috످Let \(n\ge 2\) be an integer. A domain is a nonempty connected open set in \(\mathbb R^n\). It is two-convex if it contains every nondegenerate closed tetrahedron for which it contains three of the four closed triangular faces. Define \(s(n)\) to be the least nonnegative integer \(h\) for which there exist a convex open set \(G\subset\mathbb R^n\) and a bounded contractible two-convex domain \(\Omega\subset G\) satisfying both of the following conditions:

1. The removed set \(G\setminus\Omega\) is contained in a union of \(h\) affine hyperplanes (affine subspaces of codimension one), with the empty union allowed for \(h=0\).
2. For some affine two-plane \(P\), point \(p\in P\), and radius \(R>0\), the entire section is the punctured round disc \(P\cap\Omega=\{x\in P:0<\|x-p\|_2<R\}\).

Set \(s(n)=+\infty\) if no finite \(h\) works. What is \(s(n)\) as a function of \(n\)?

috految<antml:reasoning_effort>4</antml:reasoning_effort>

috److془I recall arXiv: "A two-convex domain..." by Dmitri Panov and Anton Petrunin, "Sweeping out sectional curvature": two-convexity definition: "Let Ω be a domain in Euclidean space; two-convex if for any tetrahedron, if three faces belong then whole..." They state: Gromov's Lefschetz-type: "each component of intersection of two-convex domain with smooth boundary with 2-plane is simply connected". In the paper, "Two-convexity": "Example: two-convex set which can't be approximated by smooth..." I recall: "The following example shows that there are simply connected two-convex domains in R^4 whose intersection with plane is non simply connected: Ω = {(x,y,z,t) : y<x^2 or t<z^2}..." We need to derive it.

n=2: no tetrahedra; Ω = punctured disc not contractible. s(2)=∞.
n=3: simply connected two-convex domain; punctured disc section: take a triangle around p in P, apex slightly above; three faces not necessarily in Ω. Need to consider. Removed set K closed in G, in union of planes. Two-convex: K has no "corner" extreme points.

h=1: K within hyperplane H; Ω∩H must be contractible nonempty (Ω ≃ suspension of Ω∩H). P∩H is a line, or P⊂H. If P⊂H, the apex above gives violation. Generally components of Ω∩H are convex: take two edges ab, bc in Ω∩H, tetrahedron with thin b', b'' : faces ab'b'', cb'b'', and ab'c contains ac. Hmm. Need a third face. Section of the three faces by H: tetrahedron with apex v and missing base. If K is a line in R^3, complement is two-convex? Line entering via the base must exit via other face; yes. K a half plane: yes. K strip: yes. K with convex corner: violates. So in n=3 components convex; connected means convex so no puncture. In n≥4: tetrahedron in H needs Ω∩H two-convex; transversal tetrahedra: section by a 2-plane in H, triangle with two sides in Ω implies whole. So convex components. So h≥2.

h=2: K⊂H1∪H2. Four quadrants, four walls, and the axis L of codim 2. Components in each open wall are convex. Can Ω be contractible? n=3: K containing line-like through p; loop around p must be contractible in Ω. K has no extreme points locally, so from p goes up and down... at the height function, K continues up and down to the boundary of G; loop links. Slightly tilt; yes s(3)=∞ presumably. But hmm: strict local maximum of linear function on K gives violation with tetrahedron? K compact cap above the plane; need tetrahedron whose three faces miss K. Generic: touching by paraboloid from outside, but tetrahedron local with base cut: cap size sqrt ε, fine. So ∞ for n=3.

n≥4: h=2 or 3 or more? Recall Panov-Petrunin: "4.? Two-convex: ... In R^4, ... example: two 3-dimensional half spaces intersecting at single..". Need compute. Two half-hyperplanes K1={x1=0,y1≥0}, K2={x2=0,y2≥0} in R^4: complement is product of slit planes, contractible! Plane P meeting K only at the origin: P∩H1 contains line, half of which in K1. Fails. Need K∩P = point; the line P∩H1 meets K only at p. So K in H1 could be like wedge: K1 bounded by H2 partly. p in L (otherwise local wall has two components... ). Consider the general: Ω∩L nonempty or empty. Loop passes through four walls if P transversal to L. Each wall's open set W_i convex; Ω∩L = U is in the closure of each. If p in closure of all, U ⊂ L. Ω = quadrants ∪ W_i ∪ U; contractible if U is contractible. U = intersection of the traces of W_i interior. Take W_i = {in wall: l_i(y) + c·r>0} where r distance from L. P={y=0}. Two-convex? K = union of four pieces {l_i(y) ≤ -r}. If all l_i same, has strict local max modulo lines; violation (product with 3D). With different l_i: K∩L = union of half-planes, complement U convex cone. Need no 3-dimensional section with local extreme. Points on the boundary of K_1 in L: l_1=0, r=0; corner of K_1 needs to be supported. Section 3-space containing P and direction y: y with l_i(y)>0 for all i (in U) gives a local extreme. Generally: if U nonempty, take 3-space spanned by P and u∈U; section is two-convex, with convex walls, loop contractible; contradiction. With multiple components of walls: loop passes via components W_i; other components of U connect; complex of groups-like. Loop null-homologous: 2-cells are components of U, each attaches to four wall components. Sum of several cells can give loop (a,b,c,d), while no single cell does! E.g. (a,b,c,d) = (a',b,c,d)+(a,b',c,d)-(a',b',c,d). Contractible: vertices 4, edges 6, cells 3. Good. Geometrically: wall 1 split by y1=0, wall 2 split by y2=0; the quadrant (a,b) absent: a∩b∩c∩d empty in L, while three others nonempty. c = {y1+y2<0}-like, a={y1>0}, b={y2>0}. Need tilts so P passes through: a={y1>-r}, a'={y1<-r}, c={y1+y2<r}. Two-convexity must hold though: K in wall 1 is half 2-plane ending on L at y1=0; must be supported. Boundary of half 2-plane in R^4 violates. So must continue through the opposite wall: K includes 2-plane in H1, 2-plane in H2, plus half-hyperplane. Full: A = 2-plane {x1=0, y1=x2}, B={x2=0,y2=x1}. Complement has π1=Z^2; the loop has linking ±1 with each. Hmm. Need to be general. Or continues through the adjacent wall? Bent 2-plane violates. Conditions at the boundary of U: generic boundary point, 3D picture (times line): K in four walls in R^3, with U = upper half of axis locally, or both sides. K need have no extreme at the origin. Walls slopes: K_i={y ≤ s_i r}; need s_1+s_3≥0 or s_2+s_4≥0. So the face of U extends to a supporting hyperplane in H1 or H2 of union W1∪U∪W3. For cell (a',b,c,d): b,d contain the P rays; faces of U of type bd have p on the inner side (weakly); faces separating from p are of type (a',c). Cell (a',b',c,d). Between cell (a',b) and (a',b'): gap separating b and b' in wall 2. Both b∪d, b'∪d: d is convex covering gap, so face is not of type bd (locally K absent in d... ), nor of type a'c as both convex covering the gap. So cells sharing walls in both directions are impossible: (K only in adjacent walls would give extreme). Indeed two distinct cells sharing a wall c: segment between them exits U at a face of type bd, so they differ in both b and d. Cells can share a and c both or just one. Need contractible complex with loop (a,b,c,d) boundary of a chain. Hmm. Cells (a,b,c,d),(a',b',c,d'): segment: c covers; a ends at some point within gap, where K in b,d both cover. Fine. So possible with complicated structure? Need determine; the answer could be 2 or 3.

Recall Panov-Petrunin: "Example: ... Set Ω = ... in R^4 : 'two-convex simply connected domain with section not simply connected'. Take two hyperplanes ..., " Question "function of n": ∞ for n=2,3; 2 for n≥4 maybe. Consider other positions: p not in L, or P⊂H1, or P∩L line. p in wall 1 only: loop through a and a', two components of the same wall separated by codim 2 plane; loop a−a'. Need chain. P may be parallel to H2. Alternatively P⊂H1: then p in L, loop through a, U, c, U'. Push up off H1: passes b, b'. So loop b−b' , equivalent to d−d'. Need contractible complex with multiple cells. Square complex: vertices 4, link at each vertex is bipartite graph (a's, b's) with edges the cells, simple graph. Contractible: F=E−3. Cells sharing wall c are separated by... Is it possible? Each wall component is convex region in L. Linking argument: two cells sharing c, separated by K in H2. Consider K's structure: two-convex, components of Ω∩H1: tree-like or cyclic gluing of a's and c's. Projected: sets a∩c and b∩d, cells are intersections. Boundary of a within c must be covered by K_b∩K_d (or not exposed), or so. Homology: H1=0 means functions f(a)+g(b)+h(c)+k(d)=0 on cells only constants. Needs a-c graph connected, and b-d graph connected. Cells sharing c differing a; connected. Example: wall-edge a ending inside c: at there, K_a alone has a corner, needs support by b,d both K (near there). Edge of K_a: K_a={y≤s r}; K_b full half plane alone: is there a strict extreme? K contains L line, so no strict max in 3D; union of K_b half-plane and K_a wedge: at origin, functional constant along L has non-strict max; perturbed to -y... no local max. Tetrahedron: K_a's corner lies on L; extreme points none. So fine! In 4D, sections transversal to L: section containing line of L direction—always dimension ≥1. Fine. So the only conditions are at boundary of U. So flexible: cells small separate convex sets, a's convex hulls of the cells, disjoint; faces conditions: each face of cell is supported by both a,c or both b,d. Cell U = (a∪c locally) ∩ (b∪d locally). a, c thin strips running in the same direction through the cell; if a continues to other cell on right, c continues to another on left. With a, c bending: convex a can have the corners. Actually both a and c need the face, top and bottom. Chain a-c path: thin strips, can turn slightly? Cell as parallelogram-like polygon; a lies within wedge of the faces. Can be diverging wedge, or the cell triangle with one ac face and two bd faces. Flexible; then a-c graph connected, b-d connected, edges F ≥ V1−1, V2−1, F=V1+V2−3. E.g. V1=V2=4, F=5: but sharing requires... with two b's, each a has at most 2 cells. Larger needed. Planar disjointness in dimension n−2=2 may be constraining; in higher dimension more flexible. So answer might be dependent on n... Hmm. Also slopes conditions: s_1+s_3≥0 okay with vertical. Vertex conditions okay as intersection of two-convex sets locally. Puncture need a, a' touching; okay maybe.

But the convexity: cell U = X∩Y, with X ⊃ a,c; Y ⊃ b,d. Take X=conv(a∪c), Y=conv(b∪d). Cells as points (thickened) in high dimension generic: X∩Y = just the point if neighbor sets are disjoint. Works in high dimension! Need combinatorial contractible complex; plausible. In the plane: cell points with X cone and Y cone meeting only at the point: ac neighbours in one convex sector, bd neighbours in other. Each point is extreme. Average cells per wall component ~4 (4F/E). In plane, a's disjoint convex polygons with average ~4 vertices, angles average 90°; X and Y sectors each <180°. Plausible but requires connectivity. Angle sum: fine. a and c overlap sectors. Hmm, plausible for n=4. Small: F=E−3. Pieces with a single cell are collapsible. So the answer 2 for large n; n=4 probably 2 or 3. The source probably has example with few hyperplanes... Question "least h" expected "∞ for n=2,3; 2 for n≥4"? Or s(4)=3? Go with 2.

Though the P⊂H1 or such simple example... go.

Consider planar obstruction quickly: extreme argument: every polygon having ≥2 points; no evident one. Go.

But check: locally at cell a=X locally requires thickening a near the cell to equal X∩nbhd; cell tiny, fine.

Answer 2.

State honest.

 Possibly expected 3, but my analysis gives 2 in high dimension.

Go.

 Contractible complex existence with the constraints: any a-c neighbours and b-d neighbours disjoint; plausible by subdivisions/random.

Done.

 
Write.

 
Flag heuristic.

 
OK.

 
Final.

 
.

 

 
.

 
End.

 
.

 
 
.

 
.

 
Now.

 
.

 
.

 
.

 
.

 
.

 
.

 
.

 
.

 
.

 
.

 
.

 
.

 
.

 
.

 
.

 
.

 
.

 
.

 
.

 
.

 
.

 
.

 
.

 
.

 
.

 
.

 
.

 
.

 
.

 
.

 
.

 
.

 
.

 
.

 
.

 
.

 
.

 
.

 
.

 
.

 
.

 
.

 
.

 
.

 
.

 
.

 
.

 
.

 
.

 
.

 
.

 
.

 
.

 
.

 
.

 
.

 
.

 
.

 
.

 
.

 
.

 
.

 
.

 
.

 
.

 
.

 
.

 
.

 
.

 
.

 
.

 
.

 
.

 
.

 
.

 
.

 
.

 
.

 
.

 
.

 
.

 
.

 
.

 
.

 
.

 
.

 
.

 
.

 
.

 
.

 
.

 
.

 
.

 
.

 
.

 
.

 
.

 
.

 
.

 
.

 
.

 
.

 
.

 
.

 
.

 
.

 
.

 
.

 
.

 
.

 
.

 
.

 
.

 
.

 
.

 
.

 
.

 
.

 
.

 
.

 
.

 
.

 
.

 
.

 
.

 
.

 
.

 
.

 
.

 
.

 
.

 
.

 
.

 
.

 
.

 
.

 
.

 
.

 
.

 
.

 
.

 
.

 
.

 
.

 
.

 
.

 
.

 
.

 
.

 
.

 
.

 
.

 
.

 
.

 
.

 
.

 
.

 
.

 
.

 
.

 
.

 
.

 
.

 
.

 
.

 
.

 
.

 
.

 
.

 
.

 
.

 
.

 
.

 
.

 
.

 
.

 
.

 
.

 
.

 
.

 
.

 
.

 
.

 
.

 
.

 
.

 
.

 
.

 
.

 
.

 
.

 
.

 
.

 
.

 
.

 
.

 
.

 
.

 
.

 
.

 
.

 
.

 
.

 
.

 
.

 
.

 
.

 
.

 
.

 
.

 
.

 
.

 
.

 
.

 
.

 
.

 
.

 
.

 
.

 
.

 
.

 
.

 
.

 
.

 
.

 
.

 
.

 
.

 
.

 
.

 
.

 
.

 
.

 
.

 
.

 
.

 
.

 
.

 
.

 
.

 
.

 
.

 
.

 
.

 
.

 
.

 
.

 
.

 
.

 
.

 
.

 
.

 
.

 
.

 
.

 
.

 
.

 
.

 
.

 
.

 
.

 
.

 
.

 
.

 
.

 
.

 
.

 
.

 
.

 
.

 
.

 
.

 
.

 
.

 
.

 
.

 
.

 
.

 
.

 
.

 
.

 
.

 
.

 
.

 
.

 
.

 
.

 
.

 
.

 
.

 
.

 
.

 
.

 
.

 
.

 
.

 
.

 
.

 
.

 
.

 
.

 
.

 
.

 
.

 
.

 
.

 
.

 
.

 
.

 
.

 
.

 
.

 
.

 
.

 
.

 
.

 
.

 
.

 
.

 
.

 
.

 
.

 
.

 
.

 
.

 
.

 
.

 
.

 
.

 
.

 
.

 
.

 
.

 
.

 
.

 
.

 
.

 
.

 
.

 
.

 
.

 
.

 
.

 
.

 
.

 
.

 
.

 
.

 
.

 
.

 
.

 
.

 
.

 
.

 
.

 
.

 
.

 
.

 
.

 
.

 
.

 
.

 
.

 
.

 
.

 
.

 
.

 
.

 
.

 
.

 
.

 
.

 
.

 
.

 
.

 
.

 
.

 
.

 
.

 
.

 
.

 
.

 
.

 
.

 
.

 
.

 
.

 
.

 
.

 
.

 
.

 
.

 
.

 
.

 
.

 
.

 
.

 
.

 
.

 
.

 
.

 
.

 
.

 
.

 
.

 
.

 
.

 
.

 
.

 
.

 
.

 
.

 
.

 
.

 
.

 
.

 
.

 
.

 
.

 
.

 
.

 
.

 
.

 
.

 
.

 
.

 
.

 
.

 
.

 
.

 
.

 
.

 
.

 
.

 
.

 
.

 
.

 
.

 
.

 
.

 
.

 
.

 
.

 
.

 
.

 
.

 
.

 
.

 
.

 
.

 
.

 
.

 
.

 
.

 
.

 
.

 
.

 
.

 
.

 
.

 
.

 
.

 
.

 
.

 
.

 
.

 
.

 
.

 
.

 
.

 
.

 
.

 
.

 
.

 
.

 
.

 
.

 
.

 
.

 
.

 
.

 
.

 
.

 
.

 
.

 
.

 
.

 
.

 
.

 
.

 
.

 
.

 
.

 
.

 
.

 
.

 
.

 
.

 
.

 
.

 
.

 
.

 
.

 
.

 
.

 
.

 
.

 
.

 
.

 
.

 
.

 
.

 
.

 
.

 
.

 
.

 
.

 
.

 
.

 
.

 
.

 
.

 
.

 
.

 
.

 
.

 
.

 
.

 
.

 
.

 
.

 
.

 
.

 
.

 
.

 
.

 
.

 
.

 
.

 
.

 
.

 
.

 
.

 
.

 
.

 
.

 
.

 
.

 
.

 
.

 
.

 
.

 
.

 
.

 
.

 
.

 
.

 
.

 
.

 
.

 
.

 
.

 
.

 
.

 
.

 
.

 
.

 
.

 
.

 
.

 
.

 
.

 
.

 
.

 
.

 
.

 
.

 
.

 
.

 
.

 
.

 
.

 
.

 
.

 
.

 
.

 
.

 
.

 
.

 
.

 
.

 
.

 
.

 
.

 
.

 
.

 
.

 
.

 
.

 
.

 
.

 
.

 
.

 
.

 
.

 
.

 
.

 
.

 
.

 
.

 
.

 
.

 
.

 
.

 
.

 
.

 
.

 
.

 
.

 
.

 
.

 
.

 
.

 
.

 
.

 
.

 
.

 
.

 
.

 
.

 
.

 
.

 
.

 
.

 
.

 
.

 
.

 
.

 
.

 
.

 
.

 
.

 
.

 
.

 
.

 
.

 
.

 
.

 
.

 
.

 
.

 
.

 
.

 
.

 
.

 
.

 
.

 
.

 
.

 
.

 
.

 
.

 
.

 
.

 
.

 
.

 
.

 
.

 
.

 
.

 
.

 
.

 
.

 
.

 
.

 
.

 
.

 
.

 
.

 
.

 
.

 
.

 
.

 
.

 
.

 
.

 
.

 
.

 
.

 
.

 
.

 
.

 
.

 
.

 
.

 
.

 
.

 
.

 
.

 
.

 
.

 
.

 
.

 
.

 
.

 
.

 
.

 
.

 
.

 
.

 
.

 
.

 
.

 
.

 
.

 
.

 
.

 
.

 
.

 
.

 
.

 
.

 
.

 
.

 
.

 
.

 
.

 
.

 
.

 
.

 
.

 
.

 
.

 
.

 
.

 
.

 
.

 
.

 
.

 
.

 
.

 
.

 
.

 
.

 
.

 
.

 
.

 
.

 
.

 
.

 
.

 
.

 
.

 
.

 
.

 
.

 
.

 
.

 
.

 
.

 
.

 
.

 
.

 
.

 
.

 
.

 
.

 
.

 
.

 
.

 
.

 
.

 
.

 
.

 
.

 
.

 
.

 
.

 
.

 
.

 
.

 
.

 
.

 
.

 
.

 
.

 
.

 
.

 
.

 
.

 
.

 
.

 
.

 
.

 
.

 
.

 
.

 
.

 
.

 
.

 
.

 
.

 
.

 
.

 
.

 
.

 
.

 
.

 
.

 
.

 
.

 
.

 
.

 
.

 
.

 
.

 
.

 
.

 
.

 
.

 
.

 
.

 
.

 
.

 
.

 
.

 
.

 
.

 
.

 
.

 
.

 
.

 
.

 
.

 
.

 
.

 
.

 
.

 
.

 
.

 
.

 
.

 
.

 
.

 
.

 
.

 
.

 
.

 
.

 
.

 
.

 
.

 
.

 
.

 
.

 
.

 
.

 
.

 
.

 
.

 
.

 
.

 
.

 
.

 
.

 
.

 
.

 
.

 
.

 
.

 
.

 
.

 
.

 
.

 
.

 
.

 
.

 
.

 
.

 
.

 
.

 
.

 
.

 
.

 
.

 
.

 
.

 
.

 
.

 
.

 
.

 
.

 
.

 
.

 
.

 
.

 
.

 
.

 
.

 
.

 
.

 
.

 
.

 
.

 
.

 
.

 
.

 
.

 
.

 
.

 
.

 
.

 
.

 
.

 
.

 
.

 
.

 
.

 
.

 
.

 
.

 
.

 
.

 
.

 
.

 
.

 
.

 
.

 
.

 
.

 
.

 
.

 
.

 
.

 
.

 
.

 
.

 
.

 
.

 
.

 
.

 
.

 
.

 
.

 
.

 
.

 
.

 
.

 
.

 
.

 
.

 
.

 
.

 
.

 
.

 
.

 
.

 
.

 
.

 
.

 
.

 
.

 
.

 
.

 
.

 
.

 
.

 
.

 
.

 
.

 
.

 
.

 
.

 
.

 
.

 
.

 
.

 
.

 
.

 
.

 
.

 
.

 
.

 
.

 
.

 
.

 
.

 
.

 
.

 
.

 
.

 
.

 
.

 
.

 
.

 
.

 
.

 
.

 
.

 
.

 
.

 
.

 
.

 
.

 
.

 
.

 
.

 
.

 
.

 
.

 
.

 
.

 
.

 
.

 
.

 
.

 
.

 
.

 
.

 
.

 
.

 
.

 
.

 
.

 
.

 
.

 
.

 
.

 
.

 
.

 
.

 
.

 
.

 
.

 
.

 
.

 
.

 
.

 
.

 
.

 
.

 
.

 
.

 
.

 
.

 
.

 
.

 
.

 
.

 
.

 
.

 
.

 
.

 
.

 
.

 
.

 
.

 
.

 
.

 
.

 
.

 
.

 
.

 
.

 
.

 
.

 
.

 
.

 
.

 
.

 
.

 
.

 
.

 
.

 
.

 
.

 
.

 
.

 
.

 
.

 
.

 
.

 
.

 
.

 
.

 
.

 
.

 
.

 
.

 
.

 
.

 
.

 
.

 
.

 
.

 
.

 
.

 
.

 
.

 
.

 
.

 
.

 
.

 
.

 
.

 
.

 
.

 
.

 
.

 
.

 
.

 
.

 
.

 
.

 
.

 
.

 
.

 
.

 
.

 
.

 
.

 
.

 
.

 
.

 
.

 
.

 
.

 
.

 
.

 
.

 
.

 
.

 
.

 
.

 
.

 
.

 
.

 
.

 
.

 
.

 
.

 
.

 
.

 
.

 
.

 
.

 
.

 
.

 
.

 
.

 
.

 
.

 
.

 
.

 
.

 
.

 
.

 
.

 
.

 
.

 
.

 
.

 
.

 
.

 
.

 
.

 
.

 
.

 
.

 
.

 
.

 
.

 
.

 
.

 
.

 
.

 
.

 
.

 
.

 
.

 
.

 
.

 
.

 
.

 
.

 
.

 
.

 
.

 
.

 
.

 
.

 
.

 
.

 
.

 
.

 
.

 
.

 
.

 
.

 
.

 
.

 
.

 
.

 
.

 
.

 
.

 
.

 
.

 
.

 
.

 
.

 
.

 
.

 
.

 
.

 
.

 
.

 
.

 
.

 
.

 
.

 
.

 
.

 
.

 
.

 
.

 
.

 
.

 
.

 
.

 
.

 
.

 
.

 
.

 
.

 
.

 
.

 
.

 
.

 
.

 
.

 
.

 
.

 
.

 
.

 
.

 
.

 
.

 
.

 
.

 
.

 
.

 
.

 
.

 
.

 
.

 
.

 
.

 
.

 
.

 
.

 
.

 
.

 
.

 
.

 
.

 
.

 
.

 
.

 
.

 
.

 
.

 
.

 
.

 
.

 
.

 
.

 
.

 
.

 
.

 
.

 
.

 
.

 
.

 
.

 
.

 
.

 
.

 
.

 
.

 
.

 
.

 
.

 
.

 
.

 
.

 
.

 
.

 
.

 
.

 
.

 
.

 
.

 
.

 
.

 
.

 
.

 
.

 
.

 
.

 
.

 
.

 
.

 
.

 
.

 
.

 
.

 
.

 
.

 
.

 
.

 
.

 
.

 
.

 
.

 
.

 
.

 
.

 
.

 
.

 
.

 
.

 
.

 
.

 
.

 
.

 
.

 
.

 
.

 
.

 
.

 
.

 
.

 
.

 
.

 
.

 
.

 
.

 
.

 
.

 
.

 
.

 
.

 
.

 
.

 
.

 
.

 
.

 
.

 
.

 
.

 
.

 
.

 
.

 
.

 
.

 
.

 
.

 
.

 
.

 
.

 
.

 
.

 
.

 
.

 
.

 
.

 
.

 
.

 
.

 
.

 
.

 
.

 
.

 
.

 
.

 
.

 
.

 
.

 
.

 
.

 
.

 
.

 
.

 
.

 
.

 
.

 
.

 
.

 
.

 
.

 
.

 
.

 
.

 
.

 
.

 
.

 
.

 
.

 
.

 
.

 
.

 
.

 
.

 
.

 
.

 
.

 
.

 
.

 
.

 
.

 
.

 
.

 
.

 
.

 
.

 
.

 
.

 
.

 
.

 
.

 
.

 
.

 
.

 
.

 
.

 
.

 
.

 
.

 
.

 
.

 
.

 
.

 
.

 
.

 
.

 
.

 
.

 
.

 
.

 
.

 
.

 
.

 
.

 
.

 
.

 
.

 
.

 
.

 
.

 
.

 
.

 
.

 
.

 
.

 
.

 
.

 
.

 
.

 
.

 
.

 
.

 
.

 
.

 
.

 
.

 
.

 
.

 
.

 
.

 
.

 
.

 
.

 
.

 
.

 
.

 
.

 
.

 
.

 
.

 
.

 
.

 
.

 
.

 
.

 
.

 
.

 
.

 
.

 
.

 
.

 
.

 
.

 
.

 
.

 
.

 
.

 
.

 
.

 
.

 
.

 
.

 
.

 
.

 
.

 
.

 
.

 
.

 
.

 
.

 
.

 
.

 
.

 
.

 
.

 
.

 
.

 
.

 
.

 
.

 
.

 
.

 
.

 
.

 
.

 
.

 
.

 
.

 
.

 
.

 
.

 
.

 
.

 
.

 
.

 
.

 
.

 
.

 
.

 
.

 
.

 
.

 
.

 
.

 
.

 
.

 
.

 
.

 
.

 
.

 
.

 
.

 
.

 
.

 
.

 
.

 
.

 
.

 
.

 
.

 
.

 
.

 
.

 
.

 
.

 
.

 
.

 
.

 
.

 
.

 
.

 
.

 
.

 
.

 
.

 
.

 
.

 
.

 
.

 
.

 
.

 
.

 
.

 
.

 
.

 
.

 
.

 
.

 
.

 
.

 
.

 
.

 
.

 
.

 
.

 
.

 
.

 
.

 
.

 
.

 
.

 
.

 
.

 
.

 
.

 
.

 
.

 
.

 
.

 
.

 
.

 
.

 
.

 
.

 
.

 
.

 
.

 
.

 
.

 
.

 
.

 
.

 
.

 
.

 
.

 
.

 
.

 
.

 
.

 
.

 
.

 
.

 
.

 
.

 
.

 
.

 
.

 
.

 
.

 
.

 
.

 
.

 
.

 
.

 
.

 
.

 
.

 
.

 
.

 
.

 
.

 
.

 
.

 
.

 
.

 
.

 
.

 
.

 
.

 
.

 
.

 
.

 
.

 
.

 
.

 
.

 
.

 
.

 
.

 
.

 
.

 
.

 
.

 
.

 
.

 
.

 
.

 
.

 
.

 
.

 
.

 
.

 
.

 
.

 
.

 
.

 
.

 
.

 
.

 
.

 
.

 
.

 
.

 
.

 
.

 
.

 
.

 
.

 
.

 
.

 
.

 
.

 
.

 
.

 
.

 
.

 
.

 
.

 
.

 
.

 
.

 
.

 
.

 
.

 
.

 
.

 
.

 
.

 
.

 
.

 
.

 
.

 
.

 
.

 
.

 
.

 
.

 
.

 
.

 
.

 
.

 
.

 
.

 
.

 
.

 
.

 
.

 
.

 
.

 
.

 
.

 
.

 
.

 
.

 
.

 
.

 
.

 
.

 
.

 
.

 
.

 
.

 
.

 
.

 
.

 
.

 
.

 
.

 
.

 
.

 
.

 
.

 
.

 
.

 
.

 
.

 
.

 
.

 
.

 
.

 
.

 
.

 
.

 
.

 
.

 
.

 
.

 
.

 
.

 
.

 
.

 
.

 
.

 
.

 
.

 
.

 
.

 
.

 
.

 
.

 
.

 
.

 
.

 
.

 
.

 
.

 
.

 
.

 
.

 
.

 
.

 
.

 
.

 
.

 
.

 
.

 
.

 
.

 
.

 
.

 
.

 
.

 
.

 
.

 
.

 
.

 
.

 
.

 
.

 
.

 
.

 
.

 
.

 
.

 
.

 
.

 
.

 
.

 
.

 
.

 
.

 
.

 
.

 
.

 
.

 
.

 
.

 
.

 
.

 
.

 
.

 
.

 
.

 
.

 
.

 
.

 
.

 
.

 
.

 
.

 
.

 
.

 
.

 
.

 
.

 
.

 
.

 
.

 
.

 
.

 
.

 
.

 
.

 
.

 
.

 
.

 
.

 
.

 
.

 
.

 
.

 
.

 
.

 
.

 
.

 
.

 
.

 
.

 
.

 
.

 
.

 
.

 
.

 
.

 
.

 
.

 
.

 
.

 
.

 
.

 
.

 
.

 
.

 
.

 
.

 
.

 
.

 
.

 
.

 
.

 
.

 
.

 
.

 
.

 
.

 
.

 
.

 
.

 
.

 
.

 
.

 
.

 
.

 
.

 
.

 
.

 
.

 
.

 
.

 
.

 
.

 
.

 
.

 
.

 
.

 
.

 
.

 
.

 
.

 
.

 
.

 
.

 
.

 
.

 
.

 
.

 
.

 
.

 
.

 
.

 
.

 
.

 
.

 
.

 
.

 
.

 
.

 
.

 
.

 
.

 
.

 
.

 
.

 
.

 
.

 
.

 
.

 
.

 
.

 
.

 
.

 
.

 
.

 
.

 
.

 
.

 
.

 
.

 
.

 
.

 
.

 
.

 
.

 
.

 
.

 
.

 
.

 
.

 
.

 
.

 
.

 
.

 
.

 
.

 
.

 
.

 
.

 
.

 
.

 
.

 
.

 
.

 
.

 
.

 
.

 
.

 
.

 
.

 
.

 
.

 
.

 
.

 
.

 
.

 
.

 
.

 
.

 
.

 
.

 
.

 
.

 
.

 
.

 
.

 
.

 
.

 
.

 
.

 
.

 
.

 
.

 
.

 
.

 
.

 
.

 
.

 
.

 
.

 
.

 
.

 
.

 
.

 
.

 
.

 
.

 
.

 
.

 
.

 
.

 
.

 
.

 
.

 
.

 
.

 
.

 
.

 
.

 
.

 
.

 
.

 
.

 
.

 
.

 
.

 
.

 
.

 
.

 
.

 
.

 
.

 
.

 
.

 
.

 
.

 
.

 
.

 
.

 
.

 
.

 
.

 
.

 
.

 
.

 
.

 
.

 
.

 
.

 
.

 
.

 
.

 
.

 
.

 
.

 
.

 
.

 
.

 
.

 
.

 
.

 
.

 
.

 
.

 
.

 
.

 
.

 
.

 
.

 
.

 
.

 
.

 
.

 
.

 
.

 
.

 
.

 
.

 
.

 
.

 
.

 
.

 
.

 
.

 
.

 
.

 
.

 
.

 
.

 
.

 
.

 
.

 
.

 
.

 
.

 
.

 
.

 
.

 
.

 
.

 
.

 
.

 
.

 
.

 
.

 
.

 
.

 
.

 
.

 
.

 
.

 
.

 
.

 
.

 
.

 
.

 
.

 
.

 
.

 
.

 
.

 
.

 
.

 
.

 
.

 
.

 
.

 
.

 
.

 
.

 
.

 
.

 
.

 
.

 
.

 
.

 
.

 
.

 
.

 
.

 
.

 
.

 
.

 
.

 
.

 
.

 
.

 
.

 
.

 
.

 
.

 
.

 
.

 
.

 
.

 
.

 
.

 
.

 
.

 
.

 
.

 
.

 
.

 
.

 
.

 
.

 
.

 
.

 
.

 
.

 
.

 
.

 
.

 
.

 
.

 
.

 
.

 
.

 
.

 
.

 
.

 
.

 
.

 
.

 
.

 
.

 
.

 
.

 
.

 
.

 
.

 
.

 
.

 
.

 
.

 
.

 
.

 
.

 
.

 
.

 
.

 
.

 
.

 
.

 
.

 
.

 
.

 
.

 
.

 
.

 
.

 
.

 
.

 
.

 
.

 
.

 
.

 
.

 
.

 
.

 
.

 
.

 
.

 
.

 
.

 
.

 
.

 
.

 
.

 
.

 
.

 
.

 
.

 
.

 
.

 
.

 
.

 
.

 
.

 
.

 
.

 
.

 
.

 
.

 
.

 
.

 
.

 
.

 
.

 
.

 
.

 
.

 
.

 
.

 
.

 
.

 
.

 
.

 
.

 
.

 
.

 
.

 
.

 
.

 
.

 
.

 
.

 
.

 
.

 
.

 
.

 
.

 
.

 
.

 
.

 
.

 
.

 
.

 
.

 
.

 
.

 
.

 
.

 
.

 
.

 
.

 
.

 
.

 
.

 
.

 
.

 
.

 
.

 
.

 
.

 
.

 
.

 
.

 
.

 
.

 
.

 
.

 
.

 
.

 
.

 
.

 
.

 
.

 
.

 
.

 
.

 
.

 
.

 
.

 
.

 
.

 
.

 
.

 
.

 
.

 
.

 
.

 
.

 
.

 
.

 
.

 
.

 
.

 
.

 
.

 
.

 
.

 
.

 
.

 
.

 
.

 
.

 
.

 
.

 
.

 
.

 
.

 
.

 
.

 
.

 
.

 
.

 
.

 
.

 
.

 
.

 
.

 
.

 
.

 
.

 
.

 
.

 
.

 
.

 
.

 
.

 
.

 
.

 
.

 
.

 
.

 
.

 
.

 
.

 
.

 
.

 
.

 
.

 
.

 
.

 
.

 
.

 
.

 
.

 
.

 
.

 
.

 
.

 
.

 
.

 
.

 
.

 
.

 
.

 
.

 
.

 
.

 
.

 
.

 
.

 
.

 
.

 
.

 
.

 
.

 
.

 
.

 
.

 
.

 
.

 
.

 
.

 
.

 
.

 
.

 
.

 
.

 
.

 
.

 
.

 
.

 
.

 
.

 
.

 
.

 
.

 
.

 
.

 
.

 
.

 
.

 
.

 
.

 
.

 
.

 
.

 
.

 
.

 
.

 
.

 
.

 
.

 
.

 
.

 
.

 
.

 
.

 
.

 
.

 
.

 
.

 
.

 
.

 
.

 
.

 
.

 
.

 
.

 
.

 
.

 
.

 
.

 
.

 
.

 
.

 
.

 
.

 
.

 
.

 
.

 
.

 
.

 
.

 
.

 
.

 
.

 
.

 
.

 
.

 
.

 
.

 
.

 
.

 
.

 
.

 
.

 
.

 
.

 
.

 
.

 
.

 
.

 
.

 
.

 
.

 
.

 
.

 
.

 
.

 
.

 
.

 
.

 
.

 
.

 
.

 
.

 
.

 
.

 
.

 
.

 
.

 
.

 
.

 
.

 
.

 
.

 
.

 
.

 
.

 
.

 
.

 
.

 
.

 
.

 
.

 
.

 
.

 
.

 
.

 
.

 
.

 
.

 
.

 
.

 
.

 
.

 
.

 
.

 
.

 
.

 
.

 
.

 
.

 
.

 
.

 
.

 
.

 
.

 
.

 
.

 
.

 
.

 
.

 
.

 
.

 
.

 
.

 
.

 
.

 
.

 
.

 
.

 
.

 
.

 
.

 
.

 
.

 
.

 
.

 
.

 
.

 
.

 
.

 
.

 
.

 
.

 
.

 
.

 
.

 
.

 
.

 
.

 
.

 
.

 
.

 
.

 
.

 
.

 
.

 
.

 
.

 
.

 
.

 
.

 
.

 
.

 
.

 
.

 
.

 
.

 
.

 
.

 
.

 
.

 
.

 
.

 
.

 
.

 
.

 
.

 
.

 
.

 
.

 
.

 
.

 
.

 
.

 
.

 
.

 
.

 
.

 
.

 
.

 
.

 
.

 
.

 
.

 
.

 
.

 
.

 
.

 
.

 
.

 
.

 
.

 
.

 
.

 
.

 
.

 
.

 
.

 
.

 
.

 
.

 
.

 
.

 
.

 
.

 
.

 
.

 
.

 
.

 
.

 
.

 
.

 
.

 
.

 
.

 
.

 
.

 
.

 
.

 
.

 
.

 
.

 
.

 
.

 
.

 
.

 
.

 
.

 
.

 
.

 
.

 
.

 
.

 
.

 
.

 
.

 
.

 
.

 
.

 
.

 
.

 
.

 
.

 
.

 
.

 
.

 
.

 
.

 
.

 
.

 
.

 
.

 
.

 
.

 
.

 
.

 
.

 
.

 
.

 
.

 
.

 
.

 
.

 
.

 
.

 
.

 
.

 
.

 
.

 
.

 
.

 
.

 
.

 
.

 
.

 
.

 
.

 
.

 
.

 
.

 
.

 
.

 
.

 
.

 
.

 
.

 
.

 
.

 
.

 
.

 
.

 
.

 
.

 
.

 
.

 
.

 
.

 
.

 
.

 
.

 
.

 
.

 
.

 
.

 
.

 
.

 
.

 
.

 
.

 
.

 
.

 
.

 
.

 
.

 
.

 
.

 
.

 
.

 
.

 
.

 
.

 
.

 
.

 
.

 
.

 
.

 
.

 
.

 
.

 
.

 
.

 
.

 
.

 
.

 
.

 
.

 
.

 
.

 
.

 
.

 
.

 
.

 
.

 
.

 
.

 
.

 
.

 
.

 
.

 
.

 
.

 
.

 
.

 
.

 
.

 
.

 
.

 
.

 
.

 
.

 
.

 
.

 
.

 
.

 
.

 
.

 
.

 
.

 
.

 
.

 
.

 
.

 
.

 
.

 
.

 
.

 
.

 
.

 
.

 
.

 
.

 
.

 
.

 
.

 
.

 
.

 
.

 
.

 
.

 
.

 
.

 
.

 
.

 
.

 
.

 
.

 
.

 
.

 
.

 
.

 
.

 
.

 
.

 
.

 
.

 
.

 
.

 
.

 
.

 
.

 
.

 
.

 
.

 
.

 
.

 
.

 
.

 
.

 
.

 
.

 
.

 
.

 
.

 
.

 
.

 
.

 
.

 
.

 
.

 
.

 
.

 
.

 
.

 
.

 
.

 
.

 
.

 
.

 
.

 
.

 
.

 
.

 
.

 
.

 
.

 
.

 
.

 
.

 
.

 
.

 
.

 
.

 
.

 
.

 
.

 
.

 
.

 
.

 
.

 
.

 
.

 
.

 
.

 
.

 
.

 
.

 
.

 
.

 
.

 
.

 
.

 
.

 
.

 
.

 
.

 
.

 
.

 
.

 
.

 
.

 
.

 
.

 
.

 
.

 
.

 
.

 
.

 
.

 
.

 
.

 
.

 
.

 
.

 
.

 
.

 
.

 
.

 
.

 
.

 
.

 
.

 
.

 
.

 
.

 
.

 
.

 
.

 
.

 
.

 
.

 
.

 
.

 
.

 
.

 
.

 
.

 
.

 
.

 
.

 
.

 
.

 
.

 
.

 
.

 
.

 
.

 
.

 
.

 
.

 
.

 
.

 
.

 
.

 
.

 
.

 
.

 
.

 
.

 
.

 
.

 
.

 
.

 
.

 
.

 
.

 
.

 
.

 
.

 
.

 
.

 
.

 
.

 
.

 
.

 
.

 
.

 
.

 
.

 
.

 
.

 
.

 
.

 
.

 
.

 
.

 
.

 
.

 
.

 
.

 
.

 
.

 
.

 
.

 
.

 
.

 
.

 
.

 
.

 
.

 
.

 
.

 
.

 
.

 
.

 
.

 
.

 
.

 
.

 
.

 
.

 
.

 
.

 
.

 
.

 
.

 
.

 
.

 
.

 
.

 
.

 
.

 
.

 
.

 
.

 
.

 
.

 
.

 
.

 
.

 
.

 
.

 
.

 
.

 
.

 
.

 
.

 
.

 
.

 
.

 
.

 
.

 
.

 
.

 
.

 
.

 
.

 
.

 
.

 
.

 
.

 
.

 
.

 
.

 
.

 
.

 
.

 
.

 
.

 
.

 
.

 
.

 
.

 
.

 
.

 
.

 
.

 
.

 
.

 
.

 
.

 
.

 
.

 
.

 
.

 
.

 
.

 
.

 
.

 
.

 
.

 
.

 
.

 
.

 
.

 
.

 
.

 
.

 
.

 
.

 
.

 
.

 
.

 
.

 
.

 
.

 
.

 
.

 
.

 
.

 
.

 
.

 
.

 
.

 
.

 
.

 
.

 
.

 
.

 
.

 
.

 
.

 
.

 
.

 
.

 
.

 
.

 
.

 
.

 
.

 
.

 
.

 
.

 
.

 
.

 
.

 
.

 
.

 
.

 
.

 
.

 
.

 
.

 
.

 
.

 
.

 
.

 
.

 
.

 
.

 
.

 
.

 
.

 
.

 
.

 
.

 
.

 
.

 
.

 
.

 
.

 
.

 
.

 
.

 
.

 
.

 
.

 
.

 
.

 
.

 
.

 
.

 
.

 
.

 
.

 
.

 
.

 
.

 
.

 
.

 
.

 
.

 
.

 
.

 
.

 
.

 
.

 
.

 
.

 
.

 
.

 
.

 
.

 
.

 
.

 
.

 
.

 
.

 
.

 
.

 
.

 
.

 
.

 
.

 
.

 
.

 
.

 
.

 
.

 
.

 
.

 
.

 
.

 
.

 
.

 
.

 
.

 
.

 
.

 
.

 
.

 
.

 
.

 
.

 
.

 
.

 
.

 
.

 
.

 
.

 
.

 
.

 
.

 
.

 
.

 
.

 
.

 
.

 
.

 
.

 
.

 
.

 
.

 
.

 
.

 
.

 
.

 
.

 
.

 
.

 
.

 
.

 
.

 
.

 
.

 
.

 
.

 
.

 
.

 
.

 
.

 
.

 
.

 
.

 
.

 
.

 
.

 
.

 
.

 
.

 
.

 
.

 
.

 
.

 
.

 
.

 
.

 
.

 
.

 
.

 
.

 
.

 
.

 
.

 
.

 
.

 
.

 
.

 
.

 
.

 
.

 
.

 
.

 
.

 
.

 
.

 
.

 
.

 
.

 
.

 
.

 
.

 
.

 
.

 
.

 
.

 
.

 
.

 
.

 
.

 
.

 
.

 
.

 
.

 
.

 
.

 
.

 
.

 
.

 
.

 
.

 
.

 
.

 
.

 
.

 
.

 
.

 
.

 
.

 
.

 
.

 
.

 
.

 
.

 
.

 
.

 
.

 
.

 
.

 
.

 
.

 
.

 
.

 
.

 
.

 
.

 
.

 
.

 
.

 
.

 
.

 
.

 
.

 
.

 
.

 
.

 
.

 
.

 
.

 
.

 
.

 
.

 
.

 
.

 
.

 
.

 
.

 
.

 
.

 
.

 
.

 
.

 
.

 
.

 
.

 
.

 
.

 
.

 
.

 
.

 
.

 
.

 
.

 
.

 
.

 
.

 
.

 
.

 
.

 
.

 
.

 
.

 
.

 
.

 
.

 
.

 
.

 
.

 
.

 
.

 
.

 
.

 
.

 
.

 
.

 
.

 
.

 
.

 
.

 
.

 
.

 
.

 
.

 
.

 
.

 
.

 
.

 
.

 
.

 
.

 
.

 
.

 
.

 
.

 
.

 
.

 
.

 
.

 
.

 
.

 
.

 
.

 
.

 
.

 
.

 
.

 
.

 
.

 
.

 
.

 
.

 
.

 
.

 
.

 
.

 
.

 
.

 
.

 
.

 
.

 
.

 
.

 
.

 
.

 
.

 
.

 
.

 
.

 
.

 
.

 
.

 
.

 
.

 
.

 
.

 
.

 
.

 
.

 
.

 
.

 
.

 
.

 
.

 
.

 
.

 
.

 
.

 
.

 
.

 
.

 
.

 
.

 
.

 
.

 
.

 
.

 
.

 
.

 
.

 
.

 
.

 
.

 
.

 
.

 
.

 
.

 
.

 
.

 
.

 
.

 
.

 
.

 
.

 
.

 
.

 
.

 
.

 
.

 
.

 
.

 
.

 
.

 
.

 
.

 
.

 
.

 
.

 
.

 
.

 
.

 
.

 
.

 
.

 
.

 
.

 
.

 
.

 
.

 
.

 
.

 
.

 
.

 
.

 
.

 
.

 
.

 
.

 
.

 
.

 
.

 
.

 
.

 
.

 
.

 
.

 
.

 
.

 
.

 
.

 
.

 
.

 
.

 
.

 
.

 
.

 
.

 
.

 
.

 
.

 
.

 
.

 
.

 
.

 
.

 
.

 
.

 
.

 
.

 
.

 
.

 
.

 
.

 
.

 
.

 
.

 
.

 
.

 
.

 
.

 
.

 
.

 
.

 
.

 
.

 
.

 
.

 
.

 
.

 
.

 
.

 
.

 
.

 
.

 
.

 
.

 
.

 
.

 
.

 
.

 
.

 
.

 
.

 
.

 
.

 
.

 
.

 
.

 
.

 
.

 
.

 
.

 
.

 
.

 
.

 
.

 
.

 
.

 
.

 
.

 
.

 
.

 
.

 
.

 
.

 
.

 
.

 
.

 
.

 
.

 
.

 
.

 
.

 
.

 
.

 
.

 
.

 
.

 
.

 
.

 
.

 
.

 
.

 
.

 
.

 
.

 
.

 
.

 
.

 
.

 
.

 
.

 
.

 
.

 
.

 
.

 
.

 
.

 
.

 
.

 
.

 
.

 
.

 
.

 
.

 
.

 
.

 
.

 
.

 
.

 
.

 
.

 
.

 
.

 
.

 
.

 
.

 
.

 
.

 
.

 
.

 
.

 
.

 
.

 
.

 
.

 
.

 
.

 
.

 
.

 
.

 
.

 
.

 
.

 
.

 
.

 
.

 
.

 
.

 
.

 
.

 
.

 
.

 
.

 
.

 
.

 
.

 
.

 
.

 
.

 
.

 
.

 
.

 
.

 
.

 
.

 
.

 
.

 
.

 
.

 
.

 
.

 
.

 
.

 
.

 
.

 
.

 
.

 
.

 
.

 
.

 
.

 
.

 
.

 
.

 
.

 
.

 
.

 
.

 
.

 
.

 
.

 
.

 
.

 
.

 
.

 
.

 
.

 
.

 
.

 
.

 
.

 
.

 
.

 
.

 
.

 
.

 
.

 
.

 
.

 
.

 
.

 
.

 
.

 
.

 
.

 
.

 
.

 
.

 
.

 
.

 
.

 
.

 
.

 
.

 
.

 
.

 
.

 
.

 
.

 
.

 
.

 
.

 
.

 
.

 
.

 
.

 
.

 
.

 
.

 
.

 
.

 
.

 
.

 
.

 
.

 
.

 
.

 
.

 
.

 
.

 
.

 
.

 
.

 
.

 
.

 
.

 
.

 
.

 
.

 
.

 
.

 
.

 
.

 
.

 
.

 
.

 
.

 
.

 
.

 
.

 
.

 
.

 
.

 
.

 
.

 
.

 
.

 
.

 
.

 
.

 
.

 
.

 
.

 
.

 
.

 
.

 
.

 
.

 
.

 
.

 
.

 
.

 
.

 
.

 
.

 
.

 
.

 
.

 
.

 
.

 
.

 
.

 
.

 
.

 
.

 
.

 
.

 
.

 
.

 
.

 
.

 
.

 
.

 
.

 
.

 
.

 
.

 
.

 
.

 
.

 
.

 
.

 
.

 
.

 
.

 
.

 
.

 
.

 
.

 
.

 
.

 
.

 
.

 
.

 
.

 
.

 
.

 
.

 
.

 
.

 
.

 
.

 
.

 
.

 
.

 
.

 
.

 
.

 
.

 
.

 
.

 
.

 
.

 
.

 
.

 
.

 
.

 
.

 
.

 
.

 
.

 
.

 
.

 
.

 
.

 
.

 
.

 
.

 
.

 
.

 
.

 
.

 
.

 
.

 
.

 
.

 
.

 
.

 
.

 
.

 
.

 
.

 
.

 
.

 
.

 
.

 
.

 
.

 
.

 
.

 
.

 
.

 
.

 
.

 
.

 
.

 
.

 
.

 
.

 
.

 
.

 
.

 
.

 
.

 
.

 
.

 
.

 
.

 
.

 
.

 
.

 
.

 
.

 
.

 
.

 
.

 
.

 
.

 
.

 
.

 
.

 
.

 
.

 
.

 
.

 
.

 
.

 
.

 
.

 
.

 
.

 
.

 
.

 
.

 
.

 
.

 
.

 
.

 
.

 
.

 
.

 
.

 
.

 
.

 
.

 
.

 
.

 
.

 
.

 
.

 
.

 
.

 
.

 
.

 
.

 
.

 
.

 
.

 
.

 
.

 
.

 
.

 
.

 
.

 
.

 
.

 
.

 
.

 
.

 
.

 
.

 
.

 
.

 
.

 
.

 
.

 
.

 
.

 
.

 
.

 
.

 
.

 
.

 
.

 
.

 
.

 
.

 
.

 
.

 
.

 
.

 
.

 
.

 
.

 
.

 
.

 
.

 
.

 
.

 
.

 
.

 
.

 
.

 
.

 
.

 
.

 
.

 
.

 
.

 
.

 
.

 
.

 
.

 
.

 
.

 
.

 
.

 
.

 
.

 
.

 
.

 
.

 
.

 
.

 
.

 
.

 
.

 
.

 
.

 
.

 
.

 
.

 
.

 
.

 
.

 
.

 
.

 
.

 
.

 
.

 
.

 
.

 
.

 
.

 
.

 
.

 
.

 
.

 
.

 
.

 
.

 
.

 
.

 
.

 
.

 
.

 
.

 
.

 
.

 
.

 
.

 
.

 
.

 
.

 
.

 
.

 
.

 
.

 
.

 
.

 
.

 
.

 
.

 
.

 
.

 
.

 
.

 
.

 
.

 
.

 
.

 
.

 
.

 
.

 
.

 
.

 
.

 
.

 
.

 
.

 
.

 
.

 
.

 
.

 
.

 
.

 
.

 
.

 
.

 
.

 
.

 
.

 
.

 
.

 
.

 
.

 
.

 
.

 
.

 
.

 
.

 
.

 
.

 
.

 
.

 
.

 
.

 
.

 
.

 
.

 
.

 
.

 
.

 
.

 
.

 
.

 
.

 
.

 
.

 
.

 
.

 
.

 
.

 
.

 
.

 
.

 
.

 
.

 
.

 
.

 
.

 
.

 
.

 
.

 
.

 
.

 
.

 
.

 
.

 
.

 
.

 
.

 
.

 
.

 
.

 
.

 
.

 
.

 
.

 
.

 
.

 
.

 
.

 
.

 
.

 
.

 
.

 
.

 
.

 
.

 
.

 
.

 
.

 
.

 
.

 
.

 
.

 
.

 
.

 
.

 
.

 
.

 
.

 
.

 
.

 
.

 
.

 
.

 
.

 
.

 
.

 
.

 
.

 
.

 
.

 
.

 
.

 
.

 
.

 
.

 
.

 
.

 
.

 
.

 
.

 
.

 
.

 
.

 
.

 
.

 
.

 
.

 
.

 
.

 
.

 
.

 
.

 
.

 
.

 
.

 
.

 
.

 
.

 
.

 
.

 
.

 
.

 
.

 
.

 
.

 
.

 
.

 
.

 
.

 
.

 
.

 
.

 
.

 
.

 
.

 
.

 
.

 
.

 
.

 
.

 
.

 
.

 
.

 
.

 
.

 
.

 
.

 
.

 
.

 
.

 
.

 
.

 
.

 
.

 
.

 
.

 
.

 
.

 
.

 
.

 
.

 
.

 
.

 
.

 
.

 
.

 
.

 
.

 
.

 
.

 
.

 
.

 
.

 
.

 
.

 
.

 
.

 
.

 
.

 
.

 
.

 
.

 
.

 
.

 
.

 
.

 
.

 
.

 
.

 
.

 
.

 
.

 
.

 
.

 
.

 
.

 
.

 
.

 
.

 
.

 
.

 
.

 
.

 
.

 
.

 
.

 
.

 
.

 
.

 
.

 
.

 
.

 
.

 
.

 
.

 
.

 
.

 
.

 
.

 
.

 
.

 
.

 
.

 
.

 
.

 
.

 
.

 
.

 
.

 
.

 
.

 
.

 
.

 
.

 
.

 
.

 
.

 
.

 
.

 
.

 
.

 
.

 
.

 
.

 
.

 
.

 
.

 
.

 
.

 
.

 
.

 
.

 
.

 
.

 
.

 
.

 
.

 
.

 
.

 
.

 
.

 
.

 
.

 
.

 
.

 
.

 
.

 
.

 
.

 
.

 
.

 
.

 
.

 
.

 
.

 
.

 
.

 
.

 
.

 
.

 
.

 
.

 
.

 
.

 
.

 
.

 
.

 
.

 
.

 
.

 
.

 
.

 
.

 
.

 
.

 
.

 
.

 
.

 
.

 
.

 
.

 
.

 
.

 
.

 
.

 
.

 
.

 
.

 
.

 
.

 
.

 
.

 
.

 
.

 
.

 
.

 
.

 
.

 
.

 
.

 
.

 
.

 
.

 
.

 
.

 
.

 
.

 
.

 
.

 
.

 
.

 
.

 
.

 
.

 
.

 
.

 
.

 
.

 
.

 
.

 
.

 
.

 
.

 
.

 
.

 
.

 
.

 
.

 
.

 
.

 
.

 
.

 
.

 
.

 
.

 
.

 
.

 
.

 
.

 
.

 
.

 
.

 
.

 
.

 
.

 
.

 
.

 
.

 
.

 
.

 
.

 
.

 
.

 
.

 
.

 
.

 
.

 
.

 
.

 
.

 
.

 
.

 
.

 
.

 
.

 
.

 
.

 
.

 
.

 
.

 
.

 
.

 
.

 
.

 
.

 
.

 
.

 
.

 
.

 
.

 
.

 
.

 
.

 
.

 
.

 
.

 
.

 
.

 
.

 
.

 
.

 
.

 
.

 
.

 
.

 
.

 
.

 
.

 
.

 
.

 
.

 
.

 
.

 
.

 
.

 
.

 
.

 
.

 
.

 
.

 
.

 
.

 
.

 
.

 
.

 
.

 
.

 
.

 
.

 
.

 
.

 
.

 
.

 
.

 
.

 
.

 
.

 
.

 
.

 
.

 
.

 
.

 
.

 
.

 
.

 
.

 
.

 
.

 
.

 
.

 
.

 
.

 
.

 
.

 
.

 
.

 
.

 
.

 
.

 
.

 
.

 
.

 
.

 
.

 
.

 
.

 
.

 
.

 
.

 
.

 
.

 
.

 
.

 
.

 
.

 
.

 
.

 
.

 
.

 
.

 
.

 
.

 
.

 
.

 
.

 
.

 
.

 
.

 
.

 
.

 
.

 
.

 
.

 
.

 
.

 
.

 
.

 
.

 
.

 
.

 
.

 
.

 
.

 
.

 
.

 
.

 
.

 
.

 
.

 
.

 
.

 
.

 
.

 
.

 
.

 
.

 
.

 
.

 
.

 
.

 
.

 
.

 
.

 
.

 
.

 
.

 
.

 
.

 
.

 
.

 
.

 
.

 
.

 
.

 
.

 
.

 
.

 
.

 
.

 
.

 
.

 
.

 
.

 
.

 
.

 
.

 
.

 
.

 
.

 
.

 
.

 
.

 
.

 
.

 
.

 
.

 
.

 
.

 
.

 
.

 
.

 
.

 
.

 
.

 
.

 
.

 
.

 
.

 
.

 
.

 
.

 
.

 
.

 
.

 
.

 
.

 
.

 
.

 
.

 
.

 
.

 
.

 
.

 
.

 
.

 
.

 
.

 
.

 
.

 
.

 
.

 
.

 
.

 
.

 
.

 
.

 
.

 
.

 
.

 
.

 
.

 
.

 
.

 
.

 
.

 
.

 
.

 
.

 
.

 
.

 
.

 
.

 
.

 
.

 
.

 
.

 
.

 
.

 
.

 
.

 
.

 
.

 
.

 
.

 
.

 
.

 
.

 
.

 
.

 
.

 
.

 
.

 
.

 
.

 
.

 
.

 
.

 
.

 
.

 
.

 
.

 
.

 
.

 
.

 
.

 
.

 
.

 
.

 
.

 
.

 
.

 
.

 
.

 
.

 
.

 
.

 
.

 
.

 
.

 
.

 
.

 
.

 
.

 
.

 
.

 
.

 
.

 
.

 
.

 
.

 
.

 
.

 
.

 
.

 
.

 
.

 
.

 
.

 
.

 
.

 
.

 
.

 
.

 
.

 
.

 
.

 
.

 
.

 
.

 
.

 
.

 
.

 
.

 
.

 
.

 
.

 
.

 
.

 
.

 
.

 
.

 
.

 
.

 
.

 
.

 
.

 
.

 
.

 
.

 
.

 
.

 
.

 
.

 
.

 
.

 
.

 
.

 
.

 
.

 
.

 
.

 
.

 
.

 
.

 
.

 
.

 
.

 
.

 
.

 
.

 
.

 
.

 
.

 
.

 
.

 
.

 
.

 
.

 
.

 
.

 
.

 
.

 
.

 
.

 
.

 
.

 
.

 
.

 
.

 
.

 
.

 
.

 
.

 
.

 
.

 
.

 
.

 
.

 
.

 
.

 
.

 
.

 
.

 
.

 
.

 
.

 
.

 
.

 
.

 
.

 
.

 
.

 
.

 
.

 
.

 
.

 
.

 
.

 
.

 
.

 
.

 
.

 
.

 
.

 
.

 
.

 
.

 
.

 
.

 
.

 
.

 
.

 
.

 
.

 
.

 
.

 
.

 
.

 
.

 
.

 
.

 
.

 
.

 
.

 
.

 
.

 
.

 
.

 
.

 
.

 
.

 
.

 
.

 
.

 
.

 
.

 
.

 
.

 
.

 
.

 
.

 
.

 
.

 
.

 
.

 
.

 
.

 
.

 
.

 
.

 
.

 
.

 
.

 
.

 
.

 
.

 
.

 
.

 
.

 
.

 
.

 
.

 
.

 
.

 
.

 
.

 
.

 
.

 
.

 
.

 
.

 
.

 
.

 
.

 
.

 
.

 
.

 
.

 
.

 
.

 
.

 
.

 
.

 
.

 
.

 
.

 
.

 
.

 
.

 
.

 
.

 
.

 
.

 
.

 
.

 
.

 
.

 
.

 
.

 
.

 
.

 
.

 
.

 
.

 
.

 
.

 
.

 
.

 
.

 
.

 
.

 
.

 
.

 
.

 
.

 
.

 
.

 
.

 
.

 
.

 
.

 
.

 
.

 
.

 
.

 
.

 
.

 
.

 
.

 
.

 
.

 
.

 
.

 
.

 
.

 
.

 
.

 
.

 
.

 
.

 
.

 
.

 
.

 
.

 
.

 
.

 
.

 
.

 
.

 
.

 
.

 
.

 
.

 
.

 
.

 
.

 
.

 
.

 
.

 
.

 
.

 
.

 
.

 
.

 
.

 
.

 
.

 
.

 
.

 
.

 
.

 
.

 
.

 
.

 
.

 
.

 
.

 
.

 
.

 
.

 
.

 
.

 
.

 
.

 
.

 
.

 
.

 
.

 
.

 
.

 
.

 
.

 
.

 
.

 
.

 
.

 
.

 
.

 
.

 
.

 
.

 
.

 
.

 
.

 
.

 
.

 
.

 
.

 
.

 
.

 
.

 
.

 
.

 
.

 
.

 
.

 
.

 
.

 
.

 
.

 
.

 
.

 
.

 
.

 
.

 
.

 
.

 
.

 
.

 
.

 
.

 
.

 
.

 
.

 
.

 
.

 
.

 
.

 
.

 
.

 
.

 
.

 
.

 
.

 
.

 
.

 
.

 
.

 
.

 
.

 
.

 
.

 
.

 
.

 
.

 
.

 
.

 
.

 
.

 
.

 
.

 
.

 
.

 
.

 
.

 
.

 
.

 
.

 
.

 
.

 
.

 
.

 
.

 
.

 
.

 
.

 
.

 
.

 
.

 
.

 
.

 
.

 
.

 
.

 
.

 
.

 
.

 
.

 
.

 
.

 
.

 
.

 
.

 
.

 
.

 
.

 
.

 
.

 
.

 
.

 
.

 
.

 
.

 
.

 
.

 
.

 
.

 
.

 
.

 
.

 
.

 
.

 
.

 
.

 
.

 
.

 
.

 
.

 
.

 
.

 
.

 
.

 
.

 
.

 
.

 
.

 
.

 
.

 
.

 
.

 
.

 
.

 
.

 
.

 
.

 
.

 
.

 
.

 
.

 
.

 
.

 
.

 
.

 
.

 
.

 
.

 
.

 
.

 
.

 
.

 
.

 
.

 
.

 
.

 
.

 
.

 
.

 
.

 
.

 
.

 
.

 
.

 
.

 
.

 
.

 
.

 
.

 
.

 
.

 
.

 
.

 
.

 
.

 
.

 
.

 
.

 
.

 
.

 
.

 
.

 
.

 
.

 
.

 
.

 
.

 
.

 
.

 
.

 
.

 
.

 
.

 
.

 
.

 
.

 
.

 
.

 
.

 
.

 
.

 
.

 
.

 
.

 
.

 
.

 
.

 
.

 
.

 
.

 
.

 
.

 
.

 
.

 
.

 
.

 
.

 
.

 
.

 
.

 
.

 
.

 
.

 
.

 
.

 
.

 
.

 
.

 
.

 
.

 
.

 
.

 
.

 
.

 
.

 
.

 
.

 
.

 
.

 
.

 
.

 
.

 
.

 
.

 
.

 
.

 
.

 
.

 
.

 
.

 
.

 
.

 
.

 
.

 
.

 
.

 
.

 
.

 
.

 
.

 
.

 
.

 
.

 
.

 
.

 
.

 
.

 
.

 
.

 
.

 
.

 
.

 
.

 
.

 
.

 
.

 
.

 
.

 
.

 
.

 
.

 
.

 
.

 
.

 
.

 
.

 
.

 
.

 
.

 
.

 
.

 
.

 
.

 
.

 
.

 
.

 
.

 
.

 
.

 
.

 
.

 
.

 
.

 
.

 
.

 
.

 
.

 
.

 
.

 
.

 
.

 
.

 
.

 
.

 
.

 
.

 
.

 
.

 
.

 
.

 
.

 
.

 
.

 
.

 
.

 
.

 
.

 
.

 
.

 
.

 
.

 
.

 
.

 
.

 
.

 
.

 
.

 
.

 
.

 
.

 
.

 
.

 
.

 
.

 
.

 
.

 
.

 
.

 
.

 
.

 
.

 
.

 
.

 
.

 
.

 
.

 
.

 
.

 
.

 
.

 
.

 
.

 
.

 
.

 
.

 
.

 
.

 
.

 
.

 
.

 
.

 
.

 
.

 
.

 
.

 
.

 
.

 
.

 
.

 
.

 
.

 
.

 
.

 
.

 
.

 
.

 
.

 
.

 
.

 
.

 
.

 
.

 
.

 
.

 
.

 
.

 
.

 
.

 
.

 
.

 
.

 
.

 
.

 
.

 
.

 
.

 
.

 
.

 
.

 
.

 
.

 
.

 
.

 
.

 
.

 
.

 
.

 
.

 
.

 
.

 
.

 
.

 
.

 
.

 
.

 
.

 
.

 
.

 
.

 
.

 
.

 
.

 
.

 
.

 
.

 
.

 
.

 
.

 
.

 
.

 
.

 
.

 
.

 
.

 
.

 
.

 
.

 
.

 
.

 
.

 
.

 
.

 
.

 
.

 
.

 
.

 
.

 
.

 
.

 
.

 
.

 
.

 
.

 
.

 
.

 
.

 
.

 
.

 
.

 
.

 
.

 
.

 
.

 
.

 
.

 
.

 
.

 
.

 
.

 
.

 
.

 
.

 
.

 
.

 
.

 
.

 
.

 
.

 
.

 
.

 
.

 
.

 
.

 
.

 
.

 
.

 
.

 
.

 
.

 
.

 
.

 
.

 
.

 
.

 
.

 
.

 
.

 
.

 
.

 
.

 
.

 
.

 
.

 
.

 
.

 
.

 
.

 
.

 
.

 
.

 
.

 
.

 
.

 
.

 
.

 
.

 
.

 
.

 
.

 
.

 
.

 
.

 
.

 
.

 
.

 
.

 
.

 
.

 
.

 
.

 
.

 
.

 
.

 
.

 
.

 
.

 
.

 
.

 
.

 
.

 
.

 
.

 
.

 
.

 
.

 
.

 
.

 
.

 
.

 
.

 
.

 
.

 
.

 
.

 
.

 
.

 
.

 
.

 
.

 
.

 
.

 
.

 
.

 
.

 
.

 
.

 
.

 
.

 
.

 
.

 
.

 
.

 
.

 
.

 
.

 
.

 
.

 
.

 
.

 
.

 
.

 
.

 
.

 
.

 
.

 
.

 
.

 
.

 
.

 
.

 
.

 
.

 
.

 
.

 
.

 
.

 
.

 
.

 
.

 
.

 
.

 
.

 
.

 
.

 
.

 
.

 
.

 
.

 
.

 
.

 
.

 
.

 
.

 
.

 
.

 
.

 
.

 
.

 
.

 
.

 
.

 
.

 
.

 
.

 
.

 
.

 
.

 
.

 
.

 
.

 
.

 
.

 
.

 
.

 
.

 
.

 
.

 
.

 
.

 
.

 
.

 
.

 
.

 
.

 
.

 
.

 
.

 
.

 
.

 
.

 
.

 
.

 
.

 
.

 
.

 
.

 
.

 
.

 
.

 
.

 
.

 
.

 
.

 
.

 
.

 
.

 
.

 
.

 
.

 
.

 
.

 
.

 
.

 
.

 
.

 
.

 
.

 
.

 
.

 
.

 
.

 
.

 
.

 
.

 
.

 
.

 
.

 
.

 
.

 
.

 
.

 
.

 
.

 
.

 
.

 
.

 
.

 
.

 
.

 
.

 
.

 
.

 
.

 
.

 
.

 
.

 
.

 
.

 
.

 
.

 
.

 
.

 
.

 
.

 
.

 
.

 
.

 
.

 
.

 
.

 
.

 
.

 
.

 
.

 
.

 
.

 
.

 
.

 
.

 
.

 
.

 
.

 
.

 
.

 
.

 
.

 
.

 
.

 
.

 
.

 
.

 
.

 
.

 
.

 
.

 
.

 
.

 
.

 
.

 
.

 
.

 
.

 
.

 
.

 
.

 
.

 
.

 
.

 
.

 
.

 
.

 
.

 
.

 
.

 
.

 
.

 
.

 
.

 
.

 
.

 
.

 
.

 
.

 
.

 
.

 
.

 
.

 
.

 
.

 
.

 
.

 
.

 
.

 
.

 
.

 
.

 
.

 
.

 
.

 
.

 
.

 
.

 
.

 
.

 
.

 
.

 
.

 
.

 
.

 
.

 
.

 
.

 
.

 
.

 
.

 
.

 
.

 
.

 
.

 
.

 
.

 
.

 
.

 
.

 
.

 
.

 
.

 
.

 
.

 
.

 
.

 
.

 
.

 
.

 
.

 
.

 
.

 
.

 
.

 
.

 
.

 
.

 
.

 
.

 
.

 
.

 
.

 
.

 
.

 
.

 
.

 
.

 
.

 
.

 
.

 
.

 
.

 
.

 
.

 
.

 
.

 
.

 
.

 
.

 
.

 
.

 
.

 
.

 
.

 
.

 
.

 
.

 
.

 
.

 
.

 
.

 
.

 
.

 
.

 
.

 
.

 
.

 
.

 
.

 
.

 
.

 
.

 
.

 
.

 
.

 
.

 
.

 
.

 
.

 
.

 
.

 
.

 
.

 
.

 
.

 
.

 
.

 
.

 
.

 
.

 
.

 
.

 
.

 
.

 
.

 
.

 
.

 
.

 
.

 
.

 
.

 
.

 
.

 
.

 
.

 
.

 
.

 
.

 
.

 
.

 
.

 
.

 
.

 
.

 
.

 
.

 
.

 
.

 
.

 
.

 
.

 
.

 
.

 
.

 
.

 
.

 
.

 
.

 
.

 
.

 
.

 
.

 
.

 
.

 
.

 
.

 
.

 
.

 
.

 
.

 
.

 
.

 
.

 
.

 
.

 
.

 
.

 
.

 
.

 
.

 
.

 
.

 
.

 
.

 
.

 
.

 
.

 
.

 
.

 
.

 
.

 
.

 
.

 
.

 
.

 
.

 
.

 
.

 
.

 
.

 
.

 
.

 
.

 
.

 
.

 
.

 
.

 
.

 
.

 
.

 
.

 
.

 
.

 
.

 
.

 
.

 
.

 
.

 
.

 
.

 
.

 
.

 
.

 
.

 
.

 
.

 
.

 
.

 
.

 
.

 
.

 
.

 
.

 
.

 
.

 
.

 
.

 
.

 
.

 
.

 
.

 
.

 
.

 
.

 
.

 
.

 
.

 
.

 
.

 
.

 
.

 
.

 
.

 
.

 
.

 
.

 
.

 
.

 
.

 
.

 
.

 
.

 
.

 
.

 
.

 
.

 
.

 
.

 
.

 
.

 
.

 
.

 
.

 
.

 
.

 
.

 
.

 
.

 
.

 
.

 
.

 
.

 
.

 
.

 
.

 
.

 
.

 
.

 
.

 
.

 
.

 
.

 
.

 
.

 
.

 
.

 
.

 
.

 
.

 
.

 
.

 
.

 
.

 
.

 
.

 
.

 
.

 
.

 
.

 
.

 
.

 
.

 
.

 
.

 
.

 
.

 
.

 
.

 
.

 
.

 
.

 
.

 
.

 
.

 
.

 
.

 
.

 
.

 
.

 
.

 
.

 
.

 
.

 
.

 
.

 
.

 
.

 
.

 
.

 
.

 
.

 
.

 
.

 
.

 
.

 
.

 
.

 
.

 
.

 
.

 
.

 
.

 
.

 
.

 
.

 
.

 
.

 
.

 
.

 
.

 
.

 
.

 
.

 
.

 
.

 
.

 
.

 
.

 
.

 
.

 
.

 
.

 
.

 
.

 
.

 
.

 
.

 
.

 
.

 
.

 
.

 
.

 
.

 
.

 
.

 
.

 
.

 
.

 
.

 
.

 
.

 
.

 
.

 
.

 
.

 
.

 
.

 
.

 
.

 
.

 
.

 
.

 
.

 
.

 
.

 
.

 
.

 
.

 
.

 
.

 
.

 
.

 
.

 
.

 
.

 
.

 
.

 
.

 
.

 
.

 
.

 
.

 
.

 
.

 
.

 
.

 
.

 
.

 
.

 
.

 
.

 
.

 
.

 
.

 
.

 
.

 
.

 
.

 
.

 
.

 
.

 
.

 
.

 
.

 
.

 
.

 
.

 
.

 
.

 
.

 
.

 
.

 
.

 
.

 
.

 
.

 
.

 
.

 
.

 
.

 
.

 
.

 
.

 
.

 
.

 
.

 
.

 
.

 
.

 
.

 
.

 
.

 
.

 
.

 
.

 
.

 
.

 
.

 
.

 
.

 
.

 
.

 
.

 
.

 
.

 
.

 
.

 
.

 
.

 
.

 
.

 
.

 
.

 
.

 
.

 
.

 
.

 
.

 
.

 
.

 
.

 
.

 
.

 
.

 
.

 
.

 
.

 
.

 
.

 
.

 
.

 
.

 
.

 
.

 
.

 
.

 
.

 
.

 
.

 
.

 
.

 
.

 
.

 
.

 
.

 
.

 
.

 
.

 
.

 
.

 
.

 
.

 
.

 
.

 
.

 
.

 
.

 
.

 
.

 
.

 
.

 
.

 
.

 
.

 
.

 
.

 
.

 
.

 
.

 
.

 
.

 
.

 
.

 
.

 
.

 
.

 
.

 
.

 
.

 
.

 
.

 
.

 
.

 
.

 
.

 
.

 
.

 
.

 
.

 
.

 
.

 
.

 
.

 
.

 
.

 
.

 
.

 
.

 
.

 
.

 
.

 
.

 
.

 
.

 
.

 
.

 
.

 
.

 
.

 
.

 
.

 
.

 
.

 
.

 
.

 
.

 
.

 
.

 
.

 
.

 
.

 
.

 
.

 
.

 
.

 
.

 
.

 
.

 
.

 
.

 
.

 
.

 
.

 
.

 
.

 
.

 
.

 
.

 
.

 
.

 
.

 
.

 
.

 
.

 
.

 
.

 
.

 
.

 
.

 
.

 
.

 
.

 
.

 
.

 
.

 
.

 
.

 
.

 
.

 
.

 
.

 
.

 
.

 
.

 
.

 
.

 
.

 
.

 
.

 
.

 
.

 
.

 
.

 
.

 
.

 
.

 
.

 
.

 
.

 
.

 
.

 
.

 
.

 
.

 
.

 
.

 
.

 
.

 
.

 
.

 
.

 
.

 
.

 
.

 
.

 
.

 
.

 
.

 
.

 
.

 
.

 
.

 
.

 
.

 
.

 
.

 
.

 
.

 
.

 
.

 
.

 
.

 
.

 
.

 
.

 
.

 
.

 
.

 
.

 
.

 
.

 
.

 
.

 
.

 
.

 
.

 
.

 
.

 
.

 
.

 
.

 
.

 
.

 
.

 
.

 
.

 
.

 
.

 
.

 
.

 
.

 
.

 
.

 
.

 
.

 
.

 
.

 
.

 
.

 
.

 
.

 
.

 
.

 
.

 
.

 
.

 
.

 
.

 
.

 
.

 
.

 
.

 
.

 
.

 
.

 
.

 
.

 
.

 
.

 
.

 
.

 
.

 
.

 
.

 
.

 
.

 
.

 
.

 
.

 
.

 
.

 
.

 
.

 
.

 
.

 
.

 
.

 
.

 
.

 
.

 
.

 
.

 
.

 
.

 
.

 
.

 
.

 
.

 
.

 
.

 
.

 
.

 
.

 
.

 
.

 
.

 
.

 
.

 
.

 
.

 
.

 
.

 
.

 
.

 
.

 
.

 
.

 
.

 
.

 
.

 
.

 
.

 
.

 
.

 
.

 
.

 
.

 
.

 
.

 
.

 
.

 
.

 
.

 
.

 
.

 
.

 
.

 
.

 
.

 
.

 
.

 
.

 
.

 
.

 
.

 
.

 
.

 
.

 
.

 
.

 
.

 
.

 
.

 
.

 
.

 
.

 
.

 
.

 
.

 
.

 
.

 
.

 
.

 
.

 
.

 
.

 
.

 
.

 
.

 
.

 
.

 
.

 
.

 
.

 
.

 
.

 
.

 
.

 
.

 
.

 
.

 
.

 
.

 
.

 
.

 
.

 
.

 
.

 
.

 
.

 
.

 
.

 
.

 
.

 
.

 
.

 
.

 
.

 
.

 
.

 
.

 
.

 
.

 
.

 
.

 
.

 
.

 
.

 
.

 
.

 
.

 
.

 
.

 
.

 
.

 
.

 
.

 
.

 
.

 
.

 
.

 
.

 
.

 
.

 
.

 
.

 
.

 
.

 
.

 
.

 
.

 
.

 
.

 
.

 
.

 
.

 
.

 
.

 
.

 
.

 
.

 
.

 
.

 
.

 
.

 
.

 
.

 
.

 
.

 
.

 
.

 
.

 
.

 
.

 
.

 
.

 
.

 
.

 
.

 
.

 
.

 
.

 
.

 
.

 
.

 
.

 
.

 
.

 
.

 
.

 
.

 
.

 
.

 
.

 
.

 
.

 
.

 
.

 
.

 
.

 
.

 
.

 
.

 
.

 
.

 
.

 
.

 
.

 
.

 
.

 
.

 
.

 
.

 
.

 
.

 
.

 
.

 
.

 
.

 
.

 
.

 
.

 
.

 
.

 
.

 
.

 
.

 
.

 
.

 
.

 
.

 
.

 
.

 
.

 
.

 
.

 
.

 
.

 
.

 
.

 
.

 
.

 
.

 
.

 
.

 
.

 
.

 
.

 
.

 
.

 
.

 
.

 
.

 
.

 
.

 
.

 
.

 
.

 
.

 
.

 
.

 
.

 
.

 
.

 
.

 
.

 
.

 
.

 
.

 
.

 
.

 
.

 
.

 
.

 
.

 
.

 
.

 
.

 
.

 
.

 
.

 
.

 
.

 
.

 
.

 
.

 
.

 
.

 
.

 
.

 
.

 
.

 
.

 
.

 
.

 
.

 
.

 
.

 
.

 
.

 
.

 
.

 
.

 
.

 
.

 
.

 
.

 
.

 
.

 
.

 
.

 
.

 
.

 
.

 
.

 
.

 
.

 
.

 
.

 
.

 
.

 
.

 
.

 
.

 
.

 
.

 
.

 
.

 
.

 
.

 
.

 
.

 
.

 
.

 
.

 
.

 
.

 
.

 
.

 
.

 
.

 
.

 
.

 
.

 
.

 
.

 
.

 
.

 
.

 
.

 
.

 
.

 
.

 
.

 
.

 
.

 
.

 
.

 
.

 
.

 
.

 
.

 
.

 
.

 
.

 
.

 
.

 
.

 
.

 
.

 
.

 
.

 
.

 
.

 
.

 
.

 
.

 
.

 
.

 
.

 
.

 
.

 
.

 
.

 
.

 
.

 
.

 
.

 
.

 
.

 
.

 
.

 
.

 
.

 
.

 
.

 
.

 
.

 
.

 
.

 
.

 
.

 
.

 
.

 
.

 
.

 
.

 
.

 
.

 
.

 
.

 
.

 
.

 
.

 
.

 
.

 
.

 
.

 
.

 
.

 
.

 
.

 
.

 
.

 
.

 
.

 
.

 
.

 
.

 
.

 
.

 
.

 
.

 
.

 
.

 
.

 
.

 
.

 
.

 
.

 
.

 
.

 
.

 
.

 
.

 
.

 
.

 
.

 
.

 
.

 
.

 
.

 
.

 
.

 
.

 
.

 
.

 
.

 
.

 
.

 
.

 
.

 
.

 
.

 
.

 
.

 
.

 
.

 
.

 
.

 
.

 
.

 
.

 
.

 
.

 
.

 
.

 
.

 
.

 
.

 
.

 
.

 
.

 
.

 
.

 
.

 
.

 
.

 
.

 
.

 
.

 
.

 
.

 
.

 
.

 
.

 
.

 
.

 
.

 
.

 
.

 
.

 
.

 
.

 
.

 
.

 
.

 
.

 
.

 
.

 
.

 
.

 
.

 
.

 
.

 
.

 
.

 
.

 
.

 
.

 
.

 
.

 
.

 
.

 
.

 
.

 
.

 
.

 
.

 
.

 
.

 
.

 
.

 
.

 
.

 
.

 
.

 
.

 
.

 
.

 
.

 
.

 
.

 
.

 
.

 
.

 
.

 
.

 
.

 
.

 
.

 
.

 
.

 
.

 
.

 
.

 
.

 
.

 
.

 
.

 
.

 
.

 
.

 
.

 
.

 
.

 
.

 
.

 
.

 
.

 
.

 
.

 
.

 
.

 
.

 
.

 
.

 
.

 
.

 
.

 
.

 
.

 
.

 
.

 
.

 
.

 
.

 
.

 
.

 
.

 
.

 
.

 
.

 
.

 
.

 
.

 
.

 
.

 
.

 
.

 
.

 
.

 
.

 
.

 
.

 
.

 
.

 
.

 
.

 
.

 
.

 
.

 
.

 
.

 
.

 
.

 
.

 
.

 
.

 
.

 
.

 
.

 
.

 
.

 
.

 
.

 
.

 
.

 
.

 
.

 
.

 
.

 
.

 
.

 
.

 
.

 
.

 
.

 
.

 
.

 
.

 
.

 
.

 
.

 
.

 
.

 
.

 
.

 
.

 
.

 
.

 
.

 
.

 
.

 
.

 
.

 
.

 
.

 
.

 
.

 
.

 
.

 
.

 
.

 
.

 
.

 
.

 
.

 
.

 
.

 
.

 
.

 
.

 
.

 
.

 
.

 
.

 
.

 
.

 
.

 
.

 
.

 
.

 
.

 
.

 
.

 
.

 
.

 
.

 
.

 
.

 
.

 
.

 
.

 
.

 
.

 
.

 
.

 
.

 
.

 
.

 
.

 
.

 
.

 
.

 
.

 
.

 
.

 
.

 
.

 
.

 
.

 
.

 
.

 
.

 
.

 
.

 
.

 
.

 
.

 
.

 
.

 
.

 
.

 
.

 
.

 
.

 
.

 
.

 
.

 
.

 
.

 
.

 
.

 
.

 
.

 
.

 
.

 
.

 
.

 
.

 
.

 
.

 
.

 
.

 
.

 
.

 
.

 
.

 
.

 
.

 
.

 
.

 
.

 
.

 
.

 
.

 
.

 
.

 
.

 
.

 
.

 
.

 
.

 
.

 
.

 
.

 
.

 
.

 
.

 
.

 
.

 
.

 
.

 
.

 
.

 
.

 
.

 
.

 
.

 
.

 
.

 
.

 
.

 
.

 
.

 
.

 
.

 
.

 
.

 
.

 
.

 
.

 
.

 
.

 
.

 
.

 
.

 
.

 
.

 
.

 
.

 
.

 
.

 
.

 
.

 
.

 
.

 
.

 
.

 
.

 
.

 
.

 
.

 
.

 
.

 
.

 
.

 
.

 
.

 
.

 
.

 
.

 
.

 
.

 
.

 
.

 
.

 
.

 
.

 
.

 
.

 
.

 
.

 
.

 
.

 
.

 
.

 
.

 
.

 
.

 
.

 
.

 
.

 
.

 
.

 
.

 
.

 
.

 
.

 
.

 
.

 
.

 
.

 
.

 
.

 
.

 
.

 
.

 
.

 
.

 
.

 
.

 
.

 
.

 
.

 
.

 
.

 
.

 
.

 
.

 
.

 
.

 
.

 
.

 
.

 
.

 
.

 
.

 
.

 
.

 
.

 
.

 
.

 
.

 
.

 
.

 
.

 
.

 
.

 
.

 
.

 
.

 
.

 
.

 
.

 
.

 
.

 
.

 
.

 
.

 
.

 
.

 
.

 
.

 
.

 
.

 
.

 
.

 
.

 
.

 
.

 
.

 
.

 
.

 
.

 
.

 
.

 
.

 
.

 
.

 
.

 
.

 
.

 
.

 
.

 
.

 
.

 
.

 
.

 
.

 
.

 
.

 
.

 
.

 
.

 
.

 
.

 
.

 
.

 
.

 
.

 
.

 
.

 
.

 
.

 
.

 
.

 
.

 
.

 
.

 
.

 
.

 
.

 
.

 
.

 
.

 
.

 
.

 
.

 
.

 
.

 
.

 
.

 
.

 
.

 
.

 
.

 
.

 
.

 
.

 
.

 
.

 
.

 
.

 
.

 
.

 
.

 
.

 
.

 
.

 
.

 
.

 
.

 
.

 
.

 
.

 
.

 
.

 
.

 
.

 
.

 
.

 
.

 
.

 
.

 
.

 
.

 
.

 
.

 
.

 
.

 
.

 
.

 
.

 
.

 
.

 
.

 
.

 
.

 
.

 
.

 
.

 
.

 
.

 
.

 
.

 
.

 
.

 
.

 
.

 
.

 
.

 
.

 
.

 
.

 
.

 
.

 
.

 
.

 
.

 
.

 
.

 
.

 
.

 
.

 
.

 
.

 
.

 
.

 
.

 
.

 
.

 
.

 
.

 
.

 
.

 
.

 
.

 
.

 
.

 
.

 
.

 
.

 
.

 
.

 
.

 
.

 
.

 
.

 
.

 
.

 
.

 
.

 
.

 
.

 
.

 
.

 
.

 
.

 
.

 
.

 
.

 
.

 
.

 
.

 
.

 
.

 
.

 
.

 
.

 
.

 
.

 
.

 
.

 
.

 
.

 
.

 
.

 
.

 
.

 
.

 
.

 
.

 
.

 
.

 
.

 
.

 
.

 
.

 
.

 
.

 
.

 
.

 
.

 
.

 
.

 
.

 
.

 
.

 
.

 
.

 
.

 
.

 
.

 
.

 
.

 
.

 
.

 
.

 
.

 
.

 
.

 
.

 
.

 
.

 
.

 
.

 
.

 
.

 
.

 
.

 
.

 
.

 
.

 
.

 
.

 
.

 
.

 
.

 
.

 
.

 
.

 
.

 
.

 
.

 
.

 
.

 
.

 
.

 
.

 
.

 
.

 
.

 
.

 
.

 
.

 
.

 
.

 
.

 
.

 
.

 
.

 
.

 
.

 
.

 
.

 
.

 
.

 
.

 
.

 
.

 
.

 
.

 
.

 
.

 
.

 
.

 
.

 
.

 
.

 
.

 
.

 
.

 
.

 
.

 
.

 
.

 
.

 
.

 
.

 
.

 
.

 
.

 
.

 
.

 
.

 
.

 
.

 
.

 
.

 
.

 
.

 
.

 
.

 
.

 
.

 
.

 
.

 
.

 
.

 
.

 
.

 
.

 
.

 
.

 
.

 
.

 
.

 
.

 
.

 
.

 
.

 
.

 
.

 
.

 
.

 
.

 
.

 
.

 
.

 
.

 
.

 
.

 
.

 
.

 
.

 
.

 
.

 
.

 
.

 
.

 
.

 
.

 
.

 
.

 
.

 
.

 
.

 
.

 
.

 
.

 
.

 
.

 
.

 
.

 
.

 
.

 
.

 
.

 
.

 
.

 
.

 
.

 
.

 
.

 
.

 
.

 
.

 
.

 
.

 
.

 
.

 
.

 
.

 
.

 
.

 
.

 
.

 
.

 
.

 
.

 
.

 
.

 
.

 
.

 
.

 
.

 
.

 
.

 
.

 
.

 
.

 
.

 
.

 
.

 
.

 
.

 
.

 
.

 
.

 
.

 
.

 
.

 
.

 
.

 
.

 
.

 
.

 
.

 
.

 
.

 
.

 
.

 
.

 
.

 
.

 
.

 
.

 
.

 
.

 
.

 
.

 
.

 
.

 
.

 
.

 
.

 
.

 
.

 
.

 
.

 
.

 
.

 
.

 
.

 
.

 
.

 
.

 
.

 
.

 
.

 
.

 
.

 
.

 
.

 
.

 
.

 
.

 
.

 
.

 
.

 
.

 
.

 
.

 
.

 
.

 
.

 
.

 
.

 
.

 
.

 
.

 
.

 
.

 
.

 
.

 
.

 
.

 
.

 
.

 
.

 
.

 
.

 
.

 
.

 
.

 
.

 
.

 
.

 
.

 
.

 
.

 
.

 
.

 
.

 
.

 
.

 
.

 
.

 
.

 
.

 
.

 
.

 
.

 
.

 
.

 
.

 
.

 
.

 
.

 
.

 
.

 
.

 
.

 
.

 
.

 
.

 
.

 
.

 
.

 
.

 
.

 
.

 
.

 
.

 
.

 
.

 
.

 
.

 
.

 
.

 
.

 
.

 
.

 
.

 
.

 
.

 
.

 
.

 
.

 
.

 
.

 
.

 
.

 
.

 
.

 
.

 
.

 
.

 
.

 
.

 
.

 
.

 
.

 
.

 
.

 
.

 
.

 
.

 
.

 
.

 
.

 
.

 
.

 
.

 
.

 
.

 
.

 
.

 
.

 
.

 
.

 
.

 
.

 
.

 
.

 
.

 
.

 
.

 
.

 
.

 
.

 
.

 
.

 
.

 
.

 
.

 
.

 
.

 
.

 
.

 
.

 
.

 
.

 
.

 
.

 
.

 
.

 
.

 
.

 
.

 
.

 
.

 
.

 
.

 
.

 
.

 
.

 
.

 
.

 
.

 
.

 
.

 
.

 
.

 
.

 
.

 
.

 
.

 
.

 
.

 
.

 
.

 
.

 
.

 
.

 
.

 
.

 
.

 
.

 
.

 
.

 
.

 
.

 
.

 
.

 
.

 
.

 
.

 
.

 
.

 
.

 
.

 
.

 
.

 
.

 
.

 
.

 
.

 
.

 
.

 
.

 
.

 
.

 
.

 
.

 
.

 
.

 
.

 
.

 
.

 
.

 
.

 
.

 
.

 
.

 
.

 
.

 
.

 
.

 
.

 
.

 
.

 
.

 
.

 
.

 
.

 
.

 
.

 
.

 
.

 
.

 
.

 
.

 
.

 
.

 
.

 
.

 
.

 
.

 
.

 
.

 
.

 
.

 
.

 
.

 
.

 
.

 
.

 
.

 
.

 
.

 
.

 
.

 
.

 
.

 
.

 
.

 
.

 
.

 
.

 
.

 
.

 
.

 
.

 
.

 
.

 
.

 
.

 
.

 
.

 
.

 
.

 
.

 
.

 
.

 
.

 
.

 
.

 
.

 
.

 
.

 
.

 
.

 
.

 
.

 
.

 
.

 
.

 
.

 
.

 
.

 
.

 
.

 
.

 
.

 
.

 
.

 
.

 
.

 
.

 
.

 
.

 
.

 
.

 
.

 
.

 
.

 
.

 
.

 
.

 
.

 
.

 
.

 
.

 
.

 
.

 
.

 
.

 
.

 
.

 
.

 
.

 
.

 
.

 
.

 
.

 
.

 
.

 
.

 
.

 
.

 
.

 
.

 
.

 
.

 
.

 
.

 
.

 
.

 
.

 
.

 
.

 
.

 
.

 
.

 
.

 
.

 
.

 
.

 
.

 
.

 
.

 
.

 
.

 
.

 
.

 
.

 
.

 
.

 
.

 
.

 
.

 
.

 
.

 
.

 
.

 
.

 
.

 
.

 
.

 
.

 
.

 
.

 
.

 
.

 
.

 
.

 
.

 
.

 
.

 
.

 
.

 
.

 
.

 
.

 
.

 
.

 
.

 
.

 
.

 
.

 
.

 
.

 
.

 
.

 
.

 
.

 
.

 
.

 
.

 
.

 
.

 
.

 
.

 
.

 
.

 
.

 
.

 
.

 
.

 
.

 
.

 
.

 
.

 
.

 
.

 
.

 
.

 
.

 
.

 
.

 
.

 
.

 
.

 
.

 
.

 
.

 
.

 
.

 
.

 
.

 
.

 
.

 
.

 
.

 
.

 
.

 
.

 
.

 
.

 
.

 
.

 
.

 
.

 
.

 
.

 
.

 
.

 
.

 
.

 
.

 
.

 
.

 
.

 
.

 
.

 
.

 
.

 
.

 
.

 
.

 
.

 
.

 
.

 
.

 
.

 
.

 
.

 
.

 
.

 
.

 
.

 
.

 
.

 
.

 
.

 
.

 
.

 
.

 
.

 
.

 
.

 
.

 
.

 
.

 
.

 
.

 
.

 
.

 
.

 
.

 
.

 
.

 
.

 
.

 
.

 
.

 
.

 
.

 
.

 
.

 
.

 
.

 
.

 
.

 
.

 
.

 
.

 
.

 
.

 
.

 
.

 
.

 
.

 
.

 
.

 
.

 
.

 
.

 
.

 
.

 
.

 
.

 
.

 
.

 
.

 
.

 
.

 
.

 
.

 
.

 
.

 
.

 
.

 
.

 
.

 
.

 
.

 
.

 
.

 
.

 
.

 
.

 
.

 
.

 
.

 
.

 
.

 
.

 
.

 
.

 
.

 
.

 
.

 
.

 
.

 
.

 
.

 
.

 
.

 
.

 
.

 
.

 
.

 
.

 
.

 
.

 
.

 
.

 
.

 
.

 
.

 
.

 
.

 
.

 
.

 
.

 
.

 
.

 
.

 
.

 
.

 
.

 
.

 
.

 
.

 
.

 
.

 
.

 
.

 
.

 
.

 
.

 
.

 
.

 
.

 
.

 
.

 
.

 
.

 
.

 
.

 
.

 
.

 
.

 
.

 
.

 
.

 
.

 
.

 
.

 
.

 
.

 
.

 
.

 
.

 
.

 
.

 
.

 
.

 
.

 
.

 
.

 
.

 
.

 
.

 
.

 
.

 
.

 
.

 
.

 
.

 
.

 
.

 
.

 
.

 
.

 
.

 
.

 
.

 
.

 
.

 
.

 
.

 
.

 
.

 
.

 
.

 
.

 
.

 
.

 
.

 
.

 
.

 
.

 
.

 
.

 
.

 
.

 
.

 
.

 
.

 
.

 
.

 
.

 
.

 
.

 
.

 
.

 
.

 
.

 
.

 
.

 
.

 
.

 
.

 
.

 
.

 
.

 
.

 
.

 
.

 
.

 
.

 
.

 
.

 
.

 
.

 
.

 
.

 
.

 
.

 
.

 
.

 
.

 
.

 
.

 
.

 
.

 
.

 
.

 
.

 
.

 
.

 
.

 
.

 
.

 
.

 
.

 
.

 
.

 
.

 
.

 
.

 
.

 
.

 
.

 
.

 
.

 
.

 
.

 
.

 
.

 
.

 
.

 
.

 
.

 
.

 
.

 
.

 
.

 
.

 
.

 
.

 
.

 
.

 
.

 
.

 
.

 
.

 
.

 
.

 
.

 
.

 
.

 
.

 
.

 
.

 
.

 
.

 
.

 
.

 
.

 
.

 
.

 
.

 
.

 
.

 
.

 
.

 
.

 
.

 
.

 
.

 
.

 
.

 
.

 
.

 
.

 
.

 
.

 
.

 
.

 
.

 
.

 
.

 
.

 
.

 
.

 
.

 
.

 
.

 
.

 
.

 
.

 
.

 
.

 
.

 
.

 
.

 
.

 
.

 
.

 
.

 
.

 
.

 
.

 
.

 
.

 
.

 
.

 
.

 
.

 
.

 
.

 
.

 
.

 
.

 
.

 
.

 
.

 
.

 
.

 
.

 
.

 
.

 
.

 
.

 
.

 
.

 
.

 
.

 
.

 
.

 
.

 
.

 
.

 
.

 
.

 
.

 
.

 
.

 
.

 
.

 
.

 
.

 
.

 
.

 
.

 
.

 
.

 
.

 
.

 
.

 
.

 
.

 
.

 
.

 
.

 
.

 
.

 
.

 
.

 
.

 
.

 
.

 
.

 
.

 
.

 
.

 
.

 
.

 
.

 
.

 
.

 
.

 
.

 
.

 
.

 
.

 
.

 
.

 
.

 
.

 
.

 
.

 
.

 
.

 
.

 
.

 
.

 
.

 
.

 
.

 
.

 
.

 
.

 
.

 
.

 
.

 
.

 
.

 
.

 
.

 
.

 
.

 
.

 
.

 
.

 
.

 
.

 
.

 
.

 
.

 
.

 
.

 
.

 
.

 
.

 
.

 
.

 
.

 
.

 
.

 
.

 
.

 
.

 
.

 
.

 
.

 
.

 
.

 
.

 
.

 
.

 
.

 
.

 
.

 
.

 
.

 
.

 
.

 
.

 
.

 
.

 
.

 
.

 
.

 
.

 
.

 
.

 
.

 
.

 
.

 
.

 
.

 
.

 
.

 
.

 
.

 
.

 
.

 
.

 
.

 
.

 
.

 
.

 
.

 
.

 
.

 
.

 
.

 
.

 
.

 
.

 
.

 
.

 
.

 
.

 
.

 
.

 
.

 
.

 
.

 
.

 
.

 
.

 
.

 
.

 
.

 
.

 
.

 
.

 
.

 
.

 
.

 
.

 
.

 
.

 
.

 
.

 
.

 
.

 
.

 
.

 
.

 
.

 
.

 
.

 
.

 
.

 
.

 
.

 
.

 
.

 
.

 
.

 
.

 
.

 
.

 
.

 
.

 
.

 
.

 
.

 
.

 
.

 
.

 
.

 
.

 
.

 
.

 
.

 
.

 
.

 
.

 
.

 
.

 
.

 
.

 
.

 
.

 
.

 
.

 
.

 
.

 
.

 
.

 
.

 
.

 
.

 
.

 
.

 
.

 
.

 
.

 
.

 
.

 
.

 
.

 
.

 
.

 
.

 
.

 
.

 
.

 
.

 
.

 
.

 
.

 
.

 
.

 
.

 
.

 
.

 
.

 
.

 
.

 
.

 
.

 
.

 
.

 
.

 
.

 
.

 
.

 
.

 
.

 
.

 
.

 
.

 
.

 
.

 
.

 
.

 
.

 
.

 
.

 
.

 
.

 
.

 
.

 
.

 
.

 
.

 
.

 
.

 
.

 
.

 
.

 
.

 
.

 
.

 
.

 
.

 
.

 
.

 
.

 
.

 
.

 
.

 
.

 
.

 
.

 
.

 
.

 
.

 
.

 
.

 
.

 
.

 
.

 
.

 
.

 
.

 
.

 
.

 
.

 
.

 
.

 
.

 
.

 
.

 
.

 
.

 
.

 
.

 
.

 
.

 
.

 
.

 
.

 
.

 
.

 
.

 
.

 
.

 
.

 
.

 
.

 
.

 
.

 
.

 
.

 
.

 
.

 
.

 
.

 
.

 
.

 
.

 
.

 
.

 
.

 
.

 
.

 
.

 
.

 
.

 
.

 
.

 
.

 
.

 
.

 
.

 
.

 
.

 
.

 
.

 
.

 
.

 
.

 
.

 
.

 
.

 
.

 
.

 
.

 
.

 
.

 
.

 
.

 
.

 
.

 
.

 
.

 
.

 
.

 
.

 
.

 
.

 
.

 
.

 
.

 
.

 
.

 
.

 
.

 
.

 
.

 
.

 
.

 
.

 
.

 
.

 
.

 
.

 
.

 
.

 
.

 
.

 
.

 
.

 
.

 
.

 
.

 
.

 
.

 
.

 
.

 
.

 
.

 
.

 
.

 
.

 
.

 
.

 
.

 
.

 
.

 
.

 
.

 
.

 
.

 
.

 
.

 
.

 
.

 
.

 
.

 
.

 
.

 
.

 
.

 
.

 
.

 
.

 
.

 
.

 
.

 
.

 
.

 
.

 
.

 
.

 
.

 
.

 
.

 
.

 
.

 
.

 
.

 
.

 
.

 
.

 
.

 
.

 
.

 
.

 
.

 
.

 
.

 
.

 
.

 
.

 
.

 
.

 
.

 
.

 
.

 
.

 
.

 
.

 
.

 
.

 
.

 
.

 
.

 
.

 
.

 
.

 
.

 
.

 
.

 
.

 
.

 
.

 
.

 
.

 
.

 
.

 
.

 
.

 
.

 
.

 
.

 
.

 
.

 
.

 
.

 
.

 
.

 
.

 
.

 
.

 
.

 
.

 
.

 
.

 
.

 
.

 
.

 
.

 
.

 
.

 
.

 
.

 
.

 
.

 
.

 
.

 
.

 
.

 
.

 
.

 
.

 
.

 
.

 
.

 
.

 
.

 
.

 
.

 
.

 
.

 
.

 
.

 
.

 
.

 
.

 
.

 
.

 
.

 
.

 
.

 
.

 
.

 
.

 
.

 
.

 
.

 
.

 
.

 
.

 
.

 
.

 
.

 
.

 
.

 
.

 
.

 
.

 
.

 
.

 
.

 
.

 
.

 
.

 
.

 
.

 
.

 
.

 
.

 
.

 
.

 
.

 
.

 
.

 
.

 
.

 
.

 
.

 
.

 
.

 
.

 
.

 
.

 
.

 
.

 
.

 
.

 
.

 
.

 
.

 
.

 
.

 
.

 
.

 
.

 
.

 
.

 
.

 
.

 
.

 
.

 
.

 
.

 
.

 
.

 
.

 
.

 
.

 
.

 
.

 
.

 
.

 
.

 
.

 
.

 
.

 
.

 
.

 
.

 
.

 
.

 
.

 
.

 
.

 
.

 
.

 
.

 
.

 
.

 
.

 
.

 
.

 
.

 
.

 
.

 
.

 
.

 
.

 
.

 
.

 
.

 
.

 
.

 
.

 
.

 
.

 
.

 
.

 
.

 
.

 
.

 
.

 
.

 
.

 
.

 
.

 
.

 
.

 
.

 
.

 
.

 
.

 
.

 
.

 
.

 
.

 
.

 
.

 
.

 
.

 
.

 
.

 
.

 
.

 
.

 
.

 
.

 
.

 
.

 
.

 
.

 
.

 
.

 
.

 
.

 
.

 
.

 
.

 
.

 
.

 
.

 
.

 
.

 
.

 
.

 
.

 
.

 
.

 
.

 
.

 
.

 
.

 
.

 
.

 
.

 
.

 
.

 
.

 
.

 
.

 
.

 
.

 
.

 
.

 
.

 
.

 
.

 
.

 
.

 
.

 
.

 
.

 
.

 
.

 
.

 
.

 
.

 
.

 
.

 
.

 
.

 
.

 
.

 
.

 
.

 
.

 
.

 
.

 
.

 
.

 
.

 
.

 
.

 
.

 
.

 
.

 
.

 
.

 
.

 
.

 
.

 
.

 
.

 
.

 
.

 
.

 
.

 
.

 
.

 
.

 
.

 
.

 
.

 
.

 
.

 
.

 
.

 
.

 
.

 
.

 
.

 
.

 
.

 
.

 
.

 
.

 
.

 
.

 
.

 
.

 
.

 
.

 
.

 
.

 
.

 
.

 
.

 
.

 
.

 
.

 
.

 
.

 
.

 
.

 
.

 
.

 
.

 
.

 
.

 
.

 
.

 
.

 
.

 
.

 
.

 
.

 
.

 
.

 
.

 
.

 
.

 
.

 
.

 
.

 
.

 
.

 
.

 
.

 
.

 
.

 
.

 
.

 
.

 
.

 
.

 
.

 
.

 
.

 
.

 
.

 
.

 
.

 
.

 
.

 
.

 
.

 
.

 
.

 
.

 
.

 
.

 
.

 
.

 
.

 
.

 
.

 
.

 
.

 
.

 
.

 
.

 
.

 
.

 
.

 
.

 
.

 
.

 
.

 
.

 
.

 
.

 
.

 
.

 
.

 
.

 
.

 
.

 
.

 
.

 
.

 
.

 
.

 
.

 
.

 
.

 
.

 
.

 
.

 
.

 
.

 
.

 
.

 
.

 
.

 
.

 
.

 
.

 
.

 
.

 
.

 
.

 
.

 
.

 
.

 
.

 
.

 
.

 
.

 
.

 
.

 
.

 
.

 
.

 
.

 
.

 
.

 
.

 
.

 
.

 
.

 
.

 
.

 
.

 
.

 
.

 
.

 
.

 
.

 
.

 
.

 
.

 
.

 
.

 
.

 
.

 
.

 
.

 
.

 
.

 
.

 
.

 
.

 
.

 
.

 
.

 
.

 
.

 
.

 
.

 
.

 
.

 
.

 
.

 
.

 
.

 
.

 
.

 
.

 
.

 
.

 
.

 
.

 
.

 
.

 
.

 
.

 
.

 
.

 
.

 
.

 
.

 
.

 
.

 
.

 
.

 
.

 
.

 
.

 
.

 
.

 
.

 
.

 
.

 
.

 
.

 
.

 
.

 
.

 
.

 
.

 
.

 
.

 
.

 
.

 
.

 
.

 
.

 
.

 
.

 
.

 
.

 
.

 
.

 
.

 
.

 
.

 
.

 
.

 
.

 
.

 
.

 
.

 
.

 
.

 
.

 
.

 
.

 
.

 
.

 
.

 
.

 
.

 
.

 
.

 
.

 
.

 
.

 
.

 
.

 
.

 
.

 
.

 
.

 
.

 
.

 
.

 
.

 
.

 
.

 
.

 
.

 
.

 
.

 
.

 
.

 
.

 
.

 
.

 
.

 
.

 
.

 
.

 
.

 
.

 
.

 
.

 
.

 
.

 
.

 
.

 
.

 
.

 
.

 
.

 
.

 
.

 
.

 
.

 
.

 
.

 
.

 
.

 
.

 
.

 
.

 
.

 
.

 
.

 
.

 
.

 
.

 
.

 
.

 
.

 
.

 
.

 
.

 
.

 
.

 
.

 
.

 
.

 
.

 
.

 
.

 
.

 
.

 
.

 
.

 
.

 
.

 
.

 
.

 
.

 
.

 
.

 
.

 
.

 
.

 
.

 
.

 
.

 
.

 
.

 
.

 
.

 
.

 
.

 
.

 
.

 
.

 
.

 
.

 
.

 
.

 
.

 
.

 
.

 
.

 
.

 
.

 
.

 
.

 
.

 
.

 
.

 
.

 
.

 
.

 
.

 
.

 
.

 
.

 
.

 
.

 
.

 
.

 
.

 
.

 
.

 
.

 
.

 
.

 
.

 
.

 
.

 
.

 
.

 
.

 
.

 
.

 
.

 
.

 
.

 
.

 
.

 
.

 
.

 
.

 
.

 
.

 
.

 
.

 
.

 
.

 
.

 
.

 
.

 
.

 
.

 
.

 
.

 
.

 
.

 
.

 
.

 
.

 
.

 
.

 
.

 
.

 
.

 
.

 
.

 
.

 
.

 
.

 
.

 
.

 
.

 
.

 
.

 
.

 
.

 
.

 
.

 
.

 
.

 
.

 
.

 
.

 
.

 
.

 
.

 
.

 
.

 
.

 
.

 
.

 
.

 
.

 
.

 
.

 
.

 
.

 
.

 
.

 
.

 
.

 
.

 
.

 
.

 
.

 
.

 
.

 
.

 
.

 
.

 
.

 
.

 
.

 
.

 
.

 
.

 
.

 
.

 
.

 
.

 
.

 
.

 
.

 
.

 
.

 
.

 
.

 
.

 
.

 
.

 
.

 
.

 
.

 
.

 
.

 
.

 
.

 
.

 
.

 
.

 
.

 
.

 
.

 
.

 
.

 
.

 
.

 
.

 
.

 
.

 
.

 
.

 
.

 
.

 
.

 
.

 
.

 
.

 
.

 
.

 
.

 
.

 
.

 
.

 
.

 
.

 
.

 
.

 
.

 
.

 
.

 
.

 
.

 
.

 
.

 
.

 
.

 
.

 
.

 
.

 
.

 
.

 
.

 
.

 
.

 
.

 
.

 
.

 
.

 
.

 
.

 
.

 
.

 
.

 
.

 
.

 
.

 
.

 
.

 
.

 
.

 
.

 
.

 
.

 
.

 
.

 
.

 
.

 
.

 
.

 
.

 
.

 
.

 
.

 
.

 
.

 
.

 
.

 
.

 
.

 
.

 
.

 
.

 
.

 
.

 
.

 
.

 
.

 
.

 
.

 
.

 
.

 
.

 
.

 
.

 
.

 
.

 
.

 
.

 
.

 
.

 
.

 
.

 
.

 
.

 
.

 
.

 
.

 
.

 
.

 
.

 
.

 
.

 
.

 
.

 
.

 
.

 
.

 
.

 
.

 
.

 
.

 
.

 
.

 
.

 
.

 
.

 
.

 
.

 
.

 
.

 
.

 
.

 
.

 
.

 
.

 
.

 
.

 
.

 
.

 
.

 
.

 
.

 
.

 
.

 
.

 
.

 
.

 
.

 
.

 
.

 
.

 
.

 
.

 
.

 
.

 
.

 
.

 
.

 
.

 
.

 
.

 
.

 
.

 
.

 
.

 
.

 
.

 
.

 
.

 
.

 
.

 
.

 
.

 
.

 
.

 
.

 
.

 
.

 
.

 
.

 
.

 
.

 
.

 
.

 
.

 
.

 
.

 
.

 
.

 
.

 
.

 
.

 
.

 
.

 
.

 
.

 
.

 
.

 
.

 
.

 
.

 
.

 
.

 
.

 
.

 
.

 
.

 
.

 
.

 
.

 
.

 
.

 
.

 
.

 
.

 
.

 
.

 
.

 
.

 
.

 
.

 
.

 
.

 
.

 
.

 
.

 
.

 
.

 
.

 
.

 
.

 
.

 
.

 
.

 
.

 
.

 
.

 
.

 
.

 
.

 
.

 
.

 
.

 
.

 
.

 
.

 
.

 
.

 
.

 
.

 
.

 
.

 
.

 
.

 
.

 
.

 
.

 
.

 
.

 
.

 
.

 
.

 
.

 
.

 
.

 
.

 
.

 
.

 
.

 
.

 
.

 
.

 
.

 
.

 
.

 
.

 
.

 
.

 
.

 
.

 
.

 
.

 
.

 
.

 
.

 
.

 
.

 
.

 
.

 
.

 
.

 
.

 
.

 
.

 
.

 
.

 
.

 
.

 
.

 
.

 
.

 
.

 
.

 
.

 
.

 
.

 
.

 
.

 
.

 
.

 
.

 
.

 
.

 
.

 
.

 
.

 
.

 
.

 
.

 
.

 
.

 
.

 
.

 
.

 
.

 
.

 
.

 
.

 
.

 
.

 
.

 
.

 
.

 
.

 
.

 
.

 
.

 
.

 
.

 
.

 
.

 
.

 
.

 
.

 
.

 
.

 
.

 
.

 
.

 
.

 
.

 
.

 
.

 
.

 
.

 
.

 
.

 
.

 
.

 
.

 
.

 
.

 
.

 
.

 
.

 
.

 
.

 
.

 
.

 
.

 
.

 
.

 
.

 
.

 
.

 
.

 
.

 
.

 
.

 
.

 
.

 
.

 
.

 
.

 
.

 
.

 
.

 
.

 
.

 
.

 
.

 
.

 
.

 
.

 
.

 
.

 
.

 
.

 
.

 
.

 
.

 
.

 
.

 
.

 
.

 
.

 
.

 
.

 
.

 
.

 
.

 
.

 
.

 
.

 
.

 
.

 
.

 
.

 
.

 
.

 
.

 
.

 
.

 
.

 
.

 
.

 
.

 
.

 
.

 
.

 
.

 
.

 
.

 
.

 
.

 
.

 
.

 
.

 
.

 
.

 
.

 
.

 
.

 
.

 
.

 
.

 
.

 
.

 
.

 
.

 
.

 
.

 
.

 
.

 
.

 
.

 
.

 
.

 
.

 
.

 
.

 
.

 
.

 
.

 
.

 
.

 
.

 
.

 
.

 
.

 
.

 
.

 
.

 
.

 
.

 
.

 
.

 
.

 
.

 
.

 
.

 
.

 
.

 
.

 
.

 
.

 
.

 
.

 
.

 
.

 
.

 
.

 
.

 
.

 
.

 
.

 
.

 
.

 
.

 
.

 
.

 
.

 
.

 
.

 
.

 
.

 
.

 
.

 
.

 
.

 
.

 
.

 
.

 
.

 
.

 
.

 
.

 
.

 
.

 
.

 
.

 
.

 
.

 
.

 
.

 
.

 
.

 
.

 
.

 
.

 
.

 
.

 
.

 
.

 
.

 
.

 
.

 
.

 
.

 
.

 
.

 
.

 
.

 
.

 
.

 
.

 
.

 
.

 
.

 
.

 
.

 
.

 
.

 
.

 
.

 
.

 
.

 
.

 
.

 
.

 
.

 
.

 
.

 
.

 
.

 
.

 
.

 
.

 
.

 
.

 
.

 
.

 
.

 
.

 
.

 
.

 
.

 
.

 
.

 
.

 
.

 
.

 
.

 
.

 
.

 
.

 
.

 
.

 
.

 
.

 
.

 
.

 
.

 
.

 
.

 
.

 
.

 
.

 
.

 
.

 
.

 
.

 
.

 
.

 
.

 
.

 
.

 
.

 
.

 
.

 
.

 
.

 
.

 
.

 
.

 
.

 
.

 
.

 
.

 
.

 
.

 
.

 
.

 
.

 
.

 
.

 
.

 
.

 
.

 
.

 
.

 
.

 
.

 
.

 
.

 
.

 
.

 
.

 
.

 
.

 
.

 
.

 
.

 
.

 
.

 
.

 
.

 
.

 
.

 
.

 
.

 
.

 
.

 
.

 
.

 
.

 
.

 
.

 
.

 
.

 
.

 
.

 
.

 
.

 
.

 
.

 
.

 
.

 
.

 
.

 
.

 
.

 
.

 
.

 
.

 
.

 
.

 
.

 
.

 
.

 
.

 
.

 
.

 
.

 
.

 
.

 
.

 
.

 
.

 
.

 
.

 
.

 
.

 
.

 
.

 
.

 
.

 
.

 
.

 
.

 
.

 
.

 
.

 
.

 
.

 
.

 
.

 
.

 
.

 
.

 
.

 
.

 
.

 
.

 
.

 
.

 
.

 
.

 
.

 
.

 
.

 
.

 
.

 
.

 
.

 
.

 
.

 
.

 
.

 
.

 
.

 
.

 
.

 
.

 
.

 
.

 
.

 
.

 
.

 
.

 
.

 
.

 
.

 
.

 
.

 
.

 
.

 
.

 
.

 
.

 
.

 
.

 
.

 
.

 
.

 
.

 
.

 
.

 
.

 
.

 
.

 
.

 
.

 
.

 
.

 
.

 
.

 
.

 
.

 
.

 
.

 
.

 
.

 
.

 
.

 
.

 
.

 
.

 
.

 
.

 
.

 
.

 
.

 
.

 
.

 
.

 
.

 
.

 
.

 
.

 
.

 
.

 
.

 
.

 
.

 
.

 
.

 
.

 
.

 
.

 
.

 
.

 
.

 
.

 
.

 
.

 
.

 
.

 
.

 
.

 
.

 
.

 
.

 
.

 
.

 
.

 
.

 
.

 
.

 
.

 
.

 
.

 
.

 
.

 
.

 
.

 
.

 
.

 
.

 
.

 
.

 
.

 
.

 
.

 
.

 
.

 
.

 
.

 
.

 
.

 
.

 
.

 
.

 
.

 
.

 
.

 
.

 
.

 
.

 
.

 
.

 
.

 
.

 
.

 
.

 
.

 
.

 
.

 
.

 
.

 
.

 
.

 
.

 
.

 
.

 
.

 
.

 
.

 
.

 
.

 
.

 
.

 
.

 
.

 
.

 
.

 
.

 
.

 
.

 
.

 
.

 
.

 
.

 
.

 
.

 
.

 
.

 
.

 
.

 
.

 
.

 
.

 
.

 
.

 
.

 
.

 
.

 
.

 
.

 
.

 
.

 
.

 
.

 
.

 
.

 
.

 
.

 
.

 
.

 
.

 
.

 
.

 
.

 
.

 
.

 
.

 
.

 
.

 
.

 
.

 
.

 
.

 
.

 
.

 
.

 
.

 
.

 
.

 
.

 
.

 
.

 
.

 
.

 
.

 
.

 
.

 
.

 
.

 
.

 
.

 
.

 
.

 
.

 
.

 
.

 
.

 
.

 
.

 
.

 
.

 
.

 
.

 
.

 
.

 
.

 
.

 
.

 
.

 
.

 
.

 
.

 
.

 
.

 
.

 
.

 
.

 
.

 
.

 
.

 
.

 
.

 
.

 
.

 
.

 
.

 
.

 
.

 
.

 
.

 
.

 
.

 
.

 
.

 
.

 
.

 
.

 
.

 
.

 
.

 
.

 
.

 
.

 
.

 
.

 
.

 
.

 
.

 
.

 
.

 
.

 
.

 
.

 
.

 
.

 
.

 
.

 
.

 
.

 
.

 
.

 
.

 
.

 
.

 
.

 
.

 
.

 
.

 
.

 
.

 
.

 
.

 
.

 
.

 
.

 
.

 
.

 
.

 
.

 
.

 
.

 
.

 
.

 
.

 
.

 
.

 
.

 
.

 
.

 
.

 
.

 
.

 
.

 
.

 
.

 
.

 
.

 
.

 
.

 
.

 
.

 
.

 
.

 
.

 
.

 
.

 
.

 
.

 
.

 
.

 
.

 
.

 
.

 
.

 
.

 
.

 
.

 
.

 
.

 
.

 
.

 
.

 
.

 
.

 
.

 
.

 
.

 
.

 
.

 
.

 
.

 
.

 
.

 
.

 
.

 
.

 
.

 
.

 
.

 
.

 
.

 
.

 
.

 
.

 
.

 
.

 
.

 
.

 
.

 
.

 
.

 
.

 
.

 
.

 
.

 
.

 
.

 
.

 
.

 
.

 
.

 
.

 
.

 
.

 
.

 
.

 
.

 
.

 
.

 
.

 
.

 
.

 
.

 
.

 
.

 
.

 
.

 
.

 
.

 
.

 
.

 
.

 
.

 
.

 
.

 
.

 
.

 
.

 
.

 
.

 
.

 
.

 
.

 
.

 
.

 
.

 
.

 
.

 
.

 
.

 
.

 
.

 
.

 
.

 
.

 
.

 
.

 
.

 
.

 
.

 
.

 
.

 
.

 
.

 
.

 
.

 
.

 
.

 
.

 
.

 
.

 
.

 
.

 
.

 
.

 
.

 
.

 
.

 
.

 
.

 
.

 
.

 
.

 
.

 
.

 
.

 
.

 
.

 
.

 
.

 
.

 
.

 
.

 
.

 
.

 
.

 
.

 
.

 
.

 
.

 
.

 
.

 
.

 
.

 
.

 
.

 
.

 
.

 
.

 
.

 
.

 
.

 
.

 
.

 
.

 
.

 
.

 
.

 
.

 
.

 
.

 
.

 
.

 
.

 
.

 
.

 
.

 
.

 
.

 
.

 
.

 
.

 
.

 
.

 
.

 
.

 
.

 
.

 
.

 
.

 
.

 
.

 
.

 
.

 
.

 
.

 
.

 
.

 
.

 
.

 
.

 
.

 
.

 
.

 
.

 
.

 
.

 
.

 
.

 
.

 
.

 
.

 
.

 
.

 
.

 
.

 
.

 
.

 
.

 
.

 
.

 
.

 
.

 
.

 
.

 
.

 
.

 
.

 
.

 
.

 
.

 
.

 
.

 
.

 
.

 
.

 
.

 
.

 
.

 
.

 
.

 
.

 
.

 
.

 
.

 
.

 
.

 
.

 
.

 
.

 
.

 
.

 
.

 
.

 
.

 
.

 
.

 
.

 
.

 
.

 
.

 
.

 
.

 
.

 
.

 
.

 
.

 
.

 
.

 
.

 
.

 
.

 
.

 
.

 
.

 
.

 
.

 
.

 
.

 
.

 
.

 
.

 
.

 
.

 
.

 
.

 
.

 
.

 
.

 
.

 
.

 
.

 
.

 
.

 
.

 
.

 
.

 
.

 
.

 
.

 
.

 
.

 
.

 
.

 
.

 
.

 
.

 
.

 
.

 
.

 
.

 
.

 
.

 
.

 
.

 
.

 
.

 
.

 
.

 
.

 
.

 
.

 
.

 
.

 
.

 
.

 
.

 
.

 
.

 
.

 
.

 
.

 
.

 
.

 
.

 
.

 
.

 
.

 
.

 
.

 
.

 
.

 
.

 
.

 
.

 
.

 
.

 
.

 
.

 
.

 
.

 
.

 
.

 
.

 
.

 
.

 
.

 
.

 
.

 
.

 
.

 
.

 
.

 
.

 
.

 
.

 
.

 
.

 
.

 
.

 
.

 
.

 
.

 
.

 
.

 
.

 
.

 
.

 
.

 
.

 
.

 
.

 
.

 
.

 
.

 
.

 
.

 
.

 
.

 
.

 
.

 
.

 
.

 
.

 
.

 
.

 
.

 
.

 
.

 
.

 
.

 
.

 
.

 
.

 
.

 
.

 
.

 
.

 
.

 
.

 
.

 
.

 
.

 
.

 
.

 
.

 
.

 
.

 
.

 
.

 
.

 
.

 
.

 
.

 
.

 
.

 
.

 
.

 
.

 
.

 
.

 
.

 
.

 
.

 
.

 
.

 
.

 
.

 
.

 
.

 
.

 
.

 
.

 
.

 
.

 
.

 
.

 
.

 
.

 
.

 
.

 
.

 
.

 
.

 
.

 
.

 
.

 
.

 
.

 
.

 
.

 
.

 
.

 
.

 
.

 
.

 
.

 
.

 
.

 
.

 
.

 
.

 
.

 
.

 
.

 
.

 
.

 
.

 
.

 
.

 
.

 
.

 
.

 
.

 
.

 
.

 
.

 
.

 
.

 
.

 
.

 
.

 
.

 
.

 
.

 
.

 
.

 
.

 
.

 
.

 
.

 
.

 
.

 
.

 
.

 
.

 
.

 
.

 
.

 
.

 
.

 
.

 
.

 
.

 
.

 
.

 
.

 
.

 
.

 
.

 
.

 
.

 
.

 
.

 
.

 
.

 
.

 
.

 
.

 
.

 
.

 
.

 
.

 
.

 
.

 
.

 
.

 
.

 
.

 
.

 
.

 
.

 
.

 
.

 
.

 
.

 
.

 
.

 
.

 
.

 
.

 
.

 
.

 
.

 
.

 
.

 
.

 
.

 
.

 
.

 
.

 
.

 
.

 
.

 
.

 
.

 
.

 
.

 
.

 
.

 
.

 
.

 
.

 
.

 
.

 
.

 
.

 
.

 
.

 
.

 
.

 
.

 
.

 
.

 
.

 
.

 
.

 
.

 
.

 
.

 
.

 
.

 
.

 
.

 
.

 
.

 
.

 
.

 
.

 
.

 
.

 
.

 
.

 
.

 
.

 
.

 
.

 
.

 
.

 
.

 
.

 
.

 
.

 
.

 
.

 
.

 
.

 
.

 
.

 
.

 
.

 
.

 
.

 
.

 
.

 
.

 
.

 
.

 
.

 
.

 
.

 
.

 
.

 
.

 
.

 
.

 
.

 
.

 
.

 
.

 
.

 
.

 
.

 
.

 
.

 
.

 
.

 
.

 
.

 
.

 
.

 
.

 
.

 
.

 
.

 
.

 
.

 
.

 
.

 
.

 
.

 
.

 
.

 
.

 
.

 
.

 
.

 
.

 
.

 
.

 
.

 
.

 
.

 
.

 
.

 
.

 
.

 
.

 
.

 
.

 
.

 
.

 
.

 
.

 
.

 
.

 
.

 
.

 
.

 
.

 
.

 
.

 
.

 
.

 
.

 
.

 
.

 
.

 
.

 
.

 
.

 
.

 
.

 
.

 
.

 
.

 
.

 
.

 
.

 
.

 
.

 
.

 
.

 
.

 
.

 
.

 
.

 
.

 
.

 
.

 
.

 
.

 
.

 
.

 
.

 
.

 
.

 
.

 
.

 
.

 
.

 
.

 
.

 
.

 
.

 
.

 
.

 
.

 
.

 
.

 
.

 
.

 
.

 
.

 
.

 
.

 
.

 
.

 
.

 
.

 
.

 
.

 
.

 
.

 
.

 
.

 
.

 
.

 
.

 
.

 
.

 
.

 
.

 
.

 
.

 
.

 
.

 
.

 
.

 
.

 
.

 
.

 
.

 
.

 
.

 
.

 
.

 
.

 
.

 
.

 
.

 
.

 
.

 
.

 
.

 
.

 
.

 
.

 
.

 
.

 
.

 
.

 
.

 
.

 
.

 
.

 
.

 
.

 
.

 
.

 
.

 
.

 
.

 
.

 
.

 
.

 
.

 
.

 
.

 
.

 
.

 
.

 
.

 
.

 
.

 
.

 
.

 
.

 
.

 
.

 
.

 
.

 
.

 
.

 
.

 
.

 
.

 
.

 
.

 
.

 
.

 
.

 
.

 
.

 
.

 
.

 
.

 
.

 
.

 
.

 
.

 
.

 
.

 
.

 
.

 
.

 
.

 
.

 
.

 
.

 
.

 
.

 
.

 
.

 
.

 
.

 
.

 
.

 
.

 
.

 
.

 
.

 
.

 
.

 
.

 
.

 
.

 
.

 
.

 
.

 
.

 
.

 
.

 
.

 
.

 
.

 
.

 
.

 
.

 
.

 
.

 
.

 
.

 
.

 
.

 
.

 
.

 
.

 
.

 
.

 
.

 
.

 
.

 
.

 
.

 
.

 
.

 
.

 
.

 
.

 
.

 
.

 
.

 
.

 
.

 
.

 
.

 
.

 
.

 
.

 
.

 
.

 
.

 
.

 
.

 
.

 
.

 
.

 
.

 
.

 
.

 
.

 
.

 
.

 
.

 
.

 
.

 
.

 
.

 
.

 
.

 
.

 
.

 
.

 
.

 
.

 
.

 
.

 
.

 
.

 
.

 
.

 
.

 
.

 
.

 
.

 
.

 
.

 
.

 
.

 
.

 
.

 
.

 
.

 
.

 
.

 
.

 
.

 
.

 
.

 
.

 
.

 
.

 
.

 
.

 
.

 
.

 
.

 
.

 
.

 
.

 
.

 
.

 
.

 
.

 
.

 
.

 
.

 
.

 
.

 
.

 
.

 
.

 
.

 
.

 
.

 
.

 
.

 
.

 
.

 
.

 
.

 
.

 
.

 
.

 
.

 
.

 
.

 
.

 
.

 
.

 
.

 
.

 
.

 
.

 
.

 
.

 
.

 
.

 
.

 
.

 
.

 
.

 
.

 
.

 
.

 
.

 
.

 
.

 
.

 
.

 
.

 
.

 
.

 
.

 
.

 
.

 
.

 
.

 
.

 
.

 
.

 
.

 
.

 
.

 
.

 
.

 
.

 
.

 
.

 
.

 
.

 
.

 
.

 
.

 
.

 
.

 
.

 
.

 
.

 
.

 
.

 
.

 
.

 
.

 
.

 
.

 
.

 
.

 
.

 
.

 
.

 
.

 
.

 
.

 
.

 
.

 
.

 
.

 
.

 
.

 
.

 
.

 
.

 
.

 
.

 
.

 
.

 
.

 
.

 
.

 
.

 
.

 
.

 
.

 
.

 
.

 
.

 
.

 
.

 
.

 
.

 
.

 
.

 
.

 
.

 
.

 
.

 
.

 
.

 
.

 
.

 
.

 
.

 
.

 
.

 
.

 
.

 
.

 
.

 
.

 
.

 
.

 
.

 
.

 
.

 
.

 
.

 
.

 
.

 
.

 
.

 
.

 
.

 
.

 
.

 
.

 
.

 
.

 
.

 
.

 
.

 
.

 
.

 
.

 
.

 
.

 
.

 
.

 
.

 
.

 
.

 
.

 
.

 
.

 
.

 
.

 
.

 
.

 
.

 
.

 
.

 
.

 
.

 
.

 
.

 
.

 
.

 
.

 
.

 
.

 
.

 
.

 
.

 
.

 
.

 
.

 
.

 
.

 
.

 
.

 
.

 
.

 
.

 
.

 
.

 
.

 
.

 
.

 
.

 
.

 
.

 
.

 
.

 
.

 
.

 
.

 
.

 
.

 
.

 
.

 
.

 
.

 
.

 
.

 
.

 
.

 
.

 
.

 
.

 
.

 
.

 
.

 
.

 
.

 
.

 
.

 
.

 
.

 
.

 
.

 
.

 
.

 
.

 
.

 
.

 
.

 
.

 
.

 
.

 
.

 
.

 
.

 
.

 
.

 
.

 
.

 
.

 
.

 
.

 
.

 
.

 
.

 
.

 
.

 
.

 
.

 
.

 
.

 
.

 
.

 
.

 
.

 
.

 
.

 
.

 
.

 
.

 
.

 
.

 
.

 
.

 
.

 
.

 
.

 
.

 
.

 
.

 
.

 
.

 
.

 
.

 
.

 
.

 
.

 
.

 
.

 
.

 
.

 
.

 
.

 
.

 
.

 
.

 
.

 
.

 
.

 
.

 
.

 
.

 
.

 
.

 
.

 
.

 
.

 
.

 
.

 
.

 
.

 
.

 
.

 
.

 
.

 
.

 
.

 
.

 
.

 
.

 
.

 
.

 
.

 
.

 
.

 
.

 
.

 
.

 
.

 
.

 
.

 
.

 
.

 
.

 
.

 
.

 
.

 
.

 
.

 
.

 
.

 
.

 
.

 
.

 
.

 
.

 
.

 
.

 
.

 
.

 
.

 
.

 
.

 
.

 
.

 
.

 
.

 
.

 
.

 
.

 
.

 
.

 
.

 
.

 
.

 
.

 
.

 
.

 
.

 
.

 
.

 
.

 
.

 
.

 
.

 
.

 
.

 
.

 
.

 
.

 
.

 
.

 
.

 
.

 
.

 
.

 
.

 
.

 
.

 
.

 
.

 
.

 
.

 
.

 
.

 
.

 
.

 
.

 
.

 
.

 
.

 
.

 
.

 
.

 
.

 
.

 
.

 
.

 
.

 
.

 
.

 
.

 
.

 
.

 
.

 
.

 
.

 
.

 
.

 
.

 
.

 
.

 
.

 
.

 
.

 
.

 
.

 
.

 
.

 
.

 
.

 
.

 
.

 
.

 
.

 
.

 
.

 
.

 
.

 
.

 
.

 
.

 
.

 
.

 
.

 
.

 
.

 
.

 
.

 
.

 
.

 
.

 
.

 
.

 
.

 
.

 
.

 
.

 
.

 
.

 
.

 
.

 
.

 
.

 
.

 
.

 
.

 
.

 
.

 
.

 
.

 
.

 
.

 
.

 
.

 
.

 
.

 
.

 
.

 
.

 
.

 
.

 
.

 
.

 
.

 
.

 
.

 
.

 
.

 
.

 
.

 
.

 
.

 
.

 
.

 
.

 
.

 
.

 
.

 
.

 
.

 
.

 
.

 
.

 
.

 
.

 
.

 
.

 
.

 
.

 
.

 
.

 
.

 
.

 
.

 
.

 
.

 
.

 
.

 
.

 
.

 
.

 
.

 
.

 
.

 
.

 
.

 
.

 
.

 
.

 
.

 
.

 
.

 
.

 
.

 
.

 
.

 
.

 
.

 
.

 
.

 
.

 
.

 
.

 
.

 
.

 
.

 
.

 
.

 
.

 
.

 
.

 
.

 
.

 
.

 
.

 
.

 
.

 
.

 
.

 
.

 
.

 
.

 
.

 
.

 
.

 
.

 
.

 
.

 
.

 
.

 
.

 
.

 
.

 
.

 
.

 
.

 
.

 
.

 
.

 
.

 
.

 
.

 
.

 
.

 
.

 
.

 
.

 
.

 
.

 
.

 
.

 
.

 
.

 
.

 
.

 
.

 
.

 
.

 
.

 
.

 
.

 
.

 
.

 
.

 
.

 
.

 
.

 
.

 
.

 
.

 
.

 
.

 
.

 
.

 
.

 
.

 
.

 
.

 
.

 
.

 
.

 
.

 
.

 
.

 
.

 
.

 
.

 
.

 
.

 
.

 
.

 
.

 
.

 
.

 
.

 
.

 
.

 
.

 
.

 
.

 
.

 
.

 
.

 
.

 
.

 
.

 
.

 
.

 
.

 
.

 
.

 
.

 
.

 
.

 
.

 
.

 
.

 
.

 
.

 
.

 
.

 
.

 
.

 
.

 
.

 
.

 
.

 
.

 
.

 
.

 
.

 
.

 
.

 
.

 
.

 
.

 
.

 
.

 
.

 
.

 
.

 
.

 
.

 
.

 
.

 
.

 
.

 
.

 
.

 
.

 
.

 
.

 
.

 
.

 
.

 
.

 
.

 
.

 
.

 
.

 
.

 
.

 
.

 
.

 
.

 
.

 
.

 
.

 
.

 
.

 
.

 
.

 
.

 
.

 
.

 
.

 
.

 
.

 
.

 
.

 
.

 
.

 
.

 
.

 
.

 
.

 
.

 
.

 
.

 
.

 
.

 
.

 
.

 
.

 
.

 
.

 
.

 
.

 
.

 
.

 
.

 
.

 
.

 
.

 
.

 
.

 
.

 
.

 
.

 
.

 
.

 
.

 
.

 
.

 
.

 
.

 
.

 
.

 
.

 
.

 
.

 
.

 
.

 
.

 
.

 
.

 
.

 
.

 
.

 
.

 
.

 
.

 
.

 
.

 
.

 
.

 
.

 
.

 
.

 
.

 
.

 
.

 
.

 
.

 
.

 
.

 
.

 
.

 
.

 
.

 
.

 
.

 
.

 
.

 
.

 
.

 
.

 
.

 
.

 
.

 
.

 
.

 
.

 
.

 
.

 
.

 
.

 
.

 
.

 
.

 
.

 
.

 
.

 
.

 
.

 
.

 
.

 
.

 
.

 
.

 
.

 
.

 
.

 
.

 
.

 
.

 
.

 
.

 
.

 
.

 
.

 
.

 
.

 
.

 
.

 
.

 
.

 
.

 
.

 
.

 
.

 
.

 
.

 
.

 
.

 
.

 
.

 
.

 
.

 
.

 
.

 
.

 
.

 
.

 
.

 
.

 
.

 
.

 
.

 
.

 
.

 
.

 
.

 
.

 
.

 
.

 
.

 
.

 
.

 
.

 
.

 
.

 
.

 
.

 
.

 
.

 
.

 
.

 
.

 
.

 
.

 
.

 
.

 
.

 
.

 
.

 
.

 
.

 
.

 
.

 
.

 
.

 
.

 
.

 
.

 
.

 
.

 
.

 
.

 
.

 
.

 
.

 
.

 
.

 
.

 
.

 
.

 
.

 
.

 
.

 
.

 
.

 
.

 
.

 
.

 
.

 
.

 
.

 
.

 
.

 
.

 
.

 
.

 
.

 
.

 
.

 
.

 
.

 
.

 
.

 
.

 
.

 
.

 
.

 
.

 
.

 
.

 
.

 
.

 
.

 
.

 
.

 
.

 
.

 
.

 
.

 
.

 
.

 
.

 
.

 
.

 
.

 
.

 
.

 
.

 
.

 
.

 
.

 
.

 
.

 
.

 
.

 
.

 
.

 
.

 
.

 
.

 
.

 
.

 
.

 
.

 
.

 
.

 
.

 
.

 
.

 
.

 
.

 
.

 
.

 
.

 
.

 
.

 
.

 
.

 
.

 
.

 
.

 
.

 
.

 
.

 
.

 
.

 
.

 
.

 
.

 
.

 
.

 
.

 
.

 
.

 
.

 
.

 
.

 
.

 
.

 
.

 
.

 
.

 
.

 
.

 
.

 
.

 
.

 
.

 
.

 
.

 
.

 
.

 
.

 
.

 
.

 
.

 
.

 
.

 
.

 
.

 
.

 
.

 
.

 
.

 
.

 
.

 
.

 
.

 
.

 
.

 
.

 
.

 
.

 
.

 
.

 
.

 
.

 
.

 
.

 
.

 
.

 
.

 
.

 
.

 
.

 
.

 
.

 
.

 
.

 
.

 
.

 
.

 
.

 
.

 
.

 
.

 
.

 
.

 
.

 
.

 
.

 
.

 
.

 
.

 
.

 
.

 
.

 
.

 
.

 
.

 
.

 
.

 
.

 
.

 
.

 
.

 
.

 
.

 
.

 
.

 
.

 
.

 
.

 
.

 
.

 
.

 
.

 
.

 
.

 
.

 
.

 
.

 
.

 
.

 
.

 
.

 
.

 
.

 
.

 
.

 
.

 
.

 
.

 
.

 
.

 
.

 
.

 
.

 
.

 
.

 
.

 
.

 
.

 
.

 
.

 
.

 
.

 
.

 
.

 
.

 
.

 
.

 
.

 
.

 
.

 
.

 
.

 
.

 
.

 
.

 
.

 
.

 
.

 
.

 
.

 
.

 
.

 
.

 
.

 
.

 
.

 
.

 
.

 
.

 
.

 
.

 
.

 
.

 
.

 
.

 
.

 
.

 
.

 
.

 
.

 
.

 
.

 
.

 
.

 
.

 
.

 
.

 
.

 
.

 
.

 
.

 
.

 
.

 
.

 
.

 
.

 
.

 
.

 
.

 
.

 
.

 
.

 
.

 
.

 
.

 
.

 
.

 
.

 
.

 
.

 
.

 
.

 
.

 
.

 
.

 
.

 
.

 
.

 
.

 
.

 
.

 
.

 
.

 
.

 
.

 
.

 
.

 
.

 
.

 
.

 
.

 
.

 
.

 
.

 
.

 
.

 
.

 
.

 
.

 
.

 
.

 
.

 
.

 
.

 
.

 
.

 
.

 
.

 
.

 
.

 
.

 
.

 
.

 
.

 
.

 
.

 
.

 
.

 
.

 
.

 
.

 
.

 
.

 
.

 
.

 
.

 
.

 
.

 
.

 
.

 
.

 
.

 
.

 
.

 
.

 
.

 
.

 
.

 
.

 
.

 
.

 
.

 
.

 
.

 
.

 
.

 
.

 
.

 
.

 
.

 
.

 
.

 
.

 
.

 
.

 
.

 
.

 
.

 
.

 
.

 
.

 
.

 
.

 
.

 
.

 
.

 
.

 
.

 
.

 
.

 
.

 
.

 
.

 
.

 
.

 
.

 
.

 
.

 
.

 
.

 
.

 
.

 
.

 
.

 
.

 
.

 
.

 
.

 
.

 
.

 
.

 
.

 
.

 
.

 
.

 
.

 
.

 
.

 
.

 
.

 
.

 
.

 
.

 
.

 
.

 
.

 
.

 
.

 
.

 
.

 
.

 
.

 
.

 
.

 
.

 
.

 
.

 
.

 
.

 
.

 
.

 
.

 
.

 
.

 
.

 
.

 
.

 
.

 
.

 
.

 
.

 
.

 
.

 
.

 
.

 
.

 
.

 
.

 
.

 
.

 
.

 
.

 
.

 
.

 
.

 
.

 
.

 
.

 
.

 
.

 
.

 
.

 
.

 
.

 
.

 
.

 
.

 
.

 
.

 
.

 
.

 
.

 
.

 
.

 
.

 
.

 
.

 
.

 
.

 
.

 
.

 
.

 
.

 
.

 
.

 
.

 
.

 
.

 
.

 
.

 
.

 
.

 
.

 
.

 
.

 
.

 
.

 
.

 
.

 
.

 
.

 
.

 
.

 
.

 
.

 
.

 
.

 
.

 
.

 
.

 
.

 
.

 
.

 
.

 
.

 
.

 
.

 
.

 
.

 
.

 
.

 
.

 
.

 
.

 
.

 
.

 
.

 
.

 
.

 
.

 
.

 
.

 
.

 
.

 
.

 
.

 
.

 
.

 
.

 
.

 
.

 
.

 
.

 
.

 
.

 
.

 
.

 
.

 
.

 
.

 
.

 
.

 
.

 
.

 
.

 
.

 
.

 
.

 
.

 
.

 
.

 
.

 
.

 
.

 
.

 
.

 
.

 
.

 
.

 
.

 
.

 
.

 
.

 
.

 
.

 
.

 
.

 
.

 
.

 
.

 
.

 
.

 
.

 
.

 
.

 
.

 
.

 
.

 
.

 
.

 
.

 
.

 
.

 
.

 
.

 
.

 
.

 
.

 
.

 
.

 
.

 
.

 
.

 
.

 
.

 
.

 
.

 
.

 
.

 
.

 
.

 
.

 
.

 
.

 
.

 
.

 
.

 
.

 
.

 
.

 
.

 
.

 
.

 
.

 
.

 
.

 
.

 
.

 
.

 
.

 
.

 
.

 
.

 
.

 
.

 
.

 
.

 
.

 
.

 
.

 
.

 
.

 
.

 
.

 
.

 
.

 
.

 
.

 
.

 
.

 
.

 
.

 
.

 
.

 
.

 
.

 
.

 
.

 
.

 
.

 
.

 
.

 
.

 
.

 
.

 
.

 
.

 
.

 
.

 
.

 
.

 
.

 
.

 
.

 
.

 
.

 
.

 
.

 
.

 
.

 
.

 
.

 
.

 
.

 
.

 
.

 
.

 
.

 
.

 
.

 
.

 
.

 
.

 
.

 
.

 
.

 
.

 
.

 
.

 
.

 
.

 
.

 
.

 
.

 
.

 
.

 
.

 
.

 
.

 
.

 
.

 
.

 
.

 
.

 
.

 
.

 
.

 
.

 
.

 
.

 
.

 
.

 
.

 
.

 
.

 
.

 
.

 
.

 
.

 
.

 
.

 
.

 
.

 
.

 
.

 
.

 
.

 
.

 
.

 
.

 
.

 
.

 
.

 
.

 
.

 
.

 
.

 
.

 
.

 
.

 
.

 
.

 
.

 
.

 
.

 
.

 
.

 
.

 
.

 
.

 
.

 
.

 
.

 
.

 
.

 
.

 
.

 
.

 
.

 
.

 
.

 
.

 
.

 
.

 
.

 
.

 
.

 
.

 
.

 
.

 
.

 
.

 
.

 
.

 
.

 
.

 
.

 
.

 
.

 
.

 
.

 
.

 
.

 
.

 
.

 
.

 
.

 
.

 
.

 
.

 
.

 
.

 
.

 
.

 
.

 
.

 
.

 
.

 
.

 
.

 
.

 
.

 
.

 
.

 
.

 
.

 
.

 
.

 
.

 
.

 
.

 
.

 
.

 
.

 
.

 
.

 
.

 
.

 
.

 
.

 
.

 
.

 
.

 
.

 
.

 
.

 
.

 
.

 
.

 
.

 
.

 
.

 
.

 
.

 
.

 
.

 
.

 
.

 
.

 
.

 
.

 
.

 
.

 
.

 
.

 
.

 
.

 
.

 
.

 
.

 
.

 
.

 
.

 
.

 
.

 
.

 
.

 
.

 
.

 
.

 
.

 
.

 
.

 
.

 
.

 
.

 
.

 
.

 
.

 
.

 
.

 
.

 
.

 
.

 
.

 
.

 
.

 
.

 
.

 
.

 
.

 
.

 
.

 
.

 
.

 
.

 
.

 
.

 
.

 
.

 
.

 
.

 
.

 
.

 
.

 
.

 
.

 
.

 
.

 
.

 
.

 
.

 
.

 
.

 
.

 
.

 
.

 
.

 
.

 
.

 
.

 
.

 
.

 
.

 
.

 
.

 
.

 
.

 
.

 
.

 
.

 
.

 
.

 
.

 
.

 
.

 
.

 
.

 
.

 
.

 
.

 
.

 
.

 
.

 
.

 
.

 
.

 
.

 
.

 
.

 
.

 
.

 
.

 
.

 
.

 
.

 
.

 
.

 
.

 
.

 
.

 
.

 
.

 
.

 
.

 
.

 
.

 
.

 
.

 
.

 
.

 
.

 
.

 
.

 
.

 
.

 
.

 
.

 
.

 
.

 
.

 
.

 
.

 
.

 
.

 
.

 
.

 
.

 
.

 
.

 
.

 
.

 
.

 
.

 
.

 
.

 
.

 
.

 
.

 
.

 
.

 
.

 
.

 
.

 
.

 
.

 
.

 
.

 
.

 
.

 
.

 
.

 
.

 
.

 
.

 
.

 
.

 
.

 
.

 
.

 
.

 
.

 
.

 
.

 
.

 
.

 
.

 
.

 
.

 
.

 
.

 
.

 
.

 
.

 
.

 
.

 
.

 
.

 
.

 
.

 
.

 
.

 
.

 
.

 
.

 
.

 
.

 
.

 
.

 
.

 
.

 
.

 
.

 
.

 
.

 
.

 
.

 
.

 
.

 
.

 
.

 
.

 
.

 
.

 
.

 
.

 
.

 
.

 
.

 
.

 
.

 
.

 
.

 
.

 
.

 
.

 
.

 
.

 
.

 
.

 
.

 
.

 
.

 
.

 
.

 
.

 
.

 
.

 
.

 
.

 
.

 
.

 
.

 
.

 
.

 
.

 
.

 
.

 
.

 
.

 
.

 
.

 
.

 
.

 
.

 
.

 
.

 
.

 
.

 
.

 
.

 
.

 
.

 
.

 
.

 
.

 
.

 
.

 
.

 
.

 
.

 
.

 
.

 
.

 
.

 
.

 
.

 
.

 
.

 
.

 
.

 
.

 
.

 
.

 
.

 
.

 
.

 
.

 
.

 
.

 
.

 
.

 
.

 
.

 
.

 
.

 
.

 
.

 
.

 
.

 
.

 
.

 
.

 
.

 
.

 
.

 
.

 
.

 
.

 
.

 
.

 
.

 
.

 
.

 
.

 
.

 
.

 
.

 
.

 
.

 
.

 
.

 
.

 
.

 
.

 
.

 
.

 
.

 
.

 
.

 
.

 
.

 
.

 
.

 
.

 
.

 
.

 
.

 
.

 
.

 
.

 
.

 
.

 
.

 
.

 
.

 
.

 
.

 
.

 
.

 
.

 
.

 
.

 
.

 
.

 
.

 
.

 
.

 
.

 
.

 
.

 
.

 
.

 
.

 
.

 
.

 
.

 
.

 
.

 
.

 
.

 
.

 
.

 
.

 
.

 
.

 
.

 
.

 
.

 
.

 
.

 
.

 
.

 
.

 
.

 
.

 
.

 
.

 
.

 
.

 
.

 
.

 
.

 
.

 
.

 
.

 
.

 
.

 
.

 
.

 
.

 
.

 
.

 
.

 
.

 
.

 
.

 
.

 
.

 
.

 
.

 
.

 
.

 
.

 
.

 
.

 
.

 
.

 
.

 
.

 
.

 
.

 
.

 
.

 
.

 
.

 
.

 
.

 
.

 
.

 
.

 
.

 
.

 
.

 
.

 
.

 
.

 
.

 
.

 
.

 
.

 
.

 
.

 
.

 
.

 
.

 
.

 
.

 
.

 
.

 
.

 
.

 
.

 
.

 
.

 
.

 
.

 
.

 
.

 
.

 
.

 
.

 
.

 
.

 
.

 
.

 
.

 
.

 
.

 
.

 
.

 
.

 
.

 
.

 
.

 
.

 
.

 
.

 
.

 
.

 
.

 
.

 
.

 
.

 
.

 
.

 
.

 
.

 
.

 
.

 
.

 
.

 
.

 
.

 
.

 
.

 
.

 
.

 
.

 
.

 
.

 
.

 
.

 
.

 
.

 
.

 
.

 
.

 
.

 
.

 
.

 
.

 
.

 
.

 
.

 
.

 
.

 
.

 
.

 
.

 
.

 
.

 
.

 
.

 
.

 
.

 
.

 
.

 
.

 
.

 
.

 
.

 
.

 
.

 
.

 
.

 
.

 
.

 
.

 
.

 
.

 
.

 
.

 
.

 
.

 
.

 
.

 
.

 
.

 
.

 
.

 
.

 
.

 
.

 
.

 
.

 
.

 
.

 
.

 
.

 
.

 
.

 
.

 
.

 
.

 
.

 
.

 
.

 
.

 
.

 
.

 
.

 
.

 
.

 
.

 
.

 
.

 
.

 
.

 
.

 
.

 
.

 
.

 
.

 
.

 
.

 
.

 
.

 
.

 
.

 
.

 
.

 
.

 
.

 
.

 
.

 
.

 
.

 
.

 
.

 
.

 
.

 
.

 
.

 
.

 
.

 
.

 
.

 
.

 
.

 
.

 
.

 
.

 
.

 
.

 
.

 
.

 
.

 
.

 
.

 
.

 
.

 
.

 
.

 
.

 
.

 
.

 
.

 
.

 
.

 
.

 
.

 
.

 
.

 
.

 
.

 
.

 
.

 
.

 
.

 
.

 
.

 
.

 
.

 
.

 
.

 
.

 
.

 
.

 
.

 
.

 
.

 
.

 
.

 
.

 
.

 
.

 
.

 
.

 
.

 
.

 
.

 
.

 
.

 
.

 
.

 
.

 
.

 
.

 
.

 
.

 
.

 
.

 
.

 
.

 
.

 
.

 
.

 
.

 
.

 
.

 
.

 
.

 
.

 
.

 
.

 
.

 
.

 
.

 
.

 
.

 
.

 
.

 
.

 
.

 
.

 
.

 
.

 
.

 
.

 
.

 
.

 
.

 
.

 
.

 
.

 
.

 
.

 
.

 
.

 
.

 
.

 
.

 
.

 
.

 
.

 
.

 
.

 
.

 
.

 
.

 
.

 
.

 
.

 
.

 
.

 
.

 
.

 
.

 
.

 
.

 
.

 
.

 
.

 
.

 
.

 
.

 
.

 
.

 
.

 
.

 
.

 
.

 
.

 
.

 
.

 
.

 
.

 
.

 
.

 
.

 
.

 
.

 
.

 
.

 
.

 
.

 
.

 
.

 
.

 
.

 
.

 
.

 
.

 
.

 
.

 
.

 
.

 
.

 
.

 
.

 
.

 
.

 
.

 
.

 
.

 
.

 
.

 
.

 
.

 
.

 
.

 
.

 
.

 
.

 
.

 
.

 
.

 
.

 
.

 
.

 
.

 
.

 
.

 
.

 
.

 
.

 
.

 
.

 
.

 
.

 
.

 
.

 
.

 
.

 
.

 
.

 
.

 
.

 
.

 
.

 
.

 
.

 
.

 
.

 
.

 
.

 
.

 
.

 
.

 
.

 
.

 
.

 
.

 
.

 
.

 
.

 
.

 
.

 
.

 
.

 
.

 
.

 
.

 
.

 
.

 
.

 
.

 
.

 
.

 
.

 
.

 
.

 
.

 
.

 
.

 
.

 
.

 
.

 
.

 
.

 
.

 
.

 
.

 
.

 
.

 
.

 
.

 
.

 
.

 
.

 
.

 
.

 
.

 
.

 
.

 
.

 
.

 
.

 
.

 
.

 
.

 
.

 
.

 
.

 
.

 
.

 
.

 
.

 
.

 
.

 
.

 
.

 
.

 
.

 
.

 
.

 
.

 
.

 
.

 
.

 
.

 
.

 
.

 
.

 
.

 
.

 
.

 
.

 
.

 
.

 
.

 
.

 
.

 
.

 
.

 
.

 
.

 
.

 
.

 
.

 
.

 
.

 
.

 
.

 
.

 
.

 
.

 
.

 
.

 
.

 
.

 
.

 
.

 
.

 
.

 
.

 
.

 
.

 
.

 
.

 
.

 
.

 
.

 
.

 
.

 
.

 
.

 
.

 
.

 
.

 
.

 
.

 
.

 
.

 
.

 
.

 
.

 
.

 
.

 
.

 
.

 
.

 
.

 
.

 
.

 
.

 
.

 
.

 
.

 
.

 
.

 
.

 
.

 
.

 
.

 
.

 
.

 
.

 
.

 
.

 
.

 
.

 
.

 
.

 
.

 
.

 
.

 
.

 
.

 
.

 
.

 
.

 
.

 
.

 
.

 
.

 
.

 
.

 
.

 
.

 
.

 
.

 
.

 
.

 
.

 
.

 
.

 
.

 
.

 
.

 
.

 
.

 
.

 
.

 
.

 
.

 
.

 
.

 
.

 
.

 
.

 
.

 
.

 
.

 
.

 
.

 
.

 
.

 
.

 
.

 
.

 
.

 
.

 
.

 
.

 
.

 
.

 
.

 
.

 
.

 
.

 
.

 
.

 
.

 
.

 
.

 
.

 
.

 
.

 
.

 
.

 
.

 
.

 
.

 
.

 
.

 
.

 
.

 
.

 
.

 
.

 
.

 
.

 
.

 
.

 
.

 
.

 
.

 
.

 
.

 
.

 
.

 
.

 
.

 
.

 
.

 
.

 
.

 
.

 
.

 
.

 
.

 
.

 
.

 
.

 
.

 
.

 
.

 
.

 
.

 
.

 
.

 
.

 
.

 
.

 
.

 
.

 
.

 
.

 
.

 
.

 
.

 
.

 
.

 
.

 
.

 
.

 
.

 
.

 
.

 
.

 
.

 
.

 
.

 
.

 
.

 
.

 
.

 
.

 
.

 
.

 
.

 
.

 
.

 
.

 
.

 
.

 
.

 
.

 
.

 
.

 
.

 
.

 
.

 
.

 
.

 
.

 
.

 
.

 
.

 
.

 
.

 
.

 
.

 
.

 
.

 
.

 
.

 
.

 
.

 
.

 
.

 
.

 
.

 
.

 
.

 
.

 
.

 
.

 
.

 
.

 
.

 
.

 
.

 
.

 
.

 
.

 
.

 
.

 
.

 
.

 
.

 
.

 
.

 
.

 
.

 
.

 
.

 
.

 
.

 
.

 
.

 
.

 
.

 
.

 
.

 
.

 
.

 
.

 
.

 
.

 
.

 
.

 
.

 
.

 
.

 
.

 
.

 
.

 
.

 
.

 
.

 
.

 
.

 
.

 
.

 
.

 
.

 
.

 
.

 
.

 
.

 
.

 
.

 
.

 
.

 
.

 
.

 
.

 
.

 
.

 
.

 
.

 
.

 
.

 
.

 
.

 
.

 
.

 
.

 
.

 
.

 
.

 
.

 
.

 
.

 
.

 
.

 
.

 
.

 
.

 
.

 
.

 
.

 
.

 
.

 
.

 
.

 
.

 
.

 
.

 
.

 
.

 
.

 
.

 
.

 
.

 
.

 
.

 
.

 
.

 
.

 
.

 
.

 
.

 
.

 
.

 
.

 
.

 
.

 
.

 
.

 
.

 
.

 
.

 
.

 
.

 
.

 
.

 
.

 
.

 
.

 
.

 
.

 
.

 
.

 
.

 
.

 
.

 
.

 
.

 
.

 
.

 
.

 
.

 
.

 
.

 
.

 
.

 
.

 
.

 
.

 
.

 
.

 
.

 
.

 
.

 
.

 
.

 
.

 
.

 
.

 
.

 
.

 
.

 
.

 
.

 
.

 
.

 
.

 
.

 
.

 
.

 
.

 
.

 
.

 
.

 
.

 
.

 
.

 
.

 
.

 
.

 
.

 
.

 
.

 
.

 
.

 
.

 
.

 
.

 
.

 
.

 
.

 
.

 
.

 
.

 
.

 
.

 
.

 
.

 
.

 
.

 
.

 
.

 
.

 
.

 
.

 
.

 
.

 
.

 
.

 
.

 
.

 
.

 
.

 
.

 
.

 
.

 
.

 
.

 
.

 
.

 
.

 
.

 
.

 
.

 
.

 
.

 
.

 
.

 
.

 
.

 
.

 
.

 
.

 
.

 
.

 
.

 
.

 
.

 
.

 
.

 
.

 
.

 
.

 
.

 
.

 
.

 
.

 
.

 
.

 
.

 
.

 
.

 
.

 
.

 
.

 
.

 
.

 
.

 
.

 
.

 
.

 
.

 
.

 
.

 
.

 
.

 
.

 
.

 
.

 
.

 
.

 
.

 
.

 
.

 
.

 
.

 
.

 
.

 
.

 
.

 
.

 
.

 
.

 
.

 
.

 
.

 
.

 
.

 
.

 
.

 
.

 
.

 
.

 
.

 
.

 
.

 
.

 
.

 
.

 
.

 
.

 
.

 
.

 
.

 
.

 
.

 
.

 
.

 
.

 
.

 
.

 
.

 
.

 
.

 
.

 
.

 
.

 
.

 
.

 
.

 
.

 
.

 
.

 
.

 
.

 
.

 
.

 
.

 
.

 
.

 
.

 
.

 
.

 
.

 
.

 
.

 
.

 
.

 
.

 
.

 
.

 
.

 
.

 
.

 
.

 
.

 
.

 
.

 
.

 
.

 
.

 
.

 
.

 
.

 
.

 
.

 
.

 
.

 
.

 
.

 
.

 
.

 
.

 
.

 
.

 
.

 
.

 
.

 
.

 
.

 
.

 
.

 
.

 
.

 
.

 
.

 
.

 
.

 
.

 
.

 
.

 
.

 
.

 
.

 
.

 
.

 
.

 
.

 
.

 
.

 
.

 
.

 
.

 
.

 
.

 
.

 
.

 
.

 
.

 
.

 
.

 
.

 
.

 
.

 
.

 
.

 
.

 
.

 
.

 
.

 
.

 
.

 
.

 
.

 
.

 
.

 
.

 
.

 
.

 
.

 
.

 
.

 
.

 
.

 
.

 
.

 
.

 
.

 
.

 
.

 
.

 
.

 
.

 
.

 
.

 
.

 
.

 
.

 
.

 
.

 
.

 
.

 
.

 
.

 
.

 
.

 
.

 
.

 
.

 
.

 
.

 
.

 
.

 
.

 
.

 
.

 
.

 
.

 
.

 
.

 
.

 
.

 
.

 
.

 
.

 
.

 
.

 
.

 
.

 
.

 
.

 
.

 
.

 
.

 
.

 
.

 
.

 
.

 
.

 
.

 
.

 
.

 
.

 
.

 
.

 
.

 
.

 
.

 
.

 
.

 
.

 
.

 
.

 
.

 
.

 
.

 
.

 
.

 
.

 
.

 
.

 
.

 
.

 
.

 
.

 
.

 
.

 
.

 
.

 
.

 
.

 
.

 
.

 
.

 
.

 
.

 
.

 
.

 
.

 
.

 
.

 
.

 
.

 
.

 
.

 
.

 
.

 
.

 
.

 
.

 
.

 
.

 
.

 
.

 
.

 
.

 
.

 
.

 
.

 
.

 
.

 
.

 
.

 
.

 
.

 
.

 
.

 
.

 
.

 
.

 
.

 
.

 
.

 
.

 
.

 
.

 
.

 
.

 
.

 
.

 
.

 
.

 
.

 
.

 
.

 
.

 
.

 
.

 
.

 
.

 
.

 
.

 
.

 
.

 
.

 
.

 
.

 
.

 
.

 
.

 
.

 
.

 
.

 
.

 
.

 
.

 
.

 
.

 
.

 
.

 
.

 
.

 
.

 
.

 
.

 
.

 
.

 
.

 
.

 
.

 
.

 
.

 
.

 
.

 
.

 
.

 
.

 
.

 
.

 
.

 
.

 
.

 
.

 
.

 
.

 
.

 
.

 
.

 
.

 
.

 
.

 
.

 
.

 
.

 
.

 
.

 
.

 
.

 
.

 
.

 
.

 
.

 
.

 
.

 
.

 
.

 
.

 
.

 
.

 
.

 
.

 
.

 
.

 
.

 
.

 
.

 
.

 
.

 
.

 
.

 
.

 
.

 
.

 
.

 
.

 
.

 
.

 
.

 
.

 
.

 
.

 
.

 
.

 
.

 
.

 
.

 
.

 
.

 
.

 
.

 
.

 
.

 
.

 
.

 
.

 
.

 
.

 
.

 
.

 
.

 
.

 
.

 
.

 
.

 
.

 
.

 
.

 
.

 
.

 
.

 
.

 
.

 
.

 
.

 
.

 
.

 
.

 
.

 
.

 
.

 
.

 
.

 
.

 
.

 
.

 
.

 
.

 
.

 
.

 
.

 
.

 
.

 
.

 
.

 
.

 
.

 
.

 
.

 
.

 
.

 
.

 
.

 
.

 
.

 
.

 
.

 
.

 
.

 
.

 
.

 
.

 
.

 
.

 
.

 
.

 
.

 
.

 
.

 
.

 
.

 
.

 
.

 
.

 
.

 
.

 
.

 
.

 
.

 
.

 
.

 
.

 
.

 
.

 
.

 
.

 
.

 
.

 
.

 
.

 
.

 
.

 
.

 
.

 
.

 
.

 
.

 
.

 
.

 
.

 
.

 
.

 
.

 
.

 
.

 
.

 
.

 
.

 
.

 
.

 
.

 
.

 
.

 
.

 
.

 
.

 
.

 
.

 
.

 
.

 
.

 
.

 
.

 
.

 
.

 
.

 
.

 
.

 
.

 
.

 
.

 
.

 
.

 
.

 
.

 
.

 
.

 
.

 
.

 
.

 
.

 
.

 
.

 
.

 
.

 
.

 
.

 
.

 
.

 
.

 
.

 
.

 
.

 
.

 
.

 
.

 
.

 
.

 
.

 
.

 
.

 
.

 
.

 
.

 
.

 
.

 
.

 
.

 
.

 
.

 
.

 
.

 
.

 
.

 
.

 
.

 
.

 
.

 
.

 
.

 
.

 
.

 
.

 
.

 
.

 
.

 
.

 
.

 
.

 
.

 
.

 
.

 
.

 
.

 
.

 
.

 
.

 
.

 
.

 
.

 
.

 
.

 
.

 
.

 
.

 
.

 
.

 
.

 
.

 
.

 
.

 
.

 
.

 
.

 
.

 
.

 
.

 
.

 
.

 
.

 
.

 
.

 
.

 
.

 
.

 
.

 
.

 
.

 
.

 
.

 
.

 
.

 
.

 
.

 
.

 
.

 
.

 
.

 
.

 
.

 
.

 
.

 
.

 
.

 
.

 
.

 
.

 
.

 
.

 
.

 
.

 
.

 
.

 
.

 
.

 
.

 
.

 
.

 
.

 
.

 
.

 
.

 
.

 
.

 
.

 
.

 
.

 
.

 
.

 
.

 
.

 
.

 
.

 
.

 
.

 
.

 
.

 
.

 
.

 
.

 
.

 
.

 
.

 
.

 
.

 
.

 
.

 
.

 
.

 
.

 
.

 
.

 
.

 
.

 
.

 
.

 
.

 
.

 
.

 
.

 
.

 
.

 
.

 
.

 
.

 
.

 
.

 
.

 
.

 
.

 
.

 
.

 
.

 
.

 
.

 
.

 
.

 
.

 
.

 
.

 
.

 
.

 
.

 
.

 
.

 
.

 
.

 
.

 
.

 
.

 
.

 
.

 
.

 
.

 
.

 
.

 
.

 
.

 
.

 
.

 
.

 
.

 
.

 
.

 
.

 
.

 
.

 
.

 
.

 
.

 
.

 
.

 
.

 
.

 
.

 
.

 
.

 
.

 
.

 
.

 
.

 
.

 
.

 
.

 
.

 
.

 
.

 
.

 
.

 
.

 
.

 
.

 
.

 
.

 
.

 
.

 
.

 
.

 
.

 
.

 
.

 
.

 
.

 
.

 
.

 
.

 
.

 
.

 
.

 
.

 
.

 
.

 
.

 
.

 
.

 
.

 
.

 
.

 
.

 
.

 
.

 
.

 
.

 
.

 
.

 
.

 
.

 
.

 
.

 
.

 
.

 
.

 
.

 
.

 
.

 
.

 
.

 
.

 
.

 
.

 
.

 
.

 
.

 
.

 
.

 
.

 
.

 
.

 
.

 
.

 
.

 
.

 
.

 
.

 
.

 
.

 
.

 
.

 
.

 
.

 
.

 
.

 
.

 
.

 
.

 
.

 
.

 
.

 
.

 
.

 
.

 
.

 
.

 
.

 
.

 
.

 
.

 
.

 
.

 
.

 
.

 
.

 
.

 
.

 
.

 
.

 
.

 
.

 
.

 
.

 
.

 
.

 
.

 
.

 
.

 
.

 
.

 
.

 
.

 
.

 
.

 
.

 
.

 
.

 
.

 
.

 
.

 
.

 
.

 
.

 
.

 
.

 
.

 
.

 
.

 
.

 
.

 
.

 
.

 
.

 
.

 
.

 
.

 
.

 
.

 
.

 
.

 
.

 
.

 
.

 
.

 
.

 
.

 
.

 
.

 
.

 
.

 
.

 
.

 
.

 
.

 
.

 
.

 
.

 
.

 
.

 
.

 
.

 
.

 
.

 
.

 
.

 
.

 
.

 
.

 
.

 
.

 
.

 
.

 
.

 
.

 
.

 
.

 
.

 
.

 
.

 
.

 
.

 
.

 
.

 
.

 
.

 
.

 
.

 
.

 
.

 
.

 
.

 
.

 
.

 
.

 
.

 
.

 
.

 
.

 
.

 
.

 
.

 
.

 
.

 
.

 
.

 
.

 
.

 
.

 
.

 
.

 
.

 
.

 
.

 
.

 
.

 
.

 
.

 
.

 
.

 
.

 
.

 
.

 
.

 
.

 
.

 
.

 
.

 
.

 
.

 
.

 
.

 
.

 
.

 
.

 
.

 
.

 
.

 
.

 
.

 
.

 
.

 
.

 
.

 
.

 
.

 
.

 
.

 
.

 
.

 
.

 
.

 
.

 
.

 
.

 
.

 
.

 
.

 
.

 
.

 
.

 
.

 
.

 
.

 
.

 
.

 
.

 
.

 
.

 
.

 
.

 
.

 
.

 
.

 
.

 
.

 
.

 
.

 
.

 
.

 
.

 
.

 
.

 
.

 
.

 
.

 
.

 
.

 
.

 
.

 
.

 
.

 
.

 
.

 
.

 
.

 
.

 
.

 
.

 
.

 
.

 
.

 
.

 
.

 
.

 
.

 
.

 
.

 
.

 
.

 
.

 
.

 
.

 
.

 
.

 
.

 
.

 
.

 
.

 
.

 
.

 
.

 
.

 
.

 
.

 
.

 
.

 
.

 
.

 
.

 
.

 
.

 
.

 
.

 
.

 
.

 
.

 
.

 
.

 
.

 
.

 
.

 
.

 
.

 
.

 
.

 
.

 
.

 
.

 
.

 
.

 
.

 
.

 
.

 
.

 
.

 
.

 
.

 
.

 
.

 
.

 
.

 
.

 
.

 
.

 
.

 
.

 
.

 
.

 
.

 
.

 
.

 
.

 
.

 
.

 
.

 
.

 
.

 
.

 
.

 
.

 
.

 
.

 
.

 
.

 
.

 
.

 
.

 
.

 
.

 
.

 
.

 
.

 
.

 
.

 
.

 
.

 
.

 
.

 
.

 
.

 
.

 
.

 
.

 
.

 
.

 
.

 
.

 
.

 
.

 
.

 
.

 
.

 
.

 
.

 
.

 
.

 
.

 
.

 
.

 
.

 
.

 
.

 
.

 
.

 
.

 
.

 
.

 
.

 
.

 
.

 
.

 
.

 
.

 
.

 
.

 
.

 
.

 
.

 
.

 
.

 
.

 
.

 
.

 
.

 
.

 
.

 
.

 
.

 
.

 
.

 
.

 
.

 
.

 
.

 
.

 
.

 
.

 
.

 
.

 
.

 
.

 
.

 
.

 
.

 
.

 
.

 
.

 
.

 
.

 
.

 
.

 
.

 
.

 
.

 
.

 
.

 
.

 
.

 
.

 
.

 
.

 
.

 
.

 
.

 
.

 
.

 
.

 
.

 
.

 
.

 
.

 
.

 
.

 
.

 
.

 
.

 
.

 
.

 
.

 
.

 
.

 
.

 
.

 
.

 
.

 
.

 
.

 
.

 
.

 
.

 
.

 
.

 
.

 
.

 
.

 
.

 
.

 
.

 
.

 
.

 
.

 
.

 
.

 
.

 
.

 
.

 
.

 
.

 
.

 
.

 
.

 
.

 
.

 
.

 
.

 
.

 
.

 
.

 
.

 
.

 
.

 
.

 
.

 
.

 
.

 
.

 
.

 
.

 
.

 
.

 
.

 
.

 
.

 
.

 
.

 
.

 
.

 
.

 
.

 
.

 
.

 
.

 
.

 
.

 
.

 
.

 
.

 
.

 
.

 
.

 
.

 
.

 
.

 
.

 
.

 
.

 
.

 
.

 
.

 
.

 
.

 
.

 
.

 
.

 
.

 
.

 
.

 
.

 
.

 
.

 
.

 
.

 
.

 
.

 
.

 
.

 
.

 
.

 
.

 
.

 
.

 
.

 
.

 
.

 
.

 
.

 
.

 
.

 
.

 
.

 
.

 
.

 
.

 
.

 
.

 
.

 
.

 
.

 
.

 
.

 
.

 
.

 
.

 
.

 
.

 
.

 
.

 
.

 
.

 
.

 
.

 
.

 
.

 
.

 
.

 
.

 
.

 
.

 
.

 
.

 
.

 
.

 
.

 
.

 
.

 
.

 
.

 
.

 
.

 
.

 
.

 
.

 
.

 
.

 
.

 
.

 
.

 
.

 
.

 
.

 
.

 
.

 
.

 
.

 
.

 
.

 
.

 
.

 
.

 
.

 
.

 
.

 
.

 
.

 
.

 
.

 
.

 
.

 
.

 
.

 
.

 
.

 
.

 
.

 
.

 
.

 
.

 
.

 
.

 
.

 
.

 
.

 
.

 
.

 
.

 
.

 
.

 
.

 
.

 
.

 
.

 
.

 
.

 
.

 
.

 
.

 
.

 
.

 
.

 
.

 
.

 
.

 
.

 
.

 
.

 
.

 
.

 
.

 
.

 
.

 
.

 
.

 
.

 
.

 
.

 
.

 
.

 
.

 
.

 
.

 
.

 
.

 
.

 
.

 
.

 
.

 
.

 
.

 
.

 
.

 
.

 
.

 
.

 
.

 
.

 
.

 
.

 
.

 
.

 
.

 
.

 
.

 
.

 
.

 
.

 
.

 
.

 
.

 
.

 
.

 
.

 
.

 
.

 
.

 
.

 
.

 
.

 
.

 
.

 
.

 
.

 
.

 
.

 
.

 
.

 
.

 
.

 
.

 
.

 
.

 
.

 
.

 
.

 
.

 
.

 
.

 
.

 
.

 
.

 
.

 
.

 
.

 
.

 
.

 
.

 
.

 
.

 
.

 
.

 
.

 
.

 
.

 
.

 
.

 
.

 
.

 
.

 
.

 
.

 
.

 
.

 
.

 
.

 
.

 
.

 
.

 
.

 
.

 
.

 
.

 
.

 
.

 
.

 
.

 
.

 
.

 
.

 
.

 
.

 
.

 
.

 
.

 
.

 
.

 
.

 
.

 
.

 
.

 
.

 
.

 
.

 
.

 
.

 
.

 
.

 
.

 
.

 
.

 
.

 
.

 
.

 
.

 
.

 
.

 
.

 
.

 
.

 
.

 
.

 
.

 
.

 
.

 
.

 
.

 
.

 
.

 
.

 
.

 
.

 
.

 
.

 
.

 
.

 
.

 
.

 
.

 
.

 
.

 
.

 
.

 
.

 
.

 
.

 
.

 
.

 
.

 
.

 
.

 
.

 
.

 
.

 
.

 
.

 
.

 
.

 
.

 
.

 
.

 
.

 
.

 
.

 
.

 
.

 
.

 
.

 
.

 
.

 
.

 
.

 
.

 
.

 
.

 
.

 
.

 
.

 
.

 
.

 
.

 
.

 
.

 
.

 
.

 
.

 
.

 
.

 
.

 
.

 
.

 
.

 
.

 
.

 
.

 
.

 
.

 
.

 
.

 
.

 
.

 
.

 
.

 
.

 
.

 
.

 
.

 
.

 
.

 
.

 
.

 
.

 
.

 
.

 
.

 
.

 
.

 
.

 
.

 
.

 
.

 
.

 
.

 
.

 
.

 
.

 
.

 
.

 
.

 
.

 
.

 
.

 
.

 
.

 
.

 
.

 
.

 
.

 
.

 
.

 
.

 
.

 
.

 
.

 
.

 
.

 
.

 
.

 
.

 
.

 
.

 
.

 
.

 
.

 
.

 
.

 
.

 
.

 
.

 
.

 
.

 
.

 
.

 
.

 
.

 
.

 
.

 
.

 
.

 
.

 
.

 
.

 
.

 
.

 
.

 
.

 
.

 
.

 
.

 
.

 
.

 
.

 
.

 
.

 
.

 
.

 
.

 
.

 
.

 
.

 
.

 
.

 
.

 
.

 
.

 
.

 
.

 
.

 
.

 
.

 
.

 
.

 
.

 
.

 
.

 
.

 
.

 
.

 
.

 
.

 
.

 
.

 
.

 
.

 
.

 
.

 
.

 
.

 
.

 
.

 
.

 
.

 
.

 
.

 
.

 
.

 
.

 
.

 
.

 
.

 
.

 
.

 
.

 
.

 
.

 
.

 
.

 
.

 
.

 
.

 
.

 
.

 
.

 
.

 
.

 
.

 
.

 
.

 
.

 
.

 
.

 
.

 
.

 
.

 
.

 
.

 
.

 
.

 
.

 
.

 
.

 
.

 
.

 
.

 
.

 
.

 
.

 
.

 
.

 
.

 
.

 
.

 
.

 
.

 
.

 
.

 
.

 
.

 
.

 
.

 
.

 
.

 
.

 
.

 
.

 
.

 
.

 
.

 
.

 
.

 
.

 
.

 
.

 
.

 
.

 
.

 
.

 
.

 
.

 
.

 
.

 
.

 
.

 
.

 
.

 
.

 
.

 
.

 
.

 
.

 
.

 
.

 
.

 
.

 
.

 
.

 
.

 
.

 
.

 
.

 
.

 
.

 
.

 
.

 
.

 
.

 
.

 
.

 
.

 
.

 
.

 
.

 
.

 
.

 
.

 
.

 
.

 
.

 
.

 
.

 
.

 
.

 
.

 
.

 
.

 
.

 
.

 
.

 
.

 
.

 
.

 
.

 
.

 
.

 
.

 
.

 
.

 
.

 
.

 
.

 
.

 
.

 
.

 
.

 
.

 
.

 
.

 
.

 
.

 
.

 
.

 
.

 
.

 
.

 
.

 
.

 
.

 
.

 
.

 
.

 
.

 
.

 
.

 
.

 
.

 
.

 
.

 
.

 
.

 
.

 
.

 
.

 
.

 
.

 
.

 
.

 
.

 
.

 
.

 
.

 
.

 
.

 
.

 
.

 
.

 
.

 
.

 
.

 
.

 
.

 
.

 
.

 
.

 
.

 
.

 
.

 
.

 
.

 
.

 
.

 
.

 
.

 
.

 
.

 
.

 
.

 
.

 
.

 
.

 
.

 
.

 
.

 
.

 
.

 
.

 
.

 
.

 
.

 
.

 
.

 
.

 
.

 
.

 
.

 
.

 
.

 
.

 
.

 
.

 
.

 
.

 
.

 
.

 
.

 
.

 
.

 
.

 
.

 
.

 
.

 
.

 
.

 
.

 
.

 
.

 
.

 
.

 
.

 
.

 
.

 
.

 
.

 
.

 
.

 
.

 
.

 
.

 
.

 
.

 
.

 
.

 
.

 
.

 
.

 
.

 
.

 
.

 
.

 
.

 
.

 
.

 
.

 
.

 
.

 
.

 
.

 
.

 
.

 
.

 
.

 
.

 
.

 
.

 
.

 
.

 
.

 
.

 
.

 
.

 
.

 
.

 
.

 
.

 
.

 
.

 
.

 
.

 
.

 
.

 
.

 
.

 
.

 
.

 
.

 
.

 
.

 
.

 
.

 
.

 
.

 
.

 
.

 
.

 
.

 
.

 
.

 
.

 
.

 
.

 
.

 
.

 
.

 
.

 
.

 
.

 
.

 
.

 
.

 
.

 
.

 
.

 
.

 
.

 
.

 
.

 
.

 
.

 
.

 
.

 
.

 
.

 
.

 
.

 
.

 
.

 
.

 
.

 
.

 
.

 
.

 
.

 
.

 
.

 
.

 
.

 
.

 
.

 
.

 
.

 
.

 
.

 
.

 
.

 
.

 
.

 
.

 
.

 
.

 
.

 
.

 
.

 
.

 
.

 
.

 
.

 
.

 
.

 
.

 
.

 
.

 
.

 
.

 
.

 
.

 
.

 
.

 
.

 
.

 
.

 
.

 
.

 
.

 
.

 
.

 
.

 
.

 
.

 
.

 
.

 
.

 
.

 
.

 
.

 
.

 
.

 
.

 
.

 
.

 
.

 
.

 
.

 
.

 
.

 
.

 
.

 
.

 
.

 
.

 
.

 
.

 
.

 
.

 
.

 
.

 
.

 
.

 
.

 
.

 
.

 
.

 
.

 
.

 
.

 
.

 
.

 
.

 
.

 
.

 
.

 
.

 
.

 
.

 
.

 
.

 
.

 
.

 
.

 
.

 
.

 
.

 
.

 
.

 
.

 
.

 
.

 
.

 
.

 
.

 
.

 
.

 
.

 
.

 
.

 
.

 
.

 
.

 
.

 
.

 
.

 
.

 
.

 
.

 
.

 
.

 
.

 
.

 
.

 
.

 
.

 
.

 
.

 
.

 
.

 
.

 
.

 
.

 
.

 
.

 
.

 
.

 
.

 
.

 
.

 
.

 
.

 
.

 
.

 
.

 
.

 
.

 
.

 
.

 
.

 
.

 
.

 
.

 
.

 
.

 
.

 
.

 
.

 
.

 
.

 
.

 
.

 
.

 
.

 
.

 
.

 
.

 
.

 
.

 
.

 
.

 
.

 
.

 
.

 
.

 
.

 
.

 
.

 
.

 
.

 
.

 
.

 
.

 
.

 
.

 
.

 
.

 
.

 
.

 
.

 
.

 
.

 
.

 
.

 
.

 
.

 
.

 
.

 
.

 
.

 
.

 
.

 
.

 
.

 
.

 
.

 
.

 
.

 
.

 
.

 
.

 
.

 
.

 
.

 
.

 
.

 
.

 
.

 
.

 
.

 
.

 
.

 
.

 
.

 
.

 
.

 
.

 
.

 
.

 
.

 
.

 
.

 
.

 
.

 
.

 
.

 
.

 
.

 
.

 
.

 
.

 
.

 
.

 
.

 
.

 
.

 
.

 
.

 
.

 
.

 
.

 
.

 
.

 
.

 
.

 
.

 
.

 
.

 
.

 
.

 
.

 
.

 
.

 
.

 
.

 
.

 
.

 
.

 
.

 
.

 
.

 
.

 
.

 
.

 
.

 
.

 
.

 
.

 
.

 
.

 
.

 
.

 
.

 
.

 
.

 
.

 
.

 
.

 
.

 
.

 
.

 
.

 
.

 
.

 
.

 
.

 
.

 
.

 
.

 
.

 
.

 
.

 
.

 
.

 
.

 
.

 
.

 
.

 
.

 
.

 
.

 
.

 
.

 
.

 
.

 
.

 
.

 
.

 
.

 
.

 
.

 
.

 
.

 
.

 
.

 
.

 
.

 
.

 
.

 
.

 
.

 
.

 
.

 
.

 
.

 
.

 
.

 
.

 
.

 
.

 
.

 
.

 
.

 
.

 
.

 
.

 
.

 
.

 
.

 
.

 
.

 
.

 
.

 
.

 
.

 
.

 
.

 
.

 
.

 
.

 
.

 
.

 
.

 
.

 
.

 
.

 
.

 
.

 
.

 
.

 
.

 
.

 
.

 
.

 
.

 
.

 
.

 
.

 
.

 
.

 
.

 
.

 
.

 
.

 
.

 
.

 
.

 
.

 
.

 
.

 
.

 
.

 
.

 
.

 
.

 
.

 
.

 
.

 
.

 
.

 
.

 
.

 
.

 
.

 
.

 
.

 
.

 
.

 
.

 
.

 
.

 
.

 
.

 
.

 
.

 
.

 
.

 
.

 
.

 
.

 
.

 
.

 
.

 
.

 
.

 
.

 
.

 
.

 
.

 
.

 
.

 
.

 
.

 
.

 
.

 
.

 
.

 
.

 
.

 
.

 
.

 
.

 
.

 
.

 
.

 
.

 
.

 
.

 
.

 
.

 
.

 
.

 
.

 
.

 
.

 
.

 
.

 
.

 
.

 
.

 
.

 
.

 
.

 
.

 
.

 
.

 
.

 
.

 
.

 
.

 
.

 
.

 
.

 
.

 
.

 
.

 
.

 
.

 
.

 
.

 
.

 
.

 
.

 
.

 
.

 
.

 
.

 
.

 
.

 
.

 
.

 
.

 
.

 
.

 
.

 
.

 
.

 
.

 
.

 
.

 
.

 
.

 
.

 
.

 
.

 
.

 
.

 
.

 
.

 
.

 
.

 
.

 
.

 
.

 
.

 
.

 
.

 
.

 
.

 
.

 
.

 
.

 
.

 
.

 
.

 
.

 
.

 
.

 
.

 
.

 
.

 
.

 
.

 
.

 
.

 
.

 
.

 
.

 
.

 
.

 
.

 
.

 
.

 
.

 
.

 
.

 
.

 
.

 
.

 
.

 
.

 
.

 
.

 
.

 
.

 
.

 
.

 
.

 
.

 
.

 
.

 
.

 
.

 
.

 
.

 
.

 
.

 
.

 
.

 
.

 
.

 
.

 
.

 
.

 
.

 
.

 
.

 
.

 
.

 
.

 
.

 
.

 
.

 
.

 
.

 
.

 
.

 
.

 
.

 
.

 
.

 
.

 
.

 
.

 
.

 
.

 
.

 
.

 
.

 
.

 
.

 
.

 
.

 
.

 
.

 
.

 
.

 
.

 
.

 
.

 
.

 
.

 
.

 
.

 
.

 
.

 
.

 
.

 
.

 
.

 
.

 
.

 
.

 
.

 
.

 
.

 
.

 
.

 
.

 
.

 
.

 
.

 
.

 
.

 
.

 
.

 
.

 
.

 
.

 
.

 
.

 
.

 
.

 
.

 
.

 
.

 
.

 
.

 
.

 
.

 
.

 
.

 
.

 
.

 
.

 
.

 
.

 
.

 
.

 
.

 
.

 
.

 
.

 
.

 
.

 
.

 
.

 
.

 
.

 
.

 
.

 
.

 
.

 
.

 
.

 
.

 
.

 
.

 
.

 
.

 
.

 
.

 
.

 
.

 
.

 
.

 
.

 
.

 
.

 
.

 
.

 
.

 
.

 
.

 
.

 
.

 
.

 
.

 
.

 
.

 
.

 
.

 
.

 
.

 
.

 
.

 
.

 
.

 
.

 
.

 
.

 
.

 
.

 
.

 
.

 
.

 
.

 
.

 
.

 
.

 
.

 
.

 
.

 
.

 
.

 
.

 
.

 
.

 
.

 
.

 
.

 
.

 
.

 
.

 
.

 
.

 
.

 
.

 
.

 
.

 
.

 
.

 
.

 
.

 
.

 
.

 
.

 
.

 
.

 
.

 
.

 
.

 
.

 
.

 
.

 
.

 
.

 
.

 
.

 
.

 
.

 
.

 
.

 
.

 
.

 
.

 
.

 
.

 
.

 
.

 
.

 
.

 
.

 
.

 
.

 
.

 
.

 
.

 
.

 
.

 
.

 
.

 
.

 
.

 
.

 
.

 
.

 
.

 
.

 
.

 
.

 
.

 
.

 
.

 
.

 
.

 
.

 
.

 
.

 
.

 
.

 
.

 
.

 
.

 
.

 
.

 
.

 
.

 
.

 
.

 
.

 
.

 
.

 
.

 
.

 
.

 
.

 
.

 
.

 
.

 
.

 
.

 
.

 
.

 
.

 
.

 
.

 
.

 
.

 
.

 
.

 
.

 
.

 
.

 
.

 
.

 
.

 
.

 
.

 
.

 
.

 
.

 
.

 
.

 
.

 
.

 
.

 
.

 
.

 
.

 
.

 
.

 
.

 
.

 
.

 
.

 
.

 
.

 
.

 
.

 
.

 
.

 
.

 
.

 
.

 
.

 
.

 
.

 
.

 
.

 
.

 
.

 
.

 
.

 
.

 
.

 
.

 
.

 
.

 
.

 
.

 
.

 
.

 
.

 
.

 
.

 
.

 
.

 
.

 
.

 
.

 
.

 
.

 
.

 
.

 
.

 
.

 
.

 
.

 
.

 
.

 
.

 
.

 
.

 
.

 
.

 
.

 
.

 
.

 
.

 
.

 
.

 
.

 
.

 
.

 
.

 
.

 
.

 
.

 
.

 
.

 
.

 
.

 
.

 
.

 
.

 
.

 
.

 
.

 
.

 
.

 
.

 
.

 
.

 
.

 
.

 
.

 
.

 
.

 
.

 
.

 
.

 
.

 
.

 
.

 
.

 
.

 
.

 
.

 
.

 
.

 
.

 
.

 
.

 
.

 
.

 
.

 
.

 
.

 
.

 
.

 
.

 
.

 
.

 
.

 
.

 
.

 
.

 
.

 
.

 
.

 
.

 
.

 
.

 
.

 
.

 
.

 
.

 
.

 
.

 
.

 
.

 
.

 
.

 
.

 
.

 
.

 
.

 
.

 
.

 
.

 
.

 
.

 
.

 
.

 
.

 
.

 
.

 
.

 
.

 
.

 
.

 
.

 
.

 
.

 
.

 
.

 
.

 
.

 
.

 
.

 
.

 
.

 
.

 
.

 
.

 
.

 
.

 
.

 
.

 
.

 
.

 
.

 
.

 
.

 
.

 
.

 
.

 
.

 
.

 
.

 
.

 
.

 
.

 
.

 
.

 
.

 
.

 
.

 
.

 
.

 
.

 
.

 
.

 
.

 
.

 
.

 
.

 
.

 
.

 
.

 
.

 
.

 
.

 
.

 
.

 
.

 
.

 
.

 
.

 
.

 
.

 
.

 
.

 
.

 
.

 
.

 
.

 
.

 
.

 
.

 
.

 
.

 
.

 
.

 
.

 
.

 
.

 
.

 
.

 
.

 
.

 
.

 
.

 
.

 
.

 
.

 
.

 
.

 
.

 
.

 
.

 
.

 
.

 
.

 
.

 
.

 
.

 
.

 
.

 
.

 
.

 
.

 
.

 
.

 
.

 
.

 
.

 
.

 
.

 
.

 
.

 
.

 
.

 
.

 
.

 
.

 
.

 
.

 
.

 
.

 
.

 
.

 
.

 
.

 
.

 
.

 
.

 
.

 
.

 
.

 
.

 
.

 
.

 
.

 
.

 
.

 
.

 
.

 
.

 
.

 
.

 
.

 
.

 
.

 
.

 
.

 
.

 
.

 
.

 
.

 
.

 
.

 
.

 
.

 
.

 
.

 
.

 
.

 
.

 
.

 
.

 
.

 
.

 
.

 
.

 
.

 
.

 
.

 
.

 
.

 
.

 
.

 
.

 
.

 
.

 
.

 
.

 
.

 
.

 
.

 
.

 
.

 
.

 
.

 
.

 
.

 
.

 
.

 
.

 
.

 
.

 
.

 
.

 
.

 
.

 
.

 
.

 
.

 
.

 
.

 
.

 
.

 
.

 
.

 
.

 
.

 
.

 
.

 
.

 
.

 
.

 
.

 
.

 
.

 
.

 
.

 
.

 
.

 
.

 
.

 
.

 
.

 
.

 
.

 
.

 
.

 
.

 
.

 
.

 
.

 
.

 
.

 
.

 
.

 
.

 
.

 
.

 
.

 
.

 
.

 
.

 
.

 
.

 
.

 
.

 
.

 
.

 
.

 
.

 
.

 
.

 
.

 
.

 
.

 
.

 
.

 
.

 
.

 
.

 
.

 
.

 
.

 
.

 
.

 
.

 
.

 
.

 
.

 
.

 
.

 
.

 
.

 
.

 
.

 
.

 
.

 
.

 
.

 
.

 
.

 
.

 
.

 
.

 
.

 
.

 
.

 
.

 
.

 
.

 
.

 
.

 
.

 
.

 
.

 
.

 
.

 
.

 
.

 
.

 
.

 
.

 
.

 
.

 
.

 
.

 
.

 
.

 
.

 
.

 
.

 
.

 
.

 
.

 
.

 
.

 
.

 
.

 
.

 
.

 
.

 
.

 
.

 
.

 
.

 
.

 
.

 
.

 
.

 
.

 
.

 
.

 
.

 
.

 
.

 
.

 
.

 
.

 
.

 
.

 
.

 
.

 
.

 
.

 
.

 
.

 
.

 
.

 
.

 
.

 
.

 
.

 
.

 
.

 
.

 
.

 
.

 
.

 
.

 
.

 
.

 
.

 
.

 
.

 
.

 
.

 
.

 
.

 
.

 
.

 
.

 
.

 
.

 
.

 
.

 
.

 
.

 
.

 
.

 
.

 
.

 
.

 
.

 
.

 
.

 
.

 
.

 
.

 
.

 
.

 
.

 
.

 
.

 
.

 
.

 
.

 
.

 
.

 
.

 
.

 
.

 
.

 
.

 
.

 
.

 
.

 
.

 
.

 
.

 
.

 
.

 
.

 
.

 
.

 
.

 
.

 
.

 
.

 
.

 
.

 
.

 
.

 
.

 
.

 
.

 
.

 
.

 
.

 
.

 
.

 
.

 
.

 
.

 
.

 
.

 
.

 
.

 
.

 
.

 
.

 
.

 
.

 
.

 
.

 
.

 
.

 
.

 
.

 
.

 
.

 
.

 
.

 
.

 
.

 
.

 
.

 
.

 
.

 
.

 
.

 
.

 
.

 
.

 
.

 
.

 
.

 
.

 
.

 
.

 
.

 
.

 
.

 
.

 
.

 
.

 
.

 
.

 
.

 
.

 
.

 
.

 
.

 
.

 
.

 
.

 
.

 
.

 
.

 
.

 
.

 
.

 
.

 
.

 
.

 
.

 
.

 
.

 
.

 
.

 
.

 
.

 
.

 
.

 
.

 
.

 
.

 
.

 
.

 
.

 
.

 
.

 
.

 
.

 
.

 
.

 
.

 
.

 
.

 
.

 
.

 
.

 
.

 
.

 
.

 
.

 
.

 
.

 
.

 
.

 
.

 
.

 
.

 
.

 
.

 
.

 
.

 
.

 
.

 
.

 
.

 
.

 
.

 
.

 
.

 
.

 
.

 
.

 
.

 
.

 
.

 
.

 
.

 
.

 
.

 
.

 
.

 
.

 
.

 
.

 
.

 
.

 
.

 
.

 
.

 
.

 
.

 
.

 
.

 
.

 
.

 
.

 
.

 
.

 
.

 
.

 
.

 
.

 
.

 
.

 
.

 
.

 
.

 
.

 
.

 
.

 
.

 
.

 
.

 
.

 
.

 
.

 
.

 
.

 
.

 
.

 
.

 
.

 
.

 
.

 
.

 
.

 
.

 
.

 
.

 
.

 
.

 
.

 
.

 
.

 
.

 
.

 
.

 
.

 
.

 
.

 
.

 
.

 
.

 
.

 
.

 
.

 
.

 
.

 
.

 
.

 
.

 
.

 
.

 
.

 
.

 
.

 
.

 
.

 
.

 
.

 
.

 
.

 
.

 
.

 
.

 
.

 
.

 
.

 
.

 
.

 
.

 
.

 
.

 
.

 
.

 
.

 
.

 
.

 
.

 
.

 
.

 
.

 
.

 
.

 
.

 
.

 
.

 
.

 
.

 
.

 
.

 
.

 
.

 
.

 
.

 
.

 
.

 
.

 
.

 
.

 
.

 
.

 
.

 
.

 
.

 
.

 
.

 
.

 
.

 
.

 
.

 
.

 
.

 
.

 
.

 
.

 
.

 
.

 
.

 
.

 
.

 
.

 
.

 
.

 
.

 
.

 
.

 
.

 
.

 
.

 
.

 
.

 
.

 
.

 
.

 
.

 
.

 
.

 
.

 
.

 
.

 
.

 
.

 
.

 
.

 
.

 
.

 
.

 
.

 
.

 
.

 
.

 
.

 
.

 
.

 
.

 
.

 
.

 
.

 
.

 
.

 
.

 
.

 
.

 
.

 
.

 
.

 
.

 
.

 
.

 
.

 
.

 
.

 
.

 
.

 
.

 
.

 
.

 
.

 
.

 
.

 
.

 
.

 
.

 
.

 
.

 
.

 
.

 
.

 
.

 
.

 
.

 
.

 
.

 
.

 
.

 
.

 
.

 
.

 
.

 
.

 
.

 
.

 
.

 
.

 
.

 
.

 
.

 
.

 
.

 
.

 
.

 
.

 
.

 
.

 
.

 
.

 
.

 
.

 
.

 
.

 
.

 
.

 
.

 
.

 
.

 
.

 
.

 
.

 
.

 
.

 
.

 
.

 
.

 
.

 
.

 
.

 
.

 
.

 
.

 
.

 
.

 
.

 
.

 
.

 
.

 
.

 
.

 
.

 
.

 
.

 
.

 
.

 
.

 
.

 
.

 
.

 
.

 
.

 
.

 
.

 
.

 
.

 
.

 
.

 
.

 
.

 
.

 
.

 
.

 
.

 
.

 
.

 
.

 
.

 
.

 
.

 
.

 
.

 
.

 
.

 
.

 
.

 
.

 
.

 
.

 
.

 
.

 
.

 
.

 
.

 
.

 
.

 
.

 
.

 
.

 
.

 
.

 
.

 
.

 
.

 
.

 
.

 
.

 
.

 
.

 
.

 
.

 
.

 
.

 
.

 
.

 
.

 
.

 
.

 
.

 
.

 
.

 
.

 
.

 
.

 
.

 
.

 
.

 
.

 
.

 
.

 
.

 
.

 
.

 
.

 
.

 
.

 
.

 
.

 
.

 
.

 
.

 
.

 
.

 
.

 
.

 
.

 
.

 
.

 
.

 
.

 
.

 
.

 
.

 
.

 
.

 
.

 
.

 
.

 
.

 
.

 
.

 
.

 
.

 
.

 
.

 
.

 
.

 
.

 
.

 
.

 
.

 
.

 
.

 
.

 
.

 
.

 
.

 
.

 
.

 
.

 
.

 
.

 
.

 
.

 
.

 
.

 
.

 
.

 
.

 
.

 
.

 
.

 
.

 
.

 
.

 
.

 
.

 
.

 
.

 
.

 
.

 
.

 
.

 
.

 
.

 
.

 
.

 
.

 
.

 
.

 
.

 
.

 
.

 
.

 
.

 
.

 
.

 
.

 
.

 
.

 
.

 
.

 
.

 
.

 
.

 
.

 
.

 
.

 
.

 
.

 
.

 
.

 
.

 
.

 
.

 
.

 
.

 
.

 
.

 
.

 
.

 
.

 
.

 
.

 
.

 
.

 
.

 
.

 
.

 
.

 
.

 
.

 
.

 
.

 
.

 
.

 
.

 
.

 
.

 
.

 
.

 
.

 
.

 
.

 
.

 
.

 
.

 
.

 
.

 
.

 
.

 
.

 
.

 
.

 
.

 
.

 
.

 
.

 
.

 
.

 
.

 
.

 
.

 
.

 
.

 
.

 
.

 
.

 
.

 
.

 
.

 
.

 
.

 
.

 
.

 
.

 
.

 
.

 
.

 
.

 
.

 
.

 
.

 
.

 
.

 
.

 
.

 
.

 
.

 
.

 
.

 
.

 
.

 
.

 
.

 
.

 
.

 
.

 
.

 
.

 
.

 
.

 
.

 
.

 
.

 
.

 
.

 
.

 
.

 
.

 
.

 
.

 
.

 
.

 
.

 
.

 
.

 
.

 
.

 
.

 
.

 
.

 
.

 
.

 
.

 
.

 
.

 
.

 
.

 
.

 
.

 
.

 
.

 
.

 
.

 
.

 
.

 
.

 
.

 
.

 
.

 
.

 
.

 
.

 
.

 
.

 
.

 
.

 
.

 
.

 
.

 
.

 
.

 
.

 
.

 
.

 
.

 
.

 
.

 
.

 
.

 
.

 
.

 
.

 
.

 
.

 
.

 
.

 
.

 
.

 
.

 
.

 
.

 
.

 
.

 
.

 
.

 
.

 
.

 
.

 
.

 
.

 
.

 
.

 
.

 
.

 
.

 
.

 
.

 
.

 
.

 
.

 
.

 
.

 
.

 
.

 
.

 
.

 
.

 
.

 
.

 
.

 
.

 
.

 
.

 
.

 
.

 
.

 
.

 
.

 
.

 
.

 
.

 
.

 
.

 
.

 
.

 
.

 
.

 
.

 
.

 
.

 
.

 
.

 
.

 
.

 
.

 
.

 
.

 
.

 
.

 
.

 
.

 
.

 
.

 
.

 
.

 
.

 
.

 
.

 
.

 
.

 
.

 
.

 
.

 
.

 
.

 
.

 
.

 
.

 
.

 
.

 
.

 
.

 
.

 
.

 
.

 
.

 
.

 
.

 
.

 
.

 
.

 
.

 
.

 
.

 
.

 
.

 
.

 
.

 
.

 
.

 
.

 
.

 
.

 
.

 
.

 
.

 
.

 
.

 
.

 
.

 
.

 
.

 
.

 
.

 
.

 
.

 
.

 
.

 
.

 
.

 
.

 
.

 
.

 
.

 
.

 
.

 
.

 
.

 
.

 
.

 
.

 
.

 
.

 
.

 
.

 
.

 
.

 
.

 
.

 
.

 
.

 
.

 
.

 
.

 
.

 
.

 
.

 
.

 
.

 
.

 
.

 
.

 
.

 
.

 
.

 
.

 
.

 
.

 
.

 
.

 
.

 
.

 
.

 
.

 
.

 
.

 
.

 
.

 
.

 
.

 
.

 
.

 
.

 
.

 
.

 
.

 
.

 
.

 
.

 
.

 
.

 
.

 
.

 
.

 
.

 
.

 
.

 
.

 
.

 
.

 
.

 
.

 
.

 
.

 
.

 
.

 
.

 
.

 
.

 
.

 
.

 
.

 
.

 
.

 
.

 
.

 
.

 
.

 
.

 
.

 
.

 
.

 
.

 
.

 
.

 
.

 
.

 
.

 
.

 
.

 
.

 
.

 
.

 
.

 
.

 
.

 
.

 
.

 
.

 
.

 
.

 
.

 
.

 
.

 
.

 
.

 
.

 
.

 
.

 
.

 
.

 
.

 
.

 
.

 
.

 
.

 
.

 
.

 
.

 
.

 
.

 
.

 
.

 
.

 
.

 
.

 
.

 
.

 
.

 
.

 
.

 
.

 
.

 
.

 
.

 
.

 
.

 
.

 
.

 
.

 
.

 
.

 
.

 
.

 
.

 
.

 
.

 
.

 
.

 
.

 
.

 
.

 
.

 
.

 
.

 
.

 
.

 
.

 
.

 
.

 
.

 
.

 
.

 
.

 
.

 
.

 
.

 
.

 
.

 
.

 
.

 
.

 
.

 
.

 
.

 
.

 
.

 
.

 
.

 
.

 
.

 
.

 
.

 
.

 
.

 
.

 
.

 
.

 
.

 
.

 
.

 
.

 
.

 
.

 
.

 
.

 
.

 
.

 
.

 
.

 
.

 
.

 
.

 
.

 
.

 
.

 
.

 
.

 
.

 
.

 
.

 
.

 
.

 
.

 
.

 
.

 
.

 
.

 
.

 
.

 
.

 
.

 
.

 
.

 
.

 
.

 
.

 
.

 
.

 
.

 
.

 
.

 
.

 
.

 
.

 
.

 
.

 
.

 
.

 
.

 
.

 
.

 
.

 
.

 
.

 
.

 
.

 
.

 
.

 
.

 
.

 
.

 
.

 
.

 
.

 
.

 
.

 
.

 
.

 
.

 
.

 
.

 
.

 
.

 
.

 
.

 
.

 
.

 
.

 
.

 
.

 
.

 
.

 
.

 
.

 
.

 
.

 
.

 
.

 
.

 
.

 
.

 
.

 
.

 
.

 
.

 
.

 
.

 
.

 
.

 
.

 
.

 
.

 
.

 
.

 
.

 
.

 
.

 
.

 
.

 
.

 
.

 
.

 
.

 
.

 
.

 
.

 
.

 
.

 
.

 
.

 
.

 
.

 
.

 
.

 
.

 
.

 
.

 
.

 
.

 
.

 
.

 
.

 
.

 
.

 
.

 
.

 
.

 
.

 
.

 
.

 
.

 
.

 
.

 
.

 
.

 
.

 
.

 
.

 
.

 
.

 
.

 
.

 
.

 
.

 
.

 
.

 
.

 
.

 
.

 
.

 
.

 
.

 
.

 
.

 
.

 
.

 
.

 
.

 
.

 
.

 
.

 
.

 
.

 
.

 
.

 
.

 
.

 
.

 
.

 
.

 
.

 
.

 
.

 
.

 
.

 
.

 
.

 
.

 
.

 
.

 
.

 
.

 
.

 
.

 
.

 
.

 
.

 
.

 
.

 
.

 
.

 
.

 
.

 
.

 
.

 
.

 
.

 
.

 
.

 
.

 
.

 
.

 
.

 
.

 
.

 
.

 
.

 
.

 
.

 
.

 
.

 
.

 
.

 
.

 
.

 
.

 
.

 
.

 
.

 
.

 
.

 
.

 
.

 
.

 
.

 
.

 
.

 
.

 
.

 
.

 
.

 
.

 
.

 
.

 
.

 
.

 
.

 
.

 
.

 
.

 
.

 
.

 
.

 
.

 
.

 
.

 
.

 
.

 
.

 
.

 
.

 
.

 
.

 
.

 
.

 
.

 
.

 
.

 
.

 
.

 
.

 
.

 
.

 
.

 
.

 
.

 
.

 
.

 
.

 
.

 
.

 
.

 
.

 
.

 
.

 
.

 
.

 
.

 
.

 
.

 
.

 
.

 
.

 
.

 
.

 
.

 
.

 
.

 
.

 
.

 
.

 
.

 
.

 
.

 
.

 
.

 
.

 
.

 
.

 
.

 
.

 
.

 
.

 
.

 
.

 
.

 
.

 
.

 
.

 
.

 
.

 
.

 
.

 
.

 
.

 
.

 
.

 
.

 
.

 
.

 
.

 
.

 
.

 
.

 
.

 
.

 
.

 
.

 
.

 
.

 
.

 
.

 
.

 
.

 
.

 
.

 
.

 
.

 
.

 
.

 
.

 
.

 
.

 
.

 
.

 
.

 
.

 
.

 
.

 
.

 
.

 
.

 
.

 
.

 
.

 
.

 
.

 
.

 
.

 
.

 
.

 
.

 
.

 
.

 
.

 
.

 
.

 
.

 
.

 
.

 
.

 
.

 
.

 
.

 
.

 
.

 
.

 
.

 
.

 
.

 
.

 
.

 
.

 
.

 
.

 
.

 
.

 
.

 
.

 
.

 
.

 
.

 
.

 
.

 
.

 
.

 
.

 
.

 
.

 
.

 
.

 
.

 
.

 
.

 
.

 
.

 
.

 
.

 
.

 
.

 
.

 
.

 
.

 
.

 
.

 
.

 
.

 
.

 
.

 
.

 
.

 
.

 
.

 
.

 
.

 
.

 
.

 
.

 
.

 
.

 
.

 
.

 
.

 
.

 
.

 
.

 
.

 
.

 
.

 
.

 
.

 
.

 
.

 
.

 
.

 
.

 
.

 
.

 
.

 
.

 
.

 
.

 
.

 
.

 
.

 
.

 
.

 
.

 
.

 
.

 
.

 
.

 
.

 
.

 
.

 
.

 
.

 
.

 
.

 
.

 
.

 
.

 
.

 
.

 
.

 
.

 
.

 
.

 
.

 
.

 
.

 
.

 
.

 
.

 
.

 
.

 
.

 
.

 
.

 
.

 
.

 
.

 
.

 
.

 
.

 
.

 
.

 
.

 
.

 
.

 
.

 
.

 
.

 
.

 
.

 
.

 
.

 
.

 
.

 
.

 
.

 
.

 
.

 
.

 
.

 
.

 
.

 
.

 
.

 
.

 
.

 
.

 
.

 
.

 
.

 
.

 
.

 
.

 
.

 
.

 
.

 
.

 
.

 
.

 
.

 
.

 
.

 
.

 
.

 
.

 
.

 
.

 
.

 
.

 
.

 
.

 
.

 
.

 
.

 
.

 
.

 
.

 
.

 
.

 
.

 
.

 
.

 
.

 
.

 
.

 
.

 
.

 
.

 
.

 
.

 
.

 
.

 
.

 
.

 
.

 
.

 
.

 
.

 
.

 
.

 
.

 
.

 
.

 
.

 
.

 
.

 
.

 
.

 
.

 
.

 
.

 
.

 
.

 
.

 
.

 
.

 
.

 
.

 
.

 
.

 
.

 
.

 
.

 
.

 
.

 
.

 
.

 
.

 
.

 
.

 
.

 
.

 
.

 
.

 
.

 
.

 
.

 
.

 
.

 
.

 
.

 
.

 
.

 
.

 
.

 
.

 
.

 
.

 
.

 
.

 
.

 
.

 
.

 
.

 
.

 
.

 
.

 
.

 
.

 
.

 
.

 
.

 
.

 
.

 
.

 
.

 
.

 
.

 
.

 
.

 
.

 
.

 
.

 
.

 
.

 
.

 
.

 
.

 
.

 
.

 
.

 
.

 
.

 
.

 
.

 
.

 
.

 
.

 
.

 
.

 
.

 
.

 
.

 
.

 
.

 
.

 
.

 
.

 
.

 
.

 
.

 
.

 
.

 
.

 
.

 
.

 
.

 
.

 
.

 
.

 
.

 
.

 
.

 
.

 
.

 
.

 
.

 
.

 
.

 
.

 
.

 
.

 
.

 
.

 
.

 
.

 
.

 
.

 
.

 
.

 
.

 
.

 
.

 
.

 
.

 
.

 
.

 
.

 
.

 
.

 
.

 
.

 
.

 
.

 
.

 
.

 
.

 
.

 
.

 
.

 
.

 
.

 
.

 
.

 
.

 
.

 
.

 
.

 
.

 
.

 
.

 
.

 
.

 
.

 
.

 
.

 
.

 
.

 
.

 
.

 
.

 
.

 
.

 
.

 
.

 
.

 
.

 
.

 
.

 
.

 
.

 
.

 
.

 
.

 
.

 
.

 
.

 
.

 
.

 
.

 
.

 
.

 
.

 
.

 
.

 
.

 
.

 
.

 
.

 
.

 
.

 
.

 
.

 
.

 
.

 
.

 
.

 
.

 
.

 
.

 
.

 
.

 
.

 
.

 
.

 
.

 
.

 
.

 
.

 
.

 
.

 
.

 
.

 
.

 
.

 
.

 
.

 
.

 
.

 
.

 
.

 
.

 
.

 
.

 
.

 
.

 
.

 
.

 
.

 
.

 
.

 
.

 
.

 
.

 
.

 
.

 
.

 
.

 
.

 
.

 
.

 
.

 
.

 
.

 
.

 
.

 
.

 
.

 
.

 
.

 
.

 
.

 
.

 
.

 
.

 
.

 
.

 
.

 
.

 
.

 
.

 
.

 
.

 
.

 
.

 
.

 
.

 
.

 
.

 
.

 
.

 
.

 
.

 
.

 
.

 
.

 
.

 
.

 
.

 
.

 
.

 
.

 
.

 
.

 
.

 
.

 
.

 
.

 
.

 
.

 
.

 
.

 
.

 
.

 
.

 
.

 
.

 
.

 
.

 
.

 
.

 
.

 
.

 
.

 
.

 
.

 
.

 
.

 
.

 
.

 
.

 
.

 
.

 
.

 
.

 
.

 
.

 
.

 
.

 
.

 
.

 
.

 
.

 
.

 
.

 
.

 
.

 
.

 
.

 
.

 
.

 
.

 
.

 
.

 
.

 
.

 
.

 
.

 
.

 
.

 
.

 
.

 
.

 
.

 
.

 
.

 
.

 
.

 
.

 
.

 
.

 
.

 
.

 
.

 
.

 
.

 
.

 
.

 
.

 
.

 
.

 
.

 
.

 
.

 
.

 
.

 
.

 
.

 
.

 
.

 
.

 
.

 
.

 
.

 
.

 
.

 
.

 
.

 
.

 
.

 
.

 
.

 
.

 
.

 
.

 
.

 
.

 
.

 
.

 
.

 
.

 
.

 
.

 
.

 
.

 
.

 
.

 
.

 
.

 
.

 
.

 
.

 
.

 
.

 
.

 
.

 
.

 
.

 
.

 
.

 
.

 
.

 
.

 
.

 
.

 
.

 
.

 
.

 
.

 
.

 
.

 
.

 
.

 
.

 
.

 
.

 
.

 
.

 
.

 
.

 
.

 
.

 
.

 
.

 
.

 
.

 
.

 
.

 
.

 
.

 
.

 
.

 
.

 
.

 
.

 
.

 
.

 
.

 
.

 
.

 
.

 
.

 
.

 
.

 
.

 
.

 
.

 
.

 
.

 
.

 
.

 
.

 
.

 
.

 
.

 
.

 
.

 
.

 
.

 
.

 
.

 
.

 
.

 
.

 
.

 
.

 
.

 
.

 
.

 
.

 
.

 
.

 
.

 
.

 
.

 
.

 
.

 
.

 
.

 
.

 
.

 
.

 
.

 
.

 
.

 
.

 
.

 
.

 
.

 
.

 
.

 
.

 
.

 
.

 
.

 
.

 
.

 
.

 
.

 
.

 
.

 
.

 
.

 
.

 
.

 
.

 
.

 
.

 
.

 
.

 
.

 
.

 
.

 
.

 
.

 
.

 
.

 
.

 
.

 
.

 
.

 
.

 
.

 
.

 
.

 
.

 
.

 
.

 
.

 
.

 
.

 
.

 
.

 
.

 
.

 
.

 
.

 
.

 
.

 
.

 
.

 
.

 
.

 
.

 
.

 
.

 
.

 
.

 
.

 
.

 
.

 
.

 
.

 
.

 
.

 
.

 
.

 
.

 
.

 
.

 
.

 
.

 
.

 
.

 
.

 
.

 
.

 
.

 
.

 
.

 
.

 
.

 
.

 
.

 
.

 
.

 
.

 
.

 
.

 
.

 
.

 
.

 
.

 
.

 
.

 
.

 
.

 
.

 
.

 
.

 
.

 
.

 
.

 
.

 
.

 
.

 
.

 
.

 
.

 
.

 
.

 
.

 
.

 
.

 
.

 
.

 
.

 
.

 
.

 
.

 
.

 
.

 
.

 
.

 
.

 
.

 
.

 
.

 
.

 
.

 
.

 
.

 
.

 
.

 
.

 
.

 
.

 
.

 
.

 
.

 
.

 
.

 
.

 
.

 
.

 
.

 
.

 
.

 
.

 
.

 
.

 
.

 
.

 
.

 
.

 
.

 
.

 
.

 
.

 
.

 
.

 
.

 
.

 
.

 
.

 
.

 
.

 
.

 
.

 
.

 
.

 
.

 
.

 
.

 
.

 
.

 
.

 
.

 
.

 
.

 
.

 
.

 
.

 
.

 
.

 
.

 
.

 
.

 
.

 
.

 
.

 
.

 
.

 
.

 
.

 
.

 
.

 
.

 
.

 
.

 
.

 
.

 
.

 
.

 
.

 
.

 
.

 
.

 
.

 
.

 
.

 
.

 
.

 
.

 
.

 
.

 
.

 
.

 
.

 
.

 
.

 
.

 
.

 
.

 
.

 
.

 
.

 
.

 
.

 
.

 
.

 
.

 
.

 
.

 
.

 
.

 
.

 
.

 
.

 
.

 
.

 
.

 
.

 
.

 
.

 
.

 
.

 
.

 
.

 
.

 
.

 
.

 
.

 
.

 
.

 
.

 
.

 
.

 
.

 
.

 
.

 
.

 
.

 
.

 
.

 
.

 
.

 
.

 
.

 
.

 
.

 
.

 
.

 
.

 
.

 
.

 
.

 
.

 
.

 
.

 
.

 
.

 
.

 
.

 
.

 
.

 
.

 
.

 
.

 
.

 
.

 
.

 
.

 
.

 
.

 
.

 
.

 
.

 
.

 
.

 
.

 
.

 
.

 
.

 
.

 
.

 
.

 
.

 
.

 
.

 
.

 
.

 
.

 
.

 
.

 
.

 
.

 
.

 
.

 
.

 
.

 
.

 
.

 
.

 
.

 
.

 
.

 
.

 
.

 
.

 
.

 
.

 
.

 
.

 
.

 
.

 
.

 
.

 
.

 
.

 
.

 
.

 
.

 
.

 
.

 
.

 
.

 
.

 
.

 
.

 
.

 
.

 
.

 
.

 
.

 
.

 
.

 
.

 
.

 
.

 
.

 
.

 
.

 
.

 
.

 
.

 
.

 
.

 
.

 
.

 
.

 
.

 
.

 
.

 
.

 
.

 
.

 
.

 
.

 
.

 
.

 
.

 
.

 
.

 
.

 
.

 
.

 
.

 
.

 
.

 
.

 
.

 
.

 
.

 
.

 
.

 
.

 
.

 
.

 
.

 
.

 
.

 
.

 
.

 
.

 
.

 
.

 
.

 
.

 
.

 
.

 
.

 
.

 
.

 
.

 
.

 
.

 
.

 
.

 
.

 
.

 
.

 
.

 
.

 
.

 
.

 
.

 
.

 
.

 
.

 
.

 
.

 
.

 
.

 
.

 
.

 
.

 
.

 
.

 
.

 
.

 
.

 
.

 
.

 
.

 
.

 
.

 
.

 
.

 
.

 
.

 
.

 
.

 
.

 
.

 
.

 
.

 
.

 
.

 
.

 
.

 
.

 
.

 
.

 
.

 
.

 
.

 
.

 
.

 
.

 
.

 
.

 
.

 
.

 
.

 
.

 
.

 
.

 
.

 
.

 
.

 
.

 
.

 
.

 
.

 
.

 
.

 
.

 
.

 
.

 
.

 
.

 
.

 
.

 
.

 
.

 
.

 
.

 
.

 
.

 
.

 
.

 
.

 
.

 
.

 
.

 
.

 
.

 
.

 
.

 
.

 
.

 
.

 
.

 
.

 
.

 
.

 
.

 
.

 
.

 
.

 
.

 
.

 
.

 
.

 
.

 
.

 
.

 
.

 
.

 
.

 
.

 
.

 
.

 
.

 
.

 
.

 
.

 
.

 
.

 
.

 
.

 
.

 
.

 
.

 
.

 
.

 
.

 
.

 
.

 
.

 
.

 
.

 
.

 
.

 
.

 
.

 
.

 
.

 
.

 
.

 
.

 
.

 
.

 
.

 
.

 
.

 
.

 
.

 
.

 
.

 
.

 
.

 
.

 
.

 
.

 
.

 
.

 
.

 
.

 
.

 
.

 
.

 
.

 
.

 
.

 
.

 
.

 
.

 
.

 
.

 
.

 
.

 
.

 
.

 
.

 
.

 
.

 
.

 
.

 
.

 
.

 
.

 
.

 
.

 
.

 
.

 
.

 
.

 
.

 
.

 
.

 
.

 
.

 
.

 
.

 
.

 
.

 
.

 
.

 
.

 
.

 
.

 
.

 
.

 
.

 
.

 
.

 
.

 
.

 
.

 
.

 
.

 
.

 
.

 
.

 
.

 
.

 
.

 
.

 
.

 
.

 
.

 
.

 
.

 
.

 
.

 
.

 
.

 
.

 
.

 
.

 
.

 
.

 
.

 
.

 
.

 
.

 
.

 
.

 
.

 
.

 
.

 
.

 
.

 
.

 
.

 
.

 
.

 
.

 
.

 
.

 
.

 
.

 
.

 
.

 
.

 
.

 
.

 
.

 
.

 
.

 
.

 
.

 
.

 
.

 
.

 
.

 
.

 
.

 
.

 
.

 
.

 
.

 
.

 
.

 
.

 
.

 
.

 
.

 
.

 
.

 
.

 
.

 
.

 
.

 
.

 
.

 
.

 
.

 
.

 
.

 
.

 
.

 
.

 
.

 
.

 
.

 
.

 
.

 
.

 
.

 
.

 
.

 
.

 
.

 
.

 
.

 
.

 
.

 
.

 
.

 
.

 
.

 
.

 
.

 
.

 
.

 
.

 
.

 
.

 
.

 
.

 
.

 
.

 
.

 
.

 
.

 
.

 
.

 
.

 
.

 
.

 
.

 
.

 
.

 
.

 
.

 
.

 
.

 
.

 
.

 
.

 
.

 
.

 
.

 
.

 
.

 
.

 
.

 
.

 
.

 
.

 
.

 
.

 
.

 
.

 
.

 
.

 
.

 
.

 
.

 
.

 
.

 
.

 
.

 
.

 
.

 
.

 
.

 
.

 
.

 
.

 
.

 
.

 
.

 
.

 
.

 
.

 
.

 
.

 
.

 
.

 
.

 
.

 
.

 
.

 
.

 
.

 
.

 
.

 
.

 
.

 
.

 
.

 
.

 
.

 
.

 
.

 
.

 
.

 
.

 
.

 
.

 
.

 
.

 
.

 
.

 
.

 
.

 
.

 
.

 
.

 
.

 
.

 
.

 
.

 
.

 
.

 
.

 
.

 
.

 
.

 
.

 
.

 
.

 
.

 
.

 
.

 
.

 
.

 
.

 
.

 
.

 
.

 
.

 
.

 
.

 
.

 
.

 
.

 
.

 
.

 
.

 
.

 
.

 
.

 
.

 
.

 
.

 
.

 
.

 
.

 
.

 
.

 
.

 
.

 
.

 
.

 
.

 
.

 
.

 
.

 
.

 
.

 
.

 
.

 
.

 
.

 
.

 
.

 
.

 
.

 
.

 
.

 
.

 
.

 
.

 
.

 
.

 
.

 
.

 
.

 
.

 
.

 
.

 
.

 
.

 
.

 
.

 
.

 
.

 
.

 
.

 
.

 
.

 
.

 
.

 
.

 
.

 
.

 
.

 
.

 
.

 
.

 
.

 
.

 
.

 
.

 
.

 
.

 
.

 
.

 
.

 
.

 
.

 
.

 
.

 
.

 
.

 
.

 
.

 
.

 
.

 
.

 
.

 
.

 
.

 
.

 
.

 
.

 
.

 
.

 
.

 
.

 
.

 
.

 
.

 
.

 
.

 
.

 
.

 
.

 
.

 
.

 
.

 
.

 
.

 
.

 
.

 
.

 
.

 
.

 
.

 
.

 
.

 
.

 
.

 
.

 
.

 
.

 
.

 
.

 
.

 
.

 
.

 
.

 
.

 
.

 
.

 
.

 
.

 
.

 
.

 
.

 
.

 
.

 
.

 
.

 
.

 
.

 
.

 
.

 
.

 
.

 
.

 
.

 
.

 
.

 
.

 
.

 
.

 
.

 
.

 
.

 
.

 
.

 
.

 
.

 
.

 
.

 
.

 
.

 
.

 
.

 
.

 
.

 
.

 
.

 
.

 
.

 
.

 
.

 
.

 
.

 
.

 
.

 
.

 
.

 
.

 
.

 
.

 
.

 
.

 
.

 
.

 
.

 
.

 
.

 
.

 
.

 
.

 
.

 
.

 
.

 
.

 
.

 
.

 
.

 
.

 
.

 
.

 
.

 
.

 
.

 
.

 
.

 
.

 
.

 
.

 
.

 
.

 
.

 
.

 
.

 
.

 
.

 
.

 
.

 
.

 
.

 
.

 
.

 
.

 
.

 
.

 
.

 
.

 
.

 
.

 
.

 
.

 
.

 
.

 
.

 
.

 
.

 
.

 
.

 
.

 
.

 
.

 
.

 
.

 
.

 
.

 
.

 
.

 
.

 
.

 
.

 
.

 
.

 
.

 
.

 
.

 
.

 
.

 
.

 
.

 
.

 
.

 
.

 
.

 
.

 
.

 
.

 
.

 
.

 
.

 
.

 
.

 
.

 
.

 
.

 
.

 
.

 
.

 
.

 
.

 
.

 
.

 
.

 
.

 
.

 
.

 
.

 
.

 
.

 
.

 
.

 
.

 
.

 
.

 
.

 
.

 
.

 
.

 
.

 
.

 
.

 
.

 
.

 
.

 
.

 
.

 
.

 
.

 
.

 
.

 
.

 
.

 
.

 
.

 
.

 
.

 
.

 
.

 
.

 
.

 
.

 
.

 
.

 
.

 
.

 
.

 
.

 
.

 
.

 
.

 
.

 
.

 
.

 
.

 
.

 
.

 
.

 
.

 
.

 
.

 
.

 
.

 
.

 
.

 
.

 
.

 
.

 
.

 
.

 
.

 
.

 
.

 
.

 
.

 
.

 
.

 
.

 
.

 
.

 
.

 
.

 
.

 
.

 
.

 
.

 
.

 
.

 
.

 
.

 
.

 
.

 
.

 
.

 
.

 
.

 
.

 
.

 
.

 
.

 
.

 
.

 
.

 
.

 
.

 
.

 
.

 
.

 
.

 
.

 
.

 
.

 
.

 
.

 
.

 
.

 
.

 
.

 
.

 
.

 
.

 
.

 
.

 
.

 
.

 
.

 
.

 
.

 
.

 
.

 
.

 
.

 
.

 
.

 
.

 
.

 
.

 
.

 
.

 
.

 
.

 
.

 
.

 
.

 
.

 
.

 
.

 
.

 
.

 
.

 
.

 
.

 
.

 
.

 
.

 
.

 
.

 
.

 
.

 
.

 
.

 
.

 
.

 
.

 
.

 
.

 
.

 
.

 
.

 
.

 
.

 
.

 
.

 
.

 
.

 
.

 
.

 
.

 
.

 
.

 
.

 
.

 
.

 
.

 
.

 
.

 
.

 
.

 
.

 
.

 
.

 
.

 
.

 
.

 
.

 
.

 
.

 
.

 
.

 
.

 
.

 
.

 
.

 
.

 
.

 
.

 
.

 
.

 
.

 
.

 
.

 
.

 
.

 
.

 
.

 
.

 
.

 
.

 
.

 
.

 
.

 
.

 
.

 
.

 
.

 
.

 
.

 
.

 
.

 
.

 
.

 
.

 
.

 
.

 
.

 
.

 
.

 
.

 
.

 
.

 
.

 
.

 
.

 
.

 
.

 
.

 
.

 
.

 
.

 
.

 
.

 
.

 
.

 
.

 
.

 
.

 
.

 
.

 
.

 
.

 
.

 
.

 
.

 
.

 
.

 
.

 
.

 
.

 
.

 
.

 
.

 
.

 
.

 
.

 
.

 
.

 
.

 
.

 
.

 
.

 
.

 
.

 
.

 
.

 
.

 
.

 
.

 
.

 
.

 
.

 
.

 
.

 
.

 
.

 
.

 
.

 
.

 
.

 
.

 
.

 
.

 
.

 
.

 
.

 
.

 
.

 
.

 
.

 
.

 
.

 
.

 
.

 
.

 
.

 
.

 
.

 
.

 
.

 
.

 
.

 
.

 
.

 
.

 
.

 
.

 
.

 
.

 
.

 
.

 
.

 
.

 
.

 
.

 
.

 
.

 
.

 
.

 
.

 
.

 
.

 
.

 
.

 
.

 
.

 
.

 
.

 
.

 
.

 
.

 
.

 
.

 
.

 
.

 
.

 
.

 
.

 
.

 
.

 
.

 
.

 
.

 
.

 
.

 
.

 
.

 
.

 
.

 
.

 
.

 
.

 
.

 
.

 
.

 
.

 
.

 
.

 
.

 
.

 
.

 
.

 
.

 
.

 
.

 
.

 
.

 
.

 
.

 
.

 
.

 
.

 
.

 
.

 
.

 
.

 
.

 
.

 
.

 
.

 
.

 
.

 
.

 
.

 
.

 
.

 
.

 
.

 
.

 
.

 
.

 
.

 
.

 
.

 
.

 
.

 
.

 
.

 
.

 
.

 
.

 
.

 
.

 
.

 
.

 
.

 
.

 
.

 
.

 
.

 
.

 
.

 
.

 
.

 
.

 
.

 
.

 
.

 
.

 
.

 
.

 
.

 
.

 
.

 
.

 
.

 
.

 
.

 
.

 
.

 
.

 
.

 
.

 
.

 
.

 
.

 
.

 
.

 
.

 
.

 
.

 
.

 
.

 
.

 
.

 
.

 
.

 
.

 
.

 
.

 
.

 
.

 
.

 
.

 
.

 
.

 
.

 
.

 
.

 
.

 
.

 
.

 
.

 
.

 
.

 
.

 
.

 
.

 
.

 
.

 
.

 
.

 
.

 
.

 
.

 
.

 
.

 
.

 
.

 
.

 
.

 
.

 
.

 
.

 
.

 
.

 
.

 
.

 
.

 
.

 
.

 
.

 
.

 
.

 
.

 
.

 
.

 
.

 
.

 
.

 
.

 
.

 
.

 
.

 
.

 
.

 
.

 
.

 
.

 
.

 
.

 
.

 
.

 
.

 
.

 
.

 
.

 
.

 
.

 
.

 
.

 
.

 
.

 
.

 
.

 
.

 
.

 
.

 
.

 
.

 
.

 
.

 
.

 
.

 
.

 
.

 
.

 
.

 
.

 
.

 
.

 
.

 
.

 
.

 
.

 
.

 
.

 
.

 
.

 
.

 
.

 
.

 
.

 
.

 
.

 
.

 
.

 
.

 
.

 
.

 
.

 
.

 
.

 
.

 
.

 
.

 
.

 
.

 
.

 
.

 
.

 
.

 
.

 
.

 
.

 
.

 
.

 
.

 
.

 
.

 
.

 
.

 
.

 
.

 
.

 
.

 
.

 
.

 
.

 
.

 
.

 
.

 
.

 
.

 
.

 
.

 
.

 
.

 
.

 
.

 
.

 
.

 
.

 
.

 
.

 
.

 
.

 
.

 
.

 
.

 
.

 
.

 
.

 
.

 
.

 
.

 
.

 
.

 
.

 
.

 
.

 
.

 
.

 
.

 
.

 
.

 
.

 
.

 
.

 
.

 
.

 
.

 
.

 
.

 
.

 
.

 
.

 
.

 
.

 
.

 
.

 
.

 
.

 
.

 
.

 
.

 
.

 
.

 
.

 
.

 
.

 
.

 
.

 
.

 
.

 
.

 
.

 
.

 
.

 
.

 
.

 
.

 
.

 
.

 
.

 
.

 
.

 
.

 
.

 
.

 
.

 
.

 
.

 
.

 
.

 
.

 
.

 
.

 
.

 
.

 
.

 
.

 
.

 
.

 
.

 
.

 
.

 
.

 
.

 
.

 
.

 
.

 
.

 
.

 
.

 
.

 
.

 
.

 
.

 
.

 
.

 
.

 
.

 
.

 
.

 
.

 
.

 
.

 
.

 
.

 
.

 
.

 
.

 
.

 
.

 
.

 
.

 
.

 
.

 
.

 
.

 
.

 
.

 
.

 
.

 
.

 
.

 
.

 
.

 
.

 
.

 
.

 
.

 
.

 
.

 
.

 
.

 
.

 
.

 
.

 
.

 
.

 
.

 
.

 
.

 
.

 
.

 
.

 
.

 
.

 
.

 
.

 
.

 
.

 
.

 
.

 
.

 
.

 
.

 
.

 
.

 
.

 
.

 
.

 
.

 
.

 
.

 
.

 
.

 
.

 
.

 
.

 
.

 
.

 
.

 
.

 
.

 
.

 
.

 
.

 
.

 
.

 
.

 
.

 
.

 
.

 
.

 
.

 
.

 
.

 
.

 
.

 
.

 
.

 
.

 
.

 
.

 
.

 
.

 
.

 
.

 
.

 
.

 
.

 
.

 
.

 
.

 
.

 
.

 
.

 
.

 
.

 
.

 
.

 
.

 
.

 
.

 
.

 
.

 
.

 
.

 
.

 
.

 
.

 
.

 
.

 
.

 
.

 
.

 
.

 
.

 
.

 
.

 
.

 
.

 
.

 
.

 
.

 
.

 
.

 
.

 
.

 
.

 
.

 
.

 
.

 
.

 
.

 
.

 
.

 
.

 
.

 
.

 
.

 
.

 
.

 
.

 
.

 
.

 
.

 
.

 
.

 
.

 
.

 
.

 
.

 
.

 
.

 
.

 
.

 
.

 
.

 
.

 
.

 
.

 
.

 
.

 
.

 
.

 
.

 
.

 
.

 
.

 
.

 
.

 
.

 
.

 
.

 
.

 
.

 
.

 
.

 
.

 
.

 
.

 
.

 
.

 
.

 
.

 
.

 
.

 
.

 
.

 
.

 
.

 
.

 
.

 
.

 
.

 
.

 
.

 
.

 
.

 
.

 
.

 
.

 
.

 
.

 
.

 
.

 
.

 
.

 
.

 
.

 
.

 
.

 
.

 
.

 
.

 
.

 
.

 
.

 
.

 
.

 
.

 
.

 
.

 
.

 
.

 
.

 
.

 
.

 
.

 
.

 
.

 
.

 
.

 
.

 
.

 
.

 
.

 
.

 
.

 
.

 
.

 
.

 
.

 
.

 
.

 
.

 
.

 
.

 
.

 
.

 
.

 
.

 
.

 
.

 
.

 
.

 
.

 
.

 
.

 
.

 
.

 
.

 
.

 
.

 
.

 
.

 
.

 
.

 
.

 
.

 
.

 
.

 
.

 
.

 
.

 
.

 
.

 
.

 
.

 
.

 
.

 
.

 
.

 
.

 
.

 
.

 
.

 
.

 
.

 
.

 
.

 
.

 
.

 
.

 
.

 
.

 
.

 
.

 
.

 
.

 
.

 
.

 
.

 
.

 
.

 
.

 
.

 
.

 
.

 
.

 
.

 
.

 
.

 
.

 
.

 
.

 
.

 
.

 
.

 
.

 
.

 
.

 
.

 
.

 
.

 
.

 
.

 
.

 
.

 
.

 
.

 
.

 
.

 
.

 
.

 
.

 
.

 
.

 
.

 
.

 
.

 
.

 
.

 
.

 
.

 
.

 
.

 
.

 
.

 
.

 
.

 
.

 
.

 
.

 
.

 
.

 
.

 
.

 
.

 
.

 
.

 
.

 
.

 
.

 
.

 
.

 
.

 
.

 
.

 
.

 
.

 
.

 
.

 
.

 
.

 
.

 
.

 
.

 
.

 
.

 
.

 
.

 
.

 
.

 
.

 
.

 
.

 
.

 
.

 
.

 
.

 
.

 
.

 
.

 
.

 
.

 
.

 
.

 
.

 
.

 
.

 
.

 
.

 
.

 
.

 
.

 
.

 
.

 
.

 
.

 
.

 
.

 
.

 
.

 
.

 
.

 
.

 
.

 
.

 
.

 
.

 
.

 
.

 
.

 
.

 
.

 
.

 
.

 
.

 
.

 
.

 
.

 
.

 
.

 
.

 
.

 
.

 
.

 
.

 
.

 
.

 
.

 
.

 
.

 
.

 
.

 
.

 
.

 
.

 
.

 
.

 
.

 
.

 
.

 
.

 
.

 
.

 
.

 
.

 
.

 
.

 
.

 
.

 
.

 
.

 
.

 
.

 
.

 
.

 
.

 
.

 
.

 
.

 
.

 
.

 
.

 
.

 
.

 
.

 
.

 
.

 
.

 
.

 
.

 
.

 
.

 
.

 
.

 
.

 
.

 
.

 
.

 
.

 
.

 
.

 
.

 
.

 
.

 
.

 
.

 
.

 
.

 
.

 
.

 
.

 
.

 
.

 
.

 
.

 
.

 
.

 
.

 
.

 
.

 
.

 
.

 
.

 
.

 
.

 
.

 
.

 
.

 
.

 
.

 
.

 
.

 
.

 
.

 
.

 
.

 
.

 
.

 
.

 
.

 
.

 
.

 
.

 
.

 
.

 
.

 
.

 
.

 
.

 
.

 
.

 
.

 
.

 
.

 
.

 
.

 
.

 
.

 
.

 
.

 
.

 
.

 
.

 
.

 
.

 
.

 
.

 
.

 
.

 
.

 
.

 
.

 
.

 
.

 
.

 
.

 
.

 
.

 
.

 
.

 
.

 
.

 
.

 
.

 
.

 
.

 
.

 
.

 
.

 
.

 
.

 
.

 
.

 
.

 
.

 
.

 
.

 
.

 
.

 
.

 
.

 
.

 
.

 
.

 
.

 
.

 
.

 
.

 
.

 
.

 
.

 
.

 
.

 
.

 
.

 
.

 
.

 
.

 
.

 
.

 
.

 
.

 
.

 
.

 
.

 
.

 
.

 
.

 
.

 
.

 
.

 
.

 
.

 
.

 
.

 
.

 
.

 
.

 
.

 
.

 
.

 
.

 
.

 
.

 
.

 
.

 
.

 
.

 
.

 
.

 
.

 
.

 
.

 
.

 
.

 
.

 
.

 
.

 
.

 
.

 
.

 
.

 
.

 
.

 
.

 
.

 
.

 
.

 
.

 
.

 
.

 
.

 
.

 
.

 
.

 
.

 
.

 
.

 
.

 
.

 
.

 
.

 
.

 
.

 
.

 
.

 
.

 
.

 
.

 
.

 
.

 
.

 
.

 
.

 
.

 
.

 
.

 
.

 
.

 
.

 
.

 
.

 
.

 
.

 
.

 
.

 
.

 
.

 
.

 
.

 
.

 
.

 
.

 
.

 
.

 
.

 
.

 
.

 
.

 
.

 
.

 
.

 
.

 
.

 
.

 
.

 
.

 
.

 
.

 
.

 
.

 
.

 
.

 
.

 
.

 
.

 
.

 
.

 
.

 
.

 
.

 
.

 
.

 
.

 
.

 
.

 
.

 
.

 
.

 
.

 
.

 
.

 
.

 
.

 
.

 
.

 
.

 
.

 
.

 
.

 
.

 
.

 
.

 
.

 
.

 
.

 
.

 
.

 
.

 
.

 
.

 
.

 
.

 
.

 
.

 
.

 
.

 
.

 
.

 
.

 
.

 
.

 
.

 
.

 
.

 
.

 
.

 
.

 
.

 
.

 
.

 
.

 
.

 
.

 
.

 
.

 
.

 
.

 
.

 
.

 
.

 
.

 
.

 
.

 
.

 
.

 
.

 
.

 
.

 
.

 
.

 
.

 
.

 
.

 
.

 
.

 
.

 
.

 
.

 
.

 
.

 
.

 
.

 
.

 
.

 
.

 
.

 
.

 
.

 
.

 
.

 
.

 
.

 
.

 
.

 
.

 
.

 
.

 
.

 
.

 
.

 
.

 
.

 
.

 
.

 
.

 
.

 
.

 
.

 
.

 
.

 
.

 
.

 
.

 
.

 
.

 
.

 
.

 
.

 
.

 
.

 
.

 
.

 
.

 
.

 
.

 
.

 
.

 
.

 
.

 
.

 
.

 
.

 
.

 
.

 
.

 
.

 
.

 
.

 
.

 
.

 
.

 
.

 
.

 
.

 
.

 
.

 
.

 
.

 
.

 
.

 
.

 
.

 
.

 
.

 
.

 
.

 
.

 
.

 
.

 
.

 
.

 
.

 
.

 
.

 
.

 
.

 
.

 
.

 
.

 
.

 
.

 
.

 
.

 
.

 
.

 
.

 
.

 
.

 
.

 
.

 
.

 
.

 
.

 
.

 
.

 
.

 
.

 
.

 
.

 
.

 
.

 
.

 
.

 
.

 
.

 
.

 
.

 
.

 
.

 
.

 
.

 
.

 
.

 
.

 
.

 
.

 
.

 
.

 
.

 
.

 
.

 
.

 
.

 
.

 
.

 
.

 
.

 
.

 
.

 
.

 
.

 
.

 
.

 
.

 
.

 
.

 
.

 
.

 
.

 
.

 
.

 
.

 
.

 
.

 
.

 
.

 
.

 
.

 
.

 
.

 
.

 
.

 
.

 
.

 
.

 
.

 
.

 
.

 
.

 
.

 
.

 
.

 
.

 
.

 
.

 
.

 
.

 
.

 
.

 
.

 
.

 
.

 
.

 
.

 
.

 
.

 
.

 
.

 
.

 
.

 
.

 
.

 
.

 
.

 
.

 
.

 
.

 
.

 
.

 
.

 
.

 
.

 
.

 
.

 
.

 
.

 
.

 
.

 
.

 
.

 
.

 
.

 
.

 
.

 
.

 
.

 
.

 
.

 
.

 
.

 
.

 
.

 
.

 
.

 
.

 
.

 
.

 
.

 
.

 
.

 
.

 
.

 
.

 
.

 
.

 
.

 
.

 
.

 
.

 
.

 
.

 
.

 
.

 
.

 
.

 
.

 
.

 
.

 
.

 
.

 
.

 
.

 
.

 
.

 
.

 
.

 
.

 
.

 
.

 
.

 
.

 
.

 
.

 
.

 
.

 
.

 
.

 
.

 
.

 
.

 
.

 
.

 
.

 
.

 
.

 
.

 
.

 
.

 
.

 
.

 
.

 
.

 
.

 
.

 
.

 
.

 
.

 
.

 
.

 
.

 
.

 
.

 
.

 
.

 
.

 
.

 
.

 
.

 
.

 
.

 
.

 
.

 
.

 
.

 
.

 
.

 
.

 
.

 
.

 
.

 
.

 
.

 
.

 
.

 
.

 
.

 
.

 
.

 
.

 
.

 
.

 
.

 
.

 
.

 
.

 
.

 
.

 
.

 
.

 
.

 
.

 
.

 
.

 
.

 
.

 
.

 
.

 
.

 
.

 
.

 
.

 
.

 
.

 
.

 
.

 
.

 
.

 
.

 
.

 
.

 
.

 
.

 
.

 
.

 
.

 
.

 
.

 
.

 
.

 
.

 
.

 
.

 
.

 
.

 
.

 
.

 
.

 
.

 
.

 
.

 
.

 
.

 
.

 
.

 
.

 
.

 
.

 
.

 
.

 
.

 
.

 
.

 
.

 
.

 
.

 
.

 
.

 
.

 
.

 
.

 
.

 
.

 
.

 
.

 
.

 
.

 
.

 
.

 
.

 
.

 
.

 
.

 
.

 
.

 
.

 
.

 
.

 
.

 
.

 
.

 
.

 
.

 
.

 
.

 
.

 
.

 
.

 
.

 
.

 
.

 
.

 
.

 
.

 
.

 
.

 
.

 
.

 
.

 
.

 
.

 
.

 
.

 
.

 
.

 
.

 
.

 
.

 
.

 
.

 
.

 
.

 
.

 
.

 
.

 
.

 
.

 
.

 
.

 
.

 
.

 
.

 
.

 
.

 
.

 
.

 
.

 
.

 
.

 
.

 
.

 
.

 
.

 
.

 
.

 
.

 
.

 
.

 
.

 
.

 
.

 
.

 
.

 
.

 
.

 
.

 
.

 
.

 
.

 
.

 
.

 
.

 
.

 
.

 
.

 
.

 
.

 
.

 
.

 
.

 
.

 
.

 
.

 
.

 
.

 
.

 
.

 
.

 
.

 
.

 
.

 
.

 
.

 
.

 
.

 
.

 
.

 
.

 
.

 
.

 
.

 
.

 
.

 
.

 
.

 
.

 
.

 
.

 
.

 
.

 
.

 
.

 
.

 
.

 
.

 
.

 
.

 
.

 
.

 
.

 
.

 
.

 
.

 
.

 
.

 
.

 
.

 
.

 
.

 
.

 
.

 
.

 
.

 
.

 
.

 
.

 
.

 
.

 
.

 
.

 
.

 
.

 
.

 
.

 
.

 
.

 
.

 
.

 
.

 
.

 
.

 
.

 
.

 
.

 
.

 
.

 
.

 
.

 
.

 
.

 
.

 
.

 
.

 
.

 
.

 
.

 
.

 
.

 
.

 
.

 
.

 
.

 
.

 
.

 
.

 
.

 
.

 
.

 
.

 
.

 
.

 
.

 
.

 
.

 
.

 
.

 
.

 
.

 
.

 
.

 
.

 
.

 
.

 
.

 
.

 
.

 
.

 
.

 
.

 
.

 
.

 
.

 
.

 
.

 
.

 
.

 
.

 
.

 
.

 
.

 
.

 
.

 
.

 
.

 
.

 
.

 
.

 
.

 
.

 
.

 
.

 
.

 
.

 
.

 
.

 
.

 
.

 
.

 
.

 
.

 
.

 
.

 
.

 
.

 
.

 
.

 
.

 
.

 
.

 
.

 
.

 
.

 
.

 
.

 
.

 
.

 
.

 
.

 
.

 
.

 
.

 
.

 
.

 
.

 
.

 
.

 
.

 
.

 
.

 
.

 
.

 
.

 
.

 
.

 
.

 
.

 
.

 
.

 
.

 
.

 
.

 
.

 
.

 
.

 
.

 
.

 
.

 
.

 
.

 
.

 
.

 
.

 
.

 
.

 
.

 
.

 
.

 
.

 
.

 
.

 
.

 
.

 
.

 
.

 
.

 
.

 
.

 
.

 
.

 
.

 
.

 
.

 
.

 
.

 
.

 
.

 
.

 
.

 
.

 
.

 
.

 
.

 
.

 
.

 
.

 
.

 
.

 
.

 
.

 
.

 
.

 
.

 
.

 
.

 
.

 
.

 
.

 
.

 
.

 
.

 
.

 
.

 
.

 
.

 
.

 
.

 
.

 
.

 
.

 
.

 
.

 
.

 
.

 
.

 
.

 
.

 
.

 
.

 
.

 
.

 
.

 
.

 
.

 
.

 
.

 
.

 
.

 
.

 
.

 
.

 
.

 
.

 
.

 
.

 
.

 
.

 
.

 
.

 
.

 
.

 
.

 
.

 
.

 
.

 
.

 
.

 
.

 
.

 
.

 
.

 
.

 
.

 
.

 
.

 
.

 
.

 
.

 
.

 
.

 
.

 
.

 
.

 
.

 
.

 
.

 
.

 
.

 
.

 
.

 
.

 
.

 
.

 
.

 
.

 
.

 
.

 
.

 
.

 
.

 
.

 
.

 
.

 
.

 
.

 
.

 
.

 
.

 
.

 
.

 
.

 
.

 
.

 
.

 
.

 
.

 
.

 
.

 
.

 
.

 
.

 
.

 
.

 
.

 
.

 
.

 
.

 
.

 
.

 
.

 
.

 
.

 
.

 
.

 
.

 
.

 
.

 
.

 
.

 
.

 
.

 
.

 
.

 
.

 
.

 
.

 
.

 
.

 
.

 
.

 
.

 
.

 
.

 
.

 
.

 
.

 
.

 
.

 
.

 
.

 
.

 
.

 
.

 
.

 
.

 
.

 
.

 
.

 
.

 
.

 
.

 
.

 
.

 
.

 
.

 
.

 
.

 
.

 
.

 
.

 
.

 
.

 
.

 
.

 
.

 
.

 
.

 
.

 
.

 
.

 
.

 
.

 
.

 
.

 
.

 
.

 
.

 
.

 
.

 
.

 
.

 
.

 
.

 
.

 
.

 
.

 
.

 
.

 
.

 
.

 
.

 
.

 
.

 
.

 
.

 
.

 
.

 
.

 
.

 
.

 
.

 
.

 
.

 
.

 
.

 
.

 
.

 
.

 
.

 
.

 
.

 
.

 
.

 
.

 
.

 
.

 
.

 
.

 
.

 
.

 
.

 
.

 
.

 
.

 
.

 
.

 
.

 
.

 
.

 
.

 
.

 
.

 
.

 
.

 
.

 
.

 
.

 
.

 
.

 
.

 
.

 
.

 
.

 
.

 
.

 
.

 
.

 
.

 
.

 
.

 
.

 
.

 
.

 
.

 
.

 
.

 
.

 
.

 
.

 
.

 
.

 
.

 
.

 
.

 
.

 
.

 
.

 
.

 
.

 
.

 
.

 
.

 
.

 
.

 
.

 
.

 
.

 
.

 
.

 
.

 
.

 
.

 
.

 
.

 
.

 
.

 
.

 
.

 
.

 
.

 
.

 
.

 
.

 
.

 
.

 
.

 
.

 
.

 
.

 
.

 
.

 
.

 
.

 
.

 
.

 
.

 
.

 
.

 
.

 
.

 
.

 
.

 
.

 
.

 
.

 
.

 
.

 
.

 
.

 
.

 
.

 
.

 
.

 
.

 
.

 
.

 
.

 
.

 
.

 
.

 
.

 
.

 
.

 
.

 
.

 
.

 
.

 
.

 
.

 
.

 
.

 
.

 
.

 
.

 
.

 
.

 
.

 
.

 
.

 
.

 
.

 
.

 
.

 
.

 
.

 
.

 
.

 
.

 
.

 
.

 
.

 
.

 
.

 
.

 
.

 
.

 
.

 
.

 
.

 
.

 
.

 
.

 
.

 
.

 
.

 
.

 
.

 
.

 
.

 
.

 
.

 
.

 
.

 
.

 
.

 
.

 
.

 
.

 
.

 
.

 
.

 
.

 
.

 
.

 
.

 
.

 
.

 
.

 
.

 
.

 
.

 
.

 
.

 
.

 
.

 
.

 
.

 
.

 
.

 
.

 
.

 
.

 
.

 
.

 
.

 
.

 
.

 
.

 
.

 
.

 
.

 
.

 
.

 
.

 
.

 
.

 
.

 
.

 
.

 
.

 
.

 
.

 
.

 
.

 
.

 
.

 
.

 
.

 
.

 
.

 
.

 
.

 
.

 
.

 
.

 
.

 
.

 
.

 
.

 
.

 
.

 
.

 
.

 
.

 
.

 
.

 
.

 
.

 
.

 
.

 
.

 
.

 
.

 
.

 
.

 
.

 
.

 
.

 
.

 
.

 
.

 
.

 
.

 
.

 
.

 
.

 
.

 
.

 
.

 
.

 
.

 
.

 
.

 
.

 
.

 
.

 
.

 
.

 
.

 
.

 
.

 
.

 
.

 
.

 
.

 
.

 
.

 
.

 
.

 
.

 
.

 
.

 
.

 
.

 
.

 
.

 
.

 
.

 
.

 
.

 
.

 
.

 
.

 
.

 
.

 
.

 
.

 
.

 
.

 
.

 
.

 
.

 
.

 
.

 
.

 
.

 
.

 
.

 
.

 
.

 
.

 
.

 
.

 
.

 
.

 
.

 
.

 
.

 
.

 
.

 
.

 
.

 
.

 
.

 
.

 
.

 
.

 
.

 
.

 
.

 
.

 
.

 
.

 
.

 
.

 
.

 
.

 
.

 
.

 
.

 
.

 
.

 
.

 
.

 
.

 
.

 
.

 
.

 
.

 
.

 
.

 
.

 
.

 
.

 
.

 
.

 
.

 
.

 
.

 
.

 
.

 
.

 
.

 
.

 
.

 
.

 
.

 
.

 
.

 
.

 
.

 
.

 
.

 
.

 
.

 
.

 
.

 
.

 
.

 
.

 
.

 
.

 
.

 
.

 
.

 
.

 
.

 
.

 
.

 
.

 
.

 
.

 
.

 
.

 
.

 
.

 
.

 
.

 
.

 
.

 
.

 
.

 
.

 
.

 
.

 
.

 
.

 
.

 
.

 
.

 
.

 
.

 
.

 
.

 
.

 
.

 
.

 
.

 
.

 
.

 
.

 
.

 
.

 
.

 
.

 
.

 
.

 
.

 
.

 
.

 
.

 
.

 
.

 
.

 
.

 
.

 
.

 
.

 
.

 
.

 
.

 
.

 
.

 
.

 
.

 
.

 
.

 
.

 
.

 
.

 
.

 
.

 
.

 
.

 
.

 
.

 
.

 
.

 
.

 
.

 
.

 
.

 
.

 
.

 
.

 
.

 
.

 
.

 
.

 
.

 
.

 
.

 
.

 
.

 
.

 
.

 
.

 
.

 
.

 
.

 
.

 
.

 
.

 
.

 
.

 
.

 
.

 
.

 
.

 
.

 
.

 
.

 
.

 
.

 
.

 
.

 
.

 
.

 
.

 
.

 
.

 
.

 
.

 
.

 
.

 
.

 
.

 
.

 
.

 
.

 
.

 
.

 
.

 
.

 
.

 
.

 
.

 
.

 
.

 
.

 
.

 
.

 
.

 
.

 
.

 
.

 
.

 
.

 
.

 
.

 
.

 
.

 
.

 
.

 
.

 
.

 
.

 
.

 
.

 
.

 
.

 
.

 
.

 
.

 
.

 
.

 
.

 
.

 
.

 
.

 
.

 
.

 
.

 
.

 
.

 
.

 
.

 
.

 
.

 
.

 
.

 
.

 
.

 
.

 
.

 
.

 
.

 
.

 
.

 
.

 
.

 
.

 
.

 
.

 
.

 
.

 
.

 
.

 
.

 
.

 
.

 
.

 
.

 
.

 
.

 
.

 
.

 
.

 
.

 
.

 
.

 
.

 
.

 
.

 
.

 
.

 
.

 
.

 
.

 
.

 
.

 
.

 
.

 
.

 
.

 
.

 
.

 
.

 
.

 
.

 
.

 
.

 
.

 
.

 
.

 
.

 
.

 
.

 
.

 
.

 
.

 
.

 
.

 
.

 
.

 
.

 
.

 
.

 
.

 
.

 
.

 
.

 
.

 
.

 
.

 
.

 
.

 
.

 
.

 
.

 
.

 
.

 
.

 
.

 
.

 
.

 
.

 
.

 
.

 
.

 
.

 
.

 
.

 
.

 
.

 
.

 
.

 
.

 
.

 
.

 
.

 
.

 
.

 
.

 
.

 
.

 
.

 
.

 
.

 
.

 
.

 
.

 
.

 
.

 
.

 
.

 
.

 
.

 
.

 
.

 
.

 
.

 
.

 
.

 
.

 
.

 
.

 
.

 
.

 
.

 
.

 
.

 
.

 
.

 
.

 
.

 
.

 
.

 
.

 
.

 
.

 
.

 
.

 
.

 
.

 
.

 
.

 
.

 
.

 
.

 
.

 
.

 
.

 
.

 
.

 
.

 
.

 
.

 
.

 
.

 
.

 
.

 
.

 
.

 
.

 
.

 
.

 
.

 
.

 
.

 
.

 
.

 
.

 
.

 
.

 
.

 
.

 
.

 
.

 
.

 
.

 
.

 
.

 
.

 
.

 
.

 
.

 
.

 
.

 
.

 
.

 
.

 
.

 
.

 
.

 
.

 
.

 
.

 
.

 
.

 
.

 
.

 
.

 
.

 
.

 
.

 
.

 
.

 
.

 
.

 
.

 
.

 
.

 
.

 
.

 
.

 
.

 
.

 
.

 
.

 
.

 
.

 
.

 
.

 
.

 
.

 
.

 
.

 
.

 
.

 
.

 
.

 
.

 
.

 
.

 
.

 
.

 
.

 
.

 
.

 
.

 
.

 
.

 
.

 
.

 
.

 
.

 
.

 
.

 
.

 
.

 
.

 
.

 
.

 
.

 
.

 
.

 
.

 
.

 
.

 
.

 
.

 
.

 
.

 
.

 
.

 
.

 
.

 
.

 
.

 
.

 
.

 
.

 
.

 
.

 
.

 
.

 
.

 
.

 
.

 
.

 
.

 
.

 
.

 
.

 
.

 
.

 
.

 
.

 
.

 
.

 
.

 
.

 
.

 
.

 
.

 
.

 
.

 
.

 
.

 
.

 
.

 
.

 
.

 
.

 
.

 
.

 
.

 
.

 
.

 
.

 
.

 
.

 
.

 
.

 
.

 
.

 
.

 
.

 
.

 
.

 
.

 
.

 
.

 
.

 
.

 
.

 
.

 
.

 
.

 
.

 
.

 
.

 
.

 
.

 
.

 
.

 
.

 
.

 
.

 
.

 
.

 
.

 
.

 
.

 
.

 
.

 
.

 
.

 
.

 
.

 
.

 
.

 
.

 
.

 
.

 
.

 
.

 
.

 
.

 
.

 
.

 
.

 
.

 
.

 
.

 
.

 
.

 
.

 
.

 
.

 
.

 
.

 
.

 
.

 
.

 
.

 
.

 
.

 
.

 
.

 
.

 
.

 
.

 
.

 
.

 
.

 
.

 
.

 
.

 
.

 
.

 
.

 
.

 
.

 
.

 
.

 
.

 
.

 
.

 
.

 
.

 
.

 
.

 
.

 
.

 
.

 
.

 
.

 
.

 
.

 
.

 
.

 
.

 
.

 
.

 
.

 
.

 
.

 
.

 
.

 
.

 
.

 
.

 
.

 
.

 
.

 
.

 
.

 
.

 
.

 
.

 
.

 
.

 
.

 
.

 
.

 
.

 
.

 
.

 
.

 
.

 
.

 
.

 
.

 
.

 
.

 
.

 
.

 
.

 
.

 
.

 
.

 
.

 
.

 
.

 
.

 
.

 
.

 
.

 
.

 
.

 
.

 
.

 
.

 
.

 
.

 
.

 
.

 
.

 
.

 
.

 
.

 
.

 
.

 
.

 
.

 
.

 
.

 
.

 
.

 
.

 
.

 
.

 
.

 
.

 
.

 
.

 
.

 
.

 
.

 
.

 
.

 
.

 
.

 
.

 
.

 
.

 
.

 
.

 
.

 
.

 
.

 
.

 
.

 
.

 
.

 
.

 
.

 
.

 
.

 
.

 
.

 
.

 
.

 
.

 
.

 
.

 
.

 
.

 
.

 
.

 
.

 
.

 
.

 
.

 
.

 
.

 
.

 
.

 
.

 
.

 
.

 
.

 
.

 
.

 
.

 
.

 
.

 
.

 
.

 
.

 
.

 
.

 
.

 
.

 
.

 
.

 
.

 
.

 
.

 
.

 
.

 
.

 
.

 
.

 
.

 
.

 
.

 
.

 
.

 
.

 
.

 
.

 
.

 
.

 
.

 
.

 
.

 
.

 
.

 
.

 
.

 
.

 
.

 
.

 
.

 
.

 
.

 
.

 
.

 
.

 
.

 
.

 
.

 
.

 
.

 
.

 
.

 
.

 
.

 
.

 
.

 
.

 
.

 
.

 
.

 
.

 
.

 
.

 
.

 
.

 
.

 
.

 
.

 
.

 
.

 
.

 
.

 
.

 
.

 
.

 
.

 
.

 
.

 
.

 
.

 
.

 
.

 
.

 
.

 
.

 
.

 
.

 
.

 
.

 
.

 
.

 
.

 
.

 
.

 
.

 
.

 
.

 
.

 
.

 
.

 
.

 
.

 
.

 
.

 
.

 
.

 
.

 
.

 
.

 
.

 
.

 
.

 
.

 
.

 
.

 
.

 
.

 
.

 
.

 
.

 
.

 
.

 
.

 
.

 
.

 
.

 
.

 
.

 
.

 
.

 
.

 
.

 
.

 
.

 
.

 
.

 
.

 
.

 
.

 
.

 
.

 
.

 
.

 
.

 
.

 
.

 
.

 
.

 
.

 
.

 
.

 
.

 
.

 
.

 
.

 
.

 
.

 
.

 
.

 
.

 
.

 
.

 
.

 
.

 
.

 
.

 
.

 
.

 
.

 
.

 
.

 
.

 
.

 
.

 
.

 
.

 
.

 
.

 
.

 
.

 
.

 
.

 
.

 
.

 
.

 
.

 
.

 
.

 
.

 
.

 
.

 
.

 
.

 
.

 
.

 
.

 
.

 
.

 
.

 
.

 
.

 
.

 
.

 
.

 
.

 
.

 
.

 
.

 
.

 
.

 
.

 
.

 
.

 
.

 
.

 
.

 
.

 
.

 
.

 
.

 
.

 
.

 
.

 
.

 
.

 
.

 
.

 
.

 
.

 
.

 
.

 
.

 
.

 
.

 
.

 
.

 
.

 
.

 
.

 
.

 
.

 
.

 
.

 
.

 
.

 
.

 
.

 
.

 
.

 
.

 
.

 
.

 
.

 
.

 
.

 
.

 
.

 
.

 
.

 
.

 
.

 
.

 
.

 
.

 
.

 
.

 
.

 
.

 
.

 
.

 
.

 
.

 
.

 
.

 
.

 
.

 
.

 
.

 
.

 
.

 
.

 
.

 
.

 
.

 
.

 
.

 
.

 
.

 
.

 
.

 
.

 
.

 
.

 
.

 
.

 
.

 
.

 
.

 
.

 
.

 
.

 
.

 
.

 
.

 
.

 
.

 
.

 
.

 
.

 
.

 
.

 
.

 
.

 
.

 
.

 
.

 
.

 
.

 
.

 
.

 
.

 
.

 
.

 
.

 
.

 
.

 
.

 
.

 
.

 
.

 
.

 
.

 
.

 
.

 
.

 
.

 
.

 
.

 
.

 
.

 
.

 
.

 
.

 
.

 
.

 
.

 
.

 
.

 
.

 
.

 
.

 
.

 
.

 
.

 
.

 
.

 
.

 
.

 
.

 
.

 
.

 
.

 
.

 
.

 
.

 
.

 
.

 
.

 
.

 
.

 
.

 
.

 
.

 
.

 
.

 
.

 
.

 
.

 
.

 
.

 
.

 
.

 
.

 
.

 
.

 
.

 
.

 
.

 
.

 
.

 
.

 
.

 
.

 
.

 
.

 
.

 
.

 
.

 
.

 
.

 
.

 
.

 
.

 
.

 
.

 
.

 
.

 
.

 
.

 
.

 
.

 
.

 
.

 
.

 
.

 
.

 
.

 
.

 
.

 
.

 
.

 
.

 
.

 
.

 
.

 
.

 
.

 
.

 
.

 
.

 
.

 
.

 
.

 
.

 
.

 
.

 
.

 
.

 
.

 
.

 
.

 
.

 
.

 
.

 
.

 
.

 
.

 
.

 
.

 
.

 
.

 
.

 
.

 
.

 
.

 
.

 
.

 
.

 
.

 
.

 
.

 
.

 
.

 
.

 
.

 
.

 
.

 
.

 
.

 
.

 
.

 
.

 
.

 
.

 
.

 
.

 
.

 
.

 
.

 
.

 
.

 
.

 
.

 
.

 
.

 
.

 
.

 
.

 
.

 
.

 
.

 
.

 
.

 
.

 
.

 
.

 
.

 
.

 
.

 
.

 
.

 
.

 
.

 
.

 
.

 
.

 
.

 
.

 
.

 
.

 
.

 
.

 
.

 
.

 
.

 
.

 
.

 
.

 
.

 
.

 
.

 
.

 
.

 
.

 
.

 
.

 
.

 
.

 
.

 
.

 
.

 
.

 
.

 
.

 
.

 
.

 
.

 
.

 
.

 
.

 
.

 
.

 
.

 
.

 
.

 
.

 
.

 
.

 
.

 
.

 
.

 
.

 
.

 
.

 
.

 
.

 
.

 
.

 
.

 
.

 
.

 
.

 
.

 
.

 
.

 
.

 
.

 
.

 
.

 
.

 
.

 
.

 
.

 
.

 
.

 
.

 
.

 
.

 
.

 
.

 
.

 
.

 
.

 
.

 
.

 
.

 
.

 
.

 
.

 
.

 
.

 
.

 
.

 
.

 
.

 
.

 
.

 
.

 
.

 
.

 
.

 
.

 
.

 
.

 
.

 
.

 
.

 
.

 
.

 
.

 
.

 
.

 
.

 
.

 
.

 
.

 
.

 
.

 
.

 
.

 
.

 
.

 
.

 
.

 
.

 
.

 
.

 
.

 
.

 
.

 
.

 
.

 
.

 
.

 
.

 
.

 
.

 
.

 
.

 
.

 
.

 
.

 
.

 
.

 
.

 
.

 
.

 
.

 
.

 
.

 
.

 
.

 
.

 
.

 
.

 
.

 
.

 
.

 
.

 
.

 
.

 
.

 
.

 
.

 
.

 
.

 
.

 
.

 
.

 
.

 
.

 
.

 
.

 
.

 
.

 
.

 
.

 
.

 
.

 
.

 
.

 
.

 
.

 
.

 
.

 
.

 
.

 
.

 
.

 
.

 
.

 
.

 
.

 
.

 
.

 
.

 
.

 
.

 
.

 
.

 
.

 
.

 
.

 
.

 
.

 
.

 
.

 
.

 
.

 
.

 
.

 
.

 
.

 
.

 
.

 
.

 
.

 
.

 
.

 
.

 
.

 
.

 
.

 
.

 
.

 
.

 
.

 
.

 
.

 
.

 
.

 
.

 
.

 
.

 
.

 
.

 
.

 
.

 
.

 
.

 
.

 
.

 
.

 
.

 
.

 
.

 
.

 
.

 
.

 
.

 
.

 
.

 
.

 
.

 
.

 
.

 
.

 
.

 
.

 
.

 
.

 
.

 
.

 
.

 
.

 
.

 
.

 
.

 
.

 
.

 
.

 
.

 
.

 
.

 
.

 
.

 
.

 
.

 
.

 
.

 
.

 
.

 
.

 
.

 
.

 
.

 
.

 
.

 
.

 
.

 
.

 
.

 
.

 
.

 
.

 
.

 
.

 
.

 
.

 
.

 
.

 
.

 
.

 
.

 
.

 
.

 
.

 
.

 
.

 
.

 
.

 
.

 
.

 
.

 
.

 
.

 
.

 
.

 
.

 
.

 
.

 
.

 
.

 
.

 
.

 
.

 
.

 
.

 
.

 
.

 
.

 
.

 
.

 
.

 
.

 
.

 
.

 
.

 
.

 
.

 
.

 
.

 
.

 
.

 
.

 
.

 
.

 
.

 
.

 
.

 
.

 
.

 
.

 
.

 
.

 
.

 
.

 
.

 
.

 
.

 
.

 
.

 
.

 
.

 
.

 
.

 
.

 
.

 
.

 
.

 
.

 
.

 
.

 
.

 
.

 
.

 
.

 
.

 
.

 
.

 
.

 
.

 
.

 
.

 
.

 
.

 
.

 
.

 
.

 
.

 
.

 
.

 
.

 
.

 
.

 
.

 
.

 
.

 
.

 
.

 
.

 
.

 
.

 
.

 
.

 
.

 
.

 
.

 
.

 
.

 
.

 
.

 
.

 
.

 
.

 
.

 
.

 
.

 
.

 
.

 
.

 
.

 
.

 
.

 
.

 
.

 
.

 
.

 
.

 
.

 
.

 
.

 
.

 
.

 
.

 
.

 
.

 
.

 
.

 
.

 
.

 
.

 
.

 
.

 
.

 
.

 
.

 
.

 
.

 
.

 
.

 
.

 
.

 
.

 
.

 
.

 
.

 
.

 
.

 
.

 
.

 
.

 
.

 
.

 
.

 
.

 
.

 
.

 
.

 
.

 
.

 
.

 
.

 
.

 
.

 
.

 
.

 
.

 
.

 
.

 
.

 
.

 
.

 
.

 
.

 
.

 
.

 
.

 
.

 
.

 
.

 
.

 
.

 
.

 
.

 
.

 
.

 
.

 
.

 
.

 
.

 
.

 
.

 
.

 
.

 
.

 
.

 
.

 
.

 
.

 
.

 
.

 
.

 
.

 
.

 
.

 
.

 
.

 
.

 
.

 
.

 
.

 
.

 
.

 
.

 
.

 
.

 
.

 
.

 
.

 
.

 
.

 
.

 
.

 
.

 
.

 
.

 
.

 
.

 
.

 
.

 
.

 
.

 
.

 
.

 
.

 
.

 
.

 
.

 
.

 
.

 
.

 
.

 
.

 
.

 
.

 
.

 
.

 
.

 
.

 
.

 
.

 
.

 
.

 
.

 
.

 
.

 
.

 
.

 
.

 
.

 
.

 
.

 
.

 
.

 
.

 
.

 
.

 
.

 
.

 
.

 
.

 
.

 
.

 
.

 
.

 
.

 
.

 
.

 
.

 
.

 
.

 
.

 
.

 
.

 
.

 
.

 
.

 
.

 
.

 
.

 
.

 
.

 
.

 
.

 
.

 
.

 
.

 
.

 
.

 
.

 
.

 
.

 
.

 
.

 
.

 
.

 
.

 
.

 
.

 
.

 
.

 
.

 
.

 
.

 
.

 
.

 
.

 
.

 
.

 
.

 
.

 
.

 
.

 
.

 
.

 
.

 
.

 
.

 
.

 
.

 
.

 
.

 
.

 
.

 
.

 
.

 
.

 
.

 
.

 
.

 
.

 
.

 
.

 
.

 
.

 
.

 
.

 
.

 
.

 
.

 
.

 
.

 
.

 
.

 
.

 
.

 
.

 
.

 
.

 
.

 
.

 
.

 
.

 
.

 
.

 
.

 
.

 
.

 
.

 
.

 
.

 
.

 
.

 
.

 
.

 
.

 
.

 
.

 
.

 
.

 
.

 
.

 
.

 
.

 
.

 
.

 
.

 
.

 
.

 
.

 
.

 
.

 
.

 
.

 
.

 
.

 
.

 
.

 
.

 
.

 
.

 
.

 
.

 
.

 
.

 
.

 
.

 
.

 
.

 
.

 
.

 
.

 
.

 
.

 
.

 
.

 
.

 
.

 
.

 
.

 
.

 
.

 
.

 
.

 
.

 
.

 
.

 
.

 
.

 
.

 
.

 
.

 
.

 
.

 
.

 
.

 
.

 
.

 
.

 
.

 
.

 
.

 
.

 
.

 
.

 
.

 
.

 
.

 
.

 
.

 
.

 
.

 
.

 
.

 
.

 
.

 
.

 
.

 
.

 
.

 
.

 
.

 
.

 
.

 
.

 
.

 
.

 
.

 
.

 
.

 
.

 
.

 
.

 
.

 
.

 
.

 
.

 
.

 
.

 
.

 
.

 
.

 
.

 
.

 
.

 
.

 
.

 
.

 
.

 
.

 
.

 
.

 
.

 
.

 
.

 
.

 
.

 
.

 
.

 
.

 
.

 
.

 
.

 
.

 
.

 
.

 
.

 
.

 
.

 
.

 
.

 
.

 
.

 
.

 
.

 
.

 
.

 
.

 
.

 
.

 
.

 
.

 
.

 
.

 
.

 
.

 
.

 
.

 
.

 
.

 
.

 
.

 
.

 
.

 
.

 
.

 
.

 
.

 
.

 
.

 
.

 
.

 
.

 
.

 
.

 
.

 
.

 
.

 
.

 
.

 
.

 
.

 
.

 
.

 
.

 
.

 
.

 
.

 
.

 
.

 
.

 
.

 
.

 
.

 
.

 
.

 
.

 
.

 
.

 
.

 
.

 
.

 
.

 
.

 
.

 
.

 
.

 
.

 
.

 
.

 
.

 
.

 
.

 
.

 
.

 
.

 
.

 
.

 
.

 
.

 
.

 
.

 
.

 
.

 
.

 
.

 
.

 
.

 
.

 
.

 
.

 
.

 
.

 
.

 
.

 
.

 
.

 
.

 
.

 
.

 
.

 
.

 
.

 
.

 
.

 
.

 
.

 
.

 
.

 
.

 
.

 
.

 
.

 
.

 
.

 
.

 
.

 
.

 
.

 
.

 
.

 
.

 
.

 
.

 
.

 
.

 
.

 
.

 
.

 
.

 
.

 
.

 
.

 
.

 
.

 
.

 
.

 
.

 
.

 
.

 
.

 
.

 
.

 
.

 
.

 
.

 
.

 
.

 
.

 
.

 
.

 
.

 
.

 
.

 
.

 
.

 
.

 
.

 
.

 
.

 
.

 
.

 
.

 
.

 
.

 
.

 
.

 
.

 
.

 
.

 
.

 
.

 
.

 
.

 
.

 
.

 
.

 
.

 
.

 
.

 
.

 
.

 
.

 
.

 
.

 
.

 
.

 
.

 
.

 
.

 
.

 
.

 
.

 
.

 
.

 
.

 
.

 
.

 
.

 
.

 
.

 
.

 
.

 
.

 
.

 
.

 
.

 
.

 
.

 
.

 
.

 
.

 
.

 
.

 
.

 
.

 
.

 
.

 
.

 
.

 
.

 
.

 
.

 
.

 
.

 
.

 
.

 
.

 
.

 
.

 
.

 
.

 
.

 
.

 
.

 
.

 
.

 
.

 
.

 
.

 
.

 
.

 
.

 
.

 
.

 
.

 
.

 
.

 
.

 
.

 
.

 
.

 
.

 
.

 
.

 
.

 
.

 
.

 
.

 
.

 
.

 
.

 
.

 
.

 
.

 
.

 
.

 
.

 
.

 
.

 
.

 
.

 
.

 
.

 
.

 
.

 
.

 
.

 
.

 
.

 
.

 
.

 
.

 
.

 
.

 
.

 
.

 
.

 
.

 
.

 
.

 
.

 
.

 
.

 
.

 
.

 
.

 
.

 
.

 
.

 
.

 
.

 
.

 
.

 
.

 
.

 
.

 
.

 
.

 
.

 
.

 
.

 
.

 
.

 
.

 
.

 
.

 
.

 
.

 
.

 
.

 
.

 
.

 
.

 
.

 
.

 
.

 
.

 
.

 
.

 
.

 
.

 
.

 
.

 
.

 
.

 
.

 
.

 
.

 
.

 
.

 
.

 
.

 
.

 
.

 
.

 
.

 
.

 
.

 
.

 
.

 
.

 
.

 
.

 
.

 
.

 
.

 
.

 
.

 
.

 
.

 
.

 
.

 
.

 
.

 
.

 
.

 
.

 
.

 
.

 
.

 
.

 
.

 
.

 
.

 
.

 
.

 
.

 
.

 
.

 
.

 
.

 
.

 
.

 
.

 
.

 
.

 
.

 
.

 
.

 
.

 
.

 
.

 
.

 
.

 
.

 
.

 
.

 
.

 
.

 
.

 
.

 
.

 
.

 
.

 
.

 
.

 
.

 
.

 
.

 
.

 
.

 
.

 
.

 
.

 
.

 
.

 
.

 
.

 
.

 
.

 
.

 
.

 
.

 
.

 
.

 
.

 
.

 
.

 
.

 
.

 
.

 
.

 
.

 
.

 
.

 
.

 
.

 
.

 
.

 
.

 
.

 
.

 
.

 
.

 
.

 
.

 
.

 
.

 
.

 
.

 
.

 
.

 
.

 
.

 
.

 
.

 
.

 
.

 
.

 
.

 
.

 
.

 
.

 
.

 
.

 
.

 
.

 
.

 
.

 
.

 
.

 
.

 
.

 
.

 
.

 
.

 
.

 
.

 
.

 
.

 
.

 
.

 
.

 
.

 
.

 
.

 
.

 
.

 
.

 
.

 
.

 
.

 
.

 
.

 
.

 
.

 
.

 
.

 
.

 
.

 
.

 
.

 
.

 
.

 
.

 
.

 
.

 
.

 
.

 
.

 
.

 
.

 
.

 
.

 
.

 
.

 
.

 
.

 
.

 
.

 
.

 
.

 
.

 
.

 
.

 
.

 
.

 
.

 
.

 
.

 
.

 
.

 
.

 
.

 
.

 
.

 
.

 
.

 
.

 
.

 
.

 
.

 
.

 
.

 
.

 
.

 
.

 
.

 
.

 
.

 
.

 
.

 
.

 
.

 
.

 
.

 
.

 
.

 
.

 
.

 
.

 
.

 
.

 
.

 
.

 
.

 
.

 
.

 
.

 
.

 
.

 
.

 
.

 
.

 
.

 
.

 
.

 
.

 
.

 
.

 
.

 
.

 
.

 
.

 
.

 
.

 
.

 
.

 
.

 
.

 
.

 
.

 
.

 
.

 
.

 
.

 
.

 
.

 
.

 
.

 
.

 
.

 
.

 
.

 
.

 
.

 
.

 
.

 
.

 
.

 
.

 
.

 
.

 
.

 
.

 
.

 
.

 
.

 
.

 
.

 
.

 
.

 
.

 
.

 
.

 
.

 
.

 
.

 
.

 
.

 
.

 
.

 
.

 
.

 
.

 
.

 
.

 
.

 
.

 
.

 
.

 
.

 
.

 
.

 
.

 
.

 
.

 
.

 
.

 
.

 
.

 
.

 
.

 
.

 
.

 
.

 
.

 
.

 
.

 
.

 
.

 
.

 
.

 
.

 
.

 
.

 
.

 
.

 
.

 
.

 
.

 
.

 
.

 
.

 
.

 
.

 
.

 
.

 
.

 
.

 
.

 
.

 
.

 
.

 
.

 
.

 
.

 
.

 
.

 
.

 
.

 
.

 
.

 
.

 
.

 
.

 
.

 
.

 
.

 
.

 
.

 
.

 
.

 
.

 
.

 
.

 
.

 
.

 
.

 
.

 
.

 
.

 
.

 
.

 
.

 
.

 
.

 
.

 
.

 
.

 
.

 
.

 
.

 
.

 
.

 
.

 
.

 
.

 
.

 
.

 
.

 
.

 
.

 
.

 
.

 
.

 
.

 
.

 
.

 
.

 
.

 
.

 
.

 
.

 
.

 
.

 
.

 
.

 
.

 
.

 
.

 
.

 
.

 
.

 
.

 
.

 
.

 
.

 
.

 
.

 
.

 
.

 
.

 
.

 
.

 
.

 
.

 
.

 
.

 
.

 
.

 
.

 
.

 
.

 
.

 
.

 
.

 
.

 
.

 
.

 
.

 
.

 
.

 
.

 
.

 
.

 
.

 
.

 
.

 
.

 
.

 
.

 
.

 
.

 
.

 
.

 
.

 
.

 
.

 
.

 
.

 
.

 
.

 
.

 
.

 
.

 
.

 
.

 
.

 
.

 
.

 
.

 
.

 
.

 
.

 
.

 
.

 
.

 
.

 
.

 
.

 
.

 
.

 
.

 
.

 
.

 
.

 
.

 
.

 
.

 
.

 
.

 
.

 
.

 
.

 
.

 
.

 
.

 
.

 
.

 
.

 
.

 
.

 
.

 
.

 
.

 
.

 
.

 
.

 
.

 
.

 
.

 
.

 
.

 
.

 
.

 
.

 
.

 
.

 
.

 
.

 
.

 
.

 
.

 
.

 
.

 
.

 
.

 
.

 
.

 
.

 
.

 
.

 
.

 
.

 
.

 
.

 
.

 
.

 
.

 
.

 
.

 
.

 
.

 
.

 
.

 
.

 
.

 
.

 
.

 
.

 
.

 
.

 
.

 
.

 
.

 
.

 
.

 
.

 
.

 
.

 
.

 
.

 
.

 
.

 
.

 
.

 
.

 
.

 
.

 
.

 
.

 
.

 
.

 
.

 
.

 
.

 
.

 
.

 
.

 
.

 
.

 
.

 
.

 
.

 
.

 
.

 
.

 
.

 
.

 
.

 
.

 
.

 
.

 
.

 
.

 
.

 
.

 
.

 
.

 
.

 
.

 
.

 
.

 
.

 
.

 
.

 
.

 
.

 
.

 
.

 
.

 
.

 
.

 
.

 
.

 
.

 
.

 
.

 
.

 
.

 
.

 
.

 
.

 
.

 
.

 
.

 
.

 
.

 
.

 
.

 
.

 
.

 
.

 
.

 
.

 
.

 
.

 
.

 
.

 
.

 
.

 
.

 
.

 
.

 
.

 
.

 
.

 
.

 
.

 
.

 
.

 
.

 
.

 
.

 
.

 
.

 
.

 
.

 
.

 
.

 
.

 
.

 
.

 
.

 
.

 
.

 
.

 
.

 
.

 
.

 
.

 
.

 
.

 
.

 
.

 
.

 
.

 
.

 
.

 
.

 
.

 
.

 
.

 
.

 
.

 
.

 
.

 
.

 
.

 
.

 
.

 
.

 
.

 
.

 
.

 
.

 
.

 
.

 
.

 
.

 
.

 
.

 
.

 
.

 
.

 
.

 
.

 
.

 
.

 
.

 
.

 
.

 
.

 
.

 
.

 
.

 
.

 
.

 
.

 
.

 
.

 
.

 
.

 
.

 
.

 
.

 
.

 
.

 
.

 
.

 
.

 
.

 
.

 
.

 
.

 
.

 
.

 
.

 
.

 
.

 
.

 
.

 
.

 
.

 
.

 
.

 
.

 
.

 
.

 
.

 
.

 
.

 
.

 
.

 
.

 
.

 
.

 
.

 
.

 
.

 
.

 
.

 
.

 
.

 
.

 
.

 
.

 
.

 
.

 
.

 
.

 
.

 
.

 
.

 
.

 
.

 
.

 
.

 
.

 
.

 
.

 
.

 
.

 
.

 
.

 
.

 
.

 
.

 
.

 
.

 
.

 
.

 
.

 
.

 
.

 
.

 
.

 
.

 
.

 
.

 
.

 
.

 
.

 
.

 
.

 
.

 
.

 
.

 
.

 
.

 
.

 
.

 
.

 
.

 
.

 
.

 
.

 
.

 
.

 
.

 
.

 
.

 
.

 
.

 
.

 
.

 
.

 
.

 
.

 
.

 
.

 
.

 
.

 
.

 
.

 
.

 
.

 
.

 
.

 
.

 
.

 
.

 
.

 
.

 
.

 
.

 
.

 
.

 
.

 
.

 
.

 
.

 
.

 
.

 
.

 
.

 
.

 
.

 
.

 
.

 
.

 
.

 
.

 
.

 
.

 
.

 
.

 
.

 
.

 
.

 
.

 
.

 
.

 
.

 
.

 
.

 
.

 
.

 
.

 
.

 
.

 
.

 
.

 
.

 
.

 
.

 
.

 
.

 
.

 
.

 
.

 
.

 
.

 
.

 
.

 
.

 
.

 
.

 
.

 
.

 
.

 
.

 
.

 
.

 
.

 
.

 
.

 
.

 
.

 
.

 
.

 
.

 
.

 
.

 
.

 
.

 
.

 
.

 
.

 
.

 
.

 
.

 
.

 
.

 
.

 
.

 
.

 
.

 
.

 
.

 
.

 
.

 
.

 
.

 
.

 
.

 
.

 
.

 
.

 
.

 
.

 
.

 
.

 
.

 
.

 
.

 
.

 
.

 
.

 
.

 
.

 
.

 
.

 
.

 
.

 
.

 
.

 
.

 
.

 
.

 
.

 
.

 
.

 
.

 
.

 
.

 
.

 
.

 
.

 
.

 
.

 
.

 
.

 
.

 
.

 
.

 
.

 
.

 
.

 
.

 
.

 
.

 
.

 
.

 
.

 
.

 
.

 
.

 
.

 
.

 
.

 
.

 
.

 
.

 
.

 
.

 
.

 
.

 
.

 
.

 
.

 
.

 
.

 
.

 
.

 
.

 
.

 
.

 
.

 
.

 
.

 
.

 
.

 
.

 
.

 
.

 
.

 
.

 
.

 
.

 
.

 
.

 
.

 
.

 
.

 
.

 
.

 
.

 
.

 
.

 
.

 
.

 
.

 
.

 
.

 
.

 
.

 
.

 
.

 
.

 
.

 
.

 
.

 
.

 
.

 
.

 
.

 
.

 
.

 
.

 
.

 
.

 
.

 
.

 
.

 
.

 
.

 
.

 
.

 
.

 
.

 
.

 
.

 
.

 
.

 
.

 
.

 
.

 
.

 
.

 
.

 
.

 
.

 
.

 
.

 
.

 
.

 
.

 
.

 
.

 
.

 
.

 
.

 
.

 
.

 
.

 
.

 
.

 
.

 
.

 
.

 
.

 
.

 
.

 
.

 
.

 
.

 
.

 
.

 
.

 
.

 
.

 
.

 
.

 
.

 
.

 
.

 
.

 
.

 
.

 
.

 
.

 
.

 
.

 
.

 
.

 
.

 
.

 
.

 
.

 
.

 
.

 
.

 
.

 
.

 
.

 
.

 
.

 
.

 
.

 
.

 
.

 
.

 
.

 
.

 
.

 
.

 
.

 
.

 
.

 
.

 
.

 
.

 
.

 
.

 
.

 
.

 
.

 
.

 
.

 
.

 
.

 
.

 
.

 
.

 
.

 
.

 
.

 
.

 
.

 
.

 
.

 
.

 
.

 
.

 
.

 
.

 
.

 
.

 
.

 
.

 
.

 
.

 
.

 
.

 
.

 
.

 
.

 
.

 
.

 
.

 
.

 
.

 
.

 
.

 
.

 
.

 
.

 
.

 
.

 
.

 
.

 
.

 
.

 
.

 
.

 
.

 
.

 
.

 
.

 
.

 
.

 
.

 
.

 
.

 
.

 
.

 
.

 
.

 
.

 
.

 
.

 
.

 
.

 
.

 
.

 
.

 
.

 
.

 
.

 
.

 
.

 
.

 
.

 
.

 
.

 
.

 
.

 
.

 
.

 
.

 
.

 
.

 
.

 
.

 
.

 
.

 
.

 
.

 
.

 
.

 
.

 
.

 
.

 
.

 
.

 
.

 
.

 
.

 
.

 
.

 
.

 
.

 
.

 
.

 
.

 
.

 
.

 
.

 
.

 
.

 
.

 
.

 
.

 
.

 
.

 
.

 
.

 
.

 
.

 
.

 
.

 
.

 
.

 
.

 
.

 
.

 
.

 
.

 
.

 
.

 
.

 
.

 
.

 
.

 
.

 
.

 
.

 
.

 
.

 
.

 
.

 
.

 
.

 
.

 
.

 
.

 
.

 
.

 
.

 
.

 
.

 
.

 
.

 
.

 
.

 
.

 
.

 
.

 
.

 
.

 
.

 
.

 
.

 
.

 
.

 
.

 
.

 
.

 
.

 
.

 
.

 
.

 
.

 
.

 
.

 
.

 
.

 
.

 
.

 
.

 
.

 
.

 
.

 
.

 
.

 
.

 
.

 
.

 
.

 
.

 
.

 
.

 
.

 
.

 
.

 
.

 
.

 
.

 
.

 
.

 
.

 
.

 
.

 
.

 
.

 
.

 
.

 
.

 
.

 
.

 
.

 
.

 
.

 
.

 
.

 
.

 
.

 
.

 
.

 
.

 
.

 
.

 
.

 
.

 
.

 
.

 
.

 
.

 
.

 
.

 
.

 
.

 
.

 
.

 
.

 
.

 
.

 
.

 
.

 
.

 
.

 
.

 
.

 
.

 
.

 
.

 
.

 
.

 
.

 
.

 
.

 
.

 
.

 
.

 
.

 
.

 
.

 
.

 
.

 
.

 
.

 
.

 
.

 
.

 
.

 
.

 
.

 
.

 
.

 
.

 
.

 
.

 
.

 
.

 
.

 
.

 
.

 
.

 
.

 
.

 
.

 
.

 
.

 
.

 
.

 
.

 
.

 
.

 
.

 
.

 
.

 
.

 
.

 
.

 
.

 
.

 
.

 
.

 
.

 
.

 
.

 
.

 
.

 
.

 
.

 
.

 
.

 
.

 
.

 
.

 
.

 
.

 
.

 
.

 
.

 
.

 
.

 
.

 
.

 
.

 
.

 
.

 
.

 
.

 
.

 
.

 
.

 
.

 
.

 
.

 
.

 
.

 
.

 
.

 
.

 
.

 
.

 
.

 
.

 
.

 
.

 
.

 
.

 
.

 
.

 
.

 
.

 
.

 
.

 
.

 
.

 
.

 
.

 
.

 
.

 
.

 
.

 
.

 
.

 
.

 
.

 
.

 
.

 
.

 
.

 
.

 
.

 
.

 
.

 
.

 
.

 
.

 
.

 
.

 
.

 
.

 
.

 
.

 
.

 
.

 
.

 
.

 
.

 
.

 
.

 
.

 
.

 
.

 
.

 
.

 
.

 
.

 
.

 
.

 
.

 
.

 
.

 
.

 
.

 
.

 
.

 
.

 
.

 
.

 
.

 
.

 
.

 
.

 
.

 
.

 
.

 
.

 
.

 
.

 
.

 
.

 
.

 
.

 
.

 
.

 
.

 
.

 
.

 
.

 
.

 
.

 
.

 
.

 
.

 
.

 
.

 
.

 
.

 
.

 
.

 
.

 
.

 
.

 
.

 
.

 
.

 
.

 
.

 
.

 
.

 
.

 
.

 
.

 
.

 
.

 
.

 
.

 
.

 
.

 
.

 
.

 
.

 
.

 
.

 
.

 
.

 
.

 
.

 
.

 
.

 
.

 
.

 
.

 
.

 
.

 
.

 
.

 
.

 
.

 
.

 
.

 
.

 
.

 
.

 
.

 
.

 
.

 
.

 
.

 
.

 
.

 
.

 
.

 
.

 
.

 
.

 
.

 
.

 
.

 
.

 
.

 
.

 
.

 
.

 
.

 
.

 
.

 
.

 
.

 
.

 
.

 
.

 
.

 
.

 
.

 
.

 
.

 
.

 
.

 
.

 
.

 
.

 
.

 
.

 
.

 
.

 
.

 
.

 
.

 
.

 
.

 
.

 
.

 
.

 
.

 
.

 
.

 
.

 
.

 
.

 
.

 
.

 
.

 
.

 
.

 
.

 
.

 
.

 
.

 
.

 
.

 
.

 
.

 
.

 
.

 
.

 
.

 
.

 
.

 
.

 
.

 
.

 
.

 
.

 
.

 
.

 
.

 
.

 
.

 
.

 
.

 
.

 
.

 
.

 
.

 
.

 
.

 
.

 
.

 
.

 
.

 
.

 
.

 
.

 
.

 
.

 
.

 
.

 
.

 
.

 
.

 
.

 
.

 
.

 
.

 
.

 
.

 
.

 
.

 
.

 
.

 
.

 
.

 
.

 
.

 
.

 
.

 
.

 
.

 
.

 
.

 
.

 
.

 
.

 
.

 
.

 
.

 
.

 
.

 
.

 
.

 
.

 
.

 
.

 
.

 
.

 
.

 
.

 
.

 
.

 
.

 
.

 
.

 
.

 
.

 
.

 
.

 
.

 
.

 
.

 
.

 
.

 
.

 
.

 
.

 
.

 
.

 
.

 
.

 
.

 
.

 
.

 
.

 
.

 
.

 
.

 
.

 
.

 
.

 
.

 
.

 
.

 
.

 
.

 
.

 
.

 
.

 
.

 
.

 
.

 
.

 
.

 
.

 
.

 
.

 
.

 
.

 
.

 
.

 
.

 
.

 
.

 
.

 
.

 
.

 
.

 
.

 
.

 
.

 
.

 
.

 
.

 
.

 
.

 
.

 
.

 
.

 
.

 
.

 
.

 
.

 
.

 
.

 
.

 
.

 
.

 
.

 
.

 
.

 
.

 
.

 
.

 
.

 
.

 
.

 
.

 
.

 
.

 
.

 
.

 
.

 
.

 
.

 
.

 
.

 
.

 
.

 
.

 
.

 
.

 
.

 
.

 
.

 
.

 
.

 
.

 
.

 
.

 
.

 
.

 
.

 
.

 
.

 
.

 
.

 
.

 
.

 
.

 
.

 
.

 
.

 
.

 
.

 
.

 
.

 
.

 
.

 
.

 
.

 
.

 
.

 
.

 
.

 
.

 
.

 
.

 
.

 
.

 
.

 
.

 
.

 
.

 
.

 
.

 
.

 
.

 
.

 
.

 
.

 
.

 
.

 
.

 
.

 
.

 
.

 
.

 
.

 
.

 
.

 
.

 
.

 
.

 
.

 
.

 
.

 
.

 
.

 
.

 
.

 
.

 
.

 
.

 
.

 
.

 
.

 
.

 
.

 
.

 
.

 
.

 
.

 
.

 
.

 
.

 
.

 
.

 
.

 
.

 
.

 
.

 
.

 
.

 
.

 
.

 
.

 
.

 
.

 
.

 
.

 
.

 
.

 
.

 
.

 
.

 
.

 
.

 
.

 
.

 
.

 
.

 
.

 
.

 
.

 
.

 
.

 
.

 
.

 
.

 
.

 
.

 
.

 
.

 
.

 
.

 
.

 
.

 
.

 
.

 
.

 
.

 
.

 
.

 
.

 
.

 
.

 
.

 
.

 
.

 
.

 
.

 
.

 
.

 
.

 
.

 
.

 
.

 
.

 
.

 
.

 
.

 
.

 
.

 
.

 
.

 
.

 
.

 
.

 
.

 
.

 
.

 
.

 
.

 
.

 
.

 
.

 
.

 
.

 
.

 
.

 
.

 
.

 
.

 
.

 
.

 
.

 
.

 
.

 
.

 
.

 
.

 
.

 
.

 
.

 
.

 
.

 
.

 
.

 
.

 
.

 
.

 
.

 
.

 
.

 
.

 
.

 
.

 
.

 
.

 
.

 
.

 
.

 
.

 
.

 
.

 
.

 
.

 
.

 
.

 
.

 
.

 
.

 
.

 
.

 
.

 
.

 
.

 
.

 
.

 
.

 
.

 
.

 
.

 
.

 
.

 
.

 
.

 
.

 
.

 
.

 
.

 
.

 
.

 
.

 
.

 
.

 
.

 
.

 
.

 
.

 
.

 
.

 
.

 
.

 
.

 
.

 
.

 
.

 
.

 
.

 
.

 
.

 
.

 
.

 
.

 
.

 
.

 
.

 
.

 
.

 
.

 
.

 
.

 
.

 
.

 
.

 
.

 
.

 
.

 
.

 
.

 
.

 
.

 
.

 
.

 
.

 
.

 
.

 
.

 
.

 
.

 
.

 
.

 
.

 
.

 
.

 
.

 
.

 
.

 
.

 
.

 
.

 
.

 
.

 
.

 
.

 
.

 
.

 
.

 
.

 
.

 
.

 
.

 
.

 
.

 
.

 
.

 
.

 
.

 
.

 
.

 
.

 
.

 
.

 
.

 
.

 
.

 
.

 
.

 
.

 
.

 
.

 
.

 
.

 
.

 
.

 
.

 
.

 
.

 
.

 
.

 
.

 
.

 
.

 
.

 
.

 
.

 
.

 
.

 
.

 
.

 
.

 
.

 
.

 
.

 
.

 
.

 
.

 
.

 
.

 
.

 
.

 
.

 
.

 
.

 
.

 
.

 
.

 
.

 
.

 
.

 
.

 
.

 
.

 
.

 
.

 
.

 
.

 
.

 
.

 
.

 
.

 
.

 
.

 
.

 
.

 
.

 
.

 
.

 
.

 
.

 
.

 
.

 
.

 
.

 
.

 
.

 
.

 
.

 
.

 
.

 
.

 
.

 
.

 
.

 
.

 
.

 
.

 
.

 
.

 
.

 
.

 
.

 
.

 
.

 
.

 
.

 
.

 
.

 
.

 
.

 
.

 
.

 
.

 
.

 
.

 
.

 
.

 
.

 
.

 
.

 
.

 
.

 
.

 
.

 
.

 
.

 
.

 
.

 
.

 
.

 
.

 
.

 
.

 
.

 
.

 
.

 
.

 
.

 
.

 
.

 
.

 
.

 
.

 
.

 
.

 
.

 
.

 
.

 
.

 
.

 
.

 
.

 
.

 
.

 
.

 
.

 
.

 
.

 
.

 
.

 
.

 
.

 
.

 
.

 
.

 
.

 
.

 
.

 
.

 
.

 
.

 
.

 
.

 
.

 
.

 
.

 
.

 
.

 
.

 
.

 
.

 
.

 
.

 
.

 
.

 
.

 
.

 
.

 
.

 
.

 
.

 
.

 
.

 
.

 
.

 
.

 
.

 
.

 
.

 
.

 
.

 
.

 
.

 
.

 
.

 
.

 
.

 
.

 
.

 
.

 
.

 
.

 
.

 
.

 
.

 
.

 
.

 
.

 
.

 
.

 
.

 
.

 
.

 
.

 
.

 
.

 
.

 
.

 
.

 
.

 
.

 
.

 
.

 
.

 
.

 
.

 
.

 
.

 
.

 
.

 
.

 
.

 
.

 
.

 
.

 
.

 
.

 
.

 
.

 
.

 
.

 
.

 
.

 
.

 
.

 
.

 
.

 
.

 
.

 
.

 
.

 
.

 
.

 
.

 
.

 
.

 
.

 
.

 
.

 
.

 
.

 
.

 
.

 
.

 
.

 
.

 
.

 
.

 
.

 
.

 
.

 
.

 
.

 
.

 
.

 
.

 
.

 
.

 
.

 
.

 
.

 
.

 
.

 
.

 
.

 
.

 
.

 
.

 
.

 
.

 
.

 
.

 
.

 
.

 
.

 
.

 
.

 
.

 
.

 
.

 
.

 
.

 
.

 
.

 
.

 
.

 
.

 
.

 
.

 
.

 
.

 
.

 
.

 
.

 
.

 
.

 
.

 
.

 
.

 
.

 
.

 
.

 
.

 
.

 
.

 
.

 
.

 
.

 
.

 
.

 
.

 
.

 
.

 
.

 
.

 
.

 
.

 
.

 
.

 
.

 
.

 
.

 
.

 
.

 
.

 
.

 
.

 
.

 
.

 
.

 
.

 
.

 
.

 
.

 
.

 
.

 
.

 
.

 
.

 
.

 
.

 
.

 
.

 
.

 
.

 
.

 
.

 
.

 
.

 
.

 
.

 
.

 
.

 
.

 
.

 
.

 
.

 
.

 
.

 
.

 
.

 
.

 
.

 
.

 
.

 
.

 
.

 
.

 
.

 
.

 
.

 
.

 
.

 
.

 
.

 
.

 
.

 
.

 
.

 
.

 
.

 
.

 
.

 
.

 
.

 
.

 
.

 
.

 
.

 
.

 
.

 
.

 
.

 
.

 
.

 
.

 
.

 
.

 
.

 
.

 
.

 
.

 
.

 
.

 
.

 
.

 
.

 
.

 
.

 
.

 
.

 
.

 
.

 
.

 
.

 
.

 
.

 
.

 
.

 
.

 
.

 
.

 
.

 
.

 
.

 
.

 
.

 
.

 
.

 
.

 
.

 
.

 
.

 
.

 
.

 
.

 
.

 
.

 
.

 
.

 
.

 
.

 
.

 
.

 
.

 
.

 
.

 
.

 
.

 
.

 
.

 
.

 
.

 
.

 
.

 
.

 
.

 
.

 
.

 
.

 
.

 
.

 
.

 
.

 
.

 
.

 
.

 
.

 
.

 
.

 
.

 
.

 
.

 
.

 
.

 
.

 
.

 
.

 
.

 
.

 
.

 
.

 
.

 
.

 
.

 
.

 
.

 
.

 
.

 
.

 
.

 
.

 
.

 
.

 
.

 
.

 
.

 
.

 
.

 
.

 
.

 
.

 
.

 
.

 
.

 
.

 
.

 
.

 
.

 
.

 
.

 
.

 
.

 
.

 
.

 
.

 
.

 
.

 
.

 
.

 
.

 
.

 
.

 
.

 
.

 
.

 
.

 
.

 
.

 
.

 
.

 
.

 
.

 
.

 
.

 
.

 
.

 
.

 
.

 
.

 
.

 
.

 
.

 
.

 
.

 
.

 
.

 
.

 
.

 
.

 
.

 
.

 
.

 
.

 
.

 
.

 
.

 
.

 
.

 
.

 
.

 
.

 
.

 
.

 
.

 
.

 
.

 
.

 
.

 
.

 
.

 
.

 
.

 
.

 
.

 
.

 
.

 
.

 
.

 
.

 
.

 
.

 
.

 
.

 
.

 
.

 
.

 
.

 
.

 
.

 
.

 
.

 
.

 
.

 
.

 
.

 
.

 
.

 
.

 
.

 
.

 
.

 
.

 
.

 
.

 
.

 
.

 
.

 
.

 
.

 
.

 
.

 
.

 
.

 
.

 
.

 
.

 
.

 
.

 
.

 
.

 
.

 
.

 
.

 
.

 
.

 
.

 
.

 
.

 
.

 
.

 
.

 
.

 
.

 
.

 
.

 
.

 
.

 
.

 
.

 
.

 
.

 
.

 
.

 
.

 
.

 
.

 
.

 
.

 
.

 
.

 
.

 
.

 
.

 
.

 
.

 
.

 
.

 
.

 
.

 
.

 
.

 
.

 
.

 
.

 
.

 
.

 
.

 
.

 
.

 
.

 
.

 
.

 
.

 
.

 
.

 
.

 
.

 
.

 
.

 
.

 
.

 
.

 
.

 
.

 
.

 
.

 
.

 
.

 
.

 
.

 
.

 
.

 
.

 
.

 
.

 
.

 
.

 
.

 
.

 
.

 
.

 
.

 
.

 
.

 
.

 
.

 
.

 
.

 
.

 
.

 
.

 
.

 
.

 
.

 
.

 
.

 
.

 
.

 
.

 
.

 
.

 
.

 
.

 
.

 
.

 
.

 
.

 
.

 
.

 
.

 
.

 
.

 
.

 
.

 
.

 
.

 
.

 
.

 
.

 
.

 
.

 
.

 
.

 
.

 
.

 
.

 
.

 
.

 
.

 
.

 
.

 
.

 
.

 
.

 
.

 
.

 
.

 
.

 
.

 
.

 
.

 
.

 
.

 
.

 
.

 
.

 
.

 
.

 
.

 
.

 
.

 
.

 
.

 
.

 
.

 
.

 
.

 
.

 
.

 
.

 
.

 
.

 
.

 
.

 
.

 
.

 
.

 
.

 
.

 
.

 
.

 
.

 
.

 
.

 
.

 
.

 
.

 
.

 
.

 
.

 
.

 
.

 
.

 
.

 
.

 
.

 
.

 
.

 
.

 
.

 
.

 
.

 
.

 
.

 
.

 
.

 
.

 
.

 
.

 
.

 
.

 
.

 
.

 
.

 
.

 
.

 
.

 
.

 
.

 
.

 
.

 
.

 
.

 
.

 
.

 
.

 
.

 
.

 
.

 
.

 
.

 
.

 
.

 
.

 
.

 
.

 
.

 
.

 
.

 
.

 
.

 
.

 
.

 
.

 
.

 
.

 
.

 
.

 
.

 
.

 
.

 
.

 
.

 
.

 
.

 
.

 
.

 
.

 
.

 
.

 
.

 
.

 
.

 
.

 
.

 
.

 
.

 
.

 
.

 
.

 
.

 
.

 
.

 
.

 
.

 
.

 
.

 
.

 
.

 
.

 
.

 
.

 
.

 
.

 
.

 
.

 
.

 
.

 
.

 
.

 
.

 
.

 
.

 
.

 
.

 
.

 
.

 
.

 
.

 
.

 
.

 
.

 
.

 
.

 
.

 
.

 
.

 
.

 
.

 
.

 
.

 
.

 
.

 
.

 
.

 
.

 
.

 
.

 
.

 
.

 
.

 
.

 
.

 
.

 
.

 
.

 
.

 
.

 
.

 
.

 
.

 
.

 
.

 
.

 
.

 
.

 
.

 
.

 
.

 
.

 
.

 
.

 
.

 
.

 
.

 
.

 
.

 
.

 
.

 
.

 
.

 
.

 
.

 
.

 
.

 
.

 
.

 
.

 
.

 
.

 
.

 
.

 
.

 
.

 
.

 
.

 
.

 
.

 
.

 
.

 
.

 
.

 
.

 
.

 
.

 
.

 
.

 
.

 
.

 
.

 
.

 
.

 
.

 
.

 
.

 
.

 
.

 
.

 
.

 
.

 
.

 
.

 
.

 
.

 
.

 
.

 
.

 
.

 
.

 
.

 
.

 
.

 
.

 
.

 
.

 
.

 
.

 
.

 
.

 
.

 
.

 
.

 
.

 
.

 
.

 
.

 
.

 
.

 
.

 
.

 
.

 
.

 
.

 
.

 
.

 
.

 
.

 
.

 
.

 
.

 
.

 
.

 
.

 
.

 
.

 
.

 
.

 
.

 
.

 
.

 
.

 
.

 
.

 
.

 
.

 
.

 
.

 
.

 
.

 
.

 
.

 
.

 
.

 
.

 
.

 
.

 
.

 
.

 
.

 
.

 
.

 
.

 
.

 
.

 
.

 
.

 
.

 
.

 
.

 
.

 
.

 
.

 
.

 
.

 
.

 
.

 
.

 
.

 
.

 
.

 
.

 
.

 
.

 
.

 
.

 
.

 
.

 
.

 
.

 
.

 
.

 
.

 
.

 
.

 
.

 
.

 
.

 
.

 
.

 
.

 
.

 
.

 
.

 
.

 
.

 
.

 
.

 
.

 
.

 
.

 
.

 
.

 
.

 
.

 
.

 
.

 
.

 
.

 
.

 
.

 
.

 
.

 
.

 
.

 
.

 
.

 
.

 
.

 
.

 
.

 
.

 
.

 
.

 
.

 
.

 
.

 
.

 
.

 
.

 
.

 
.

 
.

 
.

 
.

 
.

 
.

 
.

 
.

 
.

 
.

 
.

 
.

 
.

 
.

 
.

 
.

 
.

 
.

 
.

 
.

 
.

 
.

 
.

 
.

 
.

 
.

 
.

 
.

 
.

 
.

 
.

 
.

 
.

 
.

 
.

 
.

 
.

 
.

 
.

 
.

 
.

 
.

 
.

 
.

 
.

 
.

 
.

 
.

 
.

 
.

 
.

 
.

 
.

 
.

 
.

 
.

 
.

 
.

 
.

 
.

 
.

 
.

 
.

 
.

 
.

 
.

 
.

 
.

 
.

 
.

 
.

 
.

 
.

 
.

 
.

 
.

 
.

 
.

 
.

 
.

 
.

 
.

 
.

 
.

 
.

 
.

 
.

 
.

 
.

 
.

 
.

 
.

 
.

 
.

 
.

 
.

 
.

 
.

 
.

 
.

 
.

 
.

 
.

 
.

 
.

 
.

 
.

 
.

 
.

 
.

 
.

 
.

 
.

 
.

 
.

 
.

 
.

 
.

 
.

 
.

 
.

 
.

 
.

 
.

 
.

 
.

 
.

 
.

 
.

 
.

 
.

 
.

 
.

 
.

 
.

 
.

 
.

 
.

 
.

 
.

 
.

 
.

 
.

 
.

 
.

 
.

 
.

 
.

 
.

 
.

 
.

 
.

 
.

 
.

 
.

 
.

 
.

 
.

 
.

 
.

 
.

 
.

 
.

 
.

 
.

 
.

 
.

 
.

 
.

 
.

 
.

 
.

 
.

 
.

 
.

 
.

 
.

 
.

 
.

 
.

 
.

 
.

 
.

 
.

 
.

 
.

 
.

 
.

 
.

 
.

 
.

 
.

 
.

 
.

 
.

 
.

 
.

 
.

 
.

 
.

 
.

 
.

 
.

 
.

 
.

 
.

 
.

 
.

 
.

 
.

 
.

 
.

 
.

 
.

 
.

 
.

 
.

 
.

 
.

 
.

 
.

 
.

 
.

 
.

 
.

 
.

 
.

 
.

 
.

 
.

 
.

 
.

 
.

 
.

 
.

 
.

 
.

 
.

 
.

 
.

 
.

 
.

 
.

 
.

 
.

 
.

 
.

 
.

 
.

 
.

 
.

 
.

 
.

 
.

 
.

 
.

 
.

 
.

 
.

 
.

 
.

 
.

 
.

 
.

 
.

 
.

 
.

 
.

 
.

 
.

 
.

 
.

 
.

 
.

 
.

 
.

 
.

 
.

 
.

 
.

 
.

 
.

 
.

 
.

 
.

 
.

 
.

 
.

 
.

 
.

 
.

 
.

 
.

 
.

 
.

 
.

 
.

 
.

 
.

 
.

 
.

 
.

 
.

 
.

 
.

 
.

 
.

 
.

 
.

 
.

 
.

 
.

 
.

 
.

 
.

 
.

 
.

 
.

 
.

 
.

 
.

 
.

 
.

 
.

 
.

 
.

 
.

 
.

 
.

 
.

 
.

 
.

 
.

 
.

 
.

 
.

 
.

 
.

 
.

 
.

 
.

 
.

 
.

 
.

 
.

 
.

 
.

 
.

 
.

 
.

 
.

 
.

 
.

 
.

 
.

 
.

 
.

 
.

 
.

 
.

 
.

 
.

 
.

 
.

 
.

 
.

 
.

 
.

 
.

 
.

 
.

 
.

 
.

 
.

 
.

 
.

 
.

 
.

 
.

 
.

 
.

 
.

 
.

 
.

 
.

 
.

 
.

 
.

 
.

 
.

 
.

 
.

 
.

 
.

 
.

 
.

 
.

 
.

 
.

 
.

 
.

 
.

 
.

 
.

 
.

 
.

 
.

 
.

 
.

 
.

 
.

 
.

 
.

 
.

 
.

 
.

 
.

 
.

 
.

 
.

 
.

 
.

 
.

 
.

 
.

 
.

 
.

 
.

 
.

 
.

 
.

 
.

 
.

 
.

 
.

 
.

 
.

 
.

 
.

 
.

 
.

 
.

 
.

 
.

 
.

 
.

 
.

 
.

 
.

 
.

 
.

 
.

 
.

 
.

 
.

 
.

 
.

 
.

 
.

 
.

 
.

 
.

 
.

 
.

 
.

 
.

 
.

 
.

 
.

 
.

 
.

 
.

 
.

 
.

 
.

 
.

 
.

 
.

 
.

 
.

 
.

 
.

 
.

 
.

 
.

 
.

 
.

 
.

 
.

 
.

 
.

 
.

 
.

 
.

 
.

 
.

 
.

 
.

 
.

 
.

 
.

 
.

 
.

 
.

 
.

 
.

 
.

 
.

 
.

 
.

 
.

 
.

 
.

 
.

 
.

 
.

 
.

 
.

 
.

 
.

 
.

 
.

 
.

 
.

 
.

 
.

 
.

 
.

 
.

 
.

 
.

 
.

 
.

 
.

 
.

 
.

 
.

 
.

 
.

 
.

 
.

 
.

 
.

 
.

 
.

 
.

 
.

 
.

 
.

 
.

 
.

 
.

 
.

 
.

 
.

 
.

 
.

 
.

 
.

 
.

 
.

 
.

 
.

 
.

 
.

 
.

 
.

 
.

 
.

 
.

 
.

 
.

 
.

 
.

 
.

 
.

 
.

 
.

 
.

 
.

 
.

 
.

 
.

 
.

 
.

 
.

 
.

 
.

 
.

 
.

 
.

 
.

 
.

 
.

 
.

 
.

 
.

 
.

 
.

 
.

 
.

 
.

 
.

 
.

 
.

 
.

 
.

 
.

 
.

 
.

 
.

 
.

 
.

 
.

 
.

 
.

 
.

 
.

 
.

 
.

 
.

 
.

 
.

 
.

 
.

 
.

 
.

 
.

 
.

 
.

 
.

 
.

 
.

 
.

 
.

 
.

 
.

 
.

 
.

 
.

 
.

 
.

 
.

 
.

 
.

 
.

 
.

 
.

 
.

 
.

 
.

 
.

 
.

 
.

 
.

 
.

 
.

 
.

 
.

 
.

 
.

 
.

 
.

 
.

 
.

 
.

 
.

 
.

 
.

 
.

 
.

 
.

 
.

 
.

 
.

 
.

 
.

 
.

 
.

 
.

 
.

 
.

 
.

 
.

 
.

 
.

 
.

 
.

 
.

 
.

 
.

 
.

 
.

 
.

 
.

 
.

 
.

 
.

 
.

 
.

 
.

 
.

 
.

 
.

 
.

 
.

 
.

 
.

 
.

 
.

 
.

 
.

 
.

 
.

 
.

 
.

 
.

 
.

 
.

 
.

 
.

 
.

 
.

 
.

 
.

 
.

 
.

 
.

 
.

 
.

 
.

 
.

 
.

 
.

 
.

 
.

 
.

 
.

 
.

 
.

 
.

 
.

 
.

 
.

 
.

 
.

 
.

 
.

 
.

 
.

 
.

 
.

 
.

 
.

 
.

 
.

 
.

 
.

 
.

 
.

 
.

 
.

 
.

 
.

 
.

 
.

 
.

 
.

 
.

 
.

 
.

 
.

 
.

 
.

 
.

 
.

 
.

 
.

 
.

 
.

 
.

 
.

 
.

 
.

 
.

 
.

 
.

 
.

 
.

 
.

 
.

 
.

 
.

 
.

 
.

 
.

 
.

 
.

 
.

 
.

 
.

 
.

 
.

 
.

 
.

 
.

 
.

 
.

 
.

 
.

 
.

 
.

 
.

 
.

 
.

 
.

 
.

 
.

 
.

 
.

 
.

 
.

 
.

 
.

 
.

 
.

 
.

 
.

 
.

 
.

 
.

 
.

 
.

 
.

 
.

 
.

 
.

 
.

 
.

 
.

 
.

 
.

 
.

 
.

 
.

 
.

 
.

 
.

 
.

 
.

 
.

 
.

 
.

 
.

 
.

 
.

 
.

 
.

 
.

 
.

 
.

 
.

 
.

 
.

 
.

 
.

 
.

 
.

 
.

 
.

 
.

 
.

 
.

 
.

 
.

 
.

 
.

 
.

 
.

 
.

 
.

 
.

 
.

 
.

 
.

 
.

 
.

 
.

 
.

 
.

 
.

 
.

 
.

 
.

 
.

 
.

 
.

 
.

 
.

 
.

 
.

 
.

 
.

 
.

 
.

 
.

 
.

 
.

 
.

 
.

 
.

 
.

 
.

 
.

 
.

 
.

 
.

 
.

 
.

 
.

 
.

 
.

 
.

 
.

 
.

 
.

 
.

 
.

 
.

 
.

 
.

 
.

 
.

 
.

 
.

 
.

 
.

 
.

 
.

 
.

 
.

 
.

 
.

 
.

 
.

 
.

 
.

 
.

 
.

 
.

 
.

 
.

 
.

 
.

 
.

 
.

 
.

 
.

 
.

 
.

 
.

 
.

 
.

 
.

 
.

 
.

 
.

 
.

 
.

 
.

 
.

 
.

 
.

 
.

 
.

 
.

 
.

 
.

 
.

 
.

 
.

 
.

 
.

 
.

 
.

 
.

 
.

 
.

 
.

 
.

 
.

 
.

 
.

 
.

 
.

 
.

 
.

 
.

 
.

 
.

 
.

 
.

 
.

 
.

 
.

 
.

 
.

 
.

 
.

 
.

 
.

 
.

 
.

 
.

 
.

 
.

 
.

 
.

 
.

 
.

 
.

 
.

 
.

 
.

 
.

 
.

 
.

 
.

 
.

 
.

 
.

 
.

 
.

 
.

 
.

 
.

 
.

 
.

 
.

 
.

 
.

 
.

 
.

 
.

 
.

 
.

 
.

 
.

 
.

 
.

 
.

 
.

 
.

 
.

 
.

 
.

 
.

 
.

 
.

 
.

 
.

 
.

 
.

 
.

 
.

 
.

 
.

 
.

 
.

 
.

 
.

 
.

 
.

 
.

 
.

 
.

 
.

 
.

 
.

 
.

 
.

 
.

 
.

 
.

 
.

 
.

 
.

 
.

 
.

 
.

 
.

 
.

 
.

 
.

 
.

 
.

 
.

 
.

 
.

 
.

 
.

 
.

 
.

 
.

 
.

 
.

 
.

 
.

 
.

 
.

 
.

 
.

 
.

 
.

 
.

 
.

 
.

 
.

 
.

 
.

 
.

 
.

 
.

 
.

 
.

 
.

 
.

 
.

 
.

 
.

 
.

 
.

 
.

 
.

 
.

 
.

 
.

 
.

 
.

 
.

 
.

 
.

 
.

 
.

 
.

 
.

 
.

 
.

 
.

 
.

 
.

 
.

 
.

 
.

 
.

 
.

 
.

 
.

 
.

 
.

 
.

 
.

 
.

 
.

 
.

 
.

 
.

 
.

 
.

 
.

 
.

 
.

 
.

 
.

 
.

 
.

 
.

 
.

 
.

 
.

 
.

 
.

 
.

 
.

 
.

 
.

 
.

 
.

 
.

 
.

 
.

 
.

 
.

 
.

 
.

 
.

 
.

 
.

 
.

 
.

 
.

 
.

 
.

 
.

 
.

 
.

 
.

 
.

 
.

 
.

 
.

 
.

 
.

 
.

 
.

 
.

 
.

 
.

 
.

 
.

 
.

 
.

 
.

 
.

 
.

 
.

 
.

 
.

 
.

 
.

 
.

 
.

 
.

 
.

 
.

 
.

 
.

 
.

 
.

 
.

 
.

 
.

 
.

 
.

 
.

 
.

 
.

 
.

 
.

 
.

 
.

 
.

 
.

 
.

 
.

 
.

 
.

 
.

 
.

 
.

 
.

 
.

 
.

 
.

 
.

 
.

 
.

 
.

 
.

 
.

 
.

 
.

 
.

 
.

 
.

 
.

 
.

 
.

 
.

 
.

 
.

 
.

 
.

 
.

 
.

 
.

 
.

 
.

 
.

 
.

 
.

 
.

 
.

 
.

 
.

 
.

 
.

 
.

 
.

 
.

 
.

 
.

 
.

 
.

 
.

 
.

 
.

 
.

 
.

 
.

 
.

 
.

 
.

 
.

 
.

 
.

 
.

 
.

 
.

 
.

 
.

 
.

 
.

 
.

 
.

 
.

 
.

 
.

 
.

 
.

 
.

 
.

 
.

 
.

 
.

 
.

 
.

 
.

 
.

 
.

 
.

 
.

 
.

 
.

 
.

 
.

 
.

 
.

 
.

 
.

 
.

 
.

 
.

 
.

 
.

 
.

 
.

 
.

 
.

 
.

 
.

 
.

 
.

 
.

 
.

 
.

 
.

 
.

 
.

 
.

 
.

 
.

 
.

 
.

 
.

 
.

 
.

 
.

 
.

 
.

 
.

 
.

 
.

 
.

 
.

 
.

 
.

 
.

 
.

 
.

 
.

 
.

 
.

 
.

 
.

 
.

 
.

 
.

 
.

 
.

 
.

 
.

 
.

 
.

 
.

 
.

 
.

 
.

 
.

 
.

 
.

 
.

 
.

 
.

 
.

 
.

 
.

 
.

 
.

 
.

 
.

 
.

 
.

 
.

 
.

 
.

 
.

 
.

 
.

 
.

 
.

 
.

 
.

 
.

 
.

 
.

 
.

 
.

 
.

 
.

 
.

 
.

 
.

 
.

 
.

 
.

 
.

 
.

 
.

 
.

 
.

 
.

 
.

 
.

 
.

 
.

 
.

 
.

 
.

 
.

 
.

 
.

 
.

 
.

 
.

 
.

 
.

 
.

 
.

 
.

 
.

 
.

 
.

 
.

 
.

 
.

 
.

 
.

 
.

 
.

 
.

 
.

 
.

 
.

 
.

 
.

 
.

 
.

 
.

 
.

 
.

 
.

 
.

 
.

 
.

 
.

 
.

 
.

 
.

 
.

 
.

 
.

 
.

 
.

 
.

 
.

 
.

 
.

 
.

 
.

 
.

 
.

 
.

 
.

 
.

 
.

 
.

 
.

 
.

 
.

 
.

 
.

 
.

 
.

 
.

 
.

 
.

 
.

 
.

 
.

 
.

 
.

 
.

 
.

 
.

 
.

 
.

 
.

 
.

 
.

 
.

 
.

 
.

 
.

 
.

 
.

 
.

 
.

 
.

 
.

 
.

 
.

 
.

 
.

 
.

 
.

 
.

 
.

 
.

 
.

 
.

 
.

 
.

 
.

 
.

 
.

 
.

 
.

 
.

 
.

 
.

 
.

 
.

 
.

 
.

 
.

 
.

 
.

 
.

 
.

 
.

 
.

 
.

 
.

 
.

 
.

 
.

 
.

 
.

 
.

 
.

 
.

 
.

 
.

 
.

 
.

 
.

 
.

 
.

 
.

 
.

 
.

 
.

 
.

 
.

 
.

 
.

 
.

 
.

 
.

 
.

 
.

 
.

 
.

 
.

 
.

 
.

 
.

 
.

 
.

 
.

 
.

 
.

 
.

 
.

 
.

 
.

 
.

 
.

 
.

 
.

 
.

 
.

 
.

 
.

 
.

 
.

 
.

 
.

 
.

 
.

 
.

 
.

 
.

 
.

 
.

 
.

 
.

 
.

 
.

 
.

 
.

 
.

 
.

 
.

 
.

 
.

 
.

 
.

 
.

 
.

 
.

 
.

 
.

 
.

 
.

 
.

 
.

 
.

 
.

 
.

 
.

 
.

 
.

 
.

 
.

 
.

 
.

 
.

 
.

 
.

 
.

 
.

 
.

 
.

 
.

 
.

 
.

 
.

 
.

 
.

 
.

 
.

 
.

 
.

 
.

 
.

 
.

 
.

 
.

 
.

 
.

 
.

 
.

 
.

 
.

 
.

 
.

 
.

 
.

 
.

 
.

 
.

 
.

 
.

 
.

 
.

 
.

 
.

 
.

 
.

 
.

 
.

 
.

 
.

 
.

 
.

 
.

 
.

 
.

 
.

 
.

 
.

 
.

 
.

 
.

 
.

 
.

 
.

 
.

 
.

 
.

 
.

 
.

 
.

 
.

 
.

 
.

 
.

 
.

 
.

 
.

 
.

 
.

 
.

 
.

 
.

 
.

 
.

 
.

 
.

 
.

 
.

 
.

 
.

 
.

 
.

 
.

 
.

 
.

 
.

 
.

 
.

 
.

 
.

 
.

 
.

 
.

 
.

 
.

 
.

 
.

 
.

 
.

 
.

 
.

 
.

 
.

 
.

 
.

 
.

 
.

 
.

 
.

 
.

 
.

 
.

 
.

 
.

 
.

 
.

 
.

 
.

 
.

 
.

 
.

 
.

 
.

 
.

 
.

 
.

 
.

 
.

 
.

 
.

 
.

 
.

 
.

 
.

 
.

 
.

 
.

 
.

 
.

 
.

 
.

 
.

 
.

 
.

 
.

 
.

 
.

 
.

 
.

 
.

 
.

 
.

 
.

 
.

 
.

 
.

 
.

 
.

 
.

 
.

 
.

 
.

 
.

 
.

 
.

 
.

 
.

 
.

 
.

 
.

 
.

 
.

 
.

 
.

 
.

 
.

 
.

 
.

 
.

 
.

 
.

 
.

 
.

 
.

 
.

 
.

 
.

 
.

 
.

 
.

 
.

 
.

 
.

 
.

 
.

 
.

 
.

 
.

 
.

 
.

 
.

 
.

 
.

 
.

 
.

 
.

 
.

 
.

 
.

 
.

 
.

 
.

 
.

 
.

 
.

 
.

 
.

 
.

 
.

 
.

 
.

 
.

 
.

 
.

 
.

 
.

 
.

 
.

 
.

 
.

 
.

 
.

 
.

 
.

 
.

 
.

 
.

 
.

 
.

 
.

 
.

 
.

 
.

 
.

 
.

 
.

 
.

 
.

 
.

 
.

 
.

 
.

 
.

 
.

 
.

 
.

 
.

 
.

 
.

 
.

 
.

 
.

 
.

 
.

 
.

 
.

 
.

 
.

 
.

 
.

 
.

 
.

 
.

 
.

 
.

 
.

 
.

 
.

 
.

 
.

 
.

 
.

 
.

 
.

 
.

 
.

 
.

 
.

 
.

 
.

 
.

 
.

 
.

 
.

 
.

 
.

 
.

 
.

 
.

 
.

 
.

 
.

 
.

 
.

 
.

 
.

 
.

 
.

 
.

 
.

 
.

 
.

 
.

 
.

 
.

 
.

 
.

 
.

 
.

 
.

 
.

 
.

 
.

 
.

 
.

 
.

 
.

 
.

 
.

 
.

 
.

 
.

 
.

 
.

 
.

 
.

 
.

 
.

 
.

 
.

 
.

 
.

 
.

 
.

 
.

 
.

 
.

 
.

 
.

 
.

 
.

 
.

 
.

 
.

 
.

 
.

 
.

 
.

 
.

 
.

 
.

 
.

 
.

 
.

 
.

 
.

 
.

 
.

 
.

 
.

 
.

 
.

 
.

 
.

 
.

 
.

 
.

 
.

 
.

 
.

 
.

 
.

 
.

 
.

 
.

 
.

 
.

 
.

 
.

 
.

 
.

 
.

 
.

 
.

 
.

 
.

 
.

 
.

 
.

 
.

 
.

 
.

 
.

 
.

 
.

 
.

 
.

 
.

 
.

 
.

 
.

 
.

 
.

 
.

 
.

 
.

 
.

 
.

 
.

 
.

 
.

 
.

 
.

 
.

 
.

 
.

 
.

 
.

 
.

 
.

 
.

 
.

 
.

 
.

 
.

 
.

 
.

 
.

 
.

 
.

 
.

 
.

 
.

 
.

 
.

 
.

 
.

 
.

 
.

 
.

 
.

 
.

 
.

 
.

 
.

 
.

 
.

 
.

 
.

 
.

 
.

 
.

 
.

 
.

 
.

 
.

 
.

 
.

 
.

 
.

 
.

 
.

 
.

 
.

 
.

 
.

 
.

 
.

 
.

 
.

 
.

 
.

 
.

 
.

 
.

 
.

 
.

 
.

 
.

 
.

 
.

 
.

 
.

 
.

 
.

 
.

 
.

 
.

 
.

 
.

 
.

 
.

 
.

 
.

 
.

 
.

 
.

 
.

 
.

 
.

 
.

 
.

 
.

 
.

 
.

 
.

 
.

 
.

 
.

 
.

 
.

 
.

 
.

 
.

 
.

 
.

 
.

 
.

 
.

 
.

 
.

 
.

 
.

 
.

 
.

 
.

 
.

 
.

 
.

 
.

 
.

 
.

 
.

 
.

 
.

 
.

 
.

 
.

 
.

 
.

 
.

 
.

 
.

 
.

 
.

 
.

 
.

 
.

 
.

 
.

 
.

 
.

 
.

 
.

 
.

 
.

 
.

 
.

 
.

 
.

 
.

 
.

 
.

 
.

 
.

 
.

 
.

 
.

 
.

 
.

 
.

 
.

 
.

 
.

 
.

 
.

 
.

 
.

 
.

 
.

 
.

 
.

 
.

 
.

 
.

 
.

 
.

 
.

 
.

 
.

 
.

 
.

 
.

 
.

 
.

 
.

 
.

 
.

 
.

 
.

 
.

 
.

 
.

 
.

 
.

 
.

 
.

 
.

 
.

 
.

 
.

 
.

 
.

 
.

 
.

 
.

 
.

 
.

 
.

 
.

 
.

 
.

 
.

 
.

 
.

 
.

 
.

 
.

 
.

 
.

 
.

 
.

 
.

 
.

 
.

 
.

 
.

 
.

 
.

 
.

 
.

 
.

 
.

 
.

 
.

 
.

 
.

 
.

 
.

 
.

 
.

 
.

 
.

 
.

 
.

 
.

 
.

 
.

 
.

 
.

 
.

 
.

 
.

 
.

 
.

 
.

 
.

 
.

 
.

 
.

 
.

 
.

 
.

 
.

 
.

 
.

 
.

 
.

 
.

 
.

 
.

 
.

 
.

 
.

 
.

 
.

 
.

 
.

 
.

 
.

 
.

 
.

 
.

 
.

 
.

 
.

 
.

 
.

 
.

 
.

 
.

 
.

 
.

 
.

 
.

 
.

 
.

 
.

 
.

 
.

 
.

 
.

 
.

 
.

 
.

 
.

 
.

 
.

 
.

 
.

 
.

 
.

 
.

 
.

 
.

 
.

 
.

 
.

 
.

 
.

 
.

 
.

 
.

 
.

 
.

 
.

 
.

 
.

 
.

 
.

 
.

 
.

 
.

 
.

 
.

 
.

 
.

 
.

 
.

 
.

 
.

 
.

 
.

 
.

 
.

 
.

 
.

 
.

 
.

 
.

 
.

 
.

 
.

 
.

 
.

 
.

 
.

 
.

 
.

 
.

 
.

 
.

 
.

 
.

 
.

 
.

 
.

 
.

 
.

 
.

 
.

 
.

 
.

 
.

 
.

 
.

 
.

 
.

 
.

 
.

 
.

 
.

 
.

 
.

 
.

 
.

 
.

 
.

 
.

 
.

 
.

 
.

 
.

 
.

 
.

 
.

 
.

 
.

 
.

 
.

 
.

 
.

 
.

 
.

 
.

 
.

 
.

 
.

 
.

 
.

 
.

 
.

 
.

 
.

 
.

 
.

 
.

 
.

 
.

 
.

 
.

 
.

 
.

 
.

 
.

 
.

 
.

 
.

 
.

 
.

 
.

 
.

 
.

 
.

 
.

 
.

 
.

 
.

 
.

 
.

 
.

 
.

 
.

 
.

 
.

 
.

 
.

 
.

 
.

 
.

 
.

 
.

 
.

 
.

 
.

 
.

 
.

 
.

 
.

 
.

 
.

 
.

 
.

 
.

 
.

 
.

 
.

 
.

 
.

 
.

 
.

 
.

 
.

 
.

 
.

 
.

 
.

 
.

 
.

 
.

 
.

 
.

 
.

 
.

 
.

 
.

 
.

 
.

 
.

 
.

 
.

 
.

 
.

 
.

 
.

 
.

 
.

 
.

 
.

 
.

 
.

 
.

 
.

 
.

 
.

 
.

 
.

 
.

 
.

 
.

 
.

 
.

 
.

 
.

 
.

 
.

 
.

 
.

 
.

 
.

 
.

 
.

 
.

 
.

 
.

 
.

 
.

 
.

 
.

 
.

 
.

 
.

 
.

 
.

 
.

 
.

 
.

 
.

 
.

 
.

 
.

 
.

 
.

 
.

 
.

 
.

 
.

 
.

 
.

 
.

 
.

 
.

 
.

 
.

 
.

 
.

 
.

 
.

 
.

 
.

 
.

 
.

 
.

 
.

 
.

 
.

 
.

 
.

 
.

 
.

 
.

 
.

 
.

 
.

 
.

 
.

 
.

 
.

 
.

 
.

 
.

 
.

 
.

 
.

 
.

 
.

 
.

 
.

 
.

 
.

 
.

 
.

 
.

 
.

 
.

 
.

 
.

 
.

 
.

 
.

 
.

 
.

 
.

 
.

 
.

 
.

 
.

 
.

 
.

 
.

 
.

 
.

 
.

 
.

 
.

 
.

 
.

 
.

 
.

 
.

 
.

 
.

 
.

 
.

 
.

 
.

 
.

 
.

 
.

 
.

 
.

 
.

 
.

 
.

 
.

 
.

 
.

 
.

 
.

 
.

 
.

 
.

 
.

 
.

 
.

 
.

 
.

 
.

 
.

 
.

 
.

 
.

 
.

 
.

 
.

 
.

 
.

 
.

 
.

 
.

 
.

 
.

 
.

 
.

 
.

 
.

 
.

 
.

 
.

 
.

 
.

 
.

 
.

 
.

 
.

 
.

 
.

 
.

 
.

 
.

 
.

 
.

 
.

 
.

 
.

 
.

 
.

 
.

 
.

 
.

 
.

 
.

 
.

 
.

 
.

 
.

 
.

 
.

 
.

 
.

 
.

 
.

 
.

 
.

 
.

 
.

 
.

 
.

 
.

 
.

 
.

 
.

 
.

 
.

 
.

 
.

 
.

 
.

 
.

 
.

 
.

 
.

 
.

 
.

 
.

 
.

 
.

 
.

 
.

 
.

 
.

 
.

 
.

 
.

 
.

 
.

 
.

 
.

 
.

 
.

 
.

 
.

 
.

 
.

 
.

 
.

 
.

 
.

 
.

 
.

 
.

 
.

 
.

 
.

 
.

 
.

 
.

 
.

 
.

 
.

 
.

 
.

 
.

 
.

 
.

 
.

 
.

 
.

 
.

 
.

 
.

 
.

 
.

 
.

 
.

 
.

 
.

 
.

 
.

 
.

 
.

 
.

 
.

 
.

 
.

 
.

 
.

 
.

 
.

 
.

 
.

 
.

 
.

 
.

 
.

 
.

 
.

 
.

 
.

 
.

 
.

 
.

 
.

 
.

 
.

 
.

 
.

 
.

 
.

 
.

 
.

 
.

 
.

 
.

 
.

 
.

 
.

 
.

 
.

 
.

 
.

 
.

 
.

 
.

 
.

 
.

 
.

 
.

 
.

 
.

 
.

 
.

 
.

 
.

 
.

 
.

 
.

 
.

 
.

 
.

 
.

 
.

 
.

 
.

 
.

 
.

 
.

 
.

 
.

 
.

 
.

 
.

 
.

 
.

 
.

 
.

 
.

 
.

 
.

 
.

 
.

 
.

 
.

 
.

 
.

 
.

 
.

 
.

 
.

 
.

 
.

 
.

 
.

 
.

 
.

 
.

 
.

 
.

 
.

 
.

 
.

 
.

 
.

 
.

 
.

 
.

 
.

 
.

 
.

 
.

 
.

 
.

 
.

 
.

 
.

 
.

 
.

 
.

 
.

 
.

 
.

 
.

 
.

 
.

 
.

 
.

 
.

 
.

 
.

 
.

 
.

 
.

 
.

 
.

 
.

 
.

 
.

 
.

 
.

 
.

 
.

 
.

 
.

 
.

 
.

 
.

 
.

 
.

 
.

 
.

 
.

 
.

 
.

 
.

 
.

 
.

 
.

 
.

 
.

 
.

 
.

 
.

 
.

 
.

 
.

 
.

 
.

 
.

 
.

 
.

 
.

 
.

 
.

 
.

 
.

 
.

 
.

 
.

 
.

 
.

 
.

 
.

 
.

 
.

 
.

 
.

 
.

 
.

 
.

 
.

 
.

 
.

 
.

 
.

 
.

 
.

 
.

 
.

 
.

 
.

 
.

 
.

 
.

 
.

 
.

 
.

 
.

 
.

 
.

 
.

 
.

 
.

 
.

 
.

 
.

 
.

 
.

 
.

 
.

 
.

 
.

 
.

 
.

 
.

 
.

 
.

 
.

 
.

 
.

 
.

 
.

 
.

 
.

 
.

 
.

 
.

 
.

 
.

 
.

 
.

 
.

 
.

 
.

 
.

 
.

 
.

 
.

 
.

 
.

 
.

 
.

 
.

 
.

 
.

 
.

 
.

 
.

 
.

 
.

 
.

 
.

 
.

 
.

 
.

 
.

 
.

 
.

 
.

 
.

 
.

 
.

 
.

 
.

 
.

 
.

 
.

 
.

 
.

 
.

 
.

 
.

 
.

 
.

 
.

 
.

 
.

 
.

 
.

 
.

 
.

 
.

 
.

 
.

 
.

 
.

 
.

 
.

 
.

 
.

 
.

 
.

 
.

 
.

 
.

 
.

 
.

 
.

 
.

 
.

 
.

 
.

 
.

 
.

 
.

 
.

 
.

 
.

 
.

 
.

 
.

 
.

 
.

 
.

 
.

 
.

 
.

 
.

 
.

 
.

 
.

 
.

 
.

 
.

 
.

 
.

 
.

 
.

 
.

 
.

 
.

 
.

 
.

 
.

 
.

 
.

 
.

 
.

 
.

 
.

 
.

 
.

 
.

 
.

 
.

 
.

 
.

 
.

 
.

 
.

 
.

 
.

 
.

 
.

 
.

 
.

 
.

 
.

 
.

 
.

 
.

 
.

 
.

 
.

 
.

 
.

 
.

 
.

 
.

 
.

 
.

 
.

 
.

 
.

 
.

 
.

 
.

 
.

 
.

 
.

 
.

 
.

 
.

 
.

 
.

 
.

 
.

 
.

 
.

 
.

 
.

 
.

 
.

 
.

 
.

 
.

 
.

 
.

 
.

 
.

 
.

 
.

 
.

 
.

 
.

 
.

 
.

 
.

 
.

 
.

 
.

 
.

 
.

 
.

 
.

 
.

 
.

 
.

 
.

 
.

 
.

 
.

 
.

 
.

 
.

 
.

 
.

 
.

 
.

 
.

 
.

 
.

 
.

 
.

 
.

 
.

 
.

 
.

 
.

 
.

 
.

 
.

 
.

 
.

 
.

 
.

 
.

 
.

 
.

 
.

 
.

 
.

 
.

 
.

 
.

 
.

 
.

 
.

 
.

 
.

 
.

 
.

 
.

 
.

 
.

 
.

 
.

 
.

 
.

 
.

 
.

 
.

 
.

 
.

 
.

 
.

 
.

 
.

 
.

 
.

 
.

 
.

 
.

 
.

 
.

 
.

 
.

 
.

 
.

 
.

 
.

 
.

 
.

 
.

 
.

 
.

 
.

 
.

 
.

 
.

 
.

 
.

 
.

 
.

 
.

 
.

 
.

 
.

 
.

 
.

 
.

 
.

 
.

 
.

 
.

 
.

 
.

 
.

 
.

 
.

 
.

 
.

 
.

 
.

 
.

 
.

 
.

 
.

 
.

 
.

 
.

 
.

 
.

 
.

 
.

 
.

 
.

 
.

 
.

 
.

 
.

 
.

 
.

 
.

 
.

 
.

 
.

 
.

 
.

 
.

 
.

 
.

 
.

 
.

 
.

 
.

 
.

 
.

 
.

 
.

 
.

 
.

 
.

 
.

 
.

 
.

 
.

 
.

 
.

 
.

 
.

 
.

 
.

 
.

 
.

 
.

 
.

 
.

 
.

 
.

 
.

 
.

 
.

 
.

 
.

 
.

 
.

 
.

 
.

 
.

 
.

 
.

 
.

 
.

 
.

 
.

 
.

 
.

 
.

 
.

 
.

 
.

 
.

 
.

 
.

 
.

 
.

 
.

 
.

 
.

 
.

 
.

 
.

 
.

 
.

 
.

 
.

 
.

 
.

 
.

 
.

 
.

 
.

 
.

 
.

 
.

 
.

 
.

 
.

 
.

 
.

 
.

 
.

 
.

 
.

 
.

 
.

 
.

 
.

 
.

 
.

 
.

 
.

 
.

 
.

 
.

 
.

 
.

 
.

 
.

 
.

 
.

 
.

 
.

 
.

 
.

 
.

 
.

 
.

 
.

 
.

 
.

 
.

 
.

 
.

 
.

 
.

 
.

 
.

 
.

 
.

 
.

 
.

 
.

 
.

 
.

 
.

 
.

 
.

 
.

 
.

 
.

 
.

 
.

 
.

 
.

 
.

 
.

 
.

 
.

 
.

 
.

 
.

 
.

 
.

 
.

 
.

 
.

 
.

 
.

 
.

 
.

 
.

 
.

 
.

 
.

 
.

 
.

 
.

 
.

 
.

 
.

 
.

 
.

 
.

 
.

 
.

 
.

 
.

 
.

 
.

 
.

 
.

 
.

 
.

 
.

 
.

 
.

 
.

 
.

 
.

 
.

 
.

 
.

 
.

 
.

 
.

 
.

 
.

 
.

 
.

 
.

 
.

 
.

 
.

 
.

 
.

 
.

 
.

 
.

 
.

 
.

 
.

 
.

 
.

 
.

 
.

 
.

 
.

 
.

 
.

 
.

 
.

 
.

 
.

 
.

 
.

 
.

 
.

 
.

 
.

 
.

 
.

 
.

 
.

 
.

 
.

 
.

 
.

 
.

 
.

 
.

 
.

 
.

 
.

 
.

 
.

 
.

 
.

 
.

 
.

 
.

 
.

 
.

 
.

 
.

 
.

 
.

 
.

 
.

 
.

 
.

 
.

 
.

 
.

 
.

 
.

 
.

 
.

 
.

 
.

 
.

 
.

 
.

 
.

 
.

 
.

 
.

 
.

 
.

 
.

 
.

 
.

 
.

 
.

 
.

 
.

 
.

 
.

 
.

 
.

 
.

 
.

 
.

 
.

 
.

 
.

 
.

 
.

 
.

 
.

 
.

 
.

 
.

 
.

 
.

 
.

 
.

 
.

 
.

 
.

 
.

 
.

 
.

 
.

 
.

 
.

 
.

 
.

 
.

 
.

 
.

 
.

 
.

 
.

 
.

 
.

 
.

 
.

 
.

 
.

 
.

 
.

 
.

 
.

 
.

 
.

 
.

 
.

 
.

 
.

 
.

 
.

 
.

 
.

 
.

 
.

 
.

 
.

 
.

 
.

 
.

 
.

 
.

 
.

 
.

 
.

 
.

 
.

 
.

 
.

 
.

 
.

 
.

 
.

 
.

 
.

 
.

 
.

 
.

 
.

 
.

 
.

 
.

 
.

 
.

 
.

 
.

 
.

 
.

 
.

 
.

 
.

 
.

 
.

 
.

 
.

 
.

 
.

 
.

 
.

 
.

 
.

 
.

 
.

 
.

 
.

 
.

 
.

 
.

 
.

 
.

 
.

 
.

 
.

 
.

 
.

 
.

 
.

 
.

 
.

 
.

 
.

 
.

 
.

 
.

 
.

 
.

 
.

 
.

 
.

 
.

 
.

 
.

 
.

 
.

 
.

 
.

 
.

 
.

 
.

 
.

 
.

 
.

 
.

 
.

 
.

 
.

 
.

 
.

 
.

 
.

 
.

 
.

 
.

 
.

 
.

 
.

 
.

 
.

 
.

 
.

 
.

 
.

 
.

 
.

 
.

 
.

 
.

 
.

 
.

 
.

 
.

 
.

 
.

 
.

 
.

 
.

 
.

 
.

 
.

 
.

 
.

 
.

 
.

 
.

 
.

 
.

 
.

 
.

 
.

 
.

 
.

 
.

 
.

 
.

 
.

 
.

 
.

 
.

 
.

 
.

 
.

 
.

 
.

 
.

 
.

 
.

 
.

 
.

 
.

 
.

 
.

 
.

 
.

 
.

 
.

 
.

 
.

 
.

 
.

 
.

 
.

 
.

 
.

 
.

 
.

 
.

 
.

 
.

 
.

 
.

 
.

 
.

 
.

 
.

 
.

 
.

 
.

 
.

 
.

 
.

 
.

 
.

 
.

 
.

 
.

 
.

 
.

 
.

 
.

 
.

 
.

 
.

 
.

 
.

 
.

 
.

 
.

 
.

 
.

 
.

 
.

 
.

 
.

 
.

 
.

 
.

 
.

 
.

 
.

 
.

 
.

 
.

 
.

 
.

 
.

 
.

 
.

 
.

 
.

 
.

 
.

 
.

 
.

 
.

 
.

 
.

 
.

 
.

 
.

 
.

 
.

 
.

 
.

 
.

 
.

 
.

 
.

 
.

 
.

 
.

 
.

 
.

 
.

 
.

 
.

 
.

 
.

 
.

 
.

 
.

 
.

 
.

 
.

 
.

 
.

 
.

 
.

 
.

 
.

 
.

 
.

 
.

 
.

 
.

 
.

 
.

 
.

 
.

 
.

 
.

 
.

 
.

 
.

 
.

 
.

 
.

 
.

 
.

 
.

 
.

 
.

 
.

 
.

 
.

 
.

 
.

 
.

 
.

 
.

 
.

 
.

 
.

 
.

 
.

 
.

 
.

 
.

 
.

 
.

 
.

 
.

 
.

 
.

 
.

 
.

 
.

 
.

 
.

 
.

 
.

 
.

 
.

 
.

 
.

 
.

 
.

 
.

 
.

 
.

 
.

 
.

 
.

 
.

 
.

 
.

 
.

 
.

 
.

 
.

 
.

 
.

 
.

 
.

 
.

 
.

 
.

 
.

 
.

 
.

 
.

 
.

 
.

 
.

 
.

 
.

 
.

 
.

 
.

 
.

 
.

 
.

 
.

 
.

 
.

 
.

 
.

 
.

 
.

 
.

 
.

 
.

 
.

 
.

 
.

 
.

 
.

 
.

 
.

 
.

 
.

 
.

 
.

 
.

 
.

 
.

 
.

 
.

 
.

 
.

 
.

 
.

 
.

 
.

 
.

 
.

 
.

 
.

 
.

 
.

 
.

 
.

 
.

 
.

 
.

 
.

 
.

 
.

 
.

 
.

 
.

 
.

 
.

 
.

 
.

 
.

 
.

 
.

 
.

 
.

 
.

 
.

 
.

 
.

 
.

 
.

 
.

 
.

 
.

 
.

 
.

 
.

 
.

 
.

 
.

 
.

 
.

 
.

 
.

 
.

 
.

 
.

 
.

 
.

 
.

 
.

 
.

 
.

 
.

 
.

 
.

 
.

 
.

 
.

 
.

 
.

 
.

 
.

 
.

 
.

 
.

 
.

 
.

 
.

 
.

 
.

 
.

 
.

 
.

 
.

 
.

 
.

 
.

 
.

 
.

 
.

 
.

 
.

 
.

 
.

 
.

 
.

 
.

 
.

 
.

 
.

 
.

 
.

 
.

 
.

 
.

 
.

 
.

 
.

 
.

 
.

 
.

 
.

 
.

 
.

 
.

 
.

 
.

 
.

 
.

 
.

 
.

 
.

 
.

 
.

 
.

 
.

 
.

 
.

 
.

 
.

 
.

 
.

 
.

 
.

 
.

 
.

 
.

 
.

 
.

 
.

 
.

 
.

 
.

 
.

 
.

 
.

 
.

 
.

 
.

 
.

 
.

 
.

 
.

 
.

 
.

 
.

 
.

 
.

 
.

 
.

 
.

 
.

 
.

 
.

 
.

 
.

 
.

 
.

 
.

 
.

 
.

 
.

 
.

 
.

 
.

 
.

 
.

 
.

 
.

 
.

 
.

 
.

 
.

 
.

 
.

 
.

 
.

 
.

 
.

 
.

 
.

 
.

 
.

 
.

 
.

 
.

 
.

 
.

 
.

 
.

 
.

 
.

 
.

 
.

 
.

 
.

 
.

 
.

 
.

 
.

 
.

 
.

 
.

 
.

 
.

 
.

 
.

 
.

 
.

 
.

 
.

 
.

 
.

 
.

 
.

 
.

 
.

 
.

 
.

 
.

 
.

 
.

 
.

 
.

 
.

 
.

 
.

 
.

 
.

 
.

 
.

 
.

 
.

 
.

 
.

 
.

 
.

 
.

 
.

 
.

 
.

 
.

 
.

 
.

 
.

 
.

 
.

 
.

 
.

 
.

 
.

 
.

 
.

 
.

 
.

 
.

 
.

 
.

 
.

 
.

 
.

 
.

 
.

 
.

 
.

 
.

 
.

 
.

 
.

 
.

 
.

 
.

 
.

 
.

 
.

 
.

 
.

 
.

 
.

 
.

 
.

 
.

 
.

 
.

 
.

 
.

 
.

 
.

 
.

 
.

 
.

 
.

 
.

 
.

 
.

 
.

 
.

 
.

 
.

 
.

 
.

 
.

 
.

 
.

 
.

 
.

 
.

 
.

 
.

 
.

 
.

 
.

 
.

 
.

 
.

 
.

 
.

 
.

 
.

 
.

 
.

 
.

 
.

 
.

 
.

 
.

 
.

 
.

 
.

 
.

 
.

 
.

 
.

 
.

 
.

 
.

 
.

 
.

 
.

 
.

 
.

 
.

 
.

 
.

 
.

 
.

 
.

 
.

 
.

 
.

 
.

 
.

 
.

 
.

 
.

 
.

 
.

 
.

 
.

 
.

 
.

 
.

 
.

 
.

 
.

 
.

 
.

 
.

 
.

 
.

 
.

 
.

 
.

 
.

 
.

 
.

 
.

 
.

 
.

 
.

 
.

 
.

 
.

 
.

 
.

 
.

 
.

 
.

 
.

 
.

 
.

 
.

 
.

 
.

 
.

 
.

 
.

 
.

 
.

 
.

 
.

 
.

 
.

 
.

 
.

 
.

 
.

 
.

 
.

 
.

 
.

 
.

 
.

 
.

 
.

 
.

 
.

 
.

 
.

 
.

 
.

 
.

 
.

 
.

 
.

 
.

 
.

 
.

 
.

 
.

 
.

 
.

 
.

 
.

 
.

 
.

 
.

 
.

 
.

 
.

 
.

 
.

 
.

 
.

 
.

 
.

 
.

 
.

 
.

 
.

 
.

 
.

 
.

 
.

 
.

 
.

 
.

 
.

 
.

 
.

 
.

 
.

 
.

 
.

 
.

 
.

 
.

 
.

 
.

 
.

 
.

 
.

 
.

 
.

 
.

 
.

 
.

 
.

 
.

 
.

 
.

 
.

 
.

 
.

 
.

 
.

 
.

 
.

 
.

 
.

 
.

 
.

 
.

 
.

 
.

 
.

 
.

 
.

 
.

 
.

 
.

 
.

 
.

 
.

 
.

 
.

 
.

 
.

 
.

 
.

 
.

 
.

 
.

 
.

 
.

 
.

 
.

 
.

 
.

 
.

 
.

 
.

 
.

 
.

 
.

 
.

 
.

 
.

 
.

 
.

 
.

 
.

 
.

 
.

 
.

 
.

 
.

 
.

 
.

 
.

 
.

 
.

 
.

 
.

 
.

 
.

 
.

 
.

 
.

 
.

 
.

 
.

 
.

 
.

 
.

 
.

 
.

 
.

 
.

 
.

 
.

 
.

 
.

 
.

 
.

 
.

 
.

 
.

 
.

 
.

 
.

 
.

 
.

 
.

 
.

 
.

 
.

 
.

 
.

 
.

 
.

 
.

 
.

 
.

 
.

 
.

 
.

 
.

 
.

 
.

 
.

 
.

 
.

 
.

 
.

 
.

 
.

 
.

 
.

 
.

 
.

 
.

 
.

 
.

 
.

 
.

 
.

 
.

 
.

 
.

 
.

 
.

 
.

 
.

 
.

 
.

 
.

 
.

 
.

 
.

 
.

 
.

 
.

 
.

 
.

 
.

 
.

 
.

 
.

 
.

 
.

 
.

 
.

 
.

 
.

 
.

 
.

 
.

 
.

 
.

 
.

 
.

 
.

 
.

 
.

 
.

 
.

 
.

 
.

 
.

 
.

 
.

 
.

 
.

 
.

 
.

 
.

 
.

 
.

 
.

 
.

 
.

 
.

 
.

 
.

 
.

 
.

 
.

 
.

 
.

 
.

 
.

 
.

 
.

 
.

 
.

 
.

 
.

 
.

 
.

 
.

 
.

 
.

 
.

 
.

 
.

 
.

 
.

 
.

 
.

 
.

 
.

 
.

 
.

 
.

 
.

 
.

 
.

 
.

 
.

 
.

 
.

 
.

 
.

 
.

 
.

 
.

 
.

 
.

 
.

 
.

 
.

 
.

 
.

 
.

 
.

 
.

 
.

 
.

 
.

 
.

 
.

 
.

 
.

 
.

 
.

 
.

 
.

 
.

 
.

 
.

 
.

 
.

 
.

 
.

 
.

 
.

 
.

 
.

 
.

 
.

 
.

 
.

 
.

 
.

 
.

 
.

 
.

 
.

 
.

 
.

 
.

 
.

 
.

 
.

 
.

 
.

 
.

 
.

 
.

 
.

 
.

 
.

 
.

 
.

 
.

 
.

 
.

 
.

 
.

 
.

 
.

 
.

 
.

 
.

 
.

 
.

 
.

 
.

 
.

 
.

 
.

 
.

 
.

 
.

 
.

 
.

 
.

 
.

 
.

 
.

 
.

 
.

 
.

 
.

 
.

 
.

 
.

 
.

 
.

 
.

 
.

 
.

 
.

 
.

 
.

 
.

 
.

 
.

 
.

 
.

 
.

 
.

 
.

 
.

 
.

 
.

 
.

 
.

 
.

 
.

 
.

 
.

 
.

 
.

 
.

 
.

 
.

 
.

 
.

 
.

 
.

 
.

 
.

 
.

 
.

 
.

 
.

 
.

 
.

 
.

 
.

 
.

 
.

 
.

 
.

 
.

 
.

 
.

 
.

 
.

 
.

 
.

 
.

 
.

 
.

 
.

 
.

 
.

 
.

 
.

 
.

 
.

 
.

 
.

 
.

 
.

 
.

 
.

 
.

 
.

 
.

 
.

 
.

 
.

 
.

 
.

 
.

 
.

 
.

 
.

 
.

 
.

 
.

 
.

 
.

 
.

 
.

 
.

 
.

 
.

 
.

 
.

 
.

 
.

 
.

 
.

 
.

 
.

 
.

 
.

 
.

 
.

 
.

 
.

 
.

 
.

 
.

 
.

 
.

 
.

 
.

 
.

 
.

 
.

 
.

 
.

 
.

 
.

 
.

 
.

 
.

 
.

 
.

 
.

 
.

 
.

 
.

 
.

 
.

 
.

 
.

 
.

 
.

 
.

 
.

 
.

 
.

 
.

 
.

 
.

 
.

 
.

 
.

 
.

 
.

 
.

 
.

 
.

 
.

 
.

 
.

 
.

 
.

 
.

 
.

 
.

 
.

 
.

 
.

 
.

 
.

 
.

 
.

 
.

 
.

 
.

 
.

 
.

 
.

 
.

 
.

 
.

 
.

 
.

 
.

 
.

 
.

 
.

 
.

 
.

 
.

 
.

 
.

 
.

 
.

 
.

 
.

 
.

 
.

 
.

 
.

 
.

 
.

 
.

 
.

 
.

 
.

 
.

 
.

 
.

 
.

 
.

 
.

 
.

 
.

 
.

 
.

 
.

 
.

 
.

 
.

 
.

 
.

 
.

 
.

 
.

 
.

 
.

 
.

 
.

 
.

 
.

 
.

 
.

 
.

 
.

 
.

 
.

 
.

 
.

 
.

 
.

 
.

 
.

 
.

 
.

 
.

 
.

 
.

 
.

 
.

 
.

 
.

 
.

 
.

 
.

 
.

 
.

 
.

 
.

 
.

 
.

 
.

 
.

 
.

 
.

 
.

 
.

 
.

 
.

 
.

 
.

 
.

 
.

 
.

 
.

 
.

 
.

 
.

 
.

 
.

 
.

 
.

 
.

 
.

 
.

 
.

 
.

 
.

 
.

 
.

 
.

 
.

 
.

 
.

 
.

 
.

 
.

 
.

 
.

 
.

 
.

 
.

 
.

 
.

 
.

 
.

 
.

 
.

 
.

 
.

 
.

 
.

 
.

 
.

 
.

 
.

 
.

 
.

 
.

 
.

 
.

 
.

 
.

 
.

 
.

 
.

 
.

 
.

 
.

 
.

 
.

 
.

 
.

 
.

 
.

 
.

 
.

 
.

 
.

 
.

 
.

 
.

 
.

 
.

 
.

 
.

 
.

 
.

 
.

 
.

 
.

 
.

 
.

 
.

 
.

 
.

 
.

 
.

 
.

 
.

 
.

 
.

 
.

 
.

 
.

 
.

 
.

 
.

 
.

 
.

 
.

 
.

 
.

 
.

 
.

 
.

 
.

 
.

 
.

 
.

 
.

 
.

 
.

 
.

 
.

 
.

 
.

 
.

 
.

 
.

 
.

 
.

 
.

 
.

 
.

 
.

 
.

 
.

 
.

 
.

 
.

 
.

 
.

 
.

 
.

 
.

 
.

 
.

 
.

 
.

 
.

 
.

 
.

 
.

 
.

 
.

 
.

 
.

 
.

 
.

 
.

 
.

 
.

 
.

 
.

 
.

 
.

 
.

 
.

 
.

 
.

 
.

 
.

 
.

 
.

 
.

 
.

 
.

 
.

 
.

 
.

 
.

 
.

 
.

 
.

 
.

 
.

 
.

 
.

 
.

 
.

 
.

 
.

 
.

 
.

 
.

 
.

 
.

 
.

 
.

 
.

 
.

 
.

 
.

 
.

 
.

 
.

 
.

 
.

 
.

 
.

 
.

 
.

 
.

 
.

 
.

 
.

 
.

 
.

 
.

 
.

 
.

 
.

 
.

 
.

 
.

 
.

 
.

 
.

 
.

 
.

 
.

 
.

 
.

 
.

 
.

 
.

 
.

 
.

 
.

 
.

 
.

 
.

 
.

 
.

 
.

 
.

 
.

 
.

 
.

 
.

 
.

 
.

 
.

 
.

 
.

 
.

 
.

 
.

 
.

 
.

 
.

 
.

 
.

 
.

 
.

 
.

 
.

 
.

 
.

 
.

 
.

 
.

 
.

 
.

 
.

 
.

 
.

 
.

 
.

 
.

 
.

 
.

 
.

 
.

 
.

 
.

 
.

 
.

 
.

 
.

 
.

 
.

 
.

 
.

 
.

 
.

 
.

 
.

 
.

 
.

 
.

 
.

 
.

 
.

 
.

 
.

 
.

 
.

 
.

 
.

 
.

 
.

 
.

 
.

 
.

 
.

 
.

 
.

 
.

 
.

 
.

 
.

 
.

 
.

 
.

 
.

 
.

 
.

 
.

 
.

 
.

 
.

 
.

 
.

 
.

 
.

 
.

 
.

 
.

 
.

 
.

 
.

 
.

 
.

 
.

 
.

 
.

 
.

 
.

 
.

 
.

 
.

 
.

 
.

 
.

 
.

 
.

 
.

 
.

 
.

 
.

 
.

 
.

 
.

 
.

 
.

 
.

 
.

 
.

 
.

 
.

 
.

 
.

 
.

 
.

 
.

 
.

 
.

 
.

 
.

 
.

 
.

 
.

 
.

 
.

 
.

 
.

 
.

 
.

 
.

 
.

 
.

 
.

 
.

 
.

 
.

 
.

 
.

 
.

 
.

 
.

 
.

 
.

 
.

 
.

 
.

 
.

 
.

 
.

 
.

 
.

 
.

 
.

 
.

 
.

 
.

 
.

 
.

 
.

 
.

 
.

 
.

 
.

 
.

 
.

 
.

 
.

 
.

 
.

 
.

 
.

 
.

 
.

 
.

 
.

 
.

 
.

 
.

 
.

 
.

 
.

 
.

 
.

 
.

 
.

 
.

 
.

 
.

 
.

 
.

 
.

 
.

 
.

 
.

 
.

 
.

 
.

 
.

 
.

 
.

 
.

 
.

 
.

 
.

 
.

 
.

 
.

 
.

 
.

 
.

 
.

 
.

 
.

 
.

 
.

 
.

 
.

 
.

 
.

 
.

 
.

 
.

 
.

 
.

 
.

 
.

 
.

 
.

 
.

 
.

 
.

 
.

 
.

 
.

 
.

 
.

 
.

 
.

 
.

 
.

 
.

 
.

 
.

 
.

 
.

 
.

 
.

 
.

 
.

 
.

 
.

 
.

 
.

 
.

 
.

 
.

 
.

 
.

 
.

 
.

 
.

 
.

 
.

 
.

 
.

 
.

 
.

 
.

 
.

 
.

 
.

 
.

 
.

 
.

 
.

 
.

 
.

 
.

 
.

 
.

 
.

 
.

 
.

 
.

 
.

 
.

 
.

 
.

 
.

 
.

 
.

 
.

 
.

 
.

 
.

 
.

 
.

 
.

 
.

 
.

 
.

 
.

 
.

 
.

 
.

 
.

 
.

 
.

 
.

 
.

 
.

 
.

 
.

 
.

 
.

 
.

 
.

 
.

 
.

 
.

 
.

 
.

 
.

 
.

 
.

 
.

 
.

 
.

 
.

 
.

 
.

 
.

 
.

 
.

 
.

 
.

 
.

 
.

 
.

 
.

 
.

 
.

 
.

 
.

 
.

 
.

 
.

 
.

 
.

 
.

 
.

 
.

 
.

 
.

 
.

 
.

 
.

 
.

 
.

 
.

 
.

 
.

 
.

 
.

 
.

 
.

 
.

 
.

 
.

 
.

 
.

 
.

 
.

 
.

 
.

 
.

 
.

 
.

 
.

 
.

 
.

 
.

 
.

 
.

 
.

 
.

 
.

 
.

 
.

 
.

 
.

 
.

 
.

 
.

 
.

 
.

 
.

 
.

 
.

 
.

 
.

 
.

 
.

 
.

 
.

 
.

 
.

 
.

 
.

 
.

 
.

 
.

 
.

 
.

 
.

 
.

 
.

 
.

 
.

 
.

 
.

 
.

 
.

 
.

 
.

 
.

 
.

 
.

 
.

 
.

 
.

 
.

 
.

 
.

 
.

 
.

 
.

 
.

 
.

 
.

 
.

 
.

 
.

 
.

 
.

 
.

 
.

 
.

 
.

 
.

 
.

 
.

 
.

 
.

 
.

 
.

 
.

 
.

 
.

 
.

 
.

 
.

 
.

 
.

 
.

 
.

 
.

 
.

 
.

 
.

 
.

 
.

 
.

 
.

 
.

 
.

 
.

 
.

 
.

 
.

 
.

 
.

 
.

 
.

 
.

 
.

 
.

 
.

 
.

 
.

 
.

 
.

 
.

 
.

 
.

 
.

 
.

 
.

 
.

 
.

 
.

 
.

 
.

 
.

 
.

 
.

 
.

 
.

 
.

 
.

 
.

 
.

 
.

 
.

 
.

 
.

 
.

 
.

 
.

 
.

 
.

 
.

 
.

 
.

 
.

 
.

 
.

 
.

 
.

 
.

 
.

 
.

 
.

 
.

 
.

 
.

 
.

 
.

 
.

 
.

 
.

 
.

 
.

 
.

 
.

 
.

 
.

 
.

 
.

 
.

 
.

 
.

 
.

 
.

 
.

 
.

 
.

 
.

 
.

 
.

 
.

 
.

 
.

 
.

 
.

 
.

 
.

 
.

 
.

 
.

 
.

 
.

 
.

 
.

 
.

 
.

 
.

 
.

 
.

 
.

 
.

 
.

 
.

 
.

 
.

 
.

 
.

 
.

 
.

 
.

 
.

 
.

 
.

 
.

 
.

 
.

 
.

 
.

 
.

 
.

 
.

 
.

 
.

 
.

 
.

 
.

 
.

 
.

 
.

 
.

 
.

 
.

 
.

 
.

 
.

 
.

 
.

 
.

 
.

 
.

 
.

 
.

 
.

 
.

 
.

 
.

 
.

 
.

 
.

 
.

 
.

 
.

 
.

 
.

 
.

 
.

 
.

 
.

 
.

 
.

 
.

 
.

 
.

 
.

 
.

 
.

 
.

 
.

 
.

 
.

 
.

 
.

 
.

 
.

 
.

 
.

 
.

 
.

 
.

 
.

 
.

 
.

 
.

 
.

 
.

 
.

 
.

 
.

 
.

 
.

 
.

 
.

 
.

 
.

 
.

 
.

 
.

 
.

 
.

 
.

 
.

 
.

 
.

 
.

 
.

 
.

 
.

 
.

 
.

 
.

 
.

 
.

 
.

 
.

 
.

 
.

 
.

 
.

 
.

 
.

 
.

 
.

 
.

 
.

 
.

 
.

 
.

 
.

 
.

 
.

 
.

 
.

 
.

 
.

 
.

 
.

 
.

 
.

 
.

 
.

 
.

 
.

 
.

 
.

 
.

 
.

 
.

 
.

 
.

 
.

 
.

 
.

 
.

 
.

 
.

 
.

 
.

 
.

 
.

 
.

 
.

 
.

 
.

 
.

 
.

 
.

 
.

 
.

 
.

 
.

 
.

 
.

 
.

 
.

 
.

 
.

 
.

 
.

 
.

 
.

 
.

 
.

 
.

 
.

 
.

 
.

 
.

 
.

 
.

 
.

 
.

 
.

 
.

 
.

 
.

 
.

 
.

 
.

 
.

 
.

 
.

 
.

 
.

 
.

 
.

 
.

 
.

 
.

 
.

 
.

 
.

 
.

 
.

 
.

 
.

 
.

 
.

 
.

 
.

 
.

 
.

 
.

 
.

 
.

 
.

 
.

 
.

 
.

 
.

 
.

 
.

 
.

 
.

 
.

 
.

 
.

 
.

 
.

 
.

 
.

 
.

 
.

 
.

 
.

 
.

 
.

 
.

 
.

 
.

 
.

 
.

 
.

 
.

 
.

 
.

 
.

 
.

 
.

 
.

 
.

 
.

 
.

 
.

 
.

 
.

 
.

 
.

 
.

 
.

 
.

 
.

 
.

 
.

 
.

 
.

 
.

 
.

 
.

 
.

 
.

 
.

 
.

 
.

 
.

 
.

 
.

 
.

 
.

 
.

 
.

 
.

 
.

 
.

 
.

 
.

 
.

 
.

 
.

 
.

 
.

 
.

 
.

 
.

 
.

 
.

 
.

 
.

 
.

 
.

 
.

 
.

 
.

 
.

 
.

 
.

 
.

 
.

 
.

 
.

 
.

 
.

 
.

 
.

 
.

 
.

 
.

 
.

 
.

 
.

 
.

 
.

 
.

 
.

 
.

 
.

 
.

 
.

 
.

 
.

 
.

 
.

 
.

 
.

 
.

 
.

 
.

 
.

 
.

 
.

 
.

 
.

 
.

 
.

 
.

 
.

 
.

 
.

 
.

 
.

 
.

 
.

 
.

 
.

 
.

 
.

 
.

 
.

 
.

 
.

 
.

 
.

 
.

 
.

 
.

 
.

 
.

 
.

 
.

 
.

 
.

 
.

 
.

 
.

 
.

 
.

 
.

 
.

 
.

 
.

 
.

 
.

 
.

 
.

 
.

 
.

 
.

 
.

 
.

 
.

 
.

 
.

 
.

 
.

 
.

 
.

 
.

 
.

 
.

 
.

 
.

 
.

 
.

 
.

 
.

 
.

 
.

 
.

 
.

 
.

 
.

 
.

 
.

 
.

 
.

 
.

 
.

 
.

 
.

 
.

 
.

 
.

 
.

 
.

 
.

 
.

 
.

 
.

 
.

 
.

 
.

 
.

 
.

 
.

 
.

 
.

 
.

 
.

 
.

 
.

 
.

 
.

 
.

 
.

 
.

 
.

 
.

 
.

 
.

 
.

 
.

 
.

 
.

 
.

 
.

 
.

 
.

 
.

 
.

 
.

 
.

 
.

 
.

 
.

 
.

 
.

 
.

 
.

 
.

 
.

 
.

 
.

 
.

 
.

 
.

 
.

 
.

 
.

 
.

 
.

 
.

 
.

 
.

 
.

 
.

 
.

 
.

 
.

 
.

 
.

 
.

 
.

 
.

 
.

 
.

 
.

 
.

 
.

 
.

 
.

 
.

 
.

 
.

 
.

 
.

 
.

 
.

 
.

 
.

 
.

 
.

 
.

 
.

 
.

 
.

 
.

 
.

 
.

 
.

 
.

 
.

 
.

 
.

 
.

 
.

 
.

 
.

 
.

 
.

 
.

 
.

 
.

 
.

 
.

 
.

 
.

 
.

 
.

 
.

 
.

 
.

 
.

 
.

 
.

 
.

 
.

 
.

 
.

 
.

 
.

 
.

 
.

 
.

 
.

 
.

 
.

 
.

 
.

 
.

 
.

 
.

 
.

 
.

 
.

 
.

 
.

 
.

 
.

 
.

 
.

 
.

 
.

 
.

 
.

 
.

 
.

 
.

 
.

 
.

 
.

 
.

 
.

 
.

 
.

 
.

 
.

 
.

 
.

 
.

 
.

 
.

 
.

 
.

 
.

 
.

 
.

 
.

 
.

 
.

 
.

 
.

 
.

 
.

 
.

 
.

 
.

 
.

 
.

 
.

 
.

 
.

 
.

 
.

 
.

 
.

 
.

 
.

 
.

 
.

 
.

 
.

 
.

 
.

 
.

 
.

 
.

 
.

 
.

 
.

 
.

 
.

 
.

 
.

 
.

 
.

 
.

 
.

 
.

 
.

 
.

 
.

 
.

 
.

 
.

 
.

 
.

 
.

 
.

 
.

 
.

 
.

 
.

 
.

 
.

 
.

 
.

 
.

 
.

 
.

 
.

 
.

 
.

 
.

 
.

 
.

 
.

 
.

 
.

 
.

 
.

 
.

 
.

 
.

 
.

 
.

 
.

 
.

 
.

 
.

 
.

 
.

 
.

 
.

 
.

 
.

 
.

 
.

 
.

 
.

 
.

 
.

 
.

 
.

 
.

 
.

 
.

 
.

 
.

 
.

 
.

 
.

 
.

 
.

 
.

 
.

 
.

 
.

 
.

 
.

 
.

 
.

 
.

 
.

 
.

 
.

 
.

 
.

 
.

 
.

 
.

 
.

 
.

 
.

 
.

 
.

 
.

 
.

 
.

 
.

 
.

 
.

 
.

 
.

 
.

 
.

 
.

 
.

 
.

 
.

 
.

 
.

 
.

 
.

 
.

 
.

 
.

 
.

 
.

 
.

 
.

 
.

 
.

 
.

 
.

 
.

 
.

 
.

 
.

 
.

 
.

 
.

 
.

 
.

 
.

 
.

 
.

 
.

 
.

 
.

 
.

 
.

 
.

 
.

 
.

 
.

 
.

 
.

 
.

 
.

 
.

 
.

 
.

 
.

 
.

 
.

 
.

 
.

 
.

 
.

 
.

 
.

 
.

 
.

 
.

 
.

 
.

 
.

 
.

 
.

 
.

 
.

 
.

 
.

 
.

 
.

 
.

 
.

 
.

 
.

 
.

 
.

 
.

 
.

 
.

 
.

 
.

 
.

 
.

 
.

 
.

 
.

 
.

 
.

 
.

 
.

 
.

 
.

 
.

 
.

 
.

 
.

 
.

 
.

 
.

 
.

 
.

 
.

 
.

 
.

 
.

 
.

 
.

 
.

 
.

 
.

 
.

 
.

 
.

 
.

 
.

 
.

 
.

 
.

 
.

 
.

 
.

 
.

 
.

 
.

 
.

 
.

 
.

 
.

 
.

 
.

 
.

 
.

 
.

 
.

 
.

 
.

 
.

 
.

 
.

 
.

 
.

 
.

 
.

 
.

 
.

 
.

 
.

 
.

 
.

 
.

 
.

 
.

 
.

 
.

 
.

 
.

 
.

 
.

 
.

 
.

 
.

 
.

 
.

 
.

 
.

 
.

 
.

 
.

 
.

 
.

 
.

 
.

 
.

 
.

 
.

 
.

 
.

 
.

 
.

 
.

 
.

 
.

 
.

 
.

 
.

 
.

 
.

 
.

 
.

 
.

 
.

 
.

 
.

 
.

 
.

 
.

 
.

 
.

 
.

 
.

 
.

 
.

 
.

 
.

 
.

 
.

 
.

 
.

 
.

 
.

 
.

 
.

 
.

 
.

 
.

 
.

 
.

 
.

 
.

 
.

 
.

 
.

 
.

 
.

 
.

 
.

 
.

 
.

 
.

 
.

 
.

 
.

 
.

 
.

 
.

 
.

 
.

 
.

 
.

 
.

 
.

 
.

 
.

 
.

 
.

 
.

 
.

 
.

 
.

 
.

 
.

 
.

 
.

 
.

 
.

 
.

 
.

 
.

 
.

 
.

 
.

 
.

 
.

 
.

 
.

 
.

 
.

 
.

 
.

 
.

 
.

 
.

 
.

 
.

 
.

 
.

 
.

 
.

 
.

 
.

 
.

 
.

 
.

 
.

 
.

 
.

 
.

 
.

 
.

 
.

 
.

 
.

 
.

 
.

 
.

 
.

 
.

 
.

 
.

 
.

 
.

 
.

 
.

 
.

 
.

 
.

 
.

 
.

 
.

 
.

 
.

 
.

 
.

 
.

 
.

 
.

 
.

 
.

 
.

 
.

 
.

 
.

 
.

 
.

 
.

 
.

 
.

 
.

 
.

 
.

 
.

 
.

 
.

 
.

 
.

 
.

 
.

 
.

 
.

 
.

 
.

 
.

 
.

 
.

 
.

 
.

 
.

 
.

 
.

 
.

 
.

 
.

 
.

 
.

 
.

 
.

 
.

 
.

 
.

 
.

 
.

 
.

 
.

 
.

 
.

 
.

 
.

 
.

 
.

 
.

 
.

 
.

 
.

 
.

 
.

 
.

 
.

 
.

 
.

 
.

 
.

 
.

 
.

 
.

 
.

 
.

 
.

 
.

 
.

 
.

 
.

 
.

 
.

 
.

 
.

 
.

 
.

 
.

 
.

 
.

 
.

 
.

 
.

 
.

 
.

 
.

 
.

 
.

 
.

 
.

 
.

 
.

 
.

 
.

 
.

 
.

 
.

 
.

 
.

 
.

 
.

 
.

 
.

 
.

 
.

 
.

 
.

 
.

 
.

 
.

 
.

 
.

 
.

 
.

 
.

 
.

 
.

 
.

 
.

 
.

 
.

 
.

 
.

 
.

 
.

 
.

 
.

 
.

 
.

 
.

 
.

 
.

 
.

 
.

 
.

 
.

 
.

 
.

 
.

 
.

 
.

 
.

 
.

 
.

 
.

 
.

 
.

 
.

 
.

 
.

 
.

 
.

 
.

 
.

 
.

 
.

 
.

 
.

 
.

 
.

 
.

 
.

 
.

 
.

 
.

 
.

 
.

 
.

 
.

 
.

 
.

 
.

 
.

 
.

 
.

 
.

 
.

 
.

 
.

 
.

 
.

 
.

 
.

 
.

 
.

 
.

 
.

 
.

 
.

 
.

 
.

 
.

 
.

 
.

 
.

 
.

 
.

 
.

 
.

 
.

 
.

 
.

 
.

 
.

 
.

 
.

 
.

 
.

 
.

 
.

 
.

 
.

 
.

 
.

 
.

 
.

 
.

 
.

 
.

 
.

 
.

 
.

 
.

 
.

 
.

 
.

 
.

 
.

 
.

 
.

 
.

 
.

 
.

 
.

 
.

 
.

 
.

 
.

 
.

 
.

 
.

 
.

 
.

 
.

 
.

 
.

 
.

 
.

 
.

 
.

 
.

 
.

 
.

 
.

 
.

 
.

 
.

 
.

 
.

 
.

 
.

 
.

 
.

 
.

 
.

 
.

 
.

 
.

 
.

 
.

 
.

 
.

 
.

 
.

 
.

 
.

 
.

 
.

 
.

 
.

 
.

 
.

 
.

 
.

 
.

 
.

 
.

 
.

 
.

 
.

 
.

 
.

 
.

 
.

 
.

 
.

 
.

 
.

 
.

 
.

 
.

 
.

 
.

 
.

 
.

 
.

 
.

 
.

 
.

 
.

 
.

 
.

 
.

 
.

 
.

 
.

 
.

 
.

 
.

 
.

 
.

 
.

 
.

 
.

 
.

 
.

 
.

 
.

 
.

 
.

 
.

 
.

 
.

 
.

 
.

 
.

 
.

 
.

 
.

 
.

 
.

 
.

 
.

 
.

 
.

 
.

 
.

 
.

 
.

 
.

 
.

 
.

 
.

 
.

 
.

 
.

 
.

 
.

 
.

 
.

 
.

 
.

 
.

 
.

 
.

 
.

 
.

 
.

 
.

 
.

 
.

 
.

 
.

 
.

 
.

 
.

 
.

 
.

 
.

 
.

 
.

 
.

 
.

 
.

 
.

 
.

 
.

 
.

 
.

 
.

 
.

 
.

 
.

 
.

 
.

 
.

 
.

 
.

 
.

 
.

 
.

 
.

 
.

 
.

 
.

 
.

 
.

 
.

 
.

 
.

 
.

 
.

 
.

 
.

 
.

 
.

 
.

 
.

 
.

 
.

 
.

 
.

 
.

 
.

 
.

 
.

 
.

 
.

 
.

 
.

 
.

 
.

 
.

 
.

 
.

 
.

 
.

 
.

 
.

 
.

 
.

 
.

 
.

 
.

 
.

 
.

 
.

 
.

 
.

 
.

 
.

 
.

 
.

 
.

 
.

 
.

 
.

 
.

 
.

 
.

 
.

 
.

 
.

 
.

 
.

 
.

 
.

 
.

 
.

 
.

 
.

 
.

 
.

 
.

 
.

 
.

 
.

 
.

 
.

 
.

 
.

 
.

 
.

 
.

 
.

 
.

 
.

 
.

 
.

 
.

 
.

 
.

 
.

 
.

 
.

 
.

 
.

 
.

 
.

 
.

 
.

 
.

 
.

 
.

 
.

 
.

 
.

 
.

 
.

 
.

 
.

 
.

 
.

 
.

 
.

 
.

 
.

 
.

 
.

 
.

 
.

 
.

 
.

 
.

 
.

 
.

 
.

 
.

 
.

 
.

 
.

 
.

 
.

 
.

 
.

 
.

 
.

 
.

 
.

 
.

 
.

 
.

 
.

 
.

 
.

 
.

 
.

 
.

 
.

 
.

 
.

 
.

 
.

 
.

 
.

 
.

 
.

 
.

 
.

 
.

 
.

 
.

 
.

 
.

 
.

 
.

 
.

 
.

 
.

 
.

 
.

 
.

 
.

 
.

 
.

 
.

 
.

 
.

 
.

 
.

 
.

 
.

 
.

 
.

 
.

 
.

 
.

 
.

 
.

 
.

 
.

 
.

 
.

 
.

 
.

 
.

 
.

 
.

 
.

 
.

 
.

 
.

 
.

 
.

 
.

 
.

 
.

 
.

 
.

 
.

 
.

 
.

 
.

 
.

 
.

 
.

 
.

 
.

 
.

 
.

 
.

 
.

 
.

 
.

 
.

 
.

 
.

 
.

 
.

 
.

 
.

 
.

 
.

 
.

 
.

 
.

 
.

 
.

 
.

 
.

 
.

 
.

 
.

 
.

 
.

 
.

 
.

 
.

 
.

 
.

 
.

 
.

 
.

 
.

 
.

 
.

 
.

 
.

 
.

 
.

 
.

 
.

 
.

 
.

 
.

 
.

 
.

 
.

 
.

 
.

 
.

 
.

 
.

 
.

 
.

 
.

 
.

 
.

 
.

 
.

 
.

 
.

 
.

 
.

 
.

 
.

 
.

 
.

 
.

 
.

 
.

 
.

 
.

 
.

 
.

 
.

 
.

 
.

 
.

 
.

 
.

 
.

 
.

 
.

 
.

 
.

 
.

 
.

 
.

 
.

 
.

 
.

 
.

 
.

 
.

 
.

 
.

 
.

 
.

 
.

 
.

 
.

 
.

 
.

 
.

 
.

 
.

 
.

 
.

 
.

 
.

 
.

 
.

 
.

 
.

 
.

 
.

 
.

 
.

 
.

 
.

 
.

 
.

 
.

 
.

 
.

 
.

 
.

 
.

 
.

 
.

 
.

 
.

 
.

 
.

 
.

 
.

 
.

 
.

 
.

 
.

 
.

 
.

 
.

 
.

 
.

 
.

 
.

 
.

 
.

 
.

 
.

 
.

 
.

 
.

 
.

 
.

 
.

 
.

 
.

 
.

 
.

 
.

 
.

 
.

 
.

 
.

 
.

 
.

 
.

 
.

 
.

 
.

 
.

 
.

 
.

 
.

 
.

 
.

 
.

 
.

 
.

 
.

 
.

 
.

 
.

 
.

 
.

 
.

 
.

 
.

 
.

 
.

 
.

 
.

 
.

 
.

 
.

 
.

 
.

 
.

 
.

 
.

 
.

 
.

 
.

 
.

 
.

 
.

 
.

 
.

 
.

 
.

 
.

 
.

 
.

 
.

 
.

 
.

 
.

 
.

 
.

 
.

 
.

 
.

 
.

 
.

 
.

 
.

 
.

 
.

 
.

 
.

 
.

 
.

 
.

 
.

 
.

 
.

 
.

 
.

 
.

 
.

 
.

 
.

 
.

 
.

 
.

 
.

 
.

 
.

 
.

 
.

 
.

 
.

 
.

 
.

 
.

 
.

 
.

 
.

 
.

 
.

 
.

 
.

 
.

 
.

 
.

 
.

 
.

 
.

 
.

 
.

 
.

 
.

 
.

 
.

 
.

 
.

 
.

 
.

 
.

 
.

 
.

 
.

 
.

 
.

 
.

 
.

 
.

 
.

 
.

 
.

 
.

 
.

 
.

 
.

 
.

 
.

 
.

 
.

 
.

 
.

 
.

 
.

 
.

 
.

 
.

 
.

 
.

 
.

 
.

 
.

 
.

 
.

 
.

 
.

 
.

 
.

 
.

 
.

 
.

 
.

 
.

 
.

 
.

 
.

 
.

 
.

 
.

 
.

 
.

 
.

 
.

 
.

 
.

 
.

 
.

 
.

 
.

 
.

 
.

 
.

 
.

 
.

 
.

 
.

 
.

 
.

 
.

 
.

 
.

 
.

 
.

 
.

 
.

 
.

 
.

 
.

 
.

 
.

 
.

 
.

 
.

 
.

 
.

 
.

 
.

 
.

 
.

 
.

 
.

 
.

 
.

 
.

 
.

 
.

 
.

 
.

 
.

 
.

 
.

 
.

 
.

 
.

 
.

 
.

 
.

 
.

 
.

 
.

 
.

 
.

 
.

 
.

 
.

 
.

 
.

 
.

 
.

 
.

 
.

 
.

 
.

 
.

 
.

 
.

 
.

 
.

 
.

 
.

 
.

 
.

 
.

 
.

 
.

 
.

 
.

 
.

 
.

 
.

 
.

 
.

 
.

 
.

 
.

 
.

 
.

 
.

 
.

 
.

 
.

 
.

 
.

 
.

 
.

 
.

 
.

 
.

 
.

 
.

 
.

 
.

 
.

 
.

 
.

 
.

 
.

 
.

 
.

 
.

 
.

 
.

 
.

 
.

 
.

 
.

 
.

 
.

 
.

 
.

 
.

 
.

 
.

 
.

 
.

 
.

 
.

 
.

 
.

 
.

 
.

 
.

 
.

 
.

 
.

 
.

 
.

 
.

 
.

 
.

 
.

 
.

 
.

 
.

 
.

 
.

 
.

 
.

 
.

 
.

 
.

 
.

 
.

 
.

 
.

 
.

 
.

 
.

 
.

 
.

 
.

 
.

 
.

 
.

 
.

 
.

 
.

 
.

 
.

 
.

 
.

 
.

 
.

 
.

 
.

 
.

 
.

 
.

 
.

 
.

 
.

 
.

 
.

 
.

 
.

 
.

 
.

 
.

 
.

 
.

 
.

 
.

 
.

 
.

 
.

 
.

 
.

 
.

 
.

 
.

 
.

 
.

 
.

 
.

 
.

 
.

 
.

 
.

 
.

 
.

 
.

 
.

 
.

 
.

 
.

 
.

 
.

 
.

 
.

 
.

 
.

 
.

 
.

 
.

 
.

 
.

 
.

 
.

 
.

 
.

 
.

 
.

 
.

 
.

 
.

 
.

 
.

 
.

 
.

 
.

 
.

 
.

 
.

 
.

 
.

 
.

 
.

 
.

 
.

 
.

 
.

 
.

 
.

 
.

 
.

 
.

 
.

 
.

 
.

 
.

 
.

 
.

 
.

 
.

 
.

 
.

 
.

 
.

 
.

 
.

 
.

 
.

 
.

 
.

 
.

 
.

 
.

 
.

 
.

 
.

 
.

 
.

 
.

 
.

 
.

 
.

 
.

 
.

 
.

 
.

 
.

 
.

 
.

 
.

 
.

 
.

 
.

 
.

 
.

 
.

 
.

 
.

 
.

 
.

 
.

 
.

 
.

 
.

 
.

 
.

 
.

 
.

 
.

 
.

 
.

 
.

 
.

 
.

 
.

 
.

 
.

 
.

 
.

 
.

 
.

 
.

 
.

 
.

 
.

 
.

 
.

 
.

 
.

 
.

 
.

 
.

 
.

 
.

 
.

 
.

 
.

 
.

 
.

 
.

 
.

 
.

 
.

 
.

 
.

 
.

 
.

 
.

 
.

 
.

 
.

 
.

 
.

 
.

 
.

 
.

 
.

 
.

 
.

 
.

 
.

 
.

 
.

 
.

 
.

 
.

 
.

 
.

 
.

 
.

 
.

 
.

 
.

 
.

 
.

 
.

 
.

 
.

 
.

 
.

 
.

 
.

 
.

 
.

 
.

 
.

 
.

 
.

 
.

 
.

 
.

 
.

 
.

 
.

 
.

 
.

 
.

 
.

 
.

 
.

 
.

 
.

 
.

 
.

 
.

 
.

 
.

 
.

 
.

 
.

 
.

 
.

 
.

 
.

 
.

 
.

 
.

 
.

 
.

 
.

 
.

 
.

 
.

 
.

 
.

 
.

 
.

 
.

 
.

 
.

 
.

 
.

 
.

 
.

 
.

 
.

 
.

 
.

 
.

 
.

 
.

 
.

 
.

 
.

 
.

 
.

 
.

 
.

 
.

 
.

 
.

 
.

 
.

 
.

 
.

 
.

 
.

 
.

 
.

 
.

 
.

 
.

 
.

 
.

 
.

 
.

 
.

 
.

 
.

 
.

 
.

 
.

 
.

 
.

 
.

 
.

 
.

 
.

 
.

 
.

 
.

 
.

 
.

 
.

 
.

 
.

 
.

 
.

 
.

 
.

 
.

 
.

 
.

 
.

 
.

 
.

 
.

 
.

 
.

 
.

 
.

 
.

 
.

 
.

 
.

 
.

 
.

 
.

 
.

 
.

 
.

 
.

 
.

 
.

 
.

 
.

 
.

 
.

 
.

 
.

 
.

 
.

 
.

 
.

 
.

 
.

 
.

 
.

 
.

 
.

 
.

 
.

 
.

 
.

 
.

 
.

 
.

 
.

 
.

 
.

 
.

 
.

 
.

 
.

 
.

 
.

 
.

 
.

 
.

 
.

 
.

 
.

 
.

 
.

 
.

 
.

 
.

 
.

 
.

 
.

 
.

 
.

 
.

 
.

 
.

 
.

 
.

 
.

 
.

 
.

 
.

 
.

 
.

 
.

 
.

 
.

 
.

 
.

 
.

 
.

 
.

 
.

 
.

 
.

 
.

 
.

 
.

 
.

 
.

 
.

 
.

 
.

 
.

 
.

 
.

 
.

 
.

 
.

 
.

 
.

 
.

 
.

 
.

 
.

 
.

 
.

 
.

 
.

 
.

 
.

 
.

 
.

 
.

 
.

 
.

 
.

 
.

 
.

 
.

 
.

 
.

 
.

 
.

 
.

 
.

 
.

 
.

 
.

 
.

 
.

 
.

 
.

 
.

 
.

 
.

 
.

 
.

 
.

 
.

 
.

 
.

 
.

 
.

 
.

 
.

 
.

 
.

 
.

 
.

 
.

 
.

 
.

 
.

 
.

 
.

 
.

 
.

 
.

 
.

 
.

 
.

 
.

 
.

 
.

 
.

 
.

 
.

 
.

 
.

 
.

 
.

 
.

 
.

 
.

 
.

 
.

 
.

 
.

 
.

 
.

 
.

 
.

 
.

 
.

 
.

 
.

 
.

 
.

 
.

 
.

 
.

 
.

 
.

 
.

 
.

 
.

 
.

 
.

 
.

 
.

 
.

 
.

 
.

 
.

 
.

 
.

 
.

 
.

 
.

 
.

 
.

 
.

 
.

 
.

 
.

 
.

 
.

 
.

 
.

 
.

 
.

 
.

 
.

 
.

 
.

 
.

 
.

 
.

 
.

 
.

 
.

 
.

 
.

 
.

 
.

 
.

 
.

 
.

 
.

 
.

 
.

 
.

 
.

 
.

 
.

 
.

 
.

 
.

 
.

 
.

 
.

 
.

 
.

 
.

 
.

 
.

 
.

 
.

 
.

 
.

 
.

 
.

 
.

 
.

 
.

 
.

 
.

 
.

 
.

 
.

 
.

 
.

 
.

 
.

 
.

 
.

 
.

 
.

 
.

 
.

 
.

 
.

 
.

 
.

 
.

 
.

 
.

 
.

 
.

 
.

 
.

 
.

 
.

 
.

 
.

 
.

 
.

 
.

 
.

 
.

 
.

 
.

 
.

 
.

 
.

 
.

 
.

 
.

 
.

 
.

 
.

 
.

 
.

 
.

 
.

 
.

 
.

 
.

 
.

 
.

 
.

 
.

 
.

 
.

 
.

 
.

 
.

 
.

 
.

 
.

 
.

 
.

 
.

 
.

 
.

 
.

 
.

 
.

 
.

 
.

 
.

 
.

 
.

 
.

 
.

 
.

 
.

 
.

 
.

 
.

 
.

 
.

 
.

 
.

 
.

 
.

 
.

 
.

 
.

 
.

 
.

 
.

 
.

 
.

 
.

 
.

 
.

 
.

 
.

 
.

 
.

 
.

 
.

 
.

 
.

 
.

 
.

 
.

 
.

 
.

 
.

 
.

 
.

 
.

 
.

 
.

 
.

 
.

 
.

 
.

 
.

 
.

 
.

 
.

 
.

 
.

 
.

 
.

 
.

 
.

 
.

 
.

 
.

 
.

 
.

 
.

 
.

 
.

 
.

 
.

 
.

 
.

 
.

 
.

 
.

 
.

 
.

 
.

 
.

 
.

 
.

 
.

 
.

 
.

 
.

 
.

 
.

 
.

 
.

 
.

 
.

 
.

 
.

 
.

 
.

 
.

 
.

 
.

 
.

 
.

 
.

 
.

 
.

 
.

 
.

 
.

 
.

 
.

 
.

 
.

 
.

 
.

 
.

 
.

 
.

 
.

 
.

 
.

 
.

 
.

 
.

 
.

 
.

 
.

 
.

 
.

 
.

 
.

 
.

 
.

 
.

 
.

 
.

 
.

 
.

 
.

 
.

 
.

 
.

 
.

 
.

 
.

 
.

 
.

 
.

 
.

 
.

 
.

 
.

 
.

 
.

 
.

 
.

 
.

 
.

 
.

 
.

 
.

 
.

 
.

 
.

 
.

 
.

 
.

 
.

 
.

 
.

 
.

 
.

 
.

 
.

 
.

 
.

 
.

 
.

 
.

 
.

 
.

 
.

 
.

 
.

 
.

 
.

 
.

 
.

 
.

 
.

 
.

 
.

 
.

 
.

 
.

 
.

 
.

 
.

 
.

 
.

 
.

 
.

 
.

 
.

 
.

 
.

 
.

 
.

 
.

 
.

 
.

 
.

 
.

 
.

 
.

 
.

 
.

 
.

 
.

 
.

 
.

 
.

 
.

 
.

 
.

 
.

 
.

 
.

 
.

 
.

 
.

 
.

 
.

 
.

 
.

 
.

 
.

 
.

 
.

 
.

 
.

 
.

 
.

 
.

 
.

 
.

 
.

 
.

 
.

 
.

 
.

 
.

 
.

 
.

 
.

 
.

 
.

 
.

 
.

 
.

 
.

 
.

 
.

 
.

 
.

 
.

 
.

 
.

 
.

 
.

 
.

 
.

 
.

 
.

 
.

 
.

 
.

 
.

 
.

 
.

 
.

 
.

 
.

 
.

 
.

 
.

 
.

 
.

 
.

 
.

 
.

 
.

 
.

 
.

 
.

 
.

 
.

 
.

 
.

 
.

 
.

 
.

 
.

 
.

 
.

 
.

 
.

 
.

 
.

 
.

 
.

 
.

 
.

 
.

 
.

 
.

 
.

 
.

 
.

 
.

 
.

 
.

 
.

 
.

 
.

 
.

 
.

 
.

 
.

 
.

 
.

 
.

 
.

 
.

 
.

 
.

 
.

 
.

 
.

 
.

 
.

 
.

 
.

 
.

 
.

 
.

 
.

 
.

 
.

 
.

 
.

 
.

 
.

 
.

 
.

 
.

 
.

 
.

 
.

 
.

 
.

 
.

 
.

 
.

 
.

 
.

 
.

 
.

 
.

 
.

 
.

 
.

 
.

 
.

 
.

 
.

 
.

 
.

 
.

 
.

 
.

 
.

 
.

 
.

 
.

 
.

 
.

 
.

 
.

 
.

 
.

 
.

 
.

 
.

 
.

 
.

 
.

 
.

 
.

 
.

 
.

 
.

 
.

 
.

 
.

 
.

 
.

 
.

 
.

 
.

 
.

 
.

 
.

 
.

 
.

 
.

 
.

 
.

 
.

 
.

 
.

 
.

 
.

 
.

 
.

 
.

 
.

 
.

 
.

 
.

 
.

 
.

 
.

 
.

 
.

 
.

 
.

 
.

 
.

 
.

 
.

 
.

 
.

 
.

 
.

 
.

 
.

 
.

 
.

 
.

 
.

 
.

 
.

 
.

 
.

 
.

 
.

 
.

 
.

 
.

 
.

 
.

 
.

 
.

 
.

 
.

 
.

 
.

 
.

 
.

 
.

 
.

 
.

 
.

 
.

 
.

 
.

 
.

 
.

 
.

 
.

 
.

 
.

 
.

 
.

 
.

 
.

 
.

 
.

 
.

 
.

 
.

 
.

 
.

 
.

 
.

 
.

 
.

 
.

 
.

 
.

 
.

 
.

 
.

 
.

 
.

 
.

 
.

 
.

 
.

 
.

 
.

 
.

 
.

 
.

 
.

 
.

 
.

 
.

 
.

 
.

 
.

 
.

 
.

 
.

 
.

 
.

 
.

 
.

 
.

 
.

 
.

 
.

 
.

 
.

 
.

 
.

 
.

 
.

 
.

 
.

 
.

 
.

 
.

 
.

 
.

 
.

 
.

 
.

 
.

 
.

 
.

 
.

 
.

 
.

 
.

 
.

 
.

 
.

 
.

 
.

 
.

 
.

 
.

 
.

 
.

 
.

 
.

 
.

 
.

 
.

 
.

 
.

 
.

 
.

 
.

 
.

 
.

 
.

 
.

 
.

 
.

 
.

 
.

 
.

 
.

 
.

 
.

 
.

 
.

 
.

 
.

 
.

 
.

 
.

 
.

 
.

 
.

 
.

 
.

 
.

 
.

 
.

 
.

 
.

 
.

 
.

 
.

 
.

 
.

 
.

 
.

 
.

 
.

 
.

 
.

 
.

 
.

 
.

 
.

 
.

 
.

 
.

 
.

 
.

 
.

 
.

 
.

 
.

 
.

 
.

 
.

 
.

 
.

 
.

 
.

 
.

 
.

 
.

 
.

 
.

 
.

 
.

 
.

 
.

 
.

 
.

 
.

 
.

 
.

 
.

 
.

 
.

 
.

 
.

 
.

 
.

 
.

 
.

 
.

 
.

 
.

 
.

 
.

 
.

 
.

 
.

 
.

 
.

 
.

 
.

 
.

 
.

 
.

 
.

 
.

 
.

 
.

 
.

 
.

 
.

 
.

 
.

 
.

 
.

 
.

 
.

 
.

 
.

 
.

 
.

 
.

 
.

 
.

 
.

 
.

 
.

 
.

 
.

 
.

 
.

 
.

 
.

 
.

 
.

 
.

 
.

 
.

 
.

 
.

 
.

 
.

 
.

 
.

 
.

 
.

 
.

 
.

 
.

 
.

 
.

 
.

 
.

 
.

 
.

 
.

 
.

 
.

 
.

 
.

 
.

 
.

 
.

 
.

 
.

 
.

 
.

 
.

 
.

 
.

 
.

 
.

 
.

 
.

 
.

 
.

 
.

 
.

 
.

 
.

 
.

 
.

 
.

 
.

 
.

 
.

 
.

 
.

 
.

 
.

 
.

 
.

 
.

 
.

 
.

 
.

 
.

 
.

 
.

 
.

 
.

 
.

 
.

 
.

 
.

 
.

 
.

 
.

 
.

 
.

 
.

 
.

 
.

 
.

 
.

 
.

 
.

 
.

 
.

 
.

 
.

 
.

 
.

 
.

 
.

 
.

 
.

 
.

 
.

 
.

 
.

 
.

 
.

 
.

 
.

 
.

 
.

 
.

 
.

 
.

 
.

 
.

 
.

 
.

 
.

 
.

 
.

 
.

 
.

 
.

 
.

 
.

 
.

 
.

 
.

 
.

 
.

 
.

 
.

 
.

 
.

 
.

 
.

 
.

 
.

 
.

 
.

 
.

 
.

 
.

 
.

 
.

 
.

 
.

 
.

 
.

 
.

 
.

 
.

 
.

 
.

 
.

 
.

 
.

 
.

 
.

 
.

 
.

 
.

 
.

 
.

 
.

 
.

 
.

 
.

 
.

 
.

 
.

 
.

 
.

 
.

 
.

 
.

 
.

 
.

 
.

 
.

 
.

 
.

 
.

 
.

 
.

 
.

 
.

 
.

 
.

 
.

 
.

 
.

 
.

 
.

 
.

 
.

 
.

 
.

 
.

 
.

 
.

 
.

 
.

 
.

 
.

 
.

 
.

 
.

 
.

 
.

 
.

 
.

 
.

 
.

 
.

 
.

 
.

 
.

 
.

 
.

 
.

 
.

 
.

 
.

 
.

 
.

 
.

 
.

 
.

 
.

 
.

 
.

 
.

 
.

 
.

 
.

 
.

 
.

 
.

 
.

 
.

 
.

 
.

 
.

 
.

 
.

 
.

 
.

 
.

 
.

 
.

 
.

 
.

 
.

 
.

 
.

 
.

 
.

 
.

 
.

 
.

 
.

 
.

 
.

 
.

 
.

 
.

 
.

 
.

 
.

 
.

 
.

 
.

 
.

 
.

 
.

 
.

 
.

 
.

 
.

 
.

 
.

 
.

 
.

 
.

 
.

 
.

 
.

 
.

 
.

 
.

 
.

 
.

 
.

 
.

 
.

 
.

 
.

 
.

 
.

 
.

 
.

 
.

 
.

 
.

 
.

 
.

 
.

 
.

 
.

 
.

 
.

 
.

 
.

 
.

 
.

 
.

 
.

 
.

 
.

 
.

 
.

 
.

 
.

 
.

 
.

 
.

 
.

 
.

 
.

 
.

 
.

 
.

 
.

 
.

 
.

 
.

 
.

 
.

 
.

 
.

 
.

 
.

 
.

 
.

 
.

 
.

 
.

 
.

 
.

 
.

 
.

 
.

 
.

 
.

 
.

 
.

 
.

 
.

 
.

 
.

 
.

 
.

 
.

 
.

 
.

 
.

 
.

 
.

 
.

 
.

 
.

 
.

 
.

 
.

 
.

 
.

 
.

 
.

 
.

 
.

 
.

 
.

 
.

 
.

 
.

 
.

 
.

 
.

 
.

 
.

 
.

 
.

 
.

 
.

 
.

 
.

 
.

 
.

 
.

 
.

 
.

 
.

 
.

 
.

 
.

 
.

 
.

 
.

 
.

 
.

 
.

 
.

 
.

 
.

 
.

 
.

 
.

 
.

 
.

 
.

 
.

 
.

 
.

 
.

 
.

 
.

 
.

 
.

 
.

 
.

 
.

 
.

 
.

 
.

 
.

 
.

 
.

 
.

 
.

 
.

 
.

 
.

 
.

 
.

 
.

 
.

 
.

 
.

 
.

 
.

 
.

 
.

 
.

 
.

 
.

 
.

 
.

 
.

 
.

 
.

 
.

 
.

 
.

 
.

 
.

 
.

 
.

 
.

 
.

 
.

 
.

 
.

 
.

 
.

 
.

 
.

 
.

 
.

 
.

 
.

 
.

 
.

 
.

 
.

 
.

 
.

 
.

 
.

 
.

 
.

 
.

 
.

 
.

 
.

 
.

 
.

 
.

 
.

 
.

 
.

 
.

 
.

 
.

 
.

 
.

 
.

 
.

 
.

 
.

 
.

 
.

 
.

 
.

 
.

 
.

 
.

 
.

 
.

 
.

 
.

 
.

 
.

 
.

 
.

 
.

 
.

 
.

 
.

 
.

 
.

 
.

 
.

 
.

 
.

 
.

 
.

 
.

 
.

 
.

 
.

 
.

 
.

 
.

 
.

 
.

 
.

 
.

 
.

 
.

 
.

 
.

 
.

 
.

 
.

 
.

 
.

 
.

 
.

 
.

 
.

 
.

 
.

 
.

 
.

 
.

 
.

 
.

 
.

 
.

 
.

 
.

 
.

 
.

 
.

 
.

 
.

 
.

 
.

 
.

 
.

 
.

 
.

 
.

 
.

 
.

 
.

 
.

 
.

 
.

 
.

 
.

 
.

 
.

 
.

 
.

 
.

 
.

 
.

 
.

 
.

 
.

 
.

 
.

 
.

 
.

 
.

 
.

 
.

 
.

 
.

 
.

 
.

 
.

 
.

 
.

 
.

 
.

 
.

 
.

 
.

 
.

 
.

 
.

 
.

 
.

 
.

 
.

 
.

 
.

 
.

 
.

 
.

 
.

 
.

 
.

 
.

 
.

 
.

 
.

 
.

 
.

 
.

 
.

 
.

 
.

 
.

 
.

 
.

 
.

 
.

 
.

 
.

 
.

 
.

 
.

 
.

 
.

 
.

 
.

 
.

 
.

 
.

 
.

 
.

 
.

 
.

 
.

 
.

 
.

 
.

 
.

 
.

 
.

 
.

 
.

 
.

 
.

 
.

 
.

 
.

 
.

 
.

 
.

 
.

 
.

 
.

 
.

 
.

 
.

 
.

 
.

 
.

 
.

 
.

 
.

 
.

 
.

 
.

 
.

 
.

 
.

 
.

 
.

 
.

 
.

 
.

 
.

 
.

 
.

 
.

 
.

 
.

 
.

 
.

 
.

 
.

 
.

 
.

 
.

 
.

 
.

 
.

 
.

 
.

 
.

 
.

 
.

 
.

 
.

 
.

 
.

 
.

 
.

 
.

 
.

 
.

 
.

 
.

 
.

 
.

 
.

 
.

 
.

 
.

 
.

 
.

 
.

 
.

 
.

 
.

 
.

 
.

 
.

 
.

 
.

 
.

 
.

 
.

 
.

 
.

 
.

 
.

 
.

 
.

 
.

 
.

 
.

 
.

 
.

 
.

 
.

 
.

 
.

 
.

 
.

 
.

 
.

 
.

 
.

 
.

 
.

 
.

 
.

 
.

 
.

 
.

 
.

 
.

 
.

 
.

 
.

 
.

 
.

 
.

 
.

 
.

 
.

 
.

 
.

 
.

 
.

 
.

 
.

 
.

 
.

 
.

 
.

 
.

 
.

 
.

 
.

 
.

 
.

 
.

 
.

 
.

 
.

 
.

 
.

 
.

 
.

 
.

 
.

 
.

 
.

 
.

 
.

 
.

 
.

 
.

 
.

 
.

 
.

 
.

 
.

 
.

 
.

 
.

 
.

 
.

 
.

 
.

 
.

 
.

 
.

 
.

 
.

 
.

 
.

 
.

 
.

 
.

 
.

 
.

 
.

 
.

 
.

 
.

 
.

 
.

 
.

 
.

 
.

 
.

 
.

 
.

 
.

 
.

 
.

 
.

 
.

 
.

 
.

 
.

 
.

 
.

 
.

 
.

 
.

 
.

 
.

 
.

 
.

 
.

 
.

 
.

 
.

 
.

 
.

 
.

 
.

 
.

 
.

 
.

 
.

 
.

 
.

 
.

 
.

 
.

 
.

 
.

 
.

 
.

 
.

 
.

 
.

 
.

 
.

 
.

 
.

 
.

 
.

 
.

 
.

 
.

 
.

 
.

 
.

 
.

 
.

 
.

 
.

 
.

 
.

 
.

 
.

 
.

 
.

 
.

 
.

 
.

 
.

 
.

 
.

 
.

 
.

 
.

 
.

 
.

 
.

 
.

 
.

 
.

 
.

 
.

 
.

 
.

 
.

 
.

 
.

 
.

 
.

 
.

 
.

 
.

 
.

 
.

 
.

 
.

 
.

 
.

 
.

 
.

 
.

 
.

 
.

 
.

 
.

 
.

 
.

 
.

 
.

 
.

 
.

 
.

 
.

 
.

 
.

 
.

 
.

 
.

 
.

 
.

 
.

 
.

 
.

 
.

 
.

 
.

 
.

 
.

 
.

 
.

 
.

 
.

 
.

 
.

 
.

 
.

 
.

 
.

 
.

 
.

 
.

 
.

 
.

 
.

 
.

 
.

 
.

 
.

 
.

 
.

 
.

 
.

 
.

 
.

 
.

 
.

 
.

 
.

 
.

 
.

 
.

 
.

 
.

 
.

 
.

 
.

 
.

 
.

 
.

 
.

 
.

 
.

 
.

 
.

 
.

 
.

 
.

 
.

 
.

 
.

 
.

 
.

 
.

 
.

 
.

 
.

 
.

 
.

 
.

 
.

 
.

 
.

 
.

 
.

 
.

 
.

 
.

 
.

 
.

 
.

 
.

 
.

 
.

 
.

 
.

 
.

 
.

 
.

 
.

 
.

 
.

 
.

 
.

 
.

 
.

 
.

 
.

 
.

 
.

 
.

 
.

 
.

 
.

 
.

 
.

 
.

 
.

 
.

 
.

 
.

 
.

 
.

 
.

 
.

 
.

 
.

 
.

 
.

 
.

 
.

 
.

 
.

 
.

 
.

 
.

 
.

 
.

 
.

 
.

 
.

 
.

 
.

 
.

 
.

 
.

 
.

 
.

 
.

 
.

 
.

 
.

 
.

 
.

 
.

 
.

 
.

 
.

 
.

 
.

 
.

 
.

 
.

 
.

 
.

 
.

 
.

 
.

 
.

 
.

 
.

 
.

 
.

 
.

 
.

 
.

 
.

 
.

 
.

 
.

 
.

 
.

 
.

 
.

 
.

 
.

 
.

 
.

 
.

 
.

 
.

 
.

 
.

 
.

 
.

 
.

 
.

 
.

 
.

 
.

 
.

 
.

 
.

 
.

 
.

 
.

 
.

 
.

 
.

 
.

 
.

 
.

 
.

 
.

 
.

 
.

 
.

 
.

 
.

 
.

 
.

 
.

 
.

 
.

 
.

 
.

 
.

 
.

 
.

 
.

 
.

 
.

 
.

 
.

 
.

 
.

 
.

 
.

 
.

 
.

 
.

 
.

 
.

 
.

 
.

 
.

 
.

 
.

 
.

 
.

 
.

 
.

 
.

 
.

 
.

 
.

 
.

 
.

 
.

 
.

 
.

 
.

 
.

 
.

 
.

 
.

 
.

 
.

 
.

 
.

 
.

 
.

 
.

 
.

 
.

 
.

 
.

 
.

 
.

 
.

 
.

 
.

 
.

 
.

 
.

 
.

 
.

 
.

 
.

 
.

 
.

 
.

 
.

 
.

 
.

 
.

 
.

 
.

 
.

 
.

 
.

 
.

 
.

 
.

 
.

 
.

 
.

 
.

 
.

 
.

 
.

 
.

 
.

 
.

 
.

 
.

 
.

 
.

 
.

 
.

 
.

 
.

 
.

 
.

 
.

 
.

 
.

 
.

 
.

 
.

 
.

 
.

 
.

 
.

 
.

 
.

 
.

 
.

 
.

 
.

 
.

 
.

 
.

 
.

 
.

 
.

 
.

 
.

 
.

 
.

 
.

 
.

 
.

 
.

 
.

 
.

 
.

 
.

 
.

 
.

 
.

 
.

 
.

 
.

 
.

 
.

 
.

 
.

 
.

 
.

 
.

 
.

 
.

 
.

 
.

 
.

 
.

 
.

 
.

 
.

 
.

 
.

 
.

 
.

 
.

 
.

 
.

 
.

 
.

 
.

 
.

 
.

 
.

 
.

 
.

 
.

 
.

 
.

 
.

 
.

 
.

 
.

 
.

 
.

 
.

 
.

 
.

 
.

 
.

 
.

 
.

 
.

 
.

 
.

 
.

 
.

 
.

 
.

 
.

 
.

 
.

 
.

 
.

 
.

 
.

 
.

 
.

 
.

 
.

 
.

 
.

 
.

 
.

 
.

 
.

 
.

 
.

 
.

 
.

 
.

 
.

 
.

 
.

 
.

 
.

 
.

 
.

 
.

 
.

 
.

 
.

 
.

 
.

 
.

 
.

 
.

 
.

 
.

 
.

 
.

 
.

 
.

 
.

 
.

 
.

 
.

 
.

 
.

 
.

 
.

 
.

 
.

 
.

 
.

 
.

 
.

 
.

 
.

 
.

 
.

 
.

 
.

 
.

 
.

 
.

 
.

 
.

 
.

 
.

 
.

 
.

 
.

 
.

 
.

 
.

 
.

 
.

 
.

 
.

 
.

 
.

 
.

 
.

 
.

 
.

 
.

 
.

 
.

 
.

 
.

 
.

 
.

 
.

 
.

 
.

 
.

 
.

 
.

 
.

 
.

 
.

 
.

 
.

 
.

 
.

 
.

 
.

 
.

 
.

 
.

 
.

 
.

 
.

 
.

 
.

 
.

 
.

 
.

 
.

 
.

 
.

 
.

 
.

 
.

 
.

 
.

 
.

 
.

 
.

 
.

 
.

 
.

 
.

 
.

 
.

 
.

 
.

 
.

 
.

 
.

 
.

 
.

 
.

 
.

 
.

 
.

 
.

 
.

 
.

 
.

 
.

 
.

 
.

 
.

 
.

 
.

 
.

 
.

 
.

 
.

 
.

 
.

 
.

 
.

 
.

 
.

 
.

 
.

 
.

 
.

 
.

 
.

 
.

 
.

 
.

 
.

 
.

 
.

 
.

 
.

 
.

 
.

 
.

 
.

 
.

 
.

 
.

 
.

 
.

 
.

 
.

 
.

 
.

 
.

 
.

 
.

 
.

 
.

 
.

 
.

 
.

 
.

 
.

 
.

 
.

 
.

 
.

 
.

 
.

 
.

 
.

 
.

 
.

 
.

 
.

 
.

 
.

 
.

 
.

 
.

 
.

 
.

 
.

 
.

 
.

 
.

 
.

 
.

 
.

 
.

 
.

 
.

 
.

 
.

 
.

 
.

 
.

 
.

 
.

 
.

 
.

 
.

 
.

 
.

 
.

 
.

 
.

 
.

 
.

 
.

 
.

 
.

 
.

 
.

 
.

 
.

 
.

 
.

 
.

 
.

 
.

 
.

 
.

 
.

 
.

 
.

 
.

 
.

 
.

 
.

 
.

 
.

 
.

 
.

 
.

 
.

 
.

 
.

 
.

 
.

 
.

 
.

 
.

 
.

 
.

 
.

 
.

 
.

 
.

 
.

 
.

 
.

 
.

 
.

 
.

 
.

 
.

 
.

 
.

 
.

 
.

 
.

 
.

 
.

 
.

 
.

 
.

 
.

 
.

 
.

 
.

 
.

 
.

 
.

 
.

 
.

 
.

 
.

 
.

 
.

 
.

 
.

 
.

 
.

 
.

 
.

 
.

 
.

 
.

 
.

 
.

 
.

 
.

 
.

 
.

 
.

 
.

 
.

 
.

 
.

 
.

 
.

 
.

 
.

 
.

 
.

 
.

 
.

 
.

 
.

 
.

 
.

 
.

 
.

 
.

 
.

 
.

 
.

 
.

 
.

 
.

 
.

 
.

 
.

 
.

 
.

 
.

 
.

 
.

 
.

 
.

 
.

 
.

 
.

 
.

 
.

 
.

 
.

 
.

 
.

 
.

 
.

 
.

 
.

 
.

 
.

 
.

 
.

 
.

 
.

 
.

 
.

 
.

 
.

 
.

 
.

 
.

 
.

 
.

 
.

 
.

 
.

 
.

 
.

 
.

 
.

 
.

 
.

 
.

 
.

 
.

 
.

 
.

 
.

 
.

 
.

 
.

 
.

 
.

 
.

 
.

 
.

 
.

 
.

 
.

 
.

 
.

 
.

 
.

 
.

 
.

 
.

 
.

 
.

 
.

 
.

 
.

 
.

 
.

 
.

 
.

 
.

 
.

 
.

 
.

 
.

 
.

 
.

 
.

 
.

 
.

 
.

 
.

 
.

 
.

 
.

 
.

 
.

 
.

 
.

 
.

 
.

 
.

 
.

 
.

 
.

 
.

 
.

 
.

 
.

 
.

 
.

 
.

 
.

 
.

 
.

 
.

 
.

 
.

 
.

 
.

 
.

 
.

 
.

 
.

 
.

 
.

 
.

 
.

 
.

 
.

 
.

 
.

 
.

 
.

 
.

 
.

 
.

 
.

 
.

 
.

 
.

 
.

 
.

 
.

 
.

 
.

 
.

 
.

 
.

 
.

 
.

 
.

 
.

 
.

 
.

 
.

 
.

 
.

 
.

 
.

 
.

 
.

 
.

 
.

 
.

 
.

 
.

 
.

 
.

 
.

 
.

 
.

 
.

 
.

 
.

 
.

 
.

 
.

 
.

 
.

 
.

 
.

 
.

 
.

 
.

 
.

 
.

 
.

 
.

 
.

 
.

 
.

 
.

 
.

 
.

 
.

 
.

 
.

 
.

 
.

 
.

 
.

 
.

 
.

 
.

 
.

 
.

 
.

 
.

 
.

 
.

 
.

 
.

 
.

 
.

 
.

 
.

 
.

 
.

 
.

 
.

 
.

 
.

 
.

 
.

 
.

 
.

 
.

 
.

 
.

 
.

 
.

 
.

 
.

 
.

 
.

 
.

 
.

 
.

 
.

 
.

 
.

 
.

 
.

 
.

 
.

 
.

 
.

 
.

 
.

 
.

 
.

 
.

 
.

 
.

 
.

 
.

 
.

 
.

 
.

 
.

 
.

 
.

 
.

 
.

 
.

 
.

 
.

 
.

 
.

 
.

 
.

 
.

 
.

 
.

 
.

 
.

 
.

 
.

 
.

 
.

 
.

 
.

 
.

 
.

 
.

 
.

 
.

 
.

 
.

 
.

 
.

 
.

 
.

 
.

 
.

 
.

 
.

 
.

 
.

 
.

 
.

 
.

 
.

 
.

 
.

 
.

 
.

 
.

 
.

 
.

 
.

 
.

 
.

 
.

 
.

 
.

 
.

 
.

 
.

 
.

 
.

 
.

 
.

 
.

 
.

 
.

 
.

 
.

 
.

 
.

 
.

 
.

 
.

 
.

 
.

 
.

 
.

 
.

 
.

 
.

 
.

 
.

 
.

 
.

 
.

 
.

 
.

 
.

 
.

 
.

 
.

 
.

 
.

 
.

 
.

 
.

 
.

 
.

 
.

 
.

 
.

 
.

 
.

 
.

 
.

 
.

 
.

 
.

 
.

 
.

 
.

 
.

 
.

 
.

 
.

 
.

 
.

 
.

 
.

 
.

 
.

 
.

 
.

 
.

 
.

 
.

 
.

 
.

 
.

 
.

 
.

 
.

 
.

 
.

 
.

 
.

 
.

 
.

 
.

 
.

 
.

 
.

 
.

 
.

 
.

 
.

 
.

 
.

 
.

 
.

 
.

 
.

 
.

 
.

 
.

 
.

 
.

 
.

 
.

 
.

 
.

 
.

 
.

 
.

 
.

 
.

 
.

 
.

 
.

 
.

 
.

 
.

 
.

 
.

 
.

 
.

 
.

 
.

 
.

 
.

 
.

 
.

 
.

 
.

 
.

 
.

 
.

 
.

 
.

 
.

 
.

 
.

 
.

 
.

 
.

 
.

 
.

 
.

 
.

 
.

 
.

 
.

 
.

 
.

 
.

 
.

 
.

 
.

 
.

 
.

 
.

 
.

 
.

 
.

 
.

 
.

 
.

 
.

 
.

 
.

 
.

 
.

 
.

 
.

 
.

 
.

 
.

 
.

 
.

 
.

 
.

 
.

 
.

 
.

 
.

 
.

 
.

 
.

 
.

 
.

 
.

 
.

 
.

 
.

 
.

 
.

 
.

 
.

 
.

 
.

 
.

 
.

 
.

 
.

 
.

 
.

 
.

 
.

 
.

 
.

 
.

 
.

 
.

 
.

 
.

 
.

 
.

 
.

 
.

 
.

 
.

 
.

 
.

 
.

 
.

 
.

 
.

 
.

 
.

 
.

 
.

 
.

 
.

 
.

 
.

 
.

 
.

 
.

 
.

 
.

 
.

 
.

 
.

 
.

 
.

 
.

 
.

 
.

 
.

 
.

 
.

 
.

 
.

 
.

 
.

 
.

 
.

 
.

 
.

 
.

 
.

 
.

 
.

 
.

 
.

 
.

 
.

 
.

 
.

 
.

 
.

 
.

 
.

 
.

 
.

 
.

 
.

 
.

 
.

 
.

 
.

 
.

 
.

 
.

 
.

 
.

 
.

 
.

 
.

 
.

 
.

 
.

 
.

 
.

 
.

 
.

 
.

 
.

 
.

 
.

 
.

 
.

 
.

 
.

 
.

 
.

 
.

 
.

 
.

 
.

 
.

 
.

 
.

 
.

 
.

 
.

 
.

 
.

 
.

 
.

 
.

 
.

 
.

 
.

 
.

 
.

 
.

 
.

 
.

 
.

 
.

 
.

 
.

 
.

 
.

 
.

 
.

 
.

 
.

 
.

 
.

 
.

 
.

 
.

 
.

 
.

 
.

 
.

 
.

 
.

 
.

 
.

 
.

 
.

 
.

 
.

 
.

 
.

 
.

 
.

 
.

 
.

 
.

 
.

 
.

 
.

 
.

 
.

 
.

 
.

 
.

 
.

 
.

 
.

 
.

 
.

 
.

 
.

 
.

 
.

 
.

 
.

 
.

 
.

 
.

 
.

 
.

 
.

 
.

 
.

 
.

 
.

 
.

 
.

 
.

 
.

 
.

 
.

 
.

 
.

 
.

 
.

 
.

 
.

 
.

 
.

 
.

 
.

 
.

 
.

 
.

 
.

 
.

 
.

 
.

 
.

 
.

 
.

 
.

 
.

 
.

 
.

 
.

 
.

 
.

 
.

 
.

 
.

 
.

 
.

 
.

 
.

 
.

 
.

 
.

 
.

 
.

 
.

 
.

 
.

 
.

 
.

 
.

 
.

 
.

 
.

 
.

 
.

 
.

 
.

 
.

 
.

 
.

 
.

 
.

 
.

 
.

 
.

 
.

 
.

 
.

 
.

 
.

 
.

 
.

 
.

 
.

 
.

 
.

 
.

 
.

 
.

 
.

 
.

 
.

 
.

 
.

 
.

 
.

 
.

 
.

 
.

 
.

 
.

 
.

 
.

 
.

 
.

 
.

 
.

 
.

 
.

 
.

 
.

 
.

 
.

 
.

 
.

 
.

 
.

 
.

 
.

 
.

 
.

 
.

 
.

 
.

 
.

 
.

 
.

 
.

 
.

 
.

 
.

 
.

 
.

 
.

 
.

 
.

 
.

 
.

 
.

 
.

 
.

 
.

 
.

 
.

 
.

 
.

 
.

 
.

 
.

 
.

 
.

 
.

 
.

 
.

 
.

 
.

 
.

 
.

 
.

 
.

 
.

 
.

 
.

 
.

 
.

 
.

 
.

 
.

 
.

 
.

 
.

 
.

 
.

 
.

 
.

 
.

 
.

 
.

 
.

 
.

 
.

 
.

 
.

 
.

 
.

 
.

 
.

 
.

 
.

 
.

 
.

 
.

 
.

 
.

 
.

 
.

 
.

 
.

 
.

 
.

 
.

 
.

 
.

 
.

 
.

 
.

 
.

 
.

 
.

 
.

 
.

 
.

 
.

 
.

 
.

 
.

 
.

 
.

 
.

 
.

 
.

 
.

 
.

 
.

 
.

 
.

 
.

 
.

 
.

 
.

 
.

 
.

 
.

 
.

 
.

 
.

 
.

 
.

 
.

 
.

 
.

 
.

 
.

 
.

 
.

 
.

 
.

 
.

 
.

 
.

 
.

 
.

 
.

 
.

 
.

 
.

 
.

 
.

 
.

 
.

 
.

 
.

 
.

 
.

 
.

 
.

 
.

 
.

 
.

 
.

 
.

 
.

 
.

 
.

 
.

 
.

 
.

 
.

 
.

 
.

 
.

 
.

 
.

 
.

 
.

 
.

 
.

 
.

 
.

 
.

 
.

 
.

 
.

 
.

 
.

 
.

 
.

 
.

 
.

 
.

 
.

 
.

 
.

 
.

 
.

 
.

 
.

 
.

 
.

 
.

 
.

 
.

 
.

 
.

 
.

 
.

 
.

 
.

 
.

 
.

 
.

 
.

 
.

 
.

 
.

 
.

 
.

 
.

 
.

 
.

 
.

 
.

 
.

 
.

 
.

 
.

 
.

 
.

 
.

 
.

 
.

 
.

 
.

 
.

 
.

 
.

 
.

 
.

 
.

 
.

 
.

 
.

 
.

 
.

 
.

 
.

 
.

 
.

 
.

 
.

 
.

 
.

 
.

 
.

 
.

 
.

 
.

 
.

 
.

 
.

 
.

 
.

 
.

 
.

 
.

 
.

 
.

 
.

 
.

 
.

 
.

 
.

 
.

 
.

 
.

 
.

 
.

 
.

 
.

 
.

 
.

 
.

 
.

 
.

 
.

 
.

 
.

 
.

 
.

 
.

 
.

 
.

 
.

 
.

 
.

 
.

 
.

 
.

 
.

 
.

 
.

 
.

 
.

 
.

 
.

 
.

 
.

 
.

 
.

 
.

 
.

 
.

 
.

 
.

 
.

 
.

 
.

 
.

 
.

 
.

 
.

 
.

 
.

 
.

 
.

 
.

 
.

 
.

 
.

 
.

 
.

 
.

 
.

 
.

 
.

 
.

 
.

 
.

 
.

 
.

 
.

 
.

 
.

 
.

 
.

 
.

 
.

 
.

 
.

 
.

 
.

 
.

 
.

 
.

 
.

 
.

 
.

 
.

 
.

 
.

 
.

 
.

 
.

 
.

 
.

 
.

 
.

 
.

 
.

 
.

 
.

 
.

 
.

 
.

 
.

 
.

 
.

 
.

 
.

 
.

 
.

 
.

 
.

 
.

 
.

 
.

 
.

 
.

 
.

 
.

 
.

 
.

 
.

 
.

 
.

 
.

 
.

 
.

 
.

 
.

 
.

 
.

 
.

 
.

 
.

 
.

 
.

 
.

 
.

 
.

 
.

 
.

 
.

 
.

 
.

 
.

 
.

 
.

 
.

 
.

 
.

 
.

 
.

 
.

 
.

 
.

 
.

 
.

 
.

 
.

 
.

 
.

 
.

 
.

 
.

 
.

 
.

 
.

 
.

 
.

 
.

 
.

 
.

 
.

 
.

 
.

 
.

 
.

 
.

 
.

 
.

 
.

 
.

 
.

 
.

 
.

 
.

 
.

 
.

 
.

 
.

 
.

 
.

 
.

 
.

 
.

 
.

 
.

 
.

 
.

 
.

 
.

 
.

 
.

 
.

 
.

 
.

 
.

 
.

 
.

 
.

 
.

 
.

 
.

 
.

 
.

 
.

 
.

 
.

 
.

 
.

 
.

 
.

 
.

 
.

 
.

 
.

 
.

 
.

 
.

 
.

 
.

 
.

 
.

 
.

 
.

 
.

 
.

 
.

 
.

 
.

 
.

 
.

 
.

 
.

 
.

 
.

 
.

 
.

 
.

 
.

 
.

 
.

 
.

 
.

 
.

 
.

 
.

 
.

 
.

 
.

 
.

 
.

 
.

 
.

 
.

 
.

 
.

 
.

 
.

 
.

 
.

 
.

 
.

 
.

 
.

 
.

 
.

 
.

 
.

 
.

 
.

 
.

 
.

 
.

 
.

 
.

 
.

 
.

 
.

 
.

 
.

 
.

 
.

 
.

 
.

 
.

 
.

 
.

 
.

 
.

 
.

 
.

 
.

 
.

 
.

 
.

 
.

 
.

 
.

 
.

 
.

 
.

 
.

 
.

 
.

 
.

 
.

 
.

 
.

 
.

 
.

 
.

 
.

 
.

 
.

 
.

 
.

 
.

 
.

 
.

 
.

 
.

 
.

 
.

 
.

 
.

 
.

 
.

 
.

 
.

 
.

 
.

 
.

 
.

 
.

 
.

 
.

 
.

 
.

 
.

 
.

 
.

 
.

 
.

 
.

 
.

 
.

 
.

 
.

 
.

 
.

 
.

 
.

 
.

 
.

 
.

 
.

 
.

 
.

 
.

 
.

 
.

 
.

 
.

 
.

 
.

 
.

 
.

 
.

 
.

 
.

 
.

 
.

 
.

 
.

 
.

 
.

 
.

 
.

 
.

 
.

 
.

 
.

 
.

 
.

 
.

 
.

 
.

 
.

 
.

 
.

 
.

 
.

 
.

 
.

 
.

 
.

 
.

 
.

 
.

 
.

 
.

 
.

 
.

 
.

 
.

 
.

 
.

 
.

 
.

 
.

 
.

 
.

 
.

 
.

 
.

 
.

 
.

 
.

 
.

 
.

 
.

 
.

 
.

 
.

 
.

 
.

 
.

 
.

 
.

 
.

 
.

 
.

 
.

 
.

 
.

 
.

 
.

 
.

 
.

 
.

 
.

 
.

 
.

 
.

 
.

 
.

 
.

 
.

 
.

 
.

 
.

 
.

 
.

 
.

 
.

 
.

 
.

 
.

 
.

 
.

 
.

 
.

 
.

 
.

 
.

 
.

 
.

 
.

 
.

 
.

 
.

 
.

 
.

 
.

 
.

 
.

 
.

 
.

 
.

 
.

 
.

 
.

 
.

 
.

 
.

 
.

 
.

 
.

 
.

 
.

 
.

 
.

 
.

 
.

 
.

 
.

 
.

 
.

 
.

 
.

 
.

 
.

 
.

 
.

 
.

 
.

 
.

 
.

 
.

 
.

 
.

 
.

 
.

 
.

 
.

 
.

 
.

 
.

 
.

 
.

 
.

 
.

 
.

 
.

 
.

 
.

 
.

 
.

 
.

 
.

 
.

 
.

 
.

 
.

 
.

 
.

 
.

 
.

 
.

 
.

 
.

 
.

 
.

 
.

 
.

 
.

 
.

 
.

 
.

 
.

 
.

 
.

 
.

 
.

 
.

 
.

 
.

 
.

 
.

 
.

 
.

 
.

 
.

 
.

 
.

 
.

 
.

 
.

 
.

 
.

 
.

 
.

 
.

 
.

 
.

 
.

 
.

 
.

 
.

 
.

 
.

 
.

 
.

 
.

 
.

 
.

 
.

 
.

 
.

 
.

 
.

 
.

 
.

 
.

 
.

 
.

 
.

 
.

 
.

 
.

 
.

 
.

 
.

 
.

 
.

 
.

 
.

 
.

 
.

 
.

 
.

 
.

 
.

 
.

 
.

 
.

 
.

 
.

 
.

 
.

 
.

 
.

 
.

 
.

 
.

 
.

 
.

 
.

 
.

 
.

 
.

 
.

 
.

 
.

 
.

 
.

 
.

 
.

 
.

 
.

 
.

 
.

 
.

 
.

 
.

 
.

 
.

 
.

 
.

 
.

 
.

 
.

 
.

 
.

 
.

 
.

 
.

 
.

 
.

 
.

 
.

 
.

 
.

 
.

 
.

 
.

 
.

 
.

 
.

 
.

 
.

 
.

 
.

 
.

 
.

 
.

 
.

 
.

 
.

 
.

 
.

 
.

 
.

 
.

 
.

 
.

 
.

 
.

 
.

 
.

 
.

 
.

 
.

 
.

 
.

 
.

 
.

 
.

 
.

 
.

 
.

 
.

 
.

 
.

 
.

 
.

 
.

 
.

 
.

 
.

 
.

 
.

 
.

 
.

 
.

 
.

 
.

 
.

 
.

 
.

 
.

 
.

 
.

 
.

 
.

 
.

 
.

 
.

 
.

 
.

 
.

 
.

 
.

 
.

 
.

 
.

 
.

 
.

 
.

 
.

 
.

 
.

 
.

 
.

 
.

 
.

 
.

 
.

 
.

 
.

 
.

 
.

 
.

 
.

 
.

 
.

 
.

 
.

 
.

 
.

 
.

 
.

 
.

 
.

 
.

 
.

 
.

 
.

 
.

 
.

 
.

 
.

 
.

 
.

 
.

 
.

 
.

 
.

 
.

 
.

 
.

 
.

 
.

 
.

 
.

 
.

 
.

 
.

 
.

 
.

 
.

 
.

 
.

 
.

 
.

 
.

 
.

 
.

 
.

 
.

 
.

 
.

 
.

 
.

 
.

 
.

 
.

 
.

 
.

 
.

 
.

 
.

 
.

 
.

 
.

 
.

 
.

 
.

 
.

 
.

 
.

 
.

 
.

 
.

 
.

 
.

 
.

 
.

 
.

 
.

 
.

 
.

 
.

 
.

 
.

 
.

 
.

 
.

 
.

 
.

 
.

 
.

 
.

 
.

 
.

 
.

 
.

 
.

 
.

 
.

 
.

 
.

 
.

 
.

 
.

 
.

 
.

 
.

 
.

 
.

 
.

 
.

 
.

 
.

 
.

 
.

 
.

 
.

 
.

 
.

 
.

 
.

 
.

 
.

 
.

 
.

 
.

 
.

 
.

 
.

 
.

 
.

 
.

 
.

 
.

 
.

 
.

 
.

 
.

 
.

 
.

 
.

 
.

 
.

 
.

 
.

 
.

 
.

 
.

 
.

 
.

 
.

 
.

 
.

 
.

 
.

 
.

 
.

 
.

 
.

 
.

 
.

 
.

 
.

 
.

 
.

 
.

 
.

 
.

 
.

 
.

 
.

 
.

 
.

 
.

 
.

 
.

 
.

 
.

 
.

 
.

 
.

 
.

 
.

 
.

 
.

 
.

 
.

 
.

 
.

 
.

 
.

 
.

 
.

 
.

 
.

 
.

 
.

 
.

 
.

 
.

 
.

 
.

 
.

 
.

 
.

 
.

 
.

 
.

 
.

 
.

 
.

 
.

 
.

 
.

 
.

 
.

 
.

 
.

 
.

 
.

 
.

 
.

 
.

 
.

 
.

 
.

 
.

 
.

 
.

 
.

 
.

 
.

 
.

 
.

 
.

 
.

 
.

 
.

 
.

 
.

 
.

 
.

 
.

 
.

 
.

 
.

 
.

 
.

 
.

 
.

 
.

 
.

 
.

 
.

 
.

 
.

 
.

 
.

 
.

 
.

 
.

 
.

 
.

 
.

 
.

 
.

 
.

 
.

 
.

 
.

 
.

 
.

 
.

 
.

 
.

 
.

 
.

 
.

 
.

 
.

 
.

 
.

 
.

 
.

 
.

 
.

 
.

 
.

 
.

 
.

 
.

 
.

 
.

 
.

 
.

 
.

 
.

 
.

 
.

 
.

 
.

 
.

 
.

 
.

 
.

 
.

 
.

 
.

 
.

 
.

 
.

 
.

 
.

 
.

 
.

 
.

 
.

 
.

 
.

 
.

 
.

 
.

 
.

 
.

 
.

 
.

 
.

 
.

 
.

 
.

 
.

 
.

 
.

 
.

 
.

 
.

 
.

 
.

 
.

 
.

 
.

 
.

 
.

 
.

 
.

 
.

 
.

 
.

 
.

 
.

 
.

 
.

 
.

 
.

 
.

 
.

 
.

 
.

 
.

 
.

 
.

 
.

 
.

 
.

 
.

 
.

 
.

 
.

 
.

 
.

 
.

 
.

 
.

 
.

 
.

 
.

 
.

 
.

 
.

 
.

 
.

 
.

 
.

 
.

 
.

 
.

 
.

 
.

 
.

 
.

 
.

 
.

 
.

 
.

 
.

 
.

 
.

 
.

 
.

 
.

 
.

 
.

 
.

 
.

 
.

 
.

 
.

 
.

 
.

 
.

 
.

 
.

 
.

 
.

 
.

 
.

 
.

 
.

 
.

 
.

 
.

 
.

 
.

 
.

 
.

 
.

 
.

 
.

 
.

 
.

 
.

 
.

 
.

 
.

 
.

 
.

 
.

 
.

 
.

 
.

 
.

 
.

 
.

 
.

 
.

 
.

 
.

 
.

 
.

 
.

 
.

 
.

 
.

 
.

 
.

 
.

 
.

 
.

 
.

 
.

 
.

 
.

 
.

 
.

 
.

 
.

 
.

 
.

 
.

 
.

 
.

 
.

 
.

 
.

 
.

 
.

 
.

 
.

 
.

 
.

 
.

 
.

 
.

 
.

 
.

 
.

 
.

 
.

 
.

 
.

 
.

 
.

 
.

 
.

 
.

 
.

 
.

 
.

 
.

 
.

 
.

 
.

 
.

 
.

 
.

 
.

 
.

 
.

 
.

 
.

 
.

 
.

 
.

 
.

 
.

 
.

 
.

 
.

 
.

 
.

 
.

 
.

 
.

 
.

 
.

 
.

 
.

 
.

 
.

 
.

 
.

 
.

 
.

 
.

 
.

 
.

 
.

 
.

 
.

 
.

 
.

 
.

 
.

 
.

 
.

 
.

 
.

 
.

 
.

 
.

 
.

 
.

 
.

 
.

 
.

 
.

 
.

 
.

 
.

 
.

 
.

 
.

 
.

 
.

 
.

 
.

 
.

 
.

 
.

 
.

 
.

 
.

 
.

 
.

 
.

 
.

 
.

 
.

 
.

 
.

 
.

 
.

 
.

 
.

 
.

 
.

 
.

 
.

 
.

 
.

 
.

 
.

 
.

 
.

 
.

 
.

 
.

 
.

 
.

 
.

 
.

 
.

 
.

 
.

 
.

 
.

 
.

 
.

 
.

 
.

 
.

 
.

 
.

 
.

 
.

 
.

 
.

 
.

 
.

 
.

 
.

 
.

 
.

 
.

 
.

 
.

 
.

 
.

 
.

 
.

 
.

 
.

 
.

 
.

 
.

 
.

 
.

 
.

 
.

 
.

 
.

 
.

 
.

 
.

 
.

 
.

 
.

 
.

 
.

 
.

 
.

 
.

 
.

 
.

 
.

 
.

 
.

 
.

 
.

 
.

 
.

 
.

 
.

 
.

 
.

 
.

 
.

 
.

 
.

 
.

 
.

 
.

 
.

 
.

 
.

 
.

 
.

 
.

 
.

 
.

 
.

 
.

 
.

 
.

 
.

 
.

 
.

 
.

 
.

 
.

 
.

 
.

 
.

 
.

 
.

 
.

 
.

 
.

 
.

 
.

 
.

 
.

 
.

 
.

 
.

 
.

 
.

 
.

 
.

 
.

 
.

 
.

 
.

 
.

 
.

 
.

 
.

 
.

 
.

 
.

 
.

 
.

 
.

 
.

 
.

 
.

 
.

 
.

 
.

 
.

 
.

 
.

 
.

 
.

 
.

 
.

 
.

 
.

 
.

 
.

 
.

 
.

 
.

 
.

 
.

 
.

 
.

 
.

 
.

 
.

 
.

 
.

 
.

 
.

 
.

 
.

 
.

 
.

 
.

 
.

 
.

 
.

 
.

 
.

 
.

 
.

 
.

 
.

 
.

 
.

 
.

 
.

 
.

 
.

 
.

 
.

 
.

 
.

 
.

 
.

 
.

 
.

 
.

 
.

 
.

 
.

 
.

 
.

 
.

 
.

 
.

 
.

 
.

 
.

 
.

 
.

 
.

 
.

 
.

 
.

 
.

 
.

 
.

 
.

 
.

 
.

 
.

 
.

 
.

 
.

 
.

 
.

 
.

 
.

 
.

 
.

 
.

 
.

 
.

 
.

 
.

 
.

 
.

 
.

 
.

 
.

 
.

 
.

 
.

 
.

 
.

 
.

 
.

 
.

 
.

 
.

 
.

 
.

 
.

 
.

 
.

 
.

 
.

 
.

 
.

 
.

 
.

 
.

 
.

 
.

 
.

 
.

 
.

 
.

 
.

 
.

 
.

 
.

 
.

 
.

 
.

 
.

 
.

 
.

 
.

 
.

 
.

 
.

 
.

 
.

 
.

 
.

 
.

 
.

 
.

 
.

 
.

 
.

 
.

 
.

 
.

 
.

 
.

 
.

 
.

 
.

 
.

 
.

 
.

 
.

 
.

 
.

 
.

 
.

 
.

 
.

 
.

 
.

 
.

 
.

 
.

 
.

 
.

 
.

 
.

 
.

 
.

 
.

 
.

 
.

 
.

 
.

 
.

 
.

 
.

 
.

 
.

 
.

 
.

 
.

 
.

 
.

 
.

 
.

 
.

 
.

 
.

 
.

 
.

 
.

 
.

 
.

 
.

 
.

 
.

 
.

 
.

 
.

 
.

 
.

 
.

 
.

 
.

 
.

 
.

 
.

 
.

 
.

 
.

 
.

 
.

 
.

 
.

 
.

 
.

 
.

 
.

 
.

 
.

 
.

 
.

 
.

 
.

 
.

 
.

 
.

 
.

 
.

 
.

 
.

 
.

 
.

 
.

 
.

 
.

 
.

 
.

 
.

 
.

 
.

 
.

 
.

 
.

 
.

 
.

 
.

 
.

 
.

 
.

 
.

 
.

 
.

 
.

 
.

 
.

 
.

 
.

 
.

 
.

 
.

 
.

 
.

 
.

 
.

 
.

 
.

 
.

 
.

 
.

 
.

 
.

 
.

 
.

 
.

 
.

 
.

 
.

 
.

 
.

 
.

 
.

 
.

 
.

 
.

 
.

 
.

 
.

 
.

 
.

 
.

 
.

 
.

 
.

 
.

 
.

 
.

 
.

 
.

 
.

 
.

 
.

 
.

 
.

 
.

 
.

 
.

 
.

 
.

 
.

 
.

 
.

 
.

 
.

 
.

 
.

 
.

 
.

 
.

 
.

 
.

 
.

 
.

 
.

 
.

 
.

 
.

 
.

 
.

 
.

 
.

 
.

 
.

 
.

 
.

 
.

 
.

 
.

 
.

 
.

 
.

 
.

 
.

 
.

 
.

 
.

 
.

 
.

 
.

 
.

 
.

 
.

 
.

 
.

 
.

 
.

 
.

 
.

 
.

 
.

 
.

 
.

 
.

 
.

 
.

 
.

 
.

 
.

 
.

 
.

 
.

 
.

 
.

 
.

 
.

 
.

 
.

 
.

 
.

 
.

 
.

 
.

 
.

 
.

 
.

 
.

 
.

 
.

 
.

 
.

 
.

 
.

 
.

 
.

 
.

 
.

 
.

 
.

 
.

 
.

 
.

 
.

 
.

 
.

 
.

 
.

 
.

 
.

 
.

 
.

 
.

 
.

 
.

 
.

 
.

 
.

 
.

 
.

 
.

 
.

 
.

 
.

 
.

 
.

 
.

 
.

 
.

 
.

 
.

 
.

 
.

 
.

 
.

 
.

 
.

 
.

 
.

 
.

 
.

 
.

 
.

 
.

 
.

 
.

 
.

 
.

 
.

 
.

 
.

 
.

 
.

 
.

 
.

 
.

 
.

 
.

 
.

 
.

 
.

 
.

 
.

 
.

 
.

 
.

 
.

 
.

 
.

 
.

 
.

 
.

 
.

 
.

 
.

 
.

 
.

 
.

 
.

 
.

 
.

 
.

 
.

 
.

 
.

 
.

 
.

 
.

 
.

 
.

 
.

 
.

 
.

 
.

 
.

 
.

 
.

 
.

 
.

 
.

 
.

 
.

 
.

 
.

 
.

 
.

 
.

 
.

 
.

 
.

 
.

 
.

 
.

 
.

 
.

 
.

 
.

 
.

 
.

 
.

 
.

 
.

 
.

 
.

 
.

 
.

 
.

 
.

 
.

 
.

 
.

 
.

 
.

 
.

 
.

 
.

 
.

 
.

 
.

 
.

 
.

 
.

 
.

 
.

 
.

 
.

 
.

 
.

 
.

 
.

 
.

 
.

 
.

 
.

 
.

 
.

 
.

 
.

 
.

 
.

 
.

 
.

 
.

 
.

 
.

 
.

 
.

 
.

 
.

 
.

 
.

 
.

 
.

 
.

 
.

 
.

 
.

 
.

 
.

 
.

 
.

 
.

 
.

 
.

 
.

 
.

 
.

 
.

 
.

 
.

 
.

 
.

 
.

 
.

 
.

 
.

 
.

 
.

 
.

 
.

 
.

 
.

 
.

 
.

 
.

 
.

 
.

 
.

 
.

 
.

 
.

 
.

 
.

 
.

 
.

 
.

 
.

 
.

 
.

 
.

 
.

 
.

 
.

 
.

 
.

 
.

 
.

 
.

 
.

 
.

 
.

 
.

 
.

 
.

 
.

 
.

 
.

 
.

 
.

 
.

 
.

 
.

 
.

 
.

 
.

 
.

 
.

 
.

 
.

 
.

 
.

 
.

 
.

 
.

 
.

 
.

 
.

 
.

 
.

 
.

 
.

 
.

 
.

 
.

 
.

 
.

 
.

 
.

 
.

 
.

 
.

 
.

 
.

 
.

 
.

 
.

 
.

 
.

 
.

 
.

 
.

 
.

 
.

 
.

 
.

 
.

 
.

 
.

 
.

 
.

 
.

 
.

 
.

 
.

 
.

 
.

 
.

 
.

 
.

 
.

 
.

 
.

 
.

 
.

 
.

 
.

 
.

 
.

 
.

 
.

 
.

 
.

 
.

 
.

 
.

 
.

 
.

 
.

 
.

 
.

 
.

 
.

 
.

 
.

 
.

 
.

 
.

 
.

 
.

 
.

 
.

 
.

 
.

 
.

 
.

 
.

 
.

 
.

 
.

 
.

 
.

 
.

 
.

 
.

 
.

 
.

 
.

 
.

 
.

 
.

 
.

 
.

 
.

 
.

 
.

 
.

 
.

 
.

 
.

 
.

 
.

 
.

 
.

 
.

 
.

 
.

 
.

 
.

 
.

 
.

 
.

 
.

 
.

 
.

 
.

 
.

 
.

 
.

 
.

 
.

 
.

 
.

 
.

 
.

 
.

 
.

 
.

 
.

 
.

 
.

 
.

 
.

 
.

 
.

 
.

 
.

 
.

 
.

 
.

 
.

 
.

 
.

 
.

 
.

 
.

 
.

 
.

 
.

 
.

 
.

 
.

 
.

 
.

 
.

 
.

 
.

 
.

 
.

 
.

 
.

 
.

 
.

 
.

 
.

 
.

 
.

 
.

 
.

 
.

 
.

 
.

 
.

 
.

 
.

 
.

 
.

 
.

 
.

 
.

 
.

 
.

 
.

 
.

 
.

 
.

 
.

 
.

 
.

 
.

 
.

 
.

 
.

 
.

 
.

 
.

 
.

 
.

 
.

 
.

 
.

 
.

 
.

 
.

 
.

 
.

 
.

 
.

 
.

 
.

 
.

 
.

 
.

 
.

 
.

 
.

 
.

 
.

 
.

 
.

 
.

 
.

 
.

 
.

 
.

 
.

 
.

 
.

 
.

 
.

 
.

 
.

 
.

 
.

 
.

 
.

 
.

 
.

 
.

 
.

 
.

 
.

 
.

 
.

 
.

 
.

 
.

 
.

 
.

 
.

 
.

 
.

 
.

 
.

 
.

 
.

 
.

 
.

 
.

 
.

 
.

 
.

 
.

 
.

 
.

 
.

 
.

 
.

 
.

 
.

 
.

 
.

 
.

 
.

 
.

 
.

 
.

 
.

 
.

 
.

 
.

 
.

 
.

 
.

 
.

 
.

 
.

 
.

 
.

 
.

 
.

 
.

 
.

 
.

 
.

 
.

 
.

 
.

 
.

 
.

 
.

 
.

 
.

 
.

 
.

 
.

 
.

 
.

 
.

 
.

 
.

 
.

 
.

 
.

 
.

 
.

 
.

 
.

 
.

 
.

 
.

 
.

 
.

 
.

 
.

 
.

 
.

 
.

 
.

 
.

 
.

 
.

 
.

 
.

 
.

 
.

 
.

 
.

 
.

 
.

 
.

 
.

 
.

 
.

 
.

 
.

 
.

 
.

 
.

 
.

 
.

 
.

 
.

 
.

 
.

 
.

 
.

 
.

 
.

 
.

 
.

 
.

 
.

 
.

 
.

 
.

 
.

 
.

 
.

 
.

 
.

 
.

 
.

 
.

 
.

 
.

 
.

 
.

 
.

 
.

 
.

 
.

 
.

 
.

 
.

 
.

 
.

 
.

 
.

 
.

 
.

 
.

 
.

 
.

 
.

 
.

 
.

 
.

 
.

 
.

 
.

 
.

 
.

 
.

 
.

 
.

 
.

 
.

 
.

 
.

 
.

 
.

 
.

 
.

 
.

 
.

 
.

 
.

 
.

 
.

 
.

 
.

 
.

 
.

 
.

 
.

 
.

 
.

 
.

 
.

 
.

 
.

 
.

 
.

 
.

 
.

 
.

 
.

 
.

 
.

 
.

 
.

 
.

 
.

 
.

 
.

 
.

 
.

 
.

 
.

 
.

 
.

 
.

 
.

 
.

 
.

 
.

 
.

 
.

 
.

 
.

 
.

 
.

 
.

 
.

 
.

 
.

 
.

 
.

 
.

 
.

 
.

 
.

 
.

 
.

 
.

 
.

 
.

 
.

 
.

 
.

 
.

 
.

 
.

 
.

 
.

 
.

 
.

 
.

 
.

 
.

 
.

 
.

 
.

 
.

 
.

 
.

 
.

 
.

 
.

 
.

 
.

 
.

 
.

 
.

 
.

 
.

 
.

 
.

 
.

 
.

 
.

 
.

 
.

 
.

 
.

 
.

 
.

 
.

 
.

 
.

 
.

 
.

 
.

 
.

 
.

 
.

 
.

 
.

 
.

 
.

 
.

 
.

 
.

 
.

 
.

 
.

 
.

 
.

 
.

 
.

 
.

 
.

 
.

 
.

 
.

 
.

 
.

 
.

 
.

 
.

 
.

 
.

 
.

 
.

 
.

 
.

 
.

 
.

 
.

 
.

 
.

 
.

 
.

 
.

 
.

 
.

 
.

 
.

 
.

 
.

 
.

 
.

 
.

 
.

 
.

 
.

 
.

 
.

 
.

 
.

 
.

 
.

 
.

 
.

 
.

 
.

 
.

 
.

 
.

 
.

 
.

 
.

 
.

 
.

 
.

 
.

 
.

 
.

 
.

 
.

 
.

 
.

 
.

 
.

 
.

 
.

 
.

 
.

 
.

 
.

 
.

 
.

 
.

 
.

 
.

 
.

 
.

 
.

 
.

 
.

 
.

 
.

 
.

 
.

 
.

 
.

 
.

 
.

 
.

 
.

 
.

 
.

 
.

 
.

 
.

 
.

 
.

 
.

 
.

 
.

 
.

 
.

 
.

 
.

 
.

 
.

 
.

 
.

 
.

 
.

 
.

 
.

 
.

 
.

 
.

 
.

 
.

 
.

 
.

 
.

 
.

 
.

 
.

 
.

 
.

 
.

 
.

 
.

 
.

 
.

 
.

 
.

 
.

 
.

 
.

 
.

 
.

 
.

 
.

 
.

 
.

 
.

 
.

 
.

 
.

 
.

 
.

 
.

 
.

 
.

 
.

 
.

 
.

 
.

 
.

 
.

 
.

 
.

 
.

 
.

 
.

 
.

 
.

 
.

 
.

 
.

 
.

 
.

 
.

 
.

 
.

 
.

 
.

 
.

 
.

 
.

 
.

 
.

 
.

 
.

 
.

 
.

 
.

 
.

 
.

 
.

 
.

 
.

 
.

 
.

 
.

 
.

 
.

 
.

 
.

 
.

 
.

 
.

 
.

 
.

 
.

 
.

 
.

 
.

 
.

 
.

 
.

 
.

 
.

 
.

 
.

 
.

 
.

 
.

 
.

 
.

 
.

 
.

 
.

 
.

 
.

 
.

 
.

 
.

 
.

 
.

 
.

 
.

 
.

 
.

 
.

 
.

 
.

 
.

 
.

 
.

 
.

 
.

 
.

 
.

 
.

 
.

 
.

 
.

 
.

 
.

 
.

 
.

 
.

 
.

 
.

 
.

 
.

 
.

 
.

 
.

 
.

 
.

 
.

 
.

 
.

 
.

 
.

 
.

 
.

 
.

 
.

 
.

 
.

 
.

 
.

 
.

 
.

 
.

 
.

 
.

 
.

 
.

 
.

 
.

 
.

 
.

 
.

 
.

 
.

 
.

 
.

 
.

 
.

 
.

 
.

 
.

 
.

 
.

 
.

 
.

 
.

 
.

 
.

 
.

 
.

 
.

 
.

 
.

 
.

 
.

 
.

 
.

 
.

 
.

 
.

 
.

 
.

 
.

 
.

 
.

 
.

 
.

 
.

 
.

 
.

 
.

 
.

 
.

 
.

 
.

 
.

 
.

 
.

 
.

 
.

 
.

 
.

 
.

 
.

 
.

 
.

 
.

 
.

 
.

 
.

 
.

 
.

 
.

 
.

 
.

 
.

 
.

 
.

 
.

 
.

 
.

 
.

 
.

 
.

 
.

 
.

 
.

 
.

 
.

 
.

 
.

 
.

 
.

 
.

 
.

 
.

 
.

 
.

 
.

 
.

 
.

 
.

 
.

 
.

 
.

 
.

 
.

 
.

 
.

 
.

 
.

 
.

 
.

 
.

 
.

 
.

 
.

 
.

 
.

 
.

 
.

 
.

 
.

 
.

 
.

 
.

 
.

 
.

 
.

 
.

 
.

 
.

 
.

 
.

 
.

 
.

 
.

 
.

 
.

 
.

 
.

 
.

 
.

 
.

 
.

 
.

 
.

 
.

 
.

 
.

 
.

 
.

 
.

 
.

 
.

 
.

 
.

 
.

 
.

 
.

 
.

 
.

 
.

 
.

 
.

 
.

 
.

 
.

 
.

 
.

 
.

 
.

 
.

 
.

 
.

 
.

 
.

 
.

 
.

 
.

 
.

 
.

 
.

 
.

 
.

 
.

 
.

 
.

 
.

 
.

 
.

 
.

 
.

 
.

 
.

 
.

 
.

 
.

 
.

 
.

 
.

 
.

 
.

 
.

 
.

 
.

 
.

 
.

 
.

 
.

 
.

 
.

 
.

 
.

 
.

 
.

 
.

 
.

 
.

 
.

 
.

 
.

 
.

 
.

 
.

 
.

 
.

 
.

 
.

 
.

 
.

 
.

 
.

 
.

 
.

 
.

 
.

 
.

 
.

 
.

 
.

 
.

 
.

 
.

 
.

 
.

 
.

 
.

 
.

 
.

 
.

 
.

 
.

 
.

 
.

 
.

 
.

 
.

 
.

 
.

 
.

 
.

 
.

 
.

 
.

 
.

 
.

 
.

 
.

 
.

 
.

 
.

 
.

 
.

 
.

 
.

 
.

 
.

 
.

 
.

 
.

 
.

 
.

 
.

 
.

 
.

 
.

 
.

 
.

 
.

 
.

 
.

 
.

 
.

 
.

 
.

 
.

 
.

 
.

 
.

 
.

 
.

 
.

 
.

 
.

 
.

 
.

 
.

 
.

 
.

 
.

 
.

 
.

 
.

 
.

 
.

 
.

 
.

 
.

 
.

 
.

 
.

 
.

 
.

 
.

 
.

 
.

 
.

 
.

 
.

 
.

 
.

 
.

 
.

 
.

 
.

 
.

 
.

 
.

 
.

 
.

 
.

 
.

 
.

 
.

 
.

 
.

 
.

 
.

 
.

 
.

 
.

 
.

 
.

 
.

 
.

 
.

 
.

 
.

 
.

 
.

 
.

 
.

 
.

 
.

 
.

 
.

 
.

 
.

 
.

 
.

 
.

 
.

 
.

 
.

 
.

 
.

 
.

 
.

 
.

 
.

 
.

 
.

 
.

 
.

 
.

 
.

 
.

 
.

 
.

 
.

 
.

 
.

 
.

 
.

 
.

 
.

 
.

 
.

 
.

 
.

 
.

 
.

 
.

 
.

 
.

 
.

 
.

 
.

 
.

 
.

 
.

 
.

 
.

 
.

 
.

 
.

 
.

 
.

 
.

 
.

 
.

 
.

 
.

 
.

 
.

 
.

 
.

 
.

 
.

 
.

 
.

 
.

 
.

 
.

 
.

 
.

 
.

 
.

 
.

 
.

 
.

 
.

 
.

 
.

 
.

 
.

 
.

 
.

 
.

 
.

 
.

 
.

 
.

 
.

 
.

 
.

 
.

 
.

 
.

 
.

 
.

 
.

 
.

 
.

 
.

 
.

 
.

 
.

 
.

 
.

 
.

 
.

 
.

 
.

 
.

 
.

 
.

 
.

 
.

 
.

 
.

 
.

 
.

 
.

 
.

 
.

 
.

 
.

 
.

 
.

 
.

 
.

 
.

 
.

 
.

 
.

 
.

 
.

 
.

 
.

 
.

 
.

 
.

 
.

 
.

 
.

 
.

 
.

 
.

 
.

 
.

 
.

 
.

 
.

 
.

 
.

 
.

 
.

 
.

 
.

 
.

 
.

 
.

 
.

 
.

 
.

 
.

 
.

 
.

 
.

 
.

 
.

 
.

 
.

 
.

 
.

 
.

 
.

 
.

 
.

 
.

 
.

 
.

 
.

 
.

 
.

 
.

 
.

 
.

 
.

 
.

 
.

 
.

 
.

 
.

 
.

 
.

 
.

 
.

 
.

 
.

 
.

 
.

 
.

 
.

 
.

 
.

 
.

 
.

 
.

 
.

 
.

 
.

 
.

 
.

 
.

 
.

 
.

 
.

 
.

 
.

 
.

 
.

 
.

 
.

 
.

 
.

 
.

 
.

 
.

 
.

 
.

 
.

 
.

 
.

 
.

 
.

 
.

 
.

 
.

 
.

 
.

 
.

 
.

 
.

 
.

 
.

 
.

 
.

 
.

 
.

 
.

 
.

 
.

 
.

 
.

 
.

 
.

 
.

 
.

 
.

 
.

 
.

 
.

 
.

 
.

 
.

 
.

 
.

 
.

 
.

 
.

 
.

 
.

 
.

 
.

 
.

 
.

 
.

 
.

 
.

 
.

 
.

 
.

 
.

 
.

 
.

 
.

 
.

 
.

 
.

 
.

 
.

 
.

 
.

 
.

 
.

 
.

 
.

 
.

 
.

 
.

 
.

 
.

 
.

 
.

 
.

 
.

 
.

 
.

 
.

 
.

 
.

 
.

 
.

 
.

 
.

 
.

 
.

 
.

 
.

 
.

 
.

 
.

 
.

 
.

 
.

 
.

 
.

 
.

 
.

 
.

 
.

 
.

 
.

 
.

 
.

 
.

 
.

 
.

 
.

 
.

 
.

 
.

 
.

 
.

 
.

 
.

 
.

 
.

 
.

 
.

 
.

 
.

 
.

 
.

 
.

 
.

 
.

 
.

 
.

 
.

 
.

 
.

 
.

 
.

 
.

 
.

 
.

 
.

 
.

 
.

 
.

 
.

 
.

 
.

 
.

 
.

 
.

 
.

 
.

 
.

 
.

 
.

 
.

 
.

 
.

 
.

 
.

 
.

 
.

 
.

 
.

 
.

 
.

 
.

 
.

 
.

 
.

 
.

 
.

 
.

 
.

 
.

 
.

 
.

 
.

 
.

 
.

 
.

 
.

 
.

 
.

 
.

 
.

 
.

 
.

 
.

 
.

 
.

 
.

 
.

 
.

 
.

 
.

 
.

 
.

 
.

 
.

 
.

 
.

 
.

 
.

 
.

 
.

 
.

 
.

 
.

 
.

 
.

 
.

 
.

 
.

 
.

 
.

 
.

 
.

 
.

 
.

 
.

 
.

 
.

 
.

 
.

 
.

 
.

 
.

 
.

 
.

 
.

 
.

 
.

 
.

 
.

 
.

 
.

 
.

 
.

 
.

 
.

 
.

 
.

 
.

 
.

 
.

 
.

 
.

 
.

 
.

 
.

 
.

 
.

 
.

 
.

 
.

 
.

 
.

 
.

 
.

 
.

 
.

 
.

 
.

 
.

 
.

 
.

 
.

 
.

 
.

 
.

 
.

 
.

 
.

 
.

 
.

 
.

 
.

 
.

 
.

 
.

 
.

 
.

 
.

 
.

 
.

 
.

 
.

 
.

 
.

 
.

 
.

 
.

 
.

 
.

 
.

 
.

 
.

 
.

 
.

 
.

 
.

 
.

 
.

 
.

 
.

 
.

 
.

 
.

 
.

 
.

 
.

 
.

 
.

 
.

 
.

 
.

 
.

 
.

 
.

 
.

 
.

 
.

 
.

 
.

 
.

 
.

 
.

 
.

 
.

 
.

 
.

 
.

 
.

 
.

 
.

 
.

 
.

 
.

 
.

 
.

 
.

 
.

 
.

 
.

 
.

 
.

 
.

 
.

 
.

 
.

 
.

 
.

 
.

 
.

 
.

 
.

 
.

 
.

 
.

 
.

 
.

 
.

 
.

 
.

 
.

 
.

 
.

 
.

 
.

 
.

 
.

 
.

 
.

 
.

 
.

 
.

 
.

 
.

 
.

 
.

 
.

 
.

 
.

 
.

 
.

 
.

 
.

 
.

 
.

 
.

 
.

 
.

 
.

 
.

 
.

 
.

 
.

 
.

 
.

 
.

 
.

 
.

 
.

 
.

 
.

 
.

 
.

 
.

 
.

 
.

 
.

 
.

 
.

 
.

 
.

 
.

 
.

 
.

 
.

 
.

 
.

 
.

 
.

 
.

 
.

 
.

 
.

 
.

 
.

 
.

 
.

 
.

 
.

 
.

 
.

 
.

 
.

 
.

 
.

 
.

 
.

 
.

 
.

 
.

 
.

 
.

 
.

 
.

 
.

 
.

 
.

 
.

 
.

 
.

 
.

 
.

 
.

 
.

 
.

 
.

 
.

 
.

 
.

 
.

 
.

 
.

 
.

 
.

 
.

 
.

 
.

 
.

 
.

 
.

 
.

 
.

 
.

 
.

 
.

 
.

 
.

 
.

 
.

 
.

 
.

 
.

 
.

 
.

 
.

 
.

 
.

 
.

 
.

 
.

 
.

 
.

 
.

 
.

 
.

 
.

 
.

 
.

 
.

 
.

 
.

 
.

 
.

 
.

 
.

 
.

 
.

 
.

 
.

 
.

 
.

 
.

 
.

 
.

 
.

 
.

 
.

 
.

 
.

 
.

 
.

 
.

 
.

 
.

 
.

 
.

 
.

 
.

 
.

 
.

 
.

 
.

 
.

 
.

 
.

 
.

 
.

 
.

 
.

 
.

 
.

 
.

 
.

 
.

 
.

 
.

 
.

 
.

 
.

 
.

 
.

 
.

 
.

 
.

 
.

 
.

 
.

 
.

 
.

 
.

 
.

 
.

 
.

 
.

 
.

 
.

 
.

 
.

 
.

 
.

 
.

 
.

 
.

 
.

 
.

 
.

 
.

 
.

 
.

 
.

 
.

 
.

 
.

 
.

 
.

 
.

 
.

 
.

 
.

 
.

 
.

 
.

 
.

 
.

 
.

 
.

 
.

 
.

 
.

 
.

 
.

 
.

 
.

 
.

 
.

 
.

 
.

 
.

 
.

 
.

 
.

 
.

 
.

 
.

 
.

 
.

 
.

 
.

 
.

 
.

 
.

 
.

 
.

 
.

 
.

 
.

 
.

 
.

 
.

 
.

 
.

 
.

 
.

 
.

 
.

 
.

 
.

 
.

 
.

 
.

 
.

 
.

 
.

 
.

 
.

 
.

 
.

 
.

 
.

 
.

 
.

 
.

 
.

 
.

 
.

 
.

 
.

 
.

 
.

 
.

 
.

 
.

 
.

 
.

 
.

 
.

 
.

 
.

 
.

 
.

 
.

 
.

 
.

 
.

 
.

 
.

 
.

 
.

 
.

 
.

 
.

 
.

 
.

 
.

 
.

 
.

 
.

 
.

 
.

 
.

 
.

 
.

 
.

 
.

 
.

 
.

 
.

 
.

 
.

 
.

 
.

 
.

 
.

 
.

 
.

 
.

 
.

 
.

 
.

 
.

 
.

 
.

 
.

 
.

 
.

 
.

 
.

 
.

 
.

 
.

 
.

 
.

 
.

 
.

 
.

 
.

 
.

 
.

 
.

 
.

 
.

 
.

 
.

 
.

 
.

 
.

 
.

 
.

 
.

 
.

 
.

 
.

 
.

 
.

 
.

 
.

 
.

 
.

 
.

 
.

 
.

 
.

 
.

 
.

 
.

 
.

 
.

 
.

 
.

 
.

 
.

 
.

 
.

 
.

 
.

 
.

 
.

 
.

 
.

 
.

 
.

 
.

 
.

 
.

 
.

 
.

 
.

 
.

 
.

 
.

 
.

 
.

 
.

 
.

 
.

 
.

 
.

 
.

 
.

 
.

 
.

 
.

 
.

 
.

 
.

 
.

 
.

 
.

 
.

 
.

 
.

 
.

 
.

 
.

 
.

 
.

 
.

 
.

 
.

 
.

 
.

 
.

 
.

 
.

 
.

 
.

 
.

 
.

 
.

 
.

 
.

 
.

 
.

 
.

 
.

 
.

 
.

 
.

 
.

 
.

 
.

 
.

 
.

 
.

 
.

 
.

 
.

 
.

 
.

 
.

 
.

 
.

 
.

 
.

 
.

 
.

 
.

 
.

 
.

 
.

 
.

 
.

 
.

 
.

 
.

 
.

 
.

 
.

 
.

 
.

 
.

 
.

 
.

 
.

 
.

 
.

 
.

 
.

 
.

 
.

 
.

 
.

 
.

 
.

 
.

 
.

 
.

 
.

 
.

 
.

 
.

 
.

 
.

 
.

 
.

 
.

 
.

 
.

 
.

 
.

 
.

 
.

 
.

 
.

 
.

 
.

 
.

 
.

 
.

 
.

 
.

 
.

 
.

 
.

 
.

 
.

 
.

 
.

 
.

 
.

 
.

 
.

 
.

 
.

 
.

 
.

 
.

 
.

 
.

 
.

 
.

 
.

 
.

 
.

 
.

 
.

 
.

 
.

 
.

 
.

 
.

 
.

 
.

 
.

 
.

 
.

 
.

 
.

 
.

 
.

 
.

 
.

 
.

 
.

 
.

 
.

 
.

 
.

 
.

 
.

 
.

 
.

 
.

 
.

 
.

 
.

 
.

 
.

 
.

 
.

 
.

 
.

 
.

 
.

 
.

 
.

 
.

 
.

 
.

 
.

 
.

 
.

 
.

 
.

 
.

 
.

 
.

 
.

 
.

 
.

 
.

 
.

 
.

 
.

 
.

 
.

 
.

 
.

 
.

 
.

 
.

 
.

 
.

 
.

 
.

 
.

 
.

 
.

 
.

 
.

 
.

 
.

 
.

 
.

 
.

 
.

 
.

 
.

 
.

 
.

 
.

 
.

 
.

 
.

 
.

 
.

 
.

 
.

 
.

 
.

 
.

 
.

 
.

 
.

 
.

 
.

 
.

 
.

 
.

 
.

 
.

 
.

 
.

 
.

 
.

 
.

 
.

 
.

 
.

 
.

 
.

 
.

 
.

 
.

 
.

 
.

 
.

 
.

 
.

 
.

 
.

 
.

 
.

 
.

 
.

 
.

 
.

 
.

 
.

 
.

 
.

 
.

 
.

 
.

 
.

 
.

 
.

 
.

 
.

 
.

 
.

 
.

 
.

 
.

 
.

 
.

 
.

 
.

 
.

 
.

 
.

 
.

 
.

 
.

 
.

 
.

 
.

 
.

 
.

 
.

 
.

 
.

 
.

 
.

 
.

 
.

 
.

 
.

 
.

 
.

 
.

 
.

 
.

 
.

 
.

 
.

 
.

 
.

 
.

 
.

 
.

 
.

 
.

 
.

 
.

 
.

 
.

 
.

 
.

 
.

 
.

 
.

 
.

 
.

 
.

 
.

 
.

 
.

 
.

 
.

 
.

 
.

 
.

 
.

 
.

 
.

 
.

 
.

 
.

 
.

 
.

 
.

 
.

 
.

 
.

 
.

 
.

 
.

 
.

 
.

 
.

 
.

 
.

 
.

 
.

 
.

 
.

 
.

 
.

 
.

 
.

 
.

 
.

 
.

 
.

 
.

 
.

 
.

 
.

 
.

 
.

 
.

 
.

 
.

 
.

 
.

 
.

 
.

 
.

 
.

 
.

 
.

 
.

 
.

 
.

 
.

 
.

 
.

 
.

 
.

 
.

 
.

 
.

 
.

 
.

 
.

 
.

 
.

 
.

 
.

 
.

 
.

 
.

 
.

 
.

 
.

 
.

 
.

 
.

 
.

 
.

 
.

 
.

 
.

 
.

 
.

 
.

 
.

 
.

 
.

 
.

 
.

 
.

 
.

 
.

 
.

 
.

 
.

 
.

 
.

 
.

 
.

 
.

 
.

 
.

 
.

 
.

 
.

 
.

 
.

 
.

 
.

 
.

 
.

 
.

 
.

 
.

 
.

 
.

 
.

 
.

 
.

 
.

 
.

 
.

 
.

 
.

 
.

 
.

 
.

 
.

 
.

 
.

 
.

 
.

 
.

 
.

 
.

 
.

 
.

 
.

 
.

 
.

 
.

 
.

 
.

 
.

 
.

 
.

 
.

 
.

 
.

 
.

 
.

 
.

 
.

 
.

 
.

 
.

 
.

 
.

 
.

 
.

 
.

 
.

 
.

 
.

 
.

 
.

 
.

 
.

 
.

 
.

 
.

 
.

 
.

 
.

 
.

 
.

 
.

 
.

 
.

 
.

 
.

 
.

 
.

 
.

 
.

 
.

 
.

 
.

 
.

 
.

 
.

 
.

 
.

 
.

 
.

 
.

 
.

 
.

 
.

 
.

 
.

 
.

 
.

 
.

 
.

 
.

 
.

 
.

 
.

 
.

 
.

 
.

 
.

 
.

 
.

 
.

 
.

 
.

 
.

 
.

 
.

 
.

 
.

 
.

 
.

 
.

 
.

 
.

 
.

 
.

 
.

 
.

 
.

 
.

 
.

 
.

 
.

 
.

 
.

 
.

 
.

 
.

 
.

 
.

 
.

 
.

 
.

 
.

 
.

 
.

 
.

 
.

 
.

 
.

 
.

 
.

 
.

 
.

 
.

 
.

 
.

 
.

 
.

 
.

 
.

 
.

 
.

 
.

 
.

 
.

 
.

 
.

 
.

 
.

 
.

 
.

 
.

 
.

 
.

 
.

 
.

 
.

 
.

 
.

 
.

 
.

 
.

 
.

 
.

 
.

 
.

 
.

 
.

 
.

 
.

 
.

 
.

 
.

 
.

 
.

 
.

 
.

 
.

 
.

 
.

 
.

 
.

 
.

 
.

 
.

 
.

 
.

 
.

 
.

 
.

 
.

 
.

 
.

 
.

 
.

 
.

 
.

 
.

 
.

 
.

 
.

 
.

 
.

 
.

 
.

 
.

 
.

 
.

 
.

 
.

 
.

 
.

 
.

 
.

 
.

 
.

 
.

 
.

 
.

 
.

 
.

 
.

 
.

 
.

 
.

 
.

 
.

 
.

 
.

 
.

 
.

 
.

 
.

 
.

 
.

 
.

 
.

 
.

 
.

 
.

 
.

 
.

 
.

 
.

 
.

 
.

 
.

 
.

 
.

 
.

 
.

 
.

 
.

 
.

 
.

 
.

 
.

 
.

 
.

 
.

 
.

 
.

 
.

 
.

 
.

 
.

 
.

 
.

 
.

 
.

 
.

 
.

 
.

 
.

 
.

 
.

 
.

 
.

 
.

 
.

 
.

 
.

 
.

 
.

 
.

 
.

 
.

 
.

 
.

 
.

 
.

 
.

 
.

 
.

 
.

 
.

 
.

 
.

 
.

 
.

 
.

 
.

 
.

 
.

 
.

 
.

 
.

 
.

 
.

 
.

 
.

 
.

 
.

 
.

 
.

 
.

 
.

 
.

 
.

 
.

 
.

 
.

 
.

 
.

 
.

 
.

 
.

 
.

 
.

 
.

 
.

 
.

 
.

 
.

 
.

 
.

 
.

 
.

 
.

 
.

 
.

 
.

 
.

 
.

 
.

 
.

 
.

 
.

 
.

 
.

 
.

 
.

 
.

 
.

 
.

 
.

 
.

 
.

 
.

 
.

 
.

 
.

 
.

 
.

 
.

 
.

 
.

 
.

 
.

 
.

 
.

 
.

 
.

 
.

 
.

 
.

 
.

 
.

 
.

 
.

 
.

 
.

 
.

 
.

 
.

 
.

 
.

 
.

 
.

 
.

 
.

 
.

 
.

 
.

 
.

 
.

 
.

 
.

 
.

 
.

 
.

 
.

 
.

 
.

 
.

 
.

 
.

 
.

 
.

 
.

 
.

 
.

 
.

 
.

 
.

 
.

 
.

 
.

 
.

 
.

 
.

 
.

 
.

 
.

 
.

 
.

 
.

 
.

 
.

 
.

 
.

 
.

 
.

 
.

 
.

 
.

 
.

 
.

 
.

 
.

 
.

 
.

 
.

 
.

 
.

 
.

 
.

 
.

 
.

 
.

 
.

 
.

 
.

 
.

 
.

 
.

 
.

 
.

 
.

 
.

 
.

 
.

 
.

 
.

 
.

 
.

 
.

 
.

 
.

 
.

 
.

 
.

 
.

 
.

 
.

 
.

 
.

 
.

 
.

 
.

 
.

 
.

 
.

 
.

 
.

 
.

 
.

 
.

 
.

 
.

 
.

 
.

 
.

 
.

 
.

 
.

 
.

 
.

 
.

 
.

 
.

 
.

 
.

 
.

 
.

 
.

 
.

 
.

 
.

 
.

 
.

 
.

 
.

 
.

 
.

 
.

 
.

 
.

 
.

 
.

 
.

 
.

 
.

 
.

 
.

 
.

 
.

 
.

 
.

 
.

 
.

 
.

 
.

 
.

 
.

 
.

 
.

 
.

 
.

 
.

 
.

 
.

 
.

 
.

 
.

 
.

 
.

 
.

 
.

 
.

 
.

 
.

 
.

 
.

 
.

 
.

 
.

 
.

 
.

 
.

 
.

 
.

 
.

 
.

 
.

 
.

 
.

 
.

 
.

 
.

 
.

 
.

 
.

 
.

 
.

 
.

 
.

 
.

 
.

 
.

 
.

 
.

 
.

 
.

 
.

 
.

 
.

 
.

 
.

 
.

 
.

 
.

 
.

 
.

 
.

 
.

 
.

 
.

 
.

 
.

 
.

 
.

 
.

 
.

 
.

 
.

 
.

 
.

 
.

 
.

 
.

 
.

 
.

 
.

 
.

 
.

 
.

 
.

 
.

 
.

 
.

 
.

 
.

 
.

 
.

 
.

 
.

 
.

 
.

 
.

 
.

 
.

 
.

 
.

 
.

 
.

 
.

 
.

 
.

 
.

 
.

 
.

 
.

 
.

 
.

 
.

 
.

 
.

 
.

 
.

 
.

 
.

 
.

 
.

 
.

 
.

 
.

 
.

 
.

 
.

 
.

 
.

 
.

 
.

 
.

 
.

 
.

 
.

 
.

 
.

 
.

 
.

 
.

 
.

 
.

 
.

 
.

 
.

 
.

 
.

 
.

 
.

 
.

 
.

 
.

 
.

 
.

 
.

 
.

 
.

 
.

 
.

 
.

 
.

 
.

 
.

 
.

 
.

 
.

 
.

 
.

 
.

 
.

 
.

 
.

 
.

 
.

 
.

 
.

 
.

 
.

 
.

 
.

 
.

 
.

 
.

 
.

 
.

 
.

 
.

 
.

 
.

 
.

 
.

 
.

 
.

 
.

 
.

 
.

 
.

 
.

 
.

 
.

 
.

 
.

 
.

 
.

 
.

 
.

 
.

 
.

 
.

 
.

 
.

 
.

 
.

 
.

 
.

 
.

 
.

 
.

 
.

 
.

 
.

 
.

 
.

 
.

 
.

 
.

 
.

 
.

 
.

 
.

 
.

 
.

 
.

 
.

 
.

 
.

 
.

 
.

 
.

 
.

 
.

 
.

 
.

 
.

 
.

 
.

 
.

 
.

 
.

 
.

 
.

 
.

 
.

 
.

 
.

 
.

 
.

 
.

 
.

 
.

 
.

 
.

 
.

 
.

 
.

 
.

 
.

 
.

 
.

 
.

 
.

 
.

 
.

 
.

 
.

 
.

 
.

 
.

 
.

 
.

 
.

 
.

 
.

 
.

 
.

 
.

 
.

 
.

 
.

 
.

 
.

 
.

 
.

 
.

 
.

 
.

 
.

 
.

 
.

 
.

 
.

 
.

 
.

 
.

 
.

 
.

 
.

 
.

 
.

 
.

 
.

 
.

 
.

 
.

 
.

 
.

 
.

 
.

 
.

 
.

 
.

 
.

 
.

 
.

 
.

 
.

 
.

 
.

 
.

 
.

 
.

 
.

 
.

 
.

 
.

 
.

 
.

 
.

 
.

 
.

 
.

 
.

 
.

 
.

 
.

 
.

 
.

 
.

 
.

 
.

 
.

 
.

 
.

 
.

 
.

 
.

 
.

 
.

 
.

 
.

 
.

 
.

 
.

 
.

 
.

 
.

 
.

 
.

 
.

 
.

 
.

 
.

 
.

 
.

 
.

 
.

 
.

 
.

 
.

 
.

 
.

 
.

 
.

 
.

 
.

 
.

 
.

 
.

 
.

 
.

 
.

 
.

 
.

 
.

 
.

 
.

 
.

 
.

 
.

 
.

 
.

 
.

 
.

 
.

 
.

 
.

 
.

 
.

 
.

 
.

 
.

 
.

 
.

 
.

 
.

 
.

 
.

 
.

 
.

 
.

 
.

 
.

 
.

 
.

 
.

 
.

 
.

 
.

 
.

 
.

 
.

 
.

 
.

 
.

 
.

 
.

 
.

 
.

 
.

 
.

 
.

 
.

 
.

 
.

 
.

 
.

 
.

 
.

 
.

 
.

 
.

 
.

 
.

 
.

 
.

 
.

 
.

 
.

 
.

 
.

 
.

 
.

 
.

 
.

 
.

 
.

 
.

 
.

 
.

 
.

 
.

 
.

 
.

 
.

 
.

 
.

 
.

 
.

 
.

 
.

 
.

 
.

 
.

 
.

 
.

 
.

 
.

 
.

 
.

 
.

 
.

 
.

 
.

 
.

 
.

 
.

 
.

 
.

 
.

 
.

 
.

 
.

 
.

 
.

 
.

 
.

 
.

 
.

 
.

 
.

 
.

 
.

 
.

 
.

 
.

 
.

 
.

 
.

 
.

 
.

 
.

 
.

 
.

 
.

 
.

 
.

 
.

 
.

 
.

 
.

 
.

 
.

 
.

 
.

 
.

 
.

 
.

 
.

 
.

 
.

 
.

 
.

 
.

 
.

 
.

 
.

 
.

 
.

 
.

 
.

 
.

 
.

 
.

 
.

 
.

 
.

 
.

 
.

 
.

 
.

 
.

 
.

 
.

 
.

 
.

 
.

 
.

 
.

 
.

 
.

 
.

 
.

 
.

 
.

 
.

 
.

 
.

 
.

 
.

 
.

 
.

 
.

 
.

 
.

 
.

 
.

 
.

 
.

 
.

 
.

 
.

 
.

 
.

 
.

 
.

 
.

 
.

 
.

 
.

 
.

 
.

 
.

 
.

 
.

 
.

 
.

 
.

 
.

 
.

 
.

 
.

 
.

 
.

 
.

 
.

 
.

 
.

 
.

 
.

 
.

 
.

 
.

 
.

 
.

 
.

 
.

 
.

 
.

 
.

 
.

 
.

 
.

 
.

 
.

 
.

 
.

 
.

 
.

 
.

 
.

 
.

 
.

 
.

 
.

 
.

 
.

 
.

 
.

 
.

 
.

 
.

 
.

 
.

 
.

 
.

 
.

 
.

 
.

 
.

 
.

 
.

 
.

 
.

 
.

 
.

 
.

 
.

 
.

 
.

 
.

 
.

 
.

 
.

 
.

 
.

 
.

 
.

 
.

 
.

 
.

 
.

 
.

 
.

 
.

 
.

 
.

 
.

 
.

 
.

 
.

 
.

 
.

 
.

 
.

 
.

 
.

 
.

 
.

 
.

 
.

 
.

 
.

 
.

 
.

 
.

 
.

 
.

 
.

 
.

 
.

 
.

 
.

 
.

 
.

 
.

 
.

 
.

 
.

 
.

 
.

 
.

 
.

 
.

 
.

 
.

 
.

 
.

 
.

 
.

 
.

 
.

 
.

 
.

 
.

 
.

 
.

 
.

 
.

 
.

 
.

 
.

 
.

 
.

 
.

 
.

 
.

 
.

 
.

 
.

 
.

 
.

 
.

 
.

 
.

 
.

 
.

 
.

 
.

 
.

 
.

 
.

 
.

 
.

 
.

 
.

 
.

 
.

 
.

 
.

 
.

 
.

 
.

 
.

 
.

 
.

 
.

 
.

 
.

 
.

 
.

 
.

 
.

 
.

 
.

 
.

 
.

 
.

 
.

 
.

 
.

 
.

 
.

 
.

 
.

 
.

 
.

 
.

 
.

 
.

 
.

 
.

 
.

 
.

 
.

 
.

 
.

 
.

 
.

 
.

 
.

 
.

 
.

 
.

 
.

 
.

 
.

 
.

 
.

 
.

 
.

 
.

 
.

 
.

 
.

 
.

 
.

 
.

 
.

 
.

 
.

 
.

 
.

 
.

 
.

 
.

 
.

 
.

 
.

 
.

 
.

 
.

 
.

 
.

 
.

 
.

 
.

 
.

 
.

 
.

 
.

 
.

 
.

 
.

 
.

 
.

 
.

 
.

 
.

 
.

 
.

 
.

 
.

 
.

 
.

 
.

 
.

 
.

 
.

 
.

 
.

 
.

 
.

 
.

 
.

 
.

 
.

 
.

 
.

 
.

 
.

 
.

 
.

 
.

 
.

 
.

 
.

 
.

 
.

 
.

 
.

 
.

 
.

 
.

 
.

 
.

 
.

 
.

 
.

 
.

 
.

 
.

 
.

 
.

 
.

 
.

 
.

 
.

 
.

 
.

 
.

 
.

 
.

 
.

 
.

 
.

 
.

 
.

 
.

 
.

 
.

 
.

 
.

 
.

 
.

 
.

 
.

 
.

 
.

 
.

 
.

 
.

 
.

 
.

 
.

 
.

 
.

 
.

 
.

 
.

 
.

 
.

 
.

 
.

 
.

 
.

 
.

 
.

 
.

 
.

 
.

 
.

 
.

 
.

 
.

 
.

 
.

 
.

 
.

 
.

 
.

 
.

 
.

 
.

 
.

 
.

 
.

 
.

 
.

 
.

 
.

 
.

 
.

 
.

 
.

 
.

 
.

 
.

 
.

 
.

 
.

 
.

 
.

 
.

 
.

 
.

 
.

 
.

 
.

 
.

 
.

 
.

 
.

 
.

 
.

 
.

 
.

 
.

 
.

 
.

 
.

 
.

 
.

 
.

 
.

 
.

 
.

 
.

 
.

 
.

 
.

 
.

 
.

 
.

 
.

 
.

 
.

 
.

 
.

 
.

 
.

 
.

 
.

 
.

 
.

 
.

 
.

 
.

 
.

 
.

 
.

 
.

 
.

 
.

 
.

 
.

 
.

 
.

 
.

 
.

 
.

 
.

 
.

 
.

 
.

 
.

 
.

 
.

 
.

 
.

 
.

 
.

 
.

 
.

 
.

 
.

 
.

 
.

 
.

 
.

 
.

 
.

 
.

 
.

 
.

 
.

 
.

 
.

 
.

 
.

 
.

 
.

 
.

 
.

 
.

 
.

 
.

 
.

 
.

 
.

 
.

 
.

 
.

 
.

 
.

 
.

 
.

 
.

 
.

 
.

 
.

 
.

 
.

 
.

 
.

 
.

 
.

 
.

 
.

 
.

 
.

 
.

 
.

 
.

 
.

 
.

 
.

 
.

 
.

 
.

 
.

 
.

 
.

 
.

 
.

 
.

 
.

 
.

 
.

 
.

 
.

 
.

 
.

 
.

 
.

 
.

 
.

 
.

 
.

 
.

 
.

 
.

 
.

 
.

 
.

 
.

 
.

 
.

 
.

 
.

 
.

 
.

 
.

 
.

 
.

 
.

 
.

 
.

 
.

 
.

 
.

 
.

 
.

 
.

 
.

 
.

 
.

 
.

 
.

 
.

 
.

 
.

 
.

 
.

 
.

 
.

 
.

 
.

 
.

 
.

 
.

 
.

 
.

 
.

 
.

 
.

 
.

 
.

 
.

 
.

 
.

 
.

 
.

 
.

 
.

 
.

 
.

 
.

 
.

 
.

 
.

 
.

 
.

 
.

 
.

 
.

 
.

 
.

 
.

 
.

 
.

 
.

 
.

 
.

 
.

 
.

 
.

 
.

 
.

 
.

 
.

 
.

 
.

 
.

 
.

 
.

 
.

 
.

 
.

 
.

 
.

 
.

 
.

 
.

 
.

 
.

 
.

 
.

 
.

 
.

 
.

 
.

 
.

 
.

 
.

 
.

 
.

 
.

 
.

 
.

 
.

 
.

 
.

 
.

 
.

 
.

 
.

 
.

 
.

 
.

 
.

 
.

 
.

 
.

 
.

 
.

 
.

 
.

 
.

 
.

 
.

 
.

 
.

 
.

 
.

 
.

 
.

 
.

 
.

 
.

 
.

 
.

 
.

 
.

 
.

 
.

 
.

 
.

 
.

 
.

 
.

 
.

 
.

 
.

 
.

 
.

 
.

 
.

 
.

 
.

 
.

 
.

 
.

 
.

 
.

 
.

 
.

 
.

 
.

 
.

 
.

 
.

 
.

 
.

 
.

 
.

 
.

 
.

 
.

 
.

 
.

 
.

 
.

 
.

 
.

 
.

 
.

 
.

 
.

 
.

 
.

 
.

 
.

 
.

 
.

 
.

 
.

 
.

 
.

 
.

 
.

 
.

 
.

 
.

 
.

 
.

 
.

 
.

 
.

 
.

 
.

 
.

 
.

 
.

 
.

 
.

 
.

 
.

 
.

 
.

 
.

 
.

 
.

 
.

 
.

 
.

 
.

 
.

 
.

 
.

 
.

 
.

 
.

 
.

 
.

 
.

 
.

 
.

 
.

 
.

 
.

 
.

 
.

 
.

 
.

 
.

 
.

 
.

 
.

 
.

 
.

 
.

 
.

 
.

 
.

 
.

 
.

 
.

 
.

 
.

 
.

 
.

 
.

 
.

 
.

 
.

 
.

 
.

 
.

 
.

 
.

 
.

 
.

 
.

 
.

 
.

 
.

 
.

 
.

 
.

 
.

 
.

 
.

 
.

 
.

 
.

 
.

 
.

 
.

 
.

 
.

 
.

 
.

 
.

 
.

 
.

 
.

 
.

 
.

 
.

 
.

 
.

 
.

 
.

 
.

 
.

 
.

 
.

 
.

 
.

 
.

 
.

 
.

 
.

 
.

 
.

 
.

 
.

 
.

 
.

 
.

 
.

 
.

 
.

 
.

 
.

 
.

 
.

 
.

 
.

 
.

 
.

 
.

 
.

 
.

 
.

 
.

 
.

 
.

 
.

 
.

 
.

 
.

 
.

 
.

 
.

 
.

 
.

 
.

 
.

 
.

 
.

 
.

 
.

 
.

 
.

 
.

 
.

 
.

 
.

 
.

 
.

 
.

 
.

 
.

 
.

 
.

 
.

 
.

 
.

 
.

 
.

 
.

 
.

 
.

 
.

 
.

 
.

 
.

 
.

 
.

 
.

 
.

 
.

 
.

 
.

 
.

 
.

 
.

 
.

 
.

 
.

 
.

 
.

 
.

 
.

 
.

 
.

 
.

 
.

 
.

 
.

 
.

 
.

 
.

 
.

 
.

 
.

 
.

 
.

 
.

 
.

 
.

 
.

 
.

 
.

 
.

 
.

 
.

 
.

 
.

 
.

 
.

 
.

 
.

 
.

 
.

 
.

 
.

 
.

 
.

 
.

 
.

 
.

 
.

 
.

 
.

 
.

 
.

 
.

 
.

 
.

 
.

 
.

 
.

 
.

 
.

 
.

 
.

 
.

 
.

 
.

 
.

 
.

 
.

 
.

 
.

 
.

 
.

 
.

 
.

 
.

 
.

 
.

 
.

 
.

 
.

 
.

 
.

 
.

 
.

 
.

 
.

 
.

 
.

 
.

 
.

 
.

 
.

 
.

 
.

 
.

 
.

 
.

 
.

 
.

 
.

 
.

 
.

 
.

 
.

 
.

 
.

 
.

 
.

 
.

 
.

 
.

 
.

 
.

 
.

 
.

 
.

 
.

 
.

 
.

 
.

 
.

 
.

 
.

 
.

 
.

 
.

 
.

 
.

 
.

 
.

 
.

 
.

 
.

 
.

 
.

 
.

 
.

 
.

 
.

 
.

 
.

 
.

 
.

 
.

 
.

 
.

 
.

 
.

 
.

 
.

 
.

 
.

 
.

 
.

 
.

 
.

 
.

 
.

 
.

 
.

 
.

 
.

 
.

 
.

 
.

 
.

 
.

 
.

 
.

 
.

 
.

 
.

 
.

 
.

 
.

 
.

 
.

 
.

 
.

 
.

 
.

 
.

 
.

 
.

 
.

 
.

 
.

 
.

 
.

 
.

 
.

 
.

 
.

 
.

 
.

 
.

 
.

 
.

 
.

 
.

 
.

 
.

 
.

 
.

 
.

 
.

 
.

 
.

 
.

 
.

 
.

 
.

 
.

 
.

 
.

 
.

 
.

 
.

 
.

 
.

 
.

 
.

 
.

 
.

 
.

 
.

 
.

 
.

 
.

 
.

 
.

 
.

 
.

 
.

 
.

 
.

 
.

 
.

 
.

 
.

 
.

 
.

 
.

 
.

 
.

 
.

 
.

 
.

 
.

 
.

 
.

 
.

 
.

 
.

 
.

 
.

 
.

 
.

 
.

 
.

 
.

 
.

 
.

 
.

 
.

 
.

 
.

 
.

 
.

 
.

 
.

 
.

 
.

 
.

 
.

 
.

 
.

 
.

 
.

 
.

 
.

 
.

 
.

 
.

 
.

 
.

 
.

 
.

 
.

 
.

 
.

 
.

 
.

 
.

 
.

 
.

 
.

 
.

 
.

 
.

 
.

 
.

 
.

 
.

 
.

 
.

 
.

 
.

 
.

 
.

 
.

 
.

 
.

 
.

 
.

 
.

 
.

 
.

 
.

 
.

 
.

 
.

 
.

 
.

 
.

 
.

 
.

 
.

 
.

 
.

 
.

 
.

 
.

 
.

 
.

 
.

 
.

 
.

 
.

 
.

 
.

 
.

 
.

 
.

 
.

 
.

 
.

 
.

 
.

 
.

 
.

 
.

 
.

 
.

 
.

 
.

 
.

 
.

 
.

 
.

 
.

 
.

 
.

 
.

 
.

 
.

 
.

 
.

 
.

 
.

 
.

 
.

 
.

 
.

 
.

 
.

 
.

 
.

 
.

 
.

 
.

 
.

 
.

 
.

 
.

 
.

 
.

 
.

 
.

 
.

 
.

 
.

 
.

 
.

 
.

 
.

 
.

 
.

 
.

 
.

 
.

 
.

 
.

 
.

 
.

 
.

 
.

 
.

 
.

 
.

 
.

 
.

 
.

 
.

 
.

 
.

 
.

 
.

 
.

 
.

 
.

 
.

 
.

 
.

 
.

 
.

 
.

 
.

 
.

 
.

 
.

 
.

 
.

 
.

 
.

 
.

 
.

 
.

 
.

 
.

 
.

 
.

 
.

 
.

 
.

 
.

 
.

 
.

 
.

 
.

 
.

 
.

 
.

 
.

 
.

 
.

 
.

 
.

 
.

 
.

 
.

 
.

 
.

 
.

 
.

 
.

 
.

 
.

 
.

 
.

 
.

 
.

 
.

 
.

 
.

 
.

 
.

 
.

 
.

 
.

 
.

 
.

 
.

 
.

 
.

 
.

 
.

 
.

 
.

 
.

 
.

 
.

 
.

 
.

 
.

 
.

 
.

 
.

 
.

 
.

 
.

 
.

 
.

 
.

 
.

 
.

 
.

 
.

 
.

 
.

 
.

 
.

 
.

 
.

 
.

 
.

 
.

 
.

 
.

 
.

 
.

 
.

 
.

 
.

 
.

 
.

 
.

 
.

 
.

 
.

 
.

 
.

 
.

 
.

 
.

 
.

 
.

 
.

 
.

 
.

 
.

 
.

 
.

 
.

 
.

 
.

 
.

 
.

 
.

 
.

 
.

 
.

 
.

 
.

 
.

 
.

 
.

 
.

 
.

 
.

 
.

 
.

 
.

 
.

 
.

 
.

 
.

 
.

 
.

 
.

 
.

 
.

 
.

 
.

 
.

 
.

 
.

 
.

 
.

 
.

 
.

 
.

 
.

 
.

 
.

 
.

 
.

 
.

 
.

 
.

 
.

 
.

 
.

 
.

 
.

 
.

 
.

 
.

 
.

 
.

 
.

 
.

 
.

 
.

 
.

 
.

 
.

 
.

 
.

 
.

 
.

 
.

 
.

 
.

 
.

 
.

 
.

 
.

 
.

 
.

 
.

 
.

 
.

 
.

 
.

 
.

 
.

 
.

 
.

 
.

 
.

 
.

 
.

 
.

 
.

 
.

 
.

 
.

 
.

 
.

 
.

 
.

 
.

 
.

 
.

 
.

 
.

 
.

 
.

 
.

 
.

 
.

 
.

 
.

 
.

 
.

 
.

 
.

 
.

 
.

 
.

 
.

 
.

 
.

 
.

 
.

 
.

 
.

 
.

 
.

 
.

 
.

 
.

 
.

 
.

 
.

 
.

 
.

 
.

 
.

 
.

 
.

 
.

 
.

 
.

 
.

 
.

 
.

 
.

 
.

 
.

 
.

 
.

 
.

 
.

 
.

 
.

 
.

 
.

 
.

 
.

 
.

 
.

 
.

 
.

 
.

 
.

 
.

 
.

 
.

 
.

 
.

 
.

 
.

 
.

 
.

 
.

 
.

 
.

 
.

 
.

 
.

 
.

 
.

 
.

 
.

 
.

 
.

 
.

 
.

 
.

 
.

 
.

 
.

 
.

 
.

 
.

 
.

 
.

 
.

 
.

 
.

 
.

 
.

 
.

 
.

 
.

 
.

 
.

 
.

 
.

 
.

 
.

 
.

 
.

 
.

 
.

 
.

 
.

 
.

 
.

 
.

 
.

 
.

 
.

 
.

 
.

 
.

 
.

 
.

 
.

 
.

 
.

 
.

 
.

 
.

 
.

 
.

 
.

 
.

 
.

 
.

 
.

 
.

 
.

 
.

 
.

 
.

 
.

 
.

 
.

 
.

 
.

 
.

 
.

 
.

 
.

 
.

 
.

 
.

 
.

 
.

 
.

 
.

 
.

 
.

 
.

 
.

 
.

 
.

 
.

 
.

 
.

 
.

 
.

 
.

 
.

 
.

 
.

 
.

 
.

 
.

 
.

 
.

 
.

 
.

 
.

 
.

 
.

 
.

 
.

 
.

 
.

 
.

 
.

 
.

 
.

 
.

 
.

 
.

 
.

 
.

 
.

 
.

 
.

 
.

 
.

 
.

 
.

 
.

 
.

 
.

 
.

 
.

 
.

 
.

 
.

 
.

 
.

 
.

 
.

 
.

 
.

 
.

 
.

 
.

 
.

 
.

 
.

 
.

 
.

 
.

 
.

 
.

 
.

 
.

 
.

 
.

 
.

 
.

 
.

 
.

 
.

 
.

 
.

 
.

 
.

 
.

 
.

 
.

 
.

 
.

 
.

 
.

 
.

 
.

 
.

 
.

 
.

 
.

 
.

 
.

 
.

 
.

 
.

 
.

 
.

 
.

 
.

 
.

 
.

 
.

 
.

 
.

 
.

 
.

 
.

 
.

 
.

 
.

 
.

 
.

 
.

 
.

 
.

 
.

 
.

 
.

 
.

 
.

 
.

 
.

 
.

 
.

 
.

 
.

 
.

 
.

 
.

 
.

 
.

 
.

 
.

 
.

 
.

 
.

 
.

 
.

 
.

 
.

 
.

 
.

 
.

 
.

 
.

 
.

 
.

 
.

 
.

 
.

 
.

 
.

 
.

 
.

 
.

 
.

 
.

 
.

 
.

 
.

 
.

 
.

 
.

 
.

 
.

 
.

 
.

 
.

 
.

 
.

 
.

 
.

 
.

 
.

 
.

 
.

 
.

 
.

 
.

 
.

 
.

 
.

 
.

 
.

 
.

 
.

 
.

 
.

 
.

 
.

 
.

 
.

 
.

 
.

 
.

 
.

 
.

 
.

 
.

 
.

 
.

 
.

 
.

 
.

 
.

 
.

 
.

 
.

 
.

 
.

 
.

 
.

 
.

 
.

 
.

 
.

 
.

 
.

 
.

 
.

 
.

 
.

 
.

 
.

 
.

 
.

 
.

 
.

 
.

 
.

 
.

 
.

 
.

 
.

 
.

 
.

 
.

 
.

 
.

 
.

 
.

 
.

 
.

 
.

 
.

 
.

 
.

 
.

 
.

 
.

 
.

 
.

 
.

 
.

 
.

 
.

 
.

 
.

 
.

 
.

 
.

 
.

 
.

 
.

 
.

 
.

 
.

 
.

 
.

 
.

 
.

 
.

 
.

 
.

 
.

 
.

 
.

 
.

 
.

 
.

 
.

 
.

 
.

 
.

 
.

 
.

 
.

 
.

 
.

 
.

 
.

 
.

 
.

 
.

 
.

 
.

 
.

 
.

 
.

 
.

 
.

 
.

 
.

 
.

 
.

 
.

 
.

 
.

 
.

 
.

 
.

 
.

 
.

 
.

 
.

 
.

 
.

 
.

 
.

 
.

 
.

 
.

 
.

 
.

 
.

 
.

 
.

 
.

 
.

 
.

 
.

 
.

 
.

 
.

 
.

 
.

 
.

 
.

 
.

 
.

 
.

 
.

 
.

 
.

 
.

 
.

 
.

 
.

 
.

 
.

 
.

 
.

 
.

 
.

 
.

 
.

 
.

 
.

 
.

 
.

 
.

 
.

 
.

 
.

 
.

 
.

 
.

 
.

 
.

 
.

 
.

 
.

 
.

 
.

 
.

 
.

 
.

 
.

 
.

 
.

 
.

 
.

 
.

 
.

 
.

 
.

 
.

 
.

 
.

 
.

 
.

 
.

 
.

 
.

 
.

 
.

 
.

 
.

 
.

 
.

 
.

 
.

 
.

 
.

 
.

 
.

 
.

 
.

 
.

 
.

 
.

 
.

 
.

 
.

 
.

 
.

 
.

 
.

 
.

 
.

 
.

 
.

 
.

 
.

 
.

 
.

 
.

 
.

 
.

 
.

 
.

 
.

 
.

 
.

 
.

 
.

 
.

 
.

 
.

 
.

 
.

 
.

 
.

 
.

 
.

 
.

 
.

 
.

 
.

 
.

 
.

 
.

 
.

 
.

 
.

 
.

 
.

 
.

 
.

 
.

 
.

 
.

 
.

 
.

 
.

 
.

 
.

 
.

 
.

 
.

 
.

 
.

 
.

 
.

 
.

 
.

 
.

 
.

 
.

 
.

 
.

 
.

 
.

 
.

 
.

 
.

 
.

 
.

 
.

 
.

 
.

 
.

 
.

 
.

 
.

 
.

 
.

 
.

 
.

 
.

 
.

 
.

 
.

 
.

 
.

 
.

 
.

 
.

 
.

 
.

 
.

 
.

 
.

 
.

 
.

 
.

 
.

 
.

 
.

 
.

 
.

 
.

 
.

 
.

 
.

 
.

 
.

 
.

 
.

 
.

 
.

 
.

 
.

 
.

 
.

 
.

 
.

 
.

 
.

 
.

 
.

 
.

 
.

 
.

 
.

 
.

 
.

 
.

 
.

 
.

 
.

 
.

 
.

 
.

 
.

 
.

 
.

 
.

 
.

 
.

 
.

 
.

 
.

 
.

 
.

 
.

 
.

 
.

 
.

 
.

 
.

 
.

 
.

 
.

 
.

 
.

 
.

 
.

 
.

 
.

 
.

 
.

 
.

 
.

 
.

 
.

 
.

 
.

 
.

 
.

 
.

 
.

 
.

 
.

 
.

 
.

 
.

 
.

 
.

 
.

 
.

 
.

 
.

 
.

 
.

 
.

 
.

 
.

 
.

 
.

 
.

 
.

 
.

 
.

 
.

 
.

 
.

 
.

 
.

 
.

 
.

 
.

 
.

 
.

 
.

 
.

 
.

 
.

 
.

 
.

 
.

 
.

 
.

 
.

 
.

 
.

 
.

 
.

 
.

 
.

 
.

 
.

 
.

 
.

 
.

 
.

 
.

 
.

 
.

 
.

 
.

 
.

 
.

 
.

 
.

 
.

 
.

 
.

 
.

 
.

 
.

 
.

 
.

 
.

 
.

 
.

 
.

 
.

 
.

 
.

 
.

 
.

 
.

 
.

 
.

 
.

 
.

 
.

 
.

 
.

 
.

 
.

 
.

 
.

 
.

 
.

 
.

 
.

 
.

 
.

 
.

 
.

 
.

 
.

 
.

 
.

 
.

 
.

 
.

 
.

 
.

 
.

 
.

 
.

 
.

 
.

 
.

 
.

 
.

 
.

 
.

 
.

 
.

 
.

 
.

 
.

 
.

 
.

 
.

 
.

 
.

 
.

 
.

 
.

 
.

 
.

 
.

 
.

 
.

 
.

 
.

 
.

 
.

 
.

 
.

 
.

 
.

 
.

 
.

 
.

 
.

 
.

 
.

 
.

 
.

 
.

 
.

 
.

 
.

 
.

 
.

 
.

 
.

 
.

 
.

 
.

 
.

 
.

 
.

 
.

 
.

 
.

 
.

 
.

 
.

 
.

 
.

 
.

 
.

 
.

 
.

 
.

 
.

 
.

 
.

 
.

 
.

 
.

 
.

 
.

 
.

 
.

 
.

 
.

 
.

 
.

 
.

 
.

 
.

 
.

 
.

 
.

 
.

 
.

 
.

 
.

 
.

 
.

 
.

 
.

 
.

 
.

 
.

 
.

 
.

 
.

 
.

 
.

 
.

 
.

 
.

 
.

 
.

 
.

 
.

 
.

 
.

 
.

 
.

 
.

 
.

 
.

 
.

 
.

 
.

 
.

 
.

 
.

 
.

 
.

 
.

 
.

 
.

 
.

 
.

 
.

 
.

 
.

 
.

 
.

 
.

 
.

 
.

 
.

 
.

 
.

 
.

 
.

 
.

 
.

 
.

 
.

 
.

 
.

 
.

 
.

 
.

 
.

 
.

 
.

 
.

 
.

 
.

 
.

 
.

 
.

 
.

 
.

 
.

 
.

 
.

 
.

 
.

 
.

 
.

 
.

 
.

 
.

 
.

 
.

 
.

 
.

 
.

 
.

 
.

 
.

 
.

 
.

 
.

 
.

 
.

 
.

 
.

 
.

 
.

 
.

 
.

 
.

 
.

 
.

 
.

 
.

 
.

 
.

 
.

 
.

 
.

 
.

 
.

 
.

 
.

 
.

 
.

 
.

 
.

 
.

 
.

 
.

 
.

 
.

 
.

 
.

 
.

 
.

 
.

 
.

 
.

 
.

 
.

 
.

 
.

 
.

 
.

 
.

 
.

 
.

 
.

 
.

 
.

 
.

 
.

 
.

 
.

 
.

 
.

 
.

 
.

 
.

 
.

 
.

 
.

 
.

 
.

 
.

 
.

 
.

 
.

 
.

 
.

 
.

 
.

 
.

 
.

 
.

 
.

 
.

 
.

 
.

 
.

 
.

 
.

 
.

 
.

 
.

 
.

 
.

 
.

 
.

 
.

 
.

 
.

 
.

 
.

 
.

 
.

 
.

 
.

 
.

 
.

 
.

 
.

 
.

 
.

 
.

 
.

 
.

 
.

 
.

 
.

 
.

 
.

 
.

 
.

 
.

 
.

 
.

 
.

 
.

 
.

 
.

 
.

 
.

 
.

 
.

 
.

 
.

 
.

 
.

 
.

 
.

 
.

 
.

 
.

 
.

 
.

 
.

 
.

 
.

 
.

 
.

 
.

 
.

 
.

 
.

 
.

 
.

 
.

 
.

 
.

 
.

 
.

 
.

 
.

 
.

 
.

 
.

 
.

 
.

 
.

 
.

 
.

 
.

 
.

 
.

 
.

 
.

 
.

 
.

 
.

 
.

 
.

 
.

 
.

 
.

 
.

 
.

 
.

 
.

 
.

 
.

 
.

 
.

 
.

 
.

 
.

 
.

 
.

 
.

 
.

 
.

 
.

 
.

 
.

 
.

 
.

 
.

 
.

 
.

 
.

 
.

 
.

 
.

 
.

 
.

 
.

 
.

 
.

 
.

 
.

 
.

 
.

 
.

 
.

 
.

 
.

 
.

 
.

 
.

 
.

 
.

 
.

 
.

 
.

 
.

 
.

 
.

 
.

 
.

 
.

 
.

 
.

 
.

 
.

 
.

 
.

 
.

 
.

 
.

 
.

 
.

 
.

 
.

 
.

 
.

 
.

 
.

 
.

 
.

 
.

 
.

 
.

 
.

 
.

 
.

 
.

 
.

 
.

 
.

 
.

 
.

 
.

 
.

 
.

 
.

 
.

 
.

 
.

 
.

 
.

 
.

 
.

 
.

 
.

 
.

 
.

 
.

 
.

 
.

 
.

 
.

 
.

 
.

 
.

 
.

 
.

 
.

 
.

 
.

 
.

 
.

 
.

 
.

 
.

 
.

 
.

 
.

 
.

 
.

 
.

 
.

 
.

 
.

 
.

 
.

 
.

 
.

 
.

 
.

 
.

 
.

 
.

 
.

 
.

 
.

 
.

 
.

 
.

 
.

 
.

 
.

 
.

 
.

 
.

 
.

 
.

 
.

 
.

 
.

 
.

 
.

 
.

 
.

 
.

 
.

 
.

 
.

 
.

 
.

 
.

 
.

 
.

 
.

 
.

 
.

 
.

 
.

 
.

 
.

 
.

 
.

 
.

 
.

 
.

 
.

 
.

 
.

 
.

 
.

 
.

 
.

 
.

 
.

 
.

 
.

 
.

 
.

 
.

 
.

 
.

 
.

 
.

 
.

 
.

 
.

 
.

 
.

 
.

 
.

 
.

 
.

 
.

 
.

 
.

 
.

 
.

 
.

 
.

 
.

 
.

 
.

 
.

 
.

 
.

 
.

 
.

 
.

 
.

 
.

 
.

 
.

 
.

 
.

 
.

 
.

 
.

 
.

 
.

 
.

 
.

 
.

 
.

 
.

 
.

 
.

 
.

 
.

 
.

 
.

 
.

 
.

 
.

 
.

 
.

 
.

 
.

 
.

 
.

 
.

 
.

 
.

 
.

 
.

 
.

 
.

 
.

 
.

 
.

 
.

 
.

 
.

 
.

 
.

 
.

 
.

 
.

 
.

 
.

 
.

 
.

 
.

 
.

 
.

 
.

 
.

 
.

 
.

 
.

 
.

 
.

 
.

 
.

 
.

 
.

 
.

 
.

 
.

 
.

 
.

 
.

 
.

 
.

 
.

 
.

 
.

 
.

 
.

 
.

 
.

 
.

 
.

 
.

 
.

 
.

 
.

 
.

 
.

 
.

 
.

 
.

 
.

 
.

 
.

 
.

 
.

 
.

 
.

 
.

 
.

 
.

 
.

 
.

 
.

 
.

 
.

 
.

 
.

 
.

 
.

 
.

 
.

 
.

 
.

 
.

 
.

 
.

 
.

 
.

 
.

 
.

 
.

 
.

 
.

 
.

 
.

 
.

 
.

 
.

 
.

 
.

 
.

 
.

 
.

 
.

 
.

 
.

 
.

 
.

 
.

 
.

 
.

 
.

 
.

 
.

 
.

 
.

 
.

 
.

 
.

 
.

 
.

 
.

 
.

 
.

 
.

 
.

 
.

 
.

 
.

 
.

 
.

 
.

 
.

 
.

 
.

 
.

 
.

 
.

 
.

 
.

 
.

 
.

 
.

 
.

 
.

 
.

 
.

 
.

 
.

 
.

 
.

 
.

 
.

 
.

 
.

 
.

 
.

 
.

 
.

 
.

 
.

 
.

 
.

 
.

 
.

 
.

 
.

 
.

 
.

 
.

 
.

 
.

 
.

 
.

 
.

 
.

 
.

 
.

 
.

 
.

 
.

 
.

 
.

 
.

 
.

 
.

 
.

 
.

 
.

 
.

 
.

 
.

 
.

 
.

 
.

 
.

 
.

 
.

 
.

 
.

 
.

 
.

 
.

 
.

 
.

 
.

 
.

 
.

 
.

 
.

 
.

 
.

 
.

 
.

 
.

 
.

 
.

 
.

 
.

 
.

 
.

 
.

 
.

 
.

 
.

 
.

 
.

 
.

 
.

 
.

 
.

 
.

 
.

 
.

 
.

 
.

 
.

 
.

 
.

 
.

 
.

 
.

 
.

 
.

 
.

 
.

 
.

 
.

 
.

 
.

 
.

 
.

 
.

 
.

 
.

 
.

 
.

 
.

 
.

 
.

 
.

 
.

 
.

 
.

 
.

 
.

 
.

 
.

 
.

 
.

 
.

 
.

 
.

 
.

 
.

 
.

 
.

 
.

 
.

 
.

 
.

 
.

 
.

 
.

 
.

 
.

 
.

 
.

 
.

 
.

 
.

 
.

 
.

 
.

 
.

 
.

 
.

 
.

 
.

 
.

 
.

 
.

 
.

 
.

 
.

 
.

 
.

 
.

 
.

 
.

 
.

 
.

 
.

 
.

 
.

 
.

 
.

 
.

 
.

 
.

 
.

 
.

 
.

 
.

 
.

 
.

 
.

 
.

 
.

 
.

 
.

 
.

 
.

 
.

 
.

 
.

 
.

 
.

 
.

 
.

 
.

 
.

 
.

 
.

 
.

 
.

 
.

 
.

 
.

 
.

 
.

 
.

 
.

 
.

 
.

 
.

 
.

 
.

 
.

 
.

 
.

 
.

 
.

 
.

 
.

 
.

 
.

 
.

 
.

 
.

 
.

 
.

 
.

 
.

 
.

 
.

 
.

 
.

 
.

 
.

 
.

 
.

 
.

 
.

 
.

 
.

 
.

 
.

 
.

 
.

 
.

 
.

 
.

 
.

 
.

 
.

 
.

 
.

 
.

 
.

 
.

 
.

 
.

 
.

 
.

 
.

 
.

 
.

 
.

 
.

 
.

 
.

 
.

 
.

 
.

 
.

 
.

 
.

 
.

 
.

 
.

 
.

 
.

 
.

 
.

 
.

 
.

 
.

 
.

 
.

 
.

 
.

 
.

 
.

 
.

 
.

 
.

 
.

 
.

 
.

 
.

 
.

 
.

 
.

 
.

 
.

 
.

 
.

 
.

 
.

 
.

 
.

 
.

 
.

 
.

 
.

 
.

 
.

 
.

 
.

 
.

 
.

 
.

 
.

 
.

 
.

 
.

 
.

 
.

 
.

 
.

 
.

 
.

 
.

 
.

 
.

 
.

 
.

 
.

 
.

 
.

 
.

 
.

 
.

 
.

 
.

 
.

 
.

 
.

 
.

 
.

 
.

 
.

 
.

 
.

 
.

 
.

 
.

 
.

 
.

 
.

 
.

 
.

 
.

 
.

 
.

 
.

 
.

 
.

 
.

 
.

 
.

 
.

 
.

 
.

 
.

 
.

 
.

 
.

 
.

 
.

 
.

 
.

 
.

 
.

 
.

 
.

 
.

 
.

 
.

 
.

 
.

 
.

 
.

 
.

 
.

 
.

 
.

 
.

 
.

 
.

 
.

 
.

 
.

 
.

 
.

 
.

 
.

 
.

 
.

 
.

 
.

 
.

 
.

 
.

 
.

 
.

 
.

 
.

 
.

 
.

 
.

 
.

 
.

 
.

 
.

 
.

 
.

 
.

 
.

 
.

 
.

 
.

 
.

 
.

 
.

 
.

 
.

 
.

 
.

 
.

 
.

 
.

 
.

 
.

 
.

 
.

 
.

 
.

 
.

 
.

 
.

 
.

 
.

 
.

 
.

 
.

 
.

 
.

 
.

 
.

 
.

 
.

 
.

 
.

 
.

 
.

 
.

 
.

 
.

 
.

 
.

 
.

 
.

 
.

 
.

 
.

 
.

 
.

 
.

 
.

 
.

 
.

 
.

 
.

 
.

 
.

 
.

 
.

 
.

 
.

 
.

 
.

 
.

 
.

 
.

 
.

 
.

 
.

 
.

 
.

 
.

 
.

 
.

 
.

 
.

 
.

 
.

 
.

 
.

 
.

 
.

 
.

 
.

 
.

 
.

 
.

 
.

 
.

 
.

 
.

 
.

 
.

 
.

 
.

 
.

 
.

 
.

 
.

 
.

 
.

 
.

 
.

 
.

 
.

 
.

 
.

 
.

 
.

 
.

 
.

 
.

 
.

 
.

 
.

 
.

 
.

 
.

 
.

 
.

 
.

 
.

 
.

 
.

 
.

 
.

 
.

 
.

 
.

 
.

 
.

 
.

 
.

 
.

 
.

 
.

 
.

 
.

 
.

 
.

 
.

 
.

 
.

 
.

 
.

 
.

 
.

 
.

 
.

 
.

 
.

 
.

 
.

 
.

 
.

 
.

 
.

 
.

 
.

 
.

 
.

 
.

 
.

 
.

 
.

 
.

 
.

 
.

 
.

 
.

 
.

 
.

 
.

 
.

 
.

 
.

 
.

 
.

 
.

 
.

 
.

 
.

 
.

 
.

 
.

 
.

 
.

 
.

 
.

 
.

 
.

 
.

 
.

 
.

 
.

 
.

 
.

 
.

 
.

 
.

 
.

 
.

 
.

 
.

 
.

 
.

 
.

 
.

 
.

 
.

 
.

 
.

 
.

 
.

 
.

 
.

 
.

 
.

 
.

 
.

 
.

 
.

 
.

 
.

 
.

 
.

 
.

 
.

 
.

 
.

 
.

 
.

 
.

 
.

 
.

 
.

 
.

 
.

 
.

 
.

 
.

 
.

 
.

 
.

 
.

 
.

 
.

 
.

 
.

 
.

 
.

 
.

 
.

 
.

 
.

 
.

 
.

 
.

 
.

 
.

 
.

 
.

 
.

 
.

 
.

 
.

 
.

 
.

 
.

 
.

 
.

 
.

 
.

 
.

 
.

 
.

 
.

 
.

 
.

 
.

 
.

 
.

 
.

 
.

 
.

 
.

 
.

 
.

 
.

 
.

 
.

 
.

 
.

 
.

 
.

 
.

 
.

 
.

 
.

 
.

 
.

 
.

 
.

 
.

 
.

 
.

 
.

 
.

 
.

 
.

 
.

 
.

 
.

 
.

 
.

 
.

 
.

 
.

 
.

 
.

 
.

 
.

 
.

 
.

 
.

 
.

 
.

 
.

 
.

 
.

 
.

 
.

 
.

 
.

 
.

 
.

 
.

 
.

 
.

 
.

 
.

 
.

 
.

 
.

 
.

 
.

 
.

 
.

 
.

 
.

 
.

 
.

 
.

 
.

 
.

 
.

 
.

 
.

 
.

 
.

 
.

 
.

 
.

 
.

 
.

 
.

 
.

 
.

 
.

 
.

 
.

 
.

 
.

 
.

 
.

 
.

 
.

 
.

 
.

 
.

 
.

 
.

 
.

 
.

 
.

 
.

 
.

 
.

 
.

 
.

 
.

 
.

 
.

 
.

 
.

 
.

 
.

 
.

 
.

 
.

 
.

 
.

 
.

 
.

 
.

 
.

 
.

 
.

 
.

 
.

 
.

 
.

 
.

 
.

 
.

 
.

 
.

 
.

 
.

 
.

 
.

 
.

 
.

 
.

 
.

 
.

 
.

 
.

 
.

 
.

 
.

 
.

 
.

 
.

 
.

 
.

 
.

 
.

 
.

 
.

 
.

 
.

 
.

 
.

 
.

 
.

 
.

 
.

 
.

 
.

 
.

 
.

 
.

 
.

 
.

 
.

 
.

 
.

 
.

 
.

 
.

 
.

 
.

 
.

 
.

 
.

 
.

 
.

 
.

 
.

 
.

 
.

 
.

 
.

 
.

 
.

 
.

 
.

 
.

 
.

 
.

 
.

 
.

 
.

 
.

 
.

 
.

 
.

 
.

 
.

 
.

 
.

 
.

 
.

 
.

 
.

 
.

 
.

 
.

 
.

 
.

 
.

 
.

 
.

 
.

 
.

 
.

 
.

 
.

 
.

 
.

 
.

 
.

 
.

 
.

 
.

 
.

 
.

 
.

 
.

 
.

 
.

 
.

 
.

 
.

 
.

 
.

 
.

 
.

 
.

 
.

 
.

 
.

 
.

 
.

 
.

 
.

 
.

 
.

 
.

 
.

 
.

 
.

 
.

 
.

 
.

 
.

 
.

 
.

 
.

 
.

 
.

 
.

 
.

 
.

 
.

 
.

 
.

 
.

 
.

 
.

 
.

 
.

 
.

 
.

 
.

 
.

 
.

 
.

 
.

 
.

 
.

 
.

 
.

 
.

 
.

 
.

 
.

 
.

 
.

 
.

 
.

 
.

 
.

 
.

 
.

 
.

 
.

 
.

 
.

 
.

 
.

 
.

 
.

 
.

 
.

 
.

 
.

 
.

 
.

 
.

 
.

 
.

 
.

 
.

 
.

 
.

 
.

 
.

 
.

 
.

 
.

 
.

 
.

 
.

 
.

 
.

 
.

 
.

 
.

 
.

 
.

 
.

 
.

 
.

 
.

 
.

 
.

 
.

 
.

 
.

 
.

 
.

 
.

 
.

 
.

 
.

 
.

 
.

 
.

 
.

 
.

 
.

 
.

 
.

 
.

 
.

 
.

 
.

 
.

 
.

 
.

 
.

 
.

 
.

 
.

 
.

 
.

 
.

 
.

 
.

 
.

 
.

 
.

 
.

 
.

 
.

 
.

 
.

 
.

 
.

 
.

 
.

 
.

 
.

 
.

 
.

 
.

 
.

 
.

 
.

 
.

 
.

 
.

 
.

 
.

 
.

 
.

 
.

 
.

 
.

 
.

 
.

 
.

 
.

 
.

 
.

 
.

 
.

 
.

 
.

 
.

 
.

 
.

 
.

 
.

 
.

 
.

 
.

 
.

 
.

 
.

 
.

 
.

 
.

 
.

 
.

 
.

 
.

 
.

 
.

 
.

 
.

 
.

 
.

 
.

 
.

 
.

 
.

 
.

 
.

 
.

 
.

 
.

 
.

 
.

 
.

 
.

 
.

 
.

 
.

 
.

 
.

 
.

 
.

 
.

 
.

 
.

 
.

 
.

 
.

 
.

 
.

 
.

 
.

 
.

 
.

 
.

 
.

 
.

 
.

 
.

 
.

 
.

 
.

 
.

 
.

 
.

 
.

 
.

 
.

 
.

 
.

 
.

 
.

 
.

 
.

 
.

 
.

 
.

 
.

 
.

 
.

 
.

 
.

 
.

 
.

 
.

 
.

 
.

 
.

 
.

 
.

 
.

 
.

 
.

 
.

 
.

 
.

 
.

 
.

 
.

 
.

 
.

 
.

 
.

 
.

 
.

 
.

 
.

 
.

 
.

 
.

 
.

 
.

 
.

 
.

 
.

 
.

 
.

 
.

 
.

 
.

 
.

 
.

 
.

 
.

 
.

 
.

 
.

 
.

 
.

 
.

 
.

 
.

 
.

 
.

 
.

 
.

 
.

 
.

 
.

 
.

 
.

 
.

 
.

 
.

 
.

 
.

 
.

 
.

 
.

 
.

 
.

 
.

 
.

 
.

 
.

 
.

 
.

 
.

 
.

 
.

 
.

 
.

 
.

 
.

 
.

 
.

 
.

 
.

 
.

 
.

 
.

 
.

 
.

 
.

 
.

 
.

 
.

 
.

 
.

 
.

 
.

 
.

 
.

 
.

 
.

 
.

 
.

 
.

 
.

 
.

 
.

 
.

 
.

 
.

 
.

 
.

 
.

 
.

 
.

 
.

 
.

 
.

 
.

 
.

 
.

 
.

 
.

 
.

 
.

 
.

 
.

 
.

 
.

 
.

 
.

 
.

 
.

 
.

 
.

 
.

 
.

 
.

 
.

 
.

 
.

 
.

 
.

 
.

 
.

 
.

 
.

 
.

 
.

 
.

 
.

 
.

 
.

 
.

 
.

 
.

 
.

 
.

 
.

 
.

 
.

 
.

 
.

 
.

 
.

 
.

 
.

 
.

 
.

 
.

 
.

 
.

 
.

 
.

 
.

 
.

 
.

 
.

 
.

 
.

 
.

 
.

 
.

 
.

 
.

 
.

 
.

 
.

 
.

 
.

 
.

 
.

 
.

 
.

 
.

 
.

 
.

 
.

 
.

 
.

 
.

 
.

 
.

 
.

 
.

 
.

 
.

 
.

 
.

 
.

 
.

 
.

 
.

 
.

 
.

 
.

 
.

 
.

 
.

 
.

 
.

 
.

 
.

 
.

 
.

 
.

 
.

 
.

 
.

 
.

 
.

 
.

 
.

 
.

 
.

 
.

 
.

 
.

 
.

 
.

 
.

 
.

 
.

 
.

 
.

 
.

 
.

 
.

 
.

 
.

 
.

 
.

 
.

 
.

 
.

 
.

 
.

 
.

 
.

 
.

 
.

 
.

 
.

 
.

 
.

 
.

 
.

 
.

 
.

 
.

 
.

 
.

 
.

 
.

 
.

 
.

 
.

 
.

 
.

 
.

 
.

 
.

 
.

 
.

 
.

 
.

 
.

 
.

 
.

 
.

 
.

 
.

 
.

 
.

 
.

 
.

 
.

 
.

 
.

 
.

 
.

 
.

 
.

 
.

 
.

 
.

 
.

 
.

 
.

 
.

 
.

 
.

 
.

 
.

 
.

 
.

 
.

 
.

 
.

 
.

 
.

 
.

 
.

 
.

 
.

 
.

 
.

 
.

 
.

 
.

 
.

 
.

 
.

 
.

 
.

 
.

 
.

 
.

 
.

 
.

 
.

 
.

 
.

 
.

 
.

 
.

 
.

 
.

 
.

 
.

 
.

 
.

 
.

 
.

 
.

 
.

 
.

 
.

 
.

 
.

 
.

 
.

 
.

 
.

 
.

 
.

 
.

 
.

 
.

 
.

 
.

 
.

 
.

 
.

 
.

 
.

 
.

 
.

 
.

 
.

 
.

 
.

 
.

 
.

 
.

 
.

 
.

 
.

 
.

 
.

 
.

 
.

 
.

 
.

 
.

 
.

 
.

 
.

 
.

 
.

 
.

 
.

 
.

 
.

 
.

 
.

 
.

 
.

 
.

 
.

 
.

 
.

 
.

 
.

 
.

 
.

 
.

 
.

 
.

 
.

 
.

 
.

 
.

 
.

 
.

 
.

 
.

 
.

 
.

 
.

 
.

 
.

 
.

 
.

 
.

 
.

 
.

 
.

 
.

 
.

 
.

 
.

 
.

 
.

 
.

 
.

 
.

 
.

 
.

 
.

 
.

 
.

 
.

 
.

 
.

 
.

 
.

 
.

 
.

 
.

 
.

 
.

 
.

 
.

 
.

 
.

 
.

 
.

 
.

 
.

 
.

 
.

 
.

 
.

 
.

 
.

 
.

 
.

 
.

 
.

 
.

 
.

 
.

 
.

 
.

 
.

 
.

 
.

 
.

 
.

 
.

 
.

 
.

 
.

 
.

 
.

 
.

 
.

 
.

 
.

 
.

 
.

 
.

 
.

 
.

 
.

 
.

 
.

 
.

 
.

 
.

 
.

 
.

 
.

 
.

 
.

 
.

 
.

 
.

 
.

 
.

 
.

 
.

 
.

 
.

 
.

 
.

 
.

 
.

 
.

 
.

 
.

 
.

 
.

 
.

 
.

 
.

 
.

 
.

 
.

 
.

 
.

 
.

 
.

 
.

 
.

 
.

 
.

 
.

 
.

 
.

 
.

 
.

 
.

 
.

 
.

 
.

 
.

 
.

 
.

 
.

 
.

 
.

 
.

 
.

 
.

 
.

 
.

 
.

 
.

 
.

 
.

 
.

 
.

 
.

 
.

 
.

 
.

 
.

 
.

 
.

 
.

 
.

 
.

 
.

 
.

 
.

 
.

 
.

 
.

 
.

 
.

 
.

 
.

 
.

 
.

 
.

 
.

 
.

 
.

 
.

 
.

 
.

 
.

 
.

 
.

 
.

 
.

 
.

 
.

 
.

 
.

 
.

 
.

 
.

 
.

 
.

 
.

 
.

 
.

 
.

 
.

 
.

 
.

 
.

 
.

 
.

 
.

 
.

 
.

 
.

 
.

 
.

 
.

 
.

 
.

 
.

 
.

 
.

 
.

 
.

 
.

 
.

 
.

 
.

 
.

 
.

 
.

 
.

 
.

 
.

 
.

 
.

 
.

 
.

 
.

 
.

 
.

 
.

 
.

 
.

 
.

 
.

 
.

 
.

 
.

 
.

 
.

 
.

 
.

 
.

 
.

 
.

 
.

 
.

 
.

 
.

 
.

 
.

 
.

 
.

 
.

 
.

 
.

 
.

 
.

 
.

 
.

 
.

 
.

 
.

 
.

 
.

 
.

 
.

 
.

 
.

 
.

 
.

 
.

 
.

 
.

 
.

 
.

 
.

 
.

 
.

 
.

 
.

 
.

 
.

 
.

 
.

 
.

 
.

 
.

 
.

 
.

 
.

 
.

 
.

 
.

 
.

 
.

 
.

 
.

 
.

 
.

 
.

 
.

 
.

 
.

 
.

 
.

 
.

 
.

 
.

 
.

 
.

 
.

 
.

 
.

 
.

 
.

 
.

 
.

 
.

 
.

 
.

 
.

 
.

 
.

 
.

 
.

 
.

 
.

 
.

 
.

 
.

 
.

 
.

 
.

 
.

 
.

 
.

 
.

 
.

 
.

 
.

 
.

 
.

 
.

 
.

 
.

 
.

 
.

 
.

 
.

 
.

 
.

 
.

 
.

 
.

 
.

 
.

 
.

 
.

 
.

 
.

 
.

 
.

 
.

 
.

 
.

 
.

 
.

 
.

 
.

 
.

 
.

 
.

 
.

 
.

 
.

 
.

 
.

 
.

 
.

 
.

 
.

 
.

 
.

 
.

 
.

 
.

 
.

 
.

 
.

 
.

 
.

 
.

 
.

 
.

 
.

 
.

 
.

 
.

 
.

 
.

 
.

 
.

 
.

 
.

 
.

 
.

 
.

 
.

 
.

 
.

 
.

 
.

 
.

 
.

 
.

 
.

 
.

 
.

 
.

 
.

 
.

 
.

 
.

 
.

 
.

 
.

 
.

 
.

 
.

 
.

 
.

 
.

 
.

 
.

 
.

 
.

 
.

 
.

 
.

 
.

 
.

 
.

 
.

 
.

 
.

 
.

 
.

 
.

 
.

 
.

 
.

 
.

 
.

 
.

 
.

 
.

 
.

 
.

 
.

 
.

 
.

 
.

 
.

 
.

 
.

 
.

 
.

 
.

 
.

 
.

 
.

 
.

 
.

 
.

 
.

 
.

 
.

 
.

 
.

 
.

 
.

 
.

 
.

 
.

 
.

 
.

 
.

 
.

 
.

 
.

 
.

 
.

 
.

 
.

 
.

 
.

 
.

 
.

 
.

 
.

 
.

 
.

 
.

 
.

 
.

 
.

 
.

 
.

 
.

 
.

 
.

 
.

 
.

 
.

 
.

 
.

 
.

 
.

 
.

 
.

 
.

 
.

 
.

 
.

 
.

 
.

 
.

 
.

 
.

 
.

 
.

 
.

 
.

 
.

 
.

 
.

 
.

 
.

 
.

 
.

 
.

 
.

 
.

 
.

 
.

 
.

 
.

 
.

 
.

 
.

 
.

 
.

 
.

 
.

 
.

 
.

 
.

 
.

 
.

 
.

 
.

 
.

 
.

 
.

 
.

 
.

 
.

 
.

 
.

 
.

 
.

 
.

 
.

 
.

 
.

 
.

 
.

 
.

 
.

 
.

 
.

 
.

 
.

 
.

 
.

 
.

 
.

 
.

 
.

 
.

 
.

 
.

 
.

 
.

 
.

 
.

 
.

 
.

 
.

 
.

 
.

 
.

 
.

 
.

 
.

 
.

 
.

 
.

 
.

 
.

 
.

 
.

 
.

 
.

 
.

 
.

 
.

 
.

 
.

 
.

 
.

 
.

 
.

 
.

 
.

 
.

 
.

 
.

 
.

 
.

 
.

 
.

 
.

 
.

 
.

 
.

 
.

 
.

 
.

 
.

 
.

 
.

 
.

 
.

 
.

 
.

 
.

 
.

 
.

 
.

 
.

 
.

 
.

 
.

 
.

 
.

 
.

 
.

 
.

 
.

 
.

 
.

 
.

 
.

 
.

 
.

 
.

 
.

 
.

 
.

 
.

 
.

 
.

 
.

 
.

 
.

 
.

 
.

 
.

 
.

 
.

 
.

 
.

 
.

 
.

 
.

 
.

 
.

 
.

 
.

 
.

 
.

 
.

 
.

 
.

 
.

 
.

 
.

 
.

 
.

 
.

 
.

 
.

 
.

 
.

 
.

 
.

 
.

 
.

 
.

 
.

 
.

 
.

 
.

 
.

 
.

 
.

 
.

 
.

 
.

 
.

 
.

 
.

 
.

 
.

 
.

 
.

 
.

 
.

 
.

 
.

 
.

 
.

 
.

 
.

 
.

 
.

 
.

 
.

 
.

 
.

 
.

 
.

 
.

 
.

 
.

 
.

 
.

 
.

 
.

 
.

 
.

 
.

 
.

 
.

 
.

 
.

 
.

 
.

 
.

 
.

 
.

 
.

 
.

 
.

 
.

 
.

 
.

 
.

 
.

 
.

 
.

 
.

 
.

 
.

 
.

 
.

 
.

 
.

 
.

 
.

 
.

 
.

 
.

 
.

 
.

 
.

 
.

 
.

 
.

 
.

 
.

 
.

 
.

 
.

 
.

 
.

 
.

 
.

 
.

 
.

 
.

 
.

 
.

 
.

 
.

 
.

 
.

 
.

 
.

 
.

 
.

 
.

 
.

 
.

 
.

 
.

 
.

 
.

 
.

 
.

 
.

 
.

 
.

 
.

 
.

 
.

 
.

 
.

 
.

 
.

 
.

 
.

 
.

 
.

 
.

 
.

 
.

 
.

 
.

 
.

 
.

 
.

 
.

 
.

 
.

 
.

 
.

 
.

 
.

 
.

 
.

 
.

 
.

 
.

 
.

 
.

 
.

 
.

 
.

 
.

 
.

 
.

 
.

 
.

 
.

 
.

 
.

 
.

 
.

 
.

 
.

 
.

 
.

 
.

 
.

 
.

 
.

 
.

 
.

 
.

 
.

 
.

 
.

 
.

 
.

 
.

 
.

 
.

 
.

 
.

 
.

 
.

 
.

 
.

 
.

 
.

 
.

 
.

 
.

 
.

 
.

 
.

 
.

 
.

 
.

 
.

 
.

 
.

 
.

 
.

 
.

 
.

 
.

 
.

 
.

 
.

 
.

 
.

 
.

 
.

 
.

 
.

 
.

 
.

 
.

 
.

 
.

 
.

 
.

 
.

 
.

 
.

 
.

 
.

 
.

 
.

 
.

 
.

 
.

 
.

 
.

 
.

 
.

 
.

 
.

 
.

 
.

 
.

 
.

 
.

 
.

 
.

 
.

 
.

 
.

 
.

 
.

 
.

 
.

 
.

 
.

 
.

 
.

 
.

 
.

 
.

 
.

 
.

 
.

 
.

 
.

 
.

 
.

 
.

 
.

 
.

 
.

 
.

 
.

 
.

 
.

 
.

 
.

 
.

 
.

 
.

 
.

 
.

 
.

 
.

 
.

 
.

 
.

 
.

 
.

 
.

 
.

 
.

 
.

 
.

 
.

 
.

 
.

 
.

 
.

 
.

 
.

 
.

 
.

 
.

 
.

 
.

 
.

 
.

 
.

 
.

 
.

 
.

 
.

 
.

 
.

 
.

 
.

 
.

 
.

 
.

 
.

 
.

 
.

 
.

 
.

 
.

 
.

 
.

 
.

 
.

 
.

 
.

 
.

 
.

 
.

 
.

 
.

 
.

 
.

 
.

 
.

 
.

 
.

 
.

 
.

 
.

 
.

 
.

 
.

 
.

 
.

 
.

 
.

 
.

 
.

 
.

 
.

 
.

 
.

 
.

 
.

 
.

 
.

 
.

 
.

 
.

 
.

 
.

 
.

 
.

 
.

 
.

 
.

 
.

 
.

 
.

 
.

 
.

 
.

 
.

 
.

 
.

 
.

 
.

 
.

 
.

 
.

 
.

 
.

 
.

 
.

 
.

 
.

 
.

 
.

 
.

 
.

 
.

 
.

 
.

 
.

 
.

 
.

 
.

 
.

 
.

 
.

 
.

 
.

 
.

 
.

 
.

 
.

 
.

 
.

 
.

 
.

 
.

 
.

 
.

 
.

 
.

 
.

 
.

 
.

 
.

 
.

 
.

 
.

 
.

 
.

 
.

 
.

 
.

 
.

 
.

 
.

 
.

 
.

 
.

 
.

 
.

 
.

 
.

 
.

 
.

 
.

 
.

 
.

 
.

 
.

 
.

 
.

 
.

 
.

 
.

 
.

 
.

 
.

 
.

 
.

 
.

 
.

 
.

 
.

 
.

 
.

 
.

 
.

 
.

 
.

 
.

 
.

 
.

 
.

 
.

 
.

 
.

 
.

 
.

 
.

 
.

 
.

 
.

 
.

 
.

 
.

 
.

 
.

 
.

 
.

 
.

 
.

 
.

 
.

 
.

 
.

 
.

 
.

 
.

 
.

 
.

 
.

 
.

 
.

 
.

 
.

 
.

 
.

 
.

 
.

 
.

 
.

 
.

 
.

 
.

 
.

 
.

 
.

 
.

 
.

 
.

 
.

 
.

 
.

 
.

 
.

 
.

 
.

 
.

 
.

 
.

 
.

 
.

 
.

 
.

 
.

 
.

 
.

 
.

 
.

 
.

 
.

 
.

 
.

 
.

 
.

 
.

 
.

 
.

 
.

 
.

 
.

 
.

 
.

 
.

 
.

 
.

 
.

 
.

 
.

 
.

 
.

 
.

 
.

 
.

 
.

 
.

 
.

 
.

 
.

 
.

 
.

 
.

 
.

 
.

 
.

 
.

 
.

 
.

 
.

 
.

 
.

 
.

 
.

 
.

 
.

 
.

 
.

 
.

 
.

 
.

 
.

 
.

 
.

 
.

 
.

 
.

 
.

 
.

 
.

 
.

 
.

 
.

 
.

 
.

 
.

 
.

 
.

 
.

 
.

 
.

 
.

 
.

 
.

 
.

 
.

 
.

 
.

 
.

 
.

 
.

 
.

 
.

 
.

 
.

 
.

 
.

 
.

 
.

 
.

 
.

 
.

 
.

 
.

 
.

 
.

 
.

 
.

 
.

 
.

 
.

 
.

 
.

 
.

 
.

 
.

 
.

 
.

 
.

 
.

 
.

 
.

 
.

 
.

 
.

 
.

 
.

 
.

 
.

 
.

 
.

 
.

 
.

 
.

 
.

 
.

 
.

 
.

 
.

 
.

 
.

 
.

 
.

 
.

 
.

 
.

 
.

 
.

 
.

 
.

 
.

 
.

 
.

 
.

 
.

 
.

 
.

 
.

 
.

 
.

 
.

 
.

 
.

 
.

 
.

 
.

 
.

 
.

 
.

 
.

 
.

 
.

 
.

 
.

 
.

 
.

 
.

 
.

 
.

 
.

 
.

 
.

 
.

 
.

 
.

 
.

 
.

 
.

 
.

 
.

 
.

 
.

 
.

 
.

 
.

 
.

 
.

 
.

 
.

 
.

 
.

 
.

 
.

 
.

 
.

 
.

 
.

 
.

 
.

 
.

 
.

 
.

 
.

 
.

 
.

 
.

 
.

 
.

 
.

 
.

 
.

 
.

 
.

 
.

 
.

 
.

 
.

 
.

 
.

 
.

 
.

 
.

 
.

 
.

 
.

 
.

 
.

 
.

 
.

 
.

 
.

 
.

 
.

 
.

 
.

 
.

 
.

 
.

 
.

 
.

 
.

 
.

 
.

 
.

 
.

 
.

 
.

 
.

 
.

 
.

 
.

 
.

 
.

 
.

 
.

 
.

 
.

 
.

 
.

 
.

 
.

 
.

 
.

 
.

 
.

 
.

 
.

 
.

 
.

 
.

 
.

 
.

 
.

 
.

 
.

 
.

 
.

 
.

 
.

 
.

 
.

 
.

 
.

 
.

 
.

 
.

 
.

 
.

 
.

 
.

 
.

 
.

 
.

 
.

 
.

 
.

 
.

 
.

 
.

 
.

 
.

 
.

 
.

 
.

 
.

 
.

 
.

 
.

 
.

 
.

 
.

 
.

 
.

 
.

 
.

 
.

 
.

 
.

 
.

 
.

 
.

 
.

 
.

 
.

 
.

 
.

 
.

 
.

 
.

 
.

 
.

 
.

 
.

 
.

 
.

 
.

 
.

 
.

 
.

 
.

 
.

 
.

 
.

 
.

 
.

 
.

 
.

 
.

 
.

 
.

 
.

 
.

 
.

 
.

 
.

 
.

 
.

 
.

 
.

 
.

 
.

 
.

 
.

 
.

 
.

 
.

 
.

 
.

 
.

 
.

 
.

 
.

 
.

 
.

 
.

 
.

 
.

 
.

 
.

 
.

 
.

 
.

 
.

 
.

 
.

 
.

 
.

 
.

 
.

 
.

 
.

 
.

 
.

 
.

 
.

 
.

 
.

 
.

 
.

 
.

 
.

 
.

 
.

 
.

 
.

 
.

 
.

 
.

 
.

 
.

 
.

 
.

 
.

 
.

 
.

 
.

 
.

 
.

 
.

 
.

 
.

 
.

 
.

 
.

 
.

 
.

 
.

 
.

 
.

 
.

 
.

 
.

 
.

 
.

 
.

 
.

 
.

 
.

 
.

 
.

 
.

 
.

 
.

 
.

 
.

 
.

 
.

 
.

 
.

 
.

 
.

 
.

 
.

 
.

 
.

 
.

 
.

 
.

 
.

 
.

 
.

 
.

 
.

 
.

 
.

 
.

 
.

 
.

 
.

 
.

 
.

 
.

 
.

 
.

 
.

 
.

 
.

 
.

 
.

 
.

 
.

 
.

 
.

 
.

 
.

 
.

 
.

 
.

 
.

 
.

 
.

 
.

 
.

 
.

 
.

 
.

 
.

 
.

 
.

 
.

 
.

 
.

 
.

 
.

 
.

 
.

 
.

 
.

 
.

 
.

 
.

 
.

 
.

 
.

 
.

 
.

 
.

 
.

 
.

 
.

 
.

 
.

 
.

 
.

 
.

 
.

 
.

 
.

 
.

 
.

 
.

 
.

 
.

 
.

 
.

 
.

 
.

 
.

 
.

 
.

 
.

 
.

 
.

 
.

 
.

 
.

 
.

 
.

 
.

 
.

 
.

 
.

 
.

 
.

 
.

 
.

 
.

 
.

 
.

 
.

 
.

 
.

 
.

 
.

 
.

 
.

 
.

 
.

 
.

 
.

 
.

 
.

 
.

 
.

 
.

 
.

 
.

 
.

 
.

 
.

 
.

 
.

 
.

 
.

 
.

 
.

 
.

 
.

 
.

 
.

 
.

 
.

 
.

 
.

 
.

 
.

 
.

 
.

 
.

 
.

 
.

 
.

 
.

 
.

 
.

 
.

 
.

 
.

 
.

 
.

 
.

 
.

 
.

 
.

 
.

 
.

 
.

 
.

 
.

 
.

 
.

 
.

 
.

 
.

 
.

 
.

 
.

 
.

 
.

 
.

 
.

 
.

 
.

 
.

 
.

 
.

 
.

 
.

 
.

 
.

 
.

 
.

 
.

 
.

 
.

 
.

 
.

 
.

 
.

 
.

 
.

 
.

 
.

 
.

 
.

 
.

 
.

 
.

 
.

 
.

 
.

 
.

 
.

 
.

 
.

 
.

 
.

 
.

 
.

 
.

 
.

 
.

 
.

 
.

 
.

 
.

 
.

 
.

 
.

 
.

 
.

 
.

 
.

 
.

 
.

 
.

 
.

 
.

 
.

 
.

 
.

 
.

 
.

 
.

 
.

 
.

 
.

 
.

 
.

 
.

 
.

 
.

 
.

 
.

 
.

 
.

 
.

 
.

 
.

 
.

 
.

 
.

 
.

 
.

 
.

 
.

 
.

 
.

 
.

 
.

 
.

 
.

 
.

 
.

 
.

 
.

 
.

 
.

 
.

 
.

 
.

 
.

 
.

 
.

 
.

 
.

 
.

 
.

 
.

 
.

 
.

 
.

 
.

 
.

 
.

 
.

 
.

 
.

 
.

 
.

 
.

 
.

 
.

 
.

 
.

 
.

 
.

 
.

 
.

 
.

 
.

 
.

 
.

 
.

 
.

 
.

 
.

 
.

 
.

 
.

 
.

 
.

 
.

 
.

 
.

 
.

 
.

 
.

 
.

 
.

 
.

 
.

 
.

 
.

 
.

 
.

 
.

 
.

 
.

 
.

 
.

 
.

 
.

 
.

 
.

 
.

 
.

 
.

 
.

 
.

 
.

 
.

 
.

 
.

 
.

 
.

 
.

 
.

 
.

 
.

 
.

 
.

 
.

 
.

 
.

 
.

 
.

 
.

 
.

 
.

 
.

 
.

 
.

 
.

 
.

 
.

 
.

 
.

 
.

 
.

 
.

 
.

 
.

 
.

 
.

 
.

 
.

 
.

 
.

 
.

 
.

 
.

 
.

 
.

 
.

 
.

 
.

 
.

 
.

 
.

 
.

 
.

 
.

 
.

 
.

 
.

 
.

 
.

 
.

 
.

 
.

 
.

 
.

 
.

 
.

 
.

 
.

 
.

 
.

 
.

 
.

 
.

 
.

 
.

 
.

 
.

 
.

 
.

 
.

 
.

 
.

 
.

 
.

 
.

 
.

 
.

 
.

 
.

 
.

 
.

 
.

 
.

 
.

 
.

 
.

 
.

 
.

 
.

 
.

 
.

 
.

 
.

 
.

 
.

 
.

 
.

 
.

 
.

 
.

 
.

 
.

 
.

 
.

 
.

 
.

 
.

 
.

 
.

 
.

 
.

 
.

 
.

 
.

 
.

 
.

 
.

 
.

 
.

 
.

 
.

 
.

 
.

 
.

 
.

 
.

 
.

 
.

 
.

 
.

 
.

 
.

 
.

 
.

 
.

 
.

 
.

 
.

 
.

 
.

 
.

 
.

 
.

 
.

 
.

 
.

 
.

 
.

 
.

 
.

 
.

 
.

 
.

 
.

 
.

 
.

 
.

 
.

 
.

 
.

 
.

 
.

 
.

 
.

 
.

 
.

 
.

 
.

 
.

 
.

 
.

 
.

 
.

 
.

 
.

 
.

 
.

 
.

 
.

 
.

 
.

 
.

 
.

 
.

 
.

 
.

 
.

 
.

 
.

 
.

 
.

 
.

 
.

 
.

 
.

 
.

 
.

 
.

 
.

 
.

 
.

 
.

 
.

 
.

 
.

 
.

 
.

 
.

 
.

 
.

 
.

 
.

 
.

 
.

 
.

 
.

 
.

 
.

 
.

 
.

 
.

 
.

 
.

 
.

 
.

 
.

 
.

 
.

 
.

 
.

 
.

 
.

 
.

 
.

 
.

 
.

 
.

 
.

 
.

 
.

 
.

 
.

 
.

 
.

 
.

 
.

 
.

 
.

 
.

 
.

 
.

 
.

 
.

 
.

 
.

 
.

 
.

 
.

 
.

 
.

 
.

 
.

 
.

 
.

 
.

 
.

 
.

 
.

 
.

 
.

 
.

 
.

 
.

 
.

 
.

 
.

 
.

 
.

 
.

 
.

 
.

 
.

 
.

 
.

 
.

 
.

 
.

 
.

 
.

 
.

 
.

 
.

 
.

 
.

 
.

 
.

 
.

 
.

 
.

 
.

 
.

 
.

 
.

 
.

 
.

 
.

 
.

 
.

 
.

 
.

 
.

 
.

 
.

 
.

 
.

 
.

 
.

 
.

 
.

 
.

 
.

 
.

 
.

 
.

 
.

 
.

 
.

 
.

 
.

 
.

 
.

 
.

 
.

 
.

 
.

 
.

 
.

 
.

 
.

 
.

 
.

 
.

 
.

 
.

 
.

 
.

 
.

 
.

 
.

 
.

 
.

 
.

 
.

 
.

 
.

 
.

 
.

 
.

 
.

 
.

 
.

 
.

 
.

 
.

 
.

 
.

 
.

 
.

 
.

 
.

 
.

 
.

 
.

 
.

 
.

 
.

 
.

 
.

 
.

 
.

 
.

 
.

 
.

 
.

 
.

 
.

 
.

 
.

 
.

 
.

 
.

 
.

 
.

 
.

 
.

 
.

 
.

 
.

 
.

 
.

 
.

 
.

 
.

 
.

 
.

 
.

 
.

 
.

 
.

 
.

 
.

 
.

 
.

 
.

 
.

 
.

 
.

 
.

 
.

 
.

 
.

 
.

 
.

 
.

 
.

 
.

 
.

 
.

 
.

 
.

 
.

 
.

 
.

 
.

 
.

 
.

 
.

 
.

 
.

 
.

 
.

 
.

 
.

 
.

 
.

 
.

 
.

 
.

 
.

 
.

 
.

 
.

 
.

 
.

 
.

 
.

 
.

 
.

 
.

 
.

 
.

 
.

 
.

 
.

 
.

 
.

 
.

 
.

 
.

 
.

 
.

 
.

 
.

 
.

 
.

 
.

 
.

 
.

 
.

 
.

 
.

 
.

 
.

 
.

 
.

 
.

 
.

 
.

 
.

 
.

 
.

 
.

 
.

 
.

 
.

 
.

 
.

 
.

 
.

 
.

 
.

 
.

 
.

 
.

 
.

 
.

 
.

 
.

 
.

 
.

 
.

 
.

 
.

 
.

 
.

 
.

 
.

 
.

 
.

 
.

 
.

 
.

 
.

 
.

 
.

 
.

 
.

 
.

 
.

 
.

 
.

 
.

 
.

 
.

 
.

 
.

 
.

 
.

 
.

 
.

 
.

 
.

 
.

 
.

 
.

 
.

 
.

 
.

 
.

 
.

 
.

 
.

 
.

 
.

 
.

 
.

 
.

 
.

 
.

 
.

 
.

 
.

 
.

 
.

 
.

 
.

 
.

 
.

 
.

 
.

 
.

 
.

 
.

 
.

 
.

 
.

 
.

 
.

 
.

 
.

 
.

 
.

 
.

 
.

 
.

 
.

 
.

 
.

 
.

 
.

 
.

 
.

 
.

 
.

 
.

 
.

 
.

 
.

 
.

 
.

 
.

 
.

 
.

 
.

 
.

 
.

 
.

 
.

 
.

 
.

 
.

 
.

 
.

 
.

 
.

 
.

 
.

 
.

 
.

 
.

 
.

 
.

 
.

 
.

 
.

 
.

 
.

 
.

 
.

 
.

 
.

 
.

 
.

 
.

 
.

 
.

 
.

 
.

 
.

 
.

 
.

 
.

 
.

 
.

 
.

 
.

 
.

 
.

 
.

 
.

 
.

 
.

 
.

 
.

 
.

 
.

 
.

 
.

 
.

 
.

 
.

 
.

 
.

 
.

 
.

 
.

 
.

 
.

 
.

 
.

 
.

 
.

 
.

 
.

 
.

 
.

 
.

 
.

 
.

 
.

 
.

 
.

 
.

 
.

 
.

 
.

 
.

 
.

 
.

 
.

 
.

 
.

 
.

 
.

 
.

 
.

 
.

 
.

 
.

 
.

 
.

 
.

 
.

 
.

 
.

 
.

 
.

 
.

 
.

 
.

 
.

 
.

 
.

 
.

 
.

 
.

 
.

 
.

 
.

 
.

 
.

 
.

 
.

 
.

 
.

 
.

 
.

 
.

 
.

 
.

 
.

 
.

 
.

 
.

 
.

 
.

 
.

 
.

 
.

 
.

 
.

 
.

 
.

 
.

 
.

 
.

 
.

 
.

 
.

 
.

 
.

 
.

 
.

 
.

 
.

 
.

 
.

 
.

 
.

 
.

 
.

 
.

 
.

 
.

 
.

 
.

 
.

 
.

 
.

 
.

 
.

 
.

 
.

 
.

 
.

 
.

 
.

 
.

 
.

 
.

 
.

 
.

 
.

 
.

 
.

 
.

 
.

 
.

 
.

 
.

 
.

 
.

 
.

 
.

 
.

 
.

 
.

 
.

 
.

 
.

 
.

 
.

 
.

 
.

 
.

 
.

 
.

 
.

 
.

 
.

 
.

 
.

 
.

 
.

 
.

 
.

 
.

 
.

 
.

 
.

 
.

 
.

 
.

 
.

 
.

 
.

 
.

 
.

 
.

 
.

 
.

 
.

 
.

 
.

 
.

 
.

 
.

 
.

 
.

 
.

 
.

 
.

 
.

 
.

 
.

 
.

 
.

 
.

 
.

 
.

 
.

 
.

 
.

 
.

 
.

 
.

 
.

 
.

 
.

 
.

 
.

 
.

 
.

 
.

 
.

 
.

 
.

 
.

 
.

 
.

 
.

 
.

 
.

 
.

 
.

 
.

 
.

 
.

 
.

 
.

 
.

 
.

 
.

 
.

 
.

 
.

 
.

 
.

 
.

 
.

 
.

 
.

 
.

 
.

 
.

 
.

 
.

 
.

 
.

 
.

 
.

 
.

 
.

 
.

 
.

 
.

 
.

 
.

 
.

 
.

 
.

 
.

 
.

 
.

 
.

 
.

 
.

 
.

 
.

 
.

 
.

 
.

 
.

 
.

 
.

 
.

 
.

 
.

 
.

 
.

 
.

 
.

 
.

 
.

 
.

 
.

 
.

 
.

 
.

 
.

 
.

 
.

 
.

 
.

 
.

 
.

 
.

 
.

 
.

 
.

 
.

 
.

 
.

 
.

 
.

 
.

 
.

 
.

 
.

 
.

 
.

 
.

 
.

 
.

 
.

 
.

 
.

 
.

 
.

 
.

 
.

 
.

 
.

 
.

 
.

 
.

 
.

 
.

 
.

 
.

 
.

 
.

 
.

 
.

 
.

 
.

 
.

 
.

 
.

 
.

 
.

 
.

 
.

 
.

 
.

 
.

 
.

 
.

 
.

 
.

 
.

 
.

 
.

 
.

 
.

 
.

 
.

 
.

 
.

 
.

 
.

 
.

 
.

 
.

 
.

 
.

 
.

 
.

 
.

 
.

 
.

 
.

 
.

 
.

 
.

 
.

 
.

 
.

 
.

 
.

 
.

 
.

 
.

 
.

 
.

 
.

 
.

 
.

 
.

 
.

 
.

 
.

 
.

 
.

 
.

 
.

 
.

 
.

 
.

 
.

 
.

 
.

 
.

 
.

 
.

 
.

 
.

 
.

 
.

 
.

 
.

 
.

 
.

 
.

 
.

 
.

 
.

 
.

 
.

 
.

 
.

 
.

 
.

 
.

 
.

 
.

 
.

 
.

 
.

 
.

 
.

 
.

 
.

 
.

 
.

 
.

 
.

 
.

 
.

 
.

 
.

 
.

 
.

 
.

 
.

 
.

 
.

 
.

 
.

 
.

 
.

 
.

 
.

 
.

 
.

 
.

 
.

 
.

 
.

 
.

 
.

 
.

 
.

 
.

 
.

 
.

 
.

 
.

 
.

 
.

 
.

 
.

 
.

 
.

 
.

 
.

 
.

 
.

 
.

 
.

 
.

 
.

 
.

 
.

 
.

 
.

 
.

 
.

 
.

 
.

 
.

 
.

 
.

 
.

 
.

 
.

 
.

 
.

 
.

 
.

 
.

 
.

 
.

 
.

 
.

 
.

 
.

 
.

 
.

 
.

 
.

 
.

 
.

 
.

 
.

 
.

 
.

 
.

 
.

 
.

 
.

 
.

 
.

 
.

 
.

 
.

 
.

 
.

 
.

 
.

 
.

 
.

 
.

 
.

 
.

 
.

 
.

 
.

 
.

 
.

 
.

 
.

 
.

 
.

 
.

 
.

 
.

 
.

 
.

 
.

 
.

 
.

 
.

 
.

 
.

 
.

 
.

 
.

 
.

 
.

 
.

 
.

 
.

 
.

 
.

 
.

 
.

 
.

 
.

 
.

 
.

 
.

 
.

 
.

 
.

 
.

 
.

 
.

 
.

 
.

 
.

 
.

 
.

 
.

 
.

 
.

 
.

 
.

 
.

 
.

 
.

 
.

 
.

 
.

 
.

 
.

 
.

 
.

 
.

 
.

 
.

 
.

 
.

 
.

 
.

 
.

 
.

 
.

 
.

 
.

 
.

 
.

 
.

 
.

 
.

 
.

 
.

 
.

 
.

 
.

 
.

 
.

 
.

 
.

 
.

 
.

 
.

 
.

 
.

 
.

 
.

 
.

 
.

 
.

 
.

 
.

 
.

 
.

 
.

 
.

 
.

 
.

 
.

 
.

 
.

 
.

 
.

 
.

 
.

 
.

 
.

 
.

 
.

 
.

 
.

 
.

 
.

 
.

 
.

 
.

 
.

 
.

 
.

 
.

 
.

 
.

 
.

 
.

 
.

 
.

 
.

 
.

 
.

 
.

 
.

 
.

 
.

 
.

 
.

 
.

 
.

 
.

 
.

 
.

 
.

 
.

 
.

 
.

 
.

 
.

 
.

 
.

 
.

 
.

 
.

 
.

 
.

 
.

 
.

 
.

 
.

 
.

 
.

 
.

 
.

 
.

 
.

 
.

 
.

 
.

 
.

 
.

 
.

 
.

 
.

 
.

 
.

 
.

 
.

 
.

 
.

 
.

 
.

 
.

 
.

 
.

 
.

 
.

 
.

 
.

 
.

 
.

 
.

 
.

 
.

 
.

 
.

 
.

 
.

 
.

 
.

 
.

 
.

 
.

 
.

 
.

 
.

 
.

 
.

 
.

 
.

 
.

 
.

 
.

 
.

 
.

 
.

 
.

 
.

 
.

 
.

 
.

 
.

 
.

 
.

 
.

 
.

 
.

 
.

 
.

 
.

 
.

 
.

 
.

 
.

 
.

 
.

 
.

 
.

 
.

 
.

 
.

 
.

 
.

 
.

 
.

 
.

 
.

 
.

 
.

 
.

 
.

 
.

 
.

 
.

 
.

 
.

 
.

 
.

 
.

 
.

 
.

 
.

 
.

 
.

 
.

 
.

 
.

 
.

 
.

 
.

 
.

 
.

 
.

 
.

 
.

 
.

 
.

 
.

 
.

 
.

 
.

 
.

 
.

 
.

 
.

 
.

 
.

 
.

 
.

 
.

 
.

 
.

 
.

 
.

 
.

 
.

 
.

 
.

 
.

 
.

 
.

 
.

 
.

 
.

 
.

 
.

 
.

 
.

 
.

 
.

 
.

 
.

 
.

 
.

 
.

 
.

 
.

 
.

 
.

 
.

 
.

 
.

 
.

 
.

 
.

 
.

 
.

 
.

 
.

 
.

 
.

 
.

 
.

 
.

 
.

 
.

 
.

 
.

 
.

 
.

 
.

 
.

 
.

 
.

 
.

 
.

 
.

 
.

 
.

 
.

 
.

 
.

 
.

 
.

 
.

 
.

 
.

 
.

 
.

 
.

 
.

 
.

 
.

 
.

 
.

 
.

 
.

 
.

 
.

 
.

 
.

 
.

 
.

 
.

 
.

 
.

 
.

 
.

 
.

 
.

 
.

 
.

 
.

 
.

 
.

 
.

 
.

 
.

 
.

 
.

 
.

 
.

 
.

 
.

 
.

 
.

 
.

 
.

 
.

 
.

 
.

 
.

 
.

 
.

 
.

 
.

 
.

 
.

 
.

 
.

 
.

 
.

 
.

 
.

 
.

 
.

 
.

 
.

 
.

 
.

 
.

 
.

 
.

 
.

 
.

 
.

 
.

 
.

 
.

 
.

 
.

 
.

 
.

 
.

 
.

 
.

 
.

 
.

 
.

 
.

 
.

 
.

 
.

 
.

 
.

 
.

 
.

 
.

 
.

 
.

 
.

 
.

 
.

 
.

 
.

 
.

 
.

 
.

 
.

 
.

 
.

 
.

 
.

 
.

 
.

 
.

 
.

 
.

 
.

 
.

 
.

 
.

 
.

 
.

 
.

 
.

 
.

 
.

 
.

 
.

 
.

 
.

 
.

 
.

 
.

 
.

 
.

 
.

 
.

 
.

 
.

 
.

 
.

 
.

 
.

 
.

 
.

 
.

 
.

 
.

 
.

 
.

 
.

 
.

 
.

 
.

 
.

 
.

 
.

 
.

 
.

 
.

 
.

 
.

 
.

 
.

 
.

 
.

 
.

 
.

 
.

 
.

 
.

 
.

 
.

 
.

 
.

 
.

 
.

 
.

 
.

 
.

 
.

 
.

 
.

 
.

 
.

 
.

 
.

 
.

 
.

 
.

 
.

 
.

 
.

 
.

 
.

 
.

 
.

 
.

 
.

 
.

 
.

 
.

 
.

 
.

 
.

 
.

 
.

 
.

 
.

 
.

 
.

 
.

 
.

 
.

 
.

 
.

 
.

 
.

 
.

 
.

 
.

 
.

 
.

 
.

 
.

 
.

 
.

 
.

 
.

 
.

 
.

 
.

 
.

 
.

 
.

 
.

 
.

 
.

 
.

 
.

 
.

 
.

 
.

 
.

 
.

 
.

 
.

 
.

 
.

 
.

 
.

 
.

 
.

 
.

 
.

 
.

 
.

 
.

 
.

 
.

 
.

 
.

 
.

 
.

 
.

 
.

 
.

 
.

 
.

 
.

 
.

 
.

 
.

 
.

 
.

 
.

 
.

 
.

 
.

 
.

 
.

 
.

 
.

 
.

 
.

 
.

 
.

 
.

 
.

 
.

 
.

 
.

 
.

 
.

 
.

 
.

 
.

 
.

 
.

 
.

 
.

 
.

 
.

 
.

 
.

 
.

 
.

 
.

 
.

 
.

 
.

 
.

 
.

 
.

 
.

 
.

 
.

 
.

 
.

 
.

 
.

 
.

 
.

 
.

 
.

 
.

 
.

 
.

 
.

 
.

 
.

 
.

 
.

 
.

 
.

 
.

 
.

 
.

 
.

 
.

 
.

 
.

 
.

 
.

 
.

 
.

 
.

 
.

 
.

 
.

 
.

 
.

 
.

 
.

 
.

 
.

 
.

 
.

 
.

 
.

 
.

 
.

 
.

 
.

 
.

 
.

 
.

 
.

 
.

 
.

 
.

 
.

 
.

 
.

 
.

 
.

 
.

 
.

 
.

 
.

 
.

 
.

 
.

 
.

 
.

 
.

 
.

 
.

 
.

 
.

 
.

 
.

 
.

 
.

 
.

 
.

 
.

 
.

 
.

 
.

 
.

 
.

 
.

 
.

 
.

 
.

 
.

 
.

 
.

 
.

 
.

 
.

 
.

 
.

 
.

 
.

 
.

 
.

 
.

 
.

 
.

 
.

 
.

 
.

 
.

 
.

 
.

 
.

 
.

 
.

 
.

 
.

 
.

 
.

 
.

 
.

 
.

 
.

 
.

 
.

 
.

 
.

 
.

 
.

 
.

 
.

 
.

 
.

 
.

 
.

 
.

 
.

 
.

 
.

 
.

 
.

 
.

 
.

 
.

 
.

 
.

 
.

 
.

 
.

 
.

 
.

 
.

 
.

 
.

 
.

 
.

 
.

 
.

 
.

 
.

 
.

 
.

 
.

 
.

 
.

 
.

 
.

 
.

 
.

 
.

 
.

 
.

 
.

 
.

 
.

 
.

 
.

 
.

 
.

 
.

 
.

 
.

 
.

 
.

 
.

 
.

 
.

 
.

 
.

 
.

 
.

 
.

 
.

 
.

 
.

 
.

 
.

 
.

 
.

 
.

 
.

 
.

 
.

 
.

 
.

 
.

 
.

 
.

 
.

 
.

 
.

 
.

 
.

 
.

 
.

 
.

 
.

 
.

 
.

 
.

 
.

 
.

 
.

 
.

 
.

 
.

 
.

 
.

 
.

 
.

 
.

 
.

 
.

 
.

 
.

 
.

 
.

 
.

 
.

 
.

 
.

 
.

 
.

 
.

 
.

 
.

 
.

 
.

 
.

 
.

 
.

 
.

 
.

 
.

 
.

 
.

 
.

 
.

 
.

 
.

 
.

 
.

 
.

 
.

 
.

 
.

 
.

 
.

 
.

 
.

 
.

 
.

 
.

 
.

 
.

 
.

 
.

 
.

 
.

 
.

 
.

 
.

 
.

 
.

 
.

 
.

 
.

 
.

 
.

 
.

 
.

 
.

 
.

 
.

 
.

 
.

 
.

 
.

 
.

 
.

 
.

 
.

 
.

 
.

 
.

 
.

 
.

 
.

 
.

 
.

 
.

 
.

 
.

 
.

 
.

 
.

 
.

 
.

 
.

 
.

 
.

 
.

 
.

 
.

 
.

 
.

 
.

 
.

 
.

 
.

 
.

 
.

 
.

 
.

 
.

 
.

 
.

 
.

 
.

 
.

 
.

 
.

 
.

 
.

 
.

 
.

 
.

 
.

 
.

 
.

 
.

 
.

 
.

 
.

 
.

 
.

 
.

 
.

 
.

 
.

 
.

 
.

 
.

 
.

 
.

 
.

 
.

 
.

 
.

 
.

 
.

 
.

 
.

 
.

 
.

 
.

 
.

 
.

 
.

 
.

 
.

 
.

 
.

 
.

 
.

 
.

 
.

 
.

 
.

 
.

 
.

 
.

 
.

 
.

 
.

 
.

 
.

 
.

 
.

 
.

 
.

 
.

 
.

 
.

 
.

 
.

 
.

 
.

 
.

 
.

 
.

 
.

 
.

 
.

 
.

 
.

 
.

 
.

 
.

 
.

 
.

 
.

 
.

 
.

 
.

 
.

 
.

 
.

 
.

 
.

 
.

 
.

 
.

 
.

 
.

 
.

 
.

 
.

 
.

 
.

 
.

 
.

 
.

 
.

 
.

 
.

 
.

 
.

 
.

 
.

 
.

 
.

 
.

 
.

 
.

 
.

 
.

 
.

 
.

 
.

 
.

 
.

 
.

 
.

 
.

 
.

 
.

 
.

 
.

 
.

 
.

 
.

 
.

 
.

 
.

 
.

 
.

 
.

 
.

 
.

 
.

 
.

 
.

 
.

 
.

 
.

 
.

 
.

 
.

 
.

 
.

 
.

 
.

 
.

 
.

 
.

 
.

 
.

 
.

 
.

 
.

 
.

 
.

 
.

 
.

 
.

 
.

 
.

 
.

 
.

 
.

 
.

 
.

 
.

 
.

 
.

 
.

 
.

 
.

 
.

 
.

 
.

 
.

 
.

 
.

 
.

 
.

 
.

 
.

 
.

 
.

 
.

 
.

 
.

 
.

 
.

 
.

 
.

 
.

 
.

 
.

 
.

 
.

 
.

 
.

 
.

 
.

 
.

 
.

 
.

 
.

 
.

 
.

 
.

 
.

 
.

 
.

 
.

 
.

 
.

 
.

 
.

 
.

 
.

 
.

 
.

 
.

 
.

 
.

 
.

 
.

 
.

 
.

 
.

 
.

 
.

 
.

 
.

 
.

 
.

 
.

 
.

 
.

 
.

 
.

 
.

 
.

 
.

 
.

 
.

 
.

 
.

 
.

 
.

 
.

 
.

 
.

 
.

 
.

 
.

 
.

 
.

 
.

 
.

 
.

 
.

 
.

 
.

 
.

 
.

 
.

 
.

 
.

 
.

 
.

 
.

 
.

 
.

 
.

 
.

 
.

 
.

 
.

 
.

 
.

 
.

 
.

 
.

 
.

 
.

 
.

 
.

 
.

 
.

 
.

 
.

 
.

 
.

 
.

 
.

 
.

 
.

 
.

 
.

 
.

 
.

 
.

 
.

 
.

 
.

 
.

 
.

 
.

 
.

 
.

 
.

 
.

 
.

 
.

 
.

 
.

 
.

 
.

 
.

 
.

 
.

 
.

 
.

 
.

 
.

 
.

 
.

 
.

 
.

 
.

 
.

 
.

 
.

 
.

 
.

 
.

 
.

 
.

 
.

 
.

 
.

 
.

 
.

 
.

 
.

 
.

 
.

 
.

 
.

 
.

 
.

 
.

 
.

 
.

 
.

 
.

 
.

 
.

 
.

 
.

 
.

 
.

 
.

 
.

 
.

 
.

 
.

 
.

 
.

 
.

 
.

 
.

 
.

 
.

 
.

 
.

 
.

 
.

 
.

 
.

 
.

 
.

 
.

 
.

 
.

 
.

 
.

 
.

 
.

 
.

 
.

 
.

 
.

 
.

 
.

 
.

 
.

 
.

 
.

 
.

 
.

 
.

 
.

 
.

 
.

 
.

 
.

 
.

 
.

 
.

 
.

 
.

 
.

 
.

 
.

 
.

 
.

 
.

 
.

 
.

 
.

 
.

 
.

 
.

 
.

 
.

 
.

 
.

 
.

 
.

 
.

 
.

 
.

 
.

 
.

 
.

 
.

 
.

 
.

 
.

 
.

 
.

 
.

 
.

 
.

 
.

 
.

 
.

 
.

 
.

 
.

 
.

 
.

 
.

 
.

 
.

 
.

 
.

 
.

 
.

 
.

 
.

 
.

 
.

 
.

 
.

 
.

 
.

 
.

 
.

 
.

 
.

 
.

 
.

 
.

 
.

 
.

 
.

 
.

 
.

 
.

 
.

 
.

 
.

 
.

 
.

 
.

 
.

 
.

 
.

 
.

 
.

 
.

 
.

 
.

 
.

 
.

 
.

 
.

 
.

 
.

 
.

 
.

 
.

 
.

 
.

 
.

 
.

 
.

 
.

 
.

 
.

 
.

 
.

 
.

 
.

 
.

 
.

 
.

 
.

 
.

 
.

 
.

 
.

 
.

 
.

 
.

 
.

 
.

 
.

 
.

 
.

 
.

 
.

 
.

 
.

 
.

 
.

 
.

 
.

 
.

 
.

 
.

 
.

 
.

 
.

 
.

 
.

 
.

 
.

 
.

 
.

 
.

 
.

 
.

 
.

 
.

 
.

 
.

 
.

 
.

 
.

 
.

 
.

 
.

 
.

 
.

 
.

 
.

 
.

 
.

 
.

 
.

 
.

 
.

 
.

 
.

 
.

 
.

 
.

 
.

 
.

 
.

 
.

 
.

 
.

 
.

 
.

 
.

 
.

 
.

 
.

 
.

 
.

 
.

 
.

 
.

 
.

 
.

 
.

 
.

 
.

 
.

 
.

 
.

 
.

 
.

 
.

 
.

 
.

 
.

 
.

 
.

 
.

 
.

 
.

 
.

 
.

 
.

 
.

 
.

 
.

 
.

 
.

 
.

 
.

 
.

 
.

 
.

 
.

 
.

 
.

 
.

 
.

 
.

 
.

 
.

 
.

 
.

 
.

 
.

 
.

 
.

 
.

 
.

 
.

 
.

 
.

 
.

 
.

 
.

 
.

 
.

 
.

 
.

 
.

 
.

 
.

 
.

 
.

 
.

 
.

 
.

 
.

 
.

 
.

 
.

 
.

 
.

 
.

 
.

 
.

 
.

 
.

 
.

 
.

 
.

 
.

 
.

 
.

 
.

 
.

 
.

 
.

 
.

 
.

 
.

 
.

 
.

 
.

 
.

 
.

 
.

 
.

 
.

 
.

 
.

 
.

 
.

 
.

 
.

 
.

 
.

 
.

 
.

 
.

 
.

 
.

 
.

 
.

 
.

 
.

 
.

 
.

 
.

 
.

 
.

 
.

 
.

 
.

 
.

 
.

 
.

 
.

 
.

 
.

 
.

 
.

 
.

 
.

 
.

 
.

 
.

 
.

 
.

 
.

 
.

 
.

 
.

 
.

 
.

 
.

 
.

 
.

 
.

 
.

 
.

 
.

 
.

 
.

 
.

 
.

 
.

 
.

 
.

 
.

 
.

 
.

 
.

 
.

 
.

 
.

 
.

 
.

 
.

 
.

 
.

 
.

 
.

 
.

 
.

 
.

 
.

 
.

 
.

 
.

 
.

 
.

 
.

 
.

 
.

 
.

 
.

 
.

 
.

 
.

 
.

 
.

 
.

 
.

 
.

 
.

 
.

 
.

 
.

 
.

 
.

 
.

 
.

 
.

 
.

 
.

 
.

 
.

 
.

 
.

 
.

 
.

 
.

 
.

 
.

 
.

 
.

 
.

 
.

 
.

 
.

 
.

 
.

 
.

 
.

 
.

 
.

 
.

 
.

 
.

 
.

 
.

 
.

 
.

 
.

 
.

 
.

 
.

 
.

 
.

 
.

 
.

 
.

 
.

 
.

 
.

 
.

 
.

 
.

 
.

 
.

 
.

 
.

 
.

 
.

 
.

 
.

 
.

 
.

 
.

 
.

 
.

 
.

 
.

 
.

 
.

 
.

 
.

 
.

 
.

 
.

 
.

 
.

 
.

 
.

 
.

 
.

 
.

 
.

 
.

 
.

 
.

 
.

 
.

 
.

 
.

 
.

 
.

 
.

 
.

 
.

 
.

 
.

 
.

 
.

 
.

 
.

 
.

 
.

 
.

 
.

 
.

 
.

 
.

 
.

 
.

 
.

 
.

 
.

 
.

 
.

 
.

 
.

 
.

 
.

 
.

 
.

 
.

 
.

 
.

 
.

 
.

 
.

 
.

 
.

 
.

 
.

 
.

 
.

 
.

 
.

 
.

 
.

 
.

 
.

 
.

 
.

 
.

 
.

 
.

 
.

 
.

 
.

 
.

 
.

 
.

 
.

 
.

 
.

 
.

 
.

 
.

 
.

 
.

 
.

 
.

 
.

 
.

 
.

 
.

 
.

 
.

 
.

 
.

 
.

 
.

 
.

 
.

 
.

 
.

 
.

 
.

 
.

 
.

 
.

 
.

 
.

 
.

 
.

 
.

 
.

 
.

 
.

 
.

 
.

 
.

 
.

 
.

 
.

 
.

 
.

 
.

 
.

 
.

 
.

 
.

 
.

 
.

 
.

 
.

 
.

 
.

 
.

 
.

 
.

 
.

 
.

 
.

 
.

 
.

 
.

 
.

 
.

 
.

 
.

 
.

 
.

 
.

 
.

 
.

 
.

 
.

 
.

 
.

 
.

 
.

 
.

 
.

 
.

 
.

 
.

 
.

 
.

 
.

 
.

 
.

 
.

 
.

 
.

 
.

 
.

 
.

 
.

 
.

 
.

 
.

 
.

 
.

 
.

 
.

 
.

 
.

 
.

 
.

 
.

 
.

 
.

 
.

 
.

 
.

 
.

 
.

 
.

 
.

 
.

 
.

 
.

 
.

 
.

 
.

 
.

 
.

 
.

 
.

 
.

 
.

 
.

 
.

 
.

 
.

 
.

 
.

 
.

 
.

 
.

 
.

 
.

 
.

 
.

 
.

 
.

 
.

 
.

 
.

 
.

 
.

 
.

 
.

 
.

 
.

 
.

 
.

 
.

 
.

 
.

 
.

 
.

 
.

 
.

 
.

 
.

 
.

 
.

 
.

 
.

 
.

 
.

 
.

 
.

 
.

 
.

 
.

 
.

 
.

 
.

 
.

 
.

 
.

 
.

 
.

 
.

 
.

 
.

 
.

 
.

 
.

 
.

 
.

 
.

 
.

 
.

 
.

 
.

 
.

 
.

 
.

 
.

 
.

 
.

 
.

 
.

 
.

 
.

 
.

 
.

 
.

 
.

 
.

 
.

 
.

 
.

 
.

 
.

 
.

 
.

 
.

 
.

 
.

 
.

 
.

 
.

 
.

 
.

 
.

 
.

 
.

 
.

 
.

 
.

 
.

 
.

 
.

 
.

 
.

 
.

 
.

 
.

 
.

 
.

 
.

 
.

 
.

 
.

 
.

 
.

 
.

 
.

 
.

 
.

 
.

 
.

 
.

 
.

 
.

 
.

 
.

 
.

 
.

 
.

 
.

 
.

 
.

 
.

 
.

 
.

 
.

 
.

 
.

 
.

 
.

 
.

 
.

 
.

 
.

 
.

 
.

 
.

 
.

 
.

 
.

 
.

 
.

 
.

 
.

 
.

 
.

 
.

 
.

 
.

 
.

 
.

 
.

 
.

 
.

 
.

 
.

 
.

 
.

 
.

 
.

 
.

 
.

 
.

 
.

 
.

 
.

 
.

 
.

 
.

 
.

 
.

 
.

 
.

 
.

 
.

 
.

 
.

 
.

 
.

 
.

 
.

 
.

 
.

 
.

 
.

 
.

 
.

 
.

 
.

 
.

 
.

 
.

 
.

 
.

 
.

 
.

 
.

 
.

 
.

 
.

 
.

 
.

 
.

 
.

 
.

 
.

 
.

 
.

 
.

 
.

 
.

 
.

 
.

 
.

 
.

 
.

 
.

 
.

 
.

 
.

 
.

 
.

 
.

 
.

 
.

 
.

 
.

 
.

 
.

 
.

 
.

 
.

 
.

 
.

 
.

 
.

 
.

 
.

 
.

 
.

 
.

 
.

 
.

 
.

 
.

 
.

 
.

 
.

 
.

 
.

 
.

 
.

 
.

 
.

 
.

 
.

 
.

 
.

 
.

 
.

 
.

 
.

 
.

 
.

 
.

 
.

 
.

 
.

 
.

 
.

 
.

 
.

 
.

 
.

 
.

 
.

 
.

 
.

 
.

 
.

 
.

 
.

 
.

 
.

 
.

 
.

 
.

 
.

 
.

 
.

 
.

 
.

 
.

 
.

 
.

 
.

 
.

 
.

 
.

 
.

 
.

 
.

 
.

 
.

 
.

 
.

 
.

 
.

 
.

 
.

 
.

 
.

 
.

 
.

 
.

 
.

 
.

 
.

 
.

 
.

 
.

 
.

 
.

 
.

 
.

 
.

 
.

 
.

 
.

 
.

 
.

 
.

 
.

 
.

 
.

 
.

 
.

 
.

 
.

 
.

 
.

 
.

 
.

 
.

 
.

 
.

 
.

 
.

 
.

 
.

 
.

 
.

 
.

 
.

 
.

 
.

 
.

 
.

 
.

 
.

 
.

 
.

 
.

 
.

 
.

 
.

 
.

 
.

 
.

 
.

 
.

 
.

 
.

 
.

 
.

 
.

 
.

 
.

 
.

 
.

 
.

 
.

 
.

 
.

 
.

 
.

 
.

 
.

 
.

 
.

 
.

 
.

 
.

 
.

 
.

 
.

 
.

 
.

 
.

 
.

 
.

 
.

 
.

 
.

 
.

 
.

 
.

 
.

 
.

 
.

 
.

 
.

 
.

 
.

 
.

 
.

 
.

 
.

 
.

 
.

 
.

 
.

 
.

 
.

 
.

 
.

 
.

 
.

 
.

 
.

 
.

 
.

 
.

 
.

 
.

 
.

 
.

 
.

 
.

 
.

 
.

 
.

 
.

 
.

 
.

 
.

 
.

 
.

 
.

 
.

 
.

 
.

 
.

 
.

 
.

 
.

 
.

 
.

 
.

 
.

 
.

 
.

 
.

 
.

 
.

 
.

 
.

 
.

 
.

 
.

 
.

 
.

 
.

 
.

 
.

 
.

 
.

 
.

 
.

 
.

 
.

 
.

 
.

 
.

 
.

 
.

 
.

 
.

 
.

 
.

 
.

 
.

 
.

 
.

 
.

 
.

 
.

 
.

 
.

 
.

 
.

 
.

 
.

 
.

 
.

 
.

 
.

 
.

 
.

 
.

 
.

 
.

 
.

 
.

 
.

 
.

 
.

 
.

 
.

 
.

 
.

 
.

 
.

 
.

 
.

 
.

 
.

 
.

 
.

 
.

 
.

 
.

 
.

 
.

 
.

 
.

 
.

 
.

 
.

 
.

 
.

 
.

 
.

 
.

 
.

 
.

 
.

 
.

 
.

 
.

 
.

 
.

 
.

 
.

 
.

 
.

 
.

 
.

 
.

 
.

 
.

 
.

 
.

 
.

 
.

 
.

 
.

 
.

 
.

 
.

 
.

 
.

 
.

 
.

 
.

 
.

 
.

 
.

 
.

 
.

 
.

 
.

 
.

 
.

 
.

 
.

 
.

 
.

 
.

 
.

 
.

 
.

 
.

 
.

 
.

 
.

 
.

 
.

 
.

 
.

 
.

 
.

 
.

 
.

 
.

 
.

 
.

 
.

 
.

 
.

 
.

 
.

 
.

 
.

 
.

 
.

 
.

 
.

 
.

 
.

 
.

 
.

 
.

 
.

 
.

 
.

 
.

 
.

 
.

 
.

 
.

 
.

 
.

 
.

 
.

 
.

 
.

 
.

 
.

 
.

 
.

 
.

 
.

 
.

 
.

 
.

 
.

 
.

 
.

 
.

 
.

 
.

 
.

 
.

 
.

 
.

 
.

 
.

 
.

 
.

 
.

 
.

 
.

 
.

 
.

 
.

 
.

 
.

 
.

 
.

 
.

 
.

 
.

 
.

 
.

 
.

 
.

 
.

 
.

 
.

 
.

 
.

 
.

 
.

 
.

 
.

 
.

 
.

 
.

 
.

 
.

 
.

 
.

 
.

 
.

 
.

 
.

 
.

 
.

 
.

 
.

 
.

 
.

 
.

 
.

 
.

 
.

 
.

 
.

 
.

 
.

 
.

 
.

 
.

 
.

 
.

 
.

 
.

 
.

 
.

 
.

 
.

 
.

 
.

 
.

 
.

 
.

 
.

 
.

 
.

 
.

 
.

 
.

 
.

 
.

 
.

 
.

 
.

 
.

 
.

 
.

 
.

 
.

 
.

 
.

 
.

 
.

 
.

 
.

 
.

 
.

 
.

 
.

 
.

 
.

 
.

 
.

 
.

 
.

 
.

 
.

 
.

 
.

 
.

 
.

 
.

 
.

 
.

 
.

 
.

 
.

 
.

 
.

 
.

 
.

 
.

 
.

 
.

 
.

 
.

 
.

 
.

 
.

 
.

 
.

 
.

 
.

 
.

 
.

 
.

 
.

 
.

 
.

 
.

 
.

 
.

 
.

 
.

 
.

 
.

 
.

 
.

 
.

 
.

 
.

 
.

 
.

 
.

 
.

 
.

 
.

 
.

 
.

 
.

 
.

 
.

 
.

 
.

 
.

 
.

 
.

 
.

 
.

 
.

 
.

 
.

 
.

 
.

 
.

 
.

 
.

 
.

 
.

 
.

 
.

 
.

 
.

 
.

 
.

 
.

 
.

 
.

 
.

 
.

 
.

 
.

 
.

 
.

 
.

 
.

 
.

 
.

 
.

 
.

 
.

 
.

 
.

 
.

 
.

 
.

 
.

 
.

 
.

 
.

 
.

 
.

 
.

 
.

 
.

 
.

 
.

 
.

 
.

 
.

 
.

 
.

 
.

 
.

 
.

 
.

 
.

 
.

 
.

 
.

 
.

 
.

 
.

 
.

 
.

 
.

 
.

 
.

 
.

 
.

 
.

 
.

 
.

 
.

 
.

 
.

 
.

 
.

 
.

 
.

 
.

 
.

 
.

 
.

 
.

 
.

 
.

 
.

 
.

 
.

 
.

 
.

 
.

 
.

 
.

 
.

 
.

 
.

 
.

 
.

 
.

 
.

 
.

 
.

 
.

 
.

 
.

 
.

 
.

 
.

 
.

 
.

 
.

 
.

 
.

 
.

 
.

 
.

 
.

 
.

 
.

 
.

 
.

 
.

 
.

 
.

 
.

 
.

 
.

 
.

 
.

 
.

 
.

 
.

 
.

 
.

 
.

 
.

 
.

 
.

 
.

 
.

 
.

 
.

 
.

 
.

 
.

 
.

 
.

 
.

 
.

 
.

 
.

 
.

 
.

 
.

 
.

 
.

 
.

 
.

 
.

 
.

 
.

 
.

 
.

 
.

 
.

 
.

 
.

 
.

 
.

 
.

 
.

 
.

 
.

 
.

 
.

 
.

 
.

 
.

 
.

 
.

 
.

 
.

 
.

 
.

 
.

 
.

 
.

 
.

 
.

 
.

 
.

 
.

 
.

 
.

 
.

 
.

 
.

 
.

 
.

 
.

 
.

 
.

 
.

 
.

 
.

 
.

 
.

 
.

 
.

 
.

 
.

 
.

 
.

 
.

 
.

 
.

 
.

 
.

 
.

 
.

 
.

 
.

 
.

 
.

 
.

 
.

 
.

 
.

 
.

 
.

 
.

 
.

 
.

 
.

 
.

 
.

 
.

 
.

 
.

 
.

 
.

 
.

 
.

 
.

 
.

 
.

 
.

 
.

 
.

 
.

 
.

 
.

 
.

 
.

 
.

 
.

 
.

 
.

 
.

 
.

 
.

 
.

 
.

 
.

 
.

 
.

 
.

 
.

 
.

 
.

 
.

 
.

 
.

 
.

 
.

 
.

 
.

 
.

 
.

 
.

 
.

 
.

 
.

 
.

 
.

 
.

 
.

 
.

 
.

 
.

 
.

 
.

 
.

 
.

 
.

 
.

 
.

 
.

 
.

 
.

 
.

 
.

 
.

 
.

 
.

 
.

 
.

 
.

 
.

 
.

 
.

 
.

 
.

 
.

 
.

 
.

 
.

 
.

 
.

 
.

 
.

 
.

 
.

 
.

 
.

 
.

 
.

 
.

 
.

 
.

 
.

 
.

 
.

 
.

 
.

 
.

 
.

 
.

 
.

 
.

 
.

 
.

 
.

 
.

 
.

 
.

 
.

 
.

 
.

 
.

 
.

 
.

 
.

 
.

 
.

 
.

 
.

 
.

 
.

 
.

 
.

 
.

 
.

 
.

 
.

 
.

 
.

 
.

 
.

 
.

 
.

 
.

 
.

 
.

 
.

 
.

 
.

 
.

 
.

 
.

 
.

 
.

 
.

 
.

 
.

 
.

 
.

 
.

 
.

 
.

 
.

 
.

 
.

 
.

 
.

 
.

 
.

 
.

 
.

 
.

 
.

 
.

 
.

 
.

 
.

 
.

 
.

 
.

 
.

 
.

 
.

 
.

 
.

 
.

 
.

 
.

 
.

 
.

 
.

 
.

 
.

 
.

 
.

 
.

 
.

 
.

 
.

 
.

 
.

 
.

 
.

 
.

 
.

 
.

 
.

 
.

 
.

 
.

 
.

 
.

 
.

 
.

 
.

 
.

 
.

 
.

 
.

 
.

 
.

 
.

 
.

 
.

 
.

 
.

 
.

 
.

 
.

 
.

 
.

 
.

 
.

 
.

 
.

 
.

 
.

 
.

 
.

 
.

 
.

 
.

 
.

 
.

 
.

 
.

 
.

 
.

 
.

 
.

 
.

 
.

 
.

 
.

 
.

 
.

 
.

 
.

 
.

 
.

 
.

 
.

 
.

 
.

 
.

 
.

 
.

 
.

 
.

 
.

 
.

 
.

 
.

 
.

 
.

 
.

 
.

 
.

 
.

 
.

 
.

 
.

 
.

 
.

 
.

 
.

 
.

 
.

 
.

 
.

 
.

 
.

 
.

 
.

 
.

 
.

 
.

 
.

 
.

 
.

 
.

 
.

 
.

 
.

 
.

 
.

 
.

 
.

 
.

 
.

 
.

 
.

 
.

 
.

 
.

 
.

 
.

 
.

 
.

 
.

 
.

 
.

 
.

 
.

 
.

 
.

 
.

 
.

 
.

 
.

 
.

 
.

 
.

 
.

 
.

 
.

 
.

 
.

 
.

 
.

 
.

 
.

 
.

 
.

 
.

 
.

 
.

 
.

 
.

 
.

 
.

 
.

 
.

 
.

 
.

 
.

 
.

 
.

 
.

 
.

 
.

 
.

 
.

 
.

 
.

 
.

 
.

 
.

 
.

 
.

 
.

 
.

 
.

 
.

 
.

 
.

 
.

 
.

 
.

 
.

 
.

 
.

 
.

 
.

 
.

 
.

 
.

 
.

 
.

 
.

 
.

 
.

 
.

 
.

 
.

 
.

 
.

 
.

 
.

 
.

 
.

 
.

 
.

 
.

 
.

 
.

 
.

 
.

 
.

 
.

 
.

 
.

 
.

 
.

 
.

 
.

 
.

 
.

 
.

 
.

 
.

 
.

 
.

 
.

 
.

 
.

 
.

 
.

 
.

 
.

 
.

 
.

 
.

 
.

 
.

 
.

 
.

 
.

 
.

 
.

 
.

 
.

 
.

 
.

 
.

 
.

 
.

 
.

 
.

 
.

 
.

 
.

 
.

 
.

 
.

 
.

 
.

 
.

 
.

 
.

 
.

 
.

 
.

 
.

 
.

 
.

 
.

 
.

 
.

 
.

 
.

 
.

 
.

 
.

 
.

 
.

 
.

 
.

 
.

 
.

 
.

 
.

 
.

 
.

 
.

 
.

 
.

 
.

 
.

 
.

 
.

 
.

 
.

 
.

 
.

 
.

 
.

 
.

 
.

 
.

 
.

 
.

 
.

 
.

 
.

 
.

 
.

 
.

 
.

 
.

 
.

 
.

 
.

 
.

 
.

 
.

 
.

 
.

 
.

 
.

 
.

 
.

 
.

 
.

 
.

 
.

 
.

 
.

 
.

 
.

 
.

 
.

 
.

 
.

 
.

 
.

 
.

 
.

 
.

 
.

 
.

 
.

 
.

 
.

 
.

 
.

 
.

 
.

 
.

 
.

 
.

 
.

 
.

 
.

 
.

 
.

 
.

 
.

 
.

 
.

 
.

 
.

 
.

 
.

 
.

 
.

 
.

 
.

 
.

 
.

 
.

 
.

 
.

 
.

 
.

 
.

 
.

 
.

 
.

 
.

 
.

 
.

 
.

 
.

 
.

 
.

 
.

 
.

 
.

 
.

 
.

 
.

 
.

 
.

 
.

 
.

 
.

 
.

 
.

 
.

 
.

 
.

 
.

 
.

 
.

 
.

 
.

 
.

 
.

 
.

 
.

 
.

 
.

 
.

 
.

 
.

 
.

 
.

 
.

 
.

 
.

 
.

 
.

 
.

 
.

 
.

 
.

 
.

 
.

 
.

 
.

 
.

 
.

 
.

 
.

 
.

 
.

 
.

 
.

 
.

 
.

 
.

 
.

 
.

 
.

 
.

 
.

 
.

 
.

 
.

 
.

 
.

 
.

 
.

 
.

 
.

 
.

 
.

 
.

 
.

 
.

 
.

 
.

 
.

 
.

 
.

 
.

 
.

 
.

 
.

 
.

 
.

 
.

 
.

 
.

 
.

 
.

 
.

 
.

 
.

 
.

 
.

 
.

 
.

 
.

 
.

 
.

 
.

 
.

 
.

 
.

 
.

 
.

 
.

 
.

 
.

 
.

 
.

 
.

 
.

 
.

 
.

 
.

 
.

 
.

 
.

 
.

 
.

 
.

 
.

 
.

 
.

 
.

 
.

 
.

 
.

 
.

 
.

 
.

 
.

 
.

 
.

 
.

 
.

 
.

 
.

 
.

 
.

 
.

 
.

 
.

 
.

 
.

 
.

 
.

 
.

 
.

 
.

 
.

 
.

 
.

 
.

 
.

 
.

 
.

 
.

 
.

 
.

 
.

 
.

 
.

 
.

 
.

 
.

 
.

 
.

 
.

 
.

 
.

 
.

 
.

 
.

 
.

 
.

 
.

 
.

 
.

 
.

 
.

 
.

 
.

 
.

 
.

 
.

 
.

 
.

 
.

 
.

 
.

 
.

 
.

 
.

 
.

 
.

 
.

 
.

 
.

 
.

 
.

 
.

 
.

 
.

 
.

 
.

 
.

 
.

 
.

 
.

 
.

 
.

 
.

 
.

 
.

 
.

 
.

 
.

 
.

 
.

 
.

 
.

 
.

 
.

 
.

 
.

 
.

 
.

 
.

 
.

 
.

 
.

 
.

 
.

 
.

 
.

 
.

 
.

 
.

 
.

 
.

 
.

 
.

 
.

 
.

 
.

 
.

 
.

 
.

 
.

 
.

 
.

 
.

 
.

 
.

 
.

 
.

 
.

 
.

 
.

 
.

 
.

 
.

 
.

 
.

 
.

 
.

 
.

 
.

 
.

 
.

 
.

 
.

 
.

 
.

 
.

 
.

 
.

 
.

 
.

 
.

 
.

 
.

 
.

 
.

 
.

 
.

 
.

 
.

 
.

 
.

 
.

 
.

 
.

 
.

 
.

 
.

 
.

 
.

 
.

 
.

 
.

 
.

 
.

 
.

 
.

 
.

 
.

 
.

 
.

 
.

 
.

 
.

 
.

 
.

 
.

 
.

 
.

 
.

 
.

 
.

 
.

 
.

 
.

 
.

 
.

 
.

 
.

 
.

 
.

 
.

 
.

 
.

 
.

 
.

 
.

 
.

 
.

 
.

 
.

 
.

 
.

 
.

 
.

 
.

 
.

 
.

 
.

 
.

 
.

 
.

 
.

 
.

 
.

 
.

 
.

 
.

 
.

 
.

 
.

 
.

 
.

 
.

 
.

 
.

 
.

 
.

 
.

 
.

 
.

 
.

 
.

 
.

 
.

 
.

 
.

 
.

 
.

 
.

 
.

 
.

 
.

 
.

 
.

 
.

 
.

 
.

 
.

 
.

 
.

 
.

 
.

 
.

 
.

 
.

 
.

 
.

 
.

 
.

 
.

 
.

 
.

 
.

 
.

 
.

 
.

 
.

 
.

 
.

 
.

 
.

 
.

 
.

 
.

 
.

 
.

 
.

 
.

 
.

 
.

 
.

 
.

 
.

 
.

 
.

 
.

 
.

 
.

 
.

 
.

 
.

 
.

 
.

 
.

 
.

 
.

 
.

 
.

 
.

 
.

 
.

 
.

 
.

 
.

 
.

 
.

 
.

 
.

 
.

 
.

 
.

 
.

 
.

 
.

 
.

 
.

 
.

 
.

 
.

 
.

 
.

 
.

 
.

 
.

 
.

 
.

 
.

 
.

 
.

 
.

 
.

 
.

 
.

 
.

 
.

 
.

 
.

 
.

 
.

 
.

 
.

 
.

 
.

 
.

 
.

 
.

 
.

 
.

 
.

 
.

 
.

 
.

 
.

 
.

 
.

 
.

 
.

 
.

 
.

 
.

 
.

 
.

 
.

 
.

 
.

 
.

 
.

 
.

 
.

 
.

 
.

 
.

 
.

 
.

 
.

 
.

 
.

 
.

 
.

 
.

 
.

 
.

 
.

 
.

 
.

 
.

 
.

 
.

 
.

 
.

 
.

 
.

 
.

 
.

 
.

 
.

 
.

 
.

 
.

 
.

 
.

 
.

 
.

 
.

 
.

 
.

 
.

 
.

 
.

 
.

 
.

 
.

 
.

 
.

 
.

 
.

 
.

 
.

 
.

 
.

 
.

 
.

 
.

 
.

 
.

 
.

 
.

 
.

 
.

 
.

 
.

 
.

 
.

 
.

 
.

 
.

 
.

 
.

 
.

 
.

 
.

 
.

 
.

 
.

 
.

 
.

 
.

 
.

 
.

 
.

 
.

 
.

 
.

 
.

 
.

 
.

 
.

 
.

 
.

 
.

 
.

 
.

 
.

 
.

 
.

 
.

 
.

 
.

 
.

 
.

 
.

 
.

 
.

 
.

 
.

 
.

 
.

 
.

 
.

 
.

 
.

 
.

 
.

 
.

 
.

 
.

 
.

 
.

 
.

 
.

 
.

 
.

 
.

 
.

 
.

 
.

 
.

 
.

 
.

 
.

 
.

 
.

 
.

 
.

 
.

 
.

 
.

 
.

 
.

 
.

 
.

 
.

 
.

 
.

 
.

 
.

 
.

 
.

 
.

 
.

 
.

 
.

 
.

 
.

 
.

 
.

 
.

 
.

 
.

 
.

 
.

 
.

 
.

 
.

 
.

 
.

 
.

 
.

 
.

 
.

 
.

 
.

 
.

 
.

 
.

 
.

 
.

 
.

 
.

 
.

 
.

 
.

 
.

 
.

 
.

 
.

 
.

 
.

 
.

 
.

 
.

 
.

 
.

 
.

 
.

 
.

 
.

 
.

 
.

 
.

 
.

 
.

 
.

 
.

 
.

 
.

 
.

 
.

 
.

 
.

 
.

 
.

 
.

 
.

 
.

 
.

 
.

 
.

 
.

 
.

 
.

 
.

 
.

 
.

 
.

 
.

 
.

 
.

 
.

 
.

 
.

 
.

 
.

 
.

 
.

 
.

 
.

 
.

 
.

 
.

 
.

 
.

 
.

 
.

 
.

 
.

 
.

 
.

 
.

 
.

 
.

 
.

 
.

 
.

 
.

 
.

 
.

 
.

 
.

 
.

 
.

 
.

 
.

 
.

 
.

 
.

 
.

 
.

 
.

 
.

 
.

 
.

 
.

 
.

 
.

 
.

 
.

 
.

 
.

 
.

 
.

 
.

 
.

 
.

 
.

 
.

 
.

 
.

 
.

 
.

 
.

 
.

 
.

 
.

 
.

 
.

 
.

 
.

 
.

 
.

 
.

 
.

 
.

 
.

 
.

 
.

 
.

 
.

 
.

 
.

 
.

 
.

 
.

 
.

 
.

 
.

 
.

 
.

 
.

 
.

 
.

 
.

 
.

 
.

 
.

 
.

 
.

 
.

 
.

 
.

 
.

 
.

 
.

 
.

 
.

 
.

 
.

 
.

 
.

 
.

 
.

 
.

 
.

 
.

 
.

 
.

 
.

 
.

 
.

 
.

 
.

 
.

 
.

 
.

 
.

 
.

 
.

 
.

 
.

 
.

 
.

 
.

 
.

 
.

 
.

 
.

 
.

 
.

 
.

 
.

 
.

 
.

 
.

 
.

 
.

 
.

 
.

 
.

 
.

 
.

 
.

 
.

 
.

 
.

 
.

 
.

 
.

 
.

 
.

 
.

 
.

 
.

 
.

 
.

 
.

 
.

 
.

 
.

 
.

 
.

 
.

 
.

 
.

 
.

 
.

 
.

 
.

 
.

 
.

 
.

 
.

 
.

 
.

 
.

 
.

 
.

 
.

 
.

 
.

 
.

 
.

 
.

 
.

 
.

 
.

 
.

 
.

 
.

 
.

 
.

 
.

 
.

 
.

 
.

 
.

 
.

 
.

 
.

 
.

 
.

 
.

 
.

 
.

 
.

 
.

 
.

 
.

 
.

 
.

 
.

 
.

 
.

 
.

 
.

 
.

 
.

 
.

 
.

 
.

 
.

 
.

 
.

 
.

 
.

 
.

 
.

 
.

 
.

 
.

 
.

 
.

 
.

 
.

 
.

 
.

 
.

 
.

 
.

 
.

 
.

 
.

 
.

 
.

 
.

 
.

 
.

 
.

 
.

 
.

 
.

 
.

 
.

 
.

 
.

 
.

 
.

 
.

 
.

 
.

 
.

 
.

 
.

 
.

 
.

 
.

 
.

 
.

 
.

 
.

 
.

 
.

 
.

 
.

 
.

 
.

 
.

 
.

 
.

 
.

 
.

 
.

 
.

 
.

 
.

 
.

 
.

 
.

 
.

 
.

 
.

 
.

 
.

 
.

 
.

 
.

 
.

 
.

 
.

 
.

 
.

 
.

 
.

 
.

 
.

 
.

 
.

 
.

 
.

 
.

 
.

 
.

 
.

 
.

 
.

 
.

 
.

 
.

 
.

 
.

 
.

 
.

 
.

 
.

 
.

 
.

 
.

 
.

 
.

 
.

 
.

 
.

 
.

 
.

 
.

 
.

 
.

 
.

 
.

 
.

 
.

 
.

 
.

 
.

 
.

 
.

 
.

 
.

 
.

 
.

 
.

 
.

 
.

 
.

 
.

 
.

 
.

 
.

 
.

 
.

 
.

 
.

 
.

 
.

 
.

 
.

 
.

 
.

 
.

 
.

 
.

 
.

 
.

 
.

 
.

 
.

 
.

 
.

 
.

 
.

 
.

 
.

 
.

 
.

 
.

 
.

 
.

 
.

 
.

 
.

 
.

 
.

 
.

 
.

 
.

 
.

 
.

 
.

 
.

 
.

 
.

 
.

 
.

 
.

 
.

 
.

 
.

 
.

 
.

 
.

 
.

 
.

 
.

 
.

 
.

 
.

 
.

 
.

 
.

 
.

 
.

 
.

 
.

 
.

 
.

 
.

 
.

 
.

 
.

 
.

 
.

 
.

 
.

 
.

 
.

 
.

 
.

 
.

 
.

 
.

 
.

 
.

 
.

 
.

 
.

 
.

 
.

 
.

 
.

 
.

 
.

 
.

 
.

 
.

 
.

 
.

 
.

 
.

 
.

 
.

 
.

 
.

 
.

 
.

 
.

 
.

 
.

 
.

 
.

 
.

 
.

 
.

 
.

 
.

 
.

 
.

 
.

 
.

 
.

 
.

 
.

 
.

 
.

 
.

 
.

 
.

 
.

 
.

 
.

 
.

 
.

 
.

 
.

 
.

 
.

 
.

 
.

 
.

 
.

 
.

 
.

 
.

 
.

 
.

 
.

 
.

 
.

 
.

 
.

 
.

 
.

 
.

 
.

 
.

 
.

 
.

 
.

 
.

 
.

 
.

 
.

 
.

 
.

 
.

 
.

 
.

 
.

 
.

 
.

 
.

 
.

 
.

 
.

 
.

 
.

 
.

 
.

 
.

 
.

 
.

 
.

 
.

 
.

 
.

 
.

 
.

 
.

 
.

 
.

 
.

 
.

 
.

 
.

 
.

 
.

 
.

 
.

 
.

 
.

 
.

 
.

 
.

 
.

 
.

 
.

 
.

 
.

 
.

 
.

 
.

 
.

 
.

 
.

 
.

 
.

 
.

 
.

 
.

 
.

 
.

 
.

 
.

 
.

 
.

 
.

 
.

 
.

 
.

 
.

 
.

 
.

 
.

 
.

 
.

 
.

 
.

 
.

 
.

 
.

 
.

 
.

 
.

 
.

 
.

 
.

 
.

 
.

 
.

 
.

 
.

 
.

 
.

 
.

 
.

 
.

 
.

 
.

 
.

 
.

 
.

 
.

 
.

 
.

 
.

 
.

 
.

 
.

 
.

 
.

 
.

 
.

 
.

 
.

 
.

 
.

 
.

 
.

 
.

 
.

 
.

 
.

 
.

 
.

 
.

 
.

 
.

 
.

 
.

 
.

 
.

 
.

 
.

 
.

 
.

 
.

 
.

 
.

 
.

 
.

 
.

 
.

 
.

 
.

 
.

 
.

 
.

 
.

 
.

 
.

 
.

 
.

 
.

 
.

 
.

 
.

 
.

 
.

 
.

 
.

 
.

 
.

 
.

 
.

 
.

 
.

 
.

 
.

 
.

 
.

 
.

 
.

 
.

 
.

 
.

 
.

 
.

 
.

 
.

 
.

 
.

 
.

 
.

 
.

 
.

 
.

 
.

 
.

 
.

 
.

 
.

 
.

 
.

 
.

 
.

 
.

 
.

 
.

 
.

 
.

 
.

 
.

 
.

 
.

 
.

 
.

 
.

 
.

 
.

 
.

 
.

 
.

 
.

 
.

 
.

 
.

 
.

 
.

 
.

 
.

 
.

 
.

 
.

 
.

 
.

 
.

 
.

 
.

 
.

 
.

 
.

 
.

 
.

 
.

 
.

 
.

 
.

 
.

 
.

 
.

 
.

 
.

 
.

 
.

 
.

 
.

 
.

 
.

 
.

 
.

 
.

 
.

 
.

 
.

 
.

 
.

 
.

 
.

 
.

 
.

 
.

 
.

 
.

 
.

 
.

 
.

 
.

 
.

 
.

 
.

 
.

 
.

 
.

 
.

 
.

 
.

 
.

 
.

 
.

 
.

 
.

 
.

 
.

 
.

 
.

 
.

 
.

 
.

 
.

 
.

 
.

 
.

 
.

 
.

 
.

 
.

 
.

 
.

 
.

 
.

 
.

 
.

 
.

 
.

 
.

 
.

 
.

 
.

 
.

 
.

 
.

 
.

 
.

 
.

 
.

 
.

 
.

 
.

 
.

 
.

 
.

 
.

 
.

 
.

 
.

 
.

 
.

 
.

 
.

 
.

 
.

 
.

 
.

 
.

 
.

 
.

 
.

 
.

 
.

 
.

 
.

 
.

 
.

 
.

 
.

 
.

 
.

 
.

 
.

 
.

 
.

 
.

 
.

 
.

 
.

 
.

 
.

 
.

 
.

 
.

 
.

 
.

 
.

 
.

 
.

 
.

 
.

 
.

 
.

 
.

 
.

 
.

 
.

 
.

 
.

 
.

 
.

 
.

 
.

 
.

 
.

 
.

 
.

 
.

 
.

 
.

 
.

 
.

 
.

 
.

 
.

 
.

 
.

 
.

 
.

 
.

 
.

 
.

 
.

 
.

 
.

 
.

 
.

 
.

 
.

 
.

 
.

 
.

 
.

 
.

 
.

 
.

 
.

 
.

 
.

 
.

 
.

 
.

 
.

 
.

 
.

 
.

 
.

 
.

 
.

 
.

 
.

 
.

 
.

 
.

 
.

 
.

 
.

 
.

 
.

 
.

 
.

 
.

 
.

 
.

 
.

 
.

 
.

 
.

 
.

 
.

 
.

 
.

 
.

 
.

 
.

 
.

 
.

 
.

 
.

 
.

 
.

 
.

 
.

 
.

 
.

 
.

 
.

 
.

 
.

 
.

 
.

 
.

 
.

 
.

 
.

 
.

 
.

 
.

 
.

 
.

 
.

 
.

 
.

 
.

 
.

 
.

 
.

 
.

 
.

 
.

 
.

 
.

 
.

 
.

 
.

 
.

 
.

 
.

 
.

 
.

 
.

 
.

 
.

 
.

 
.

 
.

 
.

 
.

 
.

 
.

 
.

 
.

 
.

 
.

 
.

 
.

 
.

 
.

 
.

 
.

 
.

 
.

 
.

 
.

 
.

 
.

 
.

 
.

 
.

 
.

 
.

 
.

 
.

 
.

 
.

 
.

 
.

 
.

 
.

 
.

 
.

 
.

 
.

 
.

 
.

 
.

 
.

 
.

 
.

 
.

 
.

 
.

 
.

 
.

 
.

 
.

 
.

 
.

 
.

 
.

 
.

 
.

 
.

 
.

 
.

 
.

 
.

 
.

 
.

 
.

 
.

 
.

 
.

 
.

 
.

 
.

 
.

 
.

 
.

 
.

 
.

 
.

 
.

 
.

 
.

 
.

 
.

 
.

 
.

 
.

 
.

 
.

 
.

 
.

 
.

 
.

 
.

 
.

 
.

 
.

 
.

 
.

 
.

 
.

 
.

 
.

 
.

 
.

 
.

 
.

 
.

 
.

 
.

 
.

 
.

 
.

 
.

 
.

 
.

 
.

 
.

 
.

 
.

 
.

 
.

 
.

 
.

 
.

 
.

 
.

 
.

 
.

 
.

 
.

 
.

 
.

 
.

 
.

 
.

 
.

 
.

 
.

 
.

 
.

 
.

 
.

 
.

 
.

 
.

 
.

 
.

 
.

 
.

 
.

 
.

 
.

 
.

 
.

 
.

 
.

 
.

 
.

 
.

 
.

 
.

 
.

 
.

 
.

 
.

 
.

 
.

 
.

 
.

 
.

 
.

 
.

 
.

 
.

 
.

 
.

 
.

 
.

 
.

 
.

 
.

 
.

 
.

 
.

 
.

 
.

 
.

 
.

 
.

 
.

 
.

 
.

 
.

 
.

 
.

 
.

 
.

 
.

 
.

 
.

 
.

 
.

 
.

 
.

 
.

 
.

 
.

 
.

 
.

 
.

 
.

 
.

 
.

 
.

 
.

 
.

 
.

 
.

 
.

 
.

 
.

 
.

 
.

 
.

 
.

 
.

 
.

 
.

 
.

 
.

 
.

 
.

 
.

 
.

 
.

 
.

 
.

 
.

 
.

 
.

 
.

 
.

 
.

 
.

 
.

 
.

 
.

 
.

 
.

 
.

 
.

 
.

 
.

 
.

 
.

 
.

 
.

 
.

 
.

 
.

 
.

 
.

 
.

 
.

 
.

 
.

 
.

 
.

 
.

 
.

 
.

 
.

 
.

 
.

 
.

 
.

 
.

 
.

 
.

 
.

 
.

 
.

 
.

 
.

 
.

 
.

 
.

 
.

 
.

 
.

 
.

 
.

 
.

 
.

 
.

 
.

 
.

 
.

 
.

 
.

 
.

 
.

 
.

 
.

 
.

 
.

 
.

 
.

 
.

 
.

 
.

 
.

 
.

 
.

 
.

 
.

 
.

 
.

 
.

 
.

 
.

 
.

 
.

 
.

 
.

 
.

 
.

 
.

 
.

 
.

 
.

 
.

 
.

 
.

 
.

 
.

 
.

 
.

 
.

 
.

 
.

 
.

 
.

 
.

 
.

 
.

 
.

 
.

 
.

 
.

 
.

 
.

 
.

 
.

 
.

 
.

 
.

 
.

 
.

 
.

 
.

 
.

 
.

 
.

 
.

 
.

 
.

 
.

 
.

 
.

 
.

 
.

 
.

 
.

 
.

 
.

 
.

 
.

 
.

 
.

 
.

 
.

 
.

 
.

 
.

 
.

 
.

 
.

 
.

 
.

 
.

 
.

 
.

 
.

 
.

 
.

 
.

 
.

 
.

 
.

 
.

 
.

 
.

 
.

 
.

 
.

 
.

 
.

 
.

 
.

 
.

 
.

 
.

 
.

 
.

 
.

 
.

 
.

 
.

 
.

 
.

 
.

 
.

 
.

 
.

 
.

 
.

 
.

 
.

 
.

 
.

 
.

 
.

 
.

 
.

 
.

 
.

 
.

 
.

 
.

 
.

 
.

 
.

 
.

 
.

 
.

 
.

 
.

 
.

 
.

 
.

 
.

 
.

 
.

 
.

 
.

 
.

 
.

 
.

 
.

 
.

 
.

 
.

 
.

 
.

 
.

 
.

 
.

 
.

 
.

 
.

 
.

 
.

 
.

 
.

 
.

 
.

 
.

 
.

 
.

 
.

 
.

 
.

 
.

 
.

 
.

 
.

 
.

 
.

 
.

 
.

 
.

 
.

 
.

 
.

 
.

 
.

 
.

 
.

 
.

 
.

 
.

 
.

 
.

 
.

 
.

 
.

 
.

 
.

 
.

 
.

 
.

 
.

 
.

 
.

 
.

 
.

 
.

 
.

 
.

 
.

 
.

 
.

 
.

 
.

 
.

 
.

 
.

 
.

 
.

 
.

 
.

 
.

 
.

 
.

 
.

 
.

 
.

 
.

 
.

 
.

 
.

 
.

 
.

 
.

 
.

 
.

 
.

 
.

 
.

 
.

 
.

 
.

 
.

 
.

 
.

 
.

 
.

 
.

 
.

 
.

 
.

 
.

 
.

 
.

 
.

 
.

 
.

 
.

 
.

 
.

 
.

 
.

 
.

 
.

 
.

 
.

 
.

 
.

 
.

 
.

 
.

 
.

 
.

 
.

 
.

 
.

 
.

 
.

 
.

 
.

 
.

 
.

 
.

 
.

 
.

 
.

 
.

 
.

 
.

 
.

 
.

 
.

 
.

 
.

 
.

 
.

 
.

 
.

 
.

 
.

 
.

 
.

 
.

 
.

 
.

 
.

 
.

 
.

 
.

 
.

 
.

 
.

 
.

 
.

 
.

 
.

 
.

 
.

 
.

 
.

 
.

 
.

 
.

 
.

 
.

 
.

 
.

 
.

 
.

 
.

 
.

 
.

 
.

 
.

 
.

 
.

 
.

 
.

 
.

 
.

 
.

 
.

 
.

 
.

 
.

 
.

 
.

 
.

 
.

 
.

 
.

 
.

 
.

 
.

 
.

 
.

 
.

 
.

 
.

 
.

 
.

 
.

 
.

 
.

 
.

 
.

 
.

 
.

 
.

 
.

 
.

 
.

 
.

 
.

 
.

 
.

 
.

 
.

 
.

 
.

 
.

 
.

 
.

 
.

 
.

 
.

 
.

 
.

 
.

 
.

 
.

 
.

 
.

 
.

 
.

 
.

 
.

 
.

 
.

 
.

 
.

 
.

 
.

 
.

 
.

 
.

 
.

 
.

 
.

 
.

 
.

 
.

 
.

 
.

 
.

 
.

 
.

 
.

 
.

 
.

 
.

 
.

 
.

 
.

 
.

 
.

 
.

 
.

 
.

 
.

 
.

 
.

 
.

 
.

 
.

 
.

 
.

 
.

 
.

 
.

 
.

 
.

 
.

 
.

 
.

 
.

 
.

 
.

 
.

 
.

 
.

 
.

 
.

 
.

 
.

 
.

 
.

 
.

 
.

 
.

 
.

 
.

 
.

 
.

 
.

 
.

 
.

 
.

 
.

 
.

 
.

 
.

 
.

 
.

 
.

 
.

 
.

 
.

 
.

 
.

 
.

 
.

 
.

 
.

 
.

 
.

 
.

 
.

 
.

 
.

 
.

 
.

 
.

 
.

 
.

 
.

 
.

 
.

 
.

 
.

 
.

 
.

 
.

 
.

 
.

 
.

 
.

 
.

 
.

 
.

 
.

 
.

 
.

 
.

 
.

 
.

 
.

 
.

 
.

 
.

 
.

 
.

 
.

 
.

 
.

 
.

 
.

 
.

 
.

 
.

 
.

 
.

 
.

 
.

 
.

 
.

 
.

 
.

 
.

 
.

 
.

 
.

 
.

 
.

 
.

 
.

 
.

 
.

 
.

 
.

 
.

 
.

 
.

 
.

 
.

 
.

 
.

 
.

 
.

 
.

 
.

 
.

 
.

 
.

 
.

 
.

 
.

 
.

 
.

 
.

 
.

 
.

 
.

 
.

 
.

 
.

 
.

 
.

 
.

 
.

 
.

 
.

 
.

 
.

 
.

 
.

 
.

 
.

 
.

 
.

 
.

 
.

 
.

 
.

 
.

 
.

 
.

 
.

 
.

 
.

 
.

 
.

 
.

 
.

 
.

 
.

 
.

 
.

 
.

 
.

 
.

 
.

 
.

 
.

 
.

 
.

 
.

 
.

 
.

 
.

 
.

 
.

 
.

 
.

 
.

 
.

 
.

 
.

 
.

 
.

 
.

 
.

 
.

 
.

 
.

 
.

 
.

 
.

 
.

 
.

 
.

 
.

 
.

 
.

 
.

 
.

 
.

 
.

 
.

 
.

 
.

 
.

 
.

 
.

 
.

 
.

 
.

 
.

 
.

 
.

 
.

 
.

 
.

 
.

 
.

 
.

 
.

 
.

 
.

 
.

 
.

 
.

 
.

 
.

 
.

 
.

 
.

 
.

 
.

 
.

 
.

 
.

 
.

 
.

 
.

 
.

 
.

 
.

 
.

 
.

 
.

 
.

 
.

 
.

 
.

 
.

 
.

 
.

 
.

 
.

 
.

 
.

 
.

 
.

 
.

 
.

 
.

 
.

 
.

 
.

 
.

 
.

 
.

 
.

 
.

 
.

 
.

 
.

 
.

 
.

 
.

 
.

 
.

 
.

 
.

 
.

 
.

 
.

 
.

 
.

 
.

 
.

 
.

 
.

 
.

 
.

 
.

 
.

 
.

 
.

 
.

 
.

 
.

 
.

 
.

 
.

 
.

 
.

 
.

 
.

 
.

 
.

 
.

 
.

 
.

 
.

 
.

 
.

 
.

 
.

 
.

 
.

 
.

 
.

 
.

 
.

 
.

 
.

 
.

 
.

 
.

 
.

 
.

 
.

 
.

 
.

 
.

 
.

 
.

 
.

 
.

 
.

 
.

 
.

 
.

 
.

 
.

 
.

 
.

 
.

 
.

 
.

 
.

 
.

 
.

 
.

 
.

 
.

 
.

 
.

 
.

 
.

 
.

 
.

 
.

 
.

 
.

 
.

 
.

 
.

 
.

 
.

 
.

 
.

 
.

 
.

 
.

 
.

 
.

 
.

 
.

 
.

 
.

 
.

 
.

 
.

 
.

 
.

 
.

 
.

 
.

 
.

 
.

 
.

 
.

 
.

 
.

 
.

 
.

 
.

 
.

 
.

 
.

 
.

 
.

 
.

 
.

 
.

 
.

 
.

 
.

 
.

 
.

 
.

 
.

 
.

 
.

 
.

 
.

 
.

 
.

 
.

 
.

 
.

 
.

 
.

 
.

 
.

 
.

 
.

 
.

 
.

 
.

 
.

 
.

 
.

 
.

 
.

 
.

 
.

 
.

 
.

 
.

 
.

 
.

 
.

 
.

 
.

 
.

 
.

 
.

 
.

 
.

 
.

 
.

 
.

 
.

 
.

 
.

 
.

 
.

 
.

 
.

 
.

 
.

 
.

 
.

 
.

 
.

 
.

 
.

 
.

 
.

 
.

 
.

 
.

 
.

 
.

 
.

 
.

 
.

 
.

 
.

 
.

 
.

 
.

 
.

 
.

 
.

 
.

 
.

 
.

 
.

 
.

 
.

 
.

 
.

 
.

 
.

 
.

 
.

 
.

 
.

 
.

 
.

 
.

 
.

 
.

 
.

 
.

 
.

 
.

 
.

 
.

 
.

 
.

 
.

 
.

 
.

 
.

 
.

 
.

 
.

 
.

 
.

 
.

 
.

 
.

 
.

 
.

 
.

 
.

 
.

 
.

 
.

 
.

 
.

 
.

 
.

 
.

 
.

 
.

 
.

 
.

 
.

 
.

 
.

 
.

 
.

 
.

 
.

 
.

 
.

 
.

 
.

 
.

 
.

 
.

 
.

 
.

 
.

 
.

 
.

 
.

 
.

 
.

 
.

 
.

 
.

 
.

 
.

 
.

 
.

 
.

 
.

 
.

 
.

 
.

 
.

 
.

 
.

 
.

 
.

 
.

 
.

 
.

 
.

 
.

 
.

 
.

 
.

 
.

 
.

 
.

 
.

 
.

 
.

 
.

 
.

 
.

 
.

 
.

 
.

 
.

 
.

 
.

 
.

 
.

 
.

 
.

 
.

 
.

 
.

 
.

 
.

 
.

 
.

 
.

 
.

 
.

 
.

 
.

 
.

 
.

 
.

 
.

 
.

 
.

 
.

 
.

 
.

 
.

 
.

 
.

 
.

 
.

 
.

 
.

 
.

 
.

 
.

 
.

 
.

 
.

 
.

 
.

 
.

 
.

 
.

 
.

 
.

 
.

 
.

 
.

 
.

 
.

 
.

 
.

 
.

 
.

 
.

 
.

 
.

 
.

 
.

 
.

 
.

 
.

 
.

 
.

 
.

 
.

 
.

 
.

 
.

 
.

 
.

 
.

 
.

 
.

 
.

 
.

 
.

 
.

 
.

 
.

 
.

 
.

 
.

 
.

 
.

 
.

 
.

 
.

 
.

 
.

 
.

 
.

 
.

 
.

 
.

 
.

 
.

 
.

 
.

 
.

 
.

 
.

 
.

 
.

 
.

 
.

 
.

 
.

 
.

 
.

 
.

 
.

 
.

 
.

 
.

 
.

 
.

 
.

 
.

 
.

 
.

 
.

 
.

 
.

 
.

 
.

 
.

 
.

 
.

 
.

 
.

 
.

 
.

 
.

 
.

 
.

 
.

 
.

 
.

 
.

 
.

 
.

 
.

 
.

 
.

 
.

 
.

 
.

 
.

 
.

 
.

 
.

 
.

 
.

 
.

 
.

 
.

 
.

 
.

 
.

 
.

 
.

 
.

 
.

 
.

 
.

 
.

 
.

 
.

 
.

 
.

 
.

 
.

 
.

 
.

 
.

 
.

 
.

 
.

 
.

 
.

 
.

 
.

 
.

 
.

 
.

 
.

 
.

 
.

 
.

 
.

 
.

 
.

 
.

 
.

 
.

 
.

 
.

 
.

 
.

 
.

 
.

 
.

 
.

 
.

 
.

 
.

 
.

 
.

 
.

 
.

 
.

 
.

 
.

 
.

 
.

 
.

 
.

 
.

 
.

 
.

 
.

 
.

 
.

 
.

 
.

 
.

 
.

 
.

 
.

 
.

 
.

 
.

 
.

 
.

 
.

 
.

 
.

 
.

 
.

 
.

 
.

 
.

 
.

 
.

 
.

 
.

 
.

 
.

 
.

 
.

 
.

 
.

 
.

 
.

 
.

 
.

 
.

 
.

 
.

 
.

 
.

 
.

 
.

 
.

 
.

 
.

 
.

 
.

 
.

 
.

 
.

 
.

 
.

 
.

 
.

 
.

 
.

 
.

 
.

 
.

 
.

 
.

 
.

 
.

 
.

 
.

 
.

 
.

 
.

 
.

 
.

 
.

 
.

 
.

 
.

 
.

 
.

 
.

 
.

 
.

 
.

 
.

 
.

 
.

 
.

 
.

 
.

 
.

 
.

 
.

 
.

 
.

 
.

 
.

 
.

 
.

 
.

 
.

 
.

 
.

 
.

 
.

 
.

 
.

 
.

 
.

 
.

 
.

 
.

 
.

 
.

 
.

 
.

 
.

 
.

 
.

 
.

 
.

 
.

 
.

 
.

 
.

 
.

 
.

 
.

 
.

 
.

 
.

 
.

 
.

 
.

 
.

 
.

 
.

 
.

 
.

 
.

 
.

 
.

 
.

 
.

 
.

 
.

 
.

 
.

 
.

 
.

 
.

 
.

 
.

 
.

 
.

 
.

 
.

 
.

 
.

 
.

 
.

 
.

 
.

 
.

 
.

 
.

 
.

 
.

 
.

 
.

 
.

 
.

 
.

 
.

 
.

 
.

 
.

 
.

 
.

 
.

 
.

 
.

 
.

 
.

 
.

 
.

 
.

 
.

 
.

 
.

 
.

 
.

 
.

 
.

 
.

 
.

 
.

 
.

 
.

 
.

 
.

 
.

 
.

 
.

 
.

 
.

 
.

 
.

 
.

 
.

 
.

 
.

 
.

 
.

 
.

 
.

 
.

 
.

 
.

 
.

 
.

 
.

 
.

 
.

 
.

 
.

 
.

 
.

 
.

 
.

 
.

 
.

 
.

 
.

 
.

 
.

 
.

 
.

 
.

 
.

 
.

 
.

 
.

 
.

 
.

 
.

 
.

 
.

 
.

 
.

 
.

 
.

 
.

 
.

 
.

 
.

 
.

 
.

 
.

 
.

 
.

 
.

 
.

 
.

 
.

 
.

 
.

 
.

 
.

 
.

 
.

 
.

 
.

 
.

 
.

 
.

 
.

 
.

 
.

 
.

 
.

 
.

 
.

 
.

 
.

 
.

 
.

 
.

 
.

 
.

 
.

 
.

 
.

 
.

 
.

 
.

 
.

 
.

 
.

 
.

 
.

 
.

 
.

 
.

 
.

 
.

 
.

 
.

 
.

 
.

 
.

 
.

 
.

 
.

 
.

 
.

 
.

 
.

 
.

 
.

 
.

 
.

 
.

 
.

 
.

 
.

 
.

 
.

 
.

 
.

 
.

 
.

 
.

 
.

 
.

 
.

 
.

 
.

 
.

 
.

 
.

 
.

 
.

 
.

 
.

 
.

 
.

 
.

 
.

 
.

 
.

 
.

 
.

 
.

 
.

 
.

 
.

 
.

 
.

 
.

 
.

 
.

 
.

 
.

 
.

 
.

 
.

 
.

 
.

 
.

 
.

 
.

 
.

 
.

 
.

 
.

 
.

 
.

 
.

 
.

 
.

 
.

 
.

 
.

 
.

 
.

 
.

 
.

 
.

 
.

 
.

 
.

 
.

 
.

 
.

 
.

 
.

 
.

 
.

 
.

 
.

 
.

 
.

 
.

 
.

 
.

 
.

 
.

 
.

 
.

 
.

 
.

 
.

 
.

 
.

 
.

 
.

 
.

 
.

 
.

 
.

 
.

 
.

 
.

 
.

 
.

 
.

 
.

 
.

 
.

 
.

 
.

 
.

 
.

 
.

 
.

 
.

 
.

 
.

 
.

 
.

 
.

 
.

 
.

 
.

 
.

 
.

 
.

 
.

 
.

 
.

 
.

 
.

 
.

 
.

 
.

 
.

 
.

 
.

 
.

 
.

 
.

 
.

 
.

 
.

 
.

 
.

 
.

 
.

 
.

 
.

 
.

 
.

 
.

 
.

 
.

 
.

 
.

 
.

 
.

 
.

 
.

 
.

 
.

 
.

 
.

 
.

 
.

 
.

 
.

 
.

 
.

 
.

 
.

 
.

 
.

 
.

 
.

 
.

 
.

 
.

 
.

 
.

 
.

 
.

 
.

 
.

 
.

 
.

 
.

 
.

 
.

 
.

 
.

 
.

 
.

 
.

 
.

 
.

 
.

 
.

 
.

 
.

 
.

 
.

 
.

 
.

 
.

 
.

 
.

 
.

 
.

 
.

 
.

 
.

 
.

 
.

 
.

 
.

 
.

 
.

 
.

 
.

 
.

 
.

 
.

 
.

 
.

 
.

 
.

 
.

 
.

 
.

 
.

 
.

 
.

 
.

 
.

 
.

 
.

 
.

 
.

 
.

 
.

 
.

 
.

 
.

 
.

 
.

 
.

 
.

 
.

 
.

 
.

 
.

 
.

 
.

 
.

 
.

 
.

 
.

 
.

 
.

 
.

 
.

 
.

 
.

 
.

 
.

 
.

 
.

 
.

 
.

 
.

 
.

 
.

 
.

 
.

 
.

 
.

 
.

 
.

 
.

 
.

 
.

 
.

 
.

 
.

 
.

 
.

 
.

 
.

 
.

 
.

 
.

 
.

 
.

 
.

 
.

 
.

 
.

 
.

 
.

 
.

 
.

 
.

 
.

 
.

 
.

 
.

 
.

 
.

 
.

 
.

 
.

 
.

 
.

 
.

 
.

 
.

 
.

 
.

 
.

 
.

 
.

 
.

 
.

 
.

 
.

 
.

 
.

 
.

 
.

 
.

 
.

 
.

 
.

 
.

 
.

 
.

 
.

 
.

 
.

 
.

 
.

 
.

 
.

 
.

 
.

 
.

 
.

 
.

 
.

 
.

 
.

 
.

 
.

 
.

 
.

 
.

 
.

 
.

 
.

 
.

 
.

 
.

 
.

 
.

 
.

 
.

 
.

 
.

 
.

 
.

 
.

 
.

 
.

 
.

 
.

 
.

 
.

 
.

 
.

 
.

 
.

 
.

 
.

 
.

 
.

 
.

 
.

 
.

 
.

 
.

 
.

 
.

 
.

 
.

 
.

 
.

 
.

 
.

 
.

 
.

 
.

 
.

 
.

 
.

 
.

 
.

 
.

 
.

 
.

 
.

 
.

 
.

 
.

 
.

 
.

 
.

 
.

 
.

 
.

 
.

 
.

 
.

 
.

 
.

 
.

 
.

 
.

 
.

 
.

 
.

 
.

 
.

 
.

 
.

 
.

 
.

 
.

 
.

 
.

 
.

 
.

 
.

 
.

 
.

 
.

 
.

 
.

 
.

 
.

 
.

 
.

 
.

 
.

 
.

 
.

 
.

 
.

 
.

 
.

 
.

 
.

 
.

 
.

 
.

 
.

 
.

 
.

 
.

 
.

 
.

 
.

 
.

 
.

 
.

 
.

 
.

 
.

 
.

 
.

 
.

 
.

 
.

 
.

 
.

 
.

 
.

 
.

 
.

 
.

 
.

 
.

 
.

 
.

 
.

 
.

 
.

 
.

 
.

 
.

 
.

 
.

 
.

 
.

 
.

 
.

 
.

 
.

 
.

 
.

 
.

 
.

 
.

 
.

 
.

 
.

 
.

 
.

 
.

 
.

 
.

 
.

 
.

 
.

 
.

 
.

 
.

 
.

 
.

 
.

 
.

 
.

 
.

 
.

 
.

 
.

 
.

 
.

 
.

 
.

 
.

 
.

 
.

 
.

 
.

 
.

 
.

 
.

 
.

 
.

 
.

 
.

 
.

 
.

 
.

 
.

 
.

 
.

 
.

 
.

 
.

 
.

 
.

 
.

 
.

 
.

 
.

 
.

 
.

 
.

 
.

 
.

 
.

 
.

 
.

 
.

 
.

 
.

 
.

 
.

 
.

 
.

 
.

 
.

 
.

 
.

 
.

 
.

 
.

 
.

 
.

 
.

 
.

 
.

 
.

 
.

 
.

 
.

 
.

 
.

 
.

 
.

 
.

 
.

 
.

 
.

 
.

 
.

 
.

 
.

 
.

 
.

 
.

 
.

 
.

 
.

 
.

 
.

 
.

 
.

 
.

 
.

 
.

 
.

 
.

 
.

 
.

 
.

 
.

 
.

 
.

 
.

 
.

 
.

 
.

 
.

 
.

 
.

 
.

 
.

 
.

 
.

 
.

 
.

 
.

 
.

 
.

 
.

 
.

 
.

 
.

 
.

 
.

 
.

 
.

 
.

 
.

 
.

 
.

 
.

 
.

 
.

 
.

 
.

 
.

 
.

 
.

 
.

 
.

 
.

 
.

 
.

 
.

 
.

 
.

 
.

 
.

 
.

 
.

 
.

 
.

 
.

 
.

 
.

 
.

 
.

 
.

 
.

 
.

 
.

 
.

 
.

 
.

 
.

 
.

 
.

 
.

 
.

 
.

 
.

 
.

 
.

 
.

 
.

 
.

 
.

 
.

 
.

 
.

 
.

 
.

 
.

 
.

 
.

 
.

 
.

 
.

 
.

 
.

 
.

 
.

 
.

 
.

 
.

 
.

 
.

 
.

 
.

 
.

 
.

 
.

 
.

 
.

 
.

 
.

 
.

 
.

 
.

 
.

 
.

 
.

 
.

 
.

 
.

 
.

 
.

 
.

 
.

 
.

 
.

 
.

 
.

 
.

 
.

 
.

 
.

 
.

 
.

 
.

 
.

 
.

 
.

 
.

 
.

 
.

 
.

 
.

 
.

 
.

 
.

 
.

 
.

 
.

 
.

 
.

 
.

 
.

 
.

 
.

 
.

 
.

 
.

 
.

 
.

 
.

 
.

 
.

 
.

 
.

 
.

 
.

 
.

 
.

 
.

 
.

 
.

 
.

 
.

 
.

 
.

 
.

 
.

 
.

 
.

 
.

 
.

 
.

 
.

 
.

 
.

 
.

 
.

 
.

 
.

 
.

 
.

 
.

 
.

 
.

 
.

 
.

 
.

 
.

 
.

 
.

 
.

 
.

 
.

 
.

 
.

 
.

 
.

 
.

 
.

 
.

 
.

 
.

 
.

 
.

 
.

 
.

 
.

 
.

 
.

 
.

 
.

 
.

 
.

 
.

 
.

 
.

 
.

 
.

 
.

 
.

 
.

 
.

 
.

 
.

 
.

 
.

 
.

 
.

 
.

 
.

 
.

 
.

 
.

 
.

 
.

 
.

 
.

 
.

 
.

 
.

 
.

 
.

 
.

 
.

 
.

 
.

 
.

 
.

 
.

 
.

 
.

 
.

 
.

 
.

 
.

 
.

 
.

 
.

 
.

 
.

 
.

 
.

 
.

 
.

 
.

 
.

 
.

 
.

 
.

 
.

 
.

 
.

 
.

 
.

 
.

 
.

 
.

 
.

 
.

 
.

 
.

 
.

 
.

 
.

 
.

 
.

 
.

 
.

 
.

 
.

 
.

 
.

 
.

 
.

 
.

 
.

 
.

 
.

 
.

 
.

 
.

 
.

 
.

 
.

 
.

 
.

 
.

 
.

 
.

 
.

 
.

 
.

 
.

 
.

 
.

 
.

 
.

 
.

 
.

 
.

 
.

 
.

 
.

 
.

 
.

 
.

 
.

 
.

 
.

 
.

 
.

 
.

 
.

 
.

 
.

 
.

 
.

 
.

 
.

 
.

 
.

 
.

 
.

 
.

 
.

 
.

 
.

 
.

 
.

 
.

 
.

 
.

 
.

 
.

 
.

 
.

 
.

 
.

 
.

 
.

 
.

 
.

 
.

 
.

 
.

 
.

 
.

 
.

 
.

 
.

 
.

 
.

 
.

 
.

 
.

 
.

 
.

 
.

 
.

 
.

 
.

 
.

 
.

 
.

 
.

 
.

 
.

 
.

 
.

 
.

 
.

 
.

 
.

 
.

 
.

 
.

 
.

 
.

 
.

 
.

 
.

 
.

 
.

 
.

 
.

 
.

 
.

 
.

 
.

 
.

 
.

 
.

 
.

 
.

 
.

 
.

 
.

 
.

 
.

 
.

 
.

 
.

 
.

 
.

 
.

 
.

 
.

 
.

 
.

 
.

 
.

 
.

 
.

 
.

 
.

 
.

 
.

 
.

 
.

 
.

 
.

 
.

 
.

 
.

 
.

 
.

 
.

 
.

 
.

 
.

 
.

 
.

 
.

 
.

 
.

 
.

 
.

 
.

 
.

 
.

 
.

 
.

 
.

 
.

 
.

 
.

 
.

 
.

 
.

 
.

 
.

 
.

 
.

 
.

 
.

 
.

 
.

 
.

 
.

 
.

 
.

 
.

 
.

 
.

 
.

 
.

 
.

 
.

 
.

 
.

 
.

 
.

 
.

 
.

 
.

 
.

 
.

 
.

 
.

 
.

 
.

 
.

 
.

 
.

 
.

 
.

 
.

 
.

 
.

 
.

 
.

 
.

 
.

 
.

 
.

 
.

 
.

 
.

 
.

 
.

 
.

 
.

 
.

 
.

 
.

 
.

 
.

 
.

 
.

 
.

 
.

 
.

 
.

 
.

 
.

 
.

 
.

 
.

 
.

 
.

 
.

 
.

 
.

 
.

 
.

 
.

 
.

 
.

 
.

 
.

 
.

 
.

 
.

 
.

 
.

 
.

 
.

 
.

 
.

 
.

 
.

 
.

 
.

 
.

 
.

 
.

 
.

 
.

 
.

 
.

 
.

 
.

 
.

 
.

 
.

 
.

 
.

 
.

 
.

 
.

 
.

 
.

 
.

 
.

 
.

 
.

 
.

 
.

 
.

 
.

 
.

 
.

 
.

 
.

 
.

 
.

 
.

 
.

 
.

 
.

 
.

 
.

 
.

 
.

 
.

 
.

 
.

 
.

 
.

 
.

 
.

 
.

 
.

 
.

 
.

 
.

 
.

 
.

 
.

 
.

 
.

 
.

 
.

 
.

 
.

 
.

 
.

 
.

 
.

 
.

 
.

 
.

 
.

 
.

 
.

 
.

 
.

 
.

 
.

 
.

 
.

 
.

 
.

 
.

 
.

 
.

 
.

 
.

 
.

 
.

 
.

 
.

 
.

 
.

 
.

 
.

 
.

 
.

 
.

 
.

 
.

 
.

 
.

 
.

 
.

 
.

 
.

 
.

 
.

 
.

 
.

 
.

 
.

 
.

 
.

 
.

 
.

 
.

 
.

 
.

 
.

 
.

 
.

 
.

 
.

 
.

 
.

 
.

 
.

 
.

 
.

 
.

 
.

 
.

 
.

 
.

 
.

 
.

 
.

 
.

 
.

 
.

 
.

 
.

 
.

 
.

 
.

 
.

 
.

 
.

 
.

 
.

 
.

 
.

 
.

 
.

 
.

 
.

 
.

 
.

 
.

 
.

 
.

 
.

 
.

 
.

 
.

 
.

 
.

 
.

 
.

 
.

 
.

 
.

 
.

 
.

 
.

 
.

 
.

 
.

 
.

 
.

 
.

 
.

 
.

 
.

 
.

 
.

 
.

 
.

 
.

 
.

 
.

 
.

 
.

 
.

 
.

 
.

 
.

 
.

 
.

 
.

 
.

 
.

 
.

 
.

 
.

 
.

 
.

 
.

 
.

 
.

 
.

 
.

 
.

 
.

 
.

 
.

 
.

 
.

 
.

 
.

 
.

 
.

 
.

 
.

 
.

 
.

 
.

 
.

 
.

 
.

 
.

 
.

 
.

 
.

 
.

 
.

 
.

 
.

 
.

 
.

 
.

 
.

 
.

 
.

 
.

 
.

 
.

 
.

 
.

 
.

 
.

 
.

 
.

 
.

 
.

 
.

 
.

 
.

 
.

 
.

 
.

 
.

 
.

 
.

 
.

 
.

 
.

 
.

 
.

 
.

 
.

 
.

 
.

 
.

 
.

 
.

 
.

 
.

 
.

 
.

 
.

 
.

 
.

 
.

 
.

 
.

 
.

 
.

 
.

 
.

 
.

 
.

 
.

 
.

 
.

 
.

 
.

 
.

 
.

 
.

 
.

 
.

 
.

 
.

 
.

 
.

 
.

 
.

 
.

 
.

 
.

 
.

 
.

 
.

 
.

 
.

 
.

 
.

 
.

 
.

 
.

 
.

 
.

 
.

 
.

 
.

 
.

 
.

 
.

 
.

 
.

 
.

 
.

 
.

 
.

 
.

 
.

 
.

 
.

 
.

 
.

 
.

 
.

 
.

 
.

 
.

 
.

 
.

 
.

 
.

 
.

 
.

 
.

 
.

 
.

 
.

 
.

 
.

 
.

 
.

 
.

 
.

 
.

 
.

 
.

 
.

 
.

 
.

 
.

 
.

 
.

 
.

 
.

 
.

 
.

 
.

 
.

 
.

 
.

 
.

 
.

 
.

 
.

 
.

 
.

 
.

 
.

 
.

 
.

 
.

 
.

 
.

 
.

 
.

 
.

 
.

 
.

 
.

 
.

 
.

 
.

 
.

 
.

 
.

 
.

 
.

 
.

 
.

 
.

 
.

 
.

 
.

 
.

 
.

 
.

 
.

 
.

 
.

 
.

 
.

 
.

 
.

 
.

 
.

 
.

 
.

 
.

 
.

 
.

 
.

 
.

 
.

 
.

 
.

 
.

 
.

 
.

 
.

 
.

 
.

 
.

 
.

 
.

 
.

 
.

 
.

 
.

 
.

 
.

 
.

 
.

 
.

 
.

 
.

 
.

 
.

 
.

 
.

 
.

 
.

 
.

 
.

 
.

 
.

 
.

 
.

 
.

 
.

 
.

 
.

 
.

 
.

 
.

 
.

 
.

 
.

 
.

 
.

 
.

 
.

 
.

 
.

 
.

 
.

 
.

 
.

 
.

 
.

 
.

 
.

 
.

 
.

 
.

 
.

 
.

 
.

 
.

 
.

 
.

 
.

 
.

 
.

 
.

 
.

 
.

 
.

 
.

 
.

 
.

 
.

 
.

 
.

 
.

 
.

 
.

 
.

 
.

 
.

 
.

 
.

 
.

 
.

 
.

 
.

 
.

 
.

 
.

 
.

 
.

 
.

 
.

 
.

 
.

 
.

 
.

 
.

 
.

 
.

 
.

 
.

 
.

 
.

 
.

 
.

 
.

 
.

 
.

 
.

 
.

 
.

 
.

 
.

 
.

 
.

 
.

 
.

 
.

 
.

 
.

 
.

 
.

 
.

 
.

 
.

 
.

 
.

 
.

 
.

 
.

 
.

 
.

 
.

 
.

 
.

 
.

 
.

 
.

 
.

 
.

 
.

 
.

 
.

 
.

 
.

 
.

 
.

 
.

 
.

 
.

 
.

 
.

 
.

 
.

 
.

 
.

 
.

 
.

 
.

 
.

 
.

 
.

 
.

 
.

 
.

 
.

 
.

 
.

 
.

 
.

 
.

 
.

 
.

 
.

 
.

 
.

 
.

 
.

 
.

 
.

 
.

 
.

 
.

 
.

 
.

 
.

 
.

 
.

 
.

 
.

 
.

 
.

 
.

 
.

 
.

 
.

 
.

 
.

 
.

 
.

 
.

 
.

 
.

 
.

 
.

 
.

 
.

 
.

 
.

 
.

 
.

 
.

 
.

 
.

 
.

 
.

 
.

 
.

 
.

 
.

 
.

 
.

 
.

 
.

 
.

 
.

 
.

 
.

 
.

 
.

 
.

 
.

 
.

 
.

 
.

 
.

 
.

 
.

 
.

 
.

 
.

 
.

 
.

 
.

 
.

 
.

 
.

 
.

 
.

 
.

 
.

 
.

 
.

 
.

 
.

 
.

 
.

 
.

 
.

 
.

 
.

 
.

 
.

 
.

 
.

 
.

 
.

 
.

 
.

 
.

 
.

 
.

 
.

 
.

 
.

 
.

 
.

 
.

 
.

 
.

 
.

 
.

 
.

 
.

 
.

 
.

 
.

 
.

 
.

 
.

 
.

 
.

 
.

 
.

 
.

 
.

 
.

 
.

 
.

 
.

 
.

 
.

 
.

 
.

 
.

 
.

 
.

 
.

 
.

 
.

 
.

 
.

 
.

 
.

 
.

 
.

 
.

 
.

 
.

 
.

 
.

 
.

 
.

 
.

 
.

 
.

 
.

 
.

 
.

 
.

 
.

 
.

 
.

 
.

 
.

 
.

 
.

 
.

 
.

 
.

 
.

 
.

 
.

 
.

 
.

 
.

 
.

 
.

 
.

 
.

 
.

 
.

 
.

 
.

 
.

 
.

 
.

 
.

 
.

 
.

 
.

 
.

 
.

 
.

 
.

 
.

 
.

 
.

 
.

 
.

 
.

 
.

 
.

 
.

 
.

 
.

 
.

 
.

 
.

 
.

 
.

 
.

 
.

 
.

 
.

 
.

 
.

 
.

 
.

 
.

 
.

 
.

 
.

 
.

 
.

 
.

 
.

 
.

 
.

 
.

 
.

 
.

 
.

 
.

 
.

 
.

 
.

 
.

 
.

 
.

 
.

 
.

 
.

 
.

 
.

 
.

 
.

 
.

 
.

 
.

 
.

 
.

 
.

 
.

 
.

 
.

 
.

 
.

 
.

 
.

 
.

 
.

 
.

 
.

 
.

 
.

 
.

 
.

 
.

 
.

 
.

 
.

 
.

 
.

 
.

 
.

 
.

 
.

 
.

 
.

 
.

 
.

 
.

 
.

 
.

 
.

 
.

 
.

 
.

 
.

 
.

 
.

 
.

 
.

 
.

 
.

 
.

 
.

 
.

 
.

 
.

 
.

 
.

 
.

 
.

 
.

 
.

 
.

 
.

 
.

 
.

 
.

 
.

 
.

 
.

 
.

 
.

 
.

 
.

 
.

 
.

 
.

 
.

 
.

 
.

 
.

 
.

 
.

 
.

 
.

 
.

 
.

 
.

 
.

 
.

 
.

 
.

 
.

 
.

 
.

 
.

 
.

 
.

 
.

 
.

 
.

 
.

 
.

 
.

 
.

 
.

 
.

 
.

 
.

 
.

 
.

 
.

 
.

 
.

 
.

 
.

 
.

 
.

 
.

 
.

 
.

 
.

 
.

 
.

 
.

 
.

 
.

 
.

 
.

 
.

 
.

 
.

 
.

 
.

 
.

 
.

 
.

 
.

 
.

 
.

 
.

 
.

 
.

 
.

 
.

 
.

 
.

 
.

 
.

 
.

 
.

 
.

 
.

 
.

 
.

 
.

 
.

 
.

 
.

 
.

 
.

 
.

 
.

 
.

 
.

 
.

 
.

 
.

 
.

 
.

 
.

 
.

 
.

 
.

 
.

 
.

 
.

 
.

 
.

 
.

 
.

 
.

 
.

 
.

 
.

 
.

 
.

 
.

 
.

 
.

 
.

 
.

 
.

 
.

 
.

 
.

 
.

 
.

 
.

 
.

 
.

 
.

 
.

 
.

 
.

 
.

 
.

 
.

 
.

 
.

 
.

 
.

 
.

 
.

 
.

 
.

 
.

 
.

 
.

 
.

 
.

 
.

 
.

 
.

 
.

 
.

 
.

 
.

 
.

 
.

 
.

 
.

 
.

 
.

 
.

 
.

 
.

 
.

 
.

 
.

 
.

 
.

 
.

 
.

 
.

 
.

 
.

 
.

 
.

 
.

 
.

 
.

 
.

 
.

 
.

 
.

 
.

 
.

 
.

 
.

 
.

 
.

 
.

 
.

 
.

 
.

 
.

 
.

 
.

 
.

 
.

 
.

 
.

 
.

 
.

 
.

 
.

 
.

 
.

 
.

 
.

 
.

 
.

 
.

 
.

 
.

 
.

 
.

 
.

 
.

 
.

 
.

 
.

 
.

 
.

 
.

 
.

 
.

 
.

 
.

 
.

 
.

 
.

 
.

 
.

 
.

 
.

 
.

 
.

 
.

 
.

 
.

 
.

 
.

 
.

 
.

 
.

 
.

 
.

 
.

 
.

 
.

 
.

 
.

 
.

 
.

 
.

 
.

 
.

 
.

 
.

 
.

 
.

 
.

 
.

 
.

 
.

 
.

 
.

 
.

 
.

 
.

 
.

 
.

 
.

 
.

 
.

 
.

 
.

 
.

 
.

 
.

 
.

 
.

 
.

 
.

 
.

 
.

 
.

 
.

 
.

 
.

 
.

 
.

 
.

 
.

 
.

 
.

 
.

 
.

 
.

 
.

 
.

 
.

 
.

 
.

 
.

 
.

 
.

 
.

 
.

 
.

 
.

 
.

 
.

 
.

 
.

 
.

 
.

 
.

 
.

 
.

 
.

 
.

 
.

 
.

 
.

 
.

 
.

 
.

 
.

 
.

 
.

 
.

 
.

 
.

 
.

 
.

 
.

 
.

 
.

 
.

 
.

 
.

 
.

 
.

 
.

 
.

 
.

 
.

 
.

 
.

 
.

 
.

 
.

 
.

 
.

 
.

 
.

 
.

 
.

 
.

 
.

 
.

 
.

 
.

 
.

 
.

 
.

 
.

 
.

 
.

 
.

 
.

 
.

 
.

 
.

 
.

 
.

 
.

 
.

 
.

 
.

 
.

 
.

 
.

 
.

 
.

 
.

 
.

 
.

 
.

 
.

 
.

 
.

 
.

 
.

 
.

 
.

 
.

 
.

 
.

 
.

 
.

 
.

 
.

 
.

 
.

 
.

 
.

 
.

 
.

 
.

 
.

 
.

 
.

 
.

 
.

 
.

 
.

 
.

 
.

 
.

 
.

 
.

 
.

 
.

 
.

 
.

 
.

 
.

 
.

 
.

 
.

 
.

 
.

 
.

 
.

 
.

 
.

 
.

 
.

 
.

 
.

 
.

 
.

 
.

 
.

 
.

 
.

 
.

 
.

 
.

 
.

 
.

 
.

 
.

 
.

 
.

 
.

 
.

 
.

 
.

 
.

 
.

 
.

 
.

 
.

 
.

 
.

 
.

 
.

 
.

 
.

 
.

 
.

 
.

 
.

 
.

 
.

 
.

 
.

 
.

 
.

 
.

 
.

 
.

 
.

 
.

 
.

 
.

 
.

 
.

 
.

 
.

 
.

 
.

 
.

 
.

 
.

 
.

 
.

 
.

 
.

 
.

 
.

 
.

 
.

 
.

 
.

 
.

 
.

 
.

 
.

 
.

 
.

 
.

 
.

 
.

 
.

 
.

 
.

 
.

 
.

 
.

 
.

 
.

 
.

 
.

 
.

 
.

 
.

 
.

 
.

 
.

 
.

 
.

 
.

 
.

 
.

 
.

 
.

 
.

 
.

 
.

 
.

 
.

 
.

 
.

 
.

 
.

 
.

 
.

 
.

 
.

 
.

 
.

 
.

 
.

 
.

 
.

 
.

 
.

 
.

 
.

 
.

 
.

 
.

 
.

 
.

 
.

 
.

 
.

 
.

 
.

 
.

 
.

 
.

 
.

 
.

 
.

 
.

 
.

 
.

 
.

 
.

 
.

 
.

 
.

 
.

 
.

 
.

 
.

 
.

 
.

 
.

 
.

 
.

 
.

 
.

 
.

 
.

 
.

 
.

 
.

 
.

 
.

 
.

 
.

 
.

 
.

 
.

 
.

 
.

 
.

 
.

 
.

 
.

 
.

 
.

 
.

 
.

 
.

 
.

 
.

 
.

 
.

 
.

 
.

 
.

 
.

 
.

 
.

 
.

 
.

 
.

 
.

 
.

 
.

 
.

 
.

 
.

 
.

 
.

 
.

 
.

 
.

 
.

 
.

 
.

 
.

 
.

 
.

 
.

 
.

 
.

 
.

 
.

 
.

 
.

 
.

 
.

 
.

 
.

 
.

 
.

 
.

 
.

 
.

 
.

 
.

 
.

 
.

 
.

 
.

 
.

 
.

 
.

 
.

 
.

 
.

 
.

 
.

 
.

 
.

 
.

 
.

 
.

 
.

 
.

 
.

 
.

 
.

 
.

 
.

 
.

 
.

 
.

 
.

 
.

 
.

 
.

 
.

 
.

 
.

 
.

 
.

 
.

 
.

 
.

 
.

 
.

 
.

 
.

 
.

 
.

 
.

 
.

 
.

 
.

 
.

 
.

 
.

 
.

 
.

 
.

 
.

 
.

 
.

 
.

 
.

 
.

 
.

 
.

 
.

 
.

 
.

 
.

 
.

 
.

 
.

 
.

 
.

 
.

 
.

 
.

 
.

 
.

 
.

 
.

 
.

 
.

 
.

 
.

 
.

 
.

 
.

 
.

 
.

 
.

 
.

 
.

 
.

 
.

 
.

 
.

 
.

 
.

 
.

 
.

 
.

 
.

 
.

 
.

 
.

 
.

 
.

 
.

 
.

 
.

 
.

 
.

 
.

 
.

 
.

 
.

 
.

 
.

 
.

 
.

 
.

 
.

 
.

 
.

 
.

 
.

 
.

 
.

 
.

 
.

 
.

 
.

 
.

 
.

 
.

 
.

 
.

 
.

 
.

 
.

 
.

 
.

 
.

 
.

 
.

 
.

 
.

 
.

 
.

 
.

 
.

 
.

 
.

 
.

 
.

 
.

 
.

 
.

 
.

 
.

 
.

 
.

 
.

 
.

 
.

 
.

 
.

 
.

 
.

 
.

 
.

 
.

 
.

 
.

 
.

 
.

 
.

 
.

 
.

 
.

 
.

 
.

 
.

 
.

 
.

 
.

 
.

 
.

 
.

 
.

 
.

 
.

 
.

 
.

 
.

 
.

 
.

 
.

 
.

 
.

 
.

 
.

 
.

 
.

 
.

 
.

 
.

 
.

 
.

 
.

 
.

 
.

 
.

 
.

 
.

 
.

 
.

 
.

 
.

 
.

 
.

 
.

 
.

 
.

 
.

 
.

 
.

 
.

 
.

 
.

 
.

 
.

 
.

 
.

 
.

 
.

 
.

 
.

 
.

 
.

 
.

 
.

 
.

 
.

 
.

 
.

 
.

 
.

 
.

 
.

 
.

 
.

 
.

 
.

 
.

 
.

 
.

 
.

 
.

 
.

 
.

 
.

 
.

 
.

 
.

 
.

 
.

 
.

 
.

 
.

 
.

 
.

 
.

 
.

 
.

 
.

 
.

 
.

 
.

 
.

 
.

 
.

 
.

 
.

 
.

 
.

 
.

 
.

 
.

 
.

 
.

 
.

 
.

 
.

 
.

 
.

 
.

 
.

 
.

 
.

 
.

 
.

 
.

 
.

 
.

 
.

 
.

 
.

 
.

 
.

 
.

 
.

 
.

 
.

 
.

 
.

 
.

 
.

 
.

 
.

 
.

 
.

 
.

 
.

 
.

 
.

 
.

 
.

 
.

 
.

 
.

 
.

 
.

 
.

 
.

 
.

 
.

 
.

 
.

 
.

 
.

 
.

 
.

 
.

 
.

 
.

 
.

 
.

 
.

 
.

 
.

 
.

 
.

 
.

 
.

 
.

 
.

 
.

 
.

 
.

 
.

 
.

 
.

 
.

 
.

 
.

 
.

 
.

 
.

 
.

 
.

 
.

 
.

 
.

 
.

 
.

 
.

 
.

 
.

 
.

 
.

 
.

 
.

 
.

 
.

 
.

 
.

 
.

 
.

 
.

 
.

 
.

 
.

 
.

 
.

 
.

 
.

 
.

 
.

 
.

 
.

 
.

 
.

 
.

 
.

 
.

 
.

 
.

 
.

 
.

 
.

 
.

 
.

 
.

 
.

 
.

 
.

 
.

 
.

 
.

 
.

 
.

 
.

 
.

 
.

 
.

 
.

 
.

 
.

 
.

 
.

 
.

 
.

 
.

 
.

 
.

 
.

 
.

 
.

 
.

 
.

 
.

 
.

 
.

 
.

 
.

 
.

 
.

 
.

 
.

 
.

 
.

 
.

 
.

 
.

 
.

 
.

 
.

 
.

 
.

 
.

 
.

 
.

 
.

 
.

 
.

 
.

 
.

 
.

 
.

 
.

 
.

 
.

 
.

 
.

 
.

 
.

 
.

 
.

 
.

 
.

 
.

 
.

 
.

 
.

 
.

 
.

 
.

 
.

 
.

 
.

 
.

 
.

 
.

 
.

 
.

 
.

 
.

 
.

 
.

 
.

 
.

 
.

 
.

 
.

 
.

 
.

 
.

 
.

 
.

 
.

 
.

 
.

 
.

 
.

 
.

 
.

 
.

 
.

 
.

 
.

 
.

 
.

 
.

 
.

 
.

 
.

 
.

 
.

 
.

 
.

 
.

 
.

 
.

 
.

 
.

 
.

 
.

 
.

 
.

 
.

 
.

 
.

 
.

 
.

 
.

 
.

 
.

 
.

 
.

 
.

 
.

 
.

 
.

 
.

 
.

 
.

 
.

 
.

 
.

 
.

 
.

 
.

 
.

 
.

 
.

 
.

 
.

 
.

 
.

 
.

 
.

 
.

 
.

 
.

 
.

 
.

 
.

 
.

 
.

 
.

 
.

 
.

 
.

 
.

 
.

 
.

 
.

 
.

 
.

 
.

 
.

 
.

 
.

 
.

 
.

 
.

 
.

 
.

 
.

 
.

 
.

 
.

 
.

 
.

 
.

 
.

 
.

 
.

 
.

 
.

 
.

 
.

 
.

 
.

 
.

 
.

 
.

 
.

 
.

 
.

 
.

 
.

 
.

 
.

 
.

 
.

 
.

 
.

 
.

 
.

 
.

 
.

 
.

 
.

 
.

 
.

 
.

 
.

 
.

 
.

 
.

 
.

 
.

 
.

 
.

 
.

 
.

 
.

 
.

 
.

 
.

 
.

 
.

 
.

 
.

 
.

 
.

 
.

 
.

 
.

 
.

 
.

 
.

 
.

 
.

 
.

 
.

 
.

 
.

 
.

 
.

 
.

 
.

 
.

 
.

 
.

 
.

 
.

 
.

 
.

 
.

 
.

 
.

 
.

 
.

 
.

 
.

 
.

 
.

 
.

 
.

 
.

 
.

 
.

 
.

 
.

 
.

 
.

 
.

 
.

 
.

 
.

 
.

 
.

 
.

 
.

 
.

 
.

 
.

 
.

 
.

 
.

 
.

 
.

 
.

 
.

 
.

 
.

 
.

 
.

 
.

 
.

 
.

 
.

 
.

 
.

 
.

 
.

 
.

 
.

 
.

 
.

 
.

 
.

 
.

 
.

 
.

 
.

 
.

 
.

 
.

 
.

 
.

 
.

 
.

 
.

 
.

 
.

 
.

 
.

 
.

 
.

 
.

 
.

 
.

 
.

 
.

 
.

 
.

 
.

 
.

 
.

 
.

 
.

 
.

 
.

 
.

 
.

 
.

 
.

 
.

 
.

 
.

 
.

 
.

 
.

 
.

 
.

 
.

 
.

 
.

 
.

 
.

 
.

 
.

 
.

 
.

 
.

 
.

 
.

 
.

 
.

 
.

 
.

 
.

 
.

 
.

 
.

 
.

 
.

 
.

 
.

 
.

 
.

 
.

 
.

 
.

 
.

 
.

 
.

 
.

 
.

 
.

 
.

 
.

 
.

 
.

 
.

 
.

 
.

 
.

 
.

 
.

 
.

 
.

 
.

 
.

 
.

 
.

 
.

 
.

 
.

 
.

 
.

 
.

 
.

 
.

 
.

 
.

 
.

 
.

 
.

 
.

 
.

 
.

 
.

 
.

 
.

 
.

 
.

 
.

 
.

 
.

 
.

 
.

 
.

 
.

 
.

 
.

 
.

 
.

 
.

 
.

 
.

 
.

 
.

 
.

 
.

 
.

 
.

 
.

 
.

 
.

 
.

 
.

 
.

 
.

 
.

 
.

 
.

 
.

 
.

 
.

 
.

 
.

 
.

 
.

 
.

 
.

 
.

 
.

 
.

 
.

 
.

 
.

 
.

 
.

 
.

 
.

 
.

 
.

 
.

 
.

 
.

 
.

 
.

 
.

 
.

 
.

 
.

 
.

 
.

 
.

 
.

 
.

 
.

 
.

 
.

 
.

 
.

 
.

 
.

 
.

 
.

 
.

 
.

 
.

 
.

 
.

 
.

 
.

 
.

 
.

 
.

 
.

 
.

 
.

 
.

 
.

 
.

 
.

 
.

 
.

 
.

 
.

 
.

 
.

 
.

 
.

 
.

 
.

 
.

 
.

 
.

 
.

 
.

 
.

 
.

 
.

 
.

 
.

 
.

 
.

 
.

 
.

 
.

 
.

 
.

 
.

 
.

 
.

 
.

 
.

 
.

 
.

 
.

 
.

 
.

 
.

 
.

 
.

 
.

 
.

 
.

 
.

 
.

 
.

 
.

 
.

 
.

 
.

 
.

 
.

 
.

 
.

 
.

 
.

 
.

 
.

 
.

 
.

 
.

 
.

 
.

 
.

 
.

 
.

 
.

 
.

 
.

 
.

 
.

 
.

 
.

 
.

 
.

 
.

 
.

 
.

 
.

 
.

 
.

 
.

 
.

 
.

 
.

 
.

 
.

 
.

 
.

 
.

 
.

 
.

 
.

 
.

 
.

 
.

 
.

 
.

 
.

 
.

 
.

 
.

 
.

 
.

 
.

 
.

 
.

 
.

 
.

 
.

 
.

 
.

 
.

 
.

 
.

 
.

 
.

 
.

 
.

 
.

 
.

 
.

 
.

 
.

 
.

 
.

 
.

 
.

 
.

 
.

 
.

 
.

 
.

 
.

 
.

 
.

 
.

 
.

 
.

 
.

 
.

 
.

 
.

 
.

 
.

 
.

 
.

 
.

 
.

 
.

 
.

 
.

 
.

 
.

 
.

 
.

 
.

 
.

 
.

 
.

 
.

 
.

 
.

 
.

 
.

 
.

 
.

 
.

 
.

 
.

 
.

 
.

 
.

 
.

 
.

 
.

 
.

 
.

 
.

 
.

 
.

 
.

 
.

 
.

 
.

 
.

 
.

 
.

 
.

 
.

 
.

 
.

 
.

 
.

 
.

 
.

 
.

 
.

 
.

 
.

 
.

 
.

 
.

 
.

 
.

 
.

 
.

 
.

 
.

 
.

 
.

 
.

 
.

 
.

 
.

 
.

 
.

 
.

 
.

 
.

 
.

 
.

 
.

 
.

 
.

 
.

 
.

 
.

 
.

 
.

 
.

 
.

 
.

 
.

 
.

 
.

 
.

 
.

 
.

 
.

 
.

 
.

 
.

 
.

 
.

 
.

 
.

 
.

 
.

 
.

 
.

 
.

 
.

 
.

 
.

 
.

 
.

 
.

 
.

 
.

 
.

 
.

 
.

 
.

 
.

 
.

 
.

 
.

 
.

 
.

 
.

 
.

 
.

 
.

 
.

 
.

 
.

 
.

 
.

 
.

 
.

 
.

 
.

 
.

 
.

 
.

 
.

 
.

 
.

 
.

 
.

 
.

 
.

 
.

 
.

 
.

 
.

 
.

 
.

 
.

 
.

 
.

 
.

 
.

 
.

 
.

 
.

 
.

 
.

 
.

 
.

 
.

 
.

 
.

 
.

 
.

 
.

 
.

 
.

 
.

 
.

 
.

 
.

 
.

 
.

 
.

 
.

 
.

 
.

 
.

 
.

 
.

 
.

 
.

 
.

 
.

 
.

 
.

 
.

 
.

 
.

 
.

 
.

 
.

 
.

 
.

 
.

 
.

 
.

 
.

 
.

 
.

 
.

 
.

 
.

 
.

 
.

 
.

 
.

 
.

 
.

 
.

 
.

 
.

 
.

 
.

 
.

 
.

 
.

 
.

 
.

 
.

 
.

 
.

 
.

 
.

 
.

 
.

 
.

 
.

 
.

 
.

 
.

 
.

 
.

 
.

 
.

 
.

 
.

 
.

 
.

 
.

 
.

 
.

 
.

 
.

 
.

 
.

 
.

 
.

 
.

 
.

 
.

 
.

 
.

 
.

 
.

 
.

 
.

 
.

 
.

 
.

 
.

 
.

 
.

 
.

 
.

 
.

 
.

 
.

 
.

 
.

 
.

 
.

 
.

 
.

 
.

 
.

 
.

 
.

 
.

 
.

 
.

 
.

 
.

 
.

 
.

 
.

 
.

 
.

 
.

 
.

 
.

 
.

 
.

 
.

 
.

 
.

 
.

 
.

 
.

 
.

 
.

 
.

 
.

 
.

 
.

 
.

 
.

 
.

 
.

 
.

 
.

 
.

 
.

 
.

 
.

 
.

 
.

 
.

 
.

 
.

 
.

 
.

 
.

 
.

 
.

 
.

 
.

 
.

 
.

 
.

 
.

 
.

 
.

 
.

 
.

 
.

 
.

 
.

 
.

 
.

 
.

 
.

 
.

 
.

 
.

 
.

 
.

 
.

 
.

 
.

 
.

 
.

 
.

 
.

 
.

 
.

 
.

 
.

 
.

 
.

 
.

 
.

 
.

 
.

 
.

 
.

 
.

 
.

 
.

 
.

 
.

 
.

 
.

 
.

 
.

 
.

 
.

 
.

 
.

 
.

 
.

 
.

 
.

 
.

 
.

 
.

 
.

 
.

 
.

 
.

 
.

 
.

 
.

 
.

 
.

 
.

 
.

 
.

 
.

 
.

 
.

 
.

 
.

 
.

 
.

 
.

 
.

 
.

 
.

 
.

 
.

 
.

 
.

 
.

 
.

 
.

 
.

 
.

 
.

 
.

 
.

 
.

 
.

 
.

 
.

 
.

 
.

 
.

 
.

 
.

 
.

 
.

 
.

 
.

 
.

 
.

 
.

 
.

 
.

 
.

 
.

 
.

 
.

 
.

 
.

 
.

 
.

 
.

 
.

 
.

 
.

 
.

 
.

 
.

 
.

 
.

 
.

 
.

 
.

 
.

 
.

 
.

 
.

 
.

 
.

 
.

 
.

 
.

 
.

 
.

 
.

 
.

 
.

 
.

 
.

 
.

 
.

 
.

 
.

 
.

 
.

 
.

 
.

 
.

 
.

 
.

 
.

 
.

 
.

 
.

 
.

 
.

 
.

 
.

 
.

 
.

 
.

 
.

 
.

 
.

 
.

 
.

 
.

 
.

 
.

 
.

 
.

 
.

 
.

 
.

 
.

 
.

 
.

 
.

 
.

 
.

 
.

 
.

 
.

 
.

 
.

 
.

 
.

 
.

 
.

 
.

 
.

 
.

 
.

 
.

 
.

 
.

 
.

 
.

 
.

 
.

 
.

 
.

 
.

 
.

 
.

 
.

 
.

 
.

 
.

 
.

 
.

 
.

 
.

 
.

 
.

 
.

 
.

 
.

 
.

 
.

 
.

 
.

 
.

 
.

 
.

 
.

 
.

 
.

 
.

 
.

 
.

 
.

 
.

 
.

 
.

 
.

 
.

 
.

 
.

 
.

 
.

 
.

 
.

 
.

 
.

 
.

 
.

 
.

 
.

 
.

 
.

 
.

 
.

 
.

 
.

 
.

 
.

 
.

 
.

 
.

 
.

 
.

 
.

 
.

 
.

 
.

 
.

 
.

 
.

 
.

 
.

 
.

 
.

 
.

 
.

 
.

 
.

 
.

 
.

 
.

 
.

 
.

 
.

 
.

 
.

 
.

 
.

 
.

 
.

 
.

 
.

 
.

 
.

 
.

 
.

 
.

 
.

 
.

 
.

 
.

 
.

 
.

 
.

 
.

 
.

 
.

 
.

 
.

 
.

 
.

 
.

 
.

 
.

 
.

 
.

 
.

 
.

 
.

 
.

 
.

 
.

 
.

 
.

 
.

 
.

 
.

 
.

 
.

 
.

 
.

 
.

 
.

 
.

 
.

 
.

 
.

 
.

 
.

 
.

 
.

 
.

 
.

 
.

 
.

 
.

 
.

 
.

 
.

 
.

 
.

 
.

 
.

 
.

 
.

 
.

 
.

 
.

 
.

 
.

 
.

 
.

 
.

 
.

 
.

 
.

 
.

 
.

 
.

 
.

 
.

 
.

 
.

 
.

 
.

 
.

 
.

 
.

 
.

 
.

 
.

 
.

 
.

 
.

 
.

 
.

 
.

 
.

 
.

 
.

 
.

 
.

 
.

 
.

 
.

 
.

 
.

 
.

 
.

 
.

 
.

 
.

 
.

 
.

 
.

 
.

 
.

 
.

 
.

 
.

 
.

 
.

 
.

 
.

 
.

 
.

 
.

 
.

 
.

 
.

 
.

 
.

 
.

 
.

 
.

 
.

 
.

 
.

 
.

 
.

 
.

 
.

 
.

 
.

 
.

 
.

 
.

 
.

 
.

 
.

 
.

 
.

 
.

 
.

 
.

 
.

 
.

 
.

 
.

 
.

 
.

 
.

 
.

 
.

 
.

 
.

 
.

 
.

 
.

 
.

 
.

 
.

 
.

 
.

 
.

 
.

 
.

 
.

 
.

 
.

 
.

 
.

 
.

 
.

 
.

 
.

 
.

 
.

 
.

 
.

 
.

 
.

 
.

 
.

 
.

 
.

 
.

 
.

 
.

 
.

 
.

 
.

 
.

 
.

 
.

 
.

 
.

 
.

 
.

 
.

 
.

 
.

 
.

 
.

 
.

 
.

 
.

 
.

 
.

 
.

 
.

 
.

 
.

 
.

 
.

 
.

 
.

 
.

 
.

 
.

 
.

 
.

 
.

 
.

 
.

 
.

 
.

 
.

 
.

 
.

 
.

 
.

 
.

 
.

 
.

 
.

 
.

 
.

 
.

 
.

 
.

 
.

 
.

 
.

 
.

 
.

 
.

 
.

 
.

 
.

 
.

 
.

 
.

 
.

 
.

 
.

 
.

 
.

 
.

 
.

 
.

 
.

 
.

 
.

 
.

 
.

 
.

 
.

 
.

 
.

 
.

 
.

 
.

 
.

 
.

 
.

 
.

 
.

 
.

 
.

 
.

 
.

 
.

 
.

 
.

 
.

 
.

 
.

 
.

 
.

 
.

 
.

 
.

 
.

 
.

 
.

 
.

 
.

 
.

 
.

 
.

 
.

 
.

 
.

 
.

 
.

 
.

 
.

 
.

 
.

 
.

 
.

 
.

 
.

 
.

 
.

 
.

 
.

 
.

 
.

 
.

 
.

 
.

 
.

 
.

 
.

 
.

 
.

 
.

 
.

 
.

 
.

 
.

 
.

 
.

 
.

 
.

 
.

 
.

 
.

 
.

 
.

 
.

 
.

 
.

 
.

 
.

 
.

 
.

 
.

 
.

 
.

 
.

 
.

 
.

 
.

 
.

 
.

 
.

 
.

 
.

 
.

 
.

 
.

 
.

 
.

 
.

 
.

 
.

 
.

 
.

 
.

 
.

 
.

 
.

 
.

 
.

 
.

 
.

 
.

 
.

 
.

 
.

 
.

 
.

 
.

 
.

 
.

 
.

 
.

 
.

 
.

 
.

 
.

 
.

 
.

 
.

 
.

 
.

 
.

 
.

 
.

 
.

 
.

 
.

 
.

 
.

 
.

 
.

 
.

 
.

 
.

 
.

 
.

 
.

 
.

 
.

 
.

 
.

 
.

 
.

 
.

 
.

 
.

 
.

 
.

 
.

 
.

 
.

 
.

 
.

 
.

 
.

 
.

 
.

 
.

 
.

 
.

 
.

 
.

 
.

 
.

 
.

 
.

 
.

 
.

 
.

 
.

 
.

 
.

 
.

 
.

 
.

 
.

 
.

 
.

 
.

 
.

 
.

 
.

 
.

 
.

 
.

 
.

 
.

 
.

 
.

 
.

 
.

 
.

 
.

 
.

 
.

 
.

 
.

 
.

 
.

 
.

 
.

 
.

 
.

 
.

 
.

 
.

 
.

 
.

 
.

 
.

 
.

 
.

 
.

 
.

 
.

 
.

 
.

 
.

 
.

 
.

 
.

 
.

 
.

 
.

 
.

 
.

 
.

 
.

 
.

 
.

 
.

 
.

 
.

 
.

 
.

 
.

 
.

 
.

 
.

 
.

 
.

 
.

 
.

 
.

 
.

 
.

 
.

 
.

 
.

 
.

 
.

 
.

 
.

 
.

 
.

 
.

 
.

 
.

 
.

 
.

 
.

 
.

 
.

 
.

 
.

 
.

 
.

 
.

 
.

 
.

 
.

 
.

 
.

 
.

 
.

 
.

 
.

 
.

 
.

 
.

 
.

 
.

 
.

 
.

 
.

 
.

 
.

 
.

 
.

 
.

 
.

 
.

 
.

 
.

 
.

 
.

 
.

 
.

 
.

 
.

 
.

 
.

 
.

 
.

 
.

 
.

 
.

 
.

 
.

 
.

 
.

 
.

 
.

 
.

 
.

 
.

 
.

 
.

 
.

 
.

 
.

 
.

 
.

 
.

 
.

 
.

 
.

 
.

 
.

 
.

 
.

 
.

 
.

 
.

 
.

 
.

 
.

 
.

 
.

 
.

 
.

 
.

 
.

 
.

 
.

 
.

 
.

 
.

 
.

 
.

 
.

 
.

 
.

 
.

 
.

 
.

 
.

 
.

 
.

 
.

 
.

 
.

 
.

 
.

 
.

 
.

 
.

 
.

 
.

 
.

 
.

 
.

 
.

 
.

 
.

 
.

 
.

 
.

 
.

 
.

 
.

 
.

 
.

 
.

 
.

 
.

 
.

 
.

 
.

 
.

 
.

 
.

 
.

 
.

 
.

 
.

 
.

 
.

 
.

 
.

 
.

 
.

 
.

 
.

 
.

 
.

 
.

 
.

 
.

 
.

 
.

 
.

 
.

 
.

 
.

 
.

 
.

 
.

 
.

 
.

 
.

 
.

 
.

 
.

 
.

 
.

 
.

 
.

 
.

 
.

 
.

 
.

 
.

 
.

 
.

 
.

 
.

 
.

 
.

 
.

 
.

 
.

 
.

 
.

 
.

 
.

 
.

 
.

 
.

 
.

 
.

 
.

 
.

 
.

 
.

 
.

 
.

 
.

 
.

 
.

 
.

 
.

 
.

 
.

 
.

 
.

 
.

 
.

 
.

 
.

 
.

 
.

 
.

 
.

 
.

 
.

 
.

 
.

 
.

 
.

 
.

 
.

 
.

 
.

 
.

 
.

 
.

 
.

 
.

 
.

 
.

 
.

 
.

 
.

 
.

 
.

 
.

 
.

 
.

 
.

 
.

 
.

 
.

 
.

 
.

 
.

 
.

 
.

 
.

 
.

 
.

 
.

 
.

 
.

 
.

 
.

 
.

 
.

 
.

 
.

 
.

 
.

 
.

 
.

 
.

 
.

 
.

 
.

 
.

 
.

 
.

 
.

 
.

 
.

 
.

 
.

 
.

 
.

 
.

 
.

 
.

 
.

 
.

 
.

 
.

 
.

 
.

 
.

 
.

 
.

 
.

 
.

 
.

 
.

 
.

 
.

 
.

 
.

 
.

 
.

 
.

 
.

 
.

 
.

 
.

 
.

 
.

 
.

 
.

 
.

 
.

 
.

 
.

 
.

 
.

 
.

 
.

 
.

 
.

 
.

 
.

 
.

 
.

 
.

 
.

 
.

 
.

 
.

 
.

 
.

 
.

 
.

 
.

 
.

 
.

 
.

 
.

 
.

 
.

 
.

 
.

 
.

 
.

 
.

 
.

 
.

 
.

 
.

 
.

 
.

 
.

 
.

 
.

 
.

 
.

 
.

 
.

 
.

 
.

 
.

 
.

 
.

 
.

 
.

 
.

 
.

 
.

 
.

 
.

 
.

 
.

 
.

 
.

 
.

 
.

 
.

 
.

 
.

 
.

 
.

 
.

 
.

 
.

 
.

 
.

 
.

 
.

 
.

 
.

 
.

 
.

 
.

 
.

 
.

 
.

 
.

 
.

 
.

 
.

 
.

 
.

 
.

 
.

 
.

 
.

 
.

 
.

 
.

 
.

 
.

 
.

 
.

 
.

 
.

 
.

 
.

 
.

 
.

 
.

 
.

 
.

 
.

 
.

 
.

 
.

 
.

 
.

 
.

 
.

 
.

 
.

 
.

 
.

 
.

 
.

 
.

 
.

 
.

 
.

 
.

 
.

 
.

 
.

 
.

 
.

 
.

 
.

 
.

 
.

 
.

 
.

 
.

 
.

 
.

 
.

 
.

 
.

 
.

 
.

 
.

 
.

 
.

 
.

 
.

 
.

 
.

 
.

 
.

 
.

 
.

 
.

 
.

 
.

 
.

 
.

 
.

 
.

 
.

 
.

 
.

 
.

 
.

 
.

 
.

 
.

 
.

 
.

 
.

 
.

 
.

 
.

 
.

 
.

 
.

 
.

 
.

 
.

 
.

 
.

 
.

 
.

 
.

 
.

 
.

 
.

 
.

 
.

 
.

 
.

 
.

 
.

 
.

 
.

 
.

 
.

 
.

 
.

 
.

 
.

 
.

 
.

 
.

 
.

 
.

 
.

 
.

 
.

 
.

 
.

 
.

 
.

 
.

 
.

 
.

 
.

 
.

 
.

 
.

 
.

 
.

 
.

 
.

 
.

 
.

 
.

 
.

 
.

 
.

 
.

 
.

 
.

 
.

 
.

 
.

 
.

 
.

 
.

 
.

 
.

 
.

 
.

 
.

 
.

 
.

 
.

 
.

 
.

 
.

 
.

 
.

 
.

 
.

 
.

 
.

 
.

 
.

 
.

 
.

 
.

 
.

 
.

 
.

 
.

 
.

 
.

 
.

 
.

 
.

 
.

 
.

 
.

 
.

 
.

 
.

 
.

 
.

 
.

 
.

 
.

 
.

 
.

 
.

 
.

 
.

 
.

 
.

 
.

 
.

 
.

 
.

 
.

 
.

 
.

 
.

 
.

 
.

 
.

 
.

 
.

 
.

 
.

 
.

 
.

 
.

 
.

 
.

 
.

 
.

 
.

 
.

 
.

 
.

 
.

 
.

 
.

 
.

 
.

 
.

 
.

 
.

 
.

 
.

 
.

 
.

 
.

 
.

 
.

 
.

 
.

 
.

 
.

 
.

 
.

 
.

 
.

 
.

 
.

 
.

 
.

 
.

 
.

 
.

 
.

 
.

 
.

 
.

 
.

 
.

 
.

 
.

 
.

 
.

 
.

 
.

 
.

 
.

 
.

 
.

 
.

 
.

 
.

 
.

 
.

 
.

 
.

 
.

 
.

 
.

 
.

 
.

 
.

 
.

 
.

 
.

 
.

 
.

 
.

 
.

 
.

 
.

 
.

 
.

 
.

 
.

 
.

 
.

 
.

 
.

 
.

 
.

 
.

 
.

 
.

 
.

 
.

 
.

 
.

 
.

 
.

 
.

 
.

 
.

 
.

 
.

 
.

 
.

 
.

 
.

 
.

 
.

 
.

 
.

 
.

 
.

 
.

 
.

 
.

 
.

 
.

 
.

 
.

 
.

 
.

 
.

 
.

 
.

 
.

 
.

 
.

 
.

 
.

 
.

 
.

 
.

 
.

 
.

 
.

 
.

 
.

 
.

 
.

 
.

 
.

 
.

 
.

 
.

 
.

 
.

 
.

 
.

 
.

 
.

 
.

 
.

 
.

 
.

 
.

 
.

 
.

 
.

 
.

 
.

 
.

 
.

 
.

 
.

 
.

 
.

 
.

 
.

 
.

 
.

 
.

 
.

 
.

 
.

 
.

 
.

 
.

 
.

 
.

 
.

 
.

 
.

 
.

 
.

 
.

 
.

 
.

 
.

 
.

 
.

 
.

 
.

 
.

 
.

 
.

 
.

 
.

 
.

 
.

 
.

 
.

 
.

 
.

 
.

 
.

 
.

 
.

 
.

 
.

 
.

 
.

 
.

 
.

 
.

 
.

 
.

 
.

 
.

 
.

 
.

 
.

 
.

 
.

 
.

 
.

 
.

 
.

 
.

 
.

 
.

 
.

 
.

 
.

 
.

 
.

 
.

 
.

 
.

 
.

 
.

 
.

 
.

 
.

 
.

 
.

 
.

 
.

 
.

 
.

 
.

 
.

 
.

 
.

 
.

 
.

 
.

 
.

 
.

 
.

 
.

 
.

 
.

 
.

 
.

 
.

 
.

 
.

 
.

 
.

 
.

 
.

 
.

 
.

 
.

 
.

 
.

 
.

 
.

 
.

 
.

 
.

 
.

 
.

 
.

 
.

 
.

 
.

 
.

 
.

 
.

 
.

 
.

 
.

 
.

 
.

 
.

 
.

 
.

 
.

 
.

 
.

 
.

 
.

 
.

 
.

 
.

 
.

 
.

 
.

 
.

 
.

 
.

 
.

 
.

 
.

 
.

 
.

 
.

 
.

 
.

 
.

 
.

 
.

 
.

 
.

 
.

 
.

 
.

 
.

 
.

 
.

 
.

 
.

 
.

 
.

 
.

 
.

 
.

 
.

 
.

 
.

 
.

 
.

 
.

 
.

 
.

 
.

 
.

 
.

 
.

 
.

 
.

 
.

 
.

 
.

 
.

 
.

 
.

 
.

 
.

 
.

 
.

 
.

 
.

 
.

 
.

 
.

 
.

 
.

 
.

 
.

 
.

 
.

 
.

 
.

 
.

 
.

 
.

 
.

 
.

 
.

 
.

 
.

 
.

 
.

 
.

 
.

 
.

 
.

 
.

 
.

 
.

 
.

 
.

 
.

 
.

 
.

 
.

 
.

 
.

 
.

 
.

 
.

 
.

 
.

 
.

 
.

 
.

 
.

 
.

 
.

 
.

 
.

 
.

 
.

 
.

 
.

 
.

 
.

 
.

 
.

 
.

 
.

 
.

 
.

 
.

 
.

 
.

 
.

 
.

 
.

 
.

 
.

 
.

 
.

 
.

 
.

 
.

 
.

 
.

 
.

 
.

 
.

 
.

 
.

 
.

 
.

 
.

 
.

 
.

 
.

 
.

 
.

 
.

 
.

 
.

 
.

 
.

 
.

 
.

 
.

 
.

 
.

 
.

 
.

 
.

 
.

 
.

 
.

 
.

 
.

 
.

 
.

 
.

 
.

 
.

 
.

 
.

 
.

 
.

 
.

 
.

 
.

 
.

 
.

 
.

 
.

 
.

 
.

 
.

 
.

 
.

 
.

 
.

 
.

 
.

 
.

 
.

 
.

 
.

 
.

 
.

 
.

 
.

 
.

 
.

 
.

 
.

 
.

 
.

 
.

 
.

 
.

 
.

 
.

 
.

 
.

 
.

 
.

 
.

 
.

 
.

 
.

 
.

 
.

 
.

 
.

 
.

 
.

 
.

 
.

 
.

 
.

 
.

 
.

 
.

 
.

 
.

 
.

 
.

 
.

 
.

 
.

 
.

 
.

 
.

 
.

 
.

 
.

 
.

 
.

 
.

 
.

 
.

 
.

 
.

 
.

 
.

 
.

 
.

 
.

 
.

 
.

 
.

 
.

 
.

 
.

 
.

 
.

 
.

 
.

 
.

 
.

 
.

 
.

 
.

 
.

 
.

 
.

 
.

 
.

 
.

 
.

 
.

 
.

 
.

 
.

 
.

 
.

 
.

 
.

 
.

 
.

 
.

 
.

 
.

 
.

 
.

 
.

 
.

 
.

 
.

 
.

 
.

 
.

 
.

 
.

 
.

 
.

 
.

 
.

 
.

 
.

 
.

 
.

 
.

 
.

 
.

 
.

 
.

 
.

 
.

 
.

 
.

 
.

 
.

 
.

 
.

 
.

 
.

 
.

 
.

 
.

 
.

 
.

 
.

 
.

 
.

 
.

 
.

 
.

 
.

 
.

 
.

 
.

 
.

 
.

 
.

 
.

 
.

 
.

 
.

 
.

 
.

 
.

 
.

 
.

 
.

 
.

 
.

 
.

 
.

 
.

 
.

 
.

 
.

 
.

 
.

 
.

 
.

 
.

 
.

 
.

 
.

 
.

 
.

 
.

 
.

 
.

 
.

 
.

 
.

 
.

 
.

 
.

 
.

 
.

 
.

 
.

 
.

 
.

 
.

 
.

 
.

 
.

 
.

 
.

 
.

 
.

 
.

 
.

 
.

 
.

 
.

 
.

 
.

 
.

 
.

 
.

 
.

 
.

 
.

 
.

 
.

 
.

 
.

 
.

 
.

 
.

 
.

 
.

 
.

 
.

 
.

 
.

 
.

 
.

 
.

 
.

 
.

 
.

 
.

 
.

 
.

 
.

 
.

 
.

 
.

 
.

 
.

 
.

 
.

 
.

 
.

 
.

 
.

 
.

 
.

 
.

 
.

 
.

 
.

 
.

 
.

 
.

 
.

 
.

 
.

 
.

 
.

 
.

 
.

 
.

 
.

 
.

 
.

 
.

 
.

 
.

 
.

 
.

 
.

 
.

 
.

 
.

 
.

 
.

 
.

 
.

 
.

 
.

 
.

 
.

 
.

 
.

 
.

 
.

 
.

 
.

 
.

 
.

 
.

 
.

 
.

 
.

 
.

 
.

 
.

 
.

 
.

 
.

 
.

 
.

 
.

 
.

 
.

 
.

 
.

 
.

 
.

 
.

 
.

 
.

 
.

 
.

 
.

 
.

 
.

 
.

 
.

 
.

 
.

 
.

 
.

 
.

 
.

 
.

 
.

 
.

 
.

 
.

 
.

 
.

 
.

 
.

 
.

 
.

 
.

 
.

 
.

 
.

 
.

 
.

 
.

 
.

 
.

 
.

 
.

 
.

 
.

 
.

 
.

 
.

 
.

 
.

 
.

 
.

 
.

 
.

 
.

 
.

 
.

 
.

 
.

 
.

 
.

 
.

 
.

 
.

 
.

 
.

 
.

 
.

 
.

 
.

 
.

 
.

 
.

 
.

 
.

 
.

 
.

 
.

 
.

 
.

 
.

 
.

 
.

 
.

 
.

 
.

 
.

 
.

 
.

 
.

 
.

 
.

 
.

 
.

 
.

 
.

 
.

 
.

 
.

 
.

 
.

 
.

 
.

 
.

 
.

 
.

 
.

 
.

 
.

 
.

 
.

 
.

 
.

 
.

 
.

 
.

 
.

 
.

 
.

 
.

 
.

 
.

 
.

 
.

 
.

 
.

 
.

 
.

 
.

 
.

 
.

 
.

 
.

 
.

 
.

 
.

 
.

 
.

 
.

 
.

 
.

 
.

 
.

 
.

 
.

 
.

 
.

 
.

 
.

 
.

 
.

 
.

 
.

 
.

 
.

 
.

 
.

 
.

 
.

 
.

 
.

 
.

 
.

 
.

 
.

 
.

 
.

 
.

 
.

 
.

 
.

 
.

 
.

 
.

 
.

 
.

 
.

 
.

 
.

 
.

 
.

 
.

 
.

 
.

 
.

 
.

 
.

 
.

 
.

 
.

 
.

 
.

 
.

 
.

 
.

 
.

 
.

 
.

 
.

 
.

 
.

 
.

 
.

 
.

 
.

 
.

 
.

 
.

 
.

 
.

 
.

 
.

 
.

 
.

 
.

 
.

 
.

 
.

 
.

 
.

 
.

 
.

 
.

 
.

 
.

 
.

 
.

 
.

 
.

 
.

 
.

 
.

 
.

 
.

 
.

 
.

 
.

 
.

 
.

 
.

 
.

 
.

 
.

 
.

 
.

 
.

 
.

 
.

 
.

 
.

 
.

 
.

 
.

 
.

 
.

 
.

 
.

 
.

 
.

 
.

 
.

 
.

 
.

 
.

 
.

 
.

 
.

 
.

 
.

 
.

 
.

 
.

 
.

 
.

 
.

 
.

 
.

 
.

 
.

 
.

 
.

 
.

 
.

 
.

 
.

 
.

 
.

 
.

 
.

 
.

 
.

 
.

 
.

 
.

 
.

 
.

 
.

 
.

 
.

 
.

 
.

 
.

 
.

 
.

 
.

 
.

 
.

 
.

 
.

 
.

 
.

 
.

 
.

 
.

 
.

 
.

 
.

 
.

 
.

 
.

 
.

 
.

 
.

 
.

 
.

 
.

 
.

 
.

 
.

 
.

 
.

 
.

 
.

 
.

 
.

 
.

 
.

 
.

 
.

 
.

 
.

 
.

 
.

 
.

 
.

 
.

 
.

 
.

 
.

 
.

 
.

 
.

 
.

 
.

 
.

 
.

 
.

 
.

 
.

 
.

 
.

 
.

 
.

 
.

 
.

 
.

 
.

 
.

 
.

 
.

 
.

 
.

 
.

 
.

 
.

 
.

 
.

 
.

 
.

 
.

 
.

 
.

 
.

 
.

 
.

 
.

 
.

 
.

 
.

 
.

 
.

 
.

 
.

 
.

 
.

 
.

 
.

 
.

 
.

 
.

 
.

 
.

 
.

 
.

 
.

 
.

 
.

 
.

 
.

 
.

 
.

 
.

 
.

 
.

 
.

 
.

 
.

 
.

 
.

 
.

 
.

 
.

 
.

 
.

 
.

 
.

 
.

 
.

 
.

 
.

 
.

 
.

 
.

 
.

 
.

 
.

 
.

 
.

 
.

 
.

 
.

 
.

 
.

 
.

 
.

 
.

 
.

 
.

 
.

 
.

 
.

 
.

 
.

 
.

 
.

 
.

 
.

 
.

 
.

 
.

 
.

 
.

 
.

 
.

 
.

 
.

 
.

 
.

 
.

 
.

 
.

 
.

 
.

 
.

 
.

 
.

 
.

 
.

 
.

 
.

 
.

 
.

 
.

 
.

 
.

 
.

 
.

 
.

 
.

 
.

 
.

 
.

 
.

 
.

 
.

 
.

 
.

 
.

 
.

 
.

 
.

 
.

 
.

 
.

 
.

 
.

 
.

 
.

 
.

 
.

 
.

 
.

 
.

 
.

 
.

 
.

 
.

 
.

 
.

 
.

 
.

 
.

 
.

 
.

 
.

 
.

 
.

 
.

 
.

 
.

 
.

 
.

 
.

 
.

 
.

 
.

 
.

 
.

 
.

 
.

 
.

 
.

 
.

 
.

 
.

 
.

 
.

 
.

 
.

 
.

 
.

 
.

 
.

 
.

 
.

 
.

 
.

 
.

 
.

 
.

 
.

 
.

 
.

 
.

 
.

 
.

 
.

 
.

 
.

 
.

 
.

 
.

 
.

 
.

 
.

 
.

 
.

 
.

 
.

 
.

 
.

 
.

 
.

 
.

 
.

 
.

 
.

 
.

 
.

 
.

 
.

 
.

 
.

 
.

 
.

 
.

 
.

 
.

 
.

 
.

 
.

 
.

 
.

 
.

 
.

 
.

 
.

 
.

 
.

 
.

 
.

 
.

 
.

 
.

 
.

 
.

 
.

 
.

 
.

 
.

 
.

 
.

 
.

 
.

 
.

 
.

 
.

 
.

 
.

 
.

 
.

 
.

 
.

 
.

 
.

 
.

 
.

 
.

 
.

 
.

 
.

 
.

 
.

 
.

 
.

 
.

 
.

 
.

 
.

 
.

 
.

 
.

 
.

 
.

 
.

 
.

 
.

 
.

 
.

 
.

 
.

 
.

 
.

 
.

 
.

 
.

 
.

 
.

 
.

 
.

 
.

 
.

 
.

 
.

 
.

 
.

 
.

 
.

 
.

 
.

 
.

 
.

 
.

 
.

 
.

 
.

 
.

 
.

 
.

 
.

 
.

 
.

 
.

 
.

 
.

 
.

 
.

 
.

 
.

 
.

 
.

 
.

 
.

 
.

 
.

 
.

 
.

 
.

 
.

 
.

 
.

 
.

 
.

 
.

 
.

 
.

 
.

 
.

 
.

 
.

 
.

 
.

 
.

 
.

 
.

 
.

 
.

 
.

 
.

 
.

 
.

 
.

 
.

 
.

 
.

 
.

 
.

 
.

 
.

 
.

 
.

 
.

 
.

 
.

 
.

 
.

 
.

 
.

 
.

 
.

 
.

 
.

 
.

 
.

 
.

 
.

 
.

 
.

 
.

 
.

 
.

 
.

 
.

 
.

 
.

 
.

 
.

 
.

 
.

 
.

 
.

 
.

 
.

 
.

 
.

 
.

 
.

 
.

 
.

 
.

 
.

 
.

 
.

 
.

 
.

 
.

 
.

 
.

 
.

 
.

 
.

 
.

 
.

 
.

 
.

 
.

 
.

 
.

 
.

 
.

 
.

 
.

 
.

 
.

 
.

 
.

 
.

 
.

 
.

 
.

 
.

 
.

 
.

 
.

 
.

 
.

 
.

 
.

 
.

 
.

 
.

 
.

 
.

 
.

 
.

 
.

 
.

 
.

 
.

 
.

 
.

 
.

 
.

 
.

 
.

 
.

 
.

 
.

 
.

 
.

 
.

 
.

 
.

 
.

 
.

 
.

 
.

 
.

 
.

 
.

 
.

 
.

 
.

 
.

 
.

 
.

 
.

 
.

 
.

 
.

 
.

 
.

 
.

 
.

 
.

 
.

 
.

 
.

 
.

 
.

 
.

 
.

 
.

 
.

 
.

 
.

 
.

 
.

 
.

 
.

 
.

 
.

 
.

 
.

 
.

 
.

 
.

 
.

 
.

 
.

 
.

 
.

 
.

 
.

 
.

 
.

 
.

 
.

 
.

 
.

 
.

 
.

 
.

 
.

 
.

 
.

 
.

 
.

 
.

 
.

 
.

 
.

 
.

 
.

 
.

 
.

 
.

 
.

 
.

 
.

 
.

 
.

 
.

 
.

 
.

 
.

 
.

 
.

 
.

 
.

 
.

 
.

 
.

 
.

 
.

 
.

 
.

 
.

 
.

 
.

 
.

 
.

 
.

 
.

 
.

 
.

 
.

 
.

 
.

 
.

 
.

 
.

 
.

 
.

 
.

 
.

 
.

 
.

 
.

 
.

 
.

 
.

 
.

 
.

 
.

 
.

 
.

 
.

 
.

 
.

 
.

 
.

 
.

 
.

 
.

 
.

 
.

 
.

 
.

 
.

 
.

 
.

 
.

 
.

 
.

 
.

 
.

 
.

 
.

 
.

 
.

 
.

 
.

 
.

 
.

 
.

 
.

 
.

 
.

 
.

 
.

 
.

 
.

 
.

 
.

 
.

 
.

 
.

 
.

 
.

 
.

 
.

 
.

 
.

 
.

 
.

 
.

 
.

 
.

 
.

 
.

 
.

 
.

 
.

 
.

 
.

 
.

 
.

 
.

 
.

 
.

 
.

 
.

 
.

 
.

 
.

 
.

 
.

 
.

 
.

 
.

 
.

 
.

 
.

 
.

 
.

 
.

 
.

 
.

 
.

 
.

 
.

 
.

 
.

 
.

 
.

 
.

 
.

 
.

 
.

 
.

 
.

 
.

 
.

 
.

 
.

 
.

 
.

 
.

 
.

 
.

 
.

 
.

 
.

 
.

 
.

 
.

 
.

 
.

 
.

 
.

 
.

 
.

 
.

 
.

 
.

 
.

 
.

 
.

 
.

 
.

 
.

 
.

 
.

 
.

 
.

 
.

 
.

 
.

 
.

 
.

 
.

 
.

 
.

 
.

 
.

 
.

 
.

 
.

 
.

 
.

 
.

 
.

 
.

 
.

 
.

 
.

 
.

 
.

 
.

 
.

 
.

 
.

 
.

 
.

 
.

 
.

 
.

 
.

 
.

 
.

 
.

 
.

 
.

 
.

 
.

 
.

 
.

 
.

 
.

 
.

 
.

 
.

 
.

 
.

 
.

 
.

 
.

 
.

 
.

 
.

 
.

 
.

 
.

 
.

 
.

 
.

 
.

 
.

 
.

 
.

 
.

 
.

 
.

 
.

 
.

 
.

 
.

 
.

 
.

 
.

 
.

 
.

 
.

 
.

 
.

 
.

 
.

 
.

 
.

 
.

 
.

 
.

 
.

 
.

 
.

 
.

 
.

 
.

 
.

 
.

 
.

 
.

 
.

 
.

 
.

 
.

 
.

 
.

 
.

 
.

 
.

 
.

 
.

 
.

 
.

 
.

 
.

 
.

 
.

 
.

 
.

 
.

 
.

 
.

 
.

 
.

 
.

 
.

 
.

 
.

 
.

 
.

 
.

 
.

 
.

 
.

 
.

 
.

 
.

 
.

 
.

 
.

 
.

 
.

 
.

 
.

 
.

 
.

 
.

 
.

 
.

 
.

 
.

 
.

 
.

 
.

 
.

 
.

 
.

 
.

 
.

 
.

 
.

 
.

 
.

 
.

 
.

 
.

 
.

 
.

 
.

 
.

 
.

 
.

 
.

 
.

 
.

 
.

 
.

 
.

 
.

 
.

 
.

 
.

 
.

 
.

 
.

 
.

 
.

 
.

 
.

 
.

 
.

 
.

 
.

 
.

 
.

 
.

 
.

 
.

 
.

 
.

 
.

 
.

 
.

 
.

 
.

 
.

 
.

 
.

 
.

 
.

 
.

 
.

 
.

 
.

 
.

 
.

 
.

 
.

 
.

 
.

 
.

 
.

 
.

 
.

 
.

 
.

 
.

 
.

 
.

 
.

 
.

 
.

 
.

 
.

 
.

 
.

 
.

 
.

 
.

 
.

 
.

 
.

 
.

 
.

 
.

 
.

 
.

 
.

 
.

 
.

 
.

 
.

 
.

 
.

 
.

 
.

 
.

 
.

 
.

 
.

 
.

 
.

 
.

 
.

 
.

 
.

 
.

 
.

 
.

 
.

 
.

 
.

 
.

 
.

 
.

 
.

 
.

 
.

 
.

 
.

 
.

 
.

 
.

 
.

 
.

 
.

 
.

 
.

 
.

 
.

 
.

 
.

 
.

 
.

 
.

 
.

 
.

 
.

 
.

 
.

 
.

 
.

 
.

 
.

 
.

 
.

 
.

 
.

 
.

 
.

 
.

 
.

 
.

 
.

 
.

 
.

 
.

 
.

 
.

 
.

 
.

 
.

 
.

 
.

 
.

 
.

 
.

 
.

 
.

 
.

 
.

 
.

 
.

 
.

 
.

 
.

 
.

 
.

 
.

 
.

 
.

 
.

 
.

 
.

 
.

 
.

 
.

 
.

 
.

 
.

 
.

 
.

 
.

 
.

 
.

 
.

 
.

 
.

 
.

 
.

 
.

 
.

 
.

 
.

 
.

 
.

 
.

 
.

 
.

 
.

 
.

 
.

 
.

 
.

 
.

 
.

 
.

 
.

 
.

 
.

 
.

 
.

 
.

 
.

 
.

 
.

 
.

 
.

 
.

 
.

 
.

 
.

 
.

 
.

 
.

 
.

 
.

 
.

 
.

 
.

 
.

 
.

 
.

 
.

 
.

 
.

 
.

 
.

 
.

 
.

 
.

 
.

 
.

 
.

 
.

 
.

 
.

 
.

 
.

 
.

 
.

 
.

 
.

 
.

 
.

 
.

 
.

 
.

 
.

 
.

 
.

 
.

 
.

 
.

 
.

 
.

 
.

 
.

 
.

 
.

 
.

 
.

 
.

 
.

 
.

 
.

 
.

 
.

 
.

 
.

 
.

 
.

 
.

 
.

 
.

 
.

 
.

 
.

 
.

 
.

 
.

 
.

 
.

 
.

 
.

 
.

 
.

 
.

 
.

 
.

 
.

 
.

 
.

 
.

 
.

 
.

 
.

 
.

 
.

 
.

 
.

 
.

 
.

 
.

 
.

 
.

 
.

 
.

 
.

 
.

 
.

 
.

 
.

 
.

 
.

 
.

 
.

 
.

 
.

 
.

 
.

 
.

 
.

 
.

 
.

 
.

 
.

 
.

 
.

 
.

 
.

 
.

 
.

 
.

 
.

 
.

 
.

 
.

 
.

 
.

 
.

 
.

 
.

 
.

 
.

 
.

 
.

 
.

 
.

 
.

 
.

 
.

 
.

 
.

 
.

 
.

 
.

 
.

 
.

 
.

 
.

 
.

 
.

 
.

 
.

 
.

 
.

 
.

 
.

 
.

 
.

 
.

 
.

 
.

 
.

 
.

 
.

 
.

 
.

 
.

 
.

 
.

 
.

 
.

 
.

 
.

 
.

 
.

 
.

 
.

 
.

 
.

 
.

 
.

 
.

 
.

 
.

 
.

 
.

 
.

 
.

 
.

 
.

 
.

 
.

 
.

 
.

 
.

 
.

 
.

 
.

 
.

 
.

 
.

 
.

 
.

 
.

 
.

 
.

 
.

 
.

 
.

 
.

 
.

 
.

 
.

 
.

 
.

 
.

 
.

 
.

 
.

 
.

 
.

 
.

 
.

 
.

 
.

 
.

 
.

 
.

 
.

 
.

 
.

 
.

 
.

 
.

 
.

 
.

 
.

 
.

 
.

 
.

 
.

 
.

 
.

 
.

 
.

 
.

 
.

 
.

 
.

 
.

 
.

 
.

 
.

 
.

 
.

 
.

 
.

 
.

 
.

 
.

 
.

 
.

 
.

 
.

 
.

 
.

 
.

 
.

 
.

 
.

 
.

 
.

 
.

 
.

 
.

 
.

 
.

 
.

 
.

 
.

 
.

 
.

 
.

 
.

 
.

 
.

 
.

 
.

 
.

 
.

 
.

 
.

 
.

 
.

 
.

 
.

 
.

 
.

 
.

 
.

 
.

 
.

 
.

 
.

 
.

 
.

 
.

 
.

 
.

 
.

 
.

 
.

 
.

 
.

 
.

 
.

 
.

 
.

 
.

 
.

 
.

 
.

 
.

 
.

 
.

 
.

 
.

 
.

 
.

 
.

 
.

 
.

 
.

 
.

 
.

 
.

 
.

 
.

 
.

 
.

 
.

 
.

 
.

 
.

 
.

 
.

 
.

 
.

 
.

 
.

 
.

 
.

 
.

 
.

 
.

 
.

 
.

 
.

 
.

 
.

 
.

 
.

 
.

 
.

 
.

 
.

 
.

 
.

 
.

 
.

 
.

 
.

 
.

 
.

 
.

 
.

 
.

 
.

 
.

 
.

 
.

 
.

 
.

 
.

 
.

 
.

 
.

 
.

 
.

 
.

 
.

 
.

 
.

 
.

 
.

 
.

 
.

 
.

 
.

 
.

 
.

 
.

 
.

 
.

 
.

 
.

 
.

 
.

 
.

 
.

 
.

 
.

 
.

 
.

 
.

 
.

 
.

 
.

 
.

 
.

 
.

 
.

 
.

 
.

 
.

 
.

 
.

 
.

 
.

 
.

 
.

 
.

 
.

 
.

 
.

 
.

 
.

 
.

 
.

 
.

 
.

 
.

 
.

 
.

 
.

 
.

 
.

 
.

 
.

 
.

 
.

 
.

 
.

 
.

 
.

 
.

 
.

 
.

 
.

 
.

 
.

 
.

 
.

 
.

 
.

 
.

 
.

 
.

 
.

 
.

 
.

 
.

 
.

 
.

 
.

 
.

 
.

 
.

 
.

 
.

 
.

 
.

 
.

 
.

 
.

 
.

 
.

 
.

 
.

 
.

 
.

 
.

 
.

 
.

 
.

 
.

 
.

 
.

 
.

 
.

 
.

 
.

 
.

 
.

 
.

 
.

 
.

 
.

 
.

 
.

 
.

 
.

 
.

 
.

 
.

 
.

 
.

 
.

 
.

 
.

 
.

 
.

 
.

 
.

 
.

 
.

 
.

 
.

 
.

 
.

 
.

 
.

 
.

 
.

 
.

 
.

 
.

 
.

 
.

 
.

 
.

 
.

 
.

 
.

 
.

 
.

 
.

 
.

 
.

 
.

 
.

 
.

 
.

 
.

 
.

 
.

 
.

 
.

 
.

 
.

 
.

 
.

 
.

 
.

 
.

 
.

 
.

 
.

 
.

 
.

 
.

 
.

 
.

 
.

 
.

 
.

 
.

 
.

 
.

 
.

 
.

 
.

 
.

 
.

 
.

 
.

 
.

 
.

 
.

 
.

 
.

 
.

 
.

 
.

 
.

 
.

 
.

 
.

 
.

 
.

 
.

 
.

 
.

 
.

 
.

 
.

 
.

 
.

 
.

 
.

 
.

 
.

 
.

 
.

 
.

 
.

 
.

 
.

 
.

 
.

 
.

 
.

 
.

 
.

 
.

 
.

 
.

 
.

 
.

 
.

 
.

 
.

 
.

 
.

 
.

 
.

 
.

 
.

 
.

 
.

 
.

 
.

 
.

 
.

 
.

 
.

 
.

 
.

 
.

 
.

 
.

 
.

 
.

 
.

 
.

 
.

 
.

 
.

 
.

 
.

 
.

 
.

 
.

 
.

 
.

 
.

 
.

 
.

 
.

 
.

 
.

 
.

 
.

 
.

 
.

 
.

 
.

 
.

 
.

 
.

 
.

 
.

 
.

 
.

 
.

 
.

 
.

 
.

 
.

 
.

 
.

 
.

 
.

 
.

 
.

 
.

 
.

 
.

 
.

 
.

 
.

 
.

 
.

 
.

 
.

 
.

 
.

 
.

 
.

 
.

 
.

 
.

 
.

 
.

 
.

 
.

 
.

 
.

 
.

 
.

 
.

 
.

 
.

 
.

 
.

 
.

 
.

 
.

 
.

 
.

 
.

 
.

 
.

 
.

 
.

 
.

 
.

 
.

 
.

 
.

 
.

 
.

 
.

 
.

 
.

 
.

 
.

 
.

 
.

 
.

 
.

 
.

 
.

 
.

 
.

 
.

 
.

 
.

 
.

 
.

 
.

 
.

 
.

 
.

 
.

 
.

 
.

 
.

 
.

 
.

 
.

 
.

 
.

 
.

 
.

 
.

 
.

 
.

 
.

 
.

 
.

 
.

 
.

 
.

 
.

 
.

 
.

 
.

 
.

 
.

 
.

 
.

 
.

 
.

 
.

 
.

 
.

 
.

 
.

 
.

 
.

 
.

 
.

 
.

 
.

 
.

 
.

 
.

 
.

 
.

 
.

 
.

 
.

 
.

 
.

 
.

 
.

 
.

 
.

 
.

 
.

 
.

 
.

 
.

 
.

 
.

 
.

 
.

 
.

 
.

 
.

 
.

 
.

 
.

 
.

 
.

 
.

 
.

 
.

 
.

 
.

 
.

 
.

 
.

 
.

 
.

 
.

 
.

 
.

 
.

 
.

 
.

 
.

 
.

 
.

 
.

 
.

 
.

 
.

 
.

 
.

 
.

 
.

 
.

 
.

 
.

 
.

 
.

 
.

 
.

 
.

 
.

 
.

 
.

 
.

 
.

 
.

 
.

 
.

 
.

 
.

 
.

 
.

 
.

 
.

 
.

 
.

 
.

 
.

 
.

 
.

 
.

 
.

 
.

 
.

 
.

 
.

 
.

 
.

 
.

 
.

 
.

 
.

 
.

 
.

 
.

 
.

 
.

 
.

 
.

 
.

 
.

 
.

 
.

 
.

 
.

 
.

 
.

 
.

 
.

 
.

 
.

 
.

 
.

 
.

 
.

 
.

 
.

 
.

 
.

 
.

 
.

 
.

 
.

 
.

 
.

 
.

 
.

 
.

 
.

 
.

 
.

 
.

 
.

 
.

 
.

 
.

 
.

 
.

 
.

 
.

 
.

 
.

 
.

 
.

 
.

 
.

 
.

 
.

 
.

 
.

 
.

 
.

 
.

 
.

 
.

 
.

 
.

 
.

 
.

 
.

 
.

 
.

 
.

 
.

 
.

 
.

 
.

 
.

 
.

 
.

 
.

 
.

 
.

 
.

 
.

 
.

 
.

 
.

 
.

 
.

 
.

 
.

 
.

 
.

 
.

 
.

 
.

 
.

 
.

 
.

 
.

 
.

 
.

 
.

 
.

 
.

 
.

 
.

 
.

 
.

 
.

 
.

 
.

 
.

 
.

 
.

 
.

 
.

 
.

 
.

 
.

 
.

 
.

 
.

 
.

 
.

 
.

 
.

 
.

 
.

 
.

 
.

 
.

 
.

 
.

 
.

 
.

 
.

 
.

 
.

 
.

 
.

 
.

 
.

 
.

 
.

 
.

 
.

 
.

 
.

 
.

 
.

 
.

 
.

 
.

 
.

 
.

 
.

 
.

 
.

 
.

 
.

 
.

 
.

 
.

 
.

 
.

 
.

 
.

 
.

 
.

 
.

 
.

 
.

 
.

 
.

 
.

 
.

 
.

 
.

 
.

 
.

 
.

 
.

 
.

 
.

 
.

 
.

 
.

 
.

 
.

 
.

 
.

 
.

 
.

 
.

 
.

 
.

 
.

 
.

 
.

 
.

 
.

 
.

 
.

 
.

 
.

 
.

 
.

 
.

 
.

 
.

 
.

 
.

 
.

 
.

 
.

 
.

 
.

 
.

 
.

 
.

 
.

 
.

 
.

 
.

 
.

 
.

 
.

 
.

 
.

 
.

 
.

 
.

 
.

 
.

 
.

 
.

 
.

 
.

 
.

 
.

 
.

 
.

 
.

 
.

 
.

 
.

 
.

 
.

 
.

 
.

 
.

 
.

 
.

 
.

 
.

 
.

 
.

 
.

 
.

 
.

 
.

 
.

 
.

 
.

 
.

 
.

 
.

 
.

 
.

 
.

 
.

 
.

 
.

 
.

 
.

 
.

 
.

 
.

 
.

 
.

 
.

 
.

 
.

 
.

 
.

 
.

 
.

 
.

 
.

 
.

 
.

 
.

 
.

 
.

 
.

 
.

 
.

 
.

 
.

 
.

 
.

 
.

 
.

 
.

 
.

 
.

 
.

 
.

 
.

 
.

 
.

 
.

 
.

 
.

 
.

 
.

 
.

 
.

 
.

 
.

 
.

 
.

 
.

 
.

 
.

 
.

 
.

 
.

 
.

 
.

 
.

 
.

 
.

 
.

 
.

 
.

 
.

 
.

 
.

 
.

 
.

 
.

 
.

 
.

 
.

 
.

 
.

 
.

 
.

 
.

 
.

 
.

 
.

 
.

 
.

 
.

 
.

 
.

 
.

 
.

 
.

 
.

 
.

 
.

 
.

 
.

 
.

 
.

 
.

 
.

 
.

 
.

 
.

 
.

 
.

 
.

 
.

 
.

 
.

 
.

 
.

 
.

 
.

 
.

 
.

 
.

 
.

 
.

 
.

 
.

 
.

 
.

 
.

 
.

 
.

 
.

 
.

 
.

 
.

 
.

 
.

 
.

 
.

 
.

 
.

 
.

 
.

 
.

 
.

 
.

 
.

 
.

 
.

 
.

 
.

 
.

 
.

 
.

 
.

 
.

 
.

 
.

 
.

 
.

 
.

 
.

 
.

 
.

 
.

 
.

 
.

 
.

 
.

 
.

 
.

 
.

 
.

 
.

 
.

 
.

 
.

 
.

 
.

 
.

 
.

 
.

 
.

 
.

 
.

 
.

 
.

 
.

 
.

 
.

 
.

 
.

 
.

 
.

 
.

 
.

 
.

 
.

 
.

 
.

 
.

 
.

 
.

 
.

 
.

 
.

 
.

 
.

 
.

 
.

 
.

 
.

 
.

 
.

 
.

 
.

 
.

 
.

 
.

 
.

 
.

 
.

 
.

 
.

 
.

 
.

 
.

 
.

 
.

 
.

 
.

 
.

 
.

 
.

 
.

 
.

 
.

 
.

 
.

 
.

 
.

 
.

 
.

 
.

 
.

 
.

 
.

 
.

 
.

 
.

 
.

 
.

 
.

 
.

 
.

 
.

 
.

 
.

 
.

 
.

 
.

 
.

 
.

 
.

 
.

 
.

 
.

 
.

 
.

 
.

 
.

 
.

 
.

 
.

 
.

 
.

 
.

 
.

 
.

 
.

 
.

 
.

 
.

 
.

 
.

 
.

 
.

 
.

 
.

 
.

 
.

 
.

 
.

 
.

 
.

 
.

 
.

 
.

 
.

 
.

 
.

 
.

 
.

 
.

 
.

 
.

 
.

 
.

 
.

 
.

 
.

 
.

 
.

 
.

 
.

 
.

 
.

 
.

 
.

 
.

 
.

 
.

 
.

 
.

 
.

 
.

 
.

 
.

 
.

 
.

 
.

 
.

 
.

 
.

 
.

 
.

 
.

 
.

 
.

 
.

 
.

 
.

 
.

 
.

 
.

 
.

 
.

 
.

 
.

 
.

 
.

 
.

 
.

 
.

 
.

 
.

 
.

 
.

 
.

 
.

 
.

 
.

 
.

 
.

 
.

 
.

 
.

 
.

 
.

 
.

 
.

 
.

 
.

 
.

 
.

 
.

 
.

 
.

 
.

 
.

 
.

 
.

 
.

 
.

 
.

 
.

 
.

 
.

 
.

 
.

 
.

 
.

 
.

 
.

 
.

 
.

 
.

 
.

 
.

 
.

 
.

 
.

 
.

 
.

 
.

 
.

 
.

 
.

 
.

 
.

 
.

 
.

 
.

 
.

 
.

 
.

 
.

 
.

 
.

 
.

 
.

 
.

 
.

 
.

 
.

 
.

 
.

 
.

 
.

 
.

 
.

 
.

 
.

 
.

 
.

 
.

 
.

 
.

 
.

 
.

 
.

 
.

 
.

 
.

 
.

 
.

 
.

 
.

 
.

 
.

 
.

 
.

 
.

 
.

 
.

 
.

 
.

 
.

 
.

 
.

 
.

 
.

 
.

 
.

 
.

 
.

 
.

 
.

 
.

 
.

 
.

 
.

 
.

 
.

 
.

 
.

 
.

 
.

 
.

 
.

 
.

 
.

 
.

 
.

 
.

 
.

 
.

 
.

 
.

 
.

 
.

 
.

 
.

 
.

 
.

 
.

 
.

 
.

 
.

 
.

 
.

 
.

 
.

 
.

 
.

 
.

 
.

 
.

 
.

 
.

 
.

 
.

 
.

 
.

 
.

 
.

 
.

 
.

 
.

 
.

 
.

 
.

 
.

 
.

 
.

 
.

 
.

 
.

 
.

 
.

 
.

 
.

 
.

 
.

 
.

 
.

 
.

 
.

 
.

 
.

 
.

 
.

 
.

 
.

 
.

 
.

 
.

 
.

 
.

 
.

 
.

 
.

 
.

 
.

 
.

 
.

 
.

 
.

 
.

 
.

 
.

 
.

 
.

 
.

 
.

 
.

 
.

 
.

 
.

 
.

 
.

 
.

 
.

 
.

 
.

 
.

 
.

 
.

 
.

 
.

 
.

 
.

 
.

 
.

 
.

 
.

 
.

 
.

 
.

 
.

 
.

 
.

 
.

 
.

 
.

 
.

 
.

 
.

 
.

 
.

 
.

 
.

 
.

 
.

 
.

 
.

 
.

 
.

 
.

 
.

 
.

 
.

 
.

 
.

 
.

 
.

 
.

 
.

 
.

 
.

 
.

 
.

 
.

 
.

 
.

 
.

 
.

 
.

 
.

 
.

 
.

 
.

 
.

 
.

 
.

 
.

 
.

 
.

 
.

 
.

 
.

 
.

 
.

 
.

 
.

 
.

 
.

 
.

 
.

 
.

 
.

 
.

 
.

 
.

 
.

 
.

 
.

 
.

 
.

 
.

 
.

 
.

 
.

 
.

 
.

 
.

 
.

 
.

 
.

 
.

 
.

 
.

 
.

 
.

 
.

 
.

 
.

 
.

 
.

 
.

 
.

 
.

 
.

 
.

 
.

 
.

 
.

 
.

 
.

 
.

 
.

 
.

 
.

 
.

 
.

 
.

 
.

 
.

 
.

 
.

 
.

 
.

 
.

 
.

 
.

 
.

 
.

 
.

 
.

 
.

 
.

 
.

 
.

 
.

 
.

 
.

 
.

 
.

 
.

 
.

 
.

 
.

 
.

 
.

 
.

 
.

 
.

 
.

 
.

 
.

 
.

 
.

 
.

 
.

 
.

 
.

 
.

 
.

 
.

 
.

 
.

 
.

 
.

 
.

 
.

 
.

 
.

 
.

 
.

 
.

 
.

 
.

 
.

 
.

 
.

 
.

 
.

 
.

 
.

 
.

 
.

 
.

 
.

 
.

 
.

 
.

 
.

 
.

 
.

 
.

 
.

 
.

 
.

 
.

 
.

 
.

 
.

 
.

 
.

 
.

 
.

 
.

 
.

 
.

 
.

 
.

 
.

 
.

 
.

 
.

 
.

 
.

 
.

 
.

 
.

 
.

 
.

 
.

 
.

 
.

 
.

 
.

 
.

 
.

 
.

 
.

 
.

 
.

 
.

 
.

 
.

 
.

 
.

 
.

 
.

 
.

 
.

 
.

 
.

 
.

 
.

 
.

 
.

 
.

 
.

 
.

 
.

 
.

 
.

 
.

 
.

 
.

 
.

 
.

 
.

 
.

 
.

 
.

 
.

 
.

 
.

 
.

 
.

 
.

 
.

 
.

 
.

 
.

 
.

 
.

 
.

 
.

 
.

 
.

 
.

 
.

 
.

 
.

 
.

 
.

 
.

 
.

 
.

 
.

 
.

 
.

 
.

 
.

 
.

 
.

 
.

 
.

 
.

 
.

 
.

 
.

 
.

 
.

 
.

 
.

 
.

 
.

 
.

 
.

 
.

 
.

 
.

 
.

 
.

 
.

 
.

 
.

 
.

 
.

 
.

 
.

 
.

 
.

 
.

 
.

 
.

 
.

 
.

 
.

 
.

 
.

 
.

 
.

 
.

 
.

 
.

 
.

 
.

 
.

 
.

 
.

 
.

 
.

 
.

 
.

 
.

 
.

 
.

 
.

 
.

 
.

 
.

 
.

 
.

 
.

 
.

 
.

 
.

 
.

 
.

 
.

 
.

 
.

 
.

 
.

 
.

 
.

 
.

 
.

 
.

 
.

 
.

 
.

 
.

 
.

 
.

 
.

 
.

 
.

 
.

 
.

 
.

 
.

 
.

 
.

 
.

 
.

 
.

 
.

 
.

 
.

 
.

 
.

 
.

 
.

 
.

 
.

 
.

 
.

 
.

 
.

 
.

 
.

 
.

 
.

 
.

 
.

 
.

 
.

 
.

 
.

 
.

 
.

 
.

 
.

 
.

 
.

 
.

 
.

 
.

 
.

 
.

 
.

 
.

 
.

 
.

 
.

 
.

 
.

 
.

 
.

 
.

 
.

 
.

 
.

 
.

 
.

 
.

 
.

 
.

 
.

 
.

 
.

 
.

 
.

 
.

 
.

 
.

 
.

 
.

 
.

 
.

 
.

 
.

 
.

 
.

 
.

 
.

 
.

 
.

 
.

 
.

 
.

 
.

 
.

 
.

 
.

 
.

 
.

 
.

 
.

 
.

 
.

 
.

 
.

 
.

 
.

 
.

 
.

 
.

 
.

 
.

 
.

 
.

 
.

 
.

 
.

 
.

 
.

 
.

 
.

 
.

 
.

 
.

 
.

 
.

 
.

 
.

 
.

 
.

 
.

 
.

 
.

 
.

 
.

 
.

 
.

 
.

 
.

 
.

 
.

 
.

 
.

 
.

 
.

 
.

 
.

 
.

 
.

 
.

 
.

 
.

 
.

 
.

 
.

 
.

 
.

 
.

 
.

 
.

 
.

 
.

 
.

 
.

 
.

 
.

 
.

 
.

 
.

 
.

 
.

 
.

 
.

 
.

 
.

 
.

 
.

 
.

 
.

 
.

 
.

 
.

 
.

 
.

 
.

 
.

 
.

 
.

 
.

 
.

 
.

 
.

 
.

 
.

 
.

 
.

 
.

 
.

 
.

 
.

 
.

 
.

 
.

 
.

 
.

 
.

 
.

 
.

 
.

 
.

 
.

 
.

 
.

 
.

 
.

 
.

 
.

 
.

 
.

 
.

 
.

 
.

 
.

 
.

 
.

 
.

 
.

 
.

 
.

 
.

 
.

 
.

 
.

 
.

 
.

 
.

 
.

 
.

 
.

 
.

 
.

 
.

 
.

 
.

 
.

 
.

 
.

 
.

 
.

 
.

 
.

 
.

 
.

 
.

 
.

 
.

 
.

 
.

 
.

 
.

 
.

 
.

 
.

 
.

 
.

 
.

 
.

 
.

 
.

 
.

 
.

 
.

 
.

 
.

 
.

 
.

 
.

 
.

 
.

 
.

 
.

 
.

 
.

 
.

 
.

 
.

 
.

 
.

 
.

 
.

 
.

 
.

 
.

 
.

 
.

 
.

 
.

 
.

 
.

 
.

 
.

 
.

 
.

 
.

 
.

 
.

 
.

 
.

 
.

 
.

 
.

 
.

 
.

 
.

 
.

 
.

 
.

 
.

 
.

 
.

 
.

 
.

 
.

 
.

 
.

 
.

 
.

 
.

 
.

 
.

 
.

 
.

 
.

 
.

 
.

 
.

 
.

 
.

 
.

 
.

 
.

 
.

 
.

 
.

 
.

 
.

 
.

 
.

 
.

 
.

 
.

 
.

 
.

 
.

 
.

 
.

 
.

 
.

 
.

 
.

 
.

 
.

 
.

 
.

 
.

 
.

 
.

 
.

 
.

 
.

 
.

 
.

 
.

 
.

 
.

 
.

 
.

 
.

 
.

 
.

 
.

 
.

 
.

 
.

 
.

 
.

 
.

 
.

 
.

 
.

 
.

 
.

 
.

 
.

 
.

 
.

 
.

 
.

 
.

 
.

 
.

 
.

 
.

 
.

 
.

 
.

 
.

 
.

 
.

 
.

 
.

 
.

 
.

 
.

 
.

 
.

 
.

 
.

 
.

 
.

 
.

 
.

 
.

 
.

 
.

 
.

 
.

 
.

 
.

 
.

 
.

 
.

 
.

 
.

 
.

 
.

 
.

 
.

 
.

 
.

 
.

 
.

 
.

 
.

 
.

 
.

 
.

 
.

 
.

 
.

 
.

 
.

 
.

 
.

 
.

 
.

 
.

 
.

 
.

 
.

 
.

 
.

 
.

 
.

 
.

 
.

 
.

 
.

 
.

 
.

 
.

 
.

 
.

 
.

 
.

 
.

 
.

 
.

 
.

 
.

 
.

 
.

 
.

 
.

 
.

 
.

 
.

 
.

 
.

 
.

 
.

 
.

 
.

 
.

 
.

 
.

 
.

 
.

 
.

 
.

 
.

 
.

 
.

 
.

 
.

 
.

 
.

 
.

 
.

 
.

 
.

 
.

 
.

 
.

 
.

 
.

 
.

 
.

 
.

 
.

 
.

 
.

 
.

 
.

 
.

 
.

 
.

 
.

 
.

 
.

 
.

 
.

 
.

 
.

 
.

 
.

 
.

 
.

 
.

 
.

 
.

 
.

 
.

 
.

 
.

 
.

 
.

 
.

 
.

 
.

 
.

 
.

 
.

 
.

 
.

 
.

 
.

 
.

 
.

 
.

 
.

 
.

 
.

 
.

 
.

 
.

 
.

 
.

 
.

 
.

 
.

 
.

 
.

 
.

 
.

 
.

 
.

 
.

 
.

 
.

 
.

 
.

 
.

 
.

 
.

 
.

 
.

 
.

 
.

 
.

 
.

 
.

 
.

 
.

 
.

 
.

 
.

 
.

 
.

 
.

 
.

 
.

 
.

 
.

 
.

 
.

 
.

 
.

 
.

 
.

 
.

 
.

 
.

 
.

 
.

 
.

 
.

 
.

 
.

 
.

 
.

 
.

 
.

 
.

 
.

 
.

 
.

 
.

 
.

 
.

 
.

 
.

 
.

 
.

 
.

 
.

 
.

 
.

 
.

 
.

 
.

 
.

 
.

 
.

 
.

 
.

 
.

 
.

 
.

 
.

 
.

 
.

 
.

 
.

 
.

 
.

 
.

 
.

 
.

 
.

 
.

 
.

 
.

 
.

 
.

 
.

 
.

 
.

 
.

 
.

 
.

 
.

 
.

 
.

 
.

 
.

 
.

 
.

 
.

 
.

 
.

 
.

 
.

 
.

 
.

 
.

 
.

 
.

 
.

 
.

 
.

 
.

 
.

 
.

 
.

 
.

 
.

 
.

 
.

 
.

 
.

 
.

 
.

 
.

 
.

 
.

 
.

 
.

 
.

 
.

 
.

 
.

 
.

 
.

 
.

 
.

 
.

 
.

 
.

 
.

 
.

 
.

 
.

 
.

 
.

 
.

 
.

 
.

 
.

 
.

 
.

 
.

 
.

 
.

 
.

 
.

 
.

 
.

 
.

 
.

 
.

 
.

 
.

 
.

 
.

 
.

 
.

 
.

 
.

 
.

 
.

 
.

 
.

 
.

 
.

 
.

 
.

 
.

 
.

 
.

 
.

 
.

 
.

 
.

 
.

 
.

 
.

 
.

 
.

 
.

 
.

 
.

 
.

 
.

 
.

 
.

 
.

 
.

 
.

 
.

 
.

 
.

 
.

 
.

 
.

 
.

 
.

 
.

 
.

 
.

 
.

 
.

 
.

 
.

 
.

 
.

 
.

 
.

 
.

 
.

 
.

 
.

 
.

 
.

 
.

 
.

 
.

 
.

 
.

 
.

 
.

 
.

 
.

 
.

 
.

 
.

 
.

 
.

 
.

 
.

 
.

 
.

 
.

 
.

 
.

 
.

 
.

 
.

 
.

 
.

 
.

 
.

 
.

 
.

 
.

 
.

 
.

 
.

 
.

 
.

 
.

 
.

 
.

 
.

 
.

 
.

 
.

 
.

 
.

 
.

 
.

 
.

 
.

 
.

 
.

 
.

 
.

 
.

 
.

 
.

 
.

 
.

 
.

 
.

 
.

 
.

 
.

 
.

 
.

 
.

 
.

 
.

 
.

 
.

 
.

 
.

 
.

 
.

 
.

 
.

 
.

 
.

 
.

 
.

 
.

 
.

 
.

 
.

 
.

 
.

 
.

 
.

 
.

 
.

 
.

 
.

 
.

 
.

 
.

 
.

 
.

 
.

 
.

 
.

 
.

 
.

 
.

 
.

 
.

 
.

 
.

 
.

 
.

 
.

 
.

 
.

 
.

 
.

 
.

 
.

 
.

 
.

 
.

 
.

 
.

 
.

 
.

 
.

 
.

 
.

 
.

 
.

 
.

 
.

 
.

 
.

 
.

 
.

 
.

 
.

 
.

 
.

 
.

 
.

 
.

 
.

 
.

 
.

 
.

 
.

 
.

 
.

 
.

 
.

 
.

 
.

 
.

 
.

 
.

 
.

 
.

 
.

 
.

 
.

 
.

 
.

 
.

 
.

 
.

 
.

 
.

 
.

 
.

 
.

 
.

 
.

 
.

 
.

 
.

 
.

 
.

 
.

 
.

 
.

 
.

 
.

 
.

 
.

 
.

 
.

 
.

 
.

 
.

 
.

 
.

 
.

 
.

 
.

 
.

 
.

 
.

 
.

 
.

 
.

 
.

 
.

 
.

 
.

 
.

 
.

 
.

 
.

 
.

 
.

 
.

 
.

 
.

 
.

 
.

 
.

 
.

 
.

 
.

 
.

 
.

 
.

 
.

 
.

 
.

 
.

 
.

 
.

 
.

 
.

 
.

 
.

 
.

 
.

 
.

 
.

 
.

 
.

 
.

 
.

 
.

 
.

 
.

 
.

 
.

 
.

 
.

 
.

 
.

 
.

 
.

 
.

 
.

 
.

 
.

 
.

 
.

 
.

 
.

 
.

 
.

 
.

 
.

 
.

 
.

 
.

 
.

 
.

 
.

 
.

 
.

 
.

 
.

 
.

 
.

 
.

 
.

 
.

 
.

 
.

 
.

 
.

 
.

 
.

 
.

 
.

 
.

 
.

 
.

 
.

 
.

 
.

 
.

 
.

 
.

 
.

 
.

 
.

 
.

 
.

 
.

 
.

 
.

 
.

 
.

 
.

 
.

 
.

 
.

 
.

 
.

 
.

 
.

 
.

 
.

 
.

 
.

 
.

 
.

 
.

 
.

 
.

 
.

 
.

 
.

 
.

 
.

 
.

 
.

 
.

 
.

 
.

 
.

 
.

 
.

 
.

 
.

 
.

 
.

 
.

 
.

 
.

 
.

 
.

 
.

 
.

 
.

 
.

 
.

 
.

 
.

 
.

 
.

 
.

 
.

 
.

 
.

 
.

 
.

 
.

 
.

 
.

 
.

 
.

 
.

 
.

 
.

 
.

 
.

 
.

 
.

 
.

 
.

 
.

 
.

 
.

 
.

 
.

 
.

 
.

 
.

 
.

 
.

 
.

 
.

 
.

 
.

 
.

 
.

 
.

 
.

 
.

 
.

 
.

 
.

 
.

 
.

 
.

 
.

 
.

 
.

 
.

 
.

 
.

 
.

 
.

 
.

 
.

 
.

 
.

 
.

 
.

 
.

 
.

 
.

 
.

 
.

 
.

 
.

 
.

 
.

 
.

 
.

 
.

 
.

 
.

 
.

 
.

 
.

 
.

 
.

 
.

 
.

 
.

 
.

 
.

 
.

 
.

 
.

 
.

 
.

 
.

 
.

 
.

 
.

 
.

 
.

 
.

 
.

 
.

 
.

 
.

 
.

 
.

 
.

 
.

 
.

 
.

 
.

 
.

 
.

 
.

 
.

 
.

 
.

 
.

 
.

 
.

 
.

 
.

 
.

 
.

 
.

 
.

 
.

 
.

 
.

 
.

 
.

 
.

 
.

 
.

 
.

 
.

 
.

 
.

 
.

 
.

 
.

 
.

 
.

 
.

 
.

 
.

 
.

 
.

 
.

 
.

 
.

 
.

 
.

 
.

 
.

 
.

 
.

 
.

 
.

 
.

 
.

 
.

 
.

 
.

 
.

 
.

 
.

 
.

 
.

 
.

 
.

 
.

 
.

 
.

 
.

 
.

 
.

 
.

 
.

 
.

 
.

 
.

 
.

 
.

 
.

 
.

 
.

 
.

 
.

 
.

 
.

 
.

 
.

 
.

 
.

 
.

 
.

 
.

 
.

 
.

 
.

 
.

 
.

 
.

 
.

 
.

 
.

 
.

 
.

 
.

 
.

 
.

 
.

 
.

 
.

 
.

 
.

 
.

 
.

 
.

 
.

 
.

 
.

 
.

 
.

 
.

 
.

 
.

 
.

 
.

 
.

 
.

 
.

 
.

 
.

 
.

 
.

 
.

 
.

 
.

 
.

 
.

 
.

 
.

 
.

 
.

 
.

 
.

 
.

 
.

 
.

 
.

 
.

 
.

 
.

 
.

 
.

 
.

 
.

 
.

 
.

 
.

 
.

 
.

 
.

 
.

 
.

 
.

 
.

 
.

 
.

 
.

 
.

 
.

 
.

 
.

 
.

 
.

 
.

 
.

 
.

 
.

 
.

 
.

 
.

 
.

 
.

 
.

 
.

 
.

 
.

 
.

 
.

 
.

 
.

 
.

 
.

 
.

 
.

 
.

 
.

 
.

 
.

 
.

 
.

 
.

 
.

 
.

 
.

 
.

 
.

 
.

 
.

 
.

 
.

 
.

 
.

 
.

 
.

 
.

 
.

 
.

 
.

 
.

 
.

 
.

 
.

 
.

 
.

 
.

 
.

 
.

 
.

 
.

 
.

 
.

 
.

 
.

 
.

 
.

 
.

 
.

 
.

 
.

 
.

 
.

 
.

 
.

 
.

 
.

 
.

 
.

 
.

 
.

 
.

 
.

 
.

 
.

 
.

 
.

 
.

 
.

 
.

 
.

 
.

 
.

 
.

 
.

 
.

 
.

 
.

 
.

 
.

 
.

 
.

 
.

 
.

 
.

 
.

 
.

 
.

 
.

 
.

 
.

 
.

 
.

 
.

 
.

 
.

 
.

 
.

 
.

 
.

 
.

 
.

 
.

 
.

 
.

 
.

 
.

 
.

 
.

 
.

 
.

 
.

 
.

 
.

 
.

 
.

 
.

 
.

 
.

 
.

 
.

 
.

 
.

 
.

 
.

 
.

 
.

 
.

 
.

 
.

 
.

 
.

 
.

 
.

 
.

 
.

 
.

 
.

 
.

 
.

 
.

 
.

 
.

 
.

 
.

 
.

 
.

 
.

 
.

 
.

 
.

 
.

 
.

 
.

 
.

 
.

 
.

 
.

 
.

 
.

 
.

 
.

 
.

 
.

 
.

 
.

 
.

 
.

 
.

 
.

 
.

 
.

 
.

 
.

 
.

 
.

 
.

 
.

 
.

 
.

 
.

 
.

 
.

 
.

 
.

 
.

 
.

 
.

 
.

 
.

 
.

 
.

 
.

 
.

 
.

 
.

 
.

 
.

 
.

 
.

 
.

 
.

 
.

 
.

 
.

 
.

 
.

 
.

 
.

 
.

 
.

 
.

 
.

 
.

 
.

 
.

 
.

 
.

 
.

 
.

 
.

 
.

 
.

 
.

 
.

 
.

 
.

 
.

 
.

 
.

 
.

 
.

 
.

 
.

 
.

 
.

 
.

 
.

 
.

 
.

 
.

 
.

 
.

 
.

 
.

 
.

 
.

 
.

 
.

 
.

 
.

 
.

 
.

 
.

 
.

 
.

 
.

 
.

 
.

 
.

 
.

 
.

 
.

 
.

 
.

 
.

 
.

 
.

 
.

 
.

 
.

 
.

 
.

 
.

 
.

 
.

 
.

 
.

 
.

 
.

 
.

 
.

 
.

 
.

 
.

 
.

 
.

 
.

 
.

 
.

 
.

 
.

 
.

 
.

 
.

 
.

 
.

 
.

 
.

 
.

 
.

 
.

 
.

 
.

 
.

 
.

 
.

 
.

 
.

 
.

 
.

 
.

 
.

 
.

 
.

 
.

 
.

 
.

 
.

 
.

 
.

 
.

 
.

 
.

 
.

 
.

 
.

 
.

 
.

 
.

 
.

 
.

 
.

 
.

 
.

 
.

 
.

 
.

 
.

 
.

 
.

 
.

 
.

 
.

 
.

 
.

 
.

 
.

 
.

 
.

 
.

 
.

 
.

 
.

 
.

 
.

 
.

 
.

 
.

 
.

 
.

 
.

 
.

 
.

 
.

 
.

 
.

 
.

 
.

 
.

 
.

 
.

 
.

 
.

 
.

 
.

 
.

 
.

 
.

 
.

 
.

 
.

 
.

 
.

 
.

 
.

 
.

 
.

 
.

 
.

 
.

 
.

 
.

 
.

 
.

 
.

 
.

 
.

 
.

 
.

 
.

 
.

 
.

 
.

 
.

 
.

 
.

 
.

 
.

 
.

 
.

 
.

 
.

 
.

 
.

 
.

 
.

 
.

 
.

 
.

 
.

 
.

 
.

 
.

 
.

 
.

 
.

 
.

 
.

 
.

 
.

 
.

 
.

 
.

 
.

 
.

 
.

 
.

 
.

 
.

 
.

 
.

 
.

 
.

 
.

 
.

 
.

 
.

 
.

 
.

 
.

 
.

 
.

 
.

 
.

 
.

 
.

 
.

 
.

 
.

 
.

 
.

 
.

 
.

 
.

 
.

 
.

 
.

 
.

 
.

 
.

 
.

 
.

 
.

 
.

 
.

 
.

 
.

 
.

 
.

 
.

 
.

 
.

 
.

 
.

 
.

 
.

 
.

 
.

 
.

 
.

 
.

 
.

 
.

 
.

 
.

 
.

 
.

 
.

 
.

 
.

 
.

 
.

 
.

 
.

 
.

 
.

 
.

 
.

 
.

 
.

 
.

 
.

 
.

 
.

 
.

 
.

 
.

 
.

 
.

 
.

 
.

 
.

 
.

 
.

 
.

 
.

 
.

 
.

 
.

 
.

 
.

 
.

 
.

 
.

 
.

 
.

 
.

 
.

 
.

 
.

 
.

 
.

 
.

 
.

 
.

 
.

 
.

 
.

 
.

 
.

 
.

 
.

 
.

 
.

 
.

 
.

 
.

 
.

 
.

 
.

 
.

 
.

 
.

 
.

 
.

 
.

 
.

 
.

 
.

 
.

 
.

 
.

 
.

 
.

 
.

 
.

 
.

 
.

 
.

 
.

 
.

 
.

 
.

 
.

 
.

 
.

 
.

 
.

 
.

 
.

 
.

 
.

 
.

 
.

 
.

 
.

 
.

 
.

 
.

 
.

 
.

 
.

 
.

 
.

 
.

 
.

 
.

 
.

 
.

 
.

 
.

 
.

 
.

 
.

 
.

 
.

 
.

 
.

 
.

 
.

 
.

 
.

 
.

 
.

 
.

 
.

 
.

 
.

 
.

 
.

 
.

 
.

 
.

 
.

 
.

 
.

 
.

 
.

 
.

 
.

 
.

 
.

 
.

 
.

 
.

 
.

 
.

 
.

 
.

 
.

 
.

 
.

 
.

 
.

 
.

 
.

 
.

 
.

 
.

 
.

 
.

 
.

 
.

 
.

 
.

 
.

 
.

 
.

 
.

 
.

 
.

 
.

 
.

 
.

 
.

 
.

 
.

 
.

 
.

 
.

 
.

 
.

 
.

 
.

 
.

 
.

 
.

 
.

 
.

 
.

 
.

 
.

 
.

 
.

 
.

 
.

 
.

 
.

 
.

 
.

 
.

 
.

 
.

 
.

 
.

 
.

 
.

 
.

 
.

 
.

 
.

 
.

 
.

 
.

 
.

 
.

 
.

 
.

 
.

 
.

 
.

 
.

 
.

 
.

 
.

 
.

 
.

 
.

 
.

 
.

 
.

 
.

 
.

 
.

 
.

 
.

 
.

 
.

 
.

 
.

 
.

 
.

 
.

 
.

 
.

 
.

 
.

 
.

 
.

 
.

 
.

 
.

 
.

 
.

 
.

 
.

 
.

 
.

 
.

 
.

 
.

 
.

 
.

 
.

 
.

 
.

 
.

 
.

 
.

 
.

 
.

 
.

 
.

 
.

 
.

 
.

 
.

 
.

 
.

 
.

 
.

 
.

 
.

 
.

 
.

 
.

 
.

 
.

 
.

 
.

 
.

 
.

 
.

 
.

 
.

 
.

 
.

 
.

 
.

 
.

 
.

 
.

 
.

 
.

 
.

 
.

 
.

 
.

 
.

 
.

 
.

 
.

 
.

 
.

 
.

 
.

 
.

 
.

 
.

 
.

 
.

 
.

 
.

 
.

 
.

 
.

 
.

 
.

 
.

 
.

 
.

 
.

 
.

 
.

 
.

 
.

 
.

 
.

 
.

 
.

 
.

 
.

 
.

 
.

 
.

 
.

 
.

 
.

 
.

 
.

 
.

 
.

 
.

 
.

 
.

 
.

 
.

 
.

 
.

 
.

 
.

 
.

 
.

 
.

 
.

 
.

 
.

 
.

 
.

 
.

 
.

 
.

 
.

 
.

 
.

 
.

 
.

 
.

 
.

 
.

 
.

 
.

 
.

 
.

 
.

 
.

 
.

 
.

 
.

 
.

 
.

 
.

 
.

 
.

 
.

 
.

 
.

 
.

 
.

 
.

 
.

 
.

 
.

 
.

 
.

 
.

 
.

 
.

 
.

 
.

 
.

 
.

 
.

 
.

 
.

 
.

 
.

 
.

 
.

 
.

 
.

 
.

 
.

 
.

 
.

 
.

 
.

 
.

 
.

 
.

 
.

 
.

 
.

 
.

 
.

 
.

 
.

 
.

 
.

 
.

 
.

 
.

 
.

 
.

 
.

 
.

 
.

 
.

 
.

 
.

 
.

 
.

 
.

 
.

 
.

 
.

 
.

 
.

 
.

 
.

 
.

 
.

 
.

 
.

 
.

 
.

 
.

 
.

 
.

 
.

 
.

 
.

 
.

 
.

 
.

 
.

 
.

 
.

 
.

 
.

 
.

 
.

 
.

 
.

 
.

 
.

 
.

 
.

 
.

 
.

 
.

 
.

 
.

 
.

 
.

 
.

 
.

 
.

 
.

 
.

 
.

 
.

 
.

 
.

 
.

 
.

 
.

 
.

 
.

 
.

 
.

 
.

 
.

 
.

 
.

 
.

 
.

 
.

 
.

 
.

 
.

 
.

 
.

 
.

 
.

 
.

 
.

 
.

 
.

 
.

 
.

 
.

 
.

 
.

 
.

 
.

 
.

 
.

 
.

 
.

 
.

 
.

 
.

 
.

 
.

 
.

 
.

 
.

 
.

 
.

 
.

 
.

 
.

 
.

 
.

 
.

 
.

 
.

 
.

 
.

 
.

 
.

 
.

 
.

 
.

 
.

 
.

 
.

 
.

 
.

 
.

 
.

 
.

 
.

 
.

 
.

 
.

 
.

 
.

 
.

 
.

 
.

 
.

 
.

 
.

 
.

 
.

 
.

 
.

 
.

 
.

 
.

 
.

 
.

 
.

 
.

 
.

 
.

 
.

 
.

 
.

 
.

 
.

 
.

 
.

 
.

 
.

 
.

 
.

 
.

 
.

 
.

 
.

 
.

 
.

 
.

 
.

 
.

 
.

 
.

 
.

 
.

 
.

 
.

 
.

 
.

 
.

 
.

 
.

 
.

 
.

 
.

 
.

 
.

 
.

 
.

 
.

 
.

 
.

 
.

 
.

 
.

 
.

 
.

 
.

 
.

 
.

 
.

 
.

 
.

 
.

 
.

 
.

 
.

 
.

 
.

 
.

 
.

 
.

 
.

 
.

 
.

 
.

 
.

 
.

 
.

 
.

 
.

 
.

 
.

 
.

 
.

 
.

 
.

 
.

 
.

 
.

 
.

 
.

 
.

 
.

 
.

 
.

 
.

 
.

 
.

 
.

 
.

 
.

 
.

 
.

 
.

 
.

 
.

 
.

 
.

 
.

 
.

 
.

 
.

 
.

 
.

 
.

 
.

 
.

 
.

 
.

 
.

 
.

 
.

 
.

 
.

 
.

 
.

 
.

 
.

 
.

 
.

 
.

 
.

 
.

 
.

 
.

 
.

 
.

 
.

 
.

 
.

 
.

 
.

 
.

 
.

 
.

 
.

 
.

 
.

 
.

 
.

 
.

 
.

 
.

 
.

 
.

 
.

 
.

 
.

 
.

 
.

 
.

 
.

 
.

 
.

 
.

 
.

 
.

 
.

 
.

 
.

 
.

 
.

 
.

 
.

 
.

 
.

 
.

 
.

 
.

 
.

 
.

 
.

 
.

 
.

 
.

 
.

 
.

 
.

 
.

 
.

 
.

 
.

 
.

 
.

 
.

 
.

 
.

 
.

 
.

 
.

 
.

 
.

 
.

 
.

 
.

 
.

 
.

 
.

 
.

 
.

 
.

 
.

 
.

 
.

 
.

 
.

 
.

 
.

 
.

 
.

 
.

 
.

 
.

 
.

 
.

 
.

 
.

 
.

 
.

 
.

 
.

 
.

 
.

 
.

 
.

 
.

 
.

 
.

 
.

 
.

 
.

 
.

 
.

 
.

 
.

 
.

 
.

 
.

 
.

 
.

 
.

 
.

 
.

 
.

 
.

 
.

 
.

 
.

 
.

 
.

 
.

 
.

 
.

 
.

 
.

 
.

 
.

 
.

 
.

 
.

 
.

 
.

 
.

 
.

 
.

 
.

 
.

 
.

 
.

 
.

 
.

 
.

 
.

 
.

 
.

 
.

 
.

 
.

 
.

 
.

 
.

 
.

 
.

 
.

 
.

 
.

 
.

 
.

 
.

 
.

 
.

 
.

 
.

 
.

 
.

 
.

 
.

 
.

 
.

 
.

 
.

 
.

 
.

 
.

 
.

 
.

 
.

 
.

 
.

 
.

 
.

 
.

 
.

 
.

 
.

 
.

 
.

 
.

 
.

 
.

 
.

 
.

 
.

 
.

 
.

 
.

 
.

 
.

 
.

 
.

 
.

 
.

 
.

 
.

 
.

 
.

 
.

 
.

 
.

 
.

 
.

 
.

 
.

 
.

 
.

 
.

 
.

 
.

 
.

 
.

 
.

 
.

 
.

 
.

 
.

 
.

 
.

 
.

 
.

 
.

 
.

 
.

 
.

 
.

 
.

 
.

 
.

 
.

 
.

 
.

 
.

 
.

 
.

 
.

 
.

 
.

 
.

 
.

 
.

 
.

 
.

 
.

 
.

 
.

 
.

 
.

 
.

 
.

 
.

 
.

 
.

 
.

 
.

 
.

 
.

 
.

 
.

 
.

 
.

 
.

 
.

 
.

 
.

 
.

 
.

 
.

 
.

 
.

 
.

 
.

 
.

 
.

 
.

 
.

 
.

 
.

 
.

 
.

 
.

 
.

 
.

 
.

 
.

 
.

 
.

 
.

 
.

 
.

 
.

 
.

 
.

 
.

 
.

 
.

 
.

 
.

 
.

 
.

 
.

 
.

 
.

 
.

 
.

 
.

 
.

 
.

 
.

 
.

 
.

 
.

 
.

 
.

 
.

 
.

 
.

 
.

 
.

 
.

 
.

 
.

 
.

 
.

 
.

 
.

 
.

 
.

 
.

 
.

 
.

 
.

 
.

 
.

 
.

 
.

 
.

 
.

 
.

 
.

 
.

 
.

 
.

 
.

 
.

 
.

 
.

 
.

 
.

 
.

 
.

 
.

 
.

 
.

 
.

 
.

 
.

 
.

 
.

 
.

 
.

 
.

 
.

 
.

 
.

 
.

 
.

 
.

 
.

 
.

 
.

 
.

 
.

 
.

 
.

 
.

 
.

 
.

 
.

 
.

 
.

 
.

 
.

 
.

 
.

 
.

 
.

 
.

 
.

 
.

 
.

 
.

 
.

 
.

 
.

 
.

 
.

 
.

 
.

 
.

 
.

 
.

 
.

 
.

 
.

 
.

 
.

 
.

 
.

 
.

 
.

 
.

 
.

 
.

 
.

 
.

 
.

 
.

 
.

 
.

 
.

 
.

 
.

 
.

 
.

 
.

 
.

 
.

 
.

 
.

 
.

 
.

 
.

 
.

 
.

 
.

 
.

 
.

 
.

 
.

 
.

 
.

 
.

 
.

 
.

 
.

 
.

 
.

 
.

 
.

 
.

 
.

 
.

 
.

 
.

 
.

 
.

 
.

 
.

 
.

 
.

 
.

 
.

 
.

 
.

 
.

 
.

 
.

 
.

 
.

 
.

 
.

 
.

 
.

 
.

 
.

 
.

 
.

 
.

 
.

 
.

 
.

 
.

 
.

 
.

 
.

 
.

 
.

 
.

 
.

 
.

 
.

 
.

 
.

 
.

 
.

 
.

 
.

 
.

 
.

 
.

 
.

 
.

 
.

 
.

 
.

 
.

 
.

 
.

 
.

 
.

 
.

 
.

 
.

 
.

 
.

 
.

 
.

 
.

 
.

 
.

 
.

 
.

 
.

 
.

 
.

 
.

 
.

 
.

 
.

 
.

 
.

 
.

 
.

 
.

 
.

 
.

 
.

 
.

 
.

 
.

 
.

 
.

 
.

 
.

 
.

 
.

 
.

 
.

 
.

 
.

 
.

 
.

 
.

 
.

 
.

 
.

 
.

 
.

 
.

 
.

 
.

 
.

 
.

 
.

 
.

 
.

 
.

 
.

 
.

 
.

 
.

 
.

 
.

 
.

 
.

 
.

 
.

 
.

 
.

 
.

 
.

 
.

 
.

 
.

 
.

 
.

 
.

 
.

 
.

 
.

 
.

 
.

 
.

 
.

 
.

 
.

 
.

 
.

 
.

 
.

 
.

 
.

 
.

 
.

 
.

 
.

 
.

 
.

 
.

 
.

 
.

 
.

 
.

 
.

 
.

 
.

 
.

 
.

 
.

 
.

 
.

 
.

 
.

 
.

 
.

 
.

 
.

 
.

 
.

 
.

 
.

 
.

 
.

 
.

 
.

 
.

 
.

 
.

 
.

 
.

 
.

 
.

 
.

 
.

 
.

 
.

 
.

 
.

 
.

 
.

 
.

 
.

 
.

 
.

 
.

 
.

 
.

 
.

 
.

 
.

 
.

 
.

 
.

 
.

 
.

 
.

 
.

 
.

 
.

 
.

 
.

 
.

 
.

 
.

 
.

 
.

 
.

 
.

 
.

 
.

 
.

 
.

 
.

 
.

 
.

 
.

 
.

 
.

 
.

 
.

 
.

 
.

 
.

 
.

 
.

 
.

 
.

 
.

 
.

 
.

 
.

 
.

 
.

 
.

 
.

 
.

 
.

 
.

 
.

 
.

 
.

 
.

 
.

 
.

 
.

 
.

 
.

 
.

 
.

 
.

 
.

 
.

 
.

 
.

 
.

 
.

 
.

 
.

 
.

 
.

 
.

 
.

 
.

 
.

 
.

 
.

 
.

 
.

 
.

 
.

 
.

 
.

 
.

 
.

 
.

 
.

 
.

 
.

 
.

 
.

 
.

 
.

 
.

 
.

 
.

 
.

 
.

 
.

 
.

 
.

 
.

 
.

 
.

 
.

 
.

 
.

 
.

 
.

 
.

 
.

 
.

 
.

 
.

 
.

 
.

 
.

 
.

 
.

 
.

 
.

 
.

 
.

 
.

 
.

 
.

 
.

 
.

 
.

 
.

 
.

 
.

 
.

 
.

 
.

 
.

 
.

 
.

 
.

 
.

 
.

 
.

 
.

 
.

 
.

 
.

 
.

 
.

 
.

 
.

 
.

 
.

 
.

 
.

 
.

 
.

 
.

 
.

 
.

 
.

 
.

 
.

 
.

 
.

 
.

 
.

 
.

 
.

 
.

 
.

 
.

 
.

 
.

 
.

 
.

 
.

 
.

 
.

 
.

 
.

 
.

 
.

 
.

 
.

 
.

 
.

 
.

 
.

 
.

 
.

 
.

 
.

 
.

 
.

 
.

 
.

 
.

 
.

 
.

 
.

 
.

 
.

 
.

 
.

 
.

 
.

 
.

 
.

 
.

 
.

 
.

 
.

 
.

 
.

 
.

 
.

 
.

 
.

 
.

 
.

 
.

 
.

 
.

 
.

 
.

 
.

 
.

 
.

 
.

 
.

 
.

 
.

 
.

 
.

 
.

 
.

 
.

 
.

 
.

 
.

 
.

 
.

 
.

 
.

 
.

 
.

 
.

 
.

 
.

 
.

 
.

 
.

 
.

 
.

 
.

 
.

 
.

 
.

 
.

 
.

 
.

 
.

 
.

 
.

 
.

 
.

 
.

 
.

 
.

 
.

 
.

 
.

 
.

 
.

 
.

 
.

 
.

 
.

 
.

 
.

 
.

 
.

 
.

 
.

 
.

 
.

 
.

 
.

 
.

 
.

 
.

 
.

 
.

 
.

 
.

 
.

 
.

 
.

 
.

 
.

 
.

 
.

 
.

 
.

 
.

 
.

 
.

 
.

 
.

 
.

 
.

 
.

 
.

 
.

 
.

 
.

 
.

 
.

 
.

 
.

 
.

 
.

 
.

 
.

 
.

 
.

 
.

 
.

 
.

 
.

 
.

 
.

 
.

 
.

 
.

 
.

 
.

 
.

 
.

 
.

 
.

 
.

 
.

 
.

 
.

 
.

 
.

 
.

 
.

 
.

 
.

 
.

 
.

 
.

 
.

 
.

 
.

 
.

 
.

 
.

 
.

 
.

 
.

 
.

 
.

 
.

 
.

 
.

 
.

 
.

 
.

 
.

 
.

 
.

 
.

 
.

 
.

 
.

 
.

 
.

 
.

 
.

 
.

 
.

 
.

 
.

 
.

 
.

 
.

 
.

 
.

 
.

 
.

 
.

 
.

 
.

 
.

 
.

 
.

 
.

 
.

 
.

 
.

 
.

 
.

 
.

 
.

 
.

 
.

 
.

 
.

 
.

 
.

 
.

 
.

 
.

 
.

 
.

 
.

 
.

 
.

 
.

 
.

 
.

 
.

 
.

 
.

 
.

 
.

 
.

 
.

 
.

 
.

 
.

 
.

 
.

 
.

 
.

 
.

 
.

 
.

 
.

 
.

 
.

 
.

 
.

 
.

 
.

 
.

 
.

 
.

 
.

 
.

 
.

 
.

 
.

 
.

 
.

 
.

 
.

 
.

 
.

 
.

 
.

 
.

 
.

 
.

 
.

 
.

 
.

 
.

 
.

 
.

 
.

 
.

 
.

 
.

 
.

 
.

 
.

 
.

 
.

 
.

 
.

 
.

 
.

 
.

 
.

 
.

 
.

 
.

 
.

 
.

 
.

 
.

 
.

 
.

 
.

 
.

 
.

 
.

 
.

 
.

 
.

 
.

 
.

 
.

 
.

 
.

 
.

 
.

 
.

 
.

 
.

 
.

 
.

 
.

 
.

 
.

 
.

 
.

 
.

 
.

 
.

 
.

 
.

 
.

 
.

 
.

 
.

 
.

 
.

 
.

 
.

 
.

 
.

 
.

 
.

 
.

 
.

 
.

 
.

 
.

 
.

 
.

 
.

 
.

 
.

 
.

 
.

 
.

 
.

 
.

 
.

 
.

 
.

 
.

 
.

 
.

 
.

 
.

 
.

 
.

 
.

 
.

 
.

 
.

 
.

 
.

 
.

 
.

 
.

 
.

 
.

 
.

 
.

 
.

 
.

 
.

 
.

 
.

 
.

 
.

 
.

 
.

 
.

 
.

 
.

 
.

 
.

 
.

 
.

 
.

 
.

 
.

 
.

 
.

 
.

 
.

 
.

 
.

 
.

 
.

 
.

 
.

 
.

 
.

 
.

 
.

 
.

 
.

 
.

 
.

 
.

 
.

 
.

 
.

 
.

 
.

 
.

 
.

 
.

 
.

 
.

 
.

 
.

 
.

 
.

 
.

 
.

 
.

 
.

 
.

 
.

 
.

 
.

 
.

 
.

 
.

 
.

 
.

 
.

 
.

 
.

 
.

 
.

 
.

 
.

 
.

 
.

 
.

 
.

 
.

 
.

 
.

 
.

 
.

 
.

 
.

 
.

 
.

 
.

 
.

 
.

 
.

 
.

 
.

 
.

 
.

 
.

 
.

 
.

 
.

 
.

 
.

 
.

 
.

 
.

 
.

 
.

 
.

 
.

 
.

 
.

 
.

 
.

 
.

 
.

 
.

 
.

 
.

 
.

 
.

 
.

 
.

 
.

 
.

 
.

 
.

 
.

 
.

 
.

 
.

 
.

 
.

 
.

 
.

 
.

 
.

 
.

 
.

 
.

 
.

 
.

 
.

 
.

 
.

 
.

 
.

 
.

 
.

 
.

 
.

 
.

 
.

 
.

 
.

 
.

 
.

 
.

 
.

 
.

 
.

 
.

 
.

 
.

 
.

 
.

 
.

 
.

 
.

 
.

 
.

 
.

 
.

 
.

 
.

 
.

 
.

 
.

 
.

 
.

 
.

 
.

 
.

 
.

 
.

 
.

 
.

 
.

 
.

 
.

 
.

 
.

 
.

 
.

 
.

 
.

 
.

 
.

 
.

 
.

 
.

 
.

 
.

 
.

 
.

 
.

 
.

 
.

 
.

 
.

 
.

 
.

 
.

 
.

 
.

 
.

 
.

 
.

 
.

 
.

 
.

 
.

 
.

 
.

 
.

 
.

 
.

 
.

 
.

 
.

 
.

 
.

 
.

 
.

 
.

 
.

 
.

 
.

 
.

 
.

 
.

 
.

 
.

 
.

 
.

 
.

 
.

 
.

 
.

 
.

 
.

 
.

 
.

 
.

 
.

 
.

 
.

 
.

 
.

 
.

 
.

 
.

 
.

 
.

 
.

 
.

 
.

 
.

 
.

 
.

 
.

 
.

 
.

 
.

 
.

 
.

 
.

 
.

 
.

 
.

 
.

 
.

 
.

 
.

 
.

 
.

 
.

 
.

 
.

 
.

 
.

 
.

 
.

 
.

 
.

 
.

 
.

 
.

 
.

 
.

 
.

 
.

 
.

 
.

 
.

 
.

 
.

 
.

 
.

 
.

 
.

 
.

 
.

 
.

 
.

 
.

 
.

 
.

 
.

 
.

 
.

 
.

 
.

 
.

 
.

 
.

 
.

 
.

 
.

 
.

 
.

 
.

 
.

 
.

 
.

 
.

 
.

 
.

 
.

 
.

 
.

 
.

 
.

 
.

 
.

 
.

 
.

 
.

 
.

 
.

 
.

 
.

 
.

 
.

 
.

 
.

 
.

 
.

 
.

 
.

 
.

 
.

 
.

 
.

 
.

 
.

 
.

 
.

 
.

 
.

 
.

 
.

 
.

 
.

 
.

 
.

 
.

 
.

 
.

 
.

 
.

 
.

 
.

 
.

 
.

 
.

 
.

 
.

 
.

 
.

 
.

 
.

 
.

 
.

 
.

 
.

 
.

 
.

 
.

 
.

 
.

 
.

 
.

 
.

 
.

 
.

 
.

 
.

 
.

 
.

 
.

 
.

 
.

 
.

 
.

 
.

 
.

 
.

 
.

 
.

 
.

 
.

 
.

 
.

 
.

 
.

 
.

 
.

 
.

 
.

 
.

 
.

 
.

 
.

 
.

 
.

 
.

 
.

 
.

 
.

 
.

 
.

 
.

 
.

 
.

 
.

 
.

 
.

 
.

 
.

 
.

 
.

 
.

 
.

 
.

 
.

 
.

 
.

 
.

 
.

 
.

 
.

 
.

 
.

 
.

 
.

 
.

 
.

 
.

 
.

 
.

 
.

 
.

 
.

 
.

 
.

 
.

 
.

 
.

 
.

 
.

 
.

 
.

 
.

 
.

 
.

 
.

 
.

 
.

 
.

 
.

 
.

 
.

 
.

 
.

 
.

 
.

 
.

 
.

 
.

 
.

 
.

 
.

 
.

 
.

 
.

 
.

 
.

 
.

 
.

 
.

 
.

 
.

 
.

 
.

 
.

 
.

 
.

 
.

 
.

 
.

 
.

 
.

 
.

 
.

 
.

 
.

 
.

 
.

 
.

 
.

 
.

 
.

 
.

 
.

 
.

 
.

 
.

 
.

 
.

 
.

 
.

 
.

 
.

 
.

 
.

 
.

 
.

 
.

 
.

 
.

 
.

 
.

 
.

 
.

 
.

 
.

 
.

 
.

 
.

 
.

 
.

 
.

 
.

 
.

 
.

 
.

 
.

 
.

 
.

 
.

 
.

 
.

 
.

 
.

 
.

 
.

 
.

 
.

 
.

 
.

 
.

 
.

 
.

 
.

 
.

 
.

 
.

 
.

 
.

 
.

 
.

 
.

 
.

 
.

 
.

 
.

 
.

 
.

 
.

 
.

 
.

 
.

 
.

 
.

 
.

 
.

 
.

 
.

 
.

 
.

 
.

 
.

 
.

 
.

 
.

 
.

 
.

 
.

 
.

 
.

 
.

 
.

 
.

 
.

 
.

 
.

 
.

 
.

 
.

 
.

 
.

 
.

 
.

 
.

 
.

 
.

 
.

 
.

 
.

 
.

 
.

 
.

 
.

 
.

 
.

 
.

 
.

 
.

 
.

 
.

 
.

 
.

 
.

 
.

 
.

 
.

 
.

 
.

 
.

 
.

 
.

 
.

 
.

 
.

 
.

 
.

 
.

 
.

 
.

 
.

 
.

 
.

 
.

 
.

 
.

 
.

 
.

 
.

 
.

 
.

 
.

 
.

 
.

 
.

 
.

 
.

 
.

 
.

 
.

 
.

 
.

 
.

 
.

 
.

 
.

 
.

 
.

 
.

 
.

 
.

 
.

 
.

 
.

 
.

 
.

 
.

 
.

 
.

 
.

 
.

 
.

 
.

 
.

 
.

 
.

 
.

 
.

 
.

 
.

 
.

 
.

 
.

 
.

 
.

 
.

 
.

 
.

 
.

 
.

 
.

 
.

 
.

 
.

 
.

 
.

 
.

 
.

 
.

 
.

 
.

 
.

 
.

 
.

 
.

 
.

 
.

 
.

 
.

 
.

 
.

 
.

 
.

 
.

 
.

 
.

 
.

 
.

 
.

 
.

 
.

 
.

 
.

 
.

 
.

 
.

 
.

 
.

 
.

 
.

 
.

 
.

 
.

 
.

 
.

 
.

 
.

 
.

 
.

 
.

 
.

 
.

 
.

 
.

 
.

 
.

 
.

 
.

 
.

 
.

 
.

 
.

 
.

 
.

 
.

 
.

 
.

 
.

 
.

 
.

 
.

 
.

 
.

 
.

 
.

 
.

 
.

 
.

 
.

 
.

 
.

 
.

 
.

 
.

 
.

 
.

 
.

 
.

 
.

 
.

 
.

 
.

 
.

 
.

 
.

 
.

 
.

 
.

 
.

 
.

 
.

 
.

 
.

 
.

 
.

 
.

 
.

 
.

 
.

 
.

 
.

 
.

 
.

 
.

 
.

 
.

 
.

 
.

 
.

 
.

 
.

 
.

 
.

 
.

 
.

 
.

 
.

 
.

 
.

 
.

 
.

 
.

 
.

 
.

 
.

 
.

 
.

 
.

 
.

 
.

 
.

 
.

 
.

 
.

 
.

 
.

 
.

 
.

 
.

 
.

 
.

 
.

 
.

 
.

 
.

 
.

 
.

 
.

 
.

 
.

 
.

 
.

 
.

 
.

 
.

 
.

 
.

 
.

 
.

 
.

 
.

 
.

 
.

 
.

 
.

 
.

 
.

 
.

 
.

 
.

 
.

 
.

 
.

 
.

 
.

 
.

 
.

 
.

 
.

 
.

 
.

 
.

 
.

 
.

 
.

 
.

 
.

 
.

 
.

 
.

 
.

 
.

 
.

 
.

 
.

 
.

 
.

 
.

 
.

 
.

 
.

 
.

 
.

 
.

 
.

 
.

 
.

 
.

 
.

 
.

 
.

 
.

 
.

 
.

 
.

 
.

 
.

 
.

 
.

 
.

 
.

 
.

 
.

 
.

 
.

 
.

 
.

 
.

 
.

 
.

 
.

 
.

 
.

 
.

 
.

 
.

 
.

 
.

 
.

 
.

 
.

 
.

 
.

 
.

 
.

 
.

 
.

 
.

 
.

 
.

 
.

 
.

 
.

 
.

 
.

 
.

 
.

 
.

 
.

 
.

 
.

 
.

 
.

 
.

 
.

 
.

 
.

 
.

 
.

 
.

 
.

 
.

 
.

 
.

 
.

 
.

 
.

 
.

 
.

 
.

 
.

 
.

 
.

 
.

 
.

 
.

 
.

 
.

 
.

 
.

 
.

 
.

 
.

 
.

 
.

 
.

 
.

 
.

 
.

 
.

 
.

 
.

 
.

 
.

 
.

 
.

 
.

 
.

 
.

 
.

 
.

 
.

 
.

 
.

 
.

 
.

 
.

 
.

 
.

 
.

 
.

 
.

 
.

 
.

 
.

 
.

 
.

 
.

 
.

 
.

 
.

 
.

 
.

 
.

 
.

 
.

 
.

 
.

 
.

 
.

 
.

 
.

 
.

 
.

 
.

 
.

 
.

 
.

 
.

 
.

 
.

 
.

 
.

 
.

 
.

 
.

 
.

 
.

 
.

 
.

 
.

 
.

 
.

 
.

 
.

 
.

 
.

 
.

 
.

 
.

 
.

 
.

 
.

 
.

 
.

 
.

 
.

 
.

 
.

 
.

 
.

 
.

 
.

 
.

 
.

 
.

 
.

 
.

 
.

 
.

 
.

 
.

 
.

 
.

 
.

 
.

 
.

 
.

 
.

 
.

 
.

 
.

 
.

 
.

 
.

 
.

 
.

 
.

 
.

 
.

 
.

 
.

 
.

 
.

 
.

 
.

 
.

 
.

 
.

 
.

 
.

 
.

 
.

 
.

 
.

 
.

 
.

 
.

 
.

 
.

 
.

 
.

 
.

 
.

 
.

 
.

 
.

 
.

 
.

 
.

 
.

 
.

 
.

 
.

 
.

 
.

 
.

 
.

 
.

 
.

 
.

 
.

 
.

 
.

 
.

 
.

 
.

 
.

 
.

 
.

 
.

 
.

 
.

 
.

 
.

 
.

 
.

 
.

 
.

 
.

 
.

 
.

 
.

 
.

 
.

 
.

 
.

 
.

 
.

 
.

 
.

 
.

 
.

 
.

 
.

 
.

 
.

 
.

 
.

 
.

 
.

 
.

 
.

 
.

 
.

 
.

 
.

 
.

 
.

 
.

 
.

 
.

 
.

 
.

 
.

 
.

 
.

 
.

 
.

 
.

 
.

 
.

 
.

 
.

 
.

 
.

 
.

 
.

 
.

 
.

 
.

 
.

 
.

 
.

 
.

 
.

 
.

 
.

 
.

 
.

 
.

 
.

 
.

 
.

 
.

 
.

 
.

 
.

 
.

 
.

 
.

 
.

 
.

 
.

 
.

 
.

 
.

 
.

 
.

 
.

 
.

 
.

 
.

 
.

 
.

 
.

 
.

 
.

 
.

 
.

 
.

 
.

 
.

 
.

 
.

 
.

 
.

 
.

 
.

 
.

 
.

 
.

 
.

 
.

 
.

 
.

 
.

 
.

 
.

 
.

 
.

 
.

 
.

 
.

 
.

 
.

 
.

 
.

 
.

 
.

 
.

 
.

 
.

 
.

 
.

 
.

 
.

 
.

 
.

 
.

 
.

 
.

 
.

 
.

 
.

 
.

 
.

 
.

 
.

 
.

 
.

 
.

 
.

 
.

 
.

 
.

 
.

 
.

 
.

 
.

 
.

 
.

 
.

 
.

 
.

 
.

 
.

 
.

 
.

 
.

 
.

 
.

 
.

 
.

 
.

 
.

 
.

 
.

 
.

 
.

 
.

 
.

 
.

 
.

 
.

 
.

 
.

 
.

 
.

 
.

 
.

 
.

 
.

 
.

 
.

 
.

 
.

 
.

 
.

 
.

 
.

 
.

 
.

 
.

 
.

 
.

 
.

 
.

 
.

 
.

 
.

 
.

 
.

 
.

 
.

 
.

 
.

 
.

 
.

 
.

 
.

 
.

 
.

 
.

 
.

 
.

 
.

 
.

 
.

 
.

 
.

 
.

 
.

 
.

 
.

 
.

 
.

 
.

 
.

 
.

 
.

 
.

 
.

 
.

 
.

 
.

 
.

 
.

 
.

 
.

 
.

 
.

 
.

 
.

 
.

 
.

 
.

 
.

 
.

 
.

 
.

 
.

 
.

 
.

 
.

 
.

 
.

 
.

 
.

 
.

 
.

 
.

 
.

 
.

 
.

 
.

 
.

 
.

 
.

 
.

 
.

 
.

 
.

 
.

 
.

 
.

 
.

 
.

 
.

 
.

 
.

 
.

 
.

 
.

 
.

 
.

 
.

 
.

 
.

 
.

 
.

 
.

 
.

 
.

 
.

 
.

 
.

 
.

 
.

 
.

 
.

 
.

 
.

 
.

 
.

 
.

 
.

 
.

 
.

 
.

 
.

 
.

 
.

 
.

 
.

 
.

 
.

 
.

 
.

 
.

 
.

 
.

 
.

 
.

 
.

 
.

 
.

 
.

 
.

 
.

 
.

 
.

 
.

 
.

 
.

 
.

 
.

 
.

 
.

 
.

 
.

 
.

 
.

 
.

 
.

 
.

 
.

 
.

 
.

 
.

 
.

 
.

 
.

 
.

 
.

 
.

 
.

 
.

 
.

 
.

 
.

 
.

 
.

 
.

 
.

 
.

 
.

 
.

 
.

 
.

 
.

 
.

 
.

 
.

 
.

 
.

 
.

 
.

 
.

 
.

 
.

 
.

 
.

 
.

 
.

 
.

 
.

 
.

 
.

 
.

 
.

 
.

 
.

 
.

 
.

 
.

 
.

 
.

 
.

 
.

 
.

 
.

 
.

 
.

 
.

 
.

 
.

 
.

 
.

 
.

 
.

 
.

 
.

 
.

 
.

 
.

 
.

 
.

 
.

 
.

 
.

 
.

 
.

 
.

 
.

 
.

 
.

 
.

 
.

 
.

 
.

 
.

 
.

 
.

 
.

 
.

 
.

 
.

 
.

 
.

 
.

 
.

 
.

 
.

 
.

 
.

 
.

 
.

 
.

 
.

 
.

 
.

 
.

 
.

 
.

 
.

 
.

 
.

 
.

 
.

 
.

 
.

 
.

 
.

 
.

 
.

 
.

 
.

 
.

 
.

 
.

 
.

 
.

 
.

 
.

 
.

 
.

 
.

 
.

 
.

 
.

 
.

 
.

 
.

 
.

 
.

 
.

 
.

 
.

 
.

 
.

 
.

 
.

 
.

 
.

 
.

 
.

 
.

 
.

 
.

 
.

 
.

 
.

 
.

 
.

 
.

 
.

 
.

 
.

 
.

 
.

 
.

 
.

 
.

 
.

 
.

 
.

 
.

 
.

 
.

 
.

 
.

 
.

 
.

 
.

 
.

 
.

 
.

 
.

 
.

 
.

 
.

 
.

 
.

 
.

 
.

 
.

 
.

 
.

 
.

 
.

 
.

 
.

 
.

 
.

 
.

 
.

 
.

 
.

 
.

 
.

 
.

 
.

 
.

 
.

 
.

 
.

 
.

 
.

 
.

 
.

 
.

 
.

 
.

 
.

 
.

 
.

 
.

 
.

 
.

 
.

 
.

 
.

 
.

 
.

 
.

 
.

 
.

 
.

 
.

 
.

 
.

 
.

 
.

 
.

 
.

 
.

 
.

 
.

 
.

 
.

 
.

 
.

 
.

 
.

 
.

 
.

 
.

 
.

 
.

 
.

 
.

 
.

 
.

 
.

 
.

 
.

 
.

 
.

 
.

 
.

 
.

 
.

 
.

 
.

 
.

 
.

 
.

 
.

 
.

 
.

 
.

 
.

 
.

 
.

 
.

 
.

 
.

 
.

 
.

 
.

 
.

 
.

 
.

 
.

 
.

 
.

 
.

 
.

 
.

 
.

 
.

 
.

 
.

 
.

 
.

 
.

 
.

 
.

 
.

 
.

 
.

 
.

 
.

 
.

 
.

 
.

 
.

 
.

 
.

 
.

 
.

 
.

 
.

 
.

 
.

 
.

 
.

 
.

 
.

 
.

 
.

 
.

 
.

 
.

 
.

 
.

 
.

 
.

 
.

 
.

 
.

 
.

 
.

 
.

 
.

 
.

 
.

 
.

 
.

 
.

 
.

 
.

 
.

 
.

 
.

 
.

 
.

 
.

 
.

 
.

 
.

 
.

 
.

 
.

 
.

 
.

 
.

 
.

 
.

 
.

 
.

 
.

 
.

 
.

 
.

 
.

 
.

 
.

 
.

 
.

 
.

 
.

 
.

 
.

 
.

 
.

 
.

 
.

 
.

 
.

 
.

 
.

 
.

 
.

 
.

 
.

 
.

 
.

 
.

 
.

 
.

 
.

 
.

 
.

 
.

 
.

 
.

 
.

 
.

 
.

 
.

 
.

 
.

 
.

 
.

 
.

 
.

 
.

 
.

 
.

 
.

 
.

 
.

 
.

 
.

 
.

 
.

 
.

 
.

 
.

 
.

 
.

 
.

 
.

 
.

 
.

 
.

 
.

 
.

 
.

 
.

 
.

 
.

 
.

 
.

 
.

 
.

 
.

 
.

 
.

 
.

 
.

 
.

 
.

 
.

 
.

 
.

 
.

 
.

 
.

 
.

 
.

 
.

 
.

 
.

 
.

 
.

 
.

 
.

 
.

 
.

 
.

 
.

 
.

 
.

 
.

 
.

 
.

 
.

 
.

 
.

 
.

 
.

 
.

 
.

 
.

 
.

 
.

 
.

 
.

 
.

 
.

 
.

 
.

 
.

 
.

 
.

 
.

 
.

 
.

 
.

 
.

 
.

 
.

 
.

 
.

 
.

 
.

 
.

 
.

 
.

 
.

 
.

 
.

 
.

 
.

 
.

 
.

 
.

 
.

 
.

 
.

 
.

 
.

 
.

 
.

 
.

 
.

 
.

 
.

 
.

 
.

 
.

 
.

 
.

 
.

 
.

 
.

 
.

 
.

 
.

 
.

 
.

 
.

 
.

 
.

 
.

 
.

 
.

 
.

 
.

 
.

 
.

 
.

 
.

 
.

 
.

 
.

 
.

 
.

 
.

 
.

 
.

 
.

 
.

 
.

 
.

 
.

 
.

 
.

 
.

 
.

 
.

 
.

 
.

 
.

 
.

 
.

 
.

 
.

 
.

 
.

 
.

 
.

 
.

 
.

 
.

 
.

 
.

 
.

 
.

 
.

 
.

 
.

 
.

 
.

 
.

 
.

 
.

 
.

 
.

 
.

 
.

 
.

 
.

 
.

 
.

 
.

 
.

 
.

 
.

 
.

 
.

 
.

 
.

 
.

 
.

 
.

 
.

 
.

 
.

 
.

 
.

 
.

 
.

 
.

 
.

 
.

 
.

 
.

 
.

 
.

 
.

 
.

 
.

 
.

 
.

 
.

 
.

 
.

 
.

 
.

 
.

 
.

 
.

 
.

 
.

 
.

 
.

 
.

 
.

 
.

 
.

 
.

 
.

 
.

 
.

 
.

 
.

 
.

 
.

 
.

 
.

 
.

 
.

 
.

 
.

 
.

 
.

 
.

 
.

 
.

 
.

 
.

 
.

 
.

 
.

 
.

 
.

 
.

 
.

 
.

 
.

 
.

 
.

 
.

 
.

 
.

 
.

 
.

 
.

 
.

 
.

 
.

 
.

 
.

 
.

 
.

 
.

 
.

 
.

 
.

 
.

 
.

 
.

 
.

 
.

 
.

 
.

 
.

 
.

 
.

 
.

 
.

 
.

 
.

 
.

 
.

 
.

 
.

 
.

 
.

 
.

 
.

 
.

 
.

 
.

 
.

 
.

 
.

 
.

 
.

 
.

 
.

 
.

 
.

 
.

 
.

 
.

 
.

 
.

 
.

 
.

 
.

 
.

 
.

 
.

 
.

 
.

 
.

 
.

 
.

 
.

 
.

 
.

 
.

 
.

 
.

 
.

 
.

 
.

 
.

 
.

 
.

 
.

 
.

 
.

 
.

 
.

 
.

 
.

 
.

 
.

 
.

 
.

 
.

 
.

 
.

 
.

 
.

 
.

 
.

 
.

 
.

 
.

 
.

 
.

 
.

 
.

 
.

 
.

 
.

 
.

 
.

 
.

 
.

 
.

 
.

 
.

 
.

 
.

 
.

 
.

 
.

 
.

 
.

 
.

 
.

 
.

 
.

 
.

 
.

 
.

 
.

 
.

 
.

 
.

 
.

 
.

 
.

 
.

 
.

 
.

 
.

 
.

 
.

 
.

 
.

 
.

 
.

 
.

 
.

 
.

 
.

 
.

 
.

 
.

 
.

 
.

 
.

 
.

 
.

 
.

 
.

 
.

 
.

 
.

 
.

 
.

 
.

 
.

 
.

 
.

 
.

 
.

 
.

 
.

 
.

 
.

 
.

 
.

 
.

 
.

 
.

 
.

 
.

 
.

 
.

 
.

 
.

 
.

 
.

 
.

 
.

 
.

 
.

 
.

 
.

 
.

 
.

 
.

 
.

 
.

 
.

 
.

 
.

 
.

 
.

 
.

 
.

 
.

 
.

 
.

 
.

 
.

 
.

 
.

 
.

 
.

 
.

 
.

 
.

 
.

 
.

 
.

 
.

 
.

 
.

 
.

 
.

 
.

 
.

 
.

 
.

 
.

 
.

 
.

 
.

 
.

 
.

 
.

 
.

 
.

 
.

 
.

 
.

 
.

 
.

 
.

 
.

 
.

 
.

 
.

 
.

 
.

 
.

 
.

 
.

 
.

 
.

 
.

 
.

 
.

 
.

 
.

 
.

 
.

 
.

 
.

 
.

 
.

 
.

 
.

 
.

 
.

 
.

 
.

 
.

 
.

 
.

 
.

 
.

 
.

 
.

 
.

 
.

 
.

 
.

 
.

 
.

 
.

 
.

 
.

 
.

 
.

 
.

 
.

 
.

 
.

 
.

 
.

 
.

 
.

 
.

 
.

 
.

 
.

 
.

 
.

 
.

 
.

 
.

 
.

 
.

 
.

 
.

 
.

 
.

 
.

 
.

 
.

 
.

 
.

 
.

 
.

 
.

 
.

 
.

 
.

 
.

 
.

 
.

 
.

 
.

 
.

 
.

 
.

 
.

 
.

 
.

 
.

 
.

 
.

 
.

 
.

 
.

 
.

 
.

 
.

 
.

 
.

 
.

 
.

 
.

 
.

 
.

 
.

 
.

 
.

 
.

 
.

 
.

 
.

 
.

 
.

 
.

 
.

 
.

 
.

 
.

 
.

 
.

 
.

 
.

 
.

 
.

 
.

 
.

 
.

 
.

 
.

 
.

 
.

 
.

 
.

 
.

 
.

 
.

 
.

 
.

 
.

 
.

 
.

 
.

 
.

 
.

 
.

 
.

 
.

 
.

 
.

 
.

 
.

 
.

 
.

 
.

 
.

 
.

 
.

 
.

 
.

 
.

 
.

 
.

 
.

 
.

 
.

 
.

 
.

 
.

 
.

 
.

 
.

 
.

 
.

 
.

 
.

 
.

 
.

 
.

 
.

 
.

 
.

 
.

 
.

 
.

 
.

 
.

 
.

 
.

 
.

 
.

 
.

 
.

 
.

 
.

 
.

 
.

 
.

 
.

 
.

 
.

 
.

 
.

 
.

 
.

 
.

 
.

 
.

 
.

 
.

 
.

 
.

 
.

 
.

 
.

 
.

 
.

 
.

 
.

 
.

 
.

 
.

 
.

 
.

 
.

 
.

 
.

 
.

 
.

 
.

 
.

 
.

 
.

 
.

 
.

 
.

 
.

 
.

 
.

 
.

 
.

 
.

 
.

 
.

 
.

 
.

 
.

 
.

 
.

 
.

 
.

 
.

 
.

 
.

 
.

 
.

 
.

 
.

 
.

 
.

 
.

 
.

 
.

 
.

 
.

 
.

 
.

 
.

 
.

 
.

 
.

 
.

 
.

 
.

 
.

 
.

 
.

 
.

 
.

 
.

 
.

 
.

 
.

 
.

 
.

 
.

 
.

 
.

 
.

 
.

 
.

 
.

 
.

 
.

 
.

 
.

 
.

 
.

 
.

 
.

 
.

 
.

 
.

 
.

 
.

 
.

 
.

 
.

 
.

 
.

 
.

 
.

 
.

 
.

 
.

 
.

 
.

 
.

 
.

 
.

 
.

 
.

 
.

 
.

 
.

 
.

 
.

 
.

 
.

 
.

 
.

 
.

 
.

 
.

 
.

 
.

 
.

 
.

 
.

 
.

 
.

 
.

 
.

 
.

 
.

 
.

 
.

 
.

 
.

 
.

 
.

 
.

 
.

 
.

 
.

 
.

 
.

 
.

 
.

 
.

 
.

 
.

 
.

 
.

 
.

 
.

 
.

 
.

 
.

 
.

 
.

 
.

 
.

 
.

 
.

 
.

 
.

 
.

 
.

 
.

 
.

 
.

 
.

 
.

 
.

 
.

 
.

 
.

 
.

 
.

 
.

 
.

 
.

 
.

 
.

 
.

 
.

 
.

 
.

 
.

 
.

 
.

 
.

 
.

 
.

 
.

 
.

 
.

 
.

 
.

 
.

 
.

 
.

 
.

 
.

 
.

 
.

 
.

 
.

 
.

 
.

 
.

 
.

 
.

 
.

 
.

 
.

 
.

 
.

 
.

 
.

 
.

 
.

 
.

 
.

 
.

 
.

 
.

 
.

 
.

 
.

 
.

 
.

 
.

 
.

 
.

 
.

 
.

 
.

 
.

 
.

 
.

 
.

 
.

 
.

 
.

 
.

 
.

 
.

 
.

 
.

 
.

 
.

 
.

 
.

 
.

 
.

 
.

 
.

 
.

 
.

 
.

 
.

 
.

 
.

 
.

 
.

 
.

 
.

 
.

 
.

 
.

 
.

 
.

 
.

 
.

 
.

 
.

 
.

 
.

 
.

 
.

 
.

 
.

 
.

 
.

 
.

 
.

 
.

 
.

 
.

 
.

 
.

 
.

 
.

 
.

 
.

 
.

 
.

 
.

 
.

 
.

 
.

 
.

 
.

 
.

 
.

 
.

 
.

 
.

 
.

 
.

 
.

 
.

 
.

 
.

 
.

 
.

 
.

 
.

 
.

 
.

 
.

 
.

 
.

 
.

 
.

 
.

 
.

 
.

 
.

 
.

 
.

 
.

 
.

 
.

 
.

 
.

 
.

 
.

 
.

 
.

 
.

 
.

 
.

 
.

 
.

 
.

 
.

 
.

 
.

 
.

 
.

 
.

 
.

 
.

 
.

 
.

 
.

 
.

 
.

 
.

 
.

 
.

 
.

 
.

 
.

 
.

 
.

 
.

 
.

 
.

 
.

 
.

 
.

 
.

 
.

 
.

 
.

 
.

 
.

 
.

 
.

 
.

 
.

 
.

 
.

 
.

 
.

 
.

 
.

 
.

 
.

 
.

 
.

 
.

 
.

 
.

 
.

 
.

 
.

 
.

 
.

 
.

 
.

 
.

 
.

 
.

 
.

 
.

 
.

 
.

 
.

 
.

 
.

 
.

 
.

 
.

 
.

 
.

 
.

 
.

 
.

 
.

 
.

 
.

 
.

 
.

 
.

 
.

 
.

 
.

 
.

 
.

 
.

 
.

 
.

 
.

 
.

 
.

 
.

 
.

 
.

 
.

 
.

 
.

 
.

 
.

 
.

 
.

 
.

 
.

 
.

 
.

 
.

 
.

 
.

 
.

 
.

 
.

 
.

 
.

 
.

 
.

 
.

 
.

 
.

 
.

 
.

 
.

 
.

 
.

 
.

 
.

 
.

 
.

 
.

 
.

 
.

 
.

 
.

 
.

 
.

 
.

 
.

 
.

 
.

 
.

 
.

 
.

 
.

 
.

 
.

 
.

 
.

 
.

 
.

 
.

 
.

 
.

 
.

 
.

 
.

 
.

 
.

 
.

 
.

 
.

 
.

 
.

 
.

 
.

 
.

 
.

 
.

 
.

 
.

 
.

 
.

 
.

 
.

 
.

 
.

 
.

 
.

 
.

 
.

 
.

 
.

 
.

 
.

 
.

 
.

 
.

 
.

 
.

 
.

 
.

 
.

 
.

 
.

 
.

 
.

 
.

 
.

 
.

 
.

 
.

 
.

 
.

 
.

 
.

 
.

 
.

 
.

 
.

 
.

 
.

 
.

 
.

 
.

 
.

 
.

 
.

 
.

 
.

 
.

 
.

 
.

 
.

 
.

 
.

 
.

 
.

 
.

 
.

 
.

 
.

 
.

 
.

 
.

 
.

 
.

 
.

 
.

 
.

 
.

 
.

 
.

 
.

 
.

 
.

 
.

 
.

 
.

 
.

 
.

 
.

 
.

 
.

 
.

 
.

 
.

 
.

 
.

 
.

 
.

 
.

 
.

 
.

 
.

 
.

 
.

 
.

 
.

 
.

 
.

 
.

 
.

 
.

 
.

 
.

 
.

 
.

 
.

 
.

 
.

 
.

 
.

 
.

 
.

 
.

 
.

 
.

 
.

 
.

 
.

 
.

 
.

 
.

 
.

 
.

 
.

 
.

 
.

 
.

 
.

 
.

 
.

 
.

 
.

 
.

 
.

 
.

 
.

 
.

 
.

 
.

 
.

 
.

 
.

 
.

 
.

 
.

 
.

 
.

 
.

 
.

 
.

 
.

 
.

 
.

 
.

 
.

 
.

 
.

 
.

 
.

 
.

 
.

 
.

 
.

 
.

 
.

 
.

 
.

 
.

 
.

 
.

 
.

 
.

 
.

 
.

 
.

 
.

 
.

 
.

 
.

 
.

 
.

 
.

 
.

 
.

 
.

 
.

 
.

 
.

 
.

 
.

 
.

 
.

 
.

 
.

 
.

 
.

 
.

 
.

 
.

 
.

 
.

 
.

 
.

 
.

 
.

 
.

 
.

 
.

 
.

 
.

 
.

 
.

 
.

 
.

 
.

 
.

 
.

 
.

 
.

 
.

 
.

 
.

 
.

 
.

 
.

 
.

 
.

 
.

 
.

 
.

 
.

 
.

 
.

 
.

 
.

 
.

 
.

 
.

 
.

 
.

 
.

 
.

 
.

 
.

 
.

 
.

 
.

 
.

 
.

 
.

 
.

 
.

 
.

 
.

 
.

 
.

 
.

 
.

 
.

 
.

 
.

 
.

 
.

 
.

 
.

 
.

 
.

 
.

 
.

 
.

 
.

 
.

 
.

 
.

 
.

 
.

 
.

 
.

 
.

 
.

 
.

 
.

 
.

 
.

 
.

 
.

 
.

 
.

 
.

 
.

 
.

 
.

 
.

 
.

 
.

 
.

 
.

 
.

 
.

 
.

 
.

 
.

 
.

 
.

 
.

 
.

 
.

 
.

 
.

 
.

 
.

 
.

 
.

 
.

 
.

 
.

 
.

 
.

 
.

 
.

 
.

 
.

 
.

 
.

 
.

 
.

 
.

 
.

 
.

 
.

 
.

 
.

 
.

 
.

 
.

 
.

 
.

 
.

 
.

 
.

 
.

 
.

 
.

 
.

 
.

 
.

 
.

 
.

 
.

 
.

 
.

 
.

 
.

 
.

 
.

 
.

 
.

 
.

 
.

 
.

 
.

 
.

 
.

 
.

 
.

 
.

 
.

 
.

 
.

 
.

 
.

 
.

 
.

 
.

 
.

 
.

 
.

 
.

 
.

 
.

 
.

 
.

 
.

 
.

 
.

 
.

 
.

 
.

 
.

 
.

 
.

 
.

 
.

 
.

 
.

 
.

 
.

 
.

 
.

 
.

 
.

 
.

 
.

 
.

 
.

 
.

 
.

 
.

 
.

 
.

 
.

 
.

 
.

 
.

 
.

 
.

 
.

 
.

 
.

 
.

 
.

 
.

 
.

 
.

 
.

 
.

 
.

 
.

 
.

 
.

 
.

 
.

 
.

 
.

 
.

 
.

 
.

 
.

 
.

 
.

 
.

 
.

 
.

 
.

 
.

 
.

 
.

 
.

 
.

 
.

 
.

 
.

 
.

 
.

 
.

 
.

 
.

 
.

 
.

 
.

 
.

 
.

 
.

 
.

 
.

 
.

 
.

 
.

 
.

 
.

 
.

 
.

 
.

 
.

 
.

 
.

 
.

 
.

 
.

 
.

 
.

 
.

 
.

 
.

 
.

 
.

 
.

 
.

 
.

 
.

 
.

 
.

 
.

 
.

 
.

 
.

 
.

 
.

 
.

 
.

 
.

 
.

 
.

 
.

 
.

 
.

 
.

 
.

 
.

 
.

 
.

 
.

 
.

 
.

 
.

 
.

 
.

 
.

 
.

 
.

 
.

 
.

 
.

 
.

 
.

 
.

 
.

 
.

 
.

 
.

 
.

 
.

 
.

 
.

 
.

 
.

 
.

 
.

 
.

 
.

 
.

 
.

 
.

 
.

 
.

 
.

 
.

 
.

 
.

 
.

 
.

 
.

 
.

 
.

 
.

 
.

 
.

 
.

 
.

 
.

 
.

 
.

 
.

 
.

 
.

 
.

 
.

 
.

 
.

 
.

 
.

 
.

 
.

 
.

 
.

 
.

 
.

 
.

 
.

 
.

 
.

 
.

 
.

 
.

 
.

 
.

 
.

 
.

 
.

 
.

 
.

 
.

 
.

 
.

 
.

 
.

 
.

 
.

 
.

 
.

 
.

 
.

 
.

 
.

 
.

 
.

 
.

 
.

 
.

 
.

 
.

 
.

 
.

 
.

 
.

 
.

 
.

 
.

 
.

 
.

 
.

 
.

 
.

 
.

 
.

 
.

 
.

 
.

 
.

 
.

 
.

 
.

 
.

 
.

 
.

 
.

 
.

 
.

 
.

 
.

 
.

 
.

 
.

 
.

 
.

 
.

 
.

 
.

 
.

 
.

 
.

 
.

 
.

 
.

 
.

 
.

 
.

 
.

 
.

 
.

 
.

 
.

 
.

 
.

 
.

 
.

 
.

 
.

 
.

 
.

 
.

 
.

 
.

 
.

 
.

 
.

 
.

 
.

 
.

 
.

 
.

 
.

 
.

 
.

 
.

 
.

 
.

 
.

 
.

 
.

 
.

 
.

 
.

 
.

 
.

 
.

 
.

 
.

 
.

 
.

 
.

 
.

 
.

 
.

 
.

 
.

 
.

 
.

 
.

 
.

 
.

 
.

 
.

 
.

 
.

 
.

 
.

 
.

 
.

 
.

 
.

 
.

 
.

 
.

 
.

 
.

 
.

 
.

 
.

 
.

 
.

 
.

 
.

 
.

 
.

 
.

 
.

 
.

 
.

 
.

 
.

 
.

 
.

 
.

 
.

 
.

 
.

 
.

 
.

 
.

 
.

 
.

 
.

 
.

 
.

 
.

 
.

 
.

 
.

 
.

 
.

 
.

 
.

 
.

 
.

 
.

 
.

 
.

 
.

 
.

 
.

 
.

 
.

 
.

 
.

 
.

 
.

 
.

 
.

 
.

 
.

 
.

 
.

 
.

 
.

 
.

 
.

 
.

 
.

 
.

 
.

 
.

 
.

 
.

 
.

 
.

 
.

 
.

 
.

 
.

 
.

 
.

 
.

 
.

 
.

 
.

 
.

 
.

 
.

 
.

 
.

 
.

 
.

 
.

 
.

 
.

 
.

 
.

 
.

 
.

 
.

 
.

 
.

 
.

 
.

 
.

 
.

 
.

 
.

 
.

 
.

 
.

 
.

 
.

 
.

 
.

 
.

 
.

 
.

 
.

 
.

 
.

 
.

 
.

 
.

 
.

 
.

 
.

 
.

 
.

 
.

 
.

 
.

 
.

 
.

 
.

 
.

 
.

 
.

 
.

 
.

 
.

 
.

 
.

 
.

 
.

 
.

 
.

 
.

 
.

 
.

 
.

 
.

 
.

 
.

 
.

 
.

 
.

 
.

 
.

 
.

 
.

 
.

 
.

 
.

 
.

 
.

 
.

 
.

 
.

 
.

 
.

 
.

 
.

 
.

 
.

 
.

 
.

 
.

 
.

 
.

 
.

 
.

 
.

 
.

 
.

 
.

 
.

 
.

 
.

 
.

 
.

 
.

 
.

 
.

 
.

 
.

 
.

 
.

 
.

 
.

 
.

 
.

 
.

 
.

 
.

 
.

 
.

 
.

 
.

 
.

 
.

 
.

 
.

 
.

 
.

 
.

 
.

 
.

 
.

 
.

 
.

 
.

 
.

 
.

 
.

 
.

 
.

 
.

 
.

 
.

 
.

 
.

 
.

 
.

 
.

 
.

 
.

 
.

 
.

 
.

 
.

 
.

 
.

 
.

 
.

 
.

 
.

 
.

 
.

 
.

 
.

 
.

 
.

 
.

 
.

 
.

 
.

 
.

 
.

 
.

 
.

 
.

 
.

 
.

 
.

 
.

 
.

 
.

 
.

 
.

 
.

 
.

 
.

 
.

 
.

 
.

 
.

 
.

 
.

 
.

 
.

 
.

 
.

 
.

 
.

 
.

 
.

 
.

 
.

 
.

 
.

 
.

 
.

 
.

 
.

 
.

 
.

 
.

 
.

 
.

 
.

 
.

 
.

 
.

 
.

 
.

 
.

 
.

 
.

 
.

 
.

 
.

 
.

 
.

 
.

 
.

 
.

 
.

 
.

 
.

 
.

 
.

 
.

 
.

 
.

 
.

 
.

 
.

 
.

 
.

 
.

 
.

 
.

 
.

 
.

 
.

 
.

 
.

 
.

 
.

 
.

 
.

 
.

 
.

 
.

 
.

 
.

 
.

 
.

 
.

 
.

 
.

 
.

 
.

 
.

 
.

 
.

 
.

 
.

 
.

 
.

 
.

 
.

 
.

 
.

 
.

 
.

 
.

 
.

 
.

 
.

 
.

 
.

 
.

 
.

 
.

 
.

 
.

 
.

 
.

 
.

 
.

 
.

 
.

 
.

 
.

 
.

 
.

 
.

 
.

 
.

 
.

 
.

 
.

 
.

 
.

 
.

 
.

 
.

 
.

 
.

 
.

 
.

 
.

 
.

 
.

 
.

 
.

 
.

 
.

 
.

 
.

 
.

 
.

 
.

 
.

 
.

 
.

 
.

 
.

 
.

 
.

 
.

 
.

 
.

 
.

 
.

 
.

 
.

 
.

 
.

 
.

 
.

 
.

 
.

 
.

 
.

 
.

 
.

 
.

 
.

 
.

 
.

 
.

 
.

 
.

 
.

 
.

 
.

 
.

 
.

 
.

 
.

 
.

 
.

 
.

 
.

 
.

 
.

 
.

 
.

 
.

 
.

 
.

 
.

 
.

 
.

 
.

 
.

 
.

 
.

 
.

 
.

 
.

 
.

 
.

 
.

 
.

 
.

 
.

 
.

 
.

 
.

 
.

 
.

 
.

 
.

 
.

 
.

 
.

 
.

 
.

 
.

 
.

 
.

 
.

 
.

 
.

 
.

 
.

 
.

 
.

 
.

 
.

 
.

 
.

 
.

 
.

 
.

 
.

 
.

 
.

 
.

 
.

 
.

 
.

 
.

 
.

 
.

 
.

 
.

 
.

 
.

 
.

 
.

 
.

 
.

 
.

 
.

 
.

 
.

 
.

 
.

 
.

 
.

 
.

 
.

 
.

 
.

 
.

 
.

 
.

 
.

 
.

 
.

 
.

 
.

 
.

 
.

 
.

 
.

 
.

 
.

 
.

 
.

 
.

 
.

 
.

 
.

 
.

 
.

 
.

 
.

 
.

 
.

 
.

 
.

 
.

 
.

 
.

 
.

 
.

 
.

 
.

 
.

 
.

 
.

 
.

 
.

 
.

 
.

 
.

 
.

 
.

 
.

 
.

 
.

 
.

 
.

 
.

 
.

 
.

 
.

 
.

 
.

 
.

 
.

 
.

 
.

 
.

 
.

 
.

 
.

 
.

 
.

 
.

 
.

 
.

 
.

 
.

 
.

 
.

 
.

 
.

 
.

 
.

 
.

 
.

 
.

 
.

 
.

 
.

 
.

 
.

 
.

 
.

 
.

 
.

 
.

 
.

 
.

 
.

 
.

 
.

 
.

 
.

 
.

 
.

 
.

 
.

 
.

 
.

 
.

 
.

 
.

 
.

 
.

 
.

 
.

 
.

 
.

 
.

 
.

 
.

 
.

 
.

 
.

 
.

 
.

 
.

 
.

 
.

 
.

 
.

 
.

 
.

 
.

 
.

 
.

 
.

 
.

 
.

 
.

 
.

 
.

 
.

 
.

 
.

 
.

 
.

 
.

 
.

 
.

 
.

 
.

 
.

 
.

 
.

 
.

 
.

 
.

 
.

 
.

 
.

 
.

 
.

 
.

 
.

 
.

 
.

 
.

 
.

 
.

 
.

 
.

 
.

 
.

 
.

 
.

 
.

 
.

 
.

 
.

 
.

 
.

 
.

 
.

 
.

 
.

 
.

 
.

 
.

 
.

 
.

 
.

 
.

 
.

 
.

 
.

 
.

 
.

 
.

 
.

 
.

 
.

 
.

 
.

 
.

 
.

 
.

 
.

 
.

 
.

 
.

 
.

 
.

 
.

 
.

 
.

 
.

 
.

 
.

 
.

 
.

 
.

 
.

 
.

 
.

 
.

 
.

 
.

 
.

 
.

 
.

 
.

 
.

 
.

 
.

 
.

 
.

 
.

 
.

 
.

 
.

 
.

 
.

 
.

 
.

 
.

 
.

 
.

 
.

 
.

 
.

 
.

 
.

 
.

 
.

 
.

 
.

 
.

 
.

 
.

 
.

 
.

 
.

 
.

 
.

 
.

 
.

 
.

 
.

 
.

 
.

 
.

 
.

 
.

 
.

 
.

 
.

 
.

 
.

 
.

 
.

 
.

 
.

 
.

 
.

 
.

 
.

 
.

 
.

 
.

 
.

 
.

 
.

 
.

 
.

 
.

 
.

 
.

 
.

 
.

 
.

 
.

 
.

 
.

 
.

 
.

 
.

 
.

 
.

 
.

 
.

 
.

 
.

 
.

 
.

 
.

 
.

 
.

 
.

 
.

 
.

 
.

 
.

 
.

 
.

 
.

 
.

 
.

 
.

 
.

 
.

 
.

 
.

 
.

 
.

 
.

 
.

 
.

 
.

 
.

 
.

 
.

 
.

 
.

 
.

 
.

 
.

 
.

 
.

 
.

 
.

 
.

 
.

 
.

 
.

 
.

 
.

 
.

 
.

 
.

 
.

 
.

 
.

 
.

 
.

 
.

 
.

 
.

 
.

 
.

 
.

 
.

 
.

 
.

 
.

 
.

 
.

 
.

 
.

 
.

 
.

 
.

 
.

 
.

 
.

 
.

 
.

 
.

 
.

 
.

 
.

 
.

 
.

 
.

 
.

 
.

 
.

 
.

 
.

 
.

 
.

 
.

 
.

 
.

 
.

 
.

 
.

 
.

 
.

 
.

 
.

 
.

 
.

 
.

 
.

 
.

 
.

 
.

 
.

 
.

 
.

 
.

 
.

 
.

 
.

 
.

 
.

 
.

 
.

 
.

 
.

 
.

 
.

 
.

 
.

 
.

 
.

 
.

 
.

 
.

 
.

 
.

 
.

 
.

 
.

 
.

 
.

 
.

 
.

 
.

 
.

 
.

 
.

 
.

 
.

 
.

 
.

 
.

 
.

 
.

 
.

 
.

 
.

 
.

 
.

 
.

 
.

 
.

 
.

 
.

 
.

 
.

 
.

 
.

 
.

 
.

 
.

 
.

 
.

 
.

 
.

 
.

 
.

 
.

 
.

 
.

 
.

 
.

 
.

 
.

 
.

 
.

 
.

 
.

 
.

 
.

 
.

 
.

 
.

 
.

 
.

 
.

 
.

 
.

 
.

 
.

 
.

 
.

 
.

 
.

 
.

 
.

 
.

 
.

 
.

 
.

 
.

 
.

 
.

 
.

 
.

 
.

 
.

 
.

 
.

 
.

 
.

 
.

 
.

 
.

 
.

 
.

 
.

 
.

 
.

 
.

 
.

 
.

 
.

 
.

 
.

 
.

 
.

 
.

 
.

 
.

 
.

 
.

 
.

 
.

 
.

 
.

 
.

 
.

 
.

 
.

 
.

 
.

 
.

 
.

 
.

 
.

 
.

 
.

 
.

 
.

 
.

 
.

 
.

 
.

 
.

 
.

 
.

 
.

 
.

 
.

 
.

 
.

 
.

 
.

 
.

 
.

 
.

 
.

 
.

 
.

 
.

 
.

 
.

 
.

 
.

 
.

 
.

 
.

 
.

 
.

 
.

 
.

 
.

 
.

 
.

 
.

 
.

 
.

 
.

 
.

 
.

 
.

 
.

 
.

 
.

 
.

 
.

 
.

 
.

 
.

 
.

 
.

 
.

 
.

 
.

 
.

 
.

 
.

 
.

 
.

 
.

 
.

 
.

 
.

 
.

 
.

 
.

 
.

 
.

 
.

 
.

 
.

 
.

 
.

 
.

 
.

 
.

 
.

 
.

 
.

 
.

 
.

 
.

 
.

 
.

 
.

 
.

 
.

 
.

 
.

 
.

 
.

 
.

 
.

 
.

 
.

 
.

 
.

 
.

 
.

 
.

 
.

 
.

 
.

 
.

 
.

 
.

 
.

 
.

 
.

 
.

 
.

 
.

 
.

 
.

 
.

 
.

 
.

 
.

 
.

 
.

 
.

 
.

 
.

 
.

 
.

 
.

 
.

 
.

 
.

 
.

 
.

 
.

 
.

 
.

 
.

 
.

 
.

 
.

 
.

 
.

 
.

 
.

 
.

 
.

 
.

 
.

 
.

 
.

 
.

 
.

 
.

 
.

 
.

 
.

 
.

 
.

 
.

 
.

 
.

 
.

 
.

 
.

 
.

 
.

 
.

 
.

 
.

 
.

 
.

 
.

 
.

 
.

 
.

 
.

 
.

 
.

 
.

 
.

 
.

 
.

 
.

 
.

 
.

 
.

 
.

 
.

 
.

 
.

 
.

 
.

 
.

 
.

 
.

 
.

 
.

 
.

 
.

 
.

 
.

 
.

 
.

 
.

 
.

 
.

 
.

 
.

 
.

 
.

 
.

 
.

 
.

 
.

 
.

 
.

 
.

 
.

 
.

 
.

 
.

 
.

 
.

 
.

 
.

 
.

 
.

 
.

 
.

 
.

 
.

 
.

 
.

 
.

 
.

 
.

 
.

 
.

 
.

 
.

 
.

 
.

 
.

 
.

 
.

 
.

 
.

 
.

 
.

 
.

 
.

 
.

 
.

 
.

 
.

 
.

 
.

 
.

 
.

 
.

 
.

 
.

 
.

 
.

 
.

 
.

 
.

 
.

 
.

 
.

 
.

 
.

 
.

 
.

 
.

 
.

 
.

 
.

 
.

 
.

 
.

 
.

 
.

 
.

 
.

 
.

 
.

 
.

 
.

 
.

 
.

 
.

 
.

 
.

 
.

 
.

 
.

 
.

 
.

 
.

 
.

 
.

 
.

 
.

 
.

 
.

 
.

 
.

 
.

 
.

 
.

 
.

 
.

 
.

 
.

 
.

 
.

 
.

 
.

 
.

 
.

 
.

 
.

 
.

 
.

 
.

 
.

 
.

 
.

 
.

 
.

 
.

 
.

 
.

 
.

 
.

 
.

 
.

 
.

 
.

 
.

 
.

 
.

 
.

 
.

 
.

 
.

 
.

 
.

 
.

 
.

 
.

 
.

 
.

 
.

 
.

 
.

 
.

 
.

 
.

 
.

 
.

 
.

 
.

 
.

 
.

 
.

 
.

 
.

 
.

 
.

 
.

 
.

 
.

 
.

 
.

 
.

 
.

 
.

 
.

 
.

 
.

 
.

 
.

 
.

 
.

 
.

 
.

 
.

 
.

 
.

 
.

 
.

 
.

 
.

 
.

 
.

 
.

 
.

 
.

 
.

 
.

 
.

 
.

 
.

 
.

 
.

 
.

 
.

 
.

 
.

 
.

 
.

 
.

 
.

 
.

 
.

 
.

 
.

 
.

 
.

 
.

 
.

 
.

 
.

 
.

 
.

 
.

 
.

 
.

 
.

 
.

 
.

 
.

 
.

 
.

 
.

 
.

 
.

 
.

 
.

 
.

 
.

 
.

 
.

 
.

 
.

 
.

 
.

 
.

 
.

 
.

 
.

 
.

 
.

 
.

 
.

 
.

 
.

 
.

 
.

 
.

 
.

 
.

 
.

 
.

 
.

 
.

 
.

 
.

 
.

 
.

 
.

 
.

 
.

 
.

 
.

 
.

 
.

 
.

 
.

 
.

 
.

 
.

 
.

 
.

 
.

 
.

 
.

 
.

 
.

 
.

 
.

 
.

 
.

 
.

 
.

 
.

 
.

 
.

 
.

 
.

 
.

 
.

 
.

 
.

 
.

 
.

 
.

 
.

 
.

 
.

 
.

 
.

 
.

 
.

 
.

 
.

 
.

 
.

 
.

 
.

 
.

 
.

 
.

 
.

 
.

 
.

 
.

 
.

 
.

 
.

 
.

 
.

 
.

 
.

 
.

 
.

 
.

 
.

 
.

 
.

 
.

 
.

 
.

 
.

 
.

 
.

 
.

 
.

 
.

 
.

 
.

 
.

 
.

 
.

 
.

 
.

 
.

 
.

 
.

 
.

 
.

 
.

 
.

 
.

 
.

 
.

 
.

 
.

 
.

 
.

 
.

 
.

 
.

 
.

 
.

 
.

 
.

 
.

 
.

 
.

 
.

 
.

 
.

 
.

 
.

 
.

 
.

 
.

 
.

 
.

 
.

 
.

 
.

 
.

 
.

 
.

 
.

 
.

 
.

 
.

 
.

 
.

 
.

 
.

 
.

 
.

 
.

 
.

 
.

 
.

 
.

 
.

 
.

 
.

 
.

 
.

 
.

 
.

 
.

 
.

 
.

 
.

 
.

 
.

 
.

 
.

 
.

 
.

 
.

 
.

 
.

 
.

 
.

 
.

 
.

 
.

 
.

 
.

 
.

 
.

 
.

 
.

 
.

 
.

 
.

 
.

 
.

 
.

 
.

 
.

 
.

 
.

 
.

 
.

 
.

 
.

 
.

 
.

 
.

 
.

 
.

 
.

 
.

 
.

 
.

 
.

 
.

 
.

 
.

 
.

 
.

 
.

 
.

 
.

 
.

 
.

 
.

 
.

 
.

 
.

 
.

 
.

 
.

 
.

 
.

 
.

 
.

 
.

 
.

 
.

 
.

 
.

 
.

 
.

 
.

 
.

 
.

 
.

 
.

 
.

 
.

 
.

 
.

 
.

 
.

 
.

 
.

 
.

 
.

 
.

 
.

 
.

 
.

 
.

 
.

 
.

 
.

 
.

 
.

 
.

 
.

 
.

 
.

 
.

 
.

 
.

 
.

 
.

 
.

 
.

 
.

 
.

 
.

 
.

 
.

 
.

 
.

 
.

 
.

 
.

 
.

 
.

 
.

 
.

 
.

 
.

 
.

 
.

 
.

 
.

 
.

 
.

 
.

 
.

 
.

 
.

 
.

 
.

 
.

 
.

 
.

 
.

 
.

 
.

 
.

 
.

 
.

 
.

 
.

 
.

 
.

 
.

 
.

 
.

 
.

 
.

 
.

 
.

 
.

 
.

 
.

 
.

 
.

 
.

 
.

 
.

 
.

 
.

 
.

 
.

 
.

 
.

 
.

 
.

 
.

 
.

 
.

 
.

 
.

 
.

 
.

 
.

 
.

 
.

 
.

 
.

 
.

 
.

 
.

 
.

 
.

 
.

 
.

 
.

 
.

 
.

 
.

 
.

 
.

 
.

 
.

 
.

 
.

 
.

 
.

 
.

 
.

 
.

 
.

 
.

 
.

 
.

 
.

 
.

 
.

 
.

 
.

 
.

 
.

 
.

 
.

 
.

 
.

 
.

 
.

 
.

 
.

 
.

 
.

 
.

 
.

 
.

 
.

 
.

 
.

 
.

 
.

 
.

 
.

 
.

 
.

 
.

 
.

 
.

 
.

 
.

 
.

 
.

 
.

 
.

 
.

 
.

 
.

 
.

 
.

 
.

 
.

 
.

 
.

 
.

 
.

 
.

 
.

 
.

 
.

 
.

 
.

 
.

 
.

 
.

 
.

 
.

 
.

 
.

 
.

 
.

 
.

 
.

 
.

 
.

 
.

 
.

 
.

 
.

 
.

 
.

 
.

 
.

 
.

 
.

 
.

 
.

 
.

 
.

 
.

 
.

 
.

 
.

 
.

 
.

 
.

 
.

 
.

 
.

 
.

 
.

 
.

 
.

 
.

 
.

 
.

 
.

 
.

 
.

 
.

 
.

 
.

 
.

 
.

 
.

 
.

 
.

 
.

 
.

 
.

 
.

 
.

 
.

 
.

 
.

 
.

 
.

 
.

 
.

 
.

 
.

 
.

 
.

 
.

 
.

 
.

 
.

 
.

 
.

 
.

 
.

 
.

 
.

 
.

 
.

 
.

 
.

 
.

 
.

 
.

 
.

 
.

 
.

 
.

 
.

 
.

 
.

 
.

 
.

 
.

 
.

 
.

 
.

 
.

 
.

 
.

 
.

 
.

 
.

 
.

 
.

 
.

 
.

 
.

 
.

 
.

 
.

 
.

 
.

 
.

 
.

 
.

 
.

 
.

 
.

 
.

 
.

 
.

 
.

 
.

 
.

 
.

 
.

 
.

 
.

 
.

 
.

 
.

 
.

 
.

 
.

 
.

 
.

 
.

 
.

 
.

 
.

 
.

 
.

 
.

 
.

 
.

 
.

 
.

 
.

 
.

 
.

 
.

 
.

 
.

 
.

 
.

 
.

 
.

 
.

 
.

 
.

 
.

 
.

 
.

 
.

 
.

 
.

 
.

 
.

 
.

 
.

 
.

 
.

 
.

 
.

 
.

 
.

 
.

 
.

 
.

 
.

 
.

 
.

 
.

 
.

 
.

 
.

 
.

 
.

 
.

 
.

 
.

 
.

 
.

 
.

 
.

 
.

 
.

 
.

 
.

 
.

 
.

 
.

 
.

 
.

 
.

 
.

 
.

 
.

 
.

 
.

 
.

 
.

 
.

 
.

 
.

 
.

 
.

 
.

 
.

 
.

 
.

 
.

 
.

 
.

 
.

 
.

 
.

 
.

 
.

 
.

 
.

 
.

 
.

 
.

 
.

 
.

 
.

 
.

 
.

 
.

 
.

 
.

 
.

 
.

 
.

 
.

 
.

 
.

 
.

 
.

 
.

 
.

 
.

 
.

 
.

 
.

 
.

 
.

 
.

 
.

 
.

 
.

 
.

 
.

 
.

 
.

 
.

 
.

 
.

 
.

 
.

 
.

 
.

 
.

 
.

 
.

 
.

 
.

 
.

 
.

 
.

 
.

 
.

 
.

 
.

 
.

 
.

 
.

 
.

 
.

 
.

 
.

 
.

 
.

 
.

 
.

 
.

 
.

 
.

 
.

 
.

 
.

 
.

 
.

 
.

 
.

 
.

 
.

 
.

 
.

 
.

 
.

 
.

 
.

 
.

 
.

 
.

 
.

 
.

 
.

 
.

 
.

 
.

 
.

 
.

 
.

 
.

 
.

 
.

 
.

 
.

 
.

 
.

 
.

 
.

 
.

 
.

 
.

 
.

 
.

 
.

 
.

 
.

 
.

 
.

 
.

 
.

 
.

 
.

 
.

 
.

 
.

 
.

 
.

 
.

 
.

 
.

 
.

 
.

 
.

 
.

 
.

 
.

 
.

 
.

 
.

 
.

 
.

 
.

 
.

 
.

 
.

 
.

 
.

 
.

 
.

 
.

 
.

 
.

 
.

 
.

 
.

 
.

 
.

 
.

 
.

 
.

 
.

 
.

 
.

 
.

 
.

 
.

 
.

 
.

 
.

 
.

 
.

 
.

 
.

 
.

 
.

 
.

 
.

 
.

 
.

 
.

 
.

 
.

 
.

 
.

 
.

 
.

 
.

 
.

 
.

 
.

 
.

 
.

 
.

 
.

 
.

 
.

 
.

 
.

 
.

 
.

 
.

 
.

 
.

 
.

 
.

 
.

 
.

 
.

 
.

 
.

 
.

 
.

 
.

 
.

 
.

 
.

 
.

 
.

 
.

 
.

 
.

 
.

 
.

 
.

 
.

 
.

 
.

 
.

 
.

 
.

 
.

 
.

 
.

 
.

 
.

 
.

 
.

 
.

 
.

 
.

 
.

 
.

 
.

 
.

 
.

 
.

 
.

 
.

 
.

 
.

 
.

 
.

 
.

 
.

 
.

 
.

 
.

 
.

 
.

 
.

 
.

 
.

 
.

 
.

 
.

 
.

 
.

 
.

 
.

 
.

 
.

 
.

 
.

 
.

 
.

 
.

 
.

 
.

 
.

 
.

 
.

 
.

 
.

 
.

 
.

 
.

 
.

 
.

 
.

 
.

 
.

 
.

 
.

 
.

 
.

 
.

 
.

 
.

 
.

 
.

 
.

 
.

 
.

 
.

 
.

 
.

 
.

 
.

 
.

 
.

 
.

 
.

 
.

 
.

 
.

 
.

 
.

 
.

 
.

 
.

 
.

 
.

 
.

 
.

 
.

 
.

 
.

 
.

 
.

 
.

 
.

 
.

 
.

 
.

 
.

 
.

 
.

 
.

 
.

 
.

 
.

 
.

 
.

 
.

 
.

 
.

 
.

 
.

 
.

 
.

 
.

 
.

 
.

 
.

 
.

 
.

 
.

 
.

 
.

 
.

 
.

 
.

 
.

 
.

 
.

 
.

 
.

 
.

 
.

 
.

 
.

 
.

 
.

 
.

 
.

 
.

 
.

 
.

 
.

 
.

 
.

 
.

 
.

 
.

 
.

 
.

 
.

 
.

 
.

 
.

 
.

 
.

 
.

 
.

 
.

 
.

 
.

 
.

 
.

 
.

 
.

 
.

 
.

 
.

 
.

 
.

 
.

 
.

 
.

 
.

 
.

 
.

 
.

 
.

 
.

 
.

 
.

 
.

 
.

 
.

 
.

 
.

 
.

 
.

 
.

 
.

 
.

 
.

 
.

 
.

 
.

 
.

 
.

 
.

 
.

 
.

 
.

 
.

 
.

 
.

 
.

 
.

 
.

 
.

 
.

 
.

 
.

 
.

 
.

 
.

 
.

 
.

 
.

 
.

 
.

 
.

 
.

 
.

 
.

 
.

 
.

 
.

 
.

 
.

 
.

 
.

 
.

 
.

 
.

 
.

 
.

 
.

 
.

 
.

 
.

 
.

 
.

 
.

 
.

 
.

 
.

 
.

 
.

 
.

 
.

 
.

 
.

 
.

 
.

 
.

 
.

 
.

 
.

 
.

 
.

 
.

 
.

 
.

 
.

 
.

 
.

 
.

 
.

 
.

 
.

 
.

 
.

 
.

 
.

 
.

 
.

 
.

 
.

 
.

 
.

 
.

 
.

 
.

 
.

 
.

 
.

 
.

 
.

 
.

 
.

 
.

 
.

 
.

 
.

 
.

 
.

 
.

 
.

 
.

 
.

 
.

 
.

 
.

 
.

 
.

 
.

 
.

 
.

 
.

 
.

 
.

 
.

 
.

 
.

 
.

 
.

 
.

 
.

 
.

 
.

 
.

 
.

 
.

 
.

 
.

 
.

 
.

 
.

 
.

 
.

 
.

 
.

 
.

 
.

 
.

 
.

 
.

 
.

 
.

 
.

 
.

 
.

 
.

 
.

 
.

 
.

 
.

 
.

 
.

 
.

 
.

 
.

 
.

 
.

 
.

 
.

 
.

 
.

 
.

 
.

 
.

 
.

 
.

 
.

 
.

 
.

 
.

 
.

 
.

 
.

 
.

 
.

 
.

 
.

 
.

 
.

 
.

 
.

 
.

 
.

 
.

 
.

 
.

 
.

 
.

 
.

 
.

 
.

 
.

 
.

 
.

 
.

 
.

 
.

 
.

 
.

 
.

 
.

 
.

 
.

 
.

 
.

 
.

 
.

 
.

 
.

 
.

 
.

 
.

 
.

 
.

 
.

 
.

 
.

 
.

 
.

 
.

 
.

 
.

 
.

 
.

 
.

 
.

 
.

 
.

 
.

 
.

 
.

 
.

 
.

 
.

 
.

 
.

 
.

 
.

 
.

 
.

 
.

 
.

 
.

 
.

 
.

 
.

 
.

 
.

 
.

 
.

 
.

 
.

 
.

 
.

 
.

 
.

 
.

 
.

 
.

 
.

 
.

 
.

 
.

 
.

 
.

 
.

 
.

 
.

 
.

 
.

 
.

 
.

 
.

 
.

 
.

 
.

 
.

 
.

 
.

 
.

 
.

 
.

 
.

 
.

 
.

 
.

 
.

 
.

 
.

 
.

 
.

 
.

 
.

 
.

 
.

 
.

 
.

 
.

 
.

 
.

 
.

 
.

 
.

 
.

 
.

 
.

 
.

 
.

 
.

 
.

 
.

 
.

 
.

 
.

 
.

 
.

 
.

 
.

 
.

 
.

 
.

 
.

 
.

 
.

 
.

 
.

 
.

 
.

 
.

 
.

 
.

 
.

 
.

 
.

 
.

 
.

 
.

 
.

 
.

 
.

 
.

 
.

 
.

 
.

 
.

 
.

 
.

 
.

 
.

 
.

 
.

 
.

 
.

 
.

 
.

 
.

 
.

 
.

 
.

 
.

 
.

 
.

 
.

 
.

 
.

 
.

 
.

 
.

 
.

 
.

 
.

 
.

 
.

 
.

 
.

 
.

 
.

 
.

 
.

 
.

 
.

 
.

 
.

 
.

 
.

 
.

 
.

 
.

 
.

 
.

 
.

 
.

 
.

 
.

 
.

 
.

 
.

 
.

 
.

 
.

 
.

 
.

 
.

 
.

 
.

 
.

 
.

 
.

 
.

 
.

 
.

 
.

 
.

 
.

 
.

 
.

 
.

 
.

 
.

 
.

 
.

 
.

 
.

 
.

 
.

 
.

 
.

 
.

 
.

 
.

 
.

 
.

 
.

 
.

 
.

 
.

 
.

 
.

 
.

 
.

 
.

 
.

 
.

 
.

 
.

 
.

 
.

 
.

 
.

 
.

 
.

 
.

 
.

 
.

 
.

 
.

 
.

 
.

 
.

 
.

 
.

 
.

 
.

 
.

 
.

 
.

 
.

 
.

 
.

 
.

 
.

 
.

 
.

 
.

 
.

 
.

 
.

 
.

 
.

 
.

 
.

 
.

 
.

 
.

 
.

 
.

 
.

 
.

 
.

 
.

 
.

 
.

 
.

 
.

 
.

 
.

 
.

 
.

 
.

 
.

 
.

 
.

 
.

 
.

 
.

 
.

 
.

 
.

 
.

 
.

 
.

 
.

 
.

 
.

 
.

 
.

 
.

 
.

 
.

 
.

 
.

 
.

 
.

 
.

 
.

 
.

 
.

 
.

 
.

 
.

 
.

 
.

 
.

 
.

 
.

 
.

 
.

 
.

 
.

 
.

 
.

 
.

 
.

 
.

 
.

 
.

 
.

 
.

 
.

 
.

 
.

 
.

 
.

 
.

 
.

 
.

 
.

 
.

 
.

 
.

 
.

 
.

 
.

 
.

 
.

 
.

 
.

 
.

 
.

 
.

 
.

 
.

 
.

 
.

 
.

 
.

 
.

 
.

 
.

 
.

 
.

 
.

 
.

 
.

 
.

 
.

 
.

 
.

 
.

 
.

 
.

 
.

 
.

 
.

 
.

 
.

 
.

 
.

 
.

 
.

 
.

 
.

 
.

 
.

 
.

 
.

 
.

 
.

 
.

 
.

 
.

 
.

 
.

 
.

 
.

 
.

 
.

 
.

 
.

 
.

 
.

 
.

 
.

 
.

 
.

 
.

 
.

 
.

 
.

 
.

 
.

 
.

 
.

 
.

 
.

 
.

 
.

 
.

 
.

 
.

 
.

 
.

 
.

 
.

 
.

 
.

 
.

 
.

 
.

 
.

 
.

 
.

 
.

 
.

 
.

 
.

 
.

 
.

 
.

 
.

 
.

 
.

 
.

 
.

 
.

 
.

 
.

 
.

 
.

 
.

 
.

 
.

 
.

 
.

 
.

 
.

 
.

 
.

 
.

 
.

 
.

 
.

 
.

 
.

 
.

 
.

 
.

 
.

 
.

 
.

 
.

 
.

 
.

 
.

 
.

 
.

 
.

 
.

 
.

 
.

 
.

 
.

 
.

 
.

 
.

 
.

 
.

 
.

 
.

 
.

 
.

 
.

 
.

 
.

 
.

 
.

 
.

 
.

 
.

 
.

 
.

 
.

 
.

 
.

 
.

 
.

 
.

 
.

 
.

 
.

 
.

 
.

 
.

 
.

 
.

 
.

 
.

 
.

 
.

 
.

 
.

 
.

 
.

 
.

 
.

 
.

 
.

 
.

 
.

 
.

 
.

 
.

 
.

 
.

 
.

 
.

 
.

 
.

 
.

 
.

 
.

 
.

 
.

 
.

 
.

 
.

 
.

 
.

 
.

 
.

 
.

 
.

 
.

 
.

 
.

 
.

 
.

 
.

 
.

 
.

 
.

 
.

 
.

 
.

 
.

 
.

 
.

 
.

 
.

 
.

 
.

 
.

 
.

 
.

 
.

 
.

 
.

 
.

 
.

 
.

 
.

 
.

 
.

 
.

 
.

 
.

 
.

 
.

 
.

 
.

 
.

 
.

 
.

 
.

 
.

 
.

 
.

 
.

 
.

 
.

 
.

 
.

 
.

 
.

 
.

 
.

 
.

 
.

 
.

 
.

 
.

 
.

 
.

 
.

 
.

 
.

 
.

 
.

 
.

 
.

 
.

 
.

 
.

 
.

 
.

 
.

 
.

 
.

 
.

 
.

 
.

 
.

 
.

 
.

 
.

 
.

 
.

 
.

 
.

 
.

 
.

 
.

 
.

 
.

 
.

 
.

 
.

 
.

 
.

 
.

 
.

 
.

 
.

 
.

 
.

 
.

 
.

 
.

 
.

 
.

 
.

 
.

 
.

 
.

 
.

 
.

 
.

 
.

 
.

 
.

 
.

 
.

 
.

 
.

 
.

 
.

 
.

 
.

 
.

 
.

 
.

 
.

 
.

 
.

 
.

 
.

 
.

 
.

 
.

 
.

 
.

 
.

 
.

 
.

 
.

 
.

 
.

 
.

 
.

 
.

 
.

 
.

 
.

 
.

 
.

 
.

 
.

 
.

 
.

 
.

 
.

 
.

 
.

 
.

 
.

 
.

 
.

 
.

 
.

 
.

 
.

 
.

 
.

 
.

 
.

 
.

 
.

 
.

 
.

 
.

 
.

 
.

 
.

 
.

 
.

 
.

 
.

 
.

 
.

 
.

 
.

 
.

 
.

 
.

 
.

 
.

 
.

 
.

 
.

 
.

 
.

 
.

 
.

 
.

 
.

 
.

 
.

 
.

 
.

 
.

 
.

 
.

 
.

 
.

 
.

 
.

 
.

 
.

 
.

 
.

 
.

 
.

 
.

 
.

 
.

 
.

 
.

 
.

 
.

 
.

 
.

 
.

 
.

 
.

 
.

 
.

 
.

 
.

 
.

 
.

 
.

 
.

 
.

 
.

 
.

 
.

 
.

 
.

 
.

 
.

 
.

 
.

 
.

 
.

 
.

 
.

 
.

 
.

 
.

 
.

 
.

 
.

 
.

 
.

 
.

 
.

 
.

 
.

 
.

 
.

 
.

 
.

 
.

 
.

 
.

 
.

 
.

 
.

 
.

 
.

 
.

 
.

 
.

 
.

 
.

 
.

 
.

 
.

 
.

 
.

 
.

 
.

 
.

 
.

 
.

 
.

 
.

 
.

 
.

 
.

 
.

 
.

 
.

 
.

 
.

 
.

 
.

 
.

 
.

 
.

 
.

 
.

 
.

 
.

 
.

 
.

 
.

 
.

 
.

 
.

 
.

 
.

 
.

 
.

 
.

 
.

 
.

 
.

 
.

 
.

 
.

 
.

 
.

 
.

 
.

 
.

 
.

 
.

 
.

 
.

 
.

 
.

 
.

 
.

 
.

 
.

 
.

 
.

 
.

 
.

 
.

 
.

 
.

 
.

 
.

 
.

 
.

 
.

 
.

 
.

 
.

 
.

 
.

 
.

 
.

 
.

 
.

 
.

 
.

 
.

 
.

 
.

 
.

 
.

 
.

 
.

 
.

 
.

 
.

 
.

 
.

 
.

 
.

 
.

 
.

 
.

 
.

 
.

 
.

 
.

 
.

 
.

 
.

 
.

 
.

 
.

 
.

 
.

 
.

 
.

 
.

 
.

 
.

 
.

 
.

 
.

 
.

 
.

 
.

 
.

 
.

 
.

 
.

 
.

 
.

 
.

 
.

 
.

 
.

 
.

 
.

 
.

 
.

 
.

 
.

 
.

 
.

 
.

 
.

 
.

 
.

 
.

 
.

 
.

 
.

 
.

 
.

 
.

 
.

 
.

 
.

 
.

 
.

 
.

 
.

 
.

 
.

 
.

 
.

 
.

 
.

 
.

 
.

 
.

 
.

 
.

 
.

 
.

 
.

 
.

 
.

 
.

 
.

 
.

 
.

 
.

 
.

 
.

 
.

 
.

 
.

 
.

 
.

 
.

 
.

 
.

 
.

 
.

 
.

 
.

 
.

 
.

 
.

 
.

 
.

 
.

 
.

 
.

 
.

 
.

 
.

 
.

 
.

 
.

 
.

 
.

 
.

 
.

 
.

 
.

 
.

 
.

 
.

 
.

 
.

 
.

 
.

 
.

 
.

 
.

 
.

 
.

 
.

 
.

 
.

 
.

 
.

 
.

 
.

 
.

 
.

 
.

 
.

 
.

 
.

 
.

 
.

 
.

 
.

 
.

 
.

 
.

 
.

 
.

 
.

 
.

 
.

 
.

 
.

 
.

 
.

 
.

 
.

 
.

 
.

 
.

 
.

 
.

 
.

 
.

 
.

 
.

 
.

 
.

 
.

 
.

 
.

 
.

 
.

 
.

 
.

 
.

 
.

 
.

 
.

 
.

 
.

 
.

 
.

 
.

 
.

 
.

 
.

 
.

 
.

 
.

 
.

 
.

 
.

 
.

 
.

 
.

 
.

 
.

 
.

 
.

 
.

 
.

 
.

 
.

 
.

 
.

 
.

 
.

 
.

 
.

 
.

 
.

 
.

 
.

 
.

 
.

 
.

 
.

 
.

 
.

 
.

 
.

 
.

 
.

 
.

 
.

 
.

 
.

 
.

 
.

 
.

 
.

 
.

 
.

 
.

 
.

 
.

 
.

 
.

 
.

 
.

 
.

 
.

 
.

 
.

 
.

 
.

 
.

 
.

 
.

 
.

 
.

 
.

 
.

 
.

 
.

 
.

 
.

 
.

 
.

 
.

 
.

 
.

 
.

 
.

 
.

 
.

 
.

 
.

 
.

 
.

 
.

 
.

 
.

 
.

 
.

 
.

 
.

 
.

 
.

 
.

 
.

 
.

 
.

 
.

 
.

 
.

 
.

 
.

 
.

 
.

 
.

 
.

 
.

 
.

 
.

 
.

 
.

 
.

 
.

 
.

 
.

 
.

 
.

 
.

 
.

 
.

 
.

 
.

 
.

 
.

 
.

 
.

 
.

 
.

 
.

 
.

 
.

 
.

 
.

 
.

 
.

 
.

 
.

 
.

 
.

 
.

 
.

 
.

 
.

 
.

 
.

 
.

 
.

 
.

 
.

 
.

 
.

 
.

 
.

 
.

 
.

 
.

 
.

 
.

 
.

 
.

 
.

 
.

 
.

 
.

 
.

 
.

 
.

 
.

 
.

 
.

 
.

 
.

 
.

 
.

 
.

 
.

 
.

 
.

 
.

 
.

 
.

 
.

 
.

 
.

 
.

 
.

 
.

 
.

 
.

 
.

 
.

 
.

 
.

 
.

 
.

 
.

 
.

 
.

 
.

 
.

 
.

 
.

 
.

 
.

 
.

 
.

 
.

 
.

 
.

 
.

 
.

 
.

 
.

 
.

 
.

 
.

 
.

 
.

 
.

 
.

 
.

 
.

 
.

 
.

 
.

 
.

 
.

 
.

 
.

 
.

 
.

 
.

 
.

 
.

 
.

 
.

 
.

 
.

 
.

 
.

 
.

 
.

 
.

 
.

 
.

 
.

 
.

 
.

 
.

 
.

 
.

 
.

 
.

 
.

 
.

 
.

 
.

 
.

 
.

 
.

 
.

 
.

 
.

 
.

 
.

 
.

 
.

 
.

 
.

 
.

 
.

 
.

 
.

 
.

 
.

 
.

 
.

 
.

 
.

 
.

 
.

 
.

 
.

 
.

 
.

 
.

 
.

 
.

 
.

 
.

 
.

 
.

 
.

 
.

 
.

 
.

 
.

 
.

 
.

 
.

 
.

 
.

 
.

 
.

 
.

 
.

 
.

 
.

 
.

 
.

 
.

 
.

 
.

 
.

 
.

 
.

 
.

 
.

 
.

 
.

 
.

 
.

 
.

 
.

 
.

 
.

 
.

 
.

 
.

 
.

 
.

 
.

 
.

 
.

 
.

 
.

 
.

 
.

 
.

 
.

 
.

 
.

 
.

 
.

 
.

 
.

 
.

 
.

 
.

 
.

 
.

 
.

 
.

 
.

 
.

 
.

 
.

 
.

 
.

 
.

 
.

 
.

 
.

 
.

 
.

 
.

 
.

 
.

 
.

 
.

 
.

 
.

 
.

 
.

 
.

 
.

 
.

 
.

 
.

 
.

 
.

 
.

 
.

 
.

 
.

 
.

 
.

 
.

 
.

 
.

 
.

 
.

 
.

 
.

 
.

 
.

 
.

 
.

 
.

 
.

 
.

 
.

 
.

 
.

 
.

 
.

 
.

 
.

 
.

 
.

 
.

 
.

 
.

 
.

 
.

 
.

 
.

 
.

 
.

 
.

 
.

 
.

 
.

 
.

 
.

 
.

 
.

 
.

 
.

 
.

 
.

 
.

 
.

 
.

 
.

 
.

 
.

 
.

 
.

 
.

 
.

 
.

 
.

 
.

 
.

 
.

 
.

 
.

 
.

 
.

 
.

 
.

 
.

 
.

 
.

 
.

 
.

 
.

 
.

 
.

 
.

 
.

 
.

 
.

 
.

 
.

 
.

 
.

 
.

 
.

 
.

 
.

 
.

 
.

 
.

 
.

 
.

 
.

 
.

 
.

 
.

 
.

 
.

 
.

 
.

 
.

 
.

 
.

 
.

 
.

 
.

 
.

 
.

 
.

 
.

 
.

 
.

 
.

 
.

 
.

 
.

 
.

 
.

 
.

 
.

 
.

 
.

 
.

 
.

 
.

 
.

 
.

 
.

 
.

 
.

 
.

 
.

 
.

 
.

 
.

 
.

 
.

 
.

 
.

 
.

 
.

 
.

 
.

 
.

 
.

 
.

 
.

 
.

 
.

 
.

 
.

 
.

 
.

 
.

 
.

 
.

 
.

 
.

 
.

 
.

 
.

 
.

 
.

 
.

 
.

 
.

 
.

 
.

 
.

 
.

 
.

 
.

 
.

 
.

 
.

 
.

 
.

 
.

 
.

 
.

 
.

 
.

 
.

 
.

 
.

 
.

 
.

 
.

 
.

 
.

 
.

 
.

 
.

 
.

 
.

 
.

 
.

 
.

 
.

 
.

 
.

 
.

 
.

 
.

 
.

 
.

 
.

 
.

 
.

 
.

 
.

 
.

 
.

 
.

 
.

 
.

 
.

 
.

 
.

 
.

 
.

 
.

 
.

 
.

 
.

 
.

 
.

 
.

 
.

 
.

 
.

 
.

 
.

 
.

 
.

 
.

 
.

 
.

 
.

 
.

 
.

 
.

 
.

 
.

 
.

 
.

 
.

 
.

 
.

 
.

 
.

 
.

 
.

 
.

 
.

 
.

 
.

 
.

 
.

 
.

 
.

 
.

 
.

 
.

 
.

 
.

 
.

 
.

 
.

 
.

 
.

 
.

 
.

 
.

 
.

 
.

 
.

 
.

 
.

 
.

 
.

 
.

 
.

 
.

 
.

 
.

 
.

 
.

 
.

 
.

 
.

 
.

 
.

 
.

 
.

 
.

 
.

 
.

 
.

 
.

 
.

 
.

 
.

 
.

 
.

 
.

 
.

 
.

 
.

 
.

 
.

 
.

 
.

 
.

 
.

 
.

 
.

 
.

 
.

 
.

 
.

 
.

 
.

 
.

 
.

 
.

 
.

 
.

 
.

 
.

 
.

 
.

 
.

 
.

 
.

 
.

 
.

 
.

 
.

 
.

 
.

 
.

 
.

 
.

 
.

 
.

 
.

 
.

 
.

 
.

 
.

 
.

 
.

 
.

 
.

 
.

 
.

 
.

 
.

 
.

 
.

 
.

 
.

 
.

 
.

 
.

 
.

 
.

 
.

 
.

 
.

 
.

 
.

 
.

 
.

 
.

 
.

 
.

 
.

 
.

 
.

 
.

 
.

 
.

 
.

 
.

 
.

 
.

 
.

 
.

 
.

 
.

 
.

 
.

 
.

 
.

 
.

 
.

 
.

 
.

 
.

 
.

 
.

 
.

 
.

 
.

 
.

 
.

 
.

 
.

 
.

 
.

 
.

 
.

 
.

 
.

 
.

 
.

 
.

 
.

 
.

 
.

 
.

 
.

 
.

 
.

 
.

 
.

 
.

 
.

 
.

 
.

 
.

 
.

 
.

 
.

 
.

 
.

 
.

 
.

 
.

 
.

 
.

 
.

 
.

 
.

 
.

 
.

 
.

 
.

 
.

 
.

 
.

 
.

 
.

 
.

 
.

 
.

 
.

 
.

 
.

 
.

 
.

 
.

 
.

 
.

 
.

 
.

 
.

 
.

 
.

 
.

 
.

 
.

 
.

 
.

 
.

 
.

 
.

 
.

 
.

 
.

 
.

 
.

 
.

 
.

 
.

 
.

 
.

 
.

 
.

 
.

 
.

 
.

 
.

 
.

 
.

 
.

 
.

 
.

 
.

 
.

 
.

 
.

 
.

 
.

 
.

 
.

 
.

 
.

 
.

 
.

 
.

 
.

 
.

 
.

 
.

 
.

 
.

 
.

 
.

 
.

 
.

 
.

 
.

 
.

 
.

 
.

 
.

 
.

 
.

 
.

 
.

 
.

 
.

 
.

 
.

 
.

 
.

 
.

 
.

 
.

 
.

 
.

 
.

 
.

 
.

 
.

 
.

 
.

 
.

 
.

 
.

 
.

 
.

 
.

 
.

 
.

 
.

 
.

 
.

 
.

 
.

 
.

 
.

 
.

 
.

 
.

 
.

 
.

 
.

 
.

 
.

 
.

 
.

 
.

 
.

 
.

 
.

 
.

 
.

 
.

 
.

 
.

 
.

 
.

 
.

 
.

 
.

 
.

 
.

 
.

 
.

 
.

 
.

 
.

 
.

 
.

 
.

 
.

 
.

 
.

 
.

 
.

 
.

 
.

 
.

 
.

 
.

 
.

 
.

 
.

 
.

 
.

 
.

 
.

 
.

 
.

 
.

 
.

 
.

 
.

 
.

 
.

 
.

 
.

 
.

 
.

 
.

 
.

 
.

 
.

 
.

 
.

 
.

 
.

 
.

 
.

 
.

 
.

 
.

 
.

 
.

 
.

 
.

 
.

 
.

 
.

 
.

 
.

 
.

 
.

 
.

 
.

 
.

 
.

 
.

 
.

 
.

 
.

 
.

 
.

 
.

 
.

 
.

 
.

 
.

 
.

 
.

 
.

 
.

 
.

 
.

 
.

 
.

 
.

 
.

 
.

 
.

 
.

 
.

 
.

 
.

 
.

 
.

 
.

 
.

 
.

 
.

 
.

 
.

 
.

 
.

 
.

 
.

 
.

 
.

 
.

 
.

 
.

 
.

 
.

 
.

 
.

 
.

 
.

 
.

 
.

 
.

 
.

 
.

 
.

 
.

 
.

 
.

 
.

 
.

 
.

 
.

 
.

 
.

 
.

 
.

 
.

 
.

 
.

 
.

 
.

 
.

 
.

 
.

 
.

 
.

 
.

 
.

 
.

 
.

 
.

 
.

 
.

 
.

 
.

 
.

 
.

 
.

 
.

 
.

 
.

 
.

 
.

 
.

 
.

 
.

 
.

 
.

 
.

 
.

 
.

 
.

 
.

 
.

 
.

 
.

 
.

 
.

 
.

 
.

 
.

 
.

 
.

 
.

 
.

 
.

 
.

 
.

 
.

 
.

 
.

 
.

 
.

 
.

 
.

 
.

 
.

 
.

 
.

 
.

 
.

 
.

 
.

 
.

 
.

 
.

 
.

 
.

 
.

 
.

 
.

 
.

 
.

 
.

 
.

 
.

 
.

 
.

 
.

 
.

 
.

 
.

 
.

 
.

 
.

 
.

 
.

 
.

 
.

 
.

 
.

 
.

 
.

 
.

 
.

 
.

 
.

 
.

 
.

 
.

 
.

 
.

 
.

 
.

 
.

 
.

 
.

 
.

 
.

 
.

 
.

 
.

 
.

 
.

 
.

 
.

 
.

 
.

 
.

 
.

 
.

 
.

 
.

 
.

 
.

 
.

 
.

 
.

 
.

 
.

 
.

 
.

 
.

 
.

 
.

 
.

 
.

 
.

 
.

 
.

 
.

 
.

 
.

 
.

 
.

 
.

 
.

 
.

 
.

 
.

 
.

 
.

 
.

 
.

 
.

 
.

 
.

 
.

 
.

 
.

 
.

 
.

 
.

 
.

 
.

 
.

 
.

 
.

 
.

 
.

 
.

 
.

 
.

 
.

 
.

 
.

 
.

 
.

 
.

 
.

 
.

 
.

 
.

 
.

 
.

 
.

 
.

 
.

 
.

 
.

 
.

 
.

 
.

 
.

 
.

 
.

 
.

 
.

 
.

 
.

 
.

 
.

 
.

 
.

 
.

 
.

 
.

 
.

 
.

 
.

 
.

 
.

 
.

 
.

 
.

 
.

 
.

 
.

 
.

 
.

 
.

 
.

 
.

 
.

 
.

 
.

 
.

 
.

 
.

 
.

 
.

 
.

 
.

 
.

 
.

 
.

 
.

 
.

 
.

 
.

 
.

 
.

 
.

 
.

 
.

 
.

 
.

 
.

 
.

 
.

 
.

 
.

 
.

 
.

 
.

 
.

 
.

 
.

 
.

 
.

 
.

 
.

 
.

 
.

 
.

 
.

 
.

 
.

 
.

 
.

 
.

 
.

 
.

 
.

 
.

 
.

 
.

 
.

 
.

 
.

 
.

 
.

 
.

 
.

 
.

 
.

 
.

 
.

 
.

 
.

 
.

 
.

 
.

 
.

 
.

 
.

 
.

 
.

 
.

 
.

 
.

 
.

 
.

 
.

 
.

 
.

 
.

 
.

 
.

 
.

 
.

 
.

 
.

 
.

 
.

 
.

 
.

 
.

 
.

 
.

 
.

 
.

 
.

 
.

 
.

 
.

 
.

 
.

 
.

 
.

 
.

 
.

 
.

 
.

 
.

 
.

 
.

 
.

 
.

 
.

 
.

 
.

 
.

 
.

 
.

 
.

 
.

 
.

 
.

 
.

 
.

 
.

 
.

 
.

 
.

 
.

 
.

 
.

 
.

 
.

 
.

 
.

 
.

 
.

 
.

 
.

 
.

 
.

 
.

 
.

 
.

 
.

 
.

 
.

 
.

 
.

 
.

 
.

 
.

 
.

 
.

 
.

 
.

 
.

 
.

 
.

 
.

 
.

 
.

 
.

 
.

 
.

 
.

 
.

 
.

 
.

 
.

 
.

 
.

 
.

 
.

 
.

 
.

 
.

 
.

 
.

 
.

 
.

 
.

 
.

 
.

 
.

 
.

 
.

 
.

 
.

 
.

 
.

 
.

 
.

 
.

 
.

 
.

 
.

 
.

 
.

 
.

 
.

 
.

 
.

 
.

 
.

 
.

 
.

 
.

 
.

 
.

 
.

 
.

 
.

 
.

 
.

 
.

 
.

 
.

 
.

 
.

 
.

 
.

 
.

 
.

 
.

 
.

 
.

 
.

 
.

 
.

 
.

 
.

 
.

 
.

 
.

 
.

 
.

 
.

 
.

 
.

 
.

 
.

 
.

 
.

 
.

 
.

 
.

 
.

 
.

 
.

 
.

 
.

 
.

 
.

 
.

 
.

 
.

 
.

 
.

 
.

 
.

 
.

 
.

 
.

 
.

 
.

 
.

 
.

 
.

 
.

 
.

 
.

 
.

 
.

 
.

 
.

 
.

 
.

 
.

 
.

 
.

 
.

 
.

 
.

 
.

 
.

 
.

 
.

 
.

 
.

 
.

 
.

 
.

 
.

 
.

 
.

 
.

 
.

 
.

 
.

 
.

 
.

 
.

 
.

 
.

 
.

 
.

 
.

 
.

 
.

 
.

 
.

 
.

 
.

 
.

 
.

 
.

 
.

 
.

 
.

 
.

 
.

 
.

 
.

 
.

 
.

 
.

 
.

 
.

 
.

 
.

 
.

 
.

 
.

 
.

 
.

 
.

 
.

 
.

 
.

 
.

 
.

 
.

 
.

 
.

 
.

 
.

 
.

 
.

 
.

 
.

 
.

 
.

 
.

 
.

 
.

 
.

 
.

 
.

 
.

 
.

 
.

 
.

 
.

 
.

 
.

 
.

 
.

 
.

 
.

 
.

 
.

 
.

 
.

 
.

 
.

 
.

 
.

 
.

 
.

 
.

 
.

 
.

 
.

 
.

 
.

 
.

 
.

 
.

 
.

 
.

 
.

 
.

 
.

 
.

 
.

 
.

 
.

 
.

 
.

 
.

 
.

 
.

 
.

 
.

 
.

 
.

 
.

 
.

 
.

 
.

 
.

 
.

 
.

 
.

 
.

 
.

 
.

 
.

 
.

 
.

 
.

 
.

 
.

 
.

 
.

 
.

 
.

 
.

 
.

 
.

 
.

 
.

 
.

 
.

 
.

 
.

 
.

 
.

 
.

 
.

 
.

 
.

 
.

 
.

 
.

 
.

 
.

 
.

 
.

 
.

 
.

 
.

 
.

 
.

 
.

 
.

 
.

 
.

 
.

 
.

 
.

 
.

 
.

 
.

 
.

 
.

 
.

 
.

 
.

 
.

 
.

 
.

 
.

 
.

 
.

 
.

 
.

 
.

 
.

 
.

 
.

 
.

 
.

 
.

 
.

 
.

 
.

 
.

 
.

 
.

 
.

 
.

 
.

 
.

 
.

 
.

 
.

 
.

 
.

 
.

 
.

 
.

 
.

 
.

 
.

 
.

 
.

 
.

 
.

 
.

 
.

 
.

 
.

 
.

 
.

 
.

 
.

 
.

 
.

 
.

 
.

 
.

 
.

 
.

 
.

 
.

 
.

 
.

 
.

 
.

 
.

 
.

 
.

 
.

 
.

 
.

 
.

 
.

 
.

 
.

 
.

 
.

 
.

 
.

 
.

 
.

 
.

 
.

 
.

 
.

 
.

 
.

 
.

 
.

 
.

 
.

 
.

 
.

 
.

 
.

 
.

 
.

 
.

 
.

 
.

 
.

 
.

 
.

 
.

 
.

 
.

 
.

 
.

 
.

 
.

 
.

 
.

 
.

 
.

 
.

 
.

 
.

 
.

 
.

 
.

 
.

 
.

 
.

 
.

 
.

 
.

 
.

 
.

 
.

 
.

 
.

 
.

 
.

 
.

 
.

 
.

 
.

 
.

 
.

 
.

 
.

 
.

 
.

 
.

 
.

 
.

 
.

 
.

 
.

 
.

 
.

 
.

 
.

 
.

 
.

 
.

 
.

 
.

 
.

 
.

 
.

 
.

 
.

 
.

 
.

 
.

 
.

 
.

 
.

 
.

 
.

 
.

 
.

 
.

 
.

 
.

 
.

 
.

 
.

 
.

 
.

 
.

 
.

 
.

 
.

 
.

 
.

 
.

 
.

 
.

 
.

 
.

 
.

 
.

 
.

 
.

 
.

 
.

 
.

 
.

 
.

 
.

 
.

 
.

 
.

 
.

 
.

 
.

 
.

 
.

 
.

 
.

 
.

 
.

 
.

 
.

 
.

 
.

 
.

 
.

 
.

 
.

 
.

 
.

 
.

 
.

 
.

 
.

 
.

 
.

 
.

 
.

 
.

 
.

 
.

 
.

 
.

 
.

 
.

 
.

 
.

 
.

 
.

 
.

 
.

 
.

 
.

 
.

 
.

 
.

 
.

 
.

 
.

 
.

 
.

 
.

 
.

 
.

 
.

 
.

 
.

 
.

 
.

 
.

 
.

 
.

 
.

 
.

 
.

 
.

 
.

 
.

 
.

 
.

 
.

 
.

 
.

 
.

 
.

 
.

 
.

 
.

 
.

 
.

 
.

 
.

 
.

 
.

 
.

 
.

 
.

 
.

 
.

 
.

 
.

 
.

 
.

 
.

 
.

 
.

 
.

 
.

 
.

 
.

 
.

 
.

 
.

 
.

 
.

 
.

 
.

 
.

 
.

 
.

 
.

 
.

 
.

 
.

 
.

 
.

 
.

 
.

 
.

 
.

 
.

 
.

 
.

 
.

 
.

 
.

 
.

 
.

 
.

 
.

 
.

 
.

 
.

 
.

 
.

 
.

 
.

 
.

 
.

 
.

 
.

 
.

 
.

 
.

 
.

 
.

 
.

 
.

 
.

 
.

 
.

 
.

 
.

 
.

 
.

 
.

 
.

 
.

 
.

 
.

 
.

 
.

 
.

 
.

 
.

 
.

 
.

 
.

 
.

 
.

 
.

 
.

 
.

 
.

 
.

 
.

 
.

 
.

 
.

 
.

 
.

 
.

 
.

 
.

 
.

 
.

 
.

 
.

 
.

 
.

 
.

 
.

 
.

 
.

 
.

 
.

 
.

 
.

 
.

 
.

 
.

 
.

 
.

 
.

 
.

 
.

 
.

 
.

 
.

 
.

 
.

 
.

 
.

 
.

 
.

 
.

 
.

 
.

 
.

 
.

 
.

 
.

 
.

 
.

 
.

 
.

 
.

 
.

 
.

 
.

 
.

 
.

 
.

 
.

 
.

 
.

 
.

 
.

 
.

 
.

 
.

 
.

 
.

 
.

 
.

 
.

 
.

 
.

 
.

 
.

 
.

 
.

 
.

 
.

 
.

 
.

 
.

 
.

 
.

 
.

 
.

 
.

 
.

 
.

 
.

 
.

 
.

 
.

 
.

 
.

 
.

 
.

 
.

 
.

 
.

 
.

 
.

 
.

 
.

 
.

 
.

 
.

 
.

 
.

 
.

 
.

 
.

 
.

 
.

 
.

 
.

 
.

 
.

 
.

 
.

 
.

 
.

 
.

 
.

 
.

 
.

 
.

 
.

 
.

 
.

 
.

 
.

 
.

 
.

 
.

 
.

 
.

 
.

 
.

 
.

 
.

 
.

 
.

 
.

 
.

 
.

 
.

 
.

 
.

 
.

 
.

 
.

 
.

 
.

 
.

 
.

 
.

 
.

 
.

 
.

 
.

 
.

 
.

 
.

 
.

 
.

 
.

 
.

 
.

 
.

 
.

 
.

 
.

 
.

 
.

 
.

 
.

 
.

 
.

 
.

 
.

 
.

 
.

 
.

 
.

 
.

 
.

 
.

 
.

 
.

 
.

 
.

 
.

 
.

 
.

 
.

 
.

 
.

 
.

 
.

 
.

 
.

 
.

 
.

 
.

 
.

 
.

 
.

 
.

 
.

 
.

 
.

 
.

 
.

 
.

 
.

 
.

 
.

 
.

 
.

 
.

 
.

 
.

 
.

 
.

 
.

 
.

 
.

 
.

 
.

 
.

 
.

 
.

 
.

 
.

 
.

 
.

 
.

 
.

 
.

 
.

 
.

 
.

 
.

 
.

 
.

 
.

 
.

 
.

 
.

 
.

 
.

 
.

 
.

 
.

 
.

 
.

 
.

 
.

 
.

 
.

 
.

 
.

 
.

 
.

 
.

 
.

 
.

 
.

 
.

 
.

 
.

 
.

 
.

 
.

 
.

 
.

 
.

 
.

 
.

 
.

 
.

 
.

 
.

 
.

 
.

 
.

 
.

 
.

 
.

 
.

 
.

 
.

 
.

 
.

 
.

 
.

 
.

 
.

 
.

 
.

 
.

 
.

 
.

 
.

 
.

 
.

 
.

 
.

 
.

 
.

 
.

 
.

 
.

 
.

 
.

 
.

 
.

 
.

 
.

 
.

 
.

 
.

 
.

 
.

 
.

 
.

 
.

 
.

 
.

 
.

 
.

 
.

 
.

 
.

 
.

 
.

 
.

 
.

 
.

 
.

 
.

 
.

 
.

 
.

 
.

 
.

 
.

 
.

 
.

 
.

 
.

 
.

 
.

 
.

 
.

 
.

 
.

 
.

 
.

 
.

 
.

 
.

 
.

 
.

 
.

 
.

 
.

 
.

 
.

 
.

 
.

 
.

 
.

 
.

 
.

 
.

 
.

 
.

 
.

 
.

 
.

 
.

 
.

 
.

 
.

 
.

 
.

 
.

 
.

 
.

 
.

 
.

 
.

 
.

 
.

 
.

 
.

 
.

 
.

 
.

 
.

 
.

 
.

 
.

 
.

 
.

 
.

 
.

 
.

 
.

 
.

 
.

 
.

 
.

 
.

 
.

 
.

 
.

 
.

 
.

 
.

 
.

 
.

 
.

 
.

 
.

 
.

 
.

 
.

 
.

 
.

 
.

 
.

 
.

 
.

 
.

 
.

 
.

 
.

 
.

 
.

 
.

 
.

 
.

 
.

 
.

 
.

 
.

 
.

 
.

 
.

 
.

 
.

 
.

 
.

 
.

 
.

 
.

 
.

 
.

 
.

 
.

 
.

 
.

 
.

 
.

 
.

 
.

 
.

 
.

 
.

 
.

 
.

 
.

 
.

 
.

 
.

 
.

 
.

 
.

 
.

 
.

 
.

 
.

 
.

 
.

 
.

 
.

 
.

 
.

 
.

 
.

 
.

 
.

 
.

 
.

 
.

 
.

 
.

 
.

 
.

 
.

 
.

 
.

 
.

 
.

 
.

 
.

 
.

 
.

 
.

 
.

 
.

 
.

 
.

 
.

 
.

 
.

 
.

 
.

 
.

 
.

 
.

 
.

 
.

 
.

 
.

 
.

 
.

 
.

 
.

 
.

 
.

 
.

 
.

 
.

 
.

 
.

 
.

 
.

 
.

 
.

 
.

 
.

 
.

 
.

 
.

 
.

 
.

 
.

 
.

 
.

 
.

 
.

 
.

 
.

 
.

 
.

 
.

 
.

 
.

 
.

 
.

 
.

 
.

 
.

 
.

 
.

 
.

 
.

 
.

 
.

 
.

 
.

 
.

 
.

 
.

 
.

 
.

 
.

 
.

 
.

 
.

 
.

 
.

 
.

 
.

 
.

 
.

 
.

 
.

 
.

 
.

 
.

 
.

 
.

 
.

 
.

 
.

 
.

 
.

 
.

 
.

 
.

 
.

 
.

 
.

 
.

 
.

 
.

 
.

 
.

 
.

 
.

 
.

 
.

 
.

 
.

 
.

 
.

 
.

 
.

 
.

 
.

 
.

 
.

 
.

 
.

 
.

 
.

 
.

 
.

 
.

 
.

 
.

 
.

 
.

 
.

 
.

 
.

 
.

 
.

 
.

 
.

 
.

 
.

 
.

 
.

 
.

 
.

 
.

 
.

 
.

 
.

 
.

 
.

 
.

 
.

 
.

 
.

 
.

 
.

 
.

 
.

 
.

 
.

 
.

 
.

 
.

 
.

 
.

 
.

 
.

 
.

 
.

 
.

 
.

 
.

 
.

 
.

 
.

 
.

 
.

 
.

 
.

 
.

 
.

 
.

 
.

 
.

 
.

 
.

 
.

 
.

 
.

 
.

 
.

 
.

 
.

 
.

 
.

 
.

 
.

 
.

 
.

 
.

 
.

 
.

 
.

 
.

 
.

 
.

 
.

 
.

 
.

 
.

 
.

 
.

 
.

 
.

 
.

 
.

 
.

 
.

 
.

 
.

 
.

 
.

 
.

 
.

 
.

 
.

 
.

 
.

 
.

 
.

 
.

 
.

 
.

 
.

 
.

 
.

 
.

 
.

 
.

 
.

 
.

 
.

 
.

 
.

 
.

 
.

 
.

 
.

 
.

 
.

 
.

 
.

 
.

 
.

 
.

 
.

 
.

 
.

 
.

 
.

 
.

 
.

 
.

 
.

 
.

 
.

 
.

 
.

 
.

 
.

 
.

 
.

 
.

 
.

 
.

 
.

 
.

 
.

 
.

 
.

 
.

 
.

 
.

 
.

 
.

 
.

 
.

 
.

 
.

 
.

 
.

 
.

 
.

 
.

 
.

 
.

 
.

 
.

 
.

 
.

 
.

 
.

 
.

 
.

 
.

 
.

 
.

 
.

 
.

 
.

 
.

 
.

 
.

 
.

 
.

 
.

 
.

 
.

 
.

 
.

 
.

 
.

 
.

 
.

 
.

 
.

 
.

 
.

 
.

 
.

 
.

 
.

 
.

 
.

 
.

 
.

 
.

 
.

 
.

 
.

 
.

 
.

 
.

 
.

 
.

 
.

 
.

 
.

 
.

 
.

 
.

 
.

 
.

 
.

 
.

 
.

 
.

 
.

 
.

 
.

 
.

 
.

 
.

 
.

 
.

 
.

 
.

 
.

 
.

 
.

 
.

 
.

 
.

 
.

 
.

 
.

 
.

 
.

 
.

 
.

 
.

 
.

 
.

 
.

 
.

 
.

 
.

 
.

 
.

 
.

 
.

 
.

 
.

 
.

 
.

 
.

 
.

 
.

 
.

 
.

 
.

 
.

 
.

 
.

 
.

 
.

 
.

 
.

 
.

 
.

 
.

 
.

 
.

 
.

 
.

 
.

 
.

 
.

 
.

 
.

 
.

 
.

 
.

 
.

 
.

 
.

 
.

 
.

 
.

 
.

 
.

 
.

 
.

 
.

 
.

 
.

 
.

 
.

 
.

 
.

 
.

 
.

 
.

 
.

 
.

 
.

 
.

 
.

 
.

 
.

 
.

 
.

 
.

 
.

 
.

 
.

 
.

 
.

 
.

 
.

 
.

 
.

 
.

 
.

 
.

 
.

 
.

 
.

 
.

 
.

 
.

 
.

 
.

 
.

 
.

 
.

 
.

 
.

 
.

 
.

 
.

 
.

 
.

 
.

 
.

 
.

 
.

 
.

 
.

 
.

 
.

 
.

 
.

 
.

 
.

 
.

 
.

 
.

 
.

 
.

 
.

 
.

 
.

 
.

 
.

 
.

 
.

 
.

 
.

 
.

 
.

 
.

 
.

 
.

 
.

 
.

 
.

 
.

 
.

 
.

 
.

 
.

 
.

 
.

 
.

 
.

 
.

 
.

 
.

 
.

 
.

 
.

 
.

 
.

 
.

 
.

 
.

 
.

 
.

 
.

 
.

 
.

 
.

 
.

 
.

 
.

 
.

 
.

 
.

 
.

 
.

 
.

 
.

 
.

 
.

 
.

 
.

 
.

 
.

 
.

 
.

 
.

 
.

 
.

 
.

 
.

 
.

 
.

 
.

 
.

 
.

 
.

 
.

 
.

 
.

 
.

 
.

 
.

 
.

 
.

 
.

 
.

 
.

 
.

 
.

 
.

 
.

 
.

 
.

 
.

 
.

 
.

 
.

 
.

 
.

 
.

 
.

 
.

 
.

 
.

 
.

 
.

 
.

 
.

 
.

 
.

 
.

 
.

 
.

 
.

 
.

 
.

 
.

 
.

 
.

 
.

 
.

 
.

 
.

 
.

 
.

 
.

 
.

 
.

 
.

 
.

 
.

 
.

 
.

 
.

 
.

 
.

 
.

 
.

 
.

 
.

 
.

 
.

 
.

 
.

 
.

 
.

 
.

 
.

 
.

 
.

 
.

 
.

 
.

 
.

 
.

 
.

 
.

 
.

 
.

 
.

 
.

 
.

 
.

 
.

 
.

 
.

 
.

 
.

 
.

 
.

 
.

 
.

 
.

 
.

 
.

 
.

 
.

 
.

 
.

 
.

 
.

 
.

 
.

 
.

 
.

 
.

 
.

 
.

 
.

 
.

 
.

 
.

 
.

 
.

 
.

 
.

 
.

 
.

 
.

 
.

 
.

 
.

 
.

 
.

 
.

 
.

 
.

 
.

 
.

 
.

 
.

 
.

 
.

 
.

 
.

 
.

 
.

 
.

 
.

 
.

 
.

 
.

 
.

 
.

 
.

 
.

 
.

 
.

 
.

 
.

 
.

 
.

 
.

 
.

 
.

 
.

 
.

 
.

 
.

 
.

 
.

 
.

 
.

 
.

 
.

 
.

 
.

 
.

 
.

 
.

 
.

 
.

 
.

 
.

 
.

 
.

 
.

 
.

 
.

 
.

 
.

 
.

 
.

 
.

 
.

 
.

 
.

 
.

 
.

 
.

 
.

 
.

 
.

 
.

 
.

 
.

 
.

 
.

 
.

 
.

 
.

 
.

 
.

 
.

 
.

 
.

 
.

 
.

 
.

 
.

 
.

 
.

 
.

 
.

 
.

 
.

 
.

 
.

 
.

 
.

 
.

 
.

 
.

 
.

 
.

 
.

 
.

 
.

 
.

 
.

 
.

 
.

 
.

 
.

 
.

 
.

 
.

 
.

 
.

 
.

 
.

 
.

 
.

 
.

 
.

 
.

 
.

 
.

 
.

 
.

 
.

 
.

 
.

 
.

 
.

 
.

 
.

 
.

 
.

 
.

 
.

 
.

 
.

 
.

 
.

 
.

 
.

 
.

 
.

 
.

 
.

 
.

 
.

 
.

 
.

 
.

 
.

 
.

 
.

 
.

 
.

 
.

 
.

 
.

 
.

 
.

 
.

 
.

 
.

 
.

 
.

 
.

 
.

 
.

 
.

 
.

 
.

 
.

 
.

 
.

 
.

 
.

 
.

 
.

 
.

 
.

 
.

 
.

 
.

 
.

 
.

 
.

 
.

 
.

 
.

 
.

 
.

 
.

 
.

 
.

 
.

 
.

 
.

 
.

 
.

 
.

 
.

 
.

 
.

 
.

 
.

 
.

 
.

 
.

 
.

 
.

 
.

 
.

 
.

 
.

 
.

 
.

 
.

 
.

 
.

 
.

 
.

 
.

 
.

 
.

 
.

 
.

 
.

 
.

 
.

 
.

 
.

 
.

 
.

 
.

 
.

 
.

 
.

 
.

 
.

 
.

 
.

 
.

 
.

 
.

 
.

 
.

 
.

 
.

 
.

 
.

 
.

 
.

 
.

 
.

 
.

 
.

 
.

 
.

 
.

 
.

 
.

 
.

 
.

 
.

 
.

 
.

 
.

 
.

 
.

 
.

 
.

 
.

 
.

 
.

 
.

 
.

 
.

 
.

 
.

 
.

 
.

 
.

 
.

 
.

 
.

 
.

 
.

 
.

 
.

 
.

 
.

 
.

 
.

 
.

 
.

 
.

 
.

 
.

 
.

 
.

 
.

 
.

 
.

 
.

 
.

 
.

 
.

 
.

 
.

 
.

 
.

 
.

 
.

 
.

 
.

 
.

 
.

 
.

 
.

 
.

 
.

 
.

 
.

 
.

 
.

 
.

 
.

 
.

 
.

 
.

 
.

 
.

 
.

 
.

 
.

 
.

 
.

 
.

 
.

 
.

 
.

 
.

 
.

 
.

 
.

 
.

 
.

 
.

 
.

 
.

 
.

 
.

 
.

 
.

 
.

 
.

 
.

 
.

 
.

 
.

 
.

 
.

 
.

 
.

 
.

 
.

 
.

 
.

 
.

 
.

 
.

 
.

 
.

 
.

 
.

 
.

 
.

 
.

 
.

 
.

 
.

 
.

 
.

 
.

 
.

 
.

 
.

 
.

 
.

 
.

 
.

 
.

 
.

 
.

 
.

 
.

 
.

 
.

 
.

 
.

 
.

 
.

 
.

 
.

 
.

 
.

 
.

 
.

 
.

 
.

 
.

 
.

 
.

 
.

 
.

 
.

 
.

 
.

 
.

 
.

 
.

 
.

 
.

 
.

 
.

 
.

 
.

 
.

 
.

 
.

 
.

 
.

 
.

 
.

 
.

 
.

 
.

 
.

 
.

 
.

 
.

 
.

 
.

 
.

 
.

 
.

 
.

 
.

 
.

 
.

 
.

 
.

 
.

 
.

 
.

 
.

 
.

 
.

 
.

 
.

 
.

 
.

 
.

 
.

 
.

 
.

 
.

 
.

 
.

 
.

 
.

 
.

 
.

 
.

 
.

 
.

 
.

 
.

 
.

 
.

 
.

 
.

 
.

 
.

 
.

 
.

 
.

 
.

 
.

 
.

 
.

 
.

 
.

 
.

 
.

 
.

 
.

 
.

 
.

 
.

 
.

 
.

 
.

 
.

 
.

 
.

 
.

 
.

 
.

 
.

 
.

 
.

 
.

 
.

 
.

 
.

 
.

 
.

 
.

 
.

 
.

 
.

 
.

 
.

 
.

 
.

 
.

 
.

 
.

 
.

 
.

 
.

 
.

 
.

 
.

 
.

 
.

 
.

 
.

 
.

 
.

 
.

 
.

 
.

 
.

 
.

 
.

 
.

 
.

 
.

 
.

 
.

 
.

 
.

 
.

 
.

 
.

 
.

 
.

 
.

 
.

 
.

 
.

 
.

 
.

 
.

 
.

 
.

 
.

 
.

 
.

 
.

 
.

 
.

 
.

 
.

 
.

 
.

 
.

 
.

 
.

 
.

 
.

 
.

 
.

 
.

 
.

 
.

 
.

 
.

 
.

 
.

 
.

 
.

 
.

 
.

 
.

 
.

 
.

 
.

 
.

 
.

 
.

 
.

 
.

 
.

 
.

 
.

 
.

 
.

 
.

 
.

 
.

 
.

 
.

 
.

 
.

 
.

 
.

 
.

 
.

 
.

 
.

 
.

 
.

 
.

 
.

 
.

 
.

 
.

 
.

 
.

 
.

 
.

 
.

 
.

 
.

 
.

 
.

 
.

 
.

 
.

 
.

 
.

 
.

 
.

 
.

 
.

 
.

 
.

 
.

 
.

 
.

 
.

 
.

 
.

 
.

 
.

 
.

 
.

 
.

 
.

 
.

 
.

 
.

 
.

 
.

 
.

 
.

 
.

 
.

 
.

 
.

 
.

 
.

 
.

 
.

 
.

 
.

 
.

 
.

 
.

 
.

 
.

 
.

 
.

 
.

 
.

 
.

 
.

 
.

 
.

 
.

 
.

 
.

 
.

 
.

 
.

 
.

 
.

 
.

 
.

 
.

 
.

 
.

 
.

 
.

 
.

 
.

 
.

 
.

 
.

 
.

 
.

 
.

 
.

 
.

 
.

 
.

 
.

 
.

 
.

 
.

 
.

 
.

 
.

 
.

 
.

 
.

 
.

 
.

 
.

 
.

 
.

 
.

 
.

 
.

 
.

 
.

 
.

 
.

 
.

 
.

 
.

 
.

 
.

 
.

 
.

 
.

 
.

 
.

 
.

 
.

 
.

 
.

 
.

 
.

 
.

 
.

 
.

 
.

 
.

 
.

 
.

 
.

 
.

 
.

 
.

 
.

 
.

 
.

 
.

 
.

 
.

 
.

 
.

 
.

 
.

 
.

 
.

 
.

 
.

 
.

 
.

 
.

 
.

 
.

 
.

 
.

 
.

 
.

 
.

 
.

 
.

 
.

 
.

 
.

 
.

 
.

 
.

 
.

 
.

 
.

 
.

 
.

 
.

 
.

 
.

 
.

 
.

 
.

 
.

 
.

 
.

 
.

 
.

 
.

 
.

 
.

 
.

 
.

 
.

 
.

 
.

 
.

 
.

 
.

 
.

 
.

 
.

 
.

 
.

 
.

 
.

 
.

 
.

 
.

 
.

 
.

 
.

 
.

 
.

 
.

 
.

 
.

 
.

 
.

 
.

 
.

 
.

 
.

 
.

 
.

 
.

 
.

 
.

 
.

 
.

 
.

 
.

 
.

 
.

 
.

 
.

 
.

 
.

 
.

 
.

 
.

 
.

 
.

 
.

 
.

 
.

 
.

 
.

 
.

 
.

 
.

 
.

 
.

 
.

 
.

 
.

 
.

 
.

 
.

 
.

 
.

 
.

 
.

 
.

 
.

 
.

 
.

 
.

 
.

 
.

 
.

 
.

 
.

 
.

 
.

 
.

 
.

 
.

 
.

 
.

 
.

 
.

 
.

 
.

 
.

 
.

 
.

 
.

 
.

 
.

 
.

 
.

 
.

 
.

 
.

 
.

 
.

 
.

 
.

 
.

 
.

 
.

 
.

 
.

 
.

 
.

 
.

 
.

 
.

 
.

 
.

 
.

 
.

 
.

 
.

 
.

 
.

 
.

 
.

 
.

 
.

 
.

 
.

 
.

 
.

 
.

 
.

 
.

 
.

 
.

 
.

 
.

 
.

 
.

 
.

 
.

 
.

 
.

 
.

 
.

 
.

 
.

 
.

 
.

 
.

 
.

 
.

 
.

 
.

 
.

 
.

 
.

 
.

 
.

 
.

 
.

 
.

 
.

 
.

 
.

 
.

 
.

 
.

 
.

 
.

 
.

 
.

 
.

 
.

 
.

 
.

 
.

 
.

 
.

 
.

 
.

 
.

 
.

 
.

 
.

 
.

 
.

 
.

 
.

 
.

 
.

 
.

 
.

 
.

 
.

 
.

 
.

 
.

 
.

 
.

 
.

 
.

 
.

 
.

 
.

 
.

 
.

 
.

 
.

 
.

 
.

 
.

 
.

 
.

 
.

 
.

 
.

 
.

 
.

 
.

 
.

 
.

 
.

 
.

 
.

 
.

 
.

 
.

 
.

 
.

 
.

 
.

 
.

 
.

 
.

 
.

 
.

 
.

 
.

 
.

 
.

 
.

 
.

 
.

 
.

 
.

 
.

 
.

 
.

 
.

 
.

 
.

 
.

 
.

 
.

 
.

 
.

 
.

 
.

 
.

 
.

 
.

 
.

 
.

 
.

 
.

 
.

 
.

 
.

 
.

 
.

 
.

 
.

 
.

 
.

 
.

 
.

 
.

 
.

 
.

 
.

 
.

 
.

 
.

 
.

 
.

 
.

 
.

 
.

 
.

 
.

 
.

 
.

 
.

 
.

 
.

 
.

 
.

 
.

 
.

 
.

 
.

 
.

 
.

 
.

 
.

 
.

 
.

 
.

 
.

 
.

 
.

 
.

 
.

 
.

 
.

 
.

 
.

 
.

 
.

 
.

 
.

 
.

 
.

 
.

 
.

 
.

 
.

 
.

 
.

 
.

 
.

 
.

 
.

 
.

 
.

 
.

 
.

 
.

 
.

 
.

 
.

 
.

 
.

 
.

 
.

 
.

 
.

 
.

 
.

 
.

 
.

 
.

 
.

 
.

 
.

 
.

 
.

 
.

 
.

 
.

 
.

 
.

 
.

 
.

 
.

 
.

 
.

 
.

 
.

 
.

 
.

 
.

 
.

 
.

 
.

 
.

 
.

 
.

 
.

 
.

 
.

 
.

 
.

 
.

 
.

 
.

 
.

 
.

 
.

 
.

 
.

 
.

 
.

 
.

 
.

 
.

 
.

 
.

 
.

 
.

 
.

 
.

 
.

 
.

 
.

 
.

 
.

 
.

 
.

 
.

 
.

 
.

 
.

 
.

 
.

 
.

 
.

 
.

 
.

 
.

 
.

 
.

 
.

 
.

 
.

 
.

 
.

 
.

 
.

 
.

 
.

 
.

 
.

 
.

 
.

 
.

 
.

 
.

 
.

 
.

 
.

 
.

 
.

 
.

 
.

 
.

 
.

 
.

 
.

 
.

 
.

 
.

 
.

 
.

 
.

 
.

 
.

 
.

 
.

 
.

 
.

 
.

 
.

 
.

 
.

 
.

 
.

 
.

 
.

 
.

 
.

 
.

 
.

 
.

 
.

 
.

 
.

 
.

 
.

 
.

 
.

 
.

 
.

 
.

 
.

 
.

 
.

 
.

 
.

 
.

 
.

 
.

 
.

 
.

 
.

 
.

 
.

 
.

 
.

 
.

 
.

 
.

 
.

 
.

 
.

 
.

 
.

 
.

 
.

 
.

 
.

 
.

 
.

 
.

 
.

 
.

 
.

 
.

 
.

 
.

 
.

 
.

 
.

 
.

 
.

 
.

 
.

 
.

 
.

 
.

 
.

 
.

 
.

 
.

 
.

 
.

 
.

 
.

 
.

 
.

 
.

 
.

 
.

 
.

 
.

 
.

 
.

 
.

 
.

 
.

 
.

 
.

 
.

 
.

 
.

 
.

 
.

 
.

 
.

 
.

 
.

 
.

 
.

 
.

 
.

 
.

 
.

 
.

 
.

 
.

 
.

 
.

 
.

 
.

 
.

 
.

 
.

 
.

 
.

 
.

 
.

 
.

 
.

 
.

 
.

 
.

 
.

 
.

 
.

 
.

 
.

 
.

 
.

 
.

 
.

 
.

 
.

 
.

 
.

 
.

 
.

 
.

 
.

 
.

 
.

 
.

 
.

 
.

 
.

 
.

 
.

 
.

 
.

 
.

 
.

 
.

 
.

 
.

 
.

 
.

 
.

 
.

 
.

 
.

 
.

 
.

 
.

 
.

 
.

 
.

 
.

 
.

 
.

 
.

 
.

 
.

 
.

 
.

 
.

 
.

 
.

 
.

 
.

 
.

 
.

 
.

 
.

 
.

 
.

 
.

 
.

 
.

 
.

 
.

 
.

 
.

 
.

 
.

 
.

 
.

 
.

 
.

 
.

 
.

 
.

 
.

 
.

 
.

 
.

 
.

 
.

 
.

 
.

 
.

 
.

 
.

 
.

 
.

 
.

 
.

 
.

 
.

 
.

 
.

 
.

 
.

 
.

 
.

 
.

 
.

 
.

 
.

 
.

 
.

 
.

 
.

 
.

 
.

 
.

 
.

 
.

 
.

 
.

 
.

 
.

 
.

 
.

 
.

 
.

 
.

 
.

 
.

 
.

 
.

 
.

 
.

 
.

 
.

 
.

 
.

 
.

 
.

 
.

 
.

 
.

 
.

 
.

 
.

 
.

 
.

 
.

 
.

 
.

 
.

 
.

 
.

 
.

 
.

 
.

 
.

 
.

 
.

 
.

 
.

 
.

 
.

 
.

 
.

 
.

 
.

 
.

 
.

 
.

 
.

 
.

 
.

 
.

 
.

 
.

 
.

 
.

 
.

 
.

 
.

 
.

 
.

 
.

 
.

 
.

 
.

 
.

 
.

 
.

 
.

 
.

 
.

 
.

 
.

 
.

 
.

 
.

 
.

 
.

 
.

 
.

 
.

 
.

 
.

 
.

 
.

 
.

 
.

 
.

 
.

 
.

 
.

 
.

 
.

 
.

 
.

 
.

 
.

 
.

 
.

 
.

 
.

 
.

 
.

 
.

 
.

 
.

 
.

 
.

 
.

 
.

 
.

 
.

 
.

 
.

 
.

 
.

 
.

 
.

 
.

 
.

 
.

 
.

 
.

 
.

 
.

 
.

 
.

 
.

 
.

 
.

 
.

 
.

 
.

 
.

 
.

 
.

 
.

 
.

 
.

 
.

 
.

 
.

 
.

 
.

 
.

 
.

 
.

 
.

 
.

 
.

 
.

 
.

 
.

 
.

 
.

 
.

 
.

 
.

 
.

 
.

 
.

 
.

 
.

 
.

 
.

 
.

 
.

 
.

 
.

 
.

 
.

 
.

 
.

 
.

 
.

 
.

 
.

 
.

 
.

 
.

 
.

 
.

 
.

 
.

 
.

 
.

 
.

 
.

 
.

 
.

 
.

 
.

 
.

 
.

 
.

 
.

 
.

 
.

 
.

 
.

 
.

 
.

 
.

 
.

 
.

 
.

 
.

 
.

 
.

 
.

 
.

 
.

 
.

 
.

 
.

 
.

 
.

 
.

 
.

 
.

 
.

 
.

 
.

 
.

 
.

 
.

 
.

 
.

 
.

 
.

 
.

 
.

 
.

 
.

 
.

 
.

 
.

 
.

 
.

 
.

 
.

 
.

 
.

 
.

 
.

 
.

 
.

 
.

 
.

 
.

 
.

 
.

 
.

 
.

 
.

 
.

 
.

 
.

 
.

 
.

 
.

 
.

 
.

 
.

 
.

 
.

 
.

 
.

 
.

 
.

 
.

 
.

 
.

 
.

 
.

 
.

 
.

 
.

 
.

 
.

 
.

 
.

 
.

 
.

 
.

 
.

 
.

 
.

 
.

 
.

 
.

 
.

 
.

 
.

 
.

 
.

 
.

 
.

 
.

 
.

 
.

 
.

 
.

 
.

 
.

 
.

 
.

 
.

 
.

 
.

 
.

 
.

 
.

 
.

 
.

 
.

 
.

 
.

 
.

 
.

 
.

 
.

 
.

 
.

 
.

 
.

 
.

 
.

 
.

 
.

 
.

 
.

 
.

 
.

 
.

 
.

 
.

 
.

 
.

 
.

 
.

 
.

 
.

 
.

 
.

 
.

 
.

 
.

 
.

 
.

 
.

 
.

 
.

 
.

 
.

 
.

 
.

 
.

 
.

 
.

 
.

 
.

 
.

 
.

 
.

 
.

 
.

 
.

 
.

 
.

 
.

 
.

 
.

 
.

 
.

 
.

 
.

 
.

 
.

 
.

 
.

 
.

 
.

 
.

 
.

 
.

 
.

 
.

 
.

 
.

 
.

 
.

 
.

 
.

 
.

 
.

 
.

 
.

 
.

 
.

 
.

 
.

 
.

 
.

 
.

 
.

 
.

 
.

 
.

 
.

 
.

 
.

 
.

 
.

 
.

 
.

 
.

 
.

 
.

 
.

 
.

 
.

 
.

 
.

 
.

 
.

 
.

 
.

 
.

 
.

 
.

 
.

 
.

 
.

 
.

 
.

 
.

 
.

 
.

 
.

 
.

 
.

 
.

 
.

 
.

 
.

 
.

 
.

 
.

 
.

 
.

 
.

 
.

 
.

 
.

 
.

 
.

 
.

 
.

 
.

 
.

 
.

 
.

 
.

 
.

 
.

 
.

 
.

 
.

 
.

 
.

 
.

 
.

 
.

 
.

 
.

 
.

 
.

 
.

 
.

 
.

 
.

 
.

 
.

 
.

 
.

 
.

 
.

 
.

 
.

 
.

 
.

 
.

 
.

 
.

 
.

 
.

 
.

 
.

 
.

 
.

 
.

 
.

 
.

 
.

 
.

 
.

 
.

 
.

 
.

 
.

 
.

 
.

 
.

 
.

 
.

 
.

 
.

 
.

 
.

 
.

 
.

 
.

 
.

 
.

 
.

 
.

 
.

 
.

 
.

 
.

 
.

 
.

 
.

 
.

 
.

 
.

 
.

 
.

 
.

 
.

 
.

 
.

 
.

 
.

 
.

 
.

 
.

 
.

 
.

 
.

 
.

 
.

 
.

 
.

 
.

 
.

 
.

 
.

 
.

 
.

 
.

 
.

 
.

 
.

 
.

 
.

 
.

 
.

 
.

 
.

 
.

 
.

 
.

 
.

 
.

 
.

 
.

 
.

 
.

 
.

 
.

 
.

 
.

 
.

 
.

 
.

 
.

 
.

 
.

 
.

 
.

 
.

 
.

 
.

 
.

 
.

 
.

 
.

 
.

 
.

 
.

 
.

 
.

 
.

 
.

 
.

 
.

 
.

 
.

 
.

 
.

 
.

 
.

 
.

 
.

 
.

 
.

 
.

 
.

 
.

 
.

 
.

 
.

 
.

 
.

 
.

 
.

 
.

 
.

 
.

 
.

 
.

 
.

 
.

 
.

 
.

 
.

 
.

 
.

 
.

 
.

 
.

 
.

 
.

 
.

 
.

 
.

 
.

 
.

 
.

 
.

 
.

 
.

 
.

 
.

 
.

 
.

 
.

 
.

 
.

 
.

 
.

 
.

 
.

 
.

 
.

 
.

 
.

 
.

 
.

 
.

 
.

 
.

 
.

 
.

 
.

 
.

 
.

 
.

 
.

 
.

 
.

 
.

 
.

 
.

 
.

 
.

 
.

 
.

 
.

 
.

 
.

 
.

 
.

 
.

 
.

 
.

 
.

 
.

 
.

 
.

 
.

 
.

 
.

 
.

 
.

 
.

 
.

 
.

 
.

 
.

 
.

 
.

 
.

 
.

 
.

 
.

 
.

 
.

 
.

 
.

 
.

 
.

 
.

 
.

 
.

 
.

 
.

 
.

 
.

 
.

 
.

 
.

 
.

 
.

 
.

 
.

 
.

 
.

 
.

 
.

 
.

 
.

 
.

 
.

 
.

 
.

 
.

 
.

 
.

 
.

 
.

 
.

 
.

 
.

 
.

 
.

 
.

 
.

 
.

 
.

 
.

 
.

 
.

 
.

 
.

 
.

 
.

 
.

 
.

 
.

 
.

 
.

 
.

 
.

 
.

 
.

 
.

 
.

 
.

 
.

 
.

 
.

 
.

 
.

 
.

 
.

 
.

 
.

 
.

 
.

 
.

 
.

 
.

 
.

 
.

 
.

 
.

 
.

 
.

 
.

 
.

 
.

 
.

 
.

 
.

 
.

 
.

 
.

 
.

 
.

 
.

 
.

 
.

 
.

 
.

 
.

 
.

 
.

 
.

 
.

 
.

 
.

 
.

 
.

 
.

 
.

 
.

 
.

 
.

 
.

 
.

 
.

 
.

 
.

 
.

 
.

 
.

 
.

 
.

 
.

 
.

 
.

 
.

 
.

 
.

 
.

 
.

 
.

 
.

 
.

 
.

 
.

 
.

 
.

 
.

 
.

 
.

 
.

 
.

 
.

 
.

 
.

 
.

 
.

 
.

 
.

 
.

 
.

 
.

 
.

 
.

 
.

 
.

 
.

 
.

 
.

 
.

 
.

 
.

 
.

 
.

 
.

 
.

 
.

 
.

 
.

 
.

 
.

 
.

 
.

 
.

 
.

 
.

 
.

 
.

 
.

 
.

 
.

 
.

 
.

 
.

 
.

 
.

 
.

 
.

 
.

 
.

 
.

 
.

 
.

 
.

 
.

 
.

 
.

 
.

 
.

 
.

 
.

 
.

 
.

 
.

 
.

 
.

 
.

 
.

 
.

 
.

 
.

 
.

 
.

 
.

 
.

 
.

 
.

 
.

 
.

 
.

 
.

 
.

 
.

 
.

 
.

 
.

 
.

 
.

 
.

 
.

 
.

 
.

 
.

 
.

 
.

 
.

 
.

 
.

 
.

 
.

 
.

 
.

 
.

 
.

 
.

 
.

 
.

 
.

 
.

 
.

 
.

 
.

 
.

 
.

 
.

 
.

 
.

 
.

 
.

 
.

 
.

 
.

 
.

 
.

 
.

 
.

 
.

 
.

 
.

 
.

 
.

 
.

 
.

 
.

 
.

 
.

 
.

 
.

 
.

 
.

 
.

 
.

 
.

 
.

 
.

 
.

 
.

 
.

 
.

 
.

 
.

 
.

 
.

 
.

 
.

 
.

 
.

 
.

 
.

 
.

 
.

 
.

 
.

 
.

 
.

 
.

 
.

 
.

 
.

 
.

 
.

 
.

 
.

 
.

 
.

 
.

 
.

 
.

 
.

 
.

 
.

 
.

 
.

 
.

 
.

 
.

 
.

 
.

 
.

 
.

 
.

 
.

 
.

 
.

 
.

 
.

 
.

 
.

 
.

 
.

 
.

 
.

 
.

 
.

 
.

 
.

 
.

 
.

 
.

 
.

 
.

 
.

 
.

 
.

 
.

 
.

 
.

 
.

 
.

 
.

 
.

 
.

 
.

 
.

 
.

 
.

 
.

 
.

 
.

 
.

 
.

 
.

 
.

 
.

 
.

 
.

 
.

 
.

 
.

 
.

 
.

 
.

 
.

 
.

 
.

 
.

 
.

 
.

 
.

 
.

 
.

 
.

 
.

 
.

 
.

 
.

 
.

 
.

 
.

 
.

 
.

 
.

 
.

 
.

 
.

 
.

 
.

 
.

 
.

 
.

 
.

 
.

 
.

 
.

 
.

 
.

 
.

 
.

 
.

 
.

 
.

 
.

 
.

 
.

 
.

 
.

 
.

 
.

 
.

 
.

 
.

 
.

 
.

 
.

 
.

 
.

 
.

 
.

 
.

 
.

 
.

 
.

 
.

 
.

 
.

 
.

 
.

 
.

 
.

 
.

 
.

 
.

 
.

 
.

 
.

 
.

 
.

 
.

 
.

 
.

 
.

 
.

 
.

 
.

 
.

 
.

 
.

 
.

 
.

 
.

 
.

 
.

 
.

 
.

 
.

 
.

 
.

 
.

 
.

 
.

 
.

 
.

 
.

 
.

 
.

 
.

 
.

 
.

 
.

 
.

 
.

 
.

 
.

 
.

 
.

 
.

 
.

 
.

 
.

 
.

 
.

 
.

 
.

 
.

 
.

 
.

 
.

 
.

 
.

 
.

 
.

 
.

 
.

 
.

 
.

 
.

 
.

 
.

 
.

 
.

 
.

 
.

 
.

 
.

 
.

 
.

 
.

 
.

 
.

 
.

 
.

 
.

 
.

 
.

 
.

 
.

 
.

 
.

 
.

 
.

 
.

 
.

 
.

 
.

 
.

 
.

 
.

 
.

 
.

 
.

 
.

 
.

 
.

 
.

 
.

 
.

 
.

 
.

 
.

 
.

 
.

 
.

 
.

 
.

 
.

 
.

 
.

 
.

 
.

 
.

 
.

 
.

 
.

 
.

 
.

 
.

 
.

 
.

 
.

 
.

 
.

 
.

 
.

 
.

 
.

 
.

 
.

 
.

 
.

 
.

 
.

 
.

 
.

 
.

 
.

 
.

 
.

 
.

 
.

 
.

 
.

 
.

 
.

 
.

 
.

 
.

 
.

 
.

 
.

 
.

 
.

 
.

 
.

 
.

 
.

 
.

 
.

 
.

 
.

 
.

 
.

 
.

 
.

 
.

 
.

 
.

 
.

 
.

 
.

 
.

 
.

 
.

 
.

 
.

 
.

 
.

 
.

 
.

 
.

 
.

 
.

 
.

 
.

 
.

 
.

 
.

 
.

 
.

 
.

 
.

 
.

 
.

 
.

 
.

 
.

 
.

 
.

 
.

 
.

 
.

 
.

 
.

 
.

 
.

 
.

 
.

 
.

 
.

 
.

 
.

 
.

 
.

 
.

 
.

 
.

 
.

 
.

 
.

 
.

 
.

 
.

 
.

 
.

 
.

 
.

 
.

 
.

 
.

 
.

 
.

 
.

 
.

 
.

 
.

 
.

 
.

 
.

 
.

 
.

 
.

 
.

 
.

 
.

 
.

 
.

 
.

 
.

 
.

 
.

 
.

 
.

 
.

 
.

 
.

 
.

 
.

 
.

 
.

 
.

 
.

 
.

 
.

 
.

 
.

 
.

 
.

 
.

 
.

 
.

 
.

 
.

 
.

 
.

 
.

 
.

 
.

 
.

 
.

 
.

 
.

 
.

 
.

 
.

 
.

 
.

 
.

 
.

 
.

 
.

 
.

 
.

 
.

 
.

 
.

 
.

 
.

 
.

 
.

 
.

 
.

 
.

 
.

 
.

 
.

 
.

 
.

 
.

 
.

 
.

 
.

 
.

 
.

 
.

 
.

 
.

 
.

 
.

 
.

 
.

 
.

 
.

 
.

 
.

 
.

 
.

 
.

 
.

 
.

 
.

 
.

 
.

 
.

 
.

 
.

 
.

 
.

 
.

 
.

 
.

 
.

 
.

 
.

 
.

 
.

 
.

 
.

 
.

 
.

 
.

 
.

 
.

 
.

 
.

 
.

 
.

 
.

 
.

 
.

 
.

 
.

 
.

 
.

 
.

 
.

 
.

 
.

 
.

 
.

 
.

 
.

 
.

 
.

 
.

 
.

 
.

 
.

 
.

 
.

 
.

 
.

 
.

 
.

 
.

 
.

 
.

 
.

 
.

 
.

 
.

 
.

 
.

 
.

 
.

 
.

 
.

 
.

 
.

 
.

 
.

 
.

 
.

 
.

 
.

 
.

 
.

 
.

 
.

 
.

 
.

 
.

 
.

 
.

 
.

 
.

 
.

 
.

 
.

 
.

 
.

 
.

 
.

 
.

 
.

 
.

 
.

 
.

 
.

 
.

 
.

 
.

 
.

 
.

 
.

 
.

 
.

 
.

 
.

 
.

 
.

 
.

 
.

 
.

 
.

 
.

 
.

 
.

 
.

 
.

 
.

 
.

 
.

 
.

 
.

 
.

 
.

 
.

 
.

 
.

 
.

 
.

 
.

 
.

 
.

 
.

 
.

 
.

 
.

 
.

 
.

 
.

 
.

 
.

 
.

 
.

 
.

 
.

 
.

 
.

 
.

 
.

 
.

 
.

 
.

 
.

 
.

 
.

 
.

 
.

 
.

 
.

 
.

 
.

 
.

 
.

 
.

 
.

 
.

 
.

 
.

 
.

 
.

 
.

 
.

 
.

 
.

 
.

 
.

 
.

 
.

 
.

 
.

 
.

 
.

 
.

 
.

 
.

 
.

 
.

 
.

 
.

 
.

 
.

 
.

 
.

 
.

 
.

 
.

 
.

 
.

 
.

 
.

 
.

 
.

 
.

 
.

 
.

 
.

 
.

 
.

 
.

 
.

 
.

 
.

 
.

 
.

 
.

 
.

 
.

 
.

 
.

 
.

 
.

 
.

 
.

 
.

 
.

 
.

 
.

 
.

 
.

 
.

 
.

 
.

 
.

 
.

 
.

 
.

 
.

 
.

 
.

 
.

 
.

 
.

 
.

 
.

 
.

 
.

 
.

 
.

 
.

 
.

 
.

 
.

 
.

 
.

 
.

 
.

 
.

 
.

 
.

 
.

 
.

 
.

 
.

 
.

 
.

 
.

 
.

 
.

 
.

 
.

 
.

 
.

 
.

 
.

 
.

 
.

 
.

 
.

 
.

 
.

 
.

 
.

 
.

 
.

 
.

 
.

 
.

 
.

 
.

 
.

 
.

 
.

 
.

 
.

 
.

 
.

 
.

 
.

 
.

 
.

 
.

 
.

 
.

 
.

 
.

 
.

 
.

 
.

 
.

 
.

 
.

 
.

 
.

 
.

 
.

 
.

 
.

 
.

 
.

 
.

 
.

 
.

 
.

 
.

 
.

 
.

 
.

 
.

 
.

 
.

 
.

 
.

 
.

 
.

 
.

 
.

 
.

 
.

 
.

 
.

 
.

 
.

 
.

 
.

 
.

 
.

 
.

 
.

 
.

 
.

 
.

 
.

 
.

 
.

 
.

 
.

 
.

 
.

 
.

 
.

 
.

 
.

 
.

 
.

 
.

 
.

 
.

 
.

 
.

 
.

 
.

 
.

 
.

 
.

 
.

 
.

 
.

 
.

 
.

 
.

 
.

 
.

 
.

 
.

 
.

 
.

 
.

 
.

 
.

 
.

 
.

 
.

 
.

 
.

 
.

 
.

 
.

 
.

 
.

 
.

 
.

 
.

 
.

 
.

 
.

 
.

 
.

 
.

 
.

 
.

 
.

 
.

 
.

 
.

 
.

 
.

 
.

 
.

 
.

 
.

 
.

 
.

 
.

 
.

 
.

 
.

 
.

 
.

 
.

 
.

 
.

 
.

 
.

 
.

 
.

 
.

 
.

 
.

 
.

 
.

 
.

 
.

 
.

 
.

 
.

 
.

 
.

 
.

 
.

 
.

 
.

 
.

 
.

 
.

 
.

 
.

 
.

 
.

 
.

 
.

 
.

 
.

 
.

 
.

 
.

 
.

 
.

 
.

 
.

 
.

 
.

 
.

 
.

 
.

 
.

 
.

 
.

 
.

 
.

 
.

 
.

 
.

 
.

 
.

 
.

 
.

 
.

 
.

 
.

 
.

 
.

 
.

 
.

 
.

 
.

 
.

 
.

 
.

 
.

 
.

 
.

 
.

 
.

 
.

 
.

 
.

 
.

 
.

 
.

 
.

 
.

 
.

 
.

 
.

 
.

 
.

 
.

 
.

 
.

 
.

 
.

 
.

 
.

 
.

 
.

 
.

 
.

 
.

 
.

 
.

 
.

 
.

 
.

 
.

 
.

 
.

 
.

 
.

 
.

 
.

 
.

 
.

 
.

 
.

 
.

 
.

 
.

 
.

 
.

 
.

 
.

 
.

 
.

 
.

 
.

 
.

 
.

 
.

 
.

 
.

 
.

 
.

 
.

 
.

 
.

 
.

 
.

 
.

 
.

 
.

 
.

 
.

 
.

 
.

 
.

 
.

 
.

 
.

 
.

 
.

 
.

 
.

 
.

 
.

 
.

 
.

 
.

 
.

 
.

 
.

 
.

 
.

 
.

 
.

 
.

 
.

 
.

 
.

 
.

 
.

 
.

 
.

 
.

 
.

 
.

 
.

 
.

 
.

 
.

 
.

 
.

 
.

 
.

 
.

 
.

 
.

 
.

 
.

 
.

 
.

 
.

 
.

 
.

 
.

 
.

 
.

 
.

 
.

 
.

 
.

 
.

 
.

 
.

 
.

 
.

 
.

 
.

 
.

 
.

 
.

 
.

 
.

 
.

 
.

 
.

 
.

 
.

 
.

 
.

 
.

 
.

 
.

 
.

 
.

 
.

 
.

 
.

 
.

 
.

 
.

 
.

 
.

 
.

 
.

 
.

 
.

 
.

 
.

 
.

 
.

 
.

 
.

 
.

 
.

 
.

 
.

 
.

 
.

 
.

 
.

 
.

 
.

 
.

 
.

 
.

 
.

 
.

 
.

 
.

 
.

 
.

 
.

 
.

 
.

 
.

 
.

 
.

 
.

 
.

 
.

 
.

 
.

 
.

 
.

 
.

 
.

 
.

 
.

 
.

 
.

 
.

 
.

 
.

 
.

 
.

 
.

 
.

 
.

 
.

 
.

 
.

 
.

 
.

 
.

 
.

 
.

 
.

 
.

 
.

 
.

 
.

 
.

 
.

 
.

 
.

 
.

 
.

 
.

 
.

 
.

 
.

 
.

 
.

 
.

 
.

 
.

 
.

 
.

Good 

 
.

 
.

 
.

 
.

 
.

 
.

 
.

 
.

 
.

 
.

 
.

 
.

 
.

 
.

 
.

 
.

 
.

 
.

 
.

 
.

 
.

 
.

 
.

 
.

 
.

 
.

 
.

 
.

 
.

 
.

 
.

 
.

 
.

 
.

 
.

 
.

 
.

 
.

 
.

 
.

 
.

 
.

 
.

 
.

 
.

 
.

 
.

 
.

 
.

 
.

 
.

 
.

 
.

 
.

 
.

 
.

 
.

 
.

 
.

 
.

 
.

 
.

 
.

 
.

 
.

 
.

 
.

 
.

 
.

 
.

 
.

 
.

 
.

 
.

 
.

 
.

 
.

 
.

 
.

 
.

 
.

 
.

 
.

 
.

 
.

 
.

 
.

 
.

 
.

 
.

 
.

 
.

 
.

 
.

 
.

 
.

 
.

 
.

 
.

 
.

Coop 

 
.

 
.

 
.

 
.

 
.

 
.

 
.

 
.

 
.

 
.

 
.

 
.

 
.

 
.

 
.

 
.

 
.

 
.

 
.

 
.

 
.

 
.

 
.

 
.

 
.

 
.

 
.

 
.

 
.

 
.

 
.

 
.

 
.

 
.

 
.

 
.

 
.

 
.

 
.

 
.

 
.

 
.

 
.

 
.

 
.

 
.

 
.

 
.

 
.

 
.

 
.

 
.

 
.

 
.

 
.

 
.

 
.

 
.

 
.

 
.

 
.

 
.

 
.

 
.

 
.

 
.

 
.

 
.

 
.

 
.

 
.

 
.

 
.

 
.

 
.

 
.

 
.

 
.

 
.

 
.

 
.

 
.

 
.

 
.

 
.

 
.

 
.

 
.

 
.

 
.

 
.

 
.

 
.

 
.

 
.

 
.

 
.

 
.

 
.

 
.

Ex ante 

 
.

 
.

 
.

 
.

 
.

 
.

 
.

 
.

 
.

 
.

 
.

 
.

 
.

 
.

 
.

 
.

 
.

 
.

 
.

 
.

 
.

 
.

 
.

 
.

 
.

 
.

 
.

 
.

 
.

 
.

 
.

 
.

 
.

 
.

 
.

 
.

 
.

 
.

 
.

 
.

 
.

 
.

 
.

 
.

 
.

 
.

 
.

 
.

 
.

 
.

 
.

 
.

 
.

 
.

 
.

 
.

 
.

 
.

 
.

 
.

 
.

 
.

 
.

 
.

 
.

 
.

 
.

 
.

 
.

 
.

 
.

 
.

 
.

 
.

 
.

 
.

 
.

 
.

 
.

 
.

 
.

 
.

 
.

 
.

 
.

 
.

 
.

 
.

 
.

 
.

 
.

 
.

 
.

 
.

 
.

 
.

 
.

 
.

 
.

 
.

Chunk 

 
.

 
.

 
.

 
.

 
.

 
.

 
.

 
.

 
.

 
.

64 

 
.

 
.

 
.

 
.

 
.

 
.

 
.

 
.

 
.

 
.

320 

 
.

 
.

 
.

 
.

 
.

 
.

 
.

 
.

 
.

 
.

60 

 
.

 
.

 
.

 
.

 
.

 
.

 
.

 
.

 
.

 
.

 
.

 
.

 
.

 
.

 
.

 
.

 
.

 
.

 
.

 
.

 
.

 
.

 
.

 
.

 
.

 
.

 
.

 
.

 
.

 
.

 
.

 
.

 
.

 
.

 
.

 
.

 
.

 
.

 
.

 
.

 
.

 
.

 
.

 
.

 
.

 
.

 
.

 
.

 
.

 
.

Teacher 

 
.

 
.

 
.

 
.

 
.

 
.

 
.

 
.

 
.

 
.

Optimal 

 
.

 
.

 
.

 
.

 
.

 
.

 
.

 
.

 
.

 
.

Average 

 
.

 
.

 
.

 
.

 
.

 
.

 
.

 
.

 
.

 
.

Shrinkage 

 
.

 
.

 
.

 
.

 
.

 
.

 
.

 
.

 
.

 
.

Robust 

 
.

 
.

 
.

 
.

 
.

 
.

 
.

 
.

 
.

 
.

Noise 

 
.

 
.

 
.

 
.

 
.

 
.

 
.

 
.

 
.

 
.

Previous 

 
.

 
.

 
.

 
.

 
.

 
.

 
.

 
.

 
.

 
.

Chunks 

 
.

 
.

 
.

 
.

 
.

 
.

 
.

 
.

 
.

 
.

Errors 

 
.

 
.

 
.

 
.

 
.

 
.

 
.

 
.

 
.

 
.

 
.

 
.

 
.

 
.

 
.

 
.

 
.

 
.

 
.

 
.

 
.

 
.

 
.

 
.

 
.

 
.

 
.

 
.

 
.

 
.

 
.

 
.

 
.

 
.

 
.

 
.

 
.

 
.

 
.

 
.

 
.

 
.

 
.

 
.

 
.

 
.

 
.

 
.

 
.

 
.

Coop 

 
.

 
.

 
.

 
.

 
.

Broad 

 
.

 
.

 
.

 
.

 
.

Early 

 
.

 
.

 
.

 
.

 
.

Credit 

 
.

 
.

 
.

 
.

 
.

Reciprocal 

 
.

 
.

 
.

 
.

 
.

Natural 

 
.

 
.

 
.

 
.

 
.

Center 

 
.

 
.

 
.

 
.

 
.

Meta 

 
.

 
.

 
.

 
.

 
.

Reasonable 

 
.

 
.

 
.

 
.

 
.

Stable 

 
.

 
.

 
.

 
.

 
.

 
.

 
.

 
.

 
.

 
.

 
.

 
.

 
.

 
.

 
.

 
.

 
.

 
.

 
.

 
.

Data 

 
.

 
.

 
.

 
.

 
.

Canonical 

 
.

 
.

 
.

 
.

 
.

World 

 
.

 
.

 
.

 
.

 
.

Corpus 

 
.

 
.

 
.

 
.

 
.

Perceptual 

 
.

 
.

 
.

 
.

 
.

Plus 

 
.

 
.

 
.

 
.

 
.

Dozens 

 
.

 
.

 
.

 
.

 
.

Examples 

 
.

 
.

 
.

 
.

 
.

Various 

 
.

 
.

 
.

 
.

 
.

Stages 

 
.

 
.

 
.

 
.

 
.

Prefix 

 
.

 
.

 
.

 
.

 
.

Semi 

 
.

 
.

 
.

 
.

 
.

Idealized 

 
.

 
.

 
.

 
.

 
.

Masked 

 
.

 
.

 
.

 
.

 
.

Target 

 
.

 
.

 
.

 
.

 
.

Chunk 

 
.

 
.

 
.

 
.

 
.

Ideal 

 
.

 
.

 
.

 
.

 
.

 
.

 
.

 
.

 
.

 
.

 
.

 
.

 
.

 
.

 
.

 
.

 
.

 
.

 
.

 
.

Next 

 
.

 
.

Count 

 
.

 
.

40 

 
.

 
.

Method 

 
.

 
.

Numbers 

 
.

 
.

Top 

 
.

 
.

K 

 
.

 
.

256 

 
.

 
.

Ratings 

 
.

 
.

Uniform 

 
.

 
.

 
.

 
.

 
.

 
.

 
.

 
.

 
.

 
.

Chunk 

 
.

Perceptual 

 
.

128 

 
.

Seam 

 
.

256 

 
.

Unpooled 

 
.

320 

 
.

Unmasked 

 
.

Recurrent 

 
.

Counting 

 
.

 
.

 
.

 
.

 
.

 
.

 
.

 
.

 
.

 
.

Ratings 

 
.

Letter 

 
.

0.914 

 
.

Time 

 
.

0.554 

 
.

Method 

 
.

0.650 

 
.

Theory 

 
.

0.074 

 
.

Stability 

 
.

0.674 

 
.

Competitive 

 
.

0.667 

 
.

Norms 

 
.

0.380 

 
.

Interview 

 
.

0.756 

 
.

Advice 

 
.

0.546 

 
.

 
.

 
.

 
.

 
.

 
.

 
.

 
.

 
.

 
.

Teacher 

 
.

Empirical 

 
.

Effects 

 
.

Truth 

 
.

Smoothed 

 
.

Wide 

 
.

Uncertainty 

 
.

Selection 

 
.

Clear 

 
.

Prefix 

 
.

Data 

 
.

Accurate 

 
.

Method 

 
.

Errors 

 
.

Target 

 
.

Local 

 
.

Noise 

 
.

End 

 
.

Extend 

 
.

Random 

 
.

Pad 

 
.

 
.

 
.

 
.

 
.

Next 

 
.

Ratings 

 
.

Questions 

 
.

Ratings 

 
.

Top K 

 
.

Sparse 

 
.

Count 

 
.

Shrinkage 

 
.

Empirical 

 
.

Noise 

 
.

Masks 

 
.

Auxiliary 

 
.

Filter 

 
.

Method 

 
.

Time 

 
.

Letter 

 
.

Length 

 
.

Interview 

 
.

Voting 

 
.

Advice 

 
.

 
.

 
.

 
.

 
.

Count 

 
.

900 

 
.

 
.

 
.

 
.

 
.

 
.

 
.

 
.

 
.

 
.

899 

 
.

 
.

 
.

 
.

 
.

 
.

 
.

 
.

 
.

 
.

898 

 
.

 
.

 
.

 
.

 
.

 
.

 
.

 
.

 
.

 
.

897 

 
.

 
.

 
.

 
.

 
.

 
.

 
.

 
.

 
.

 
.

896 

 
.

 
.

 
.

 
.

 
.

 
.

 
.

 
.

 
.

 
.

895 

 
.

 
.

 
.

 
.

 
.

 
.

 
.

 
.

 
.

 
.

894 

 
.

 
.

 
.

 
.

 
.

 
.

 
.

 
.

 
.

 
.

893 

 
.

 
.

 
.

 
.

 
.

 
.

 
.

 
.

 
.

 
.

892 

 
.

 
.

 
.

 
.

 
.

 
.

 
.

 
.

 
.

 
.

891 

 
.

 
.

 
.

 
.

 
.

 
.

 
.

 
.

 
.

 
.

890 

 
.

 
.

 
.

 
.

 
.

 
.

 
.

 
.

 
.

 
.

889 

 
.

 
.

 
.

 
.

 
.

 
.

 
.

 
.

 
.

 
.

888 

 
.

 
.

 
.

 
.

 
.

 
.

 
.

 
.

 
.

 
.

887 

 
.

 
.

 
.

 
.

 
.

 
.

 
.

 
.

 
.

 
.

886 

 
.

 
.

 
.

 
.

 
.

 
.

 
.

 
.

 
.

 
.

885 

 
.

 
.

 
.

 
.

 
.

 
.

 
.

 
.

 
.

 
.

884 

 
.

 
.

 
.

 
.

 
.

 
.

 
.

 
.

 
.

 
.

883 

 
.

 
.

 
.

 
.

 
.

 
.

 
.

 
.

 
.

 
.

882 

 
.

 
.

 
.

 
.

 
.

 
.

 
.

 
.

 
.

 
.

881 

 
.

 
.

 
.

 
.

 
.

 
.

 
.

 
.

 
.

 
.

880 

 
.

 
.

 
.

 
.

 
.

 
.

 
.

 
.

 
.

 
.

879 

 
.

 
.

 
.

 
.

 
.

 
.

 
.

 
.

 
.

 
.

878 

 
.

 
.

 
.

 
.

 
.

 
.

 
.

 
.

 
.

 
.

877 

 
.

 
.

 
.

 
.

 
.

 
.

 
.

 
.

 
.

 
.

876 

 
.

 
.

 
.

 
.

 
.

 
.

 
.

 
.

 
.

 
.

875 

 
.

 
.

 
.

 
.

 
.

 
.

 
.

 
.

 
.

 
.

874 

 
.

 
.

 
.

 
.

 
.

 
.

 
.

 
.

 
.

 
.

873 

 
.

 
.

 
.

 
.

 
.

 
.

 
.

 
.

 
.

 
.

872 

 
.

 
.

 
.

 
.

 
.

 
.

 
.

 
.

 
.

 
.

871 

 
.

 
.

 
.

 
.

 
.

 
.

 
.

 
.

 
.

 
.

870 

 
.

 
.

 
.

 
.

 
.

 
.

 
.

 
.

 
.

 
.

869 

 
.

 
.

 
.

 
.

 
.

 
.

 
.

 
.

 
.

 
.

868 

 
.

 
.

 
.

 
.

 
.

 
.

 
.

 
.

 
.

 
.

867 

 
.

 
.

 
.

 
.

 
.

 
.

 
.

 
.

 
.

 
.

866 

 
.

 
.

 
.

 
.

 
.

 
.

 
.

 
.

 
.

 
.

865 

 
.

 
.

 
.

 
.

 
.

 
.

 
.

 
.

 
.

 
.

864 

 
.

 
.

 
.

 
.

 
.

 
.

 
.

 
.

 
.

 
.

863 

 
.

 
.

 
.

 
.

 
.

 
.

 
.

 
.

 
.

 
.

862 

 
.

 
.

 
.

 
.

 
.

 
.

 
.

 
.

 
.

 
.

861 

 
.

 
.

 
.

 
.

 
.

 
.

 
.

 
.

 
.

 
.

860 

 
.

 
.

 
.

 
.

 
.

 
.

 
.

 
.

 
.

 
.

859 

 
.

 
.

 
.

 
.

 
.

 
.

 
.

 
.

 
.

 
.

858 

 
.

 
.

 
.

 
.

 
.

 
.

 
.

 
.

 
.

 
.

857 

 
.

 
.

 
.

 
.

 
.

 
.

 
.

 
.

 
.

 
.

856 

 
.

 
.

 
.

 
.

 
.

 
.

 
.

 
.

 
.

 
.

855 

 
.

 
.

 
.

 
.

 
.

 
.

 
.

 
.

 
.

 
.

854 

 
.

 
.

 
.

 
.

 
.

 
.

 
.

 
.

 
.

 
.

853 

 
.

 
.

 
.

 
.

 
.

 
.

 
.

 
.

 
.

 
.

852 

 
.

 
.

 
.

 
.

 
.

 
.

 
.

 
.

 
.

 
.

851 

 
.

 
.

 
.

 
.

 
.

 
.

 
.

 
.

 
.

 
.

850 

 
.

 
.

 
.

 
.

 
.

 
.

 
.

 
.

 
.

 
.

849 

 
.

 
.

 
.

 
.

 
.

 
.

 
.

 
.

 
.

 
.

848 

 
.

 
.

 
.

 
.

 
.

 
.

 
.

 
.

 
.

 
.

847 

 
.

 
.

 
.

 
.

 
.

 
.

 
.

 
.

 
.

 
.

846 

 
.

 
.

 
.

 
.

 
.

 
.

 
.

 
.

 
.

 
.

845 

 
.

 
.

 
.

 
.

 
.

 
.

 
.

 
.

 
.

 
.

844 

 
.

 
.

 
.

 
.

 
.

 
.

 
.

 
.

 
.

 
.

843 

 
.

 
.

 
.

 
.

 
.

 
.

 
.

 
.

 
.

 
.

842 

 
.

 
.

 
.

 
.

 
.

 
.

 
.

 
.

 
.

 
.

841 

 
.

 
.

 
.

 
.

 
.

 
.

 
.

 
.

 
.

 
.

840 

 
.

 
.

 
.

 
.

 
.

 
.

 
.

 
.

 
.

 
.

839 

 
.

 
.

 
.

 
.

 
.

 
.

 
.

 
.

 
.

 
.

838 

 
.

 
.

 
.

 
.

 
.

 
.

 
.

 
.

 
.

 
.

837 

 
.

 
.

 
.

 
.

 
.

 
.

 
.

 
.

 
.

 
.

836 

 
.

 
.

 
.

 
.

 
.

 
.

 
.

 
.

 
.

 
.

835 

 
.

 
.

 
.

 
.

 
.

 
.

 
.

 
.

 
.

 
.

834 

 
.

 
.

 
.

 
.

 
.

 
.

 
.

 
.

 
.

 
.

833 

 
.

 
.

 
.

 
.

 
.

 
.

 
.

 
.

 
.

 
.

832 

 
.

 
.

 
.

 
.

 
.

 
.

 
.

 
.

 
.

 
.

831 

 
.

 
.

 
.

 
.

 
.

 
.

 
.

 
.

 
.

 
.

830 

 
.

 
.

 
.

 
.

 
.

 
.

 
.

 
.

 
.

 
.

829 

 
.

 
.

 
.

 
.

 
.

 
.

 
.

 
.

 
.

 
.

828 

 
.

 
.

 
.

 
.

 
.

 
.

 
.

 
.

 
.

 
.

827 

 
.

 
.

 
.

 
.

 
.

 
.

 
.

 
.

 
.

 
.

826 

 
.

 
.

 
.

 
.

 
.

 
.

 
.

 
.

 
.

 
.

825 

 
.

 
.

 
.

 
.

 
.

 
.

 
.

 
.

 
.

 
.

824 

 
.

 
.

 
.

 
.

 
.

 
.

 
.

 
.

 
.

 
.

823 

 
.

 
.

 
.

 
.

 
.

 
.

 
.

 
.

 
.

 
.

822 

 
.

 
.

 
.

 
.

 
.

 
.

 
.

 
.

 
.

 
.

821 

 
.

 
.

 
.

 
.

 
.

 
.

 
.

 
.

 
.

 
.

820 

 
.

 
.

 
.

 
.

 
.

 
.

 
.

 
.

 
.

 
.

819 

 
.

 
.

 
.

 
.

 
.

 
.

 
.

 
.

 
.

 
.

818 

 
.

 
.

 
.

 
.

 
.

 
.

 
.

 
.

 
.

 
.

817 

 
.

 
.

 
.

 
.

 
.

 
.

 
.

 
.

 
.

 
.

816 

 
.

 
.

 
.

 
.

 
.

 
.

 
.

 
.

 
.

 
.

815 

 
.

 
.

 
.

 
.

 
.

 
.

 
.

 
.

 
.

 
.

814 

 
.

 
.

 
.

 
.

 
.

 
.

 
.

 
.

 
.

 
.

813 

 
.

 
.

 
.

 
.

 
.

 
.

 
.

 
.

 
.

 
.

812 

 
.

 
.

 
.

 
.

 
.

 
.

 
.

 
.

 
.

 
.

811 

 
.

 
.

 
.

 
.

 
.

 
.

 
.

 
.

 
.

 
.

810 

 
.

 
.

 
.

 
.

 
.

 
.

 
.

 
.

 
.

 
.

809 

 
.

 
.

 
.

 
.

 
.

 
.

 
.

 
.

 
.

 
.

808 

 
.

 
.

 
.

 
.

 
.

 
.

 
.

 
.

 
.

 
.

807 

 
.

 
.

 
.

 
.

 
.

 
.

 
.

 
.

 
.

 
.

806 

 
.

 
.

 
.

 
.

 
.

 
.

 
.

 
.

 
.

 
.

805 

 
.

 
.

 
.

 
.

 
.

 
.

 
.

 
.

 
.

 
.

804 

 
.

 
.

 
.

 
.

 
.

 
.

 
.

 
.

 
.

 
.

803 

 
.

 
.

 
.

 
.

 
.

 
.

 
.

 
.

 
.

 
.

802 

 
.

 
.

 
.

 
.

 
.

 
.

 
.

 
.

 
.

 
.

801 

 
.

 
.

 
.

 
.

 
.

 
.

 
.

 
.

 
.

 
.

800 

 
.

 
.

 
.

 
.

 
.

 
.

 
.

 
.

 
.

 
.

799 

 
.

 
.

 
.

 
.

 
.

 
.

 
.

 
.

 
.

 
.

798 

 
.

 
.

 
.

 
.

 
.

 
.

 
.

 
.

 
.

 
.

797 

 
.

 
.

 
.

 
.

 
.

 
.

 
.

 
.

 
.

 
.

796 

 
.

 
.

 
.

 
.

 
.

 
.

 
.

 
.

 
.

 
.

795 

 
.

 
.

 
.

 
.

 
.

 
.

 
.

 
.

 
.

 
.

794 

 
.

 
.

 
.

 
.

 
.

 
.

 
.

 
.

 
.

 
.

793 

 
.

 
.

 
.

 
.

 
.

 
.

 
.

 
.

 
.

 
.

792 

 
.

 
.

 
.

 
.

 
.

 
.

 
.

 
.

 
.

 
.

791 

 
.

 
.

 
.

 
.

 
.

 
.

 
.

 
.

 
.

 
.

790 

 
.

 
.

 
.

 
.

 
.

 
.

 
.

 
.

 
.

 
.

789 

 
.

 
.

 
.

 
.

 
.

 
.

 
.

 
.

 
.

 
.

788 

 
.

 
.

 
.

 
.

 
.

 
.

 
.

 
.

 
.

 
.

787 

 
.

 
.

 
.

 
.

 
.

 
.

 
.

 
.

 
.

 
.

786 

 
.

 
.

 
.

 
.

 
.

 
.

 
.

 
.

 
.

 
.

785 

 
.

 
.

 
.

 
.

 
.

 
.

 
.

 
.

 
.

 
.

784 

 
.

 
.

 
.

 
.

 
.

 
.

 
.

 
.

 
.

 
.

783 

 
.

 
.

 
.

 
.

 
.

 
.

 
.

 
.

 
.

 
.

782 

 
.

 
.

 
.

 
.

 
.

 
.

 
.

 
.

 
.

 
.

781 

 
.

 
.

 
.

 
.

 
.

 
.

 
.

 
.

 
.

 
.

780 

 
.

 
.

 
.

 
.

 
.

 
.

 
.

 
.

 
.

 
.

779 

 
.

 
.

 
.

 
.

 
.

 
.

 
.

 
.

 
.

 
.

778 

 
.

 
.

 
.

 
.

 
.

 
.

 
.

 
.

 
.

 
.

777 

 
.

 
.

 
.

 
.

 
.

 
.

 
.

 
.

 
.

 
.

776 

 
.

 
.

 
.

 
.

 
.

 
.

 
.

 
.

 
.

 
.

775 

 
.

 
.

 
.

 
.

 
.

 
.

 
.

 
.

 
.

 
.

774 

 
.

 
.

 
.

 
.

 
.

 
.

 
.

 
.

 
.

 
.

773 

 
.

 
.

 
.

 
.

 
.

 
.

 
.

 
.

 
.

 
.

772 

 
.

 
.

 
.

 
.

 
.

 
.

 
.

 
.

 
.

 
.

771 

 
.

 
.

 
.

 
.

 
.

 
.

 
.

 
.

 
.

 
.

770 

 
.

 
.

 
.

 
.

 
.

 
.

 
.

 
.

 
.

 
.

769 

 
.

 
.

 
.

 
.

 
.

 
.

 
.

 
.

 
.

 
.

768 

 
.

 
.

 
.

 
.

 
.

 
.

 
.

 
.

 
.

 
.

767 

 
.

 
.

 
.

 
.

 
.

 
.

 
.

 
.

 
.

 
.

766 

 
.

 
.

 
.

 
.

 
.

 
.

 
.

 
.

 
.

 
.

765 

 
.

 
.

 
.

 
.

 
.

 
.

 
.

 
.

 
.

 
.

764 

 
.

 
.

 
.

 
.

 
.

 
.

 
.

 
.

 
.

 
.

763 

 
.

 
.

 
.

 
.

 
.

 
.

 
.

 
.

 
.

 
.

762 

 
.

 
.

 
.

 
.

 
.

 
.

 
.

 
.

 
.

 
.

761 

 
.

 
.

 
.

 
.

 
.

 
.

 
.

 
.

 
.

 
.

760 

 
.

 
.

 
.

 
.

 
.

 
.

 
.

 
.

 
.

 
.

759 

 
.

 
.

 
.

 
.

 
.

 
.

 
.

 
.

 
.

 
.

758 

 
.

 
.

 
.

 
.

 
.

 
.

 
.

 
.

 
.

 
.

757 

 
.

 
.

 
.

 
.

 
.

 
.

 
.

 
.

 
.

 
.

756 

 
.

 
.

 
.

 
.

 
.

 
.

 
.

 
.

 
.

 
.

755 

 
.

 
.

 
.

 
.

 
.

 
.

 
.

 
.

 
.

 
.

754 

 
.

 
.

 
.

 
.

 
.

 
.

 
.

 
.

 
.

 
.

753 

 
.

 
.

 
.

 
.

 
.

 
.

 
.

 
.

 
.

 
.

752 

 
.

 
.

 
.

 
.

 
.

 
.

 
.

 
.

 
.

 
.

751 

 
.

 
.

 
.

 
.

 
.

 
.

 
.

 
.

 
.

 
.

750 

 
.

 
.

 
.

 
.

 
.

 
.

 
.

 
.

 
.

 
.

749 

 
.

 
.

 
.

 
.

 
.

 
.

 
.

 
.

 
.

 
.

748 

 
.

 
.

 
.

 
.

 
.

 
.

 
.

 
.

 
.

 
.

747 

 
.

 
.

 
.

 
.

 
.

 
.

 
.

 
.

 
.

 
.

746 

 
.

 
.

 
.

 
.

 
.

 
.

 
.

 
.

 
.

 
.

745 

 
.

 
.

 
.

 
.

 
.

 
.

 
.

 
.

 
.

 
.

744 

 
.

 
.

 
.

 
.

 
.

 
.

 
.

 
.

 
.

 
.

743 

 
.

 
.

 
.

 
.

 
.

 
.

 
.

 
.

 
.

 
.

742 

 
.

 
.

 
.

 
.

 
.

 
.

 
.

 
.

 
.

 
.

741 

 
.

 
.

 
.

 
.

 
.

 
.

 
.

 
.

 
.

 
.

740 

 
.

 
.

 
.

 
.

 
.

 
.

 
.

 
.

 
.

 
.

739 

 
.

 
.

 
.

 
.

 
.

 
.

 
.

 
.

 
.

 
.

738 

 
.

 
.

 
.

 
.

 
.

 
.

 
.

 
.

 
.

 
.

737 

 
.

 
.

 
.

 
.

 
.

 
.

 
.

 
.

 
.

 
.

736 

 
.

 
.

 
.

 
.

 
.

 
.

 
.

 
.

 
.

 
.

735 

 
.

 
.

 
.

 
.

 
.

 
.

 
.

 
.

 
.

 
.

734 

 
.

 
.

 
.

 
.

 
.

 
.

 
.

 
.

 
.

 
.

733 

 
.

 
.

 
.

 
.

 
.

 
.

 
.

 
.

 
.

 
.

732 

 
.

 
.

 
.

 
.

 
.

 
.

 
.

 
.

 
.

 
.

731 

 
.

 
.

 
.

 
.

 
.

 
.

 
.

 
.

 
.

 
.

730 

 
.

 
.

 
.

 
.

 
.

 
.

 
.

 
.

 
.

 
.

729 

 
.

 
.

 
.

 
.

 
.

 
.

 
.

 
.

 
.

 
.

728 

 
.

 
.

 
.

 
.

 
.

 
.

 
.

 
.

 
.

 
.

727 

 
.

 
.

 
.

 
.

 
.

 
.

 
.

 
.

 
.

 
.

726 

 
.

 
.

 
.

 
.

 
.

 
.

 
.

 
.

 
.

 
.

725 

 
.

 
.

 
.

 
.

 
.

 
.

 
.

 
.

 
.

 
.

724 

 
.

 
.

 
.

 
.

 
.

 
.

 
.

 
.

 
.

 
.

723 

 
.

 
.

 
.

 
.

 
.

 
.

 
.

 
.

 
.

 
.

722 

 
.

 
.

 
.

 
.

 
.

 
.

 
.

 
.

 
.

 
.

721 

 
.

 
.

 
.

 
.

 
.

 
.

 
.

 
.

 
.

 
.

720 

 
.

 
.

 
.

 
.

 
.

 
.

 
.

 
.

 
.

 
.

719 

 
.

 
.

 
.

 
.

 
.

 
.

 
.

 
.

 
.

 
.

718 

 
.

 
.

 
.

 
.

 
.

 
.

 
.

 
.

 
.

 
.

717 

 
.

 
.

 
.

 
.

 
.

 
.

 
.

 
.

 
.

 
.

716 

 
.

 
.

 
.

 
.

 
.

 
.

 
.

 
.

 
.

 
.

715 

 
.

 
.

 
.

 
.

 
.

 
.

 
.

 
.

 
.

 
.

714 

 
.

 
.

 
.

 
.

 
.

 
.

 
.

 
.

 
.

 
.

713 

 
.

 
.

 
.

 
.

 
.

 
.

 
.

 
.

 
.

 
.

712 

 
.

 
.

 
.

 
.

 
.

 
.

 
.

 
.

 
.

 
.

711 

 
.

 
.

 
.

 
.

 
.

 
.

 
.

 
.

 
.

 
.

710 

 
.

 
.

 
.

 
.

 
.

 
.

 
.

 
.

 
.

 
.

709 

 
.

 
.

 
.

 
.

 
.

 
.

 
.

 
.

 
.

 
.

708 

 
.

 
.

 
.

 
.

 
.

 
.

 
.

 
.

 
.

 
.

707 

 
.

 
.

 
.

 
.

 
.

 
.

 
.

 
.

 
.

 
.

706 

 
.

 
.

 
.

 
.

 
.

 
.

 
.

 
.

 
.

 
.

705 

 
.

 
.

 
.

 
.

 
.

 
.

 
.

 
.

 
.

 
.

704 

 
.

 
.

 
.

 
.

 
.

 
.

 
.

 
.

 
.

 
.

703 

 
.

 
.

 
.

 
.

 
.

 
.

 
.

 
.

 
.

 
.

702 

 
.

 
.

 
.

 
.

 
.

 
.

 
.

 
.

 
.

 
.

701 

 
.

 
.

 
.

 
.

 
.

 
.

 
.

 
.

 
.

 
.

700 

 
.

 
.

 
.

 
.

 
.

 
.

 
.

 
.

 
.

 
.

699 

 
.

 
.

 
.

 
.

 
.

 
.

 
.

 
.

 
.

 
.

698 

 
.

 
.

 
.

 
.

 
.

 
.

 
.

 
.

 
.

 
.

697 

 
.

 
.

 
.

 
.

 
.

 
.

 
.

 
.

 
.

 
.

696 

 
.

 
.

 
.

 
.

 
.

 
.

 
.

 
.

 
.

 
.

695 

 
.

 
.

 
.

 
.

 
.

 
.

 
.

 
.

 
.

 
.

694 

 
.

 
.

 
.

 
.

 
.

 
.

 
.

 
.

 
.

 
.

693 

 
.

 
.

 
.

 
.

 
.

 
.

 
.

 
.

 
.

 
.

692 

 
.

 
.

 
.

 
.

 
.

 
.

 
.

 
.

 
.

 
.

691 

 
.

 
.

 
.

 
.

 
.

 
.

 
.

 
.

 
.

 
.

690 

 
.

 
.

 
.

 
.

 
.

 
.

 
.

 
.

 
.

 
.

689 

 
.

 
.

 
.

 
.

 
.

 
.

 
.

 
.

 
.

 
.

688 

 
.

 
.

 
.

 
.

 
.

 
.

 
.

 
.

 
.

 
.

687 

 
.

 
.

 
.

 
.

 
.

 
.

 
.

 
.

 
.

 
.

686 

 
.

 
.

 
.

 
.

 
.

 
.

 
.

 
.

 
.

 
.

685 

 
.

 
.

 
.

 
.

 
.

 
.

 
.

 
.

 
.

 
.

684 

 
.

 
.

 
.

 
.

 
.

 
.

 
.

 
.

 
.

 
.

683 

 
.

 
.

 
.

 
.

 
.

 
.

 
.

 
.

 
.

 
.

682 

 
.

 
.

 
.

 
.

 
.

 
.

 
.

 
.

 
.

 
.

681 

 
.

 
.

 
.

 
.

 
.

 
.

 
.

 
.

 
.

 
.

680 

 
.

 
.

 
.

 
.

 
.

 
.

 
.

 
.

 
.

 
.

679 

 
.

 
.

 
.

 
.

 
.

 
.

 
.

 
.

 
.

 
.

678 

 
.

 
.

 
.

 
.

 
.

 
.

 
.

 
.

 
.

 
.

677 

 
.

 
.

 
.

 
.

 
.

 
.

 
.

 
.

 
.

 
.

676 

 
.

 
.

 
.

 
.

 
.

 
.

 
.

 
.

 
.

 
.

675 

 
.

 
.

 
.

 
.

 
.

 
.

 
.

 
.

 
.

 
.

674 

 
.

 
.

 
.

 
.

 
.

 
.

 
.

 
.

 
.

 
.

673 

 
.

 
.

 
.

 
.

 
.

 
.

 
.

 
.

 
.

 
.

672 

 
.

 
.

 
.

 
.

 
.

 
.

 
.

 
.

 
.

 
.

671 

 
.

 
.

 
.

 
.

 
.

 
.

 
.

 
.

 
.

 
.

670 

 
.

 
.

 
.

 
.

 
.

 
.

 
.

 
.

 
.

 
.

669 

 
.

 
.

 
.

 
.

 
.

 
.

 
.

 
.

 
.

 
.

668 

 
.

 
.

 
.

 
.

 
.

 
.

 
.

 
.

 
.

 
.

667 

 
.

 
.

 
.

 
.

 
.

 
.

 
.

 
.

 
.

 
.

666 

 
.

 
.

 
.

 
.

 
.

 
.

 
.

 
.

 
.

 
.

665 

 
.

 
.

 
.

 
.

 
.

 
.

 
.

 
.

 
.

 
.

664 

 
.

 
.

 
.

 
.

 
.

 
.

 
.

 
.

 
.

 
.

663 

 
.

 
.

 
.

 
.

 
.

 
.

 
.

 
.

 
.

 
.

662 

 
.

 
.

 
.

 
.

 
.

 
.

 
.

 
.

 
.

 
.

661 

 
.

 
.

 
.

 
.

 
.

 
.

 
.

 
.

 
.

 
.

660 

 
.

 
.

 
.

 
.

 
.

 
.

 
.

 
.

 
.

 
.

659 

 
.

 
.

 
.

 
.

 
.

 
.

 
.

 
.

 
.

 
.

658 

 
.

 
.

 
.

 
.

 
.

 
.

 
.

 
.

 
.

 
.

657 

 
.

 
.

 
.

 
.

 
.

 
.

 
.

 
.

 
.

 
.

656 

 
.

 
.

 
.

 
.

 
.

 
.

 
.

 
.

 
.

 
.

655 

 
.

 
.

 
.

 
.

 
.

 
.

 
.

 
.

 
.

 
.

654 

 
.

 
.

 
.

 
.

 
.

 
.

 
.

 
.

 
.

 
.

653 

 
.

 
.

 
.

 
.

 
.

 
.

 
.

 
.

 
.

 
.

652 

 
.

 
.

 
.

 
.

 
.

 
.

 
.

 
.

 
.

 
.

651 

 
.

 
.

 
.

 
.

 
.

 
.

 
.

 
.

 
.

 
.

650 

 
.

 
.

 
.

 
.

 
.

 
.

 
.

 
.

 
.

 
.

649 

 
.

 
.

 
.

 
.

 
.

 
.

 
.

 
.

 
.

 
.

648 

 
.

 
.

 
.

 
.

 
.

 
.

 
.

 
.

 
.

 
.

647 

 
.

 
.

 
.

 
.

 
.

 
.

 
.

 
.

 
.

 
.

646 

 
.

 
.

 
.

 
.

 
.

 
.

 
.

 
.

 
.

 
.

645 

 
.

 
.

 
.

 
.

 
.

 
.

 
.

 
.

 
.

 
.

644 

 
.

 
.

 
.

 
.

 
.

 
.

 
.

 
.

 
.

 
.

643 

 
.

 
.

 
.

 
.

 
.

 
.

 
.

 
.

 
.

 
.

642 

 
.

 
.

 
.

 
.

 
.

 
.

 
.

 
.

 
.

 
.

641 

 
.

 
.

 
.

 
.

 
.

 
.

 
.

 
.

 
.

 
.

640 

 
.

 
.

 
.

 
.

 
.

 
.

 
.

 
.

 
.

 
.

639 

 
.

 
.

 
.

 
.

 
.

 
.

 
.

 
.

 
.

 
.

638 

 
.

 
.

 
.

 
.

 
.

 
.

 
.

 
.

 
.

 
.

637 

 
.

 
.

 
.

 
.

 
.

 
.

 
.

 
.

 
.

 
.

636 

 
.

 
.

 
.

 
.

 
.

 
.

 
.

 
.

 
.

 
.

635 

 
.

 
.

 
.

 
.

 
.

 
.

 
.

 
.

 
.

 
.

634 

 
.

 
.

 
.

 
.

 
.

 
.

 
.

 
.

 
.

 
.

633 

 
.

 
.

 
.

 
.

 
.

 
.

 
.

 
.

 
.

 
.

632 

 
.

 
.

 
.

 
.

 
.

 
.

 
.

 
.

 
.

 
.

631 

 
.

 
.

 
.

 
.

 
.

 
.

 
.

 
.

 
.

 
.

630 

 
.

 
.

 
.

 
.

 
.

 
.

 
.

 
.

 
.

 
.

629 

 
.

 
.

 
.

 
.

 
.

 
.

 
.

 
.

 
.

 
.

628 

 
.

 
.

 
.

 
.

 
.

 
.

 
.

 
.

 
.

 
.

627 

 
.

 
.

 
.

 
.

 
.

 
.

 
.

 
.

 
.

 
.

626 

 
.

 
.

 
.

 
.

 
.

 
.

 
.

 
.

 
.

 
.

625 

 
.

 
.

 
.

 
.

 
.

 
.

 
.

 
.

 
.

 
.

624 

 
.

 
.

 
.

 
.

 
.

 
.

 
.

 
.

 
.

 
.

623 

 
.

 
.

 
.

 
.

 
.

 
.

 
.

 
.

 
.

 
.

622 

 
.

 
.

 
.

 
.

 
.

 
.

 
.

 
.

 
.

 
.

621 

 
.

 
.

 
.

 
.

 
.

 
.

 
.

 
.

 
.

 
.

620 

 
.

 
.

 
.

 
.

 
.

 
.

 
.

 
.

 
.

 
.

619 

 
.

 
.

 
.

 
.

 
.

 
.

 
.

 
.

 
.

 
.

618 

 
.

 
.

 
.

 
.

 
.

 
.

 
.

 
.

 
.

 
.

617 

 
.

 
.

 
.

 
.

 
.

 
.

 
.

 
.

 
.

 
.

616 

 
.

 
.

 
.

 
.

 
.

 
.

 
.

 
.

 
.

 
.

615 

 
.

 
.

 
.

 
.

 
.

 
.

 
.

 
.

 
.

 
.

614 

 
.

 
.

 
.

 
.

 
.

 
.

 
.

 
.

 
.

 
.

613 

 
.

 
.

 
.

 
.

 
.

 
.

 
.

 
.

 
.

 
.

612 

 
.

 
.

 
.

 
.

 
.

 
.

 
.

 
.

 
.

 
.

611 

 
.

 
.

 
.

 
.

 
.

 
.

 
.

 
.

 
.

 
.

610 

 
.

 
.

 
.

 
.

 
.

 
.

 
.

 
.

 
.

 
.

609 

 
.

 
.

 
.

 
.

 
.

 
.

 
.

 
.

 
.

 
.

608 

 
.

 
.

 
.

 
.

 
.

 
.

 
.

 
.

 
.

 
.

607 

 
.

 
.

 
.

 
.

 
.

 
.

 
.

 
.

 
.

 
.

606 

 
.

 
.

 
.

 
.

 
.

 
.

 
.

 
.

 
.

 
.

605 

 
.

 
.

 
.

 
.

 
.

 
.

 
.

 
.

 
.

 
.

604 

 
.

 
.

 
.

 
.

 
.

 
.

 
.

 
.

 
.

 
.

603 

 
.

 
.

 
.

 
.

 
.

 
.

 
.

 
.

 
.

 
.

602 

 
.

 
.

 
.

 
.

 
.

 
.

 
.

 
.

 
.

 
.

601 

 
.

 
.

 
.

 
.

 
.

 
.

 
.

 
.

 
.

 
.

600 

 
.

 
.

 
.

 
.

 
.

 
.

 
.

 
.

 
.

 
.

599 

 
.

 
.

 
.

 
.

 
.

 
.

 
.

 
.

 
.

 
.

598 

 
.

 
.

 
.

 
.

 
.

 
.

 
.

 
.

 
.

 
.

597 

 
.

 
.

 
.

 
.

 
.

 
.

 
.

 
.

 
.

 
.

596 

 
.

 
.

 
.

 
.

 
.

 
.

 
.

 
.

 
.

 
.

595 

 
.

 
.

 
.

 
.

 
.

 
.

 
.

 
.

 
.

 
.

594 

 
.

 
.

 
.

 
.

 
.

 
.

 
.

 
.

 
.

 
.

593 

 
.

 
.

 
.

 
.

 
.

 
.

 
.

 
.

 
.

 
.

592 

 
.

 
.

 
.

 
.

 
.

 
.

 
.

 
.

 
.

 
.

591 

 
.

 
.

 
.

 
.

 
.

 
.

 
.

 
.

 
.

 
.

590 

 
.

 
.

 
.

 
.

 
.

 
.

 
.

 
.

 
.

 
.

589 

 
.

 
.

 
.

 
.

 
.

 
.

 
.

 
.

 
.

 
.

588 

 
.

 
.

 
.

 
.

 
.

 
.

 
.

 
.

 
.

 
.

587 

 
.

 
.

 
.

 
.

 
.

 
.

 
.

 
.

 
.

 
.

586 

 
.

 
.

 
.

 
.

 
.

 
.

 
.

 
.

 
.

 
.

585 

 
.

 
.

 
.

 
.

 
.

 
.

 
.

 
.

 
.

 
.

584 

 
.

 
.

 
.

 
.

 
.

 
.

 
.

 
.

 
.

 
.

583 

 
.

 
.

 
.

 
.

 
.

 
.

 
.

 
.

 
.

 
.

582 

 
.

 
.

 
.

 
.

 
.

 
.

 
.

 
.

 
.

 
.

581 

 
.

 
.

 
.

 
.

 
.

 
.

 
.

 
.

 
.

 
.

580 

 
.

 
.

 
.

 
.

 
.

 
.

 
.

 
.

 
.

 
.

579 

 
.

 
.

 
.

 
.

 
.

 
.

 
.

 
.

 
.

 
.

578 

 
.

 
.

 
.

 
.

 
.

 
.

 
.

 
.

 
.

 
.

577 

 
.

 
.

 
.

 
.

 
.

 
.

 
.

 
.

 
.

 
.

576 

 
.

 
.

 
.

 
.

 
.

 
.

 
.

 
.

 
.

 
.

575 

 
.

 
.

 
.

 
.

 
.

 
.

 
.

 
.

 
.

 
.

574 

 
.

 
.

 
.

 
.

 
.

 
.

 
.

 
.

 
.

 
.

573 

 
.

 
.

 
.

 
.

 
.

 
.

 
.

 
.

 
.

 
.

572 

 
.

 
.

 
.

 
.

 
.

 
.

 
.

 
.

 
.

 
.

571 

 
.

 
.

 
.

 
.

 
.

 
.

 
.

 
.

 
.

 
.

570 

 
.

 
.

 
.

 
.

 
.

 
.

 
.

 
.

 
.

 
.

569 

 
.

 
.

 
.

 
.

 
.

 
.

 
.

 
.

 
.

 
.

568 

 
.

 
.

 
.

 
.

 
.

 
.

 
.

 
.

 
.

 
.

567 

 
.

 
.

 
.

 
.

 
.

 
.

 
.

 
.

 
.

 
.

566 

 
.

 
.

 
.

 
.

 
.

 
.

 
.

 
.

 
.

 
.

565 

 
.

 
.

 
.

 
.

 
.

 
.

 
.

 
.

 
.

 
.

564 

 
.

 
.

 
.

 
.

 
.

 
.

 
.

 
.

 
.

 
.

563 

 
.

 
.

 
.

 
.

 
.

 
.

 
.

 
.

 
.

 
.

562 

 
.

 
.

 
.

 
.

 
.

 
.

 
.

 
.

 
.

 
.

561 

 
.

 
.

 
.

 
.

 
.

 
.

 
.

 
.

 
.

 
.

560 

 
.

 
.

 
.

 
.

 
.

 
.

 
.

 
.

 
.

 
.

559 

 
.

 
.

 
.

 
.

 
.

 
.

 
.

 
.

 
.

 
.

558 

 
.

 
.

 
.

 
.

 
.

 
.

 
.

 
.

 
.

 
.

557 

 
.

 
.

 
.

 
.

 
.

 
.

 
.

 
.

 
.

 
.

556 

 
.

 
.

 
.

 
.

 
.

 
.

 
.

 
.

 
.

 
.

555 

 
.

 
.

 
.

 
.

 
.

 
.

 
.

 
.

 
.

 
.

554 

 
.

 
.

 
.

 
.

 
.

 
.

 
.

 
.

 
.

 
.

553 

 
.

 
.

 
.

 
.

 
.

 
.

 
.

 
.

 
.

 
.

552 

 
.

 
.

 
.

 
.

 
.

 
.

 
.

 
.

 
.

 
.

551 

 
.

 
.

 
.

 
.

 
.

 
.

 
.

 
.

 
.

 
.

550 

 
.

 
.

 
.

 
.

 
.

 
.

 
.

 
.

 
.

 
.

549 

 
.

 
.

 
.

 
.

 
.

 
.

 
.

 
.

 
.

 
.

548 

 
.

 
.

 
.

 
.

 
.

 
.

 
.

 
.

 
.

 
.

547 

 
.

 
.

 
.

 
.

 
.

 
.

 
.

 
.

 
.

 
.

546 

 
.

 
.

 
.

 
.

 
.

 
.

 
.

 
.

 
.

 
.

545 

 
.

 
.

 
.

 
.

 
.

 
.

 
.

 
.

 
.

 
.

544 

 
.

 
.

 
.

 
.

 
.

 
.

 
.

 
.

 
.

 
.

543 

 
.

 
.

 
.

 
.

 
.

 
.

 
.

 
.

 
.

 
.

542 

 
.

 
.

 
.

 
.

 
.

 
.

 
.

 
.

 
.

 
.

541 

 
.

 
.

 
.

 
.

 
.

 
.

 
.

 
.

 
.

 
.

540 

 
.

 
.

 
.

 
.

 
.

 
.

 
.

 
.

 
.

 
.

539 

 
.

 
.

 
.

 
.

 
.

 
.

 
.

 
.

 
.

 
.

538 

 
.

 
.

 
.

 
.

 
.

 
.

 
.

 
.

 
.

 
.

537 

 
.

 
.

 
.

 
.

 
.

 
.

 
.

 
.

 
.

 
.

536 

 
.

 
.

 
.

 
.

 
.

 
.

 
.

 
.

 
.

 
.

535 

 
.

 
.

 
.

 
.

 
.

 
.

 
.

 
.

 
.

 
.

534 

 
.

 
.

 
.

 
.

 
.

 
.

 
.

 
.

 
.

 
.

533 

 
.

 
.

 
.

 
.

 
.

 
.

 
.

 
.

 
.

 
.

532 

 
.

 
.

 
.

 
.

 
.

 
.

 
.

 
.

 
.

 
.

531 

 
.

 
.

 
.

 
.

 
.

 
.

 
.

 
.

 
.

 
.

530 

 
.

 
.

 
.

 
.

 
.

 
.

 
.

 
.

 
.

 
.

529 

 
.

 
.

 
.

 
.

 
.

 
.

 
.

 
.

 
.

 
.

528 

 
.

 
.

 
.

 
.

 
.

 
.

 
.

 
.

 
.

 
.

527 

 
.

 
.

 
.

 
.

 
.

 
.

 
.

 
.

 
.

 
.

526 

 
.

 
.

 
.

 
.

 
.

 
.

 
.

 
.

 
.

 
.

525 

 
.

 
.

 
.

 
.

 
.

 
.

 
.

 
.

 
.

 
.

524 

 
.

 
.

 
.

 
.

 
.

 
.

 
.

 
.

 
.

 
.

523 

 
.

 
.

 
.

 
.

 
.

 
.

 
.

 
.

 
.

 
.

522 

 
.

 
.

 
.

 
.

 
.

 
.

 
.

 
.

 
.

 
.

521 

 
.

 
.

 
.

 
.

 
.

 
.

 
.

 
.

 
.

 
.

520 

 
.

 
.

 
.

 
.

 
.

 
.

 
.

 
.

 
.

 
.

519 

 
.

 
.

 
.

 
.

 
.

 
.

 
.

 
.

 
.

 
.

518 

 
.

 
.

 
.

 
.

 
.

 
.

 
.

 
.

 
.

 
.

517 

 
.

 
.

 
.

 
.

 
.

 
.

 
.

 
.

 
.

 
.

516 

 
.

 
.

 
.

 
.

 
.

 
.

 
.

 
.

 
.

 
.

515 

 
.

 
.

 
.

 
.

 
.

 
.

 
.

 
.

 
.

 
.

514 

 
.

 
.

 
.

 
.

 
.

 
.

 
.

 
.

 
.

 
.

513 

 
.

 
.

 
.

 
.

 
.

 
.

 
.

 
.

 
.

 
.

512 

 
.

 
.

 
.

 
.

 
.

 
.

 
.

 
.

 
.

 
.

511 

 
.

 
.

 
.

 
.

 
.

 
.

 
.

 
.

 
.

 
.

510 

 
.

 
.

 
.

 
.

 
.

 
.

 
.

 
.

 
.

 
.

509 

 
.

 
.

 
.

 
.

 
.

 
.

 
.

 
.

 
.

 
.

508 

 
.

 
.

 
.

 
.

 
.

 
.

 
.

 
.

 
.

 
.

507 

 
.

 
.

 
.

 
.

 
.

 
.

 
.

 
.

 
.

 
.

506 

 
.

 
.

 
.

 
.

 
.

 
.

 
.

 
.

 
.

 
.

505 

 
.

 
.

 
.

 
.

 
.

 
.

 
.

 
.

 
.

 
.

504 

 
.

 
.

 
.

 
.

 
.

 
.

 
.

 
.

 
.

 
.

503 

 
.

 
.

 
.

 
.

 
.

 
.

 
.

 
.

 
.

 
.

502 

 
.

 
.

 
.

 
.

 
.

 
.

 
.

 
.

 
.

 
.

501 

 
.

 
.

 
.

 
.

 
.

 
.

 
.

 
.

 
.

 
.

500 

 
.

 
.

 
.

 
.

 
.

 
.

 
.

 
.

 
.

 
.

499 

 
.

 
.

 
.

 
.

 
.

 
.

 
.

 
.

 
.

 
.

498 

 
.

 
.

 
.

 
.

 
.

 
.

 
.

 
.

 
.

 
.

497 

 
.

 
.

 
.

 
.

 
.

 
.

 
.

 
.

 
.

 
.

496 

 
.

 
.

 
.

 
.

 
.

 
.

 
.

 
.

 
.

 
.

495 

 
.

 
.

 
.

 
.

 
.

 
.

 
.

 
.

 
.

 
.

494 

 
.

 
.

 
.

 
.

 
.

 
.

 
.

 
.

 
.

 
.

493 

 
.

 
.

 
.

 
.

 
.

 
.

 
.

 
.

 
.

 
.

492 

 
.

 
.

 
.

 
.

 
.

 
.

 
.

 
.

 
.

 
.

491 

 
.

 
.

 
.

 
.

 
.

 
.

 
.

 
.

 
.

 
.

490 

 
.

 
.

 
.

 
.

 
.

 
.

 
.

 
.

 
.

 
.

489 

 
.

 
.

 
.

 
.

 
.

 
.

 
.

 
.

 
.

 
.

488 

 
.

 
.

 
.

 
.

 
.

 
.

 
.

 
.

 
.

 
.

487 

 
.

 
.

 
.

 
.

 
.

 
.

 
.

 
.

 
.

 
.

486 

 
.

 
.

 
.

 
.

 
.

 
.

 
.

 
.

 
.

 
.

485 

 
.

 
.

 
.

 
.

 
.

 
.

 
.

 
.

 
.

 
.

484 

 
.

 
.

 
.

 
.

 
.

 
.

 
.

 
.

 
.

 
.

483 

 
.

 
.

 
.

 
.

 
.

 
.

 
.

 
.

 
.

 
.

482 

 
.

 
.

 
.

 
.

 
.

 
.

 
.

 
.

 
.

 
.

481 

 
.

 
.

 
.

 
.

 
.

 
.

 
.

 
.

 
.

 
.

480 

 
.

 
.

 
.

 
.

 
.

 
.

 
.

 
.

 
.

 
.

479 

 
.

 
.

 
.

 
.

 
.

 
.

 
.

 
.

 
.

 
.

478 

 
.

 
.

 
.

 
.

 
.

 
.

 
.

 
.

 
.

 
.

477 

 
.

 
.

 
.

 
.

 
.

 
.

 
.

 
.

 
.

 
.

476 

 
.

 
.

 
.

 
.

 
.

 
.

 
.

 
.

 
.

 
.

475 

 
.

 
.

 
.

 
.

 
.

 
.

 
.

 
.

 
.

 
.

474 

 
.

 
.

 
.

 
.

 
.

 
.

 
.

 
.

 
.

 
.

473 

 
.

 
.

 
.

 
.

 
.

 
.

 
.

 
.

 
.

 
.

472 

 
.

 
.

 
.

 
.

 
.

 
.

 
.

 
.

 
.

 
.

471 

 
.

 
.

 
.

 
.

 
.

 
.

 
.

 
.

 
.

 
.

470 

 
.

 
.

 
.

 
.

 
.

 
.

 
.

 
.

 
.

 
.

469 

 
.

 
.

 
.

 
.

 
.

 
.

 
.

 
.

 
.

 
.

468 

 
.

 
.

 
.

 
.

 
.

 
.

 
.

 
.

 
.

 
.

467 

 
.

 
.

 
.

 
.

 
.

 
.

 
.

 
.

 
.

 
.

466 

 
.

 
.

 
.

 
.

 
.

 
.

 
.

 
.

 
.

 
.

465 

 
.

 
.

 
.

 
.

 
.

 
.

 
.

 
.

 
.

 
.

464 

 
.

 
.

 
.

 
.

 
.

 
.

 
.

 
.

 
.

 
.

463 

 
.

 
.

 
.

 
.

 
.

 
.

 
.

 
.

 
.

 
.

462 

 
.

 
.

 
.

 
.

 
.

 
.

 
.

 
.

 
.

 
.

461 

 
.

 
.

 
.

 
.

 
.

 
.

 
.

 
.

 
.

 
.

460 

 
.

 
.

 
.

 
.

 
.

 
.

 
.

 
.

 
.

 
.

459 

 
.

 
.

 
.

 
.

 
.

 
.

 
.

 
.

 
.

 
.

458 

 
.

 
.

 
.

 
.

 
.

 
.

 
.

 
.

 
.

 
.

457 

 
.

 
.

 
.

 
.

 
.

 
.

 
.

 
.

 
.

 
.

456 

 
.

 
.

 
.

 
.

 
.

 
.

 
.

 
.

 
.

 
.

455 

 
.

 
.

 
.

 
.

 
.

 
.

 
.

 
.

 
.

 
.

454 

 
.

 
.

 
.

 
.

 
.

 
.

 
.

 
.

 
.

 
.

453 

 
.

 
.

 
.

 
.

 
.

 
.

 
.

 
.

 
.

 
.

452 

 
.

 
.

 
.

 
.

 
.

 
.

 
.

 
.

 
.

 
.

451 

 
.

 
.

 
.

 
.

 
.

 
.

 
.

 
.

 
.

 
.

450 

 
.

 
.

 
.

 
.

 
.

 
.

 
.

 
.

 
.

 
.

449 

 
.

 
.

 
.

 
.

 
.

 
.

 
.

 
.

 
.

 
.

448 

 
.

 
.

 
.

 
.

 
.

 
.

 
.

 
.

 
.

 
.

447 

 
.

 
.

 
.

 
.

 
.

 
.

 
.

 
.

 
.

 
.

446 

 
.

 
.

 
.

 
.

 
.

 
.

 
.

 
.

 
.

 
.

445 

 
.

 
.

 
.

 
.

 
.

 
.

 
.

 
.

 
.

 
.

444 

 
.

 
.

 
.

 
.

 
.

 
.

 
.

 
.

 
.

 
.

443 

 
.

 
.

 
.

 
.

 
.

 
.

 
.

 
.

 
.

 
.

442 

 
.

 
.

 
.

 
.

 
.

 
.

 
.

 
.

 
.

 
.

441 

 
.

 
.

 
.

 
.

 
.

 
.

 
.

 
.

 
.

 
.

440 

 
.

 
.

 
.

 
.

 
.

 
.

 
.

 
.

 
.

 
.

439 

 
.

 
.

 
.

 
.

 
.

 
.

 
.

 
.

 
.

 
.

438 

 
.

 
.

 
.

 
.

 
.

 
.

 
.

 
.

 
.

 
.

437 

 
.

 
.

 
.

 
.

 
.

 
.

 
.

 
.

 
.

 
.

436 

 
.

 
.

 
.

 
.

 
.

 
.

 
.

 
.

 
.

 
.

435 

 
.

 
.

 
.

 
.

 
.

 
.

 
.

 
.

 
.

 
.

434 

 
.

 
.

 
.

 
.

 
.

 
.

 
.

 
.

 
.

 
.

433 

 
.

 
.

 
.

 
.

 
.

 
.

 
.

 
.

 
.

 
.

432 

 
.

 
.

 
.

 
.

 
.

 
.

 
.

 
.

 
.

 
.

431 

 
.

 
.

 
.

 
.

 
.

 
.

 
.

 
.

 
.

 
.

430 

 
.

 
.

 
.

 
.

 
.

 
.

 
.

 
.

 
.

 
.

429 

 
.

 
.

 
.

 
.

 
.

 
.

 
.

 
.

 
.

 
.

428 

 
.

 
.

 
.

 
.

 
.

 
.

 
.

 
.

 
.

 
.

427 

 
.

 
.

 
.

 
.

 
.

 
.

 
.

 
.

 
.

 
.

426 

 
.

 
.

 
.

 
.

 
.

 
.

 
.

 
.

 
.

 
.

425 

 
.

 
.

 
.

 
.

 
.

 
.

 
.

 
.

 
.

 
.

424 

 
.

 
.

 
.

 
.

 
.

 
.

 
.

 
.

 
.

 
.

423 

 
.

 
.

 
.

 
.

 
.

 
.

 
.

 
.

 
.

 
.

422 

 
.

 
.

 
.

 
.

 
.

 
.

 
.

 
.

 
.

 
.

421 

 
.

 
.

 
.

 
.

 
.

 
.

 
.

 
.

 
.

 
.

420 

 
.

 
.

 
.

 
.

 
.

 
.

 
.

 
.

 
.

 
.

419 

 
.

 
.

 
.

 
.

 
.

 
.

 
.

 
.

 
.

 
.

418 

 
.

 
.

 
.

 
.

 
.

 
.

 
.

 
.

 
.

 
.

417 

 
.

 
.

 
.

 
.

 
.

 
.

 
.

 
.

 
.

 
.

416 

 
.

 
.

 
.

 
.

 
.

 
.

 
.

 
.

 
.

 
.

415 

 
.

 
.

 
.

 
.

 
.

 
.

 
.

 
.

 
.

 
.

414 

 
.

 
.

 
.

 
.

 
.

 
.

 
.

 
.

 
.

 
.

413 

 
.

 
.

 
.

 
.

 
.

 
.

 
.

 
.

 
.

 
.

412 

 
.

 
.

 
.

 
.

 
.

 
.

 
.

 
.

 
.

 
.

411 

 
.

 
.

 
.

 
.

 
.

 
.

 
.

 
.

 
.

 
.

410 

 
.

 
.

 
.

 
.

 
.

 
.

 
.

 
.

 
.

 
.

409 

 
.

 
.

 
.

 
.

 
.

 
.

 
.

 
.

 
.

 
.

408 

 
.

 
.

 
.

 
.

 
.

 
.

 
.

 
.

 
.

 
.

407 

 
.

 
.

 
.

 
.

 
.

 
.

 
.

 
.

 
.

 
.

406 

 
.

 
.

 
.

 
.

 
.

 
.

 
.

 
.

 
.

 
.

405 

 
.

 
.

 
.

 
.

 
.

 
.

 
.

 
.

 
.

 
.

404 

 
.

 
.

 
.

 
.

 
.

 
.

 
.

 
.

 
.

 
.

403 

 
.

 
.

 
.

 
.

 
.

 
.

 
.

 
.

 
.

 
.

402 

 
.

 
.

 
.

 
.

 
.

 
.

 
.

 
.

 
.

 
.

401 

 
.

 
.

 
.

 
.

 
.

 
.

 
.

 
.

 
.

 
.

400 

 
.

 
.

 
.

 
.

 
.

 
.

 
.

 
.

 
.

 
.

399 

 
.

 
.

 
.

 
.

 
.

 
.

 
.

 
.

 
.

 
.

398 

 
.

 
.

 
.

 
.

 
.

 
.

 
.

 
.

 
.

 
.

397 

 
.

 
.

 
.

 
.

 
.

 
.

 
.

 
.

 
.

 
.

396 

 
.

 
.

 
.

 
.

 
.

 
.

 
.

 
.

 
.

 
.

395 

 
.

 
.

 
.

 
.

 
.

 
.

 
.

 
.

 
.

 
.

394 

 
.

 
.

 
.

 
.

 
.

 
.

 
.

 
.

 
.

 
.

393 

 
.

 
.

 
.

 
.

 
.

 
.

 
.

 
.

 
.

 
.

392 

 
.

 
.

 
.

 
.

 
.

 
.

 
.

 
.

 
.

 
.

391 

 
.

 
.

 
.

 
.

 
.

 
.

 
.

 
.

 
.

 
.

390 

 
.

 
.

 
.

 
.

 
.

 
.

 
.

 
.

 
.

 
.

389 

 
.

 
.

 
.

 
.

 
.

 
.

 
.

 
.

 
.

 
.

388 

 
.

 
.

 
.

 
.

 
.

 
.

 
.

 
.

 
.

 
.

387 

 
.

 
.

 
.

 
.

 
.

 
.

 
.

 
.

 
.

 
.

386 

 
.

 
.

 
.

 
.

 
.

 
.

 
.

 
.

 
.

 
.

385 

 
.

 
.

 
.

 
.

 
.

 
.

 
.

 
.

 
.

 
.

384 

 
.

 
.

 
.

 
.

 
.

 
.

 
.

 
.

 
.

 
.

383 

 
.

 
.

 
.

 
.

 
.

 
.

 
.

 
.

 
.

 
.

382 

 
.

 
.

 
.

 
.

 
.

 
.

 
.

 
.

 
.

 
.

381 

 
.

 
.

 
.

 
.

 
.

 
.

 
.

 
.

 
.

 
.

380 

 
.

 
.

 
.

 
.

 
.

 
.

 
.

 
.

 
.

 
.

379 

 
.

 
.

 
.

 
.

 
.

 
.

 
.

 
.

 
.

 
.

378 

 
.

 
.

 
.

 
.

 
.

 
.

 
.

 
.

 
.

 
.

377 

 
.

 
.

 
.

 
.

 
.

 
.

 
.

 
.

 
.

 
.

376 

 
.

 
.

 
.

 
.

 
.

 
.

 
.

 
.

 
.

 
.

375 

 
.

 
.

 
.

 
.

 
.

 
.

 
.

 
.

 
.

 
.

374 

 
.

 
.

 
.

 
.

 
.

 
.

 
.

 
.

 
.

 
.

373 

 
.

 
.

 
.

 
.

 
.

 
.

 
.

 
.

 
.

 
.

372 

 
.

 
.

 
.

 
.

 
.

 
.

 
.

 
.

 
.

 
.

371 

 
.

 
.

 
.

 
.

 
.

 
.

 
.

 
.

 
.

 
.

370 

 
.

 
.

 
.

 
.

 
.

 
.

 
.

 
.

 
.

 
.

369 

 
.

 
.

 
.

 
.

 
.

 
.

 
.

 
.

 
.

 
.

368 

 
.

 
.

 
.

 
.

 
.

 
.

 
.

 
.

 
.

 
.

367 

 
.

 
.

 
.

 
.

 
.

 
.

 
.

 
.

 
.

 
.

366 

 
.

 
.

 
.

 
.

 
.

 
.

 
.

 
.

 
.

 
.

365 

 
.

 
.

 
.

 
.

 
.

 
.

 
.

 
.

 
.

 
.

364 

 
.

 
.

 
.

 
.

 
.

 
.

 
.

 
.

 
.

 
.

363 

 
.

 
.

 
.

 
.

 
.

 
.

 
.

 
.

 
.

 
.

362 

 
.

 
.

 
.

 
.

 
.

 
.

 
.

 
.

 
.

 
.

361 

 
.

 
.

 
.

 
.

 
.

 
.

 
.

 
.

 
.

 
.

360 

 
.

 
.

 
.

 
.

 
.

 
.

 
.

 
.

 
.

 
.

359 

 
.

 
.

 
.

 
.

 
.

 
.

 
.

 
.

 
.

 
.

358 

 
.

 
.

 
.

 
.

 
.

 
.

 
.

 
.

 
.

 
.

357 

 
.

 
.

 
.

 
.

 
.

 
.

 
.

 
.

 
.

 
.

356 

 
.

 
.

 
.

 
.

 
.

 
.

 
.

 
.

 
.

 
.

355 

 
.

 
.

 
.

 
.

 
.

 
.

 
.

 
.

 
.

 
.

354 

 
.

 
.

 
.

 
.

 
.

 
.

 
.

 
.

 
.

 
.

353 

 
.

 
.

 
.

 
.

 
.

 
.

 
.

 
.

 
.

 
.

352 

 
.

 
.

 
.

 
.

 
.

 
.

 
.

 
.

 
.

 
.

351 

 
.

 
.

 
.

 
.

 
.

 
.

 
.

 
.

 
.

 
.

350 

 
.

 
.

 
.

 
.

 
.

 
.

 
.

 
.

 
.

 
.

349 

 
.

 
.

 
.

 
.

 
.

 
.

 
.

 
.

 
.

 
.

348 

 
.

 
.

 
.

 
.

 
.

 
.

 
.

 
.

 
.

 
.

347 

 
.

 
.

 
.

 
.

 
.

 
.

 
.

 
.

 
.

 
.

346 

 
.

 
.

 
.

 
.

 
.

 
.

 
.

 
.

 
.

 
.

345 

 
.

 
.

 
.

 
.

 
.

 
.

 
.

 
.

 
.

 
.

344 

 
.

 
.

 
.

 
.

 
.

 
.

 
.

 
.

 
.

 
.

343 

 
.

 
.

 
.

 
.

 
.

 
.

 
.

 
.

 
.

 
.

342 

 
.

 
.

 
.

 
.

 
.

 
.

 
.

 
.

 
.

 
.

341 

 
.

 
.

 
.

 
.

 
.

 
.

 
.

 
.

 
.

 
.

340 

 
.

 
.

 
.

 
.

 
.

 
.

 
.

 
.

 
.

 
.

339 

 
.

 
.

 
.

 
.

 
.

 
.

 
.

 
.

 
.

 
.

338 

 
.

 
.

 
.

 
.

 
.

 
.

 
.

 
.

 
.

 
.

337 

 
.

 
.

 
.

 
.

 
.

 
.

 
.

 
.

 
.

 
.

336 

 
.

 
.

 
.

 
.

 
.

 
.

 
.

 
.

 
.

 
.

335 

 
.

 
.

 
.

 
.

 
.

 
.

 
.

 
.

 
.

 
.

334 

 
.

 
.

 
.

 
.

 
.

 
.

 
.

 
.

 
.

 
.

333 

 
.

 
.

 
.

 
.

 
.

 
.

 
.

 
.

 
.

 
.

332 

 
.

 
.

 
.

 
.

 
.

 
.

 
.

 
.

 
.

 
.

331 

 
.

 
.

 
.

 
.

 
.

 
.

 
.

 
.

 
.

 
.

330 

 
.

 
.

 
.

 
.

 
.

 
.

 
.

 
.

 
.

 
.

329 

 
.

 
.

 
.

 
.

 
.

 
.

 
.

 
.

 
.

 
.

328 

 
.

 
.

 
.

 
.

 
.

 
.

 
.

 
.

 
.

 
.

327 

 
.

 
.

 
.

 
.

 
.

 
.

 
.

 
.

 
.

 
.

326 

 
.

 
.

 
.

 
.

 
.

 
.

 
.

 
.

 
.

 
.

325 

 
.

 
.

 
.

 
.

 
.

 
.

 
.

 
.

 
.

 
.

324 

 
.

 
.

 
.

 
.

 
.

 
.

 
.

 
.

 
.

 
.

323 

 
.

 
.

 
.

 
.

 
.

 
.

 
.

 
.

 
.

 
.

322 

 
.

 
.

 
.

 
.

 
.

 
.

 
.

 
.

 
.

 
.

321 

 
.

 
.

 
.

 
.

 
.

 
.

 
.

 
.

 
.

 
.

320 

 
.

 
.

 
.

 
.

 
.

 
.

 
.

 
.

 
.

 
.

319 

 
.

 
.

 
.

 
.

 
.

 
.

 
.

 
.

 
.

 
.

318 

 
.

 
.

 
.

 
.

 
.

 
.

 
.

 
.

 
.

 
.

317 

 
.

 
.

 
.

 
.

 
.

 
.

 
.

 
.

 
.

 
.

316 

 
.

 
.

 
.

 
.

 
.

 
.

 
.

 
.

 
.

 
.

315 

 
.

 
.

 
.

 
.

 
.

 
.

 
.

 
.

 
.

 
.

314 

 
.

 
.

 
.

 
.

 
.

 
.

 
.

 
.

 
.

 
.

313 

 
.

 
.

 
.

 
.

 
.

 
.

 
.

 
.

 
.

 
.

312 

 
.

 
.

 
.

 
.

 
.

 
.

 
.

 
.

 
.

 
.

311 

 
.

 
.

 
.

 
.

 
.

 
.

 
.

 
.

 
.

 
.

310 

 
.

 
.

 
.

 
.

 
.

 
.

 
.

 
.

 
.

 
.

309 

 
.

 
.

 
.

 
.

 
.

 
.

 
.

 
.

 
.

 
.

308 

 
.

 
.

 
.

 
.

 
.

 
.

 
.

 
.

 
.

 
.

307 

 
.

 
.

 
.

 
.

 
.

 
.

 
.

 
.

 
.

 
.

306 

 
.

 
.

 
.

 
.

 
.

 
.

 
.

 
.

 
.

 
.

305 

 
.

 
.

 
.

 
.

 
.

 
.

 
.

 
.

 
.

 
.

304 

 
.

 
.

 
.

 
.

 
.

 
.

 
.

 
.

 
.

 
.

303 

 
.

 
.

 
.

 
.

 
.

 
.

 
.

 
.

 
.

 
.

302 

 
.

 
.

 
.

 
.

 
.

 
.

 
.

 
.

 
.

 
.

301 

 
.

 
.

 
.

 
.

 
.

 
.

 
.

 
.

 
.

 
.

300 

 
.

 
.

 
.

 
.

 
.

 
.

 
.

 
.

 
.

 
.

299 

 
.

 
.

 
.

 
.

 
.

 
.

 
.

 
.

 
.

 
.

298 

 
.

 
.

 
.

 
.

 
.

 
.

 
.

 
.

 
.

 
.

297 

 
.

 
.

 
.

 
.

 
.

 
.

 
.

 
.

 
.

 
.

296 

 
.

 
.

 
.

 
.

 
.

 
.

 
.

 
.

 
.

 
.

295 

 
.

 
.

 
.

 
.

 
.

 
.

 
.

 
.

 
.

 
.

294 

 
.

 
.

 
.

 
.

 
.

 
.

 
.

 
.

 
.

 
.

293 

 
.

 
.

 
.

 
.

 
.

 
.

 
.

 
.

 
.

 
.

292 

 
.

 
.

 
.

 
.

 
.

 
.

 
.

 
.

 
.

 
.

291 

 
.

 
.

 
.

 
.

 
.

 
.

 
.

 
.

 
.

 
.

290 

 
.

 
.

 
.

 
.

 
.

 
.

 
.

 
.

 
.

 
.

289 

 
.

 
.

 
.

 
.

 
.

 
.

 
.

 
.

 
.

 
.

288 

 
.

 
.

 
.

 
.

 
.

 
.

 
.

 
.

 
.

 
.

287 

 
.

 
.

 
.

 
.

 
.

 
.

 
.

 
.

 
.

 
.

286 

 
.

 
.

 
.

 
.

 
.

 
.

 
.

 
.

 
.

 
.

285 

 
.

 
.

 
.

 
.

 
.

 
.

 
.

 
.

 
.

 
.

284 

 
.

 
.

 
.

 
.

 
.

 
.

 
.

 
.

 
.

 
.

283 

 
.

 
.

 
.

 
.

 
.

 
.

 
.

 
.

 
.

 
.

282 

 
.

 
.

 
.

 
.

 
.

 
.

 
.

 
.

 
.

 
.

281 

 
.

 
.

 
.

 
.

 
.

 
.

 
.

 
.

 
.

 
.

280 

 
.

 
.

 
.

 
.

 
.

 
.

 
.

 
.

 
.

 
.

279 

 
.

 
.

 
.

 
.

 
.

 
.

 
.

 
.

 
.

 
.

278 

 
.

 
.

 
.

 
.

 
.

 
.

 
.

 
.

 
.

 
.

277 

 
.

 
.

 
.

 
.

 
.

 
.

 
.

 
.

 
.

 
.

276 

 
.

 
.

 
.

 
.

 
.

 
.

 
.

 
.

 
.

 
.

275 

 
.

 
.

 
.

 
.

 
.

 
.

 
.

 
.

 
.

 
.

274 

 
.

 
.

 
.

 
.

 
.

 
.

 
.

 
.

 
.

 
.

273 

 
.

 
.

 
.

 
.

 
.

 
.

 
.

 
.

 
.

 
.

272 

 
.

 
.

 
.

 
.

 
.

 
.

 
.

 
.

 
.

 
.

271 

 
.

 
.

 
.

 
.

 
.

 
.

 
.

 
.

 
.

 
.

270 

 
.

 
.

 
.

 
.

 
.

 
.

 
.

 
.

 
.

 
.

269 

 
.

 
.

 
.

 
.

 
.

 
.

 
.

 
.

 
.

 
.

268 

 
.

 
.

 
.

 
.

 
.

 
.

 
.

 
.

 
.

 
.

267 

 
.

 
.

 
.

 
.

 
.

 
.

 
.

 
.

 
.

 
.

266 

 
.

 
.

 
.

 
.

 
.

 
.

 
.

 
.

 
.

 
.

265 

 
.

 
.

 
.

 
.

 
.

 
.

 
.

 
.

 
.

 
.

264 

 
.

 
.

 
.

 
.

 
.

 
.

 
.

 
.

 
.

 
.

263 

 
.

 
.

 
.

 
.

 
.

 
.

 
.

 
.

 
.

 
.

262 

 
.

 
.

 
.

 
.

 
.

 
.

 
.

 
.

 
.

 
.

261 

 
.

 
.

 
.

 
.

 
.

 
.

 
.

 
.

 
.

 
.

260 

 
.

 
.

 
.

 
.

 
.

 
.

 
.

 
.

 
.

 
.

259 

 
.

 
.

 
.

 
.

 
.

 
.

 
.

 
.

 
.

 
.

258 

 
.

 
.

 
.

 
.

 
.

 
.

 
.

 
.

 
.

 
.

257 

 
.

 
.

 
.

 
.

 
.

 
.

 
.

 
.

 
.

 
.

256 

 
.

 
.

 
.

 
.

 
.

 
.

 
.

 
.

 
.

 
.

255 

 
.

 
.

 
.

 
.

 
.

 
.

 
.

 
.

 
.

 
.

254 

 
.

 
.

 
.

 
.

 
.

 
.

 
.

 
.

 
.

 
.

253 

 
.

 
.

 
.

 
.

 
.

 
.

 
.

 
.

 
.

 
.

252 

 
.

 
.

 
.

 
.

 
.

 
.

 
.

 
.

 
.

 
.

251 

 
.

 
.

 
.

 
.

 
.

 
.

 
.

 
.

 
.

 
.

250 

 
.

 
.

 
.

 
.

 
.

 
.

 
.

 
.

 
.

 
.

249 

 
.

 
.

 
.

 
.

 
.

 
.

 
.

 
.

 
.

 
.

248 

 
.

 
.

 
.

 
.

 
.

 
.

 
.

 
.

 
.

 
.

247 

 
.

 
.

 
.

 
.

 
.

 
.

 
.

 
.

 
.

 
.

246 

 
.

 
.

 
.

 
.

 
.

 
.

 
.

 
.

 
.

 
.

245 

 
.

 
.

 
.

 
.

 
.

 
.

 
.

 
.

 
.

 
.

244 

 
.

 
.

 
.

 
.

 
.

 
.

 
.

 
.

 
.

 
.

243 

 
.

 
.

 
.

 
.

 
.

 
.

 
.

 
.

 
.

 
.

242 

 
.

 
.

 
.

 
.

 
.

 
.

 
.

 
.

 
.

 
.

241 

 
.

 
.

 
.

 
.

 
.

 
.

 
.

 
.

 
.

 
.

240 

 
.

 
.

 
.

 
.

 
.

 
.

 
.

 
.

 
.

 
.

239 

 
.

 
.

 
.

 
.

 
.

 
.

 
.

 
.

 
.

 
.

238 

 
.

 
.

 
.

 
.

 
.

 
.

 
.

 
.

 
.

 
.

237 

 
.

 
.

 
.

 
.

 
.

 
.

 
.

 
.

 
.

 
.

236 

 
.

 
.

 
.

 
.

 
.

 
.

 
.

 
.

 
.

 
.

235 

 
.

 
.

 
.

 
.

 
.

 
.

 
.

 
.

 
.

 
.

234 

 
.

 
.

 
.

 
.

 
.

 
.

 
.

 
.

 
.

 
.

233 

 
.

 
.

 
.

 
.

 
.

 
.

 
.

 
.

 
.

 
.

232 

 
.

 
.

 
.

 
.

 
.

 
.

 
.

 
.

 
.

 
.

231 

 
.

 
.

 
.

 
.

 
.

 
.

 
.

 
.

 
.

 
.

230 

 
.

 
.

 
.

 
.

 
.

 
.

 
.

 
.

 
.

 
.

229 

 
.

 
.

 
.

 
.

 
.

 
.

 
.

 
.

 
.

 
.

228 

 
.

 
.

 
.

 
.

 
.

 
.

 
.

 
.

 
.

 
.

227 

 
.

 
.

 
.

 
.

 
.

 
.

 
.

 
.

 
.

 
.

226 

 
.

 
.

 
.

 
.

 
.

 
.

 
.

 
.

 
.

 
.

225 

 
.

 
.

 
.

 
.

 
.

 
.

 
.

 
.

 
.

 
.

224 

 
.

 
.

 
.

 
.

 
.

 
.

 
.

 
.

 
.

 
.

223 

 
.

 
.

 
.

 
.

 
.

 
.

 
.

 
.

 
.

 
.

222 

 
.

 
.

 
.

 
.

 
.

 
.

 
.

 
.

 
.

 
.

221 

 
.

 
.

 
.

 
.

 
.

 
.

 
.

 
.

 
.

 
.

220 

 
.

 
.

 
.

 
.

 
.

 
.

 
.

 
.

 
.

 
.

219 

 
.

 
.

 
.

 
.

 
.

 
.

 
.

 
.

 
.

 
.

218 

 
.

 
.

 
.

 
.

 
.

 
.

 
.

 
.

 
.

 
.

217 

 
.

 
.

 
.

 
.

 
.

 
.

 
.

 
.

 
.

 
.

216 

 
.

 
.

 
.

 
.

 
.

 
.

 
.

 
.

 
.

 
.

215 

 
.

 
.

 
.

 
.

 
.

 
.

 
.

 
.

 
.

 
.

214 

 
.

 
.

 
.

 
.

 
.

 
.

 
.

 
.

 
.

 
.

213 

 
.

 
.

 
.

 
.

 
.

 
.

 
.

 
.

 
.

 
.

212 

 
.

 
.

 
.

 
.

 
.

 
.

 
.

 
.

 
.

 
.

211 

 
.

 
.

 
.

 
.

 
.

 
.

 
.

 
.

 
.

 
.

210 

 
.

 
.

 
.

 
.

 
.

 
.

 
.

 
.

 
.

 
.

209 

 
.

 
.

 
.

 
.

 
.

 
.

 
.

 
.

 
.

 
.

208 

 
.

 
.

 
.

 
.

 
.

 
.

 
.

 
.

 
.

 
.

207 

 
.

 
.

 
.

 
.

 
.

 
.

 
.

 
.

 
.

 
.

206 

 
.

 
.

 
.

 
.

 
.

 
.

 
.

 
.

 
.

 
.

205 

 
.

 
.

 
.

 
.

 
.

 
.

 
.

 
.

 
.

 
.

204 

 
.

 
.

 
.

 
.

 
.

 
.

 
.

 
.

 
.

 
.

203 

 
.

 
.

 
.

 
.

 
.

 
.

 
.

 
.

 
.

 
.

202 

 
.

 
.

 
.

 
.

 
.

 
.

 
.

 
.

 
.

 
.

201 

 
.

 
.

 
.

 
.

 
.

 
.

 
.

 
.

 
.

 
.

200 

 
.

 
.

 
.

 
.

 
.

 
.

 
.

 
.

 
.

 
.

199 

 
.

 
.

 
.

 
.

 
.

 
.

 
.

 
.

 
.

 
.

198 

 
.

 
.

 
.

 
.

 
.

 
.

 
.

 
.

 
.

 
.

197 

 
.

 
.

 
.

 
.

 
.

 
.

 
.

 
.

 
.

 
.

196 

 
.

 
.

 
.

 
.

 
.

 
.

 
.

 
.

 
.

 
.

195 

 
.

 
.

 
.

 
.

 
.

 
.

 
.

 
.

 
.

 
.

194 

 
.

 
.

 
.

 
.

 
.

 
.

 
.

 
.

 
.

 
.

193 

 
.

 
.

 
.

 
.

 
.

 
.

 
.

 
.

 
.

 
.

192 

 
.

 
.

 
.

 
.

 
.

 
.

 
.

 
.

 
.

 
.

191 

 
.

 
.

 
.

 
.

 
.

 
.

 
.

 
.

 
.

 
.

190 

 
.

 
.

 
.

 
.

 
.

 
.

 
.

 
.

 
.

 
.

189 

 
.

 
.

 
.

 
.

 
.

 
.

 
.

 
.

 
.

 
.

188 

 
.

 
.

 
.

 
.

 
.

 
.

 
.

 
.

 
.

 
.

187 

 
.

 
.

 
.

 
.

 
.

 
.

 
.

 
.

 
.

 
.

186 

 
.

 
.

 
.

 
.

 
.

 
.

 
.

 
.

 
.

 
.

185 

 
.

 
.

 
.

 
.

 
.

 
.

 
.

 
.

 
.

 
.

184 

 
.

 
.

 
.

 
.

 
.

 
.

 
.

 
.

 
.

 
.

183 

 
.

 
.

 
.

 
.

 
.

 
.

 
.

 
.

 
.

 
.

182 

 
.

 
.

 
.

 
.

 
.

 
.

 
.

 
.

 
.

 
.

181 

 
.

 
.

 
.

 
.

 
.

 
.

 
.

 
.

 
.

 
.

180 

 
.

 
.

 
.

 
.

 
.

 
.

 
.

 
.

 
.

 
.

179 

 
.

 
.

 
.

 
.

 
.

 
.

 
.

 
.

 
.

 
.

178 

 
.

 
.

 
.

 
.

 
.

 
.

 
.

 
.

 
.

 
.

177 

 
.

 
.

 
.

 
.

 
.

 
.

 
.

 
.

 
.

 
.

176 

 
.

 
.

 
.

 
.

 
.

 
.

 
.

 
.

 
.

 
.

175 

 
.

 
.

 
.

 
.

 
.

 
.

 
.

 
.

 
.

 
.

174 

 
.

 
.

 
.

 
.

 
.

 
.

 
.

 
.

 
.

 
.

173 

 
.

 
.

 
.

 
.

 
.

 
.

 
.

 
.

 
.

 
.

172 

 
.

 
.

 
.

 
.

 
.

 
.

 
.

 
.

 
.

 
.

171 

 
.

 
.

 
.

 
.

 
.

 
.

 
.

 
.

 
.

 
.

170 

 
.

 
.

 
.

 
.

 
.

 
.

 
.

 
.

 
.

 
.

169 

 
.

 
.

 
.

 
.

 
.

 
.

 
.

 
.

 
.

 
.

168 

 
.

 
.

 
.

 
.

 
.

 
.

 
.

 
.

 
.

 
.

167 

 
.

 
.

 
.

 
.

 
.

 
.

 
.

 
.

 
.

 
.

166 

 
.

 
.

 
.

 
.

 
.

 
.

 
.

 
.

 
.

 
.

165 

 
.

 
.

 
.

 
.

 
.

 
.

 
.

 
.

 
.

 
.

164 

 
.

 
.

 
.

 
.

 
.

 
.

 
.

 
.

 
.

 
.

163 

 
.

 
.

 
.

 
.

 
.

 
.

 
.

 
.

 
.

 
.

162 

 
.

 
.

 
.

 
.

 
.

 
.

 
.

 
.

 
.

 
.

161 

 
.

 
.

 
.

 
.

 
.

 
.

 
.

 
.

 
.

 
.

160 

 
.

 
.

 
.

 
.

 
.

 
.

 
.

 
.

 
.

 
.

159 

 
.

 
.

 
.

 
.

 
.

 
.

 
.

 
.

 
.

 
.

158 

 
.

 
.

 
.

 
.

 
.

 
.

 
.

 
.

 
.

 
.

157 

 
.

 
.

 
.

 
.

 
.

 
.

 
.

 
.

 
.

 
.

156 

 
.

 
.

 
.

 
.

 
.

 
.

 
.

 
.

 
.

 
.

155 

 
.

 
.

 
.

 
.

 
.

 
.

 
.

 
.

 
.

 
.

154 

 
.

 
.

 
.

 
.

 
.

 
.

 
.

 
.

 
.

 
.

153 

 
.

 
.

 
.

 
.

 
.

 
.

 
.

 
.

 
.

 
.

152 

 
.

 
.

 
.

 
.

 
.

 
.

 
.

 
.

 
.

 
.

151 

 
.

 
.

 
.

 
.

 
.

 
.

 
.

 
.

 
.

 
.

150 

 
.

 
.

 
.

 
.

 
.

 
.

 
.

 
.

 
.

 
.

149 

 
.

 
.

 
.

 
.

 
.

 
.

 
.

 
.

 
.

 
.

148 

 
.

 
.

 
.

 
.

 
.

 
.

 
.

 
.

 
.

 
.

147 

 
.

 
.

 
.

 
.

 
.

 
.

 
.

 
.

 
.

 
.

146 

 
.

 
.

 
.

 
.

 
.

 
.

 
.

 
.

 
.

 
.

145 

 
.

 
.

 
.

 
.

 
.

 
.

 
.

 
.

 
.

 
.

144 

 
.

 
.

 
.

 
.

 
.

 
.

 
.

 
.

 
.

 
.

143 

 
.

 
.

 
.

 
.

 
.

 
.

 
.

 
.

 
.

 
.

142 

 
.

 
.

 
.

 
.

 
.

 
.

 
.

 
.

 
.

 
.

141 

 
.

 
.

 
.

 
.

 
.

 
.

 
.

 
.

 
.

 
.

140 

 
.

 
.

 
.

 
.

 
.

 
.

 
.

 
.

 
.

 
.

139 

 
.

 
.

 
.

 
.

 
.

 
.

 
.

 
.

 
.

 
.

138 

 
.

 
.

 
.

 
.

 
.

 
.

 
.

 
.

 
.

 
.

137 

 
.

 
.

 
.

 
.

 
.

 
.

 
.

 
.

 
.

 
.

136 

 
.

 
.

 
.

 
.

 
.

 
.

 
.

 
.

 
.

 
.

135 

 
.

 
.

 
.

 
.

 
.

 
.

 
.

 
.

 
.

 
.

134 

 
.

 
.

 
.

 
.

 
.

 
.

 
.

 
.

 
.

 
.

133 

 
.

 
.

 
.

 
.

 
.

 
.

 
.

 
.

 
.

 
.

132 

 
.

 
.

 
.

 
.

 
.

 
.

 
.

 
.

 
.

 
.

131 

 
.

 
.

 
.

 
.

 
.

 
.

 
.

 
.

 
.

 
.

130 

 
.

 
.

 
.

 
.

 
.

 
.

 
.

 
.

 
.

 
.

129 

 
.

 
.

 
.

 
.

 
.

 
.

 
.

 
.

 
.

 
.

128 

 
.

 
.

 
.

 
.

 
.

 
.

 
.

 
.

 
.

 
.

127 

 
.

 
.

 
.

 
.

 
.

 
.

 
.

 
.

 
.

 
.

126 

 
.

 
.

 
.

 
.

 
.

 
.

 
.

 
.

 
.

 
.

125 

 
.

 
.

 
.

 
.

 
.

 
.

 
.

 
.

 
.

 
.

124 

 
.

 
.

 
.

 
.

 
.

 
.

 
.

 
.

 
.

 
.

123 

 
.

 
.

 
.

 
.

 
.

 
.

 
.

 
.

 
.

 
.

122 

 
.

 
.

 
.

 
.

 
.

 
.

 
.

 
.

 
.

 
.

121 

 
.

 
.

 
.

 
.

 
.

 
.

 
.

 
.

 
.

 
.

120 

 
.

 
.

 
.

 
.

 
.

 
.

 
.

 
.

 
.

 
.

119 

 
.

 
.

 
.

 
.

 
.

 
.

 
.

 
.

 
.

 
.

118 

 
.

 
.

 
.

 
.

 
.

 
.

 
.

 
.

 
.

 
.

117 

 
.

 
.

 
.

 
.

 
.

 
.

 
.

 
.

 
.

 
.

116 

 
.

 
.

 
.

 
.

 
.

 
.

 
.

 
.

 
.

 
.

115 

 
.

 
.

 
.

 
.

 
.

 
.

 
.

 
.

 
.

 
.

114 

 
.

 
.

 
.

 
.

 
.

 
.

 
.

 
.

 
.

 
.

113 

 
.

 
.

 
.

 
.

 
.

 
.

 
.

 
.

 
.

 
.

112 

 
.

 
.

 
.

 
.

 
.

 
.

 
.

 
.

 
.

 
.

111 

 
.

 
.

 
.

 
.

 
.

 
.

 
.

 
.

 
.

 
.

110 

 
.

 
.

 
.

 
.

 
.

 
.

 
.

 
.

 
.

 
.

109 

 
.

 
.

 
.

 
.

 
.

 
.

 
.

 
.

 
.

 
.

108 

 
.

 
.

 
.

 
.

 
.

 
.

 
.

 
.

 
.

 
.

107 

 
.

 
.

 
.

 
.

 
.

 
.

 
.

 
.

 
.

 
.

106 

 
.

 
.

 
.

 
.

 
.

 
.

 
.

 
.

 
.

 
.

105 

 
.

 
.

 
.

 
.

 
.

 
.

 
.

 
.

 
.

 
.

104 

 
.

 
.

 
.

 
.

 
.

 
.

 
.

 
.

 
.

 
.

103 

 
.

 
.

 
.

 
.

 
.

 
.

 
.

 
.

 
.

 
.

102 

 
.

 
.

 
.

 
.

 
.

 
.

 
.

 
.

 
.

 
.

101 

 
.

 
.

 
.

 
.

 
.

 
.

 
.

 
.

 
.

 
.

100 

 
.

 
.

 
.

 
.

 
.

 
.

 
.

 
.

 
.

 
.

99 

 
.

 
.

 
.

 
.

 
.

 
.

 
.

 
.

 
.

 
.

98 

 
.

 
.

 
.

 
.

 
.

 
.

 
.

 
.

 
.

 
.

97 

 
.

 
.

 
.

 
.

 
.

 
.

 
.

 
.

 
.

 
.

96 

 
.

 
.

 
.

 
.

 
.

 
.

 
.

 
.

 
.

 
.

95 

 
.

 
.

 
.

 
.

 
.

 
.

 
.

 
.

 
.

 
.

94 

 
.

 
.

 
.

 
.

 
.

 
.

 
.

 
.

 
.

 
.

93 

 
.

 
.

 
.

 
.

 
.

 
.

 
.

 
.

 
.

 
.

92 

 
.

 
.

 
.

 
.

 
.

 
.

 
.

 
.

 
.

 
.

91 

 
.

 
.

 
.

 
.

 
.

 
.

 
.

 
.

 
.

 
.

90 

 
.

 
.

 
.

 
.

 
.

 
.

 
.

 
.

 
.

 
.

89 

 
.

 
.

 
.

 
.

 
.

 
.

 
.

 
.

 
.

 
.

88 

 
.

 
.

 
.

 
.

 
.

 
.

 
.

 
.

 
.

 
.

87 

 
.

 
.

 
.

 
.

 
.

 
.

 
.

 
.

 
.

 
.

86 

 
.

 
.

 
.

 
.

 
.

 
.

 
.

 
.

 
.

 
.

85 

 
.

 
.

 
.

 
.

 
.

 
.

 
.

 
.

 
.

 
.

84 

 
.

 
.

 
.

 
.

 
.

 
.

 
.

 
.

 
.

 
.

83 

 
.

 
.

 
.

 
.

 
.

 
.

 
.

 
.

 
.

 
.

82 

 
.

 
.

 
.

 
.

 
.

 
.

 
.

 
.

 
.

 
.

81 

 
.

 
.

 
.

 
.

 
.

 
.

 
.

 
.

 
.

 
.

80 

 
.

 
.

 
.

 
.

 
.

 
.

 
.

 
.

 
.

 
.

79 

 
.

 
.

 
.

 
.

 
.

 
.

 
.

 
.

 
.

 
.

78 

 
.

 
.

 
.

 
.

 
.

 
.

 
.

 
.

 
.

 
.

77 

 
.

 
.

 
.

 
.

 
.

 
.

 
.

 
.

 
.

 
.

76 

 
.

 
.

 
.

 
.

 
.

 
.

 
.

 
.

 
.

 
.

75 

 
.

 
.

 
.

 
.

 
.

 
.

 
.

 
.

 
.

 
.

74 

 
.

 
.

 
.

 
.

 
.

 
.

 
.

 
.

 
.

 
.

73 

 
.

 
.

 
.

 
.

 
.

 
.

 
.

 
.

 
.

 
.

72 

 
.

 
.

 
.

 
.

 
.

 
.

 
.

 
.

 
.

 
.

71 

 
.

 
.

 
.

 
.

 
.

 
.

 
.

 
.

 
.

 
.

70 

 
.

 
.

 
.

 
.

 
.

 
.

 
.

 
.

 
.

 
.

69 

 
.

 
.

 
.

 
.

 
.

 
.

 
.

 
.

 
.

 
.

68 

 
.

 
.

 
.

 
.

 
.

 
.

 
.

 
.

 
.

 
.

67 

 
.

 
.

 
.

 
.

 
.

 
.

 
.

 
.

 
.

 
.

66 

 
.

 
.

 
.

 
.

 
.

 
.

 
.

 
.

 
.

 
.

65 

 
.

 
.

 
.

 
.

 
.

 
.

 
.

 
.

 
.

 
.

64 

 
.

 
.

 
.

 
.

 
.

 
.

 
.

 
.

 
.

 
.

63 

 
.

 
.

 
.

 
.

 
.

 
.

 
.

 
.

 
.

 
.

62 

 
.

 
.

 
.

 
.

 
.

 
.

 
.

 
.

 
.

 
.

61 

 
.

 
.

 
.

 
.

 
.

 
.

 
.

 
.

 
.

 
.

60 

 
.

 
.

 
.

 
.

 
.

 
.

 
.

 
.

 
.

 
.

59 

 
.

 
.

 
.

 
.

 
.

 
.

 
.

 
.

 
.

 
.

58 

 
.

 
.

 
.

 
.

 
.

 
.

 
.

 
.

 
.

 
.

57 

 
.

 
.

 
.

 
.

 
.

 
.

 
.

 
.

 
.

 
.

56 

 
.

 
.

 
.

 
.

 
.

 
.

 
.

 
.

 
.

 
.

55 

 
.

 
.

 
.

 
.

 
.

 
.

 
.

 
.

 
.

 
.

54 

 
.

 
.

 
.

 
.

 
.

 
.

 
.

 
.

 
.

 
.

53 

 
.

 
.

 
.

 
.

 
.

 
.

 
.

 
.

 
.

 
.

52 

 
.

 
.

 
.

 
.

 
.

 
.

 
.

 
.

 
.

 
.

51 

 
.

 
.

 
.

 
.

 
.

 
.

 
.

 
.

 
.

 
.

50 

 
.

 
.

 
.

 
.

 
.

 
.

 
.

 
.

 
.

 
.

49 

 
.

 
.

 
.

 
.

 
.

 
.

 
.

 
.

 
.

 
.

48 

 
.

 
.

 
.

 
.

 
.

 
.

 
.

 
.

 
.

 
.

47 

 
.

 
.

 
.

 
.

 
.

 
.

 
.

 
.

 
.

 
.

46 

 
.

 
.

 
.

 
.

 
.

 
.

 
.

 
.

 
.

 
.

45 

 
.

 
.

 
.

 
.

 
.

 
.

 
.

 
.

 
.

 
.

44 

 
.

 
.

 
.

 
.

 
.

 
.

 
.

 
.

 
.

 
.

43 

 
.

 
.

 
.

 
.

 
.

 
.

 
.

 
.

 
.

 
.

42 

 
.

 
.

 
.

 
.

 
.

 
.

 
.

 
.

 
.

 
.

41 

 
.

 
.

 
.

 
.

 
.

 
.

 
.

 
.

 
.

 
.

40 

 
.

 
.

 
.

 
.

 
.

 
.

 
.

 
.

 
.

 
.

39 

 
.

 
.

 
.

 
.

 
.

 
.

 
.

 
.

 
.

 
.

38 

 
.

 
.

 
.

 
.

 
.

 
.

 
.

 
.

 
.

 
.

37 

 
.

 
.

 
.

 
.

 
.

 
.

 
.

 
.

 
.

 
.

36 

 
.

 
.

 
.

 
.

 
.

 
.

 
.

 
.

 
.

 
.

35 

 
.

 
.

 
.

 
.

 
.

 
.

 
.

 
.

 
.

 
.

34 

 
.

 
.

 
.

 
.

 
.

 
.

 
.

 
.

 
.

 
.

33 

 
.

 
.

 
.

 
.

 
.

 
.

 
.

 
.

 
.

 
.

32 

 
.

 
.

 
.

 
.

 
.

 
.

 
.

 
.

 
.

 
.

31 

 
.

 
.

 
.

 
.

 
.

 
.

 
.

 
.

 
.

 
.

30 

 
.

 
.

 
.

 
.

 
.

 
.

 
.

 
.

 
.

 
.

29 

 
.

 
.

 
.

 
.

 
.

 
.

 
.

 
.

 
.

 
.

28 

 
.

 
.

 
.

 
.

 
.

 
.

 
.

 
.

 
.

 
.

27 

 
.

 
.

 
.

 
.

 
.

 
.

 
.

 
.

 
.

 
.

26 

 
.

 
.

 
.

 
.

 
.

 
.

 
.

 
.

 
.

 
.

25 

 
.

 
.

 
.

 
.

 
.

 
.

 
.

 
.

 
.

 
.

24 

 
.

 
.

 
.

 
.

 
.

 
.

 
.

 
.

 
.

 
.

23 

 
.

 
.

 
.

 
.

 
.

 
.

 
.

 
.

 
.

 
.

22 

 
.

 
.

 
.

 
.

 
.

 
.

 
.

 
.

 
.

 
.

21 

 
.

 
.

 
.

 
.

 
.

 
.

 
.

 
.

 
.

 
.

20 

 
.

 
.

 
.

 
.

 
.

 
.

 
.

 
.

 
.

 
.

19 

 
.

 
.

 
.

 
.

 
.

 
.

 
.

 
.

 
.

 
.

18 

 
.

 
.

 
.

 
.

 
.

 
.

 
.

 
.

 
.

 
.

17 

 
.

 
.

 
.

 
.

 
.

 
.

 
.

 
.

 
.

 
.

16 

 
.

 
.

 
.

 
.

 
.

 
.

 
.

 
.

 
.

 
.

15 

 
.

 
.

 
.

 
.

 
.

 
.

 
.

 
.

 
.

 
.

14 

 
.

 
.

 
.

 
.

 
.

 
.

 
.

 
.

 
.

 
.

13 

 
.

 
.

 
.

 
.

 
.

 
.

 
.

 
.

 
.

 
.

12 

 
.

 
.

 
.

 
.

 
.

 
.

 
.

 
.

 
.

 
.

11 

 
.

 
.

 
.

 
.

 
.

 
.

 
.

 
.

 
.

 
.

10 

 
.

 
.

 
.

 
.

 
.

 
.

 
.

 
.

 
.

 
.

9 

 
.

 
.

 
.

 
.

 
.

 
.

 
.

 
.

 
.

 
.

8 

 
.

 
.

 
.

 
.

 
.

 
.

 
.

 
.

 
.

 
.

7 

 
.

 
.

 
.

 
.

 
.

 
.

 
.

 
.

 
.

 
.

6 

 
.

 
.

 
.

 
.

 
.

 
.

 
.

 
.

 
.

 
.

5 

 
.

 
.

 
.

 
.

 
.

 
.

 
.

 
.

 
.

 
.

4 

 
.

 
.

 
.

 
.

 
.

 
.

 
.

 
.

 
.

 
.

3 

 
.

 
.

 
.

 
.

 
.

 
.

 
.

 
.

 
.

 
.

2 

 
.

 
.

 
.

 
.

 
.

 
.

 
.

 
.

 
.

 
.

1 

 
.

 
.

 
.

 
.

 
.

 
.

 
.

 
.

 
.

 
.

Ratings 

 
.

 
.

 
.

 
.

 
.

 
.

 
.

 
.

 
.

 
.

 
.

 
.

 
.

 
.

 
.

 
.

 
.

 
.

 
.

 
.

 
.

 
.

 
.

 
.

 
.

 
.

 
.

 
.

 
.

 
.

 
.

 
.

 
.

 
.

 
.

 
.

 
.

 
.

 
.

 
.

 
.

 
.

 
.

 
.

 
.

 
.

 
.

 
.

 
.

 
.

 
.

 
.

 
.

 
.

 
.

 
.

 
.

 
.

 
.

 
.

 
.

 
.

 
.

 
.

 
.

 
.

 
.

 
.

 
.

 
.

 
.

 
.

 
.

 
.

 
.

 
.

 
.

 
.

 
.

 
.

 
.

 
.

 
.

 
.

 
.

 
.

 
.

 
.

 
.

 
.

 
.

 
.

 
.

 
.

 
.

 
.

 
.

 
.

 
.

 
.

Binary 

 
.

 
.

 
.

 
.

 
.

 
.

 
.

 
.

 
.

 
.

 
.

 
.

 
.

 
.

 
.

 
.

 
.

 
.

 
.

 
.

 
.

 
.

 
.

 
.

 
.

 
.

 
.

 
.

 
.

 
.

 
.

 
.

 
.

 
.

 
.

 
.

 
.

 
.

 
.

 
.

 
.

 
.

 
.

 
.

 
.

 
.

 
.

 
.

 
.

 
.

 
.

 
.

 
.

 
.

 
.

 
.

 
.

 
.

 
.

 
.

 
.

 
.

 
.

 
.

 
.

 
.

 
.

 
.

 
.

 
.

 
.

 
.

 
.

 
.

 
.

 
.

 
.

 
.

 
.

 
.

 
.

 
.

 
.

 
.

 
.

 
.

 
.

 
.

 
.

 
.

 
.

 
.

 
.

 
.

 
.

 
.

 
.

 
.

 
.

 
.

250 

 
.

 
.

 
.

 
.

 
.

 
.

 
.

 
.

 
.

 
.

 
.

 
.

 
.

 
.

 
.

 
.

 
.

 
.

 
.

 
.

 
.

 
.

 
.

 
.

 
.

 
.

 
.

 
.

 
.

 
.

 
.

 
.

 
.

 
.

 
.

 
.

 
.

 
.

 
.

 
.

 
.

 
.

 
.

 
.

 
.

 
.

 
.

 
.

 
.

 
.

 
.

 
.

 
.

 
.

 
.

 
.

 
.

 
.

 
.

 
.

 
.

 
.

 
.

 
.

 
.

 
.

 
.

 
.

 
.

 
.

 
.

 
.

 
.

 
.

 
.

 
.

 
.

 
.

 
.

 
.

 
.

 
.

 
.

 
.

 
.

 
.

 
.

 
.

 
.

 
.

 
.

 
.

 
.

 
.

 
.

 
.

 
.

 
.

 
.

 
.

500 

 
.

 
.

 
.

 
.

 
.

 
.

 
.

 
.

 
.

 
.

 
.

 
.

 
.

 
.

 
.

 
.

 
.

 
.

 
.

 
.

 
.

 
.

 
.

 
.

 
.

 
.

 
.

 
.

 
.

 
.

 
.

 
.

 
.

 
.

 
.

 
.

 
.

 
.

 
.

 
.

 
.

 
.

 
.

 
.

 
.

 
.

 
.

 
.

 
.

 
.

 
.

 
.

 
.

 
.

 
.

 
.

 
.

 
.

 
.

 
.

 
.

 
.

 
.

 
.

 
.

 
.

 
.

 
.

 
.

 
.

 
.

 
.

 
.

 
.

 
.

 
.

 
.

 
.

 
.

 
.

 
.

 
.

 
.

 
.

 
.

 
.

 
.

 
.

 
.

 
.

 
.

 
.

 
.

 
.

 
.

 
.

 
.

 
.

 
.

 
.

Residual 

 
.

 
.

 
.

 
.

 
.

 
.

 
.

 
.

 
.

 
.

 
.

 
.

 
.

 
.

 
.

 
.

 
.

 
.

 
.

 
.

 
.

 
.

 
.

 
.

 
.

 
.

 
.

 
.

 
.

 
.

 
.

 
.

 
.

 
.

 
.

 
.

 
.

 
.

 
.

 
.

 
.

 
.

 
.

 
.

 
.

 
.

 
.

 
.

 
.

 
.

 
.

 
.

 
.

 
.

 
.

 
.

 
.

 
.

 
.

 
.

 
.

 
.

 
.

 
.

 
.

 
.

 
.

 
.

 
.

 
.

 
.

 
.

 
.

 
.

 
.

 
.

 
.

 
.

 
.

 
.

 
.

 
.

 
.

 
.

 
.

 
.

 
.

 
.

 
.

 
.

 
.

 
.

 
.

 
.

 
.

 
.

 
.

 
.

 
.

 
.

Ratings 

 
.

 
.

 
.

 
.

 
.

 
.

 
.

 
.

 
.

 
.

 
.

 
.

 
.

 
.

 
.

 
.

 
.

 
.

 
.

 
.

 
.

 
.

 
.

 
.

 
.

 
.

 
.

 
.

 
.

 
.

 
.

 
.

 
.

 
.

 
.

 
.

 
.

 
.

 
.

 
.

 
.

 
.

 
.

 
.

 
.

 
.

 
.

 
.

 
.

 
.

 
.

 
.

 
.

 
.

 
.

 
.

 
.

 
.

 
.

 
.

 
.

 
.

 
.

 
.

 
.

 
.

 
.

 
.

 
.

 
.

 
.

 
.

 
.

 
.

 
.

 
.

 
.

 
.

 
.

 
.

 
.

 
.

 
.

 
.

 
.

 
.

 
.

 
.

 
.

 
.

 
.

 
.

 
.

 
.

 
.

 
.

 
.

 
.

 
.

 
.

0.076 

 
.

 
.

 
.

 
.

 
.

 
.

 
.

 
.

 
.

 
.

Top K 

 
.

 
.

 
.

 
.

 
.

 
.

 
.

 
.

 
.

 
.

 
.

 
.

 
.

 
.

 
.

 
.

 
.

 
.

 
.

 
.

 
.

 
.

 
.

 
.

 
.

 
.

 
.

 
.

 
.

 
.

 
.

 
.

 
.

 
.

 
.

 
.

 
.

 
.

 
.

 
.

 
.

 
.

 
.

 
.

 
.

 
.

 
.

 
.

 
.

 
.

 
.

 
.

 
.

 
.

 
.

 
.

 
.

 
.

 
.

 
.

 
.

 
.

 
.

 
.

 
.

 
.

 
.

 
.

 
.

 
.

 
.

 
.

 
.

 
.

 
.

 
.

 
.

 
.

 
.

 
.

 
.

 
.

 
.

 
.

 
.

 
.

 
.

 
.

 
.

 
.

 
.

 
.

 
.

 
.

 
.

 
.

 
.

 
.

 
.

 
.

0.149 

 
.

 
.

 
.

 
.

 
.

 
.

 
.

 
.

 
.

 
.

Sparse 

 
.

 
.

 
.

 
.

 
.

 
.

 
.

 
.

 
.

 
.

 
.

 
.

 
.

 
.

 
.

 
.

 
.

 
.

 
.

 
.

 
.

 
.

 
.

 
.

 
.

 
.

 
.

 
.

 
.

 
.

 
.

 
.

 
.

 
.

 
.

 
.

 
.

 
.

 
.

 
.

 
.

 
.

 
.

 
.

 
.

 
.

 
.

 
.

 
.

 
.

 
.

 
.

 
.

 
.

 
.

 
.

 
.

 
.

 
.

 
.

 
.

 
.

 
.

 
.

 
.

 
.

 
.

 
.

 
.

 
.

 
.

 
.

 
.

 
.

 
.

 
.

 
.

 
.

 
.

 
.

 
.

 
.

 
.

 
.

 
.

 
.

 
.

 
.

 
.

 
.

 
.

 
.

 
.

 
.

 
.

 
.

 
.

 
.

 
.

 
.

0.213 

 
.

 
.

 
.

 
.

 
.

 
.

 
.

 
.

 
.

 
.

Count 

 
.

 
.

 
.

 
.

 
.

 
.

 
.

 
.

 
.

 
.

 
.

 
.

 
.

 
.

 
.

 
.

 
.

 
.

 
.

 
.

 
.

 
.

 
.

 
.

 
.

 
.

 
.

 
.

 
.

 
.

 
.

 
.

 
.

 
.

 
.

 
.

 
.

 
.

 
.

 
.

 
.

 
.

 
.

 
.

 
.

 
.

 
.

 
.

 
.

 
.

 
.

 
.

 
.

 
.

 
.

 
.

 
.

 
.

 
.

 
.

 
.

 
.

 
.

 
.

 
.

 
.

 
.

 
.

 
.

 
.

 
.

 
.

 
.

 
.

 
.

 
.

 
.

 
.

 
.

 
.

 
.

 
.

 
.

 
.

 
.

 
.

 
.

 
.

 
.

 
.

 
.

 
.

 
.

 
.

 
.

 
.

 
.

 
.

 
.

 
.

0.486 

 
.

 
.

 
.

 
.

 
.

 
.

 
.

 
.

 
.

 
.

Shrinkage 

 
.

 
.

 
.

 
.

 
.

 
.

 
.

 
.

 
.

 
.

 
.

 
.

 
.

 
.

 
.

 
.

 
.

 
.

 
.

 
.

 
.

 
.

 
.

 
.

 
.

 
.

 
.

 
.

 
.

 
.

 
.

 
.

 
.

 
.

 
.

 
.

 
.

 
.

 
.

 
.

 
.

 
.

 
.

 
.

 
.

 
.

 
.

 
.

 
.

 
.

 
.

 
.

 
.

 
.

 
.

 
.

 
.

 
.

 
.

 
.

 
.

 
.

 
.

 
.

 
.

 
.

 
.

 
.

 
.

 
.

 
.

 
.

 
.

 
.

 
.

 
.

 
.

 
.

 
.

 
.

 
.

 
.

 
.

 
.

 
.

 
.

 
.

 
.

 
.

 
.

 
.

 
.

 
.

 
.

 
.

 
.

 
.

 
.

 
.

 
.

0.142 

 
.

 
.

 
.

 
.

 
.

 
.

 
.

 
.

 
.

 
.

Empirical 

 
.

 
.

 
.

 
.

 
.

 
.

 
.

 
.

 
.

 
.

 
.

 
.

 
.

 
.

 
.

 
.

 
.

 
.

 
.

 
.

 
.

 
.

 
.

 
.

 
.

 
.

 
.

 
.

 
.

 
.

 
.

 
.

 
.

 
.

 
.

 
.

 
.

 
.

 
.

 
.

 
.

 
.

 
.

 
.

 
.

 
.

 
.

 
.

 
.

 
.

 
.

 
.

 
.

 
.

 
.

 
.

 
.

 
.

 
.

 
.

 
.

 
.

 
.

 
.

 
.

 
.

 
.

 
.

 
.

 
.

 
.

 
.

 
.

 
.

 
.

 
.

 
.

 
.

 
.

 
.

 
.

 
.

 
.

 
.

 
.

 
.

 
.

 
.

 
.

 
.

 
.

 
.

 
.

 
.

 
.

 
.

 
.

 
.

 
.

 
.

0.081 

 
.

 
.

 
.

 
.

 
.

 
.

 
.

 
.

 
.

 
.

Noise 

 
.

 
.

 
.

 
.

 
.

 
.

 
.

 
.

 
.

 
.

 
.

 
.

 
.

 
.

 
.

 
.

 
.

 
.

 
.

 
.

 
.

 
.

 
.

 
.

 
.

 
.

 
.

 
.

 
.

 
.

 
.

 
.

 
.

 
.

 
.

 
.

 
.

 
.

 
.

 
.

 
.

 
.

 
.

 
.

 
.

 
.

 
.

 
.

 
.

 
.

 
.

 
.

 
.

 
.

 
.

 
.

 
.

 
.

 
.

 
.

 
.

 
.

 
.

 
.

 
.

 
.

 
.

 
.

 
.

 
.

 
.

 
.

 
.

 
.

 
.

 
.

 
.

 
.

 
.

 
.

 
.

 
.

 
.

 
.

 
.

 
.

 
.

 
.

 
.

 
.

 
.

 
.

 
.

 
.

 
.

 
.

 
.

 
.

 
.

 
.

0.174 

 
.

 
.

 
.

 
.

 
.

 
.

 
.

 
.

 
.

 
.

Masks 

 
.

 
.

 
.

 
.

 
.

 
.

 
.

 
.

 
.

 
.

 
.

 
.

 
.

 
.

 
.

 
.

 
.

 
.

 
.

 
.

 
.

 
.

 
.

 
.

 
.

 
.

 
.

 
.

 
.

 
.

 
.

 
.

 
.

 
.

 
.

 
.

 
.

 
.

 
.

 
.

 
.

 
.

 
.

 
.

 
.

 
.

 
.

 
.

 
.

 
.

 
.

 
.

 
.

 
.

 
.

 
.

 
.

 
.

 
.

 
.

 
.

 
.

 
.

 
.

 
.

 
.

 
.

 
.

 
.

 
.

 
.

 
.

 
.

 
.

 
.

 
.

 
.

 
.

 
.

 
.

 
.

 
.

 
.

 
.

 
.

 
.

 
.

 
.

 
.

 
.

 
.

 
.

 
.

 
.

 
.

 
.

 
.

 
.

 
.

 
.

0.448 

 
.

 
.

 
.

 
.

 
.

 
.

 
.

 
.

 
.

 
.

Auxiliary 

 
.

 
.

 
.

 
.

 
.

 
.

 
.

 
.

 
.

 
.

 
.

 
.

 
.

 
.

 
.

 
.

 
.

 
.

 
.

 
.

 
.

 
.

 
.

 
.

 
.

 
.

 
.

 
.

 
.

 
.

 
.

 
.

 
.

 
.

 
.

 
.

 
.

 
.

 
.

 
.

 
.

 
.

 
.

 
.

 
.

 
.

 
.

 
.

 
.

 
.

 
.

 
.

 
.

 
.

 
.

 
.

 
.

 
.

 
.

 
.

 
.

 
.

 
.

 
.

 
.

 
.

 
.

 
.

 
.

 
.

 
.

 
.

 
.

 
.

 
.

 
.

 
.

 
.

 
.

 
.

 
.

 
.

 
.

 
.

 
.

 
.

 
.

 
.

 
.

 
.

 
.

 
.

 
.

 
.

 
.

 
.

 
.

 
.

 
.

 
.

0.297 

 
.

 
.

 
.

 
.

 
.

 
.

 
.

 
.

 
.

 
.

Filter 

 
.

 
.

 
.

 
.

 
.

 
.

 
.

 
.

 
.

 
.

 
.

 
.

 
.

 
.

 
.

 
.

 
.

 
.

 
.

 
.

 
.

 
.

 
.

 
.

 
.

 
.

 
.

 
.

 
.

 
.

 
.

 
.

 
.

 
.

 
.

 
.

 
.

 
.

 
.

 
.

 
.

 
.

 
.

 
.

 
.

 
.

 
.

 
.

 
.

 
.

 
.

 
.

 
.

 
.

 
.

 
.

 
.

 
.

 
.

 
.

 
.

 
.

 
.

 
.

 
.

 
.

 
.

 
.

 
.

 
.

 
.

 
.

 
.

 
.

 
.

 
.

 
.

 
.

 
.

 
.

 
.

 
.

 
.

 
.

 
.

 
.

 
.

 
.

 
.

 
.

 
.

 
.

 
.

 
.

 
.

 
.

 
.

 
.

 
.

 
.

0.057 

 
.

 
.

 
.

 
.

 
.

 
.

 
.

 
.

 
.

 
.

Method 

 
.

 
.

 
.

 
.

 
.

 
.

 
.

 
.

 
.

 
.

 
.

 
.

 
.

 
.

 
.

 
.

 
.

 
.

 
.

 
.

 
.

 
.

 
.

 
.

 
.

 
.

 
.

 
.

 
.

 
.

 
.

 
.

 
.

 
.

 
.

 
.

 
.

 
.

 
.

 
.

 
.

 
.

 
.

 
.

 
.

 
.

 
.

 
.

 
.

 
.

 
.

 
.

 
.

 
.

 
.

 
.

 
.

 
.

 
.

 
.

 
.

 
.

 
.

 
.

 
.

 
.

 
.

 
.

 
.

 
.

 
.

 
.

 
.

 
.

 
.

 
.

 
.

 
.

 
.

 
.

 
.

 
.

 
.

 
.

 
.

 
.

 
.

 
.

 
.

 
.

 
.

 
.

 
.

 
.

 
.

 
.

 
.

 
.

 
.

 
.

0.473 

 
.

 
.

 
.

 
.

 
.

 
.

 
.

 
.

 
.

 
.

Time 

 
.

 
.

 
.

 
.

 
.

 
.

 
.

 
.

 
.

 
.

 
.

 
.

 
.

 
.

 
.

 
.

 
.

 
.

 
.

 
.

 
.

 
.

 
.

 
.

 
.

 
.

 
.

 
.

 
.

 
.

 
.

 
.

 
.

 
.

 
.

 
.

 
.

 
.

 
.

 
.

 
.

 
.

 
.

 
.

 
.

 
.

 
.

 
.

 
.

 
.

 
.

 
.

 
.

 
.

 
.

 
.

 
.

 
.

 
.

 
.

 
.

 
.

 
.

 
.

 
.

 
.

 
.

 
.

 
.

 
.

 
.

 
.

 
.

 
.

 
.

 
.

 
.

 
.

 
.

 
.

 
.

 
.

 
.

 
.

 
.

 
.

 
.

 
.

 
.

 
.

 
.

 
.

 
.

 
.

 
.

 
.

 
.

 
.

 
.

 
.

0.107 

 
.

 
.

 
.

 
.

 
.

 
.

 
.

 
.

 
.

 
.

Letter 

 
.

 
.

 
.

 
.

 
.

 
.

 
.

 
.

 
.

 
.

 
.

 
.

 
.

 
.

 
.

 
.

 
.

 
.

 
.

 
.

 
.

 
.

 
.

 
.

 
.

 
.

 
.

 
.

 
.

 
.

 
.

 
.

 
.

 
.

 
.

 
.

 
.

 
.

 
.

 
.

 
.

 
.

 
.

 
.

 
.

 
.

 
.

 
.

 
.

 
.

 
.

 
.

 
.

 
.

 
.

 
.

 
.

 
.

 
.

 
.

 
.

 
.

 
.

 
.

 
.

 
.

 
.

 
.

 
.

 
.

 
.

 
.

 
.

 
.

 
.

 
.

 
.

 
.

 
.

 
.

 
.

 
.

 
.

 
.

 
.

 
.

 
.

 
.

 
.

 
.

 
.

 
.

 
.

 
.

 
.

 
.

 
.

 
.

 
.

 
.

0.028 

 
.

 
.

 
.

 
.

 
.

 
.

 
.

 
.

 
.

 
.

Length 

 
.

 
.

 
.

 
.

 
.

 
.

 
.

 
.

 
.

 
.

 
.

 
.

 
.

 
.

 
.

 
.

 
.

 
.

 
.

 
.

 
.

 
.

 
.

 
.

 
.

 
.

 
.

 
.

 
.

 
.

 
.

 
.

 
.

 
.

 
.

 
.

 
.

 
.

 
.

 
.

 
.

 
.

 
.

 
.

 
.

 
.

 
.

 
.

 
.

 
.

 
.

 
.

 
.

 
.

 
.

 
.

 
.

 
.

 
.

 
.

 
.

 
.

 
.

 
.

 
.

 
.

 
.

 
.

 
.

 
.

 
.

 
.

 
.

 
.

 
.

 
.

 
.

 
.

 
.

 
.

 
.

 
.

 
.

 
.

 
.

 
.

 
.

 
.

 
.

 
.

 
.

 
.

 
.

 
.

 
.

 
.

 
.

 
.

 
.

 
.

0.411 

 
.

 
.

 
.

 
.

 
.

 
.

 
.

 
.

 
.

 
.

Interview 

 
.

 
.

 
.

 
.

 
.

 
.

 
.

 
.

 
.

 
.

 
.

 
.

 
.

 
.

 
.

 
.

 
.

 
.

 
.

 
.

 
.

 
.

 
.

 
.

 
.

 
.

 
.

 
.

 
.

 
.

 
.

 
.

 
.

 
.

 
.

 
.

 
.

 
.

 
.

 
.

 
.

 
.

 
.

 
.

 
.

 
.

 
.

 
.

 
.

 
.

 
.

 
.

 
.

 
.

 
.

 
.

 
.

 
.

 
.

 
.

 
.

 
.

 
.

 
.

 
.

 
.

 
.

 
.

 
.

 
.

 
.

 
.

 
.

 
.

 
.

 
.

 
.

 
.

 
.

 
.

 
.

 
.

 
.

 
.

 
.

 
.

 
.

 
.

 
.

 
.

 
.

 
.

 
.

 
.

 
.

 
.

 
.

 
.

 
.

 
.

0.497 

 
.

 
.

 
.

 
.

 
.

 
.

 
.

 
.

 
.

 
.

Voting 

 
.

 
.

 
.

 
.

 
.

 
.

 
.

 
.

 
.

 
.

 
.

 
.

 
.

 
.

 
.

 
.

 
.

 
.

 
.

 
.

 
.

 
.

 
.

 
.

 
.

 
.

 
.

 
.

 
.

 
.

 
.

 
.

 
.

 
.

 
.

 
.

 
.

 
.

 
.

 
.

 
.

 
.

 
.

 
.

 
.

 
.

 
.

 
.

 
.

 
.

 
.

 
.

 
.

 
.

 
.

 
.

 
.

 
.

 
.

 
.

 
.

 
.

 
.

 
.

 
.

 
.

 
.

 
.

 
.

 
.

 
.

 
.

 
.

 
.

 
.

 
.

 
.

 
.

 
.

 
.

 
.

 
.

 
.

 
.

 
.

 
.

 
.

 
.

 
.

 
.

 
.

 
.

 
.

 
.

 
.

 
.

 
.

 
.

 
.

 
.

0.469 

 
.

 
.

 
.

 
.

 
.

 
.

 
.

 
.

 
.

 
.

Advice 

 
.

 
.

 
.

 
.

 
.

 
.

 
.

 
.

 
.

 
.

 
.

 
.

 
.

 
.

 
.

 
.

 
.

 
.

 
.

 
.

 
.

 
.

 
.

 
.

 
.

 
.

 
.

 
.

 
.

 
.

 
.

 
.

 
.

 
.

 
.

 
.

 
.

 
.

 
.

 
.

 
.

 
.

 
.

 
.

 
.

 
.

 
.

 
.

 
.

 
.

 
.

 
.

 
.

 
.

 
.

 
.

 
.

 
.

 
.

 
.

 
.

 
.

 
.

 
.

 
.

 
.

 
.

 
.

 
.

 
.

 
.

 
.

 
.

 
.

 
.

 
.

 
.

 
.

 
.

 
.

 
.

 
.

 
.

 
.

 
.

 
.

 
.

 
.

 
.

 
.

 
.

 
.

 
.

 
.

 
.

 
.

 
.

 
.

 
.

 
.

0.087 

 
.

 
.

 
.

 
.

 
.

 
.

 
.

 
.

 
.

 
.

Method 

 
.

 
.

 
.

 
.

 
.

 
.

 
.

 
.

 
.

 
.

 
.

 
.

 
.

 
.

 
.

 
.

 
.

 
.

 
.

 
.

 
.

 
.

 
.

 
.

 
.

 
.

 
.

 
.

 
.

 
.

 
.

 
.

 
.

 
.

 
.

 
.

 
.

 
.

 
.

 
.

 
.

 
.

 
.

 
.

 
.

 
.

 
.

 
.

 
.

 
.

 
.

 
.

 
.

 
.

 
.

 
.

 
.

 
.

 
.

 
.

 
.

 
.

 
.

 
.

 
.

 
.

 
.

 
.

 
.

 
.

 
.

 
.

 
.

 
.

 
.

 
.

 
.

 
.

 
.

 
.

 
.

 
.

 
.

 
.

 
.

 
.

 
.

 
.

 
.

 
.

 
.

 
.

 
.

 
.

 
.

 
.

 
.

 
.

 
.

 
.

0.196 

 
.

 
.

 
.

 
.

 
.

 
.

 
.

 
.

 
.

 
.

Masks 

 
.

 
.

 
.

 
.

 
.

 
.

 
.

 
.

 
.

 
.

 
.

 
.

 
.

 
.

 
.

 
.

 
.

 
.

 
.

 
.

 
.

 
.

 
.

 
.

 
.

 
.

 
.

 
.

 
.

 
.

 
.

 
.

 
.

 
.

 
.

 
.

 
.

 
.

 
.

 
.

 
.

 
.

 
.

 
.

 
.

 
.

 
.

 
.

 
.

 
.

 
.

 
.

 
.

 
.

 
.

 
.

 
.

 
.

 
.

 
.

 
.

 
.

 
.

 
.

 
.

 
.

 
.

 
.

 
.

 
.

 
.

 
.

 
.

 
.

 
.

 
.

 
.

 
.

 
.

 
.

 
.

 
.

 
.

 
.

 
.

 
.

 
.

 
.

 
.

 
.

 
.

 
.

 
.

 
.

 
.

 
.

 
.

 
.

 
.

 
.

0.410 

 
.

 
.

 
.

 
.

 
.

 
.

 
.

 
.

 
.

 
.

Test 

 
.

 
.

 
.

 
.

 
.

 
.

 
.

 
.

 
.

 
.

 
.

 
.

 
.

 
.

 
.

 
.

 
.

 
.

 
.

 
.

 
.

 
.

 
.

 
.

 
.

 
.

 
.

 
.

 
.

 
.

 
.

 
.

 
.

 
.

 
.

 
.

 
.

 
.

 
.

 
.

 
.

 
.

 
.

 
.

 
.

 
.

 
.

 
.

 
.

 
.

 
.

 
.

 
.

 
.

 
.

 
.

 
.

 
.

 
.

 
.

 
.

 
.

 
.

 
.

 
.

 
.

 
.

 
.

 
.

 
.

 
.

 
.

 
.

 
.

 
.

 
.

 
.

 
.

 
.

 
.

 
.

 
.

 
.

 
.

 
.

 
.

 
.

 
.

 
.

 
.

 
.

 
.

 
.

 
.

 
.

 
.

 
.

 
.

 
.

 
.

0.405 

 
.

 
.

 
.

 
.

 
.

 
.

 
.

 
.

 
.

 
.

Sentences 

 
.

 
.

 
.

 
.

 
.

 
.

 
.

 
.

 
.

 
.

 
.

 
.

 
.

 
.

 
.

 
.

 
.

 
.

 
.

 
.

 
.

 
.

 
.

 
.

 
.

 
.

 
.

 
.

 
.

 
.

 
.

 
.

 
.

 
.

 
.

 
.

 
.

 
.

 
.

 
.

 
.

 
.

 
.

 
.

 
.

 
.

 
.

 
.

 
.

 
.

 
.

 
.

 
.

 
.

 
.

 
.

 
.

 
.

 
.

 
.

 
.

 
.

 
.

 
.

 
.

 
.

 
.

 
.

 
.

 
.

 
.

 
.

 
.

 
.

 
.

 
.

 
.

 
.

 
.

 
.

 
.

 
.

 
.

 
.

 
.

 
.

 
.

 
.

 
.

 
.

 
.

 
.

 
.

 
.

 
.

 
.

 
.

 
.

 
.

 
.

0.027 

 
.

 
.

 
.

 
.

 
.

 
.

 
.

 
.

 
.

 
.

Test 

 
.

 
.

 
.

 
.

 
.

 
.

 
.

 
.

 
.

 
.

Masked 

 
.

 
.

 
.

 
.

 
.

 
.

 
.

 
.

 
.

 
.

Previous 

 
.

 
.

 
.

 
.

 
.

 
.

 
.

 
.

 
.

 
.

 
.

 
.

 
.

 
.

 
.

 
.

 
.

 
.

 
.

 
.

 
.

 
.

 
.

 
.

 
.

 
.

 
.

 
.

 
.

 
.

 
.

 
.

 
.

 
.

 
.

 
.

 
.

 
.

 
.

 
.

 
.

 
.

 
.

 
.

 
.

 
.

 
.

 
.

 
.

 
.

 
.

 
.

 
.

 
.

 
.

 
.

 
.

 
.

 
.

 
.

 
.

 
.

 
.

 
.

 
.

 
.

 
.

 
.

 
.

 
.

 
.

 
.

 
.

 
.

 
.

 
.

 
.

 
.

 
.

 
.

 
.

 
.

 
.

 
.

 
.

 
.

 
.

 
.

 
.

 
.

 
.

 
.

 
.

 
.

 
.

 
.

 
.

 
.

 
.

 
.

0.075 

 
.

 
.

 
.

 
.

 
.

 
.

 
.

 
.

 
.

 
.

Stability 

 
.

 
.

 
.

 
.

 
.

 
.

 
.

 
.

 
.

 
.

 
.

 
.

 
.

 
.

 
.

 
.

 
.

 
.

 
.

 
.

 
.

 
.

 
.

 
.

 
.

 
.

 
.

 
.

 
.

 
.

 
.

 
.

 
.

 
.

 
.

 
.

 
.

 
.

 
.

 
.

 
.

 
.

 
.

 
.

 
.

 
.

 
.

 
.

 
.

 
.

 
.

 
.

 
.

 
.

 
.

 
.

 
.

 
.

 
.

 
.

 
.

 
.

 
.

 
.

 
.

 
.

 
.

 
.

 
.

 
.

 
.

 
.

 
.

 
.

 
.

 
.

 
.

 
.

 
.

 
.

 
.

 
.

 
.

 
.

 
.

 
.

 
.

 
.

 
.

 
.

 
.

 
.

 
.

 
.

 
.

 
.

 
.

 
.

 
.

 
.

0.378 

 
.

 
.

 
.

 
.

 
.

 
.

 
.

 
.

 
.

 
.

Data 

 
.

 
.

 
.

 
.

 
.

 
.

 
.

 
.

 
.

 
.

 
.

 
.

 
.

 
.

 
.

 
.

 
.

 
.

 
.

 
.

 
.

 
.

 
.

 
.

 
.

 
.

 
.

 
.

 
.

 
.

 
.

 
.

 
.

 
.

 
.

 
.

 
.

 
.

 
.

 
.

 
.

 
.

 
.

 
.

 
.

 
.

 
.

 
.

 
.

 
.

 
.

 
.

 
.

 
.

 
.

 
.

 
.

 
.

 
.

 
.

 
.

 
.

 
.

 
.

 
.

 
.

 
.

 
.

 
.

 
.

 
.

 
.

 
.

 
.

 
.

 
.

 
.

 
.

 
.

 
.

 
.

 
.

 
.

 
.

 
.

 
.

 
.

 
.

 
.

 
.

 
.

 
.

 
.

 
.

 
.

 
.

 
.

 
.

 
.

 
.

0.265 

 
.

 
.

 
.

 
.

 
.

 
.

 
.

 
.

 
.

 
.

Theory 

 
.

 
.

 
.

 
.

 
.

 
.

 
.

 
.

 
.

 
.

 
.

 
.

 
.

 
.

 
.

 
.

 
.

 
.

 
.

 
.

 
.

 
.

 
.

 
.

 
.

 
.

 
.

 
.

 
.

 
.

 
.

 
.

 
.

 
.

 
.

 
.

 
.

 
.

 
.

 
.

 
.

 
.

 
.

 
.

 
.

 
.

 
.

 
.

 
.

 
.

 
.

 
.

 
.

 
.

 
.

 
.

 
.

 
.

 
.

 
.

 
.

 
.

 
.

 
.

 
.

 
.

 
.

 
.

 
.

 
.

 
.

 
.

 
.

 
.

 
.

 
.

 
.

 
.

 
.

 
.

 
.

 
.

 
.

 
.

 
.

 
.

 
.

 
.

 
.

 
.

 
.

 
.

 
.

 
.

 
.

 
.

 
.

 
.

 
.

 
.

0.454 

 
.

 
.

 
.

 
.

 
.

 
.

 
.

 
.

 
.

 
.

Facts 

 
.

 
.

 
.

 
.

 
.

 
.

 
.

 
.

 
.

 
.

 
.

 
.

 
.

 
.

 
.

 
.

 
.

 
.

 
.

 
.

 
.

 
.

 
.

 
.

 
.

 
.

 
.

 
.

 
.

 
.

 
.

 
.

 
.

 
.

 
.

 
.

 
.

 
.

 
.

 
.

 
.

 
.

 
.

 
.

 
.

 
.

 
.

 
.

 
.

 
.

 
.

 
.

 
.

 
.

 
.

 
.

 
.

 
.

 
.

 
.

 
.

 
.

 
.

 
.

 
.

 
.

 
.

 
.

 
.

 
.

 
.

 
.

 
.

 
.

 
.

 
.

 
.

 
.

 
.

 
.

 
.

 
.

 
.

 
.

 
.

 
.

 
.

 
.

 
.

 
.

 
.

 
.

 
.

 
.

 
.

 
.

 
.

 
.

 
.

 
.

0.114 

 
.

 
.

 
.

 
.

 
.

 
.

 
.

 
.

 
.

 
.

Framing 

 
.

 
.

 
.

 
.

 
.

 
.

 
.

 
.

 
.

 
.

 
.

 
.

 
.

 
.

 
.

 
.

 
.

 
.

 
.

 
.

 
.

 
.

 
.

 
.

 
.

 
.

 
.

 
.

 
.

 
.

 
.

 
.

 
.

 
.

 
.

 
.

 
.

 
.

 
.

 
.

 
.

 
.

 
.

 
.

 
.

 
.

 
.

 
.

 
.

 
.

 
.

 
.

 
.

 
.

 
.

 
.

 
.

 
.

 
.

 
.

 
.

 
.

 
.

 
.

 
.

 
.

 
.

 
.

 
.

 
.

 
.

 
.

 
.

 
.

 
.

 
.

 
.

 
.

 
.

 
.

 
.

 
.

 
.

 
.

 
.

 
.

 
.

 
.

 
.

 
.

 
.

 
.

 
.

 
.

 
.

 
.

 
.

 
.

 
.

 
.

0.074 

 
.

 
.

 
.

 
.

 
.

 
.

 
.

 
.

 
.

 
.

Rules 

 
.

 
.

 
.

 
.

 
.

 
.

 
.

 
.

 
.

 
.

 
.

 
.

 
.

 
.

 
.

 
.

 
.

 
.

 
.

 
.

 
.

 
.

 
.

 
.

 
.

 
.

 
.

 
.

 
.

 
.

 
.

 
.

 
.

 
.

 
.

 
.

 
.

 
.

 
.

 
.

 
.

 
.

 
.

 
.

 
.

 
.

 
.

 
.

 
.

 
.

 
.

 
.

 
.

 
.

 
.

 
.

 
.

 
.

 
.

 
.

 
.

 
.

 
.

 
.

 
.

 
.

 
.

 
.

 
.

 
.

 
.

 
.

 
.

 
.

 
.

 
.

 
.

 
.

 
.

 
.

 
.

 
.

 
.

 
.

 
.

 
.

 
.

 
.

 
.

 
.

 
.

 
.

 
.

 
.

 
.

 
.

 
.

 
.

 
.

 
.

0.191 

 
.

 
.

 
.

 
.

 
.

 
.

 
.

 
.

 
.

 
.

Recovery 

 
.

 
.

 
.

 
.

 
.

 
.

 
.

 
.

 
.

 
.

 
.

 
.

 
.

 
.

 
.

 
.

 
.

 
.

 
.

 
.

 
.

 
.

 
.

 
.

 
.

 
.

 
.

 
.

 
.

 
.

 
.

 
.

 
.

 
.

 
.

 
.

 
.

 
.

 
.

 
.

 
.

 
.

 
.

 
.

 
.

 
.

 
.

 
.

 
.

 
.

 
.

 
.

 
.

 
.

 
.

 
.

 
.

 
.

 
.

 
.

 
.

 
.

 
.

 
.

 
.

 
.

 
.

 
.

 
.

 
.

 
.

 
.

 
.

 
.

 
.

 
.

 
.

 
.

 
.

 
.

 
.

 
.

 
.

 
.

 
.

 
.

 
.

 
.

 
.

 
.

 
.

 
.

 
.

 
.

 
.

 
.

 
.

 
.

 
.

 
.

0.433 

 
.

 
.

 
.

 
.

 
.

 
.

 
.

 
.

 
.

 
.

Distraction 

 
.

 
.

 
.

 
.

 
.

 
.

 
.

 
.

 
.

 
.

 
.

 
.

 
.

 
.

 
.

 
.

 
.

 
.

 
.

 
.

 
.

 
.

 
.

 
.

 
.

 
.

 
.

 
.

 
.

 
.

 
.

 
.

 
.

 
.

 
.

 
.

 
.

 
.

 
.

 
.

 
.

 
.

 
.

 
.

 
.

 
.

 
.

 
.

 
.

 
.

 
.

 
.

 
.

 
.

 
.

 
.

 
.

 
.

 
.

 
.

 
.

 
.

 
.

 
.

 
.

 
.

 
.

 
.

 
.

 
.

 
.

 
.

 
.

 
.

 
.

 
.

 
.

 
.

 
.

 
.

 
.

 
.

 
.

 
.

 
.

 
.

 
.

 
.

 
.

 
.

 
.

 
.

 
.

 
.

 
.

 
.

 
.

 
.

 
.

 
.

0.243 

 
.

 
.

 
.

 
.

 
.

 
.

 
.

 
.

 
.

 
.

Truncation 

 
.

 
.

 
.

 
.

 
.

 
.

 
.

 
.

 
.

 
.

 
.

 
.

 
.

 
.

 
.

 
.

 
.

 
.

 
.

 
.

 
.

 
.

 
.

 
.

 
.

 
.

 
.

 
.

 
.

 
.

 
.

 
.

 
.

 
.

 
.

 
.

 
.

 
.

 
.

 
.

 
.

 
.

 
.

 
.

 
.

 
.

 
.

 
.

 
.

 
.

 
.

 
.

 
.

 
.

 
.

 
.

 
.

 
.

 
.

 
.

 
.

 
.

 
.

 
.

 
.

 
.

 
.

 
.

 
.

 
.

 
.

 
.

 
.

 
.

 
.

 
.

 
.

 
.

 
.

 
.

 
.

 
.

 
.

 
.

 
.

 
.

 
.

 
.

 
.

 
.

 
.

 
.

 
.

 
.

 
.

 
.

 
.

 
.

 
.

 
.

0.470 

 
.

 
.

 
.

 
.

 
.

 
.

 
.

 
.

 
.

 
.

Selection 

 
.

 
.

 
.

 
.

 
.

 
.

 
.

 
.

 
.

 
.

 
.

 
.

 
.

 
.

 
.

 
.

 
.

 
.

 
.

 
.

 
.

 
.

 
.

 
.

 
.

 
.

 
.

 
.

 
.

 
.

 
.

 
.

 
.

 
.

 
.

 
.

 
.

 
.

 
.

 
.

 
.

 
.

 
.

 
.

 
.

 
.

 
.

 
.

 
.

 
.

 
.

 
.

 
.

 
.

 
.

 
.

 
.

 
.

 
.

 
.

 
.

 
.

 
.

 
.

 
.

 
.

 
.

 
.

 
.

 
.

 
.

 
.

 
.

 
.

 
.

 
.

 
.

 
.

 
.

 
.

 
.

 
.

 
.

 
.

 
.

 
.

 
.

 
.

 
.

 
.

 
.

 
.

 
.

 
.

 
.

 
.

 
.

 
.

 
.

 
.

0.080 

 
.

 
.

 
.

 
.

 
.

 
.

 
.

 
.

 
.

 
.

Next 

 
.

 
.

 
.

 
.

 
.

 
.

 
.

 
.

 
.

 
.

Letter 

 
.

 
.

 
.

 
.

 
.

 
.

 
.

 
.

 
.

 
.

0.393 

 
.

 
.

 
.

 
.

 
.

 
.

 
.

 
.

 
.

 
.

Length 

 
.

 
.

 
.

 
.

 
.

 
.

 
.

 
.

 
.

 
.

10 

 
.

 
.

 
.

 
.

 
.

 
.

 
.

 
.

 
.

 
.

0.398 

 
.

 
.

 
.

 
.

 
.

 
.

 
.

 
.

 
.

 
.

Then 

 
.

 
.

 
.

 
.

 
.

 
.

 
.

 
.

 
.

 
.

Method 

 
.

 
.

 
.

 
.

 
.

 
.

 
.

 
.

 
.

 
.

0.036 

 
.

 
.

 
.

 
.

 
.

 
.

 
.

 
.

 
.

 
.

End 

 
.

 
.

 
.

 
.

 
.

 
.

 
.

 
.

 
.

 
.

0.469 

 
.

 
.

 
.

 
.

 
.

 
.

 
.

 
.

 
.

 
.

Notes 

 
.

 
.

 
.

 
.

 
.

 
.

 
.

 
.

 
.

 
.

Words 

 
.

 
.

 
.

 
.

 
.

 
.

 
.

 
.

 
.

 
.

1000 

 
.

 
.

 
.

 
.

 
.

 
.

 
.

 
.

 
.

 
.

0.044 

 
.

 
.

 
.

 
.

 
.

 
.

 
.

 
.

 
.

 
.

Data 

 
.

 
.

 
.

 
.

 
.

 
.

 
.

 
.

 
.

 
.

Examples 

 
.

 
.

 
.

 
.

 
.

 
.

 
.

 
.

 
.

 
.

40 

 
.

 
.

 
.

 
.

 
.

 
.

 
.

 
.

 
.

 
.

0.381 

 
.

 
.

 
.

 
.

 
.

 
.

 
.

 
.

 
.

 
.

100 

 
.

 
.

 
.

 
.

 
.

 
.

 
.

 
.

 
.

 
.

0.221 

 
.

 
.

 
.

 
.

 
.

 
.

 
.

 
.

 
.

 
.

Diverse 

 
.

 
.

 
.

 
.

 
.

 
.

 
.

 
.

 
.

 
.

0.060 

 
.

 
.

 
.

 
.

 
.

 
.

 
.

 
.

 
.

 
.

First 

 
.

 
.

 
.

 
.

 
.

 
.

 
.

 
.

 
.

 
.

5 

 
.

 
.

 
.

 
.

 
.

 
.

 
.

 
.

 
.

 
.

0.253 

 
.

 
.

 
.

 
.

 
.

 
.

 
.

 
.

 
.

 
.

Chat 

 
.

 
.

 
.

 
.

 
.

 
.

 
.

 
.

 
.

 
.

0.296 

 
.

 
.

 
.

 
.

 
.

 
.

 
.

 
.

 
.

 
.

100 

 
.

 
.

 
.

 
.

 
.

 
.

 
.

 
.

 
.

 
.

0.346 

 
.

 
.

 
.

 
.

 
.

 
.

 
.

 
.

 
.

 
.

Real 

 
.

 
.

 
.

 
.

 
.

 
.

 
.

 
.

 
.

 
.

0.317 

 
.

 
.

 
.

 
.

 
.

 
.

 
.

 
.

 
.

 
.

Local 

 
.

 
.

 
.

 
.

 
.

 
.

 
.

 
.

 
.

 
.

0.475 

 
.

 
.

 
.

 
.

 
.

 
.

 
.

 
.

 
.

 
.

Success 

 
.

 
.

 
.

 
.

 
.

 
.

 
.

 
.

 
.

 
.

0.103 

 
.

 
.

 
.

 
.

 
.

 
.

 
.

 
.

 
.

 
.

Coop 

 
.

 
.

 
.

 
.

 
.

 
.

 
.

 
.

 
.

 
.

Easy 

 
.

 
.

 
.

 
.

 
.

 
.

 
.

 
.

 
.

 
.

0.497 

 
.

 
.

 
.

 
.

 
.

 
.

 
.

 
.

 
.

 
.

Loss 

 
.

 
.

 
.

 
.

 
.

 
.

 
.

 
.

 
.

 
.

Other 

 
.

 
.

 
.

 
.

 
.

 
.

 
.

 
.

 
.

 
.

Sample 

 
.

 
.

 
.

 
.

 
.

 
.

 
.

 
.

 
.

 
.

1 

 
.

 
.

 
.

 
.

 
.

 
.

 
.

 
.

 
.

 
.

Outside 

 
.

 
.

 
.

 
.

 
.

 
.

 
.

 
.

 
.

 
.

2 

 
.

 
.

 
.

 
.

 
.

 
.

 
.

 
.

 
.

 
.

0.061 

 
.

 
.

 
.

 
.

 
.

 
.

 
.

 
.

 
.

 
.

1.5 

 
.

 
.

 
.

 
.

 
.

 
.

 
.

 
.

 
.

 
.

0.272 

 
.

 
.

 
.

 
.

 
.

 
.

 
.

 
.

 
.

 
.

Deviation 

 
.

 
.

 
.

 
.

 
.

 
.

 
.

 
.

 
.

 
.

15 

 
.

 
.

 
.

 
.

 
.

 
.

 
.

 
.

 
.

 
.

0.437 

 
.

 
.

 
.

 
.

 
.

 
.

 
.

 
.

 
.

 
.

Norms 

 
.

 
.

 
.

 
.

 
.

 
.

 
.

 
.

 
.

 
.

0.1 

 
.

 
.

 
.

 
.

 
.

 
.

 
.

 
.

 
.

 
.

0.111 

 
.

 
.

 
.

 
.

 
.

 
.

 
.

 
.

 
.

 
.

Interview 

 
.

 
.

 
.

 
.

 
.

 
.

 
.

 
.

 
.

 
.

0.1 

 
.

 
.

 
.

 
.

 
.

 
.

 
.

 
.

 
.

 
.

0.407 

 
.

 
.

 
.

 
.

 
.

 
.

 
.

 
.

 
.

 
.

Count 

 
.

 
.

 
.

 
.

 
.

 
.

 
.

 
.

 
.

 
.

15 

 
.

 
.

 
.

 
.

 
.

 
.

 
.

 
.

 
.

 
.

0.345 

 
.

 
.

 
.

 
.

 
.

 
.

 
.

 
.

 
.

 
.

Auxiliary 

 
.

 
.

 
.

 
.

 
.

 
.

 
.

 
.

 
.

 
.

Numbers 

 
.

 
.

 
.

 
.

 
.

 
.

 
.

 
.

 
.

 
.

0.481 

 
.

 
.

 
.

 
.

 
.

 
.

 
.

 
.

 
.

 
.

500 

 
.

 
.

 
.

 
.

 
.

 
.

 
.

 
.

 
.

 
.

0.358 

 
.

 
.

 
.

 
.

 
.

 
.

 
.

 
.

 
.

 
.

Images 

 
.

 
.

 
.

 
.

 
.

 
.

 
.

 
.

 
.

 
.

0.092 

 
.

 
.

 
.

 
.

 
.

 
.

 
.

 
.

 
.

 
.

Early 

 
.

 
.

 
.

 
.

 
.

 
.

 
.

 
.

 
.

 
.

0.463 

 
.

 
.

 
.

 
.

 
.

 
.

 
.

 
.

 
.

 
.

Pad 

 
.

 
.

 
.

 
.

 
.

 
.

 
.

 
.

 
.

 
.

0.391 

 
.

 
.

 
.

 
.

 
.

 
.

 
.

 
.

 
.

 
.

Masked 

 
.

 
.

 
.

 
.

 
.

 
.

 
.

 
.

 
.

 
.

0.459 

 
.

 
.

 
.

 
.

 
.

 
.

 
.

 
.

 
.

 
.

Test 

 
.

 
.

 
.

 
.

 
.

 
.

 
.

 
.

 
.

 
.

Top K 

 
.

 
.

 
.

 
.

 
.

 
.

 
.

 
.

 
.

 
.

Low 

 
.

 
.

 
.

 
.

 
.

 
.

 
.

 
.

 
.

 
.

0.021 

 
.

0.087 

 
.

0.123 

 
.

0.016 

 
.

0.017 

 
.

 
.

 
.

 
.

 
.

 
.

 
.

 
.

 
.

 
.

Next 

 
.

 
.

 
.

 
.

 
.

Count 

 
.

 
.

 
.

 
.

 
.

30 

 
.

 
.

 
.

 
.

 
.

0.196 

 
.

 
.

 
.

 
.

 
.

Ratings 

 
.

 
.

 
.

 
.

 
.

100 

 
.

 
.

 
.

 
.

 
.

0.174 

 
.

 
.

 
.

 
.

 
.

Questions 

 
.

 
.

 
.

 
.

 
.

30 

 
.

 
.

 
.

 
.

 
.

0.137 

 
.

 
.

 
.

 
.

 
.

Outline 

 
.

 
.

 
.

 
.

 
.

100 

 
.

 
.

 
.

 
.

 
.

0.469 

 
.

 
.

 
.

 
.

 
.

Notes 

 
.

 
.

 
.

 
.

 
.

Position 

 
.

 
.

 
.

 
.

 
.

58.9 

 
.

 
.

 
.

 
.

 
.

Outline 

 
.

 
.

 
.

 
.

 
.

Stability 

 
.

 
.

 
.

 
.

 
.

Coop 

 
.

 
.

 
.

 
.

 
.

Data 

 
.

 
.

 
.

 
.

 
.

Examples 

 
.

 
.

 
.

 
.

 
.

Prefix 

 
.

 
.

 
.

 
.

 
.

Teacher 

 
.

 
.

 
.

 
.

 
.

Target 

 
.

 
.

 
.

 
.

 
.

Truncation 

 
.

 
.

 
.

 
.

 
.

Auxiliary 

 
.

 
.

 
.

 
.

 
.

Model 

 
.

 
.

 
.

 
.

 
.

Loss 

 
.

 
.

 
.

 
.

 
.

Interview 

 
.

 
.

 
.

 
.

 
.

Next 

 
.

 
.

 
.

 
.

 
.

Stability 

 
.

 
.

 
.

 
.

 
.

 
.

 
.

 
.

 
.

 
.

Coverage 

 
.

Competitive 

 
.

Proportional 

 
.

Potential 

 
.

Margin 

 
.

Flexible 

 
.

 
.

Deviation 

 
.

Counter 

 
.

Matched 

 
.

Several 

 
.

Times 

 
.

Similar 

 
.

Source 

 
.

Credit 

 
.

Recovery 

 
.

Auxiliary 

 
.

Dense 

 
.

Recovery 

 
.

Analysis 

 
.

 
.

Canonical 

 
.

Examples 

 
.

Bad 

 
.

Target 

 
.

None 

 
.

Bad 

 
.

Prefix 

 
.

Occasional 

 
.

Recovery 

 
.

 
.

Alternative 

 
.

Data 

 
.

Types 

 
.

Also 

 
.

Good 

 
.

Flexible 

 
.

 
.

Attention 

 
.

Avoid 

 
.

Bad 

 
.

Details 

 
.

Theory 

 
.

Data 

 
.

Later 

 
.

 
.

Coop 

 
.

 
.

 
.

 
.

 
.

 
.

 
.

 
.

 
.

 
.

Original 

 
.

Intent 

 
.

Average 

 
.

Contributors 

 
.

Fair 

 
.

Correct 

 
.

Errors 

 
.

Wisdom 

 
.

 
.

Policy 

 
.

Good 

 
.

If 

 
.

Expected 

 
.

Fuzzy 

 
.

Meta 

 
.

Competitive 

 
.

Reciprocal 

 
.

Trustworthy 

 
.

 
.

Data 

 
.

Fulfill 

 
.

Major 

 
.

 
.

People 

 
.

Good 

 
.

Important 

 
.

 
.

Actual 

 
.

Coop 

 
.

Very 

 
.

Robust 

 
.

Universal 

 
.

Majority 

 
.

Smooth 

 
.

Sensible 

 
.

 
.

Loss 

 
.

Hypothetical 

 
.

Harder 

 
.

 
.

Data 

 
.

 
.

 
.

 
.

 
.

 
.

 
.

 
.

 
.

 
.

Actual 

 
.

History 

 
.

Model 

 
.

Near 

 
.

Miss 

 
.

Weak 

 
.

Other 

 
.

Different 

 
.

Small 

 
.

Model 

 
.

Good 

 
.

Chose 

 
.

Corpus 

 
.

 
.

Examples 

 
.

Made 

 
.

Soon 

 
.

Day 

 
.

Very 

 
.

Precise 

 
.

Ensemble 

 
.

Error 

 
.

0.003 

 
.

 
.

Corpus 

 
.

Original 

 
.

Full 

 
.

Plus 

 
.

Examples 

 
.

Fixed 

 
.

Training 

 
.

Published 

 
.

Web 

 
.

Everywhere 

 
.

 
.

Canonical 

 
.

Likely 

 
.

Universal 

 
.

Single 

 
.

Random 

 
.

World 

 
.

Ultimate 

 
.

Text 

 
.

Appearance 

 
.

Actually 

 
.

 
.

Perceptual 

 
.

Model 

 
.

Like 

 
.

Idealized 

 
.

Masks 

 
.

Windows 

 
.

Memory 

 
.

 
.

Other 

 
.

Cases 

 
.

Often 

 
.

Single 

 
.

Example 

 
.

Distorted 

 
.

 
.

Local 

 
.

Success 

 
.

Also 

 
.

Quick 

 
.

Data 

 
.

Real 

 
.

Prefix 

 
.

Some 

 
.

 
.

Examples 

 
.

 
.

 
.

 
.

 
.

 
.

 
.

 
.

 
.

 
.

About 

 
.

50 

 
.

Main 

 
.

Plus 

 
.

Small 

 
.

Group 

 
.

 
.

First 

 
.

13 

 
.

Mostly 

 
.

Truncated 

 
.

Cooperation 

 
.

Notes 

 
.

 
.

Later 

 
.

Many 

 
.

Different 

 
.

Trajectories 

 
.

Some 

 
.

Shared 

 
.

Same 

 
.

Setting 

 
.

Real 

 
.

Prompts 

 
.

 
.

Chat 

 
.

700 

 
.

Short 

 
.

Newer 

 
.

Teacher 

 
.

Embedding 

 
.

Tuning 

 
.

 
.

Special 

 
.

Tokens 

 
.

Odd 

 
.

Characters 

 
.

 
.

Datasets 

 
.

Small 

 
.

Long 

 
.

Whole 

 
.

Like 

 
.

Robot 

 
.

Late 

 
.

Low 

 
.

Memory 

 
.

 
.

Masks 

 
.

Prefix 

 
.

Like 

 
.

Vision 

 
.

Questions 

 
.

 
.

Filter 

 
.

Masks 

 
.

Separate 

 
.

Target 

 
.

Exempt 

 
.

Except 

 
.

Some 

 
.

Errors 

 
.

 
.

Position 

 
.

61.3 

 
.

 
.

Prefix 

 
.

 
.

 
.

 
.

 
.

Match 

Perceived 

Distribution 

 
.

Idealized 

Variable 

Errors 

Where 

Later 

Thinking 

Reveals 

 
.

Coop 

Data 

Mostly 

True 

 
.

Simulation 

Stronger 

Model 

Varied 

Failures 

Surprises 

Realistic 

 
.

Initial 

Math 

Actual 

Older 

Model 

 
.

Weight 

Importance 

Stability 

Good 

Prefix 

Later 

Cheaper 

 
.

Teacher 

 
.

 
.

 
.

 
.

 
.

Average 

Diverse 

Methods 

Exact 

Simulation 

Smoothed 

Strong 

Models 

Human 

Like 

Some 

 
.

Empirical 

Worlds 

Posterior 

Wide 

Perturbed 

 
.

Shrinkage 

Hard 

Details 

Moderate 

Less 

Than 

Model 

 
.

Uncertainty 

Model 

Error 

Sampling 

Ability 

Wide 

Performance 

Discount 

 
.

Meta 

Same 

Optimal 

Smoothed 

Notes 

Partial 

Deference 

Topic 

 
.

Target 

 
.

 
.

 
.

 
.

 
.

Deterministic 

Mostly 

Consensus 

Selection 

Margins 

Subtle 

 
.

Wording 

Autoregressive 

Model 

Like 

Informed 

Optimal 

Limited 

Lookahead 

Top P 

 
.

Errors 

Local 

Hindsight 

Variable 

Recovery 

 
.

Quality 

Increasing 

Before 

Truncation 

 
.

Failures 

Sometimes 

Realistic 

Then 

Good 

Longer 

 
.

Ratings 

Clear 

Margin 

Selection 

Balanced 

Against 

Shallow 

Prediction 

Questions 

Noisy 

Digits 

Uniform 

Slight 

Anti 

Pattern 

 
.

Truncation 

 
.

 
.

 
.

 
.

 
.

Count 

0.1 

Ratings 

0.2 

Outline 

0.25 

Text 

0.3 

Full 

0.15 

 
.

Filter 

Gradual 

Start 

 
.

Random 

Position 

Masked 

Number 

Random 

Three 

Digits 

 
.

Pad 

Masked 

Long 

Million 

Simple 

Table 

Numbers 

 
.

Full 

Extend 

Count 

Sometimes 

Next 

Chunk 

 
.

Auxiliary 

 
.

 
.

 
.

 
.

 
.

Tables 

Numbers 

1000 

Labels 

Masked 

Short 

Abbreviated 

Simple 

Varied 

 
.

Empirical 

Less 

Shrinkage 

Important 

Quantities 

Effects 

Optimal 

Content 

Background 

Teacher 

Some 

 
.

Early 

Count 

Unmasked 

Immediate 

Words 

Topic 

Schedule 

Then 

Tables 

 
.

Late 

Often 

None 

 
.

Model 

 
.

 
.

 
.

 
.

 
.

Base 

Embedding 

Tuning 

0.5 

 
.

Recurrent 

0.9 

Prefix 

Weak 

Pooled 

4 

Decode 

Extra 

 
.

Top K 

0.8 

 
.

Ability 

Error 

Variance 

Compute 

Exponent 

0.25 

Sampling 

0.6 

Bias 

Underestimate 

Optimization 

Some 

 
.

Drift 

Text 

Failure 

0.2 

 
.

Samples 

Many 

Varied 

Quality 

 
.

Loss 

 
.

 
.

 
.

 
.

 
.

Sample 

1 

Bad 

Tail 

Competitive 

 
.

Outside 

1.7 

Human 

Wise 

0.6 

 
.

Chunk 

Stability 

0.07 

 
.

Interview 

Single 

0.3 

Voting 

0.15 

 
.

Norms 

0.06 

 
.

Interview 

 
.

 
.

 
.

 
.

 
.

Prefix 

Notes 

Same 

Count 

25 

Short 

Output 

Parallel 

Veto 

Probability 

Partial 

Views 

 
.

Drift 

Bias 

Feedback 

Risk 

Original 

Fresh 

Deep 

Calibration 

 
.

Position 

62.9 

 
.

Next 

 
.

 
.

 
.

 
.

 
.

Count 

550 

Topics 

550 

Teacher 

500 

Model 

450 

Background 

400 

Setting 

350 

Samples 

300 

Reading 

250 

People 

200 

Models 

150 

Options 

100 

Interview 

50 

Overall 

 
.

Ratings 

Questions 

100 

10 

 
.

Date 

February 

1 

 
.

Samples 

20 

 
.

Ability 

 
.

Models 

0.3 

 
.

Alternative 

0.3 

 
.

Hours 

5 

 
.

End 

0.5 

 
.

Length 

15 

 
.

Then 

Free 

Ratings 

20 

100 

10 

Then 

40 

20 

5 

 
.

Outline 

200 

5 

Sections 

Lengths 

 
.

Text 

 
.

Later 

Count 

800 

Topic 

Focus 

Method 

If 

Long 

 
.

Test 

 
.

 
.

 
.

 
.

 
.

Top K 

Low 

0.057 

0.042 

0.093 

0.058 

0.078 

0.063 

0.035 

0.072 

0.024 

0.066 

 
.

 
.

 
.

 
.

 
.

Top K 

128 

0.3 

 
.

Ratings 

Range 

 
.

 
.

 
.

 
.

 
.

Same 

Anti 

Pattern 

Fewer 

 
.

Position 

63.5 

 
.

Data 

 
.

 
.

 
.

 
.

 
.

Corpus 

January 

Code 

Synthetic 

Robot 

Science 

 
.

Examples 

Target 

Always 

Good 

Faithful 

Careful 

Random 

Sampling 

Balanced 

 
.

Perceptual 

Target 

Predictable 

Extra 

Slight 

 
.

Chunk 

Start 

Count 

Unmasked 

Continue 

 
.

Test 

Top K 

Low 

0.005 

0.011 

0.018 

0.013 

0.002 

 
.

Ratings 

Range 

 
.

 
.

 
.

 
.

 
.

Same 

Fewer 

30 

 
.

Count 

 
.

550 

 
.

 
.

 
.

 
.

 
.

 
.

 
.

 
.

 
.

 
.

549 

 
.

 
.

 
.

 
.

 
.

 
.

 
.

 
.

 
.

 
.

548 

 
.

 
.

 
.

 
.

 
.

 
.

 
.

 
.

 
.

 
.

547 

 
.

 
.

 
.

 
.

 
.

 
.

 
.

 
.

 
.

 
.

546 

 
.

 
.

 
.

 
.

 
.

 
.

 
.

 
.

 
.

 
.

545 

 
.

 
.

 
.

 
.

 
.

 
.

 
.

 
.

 
.

 
.

544 

 
.

 
.

 
.

 
.

 
.

 
.

 
.

 
.

 
.

 
.

543 

 
.

 
.

 
.

 
.

 
.

 
.

 
.

 
.

 
.

 
.

542 

 
.

 
.

 
.

 
.

 
.

 
.

 
.

 
.

 
.

 
.

541 

 
.

 
.

 
.

 
.

 
.

 
.

 
.

 
.

 
.

 
.

540 

 
.

 
.

 
.

 
.

 
.

 
.

 
.

 
.

 
.

 
.

539 

 
.

 
.

 
.

 
.

 
.

 
.

 
.

 
.

 
.

 
.

538 

 
.

 
.

 
.

 
.

 
.

 
.

 
.

 
.

 
.

 
.

537 

 
.

 
.

 
.

 
.

 
.

 
.

 
.

 
.

 
.

 
.

536 

 
.

 
.

 
.

 
.

 
.

 
.

 
.

 
.

 
.

 
.

535 

 
.

 
.

 
.

 
.

 
.

 
.

 
.

 
.

 
.

 
.

534 

 
.

 
.

 
.

 
.

 
.

 
.

 
.

 
.

 
.

 
.

533 

 
.

 
.

 
.

 
.

 
.

 
.

 
.

 
.

 
.

 
.

532 

 
.

 
.

 
.

 
.

 
.

 
.

 
.

 
.

 
.

 
.

531 

 
.

 
.

 
.

 
.

 
.

 
.

 
.

 
.

 
.

 
.

530 

 
.

 
.

 
.

 
.

 
.

 
.

 
.

 
.

 
.

 
.

529 

 
.

 
.

 
.

 
.

 
.

 
.

 
.

 
.

 
.

 
.

528 

 
.

 
.

 
.

 
.

 
.

 
.

 
.

 
.

 
.

 
.

527 

 
.

 
.

 
.

 
.

 
.

 
.

 
.

 
.

 
.

 
.

526 

 
.

 
.

 
.

 
.

 
.

 
.

 
.

 
.

 
.

 
.

525 

 
.

 
.

 
.

 
.

 
.

 
.

 
.

 
.

 
.

 
.

524 

 
.

 
.

 
.

 
.

 
.

 
.

 
.

 
.

 
.

 
.

523 

 
.

 
.

 
.

 
.

 
.

 
.

 
.

 
.

 
.

 
.

522 

 
.

 
.

 
.

 
.

 
.

 
.

 
.

 
.

 
.

 
.

521 

 
.

 
.

 
.

 
.

 
.

 
.

 
.

 
.

 
.

 
.

520 

 
.

 
.

 
.

 
.

 
.

 
.

 
.

 
.

 
.

 
.

519 

 
.

 
.

 
.

 
.

 
.

 
.

 
.

 
.

 
.

 
.

518 

 
.

 
.

 
.

 
.

 
.

 
.

 
.

 
.

 
.

 
.

517 

 
.

 
.

 
.

 
.

 
.

 
.

 
.

 
.

 
.

 
.

516 

 
.

 
.

 
.

 
.

 
.

 
.

 
.

 
.

 
.

 
.

515 

 
.

 
.

 
.

 
.

 
.

 
.

 
.

 
.

 
.

 
.

514 

 
.

 
.

 
.

 
.

 
.

 
.

 
.

 
.

 
.

 
.

513 

 
.

 
.

 
.

 
.

 
.

 
.

 
.

 
.

 
.

 
.

512 

 
.

 
.

 
.

 
.

 
.

 
.

 
.

 
.

 
.

 
.

511 

 
.

 
.

 
.

 
.

 
.

 
.

 
.

 
.

 
.

 
.

510 

 
.

 
.

 
.

 
.

 
.

 
.

 
.

 
.

 
.

 
.

509 

 
.

 
.

 
.

 
.

 
.

 
.

 
.

 
.

 
.

 
.

508 

 
.

 
.

 
.

 
.

 
.

 
.

 
.

 
.

 
.

 
.

507 

 
.

 
.

 
.

 
.

 
.

 
.

 
.

 
.

 
.

 
.

506 

 
.

 
.

 
.

 
.

 
.

 
.

 
.

 
.

 
.

 
.

505 

 
.

 
.

 
.

 
.

 
.

 
.

 
.

 
.

 
.

 
.

504 

 
.

 
.

 
.

 
.

 
.

 
.

 
.

 
.

 
.

 
.

503 

 
.

 
.

 
.

 
.

 
.

 
.

 
.

 
.

 
.

 
.

502 

 
.

 
.

 
.

 
.

 
.

 
.

 
.

 
.

 
.

 
.

501 

 
.

 
.

 
.

 
.

 
.

 
.

 
.

 
.

 
.

 
.

500 

 
.

 
.

 
.

 
.

 
.

 
.

 
.

 
.

 
.

 
.

499 

 
.

 
.

 
.

 
.

 
.

 
.

 
.

 
.

 
.

 
.

498 

 
.

 
.

 
.

 
.

 
.

 
.

 
.

 
.

 
.

 
.

497 

 
.

 
.

 
.

 
.

 
.

 
.

 
.

 
.

 
.

 
.

496 

 
.

 
.

 
.

 
.

 
.

 
.

 
.

 
.

 
.

 
.

495 

 
.

 
.

 
.

 
.

 
.

 
.

 
.

 
.

 
.

 
.

494 

 
.

 
.

 
.

 
.

 
.

 
.

 
.

 
.

 
.

 
.

493 

 
.

 
.

 
.

 
.

 
.

 
.

 
.

 
.

 
.

 
.

492 

 
.

 
.

 
.

 
.

 
.

 
.

 
.

 
.

 
.

 
.

491 

 
.

 
.

 
.

 
.

 
.

 
.

 
.

 
.

 
.

 
.

490 

 
.

 
.

 
.

 
.

 
.

 
.

 
.

 
.

 
.

 
.

489 

 
.

 
.

 
.

 
.

 
.

 
.

 
.

 
.

 
.

 
.

488 

 
.

 
.

 
.

 
.

 
.

 
.

 
.

 
.

 
.

 
.

487 

 
.

 
.

 
.

 
.

 
.

 
.

 
.

 
.

 
.

 
.

486 

 
.

 
.

 
.

 
.

 
.

 
.

 
.

 
.

 
.

 
.

485 

 
.

 
.

 
.

 
.

 
.

 
.

 
.

 
.

 
.

 
.

484 

 
.

 
.

 
.

 
.

 
.

 
.

 
.

 
.

 
.

 
.

483 

 
.

 
.

 
.

 
.

 
.

 
.

 
.

 
.

 
.

 
.

482 

 
.

 
.

 
.

 
.

 
.

 
.

 
.

 
.

 
.

 
.

481 

 
.

 
.

 
.

 
.

 
.

 
.

 
.

 
.

 
.

 
.

480 

 
.

 
.

 
.

 
.

 
.

 
.

 
.

 
.

 
.

 
.

479 

 
.

 
.

 
.

 
.

 
.

 
.

 
.

 
.

 
.

 
.

478 

 
.

 
.

 
.

 
.

 
.

 
.

 
.

 
.

 
.

 
.

477 

 
.

 
.

 
.

 
.

 
.

 
.

 
.

 
.

 
.

 
.

476 

 
.

 
.

 
.

 
.

 
.

 
.

 
.

 
.

 
.

 
.

475 

 
.

 
.

 
.

 
.

 
.

 
.

 
.

 
.

 
.

 
.

474 

 
.

 
.

 
.

 
.

 
.

 
.

 
.

 
.

 
.

 
.

473 

 
.

 
.

 
.

 
.

 
.

 
.

 
.

 
.

 
.

 
.

472 

 
.

 
.

 
.

 
.

 
.

 
.

 
.

 
.

 
.

 
.

471 

 
.

 
.

 
.

 
.

 
.

 
.

 
.

 
.

 
.

 
.

470 

 
.

 
.

 
.

 
.

 
.

 
.

 
.

 
.

 
.

 
.

469 

 
.

 
.

 
.

 
.

 
.

 
.

 
.

 
.

 
.

 
.

468 

 
.

 
.

 
.

 
.

 
.

 
.

 
.

 
.

 
.

 
.

467 

 
.

 
.

 
.

 
.

 
.

 
.

 
.

 
.

 
.

 
.

466 

 
.

 
.

 
.

 
.

 
.

 
.

 
.

 
.

 
.

 
.

465 

 
.

 
.

 
.

 
.

 
.

 
.

 
.

 
.

 
.

 
.

464 

 
.

 
.

 
.

 
.

 
.

 
.

 
.

 
.

 
.

 
.

463 

 
.

 
.

 
.

 
.

 
.

 
.

 
.

 
.

 
.

 
.

462 

 
.

 
.

 
.

 
.

 
.

 
.

 
.

 
.

 
.

 
.

461 

 
.

 
.

 
.

 
.

 
.

 
.

 
.

 
.

 
.

 
.

460 

 
.

 
.

 
.

 
.

 
.

 
.

 
.

 
.

 
.

 
.

459 

 
.

 
.

 
.

 
.

 
.

 
.

 
.

 
.

 
.

 
.

458 

 
.

 
.

 
.

 
.

 
.

 
.

 
.

 
.

 
.

 
.

457 

 
.

 
.

 
.

 
.

 
.

 
.

 
.

 
.

 
.

 
.

456 

 
.

 
.

 
.

 
.

 
.

 
.

 
.

 
.

 
.

 
.

455 

 
.

 
.

 
.

 
.

 
.

 
.

 
.

 
.

 
.

 
.

454 

 
.

 
.

 
.

 
.

 
.

 
.

 
.

 
.

 
.

 
.

453 

 
.

 
.

 
.

 
.

 
.

 
.

 
.

 
.

 
.

 
.

452 

 
.

 
.

 
.

 
.

 
.

 
.

 
.

 
.

 
.

 
.

451 

 
.

 
.

 
.

 
.

 
.

 
.

 
.

 
.

 
.

 
.

450 

 
.

 
.

 
.

 
.

 
.

 
.

 
.

 
.

 
.

 
.

449 

 
.

 
.

 
.

 
.

 
.

 
.

 
.

 
.

 
.

 
.

448 

 
.

 
.

 
.

 
.

 
.

 
.

 
.

 
.

 
.

 
.

447 

 
.

 
.

 
.

 
.

 
.

 
.

 
.

 
.

 
.

 
.

446 

 
.

 
.

 
.

 
.

 
.

 
.

 
.

 
.

 
.

 
.

445 

 
.

 
.

 
.

 
.

 
.

 
.

 
.

 
.

 
.

 
.

444 

 
.

 
.

 
.

 
.

 
.

 
.

 
.

 
.

 
.

 
.

443 

 
.

 
.

 
.

 
.

 
.

 
.

 
.

 
.

 
.

 
.

442 

 
.

 
.

 
.

 
.

 
.

 
.

 
.

 
.

 
.

 
.

441 

 
.

 
.

 
.

 
.

 
.

 
.

 
.

 
.

 
.

 
.

440 

 
.

 
.

 
.

 
.

 
.

 
.

 
.

 
.

 
.

 
.

439 

 
.

 
.

 
.

 
.

 
.

 
.

 
.

 
.

 
.

 
.

438 

 
.

 
.

 
.

 
.

 
.

 
.

 
.

 
.

 
.

 
.

437 

 
.

 
.

 
.

 
.

 
.

 
.

 
.

 
.

 
.

 
.

436 

 
.

 
.

 
.

 
.

 
.

 
.

 
.

 
.

 
.

 
.

435 

 
.

 
.

 
.

 
.

 
.

 
.

 
.

 
.

 
.

 
.

434 

 
.

 
.

 
.

 
.

 
.

 
.

 
.

 
.

 
.

 
.

433 

 
.

 
.

 
.

 
.

 
.

 
.

 
.

 
.

 
.

 
.

432 

 
.

 
.

 
.

 
.

 
.

 
.

 
.

 
.

 
.

 
.

431 

 
.

 
.

 
.

 
.

 
.

 
.

 
.

 
.

 
.

 
.

430 

 
.

 
.

 
.

 
.

 
.

 
.

 
.

 
.

 
.

 
.

429 

 
.

 
.

 
.

 
.

 
.

 
.

 
.

 
.

 
.

 
.

428 

 
.

 
.

 
.

 
.

 
.

 
.

 
.

 
.

 
.

 
.

427 

 
.

 
.

 
.

 
.

 
.

 
.

 
.

 
.

 
.

 
.

426 

 
.

 
.

 
.

 
.

 
.

 
.

 
.

 
.

 
.

 
.

425 

 
.

 
.

 
.

 
.

 
.

 
.

 
.

 
.

 
.

 
.

424 

 
.

 
.

 
.

 
.

 
.

 
.

 
.

 
.

 
.

 
.

423 

 
.

 
.

 
.

 
.

 
.

 
.

 
.

 
.

 
.

 
.

422 

 
.

 
.

 
.

 
.

 
.

 
.

 
.

 
.

 
.

 
.

421 

 
.

 
.

 
.

 
.

 
.

 
.

 
.

 
.

 
.

 
.

420 

 
.

 
.

 
.

 
.

 
.

 
.

 
.

 
.

 
.

 
.

419 

 
.

 
.

 
.

 
.

 
.

 
.

 
.

 
.

 
.

 
.

418 

 
.

 
.

 
.

 
.

 
.

 
.

 
.

 
.

 
.

 
.

417 

 
.

 
.

 
.

 
.

 
.

 
.

 
.

 
.

 
.

 
.

416 

 
.

 
.

 
.

 
.

 
.

 
.

 
.

 
.

 
.

 
.

415 

 
.

 
.

 
.

 
.

 
.

 
.

 
.

 
.

 
.

 
.

414 

 
.

 
.

 
.

 
.

 
.

 
.

 
.

 
.

 
.

 
.

413 

 
.

 
.

 
.

 
.

 
.

 
.

 
.

 
.

 
.

 
.

412 

 
.

 
.

 
.

 
.

 
.

 
.

 
.

 
.

 
.

 
.

411 

 
.

 
.

 
.

 
.

 
.

 
.

 
.

 
.

 
.

 
.

410 

 
.

 
.

 
.

 
.

 
.

 
.

 
.

 
.

 
.

 
.

409 

 
.

 
.

 
.

 
.

 
.

 
.

 
.

 
.

 
.

 
.

408 

 
.

 
.

 
.

 
.

 
.

 
.

 
.

 
.

 
.

 
.

407 

 
.

 
.

 
.

 
.

 
.

 
.

 
.

 
.

 
.

 
.

406 

 
.

 
.

 
.

 
.

 
.

 
.

 
.

 
.

 
.

 
.

405 

 
.

 
.

 
.

 
.

 
.

 
.

 
.

 
.

 
.

 
.

404 

 
.

 
.

 
.

 
.

 
.

 
.

 
.

 
.

 
.

 
.

403 

 
.

 
.

 
.

 
.

 
.

 
.

 
.

 
.

 
.

 
.

402 

 
.

 
.

 
.

 
.

 
.

 
.

 
.

 
.

 
.

 
.

401 

 
.

 
.

 
.

 
.

 
.

 
.

 
.

 
.

 
.

 
.

400 

 
.

 
.

 
.

 
.

 
.

 
.

 
.

 
.

 
.

 
.

399 

 
.

 
.

 
.

 
.

 
.

 
.

 
.

 
.

 
.

 
.

398 

 
.

 
.

 
.

 
.

 
.

 
.

 
.

 
.

 
.

 
.

397 

 
.

 
.

 
.

 
.

 
.

 
.

 
.

 
.

 
.

 
.

396 

 
.

 
.

 
.

 
.

 
.

 
.

 
.

 
.

 
.

 
.

395 

 
.

 
.

 
.

 
.

 
.

 
.

 
.

 
.

 
.

 
.

394 

 
.

 
.

 
.

 
.

 
.

 
.

 
.

 
.

 
.

 
.

393 

 
.

 
.

 
.

 
.

 
.

 
.

 
.

 
.

 
.

 
.

392 

 
.

 
.

 
.

 
.

 
.

 
.

 
.

 
.

 
.

 
.

391 

 
.

 
.

 
.

 
.

 
.

 
.

 
.

 
.

 
.

 
.

390 

 
.

 
.

 
.

 
.

 
.

 
.

 
.

 
.

 
.

 
.

389 

 
.

 
.

 
.

 
.

 
.

 
.

 
.

 
.

 
.

 
.

388 

 
.

 
.

 
.

 
.

 
.

 
.

 
.

 
.

 
.

 
.

387 

 
.

 
.

 
.

 
.

 
.

 
.

 
.

 
.

 
.

 
.

386 

 
.

 
.

 
.

 
.

 
.

 
.

 
.

 
.

 
.

 
.

385 

 
.

 
.

 
.

 
.

 
.

 
.

 
.

 
.

 
.

 
.

384 

 
.

 
.

 
.

 
.

 
.

 
.

 
.

 
.

 
.

 
.

383 

 
.

 
.

 
.

 
.

 
.

 
.

 
.

 
.

 
.

 
.

382 

 
.

 
.

 
.

 
.

 
.

 
.

 
.

 
.

 
.

 
.

381 

 
.

 
.

 
.

 
.

 
.

 
.

 
.

 
.

 
.

 
.

380 

 
.

 
.

 
.

 
.

 
.

 
.

 
.

 
.

 
.

 
.

379 

 
.

 
.

 
.

 
.

 
.

 
.

 
.

 
.

 
.

 
.

378 

 
.

 
.

 
.

 
.

 
.

 
.

 
.

 
.

 
.

 
.

377 

 
.

 
.

 
.

 
.

 
.

 
.

 
.

 
.

 
.

 
.

376 

 
.

 
.

 
.

 
.

 
.

 
.

 
.

 
.

 
.

 
.

375 

 
.

 
.

 
.

 
.

 
.

 
.

 
.

 
.

 
.

 
.

374 

 
.

 
.

 
.

 
.

 
.

 
.

 
.

 
.

 
.

 
.

373 

 
.

 
.

 
.

 
.

 
.

 
.

 
.

 
.

 
.

 
.

372 

 
.

 
.

 
.

 
.

 
.

 
.

 
.

 
.

 
.

 
.

371 

 
.

 
.

 
.

 
.

 
.

 
.

 
.

 
.

 
.

 
.

370 

 
.

 
.

 
.

 
.

 
.

 
.

 
.

 
.

 
.

 
.

369 

 
.

 
.

 
.

 
.

 
.

 
.

 
.

 
.

 
.

 
.

368 

 
.

 
.

 
.

 
.

 
.

 
.

 
.

 
.

 
.

 
.

367 

 
.

 
.

 
.

 
.

 
.

 
.

 
.

 
.

 
.

 
.

366 

 
.

 
.

 
.

 
.

 
.

 
.

 
.

 
.

 
.

 
.

365 

 
.

 
.

 
.

 
.

 
.

 
.

 
.

 
.

 
.

 
.

364 

 
.

 
.

 
.

 
.

 
.

 
.

 
.

 
.

 
.

 
.

363 

 
.

 
.

 
.

 
.

 
.

 
.

 
.

 
.

 
.

 
.

362 

 
.

 
.

 
.

 
.

 
.

 
.

 
.

 
.

 
.

 
.

361 

 
.

 
.

 
.

 
.

 
.

 
.

 
.

 
.

 
.

 
.

360 

 
.

 
.

 
.

 
.

 
.

 
.

 
.

 
.

 
.

 
.

359 

 
.

 
.

 
.

 
.

 
.

 
.

 
.

 
.

 
.

 
.

358 

 
.

 
.

 
.

 
.

 
.

 
.

 
.

 
.

 
.

 
.

357 

 
.

 
.

 
.

 
.

 
.

 
.

 
.

 
.

 
.

 
.

356 

 
.

 
.

 
.

 
.

 
.

 
.

 
.

 
.

 
.

 
.

355 

 
.

 
.

 
.

 
.

 
.

 
.

 
.

 
.

 
.

 
.

354 

 
.

 
.

 
.

 
.

 
.

 
.

 
.

 
.

 
.

 
.

353 

 
.

 
.

 
.

 
.

 
.

 
.

 
.

 
.

 
.

 
.

352 

 
.

 
.

 
.

 
.

 
.

 
.

 
.

 
.

 
.

 
.

351 

 
.

 
.

 
.

 
.

 
.

 
.

 
.

 
.

 
.

 
.

350 

 
.

 
.

 
.

 
.

 
.

 
.

 
.

 
.

 
.

 
.

349 

 
.

 
.

 
.

 
.

 
.

 
.

 
.

 
.

 
.

 
.

348 

 
.

 
.

 
.

 
.

 
.

 
.

 
.

 
.

 
.

 
.

347 

 
.

 
.

 
.

 
.

 
.

 
.

 
.

 
.

 
.

 
.

346 

 
.

 
.

 
.

 
.

 
.

 
.

 
.

 
.

 
.

 
.

345 

 
.

 
.

 
.

 
.

 
.

 
.

 
.

 
.

 
.

 
.

344 

 
.

 
.

 
.

 
.

 
.

 
.

 
.

 
.

 
.

 
.

343 

 
.

 
.

 
.

 
.

 
.

 
.

 
.

 
.

 
.

 
.

342 

 
.

 
.

 
.

 
.

 
.

 
.

 
.

 
.

 
.

 
.

341 

 
.

 
.

 
.

 
.

 
.

 
.

 
.

 
.

 
.

 
.

340 

 
.

 
.

 
.

 
.

 
.

 
.

 
.

 
.

 
.

 
.

339 

 
.

 
.

 
.

 
.

 
.

 
.

 
.

 
.

 
.

 
.

338 

 
.

 
.

 
.

 
.

 
.

 
.

 
.

 
.

 
.

 
.

337 

 
.

 
.

 
.

 
.

 
.

 
.

 
.

 
.

 
.

 
.

336 

 
.

 
.

 
.

 
.

 
.

 
.

 
.

 
.

 
.

 
.

335 

 
.

 
.

 
.

 
.

 
.

 
.

 
.

 
.

 
.

 
.

334 

 
.

 
.

 
.

 
.

 
.

 
.

 
.

 
.

 
.

 
.

333 

 
.

 
.

 
.

 
.

 
.

 
.

 
.

 
.

 
.

 
.

332 

 
.

 
.

 
.

 
.

 
.

 
.

 
.

 
.

 
.

 
.

331 

 
.

 
.

 
.

 
.

 
.

 
.

 
.

 
.

 
.

 
.

330 

 
.

 
.

 
.

 
.

 
.

 
.

 
.

 
.

 
.

 
.

329 

 
.

 
.

 
.

 
.

 
.

 
.

 
.

 
.

 
.

 
.

328 

 
.

 
.

 
.

 
.

 
.

 
.

 
.

 
.

 
.

 
.

327 

 
.

 
.

 
.

 
.

 
.

 
.

 
.

 
.

 
.

 
.

326 

 
.

 
.

 
.

 
.

 
.

 
.

 
.

 
.

 
.

 
.

325 

 
.

 
.

 
.

 
.

 
.

 
.

 
.

 
.

 
.

 
.

324 

 
.

 
.

 
.

 
.

 
.

 
.

 
.

 
.

 
.

 
.

323 

 
.

 
.

 
.

 
.

 
.

 
.

 
.

 
.

 
.

 
.

322 

 
.

 
.

 
.

 
.

 
.

 
.

 
.

 
.

 
.

 
.

321 

 
.

 
.

 
.

 
.

 
.

 
.

 
.

 
.

 
.

 
.

320 

 
.

 
.

 
.

 
.

 
.

 
.

 
.

 
.

 
.

 
.

319 

 
.

 
.

 
.

 
.

 
.

 
.

 
.

 
.

 
.

 
.

318 

 
.

 
.

 
.

 
.

 
.

 
.

 
.

 
.

 
.

 
.

317 

 
.

 
.

 
.

 
.

 
.

 
.

 
.

 
.

 
.

 
.

316 

 
.

 
.

 
.

 
.

 
.

 
.

 
.

 
.

 
.

 
.

315 

 
.

 
.

 
.

 
.

 
.

 
.

 
.

 
.

 
.

 
.

314 

 
.

 
.

 
.

 
.

 
.

 
.

 
.

 
.

 
.

 
.

313 

 
.

 
.

 
.

 
.

 
.

 
.

 
.

 
.

 
.

 
.

312 

 
.

 
.

 
.

 
.

 
.

 
.

 
.

 
.

 
.

 
.

311 

 
.

 
.

 
.

 
.

 
.

 
.

 
.

 
.

 
.

 
.

310 

 
.

 
.

 
.

 
.

 
.

 
.

 
.

 
.

 
.

 
.

309 

 
.

 
.

 
.

 
.

 
.

 
.

 
.

 
.

 
.

 
.

308 

 
.

 
.

 
.

 
.

 
.

 
.

 
.

 
.

 
.

 
.

307 

 
.

 
.

 
.

 
.

 
.

 
.

 
.

 
.

 
.

 
.

306 

 
.

 
.

 
.

 
.

 
.

 
.

 
.

 
.

 
.

 
.

305 

 
.

 
.

 
.

 
.

 
.

 
.

 
.

 
.

 
.

 
.

304 

 
.

 
.

 
.

 
.

 
.

 
.

 
.

 
.

 
.

 
.

303 

 
.

 
.

 
.

 
.

 
.

 
.

 
.

 
.

 
.

 
.

302 

 
.

 
.

 
.

 
.

 
.

 
.

 
.

 
.

 
.

 
.

301 

 
.

 
.

 
.

 
.

 
.

 
.

 
.

 
.

 
.

 
.

300 

 
.

 
.

 
.

 
.

 
.

 
.

 
.

 
.

 
.

 
.

299 

 
.

 
.

 
.

 
.

 
.

 
.

 
.

 
.

 
.

 
.

298 

 
.

 
.

 
.

 
.

 
.

 
.

 
.

 
.

 
.

 
.

297 

 
.

 
.

 
.

 
.

 
.

 
.

 
.

 
.

 
.

 
.

296 

 
.

 
.

 
.

 
.

 
.

 
.

 
.

 
.

 
.

 
.

295 

 
.

 
.

 
.

 
.

 
.

 
.

 
.

 
.

 
.

 
.

294 

 
.

 
.

 
.

 
.

 
.

 
.

 
.

 
.

 
.

 
.

293 

 
.

 
.

 
.

 
.

 
.

 
.

 
.

 
.

 
.

 
.

292 

 
.

 
.

 
.

 
.

 
.

 
.

 
.

 
.

 
.

 
.

291 

 
.

 
.

 
.

 
.

 
.

 
.

 
.

 
.

 
.

 
.

290 

 
.

 
.

 
.

 
.

 
.

 
.

 
.

 
.

 
.

 
.

289 

 
.

 
.

 
.

 
.

 
.

 
.

 
.

 
.

 
.

 
.

288 

 
.

 
.

 
.

 
.

 
.

 
.

 
.

 
.

 
.

 
.

287 

 
.

 
.

 
.

 
.

 
.

 
.

 
.

 
.

 
.

 
.

286 

 
.

 
.

 
.

 
.

 
.

 
.

 
.

 
.

 
.

 
.

285 

 
.

 
.

 
.

 
.

 
.

 
.

 
.

 
.

 
.

 
.

284 

 
.

 
.

 
.

 
.

 
.

 
.

 
.

 
.

 
.

 
.

283 

 
.

 
.

 
.

 
.

 
.

 
.

 
.

 
.

 
.

 
.

282 

 
.

 
.

 
.

 
.

 
.

 
.

 
.

 
.

 
.

 
.

281 

 
.

 
.

 
.

 
.

 
.

 
.

 
.

 
.

 
.

 
.

280 

 
.

 
.

 
.

 
.

 
.

 
.

 
.

 
.

 
.

 
.

279 

 
.

 
.

 
.

 
.

 
.

 
.

 
.

 
.

 
.

 
.

278 

 
.

 
.

 
.

 
.

 
.

 
.

 
.

 
.

 
.

 
.

277 

 
.

 
.

 
.

 
.

 
.

 
.

 
.

 
.

 
.

 
.

276 

 
.

 
.

 
.

 
.

 
.

 
.

 
.

 
.

 
.

 
.

275 

 
.

 
.

 
.

 
.

 
.

 
.

 
.

 
.

 
.

 
.

274 

 
.

 
.

 
.

 
.

 
.

 
.

 
.

 
.

 
.

 
.

273 

 
.

 
.

 
.

 
.

 
.

 
.

 
.

 
.

 
.

 
.

272 

 
.

 
.

 
.

 
.

 
.

 
.

 
.

 
.

 
.

 
.

271 

 
.

 
.

 
.

 
.

 
.

 
.

 
.

 
.

 
.

 
.

270 

 
.

 
.

 
.

 
.

 
.

 
.

 
.

 
.

 
.

 
.

269 

 
.

 
.

 
.

 
.

 
.

 
.

 
.

 
.

 
.

 
.

268 

 
.

 
.

 
.

 
.

 
.

 
.

 
.

 
.

 
.

 
.

267 

 
.

 
.

 
.

 
.

 
.

 
.

 
.

 
.

 
.

 
.

266 

 
.

 
.

 
.

 
.

 
.

 
.

 
.

 
.

 
.

 
.

265 

 
.

 
.

 
.

 
.

 
.

 
.

 
.

 
.

 
.

 
.

264 

 
.

 
.

 
.

 
.

 
.

 
.

 
.

 
.

 
.

 
.

263 

 
.

 
.

 
.

 
.

 
.

 
.

 
.

 
.

 
.

 
.

262 

 
.

 
.

 
.

 
.

 
.

 
.

 
.

 
.

 
.

 
.

261 

 
.

 
.

 
.

 
.

 
.

 
.

 
.

 
.

 
.

 
.

260 

 
.

 
.

 
.

 
.

 
.

 
.

 
.

 
.

 
.

 
.

259 

 
.

 
.

 
.

 
.

 
.

 
.

 
.

 
.

 
.

 
.

258 

 
.

 
.

 
.

 
.

 
.

 
.

 
.

 
.

 
.

 
.

257 

 
.

 
.

 
.

 
.

 
.

 
.

 
.

 
.

 
.

 
.

256 

 
.

 
.

 
.

 
.

 
.

 
.

 
.

 
.

 
.

 
.

255 

 
.

 
.

 
.

 
.

 
.

 
.

 
.

 
.

 
.

 
.

254 

 
.

 
.

 
.

 
.

 
.

 
.

 
.

 
.

 
.

 
.

253 

 
.

 
.

 
.

 
.

 
.

 
.

 
.

 
.

 
.

 
.

252 

 
.

 
.

 
.

 
.

 
.

 
.

 
.

 
.

 
.

 
.

251 

 
.

 
.

 
.

 
.

 
.

 
.

 
.

 
.

 
.

 
.

250 

 
.

 
.

 
.

 
.

 
.

 
.

 
.

 
.

 
.

 
.

249 

 
.

 
.

 
.

 
.

 
.

 
.

 
.

 
.

 
.

 
.

248 

 
.

 
.

 
.

 
.

 
.

 
.

 
.

 
.

 
.

 
.

247 

 
.

 
.

 
.

 
.

 
.

 
.

 
.

 
.

 
.

 
.

246 

 
.

 
.

 
.

 
.

 
.

 
.

 
.

 
.

 
.

 
.

245 

 
.

 
.

 
.

 
.

 
.

 
.

 
.

 
.

 
.

 
.

244 

 
.

 
.

 
.

 
.

 
.

 
.

 
.

 
.

 
.

 
.

243 

 
.

 
.

 
.

 
.

 
.

 
.

 
.

 
.

 
.

 
.

242 

 
.

 
.

 
.

 
.

 
.

 
.

 
.

 
.

 
.

 
.

241 

 
.

 
.

 
.

 
.

 
.

 
.

 
.

 
.

 
.

 
.

240 

 
.

 
.

 
.

 
.

 
.

 
.

 
.

 
.

 
.

 
.

239 

 
.

 
.

 
.

 
.

 
.

 
.

 
.

 
.

 
.

 
.

238 

 
.

 
.

 
.

 
.

 
.

 
.

 
.

 
.

 
.

 
.

237 

 
.

 
.

 
.

 
.

 
.

 
.

 
.

 
.

 
.

 
.

236 

 
.

 
.

 
.

 
.

 
.

 
.

 
.

 
.

 
.

 
.

235 

 
.

 
.

 
.

 
.

 
.

 
.

 
.

 
.

 
.

 
.

234 

 
.

 
.

 
.

 
.

 
.

 
.

 
.

 
.

 
.

 
.

233 

 
.

 
.

 
.

 
.

 
.

 
.

 
.

 
.

 
.

 
.

232 

 
.

 
.

 
.

 
.

 
.

 
.

 
.

 
.

 
.

 
.

231 

 
.

 
.

 
.

 
.

 
.

 
.

 
.

 
.

 
.

 
.

230 

 
.

 
.

 
.

 
.

 
.

 
.

 
.

 
.

 
.

 
.

229 

 
.

 
.

 
.

 
.

 
.

 
.

 
.

 
.

 
.

 
.

228 

 
.

 
.

 
.

 
.

 
.

 
.

 
.

 
.

 
.

 
.

227 

 
.

 
.

 
.

 
.

 
.

 
.

 
.

 
.

 
.

 
.

226 

 
.

 
.

 
.

 
.

 
.

 
.

 
.

 
.

 
.

 
.

225 

 
.

 
.

 
.

 
.

 
.

 
.

 
.

 
.

 
.

 
.

224 

 
.

 
.

 
.

 
.

 
.

 
.

 
.

 
.

 
.

 
.

223 

 
.

 
.

 
.

 
.

 
.

 
.

 
.

 
.

 
.

 
.

222 

 
.

 
.

 
.

 
.

 
.

 
.

 
.

 
.

 
.

 
.

221 

 
.

 
.

 
.

 
.

 
.

 
.

 
.

 
.

 
.

 
.

220 

 
.

 
.

 
.

 
.

 
.

 
.

 
.

 
.

 
.

 
.

219 

 
.

 
.

 
.

 
.

 
.

 
.

 
.

 
.

 
.

 
.

218 

 
.

 
.

 
.

 
.

 
.

 
.

 
.

 
.

 
.

 
.

217 

 
.

 
.

 
.

 
.

 
.

 
.

 
.

 
.

 
.

 
.

216 

 
.

 
.

 
.

 
.

 
.

 
.

 
.

 
.

 
.

 
.

215 

 
.

 
.

 
.

 
.

 
.

 
.

 
.

 
.

 
.

 
.

214 

 
.

 
.

 
.

 
.

 
.

 
.

 
.

 
.

 
.

 
.

213 

 
.

 
.

 
.

 
.

 
.

 
.

 
.

 
.

 
.

 
.

212 

 
.

 
.

 
.

 
.

 
.

 
.

 
.

 
.

 
.

 
.

211 

 
.

 
.

 
.

 
.

 
.

 
.

 
.

 
.

 
.

 
.

210 

 
.

 
.

 
.

 
.

 
.

 
.

 
.

 
.

 
.

 
.

209 

 
.

 
.

 
.

 
.

 
.

 
.

 
.

 
.

 
.

 
.

208 

 
.

 
.

 
.

 
.

 
.

 
.

 
.

 
.

 
.

 
.

207 

 
.

 
.

 
.

 
.

 
.

 
.

 
.

 
.

 
.

 
.

206 

 
.

 
.

 
.

 
.

 
.

 
.

 
.

 
.

 
.

 
.

205 

 
.

 
.

 
.

 
.

 
.

 
.

 
.

 
.

 
.

 
.

204 

 
.

 
.

 
.

 
.

 
.

 
.

 
.

 
.

 
.

 
.

203 

 
.

 
.

 
.

 
.

 
.

 
.

 
.

 
.

 
.

 
.

202 

 
.

 
.

 
.

 
.

 
.

 
.

 
.

 
.

 
.

 
.

201 

 
.

 
.

 
.

 
.

 
.

 
.

 
.

 
.

 
.

 
.

200 

 
.

 
.

 
.

 
.

 
.

 
.

 
.

 
.

 
.

 
.

199 

 
.

 
.

 
.

 
.

 
.

 
.

 
.

 
.

 
.

 
.

198 

 
.

 
.

 
.

 
.

 
.

 
.

 
.

 
.

 
.

 
.

197 

 
.

 
.

 
.

 
.

 
.

 
.

 
.

 
.

 
.

 
.

196 

 
.

 
.

 
.

 
.

 
.

 
.

 
.

 
.

 
.

 
.

195 

 
.

 
.

 
.

 
.

 
.

 
.

 
.

 
.

 
.

 
.

194 

 
.

 
.

 
.

 
.

 
.

 
.

 
.

 
.

 
.

 
.

193 

 
.

 
.

 
.

 
.

 
.

 
.

 
.

 
.

 
.

 
.

192 

 
.

 
.

 
.

 
.

 
.

 
.

 
.

 
.

 
.

 
.

191 

 
.

 
.

 
.

 
.

 
.

 
.

 
.

 
.

 
.

 
.

190 

 
.

 
.

 
.

 
.

 
.

 
.

 
.

 
.

 
.

 
.

189 

 
.

 
.

 
.

 
.

 
.

 
.

 
.

 
.

 
.

 
.

188 

 
.

 
.

 
.

 
.

 
.

 
.

 
.

 
.

 
.

 
.

187 

 
.

 
.

 
.

 
.

 
.

 
.

 
.

 
.

 
.

 
.

186 

 
.

 
.

 
.

 
.

 
.

 
.

 
.

 
.

 
.

 
.

185 

 
.

 
.

 
.

 
.

 
.

 
.

 
.

 
.

 
.

 
.

184 

 
.

 
.

 
.

 
.

 
.

 
.

 
.

 
.

 
.

 
.

183 

 
.

 
.

 
.

 
.

 
.

 
.

 
.

 
.

 
.

 
.

182 

 
.

 
.

 
.

 
.

 
.

 
.

 
.

 
.

 
.

 
.

181 

 
.

 
.

 
.

 
.

 
.

 
.

 
.

 
.

 
.

 
.

180 

 
.

 
.

 
.

 
.

 
.

 
.

 
.

 
.

 
.

 
.

179 

 
.

 
.

 
.

 
.

 
.

 
.

 
.

 
.

 
.

 
.

178 

 
.

 
.

 
.

 
.

 
.

 
.

 
.

 
.

 
.

 
.

177 

 
.

 
.

 
.

 
.

 
.

 
.

 
.

 
.

 
.

 
.

176 

 
.

 
.

 
.

 
.

 
.

 
.

 
.

 
.

 
.

 
.

175 

 
.

 
.

 
.

 
.

 
.

 
.

 
.

 
.

 
.

 
.

174 

 
.

 
.

 
.

 
.

 
.

 
.

 
.

 
.

 
.

 
.

173 

 
.

 
.

 
.

 
.

 
.

 
.

 
.

 
.

 
.

 
.

172 

 
.

 
.

 
.

 
.

 
.

 
.

 
.

 
.

 
.

 
.

171 

 
.

 
.

 
.

 
.

 
.

 
.

 
.

 
.

 
.

 
.

170 

 
.

 
.

 
.

 
.

 
.

 
.

 
.

 
.

 
.

 
.

169 

 
.

 
.

 
.

 
.

 
.

 
.

 
.

 
.

 
.

 
.

168 

 
.

 
.

 
.

 
.

 
.

 
.

 
.

 
.

 
.

 
.

167 

 
.

 
.

 
.

 
.

 
.

 
.

 
.

 
.

 
.

 
.

166 

 
.

 
.

 
.

 
.

 
.

 
.

 
.

 
.

 
.

 
.

165 

 
.

 
.

 
.

 
.

 
.

 
.

 
.

 
.

 
.

 
.

164 

 
.

 
.

 
.

 
.

 
.

 
.

 
.

 
.

 
.

 
.

163 

 
.

 
.

 
.

 
.

 
.

 
.

 
.

 
.

 
.

 
.

162 

 
.

 
.

 
.

 
.

 
.

 
.

 
.

 
.

 
.

 
.

161 

 
.

 
.

 
.

 
.

 
.

 
.

 
.

 
.

 
.

 
.

160 

 
.

 
.

 
.

 
.

 
.

 
.

 
.

 
.

 
.

 
.

159 

 
.

 
.

 
.

 
.

 
.

 
.

 
.

 
.

 
.

 
.

158 

 
.

 
.

 
.

 
.

 
.

 
.

 
.

 
.

 
.

 
.

157 

 
.

 
.

 
.

 
.

 
.

 
.

 
.

 
.

 
.

 
.

156 

 
.

 
.

 
.

 
.

 
.

 
.

 
.

 
.

 
.

 
.

155 

 
.

 
.

 
.

 
.

 
.

 
.

 
.

 
.

 
.

 
.

154 

 
.

 
.

 
.

 
.

 
.

 
.

 
.

 
.

 
.

 
.

153 

 
.

 
.

 
.

 
.

 
.

 
.

 
.

 
.

 
.

 
.

152 

 
.

 
.

 
.

 
.

 
.

 
.

 
.

 
.

 
.

 
.

151 

 
.

 
.

 
.

 
.

 
.

 
.

 
.

 
.

 
.

 
.

150 

 
.

 
.

 
.

 
.

 
.

 
.

 
.

 
.

 
.

 
.

149 

 
.

 
.

 
.

 
.

 
.

 
.

 
.

 
.

 
.

 
.

148 

 
.

 
.

 
.

 
.

 
.

 
.

 
.

 
.

 
.

 
.

147 

 
.

 
.

 
.

 
.

 
.

 
.

 
.

 
.

 
.

 
.

146 

 
.

 
.

 
.

 
.

 
.

 
.

 
.

 
.

 
.

 
.

145 

 
.

 
.

 
.

 
.

 
.

 
.

 
.

 
.

 
.

 
.

144 

 
.

 
.

 
.

 
.

 
.

 
.

 
.

 
.

 
.

 
.

143 

 
.

 
.

 
.

 
.

 
.

 
.

 
.

 
.

 
.

 
.

142 

 
.

 
.

 
.

 
.

 
.

 
.

 
.

 
.

 
.

 
.

141 

 
.

 
.

 
.

 
.

 
.

 
.

 
.

 
.

 
.

 
.

140 

 
.

 
.

 
.

 
.

 
.

 
.

 
.

 
.

 
.

 
.

139 

 
.

 
.

 
.

 
.

 
.

 
.

 
.

 
.

 
.

 
.

138 

 
.

 
.

 
.

 
.

 
.

 
.

 
.

 
.

 
.

 
.

137 

 
.

 
.

 
.

 
.

 
.

 
.

 
.

 
.

 
.

 
.

136 

 
.

 
.

 
.

 
.

 
.

 
.

 
.

 
.

 
.

 
.

135 

 
.

 
.

 
.

 
.

 
.

 
.

 
.

 
.

 
.

 
.

134 

 
.

 
.

 
.

 
.

 
.

 
.

 
.

 
.

 
.

 
.

133 

 
.

 
.

 
.

 
.

 
.

 
.

 
.

 
.

 
.

 
.

132 

 
.

 
.

 
.

 
.

 
.

 
.

 
.

 
.

 
.

 
.

131 

 
.

 
.

 
.

 
.

 
.

 
.

 
.

 
.

 
.

 
.

130 

 
.

 
.

 
.

 
.

 
.

 
.

 
.

 
.

 
.

 
.

129 

 
.

 
.

 
.

 
.

 
.

 
.

 
.

 
.

 
.

 
.

128 

 
.

 
.

 
.

 
.

 
.

 
.

 
.

 
.

 
.

 
.

127 

 
.

 
.

 
.

 
.

 
.

 
.

 
.

 
.

 
.

 
.

126 

 
.

 
.

 
.

 
.

 
.

 
.

 
.

 
.

 
.

 
.

125 

 
.

 
.

 
.

 
.

 
.

 
.

 
.

 
.

 
.

 
.

124 

 
.

 
.

 
.

 
.

 
.

 
.

 
.

 
.

 
.

 
.

123 

 
.

 
.

 
.

 
.

 
.

 
.

 
.

 
.

 
.

 
.

122 

 
.

 
.

 
.

 
.

 
.

 
.

 
.

 
.

 
.

 
.

121 

 
.

 
.

 
.

 
.

 
.

 
.

 
.

 
.

 
.

 
.

120 

 
.

 
.

 
.

 
.

 
.

 
.

 
.

 
.

 
.

 
.

119 

 
.

 
.

 
.

 
.

 
.

 
.

 
.

 
.

 
.

 
.

118 

 
.

 
.

 
.

 
.

 
.

 
.

 
.

 
.

 
.

 
.

117 

 
.

 
.

 
.

 
.

 
.

 
.

 
.

 
.

 
.

 
.

116 

 
.

 
.

 
.

 
.

 
.

 
.

 
.

 
.

 
.

 
.

115 

 
.

 
.

 
.

 
.

 
.

 
.

 
.

 
.

 
.

 
.

114 

 
.

 
.

 
.

 
.

 
.

 
.

 
.

 
.

 
.

 
.

113 

 
.

 
.

 
.

 
.

 
.

 
.

 
.

 
.

 
.

 
.

112 

 
.

 
.

 
.

 
.

 
.

 
.

 
.

 
.

 
.

 
.

111 

 
.

 
.

 
.

 
.

 
.

 
.

 
.

 
.

 
.

 
.

110 

 
.

 
.

 
.

 
.

 
.

 
.

 
.

 
.

 
.

 
.

109 

 
.

 
.

 
.

 
.

 
.

 
.

 
.

 
.

 
.

 
.

108 

 
.

 
.

 
.

 
.

 
.

 
.

 
.

 
.

 
.

 
.

107 

 
.

 
.

 
.

 
.

 
.

 
.

 
.

 
.

 
.

 
.

106 

 
.

 
.

 
.

 
.

 
.

 
.

 
.

 
.

 
.

 
.

105 

 
.

 
.

 
.

 
.

 
.

 
.

 
.

 
.

 
.

 
.

104 

 
.

 
.

 
.

 
.

 
.

 
.

 
.

 
.

 
.

 
.

103 

 
.

 
.

 
.

 
.

 
.

 
.

 
.

 
.

 
.

 
.

102 

 
.

 
.

 
.

 
.

 
.

 
.

 
.

 
.

 
.

 
.

101 

 
.

 
.

 
.

 
.

 
.

 
.

 
.

 
.

 
.

 
.

100 

 
.

 
.

 
.

 
.

 
.

 
.

 
.

 
.

 
.

 
.

99 

 
.

 
.

 
.

 
.

 
.

 
.

 
.

 
.

 
.

 
.

98 

 
.

 
.

 
.

 
.

 
.

 
.

 
.

 
.

 
.

 
.

97 

 
.

 
.

 
.

 
.

 
.

 
.

 
.

 
.

 
.

 
.

96 

 
.

 
.

 
.

 
.

 
.

 
.

 
.

 
.

 
.

 
.

95 

 
.

 
.

 
.

 
.

 
.

 
.

 
.

 
.

 
.

 
.

94 

 
.

 
.

 
.

 
.

 
.

 
.

 
.

 
.

 
.

 
.

93 

 
.

 
.

 
.

 
.

 
.

 
.

 
.

 
.

 
.

 
.

92 

 
.

 
.

 
.

 
.

 
.

 
.

 
.

 
.

 
.

 
.

91 

 
.

 
.

 
.

 
.

 
.

 
.

 
.

 
.

 
.

 
.

90 

 
.

 
.

 
.

 
.

 
.

 
.

 
.

 
.

 
.

 
.

89 

 
.

 
.

 
.

 
.

 
.

 
.

 
.

 
.

 
.

 
.

88 

 
.

 
.

 
.

 
.

 
.

 
.

 
.

 
.

 
.

 
.

87 

 
.

 
.

 
.

 
.

 
.

 
.

 
.

 
.

 
.

 
.

86 

 
.

 
.

 
.

 
.

 
.

 
.

 
.

 
.

 
.

 
.

85 

 
.

 
.

 
.

 
.

 
.

 
.

 
.

 
.

 
.

 
.

84 

 
.

 
.

 
.

 
.

 
.

 
.

 
.

 
.

 
.

 
.

83 

 
.

 
.

 
.

 
.

 
.

 
.

 
.

 
.

 
.

 
.

82 

 
.

 
.

 
.

 
.

 
.

 
.

 
.

 
.

 
.

 
.

81 

 
.

 
.

 
.

 
.

 
.

 
.

 
.

 
.

 
.

 
.

80 

 
.

 
.

 
.

 
.

 
.

 
.

 
.

 
.

 
.

 
.

79 

 
.

 
.

 
.

 
.

 
.

 
.

 
.

 
.

 
.

 
.

78 

 
.

 
.

 
.

 
.

 
.

 
.

 
.

 
.

 
.

 
.

77 

 
.

 
.

 
.

 
.

 
.

 
.

 
.

 
.

 
.

 
.

76 

 
.

 
.

 
.

 
.

 
.

 
.

 
.

 
.

 
.

 
.

75 

 
.

 
.

 
.

 
.

 
.

 
.

 
.

 
.

 
.

 
.

74 

 
.

 
.

 
.

 
.

 
.

 
.

 
.

 
.

 
.

 
.

73 

 
.

 
.

 
.

 
.

 
.

 
.

 
.

 
.

 
.

 
.

72 

 
.

 
.

 
.

 
.

 
.

 
.

 
.

 
.

 
.

 
.

71 

 
.

 
.

 
.

 
.

 
.

 
.

 
.

 
.

 
.

 
.

70 

 
.

 
.

 
.

 
.

 
.

 
.

 
.

 
.

 
.

 
.

69 

 
.

 
.

 
.

 
.

 
.

 
.

 
.

 
.

 
.

 
.

68 

 
.

 
.

 
.

 
.

 
.

 
.

 
.

 
.

 
.

 
.

67 

 
.

 
.

 
.

 
.

 
.

 
.

 
.

 
.

 
.

 
.

66 

 
.

 
.

 
.

 
.

 
.

 
.

 
.

 
.

 
.

 
.

65 

 
.

 
.

 
.

 
.

 
.

 
.

 
.

 
.

 
.

 
.

64 

 
.

 
.

 
.

 
.

 
.

 
.

 
.

 
.

 
.

 
.

63 

 
.

 
.

 
.

 
.

 
.

 
.

 
.

 
.

 
.

 
.

62 

 
.

 
.

 
.

 
.

 
.

 
.

 
.

 
.

 
.

 
.

61 

 
.

 
.

 
.

 
.

 
.

 
.

 
.

 
.

 
.

 
.

60 

 
.

 
.

 
.

 
.

 
.

 
.

 
.

 
.

 
.

 
.

59 

 
.

 
.

 
.

 
.

 
.

 
.

 
.

 
.

 
.

 
.

58 

 
.

 
.

 
.

 
.

 
.

 
.

 
.

 
.

 
.

 
.

57 

 
.

 
.

 
.

 
.

 
.

 
.

 
.

 
.

 
.

 
.

56 

 
.

 
.

 
.

 
.

 
.

 
.

 
.

 
.

 
.

 
.

55 

 
.

 
.

 
.

 
.

 
.

 
.

 
.

 
.

 
.

 
.

54 

 
.

 
.

 
.

 
.

 
.

 
.

 
.

 
.

 
.

 
.

53 

 
.

 
.

 
.

 
.

 
.

 
.

 
.

 
.

 
.

 
.

52 

 
.

 
.

 
.

 
.

 
.

 
.

 
.

 
.

 
.

 
.

51 

 
.

 
.

 
.

 
.

 
.

 
.

 
.

 
.

 
.

 
.

50 

 
.

 
.

 
.

 
.

 
.

 
.

 
.

 
.

 
.

 
.

49 

 
.

 
.

 
.

 
.

 
.

 
.

 
.

 
.

 
.

 
.

48 

 
.

 
.

 
.

 
.

 
.

 
.

 
.

 
.

 
.

 
.

47 

 
.

 
.

 
.

 
.

 
.

 
.

 
.

 
.

 
.

 
.

46 

 
.

 
.

 
.

 
.

 
.

 
.

 
.

 
.

 
.

 
.

45 

 
.

 
.

 
.

 
.

 
.

 
.

 
.

 
.

 
.

 
.

44 

 
.

 
.

 
.

 
.

 
.

 
.

 
.

 
.

 
.

 
.

43 

 
.

 
.

 
.

 
.

 
.

 
.

 
.

 
.

 
.

 
.

42 

 
.

 
.

 
.

 
.

 
.

 
.

 
.

 
.

 
.

 
.

41 

 
.

 
.

 
.

 
.

 
.

 
.

 
.

 
.

 
.

 
.

40 

 
.

 
.

 
.

 
.

 
.

 
.

 
.

 
.

 
.

 
.

39 

 
.

 
.

 
.

 
.

 
.

 
.

 
.

 
.

 
.

 
.

38 

 
.

 
.

 
.

 
.

 
.

 
.

 
.

 
.

 
.

 
.

37 

 
.

 
.

 
.

 
.

 
.

 
.

 
.

 
.

 
.

 
.

36 

 
.

 
.

 
.

 
.

 
.

 
.

 
.

 
.

 
.

 
.

35 

 
.

 
.

 
.

 
.

 
.

 
.

 
.

 
.

 
.

 
.

34 

 
.

 
.

 
.

 
.

 
.

 
.

 
.

 
.

 
.

 
.

33 

 
.

 
.

 
.

 
.

 
.

 
.

 
.

 
.

 
.

 
.

32 

 
.

 
.

 
.

 
.

 
.

 
.

 
.

 
.

 
.

 
.

31 

 
.

 
.

 
.

 
.

 
.

 
.

 
.

 
.

 
.

 
.

30 

 
.

 
.

 
.

 
.

 
.

 
.

 
.

 
.

 
.

 
.

29 

 
.

 
.

 
.

 
.

 
.

 
.

 
.

 
.

 
.

 
.

28 

 
.

 
.

 
.

 
.

 
.

 
.

 
.

 
.

 
.

 
.

27 

 
.

 
.

 
.

 
.

 
.

 
.

 
.

 
.

 
.

 
.

26 

 
.

 
.

 
.

 
.

 
.

 
.

 
.

 
.

 
.

 
.

25 

 
.

 
.

 
.

 
.

 
.

 
.

 
.

 
.

 
.

 
.

24 

 
.

 
.

 
.

 
.

 
.

 
.

 
.

 
.

 
.

 
.

23 

 
.

 
.

 
.

 
.

 
.

 
.

 
.

 
.

 
.

 
.

22 

 
.

 
.

 
.

 
.

 
.

 
.

 
.

 
.

 
.

 
.

21 

 
.

 
.

 
.

 
.

 
.

 
.

 
.

 
.

 
.

 
.

20 

 
.

 
.

 
.

 
.

 
.

 
.

 
.

 
.

 
.

 
.

19 

 
.

 
.

 
.

 
.

 
.

 
.

 
.

 
.

 
.

 
.

18 

 
.

 
.

 
.

 
.

 
.

 
.

 
.

 
.

 
.

 
.

17 

 
.

 
.

 
.

 
.

 
.

 
.

 
.

 
.

 
.

 
.

16 

 
.

 
.

 
.

 
.

 
.

 
.

 
.

 
.

 
.

 
.

15 

 
.

 
.

 
.

 
.

 
.

 
.

 
.

 
.

 
.

 
.

14 

 
.

 
.

 
.

 
.

 
.

 
.

 
.

 
.

 
.

 
.

13 

 
.

 
.

 
.

 
.

 
.

 
.

 
.

 
.

 
.

 
.

12 

 
.

 
.

 
.

 
.

 
.

 
.

 
.

 
.

 
.

 
.

11 

 
.

 
.

 
.

 
.

 
.

 
.

 
.

 
.

 
.

 
.

10 

 
.

 
.

 
.

 
.

 
.

 
.

 
.

 
.

 
.

 
.

9 

 
.

 
.

 
.

 
.

 
.

 
.

 
.

 
.

 
.

 
.

8 

 
.

 
.

 
.

 
.

 
.

 
.

 
.

 
.

 
.

 
.

7 

 
.

 
.

 
.

 
.

 
.

 
.

 
.

 
.

 
.

 
.

6 

 
.

 
.

 
.

 
.

 
.

 
.

 
.

 
.

 
.

 
.

5 

 
.

 
.

 
.

 
.

 
.

 
.

 
.

 
.

 
.

 
.

4 

 
.

 
.

 
.

 
.

 
.

 
.

 
.

 
.

 
.

 
.

3 

 
.

 
.

 
.

 
.

 
.

 
.

 
.

 
.

 
.

 
.

2 

 
.

 
.

 
.

 
.

 
.

 
.

 
.

 
.

 
.

 
.

1 

 
.

 
.

 
.

 
.

 
.

 
.

 
.

 
.

 
.

 
.

Date 

 
.

 
.

 
.

 
.

 
.

 
.

 
.

 
.

 
.

 
.

 
.

 
.

 
.

 
.

 
.

 
.

 
.

 
.

 
.

 
.

 
.

 
.

 
.

 
.

 
.

 
.

 
.

 
.

 
.

 
.

 
.

 
.

 
.

 
.

 
.

 
.

 
.

 
.

 
.

 
.

 
.

 
.

 
.

 
.

 
.

 
.

 
.

 
.

 
.

 
.

 
.

 
.

 
.

 
.

 
.

 
.

 
.

 
.

 
.

 
.

 
.

 
.

 
.

 
.

 
.

 
.

 
.

 
.

 
.

 
.

 
.

 
.

 
.

 
.

 
.

 
.

 
.

 
.

 
.

 
.

 
.

 
.

 
.

 
.

 
.

 
.

 
.

 
.

 
.

 
.

 
.

 
.

 
.

 
.

 
.

 
.

 
.

 
.

 
.

 
.

0.049 

 
.

 
.

 
.

 
.

 
.

 
.

 
.

 
.

 
.

 
.

Samples 

 
.

 
.

 
.

 
.

 
.

 
.

 
.

 
.

 
.

 
.

 
.

 
.

 
.

 
.

 
.

 
.

 
.

 
.

 
.

 
.

 
.

 
.

 
.

 
.

 
.

 
.

 
.

 
.

 
.

 
.

 
.

 
.

 
.

 
.

 
.

 
.

 
.

 
.

 
.

 
.

 
.

 
.

 
.

 
.

 
.

 
.

 
.

 
.

 
.

 
.

 
.

 
.

 
.

 
.

 
.

 
.

 
.

 
.

 
.

 
.

 
.

 
.

 
.

 
.

 
.

 
.

 
.

 
.

 
.

 
.

 
.

 
.

 
.

 
.

 
.

 
.

 
.

 
.

 
.

 
.

 
.

 
.

 
.

 
.

 
.

 
.

 
.

 
.

 
.

 
.

 
.

 
.

 
.

 
.

 
.

 
.

 
.

 
.

 
.

 
.

0.044 

 
.

 
.

 
.

 
.

 
.

 
.

 
.

 
.

 
.

 
.

Ability 

 
.

 
.

 
.

 
.

 
.

 
.

 
.

 
.

 
.

 
.

 
.

 
.

 
.

 
.

 
.

 
.

 
.

 
.

 
.

 
.

 
.

 
.

 
.

 
.

 
.

 
.

 
.

 
.

 
.

 
.

 
.

 
.

 
.

 
.

 
.

 
.

 
.

 
.

 
.

 
.

 
.

 
.

 
.

 
.

 
.

 
.

 
.

 
.

 
.

 
.

 
.

 
.

 
.

 
.

 
.

 
.

 
.

 
.

 
.

 
.

 
.

 
.

 
.

 
.

 
.

 
.

 
.

 
.

 
.

 
.

 
.

 
.

 
.

 
.

 
.

 
.

 
.

 
.

 
.

 
.

 
.

 
.

 
.

 
.

 
.

 
.

 
.

 
.

 
.

 
.

 
.

 
.

 
.

 
.

 
.

 
.

 
.

 
.

 
.

 
.

0.175 

 
.

 
.

 
.

 
.

 
.

 
.

 
.

 
.

 
.

 
.

Models 

 
.

 
.

 
.

 
.

 
.

 
.

 
.

 
.

 
.

 
.

 
.

 
.

 
.

 
.

 
.

 
.

 
.

 
.

 
.

 
.

 
.

 
.

 
.

 
.

 
.

 
.

 
.

 
.

 
.

 
.

 
.

 
.

 
.

 
.

 
.

 
.

 
.

 
.

 
.

 
.

 
.

 
.

 
.

 
.

 
.

 
.

 
.

 
.

 
.

 
.

 
.

 
.

 
.

 
.

 
.

 
.

 
.

 
.

 
.

 
.

 
.

 
.

 
.

 
.

 
.

 
.

 
.

 
.

 
.

 
.

 
.

 
.

 
.

 
.

 
.

 
.

 
.

 
.

 
.

 
.

 
.

 
.

 
.

 
.

 
.

 
.

 
.

 
.

 
.

 
.

 
.

 
.

 
.

 
.

 
.

 
.

 
.

 
.

 
.

 
.

0.374 

 
.

 
.

 
.

 
.

 
.

 
.

 
.

 
.

 
.

 
.

Alternative 

 
.

 
.

 
.

 
.

 
.

 
.

 
.

 
.

 
.

 
.

 
.

 
.

 
.

 
.

 
.

 
.

 
.

 
.

 
.

 
.

 
.

 
.

 
.

 
.

 
.

 
.

 
.

 
.

 
.

 
.

 
.

 
.

 
.

 
.

 
.

 
.

 
.

 
.

 
.

 
.

 
.

 
.

 
.

 
.

 
.

 
.

 
.

 
.

 
.

 
.

 
.

 
.

 
.

 
.

 
.

 
.

 
.

 
.

 
.

 
.

 
.

 
.

 
.

 
.

 
.

 
.

 
.

 
.

 
.

 
.

 
.

 
.

 
.

 
.

 
.

 
.

 
.

 
.

 
.

 
.

 
.

 
.

 
.

 
.

 
.

 
.

 
.

 
.

 
.

 
.

 
.

 
.

 
.

 
.

 
.

 
.

 
.

 
.

 
.

 
.

0.272 

 
.

 
.

 
.

 
.

 
.

 
.

 
.

 
.

 
.

 
.

Hours 

 
.

 
.

 
.

 
.

 
.

 
.

 
.

 
.

 
.

 
.

 
.

 
.

 
.

 
.

 
.

 
.

 
.

 
.

 
.

 
.

 
.

 
.

 
.

 
.

 
.

 
.

 
.

 
.

 
.

 
.

 
.

 
.

 
.

 
.

 
.

 
.

 
.

 
.

 
.

 
.

 
.

 
.

 
.

 
.

 
.

 
.

 
.

 
.

 
.

 
.

 
.

 
.

 
.

 
.

 
.

 
.

 
.

 
.

 
.

 
.

 
.

 
.

 
.

 
.

 
.

 
.

 
.

 
.

 
.

 
.

 
.

 
.

 
.

 
.

 
.

 
.

 
.

 
.

 
.

 
.

 
.

 
.

 
.

 
.

 
.

 
.

 
.

 
.

 
.

 
.

 
.

 
.

 
.

 
.

 
.

 
.

 
.

 
.

 
.

 
.

0.321 

 
.

 
.

 
.

 
.

 
.

 
.

 
.

 
.

 
.

 
.

End 

 
.

 
.

 
.

 
.

 
.

 
.

 
.

 
.

 
.

 
.

 
.

 
.

 
.

 
.

 
.

 
.

 
.

 
.

 
.

 
.

 
.

 
.

 
.

 
.

 
.

 
.

 
.

 
.

 
.

 
.

 
.

 
.

 
.

 
.

 
.

 
.

 
.

 
.

 
.

 
.

 
.

 
.

 
.

 
.

 
.

 
.

 
.

 
.

 
.

 
.

 
.

 
.

 
.

 
.

 
.

 
.

 
.

 
.

 
.

 
.

 
.

 
.

 
.

 
.

 
.

 
.

 
.

 
.

 
.

 
.

 
.

 
.

 
.

 
.

 
.

 
.

 
.

 
.

 
.

 
.

 
.

 
.

 
.

 
.

 
.

 
.

 
.

 
.

 
.

 
.

 
.

 
.

 
.

 
.

 
.

 
.

 
.

 
.

 
.

 
.

0.156 

 
.

 
.

 
.

 
.

 
.

 
.

 
.

 
.

 
.

 
.

Length 

 
.

 
.

 
.

 
.

 
.

 
.

 
.

 
.

 
.

 
.

 
.

 
.

 
.

 
.

 
.

 
.

 
.

 
.

 
.

 
.

 
.

 
.

 
.

 
.

 
.

 
.

 
.

 
.

 
.

 
.

 
.

 
.

 
.

 
.

 
.

 
.

 
.

 
.

 
.

 
.

 
.

 
.

 
.

 
.

 
.

 
.

 
.

 
.

 
.

 
.

 
.

 
.

 
.

 
.

 
.

 
.

 
.

 
.

 
.

 
.

 
.

 
.

 
.

 
.

 
.

 
.

 
.

 
.

 
.

 
.

 
.

 
.

 
.

 
.

 
.

 
.

 
.

 
.

 
.

 
.

 
.

 
.

 
.

 
.

 
.

 
.

 
.

 
.

 
.

 
.

 
.

 
.

 
.

 
.

 
.

 
.

 
.

 
.

 
.

 
.

0.180 

 
.

 
.

 
.

 
.

 
.

 
.

 
.

 
.

 
.

 
.

Letter 

 
.

 
.

 
.

 
.

 
.

 
.

 
.

 
.

 
.

 
.

 
.

 
.

 
.

 
.

 
.

 
.

 
.

 
.

 
.

 
.

 
.

 
.

 
.

 
.

 
.

 
.

 
.

 
.

 
.

 
.

 
.

 
.

 
.

 
.

 
.

 
.

 
.

 
.

 
.

 
.

 
.

 
.

 
.

 
.

 
.

 
.

 
.

 
.

 
.

 
.

 
.

 
.

 
.

 
.

 
.

 
.

 
.

 
.

 
.

 
.

 
.

 
.

 
.

 
.

 
.

 
.

 
.

 
.

 
.

 
.

 
.

 
.

 
.

 
.

 
.

 
.

 
.

 
.

 
.

 
.

 
.

 
.

 
.

 
.

 
.

 
.

 
.

 
.

 
.

 
.

 
.

 
.

 
.

 
.

 
.

 
.

 
.

 
.

 
.

 
.

0.473 

 
.

 
.

 
.

 
.

 
.

 
.

 
.

 
.

 
.

 
.

Human 

 
.

 
.

 
.

 
.

 
.

 
.

 
.

 
.

 
.

 
.

 
.

 
.

 
.

 
.

 
.

 
.

 
.

 
.

 
.

 
.

 
.

 
.

 
.

 
.

 
.

 
.

 
.

 
.

 
.

 
.

 
.

 
.

 
.

 
.

 
.

 
.

 
.

 
.

 
.

 
.

 
.

 
.

 
.

 
.

 
.

 
.

 
.

 
.

 
.

 
.

 
.

 
.

 
.

 
.

 
.

 
.

 
.

 
.

 
.

 
.

 
.

 
.

 
.

 
.

 
.

 
.

 
.

 
.

 
.

 
.

 
.

 
.

 
.

 
.

 
.

 
.

 
.

 
.

 
.

 
.

 
.

 
.

 
.

 
.

 
.

 
.

 
.

 
.

 
.

 
.

 
.

 
.

 
.

 
.

 
.

 
.

 
.

 
.

 
.

 
.

0.481 

 
.

 
.

 
.

 
.

 
.

 
.

 
.

 
.

 
.

 
.

Count 

 
.

 
.

 
.

 
.

 
.

 
.

 
.

 
.

 
.

 
.

100 

 
.

 
.

 
.

 
.

 
.

 
.

 
.

 
.

 
.

 
.

99 

 
.

 
.

 
.

 
.

 
.

 
.

 
.

 
.

 
.

 
.

98 

 
.

 
.

 
.

 
.

 
.

 
.

 
.

 
.

 
.

 
.

97 

 
.

 
.

 
.

 
.

 
.

 
.

 
.

 
.

 
.

 
.

96 

 
.

 
.

 
.

 
.

 
.

 
.

 
.

 
.

 
.

 
.

95 

 
.

 
.

 
.

 
.

 
.

 
.

 
.

 
.

 
.

 
.

94 

 
.

 
.

 
.

 
.

 
.

 
.

 
.

 
.

 
.

 
.

93 

 
.

 
.

 
.

 
.

 
.

 
.

 
.

 
.

 
.

 
.

92 

 
.

 
.

 
.

 
.

 
.

 
.

 
.

 
.

 
.

 
.

91 

 
.

 
.

 
.

 
.

 
.

 
.

 
.

 
.

 
.

 
.

90 

 
.

 
.

 
.

 
.

 
.

 
.

 
.

 
.

 
.

 
.

89 

 
.

 
.

 
.

 
.

 
.

 
.

 
.

 
.

 
.

 
.

88 

 
.

 
.

 
.

 
.

 
.

 
.

 
.

 
.

 
.

 
.

87 

 
.

 
.

 
.

 
.

 
.

 
.

 
.

 
.

 
.

 
.

86 

 
.

 
.

 
.

 
.

 
.

 
.

 
.

 
.

 
.

 
.

85 

 
.

 
.

 
.

 
.

 
.

 
.

 
.

 
.

 
.

 
.

84 

 
.

 
.

 
.

 
.

 
.

 
.

 
.

 
.

 
.

 
.

83 

 
.

 
.

 
.

 
.

 
.

 
.

 
.

 
.

 
.

 
.

82 

 
.

 
.

 
.

 
.

 
.

 
.

 
.

 
.

 
.

 
.

81 

 
.

 
.

 
.

 
.

 
.

 
.

 
.

 
.

 
.

 
.

80 

 
.

 
.

 
.

 
.

 
.

 
.

 
.

 
.

 
.

 
.

79 

 
.

 
.

 
.

 
.

 
.

 
.

 
.

 
.

 
.

 
.

78 

 
.

 
.

 
.

 
.

 
.

 
.

 
.

 
.

 
.

 
.

77 

 
.

 
.

 
.

 
.

 
.

 
.

 
.

 
.

 
.

 
.

76 

 
.

 
.

 
.

 
.

 
.

 
.

 
.

 
.

 
.

 
.

75 

 
.

 
.

 
.

 
.

 
.

 
.

 
.

 
.

 
.

 
.

74 

 
.

 
.

 
.

 
.

 
.

 
.

 
.

 
.

 
.

 
.

73 

 
.

 
.

 
.

 
.

 
.

 
.

 
.

 
.

 
.

 
.

72 

 
.

 
.

 
.

 
.

 
.

 
.

 
.

 
.

 
.

 
.

71 

 
.

 
.

 
.

 
.

 
.

 
.

 
.

 
.

 
.

 
.

70 

 
.

 
.

 
.

 
.

 
.

 
.

 
.

 
.

 
.

 
.

69 

 
.

 
.

 
.

 
.

 
.

 
.

 
.

 
.

 
.

 
.

68 

 
.

 
.

 
.

 
.

 
.

 
.

 
.

 
.

 
.

 
.

67 

 
.

 
.

 
.

 
.

 
.

 
.

 
.

 
.

 
.

 
.

66 

 
.

 
.

 
.

 
.

 
.

 
.

 
.

 
.

 
.

 
.

65 

 
.

 
.

 
.

 
.

 
.

 
.

 
.

 
.

 
.

 
.

64 

 
.

 
.

 
.

 
.

 
.

 
.

 
.

 
.

 
.

 
.

63 

 
.

 
.

 
.

 
.

 
.

 
.

 
.

 
.

 
.

 
.

62 

 
.

 
.

 
.

 
.

 
.

 
.

 
.

 
.

 
.

 
.

61 

 
.

 
.

 
.

 
.

 
.

 
.

 
.

 
.

 
.

 
.

60 

 
.

 
.

 
.

 
.

 
.

 
.

 
.

 
.

 
.

 
.

59 

 
.

 
.

 
.

 
.

 
.

 
.

 
.

 
.

 
.

 
.

58 

 
.

 
.

 
.

 
.

 
.

 
.

 
.

 
.

 
.

 
.

57 

 
.

 
.

 
.

 
.

 
.

 
.

 
.

 
.

 
.

 
.

56 

 
.

 
.

 
.

 
.

 
.

 
.

 
.

 
.

 
.

 
.

55 

 
.

 
.

 
.

 
.

 
.

 
.

 
.

 
.

 
.

 
.

54 

 
.

 
.

 
.

 
.

 
.

 
.

 
.

 
.

 
.

 
.

53 

 
.

 
.

 
.

 
.

 
.

 
.

 
.

 
.

 
.

 
.

52 

 
.

 
.

 
.

 
.

 
.

 
.

 
.

 
.

 
.

 
.

51 

 
.

 
.

 
.

 
.

 
.

 
.

 
.

 
.

 
.

 
.

50 

 
.

 
.

 
.

 
.

 
.

 
.

 
.

 
.

 
.

 
.

49 

 
.

 
.

 
.

 
.

 
.

 
.

 
.

 
.

 
.

 
.

48 

 
.

 
.

 
.

 
.

 
.

 
.

 
.

 
.

 
.

 
.

47 

 
.

 
.

 
.

 
.

 
.

 
.

 
.

 
.

 
.

 
.

46 

 
.

 
.

 
.

 
.

 
.

 
.

 
.

 
.

 
.

 
.

45 

 
.

 
.

 
.

 
.

 
.

 
.

 
.

 
.

 
.

 
.

44 

 
.

 
.

 
.

 
.

 
.

 
.

 
.

 
.

 
.

 
.

43 

 
.

 
.

 
.

 
.

 
.

 
.

 
.

 
.

 
.

 
.

42 

 
.

 
.

 
.

 
.

 
.

 
.

 
.

 
.

 
.

 
.

41 

 
.

 
.

 
.

 
.

 
.

 
.

 
.

 
.

 
.

 
.

40 

 
.

 
.

 
.

 
.

 
.

 
.

 
.

 
.

 
.

 
.

39 

 
.

 
.

 
.

 
.

 
.

 
.

 
.

 
.

 
.

 
.

38 

 
.

 
.

 
.

 
.

 
.

 
.

 
.

 
.

 
.

 
.

37 

 
.

 
.

 
.

 
.

 
.

 
.

 
.

 
.

 
.

 
.

36 

 
.

 
.

 
.

 
.

 
.

 
.

 
.

 
.

 
.

 
.

35 

 
.

 
.

 
.

 
.

 
.

 
.

 
.

 
.

 
.

 
.

34 

 
.

 
.

 
.

 
.

 
.

 
.

 
.

 
.

 
.

 
.

33 

 
.

 
.

 
.

 
.

 
.

 
.

 
.

 
.

 
.

 
.

32 

 
.

 
.

 
.

 
.

 
.

 
.

 
.

 
.

 
.

 
.

31 

 
.

 
.

 
.

 
.

 
.

 
.

 
.

 
.

 
.

 
.

30 

 
.

 
.

 
.

 
.

 
.

 
.

 
.

 
.

 
.

 
.

29 

 
.

 
.

 
.

 
.

 
.

 
.

 
.

 
.

 
.

 
.

28 

 
.

 
.

 
.

 
.

 
.

 
.

 
.

 
.

 
.

 
.

27 

 
.

 
.

 
.

 
.

 
.

 
.

 
.

 
.

 
.

 
.

26 

 
.

 
.

 
.

 
.

 
.

 
.

 
.

 
.

 
.

 
.

25 

 
.

 
.

 
.

 
.

 
.

 
.

 
.

 
.

 
.

 
.

24 

 
.

 
.

 
.

 
.

 
.

 
.

 
.

 
.

 
.

 
.

23 

 
.

 
.

 
.

 
.

 
.

 
.

 
.

 
.

 
.

 
.

22 

 
.

 
.

 
.

 
.

 
.

 
.

 
.

 
.

 
.

 
.

21 

 
.

 
.

 
.

 
.

 
.

 
.

 
.

 
.

 
.

 
.

20 

 
.

 
.

 
.

 
.

 
.

 
.

 
.

 
.

 
.

 
.

19 

 
.

 
.

 
.

 
.

 
.

 
.

 
.

 
.

 
.

 
.

18 

 
.

 
.

 
.

 
.

 
.

 
.

 
.

 
.

 
.

 
.

17 

 
.

 
.

 
.

 
.

 
.

 
.

 
.

 
.

 
.

 
.

16 

 
.

 
.

 
.

 
.

 
.

 
.

 
.

 
.

 
.

 
.

15 

 
.

 
.

 
.

 
.

 
.

 
.

 
.

 
.

 
.

 
.

14 

 
.

 
.

 
.

 
.

 
.

 
.

 
.

 
.

 
.

 
.

13 

 
.

 
.

 
.

 
.

 
.

 
.

 
.

 
.

 
.

 
.

12 

 
.

 
.

 
.

 
.

 
.

 
.

 
.

 
.

 
.

 
.

11 

 
.

 
.

 
.

 
.

 
.

 
.

 
.

 
.

 
.

 
.

10 

 
.

 
.

 
.

 
.

 
.

 
.

 
.

 
.

 
.

 
.

9 

 
.

 
.

 
.

 
.

 
.

 
.

 
.

 
.

 
.

 
.

8 

 
.

 
.

 
.

 
.

 
.

 
.

 
.

 
.

 
.

 
.

7 

 
.

 
.

 
.

 
.

 
.

 
.

 
.

 
.

 
.

 
.

6 

 
.

 
.

 
.

 
.

 
.

 
.

 
.

 
.

 
.

 
.

5 

 
.

 
.

 
.

 
.

 
.

 
.

 
.

 
.

 
.

 
.

4 

 
.

 
.

 
.

 
.

 
.

 
.

 
.

 
.

 
.

 
.

3 

 
.

 
.

 
.

 
.

 
.

 
.

 
.

 
.

 
.

 
.

2 

 
.

 
.

 
.

 
.

 
.

 
.

 
.

 
.

 
.

 
.

1 

 
.

 
.

 
.

 
.

 
.

 
.

 
.

 
.

 
.

 
.

Internal 

 
.

 
.

 
.

 
.

 
.

 
.

 
.

 
.

 
.

 
.

 
.

 
.

 
.

 
.

 
.

 
.

 
.

 
.

 
.

 
.

 
.

 
.

 
.

 
.

 
.

 
.

 
.

 
.

 
.

 
.

 
.

 
.

 
.

 
.

 
.

 
.

 
.

 
.

 
.

 
.

 
.

 
.

 
.

 
.

 
.

 
.

 
.

 
.

 
.

 
.

 
.

 
.

 
.

 
.

 
.

 
.

 
.

 
.

 
.

 
.

 
.

 
.

 
.

 
.

 
.

 
.

 
.

 
.

 
.

 
.

 
.

 
.

 
.

 
.

 
.

 
.

 
.

 
.

 
.

 
.

 
.

 
.

 
.

 
.

 
.

 
.

 
.

 
.

 
.

 
.

 
.

 
.

 
.

 
.

 
.

 
.

 
.

 
.

 
.

 
.

0.347 

 
.

 
.

 
.

 
.

 
.

 
.

 
.

 
.

 
.

 
.

Life 

 
.

 
.

 
.

 
.

 
.

 
.

 
.

 
.

 
.

 
.

 
.

 
.

 
.

 
.

 
.

 
.

 
.

 
.

 
.

 
.

 
.

 
.

 
.

 
.

 
.

 
.

 
.

 
.

 
.

 
.

 
.

 
.

 
.

 
.

 
.

 
.

 
.

 
.

 
.

 
.

 
.

 
.

 
.

 
.

 
.

 
.

 
.

 
.

 
.

 
.

 
.

 
.

 
.

 
.

 
.

 
.

 
.

 
.

 
.

 
.

 
.

 
.

 
.

 
.

 
.

 
.

 
.

 
.

 
.

 
.

 
.

 
.

 
.

 
.

 
.

 
.

 
.

 
.

 
.

 
.

 
.

 
.

 
.

 
.

 
.

 
.

 
.

 
.

 
.

 
.

 
.

 
.

 
.

 
.

 
.

 
.

 
.

 
.

 
.

 
.

0.055 

 
.

 
.

 
.

 
.

 
.

 
.

 
.

 
.

 
.

 
.

Deadline 

 
.

 
.

 
.

 
.

 
.

 
.

 
.

 
.

 
.

 
.

 
.

 
.

 
.

 
.

 
.

 
.

 
.

 
.

 
.

 
.

 
.

 
.

 
.

 
.

 
.

 
.

 
.

 
.

 
.

 
.

 
.

 
.

 
.

 
.

 
.

 
.

 
.

 
.

 
.

 
.

 
.

 
.

 
.

 
.

 
.

 
.

 
.

 
.

 
.

 
.

 
.

 
.

 
.

 
.

 
.

 
.

 
.

 
.

 
.

 
.

 
.

 
.

 
.

 
.

 
.

 
.

 
.

 
.

 
.

 
.

 
.

 
.

 
.

 
.

 
.

 
.

 
.

 
.

 
.

 
.

 
.

 
.

 
.

 
.

 
.

 
.

 
.

 
.

 
.

 
.

 
.

 
.

 
.

 
.

 
.

 
.

 
.

 
.

 
.

 
.

0.433 

 
.

 
.

 
.

 
.

 
.

 
.

 
.

 
.

 
.

 
.

Rules 

 
.

 
.

 
.

 
.

 
.

 
.

 
.

 
.

 
.

 
.

 
.

 
.

 
.

 
.

 
.

 
.

 
.

 
.

 
.

 
.

 
.

 
.

 
.

 
.

 
.

 
.

 
.

 
.

 
.

 
.

 
.

 
.

 
.

 
.

 
.

 
.

 
.

 
.

 
.

 
.

 
.

 
.

 
.

 
.

 
.

 
.

 
.

 
.

 
.

 
.

 
.

 
.

 
.

 
.

 
.

 
.

 
.

 
.

 
.

 
.

 
.

 
.

 
.

 
.

 
.

 
.

 
.

 
.

 
.

 
.

 
.

 
.

 
.

 
.

 
.

 
.

 
.

 
.

 
.

 
.

 
.

 
.

 
.

 
.

 
.

 
.

 
.

 
.

 
.

 
.

 
.

 
.

 
.

 
.

 
.

 
.

 
.

 
.

 
.

 
.

0.300 

 
.

 
.

 
.

 
.

 
.

 
.

 
.

 
.

 
.

 
.

Group 

 
.

 
.

 
.

 
.

 
.

 
.

 
.

 
.

 
.

 
.

 
.

 
.

 
.

 
.

 
.

 
.

 
.

 
.

 
.

 
.

 
.

 
.

 
.

 
.

 
.

 
.

 
.

 
.

 
.

 
.

 
.

 
.

 
.

 
.

 
.

 
.

 
.

 
.

 
.

 
.

 
.

 
.

 
.

 
.

 
.

 
.

 
.

 
.

 
.

 
.

 
.

 
.

 
.

 
.

 
.

 
.

 
.

 
.

 
.

 
.

 
.

 
.

 
.

 
.

 
.

 
.

 
.

 
.

 
.

 
.

 
.

 
.

 
.

 
.

 
.

 
.

 
.

 
.

 
.

 
.

 
.

 
.

 
.

 
.

 
.

 
.

 
.

 
.

 
.

 
.

 
.

 
.

 
.

 
.

 
.

 
.

 
.

 
.

 
.

 
.

0.055 

 
.

 
.

 
.

 
.

 
.

 
.

 
.

 
.

 
.

 
.

Proof 

 
.

 
.

 
.

 
.

 
.

 
.

 
.

 
.

 
.

 
.

 
.

 
.

 
.

 
.

 
.

 
.

 
.

 
.

 
.

 
.

 
.

 
.

 
.

 
.

 
.

 
.

 
.

 
.

 
.

 
.

 
.

 
.

 
.

 
.

 
.

 
.

 
.

 
.

 
.

 
.

 
.

 
.

 
.

 
.

 
.

 
.

 
.

 
.

 
.

 
.

 
.

 
.

 
.

 
.

 
.

 
.

 
.

 
.

 
.

 
.

 
.

 
.

 
.

 
.

 
.

 
.

 
.

 
.

 
.

 
.

 
.

 
.

 
.

 
.

 
.

 
.

 
.

 
.

 
.

 
.

 
.

 
.

 
.

 
.

 
.

 
.

 
.

 
.

 
.

 
.

 
.

 
.

 
.

 
.

 
.

 
.

 
.

 
.

 
.

 
.

0.230 

 
.

 
.

 
.

 
.

 
.

 
.

 
.

 
.

 
.

 
.

Facts 

 
.

 
.

 
.

 
.

 
.

 
.

 
.

 
.

 
.

 
.

 
.

 
.

 
.

 
.

 
.

 
.

 
.

 
.

 
.

 
.

 
.

 
.

 
.

 
.

 
.

 
.

 
.

 
.

 
.

 
.

 
.

 
.

 
.

 
.

 
.

 
.

 
.

 
.

 
.

 
.

 
.

 
.

 
.

 
.

 
.

 
.

 
.

 
.

 
.

 
.

 
.

 
.

 
.

 
.

 
.

 
.

 
.

 
.

 
.

 
.

 
.

 
.

 
.

 
.

 
.

 
.

 
.

 
.

 
.

 
.

 
.

 
.

 
.

 
.

 
.

 
.

 
.

 
.

 
.

 
.

 
.

 
.

 
.

 
.

 
.

 
.

 
.

 
.

 
.

 
.

 
.

 
.

 
.

 
.

 
.

 
.

 
.

 
.

 
.

 
.

0.382 

 
.

 
.

 
.

 
.

 
.

 
.

 
.

 
.

 
.

 
.

Recent 

 
.

 
.

 
.

 
.

 
.

 
.

 
.

 
.

 
.

 
.

 
.

 
.

 
.

 
.

 
.

 
.

 
.

 
.

 
.

 
.

 
.

 
.

 
.

 
.

 
.

 
.

 
.

 
.

 
.

 
.

 
.

 
.

 
.

 
.

 
.

 
.

 
.

 
.

 
.

 
.

 
.

 
.

 
.

 
.

 
.

 
.

 
.

 
.

 
.

 
.

 
.

 
.

 
.

 
.

 
.

 
.

 
.

 
.

 
.

 
.

 
.

 
.

 
.

 
.

 
.

 
.

 
.

 
.

 
.

 
.

 
.

 
.

 
.

 
.

 
.

 
.

 
.

 
.

 
.

 
.

 
.

 
.

 
.

 
.

 
.

 
.

 
.

 
.

 
.

 
.

 
.

 
.

 
.

 
.

 
.

 
.

 
.

 
.

 
.

 
.

0.220 

 
.

 
.

 
.

 
.

 
.

 
.

 
.

 
.

 
.

 
.

People 

 
.

 
.

 
.

 
.

 
.

 
.

 
.

 
.

 
.

 
.

 
.

 
.

 
.

 
.

 
.

 
.

 
.

 
.

 
.

 
.

 
.

 
.

 
.

 
.

 
.

 
.

 
.

 
.

 
.

 
.

 
.

 
.

 
.

 
.

 
.

 
.

 
.

 
.

 
.

 
.

 
.

 
.

 
.

 
.

 
.

 
.

 
.

 
.

 
.

 
.

 
.

 
.

 
.

 
.

 
.

 
.

 
.

 
.

 
.

 
.

 
.

 
.

 
.

 
.

 
.

 
.

 
.

 
.

 
.

 
.

 
.

 
.

 
.

 
.

 
.

 
.

 
.

 
.

 
.

 
.

 
.

 
.

 
.

 
.

 
.

 
.

 
.

 
.

 
.

 
.

 
.

 
.

 
.

 
.

 
.

 
.

 
.

 
.

 
.

 
.

0.414 

 
.

 
.

 
.

 
.

 
.

 
.

 
.

 
.

 
.

 
.

Private 

 
.

 
.

 
.

 
.

 
.

 
.

 
.

 
.

 
.

 
.

 
.

 
.

 
.

 
.

 
.

 
.

 
.

 
.

 
.

 
.

 
.

 
.

 
.

 
.

 
.

 
.

 
.

 
.

 
.

 
.

 
.

 
.

 
.

 
.

 
.

 
.

 
.

 
.

 
.

 
.

 
.

 
.

 
.

 
.

 
.

 
.

 
.

 
.

 
.

 
.

 
.

 
.

 
.

 
.

 
.

 
.

 
.

 
.

 
.

 
.

 
.

 
.

 
.

 
.

 
.

 
.

 
.

 
.

 
.

 
.

 
.

 
.

 
.

 
.

 
.

 
.

 
.

 
.

 
.

 
.

 
.

 
.

 
.

 
.

 
.

 
.

 
.

 
.

 
.

 
.

 
.

 
.

 
.

 
.

 
.

 
.

 
.

 
.

 
.

 
.

0.026 

 
.

 
.

 
.

 
.

 
.

 
.

 
.

 
.

 
.

 
.

Interview 

 
.

 
.

 
.

 
.

 
.

 
.

 
.

 
.

 
.

 
.

Rounds 

 
.

 
.

 
.

 
.

 
.

 
.

 
.

 
.

 
.

 
.

 
.

 
.

 
.

 
.

 
.

 
.

 
.

 
.

 
.

 
.

 
.

 
.

 
.

 
.

 
.

 
.

 
.

 
.

 
.

 
.

 
.

 
.

 
.

 
.

 
.

 
.

 
.

 
.

 
.

 
.

 
.

 
.

 
.

 
.

 
.

 
.

 
.

 
.

 
.

 
.

 
.

 
.

 
.

 
.

 
.

 
.

 
.

 
.

 
.

 
.

 
.

 
.

 
.

 
.

 
.

 
.

 
.

 
.

 
.

 
.

 
.

 
.

 
.

 
.

 
.

 
.

 
.

 
.

 
.

 
.

 
.

 
.

 
.

 
.

 
.

 
.

 
.

 
.

 
.

 
.

 
.

 
.

 
.

 
.

 
.

 
.

 
.

 
.

 
.

 
.

0.063 

 
.

 
.

 
.

 
.

 
.

 
.

 
.

 
.

 
.

 
.

Parallel 

 
.

 
.

 
.

 
.

 
.

 
.

 
.

 
.

 
.

 
.

 
.

 
.

 
.

 
.

 
.

 
.

 
.

 
.

 
.

 
.

 
.

 
.

 
.

 
.

 
.

 
.

 
.

 
.

 
.

 
.

 
.

 
.

 
.

 
.

 
.

 
.

 
.

 
.

 
.

 
.

 
.

 
.

 
.

 
.

 
.

 
.

 
.

 
.

 
.

 
.

 
.

 
.

 
.

 
.

 
.

 
.

 
.

 
.

 
.

 
.

 
.

 
.

 
.

 
.

 
.

 
.

 
.

 
.

 
.

 
.

 
.

 
.

 
.

 
.

 
.

 
.

 
.

 
.

 
.

 
.

 
.

 
.

 
.

 
.

 
.

 
.

 
.

 
.

 
.

 
.

 
.

 
.

 
.

 
.

 
.

 
.

 
.

 
.

 
.

 
.

0.412 

 
.

 
.

 
.

 
.

 
.

 
.

 
.

 
.

 
.

 
.

Greedy 

 
.

 
.

 
.

 
.

 
.

 
.

 
.

 
.

 
.

 
.

 
.

 
.

 
.

 
.

 
.

 
.

 
.

 
.

 
.

 
.

 
.

 
.

 
.

 
.

 
.

 
.

 
.

 
.

 
.

 
.

 
.

 
.

 
.

 
.

 
.

 
.

 
.

 
.

 
.

 
.

 
.

 
.

 
.

 
.

 
.

 
.

 
.

 
.

 
.

 
.

 
.

 
.

 
.

 
.

 
.

 
.

 
.

 
.

 
.

 
.

 
.

 
.

 
.

 
.

 
.

 
.

 
.

 
.

 
.

 
.

 
.

 
.

 
.

 
.

 
.

 
.

 
.

 
.

 
.

 
.

 
.

 
.

 
.

 
.

 
.

 
.

 
.

 
.

 
.

 
.

 
.

 
.

 
.

 
.

 
.

 
.

 
.

 
.

 
.

 
.

0.411 

 
.

 
.

 
.

 
.

 
.

 
.

 
.

 
.

 
.

 
.

Veto 

 
.

 
.

 
.

 
.

 
.

 
.

 
.

 
.

 
.

 
.

 
.

 
.

 
.

 
.

 
.

 
.

 
.

 
.

 
.

 
.

 
.

 
.

 
.

 
.

 
.

 
.

 
.

 
.

 
.

 
.

 
.

 
.

 
.

 
.

 
.

 
.

 
.

 
.

 
.

 
.

 
.

 
.

 
.

 
.

 
.

 
.

 
.

 
.

 
.

 
.

 
.

 
.

 
.

 
.

 
.

 
.

 
.

 
.

 
.

 
.

 
.

 
.

 
.

 
.

 
.

 
.

 
.

 
.

 
.

 
.

 
.

 
.

 
.

 
.

 
.

 
.

 
.

 
.

 
.

 
.

 
.

 
.

 
.

 
.

 
.

 
.

 
.

 
.

 
.

 
.

 
.

 
.

 
.

 
.

 
.

 
.

 
.

 
.

 
.

 
.

0.479 

 
.

 
.

 
.

 
.

 
.

 
.

 
.

 
.

 
.

 
.

Context 

 
.

 
.

 
.

 
.

 
.

 
.

 
.

 
.

 
.

 
.

 
.

 
.

 
.

 
.

 
.

 
.

 
.

 
.

 
.

 
.

 
.

 
.

 
.

 
.

 
.

 
.

 
.

 
.

 
.

 
.

 
.

 
.

 
.

 
.

 
.

 
.

 
.

 
.

 
.

 
.

 
.

 
.

 
.

 
.

 
.

 
.

 
.

 
.

 
.

 
.

 
.

 
.

 
.

 
.

 
.

 
.

 
.

 
.

 
.

 
.

 
.

 
.

 
.

 
.

 
.

 
.

 
.

 
.

 
.

 
.

 
.

 
.

 
.

 
.

 
.

 
.

 
.

 
.

 
.

 
.

 
.

 
.

 
.

 
.

 
.

 
.

 
.

 
.

 
.

 
.

 
.

 
.

 
.

 
.

 
.

 
.

 
.

 
.

 
.

 
.

0.202 

 
.

 
.

 
.

 
.

 
.

 
.

 
.

 
.

 
.

 
.

Models 

 
.

 
.

 
.

 
.

 
.

 
.

 
.

 
.

 
.

 
.

 
.

 
.

 
.

 
.

 
.

 
.

 
.

 
.

 
.

 
.

 
.

 
.

 
.

 
.

 
.

 
.

 
.

 
.

 
.

 
.

 
.

 
.

 
.

 
.

 
.

 
.

 
.

 
.

 
.

 
.

 
.

 
.

 
.

 
.

 
.

 
.

 
.

 
.

 
.

 
.

 
.

 
.

 
.

 
.

 
.

 
.

 
.

 
.

 
.

 
.

 
.

 
.

 
.

 
.

 
.

 
.

 
.

 
.

 
.

 
.

 
.

 
.

 
.

 
.

 
.

 
.

 
.

 
.

 
.

 
.

 
.

 
.

 
.

 
.

 
.

 
.

 
.

 
.

 
.

 
.

 
.

 
.

 
.

 
.

 
.

 
.

 
.

 
.

 
.

 
.

0.353 

 
.

 
.

 
.

 
.

 
.

 
.

 
.

 
.

 
.

 
.

Block 

 
.

 
.

 
.

 
.

 
.

 
.

 
.

 
.

 
.

 
.

 
.

 
.

 
.

 
.

 
.

 
.

 
.

 
.

 
.

 
.

 
.

 
.

 
.

 
.

 
.

 
.

 
.

 
.

 
.

 
.

 
.

 
.

 
.

 
.

 
.

 
.

 
.

 
.

 
.

 
.

 
.

 
.

 
.

 
.

 
.

 
.

 
.

 
.

 
.

 
.

 
.

 
.

 
.

 
.

 
.

 
.

 
.

 
.

 
.

 
.

 
.

 
.

 
.

 
.

 
.

 
.

 
.

 
.

 
.

 
.

 
.

 
.

 
.

 
.

 
.

 
.

 
.

 
.

 
.

 
.

 
.

 
.

 
.

 
.

 
.

 
.

 
.

 
.

 
.

 
.

 
.

 
.

 
.

 
.

 
.

 
.

 
.

 
.

 
.

 
.

0.091 

 
.

 
.

 
.

 
.

 
.

 
.

 
.

 
.

 
.

 
.

Meta 

 
.

 
.

 
.

 
.

 
.

 
.

 
.

 
.

 
.

 
.

 
.

 
.

 
.

 
.

 
.

 
.

 
.

 
.

 
.

 
.

 
.

 
.

 
.

 
.

 
.

 
.

 
.

 
.

 
.

 
.

 
.

 
.

 
.

 
.

 
.

 
.

 
.

 
.

 
.

 
.

 
.

 
.

 
.

 
.

 
.

 
.

 
.

 
.

 
.

 
.

 
.

 
.

 
.

 
.

 
.

 
.

 
.

 
.

 
.

 
.

 
.

 
.

 
.

 
.

 
.

 
.

 
.

 
.

 
.

 
.

 
.

 
.

 
.

 
.

 
.

 
.

 
.

 
.

 
.

 
.

 
.

 
.

 
.

 
.

 
.

 
.

 
.

 
.

 
.

 
.

 
.

 
.

 
.

 
.

 
.

 
.

 
.

 
.

 
.

 
.

0.440 

 
.

 
.

 
.

 
.

 
.

 
.

 
.

 
.

 
.

 
.

Note 

 
.

 
.

 
.

 
.

 
.

 
.

 
.

 
.

 
.

 
.

 
.

 
.

 
.

 
.

 
.

 
.

 
.

 
.

 
.

 
.

 
.

 
.

 
.

 
.

 
.

 
.

 
.

 
.

 
.

 
.

 
.

 
.

 
.

 
.

 
.

 
.

 
.

 
.

 
.

 
.

 
.

 
.

 
.

 
.

 
.

 
.

 
.

 
.

 
.

 
.

 
.

 
.

 
.

 
.

 
.

 
.

 
.

 
.

 
.

 
.

 
.

 
.

 
.

 
.

 
.

 
.

 
.

 
.

 
.

 
.

 
.

 
.

 
.

 
.

 
.

 
.

 
.

 
.

 
.

 
.

 
.

 
.

 
.

 
.

 
.

 
.

 
.

 
.

 
.

 
.

 
.

 
.

 
.

 
.

 
.

 
.

 
.

 
.

 
.

 
.

0.327 

 
.

 
.

 
.

 
.

 
.

 
.

 
.

 
.

 
.

 
.

Copy 

 
.

 
.

 
.

 
.

 
.

 
.

 
.

 
.

 
.

 
.

 
.

 
.

 
.

 
.

 
.

 
.

 
.

 
.

 
.

 
.

 
.

 
.

 
.

 
.

 
.

 
.

 
.

 
.

 
.

 
.

 
.

 
.

 
.

 
.

 
.

 
.

 
.

 
.

 
.

 
.

 
.

 
.

 
.

 
.

 
.

 
.

 
.

 
.

 
.

 
.

 
.

 
.

 
.

 
.

 
.

 
.

 
.

 
.

 
.

 
.

 
.

 
.

 
.

 
.

 
.

 
.

 
.

 
.

 
.

 
.

 
.

 
.

 
.

 
.

 
.

 
.

 
.

 
.

 
.

 
.

 
.

 
.

 
.

 
.

 
.

 
.

 
.

 
.

 
.

 
.

 
.

 
.

 
.

 
.

 
.

 
.

 
.

 
.

 
.

 
.

0.334 

 
.

 
.

 
.

 
.

 
.

 
.

 
.

 
.

 
.

 
.

Life 

 
.

 
.

 
.

 
.

 
.

 
.

 
.

 
.

 
.

 
.

 
.

 
.

 
.

 
.

 
.

 
.

 
.

 
.

 
.

 
.

 
.

 
.

 
.

 
.

 
.

 
.

 
.

 
.

 
.

 
.

 
.

 
.

 
.

 
.

 
.

 
.

 
.

 
.

 
.

 
.

 
.

 
.

 
.

 
.

 
.

 
.

 
.

 
.

 
.

 
.

 
.

 
.

 
.

 
.

 
.

 
.

 
.

 
.

 
.

 
.

 
.

 
.

 
.

 
.

 
.

 
.

 
.

 
.

 
.

 
.

 
.

 
.

 
.

 
.

 
.

 
.

 
.

 
.

 
.

 
.

 
.

 
.

 
.

 
.

 
.

 
.

 
.

 
.

 
.

 
.

 
.

 
.

 
.

 
.

 
.

 
.

 
.

 
.

 
.

 
.

0.264 

 
.

 
.

 
.

 
.

 
.

 
.

 
.

 
.

 
.

 
.

Self 

 
.

 
.

 
.

 
.

 
.

 
.

 
.

 
.

 
.

 
.

 
.

 
.

 
.

 
.

 
.

 
.

 
.

 
.

 
.

 
.

 
.

 
.

 
.

 
.

 
.

 
.

 
.

 
.

 
.

 
.

 
.

 
.

 
.

 
.

 
.

 
.

 
.

 
.

 
.

 
.

 
.

 
.

 
.

 
.

 
.

 
.

 
.

 
.

 
.

 
.

 
.

 
.

 
.

 
.

 
.

 
.

 
.

 
.

 
.

 
.

 
.

 
.

 
.

 
.

 
.

 
.

 
.

 
.

 
.

 
.

 
.

 
.

 
.

 
.

 
.

 
.

 
.

 
.

 
.

 
.

 
.

 
.

 
.

 
.

 
.

 
.

 
.

 
.

 
.

 
.

 
.

 
.

 
.

 
.

 
.

 
.

 
.

 
.

 
.

 
.

0.098 

 
.

 
.

 
.

 
.

 
.

 
.

 
.

 
.

 
.

 
.

Length 

 
.

 
.

 
.

 
.

 
.

 
.

 
.

 
.

 
.

 
.

10 

 
.

 
.

 
.

 
.

 
.

 
.

 
.

 
.

 
.

 
.

 
.

 
.

 
.

 
.

 
.

 
.

 
.

 
.

 
.

 
.

 
.

 
.

 
.

 
.

 
.

 
.

 
.

 
.

 
.

 
.

 
.

 
.

 
.

 
.

 
.

 
.

 
.

 
.

 
.

 
.

 
.

 
.

 
.

 
.

 
.

 
.

 
.

 
.

 
.

 
.

 
.

 
.

 
.

 
.

 
.

 
.

 
.

 
.

 
.

 
.

 
.

 
.

 
.

 
.

 
.

 
.

 
.

 
.

 
.

 
.

 
.

 
.

 
.

 
.

 
.

 
.

 
.

 
.

 
.

 
.

 
.

 
.

 
.

 
.

 
.

 
.

 
.

 
.

 
.

 
.

 
.

 
.

 
.

 
.

 
.

 
.

 
.

 
.

 
.

 
.

0.058 

 
.

 
.

 
.

 
.

 
.

 
.

 
.

 
.

 
.

 
.

Outline 

 
.

 
.

 
.

 
.

 
.

 
.

 
.

 
.

 
.

 
.

 
.

 
.

 
.

 
.

 
.

 
.

 
.

 
.

 
.

 
.

 
.

 
.

 
.

 
.

 
.

 
.

 
.

 
.

 
.

 
.

 
.

 
.

 
.

 
.

 
.

 
.

 
.

 
.

 
.

 
.

 
.

 
.

 
.

 
.

 
.

 
.

 
.

 
.

 
.

 
.

 
.

 
.

 
.

 
.

 
.

 
.

 
.

 
.

 
.

 
.

 
.

 
.

 
.

 
.

 
.

 
.

 
.

 
.

 
.

 
.

 
.

 
.

 
.

 
.

 
.

 
.

 
.

 
.

 
.

 
.

 
.

 
.

 
.

 
.

 
.

 
.

 
.

 
.

 
.

 
.

 
.

 
.

 
.

 
.

 
.

 
.

 
.

 
.

 
.

 
.

Intro 

 
.

 
.

 
.

 
.

 
.

 
.

 
.

 
.

 
.

 
.

0.6 

 
.

 
.

 
.

 
.

 
.

 
.

 
.

 
.

 
.

 
.

Complaints 

 
.

 
.

 
.

 
.

 
.

 
.

 
.

 
.

 
.

 
.

0.8 

 
.

 
.

 
.

 
.

 
.

 
.

 
.

 
.

 
.

 
.

Method 

 
.

 
.

 
.

 
.

 
.

 
.

 
.

 
.

 
.

 
.

0.5 

 
.

 
.

 
.

 
.

 
.

 
.

 
.

 
.

 
.

 
.

Letters 

 
.

 
.

 
.

 
.

 
.

 
.

 
.

 
.

 
.

 
.

0.6 

 
.

 
.

 
.

 
.

 
.

 
.

 
.

 
.

 
.

 
.

Interview 

 
.

 
.

 
.

 
.

 
.

 
.

 
.

 
.

 
.

 
.

0.8 

 
.

 
.

 
.

 
.

 
.

 
.

 
.

 
.

 
.

 
.

Test 

 
.

 
.

 
.

 
.

 
.

 
.

 
.

 
.

 
.

 
.

0.8 

 
.

 
.

 
.

 
.

 
.

 
.

 
.

 
.

 
.

 
.

Rules 

 
.

 
.

 
.

 
.

 
.

 
.

 
.

 
.

 
.

 
.

0.8 

 
.

 
.

 
.

 
.

 
.

 
.

 
.

 
.

 
.

 
.

Predictions 

 
.

 
.

 
.

 
.

 
.

 
.

 
.

 
.

 
.

 
.

0.9 

 
.

 
.

 
.

 
.

 
.

 
.

 
.

 
.

 
.

 
.

Misc 

 
.

 
.

 
.

 
.

 
.

 
.

 
.

 
.

 
.

 
.

0.6 

 
.

 
.

 
.

 
.

 
.

 
.

 
.

 
.

 
.

 
.

Life 

 
.

 
.

 
.

 
.

 
.

 
.

 
.

 
.

 
.

 
.

1.6 

 
.

 
.

 
.

 
.

 
.

 
.

 
.

 
.

 
.

 
.

Intro 

 
.

 
.

 
.

 
.

 
.

 
.

 
.

 
.

 
.

 
.

 
.

 
.

 
.

 
.

 
.

 
.

 
.

 
.

 
.

 
.

 
.

 
.

 
.

 
.

 
.

 
.

 
.

 
.

 
.

 
.

 
.

 
.

 
.

 
.

 
.

 
.

 
.

 
.

 
.

 
.

 
.

 
.

 
.

 
.

 
.

 
.

 
.

 
.

 
.

 
.

 
.

 
.

 
.

 
.

 
.

 
.

 
.

 
.

 
.

 
.

 
.

 
.

 
.

 
.

 
.

 
.

 
.

 
.

 
.

 
.

 
.

 
.

 
.

 
.

 
.

 
.

 
.

 
.

 
.

 
.

 
.

 
.

 
.

 
.

 
.

 
.

 
.

 
.

 
.

 
.

 
.

 
.

 
.

 
.

 
.

 
.

 
.

 
.

 
.

 
.

Art 

 
.

 
.

 
.

 
.

 
.

 
.

 
.

 
.

 
.

 
.

Cat 

 
.

 
.

 
.

 
.

 
.

 
.

 
.

 
.

 
.

 
.

Congrats 

 
.

 
.

 
.

 
.

 
.

 
.

 
.

 
.

 
.

 
.

Root 

 
.

 
.

 
.

 
.

 
.

 
.

 
.

 
.

 
.

 
.

Hi 

 
.

 
.

 
.

 
.

 
.

 
.

 
.

 
.

 
.

 
.

Incident 

 
.

 
.

 
.

 
.

 
.

 
.

 
.

 
.

 
.

 
.

Date 

 
.

 
.

 
.

 
.

 
.

 
.

 
.

 
.

 
.

 
.

Data 

 
.

 
.

 
.

 
.

 
.

 
.

 
.

 
.

 
.

 
.

Demonstrate 

 
.

 
.

 
.

 
.

 
.

 
.

 
.

 
.

 
.

 
.

Ready 

 
.

 
.

 
.

 
.

 
.

 
.

 
.

 
.

 
.

 
.

Single 

 
.

 
.

 
.

 
.

 
.

 
.

 
.

 
.

 
.

 
.

Break 

 
.

 
.

 
.

 
.

 
.

 
.

 
.

 
.

 
.

 
.

Fired 

 
.

 
.

 
.

 
.

 
.

 
.

 
.

 
.

 
.

 
.

Letters 

 
.

 
.

 
.

 
.

 
.

 
.

 
.

 
.

 
.

 
.

Read 

 
.

 
.

 
.

 
.

 
.

 
.

 
.

 
.

 
.

 
.

Easy 

 
.

 
.

 
.

 
.

 
.

 
.

 
.

 
.

 
.

 
.

Complaints 

 
.

 
.

 
.

 
.

 
.

 
.

 
.

 
.

 
.

 
.

 
.

 
.

 
.

 
.

 
.

 
.

 
.

 
.

 
.

 
.

 
.

 
.

 
.

 
.

 
.

 
.

 
.

 
.

 
.

 
.

 
.

 
.

 
.

 
.

 
.

 
.

 
.

 
.

 
.

 
.

 
.

 
.

 
.

 
.

 
.

 
.

 
.

 
.

 
.

 
.

 
.

 
.

 
.

 
.

 
.

 
.

 
.

 
.

 
.

 
.

 
.

 
.

 
.

 
.

 
.

 
.

 
.

 
.

 
.

 
.

 
.

 
.

 
.

 
.

 
.

 
.

 
.

 
.

 
.

 
.

 
.

 
.

 
.

 
.

 
.

 
.

 
.

 
.

 
.

 
.

 
.

 
.

 
.

 
.

 
.

 
.

 
.

 
.

 
.

 
.

Security 

 
.

 
.

 
.

 
.

 
.

 
.

 
.

 
.

 
.

 
.

Vitaly 

 
.

 
.

 
.

 
.

 
.

 
.

 
.

 
.

 
.

 
.

Shadow 

 
.

 
.

 
.

 
.

 
.

 
.

 
.

 
.

 
.

 
.

Jason 

 
.

 
.

 
.

 
.

 
.

 
.

 
.

 
.

 
.

 
.

Nova 

 
.

 
.

 
.

 
.

 
.

 
.

 
.

 
.

 
.

 
.

Safeguards 

 
.

 
.

 
.

 
.

 
.

 
.

 
.

 
.

 
.

 
.

Dave 

 
.

 
.

 
.

 
.

 
.

 
.

 
.

 
.

 
.

 
.

Sara 

 
.

 
.

 
.

 
.

 
.

 
.

 
.

 
.

 
.

 
.

Ethan 

 
.

 
.

 
.

 
.

 
.

 
.

 
.

 
.

 
.

 
.

Fabien 

 
.

 
.

 
.

 
.

 
.

 
.

 
.

 
.

 
.

 
.

Nick 

 
.

 
.

 
.

 
.

 
.

 
.

 
.

 
.

 
.

 
.

Recurrence 

 
.

 
.

 
.

 
.

 
.

 
.

 
.

 
.

 
.

 
.

Compartment 

 
.

 
.

 
.

 
.

 
.

 
.

 
.

 
.

 
.

 
.

Slack 

 
.

 
.

 
.

 
.

 
.

 
.

 
.

 
.

 
.

 
.

Laptop 

 
.

 
.

 
.

 
.

 
.

 
.

 
.

 
.

 
.

 
.

Homespace 

 
.

 
.

 
.

 
.

 
.

 
.

 
.

 
.

 
.

 
.

Coworker 

 
.

 
.

 
.

 
.

 
.

 
.

 
.

 
.

 
.

 
.

Overcaution 

 
.

 
.

 
.

 
.

 
.

 
.

 
.

 
.

 
.

 
.

Data 

 
.

 
.

 
.

 
.

 
.

 
.

 
.

 
.

 
.

 
.

Deadline 

 
.

 
.

 
.

 
.

 
.

 
.

 
.

 
.

 
.

 
.

Obvious 

 
.

 
.

 
.

 
.

 
.

 
.

 
.

 
.

 
.

 
.

Method 

 
.

 
.

 
.

 
.

 
.

 
.

 
.

 
.

 
.

 
.

 
.

 
.

 
.

 
.

 
.

 
.

 
.

 
.

 
.

 
.

 
.

 
.

 
.

 
.

 
.

 
.

 
.

 
.

 
.

 
.

 
.

 
.

 
.

 
.

 
.

 
.

 
.

 
.

 
.

 
.

 
.

 
.

 
.

 
.

 
.

 
.

 
.

 
.

 
.

 
.

 
.

 
.

 
.

 
.

 
.

 
.

 
.

 
.

 
.

 
.

 
.

 
.

 
.

 
.

 
.

 
.

 
.

 
.

 
.

 
.

 
.

 
.

 
.

 
.

 
.

 
.

 
.

 
.

 
.

 
.

 
.

 
.

 
.

 
.

 
.

 
.

 
.

 
.

 
.

 
.

 
.

 
.

 
.

 
.

 
.

 
.

 
.

 
.

 
.

 
.

Effort 

 
.

 
.

 
.

 
.

 
.

 
.

 
.

 
.

 
.

 
.

Inference 

 
.

 
.

 
.

 
.

 
.

 
.

 
.

 
.

 
.

 
.

Search 

 
.

 
.

 
.

 
.

 
.

 
.

 
.

 
.

 
.

 
.

Cool 

 
.

 
.

 
.

 
.

 
.

 
.

 
.

 
.

 
.

 
.

Filler 

 
.

 
.

 
.

 
.

 
.

 
.

 
.

 
.

 
.

 
.

Outline 

 
.

 
.

 
.

 
.

 
.

 
.

 
.

 
.

 
.

 
.

Paraphrase 

 
.

 
.

 
.

 
.

 
.

 
.

 
.

 
.

 
.

 
.

Math 

 
.

 
.

 
.

 
.

 
.

 
.

 
.

 
.

 
.

 
.

Letters 

 
.

 
.

 
.

 
.

 
.

 
.

 
.

 
.

 
.

 
.

 
.

 
.

 
.

 
.

 
.

 
.

 
.

 
.

 
.

 
.

 
.

 
.

 
.

 
.

 
.

 
.

 
.

 
.

 
.

 
.

 
.

 
.

 
.

 
.

 
.

 
.

 
.

 
.

 
.

 
.

 
.

 
.

 
.

 
.

 
.

 
.

 
.

 
.

 
.

 
.

 
.

 
.

 
.

 
.

 
.

 
.

 
.

 
.

 
.

 
.

 
.

 
.

 
.

 
.

 
.

 
.

 
.

 
.

 
.

 
.

 
.

 
.

 
.

 
.

 
.

 
.

 
.

 
.

 
.

 
.

 
.

 
.

 
.

 
.

 
.

 
.

 
.

 
.

 
.

 
.

 
.

 
.

 
.

 
.

 
.

 
.

 
.

 
.

 
.

 
.

Types 

 
.

 
.

 
.

 
.

 
.

 
.

 
.

 
.

 
.

 
.

Root 

 
.

 
.

 
.

 
.

 
.

 
.

 
.

 
.

 
.

 
.

Spooky 

 
.

 
.

 
.

 
.

 
.

 
.

 
.

 
.

 
.

 
.

Architecture 

 
.

 
.

 
.

 
.

 
.

 
.

 
.

 
.

 
.

 
.

Life 

 
.

 
.

 
.

 
.

 
.

 
.

 
.

 
.

 
.

 
.

Models 

 
.

 
.

 
.

 
.

 
.

 
.

 
.

 
.

 
.

 
.

Distractor 

 
.

 
.

 
.

 
.

 
.

 
.

 
.

 
.

 
.

 
.

Honest 

 
.

 
.

 
.

 
.

 
.

 
.

 
.

 
.

 
.

 
.

Interview 

 
.

 
.

 
.

 
.

 
.

 
.

 
.

 
.

 
.

 
.

 
.

 
.

 
.

 
.

 
.

 
.

 
.

 
.

 
.

 
.

 
.

 
.

 
.

 
.

 
.

 
.

 
.

 
.

 
.

 
.

 
.

 
.

 
.

 
.

 
.

 
.

 
.

 
.

 
.

 
.

 
.

 
.

 
.

 
.

 
.

 
.

 
.

 
.

 
.

 
.

 
.

 
.

 
.

 
.

 
.

 
.

 
.

 
.

 
.

 
.

 
.

 
.

 
.

 
.

 
.

 
.

 
.

 
.

 
.

 
.

 
.

 
.

 
.

 
.

 
.

 
.

 
.

 
.

 
.

 
.

 
.

 
.

 
.

 
.

 
.

 
.

 
.

 
.

 
.

 
.

 
.

 
.

 
.

 
.

 
.

 
.

 
.

 
.

 
.

 
.

Verify 

 
.

 
.

 
.

 
.

 
.

 
.

 
.

 
.

 
.

 
.

Temperature 

 
.

 
.

 
.

 
.

 
.

 
.

 
.

 
.

 
.

 
.

Docs 

 
.

 
.

 
.

 
.

 
.

 
.

 
.

 
.

 
.

 
.

3 

 
.

 
.

 
.

 
.

 
.

 
.

 
.

 
.

 
.

 
.

Faq 

 
.

 
.

 
.

 
.

 
.

 
.

 
.

 
.

 
.

 
.

Method 

 
.

 
.

 
.

 
.

 
.

 
.

 
.

 
.

 
.

 
.

Resignation 

 
.

 
.

 
.

 
.

 
.

 
.

 
.

 
.

 
.

 
.

Physical 

 
.

 
.

 
.

 
.

 
.

 
.

 
.

 
.

 
.

 
.

Same 

 
.

 
.

 
.

 
.

 
.

 
.

 
.

 
.

 
.

 
.

Prefix 

 
.

 
.

 
.

 
.

 
.

 
.

 
.

 
.

 
.

 
.

Before 

 
.

 
.

 
.

 
.

 
.

 
.

 
.

 
.

 
.

 
.

Remove 

 
.

 
.

 
.

 
.

 
.

 
.

 
.

 
.

 
.

 
.

Dots 

 
.

 
.

 
.

 
.

 
.

 
.

 
.

 
.

 
.

 
.

Initial 

 
.

 
.

 
.

 
.

 
.

 
.

 
.

 
.

 
.

 
.

Line 

 
.

 
.

 
.

 
.

 
.

 
.

 
.

 
.

 
.

 
.

150 

 
.

 
.

 
.

 
.

 
.

 
.

 
.

 
.

 
.

 
.

Count 

 
.

 
.

 
.

 
.

 
.

 
.

 
.

 
.

 
.

 
.

600 

 
.

 
.

 
.

 
.

 
.

 
.

 
.

 
.

 
.

 
.

Tokens 

 
.

 
.

 
.

 
.

 
.

 
.

 
.

 
.

 
.

 
.

80 

 
.

 
.

 
.

 
.

 
.

 
.

 
.

 
.

 
.

 
.

Newline 

 
.

 
.

 
.

 
.

 
.

 
.

 
.

 
.

 
.

 
.

Check 

 
.

 
.

 
.

 
.

 
.

 
.

 
.

 
.

 
.

 
.

Count 

 
.

 
.

 
.

 
.

 
.

 
.

 
.

 
.

 
.

 
.

50 

 
.

 
.

 
.

 
.

 
.

 
.

 
.

 
.

 
.

 
.

True 

 
.

 
.

 
.

 
.

 
.

 
.

 
.

 
.

 
.

 
.

False 

 
.

 
.

 
.

 
.

 
.

 
.

 
.

 
.

 
.

 
.

Partial 

 
.

 
.

 
.

 
.

 
.

 
.

 
.

 
.

 
.

 
.

Test 

 
.

 
.

 
.

 
.

 
.

 
.

 
.

 
.

 
.

 
.

 
.

 
.

 
.

 
.

 
.

 
.

 
.

 
.

 
.

 
.

 
.

 
.

 
.

 
.

 
.

 
.

 
.

 
.

 
.

 
.

 
.

 
.

 
.

 
.

 
.

 
.

 
.

 
.

 
.

 
.

 
.

 
.

 
.

 
.

 
.

 
.

 
.

 
.

 
.

 
.

 
.

 
.

 
.

 
.

 
.

 
.

 
.

 
.

 
.

 
.

 
.

 
.

 
.

 
.

 
.

 
.

 
.

 
.

 
.

 
.

 
.

 
.

 
.

 
.

 
.

 
.

 
.

 
.

 
.

 
.

 
.

 
.

 
.

 
.

 
.

 
.

 
.

 
.

 
.

 
.

 
.

 
.

 
.

 
.

 
.

 
.

 
.

 
.

 
.

 
.

Competence 

 
.

 
.

 
.

 
.

 
.

 
.

 
.

 
.

 
.

 
.

Reading 

 
.

 
.

 
.

 
.

 
.

 
.

 
.

 
.

 
.

 
.

Win 

 
.

 
.

 
.

 
.

 
.

 
.

 
.

 
.

 
.

 
.

Call 

 
.

 
.

 
.

 
.

 
.

 
.

 
.

 
.

 
.

 
.

Lose 

 
.

 
.

 
.

 
.

 
.

 
.

 
.

 
.

 
.

 
.

Repo 

 
.

 
.

 
.

 
.

 
.

 
.

 
.

 
.

 
.

 
.

Company 

 
.

 
.

 
.

 
.

 
.

 
.

 
.

 
.

 
.

 
.

Commitment 

 
.

 
.

 
.

 
.

 
.

 
.

 
.

 
.

 
.

 
.

Autistic 

 
.

 
.

 
.

 
.

 
.

 
.

 
.

 
.

 
.

 
.

Rules 

 
.

 
.

 
.

 
.

 
.

 
.

 
.

 
.

 
.

 
.

 
.

 
.

 
.

 
.

 
.

 
.

 
.

 
.

 
.

 
.

 
.

 
.

 
.

 
.

 
.

 
.

 
.

 
.

 
.

 
.

 
.

 
.

 
.

 
.

 
.

 
.

 
.

 
.

 
.

 
.

 
.

 
.

 
.

 
.

 
.

 
.

 
.

 
.

 
.

 
.

 
.

 
.

 
.

 
.

 
.

 
.

 
.

 
.

 
.

 
.

 
.

 
.

 
.

 
.

 
.

 
.

 
.

 
.

 
.

 
.

 
.

 
.

 
.

 
.

 
.

 
.

 
.

 
.

 
.

 
.

 
.

 
.

 
.

 
.

 
.

 
.

 
.

 
.

 
.

 
.

 
.

 
.

 
.

 
.

 
.

 
.

 
.

 
.

 
.

 
.

Tripwires 

 
.

 
.

 
.

 
.

 
.

 
.

 
.

 
.

 
.

 
.

Identify 

 
.

 
.

 
.

 
.

 
.

 
.

 
.

 
.

 
.

 
.

Sampling 

 
.

 
.

 
.

 
.

 
.

 
.

 
.

 
.

 
.

 
.

Letters 

 
.

 
.

 
.

 
.

 
.

 
.

 
.

 
.

 
.

 
.

Coordination 

 
.

 
.

 
.

 
.

 
.

 
.

 
.

 
.

 
.

 
.

Later 

 
.

 
.

 
.

 
.

 
.

 
.

 
.

 
.

 
.

 
.

Time 

 
.

 
.

 
.

 
.

 
.

 
.

 
.

 
.

 
.

 
.

6 

 
.

 
.

 
.

 
.

 
.

 
.

 
.

 
.

 
.

 
.

48 

 
.

 
.

 
.

 
.

 
.

 
.

 
.

 
.

 
.

 
.

Allowed 

 
.

 
.

 
.

 
.

 
.

 
.

 
.

 
.

 
.

 
.

Predictions 

 
.

 
.

 
.

 
.

 
.

 
.

 
.

 
.

 
.

 
.

 
.

 
.

 
.

 
.

 
.

 
.

 
.

 
.

 
.

 
.

 
.

 
.

 
.

 
.

 
.

 
.

 
.

 
.

 
.

 
.

 
.

 
.

 
.

 
.

 
.

 
.

 
.

 
.

 
.

 
.

 
.

 
.

 
.

 
.

 
.

 
.

 
.

 
.

 
.

 
.

 
.

 
.

 
.

 
.

 
.

 
.

 
.

 
.

 
.

 
.

 
.

 
.

 
.

 
.

 
.

 
.

 
.

 
.

 
.

 
.

 
.

 
.

 
.

 
.

 
.

 
.

 
.

 
.

 
.

 
.

 
.

 
.

 
.

 
.

 
.

 
.

 
.

 
.

 
.

 
.

 
.

 
.

 
.

 
.

 
.

 
.

 
.

 
.

 
.

 
.

Reading 

 
.

 
.

 
.

 
.

 
.

 
.

 
.

 
.

 
.

 
.

Galaxy 

 
.

 
.

 
.

 
.

 
.

 
.

 
.

 
.

 
.

 
.

Models 

 
.

 
.

 
.

 
.

 
.

 
.

 
.

 
.

 
.

 
.

Slow 

 
.

 
.

 
.

 
.

 
.

 
.

 
.

 
.

 
.

 
.

Risk 

 
.

 
.

 
.

 
.

 
.

 
.

 
.

 
.

 
.

 
.

Tripwire 

 
.

 
.

 
.

 
.

 
.

 
.

 
.

 
.

 
.

 
.

Competent 

 
.

 
.

 
.

 
.

 
.

 
.

 
.

 
.

 
.

 
.

Misc 

 
.

 
.

 
.

 
.

 
.

 
.

 
.

 
.

 
.

 
.

 
.

 
.

 
.

 
.

 
.

 
.

 
.

 
.

 
.

 
.

 
.

 
.

 
.

 
.

 
.

 
.

 
.

 
.

 
.

 
.

 
.

 
.

 
.

 
.

 
.

 
.

 
.

 
.

 
.

 
.

 
.

 
.

 
.

 
.

 
.

 
.

 
.

 
.

 
.

 
.

 
.

 
.

 
.

 
.

 
.

 
.

 
.

 
.

 
.

 
.

 
.

 
.

 
.

 
.

 
.

 
.

 
.

 
.

 
.

 
.

 
.

 
.

 
.

 
.

 
.

 
.

 
.

 
.

 
.

 
.

 
.

 
.

 
.

 
.

 
.

 
.

 
.

 
.

 
.

 
.

 
.

 
.

 
.

 
.

 
.

 
.

 
.

 
.

 
.

 
.

Nova 

 
.

 
.

 
.

 
.

 
.

 
.

 
.

 
.

 
.

 
.

Shauna 

 
.

 
.

 
.

 
.

 
.

 
.

 
.

 
.

 
.

 
.

Trans 

 
.

 
.

 
.

 
.

 
.

 
.

 
.

 
.

 
.

 
.

Mental 

 
.

 
.

 
.

 
.

 
.

 
.

 
.

 
.

 
.

 
.

Puzzle 

 
.

 
.

 
.

 
.

 
.

 
.

 
.

 
.

 
.

 
.

Reread 

 
.

 
.

 
.

 
.

 
.

 
.

 
.

 
.

 
.

 
.

End 

 
.

 
.

 
.

 
.

 
.

 
.

 
.

 
.

 
.

 
.

Life 

 
.

 
.

 
.

 
.

 
.

 
.

 
.

 
.

 
.

 
.

 
.

 
.

 
.

 
.

 
.

 
.

 
.

 
.

 
.

 
.

 
.

 
.

 
.

 
.

 
.

 
.

 
.

 
.

 
.

 
.

 
.

 
.

 
.

 
.

 
.

 
.

 
.

 
.

 
.

 
.

 
.

 
.

 
.

 
.

 
.

 
.

 
.

 
.

 
.

 
.

 
.

 
.

 
.

 
.

 
.

 
.

 
.

 
.

 
.

 
.

 
.

 
.

 
.

 
.

 
.

 
.

 
.

 
.

 
.

 
.

 
.

 
.

 
.

 
.

 
.

 
.

 
.

 
.

 
.

 
.

 
.

 
.

 
.

 
.

 
.

 
.

 
.

 
.

 
.

 
.

 
.

 
.

 
.

 
.

 
.

 
.

 
.

 
.

 
.

 
.

Scroll 

 
.

 
.

 
.

 
.

 
.

 
.

 
.

 
.

 
.

 
.

Names 

 
.

 
.

 
.

 
.

 
.

 
.

 
.

 
.

 
.

 
.

Office 

 
.

 
.

 
.

 
.

 
.

 
.

 
.

 
.

 
.

 
.

Time 

 
.

 
.

 
.

 
.

 
.

 
.

 
.

 
.

 
.

 
.

Detail 

 
.

 
.

 
.

 
.

 
.

 
.

 
.

 
.

 
.

 
.

 
.

 
.

 
.

 
.

 
.

 
.

 
.

 
.

 
.

 
.

 
.

 
.

 
.

 
.

 
.

 
.

 
.

 
.

 
.

 
.

 
.

 
.

 
.

 
.

 
.

 
.

 
.

 
.

 
.

 
.

 
.

 
.

 
.

 
.

 
.

 
.

 
.

 
.

 
.

 
.

 
.

 
.

 
.

 
.

 
.

 
.

 
.

 
.

 
.

 
.

 
.

 
.

 
.

 
.

 
.

 
.

 
.

 
.

 
.

 
.

 
.

 
.

 
.

 
.

 
.

 
.

 
.

 
.

 
.

 
.

 
.

 
.

 
.

 
.

 
.

 
.

 
.

 
.

 
.

 
.

 
.

 
.

 
.

 
.

 
.

 
.

 
.

 
.

 
.

 
.

Place 

 
.

 
.

 
.

 
.

 
.

 
.

 
.

 
.

 
.

 
.

Same 

 
.

 
.

 
.

 
.

 
.

 
.

 
.

 
.

 
.

 
.

Event 

 
.

 
.

 
.

 
.

 
.

 
.

 
.

 
.

 
.

 
.

Human 

 
.

 
.

 
.

 
.

 
.

 
.

 
.

 
.

 
.

 
.

Errors 

 
.

 
.

 
.

 
.

 
.

 
.

 
.

 
.

 
.

 
.

Changes 

 
.

 
.

 
.

 
.

 
.

 
.

 
.

 
.

 
.

 
.

Goal 

 
.

 
.

 
.

 
.

 
.

 
.

 
.

 
.

 
.

 
.

Errors 

 
.

 
.

 
.

 
.

 
.

 
.

 
.

 
.

 
.

 
.

Types 

 
.

 
.

 
.

 
.

 
.

 
.

 
.

 
.

 
.

 
.

Meta 

 
.

 
.

 
.

 
.

 
.

 
.

 
.

 
.

 
.

 
.

Conditions 

 
.

 
.

 
.

 
.

 
.

 
.

 
.

 
.

 
.

 
.

Request 

 
.

 
.

 
.

 
.

 
.

 
.

 
.

 
.

 
.

 
.

Scroll 

 
.

 
.

 
.

 
.

 
.

 
.

 
.

 
.

 
.

 
.

Next 

 
.

 
.

 
.

 
.

 
.

 
.

 
.

 
.

 
.

 
.

Models 

 
.

 
.

 
.

 
.

 
.

 
.

 
.

 
.

 
.

 
.

End 

 
.

 
.

 
.

 
.

 
.

 
.

 
.

 
.

 
.

 
.

Count 

 
.

 
.

 
.

 
.

 
.

 
.

 
.

 
.

 
.

 
.

700 

 
.

 
.

 
.

 
.

 
.

 
.

 
.

 
.

 
.

 
.

Inline 

 
.

 
.

 
.

 
.

 
.

 
.

 
.

 
.

 
.

 
.

Faq 

 
.

 
.

 
.

 
.

 
.

 
.

 
.

 
.

 
.

 
.

Outline 

 
.

 
.

 
.

 
.

 
.

 
.

 
.

 
.

 
.

 
.

Words 

 
.

 
.

 
.

 
.

 
.

 
.

 
.

 
.

 
.

 
.

1 

 
.

Intro 

 
.

18 

 
.

Complaints 

 
.

40 

 
.

Method 

 
.

49 

 
.

Letters 

 
.

58 

 
.

Test 

 
.

68 

 
.

Rules 

 
.

79 

 
.

Predictions 

 
.

87 

 
.

Misc 

 
.

95 

 
.

Interview 

 
.

123 

 
.

Context 

 
.

127 

 
.

Outline 

 
.

131 

 
.

Errors 

 
.

136 

 
.

Models 

 
.

146 

 
.

End 

 
.

 
.

 
.

 
.

 
.

 
.

 
.

 
.

 
.

 
.

Position 

 
.

 
.

 
.

 
.

 
.

 
.

 
.

 
.

 
.

 
.

55.0 

 
.

 
.

 
.

 
.

 
.

 
.

 
.

 
.

 
.

 
.

Count 

 
.

 
.

 
.

 
.

 
.

 
.

 
.

 
.

 
.

 
.

15 

 
.

 
.

 
.

 
.

 
.

 
.

 
.

 
.

 
.

 
.

14 

 
.

 
.

 
.

 
.

 
.

 
.

 
.

 
.

 
.

 
.

13 

 
.

 
.

 
.

 
.

 
.

 
.

 
.

 
.

 
.

 
.

12 

 
.

 
.

 
.

 
.

 
.

 
.

 
.

 
.

 
.

 
.

11 

 
.

 
.

 
.

 
.

 
.

 
.

 
.

 
.

 
.

 
.

10 

 
.

 
.

 
.

 
.

 
.

 
.

 
.

 
.

 
.

 
.

9 

 
.

 
.

 
.

 
.

 
.

 
.

 
.

 
.

 
.

 
.

8 

 
.

 
.

 
.

 
.

 
.

 
.

 
.

 
.

 
.

 
.

7 

 
.

 
.

 
.

 
.

 
.

 
.

 
.

 
.

 
.

 
.

6 

 
.

 
.

 
.

 
.

 
.

 
.

 
.

 
.

 
.

 
.

5 

 
.

 
.

 
.

 
.

 
.

 
.

 
.

 
.

 
.

 
.

4 

 
.

 
.

 
.

 
.

 
.

 
.

 
.

 
.

 
.

 
.

3 

 
.

 
.

 
.

 
.

 
.

 
.

 
.

 
.

 
.

 
.

2 

 
.

 
.

 
.

 
.

 
.

 
.

 
.

 
.

 
.

 
.

1 

 
.

 
.

 
.

 
.

 
.

 
.

 
.

 
.

 
.

 
.

==================== ROOT LETTER ====================

                    /\_____/\
                   /  o   o  \
                  ( ==  ^  == )
                   )         (
                  (           )
                 ( (  )   (  ) )
                (__(__)___(__)__)

        Congrats, you found the root letter!

Hi ants :)

If this worked correctly, you should be having a very confusing incident sometime between ~Jan 20 and ~Feb 15, where a bunch of extremely spooky transcripts show up during early SL evals.

This is a (fairly high effort) PT data poisoning stunt intended to demonstrate that we are not fucking ready to do RSI.

Some notes:
- This was done by 1 person, mostly over winter break
- I am a current ant (and expect to be fired for this)
- I think this is a substantially higher impact way to quit than doing a coxon
- The model has been trained to emit ~30 different spooky letters, and 1 root letter (this one). The root letter is the only one that is ~entirely human written, and explains what is going on.
- I am not actually going to kill anyone (sorry about the death threats, they are to ensure this gets flagged)

This incident is designed to be extremely easy to resolve if a human actually reads this entire letter (~8 minutes), and extremely hard to resolve if people skim it and ask claude to investigate. One of my core claims is that Anthropic has lost the ability to read things. I predict that multiple hours into this incident, most people in the incident will not have read this letter top to bottom.

1. Why I did this

I think we are not operationally competent enough to do RSI. Some things that radicalized me:
- Vitaly being obviously not good for ~a year, and our solution being to create a shadow security org out of PT/inference people instead of fixing the security org
- Taking ~2 years to soft-fire jason clinton despite ~everyone competent (e.g. nova) knowing he was bad
- Safeguards being a dumpster fire under dave orr and needing to be repeatedly bailed out by research people
- Sara being given an insane amount of scope because she is ~the only person in alignment who can execute, while ethan was basically not managing his org
- Offline monitoring being ~just fabien for an absurdly long time
- Nick being ~the only competent org leader, and our solution to every problem being "move PT people to it"
- The way we decided to ship a certain recurrence CM (and the extremely motivated reasoning about monitorability)
- Doing a giant CM compartmentalization push while ~all CMs were trivially readable from the monorepo
- Vibecoding a slack replacement and a laptop OS while not fixing extremely basic insider risk stuff
- Taking forever to kill homespaces
- Coworker overcaution making the company ~unusable for 2 months and nobody being able to fix it
- The fact that I could add data to the PT mix after the Jan 11 data deadline with ~no human review

(Hopefully it is obvious at this point that this is not a base model hallucination. If you think a base model can infer the above from public data, you have AI psychosis.)

2. How I did this

- This took ~200 hours of my time and a lot of claude
- It is extremely easy to get unmonitored inference at Anthropic
- You will not find this letter by grepping the PT data. The poisoning method is pretty cool and I am proud of it (it is explained in doc 2, see below)
- The model is trained to emit a long sequence of filler tokens, then a keyword outline, then the letter. This makes it much easier to get the model to memorize long documents without them appearing in plaintext.
- The letter is trained on many paraphrases, so the exact wording will vary and some details may be slightly wrong
- The root letter should trigger on arxivmath, which I picked because we run it on ~every early SL snapshot

3. The letters

There are 5 types of letters:
- The root letter (this one). It has a cat at the top.
- Spooky letters, where the model claims to be a superintelligent base model that has woken up, knows its own architecture, wants to talk to Anthropic, etc. These are designed to nerdsnipe alignment people. (The model knows its architecture because I told it.)
- Death threats / suicide notes, to make sure this gets escalated
- Prompt injections, to make claude freak out
- Distractor letters, which claim to be from a human and give different instructions. These are designed to waste your time if you don't read the root letter.

Everything in the root letter is true. Everything in the other letters is bullshit.

4. How to verify this

The model has memorized 3 docs, which you can extract at temperature 0:
- Doc 1: FAQ
- Doc 2: How I did the poisoning
- Doc 3: My resignation letter, including my name and the location of a physical note in the office

To extract doc 1:
- Use the same snapshot and inference settings that produced this letter
- Take this transcript up to (not including) the "ROOT LETTER" line, and remove the initial long run of dots (before "Good")
- For each i in 1..150, append "Doc 1 line {i}\n\n600 \n\n" and sample at temperature 0. The model will count down from 600 (with dots), then output one line. Take at most 80 tokens after the countdown, up to the first newline.
- To check a line, append "Check doc 1 line {i}: {line}\n\n50 \n\n" to the same prefix. The model will count down from 50 and output True or False. Also check the first half and second half of the line separately. Discard lines that fail any check.

Doc 1 explains how to extract docs 2 and 3.

5. The test

This is a test of whether Anthropic can competently handle an incident. It is mostly a reading comprehension test.

You win if you extract doc 3 and call me. I will then cooperate fully, explain everything, and resign.

You lose if you hit a tripwire (see below). If you lose, I will publish the monorepo and all of our CMs. I think this would probably end the company. I think that if we can't pass this test, we should not be doing RSI.

I have precommitted to this. I am very autistic about commitments.

6. Tripwires

- Trying to identify me by any means other than extracting doc 3
- Sampling from the model for any purpose other than extracting the docs
- Reading the other letters after you have found the root letter. This is a test of whether you can coordinate.
- Following instructions that appear later in this transcript
- Taking too long. The deadline is somewhere between 6 and 48 hours after the root letter is found.

You are allowed to use claude to extract the docs.

7. Predictions

- Most people will not read this letter
- People will come up with galaxy brained theories about how the model wrote this
- Claude will tell you this is a hallucination
- It will take you hours to sample from the model
- People will argue that sampling from the model is too risky
- Someone will hit a tripwire
- A competent org would resolve this in 1 hour

8. Misc

- Sorry nova and shauna
- Please don't blame trans people for this
- I am not having a mental health crisis
- I like puzzles
- Please reread this letter

==================== END ROOT LETTER ====================

 
.

 
.

 
.

 
.

 
.

 
.

 
.

 
.

 
.

 
.

Position 

 
.

 
.

 
.

 
.

 
.

 
.

 
.

 
.

 
.

 
.

58.1 

 
.

 
.

 
.

 
.

 
.

 
.

 
.

 
.

 
.

 
.

Count 

 
.

 
.

 
.

 
.

 
.

 
.

 
.

 
.

 
.

 
.

50 

 
.

 
.

 
.

 
.

 
.

 
.

 
.

 
.

 
.

 
.

49 

 
.

 
.

 
.

 
.

 
.

 
.

 
.

 
.

 
.

 
.

48 

 
.

 
.

 
.

 
.

 
.

 
.

 
.

 
.

 
.

 
.

47 

 
.

 
.

 
.

 
.

 
.

 
.

 
.

 
.

 
.

 
.

46 

 
.

 
.

 
.

 
.

 
.

 
.

 
.

 
.

 
.

 
.

45 

 
.

 
.

 
.

 
.

 
.

 
.

 
.

 
.

 
.

 
.

44 

 
.

 
.

 
.

 
.

 
.

 
.

 
.

 
.

 
.

 
.

43 

 
.

 
.

 
.

 
.

 
.

 
.

 
.

 
.

 
.

 
.

42 

 
.

 
.

 
.

 
.

 
.

 
.

 
.

 
.

 
.

 
.

41 

 
.

 
.

 
.

 
.

 
.

 
.

 
.

 
.

 
.

 
.

40 

 
.

 
.

 
.

 
.

 
.

 
.

 
.

 
.

 
.

 
.

39 

 
.

 
.

 
.

 
.

 
.

 
.

 
.

 
.

 
.

 
.

38 

 
.

 
.

 
.

 
.

 
.

 
.

 
.

 
.

 
.

 
.

37 

 
.

 
.

 
.

 
.

 
.

 
.

 
.

 
.

 
.

 
.

36 

 
.

 
.

 
.

 
.

 
.

 
.

 
.

 
.

 
.

 
.

35 

 
.

 
.

 
.

 
.

 
.

 
.

 
.

 
.

 
.

 
.

34 

 
.

 
.

 
.

 
.

 
.

 
.

 
.

 
.

 
.

 
.

33 

 
.

 
.

 
.

 
.

 
.

 
.

 
.

 
.

 
.

 
.

32 

 
.

 
.

 
.

 
.

 
.

 
.

 
.

 
.

 
.

 
.

31 

 
.

 
.

 
.

 
.

 
.

 
.

 
.

 
.

 
.

 
.

30 

 
.

 
.

 
.

 
.

 
.

 
.

 
.

 
.

 
.

 
.

29 

 
.

 
.

 
.

 
.

 
.

 
.

 
.

 
.

 
.

 
.

28 

 
.

 
.

 
.

 
.

 
.

 
.

 
.

 
.

 
.

 
.

27 

 
.

 
.

 
.

 
.

 
.

 
.

 
.

 
.

 
.

 
.

26 

 
.

 
.

 
.

 
.

 
.

 
.

 
.

 
.

 
.

 
.

25 

 
.

 
.

 
.

 
.

 
.

 
.

 
.

 
.

 
.

 
.

24 

 
.

 
.

 
.

 
.

 
.

 
.

 
.

 
.

 
.

 
.

23 

 
.

 
.

 
.

 
.

 
.

 
.

 
.

 
.

 
.

 
.

22 

 
.

 
.

 
.

 
.

 
.

 
.

 
.

 
.

 
.

 
.

21 

 
.

 
.

 
.

 
.

 
.

 
.

 
.

 
.

 
.

 
.

20 

 
.

 
.

 
.

 
.

 
.

 
.

 
.

 
.

 
.

 
.

19 

 
.

 
.

 
.

 
.

 
.

 
.

 
.

 
.

 
.

 
.

18 

 
.

 
.

 
.

 
.

 
.

 
.

 
.

 
.

 
.

 
.

17 

 
.

 
.

 
.

 
.

 
.

 
.

 
.

 
.

 
.

 
.

16 

 
.

 
.

 
.

 
.

 
.

 
.

 
.

 
.

 
.

 
.

15 

 
.

 
.

 
.

 
.

 
.

 
.

 
.

 
.

 
.

 
.

14 

 
.

 
.

 
.

 
.

 
.

 
.

 
.

 
.

 
.

 
.

13 

 
.

 
.

 
.

 
.

 
.

 
.

 
.

 
.

 
.

 
.

12 

 
.

 
.

 
.

 
.

 
.

 
.

 
.

 
.

 
.

 
.

11 

 
.

 
.

 
.

 
.

 
.

 
.

 
.

 
.

 
.

 
.

10 

 
.

 
.

 
.

 
.

 
.

 
.

 
.

 
.

 
.

 
.

9 

 
.

 
.

 
.

 
.

 
.

 
.

 
.

 
.

 
.

 
.

8 

 
.

 
.

 
.

 
.

 
.

 
.

 
.

 
.

 
.

 
.

7 

 
.

 
.

 
.

 
.

 
.

 
.

 
.

 
.

 
.

 
.

6 

 
.

 
.

 
.

 
.

 
.

 
.

 
.

 
.

 
.

 
.

5 

 
.

 
.

 
.

 
.

 
.

 
.

 
.

 
.

 
.

 
.

4 

 
.

 
.

 
.

 
.

 
.

 
.

 
.

 
.

 
.

 
.

3 

 
.

 
.

 
.

 
.

 
.

 
.

 
.

 
.

 
.

 
.

2 

 
.

 
.

 
.

 
.

 
.

 
.

 
.

 
.

 
.

 
.

1 

 
.

 
.

 
.

 
.

 
.

 
.

 
.

 
.

 
.

 
.

Outline 

 
.

 
.

 
.

 
.

 
.

 
.

 
.

 
.

 
.

 
.

Appendix 

 
.

 
.

 
.

 
.

 
.

 
.

 
.

 
.

 
.

 
.

1.5 

 
.

 
.

 
.

 
.

 
.

 
.

 
.

 
.

 
.

 
.

Life 

 
.

 
.

 
.

 
.

 
.

 
.

 
.

 
.

 
.

 
.

0.9 

 
.

 
.

 
.

 
.

 
.

 
.

 
.

 
.

 
.

 
.

Appendix 

 
.

 
.

 
.

 
.

 
.

 
.

 
.

 
.

 
.

 
.

Later 

 
.

 
.

 
.

 
.

 
.

 
.

 
.

 
.

 
.

 
.

Easy 

 
.

 
.

 
.

 
.

 
.

 
.

 
.

 
.

 
.

 
.

Competent 

 
.

 
.

 
.

 
.

 
.

 
.

 
.

 
.

 
.

 
.

Predictions 

 
.

 
.

 
.

 
.

 
.

 
.

 
.

 
.

 
.

 
.

Repo 

 
.

 
.

 
.

 
.

 
.

 
.

 
.

 
.

 
.

 
.

Tripwires 

 
.

 
.

 
.

 
.

 
.

 
.

 
.

 
.

 
.

 
.

Tokens 

 
.

 
.

 
.

 
.

 
.

 
.

 
.

 
.

 
.

 
.

Nova 

 
.

 
.

 
.

 
.

 
.

 
.

 
.

 
.

 
.

 
.

Count 

 
.

 
.

 
.

 
.

 
.

 
.

 
.

 
.

 
.

 
.

5 

 
.

 
.

 
.

 
.

 
.

 
.

 
.

 
.

 
.

 
.

4 

 
.

 
.

 
.

 
.

 
.

 
.

 
.

 
.

 
.

 
.

3 

 
.

 
.

 
.

 
.

 
.

 
.

 
.

 
.

 
.

 
.

2 

 
.

 
.

 
.

 
.

 
.

 
.

 
.

 
.

 
.

 
.

1 

 
.

 
.

 
.

 
.

 
.

 
.

 
.

 
.

 
.

 
.

==================== ROOT LETTER APPENDIX ====================

(If you haven't read the root letter, scroll up / ctrl-f "Hi ants")

Some clarifications, because I want this to be extremely fair:

1. I commit to not lying in the root letter or this appendix. After the end of this appendix, I am allowed to lie arbitrarily. In particular, there is a very high effort distractor that will try to convince you that it supersedes the root letter and that you should use a different extraction procedure. I am literally telling you this in advance and I still think there is a ~30% chance you fall for it. Nothing ever supersedes the first root letter.

2. There is no galaxy brained twist. This incident is intentionally designed to be comically easy if you take the root letter literally, and to maximally punish Anthropic's specific organizational pathologies (not reading things, galaxy braining, having 50 people in an incident with no DRI, being unable to do simple things quickly).

3. I think 2024 Anthropic would have resolved this incident in ~45 minutes, as follows:
- Someone competent (e.g. nick/sam/jared/tristan) reads the entire root letter + appendix
- They go "oh this is obviously an insider"
- They pause evals and tell everyone to stop opening transcripts
- Someone samples the 3 docs at temp 0 (this takes ~10 minutes)
- Someone walks to the location in 500H and confirms the physical note exists
- Sam or jared calls me on signal
- I disable the deadman switch, get fired, and we have a very useful warning shot about insider risk

4. I think 2027 Anthropic will instead do the following:
- There will be a giant incident call where ~nobody has carefully read the root letter + appendix, and nobody will say "everyone shut the fuck up for 10 minutes and read the letter"
- Alignment people will seriously entertain the hypothesis that a base model spontaneously became god and inferred our internal org politics, because we have insanely bad priors on scifi risks vs insider risk (I put a lot of effort into baiting this, including hillclimbing on claude concluding that this is emergent)
- It will somehow take >6 hours to do the temp 0 check, despite it being a trivially falsifiable claim
- People will have an insane debate about whether it is safe to sample 80 tokens with no tools from a model we just sampled billions of tokens from, because we are incapable of threat modeling
- D&R will not understand that I am being extremely literal about the tripwires
- People will be genuinely shocked when the monorepo is actually published

5. The deadman switch is a torrent containing a ~Jan 8 monorepo, a writeup of ~all PT CMs, and a large amount of slack. I am aware this is extremely accelerationist. My view is that conditional on Anthropic failing this incident, I prefer a multipolar world + massive USG freakout. I have thought about this for ~3 months and am ok with going to prison. I would strongly prefer that Anthropic wins this incident.

6. Tripwire clarifications:
- I expect to have pretty good visibility into the incident (for reasons that will be funny in retrospect)
- I will be very lenient about accidental tripwire violations during the initial chaos, and extremely not lenient about intentional violations
- The tripwire I most expect you to lose on is "people continue opening non-root letter transcripts after the root letter is found". This is intended to test whether an incident commander can successfully tell people to stop doing a thing. I am extremely serious about this tripwire.
- Sharing the root letter + appendix is not a tripwire
- Involving GSOC/law enforcement is not a tripwire
- The deadline is literally uniform(6h, 48h) from when I believe the root letter was found

7. The temp 0 extraction is not intended to be a puzzle (claude oneshots it in my testing). Sanity checks: the prefix should be ~129k tokens, max_tokens should be 25797+80 (2147+1 for checks), all 150 lines can be sampled in parallel. The prefix should be prefill and the countdown should be decode (this matters due to a certain CM :)). If you sample past 80 tokens or read lines that fail the check, you will get distractor letters (intentionally reading these counts as reading other letters).

8. Personal stuff:
- I think nova/shauna can plausibly guess who I am from the root letter, and will be very sad. If you contact me without having read my resignation letter I will honor the tripwire, sorry :(
- I was fairly suicidal in oct/nov and decided to do this project instead
- This was the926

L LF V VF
IHRPSCHBF040048030085
ASKSJIH038037093122
PFMSE027022075086
STLTPTPLMOQR064050165171
QWMSPPD040035203154
SOC021003019021
DRADW019013049033
PITMIDMILTSA049038101104
CACHSFTLUVLPAFHH060042098104
NPH008007010015
MDMOTRAWEM056038056052
TAOSEFCSATNE061039104089
ARI021015035027
TPATWW024019102071
GPWLERB029017093071
EASSP016016023036
KDRTSS026020105103
OPRSSK028012033017
IORAMEHAFC053033110051
BCNERABRBMOTNA070052336257
MHDC026018033029
GIEWSWRRW063036087069
IANRAFDF067053113086
OT016007017012
R028001035027
DAPPF047029044036
ZZN050025025013

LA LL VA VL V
ACL177099048117138
AWM165100052114139
RI105062051104129
RR083063047108130
RA046067036115128
LNLM000087000145127
LA064079027126128
RLA036069022129127
LLW000088000144126
LOI009089003138122
AMF181108056121147

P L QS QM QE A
AT051134052060084148
AHL016230051072098052
AML011229049050098042
AFCL021060063084098096
LT063056068083097101
L031090068085098026
LTE003009074082092168
LFCR001019063086098289
C001000000000000346
MAT007075061069085036
MAFCL005051065083097014

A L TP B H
Q083151054071069
IQ110116103093102
DQ110123111107095
NF109112096111103
PIC113130094123098
MW119104099123107
CT109116107109098
CW106115105102101
LC110107103105102
TP100095122087096
LO088098102093066
SM089092116086081
SH105102096104110
RAC164158110115153
AW101120102107100
LW118101098132094
ON078054106118092
RE043100038084103

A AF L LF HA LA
M101099096096109080
LDM079095100103064108
LME090089095089101068
MT074092084094049156
EO099102102103093121
IZ103102102102103101
ID096094095094097092

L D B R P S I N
LH087158119228107126105119
LS036055115189106111102107
LM074053105204105115102104
LL041008085153101103100091
LN011006091138100099100100
AH164211098101137127116152
AM154075098098124120113129
AL117015098097109111107107
R235000100104100100100098
RR284079099104124119112128
RP279033099104112113110112
NL550171096108181148126241

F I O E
C110107112105
IH111111113100
P103101106100
NS099098115098
UB104100106101
C103105103102
SI116109102105
PT117108110097
PL102107106103
MO107104120095
OR119109106090
DMPS096104107128
WSG113104096107
SH107101108095
RFT099107119106
T099103101112
C101106113099
S111104101102
C101095109105
P092111118098
W102104106104
WAW108105114099
IRW105107109106
Q103105106096
PO103097102114
W102097101156
M102106103106
SF104107101109
CL100095102131
IRL116102106100
DO113106102097
AW127115110106
CA114104103101
AB125105105097
VL124101103100
P074105100163
TE103108100109
TI105101101110
U106102103101
OH106102106100
LT101098099113
S105105101105
P115105101099
AA106102104099
MR104103104102
SM096103103113
CD108109104119
I106101102119
AHH128110096105
PSC122112105102
NPH115111101098
RSMC116105109097
DWH115107102098
DY106104117101
MI112102110099
PR111108109108
TT110110093099
WS100111107101
T096101093108
VR102106102119
E109106102119
CS111109102116
ES105098100115
TL099111101103
ONS108106100128
NE120115100105
AOM114131095098
PT116139101059
OS107114101107
D113115102100
NI107136101089
NE111112105094
FR108115102101
WR106112105112
MS202091132083
HS112114099110
Q167138113089
C104103104103

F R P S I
WT080161097128102
CD085161091128100
P090126096108100
A095112094115101
L077167115115111
ER101109103102102
BAW099117105104100
SP097127109103104
BR115102106101102
T095109102213100
K106101100108100
LR096101093124096
DT083103104122105
HR111102104096112
SD053097097107153
R094134090114101
TTT104110095153098
I105102103104102
TF101108099112102
HR095116103103101
C100105099103109
E104121092103099

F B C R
O102124101102
AM102100114105
MU076094095159
F087098093142
DF098092082134
BM102127098101
C099095115102
SE112104114094
SR115119112079
W107108107091
RB094122108102
MO096120102096
NA107137098083
CH102110103102
TA106122107091
BF101112112095
NE114125113094
R130054094160
RB094134102097

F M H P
C100100108102
IH101101122107
SU099101116102
CF101100137101
HA101104111089
EW101099112099
BF100095119114
F103103108100
EF103085105115
I102104101098
A110107099101
S104135079089
L107098098101
SP100107118095
JK102104105103
SK101104108094
AC100105111098
M105114093091
FT103120102109
T105105100098
HH102107100100
R104107100100
SUE103114103104
TA105092101109

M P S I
F101105101103
N099104103100
HPAR099108107104
FMN100110116107
LM099102102112
ISL099134117106
IJW100131114103
GF104114112104
CER107106112104
U098113105112
MT086088100150
PC094088099117
NG100136109099
PCC098116101116
REP102117105102
TR108129106099
EA090107104105

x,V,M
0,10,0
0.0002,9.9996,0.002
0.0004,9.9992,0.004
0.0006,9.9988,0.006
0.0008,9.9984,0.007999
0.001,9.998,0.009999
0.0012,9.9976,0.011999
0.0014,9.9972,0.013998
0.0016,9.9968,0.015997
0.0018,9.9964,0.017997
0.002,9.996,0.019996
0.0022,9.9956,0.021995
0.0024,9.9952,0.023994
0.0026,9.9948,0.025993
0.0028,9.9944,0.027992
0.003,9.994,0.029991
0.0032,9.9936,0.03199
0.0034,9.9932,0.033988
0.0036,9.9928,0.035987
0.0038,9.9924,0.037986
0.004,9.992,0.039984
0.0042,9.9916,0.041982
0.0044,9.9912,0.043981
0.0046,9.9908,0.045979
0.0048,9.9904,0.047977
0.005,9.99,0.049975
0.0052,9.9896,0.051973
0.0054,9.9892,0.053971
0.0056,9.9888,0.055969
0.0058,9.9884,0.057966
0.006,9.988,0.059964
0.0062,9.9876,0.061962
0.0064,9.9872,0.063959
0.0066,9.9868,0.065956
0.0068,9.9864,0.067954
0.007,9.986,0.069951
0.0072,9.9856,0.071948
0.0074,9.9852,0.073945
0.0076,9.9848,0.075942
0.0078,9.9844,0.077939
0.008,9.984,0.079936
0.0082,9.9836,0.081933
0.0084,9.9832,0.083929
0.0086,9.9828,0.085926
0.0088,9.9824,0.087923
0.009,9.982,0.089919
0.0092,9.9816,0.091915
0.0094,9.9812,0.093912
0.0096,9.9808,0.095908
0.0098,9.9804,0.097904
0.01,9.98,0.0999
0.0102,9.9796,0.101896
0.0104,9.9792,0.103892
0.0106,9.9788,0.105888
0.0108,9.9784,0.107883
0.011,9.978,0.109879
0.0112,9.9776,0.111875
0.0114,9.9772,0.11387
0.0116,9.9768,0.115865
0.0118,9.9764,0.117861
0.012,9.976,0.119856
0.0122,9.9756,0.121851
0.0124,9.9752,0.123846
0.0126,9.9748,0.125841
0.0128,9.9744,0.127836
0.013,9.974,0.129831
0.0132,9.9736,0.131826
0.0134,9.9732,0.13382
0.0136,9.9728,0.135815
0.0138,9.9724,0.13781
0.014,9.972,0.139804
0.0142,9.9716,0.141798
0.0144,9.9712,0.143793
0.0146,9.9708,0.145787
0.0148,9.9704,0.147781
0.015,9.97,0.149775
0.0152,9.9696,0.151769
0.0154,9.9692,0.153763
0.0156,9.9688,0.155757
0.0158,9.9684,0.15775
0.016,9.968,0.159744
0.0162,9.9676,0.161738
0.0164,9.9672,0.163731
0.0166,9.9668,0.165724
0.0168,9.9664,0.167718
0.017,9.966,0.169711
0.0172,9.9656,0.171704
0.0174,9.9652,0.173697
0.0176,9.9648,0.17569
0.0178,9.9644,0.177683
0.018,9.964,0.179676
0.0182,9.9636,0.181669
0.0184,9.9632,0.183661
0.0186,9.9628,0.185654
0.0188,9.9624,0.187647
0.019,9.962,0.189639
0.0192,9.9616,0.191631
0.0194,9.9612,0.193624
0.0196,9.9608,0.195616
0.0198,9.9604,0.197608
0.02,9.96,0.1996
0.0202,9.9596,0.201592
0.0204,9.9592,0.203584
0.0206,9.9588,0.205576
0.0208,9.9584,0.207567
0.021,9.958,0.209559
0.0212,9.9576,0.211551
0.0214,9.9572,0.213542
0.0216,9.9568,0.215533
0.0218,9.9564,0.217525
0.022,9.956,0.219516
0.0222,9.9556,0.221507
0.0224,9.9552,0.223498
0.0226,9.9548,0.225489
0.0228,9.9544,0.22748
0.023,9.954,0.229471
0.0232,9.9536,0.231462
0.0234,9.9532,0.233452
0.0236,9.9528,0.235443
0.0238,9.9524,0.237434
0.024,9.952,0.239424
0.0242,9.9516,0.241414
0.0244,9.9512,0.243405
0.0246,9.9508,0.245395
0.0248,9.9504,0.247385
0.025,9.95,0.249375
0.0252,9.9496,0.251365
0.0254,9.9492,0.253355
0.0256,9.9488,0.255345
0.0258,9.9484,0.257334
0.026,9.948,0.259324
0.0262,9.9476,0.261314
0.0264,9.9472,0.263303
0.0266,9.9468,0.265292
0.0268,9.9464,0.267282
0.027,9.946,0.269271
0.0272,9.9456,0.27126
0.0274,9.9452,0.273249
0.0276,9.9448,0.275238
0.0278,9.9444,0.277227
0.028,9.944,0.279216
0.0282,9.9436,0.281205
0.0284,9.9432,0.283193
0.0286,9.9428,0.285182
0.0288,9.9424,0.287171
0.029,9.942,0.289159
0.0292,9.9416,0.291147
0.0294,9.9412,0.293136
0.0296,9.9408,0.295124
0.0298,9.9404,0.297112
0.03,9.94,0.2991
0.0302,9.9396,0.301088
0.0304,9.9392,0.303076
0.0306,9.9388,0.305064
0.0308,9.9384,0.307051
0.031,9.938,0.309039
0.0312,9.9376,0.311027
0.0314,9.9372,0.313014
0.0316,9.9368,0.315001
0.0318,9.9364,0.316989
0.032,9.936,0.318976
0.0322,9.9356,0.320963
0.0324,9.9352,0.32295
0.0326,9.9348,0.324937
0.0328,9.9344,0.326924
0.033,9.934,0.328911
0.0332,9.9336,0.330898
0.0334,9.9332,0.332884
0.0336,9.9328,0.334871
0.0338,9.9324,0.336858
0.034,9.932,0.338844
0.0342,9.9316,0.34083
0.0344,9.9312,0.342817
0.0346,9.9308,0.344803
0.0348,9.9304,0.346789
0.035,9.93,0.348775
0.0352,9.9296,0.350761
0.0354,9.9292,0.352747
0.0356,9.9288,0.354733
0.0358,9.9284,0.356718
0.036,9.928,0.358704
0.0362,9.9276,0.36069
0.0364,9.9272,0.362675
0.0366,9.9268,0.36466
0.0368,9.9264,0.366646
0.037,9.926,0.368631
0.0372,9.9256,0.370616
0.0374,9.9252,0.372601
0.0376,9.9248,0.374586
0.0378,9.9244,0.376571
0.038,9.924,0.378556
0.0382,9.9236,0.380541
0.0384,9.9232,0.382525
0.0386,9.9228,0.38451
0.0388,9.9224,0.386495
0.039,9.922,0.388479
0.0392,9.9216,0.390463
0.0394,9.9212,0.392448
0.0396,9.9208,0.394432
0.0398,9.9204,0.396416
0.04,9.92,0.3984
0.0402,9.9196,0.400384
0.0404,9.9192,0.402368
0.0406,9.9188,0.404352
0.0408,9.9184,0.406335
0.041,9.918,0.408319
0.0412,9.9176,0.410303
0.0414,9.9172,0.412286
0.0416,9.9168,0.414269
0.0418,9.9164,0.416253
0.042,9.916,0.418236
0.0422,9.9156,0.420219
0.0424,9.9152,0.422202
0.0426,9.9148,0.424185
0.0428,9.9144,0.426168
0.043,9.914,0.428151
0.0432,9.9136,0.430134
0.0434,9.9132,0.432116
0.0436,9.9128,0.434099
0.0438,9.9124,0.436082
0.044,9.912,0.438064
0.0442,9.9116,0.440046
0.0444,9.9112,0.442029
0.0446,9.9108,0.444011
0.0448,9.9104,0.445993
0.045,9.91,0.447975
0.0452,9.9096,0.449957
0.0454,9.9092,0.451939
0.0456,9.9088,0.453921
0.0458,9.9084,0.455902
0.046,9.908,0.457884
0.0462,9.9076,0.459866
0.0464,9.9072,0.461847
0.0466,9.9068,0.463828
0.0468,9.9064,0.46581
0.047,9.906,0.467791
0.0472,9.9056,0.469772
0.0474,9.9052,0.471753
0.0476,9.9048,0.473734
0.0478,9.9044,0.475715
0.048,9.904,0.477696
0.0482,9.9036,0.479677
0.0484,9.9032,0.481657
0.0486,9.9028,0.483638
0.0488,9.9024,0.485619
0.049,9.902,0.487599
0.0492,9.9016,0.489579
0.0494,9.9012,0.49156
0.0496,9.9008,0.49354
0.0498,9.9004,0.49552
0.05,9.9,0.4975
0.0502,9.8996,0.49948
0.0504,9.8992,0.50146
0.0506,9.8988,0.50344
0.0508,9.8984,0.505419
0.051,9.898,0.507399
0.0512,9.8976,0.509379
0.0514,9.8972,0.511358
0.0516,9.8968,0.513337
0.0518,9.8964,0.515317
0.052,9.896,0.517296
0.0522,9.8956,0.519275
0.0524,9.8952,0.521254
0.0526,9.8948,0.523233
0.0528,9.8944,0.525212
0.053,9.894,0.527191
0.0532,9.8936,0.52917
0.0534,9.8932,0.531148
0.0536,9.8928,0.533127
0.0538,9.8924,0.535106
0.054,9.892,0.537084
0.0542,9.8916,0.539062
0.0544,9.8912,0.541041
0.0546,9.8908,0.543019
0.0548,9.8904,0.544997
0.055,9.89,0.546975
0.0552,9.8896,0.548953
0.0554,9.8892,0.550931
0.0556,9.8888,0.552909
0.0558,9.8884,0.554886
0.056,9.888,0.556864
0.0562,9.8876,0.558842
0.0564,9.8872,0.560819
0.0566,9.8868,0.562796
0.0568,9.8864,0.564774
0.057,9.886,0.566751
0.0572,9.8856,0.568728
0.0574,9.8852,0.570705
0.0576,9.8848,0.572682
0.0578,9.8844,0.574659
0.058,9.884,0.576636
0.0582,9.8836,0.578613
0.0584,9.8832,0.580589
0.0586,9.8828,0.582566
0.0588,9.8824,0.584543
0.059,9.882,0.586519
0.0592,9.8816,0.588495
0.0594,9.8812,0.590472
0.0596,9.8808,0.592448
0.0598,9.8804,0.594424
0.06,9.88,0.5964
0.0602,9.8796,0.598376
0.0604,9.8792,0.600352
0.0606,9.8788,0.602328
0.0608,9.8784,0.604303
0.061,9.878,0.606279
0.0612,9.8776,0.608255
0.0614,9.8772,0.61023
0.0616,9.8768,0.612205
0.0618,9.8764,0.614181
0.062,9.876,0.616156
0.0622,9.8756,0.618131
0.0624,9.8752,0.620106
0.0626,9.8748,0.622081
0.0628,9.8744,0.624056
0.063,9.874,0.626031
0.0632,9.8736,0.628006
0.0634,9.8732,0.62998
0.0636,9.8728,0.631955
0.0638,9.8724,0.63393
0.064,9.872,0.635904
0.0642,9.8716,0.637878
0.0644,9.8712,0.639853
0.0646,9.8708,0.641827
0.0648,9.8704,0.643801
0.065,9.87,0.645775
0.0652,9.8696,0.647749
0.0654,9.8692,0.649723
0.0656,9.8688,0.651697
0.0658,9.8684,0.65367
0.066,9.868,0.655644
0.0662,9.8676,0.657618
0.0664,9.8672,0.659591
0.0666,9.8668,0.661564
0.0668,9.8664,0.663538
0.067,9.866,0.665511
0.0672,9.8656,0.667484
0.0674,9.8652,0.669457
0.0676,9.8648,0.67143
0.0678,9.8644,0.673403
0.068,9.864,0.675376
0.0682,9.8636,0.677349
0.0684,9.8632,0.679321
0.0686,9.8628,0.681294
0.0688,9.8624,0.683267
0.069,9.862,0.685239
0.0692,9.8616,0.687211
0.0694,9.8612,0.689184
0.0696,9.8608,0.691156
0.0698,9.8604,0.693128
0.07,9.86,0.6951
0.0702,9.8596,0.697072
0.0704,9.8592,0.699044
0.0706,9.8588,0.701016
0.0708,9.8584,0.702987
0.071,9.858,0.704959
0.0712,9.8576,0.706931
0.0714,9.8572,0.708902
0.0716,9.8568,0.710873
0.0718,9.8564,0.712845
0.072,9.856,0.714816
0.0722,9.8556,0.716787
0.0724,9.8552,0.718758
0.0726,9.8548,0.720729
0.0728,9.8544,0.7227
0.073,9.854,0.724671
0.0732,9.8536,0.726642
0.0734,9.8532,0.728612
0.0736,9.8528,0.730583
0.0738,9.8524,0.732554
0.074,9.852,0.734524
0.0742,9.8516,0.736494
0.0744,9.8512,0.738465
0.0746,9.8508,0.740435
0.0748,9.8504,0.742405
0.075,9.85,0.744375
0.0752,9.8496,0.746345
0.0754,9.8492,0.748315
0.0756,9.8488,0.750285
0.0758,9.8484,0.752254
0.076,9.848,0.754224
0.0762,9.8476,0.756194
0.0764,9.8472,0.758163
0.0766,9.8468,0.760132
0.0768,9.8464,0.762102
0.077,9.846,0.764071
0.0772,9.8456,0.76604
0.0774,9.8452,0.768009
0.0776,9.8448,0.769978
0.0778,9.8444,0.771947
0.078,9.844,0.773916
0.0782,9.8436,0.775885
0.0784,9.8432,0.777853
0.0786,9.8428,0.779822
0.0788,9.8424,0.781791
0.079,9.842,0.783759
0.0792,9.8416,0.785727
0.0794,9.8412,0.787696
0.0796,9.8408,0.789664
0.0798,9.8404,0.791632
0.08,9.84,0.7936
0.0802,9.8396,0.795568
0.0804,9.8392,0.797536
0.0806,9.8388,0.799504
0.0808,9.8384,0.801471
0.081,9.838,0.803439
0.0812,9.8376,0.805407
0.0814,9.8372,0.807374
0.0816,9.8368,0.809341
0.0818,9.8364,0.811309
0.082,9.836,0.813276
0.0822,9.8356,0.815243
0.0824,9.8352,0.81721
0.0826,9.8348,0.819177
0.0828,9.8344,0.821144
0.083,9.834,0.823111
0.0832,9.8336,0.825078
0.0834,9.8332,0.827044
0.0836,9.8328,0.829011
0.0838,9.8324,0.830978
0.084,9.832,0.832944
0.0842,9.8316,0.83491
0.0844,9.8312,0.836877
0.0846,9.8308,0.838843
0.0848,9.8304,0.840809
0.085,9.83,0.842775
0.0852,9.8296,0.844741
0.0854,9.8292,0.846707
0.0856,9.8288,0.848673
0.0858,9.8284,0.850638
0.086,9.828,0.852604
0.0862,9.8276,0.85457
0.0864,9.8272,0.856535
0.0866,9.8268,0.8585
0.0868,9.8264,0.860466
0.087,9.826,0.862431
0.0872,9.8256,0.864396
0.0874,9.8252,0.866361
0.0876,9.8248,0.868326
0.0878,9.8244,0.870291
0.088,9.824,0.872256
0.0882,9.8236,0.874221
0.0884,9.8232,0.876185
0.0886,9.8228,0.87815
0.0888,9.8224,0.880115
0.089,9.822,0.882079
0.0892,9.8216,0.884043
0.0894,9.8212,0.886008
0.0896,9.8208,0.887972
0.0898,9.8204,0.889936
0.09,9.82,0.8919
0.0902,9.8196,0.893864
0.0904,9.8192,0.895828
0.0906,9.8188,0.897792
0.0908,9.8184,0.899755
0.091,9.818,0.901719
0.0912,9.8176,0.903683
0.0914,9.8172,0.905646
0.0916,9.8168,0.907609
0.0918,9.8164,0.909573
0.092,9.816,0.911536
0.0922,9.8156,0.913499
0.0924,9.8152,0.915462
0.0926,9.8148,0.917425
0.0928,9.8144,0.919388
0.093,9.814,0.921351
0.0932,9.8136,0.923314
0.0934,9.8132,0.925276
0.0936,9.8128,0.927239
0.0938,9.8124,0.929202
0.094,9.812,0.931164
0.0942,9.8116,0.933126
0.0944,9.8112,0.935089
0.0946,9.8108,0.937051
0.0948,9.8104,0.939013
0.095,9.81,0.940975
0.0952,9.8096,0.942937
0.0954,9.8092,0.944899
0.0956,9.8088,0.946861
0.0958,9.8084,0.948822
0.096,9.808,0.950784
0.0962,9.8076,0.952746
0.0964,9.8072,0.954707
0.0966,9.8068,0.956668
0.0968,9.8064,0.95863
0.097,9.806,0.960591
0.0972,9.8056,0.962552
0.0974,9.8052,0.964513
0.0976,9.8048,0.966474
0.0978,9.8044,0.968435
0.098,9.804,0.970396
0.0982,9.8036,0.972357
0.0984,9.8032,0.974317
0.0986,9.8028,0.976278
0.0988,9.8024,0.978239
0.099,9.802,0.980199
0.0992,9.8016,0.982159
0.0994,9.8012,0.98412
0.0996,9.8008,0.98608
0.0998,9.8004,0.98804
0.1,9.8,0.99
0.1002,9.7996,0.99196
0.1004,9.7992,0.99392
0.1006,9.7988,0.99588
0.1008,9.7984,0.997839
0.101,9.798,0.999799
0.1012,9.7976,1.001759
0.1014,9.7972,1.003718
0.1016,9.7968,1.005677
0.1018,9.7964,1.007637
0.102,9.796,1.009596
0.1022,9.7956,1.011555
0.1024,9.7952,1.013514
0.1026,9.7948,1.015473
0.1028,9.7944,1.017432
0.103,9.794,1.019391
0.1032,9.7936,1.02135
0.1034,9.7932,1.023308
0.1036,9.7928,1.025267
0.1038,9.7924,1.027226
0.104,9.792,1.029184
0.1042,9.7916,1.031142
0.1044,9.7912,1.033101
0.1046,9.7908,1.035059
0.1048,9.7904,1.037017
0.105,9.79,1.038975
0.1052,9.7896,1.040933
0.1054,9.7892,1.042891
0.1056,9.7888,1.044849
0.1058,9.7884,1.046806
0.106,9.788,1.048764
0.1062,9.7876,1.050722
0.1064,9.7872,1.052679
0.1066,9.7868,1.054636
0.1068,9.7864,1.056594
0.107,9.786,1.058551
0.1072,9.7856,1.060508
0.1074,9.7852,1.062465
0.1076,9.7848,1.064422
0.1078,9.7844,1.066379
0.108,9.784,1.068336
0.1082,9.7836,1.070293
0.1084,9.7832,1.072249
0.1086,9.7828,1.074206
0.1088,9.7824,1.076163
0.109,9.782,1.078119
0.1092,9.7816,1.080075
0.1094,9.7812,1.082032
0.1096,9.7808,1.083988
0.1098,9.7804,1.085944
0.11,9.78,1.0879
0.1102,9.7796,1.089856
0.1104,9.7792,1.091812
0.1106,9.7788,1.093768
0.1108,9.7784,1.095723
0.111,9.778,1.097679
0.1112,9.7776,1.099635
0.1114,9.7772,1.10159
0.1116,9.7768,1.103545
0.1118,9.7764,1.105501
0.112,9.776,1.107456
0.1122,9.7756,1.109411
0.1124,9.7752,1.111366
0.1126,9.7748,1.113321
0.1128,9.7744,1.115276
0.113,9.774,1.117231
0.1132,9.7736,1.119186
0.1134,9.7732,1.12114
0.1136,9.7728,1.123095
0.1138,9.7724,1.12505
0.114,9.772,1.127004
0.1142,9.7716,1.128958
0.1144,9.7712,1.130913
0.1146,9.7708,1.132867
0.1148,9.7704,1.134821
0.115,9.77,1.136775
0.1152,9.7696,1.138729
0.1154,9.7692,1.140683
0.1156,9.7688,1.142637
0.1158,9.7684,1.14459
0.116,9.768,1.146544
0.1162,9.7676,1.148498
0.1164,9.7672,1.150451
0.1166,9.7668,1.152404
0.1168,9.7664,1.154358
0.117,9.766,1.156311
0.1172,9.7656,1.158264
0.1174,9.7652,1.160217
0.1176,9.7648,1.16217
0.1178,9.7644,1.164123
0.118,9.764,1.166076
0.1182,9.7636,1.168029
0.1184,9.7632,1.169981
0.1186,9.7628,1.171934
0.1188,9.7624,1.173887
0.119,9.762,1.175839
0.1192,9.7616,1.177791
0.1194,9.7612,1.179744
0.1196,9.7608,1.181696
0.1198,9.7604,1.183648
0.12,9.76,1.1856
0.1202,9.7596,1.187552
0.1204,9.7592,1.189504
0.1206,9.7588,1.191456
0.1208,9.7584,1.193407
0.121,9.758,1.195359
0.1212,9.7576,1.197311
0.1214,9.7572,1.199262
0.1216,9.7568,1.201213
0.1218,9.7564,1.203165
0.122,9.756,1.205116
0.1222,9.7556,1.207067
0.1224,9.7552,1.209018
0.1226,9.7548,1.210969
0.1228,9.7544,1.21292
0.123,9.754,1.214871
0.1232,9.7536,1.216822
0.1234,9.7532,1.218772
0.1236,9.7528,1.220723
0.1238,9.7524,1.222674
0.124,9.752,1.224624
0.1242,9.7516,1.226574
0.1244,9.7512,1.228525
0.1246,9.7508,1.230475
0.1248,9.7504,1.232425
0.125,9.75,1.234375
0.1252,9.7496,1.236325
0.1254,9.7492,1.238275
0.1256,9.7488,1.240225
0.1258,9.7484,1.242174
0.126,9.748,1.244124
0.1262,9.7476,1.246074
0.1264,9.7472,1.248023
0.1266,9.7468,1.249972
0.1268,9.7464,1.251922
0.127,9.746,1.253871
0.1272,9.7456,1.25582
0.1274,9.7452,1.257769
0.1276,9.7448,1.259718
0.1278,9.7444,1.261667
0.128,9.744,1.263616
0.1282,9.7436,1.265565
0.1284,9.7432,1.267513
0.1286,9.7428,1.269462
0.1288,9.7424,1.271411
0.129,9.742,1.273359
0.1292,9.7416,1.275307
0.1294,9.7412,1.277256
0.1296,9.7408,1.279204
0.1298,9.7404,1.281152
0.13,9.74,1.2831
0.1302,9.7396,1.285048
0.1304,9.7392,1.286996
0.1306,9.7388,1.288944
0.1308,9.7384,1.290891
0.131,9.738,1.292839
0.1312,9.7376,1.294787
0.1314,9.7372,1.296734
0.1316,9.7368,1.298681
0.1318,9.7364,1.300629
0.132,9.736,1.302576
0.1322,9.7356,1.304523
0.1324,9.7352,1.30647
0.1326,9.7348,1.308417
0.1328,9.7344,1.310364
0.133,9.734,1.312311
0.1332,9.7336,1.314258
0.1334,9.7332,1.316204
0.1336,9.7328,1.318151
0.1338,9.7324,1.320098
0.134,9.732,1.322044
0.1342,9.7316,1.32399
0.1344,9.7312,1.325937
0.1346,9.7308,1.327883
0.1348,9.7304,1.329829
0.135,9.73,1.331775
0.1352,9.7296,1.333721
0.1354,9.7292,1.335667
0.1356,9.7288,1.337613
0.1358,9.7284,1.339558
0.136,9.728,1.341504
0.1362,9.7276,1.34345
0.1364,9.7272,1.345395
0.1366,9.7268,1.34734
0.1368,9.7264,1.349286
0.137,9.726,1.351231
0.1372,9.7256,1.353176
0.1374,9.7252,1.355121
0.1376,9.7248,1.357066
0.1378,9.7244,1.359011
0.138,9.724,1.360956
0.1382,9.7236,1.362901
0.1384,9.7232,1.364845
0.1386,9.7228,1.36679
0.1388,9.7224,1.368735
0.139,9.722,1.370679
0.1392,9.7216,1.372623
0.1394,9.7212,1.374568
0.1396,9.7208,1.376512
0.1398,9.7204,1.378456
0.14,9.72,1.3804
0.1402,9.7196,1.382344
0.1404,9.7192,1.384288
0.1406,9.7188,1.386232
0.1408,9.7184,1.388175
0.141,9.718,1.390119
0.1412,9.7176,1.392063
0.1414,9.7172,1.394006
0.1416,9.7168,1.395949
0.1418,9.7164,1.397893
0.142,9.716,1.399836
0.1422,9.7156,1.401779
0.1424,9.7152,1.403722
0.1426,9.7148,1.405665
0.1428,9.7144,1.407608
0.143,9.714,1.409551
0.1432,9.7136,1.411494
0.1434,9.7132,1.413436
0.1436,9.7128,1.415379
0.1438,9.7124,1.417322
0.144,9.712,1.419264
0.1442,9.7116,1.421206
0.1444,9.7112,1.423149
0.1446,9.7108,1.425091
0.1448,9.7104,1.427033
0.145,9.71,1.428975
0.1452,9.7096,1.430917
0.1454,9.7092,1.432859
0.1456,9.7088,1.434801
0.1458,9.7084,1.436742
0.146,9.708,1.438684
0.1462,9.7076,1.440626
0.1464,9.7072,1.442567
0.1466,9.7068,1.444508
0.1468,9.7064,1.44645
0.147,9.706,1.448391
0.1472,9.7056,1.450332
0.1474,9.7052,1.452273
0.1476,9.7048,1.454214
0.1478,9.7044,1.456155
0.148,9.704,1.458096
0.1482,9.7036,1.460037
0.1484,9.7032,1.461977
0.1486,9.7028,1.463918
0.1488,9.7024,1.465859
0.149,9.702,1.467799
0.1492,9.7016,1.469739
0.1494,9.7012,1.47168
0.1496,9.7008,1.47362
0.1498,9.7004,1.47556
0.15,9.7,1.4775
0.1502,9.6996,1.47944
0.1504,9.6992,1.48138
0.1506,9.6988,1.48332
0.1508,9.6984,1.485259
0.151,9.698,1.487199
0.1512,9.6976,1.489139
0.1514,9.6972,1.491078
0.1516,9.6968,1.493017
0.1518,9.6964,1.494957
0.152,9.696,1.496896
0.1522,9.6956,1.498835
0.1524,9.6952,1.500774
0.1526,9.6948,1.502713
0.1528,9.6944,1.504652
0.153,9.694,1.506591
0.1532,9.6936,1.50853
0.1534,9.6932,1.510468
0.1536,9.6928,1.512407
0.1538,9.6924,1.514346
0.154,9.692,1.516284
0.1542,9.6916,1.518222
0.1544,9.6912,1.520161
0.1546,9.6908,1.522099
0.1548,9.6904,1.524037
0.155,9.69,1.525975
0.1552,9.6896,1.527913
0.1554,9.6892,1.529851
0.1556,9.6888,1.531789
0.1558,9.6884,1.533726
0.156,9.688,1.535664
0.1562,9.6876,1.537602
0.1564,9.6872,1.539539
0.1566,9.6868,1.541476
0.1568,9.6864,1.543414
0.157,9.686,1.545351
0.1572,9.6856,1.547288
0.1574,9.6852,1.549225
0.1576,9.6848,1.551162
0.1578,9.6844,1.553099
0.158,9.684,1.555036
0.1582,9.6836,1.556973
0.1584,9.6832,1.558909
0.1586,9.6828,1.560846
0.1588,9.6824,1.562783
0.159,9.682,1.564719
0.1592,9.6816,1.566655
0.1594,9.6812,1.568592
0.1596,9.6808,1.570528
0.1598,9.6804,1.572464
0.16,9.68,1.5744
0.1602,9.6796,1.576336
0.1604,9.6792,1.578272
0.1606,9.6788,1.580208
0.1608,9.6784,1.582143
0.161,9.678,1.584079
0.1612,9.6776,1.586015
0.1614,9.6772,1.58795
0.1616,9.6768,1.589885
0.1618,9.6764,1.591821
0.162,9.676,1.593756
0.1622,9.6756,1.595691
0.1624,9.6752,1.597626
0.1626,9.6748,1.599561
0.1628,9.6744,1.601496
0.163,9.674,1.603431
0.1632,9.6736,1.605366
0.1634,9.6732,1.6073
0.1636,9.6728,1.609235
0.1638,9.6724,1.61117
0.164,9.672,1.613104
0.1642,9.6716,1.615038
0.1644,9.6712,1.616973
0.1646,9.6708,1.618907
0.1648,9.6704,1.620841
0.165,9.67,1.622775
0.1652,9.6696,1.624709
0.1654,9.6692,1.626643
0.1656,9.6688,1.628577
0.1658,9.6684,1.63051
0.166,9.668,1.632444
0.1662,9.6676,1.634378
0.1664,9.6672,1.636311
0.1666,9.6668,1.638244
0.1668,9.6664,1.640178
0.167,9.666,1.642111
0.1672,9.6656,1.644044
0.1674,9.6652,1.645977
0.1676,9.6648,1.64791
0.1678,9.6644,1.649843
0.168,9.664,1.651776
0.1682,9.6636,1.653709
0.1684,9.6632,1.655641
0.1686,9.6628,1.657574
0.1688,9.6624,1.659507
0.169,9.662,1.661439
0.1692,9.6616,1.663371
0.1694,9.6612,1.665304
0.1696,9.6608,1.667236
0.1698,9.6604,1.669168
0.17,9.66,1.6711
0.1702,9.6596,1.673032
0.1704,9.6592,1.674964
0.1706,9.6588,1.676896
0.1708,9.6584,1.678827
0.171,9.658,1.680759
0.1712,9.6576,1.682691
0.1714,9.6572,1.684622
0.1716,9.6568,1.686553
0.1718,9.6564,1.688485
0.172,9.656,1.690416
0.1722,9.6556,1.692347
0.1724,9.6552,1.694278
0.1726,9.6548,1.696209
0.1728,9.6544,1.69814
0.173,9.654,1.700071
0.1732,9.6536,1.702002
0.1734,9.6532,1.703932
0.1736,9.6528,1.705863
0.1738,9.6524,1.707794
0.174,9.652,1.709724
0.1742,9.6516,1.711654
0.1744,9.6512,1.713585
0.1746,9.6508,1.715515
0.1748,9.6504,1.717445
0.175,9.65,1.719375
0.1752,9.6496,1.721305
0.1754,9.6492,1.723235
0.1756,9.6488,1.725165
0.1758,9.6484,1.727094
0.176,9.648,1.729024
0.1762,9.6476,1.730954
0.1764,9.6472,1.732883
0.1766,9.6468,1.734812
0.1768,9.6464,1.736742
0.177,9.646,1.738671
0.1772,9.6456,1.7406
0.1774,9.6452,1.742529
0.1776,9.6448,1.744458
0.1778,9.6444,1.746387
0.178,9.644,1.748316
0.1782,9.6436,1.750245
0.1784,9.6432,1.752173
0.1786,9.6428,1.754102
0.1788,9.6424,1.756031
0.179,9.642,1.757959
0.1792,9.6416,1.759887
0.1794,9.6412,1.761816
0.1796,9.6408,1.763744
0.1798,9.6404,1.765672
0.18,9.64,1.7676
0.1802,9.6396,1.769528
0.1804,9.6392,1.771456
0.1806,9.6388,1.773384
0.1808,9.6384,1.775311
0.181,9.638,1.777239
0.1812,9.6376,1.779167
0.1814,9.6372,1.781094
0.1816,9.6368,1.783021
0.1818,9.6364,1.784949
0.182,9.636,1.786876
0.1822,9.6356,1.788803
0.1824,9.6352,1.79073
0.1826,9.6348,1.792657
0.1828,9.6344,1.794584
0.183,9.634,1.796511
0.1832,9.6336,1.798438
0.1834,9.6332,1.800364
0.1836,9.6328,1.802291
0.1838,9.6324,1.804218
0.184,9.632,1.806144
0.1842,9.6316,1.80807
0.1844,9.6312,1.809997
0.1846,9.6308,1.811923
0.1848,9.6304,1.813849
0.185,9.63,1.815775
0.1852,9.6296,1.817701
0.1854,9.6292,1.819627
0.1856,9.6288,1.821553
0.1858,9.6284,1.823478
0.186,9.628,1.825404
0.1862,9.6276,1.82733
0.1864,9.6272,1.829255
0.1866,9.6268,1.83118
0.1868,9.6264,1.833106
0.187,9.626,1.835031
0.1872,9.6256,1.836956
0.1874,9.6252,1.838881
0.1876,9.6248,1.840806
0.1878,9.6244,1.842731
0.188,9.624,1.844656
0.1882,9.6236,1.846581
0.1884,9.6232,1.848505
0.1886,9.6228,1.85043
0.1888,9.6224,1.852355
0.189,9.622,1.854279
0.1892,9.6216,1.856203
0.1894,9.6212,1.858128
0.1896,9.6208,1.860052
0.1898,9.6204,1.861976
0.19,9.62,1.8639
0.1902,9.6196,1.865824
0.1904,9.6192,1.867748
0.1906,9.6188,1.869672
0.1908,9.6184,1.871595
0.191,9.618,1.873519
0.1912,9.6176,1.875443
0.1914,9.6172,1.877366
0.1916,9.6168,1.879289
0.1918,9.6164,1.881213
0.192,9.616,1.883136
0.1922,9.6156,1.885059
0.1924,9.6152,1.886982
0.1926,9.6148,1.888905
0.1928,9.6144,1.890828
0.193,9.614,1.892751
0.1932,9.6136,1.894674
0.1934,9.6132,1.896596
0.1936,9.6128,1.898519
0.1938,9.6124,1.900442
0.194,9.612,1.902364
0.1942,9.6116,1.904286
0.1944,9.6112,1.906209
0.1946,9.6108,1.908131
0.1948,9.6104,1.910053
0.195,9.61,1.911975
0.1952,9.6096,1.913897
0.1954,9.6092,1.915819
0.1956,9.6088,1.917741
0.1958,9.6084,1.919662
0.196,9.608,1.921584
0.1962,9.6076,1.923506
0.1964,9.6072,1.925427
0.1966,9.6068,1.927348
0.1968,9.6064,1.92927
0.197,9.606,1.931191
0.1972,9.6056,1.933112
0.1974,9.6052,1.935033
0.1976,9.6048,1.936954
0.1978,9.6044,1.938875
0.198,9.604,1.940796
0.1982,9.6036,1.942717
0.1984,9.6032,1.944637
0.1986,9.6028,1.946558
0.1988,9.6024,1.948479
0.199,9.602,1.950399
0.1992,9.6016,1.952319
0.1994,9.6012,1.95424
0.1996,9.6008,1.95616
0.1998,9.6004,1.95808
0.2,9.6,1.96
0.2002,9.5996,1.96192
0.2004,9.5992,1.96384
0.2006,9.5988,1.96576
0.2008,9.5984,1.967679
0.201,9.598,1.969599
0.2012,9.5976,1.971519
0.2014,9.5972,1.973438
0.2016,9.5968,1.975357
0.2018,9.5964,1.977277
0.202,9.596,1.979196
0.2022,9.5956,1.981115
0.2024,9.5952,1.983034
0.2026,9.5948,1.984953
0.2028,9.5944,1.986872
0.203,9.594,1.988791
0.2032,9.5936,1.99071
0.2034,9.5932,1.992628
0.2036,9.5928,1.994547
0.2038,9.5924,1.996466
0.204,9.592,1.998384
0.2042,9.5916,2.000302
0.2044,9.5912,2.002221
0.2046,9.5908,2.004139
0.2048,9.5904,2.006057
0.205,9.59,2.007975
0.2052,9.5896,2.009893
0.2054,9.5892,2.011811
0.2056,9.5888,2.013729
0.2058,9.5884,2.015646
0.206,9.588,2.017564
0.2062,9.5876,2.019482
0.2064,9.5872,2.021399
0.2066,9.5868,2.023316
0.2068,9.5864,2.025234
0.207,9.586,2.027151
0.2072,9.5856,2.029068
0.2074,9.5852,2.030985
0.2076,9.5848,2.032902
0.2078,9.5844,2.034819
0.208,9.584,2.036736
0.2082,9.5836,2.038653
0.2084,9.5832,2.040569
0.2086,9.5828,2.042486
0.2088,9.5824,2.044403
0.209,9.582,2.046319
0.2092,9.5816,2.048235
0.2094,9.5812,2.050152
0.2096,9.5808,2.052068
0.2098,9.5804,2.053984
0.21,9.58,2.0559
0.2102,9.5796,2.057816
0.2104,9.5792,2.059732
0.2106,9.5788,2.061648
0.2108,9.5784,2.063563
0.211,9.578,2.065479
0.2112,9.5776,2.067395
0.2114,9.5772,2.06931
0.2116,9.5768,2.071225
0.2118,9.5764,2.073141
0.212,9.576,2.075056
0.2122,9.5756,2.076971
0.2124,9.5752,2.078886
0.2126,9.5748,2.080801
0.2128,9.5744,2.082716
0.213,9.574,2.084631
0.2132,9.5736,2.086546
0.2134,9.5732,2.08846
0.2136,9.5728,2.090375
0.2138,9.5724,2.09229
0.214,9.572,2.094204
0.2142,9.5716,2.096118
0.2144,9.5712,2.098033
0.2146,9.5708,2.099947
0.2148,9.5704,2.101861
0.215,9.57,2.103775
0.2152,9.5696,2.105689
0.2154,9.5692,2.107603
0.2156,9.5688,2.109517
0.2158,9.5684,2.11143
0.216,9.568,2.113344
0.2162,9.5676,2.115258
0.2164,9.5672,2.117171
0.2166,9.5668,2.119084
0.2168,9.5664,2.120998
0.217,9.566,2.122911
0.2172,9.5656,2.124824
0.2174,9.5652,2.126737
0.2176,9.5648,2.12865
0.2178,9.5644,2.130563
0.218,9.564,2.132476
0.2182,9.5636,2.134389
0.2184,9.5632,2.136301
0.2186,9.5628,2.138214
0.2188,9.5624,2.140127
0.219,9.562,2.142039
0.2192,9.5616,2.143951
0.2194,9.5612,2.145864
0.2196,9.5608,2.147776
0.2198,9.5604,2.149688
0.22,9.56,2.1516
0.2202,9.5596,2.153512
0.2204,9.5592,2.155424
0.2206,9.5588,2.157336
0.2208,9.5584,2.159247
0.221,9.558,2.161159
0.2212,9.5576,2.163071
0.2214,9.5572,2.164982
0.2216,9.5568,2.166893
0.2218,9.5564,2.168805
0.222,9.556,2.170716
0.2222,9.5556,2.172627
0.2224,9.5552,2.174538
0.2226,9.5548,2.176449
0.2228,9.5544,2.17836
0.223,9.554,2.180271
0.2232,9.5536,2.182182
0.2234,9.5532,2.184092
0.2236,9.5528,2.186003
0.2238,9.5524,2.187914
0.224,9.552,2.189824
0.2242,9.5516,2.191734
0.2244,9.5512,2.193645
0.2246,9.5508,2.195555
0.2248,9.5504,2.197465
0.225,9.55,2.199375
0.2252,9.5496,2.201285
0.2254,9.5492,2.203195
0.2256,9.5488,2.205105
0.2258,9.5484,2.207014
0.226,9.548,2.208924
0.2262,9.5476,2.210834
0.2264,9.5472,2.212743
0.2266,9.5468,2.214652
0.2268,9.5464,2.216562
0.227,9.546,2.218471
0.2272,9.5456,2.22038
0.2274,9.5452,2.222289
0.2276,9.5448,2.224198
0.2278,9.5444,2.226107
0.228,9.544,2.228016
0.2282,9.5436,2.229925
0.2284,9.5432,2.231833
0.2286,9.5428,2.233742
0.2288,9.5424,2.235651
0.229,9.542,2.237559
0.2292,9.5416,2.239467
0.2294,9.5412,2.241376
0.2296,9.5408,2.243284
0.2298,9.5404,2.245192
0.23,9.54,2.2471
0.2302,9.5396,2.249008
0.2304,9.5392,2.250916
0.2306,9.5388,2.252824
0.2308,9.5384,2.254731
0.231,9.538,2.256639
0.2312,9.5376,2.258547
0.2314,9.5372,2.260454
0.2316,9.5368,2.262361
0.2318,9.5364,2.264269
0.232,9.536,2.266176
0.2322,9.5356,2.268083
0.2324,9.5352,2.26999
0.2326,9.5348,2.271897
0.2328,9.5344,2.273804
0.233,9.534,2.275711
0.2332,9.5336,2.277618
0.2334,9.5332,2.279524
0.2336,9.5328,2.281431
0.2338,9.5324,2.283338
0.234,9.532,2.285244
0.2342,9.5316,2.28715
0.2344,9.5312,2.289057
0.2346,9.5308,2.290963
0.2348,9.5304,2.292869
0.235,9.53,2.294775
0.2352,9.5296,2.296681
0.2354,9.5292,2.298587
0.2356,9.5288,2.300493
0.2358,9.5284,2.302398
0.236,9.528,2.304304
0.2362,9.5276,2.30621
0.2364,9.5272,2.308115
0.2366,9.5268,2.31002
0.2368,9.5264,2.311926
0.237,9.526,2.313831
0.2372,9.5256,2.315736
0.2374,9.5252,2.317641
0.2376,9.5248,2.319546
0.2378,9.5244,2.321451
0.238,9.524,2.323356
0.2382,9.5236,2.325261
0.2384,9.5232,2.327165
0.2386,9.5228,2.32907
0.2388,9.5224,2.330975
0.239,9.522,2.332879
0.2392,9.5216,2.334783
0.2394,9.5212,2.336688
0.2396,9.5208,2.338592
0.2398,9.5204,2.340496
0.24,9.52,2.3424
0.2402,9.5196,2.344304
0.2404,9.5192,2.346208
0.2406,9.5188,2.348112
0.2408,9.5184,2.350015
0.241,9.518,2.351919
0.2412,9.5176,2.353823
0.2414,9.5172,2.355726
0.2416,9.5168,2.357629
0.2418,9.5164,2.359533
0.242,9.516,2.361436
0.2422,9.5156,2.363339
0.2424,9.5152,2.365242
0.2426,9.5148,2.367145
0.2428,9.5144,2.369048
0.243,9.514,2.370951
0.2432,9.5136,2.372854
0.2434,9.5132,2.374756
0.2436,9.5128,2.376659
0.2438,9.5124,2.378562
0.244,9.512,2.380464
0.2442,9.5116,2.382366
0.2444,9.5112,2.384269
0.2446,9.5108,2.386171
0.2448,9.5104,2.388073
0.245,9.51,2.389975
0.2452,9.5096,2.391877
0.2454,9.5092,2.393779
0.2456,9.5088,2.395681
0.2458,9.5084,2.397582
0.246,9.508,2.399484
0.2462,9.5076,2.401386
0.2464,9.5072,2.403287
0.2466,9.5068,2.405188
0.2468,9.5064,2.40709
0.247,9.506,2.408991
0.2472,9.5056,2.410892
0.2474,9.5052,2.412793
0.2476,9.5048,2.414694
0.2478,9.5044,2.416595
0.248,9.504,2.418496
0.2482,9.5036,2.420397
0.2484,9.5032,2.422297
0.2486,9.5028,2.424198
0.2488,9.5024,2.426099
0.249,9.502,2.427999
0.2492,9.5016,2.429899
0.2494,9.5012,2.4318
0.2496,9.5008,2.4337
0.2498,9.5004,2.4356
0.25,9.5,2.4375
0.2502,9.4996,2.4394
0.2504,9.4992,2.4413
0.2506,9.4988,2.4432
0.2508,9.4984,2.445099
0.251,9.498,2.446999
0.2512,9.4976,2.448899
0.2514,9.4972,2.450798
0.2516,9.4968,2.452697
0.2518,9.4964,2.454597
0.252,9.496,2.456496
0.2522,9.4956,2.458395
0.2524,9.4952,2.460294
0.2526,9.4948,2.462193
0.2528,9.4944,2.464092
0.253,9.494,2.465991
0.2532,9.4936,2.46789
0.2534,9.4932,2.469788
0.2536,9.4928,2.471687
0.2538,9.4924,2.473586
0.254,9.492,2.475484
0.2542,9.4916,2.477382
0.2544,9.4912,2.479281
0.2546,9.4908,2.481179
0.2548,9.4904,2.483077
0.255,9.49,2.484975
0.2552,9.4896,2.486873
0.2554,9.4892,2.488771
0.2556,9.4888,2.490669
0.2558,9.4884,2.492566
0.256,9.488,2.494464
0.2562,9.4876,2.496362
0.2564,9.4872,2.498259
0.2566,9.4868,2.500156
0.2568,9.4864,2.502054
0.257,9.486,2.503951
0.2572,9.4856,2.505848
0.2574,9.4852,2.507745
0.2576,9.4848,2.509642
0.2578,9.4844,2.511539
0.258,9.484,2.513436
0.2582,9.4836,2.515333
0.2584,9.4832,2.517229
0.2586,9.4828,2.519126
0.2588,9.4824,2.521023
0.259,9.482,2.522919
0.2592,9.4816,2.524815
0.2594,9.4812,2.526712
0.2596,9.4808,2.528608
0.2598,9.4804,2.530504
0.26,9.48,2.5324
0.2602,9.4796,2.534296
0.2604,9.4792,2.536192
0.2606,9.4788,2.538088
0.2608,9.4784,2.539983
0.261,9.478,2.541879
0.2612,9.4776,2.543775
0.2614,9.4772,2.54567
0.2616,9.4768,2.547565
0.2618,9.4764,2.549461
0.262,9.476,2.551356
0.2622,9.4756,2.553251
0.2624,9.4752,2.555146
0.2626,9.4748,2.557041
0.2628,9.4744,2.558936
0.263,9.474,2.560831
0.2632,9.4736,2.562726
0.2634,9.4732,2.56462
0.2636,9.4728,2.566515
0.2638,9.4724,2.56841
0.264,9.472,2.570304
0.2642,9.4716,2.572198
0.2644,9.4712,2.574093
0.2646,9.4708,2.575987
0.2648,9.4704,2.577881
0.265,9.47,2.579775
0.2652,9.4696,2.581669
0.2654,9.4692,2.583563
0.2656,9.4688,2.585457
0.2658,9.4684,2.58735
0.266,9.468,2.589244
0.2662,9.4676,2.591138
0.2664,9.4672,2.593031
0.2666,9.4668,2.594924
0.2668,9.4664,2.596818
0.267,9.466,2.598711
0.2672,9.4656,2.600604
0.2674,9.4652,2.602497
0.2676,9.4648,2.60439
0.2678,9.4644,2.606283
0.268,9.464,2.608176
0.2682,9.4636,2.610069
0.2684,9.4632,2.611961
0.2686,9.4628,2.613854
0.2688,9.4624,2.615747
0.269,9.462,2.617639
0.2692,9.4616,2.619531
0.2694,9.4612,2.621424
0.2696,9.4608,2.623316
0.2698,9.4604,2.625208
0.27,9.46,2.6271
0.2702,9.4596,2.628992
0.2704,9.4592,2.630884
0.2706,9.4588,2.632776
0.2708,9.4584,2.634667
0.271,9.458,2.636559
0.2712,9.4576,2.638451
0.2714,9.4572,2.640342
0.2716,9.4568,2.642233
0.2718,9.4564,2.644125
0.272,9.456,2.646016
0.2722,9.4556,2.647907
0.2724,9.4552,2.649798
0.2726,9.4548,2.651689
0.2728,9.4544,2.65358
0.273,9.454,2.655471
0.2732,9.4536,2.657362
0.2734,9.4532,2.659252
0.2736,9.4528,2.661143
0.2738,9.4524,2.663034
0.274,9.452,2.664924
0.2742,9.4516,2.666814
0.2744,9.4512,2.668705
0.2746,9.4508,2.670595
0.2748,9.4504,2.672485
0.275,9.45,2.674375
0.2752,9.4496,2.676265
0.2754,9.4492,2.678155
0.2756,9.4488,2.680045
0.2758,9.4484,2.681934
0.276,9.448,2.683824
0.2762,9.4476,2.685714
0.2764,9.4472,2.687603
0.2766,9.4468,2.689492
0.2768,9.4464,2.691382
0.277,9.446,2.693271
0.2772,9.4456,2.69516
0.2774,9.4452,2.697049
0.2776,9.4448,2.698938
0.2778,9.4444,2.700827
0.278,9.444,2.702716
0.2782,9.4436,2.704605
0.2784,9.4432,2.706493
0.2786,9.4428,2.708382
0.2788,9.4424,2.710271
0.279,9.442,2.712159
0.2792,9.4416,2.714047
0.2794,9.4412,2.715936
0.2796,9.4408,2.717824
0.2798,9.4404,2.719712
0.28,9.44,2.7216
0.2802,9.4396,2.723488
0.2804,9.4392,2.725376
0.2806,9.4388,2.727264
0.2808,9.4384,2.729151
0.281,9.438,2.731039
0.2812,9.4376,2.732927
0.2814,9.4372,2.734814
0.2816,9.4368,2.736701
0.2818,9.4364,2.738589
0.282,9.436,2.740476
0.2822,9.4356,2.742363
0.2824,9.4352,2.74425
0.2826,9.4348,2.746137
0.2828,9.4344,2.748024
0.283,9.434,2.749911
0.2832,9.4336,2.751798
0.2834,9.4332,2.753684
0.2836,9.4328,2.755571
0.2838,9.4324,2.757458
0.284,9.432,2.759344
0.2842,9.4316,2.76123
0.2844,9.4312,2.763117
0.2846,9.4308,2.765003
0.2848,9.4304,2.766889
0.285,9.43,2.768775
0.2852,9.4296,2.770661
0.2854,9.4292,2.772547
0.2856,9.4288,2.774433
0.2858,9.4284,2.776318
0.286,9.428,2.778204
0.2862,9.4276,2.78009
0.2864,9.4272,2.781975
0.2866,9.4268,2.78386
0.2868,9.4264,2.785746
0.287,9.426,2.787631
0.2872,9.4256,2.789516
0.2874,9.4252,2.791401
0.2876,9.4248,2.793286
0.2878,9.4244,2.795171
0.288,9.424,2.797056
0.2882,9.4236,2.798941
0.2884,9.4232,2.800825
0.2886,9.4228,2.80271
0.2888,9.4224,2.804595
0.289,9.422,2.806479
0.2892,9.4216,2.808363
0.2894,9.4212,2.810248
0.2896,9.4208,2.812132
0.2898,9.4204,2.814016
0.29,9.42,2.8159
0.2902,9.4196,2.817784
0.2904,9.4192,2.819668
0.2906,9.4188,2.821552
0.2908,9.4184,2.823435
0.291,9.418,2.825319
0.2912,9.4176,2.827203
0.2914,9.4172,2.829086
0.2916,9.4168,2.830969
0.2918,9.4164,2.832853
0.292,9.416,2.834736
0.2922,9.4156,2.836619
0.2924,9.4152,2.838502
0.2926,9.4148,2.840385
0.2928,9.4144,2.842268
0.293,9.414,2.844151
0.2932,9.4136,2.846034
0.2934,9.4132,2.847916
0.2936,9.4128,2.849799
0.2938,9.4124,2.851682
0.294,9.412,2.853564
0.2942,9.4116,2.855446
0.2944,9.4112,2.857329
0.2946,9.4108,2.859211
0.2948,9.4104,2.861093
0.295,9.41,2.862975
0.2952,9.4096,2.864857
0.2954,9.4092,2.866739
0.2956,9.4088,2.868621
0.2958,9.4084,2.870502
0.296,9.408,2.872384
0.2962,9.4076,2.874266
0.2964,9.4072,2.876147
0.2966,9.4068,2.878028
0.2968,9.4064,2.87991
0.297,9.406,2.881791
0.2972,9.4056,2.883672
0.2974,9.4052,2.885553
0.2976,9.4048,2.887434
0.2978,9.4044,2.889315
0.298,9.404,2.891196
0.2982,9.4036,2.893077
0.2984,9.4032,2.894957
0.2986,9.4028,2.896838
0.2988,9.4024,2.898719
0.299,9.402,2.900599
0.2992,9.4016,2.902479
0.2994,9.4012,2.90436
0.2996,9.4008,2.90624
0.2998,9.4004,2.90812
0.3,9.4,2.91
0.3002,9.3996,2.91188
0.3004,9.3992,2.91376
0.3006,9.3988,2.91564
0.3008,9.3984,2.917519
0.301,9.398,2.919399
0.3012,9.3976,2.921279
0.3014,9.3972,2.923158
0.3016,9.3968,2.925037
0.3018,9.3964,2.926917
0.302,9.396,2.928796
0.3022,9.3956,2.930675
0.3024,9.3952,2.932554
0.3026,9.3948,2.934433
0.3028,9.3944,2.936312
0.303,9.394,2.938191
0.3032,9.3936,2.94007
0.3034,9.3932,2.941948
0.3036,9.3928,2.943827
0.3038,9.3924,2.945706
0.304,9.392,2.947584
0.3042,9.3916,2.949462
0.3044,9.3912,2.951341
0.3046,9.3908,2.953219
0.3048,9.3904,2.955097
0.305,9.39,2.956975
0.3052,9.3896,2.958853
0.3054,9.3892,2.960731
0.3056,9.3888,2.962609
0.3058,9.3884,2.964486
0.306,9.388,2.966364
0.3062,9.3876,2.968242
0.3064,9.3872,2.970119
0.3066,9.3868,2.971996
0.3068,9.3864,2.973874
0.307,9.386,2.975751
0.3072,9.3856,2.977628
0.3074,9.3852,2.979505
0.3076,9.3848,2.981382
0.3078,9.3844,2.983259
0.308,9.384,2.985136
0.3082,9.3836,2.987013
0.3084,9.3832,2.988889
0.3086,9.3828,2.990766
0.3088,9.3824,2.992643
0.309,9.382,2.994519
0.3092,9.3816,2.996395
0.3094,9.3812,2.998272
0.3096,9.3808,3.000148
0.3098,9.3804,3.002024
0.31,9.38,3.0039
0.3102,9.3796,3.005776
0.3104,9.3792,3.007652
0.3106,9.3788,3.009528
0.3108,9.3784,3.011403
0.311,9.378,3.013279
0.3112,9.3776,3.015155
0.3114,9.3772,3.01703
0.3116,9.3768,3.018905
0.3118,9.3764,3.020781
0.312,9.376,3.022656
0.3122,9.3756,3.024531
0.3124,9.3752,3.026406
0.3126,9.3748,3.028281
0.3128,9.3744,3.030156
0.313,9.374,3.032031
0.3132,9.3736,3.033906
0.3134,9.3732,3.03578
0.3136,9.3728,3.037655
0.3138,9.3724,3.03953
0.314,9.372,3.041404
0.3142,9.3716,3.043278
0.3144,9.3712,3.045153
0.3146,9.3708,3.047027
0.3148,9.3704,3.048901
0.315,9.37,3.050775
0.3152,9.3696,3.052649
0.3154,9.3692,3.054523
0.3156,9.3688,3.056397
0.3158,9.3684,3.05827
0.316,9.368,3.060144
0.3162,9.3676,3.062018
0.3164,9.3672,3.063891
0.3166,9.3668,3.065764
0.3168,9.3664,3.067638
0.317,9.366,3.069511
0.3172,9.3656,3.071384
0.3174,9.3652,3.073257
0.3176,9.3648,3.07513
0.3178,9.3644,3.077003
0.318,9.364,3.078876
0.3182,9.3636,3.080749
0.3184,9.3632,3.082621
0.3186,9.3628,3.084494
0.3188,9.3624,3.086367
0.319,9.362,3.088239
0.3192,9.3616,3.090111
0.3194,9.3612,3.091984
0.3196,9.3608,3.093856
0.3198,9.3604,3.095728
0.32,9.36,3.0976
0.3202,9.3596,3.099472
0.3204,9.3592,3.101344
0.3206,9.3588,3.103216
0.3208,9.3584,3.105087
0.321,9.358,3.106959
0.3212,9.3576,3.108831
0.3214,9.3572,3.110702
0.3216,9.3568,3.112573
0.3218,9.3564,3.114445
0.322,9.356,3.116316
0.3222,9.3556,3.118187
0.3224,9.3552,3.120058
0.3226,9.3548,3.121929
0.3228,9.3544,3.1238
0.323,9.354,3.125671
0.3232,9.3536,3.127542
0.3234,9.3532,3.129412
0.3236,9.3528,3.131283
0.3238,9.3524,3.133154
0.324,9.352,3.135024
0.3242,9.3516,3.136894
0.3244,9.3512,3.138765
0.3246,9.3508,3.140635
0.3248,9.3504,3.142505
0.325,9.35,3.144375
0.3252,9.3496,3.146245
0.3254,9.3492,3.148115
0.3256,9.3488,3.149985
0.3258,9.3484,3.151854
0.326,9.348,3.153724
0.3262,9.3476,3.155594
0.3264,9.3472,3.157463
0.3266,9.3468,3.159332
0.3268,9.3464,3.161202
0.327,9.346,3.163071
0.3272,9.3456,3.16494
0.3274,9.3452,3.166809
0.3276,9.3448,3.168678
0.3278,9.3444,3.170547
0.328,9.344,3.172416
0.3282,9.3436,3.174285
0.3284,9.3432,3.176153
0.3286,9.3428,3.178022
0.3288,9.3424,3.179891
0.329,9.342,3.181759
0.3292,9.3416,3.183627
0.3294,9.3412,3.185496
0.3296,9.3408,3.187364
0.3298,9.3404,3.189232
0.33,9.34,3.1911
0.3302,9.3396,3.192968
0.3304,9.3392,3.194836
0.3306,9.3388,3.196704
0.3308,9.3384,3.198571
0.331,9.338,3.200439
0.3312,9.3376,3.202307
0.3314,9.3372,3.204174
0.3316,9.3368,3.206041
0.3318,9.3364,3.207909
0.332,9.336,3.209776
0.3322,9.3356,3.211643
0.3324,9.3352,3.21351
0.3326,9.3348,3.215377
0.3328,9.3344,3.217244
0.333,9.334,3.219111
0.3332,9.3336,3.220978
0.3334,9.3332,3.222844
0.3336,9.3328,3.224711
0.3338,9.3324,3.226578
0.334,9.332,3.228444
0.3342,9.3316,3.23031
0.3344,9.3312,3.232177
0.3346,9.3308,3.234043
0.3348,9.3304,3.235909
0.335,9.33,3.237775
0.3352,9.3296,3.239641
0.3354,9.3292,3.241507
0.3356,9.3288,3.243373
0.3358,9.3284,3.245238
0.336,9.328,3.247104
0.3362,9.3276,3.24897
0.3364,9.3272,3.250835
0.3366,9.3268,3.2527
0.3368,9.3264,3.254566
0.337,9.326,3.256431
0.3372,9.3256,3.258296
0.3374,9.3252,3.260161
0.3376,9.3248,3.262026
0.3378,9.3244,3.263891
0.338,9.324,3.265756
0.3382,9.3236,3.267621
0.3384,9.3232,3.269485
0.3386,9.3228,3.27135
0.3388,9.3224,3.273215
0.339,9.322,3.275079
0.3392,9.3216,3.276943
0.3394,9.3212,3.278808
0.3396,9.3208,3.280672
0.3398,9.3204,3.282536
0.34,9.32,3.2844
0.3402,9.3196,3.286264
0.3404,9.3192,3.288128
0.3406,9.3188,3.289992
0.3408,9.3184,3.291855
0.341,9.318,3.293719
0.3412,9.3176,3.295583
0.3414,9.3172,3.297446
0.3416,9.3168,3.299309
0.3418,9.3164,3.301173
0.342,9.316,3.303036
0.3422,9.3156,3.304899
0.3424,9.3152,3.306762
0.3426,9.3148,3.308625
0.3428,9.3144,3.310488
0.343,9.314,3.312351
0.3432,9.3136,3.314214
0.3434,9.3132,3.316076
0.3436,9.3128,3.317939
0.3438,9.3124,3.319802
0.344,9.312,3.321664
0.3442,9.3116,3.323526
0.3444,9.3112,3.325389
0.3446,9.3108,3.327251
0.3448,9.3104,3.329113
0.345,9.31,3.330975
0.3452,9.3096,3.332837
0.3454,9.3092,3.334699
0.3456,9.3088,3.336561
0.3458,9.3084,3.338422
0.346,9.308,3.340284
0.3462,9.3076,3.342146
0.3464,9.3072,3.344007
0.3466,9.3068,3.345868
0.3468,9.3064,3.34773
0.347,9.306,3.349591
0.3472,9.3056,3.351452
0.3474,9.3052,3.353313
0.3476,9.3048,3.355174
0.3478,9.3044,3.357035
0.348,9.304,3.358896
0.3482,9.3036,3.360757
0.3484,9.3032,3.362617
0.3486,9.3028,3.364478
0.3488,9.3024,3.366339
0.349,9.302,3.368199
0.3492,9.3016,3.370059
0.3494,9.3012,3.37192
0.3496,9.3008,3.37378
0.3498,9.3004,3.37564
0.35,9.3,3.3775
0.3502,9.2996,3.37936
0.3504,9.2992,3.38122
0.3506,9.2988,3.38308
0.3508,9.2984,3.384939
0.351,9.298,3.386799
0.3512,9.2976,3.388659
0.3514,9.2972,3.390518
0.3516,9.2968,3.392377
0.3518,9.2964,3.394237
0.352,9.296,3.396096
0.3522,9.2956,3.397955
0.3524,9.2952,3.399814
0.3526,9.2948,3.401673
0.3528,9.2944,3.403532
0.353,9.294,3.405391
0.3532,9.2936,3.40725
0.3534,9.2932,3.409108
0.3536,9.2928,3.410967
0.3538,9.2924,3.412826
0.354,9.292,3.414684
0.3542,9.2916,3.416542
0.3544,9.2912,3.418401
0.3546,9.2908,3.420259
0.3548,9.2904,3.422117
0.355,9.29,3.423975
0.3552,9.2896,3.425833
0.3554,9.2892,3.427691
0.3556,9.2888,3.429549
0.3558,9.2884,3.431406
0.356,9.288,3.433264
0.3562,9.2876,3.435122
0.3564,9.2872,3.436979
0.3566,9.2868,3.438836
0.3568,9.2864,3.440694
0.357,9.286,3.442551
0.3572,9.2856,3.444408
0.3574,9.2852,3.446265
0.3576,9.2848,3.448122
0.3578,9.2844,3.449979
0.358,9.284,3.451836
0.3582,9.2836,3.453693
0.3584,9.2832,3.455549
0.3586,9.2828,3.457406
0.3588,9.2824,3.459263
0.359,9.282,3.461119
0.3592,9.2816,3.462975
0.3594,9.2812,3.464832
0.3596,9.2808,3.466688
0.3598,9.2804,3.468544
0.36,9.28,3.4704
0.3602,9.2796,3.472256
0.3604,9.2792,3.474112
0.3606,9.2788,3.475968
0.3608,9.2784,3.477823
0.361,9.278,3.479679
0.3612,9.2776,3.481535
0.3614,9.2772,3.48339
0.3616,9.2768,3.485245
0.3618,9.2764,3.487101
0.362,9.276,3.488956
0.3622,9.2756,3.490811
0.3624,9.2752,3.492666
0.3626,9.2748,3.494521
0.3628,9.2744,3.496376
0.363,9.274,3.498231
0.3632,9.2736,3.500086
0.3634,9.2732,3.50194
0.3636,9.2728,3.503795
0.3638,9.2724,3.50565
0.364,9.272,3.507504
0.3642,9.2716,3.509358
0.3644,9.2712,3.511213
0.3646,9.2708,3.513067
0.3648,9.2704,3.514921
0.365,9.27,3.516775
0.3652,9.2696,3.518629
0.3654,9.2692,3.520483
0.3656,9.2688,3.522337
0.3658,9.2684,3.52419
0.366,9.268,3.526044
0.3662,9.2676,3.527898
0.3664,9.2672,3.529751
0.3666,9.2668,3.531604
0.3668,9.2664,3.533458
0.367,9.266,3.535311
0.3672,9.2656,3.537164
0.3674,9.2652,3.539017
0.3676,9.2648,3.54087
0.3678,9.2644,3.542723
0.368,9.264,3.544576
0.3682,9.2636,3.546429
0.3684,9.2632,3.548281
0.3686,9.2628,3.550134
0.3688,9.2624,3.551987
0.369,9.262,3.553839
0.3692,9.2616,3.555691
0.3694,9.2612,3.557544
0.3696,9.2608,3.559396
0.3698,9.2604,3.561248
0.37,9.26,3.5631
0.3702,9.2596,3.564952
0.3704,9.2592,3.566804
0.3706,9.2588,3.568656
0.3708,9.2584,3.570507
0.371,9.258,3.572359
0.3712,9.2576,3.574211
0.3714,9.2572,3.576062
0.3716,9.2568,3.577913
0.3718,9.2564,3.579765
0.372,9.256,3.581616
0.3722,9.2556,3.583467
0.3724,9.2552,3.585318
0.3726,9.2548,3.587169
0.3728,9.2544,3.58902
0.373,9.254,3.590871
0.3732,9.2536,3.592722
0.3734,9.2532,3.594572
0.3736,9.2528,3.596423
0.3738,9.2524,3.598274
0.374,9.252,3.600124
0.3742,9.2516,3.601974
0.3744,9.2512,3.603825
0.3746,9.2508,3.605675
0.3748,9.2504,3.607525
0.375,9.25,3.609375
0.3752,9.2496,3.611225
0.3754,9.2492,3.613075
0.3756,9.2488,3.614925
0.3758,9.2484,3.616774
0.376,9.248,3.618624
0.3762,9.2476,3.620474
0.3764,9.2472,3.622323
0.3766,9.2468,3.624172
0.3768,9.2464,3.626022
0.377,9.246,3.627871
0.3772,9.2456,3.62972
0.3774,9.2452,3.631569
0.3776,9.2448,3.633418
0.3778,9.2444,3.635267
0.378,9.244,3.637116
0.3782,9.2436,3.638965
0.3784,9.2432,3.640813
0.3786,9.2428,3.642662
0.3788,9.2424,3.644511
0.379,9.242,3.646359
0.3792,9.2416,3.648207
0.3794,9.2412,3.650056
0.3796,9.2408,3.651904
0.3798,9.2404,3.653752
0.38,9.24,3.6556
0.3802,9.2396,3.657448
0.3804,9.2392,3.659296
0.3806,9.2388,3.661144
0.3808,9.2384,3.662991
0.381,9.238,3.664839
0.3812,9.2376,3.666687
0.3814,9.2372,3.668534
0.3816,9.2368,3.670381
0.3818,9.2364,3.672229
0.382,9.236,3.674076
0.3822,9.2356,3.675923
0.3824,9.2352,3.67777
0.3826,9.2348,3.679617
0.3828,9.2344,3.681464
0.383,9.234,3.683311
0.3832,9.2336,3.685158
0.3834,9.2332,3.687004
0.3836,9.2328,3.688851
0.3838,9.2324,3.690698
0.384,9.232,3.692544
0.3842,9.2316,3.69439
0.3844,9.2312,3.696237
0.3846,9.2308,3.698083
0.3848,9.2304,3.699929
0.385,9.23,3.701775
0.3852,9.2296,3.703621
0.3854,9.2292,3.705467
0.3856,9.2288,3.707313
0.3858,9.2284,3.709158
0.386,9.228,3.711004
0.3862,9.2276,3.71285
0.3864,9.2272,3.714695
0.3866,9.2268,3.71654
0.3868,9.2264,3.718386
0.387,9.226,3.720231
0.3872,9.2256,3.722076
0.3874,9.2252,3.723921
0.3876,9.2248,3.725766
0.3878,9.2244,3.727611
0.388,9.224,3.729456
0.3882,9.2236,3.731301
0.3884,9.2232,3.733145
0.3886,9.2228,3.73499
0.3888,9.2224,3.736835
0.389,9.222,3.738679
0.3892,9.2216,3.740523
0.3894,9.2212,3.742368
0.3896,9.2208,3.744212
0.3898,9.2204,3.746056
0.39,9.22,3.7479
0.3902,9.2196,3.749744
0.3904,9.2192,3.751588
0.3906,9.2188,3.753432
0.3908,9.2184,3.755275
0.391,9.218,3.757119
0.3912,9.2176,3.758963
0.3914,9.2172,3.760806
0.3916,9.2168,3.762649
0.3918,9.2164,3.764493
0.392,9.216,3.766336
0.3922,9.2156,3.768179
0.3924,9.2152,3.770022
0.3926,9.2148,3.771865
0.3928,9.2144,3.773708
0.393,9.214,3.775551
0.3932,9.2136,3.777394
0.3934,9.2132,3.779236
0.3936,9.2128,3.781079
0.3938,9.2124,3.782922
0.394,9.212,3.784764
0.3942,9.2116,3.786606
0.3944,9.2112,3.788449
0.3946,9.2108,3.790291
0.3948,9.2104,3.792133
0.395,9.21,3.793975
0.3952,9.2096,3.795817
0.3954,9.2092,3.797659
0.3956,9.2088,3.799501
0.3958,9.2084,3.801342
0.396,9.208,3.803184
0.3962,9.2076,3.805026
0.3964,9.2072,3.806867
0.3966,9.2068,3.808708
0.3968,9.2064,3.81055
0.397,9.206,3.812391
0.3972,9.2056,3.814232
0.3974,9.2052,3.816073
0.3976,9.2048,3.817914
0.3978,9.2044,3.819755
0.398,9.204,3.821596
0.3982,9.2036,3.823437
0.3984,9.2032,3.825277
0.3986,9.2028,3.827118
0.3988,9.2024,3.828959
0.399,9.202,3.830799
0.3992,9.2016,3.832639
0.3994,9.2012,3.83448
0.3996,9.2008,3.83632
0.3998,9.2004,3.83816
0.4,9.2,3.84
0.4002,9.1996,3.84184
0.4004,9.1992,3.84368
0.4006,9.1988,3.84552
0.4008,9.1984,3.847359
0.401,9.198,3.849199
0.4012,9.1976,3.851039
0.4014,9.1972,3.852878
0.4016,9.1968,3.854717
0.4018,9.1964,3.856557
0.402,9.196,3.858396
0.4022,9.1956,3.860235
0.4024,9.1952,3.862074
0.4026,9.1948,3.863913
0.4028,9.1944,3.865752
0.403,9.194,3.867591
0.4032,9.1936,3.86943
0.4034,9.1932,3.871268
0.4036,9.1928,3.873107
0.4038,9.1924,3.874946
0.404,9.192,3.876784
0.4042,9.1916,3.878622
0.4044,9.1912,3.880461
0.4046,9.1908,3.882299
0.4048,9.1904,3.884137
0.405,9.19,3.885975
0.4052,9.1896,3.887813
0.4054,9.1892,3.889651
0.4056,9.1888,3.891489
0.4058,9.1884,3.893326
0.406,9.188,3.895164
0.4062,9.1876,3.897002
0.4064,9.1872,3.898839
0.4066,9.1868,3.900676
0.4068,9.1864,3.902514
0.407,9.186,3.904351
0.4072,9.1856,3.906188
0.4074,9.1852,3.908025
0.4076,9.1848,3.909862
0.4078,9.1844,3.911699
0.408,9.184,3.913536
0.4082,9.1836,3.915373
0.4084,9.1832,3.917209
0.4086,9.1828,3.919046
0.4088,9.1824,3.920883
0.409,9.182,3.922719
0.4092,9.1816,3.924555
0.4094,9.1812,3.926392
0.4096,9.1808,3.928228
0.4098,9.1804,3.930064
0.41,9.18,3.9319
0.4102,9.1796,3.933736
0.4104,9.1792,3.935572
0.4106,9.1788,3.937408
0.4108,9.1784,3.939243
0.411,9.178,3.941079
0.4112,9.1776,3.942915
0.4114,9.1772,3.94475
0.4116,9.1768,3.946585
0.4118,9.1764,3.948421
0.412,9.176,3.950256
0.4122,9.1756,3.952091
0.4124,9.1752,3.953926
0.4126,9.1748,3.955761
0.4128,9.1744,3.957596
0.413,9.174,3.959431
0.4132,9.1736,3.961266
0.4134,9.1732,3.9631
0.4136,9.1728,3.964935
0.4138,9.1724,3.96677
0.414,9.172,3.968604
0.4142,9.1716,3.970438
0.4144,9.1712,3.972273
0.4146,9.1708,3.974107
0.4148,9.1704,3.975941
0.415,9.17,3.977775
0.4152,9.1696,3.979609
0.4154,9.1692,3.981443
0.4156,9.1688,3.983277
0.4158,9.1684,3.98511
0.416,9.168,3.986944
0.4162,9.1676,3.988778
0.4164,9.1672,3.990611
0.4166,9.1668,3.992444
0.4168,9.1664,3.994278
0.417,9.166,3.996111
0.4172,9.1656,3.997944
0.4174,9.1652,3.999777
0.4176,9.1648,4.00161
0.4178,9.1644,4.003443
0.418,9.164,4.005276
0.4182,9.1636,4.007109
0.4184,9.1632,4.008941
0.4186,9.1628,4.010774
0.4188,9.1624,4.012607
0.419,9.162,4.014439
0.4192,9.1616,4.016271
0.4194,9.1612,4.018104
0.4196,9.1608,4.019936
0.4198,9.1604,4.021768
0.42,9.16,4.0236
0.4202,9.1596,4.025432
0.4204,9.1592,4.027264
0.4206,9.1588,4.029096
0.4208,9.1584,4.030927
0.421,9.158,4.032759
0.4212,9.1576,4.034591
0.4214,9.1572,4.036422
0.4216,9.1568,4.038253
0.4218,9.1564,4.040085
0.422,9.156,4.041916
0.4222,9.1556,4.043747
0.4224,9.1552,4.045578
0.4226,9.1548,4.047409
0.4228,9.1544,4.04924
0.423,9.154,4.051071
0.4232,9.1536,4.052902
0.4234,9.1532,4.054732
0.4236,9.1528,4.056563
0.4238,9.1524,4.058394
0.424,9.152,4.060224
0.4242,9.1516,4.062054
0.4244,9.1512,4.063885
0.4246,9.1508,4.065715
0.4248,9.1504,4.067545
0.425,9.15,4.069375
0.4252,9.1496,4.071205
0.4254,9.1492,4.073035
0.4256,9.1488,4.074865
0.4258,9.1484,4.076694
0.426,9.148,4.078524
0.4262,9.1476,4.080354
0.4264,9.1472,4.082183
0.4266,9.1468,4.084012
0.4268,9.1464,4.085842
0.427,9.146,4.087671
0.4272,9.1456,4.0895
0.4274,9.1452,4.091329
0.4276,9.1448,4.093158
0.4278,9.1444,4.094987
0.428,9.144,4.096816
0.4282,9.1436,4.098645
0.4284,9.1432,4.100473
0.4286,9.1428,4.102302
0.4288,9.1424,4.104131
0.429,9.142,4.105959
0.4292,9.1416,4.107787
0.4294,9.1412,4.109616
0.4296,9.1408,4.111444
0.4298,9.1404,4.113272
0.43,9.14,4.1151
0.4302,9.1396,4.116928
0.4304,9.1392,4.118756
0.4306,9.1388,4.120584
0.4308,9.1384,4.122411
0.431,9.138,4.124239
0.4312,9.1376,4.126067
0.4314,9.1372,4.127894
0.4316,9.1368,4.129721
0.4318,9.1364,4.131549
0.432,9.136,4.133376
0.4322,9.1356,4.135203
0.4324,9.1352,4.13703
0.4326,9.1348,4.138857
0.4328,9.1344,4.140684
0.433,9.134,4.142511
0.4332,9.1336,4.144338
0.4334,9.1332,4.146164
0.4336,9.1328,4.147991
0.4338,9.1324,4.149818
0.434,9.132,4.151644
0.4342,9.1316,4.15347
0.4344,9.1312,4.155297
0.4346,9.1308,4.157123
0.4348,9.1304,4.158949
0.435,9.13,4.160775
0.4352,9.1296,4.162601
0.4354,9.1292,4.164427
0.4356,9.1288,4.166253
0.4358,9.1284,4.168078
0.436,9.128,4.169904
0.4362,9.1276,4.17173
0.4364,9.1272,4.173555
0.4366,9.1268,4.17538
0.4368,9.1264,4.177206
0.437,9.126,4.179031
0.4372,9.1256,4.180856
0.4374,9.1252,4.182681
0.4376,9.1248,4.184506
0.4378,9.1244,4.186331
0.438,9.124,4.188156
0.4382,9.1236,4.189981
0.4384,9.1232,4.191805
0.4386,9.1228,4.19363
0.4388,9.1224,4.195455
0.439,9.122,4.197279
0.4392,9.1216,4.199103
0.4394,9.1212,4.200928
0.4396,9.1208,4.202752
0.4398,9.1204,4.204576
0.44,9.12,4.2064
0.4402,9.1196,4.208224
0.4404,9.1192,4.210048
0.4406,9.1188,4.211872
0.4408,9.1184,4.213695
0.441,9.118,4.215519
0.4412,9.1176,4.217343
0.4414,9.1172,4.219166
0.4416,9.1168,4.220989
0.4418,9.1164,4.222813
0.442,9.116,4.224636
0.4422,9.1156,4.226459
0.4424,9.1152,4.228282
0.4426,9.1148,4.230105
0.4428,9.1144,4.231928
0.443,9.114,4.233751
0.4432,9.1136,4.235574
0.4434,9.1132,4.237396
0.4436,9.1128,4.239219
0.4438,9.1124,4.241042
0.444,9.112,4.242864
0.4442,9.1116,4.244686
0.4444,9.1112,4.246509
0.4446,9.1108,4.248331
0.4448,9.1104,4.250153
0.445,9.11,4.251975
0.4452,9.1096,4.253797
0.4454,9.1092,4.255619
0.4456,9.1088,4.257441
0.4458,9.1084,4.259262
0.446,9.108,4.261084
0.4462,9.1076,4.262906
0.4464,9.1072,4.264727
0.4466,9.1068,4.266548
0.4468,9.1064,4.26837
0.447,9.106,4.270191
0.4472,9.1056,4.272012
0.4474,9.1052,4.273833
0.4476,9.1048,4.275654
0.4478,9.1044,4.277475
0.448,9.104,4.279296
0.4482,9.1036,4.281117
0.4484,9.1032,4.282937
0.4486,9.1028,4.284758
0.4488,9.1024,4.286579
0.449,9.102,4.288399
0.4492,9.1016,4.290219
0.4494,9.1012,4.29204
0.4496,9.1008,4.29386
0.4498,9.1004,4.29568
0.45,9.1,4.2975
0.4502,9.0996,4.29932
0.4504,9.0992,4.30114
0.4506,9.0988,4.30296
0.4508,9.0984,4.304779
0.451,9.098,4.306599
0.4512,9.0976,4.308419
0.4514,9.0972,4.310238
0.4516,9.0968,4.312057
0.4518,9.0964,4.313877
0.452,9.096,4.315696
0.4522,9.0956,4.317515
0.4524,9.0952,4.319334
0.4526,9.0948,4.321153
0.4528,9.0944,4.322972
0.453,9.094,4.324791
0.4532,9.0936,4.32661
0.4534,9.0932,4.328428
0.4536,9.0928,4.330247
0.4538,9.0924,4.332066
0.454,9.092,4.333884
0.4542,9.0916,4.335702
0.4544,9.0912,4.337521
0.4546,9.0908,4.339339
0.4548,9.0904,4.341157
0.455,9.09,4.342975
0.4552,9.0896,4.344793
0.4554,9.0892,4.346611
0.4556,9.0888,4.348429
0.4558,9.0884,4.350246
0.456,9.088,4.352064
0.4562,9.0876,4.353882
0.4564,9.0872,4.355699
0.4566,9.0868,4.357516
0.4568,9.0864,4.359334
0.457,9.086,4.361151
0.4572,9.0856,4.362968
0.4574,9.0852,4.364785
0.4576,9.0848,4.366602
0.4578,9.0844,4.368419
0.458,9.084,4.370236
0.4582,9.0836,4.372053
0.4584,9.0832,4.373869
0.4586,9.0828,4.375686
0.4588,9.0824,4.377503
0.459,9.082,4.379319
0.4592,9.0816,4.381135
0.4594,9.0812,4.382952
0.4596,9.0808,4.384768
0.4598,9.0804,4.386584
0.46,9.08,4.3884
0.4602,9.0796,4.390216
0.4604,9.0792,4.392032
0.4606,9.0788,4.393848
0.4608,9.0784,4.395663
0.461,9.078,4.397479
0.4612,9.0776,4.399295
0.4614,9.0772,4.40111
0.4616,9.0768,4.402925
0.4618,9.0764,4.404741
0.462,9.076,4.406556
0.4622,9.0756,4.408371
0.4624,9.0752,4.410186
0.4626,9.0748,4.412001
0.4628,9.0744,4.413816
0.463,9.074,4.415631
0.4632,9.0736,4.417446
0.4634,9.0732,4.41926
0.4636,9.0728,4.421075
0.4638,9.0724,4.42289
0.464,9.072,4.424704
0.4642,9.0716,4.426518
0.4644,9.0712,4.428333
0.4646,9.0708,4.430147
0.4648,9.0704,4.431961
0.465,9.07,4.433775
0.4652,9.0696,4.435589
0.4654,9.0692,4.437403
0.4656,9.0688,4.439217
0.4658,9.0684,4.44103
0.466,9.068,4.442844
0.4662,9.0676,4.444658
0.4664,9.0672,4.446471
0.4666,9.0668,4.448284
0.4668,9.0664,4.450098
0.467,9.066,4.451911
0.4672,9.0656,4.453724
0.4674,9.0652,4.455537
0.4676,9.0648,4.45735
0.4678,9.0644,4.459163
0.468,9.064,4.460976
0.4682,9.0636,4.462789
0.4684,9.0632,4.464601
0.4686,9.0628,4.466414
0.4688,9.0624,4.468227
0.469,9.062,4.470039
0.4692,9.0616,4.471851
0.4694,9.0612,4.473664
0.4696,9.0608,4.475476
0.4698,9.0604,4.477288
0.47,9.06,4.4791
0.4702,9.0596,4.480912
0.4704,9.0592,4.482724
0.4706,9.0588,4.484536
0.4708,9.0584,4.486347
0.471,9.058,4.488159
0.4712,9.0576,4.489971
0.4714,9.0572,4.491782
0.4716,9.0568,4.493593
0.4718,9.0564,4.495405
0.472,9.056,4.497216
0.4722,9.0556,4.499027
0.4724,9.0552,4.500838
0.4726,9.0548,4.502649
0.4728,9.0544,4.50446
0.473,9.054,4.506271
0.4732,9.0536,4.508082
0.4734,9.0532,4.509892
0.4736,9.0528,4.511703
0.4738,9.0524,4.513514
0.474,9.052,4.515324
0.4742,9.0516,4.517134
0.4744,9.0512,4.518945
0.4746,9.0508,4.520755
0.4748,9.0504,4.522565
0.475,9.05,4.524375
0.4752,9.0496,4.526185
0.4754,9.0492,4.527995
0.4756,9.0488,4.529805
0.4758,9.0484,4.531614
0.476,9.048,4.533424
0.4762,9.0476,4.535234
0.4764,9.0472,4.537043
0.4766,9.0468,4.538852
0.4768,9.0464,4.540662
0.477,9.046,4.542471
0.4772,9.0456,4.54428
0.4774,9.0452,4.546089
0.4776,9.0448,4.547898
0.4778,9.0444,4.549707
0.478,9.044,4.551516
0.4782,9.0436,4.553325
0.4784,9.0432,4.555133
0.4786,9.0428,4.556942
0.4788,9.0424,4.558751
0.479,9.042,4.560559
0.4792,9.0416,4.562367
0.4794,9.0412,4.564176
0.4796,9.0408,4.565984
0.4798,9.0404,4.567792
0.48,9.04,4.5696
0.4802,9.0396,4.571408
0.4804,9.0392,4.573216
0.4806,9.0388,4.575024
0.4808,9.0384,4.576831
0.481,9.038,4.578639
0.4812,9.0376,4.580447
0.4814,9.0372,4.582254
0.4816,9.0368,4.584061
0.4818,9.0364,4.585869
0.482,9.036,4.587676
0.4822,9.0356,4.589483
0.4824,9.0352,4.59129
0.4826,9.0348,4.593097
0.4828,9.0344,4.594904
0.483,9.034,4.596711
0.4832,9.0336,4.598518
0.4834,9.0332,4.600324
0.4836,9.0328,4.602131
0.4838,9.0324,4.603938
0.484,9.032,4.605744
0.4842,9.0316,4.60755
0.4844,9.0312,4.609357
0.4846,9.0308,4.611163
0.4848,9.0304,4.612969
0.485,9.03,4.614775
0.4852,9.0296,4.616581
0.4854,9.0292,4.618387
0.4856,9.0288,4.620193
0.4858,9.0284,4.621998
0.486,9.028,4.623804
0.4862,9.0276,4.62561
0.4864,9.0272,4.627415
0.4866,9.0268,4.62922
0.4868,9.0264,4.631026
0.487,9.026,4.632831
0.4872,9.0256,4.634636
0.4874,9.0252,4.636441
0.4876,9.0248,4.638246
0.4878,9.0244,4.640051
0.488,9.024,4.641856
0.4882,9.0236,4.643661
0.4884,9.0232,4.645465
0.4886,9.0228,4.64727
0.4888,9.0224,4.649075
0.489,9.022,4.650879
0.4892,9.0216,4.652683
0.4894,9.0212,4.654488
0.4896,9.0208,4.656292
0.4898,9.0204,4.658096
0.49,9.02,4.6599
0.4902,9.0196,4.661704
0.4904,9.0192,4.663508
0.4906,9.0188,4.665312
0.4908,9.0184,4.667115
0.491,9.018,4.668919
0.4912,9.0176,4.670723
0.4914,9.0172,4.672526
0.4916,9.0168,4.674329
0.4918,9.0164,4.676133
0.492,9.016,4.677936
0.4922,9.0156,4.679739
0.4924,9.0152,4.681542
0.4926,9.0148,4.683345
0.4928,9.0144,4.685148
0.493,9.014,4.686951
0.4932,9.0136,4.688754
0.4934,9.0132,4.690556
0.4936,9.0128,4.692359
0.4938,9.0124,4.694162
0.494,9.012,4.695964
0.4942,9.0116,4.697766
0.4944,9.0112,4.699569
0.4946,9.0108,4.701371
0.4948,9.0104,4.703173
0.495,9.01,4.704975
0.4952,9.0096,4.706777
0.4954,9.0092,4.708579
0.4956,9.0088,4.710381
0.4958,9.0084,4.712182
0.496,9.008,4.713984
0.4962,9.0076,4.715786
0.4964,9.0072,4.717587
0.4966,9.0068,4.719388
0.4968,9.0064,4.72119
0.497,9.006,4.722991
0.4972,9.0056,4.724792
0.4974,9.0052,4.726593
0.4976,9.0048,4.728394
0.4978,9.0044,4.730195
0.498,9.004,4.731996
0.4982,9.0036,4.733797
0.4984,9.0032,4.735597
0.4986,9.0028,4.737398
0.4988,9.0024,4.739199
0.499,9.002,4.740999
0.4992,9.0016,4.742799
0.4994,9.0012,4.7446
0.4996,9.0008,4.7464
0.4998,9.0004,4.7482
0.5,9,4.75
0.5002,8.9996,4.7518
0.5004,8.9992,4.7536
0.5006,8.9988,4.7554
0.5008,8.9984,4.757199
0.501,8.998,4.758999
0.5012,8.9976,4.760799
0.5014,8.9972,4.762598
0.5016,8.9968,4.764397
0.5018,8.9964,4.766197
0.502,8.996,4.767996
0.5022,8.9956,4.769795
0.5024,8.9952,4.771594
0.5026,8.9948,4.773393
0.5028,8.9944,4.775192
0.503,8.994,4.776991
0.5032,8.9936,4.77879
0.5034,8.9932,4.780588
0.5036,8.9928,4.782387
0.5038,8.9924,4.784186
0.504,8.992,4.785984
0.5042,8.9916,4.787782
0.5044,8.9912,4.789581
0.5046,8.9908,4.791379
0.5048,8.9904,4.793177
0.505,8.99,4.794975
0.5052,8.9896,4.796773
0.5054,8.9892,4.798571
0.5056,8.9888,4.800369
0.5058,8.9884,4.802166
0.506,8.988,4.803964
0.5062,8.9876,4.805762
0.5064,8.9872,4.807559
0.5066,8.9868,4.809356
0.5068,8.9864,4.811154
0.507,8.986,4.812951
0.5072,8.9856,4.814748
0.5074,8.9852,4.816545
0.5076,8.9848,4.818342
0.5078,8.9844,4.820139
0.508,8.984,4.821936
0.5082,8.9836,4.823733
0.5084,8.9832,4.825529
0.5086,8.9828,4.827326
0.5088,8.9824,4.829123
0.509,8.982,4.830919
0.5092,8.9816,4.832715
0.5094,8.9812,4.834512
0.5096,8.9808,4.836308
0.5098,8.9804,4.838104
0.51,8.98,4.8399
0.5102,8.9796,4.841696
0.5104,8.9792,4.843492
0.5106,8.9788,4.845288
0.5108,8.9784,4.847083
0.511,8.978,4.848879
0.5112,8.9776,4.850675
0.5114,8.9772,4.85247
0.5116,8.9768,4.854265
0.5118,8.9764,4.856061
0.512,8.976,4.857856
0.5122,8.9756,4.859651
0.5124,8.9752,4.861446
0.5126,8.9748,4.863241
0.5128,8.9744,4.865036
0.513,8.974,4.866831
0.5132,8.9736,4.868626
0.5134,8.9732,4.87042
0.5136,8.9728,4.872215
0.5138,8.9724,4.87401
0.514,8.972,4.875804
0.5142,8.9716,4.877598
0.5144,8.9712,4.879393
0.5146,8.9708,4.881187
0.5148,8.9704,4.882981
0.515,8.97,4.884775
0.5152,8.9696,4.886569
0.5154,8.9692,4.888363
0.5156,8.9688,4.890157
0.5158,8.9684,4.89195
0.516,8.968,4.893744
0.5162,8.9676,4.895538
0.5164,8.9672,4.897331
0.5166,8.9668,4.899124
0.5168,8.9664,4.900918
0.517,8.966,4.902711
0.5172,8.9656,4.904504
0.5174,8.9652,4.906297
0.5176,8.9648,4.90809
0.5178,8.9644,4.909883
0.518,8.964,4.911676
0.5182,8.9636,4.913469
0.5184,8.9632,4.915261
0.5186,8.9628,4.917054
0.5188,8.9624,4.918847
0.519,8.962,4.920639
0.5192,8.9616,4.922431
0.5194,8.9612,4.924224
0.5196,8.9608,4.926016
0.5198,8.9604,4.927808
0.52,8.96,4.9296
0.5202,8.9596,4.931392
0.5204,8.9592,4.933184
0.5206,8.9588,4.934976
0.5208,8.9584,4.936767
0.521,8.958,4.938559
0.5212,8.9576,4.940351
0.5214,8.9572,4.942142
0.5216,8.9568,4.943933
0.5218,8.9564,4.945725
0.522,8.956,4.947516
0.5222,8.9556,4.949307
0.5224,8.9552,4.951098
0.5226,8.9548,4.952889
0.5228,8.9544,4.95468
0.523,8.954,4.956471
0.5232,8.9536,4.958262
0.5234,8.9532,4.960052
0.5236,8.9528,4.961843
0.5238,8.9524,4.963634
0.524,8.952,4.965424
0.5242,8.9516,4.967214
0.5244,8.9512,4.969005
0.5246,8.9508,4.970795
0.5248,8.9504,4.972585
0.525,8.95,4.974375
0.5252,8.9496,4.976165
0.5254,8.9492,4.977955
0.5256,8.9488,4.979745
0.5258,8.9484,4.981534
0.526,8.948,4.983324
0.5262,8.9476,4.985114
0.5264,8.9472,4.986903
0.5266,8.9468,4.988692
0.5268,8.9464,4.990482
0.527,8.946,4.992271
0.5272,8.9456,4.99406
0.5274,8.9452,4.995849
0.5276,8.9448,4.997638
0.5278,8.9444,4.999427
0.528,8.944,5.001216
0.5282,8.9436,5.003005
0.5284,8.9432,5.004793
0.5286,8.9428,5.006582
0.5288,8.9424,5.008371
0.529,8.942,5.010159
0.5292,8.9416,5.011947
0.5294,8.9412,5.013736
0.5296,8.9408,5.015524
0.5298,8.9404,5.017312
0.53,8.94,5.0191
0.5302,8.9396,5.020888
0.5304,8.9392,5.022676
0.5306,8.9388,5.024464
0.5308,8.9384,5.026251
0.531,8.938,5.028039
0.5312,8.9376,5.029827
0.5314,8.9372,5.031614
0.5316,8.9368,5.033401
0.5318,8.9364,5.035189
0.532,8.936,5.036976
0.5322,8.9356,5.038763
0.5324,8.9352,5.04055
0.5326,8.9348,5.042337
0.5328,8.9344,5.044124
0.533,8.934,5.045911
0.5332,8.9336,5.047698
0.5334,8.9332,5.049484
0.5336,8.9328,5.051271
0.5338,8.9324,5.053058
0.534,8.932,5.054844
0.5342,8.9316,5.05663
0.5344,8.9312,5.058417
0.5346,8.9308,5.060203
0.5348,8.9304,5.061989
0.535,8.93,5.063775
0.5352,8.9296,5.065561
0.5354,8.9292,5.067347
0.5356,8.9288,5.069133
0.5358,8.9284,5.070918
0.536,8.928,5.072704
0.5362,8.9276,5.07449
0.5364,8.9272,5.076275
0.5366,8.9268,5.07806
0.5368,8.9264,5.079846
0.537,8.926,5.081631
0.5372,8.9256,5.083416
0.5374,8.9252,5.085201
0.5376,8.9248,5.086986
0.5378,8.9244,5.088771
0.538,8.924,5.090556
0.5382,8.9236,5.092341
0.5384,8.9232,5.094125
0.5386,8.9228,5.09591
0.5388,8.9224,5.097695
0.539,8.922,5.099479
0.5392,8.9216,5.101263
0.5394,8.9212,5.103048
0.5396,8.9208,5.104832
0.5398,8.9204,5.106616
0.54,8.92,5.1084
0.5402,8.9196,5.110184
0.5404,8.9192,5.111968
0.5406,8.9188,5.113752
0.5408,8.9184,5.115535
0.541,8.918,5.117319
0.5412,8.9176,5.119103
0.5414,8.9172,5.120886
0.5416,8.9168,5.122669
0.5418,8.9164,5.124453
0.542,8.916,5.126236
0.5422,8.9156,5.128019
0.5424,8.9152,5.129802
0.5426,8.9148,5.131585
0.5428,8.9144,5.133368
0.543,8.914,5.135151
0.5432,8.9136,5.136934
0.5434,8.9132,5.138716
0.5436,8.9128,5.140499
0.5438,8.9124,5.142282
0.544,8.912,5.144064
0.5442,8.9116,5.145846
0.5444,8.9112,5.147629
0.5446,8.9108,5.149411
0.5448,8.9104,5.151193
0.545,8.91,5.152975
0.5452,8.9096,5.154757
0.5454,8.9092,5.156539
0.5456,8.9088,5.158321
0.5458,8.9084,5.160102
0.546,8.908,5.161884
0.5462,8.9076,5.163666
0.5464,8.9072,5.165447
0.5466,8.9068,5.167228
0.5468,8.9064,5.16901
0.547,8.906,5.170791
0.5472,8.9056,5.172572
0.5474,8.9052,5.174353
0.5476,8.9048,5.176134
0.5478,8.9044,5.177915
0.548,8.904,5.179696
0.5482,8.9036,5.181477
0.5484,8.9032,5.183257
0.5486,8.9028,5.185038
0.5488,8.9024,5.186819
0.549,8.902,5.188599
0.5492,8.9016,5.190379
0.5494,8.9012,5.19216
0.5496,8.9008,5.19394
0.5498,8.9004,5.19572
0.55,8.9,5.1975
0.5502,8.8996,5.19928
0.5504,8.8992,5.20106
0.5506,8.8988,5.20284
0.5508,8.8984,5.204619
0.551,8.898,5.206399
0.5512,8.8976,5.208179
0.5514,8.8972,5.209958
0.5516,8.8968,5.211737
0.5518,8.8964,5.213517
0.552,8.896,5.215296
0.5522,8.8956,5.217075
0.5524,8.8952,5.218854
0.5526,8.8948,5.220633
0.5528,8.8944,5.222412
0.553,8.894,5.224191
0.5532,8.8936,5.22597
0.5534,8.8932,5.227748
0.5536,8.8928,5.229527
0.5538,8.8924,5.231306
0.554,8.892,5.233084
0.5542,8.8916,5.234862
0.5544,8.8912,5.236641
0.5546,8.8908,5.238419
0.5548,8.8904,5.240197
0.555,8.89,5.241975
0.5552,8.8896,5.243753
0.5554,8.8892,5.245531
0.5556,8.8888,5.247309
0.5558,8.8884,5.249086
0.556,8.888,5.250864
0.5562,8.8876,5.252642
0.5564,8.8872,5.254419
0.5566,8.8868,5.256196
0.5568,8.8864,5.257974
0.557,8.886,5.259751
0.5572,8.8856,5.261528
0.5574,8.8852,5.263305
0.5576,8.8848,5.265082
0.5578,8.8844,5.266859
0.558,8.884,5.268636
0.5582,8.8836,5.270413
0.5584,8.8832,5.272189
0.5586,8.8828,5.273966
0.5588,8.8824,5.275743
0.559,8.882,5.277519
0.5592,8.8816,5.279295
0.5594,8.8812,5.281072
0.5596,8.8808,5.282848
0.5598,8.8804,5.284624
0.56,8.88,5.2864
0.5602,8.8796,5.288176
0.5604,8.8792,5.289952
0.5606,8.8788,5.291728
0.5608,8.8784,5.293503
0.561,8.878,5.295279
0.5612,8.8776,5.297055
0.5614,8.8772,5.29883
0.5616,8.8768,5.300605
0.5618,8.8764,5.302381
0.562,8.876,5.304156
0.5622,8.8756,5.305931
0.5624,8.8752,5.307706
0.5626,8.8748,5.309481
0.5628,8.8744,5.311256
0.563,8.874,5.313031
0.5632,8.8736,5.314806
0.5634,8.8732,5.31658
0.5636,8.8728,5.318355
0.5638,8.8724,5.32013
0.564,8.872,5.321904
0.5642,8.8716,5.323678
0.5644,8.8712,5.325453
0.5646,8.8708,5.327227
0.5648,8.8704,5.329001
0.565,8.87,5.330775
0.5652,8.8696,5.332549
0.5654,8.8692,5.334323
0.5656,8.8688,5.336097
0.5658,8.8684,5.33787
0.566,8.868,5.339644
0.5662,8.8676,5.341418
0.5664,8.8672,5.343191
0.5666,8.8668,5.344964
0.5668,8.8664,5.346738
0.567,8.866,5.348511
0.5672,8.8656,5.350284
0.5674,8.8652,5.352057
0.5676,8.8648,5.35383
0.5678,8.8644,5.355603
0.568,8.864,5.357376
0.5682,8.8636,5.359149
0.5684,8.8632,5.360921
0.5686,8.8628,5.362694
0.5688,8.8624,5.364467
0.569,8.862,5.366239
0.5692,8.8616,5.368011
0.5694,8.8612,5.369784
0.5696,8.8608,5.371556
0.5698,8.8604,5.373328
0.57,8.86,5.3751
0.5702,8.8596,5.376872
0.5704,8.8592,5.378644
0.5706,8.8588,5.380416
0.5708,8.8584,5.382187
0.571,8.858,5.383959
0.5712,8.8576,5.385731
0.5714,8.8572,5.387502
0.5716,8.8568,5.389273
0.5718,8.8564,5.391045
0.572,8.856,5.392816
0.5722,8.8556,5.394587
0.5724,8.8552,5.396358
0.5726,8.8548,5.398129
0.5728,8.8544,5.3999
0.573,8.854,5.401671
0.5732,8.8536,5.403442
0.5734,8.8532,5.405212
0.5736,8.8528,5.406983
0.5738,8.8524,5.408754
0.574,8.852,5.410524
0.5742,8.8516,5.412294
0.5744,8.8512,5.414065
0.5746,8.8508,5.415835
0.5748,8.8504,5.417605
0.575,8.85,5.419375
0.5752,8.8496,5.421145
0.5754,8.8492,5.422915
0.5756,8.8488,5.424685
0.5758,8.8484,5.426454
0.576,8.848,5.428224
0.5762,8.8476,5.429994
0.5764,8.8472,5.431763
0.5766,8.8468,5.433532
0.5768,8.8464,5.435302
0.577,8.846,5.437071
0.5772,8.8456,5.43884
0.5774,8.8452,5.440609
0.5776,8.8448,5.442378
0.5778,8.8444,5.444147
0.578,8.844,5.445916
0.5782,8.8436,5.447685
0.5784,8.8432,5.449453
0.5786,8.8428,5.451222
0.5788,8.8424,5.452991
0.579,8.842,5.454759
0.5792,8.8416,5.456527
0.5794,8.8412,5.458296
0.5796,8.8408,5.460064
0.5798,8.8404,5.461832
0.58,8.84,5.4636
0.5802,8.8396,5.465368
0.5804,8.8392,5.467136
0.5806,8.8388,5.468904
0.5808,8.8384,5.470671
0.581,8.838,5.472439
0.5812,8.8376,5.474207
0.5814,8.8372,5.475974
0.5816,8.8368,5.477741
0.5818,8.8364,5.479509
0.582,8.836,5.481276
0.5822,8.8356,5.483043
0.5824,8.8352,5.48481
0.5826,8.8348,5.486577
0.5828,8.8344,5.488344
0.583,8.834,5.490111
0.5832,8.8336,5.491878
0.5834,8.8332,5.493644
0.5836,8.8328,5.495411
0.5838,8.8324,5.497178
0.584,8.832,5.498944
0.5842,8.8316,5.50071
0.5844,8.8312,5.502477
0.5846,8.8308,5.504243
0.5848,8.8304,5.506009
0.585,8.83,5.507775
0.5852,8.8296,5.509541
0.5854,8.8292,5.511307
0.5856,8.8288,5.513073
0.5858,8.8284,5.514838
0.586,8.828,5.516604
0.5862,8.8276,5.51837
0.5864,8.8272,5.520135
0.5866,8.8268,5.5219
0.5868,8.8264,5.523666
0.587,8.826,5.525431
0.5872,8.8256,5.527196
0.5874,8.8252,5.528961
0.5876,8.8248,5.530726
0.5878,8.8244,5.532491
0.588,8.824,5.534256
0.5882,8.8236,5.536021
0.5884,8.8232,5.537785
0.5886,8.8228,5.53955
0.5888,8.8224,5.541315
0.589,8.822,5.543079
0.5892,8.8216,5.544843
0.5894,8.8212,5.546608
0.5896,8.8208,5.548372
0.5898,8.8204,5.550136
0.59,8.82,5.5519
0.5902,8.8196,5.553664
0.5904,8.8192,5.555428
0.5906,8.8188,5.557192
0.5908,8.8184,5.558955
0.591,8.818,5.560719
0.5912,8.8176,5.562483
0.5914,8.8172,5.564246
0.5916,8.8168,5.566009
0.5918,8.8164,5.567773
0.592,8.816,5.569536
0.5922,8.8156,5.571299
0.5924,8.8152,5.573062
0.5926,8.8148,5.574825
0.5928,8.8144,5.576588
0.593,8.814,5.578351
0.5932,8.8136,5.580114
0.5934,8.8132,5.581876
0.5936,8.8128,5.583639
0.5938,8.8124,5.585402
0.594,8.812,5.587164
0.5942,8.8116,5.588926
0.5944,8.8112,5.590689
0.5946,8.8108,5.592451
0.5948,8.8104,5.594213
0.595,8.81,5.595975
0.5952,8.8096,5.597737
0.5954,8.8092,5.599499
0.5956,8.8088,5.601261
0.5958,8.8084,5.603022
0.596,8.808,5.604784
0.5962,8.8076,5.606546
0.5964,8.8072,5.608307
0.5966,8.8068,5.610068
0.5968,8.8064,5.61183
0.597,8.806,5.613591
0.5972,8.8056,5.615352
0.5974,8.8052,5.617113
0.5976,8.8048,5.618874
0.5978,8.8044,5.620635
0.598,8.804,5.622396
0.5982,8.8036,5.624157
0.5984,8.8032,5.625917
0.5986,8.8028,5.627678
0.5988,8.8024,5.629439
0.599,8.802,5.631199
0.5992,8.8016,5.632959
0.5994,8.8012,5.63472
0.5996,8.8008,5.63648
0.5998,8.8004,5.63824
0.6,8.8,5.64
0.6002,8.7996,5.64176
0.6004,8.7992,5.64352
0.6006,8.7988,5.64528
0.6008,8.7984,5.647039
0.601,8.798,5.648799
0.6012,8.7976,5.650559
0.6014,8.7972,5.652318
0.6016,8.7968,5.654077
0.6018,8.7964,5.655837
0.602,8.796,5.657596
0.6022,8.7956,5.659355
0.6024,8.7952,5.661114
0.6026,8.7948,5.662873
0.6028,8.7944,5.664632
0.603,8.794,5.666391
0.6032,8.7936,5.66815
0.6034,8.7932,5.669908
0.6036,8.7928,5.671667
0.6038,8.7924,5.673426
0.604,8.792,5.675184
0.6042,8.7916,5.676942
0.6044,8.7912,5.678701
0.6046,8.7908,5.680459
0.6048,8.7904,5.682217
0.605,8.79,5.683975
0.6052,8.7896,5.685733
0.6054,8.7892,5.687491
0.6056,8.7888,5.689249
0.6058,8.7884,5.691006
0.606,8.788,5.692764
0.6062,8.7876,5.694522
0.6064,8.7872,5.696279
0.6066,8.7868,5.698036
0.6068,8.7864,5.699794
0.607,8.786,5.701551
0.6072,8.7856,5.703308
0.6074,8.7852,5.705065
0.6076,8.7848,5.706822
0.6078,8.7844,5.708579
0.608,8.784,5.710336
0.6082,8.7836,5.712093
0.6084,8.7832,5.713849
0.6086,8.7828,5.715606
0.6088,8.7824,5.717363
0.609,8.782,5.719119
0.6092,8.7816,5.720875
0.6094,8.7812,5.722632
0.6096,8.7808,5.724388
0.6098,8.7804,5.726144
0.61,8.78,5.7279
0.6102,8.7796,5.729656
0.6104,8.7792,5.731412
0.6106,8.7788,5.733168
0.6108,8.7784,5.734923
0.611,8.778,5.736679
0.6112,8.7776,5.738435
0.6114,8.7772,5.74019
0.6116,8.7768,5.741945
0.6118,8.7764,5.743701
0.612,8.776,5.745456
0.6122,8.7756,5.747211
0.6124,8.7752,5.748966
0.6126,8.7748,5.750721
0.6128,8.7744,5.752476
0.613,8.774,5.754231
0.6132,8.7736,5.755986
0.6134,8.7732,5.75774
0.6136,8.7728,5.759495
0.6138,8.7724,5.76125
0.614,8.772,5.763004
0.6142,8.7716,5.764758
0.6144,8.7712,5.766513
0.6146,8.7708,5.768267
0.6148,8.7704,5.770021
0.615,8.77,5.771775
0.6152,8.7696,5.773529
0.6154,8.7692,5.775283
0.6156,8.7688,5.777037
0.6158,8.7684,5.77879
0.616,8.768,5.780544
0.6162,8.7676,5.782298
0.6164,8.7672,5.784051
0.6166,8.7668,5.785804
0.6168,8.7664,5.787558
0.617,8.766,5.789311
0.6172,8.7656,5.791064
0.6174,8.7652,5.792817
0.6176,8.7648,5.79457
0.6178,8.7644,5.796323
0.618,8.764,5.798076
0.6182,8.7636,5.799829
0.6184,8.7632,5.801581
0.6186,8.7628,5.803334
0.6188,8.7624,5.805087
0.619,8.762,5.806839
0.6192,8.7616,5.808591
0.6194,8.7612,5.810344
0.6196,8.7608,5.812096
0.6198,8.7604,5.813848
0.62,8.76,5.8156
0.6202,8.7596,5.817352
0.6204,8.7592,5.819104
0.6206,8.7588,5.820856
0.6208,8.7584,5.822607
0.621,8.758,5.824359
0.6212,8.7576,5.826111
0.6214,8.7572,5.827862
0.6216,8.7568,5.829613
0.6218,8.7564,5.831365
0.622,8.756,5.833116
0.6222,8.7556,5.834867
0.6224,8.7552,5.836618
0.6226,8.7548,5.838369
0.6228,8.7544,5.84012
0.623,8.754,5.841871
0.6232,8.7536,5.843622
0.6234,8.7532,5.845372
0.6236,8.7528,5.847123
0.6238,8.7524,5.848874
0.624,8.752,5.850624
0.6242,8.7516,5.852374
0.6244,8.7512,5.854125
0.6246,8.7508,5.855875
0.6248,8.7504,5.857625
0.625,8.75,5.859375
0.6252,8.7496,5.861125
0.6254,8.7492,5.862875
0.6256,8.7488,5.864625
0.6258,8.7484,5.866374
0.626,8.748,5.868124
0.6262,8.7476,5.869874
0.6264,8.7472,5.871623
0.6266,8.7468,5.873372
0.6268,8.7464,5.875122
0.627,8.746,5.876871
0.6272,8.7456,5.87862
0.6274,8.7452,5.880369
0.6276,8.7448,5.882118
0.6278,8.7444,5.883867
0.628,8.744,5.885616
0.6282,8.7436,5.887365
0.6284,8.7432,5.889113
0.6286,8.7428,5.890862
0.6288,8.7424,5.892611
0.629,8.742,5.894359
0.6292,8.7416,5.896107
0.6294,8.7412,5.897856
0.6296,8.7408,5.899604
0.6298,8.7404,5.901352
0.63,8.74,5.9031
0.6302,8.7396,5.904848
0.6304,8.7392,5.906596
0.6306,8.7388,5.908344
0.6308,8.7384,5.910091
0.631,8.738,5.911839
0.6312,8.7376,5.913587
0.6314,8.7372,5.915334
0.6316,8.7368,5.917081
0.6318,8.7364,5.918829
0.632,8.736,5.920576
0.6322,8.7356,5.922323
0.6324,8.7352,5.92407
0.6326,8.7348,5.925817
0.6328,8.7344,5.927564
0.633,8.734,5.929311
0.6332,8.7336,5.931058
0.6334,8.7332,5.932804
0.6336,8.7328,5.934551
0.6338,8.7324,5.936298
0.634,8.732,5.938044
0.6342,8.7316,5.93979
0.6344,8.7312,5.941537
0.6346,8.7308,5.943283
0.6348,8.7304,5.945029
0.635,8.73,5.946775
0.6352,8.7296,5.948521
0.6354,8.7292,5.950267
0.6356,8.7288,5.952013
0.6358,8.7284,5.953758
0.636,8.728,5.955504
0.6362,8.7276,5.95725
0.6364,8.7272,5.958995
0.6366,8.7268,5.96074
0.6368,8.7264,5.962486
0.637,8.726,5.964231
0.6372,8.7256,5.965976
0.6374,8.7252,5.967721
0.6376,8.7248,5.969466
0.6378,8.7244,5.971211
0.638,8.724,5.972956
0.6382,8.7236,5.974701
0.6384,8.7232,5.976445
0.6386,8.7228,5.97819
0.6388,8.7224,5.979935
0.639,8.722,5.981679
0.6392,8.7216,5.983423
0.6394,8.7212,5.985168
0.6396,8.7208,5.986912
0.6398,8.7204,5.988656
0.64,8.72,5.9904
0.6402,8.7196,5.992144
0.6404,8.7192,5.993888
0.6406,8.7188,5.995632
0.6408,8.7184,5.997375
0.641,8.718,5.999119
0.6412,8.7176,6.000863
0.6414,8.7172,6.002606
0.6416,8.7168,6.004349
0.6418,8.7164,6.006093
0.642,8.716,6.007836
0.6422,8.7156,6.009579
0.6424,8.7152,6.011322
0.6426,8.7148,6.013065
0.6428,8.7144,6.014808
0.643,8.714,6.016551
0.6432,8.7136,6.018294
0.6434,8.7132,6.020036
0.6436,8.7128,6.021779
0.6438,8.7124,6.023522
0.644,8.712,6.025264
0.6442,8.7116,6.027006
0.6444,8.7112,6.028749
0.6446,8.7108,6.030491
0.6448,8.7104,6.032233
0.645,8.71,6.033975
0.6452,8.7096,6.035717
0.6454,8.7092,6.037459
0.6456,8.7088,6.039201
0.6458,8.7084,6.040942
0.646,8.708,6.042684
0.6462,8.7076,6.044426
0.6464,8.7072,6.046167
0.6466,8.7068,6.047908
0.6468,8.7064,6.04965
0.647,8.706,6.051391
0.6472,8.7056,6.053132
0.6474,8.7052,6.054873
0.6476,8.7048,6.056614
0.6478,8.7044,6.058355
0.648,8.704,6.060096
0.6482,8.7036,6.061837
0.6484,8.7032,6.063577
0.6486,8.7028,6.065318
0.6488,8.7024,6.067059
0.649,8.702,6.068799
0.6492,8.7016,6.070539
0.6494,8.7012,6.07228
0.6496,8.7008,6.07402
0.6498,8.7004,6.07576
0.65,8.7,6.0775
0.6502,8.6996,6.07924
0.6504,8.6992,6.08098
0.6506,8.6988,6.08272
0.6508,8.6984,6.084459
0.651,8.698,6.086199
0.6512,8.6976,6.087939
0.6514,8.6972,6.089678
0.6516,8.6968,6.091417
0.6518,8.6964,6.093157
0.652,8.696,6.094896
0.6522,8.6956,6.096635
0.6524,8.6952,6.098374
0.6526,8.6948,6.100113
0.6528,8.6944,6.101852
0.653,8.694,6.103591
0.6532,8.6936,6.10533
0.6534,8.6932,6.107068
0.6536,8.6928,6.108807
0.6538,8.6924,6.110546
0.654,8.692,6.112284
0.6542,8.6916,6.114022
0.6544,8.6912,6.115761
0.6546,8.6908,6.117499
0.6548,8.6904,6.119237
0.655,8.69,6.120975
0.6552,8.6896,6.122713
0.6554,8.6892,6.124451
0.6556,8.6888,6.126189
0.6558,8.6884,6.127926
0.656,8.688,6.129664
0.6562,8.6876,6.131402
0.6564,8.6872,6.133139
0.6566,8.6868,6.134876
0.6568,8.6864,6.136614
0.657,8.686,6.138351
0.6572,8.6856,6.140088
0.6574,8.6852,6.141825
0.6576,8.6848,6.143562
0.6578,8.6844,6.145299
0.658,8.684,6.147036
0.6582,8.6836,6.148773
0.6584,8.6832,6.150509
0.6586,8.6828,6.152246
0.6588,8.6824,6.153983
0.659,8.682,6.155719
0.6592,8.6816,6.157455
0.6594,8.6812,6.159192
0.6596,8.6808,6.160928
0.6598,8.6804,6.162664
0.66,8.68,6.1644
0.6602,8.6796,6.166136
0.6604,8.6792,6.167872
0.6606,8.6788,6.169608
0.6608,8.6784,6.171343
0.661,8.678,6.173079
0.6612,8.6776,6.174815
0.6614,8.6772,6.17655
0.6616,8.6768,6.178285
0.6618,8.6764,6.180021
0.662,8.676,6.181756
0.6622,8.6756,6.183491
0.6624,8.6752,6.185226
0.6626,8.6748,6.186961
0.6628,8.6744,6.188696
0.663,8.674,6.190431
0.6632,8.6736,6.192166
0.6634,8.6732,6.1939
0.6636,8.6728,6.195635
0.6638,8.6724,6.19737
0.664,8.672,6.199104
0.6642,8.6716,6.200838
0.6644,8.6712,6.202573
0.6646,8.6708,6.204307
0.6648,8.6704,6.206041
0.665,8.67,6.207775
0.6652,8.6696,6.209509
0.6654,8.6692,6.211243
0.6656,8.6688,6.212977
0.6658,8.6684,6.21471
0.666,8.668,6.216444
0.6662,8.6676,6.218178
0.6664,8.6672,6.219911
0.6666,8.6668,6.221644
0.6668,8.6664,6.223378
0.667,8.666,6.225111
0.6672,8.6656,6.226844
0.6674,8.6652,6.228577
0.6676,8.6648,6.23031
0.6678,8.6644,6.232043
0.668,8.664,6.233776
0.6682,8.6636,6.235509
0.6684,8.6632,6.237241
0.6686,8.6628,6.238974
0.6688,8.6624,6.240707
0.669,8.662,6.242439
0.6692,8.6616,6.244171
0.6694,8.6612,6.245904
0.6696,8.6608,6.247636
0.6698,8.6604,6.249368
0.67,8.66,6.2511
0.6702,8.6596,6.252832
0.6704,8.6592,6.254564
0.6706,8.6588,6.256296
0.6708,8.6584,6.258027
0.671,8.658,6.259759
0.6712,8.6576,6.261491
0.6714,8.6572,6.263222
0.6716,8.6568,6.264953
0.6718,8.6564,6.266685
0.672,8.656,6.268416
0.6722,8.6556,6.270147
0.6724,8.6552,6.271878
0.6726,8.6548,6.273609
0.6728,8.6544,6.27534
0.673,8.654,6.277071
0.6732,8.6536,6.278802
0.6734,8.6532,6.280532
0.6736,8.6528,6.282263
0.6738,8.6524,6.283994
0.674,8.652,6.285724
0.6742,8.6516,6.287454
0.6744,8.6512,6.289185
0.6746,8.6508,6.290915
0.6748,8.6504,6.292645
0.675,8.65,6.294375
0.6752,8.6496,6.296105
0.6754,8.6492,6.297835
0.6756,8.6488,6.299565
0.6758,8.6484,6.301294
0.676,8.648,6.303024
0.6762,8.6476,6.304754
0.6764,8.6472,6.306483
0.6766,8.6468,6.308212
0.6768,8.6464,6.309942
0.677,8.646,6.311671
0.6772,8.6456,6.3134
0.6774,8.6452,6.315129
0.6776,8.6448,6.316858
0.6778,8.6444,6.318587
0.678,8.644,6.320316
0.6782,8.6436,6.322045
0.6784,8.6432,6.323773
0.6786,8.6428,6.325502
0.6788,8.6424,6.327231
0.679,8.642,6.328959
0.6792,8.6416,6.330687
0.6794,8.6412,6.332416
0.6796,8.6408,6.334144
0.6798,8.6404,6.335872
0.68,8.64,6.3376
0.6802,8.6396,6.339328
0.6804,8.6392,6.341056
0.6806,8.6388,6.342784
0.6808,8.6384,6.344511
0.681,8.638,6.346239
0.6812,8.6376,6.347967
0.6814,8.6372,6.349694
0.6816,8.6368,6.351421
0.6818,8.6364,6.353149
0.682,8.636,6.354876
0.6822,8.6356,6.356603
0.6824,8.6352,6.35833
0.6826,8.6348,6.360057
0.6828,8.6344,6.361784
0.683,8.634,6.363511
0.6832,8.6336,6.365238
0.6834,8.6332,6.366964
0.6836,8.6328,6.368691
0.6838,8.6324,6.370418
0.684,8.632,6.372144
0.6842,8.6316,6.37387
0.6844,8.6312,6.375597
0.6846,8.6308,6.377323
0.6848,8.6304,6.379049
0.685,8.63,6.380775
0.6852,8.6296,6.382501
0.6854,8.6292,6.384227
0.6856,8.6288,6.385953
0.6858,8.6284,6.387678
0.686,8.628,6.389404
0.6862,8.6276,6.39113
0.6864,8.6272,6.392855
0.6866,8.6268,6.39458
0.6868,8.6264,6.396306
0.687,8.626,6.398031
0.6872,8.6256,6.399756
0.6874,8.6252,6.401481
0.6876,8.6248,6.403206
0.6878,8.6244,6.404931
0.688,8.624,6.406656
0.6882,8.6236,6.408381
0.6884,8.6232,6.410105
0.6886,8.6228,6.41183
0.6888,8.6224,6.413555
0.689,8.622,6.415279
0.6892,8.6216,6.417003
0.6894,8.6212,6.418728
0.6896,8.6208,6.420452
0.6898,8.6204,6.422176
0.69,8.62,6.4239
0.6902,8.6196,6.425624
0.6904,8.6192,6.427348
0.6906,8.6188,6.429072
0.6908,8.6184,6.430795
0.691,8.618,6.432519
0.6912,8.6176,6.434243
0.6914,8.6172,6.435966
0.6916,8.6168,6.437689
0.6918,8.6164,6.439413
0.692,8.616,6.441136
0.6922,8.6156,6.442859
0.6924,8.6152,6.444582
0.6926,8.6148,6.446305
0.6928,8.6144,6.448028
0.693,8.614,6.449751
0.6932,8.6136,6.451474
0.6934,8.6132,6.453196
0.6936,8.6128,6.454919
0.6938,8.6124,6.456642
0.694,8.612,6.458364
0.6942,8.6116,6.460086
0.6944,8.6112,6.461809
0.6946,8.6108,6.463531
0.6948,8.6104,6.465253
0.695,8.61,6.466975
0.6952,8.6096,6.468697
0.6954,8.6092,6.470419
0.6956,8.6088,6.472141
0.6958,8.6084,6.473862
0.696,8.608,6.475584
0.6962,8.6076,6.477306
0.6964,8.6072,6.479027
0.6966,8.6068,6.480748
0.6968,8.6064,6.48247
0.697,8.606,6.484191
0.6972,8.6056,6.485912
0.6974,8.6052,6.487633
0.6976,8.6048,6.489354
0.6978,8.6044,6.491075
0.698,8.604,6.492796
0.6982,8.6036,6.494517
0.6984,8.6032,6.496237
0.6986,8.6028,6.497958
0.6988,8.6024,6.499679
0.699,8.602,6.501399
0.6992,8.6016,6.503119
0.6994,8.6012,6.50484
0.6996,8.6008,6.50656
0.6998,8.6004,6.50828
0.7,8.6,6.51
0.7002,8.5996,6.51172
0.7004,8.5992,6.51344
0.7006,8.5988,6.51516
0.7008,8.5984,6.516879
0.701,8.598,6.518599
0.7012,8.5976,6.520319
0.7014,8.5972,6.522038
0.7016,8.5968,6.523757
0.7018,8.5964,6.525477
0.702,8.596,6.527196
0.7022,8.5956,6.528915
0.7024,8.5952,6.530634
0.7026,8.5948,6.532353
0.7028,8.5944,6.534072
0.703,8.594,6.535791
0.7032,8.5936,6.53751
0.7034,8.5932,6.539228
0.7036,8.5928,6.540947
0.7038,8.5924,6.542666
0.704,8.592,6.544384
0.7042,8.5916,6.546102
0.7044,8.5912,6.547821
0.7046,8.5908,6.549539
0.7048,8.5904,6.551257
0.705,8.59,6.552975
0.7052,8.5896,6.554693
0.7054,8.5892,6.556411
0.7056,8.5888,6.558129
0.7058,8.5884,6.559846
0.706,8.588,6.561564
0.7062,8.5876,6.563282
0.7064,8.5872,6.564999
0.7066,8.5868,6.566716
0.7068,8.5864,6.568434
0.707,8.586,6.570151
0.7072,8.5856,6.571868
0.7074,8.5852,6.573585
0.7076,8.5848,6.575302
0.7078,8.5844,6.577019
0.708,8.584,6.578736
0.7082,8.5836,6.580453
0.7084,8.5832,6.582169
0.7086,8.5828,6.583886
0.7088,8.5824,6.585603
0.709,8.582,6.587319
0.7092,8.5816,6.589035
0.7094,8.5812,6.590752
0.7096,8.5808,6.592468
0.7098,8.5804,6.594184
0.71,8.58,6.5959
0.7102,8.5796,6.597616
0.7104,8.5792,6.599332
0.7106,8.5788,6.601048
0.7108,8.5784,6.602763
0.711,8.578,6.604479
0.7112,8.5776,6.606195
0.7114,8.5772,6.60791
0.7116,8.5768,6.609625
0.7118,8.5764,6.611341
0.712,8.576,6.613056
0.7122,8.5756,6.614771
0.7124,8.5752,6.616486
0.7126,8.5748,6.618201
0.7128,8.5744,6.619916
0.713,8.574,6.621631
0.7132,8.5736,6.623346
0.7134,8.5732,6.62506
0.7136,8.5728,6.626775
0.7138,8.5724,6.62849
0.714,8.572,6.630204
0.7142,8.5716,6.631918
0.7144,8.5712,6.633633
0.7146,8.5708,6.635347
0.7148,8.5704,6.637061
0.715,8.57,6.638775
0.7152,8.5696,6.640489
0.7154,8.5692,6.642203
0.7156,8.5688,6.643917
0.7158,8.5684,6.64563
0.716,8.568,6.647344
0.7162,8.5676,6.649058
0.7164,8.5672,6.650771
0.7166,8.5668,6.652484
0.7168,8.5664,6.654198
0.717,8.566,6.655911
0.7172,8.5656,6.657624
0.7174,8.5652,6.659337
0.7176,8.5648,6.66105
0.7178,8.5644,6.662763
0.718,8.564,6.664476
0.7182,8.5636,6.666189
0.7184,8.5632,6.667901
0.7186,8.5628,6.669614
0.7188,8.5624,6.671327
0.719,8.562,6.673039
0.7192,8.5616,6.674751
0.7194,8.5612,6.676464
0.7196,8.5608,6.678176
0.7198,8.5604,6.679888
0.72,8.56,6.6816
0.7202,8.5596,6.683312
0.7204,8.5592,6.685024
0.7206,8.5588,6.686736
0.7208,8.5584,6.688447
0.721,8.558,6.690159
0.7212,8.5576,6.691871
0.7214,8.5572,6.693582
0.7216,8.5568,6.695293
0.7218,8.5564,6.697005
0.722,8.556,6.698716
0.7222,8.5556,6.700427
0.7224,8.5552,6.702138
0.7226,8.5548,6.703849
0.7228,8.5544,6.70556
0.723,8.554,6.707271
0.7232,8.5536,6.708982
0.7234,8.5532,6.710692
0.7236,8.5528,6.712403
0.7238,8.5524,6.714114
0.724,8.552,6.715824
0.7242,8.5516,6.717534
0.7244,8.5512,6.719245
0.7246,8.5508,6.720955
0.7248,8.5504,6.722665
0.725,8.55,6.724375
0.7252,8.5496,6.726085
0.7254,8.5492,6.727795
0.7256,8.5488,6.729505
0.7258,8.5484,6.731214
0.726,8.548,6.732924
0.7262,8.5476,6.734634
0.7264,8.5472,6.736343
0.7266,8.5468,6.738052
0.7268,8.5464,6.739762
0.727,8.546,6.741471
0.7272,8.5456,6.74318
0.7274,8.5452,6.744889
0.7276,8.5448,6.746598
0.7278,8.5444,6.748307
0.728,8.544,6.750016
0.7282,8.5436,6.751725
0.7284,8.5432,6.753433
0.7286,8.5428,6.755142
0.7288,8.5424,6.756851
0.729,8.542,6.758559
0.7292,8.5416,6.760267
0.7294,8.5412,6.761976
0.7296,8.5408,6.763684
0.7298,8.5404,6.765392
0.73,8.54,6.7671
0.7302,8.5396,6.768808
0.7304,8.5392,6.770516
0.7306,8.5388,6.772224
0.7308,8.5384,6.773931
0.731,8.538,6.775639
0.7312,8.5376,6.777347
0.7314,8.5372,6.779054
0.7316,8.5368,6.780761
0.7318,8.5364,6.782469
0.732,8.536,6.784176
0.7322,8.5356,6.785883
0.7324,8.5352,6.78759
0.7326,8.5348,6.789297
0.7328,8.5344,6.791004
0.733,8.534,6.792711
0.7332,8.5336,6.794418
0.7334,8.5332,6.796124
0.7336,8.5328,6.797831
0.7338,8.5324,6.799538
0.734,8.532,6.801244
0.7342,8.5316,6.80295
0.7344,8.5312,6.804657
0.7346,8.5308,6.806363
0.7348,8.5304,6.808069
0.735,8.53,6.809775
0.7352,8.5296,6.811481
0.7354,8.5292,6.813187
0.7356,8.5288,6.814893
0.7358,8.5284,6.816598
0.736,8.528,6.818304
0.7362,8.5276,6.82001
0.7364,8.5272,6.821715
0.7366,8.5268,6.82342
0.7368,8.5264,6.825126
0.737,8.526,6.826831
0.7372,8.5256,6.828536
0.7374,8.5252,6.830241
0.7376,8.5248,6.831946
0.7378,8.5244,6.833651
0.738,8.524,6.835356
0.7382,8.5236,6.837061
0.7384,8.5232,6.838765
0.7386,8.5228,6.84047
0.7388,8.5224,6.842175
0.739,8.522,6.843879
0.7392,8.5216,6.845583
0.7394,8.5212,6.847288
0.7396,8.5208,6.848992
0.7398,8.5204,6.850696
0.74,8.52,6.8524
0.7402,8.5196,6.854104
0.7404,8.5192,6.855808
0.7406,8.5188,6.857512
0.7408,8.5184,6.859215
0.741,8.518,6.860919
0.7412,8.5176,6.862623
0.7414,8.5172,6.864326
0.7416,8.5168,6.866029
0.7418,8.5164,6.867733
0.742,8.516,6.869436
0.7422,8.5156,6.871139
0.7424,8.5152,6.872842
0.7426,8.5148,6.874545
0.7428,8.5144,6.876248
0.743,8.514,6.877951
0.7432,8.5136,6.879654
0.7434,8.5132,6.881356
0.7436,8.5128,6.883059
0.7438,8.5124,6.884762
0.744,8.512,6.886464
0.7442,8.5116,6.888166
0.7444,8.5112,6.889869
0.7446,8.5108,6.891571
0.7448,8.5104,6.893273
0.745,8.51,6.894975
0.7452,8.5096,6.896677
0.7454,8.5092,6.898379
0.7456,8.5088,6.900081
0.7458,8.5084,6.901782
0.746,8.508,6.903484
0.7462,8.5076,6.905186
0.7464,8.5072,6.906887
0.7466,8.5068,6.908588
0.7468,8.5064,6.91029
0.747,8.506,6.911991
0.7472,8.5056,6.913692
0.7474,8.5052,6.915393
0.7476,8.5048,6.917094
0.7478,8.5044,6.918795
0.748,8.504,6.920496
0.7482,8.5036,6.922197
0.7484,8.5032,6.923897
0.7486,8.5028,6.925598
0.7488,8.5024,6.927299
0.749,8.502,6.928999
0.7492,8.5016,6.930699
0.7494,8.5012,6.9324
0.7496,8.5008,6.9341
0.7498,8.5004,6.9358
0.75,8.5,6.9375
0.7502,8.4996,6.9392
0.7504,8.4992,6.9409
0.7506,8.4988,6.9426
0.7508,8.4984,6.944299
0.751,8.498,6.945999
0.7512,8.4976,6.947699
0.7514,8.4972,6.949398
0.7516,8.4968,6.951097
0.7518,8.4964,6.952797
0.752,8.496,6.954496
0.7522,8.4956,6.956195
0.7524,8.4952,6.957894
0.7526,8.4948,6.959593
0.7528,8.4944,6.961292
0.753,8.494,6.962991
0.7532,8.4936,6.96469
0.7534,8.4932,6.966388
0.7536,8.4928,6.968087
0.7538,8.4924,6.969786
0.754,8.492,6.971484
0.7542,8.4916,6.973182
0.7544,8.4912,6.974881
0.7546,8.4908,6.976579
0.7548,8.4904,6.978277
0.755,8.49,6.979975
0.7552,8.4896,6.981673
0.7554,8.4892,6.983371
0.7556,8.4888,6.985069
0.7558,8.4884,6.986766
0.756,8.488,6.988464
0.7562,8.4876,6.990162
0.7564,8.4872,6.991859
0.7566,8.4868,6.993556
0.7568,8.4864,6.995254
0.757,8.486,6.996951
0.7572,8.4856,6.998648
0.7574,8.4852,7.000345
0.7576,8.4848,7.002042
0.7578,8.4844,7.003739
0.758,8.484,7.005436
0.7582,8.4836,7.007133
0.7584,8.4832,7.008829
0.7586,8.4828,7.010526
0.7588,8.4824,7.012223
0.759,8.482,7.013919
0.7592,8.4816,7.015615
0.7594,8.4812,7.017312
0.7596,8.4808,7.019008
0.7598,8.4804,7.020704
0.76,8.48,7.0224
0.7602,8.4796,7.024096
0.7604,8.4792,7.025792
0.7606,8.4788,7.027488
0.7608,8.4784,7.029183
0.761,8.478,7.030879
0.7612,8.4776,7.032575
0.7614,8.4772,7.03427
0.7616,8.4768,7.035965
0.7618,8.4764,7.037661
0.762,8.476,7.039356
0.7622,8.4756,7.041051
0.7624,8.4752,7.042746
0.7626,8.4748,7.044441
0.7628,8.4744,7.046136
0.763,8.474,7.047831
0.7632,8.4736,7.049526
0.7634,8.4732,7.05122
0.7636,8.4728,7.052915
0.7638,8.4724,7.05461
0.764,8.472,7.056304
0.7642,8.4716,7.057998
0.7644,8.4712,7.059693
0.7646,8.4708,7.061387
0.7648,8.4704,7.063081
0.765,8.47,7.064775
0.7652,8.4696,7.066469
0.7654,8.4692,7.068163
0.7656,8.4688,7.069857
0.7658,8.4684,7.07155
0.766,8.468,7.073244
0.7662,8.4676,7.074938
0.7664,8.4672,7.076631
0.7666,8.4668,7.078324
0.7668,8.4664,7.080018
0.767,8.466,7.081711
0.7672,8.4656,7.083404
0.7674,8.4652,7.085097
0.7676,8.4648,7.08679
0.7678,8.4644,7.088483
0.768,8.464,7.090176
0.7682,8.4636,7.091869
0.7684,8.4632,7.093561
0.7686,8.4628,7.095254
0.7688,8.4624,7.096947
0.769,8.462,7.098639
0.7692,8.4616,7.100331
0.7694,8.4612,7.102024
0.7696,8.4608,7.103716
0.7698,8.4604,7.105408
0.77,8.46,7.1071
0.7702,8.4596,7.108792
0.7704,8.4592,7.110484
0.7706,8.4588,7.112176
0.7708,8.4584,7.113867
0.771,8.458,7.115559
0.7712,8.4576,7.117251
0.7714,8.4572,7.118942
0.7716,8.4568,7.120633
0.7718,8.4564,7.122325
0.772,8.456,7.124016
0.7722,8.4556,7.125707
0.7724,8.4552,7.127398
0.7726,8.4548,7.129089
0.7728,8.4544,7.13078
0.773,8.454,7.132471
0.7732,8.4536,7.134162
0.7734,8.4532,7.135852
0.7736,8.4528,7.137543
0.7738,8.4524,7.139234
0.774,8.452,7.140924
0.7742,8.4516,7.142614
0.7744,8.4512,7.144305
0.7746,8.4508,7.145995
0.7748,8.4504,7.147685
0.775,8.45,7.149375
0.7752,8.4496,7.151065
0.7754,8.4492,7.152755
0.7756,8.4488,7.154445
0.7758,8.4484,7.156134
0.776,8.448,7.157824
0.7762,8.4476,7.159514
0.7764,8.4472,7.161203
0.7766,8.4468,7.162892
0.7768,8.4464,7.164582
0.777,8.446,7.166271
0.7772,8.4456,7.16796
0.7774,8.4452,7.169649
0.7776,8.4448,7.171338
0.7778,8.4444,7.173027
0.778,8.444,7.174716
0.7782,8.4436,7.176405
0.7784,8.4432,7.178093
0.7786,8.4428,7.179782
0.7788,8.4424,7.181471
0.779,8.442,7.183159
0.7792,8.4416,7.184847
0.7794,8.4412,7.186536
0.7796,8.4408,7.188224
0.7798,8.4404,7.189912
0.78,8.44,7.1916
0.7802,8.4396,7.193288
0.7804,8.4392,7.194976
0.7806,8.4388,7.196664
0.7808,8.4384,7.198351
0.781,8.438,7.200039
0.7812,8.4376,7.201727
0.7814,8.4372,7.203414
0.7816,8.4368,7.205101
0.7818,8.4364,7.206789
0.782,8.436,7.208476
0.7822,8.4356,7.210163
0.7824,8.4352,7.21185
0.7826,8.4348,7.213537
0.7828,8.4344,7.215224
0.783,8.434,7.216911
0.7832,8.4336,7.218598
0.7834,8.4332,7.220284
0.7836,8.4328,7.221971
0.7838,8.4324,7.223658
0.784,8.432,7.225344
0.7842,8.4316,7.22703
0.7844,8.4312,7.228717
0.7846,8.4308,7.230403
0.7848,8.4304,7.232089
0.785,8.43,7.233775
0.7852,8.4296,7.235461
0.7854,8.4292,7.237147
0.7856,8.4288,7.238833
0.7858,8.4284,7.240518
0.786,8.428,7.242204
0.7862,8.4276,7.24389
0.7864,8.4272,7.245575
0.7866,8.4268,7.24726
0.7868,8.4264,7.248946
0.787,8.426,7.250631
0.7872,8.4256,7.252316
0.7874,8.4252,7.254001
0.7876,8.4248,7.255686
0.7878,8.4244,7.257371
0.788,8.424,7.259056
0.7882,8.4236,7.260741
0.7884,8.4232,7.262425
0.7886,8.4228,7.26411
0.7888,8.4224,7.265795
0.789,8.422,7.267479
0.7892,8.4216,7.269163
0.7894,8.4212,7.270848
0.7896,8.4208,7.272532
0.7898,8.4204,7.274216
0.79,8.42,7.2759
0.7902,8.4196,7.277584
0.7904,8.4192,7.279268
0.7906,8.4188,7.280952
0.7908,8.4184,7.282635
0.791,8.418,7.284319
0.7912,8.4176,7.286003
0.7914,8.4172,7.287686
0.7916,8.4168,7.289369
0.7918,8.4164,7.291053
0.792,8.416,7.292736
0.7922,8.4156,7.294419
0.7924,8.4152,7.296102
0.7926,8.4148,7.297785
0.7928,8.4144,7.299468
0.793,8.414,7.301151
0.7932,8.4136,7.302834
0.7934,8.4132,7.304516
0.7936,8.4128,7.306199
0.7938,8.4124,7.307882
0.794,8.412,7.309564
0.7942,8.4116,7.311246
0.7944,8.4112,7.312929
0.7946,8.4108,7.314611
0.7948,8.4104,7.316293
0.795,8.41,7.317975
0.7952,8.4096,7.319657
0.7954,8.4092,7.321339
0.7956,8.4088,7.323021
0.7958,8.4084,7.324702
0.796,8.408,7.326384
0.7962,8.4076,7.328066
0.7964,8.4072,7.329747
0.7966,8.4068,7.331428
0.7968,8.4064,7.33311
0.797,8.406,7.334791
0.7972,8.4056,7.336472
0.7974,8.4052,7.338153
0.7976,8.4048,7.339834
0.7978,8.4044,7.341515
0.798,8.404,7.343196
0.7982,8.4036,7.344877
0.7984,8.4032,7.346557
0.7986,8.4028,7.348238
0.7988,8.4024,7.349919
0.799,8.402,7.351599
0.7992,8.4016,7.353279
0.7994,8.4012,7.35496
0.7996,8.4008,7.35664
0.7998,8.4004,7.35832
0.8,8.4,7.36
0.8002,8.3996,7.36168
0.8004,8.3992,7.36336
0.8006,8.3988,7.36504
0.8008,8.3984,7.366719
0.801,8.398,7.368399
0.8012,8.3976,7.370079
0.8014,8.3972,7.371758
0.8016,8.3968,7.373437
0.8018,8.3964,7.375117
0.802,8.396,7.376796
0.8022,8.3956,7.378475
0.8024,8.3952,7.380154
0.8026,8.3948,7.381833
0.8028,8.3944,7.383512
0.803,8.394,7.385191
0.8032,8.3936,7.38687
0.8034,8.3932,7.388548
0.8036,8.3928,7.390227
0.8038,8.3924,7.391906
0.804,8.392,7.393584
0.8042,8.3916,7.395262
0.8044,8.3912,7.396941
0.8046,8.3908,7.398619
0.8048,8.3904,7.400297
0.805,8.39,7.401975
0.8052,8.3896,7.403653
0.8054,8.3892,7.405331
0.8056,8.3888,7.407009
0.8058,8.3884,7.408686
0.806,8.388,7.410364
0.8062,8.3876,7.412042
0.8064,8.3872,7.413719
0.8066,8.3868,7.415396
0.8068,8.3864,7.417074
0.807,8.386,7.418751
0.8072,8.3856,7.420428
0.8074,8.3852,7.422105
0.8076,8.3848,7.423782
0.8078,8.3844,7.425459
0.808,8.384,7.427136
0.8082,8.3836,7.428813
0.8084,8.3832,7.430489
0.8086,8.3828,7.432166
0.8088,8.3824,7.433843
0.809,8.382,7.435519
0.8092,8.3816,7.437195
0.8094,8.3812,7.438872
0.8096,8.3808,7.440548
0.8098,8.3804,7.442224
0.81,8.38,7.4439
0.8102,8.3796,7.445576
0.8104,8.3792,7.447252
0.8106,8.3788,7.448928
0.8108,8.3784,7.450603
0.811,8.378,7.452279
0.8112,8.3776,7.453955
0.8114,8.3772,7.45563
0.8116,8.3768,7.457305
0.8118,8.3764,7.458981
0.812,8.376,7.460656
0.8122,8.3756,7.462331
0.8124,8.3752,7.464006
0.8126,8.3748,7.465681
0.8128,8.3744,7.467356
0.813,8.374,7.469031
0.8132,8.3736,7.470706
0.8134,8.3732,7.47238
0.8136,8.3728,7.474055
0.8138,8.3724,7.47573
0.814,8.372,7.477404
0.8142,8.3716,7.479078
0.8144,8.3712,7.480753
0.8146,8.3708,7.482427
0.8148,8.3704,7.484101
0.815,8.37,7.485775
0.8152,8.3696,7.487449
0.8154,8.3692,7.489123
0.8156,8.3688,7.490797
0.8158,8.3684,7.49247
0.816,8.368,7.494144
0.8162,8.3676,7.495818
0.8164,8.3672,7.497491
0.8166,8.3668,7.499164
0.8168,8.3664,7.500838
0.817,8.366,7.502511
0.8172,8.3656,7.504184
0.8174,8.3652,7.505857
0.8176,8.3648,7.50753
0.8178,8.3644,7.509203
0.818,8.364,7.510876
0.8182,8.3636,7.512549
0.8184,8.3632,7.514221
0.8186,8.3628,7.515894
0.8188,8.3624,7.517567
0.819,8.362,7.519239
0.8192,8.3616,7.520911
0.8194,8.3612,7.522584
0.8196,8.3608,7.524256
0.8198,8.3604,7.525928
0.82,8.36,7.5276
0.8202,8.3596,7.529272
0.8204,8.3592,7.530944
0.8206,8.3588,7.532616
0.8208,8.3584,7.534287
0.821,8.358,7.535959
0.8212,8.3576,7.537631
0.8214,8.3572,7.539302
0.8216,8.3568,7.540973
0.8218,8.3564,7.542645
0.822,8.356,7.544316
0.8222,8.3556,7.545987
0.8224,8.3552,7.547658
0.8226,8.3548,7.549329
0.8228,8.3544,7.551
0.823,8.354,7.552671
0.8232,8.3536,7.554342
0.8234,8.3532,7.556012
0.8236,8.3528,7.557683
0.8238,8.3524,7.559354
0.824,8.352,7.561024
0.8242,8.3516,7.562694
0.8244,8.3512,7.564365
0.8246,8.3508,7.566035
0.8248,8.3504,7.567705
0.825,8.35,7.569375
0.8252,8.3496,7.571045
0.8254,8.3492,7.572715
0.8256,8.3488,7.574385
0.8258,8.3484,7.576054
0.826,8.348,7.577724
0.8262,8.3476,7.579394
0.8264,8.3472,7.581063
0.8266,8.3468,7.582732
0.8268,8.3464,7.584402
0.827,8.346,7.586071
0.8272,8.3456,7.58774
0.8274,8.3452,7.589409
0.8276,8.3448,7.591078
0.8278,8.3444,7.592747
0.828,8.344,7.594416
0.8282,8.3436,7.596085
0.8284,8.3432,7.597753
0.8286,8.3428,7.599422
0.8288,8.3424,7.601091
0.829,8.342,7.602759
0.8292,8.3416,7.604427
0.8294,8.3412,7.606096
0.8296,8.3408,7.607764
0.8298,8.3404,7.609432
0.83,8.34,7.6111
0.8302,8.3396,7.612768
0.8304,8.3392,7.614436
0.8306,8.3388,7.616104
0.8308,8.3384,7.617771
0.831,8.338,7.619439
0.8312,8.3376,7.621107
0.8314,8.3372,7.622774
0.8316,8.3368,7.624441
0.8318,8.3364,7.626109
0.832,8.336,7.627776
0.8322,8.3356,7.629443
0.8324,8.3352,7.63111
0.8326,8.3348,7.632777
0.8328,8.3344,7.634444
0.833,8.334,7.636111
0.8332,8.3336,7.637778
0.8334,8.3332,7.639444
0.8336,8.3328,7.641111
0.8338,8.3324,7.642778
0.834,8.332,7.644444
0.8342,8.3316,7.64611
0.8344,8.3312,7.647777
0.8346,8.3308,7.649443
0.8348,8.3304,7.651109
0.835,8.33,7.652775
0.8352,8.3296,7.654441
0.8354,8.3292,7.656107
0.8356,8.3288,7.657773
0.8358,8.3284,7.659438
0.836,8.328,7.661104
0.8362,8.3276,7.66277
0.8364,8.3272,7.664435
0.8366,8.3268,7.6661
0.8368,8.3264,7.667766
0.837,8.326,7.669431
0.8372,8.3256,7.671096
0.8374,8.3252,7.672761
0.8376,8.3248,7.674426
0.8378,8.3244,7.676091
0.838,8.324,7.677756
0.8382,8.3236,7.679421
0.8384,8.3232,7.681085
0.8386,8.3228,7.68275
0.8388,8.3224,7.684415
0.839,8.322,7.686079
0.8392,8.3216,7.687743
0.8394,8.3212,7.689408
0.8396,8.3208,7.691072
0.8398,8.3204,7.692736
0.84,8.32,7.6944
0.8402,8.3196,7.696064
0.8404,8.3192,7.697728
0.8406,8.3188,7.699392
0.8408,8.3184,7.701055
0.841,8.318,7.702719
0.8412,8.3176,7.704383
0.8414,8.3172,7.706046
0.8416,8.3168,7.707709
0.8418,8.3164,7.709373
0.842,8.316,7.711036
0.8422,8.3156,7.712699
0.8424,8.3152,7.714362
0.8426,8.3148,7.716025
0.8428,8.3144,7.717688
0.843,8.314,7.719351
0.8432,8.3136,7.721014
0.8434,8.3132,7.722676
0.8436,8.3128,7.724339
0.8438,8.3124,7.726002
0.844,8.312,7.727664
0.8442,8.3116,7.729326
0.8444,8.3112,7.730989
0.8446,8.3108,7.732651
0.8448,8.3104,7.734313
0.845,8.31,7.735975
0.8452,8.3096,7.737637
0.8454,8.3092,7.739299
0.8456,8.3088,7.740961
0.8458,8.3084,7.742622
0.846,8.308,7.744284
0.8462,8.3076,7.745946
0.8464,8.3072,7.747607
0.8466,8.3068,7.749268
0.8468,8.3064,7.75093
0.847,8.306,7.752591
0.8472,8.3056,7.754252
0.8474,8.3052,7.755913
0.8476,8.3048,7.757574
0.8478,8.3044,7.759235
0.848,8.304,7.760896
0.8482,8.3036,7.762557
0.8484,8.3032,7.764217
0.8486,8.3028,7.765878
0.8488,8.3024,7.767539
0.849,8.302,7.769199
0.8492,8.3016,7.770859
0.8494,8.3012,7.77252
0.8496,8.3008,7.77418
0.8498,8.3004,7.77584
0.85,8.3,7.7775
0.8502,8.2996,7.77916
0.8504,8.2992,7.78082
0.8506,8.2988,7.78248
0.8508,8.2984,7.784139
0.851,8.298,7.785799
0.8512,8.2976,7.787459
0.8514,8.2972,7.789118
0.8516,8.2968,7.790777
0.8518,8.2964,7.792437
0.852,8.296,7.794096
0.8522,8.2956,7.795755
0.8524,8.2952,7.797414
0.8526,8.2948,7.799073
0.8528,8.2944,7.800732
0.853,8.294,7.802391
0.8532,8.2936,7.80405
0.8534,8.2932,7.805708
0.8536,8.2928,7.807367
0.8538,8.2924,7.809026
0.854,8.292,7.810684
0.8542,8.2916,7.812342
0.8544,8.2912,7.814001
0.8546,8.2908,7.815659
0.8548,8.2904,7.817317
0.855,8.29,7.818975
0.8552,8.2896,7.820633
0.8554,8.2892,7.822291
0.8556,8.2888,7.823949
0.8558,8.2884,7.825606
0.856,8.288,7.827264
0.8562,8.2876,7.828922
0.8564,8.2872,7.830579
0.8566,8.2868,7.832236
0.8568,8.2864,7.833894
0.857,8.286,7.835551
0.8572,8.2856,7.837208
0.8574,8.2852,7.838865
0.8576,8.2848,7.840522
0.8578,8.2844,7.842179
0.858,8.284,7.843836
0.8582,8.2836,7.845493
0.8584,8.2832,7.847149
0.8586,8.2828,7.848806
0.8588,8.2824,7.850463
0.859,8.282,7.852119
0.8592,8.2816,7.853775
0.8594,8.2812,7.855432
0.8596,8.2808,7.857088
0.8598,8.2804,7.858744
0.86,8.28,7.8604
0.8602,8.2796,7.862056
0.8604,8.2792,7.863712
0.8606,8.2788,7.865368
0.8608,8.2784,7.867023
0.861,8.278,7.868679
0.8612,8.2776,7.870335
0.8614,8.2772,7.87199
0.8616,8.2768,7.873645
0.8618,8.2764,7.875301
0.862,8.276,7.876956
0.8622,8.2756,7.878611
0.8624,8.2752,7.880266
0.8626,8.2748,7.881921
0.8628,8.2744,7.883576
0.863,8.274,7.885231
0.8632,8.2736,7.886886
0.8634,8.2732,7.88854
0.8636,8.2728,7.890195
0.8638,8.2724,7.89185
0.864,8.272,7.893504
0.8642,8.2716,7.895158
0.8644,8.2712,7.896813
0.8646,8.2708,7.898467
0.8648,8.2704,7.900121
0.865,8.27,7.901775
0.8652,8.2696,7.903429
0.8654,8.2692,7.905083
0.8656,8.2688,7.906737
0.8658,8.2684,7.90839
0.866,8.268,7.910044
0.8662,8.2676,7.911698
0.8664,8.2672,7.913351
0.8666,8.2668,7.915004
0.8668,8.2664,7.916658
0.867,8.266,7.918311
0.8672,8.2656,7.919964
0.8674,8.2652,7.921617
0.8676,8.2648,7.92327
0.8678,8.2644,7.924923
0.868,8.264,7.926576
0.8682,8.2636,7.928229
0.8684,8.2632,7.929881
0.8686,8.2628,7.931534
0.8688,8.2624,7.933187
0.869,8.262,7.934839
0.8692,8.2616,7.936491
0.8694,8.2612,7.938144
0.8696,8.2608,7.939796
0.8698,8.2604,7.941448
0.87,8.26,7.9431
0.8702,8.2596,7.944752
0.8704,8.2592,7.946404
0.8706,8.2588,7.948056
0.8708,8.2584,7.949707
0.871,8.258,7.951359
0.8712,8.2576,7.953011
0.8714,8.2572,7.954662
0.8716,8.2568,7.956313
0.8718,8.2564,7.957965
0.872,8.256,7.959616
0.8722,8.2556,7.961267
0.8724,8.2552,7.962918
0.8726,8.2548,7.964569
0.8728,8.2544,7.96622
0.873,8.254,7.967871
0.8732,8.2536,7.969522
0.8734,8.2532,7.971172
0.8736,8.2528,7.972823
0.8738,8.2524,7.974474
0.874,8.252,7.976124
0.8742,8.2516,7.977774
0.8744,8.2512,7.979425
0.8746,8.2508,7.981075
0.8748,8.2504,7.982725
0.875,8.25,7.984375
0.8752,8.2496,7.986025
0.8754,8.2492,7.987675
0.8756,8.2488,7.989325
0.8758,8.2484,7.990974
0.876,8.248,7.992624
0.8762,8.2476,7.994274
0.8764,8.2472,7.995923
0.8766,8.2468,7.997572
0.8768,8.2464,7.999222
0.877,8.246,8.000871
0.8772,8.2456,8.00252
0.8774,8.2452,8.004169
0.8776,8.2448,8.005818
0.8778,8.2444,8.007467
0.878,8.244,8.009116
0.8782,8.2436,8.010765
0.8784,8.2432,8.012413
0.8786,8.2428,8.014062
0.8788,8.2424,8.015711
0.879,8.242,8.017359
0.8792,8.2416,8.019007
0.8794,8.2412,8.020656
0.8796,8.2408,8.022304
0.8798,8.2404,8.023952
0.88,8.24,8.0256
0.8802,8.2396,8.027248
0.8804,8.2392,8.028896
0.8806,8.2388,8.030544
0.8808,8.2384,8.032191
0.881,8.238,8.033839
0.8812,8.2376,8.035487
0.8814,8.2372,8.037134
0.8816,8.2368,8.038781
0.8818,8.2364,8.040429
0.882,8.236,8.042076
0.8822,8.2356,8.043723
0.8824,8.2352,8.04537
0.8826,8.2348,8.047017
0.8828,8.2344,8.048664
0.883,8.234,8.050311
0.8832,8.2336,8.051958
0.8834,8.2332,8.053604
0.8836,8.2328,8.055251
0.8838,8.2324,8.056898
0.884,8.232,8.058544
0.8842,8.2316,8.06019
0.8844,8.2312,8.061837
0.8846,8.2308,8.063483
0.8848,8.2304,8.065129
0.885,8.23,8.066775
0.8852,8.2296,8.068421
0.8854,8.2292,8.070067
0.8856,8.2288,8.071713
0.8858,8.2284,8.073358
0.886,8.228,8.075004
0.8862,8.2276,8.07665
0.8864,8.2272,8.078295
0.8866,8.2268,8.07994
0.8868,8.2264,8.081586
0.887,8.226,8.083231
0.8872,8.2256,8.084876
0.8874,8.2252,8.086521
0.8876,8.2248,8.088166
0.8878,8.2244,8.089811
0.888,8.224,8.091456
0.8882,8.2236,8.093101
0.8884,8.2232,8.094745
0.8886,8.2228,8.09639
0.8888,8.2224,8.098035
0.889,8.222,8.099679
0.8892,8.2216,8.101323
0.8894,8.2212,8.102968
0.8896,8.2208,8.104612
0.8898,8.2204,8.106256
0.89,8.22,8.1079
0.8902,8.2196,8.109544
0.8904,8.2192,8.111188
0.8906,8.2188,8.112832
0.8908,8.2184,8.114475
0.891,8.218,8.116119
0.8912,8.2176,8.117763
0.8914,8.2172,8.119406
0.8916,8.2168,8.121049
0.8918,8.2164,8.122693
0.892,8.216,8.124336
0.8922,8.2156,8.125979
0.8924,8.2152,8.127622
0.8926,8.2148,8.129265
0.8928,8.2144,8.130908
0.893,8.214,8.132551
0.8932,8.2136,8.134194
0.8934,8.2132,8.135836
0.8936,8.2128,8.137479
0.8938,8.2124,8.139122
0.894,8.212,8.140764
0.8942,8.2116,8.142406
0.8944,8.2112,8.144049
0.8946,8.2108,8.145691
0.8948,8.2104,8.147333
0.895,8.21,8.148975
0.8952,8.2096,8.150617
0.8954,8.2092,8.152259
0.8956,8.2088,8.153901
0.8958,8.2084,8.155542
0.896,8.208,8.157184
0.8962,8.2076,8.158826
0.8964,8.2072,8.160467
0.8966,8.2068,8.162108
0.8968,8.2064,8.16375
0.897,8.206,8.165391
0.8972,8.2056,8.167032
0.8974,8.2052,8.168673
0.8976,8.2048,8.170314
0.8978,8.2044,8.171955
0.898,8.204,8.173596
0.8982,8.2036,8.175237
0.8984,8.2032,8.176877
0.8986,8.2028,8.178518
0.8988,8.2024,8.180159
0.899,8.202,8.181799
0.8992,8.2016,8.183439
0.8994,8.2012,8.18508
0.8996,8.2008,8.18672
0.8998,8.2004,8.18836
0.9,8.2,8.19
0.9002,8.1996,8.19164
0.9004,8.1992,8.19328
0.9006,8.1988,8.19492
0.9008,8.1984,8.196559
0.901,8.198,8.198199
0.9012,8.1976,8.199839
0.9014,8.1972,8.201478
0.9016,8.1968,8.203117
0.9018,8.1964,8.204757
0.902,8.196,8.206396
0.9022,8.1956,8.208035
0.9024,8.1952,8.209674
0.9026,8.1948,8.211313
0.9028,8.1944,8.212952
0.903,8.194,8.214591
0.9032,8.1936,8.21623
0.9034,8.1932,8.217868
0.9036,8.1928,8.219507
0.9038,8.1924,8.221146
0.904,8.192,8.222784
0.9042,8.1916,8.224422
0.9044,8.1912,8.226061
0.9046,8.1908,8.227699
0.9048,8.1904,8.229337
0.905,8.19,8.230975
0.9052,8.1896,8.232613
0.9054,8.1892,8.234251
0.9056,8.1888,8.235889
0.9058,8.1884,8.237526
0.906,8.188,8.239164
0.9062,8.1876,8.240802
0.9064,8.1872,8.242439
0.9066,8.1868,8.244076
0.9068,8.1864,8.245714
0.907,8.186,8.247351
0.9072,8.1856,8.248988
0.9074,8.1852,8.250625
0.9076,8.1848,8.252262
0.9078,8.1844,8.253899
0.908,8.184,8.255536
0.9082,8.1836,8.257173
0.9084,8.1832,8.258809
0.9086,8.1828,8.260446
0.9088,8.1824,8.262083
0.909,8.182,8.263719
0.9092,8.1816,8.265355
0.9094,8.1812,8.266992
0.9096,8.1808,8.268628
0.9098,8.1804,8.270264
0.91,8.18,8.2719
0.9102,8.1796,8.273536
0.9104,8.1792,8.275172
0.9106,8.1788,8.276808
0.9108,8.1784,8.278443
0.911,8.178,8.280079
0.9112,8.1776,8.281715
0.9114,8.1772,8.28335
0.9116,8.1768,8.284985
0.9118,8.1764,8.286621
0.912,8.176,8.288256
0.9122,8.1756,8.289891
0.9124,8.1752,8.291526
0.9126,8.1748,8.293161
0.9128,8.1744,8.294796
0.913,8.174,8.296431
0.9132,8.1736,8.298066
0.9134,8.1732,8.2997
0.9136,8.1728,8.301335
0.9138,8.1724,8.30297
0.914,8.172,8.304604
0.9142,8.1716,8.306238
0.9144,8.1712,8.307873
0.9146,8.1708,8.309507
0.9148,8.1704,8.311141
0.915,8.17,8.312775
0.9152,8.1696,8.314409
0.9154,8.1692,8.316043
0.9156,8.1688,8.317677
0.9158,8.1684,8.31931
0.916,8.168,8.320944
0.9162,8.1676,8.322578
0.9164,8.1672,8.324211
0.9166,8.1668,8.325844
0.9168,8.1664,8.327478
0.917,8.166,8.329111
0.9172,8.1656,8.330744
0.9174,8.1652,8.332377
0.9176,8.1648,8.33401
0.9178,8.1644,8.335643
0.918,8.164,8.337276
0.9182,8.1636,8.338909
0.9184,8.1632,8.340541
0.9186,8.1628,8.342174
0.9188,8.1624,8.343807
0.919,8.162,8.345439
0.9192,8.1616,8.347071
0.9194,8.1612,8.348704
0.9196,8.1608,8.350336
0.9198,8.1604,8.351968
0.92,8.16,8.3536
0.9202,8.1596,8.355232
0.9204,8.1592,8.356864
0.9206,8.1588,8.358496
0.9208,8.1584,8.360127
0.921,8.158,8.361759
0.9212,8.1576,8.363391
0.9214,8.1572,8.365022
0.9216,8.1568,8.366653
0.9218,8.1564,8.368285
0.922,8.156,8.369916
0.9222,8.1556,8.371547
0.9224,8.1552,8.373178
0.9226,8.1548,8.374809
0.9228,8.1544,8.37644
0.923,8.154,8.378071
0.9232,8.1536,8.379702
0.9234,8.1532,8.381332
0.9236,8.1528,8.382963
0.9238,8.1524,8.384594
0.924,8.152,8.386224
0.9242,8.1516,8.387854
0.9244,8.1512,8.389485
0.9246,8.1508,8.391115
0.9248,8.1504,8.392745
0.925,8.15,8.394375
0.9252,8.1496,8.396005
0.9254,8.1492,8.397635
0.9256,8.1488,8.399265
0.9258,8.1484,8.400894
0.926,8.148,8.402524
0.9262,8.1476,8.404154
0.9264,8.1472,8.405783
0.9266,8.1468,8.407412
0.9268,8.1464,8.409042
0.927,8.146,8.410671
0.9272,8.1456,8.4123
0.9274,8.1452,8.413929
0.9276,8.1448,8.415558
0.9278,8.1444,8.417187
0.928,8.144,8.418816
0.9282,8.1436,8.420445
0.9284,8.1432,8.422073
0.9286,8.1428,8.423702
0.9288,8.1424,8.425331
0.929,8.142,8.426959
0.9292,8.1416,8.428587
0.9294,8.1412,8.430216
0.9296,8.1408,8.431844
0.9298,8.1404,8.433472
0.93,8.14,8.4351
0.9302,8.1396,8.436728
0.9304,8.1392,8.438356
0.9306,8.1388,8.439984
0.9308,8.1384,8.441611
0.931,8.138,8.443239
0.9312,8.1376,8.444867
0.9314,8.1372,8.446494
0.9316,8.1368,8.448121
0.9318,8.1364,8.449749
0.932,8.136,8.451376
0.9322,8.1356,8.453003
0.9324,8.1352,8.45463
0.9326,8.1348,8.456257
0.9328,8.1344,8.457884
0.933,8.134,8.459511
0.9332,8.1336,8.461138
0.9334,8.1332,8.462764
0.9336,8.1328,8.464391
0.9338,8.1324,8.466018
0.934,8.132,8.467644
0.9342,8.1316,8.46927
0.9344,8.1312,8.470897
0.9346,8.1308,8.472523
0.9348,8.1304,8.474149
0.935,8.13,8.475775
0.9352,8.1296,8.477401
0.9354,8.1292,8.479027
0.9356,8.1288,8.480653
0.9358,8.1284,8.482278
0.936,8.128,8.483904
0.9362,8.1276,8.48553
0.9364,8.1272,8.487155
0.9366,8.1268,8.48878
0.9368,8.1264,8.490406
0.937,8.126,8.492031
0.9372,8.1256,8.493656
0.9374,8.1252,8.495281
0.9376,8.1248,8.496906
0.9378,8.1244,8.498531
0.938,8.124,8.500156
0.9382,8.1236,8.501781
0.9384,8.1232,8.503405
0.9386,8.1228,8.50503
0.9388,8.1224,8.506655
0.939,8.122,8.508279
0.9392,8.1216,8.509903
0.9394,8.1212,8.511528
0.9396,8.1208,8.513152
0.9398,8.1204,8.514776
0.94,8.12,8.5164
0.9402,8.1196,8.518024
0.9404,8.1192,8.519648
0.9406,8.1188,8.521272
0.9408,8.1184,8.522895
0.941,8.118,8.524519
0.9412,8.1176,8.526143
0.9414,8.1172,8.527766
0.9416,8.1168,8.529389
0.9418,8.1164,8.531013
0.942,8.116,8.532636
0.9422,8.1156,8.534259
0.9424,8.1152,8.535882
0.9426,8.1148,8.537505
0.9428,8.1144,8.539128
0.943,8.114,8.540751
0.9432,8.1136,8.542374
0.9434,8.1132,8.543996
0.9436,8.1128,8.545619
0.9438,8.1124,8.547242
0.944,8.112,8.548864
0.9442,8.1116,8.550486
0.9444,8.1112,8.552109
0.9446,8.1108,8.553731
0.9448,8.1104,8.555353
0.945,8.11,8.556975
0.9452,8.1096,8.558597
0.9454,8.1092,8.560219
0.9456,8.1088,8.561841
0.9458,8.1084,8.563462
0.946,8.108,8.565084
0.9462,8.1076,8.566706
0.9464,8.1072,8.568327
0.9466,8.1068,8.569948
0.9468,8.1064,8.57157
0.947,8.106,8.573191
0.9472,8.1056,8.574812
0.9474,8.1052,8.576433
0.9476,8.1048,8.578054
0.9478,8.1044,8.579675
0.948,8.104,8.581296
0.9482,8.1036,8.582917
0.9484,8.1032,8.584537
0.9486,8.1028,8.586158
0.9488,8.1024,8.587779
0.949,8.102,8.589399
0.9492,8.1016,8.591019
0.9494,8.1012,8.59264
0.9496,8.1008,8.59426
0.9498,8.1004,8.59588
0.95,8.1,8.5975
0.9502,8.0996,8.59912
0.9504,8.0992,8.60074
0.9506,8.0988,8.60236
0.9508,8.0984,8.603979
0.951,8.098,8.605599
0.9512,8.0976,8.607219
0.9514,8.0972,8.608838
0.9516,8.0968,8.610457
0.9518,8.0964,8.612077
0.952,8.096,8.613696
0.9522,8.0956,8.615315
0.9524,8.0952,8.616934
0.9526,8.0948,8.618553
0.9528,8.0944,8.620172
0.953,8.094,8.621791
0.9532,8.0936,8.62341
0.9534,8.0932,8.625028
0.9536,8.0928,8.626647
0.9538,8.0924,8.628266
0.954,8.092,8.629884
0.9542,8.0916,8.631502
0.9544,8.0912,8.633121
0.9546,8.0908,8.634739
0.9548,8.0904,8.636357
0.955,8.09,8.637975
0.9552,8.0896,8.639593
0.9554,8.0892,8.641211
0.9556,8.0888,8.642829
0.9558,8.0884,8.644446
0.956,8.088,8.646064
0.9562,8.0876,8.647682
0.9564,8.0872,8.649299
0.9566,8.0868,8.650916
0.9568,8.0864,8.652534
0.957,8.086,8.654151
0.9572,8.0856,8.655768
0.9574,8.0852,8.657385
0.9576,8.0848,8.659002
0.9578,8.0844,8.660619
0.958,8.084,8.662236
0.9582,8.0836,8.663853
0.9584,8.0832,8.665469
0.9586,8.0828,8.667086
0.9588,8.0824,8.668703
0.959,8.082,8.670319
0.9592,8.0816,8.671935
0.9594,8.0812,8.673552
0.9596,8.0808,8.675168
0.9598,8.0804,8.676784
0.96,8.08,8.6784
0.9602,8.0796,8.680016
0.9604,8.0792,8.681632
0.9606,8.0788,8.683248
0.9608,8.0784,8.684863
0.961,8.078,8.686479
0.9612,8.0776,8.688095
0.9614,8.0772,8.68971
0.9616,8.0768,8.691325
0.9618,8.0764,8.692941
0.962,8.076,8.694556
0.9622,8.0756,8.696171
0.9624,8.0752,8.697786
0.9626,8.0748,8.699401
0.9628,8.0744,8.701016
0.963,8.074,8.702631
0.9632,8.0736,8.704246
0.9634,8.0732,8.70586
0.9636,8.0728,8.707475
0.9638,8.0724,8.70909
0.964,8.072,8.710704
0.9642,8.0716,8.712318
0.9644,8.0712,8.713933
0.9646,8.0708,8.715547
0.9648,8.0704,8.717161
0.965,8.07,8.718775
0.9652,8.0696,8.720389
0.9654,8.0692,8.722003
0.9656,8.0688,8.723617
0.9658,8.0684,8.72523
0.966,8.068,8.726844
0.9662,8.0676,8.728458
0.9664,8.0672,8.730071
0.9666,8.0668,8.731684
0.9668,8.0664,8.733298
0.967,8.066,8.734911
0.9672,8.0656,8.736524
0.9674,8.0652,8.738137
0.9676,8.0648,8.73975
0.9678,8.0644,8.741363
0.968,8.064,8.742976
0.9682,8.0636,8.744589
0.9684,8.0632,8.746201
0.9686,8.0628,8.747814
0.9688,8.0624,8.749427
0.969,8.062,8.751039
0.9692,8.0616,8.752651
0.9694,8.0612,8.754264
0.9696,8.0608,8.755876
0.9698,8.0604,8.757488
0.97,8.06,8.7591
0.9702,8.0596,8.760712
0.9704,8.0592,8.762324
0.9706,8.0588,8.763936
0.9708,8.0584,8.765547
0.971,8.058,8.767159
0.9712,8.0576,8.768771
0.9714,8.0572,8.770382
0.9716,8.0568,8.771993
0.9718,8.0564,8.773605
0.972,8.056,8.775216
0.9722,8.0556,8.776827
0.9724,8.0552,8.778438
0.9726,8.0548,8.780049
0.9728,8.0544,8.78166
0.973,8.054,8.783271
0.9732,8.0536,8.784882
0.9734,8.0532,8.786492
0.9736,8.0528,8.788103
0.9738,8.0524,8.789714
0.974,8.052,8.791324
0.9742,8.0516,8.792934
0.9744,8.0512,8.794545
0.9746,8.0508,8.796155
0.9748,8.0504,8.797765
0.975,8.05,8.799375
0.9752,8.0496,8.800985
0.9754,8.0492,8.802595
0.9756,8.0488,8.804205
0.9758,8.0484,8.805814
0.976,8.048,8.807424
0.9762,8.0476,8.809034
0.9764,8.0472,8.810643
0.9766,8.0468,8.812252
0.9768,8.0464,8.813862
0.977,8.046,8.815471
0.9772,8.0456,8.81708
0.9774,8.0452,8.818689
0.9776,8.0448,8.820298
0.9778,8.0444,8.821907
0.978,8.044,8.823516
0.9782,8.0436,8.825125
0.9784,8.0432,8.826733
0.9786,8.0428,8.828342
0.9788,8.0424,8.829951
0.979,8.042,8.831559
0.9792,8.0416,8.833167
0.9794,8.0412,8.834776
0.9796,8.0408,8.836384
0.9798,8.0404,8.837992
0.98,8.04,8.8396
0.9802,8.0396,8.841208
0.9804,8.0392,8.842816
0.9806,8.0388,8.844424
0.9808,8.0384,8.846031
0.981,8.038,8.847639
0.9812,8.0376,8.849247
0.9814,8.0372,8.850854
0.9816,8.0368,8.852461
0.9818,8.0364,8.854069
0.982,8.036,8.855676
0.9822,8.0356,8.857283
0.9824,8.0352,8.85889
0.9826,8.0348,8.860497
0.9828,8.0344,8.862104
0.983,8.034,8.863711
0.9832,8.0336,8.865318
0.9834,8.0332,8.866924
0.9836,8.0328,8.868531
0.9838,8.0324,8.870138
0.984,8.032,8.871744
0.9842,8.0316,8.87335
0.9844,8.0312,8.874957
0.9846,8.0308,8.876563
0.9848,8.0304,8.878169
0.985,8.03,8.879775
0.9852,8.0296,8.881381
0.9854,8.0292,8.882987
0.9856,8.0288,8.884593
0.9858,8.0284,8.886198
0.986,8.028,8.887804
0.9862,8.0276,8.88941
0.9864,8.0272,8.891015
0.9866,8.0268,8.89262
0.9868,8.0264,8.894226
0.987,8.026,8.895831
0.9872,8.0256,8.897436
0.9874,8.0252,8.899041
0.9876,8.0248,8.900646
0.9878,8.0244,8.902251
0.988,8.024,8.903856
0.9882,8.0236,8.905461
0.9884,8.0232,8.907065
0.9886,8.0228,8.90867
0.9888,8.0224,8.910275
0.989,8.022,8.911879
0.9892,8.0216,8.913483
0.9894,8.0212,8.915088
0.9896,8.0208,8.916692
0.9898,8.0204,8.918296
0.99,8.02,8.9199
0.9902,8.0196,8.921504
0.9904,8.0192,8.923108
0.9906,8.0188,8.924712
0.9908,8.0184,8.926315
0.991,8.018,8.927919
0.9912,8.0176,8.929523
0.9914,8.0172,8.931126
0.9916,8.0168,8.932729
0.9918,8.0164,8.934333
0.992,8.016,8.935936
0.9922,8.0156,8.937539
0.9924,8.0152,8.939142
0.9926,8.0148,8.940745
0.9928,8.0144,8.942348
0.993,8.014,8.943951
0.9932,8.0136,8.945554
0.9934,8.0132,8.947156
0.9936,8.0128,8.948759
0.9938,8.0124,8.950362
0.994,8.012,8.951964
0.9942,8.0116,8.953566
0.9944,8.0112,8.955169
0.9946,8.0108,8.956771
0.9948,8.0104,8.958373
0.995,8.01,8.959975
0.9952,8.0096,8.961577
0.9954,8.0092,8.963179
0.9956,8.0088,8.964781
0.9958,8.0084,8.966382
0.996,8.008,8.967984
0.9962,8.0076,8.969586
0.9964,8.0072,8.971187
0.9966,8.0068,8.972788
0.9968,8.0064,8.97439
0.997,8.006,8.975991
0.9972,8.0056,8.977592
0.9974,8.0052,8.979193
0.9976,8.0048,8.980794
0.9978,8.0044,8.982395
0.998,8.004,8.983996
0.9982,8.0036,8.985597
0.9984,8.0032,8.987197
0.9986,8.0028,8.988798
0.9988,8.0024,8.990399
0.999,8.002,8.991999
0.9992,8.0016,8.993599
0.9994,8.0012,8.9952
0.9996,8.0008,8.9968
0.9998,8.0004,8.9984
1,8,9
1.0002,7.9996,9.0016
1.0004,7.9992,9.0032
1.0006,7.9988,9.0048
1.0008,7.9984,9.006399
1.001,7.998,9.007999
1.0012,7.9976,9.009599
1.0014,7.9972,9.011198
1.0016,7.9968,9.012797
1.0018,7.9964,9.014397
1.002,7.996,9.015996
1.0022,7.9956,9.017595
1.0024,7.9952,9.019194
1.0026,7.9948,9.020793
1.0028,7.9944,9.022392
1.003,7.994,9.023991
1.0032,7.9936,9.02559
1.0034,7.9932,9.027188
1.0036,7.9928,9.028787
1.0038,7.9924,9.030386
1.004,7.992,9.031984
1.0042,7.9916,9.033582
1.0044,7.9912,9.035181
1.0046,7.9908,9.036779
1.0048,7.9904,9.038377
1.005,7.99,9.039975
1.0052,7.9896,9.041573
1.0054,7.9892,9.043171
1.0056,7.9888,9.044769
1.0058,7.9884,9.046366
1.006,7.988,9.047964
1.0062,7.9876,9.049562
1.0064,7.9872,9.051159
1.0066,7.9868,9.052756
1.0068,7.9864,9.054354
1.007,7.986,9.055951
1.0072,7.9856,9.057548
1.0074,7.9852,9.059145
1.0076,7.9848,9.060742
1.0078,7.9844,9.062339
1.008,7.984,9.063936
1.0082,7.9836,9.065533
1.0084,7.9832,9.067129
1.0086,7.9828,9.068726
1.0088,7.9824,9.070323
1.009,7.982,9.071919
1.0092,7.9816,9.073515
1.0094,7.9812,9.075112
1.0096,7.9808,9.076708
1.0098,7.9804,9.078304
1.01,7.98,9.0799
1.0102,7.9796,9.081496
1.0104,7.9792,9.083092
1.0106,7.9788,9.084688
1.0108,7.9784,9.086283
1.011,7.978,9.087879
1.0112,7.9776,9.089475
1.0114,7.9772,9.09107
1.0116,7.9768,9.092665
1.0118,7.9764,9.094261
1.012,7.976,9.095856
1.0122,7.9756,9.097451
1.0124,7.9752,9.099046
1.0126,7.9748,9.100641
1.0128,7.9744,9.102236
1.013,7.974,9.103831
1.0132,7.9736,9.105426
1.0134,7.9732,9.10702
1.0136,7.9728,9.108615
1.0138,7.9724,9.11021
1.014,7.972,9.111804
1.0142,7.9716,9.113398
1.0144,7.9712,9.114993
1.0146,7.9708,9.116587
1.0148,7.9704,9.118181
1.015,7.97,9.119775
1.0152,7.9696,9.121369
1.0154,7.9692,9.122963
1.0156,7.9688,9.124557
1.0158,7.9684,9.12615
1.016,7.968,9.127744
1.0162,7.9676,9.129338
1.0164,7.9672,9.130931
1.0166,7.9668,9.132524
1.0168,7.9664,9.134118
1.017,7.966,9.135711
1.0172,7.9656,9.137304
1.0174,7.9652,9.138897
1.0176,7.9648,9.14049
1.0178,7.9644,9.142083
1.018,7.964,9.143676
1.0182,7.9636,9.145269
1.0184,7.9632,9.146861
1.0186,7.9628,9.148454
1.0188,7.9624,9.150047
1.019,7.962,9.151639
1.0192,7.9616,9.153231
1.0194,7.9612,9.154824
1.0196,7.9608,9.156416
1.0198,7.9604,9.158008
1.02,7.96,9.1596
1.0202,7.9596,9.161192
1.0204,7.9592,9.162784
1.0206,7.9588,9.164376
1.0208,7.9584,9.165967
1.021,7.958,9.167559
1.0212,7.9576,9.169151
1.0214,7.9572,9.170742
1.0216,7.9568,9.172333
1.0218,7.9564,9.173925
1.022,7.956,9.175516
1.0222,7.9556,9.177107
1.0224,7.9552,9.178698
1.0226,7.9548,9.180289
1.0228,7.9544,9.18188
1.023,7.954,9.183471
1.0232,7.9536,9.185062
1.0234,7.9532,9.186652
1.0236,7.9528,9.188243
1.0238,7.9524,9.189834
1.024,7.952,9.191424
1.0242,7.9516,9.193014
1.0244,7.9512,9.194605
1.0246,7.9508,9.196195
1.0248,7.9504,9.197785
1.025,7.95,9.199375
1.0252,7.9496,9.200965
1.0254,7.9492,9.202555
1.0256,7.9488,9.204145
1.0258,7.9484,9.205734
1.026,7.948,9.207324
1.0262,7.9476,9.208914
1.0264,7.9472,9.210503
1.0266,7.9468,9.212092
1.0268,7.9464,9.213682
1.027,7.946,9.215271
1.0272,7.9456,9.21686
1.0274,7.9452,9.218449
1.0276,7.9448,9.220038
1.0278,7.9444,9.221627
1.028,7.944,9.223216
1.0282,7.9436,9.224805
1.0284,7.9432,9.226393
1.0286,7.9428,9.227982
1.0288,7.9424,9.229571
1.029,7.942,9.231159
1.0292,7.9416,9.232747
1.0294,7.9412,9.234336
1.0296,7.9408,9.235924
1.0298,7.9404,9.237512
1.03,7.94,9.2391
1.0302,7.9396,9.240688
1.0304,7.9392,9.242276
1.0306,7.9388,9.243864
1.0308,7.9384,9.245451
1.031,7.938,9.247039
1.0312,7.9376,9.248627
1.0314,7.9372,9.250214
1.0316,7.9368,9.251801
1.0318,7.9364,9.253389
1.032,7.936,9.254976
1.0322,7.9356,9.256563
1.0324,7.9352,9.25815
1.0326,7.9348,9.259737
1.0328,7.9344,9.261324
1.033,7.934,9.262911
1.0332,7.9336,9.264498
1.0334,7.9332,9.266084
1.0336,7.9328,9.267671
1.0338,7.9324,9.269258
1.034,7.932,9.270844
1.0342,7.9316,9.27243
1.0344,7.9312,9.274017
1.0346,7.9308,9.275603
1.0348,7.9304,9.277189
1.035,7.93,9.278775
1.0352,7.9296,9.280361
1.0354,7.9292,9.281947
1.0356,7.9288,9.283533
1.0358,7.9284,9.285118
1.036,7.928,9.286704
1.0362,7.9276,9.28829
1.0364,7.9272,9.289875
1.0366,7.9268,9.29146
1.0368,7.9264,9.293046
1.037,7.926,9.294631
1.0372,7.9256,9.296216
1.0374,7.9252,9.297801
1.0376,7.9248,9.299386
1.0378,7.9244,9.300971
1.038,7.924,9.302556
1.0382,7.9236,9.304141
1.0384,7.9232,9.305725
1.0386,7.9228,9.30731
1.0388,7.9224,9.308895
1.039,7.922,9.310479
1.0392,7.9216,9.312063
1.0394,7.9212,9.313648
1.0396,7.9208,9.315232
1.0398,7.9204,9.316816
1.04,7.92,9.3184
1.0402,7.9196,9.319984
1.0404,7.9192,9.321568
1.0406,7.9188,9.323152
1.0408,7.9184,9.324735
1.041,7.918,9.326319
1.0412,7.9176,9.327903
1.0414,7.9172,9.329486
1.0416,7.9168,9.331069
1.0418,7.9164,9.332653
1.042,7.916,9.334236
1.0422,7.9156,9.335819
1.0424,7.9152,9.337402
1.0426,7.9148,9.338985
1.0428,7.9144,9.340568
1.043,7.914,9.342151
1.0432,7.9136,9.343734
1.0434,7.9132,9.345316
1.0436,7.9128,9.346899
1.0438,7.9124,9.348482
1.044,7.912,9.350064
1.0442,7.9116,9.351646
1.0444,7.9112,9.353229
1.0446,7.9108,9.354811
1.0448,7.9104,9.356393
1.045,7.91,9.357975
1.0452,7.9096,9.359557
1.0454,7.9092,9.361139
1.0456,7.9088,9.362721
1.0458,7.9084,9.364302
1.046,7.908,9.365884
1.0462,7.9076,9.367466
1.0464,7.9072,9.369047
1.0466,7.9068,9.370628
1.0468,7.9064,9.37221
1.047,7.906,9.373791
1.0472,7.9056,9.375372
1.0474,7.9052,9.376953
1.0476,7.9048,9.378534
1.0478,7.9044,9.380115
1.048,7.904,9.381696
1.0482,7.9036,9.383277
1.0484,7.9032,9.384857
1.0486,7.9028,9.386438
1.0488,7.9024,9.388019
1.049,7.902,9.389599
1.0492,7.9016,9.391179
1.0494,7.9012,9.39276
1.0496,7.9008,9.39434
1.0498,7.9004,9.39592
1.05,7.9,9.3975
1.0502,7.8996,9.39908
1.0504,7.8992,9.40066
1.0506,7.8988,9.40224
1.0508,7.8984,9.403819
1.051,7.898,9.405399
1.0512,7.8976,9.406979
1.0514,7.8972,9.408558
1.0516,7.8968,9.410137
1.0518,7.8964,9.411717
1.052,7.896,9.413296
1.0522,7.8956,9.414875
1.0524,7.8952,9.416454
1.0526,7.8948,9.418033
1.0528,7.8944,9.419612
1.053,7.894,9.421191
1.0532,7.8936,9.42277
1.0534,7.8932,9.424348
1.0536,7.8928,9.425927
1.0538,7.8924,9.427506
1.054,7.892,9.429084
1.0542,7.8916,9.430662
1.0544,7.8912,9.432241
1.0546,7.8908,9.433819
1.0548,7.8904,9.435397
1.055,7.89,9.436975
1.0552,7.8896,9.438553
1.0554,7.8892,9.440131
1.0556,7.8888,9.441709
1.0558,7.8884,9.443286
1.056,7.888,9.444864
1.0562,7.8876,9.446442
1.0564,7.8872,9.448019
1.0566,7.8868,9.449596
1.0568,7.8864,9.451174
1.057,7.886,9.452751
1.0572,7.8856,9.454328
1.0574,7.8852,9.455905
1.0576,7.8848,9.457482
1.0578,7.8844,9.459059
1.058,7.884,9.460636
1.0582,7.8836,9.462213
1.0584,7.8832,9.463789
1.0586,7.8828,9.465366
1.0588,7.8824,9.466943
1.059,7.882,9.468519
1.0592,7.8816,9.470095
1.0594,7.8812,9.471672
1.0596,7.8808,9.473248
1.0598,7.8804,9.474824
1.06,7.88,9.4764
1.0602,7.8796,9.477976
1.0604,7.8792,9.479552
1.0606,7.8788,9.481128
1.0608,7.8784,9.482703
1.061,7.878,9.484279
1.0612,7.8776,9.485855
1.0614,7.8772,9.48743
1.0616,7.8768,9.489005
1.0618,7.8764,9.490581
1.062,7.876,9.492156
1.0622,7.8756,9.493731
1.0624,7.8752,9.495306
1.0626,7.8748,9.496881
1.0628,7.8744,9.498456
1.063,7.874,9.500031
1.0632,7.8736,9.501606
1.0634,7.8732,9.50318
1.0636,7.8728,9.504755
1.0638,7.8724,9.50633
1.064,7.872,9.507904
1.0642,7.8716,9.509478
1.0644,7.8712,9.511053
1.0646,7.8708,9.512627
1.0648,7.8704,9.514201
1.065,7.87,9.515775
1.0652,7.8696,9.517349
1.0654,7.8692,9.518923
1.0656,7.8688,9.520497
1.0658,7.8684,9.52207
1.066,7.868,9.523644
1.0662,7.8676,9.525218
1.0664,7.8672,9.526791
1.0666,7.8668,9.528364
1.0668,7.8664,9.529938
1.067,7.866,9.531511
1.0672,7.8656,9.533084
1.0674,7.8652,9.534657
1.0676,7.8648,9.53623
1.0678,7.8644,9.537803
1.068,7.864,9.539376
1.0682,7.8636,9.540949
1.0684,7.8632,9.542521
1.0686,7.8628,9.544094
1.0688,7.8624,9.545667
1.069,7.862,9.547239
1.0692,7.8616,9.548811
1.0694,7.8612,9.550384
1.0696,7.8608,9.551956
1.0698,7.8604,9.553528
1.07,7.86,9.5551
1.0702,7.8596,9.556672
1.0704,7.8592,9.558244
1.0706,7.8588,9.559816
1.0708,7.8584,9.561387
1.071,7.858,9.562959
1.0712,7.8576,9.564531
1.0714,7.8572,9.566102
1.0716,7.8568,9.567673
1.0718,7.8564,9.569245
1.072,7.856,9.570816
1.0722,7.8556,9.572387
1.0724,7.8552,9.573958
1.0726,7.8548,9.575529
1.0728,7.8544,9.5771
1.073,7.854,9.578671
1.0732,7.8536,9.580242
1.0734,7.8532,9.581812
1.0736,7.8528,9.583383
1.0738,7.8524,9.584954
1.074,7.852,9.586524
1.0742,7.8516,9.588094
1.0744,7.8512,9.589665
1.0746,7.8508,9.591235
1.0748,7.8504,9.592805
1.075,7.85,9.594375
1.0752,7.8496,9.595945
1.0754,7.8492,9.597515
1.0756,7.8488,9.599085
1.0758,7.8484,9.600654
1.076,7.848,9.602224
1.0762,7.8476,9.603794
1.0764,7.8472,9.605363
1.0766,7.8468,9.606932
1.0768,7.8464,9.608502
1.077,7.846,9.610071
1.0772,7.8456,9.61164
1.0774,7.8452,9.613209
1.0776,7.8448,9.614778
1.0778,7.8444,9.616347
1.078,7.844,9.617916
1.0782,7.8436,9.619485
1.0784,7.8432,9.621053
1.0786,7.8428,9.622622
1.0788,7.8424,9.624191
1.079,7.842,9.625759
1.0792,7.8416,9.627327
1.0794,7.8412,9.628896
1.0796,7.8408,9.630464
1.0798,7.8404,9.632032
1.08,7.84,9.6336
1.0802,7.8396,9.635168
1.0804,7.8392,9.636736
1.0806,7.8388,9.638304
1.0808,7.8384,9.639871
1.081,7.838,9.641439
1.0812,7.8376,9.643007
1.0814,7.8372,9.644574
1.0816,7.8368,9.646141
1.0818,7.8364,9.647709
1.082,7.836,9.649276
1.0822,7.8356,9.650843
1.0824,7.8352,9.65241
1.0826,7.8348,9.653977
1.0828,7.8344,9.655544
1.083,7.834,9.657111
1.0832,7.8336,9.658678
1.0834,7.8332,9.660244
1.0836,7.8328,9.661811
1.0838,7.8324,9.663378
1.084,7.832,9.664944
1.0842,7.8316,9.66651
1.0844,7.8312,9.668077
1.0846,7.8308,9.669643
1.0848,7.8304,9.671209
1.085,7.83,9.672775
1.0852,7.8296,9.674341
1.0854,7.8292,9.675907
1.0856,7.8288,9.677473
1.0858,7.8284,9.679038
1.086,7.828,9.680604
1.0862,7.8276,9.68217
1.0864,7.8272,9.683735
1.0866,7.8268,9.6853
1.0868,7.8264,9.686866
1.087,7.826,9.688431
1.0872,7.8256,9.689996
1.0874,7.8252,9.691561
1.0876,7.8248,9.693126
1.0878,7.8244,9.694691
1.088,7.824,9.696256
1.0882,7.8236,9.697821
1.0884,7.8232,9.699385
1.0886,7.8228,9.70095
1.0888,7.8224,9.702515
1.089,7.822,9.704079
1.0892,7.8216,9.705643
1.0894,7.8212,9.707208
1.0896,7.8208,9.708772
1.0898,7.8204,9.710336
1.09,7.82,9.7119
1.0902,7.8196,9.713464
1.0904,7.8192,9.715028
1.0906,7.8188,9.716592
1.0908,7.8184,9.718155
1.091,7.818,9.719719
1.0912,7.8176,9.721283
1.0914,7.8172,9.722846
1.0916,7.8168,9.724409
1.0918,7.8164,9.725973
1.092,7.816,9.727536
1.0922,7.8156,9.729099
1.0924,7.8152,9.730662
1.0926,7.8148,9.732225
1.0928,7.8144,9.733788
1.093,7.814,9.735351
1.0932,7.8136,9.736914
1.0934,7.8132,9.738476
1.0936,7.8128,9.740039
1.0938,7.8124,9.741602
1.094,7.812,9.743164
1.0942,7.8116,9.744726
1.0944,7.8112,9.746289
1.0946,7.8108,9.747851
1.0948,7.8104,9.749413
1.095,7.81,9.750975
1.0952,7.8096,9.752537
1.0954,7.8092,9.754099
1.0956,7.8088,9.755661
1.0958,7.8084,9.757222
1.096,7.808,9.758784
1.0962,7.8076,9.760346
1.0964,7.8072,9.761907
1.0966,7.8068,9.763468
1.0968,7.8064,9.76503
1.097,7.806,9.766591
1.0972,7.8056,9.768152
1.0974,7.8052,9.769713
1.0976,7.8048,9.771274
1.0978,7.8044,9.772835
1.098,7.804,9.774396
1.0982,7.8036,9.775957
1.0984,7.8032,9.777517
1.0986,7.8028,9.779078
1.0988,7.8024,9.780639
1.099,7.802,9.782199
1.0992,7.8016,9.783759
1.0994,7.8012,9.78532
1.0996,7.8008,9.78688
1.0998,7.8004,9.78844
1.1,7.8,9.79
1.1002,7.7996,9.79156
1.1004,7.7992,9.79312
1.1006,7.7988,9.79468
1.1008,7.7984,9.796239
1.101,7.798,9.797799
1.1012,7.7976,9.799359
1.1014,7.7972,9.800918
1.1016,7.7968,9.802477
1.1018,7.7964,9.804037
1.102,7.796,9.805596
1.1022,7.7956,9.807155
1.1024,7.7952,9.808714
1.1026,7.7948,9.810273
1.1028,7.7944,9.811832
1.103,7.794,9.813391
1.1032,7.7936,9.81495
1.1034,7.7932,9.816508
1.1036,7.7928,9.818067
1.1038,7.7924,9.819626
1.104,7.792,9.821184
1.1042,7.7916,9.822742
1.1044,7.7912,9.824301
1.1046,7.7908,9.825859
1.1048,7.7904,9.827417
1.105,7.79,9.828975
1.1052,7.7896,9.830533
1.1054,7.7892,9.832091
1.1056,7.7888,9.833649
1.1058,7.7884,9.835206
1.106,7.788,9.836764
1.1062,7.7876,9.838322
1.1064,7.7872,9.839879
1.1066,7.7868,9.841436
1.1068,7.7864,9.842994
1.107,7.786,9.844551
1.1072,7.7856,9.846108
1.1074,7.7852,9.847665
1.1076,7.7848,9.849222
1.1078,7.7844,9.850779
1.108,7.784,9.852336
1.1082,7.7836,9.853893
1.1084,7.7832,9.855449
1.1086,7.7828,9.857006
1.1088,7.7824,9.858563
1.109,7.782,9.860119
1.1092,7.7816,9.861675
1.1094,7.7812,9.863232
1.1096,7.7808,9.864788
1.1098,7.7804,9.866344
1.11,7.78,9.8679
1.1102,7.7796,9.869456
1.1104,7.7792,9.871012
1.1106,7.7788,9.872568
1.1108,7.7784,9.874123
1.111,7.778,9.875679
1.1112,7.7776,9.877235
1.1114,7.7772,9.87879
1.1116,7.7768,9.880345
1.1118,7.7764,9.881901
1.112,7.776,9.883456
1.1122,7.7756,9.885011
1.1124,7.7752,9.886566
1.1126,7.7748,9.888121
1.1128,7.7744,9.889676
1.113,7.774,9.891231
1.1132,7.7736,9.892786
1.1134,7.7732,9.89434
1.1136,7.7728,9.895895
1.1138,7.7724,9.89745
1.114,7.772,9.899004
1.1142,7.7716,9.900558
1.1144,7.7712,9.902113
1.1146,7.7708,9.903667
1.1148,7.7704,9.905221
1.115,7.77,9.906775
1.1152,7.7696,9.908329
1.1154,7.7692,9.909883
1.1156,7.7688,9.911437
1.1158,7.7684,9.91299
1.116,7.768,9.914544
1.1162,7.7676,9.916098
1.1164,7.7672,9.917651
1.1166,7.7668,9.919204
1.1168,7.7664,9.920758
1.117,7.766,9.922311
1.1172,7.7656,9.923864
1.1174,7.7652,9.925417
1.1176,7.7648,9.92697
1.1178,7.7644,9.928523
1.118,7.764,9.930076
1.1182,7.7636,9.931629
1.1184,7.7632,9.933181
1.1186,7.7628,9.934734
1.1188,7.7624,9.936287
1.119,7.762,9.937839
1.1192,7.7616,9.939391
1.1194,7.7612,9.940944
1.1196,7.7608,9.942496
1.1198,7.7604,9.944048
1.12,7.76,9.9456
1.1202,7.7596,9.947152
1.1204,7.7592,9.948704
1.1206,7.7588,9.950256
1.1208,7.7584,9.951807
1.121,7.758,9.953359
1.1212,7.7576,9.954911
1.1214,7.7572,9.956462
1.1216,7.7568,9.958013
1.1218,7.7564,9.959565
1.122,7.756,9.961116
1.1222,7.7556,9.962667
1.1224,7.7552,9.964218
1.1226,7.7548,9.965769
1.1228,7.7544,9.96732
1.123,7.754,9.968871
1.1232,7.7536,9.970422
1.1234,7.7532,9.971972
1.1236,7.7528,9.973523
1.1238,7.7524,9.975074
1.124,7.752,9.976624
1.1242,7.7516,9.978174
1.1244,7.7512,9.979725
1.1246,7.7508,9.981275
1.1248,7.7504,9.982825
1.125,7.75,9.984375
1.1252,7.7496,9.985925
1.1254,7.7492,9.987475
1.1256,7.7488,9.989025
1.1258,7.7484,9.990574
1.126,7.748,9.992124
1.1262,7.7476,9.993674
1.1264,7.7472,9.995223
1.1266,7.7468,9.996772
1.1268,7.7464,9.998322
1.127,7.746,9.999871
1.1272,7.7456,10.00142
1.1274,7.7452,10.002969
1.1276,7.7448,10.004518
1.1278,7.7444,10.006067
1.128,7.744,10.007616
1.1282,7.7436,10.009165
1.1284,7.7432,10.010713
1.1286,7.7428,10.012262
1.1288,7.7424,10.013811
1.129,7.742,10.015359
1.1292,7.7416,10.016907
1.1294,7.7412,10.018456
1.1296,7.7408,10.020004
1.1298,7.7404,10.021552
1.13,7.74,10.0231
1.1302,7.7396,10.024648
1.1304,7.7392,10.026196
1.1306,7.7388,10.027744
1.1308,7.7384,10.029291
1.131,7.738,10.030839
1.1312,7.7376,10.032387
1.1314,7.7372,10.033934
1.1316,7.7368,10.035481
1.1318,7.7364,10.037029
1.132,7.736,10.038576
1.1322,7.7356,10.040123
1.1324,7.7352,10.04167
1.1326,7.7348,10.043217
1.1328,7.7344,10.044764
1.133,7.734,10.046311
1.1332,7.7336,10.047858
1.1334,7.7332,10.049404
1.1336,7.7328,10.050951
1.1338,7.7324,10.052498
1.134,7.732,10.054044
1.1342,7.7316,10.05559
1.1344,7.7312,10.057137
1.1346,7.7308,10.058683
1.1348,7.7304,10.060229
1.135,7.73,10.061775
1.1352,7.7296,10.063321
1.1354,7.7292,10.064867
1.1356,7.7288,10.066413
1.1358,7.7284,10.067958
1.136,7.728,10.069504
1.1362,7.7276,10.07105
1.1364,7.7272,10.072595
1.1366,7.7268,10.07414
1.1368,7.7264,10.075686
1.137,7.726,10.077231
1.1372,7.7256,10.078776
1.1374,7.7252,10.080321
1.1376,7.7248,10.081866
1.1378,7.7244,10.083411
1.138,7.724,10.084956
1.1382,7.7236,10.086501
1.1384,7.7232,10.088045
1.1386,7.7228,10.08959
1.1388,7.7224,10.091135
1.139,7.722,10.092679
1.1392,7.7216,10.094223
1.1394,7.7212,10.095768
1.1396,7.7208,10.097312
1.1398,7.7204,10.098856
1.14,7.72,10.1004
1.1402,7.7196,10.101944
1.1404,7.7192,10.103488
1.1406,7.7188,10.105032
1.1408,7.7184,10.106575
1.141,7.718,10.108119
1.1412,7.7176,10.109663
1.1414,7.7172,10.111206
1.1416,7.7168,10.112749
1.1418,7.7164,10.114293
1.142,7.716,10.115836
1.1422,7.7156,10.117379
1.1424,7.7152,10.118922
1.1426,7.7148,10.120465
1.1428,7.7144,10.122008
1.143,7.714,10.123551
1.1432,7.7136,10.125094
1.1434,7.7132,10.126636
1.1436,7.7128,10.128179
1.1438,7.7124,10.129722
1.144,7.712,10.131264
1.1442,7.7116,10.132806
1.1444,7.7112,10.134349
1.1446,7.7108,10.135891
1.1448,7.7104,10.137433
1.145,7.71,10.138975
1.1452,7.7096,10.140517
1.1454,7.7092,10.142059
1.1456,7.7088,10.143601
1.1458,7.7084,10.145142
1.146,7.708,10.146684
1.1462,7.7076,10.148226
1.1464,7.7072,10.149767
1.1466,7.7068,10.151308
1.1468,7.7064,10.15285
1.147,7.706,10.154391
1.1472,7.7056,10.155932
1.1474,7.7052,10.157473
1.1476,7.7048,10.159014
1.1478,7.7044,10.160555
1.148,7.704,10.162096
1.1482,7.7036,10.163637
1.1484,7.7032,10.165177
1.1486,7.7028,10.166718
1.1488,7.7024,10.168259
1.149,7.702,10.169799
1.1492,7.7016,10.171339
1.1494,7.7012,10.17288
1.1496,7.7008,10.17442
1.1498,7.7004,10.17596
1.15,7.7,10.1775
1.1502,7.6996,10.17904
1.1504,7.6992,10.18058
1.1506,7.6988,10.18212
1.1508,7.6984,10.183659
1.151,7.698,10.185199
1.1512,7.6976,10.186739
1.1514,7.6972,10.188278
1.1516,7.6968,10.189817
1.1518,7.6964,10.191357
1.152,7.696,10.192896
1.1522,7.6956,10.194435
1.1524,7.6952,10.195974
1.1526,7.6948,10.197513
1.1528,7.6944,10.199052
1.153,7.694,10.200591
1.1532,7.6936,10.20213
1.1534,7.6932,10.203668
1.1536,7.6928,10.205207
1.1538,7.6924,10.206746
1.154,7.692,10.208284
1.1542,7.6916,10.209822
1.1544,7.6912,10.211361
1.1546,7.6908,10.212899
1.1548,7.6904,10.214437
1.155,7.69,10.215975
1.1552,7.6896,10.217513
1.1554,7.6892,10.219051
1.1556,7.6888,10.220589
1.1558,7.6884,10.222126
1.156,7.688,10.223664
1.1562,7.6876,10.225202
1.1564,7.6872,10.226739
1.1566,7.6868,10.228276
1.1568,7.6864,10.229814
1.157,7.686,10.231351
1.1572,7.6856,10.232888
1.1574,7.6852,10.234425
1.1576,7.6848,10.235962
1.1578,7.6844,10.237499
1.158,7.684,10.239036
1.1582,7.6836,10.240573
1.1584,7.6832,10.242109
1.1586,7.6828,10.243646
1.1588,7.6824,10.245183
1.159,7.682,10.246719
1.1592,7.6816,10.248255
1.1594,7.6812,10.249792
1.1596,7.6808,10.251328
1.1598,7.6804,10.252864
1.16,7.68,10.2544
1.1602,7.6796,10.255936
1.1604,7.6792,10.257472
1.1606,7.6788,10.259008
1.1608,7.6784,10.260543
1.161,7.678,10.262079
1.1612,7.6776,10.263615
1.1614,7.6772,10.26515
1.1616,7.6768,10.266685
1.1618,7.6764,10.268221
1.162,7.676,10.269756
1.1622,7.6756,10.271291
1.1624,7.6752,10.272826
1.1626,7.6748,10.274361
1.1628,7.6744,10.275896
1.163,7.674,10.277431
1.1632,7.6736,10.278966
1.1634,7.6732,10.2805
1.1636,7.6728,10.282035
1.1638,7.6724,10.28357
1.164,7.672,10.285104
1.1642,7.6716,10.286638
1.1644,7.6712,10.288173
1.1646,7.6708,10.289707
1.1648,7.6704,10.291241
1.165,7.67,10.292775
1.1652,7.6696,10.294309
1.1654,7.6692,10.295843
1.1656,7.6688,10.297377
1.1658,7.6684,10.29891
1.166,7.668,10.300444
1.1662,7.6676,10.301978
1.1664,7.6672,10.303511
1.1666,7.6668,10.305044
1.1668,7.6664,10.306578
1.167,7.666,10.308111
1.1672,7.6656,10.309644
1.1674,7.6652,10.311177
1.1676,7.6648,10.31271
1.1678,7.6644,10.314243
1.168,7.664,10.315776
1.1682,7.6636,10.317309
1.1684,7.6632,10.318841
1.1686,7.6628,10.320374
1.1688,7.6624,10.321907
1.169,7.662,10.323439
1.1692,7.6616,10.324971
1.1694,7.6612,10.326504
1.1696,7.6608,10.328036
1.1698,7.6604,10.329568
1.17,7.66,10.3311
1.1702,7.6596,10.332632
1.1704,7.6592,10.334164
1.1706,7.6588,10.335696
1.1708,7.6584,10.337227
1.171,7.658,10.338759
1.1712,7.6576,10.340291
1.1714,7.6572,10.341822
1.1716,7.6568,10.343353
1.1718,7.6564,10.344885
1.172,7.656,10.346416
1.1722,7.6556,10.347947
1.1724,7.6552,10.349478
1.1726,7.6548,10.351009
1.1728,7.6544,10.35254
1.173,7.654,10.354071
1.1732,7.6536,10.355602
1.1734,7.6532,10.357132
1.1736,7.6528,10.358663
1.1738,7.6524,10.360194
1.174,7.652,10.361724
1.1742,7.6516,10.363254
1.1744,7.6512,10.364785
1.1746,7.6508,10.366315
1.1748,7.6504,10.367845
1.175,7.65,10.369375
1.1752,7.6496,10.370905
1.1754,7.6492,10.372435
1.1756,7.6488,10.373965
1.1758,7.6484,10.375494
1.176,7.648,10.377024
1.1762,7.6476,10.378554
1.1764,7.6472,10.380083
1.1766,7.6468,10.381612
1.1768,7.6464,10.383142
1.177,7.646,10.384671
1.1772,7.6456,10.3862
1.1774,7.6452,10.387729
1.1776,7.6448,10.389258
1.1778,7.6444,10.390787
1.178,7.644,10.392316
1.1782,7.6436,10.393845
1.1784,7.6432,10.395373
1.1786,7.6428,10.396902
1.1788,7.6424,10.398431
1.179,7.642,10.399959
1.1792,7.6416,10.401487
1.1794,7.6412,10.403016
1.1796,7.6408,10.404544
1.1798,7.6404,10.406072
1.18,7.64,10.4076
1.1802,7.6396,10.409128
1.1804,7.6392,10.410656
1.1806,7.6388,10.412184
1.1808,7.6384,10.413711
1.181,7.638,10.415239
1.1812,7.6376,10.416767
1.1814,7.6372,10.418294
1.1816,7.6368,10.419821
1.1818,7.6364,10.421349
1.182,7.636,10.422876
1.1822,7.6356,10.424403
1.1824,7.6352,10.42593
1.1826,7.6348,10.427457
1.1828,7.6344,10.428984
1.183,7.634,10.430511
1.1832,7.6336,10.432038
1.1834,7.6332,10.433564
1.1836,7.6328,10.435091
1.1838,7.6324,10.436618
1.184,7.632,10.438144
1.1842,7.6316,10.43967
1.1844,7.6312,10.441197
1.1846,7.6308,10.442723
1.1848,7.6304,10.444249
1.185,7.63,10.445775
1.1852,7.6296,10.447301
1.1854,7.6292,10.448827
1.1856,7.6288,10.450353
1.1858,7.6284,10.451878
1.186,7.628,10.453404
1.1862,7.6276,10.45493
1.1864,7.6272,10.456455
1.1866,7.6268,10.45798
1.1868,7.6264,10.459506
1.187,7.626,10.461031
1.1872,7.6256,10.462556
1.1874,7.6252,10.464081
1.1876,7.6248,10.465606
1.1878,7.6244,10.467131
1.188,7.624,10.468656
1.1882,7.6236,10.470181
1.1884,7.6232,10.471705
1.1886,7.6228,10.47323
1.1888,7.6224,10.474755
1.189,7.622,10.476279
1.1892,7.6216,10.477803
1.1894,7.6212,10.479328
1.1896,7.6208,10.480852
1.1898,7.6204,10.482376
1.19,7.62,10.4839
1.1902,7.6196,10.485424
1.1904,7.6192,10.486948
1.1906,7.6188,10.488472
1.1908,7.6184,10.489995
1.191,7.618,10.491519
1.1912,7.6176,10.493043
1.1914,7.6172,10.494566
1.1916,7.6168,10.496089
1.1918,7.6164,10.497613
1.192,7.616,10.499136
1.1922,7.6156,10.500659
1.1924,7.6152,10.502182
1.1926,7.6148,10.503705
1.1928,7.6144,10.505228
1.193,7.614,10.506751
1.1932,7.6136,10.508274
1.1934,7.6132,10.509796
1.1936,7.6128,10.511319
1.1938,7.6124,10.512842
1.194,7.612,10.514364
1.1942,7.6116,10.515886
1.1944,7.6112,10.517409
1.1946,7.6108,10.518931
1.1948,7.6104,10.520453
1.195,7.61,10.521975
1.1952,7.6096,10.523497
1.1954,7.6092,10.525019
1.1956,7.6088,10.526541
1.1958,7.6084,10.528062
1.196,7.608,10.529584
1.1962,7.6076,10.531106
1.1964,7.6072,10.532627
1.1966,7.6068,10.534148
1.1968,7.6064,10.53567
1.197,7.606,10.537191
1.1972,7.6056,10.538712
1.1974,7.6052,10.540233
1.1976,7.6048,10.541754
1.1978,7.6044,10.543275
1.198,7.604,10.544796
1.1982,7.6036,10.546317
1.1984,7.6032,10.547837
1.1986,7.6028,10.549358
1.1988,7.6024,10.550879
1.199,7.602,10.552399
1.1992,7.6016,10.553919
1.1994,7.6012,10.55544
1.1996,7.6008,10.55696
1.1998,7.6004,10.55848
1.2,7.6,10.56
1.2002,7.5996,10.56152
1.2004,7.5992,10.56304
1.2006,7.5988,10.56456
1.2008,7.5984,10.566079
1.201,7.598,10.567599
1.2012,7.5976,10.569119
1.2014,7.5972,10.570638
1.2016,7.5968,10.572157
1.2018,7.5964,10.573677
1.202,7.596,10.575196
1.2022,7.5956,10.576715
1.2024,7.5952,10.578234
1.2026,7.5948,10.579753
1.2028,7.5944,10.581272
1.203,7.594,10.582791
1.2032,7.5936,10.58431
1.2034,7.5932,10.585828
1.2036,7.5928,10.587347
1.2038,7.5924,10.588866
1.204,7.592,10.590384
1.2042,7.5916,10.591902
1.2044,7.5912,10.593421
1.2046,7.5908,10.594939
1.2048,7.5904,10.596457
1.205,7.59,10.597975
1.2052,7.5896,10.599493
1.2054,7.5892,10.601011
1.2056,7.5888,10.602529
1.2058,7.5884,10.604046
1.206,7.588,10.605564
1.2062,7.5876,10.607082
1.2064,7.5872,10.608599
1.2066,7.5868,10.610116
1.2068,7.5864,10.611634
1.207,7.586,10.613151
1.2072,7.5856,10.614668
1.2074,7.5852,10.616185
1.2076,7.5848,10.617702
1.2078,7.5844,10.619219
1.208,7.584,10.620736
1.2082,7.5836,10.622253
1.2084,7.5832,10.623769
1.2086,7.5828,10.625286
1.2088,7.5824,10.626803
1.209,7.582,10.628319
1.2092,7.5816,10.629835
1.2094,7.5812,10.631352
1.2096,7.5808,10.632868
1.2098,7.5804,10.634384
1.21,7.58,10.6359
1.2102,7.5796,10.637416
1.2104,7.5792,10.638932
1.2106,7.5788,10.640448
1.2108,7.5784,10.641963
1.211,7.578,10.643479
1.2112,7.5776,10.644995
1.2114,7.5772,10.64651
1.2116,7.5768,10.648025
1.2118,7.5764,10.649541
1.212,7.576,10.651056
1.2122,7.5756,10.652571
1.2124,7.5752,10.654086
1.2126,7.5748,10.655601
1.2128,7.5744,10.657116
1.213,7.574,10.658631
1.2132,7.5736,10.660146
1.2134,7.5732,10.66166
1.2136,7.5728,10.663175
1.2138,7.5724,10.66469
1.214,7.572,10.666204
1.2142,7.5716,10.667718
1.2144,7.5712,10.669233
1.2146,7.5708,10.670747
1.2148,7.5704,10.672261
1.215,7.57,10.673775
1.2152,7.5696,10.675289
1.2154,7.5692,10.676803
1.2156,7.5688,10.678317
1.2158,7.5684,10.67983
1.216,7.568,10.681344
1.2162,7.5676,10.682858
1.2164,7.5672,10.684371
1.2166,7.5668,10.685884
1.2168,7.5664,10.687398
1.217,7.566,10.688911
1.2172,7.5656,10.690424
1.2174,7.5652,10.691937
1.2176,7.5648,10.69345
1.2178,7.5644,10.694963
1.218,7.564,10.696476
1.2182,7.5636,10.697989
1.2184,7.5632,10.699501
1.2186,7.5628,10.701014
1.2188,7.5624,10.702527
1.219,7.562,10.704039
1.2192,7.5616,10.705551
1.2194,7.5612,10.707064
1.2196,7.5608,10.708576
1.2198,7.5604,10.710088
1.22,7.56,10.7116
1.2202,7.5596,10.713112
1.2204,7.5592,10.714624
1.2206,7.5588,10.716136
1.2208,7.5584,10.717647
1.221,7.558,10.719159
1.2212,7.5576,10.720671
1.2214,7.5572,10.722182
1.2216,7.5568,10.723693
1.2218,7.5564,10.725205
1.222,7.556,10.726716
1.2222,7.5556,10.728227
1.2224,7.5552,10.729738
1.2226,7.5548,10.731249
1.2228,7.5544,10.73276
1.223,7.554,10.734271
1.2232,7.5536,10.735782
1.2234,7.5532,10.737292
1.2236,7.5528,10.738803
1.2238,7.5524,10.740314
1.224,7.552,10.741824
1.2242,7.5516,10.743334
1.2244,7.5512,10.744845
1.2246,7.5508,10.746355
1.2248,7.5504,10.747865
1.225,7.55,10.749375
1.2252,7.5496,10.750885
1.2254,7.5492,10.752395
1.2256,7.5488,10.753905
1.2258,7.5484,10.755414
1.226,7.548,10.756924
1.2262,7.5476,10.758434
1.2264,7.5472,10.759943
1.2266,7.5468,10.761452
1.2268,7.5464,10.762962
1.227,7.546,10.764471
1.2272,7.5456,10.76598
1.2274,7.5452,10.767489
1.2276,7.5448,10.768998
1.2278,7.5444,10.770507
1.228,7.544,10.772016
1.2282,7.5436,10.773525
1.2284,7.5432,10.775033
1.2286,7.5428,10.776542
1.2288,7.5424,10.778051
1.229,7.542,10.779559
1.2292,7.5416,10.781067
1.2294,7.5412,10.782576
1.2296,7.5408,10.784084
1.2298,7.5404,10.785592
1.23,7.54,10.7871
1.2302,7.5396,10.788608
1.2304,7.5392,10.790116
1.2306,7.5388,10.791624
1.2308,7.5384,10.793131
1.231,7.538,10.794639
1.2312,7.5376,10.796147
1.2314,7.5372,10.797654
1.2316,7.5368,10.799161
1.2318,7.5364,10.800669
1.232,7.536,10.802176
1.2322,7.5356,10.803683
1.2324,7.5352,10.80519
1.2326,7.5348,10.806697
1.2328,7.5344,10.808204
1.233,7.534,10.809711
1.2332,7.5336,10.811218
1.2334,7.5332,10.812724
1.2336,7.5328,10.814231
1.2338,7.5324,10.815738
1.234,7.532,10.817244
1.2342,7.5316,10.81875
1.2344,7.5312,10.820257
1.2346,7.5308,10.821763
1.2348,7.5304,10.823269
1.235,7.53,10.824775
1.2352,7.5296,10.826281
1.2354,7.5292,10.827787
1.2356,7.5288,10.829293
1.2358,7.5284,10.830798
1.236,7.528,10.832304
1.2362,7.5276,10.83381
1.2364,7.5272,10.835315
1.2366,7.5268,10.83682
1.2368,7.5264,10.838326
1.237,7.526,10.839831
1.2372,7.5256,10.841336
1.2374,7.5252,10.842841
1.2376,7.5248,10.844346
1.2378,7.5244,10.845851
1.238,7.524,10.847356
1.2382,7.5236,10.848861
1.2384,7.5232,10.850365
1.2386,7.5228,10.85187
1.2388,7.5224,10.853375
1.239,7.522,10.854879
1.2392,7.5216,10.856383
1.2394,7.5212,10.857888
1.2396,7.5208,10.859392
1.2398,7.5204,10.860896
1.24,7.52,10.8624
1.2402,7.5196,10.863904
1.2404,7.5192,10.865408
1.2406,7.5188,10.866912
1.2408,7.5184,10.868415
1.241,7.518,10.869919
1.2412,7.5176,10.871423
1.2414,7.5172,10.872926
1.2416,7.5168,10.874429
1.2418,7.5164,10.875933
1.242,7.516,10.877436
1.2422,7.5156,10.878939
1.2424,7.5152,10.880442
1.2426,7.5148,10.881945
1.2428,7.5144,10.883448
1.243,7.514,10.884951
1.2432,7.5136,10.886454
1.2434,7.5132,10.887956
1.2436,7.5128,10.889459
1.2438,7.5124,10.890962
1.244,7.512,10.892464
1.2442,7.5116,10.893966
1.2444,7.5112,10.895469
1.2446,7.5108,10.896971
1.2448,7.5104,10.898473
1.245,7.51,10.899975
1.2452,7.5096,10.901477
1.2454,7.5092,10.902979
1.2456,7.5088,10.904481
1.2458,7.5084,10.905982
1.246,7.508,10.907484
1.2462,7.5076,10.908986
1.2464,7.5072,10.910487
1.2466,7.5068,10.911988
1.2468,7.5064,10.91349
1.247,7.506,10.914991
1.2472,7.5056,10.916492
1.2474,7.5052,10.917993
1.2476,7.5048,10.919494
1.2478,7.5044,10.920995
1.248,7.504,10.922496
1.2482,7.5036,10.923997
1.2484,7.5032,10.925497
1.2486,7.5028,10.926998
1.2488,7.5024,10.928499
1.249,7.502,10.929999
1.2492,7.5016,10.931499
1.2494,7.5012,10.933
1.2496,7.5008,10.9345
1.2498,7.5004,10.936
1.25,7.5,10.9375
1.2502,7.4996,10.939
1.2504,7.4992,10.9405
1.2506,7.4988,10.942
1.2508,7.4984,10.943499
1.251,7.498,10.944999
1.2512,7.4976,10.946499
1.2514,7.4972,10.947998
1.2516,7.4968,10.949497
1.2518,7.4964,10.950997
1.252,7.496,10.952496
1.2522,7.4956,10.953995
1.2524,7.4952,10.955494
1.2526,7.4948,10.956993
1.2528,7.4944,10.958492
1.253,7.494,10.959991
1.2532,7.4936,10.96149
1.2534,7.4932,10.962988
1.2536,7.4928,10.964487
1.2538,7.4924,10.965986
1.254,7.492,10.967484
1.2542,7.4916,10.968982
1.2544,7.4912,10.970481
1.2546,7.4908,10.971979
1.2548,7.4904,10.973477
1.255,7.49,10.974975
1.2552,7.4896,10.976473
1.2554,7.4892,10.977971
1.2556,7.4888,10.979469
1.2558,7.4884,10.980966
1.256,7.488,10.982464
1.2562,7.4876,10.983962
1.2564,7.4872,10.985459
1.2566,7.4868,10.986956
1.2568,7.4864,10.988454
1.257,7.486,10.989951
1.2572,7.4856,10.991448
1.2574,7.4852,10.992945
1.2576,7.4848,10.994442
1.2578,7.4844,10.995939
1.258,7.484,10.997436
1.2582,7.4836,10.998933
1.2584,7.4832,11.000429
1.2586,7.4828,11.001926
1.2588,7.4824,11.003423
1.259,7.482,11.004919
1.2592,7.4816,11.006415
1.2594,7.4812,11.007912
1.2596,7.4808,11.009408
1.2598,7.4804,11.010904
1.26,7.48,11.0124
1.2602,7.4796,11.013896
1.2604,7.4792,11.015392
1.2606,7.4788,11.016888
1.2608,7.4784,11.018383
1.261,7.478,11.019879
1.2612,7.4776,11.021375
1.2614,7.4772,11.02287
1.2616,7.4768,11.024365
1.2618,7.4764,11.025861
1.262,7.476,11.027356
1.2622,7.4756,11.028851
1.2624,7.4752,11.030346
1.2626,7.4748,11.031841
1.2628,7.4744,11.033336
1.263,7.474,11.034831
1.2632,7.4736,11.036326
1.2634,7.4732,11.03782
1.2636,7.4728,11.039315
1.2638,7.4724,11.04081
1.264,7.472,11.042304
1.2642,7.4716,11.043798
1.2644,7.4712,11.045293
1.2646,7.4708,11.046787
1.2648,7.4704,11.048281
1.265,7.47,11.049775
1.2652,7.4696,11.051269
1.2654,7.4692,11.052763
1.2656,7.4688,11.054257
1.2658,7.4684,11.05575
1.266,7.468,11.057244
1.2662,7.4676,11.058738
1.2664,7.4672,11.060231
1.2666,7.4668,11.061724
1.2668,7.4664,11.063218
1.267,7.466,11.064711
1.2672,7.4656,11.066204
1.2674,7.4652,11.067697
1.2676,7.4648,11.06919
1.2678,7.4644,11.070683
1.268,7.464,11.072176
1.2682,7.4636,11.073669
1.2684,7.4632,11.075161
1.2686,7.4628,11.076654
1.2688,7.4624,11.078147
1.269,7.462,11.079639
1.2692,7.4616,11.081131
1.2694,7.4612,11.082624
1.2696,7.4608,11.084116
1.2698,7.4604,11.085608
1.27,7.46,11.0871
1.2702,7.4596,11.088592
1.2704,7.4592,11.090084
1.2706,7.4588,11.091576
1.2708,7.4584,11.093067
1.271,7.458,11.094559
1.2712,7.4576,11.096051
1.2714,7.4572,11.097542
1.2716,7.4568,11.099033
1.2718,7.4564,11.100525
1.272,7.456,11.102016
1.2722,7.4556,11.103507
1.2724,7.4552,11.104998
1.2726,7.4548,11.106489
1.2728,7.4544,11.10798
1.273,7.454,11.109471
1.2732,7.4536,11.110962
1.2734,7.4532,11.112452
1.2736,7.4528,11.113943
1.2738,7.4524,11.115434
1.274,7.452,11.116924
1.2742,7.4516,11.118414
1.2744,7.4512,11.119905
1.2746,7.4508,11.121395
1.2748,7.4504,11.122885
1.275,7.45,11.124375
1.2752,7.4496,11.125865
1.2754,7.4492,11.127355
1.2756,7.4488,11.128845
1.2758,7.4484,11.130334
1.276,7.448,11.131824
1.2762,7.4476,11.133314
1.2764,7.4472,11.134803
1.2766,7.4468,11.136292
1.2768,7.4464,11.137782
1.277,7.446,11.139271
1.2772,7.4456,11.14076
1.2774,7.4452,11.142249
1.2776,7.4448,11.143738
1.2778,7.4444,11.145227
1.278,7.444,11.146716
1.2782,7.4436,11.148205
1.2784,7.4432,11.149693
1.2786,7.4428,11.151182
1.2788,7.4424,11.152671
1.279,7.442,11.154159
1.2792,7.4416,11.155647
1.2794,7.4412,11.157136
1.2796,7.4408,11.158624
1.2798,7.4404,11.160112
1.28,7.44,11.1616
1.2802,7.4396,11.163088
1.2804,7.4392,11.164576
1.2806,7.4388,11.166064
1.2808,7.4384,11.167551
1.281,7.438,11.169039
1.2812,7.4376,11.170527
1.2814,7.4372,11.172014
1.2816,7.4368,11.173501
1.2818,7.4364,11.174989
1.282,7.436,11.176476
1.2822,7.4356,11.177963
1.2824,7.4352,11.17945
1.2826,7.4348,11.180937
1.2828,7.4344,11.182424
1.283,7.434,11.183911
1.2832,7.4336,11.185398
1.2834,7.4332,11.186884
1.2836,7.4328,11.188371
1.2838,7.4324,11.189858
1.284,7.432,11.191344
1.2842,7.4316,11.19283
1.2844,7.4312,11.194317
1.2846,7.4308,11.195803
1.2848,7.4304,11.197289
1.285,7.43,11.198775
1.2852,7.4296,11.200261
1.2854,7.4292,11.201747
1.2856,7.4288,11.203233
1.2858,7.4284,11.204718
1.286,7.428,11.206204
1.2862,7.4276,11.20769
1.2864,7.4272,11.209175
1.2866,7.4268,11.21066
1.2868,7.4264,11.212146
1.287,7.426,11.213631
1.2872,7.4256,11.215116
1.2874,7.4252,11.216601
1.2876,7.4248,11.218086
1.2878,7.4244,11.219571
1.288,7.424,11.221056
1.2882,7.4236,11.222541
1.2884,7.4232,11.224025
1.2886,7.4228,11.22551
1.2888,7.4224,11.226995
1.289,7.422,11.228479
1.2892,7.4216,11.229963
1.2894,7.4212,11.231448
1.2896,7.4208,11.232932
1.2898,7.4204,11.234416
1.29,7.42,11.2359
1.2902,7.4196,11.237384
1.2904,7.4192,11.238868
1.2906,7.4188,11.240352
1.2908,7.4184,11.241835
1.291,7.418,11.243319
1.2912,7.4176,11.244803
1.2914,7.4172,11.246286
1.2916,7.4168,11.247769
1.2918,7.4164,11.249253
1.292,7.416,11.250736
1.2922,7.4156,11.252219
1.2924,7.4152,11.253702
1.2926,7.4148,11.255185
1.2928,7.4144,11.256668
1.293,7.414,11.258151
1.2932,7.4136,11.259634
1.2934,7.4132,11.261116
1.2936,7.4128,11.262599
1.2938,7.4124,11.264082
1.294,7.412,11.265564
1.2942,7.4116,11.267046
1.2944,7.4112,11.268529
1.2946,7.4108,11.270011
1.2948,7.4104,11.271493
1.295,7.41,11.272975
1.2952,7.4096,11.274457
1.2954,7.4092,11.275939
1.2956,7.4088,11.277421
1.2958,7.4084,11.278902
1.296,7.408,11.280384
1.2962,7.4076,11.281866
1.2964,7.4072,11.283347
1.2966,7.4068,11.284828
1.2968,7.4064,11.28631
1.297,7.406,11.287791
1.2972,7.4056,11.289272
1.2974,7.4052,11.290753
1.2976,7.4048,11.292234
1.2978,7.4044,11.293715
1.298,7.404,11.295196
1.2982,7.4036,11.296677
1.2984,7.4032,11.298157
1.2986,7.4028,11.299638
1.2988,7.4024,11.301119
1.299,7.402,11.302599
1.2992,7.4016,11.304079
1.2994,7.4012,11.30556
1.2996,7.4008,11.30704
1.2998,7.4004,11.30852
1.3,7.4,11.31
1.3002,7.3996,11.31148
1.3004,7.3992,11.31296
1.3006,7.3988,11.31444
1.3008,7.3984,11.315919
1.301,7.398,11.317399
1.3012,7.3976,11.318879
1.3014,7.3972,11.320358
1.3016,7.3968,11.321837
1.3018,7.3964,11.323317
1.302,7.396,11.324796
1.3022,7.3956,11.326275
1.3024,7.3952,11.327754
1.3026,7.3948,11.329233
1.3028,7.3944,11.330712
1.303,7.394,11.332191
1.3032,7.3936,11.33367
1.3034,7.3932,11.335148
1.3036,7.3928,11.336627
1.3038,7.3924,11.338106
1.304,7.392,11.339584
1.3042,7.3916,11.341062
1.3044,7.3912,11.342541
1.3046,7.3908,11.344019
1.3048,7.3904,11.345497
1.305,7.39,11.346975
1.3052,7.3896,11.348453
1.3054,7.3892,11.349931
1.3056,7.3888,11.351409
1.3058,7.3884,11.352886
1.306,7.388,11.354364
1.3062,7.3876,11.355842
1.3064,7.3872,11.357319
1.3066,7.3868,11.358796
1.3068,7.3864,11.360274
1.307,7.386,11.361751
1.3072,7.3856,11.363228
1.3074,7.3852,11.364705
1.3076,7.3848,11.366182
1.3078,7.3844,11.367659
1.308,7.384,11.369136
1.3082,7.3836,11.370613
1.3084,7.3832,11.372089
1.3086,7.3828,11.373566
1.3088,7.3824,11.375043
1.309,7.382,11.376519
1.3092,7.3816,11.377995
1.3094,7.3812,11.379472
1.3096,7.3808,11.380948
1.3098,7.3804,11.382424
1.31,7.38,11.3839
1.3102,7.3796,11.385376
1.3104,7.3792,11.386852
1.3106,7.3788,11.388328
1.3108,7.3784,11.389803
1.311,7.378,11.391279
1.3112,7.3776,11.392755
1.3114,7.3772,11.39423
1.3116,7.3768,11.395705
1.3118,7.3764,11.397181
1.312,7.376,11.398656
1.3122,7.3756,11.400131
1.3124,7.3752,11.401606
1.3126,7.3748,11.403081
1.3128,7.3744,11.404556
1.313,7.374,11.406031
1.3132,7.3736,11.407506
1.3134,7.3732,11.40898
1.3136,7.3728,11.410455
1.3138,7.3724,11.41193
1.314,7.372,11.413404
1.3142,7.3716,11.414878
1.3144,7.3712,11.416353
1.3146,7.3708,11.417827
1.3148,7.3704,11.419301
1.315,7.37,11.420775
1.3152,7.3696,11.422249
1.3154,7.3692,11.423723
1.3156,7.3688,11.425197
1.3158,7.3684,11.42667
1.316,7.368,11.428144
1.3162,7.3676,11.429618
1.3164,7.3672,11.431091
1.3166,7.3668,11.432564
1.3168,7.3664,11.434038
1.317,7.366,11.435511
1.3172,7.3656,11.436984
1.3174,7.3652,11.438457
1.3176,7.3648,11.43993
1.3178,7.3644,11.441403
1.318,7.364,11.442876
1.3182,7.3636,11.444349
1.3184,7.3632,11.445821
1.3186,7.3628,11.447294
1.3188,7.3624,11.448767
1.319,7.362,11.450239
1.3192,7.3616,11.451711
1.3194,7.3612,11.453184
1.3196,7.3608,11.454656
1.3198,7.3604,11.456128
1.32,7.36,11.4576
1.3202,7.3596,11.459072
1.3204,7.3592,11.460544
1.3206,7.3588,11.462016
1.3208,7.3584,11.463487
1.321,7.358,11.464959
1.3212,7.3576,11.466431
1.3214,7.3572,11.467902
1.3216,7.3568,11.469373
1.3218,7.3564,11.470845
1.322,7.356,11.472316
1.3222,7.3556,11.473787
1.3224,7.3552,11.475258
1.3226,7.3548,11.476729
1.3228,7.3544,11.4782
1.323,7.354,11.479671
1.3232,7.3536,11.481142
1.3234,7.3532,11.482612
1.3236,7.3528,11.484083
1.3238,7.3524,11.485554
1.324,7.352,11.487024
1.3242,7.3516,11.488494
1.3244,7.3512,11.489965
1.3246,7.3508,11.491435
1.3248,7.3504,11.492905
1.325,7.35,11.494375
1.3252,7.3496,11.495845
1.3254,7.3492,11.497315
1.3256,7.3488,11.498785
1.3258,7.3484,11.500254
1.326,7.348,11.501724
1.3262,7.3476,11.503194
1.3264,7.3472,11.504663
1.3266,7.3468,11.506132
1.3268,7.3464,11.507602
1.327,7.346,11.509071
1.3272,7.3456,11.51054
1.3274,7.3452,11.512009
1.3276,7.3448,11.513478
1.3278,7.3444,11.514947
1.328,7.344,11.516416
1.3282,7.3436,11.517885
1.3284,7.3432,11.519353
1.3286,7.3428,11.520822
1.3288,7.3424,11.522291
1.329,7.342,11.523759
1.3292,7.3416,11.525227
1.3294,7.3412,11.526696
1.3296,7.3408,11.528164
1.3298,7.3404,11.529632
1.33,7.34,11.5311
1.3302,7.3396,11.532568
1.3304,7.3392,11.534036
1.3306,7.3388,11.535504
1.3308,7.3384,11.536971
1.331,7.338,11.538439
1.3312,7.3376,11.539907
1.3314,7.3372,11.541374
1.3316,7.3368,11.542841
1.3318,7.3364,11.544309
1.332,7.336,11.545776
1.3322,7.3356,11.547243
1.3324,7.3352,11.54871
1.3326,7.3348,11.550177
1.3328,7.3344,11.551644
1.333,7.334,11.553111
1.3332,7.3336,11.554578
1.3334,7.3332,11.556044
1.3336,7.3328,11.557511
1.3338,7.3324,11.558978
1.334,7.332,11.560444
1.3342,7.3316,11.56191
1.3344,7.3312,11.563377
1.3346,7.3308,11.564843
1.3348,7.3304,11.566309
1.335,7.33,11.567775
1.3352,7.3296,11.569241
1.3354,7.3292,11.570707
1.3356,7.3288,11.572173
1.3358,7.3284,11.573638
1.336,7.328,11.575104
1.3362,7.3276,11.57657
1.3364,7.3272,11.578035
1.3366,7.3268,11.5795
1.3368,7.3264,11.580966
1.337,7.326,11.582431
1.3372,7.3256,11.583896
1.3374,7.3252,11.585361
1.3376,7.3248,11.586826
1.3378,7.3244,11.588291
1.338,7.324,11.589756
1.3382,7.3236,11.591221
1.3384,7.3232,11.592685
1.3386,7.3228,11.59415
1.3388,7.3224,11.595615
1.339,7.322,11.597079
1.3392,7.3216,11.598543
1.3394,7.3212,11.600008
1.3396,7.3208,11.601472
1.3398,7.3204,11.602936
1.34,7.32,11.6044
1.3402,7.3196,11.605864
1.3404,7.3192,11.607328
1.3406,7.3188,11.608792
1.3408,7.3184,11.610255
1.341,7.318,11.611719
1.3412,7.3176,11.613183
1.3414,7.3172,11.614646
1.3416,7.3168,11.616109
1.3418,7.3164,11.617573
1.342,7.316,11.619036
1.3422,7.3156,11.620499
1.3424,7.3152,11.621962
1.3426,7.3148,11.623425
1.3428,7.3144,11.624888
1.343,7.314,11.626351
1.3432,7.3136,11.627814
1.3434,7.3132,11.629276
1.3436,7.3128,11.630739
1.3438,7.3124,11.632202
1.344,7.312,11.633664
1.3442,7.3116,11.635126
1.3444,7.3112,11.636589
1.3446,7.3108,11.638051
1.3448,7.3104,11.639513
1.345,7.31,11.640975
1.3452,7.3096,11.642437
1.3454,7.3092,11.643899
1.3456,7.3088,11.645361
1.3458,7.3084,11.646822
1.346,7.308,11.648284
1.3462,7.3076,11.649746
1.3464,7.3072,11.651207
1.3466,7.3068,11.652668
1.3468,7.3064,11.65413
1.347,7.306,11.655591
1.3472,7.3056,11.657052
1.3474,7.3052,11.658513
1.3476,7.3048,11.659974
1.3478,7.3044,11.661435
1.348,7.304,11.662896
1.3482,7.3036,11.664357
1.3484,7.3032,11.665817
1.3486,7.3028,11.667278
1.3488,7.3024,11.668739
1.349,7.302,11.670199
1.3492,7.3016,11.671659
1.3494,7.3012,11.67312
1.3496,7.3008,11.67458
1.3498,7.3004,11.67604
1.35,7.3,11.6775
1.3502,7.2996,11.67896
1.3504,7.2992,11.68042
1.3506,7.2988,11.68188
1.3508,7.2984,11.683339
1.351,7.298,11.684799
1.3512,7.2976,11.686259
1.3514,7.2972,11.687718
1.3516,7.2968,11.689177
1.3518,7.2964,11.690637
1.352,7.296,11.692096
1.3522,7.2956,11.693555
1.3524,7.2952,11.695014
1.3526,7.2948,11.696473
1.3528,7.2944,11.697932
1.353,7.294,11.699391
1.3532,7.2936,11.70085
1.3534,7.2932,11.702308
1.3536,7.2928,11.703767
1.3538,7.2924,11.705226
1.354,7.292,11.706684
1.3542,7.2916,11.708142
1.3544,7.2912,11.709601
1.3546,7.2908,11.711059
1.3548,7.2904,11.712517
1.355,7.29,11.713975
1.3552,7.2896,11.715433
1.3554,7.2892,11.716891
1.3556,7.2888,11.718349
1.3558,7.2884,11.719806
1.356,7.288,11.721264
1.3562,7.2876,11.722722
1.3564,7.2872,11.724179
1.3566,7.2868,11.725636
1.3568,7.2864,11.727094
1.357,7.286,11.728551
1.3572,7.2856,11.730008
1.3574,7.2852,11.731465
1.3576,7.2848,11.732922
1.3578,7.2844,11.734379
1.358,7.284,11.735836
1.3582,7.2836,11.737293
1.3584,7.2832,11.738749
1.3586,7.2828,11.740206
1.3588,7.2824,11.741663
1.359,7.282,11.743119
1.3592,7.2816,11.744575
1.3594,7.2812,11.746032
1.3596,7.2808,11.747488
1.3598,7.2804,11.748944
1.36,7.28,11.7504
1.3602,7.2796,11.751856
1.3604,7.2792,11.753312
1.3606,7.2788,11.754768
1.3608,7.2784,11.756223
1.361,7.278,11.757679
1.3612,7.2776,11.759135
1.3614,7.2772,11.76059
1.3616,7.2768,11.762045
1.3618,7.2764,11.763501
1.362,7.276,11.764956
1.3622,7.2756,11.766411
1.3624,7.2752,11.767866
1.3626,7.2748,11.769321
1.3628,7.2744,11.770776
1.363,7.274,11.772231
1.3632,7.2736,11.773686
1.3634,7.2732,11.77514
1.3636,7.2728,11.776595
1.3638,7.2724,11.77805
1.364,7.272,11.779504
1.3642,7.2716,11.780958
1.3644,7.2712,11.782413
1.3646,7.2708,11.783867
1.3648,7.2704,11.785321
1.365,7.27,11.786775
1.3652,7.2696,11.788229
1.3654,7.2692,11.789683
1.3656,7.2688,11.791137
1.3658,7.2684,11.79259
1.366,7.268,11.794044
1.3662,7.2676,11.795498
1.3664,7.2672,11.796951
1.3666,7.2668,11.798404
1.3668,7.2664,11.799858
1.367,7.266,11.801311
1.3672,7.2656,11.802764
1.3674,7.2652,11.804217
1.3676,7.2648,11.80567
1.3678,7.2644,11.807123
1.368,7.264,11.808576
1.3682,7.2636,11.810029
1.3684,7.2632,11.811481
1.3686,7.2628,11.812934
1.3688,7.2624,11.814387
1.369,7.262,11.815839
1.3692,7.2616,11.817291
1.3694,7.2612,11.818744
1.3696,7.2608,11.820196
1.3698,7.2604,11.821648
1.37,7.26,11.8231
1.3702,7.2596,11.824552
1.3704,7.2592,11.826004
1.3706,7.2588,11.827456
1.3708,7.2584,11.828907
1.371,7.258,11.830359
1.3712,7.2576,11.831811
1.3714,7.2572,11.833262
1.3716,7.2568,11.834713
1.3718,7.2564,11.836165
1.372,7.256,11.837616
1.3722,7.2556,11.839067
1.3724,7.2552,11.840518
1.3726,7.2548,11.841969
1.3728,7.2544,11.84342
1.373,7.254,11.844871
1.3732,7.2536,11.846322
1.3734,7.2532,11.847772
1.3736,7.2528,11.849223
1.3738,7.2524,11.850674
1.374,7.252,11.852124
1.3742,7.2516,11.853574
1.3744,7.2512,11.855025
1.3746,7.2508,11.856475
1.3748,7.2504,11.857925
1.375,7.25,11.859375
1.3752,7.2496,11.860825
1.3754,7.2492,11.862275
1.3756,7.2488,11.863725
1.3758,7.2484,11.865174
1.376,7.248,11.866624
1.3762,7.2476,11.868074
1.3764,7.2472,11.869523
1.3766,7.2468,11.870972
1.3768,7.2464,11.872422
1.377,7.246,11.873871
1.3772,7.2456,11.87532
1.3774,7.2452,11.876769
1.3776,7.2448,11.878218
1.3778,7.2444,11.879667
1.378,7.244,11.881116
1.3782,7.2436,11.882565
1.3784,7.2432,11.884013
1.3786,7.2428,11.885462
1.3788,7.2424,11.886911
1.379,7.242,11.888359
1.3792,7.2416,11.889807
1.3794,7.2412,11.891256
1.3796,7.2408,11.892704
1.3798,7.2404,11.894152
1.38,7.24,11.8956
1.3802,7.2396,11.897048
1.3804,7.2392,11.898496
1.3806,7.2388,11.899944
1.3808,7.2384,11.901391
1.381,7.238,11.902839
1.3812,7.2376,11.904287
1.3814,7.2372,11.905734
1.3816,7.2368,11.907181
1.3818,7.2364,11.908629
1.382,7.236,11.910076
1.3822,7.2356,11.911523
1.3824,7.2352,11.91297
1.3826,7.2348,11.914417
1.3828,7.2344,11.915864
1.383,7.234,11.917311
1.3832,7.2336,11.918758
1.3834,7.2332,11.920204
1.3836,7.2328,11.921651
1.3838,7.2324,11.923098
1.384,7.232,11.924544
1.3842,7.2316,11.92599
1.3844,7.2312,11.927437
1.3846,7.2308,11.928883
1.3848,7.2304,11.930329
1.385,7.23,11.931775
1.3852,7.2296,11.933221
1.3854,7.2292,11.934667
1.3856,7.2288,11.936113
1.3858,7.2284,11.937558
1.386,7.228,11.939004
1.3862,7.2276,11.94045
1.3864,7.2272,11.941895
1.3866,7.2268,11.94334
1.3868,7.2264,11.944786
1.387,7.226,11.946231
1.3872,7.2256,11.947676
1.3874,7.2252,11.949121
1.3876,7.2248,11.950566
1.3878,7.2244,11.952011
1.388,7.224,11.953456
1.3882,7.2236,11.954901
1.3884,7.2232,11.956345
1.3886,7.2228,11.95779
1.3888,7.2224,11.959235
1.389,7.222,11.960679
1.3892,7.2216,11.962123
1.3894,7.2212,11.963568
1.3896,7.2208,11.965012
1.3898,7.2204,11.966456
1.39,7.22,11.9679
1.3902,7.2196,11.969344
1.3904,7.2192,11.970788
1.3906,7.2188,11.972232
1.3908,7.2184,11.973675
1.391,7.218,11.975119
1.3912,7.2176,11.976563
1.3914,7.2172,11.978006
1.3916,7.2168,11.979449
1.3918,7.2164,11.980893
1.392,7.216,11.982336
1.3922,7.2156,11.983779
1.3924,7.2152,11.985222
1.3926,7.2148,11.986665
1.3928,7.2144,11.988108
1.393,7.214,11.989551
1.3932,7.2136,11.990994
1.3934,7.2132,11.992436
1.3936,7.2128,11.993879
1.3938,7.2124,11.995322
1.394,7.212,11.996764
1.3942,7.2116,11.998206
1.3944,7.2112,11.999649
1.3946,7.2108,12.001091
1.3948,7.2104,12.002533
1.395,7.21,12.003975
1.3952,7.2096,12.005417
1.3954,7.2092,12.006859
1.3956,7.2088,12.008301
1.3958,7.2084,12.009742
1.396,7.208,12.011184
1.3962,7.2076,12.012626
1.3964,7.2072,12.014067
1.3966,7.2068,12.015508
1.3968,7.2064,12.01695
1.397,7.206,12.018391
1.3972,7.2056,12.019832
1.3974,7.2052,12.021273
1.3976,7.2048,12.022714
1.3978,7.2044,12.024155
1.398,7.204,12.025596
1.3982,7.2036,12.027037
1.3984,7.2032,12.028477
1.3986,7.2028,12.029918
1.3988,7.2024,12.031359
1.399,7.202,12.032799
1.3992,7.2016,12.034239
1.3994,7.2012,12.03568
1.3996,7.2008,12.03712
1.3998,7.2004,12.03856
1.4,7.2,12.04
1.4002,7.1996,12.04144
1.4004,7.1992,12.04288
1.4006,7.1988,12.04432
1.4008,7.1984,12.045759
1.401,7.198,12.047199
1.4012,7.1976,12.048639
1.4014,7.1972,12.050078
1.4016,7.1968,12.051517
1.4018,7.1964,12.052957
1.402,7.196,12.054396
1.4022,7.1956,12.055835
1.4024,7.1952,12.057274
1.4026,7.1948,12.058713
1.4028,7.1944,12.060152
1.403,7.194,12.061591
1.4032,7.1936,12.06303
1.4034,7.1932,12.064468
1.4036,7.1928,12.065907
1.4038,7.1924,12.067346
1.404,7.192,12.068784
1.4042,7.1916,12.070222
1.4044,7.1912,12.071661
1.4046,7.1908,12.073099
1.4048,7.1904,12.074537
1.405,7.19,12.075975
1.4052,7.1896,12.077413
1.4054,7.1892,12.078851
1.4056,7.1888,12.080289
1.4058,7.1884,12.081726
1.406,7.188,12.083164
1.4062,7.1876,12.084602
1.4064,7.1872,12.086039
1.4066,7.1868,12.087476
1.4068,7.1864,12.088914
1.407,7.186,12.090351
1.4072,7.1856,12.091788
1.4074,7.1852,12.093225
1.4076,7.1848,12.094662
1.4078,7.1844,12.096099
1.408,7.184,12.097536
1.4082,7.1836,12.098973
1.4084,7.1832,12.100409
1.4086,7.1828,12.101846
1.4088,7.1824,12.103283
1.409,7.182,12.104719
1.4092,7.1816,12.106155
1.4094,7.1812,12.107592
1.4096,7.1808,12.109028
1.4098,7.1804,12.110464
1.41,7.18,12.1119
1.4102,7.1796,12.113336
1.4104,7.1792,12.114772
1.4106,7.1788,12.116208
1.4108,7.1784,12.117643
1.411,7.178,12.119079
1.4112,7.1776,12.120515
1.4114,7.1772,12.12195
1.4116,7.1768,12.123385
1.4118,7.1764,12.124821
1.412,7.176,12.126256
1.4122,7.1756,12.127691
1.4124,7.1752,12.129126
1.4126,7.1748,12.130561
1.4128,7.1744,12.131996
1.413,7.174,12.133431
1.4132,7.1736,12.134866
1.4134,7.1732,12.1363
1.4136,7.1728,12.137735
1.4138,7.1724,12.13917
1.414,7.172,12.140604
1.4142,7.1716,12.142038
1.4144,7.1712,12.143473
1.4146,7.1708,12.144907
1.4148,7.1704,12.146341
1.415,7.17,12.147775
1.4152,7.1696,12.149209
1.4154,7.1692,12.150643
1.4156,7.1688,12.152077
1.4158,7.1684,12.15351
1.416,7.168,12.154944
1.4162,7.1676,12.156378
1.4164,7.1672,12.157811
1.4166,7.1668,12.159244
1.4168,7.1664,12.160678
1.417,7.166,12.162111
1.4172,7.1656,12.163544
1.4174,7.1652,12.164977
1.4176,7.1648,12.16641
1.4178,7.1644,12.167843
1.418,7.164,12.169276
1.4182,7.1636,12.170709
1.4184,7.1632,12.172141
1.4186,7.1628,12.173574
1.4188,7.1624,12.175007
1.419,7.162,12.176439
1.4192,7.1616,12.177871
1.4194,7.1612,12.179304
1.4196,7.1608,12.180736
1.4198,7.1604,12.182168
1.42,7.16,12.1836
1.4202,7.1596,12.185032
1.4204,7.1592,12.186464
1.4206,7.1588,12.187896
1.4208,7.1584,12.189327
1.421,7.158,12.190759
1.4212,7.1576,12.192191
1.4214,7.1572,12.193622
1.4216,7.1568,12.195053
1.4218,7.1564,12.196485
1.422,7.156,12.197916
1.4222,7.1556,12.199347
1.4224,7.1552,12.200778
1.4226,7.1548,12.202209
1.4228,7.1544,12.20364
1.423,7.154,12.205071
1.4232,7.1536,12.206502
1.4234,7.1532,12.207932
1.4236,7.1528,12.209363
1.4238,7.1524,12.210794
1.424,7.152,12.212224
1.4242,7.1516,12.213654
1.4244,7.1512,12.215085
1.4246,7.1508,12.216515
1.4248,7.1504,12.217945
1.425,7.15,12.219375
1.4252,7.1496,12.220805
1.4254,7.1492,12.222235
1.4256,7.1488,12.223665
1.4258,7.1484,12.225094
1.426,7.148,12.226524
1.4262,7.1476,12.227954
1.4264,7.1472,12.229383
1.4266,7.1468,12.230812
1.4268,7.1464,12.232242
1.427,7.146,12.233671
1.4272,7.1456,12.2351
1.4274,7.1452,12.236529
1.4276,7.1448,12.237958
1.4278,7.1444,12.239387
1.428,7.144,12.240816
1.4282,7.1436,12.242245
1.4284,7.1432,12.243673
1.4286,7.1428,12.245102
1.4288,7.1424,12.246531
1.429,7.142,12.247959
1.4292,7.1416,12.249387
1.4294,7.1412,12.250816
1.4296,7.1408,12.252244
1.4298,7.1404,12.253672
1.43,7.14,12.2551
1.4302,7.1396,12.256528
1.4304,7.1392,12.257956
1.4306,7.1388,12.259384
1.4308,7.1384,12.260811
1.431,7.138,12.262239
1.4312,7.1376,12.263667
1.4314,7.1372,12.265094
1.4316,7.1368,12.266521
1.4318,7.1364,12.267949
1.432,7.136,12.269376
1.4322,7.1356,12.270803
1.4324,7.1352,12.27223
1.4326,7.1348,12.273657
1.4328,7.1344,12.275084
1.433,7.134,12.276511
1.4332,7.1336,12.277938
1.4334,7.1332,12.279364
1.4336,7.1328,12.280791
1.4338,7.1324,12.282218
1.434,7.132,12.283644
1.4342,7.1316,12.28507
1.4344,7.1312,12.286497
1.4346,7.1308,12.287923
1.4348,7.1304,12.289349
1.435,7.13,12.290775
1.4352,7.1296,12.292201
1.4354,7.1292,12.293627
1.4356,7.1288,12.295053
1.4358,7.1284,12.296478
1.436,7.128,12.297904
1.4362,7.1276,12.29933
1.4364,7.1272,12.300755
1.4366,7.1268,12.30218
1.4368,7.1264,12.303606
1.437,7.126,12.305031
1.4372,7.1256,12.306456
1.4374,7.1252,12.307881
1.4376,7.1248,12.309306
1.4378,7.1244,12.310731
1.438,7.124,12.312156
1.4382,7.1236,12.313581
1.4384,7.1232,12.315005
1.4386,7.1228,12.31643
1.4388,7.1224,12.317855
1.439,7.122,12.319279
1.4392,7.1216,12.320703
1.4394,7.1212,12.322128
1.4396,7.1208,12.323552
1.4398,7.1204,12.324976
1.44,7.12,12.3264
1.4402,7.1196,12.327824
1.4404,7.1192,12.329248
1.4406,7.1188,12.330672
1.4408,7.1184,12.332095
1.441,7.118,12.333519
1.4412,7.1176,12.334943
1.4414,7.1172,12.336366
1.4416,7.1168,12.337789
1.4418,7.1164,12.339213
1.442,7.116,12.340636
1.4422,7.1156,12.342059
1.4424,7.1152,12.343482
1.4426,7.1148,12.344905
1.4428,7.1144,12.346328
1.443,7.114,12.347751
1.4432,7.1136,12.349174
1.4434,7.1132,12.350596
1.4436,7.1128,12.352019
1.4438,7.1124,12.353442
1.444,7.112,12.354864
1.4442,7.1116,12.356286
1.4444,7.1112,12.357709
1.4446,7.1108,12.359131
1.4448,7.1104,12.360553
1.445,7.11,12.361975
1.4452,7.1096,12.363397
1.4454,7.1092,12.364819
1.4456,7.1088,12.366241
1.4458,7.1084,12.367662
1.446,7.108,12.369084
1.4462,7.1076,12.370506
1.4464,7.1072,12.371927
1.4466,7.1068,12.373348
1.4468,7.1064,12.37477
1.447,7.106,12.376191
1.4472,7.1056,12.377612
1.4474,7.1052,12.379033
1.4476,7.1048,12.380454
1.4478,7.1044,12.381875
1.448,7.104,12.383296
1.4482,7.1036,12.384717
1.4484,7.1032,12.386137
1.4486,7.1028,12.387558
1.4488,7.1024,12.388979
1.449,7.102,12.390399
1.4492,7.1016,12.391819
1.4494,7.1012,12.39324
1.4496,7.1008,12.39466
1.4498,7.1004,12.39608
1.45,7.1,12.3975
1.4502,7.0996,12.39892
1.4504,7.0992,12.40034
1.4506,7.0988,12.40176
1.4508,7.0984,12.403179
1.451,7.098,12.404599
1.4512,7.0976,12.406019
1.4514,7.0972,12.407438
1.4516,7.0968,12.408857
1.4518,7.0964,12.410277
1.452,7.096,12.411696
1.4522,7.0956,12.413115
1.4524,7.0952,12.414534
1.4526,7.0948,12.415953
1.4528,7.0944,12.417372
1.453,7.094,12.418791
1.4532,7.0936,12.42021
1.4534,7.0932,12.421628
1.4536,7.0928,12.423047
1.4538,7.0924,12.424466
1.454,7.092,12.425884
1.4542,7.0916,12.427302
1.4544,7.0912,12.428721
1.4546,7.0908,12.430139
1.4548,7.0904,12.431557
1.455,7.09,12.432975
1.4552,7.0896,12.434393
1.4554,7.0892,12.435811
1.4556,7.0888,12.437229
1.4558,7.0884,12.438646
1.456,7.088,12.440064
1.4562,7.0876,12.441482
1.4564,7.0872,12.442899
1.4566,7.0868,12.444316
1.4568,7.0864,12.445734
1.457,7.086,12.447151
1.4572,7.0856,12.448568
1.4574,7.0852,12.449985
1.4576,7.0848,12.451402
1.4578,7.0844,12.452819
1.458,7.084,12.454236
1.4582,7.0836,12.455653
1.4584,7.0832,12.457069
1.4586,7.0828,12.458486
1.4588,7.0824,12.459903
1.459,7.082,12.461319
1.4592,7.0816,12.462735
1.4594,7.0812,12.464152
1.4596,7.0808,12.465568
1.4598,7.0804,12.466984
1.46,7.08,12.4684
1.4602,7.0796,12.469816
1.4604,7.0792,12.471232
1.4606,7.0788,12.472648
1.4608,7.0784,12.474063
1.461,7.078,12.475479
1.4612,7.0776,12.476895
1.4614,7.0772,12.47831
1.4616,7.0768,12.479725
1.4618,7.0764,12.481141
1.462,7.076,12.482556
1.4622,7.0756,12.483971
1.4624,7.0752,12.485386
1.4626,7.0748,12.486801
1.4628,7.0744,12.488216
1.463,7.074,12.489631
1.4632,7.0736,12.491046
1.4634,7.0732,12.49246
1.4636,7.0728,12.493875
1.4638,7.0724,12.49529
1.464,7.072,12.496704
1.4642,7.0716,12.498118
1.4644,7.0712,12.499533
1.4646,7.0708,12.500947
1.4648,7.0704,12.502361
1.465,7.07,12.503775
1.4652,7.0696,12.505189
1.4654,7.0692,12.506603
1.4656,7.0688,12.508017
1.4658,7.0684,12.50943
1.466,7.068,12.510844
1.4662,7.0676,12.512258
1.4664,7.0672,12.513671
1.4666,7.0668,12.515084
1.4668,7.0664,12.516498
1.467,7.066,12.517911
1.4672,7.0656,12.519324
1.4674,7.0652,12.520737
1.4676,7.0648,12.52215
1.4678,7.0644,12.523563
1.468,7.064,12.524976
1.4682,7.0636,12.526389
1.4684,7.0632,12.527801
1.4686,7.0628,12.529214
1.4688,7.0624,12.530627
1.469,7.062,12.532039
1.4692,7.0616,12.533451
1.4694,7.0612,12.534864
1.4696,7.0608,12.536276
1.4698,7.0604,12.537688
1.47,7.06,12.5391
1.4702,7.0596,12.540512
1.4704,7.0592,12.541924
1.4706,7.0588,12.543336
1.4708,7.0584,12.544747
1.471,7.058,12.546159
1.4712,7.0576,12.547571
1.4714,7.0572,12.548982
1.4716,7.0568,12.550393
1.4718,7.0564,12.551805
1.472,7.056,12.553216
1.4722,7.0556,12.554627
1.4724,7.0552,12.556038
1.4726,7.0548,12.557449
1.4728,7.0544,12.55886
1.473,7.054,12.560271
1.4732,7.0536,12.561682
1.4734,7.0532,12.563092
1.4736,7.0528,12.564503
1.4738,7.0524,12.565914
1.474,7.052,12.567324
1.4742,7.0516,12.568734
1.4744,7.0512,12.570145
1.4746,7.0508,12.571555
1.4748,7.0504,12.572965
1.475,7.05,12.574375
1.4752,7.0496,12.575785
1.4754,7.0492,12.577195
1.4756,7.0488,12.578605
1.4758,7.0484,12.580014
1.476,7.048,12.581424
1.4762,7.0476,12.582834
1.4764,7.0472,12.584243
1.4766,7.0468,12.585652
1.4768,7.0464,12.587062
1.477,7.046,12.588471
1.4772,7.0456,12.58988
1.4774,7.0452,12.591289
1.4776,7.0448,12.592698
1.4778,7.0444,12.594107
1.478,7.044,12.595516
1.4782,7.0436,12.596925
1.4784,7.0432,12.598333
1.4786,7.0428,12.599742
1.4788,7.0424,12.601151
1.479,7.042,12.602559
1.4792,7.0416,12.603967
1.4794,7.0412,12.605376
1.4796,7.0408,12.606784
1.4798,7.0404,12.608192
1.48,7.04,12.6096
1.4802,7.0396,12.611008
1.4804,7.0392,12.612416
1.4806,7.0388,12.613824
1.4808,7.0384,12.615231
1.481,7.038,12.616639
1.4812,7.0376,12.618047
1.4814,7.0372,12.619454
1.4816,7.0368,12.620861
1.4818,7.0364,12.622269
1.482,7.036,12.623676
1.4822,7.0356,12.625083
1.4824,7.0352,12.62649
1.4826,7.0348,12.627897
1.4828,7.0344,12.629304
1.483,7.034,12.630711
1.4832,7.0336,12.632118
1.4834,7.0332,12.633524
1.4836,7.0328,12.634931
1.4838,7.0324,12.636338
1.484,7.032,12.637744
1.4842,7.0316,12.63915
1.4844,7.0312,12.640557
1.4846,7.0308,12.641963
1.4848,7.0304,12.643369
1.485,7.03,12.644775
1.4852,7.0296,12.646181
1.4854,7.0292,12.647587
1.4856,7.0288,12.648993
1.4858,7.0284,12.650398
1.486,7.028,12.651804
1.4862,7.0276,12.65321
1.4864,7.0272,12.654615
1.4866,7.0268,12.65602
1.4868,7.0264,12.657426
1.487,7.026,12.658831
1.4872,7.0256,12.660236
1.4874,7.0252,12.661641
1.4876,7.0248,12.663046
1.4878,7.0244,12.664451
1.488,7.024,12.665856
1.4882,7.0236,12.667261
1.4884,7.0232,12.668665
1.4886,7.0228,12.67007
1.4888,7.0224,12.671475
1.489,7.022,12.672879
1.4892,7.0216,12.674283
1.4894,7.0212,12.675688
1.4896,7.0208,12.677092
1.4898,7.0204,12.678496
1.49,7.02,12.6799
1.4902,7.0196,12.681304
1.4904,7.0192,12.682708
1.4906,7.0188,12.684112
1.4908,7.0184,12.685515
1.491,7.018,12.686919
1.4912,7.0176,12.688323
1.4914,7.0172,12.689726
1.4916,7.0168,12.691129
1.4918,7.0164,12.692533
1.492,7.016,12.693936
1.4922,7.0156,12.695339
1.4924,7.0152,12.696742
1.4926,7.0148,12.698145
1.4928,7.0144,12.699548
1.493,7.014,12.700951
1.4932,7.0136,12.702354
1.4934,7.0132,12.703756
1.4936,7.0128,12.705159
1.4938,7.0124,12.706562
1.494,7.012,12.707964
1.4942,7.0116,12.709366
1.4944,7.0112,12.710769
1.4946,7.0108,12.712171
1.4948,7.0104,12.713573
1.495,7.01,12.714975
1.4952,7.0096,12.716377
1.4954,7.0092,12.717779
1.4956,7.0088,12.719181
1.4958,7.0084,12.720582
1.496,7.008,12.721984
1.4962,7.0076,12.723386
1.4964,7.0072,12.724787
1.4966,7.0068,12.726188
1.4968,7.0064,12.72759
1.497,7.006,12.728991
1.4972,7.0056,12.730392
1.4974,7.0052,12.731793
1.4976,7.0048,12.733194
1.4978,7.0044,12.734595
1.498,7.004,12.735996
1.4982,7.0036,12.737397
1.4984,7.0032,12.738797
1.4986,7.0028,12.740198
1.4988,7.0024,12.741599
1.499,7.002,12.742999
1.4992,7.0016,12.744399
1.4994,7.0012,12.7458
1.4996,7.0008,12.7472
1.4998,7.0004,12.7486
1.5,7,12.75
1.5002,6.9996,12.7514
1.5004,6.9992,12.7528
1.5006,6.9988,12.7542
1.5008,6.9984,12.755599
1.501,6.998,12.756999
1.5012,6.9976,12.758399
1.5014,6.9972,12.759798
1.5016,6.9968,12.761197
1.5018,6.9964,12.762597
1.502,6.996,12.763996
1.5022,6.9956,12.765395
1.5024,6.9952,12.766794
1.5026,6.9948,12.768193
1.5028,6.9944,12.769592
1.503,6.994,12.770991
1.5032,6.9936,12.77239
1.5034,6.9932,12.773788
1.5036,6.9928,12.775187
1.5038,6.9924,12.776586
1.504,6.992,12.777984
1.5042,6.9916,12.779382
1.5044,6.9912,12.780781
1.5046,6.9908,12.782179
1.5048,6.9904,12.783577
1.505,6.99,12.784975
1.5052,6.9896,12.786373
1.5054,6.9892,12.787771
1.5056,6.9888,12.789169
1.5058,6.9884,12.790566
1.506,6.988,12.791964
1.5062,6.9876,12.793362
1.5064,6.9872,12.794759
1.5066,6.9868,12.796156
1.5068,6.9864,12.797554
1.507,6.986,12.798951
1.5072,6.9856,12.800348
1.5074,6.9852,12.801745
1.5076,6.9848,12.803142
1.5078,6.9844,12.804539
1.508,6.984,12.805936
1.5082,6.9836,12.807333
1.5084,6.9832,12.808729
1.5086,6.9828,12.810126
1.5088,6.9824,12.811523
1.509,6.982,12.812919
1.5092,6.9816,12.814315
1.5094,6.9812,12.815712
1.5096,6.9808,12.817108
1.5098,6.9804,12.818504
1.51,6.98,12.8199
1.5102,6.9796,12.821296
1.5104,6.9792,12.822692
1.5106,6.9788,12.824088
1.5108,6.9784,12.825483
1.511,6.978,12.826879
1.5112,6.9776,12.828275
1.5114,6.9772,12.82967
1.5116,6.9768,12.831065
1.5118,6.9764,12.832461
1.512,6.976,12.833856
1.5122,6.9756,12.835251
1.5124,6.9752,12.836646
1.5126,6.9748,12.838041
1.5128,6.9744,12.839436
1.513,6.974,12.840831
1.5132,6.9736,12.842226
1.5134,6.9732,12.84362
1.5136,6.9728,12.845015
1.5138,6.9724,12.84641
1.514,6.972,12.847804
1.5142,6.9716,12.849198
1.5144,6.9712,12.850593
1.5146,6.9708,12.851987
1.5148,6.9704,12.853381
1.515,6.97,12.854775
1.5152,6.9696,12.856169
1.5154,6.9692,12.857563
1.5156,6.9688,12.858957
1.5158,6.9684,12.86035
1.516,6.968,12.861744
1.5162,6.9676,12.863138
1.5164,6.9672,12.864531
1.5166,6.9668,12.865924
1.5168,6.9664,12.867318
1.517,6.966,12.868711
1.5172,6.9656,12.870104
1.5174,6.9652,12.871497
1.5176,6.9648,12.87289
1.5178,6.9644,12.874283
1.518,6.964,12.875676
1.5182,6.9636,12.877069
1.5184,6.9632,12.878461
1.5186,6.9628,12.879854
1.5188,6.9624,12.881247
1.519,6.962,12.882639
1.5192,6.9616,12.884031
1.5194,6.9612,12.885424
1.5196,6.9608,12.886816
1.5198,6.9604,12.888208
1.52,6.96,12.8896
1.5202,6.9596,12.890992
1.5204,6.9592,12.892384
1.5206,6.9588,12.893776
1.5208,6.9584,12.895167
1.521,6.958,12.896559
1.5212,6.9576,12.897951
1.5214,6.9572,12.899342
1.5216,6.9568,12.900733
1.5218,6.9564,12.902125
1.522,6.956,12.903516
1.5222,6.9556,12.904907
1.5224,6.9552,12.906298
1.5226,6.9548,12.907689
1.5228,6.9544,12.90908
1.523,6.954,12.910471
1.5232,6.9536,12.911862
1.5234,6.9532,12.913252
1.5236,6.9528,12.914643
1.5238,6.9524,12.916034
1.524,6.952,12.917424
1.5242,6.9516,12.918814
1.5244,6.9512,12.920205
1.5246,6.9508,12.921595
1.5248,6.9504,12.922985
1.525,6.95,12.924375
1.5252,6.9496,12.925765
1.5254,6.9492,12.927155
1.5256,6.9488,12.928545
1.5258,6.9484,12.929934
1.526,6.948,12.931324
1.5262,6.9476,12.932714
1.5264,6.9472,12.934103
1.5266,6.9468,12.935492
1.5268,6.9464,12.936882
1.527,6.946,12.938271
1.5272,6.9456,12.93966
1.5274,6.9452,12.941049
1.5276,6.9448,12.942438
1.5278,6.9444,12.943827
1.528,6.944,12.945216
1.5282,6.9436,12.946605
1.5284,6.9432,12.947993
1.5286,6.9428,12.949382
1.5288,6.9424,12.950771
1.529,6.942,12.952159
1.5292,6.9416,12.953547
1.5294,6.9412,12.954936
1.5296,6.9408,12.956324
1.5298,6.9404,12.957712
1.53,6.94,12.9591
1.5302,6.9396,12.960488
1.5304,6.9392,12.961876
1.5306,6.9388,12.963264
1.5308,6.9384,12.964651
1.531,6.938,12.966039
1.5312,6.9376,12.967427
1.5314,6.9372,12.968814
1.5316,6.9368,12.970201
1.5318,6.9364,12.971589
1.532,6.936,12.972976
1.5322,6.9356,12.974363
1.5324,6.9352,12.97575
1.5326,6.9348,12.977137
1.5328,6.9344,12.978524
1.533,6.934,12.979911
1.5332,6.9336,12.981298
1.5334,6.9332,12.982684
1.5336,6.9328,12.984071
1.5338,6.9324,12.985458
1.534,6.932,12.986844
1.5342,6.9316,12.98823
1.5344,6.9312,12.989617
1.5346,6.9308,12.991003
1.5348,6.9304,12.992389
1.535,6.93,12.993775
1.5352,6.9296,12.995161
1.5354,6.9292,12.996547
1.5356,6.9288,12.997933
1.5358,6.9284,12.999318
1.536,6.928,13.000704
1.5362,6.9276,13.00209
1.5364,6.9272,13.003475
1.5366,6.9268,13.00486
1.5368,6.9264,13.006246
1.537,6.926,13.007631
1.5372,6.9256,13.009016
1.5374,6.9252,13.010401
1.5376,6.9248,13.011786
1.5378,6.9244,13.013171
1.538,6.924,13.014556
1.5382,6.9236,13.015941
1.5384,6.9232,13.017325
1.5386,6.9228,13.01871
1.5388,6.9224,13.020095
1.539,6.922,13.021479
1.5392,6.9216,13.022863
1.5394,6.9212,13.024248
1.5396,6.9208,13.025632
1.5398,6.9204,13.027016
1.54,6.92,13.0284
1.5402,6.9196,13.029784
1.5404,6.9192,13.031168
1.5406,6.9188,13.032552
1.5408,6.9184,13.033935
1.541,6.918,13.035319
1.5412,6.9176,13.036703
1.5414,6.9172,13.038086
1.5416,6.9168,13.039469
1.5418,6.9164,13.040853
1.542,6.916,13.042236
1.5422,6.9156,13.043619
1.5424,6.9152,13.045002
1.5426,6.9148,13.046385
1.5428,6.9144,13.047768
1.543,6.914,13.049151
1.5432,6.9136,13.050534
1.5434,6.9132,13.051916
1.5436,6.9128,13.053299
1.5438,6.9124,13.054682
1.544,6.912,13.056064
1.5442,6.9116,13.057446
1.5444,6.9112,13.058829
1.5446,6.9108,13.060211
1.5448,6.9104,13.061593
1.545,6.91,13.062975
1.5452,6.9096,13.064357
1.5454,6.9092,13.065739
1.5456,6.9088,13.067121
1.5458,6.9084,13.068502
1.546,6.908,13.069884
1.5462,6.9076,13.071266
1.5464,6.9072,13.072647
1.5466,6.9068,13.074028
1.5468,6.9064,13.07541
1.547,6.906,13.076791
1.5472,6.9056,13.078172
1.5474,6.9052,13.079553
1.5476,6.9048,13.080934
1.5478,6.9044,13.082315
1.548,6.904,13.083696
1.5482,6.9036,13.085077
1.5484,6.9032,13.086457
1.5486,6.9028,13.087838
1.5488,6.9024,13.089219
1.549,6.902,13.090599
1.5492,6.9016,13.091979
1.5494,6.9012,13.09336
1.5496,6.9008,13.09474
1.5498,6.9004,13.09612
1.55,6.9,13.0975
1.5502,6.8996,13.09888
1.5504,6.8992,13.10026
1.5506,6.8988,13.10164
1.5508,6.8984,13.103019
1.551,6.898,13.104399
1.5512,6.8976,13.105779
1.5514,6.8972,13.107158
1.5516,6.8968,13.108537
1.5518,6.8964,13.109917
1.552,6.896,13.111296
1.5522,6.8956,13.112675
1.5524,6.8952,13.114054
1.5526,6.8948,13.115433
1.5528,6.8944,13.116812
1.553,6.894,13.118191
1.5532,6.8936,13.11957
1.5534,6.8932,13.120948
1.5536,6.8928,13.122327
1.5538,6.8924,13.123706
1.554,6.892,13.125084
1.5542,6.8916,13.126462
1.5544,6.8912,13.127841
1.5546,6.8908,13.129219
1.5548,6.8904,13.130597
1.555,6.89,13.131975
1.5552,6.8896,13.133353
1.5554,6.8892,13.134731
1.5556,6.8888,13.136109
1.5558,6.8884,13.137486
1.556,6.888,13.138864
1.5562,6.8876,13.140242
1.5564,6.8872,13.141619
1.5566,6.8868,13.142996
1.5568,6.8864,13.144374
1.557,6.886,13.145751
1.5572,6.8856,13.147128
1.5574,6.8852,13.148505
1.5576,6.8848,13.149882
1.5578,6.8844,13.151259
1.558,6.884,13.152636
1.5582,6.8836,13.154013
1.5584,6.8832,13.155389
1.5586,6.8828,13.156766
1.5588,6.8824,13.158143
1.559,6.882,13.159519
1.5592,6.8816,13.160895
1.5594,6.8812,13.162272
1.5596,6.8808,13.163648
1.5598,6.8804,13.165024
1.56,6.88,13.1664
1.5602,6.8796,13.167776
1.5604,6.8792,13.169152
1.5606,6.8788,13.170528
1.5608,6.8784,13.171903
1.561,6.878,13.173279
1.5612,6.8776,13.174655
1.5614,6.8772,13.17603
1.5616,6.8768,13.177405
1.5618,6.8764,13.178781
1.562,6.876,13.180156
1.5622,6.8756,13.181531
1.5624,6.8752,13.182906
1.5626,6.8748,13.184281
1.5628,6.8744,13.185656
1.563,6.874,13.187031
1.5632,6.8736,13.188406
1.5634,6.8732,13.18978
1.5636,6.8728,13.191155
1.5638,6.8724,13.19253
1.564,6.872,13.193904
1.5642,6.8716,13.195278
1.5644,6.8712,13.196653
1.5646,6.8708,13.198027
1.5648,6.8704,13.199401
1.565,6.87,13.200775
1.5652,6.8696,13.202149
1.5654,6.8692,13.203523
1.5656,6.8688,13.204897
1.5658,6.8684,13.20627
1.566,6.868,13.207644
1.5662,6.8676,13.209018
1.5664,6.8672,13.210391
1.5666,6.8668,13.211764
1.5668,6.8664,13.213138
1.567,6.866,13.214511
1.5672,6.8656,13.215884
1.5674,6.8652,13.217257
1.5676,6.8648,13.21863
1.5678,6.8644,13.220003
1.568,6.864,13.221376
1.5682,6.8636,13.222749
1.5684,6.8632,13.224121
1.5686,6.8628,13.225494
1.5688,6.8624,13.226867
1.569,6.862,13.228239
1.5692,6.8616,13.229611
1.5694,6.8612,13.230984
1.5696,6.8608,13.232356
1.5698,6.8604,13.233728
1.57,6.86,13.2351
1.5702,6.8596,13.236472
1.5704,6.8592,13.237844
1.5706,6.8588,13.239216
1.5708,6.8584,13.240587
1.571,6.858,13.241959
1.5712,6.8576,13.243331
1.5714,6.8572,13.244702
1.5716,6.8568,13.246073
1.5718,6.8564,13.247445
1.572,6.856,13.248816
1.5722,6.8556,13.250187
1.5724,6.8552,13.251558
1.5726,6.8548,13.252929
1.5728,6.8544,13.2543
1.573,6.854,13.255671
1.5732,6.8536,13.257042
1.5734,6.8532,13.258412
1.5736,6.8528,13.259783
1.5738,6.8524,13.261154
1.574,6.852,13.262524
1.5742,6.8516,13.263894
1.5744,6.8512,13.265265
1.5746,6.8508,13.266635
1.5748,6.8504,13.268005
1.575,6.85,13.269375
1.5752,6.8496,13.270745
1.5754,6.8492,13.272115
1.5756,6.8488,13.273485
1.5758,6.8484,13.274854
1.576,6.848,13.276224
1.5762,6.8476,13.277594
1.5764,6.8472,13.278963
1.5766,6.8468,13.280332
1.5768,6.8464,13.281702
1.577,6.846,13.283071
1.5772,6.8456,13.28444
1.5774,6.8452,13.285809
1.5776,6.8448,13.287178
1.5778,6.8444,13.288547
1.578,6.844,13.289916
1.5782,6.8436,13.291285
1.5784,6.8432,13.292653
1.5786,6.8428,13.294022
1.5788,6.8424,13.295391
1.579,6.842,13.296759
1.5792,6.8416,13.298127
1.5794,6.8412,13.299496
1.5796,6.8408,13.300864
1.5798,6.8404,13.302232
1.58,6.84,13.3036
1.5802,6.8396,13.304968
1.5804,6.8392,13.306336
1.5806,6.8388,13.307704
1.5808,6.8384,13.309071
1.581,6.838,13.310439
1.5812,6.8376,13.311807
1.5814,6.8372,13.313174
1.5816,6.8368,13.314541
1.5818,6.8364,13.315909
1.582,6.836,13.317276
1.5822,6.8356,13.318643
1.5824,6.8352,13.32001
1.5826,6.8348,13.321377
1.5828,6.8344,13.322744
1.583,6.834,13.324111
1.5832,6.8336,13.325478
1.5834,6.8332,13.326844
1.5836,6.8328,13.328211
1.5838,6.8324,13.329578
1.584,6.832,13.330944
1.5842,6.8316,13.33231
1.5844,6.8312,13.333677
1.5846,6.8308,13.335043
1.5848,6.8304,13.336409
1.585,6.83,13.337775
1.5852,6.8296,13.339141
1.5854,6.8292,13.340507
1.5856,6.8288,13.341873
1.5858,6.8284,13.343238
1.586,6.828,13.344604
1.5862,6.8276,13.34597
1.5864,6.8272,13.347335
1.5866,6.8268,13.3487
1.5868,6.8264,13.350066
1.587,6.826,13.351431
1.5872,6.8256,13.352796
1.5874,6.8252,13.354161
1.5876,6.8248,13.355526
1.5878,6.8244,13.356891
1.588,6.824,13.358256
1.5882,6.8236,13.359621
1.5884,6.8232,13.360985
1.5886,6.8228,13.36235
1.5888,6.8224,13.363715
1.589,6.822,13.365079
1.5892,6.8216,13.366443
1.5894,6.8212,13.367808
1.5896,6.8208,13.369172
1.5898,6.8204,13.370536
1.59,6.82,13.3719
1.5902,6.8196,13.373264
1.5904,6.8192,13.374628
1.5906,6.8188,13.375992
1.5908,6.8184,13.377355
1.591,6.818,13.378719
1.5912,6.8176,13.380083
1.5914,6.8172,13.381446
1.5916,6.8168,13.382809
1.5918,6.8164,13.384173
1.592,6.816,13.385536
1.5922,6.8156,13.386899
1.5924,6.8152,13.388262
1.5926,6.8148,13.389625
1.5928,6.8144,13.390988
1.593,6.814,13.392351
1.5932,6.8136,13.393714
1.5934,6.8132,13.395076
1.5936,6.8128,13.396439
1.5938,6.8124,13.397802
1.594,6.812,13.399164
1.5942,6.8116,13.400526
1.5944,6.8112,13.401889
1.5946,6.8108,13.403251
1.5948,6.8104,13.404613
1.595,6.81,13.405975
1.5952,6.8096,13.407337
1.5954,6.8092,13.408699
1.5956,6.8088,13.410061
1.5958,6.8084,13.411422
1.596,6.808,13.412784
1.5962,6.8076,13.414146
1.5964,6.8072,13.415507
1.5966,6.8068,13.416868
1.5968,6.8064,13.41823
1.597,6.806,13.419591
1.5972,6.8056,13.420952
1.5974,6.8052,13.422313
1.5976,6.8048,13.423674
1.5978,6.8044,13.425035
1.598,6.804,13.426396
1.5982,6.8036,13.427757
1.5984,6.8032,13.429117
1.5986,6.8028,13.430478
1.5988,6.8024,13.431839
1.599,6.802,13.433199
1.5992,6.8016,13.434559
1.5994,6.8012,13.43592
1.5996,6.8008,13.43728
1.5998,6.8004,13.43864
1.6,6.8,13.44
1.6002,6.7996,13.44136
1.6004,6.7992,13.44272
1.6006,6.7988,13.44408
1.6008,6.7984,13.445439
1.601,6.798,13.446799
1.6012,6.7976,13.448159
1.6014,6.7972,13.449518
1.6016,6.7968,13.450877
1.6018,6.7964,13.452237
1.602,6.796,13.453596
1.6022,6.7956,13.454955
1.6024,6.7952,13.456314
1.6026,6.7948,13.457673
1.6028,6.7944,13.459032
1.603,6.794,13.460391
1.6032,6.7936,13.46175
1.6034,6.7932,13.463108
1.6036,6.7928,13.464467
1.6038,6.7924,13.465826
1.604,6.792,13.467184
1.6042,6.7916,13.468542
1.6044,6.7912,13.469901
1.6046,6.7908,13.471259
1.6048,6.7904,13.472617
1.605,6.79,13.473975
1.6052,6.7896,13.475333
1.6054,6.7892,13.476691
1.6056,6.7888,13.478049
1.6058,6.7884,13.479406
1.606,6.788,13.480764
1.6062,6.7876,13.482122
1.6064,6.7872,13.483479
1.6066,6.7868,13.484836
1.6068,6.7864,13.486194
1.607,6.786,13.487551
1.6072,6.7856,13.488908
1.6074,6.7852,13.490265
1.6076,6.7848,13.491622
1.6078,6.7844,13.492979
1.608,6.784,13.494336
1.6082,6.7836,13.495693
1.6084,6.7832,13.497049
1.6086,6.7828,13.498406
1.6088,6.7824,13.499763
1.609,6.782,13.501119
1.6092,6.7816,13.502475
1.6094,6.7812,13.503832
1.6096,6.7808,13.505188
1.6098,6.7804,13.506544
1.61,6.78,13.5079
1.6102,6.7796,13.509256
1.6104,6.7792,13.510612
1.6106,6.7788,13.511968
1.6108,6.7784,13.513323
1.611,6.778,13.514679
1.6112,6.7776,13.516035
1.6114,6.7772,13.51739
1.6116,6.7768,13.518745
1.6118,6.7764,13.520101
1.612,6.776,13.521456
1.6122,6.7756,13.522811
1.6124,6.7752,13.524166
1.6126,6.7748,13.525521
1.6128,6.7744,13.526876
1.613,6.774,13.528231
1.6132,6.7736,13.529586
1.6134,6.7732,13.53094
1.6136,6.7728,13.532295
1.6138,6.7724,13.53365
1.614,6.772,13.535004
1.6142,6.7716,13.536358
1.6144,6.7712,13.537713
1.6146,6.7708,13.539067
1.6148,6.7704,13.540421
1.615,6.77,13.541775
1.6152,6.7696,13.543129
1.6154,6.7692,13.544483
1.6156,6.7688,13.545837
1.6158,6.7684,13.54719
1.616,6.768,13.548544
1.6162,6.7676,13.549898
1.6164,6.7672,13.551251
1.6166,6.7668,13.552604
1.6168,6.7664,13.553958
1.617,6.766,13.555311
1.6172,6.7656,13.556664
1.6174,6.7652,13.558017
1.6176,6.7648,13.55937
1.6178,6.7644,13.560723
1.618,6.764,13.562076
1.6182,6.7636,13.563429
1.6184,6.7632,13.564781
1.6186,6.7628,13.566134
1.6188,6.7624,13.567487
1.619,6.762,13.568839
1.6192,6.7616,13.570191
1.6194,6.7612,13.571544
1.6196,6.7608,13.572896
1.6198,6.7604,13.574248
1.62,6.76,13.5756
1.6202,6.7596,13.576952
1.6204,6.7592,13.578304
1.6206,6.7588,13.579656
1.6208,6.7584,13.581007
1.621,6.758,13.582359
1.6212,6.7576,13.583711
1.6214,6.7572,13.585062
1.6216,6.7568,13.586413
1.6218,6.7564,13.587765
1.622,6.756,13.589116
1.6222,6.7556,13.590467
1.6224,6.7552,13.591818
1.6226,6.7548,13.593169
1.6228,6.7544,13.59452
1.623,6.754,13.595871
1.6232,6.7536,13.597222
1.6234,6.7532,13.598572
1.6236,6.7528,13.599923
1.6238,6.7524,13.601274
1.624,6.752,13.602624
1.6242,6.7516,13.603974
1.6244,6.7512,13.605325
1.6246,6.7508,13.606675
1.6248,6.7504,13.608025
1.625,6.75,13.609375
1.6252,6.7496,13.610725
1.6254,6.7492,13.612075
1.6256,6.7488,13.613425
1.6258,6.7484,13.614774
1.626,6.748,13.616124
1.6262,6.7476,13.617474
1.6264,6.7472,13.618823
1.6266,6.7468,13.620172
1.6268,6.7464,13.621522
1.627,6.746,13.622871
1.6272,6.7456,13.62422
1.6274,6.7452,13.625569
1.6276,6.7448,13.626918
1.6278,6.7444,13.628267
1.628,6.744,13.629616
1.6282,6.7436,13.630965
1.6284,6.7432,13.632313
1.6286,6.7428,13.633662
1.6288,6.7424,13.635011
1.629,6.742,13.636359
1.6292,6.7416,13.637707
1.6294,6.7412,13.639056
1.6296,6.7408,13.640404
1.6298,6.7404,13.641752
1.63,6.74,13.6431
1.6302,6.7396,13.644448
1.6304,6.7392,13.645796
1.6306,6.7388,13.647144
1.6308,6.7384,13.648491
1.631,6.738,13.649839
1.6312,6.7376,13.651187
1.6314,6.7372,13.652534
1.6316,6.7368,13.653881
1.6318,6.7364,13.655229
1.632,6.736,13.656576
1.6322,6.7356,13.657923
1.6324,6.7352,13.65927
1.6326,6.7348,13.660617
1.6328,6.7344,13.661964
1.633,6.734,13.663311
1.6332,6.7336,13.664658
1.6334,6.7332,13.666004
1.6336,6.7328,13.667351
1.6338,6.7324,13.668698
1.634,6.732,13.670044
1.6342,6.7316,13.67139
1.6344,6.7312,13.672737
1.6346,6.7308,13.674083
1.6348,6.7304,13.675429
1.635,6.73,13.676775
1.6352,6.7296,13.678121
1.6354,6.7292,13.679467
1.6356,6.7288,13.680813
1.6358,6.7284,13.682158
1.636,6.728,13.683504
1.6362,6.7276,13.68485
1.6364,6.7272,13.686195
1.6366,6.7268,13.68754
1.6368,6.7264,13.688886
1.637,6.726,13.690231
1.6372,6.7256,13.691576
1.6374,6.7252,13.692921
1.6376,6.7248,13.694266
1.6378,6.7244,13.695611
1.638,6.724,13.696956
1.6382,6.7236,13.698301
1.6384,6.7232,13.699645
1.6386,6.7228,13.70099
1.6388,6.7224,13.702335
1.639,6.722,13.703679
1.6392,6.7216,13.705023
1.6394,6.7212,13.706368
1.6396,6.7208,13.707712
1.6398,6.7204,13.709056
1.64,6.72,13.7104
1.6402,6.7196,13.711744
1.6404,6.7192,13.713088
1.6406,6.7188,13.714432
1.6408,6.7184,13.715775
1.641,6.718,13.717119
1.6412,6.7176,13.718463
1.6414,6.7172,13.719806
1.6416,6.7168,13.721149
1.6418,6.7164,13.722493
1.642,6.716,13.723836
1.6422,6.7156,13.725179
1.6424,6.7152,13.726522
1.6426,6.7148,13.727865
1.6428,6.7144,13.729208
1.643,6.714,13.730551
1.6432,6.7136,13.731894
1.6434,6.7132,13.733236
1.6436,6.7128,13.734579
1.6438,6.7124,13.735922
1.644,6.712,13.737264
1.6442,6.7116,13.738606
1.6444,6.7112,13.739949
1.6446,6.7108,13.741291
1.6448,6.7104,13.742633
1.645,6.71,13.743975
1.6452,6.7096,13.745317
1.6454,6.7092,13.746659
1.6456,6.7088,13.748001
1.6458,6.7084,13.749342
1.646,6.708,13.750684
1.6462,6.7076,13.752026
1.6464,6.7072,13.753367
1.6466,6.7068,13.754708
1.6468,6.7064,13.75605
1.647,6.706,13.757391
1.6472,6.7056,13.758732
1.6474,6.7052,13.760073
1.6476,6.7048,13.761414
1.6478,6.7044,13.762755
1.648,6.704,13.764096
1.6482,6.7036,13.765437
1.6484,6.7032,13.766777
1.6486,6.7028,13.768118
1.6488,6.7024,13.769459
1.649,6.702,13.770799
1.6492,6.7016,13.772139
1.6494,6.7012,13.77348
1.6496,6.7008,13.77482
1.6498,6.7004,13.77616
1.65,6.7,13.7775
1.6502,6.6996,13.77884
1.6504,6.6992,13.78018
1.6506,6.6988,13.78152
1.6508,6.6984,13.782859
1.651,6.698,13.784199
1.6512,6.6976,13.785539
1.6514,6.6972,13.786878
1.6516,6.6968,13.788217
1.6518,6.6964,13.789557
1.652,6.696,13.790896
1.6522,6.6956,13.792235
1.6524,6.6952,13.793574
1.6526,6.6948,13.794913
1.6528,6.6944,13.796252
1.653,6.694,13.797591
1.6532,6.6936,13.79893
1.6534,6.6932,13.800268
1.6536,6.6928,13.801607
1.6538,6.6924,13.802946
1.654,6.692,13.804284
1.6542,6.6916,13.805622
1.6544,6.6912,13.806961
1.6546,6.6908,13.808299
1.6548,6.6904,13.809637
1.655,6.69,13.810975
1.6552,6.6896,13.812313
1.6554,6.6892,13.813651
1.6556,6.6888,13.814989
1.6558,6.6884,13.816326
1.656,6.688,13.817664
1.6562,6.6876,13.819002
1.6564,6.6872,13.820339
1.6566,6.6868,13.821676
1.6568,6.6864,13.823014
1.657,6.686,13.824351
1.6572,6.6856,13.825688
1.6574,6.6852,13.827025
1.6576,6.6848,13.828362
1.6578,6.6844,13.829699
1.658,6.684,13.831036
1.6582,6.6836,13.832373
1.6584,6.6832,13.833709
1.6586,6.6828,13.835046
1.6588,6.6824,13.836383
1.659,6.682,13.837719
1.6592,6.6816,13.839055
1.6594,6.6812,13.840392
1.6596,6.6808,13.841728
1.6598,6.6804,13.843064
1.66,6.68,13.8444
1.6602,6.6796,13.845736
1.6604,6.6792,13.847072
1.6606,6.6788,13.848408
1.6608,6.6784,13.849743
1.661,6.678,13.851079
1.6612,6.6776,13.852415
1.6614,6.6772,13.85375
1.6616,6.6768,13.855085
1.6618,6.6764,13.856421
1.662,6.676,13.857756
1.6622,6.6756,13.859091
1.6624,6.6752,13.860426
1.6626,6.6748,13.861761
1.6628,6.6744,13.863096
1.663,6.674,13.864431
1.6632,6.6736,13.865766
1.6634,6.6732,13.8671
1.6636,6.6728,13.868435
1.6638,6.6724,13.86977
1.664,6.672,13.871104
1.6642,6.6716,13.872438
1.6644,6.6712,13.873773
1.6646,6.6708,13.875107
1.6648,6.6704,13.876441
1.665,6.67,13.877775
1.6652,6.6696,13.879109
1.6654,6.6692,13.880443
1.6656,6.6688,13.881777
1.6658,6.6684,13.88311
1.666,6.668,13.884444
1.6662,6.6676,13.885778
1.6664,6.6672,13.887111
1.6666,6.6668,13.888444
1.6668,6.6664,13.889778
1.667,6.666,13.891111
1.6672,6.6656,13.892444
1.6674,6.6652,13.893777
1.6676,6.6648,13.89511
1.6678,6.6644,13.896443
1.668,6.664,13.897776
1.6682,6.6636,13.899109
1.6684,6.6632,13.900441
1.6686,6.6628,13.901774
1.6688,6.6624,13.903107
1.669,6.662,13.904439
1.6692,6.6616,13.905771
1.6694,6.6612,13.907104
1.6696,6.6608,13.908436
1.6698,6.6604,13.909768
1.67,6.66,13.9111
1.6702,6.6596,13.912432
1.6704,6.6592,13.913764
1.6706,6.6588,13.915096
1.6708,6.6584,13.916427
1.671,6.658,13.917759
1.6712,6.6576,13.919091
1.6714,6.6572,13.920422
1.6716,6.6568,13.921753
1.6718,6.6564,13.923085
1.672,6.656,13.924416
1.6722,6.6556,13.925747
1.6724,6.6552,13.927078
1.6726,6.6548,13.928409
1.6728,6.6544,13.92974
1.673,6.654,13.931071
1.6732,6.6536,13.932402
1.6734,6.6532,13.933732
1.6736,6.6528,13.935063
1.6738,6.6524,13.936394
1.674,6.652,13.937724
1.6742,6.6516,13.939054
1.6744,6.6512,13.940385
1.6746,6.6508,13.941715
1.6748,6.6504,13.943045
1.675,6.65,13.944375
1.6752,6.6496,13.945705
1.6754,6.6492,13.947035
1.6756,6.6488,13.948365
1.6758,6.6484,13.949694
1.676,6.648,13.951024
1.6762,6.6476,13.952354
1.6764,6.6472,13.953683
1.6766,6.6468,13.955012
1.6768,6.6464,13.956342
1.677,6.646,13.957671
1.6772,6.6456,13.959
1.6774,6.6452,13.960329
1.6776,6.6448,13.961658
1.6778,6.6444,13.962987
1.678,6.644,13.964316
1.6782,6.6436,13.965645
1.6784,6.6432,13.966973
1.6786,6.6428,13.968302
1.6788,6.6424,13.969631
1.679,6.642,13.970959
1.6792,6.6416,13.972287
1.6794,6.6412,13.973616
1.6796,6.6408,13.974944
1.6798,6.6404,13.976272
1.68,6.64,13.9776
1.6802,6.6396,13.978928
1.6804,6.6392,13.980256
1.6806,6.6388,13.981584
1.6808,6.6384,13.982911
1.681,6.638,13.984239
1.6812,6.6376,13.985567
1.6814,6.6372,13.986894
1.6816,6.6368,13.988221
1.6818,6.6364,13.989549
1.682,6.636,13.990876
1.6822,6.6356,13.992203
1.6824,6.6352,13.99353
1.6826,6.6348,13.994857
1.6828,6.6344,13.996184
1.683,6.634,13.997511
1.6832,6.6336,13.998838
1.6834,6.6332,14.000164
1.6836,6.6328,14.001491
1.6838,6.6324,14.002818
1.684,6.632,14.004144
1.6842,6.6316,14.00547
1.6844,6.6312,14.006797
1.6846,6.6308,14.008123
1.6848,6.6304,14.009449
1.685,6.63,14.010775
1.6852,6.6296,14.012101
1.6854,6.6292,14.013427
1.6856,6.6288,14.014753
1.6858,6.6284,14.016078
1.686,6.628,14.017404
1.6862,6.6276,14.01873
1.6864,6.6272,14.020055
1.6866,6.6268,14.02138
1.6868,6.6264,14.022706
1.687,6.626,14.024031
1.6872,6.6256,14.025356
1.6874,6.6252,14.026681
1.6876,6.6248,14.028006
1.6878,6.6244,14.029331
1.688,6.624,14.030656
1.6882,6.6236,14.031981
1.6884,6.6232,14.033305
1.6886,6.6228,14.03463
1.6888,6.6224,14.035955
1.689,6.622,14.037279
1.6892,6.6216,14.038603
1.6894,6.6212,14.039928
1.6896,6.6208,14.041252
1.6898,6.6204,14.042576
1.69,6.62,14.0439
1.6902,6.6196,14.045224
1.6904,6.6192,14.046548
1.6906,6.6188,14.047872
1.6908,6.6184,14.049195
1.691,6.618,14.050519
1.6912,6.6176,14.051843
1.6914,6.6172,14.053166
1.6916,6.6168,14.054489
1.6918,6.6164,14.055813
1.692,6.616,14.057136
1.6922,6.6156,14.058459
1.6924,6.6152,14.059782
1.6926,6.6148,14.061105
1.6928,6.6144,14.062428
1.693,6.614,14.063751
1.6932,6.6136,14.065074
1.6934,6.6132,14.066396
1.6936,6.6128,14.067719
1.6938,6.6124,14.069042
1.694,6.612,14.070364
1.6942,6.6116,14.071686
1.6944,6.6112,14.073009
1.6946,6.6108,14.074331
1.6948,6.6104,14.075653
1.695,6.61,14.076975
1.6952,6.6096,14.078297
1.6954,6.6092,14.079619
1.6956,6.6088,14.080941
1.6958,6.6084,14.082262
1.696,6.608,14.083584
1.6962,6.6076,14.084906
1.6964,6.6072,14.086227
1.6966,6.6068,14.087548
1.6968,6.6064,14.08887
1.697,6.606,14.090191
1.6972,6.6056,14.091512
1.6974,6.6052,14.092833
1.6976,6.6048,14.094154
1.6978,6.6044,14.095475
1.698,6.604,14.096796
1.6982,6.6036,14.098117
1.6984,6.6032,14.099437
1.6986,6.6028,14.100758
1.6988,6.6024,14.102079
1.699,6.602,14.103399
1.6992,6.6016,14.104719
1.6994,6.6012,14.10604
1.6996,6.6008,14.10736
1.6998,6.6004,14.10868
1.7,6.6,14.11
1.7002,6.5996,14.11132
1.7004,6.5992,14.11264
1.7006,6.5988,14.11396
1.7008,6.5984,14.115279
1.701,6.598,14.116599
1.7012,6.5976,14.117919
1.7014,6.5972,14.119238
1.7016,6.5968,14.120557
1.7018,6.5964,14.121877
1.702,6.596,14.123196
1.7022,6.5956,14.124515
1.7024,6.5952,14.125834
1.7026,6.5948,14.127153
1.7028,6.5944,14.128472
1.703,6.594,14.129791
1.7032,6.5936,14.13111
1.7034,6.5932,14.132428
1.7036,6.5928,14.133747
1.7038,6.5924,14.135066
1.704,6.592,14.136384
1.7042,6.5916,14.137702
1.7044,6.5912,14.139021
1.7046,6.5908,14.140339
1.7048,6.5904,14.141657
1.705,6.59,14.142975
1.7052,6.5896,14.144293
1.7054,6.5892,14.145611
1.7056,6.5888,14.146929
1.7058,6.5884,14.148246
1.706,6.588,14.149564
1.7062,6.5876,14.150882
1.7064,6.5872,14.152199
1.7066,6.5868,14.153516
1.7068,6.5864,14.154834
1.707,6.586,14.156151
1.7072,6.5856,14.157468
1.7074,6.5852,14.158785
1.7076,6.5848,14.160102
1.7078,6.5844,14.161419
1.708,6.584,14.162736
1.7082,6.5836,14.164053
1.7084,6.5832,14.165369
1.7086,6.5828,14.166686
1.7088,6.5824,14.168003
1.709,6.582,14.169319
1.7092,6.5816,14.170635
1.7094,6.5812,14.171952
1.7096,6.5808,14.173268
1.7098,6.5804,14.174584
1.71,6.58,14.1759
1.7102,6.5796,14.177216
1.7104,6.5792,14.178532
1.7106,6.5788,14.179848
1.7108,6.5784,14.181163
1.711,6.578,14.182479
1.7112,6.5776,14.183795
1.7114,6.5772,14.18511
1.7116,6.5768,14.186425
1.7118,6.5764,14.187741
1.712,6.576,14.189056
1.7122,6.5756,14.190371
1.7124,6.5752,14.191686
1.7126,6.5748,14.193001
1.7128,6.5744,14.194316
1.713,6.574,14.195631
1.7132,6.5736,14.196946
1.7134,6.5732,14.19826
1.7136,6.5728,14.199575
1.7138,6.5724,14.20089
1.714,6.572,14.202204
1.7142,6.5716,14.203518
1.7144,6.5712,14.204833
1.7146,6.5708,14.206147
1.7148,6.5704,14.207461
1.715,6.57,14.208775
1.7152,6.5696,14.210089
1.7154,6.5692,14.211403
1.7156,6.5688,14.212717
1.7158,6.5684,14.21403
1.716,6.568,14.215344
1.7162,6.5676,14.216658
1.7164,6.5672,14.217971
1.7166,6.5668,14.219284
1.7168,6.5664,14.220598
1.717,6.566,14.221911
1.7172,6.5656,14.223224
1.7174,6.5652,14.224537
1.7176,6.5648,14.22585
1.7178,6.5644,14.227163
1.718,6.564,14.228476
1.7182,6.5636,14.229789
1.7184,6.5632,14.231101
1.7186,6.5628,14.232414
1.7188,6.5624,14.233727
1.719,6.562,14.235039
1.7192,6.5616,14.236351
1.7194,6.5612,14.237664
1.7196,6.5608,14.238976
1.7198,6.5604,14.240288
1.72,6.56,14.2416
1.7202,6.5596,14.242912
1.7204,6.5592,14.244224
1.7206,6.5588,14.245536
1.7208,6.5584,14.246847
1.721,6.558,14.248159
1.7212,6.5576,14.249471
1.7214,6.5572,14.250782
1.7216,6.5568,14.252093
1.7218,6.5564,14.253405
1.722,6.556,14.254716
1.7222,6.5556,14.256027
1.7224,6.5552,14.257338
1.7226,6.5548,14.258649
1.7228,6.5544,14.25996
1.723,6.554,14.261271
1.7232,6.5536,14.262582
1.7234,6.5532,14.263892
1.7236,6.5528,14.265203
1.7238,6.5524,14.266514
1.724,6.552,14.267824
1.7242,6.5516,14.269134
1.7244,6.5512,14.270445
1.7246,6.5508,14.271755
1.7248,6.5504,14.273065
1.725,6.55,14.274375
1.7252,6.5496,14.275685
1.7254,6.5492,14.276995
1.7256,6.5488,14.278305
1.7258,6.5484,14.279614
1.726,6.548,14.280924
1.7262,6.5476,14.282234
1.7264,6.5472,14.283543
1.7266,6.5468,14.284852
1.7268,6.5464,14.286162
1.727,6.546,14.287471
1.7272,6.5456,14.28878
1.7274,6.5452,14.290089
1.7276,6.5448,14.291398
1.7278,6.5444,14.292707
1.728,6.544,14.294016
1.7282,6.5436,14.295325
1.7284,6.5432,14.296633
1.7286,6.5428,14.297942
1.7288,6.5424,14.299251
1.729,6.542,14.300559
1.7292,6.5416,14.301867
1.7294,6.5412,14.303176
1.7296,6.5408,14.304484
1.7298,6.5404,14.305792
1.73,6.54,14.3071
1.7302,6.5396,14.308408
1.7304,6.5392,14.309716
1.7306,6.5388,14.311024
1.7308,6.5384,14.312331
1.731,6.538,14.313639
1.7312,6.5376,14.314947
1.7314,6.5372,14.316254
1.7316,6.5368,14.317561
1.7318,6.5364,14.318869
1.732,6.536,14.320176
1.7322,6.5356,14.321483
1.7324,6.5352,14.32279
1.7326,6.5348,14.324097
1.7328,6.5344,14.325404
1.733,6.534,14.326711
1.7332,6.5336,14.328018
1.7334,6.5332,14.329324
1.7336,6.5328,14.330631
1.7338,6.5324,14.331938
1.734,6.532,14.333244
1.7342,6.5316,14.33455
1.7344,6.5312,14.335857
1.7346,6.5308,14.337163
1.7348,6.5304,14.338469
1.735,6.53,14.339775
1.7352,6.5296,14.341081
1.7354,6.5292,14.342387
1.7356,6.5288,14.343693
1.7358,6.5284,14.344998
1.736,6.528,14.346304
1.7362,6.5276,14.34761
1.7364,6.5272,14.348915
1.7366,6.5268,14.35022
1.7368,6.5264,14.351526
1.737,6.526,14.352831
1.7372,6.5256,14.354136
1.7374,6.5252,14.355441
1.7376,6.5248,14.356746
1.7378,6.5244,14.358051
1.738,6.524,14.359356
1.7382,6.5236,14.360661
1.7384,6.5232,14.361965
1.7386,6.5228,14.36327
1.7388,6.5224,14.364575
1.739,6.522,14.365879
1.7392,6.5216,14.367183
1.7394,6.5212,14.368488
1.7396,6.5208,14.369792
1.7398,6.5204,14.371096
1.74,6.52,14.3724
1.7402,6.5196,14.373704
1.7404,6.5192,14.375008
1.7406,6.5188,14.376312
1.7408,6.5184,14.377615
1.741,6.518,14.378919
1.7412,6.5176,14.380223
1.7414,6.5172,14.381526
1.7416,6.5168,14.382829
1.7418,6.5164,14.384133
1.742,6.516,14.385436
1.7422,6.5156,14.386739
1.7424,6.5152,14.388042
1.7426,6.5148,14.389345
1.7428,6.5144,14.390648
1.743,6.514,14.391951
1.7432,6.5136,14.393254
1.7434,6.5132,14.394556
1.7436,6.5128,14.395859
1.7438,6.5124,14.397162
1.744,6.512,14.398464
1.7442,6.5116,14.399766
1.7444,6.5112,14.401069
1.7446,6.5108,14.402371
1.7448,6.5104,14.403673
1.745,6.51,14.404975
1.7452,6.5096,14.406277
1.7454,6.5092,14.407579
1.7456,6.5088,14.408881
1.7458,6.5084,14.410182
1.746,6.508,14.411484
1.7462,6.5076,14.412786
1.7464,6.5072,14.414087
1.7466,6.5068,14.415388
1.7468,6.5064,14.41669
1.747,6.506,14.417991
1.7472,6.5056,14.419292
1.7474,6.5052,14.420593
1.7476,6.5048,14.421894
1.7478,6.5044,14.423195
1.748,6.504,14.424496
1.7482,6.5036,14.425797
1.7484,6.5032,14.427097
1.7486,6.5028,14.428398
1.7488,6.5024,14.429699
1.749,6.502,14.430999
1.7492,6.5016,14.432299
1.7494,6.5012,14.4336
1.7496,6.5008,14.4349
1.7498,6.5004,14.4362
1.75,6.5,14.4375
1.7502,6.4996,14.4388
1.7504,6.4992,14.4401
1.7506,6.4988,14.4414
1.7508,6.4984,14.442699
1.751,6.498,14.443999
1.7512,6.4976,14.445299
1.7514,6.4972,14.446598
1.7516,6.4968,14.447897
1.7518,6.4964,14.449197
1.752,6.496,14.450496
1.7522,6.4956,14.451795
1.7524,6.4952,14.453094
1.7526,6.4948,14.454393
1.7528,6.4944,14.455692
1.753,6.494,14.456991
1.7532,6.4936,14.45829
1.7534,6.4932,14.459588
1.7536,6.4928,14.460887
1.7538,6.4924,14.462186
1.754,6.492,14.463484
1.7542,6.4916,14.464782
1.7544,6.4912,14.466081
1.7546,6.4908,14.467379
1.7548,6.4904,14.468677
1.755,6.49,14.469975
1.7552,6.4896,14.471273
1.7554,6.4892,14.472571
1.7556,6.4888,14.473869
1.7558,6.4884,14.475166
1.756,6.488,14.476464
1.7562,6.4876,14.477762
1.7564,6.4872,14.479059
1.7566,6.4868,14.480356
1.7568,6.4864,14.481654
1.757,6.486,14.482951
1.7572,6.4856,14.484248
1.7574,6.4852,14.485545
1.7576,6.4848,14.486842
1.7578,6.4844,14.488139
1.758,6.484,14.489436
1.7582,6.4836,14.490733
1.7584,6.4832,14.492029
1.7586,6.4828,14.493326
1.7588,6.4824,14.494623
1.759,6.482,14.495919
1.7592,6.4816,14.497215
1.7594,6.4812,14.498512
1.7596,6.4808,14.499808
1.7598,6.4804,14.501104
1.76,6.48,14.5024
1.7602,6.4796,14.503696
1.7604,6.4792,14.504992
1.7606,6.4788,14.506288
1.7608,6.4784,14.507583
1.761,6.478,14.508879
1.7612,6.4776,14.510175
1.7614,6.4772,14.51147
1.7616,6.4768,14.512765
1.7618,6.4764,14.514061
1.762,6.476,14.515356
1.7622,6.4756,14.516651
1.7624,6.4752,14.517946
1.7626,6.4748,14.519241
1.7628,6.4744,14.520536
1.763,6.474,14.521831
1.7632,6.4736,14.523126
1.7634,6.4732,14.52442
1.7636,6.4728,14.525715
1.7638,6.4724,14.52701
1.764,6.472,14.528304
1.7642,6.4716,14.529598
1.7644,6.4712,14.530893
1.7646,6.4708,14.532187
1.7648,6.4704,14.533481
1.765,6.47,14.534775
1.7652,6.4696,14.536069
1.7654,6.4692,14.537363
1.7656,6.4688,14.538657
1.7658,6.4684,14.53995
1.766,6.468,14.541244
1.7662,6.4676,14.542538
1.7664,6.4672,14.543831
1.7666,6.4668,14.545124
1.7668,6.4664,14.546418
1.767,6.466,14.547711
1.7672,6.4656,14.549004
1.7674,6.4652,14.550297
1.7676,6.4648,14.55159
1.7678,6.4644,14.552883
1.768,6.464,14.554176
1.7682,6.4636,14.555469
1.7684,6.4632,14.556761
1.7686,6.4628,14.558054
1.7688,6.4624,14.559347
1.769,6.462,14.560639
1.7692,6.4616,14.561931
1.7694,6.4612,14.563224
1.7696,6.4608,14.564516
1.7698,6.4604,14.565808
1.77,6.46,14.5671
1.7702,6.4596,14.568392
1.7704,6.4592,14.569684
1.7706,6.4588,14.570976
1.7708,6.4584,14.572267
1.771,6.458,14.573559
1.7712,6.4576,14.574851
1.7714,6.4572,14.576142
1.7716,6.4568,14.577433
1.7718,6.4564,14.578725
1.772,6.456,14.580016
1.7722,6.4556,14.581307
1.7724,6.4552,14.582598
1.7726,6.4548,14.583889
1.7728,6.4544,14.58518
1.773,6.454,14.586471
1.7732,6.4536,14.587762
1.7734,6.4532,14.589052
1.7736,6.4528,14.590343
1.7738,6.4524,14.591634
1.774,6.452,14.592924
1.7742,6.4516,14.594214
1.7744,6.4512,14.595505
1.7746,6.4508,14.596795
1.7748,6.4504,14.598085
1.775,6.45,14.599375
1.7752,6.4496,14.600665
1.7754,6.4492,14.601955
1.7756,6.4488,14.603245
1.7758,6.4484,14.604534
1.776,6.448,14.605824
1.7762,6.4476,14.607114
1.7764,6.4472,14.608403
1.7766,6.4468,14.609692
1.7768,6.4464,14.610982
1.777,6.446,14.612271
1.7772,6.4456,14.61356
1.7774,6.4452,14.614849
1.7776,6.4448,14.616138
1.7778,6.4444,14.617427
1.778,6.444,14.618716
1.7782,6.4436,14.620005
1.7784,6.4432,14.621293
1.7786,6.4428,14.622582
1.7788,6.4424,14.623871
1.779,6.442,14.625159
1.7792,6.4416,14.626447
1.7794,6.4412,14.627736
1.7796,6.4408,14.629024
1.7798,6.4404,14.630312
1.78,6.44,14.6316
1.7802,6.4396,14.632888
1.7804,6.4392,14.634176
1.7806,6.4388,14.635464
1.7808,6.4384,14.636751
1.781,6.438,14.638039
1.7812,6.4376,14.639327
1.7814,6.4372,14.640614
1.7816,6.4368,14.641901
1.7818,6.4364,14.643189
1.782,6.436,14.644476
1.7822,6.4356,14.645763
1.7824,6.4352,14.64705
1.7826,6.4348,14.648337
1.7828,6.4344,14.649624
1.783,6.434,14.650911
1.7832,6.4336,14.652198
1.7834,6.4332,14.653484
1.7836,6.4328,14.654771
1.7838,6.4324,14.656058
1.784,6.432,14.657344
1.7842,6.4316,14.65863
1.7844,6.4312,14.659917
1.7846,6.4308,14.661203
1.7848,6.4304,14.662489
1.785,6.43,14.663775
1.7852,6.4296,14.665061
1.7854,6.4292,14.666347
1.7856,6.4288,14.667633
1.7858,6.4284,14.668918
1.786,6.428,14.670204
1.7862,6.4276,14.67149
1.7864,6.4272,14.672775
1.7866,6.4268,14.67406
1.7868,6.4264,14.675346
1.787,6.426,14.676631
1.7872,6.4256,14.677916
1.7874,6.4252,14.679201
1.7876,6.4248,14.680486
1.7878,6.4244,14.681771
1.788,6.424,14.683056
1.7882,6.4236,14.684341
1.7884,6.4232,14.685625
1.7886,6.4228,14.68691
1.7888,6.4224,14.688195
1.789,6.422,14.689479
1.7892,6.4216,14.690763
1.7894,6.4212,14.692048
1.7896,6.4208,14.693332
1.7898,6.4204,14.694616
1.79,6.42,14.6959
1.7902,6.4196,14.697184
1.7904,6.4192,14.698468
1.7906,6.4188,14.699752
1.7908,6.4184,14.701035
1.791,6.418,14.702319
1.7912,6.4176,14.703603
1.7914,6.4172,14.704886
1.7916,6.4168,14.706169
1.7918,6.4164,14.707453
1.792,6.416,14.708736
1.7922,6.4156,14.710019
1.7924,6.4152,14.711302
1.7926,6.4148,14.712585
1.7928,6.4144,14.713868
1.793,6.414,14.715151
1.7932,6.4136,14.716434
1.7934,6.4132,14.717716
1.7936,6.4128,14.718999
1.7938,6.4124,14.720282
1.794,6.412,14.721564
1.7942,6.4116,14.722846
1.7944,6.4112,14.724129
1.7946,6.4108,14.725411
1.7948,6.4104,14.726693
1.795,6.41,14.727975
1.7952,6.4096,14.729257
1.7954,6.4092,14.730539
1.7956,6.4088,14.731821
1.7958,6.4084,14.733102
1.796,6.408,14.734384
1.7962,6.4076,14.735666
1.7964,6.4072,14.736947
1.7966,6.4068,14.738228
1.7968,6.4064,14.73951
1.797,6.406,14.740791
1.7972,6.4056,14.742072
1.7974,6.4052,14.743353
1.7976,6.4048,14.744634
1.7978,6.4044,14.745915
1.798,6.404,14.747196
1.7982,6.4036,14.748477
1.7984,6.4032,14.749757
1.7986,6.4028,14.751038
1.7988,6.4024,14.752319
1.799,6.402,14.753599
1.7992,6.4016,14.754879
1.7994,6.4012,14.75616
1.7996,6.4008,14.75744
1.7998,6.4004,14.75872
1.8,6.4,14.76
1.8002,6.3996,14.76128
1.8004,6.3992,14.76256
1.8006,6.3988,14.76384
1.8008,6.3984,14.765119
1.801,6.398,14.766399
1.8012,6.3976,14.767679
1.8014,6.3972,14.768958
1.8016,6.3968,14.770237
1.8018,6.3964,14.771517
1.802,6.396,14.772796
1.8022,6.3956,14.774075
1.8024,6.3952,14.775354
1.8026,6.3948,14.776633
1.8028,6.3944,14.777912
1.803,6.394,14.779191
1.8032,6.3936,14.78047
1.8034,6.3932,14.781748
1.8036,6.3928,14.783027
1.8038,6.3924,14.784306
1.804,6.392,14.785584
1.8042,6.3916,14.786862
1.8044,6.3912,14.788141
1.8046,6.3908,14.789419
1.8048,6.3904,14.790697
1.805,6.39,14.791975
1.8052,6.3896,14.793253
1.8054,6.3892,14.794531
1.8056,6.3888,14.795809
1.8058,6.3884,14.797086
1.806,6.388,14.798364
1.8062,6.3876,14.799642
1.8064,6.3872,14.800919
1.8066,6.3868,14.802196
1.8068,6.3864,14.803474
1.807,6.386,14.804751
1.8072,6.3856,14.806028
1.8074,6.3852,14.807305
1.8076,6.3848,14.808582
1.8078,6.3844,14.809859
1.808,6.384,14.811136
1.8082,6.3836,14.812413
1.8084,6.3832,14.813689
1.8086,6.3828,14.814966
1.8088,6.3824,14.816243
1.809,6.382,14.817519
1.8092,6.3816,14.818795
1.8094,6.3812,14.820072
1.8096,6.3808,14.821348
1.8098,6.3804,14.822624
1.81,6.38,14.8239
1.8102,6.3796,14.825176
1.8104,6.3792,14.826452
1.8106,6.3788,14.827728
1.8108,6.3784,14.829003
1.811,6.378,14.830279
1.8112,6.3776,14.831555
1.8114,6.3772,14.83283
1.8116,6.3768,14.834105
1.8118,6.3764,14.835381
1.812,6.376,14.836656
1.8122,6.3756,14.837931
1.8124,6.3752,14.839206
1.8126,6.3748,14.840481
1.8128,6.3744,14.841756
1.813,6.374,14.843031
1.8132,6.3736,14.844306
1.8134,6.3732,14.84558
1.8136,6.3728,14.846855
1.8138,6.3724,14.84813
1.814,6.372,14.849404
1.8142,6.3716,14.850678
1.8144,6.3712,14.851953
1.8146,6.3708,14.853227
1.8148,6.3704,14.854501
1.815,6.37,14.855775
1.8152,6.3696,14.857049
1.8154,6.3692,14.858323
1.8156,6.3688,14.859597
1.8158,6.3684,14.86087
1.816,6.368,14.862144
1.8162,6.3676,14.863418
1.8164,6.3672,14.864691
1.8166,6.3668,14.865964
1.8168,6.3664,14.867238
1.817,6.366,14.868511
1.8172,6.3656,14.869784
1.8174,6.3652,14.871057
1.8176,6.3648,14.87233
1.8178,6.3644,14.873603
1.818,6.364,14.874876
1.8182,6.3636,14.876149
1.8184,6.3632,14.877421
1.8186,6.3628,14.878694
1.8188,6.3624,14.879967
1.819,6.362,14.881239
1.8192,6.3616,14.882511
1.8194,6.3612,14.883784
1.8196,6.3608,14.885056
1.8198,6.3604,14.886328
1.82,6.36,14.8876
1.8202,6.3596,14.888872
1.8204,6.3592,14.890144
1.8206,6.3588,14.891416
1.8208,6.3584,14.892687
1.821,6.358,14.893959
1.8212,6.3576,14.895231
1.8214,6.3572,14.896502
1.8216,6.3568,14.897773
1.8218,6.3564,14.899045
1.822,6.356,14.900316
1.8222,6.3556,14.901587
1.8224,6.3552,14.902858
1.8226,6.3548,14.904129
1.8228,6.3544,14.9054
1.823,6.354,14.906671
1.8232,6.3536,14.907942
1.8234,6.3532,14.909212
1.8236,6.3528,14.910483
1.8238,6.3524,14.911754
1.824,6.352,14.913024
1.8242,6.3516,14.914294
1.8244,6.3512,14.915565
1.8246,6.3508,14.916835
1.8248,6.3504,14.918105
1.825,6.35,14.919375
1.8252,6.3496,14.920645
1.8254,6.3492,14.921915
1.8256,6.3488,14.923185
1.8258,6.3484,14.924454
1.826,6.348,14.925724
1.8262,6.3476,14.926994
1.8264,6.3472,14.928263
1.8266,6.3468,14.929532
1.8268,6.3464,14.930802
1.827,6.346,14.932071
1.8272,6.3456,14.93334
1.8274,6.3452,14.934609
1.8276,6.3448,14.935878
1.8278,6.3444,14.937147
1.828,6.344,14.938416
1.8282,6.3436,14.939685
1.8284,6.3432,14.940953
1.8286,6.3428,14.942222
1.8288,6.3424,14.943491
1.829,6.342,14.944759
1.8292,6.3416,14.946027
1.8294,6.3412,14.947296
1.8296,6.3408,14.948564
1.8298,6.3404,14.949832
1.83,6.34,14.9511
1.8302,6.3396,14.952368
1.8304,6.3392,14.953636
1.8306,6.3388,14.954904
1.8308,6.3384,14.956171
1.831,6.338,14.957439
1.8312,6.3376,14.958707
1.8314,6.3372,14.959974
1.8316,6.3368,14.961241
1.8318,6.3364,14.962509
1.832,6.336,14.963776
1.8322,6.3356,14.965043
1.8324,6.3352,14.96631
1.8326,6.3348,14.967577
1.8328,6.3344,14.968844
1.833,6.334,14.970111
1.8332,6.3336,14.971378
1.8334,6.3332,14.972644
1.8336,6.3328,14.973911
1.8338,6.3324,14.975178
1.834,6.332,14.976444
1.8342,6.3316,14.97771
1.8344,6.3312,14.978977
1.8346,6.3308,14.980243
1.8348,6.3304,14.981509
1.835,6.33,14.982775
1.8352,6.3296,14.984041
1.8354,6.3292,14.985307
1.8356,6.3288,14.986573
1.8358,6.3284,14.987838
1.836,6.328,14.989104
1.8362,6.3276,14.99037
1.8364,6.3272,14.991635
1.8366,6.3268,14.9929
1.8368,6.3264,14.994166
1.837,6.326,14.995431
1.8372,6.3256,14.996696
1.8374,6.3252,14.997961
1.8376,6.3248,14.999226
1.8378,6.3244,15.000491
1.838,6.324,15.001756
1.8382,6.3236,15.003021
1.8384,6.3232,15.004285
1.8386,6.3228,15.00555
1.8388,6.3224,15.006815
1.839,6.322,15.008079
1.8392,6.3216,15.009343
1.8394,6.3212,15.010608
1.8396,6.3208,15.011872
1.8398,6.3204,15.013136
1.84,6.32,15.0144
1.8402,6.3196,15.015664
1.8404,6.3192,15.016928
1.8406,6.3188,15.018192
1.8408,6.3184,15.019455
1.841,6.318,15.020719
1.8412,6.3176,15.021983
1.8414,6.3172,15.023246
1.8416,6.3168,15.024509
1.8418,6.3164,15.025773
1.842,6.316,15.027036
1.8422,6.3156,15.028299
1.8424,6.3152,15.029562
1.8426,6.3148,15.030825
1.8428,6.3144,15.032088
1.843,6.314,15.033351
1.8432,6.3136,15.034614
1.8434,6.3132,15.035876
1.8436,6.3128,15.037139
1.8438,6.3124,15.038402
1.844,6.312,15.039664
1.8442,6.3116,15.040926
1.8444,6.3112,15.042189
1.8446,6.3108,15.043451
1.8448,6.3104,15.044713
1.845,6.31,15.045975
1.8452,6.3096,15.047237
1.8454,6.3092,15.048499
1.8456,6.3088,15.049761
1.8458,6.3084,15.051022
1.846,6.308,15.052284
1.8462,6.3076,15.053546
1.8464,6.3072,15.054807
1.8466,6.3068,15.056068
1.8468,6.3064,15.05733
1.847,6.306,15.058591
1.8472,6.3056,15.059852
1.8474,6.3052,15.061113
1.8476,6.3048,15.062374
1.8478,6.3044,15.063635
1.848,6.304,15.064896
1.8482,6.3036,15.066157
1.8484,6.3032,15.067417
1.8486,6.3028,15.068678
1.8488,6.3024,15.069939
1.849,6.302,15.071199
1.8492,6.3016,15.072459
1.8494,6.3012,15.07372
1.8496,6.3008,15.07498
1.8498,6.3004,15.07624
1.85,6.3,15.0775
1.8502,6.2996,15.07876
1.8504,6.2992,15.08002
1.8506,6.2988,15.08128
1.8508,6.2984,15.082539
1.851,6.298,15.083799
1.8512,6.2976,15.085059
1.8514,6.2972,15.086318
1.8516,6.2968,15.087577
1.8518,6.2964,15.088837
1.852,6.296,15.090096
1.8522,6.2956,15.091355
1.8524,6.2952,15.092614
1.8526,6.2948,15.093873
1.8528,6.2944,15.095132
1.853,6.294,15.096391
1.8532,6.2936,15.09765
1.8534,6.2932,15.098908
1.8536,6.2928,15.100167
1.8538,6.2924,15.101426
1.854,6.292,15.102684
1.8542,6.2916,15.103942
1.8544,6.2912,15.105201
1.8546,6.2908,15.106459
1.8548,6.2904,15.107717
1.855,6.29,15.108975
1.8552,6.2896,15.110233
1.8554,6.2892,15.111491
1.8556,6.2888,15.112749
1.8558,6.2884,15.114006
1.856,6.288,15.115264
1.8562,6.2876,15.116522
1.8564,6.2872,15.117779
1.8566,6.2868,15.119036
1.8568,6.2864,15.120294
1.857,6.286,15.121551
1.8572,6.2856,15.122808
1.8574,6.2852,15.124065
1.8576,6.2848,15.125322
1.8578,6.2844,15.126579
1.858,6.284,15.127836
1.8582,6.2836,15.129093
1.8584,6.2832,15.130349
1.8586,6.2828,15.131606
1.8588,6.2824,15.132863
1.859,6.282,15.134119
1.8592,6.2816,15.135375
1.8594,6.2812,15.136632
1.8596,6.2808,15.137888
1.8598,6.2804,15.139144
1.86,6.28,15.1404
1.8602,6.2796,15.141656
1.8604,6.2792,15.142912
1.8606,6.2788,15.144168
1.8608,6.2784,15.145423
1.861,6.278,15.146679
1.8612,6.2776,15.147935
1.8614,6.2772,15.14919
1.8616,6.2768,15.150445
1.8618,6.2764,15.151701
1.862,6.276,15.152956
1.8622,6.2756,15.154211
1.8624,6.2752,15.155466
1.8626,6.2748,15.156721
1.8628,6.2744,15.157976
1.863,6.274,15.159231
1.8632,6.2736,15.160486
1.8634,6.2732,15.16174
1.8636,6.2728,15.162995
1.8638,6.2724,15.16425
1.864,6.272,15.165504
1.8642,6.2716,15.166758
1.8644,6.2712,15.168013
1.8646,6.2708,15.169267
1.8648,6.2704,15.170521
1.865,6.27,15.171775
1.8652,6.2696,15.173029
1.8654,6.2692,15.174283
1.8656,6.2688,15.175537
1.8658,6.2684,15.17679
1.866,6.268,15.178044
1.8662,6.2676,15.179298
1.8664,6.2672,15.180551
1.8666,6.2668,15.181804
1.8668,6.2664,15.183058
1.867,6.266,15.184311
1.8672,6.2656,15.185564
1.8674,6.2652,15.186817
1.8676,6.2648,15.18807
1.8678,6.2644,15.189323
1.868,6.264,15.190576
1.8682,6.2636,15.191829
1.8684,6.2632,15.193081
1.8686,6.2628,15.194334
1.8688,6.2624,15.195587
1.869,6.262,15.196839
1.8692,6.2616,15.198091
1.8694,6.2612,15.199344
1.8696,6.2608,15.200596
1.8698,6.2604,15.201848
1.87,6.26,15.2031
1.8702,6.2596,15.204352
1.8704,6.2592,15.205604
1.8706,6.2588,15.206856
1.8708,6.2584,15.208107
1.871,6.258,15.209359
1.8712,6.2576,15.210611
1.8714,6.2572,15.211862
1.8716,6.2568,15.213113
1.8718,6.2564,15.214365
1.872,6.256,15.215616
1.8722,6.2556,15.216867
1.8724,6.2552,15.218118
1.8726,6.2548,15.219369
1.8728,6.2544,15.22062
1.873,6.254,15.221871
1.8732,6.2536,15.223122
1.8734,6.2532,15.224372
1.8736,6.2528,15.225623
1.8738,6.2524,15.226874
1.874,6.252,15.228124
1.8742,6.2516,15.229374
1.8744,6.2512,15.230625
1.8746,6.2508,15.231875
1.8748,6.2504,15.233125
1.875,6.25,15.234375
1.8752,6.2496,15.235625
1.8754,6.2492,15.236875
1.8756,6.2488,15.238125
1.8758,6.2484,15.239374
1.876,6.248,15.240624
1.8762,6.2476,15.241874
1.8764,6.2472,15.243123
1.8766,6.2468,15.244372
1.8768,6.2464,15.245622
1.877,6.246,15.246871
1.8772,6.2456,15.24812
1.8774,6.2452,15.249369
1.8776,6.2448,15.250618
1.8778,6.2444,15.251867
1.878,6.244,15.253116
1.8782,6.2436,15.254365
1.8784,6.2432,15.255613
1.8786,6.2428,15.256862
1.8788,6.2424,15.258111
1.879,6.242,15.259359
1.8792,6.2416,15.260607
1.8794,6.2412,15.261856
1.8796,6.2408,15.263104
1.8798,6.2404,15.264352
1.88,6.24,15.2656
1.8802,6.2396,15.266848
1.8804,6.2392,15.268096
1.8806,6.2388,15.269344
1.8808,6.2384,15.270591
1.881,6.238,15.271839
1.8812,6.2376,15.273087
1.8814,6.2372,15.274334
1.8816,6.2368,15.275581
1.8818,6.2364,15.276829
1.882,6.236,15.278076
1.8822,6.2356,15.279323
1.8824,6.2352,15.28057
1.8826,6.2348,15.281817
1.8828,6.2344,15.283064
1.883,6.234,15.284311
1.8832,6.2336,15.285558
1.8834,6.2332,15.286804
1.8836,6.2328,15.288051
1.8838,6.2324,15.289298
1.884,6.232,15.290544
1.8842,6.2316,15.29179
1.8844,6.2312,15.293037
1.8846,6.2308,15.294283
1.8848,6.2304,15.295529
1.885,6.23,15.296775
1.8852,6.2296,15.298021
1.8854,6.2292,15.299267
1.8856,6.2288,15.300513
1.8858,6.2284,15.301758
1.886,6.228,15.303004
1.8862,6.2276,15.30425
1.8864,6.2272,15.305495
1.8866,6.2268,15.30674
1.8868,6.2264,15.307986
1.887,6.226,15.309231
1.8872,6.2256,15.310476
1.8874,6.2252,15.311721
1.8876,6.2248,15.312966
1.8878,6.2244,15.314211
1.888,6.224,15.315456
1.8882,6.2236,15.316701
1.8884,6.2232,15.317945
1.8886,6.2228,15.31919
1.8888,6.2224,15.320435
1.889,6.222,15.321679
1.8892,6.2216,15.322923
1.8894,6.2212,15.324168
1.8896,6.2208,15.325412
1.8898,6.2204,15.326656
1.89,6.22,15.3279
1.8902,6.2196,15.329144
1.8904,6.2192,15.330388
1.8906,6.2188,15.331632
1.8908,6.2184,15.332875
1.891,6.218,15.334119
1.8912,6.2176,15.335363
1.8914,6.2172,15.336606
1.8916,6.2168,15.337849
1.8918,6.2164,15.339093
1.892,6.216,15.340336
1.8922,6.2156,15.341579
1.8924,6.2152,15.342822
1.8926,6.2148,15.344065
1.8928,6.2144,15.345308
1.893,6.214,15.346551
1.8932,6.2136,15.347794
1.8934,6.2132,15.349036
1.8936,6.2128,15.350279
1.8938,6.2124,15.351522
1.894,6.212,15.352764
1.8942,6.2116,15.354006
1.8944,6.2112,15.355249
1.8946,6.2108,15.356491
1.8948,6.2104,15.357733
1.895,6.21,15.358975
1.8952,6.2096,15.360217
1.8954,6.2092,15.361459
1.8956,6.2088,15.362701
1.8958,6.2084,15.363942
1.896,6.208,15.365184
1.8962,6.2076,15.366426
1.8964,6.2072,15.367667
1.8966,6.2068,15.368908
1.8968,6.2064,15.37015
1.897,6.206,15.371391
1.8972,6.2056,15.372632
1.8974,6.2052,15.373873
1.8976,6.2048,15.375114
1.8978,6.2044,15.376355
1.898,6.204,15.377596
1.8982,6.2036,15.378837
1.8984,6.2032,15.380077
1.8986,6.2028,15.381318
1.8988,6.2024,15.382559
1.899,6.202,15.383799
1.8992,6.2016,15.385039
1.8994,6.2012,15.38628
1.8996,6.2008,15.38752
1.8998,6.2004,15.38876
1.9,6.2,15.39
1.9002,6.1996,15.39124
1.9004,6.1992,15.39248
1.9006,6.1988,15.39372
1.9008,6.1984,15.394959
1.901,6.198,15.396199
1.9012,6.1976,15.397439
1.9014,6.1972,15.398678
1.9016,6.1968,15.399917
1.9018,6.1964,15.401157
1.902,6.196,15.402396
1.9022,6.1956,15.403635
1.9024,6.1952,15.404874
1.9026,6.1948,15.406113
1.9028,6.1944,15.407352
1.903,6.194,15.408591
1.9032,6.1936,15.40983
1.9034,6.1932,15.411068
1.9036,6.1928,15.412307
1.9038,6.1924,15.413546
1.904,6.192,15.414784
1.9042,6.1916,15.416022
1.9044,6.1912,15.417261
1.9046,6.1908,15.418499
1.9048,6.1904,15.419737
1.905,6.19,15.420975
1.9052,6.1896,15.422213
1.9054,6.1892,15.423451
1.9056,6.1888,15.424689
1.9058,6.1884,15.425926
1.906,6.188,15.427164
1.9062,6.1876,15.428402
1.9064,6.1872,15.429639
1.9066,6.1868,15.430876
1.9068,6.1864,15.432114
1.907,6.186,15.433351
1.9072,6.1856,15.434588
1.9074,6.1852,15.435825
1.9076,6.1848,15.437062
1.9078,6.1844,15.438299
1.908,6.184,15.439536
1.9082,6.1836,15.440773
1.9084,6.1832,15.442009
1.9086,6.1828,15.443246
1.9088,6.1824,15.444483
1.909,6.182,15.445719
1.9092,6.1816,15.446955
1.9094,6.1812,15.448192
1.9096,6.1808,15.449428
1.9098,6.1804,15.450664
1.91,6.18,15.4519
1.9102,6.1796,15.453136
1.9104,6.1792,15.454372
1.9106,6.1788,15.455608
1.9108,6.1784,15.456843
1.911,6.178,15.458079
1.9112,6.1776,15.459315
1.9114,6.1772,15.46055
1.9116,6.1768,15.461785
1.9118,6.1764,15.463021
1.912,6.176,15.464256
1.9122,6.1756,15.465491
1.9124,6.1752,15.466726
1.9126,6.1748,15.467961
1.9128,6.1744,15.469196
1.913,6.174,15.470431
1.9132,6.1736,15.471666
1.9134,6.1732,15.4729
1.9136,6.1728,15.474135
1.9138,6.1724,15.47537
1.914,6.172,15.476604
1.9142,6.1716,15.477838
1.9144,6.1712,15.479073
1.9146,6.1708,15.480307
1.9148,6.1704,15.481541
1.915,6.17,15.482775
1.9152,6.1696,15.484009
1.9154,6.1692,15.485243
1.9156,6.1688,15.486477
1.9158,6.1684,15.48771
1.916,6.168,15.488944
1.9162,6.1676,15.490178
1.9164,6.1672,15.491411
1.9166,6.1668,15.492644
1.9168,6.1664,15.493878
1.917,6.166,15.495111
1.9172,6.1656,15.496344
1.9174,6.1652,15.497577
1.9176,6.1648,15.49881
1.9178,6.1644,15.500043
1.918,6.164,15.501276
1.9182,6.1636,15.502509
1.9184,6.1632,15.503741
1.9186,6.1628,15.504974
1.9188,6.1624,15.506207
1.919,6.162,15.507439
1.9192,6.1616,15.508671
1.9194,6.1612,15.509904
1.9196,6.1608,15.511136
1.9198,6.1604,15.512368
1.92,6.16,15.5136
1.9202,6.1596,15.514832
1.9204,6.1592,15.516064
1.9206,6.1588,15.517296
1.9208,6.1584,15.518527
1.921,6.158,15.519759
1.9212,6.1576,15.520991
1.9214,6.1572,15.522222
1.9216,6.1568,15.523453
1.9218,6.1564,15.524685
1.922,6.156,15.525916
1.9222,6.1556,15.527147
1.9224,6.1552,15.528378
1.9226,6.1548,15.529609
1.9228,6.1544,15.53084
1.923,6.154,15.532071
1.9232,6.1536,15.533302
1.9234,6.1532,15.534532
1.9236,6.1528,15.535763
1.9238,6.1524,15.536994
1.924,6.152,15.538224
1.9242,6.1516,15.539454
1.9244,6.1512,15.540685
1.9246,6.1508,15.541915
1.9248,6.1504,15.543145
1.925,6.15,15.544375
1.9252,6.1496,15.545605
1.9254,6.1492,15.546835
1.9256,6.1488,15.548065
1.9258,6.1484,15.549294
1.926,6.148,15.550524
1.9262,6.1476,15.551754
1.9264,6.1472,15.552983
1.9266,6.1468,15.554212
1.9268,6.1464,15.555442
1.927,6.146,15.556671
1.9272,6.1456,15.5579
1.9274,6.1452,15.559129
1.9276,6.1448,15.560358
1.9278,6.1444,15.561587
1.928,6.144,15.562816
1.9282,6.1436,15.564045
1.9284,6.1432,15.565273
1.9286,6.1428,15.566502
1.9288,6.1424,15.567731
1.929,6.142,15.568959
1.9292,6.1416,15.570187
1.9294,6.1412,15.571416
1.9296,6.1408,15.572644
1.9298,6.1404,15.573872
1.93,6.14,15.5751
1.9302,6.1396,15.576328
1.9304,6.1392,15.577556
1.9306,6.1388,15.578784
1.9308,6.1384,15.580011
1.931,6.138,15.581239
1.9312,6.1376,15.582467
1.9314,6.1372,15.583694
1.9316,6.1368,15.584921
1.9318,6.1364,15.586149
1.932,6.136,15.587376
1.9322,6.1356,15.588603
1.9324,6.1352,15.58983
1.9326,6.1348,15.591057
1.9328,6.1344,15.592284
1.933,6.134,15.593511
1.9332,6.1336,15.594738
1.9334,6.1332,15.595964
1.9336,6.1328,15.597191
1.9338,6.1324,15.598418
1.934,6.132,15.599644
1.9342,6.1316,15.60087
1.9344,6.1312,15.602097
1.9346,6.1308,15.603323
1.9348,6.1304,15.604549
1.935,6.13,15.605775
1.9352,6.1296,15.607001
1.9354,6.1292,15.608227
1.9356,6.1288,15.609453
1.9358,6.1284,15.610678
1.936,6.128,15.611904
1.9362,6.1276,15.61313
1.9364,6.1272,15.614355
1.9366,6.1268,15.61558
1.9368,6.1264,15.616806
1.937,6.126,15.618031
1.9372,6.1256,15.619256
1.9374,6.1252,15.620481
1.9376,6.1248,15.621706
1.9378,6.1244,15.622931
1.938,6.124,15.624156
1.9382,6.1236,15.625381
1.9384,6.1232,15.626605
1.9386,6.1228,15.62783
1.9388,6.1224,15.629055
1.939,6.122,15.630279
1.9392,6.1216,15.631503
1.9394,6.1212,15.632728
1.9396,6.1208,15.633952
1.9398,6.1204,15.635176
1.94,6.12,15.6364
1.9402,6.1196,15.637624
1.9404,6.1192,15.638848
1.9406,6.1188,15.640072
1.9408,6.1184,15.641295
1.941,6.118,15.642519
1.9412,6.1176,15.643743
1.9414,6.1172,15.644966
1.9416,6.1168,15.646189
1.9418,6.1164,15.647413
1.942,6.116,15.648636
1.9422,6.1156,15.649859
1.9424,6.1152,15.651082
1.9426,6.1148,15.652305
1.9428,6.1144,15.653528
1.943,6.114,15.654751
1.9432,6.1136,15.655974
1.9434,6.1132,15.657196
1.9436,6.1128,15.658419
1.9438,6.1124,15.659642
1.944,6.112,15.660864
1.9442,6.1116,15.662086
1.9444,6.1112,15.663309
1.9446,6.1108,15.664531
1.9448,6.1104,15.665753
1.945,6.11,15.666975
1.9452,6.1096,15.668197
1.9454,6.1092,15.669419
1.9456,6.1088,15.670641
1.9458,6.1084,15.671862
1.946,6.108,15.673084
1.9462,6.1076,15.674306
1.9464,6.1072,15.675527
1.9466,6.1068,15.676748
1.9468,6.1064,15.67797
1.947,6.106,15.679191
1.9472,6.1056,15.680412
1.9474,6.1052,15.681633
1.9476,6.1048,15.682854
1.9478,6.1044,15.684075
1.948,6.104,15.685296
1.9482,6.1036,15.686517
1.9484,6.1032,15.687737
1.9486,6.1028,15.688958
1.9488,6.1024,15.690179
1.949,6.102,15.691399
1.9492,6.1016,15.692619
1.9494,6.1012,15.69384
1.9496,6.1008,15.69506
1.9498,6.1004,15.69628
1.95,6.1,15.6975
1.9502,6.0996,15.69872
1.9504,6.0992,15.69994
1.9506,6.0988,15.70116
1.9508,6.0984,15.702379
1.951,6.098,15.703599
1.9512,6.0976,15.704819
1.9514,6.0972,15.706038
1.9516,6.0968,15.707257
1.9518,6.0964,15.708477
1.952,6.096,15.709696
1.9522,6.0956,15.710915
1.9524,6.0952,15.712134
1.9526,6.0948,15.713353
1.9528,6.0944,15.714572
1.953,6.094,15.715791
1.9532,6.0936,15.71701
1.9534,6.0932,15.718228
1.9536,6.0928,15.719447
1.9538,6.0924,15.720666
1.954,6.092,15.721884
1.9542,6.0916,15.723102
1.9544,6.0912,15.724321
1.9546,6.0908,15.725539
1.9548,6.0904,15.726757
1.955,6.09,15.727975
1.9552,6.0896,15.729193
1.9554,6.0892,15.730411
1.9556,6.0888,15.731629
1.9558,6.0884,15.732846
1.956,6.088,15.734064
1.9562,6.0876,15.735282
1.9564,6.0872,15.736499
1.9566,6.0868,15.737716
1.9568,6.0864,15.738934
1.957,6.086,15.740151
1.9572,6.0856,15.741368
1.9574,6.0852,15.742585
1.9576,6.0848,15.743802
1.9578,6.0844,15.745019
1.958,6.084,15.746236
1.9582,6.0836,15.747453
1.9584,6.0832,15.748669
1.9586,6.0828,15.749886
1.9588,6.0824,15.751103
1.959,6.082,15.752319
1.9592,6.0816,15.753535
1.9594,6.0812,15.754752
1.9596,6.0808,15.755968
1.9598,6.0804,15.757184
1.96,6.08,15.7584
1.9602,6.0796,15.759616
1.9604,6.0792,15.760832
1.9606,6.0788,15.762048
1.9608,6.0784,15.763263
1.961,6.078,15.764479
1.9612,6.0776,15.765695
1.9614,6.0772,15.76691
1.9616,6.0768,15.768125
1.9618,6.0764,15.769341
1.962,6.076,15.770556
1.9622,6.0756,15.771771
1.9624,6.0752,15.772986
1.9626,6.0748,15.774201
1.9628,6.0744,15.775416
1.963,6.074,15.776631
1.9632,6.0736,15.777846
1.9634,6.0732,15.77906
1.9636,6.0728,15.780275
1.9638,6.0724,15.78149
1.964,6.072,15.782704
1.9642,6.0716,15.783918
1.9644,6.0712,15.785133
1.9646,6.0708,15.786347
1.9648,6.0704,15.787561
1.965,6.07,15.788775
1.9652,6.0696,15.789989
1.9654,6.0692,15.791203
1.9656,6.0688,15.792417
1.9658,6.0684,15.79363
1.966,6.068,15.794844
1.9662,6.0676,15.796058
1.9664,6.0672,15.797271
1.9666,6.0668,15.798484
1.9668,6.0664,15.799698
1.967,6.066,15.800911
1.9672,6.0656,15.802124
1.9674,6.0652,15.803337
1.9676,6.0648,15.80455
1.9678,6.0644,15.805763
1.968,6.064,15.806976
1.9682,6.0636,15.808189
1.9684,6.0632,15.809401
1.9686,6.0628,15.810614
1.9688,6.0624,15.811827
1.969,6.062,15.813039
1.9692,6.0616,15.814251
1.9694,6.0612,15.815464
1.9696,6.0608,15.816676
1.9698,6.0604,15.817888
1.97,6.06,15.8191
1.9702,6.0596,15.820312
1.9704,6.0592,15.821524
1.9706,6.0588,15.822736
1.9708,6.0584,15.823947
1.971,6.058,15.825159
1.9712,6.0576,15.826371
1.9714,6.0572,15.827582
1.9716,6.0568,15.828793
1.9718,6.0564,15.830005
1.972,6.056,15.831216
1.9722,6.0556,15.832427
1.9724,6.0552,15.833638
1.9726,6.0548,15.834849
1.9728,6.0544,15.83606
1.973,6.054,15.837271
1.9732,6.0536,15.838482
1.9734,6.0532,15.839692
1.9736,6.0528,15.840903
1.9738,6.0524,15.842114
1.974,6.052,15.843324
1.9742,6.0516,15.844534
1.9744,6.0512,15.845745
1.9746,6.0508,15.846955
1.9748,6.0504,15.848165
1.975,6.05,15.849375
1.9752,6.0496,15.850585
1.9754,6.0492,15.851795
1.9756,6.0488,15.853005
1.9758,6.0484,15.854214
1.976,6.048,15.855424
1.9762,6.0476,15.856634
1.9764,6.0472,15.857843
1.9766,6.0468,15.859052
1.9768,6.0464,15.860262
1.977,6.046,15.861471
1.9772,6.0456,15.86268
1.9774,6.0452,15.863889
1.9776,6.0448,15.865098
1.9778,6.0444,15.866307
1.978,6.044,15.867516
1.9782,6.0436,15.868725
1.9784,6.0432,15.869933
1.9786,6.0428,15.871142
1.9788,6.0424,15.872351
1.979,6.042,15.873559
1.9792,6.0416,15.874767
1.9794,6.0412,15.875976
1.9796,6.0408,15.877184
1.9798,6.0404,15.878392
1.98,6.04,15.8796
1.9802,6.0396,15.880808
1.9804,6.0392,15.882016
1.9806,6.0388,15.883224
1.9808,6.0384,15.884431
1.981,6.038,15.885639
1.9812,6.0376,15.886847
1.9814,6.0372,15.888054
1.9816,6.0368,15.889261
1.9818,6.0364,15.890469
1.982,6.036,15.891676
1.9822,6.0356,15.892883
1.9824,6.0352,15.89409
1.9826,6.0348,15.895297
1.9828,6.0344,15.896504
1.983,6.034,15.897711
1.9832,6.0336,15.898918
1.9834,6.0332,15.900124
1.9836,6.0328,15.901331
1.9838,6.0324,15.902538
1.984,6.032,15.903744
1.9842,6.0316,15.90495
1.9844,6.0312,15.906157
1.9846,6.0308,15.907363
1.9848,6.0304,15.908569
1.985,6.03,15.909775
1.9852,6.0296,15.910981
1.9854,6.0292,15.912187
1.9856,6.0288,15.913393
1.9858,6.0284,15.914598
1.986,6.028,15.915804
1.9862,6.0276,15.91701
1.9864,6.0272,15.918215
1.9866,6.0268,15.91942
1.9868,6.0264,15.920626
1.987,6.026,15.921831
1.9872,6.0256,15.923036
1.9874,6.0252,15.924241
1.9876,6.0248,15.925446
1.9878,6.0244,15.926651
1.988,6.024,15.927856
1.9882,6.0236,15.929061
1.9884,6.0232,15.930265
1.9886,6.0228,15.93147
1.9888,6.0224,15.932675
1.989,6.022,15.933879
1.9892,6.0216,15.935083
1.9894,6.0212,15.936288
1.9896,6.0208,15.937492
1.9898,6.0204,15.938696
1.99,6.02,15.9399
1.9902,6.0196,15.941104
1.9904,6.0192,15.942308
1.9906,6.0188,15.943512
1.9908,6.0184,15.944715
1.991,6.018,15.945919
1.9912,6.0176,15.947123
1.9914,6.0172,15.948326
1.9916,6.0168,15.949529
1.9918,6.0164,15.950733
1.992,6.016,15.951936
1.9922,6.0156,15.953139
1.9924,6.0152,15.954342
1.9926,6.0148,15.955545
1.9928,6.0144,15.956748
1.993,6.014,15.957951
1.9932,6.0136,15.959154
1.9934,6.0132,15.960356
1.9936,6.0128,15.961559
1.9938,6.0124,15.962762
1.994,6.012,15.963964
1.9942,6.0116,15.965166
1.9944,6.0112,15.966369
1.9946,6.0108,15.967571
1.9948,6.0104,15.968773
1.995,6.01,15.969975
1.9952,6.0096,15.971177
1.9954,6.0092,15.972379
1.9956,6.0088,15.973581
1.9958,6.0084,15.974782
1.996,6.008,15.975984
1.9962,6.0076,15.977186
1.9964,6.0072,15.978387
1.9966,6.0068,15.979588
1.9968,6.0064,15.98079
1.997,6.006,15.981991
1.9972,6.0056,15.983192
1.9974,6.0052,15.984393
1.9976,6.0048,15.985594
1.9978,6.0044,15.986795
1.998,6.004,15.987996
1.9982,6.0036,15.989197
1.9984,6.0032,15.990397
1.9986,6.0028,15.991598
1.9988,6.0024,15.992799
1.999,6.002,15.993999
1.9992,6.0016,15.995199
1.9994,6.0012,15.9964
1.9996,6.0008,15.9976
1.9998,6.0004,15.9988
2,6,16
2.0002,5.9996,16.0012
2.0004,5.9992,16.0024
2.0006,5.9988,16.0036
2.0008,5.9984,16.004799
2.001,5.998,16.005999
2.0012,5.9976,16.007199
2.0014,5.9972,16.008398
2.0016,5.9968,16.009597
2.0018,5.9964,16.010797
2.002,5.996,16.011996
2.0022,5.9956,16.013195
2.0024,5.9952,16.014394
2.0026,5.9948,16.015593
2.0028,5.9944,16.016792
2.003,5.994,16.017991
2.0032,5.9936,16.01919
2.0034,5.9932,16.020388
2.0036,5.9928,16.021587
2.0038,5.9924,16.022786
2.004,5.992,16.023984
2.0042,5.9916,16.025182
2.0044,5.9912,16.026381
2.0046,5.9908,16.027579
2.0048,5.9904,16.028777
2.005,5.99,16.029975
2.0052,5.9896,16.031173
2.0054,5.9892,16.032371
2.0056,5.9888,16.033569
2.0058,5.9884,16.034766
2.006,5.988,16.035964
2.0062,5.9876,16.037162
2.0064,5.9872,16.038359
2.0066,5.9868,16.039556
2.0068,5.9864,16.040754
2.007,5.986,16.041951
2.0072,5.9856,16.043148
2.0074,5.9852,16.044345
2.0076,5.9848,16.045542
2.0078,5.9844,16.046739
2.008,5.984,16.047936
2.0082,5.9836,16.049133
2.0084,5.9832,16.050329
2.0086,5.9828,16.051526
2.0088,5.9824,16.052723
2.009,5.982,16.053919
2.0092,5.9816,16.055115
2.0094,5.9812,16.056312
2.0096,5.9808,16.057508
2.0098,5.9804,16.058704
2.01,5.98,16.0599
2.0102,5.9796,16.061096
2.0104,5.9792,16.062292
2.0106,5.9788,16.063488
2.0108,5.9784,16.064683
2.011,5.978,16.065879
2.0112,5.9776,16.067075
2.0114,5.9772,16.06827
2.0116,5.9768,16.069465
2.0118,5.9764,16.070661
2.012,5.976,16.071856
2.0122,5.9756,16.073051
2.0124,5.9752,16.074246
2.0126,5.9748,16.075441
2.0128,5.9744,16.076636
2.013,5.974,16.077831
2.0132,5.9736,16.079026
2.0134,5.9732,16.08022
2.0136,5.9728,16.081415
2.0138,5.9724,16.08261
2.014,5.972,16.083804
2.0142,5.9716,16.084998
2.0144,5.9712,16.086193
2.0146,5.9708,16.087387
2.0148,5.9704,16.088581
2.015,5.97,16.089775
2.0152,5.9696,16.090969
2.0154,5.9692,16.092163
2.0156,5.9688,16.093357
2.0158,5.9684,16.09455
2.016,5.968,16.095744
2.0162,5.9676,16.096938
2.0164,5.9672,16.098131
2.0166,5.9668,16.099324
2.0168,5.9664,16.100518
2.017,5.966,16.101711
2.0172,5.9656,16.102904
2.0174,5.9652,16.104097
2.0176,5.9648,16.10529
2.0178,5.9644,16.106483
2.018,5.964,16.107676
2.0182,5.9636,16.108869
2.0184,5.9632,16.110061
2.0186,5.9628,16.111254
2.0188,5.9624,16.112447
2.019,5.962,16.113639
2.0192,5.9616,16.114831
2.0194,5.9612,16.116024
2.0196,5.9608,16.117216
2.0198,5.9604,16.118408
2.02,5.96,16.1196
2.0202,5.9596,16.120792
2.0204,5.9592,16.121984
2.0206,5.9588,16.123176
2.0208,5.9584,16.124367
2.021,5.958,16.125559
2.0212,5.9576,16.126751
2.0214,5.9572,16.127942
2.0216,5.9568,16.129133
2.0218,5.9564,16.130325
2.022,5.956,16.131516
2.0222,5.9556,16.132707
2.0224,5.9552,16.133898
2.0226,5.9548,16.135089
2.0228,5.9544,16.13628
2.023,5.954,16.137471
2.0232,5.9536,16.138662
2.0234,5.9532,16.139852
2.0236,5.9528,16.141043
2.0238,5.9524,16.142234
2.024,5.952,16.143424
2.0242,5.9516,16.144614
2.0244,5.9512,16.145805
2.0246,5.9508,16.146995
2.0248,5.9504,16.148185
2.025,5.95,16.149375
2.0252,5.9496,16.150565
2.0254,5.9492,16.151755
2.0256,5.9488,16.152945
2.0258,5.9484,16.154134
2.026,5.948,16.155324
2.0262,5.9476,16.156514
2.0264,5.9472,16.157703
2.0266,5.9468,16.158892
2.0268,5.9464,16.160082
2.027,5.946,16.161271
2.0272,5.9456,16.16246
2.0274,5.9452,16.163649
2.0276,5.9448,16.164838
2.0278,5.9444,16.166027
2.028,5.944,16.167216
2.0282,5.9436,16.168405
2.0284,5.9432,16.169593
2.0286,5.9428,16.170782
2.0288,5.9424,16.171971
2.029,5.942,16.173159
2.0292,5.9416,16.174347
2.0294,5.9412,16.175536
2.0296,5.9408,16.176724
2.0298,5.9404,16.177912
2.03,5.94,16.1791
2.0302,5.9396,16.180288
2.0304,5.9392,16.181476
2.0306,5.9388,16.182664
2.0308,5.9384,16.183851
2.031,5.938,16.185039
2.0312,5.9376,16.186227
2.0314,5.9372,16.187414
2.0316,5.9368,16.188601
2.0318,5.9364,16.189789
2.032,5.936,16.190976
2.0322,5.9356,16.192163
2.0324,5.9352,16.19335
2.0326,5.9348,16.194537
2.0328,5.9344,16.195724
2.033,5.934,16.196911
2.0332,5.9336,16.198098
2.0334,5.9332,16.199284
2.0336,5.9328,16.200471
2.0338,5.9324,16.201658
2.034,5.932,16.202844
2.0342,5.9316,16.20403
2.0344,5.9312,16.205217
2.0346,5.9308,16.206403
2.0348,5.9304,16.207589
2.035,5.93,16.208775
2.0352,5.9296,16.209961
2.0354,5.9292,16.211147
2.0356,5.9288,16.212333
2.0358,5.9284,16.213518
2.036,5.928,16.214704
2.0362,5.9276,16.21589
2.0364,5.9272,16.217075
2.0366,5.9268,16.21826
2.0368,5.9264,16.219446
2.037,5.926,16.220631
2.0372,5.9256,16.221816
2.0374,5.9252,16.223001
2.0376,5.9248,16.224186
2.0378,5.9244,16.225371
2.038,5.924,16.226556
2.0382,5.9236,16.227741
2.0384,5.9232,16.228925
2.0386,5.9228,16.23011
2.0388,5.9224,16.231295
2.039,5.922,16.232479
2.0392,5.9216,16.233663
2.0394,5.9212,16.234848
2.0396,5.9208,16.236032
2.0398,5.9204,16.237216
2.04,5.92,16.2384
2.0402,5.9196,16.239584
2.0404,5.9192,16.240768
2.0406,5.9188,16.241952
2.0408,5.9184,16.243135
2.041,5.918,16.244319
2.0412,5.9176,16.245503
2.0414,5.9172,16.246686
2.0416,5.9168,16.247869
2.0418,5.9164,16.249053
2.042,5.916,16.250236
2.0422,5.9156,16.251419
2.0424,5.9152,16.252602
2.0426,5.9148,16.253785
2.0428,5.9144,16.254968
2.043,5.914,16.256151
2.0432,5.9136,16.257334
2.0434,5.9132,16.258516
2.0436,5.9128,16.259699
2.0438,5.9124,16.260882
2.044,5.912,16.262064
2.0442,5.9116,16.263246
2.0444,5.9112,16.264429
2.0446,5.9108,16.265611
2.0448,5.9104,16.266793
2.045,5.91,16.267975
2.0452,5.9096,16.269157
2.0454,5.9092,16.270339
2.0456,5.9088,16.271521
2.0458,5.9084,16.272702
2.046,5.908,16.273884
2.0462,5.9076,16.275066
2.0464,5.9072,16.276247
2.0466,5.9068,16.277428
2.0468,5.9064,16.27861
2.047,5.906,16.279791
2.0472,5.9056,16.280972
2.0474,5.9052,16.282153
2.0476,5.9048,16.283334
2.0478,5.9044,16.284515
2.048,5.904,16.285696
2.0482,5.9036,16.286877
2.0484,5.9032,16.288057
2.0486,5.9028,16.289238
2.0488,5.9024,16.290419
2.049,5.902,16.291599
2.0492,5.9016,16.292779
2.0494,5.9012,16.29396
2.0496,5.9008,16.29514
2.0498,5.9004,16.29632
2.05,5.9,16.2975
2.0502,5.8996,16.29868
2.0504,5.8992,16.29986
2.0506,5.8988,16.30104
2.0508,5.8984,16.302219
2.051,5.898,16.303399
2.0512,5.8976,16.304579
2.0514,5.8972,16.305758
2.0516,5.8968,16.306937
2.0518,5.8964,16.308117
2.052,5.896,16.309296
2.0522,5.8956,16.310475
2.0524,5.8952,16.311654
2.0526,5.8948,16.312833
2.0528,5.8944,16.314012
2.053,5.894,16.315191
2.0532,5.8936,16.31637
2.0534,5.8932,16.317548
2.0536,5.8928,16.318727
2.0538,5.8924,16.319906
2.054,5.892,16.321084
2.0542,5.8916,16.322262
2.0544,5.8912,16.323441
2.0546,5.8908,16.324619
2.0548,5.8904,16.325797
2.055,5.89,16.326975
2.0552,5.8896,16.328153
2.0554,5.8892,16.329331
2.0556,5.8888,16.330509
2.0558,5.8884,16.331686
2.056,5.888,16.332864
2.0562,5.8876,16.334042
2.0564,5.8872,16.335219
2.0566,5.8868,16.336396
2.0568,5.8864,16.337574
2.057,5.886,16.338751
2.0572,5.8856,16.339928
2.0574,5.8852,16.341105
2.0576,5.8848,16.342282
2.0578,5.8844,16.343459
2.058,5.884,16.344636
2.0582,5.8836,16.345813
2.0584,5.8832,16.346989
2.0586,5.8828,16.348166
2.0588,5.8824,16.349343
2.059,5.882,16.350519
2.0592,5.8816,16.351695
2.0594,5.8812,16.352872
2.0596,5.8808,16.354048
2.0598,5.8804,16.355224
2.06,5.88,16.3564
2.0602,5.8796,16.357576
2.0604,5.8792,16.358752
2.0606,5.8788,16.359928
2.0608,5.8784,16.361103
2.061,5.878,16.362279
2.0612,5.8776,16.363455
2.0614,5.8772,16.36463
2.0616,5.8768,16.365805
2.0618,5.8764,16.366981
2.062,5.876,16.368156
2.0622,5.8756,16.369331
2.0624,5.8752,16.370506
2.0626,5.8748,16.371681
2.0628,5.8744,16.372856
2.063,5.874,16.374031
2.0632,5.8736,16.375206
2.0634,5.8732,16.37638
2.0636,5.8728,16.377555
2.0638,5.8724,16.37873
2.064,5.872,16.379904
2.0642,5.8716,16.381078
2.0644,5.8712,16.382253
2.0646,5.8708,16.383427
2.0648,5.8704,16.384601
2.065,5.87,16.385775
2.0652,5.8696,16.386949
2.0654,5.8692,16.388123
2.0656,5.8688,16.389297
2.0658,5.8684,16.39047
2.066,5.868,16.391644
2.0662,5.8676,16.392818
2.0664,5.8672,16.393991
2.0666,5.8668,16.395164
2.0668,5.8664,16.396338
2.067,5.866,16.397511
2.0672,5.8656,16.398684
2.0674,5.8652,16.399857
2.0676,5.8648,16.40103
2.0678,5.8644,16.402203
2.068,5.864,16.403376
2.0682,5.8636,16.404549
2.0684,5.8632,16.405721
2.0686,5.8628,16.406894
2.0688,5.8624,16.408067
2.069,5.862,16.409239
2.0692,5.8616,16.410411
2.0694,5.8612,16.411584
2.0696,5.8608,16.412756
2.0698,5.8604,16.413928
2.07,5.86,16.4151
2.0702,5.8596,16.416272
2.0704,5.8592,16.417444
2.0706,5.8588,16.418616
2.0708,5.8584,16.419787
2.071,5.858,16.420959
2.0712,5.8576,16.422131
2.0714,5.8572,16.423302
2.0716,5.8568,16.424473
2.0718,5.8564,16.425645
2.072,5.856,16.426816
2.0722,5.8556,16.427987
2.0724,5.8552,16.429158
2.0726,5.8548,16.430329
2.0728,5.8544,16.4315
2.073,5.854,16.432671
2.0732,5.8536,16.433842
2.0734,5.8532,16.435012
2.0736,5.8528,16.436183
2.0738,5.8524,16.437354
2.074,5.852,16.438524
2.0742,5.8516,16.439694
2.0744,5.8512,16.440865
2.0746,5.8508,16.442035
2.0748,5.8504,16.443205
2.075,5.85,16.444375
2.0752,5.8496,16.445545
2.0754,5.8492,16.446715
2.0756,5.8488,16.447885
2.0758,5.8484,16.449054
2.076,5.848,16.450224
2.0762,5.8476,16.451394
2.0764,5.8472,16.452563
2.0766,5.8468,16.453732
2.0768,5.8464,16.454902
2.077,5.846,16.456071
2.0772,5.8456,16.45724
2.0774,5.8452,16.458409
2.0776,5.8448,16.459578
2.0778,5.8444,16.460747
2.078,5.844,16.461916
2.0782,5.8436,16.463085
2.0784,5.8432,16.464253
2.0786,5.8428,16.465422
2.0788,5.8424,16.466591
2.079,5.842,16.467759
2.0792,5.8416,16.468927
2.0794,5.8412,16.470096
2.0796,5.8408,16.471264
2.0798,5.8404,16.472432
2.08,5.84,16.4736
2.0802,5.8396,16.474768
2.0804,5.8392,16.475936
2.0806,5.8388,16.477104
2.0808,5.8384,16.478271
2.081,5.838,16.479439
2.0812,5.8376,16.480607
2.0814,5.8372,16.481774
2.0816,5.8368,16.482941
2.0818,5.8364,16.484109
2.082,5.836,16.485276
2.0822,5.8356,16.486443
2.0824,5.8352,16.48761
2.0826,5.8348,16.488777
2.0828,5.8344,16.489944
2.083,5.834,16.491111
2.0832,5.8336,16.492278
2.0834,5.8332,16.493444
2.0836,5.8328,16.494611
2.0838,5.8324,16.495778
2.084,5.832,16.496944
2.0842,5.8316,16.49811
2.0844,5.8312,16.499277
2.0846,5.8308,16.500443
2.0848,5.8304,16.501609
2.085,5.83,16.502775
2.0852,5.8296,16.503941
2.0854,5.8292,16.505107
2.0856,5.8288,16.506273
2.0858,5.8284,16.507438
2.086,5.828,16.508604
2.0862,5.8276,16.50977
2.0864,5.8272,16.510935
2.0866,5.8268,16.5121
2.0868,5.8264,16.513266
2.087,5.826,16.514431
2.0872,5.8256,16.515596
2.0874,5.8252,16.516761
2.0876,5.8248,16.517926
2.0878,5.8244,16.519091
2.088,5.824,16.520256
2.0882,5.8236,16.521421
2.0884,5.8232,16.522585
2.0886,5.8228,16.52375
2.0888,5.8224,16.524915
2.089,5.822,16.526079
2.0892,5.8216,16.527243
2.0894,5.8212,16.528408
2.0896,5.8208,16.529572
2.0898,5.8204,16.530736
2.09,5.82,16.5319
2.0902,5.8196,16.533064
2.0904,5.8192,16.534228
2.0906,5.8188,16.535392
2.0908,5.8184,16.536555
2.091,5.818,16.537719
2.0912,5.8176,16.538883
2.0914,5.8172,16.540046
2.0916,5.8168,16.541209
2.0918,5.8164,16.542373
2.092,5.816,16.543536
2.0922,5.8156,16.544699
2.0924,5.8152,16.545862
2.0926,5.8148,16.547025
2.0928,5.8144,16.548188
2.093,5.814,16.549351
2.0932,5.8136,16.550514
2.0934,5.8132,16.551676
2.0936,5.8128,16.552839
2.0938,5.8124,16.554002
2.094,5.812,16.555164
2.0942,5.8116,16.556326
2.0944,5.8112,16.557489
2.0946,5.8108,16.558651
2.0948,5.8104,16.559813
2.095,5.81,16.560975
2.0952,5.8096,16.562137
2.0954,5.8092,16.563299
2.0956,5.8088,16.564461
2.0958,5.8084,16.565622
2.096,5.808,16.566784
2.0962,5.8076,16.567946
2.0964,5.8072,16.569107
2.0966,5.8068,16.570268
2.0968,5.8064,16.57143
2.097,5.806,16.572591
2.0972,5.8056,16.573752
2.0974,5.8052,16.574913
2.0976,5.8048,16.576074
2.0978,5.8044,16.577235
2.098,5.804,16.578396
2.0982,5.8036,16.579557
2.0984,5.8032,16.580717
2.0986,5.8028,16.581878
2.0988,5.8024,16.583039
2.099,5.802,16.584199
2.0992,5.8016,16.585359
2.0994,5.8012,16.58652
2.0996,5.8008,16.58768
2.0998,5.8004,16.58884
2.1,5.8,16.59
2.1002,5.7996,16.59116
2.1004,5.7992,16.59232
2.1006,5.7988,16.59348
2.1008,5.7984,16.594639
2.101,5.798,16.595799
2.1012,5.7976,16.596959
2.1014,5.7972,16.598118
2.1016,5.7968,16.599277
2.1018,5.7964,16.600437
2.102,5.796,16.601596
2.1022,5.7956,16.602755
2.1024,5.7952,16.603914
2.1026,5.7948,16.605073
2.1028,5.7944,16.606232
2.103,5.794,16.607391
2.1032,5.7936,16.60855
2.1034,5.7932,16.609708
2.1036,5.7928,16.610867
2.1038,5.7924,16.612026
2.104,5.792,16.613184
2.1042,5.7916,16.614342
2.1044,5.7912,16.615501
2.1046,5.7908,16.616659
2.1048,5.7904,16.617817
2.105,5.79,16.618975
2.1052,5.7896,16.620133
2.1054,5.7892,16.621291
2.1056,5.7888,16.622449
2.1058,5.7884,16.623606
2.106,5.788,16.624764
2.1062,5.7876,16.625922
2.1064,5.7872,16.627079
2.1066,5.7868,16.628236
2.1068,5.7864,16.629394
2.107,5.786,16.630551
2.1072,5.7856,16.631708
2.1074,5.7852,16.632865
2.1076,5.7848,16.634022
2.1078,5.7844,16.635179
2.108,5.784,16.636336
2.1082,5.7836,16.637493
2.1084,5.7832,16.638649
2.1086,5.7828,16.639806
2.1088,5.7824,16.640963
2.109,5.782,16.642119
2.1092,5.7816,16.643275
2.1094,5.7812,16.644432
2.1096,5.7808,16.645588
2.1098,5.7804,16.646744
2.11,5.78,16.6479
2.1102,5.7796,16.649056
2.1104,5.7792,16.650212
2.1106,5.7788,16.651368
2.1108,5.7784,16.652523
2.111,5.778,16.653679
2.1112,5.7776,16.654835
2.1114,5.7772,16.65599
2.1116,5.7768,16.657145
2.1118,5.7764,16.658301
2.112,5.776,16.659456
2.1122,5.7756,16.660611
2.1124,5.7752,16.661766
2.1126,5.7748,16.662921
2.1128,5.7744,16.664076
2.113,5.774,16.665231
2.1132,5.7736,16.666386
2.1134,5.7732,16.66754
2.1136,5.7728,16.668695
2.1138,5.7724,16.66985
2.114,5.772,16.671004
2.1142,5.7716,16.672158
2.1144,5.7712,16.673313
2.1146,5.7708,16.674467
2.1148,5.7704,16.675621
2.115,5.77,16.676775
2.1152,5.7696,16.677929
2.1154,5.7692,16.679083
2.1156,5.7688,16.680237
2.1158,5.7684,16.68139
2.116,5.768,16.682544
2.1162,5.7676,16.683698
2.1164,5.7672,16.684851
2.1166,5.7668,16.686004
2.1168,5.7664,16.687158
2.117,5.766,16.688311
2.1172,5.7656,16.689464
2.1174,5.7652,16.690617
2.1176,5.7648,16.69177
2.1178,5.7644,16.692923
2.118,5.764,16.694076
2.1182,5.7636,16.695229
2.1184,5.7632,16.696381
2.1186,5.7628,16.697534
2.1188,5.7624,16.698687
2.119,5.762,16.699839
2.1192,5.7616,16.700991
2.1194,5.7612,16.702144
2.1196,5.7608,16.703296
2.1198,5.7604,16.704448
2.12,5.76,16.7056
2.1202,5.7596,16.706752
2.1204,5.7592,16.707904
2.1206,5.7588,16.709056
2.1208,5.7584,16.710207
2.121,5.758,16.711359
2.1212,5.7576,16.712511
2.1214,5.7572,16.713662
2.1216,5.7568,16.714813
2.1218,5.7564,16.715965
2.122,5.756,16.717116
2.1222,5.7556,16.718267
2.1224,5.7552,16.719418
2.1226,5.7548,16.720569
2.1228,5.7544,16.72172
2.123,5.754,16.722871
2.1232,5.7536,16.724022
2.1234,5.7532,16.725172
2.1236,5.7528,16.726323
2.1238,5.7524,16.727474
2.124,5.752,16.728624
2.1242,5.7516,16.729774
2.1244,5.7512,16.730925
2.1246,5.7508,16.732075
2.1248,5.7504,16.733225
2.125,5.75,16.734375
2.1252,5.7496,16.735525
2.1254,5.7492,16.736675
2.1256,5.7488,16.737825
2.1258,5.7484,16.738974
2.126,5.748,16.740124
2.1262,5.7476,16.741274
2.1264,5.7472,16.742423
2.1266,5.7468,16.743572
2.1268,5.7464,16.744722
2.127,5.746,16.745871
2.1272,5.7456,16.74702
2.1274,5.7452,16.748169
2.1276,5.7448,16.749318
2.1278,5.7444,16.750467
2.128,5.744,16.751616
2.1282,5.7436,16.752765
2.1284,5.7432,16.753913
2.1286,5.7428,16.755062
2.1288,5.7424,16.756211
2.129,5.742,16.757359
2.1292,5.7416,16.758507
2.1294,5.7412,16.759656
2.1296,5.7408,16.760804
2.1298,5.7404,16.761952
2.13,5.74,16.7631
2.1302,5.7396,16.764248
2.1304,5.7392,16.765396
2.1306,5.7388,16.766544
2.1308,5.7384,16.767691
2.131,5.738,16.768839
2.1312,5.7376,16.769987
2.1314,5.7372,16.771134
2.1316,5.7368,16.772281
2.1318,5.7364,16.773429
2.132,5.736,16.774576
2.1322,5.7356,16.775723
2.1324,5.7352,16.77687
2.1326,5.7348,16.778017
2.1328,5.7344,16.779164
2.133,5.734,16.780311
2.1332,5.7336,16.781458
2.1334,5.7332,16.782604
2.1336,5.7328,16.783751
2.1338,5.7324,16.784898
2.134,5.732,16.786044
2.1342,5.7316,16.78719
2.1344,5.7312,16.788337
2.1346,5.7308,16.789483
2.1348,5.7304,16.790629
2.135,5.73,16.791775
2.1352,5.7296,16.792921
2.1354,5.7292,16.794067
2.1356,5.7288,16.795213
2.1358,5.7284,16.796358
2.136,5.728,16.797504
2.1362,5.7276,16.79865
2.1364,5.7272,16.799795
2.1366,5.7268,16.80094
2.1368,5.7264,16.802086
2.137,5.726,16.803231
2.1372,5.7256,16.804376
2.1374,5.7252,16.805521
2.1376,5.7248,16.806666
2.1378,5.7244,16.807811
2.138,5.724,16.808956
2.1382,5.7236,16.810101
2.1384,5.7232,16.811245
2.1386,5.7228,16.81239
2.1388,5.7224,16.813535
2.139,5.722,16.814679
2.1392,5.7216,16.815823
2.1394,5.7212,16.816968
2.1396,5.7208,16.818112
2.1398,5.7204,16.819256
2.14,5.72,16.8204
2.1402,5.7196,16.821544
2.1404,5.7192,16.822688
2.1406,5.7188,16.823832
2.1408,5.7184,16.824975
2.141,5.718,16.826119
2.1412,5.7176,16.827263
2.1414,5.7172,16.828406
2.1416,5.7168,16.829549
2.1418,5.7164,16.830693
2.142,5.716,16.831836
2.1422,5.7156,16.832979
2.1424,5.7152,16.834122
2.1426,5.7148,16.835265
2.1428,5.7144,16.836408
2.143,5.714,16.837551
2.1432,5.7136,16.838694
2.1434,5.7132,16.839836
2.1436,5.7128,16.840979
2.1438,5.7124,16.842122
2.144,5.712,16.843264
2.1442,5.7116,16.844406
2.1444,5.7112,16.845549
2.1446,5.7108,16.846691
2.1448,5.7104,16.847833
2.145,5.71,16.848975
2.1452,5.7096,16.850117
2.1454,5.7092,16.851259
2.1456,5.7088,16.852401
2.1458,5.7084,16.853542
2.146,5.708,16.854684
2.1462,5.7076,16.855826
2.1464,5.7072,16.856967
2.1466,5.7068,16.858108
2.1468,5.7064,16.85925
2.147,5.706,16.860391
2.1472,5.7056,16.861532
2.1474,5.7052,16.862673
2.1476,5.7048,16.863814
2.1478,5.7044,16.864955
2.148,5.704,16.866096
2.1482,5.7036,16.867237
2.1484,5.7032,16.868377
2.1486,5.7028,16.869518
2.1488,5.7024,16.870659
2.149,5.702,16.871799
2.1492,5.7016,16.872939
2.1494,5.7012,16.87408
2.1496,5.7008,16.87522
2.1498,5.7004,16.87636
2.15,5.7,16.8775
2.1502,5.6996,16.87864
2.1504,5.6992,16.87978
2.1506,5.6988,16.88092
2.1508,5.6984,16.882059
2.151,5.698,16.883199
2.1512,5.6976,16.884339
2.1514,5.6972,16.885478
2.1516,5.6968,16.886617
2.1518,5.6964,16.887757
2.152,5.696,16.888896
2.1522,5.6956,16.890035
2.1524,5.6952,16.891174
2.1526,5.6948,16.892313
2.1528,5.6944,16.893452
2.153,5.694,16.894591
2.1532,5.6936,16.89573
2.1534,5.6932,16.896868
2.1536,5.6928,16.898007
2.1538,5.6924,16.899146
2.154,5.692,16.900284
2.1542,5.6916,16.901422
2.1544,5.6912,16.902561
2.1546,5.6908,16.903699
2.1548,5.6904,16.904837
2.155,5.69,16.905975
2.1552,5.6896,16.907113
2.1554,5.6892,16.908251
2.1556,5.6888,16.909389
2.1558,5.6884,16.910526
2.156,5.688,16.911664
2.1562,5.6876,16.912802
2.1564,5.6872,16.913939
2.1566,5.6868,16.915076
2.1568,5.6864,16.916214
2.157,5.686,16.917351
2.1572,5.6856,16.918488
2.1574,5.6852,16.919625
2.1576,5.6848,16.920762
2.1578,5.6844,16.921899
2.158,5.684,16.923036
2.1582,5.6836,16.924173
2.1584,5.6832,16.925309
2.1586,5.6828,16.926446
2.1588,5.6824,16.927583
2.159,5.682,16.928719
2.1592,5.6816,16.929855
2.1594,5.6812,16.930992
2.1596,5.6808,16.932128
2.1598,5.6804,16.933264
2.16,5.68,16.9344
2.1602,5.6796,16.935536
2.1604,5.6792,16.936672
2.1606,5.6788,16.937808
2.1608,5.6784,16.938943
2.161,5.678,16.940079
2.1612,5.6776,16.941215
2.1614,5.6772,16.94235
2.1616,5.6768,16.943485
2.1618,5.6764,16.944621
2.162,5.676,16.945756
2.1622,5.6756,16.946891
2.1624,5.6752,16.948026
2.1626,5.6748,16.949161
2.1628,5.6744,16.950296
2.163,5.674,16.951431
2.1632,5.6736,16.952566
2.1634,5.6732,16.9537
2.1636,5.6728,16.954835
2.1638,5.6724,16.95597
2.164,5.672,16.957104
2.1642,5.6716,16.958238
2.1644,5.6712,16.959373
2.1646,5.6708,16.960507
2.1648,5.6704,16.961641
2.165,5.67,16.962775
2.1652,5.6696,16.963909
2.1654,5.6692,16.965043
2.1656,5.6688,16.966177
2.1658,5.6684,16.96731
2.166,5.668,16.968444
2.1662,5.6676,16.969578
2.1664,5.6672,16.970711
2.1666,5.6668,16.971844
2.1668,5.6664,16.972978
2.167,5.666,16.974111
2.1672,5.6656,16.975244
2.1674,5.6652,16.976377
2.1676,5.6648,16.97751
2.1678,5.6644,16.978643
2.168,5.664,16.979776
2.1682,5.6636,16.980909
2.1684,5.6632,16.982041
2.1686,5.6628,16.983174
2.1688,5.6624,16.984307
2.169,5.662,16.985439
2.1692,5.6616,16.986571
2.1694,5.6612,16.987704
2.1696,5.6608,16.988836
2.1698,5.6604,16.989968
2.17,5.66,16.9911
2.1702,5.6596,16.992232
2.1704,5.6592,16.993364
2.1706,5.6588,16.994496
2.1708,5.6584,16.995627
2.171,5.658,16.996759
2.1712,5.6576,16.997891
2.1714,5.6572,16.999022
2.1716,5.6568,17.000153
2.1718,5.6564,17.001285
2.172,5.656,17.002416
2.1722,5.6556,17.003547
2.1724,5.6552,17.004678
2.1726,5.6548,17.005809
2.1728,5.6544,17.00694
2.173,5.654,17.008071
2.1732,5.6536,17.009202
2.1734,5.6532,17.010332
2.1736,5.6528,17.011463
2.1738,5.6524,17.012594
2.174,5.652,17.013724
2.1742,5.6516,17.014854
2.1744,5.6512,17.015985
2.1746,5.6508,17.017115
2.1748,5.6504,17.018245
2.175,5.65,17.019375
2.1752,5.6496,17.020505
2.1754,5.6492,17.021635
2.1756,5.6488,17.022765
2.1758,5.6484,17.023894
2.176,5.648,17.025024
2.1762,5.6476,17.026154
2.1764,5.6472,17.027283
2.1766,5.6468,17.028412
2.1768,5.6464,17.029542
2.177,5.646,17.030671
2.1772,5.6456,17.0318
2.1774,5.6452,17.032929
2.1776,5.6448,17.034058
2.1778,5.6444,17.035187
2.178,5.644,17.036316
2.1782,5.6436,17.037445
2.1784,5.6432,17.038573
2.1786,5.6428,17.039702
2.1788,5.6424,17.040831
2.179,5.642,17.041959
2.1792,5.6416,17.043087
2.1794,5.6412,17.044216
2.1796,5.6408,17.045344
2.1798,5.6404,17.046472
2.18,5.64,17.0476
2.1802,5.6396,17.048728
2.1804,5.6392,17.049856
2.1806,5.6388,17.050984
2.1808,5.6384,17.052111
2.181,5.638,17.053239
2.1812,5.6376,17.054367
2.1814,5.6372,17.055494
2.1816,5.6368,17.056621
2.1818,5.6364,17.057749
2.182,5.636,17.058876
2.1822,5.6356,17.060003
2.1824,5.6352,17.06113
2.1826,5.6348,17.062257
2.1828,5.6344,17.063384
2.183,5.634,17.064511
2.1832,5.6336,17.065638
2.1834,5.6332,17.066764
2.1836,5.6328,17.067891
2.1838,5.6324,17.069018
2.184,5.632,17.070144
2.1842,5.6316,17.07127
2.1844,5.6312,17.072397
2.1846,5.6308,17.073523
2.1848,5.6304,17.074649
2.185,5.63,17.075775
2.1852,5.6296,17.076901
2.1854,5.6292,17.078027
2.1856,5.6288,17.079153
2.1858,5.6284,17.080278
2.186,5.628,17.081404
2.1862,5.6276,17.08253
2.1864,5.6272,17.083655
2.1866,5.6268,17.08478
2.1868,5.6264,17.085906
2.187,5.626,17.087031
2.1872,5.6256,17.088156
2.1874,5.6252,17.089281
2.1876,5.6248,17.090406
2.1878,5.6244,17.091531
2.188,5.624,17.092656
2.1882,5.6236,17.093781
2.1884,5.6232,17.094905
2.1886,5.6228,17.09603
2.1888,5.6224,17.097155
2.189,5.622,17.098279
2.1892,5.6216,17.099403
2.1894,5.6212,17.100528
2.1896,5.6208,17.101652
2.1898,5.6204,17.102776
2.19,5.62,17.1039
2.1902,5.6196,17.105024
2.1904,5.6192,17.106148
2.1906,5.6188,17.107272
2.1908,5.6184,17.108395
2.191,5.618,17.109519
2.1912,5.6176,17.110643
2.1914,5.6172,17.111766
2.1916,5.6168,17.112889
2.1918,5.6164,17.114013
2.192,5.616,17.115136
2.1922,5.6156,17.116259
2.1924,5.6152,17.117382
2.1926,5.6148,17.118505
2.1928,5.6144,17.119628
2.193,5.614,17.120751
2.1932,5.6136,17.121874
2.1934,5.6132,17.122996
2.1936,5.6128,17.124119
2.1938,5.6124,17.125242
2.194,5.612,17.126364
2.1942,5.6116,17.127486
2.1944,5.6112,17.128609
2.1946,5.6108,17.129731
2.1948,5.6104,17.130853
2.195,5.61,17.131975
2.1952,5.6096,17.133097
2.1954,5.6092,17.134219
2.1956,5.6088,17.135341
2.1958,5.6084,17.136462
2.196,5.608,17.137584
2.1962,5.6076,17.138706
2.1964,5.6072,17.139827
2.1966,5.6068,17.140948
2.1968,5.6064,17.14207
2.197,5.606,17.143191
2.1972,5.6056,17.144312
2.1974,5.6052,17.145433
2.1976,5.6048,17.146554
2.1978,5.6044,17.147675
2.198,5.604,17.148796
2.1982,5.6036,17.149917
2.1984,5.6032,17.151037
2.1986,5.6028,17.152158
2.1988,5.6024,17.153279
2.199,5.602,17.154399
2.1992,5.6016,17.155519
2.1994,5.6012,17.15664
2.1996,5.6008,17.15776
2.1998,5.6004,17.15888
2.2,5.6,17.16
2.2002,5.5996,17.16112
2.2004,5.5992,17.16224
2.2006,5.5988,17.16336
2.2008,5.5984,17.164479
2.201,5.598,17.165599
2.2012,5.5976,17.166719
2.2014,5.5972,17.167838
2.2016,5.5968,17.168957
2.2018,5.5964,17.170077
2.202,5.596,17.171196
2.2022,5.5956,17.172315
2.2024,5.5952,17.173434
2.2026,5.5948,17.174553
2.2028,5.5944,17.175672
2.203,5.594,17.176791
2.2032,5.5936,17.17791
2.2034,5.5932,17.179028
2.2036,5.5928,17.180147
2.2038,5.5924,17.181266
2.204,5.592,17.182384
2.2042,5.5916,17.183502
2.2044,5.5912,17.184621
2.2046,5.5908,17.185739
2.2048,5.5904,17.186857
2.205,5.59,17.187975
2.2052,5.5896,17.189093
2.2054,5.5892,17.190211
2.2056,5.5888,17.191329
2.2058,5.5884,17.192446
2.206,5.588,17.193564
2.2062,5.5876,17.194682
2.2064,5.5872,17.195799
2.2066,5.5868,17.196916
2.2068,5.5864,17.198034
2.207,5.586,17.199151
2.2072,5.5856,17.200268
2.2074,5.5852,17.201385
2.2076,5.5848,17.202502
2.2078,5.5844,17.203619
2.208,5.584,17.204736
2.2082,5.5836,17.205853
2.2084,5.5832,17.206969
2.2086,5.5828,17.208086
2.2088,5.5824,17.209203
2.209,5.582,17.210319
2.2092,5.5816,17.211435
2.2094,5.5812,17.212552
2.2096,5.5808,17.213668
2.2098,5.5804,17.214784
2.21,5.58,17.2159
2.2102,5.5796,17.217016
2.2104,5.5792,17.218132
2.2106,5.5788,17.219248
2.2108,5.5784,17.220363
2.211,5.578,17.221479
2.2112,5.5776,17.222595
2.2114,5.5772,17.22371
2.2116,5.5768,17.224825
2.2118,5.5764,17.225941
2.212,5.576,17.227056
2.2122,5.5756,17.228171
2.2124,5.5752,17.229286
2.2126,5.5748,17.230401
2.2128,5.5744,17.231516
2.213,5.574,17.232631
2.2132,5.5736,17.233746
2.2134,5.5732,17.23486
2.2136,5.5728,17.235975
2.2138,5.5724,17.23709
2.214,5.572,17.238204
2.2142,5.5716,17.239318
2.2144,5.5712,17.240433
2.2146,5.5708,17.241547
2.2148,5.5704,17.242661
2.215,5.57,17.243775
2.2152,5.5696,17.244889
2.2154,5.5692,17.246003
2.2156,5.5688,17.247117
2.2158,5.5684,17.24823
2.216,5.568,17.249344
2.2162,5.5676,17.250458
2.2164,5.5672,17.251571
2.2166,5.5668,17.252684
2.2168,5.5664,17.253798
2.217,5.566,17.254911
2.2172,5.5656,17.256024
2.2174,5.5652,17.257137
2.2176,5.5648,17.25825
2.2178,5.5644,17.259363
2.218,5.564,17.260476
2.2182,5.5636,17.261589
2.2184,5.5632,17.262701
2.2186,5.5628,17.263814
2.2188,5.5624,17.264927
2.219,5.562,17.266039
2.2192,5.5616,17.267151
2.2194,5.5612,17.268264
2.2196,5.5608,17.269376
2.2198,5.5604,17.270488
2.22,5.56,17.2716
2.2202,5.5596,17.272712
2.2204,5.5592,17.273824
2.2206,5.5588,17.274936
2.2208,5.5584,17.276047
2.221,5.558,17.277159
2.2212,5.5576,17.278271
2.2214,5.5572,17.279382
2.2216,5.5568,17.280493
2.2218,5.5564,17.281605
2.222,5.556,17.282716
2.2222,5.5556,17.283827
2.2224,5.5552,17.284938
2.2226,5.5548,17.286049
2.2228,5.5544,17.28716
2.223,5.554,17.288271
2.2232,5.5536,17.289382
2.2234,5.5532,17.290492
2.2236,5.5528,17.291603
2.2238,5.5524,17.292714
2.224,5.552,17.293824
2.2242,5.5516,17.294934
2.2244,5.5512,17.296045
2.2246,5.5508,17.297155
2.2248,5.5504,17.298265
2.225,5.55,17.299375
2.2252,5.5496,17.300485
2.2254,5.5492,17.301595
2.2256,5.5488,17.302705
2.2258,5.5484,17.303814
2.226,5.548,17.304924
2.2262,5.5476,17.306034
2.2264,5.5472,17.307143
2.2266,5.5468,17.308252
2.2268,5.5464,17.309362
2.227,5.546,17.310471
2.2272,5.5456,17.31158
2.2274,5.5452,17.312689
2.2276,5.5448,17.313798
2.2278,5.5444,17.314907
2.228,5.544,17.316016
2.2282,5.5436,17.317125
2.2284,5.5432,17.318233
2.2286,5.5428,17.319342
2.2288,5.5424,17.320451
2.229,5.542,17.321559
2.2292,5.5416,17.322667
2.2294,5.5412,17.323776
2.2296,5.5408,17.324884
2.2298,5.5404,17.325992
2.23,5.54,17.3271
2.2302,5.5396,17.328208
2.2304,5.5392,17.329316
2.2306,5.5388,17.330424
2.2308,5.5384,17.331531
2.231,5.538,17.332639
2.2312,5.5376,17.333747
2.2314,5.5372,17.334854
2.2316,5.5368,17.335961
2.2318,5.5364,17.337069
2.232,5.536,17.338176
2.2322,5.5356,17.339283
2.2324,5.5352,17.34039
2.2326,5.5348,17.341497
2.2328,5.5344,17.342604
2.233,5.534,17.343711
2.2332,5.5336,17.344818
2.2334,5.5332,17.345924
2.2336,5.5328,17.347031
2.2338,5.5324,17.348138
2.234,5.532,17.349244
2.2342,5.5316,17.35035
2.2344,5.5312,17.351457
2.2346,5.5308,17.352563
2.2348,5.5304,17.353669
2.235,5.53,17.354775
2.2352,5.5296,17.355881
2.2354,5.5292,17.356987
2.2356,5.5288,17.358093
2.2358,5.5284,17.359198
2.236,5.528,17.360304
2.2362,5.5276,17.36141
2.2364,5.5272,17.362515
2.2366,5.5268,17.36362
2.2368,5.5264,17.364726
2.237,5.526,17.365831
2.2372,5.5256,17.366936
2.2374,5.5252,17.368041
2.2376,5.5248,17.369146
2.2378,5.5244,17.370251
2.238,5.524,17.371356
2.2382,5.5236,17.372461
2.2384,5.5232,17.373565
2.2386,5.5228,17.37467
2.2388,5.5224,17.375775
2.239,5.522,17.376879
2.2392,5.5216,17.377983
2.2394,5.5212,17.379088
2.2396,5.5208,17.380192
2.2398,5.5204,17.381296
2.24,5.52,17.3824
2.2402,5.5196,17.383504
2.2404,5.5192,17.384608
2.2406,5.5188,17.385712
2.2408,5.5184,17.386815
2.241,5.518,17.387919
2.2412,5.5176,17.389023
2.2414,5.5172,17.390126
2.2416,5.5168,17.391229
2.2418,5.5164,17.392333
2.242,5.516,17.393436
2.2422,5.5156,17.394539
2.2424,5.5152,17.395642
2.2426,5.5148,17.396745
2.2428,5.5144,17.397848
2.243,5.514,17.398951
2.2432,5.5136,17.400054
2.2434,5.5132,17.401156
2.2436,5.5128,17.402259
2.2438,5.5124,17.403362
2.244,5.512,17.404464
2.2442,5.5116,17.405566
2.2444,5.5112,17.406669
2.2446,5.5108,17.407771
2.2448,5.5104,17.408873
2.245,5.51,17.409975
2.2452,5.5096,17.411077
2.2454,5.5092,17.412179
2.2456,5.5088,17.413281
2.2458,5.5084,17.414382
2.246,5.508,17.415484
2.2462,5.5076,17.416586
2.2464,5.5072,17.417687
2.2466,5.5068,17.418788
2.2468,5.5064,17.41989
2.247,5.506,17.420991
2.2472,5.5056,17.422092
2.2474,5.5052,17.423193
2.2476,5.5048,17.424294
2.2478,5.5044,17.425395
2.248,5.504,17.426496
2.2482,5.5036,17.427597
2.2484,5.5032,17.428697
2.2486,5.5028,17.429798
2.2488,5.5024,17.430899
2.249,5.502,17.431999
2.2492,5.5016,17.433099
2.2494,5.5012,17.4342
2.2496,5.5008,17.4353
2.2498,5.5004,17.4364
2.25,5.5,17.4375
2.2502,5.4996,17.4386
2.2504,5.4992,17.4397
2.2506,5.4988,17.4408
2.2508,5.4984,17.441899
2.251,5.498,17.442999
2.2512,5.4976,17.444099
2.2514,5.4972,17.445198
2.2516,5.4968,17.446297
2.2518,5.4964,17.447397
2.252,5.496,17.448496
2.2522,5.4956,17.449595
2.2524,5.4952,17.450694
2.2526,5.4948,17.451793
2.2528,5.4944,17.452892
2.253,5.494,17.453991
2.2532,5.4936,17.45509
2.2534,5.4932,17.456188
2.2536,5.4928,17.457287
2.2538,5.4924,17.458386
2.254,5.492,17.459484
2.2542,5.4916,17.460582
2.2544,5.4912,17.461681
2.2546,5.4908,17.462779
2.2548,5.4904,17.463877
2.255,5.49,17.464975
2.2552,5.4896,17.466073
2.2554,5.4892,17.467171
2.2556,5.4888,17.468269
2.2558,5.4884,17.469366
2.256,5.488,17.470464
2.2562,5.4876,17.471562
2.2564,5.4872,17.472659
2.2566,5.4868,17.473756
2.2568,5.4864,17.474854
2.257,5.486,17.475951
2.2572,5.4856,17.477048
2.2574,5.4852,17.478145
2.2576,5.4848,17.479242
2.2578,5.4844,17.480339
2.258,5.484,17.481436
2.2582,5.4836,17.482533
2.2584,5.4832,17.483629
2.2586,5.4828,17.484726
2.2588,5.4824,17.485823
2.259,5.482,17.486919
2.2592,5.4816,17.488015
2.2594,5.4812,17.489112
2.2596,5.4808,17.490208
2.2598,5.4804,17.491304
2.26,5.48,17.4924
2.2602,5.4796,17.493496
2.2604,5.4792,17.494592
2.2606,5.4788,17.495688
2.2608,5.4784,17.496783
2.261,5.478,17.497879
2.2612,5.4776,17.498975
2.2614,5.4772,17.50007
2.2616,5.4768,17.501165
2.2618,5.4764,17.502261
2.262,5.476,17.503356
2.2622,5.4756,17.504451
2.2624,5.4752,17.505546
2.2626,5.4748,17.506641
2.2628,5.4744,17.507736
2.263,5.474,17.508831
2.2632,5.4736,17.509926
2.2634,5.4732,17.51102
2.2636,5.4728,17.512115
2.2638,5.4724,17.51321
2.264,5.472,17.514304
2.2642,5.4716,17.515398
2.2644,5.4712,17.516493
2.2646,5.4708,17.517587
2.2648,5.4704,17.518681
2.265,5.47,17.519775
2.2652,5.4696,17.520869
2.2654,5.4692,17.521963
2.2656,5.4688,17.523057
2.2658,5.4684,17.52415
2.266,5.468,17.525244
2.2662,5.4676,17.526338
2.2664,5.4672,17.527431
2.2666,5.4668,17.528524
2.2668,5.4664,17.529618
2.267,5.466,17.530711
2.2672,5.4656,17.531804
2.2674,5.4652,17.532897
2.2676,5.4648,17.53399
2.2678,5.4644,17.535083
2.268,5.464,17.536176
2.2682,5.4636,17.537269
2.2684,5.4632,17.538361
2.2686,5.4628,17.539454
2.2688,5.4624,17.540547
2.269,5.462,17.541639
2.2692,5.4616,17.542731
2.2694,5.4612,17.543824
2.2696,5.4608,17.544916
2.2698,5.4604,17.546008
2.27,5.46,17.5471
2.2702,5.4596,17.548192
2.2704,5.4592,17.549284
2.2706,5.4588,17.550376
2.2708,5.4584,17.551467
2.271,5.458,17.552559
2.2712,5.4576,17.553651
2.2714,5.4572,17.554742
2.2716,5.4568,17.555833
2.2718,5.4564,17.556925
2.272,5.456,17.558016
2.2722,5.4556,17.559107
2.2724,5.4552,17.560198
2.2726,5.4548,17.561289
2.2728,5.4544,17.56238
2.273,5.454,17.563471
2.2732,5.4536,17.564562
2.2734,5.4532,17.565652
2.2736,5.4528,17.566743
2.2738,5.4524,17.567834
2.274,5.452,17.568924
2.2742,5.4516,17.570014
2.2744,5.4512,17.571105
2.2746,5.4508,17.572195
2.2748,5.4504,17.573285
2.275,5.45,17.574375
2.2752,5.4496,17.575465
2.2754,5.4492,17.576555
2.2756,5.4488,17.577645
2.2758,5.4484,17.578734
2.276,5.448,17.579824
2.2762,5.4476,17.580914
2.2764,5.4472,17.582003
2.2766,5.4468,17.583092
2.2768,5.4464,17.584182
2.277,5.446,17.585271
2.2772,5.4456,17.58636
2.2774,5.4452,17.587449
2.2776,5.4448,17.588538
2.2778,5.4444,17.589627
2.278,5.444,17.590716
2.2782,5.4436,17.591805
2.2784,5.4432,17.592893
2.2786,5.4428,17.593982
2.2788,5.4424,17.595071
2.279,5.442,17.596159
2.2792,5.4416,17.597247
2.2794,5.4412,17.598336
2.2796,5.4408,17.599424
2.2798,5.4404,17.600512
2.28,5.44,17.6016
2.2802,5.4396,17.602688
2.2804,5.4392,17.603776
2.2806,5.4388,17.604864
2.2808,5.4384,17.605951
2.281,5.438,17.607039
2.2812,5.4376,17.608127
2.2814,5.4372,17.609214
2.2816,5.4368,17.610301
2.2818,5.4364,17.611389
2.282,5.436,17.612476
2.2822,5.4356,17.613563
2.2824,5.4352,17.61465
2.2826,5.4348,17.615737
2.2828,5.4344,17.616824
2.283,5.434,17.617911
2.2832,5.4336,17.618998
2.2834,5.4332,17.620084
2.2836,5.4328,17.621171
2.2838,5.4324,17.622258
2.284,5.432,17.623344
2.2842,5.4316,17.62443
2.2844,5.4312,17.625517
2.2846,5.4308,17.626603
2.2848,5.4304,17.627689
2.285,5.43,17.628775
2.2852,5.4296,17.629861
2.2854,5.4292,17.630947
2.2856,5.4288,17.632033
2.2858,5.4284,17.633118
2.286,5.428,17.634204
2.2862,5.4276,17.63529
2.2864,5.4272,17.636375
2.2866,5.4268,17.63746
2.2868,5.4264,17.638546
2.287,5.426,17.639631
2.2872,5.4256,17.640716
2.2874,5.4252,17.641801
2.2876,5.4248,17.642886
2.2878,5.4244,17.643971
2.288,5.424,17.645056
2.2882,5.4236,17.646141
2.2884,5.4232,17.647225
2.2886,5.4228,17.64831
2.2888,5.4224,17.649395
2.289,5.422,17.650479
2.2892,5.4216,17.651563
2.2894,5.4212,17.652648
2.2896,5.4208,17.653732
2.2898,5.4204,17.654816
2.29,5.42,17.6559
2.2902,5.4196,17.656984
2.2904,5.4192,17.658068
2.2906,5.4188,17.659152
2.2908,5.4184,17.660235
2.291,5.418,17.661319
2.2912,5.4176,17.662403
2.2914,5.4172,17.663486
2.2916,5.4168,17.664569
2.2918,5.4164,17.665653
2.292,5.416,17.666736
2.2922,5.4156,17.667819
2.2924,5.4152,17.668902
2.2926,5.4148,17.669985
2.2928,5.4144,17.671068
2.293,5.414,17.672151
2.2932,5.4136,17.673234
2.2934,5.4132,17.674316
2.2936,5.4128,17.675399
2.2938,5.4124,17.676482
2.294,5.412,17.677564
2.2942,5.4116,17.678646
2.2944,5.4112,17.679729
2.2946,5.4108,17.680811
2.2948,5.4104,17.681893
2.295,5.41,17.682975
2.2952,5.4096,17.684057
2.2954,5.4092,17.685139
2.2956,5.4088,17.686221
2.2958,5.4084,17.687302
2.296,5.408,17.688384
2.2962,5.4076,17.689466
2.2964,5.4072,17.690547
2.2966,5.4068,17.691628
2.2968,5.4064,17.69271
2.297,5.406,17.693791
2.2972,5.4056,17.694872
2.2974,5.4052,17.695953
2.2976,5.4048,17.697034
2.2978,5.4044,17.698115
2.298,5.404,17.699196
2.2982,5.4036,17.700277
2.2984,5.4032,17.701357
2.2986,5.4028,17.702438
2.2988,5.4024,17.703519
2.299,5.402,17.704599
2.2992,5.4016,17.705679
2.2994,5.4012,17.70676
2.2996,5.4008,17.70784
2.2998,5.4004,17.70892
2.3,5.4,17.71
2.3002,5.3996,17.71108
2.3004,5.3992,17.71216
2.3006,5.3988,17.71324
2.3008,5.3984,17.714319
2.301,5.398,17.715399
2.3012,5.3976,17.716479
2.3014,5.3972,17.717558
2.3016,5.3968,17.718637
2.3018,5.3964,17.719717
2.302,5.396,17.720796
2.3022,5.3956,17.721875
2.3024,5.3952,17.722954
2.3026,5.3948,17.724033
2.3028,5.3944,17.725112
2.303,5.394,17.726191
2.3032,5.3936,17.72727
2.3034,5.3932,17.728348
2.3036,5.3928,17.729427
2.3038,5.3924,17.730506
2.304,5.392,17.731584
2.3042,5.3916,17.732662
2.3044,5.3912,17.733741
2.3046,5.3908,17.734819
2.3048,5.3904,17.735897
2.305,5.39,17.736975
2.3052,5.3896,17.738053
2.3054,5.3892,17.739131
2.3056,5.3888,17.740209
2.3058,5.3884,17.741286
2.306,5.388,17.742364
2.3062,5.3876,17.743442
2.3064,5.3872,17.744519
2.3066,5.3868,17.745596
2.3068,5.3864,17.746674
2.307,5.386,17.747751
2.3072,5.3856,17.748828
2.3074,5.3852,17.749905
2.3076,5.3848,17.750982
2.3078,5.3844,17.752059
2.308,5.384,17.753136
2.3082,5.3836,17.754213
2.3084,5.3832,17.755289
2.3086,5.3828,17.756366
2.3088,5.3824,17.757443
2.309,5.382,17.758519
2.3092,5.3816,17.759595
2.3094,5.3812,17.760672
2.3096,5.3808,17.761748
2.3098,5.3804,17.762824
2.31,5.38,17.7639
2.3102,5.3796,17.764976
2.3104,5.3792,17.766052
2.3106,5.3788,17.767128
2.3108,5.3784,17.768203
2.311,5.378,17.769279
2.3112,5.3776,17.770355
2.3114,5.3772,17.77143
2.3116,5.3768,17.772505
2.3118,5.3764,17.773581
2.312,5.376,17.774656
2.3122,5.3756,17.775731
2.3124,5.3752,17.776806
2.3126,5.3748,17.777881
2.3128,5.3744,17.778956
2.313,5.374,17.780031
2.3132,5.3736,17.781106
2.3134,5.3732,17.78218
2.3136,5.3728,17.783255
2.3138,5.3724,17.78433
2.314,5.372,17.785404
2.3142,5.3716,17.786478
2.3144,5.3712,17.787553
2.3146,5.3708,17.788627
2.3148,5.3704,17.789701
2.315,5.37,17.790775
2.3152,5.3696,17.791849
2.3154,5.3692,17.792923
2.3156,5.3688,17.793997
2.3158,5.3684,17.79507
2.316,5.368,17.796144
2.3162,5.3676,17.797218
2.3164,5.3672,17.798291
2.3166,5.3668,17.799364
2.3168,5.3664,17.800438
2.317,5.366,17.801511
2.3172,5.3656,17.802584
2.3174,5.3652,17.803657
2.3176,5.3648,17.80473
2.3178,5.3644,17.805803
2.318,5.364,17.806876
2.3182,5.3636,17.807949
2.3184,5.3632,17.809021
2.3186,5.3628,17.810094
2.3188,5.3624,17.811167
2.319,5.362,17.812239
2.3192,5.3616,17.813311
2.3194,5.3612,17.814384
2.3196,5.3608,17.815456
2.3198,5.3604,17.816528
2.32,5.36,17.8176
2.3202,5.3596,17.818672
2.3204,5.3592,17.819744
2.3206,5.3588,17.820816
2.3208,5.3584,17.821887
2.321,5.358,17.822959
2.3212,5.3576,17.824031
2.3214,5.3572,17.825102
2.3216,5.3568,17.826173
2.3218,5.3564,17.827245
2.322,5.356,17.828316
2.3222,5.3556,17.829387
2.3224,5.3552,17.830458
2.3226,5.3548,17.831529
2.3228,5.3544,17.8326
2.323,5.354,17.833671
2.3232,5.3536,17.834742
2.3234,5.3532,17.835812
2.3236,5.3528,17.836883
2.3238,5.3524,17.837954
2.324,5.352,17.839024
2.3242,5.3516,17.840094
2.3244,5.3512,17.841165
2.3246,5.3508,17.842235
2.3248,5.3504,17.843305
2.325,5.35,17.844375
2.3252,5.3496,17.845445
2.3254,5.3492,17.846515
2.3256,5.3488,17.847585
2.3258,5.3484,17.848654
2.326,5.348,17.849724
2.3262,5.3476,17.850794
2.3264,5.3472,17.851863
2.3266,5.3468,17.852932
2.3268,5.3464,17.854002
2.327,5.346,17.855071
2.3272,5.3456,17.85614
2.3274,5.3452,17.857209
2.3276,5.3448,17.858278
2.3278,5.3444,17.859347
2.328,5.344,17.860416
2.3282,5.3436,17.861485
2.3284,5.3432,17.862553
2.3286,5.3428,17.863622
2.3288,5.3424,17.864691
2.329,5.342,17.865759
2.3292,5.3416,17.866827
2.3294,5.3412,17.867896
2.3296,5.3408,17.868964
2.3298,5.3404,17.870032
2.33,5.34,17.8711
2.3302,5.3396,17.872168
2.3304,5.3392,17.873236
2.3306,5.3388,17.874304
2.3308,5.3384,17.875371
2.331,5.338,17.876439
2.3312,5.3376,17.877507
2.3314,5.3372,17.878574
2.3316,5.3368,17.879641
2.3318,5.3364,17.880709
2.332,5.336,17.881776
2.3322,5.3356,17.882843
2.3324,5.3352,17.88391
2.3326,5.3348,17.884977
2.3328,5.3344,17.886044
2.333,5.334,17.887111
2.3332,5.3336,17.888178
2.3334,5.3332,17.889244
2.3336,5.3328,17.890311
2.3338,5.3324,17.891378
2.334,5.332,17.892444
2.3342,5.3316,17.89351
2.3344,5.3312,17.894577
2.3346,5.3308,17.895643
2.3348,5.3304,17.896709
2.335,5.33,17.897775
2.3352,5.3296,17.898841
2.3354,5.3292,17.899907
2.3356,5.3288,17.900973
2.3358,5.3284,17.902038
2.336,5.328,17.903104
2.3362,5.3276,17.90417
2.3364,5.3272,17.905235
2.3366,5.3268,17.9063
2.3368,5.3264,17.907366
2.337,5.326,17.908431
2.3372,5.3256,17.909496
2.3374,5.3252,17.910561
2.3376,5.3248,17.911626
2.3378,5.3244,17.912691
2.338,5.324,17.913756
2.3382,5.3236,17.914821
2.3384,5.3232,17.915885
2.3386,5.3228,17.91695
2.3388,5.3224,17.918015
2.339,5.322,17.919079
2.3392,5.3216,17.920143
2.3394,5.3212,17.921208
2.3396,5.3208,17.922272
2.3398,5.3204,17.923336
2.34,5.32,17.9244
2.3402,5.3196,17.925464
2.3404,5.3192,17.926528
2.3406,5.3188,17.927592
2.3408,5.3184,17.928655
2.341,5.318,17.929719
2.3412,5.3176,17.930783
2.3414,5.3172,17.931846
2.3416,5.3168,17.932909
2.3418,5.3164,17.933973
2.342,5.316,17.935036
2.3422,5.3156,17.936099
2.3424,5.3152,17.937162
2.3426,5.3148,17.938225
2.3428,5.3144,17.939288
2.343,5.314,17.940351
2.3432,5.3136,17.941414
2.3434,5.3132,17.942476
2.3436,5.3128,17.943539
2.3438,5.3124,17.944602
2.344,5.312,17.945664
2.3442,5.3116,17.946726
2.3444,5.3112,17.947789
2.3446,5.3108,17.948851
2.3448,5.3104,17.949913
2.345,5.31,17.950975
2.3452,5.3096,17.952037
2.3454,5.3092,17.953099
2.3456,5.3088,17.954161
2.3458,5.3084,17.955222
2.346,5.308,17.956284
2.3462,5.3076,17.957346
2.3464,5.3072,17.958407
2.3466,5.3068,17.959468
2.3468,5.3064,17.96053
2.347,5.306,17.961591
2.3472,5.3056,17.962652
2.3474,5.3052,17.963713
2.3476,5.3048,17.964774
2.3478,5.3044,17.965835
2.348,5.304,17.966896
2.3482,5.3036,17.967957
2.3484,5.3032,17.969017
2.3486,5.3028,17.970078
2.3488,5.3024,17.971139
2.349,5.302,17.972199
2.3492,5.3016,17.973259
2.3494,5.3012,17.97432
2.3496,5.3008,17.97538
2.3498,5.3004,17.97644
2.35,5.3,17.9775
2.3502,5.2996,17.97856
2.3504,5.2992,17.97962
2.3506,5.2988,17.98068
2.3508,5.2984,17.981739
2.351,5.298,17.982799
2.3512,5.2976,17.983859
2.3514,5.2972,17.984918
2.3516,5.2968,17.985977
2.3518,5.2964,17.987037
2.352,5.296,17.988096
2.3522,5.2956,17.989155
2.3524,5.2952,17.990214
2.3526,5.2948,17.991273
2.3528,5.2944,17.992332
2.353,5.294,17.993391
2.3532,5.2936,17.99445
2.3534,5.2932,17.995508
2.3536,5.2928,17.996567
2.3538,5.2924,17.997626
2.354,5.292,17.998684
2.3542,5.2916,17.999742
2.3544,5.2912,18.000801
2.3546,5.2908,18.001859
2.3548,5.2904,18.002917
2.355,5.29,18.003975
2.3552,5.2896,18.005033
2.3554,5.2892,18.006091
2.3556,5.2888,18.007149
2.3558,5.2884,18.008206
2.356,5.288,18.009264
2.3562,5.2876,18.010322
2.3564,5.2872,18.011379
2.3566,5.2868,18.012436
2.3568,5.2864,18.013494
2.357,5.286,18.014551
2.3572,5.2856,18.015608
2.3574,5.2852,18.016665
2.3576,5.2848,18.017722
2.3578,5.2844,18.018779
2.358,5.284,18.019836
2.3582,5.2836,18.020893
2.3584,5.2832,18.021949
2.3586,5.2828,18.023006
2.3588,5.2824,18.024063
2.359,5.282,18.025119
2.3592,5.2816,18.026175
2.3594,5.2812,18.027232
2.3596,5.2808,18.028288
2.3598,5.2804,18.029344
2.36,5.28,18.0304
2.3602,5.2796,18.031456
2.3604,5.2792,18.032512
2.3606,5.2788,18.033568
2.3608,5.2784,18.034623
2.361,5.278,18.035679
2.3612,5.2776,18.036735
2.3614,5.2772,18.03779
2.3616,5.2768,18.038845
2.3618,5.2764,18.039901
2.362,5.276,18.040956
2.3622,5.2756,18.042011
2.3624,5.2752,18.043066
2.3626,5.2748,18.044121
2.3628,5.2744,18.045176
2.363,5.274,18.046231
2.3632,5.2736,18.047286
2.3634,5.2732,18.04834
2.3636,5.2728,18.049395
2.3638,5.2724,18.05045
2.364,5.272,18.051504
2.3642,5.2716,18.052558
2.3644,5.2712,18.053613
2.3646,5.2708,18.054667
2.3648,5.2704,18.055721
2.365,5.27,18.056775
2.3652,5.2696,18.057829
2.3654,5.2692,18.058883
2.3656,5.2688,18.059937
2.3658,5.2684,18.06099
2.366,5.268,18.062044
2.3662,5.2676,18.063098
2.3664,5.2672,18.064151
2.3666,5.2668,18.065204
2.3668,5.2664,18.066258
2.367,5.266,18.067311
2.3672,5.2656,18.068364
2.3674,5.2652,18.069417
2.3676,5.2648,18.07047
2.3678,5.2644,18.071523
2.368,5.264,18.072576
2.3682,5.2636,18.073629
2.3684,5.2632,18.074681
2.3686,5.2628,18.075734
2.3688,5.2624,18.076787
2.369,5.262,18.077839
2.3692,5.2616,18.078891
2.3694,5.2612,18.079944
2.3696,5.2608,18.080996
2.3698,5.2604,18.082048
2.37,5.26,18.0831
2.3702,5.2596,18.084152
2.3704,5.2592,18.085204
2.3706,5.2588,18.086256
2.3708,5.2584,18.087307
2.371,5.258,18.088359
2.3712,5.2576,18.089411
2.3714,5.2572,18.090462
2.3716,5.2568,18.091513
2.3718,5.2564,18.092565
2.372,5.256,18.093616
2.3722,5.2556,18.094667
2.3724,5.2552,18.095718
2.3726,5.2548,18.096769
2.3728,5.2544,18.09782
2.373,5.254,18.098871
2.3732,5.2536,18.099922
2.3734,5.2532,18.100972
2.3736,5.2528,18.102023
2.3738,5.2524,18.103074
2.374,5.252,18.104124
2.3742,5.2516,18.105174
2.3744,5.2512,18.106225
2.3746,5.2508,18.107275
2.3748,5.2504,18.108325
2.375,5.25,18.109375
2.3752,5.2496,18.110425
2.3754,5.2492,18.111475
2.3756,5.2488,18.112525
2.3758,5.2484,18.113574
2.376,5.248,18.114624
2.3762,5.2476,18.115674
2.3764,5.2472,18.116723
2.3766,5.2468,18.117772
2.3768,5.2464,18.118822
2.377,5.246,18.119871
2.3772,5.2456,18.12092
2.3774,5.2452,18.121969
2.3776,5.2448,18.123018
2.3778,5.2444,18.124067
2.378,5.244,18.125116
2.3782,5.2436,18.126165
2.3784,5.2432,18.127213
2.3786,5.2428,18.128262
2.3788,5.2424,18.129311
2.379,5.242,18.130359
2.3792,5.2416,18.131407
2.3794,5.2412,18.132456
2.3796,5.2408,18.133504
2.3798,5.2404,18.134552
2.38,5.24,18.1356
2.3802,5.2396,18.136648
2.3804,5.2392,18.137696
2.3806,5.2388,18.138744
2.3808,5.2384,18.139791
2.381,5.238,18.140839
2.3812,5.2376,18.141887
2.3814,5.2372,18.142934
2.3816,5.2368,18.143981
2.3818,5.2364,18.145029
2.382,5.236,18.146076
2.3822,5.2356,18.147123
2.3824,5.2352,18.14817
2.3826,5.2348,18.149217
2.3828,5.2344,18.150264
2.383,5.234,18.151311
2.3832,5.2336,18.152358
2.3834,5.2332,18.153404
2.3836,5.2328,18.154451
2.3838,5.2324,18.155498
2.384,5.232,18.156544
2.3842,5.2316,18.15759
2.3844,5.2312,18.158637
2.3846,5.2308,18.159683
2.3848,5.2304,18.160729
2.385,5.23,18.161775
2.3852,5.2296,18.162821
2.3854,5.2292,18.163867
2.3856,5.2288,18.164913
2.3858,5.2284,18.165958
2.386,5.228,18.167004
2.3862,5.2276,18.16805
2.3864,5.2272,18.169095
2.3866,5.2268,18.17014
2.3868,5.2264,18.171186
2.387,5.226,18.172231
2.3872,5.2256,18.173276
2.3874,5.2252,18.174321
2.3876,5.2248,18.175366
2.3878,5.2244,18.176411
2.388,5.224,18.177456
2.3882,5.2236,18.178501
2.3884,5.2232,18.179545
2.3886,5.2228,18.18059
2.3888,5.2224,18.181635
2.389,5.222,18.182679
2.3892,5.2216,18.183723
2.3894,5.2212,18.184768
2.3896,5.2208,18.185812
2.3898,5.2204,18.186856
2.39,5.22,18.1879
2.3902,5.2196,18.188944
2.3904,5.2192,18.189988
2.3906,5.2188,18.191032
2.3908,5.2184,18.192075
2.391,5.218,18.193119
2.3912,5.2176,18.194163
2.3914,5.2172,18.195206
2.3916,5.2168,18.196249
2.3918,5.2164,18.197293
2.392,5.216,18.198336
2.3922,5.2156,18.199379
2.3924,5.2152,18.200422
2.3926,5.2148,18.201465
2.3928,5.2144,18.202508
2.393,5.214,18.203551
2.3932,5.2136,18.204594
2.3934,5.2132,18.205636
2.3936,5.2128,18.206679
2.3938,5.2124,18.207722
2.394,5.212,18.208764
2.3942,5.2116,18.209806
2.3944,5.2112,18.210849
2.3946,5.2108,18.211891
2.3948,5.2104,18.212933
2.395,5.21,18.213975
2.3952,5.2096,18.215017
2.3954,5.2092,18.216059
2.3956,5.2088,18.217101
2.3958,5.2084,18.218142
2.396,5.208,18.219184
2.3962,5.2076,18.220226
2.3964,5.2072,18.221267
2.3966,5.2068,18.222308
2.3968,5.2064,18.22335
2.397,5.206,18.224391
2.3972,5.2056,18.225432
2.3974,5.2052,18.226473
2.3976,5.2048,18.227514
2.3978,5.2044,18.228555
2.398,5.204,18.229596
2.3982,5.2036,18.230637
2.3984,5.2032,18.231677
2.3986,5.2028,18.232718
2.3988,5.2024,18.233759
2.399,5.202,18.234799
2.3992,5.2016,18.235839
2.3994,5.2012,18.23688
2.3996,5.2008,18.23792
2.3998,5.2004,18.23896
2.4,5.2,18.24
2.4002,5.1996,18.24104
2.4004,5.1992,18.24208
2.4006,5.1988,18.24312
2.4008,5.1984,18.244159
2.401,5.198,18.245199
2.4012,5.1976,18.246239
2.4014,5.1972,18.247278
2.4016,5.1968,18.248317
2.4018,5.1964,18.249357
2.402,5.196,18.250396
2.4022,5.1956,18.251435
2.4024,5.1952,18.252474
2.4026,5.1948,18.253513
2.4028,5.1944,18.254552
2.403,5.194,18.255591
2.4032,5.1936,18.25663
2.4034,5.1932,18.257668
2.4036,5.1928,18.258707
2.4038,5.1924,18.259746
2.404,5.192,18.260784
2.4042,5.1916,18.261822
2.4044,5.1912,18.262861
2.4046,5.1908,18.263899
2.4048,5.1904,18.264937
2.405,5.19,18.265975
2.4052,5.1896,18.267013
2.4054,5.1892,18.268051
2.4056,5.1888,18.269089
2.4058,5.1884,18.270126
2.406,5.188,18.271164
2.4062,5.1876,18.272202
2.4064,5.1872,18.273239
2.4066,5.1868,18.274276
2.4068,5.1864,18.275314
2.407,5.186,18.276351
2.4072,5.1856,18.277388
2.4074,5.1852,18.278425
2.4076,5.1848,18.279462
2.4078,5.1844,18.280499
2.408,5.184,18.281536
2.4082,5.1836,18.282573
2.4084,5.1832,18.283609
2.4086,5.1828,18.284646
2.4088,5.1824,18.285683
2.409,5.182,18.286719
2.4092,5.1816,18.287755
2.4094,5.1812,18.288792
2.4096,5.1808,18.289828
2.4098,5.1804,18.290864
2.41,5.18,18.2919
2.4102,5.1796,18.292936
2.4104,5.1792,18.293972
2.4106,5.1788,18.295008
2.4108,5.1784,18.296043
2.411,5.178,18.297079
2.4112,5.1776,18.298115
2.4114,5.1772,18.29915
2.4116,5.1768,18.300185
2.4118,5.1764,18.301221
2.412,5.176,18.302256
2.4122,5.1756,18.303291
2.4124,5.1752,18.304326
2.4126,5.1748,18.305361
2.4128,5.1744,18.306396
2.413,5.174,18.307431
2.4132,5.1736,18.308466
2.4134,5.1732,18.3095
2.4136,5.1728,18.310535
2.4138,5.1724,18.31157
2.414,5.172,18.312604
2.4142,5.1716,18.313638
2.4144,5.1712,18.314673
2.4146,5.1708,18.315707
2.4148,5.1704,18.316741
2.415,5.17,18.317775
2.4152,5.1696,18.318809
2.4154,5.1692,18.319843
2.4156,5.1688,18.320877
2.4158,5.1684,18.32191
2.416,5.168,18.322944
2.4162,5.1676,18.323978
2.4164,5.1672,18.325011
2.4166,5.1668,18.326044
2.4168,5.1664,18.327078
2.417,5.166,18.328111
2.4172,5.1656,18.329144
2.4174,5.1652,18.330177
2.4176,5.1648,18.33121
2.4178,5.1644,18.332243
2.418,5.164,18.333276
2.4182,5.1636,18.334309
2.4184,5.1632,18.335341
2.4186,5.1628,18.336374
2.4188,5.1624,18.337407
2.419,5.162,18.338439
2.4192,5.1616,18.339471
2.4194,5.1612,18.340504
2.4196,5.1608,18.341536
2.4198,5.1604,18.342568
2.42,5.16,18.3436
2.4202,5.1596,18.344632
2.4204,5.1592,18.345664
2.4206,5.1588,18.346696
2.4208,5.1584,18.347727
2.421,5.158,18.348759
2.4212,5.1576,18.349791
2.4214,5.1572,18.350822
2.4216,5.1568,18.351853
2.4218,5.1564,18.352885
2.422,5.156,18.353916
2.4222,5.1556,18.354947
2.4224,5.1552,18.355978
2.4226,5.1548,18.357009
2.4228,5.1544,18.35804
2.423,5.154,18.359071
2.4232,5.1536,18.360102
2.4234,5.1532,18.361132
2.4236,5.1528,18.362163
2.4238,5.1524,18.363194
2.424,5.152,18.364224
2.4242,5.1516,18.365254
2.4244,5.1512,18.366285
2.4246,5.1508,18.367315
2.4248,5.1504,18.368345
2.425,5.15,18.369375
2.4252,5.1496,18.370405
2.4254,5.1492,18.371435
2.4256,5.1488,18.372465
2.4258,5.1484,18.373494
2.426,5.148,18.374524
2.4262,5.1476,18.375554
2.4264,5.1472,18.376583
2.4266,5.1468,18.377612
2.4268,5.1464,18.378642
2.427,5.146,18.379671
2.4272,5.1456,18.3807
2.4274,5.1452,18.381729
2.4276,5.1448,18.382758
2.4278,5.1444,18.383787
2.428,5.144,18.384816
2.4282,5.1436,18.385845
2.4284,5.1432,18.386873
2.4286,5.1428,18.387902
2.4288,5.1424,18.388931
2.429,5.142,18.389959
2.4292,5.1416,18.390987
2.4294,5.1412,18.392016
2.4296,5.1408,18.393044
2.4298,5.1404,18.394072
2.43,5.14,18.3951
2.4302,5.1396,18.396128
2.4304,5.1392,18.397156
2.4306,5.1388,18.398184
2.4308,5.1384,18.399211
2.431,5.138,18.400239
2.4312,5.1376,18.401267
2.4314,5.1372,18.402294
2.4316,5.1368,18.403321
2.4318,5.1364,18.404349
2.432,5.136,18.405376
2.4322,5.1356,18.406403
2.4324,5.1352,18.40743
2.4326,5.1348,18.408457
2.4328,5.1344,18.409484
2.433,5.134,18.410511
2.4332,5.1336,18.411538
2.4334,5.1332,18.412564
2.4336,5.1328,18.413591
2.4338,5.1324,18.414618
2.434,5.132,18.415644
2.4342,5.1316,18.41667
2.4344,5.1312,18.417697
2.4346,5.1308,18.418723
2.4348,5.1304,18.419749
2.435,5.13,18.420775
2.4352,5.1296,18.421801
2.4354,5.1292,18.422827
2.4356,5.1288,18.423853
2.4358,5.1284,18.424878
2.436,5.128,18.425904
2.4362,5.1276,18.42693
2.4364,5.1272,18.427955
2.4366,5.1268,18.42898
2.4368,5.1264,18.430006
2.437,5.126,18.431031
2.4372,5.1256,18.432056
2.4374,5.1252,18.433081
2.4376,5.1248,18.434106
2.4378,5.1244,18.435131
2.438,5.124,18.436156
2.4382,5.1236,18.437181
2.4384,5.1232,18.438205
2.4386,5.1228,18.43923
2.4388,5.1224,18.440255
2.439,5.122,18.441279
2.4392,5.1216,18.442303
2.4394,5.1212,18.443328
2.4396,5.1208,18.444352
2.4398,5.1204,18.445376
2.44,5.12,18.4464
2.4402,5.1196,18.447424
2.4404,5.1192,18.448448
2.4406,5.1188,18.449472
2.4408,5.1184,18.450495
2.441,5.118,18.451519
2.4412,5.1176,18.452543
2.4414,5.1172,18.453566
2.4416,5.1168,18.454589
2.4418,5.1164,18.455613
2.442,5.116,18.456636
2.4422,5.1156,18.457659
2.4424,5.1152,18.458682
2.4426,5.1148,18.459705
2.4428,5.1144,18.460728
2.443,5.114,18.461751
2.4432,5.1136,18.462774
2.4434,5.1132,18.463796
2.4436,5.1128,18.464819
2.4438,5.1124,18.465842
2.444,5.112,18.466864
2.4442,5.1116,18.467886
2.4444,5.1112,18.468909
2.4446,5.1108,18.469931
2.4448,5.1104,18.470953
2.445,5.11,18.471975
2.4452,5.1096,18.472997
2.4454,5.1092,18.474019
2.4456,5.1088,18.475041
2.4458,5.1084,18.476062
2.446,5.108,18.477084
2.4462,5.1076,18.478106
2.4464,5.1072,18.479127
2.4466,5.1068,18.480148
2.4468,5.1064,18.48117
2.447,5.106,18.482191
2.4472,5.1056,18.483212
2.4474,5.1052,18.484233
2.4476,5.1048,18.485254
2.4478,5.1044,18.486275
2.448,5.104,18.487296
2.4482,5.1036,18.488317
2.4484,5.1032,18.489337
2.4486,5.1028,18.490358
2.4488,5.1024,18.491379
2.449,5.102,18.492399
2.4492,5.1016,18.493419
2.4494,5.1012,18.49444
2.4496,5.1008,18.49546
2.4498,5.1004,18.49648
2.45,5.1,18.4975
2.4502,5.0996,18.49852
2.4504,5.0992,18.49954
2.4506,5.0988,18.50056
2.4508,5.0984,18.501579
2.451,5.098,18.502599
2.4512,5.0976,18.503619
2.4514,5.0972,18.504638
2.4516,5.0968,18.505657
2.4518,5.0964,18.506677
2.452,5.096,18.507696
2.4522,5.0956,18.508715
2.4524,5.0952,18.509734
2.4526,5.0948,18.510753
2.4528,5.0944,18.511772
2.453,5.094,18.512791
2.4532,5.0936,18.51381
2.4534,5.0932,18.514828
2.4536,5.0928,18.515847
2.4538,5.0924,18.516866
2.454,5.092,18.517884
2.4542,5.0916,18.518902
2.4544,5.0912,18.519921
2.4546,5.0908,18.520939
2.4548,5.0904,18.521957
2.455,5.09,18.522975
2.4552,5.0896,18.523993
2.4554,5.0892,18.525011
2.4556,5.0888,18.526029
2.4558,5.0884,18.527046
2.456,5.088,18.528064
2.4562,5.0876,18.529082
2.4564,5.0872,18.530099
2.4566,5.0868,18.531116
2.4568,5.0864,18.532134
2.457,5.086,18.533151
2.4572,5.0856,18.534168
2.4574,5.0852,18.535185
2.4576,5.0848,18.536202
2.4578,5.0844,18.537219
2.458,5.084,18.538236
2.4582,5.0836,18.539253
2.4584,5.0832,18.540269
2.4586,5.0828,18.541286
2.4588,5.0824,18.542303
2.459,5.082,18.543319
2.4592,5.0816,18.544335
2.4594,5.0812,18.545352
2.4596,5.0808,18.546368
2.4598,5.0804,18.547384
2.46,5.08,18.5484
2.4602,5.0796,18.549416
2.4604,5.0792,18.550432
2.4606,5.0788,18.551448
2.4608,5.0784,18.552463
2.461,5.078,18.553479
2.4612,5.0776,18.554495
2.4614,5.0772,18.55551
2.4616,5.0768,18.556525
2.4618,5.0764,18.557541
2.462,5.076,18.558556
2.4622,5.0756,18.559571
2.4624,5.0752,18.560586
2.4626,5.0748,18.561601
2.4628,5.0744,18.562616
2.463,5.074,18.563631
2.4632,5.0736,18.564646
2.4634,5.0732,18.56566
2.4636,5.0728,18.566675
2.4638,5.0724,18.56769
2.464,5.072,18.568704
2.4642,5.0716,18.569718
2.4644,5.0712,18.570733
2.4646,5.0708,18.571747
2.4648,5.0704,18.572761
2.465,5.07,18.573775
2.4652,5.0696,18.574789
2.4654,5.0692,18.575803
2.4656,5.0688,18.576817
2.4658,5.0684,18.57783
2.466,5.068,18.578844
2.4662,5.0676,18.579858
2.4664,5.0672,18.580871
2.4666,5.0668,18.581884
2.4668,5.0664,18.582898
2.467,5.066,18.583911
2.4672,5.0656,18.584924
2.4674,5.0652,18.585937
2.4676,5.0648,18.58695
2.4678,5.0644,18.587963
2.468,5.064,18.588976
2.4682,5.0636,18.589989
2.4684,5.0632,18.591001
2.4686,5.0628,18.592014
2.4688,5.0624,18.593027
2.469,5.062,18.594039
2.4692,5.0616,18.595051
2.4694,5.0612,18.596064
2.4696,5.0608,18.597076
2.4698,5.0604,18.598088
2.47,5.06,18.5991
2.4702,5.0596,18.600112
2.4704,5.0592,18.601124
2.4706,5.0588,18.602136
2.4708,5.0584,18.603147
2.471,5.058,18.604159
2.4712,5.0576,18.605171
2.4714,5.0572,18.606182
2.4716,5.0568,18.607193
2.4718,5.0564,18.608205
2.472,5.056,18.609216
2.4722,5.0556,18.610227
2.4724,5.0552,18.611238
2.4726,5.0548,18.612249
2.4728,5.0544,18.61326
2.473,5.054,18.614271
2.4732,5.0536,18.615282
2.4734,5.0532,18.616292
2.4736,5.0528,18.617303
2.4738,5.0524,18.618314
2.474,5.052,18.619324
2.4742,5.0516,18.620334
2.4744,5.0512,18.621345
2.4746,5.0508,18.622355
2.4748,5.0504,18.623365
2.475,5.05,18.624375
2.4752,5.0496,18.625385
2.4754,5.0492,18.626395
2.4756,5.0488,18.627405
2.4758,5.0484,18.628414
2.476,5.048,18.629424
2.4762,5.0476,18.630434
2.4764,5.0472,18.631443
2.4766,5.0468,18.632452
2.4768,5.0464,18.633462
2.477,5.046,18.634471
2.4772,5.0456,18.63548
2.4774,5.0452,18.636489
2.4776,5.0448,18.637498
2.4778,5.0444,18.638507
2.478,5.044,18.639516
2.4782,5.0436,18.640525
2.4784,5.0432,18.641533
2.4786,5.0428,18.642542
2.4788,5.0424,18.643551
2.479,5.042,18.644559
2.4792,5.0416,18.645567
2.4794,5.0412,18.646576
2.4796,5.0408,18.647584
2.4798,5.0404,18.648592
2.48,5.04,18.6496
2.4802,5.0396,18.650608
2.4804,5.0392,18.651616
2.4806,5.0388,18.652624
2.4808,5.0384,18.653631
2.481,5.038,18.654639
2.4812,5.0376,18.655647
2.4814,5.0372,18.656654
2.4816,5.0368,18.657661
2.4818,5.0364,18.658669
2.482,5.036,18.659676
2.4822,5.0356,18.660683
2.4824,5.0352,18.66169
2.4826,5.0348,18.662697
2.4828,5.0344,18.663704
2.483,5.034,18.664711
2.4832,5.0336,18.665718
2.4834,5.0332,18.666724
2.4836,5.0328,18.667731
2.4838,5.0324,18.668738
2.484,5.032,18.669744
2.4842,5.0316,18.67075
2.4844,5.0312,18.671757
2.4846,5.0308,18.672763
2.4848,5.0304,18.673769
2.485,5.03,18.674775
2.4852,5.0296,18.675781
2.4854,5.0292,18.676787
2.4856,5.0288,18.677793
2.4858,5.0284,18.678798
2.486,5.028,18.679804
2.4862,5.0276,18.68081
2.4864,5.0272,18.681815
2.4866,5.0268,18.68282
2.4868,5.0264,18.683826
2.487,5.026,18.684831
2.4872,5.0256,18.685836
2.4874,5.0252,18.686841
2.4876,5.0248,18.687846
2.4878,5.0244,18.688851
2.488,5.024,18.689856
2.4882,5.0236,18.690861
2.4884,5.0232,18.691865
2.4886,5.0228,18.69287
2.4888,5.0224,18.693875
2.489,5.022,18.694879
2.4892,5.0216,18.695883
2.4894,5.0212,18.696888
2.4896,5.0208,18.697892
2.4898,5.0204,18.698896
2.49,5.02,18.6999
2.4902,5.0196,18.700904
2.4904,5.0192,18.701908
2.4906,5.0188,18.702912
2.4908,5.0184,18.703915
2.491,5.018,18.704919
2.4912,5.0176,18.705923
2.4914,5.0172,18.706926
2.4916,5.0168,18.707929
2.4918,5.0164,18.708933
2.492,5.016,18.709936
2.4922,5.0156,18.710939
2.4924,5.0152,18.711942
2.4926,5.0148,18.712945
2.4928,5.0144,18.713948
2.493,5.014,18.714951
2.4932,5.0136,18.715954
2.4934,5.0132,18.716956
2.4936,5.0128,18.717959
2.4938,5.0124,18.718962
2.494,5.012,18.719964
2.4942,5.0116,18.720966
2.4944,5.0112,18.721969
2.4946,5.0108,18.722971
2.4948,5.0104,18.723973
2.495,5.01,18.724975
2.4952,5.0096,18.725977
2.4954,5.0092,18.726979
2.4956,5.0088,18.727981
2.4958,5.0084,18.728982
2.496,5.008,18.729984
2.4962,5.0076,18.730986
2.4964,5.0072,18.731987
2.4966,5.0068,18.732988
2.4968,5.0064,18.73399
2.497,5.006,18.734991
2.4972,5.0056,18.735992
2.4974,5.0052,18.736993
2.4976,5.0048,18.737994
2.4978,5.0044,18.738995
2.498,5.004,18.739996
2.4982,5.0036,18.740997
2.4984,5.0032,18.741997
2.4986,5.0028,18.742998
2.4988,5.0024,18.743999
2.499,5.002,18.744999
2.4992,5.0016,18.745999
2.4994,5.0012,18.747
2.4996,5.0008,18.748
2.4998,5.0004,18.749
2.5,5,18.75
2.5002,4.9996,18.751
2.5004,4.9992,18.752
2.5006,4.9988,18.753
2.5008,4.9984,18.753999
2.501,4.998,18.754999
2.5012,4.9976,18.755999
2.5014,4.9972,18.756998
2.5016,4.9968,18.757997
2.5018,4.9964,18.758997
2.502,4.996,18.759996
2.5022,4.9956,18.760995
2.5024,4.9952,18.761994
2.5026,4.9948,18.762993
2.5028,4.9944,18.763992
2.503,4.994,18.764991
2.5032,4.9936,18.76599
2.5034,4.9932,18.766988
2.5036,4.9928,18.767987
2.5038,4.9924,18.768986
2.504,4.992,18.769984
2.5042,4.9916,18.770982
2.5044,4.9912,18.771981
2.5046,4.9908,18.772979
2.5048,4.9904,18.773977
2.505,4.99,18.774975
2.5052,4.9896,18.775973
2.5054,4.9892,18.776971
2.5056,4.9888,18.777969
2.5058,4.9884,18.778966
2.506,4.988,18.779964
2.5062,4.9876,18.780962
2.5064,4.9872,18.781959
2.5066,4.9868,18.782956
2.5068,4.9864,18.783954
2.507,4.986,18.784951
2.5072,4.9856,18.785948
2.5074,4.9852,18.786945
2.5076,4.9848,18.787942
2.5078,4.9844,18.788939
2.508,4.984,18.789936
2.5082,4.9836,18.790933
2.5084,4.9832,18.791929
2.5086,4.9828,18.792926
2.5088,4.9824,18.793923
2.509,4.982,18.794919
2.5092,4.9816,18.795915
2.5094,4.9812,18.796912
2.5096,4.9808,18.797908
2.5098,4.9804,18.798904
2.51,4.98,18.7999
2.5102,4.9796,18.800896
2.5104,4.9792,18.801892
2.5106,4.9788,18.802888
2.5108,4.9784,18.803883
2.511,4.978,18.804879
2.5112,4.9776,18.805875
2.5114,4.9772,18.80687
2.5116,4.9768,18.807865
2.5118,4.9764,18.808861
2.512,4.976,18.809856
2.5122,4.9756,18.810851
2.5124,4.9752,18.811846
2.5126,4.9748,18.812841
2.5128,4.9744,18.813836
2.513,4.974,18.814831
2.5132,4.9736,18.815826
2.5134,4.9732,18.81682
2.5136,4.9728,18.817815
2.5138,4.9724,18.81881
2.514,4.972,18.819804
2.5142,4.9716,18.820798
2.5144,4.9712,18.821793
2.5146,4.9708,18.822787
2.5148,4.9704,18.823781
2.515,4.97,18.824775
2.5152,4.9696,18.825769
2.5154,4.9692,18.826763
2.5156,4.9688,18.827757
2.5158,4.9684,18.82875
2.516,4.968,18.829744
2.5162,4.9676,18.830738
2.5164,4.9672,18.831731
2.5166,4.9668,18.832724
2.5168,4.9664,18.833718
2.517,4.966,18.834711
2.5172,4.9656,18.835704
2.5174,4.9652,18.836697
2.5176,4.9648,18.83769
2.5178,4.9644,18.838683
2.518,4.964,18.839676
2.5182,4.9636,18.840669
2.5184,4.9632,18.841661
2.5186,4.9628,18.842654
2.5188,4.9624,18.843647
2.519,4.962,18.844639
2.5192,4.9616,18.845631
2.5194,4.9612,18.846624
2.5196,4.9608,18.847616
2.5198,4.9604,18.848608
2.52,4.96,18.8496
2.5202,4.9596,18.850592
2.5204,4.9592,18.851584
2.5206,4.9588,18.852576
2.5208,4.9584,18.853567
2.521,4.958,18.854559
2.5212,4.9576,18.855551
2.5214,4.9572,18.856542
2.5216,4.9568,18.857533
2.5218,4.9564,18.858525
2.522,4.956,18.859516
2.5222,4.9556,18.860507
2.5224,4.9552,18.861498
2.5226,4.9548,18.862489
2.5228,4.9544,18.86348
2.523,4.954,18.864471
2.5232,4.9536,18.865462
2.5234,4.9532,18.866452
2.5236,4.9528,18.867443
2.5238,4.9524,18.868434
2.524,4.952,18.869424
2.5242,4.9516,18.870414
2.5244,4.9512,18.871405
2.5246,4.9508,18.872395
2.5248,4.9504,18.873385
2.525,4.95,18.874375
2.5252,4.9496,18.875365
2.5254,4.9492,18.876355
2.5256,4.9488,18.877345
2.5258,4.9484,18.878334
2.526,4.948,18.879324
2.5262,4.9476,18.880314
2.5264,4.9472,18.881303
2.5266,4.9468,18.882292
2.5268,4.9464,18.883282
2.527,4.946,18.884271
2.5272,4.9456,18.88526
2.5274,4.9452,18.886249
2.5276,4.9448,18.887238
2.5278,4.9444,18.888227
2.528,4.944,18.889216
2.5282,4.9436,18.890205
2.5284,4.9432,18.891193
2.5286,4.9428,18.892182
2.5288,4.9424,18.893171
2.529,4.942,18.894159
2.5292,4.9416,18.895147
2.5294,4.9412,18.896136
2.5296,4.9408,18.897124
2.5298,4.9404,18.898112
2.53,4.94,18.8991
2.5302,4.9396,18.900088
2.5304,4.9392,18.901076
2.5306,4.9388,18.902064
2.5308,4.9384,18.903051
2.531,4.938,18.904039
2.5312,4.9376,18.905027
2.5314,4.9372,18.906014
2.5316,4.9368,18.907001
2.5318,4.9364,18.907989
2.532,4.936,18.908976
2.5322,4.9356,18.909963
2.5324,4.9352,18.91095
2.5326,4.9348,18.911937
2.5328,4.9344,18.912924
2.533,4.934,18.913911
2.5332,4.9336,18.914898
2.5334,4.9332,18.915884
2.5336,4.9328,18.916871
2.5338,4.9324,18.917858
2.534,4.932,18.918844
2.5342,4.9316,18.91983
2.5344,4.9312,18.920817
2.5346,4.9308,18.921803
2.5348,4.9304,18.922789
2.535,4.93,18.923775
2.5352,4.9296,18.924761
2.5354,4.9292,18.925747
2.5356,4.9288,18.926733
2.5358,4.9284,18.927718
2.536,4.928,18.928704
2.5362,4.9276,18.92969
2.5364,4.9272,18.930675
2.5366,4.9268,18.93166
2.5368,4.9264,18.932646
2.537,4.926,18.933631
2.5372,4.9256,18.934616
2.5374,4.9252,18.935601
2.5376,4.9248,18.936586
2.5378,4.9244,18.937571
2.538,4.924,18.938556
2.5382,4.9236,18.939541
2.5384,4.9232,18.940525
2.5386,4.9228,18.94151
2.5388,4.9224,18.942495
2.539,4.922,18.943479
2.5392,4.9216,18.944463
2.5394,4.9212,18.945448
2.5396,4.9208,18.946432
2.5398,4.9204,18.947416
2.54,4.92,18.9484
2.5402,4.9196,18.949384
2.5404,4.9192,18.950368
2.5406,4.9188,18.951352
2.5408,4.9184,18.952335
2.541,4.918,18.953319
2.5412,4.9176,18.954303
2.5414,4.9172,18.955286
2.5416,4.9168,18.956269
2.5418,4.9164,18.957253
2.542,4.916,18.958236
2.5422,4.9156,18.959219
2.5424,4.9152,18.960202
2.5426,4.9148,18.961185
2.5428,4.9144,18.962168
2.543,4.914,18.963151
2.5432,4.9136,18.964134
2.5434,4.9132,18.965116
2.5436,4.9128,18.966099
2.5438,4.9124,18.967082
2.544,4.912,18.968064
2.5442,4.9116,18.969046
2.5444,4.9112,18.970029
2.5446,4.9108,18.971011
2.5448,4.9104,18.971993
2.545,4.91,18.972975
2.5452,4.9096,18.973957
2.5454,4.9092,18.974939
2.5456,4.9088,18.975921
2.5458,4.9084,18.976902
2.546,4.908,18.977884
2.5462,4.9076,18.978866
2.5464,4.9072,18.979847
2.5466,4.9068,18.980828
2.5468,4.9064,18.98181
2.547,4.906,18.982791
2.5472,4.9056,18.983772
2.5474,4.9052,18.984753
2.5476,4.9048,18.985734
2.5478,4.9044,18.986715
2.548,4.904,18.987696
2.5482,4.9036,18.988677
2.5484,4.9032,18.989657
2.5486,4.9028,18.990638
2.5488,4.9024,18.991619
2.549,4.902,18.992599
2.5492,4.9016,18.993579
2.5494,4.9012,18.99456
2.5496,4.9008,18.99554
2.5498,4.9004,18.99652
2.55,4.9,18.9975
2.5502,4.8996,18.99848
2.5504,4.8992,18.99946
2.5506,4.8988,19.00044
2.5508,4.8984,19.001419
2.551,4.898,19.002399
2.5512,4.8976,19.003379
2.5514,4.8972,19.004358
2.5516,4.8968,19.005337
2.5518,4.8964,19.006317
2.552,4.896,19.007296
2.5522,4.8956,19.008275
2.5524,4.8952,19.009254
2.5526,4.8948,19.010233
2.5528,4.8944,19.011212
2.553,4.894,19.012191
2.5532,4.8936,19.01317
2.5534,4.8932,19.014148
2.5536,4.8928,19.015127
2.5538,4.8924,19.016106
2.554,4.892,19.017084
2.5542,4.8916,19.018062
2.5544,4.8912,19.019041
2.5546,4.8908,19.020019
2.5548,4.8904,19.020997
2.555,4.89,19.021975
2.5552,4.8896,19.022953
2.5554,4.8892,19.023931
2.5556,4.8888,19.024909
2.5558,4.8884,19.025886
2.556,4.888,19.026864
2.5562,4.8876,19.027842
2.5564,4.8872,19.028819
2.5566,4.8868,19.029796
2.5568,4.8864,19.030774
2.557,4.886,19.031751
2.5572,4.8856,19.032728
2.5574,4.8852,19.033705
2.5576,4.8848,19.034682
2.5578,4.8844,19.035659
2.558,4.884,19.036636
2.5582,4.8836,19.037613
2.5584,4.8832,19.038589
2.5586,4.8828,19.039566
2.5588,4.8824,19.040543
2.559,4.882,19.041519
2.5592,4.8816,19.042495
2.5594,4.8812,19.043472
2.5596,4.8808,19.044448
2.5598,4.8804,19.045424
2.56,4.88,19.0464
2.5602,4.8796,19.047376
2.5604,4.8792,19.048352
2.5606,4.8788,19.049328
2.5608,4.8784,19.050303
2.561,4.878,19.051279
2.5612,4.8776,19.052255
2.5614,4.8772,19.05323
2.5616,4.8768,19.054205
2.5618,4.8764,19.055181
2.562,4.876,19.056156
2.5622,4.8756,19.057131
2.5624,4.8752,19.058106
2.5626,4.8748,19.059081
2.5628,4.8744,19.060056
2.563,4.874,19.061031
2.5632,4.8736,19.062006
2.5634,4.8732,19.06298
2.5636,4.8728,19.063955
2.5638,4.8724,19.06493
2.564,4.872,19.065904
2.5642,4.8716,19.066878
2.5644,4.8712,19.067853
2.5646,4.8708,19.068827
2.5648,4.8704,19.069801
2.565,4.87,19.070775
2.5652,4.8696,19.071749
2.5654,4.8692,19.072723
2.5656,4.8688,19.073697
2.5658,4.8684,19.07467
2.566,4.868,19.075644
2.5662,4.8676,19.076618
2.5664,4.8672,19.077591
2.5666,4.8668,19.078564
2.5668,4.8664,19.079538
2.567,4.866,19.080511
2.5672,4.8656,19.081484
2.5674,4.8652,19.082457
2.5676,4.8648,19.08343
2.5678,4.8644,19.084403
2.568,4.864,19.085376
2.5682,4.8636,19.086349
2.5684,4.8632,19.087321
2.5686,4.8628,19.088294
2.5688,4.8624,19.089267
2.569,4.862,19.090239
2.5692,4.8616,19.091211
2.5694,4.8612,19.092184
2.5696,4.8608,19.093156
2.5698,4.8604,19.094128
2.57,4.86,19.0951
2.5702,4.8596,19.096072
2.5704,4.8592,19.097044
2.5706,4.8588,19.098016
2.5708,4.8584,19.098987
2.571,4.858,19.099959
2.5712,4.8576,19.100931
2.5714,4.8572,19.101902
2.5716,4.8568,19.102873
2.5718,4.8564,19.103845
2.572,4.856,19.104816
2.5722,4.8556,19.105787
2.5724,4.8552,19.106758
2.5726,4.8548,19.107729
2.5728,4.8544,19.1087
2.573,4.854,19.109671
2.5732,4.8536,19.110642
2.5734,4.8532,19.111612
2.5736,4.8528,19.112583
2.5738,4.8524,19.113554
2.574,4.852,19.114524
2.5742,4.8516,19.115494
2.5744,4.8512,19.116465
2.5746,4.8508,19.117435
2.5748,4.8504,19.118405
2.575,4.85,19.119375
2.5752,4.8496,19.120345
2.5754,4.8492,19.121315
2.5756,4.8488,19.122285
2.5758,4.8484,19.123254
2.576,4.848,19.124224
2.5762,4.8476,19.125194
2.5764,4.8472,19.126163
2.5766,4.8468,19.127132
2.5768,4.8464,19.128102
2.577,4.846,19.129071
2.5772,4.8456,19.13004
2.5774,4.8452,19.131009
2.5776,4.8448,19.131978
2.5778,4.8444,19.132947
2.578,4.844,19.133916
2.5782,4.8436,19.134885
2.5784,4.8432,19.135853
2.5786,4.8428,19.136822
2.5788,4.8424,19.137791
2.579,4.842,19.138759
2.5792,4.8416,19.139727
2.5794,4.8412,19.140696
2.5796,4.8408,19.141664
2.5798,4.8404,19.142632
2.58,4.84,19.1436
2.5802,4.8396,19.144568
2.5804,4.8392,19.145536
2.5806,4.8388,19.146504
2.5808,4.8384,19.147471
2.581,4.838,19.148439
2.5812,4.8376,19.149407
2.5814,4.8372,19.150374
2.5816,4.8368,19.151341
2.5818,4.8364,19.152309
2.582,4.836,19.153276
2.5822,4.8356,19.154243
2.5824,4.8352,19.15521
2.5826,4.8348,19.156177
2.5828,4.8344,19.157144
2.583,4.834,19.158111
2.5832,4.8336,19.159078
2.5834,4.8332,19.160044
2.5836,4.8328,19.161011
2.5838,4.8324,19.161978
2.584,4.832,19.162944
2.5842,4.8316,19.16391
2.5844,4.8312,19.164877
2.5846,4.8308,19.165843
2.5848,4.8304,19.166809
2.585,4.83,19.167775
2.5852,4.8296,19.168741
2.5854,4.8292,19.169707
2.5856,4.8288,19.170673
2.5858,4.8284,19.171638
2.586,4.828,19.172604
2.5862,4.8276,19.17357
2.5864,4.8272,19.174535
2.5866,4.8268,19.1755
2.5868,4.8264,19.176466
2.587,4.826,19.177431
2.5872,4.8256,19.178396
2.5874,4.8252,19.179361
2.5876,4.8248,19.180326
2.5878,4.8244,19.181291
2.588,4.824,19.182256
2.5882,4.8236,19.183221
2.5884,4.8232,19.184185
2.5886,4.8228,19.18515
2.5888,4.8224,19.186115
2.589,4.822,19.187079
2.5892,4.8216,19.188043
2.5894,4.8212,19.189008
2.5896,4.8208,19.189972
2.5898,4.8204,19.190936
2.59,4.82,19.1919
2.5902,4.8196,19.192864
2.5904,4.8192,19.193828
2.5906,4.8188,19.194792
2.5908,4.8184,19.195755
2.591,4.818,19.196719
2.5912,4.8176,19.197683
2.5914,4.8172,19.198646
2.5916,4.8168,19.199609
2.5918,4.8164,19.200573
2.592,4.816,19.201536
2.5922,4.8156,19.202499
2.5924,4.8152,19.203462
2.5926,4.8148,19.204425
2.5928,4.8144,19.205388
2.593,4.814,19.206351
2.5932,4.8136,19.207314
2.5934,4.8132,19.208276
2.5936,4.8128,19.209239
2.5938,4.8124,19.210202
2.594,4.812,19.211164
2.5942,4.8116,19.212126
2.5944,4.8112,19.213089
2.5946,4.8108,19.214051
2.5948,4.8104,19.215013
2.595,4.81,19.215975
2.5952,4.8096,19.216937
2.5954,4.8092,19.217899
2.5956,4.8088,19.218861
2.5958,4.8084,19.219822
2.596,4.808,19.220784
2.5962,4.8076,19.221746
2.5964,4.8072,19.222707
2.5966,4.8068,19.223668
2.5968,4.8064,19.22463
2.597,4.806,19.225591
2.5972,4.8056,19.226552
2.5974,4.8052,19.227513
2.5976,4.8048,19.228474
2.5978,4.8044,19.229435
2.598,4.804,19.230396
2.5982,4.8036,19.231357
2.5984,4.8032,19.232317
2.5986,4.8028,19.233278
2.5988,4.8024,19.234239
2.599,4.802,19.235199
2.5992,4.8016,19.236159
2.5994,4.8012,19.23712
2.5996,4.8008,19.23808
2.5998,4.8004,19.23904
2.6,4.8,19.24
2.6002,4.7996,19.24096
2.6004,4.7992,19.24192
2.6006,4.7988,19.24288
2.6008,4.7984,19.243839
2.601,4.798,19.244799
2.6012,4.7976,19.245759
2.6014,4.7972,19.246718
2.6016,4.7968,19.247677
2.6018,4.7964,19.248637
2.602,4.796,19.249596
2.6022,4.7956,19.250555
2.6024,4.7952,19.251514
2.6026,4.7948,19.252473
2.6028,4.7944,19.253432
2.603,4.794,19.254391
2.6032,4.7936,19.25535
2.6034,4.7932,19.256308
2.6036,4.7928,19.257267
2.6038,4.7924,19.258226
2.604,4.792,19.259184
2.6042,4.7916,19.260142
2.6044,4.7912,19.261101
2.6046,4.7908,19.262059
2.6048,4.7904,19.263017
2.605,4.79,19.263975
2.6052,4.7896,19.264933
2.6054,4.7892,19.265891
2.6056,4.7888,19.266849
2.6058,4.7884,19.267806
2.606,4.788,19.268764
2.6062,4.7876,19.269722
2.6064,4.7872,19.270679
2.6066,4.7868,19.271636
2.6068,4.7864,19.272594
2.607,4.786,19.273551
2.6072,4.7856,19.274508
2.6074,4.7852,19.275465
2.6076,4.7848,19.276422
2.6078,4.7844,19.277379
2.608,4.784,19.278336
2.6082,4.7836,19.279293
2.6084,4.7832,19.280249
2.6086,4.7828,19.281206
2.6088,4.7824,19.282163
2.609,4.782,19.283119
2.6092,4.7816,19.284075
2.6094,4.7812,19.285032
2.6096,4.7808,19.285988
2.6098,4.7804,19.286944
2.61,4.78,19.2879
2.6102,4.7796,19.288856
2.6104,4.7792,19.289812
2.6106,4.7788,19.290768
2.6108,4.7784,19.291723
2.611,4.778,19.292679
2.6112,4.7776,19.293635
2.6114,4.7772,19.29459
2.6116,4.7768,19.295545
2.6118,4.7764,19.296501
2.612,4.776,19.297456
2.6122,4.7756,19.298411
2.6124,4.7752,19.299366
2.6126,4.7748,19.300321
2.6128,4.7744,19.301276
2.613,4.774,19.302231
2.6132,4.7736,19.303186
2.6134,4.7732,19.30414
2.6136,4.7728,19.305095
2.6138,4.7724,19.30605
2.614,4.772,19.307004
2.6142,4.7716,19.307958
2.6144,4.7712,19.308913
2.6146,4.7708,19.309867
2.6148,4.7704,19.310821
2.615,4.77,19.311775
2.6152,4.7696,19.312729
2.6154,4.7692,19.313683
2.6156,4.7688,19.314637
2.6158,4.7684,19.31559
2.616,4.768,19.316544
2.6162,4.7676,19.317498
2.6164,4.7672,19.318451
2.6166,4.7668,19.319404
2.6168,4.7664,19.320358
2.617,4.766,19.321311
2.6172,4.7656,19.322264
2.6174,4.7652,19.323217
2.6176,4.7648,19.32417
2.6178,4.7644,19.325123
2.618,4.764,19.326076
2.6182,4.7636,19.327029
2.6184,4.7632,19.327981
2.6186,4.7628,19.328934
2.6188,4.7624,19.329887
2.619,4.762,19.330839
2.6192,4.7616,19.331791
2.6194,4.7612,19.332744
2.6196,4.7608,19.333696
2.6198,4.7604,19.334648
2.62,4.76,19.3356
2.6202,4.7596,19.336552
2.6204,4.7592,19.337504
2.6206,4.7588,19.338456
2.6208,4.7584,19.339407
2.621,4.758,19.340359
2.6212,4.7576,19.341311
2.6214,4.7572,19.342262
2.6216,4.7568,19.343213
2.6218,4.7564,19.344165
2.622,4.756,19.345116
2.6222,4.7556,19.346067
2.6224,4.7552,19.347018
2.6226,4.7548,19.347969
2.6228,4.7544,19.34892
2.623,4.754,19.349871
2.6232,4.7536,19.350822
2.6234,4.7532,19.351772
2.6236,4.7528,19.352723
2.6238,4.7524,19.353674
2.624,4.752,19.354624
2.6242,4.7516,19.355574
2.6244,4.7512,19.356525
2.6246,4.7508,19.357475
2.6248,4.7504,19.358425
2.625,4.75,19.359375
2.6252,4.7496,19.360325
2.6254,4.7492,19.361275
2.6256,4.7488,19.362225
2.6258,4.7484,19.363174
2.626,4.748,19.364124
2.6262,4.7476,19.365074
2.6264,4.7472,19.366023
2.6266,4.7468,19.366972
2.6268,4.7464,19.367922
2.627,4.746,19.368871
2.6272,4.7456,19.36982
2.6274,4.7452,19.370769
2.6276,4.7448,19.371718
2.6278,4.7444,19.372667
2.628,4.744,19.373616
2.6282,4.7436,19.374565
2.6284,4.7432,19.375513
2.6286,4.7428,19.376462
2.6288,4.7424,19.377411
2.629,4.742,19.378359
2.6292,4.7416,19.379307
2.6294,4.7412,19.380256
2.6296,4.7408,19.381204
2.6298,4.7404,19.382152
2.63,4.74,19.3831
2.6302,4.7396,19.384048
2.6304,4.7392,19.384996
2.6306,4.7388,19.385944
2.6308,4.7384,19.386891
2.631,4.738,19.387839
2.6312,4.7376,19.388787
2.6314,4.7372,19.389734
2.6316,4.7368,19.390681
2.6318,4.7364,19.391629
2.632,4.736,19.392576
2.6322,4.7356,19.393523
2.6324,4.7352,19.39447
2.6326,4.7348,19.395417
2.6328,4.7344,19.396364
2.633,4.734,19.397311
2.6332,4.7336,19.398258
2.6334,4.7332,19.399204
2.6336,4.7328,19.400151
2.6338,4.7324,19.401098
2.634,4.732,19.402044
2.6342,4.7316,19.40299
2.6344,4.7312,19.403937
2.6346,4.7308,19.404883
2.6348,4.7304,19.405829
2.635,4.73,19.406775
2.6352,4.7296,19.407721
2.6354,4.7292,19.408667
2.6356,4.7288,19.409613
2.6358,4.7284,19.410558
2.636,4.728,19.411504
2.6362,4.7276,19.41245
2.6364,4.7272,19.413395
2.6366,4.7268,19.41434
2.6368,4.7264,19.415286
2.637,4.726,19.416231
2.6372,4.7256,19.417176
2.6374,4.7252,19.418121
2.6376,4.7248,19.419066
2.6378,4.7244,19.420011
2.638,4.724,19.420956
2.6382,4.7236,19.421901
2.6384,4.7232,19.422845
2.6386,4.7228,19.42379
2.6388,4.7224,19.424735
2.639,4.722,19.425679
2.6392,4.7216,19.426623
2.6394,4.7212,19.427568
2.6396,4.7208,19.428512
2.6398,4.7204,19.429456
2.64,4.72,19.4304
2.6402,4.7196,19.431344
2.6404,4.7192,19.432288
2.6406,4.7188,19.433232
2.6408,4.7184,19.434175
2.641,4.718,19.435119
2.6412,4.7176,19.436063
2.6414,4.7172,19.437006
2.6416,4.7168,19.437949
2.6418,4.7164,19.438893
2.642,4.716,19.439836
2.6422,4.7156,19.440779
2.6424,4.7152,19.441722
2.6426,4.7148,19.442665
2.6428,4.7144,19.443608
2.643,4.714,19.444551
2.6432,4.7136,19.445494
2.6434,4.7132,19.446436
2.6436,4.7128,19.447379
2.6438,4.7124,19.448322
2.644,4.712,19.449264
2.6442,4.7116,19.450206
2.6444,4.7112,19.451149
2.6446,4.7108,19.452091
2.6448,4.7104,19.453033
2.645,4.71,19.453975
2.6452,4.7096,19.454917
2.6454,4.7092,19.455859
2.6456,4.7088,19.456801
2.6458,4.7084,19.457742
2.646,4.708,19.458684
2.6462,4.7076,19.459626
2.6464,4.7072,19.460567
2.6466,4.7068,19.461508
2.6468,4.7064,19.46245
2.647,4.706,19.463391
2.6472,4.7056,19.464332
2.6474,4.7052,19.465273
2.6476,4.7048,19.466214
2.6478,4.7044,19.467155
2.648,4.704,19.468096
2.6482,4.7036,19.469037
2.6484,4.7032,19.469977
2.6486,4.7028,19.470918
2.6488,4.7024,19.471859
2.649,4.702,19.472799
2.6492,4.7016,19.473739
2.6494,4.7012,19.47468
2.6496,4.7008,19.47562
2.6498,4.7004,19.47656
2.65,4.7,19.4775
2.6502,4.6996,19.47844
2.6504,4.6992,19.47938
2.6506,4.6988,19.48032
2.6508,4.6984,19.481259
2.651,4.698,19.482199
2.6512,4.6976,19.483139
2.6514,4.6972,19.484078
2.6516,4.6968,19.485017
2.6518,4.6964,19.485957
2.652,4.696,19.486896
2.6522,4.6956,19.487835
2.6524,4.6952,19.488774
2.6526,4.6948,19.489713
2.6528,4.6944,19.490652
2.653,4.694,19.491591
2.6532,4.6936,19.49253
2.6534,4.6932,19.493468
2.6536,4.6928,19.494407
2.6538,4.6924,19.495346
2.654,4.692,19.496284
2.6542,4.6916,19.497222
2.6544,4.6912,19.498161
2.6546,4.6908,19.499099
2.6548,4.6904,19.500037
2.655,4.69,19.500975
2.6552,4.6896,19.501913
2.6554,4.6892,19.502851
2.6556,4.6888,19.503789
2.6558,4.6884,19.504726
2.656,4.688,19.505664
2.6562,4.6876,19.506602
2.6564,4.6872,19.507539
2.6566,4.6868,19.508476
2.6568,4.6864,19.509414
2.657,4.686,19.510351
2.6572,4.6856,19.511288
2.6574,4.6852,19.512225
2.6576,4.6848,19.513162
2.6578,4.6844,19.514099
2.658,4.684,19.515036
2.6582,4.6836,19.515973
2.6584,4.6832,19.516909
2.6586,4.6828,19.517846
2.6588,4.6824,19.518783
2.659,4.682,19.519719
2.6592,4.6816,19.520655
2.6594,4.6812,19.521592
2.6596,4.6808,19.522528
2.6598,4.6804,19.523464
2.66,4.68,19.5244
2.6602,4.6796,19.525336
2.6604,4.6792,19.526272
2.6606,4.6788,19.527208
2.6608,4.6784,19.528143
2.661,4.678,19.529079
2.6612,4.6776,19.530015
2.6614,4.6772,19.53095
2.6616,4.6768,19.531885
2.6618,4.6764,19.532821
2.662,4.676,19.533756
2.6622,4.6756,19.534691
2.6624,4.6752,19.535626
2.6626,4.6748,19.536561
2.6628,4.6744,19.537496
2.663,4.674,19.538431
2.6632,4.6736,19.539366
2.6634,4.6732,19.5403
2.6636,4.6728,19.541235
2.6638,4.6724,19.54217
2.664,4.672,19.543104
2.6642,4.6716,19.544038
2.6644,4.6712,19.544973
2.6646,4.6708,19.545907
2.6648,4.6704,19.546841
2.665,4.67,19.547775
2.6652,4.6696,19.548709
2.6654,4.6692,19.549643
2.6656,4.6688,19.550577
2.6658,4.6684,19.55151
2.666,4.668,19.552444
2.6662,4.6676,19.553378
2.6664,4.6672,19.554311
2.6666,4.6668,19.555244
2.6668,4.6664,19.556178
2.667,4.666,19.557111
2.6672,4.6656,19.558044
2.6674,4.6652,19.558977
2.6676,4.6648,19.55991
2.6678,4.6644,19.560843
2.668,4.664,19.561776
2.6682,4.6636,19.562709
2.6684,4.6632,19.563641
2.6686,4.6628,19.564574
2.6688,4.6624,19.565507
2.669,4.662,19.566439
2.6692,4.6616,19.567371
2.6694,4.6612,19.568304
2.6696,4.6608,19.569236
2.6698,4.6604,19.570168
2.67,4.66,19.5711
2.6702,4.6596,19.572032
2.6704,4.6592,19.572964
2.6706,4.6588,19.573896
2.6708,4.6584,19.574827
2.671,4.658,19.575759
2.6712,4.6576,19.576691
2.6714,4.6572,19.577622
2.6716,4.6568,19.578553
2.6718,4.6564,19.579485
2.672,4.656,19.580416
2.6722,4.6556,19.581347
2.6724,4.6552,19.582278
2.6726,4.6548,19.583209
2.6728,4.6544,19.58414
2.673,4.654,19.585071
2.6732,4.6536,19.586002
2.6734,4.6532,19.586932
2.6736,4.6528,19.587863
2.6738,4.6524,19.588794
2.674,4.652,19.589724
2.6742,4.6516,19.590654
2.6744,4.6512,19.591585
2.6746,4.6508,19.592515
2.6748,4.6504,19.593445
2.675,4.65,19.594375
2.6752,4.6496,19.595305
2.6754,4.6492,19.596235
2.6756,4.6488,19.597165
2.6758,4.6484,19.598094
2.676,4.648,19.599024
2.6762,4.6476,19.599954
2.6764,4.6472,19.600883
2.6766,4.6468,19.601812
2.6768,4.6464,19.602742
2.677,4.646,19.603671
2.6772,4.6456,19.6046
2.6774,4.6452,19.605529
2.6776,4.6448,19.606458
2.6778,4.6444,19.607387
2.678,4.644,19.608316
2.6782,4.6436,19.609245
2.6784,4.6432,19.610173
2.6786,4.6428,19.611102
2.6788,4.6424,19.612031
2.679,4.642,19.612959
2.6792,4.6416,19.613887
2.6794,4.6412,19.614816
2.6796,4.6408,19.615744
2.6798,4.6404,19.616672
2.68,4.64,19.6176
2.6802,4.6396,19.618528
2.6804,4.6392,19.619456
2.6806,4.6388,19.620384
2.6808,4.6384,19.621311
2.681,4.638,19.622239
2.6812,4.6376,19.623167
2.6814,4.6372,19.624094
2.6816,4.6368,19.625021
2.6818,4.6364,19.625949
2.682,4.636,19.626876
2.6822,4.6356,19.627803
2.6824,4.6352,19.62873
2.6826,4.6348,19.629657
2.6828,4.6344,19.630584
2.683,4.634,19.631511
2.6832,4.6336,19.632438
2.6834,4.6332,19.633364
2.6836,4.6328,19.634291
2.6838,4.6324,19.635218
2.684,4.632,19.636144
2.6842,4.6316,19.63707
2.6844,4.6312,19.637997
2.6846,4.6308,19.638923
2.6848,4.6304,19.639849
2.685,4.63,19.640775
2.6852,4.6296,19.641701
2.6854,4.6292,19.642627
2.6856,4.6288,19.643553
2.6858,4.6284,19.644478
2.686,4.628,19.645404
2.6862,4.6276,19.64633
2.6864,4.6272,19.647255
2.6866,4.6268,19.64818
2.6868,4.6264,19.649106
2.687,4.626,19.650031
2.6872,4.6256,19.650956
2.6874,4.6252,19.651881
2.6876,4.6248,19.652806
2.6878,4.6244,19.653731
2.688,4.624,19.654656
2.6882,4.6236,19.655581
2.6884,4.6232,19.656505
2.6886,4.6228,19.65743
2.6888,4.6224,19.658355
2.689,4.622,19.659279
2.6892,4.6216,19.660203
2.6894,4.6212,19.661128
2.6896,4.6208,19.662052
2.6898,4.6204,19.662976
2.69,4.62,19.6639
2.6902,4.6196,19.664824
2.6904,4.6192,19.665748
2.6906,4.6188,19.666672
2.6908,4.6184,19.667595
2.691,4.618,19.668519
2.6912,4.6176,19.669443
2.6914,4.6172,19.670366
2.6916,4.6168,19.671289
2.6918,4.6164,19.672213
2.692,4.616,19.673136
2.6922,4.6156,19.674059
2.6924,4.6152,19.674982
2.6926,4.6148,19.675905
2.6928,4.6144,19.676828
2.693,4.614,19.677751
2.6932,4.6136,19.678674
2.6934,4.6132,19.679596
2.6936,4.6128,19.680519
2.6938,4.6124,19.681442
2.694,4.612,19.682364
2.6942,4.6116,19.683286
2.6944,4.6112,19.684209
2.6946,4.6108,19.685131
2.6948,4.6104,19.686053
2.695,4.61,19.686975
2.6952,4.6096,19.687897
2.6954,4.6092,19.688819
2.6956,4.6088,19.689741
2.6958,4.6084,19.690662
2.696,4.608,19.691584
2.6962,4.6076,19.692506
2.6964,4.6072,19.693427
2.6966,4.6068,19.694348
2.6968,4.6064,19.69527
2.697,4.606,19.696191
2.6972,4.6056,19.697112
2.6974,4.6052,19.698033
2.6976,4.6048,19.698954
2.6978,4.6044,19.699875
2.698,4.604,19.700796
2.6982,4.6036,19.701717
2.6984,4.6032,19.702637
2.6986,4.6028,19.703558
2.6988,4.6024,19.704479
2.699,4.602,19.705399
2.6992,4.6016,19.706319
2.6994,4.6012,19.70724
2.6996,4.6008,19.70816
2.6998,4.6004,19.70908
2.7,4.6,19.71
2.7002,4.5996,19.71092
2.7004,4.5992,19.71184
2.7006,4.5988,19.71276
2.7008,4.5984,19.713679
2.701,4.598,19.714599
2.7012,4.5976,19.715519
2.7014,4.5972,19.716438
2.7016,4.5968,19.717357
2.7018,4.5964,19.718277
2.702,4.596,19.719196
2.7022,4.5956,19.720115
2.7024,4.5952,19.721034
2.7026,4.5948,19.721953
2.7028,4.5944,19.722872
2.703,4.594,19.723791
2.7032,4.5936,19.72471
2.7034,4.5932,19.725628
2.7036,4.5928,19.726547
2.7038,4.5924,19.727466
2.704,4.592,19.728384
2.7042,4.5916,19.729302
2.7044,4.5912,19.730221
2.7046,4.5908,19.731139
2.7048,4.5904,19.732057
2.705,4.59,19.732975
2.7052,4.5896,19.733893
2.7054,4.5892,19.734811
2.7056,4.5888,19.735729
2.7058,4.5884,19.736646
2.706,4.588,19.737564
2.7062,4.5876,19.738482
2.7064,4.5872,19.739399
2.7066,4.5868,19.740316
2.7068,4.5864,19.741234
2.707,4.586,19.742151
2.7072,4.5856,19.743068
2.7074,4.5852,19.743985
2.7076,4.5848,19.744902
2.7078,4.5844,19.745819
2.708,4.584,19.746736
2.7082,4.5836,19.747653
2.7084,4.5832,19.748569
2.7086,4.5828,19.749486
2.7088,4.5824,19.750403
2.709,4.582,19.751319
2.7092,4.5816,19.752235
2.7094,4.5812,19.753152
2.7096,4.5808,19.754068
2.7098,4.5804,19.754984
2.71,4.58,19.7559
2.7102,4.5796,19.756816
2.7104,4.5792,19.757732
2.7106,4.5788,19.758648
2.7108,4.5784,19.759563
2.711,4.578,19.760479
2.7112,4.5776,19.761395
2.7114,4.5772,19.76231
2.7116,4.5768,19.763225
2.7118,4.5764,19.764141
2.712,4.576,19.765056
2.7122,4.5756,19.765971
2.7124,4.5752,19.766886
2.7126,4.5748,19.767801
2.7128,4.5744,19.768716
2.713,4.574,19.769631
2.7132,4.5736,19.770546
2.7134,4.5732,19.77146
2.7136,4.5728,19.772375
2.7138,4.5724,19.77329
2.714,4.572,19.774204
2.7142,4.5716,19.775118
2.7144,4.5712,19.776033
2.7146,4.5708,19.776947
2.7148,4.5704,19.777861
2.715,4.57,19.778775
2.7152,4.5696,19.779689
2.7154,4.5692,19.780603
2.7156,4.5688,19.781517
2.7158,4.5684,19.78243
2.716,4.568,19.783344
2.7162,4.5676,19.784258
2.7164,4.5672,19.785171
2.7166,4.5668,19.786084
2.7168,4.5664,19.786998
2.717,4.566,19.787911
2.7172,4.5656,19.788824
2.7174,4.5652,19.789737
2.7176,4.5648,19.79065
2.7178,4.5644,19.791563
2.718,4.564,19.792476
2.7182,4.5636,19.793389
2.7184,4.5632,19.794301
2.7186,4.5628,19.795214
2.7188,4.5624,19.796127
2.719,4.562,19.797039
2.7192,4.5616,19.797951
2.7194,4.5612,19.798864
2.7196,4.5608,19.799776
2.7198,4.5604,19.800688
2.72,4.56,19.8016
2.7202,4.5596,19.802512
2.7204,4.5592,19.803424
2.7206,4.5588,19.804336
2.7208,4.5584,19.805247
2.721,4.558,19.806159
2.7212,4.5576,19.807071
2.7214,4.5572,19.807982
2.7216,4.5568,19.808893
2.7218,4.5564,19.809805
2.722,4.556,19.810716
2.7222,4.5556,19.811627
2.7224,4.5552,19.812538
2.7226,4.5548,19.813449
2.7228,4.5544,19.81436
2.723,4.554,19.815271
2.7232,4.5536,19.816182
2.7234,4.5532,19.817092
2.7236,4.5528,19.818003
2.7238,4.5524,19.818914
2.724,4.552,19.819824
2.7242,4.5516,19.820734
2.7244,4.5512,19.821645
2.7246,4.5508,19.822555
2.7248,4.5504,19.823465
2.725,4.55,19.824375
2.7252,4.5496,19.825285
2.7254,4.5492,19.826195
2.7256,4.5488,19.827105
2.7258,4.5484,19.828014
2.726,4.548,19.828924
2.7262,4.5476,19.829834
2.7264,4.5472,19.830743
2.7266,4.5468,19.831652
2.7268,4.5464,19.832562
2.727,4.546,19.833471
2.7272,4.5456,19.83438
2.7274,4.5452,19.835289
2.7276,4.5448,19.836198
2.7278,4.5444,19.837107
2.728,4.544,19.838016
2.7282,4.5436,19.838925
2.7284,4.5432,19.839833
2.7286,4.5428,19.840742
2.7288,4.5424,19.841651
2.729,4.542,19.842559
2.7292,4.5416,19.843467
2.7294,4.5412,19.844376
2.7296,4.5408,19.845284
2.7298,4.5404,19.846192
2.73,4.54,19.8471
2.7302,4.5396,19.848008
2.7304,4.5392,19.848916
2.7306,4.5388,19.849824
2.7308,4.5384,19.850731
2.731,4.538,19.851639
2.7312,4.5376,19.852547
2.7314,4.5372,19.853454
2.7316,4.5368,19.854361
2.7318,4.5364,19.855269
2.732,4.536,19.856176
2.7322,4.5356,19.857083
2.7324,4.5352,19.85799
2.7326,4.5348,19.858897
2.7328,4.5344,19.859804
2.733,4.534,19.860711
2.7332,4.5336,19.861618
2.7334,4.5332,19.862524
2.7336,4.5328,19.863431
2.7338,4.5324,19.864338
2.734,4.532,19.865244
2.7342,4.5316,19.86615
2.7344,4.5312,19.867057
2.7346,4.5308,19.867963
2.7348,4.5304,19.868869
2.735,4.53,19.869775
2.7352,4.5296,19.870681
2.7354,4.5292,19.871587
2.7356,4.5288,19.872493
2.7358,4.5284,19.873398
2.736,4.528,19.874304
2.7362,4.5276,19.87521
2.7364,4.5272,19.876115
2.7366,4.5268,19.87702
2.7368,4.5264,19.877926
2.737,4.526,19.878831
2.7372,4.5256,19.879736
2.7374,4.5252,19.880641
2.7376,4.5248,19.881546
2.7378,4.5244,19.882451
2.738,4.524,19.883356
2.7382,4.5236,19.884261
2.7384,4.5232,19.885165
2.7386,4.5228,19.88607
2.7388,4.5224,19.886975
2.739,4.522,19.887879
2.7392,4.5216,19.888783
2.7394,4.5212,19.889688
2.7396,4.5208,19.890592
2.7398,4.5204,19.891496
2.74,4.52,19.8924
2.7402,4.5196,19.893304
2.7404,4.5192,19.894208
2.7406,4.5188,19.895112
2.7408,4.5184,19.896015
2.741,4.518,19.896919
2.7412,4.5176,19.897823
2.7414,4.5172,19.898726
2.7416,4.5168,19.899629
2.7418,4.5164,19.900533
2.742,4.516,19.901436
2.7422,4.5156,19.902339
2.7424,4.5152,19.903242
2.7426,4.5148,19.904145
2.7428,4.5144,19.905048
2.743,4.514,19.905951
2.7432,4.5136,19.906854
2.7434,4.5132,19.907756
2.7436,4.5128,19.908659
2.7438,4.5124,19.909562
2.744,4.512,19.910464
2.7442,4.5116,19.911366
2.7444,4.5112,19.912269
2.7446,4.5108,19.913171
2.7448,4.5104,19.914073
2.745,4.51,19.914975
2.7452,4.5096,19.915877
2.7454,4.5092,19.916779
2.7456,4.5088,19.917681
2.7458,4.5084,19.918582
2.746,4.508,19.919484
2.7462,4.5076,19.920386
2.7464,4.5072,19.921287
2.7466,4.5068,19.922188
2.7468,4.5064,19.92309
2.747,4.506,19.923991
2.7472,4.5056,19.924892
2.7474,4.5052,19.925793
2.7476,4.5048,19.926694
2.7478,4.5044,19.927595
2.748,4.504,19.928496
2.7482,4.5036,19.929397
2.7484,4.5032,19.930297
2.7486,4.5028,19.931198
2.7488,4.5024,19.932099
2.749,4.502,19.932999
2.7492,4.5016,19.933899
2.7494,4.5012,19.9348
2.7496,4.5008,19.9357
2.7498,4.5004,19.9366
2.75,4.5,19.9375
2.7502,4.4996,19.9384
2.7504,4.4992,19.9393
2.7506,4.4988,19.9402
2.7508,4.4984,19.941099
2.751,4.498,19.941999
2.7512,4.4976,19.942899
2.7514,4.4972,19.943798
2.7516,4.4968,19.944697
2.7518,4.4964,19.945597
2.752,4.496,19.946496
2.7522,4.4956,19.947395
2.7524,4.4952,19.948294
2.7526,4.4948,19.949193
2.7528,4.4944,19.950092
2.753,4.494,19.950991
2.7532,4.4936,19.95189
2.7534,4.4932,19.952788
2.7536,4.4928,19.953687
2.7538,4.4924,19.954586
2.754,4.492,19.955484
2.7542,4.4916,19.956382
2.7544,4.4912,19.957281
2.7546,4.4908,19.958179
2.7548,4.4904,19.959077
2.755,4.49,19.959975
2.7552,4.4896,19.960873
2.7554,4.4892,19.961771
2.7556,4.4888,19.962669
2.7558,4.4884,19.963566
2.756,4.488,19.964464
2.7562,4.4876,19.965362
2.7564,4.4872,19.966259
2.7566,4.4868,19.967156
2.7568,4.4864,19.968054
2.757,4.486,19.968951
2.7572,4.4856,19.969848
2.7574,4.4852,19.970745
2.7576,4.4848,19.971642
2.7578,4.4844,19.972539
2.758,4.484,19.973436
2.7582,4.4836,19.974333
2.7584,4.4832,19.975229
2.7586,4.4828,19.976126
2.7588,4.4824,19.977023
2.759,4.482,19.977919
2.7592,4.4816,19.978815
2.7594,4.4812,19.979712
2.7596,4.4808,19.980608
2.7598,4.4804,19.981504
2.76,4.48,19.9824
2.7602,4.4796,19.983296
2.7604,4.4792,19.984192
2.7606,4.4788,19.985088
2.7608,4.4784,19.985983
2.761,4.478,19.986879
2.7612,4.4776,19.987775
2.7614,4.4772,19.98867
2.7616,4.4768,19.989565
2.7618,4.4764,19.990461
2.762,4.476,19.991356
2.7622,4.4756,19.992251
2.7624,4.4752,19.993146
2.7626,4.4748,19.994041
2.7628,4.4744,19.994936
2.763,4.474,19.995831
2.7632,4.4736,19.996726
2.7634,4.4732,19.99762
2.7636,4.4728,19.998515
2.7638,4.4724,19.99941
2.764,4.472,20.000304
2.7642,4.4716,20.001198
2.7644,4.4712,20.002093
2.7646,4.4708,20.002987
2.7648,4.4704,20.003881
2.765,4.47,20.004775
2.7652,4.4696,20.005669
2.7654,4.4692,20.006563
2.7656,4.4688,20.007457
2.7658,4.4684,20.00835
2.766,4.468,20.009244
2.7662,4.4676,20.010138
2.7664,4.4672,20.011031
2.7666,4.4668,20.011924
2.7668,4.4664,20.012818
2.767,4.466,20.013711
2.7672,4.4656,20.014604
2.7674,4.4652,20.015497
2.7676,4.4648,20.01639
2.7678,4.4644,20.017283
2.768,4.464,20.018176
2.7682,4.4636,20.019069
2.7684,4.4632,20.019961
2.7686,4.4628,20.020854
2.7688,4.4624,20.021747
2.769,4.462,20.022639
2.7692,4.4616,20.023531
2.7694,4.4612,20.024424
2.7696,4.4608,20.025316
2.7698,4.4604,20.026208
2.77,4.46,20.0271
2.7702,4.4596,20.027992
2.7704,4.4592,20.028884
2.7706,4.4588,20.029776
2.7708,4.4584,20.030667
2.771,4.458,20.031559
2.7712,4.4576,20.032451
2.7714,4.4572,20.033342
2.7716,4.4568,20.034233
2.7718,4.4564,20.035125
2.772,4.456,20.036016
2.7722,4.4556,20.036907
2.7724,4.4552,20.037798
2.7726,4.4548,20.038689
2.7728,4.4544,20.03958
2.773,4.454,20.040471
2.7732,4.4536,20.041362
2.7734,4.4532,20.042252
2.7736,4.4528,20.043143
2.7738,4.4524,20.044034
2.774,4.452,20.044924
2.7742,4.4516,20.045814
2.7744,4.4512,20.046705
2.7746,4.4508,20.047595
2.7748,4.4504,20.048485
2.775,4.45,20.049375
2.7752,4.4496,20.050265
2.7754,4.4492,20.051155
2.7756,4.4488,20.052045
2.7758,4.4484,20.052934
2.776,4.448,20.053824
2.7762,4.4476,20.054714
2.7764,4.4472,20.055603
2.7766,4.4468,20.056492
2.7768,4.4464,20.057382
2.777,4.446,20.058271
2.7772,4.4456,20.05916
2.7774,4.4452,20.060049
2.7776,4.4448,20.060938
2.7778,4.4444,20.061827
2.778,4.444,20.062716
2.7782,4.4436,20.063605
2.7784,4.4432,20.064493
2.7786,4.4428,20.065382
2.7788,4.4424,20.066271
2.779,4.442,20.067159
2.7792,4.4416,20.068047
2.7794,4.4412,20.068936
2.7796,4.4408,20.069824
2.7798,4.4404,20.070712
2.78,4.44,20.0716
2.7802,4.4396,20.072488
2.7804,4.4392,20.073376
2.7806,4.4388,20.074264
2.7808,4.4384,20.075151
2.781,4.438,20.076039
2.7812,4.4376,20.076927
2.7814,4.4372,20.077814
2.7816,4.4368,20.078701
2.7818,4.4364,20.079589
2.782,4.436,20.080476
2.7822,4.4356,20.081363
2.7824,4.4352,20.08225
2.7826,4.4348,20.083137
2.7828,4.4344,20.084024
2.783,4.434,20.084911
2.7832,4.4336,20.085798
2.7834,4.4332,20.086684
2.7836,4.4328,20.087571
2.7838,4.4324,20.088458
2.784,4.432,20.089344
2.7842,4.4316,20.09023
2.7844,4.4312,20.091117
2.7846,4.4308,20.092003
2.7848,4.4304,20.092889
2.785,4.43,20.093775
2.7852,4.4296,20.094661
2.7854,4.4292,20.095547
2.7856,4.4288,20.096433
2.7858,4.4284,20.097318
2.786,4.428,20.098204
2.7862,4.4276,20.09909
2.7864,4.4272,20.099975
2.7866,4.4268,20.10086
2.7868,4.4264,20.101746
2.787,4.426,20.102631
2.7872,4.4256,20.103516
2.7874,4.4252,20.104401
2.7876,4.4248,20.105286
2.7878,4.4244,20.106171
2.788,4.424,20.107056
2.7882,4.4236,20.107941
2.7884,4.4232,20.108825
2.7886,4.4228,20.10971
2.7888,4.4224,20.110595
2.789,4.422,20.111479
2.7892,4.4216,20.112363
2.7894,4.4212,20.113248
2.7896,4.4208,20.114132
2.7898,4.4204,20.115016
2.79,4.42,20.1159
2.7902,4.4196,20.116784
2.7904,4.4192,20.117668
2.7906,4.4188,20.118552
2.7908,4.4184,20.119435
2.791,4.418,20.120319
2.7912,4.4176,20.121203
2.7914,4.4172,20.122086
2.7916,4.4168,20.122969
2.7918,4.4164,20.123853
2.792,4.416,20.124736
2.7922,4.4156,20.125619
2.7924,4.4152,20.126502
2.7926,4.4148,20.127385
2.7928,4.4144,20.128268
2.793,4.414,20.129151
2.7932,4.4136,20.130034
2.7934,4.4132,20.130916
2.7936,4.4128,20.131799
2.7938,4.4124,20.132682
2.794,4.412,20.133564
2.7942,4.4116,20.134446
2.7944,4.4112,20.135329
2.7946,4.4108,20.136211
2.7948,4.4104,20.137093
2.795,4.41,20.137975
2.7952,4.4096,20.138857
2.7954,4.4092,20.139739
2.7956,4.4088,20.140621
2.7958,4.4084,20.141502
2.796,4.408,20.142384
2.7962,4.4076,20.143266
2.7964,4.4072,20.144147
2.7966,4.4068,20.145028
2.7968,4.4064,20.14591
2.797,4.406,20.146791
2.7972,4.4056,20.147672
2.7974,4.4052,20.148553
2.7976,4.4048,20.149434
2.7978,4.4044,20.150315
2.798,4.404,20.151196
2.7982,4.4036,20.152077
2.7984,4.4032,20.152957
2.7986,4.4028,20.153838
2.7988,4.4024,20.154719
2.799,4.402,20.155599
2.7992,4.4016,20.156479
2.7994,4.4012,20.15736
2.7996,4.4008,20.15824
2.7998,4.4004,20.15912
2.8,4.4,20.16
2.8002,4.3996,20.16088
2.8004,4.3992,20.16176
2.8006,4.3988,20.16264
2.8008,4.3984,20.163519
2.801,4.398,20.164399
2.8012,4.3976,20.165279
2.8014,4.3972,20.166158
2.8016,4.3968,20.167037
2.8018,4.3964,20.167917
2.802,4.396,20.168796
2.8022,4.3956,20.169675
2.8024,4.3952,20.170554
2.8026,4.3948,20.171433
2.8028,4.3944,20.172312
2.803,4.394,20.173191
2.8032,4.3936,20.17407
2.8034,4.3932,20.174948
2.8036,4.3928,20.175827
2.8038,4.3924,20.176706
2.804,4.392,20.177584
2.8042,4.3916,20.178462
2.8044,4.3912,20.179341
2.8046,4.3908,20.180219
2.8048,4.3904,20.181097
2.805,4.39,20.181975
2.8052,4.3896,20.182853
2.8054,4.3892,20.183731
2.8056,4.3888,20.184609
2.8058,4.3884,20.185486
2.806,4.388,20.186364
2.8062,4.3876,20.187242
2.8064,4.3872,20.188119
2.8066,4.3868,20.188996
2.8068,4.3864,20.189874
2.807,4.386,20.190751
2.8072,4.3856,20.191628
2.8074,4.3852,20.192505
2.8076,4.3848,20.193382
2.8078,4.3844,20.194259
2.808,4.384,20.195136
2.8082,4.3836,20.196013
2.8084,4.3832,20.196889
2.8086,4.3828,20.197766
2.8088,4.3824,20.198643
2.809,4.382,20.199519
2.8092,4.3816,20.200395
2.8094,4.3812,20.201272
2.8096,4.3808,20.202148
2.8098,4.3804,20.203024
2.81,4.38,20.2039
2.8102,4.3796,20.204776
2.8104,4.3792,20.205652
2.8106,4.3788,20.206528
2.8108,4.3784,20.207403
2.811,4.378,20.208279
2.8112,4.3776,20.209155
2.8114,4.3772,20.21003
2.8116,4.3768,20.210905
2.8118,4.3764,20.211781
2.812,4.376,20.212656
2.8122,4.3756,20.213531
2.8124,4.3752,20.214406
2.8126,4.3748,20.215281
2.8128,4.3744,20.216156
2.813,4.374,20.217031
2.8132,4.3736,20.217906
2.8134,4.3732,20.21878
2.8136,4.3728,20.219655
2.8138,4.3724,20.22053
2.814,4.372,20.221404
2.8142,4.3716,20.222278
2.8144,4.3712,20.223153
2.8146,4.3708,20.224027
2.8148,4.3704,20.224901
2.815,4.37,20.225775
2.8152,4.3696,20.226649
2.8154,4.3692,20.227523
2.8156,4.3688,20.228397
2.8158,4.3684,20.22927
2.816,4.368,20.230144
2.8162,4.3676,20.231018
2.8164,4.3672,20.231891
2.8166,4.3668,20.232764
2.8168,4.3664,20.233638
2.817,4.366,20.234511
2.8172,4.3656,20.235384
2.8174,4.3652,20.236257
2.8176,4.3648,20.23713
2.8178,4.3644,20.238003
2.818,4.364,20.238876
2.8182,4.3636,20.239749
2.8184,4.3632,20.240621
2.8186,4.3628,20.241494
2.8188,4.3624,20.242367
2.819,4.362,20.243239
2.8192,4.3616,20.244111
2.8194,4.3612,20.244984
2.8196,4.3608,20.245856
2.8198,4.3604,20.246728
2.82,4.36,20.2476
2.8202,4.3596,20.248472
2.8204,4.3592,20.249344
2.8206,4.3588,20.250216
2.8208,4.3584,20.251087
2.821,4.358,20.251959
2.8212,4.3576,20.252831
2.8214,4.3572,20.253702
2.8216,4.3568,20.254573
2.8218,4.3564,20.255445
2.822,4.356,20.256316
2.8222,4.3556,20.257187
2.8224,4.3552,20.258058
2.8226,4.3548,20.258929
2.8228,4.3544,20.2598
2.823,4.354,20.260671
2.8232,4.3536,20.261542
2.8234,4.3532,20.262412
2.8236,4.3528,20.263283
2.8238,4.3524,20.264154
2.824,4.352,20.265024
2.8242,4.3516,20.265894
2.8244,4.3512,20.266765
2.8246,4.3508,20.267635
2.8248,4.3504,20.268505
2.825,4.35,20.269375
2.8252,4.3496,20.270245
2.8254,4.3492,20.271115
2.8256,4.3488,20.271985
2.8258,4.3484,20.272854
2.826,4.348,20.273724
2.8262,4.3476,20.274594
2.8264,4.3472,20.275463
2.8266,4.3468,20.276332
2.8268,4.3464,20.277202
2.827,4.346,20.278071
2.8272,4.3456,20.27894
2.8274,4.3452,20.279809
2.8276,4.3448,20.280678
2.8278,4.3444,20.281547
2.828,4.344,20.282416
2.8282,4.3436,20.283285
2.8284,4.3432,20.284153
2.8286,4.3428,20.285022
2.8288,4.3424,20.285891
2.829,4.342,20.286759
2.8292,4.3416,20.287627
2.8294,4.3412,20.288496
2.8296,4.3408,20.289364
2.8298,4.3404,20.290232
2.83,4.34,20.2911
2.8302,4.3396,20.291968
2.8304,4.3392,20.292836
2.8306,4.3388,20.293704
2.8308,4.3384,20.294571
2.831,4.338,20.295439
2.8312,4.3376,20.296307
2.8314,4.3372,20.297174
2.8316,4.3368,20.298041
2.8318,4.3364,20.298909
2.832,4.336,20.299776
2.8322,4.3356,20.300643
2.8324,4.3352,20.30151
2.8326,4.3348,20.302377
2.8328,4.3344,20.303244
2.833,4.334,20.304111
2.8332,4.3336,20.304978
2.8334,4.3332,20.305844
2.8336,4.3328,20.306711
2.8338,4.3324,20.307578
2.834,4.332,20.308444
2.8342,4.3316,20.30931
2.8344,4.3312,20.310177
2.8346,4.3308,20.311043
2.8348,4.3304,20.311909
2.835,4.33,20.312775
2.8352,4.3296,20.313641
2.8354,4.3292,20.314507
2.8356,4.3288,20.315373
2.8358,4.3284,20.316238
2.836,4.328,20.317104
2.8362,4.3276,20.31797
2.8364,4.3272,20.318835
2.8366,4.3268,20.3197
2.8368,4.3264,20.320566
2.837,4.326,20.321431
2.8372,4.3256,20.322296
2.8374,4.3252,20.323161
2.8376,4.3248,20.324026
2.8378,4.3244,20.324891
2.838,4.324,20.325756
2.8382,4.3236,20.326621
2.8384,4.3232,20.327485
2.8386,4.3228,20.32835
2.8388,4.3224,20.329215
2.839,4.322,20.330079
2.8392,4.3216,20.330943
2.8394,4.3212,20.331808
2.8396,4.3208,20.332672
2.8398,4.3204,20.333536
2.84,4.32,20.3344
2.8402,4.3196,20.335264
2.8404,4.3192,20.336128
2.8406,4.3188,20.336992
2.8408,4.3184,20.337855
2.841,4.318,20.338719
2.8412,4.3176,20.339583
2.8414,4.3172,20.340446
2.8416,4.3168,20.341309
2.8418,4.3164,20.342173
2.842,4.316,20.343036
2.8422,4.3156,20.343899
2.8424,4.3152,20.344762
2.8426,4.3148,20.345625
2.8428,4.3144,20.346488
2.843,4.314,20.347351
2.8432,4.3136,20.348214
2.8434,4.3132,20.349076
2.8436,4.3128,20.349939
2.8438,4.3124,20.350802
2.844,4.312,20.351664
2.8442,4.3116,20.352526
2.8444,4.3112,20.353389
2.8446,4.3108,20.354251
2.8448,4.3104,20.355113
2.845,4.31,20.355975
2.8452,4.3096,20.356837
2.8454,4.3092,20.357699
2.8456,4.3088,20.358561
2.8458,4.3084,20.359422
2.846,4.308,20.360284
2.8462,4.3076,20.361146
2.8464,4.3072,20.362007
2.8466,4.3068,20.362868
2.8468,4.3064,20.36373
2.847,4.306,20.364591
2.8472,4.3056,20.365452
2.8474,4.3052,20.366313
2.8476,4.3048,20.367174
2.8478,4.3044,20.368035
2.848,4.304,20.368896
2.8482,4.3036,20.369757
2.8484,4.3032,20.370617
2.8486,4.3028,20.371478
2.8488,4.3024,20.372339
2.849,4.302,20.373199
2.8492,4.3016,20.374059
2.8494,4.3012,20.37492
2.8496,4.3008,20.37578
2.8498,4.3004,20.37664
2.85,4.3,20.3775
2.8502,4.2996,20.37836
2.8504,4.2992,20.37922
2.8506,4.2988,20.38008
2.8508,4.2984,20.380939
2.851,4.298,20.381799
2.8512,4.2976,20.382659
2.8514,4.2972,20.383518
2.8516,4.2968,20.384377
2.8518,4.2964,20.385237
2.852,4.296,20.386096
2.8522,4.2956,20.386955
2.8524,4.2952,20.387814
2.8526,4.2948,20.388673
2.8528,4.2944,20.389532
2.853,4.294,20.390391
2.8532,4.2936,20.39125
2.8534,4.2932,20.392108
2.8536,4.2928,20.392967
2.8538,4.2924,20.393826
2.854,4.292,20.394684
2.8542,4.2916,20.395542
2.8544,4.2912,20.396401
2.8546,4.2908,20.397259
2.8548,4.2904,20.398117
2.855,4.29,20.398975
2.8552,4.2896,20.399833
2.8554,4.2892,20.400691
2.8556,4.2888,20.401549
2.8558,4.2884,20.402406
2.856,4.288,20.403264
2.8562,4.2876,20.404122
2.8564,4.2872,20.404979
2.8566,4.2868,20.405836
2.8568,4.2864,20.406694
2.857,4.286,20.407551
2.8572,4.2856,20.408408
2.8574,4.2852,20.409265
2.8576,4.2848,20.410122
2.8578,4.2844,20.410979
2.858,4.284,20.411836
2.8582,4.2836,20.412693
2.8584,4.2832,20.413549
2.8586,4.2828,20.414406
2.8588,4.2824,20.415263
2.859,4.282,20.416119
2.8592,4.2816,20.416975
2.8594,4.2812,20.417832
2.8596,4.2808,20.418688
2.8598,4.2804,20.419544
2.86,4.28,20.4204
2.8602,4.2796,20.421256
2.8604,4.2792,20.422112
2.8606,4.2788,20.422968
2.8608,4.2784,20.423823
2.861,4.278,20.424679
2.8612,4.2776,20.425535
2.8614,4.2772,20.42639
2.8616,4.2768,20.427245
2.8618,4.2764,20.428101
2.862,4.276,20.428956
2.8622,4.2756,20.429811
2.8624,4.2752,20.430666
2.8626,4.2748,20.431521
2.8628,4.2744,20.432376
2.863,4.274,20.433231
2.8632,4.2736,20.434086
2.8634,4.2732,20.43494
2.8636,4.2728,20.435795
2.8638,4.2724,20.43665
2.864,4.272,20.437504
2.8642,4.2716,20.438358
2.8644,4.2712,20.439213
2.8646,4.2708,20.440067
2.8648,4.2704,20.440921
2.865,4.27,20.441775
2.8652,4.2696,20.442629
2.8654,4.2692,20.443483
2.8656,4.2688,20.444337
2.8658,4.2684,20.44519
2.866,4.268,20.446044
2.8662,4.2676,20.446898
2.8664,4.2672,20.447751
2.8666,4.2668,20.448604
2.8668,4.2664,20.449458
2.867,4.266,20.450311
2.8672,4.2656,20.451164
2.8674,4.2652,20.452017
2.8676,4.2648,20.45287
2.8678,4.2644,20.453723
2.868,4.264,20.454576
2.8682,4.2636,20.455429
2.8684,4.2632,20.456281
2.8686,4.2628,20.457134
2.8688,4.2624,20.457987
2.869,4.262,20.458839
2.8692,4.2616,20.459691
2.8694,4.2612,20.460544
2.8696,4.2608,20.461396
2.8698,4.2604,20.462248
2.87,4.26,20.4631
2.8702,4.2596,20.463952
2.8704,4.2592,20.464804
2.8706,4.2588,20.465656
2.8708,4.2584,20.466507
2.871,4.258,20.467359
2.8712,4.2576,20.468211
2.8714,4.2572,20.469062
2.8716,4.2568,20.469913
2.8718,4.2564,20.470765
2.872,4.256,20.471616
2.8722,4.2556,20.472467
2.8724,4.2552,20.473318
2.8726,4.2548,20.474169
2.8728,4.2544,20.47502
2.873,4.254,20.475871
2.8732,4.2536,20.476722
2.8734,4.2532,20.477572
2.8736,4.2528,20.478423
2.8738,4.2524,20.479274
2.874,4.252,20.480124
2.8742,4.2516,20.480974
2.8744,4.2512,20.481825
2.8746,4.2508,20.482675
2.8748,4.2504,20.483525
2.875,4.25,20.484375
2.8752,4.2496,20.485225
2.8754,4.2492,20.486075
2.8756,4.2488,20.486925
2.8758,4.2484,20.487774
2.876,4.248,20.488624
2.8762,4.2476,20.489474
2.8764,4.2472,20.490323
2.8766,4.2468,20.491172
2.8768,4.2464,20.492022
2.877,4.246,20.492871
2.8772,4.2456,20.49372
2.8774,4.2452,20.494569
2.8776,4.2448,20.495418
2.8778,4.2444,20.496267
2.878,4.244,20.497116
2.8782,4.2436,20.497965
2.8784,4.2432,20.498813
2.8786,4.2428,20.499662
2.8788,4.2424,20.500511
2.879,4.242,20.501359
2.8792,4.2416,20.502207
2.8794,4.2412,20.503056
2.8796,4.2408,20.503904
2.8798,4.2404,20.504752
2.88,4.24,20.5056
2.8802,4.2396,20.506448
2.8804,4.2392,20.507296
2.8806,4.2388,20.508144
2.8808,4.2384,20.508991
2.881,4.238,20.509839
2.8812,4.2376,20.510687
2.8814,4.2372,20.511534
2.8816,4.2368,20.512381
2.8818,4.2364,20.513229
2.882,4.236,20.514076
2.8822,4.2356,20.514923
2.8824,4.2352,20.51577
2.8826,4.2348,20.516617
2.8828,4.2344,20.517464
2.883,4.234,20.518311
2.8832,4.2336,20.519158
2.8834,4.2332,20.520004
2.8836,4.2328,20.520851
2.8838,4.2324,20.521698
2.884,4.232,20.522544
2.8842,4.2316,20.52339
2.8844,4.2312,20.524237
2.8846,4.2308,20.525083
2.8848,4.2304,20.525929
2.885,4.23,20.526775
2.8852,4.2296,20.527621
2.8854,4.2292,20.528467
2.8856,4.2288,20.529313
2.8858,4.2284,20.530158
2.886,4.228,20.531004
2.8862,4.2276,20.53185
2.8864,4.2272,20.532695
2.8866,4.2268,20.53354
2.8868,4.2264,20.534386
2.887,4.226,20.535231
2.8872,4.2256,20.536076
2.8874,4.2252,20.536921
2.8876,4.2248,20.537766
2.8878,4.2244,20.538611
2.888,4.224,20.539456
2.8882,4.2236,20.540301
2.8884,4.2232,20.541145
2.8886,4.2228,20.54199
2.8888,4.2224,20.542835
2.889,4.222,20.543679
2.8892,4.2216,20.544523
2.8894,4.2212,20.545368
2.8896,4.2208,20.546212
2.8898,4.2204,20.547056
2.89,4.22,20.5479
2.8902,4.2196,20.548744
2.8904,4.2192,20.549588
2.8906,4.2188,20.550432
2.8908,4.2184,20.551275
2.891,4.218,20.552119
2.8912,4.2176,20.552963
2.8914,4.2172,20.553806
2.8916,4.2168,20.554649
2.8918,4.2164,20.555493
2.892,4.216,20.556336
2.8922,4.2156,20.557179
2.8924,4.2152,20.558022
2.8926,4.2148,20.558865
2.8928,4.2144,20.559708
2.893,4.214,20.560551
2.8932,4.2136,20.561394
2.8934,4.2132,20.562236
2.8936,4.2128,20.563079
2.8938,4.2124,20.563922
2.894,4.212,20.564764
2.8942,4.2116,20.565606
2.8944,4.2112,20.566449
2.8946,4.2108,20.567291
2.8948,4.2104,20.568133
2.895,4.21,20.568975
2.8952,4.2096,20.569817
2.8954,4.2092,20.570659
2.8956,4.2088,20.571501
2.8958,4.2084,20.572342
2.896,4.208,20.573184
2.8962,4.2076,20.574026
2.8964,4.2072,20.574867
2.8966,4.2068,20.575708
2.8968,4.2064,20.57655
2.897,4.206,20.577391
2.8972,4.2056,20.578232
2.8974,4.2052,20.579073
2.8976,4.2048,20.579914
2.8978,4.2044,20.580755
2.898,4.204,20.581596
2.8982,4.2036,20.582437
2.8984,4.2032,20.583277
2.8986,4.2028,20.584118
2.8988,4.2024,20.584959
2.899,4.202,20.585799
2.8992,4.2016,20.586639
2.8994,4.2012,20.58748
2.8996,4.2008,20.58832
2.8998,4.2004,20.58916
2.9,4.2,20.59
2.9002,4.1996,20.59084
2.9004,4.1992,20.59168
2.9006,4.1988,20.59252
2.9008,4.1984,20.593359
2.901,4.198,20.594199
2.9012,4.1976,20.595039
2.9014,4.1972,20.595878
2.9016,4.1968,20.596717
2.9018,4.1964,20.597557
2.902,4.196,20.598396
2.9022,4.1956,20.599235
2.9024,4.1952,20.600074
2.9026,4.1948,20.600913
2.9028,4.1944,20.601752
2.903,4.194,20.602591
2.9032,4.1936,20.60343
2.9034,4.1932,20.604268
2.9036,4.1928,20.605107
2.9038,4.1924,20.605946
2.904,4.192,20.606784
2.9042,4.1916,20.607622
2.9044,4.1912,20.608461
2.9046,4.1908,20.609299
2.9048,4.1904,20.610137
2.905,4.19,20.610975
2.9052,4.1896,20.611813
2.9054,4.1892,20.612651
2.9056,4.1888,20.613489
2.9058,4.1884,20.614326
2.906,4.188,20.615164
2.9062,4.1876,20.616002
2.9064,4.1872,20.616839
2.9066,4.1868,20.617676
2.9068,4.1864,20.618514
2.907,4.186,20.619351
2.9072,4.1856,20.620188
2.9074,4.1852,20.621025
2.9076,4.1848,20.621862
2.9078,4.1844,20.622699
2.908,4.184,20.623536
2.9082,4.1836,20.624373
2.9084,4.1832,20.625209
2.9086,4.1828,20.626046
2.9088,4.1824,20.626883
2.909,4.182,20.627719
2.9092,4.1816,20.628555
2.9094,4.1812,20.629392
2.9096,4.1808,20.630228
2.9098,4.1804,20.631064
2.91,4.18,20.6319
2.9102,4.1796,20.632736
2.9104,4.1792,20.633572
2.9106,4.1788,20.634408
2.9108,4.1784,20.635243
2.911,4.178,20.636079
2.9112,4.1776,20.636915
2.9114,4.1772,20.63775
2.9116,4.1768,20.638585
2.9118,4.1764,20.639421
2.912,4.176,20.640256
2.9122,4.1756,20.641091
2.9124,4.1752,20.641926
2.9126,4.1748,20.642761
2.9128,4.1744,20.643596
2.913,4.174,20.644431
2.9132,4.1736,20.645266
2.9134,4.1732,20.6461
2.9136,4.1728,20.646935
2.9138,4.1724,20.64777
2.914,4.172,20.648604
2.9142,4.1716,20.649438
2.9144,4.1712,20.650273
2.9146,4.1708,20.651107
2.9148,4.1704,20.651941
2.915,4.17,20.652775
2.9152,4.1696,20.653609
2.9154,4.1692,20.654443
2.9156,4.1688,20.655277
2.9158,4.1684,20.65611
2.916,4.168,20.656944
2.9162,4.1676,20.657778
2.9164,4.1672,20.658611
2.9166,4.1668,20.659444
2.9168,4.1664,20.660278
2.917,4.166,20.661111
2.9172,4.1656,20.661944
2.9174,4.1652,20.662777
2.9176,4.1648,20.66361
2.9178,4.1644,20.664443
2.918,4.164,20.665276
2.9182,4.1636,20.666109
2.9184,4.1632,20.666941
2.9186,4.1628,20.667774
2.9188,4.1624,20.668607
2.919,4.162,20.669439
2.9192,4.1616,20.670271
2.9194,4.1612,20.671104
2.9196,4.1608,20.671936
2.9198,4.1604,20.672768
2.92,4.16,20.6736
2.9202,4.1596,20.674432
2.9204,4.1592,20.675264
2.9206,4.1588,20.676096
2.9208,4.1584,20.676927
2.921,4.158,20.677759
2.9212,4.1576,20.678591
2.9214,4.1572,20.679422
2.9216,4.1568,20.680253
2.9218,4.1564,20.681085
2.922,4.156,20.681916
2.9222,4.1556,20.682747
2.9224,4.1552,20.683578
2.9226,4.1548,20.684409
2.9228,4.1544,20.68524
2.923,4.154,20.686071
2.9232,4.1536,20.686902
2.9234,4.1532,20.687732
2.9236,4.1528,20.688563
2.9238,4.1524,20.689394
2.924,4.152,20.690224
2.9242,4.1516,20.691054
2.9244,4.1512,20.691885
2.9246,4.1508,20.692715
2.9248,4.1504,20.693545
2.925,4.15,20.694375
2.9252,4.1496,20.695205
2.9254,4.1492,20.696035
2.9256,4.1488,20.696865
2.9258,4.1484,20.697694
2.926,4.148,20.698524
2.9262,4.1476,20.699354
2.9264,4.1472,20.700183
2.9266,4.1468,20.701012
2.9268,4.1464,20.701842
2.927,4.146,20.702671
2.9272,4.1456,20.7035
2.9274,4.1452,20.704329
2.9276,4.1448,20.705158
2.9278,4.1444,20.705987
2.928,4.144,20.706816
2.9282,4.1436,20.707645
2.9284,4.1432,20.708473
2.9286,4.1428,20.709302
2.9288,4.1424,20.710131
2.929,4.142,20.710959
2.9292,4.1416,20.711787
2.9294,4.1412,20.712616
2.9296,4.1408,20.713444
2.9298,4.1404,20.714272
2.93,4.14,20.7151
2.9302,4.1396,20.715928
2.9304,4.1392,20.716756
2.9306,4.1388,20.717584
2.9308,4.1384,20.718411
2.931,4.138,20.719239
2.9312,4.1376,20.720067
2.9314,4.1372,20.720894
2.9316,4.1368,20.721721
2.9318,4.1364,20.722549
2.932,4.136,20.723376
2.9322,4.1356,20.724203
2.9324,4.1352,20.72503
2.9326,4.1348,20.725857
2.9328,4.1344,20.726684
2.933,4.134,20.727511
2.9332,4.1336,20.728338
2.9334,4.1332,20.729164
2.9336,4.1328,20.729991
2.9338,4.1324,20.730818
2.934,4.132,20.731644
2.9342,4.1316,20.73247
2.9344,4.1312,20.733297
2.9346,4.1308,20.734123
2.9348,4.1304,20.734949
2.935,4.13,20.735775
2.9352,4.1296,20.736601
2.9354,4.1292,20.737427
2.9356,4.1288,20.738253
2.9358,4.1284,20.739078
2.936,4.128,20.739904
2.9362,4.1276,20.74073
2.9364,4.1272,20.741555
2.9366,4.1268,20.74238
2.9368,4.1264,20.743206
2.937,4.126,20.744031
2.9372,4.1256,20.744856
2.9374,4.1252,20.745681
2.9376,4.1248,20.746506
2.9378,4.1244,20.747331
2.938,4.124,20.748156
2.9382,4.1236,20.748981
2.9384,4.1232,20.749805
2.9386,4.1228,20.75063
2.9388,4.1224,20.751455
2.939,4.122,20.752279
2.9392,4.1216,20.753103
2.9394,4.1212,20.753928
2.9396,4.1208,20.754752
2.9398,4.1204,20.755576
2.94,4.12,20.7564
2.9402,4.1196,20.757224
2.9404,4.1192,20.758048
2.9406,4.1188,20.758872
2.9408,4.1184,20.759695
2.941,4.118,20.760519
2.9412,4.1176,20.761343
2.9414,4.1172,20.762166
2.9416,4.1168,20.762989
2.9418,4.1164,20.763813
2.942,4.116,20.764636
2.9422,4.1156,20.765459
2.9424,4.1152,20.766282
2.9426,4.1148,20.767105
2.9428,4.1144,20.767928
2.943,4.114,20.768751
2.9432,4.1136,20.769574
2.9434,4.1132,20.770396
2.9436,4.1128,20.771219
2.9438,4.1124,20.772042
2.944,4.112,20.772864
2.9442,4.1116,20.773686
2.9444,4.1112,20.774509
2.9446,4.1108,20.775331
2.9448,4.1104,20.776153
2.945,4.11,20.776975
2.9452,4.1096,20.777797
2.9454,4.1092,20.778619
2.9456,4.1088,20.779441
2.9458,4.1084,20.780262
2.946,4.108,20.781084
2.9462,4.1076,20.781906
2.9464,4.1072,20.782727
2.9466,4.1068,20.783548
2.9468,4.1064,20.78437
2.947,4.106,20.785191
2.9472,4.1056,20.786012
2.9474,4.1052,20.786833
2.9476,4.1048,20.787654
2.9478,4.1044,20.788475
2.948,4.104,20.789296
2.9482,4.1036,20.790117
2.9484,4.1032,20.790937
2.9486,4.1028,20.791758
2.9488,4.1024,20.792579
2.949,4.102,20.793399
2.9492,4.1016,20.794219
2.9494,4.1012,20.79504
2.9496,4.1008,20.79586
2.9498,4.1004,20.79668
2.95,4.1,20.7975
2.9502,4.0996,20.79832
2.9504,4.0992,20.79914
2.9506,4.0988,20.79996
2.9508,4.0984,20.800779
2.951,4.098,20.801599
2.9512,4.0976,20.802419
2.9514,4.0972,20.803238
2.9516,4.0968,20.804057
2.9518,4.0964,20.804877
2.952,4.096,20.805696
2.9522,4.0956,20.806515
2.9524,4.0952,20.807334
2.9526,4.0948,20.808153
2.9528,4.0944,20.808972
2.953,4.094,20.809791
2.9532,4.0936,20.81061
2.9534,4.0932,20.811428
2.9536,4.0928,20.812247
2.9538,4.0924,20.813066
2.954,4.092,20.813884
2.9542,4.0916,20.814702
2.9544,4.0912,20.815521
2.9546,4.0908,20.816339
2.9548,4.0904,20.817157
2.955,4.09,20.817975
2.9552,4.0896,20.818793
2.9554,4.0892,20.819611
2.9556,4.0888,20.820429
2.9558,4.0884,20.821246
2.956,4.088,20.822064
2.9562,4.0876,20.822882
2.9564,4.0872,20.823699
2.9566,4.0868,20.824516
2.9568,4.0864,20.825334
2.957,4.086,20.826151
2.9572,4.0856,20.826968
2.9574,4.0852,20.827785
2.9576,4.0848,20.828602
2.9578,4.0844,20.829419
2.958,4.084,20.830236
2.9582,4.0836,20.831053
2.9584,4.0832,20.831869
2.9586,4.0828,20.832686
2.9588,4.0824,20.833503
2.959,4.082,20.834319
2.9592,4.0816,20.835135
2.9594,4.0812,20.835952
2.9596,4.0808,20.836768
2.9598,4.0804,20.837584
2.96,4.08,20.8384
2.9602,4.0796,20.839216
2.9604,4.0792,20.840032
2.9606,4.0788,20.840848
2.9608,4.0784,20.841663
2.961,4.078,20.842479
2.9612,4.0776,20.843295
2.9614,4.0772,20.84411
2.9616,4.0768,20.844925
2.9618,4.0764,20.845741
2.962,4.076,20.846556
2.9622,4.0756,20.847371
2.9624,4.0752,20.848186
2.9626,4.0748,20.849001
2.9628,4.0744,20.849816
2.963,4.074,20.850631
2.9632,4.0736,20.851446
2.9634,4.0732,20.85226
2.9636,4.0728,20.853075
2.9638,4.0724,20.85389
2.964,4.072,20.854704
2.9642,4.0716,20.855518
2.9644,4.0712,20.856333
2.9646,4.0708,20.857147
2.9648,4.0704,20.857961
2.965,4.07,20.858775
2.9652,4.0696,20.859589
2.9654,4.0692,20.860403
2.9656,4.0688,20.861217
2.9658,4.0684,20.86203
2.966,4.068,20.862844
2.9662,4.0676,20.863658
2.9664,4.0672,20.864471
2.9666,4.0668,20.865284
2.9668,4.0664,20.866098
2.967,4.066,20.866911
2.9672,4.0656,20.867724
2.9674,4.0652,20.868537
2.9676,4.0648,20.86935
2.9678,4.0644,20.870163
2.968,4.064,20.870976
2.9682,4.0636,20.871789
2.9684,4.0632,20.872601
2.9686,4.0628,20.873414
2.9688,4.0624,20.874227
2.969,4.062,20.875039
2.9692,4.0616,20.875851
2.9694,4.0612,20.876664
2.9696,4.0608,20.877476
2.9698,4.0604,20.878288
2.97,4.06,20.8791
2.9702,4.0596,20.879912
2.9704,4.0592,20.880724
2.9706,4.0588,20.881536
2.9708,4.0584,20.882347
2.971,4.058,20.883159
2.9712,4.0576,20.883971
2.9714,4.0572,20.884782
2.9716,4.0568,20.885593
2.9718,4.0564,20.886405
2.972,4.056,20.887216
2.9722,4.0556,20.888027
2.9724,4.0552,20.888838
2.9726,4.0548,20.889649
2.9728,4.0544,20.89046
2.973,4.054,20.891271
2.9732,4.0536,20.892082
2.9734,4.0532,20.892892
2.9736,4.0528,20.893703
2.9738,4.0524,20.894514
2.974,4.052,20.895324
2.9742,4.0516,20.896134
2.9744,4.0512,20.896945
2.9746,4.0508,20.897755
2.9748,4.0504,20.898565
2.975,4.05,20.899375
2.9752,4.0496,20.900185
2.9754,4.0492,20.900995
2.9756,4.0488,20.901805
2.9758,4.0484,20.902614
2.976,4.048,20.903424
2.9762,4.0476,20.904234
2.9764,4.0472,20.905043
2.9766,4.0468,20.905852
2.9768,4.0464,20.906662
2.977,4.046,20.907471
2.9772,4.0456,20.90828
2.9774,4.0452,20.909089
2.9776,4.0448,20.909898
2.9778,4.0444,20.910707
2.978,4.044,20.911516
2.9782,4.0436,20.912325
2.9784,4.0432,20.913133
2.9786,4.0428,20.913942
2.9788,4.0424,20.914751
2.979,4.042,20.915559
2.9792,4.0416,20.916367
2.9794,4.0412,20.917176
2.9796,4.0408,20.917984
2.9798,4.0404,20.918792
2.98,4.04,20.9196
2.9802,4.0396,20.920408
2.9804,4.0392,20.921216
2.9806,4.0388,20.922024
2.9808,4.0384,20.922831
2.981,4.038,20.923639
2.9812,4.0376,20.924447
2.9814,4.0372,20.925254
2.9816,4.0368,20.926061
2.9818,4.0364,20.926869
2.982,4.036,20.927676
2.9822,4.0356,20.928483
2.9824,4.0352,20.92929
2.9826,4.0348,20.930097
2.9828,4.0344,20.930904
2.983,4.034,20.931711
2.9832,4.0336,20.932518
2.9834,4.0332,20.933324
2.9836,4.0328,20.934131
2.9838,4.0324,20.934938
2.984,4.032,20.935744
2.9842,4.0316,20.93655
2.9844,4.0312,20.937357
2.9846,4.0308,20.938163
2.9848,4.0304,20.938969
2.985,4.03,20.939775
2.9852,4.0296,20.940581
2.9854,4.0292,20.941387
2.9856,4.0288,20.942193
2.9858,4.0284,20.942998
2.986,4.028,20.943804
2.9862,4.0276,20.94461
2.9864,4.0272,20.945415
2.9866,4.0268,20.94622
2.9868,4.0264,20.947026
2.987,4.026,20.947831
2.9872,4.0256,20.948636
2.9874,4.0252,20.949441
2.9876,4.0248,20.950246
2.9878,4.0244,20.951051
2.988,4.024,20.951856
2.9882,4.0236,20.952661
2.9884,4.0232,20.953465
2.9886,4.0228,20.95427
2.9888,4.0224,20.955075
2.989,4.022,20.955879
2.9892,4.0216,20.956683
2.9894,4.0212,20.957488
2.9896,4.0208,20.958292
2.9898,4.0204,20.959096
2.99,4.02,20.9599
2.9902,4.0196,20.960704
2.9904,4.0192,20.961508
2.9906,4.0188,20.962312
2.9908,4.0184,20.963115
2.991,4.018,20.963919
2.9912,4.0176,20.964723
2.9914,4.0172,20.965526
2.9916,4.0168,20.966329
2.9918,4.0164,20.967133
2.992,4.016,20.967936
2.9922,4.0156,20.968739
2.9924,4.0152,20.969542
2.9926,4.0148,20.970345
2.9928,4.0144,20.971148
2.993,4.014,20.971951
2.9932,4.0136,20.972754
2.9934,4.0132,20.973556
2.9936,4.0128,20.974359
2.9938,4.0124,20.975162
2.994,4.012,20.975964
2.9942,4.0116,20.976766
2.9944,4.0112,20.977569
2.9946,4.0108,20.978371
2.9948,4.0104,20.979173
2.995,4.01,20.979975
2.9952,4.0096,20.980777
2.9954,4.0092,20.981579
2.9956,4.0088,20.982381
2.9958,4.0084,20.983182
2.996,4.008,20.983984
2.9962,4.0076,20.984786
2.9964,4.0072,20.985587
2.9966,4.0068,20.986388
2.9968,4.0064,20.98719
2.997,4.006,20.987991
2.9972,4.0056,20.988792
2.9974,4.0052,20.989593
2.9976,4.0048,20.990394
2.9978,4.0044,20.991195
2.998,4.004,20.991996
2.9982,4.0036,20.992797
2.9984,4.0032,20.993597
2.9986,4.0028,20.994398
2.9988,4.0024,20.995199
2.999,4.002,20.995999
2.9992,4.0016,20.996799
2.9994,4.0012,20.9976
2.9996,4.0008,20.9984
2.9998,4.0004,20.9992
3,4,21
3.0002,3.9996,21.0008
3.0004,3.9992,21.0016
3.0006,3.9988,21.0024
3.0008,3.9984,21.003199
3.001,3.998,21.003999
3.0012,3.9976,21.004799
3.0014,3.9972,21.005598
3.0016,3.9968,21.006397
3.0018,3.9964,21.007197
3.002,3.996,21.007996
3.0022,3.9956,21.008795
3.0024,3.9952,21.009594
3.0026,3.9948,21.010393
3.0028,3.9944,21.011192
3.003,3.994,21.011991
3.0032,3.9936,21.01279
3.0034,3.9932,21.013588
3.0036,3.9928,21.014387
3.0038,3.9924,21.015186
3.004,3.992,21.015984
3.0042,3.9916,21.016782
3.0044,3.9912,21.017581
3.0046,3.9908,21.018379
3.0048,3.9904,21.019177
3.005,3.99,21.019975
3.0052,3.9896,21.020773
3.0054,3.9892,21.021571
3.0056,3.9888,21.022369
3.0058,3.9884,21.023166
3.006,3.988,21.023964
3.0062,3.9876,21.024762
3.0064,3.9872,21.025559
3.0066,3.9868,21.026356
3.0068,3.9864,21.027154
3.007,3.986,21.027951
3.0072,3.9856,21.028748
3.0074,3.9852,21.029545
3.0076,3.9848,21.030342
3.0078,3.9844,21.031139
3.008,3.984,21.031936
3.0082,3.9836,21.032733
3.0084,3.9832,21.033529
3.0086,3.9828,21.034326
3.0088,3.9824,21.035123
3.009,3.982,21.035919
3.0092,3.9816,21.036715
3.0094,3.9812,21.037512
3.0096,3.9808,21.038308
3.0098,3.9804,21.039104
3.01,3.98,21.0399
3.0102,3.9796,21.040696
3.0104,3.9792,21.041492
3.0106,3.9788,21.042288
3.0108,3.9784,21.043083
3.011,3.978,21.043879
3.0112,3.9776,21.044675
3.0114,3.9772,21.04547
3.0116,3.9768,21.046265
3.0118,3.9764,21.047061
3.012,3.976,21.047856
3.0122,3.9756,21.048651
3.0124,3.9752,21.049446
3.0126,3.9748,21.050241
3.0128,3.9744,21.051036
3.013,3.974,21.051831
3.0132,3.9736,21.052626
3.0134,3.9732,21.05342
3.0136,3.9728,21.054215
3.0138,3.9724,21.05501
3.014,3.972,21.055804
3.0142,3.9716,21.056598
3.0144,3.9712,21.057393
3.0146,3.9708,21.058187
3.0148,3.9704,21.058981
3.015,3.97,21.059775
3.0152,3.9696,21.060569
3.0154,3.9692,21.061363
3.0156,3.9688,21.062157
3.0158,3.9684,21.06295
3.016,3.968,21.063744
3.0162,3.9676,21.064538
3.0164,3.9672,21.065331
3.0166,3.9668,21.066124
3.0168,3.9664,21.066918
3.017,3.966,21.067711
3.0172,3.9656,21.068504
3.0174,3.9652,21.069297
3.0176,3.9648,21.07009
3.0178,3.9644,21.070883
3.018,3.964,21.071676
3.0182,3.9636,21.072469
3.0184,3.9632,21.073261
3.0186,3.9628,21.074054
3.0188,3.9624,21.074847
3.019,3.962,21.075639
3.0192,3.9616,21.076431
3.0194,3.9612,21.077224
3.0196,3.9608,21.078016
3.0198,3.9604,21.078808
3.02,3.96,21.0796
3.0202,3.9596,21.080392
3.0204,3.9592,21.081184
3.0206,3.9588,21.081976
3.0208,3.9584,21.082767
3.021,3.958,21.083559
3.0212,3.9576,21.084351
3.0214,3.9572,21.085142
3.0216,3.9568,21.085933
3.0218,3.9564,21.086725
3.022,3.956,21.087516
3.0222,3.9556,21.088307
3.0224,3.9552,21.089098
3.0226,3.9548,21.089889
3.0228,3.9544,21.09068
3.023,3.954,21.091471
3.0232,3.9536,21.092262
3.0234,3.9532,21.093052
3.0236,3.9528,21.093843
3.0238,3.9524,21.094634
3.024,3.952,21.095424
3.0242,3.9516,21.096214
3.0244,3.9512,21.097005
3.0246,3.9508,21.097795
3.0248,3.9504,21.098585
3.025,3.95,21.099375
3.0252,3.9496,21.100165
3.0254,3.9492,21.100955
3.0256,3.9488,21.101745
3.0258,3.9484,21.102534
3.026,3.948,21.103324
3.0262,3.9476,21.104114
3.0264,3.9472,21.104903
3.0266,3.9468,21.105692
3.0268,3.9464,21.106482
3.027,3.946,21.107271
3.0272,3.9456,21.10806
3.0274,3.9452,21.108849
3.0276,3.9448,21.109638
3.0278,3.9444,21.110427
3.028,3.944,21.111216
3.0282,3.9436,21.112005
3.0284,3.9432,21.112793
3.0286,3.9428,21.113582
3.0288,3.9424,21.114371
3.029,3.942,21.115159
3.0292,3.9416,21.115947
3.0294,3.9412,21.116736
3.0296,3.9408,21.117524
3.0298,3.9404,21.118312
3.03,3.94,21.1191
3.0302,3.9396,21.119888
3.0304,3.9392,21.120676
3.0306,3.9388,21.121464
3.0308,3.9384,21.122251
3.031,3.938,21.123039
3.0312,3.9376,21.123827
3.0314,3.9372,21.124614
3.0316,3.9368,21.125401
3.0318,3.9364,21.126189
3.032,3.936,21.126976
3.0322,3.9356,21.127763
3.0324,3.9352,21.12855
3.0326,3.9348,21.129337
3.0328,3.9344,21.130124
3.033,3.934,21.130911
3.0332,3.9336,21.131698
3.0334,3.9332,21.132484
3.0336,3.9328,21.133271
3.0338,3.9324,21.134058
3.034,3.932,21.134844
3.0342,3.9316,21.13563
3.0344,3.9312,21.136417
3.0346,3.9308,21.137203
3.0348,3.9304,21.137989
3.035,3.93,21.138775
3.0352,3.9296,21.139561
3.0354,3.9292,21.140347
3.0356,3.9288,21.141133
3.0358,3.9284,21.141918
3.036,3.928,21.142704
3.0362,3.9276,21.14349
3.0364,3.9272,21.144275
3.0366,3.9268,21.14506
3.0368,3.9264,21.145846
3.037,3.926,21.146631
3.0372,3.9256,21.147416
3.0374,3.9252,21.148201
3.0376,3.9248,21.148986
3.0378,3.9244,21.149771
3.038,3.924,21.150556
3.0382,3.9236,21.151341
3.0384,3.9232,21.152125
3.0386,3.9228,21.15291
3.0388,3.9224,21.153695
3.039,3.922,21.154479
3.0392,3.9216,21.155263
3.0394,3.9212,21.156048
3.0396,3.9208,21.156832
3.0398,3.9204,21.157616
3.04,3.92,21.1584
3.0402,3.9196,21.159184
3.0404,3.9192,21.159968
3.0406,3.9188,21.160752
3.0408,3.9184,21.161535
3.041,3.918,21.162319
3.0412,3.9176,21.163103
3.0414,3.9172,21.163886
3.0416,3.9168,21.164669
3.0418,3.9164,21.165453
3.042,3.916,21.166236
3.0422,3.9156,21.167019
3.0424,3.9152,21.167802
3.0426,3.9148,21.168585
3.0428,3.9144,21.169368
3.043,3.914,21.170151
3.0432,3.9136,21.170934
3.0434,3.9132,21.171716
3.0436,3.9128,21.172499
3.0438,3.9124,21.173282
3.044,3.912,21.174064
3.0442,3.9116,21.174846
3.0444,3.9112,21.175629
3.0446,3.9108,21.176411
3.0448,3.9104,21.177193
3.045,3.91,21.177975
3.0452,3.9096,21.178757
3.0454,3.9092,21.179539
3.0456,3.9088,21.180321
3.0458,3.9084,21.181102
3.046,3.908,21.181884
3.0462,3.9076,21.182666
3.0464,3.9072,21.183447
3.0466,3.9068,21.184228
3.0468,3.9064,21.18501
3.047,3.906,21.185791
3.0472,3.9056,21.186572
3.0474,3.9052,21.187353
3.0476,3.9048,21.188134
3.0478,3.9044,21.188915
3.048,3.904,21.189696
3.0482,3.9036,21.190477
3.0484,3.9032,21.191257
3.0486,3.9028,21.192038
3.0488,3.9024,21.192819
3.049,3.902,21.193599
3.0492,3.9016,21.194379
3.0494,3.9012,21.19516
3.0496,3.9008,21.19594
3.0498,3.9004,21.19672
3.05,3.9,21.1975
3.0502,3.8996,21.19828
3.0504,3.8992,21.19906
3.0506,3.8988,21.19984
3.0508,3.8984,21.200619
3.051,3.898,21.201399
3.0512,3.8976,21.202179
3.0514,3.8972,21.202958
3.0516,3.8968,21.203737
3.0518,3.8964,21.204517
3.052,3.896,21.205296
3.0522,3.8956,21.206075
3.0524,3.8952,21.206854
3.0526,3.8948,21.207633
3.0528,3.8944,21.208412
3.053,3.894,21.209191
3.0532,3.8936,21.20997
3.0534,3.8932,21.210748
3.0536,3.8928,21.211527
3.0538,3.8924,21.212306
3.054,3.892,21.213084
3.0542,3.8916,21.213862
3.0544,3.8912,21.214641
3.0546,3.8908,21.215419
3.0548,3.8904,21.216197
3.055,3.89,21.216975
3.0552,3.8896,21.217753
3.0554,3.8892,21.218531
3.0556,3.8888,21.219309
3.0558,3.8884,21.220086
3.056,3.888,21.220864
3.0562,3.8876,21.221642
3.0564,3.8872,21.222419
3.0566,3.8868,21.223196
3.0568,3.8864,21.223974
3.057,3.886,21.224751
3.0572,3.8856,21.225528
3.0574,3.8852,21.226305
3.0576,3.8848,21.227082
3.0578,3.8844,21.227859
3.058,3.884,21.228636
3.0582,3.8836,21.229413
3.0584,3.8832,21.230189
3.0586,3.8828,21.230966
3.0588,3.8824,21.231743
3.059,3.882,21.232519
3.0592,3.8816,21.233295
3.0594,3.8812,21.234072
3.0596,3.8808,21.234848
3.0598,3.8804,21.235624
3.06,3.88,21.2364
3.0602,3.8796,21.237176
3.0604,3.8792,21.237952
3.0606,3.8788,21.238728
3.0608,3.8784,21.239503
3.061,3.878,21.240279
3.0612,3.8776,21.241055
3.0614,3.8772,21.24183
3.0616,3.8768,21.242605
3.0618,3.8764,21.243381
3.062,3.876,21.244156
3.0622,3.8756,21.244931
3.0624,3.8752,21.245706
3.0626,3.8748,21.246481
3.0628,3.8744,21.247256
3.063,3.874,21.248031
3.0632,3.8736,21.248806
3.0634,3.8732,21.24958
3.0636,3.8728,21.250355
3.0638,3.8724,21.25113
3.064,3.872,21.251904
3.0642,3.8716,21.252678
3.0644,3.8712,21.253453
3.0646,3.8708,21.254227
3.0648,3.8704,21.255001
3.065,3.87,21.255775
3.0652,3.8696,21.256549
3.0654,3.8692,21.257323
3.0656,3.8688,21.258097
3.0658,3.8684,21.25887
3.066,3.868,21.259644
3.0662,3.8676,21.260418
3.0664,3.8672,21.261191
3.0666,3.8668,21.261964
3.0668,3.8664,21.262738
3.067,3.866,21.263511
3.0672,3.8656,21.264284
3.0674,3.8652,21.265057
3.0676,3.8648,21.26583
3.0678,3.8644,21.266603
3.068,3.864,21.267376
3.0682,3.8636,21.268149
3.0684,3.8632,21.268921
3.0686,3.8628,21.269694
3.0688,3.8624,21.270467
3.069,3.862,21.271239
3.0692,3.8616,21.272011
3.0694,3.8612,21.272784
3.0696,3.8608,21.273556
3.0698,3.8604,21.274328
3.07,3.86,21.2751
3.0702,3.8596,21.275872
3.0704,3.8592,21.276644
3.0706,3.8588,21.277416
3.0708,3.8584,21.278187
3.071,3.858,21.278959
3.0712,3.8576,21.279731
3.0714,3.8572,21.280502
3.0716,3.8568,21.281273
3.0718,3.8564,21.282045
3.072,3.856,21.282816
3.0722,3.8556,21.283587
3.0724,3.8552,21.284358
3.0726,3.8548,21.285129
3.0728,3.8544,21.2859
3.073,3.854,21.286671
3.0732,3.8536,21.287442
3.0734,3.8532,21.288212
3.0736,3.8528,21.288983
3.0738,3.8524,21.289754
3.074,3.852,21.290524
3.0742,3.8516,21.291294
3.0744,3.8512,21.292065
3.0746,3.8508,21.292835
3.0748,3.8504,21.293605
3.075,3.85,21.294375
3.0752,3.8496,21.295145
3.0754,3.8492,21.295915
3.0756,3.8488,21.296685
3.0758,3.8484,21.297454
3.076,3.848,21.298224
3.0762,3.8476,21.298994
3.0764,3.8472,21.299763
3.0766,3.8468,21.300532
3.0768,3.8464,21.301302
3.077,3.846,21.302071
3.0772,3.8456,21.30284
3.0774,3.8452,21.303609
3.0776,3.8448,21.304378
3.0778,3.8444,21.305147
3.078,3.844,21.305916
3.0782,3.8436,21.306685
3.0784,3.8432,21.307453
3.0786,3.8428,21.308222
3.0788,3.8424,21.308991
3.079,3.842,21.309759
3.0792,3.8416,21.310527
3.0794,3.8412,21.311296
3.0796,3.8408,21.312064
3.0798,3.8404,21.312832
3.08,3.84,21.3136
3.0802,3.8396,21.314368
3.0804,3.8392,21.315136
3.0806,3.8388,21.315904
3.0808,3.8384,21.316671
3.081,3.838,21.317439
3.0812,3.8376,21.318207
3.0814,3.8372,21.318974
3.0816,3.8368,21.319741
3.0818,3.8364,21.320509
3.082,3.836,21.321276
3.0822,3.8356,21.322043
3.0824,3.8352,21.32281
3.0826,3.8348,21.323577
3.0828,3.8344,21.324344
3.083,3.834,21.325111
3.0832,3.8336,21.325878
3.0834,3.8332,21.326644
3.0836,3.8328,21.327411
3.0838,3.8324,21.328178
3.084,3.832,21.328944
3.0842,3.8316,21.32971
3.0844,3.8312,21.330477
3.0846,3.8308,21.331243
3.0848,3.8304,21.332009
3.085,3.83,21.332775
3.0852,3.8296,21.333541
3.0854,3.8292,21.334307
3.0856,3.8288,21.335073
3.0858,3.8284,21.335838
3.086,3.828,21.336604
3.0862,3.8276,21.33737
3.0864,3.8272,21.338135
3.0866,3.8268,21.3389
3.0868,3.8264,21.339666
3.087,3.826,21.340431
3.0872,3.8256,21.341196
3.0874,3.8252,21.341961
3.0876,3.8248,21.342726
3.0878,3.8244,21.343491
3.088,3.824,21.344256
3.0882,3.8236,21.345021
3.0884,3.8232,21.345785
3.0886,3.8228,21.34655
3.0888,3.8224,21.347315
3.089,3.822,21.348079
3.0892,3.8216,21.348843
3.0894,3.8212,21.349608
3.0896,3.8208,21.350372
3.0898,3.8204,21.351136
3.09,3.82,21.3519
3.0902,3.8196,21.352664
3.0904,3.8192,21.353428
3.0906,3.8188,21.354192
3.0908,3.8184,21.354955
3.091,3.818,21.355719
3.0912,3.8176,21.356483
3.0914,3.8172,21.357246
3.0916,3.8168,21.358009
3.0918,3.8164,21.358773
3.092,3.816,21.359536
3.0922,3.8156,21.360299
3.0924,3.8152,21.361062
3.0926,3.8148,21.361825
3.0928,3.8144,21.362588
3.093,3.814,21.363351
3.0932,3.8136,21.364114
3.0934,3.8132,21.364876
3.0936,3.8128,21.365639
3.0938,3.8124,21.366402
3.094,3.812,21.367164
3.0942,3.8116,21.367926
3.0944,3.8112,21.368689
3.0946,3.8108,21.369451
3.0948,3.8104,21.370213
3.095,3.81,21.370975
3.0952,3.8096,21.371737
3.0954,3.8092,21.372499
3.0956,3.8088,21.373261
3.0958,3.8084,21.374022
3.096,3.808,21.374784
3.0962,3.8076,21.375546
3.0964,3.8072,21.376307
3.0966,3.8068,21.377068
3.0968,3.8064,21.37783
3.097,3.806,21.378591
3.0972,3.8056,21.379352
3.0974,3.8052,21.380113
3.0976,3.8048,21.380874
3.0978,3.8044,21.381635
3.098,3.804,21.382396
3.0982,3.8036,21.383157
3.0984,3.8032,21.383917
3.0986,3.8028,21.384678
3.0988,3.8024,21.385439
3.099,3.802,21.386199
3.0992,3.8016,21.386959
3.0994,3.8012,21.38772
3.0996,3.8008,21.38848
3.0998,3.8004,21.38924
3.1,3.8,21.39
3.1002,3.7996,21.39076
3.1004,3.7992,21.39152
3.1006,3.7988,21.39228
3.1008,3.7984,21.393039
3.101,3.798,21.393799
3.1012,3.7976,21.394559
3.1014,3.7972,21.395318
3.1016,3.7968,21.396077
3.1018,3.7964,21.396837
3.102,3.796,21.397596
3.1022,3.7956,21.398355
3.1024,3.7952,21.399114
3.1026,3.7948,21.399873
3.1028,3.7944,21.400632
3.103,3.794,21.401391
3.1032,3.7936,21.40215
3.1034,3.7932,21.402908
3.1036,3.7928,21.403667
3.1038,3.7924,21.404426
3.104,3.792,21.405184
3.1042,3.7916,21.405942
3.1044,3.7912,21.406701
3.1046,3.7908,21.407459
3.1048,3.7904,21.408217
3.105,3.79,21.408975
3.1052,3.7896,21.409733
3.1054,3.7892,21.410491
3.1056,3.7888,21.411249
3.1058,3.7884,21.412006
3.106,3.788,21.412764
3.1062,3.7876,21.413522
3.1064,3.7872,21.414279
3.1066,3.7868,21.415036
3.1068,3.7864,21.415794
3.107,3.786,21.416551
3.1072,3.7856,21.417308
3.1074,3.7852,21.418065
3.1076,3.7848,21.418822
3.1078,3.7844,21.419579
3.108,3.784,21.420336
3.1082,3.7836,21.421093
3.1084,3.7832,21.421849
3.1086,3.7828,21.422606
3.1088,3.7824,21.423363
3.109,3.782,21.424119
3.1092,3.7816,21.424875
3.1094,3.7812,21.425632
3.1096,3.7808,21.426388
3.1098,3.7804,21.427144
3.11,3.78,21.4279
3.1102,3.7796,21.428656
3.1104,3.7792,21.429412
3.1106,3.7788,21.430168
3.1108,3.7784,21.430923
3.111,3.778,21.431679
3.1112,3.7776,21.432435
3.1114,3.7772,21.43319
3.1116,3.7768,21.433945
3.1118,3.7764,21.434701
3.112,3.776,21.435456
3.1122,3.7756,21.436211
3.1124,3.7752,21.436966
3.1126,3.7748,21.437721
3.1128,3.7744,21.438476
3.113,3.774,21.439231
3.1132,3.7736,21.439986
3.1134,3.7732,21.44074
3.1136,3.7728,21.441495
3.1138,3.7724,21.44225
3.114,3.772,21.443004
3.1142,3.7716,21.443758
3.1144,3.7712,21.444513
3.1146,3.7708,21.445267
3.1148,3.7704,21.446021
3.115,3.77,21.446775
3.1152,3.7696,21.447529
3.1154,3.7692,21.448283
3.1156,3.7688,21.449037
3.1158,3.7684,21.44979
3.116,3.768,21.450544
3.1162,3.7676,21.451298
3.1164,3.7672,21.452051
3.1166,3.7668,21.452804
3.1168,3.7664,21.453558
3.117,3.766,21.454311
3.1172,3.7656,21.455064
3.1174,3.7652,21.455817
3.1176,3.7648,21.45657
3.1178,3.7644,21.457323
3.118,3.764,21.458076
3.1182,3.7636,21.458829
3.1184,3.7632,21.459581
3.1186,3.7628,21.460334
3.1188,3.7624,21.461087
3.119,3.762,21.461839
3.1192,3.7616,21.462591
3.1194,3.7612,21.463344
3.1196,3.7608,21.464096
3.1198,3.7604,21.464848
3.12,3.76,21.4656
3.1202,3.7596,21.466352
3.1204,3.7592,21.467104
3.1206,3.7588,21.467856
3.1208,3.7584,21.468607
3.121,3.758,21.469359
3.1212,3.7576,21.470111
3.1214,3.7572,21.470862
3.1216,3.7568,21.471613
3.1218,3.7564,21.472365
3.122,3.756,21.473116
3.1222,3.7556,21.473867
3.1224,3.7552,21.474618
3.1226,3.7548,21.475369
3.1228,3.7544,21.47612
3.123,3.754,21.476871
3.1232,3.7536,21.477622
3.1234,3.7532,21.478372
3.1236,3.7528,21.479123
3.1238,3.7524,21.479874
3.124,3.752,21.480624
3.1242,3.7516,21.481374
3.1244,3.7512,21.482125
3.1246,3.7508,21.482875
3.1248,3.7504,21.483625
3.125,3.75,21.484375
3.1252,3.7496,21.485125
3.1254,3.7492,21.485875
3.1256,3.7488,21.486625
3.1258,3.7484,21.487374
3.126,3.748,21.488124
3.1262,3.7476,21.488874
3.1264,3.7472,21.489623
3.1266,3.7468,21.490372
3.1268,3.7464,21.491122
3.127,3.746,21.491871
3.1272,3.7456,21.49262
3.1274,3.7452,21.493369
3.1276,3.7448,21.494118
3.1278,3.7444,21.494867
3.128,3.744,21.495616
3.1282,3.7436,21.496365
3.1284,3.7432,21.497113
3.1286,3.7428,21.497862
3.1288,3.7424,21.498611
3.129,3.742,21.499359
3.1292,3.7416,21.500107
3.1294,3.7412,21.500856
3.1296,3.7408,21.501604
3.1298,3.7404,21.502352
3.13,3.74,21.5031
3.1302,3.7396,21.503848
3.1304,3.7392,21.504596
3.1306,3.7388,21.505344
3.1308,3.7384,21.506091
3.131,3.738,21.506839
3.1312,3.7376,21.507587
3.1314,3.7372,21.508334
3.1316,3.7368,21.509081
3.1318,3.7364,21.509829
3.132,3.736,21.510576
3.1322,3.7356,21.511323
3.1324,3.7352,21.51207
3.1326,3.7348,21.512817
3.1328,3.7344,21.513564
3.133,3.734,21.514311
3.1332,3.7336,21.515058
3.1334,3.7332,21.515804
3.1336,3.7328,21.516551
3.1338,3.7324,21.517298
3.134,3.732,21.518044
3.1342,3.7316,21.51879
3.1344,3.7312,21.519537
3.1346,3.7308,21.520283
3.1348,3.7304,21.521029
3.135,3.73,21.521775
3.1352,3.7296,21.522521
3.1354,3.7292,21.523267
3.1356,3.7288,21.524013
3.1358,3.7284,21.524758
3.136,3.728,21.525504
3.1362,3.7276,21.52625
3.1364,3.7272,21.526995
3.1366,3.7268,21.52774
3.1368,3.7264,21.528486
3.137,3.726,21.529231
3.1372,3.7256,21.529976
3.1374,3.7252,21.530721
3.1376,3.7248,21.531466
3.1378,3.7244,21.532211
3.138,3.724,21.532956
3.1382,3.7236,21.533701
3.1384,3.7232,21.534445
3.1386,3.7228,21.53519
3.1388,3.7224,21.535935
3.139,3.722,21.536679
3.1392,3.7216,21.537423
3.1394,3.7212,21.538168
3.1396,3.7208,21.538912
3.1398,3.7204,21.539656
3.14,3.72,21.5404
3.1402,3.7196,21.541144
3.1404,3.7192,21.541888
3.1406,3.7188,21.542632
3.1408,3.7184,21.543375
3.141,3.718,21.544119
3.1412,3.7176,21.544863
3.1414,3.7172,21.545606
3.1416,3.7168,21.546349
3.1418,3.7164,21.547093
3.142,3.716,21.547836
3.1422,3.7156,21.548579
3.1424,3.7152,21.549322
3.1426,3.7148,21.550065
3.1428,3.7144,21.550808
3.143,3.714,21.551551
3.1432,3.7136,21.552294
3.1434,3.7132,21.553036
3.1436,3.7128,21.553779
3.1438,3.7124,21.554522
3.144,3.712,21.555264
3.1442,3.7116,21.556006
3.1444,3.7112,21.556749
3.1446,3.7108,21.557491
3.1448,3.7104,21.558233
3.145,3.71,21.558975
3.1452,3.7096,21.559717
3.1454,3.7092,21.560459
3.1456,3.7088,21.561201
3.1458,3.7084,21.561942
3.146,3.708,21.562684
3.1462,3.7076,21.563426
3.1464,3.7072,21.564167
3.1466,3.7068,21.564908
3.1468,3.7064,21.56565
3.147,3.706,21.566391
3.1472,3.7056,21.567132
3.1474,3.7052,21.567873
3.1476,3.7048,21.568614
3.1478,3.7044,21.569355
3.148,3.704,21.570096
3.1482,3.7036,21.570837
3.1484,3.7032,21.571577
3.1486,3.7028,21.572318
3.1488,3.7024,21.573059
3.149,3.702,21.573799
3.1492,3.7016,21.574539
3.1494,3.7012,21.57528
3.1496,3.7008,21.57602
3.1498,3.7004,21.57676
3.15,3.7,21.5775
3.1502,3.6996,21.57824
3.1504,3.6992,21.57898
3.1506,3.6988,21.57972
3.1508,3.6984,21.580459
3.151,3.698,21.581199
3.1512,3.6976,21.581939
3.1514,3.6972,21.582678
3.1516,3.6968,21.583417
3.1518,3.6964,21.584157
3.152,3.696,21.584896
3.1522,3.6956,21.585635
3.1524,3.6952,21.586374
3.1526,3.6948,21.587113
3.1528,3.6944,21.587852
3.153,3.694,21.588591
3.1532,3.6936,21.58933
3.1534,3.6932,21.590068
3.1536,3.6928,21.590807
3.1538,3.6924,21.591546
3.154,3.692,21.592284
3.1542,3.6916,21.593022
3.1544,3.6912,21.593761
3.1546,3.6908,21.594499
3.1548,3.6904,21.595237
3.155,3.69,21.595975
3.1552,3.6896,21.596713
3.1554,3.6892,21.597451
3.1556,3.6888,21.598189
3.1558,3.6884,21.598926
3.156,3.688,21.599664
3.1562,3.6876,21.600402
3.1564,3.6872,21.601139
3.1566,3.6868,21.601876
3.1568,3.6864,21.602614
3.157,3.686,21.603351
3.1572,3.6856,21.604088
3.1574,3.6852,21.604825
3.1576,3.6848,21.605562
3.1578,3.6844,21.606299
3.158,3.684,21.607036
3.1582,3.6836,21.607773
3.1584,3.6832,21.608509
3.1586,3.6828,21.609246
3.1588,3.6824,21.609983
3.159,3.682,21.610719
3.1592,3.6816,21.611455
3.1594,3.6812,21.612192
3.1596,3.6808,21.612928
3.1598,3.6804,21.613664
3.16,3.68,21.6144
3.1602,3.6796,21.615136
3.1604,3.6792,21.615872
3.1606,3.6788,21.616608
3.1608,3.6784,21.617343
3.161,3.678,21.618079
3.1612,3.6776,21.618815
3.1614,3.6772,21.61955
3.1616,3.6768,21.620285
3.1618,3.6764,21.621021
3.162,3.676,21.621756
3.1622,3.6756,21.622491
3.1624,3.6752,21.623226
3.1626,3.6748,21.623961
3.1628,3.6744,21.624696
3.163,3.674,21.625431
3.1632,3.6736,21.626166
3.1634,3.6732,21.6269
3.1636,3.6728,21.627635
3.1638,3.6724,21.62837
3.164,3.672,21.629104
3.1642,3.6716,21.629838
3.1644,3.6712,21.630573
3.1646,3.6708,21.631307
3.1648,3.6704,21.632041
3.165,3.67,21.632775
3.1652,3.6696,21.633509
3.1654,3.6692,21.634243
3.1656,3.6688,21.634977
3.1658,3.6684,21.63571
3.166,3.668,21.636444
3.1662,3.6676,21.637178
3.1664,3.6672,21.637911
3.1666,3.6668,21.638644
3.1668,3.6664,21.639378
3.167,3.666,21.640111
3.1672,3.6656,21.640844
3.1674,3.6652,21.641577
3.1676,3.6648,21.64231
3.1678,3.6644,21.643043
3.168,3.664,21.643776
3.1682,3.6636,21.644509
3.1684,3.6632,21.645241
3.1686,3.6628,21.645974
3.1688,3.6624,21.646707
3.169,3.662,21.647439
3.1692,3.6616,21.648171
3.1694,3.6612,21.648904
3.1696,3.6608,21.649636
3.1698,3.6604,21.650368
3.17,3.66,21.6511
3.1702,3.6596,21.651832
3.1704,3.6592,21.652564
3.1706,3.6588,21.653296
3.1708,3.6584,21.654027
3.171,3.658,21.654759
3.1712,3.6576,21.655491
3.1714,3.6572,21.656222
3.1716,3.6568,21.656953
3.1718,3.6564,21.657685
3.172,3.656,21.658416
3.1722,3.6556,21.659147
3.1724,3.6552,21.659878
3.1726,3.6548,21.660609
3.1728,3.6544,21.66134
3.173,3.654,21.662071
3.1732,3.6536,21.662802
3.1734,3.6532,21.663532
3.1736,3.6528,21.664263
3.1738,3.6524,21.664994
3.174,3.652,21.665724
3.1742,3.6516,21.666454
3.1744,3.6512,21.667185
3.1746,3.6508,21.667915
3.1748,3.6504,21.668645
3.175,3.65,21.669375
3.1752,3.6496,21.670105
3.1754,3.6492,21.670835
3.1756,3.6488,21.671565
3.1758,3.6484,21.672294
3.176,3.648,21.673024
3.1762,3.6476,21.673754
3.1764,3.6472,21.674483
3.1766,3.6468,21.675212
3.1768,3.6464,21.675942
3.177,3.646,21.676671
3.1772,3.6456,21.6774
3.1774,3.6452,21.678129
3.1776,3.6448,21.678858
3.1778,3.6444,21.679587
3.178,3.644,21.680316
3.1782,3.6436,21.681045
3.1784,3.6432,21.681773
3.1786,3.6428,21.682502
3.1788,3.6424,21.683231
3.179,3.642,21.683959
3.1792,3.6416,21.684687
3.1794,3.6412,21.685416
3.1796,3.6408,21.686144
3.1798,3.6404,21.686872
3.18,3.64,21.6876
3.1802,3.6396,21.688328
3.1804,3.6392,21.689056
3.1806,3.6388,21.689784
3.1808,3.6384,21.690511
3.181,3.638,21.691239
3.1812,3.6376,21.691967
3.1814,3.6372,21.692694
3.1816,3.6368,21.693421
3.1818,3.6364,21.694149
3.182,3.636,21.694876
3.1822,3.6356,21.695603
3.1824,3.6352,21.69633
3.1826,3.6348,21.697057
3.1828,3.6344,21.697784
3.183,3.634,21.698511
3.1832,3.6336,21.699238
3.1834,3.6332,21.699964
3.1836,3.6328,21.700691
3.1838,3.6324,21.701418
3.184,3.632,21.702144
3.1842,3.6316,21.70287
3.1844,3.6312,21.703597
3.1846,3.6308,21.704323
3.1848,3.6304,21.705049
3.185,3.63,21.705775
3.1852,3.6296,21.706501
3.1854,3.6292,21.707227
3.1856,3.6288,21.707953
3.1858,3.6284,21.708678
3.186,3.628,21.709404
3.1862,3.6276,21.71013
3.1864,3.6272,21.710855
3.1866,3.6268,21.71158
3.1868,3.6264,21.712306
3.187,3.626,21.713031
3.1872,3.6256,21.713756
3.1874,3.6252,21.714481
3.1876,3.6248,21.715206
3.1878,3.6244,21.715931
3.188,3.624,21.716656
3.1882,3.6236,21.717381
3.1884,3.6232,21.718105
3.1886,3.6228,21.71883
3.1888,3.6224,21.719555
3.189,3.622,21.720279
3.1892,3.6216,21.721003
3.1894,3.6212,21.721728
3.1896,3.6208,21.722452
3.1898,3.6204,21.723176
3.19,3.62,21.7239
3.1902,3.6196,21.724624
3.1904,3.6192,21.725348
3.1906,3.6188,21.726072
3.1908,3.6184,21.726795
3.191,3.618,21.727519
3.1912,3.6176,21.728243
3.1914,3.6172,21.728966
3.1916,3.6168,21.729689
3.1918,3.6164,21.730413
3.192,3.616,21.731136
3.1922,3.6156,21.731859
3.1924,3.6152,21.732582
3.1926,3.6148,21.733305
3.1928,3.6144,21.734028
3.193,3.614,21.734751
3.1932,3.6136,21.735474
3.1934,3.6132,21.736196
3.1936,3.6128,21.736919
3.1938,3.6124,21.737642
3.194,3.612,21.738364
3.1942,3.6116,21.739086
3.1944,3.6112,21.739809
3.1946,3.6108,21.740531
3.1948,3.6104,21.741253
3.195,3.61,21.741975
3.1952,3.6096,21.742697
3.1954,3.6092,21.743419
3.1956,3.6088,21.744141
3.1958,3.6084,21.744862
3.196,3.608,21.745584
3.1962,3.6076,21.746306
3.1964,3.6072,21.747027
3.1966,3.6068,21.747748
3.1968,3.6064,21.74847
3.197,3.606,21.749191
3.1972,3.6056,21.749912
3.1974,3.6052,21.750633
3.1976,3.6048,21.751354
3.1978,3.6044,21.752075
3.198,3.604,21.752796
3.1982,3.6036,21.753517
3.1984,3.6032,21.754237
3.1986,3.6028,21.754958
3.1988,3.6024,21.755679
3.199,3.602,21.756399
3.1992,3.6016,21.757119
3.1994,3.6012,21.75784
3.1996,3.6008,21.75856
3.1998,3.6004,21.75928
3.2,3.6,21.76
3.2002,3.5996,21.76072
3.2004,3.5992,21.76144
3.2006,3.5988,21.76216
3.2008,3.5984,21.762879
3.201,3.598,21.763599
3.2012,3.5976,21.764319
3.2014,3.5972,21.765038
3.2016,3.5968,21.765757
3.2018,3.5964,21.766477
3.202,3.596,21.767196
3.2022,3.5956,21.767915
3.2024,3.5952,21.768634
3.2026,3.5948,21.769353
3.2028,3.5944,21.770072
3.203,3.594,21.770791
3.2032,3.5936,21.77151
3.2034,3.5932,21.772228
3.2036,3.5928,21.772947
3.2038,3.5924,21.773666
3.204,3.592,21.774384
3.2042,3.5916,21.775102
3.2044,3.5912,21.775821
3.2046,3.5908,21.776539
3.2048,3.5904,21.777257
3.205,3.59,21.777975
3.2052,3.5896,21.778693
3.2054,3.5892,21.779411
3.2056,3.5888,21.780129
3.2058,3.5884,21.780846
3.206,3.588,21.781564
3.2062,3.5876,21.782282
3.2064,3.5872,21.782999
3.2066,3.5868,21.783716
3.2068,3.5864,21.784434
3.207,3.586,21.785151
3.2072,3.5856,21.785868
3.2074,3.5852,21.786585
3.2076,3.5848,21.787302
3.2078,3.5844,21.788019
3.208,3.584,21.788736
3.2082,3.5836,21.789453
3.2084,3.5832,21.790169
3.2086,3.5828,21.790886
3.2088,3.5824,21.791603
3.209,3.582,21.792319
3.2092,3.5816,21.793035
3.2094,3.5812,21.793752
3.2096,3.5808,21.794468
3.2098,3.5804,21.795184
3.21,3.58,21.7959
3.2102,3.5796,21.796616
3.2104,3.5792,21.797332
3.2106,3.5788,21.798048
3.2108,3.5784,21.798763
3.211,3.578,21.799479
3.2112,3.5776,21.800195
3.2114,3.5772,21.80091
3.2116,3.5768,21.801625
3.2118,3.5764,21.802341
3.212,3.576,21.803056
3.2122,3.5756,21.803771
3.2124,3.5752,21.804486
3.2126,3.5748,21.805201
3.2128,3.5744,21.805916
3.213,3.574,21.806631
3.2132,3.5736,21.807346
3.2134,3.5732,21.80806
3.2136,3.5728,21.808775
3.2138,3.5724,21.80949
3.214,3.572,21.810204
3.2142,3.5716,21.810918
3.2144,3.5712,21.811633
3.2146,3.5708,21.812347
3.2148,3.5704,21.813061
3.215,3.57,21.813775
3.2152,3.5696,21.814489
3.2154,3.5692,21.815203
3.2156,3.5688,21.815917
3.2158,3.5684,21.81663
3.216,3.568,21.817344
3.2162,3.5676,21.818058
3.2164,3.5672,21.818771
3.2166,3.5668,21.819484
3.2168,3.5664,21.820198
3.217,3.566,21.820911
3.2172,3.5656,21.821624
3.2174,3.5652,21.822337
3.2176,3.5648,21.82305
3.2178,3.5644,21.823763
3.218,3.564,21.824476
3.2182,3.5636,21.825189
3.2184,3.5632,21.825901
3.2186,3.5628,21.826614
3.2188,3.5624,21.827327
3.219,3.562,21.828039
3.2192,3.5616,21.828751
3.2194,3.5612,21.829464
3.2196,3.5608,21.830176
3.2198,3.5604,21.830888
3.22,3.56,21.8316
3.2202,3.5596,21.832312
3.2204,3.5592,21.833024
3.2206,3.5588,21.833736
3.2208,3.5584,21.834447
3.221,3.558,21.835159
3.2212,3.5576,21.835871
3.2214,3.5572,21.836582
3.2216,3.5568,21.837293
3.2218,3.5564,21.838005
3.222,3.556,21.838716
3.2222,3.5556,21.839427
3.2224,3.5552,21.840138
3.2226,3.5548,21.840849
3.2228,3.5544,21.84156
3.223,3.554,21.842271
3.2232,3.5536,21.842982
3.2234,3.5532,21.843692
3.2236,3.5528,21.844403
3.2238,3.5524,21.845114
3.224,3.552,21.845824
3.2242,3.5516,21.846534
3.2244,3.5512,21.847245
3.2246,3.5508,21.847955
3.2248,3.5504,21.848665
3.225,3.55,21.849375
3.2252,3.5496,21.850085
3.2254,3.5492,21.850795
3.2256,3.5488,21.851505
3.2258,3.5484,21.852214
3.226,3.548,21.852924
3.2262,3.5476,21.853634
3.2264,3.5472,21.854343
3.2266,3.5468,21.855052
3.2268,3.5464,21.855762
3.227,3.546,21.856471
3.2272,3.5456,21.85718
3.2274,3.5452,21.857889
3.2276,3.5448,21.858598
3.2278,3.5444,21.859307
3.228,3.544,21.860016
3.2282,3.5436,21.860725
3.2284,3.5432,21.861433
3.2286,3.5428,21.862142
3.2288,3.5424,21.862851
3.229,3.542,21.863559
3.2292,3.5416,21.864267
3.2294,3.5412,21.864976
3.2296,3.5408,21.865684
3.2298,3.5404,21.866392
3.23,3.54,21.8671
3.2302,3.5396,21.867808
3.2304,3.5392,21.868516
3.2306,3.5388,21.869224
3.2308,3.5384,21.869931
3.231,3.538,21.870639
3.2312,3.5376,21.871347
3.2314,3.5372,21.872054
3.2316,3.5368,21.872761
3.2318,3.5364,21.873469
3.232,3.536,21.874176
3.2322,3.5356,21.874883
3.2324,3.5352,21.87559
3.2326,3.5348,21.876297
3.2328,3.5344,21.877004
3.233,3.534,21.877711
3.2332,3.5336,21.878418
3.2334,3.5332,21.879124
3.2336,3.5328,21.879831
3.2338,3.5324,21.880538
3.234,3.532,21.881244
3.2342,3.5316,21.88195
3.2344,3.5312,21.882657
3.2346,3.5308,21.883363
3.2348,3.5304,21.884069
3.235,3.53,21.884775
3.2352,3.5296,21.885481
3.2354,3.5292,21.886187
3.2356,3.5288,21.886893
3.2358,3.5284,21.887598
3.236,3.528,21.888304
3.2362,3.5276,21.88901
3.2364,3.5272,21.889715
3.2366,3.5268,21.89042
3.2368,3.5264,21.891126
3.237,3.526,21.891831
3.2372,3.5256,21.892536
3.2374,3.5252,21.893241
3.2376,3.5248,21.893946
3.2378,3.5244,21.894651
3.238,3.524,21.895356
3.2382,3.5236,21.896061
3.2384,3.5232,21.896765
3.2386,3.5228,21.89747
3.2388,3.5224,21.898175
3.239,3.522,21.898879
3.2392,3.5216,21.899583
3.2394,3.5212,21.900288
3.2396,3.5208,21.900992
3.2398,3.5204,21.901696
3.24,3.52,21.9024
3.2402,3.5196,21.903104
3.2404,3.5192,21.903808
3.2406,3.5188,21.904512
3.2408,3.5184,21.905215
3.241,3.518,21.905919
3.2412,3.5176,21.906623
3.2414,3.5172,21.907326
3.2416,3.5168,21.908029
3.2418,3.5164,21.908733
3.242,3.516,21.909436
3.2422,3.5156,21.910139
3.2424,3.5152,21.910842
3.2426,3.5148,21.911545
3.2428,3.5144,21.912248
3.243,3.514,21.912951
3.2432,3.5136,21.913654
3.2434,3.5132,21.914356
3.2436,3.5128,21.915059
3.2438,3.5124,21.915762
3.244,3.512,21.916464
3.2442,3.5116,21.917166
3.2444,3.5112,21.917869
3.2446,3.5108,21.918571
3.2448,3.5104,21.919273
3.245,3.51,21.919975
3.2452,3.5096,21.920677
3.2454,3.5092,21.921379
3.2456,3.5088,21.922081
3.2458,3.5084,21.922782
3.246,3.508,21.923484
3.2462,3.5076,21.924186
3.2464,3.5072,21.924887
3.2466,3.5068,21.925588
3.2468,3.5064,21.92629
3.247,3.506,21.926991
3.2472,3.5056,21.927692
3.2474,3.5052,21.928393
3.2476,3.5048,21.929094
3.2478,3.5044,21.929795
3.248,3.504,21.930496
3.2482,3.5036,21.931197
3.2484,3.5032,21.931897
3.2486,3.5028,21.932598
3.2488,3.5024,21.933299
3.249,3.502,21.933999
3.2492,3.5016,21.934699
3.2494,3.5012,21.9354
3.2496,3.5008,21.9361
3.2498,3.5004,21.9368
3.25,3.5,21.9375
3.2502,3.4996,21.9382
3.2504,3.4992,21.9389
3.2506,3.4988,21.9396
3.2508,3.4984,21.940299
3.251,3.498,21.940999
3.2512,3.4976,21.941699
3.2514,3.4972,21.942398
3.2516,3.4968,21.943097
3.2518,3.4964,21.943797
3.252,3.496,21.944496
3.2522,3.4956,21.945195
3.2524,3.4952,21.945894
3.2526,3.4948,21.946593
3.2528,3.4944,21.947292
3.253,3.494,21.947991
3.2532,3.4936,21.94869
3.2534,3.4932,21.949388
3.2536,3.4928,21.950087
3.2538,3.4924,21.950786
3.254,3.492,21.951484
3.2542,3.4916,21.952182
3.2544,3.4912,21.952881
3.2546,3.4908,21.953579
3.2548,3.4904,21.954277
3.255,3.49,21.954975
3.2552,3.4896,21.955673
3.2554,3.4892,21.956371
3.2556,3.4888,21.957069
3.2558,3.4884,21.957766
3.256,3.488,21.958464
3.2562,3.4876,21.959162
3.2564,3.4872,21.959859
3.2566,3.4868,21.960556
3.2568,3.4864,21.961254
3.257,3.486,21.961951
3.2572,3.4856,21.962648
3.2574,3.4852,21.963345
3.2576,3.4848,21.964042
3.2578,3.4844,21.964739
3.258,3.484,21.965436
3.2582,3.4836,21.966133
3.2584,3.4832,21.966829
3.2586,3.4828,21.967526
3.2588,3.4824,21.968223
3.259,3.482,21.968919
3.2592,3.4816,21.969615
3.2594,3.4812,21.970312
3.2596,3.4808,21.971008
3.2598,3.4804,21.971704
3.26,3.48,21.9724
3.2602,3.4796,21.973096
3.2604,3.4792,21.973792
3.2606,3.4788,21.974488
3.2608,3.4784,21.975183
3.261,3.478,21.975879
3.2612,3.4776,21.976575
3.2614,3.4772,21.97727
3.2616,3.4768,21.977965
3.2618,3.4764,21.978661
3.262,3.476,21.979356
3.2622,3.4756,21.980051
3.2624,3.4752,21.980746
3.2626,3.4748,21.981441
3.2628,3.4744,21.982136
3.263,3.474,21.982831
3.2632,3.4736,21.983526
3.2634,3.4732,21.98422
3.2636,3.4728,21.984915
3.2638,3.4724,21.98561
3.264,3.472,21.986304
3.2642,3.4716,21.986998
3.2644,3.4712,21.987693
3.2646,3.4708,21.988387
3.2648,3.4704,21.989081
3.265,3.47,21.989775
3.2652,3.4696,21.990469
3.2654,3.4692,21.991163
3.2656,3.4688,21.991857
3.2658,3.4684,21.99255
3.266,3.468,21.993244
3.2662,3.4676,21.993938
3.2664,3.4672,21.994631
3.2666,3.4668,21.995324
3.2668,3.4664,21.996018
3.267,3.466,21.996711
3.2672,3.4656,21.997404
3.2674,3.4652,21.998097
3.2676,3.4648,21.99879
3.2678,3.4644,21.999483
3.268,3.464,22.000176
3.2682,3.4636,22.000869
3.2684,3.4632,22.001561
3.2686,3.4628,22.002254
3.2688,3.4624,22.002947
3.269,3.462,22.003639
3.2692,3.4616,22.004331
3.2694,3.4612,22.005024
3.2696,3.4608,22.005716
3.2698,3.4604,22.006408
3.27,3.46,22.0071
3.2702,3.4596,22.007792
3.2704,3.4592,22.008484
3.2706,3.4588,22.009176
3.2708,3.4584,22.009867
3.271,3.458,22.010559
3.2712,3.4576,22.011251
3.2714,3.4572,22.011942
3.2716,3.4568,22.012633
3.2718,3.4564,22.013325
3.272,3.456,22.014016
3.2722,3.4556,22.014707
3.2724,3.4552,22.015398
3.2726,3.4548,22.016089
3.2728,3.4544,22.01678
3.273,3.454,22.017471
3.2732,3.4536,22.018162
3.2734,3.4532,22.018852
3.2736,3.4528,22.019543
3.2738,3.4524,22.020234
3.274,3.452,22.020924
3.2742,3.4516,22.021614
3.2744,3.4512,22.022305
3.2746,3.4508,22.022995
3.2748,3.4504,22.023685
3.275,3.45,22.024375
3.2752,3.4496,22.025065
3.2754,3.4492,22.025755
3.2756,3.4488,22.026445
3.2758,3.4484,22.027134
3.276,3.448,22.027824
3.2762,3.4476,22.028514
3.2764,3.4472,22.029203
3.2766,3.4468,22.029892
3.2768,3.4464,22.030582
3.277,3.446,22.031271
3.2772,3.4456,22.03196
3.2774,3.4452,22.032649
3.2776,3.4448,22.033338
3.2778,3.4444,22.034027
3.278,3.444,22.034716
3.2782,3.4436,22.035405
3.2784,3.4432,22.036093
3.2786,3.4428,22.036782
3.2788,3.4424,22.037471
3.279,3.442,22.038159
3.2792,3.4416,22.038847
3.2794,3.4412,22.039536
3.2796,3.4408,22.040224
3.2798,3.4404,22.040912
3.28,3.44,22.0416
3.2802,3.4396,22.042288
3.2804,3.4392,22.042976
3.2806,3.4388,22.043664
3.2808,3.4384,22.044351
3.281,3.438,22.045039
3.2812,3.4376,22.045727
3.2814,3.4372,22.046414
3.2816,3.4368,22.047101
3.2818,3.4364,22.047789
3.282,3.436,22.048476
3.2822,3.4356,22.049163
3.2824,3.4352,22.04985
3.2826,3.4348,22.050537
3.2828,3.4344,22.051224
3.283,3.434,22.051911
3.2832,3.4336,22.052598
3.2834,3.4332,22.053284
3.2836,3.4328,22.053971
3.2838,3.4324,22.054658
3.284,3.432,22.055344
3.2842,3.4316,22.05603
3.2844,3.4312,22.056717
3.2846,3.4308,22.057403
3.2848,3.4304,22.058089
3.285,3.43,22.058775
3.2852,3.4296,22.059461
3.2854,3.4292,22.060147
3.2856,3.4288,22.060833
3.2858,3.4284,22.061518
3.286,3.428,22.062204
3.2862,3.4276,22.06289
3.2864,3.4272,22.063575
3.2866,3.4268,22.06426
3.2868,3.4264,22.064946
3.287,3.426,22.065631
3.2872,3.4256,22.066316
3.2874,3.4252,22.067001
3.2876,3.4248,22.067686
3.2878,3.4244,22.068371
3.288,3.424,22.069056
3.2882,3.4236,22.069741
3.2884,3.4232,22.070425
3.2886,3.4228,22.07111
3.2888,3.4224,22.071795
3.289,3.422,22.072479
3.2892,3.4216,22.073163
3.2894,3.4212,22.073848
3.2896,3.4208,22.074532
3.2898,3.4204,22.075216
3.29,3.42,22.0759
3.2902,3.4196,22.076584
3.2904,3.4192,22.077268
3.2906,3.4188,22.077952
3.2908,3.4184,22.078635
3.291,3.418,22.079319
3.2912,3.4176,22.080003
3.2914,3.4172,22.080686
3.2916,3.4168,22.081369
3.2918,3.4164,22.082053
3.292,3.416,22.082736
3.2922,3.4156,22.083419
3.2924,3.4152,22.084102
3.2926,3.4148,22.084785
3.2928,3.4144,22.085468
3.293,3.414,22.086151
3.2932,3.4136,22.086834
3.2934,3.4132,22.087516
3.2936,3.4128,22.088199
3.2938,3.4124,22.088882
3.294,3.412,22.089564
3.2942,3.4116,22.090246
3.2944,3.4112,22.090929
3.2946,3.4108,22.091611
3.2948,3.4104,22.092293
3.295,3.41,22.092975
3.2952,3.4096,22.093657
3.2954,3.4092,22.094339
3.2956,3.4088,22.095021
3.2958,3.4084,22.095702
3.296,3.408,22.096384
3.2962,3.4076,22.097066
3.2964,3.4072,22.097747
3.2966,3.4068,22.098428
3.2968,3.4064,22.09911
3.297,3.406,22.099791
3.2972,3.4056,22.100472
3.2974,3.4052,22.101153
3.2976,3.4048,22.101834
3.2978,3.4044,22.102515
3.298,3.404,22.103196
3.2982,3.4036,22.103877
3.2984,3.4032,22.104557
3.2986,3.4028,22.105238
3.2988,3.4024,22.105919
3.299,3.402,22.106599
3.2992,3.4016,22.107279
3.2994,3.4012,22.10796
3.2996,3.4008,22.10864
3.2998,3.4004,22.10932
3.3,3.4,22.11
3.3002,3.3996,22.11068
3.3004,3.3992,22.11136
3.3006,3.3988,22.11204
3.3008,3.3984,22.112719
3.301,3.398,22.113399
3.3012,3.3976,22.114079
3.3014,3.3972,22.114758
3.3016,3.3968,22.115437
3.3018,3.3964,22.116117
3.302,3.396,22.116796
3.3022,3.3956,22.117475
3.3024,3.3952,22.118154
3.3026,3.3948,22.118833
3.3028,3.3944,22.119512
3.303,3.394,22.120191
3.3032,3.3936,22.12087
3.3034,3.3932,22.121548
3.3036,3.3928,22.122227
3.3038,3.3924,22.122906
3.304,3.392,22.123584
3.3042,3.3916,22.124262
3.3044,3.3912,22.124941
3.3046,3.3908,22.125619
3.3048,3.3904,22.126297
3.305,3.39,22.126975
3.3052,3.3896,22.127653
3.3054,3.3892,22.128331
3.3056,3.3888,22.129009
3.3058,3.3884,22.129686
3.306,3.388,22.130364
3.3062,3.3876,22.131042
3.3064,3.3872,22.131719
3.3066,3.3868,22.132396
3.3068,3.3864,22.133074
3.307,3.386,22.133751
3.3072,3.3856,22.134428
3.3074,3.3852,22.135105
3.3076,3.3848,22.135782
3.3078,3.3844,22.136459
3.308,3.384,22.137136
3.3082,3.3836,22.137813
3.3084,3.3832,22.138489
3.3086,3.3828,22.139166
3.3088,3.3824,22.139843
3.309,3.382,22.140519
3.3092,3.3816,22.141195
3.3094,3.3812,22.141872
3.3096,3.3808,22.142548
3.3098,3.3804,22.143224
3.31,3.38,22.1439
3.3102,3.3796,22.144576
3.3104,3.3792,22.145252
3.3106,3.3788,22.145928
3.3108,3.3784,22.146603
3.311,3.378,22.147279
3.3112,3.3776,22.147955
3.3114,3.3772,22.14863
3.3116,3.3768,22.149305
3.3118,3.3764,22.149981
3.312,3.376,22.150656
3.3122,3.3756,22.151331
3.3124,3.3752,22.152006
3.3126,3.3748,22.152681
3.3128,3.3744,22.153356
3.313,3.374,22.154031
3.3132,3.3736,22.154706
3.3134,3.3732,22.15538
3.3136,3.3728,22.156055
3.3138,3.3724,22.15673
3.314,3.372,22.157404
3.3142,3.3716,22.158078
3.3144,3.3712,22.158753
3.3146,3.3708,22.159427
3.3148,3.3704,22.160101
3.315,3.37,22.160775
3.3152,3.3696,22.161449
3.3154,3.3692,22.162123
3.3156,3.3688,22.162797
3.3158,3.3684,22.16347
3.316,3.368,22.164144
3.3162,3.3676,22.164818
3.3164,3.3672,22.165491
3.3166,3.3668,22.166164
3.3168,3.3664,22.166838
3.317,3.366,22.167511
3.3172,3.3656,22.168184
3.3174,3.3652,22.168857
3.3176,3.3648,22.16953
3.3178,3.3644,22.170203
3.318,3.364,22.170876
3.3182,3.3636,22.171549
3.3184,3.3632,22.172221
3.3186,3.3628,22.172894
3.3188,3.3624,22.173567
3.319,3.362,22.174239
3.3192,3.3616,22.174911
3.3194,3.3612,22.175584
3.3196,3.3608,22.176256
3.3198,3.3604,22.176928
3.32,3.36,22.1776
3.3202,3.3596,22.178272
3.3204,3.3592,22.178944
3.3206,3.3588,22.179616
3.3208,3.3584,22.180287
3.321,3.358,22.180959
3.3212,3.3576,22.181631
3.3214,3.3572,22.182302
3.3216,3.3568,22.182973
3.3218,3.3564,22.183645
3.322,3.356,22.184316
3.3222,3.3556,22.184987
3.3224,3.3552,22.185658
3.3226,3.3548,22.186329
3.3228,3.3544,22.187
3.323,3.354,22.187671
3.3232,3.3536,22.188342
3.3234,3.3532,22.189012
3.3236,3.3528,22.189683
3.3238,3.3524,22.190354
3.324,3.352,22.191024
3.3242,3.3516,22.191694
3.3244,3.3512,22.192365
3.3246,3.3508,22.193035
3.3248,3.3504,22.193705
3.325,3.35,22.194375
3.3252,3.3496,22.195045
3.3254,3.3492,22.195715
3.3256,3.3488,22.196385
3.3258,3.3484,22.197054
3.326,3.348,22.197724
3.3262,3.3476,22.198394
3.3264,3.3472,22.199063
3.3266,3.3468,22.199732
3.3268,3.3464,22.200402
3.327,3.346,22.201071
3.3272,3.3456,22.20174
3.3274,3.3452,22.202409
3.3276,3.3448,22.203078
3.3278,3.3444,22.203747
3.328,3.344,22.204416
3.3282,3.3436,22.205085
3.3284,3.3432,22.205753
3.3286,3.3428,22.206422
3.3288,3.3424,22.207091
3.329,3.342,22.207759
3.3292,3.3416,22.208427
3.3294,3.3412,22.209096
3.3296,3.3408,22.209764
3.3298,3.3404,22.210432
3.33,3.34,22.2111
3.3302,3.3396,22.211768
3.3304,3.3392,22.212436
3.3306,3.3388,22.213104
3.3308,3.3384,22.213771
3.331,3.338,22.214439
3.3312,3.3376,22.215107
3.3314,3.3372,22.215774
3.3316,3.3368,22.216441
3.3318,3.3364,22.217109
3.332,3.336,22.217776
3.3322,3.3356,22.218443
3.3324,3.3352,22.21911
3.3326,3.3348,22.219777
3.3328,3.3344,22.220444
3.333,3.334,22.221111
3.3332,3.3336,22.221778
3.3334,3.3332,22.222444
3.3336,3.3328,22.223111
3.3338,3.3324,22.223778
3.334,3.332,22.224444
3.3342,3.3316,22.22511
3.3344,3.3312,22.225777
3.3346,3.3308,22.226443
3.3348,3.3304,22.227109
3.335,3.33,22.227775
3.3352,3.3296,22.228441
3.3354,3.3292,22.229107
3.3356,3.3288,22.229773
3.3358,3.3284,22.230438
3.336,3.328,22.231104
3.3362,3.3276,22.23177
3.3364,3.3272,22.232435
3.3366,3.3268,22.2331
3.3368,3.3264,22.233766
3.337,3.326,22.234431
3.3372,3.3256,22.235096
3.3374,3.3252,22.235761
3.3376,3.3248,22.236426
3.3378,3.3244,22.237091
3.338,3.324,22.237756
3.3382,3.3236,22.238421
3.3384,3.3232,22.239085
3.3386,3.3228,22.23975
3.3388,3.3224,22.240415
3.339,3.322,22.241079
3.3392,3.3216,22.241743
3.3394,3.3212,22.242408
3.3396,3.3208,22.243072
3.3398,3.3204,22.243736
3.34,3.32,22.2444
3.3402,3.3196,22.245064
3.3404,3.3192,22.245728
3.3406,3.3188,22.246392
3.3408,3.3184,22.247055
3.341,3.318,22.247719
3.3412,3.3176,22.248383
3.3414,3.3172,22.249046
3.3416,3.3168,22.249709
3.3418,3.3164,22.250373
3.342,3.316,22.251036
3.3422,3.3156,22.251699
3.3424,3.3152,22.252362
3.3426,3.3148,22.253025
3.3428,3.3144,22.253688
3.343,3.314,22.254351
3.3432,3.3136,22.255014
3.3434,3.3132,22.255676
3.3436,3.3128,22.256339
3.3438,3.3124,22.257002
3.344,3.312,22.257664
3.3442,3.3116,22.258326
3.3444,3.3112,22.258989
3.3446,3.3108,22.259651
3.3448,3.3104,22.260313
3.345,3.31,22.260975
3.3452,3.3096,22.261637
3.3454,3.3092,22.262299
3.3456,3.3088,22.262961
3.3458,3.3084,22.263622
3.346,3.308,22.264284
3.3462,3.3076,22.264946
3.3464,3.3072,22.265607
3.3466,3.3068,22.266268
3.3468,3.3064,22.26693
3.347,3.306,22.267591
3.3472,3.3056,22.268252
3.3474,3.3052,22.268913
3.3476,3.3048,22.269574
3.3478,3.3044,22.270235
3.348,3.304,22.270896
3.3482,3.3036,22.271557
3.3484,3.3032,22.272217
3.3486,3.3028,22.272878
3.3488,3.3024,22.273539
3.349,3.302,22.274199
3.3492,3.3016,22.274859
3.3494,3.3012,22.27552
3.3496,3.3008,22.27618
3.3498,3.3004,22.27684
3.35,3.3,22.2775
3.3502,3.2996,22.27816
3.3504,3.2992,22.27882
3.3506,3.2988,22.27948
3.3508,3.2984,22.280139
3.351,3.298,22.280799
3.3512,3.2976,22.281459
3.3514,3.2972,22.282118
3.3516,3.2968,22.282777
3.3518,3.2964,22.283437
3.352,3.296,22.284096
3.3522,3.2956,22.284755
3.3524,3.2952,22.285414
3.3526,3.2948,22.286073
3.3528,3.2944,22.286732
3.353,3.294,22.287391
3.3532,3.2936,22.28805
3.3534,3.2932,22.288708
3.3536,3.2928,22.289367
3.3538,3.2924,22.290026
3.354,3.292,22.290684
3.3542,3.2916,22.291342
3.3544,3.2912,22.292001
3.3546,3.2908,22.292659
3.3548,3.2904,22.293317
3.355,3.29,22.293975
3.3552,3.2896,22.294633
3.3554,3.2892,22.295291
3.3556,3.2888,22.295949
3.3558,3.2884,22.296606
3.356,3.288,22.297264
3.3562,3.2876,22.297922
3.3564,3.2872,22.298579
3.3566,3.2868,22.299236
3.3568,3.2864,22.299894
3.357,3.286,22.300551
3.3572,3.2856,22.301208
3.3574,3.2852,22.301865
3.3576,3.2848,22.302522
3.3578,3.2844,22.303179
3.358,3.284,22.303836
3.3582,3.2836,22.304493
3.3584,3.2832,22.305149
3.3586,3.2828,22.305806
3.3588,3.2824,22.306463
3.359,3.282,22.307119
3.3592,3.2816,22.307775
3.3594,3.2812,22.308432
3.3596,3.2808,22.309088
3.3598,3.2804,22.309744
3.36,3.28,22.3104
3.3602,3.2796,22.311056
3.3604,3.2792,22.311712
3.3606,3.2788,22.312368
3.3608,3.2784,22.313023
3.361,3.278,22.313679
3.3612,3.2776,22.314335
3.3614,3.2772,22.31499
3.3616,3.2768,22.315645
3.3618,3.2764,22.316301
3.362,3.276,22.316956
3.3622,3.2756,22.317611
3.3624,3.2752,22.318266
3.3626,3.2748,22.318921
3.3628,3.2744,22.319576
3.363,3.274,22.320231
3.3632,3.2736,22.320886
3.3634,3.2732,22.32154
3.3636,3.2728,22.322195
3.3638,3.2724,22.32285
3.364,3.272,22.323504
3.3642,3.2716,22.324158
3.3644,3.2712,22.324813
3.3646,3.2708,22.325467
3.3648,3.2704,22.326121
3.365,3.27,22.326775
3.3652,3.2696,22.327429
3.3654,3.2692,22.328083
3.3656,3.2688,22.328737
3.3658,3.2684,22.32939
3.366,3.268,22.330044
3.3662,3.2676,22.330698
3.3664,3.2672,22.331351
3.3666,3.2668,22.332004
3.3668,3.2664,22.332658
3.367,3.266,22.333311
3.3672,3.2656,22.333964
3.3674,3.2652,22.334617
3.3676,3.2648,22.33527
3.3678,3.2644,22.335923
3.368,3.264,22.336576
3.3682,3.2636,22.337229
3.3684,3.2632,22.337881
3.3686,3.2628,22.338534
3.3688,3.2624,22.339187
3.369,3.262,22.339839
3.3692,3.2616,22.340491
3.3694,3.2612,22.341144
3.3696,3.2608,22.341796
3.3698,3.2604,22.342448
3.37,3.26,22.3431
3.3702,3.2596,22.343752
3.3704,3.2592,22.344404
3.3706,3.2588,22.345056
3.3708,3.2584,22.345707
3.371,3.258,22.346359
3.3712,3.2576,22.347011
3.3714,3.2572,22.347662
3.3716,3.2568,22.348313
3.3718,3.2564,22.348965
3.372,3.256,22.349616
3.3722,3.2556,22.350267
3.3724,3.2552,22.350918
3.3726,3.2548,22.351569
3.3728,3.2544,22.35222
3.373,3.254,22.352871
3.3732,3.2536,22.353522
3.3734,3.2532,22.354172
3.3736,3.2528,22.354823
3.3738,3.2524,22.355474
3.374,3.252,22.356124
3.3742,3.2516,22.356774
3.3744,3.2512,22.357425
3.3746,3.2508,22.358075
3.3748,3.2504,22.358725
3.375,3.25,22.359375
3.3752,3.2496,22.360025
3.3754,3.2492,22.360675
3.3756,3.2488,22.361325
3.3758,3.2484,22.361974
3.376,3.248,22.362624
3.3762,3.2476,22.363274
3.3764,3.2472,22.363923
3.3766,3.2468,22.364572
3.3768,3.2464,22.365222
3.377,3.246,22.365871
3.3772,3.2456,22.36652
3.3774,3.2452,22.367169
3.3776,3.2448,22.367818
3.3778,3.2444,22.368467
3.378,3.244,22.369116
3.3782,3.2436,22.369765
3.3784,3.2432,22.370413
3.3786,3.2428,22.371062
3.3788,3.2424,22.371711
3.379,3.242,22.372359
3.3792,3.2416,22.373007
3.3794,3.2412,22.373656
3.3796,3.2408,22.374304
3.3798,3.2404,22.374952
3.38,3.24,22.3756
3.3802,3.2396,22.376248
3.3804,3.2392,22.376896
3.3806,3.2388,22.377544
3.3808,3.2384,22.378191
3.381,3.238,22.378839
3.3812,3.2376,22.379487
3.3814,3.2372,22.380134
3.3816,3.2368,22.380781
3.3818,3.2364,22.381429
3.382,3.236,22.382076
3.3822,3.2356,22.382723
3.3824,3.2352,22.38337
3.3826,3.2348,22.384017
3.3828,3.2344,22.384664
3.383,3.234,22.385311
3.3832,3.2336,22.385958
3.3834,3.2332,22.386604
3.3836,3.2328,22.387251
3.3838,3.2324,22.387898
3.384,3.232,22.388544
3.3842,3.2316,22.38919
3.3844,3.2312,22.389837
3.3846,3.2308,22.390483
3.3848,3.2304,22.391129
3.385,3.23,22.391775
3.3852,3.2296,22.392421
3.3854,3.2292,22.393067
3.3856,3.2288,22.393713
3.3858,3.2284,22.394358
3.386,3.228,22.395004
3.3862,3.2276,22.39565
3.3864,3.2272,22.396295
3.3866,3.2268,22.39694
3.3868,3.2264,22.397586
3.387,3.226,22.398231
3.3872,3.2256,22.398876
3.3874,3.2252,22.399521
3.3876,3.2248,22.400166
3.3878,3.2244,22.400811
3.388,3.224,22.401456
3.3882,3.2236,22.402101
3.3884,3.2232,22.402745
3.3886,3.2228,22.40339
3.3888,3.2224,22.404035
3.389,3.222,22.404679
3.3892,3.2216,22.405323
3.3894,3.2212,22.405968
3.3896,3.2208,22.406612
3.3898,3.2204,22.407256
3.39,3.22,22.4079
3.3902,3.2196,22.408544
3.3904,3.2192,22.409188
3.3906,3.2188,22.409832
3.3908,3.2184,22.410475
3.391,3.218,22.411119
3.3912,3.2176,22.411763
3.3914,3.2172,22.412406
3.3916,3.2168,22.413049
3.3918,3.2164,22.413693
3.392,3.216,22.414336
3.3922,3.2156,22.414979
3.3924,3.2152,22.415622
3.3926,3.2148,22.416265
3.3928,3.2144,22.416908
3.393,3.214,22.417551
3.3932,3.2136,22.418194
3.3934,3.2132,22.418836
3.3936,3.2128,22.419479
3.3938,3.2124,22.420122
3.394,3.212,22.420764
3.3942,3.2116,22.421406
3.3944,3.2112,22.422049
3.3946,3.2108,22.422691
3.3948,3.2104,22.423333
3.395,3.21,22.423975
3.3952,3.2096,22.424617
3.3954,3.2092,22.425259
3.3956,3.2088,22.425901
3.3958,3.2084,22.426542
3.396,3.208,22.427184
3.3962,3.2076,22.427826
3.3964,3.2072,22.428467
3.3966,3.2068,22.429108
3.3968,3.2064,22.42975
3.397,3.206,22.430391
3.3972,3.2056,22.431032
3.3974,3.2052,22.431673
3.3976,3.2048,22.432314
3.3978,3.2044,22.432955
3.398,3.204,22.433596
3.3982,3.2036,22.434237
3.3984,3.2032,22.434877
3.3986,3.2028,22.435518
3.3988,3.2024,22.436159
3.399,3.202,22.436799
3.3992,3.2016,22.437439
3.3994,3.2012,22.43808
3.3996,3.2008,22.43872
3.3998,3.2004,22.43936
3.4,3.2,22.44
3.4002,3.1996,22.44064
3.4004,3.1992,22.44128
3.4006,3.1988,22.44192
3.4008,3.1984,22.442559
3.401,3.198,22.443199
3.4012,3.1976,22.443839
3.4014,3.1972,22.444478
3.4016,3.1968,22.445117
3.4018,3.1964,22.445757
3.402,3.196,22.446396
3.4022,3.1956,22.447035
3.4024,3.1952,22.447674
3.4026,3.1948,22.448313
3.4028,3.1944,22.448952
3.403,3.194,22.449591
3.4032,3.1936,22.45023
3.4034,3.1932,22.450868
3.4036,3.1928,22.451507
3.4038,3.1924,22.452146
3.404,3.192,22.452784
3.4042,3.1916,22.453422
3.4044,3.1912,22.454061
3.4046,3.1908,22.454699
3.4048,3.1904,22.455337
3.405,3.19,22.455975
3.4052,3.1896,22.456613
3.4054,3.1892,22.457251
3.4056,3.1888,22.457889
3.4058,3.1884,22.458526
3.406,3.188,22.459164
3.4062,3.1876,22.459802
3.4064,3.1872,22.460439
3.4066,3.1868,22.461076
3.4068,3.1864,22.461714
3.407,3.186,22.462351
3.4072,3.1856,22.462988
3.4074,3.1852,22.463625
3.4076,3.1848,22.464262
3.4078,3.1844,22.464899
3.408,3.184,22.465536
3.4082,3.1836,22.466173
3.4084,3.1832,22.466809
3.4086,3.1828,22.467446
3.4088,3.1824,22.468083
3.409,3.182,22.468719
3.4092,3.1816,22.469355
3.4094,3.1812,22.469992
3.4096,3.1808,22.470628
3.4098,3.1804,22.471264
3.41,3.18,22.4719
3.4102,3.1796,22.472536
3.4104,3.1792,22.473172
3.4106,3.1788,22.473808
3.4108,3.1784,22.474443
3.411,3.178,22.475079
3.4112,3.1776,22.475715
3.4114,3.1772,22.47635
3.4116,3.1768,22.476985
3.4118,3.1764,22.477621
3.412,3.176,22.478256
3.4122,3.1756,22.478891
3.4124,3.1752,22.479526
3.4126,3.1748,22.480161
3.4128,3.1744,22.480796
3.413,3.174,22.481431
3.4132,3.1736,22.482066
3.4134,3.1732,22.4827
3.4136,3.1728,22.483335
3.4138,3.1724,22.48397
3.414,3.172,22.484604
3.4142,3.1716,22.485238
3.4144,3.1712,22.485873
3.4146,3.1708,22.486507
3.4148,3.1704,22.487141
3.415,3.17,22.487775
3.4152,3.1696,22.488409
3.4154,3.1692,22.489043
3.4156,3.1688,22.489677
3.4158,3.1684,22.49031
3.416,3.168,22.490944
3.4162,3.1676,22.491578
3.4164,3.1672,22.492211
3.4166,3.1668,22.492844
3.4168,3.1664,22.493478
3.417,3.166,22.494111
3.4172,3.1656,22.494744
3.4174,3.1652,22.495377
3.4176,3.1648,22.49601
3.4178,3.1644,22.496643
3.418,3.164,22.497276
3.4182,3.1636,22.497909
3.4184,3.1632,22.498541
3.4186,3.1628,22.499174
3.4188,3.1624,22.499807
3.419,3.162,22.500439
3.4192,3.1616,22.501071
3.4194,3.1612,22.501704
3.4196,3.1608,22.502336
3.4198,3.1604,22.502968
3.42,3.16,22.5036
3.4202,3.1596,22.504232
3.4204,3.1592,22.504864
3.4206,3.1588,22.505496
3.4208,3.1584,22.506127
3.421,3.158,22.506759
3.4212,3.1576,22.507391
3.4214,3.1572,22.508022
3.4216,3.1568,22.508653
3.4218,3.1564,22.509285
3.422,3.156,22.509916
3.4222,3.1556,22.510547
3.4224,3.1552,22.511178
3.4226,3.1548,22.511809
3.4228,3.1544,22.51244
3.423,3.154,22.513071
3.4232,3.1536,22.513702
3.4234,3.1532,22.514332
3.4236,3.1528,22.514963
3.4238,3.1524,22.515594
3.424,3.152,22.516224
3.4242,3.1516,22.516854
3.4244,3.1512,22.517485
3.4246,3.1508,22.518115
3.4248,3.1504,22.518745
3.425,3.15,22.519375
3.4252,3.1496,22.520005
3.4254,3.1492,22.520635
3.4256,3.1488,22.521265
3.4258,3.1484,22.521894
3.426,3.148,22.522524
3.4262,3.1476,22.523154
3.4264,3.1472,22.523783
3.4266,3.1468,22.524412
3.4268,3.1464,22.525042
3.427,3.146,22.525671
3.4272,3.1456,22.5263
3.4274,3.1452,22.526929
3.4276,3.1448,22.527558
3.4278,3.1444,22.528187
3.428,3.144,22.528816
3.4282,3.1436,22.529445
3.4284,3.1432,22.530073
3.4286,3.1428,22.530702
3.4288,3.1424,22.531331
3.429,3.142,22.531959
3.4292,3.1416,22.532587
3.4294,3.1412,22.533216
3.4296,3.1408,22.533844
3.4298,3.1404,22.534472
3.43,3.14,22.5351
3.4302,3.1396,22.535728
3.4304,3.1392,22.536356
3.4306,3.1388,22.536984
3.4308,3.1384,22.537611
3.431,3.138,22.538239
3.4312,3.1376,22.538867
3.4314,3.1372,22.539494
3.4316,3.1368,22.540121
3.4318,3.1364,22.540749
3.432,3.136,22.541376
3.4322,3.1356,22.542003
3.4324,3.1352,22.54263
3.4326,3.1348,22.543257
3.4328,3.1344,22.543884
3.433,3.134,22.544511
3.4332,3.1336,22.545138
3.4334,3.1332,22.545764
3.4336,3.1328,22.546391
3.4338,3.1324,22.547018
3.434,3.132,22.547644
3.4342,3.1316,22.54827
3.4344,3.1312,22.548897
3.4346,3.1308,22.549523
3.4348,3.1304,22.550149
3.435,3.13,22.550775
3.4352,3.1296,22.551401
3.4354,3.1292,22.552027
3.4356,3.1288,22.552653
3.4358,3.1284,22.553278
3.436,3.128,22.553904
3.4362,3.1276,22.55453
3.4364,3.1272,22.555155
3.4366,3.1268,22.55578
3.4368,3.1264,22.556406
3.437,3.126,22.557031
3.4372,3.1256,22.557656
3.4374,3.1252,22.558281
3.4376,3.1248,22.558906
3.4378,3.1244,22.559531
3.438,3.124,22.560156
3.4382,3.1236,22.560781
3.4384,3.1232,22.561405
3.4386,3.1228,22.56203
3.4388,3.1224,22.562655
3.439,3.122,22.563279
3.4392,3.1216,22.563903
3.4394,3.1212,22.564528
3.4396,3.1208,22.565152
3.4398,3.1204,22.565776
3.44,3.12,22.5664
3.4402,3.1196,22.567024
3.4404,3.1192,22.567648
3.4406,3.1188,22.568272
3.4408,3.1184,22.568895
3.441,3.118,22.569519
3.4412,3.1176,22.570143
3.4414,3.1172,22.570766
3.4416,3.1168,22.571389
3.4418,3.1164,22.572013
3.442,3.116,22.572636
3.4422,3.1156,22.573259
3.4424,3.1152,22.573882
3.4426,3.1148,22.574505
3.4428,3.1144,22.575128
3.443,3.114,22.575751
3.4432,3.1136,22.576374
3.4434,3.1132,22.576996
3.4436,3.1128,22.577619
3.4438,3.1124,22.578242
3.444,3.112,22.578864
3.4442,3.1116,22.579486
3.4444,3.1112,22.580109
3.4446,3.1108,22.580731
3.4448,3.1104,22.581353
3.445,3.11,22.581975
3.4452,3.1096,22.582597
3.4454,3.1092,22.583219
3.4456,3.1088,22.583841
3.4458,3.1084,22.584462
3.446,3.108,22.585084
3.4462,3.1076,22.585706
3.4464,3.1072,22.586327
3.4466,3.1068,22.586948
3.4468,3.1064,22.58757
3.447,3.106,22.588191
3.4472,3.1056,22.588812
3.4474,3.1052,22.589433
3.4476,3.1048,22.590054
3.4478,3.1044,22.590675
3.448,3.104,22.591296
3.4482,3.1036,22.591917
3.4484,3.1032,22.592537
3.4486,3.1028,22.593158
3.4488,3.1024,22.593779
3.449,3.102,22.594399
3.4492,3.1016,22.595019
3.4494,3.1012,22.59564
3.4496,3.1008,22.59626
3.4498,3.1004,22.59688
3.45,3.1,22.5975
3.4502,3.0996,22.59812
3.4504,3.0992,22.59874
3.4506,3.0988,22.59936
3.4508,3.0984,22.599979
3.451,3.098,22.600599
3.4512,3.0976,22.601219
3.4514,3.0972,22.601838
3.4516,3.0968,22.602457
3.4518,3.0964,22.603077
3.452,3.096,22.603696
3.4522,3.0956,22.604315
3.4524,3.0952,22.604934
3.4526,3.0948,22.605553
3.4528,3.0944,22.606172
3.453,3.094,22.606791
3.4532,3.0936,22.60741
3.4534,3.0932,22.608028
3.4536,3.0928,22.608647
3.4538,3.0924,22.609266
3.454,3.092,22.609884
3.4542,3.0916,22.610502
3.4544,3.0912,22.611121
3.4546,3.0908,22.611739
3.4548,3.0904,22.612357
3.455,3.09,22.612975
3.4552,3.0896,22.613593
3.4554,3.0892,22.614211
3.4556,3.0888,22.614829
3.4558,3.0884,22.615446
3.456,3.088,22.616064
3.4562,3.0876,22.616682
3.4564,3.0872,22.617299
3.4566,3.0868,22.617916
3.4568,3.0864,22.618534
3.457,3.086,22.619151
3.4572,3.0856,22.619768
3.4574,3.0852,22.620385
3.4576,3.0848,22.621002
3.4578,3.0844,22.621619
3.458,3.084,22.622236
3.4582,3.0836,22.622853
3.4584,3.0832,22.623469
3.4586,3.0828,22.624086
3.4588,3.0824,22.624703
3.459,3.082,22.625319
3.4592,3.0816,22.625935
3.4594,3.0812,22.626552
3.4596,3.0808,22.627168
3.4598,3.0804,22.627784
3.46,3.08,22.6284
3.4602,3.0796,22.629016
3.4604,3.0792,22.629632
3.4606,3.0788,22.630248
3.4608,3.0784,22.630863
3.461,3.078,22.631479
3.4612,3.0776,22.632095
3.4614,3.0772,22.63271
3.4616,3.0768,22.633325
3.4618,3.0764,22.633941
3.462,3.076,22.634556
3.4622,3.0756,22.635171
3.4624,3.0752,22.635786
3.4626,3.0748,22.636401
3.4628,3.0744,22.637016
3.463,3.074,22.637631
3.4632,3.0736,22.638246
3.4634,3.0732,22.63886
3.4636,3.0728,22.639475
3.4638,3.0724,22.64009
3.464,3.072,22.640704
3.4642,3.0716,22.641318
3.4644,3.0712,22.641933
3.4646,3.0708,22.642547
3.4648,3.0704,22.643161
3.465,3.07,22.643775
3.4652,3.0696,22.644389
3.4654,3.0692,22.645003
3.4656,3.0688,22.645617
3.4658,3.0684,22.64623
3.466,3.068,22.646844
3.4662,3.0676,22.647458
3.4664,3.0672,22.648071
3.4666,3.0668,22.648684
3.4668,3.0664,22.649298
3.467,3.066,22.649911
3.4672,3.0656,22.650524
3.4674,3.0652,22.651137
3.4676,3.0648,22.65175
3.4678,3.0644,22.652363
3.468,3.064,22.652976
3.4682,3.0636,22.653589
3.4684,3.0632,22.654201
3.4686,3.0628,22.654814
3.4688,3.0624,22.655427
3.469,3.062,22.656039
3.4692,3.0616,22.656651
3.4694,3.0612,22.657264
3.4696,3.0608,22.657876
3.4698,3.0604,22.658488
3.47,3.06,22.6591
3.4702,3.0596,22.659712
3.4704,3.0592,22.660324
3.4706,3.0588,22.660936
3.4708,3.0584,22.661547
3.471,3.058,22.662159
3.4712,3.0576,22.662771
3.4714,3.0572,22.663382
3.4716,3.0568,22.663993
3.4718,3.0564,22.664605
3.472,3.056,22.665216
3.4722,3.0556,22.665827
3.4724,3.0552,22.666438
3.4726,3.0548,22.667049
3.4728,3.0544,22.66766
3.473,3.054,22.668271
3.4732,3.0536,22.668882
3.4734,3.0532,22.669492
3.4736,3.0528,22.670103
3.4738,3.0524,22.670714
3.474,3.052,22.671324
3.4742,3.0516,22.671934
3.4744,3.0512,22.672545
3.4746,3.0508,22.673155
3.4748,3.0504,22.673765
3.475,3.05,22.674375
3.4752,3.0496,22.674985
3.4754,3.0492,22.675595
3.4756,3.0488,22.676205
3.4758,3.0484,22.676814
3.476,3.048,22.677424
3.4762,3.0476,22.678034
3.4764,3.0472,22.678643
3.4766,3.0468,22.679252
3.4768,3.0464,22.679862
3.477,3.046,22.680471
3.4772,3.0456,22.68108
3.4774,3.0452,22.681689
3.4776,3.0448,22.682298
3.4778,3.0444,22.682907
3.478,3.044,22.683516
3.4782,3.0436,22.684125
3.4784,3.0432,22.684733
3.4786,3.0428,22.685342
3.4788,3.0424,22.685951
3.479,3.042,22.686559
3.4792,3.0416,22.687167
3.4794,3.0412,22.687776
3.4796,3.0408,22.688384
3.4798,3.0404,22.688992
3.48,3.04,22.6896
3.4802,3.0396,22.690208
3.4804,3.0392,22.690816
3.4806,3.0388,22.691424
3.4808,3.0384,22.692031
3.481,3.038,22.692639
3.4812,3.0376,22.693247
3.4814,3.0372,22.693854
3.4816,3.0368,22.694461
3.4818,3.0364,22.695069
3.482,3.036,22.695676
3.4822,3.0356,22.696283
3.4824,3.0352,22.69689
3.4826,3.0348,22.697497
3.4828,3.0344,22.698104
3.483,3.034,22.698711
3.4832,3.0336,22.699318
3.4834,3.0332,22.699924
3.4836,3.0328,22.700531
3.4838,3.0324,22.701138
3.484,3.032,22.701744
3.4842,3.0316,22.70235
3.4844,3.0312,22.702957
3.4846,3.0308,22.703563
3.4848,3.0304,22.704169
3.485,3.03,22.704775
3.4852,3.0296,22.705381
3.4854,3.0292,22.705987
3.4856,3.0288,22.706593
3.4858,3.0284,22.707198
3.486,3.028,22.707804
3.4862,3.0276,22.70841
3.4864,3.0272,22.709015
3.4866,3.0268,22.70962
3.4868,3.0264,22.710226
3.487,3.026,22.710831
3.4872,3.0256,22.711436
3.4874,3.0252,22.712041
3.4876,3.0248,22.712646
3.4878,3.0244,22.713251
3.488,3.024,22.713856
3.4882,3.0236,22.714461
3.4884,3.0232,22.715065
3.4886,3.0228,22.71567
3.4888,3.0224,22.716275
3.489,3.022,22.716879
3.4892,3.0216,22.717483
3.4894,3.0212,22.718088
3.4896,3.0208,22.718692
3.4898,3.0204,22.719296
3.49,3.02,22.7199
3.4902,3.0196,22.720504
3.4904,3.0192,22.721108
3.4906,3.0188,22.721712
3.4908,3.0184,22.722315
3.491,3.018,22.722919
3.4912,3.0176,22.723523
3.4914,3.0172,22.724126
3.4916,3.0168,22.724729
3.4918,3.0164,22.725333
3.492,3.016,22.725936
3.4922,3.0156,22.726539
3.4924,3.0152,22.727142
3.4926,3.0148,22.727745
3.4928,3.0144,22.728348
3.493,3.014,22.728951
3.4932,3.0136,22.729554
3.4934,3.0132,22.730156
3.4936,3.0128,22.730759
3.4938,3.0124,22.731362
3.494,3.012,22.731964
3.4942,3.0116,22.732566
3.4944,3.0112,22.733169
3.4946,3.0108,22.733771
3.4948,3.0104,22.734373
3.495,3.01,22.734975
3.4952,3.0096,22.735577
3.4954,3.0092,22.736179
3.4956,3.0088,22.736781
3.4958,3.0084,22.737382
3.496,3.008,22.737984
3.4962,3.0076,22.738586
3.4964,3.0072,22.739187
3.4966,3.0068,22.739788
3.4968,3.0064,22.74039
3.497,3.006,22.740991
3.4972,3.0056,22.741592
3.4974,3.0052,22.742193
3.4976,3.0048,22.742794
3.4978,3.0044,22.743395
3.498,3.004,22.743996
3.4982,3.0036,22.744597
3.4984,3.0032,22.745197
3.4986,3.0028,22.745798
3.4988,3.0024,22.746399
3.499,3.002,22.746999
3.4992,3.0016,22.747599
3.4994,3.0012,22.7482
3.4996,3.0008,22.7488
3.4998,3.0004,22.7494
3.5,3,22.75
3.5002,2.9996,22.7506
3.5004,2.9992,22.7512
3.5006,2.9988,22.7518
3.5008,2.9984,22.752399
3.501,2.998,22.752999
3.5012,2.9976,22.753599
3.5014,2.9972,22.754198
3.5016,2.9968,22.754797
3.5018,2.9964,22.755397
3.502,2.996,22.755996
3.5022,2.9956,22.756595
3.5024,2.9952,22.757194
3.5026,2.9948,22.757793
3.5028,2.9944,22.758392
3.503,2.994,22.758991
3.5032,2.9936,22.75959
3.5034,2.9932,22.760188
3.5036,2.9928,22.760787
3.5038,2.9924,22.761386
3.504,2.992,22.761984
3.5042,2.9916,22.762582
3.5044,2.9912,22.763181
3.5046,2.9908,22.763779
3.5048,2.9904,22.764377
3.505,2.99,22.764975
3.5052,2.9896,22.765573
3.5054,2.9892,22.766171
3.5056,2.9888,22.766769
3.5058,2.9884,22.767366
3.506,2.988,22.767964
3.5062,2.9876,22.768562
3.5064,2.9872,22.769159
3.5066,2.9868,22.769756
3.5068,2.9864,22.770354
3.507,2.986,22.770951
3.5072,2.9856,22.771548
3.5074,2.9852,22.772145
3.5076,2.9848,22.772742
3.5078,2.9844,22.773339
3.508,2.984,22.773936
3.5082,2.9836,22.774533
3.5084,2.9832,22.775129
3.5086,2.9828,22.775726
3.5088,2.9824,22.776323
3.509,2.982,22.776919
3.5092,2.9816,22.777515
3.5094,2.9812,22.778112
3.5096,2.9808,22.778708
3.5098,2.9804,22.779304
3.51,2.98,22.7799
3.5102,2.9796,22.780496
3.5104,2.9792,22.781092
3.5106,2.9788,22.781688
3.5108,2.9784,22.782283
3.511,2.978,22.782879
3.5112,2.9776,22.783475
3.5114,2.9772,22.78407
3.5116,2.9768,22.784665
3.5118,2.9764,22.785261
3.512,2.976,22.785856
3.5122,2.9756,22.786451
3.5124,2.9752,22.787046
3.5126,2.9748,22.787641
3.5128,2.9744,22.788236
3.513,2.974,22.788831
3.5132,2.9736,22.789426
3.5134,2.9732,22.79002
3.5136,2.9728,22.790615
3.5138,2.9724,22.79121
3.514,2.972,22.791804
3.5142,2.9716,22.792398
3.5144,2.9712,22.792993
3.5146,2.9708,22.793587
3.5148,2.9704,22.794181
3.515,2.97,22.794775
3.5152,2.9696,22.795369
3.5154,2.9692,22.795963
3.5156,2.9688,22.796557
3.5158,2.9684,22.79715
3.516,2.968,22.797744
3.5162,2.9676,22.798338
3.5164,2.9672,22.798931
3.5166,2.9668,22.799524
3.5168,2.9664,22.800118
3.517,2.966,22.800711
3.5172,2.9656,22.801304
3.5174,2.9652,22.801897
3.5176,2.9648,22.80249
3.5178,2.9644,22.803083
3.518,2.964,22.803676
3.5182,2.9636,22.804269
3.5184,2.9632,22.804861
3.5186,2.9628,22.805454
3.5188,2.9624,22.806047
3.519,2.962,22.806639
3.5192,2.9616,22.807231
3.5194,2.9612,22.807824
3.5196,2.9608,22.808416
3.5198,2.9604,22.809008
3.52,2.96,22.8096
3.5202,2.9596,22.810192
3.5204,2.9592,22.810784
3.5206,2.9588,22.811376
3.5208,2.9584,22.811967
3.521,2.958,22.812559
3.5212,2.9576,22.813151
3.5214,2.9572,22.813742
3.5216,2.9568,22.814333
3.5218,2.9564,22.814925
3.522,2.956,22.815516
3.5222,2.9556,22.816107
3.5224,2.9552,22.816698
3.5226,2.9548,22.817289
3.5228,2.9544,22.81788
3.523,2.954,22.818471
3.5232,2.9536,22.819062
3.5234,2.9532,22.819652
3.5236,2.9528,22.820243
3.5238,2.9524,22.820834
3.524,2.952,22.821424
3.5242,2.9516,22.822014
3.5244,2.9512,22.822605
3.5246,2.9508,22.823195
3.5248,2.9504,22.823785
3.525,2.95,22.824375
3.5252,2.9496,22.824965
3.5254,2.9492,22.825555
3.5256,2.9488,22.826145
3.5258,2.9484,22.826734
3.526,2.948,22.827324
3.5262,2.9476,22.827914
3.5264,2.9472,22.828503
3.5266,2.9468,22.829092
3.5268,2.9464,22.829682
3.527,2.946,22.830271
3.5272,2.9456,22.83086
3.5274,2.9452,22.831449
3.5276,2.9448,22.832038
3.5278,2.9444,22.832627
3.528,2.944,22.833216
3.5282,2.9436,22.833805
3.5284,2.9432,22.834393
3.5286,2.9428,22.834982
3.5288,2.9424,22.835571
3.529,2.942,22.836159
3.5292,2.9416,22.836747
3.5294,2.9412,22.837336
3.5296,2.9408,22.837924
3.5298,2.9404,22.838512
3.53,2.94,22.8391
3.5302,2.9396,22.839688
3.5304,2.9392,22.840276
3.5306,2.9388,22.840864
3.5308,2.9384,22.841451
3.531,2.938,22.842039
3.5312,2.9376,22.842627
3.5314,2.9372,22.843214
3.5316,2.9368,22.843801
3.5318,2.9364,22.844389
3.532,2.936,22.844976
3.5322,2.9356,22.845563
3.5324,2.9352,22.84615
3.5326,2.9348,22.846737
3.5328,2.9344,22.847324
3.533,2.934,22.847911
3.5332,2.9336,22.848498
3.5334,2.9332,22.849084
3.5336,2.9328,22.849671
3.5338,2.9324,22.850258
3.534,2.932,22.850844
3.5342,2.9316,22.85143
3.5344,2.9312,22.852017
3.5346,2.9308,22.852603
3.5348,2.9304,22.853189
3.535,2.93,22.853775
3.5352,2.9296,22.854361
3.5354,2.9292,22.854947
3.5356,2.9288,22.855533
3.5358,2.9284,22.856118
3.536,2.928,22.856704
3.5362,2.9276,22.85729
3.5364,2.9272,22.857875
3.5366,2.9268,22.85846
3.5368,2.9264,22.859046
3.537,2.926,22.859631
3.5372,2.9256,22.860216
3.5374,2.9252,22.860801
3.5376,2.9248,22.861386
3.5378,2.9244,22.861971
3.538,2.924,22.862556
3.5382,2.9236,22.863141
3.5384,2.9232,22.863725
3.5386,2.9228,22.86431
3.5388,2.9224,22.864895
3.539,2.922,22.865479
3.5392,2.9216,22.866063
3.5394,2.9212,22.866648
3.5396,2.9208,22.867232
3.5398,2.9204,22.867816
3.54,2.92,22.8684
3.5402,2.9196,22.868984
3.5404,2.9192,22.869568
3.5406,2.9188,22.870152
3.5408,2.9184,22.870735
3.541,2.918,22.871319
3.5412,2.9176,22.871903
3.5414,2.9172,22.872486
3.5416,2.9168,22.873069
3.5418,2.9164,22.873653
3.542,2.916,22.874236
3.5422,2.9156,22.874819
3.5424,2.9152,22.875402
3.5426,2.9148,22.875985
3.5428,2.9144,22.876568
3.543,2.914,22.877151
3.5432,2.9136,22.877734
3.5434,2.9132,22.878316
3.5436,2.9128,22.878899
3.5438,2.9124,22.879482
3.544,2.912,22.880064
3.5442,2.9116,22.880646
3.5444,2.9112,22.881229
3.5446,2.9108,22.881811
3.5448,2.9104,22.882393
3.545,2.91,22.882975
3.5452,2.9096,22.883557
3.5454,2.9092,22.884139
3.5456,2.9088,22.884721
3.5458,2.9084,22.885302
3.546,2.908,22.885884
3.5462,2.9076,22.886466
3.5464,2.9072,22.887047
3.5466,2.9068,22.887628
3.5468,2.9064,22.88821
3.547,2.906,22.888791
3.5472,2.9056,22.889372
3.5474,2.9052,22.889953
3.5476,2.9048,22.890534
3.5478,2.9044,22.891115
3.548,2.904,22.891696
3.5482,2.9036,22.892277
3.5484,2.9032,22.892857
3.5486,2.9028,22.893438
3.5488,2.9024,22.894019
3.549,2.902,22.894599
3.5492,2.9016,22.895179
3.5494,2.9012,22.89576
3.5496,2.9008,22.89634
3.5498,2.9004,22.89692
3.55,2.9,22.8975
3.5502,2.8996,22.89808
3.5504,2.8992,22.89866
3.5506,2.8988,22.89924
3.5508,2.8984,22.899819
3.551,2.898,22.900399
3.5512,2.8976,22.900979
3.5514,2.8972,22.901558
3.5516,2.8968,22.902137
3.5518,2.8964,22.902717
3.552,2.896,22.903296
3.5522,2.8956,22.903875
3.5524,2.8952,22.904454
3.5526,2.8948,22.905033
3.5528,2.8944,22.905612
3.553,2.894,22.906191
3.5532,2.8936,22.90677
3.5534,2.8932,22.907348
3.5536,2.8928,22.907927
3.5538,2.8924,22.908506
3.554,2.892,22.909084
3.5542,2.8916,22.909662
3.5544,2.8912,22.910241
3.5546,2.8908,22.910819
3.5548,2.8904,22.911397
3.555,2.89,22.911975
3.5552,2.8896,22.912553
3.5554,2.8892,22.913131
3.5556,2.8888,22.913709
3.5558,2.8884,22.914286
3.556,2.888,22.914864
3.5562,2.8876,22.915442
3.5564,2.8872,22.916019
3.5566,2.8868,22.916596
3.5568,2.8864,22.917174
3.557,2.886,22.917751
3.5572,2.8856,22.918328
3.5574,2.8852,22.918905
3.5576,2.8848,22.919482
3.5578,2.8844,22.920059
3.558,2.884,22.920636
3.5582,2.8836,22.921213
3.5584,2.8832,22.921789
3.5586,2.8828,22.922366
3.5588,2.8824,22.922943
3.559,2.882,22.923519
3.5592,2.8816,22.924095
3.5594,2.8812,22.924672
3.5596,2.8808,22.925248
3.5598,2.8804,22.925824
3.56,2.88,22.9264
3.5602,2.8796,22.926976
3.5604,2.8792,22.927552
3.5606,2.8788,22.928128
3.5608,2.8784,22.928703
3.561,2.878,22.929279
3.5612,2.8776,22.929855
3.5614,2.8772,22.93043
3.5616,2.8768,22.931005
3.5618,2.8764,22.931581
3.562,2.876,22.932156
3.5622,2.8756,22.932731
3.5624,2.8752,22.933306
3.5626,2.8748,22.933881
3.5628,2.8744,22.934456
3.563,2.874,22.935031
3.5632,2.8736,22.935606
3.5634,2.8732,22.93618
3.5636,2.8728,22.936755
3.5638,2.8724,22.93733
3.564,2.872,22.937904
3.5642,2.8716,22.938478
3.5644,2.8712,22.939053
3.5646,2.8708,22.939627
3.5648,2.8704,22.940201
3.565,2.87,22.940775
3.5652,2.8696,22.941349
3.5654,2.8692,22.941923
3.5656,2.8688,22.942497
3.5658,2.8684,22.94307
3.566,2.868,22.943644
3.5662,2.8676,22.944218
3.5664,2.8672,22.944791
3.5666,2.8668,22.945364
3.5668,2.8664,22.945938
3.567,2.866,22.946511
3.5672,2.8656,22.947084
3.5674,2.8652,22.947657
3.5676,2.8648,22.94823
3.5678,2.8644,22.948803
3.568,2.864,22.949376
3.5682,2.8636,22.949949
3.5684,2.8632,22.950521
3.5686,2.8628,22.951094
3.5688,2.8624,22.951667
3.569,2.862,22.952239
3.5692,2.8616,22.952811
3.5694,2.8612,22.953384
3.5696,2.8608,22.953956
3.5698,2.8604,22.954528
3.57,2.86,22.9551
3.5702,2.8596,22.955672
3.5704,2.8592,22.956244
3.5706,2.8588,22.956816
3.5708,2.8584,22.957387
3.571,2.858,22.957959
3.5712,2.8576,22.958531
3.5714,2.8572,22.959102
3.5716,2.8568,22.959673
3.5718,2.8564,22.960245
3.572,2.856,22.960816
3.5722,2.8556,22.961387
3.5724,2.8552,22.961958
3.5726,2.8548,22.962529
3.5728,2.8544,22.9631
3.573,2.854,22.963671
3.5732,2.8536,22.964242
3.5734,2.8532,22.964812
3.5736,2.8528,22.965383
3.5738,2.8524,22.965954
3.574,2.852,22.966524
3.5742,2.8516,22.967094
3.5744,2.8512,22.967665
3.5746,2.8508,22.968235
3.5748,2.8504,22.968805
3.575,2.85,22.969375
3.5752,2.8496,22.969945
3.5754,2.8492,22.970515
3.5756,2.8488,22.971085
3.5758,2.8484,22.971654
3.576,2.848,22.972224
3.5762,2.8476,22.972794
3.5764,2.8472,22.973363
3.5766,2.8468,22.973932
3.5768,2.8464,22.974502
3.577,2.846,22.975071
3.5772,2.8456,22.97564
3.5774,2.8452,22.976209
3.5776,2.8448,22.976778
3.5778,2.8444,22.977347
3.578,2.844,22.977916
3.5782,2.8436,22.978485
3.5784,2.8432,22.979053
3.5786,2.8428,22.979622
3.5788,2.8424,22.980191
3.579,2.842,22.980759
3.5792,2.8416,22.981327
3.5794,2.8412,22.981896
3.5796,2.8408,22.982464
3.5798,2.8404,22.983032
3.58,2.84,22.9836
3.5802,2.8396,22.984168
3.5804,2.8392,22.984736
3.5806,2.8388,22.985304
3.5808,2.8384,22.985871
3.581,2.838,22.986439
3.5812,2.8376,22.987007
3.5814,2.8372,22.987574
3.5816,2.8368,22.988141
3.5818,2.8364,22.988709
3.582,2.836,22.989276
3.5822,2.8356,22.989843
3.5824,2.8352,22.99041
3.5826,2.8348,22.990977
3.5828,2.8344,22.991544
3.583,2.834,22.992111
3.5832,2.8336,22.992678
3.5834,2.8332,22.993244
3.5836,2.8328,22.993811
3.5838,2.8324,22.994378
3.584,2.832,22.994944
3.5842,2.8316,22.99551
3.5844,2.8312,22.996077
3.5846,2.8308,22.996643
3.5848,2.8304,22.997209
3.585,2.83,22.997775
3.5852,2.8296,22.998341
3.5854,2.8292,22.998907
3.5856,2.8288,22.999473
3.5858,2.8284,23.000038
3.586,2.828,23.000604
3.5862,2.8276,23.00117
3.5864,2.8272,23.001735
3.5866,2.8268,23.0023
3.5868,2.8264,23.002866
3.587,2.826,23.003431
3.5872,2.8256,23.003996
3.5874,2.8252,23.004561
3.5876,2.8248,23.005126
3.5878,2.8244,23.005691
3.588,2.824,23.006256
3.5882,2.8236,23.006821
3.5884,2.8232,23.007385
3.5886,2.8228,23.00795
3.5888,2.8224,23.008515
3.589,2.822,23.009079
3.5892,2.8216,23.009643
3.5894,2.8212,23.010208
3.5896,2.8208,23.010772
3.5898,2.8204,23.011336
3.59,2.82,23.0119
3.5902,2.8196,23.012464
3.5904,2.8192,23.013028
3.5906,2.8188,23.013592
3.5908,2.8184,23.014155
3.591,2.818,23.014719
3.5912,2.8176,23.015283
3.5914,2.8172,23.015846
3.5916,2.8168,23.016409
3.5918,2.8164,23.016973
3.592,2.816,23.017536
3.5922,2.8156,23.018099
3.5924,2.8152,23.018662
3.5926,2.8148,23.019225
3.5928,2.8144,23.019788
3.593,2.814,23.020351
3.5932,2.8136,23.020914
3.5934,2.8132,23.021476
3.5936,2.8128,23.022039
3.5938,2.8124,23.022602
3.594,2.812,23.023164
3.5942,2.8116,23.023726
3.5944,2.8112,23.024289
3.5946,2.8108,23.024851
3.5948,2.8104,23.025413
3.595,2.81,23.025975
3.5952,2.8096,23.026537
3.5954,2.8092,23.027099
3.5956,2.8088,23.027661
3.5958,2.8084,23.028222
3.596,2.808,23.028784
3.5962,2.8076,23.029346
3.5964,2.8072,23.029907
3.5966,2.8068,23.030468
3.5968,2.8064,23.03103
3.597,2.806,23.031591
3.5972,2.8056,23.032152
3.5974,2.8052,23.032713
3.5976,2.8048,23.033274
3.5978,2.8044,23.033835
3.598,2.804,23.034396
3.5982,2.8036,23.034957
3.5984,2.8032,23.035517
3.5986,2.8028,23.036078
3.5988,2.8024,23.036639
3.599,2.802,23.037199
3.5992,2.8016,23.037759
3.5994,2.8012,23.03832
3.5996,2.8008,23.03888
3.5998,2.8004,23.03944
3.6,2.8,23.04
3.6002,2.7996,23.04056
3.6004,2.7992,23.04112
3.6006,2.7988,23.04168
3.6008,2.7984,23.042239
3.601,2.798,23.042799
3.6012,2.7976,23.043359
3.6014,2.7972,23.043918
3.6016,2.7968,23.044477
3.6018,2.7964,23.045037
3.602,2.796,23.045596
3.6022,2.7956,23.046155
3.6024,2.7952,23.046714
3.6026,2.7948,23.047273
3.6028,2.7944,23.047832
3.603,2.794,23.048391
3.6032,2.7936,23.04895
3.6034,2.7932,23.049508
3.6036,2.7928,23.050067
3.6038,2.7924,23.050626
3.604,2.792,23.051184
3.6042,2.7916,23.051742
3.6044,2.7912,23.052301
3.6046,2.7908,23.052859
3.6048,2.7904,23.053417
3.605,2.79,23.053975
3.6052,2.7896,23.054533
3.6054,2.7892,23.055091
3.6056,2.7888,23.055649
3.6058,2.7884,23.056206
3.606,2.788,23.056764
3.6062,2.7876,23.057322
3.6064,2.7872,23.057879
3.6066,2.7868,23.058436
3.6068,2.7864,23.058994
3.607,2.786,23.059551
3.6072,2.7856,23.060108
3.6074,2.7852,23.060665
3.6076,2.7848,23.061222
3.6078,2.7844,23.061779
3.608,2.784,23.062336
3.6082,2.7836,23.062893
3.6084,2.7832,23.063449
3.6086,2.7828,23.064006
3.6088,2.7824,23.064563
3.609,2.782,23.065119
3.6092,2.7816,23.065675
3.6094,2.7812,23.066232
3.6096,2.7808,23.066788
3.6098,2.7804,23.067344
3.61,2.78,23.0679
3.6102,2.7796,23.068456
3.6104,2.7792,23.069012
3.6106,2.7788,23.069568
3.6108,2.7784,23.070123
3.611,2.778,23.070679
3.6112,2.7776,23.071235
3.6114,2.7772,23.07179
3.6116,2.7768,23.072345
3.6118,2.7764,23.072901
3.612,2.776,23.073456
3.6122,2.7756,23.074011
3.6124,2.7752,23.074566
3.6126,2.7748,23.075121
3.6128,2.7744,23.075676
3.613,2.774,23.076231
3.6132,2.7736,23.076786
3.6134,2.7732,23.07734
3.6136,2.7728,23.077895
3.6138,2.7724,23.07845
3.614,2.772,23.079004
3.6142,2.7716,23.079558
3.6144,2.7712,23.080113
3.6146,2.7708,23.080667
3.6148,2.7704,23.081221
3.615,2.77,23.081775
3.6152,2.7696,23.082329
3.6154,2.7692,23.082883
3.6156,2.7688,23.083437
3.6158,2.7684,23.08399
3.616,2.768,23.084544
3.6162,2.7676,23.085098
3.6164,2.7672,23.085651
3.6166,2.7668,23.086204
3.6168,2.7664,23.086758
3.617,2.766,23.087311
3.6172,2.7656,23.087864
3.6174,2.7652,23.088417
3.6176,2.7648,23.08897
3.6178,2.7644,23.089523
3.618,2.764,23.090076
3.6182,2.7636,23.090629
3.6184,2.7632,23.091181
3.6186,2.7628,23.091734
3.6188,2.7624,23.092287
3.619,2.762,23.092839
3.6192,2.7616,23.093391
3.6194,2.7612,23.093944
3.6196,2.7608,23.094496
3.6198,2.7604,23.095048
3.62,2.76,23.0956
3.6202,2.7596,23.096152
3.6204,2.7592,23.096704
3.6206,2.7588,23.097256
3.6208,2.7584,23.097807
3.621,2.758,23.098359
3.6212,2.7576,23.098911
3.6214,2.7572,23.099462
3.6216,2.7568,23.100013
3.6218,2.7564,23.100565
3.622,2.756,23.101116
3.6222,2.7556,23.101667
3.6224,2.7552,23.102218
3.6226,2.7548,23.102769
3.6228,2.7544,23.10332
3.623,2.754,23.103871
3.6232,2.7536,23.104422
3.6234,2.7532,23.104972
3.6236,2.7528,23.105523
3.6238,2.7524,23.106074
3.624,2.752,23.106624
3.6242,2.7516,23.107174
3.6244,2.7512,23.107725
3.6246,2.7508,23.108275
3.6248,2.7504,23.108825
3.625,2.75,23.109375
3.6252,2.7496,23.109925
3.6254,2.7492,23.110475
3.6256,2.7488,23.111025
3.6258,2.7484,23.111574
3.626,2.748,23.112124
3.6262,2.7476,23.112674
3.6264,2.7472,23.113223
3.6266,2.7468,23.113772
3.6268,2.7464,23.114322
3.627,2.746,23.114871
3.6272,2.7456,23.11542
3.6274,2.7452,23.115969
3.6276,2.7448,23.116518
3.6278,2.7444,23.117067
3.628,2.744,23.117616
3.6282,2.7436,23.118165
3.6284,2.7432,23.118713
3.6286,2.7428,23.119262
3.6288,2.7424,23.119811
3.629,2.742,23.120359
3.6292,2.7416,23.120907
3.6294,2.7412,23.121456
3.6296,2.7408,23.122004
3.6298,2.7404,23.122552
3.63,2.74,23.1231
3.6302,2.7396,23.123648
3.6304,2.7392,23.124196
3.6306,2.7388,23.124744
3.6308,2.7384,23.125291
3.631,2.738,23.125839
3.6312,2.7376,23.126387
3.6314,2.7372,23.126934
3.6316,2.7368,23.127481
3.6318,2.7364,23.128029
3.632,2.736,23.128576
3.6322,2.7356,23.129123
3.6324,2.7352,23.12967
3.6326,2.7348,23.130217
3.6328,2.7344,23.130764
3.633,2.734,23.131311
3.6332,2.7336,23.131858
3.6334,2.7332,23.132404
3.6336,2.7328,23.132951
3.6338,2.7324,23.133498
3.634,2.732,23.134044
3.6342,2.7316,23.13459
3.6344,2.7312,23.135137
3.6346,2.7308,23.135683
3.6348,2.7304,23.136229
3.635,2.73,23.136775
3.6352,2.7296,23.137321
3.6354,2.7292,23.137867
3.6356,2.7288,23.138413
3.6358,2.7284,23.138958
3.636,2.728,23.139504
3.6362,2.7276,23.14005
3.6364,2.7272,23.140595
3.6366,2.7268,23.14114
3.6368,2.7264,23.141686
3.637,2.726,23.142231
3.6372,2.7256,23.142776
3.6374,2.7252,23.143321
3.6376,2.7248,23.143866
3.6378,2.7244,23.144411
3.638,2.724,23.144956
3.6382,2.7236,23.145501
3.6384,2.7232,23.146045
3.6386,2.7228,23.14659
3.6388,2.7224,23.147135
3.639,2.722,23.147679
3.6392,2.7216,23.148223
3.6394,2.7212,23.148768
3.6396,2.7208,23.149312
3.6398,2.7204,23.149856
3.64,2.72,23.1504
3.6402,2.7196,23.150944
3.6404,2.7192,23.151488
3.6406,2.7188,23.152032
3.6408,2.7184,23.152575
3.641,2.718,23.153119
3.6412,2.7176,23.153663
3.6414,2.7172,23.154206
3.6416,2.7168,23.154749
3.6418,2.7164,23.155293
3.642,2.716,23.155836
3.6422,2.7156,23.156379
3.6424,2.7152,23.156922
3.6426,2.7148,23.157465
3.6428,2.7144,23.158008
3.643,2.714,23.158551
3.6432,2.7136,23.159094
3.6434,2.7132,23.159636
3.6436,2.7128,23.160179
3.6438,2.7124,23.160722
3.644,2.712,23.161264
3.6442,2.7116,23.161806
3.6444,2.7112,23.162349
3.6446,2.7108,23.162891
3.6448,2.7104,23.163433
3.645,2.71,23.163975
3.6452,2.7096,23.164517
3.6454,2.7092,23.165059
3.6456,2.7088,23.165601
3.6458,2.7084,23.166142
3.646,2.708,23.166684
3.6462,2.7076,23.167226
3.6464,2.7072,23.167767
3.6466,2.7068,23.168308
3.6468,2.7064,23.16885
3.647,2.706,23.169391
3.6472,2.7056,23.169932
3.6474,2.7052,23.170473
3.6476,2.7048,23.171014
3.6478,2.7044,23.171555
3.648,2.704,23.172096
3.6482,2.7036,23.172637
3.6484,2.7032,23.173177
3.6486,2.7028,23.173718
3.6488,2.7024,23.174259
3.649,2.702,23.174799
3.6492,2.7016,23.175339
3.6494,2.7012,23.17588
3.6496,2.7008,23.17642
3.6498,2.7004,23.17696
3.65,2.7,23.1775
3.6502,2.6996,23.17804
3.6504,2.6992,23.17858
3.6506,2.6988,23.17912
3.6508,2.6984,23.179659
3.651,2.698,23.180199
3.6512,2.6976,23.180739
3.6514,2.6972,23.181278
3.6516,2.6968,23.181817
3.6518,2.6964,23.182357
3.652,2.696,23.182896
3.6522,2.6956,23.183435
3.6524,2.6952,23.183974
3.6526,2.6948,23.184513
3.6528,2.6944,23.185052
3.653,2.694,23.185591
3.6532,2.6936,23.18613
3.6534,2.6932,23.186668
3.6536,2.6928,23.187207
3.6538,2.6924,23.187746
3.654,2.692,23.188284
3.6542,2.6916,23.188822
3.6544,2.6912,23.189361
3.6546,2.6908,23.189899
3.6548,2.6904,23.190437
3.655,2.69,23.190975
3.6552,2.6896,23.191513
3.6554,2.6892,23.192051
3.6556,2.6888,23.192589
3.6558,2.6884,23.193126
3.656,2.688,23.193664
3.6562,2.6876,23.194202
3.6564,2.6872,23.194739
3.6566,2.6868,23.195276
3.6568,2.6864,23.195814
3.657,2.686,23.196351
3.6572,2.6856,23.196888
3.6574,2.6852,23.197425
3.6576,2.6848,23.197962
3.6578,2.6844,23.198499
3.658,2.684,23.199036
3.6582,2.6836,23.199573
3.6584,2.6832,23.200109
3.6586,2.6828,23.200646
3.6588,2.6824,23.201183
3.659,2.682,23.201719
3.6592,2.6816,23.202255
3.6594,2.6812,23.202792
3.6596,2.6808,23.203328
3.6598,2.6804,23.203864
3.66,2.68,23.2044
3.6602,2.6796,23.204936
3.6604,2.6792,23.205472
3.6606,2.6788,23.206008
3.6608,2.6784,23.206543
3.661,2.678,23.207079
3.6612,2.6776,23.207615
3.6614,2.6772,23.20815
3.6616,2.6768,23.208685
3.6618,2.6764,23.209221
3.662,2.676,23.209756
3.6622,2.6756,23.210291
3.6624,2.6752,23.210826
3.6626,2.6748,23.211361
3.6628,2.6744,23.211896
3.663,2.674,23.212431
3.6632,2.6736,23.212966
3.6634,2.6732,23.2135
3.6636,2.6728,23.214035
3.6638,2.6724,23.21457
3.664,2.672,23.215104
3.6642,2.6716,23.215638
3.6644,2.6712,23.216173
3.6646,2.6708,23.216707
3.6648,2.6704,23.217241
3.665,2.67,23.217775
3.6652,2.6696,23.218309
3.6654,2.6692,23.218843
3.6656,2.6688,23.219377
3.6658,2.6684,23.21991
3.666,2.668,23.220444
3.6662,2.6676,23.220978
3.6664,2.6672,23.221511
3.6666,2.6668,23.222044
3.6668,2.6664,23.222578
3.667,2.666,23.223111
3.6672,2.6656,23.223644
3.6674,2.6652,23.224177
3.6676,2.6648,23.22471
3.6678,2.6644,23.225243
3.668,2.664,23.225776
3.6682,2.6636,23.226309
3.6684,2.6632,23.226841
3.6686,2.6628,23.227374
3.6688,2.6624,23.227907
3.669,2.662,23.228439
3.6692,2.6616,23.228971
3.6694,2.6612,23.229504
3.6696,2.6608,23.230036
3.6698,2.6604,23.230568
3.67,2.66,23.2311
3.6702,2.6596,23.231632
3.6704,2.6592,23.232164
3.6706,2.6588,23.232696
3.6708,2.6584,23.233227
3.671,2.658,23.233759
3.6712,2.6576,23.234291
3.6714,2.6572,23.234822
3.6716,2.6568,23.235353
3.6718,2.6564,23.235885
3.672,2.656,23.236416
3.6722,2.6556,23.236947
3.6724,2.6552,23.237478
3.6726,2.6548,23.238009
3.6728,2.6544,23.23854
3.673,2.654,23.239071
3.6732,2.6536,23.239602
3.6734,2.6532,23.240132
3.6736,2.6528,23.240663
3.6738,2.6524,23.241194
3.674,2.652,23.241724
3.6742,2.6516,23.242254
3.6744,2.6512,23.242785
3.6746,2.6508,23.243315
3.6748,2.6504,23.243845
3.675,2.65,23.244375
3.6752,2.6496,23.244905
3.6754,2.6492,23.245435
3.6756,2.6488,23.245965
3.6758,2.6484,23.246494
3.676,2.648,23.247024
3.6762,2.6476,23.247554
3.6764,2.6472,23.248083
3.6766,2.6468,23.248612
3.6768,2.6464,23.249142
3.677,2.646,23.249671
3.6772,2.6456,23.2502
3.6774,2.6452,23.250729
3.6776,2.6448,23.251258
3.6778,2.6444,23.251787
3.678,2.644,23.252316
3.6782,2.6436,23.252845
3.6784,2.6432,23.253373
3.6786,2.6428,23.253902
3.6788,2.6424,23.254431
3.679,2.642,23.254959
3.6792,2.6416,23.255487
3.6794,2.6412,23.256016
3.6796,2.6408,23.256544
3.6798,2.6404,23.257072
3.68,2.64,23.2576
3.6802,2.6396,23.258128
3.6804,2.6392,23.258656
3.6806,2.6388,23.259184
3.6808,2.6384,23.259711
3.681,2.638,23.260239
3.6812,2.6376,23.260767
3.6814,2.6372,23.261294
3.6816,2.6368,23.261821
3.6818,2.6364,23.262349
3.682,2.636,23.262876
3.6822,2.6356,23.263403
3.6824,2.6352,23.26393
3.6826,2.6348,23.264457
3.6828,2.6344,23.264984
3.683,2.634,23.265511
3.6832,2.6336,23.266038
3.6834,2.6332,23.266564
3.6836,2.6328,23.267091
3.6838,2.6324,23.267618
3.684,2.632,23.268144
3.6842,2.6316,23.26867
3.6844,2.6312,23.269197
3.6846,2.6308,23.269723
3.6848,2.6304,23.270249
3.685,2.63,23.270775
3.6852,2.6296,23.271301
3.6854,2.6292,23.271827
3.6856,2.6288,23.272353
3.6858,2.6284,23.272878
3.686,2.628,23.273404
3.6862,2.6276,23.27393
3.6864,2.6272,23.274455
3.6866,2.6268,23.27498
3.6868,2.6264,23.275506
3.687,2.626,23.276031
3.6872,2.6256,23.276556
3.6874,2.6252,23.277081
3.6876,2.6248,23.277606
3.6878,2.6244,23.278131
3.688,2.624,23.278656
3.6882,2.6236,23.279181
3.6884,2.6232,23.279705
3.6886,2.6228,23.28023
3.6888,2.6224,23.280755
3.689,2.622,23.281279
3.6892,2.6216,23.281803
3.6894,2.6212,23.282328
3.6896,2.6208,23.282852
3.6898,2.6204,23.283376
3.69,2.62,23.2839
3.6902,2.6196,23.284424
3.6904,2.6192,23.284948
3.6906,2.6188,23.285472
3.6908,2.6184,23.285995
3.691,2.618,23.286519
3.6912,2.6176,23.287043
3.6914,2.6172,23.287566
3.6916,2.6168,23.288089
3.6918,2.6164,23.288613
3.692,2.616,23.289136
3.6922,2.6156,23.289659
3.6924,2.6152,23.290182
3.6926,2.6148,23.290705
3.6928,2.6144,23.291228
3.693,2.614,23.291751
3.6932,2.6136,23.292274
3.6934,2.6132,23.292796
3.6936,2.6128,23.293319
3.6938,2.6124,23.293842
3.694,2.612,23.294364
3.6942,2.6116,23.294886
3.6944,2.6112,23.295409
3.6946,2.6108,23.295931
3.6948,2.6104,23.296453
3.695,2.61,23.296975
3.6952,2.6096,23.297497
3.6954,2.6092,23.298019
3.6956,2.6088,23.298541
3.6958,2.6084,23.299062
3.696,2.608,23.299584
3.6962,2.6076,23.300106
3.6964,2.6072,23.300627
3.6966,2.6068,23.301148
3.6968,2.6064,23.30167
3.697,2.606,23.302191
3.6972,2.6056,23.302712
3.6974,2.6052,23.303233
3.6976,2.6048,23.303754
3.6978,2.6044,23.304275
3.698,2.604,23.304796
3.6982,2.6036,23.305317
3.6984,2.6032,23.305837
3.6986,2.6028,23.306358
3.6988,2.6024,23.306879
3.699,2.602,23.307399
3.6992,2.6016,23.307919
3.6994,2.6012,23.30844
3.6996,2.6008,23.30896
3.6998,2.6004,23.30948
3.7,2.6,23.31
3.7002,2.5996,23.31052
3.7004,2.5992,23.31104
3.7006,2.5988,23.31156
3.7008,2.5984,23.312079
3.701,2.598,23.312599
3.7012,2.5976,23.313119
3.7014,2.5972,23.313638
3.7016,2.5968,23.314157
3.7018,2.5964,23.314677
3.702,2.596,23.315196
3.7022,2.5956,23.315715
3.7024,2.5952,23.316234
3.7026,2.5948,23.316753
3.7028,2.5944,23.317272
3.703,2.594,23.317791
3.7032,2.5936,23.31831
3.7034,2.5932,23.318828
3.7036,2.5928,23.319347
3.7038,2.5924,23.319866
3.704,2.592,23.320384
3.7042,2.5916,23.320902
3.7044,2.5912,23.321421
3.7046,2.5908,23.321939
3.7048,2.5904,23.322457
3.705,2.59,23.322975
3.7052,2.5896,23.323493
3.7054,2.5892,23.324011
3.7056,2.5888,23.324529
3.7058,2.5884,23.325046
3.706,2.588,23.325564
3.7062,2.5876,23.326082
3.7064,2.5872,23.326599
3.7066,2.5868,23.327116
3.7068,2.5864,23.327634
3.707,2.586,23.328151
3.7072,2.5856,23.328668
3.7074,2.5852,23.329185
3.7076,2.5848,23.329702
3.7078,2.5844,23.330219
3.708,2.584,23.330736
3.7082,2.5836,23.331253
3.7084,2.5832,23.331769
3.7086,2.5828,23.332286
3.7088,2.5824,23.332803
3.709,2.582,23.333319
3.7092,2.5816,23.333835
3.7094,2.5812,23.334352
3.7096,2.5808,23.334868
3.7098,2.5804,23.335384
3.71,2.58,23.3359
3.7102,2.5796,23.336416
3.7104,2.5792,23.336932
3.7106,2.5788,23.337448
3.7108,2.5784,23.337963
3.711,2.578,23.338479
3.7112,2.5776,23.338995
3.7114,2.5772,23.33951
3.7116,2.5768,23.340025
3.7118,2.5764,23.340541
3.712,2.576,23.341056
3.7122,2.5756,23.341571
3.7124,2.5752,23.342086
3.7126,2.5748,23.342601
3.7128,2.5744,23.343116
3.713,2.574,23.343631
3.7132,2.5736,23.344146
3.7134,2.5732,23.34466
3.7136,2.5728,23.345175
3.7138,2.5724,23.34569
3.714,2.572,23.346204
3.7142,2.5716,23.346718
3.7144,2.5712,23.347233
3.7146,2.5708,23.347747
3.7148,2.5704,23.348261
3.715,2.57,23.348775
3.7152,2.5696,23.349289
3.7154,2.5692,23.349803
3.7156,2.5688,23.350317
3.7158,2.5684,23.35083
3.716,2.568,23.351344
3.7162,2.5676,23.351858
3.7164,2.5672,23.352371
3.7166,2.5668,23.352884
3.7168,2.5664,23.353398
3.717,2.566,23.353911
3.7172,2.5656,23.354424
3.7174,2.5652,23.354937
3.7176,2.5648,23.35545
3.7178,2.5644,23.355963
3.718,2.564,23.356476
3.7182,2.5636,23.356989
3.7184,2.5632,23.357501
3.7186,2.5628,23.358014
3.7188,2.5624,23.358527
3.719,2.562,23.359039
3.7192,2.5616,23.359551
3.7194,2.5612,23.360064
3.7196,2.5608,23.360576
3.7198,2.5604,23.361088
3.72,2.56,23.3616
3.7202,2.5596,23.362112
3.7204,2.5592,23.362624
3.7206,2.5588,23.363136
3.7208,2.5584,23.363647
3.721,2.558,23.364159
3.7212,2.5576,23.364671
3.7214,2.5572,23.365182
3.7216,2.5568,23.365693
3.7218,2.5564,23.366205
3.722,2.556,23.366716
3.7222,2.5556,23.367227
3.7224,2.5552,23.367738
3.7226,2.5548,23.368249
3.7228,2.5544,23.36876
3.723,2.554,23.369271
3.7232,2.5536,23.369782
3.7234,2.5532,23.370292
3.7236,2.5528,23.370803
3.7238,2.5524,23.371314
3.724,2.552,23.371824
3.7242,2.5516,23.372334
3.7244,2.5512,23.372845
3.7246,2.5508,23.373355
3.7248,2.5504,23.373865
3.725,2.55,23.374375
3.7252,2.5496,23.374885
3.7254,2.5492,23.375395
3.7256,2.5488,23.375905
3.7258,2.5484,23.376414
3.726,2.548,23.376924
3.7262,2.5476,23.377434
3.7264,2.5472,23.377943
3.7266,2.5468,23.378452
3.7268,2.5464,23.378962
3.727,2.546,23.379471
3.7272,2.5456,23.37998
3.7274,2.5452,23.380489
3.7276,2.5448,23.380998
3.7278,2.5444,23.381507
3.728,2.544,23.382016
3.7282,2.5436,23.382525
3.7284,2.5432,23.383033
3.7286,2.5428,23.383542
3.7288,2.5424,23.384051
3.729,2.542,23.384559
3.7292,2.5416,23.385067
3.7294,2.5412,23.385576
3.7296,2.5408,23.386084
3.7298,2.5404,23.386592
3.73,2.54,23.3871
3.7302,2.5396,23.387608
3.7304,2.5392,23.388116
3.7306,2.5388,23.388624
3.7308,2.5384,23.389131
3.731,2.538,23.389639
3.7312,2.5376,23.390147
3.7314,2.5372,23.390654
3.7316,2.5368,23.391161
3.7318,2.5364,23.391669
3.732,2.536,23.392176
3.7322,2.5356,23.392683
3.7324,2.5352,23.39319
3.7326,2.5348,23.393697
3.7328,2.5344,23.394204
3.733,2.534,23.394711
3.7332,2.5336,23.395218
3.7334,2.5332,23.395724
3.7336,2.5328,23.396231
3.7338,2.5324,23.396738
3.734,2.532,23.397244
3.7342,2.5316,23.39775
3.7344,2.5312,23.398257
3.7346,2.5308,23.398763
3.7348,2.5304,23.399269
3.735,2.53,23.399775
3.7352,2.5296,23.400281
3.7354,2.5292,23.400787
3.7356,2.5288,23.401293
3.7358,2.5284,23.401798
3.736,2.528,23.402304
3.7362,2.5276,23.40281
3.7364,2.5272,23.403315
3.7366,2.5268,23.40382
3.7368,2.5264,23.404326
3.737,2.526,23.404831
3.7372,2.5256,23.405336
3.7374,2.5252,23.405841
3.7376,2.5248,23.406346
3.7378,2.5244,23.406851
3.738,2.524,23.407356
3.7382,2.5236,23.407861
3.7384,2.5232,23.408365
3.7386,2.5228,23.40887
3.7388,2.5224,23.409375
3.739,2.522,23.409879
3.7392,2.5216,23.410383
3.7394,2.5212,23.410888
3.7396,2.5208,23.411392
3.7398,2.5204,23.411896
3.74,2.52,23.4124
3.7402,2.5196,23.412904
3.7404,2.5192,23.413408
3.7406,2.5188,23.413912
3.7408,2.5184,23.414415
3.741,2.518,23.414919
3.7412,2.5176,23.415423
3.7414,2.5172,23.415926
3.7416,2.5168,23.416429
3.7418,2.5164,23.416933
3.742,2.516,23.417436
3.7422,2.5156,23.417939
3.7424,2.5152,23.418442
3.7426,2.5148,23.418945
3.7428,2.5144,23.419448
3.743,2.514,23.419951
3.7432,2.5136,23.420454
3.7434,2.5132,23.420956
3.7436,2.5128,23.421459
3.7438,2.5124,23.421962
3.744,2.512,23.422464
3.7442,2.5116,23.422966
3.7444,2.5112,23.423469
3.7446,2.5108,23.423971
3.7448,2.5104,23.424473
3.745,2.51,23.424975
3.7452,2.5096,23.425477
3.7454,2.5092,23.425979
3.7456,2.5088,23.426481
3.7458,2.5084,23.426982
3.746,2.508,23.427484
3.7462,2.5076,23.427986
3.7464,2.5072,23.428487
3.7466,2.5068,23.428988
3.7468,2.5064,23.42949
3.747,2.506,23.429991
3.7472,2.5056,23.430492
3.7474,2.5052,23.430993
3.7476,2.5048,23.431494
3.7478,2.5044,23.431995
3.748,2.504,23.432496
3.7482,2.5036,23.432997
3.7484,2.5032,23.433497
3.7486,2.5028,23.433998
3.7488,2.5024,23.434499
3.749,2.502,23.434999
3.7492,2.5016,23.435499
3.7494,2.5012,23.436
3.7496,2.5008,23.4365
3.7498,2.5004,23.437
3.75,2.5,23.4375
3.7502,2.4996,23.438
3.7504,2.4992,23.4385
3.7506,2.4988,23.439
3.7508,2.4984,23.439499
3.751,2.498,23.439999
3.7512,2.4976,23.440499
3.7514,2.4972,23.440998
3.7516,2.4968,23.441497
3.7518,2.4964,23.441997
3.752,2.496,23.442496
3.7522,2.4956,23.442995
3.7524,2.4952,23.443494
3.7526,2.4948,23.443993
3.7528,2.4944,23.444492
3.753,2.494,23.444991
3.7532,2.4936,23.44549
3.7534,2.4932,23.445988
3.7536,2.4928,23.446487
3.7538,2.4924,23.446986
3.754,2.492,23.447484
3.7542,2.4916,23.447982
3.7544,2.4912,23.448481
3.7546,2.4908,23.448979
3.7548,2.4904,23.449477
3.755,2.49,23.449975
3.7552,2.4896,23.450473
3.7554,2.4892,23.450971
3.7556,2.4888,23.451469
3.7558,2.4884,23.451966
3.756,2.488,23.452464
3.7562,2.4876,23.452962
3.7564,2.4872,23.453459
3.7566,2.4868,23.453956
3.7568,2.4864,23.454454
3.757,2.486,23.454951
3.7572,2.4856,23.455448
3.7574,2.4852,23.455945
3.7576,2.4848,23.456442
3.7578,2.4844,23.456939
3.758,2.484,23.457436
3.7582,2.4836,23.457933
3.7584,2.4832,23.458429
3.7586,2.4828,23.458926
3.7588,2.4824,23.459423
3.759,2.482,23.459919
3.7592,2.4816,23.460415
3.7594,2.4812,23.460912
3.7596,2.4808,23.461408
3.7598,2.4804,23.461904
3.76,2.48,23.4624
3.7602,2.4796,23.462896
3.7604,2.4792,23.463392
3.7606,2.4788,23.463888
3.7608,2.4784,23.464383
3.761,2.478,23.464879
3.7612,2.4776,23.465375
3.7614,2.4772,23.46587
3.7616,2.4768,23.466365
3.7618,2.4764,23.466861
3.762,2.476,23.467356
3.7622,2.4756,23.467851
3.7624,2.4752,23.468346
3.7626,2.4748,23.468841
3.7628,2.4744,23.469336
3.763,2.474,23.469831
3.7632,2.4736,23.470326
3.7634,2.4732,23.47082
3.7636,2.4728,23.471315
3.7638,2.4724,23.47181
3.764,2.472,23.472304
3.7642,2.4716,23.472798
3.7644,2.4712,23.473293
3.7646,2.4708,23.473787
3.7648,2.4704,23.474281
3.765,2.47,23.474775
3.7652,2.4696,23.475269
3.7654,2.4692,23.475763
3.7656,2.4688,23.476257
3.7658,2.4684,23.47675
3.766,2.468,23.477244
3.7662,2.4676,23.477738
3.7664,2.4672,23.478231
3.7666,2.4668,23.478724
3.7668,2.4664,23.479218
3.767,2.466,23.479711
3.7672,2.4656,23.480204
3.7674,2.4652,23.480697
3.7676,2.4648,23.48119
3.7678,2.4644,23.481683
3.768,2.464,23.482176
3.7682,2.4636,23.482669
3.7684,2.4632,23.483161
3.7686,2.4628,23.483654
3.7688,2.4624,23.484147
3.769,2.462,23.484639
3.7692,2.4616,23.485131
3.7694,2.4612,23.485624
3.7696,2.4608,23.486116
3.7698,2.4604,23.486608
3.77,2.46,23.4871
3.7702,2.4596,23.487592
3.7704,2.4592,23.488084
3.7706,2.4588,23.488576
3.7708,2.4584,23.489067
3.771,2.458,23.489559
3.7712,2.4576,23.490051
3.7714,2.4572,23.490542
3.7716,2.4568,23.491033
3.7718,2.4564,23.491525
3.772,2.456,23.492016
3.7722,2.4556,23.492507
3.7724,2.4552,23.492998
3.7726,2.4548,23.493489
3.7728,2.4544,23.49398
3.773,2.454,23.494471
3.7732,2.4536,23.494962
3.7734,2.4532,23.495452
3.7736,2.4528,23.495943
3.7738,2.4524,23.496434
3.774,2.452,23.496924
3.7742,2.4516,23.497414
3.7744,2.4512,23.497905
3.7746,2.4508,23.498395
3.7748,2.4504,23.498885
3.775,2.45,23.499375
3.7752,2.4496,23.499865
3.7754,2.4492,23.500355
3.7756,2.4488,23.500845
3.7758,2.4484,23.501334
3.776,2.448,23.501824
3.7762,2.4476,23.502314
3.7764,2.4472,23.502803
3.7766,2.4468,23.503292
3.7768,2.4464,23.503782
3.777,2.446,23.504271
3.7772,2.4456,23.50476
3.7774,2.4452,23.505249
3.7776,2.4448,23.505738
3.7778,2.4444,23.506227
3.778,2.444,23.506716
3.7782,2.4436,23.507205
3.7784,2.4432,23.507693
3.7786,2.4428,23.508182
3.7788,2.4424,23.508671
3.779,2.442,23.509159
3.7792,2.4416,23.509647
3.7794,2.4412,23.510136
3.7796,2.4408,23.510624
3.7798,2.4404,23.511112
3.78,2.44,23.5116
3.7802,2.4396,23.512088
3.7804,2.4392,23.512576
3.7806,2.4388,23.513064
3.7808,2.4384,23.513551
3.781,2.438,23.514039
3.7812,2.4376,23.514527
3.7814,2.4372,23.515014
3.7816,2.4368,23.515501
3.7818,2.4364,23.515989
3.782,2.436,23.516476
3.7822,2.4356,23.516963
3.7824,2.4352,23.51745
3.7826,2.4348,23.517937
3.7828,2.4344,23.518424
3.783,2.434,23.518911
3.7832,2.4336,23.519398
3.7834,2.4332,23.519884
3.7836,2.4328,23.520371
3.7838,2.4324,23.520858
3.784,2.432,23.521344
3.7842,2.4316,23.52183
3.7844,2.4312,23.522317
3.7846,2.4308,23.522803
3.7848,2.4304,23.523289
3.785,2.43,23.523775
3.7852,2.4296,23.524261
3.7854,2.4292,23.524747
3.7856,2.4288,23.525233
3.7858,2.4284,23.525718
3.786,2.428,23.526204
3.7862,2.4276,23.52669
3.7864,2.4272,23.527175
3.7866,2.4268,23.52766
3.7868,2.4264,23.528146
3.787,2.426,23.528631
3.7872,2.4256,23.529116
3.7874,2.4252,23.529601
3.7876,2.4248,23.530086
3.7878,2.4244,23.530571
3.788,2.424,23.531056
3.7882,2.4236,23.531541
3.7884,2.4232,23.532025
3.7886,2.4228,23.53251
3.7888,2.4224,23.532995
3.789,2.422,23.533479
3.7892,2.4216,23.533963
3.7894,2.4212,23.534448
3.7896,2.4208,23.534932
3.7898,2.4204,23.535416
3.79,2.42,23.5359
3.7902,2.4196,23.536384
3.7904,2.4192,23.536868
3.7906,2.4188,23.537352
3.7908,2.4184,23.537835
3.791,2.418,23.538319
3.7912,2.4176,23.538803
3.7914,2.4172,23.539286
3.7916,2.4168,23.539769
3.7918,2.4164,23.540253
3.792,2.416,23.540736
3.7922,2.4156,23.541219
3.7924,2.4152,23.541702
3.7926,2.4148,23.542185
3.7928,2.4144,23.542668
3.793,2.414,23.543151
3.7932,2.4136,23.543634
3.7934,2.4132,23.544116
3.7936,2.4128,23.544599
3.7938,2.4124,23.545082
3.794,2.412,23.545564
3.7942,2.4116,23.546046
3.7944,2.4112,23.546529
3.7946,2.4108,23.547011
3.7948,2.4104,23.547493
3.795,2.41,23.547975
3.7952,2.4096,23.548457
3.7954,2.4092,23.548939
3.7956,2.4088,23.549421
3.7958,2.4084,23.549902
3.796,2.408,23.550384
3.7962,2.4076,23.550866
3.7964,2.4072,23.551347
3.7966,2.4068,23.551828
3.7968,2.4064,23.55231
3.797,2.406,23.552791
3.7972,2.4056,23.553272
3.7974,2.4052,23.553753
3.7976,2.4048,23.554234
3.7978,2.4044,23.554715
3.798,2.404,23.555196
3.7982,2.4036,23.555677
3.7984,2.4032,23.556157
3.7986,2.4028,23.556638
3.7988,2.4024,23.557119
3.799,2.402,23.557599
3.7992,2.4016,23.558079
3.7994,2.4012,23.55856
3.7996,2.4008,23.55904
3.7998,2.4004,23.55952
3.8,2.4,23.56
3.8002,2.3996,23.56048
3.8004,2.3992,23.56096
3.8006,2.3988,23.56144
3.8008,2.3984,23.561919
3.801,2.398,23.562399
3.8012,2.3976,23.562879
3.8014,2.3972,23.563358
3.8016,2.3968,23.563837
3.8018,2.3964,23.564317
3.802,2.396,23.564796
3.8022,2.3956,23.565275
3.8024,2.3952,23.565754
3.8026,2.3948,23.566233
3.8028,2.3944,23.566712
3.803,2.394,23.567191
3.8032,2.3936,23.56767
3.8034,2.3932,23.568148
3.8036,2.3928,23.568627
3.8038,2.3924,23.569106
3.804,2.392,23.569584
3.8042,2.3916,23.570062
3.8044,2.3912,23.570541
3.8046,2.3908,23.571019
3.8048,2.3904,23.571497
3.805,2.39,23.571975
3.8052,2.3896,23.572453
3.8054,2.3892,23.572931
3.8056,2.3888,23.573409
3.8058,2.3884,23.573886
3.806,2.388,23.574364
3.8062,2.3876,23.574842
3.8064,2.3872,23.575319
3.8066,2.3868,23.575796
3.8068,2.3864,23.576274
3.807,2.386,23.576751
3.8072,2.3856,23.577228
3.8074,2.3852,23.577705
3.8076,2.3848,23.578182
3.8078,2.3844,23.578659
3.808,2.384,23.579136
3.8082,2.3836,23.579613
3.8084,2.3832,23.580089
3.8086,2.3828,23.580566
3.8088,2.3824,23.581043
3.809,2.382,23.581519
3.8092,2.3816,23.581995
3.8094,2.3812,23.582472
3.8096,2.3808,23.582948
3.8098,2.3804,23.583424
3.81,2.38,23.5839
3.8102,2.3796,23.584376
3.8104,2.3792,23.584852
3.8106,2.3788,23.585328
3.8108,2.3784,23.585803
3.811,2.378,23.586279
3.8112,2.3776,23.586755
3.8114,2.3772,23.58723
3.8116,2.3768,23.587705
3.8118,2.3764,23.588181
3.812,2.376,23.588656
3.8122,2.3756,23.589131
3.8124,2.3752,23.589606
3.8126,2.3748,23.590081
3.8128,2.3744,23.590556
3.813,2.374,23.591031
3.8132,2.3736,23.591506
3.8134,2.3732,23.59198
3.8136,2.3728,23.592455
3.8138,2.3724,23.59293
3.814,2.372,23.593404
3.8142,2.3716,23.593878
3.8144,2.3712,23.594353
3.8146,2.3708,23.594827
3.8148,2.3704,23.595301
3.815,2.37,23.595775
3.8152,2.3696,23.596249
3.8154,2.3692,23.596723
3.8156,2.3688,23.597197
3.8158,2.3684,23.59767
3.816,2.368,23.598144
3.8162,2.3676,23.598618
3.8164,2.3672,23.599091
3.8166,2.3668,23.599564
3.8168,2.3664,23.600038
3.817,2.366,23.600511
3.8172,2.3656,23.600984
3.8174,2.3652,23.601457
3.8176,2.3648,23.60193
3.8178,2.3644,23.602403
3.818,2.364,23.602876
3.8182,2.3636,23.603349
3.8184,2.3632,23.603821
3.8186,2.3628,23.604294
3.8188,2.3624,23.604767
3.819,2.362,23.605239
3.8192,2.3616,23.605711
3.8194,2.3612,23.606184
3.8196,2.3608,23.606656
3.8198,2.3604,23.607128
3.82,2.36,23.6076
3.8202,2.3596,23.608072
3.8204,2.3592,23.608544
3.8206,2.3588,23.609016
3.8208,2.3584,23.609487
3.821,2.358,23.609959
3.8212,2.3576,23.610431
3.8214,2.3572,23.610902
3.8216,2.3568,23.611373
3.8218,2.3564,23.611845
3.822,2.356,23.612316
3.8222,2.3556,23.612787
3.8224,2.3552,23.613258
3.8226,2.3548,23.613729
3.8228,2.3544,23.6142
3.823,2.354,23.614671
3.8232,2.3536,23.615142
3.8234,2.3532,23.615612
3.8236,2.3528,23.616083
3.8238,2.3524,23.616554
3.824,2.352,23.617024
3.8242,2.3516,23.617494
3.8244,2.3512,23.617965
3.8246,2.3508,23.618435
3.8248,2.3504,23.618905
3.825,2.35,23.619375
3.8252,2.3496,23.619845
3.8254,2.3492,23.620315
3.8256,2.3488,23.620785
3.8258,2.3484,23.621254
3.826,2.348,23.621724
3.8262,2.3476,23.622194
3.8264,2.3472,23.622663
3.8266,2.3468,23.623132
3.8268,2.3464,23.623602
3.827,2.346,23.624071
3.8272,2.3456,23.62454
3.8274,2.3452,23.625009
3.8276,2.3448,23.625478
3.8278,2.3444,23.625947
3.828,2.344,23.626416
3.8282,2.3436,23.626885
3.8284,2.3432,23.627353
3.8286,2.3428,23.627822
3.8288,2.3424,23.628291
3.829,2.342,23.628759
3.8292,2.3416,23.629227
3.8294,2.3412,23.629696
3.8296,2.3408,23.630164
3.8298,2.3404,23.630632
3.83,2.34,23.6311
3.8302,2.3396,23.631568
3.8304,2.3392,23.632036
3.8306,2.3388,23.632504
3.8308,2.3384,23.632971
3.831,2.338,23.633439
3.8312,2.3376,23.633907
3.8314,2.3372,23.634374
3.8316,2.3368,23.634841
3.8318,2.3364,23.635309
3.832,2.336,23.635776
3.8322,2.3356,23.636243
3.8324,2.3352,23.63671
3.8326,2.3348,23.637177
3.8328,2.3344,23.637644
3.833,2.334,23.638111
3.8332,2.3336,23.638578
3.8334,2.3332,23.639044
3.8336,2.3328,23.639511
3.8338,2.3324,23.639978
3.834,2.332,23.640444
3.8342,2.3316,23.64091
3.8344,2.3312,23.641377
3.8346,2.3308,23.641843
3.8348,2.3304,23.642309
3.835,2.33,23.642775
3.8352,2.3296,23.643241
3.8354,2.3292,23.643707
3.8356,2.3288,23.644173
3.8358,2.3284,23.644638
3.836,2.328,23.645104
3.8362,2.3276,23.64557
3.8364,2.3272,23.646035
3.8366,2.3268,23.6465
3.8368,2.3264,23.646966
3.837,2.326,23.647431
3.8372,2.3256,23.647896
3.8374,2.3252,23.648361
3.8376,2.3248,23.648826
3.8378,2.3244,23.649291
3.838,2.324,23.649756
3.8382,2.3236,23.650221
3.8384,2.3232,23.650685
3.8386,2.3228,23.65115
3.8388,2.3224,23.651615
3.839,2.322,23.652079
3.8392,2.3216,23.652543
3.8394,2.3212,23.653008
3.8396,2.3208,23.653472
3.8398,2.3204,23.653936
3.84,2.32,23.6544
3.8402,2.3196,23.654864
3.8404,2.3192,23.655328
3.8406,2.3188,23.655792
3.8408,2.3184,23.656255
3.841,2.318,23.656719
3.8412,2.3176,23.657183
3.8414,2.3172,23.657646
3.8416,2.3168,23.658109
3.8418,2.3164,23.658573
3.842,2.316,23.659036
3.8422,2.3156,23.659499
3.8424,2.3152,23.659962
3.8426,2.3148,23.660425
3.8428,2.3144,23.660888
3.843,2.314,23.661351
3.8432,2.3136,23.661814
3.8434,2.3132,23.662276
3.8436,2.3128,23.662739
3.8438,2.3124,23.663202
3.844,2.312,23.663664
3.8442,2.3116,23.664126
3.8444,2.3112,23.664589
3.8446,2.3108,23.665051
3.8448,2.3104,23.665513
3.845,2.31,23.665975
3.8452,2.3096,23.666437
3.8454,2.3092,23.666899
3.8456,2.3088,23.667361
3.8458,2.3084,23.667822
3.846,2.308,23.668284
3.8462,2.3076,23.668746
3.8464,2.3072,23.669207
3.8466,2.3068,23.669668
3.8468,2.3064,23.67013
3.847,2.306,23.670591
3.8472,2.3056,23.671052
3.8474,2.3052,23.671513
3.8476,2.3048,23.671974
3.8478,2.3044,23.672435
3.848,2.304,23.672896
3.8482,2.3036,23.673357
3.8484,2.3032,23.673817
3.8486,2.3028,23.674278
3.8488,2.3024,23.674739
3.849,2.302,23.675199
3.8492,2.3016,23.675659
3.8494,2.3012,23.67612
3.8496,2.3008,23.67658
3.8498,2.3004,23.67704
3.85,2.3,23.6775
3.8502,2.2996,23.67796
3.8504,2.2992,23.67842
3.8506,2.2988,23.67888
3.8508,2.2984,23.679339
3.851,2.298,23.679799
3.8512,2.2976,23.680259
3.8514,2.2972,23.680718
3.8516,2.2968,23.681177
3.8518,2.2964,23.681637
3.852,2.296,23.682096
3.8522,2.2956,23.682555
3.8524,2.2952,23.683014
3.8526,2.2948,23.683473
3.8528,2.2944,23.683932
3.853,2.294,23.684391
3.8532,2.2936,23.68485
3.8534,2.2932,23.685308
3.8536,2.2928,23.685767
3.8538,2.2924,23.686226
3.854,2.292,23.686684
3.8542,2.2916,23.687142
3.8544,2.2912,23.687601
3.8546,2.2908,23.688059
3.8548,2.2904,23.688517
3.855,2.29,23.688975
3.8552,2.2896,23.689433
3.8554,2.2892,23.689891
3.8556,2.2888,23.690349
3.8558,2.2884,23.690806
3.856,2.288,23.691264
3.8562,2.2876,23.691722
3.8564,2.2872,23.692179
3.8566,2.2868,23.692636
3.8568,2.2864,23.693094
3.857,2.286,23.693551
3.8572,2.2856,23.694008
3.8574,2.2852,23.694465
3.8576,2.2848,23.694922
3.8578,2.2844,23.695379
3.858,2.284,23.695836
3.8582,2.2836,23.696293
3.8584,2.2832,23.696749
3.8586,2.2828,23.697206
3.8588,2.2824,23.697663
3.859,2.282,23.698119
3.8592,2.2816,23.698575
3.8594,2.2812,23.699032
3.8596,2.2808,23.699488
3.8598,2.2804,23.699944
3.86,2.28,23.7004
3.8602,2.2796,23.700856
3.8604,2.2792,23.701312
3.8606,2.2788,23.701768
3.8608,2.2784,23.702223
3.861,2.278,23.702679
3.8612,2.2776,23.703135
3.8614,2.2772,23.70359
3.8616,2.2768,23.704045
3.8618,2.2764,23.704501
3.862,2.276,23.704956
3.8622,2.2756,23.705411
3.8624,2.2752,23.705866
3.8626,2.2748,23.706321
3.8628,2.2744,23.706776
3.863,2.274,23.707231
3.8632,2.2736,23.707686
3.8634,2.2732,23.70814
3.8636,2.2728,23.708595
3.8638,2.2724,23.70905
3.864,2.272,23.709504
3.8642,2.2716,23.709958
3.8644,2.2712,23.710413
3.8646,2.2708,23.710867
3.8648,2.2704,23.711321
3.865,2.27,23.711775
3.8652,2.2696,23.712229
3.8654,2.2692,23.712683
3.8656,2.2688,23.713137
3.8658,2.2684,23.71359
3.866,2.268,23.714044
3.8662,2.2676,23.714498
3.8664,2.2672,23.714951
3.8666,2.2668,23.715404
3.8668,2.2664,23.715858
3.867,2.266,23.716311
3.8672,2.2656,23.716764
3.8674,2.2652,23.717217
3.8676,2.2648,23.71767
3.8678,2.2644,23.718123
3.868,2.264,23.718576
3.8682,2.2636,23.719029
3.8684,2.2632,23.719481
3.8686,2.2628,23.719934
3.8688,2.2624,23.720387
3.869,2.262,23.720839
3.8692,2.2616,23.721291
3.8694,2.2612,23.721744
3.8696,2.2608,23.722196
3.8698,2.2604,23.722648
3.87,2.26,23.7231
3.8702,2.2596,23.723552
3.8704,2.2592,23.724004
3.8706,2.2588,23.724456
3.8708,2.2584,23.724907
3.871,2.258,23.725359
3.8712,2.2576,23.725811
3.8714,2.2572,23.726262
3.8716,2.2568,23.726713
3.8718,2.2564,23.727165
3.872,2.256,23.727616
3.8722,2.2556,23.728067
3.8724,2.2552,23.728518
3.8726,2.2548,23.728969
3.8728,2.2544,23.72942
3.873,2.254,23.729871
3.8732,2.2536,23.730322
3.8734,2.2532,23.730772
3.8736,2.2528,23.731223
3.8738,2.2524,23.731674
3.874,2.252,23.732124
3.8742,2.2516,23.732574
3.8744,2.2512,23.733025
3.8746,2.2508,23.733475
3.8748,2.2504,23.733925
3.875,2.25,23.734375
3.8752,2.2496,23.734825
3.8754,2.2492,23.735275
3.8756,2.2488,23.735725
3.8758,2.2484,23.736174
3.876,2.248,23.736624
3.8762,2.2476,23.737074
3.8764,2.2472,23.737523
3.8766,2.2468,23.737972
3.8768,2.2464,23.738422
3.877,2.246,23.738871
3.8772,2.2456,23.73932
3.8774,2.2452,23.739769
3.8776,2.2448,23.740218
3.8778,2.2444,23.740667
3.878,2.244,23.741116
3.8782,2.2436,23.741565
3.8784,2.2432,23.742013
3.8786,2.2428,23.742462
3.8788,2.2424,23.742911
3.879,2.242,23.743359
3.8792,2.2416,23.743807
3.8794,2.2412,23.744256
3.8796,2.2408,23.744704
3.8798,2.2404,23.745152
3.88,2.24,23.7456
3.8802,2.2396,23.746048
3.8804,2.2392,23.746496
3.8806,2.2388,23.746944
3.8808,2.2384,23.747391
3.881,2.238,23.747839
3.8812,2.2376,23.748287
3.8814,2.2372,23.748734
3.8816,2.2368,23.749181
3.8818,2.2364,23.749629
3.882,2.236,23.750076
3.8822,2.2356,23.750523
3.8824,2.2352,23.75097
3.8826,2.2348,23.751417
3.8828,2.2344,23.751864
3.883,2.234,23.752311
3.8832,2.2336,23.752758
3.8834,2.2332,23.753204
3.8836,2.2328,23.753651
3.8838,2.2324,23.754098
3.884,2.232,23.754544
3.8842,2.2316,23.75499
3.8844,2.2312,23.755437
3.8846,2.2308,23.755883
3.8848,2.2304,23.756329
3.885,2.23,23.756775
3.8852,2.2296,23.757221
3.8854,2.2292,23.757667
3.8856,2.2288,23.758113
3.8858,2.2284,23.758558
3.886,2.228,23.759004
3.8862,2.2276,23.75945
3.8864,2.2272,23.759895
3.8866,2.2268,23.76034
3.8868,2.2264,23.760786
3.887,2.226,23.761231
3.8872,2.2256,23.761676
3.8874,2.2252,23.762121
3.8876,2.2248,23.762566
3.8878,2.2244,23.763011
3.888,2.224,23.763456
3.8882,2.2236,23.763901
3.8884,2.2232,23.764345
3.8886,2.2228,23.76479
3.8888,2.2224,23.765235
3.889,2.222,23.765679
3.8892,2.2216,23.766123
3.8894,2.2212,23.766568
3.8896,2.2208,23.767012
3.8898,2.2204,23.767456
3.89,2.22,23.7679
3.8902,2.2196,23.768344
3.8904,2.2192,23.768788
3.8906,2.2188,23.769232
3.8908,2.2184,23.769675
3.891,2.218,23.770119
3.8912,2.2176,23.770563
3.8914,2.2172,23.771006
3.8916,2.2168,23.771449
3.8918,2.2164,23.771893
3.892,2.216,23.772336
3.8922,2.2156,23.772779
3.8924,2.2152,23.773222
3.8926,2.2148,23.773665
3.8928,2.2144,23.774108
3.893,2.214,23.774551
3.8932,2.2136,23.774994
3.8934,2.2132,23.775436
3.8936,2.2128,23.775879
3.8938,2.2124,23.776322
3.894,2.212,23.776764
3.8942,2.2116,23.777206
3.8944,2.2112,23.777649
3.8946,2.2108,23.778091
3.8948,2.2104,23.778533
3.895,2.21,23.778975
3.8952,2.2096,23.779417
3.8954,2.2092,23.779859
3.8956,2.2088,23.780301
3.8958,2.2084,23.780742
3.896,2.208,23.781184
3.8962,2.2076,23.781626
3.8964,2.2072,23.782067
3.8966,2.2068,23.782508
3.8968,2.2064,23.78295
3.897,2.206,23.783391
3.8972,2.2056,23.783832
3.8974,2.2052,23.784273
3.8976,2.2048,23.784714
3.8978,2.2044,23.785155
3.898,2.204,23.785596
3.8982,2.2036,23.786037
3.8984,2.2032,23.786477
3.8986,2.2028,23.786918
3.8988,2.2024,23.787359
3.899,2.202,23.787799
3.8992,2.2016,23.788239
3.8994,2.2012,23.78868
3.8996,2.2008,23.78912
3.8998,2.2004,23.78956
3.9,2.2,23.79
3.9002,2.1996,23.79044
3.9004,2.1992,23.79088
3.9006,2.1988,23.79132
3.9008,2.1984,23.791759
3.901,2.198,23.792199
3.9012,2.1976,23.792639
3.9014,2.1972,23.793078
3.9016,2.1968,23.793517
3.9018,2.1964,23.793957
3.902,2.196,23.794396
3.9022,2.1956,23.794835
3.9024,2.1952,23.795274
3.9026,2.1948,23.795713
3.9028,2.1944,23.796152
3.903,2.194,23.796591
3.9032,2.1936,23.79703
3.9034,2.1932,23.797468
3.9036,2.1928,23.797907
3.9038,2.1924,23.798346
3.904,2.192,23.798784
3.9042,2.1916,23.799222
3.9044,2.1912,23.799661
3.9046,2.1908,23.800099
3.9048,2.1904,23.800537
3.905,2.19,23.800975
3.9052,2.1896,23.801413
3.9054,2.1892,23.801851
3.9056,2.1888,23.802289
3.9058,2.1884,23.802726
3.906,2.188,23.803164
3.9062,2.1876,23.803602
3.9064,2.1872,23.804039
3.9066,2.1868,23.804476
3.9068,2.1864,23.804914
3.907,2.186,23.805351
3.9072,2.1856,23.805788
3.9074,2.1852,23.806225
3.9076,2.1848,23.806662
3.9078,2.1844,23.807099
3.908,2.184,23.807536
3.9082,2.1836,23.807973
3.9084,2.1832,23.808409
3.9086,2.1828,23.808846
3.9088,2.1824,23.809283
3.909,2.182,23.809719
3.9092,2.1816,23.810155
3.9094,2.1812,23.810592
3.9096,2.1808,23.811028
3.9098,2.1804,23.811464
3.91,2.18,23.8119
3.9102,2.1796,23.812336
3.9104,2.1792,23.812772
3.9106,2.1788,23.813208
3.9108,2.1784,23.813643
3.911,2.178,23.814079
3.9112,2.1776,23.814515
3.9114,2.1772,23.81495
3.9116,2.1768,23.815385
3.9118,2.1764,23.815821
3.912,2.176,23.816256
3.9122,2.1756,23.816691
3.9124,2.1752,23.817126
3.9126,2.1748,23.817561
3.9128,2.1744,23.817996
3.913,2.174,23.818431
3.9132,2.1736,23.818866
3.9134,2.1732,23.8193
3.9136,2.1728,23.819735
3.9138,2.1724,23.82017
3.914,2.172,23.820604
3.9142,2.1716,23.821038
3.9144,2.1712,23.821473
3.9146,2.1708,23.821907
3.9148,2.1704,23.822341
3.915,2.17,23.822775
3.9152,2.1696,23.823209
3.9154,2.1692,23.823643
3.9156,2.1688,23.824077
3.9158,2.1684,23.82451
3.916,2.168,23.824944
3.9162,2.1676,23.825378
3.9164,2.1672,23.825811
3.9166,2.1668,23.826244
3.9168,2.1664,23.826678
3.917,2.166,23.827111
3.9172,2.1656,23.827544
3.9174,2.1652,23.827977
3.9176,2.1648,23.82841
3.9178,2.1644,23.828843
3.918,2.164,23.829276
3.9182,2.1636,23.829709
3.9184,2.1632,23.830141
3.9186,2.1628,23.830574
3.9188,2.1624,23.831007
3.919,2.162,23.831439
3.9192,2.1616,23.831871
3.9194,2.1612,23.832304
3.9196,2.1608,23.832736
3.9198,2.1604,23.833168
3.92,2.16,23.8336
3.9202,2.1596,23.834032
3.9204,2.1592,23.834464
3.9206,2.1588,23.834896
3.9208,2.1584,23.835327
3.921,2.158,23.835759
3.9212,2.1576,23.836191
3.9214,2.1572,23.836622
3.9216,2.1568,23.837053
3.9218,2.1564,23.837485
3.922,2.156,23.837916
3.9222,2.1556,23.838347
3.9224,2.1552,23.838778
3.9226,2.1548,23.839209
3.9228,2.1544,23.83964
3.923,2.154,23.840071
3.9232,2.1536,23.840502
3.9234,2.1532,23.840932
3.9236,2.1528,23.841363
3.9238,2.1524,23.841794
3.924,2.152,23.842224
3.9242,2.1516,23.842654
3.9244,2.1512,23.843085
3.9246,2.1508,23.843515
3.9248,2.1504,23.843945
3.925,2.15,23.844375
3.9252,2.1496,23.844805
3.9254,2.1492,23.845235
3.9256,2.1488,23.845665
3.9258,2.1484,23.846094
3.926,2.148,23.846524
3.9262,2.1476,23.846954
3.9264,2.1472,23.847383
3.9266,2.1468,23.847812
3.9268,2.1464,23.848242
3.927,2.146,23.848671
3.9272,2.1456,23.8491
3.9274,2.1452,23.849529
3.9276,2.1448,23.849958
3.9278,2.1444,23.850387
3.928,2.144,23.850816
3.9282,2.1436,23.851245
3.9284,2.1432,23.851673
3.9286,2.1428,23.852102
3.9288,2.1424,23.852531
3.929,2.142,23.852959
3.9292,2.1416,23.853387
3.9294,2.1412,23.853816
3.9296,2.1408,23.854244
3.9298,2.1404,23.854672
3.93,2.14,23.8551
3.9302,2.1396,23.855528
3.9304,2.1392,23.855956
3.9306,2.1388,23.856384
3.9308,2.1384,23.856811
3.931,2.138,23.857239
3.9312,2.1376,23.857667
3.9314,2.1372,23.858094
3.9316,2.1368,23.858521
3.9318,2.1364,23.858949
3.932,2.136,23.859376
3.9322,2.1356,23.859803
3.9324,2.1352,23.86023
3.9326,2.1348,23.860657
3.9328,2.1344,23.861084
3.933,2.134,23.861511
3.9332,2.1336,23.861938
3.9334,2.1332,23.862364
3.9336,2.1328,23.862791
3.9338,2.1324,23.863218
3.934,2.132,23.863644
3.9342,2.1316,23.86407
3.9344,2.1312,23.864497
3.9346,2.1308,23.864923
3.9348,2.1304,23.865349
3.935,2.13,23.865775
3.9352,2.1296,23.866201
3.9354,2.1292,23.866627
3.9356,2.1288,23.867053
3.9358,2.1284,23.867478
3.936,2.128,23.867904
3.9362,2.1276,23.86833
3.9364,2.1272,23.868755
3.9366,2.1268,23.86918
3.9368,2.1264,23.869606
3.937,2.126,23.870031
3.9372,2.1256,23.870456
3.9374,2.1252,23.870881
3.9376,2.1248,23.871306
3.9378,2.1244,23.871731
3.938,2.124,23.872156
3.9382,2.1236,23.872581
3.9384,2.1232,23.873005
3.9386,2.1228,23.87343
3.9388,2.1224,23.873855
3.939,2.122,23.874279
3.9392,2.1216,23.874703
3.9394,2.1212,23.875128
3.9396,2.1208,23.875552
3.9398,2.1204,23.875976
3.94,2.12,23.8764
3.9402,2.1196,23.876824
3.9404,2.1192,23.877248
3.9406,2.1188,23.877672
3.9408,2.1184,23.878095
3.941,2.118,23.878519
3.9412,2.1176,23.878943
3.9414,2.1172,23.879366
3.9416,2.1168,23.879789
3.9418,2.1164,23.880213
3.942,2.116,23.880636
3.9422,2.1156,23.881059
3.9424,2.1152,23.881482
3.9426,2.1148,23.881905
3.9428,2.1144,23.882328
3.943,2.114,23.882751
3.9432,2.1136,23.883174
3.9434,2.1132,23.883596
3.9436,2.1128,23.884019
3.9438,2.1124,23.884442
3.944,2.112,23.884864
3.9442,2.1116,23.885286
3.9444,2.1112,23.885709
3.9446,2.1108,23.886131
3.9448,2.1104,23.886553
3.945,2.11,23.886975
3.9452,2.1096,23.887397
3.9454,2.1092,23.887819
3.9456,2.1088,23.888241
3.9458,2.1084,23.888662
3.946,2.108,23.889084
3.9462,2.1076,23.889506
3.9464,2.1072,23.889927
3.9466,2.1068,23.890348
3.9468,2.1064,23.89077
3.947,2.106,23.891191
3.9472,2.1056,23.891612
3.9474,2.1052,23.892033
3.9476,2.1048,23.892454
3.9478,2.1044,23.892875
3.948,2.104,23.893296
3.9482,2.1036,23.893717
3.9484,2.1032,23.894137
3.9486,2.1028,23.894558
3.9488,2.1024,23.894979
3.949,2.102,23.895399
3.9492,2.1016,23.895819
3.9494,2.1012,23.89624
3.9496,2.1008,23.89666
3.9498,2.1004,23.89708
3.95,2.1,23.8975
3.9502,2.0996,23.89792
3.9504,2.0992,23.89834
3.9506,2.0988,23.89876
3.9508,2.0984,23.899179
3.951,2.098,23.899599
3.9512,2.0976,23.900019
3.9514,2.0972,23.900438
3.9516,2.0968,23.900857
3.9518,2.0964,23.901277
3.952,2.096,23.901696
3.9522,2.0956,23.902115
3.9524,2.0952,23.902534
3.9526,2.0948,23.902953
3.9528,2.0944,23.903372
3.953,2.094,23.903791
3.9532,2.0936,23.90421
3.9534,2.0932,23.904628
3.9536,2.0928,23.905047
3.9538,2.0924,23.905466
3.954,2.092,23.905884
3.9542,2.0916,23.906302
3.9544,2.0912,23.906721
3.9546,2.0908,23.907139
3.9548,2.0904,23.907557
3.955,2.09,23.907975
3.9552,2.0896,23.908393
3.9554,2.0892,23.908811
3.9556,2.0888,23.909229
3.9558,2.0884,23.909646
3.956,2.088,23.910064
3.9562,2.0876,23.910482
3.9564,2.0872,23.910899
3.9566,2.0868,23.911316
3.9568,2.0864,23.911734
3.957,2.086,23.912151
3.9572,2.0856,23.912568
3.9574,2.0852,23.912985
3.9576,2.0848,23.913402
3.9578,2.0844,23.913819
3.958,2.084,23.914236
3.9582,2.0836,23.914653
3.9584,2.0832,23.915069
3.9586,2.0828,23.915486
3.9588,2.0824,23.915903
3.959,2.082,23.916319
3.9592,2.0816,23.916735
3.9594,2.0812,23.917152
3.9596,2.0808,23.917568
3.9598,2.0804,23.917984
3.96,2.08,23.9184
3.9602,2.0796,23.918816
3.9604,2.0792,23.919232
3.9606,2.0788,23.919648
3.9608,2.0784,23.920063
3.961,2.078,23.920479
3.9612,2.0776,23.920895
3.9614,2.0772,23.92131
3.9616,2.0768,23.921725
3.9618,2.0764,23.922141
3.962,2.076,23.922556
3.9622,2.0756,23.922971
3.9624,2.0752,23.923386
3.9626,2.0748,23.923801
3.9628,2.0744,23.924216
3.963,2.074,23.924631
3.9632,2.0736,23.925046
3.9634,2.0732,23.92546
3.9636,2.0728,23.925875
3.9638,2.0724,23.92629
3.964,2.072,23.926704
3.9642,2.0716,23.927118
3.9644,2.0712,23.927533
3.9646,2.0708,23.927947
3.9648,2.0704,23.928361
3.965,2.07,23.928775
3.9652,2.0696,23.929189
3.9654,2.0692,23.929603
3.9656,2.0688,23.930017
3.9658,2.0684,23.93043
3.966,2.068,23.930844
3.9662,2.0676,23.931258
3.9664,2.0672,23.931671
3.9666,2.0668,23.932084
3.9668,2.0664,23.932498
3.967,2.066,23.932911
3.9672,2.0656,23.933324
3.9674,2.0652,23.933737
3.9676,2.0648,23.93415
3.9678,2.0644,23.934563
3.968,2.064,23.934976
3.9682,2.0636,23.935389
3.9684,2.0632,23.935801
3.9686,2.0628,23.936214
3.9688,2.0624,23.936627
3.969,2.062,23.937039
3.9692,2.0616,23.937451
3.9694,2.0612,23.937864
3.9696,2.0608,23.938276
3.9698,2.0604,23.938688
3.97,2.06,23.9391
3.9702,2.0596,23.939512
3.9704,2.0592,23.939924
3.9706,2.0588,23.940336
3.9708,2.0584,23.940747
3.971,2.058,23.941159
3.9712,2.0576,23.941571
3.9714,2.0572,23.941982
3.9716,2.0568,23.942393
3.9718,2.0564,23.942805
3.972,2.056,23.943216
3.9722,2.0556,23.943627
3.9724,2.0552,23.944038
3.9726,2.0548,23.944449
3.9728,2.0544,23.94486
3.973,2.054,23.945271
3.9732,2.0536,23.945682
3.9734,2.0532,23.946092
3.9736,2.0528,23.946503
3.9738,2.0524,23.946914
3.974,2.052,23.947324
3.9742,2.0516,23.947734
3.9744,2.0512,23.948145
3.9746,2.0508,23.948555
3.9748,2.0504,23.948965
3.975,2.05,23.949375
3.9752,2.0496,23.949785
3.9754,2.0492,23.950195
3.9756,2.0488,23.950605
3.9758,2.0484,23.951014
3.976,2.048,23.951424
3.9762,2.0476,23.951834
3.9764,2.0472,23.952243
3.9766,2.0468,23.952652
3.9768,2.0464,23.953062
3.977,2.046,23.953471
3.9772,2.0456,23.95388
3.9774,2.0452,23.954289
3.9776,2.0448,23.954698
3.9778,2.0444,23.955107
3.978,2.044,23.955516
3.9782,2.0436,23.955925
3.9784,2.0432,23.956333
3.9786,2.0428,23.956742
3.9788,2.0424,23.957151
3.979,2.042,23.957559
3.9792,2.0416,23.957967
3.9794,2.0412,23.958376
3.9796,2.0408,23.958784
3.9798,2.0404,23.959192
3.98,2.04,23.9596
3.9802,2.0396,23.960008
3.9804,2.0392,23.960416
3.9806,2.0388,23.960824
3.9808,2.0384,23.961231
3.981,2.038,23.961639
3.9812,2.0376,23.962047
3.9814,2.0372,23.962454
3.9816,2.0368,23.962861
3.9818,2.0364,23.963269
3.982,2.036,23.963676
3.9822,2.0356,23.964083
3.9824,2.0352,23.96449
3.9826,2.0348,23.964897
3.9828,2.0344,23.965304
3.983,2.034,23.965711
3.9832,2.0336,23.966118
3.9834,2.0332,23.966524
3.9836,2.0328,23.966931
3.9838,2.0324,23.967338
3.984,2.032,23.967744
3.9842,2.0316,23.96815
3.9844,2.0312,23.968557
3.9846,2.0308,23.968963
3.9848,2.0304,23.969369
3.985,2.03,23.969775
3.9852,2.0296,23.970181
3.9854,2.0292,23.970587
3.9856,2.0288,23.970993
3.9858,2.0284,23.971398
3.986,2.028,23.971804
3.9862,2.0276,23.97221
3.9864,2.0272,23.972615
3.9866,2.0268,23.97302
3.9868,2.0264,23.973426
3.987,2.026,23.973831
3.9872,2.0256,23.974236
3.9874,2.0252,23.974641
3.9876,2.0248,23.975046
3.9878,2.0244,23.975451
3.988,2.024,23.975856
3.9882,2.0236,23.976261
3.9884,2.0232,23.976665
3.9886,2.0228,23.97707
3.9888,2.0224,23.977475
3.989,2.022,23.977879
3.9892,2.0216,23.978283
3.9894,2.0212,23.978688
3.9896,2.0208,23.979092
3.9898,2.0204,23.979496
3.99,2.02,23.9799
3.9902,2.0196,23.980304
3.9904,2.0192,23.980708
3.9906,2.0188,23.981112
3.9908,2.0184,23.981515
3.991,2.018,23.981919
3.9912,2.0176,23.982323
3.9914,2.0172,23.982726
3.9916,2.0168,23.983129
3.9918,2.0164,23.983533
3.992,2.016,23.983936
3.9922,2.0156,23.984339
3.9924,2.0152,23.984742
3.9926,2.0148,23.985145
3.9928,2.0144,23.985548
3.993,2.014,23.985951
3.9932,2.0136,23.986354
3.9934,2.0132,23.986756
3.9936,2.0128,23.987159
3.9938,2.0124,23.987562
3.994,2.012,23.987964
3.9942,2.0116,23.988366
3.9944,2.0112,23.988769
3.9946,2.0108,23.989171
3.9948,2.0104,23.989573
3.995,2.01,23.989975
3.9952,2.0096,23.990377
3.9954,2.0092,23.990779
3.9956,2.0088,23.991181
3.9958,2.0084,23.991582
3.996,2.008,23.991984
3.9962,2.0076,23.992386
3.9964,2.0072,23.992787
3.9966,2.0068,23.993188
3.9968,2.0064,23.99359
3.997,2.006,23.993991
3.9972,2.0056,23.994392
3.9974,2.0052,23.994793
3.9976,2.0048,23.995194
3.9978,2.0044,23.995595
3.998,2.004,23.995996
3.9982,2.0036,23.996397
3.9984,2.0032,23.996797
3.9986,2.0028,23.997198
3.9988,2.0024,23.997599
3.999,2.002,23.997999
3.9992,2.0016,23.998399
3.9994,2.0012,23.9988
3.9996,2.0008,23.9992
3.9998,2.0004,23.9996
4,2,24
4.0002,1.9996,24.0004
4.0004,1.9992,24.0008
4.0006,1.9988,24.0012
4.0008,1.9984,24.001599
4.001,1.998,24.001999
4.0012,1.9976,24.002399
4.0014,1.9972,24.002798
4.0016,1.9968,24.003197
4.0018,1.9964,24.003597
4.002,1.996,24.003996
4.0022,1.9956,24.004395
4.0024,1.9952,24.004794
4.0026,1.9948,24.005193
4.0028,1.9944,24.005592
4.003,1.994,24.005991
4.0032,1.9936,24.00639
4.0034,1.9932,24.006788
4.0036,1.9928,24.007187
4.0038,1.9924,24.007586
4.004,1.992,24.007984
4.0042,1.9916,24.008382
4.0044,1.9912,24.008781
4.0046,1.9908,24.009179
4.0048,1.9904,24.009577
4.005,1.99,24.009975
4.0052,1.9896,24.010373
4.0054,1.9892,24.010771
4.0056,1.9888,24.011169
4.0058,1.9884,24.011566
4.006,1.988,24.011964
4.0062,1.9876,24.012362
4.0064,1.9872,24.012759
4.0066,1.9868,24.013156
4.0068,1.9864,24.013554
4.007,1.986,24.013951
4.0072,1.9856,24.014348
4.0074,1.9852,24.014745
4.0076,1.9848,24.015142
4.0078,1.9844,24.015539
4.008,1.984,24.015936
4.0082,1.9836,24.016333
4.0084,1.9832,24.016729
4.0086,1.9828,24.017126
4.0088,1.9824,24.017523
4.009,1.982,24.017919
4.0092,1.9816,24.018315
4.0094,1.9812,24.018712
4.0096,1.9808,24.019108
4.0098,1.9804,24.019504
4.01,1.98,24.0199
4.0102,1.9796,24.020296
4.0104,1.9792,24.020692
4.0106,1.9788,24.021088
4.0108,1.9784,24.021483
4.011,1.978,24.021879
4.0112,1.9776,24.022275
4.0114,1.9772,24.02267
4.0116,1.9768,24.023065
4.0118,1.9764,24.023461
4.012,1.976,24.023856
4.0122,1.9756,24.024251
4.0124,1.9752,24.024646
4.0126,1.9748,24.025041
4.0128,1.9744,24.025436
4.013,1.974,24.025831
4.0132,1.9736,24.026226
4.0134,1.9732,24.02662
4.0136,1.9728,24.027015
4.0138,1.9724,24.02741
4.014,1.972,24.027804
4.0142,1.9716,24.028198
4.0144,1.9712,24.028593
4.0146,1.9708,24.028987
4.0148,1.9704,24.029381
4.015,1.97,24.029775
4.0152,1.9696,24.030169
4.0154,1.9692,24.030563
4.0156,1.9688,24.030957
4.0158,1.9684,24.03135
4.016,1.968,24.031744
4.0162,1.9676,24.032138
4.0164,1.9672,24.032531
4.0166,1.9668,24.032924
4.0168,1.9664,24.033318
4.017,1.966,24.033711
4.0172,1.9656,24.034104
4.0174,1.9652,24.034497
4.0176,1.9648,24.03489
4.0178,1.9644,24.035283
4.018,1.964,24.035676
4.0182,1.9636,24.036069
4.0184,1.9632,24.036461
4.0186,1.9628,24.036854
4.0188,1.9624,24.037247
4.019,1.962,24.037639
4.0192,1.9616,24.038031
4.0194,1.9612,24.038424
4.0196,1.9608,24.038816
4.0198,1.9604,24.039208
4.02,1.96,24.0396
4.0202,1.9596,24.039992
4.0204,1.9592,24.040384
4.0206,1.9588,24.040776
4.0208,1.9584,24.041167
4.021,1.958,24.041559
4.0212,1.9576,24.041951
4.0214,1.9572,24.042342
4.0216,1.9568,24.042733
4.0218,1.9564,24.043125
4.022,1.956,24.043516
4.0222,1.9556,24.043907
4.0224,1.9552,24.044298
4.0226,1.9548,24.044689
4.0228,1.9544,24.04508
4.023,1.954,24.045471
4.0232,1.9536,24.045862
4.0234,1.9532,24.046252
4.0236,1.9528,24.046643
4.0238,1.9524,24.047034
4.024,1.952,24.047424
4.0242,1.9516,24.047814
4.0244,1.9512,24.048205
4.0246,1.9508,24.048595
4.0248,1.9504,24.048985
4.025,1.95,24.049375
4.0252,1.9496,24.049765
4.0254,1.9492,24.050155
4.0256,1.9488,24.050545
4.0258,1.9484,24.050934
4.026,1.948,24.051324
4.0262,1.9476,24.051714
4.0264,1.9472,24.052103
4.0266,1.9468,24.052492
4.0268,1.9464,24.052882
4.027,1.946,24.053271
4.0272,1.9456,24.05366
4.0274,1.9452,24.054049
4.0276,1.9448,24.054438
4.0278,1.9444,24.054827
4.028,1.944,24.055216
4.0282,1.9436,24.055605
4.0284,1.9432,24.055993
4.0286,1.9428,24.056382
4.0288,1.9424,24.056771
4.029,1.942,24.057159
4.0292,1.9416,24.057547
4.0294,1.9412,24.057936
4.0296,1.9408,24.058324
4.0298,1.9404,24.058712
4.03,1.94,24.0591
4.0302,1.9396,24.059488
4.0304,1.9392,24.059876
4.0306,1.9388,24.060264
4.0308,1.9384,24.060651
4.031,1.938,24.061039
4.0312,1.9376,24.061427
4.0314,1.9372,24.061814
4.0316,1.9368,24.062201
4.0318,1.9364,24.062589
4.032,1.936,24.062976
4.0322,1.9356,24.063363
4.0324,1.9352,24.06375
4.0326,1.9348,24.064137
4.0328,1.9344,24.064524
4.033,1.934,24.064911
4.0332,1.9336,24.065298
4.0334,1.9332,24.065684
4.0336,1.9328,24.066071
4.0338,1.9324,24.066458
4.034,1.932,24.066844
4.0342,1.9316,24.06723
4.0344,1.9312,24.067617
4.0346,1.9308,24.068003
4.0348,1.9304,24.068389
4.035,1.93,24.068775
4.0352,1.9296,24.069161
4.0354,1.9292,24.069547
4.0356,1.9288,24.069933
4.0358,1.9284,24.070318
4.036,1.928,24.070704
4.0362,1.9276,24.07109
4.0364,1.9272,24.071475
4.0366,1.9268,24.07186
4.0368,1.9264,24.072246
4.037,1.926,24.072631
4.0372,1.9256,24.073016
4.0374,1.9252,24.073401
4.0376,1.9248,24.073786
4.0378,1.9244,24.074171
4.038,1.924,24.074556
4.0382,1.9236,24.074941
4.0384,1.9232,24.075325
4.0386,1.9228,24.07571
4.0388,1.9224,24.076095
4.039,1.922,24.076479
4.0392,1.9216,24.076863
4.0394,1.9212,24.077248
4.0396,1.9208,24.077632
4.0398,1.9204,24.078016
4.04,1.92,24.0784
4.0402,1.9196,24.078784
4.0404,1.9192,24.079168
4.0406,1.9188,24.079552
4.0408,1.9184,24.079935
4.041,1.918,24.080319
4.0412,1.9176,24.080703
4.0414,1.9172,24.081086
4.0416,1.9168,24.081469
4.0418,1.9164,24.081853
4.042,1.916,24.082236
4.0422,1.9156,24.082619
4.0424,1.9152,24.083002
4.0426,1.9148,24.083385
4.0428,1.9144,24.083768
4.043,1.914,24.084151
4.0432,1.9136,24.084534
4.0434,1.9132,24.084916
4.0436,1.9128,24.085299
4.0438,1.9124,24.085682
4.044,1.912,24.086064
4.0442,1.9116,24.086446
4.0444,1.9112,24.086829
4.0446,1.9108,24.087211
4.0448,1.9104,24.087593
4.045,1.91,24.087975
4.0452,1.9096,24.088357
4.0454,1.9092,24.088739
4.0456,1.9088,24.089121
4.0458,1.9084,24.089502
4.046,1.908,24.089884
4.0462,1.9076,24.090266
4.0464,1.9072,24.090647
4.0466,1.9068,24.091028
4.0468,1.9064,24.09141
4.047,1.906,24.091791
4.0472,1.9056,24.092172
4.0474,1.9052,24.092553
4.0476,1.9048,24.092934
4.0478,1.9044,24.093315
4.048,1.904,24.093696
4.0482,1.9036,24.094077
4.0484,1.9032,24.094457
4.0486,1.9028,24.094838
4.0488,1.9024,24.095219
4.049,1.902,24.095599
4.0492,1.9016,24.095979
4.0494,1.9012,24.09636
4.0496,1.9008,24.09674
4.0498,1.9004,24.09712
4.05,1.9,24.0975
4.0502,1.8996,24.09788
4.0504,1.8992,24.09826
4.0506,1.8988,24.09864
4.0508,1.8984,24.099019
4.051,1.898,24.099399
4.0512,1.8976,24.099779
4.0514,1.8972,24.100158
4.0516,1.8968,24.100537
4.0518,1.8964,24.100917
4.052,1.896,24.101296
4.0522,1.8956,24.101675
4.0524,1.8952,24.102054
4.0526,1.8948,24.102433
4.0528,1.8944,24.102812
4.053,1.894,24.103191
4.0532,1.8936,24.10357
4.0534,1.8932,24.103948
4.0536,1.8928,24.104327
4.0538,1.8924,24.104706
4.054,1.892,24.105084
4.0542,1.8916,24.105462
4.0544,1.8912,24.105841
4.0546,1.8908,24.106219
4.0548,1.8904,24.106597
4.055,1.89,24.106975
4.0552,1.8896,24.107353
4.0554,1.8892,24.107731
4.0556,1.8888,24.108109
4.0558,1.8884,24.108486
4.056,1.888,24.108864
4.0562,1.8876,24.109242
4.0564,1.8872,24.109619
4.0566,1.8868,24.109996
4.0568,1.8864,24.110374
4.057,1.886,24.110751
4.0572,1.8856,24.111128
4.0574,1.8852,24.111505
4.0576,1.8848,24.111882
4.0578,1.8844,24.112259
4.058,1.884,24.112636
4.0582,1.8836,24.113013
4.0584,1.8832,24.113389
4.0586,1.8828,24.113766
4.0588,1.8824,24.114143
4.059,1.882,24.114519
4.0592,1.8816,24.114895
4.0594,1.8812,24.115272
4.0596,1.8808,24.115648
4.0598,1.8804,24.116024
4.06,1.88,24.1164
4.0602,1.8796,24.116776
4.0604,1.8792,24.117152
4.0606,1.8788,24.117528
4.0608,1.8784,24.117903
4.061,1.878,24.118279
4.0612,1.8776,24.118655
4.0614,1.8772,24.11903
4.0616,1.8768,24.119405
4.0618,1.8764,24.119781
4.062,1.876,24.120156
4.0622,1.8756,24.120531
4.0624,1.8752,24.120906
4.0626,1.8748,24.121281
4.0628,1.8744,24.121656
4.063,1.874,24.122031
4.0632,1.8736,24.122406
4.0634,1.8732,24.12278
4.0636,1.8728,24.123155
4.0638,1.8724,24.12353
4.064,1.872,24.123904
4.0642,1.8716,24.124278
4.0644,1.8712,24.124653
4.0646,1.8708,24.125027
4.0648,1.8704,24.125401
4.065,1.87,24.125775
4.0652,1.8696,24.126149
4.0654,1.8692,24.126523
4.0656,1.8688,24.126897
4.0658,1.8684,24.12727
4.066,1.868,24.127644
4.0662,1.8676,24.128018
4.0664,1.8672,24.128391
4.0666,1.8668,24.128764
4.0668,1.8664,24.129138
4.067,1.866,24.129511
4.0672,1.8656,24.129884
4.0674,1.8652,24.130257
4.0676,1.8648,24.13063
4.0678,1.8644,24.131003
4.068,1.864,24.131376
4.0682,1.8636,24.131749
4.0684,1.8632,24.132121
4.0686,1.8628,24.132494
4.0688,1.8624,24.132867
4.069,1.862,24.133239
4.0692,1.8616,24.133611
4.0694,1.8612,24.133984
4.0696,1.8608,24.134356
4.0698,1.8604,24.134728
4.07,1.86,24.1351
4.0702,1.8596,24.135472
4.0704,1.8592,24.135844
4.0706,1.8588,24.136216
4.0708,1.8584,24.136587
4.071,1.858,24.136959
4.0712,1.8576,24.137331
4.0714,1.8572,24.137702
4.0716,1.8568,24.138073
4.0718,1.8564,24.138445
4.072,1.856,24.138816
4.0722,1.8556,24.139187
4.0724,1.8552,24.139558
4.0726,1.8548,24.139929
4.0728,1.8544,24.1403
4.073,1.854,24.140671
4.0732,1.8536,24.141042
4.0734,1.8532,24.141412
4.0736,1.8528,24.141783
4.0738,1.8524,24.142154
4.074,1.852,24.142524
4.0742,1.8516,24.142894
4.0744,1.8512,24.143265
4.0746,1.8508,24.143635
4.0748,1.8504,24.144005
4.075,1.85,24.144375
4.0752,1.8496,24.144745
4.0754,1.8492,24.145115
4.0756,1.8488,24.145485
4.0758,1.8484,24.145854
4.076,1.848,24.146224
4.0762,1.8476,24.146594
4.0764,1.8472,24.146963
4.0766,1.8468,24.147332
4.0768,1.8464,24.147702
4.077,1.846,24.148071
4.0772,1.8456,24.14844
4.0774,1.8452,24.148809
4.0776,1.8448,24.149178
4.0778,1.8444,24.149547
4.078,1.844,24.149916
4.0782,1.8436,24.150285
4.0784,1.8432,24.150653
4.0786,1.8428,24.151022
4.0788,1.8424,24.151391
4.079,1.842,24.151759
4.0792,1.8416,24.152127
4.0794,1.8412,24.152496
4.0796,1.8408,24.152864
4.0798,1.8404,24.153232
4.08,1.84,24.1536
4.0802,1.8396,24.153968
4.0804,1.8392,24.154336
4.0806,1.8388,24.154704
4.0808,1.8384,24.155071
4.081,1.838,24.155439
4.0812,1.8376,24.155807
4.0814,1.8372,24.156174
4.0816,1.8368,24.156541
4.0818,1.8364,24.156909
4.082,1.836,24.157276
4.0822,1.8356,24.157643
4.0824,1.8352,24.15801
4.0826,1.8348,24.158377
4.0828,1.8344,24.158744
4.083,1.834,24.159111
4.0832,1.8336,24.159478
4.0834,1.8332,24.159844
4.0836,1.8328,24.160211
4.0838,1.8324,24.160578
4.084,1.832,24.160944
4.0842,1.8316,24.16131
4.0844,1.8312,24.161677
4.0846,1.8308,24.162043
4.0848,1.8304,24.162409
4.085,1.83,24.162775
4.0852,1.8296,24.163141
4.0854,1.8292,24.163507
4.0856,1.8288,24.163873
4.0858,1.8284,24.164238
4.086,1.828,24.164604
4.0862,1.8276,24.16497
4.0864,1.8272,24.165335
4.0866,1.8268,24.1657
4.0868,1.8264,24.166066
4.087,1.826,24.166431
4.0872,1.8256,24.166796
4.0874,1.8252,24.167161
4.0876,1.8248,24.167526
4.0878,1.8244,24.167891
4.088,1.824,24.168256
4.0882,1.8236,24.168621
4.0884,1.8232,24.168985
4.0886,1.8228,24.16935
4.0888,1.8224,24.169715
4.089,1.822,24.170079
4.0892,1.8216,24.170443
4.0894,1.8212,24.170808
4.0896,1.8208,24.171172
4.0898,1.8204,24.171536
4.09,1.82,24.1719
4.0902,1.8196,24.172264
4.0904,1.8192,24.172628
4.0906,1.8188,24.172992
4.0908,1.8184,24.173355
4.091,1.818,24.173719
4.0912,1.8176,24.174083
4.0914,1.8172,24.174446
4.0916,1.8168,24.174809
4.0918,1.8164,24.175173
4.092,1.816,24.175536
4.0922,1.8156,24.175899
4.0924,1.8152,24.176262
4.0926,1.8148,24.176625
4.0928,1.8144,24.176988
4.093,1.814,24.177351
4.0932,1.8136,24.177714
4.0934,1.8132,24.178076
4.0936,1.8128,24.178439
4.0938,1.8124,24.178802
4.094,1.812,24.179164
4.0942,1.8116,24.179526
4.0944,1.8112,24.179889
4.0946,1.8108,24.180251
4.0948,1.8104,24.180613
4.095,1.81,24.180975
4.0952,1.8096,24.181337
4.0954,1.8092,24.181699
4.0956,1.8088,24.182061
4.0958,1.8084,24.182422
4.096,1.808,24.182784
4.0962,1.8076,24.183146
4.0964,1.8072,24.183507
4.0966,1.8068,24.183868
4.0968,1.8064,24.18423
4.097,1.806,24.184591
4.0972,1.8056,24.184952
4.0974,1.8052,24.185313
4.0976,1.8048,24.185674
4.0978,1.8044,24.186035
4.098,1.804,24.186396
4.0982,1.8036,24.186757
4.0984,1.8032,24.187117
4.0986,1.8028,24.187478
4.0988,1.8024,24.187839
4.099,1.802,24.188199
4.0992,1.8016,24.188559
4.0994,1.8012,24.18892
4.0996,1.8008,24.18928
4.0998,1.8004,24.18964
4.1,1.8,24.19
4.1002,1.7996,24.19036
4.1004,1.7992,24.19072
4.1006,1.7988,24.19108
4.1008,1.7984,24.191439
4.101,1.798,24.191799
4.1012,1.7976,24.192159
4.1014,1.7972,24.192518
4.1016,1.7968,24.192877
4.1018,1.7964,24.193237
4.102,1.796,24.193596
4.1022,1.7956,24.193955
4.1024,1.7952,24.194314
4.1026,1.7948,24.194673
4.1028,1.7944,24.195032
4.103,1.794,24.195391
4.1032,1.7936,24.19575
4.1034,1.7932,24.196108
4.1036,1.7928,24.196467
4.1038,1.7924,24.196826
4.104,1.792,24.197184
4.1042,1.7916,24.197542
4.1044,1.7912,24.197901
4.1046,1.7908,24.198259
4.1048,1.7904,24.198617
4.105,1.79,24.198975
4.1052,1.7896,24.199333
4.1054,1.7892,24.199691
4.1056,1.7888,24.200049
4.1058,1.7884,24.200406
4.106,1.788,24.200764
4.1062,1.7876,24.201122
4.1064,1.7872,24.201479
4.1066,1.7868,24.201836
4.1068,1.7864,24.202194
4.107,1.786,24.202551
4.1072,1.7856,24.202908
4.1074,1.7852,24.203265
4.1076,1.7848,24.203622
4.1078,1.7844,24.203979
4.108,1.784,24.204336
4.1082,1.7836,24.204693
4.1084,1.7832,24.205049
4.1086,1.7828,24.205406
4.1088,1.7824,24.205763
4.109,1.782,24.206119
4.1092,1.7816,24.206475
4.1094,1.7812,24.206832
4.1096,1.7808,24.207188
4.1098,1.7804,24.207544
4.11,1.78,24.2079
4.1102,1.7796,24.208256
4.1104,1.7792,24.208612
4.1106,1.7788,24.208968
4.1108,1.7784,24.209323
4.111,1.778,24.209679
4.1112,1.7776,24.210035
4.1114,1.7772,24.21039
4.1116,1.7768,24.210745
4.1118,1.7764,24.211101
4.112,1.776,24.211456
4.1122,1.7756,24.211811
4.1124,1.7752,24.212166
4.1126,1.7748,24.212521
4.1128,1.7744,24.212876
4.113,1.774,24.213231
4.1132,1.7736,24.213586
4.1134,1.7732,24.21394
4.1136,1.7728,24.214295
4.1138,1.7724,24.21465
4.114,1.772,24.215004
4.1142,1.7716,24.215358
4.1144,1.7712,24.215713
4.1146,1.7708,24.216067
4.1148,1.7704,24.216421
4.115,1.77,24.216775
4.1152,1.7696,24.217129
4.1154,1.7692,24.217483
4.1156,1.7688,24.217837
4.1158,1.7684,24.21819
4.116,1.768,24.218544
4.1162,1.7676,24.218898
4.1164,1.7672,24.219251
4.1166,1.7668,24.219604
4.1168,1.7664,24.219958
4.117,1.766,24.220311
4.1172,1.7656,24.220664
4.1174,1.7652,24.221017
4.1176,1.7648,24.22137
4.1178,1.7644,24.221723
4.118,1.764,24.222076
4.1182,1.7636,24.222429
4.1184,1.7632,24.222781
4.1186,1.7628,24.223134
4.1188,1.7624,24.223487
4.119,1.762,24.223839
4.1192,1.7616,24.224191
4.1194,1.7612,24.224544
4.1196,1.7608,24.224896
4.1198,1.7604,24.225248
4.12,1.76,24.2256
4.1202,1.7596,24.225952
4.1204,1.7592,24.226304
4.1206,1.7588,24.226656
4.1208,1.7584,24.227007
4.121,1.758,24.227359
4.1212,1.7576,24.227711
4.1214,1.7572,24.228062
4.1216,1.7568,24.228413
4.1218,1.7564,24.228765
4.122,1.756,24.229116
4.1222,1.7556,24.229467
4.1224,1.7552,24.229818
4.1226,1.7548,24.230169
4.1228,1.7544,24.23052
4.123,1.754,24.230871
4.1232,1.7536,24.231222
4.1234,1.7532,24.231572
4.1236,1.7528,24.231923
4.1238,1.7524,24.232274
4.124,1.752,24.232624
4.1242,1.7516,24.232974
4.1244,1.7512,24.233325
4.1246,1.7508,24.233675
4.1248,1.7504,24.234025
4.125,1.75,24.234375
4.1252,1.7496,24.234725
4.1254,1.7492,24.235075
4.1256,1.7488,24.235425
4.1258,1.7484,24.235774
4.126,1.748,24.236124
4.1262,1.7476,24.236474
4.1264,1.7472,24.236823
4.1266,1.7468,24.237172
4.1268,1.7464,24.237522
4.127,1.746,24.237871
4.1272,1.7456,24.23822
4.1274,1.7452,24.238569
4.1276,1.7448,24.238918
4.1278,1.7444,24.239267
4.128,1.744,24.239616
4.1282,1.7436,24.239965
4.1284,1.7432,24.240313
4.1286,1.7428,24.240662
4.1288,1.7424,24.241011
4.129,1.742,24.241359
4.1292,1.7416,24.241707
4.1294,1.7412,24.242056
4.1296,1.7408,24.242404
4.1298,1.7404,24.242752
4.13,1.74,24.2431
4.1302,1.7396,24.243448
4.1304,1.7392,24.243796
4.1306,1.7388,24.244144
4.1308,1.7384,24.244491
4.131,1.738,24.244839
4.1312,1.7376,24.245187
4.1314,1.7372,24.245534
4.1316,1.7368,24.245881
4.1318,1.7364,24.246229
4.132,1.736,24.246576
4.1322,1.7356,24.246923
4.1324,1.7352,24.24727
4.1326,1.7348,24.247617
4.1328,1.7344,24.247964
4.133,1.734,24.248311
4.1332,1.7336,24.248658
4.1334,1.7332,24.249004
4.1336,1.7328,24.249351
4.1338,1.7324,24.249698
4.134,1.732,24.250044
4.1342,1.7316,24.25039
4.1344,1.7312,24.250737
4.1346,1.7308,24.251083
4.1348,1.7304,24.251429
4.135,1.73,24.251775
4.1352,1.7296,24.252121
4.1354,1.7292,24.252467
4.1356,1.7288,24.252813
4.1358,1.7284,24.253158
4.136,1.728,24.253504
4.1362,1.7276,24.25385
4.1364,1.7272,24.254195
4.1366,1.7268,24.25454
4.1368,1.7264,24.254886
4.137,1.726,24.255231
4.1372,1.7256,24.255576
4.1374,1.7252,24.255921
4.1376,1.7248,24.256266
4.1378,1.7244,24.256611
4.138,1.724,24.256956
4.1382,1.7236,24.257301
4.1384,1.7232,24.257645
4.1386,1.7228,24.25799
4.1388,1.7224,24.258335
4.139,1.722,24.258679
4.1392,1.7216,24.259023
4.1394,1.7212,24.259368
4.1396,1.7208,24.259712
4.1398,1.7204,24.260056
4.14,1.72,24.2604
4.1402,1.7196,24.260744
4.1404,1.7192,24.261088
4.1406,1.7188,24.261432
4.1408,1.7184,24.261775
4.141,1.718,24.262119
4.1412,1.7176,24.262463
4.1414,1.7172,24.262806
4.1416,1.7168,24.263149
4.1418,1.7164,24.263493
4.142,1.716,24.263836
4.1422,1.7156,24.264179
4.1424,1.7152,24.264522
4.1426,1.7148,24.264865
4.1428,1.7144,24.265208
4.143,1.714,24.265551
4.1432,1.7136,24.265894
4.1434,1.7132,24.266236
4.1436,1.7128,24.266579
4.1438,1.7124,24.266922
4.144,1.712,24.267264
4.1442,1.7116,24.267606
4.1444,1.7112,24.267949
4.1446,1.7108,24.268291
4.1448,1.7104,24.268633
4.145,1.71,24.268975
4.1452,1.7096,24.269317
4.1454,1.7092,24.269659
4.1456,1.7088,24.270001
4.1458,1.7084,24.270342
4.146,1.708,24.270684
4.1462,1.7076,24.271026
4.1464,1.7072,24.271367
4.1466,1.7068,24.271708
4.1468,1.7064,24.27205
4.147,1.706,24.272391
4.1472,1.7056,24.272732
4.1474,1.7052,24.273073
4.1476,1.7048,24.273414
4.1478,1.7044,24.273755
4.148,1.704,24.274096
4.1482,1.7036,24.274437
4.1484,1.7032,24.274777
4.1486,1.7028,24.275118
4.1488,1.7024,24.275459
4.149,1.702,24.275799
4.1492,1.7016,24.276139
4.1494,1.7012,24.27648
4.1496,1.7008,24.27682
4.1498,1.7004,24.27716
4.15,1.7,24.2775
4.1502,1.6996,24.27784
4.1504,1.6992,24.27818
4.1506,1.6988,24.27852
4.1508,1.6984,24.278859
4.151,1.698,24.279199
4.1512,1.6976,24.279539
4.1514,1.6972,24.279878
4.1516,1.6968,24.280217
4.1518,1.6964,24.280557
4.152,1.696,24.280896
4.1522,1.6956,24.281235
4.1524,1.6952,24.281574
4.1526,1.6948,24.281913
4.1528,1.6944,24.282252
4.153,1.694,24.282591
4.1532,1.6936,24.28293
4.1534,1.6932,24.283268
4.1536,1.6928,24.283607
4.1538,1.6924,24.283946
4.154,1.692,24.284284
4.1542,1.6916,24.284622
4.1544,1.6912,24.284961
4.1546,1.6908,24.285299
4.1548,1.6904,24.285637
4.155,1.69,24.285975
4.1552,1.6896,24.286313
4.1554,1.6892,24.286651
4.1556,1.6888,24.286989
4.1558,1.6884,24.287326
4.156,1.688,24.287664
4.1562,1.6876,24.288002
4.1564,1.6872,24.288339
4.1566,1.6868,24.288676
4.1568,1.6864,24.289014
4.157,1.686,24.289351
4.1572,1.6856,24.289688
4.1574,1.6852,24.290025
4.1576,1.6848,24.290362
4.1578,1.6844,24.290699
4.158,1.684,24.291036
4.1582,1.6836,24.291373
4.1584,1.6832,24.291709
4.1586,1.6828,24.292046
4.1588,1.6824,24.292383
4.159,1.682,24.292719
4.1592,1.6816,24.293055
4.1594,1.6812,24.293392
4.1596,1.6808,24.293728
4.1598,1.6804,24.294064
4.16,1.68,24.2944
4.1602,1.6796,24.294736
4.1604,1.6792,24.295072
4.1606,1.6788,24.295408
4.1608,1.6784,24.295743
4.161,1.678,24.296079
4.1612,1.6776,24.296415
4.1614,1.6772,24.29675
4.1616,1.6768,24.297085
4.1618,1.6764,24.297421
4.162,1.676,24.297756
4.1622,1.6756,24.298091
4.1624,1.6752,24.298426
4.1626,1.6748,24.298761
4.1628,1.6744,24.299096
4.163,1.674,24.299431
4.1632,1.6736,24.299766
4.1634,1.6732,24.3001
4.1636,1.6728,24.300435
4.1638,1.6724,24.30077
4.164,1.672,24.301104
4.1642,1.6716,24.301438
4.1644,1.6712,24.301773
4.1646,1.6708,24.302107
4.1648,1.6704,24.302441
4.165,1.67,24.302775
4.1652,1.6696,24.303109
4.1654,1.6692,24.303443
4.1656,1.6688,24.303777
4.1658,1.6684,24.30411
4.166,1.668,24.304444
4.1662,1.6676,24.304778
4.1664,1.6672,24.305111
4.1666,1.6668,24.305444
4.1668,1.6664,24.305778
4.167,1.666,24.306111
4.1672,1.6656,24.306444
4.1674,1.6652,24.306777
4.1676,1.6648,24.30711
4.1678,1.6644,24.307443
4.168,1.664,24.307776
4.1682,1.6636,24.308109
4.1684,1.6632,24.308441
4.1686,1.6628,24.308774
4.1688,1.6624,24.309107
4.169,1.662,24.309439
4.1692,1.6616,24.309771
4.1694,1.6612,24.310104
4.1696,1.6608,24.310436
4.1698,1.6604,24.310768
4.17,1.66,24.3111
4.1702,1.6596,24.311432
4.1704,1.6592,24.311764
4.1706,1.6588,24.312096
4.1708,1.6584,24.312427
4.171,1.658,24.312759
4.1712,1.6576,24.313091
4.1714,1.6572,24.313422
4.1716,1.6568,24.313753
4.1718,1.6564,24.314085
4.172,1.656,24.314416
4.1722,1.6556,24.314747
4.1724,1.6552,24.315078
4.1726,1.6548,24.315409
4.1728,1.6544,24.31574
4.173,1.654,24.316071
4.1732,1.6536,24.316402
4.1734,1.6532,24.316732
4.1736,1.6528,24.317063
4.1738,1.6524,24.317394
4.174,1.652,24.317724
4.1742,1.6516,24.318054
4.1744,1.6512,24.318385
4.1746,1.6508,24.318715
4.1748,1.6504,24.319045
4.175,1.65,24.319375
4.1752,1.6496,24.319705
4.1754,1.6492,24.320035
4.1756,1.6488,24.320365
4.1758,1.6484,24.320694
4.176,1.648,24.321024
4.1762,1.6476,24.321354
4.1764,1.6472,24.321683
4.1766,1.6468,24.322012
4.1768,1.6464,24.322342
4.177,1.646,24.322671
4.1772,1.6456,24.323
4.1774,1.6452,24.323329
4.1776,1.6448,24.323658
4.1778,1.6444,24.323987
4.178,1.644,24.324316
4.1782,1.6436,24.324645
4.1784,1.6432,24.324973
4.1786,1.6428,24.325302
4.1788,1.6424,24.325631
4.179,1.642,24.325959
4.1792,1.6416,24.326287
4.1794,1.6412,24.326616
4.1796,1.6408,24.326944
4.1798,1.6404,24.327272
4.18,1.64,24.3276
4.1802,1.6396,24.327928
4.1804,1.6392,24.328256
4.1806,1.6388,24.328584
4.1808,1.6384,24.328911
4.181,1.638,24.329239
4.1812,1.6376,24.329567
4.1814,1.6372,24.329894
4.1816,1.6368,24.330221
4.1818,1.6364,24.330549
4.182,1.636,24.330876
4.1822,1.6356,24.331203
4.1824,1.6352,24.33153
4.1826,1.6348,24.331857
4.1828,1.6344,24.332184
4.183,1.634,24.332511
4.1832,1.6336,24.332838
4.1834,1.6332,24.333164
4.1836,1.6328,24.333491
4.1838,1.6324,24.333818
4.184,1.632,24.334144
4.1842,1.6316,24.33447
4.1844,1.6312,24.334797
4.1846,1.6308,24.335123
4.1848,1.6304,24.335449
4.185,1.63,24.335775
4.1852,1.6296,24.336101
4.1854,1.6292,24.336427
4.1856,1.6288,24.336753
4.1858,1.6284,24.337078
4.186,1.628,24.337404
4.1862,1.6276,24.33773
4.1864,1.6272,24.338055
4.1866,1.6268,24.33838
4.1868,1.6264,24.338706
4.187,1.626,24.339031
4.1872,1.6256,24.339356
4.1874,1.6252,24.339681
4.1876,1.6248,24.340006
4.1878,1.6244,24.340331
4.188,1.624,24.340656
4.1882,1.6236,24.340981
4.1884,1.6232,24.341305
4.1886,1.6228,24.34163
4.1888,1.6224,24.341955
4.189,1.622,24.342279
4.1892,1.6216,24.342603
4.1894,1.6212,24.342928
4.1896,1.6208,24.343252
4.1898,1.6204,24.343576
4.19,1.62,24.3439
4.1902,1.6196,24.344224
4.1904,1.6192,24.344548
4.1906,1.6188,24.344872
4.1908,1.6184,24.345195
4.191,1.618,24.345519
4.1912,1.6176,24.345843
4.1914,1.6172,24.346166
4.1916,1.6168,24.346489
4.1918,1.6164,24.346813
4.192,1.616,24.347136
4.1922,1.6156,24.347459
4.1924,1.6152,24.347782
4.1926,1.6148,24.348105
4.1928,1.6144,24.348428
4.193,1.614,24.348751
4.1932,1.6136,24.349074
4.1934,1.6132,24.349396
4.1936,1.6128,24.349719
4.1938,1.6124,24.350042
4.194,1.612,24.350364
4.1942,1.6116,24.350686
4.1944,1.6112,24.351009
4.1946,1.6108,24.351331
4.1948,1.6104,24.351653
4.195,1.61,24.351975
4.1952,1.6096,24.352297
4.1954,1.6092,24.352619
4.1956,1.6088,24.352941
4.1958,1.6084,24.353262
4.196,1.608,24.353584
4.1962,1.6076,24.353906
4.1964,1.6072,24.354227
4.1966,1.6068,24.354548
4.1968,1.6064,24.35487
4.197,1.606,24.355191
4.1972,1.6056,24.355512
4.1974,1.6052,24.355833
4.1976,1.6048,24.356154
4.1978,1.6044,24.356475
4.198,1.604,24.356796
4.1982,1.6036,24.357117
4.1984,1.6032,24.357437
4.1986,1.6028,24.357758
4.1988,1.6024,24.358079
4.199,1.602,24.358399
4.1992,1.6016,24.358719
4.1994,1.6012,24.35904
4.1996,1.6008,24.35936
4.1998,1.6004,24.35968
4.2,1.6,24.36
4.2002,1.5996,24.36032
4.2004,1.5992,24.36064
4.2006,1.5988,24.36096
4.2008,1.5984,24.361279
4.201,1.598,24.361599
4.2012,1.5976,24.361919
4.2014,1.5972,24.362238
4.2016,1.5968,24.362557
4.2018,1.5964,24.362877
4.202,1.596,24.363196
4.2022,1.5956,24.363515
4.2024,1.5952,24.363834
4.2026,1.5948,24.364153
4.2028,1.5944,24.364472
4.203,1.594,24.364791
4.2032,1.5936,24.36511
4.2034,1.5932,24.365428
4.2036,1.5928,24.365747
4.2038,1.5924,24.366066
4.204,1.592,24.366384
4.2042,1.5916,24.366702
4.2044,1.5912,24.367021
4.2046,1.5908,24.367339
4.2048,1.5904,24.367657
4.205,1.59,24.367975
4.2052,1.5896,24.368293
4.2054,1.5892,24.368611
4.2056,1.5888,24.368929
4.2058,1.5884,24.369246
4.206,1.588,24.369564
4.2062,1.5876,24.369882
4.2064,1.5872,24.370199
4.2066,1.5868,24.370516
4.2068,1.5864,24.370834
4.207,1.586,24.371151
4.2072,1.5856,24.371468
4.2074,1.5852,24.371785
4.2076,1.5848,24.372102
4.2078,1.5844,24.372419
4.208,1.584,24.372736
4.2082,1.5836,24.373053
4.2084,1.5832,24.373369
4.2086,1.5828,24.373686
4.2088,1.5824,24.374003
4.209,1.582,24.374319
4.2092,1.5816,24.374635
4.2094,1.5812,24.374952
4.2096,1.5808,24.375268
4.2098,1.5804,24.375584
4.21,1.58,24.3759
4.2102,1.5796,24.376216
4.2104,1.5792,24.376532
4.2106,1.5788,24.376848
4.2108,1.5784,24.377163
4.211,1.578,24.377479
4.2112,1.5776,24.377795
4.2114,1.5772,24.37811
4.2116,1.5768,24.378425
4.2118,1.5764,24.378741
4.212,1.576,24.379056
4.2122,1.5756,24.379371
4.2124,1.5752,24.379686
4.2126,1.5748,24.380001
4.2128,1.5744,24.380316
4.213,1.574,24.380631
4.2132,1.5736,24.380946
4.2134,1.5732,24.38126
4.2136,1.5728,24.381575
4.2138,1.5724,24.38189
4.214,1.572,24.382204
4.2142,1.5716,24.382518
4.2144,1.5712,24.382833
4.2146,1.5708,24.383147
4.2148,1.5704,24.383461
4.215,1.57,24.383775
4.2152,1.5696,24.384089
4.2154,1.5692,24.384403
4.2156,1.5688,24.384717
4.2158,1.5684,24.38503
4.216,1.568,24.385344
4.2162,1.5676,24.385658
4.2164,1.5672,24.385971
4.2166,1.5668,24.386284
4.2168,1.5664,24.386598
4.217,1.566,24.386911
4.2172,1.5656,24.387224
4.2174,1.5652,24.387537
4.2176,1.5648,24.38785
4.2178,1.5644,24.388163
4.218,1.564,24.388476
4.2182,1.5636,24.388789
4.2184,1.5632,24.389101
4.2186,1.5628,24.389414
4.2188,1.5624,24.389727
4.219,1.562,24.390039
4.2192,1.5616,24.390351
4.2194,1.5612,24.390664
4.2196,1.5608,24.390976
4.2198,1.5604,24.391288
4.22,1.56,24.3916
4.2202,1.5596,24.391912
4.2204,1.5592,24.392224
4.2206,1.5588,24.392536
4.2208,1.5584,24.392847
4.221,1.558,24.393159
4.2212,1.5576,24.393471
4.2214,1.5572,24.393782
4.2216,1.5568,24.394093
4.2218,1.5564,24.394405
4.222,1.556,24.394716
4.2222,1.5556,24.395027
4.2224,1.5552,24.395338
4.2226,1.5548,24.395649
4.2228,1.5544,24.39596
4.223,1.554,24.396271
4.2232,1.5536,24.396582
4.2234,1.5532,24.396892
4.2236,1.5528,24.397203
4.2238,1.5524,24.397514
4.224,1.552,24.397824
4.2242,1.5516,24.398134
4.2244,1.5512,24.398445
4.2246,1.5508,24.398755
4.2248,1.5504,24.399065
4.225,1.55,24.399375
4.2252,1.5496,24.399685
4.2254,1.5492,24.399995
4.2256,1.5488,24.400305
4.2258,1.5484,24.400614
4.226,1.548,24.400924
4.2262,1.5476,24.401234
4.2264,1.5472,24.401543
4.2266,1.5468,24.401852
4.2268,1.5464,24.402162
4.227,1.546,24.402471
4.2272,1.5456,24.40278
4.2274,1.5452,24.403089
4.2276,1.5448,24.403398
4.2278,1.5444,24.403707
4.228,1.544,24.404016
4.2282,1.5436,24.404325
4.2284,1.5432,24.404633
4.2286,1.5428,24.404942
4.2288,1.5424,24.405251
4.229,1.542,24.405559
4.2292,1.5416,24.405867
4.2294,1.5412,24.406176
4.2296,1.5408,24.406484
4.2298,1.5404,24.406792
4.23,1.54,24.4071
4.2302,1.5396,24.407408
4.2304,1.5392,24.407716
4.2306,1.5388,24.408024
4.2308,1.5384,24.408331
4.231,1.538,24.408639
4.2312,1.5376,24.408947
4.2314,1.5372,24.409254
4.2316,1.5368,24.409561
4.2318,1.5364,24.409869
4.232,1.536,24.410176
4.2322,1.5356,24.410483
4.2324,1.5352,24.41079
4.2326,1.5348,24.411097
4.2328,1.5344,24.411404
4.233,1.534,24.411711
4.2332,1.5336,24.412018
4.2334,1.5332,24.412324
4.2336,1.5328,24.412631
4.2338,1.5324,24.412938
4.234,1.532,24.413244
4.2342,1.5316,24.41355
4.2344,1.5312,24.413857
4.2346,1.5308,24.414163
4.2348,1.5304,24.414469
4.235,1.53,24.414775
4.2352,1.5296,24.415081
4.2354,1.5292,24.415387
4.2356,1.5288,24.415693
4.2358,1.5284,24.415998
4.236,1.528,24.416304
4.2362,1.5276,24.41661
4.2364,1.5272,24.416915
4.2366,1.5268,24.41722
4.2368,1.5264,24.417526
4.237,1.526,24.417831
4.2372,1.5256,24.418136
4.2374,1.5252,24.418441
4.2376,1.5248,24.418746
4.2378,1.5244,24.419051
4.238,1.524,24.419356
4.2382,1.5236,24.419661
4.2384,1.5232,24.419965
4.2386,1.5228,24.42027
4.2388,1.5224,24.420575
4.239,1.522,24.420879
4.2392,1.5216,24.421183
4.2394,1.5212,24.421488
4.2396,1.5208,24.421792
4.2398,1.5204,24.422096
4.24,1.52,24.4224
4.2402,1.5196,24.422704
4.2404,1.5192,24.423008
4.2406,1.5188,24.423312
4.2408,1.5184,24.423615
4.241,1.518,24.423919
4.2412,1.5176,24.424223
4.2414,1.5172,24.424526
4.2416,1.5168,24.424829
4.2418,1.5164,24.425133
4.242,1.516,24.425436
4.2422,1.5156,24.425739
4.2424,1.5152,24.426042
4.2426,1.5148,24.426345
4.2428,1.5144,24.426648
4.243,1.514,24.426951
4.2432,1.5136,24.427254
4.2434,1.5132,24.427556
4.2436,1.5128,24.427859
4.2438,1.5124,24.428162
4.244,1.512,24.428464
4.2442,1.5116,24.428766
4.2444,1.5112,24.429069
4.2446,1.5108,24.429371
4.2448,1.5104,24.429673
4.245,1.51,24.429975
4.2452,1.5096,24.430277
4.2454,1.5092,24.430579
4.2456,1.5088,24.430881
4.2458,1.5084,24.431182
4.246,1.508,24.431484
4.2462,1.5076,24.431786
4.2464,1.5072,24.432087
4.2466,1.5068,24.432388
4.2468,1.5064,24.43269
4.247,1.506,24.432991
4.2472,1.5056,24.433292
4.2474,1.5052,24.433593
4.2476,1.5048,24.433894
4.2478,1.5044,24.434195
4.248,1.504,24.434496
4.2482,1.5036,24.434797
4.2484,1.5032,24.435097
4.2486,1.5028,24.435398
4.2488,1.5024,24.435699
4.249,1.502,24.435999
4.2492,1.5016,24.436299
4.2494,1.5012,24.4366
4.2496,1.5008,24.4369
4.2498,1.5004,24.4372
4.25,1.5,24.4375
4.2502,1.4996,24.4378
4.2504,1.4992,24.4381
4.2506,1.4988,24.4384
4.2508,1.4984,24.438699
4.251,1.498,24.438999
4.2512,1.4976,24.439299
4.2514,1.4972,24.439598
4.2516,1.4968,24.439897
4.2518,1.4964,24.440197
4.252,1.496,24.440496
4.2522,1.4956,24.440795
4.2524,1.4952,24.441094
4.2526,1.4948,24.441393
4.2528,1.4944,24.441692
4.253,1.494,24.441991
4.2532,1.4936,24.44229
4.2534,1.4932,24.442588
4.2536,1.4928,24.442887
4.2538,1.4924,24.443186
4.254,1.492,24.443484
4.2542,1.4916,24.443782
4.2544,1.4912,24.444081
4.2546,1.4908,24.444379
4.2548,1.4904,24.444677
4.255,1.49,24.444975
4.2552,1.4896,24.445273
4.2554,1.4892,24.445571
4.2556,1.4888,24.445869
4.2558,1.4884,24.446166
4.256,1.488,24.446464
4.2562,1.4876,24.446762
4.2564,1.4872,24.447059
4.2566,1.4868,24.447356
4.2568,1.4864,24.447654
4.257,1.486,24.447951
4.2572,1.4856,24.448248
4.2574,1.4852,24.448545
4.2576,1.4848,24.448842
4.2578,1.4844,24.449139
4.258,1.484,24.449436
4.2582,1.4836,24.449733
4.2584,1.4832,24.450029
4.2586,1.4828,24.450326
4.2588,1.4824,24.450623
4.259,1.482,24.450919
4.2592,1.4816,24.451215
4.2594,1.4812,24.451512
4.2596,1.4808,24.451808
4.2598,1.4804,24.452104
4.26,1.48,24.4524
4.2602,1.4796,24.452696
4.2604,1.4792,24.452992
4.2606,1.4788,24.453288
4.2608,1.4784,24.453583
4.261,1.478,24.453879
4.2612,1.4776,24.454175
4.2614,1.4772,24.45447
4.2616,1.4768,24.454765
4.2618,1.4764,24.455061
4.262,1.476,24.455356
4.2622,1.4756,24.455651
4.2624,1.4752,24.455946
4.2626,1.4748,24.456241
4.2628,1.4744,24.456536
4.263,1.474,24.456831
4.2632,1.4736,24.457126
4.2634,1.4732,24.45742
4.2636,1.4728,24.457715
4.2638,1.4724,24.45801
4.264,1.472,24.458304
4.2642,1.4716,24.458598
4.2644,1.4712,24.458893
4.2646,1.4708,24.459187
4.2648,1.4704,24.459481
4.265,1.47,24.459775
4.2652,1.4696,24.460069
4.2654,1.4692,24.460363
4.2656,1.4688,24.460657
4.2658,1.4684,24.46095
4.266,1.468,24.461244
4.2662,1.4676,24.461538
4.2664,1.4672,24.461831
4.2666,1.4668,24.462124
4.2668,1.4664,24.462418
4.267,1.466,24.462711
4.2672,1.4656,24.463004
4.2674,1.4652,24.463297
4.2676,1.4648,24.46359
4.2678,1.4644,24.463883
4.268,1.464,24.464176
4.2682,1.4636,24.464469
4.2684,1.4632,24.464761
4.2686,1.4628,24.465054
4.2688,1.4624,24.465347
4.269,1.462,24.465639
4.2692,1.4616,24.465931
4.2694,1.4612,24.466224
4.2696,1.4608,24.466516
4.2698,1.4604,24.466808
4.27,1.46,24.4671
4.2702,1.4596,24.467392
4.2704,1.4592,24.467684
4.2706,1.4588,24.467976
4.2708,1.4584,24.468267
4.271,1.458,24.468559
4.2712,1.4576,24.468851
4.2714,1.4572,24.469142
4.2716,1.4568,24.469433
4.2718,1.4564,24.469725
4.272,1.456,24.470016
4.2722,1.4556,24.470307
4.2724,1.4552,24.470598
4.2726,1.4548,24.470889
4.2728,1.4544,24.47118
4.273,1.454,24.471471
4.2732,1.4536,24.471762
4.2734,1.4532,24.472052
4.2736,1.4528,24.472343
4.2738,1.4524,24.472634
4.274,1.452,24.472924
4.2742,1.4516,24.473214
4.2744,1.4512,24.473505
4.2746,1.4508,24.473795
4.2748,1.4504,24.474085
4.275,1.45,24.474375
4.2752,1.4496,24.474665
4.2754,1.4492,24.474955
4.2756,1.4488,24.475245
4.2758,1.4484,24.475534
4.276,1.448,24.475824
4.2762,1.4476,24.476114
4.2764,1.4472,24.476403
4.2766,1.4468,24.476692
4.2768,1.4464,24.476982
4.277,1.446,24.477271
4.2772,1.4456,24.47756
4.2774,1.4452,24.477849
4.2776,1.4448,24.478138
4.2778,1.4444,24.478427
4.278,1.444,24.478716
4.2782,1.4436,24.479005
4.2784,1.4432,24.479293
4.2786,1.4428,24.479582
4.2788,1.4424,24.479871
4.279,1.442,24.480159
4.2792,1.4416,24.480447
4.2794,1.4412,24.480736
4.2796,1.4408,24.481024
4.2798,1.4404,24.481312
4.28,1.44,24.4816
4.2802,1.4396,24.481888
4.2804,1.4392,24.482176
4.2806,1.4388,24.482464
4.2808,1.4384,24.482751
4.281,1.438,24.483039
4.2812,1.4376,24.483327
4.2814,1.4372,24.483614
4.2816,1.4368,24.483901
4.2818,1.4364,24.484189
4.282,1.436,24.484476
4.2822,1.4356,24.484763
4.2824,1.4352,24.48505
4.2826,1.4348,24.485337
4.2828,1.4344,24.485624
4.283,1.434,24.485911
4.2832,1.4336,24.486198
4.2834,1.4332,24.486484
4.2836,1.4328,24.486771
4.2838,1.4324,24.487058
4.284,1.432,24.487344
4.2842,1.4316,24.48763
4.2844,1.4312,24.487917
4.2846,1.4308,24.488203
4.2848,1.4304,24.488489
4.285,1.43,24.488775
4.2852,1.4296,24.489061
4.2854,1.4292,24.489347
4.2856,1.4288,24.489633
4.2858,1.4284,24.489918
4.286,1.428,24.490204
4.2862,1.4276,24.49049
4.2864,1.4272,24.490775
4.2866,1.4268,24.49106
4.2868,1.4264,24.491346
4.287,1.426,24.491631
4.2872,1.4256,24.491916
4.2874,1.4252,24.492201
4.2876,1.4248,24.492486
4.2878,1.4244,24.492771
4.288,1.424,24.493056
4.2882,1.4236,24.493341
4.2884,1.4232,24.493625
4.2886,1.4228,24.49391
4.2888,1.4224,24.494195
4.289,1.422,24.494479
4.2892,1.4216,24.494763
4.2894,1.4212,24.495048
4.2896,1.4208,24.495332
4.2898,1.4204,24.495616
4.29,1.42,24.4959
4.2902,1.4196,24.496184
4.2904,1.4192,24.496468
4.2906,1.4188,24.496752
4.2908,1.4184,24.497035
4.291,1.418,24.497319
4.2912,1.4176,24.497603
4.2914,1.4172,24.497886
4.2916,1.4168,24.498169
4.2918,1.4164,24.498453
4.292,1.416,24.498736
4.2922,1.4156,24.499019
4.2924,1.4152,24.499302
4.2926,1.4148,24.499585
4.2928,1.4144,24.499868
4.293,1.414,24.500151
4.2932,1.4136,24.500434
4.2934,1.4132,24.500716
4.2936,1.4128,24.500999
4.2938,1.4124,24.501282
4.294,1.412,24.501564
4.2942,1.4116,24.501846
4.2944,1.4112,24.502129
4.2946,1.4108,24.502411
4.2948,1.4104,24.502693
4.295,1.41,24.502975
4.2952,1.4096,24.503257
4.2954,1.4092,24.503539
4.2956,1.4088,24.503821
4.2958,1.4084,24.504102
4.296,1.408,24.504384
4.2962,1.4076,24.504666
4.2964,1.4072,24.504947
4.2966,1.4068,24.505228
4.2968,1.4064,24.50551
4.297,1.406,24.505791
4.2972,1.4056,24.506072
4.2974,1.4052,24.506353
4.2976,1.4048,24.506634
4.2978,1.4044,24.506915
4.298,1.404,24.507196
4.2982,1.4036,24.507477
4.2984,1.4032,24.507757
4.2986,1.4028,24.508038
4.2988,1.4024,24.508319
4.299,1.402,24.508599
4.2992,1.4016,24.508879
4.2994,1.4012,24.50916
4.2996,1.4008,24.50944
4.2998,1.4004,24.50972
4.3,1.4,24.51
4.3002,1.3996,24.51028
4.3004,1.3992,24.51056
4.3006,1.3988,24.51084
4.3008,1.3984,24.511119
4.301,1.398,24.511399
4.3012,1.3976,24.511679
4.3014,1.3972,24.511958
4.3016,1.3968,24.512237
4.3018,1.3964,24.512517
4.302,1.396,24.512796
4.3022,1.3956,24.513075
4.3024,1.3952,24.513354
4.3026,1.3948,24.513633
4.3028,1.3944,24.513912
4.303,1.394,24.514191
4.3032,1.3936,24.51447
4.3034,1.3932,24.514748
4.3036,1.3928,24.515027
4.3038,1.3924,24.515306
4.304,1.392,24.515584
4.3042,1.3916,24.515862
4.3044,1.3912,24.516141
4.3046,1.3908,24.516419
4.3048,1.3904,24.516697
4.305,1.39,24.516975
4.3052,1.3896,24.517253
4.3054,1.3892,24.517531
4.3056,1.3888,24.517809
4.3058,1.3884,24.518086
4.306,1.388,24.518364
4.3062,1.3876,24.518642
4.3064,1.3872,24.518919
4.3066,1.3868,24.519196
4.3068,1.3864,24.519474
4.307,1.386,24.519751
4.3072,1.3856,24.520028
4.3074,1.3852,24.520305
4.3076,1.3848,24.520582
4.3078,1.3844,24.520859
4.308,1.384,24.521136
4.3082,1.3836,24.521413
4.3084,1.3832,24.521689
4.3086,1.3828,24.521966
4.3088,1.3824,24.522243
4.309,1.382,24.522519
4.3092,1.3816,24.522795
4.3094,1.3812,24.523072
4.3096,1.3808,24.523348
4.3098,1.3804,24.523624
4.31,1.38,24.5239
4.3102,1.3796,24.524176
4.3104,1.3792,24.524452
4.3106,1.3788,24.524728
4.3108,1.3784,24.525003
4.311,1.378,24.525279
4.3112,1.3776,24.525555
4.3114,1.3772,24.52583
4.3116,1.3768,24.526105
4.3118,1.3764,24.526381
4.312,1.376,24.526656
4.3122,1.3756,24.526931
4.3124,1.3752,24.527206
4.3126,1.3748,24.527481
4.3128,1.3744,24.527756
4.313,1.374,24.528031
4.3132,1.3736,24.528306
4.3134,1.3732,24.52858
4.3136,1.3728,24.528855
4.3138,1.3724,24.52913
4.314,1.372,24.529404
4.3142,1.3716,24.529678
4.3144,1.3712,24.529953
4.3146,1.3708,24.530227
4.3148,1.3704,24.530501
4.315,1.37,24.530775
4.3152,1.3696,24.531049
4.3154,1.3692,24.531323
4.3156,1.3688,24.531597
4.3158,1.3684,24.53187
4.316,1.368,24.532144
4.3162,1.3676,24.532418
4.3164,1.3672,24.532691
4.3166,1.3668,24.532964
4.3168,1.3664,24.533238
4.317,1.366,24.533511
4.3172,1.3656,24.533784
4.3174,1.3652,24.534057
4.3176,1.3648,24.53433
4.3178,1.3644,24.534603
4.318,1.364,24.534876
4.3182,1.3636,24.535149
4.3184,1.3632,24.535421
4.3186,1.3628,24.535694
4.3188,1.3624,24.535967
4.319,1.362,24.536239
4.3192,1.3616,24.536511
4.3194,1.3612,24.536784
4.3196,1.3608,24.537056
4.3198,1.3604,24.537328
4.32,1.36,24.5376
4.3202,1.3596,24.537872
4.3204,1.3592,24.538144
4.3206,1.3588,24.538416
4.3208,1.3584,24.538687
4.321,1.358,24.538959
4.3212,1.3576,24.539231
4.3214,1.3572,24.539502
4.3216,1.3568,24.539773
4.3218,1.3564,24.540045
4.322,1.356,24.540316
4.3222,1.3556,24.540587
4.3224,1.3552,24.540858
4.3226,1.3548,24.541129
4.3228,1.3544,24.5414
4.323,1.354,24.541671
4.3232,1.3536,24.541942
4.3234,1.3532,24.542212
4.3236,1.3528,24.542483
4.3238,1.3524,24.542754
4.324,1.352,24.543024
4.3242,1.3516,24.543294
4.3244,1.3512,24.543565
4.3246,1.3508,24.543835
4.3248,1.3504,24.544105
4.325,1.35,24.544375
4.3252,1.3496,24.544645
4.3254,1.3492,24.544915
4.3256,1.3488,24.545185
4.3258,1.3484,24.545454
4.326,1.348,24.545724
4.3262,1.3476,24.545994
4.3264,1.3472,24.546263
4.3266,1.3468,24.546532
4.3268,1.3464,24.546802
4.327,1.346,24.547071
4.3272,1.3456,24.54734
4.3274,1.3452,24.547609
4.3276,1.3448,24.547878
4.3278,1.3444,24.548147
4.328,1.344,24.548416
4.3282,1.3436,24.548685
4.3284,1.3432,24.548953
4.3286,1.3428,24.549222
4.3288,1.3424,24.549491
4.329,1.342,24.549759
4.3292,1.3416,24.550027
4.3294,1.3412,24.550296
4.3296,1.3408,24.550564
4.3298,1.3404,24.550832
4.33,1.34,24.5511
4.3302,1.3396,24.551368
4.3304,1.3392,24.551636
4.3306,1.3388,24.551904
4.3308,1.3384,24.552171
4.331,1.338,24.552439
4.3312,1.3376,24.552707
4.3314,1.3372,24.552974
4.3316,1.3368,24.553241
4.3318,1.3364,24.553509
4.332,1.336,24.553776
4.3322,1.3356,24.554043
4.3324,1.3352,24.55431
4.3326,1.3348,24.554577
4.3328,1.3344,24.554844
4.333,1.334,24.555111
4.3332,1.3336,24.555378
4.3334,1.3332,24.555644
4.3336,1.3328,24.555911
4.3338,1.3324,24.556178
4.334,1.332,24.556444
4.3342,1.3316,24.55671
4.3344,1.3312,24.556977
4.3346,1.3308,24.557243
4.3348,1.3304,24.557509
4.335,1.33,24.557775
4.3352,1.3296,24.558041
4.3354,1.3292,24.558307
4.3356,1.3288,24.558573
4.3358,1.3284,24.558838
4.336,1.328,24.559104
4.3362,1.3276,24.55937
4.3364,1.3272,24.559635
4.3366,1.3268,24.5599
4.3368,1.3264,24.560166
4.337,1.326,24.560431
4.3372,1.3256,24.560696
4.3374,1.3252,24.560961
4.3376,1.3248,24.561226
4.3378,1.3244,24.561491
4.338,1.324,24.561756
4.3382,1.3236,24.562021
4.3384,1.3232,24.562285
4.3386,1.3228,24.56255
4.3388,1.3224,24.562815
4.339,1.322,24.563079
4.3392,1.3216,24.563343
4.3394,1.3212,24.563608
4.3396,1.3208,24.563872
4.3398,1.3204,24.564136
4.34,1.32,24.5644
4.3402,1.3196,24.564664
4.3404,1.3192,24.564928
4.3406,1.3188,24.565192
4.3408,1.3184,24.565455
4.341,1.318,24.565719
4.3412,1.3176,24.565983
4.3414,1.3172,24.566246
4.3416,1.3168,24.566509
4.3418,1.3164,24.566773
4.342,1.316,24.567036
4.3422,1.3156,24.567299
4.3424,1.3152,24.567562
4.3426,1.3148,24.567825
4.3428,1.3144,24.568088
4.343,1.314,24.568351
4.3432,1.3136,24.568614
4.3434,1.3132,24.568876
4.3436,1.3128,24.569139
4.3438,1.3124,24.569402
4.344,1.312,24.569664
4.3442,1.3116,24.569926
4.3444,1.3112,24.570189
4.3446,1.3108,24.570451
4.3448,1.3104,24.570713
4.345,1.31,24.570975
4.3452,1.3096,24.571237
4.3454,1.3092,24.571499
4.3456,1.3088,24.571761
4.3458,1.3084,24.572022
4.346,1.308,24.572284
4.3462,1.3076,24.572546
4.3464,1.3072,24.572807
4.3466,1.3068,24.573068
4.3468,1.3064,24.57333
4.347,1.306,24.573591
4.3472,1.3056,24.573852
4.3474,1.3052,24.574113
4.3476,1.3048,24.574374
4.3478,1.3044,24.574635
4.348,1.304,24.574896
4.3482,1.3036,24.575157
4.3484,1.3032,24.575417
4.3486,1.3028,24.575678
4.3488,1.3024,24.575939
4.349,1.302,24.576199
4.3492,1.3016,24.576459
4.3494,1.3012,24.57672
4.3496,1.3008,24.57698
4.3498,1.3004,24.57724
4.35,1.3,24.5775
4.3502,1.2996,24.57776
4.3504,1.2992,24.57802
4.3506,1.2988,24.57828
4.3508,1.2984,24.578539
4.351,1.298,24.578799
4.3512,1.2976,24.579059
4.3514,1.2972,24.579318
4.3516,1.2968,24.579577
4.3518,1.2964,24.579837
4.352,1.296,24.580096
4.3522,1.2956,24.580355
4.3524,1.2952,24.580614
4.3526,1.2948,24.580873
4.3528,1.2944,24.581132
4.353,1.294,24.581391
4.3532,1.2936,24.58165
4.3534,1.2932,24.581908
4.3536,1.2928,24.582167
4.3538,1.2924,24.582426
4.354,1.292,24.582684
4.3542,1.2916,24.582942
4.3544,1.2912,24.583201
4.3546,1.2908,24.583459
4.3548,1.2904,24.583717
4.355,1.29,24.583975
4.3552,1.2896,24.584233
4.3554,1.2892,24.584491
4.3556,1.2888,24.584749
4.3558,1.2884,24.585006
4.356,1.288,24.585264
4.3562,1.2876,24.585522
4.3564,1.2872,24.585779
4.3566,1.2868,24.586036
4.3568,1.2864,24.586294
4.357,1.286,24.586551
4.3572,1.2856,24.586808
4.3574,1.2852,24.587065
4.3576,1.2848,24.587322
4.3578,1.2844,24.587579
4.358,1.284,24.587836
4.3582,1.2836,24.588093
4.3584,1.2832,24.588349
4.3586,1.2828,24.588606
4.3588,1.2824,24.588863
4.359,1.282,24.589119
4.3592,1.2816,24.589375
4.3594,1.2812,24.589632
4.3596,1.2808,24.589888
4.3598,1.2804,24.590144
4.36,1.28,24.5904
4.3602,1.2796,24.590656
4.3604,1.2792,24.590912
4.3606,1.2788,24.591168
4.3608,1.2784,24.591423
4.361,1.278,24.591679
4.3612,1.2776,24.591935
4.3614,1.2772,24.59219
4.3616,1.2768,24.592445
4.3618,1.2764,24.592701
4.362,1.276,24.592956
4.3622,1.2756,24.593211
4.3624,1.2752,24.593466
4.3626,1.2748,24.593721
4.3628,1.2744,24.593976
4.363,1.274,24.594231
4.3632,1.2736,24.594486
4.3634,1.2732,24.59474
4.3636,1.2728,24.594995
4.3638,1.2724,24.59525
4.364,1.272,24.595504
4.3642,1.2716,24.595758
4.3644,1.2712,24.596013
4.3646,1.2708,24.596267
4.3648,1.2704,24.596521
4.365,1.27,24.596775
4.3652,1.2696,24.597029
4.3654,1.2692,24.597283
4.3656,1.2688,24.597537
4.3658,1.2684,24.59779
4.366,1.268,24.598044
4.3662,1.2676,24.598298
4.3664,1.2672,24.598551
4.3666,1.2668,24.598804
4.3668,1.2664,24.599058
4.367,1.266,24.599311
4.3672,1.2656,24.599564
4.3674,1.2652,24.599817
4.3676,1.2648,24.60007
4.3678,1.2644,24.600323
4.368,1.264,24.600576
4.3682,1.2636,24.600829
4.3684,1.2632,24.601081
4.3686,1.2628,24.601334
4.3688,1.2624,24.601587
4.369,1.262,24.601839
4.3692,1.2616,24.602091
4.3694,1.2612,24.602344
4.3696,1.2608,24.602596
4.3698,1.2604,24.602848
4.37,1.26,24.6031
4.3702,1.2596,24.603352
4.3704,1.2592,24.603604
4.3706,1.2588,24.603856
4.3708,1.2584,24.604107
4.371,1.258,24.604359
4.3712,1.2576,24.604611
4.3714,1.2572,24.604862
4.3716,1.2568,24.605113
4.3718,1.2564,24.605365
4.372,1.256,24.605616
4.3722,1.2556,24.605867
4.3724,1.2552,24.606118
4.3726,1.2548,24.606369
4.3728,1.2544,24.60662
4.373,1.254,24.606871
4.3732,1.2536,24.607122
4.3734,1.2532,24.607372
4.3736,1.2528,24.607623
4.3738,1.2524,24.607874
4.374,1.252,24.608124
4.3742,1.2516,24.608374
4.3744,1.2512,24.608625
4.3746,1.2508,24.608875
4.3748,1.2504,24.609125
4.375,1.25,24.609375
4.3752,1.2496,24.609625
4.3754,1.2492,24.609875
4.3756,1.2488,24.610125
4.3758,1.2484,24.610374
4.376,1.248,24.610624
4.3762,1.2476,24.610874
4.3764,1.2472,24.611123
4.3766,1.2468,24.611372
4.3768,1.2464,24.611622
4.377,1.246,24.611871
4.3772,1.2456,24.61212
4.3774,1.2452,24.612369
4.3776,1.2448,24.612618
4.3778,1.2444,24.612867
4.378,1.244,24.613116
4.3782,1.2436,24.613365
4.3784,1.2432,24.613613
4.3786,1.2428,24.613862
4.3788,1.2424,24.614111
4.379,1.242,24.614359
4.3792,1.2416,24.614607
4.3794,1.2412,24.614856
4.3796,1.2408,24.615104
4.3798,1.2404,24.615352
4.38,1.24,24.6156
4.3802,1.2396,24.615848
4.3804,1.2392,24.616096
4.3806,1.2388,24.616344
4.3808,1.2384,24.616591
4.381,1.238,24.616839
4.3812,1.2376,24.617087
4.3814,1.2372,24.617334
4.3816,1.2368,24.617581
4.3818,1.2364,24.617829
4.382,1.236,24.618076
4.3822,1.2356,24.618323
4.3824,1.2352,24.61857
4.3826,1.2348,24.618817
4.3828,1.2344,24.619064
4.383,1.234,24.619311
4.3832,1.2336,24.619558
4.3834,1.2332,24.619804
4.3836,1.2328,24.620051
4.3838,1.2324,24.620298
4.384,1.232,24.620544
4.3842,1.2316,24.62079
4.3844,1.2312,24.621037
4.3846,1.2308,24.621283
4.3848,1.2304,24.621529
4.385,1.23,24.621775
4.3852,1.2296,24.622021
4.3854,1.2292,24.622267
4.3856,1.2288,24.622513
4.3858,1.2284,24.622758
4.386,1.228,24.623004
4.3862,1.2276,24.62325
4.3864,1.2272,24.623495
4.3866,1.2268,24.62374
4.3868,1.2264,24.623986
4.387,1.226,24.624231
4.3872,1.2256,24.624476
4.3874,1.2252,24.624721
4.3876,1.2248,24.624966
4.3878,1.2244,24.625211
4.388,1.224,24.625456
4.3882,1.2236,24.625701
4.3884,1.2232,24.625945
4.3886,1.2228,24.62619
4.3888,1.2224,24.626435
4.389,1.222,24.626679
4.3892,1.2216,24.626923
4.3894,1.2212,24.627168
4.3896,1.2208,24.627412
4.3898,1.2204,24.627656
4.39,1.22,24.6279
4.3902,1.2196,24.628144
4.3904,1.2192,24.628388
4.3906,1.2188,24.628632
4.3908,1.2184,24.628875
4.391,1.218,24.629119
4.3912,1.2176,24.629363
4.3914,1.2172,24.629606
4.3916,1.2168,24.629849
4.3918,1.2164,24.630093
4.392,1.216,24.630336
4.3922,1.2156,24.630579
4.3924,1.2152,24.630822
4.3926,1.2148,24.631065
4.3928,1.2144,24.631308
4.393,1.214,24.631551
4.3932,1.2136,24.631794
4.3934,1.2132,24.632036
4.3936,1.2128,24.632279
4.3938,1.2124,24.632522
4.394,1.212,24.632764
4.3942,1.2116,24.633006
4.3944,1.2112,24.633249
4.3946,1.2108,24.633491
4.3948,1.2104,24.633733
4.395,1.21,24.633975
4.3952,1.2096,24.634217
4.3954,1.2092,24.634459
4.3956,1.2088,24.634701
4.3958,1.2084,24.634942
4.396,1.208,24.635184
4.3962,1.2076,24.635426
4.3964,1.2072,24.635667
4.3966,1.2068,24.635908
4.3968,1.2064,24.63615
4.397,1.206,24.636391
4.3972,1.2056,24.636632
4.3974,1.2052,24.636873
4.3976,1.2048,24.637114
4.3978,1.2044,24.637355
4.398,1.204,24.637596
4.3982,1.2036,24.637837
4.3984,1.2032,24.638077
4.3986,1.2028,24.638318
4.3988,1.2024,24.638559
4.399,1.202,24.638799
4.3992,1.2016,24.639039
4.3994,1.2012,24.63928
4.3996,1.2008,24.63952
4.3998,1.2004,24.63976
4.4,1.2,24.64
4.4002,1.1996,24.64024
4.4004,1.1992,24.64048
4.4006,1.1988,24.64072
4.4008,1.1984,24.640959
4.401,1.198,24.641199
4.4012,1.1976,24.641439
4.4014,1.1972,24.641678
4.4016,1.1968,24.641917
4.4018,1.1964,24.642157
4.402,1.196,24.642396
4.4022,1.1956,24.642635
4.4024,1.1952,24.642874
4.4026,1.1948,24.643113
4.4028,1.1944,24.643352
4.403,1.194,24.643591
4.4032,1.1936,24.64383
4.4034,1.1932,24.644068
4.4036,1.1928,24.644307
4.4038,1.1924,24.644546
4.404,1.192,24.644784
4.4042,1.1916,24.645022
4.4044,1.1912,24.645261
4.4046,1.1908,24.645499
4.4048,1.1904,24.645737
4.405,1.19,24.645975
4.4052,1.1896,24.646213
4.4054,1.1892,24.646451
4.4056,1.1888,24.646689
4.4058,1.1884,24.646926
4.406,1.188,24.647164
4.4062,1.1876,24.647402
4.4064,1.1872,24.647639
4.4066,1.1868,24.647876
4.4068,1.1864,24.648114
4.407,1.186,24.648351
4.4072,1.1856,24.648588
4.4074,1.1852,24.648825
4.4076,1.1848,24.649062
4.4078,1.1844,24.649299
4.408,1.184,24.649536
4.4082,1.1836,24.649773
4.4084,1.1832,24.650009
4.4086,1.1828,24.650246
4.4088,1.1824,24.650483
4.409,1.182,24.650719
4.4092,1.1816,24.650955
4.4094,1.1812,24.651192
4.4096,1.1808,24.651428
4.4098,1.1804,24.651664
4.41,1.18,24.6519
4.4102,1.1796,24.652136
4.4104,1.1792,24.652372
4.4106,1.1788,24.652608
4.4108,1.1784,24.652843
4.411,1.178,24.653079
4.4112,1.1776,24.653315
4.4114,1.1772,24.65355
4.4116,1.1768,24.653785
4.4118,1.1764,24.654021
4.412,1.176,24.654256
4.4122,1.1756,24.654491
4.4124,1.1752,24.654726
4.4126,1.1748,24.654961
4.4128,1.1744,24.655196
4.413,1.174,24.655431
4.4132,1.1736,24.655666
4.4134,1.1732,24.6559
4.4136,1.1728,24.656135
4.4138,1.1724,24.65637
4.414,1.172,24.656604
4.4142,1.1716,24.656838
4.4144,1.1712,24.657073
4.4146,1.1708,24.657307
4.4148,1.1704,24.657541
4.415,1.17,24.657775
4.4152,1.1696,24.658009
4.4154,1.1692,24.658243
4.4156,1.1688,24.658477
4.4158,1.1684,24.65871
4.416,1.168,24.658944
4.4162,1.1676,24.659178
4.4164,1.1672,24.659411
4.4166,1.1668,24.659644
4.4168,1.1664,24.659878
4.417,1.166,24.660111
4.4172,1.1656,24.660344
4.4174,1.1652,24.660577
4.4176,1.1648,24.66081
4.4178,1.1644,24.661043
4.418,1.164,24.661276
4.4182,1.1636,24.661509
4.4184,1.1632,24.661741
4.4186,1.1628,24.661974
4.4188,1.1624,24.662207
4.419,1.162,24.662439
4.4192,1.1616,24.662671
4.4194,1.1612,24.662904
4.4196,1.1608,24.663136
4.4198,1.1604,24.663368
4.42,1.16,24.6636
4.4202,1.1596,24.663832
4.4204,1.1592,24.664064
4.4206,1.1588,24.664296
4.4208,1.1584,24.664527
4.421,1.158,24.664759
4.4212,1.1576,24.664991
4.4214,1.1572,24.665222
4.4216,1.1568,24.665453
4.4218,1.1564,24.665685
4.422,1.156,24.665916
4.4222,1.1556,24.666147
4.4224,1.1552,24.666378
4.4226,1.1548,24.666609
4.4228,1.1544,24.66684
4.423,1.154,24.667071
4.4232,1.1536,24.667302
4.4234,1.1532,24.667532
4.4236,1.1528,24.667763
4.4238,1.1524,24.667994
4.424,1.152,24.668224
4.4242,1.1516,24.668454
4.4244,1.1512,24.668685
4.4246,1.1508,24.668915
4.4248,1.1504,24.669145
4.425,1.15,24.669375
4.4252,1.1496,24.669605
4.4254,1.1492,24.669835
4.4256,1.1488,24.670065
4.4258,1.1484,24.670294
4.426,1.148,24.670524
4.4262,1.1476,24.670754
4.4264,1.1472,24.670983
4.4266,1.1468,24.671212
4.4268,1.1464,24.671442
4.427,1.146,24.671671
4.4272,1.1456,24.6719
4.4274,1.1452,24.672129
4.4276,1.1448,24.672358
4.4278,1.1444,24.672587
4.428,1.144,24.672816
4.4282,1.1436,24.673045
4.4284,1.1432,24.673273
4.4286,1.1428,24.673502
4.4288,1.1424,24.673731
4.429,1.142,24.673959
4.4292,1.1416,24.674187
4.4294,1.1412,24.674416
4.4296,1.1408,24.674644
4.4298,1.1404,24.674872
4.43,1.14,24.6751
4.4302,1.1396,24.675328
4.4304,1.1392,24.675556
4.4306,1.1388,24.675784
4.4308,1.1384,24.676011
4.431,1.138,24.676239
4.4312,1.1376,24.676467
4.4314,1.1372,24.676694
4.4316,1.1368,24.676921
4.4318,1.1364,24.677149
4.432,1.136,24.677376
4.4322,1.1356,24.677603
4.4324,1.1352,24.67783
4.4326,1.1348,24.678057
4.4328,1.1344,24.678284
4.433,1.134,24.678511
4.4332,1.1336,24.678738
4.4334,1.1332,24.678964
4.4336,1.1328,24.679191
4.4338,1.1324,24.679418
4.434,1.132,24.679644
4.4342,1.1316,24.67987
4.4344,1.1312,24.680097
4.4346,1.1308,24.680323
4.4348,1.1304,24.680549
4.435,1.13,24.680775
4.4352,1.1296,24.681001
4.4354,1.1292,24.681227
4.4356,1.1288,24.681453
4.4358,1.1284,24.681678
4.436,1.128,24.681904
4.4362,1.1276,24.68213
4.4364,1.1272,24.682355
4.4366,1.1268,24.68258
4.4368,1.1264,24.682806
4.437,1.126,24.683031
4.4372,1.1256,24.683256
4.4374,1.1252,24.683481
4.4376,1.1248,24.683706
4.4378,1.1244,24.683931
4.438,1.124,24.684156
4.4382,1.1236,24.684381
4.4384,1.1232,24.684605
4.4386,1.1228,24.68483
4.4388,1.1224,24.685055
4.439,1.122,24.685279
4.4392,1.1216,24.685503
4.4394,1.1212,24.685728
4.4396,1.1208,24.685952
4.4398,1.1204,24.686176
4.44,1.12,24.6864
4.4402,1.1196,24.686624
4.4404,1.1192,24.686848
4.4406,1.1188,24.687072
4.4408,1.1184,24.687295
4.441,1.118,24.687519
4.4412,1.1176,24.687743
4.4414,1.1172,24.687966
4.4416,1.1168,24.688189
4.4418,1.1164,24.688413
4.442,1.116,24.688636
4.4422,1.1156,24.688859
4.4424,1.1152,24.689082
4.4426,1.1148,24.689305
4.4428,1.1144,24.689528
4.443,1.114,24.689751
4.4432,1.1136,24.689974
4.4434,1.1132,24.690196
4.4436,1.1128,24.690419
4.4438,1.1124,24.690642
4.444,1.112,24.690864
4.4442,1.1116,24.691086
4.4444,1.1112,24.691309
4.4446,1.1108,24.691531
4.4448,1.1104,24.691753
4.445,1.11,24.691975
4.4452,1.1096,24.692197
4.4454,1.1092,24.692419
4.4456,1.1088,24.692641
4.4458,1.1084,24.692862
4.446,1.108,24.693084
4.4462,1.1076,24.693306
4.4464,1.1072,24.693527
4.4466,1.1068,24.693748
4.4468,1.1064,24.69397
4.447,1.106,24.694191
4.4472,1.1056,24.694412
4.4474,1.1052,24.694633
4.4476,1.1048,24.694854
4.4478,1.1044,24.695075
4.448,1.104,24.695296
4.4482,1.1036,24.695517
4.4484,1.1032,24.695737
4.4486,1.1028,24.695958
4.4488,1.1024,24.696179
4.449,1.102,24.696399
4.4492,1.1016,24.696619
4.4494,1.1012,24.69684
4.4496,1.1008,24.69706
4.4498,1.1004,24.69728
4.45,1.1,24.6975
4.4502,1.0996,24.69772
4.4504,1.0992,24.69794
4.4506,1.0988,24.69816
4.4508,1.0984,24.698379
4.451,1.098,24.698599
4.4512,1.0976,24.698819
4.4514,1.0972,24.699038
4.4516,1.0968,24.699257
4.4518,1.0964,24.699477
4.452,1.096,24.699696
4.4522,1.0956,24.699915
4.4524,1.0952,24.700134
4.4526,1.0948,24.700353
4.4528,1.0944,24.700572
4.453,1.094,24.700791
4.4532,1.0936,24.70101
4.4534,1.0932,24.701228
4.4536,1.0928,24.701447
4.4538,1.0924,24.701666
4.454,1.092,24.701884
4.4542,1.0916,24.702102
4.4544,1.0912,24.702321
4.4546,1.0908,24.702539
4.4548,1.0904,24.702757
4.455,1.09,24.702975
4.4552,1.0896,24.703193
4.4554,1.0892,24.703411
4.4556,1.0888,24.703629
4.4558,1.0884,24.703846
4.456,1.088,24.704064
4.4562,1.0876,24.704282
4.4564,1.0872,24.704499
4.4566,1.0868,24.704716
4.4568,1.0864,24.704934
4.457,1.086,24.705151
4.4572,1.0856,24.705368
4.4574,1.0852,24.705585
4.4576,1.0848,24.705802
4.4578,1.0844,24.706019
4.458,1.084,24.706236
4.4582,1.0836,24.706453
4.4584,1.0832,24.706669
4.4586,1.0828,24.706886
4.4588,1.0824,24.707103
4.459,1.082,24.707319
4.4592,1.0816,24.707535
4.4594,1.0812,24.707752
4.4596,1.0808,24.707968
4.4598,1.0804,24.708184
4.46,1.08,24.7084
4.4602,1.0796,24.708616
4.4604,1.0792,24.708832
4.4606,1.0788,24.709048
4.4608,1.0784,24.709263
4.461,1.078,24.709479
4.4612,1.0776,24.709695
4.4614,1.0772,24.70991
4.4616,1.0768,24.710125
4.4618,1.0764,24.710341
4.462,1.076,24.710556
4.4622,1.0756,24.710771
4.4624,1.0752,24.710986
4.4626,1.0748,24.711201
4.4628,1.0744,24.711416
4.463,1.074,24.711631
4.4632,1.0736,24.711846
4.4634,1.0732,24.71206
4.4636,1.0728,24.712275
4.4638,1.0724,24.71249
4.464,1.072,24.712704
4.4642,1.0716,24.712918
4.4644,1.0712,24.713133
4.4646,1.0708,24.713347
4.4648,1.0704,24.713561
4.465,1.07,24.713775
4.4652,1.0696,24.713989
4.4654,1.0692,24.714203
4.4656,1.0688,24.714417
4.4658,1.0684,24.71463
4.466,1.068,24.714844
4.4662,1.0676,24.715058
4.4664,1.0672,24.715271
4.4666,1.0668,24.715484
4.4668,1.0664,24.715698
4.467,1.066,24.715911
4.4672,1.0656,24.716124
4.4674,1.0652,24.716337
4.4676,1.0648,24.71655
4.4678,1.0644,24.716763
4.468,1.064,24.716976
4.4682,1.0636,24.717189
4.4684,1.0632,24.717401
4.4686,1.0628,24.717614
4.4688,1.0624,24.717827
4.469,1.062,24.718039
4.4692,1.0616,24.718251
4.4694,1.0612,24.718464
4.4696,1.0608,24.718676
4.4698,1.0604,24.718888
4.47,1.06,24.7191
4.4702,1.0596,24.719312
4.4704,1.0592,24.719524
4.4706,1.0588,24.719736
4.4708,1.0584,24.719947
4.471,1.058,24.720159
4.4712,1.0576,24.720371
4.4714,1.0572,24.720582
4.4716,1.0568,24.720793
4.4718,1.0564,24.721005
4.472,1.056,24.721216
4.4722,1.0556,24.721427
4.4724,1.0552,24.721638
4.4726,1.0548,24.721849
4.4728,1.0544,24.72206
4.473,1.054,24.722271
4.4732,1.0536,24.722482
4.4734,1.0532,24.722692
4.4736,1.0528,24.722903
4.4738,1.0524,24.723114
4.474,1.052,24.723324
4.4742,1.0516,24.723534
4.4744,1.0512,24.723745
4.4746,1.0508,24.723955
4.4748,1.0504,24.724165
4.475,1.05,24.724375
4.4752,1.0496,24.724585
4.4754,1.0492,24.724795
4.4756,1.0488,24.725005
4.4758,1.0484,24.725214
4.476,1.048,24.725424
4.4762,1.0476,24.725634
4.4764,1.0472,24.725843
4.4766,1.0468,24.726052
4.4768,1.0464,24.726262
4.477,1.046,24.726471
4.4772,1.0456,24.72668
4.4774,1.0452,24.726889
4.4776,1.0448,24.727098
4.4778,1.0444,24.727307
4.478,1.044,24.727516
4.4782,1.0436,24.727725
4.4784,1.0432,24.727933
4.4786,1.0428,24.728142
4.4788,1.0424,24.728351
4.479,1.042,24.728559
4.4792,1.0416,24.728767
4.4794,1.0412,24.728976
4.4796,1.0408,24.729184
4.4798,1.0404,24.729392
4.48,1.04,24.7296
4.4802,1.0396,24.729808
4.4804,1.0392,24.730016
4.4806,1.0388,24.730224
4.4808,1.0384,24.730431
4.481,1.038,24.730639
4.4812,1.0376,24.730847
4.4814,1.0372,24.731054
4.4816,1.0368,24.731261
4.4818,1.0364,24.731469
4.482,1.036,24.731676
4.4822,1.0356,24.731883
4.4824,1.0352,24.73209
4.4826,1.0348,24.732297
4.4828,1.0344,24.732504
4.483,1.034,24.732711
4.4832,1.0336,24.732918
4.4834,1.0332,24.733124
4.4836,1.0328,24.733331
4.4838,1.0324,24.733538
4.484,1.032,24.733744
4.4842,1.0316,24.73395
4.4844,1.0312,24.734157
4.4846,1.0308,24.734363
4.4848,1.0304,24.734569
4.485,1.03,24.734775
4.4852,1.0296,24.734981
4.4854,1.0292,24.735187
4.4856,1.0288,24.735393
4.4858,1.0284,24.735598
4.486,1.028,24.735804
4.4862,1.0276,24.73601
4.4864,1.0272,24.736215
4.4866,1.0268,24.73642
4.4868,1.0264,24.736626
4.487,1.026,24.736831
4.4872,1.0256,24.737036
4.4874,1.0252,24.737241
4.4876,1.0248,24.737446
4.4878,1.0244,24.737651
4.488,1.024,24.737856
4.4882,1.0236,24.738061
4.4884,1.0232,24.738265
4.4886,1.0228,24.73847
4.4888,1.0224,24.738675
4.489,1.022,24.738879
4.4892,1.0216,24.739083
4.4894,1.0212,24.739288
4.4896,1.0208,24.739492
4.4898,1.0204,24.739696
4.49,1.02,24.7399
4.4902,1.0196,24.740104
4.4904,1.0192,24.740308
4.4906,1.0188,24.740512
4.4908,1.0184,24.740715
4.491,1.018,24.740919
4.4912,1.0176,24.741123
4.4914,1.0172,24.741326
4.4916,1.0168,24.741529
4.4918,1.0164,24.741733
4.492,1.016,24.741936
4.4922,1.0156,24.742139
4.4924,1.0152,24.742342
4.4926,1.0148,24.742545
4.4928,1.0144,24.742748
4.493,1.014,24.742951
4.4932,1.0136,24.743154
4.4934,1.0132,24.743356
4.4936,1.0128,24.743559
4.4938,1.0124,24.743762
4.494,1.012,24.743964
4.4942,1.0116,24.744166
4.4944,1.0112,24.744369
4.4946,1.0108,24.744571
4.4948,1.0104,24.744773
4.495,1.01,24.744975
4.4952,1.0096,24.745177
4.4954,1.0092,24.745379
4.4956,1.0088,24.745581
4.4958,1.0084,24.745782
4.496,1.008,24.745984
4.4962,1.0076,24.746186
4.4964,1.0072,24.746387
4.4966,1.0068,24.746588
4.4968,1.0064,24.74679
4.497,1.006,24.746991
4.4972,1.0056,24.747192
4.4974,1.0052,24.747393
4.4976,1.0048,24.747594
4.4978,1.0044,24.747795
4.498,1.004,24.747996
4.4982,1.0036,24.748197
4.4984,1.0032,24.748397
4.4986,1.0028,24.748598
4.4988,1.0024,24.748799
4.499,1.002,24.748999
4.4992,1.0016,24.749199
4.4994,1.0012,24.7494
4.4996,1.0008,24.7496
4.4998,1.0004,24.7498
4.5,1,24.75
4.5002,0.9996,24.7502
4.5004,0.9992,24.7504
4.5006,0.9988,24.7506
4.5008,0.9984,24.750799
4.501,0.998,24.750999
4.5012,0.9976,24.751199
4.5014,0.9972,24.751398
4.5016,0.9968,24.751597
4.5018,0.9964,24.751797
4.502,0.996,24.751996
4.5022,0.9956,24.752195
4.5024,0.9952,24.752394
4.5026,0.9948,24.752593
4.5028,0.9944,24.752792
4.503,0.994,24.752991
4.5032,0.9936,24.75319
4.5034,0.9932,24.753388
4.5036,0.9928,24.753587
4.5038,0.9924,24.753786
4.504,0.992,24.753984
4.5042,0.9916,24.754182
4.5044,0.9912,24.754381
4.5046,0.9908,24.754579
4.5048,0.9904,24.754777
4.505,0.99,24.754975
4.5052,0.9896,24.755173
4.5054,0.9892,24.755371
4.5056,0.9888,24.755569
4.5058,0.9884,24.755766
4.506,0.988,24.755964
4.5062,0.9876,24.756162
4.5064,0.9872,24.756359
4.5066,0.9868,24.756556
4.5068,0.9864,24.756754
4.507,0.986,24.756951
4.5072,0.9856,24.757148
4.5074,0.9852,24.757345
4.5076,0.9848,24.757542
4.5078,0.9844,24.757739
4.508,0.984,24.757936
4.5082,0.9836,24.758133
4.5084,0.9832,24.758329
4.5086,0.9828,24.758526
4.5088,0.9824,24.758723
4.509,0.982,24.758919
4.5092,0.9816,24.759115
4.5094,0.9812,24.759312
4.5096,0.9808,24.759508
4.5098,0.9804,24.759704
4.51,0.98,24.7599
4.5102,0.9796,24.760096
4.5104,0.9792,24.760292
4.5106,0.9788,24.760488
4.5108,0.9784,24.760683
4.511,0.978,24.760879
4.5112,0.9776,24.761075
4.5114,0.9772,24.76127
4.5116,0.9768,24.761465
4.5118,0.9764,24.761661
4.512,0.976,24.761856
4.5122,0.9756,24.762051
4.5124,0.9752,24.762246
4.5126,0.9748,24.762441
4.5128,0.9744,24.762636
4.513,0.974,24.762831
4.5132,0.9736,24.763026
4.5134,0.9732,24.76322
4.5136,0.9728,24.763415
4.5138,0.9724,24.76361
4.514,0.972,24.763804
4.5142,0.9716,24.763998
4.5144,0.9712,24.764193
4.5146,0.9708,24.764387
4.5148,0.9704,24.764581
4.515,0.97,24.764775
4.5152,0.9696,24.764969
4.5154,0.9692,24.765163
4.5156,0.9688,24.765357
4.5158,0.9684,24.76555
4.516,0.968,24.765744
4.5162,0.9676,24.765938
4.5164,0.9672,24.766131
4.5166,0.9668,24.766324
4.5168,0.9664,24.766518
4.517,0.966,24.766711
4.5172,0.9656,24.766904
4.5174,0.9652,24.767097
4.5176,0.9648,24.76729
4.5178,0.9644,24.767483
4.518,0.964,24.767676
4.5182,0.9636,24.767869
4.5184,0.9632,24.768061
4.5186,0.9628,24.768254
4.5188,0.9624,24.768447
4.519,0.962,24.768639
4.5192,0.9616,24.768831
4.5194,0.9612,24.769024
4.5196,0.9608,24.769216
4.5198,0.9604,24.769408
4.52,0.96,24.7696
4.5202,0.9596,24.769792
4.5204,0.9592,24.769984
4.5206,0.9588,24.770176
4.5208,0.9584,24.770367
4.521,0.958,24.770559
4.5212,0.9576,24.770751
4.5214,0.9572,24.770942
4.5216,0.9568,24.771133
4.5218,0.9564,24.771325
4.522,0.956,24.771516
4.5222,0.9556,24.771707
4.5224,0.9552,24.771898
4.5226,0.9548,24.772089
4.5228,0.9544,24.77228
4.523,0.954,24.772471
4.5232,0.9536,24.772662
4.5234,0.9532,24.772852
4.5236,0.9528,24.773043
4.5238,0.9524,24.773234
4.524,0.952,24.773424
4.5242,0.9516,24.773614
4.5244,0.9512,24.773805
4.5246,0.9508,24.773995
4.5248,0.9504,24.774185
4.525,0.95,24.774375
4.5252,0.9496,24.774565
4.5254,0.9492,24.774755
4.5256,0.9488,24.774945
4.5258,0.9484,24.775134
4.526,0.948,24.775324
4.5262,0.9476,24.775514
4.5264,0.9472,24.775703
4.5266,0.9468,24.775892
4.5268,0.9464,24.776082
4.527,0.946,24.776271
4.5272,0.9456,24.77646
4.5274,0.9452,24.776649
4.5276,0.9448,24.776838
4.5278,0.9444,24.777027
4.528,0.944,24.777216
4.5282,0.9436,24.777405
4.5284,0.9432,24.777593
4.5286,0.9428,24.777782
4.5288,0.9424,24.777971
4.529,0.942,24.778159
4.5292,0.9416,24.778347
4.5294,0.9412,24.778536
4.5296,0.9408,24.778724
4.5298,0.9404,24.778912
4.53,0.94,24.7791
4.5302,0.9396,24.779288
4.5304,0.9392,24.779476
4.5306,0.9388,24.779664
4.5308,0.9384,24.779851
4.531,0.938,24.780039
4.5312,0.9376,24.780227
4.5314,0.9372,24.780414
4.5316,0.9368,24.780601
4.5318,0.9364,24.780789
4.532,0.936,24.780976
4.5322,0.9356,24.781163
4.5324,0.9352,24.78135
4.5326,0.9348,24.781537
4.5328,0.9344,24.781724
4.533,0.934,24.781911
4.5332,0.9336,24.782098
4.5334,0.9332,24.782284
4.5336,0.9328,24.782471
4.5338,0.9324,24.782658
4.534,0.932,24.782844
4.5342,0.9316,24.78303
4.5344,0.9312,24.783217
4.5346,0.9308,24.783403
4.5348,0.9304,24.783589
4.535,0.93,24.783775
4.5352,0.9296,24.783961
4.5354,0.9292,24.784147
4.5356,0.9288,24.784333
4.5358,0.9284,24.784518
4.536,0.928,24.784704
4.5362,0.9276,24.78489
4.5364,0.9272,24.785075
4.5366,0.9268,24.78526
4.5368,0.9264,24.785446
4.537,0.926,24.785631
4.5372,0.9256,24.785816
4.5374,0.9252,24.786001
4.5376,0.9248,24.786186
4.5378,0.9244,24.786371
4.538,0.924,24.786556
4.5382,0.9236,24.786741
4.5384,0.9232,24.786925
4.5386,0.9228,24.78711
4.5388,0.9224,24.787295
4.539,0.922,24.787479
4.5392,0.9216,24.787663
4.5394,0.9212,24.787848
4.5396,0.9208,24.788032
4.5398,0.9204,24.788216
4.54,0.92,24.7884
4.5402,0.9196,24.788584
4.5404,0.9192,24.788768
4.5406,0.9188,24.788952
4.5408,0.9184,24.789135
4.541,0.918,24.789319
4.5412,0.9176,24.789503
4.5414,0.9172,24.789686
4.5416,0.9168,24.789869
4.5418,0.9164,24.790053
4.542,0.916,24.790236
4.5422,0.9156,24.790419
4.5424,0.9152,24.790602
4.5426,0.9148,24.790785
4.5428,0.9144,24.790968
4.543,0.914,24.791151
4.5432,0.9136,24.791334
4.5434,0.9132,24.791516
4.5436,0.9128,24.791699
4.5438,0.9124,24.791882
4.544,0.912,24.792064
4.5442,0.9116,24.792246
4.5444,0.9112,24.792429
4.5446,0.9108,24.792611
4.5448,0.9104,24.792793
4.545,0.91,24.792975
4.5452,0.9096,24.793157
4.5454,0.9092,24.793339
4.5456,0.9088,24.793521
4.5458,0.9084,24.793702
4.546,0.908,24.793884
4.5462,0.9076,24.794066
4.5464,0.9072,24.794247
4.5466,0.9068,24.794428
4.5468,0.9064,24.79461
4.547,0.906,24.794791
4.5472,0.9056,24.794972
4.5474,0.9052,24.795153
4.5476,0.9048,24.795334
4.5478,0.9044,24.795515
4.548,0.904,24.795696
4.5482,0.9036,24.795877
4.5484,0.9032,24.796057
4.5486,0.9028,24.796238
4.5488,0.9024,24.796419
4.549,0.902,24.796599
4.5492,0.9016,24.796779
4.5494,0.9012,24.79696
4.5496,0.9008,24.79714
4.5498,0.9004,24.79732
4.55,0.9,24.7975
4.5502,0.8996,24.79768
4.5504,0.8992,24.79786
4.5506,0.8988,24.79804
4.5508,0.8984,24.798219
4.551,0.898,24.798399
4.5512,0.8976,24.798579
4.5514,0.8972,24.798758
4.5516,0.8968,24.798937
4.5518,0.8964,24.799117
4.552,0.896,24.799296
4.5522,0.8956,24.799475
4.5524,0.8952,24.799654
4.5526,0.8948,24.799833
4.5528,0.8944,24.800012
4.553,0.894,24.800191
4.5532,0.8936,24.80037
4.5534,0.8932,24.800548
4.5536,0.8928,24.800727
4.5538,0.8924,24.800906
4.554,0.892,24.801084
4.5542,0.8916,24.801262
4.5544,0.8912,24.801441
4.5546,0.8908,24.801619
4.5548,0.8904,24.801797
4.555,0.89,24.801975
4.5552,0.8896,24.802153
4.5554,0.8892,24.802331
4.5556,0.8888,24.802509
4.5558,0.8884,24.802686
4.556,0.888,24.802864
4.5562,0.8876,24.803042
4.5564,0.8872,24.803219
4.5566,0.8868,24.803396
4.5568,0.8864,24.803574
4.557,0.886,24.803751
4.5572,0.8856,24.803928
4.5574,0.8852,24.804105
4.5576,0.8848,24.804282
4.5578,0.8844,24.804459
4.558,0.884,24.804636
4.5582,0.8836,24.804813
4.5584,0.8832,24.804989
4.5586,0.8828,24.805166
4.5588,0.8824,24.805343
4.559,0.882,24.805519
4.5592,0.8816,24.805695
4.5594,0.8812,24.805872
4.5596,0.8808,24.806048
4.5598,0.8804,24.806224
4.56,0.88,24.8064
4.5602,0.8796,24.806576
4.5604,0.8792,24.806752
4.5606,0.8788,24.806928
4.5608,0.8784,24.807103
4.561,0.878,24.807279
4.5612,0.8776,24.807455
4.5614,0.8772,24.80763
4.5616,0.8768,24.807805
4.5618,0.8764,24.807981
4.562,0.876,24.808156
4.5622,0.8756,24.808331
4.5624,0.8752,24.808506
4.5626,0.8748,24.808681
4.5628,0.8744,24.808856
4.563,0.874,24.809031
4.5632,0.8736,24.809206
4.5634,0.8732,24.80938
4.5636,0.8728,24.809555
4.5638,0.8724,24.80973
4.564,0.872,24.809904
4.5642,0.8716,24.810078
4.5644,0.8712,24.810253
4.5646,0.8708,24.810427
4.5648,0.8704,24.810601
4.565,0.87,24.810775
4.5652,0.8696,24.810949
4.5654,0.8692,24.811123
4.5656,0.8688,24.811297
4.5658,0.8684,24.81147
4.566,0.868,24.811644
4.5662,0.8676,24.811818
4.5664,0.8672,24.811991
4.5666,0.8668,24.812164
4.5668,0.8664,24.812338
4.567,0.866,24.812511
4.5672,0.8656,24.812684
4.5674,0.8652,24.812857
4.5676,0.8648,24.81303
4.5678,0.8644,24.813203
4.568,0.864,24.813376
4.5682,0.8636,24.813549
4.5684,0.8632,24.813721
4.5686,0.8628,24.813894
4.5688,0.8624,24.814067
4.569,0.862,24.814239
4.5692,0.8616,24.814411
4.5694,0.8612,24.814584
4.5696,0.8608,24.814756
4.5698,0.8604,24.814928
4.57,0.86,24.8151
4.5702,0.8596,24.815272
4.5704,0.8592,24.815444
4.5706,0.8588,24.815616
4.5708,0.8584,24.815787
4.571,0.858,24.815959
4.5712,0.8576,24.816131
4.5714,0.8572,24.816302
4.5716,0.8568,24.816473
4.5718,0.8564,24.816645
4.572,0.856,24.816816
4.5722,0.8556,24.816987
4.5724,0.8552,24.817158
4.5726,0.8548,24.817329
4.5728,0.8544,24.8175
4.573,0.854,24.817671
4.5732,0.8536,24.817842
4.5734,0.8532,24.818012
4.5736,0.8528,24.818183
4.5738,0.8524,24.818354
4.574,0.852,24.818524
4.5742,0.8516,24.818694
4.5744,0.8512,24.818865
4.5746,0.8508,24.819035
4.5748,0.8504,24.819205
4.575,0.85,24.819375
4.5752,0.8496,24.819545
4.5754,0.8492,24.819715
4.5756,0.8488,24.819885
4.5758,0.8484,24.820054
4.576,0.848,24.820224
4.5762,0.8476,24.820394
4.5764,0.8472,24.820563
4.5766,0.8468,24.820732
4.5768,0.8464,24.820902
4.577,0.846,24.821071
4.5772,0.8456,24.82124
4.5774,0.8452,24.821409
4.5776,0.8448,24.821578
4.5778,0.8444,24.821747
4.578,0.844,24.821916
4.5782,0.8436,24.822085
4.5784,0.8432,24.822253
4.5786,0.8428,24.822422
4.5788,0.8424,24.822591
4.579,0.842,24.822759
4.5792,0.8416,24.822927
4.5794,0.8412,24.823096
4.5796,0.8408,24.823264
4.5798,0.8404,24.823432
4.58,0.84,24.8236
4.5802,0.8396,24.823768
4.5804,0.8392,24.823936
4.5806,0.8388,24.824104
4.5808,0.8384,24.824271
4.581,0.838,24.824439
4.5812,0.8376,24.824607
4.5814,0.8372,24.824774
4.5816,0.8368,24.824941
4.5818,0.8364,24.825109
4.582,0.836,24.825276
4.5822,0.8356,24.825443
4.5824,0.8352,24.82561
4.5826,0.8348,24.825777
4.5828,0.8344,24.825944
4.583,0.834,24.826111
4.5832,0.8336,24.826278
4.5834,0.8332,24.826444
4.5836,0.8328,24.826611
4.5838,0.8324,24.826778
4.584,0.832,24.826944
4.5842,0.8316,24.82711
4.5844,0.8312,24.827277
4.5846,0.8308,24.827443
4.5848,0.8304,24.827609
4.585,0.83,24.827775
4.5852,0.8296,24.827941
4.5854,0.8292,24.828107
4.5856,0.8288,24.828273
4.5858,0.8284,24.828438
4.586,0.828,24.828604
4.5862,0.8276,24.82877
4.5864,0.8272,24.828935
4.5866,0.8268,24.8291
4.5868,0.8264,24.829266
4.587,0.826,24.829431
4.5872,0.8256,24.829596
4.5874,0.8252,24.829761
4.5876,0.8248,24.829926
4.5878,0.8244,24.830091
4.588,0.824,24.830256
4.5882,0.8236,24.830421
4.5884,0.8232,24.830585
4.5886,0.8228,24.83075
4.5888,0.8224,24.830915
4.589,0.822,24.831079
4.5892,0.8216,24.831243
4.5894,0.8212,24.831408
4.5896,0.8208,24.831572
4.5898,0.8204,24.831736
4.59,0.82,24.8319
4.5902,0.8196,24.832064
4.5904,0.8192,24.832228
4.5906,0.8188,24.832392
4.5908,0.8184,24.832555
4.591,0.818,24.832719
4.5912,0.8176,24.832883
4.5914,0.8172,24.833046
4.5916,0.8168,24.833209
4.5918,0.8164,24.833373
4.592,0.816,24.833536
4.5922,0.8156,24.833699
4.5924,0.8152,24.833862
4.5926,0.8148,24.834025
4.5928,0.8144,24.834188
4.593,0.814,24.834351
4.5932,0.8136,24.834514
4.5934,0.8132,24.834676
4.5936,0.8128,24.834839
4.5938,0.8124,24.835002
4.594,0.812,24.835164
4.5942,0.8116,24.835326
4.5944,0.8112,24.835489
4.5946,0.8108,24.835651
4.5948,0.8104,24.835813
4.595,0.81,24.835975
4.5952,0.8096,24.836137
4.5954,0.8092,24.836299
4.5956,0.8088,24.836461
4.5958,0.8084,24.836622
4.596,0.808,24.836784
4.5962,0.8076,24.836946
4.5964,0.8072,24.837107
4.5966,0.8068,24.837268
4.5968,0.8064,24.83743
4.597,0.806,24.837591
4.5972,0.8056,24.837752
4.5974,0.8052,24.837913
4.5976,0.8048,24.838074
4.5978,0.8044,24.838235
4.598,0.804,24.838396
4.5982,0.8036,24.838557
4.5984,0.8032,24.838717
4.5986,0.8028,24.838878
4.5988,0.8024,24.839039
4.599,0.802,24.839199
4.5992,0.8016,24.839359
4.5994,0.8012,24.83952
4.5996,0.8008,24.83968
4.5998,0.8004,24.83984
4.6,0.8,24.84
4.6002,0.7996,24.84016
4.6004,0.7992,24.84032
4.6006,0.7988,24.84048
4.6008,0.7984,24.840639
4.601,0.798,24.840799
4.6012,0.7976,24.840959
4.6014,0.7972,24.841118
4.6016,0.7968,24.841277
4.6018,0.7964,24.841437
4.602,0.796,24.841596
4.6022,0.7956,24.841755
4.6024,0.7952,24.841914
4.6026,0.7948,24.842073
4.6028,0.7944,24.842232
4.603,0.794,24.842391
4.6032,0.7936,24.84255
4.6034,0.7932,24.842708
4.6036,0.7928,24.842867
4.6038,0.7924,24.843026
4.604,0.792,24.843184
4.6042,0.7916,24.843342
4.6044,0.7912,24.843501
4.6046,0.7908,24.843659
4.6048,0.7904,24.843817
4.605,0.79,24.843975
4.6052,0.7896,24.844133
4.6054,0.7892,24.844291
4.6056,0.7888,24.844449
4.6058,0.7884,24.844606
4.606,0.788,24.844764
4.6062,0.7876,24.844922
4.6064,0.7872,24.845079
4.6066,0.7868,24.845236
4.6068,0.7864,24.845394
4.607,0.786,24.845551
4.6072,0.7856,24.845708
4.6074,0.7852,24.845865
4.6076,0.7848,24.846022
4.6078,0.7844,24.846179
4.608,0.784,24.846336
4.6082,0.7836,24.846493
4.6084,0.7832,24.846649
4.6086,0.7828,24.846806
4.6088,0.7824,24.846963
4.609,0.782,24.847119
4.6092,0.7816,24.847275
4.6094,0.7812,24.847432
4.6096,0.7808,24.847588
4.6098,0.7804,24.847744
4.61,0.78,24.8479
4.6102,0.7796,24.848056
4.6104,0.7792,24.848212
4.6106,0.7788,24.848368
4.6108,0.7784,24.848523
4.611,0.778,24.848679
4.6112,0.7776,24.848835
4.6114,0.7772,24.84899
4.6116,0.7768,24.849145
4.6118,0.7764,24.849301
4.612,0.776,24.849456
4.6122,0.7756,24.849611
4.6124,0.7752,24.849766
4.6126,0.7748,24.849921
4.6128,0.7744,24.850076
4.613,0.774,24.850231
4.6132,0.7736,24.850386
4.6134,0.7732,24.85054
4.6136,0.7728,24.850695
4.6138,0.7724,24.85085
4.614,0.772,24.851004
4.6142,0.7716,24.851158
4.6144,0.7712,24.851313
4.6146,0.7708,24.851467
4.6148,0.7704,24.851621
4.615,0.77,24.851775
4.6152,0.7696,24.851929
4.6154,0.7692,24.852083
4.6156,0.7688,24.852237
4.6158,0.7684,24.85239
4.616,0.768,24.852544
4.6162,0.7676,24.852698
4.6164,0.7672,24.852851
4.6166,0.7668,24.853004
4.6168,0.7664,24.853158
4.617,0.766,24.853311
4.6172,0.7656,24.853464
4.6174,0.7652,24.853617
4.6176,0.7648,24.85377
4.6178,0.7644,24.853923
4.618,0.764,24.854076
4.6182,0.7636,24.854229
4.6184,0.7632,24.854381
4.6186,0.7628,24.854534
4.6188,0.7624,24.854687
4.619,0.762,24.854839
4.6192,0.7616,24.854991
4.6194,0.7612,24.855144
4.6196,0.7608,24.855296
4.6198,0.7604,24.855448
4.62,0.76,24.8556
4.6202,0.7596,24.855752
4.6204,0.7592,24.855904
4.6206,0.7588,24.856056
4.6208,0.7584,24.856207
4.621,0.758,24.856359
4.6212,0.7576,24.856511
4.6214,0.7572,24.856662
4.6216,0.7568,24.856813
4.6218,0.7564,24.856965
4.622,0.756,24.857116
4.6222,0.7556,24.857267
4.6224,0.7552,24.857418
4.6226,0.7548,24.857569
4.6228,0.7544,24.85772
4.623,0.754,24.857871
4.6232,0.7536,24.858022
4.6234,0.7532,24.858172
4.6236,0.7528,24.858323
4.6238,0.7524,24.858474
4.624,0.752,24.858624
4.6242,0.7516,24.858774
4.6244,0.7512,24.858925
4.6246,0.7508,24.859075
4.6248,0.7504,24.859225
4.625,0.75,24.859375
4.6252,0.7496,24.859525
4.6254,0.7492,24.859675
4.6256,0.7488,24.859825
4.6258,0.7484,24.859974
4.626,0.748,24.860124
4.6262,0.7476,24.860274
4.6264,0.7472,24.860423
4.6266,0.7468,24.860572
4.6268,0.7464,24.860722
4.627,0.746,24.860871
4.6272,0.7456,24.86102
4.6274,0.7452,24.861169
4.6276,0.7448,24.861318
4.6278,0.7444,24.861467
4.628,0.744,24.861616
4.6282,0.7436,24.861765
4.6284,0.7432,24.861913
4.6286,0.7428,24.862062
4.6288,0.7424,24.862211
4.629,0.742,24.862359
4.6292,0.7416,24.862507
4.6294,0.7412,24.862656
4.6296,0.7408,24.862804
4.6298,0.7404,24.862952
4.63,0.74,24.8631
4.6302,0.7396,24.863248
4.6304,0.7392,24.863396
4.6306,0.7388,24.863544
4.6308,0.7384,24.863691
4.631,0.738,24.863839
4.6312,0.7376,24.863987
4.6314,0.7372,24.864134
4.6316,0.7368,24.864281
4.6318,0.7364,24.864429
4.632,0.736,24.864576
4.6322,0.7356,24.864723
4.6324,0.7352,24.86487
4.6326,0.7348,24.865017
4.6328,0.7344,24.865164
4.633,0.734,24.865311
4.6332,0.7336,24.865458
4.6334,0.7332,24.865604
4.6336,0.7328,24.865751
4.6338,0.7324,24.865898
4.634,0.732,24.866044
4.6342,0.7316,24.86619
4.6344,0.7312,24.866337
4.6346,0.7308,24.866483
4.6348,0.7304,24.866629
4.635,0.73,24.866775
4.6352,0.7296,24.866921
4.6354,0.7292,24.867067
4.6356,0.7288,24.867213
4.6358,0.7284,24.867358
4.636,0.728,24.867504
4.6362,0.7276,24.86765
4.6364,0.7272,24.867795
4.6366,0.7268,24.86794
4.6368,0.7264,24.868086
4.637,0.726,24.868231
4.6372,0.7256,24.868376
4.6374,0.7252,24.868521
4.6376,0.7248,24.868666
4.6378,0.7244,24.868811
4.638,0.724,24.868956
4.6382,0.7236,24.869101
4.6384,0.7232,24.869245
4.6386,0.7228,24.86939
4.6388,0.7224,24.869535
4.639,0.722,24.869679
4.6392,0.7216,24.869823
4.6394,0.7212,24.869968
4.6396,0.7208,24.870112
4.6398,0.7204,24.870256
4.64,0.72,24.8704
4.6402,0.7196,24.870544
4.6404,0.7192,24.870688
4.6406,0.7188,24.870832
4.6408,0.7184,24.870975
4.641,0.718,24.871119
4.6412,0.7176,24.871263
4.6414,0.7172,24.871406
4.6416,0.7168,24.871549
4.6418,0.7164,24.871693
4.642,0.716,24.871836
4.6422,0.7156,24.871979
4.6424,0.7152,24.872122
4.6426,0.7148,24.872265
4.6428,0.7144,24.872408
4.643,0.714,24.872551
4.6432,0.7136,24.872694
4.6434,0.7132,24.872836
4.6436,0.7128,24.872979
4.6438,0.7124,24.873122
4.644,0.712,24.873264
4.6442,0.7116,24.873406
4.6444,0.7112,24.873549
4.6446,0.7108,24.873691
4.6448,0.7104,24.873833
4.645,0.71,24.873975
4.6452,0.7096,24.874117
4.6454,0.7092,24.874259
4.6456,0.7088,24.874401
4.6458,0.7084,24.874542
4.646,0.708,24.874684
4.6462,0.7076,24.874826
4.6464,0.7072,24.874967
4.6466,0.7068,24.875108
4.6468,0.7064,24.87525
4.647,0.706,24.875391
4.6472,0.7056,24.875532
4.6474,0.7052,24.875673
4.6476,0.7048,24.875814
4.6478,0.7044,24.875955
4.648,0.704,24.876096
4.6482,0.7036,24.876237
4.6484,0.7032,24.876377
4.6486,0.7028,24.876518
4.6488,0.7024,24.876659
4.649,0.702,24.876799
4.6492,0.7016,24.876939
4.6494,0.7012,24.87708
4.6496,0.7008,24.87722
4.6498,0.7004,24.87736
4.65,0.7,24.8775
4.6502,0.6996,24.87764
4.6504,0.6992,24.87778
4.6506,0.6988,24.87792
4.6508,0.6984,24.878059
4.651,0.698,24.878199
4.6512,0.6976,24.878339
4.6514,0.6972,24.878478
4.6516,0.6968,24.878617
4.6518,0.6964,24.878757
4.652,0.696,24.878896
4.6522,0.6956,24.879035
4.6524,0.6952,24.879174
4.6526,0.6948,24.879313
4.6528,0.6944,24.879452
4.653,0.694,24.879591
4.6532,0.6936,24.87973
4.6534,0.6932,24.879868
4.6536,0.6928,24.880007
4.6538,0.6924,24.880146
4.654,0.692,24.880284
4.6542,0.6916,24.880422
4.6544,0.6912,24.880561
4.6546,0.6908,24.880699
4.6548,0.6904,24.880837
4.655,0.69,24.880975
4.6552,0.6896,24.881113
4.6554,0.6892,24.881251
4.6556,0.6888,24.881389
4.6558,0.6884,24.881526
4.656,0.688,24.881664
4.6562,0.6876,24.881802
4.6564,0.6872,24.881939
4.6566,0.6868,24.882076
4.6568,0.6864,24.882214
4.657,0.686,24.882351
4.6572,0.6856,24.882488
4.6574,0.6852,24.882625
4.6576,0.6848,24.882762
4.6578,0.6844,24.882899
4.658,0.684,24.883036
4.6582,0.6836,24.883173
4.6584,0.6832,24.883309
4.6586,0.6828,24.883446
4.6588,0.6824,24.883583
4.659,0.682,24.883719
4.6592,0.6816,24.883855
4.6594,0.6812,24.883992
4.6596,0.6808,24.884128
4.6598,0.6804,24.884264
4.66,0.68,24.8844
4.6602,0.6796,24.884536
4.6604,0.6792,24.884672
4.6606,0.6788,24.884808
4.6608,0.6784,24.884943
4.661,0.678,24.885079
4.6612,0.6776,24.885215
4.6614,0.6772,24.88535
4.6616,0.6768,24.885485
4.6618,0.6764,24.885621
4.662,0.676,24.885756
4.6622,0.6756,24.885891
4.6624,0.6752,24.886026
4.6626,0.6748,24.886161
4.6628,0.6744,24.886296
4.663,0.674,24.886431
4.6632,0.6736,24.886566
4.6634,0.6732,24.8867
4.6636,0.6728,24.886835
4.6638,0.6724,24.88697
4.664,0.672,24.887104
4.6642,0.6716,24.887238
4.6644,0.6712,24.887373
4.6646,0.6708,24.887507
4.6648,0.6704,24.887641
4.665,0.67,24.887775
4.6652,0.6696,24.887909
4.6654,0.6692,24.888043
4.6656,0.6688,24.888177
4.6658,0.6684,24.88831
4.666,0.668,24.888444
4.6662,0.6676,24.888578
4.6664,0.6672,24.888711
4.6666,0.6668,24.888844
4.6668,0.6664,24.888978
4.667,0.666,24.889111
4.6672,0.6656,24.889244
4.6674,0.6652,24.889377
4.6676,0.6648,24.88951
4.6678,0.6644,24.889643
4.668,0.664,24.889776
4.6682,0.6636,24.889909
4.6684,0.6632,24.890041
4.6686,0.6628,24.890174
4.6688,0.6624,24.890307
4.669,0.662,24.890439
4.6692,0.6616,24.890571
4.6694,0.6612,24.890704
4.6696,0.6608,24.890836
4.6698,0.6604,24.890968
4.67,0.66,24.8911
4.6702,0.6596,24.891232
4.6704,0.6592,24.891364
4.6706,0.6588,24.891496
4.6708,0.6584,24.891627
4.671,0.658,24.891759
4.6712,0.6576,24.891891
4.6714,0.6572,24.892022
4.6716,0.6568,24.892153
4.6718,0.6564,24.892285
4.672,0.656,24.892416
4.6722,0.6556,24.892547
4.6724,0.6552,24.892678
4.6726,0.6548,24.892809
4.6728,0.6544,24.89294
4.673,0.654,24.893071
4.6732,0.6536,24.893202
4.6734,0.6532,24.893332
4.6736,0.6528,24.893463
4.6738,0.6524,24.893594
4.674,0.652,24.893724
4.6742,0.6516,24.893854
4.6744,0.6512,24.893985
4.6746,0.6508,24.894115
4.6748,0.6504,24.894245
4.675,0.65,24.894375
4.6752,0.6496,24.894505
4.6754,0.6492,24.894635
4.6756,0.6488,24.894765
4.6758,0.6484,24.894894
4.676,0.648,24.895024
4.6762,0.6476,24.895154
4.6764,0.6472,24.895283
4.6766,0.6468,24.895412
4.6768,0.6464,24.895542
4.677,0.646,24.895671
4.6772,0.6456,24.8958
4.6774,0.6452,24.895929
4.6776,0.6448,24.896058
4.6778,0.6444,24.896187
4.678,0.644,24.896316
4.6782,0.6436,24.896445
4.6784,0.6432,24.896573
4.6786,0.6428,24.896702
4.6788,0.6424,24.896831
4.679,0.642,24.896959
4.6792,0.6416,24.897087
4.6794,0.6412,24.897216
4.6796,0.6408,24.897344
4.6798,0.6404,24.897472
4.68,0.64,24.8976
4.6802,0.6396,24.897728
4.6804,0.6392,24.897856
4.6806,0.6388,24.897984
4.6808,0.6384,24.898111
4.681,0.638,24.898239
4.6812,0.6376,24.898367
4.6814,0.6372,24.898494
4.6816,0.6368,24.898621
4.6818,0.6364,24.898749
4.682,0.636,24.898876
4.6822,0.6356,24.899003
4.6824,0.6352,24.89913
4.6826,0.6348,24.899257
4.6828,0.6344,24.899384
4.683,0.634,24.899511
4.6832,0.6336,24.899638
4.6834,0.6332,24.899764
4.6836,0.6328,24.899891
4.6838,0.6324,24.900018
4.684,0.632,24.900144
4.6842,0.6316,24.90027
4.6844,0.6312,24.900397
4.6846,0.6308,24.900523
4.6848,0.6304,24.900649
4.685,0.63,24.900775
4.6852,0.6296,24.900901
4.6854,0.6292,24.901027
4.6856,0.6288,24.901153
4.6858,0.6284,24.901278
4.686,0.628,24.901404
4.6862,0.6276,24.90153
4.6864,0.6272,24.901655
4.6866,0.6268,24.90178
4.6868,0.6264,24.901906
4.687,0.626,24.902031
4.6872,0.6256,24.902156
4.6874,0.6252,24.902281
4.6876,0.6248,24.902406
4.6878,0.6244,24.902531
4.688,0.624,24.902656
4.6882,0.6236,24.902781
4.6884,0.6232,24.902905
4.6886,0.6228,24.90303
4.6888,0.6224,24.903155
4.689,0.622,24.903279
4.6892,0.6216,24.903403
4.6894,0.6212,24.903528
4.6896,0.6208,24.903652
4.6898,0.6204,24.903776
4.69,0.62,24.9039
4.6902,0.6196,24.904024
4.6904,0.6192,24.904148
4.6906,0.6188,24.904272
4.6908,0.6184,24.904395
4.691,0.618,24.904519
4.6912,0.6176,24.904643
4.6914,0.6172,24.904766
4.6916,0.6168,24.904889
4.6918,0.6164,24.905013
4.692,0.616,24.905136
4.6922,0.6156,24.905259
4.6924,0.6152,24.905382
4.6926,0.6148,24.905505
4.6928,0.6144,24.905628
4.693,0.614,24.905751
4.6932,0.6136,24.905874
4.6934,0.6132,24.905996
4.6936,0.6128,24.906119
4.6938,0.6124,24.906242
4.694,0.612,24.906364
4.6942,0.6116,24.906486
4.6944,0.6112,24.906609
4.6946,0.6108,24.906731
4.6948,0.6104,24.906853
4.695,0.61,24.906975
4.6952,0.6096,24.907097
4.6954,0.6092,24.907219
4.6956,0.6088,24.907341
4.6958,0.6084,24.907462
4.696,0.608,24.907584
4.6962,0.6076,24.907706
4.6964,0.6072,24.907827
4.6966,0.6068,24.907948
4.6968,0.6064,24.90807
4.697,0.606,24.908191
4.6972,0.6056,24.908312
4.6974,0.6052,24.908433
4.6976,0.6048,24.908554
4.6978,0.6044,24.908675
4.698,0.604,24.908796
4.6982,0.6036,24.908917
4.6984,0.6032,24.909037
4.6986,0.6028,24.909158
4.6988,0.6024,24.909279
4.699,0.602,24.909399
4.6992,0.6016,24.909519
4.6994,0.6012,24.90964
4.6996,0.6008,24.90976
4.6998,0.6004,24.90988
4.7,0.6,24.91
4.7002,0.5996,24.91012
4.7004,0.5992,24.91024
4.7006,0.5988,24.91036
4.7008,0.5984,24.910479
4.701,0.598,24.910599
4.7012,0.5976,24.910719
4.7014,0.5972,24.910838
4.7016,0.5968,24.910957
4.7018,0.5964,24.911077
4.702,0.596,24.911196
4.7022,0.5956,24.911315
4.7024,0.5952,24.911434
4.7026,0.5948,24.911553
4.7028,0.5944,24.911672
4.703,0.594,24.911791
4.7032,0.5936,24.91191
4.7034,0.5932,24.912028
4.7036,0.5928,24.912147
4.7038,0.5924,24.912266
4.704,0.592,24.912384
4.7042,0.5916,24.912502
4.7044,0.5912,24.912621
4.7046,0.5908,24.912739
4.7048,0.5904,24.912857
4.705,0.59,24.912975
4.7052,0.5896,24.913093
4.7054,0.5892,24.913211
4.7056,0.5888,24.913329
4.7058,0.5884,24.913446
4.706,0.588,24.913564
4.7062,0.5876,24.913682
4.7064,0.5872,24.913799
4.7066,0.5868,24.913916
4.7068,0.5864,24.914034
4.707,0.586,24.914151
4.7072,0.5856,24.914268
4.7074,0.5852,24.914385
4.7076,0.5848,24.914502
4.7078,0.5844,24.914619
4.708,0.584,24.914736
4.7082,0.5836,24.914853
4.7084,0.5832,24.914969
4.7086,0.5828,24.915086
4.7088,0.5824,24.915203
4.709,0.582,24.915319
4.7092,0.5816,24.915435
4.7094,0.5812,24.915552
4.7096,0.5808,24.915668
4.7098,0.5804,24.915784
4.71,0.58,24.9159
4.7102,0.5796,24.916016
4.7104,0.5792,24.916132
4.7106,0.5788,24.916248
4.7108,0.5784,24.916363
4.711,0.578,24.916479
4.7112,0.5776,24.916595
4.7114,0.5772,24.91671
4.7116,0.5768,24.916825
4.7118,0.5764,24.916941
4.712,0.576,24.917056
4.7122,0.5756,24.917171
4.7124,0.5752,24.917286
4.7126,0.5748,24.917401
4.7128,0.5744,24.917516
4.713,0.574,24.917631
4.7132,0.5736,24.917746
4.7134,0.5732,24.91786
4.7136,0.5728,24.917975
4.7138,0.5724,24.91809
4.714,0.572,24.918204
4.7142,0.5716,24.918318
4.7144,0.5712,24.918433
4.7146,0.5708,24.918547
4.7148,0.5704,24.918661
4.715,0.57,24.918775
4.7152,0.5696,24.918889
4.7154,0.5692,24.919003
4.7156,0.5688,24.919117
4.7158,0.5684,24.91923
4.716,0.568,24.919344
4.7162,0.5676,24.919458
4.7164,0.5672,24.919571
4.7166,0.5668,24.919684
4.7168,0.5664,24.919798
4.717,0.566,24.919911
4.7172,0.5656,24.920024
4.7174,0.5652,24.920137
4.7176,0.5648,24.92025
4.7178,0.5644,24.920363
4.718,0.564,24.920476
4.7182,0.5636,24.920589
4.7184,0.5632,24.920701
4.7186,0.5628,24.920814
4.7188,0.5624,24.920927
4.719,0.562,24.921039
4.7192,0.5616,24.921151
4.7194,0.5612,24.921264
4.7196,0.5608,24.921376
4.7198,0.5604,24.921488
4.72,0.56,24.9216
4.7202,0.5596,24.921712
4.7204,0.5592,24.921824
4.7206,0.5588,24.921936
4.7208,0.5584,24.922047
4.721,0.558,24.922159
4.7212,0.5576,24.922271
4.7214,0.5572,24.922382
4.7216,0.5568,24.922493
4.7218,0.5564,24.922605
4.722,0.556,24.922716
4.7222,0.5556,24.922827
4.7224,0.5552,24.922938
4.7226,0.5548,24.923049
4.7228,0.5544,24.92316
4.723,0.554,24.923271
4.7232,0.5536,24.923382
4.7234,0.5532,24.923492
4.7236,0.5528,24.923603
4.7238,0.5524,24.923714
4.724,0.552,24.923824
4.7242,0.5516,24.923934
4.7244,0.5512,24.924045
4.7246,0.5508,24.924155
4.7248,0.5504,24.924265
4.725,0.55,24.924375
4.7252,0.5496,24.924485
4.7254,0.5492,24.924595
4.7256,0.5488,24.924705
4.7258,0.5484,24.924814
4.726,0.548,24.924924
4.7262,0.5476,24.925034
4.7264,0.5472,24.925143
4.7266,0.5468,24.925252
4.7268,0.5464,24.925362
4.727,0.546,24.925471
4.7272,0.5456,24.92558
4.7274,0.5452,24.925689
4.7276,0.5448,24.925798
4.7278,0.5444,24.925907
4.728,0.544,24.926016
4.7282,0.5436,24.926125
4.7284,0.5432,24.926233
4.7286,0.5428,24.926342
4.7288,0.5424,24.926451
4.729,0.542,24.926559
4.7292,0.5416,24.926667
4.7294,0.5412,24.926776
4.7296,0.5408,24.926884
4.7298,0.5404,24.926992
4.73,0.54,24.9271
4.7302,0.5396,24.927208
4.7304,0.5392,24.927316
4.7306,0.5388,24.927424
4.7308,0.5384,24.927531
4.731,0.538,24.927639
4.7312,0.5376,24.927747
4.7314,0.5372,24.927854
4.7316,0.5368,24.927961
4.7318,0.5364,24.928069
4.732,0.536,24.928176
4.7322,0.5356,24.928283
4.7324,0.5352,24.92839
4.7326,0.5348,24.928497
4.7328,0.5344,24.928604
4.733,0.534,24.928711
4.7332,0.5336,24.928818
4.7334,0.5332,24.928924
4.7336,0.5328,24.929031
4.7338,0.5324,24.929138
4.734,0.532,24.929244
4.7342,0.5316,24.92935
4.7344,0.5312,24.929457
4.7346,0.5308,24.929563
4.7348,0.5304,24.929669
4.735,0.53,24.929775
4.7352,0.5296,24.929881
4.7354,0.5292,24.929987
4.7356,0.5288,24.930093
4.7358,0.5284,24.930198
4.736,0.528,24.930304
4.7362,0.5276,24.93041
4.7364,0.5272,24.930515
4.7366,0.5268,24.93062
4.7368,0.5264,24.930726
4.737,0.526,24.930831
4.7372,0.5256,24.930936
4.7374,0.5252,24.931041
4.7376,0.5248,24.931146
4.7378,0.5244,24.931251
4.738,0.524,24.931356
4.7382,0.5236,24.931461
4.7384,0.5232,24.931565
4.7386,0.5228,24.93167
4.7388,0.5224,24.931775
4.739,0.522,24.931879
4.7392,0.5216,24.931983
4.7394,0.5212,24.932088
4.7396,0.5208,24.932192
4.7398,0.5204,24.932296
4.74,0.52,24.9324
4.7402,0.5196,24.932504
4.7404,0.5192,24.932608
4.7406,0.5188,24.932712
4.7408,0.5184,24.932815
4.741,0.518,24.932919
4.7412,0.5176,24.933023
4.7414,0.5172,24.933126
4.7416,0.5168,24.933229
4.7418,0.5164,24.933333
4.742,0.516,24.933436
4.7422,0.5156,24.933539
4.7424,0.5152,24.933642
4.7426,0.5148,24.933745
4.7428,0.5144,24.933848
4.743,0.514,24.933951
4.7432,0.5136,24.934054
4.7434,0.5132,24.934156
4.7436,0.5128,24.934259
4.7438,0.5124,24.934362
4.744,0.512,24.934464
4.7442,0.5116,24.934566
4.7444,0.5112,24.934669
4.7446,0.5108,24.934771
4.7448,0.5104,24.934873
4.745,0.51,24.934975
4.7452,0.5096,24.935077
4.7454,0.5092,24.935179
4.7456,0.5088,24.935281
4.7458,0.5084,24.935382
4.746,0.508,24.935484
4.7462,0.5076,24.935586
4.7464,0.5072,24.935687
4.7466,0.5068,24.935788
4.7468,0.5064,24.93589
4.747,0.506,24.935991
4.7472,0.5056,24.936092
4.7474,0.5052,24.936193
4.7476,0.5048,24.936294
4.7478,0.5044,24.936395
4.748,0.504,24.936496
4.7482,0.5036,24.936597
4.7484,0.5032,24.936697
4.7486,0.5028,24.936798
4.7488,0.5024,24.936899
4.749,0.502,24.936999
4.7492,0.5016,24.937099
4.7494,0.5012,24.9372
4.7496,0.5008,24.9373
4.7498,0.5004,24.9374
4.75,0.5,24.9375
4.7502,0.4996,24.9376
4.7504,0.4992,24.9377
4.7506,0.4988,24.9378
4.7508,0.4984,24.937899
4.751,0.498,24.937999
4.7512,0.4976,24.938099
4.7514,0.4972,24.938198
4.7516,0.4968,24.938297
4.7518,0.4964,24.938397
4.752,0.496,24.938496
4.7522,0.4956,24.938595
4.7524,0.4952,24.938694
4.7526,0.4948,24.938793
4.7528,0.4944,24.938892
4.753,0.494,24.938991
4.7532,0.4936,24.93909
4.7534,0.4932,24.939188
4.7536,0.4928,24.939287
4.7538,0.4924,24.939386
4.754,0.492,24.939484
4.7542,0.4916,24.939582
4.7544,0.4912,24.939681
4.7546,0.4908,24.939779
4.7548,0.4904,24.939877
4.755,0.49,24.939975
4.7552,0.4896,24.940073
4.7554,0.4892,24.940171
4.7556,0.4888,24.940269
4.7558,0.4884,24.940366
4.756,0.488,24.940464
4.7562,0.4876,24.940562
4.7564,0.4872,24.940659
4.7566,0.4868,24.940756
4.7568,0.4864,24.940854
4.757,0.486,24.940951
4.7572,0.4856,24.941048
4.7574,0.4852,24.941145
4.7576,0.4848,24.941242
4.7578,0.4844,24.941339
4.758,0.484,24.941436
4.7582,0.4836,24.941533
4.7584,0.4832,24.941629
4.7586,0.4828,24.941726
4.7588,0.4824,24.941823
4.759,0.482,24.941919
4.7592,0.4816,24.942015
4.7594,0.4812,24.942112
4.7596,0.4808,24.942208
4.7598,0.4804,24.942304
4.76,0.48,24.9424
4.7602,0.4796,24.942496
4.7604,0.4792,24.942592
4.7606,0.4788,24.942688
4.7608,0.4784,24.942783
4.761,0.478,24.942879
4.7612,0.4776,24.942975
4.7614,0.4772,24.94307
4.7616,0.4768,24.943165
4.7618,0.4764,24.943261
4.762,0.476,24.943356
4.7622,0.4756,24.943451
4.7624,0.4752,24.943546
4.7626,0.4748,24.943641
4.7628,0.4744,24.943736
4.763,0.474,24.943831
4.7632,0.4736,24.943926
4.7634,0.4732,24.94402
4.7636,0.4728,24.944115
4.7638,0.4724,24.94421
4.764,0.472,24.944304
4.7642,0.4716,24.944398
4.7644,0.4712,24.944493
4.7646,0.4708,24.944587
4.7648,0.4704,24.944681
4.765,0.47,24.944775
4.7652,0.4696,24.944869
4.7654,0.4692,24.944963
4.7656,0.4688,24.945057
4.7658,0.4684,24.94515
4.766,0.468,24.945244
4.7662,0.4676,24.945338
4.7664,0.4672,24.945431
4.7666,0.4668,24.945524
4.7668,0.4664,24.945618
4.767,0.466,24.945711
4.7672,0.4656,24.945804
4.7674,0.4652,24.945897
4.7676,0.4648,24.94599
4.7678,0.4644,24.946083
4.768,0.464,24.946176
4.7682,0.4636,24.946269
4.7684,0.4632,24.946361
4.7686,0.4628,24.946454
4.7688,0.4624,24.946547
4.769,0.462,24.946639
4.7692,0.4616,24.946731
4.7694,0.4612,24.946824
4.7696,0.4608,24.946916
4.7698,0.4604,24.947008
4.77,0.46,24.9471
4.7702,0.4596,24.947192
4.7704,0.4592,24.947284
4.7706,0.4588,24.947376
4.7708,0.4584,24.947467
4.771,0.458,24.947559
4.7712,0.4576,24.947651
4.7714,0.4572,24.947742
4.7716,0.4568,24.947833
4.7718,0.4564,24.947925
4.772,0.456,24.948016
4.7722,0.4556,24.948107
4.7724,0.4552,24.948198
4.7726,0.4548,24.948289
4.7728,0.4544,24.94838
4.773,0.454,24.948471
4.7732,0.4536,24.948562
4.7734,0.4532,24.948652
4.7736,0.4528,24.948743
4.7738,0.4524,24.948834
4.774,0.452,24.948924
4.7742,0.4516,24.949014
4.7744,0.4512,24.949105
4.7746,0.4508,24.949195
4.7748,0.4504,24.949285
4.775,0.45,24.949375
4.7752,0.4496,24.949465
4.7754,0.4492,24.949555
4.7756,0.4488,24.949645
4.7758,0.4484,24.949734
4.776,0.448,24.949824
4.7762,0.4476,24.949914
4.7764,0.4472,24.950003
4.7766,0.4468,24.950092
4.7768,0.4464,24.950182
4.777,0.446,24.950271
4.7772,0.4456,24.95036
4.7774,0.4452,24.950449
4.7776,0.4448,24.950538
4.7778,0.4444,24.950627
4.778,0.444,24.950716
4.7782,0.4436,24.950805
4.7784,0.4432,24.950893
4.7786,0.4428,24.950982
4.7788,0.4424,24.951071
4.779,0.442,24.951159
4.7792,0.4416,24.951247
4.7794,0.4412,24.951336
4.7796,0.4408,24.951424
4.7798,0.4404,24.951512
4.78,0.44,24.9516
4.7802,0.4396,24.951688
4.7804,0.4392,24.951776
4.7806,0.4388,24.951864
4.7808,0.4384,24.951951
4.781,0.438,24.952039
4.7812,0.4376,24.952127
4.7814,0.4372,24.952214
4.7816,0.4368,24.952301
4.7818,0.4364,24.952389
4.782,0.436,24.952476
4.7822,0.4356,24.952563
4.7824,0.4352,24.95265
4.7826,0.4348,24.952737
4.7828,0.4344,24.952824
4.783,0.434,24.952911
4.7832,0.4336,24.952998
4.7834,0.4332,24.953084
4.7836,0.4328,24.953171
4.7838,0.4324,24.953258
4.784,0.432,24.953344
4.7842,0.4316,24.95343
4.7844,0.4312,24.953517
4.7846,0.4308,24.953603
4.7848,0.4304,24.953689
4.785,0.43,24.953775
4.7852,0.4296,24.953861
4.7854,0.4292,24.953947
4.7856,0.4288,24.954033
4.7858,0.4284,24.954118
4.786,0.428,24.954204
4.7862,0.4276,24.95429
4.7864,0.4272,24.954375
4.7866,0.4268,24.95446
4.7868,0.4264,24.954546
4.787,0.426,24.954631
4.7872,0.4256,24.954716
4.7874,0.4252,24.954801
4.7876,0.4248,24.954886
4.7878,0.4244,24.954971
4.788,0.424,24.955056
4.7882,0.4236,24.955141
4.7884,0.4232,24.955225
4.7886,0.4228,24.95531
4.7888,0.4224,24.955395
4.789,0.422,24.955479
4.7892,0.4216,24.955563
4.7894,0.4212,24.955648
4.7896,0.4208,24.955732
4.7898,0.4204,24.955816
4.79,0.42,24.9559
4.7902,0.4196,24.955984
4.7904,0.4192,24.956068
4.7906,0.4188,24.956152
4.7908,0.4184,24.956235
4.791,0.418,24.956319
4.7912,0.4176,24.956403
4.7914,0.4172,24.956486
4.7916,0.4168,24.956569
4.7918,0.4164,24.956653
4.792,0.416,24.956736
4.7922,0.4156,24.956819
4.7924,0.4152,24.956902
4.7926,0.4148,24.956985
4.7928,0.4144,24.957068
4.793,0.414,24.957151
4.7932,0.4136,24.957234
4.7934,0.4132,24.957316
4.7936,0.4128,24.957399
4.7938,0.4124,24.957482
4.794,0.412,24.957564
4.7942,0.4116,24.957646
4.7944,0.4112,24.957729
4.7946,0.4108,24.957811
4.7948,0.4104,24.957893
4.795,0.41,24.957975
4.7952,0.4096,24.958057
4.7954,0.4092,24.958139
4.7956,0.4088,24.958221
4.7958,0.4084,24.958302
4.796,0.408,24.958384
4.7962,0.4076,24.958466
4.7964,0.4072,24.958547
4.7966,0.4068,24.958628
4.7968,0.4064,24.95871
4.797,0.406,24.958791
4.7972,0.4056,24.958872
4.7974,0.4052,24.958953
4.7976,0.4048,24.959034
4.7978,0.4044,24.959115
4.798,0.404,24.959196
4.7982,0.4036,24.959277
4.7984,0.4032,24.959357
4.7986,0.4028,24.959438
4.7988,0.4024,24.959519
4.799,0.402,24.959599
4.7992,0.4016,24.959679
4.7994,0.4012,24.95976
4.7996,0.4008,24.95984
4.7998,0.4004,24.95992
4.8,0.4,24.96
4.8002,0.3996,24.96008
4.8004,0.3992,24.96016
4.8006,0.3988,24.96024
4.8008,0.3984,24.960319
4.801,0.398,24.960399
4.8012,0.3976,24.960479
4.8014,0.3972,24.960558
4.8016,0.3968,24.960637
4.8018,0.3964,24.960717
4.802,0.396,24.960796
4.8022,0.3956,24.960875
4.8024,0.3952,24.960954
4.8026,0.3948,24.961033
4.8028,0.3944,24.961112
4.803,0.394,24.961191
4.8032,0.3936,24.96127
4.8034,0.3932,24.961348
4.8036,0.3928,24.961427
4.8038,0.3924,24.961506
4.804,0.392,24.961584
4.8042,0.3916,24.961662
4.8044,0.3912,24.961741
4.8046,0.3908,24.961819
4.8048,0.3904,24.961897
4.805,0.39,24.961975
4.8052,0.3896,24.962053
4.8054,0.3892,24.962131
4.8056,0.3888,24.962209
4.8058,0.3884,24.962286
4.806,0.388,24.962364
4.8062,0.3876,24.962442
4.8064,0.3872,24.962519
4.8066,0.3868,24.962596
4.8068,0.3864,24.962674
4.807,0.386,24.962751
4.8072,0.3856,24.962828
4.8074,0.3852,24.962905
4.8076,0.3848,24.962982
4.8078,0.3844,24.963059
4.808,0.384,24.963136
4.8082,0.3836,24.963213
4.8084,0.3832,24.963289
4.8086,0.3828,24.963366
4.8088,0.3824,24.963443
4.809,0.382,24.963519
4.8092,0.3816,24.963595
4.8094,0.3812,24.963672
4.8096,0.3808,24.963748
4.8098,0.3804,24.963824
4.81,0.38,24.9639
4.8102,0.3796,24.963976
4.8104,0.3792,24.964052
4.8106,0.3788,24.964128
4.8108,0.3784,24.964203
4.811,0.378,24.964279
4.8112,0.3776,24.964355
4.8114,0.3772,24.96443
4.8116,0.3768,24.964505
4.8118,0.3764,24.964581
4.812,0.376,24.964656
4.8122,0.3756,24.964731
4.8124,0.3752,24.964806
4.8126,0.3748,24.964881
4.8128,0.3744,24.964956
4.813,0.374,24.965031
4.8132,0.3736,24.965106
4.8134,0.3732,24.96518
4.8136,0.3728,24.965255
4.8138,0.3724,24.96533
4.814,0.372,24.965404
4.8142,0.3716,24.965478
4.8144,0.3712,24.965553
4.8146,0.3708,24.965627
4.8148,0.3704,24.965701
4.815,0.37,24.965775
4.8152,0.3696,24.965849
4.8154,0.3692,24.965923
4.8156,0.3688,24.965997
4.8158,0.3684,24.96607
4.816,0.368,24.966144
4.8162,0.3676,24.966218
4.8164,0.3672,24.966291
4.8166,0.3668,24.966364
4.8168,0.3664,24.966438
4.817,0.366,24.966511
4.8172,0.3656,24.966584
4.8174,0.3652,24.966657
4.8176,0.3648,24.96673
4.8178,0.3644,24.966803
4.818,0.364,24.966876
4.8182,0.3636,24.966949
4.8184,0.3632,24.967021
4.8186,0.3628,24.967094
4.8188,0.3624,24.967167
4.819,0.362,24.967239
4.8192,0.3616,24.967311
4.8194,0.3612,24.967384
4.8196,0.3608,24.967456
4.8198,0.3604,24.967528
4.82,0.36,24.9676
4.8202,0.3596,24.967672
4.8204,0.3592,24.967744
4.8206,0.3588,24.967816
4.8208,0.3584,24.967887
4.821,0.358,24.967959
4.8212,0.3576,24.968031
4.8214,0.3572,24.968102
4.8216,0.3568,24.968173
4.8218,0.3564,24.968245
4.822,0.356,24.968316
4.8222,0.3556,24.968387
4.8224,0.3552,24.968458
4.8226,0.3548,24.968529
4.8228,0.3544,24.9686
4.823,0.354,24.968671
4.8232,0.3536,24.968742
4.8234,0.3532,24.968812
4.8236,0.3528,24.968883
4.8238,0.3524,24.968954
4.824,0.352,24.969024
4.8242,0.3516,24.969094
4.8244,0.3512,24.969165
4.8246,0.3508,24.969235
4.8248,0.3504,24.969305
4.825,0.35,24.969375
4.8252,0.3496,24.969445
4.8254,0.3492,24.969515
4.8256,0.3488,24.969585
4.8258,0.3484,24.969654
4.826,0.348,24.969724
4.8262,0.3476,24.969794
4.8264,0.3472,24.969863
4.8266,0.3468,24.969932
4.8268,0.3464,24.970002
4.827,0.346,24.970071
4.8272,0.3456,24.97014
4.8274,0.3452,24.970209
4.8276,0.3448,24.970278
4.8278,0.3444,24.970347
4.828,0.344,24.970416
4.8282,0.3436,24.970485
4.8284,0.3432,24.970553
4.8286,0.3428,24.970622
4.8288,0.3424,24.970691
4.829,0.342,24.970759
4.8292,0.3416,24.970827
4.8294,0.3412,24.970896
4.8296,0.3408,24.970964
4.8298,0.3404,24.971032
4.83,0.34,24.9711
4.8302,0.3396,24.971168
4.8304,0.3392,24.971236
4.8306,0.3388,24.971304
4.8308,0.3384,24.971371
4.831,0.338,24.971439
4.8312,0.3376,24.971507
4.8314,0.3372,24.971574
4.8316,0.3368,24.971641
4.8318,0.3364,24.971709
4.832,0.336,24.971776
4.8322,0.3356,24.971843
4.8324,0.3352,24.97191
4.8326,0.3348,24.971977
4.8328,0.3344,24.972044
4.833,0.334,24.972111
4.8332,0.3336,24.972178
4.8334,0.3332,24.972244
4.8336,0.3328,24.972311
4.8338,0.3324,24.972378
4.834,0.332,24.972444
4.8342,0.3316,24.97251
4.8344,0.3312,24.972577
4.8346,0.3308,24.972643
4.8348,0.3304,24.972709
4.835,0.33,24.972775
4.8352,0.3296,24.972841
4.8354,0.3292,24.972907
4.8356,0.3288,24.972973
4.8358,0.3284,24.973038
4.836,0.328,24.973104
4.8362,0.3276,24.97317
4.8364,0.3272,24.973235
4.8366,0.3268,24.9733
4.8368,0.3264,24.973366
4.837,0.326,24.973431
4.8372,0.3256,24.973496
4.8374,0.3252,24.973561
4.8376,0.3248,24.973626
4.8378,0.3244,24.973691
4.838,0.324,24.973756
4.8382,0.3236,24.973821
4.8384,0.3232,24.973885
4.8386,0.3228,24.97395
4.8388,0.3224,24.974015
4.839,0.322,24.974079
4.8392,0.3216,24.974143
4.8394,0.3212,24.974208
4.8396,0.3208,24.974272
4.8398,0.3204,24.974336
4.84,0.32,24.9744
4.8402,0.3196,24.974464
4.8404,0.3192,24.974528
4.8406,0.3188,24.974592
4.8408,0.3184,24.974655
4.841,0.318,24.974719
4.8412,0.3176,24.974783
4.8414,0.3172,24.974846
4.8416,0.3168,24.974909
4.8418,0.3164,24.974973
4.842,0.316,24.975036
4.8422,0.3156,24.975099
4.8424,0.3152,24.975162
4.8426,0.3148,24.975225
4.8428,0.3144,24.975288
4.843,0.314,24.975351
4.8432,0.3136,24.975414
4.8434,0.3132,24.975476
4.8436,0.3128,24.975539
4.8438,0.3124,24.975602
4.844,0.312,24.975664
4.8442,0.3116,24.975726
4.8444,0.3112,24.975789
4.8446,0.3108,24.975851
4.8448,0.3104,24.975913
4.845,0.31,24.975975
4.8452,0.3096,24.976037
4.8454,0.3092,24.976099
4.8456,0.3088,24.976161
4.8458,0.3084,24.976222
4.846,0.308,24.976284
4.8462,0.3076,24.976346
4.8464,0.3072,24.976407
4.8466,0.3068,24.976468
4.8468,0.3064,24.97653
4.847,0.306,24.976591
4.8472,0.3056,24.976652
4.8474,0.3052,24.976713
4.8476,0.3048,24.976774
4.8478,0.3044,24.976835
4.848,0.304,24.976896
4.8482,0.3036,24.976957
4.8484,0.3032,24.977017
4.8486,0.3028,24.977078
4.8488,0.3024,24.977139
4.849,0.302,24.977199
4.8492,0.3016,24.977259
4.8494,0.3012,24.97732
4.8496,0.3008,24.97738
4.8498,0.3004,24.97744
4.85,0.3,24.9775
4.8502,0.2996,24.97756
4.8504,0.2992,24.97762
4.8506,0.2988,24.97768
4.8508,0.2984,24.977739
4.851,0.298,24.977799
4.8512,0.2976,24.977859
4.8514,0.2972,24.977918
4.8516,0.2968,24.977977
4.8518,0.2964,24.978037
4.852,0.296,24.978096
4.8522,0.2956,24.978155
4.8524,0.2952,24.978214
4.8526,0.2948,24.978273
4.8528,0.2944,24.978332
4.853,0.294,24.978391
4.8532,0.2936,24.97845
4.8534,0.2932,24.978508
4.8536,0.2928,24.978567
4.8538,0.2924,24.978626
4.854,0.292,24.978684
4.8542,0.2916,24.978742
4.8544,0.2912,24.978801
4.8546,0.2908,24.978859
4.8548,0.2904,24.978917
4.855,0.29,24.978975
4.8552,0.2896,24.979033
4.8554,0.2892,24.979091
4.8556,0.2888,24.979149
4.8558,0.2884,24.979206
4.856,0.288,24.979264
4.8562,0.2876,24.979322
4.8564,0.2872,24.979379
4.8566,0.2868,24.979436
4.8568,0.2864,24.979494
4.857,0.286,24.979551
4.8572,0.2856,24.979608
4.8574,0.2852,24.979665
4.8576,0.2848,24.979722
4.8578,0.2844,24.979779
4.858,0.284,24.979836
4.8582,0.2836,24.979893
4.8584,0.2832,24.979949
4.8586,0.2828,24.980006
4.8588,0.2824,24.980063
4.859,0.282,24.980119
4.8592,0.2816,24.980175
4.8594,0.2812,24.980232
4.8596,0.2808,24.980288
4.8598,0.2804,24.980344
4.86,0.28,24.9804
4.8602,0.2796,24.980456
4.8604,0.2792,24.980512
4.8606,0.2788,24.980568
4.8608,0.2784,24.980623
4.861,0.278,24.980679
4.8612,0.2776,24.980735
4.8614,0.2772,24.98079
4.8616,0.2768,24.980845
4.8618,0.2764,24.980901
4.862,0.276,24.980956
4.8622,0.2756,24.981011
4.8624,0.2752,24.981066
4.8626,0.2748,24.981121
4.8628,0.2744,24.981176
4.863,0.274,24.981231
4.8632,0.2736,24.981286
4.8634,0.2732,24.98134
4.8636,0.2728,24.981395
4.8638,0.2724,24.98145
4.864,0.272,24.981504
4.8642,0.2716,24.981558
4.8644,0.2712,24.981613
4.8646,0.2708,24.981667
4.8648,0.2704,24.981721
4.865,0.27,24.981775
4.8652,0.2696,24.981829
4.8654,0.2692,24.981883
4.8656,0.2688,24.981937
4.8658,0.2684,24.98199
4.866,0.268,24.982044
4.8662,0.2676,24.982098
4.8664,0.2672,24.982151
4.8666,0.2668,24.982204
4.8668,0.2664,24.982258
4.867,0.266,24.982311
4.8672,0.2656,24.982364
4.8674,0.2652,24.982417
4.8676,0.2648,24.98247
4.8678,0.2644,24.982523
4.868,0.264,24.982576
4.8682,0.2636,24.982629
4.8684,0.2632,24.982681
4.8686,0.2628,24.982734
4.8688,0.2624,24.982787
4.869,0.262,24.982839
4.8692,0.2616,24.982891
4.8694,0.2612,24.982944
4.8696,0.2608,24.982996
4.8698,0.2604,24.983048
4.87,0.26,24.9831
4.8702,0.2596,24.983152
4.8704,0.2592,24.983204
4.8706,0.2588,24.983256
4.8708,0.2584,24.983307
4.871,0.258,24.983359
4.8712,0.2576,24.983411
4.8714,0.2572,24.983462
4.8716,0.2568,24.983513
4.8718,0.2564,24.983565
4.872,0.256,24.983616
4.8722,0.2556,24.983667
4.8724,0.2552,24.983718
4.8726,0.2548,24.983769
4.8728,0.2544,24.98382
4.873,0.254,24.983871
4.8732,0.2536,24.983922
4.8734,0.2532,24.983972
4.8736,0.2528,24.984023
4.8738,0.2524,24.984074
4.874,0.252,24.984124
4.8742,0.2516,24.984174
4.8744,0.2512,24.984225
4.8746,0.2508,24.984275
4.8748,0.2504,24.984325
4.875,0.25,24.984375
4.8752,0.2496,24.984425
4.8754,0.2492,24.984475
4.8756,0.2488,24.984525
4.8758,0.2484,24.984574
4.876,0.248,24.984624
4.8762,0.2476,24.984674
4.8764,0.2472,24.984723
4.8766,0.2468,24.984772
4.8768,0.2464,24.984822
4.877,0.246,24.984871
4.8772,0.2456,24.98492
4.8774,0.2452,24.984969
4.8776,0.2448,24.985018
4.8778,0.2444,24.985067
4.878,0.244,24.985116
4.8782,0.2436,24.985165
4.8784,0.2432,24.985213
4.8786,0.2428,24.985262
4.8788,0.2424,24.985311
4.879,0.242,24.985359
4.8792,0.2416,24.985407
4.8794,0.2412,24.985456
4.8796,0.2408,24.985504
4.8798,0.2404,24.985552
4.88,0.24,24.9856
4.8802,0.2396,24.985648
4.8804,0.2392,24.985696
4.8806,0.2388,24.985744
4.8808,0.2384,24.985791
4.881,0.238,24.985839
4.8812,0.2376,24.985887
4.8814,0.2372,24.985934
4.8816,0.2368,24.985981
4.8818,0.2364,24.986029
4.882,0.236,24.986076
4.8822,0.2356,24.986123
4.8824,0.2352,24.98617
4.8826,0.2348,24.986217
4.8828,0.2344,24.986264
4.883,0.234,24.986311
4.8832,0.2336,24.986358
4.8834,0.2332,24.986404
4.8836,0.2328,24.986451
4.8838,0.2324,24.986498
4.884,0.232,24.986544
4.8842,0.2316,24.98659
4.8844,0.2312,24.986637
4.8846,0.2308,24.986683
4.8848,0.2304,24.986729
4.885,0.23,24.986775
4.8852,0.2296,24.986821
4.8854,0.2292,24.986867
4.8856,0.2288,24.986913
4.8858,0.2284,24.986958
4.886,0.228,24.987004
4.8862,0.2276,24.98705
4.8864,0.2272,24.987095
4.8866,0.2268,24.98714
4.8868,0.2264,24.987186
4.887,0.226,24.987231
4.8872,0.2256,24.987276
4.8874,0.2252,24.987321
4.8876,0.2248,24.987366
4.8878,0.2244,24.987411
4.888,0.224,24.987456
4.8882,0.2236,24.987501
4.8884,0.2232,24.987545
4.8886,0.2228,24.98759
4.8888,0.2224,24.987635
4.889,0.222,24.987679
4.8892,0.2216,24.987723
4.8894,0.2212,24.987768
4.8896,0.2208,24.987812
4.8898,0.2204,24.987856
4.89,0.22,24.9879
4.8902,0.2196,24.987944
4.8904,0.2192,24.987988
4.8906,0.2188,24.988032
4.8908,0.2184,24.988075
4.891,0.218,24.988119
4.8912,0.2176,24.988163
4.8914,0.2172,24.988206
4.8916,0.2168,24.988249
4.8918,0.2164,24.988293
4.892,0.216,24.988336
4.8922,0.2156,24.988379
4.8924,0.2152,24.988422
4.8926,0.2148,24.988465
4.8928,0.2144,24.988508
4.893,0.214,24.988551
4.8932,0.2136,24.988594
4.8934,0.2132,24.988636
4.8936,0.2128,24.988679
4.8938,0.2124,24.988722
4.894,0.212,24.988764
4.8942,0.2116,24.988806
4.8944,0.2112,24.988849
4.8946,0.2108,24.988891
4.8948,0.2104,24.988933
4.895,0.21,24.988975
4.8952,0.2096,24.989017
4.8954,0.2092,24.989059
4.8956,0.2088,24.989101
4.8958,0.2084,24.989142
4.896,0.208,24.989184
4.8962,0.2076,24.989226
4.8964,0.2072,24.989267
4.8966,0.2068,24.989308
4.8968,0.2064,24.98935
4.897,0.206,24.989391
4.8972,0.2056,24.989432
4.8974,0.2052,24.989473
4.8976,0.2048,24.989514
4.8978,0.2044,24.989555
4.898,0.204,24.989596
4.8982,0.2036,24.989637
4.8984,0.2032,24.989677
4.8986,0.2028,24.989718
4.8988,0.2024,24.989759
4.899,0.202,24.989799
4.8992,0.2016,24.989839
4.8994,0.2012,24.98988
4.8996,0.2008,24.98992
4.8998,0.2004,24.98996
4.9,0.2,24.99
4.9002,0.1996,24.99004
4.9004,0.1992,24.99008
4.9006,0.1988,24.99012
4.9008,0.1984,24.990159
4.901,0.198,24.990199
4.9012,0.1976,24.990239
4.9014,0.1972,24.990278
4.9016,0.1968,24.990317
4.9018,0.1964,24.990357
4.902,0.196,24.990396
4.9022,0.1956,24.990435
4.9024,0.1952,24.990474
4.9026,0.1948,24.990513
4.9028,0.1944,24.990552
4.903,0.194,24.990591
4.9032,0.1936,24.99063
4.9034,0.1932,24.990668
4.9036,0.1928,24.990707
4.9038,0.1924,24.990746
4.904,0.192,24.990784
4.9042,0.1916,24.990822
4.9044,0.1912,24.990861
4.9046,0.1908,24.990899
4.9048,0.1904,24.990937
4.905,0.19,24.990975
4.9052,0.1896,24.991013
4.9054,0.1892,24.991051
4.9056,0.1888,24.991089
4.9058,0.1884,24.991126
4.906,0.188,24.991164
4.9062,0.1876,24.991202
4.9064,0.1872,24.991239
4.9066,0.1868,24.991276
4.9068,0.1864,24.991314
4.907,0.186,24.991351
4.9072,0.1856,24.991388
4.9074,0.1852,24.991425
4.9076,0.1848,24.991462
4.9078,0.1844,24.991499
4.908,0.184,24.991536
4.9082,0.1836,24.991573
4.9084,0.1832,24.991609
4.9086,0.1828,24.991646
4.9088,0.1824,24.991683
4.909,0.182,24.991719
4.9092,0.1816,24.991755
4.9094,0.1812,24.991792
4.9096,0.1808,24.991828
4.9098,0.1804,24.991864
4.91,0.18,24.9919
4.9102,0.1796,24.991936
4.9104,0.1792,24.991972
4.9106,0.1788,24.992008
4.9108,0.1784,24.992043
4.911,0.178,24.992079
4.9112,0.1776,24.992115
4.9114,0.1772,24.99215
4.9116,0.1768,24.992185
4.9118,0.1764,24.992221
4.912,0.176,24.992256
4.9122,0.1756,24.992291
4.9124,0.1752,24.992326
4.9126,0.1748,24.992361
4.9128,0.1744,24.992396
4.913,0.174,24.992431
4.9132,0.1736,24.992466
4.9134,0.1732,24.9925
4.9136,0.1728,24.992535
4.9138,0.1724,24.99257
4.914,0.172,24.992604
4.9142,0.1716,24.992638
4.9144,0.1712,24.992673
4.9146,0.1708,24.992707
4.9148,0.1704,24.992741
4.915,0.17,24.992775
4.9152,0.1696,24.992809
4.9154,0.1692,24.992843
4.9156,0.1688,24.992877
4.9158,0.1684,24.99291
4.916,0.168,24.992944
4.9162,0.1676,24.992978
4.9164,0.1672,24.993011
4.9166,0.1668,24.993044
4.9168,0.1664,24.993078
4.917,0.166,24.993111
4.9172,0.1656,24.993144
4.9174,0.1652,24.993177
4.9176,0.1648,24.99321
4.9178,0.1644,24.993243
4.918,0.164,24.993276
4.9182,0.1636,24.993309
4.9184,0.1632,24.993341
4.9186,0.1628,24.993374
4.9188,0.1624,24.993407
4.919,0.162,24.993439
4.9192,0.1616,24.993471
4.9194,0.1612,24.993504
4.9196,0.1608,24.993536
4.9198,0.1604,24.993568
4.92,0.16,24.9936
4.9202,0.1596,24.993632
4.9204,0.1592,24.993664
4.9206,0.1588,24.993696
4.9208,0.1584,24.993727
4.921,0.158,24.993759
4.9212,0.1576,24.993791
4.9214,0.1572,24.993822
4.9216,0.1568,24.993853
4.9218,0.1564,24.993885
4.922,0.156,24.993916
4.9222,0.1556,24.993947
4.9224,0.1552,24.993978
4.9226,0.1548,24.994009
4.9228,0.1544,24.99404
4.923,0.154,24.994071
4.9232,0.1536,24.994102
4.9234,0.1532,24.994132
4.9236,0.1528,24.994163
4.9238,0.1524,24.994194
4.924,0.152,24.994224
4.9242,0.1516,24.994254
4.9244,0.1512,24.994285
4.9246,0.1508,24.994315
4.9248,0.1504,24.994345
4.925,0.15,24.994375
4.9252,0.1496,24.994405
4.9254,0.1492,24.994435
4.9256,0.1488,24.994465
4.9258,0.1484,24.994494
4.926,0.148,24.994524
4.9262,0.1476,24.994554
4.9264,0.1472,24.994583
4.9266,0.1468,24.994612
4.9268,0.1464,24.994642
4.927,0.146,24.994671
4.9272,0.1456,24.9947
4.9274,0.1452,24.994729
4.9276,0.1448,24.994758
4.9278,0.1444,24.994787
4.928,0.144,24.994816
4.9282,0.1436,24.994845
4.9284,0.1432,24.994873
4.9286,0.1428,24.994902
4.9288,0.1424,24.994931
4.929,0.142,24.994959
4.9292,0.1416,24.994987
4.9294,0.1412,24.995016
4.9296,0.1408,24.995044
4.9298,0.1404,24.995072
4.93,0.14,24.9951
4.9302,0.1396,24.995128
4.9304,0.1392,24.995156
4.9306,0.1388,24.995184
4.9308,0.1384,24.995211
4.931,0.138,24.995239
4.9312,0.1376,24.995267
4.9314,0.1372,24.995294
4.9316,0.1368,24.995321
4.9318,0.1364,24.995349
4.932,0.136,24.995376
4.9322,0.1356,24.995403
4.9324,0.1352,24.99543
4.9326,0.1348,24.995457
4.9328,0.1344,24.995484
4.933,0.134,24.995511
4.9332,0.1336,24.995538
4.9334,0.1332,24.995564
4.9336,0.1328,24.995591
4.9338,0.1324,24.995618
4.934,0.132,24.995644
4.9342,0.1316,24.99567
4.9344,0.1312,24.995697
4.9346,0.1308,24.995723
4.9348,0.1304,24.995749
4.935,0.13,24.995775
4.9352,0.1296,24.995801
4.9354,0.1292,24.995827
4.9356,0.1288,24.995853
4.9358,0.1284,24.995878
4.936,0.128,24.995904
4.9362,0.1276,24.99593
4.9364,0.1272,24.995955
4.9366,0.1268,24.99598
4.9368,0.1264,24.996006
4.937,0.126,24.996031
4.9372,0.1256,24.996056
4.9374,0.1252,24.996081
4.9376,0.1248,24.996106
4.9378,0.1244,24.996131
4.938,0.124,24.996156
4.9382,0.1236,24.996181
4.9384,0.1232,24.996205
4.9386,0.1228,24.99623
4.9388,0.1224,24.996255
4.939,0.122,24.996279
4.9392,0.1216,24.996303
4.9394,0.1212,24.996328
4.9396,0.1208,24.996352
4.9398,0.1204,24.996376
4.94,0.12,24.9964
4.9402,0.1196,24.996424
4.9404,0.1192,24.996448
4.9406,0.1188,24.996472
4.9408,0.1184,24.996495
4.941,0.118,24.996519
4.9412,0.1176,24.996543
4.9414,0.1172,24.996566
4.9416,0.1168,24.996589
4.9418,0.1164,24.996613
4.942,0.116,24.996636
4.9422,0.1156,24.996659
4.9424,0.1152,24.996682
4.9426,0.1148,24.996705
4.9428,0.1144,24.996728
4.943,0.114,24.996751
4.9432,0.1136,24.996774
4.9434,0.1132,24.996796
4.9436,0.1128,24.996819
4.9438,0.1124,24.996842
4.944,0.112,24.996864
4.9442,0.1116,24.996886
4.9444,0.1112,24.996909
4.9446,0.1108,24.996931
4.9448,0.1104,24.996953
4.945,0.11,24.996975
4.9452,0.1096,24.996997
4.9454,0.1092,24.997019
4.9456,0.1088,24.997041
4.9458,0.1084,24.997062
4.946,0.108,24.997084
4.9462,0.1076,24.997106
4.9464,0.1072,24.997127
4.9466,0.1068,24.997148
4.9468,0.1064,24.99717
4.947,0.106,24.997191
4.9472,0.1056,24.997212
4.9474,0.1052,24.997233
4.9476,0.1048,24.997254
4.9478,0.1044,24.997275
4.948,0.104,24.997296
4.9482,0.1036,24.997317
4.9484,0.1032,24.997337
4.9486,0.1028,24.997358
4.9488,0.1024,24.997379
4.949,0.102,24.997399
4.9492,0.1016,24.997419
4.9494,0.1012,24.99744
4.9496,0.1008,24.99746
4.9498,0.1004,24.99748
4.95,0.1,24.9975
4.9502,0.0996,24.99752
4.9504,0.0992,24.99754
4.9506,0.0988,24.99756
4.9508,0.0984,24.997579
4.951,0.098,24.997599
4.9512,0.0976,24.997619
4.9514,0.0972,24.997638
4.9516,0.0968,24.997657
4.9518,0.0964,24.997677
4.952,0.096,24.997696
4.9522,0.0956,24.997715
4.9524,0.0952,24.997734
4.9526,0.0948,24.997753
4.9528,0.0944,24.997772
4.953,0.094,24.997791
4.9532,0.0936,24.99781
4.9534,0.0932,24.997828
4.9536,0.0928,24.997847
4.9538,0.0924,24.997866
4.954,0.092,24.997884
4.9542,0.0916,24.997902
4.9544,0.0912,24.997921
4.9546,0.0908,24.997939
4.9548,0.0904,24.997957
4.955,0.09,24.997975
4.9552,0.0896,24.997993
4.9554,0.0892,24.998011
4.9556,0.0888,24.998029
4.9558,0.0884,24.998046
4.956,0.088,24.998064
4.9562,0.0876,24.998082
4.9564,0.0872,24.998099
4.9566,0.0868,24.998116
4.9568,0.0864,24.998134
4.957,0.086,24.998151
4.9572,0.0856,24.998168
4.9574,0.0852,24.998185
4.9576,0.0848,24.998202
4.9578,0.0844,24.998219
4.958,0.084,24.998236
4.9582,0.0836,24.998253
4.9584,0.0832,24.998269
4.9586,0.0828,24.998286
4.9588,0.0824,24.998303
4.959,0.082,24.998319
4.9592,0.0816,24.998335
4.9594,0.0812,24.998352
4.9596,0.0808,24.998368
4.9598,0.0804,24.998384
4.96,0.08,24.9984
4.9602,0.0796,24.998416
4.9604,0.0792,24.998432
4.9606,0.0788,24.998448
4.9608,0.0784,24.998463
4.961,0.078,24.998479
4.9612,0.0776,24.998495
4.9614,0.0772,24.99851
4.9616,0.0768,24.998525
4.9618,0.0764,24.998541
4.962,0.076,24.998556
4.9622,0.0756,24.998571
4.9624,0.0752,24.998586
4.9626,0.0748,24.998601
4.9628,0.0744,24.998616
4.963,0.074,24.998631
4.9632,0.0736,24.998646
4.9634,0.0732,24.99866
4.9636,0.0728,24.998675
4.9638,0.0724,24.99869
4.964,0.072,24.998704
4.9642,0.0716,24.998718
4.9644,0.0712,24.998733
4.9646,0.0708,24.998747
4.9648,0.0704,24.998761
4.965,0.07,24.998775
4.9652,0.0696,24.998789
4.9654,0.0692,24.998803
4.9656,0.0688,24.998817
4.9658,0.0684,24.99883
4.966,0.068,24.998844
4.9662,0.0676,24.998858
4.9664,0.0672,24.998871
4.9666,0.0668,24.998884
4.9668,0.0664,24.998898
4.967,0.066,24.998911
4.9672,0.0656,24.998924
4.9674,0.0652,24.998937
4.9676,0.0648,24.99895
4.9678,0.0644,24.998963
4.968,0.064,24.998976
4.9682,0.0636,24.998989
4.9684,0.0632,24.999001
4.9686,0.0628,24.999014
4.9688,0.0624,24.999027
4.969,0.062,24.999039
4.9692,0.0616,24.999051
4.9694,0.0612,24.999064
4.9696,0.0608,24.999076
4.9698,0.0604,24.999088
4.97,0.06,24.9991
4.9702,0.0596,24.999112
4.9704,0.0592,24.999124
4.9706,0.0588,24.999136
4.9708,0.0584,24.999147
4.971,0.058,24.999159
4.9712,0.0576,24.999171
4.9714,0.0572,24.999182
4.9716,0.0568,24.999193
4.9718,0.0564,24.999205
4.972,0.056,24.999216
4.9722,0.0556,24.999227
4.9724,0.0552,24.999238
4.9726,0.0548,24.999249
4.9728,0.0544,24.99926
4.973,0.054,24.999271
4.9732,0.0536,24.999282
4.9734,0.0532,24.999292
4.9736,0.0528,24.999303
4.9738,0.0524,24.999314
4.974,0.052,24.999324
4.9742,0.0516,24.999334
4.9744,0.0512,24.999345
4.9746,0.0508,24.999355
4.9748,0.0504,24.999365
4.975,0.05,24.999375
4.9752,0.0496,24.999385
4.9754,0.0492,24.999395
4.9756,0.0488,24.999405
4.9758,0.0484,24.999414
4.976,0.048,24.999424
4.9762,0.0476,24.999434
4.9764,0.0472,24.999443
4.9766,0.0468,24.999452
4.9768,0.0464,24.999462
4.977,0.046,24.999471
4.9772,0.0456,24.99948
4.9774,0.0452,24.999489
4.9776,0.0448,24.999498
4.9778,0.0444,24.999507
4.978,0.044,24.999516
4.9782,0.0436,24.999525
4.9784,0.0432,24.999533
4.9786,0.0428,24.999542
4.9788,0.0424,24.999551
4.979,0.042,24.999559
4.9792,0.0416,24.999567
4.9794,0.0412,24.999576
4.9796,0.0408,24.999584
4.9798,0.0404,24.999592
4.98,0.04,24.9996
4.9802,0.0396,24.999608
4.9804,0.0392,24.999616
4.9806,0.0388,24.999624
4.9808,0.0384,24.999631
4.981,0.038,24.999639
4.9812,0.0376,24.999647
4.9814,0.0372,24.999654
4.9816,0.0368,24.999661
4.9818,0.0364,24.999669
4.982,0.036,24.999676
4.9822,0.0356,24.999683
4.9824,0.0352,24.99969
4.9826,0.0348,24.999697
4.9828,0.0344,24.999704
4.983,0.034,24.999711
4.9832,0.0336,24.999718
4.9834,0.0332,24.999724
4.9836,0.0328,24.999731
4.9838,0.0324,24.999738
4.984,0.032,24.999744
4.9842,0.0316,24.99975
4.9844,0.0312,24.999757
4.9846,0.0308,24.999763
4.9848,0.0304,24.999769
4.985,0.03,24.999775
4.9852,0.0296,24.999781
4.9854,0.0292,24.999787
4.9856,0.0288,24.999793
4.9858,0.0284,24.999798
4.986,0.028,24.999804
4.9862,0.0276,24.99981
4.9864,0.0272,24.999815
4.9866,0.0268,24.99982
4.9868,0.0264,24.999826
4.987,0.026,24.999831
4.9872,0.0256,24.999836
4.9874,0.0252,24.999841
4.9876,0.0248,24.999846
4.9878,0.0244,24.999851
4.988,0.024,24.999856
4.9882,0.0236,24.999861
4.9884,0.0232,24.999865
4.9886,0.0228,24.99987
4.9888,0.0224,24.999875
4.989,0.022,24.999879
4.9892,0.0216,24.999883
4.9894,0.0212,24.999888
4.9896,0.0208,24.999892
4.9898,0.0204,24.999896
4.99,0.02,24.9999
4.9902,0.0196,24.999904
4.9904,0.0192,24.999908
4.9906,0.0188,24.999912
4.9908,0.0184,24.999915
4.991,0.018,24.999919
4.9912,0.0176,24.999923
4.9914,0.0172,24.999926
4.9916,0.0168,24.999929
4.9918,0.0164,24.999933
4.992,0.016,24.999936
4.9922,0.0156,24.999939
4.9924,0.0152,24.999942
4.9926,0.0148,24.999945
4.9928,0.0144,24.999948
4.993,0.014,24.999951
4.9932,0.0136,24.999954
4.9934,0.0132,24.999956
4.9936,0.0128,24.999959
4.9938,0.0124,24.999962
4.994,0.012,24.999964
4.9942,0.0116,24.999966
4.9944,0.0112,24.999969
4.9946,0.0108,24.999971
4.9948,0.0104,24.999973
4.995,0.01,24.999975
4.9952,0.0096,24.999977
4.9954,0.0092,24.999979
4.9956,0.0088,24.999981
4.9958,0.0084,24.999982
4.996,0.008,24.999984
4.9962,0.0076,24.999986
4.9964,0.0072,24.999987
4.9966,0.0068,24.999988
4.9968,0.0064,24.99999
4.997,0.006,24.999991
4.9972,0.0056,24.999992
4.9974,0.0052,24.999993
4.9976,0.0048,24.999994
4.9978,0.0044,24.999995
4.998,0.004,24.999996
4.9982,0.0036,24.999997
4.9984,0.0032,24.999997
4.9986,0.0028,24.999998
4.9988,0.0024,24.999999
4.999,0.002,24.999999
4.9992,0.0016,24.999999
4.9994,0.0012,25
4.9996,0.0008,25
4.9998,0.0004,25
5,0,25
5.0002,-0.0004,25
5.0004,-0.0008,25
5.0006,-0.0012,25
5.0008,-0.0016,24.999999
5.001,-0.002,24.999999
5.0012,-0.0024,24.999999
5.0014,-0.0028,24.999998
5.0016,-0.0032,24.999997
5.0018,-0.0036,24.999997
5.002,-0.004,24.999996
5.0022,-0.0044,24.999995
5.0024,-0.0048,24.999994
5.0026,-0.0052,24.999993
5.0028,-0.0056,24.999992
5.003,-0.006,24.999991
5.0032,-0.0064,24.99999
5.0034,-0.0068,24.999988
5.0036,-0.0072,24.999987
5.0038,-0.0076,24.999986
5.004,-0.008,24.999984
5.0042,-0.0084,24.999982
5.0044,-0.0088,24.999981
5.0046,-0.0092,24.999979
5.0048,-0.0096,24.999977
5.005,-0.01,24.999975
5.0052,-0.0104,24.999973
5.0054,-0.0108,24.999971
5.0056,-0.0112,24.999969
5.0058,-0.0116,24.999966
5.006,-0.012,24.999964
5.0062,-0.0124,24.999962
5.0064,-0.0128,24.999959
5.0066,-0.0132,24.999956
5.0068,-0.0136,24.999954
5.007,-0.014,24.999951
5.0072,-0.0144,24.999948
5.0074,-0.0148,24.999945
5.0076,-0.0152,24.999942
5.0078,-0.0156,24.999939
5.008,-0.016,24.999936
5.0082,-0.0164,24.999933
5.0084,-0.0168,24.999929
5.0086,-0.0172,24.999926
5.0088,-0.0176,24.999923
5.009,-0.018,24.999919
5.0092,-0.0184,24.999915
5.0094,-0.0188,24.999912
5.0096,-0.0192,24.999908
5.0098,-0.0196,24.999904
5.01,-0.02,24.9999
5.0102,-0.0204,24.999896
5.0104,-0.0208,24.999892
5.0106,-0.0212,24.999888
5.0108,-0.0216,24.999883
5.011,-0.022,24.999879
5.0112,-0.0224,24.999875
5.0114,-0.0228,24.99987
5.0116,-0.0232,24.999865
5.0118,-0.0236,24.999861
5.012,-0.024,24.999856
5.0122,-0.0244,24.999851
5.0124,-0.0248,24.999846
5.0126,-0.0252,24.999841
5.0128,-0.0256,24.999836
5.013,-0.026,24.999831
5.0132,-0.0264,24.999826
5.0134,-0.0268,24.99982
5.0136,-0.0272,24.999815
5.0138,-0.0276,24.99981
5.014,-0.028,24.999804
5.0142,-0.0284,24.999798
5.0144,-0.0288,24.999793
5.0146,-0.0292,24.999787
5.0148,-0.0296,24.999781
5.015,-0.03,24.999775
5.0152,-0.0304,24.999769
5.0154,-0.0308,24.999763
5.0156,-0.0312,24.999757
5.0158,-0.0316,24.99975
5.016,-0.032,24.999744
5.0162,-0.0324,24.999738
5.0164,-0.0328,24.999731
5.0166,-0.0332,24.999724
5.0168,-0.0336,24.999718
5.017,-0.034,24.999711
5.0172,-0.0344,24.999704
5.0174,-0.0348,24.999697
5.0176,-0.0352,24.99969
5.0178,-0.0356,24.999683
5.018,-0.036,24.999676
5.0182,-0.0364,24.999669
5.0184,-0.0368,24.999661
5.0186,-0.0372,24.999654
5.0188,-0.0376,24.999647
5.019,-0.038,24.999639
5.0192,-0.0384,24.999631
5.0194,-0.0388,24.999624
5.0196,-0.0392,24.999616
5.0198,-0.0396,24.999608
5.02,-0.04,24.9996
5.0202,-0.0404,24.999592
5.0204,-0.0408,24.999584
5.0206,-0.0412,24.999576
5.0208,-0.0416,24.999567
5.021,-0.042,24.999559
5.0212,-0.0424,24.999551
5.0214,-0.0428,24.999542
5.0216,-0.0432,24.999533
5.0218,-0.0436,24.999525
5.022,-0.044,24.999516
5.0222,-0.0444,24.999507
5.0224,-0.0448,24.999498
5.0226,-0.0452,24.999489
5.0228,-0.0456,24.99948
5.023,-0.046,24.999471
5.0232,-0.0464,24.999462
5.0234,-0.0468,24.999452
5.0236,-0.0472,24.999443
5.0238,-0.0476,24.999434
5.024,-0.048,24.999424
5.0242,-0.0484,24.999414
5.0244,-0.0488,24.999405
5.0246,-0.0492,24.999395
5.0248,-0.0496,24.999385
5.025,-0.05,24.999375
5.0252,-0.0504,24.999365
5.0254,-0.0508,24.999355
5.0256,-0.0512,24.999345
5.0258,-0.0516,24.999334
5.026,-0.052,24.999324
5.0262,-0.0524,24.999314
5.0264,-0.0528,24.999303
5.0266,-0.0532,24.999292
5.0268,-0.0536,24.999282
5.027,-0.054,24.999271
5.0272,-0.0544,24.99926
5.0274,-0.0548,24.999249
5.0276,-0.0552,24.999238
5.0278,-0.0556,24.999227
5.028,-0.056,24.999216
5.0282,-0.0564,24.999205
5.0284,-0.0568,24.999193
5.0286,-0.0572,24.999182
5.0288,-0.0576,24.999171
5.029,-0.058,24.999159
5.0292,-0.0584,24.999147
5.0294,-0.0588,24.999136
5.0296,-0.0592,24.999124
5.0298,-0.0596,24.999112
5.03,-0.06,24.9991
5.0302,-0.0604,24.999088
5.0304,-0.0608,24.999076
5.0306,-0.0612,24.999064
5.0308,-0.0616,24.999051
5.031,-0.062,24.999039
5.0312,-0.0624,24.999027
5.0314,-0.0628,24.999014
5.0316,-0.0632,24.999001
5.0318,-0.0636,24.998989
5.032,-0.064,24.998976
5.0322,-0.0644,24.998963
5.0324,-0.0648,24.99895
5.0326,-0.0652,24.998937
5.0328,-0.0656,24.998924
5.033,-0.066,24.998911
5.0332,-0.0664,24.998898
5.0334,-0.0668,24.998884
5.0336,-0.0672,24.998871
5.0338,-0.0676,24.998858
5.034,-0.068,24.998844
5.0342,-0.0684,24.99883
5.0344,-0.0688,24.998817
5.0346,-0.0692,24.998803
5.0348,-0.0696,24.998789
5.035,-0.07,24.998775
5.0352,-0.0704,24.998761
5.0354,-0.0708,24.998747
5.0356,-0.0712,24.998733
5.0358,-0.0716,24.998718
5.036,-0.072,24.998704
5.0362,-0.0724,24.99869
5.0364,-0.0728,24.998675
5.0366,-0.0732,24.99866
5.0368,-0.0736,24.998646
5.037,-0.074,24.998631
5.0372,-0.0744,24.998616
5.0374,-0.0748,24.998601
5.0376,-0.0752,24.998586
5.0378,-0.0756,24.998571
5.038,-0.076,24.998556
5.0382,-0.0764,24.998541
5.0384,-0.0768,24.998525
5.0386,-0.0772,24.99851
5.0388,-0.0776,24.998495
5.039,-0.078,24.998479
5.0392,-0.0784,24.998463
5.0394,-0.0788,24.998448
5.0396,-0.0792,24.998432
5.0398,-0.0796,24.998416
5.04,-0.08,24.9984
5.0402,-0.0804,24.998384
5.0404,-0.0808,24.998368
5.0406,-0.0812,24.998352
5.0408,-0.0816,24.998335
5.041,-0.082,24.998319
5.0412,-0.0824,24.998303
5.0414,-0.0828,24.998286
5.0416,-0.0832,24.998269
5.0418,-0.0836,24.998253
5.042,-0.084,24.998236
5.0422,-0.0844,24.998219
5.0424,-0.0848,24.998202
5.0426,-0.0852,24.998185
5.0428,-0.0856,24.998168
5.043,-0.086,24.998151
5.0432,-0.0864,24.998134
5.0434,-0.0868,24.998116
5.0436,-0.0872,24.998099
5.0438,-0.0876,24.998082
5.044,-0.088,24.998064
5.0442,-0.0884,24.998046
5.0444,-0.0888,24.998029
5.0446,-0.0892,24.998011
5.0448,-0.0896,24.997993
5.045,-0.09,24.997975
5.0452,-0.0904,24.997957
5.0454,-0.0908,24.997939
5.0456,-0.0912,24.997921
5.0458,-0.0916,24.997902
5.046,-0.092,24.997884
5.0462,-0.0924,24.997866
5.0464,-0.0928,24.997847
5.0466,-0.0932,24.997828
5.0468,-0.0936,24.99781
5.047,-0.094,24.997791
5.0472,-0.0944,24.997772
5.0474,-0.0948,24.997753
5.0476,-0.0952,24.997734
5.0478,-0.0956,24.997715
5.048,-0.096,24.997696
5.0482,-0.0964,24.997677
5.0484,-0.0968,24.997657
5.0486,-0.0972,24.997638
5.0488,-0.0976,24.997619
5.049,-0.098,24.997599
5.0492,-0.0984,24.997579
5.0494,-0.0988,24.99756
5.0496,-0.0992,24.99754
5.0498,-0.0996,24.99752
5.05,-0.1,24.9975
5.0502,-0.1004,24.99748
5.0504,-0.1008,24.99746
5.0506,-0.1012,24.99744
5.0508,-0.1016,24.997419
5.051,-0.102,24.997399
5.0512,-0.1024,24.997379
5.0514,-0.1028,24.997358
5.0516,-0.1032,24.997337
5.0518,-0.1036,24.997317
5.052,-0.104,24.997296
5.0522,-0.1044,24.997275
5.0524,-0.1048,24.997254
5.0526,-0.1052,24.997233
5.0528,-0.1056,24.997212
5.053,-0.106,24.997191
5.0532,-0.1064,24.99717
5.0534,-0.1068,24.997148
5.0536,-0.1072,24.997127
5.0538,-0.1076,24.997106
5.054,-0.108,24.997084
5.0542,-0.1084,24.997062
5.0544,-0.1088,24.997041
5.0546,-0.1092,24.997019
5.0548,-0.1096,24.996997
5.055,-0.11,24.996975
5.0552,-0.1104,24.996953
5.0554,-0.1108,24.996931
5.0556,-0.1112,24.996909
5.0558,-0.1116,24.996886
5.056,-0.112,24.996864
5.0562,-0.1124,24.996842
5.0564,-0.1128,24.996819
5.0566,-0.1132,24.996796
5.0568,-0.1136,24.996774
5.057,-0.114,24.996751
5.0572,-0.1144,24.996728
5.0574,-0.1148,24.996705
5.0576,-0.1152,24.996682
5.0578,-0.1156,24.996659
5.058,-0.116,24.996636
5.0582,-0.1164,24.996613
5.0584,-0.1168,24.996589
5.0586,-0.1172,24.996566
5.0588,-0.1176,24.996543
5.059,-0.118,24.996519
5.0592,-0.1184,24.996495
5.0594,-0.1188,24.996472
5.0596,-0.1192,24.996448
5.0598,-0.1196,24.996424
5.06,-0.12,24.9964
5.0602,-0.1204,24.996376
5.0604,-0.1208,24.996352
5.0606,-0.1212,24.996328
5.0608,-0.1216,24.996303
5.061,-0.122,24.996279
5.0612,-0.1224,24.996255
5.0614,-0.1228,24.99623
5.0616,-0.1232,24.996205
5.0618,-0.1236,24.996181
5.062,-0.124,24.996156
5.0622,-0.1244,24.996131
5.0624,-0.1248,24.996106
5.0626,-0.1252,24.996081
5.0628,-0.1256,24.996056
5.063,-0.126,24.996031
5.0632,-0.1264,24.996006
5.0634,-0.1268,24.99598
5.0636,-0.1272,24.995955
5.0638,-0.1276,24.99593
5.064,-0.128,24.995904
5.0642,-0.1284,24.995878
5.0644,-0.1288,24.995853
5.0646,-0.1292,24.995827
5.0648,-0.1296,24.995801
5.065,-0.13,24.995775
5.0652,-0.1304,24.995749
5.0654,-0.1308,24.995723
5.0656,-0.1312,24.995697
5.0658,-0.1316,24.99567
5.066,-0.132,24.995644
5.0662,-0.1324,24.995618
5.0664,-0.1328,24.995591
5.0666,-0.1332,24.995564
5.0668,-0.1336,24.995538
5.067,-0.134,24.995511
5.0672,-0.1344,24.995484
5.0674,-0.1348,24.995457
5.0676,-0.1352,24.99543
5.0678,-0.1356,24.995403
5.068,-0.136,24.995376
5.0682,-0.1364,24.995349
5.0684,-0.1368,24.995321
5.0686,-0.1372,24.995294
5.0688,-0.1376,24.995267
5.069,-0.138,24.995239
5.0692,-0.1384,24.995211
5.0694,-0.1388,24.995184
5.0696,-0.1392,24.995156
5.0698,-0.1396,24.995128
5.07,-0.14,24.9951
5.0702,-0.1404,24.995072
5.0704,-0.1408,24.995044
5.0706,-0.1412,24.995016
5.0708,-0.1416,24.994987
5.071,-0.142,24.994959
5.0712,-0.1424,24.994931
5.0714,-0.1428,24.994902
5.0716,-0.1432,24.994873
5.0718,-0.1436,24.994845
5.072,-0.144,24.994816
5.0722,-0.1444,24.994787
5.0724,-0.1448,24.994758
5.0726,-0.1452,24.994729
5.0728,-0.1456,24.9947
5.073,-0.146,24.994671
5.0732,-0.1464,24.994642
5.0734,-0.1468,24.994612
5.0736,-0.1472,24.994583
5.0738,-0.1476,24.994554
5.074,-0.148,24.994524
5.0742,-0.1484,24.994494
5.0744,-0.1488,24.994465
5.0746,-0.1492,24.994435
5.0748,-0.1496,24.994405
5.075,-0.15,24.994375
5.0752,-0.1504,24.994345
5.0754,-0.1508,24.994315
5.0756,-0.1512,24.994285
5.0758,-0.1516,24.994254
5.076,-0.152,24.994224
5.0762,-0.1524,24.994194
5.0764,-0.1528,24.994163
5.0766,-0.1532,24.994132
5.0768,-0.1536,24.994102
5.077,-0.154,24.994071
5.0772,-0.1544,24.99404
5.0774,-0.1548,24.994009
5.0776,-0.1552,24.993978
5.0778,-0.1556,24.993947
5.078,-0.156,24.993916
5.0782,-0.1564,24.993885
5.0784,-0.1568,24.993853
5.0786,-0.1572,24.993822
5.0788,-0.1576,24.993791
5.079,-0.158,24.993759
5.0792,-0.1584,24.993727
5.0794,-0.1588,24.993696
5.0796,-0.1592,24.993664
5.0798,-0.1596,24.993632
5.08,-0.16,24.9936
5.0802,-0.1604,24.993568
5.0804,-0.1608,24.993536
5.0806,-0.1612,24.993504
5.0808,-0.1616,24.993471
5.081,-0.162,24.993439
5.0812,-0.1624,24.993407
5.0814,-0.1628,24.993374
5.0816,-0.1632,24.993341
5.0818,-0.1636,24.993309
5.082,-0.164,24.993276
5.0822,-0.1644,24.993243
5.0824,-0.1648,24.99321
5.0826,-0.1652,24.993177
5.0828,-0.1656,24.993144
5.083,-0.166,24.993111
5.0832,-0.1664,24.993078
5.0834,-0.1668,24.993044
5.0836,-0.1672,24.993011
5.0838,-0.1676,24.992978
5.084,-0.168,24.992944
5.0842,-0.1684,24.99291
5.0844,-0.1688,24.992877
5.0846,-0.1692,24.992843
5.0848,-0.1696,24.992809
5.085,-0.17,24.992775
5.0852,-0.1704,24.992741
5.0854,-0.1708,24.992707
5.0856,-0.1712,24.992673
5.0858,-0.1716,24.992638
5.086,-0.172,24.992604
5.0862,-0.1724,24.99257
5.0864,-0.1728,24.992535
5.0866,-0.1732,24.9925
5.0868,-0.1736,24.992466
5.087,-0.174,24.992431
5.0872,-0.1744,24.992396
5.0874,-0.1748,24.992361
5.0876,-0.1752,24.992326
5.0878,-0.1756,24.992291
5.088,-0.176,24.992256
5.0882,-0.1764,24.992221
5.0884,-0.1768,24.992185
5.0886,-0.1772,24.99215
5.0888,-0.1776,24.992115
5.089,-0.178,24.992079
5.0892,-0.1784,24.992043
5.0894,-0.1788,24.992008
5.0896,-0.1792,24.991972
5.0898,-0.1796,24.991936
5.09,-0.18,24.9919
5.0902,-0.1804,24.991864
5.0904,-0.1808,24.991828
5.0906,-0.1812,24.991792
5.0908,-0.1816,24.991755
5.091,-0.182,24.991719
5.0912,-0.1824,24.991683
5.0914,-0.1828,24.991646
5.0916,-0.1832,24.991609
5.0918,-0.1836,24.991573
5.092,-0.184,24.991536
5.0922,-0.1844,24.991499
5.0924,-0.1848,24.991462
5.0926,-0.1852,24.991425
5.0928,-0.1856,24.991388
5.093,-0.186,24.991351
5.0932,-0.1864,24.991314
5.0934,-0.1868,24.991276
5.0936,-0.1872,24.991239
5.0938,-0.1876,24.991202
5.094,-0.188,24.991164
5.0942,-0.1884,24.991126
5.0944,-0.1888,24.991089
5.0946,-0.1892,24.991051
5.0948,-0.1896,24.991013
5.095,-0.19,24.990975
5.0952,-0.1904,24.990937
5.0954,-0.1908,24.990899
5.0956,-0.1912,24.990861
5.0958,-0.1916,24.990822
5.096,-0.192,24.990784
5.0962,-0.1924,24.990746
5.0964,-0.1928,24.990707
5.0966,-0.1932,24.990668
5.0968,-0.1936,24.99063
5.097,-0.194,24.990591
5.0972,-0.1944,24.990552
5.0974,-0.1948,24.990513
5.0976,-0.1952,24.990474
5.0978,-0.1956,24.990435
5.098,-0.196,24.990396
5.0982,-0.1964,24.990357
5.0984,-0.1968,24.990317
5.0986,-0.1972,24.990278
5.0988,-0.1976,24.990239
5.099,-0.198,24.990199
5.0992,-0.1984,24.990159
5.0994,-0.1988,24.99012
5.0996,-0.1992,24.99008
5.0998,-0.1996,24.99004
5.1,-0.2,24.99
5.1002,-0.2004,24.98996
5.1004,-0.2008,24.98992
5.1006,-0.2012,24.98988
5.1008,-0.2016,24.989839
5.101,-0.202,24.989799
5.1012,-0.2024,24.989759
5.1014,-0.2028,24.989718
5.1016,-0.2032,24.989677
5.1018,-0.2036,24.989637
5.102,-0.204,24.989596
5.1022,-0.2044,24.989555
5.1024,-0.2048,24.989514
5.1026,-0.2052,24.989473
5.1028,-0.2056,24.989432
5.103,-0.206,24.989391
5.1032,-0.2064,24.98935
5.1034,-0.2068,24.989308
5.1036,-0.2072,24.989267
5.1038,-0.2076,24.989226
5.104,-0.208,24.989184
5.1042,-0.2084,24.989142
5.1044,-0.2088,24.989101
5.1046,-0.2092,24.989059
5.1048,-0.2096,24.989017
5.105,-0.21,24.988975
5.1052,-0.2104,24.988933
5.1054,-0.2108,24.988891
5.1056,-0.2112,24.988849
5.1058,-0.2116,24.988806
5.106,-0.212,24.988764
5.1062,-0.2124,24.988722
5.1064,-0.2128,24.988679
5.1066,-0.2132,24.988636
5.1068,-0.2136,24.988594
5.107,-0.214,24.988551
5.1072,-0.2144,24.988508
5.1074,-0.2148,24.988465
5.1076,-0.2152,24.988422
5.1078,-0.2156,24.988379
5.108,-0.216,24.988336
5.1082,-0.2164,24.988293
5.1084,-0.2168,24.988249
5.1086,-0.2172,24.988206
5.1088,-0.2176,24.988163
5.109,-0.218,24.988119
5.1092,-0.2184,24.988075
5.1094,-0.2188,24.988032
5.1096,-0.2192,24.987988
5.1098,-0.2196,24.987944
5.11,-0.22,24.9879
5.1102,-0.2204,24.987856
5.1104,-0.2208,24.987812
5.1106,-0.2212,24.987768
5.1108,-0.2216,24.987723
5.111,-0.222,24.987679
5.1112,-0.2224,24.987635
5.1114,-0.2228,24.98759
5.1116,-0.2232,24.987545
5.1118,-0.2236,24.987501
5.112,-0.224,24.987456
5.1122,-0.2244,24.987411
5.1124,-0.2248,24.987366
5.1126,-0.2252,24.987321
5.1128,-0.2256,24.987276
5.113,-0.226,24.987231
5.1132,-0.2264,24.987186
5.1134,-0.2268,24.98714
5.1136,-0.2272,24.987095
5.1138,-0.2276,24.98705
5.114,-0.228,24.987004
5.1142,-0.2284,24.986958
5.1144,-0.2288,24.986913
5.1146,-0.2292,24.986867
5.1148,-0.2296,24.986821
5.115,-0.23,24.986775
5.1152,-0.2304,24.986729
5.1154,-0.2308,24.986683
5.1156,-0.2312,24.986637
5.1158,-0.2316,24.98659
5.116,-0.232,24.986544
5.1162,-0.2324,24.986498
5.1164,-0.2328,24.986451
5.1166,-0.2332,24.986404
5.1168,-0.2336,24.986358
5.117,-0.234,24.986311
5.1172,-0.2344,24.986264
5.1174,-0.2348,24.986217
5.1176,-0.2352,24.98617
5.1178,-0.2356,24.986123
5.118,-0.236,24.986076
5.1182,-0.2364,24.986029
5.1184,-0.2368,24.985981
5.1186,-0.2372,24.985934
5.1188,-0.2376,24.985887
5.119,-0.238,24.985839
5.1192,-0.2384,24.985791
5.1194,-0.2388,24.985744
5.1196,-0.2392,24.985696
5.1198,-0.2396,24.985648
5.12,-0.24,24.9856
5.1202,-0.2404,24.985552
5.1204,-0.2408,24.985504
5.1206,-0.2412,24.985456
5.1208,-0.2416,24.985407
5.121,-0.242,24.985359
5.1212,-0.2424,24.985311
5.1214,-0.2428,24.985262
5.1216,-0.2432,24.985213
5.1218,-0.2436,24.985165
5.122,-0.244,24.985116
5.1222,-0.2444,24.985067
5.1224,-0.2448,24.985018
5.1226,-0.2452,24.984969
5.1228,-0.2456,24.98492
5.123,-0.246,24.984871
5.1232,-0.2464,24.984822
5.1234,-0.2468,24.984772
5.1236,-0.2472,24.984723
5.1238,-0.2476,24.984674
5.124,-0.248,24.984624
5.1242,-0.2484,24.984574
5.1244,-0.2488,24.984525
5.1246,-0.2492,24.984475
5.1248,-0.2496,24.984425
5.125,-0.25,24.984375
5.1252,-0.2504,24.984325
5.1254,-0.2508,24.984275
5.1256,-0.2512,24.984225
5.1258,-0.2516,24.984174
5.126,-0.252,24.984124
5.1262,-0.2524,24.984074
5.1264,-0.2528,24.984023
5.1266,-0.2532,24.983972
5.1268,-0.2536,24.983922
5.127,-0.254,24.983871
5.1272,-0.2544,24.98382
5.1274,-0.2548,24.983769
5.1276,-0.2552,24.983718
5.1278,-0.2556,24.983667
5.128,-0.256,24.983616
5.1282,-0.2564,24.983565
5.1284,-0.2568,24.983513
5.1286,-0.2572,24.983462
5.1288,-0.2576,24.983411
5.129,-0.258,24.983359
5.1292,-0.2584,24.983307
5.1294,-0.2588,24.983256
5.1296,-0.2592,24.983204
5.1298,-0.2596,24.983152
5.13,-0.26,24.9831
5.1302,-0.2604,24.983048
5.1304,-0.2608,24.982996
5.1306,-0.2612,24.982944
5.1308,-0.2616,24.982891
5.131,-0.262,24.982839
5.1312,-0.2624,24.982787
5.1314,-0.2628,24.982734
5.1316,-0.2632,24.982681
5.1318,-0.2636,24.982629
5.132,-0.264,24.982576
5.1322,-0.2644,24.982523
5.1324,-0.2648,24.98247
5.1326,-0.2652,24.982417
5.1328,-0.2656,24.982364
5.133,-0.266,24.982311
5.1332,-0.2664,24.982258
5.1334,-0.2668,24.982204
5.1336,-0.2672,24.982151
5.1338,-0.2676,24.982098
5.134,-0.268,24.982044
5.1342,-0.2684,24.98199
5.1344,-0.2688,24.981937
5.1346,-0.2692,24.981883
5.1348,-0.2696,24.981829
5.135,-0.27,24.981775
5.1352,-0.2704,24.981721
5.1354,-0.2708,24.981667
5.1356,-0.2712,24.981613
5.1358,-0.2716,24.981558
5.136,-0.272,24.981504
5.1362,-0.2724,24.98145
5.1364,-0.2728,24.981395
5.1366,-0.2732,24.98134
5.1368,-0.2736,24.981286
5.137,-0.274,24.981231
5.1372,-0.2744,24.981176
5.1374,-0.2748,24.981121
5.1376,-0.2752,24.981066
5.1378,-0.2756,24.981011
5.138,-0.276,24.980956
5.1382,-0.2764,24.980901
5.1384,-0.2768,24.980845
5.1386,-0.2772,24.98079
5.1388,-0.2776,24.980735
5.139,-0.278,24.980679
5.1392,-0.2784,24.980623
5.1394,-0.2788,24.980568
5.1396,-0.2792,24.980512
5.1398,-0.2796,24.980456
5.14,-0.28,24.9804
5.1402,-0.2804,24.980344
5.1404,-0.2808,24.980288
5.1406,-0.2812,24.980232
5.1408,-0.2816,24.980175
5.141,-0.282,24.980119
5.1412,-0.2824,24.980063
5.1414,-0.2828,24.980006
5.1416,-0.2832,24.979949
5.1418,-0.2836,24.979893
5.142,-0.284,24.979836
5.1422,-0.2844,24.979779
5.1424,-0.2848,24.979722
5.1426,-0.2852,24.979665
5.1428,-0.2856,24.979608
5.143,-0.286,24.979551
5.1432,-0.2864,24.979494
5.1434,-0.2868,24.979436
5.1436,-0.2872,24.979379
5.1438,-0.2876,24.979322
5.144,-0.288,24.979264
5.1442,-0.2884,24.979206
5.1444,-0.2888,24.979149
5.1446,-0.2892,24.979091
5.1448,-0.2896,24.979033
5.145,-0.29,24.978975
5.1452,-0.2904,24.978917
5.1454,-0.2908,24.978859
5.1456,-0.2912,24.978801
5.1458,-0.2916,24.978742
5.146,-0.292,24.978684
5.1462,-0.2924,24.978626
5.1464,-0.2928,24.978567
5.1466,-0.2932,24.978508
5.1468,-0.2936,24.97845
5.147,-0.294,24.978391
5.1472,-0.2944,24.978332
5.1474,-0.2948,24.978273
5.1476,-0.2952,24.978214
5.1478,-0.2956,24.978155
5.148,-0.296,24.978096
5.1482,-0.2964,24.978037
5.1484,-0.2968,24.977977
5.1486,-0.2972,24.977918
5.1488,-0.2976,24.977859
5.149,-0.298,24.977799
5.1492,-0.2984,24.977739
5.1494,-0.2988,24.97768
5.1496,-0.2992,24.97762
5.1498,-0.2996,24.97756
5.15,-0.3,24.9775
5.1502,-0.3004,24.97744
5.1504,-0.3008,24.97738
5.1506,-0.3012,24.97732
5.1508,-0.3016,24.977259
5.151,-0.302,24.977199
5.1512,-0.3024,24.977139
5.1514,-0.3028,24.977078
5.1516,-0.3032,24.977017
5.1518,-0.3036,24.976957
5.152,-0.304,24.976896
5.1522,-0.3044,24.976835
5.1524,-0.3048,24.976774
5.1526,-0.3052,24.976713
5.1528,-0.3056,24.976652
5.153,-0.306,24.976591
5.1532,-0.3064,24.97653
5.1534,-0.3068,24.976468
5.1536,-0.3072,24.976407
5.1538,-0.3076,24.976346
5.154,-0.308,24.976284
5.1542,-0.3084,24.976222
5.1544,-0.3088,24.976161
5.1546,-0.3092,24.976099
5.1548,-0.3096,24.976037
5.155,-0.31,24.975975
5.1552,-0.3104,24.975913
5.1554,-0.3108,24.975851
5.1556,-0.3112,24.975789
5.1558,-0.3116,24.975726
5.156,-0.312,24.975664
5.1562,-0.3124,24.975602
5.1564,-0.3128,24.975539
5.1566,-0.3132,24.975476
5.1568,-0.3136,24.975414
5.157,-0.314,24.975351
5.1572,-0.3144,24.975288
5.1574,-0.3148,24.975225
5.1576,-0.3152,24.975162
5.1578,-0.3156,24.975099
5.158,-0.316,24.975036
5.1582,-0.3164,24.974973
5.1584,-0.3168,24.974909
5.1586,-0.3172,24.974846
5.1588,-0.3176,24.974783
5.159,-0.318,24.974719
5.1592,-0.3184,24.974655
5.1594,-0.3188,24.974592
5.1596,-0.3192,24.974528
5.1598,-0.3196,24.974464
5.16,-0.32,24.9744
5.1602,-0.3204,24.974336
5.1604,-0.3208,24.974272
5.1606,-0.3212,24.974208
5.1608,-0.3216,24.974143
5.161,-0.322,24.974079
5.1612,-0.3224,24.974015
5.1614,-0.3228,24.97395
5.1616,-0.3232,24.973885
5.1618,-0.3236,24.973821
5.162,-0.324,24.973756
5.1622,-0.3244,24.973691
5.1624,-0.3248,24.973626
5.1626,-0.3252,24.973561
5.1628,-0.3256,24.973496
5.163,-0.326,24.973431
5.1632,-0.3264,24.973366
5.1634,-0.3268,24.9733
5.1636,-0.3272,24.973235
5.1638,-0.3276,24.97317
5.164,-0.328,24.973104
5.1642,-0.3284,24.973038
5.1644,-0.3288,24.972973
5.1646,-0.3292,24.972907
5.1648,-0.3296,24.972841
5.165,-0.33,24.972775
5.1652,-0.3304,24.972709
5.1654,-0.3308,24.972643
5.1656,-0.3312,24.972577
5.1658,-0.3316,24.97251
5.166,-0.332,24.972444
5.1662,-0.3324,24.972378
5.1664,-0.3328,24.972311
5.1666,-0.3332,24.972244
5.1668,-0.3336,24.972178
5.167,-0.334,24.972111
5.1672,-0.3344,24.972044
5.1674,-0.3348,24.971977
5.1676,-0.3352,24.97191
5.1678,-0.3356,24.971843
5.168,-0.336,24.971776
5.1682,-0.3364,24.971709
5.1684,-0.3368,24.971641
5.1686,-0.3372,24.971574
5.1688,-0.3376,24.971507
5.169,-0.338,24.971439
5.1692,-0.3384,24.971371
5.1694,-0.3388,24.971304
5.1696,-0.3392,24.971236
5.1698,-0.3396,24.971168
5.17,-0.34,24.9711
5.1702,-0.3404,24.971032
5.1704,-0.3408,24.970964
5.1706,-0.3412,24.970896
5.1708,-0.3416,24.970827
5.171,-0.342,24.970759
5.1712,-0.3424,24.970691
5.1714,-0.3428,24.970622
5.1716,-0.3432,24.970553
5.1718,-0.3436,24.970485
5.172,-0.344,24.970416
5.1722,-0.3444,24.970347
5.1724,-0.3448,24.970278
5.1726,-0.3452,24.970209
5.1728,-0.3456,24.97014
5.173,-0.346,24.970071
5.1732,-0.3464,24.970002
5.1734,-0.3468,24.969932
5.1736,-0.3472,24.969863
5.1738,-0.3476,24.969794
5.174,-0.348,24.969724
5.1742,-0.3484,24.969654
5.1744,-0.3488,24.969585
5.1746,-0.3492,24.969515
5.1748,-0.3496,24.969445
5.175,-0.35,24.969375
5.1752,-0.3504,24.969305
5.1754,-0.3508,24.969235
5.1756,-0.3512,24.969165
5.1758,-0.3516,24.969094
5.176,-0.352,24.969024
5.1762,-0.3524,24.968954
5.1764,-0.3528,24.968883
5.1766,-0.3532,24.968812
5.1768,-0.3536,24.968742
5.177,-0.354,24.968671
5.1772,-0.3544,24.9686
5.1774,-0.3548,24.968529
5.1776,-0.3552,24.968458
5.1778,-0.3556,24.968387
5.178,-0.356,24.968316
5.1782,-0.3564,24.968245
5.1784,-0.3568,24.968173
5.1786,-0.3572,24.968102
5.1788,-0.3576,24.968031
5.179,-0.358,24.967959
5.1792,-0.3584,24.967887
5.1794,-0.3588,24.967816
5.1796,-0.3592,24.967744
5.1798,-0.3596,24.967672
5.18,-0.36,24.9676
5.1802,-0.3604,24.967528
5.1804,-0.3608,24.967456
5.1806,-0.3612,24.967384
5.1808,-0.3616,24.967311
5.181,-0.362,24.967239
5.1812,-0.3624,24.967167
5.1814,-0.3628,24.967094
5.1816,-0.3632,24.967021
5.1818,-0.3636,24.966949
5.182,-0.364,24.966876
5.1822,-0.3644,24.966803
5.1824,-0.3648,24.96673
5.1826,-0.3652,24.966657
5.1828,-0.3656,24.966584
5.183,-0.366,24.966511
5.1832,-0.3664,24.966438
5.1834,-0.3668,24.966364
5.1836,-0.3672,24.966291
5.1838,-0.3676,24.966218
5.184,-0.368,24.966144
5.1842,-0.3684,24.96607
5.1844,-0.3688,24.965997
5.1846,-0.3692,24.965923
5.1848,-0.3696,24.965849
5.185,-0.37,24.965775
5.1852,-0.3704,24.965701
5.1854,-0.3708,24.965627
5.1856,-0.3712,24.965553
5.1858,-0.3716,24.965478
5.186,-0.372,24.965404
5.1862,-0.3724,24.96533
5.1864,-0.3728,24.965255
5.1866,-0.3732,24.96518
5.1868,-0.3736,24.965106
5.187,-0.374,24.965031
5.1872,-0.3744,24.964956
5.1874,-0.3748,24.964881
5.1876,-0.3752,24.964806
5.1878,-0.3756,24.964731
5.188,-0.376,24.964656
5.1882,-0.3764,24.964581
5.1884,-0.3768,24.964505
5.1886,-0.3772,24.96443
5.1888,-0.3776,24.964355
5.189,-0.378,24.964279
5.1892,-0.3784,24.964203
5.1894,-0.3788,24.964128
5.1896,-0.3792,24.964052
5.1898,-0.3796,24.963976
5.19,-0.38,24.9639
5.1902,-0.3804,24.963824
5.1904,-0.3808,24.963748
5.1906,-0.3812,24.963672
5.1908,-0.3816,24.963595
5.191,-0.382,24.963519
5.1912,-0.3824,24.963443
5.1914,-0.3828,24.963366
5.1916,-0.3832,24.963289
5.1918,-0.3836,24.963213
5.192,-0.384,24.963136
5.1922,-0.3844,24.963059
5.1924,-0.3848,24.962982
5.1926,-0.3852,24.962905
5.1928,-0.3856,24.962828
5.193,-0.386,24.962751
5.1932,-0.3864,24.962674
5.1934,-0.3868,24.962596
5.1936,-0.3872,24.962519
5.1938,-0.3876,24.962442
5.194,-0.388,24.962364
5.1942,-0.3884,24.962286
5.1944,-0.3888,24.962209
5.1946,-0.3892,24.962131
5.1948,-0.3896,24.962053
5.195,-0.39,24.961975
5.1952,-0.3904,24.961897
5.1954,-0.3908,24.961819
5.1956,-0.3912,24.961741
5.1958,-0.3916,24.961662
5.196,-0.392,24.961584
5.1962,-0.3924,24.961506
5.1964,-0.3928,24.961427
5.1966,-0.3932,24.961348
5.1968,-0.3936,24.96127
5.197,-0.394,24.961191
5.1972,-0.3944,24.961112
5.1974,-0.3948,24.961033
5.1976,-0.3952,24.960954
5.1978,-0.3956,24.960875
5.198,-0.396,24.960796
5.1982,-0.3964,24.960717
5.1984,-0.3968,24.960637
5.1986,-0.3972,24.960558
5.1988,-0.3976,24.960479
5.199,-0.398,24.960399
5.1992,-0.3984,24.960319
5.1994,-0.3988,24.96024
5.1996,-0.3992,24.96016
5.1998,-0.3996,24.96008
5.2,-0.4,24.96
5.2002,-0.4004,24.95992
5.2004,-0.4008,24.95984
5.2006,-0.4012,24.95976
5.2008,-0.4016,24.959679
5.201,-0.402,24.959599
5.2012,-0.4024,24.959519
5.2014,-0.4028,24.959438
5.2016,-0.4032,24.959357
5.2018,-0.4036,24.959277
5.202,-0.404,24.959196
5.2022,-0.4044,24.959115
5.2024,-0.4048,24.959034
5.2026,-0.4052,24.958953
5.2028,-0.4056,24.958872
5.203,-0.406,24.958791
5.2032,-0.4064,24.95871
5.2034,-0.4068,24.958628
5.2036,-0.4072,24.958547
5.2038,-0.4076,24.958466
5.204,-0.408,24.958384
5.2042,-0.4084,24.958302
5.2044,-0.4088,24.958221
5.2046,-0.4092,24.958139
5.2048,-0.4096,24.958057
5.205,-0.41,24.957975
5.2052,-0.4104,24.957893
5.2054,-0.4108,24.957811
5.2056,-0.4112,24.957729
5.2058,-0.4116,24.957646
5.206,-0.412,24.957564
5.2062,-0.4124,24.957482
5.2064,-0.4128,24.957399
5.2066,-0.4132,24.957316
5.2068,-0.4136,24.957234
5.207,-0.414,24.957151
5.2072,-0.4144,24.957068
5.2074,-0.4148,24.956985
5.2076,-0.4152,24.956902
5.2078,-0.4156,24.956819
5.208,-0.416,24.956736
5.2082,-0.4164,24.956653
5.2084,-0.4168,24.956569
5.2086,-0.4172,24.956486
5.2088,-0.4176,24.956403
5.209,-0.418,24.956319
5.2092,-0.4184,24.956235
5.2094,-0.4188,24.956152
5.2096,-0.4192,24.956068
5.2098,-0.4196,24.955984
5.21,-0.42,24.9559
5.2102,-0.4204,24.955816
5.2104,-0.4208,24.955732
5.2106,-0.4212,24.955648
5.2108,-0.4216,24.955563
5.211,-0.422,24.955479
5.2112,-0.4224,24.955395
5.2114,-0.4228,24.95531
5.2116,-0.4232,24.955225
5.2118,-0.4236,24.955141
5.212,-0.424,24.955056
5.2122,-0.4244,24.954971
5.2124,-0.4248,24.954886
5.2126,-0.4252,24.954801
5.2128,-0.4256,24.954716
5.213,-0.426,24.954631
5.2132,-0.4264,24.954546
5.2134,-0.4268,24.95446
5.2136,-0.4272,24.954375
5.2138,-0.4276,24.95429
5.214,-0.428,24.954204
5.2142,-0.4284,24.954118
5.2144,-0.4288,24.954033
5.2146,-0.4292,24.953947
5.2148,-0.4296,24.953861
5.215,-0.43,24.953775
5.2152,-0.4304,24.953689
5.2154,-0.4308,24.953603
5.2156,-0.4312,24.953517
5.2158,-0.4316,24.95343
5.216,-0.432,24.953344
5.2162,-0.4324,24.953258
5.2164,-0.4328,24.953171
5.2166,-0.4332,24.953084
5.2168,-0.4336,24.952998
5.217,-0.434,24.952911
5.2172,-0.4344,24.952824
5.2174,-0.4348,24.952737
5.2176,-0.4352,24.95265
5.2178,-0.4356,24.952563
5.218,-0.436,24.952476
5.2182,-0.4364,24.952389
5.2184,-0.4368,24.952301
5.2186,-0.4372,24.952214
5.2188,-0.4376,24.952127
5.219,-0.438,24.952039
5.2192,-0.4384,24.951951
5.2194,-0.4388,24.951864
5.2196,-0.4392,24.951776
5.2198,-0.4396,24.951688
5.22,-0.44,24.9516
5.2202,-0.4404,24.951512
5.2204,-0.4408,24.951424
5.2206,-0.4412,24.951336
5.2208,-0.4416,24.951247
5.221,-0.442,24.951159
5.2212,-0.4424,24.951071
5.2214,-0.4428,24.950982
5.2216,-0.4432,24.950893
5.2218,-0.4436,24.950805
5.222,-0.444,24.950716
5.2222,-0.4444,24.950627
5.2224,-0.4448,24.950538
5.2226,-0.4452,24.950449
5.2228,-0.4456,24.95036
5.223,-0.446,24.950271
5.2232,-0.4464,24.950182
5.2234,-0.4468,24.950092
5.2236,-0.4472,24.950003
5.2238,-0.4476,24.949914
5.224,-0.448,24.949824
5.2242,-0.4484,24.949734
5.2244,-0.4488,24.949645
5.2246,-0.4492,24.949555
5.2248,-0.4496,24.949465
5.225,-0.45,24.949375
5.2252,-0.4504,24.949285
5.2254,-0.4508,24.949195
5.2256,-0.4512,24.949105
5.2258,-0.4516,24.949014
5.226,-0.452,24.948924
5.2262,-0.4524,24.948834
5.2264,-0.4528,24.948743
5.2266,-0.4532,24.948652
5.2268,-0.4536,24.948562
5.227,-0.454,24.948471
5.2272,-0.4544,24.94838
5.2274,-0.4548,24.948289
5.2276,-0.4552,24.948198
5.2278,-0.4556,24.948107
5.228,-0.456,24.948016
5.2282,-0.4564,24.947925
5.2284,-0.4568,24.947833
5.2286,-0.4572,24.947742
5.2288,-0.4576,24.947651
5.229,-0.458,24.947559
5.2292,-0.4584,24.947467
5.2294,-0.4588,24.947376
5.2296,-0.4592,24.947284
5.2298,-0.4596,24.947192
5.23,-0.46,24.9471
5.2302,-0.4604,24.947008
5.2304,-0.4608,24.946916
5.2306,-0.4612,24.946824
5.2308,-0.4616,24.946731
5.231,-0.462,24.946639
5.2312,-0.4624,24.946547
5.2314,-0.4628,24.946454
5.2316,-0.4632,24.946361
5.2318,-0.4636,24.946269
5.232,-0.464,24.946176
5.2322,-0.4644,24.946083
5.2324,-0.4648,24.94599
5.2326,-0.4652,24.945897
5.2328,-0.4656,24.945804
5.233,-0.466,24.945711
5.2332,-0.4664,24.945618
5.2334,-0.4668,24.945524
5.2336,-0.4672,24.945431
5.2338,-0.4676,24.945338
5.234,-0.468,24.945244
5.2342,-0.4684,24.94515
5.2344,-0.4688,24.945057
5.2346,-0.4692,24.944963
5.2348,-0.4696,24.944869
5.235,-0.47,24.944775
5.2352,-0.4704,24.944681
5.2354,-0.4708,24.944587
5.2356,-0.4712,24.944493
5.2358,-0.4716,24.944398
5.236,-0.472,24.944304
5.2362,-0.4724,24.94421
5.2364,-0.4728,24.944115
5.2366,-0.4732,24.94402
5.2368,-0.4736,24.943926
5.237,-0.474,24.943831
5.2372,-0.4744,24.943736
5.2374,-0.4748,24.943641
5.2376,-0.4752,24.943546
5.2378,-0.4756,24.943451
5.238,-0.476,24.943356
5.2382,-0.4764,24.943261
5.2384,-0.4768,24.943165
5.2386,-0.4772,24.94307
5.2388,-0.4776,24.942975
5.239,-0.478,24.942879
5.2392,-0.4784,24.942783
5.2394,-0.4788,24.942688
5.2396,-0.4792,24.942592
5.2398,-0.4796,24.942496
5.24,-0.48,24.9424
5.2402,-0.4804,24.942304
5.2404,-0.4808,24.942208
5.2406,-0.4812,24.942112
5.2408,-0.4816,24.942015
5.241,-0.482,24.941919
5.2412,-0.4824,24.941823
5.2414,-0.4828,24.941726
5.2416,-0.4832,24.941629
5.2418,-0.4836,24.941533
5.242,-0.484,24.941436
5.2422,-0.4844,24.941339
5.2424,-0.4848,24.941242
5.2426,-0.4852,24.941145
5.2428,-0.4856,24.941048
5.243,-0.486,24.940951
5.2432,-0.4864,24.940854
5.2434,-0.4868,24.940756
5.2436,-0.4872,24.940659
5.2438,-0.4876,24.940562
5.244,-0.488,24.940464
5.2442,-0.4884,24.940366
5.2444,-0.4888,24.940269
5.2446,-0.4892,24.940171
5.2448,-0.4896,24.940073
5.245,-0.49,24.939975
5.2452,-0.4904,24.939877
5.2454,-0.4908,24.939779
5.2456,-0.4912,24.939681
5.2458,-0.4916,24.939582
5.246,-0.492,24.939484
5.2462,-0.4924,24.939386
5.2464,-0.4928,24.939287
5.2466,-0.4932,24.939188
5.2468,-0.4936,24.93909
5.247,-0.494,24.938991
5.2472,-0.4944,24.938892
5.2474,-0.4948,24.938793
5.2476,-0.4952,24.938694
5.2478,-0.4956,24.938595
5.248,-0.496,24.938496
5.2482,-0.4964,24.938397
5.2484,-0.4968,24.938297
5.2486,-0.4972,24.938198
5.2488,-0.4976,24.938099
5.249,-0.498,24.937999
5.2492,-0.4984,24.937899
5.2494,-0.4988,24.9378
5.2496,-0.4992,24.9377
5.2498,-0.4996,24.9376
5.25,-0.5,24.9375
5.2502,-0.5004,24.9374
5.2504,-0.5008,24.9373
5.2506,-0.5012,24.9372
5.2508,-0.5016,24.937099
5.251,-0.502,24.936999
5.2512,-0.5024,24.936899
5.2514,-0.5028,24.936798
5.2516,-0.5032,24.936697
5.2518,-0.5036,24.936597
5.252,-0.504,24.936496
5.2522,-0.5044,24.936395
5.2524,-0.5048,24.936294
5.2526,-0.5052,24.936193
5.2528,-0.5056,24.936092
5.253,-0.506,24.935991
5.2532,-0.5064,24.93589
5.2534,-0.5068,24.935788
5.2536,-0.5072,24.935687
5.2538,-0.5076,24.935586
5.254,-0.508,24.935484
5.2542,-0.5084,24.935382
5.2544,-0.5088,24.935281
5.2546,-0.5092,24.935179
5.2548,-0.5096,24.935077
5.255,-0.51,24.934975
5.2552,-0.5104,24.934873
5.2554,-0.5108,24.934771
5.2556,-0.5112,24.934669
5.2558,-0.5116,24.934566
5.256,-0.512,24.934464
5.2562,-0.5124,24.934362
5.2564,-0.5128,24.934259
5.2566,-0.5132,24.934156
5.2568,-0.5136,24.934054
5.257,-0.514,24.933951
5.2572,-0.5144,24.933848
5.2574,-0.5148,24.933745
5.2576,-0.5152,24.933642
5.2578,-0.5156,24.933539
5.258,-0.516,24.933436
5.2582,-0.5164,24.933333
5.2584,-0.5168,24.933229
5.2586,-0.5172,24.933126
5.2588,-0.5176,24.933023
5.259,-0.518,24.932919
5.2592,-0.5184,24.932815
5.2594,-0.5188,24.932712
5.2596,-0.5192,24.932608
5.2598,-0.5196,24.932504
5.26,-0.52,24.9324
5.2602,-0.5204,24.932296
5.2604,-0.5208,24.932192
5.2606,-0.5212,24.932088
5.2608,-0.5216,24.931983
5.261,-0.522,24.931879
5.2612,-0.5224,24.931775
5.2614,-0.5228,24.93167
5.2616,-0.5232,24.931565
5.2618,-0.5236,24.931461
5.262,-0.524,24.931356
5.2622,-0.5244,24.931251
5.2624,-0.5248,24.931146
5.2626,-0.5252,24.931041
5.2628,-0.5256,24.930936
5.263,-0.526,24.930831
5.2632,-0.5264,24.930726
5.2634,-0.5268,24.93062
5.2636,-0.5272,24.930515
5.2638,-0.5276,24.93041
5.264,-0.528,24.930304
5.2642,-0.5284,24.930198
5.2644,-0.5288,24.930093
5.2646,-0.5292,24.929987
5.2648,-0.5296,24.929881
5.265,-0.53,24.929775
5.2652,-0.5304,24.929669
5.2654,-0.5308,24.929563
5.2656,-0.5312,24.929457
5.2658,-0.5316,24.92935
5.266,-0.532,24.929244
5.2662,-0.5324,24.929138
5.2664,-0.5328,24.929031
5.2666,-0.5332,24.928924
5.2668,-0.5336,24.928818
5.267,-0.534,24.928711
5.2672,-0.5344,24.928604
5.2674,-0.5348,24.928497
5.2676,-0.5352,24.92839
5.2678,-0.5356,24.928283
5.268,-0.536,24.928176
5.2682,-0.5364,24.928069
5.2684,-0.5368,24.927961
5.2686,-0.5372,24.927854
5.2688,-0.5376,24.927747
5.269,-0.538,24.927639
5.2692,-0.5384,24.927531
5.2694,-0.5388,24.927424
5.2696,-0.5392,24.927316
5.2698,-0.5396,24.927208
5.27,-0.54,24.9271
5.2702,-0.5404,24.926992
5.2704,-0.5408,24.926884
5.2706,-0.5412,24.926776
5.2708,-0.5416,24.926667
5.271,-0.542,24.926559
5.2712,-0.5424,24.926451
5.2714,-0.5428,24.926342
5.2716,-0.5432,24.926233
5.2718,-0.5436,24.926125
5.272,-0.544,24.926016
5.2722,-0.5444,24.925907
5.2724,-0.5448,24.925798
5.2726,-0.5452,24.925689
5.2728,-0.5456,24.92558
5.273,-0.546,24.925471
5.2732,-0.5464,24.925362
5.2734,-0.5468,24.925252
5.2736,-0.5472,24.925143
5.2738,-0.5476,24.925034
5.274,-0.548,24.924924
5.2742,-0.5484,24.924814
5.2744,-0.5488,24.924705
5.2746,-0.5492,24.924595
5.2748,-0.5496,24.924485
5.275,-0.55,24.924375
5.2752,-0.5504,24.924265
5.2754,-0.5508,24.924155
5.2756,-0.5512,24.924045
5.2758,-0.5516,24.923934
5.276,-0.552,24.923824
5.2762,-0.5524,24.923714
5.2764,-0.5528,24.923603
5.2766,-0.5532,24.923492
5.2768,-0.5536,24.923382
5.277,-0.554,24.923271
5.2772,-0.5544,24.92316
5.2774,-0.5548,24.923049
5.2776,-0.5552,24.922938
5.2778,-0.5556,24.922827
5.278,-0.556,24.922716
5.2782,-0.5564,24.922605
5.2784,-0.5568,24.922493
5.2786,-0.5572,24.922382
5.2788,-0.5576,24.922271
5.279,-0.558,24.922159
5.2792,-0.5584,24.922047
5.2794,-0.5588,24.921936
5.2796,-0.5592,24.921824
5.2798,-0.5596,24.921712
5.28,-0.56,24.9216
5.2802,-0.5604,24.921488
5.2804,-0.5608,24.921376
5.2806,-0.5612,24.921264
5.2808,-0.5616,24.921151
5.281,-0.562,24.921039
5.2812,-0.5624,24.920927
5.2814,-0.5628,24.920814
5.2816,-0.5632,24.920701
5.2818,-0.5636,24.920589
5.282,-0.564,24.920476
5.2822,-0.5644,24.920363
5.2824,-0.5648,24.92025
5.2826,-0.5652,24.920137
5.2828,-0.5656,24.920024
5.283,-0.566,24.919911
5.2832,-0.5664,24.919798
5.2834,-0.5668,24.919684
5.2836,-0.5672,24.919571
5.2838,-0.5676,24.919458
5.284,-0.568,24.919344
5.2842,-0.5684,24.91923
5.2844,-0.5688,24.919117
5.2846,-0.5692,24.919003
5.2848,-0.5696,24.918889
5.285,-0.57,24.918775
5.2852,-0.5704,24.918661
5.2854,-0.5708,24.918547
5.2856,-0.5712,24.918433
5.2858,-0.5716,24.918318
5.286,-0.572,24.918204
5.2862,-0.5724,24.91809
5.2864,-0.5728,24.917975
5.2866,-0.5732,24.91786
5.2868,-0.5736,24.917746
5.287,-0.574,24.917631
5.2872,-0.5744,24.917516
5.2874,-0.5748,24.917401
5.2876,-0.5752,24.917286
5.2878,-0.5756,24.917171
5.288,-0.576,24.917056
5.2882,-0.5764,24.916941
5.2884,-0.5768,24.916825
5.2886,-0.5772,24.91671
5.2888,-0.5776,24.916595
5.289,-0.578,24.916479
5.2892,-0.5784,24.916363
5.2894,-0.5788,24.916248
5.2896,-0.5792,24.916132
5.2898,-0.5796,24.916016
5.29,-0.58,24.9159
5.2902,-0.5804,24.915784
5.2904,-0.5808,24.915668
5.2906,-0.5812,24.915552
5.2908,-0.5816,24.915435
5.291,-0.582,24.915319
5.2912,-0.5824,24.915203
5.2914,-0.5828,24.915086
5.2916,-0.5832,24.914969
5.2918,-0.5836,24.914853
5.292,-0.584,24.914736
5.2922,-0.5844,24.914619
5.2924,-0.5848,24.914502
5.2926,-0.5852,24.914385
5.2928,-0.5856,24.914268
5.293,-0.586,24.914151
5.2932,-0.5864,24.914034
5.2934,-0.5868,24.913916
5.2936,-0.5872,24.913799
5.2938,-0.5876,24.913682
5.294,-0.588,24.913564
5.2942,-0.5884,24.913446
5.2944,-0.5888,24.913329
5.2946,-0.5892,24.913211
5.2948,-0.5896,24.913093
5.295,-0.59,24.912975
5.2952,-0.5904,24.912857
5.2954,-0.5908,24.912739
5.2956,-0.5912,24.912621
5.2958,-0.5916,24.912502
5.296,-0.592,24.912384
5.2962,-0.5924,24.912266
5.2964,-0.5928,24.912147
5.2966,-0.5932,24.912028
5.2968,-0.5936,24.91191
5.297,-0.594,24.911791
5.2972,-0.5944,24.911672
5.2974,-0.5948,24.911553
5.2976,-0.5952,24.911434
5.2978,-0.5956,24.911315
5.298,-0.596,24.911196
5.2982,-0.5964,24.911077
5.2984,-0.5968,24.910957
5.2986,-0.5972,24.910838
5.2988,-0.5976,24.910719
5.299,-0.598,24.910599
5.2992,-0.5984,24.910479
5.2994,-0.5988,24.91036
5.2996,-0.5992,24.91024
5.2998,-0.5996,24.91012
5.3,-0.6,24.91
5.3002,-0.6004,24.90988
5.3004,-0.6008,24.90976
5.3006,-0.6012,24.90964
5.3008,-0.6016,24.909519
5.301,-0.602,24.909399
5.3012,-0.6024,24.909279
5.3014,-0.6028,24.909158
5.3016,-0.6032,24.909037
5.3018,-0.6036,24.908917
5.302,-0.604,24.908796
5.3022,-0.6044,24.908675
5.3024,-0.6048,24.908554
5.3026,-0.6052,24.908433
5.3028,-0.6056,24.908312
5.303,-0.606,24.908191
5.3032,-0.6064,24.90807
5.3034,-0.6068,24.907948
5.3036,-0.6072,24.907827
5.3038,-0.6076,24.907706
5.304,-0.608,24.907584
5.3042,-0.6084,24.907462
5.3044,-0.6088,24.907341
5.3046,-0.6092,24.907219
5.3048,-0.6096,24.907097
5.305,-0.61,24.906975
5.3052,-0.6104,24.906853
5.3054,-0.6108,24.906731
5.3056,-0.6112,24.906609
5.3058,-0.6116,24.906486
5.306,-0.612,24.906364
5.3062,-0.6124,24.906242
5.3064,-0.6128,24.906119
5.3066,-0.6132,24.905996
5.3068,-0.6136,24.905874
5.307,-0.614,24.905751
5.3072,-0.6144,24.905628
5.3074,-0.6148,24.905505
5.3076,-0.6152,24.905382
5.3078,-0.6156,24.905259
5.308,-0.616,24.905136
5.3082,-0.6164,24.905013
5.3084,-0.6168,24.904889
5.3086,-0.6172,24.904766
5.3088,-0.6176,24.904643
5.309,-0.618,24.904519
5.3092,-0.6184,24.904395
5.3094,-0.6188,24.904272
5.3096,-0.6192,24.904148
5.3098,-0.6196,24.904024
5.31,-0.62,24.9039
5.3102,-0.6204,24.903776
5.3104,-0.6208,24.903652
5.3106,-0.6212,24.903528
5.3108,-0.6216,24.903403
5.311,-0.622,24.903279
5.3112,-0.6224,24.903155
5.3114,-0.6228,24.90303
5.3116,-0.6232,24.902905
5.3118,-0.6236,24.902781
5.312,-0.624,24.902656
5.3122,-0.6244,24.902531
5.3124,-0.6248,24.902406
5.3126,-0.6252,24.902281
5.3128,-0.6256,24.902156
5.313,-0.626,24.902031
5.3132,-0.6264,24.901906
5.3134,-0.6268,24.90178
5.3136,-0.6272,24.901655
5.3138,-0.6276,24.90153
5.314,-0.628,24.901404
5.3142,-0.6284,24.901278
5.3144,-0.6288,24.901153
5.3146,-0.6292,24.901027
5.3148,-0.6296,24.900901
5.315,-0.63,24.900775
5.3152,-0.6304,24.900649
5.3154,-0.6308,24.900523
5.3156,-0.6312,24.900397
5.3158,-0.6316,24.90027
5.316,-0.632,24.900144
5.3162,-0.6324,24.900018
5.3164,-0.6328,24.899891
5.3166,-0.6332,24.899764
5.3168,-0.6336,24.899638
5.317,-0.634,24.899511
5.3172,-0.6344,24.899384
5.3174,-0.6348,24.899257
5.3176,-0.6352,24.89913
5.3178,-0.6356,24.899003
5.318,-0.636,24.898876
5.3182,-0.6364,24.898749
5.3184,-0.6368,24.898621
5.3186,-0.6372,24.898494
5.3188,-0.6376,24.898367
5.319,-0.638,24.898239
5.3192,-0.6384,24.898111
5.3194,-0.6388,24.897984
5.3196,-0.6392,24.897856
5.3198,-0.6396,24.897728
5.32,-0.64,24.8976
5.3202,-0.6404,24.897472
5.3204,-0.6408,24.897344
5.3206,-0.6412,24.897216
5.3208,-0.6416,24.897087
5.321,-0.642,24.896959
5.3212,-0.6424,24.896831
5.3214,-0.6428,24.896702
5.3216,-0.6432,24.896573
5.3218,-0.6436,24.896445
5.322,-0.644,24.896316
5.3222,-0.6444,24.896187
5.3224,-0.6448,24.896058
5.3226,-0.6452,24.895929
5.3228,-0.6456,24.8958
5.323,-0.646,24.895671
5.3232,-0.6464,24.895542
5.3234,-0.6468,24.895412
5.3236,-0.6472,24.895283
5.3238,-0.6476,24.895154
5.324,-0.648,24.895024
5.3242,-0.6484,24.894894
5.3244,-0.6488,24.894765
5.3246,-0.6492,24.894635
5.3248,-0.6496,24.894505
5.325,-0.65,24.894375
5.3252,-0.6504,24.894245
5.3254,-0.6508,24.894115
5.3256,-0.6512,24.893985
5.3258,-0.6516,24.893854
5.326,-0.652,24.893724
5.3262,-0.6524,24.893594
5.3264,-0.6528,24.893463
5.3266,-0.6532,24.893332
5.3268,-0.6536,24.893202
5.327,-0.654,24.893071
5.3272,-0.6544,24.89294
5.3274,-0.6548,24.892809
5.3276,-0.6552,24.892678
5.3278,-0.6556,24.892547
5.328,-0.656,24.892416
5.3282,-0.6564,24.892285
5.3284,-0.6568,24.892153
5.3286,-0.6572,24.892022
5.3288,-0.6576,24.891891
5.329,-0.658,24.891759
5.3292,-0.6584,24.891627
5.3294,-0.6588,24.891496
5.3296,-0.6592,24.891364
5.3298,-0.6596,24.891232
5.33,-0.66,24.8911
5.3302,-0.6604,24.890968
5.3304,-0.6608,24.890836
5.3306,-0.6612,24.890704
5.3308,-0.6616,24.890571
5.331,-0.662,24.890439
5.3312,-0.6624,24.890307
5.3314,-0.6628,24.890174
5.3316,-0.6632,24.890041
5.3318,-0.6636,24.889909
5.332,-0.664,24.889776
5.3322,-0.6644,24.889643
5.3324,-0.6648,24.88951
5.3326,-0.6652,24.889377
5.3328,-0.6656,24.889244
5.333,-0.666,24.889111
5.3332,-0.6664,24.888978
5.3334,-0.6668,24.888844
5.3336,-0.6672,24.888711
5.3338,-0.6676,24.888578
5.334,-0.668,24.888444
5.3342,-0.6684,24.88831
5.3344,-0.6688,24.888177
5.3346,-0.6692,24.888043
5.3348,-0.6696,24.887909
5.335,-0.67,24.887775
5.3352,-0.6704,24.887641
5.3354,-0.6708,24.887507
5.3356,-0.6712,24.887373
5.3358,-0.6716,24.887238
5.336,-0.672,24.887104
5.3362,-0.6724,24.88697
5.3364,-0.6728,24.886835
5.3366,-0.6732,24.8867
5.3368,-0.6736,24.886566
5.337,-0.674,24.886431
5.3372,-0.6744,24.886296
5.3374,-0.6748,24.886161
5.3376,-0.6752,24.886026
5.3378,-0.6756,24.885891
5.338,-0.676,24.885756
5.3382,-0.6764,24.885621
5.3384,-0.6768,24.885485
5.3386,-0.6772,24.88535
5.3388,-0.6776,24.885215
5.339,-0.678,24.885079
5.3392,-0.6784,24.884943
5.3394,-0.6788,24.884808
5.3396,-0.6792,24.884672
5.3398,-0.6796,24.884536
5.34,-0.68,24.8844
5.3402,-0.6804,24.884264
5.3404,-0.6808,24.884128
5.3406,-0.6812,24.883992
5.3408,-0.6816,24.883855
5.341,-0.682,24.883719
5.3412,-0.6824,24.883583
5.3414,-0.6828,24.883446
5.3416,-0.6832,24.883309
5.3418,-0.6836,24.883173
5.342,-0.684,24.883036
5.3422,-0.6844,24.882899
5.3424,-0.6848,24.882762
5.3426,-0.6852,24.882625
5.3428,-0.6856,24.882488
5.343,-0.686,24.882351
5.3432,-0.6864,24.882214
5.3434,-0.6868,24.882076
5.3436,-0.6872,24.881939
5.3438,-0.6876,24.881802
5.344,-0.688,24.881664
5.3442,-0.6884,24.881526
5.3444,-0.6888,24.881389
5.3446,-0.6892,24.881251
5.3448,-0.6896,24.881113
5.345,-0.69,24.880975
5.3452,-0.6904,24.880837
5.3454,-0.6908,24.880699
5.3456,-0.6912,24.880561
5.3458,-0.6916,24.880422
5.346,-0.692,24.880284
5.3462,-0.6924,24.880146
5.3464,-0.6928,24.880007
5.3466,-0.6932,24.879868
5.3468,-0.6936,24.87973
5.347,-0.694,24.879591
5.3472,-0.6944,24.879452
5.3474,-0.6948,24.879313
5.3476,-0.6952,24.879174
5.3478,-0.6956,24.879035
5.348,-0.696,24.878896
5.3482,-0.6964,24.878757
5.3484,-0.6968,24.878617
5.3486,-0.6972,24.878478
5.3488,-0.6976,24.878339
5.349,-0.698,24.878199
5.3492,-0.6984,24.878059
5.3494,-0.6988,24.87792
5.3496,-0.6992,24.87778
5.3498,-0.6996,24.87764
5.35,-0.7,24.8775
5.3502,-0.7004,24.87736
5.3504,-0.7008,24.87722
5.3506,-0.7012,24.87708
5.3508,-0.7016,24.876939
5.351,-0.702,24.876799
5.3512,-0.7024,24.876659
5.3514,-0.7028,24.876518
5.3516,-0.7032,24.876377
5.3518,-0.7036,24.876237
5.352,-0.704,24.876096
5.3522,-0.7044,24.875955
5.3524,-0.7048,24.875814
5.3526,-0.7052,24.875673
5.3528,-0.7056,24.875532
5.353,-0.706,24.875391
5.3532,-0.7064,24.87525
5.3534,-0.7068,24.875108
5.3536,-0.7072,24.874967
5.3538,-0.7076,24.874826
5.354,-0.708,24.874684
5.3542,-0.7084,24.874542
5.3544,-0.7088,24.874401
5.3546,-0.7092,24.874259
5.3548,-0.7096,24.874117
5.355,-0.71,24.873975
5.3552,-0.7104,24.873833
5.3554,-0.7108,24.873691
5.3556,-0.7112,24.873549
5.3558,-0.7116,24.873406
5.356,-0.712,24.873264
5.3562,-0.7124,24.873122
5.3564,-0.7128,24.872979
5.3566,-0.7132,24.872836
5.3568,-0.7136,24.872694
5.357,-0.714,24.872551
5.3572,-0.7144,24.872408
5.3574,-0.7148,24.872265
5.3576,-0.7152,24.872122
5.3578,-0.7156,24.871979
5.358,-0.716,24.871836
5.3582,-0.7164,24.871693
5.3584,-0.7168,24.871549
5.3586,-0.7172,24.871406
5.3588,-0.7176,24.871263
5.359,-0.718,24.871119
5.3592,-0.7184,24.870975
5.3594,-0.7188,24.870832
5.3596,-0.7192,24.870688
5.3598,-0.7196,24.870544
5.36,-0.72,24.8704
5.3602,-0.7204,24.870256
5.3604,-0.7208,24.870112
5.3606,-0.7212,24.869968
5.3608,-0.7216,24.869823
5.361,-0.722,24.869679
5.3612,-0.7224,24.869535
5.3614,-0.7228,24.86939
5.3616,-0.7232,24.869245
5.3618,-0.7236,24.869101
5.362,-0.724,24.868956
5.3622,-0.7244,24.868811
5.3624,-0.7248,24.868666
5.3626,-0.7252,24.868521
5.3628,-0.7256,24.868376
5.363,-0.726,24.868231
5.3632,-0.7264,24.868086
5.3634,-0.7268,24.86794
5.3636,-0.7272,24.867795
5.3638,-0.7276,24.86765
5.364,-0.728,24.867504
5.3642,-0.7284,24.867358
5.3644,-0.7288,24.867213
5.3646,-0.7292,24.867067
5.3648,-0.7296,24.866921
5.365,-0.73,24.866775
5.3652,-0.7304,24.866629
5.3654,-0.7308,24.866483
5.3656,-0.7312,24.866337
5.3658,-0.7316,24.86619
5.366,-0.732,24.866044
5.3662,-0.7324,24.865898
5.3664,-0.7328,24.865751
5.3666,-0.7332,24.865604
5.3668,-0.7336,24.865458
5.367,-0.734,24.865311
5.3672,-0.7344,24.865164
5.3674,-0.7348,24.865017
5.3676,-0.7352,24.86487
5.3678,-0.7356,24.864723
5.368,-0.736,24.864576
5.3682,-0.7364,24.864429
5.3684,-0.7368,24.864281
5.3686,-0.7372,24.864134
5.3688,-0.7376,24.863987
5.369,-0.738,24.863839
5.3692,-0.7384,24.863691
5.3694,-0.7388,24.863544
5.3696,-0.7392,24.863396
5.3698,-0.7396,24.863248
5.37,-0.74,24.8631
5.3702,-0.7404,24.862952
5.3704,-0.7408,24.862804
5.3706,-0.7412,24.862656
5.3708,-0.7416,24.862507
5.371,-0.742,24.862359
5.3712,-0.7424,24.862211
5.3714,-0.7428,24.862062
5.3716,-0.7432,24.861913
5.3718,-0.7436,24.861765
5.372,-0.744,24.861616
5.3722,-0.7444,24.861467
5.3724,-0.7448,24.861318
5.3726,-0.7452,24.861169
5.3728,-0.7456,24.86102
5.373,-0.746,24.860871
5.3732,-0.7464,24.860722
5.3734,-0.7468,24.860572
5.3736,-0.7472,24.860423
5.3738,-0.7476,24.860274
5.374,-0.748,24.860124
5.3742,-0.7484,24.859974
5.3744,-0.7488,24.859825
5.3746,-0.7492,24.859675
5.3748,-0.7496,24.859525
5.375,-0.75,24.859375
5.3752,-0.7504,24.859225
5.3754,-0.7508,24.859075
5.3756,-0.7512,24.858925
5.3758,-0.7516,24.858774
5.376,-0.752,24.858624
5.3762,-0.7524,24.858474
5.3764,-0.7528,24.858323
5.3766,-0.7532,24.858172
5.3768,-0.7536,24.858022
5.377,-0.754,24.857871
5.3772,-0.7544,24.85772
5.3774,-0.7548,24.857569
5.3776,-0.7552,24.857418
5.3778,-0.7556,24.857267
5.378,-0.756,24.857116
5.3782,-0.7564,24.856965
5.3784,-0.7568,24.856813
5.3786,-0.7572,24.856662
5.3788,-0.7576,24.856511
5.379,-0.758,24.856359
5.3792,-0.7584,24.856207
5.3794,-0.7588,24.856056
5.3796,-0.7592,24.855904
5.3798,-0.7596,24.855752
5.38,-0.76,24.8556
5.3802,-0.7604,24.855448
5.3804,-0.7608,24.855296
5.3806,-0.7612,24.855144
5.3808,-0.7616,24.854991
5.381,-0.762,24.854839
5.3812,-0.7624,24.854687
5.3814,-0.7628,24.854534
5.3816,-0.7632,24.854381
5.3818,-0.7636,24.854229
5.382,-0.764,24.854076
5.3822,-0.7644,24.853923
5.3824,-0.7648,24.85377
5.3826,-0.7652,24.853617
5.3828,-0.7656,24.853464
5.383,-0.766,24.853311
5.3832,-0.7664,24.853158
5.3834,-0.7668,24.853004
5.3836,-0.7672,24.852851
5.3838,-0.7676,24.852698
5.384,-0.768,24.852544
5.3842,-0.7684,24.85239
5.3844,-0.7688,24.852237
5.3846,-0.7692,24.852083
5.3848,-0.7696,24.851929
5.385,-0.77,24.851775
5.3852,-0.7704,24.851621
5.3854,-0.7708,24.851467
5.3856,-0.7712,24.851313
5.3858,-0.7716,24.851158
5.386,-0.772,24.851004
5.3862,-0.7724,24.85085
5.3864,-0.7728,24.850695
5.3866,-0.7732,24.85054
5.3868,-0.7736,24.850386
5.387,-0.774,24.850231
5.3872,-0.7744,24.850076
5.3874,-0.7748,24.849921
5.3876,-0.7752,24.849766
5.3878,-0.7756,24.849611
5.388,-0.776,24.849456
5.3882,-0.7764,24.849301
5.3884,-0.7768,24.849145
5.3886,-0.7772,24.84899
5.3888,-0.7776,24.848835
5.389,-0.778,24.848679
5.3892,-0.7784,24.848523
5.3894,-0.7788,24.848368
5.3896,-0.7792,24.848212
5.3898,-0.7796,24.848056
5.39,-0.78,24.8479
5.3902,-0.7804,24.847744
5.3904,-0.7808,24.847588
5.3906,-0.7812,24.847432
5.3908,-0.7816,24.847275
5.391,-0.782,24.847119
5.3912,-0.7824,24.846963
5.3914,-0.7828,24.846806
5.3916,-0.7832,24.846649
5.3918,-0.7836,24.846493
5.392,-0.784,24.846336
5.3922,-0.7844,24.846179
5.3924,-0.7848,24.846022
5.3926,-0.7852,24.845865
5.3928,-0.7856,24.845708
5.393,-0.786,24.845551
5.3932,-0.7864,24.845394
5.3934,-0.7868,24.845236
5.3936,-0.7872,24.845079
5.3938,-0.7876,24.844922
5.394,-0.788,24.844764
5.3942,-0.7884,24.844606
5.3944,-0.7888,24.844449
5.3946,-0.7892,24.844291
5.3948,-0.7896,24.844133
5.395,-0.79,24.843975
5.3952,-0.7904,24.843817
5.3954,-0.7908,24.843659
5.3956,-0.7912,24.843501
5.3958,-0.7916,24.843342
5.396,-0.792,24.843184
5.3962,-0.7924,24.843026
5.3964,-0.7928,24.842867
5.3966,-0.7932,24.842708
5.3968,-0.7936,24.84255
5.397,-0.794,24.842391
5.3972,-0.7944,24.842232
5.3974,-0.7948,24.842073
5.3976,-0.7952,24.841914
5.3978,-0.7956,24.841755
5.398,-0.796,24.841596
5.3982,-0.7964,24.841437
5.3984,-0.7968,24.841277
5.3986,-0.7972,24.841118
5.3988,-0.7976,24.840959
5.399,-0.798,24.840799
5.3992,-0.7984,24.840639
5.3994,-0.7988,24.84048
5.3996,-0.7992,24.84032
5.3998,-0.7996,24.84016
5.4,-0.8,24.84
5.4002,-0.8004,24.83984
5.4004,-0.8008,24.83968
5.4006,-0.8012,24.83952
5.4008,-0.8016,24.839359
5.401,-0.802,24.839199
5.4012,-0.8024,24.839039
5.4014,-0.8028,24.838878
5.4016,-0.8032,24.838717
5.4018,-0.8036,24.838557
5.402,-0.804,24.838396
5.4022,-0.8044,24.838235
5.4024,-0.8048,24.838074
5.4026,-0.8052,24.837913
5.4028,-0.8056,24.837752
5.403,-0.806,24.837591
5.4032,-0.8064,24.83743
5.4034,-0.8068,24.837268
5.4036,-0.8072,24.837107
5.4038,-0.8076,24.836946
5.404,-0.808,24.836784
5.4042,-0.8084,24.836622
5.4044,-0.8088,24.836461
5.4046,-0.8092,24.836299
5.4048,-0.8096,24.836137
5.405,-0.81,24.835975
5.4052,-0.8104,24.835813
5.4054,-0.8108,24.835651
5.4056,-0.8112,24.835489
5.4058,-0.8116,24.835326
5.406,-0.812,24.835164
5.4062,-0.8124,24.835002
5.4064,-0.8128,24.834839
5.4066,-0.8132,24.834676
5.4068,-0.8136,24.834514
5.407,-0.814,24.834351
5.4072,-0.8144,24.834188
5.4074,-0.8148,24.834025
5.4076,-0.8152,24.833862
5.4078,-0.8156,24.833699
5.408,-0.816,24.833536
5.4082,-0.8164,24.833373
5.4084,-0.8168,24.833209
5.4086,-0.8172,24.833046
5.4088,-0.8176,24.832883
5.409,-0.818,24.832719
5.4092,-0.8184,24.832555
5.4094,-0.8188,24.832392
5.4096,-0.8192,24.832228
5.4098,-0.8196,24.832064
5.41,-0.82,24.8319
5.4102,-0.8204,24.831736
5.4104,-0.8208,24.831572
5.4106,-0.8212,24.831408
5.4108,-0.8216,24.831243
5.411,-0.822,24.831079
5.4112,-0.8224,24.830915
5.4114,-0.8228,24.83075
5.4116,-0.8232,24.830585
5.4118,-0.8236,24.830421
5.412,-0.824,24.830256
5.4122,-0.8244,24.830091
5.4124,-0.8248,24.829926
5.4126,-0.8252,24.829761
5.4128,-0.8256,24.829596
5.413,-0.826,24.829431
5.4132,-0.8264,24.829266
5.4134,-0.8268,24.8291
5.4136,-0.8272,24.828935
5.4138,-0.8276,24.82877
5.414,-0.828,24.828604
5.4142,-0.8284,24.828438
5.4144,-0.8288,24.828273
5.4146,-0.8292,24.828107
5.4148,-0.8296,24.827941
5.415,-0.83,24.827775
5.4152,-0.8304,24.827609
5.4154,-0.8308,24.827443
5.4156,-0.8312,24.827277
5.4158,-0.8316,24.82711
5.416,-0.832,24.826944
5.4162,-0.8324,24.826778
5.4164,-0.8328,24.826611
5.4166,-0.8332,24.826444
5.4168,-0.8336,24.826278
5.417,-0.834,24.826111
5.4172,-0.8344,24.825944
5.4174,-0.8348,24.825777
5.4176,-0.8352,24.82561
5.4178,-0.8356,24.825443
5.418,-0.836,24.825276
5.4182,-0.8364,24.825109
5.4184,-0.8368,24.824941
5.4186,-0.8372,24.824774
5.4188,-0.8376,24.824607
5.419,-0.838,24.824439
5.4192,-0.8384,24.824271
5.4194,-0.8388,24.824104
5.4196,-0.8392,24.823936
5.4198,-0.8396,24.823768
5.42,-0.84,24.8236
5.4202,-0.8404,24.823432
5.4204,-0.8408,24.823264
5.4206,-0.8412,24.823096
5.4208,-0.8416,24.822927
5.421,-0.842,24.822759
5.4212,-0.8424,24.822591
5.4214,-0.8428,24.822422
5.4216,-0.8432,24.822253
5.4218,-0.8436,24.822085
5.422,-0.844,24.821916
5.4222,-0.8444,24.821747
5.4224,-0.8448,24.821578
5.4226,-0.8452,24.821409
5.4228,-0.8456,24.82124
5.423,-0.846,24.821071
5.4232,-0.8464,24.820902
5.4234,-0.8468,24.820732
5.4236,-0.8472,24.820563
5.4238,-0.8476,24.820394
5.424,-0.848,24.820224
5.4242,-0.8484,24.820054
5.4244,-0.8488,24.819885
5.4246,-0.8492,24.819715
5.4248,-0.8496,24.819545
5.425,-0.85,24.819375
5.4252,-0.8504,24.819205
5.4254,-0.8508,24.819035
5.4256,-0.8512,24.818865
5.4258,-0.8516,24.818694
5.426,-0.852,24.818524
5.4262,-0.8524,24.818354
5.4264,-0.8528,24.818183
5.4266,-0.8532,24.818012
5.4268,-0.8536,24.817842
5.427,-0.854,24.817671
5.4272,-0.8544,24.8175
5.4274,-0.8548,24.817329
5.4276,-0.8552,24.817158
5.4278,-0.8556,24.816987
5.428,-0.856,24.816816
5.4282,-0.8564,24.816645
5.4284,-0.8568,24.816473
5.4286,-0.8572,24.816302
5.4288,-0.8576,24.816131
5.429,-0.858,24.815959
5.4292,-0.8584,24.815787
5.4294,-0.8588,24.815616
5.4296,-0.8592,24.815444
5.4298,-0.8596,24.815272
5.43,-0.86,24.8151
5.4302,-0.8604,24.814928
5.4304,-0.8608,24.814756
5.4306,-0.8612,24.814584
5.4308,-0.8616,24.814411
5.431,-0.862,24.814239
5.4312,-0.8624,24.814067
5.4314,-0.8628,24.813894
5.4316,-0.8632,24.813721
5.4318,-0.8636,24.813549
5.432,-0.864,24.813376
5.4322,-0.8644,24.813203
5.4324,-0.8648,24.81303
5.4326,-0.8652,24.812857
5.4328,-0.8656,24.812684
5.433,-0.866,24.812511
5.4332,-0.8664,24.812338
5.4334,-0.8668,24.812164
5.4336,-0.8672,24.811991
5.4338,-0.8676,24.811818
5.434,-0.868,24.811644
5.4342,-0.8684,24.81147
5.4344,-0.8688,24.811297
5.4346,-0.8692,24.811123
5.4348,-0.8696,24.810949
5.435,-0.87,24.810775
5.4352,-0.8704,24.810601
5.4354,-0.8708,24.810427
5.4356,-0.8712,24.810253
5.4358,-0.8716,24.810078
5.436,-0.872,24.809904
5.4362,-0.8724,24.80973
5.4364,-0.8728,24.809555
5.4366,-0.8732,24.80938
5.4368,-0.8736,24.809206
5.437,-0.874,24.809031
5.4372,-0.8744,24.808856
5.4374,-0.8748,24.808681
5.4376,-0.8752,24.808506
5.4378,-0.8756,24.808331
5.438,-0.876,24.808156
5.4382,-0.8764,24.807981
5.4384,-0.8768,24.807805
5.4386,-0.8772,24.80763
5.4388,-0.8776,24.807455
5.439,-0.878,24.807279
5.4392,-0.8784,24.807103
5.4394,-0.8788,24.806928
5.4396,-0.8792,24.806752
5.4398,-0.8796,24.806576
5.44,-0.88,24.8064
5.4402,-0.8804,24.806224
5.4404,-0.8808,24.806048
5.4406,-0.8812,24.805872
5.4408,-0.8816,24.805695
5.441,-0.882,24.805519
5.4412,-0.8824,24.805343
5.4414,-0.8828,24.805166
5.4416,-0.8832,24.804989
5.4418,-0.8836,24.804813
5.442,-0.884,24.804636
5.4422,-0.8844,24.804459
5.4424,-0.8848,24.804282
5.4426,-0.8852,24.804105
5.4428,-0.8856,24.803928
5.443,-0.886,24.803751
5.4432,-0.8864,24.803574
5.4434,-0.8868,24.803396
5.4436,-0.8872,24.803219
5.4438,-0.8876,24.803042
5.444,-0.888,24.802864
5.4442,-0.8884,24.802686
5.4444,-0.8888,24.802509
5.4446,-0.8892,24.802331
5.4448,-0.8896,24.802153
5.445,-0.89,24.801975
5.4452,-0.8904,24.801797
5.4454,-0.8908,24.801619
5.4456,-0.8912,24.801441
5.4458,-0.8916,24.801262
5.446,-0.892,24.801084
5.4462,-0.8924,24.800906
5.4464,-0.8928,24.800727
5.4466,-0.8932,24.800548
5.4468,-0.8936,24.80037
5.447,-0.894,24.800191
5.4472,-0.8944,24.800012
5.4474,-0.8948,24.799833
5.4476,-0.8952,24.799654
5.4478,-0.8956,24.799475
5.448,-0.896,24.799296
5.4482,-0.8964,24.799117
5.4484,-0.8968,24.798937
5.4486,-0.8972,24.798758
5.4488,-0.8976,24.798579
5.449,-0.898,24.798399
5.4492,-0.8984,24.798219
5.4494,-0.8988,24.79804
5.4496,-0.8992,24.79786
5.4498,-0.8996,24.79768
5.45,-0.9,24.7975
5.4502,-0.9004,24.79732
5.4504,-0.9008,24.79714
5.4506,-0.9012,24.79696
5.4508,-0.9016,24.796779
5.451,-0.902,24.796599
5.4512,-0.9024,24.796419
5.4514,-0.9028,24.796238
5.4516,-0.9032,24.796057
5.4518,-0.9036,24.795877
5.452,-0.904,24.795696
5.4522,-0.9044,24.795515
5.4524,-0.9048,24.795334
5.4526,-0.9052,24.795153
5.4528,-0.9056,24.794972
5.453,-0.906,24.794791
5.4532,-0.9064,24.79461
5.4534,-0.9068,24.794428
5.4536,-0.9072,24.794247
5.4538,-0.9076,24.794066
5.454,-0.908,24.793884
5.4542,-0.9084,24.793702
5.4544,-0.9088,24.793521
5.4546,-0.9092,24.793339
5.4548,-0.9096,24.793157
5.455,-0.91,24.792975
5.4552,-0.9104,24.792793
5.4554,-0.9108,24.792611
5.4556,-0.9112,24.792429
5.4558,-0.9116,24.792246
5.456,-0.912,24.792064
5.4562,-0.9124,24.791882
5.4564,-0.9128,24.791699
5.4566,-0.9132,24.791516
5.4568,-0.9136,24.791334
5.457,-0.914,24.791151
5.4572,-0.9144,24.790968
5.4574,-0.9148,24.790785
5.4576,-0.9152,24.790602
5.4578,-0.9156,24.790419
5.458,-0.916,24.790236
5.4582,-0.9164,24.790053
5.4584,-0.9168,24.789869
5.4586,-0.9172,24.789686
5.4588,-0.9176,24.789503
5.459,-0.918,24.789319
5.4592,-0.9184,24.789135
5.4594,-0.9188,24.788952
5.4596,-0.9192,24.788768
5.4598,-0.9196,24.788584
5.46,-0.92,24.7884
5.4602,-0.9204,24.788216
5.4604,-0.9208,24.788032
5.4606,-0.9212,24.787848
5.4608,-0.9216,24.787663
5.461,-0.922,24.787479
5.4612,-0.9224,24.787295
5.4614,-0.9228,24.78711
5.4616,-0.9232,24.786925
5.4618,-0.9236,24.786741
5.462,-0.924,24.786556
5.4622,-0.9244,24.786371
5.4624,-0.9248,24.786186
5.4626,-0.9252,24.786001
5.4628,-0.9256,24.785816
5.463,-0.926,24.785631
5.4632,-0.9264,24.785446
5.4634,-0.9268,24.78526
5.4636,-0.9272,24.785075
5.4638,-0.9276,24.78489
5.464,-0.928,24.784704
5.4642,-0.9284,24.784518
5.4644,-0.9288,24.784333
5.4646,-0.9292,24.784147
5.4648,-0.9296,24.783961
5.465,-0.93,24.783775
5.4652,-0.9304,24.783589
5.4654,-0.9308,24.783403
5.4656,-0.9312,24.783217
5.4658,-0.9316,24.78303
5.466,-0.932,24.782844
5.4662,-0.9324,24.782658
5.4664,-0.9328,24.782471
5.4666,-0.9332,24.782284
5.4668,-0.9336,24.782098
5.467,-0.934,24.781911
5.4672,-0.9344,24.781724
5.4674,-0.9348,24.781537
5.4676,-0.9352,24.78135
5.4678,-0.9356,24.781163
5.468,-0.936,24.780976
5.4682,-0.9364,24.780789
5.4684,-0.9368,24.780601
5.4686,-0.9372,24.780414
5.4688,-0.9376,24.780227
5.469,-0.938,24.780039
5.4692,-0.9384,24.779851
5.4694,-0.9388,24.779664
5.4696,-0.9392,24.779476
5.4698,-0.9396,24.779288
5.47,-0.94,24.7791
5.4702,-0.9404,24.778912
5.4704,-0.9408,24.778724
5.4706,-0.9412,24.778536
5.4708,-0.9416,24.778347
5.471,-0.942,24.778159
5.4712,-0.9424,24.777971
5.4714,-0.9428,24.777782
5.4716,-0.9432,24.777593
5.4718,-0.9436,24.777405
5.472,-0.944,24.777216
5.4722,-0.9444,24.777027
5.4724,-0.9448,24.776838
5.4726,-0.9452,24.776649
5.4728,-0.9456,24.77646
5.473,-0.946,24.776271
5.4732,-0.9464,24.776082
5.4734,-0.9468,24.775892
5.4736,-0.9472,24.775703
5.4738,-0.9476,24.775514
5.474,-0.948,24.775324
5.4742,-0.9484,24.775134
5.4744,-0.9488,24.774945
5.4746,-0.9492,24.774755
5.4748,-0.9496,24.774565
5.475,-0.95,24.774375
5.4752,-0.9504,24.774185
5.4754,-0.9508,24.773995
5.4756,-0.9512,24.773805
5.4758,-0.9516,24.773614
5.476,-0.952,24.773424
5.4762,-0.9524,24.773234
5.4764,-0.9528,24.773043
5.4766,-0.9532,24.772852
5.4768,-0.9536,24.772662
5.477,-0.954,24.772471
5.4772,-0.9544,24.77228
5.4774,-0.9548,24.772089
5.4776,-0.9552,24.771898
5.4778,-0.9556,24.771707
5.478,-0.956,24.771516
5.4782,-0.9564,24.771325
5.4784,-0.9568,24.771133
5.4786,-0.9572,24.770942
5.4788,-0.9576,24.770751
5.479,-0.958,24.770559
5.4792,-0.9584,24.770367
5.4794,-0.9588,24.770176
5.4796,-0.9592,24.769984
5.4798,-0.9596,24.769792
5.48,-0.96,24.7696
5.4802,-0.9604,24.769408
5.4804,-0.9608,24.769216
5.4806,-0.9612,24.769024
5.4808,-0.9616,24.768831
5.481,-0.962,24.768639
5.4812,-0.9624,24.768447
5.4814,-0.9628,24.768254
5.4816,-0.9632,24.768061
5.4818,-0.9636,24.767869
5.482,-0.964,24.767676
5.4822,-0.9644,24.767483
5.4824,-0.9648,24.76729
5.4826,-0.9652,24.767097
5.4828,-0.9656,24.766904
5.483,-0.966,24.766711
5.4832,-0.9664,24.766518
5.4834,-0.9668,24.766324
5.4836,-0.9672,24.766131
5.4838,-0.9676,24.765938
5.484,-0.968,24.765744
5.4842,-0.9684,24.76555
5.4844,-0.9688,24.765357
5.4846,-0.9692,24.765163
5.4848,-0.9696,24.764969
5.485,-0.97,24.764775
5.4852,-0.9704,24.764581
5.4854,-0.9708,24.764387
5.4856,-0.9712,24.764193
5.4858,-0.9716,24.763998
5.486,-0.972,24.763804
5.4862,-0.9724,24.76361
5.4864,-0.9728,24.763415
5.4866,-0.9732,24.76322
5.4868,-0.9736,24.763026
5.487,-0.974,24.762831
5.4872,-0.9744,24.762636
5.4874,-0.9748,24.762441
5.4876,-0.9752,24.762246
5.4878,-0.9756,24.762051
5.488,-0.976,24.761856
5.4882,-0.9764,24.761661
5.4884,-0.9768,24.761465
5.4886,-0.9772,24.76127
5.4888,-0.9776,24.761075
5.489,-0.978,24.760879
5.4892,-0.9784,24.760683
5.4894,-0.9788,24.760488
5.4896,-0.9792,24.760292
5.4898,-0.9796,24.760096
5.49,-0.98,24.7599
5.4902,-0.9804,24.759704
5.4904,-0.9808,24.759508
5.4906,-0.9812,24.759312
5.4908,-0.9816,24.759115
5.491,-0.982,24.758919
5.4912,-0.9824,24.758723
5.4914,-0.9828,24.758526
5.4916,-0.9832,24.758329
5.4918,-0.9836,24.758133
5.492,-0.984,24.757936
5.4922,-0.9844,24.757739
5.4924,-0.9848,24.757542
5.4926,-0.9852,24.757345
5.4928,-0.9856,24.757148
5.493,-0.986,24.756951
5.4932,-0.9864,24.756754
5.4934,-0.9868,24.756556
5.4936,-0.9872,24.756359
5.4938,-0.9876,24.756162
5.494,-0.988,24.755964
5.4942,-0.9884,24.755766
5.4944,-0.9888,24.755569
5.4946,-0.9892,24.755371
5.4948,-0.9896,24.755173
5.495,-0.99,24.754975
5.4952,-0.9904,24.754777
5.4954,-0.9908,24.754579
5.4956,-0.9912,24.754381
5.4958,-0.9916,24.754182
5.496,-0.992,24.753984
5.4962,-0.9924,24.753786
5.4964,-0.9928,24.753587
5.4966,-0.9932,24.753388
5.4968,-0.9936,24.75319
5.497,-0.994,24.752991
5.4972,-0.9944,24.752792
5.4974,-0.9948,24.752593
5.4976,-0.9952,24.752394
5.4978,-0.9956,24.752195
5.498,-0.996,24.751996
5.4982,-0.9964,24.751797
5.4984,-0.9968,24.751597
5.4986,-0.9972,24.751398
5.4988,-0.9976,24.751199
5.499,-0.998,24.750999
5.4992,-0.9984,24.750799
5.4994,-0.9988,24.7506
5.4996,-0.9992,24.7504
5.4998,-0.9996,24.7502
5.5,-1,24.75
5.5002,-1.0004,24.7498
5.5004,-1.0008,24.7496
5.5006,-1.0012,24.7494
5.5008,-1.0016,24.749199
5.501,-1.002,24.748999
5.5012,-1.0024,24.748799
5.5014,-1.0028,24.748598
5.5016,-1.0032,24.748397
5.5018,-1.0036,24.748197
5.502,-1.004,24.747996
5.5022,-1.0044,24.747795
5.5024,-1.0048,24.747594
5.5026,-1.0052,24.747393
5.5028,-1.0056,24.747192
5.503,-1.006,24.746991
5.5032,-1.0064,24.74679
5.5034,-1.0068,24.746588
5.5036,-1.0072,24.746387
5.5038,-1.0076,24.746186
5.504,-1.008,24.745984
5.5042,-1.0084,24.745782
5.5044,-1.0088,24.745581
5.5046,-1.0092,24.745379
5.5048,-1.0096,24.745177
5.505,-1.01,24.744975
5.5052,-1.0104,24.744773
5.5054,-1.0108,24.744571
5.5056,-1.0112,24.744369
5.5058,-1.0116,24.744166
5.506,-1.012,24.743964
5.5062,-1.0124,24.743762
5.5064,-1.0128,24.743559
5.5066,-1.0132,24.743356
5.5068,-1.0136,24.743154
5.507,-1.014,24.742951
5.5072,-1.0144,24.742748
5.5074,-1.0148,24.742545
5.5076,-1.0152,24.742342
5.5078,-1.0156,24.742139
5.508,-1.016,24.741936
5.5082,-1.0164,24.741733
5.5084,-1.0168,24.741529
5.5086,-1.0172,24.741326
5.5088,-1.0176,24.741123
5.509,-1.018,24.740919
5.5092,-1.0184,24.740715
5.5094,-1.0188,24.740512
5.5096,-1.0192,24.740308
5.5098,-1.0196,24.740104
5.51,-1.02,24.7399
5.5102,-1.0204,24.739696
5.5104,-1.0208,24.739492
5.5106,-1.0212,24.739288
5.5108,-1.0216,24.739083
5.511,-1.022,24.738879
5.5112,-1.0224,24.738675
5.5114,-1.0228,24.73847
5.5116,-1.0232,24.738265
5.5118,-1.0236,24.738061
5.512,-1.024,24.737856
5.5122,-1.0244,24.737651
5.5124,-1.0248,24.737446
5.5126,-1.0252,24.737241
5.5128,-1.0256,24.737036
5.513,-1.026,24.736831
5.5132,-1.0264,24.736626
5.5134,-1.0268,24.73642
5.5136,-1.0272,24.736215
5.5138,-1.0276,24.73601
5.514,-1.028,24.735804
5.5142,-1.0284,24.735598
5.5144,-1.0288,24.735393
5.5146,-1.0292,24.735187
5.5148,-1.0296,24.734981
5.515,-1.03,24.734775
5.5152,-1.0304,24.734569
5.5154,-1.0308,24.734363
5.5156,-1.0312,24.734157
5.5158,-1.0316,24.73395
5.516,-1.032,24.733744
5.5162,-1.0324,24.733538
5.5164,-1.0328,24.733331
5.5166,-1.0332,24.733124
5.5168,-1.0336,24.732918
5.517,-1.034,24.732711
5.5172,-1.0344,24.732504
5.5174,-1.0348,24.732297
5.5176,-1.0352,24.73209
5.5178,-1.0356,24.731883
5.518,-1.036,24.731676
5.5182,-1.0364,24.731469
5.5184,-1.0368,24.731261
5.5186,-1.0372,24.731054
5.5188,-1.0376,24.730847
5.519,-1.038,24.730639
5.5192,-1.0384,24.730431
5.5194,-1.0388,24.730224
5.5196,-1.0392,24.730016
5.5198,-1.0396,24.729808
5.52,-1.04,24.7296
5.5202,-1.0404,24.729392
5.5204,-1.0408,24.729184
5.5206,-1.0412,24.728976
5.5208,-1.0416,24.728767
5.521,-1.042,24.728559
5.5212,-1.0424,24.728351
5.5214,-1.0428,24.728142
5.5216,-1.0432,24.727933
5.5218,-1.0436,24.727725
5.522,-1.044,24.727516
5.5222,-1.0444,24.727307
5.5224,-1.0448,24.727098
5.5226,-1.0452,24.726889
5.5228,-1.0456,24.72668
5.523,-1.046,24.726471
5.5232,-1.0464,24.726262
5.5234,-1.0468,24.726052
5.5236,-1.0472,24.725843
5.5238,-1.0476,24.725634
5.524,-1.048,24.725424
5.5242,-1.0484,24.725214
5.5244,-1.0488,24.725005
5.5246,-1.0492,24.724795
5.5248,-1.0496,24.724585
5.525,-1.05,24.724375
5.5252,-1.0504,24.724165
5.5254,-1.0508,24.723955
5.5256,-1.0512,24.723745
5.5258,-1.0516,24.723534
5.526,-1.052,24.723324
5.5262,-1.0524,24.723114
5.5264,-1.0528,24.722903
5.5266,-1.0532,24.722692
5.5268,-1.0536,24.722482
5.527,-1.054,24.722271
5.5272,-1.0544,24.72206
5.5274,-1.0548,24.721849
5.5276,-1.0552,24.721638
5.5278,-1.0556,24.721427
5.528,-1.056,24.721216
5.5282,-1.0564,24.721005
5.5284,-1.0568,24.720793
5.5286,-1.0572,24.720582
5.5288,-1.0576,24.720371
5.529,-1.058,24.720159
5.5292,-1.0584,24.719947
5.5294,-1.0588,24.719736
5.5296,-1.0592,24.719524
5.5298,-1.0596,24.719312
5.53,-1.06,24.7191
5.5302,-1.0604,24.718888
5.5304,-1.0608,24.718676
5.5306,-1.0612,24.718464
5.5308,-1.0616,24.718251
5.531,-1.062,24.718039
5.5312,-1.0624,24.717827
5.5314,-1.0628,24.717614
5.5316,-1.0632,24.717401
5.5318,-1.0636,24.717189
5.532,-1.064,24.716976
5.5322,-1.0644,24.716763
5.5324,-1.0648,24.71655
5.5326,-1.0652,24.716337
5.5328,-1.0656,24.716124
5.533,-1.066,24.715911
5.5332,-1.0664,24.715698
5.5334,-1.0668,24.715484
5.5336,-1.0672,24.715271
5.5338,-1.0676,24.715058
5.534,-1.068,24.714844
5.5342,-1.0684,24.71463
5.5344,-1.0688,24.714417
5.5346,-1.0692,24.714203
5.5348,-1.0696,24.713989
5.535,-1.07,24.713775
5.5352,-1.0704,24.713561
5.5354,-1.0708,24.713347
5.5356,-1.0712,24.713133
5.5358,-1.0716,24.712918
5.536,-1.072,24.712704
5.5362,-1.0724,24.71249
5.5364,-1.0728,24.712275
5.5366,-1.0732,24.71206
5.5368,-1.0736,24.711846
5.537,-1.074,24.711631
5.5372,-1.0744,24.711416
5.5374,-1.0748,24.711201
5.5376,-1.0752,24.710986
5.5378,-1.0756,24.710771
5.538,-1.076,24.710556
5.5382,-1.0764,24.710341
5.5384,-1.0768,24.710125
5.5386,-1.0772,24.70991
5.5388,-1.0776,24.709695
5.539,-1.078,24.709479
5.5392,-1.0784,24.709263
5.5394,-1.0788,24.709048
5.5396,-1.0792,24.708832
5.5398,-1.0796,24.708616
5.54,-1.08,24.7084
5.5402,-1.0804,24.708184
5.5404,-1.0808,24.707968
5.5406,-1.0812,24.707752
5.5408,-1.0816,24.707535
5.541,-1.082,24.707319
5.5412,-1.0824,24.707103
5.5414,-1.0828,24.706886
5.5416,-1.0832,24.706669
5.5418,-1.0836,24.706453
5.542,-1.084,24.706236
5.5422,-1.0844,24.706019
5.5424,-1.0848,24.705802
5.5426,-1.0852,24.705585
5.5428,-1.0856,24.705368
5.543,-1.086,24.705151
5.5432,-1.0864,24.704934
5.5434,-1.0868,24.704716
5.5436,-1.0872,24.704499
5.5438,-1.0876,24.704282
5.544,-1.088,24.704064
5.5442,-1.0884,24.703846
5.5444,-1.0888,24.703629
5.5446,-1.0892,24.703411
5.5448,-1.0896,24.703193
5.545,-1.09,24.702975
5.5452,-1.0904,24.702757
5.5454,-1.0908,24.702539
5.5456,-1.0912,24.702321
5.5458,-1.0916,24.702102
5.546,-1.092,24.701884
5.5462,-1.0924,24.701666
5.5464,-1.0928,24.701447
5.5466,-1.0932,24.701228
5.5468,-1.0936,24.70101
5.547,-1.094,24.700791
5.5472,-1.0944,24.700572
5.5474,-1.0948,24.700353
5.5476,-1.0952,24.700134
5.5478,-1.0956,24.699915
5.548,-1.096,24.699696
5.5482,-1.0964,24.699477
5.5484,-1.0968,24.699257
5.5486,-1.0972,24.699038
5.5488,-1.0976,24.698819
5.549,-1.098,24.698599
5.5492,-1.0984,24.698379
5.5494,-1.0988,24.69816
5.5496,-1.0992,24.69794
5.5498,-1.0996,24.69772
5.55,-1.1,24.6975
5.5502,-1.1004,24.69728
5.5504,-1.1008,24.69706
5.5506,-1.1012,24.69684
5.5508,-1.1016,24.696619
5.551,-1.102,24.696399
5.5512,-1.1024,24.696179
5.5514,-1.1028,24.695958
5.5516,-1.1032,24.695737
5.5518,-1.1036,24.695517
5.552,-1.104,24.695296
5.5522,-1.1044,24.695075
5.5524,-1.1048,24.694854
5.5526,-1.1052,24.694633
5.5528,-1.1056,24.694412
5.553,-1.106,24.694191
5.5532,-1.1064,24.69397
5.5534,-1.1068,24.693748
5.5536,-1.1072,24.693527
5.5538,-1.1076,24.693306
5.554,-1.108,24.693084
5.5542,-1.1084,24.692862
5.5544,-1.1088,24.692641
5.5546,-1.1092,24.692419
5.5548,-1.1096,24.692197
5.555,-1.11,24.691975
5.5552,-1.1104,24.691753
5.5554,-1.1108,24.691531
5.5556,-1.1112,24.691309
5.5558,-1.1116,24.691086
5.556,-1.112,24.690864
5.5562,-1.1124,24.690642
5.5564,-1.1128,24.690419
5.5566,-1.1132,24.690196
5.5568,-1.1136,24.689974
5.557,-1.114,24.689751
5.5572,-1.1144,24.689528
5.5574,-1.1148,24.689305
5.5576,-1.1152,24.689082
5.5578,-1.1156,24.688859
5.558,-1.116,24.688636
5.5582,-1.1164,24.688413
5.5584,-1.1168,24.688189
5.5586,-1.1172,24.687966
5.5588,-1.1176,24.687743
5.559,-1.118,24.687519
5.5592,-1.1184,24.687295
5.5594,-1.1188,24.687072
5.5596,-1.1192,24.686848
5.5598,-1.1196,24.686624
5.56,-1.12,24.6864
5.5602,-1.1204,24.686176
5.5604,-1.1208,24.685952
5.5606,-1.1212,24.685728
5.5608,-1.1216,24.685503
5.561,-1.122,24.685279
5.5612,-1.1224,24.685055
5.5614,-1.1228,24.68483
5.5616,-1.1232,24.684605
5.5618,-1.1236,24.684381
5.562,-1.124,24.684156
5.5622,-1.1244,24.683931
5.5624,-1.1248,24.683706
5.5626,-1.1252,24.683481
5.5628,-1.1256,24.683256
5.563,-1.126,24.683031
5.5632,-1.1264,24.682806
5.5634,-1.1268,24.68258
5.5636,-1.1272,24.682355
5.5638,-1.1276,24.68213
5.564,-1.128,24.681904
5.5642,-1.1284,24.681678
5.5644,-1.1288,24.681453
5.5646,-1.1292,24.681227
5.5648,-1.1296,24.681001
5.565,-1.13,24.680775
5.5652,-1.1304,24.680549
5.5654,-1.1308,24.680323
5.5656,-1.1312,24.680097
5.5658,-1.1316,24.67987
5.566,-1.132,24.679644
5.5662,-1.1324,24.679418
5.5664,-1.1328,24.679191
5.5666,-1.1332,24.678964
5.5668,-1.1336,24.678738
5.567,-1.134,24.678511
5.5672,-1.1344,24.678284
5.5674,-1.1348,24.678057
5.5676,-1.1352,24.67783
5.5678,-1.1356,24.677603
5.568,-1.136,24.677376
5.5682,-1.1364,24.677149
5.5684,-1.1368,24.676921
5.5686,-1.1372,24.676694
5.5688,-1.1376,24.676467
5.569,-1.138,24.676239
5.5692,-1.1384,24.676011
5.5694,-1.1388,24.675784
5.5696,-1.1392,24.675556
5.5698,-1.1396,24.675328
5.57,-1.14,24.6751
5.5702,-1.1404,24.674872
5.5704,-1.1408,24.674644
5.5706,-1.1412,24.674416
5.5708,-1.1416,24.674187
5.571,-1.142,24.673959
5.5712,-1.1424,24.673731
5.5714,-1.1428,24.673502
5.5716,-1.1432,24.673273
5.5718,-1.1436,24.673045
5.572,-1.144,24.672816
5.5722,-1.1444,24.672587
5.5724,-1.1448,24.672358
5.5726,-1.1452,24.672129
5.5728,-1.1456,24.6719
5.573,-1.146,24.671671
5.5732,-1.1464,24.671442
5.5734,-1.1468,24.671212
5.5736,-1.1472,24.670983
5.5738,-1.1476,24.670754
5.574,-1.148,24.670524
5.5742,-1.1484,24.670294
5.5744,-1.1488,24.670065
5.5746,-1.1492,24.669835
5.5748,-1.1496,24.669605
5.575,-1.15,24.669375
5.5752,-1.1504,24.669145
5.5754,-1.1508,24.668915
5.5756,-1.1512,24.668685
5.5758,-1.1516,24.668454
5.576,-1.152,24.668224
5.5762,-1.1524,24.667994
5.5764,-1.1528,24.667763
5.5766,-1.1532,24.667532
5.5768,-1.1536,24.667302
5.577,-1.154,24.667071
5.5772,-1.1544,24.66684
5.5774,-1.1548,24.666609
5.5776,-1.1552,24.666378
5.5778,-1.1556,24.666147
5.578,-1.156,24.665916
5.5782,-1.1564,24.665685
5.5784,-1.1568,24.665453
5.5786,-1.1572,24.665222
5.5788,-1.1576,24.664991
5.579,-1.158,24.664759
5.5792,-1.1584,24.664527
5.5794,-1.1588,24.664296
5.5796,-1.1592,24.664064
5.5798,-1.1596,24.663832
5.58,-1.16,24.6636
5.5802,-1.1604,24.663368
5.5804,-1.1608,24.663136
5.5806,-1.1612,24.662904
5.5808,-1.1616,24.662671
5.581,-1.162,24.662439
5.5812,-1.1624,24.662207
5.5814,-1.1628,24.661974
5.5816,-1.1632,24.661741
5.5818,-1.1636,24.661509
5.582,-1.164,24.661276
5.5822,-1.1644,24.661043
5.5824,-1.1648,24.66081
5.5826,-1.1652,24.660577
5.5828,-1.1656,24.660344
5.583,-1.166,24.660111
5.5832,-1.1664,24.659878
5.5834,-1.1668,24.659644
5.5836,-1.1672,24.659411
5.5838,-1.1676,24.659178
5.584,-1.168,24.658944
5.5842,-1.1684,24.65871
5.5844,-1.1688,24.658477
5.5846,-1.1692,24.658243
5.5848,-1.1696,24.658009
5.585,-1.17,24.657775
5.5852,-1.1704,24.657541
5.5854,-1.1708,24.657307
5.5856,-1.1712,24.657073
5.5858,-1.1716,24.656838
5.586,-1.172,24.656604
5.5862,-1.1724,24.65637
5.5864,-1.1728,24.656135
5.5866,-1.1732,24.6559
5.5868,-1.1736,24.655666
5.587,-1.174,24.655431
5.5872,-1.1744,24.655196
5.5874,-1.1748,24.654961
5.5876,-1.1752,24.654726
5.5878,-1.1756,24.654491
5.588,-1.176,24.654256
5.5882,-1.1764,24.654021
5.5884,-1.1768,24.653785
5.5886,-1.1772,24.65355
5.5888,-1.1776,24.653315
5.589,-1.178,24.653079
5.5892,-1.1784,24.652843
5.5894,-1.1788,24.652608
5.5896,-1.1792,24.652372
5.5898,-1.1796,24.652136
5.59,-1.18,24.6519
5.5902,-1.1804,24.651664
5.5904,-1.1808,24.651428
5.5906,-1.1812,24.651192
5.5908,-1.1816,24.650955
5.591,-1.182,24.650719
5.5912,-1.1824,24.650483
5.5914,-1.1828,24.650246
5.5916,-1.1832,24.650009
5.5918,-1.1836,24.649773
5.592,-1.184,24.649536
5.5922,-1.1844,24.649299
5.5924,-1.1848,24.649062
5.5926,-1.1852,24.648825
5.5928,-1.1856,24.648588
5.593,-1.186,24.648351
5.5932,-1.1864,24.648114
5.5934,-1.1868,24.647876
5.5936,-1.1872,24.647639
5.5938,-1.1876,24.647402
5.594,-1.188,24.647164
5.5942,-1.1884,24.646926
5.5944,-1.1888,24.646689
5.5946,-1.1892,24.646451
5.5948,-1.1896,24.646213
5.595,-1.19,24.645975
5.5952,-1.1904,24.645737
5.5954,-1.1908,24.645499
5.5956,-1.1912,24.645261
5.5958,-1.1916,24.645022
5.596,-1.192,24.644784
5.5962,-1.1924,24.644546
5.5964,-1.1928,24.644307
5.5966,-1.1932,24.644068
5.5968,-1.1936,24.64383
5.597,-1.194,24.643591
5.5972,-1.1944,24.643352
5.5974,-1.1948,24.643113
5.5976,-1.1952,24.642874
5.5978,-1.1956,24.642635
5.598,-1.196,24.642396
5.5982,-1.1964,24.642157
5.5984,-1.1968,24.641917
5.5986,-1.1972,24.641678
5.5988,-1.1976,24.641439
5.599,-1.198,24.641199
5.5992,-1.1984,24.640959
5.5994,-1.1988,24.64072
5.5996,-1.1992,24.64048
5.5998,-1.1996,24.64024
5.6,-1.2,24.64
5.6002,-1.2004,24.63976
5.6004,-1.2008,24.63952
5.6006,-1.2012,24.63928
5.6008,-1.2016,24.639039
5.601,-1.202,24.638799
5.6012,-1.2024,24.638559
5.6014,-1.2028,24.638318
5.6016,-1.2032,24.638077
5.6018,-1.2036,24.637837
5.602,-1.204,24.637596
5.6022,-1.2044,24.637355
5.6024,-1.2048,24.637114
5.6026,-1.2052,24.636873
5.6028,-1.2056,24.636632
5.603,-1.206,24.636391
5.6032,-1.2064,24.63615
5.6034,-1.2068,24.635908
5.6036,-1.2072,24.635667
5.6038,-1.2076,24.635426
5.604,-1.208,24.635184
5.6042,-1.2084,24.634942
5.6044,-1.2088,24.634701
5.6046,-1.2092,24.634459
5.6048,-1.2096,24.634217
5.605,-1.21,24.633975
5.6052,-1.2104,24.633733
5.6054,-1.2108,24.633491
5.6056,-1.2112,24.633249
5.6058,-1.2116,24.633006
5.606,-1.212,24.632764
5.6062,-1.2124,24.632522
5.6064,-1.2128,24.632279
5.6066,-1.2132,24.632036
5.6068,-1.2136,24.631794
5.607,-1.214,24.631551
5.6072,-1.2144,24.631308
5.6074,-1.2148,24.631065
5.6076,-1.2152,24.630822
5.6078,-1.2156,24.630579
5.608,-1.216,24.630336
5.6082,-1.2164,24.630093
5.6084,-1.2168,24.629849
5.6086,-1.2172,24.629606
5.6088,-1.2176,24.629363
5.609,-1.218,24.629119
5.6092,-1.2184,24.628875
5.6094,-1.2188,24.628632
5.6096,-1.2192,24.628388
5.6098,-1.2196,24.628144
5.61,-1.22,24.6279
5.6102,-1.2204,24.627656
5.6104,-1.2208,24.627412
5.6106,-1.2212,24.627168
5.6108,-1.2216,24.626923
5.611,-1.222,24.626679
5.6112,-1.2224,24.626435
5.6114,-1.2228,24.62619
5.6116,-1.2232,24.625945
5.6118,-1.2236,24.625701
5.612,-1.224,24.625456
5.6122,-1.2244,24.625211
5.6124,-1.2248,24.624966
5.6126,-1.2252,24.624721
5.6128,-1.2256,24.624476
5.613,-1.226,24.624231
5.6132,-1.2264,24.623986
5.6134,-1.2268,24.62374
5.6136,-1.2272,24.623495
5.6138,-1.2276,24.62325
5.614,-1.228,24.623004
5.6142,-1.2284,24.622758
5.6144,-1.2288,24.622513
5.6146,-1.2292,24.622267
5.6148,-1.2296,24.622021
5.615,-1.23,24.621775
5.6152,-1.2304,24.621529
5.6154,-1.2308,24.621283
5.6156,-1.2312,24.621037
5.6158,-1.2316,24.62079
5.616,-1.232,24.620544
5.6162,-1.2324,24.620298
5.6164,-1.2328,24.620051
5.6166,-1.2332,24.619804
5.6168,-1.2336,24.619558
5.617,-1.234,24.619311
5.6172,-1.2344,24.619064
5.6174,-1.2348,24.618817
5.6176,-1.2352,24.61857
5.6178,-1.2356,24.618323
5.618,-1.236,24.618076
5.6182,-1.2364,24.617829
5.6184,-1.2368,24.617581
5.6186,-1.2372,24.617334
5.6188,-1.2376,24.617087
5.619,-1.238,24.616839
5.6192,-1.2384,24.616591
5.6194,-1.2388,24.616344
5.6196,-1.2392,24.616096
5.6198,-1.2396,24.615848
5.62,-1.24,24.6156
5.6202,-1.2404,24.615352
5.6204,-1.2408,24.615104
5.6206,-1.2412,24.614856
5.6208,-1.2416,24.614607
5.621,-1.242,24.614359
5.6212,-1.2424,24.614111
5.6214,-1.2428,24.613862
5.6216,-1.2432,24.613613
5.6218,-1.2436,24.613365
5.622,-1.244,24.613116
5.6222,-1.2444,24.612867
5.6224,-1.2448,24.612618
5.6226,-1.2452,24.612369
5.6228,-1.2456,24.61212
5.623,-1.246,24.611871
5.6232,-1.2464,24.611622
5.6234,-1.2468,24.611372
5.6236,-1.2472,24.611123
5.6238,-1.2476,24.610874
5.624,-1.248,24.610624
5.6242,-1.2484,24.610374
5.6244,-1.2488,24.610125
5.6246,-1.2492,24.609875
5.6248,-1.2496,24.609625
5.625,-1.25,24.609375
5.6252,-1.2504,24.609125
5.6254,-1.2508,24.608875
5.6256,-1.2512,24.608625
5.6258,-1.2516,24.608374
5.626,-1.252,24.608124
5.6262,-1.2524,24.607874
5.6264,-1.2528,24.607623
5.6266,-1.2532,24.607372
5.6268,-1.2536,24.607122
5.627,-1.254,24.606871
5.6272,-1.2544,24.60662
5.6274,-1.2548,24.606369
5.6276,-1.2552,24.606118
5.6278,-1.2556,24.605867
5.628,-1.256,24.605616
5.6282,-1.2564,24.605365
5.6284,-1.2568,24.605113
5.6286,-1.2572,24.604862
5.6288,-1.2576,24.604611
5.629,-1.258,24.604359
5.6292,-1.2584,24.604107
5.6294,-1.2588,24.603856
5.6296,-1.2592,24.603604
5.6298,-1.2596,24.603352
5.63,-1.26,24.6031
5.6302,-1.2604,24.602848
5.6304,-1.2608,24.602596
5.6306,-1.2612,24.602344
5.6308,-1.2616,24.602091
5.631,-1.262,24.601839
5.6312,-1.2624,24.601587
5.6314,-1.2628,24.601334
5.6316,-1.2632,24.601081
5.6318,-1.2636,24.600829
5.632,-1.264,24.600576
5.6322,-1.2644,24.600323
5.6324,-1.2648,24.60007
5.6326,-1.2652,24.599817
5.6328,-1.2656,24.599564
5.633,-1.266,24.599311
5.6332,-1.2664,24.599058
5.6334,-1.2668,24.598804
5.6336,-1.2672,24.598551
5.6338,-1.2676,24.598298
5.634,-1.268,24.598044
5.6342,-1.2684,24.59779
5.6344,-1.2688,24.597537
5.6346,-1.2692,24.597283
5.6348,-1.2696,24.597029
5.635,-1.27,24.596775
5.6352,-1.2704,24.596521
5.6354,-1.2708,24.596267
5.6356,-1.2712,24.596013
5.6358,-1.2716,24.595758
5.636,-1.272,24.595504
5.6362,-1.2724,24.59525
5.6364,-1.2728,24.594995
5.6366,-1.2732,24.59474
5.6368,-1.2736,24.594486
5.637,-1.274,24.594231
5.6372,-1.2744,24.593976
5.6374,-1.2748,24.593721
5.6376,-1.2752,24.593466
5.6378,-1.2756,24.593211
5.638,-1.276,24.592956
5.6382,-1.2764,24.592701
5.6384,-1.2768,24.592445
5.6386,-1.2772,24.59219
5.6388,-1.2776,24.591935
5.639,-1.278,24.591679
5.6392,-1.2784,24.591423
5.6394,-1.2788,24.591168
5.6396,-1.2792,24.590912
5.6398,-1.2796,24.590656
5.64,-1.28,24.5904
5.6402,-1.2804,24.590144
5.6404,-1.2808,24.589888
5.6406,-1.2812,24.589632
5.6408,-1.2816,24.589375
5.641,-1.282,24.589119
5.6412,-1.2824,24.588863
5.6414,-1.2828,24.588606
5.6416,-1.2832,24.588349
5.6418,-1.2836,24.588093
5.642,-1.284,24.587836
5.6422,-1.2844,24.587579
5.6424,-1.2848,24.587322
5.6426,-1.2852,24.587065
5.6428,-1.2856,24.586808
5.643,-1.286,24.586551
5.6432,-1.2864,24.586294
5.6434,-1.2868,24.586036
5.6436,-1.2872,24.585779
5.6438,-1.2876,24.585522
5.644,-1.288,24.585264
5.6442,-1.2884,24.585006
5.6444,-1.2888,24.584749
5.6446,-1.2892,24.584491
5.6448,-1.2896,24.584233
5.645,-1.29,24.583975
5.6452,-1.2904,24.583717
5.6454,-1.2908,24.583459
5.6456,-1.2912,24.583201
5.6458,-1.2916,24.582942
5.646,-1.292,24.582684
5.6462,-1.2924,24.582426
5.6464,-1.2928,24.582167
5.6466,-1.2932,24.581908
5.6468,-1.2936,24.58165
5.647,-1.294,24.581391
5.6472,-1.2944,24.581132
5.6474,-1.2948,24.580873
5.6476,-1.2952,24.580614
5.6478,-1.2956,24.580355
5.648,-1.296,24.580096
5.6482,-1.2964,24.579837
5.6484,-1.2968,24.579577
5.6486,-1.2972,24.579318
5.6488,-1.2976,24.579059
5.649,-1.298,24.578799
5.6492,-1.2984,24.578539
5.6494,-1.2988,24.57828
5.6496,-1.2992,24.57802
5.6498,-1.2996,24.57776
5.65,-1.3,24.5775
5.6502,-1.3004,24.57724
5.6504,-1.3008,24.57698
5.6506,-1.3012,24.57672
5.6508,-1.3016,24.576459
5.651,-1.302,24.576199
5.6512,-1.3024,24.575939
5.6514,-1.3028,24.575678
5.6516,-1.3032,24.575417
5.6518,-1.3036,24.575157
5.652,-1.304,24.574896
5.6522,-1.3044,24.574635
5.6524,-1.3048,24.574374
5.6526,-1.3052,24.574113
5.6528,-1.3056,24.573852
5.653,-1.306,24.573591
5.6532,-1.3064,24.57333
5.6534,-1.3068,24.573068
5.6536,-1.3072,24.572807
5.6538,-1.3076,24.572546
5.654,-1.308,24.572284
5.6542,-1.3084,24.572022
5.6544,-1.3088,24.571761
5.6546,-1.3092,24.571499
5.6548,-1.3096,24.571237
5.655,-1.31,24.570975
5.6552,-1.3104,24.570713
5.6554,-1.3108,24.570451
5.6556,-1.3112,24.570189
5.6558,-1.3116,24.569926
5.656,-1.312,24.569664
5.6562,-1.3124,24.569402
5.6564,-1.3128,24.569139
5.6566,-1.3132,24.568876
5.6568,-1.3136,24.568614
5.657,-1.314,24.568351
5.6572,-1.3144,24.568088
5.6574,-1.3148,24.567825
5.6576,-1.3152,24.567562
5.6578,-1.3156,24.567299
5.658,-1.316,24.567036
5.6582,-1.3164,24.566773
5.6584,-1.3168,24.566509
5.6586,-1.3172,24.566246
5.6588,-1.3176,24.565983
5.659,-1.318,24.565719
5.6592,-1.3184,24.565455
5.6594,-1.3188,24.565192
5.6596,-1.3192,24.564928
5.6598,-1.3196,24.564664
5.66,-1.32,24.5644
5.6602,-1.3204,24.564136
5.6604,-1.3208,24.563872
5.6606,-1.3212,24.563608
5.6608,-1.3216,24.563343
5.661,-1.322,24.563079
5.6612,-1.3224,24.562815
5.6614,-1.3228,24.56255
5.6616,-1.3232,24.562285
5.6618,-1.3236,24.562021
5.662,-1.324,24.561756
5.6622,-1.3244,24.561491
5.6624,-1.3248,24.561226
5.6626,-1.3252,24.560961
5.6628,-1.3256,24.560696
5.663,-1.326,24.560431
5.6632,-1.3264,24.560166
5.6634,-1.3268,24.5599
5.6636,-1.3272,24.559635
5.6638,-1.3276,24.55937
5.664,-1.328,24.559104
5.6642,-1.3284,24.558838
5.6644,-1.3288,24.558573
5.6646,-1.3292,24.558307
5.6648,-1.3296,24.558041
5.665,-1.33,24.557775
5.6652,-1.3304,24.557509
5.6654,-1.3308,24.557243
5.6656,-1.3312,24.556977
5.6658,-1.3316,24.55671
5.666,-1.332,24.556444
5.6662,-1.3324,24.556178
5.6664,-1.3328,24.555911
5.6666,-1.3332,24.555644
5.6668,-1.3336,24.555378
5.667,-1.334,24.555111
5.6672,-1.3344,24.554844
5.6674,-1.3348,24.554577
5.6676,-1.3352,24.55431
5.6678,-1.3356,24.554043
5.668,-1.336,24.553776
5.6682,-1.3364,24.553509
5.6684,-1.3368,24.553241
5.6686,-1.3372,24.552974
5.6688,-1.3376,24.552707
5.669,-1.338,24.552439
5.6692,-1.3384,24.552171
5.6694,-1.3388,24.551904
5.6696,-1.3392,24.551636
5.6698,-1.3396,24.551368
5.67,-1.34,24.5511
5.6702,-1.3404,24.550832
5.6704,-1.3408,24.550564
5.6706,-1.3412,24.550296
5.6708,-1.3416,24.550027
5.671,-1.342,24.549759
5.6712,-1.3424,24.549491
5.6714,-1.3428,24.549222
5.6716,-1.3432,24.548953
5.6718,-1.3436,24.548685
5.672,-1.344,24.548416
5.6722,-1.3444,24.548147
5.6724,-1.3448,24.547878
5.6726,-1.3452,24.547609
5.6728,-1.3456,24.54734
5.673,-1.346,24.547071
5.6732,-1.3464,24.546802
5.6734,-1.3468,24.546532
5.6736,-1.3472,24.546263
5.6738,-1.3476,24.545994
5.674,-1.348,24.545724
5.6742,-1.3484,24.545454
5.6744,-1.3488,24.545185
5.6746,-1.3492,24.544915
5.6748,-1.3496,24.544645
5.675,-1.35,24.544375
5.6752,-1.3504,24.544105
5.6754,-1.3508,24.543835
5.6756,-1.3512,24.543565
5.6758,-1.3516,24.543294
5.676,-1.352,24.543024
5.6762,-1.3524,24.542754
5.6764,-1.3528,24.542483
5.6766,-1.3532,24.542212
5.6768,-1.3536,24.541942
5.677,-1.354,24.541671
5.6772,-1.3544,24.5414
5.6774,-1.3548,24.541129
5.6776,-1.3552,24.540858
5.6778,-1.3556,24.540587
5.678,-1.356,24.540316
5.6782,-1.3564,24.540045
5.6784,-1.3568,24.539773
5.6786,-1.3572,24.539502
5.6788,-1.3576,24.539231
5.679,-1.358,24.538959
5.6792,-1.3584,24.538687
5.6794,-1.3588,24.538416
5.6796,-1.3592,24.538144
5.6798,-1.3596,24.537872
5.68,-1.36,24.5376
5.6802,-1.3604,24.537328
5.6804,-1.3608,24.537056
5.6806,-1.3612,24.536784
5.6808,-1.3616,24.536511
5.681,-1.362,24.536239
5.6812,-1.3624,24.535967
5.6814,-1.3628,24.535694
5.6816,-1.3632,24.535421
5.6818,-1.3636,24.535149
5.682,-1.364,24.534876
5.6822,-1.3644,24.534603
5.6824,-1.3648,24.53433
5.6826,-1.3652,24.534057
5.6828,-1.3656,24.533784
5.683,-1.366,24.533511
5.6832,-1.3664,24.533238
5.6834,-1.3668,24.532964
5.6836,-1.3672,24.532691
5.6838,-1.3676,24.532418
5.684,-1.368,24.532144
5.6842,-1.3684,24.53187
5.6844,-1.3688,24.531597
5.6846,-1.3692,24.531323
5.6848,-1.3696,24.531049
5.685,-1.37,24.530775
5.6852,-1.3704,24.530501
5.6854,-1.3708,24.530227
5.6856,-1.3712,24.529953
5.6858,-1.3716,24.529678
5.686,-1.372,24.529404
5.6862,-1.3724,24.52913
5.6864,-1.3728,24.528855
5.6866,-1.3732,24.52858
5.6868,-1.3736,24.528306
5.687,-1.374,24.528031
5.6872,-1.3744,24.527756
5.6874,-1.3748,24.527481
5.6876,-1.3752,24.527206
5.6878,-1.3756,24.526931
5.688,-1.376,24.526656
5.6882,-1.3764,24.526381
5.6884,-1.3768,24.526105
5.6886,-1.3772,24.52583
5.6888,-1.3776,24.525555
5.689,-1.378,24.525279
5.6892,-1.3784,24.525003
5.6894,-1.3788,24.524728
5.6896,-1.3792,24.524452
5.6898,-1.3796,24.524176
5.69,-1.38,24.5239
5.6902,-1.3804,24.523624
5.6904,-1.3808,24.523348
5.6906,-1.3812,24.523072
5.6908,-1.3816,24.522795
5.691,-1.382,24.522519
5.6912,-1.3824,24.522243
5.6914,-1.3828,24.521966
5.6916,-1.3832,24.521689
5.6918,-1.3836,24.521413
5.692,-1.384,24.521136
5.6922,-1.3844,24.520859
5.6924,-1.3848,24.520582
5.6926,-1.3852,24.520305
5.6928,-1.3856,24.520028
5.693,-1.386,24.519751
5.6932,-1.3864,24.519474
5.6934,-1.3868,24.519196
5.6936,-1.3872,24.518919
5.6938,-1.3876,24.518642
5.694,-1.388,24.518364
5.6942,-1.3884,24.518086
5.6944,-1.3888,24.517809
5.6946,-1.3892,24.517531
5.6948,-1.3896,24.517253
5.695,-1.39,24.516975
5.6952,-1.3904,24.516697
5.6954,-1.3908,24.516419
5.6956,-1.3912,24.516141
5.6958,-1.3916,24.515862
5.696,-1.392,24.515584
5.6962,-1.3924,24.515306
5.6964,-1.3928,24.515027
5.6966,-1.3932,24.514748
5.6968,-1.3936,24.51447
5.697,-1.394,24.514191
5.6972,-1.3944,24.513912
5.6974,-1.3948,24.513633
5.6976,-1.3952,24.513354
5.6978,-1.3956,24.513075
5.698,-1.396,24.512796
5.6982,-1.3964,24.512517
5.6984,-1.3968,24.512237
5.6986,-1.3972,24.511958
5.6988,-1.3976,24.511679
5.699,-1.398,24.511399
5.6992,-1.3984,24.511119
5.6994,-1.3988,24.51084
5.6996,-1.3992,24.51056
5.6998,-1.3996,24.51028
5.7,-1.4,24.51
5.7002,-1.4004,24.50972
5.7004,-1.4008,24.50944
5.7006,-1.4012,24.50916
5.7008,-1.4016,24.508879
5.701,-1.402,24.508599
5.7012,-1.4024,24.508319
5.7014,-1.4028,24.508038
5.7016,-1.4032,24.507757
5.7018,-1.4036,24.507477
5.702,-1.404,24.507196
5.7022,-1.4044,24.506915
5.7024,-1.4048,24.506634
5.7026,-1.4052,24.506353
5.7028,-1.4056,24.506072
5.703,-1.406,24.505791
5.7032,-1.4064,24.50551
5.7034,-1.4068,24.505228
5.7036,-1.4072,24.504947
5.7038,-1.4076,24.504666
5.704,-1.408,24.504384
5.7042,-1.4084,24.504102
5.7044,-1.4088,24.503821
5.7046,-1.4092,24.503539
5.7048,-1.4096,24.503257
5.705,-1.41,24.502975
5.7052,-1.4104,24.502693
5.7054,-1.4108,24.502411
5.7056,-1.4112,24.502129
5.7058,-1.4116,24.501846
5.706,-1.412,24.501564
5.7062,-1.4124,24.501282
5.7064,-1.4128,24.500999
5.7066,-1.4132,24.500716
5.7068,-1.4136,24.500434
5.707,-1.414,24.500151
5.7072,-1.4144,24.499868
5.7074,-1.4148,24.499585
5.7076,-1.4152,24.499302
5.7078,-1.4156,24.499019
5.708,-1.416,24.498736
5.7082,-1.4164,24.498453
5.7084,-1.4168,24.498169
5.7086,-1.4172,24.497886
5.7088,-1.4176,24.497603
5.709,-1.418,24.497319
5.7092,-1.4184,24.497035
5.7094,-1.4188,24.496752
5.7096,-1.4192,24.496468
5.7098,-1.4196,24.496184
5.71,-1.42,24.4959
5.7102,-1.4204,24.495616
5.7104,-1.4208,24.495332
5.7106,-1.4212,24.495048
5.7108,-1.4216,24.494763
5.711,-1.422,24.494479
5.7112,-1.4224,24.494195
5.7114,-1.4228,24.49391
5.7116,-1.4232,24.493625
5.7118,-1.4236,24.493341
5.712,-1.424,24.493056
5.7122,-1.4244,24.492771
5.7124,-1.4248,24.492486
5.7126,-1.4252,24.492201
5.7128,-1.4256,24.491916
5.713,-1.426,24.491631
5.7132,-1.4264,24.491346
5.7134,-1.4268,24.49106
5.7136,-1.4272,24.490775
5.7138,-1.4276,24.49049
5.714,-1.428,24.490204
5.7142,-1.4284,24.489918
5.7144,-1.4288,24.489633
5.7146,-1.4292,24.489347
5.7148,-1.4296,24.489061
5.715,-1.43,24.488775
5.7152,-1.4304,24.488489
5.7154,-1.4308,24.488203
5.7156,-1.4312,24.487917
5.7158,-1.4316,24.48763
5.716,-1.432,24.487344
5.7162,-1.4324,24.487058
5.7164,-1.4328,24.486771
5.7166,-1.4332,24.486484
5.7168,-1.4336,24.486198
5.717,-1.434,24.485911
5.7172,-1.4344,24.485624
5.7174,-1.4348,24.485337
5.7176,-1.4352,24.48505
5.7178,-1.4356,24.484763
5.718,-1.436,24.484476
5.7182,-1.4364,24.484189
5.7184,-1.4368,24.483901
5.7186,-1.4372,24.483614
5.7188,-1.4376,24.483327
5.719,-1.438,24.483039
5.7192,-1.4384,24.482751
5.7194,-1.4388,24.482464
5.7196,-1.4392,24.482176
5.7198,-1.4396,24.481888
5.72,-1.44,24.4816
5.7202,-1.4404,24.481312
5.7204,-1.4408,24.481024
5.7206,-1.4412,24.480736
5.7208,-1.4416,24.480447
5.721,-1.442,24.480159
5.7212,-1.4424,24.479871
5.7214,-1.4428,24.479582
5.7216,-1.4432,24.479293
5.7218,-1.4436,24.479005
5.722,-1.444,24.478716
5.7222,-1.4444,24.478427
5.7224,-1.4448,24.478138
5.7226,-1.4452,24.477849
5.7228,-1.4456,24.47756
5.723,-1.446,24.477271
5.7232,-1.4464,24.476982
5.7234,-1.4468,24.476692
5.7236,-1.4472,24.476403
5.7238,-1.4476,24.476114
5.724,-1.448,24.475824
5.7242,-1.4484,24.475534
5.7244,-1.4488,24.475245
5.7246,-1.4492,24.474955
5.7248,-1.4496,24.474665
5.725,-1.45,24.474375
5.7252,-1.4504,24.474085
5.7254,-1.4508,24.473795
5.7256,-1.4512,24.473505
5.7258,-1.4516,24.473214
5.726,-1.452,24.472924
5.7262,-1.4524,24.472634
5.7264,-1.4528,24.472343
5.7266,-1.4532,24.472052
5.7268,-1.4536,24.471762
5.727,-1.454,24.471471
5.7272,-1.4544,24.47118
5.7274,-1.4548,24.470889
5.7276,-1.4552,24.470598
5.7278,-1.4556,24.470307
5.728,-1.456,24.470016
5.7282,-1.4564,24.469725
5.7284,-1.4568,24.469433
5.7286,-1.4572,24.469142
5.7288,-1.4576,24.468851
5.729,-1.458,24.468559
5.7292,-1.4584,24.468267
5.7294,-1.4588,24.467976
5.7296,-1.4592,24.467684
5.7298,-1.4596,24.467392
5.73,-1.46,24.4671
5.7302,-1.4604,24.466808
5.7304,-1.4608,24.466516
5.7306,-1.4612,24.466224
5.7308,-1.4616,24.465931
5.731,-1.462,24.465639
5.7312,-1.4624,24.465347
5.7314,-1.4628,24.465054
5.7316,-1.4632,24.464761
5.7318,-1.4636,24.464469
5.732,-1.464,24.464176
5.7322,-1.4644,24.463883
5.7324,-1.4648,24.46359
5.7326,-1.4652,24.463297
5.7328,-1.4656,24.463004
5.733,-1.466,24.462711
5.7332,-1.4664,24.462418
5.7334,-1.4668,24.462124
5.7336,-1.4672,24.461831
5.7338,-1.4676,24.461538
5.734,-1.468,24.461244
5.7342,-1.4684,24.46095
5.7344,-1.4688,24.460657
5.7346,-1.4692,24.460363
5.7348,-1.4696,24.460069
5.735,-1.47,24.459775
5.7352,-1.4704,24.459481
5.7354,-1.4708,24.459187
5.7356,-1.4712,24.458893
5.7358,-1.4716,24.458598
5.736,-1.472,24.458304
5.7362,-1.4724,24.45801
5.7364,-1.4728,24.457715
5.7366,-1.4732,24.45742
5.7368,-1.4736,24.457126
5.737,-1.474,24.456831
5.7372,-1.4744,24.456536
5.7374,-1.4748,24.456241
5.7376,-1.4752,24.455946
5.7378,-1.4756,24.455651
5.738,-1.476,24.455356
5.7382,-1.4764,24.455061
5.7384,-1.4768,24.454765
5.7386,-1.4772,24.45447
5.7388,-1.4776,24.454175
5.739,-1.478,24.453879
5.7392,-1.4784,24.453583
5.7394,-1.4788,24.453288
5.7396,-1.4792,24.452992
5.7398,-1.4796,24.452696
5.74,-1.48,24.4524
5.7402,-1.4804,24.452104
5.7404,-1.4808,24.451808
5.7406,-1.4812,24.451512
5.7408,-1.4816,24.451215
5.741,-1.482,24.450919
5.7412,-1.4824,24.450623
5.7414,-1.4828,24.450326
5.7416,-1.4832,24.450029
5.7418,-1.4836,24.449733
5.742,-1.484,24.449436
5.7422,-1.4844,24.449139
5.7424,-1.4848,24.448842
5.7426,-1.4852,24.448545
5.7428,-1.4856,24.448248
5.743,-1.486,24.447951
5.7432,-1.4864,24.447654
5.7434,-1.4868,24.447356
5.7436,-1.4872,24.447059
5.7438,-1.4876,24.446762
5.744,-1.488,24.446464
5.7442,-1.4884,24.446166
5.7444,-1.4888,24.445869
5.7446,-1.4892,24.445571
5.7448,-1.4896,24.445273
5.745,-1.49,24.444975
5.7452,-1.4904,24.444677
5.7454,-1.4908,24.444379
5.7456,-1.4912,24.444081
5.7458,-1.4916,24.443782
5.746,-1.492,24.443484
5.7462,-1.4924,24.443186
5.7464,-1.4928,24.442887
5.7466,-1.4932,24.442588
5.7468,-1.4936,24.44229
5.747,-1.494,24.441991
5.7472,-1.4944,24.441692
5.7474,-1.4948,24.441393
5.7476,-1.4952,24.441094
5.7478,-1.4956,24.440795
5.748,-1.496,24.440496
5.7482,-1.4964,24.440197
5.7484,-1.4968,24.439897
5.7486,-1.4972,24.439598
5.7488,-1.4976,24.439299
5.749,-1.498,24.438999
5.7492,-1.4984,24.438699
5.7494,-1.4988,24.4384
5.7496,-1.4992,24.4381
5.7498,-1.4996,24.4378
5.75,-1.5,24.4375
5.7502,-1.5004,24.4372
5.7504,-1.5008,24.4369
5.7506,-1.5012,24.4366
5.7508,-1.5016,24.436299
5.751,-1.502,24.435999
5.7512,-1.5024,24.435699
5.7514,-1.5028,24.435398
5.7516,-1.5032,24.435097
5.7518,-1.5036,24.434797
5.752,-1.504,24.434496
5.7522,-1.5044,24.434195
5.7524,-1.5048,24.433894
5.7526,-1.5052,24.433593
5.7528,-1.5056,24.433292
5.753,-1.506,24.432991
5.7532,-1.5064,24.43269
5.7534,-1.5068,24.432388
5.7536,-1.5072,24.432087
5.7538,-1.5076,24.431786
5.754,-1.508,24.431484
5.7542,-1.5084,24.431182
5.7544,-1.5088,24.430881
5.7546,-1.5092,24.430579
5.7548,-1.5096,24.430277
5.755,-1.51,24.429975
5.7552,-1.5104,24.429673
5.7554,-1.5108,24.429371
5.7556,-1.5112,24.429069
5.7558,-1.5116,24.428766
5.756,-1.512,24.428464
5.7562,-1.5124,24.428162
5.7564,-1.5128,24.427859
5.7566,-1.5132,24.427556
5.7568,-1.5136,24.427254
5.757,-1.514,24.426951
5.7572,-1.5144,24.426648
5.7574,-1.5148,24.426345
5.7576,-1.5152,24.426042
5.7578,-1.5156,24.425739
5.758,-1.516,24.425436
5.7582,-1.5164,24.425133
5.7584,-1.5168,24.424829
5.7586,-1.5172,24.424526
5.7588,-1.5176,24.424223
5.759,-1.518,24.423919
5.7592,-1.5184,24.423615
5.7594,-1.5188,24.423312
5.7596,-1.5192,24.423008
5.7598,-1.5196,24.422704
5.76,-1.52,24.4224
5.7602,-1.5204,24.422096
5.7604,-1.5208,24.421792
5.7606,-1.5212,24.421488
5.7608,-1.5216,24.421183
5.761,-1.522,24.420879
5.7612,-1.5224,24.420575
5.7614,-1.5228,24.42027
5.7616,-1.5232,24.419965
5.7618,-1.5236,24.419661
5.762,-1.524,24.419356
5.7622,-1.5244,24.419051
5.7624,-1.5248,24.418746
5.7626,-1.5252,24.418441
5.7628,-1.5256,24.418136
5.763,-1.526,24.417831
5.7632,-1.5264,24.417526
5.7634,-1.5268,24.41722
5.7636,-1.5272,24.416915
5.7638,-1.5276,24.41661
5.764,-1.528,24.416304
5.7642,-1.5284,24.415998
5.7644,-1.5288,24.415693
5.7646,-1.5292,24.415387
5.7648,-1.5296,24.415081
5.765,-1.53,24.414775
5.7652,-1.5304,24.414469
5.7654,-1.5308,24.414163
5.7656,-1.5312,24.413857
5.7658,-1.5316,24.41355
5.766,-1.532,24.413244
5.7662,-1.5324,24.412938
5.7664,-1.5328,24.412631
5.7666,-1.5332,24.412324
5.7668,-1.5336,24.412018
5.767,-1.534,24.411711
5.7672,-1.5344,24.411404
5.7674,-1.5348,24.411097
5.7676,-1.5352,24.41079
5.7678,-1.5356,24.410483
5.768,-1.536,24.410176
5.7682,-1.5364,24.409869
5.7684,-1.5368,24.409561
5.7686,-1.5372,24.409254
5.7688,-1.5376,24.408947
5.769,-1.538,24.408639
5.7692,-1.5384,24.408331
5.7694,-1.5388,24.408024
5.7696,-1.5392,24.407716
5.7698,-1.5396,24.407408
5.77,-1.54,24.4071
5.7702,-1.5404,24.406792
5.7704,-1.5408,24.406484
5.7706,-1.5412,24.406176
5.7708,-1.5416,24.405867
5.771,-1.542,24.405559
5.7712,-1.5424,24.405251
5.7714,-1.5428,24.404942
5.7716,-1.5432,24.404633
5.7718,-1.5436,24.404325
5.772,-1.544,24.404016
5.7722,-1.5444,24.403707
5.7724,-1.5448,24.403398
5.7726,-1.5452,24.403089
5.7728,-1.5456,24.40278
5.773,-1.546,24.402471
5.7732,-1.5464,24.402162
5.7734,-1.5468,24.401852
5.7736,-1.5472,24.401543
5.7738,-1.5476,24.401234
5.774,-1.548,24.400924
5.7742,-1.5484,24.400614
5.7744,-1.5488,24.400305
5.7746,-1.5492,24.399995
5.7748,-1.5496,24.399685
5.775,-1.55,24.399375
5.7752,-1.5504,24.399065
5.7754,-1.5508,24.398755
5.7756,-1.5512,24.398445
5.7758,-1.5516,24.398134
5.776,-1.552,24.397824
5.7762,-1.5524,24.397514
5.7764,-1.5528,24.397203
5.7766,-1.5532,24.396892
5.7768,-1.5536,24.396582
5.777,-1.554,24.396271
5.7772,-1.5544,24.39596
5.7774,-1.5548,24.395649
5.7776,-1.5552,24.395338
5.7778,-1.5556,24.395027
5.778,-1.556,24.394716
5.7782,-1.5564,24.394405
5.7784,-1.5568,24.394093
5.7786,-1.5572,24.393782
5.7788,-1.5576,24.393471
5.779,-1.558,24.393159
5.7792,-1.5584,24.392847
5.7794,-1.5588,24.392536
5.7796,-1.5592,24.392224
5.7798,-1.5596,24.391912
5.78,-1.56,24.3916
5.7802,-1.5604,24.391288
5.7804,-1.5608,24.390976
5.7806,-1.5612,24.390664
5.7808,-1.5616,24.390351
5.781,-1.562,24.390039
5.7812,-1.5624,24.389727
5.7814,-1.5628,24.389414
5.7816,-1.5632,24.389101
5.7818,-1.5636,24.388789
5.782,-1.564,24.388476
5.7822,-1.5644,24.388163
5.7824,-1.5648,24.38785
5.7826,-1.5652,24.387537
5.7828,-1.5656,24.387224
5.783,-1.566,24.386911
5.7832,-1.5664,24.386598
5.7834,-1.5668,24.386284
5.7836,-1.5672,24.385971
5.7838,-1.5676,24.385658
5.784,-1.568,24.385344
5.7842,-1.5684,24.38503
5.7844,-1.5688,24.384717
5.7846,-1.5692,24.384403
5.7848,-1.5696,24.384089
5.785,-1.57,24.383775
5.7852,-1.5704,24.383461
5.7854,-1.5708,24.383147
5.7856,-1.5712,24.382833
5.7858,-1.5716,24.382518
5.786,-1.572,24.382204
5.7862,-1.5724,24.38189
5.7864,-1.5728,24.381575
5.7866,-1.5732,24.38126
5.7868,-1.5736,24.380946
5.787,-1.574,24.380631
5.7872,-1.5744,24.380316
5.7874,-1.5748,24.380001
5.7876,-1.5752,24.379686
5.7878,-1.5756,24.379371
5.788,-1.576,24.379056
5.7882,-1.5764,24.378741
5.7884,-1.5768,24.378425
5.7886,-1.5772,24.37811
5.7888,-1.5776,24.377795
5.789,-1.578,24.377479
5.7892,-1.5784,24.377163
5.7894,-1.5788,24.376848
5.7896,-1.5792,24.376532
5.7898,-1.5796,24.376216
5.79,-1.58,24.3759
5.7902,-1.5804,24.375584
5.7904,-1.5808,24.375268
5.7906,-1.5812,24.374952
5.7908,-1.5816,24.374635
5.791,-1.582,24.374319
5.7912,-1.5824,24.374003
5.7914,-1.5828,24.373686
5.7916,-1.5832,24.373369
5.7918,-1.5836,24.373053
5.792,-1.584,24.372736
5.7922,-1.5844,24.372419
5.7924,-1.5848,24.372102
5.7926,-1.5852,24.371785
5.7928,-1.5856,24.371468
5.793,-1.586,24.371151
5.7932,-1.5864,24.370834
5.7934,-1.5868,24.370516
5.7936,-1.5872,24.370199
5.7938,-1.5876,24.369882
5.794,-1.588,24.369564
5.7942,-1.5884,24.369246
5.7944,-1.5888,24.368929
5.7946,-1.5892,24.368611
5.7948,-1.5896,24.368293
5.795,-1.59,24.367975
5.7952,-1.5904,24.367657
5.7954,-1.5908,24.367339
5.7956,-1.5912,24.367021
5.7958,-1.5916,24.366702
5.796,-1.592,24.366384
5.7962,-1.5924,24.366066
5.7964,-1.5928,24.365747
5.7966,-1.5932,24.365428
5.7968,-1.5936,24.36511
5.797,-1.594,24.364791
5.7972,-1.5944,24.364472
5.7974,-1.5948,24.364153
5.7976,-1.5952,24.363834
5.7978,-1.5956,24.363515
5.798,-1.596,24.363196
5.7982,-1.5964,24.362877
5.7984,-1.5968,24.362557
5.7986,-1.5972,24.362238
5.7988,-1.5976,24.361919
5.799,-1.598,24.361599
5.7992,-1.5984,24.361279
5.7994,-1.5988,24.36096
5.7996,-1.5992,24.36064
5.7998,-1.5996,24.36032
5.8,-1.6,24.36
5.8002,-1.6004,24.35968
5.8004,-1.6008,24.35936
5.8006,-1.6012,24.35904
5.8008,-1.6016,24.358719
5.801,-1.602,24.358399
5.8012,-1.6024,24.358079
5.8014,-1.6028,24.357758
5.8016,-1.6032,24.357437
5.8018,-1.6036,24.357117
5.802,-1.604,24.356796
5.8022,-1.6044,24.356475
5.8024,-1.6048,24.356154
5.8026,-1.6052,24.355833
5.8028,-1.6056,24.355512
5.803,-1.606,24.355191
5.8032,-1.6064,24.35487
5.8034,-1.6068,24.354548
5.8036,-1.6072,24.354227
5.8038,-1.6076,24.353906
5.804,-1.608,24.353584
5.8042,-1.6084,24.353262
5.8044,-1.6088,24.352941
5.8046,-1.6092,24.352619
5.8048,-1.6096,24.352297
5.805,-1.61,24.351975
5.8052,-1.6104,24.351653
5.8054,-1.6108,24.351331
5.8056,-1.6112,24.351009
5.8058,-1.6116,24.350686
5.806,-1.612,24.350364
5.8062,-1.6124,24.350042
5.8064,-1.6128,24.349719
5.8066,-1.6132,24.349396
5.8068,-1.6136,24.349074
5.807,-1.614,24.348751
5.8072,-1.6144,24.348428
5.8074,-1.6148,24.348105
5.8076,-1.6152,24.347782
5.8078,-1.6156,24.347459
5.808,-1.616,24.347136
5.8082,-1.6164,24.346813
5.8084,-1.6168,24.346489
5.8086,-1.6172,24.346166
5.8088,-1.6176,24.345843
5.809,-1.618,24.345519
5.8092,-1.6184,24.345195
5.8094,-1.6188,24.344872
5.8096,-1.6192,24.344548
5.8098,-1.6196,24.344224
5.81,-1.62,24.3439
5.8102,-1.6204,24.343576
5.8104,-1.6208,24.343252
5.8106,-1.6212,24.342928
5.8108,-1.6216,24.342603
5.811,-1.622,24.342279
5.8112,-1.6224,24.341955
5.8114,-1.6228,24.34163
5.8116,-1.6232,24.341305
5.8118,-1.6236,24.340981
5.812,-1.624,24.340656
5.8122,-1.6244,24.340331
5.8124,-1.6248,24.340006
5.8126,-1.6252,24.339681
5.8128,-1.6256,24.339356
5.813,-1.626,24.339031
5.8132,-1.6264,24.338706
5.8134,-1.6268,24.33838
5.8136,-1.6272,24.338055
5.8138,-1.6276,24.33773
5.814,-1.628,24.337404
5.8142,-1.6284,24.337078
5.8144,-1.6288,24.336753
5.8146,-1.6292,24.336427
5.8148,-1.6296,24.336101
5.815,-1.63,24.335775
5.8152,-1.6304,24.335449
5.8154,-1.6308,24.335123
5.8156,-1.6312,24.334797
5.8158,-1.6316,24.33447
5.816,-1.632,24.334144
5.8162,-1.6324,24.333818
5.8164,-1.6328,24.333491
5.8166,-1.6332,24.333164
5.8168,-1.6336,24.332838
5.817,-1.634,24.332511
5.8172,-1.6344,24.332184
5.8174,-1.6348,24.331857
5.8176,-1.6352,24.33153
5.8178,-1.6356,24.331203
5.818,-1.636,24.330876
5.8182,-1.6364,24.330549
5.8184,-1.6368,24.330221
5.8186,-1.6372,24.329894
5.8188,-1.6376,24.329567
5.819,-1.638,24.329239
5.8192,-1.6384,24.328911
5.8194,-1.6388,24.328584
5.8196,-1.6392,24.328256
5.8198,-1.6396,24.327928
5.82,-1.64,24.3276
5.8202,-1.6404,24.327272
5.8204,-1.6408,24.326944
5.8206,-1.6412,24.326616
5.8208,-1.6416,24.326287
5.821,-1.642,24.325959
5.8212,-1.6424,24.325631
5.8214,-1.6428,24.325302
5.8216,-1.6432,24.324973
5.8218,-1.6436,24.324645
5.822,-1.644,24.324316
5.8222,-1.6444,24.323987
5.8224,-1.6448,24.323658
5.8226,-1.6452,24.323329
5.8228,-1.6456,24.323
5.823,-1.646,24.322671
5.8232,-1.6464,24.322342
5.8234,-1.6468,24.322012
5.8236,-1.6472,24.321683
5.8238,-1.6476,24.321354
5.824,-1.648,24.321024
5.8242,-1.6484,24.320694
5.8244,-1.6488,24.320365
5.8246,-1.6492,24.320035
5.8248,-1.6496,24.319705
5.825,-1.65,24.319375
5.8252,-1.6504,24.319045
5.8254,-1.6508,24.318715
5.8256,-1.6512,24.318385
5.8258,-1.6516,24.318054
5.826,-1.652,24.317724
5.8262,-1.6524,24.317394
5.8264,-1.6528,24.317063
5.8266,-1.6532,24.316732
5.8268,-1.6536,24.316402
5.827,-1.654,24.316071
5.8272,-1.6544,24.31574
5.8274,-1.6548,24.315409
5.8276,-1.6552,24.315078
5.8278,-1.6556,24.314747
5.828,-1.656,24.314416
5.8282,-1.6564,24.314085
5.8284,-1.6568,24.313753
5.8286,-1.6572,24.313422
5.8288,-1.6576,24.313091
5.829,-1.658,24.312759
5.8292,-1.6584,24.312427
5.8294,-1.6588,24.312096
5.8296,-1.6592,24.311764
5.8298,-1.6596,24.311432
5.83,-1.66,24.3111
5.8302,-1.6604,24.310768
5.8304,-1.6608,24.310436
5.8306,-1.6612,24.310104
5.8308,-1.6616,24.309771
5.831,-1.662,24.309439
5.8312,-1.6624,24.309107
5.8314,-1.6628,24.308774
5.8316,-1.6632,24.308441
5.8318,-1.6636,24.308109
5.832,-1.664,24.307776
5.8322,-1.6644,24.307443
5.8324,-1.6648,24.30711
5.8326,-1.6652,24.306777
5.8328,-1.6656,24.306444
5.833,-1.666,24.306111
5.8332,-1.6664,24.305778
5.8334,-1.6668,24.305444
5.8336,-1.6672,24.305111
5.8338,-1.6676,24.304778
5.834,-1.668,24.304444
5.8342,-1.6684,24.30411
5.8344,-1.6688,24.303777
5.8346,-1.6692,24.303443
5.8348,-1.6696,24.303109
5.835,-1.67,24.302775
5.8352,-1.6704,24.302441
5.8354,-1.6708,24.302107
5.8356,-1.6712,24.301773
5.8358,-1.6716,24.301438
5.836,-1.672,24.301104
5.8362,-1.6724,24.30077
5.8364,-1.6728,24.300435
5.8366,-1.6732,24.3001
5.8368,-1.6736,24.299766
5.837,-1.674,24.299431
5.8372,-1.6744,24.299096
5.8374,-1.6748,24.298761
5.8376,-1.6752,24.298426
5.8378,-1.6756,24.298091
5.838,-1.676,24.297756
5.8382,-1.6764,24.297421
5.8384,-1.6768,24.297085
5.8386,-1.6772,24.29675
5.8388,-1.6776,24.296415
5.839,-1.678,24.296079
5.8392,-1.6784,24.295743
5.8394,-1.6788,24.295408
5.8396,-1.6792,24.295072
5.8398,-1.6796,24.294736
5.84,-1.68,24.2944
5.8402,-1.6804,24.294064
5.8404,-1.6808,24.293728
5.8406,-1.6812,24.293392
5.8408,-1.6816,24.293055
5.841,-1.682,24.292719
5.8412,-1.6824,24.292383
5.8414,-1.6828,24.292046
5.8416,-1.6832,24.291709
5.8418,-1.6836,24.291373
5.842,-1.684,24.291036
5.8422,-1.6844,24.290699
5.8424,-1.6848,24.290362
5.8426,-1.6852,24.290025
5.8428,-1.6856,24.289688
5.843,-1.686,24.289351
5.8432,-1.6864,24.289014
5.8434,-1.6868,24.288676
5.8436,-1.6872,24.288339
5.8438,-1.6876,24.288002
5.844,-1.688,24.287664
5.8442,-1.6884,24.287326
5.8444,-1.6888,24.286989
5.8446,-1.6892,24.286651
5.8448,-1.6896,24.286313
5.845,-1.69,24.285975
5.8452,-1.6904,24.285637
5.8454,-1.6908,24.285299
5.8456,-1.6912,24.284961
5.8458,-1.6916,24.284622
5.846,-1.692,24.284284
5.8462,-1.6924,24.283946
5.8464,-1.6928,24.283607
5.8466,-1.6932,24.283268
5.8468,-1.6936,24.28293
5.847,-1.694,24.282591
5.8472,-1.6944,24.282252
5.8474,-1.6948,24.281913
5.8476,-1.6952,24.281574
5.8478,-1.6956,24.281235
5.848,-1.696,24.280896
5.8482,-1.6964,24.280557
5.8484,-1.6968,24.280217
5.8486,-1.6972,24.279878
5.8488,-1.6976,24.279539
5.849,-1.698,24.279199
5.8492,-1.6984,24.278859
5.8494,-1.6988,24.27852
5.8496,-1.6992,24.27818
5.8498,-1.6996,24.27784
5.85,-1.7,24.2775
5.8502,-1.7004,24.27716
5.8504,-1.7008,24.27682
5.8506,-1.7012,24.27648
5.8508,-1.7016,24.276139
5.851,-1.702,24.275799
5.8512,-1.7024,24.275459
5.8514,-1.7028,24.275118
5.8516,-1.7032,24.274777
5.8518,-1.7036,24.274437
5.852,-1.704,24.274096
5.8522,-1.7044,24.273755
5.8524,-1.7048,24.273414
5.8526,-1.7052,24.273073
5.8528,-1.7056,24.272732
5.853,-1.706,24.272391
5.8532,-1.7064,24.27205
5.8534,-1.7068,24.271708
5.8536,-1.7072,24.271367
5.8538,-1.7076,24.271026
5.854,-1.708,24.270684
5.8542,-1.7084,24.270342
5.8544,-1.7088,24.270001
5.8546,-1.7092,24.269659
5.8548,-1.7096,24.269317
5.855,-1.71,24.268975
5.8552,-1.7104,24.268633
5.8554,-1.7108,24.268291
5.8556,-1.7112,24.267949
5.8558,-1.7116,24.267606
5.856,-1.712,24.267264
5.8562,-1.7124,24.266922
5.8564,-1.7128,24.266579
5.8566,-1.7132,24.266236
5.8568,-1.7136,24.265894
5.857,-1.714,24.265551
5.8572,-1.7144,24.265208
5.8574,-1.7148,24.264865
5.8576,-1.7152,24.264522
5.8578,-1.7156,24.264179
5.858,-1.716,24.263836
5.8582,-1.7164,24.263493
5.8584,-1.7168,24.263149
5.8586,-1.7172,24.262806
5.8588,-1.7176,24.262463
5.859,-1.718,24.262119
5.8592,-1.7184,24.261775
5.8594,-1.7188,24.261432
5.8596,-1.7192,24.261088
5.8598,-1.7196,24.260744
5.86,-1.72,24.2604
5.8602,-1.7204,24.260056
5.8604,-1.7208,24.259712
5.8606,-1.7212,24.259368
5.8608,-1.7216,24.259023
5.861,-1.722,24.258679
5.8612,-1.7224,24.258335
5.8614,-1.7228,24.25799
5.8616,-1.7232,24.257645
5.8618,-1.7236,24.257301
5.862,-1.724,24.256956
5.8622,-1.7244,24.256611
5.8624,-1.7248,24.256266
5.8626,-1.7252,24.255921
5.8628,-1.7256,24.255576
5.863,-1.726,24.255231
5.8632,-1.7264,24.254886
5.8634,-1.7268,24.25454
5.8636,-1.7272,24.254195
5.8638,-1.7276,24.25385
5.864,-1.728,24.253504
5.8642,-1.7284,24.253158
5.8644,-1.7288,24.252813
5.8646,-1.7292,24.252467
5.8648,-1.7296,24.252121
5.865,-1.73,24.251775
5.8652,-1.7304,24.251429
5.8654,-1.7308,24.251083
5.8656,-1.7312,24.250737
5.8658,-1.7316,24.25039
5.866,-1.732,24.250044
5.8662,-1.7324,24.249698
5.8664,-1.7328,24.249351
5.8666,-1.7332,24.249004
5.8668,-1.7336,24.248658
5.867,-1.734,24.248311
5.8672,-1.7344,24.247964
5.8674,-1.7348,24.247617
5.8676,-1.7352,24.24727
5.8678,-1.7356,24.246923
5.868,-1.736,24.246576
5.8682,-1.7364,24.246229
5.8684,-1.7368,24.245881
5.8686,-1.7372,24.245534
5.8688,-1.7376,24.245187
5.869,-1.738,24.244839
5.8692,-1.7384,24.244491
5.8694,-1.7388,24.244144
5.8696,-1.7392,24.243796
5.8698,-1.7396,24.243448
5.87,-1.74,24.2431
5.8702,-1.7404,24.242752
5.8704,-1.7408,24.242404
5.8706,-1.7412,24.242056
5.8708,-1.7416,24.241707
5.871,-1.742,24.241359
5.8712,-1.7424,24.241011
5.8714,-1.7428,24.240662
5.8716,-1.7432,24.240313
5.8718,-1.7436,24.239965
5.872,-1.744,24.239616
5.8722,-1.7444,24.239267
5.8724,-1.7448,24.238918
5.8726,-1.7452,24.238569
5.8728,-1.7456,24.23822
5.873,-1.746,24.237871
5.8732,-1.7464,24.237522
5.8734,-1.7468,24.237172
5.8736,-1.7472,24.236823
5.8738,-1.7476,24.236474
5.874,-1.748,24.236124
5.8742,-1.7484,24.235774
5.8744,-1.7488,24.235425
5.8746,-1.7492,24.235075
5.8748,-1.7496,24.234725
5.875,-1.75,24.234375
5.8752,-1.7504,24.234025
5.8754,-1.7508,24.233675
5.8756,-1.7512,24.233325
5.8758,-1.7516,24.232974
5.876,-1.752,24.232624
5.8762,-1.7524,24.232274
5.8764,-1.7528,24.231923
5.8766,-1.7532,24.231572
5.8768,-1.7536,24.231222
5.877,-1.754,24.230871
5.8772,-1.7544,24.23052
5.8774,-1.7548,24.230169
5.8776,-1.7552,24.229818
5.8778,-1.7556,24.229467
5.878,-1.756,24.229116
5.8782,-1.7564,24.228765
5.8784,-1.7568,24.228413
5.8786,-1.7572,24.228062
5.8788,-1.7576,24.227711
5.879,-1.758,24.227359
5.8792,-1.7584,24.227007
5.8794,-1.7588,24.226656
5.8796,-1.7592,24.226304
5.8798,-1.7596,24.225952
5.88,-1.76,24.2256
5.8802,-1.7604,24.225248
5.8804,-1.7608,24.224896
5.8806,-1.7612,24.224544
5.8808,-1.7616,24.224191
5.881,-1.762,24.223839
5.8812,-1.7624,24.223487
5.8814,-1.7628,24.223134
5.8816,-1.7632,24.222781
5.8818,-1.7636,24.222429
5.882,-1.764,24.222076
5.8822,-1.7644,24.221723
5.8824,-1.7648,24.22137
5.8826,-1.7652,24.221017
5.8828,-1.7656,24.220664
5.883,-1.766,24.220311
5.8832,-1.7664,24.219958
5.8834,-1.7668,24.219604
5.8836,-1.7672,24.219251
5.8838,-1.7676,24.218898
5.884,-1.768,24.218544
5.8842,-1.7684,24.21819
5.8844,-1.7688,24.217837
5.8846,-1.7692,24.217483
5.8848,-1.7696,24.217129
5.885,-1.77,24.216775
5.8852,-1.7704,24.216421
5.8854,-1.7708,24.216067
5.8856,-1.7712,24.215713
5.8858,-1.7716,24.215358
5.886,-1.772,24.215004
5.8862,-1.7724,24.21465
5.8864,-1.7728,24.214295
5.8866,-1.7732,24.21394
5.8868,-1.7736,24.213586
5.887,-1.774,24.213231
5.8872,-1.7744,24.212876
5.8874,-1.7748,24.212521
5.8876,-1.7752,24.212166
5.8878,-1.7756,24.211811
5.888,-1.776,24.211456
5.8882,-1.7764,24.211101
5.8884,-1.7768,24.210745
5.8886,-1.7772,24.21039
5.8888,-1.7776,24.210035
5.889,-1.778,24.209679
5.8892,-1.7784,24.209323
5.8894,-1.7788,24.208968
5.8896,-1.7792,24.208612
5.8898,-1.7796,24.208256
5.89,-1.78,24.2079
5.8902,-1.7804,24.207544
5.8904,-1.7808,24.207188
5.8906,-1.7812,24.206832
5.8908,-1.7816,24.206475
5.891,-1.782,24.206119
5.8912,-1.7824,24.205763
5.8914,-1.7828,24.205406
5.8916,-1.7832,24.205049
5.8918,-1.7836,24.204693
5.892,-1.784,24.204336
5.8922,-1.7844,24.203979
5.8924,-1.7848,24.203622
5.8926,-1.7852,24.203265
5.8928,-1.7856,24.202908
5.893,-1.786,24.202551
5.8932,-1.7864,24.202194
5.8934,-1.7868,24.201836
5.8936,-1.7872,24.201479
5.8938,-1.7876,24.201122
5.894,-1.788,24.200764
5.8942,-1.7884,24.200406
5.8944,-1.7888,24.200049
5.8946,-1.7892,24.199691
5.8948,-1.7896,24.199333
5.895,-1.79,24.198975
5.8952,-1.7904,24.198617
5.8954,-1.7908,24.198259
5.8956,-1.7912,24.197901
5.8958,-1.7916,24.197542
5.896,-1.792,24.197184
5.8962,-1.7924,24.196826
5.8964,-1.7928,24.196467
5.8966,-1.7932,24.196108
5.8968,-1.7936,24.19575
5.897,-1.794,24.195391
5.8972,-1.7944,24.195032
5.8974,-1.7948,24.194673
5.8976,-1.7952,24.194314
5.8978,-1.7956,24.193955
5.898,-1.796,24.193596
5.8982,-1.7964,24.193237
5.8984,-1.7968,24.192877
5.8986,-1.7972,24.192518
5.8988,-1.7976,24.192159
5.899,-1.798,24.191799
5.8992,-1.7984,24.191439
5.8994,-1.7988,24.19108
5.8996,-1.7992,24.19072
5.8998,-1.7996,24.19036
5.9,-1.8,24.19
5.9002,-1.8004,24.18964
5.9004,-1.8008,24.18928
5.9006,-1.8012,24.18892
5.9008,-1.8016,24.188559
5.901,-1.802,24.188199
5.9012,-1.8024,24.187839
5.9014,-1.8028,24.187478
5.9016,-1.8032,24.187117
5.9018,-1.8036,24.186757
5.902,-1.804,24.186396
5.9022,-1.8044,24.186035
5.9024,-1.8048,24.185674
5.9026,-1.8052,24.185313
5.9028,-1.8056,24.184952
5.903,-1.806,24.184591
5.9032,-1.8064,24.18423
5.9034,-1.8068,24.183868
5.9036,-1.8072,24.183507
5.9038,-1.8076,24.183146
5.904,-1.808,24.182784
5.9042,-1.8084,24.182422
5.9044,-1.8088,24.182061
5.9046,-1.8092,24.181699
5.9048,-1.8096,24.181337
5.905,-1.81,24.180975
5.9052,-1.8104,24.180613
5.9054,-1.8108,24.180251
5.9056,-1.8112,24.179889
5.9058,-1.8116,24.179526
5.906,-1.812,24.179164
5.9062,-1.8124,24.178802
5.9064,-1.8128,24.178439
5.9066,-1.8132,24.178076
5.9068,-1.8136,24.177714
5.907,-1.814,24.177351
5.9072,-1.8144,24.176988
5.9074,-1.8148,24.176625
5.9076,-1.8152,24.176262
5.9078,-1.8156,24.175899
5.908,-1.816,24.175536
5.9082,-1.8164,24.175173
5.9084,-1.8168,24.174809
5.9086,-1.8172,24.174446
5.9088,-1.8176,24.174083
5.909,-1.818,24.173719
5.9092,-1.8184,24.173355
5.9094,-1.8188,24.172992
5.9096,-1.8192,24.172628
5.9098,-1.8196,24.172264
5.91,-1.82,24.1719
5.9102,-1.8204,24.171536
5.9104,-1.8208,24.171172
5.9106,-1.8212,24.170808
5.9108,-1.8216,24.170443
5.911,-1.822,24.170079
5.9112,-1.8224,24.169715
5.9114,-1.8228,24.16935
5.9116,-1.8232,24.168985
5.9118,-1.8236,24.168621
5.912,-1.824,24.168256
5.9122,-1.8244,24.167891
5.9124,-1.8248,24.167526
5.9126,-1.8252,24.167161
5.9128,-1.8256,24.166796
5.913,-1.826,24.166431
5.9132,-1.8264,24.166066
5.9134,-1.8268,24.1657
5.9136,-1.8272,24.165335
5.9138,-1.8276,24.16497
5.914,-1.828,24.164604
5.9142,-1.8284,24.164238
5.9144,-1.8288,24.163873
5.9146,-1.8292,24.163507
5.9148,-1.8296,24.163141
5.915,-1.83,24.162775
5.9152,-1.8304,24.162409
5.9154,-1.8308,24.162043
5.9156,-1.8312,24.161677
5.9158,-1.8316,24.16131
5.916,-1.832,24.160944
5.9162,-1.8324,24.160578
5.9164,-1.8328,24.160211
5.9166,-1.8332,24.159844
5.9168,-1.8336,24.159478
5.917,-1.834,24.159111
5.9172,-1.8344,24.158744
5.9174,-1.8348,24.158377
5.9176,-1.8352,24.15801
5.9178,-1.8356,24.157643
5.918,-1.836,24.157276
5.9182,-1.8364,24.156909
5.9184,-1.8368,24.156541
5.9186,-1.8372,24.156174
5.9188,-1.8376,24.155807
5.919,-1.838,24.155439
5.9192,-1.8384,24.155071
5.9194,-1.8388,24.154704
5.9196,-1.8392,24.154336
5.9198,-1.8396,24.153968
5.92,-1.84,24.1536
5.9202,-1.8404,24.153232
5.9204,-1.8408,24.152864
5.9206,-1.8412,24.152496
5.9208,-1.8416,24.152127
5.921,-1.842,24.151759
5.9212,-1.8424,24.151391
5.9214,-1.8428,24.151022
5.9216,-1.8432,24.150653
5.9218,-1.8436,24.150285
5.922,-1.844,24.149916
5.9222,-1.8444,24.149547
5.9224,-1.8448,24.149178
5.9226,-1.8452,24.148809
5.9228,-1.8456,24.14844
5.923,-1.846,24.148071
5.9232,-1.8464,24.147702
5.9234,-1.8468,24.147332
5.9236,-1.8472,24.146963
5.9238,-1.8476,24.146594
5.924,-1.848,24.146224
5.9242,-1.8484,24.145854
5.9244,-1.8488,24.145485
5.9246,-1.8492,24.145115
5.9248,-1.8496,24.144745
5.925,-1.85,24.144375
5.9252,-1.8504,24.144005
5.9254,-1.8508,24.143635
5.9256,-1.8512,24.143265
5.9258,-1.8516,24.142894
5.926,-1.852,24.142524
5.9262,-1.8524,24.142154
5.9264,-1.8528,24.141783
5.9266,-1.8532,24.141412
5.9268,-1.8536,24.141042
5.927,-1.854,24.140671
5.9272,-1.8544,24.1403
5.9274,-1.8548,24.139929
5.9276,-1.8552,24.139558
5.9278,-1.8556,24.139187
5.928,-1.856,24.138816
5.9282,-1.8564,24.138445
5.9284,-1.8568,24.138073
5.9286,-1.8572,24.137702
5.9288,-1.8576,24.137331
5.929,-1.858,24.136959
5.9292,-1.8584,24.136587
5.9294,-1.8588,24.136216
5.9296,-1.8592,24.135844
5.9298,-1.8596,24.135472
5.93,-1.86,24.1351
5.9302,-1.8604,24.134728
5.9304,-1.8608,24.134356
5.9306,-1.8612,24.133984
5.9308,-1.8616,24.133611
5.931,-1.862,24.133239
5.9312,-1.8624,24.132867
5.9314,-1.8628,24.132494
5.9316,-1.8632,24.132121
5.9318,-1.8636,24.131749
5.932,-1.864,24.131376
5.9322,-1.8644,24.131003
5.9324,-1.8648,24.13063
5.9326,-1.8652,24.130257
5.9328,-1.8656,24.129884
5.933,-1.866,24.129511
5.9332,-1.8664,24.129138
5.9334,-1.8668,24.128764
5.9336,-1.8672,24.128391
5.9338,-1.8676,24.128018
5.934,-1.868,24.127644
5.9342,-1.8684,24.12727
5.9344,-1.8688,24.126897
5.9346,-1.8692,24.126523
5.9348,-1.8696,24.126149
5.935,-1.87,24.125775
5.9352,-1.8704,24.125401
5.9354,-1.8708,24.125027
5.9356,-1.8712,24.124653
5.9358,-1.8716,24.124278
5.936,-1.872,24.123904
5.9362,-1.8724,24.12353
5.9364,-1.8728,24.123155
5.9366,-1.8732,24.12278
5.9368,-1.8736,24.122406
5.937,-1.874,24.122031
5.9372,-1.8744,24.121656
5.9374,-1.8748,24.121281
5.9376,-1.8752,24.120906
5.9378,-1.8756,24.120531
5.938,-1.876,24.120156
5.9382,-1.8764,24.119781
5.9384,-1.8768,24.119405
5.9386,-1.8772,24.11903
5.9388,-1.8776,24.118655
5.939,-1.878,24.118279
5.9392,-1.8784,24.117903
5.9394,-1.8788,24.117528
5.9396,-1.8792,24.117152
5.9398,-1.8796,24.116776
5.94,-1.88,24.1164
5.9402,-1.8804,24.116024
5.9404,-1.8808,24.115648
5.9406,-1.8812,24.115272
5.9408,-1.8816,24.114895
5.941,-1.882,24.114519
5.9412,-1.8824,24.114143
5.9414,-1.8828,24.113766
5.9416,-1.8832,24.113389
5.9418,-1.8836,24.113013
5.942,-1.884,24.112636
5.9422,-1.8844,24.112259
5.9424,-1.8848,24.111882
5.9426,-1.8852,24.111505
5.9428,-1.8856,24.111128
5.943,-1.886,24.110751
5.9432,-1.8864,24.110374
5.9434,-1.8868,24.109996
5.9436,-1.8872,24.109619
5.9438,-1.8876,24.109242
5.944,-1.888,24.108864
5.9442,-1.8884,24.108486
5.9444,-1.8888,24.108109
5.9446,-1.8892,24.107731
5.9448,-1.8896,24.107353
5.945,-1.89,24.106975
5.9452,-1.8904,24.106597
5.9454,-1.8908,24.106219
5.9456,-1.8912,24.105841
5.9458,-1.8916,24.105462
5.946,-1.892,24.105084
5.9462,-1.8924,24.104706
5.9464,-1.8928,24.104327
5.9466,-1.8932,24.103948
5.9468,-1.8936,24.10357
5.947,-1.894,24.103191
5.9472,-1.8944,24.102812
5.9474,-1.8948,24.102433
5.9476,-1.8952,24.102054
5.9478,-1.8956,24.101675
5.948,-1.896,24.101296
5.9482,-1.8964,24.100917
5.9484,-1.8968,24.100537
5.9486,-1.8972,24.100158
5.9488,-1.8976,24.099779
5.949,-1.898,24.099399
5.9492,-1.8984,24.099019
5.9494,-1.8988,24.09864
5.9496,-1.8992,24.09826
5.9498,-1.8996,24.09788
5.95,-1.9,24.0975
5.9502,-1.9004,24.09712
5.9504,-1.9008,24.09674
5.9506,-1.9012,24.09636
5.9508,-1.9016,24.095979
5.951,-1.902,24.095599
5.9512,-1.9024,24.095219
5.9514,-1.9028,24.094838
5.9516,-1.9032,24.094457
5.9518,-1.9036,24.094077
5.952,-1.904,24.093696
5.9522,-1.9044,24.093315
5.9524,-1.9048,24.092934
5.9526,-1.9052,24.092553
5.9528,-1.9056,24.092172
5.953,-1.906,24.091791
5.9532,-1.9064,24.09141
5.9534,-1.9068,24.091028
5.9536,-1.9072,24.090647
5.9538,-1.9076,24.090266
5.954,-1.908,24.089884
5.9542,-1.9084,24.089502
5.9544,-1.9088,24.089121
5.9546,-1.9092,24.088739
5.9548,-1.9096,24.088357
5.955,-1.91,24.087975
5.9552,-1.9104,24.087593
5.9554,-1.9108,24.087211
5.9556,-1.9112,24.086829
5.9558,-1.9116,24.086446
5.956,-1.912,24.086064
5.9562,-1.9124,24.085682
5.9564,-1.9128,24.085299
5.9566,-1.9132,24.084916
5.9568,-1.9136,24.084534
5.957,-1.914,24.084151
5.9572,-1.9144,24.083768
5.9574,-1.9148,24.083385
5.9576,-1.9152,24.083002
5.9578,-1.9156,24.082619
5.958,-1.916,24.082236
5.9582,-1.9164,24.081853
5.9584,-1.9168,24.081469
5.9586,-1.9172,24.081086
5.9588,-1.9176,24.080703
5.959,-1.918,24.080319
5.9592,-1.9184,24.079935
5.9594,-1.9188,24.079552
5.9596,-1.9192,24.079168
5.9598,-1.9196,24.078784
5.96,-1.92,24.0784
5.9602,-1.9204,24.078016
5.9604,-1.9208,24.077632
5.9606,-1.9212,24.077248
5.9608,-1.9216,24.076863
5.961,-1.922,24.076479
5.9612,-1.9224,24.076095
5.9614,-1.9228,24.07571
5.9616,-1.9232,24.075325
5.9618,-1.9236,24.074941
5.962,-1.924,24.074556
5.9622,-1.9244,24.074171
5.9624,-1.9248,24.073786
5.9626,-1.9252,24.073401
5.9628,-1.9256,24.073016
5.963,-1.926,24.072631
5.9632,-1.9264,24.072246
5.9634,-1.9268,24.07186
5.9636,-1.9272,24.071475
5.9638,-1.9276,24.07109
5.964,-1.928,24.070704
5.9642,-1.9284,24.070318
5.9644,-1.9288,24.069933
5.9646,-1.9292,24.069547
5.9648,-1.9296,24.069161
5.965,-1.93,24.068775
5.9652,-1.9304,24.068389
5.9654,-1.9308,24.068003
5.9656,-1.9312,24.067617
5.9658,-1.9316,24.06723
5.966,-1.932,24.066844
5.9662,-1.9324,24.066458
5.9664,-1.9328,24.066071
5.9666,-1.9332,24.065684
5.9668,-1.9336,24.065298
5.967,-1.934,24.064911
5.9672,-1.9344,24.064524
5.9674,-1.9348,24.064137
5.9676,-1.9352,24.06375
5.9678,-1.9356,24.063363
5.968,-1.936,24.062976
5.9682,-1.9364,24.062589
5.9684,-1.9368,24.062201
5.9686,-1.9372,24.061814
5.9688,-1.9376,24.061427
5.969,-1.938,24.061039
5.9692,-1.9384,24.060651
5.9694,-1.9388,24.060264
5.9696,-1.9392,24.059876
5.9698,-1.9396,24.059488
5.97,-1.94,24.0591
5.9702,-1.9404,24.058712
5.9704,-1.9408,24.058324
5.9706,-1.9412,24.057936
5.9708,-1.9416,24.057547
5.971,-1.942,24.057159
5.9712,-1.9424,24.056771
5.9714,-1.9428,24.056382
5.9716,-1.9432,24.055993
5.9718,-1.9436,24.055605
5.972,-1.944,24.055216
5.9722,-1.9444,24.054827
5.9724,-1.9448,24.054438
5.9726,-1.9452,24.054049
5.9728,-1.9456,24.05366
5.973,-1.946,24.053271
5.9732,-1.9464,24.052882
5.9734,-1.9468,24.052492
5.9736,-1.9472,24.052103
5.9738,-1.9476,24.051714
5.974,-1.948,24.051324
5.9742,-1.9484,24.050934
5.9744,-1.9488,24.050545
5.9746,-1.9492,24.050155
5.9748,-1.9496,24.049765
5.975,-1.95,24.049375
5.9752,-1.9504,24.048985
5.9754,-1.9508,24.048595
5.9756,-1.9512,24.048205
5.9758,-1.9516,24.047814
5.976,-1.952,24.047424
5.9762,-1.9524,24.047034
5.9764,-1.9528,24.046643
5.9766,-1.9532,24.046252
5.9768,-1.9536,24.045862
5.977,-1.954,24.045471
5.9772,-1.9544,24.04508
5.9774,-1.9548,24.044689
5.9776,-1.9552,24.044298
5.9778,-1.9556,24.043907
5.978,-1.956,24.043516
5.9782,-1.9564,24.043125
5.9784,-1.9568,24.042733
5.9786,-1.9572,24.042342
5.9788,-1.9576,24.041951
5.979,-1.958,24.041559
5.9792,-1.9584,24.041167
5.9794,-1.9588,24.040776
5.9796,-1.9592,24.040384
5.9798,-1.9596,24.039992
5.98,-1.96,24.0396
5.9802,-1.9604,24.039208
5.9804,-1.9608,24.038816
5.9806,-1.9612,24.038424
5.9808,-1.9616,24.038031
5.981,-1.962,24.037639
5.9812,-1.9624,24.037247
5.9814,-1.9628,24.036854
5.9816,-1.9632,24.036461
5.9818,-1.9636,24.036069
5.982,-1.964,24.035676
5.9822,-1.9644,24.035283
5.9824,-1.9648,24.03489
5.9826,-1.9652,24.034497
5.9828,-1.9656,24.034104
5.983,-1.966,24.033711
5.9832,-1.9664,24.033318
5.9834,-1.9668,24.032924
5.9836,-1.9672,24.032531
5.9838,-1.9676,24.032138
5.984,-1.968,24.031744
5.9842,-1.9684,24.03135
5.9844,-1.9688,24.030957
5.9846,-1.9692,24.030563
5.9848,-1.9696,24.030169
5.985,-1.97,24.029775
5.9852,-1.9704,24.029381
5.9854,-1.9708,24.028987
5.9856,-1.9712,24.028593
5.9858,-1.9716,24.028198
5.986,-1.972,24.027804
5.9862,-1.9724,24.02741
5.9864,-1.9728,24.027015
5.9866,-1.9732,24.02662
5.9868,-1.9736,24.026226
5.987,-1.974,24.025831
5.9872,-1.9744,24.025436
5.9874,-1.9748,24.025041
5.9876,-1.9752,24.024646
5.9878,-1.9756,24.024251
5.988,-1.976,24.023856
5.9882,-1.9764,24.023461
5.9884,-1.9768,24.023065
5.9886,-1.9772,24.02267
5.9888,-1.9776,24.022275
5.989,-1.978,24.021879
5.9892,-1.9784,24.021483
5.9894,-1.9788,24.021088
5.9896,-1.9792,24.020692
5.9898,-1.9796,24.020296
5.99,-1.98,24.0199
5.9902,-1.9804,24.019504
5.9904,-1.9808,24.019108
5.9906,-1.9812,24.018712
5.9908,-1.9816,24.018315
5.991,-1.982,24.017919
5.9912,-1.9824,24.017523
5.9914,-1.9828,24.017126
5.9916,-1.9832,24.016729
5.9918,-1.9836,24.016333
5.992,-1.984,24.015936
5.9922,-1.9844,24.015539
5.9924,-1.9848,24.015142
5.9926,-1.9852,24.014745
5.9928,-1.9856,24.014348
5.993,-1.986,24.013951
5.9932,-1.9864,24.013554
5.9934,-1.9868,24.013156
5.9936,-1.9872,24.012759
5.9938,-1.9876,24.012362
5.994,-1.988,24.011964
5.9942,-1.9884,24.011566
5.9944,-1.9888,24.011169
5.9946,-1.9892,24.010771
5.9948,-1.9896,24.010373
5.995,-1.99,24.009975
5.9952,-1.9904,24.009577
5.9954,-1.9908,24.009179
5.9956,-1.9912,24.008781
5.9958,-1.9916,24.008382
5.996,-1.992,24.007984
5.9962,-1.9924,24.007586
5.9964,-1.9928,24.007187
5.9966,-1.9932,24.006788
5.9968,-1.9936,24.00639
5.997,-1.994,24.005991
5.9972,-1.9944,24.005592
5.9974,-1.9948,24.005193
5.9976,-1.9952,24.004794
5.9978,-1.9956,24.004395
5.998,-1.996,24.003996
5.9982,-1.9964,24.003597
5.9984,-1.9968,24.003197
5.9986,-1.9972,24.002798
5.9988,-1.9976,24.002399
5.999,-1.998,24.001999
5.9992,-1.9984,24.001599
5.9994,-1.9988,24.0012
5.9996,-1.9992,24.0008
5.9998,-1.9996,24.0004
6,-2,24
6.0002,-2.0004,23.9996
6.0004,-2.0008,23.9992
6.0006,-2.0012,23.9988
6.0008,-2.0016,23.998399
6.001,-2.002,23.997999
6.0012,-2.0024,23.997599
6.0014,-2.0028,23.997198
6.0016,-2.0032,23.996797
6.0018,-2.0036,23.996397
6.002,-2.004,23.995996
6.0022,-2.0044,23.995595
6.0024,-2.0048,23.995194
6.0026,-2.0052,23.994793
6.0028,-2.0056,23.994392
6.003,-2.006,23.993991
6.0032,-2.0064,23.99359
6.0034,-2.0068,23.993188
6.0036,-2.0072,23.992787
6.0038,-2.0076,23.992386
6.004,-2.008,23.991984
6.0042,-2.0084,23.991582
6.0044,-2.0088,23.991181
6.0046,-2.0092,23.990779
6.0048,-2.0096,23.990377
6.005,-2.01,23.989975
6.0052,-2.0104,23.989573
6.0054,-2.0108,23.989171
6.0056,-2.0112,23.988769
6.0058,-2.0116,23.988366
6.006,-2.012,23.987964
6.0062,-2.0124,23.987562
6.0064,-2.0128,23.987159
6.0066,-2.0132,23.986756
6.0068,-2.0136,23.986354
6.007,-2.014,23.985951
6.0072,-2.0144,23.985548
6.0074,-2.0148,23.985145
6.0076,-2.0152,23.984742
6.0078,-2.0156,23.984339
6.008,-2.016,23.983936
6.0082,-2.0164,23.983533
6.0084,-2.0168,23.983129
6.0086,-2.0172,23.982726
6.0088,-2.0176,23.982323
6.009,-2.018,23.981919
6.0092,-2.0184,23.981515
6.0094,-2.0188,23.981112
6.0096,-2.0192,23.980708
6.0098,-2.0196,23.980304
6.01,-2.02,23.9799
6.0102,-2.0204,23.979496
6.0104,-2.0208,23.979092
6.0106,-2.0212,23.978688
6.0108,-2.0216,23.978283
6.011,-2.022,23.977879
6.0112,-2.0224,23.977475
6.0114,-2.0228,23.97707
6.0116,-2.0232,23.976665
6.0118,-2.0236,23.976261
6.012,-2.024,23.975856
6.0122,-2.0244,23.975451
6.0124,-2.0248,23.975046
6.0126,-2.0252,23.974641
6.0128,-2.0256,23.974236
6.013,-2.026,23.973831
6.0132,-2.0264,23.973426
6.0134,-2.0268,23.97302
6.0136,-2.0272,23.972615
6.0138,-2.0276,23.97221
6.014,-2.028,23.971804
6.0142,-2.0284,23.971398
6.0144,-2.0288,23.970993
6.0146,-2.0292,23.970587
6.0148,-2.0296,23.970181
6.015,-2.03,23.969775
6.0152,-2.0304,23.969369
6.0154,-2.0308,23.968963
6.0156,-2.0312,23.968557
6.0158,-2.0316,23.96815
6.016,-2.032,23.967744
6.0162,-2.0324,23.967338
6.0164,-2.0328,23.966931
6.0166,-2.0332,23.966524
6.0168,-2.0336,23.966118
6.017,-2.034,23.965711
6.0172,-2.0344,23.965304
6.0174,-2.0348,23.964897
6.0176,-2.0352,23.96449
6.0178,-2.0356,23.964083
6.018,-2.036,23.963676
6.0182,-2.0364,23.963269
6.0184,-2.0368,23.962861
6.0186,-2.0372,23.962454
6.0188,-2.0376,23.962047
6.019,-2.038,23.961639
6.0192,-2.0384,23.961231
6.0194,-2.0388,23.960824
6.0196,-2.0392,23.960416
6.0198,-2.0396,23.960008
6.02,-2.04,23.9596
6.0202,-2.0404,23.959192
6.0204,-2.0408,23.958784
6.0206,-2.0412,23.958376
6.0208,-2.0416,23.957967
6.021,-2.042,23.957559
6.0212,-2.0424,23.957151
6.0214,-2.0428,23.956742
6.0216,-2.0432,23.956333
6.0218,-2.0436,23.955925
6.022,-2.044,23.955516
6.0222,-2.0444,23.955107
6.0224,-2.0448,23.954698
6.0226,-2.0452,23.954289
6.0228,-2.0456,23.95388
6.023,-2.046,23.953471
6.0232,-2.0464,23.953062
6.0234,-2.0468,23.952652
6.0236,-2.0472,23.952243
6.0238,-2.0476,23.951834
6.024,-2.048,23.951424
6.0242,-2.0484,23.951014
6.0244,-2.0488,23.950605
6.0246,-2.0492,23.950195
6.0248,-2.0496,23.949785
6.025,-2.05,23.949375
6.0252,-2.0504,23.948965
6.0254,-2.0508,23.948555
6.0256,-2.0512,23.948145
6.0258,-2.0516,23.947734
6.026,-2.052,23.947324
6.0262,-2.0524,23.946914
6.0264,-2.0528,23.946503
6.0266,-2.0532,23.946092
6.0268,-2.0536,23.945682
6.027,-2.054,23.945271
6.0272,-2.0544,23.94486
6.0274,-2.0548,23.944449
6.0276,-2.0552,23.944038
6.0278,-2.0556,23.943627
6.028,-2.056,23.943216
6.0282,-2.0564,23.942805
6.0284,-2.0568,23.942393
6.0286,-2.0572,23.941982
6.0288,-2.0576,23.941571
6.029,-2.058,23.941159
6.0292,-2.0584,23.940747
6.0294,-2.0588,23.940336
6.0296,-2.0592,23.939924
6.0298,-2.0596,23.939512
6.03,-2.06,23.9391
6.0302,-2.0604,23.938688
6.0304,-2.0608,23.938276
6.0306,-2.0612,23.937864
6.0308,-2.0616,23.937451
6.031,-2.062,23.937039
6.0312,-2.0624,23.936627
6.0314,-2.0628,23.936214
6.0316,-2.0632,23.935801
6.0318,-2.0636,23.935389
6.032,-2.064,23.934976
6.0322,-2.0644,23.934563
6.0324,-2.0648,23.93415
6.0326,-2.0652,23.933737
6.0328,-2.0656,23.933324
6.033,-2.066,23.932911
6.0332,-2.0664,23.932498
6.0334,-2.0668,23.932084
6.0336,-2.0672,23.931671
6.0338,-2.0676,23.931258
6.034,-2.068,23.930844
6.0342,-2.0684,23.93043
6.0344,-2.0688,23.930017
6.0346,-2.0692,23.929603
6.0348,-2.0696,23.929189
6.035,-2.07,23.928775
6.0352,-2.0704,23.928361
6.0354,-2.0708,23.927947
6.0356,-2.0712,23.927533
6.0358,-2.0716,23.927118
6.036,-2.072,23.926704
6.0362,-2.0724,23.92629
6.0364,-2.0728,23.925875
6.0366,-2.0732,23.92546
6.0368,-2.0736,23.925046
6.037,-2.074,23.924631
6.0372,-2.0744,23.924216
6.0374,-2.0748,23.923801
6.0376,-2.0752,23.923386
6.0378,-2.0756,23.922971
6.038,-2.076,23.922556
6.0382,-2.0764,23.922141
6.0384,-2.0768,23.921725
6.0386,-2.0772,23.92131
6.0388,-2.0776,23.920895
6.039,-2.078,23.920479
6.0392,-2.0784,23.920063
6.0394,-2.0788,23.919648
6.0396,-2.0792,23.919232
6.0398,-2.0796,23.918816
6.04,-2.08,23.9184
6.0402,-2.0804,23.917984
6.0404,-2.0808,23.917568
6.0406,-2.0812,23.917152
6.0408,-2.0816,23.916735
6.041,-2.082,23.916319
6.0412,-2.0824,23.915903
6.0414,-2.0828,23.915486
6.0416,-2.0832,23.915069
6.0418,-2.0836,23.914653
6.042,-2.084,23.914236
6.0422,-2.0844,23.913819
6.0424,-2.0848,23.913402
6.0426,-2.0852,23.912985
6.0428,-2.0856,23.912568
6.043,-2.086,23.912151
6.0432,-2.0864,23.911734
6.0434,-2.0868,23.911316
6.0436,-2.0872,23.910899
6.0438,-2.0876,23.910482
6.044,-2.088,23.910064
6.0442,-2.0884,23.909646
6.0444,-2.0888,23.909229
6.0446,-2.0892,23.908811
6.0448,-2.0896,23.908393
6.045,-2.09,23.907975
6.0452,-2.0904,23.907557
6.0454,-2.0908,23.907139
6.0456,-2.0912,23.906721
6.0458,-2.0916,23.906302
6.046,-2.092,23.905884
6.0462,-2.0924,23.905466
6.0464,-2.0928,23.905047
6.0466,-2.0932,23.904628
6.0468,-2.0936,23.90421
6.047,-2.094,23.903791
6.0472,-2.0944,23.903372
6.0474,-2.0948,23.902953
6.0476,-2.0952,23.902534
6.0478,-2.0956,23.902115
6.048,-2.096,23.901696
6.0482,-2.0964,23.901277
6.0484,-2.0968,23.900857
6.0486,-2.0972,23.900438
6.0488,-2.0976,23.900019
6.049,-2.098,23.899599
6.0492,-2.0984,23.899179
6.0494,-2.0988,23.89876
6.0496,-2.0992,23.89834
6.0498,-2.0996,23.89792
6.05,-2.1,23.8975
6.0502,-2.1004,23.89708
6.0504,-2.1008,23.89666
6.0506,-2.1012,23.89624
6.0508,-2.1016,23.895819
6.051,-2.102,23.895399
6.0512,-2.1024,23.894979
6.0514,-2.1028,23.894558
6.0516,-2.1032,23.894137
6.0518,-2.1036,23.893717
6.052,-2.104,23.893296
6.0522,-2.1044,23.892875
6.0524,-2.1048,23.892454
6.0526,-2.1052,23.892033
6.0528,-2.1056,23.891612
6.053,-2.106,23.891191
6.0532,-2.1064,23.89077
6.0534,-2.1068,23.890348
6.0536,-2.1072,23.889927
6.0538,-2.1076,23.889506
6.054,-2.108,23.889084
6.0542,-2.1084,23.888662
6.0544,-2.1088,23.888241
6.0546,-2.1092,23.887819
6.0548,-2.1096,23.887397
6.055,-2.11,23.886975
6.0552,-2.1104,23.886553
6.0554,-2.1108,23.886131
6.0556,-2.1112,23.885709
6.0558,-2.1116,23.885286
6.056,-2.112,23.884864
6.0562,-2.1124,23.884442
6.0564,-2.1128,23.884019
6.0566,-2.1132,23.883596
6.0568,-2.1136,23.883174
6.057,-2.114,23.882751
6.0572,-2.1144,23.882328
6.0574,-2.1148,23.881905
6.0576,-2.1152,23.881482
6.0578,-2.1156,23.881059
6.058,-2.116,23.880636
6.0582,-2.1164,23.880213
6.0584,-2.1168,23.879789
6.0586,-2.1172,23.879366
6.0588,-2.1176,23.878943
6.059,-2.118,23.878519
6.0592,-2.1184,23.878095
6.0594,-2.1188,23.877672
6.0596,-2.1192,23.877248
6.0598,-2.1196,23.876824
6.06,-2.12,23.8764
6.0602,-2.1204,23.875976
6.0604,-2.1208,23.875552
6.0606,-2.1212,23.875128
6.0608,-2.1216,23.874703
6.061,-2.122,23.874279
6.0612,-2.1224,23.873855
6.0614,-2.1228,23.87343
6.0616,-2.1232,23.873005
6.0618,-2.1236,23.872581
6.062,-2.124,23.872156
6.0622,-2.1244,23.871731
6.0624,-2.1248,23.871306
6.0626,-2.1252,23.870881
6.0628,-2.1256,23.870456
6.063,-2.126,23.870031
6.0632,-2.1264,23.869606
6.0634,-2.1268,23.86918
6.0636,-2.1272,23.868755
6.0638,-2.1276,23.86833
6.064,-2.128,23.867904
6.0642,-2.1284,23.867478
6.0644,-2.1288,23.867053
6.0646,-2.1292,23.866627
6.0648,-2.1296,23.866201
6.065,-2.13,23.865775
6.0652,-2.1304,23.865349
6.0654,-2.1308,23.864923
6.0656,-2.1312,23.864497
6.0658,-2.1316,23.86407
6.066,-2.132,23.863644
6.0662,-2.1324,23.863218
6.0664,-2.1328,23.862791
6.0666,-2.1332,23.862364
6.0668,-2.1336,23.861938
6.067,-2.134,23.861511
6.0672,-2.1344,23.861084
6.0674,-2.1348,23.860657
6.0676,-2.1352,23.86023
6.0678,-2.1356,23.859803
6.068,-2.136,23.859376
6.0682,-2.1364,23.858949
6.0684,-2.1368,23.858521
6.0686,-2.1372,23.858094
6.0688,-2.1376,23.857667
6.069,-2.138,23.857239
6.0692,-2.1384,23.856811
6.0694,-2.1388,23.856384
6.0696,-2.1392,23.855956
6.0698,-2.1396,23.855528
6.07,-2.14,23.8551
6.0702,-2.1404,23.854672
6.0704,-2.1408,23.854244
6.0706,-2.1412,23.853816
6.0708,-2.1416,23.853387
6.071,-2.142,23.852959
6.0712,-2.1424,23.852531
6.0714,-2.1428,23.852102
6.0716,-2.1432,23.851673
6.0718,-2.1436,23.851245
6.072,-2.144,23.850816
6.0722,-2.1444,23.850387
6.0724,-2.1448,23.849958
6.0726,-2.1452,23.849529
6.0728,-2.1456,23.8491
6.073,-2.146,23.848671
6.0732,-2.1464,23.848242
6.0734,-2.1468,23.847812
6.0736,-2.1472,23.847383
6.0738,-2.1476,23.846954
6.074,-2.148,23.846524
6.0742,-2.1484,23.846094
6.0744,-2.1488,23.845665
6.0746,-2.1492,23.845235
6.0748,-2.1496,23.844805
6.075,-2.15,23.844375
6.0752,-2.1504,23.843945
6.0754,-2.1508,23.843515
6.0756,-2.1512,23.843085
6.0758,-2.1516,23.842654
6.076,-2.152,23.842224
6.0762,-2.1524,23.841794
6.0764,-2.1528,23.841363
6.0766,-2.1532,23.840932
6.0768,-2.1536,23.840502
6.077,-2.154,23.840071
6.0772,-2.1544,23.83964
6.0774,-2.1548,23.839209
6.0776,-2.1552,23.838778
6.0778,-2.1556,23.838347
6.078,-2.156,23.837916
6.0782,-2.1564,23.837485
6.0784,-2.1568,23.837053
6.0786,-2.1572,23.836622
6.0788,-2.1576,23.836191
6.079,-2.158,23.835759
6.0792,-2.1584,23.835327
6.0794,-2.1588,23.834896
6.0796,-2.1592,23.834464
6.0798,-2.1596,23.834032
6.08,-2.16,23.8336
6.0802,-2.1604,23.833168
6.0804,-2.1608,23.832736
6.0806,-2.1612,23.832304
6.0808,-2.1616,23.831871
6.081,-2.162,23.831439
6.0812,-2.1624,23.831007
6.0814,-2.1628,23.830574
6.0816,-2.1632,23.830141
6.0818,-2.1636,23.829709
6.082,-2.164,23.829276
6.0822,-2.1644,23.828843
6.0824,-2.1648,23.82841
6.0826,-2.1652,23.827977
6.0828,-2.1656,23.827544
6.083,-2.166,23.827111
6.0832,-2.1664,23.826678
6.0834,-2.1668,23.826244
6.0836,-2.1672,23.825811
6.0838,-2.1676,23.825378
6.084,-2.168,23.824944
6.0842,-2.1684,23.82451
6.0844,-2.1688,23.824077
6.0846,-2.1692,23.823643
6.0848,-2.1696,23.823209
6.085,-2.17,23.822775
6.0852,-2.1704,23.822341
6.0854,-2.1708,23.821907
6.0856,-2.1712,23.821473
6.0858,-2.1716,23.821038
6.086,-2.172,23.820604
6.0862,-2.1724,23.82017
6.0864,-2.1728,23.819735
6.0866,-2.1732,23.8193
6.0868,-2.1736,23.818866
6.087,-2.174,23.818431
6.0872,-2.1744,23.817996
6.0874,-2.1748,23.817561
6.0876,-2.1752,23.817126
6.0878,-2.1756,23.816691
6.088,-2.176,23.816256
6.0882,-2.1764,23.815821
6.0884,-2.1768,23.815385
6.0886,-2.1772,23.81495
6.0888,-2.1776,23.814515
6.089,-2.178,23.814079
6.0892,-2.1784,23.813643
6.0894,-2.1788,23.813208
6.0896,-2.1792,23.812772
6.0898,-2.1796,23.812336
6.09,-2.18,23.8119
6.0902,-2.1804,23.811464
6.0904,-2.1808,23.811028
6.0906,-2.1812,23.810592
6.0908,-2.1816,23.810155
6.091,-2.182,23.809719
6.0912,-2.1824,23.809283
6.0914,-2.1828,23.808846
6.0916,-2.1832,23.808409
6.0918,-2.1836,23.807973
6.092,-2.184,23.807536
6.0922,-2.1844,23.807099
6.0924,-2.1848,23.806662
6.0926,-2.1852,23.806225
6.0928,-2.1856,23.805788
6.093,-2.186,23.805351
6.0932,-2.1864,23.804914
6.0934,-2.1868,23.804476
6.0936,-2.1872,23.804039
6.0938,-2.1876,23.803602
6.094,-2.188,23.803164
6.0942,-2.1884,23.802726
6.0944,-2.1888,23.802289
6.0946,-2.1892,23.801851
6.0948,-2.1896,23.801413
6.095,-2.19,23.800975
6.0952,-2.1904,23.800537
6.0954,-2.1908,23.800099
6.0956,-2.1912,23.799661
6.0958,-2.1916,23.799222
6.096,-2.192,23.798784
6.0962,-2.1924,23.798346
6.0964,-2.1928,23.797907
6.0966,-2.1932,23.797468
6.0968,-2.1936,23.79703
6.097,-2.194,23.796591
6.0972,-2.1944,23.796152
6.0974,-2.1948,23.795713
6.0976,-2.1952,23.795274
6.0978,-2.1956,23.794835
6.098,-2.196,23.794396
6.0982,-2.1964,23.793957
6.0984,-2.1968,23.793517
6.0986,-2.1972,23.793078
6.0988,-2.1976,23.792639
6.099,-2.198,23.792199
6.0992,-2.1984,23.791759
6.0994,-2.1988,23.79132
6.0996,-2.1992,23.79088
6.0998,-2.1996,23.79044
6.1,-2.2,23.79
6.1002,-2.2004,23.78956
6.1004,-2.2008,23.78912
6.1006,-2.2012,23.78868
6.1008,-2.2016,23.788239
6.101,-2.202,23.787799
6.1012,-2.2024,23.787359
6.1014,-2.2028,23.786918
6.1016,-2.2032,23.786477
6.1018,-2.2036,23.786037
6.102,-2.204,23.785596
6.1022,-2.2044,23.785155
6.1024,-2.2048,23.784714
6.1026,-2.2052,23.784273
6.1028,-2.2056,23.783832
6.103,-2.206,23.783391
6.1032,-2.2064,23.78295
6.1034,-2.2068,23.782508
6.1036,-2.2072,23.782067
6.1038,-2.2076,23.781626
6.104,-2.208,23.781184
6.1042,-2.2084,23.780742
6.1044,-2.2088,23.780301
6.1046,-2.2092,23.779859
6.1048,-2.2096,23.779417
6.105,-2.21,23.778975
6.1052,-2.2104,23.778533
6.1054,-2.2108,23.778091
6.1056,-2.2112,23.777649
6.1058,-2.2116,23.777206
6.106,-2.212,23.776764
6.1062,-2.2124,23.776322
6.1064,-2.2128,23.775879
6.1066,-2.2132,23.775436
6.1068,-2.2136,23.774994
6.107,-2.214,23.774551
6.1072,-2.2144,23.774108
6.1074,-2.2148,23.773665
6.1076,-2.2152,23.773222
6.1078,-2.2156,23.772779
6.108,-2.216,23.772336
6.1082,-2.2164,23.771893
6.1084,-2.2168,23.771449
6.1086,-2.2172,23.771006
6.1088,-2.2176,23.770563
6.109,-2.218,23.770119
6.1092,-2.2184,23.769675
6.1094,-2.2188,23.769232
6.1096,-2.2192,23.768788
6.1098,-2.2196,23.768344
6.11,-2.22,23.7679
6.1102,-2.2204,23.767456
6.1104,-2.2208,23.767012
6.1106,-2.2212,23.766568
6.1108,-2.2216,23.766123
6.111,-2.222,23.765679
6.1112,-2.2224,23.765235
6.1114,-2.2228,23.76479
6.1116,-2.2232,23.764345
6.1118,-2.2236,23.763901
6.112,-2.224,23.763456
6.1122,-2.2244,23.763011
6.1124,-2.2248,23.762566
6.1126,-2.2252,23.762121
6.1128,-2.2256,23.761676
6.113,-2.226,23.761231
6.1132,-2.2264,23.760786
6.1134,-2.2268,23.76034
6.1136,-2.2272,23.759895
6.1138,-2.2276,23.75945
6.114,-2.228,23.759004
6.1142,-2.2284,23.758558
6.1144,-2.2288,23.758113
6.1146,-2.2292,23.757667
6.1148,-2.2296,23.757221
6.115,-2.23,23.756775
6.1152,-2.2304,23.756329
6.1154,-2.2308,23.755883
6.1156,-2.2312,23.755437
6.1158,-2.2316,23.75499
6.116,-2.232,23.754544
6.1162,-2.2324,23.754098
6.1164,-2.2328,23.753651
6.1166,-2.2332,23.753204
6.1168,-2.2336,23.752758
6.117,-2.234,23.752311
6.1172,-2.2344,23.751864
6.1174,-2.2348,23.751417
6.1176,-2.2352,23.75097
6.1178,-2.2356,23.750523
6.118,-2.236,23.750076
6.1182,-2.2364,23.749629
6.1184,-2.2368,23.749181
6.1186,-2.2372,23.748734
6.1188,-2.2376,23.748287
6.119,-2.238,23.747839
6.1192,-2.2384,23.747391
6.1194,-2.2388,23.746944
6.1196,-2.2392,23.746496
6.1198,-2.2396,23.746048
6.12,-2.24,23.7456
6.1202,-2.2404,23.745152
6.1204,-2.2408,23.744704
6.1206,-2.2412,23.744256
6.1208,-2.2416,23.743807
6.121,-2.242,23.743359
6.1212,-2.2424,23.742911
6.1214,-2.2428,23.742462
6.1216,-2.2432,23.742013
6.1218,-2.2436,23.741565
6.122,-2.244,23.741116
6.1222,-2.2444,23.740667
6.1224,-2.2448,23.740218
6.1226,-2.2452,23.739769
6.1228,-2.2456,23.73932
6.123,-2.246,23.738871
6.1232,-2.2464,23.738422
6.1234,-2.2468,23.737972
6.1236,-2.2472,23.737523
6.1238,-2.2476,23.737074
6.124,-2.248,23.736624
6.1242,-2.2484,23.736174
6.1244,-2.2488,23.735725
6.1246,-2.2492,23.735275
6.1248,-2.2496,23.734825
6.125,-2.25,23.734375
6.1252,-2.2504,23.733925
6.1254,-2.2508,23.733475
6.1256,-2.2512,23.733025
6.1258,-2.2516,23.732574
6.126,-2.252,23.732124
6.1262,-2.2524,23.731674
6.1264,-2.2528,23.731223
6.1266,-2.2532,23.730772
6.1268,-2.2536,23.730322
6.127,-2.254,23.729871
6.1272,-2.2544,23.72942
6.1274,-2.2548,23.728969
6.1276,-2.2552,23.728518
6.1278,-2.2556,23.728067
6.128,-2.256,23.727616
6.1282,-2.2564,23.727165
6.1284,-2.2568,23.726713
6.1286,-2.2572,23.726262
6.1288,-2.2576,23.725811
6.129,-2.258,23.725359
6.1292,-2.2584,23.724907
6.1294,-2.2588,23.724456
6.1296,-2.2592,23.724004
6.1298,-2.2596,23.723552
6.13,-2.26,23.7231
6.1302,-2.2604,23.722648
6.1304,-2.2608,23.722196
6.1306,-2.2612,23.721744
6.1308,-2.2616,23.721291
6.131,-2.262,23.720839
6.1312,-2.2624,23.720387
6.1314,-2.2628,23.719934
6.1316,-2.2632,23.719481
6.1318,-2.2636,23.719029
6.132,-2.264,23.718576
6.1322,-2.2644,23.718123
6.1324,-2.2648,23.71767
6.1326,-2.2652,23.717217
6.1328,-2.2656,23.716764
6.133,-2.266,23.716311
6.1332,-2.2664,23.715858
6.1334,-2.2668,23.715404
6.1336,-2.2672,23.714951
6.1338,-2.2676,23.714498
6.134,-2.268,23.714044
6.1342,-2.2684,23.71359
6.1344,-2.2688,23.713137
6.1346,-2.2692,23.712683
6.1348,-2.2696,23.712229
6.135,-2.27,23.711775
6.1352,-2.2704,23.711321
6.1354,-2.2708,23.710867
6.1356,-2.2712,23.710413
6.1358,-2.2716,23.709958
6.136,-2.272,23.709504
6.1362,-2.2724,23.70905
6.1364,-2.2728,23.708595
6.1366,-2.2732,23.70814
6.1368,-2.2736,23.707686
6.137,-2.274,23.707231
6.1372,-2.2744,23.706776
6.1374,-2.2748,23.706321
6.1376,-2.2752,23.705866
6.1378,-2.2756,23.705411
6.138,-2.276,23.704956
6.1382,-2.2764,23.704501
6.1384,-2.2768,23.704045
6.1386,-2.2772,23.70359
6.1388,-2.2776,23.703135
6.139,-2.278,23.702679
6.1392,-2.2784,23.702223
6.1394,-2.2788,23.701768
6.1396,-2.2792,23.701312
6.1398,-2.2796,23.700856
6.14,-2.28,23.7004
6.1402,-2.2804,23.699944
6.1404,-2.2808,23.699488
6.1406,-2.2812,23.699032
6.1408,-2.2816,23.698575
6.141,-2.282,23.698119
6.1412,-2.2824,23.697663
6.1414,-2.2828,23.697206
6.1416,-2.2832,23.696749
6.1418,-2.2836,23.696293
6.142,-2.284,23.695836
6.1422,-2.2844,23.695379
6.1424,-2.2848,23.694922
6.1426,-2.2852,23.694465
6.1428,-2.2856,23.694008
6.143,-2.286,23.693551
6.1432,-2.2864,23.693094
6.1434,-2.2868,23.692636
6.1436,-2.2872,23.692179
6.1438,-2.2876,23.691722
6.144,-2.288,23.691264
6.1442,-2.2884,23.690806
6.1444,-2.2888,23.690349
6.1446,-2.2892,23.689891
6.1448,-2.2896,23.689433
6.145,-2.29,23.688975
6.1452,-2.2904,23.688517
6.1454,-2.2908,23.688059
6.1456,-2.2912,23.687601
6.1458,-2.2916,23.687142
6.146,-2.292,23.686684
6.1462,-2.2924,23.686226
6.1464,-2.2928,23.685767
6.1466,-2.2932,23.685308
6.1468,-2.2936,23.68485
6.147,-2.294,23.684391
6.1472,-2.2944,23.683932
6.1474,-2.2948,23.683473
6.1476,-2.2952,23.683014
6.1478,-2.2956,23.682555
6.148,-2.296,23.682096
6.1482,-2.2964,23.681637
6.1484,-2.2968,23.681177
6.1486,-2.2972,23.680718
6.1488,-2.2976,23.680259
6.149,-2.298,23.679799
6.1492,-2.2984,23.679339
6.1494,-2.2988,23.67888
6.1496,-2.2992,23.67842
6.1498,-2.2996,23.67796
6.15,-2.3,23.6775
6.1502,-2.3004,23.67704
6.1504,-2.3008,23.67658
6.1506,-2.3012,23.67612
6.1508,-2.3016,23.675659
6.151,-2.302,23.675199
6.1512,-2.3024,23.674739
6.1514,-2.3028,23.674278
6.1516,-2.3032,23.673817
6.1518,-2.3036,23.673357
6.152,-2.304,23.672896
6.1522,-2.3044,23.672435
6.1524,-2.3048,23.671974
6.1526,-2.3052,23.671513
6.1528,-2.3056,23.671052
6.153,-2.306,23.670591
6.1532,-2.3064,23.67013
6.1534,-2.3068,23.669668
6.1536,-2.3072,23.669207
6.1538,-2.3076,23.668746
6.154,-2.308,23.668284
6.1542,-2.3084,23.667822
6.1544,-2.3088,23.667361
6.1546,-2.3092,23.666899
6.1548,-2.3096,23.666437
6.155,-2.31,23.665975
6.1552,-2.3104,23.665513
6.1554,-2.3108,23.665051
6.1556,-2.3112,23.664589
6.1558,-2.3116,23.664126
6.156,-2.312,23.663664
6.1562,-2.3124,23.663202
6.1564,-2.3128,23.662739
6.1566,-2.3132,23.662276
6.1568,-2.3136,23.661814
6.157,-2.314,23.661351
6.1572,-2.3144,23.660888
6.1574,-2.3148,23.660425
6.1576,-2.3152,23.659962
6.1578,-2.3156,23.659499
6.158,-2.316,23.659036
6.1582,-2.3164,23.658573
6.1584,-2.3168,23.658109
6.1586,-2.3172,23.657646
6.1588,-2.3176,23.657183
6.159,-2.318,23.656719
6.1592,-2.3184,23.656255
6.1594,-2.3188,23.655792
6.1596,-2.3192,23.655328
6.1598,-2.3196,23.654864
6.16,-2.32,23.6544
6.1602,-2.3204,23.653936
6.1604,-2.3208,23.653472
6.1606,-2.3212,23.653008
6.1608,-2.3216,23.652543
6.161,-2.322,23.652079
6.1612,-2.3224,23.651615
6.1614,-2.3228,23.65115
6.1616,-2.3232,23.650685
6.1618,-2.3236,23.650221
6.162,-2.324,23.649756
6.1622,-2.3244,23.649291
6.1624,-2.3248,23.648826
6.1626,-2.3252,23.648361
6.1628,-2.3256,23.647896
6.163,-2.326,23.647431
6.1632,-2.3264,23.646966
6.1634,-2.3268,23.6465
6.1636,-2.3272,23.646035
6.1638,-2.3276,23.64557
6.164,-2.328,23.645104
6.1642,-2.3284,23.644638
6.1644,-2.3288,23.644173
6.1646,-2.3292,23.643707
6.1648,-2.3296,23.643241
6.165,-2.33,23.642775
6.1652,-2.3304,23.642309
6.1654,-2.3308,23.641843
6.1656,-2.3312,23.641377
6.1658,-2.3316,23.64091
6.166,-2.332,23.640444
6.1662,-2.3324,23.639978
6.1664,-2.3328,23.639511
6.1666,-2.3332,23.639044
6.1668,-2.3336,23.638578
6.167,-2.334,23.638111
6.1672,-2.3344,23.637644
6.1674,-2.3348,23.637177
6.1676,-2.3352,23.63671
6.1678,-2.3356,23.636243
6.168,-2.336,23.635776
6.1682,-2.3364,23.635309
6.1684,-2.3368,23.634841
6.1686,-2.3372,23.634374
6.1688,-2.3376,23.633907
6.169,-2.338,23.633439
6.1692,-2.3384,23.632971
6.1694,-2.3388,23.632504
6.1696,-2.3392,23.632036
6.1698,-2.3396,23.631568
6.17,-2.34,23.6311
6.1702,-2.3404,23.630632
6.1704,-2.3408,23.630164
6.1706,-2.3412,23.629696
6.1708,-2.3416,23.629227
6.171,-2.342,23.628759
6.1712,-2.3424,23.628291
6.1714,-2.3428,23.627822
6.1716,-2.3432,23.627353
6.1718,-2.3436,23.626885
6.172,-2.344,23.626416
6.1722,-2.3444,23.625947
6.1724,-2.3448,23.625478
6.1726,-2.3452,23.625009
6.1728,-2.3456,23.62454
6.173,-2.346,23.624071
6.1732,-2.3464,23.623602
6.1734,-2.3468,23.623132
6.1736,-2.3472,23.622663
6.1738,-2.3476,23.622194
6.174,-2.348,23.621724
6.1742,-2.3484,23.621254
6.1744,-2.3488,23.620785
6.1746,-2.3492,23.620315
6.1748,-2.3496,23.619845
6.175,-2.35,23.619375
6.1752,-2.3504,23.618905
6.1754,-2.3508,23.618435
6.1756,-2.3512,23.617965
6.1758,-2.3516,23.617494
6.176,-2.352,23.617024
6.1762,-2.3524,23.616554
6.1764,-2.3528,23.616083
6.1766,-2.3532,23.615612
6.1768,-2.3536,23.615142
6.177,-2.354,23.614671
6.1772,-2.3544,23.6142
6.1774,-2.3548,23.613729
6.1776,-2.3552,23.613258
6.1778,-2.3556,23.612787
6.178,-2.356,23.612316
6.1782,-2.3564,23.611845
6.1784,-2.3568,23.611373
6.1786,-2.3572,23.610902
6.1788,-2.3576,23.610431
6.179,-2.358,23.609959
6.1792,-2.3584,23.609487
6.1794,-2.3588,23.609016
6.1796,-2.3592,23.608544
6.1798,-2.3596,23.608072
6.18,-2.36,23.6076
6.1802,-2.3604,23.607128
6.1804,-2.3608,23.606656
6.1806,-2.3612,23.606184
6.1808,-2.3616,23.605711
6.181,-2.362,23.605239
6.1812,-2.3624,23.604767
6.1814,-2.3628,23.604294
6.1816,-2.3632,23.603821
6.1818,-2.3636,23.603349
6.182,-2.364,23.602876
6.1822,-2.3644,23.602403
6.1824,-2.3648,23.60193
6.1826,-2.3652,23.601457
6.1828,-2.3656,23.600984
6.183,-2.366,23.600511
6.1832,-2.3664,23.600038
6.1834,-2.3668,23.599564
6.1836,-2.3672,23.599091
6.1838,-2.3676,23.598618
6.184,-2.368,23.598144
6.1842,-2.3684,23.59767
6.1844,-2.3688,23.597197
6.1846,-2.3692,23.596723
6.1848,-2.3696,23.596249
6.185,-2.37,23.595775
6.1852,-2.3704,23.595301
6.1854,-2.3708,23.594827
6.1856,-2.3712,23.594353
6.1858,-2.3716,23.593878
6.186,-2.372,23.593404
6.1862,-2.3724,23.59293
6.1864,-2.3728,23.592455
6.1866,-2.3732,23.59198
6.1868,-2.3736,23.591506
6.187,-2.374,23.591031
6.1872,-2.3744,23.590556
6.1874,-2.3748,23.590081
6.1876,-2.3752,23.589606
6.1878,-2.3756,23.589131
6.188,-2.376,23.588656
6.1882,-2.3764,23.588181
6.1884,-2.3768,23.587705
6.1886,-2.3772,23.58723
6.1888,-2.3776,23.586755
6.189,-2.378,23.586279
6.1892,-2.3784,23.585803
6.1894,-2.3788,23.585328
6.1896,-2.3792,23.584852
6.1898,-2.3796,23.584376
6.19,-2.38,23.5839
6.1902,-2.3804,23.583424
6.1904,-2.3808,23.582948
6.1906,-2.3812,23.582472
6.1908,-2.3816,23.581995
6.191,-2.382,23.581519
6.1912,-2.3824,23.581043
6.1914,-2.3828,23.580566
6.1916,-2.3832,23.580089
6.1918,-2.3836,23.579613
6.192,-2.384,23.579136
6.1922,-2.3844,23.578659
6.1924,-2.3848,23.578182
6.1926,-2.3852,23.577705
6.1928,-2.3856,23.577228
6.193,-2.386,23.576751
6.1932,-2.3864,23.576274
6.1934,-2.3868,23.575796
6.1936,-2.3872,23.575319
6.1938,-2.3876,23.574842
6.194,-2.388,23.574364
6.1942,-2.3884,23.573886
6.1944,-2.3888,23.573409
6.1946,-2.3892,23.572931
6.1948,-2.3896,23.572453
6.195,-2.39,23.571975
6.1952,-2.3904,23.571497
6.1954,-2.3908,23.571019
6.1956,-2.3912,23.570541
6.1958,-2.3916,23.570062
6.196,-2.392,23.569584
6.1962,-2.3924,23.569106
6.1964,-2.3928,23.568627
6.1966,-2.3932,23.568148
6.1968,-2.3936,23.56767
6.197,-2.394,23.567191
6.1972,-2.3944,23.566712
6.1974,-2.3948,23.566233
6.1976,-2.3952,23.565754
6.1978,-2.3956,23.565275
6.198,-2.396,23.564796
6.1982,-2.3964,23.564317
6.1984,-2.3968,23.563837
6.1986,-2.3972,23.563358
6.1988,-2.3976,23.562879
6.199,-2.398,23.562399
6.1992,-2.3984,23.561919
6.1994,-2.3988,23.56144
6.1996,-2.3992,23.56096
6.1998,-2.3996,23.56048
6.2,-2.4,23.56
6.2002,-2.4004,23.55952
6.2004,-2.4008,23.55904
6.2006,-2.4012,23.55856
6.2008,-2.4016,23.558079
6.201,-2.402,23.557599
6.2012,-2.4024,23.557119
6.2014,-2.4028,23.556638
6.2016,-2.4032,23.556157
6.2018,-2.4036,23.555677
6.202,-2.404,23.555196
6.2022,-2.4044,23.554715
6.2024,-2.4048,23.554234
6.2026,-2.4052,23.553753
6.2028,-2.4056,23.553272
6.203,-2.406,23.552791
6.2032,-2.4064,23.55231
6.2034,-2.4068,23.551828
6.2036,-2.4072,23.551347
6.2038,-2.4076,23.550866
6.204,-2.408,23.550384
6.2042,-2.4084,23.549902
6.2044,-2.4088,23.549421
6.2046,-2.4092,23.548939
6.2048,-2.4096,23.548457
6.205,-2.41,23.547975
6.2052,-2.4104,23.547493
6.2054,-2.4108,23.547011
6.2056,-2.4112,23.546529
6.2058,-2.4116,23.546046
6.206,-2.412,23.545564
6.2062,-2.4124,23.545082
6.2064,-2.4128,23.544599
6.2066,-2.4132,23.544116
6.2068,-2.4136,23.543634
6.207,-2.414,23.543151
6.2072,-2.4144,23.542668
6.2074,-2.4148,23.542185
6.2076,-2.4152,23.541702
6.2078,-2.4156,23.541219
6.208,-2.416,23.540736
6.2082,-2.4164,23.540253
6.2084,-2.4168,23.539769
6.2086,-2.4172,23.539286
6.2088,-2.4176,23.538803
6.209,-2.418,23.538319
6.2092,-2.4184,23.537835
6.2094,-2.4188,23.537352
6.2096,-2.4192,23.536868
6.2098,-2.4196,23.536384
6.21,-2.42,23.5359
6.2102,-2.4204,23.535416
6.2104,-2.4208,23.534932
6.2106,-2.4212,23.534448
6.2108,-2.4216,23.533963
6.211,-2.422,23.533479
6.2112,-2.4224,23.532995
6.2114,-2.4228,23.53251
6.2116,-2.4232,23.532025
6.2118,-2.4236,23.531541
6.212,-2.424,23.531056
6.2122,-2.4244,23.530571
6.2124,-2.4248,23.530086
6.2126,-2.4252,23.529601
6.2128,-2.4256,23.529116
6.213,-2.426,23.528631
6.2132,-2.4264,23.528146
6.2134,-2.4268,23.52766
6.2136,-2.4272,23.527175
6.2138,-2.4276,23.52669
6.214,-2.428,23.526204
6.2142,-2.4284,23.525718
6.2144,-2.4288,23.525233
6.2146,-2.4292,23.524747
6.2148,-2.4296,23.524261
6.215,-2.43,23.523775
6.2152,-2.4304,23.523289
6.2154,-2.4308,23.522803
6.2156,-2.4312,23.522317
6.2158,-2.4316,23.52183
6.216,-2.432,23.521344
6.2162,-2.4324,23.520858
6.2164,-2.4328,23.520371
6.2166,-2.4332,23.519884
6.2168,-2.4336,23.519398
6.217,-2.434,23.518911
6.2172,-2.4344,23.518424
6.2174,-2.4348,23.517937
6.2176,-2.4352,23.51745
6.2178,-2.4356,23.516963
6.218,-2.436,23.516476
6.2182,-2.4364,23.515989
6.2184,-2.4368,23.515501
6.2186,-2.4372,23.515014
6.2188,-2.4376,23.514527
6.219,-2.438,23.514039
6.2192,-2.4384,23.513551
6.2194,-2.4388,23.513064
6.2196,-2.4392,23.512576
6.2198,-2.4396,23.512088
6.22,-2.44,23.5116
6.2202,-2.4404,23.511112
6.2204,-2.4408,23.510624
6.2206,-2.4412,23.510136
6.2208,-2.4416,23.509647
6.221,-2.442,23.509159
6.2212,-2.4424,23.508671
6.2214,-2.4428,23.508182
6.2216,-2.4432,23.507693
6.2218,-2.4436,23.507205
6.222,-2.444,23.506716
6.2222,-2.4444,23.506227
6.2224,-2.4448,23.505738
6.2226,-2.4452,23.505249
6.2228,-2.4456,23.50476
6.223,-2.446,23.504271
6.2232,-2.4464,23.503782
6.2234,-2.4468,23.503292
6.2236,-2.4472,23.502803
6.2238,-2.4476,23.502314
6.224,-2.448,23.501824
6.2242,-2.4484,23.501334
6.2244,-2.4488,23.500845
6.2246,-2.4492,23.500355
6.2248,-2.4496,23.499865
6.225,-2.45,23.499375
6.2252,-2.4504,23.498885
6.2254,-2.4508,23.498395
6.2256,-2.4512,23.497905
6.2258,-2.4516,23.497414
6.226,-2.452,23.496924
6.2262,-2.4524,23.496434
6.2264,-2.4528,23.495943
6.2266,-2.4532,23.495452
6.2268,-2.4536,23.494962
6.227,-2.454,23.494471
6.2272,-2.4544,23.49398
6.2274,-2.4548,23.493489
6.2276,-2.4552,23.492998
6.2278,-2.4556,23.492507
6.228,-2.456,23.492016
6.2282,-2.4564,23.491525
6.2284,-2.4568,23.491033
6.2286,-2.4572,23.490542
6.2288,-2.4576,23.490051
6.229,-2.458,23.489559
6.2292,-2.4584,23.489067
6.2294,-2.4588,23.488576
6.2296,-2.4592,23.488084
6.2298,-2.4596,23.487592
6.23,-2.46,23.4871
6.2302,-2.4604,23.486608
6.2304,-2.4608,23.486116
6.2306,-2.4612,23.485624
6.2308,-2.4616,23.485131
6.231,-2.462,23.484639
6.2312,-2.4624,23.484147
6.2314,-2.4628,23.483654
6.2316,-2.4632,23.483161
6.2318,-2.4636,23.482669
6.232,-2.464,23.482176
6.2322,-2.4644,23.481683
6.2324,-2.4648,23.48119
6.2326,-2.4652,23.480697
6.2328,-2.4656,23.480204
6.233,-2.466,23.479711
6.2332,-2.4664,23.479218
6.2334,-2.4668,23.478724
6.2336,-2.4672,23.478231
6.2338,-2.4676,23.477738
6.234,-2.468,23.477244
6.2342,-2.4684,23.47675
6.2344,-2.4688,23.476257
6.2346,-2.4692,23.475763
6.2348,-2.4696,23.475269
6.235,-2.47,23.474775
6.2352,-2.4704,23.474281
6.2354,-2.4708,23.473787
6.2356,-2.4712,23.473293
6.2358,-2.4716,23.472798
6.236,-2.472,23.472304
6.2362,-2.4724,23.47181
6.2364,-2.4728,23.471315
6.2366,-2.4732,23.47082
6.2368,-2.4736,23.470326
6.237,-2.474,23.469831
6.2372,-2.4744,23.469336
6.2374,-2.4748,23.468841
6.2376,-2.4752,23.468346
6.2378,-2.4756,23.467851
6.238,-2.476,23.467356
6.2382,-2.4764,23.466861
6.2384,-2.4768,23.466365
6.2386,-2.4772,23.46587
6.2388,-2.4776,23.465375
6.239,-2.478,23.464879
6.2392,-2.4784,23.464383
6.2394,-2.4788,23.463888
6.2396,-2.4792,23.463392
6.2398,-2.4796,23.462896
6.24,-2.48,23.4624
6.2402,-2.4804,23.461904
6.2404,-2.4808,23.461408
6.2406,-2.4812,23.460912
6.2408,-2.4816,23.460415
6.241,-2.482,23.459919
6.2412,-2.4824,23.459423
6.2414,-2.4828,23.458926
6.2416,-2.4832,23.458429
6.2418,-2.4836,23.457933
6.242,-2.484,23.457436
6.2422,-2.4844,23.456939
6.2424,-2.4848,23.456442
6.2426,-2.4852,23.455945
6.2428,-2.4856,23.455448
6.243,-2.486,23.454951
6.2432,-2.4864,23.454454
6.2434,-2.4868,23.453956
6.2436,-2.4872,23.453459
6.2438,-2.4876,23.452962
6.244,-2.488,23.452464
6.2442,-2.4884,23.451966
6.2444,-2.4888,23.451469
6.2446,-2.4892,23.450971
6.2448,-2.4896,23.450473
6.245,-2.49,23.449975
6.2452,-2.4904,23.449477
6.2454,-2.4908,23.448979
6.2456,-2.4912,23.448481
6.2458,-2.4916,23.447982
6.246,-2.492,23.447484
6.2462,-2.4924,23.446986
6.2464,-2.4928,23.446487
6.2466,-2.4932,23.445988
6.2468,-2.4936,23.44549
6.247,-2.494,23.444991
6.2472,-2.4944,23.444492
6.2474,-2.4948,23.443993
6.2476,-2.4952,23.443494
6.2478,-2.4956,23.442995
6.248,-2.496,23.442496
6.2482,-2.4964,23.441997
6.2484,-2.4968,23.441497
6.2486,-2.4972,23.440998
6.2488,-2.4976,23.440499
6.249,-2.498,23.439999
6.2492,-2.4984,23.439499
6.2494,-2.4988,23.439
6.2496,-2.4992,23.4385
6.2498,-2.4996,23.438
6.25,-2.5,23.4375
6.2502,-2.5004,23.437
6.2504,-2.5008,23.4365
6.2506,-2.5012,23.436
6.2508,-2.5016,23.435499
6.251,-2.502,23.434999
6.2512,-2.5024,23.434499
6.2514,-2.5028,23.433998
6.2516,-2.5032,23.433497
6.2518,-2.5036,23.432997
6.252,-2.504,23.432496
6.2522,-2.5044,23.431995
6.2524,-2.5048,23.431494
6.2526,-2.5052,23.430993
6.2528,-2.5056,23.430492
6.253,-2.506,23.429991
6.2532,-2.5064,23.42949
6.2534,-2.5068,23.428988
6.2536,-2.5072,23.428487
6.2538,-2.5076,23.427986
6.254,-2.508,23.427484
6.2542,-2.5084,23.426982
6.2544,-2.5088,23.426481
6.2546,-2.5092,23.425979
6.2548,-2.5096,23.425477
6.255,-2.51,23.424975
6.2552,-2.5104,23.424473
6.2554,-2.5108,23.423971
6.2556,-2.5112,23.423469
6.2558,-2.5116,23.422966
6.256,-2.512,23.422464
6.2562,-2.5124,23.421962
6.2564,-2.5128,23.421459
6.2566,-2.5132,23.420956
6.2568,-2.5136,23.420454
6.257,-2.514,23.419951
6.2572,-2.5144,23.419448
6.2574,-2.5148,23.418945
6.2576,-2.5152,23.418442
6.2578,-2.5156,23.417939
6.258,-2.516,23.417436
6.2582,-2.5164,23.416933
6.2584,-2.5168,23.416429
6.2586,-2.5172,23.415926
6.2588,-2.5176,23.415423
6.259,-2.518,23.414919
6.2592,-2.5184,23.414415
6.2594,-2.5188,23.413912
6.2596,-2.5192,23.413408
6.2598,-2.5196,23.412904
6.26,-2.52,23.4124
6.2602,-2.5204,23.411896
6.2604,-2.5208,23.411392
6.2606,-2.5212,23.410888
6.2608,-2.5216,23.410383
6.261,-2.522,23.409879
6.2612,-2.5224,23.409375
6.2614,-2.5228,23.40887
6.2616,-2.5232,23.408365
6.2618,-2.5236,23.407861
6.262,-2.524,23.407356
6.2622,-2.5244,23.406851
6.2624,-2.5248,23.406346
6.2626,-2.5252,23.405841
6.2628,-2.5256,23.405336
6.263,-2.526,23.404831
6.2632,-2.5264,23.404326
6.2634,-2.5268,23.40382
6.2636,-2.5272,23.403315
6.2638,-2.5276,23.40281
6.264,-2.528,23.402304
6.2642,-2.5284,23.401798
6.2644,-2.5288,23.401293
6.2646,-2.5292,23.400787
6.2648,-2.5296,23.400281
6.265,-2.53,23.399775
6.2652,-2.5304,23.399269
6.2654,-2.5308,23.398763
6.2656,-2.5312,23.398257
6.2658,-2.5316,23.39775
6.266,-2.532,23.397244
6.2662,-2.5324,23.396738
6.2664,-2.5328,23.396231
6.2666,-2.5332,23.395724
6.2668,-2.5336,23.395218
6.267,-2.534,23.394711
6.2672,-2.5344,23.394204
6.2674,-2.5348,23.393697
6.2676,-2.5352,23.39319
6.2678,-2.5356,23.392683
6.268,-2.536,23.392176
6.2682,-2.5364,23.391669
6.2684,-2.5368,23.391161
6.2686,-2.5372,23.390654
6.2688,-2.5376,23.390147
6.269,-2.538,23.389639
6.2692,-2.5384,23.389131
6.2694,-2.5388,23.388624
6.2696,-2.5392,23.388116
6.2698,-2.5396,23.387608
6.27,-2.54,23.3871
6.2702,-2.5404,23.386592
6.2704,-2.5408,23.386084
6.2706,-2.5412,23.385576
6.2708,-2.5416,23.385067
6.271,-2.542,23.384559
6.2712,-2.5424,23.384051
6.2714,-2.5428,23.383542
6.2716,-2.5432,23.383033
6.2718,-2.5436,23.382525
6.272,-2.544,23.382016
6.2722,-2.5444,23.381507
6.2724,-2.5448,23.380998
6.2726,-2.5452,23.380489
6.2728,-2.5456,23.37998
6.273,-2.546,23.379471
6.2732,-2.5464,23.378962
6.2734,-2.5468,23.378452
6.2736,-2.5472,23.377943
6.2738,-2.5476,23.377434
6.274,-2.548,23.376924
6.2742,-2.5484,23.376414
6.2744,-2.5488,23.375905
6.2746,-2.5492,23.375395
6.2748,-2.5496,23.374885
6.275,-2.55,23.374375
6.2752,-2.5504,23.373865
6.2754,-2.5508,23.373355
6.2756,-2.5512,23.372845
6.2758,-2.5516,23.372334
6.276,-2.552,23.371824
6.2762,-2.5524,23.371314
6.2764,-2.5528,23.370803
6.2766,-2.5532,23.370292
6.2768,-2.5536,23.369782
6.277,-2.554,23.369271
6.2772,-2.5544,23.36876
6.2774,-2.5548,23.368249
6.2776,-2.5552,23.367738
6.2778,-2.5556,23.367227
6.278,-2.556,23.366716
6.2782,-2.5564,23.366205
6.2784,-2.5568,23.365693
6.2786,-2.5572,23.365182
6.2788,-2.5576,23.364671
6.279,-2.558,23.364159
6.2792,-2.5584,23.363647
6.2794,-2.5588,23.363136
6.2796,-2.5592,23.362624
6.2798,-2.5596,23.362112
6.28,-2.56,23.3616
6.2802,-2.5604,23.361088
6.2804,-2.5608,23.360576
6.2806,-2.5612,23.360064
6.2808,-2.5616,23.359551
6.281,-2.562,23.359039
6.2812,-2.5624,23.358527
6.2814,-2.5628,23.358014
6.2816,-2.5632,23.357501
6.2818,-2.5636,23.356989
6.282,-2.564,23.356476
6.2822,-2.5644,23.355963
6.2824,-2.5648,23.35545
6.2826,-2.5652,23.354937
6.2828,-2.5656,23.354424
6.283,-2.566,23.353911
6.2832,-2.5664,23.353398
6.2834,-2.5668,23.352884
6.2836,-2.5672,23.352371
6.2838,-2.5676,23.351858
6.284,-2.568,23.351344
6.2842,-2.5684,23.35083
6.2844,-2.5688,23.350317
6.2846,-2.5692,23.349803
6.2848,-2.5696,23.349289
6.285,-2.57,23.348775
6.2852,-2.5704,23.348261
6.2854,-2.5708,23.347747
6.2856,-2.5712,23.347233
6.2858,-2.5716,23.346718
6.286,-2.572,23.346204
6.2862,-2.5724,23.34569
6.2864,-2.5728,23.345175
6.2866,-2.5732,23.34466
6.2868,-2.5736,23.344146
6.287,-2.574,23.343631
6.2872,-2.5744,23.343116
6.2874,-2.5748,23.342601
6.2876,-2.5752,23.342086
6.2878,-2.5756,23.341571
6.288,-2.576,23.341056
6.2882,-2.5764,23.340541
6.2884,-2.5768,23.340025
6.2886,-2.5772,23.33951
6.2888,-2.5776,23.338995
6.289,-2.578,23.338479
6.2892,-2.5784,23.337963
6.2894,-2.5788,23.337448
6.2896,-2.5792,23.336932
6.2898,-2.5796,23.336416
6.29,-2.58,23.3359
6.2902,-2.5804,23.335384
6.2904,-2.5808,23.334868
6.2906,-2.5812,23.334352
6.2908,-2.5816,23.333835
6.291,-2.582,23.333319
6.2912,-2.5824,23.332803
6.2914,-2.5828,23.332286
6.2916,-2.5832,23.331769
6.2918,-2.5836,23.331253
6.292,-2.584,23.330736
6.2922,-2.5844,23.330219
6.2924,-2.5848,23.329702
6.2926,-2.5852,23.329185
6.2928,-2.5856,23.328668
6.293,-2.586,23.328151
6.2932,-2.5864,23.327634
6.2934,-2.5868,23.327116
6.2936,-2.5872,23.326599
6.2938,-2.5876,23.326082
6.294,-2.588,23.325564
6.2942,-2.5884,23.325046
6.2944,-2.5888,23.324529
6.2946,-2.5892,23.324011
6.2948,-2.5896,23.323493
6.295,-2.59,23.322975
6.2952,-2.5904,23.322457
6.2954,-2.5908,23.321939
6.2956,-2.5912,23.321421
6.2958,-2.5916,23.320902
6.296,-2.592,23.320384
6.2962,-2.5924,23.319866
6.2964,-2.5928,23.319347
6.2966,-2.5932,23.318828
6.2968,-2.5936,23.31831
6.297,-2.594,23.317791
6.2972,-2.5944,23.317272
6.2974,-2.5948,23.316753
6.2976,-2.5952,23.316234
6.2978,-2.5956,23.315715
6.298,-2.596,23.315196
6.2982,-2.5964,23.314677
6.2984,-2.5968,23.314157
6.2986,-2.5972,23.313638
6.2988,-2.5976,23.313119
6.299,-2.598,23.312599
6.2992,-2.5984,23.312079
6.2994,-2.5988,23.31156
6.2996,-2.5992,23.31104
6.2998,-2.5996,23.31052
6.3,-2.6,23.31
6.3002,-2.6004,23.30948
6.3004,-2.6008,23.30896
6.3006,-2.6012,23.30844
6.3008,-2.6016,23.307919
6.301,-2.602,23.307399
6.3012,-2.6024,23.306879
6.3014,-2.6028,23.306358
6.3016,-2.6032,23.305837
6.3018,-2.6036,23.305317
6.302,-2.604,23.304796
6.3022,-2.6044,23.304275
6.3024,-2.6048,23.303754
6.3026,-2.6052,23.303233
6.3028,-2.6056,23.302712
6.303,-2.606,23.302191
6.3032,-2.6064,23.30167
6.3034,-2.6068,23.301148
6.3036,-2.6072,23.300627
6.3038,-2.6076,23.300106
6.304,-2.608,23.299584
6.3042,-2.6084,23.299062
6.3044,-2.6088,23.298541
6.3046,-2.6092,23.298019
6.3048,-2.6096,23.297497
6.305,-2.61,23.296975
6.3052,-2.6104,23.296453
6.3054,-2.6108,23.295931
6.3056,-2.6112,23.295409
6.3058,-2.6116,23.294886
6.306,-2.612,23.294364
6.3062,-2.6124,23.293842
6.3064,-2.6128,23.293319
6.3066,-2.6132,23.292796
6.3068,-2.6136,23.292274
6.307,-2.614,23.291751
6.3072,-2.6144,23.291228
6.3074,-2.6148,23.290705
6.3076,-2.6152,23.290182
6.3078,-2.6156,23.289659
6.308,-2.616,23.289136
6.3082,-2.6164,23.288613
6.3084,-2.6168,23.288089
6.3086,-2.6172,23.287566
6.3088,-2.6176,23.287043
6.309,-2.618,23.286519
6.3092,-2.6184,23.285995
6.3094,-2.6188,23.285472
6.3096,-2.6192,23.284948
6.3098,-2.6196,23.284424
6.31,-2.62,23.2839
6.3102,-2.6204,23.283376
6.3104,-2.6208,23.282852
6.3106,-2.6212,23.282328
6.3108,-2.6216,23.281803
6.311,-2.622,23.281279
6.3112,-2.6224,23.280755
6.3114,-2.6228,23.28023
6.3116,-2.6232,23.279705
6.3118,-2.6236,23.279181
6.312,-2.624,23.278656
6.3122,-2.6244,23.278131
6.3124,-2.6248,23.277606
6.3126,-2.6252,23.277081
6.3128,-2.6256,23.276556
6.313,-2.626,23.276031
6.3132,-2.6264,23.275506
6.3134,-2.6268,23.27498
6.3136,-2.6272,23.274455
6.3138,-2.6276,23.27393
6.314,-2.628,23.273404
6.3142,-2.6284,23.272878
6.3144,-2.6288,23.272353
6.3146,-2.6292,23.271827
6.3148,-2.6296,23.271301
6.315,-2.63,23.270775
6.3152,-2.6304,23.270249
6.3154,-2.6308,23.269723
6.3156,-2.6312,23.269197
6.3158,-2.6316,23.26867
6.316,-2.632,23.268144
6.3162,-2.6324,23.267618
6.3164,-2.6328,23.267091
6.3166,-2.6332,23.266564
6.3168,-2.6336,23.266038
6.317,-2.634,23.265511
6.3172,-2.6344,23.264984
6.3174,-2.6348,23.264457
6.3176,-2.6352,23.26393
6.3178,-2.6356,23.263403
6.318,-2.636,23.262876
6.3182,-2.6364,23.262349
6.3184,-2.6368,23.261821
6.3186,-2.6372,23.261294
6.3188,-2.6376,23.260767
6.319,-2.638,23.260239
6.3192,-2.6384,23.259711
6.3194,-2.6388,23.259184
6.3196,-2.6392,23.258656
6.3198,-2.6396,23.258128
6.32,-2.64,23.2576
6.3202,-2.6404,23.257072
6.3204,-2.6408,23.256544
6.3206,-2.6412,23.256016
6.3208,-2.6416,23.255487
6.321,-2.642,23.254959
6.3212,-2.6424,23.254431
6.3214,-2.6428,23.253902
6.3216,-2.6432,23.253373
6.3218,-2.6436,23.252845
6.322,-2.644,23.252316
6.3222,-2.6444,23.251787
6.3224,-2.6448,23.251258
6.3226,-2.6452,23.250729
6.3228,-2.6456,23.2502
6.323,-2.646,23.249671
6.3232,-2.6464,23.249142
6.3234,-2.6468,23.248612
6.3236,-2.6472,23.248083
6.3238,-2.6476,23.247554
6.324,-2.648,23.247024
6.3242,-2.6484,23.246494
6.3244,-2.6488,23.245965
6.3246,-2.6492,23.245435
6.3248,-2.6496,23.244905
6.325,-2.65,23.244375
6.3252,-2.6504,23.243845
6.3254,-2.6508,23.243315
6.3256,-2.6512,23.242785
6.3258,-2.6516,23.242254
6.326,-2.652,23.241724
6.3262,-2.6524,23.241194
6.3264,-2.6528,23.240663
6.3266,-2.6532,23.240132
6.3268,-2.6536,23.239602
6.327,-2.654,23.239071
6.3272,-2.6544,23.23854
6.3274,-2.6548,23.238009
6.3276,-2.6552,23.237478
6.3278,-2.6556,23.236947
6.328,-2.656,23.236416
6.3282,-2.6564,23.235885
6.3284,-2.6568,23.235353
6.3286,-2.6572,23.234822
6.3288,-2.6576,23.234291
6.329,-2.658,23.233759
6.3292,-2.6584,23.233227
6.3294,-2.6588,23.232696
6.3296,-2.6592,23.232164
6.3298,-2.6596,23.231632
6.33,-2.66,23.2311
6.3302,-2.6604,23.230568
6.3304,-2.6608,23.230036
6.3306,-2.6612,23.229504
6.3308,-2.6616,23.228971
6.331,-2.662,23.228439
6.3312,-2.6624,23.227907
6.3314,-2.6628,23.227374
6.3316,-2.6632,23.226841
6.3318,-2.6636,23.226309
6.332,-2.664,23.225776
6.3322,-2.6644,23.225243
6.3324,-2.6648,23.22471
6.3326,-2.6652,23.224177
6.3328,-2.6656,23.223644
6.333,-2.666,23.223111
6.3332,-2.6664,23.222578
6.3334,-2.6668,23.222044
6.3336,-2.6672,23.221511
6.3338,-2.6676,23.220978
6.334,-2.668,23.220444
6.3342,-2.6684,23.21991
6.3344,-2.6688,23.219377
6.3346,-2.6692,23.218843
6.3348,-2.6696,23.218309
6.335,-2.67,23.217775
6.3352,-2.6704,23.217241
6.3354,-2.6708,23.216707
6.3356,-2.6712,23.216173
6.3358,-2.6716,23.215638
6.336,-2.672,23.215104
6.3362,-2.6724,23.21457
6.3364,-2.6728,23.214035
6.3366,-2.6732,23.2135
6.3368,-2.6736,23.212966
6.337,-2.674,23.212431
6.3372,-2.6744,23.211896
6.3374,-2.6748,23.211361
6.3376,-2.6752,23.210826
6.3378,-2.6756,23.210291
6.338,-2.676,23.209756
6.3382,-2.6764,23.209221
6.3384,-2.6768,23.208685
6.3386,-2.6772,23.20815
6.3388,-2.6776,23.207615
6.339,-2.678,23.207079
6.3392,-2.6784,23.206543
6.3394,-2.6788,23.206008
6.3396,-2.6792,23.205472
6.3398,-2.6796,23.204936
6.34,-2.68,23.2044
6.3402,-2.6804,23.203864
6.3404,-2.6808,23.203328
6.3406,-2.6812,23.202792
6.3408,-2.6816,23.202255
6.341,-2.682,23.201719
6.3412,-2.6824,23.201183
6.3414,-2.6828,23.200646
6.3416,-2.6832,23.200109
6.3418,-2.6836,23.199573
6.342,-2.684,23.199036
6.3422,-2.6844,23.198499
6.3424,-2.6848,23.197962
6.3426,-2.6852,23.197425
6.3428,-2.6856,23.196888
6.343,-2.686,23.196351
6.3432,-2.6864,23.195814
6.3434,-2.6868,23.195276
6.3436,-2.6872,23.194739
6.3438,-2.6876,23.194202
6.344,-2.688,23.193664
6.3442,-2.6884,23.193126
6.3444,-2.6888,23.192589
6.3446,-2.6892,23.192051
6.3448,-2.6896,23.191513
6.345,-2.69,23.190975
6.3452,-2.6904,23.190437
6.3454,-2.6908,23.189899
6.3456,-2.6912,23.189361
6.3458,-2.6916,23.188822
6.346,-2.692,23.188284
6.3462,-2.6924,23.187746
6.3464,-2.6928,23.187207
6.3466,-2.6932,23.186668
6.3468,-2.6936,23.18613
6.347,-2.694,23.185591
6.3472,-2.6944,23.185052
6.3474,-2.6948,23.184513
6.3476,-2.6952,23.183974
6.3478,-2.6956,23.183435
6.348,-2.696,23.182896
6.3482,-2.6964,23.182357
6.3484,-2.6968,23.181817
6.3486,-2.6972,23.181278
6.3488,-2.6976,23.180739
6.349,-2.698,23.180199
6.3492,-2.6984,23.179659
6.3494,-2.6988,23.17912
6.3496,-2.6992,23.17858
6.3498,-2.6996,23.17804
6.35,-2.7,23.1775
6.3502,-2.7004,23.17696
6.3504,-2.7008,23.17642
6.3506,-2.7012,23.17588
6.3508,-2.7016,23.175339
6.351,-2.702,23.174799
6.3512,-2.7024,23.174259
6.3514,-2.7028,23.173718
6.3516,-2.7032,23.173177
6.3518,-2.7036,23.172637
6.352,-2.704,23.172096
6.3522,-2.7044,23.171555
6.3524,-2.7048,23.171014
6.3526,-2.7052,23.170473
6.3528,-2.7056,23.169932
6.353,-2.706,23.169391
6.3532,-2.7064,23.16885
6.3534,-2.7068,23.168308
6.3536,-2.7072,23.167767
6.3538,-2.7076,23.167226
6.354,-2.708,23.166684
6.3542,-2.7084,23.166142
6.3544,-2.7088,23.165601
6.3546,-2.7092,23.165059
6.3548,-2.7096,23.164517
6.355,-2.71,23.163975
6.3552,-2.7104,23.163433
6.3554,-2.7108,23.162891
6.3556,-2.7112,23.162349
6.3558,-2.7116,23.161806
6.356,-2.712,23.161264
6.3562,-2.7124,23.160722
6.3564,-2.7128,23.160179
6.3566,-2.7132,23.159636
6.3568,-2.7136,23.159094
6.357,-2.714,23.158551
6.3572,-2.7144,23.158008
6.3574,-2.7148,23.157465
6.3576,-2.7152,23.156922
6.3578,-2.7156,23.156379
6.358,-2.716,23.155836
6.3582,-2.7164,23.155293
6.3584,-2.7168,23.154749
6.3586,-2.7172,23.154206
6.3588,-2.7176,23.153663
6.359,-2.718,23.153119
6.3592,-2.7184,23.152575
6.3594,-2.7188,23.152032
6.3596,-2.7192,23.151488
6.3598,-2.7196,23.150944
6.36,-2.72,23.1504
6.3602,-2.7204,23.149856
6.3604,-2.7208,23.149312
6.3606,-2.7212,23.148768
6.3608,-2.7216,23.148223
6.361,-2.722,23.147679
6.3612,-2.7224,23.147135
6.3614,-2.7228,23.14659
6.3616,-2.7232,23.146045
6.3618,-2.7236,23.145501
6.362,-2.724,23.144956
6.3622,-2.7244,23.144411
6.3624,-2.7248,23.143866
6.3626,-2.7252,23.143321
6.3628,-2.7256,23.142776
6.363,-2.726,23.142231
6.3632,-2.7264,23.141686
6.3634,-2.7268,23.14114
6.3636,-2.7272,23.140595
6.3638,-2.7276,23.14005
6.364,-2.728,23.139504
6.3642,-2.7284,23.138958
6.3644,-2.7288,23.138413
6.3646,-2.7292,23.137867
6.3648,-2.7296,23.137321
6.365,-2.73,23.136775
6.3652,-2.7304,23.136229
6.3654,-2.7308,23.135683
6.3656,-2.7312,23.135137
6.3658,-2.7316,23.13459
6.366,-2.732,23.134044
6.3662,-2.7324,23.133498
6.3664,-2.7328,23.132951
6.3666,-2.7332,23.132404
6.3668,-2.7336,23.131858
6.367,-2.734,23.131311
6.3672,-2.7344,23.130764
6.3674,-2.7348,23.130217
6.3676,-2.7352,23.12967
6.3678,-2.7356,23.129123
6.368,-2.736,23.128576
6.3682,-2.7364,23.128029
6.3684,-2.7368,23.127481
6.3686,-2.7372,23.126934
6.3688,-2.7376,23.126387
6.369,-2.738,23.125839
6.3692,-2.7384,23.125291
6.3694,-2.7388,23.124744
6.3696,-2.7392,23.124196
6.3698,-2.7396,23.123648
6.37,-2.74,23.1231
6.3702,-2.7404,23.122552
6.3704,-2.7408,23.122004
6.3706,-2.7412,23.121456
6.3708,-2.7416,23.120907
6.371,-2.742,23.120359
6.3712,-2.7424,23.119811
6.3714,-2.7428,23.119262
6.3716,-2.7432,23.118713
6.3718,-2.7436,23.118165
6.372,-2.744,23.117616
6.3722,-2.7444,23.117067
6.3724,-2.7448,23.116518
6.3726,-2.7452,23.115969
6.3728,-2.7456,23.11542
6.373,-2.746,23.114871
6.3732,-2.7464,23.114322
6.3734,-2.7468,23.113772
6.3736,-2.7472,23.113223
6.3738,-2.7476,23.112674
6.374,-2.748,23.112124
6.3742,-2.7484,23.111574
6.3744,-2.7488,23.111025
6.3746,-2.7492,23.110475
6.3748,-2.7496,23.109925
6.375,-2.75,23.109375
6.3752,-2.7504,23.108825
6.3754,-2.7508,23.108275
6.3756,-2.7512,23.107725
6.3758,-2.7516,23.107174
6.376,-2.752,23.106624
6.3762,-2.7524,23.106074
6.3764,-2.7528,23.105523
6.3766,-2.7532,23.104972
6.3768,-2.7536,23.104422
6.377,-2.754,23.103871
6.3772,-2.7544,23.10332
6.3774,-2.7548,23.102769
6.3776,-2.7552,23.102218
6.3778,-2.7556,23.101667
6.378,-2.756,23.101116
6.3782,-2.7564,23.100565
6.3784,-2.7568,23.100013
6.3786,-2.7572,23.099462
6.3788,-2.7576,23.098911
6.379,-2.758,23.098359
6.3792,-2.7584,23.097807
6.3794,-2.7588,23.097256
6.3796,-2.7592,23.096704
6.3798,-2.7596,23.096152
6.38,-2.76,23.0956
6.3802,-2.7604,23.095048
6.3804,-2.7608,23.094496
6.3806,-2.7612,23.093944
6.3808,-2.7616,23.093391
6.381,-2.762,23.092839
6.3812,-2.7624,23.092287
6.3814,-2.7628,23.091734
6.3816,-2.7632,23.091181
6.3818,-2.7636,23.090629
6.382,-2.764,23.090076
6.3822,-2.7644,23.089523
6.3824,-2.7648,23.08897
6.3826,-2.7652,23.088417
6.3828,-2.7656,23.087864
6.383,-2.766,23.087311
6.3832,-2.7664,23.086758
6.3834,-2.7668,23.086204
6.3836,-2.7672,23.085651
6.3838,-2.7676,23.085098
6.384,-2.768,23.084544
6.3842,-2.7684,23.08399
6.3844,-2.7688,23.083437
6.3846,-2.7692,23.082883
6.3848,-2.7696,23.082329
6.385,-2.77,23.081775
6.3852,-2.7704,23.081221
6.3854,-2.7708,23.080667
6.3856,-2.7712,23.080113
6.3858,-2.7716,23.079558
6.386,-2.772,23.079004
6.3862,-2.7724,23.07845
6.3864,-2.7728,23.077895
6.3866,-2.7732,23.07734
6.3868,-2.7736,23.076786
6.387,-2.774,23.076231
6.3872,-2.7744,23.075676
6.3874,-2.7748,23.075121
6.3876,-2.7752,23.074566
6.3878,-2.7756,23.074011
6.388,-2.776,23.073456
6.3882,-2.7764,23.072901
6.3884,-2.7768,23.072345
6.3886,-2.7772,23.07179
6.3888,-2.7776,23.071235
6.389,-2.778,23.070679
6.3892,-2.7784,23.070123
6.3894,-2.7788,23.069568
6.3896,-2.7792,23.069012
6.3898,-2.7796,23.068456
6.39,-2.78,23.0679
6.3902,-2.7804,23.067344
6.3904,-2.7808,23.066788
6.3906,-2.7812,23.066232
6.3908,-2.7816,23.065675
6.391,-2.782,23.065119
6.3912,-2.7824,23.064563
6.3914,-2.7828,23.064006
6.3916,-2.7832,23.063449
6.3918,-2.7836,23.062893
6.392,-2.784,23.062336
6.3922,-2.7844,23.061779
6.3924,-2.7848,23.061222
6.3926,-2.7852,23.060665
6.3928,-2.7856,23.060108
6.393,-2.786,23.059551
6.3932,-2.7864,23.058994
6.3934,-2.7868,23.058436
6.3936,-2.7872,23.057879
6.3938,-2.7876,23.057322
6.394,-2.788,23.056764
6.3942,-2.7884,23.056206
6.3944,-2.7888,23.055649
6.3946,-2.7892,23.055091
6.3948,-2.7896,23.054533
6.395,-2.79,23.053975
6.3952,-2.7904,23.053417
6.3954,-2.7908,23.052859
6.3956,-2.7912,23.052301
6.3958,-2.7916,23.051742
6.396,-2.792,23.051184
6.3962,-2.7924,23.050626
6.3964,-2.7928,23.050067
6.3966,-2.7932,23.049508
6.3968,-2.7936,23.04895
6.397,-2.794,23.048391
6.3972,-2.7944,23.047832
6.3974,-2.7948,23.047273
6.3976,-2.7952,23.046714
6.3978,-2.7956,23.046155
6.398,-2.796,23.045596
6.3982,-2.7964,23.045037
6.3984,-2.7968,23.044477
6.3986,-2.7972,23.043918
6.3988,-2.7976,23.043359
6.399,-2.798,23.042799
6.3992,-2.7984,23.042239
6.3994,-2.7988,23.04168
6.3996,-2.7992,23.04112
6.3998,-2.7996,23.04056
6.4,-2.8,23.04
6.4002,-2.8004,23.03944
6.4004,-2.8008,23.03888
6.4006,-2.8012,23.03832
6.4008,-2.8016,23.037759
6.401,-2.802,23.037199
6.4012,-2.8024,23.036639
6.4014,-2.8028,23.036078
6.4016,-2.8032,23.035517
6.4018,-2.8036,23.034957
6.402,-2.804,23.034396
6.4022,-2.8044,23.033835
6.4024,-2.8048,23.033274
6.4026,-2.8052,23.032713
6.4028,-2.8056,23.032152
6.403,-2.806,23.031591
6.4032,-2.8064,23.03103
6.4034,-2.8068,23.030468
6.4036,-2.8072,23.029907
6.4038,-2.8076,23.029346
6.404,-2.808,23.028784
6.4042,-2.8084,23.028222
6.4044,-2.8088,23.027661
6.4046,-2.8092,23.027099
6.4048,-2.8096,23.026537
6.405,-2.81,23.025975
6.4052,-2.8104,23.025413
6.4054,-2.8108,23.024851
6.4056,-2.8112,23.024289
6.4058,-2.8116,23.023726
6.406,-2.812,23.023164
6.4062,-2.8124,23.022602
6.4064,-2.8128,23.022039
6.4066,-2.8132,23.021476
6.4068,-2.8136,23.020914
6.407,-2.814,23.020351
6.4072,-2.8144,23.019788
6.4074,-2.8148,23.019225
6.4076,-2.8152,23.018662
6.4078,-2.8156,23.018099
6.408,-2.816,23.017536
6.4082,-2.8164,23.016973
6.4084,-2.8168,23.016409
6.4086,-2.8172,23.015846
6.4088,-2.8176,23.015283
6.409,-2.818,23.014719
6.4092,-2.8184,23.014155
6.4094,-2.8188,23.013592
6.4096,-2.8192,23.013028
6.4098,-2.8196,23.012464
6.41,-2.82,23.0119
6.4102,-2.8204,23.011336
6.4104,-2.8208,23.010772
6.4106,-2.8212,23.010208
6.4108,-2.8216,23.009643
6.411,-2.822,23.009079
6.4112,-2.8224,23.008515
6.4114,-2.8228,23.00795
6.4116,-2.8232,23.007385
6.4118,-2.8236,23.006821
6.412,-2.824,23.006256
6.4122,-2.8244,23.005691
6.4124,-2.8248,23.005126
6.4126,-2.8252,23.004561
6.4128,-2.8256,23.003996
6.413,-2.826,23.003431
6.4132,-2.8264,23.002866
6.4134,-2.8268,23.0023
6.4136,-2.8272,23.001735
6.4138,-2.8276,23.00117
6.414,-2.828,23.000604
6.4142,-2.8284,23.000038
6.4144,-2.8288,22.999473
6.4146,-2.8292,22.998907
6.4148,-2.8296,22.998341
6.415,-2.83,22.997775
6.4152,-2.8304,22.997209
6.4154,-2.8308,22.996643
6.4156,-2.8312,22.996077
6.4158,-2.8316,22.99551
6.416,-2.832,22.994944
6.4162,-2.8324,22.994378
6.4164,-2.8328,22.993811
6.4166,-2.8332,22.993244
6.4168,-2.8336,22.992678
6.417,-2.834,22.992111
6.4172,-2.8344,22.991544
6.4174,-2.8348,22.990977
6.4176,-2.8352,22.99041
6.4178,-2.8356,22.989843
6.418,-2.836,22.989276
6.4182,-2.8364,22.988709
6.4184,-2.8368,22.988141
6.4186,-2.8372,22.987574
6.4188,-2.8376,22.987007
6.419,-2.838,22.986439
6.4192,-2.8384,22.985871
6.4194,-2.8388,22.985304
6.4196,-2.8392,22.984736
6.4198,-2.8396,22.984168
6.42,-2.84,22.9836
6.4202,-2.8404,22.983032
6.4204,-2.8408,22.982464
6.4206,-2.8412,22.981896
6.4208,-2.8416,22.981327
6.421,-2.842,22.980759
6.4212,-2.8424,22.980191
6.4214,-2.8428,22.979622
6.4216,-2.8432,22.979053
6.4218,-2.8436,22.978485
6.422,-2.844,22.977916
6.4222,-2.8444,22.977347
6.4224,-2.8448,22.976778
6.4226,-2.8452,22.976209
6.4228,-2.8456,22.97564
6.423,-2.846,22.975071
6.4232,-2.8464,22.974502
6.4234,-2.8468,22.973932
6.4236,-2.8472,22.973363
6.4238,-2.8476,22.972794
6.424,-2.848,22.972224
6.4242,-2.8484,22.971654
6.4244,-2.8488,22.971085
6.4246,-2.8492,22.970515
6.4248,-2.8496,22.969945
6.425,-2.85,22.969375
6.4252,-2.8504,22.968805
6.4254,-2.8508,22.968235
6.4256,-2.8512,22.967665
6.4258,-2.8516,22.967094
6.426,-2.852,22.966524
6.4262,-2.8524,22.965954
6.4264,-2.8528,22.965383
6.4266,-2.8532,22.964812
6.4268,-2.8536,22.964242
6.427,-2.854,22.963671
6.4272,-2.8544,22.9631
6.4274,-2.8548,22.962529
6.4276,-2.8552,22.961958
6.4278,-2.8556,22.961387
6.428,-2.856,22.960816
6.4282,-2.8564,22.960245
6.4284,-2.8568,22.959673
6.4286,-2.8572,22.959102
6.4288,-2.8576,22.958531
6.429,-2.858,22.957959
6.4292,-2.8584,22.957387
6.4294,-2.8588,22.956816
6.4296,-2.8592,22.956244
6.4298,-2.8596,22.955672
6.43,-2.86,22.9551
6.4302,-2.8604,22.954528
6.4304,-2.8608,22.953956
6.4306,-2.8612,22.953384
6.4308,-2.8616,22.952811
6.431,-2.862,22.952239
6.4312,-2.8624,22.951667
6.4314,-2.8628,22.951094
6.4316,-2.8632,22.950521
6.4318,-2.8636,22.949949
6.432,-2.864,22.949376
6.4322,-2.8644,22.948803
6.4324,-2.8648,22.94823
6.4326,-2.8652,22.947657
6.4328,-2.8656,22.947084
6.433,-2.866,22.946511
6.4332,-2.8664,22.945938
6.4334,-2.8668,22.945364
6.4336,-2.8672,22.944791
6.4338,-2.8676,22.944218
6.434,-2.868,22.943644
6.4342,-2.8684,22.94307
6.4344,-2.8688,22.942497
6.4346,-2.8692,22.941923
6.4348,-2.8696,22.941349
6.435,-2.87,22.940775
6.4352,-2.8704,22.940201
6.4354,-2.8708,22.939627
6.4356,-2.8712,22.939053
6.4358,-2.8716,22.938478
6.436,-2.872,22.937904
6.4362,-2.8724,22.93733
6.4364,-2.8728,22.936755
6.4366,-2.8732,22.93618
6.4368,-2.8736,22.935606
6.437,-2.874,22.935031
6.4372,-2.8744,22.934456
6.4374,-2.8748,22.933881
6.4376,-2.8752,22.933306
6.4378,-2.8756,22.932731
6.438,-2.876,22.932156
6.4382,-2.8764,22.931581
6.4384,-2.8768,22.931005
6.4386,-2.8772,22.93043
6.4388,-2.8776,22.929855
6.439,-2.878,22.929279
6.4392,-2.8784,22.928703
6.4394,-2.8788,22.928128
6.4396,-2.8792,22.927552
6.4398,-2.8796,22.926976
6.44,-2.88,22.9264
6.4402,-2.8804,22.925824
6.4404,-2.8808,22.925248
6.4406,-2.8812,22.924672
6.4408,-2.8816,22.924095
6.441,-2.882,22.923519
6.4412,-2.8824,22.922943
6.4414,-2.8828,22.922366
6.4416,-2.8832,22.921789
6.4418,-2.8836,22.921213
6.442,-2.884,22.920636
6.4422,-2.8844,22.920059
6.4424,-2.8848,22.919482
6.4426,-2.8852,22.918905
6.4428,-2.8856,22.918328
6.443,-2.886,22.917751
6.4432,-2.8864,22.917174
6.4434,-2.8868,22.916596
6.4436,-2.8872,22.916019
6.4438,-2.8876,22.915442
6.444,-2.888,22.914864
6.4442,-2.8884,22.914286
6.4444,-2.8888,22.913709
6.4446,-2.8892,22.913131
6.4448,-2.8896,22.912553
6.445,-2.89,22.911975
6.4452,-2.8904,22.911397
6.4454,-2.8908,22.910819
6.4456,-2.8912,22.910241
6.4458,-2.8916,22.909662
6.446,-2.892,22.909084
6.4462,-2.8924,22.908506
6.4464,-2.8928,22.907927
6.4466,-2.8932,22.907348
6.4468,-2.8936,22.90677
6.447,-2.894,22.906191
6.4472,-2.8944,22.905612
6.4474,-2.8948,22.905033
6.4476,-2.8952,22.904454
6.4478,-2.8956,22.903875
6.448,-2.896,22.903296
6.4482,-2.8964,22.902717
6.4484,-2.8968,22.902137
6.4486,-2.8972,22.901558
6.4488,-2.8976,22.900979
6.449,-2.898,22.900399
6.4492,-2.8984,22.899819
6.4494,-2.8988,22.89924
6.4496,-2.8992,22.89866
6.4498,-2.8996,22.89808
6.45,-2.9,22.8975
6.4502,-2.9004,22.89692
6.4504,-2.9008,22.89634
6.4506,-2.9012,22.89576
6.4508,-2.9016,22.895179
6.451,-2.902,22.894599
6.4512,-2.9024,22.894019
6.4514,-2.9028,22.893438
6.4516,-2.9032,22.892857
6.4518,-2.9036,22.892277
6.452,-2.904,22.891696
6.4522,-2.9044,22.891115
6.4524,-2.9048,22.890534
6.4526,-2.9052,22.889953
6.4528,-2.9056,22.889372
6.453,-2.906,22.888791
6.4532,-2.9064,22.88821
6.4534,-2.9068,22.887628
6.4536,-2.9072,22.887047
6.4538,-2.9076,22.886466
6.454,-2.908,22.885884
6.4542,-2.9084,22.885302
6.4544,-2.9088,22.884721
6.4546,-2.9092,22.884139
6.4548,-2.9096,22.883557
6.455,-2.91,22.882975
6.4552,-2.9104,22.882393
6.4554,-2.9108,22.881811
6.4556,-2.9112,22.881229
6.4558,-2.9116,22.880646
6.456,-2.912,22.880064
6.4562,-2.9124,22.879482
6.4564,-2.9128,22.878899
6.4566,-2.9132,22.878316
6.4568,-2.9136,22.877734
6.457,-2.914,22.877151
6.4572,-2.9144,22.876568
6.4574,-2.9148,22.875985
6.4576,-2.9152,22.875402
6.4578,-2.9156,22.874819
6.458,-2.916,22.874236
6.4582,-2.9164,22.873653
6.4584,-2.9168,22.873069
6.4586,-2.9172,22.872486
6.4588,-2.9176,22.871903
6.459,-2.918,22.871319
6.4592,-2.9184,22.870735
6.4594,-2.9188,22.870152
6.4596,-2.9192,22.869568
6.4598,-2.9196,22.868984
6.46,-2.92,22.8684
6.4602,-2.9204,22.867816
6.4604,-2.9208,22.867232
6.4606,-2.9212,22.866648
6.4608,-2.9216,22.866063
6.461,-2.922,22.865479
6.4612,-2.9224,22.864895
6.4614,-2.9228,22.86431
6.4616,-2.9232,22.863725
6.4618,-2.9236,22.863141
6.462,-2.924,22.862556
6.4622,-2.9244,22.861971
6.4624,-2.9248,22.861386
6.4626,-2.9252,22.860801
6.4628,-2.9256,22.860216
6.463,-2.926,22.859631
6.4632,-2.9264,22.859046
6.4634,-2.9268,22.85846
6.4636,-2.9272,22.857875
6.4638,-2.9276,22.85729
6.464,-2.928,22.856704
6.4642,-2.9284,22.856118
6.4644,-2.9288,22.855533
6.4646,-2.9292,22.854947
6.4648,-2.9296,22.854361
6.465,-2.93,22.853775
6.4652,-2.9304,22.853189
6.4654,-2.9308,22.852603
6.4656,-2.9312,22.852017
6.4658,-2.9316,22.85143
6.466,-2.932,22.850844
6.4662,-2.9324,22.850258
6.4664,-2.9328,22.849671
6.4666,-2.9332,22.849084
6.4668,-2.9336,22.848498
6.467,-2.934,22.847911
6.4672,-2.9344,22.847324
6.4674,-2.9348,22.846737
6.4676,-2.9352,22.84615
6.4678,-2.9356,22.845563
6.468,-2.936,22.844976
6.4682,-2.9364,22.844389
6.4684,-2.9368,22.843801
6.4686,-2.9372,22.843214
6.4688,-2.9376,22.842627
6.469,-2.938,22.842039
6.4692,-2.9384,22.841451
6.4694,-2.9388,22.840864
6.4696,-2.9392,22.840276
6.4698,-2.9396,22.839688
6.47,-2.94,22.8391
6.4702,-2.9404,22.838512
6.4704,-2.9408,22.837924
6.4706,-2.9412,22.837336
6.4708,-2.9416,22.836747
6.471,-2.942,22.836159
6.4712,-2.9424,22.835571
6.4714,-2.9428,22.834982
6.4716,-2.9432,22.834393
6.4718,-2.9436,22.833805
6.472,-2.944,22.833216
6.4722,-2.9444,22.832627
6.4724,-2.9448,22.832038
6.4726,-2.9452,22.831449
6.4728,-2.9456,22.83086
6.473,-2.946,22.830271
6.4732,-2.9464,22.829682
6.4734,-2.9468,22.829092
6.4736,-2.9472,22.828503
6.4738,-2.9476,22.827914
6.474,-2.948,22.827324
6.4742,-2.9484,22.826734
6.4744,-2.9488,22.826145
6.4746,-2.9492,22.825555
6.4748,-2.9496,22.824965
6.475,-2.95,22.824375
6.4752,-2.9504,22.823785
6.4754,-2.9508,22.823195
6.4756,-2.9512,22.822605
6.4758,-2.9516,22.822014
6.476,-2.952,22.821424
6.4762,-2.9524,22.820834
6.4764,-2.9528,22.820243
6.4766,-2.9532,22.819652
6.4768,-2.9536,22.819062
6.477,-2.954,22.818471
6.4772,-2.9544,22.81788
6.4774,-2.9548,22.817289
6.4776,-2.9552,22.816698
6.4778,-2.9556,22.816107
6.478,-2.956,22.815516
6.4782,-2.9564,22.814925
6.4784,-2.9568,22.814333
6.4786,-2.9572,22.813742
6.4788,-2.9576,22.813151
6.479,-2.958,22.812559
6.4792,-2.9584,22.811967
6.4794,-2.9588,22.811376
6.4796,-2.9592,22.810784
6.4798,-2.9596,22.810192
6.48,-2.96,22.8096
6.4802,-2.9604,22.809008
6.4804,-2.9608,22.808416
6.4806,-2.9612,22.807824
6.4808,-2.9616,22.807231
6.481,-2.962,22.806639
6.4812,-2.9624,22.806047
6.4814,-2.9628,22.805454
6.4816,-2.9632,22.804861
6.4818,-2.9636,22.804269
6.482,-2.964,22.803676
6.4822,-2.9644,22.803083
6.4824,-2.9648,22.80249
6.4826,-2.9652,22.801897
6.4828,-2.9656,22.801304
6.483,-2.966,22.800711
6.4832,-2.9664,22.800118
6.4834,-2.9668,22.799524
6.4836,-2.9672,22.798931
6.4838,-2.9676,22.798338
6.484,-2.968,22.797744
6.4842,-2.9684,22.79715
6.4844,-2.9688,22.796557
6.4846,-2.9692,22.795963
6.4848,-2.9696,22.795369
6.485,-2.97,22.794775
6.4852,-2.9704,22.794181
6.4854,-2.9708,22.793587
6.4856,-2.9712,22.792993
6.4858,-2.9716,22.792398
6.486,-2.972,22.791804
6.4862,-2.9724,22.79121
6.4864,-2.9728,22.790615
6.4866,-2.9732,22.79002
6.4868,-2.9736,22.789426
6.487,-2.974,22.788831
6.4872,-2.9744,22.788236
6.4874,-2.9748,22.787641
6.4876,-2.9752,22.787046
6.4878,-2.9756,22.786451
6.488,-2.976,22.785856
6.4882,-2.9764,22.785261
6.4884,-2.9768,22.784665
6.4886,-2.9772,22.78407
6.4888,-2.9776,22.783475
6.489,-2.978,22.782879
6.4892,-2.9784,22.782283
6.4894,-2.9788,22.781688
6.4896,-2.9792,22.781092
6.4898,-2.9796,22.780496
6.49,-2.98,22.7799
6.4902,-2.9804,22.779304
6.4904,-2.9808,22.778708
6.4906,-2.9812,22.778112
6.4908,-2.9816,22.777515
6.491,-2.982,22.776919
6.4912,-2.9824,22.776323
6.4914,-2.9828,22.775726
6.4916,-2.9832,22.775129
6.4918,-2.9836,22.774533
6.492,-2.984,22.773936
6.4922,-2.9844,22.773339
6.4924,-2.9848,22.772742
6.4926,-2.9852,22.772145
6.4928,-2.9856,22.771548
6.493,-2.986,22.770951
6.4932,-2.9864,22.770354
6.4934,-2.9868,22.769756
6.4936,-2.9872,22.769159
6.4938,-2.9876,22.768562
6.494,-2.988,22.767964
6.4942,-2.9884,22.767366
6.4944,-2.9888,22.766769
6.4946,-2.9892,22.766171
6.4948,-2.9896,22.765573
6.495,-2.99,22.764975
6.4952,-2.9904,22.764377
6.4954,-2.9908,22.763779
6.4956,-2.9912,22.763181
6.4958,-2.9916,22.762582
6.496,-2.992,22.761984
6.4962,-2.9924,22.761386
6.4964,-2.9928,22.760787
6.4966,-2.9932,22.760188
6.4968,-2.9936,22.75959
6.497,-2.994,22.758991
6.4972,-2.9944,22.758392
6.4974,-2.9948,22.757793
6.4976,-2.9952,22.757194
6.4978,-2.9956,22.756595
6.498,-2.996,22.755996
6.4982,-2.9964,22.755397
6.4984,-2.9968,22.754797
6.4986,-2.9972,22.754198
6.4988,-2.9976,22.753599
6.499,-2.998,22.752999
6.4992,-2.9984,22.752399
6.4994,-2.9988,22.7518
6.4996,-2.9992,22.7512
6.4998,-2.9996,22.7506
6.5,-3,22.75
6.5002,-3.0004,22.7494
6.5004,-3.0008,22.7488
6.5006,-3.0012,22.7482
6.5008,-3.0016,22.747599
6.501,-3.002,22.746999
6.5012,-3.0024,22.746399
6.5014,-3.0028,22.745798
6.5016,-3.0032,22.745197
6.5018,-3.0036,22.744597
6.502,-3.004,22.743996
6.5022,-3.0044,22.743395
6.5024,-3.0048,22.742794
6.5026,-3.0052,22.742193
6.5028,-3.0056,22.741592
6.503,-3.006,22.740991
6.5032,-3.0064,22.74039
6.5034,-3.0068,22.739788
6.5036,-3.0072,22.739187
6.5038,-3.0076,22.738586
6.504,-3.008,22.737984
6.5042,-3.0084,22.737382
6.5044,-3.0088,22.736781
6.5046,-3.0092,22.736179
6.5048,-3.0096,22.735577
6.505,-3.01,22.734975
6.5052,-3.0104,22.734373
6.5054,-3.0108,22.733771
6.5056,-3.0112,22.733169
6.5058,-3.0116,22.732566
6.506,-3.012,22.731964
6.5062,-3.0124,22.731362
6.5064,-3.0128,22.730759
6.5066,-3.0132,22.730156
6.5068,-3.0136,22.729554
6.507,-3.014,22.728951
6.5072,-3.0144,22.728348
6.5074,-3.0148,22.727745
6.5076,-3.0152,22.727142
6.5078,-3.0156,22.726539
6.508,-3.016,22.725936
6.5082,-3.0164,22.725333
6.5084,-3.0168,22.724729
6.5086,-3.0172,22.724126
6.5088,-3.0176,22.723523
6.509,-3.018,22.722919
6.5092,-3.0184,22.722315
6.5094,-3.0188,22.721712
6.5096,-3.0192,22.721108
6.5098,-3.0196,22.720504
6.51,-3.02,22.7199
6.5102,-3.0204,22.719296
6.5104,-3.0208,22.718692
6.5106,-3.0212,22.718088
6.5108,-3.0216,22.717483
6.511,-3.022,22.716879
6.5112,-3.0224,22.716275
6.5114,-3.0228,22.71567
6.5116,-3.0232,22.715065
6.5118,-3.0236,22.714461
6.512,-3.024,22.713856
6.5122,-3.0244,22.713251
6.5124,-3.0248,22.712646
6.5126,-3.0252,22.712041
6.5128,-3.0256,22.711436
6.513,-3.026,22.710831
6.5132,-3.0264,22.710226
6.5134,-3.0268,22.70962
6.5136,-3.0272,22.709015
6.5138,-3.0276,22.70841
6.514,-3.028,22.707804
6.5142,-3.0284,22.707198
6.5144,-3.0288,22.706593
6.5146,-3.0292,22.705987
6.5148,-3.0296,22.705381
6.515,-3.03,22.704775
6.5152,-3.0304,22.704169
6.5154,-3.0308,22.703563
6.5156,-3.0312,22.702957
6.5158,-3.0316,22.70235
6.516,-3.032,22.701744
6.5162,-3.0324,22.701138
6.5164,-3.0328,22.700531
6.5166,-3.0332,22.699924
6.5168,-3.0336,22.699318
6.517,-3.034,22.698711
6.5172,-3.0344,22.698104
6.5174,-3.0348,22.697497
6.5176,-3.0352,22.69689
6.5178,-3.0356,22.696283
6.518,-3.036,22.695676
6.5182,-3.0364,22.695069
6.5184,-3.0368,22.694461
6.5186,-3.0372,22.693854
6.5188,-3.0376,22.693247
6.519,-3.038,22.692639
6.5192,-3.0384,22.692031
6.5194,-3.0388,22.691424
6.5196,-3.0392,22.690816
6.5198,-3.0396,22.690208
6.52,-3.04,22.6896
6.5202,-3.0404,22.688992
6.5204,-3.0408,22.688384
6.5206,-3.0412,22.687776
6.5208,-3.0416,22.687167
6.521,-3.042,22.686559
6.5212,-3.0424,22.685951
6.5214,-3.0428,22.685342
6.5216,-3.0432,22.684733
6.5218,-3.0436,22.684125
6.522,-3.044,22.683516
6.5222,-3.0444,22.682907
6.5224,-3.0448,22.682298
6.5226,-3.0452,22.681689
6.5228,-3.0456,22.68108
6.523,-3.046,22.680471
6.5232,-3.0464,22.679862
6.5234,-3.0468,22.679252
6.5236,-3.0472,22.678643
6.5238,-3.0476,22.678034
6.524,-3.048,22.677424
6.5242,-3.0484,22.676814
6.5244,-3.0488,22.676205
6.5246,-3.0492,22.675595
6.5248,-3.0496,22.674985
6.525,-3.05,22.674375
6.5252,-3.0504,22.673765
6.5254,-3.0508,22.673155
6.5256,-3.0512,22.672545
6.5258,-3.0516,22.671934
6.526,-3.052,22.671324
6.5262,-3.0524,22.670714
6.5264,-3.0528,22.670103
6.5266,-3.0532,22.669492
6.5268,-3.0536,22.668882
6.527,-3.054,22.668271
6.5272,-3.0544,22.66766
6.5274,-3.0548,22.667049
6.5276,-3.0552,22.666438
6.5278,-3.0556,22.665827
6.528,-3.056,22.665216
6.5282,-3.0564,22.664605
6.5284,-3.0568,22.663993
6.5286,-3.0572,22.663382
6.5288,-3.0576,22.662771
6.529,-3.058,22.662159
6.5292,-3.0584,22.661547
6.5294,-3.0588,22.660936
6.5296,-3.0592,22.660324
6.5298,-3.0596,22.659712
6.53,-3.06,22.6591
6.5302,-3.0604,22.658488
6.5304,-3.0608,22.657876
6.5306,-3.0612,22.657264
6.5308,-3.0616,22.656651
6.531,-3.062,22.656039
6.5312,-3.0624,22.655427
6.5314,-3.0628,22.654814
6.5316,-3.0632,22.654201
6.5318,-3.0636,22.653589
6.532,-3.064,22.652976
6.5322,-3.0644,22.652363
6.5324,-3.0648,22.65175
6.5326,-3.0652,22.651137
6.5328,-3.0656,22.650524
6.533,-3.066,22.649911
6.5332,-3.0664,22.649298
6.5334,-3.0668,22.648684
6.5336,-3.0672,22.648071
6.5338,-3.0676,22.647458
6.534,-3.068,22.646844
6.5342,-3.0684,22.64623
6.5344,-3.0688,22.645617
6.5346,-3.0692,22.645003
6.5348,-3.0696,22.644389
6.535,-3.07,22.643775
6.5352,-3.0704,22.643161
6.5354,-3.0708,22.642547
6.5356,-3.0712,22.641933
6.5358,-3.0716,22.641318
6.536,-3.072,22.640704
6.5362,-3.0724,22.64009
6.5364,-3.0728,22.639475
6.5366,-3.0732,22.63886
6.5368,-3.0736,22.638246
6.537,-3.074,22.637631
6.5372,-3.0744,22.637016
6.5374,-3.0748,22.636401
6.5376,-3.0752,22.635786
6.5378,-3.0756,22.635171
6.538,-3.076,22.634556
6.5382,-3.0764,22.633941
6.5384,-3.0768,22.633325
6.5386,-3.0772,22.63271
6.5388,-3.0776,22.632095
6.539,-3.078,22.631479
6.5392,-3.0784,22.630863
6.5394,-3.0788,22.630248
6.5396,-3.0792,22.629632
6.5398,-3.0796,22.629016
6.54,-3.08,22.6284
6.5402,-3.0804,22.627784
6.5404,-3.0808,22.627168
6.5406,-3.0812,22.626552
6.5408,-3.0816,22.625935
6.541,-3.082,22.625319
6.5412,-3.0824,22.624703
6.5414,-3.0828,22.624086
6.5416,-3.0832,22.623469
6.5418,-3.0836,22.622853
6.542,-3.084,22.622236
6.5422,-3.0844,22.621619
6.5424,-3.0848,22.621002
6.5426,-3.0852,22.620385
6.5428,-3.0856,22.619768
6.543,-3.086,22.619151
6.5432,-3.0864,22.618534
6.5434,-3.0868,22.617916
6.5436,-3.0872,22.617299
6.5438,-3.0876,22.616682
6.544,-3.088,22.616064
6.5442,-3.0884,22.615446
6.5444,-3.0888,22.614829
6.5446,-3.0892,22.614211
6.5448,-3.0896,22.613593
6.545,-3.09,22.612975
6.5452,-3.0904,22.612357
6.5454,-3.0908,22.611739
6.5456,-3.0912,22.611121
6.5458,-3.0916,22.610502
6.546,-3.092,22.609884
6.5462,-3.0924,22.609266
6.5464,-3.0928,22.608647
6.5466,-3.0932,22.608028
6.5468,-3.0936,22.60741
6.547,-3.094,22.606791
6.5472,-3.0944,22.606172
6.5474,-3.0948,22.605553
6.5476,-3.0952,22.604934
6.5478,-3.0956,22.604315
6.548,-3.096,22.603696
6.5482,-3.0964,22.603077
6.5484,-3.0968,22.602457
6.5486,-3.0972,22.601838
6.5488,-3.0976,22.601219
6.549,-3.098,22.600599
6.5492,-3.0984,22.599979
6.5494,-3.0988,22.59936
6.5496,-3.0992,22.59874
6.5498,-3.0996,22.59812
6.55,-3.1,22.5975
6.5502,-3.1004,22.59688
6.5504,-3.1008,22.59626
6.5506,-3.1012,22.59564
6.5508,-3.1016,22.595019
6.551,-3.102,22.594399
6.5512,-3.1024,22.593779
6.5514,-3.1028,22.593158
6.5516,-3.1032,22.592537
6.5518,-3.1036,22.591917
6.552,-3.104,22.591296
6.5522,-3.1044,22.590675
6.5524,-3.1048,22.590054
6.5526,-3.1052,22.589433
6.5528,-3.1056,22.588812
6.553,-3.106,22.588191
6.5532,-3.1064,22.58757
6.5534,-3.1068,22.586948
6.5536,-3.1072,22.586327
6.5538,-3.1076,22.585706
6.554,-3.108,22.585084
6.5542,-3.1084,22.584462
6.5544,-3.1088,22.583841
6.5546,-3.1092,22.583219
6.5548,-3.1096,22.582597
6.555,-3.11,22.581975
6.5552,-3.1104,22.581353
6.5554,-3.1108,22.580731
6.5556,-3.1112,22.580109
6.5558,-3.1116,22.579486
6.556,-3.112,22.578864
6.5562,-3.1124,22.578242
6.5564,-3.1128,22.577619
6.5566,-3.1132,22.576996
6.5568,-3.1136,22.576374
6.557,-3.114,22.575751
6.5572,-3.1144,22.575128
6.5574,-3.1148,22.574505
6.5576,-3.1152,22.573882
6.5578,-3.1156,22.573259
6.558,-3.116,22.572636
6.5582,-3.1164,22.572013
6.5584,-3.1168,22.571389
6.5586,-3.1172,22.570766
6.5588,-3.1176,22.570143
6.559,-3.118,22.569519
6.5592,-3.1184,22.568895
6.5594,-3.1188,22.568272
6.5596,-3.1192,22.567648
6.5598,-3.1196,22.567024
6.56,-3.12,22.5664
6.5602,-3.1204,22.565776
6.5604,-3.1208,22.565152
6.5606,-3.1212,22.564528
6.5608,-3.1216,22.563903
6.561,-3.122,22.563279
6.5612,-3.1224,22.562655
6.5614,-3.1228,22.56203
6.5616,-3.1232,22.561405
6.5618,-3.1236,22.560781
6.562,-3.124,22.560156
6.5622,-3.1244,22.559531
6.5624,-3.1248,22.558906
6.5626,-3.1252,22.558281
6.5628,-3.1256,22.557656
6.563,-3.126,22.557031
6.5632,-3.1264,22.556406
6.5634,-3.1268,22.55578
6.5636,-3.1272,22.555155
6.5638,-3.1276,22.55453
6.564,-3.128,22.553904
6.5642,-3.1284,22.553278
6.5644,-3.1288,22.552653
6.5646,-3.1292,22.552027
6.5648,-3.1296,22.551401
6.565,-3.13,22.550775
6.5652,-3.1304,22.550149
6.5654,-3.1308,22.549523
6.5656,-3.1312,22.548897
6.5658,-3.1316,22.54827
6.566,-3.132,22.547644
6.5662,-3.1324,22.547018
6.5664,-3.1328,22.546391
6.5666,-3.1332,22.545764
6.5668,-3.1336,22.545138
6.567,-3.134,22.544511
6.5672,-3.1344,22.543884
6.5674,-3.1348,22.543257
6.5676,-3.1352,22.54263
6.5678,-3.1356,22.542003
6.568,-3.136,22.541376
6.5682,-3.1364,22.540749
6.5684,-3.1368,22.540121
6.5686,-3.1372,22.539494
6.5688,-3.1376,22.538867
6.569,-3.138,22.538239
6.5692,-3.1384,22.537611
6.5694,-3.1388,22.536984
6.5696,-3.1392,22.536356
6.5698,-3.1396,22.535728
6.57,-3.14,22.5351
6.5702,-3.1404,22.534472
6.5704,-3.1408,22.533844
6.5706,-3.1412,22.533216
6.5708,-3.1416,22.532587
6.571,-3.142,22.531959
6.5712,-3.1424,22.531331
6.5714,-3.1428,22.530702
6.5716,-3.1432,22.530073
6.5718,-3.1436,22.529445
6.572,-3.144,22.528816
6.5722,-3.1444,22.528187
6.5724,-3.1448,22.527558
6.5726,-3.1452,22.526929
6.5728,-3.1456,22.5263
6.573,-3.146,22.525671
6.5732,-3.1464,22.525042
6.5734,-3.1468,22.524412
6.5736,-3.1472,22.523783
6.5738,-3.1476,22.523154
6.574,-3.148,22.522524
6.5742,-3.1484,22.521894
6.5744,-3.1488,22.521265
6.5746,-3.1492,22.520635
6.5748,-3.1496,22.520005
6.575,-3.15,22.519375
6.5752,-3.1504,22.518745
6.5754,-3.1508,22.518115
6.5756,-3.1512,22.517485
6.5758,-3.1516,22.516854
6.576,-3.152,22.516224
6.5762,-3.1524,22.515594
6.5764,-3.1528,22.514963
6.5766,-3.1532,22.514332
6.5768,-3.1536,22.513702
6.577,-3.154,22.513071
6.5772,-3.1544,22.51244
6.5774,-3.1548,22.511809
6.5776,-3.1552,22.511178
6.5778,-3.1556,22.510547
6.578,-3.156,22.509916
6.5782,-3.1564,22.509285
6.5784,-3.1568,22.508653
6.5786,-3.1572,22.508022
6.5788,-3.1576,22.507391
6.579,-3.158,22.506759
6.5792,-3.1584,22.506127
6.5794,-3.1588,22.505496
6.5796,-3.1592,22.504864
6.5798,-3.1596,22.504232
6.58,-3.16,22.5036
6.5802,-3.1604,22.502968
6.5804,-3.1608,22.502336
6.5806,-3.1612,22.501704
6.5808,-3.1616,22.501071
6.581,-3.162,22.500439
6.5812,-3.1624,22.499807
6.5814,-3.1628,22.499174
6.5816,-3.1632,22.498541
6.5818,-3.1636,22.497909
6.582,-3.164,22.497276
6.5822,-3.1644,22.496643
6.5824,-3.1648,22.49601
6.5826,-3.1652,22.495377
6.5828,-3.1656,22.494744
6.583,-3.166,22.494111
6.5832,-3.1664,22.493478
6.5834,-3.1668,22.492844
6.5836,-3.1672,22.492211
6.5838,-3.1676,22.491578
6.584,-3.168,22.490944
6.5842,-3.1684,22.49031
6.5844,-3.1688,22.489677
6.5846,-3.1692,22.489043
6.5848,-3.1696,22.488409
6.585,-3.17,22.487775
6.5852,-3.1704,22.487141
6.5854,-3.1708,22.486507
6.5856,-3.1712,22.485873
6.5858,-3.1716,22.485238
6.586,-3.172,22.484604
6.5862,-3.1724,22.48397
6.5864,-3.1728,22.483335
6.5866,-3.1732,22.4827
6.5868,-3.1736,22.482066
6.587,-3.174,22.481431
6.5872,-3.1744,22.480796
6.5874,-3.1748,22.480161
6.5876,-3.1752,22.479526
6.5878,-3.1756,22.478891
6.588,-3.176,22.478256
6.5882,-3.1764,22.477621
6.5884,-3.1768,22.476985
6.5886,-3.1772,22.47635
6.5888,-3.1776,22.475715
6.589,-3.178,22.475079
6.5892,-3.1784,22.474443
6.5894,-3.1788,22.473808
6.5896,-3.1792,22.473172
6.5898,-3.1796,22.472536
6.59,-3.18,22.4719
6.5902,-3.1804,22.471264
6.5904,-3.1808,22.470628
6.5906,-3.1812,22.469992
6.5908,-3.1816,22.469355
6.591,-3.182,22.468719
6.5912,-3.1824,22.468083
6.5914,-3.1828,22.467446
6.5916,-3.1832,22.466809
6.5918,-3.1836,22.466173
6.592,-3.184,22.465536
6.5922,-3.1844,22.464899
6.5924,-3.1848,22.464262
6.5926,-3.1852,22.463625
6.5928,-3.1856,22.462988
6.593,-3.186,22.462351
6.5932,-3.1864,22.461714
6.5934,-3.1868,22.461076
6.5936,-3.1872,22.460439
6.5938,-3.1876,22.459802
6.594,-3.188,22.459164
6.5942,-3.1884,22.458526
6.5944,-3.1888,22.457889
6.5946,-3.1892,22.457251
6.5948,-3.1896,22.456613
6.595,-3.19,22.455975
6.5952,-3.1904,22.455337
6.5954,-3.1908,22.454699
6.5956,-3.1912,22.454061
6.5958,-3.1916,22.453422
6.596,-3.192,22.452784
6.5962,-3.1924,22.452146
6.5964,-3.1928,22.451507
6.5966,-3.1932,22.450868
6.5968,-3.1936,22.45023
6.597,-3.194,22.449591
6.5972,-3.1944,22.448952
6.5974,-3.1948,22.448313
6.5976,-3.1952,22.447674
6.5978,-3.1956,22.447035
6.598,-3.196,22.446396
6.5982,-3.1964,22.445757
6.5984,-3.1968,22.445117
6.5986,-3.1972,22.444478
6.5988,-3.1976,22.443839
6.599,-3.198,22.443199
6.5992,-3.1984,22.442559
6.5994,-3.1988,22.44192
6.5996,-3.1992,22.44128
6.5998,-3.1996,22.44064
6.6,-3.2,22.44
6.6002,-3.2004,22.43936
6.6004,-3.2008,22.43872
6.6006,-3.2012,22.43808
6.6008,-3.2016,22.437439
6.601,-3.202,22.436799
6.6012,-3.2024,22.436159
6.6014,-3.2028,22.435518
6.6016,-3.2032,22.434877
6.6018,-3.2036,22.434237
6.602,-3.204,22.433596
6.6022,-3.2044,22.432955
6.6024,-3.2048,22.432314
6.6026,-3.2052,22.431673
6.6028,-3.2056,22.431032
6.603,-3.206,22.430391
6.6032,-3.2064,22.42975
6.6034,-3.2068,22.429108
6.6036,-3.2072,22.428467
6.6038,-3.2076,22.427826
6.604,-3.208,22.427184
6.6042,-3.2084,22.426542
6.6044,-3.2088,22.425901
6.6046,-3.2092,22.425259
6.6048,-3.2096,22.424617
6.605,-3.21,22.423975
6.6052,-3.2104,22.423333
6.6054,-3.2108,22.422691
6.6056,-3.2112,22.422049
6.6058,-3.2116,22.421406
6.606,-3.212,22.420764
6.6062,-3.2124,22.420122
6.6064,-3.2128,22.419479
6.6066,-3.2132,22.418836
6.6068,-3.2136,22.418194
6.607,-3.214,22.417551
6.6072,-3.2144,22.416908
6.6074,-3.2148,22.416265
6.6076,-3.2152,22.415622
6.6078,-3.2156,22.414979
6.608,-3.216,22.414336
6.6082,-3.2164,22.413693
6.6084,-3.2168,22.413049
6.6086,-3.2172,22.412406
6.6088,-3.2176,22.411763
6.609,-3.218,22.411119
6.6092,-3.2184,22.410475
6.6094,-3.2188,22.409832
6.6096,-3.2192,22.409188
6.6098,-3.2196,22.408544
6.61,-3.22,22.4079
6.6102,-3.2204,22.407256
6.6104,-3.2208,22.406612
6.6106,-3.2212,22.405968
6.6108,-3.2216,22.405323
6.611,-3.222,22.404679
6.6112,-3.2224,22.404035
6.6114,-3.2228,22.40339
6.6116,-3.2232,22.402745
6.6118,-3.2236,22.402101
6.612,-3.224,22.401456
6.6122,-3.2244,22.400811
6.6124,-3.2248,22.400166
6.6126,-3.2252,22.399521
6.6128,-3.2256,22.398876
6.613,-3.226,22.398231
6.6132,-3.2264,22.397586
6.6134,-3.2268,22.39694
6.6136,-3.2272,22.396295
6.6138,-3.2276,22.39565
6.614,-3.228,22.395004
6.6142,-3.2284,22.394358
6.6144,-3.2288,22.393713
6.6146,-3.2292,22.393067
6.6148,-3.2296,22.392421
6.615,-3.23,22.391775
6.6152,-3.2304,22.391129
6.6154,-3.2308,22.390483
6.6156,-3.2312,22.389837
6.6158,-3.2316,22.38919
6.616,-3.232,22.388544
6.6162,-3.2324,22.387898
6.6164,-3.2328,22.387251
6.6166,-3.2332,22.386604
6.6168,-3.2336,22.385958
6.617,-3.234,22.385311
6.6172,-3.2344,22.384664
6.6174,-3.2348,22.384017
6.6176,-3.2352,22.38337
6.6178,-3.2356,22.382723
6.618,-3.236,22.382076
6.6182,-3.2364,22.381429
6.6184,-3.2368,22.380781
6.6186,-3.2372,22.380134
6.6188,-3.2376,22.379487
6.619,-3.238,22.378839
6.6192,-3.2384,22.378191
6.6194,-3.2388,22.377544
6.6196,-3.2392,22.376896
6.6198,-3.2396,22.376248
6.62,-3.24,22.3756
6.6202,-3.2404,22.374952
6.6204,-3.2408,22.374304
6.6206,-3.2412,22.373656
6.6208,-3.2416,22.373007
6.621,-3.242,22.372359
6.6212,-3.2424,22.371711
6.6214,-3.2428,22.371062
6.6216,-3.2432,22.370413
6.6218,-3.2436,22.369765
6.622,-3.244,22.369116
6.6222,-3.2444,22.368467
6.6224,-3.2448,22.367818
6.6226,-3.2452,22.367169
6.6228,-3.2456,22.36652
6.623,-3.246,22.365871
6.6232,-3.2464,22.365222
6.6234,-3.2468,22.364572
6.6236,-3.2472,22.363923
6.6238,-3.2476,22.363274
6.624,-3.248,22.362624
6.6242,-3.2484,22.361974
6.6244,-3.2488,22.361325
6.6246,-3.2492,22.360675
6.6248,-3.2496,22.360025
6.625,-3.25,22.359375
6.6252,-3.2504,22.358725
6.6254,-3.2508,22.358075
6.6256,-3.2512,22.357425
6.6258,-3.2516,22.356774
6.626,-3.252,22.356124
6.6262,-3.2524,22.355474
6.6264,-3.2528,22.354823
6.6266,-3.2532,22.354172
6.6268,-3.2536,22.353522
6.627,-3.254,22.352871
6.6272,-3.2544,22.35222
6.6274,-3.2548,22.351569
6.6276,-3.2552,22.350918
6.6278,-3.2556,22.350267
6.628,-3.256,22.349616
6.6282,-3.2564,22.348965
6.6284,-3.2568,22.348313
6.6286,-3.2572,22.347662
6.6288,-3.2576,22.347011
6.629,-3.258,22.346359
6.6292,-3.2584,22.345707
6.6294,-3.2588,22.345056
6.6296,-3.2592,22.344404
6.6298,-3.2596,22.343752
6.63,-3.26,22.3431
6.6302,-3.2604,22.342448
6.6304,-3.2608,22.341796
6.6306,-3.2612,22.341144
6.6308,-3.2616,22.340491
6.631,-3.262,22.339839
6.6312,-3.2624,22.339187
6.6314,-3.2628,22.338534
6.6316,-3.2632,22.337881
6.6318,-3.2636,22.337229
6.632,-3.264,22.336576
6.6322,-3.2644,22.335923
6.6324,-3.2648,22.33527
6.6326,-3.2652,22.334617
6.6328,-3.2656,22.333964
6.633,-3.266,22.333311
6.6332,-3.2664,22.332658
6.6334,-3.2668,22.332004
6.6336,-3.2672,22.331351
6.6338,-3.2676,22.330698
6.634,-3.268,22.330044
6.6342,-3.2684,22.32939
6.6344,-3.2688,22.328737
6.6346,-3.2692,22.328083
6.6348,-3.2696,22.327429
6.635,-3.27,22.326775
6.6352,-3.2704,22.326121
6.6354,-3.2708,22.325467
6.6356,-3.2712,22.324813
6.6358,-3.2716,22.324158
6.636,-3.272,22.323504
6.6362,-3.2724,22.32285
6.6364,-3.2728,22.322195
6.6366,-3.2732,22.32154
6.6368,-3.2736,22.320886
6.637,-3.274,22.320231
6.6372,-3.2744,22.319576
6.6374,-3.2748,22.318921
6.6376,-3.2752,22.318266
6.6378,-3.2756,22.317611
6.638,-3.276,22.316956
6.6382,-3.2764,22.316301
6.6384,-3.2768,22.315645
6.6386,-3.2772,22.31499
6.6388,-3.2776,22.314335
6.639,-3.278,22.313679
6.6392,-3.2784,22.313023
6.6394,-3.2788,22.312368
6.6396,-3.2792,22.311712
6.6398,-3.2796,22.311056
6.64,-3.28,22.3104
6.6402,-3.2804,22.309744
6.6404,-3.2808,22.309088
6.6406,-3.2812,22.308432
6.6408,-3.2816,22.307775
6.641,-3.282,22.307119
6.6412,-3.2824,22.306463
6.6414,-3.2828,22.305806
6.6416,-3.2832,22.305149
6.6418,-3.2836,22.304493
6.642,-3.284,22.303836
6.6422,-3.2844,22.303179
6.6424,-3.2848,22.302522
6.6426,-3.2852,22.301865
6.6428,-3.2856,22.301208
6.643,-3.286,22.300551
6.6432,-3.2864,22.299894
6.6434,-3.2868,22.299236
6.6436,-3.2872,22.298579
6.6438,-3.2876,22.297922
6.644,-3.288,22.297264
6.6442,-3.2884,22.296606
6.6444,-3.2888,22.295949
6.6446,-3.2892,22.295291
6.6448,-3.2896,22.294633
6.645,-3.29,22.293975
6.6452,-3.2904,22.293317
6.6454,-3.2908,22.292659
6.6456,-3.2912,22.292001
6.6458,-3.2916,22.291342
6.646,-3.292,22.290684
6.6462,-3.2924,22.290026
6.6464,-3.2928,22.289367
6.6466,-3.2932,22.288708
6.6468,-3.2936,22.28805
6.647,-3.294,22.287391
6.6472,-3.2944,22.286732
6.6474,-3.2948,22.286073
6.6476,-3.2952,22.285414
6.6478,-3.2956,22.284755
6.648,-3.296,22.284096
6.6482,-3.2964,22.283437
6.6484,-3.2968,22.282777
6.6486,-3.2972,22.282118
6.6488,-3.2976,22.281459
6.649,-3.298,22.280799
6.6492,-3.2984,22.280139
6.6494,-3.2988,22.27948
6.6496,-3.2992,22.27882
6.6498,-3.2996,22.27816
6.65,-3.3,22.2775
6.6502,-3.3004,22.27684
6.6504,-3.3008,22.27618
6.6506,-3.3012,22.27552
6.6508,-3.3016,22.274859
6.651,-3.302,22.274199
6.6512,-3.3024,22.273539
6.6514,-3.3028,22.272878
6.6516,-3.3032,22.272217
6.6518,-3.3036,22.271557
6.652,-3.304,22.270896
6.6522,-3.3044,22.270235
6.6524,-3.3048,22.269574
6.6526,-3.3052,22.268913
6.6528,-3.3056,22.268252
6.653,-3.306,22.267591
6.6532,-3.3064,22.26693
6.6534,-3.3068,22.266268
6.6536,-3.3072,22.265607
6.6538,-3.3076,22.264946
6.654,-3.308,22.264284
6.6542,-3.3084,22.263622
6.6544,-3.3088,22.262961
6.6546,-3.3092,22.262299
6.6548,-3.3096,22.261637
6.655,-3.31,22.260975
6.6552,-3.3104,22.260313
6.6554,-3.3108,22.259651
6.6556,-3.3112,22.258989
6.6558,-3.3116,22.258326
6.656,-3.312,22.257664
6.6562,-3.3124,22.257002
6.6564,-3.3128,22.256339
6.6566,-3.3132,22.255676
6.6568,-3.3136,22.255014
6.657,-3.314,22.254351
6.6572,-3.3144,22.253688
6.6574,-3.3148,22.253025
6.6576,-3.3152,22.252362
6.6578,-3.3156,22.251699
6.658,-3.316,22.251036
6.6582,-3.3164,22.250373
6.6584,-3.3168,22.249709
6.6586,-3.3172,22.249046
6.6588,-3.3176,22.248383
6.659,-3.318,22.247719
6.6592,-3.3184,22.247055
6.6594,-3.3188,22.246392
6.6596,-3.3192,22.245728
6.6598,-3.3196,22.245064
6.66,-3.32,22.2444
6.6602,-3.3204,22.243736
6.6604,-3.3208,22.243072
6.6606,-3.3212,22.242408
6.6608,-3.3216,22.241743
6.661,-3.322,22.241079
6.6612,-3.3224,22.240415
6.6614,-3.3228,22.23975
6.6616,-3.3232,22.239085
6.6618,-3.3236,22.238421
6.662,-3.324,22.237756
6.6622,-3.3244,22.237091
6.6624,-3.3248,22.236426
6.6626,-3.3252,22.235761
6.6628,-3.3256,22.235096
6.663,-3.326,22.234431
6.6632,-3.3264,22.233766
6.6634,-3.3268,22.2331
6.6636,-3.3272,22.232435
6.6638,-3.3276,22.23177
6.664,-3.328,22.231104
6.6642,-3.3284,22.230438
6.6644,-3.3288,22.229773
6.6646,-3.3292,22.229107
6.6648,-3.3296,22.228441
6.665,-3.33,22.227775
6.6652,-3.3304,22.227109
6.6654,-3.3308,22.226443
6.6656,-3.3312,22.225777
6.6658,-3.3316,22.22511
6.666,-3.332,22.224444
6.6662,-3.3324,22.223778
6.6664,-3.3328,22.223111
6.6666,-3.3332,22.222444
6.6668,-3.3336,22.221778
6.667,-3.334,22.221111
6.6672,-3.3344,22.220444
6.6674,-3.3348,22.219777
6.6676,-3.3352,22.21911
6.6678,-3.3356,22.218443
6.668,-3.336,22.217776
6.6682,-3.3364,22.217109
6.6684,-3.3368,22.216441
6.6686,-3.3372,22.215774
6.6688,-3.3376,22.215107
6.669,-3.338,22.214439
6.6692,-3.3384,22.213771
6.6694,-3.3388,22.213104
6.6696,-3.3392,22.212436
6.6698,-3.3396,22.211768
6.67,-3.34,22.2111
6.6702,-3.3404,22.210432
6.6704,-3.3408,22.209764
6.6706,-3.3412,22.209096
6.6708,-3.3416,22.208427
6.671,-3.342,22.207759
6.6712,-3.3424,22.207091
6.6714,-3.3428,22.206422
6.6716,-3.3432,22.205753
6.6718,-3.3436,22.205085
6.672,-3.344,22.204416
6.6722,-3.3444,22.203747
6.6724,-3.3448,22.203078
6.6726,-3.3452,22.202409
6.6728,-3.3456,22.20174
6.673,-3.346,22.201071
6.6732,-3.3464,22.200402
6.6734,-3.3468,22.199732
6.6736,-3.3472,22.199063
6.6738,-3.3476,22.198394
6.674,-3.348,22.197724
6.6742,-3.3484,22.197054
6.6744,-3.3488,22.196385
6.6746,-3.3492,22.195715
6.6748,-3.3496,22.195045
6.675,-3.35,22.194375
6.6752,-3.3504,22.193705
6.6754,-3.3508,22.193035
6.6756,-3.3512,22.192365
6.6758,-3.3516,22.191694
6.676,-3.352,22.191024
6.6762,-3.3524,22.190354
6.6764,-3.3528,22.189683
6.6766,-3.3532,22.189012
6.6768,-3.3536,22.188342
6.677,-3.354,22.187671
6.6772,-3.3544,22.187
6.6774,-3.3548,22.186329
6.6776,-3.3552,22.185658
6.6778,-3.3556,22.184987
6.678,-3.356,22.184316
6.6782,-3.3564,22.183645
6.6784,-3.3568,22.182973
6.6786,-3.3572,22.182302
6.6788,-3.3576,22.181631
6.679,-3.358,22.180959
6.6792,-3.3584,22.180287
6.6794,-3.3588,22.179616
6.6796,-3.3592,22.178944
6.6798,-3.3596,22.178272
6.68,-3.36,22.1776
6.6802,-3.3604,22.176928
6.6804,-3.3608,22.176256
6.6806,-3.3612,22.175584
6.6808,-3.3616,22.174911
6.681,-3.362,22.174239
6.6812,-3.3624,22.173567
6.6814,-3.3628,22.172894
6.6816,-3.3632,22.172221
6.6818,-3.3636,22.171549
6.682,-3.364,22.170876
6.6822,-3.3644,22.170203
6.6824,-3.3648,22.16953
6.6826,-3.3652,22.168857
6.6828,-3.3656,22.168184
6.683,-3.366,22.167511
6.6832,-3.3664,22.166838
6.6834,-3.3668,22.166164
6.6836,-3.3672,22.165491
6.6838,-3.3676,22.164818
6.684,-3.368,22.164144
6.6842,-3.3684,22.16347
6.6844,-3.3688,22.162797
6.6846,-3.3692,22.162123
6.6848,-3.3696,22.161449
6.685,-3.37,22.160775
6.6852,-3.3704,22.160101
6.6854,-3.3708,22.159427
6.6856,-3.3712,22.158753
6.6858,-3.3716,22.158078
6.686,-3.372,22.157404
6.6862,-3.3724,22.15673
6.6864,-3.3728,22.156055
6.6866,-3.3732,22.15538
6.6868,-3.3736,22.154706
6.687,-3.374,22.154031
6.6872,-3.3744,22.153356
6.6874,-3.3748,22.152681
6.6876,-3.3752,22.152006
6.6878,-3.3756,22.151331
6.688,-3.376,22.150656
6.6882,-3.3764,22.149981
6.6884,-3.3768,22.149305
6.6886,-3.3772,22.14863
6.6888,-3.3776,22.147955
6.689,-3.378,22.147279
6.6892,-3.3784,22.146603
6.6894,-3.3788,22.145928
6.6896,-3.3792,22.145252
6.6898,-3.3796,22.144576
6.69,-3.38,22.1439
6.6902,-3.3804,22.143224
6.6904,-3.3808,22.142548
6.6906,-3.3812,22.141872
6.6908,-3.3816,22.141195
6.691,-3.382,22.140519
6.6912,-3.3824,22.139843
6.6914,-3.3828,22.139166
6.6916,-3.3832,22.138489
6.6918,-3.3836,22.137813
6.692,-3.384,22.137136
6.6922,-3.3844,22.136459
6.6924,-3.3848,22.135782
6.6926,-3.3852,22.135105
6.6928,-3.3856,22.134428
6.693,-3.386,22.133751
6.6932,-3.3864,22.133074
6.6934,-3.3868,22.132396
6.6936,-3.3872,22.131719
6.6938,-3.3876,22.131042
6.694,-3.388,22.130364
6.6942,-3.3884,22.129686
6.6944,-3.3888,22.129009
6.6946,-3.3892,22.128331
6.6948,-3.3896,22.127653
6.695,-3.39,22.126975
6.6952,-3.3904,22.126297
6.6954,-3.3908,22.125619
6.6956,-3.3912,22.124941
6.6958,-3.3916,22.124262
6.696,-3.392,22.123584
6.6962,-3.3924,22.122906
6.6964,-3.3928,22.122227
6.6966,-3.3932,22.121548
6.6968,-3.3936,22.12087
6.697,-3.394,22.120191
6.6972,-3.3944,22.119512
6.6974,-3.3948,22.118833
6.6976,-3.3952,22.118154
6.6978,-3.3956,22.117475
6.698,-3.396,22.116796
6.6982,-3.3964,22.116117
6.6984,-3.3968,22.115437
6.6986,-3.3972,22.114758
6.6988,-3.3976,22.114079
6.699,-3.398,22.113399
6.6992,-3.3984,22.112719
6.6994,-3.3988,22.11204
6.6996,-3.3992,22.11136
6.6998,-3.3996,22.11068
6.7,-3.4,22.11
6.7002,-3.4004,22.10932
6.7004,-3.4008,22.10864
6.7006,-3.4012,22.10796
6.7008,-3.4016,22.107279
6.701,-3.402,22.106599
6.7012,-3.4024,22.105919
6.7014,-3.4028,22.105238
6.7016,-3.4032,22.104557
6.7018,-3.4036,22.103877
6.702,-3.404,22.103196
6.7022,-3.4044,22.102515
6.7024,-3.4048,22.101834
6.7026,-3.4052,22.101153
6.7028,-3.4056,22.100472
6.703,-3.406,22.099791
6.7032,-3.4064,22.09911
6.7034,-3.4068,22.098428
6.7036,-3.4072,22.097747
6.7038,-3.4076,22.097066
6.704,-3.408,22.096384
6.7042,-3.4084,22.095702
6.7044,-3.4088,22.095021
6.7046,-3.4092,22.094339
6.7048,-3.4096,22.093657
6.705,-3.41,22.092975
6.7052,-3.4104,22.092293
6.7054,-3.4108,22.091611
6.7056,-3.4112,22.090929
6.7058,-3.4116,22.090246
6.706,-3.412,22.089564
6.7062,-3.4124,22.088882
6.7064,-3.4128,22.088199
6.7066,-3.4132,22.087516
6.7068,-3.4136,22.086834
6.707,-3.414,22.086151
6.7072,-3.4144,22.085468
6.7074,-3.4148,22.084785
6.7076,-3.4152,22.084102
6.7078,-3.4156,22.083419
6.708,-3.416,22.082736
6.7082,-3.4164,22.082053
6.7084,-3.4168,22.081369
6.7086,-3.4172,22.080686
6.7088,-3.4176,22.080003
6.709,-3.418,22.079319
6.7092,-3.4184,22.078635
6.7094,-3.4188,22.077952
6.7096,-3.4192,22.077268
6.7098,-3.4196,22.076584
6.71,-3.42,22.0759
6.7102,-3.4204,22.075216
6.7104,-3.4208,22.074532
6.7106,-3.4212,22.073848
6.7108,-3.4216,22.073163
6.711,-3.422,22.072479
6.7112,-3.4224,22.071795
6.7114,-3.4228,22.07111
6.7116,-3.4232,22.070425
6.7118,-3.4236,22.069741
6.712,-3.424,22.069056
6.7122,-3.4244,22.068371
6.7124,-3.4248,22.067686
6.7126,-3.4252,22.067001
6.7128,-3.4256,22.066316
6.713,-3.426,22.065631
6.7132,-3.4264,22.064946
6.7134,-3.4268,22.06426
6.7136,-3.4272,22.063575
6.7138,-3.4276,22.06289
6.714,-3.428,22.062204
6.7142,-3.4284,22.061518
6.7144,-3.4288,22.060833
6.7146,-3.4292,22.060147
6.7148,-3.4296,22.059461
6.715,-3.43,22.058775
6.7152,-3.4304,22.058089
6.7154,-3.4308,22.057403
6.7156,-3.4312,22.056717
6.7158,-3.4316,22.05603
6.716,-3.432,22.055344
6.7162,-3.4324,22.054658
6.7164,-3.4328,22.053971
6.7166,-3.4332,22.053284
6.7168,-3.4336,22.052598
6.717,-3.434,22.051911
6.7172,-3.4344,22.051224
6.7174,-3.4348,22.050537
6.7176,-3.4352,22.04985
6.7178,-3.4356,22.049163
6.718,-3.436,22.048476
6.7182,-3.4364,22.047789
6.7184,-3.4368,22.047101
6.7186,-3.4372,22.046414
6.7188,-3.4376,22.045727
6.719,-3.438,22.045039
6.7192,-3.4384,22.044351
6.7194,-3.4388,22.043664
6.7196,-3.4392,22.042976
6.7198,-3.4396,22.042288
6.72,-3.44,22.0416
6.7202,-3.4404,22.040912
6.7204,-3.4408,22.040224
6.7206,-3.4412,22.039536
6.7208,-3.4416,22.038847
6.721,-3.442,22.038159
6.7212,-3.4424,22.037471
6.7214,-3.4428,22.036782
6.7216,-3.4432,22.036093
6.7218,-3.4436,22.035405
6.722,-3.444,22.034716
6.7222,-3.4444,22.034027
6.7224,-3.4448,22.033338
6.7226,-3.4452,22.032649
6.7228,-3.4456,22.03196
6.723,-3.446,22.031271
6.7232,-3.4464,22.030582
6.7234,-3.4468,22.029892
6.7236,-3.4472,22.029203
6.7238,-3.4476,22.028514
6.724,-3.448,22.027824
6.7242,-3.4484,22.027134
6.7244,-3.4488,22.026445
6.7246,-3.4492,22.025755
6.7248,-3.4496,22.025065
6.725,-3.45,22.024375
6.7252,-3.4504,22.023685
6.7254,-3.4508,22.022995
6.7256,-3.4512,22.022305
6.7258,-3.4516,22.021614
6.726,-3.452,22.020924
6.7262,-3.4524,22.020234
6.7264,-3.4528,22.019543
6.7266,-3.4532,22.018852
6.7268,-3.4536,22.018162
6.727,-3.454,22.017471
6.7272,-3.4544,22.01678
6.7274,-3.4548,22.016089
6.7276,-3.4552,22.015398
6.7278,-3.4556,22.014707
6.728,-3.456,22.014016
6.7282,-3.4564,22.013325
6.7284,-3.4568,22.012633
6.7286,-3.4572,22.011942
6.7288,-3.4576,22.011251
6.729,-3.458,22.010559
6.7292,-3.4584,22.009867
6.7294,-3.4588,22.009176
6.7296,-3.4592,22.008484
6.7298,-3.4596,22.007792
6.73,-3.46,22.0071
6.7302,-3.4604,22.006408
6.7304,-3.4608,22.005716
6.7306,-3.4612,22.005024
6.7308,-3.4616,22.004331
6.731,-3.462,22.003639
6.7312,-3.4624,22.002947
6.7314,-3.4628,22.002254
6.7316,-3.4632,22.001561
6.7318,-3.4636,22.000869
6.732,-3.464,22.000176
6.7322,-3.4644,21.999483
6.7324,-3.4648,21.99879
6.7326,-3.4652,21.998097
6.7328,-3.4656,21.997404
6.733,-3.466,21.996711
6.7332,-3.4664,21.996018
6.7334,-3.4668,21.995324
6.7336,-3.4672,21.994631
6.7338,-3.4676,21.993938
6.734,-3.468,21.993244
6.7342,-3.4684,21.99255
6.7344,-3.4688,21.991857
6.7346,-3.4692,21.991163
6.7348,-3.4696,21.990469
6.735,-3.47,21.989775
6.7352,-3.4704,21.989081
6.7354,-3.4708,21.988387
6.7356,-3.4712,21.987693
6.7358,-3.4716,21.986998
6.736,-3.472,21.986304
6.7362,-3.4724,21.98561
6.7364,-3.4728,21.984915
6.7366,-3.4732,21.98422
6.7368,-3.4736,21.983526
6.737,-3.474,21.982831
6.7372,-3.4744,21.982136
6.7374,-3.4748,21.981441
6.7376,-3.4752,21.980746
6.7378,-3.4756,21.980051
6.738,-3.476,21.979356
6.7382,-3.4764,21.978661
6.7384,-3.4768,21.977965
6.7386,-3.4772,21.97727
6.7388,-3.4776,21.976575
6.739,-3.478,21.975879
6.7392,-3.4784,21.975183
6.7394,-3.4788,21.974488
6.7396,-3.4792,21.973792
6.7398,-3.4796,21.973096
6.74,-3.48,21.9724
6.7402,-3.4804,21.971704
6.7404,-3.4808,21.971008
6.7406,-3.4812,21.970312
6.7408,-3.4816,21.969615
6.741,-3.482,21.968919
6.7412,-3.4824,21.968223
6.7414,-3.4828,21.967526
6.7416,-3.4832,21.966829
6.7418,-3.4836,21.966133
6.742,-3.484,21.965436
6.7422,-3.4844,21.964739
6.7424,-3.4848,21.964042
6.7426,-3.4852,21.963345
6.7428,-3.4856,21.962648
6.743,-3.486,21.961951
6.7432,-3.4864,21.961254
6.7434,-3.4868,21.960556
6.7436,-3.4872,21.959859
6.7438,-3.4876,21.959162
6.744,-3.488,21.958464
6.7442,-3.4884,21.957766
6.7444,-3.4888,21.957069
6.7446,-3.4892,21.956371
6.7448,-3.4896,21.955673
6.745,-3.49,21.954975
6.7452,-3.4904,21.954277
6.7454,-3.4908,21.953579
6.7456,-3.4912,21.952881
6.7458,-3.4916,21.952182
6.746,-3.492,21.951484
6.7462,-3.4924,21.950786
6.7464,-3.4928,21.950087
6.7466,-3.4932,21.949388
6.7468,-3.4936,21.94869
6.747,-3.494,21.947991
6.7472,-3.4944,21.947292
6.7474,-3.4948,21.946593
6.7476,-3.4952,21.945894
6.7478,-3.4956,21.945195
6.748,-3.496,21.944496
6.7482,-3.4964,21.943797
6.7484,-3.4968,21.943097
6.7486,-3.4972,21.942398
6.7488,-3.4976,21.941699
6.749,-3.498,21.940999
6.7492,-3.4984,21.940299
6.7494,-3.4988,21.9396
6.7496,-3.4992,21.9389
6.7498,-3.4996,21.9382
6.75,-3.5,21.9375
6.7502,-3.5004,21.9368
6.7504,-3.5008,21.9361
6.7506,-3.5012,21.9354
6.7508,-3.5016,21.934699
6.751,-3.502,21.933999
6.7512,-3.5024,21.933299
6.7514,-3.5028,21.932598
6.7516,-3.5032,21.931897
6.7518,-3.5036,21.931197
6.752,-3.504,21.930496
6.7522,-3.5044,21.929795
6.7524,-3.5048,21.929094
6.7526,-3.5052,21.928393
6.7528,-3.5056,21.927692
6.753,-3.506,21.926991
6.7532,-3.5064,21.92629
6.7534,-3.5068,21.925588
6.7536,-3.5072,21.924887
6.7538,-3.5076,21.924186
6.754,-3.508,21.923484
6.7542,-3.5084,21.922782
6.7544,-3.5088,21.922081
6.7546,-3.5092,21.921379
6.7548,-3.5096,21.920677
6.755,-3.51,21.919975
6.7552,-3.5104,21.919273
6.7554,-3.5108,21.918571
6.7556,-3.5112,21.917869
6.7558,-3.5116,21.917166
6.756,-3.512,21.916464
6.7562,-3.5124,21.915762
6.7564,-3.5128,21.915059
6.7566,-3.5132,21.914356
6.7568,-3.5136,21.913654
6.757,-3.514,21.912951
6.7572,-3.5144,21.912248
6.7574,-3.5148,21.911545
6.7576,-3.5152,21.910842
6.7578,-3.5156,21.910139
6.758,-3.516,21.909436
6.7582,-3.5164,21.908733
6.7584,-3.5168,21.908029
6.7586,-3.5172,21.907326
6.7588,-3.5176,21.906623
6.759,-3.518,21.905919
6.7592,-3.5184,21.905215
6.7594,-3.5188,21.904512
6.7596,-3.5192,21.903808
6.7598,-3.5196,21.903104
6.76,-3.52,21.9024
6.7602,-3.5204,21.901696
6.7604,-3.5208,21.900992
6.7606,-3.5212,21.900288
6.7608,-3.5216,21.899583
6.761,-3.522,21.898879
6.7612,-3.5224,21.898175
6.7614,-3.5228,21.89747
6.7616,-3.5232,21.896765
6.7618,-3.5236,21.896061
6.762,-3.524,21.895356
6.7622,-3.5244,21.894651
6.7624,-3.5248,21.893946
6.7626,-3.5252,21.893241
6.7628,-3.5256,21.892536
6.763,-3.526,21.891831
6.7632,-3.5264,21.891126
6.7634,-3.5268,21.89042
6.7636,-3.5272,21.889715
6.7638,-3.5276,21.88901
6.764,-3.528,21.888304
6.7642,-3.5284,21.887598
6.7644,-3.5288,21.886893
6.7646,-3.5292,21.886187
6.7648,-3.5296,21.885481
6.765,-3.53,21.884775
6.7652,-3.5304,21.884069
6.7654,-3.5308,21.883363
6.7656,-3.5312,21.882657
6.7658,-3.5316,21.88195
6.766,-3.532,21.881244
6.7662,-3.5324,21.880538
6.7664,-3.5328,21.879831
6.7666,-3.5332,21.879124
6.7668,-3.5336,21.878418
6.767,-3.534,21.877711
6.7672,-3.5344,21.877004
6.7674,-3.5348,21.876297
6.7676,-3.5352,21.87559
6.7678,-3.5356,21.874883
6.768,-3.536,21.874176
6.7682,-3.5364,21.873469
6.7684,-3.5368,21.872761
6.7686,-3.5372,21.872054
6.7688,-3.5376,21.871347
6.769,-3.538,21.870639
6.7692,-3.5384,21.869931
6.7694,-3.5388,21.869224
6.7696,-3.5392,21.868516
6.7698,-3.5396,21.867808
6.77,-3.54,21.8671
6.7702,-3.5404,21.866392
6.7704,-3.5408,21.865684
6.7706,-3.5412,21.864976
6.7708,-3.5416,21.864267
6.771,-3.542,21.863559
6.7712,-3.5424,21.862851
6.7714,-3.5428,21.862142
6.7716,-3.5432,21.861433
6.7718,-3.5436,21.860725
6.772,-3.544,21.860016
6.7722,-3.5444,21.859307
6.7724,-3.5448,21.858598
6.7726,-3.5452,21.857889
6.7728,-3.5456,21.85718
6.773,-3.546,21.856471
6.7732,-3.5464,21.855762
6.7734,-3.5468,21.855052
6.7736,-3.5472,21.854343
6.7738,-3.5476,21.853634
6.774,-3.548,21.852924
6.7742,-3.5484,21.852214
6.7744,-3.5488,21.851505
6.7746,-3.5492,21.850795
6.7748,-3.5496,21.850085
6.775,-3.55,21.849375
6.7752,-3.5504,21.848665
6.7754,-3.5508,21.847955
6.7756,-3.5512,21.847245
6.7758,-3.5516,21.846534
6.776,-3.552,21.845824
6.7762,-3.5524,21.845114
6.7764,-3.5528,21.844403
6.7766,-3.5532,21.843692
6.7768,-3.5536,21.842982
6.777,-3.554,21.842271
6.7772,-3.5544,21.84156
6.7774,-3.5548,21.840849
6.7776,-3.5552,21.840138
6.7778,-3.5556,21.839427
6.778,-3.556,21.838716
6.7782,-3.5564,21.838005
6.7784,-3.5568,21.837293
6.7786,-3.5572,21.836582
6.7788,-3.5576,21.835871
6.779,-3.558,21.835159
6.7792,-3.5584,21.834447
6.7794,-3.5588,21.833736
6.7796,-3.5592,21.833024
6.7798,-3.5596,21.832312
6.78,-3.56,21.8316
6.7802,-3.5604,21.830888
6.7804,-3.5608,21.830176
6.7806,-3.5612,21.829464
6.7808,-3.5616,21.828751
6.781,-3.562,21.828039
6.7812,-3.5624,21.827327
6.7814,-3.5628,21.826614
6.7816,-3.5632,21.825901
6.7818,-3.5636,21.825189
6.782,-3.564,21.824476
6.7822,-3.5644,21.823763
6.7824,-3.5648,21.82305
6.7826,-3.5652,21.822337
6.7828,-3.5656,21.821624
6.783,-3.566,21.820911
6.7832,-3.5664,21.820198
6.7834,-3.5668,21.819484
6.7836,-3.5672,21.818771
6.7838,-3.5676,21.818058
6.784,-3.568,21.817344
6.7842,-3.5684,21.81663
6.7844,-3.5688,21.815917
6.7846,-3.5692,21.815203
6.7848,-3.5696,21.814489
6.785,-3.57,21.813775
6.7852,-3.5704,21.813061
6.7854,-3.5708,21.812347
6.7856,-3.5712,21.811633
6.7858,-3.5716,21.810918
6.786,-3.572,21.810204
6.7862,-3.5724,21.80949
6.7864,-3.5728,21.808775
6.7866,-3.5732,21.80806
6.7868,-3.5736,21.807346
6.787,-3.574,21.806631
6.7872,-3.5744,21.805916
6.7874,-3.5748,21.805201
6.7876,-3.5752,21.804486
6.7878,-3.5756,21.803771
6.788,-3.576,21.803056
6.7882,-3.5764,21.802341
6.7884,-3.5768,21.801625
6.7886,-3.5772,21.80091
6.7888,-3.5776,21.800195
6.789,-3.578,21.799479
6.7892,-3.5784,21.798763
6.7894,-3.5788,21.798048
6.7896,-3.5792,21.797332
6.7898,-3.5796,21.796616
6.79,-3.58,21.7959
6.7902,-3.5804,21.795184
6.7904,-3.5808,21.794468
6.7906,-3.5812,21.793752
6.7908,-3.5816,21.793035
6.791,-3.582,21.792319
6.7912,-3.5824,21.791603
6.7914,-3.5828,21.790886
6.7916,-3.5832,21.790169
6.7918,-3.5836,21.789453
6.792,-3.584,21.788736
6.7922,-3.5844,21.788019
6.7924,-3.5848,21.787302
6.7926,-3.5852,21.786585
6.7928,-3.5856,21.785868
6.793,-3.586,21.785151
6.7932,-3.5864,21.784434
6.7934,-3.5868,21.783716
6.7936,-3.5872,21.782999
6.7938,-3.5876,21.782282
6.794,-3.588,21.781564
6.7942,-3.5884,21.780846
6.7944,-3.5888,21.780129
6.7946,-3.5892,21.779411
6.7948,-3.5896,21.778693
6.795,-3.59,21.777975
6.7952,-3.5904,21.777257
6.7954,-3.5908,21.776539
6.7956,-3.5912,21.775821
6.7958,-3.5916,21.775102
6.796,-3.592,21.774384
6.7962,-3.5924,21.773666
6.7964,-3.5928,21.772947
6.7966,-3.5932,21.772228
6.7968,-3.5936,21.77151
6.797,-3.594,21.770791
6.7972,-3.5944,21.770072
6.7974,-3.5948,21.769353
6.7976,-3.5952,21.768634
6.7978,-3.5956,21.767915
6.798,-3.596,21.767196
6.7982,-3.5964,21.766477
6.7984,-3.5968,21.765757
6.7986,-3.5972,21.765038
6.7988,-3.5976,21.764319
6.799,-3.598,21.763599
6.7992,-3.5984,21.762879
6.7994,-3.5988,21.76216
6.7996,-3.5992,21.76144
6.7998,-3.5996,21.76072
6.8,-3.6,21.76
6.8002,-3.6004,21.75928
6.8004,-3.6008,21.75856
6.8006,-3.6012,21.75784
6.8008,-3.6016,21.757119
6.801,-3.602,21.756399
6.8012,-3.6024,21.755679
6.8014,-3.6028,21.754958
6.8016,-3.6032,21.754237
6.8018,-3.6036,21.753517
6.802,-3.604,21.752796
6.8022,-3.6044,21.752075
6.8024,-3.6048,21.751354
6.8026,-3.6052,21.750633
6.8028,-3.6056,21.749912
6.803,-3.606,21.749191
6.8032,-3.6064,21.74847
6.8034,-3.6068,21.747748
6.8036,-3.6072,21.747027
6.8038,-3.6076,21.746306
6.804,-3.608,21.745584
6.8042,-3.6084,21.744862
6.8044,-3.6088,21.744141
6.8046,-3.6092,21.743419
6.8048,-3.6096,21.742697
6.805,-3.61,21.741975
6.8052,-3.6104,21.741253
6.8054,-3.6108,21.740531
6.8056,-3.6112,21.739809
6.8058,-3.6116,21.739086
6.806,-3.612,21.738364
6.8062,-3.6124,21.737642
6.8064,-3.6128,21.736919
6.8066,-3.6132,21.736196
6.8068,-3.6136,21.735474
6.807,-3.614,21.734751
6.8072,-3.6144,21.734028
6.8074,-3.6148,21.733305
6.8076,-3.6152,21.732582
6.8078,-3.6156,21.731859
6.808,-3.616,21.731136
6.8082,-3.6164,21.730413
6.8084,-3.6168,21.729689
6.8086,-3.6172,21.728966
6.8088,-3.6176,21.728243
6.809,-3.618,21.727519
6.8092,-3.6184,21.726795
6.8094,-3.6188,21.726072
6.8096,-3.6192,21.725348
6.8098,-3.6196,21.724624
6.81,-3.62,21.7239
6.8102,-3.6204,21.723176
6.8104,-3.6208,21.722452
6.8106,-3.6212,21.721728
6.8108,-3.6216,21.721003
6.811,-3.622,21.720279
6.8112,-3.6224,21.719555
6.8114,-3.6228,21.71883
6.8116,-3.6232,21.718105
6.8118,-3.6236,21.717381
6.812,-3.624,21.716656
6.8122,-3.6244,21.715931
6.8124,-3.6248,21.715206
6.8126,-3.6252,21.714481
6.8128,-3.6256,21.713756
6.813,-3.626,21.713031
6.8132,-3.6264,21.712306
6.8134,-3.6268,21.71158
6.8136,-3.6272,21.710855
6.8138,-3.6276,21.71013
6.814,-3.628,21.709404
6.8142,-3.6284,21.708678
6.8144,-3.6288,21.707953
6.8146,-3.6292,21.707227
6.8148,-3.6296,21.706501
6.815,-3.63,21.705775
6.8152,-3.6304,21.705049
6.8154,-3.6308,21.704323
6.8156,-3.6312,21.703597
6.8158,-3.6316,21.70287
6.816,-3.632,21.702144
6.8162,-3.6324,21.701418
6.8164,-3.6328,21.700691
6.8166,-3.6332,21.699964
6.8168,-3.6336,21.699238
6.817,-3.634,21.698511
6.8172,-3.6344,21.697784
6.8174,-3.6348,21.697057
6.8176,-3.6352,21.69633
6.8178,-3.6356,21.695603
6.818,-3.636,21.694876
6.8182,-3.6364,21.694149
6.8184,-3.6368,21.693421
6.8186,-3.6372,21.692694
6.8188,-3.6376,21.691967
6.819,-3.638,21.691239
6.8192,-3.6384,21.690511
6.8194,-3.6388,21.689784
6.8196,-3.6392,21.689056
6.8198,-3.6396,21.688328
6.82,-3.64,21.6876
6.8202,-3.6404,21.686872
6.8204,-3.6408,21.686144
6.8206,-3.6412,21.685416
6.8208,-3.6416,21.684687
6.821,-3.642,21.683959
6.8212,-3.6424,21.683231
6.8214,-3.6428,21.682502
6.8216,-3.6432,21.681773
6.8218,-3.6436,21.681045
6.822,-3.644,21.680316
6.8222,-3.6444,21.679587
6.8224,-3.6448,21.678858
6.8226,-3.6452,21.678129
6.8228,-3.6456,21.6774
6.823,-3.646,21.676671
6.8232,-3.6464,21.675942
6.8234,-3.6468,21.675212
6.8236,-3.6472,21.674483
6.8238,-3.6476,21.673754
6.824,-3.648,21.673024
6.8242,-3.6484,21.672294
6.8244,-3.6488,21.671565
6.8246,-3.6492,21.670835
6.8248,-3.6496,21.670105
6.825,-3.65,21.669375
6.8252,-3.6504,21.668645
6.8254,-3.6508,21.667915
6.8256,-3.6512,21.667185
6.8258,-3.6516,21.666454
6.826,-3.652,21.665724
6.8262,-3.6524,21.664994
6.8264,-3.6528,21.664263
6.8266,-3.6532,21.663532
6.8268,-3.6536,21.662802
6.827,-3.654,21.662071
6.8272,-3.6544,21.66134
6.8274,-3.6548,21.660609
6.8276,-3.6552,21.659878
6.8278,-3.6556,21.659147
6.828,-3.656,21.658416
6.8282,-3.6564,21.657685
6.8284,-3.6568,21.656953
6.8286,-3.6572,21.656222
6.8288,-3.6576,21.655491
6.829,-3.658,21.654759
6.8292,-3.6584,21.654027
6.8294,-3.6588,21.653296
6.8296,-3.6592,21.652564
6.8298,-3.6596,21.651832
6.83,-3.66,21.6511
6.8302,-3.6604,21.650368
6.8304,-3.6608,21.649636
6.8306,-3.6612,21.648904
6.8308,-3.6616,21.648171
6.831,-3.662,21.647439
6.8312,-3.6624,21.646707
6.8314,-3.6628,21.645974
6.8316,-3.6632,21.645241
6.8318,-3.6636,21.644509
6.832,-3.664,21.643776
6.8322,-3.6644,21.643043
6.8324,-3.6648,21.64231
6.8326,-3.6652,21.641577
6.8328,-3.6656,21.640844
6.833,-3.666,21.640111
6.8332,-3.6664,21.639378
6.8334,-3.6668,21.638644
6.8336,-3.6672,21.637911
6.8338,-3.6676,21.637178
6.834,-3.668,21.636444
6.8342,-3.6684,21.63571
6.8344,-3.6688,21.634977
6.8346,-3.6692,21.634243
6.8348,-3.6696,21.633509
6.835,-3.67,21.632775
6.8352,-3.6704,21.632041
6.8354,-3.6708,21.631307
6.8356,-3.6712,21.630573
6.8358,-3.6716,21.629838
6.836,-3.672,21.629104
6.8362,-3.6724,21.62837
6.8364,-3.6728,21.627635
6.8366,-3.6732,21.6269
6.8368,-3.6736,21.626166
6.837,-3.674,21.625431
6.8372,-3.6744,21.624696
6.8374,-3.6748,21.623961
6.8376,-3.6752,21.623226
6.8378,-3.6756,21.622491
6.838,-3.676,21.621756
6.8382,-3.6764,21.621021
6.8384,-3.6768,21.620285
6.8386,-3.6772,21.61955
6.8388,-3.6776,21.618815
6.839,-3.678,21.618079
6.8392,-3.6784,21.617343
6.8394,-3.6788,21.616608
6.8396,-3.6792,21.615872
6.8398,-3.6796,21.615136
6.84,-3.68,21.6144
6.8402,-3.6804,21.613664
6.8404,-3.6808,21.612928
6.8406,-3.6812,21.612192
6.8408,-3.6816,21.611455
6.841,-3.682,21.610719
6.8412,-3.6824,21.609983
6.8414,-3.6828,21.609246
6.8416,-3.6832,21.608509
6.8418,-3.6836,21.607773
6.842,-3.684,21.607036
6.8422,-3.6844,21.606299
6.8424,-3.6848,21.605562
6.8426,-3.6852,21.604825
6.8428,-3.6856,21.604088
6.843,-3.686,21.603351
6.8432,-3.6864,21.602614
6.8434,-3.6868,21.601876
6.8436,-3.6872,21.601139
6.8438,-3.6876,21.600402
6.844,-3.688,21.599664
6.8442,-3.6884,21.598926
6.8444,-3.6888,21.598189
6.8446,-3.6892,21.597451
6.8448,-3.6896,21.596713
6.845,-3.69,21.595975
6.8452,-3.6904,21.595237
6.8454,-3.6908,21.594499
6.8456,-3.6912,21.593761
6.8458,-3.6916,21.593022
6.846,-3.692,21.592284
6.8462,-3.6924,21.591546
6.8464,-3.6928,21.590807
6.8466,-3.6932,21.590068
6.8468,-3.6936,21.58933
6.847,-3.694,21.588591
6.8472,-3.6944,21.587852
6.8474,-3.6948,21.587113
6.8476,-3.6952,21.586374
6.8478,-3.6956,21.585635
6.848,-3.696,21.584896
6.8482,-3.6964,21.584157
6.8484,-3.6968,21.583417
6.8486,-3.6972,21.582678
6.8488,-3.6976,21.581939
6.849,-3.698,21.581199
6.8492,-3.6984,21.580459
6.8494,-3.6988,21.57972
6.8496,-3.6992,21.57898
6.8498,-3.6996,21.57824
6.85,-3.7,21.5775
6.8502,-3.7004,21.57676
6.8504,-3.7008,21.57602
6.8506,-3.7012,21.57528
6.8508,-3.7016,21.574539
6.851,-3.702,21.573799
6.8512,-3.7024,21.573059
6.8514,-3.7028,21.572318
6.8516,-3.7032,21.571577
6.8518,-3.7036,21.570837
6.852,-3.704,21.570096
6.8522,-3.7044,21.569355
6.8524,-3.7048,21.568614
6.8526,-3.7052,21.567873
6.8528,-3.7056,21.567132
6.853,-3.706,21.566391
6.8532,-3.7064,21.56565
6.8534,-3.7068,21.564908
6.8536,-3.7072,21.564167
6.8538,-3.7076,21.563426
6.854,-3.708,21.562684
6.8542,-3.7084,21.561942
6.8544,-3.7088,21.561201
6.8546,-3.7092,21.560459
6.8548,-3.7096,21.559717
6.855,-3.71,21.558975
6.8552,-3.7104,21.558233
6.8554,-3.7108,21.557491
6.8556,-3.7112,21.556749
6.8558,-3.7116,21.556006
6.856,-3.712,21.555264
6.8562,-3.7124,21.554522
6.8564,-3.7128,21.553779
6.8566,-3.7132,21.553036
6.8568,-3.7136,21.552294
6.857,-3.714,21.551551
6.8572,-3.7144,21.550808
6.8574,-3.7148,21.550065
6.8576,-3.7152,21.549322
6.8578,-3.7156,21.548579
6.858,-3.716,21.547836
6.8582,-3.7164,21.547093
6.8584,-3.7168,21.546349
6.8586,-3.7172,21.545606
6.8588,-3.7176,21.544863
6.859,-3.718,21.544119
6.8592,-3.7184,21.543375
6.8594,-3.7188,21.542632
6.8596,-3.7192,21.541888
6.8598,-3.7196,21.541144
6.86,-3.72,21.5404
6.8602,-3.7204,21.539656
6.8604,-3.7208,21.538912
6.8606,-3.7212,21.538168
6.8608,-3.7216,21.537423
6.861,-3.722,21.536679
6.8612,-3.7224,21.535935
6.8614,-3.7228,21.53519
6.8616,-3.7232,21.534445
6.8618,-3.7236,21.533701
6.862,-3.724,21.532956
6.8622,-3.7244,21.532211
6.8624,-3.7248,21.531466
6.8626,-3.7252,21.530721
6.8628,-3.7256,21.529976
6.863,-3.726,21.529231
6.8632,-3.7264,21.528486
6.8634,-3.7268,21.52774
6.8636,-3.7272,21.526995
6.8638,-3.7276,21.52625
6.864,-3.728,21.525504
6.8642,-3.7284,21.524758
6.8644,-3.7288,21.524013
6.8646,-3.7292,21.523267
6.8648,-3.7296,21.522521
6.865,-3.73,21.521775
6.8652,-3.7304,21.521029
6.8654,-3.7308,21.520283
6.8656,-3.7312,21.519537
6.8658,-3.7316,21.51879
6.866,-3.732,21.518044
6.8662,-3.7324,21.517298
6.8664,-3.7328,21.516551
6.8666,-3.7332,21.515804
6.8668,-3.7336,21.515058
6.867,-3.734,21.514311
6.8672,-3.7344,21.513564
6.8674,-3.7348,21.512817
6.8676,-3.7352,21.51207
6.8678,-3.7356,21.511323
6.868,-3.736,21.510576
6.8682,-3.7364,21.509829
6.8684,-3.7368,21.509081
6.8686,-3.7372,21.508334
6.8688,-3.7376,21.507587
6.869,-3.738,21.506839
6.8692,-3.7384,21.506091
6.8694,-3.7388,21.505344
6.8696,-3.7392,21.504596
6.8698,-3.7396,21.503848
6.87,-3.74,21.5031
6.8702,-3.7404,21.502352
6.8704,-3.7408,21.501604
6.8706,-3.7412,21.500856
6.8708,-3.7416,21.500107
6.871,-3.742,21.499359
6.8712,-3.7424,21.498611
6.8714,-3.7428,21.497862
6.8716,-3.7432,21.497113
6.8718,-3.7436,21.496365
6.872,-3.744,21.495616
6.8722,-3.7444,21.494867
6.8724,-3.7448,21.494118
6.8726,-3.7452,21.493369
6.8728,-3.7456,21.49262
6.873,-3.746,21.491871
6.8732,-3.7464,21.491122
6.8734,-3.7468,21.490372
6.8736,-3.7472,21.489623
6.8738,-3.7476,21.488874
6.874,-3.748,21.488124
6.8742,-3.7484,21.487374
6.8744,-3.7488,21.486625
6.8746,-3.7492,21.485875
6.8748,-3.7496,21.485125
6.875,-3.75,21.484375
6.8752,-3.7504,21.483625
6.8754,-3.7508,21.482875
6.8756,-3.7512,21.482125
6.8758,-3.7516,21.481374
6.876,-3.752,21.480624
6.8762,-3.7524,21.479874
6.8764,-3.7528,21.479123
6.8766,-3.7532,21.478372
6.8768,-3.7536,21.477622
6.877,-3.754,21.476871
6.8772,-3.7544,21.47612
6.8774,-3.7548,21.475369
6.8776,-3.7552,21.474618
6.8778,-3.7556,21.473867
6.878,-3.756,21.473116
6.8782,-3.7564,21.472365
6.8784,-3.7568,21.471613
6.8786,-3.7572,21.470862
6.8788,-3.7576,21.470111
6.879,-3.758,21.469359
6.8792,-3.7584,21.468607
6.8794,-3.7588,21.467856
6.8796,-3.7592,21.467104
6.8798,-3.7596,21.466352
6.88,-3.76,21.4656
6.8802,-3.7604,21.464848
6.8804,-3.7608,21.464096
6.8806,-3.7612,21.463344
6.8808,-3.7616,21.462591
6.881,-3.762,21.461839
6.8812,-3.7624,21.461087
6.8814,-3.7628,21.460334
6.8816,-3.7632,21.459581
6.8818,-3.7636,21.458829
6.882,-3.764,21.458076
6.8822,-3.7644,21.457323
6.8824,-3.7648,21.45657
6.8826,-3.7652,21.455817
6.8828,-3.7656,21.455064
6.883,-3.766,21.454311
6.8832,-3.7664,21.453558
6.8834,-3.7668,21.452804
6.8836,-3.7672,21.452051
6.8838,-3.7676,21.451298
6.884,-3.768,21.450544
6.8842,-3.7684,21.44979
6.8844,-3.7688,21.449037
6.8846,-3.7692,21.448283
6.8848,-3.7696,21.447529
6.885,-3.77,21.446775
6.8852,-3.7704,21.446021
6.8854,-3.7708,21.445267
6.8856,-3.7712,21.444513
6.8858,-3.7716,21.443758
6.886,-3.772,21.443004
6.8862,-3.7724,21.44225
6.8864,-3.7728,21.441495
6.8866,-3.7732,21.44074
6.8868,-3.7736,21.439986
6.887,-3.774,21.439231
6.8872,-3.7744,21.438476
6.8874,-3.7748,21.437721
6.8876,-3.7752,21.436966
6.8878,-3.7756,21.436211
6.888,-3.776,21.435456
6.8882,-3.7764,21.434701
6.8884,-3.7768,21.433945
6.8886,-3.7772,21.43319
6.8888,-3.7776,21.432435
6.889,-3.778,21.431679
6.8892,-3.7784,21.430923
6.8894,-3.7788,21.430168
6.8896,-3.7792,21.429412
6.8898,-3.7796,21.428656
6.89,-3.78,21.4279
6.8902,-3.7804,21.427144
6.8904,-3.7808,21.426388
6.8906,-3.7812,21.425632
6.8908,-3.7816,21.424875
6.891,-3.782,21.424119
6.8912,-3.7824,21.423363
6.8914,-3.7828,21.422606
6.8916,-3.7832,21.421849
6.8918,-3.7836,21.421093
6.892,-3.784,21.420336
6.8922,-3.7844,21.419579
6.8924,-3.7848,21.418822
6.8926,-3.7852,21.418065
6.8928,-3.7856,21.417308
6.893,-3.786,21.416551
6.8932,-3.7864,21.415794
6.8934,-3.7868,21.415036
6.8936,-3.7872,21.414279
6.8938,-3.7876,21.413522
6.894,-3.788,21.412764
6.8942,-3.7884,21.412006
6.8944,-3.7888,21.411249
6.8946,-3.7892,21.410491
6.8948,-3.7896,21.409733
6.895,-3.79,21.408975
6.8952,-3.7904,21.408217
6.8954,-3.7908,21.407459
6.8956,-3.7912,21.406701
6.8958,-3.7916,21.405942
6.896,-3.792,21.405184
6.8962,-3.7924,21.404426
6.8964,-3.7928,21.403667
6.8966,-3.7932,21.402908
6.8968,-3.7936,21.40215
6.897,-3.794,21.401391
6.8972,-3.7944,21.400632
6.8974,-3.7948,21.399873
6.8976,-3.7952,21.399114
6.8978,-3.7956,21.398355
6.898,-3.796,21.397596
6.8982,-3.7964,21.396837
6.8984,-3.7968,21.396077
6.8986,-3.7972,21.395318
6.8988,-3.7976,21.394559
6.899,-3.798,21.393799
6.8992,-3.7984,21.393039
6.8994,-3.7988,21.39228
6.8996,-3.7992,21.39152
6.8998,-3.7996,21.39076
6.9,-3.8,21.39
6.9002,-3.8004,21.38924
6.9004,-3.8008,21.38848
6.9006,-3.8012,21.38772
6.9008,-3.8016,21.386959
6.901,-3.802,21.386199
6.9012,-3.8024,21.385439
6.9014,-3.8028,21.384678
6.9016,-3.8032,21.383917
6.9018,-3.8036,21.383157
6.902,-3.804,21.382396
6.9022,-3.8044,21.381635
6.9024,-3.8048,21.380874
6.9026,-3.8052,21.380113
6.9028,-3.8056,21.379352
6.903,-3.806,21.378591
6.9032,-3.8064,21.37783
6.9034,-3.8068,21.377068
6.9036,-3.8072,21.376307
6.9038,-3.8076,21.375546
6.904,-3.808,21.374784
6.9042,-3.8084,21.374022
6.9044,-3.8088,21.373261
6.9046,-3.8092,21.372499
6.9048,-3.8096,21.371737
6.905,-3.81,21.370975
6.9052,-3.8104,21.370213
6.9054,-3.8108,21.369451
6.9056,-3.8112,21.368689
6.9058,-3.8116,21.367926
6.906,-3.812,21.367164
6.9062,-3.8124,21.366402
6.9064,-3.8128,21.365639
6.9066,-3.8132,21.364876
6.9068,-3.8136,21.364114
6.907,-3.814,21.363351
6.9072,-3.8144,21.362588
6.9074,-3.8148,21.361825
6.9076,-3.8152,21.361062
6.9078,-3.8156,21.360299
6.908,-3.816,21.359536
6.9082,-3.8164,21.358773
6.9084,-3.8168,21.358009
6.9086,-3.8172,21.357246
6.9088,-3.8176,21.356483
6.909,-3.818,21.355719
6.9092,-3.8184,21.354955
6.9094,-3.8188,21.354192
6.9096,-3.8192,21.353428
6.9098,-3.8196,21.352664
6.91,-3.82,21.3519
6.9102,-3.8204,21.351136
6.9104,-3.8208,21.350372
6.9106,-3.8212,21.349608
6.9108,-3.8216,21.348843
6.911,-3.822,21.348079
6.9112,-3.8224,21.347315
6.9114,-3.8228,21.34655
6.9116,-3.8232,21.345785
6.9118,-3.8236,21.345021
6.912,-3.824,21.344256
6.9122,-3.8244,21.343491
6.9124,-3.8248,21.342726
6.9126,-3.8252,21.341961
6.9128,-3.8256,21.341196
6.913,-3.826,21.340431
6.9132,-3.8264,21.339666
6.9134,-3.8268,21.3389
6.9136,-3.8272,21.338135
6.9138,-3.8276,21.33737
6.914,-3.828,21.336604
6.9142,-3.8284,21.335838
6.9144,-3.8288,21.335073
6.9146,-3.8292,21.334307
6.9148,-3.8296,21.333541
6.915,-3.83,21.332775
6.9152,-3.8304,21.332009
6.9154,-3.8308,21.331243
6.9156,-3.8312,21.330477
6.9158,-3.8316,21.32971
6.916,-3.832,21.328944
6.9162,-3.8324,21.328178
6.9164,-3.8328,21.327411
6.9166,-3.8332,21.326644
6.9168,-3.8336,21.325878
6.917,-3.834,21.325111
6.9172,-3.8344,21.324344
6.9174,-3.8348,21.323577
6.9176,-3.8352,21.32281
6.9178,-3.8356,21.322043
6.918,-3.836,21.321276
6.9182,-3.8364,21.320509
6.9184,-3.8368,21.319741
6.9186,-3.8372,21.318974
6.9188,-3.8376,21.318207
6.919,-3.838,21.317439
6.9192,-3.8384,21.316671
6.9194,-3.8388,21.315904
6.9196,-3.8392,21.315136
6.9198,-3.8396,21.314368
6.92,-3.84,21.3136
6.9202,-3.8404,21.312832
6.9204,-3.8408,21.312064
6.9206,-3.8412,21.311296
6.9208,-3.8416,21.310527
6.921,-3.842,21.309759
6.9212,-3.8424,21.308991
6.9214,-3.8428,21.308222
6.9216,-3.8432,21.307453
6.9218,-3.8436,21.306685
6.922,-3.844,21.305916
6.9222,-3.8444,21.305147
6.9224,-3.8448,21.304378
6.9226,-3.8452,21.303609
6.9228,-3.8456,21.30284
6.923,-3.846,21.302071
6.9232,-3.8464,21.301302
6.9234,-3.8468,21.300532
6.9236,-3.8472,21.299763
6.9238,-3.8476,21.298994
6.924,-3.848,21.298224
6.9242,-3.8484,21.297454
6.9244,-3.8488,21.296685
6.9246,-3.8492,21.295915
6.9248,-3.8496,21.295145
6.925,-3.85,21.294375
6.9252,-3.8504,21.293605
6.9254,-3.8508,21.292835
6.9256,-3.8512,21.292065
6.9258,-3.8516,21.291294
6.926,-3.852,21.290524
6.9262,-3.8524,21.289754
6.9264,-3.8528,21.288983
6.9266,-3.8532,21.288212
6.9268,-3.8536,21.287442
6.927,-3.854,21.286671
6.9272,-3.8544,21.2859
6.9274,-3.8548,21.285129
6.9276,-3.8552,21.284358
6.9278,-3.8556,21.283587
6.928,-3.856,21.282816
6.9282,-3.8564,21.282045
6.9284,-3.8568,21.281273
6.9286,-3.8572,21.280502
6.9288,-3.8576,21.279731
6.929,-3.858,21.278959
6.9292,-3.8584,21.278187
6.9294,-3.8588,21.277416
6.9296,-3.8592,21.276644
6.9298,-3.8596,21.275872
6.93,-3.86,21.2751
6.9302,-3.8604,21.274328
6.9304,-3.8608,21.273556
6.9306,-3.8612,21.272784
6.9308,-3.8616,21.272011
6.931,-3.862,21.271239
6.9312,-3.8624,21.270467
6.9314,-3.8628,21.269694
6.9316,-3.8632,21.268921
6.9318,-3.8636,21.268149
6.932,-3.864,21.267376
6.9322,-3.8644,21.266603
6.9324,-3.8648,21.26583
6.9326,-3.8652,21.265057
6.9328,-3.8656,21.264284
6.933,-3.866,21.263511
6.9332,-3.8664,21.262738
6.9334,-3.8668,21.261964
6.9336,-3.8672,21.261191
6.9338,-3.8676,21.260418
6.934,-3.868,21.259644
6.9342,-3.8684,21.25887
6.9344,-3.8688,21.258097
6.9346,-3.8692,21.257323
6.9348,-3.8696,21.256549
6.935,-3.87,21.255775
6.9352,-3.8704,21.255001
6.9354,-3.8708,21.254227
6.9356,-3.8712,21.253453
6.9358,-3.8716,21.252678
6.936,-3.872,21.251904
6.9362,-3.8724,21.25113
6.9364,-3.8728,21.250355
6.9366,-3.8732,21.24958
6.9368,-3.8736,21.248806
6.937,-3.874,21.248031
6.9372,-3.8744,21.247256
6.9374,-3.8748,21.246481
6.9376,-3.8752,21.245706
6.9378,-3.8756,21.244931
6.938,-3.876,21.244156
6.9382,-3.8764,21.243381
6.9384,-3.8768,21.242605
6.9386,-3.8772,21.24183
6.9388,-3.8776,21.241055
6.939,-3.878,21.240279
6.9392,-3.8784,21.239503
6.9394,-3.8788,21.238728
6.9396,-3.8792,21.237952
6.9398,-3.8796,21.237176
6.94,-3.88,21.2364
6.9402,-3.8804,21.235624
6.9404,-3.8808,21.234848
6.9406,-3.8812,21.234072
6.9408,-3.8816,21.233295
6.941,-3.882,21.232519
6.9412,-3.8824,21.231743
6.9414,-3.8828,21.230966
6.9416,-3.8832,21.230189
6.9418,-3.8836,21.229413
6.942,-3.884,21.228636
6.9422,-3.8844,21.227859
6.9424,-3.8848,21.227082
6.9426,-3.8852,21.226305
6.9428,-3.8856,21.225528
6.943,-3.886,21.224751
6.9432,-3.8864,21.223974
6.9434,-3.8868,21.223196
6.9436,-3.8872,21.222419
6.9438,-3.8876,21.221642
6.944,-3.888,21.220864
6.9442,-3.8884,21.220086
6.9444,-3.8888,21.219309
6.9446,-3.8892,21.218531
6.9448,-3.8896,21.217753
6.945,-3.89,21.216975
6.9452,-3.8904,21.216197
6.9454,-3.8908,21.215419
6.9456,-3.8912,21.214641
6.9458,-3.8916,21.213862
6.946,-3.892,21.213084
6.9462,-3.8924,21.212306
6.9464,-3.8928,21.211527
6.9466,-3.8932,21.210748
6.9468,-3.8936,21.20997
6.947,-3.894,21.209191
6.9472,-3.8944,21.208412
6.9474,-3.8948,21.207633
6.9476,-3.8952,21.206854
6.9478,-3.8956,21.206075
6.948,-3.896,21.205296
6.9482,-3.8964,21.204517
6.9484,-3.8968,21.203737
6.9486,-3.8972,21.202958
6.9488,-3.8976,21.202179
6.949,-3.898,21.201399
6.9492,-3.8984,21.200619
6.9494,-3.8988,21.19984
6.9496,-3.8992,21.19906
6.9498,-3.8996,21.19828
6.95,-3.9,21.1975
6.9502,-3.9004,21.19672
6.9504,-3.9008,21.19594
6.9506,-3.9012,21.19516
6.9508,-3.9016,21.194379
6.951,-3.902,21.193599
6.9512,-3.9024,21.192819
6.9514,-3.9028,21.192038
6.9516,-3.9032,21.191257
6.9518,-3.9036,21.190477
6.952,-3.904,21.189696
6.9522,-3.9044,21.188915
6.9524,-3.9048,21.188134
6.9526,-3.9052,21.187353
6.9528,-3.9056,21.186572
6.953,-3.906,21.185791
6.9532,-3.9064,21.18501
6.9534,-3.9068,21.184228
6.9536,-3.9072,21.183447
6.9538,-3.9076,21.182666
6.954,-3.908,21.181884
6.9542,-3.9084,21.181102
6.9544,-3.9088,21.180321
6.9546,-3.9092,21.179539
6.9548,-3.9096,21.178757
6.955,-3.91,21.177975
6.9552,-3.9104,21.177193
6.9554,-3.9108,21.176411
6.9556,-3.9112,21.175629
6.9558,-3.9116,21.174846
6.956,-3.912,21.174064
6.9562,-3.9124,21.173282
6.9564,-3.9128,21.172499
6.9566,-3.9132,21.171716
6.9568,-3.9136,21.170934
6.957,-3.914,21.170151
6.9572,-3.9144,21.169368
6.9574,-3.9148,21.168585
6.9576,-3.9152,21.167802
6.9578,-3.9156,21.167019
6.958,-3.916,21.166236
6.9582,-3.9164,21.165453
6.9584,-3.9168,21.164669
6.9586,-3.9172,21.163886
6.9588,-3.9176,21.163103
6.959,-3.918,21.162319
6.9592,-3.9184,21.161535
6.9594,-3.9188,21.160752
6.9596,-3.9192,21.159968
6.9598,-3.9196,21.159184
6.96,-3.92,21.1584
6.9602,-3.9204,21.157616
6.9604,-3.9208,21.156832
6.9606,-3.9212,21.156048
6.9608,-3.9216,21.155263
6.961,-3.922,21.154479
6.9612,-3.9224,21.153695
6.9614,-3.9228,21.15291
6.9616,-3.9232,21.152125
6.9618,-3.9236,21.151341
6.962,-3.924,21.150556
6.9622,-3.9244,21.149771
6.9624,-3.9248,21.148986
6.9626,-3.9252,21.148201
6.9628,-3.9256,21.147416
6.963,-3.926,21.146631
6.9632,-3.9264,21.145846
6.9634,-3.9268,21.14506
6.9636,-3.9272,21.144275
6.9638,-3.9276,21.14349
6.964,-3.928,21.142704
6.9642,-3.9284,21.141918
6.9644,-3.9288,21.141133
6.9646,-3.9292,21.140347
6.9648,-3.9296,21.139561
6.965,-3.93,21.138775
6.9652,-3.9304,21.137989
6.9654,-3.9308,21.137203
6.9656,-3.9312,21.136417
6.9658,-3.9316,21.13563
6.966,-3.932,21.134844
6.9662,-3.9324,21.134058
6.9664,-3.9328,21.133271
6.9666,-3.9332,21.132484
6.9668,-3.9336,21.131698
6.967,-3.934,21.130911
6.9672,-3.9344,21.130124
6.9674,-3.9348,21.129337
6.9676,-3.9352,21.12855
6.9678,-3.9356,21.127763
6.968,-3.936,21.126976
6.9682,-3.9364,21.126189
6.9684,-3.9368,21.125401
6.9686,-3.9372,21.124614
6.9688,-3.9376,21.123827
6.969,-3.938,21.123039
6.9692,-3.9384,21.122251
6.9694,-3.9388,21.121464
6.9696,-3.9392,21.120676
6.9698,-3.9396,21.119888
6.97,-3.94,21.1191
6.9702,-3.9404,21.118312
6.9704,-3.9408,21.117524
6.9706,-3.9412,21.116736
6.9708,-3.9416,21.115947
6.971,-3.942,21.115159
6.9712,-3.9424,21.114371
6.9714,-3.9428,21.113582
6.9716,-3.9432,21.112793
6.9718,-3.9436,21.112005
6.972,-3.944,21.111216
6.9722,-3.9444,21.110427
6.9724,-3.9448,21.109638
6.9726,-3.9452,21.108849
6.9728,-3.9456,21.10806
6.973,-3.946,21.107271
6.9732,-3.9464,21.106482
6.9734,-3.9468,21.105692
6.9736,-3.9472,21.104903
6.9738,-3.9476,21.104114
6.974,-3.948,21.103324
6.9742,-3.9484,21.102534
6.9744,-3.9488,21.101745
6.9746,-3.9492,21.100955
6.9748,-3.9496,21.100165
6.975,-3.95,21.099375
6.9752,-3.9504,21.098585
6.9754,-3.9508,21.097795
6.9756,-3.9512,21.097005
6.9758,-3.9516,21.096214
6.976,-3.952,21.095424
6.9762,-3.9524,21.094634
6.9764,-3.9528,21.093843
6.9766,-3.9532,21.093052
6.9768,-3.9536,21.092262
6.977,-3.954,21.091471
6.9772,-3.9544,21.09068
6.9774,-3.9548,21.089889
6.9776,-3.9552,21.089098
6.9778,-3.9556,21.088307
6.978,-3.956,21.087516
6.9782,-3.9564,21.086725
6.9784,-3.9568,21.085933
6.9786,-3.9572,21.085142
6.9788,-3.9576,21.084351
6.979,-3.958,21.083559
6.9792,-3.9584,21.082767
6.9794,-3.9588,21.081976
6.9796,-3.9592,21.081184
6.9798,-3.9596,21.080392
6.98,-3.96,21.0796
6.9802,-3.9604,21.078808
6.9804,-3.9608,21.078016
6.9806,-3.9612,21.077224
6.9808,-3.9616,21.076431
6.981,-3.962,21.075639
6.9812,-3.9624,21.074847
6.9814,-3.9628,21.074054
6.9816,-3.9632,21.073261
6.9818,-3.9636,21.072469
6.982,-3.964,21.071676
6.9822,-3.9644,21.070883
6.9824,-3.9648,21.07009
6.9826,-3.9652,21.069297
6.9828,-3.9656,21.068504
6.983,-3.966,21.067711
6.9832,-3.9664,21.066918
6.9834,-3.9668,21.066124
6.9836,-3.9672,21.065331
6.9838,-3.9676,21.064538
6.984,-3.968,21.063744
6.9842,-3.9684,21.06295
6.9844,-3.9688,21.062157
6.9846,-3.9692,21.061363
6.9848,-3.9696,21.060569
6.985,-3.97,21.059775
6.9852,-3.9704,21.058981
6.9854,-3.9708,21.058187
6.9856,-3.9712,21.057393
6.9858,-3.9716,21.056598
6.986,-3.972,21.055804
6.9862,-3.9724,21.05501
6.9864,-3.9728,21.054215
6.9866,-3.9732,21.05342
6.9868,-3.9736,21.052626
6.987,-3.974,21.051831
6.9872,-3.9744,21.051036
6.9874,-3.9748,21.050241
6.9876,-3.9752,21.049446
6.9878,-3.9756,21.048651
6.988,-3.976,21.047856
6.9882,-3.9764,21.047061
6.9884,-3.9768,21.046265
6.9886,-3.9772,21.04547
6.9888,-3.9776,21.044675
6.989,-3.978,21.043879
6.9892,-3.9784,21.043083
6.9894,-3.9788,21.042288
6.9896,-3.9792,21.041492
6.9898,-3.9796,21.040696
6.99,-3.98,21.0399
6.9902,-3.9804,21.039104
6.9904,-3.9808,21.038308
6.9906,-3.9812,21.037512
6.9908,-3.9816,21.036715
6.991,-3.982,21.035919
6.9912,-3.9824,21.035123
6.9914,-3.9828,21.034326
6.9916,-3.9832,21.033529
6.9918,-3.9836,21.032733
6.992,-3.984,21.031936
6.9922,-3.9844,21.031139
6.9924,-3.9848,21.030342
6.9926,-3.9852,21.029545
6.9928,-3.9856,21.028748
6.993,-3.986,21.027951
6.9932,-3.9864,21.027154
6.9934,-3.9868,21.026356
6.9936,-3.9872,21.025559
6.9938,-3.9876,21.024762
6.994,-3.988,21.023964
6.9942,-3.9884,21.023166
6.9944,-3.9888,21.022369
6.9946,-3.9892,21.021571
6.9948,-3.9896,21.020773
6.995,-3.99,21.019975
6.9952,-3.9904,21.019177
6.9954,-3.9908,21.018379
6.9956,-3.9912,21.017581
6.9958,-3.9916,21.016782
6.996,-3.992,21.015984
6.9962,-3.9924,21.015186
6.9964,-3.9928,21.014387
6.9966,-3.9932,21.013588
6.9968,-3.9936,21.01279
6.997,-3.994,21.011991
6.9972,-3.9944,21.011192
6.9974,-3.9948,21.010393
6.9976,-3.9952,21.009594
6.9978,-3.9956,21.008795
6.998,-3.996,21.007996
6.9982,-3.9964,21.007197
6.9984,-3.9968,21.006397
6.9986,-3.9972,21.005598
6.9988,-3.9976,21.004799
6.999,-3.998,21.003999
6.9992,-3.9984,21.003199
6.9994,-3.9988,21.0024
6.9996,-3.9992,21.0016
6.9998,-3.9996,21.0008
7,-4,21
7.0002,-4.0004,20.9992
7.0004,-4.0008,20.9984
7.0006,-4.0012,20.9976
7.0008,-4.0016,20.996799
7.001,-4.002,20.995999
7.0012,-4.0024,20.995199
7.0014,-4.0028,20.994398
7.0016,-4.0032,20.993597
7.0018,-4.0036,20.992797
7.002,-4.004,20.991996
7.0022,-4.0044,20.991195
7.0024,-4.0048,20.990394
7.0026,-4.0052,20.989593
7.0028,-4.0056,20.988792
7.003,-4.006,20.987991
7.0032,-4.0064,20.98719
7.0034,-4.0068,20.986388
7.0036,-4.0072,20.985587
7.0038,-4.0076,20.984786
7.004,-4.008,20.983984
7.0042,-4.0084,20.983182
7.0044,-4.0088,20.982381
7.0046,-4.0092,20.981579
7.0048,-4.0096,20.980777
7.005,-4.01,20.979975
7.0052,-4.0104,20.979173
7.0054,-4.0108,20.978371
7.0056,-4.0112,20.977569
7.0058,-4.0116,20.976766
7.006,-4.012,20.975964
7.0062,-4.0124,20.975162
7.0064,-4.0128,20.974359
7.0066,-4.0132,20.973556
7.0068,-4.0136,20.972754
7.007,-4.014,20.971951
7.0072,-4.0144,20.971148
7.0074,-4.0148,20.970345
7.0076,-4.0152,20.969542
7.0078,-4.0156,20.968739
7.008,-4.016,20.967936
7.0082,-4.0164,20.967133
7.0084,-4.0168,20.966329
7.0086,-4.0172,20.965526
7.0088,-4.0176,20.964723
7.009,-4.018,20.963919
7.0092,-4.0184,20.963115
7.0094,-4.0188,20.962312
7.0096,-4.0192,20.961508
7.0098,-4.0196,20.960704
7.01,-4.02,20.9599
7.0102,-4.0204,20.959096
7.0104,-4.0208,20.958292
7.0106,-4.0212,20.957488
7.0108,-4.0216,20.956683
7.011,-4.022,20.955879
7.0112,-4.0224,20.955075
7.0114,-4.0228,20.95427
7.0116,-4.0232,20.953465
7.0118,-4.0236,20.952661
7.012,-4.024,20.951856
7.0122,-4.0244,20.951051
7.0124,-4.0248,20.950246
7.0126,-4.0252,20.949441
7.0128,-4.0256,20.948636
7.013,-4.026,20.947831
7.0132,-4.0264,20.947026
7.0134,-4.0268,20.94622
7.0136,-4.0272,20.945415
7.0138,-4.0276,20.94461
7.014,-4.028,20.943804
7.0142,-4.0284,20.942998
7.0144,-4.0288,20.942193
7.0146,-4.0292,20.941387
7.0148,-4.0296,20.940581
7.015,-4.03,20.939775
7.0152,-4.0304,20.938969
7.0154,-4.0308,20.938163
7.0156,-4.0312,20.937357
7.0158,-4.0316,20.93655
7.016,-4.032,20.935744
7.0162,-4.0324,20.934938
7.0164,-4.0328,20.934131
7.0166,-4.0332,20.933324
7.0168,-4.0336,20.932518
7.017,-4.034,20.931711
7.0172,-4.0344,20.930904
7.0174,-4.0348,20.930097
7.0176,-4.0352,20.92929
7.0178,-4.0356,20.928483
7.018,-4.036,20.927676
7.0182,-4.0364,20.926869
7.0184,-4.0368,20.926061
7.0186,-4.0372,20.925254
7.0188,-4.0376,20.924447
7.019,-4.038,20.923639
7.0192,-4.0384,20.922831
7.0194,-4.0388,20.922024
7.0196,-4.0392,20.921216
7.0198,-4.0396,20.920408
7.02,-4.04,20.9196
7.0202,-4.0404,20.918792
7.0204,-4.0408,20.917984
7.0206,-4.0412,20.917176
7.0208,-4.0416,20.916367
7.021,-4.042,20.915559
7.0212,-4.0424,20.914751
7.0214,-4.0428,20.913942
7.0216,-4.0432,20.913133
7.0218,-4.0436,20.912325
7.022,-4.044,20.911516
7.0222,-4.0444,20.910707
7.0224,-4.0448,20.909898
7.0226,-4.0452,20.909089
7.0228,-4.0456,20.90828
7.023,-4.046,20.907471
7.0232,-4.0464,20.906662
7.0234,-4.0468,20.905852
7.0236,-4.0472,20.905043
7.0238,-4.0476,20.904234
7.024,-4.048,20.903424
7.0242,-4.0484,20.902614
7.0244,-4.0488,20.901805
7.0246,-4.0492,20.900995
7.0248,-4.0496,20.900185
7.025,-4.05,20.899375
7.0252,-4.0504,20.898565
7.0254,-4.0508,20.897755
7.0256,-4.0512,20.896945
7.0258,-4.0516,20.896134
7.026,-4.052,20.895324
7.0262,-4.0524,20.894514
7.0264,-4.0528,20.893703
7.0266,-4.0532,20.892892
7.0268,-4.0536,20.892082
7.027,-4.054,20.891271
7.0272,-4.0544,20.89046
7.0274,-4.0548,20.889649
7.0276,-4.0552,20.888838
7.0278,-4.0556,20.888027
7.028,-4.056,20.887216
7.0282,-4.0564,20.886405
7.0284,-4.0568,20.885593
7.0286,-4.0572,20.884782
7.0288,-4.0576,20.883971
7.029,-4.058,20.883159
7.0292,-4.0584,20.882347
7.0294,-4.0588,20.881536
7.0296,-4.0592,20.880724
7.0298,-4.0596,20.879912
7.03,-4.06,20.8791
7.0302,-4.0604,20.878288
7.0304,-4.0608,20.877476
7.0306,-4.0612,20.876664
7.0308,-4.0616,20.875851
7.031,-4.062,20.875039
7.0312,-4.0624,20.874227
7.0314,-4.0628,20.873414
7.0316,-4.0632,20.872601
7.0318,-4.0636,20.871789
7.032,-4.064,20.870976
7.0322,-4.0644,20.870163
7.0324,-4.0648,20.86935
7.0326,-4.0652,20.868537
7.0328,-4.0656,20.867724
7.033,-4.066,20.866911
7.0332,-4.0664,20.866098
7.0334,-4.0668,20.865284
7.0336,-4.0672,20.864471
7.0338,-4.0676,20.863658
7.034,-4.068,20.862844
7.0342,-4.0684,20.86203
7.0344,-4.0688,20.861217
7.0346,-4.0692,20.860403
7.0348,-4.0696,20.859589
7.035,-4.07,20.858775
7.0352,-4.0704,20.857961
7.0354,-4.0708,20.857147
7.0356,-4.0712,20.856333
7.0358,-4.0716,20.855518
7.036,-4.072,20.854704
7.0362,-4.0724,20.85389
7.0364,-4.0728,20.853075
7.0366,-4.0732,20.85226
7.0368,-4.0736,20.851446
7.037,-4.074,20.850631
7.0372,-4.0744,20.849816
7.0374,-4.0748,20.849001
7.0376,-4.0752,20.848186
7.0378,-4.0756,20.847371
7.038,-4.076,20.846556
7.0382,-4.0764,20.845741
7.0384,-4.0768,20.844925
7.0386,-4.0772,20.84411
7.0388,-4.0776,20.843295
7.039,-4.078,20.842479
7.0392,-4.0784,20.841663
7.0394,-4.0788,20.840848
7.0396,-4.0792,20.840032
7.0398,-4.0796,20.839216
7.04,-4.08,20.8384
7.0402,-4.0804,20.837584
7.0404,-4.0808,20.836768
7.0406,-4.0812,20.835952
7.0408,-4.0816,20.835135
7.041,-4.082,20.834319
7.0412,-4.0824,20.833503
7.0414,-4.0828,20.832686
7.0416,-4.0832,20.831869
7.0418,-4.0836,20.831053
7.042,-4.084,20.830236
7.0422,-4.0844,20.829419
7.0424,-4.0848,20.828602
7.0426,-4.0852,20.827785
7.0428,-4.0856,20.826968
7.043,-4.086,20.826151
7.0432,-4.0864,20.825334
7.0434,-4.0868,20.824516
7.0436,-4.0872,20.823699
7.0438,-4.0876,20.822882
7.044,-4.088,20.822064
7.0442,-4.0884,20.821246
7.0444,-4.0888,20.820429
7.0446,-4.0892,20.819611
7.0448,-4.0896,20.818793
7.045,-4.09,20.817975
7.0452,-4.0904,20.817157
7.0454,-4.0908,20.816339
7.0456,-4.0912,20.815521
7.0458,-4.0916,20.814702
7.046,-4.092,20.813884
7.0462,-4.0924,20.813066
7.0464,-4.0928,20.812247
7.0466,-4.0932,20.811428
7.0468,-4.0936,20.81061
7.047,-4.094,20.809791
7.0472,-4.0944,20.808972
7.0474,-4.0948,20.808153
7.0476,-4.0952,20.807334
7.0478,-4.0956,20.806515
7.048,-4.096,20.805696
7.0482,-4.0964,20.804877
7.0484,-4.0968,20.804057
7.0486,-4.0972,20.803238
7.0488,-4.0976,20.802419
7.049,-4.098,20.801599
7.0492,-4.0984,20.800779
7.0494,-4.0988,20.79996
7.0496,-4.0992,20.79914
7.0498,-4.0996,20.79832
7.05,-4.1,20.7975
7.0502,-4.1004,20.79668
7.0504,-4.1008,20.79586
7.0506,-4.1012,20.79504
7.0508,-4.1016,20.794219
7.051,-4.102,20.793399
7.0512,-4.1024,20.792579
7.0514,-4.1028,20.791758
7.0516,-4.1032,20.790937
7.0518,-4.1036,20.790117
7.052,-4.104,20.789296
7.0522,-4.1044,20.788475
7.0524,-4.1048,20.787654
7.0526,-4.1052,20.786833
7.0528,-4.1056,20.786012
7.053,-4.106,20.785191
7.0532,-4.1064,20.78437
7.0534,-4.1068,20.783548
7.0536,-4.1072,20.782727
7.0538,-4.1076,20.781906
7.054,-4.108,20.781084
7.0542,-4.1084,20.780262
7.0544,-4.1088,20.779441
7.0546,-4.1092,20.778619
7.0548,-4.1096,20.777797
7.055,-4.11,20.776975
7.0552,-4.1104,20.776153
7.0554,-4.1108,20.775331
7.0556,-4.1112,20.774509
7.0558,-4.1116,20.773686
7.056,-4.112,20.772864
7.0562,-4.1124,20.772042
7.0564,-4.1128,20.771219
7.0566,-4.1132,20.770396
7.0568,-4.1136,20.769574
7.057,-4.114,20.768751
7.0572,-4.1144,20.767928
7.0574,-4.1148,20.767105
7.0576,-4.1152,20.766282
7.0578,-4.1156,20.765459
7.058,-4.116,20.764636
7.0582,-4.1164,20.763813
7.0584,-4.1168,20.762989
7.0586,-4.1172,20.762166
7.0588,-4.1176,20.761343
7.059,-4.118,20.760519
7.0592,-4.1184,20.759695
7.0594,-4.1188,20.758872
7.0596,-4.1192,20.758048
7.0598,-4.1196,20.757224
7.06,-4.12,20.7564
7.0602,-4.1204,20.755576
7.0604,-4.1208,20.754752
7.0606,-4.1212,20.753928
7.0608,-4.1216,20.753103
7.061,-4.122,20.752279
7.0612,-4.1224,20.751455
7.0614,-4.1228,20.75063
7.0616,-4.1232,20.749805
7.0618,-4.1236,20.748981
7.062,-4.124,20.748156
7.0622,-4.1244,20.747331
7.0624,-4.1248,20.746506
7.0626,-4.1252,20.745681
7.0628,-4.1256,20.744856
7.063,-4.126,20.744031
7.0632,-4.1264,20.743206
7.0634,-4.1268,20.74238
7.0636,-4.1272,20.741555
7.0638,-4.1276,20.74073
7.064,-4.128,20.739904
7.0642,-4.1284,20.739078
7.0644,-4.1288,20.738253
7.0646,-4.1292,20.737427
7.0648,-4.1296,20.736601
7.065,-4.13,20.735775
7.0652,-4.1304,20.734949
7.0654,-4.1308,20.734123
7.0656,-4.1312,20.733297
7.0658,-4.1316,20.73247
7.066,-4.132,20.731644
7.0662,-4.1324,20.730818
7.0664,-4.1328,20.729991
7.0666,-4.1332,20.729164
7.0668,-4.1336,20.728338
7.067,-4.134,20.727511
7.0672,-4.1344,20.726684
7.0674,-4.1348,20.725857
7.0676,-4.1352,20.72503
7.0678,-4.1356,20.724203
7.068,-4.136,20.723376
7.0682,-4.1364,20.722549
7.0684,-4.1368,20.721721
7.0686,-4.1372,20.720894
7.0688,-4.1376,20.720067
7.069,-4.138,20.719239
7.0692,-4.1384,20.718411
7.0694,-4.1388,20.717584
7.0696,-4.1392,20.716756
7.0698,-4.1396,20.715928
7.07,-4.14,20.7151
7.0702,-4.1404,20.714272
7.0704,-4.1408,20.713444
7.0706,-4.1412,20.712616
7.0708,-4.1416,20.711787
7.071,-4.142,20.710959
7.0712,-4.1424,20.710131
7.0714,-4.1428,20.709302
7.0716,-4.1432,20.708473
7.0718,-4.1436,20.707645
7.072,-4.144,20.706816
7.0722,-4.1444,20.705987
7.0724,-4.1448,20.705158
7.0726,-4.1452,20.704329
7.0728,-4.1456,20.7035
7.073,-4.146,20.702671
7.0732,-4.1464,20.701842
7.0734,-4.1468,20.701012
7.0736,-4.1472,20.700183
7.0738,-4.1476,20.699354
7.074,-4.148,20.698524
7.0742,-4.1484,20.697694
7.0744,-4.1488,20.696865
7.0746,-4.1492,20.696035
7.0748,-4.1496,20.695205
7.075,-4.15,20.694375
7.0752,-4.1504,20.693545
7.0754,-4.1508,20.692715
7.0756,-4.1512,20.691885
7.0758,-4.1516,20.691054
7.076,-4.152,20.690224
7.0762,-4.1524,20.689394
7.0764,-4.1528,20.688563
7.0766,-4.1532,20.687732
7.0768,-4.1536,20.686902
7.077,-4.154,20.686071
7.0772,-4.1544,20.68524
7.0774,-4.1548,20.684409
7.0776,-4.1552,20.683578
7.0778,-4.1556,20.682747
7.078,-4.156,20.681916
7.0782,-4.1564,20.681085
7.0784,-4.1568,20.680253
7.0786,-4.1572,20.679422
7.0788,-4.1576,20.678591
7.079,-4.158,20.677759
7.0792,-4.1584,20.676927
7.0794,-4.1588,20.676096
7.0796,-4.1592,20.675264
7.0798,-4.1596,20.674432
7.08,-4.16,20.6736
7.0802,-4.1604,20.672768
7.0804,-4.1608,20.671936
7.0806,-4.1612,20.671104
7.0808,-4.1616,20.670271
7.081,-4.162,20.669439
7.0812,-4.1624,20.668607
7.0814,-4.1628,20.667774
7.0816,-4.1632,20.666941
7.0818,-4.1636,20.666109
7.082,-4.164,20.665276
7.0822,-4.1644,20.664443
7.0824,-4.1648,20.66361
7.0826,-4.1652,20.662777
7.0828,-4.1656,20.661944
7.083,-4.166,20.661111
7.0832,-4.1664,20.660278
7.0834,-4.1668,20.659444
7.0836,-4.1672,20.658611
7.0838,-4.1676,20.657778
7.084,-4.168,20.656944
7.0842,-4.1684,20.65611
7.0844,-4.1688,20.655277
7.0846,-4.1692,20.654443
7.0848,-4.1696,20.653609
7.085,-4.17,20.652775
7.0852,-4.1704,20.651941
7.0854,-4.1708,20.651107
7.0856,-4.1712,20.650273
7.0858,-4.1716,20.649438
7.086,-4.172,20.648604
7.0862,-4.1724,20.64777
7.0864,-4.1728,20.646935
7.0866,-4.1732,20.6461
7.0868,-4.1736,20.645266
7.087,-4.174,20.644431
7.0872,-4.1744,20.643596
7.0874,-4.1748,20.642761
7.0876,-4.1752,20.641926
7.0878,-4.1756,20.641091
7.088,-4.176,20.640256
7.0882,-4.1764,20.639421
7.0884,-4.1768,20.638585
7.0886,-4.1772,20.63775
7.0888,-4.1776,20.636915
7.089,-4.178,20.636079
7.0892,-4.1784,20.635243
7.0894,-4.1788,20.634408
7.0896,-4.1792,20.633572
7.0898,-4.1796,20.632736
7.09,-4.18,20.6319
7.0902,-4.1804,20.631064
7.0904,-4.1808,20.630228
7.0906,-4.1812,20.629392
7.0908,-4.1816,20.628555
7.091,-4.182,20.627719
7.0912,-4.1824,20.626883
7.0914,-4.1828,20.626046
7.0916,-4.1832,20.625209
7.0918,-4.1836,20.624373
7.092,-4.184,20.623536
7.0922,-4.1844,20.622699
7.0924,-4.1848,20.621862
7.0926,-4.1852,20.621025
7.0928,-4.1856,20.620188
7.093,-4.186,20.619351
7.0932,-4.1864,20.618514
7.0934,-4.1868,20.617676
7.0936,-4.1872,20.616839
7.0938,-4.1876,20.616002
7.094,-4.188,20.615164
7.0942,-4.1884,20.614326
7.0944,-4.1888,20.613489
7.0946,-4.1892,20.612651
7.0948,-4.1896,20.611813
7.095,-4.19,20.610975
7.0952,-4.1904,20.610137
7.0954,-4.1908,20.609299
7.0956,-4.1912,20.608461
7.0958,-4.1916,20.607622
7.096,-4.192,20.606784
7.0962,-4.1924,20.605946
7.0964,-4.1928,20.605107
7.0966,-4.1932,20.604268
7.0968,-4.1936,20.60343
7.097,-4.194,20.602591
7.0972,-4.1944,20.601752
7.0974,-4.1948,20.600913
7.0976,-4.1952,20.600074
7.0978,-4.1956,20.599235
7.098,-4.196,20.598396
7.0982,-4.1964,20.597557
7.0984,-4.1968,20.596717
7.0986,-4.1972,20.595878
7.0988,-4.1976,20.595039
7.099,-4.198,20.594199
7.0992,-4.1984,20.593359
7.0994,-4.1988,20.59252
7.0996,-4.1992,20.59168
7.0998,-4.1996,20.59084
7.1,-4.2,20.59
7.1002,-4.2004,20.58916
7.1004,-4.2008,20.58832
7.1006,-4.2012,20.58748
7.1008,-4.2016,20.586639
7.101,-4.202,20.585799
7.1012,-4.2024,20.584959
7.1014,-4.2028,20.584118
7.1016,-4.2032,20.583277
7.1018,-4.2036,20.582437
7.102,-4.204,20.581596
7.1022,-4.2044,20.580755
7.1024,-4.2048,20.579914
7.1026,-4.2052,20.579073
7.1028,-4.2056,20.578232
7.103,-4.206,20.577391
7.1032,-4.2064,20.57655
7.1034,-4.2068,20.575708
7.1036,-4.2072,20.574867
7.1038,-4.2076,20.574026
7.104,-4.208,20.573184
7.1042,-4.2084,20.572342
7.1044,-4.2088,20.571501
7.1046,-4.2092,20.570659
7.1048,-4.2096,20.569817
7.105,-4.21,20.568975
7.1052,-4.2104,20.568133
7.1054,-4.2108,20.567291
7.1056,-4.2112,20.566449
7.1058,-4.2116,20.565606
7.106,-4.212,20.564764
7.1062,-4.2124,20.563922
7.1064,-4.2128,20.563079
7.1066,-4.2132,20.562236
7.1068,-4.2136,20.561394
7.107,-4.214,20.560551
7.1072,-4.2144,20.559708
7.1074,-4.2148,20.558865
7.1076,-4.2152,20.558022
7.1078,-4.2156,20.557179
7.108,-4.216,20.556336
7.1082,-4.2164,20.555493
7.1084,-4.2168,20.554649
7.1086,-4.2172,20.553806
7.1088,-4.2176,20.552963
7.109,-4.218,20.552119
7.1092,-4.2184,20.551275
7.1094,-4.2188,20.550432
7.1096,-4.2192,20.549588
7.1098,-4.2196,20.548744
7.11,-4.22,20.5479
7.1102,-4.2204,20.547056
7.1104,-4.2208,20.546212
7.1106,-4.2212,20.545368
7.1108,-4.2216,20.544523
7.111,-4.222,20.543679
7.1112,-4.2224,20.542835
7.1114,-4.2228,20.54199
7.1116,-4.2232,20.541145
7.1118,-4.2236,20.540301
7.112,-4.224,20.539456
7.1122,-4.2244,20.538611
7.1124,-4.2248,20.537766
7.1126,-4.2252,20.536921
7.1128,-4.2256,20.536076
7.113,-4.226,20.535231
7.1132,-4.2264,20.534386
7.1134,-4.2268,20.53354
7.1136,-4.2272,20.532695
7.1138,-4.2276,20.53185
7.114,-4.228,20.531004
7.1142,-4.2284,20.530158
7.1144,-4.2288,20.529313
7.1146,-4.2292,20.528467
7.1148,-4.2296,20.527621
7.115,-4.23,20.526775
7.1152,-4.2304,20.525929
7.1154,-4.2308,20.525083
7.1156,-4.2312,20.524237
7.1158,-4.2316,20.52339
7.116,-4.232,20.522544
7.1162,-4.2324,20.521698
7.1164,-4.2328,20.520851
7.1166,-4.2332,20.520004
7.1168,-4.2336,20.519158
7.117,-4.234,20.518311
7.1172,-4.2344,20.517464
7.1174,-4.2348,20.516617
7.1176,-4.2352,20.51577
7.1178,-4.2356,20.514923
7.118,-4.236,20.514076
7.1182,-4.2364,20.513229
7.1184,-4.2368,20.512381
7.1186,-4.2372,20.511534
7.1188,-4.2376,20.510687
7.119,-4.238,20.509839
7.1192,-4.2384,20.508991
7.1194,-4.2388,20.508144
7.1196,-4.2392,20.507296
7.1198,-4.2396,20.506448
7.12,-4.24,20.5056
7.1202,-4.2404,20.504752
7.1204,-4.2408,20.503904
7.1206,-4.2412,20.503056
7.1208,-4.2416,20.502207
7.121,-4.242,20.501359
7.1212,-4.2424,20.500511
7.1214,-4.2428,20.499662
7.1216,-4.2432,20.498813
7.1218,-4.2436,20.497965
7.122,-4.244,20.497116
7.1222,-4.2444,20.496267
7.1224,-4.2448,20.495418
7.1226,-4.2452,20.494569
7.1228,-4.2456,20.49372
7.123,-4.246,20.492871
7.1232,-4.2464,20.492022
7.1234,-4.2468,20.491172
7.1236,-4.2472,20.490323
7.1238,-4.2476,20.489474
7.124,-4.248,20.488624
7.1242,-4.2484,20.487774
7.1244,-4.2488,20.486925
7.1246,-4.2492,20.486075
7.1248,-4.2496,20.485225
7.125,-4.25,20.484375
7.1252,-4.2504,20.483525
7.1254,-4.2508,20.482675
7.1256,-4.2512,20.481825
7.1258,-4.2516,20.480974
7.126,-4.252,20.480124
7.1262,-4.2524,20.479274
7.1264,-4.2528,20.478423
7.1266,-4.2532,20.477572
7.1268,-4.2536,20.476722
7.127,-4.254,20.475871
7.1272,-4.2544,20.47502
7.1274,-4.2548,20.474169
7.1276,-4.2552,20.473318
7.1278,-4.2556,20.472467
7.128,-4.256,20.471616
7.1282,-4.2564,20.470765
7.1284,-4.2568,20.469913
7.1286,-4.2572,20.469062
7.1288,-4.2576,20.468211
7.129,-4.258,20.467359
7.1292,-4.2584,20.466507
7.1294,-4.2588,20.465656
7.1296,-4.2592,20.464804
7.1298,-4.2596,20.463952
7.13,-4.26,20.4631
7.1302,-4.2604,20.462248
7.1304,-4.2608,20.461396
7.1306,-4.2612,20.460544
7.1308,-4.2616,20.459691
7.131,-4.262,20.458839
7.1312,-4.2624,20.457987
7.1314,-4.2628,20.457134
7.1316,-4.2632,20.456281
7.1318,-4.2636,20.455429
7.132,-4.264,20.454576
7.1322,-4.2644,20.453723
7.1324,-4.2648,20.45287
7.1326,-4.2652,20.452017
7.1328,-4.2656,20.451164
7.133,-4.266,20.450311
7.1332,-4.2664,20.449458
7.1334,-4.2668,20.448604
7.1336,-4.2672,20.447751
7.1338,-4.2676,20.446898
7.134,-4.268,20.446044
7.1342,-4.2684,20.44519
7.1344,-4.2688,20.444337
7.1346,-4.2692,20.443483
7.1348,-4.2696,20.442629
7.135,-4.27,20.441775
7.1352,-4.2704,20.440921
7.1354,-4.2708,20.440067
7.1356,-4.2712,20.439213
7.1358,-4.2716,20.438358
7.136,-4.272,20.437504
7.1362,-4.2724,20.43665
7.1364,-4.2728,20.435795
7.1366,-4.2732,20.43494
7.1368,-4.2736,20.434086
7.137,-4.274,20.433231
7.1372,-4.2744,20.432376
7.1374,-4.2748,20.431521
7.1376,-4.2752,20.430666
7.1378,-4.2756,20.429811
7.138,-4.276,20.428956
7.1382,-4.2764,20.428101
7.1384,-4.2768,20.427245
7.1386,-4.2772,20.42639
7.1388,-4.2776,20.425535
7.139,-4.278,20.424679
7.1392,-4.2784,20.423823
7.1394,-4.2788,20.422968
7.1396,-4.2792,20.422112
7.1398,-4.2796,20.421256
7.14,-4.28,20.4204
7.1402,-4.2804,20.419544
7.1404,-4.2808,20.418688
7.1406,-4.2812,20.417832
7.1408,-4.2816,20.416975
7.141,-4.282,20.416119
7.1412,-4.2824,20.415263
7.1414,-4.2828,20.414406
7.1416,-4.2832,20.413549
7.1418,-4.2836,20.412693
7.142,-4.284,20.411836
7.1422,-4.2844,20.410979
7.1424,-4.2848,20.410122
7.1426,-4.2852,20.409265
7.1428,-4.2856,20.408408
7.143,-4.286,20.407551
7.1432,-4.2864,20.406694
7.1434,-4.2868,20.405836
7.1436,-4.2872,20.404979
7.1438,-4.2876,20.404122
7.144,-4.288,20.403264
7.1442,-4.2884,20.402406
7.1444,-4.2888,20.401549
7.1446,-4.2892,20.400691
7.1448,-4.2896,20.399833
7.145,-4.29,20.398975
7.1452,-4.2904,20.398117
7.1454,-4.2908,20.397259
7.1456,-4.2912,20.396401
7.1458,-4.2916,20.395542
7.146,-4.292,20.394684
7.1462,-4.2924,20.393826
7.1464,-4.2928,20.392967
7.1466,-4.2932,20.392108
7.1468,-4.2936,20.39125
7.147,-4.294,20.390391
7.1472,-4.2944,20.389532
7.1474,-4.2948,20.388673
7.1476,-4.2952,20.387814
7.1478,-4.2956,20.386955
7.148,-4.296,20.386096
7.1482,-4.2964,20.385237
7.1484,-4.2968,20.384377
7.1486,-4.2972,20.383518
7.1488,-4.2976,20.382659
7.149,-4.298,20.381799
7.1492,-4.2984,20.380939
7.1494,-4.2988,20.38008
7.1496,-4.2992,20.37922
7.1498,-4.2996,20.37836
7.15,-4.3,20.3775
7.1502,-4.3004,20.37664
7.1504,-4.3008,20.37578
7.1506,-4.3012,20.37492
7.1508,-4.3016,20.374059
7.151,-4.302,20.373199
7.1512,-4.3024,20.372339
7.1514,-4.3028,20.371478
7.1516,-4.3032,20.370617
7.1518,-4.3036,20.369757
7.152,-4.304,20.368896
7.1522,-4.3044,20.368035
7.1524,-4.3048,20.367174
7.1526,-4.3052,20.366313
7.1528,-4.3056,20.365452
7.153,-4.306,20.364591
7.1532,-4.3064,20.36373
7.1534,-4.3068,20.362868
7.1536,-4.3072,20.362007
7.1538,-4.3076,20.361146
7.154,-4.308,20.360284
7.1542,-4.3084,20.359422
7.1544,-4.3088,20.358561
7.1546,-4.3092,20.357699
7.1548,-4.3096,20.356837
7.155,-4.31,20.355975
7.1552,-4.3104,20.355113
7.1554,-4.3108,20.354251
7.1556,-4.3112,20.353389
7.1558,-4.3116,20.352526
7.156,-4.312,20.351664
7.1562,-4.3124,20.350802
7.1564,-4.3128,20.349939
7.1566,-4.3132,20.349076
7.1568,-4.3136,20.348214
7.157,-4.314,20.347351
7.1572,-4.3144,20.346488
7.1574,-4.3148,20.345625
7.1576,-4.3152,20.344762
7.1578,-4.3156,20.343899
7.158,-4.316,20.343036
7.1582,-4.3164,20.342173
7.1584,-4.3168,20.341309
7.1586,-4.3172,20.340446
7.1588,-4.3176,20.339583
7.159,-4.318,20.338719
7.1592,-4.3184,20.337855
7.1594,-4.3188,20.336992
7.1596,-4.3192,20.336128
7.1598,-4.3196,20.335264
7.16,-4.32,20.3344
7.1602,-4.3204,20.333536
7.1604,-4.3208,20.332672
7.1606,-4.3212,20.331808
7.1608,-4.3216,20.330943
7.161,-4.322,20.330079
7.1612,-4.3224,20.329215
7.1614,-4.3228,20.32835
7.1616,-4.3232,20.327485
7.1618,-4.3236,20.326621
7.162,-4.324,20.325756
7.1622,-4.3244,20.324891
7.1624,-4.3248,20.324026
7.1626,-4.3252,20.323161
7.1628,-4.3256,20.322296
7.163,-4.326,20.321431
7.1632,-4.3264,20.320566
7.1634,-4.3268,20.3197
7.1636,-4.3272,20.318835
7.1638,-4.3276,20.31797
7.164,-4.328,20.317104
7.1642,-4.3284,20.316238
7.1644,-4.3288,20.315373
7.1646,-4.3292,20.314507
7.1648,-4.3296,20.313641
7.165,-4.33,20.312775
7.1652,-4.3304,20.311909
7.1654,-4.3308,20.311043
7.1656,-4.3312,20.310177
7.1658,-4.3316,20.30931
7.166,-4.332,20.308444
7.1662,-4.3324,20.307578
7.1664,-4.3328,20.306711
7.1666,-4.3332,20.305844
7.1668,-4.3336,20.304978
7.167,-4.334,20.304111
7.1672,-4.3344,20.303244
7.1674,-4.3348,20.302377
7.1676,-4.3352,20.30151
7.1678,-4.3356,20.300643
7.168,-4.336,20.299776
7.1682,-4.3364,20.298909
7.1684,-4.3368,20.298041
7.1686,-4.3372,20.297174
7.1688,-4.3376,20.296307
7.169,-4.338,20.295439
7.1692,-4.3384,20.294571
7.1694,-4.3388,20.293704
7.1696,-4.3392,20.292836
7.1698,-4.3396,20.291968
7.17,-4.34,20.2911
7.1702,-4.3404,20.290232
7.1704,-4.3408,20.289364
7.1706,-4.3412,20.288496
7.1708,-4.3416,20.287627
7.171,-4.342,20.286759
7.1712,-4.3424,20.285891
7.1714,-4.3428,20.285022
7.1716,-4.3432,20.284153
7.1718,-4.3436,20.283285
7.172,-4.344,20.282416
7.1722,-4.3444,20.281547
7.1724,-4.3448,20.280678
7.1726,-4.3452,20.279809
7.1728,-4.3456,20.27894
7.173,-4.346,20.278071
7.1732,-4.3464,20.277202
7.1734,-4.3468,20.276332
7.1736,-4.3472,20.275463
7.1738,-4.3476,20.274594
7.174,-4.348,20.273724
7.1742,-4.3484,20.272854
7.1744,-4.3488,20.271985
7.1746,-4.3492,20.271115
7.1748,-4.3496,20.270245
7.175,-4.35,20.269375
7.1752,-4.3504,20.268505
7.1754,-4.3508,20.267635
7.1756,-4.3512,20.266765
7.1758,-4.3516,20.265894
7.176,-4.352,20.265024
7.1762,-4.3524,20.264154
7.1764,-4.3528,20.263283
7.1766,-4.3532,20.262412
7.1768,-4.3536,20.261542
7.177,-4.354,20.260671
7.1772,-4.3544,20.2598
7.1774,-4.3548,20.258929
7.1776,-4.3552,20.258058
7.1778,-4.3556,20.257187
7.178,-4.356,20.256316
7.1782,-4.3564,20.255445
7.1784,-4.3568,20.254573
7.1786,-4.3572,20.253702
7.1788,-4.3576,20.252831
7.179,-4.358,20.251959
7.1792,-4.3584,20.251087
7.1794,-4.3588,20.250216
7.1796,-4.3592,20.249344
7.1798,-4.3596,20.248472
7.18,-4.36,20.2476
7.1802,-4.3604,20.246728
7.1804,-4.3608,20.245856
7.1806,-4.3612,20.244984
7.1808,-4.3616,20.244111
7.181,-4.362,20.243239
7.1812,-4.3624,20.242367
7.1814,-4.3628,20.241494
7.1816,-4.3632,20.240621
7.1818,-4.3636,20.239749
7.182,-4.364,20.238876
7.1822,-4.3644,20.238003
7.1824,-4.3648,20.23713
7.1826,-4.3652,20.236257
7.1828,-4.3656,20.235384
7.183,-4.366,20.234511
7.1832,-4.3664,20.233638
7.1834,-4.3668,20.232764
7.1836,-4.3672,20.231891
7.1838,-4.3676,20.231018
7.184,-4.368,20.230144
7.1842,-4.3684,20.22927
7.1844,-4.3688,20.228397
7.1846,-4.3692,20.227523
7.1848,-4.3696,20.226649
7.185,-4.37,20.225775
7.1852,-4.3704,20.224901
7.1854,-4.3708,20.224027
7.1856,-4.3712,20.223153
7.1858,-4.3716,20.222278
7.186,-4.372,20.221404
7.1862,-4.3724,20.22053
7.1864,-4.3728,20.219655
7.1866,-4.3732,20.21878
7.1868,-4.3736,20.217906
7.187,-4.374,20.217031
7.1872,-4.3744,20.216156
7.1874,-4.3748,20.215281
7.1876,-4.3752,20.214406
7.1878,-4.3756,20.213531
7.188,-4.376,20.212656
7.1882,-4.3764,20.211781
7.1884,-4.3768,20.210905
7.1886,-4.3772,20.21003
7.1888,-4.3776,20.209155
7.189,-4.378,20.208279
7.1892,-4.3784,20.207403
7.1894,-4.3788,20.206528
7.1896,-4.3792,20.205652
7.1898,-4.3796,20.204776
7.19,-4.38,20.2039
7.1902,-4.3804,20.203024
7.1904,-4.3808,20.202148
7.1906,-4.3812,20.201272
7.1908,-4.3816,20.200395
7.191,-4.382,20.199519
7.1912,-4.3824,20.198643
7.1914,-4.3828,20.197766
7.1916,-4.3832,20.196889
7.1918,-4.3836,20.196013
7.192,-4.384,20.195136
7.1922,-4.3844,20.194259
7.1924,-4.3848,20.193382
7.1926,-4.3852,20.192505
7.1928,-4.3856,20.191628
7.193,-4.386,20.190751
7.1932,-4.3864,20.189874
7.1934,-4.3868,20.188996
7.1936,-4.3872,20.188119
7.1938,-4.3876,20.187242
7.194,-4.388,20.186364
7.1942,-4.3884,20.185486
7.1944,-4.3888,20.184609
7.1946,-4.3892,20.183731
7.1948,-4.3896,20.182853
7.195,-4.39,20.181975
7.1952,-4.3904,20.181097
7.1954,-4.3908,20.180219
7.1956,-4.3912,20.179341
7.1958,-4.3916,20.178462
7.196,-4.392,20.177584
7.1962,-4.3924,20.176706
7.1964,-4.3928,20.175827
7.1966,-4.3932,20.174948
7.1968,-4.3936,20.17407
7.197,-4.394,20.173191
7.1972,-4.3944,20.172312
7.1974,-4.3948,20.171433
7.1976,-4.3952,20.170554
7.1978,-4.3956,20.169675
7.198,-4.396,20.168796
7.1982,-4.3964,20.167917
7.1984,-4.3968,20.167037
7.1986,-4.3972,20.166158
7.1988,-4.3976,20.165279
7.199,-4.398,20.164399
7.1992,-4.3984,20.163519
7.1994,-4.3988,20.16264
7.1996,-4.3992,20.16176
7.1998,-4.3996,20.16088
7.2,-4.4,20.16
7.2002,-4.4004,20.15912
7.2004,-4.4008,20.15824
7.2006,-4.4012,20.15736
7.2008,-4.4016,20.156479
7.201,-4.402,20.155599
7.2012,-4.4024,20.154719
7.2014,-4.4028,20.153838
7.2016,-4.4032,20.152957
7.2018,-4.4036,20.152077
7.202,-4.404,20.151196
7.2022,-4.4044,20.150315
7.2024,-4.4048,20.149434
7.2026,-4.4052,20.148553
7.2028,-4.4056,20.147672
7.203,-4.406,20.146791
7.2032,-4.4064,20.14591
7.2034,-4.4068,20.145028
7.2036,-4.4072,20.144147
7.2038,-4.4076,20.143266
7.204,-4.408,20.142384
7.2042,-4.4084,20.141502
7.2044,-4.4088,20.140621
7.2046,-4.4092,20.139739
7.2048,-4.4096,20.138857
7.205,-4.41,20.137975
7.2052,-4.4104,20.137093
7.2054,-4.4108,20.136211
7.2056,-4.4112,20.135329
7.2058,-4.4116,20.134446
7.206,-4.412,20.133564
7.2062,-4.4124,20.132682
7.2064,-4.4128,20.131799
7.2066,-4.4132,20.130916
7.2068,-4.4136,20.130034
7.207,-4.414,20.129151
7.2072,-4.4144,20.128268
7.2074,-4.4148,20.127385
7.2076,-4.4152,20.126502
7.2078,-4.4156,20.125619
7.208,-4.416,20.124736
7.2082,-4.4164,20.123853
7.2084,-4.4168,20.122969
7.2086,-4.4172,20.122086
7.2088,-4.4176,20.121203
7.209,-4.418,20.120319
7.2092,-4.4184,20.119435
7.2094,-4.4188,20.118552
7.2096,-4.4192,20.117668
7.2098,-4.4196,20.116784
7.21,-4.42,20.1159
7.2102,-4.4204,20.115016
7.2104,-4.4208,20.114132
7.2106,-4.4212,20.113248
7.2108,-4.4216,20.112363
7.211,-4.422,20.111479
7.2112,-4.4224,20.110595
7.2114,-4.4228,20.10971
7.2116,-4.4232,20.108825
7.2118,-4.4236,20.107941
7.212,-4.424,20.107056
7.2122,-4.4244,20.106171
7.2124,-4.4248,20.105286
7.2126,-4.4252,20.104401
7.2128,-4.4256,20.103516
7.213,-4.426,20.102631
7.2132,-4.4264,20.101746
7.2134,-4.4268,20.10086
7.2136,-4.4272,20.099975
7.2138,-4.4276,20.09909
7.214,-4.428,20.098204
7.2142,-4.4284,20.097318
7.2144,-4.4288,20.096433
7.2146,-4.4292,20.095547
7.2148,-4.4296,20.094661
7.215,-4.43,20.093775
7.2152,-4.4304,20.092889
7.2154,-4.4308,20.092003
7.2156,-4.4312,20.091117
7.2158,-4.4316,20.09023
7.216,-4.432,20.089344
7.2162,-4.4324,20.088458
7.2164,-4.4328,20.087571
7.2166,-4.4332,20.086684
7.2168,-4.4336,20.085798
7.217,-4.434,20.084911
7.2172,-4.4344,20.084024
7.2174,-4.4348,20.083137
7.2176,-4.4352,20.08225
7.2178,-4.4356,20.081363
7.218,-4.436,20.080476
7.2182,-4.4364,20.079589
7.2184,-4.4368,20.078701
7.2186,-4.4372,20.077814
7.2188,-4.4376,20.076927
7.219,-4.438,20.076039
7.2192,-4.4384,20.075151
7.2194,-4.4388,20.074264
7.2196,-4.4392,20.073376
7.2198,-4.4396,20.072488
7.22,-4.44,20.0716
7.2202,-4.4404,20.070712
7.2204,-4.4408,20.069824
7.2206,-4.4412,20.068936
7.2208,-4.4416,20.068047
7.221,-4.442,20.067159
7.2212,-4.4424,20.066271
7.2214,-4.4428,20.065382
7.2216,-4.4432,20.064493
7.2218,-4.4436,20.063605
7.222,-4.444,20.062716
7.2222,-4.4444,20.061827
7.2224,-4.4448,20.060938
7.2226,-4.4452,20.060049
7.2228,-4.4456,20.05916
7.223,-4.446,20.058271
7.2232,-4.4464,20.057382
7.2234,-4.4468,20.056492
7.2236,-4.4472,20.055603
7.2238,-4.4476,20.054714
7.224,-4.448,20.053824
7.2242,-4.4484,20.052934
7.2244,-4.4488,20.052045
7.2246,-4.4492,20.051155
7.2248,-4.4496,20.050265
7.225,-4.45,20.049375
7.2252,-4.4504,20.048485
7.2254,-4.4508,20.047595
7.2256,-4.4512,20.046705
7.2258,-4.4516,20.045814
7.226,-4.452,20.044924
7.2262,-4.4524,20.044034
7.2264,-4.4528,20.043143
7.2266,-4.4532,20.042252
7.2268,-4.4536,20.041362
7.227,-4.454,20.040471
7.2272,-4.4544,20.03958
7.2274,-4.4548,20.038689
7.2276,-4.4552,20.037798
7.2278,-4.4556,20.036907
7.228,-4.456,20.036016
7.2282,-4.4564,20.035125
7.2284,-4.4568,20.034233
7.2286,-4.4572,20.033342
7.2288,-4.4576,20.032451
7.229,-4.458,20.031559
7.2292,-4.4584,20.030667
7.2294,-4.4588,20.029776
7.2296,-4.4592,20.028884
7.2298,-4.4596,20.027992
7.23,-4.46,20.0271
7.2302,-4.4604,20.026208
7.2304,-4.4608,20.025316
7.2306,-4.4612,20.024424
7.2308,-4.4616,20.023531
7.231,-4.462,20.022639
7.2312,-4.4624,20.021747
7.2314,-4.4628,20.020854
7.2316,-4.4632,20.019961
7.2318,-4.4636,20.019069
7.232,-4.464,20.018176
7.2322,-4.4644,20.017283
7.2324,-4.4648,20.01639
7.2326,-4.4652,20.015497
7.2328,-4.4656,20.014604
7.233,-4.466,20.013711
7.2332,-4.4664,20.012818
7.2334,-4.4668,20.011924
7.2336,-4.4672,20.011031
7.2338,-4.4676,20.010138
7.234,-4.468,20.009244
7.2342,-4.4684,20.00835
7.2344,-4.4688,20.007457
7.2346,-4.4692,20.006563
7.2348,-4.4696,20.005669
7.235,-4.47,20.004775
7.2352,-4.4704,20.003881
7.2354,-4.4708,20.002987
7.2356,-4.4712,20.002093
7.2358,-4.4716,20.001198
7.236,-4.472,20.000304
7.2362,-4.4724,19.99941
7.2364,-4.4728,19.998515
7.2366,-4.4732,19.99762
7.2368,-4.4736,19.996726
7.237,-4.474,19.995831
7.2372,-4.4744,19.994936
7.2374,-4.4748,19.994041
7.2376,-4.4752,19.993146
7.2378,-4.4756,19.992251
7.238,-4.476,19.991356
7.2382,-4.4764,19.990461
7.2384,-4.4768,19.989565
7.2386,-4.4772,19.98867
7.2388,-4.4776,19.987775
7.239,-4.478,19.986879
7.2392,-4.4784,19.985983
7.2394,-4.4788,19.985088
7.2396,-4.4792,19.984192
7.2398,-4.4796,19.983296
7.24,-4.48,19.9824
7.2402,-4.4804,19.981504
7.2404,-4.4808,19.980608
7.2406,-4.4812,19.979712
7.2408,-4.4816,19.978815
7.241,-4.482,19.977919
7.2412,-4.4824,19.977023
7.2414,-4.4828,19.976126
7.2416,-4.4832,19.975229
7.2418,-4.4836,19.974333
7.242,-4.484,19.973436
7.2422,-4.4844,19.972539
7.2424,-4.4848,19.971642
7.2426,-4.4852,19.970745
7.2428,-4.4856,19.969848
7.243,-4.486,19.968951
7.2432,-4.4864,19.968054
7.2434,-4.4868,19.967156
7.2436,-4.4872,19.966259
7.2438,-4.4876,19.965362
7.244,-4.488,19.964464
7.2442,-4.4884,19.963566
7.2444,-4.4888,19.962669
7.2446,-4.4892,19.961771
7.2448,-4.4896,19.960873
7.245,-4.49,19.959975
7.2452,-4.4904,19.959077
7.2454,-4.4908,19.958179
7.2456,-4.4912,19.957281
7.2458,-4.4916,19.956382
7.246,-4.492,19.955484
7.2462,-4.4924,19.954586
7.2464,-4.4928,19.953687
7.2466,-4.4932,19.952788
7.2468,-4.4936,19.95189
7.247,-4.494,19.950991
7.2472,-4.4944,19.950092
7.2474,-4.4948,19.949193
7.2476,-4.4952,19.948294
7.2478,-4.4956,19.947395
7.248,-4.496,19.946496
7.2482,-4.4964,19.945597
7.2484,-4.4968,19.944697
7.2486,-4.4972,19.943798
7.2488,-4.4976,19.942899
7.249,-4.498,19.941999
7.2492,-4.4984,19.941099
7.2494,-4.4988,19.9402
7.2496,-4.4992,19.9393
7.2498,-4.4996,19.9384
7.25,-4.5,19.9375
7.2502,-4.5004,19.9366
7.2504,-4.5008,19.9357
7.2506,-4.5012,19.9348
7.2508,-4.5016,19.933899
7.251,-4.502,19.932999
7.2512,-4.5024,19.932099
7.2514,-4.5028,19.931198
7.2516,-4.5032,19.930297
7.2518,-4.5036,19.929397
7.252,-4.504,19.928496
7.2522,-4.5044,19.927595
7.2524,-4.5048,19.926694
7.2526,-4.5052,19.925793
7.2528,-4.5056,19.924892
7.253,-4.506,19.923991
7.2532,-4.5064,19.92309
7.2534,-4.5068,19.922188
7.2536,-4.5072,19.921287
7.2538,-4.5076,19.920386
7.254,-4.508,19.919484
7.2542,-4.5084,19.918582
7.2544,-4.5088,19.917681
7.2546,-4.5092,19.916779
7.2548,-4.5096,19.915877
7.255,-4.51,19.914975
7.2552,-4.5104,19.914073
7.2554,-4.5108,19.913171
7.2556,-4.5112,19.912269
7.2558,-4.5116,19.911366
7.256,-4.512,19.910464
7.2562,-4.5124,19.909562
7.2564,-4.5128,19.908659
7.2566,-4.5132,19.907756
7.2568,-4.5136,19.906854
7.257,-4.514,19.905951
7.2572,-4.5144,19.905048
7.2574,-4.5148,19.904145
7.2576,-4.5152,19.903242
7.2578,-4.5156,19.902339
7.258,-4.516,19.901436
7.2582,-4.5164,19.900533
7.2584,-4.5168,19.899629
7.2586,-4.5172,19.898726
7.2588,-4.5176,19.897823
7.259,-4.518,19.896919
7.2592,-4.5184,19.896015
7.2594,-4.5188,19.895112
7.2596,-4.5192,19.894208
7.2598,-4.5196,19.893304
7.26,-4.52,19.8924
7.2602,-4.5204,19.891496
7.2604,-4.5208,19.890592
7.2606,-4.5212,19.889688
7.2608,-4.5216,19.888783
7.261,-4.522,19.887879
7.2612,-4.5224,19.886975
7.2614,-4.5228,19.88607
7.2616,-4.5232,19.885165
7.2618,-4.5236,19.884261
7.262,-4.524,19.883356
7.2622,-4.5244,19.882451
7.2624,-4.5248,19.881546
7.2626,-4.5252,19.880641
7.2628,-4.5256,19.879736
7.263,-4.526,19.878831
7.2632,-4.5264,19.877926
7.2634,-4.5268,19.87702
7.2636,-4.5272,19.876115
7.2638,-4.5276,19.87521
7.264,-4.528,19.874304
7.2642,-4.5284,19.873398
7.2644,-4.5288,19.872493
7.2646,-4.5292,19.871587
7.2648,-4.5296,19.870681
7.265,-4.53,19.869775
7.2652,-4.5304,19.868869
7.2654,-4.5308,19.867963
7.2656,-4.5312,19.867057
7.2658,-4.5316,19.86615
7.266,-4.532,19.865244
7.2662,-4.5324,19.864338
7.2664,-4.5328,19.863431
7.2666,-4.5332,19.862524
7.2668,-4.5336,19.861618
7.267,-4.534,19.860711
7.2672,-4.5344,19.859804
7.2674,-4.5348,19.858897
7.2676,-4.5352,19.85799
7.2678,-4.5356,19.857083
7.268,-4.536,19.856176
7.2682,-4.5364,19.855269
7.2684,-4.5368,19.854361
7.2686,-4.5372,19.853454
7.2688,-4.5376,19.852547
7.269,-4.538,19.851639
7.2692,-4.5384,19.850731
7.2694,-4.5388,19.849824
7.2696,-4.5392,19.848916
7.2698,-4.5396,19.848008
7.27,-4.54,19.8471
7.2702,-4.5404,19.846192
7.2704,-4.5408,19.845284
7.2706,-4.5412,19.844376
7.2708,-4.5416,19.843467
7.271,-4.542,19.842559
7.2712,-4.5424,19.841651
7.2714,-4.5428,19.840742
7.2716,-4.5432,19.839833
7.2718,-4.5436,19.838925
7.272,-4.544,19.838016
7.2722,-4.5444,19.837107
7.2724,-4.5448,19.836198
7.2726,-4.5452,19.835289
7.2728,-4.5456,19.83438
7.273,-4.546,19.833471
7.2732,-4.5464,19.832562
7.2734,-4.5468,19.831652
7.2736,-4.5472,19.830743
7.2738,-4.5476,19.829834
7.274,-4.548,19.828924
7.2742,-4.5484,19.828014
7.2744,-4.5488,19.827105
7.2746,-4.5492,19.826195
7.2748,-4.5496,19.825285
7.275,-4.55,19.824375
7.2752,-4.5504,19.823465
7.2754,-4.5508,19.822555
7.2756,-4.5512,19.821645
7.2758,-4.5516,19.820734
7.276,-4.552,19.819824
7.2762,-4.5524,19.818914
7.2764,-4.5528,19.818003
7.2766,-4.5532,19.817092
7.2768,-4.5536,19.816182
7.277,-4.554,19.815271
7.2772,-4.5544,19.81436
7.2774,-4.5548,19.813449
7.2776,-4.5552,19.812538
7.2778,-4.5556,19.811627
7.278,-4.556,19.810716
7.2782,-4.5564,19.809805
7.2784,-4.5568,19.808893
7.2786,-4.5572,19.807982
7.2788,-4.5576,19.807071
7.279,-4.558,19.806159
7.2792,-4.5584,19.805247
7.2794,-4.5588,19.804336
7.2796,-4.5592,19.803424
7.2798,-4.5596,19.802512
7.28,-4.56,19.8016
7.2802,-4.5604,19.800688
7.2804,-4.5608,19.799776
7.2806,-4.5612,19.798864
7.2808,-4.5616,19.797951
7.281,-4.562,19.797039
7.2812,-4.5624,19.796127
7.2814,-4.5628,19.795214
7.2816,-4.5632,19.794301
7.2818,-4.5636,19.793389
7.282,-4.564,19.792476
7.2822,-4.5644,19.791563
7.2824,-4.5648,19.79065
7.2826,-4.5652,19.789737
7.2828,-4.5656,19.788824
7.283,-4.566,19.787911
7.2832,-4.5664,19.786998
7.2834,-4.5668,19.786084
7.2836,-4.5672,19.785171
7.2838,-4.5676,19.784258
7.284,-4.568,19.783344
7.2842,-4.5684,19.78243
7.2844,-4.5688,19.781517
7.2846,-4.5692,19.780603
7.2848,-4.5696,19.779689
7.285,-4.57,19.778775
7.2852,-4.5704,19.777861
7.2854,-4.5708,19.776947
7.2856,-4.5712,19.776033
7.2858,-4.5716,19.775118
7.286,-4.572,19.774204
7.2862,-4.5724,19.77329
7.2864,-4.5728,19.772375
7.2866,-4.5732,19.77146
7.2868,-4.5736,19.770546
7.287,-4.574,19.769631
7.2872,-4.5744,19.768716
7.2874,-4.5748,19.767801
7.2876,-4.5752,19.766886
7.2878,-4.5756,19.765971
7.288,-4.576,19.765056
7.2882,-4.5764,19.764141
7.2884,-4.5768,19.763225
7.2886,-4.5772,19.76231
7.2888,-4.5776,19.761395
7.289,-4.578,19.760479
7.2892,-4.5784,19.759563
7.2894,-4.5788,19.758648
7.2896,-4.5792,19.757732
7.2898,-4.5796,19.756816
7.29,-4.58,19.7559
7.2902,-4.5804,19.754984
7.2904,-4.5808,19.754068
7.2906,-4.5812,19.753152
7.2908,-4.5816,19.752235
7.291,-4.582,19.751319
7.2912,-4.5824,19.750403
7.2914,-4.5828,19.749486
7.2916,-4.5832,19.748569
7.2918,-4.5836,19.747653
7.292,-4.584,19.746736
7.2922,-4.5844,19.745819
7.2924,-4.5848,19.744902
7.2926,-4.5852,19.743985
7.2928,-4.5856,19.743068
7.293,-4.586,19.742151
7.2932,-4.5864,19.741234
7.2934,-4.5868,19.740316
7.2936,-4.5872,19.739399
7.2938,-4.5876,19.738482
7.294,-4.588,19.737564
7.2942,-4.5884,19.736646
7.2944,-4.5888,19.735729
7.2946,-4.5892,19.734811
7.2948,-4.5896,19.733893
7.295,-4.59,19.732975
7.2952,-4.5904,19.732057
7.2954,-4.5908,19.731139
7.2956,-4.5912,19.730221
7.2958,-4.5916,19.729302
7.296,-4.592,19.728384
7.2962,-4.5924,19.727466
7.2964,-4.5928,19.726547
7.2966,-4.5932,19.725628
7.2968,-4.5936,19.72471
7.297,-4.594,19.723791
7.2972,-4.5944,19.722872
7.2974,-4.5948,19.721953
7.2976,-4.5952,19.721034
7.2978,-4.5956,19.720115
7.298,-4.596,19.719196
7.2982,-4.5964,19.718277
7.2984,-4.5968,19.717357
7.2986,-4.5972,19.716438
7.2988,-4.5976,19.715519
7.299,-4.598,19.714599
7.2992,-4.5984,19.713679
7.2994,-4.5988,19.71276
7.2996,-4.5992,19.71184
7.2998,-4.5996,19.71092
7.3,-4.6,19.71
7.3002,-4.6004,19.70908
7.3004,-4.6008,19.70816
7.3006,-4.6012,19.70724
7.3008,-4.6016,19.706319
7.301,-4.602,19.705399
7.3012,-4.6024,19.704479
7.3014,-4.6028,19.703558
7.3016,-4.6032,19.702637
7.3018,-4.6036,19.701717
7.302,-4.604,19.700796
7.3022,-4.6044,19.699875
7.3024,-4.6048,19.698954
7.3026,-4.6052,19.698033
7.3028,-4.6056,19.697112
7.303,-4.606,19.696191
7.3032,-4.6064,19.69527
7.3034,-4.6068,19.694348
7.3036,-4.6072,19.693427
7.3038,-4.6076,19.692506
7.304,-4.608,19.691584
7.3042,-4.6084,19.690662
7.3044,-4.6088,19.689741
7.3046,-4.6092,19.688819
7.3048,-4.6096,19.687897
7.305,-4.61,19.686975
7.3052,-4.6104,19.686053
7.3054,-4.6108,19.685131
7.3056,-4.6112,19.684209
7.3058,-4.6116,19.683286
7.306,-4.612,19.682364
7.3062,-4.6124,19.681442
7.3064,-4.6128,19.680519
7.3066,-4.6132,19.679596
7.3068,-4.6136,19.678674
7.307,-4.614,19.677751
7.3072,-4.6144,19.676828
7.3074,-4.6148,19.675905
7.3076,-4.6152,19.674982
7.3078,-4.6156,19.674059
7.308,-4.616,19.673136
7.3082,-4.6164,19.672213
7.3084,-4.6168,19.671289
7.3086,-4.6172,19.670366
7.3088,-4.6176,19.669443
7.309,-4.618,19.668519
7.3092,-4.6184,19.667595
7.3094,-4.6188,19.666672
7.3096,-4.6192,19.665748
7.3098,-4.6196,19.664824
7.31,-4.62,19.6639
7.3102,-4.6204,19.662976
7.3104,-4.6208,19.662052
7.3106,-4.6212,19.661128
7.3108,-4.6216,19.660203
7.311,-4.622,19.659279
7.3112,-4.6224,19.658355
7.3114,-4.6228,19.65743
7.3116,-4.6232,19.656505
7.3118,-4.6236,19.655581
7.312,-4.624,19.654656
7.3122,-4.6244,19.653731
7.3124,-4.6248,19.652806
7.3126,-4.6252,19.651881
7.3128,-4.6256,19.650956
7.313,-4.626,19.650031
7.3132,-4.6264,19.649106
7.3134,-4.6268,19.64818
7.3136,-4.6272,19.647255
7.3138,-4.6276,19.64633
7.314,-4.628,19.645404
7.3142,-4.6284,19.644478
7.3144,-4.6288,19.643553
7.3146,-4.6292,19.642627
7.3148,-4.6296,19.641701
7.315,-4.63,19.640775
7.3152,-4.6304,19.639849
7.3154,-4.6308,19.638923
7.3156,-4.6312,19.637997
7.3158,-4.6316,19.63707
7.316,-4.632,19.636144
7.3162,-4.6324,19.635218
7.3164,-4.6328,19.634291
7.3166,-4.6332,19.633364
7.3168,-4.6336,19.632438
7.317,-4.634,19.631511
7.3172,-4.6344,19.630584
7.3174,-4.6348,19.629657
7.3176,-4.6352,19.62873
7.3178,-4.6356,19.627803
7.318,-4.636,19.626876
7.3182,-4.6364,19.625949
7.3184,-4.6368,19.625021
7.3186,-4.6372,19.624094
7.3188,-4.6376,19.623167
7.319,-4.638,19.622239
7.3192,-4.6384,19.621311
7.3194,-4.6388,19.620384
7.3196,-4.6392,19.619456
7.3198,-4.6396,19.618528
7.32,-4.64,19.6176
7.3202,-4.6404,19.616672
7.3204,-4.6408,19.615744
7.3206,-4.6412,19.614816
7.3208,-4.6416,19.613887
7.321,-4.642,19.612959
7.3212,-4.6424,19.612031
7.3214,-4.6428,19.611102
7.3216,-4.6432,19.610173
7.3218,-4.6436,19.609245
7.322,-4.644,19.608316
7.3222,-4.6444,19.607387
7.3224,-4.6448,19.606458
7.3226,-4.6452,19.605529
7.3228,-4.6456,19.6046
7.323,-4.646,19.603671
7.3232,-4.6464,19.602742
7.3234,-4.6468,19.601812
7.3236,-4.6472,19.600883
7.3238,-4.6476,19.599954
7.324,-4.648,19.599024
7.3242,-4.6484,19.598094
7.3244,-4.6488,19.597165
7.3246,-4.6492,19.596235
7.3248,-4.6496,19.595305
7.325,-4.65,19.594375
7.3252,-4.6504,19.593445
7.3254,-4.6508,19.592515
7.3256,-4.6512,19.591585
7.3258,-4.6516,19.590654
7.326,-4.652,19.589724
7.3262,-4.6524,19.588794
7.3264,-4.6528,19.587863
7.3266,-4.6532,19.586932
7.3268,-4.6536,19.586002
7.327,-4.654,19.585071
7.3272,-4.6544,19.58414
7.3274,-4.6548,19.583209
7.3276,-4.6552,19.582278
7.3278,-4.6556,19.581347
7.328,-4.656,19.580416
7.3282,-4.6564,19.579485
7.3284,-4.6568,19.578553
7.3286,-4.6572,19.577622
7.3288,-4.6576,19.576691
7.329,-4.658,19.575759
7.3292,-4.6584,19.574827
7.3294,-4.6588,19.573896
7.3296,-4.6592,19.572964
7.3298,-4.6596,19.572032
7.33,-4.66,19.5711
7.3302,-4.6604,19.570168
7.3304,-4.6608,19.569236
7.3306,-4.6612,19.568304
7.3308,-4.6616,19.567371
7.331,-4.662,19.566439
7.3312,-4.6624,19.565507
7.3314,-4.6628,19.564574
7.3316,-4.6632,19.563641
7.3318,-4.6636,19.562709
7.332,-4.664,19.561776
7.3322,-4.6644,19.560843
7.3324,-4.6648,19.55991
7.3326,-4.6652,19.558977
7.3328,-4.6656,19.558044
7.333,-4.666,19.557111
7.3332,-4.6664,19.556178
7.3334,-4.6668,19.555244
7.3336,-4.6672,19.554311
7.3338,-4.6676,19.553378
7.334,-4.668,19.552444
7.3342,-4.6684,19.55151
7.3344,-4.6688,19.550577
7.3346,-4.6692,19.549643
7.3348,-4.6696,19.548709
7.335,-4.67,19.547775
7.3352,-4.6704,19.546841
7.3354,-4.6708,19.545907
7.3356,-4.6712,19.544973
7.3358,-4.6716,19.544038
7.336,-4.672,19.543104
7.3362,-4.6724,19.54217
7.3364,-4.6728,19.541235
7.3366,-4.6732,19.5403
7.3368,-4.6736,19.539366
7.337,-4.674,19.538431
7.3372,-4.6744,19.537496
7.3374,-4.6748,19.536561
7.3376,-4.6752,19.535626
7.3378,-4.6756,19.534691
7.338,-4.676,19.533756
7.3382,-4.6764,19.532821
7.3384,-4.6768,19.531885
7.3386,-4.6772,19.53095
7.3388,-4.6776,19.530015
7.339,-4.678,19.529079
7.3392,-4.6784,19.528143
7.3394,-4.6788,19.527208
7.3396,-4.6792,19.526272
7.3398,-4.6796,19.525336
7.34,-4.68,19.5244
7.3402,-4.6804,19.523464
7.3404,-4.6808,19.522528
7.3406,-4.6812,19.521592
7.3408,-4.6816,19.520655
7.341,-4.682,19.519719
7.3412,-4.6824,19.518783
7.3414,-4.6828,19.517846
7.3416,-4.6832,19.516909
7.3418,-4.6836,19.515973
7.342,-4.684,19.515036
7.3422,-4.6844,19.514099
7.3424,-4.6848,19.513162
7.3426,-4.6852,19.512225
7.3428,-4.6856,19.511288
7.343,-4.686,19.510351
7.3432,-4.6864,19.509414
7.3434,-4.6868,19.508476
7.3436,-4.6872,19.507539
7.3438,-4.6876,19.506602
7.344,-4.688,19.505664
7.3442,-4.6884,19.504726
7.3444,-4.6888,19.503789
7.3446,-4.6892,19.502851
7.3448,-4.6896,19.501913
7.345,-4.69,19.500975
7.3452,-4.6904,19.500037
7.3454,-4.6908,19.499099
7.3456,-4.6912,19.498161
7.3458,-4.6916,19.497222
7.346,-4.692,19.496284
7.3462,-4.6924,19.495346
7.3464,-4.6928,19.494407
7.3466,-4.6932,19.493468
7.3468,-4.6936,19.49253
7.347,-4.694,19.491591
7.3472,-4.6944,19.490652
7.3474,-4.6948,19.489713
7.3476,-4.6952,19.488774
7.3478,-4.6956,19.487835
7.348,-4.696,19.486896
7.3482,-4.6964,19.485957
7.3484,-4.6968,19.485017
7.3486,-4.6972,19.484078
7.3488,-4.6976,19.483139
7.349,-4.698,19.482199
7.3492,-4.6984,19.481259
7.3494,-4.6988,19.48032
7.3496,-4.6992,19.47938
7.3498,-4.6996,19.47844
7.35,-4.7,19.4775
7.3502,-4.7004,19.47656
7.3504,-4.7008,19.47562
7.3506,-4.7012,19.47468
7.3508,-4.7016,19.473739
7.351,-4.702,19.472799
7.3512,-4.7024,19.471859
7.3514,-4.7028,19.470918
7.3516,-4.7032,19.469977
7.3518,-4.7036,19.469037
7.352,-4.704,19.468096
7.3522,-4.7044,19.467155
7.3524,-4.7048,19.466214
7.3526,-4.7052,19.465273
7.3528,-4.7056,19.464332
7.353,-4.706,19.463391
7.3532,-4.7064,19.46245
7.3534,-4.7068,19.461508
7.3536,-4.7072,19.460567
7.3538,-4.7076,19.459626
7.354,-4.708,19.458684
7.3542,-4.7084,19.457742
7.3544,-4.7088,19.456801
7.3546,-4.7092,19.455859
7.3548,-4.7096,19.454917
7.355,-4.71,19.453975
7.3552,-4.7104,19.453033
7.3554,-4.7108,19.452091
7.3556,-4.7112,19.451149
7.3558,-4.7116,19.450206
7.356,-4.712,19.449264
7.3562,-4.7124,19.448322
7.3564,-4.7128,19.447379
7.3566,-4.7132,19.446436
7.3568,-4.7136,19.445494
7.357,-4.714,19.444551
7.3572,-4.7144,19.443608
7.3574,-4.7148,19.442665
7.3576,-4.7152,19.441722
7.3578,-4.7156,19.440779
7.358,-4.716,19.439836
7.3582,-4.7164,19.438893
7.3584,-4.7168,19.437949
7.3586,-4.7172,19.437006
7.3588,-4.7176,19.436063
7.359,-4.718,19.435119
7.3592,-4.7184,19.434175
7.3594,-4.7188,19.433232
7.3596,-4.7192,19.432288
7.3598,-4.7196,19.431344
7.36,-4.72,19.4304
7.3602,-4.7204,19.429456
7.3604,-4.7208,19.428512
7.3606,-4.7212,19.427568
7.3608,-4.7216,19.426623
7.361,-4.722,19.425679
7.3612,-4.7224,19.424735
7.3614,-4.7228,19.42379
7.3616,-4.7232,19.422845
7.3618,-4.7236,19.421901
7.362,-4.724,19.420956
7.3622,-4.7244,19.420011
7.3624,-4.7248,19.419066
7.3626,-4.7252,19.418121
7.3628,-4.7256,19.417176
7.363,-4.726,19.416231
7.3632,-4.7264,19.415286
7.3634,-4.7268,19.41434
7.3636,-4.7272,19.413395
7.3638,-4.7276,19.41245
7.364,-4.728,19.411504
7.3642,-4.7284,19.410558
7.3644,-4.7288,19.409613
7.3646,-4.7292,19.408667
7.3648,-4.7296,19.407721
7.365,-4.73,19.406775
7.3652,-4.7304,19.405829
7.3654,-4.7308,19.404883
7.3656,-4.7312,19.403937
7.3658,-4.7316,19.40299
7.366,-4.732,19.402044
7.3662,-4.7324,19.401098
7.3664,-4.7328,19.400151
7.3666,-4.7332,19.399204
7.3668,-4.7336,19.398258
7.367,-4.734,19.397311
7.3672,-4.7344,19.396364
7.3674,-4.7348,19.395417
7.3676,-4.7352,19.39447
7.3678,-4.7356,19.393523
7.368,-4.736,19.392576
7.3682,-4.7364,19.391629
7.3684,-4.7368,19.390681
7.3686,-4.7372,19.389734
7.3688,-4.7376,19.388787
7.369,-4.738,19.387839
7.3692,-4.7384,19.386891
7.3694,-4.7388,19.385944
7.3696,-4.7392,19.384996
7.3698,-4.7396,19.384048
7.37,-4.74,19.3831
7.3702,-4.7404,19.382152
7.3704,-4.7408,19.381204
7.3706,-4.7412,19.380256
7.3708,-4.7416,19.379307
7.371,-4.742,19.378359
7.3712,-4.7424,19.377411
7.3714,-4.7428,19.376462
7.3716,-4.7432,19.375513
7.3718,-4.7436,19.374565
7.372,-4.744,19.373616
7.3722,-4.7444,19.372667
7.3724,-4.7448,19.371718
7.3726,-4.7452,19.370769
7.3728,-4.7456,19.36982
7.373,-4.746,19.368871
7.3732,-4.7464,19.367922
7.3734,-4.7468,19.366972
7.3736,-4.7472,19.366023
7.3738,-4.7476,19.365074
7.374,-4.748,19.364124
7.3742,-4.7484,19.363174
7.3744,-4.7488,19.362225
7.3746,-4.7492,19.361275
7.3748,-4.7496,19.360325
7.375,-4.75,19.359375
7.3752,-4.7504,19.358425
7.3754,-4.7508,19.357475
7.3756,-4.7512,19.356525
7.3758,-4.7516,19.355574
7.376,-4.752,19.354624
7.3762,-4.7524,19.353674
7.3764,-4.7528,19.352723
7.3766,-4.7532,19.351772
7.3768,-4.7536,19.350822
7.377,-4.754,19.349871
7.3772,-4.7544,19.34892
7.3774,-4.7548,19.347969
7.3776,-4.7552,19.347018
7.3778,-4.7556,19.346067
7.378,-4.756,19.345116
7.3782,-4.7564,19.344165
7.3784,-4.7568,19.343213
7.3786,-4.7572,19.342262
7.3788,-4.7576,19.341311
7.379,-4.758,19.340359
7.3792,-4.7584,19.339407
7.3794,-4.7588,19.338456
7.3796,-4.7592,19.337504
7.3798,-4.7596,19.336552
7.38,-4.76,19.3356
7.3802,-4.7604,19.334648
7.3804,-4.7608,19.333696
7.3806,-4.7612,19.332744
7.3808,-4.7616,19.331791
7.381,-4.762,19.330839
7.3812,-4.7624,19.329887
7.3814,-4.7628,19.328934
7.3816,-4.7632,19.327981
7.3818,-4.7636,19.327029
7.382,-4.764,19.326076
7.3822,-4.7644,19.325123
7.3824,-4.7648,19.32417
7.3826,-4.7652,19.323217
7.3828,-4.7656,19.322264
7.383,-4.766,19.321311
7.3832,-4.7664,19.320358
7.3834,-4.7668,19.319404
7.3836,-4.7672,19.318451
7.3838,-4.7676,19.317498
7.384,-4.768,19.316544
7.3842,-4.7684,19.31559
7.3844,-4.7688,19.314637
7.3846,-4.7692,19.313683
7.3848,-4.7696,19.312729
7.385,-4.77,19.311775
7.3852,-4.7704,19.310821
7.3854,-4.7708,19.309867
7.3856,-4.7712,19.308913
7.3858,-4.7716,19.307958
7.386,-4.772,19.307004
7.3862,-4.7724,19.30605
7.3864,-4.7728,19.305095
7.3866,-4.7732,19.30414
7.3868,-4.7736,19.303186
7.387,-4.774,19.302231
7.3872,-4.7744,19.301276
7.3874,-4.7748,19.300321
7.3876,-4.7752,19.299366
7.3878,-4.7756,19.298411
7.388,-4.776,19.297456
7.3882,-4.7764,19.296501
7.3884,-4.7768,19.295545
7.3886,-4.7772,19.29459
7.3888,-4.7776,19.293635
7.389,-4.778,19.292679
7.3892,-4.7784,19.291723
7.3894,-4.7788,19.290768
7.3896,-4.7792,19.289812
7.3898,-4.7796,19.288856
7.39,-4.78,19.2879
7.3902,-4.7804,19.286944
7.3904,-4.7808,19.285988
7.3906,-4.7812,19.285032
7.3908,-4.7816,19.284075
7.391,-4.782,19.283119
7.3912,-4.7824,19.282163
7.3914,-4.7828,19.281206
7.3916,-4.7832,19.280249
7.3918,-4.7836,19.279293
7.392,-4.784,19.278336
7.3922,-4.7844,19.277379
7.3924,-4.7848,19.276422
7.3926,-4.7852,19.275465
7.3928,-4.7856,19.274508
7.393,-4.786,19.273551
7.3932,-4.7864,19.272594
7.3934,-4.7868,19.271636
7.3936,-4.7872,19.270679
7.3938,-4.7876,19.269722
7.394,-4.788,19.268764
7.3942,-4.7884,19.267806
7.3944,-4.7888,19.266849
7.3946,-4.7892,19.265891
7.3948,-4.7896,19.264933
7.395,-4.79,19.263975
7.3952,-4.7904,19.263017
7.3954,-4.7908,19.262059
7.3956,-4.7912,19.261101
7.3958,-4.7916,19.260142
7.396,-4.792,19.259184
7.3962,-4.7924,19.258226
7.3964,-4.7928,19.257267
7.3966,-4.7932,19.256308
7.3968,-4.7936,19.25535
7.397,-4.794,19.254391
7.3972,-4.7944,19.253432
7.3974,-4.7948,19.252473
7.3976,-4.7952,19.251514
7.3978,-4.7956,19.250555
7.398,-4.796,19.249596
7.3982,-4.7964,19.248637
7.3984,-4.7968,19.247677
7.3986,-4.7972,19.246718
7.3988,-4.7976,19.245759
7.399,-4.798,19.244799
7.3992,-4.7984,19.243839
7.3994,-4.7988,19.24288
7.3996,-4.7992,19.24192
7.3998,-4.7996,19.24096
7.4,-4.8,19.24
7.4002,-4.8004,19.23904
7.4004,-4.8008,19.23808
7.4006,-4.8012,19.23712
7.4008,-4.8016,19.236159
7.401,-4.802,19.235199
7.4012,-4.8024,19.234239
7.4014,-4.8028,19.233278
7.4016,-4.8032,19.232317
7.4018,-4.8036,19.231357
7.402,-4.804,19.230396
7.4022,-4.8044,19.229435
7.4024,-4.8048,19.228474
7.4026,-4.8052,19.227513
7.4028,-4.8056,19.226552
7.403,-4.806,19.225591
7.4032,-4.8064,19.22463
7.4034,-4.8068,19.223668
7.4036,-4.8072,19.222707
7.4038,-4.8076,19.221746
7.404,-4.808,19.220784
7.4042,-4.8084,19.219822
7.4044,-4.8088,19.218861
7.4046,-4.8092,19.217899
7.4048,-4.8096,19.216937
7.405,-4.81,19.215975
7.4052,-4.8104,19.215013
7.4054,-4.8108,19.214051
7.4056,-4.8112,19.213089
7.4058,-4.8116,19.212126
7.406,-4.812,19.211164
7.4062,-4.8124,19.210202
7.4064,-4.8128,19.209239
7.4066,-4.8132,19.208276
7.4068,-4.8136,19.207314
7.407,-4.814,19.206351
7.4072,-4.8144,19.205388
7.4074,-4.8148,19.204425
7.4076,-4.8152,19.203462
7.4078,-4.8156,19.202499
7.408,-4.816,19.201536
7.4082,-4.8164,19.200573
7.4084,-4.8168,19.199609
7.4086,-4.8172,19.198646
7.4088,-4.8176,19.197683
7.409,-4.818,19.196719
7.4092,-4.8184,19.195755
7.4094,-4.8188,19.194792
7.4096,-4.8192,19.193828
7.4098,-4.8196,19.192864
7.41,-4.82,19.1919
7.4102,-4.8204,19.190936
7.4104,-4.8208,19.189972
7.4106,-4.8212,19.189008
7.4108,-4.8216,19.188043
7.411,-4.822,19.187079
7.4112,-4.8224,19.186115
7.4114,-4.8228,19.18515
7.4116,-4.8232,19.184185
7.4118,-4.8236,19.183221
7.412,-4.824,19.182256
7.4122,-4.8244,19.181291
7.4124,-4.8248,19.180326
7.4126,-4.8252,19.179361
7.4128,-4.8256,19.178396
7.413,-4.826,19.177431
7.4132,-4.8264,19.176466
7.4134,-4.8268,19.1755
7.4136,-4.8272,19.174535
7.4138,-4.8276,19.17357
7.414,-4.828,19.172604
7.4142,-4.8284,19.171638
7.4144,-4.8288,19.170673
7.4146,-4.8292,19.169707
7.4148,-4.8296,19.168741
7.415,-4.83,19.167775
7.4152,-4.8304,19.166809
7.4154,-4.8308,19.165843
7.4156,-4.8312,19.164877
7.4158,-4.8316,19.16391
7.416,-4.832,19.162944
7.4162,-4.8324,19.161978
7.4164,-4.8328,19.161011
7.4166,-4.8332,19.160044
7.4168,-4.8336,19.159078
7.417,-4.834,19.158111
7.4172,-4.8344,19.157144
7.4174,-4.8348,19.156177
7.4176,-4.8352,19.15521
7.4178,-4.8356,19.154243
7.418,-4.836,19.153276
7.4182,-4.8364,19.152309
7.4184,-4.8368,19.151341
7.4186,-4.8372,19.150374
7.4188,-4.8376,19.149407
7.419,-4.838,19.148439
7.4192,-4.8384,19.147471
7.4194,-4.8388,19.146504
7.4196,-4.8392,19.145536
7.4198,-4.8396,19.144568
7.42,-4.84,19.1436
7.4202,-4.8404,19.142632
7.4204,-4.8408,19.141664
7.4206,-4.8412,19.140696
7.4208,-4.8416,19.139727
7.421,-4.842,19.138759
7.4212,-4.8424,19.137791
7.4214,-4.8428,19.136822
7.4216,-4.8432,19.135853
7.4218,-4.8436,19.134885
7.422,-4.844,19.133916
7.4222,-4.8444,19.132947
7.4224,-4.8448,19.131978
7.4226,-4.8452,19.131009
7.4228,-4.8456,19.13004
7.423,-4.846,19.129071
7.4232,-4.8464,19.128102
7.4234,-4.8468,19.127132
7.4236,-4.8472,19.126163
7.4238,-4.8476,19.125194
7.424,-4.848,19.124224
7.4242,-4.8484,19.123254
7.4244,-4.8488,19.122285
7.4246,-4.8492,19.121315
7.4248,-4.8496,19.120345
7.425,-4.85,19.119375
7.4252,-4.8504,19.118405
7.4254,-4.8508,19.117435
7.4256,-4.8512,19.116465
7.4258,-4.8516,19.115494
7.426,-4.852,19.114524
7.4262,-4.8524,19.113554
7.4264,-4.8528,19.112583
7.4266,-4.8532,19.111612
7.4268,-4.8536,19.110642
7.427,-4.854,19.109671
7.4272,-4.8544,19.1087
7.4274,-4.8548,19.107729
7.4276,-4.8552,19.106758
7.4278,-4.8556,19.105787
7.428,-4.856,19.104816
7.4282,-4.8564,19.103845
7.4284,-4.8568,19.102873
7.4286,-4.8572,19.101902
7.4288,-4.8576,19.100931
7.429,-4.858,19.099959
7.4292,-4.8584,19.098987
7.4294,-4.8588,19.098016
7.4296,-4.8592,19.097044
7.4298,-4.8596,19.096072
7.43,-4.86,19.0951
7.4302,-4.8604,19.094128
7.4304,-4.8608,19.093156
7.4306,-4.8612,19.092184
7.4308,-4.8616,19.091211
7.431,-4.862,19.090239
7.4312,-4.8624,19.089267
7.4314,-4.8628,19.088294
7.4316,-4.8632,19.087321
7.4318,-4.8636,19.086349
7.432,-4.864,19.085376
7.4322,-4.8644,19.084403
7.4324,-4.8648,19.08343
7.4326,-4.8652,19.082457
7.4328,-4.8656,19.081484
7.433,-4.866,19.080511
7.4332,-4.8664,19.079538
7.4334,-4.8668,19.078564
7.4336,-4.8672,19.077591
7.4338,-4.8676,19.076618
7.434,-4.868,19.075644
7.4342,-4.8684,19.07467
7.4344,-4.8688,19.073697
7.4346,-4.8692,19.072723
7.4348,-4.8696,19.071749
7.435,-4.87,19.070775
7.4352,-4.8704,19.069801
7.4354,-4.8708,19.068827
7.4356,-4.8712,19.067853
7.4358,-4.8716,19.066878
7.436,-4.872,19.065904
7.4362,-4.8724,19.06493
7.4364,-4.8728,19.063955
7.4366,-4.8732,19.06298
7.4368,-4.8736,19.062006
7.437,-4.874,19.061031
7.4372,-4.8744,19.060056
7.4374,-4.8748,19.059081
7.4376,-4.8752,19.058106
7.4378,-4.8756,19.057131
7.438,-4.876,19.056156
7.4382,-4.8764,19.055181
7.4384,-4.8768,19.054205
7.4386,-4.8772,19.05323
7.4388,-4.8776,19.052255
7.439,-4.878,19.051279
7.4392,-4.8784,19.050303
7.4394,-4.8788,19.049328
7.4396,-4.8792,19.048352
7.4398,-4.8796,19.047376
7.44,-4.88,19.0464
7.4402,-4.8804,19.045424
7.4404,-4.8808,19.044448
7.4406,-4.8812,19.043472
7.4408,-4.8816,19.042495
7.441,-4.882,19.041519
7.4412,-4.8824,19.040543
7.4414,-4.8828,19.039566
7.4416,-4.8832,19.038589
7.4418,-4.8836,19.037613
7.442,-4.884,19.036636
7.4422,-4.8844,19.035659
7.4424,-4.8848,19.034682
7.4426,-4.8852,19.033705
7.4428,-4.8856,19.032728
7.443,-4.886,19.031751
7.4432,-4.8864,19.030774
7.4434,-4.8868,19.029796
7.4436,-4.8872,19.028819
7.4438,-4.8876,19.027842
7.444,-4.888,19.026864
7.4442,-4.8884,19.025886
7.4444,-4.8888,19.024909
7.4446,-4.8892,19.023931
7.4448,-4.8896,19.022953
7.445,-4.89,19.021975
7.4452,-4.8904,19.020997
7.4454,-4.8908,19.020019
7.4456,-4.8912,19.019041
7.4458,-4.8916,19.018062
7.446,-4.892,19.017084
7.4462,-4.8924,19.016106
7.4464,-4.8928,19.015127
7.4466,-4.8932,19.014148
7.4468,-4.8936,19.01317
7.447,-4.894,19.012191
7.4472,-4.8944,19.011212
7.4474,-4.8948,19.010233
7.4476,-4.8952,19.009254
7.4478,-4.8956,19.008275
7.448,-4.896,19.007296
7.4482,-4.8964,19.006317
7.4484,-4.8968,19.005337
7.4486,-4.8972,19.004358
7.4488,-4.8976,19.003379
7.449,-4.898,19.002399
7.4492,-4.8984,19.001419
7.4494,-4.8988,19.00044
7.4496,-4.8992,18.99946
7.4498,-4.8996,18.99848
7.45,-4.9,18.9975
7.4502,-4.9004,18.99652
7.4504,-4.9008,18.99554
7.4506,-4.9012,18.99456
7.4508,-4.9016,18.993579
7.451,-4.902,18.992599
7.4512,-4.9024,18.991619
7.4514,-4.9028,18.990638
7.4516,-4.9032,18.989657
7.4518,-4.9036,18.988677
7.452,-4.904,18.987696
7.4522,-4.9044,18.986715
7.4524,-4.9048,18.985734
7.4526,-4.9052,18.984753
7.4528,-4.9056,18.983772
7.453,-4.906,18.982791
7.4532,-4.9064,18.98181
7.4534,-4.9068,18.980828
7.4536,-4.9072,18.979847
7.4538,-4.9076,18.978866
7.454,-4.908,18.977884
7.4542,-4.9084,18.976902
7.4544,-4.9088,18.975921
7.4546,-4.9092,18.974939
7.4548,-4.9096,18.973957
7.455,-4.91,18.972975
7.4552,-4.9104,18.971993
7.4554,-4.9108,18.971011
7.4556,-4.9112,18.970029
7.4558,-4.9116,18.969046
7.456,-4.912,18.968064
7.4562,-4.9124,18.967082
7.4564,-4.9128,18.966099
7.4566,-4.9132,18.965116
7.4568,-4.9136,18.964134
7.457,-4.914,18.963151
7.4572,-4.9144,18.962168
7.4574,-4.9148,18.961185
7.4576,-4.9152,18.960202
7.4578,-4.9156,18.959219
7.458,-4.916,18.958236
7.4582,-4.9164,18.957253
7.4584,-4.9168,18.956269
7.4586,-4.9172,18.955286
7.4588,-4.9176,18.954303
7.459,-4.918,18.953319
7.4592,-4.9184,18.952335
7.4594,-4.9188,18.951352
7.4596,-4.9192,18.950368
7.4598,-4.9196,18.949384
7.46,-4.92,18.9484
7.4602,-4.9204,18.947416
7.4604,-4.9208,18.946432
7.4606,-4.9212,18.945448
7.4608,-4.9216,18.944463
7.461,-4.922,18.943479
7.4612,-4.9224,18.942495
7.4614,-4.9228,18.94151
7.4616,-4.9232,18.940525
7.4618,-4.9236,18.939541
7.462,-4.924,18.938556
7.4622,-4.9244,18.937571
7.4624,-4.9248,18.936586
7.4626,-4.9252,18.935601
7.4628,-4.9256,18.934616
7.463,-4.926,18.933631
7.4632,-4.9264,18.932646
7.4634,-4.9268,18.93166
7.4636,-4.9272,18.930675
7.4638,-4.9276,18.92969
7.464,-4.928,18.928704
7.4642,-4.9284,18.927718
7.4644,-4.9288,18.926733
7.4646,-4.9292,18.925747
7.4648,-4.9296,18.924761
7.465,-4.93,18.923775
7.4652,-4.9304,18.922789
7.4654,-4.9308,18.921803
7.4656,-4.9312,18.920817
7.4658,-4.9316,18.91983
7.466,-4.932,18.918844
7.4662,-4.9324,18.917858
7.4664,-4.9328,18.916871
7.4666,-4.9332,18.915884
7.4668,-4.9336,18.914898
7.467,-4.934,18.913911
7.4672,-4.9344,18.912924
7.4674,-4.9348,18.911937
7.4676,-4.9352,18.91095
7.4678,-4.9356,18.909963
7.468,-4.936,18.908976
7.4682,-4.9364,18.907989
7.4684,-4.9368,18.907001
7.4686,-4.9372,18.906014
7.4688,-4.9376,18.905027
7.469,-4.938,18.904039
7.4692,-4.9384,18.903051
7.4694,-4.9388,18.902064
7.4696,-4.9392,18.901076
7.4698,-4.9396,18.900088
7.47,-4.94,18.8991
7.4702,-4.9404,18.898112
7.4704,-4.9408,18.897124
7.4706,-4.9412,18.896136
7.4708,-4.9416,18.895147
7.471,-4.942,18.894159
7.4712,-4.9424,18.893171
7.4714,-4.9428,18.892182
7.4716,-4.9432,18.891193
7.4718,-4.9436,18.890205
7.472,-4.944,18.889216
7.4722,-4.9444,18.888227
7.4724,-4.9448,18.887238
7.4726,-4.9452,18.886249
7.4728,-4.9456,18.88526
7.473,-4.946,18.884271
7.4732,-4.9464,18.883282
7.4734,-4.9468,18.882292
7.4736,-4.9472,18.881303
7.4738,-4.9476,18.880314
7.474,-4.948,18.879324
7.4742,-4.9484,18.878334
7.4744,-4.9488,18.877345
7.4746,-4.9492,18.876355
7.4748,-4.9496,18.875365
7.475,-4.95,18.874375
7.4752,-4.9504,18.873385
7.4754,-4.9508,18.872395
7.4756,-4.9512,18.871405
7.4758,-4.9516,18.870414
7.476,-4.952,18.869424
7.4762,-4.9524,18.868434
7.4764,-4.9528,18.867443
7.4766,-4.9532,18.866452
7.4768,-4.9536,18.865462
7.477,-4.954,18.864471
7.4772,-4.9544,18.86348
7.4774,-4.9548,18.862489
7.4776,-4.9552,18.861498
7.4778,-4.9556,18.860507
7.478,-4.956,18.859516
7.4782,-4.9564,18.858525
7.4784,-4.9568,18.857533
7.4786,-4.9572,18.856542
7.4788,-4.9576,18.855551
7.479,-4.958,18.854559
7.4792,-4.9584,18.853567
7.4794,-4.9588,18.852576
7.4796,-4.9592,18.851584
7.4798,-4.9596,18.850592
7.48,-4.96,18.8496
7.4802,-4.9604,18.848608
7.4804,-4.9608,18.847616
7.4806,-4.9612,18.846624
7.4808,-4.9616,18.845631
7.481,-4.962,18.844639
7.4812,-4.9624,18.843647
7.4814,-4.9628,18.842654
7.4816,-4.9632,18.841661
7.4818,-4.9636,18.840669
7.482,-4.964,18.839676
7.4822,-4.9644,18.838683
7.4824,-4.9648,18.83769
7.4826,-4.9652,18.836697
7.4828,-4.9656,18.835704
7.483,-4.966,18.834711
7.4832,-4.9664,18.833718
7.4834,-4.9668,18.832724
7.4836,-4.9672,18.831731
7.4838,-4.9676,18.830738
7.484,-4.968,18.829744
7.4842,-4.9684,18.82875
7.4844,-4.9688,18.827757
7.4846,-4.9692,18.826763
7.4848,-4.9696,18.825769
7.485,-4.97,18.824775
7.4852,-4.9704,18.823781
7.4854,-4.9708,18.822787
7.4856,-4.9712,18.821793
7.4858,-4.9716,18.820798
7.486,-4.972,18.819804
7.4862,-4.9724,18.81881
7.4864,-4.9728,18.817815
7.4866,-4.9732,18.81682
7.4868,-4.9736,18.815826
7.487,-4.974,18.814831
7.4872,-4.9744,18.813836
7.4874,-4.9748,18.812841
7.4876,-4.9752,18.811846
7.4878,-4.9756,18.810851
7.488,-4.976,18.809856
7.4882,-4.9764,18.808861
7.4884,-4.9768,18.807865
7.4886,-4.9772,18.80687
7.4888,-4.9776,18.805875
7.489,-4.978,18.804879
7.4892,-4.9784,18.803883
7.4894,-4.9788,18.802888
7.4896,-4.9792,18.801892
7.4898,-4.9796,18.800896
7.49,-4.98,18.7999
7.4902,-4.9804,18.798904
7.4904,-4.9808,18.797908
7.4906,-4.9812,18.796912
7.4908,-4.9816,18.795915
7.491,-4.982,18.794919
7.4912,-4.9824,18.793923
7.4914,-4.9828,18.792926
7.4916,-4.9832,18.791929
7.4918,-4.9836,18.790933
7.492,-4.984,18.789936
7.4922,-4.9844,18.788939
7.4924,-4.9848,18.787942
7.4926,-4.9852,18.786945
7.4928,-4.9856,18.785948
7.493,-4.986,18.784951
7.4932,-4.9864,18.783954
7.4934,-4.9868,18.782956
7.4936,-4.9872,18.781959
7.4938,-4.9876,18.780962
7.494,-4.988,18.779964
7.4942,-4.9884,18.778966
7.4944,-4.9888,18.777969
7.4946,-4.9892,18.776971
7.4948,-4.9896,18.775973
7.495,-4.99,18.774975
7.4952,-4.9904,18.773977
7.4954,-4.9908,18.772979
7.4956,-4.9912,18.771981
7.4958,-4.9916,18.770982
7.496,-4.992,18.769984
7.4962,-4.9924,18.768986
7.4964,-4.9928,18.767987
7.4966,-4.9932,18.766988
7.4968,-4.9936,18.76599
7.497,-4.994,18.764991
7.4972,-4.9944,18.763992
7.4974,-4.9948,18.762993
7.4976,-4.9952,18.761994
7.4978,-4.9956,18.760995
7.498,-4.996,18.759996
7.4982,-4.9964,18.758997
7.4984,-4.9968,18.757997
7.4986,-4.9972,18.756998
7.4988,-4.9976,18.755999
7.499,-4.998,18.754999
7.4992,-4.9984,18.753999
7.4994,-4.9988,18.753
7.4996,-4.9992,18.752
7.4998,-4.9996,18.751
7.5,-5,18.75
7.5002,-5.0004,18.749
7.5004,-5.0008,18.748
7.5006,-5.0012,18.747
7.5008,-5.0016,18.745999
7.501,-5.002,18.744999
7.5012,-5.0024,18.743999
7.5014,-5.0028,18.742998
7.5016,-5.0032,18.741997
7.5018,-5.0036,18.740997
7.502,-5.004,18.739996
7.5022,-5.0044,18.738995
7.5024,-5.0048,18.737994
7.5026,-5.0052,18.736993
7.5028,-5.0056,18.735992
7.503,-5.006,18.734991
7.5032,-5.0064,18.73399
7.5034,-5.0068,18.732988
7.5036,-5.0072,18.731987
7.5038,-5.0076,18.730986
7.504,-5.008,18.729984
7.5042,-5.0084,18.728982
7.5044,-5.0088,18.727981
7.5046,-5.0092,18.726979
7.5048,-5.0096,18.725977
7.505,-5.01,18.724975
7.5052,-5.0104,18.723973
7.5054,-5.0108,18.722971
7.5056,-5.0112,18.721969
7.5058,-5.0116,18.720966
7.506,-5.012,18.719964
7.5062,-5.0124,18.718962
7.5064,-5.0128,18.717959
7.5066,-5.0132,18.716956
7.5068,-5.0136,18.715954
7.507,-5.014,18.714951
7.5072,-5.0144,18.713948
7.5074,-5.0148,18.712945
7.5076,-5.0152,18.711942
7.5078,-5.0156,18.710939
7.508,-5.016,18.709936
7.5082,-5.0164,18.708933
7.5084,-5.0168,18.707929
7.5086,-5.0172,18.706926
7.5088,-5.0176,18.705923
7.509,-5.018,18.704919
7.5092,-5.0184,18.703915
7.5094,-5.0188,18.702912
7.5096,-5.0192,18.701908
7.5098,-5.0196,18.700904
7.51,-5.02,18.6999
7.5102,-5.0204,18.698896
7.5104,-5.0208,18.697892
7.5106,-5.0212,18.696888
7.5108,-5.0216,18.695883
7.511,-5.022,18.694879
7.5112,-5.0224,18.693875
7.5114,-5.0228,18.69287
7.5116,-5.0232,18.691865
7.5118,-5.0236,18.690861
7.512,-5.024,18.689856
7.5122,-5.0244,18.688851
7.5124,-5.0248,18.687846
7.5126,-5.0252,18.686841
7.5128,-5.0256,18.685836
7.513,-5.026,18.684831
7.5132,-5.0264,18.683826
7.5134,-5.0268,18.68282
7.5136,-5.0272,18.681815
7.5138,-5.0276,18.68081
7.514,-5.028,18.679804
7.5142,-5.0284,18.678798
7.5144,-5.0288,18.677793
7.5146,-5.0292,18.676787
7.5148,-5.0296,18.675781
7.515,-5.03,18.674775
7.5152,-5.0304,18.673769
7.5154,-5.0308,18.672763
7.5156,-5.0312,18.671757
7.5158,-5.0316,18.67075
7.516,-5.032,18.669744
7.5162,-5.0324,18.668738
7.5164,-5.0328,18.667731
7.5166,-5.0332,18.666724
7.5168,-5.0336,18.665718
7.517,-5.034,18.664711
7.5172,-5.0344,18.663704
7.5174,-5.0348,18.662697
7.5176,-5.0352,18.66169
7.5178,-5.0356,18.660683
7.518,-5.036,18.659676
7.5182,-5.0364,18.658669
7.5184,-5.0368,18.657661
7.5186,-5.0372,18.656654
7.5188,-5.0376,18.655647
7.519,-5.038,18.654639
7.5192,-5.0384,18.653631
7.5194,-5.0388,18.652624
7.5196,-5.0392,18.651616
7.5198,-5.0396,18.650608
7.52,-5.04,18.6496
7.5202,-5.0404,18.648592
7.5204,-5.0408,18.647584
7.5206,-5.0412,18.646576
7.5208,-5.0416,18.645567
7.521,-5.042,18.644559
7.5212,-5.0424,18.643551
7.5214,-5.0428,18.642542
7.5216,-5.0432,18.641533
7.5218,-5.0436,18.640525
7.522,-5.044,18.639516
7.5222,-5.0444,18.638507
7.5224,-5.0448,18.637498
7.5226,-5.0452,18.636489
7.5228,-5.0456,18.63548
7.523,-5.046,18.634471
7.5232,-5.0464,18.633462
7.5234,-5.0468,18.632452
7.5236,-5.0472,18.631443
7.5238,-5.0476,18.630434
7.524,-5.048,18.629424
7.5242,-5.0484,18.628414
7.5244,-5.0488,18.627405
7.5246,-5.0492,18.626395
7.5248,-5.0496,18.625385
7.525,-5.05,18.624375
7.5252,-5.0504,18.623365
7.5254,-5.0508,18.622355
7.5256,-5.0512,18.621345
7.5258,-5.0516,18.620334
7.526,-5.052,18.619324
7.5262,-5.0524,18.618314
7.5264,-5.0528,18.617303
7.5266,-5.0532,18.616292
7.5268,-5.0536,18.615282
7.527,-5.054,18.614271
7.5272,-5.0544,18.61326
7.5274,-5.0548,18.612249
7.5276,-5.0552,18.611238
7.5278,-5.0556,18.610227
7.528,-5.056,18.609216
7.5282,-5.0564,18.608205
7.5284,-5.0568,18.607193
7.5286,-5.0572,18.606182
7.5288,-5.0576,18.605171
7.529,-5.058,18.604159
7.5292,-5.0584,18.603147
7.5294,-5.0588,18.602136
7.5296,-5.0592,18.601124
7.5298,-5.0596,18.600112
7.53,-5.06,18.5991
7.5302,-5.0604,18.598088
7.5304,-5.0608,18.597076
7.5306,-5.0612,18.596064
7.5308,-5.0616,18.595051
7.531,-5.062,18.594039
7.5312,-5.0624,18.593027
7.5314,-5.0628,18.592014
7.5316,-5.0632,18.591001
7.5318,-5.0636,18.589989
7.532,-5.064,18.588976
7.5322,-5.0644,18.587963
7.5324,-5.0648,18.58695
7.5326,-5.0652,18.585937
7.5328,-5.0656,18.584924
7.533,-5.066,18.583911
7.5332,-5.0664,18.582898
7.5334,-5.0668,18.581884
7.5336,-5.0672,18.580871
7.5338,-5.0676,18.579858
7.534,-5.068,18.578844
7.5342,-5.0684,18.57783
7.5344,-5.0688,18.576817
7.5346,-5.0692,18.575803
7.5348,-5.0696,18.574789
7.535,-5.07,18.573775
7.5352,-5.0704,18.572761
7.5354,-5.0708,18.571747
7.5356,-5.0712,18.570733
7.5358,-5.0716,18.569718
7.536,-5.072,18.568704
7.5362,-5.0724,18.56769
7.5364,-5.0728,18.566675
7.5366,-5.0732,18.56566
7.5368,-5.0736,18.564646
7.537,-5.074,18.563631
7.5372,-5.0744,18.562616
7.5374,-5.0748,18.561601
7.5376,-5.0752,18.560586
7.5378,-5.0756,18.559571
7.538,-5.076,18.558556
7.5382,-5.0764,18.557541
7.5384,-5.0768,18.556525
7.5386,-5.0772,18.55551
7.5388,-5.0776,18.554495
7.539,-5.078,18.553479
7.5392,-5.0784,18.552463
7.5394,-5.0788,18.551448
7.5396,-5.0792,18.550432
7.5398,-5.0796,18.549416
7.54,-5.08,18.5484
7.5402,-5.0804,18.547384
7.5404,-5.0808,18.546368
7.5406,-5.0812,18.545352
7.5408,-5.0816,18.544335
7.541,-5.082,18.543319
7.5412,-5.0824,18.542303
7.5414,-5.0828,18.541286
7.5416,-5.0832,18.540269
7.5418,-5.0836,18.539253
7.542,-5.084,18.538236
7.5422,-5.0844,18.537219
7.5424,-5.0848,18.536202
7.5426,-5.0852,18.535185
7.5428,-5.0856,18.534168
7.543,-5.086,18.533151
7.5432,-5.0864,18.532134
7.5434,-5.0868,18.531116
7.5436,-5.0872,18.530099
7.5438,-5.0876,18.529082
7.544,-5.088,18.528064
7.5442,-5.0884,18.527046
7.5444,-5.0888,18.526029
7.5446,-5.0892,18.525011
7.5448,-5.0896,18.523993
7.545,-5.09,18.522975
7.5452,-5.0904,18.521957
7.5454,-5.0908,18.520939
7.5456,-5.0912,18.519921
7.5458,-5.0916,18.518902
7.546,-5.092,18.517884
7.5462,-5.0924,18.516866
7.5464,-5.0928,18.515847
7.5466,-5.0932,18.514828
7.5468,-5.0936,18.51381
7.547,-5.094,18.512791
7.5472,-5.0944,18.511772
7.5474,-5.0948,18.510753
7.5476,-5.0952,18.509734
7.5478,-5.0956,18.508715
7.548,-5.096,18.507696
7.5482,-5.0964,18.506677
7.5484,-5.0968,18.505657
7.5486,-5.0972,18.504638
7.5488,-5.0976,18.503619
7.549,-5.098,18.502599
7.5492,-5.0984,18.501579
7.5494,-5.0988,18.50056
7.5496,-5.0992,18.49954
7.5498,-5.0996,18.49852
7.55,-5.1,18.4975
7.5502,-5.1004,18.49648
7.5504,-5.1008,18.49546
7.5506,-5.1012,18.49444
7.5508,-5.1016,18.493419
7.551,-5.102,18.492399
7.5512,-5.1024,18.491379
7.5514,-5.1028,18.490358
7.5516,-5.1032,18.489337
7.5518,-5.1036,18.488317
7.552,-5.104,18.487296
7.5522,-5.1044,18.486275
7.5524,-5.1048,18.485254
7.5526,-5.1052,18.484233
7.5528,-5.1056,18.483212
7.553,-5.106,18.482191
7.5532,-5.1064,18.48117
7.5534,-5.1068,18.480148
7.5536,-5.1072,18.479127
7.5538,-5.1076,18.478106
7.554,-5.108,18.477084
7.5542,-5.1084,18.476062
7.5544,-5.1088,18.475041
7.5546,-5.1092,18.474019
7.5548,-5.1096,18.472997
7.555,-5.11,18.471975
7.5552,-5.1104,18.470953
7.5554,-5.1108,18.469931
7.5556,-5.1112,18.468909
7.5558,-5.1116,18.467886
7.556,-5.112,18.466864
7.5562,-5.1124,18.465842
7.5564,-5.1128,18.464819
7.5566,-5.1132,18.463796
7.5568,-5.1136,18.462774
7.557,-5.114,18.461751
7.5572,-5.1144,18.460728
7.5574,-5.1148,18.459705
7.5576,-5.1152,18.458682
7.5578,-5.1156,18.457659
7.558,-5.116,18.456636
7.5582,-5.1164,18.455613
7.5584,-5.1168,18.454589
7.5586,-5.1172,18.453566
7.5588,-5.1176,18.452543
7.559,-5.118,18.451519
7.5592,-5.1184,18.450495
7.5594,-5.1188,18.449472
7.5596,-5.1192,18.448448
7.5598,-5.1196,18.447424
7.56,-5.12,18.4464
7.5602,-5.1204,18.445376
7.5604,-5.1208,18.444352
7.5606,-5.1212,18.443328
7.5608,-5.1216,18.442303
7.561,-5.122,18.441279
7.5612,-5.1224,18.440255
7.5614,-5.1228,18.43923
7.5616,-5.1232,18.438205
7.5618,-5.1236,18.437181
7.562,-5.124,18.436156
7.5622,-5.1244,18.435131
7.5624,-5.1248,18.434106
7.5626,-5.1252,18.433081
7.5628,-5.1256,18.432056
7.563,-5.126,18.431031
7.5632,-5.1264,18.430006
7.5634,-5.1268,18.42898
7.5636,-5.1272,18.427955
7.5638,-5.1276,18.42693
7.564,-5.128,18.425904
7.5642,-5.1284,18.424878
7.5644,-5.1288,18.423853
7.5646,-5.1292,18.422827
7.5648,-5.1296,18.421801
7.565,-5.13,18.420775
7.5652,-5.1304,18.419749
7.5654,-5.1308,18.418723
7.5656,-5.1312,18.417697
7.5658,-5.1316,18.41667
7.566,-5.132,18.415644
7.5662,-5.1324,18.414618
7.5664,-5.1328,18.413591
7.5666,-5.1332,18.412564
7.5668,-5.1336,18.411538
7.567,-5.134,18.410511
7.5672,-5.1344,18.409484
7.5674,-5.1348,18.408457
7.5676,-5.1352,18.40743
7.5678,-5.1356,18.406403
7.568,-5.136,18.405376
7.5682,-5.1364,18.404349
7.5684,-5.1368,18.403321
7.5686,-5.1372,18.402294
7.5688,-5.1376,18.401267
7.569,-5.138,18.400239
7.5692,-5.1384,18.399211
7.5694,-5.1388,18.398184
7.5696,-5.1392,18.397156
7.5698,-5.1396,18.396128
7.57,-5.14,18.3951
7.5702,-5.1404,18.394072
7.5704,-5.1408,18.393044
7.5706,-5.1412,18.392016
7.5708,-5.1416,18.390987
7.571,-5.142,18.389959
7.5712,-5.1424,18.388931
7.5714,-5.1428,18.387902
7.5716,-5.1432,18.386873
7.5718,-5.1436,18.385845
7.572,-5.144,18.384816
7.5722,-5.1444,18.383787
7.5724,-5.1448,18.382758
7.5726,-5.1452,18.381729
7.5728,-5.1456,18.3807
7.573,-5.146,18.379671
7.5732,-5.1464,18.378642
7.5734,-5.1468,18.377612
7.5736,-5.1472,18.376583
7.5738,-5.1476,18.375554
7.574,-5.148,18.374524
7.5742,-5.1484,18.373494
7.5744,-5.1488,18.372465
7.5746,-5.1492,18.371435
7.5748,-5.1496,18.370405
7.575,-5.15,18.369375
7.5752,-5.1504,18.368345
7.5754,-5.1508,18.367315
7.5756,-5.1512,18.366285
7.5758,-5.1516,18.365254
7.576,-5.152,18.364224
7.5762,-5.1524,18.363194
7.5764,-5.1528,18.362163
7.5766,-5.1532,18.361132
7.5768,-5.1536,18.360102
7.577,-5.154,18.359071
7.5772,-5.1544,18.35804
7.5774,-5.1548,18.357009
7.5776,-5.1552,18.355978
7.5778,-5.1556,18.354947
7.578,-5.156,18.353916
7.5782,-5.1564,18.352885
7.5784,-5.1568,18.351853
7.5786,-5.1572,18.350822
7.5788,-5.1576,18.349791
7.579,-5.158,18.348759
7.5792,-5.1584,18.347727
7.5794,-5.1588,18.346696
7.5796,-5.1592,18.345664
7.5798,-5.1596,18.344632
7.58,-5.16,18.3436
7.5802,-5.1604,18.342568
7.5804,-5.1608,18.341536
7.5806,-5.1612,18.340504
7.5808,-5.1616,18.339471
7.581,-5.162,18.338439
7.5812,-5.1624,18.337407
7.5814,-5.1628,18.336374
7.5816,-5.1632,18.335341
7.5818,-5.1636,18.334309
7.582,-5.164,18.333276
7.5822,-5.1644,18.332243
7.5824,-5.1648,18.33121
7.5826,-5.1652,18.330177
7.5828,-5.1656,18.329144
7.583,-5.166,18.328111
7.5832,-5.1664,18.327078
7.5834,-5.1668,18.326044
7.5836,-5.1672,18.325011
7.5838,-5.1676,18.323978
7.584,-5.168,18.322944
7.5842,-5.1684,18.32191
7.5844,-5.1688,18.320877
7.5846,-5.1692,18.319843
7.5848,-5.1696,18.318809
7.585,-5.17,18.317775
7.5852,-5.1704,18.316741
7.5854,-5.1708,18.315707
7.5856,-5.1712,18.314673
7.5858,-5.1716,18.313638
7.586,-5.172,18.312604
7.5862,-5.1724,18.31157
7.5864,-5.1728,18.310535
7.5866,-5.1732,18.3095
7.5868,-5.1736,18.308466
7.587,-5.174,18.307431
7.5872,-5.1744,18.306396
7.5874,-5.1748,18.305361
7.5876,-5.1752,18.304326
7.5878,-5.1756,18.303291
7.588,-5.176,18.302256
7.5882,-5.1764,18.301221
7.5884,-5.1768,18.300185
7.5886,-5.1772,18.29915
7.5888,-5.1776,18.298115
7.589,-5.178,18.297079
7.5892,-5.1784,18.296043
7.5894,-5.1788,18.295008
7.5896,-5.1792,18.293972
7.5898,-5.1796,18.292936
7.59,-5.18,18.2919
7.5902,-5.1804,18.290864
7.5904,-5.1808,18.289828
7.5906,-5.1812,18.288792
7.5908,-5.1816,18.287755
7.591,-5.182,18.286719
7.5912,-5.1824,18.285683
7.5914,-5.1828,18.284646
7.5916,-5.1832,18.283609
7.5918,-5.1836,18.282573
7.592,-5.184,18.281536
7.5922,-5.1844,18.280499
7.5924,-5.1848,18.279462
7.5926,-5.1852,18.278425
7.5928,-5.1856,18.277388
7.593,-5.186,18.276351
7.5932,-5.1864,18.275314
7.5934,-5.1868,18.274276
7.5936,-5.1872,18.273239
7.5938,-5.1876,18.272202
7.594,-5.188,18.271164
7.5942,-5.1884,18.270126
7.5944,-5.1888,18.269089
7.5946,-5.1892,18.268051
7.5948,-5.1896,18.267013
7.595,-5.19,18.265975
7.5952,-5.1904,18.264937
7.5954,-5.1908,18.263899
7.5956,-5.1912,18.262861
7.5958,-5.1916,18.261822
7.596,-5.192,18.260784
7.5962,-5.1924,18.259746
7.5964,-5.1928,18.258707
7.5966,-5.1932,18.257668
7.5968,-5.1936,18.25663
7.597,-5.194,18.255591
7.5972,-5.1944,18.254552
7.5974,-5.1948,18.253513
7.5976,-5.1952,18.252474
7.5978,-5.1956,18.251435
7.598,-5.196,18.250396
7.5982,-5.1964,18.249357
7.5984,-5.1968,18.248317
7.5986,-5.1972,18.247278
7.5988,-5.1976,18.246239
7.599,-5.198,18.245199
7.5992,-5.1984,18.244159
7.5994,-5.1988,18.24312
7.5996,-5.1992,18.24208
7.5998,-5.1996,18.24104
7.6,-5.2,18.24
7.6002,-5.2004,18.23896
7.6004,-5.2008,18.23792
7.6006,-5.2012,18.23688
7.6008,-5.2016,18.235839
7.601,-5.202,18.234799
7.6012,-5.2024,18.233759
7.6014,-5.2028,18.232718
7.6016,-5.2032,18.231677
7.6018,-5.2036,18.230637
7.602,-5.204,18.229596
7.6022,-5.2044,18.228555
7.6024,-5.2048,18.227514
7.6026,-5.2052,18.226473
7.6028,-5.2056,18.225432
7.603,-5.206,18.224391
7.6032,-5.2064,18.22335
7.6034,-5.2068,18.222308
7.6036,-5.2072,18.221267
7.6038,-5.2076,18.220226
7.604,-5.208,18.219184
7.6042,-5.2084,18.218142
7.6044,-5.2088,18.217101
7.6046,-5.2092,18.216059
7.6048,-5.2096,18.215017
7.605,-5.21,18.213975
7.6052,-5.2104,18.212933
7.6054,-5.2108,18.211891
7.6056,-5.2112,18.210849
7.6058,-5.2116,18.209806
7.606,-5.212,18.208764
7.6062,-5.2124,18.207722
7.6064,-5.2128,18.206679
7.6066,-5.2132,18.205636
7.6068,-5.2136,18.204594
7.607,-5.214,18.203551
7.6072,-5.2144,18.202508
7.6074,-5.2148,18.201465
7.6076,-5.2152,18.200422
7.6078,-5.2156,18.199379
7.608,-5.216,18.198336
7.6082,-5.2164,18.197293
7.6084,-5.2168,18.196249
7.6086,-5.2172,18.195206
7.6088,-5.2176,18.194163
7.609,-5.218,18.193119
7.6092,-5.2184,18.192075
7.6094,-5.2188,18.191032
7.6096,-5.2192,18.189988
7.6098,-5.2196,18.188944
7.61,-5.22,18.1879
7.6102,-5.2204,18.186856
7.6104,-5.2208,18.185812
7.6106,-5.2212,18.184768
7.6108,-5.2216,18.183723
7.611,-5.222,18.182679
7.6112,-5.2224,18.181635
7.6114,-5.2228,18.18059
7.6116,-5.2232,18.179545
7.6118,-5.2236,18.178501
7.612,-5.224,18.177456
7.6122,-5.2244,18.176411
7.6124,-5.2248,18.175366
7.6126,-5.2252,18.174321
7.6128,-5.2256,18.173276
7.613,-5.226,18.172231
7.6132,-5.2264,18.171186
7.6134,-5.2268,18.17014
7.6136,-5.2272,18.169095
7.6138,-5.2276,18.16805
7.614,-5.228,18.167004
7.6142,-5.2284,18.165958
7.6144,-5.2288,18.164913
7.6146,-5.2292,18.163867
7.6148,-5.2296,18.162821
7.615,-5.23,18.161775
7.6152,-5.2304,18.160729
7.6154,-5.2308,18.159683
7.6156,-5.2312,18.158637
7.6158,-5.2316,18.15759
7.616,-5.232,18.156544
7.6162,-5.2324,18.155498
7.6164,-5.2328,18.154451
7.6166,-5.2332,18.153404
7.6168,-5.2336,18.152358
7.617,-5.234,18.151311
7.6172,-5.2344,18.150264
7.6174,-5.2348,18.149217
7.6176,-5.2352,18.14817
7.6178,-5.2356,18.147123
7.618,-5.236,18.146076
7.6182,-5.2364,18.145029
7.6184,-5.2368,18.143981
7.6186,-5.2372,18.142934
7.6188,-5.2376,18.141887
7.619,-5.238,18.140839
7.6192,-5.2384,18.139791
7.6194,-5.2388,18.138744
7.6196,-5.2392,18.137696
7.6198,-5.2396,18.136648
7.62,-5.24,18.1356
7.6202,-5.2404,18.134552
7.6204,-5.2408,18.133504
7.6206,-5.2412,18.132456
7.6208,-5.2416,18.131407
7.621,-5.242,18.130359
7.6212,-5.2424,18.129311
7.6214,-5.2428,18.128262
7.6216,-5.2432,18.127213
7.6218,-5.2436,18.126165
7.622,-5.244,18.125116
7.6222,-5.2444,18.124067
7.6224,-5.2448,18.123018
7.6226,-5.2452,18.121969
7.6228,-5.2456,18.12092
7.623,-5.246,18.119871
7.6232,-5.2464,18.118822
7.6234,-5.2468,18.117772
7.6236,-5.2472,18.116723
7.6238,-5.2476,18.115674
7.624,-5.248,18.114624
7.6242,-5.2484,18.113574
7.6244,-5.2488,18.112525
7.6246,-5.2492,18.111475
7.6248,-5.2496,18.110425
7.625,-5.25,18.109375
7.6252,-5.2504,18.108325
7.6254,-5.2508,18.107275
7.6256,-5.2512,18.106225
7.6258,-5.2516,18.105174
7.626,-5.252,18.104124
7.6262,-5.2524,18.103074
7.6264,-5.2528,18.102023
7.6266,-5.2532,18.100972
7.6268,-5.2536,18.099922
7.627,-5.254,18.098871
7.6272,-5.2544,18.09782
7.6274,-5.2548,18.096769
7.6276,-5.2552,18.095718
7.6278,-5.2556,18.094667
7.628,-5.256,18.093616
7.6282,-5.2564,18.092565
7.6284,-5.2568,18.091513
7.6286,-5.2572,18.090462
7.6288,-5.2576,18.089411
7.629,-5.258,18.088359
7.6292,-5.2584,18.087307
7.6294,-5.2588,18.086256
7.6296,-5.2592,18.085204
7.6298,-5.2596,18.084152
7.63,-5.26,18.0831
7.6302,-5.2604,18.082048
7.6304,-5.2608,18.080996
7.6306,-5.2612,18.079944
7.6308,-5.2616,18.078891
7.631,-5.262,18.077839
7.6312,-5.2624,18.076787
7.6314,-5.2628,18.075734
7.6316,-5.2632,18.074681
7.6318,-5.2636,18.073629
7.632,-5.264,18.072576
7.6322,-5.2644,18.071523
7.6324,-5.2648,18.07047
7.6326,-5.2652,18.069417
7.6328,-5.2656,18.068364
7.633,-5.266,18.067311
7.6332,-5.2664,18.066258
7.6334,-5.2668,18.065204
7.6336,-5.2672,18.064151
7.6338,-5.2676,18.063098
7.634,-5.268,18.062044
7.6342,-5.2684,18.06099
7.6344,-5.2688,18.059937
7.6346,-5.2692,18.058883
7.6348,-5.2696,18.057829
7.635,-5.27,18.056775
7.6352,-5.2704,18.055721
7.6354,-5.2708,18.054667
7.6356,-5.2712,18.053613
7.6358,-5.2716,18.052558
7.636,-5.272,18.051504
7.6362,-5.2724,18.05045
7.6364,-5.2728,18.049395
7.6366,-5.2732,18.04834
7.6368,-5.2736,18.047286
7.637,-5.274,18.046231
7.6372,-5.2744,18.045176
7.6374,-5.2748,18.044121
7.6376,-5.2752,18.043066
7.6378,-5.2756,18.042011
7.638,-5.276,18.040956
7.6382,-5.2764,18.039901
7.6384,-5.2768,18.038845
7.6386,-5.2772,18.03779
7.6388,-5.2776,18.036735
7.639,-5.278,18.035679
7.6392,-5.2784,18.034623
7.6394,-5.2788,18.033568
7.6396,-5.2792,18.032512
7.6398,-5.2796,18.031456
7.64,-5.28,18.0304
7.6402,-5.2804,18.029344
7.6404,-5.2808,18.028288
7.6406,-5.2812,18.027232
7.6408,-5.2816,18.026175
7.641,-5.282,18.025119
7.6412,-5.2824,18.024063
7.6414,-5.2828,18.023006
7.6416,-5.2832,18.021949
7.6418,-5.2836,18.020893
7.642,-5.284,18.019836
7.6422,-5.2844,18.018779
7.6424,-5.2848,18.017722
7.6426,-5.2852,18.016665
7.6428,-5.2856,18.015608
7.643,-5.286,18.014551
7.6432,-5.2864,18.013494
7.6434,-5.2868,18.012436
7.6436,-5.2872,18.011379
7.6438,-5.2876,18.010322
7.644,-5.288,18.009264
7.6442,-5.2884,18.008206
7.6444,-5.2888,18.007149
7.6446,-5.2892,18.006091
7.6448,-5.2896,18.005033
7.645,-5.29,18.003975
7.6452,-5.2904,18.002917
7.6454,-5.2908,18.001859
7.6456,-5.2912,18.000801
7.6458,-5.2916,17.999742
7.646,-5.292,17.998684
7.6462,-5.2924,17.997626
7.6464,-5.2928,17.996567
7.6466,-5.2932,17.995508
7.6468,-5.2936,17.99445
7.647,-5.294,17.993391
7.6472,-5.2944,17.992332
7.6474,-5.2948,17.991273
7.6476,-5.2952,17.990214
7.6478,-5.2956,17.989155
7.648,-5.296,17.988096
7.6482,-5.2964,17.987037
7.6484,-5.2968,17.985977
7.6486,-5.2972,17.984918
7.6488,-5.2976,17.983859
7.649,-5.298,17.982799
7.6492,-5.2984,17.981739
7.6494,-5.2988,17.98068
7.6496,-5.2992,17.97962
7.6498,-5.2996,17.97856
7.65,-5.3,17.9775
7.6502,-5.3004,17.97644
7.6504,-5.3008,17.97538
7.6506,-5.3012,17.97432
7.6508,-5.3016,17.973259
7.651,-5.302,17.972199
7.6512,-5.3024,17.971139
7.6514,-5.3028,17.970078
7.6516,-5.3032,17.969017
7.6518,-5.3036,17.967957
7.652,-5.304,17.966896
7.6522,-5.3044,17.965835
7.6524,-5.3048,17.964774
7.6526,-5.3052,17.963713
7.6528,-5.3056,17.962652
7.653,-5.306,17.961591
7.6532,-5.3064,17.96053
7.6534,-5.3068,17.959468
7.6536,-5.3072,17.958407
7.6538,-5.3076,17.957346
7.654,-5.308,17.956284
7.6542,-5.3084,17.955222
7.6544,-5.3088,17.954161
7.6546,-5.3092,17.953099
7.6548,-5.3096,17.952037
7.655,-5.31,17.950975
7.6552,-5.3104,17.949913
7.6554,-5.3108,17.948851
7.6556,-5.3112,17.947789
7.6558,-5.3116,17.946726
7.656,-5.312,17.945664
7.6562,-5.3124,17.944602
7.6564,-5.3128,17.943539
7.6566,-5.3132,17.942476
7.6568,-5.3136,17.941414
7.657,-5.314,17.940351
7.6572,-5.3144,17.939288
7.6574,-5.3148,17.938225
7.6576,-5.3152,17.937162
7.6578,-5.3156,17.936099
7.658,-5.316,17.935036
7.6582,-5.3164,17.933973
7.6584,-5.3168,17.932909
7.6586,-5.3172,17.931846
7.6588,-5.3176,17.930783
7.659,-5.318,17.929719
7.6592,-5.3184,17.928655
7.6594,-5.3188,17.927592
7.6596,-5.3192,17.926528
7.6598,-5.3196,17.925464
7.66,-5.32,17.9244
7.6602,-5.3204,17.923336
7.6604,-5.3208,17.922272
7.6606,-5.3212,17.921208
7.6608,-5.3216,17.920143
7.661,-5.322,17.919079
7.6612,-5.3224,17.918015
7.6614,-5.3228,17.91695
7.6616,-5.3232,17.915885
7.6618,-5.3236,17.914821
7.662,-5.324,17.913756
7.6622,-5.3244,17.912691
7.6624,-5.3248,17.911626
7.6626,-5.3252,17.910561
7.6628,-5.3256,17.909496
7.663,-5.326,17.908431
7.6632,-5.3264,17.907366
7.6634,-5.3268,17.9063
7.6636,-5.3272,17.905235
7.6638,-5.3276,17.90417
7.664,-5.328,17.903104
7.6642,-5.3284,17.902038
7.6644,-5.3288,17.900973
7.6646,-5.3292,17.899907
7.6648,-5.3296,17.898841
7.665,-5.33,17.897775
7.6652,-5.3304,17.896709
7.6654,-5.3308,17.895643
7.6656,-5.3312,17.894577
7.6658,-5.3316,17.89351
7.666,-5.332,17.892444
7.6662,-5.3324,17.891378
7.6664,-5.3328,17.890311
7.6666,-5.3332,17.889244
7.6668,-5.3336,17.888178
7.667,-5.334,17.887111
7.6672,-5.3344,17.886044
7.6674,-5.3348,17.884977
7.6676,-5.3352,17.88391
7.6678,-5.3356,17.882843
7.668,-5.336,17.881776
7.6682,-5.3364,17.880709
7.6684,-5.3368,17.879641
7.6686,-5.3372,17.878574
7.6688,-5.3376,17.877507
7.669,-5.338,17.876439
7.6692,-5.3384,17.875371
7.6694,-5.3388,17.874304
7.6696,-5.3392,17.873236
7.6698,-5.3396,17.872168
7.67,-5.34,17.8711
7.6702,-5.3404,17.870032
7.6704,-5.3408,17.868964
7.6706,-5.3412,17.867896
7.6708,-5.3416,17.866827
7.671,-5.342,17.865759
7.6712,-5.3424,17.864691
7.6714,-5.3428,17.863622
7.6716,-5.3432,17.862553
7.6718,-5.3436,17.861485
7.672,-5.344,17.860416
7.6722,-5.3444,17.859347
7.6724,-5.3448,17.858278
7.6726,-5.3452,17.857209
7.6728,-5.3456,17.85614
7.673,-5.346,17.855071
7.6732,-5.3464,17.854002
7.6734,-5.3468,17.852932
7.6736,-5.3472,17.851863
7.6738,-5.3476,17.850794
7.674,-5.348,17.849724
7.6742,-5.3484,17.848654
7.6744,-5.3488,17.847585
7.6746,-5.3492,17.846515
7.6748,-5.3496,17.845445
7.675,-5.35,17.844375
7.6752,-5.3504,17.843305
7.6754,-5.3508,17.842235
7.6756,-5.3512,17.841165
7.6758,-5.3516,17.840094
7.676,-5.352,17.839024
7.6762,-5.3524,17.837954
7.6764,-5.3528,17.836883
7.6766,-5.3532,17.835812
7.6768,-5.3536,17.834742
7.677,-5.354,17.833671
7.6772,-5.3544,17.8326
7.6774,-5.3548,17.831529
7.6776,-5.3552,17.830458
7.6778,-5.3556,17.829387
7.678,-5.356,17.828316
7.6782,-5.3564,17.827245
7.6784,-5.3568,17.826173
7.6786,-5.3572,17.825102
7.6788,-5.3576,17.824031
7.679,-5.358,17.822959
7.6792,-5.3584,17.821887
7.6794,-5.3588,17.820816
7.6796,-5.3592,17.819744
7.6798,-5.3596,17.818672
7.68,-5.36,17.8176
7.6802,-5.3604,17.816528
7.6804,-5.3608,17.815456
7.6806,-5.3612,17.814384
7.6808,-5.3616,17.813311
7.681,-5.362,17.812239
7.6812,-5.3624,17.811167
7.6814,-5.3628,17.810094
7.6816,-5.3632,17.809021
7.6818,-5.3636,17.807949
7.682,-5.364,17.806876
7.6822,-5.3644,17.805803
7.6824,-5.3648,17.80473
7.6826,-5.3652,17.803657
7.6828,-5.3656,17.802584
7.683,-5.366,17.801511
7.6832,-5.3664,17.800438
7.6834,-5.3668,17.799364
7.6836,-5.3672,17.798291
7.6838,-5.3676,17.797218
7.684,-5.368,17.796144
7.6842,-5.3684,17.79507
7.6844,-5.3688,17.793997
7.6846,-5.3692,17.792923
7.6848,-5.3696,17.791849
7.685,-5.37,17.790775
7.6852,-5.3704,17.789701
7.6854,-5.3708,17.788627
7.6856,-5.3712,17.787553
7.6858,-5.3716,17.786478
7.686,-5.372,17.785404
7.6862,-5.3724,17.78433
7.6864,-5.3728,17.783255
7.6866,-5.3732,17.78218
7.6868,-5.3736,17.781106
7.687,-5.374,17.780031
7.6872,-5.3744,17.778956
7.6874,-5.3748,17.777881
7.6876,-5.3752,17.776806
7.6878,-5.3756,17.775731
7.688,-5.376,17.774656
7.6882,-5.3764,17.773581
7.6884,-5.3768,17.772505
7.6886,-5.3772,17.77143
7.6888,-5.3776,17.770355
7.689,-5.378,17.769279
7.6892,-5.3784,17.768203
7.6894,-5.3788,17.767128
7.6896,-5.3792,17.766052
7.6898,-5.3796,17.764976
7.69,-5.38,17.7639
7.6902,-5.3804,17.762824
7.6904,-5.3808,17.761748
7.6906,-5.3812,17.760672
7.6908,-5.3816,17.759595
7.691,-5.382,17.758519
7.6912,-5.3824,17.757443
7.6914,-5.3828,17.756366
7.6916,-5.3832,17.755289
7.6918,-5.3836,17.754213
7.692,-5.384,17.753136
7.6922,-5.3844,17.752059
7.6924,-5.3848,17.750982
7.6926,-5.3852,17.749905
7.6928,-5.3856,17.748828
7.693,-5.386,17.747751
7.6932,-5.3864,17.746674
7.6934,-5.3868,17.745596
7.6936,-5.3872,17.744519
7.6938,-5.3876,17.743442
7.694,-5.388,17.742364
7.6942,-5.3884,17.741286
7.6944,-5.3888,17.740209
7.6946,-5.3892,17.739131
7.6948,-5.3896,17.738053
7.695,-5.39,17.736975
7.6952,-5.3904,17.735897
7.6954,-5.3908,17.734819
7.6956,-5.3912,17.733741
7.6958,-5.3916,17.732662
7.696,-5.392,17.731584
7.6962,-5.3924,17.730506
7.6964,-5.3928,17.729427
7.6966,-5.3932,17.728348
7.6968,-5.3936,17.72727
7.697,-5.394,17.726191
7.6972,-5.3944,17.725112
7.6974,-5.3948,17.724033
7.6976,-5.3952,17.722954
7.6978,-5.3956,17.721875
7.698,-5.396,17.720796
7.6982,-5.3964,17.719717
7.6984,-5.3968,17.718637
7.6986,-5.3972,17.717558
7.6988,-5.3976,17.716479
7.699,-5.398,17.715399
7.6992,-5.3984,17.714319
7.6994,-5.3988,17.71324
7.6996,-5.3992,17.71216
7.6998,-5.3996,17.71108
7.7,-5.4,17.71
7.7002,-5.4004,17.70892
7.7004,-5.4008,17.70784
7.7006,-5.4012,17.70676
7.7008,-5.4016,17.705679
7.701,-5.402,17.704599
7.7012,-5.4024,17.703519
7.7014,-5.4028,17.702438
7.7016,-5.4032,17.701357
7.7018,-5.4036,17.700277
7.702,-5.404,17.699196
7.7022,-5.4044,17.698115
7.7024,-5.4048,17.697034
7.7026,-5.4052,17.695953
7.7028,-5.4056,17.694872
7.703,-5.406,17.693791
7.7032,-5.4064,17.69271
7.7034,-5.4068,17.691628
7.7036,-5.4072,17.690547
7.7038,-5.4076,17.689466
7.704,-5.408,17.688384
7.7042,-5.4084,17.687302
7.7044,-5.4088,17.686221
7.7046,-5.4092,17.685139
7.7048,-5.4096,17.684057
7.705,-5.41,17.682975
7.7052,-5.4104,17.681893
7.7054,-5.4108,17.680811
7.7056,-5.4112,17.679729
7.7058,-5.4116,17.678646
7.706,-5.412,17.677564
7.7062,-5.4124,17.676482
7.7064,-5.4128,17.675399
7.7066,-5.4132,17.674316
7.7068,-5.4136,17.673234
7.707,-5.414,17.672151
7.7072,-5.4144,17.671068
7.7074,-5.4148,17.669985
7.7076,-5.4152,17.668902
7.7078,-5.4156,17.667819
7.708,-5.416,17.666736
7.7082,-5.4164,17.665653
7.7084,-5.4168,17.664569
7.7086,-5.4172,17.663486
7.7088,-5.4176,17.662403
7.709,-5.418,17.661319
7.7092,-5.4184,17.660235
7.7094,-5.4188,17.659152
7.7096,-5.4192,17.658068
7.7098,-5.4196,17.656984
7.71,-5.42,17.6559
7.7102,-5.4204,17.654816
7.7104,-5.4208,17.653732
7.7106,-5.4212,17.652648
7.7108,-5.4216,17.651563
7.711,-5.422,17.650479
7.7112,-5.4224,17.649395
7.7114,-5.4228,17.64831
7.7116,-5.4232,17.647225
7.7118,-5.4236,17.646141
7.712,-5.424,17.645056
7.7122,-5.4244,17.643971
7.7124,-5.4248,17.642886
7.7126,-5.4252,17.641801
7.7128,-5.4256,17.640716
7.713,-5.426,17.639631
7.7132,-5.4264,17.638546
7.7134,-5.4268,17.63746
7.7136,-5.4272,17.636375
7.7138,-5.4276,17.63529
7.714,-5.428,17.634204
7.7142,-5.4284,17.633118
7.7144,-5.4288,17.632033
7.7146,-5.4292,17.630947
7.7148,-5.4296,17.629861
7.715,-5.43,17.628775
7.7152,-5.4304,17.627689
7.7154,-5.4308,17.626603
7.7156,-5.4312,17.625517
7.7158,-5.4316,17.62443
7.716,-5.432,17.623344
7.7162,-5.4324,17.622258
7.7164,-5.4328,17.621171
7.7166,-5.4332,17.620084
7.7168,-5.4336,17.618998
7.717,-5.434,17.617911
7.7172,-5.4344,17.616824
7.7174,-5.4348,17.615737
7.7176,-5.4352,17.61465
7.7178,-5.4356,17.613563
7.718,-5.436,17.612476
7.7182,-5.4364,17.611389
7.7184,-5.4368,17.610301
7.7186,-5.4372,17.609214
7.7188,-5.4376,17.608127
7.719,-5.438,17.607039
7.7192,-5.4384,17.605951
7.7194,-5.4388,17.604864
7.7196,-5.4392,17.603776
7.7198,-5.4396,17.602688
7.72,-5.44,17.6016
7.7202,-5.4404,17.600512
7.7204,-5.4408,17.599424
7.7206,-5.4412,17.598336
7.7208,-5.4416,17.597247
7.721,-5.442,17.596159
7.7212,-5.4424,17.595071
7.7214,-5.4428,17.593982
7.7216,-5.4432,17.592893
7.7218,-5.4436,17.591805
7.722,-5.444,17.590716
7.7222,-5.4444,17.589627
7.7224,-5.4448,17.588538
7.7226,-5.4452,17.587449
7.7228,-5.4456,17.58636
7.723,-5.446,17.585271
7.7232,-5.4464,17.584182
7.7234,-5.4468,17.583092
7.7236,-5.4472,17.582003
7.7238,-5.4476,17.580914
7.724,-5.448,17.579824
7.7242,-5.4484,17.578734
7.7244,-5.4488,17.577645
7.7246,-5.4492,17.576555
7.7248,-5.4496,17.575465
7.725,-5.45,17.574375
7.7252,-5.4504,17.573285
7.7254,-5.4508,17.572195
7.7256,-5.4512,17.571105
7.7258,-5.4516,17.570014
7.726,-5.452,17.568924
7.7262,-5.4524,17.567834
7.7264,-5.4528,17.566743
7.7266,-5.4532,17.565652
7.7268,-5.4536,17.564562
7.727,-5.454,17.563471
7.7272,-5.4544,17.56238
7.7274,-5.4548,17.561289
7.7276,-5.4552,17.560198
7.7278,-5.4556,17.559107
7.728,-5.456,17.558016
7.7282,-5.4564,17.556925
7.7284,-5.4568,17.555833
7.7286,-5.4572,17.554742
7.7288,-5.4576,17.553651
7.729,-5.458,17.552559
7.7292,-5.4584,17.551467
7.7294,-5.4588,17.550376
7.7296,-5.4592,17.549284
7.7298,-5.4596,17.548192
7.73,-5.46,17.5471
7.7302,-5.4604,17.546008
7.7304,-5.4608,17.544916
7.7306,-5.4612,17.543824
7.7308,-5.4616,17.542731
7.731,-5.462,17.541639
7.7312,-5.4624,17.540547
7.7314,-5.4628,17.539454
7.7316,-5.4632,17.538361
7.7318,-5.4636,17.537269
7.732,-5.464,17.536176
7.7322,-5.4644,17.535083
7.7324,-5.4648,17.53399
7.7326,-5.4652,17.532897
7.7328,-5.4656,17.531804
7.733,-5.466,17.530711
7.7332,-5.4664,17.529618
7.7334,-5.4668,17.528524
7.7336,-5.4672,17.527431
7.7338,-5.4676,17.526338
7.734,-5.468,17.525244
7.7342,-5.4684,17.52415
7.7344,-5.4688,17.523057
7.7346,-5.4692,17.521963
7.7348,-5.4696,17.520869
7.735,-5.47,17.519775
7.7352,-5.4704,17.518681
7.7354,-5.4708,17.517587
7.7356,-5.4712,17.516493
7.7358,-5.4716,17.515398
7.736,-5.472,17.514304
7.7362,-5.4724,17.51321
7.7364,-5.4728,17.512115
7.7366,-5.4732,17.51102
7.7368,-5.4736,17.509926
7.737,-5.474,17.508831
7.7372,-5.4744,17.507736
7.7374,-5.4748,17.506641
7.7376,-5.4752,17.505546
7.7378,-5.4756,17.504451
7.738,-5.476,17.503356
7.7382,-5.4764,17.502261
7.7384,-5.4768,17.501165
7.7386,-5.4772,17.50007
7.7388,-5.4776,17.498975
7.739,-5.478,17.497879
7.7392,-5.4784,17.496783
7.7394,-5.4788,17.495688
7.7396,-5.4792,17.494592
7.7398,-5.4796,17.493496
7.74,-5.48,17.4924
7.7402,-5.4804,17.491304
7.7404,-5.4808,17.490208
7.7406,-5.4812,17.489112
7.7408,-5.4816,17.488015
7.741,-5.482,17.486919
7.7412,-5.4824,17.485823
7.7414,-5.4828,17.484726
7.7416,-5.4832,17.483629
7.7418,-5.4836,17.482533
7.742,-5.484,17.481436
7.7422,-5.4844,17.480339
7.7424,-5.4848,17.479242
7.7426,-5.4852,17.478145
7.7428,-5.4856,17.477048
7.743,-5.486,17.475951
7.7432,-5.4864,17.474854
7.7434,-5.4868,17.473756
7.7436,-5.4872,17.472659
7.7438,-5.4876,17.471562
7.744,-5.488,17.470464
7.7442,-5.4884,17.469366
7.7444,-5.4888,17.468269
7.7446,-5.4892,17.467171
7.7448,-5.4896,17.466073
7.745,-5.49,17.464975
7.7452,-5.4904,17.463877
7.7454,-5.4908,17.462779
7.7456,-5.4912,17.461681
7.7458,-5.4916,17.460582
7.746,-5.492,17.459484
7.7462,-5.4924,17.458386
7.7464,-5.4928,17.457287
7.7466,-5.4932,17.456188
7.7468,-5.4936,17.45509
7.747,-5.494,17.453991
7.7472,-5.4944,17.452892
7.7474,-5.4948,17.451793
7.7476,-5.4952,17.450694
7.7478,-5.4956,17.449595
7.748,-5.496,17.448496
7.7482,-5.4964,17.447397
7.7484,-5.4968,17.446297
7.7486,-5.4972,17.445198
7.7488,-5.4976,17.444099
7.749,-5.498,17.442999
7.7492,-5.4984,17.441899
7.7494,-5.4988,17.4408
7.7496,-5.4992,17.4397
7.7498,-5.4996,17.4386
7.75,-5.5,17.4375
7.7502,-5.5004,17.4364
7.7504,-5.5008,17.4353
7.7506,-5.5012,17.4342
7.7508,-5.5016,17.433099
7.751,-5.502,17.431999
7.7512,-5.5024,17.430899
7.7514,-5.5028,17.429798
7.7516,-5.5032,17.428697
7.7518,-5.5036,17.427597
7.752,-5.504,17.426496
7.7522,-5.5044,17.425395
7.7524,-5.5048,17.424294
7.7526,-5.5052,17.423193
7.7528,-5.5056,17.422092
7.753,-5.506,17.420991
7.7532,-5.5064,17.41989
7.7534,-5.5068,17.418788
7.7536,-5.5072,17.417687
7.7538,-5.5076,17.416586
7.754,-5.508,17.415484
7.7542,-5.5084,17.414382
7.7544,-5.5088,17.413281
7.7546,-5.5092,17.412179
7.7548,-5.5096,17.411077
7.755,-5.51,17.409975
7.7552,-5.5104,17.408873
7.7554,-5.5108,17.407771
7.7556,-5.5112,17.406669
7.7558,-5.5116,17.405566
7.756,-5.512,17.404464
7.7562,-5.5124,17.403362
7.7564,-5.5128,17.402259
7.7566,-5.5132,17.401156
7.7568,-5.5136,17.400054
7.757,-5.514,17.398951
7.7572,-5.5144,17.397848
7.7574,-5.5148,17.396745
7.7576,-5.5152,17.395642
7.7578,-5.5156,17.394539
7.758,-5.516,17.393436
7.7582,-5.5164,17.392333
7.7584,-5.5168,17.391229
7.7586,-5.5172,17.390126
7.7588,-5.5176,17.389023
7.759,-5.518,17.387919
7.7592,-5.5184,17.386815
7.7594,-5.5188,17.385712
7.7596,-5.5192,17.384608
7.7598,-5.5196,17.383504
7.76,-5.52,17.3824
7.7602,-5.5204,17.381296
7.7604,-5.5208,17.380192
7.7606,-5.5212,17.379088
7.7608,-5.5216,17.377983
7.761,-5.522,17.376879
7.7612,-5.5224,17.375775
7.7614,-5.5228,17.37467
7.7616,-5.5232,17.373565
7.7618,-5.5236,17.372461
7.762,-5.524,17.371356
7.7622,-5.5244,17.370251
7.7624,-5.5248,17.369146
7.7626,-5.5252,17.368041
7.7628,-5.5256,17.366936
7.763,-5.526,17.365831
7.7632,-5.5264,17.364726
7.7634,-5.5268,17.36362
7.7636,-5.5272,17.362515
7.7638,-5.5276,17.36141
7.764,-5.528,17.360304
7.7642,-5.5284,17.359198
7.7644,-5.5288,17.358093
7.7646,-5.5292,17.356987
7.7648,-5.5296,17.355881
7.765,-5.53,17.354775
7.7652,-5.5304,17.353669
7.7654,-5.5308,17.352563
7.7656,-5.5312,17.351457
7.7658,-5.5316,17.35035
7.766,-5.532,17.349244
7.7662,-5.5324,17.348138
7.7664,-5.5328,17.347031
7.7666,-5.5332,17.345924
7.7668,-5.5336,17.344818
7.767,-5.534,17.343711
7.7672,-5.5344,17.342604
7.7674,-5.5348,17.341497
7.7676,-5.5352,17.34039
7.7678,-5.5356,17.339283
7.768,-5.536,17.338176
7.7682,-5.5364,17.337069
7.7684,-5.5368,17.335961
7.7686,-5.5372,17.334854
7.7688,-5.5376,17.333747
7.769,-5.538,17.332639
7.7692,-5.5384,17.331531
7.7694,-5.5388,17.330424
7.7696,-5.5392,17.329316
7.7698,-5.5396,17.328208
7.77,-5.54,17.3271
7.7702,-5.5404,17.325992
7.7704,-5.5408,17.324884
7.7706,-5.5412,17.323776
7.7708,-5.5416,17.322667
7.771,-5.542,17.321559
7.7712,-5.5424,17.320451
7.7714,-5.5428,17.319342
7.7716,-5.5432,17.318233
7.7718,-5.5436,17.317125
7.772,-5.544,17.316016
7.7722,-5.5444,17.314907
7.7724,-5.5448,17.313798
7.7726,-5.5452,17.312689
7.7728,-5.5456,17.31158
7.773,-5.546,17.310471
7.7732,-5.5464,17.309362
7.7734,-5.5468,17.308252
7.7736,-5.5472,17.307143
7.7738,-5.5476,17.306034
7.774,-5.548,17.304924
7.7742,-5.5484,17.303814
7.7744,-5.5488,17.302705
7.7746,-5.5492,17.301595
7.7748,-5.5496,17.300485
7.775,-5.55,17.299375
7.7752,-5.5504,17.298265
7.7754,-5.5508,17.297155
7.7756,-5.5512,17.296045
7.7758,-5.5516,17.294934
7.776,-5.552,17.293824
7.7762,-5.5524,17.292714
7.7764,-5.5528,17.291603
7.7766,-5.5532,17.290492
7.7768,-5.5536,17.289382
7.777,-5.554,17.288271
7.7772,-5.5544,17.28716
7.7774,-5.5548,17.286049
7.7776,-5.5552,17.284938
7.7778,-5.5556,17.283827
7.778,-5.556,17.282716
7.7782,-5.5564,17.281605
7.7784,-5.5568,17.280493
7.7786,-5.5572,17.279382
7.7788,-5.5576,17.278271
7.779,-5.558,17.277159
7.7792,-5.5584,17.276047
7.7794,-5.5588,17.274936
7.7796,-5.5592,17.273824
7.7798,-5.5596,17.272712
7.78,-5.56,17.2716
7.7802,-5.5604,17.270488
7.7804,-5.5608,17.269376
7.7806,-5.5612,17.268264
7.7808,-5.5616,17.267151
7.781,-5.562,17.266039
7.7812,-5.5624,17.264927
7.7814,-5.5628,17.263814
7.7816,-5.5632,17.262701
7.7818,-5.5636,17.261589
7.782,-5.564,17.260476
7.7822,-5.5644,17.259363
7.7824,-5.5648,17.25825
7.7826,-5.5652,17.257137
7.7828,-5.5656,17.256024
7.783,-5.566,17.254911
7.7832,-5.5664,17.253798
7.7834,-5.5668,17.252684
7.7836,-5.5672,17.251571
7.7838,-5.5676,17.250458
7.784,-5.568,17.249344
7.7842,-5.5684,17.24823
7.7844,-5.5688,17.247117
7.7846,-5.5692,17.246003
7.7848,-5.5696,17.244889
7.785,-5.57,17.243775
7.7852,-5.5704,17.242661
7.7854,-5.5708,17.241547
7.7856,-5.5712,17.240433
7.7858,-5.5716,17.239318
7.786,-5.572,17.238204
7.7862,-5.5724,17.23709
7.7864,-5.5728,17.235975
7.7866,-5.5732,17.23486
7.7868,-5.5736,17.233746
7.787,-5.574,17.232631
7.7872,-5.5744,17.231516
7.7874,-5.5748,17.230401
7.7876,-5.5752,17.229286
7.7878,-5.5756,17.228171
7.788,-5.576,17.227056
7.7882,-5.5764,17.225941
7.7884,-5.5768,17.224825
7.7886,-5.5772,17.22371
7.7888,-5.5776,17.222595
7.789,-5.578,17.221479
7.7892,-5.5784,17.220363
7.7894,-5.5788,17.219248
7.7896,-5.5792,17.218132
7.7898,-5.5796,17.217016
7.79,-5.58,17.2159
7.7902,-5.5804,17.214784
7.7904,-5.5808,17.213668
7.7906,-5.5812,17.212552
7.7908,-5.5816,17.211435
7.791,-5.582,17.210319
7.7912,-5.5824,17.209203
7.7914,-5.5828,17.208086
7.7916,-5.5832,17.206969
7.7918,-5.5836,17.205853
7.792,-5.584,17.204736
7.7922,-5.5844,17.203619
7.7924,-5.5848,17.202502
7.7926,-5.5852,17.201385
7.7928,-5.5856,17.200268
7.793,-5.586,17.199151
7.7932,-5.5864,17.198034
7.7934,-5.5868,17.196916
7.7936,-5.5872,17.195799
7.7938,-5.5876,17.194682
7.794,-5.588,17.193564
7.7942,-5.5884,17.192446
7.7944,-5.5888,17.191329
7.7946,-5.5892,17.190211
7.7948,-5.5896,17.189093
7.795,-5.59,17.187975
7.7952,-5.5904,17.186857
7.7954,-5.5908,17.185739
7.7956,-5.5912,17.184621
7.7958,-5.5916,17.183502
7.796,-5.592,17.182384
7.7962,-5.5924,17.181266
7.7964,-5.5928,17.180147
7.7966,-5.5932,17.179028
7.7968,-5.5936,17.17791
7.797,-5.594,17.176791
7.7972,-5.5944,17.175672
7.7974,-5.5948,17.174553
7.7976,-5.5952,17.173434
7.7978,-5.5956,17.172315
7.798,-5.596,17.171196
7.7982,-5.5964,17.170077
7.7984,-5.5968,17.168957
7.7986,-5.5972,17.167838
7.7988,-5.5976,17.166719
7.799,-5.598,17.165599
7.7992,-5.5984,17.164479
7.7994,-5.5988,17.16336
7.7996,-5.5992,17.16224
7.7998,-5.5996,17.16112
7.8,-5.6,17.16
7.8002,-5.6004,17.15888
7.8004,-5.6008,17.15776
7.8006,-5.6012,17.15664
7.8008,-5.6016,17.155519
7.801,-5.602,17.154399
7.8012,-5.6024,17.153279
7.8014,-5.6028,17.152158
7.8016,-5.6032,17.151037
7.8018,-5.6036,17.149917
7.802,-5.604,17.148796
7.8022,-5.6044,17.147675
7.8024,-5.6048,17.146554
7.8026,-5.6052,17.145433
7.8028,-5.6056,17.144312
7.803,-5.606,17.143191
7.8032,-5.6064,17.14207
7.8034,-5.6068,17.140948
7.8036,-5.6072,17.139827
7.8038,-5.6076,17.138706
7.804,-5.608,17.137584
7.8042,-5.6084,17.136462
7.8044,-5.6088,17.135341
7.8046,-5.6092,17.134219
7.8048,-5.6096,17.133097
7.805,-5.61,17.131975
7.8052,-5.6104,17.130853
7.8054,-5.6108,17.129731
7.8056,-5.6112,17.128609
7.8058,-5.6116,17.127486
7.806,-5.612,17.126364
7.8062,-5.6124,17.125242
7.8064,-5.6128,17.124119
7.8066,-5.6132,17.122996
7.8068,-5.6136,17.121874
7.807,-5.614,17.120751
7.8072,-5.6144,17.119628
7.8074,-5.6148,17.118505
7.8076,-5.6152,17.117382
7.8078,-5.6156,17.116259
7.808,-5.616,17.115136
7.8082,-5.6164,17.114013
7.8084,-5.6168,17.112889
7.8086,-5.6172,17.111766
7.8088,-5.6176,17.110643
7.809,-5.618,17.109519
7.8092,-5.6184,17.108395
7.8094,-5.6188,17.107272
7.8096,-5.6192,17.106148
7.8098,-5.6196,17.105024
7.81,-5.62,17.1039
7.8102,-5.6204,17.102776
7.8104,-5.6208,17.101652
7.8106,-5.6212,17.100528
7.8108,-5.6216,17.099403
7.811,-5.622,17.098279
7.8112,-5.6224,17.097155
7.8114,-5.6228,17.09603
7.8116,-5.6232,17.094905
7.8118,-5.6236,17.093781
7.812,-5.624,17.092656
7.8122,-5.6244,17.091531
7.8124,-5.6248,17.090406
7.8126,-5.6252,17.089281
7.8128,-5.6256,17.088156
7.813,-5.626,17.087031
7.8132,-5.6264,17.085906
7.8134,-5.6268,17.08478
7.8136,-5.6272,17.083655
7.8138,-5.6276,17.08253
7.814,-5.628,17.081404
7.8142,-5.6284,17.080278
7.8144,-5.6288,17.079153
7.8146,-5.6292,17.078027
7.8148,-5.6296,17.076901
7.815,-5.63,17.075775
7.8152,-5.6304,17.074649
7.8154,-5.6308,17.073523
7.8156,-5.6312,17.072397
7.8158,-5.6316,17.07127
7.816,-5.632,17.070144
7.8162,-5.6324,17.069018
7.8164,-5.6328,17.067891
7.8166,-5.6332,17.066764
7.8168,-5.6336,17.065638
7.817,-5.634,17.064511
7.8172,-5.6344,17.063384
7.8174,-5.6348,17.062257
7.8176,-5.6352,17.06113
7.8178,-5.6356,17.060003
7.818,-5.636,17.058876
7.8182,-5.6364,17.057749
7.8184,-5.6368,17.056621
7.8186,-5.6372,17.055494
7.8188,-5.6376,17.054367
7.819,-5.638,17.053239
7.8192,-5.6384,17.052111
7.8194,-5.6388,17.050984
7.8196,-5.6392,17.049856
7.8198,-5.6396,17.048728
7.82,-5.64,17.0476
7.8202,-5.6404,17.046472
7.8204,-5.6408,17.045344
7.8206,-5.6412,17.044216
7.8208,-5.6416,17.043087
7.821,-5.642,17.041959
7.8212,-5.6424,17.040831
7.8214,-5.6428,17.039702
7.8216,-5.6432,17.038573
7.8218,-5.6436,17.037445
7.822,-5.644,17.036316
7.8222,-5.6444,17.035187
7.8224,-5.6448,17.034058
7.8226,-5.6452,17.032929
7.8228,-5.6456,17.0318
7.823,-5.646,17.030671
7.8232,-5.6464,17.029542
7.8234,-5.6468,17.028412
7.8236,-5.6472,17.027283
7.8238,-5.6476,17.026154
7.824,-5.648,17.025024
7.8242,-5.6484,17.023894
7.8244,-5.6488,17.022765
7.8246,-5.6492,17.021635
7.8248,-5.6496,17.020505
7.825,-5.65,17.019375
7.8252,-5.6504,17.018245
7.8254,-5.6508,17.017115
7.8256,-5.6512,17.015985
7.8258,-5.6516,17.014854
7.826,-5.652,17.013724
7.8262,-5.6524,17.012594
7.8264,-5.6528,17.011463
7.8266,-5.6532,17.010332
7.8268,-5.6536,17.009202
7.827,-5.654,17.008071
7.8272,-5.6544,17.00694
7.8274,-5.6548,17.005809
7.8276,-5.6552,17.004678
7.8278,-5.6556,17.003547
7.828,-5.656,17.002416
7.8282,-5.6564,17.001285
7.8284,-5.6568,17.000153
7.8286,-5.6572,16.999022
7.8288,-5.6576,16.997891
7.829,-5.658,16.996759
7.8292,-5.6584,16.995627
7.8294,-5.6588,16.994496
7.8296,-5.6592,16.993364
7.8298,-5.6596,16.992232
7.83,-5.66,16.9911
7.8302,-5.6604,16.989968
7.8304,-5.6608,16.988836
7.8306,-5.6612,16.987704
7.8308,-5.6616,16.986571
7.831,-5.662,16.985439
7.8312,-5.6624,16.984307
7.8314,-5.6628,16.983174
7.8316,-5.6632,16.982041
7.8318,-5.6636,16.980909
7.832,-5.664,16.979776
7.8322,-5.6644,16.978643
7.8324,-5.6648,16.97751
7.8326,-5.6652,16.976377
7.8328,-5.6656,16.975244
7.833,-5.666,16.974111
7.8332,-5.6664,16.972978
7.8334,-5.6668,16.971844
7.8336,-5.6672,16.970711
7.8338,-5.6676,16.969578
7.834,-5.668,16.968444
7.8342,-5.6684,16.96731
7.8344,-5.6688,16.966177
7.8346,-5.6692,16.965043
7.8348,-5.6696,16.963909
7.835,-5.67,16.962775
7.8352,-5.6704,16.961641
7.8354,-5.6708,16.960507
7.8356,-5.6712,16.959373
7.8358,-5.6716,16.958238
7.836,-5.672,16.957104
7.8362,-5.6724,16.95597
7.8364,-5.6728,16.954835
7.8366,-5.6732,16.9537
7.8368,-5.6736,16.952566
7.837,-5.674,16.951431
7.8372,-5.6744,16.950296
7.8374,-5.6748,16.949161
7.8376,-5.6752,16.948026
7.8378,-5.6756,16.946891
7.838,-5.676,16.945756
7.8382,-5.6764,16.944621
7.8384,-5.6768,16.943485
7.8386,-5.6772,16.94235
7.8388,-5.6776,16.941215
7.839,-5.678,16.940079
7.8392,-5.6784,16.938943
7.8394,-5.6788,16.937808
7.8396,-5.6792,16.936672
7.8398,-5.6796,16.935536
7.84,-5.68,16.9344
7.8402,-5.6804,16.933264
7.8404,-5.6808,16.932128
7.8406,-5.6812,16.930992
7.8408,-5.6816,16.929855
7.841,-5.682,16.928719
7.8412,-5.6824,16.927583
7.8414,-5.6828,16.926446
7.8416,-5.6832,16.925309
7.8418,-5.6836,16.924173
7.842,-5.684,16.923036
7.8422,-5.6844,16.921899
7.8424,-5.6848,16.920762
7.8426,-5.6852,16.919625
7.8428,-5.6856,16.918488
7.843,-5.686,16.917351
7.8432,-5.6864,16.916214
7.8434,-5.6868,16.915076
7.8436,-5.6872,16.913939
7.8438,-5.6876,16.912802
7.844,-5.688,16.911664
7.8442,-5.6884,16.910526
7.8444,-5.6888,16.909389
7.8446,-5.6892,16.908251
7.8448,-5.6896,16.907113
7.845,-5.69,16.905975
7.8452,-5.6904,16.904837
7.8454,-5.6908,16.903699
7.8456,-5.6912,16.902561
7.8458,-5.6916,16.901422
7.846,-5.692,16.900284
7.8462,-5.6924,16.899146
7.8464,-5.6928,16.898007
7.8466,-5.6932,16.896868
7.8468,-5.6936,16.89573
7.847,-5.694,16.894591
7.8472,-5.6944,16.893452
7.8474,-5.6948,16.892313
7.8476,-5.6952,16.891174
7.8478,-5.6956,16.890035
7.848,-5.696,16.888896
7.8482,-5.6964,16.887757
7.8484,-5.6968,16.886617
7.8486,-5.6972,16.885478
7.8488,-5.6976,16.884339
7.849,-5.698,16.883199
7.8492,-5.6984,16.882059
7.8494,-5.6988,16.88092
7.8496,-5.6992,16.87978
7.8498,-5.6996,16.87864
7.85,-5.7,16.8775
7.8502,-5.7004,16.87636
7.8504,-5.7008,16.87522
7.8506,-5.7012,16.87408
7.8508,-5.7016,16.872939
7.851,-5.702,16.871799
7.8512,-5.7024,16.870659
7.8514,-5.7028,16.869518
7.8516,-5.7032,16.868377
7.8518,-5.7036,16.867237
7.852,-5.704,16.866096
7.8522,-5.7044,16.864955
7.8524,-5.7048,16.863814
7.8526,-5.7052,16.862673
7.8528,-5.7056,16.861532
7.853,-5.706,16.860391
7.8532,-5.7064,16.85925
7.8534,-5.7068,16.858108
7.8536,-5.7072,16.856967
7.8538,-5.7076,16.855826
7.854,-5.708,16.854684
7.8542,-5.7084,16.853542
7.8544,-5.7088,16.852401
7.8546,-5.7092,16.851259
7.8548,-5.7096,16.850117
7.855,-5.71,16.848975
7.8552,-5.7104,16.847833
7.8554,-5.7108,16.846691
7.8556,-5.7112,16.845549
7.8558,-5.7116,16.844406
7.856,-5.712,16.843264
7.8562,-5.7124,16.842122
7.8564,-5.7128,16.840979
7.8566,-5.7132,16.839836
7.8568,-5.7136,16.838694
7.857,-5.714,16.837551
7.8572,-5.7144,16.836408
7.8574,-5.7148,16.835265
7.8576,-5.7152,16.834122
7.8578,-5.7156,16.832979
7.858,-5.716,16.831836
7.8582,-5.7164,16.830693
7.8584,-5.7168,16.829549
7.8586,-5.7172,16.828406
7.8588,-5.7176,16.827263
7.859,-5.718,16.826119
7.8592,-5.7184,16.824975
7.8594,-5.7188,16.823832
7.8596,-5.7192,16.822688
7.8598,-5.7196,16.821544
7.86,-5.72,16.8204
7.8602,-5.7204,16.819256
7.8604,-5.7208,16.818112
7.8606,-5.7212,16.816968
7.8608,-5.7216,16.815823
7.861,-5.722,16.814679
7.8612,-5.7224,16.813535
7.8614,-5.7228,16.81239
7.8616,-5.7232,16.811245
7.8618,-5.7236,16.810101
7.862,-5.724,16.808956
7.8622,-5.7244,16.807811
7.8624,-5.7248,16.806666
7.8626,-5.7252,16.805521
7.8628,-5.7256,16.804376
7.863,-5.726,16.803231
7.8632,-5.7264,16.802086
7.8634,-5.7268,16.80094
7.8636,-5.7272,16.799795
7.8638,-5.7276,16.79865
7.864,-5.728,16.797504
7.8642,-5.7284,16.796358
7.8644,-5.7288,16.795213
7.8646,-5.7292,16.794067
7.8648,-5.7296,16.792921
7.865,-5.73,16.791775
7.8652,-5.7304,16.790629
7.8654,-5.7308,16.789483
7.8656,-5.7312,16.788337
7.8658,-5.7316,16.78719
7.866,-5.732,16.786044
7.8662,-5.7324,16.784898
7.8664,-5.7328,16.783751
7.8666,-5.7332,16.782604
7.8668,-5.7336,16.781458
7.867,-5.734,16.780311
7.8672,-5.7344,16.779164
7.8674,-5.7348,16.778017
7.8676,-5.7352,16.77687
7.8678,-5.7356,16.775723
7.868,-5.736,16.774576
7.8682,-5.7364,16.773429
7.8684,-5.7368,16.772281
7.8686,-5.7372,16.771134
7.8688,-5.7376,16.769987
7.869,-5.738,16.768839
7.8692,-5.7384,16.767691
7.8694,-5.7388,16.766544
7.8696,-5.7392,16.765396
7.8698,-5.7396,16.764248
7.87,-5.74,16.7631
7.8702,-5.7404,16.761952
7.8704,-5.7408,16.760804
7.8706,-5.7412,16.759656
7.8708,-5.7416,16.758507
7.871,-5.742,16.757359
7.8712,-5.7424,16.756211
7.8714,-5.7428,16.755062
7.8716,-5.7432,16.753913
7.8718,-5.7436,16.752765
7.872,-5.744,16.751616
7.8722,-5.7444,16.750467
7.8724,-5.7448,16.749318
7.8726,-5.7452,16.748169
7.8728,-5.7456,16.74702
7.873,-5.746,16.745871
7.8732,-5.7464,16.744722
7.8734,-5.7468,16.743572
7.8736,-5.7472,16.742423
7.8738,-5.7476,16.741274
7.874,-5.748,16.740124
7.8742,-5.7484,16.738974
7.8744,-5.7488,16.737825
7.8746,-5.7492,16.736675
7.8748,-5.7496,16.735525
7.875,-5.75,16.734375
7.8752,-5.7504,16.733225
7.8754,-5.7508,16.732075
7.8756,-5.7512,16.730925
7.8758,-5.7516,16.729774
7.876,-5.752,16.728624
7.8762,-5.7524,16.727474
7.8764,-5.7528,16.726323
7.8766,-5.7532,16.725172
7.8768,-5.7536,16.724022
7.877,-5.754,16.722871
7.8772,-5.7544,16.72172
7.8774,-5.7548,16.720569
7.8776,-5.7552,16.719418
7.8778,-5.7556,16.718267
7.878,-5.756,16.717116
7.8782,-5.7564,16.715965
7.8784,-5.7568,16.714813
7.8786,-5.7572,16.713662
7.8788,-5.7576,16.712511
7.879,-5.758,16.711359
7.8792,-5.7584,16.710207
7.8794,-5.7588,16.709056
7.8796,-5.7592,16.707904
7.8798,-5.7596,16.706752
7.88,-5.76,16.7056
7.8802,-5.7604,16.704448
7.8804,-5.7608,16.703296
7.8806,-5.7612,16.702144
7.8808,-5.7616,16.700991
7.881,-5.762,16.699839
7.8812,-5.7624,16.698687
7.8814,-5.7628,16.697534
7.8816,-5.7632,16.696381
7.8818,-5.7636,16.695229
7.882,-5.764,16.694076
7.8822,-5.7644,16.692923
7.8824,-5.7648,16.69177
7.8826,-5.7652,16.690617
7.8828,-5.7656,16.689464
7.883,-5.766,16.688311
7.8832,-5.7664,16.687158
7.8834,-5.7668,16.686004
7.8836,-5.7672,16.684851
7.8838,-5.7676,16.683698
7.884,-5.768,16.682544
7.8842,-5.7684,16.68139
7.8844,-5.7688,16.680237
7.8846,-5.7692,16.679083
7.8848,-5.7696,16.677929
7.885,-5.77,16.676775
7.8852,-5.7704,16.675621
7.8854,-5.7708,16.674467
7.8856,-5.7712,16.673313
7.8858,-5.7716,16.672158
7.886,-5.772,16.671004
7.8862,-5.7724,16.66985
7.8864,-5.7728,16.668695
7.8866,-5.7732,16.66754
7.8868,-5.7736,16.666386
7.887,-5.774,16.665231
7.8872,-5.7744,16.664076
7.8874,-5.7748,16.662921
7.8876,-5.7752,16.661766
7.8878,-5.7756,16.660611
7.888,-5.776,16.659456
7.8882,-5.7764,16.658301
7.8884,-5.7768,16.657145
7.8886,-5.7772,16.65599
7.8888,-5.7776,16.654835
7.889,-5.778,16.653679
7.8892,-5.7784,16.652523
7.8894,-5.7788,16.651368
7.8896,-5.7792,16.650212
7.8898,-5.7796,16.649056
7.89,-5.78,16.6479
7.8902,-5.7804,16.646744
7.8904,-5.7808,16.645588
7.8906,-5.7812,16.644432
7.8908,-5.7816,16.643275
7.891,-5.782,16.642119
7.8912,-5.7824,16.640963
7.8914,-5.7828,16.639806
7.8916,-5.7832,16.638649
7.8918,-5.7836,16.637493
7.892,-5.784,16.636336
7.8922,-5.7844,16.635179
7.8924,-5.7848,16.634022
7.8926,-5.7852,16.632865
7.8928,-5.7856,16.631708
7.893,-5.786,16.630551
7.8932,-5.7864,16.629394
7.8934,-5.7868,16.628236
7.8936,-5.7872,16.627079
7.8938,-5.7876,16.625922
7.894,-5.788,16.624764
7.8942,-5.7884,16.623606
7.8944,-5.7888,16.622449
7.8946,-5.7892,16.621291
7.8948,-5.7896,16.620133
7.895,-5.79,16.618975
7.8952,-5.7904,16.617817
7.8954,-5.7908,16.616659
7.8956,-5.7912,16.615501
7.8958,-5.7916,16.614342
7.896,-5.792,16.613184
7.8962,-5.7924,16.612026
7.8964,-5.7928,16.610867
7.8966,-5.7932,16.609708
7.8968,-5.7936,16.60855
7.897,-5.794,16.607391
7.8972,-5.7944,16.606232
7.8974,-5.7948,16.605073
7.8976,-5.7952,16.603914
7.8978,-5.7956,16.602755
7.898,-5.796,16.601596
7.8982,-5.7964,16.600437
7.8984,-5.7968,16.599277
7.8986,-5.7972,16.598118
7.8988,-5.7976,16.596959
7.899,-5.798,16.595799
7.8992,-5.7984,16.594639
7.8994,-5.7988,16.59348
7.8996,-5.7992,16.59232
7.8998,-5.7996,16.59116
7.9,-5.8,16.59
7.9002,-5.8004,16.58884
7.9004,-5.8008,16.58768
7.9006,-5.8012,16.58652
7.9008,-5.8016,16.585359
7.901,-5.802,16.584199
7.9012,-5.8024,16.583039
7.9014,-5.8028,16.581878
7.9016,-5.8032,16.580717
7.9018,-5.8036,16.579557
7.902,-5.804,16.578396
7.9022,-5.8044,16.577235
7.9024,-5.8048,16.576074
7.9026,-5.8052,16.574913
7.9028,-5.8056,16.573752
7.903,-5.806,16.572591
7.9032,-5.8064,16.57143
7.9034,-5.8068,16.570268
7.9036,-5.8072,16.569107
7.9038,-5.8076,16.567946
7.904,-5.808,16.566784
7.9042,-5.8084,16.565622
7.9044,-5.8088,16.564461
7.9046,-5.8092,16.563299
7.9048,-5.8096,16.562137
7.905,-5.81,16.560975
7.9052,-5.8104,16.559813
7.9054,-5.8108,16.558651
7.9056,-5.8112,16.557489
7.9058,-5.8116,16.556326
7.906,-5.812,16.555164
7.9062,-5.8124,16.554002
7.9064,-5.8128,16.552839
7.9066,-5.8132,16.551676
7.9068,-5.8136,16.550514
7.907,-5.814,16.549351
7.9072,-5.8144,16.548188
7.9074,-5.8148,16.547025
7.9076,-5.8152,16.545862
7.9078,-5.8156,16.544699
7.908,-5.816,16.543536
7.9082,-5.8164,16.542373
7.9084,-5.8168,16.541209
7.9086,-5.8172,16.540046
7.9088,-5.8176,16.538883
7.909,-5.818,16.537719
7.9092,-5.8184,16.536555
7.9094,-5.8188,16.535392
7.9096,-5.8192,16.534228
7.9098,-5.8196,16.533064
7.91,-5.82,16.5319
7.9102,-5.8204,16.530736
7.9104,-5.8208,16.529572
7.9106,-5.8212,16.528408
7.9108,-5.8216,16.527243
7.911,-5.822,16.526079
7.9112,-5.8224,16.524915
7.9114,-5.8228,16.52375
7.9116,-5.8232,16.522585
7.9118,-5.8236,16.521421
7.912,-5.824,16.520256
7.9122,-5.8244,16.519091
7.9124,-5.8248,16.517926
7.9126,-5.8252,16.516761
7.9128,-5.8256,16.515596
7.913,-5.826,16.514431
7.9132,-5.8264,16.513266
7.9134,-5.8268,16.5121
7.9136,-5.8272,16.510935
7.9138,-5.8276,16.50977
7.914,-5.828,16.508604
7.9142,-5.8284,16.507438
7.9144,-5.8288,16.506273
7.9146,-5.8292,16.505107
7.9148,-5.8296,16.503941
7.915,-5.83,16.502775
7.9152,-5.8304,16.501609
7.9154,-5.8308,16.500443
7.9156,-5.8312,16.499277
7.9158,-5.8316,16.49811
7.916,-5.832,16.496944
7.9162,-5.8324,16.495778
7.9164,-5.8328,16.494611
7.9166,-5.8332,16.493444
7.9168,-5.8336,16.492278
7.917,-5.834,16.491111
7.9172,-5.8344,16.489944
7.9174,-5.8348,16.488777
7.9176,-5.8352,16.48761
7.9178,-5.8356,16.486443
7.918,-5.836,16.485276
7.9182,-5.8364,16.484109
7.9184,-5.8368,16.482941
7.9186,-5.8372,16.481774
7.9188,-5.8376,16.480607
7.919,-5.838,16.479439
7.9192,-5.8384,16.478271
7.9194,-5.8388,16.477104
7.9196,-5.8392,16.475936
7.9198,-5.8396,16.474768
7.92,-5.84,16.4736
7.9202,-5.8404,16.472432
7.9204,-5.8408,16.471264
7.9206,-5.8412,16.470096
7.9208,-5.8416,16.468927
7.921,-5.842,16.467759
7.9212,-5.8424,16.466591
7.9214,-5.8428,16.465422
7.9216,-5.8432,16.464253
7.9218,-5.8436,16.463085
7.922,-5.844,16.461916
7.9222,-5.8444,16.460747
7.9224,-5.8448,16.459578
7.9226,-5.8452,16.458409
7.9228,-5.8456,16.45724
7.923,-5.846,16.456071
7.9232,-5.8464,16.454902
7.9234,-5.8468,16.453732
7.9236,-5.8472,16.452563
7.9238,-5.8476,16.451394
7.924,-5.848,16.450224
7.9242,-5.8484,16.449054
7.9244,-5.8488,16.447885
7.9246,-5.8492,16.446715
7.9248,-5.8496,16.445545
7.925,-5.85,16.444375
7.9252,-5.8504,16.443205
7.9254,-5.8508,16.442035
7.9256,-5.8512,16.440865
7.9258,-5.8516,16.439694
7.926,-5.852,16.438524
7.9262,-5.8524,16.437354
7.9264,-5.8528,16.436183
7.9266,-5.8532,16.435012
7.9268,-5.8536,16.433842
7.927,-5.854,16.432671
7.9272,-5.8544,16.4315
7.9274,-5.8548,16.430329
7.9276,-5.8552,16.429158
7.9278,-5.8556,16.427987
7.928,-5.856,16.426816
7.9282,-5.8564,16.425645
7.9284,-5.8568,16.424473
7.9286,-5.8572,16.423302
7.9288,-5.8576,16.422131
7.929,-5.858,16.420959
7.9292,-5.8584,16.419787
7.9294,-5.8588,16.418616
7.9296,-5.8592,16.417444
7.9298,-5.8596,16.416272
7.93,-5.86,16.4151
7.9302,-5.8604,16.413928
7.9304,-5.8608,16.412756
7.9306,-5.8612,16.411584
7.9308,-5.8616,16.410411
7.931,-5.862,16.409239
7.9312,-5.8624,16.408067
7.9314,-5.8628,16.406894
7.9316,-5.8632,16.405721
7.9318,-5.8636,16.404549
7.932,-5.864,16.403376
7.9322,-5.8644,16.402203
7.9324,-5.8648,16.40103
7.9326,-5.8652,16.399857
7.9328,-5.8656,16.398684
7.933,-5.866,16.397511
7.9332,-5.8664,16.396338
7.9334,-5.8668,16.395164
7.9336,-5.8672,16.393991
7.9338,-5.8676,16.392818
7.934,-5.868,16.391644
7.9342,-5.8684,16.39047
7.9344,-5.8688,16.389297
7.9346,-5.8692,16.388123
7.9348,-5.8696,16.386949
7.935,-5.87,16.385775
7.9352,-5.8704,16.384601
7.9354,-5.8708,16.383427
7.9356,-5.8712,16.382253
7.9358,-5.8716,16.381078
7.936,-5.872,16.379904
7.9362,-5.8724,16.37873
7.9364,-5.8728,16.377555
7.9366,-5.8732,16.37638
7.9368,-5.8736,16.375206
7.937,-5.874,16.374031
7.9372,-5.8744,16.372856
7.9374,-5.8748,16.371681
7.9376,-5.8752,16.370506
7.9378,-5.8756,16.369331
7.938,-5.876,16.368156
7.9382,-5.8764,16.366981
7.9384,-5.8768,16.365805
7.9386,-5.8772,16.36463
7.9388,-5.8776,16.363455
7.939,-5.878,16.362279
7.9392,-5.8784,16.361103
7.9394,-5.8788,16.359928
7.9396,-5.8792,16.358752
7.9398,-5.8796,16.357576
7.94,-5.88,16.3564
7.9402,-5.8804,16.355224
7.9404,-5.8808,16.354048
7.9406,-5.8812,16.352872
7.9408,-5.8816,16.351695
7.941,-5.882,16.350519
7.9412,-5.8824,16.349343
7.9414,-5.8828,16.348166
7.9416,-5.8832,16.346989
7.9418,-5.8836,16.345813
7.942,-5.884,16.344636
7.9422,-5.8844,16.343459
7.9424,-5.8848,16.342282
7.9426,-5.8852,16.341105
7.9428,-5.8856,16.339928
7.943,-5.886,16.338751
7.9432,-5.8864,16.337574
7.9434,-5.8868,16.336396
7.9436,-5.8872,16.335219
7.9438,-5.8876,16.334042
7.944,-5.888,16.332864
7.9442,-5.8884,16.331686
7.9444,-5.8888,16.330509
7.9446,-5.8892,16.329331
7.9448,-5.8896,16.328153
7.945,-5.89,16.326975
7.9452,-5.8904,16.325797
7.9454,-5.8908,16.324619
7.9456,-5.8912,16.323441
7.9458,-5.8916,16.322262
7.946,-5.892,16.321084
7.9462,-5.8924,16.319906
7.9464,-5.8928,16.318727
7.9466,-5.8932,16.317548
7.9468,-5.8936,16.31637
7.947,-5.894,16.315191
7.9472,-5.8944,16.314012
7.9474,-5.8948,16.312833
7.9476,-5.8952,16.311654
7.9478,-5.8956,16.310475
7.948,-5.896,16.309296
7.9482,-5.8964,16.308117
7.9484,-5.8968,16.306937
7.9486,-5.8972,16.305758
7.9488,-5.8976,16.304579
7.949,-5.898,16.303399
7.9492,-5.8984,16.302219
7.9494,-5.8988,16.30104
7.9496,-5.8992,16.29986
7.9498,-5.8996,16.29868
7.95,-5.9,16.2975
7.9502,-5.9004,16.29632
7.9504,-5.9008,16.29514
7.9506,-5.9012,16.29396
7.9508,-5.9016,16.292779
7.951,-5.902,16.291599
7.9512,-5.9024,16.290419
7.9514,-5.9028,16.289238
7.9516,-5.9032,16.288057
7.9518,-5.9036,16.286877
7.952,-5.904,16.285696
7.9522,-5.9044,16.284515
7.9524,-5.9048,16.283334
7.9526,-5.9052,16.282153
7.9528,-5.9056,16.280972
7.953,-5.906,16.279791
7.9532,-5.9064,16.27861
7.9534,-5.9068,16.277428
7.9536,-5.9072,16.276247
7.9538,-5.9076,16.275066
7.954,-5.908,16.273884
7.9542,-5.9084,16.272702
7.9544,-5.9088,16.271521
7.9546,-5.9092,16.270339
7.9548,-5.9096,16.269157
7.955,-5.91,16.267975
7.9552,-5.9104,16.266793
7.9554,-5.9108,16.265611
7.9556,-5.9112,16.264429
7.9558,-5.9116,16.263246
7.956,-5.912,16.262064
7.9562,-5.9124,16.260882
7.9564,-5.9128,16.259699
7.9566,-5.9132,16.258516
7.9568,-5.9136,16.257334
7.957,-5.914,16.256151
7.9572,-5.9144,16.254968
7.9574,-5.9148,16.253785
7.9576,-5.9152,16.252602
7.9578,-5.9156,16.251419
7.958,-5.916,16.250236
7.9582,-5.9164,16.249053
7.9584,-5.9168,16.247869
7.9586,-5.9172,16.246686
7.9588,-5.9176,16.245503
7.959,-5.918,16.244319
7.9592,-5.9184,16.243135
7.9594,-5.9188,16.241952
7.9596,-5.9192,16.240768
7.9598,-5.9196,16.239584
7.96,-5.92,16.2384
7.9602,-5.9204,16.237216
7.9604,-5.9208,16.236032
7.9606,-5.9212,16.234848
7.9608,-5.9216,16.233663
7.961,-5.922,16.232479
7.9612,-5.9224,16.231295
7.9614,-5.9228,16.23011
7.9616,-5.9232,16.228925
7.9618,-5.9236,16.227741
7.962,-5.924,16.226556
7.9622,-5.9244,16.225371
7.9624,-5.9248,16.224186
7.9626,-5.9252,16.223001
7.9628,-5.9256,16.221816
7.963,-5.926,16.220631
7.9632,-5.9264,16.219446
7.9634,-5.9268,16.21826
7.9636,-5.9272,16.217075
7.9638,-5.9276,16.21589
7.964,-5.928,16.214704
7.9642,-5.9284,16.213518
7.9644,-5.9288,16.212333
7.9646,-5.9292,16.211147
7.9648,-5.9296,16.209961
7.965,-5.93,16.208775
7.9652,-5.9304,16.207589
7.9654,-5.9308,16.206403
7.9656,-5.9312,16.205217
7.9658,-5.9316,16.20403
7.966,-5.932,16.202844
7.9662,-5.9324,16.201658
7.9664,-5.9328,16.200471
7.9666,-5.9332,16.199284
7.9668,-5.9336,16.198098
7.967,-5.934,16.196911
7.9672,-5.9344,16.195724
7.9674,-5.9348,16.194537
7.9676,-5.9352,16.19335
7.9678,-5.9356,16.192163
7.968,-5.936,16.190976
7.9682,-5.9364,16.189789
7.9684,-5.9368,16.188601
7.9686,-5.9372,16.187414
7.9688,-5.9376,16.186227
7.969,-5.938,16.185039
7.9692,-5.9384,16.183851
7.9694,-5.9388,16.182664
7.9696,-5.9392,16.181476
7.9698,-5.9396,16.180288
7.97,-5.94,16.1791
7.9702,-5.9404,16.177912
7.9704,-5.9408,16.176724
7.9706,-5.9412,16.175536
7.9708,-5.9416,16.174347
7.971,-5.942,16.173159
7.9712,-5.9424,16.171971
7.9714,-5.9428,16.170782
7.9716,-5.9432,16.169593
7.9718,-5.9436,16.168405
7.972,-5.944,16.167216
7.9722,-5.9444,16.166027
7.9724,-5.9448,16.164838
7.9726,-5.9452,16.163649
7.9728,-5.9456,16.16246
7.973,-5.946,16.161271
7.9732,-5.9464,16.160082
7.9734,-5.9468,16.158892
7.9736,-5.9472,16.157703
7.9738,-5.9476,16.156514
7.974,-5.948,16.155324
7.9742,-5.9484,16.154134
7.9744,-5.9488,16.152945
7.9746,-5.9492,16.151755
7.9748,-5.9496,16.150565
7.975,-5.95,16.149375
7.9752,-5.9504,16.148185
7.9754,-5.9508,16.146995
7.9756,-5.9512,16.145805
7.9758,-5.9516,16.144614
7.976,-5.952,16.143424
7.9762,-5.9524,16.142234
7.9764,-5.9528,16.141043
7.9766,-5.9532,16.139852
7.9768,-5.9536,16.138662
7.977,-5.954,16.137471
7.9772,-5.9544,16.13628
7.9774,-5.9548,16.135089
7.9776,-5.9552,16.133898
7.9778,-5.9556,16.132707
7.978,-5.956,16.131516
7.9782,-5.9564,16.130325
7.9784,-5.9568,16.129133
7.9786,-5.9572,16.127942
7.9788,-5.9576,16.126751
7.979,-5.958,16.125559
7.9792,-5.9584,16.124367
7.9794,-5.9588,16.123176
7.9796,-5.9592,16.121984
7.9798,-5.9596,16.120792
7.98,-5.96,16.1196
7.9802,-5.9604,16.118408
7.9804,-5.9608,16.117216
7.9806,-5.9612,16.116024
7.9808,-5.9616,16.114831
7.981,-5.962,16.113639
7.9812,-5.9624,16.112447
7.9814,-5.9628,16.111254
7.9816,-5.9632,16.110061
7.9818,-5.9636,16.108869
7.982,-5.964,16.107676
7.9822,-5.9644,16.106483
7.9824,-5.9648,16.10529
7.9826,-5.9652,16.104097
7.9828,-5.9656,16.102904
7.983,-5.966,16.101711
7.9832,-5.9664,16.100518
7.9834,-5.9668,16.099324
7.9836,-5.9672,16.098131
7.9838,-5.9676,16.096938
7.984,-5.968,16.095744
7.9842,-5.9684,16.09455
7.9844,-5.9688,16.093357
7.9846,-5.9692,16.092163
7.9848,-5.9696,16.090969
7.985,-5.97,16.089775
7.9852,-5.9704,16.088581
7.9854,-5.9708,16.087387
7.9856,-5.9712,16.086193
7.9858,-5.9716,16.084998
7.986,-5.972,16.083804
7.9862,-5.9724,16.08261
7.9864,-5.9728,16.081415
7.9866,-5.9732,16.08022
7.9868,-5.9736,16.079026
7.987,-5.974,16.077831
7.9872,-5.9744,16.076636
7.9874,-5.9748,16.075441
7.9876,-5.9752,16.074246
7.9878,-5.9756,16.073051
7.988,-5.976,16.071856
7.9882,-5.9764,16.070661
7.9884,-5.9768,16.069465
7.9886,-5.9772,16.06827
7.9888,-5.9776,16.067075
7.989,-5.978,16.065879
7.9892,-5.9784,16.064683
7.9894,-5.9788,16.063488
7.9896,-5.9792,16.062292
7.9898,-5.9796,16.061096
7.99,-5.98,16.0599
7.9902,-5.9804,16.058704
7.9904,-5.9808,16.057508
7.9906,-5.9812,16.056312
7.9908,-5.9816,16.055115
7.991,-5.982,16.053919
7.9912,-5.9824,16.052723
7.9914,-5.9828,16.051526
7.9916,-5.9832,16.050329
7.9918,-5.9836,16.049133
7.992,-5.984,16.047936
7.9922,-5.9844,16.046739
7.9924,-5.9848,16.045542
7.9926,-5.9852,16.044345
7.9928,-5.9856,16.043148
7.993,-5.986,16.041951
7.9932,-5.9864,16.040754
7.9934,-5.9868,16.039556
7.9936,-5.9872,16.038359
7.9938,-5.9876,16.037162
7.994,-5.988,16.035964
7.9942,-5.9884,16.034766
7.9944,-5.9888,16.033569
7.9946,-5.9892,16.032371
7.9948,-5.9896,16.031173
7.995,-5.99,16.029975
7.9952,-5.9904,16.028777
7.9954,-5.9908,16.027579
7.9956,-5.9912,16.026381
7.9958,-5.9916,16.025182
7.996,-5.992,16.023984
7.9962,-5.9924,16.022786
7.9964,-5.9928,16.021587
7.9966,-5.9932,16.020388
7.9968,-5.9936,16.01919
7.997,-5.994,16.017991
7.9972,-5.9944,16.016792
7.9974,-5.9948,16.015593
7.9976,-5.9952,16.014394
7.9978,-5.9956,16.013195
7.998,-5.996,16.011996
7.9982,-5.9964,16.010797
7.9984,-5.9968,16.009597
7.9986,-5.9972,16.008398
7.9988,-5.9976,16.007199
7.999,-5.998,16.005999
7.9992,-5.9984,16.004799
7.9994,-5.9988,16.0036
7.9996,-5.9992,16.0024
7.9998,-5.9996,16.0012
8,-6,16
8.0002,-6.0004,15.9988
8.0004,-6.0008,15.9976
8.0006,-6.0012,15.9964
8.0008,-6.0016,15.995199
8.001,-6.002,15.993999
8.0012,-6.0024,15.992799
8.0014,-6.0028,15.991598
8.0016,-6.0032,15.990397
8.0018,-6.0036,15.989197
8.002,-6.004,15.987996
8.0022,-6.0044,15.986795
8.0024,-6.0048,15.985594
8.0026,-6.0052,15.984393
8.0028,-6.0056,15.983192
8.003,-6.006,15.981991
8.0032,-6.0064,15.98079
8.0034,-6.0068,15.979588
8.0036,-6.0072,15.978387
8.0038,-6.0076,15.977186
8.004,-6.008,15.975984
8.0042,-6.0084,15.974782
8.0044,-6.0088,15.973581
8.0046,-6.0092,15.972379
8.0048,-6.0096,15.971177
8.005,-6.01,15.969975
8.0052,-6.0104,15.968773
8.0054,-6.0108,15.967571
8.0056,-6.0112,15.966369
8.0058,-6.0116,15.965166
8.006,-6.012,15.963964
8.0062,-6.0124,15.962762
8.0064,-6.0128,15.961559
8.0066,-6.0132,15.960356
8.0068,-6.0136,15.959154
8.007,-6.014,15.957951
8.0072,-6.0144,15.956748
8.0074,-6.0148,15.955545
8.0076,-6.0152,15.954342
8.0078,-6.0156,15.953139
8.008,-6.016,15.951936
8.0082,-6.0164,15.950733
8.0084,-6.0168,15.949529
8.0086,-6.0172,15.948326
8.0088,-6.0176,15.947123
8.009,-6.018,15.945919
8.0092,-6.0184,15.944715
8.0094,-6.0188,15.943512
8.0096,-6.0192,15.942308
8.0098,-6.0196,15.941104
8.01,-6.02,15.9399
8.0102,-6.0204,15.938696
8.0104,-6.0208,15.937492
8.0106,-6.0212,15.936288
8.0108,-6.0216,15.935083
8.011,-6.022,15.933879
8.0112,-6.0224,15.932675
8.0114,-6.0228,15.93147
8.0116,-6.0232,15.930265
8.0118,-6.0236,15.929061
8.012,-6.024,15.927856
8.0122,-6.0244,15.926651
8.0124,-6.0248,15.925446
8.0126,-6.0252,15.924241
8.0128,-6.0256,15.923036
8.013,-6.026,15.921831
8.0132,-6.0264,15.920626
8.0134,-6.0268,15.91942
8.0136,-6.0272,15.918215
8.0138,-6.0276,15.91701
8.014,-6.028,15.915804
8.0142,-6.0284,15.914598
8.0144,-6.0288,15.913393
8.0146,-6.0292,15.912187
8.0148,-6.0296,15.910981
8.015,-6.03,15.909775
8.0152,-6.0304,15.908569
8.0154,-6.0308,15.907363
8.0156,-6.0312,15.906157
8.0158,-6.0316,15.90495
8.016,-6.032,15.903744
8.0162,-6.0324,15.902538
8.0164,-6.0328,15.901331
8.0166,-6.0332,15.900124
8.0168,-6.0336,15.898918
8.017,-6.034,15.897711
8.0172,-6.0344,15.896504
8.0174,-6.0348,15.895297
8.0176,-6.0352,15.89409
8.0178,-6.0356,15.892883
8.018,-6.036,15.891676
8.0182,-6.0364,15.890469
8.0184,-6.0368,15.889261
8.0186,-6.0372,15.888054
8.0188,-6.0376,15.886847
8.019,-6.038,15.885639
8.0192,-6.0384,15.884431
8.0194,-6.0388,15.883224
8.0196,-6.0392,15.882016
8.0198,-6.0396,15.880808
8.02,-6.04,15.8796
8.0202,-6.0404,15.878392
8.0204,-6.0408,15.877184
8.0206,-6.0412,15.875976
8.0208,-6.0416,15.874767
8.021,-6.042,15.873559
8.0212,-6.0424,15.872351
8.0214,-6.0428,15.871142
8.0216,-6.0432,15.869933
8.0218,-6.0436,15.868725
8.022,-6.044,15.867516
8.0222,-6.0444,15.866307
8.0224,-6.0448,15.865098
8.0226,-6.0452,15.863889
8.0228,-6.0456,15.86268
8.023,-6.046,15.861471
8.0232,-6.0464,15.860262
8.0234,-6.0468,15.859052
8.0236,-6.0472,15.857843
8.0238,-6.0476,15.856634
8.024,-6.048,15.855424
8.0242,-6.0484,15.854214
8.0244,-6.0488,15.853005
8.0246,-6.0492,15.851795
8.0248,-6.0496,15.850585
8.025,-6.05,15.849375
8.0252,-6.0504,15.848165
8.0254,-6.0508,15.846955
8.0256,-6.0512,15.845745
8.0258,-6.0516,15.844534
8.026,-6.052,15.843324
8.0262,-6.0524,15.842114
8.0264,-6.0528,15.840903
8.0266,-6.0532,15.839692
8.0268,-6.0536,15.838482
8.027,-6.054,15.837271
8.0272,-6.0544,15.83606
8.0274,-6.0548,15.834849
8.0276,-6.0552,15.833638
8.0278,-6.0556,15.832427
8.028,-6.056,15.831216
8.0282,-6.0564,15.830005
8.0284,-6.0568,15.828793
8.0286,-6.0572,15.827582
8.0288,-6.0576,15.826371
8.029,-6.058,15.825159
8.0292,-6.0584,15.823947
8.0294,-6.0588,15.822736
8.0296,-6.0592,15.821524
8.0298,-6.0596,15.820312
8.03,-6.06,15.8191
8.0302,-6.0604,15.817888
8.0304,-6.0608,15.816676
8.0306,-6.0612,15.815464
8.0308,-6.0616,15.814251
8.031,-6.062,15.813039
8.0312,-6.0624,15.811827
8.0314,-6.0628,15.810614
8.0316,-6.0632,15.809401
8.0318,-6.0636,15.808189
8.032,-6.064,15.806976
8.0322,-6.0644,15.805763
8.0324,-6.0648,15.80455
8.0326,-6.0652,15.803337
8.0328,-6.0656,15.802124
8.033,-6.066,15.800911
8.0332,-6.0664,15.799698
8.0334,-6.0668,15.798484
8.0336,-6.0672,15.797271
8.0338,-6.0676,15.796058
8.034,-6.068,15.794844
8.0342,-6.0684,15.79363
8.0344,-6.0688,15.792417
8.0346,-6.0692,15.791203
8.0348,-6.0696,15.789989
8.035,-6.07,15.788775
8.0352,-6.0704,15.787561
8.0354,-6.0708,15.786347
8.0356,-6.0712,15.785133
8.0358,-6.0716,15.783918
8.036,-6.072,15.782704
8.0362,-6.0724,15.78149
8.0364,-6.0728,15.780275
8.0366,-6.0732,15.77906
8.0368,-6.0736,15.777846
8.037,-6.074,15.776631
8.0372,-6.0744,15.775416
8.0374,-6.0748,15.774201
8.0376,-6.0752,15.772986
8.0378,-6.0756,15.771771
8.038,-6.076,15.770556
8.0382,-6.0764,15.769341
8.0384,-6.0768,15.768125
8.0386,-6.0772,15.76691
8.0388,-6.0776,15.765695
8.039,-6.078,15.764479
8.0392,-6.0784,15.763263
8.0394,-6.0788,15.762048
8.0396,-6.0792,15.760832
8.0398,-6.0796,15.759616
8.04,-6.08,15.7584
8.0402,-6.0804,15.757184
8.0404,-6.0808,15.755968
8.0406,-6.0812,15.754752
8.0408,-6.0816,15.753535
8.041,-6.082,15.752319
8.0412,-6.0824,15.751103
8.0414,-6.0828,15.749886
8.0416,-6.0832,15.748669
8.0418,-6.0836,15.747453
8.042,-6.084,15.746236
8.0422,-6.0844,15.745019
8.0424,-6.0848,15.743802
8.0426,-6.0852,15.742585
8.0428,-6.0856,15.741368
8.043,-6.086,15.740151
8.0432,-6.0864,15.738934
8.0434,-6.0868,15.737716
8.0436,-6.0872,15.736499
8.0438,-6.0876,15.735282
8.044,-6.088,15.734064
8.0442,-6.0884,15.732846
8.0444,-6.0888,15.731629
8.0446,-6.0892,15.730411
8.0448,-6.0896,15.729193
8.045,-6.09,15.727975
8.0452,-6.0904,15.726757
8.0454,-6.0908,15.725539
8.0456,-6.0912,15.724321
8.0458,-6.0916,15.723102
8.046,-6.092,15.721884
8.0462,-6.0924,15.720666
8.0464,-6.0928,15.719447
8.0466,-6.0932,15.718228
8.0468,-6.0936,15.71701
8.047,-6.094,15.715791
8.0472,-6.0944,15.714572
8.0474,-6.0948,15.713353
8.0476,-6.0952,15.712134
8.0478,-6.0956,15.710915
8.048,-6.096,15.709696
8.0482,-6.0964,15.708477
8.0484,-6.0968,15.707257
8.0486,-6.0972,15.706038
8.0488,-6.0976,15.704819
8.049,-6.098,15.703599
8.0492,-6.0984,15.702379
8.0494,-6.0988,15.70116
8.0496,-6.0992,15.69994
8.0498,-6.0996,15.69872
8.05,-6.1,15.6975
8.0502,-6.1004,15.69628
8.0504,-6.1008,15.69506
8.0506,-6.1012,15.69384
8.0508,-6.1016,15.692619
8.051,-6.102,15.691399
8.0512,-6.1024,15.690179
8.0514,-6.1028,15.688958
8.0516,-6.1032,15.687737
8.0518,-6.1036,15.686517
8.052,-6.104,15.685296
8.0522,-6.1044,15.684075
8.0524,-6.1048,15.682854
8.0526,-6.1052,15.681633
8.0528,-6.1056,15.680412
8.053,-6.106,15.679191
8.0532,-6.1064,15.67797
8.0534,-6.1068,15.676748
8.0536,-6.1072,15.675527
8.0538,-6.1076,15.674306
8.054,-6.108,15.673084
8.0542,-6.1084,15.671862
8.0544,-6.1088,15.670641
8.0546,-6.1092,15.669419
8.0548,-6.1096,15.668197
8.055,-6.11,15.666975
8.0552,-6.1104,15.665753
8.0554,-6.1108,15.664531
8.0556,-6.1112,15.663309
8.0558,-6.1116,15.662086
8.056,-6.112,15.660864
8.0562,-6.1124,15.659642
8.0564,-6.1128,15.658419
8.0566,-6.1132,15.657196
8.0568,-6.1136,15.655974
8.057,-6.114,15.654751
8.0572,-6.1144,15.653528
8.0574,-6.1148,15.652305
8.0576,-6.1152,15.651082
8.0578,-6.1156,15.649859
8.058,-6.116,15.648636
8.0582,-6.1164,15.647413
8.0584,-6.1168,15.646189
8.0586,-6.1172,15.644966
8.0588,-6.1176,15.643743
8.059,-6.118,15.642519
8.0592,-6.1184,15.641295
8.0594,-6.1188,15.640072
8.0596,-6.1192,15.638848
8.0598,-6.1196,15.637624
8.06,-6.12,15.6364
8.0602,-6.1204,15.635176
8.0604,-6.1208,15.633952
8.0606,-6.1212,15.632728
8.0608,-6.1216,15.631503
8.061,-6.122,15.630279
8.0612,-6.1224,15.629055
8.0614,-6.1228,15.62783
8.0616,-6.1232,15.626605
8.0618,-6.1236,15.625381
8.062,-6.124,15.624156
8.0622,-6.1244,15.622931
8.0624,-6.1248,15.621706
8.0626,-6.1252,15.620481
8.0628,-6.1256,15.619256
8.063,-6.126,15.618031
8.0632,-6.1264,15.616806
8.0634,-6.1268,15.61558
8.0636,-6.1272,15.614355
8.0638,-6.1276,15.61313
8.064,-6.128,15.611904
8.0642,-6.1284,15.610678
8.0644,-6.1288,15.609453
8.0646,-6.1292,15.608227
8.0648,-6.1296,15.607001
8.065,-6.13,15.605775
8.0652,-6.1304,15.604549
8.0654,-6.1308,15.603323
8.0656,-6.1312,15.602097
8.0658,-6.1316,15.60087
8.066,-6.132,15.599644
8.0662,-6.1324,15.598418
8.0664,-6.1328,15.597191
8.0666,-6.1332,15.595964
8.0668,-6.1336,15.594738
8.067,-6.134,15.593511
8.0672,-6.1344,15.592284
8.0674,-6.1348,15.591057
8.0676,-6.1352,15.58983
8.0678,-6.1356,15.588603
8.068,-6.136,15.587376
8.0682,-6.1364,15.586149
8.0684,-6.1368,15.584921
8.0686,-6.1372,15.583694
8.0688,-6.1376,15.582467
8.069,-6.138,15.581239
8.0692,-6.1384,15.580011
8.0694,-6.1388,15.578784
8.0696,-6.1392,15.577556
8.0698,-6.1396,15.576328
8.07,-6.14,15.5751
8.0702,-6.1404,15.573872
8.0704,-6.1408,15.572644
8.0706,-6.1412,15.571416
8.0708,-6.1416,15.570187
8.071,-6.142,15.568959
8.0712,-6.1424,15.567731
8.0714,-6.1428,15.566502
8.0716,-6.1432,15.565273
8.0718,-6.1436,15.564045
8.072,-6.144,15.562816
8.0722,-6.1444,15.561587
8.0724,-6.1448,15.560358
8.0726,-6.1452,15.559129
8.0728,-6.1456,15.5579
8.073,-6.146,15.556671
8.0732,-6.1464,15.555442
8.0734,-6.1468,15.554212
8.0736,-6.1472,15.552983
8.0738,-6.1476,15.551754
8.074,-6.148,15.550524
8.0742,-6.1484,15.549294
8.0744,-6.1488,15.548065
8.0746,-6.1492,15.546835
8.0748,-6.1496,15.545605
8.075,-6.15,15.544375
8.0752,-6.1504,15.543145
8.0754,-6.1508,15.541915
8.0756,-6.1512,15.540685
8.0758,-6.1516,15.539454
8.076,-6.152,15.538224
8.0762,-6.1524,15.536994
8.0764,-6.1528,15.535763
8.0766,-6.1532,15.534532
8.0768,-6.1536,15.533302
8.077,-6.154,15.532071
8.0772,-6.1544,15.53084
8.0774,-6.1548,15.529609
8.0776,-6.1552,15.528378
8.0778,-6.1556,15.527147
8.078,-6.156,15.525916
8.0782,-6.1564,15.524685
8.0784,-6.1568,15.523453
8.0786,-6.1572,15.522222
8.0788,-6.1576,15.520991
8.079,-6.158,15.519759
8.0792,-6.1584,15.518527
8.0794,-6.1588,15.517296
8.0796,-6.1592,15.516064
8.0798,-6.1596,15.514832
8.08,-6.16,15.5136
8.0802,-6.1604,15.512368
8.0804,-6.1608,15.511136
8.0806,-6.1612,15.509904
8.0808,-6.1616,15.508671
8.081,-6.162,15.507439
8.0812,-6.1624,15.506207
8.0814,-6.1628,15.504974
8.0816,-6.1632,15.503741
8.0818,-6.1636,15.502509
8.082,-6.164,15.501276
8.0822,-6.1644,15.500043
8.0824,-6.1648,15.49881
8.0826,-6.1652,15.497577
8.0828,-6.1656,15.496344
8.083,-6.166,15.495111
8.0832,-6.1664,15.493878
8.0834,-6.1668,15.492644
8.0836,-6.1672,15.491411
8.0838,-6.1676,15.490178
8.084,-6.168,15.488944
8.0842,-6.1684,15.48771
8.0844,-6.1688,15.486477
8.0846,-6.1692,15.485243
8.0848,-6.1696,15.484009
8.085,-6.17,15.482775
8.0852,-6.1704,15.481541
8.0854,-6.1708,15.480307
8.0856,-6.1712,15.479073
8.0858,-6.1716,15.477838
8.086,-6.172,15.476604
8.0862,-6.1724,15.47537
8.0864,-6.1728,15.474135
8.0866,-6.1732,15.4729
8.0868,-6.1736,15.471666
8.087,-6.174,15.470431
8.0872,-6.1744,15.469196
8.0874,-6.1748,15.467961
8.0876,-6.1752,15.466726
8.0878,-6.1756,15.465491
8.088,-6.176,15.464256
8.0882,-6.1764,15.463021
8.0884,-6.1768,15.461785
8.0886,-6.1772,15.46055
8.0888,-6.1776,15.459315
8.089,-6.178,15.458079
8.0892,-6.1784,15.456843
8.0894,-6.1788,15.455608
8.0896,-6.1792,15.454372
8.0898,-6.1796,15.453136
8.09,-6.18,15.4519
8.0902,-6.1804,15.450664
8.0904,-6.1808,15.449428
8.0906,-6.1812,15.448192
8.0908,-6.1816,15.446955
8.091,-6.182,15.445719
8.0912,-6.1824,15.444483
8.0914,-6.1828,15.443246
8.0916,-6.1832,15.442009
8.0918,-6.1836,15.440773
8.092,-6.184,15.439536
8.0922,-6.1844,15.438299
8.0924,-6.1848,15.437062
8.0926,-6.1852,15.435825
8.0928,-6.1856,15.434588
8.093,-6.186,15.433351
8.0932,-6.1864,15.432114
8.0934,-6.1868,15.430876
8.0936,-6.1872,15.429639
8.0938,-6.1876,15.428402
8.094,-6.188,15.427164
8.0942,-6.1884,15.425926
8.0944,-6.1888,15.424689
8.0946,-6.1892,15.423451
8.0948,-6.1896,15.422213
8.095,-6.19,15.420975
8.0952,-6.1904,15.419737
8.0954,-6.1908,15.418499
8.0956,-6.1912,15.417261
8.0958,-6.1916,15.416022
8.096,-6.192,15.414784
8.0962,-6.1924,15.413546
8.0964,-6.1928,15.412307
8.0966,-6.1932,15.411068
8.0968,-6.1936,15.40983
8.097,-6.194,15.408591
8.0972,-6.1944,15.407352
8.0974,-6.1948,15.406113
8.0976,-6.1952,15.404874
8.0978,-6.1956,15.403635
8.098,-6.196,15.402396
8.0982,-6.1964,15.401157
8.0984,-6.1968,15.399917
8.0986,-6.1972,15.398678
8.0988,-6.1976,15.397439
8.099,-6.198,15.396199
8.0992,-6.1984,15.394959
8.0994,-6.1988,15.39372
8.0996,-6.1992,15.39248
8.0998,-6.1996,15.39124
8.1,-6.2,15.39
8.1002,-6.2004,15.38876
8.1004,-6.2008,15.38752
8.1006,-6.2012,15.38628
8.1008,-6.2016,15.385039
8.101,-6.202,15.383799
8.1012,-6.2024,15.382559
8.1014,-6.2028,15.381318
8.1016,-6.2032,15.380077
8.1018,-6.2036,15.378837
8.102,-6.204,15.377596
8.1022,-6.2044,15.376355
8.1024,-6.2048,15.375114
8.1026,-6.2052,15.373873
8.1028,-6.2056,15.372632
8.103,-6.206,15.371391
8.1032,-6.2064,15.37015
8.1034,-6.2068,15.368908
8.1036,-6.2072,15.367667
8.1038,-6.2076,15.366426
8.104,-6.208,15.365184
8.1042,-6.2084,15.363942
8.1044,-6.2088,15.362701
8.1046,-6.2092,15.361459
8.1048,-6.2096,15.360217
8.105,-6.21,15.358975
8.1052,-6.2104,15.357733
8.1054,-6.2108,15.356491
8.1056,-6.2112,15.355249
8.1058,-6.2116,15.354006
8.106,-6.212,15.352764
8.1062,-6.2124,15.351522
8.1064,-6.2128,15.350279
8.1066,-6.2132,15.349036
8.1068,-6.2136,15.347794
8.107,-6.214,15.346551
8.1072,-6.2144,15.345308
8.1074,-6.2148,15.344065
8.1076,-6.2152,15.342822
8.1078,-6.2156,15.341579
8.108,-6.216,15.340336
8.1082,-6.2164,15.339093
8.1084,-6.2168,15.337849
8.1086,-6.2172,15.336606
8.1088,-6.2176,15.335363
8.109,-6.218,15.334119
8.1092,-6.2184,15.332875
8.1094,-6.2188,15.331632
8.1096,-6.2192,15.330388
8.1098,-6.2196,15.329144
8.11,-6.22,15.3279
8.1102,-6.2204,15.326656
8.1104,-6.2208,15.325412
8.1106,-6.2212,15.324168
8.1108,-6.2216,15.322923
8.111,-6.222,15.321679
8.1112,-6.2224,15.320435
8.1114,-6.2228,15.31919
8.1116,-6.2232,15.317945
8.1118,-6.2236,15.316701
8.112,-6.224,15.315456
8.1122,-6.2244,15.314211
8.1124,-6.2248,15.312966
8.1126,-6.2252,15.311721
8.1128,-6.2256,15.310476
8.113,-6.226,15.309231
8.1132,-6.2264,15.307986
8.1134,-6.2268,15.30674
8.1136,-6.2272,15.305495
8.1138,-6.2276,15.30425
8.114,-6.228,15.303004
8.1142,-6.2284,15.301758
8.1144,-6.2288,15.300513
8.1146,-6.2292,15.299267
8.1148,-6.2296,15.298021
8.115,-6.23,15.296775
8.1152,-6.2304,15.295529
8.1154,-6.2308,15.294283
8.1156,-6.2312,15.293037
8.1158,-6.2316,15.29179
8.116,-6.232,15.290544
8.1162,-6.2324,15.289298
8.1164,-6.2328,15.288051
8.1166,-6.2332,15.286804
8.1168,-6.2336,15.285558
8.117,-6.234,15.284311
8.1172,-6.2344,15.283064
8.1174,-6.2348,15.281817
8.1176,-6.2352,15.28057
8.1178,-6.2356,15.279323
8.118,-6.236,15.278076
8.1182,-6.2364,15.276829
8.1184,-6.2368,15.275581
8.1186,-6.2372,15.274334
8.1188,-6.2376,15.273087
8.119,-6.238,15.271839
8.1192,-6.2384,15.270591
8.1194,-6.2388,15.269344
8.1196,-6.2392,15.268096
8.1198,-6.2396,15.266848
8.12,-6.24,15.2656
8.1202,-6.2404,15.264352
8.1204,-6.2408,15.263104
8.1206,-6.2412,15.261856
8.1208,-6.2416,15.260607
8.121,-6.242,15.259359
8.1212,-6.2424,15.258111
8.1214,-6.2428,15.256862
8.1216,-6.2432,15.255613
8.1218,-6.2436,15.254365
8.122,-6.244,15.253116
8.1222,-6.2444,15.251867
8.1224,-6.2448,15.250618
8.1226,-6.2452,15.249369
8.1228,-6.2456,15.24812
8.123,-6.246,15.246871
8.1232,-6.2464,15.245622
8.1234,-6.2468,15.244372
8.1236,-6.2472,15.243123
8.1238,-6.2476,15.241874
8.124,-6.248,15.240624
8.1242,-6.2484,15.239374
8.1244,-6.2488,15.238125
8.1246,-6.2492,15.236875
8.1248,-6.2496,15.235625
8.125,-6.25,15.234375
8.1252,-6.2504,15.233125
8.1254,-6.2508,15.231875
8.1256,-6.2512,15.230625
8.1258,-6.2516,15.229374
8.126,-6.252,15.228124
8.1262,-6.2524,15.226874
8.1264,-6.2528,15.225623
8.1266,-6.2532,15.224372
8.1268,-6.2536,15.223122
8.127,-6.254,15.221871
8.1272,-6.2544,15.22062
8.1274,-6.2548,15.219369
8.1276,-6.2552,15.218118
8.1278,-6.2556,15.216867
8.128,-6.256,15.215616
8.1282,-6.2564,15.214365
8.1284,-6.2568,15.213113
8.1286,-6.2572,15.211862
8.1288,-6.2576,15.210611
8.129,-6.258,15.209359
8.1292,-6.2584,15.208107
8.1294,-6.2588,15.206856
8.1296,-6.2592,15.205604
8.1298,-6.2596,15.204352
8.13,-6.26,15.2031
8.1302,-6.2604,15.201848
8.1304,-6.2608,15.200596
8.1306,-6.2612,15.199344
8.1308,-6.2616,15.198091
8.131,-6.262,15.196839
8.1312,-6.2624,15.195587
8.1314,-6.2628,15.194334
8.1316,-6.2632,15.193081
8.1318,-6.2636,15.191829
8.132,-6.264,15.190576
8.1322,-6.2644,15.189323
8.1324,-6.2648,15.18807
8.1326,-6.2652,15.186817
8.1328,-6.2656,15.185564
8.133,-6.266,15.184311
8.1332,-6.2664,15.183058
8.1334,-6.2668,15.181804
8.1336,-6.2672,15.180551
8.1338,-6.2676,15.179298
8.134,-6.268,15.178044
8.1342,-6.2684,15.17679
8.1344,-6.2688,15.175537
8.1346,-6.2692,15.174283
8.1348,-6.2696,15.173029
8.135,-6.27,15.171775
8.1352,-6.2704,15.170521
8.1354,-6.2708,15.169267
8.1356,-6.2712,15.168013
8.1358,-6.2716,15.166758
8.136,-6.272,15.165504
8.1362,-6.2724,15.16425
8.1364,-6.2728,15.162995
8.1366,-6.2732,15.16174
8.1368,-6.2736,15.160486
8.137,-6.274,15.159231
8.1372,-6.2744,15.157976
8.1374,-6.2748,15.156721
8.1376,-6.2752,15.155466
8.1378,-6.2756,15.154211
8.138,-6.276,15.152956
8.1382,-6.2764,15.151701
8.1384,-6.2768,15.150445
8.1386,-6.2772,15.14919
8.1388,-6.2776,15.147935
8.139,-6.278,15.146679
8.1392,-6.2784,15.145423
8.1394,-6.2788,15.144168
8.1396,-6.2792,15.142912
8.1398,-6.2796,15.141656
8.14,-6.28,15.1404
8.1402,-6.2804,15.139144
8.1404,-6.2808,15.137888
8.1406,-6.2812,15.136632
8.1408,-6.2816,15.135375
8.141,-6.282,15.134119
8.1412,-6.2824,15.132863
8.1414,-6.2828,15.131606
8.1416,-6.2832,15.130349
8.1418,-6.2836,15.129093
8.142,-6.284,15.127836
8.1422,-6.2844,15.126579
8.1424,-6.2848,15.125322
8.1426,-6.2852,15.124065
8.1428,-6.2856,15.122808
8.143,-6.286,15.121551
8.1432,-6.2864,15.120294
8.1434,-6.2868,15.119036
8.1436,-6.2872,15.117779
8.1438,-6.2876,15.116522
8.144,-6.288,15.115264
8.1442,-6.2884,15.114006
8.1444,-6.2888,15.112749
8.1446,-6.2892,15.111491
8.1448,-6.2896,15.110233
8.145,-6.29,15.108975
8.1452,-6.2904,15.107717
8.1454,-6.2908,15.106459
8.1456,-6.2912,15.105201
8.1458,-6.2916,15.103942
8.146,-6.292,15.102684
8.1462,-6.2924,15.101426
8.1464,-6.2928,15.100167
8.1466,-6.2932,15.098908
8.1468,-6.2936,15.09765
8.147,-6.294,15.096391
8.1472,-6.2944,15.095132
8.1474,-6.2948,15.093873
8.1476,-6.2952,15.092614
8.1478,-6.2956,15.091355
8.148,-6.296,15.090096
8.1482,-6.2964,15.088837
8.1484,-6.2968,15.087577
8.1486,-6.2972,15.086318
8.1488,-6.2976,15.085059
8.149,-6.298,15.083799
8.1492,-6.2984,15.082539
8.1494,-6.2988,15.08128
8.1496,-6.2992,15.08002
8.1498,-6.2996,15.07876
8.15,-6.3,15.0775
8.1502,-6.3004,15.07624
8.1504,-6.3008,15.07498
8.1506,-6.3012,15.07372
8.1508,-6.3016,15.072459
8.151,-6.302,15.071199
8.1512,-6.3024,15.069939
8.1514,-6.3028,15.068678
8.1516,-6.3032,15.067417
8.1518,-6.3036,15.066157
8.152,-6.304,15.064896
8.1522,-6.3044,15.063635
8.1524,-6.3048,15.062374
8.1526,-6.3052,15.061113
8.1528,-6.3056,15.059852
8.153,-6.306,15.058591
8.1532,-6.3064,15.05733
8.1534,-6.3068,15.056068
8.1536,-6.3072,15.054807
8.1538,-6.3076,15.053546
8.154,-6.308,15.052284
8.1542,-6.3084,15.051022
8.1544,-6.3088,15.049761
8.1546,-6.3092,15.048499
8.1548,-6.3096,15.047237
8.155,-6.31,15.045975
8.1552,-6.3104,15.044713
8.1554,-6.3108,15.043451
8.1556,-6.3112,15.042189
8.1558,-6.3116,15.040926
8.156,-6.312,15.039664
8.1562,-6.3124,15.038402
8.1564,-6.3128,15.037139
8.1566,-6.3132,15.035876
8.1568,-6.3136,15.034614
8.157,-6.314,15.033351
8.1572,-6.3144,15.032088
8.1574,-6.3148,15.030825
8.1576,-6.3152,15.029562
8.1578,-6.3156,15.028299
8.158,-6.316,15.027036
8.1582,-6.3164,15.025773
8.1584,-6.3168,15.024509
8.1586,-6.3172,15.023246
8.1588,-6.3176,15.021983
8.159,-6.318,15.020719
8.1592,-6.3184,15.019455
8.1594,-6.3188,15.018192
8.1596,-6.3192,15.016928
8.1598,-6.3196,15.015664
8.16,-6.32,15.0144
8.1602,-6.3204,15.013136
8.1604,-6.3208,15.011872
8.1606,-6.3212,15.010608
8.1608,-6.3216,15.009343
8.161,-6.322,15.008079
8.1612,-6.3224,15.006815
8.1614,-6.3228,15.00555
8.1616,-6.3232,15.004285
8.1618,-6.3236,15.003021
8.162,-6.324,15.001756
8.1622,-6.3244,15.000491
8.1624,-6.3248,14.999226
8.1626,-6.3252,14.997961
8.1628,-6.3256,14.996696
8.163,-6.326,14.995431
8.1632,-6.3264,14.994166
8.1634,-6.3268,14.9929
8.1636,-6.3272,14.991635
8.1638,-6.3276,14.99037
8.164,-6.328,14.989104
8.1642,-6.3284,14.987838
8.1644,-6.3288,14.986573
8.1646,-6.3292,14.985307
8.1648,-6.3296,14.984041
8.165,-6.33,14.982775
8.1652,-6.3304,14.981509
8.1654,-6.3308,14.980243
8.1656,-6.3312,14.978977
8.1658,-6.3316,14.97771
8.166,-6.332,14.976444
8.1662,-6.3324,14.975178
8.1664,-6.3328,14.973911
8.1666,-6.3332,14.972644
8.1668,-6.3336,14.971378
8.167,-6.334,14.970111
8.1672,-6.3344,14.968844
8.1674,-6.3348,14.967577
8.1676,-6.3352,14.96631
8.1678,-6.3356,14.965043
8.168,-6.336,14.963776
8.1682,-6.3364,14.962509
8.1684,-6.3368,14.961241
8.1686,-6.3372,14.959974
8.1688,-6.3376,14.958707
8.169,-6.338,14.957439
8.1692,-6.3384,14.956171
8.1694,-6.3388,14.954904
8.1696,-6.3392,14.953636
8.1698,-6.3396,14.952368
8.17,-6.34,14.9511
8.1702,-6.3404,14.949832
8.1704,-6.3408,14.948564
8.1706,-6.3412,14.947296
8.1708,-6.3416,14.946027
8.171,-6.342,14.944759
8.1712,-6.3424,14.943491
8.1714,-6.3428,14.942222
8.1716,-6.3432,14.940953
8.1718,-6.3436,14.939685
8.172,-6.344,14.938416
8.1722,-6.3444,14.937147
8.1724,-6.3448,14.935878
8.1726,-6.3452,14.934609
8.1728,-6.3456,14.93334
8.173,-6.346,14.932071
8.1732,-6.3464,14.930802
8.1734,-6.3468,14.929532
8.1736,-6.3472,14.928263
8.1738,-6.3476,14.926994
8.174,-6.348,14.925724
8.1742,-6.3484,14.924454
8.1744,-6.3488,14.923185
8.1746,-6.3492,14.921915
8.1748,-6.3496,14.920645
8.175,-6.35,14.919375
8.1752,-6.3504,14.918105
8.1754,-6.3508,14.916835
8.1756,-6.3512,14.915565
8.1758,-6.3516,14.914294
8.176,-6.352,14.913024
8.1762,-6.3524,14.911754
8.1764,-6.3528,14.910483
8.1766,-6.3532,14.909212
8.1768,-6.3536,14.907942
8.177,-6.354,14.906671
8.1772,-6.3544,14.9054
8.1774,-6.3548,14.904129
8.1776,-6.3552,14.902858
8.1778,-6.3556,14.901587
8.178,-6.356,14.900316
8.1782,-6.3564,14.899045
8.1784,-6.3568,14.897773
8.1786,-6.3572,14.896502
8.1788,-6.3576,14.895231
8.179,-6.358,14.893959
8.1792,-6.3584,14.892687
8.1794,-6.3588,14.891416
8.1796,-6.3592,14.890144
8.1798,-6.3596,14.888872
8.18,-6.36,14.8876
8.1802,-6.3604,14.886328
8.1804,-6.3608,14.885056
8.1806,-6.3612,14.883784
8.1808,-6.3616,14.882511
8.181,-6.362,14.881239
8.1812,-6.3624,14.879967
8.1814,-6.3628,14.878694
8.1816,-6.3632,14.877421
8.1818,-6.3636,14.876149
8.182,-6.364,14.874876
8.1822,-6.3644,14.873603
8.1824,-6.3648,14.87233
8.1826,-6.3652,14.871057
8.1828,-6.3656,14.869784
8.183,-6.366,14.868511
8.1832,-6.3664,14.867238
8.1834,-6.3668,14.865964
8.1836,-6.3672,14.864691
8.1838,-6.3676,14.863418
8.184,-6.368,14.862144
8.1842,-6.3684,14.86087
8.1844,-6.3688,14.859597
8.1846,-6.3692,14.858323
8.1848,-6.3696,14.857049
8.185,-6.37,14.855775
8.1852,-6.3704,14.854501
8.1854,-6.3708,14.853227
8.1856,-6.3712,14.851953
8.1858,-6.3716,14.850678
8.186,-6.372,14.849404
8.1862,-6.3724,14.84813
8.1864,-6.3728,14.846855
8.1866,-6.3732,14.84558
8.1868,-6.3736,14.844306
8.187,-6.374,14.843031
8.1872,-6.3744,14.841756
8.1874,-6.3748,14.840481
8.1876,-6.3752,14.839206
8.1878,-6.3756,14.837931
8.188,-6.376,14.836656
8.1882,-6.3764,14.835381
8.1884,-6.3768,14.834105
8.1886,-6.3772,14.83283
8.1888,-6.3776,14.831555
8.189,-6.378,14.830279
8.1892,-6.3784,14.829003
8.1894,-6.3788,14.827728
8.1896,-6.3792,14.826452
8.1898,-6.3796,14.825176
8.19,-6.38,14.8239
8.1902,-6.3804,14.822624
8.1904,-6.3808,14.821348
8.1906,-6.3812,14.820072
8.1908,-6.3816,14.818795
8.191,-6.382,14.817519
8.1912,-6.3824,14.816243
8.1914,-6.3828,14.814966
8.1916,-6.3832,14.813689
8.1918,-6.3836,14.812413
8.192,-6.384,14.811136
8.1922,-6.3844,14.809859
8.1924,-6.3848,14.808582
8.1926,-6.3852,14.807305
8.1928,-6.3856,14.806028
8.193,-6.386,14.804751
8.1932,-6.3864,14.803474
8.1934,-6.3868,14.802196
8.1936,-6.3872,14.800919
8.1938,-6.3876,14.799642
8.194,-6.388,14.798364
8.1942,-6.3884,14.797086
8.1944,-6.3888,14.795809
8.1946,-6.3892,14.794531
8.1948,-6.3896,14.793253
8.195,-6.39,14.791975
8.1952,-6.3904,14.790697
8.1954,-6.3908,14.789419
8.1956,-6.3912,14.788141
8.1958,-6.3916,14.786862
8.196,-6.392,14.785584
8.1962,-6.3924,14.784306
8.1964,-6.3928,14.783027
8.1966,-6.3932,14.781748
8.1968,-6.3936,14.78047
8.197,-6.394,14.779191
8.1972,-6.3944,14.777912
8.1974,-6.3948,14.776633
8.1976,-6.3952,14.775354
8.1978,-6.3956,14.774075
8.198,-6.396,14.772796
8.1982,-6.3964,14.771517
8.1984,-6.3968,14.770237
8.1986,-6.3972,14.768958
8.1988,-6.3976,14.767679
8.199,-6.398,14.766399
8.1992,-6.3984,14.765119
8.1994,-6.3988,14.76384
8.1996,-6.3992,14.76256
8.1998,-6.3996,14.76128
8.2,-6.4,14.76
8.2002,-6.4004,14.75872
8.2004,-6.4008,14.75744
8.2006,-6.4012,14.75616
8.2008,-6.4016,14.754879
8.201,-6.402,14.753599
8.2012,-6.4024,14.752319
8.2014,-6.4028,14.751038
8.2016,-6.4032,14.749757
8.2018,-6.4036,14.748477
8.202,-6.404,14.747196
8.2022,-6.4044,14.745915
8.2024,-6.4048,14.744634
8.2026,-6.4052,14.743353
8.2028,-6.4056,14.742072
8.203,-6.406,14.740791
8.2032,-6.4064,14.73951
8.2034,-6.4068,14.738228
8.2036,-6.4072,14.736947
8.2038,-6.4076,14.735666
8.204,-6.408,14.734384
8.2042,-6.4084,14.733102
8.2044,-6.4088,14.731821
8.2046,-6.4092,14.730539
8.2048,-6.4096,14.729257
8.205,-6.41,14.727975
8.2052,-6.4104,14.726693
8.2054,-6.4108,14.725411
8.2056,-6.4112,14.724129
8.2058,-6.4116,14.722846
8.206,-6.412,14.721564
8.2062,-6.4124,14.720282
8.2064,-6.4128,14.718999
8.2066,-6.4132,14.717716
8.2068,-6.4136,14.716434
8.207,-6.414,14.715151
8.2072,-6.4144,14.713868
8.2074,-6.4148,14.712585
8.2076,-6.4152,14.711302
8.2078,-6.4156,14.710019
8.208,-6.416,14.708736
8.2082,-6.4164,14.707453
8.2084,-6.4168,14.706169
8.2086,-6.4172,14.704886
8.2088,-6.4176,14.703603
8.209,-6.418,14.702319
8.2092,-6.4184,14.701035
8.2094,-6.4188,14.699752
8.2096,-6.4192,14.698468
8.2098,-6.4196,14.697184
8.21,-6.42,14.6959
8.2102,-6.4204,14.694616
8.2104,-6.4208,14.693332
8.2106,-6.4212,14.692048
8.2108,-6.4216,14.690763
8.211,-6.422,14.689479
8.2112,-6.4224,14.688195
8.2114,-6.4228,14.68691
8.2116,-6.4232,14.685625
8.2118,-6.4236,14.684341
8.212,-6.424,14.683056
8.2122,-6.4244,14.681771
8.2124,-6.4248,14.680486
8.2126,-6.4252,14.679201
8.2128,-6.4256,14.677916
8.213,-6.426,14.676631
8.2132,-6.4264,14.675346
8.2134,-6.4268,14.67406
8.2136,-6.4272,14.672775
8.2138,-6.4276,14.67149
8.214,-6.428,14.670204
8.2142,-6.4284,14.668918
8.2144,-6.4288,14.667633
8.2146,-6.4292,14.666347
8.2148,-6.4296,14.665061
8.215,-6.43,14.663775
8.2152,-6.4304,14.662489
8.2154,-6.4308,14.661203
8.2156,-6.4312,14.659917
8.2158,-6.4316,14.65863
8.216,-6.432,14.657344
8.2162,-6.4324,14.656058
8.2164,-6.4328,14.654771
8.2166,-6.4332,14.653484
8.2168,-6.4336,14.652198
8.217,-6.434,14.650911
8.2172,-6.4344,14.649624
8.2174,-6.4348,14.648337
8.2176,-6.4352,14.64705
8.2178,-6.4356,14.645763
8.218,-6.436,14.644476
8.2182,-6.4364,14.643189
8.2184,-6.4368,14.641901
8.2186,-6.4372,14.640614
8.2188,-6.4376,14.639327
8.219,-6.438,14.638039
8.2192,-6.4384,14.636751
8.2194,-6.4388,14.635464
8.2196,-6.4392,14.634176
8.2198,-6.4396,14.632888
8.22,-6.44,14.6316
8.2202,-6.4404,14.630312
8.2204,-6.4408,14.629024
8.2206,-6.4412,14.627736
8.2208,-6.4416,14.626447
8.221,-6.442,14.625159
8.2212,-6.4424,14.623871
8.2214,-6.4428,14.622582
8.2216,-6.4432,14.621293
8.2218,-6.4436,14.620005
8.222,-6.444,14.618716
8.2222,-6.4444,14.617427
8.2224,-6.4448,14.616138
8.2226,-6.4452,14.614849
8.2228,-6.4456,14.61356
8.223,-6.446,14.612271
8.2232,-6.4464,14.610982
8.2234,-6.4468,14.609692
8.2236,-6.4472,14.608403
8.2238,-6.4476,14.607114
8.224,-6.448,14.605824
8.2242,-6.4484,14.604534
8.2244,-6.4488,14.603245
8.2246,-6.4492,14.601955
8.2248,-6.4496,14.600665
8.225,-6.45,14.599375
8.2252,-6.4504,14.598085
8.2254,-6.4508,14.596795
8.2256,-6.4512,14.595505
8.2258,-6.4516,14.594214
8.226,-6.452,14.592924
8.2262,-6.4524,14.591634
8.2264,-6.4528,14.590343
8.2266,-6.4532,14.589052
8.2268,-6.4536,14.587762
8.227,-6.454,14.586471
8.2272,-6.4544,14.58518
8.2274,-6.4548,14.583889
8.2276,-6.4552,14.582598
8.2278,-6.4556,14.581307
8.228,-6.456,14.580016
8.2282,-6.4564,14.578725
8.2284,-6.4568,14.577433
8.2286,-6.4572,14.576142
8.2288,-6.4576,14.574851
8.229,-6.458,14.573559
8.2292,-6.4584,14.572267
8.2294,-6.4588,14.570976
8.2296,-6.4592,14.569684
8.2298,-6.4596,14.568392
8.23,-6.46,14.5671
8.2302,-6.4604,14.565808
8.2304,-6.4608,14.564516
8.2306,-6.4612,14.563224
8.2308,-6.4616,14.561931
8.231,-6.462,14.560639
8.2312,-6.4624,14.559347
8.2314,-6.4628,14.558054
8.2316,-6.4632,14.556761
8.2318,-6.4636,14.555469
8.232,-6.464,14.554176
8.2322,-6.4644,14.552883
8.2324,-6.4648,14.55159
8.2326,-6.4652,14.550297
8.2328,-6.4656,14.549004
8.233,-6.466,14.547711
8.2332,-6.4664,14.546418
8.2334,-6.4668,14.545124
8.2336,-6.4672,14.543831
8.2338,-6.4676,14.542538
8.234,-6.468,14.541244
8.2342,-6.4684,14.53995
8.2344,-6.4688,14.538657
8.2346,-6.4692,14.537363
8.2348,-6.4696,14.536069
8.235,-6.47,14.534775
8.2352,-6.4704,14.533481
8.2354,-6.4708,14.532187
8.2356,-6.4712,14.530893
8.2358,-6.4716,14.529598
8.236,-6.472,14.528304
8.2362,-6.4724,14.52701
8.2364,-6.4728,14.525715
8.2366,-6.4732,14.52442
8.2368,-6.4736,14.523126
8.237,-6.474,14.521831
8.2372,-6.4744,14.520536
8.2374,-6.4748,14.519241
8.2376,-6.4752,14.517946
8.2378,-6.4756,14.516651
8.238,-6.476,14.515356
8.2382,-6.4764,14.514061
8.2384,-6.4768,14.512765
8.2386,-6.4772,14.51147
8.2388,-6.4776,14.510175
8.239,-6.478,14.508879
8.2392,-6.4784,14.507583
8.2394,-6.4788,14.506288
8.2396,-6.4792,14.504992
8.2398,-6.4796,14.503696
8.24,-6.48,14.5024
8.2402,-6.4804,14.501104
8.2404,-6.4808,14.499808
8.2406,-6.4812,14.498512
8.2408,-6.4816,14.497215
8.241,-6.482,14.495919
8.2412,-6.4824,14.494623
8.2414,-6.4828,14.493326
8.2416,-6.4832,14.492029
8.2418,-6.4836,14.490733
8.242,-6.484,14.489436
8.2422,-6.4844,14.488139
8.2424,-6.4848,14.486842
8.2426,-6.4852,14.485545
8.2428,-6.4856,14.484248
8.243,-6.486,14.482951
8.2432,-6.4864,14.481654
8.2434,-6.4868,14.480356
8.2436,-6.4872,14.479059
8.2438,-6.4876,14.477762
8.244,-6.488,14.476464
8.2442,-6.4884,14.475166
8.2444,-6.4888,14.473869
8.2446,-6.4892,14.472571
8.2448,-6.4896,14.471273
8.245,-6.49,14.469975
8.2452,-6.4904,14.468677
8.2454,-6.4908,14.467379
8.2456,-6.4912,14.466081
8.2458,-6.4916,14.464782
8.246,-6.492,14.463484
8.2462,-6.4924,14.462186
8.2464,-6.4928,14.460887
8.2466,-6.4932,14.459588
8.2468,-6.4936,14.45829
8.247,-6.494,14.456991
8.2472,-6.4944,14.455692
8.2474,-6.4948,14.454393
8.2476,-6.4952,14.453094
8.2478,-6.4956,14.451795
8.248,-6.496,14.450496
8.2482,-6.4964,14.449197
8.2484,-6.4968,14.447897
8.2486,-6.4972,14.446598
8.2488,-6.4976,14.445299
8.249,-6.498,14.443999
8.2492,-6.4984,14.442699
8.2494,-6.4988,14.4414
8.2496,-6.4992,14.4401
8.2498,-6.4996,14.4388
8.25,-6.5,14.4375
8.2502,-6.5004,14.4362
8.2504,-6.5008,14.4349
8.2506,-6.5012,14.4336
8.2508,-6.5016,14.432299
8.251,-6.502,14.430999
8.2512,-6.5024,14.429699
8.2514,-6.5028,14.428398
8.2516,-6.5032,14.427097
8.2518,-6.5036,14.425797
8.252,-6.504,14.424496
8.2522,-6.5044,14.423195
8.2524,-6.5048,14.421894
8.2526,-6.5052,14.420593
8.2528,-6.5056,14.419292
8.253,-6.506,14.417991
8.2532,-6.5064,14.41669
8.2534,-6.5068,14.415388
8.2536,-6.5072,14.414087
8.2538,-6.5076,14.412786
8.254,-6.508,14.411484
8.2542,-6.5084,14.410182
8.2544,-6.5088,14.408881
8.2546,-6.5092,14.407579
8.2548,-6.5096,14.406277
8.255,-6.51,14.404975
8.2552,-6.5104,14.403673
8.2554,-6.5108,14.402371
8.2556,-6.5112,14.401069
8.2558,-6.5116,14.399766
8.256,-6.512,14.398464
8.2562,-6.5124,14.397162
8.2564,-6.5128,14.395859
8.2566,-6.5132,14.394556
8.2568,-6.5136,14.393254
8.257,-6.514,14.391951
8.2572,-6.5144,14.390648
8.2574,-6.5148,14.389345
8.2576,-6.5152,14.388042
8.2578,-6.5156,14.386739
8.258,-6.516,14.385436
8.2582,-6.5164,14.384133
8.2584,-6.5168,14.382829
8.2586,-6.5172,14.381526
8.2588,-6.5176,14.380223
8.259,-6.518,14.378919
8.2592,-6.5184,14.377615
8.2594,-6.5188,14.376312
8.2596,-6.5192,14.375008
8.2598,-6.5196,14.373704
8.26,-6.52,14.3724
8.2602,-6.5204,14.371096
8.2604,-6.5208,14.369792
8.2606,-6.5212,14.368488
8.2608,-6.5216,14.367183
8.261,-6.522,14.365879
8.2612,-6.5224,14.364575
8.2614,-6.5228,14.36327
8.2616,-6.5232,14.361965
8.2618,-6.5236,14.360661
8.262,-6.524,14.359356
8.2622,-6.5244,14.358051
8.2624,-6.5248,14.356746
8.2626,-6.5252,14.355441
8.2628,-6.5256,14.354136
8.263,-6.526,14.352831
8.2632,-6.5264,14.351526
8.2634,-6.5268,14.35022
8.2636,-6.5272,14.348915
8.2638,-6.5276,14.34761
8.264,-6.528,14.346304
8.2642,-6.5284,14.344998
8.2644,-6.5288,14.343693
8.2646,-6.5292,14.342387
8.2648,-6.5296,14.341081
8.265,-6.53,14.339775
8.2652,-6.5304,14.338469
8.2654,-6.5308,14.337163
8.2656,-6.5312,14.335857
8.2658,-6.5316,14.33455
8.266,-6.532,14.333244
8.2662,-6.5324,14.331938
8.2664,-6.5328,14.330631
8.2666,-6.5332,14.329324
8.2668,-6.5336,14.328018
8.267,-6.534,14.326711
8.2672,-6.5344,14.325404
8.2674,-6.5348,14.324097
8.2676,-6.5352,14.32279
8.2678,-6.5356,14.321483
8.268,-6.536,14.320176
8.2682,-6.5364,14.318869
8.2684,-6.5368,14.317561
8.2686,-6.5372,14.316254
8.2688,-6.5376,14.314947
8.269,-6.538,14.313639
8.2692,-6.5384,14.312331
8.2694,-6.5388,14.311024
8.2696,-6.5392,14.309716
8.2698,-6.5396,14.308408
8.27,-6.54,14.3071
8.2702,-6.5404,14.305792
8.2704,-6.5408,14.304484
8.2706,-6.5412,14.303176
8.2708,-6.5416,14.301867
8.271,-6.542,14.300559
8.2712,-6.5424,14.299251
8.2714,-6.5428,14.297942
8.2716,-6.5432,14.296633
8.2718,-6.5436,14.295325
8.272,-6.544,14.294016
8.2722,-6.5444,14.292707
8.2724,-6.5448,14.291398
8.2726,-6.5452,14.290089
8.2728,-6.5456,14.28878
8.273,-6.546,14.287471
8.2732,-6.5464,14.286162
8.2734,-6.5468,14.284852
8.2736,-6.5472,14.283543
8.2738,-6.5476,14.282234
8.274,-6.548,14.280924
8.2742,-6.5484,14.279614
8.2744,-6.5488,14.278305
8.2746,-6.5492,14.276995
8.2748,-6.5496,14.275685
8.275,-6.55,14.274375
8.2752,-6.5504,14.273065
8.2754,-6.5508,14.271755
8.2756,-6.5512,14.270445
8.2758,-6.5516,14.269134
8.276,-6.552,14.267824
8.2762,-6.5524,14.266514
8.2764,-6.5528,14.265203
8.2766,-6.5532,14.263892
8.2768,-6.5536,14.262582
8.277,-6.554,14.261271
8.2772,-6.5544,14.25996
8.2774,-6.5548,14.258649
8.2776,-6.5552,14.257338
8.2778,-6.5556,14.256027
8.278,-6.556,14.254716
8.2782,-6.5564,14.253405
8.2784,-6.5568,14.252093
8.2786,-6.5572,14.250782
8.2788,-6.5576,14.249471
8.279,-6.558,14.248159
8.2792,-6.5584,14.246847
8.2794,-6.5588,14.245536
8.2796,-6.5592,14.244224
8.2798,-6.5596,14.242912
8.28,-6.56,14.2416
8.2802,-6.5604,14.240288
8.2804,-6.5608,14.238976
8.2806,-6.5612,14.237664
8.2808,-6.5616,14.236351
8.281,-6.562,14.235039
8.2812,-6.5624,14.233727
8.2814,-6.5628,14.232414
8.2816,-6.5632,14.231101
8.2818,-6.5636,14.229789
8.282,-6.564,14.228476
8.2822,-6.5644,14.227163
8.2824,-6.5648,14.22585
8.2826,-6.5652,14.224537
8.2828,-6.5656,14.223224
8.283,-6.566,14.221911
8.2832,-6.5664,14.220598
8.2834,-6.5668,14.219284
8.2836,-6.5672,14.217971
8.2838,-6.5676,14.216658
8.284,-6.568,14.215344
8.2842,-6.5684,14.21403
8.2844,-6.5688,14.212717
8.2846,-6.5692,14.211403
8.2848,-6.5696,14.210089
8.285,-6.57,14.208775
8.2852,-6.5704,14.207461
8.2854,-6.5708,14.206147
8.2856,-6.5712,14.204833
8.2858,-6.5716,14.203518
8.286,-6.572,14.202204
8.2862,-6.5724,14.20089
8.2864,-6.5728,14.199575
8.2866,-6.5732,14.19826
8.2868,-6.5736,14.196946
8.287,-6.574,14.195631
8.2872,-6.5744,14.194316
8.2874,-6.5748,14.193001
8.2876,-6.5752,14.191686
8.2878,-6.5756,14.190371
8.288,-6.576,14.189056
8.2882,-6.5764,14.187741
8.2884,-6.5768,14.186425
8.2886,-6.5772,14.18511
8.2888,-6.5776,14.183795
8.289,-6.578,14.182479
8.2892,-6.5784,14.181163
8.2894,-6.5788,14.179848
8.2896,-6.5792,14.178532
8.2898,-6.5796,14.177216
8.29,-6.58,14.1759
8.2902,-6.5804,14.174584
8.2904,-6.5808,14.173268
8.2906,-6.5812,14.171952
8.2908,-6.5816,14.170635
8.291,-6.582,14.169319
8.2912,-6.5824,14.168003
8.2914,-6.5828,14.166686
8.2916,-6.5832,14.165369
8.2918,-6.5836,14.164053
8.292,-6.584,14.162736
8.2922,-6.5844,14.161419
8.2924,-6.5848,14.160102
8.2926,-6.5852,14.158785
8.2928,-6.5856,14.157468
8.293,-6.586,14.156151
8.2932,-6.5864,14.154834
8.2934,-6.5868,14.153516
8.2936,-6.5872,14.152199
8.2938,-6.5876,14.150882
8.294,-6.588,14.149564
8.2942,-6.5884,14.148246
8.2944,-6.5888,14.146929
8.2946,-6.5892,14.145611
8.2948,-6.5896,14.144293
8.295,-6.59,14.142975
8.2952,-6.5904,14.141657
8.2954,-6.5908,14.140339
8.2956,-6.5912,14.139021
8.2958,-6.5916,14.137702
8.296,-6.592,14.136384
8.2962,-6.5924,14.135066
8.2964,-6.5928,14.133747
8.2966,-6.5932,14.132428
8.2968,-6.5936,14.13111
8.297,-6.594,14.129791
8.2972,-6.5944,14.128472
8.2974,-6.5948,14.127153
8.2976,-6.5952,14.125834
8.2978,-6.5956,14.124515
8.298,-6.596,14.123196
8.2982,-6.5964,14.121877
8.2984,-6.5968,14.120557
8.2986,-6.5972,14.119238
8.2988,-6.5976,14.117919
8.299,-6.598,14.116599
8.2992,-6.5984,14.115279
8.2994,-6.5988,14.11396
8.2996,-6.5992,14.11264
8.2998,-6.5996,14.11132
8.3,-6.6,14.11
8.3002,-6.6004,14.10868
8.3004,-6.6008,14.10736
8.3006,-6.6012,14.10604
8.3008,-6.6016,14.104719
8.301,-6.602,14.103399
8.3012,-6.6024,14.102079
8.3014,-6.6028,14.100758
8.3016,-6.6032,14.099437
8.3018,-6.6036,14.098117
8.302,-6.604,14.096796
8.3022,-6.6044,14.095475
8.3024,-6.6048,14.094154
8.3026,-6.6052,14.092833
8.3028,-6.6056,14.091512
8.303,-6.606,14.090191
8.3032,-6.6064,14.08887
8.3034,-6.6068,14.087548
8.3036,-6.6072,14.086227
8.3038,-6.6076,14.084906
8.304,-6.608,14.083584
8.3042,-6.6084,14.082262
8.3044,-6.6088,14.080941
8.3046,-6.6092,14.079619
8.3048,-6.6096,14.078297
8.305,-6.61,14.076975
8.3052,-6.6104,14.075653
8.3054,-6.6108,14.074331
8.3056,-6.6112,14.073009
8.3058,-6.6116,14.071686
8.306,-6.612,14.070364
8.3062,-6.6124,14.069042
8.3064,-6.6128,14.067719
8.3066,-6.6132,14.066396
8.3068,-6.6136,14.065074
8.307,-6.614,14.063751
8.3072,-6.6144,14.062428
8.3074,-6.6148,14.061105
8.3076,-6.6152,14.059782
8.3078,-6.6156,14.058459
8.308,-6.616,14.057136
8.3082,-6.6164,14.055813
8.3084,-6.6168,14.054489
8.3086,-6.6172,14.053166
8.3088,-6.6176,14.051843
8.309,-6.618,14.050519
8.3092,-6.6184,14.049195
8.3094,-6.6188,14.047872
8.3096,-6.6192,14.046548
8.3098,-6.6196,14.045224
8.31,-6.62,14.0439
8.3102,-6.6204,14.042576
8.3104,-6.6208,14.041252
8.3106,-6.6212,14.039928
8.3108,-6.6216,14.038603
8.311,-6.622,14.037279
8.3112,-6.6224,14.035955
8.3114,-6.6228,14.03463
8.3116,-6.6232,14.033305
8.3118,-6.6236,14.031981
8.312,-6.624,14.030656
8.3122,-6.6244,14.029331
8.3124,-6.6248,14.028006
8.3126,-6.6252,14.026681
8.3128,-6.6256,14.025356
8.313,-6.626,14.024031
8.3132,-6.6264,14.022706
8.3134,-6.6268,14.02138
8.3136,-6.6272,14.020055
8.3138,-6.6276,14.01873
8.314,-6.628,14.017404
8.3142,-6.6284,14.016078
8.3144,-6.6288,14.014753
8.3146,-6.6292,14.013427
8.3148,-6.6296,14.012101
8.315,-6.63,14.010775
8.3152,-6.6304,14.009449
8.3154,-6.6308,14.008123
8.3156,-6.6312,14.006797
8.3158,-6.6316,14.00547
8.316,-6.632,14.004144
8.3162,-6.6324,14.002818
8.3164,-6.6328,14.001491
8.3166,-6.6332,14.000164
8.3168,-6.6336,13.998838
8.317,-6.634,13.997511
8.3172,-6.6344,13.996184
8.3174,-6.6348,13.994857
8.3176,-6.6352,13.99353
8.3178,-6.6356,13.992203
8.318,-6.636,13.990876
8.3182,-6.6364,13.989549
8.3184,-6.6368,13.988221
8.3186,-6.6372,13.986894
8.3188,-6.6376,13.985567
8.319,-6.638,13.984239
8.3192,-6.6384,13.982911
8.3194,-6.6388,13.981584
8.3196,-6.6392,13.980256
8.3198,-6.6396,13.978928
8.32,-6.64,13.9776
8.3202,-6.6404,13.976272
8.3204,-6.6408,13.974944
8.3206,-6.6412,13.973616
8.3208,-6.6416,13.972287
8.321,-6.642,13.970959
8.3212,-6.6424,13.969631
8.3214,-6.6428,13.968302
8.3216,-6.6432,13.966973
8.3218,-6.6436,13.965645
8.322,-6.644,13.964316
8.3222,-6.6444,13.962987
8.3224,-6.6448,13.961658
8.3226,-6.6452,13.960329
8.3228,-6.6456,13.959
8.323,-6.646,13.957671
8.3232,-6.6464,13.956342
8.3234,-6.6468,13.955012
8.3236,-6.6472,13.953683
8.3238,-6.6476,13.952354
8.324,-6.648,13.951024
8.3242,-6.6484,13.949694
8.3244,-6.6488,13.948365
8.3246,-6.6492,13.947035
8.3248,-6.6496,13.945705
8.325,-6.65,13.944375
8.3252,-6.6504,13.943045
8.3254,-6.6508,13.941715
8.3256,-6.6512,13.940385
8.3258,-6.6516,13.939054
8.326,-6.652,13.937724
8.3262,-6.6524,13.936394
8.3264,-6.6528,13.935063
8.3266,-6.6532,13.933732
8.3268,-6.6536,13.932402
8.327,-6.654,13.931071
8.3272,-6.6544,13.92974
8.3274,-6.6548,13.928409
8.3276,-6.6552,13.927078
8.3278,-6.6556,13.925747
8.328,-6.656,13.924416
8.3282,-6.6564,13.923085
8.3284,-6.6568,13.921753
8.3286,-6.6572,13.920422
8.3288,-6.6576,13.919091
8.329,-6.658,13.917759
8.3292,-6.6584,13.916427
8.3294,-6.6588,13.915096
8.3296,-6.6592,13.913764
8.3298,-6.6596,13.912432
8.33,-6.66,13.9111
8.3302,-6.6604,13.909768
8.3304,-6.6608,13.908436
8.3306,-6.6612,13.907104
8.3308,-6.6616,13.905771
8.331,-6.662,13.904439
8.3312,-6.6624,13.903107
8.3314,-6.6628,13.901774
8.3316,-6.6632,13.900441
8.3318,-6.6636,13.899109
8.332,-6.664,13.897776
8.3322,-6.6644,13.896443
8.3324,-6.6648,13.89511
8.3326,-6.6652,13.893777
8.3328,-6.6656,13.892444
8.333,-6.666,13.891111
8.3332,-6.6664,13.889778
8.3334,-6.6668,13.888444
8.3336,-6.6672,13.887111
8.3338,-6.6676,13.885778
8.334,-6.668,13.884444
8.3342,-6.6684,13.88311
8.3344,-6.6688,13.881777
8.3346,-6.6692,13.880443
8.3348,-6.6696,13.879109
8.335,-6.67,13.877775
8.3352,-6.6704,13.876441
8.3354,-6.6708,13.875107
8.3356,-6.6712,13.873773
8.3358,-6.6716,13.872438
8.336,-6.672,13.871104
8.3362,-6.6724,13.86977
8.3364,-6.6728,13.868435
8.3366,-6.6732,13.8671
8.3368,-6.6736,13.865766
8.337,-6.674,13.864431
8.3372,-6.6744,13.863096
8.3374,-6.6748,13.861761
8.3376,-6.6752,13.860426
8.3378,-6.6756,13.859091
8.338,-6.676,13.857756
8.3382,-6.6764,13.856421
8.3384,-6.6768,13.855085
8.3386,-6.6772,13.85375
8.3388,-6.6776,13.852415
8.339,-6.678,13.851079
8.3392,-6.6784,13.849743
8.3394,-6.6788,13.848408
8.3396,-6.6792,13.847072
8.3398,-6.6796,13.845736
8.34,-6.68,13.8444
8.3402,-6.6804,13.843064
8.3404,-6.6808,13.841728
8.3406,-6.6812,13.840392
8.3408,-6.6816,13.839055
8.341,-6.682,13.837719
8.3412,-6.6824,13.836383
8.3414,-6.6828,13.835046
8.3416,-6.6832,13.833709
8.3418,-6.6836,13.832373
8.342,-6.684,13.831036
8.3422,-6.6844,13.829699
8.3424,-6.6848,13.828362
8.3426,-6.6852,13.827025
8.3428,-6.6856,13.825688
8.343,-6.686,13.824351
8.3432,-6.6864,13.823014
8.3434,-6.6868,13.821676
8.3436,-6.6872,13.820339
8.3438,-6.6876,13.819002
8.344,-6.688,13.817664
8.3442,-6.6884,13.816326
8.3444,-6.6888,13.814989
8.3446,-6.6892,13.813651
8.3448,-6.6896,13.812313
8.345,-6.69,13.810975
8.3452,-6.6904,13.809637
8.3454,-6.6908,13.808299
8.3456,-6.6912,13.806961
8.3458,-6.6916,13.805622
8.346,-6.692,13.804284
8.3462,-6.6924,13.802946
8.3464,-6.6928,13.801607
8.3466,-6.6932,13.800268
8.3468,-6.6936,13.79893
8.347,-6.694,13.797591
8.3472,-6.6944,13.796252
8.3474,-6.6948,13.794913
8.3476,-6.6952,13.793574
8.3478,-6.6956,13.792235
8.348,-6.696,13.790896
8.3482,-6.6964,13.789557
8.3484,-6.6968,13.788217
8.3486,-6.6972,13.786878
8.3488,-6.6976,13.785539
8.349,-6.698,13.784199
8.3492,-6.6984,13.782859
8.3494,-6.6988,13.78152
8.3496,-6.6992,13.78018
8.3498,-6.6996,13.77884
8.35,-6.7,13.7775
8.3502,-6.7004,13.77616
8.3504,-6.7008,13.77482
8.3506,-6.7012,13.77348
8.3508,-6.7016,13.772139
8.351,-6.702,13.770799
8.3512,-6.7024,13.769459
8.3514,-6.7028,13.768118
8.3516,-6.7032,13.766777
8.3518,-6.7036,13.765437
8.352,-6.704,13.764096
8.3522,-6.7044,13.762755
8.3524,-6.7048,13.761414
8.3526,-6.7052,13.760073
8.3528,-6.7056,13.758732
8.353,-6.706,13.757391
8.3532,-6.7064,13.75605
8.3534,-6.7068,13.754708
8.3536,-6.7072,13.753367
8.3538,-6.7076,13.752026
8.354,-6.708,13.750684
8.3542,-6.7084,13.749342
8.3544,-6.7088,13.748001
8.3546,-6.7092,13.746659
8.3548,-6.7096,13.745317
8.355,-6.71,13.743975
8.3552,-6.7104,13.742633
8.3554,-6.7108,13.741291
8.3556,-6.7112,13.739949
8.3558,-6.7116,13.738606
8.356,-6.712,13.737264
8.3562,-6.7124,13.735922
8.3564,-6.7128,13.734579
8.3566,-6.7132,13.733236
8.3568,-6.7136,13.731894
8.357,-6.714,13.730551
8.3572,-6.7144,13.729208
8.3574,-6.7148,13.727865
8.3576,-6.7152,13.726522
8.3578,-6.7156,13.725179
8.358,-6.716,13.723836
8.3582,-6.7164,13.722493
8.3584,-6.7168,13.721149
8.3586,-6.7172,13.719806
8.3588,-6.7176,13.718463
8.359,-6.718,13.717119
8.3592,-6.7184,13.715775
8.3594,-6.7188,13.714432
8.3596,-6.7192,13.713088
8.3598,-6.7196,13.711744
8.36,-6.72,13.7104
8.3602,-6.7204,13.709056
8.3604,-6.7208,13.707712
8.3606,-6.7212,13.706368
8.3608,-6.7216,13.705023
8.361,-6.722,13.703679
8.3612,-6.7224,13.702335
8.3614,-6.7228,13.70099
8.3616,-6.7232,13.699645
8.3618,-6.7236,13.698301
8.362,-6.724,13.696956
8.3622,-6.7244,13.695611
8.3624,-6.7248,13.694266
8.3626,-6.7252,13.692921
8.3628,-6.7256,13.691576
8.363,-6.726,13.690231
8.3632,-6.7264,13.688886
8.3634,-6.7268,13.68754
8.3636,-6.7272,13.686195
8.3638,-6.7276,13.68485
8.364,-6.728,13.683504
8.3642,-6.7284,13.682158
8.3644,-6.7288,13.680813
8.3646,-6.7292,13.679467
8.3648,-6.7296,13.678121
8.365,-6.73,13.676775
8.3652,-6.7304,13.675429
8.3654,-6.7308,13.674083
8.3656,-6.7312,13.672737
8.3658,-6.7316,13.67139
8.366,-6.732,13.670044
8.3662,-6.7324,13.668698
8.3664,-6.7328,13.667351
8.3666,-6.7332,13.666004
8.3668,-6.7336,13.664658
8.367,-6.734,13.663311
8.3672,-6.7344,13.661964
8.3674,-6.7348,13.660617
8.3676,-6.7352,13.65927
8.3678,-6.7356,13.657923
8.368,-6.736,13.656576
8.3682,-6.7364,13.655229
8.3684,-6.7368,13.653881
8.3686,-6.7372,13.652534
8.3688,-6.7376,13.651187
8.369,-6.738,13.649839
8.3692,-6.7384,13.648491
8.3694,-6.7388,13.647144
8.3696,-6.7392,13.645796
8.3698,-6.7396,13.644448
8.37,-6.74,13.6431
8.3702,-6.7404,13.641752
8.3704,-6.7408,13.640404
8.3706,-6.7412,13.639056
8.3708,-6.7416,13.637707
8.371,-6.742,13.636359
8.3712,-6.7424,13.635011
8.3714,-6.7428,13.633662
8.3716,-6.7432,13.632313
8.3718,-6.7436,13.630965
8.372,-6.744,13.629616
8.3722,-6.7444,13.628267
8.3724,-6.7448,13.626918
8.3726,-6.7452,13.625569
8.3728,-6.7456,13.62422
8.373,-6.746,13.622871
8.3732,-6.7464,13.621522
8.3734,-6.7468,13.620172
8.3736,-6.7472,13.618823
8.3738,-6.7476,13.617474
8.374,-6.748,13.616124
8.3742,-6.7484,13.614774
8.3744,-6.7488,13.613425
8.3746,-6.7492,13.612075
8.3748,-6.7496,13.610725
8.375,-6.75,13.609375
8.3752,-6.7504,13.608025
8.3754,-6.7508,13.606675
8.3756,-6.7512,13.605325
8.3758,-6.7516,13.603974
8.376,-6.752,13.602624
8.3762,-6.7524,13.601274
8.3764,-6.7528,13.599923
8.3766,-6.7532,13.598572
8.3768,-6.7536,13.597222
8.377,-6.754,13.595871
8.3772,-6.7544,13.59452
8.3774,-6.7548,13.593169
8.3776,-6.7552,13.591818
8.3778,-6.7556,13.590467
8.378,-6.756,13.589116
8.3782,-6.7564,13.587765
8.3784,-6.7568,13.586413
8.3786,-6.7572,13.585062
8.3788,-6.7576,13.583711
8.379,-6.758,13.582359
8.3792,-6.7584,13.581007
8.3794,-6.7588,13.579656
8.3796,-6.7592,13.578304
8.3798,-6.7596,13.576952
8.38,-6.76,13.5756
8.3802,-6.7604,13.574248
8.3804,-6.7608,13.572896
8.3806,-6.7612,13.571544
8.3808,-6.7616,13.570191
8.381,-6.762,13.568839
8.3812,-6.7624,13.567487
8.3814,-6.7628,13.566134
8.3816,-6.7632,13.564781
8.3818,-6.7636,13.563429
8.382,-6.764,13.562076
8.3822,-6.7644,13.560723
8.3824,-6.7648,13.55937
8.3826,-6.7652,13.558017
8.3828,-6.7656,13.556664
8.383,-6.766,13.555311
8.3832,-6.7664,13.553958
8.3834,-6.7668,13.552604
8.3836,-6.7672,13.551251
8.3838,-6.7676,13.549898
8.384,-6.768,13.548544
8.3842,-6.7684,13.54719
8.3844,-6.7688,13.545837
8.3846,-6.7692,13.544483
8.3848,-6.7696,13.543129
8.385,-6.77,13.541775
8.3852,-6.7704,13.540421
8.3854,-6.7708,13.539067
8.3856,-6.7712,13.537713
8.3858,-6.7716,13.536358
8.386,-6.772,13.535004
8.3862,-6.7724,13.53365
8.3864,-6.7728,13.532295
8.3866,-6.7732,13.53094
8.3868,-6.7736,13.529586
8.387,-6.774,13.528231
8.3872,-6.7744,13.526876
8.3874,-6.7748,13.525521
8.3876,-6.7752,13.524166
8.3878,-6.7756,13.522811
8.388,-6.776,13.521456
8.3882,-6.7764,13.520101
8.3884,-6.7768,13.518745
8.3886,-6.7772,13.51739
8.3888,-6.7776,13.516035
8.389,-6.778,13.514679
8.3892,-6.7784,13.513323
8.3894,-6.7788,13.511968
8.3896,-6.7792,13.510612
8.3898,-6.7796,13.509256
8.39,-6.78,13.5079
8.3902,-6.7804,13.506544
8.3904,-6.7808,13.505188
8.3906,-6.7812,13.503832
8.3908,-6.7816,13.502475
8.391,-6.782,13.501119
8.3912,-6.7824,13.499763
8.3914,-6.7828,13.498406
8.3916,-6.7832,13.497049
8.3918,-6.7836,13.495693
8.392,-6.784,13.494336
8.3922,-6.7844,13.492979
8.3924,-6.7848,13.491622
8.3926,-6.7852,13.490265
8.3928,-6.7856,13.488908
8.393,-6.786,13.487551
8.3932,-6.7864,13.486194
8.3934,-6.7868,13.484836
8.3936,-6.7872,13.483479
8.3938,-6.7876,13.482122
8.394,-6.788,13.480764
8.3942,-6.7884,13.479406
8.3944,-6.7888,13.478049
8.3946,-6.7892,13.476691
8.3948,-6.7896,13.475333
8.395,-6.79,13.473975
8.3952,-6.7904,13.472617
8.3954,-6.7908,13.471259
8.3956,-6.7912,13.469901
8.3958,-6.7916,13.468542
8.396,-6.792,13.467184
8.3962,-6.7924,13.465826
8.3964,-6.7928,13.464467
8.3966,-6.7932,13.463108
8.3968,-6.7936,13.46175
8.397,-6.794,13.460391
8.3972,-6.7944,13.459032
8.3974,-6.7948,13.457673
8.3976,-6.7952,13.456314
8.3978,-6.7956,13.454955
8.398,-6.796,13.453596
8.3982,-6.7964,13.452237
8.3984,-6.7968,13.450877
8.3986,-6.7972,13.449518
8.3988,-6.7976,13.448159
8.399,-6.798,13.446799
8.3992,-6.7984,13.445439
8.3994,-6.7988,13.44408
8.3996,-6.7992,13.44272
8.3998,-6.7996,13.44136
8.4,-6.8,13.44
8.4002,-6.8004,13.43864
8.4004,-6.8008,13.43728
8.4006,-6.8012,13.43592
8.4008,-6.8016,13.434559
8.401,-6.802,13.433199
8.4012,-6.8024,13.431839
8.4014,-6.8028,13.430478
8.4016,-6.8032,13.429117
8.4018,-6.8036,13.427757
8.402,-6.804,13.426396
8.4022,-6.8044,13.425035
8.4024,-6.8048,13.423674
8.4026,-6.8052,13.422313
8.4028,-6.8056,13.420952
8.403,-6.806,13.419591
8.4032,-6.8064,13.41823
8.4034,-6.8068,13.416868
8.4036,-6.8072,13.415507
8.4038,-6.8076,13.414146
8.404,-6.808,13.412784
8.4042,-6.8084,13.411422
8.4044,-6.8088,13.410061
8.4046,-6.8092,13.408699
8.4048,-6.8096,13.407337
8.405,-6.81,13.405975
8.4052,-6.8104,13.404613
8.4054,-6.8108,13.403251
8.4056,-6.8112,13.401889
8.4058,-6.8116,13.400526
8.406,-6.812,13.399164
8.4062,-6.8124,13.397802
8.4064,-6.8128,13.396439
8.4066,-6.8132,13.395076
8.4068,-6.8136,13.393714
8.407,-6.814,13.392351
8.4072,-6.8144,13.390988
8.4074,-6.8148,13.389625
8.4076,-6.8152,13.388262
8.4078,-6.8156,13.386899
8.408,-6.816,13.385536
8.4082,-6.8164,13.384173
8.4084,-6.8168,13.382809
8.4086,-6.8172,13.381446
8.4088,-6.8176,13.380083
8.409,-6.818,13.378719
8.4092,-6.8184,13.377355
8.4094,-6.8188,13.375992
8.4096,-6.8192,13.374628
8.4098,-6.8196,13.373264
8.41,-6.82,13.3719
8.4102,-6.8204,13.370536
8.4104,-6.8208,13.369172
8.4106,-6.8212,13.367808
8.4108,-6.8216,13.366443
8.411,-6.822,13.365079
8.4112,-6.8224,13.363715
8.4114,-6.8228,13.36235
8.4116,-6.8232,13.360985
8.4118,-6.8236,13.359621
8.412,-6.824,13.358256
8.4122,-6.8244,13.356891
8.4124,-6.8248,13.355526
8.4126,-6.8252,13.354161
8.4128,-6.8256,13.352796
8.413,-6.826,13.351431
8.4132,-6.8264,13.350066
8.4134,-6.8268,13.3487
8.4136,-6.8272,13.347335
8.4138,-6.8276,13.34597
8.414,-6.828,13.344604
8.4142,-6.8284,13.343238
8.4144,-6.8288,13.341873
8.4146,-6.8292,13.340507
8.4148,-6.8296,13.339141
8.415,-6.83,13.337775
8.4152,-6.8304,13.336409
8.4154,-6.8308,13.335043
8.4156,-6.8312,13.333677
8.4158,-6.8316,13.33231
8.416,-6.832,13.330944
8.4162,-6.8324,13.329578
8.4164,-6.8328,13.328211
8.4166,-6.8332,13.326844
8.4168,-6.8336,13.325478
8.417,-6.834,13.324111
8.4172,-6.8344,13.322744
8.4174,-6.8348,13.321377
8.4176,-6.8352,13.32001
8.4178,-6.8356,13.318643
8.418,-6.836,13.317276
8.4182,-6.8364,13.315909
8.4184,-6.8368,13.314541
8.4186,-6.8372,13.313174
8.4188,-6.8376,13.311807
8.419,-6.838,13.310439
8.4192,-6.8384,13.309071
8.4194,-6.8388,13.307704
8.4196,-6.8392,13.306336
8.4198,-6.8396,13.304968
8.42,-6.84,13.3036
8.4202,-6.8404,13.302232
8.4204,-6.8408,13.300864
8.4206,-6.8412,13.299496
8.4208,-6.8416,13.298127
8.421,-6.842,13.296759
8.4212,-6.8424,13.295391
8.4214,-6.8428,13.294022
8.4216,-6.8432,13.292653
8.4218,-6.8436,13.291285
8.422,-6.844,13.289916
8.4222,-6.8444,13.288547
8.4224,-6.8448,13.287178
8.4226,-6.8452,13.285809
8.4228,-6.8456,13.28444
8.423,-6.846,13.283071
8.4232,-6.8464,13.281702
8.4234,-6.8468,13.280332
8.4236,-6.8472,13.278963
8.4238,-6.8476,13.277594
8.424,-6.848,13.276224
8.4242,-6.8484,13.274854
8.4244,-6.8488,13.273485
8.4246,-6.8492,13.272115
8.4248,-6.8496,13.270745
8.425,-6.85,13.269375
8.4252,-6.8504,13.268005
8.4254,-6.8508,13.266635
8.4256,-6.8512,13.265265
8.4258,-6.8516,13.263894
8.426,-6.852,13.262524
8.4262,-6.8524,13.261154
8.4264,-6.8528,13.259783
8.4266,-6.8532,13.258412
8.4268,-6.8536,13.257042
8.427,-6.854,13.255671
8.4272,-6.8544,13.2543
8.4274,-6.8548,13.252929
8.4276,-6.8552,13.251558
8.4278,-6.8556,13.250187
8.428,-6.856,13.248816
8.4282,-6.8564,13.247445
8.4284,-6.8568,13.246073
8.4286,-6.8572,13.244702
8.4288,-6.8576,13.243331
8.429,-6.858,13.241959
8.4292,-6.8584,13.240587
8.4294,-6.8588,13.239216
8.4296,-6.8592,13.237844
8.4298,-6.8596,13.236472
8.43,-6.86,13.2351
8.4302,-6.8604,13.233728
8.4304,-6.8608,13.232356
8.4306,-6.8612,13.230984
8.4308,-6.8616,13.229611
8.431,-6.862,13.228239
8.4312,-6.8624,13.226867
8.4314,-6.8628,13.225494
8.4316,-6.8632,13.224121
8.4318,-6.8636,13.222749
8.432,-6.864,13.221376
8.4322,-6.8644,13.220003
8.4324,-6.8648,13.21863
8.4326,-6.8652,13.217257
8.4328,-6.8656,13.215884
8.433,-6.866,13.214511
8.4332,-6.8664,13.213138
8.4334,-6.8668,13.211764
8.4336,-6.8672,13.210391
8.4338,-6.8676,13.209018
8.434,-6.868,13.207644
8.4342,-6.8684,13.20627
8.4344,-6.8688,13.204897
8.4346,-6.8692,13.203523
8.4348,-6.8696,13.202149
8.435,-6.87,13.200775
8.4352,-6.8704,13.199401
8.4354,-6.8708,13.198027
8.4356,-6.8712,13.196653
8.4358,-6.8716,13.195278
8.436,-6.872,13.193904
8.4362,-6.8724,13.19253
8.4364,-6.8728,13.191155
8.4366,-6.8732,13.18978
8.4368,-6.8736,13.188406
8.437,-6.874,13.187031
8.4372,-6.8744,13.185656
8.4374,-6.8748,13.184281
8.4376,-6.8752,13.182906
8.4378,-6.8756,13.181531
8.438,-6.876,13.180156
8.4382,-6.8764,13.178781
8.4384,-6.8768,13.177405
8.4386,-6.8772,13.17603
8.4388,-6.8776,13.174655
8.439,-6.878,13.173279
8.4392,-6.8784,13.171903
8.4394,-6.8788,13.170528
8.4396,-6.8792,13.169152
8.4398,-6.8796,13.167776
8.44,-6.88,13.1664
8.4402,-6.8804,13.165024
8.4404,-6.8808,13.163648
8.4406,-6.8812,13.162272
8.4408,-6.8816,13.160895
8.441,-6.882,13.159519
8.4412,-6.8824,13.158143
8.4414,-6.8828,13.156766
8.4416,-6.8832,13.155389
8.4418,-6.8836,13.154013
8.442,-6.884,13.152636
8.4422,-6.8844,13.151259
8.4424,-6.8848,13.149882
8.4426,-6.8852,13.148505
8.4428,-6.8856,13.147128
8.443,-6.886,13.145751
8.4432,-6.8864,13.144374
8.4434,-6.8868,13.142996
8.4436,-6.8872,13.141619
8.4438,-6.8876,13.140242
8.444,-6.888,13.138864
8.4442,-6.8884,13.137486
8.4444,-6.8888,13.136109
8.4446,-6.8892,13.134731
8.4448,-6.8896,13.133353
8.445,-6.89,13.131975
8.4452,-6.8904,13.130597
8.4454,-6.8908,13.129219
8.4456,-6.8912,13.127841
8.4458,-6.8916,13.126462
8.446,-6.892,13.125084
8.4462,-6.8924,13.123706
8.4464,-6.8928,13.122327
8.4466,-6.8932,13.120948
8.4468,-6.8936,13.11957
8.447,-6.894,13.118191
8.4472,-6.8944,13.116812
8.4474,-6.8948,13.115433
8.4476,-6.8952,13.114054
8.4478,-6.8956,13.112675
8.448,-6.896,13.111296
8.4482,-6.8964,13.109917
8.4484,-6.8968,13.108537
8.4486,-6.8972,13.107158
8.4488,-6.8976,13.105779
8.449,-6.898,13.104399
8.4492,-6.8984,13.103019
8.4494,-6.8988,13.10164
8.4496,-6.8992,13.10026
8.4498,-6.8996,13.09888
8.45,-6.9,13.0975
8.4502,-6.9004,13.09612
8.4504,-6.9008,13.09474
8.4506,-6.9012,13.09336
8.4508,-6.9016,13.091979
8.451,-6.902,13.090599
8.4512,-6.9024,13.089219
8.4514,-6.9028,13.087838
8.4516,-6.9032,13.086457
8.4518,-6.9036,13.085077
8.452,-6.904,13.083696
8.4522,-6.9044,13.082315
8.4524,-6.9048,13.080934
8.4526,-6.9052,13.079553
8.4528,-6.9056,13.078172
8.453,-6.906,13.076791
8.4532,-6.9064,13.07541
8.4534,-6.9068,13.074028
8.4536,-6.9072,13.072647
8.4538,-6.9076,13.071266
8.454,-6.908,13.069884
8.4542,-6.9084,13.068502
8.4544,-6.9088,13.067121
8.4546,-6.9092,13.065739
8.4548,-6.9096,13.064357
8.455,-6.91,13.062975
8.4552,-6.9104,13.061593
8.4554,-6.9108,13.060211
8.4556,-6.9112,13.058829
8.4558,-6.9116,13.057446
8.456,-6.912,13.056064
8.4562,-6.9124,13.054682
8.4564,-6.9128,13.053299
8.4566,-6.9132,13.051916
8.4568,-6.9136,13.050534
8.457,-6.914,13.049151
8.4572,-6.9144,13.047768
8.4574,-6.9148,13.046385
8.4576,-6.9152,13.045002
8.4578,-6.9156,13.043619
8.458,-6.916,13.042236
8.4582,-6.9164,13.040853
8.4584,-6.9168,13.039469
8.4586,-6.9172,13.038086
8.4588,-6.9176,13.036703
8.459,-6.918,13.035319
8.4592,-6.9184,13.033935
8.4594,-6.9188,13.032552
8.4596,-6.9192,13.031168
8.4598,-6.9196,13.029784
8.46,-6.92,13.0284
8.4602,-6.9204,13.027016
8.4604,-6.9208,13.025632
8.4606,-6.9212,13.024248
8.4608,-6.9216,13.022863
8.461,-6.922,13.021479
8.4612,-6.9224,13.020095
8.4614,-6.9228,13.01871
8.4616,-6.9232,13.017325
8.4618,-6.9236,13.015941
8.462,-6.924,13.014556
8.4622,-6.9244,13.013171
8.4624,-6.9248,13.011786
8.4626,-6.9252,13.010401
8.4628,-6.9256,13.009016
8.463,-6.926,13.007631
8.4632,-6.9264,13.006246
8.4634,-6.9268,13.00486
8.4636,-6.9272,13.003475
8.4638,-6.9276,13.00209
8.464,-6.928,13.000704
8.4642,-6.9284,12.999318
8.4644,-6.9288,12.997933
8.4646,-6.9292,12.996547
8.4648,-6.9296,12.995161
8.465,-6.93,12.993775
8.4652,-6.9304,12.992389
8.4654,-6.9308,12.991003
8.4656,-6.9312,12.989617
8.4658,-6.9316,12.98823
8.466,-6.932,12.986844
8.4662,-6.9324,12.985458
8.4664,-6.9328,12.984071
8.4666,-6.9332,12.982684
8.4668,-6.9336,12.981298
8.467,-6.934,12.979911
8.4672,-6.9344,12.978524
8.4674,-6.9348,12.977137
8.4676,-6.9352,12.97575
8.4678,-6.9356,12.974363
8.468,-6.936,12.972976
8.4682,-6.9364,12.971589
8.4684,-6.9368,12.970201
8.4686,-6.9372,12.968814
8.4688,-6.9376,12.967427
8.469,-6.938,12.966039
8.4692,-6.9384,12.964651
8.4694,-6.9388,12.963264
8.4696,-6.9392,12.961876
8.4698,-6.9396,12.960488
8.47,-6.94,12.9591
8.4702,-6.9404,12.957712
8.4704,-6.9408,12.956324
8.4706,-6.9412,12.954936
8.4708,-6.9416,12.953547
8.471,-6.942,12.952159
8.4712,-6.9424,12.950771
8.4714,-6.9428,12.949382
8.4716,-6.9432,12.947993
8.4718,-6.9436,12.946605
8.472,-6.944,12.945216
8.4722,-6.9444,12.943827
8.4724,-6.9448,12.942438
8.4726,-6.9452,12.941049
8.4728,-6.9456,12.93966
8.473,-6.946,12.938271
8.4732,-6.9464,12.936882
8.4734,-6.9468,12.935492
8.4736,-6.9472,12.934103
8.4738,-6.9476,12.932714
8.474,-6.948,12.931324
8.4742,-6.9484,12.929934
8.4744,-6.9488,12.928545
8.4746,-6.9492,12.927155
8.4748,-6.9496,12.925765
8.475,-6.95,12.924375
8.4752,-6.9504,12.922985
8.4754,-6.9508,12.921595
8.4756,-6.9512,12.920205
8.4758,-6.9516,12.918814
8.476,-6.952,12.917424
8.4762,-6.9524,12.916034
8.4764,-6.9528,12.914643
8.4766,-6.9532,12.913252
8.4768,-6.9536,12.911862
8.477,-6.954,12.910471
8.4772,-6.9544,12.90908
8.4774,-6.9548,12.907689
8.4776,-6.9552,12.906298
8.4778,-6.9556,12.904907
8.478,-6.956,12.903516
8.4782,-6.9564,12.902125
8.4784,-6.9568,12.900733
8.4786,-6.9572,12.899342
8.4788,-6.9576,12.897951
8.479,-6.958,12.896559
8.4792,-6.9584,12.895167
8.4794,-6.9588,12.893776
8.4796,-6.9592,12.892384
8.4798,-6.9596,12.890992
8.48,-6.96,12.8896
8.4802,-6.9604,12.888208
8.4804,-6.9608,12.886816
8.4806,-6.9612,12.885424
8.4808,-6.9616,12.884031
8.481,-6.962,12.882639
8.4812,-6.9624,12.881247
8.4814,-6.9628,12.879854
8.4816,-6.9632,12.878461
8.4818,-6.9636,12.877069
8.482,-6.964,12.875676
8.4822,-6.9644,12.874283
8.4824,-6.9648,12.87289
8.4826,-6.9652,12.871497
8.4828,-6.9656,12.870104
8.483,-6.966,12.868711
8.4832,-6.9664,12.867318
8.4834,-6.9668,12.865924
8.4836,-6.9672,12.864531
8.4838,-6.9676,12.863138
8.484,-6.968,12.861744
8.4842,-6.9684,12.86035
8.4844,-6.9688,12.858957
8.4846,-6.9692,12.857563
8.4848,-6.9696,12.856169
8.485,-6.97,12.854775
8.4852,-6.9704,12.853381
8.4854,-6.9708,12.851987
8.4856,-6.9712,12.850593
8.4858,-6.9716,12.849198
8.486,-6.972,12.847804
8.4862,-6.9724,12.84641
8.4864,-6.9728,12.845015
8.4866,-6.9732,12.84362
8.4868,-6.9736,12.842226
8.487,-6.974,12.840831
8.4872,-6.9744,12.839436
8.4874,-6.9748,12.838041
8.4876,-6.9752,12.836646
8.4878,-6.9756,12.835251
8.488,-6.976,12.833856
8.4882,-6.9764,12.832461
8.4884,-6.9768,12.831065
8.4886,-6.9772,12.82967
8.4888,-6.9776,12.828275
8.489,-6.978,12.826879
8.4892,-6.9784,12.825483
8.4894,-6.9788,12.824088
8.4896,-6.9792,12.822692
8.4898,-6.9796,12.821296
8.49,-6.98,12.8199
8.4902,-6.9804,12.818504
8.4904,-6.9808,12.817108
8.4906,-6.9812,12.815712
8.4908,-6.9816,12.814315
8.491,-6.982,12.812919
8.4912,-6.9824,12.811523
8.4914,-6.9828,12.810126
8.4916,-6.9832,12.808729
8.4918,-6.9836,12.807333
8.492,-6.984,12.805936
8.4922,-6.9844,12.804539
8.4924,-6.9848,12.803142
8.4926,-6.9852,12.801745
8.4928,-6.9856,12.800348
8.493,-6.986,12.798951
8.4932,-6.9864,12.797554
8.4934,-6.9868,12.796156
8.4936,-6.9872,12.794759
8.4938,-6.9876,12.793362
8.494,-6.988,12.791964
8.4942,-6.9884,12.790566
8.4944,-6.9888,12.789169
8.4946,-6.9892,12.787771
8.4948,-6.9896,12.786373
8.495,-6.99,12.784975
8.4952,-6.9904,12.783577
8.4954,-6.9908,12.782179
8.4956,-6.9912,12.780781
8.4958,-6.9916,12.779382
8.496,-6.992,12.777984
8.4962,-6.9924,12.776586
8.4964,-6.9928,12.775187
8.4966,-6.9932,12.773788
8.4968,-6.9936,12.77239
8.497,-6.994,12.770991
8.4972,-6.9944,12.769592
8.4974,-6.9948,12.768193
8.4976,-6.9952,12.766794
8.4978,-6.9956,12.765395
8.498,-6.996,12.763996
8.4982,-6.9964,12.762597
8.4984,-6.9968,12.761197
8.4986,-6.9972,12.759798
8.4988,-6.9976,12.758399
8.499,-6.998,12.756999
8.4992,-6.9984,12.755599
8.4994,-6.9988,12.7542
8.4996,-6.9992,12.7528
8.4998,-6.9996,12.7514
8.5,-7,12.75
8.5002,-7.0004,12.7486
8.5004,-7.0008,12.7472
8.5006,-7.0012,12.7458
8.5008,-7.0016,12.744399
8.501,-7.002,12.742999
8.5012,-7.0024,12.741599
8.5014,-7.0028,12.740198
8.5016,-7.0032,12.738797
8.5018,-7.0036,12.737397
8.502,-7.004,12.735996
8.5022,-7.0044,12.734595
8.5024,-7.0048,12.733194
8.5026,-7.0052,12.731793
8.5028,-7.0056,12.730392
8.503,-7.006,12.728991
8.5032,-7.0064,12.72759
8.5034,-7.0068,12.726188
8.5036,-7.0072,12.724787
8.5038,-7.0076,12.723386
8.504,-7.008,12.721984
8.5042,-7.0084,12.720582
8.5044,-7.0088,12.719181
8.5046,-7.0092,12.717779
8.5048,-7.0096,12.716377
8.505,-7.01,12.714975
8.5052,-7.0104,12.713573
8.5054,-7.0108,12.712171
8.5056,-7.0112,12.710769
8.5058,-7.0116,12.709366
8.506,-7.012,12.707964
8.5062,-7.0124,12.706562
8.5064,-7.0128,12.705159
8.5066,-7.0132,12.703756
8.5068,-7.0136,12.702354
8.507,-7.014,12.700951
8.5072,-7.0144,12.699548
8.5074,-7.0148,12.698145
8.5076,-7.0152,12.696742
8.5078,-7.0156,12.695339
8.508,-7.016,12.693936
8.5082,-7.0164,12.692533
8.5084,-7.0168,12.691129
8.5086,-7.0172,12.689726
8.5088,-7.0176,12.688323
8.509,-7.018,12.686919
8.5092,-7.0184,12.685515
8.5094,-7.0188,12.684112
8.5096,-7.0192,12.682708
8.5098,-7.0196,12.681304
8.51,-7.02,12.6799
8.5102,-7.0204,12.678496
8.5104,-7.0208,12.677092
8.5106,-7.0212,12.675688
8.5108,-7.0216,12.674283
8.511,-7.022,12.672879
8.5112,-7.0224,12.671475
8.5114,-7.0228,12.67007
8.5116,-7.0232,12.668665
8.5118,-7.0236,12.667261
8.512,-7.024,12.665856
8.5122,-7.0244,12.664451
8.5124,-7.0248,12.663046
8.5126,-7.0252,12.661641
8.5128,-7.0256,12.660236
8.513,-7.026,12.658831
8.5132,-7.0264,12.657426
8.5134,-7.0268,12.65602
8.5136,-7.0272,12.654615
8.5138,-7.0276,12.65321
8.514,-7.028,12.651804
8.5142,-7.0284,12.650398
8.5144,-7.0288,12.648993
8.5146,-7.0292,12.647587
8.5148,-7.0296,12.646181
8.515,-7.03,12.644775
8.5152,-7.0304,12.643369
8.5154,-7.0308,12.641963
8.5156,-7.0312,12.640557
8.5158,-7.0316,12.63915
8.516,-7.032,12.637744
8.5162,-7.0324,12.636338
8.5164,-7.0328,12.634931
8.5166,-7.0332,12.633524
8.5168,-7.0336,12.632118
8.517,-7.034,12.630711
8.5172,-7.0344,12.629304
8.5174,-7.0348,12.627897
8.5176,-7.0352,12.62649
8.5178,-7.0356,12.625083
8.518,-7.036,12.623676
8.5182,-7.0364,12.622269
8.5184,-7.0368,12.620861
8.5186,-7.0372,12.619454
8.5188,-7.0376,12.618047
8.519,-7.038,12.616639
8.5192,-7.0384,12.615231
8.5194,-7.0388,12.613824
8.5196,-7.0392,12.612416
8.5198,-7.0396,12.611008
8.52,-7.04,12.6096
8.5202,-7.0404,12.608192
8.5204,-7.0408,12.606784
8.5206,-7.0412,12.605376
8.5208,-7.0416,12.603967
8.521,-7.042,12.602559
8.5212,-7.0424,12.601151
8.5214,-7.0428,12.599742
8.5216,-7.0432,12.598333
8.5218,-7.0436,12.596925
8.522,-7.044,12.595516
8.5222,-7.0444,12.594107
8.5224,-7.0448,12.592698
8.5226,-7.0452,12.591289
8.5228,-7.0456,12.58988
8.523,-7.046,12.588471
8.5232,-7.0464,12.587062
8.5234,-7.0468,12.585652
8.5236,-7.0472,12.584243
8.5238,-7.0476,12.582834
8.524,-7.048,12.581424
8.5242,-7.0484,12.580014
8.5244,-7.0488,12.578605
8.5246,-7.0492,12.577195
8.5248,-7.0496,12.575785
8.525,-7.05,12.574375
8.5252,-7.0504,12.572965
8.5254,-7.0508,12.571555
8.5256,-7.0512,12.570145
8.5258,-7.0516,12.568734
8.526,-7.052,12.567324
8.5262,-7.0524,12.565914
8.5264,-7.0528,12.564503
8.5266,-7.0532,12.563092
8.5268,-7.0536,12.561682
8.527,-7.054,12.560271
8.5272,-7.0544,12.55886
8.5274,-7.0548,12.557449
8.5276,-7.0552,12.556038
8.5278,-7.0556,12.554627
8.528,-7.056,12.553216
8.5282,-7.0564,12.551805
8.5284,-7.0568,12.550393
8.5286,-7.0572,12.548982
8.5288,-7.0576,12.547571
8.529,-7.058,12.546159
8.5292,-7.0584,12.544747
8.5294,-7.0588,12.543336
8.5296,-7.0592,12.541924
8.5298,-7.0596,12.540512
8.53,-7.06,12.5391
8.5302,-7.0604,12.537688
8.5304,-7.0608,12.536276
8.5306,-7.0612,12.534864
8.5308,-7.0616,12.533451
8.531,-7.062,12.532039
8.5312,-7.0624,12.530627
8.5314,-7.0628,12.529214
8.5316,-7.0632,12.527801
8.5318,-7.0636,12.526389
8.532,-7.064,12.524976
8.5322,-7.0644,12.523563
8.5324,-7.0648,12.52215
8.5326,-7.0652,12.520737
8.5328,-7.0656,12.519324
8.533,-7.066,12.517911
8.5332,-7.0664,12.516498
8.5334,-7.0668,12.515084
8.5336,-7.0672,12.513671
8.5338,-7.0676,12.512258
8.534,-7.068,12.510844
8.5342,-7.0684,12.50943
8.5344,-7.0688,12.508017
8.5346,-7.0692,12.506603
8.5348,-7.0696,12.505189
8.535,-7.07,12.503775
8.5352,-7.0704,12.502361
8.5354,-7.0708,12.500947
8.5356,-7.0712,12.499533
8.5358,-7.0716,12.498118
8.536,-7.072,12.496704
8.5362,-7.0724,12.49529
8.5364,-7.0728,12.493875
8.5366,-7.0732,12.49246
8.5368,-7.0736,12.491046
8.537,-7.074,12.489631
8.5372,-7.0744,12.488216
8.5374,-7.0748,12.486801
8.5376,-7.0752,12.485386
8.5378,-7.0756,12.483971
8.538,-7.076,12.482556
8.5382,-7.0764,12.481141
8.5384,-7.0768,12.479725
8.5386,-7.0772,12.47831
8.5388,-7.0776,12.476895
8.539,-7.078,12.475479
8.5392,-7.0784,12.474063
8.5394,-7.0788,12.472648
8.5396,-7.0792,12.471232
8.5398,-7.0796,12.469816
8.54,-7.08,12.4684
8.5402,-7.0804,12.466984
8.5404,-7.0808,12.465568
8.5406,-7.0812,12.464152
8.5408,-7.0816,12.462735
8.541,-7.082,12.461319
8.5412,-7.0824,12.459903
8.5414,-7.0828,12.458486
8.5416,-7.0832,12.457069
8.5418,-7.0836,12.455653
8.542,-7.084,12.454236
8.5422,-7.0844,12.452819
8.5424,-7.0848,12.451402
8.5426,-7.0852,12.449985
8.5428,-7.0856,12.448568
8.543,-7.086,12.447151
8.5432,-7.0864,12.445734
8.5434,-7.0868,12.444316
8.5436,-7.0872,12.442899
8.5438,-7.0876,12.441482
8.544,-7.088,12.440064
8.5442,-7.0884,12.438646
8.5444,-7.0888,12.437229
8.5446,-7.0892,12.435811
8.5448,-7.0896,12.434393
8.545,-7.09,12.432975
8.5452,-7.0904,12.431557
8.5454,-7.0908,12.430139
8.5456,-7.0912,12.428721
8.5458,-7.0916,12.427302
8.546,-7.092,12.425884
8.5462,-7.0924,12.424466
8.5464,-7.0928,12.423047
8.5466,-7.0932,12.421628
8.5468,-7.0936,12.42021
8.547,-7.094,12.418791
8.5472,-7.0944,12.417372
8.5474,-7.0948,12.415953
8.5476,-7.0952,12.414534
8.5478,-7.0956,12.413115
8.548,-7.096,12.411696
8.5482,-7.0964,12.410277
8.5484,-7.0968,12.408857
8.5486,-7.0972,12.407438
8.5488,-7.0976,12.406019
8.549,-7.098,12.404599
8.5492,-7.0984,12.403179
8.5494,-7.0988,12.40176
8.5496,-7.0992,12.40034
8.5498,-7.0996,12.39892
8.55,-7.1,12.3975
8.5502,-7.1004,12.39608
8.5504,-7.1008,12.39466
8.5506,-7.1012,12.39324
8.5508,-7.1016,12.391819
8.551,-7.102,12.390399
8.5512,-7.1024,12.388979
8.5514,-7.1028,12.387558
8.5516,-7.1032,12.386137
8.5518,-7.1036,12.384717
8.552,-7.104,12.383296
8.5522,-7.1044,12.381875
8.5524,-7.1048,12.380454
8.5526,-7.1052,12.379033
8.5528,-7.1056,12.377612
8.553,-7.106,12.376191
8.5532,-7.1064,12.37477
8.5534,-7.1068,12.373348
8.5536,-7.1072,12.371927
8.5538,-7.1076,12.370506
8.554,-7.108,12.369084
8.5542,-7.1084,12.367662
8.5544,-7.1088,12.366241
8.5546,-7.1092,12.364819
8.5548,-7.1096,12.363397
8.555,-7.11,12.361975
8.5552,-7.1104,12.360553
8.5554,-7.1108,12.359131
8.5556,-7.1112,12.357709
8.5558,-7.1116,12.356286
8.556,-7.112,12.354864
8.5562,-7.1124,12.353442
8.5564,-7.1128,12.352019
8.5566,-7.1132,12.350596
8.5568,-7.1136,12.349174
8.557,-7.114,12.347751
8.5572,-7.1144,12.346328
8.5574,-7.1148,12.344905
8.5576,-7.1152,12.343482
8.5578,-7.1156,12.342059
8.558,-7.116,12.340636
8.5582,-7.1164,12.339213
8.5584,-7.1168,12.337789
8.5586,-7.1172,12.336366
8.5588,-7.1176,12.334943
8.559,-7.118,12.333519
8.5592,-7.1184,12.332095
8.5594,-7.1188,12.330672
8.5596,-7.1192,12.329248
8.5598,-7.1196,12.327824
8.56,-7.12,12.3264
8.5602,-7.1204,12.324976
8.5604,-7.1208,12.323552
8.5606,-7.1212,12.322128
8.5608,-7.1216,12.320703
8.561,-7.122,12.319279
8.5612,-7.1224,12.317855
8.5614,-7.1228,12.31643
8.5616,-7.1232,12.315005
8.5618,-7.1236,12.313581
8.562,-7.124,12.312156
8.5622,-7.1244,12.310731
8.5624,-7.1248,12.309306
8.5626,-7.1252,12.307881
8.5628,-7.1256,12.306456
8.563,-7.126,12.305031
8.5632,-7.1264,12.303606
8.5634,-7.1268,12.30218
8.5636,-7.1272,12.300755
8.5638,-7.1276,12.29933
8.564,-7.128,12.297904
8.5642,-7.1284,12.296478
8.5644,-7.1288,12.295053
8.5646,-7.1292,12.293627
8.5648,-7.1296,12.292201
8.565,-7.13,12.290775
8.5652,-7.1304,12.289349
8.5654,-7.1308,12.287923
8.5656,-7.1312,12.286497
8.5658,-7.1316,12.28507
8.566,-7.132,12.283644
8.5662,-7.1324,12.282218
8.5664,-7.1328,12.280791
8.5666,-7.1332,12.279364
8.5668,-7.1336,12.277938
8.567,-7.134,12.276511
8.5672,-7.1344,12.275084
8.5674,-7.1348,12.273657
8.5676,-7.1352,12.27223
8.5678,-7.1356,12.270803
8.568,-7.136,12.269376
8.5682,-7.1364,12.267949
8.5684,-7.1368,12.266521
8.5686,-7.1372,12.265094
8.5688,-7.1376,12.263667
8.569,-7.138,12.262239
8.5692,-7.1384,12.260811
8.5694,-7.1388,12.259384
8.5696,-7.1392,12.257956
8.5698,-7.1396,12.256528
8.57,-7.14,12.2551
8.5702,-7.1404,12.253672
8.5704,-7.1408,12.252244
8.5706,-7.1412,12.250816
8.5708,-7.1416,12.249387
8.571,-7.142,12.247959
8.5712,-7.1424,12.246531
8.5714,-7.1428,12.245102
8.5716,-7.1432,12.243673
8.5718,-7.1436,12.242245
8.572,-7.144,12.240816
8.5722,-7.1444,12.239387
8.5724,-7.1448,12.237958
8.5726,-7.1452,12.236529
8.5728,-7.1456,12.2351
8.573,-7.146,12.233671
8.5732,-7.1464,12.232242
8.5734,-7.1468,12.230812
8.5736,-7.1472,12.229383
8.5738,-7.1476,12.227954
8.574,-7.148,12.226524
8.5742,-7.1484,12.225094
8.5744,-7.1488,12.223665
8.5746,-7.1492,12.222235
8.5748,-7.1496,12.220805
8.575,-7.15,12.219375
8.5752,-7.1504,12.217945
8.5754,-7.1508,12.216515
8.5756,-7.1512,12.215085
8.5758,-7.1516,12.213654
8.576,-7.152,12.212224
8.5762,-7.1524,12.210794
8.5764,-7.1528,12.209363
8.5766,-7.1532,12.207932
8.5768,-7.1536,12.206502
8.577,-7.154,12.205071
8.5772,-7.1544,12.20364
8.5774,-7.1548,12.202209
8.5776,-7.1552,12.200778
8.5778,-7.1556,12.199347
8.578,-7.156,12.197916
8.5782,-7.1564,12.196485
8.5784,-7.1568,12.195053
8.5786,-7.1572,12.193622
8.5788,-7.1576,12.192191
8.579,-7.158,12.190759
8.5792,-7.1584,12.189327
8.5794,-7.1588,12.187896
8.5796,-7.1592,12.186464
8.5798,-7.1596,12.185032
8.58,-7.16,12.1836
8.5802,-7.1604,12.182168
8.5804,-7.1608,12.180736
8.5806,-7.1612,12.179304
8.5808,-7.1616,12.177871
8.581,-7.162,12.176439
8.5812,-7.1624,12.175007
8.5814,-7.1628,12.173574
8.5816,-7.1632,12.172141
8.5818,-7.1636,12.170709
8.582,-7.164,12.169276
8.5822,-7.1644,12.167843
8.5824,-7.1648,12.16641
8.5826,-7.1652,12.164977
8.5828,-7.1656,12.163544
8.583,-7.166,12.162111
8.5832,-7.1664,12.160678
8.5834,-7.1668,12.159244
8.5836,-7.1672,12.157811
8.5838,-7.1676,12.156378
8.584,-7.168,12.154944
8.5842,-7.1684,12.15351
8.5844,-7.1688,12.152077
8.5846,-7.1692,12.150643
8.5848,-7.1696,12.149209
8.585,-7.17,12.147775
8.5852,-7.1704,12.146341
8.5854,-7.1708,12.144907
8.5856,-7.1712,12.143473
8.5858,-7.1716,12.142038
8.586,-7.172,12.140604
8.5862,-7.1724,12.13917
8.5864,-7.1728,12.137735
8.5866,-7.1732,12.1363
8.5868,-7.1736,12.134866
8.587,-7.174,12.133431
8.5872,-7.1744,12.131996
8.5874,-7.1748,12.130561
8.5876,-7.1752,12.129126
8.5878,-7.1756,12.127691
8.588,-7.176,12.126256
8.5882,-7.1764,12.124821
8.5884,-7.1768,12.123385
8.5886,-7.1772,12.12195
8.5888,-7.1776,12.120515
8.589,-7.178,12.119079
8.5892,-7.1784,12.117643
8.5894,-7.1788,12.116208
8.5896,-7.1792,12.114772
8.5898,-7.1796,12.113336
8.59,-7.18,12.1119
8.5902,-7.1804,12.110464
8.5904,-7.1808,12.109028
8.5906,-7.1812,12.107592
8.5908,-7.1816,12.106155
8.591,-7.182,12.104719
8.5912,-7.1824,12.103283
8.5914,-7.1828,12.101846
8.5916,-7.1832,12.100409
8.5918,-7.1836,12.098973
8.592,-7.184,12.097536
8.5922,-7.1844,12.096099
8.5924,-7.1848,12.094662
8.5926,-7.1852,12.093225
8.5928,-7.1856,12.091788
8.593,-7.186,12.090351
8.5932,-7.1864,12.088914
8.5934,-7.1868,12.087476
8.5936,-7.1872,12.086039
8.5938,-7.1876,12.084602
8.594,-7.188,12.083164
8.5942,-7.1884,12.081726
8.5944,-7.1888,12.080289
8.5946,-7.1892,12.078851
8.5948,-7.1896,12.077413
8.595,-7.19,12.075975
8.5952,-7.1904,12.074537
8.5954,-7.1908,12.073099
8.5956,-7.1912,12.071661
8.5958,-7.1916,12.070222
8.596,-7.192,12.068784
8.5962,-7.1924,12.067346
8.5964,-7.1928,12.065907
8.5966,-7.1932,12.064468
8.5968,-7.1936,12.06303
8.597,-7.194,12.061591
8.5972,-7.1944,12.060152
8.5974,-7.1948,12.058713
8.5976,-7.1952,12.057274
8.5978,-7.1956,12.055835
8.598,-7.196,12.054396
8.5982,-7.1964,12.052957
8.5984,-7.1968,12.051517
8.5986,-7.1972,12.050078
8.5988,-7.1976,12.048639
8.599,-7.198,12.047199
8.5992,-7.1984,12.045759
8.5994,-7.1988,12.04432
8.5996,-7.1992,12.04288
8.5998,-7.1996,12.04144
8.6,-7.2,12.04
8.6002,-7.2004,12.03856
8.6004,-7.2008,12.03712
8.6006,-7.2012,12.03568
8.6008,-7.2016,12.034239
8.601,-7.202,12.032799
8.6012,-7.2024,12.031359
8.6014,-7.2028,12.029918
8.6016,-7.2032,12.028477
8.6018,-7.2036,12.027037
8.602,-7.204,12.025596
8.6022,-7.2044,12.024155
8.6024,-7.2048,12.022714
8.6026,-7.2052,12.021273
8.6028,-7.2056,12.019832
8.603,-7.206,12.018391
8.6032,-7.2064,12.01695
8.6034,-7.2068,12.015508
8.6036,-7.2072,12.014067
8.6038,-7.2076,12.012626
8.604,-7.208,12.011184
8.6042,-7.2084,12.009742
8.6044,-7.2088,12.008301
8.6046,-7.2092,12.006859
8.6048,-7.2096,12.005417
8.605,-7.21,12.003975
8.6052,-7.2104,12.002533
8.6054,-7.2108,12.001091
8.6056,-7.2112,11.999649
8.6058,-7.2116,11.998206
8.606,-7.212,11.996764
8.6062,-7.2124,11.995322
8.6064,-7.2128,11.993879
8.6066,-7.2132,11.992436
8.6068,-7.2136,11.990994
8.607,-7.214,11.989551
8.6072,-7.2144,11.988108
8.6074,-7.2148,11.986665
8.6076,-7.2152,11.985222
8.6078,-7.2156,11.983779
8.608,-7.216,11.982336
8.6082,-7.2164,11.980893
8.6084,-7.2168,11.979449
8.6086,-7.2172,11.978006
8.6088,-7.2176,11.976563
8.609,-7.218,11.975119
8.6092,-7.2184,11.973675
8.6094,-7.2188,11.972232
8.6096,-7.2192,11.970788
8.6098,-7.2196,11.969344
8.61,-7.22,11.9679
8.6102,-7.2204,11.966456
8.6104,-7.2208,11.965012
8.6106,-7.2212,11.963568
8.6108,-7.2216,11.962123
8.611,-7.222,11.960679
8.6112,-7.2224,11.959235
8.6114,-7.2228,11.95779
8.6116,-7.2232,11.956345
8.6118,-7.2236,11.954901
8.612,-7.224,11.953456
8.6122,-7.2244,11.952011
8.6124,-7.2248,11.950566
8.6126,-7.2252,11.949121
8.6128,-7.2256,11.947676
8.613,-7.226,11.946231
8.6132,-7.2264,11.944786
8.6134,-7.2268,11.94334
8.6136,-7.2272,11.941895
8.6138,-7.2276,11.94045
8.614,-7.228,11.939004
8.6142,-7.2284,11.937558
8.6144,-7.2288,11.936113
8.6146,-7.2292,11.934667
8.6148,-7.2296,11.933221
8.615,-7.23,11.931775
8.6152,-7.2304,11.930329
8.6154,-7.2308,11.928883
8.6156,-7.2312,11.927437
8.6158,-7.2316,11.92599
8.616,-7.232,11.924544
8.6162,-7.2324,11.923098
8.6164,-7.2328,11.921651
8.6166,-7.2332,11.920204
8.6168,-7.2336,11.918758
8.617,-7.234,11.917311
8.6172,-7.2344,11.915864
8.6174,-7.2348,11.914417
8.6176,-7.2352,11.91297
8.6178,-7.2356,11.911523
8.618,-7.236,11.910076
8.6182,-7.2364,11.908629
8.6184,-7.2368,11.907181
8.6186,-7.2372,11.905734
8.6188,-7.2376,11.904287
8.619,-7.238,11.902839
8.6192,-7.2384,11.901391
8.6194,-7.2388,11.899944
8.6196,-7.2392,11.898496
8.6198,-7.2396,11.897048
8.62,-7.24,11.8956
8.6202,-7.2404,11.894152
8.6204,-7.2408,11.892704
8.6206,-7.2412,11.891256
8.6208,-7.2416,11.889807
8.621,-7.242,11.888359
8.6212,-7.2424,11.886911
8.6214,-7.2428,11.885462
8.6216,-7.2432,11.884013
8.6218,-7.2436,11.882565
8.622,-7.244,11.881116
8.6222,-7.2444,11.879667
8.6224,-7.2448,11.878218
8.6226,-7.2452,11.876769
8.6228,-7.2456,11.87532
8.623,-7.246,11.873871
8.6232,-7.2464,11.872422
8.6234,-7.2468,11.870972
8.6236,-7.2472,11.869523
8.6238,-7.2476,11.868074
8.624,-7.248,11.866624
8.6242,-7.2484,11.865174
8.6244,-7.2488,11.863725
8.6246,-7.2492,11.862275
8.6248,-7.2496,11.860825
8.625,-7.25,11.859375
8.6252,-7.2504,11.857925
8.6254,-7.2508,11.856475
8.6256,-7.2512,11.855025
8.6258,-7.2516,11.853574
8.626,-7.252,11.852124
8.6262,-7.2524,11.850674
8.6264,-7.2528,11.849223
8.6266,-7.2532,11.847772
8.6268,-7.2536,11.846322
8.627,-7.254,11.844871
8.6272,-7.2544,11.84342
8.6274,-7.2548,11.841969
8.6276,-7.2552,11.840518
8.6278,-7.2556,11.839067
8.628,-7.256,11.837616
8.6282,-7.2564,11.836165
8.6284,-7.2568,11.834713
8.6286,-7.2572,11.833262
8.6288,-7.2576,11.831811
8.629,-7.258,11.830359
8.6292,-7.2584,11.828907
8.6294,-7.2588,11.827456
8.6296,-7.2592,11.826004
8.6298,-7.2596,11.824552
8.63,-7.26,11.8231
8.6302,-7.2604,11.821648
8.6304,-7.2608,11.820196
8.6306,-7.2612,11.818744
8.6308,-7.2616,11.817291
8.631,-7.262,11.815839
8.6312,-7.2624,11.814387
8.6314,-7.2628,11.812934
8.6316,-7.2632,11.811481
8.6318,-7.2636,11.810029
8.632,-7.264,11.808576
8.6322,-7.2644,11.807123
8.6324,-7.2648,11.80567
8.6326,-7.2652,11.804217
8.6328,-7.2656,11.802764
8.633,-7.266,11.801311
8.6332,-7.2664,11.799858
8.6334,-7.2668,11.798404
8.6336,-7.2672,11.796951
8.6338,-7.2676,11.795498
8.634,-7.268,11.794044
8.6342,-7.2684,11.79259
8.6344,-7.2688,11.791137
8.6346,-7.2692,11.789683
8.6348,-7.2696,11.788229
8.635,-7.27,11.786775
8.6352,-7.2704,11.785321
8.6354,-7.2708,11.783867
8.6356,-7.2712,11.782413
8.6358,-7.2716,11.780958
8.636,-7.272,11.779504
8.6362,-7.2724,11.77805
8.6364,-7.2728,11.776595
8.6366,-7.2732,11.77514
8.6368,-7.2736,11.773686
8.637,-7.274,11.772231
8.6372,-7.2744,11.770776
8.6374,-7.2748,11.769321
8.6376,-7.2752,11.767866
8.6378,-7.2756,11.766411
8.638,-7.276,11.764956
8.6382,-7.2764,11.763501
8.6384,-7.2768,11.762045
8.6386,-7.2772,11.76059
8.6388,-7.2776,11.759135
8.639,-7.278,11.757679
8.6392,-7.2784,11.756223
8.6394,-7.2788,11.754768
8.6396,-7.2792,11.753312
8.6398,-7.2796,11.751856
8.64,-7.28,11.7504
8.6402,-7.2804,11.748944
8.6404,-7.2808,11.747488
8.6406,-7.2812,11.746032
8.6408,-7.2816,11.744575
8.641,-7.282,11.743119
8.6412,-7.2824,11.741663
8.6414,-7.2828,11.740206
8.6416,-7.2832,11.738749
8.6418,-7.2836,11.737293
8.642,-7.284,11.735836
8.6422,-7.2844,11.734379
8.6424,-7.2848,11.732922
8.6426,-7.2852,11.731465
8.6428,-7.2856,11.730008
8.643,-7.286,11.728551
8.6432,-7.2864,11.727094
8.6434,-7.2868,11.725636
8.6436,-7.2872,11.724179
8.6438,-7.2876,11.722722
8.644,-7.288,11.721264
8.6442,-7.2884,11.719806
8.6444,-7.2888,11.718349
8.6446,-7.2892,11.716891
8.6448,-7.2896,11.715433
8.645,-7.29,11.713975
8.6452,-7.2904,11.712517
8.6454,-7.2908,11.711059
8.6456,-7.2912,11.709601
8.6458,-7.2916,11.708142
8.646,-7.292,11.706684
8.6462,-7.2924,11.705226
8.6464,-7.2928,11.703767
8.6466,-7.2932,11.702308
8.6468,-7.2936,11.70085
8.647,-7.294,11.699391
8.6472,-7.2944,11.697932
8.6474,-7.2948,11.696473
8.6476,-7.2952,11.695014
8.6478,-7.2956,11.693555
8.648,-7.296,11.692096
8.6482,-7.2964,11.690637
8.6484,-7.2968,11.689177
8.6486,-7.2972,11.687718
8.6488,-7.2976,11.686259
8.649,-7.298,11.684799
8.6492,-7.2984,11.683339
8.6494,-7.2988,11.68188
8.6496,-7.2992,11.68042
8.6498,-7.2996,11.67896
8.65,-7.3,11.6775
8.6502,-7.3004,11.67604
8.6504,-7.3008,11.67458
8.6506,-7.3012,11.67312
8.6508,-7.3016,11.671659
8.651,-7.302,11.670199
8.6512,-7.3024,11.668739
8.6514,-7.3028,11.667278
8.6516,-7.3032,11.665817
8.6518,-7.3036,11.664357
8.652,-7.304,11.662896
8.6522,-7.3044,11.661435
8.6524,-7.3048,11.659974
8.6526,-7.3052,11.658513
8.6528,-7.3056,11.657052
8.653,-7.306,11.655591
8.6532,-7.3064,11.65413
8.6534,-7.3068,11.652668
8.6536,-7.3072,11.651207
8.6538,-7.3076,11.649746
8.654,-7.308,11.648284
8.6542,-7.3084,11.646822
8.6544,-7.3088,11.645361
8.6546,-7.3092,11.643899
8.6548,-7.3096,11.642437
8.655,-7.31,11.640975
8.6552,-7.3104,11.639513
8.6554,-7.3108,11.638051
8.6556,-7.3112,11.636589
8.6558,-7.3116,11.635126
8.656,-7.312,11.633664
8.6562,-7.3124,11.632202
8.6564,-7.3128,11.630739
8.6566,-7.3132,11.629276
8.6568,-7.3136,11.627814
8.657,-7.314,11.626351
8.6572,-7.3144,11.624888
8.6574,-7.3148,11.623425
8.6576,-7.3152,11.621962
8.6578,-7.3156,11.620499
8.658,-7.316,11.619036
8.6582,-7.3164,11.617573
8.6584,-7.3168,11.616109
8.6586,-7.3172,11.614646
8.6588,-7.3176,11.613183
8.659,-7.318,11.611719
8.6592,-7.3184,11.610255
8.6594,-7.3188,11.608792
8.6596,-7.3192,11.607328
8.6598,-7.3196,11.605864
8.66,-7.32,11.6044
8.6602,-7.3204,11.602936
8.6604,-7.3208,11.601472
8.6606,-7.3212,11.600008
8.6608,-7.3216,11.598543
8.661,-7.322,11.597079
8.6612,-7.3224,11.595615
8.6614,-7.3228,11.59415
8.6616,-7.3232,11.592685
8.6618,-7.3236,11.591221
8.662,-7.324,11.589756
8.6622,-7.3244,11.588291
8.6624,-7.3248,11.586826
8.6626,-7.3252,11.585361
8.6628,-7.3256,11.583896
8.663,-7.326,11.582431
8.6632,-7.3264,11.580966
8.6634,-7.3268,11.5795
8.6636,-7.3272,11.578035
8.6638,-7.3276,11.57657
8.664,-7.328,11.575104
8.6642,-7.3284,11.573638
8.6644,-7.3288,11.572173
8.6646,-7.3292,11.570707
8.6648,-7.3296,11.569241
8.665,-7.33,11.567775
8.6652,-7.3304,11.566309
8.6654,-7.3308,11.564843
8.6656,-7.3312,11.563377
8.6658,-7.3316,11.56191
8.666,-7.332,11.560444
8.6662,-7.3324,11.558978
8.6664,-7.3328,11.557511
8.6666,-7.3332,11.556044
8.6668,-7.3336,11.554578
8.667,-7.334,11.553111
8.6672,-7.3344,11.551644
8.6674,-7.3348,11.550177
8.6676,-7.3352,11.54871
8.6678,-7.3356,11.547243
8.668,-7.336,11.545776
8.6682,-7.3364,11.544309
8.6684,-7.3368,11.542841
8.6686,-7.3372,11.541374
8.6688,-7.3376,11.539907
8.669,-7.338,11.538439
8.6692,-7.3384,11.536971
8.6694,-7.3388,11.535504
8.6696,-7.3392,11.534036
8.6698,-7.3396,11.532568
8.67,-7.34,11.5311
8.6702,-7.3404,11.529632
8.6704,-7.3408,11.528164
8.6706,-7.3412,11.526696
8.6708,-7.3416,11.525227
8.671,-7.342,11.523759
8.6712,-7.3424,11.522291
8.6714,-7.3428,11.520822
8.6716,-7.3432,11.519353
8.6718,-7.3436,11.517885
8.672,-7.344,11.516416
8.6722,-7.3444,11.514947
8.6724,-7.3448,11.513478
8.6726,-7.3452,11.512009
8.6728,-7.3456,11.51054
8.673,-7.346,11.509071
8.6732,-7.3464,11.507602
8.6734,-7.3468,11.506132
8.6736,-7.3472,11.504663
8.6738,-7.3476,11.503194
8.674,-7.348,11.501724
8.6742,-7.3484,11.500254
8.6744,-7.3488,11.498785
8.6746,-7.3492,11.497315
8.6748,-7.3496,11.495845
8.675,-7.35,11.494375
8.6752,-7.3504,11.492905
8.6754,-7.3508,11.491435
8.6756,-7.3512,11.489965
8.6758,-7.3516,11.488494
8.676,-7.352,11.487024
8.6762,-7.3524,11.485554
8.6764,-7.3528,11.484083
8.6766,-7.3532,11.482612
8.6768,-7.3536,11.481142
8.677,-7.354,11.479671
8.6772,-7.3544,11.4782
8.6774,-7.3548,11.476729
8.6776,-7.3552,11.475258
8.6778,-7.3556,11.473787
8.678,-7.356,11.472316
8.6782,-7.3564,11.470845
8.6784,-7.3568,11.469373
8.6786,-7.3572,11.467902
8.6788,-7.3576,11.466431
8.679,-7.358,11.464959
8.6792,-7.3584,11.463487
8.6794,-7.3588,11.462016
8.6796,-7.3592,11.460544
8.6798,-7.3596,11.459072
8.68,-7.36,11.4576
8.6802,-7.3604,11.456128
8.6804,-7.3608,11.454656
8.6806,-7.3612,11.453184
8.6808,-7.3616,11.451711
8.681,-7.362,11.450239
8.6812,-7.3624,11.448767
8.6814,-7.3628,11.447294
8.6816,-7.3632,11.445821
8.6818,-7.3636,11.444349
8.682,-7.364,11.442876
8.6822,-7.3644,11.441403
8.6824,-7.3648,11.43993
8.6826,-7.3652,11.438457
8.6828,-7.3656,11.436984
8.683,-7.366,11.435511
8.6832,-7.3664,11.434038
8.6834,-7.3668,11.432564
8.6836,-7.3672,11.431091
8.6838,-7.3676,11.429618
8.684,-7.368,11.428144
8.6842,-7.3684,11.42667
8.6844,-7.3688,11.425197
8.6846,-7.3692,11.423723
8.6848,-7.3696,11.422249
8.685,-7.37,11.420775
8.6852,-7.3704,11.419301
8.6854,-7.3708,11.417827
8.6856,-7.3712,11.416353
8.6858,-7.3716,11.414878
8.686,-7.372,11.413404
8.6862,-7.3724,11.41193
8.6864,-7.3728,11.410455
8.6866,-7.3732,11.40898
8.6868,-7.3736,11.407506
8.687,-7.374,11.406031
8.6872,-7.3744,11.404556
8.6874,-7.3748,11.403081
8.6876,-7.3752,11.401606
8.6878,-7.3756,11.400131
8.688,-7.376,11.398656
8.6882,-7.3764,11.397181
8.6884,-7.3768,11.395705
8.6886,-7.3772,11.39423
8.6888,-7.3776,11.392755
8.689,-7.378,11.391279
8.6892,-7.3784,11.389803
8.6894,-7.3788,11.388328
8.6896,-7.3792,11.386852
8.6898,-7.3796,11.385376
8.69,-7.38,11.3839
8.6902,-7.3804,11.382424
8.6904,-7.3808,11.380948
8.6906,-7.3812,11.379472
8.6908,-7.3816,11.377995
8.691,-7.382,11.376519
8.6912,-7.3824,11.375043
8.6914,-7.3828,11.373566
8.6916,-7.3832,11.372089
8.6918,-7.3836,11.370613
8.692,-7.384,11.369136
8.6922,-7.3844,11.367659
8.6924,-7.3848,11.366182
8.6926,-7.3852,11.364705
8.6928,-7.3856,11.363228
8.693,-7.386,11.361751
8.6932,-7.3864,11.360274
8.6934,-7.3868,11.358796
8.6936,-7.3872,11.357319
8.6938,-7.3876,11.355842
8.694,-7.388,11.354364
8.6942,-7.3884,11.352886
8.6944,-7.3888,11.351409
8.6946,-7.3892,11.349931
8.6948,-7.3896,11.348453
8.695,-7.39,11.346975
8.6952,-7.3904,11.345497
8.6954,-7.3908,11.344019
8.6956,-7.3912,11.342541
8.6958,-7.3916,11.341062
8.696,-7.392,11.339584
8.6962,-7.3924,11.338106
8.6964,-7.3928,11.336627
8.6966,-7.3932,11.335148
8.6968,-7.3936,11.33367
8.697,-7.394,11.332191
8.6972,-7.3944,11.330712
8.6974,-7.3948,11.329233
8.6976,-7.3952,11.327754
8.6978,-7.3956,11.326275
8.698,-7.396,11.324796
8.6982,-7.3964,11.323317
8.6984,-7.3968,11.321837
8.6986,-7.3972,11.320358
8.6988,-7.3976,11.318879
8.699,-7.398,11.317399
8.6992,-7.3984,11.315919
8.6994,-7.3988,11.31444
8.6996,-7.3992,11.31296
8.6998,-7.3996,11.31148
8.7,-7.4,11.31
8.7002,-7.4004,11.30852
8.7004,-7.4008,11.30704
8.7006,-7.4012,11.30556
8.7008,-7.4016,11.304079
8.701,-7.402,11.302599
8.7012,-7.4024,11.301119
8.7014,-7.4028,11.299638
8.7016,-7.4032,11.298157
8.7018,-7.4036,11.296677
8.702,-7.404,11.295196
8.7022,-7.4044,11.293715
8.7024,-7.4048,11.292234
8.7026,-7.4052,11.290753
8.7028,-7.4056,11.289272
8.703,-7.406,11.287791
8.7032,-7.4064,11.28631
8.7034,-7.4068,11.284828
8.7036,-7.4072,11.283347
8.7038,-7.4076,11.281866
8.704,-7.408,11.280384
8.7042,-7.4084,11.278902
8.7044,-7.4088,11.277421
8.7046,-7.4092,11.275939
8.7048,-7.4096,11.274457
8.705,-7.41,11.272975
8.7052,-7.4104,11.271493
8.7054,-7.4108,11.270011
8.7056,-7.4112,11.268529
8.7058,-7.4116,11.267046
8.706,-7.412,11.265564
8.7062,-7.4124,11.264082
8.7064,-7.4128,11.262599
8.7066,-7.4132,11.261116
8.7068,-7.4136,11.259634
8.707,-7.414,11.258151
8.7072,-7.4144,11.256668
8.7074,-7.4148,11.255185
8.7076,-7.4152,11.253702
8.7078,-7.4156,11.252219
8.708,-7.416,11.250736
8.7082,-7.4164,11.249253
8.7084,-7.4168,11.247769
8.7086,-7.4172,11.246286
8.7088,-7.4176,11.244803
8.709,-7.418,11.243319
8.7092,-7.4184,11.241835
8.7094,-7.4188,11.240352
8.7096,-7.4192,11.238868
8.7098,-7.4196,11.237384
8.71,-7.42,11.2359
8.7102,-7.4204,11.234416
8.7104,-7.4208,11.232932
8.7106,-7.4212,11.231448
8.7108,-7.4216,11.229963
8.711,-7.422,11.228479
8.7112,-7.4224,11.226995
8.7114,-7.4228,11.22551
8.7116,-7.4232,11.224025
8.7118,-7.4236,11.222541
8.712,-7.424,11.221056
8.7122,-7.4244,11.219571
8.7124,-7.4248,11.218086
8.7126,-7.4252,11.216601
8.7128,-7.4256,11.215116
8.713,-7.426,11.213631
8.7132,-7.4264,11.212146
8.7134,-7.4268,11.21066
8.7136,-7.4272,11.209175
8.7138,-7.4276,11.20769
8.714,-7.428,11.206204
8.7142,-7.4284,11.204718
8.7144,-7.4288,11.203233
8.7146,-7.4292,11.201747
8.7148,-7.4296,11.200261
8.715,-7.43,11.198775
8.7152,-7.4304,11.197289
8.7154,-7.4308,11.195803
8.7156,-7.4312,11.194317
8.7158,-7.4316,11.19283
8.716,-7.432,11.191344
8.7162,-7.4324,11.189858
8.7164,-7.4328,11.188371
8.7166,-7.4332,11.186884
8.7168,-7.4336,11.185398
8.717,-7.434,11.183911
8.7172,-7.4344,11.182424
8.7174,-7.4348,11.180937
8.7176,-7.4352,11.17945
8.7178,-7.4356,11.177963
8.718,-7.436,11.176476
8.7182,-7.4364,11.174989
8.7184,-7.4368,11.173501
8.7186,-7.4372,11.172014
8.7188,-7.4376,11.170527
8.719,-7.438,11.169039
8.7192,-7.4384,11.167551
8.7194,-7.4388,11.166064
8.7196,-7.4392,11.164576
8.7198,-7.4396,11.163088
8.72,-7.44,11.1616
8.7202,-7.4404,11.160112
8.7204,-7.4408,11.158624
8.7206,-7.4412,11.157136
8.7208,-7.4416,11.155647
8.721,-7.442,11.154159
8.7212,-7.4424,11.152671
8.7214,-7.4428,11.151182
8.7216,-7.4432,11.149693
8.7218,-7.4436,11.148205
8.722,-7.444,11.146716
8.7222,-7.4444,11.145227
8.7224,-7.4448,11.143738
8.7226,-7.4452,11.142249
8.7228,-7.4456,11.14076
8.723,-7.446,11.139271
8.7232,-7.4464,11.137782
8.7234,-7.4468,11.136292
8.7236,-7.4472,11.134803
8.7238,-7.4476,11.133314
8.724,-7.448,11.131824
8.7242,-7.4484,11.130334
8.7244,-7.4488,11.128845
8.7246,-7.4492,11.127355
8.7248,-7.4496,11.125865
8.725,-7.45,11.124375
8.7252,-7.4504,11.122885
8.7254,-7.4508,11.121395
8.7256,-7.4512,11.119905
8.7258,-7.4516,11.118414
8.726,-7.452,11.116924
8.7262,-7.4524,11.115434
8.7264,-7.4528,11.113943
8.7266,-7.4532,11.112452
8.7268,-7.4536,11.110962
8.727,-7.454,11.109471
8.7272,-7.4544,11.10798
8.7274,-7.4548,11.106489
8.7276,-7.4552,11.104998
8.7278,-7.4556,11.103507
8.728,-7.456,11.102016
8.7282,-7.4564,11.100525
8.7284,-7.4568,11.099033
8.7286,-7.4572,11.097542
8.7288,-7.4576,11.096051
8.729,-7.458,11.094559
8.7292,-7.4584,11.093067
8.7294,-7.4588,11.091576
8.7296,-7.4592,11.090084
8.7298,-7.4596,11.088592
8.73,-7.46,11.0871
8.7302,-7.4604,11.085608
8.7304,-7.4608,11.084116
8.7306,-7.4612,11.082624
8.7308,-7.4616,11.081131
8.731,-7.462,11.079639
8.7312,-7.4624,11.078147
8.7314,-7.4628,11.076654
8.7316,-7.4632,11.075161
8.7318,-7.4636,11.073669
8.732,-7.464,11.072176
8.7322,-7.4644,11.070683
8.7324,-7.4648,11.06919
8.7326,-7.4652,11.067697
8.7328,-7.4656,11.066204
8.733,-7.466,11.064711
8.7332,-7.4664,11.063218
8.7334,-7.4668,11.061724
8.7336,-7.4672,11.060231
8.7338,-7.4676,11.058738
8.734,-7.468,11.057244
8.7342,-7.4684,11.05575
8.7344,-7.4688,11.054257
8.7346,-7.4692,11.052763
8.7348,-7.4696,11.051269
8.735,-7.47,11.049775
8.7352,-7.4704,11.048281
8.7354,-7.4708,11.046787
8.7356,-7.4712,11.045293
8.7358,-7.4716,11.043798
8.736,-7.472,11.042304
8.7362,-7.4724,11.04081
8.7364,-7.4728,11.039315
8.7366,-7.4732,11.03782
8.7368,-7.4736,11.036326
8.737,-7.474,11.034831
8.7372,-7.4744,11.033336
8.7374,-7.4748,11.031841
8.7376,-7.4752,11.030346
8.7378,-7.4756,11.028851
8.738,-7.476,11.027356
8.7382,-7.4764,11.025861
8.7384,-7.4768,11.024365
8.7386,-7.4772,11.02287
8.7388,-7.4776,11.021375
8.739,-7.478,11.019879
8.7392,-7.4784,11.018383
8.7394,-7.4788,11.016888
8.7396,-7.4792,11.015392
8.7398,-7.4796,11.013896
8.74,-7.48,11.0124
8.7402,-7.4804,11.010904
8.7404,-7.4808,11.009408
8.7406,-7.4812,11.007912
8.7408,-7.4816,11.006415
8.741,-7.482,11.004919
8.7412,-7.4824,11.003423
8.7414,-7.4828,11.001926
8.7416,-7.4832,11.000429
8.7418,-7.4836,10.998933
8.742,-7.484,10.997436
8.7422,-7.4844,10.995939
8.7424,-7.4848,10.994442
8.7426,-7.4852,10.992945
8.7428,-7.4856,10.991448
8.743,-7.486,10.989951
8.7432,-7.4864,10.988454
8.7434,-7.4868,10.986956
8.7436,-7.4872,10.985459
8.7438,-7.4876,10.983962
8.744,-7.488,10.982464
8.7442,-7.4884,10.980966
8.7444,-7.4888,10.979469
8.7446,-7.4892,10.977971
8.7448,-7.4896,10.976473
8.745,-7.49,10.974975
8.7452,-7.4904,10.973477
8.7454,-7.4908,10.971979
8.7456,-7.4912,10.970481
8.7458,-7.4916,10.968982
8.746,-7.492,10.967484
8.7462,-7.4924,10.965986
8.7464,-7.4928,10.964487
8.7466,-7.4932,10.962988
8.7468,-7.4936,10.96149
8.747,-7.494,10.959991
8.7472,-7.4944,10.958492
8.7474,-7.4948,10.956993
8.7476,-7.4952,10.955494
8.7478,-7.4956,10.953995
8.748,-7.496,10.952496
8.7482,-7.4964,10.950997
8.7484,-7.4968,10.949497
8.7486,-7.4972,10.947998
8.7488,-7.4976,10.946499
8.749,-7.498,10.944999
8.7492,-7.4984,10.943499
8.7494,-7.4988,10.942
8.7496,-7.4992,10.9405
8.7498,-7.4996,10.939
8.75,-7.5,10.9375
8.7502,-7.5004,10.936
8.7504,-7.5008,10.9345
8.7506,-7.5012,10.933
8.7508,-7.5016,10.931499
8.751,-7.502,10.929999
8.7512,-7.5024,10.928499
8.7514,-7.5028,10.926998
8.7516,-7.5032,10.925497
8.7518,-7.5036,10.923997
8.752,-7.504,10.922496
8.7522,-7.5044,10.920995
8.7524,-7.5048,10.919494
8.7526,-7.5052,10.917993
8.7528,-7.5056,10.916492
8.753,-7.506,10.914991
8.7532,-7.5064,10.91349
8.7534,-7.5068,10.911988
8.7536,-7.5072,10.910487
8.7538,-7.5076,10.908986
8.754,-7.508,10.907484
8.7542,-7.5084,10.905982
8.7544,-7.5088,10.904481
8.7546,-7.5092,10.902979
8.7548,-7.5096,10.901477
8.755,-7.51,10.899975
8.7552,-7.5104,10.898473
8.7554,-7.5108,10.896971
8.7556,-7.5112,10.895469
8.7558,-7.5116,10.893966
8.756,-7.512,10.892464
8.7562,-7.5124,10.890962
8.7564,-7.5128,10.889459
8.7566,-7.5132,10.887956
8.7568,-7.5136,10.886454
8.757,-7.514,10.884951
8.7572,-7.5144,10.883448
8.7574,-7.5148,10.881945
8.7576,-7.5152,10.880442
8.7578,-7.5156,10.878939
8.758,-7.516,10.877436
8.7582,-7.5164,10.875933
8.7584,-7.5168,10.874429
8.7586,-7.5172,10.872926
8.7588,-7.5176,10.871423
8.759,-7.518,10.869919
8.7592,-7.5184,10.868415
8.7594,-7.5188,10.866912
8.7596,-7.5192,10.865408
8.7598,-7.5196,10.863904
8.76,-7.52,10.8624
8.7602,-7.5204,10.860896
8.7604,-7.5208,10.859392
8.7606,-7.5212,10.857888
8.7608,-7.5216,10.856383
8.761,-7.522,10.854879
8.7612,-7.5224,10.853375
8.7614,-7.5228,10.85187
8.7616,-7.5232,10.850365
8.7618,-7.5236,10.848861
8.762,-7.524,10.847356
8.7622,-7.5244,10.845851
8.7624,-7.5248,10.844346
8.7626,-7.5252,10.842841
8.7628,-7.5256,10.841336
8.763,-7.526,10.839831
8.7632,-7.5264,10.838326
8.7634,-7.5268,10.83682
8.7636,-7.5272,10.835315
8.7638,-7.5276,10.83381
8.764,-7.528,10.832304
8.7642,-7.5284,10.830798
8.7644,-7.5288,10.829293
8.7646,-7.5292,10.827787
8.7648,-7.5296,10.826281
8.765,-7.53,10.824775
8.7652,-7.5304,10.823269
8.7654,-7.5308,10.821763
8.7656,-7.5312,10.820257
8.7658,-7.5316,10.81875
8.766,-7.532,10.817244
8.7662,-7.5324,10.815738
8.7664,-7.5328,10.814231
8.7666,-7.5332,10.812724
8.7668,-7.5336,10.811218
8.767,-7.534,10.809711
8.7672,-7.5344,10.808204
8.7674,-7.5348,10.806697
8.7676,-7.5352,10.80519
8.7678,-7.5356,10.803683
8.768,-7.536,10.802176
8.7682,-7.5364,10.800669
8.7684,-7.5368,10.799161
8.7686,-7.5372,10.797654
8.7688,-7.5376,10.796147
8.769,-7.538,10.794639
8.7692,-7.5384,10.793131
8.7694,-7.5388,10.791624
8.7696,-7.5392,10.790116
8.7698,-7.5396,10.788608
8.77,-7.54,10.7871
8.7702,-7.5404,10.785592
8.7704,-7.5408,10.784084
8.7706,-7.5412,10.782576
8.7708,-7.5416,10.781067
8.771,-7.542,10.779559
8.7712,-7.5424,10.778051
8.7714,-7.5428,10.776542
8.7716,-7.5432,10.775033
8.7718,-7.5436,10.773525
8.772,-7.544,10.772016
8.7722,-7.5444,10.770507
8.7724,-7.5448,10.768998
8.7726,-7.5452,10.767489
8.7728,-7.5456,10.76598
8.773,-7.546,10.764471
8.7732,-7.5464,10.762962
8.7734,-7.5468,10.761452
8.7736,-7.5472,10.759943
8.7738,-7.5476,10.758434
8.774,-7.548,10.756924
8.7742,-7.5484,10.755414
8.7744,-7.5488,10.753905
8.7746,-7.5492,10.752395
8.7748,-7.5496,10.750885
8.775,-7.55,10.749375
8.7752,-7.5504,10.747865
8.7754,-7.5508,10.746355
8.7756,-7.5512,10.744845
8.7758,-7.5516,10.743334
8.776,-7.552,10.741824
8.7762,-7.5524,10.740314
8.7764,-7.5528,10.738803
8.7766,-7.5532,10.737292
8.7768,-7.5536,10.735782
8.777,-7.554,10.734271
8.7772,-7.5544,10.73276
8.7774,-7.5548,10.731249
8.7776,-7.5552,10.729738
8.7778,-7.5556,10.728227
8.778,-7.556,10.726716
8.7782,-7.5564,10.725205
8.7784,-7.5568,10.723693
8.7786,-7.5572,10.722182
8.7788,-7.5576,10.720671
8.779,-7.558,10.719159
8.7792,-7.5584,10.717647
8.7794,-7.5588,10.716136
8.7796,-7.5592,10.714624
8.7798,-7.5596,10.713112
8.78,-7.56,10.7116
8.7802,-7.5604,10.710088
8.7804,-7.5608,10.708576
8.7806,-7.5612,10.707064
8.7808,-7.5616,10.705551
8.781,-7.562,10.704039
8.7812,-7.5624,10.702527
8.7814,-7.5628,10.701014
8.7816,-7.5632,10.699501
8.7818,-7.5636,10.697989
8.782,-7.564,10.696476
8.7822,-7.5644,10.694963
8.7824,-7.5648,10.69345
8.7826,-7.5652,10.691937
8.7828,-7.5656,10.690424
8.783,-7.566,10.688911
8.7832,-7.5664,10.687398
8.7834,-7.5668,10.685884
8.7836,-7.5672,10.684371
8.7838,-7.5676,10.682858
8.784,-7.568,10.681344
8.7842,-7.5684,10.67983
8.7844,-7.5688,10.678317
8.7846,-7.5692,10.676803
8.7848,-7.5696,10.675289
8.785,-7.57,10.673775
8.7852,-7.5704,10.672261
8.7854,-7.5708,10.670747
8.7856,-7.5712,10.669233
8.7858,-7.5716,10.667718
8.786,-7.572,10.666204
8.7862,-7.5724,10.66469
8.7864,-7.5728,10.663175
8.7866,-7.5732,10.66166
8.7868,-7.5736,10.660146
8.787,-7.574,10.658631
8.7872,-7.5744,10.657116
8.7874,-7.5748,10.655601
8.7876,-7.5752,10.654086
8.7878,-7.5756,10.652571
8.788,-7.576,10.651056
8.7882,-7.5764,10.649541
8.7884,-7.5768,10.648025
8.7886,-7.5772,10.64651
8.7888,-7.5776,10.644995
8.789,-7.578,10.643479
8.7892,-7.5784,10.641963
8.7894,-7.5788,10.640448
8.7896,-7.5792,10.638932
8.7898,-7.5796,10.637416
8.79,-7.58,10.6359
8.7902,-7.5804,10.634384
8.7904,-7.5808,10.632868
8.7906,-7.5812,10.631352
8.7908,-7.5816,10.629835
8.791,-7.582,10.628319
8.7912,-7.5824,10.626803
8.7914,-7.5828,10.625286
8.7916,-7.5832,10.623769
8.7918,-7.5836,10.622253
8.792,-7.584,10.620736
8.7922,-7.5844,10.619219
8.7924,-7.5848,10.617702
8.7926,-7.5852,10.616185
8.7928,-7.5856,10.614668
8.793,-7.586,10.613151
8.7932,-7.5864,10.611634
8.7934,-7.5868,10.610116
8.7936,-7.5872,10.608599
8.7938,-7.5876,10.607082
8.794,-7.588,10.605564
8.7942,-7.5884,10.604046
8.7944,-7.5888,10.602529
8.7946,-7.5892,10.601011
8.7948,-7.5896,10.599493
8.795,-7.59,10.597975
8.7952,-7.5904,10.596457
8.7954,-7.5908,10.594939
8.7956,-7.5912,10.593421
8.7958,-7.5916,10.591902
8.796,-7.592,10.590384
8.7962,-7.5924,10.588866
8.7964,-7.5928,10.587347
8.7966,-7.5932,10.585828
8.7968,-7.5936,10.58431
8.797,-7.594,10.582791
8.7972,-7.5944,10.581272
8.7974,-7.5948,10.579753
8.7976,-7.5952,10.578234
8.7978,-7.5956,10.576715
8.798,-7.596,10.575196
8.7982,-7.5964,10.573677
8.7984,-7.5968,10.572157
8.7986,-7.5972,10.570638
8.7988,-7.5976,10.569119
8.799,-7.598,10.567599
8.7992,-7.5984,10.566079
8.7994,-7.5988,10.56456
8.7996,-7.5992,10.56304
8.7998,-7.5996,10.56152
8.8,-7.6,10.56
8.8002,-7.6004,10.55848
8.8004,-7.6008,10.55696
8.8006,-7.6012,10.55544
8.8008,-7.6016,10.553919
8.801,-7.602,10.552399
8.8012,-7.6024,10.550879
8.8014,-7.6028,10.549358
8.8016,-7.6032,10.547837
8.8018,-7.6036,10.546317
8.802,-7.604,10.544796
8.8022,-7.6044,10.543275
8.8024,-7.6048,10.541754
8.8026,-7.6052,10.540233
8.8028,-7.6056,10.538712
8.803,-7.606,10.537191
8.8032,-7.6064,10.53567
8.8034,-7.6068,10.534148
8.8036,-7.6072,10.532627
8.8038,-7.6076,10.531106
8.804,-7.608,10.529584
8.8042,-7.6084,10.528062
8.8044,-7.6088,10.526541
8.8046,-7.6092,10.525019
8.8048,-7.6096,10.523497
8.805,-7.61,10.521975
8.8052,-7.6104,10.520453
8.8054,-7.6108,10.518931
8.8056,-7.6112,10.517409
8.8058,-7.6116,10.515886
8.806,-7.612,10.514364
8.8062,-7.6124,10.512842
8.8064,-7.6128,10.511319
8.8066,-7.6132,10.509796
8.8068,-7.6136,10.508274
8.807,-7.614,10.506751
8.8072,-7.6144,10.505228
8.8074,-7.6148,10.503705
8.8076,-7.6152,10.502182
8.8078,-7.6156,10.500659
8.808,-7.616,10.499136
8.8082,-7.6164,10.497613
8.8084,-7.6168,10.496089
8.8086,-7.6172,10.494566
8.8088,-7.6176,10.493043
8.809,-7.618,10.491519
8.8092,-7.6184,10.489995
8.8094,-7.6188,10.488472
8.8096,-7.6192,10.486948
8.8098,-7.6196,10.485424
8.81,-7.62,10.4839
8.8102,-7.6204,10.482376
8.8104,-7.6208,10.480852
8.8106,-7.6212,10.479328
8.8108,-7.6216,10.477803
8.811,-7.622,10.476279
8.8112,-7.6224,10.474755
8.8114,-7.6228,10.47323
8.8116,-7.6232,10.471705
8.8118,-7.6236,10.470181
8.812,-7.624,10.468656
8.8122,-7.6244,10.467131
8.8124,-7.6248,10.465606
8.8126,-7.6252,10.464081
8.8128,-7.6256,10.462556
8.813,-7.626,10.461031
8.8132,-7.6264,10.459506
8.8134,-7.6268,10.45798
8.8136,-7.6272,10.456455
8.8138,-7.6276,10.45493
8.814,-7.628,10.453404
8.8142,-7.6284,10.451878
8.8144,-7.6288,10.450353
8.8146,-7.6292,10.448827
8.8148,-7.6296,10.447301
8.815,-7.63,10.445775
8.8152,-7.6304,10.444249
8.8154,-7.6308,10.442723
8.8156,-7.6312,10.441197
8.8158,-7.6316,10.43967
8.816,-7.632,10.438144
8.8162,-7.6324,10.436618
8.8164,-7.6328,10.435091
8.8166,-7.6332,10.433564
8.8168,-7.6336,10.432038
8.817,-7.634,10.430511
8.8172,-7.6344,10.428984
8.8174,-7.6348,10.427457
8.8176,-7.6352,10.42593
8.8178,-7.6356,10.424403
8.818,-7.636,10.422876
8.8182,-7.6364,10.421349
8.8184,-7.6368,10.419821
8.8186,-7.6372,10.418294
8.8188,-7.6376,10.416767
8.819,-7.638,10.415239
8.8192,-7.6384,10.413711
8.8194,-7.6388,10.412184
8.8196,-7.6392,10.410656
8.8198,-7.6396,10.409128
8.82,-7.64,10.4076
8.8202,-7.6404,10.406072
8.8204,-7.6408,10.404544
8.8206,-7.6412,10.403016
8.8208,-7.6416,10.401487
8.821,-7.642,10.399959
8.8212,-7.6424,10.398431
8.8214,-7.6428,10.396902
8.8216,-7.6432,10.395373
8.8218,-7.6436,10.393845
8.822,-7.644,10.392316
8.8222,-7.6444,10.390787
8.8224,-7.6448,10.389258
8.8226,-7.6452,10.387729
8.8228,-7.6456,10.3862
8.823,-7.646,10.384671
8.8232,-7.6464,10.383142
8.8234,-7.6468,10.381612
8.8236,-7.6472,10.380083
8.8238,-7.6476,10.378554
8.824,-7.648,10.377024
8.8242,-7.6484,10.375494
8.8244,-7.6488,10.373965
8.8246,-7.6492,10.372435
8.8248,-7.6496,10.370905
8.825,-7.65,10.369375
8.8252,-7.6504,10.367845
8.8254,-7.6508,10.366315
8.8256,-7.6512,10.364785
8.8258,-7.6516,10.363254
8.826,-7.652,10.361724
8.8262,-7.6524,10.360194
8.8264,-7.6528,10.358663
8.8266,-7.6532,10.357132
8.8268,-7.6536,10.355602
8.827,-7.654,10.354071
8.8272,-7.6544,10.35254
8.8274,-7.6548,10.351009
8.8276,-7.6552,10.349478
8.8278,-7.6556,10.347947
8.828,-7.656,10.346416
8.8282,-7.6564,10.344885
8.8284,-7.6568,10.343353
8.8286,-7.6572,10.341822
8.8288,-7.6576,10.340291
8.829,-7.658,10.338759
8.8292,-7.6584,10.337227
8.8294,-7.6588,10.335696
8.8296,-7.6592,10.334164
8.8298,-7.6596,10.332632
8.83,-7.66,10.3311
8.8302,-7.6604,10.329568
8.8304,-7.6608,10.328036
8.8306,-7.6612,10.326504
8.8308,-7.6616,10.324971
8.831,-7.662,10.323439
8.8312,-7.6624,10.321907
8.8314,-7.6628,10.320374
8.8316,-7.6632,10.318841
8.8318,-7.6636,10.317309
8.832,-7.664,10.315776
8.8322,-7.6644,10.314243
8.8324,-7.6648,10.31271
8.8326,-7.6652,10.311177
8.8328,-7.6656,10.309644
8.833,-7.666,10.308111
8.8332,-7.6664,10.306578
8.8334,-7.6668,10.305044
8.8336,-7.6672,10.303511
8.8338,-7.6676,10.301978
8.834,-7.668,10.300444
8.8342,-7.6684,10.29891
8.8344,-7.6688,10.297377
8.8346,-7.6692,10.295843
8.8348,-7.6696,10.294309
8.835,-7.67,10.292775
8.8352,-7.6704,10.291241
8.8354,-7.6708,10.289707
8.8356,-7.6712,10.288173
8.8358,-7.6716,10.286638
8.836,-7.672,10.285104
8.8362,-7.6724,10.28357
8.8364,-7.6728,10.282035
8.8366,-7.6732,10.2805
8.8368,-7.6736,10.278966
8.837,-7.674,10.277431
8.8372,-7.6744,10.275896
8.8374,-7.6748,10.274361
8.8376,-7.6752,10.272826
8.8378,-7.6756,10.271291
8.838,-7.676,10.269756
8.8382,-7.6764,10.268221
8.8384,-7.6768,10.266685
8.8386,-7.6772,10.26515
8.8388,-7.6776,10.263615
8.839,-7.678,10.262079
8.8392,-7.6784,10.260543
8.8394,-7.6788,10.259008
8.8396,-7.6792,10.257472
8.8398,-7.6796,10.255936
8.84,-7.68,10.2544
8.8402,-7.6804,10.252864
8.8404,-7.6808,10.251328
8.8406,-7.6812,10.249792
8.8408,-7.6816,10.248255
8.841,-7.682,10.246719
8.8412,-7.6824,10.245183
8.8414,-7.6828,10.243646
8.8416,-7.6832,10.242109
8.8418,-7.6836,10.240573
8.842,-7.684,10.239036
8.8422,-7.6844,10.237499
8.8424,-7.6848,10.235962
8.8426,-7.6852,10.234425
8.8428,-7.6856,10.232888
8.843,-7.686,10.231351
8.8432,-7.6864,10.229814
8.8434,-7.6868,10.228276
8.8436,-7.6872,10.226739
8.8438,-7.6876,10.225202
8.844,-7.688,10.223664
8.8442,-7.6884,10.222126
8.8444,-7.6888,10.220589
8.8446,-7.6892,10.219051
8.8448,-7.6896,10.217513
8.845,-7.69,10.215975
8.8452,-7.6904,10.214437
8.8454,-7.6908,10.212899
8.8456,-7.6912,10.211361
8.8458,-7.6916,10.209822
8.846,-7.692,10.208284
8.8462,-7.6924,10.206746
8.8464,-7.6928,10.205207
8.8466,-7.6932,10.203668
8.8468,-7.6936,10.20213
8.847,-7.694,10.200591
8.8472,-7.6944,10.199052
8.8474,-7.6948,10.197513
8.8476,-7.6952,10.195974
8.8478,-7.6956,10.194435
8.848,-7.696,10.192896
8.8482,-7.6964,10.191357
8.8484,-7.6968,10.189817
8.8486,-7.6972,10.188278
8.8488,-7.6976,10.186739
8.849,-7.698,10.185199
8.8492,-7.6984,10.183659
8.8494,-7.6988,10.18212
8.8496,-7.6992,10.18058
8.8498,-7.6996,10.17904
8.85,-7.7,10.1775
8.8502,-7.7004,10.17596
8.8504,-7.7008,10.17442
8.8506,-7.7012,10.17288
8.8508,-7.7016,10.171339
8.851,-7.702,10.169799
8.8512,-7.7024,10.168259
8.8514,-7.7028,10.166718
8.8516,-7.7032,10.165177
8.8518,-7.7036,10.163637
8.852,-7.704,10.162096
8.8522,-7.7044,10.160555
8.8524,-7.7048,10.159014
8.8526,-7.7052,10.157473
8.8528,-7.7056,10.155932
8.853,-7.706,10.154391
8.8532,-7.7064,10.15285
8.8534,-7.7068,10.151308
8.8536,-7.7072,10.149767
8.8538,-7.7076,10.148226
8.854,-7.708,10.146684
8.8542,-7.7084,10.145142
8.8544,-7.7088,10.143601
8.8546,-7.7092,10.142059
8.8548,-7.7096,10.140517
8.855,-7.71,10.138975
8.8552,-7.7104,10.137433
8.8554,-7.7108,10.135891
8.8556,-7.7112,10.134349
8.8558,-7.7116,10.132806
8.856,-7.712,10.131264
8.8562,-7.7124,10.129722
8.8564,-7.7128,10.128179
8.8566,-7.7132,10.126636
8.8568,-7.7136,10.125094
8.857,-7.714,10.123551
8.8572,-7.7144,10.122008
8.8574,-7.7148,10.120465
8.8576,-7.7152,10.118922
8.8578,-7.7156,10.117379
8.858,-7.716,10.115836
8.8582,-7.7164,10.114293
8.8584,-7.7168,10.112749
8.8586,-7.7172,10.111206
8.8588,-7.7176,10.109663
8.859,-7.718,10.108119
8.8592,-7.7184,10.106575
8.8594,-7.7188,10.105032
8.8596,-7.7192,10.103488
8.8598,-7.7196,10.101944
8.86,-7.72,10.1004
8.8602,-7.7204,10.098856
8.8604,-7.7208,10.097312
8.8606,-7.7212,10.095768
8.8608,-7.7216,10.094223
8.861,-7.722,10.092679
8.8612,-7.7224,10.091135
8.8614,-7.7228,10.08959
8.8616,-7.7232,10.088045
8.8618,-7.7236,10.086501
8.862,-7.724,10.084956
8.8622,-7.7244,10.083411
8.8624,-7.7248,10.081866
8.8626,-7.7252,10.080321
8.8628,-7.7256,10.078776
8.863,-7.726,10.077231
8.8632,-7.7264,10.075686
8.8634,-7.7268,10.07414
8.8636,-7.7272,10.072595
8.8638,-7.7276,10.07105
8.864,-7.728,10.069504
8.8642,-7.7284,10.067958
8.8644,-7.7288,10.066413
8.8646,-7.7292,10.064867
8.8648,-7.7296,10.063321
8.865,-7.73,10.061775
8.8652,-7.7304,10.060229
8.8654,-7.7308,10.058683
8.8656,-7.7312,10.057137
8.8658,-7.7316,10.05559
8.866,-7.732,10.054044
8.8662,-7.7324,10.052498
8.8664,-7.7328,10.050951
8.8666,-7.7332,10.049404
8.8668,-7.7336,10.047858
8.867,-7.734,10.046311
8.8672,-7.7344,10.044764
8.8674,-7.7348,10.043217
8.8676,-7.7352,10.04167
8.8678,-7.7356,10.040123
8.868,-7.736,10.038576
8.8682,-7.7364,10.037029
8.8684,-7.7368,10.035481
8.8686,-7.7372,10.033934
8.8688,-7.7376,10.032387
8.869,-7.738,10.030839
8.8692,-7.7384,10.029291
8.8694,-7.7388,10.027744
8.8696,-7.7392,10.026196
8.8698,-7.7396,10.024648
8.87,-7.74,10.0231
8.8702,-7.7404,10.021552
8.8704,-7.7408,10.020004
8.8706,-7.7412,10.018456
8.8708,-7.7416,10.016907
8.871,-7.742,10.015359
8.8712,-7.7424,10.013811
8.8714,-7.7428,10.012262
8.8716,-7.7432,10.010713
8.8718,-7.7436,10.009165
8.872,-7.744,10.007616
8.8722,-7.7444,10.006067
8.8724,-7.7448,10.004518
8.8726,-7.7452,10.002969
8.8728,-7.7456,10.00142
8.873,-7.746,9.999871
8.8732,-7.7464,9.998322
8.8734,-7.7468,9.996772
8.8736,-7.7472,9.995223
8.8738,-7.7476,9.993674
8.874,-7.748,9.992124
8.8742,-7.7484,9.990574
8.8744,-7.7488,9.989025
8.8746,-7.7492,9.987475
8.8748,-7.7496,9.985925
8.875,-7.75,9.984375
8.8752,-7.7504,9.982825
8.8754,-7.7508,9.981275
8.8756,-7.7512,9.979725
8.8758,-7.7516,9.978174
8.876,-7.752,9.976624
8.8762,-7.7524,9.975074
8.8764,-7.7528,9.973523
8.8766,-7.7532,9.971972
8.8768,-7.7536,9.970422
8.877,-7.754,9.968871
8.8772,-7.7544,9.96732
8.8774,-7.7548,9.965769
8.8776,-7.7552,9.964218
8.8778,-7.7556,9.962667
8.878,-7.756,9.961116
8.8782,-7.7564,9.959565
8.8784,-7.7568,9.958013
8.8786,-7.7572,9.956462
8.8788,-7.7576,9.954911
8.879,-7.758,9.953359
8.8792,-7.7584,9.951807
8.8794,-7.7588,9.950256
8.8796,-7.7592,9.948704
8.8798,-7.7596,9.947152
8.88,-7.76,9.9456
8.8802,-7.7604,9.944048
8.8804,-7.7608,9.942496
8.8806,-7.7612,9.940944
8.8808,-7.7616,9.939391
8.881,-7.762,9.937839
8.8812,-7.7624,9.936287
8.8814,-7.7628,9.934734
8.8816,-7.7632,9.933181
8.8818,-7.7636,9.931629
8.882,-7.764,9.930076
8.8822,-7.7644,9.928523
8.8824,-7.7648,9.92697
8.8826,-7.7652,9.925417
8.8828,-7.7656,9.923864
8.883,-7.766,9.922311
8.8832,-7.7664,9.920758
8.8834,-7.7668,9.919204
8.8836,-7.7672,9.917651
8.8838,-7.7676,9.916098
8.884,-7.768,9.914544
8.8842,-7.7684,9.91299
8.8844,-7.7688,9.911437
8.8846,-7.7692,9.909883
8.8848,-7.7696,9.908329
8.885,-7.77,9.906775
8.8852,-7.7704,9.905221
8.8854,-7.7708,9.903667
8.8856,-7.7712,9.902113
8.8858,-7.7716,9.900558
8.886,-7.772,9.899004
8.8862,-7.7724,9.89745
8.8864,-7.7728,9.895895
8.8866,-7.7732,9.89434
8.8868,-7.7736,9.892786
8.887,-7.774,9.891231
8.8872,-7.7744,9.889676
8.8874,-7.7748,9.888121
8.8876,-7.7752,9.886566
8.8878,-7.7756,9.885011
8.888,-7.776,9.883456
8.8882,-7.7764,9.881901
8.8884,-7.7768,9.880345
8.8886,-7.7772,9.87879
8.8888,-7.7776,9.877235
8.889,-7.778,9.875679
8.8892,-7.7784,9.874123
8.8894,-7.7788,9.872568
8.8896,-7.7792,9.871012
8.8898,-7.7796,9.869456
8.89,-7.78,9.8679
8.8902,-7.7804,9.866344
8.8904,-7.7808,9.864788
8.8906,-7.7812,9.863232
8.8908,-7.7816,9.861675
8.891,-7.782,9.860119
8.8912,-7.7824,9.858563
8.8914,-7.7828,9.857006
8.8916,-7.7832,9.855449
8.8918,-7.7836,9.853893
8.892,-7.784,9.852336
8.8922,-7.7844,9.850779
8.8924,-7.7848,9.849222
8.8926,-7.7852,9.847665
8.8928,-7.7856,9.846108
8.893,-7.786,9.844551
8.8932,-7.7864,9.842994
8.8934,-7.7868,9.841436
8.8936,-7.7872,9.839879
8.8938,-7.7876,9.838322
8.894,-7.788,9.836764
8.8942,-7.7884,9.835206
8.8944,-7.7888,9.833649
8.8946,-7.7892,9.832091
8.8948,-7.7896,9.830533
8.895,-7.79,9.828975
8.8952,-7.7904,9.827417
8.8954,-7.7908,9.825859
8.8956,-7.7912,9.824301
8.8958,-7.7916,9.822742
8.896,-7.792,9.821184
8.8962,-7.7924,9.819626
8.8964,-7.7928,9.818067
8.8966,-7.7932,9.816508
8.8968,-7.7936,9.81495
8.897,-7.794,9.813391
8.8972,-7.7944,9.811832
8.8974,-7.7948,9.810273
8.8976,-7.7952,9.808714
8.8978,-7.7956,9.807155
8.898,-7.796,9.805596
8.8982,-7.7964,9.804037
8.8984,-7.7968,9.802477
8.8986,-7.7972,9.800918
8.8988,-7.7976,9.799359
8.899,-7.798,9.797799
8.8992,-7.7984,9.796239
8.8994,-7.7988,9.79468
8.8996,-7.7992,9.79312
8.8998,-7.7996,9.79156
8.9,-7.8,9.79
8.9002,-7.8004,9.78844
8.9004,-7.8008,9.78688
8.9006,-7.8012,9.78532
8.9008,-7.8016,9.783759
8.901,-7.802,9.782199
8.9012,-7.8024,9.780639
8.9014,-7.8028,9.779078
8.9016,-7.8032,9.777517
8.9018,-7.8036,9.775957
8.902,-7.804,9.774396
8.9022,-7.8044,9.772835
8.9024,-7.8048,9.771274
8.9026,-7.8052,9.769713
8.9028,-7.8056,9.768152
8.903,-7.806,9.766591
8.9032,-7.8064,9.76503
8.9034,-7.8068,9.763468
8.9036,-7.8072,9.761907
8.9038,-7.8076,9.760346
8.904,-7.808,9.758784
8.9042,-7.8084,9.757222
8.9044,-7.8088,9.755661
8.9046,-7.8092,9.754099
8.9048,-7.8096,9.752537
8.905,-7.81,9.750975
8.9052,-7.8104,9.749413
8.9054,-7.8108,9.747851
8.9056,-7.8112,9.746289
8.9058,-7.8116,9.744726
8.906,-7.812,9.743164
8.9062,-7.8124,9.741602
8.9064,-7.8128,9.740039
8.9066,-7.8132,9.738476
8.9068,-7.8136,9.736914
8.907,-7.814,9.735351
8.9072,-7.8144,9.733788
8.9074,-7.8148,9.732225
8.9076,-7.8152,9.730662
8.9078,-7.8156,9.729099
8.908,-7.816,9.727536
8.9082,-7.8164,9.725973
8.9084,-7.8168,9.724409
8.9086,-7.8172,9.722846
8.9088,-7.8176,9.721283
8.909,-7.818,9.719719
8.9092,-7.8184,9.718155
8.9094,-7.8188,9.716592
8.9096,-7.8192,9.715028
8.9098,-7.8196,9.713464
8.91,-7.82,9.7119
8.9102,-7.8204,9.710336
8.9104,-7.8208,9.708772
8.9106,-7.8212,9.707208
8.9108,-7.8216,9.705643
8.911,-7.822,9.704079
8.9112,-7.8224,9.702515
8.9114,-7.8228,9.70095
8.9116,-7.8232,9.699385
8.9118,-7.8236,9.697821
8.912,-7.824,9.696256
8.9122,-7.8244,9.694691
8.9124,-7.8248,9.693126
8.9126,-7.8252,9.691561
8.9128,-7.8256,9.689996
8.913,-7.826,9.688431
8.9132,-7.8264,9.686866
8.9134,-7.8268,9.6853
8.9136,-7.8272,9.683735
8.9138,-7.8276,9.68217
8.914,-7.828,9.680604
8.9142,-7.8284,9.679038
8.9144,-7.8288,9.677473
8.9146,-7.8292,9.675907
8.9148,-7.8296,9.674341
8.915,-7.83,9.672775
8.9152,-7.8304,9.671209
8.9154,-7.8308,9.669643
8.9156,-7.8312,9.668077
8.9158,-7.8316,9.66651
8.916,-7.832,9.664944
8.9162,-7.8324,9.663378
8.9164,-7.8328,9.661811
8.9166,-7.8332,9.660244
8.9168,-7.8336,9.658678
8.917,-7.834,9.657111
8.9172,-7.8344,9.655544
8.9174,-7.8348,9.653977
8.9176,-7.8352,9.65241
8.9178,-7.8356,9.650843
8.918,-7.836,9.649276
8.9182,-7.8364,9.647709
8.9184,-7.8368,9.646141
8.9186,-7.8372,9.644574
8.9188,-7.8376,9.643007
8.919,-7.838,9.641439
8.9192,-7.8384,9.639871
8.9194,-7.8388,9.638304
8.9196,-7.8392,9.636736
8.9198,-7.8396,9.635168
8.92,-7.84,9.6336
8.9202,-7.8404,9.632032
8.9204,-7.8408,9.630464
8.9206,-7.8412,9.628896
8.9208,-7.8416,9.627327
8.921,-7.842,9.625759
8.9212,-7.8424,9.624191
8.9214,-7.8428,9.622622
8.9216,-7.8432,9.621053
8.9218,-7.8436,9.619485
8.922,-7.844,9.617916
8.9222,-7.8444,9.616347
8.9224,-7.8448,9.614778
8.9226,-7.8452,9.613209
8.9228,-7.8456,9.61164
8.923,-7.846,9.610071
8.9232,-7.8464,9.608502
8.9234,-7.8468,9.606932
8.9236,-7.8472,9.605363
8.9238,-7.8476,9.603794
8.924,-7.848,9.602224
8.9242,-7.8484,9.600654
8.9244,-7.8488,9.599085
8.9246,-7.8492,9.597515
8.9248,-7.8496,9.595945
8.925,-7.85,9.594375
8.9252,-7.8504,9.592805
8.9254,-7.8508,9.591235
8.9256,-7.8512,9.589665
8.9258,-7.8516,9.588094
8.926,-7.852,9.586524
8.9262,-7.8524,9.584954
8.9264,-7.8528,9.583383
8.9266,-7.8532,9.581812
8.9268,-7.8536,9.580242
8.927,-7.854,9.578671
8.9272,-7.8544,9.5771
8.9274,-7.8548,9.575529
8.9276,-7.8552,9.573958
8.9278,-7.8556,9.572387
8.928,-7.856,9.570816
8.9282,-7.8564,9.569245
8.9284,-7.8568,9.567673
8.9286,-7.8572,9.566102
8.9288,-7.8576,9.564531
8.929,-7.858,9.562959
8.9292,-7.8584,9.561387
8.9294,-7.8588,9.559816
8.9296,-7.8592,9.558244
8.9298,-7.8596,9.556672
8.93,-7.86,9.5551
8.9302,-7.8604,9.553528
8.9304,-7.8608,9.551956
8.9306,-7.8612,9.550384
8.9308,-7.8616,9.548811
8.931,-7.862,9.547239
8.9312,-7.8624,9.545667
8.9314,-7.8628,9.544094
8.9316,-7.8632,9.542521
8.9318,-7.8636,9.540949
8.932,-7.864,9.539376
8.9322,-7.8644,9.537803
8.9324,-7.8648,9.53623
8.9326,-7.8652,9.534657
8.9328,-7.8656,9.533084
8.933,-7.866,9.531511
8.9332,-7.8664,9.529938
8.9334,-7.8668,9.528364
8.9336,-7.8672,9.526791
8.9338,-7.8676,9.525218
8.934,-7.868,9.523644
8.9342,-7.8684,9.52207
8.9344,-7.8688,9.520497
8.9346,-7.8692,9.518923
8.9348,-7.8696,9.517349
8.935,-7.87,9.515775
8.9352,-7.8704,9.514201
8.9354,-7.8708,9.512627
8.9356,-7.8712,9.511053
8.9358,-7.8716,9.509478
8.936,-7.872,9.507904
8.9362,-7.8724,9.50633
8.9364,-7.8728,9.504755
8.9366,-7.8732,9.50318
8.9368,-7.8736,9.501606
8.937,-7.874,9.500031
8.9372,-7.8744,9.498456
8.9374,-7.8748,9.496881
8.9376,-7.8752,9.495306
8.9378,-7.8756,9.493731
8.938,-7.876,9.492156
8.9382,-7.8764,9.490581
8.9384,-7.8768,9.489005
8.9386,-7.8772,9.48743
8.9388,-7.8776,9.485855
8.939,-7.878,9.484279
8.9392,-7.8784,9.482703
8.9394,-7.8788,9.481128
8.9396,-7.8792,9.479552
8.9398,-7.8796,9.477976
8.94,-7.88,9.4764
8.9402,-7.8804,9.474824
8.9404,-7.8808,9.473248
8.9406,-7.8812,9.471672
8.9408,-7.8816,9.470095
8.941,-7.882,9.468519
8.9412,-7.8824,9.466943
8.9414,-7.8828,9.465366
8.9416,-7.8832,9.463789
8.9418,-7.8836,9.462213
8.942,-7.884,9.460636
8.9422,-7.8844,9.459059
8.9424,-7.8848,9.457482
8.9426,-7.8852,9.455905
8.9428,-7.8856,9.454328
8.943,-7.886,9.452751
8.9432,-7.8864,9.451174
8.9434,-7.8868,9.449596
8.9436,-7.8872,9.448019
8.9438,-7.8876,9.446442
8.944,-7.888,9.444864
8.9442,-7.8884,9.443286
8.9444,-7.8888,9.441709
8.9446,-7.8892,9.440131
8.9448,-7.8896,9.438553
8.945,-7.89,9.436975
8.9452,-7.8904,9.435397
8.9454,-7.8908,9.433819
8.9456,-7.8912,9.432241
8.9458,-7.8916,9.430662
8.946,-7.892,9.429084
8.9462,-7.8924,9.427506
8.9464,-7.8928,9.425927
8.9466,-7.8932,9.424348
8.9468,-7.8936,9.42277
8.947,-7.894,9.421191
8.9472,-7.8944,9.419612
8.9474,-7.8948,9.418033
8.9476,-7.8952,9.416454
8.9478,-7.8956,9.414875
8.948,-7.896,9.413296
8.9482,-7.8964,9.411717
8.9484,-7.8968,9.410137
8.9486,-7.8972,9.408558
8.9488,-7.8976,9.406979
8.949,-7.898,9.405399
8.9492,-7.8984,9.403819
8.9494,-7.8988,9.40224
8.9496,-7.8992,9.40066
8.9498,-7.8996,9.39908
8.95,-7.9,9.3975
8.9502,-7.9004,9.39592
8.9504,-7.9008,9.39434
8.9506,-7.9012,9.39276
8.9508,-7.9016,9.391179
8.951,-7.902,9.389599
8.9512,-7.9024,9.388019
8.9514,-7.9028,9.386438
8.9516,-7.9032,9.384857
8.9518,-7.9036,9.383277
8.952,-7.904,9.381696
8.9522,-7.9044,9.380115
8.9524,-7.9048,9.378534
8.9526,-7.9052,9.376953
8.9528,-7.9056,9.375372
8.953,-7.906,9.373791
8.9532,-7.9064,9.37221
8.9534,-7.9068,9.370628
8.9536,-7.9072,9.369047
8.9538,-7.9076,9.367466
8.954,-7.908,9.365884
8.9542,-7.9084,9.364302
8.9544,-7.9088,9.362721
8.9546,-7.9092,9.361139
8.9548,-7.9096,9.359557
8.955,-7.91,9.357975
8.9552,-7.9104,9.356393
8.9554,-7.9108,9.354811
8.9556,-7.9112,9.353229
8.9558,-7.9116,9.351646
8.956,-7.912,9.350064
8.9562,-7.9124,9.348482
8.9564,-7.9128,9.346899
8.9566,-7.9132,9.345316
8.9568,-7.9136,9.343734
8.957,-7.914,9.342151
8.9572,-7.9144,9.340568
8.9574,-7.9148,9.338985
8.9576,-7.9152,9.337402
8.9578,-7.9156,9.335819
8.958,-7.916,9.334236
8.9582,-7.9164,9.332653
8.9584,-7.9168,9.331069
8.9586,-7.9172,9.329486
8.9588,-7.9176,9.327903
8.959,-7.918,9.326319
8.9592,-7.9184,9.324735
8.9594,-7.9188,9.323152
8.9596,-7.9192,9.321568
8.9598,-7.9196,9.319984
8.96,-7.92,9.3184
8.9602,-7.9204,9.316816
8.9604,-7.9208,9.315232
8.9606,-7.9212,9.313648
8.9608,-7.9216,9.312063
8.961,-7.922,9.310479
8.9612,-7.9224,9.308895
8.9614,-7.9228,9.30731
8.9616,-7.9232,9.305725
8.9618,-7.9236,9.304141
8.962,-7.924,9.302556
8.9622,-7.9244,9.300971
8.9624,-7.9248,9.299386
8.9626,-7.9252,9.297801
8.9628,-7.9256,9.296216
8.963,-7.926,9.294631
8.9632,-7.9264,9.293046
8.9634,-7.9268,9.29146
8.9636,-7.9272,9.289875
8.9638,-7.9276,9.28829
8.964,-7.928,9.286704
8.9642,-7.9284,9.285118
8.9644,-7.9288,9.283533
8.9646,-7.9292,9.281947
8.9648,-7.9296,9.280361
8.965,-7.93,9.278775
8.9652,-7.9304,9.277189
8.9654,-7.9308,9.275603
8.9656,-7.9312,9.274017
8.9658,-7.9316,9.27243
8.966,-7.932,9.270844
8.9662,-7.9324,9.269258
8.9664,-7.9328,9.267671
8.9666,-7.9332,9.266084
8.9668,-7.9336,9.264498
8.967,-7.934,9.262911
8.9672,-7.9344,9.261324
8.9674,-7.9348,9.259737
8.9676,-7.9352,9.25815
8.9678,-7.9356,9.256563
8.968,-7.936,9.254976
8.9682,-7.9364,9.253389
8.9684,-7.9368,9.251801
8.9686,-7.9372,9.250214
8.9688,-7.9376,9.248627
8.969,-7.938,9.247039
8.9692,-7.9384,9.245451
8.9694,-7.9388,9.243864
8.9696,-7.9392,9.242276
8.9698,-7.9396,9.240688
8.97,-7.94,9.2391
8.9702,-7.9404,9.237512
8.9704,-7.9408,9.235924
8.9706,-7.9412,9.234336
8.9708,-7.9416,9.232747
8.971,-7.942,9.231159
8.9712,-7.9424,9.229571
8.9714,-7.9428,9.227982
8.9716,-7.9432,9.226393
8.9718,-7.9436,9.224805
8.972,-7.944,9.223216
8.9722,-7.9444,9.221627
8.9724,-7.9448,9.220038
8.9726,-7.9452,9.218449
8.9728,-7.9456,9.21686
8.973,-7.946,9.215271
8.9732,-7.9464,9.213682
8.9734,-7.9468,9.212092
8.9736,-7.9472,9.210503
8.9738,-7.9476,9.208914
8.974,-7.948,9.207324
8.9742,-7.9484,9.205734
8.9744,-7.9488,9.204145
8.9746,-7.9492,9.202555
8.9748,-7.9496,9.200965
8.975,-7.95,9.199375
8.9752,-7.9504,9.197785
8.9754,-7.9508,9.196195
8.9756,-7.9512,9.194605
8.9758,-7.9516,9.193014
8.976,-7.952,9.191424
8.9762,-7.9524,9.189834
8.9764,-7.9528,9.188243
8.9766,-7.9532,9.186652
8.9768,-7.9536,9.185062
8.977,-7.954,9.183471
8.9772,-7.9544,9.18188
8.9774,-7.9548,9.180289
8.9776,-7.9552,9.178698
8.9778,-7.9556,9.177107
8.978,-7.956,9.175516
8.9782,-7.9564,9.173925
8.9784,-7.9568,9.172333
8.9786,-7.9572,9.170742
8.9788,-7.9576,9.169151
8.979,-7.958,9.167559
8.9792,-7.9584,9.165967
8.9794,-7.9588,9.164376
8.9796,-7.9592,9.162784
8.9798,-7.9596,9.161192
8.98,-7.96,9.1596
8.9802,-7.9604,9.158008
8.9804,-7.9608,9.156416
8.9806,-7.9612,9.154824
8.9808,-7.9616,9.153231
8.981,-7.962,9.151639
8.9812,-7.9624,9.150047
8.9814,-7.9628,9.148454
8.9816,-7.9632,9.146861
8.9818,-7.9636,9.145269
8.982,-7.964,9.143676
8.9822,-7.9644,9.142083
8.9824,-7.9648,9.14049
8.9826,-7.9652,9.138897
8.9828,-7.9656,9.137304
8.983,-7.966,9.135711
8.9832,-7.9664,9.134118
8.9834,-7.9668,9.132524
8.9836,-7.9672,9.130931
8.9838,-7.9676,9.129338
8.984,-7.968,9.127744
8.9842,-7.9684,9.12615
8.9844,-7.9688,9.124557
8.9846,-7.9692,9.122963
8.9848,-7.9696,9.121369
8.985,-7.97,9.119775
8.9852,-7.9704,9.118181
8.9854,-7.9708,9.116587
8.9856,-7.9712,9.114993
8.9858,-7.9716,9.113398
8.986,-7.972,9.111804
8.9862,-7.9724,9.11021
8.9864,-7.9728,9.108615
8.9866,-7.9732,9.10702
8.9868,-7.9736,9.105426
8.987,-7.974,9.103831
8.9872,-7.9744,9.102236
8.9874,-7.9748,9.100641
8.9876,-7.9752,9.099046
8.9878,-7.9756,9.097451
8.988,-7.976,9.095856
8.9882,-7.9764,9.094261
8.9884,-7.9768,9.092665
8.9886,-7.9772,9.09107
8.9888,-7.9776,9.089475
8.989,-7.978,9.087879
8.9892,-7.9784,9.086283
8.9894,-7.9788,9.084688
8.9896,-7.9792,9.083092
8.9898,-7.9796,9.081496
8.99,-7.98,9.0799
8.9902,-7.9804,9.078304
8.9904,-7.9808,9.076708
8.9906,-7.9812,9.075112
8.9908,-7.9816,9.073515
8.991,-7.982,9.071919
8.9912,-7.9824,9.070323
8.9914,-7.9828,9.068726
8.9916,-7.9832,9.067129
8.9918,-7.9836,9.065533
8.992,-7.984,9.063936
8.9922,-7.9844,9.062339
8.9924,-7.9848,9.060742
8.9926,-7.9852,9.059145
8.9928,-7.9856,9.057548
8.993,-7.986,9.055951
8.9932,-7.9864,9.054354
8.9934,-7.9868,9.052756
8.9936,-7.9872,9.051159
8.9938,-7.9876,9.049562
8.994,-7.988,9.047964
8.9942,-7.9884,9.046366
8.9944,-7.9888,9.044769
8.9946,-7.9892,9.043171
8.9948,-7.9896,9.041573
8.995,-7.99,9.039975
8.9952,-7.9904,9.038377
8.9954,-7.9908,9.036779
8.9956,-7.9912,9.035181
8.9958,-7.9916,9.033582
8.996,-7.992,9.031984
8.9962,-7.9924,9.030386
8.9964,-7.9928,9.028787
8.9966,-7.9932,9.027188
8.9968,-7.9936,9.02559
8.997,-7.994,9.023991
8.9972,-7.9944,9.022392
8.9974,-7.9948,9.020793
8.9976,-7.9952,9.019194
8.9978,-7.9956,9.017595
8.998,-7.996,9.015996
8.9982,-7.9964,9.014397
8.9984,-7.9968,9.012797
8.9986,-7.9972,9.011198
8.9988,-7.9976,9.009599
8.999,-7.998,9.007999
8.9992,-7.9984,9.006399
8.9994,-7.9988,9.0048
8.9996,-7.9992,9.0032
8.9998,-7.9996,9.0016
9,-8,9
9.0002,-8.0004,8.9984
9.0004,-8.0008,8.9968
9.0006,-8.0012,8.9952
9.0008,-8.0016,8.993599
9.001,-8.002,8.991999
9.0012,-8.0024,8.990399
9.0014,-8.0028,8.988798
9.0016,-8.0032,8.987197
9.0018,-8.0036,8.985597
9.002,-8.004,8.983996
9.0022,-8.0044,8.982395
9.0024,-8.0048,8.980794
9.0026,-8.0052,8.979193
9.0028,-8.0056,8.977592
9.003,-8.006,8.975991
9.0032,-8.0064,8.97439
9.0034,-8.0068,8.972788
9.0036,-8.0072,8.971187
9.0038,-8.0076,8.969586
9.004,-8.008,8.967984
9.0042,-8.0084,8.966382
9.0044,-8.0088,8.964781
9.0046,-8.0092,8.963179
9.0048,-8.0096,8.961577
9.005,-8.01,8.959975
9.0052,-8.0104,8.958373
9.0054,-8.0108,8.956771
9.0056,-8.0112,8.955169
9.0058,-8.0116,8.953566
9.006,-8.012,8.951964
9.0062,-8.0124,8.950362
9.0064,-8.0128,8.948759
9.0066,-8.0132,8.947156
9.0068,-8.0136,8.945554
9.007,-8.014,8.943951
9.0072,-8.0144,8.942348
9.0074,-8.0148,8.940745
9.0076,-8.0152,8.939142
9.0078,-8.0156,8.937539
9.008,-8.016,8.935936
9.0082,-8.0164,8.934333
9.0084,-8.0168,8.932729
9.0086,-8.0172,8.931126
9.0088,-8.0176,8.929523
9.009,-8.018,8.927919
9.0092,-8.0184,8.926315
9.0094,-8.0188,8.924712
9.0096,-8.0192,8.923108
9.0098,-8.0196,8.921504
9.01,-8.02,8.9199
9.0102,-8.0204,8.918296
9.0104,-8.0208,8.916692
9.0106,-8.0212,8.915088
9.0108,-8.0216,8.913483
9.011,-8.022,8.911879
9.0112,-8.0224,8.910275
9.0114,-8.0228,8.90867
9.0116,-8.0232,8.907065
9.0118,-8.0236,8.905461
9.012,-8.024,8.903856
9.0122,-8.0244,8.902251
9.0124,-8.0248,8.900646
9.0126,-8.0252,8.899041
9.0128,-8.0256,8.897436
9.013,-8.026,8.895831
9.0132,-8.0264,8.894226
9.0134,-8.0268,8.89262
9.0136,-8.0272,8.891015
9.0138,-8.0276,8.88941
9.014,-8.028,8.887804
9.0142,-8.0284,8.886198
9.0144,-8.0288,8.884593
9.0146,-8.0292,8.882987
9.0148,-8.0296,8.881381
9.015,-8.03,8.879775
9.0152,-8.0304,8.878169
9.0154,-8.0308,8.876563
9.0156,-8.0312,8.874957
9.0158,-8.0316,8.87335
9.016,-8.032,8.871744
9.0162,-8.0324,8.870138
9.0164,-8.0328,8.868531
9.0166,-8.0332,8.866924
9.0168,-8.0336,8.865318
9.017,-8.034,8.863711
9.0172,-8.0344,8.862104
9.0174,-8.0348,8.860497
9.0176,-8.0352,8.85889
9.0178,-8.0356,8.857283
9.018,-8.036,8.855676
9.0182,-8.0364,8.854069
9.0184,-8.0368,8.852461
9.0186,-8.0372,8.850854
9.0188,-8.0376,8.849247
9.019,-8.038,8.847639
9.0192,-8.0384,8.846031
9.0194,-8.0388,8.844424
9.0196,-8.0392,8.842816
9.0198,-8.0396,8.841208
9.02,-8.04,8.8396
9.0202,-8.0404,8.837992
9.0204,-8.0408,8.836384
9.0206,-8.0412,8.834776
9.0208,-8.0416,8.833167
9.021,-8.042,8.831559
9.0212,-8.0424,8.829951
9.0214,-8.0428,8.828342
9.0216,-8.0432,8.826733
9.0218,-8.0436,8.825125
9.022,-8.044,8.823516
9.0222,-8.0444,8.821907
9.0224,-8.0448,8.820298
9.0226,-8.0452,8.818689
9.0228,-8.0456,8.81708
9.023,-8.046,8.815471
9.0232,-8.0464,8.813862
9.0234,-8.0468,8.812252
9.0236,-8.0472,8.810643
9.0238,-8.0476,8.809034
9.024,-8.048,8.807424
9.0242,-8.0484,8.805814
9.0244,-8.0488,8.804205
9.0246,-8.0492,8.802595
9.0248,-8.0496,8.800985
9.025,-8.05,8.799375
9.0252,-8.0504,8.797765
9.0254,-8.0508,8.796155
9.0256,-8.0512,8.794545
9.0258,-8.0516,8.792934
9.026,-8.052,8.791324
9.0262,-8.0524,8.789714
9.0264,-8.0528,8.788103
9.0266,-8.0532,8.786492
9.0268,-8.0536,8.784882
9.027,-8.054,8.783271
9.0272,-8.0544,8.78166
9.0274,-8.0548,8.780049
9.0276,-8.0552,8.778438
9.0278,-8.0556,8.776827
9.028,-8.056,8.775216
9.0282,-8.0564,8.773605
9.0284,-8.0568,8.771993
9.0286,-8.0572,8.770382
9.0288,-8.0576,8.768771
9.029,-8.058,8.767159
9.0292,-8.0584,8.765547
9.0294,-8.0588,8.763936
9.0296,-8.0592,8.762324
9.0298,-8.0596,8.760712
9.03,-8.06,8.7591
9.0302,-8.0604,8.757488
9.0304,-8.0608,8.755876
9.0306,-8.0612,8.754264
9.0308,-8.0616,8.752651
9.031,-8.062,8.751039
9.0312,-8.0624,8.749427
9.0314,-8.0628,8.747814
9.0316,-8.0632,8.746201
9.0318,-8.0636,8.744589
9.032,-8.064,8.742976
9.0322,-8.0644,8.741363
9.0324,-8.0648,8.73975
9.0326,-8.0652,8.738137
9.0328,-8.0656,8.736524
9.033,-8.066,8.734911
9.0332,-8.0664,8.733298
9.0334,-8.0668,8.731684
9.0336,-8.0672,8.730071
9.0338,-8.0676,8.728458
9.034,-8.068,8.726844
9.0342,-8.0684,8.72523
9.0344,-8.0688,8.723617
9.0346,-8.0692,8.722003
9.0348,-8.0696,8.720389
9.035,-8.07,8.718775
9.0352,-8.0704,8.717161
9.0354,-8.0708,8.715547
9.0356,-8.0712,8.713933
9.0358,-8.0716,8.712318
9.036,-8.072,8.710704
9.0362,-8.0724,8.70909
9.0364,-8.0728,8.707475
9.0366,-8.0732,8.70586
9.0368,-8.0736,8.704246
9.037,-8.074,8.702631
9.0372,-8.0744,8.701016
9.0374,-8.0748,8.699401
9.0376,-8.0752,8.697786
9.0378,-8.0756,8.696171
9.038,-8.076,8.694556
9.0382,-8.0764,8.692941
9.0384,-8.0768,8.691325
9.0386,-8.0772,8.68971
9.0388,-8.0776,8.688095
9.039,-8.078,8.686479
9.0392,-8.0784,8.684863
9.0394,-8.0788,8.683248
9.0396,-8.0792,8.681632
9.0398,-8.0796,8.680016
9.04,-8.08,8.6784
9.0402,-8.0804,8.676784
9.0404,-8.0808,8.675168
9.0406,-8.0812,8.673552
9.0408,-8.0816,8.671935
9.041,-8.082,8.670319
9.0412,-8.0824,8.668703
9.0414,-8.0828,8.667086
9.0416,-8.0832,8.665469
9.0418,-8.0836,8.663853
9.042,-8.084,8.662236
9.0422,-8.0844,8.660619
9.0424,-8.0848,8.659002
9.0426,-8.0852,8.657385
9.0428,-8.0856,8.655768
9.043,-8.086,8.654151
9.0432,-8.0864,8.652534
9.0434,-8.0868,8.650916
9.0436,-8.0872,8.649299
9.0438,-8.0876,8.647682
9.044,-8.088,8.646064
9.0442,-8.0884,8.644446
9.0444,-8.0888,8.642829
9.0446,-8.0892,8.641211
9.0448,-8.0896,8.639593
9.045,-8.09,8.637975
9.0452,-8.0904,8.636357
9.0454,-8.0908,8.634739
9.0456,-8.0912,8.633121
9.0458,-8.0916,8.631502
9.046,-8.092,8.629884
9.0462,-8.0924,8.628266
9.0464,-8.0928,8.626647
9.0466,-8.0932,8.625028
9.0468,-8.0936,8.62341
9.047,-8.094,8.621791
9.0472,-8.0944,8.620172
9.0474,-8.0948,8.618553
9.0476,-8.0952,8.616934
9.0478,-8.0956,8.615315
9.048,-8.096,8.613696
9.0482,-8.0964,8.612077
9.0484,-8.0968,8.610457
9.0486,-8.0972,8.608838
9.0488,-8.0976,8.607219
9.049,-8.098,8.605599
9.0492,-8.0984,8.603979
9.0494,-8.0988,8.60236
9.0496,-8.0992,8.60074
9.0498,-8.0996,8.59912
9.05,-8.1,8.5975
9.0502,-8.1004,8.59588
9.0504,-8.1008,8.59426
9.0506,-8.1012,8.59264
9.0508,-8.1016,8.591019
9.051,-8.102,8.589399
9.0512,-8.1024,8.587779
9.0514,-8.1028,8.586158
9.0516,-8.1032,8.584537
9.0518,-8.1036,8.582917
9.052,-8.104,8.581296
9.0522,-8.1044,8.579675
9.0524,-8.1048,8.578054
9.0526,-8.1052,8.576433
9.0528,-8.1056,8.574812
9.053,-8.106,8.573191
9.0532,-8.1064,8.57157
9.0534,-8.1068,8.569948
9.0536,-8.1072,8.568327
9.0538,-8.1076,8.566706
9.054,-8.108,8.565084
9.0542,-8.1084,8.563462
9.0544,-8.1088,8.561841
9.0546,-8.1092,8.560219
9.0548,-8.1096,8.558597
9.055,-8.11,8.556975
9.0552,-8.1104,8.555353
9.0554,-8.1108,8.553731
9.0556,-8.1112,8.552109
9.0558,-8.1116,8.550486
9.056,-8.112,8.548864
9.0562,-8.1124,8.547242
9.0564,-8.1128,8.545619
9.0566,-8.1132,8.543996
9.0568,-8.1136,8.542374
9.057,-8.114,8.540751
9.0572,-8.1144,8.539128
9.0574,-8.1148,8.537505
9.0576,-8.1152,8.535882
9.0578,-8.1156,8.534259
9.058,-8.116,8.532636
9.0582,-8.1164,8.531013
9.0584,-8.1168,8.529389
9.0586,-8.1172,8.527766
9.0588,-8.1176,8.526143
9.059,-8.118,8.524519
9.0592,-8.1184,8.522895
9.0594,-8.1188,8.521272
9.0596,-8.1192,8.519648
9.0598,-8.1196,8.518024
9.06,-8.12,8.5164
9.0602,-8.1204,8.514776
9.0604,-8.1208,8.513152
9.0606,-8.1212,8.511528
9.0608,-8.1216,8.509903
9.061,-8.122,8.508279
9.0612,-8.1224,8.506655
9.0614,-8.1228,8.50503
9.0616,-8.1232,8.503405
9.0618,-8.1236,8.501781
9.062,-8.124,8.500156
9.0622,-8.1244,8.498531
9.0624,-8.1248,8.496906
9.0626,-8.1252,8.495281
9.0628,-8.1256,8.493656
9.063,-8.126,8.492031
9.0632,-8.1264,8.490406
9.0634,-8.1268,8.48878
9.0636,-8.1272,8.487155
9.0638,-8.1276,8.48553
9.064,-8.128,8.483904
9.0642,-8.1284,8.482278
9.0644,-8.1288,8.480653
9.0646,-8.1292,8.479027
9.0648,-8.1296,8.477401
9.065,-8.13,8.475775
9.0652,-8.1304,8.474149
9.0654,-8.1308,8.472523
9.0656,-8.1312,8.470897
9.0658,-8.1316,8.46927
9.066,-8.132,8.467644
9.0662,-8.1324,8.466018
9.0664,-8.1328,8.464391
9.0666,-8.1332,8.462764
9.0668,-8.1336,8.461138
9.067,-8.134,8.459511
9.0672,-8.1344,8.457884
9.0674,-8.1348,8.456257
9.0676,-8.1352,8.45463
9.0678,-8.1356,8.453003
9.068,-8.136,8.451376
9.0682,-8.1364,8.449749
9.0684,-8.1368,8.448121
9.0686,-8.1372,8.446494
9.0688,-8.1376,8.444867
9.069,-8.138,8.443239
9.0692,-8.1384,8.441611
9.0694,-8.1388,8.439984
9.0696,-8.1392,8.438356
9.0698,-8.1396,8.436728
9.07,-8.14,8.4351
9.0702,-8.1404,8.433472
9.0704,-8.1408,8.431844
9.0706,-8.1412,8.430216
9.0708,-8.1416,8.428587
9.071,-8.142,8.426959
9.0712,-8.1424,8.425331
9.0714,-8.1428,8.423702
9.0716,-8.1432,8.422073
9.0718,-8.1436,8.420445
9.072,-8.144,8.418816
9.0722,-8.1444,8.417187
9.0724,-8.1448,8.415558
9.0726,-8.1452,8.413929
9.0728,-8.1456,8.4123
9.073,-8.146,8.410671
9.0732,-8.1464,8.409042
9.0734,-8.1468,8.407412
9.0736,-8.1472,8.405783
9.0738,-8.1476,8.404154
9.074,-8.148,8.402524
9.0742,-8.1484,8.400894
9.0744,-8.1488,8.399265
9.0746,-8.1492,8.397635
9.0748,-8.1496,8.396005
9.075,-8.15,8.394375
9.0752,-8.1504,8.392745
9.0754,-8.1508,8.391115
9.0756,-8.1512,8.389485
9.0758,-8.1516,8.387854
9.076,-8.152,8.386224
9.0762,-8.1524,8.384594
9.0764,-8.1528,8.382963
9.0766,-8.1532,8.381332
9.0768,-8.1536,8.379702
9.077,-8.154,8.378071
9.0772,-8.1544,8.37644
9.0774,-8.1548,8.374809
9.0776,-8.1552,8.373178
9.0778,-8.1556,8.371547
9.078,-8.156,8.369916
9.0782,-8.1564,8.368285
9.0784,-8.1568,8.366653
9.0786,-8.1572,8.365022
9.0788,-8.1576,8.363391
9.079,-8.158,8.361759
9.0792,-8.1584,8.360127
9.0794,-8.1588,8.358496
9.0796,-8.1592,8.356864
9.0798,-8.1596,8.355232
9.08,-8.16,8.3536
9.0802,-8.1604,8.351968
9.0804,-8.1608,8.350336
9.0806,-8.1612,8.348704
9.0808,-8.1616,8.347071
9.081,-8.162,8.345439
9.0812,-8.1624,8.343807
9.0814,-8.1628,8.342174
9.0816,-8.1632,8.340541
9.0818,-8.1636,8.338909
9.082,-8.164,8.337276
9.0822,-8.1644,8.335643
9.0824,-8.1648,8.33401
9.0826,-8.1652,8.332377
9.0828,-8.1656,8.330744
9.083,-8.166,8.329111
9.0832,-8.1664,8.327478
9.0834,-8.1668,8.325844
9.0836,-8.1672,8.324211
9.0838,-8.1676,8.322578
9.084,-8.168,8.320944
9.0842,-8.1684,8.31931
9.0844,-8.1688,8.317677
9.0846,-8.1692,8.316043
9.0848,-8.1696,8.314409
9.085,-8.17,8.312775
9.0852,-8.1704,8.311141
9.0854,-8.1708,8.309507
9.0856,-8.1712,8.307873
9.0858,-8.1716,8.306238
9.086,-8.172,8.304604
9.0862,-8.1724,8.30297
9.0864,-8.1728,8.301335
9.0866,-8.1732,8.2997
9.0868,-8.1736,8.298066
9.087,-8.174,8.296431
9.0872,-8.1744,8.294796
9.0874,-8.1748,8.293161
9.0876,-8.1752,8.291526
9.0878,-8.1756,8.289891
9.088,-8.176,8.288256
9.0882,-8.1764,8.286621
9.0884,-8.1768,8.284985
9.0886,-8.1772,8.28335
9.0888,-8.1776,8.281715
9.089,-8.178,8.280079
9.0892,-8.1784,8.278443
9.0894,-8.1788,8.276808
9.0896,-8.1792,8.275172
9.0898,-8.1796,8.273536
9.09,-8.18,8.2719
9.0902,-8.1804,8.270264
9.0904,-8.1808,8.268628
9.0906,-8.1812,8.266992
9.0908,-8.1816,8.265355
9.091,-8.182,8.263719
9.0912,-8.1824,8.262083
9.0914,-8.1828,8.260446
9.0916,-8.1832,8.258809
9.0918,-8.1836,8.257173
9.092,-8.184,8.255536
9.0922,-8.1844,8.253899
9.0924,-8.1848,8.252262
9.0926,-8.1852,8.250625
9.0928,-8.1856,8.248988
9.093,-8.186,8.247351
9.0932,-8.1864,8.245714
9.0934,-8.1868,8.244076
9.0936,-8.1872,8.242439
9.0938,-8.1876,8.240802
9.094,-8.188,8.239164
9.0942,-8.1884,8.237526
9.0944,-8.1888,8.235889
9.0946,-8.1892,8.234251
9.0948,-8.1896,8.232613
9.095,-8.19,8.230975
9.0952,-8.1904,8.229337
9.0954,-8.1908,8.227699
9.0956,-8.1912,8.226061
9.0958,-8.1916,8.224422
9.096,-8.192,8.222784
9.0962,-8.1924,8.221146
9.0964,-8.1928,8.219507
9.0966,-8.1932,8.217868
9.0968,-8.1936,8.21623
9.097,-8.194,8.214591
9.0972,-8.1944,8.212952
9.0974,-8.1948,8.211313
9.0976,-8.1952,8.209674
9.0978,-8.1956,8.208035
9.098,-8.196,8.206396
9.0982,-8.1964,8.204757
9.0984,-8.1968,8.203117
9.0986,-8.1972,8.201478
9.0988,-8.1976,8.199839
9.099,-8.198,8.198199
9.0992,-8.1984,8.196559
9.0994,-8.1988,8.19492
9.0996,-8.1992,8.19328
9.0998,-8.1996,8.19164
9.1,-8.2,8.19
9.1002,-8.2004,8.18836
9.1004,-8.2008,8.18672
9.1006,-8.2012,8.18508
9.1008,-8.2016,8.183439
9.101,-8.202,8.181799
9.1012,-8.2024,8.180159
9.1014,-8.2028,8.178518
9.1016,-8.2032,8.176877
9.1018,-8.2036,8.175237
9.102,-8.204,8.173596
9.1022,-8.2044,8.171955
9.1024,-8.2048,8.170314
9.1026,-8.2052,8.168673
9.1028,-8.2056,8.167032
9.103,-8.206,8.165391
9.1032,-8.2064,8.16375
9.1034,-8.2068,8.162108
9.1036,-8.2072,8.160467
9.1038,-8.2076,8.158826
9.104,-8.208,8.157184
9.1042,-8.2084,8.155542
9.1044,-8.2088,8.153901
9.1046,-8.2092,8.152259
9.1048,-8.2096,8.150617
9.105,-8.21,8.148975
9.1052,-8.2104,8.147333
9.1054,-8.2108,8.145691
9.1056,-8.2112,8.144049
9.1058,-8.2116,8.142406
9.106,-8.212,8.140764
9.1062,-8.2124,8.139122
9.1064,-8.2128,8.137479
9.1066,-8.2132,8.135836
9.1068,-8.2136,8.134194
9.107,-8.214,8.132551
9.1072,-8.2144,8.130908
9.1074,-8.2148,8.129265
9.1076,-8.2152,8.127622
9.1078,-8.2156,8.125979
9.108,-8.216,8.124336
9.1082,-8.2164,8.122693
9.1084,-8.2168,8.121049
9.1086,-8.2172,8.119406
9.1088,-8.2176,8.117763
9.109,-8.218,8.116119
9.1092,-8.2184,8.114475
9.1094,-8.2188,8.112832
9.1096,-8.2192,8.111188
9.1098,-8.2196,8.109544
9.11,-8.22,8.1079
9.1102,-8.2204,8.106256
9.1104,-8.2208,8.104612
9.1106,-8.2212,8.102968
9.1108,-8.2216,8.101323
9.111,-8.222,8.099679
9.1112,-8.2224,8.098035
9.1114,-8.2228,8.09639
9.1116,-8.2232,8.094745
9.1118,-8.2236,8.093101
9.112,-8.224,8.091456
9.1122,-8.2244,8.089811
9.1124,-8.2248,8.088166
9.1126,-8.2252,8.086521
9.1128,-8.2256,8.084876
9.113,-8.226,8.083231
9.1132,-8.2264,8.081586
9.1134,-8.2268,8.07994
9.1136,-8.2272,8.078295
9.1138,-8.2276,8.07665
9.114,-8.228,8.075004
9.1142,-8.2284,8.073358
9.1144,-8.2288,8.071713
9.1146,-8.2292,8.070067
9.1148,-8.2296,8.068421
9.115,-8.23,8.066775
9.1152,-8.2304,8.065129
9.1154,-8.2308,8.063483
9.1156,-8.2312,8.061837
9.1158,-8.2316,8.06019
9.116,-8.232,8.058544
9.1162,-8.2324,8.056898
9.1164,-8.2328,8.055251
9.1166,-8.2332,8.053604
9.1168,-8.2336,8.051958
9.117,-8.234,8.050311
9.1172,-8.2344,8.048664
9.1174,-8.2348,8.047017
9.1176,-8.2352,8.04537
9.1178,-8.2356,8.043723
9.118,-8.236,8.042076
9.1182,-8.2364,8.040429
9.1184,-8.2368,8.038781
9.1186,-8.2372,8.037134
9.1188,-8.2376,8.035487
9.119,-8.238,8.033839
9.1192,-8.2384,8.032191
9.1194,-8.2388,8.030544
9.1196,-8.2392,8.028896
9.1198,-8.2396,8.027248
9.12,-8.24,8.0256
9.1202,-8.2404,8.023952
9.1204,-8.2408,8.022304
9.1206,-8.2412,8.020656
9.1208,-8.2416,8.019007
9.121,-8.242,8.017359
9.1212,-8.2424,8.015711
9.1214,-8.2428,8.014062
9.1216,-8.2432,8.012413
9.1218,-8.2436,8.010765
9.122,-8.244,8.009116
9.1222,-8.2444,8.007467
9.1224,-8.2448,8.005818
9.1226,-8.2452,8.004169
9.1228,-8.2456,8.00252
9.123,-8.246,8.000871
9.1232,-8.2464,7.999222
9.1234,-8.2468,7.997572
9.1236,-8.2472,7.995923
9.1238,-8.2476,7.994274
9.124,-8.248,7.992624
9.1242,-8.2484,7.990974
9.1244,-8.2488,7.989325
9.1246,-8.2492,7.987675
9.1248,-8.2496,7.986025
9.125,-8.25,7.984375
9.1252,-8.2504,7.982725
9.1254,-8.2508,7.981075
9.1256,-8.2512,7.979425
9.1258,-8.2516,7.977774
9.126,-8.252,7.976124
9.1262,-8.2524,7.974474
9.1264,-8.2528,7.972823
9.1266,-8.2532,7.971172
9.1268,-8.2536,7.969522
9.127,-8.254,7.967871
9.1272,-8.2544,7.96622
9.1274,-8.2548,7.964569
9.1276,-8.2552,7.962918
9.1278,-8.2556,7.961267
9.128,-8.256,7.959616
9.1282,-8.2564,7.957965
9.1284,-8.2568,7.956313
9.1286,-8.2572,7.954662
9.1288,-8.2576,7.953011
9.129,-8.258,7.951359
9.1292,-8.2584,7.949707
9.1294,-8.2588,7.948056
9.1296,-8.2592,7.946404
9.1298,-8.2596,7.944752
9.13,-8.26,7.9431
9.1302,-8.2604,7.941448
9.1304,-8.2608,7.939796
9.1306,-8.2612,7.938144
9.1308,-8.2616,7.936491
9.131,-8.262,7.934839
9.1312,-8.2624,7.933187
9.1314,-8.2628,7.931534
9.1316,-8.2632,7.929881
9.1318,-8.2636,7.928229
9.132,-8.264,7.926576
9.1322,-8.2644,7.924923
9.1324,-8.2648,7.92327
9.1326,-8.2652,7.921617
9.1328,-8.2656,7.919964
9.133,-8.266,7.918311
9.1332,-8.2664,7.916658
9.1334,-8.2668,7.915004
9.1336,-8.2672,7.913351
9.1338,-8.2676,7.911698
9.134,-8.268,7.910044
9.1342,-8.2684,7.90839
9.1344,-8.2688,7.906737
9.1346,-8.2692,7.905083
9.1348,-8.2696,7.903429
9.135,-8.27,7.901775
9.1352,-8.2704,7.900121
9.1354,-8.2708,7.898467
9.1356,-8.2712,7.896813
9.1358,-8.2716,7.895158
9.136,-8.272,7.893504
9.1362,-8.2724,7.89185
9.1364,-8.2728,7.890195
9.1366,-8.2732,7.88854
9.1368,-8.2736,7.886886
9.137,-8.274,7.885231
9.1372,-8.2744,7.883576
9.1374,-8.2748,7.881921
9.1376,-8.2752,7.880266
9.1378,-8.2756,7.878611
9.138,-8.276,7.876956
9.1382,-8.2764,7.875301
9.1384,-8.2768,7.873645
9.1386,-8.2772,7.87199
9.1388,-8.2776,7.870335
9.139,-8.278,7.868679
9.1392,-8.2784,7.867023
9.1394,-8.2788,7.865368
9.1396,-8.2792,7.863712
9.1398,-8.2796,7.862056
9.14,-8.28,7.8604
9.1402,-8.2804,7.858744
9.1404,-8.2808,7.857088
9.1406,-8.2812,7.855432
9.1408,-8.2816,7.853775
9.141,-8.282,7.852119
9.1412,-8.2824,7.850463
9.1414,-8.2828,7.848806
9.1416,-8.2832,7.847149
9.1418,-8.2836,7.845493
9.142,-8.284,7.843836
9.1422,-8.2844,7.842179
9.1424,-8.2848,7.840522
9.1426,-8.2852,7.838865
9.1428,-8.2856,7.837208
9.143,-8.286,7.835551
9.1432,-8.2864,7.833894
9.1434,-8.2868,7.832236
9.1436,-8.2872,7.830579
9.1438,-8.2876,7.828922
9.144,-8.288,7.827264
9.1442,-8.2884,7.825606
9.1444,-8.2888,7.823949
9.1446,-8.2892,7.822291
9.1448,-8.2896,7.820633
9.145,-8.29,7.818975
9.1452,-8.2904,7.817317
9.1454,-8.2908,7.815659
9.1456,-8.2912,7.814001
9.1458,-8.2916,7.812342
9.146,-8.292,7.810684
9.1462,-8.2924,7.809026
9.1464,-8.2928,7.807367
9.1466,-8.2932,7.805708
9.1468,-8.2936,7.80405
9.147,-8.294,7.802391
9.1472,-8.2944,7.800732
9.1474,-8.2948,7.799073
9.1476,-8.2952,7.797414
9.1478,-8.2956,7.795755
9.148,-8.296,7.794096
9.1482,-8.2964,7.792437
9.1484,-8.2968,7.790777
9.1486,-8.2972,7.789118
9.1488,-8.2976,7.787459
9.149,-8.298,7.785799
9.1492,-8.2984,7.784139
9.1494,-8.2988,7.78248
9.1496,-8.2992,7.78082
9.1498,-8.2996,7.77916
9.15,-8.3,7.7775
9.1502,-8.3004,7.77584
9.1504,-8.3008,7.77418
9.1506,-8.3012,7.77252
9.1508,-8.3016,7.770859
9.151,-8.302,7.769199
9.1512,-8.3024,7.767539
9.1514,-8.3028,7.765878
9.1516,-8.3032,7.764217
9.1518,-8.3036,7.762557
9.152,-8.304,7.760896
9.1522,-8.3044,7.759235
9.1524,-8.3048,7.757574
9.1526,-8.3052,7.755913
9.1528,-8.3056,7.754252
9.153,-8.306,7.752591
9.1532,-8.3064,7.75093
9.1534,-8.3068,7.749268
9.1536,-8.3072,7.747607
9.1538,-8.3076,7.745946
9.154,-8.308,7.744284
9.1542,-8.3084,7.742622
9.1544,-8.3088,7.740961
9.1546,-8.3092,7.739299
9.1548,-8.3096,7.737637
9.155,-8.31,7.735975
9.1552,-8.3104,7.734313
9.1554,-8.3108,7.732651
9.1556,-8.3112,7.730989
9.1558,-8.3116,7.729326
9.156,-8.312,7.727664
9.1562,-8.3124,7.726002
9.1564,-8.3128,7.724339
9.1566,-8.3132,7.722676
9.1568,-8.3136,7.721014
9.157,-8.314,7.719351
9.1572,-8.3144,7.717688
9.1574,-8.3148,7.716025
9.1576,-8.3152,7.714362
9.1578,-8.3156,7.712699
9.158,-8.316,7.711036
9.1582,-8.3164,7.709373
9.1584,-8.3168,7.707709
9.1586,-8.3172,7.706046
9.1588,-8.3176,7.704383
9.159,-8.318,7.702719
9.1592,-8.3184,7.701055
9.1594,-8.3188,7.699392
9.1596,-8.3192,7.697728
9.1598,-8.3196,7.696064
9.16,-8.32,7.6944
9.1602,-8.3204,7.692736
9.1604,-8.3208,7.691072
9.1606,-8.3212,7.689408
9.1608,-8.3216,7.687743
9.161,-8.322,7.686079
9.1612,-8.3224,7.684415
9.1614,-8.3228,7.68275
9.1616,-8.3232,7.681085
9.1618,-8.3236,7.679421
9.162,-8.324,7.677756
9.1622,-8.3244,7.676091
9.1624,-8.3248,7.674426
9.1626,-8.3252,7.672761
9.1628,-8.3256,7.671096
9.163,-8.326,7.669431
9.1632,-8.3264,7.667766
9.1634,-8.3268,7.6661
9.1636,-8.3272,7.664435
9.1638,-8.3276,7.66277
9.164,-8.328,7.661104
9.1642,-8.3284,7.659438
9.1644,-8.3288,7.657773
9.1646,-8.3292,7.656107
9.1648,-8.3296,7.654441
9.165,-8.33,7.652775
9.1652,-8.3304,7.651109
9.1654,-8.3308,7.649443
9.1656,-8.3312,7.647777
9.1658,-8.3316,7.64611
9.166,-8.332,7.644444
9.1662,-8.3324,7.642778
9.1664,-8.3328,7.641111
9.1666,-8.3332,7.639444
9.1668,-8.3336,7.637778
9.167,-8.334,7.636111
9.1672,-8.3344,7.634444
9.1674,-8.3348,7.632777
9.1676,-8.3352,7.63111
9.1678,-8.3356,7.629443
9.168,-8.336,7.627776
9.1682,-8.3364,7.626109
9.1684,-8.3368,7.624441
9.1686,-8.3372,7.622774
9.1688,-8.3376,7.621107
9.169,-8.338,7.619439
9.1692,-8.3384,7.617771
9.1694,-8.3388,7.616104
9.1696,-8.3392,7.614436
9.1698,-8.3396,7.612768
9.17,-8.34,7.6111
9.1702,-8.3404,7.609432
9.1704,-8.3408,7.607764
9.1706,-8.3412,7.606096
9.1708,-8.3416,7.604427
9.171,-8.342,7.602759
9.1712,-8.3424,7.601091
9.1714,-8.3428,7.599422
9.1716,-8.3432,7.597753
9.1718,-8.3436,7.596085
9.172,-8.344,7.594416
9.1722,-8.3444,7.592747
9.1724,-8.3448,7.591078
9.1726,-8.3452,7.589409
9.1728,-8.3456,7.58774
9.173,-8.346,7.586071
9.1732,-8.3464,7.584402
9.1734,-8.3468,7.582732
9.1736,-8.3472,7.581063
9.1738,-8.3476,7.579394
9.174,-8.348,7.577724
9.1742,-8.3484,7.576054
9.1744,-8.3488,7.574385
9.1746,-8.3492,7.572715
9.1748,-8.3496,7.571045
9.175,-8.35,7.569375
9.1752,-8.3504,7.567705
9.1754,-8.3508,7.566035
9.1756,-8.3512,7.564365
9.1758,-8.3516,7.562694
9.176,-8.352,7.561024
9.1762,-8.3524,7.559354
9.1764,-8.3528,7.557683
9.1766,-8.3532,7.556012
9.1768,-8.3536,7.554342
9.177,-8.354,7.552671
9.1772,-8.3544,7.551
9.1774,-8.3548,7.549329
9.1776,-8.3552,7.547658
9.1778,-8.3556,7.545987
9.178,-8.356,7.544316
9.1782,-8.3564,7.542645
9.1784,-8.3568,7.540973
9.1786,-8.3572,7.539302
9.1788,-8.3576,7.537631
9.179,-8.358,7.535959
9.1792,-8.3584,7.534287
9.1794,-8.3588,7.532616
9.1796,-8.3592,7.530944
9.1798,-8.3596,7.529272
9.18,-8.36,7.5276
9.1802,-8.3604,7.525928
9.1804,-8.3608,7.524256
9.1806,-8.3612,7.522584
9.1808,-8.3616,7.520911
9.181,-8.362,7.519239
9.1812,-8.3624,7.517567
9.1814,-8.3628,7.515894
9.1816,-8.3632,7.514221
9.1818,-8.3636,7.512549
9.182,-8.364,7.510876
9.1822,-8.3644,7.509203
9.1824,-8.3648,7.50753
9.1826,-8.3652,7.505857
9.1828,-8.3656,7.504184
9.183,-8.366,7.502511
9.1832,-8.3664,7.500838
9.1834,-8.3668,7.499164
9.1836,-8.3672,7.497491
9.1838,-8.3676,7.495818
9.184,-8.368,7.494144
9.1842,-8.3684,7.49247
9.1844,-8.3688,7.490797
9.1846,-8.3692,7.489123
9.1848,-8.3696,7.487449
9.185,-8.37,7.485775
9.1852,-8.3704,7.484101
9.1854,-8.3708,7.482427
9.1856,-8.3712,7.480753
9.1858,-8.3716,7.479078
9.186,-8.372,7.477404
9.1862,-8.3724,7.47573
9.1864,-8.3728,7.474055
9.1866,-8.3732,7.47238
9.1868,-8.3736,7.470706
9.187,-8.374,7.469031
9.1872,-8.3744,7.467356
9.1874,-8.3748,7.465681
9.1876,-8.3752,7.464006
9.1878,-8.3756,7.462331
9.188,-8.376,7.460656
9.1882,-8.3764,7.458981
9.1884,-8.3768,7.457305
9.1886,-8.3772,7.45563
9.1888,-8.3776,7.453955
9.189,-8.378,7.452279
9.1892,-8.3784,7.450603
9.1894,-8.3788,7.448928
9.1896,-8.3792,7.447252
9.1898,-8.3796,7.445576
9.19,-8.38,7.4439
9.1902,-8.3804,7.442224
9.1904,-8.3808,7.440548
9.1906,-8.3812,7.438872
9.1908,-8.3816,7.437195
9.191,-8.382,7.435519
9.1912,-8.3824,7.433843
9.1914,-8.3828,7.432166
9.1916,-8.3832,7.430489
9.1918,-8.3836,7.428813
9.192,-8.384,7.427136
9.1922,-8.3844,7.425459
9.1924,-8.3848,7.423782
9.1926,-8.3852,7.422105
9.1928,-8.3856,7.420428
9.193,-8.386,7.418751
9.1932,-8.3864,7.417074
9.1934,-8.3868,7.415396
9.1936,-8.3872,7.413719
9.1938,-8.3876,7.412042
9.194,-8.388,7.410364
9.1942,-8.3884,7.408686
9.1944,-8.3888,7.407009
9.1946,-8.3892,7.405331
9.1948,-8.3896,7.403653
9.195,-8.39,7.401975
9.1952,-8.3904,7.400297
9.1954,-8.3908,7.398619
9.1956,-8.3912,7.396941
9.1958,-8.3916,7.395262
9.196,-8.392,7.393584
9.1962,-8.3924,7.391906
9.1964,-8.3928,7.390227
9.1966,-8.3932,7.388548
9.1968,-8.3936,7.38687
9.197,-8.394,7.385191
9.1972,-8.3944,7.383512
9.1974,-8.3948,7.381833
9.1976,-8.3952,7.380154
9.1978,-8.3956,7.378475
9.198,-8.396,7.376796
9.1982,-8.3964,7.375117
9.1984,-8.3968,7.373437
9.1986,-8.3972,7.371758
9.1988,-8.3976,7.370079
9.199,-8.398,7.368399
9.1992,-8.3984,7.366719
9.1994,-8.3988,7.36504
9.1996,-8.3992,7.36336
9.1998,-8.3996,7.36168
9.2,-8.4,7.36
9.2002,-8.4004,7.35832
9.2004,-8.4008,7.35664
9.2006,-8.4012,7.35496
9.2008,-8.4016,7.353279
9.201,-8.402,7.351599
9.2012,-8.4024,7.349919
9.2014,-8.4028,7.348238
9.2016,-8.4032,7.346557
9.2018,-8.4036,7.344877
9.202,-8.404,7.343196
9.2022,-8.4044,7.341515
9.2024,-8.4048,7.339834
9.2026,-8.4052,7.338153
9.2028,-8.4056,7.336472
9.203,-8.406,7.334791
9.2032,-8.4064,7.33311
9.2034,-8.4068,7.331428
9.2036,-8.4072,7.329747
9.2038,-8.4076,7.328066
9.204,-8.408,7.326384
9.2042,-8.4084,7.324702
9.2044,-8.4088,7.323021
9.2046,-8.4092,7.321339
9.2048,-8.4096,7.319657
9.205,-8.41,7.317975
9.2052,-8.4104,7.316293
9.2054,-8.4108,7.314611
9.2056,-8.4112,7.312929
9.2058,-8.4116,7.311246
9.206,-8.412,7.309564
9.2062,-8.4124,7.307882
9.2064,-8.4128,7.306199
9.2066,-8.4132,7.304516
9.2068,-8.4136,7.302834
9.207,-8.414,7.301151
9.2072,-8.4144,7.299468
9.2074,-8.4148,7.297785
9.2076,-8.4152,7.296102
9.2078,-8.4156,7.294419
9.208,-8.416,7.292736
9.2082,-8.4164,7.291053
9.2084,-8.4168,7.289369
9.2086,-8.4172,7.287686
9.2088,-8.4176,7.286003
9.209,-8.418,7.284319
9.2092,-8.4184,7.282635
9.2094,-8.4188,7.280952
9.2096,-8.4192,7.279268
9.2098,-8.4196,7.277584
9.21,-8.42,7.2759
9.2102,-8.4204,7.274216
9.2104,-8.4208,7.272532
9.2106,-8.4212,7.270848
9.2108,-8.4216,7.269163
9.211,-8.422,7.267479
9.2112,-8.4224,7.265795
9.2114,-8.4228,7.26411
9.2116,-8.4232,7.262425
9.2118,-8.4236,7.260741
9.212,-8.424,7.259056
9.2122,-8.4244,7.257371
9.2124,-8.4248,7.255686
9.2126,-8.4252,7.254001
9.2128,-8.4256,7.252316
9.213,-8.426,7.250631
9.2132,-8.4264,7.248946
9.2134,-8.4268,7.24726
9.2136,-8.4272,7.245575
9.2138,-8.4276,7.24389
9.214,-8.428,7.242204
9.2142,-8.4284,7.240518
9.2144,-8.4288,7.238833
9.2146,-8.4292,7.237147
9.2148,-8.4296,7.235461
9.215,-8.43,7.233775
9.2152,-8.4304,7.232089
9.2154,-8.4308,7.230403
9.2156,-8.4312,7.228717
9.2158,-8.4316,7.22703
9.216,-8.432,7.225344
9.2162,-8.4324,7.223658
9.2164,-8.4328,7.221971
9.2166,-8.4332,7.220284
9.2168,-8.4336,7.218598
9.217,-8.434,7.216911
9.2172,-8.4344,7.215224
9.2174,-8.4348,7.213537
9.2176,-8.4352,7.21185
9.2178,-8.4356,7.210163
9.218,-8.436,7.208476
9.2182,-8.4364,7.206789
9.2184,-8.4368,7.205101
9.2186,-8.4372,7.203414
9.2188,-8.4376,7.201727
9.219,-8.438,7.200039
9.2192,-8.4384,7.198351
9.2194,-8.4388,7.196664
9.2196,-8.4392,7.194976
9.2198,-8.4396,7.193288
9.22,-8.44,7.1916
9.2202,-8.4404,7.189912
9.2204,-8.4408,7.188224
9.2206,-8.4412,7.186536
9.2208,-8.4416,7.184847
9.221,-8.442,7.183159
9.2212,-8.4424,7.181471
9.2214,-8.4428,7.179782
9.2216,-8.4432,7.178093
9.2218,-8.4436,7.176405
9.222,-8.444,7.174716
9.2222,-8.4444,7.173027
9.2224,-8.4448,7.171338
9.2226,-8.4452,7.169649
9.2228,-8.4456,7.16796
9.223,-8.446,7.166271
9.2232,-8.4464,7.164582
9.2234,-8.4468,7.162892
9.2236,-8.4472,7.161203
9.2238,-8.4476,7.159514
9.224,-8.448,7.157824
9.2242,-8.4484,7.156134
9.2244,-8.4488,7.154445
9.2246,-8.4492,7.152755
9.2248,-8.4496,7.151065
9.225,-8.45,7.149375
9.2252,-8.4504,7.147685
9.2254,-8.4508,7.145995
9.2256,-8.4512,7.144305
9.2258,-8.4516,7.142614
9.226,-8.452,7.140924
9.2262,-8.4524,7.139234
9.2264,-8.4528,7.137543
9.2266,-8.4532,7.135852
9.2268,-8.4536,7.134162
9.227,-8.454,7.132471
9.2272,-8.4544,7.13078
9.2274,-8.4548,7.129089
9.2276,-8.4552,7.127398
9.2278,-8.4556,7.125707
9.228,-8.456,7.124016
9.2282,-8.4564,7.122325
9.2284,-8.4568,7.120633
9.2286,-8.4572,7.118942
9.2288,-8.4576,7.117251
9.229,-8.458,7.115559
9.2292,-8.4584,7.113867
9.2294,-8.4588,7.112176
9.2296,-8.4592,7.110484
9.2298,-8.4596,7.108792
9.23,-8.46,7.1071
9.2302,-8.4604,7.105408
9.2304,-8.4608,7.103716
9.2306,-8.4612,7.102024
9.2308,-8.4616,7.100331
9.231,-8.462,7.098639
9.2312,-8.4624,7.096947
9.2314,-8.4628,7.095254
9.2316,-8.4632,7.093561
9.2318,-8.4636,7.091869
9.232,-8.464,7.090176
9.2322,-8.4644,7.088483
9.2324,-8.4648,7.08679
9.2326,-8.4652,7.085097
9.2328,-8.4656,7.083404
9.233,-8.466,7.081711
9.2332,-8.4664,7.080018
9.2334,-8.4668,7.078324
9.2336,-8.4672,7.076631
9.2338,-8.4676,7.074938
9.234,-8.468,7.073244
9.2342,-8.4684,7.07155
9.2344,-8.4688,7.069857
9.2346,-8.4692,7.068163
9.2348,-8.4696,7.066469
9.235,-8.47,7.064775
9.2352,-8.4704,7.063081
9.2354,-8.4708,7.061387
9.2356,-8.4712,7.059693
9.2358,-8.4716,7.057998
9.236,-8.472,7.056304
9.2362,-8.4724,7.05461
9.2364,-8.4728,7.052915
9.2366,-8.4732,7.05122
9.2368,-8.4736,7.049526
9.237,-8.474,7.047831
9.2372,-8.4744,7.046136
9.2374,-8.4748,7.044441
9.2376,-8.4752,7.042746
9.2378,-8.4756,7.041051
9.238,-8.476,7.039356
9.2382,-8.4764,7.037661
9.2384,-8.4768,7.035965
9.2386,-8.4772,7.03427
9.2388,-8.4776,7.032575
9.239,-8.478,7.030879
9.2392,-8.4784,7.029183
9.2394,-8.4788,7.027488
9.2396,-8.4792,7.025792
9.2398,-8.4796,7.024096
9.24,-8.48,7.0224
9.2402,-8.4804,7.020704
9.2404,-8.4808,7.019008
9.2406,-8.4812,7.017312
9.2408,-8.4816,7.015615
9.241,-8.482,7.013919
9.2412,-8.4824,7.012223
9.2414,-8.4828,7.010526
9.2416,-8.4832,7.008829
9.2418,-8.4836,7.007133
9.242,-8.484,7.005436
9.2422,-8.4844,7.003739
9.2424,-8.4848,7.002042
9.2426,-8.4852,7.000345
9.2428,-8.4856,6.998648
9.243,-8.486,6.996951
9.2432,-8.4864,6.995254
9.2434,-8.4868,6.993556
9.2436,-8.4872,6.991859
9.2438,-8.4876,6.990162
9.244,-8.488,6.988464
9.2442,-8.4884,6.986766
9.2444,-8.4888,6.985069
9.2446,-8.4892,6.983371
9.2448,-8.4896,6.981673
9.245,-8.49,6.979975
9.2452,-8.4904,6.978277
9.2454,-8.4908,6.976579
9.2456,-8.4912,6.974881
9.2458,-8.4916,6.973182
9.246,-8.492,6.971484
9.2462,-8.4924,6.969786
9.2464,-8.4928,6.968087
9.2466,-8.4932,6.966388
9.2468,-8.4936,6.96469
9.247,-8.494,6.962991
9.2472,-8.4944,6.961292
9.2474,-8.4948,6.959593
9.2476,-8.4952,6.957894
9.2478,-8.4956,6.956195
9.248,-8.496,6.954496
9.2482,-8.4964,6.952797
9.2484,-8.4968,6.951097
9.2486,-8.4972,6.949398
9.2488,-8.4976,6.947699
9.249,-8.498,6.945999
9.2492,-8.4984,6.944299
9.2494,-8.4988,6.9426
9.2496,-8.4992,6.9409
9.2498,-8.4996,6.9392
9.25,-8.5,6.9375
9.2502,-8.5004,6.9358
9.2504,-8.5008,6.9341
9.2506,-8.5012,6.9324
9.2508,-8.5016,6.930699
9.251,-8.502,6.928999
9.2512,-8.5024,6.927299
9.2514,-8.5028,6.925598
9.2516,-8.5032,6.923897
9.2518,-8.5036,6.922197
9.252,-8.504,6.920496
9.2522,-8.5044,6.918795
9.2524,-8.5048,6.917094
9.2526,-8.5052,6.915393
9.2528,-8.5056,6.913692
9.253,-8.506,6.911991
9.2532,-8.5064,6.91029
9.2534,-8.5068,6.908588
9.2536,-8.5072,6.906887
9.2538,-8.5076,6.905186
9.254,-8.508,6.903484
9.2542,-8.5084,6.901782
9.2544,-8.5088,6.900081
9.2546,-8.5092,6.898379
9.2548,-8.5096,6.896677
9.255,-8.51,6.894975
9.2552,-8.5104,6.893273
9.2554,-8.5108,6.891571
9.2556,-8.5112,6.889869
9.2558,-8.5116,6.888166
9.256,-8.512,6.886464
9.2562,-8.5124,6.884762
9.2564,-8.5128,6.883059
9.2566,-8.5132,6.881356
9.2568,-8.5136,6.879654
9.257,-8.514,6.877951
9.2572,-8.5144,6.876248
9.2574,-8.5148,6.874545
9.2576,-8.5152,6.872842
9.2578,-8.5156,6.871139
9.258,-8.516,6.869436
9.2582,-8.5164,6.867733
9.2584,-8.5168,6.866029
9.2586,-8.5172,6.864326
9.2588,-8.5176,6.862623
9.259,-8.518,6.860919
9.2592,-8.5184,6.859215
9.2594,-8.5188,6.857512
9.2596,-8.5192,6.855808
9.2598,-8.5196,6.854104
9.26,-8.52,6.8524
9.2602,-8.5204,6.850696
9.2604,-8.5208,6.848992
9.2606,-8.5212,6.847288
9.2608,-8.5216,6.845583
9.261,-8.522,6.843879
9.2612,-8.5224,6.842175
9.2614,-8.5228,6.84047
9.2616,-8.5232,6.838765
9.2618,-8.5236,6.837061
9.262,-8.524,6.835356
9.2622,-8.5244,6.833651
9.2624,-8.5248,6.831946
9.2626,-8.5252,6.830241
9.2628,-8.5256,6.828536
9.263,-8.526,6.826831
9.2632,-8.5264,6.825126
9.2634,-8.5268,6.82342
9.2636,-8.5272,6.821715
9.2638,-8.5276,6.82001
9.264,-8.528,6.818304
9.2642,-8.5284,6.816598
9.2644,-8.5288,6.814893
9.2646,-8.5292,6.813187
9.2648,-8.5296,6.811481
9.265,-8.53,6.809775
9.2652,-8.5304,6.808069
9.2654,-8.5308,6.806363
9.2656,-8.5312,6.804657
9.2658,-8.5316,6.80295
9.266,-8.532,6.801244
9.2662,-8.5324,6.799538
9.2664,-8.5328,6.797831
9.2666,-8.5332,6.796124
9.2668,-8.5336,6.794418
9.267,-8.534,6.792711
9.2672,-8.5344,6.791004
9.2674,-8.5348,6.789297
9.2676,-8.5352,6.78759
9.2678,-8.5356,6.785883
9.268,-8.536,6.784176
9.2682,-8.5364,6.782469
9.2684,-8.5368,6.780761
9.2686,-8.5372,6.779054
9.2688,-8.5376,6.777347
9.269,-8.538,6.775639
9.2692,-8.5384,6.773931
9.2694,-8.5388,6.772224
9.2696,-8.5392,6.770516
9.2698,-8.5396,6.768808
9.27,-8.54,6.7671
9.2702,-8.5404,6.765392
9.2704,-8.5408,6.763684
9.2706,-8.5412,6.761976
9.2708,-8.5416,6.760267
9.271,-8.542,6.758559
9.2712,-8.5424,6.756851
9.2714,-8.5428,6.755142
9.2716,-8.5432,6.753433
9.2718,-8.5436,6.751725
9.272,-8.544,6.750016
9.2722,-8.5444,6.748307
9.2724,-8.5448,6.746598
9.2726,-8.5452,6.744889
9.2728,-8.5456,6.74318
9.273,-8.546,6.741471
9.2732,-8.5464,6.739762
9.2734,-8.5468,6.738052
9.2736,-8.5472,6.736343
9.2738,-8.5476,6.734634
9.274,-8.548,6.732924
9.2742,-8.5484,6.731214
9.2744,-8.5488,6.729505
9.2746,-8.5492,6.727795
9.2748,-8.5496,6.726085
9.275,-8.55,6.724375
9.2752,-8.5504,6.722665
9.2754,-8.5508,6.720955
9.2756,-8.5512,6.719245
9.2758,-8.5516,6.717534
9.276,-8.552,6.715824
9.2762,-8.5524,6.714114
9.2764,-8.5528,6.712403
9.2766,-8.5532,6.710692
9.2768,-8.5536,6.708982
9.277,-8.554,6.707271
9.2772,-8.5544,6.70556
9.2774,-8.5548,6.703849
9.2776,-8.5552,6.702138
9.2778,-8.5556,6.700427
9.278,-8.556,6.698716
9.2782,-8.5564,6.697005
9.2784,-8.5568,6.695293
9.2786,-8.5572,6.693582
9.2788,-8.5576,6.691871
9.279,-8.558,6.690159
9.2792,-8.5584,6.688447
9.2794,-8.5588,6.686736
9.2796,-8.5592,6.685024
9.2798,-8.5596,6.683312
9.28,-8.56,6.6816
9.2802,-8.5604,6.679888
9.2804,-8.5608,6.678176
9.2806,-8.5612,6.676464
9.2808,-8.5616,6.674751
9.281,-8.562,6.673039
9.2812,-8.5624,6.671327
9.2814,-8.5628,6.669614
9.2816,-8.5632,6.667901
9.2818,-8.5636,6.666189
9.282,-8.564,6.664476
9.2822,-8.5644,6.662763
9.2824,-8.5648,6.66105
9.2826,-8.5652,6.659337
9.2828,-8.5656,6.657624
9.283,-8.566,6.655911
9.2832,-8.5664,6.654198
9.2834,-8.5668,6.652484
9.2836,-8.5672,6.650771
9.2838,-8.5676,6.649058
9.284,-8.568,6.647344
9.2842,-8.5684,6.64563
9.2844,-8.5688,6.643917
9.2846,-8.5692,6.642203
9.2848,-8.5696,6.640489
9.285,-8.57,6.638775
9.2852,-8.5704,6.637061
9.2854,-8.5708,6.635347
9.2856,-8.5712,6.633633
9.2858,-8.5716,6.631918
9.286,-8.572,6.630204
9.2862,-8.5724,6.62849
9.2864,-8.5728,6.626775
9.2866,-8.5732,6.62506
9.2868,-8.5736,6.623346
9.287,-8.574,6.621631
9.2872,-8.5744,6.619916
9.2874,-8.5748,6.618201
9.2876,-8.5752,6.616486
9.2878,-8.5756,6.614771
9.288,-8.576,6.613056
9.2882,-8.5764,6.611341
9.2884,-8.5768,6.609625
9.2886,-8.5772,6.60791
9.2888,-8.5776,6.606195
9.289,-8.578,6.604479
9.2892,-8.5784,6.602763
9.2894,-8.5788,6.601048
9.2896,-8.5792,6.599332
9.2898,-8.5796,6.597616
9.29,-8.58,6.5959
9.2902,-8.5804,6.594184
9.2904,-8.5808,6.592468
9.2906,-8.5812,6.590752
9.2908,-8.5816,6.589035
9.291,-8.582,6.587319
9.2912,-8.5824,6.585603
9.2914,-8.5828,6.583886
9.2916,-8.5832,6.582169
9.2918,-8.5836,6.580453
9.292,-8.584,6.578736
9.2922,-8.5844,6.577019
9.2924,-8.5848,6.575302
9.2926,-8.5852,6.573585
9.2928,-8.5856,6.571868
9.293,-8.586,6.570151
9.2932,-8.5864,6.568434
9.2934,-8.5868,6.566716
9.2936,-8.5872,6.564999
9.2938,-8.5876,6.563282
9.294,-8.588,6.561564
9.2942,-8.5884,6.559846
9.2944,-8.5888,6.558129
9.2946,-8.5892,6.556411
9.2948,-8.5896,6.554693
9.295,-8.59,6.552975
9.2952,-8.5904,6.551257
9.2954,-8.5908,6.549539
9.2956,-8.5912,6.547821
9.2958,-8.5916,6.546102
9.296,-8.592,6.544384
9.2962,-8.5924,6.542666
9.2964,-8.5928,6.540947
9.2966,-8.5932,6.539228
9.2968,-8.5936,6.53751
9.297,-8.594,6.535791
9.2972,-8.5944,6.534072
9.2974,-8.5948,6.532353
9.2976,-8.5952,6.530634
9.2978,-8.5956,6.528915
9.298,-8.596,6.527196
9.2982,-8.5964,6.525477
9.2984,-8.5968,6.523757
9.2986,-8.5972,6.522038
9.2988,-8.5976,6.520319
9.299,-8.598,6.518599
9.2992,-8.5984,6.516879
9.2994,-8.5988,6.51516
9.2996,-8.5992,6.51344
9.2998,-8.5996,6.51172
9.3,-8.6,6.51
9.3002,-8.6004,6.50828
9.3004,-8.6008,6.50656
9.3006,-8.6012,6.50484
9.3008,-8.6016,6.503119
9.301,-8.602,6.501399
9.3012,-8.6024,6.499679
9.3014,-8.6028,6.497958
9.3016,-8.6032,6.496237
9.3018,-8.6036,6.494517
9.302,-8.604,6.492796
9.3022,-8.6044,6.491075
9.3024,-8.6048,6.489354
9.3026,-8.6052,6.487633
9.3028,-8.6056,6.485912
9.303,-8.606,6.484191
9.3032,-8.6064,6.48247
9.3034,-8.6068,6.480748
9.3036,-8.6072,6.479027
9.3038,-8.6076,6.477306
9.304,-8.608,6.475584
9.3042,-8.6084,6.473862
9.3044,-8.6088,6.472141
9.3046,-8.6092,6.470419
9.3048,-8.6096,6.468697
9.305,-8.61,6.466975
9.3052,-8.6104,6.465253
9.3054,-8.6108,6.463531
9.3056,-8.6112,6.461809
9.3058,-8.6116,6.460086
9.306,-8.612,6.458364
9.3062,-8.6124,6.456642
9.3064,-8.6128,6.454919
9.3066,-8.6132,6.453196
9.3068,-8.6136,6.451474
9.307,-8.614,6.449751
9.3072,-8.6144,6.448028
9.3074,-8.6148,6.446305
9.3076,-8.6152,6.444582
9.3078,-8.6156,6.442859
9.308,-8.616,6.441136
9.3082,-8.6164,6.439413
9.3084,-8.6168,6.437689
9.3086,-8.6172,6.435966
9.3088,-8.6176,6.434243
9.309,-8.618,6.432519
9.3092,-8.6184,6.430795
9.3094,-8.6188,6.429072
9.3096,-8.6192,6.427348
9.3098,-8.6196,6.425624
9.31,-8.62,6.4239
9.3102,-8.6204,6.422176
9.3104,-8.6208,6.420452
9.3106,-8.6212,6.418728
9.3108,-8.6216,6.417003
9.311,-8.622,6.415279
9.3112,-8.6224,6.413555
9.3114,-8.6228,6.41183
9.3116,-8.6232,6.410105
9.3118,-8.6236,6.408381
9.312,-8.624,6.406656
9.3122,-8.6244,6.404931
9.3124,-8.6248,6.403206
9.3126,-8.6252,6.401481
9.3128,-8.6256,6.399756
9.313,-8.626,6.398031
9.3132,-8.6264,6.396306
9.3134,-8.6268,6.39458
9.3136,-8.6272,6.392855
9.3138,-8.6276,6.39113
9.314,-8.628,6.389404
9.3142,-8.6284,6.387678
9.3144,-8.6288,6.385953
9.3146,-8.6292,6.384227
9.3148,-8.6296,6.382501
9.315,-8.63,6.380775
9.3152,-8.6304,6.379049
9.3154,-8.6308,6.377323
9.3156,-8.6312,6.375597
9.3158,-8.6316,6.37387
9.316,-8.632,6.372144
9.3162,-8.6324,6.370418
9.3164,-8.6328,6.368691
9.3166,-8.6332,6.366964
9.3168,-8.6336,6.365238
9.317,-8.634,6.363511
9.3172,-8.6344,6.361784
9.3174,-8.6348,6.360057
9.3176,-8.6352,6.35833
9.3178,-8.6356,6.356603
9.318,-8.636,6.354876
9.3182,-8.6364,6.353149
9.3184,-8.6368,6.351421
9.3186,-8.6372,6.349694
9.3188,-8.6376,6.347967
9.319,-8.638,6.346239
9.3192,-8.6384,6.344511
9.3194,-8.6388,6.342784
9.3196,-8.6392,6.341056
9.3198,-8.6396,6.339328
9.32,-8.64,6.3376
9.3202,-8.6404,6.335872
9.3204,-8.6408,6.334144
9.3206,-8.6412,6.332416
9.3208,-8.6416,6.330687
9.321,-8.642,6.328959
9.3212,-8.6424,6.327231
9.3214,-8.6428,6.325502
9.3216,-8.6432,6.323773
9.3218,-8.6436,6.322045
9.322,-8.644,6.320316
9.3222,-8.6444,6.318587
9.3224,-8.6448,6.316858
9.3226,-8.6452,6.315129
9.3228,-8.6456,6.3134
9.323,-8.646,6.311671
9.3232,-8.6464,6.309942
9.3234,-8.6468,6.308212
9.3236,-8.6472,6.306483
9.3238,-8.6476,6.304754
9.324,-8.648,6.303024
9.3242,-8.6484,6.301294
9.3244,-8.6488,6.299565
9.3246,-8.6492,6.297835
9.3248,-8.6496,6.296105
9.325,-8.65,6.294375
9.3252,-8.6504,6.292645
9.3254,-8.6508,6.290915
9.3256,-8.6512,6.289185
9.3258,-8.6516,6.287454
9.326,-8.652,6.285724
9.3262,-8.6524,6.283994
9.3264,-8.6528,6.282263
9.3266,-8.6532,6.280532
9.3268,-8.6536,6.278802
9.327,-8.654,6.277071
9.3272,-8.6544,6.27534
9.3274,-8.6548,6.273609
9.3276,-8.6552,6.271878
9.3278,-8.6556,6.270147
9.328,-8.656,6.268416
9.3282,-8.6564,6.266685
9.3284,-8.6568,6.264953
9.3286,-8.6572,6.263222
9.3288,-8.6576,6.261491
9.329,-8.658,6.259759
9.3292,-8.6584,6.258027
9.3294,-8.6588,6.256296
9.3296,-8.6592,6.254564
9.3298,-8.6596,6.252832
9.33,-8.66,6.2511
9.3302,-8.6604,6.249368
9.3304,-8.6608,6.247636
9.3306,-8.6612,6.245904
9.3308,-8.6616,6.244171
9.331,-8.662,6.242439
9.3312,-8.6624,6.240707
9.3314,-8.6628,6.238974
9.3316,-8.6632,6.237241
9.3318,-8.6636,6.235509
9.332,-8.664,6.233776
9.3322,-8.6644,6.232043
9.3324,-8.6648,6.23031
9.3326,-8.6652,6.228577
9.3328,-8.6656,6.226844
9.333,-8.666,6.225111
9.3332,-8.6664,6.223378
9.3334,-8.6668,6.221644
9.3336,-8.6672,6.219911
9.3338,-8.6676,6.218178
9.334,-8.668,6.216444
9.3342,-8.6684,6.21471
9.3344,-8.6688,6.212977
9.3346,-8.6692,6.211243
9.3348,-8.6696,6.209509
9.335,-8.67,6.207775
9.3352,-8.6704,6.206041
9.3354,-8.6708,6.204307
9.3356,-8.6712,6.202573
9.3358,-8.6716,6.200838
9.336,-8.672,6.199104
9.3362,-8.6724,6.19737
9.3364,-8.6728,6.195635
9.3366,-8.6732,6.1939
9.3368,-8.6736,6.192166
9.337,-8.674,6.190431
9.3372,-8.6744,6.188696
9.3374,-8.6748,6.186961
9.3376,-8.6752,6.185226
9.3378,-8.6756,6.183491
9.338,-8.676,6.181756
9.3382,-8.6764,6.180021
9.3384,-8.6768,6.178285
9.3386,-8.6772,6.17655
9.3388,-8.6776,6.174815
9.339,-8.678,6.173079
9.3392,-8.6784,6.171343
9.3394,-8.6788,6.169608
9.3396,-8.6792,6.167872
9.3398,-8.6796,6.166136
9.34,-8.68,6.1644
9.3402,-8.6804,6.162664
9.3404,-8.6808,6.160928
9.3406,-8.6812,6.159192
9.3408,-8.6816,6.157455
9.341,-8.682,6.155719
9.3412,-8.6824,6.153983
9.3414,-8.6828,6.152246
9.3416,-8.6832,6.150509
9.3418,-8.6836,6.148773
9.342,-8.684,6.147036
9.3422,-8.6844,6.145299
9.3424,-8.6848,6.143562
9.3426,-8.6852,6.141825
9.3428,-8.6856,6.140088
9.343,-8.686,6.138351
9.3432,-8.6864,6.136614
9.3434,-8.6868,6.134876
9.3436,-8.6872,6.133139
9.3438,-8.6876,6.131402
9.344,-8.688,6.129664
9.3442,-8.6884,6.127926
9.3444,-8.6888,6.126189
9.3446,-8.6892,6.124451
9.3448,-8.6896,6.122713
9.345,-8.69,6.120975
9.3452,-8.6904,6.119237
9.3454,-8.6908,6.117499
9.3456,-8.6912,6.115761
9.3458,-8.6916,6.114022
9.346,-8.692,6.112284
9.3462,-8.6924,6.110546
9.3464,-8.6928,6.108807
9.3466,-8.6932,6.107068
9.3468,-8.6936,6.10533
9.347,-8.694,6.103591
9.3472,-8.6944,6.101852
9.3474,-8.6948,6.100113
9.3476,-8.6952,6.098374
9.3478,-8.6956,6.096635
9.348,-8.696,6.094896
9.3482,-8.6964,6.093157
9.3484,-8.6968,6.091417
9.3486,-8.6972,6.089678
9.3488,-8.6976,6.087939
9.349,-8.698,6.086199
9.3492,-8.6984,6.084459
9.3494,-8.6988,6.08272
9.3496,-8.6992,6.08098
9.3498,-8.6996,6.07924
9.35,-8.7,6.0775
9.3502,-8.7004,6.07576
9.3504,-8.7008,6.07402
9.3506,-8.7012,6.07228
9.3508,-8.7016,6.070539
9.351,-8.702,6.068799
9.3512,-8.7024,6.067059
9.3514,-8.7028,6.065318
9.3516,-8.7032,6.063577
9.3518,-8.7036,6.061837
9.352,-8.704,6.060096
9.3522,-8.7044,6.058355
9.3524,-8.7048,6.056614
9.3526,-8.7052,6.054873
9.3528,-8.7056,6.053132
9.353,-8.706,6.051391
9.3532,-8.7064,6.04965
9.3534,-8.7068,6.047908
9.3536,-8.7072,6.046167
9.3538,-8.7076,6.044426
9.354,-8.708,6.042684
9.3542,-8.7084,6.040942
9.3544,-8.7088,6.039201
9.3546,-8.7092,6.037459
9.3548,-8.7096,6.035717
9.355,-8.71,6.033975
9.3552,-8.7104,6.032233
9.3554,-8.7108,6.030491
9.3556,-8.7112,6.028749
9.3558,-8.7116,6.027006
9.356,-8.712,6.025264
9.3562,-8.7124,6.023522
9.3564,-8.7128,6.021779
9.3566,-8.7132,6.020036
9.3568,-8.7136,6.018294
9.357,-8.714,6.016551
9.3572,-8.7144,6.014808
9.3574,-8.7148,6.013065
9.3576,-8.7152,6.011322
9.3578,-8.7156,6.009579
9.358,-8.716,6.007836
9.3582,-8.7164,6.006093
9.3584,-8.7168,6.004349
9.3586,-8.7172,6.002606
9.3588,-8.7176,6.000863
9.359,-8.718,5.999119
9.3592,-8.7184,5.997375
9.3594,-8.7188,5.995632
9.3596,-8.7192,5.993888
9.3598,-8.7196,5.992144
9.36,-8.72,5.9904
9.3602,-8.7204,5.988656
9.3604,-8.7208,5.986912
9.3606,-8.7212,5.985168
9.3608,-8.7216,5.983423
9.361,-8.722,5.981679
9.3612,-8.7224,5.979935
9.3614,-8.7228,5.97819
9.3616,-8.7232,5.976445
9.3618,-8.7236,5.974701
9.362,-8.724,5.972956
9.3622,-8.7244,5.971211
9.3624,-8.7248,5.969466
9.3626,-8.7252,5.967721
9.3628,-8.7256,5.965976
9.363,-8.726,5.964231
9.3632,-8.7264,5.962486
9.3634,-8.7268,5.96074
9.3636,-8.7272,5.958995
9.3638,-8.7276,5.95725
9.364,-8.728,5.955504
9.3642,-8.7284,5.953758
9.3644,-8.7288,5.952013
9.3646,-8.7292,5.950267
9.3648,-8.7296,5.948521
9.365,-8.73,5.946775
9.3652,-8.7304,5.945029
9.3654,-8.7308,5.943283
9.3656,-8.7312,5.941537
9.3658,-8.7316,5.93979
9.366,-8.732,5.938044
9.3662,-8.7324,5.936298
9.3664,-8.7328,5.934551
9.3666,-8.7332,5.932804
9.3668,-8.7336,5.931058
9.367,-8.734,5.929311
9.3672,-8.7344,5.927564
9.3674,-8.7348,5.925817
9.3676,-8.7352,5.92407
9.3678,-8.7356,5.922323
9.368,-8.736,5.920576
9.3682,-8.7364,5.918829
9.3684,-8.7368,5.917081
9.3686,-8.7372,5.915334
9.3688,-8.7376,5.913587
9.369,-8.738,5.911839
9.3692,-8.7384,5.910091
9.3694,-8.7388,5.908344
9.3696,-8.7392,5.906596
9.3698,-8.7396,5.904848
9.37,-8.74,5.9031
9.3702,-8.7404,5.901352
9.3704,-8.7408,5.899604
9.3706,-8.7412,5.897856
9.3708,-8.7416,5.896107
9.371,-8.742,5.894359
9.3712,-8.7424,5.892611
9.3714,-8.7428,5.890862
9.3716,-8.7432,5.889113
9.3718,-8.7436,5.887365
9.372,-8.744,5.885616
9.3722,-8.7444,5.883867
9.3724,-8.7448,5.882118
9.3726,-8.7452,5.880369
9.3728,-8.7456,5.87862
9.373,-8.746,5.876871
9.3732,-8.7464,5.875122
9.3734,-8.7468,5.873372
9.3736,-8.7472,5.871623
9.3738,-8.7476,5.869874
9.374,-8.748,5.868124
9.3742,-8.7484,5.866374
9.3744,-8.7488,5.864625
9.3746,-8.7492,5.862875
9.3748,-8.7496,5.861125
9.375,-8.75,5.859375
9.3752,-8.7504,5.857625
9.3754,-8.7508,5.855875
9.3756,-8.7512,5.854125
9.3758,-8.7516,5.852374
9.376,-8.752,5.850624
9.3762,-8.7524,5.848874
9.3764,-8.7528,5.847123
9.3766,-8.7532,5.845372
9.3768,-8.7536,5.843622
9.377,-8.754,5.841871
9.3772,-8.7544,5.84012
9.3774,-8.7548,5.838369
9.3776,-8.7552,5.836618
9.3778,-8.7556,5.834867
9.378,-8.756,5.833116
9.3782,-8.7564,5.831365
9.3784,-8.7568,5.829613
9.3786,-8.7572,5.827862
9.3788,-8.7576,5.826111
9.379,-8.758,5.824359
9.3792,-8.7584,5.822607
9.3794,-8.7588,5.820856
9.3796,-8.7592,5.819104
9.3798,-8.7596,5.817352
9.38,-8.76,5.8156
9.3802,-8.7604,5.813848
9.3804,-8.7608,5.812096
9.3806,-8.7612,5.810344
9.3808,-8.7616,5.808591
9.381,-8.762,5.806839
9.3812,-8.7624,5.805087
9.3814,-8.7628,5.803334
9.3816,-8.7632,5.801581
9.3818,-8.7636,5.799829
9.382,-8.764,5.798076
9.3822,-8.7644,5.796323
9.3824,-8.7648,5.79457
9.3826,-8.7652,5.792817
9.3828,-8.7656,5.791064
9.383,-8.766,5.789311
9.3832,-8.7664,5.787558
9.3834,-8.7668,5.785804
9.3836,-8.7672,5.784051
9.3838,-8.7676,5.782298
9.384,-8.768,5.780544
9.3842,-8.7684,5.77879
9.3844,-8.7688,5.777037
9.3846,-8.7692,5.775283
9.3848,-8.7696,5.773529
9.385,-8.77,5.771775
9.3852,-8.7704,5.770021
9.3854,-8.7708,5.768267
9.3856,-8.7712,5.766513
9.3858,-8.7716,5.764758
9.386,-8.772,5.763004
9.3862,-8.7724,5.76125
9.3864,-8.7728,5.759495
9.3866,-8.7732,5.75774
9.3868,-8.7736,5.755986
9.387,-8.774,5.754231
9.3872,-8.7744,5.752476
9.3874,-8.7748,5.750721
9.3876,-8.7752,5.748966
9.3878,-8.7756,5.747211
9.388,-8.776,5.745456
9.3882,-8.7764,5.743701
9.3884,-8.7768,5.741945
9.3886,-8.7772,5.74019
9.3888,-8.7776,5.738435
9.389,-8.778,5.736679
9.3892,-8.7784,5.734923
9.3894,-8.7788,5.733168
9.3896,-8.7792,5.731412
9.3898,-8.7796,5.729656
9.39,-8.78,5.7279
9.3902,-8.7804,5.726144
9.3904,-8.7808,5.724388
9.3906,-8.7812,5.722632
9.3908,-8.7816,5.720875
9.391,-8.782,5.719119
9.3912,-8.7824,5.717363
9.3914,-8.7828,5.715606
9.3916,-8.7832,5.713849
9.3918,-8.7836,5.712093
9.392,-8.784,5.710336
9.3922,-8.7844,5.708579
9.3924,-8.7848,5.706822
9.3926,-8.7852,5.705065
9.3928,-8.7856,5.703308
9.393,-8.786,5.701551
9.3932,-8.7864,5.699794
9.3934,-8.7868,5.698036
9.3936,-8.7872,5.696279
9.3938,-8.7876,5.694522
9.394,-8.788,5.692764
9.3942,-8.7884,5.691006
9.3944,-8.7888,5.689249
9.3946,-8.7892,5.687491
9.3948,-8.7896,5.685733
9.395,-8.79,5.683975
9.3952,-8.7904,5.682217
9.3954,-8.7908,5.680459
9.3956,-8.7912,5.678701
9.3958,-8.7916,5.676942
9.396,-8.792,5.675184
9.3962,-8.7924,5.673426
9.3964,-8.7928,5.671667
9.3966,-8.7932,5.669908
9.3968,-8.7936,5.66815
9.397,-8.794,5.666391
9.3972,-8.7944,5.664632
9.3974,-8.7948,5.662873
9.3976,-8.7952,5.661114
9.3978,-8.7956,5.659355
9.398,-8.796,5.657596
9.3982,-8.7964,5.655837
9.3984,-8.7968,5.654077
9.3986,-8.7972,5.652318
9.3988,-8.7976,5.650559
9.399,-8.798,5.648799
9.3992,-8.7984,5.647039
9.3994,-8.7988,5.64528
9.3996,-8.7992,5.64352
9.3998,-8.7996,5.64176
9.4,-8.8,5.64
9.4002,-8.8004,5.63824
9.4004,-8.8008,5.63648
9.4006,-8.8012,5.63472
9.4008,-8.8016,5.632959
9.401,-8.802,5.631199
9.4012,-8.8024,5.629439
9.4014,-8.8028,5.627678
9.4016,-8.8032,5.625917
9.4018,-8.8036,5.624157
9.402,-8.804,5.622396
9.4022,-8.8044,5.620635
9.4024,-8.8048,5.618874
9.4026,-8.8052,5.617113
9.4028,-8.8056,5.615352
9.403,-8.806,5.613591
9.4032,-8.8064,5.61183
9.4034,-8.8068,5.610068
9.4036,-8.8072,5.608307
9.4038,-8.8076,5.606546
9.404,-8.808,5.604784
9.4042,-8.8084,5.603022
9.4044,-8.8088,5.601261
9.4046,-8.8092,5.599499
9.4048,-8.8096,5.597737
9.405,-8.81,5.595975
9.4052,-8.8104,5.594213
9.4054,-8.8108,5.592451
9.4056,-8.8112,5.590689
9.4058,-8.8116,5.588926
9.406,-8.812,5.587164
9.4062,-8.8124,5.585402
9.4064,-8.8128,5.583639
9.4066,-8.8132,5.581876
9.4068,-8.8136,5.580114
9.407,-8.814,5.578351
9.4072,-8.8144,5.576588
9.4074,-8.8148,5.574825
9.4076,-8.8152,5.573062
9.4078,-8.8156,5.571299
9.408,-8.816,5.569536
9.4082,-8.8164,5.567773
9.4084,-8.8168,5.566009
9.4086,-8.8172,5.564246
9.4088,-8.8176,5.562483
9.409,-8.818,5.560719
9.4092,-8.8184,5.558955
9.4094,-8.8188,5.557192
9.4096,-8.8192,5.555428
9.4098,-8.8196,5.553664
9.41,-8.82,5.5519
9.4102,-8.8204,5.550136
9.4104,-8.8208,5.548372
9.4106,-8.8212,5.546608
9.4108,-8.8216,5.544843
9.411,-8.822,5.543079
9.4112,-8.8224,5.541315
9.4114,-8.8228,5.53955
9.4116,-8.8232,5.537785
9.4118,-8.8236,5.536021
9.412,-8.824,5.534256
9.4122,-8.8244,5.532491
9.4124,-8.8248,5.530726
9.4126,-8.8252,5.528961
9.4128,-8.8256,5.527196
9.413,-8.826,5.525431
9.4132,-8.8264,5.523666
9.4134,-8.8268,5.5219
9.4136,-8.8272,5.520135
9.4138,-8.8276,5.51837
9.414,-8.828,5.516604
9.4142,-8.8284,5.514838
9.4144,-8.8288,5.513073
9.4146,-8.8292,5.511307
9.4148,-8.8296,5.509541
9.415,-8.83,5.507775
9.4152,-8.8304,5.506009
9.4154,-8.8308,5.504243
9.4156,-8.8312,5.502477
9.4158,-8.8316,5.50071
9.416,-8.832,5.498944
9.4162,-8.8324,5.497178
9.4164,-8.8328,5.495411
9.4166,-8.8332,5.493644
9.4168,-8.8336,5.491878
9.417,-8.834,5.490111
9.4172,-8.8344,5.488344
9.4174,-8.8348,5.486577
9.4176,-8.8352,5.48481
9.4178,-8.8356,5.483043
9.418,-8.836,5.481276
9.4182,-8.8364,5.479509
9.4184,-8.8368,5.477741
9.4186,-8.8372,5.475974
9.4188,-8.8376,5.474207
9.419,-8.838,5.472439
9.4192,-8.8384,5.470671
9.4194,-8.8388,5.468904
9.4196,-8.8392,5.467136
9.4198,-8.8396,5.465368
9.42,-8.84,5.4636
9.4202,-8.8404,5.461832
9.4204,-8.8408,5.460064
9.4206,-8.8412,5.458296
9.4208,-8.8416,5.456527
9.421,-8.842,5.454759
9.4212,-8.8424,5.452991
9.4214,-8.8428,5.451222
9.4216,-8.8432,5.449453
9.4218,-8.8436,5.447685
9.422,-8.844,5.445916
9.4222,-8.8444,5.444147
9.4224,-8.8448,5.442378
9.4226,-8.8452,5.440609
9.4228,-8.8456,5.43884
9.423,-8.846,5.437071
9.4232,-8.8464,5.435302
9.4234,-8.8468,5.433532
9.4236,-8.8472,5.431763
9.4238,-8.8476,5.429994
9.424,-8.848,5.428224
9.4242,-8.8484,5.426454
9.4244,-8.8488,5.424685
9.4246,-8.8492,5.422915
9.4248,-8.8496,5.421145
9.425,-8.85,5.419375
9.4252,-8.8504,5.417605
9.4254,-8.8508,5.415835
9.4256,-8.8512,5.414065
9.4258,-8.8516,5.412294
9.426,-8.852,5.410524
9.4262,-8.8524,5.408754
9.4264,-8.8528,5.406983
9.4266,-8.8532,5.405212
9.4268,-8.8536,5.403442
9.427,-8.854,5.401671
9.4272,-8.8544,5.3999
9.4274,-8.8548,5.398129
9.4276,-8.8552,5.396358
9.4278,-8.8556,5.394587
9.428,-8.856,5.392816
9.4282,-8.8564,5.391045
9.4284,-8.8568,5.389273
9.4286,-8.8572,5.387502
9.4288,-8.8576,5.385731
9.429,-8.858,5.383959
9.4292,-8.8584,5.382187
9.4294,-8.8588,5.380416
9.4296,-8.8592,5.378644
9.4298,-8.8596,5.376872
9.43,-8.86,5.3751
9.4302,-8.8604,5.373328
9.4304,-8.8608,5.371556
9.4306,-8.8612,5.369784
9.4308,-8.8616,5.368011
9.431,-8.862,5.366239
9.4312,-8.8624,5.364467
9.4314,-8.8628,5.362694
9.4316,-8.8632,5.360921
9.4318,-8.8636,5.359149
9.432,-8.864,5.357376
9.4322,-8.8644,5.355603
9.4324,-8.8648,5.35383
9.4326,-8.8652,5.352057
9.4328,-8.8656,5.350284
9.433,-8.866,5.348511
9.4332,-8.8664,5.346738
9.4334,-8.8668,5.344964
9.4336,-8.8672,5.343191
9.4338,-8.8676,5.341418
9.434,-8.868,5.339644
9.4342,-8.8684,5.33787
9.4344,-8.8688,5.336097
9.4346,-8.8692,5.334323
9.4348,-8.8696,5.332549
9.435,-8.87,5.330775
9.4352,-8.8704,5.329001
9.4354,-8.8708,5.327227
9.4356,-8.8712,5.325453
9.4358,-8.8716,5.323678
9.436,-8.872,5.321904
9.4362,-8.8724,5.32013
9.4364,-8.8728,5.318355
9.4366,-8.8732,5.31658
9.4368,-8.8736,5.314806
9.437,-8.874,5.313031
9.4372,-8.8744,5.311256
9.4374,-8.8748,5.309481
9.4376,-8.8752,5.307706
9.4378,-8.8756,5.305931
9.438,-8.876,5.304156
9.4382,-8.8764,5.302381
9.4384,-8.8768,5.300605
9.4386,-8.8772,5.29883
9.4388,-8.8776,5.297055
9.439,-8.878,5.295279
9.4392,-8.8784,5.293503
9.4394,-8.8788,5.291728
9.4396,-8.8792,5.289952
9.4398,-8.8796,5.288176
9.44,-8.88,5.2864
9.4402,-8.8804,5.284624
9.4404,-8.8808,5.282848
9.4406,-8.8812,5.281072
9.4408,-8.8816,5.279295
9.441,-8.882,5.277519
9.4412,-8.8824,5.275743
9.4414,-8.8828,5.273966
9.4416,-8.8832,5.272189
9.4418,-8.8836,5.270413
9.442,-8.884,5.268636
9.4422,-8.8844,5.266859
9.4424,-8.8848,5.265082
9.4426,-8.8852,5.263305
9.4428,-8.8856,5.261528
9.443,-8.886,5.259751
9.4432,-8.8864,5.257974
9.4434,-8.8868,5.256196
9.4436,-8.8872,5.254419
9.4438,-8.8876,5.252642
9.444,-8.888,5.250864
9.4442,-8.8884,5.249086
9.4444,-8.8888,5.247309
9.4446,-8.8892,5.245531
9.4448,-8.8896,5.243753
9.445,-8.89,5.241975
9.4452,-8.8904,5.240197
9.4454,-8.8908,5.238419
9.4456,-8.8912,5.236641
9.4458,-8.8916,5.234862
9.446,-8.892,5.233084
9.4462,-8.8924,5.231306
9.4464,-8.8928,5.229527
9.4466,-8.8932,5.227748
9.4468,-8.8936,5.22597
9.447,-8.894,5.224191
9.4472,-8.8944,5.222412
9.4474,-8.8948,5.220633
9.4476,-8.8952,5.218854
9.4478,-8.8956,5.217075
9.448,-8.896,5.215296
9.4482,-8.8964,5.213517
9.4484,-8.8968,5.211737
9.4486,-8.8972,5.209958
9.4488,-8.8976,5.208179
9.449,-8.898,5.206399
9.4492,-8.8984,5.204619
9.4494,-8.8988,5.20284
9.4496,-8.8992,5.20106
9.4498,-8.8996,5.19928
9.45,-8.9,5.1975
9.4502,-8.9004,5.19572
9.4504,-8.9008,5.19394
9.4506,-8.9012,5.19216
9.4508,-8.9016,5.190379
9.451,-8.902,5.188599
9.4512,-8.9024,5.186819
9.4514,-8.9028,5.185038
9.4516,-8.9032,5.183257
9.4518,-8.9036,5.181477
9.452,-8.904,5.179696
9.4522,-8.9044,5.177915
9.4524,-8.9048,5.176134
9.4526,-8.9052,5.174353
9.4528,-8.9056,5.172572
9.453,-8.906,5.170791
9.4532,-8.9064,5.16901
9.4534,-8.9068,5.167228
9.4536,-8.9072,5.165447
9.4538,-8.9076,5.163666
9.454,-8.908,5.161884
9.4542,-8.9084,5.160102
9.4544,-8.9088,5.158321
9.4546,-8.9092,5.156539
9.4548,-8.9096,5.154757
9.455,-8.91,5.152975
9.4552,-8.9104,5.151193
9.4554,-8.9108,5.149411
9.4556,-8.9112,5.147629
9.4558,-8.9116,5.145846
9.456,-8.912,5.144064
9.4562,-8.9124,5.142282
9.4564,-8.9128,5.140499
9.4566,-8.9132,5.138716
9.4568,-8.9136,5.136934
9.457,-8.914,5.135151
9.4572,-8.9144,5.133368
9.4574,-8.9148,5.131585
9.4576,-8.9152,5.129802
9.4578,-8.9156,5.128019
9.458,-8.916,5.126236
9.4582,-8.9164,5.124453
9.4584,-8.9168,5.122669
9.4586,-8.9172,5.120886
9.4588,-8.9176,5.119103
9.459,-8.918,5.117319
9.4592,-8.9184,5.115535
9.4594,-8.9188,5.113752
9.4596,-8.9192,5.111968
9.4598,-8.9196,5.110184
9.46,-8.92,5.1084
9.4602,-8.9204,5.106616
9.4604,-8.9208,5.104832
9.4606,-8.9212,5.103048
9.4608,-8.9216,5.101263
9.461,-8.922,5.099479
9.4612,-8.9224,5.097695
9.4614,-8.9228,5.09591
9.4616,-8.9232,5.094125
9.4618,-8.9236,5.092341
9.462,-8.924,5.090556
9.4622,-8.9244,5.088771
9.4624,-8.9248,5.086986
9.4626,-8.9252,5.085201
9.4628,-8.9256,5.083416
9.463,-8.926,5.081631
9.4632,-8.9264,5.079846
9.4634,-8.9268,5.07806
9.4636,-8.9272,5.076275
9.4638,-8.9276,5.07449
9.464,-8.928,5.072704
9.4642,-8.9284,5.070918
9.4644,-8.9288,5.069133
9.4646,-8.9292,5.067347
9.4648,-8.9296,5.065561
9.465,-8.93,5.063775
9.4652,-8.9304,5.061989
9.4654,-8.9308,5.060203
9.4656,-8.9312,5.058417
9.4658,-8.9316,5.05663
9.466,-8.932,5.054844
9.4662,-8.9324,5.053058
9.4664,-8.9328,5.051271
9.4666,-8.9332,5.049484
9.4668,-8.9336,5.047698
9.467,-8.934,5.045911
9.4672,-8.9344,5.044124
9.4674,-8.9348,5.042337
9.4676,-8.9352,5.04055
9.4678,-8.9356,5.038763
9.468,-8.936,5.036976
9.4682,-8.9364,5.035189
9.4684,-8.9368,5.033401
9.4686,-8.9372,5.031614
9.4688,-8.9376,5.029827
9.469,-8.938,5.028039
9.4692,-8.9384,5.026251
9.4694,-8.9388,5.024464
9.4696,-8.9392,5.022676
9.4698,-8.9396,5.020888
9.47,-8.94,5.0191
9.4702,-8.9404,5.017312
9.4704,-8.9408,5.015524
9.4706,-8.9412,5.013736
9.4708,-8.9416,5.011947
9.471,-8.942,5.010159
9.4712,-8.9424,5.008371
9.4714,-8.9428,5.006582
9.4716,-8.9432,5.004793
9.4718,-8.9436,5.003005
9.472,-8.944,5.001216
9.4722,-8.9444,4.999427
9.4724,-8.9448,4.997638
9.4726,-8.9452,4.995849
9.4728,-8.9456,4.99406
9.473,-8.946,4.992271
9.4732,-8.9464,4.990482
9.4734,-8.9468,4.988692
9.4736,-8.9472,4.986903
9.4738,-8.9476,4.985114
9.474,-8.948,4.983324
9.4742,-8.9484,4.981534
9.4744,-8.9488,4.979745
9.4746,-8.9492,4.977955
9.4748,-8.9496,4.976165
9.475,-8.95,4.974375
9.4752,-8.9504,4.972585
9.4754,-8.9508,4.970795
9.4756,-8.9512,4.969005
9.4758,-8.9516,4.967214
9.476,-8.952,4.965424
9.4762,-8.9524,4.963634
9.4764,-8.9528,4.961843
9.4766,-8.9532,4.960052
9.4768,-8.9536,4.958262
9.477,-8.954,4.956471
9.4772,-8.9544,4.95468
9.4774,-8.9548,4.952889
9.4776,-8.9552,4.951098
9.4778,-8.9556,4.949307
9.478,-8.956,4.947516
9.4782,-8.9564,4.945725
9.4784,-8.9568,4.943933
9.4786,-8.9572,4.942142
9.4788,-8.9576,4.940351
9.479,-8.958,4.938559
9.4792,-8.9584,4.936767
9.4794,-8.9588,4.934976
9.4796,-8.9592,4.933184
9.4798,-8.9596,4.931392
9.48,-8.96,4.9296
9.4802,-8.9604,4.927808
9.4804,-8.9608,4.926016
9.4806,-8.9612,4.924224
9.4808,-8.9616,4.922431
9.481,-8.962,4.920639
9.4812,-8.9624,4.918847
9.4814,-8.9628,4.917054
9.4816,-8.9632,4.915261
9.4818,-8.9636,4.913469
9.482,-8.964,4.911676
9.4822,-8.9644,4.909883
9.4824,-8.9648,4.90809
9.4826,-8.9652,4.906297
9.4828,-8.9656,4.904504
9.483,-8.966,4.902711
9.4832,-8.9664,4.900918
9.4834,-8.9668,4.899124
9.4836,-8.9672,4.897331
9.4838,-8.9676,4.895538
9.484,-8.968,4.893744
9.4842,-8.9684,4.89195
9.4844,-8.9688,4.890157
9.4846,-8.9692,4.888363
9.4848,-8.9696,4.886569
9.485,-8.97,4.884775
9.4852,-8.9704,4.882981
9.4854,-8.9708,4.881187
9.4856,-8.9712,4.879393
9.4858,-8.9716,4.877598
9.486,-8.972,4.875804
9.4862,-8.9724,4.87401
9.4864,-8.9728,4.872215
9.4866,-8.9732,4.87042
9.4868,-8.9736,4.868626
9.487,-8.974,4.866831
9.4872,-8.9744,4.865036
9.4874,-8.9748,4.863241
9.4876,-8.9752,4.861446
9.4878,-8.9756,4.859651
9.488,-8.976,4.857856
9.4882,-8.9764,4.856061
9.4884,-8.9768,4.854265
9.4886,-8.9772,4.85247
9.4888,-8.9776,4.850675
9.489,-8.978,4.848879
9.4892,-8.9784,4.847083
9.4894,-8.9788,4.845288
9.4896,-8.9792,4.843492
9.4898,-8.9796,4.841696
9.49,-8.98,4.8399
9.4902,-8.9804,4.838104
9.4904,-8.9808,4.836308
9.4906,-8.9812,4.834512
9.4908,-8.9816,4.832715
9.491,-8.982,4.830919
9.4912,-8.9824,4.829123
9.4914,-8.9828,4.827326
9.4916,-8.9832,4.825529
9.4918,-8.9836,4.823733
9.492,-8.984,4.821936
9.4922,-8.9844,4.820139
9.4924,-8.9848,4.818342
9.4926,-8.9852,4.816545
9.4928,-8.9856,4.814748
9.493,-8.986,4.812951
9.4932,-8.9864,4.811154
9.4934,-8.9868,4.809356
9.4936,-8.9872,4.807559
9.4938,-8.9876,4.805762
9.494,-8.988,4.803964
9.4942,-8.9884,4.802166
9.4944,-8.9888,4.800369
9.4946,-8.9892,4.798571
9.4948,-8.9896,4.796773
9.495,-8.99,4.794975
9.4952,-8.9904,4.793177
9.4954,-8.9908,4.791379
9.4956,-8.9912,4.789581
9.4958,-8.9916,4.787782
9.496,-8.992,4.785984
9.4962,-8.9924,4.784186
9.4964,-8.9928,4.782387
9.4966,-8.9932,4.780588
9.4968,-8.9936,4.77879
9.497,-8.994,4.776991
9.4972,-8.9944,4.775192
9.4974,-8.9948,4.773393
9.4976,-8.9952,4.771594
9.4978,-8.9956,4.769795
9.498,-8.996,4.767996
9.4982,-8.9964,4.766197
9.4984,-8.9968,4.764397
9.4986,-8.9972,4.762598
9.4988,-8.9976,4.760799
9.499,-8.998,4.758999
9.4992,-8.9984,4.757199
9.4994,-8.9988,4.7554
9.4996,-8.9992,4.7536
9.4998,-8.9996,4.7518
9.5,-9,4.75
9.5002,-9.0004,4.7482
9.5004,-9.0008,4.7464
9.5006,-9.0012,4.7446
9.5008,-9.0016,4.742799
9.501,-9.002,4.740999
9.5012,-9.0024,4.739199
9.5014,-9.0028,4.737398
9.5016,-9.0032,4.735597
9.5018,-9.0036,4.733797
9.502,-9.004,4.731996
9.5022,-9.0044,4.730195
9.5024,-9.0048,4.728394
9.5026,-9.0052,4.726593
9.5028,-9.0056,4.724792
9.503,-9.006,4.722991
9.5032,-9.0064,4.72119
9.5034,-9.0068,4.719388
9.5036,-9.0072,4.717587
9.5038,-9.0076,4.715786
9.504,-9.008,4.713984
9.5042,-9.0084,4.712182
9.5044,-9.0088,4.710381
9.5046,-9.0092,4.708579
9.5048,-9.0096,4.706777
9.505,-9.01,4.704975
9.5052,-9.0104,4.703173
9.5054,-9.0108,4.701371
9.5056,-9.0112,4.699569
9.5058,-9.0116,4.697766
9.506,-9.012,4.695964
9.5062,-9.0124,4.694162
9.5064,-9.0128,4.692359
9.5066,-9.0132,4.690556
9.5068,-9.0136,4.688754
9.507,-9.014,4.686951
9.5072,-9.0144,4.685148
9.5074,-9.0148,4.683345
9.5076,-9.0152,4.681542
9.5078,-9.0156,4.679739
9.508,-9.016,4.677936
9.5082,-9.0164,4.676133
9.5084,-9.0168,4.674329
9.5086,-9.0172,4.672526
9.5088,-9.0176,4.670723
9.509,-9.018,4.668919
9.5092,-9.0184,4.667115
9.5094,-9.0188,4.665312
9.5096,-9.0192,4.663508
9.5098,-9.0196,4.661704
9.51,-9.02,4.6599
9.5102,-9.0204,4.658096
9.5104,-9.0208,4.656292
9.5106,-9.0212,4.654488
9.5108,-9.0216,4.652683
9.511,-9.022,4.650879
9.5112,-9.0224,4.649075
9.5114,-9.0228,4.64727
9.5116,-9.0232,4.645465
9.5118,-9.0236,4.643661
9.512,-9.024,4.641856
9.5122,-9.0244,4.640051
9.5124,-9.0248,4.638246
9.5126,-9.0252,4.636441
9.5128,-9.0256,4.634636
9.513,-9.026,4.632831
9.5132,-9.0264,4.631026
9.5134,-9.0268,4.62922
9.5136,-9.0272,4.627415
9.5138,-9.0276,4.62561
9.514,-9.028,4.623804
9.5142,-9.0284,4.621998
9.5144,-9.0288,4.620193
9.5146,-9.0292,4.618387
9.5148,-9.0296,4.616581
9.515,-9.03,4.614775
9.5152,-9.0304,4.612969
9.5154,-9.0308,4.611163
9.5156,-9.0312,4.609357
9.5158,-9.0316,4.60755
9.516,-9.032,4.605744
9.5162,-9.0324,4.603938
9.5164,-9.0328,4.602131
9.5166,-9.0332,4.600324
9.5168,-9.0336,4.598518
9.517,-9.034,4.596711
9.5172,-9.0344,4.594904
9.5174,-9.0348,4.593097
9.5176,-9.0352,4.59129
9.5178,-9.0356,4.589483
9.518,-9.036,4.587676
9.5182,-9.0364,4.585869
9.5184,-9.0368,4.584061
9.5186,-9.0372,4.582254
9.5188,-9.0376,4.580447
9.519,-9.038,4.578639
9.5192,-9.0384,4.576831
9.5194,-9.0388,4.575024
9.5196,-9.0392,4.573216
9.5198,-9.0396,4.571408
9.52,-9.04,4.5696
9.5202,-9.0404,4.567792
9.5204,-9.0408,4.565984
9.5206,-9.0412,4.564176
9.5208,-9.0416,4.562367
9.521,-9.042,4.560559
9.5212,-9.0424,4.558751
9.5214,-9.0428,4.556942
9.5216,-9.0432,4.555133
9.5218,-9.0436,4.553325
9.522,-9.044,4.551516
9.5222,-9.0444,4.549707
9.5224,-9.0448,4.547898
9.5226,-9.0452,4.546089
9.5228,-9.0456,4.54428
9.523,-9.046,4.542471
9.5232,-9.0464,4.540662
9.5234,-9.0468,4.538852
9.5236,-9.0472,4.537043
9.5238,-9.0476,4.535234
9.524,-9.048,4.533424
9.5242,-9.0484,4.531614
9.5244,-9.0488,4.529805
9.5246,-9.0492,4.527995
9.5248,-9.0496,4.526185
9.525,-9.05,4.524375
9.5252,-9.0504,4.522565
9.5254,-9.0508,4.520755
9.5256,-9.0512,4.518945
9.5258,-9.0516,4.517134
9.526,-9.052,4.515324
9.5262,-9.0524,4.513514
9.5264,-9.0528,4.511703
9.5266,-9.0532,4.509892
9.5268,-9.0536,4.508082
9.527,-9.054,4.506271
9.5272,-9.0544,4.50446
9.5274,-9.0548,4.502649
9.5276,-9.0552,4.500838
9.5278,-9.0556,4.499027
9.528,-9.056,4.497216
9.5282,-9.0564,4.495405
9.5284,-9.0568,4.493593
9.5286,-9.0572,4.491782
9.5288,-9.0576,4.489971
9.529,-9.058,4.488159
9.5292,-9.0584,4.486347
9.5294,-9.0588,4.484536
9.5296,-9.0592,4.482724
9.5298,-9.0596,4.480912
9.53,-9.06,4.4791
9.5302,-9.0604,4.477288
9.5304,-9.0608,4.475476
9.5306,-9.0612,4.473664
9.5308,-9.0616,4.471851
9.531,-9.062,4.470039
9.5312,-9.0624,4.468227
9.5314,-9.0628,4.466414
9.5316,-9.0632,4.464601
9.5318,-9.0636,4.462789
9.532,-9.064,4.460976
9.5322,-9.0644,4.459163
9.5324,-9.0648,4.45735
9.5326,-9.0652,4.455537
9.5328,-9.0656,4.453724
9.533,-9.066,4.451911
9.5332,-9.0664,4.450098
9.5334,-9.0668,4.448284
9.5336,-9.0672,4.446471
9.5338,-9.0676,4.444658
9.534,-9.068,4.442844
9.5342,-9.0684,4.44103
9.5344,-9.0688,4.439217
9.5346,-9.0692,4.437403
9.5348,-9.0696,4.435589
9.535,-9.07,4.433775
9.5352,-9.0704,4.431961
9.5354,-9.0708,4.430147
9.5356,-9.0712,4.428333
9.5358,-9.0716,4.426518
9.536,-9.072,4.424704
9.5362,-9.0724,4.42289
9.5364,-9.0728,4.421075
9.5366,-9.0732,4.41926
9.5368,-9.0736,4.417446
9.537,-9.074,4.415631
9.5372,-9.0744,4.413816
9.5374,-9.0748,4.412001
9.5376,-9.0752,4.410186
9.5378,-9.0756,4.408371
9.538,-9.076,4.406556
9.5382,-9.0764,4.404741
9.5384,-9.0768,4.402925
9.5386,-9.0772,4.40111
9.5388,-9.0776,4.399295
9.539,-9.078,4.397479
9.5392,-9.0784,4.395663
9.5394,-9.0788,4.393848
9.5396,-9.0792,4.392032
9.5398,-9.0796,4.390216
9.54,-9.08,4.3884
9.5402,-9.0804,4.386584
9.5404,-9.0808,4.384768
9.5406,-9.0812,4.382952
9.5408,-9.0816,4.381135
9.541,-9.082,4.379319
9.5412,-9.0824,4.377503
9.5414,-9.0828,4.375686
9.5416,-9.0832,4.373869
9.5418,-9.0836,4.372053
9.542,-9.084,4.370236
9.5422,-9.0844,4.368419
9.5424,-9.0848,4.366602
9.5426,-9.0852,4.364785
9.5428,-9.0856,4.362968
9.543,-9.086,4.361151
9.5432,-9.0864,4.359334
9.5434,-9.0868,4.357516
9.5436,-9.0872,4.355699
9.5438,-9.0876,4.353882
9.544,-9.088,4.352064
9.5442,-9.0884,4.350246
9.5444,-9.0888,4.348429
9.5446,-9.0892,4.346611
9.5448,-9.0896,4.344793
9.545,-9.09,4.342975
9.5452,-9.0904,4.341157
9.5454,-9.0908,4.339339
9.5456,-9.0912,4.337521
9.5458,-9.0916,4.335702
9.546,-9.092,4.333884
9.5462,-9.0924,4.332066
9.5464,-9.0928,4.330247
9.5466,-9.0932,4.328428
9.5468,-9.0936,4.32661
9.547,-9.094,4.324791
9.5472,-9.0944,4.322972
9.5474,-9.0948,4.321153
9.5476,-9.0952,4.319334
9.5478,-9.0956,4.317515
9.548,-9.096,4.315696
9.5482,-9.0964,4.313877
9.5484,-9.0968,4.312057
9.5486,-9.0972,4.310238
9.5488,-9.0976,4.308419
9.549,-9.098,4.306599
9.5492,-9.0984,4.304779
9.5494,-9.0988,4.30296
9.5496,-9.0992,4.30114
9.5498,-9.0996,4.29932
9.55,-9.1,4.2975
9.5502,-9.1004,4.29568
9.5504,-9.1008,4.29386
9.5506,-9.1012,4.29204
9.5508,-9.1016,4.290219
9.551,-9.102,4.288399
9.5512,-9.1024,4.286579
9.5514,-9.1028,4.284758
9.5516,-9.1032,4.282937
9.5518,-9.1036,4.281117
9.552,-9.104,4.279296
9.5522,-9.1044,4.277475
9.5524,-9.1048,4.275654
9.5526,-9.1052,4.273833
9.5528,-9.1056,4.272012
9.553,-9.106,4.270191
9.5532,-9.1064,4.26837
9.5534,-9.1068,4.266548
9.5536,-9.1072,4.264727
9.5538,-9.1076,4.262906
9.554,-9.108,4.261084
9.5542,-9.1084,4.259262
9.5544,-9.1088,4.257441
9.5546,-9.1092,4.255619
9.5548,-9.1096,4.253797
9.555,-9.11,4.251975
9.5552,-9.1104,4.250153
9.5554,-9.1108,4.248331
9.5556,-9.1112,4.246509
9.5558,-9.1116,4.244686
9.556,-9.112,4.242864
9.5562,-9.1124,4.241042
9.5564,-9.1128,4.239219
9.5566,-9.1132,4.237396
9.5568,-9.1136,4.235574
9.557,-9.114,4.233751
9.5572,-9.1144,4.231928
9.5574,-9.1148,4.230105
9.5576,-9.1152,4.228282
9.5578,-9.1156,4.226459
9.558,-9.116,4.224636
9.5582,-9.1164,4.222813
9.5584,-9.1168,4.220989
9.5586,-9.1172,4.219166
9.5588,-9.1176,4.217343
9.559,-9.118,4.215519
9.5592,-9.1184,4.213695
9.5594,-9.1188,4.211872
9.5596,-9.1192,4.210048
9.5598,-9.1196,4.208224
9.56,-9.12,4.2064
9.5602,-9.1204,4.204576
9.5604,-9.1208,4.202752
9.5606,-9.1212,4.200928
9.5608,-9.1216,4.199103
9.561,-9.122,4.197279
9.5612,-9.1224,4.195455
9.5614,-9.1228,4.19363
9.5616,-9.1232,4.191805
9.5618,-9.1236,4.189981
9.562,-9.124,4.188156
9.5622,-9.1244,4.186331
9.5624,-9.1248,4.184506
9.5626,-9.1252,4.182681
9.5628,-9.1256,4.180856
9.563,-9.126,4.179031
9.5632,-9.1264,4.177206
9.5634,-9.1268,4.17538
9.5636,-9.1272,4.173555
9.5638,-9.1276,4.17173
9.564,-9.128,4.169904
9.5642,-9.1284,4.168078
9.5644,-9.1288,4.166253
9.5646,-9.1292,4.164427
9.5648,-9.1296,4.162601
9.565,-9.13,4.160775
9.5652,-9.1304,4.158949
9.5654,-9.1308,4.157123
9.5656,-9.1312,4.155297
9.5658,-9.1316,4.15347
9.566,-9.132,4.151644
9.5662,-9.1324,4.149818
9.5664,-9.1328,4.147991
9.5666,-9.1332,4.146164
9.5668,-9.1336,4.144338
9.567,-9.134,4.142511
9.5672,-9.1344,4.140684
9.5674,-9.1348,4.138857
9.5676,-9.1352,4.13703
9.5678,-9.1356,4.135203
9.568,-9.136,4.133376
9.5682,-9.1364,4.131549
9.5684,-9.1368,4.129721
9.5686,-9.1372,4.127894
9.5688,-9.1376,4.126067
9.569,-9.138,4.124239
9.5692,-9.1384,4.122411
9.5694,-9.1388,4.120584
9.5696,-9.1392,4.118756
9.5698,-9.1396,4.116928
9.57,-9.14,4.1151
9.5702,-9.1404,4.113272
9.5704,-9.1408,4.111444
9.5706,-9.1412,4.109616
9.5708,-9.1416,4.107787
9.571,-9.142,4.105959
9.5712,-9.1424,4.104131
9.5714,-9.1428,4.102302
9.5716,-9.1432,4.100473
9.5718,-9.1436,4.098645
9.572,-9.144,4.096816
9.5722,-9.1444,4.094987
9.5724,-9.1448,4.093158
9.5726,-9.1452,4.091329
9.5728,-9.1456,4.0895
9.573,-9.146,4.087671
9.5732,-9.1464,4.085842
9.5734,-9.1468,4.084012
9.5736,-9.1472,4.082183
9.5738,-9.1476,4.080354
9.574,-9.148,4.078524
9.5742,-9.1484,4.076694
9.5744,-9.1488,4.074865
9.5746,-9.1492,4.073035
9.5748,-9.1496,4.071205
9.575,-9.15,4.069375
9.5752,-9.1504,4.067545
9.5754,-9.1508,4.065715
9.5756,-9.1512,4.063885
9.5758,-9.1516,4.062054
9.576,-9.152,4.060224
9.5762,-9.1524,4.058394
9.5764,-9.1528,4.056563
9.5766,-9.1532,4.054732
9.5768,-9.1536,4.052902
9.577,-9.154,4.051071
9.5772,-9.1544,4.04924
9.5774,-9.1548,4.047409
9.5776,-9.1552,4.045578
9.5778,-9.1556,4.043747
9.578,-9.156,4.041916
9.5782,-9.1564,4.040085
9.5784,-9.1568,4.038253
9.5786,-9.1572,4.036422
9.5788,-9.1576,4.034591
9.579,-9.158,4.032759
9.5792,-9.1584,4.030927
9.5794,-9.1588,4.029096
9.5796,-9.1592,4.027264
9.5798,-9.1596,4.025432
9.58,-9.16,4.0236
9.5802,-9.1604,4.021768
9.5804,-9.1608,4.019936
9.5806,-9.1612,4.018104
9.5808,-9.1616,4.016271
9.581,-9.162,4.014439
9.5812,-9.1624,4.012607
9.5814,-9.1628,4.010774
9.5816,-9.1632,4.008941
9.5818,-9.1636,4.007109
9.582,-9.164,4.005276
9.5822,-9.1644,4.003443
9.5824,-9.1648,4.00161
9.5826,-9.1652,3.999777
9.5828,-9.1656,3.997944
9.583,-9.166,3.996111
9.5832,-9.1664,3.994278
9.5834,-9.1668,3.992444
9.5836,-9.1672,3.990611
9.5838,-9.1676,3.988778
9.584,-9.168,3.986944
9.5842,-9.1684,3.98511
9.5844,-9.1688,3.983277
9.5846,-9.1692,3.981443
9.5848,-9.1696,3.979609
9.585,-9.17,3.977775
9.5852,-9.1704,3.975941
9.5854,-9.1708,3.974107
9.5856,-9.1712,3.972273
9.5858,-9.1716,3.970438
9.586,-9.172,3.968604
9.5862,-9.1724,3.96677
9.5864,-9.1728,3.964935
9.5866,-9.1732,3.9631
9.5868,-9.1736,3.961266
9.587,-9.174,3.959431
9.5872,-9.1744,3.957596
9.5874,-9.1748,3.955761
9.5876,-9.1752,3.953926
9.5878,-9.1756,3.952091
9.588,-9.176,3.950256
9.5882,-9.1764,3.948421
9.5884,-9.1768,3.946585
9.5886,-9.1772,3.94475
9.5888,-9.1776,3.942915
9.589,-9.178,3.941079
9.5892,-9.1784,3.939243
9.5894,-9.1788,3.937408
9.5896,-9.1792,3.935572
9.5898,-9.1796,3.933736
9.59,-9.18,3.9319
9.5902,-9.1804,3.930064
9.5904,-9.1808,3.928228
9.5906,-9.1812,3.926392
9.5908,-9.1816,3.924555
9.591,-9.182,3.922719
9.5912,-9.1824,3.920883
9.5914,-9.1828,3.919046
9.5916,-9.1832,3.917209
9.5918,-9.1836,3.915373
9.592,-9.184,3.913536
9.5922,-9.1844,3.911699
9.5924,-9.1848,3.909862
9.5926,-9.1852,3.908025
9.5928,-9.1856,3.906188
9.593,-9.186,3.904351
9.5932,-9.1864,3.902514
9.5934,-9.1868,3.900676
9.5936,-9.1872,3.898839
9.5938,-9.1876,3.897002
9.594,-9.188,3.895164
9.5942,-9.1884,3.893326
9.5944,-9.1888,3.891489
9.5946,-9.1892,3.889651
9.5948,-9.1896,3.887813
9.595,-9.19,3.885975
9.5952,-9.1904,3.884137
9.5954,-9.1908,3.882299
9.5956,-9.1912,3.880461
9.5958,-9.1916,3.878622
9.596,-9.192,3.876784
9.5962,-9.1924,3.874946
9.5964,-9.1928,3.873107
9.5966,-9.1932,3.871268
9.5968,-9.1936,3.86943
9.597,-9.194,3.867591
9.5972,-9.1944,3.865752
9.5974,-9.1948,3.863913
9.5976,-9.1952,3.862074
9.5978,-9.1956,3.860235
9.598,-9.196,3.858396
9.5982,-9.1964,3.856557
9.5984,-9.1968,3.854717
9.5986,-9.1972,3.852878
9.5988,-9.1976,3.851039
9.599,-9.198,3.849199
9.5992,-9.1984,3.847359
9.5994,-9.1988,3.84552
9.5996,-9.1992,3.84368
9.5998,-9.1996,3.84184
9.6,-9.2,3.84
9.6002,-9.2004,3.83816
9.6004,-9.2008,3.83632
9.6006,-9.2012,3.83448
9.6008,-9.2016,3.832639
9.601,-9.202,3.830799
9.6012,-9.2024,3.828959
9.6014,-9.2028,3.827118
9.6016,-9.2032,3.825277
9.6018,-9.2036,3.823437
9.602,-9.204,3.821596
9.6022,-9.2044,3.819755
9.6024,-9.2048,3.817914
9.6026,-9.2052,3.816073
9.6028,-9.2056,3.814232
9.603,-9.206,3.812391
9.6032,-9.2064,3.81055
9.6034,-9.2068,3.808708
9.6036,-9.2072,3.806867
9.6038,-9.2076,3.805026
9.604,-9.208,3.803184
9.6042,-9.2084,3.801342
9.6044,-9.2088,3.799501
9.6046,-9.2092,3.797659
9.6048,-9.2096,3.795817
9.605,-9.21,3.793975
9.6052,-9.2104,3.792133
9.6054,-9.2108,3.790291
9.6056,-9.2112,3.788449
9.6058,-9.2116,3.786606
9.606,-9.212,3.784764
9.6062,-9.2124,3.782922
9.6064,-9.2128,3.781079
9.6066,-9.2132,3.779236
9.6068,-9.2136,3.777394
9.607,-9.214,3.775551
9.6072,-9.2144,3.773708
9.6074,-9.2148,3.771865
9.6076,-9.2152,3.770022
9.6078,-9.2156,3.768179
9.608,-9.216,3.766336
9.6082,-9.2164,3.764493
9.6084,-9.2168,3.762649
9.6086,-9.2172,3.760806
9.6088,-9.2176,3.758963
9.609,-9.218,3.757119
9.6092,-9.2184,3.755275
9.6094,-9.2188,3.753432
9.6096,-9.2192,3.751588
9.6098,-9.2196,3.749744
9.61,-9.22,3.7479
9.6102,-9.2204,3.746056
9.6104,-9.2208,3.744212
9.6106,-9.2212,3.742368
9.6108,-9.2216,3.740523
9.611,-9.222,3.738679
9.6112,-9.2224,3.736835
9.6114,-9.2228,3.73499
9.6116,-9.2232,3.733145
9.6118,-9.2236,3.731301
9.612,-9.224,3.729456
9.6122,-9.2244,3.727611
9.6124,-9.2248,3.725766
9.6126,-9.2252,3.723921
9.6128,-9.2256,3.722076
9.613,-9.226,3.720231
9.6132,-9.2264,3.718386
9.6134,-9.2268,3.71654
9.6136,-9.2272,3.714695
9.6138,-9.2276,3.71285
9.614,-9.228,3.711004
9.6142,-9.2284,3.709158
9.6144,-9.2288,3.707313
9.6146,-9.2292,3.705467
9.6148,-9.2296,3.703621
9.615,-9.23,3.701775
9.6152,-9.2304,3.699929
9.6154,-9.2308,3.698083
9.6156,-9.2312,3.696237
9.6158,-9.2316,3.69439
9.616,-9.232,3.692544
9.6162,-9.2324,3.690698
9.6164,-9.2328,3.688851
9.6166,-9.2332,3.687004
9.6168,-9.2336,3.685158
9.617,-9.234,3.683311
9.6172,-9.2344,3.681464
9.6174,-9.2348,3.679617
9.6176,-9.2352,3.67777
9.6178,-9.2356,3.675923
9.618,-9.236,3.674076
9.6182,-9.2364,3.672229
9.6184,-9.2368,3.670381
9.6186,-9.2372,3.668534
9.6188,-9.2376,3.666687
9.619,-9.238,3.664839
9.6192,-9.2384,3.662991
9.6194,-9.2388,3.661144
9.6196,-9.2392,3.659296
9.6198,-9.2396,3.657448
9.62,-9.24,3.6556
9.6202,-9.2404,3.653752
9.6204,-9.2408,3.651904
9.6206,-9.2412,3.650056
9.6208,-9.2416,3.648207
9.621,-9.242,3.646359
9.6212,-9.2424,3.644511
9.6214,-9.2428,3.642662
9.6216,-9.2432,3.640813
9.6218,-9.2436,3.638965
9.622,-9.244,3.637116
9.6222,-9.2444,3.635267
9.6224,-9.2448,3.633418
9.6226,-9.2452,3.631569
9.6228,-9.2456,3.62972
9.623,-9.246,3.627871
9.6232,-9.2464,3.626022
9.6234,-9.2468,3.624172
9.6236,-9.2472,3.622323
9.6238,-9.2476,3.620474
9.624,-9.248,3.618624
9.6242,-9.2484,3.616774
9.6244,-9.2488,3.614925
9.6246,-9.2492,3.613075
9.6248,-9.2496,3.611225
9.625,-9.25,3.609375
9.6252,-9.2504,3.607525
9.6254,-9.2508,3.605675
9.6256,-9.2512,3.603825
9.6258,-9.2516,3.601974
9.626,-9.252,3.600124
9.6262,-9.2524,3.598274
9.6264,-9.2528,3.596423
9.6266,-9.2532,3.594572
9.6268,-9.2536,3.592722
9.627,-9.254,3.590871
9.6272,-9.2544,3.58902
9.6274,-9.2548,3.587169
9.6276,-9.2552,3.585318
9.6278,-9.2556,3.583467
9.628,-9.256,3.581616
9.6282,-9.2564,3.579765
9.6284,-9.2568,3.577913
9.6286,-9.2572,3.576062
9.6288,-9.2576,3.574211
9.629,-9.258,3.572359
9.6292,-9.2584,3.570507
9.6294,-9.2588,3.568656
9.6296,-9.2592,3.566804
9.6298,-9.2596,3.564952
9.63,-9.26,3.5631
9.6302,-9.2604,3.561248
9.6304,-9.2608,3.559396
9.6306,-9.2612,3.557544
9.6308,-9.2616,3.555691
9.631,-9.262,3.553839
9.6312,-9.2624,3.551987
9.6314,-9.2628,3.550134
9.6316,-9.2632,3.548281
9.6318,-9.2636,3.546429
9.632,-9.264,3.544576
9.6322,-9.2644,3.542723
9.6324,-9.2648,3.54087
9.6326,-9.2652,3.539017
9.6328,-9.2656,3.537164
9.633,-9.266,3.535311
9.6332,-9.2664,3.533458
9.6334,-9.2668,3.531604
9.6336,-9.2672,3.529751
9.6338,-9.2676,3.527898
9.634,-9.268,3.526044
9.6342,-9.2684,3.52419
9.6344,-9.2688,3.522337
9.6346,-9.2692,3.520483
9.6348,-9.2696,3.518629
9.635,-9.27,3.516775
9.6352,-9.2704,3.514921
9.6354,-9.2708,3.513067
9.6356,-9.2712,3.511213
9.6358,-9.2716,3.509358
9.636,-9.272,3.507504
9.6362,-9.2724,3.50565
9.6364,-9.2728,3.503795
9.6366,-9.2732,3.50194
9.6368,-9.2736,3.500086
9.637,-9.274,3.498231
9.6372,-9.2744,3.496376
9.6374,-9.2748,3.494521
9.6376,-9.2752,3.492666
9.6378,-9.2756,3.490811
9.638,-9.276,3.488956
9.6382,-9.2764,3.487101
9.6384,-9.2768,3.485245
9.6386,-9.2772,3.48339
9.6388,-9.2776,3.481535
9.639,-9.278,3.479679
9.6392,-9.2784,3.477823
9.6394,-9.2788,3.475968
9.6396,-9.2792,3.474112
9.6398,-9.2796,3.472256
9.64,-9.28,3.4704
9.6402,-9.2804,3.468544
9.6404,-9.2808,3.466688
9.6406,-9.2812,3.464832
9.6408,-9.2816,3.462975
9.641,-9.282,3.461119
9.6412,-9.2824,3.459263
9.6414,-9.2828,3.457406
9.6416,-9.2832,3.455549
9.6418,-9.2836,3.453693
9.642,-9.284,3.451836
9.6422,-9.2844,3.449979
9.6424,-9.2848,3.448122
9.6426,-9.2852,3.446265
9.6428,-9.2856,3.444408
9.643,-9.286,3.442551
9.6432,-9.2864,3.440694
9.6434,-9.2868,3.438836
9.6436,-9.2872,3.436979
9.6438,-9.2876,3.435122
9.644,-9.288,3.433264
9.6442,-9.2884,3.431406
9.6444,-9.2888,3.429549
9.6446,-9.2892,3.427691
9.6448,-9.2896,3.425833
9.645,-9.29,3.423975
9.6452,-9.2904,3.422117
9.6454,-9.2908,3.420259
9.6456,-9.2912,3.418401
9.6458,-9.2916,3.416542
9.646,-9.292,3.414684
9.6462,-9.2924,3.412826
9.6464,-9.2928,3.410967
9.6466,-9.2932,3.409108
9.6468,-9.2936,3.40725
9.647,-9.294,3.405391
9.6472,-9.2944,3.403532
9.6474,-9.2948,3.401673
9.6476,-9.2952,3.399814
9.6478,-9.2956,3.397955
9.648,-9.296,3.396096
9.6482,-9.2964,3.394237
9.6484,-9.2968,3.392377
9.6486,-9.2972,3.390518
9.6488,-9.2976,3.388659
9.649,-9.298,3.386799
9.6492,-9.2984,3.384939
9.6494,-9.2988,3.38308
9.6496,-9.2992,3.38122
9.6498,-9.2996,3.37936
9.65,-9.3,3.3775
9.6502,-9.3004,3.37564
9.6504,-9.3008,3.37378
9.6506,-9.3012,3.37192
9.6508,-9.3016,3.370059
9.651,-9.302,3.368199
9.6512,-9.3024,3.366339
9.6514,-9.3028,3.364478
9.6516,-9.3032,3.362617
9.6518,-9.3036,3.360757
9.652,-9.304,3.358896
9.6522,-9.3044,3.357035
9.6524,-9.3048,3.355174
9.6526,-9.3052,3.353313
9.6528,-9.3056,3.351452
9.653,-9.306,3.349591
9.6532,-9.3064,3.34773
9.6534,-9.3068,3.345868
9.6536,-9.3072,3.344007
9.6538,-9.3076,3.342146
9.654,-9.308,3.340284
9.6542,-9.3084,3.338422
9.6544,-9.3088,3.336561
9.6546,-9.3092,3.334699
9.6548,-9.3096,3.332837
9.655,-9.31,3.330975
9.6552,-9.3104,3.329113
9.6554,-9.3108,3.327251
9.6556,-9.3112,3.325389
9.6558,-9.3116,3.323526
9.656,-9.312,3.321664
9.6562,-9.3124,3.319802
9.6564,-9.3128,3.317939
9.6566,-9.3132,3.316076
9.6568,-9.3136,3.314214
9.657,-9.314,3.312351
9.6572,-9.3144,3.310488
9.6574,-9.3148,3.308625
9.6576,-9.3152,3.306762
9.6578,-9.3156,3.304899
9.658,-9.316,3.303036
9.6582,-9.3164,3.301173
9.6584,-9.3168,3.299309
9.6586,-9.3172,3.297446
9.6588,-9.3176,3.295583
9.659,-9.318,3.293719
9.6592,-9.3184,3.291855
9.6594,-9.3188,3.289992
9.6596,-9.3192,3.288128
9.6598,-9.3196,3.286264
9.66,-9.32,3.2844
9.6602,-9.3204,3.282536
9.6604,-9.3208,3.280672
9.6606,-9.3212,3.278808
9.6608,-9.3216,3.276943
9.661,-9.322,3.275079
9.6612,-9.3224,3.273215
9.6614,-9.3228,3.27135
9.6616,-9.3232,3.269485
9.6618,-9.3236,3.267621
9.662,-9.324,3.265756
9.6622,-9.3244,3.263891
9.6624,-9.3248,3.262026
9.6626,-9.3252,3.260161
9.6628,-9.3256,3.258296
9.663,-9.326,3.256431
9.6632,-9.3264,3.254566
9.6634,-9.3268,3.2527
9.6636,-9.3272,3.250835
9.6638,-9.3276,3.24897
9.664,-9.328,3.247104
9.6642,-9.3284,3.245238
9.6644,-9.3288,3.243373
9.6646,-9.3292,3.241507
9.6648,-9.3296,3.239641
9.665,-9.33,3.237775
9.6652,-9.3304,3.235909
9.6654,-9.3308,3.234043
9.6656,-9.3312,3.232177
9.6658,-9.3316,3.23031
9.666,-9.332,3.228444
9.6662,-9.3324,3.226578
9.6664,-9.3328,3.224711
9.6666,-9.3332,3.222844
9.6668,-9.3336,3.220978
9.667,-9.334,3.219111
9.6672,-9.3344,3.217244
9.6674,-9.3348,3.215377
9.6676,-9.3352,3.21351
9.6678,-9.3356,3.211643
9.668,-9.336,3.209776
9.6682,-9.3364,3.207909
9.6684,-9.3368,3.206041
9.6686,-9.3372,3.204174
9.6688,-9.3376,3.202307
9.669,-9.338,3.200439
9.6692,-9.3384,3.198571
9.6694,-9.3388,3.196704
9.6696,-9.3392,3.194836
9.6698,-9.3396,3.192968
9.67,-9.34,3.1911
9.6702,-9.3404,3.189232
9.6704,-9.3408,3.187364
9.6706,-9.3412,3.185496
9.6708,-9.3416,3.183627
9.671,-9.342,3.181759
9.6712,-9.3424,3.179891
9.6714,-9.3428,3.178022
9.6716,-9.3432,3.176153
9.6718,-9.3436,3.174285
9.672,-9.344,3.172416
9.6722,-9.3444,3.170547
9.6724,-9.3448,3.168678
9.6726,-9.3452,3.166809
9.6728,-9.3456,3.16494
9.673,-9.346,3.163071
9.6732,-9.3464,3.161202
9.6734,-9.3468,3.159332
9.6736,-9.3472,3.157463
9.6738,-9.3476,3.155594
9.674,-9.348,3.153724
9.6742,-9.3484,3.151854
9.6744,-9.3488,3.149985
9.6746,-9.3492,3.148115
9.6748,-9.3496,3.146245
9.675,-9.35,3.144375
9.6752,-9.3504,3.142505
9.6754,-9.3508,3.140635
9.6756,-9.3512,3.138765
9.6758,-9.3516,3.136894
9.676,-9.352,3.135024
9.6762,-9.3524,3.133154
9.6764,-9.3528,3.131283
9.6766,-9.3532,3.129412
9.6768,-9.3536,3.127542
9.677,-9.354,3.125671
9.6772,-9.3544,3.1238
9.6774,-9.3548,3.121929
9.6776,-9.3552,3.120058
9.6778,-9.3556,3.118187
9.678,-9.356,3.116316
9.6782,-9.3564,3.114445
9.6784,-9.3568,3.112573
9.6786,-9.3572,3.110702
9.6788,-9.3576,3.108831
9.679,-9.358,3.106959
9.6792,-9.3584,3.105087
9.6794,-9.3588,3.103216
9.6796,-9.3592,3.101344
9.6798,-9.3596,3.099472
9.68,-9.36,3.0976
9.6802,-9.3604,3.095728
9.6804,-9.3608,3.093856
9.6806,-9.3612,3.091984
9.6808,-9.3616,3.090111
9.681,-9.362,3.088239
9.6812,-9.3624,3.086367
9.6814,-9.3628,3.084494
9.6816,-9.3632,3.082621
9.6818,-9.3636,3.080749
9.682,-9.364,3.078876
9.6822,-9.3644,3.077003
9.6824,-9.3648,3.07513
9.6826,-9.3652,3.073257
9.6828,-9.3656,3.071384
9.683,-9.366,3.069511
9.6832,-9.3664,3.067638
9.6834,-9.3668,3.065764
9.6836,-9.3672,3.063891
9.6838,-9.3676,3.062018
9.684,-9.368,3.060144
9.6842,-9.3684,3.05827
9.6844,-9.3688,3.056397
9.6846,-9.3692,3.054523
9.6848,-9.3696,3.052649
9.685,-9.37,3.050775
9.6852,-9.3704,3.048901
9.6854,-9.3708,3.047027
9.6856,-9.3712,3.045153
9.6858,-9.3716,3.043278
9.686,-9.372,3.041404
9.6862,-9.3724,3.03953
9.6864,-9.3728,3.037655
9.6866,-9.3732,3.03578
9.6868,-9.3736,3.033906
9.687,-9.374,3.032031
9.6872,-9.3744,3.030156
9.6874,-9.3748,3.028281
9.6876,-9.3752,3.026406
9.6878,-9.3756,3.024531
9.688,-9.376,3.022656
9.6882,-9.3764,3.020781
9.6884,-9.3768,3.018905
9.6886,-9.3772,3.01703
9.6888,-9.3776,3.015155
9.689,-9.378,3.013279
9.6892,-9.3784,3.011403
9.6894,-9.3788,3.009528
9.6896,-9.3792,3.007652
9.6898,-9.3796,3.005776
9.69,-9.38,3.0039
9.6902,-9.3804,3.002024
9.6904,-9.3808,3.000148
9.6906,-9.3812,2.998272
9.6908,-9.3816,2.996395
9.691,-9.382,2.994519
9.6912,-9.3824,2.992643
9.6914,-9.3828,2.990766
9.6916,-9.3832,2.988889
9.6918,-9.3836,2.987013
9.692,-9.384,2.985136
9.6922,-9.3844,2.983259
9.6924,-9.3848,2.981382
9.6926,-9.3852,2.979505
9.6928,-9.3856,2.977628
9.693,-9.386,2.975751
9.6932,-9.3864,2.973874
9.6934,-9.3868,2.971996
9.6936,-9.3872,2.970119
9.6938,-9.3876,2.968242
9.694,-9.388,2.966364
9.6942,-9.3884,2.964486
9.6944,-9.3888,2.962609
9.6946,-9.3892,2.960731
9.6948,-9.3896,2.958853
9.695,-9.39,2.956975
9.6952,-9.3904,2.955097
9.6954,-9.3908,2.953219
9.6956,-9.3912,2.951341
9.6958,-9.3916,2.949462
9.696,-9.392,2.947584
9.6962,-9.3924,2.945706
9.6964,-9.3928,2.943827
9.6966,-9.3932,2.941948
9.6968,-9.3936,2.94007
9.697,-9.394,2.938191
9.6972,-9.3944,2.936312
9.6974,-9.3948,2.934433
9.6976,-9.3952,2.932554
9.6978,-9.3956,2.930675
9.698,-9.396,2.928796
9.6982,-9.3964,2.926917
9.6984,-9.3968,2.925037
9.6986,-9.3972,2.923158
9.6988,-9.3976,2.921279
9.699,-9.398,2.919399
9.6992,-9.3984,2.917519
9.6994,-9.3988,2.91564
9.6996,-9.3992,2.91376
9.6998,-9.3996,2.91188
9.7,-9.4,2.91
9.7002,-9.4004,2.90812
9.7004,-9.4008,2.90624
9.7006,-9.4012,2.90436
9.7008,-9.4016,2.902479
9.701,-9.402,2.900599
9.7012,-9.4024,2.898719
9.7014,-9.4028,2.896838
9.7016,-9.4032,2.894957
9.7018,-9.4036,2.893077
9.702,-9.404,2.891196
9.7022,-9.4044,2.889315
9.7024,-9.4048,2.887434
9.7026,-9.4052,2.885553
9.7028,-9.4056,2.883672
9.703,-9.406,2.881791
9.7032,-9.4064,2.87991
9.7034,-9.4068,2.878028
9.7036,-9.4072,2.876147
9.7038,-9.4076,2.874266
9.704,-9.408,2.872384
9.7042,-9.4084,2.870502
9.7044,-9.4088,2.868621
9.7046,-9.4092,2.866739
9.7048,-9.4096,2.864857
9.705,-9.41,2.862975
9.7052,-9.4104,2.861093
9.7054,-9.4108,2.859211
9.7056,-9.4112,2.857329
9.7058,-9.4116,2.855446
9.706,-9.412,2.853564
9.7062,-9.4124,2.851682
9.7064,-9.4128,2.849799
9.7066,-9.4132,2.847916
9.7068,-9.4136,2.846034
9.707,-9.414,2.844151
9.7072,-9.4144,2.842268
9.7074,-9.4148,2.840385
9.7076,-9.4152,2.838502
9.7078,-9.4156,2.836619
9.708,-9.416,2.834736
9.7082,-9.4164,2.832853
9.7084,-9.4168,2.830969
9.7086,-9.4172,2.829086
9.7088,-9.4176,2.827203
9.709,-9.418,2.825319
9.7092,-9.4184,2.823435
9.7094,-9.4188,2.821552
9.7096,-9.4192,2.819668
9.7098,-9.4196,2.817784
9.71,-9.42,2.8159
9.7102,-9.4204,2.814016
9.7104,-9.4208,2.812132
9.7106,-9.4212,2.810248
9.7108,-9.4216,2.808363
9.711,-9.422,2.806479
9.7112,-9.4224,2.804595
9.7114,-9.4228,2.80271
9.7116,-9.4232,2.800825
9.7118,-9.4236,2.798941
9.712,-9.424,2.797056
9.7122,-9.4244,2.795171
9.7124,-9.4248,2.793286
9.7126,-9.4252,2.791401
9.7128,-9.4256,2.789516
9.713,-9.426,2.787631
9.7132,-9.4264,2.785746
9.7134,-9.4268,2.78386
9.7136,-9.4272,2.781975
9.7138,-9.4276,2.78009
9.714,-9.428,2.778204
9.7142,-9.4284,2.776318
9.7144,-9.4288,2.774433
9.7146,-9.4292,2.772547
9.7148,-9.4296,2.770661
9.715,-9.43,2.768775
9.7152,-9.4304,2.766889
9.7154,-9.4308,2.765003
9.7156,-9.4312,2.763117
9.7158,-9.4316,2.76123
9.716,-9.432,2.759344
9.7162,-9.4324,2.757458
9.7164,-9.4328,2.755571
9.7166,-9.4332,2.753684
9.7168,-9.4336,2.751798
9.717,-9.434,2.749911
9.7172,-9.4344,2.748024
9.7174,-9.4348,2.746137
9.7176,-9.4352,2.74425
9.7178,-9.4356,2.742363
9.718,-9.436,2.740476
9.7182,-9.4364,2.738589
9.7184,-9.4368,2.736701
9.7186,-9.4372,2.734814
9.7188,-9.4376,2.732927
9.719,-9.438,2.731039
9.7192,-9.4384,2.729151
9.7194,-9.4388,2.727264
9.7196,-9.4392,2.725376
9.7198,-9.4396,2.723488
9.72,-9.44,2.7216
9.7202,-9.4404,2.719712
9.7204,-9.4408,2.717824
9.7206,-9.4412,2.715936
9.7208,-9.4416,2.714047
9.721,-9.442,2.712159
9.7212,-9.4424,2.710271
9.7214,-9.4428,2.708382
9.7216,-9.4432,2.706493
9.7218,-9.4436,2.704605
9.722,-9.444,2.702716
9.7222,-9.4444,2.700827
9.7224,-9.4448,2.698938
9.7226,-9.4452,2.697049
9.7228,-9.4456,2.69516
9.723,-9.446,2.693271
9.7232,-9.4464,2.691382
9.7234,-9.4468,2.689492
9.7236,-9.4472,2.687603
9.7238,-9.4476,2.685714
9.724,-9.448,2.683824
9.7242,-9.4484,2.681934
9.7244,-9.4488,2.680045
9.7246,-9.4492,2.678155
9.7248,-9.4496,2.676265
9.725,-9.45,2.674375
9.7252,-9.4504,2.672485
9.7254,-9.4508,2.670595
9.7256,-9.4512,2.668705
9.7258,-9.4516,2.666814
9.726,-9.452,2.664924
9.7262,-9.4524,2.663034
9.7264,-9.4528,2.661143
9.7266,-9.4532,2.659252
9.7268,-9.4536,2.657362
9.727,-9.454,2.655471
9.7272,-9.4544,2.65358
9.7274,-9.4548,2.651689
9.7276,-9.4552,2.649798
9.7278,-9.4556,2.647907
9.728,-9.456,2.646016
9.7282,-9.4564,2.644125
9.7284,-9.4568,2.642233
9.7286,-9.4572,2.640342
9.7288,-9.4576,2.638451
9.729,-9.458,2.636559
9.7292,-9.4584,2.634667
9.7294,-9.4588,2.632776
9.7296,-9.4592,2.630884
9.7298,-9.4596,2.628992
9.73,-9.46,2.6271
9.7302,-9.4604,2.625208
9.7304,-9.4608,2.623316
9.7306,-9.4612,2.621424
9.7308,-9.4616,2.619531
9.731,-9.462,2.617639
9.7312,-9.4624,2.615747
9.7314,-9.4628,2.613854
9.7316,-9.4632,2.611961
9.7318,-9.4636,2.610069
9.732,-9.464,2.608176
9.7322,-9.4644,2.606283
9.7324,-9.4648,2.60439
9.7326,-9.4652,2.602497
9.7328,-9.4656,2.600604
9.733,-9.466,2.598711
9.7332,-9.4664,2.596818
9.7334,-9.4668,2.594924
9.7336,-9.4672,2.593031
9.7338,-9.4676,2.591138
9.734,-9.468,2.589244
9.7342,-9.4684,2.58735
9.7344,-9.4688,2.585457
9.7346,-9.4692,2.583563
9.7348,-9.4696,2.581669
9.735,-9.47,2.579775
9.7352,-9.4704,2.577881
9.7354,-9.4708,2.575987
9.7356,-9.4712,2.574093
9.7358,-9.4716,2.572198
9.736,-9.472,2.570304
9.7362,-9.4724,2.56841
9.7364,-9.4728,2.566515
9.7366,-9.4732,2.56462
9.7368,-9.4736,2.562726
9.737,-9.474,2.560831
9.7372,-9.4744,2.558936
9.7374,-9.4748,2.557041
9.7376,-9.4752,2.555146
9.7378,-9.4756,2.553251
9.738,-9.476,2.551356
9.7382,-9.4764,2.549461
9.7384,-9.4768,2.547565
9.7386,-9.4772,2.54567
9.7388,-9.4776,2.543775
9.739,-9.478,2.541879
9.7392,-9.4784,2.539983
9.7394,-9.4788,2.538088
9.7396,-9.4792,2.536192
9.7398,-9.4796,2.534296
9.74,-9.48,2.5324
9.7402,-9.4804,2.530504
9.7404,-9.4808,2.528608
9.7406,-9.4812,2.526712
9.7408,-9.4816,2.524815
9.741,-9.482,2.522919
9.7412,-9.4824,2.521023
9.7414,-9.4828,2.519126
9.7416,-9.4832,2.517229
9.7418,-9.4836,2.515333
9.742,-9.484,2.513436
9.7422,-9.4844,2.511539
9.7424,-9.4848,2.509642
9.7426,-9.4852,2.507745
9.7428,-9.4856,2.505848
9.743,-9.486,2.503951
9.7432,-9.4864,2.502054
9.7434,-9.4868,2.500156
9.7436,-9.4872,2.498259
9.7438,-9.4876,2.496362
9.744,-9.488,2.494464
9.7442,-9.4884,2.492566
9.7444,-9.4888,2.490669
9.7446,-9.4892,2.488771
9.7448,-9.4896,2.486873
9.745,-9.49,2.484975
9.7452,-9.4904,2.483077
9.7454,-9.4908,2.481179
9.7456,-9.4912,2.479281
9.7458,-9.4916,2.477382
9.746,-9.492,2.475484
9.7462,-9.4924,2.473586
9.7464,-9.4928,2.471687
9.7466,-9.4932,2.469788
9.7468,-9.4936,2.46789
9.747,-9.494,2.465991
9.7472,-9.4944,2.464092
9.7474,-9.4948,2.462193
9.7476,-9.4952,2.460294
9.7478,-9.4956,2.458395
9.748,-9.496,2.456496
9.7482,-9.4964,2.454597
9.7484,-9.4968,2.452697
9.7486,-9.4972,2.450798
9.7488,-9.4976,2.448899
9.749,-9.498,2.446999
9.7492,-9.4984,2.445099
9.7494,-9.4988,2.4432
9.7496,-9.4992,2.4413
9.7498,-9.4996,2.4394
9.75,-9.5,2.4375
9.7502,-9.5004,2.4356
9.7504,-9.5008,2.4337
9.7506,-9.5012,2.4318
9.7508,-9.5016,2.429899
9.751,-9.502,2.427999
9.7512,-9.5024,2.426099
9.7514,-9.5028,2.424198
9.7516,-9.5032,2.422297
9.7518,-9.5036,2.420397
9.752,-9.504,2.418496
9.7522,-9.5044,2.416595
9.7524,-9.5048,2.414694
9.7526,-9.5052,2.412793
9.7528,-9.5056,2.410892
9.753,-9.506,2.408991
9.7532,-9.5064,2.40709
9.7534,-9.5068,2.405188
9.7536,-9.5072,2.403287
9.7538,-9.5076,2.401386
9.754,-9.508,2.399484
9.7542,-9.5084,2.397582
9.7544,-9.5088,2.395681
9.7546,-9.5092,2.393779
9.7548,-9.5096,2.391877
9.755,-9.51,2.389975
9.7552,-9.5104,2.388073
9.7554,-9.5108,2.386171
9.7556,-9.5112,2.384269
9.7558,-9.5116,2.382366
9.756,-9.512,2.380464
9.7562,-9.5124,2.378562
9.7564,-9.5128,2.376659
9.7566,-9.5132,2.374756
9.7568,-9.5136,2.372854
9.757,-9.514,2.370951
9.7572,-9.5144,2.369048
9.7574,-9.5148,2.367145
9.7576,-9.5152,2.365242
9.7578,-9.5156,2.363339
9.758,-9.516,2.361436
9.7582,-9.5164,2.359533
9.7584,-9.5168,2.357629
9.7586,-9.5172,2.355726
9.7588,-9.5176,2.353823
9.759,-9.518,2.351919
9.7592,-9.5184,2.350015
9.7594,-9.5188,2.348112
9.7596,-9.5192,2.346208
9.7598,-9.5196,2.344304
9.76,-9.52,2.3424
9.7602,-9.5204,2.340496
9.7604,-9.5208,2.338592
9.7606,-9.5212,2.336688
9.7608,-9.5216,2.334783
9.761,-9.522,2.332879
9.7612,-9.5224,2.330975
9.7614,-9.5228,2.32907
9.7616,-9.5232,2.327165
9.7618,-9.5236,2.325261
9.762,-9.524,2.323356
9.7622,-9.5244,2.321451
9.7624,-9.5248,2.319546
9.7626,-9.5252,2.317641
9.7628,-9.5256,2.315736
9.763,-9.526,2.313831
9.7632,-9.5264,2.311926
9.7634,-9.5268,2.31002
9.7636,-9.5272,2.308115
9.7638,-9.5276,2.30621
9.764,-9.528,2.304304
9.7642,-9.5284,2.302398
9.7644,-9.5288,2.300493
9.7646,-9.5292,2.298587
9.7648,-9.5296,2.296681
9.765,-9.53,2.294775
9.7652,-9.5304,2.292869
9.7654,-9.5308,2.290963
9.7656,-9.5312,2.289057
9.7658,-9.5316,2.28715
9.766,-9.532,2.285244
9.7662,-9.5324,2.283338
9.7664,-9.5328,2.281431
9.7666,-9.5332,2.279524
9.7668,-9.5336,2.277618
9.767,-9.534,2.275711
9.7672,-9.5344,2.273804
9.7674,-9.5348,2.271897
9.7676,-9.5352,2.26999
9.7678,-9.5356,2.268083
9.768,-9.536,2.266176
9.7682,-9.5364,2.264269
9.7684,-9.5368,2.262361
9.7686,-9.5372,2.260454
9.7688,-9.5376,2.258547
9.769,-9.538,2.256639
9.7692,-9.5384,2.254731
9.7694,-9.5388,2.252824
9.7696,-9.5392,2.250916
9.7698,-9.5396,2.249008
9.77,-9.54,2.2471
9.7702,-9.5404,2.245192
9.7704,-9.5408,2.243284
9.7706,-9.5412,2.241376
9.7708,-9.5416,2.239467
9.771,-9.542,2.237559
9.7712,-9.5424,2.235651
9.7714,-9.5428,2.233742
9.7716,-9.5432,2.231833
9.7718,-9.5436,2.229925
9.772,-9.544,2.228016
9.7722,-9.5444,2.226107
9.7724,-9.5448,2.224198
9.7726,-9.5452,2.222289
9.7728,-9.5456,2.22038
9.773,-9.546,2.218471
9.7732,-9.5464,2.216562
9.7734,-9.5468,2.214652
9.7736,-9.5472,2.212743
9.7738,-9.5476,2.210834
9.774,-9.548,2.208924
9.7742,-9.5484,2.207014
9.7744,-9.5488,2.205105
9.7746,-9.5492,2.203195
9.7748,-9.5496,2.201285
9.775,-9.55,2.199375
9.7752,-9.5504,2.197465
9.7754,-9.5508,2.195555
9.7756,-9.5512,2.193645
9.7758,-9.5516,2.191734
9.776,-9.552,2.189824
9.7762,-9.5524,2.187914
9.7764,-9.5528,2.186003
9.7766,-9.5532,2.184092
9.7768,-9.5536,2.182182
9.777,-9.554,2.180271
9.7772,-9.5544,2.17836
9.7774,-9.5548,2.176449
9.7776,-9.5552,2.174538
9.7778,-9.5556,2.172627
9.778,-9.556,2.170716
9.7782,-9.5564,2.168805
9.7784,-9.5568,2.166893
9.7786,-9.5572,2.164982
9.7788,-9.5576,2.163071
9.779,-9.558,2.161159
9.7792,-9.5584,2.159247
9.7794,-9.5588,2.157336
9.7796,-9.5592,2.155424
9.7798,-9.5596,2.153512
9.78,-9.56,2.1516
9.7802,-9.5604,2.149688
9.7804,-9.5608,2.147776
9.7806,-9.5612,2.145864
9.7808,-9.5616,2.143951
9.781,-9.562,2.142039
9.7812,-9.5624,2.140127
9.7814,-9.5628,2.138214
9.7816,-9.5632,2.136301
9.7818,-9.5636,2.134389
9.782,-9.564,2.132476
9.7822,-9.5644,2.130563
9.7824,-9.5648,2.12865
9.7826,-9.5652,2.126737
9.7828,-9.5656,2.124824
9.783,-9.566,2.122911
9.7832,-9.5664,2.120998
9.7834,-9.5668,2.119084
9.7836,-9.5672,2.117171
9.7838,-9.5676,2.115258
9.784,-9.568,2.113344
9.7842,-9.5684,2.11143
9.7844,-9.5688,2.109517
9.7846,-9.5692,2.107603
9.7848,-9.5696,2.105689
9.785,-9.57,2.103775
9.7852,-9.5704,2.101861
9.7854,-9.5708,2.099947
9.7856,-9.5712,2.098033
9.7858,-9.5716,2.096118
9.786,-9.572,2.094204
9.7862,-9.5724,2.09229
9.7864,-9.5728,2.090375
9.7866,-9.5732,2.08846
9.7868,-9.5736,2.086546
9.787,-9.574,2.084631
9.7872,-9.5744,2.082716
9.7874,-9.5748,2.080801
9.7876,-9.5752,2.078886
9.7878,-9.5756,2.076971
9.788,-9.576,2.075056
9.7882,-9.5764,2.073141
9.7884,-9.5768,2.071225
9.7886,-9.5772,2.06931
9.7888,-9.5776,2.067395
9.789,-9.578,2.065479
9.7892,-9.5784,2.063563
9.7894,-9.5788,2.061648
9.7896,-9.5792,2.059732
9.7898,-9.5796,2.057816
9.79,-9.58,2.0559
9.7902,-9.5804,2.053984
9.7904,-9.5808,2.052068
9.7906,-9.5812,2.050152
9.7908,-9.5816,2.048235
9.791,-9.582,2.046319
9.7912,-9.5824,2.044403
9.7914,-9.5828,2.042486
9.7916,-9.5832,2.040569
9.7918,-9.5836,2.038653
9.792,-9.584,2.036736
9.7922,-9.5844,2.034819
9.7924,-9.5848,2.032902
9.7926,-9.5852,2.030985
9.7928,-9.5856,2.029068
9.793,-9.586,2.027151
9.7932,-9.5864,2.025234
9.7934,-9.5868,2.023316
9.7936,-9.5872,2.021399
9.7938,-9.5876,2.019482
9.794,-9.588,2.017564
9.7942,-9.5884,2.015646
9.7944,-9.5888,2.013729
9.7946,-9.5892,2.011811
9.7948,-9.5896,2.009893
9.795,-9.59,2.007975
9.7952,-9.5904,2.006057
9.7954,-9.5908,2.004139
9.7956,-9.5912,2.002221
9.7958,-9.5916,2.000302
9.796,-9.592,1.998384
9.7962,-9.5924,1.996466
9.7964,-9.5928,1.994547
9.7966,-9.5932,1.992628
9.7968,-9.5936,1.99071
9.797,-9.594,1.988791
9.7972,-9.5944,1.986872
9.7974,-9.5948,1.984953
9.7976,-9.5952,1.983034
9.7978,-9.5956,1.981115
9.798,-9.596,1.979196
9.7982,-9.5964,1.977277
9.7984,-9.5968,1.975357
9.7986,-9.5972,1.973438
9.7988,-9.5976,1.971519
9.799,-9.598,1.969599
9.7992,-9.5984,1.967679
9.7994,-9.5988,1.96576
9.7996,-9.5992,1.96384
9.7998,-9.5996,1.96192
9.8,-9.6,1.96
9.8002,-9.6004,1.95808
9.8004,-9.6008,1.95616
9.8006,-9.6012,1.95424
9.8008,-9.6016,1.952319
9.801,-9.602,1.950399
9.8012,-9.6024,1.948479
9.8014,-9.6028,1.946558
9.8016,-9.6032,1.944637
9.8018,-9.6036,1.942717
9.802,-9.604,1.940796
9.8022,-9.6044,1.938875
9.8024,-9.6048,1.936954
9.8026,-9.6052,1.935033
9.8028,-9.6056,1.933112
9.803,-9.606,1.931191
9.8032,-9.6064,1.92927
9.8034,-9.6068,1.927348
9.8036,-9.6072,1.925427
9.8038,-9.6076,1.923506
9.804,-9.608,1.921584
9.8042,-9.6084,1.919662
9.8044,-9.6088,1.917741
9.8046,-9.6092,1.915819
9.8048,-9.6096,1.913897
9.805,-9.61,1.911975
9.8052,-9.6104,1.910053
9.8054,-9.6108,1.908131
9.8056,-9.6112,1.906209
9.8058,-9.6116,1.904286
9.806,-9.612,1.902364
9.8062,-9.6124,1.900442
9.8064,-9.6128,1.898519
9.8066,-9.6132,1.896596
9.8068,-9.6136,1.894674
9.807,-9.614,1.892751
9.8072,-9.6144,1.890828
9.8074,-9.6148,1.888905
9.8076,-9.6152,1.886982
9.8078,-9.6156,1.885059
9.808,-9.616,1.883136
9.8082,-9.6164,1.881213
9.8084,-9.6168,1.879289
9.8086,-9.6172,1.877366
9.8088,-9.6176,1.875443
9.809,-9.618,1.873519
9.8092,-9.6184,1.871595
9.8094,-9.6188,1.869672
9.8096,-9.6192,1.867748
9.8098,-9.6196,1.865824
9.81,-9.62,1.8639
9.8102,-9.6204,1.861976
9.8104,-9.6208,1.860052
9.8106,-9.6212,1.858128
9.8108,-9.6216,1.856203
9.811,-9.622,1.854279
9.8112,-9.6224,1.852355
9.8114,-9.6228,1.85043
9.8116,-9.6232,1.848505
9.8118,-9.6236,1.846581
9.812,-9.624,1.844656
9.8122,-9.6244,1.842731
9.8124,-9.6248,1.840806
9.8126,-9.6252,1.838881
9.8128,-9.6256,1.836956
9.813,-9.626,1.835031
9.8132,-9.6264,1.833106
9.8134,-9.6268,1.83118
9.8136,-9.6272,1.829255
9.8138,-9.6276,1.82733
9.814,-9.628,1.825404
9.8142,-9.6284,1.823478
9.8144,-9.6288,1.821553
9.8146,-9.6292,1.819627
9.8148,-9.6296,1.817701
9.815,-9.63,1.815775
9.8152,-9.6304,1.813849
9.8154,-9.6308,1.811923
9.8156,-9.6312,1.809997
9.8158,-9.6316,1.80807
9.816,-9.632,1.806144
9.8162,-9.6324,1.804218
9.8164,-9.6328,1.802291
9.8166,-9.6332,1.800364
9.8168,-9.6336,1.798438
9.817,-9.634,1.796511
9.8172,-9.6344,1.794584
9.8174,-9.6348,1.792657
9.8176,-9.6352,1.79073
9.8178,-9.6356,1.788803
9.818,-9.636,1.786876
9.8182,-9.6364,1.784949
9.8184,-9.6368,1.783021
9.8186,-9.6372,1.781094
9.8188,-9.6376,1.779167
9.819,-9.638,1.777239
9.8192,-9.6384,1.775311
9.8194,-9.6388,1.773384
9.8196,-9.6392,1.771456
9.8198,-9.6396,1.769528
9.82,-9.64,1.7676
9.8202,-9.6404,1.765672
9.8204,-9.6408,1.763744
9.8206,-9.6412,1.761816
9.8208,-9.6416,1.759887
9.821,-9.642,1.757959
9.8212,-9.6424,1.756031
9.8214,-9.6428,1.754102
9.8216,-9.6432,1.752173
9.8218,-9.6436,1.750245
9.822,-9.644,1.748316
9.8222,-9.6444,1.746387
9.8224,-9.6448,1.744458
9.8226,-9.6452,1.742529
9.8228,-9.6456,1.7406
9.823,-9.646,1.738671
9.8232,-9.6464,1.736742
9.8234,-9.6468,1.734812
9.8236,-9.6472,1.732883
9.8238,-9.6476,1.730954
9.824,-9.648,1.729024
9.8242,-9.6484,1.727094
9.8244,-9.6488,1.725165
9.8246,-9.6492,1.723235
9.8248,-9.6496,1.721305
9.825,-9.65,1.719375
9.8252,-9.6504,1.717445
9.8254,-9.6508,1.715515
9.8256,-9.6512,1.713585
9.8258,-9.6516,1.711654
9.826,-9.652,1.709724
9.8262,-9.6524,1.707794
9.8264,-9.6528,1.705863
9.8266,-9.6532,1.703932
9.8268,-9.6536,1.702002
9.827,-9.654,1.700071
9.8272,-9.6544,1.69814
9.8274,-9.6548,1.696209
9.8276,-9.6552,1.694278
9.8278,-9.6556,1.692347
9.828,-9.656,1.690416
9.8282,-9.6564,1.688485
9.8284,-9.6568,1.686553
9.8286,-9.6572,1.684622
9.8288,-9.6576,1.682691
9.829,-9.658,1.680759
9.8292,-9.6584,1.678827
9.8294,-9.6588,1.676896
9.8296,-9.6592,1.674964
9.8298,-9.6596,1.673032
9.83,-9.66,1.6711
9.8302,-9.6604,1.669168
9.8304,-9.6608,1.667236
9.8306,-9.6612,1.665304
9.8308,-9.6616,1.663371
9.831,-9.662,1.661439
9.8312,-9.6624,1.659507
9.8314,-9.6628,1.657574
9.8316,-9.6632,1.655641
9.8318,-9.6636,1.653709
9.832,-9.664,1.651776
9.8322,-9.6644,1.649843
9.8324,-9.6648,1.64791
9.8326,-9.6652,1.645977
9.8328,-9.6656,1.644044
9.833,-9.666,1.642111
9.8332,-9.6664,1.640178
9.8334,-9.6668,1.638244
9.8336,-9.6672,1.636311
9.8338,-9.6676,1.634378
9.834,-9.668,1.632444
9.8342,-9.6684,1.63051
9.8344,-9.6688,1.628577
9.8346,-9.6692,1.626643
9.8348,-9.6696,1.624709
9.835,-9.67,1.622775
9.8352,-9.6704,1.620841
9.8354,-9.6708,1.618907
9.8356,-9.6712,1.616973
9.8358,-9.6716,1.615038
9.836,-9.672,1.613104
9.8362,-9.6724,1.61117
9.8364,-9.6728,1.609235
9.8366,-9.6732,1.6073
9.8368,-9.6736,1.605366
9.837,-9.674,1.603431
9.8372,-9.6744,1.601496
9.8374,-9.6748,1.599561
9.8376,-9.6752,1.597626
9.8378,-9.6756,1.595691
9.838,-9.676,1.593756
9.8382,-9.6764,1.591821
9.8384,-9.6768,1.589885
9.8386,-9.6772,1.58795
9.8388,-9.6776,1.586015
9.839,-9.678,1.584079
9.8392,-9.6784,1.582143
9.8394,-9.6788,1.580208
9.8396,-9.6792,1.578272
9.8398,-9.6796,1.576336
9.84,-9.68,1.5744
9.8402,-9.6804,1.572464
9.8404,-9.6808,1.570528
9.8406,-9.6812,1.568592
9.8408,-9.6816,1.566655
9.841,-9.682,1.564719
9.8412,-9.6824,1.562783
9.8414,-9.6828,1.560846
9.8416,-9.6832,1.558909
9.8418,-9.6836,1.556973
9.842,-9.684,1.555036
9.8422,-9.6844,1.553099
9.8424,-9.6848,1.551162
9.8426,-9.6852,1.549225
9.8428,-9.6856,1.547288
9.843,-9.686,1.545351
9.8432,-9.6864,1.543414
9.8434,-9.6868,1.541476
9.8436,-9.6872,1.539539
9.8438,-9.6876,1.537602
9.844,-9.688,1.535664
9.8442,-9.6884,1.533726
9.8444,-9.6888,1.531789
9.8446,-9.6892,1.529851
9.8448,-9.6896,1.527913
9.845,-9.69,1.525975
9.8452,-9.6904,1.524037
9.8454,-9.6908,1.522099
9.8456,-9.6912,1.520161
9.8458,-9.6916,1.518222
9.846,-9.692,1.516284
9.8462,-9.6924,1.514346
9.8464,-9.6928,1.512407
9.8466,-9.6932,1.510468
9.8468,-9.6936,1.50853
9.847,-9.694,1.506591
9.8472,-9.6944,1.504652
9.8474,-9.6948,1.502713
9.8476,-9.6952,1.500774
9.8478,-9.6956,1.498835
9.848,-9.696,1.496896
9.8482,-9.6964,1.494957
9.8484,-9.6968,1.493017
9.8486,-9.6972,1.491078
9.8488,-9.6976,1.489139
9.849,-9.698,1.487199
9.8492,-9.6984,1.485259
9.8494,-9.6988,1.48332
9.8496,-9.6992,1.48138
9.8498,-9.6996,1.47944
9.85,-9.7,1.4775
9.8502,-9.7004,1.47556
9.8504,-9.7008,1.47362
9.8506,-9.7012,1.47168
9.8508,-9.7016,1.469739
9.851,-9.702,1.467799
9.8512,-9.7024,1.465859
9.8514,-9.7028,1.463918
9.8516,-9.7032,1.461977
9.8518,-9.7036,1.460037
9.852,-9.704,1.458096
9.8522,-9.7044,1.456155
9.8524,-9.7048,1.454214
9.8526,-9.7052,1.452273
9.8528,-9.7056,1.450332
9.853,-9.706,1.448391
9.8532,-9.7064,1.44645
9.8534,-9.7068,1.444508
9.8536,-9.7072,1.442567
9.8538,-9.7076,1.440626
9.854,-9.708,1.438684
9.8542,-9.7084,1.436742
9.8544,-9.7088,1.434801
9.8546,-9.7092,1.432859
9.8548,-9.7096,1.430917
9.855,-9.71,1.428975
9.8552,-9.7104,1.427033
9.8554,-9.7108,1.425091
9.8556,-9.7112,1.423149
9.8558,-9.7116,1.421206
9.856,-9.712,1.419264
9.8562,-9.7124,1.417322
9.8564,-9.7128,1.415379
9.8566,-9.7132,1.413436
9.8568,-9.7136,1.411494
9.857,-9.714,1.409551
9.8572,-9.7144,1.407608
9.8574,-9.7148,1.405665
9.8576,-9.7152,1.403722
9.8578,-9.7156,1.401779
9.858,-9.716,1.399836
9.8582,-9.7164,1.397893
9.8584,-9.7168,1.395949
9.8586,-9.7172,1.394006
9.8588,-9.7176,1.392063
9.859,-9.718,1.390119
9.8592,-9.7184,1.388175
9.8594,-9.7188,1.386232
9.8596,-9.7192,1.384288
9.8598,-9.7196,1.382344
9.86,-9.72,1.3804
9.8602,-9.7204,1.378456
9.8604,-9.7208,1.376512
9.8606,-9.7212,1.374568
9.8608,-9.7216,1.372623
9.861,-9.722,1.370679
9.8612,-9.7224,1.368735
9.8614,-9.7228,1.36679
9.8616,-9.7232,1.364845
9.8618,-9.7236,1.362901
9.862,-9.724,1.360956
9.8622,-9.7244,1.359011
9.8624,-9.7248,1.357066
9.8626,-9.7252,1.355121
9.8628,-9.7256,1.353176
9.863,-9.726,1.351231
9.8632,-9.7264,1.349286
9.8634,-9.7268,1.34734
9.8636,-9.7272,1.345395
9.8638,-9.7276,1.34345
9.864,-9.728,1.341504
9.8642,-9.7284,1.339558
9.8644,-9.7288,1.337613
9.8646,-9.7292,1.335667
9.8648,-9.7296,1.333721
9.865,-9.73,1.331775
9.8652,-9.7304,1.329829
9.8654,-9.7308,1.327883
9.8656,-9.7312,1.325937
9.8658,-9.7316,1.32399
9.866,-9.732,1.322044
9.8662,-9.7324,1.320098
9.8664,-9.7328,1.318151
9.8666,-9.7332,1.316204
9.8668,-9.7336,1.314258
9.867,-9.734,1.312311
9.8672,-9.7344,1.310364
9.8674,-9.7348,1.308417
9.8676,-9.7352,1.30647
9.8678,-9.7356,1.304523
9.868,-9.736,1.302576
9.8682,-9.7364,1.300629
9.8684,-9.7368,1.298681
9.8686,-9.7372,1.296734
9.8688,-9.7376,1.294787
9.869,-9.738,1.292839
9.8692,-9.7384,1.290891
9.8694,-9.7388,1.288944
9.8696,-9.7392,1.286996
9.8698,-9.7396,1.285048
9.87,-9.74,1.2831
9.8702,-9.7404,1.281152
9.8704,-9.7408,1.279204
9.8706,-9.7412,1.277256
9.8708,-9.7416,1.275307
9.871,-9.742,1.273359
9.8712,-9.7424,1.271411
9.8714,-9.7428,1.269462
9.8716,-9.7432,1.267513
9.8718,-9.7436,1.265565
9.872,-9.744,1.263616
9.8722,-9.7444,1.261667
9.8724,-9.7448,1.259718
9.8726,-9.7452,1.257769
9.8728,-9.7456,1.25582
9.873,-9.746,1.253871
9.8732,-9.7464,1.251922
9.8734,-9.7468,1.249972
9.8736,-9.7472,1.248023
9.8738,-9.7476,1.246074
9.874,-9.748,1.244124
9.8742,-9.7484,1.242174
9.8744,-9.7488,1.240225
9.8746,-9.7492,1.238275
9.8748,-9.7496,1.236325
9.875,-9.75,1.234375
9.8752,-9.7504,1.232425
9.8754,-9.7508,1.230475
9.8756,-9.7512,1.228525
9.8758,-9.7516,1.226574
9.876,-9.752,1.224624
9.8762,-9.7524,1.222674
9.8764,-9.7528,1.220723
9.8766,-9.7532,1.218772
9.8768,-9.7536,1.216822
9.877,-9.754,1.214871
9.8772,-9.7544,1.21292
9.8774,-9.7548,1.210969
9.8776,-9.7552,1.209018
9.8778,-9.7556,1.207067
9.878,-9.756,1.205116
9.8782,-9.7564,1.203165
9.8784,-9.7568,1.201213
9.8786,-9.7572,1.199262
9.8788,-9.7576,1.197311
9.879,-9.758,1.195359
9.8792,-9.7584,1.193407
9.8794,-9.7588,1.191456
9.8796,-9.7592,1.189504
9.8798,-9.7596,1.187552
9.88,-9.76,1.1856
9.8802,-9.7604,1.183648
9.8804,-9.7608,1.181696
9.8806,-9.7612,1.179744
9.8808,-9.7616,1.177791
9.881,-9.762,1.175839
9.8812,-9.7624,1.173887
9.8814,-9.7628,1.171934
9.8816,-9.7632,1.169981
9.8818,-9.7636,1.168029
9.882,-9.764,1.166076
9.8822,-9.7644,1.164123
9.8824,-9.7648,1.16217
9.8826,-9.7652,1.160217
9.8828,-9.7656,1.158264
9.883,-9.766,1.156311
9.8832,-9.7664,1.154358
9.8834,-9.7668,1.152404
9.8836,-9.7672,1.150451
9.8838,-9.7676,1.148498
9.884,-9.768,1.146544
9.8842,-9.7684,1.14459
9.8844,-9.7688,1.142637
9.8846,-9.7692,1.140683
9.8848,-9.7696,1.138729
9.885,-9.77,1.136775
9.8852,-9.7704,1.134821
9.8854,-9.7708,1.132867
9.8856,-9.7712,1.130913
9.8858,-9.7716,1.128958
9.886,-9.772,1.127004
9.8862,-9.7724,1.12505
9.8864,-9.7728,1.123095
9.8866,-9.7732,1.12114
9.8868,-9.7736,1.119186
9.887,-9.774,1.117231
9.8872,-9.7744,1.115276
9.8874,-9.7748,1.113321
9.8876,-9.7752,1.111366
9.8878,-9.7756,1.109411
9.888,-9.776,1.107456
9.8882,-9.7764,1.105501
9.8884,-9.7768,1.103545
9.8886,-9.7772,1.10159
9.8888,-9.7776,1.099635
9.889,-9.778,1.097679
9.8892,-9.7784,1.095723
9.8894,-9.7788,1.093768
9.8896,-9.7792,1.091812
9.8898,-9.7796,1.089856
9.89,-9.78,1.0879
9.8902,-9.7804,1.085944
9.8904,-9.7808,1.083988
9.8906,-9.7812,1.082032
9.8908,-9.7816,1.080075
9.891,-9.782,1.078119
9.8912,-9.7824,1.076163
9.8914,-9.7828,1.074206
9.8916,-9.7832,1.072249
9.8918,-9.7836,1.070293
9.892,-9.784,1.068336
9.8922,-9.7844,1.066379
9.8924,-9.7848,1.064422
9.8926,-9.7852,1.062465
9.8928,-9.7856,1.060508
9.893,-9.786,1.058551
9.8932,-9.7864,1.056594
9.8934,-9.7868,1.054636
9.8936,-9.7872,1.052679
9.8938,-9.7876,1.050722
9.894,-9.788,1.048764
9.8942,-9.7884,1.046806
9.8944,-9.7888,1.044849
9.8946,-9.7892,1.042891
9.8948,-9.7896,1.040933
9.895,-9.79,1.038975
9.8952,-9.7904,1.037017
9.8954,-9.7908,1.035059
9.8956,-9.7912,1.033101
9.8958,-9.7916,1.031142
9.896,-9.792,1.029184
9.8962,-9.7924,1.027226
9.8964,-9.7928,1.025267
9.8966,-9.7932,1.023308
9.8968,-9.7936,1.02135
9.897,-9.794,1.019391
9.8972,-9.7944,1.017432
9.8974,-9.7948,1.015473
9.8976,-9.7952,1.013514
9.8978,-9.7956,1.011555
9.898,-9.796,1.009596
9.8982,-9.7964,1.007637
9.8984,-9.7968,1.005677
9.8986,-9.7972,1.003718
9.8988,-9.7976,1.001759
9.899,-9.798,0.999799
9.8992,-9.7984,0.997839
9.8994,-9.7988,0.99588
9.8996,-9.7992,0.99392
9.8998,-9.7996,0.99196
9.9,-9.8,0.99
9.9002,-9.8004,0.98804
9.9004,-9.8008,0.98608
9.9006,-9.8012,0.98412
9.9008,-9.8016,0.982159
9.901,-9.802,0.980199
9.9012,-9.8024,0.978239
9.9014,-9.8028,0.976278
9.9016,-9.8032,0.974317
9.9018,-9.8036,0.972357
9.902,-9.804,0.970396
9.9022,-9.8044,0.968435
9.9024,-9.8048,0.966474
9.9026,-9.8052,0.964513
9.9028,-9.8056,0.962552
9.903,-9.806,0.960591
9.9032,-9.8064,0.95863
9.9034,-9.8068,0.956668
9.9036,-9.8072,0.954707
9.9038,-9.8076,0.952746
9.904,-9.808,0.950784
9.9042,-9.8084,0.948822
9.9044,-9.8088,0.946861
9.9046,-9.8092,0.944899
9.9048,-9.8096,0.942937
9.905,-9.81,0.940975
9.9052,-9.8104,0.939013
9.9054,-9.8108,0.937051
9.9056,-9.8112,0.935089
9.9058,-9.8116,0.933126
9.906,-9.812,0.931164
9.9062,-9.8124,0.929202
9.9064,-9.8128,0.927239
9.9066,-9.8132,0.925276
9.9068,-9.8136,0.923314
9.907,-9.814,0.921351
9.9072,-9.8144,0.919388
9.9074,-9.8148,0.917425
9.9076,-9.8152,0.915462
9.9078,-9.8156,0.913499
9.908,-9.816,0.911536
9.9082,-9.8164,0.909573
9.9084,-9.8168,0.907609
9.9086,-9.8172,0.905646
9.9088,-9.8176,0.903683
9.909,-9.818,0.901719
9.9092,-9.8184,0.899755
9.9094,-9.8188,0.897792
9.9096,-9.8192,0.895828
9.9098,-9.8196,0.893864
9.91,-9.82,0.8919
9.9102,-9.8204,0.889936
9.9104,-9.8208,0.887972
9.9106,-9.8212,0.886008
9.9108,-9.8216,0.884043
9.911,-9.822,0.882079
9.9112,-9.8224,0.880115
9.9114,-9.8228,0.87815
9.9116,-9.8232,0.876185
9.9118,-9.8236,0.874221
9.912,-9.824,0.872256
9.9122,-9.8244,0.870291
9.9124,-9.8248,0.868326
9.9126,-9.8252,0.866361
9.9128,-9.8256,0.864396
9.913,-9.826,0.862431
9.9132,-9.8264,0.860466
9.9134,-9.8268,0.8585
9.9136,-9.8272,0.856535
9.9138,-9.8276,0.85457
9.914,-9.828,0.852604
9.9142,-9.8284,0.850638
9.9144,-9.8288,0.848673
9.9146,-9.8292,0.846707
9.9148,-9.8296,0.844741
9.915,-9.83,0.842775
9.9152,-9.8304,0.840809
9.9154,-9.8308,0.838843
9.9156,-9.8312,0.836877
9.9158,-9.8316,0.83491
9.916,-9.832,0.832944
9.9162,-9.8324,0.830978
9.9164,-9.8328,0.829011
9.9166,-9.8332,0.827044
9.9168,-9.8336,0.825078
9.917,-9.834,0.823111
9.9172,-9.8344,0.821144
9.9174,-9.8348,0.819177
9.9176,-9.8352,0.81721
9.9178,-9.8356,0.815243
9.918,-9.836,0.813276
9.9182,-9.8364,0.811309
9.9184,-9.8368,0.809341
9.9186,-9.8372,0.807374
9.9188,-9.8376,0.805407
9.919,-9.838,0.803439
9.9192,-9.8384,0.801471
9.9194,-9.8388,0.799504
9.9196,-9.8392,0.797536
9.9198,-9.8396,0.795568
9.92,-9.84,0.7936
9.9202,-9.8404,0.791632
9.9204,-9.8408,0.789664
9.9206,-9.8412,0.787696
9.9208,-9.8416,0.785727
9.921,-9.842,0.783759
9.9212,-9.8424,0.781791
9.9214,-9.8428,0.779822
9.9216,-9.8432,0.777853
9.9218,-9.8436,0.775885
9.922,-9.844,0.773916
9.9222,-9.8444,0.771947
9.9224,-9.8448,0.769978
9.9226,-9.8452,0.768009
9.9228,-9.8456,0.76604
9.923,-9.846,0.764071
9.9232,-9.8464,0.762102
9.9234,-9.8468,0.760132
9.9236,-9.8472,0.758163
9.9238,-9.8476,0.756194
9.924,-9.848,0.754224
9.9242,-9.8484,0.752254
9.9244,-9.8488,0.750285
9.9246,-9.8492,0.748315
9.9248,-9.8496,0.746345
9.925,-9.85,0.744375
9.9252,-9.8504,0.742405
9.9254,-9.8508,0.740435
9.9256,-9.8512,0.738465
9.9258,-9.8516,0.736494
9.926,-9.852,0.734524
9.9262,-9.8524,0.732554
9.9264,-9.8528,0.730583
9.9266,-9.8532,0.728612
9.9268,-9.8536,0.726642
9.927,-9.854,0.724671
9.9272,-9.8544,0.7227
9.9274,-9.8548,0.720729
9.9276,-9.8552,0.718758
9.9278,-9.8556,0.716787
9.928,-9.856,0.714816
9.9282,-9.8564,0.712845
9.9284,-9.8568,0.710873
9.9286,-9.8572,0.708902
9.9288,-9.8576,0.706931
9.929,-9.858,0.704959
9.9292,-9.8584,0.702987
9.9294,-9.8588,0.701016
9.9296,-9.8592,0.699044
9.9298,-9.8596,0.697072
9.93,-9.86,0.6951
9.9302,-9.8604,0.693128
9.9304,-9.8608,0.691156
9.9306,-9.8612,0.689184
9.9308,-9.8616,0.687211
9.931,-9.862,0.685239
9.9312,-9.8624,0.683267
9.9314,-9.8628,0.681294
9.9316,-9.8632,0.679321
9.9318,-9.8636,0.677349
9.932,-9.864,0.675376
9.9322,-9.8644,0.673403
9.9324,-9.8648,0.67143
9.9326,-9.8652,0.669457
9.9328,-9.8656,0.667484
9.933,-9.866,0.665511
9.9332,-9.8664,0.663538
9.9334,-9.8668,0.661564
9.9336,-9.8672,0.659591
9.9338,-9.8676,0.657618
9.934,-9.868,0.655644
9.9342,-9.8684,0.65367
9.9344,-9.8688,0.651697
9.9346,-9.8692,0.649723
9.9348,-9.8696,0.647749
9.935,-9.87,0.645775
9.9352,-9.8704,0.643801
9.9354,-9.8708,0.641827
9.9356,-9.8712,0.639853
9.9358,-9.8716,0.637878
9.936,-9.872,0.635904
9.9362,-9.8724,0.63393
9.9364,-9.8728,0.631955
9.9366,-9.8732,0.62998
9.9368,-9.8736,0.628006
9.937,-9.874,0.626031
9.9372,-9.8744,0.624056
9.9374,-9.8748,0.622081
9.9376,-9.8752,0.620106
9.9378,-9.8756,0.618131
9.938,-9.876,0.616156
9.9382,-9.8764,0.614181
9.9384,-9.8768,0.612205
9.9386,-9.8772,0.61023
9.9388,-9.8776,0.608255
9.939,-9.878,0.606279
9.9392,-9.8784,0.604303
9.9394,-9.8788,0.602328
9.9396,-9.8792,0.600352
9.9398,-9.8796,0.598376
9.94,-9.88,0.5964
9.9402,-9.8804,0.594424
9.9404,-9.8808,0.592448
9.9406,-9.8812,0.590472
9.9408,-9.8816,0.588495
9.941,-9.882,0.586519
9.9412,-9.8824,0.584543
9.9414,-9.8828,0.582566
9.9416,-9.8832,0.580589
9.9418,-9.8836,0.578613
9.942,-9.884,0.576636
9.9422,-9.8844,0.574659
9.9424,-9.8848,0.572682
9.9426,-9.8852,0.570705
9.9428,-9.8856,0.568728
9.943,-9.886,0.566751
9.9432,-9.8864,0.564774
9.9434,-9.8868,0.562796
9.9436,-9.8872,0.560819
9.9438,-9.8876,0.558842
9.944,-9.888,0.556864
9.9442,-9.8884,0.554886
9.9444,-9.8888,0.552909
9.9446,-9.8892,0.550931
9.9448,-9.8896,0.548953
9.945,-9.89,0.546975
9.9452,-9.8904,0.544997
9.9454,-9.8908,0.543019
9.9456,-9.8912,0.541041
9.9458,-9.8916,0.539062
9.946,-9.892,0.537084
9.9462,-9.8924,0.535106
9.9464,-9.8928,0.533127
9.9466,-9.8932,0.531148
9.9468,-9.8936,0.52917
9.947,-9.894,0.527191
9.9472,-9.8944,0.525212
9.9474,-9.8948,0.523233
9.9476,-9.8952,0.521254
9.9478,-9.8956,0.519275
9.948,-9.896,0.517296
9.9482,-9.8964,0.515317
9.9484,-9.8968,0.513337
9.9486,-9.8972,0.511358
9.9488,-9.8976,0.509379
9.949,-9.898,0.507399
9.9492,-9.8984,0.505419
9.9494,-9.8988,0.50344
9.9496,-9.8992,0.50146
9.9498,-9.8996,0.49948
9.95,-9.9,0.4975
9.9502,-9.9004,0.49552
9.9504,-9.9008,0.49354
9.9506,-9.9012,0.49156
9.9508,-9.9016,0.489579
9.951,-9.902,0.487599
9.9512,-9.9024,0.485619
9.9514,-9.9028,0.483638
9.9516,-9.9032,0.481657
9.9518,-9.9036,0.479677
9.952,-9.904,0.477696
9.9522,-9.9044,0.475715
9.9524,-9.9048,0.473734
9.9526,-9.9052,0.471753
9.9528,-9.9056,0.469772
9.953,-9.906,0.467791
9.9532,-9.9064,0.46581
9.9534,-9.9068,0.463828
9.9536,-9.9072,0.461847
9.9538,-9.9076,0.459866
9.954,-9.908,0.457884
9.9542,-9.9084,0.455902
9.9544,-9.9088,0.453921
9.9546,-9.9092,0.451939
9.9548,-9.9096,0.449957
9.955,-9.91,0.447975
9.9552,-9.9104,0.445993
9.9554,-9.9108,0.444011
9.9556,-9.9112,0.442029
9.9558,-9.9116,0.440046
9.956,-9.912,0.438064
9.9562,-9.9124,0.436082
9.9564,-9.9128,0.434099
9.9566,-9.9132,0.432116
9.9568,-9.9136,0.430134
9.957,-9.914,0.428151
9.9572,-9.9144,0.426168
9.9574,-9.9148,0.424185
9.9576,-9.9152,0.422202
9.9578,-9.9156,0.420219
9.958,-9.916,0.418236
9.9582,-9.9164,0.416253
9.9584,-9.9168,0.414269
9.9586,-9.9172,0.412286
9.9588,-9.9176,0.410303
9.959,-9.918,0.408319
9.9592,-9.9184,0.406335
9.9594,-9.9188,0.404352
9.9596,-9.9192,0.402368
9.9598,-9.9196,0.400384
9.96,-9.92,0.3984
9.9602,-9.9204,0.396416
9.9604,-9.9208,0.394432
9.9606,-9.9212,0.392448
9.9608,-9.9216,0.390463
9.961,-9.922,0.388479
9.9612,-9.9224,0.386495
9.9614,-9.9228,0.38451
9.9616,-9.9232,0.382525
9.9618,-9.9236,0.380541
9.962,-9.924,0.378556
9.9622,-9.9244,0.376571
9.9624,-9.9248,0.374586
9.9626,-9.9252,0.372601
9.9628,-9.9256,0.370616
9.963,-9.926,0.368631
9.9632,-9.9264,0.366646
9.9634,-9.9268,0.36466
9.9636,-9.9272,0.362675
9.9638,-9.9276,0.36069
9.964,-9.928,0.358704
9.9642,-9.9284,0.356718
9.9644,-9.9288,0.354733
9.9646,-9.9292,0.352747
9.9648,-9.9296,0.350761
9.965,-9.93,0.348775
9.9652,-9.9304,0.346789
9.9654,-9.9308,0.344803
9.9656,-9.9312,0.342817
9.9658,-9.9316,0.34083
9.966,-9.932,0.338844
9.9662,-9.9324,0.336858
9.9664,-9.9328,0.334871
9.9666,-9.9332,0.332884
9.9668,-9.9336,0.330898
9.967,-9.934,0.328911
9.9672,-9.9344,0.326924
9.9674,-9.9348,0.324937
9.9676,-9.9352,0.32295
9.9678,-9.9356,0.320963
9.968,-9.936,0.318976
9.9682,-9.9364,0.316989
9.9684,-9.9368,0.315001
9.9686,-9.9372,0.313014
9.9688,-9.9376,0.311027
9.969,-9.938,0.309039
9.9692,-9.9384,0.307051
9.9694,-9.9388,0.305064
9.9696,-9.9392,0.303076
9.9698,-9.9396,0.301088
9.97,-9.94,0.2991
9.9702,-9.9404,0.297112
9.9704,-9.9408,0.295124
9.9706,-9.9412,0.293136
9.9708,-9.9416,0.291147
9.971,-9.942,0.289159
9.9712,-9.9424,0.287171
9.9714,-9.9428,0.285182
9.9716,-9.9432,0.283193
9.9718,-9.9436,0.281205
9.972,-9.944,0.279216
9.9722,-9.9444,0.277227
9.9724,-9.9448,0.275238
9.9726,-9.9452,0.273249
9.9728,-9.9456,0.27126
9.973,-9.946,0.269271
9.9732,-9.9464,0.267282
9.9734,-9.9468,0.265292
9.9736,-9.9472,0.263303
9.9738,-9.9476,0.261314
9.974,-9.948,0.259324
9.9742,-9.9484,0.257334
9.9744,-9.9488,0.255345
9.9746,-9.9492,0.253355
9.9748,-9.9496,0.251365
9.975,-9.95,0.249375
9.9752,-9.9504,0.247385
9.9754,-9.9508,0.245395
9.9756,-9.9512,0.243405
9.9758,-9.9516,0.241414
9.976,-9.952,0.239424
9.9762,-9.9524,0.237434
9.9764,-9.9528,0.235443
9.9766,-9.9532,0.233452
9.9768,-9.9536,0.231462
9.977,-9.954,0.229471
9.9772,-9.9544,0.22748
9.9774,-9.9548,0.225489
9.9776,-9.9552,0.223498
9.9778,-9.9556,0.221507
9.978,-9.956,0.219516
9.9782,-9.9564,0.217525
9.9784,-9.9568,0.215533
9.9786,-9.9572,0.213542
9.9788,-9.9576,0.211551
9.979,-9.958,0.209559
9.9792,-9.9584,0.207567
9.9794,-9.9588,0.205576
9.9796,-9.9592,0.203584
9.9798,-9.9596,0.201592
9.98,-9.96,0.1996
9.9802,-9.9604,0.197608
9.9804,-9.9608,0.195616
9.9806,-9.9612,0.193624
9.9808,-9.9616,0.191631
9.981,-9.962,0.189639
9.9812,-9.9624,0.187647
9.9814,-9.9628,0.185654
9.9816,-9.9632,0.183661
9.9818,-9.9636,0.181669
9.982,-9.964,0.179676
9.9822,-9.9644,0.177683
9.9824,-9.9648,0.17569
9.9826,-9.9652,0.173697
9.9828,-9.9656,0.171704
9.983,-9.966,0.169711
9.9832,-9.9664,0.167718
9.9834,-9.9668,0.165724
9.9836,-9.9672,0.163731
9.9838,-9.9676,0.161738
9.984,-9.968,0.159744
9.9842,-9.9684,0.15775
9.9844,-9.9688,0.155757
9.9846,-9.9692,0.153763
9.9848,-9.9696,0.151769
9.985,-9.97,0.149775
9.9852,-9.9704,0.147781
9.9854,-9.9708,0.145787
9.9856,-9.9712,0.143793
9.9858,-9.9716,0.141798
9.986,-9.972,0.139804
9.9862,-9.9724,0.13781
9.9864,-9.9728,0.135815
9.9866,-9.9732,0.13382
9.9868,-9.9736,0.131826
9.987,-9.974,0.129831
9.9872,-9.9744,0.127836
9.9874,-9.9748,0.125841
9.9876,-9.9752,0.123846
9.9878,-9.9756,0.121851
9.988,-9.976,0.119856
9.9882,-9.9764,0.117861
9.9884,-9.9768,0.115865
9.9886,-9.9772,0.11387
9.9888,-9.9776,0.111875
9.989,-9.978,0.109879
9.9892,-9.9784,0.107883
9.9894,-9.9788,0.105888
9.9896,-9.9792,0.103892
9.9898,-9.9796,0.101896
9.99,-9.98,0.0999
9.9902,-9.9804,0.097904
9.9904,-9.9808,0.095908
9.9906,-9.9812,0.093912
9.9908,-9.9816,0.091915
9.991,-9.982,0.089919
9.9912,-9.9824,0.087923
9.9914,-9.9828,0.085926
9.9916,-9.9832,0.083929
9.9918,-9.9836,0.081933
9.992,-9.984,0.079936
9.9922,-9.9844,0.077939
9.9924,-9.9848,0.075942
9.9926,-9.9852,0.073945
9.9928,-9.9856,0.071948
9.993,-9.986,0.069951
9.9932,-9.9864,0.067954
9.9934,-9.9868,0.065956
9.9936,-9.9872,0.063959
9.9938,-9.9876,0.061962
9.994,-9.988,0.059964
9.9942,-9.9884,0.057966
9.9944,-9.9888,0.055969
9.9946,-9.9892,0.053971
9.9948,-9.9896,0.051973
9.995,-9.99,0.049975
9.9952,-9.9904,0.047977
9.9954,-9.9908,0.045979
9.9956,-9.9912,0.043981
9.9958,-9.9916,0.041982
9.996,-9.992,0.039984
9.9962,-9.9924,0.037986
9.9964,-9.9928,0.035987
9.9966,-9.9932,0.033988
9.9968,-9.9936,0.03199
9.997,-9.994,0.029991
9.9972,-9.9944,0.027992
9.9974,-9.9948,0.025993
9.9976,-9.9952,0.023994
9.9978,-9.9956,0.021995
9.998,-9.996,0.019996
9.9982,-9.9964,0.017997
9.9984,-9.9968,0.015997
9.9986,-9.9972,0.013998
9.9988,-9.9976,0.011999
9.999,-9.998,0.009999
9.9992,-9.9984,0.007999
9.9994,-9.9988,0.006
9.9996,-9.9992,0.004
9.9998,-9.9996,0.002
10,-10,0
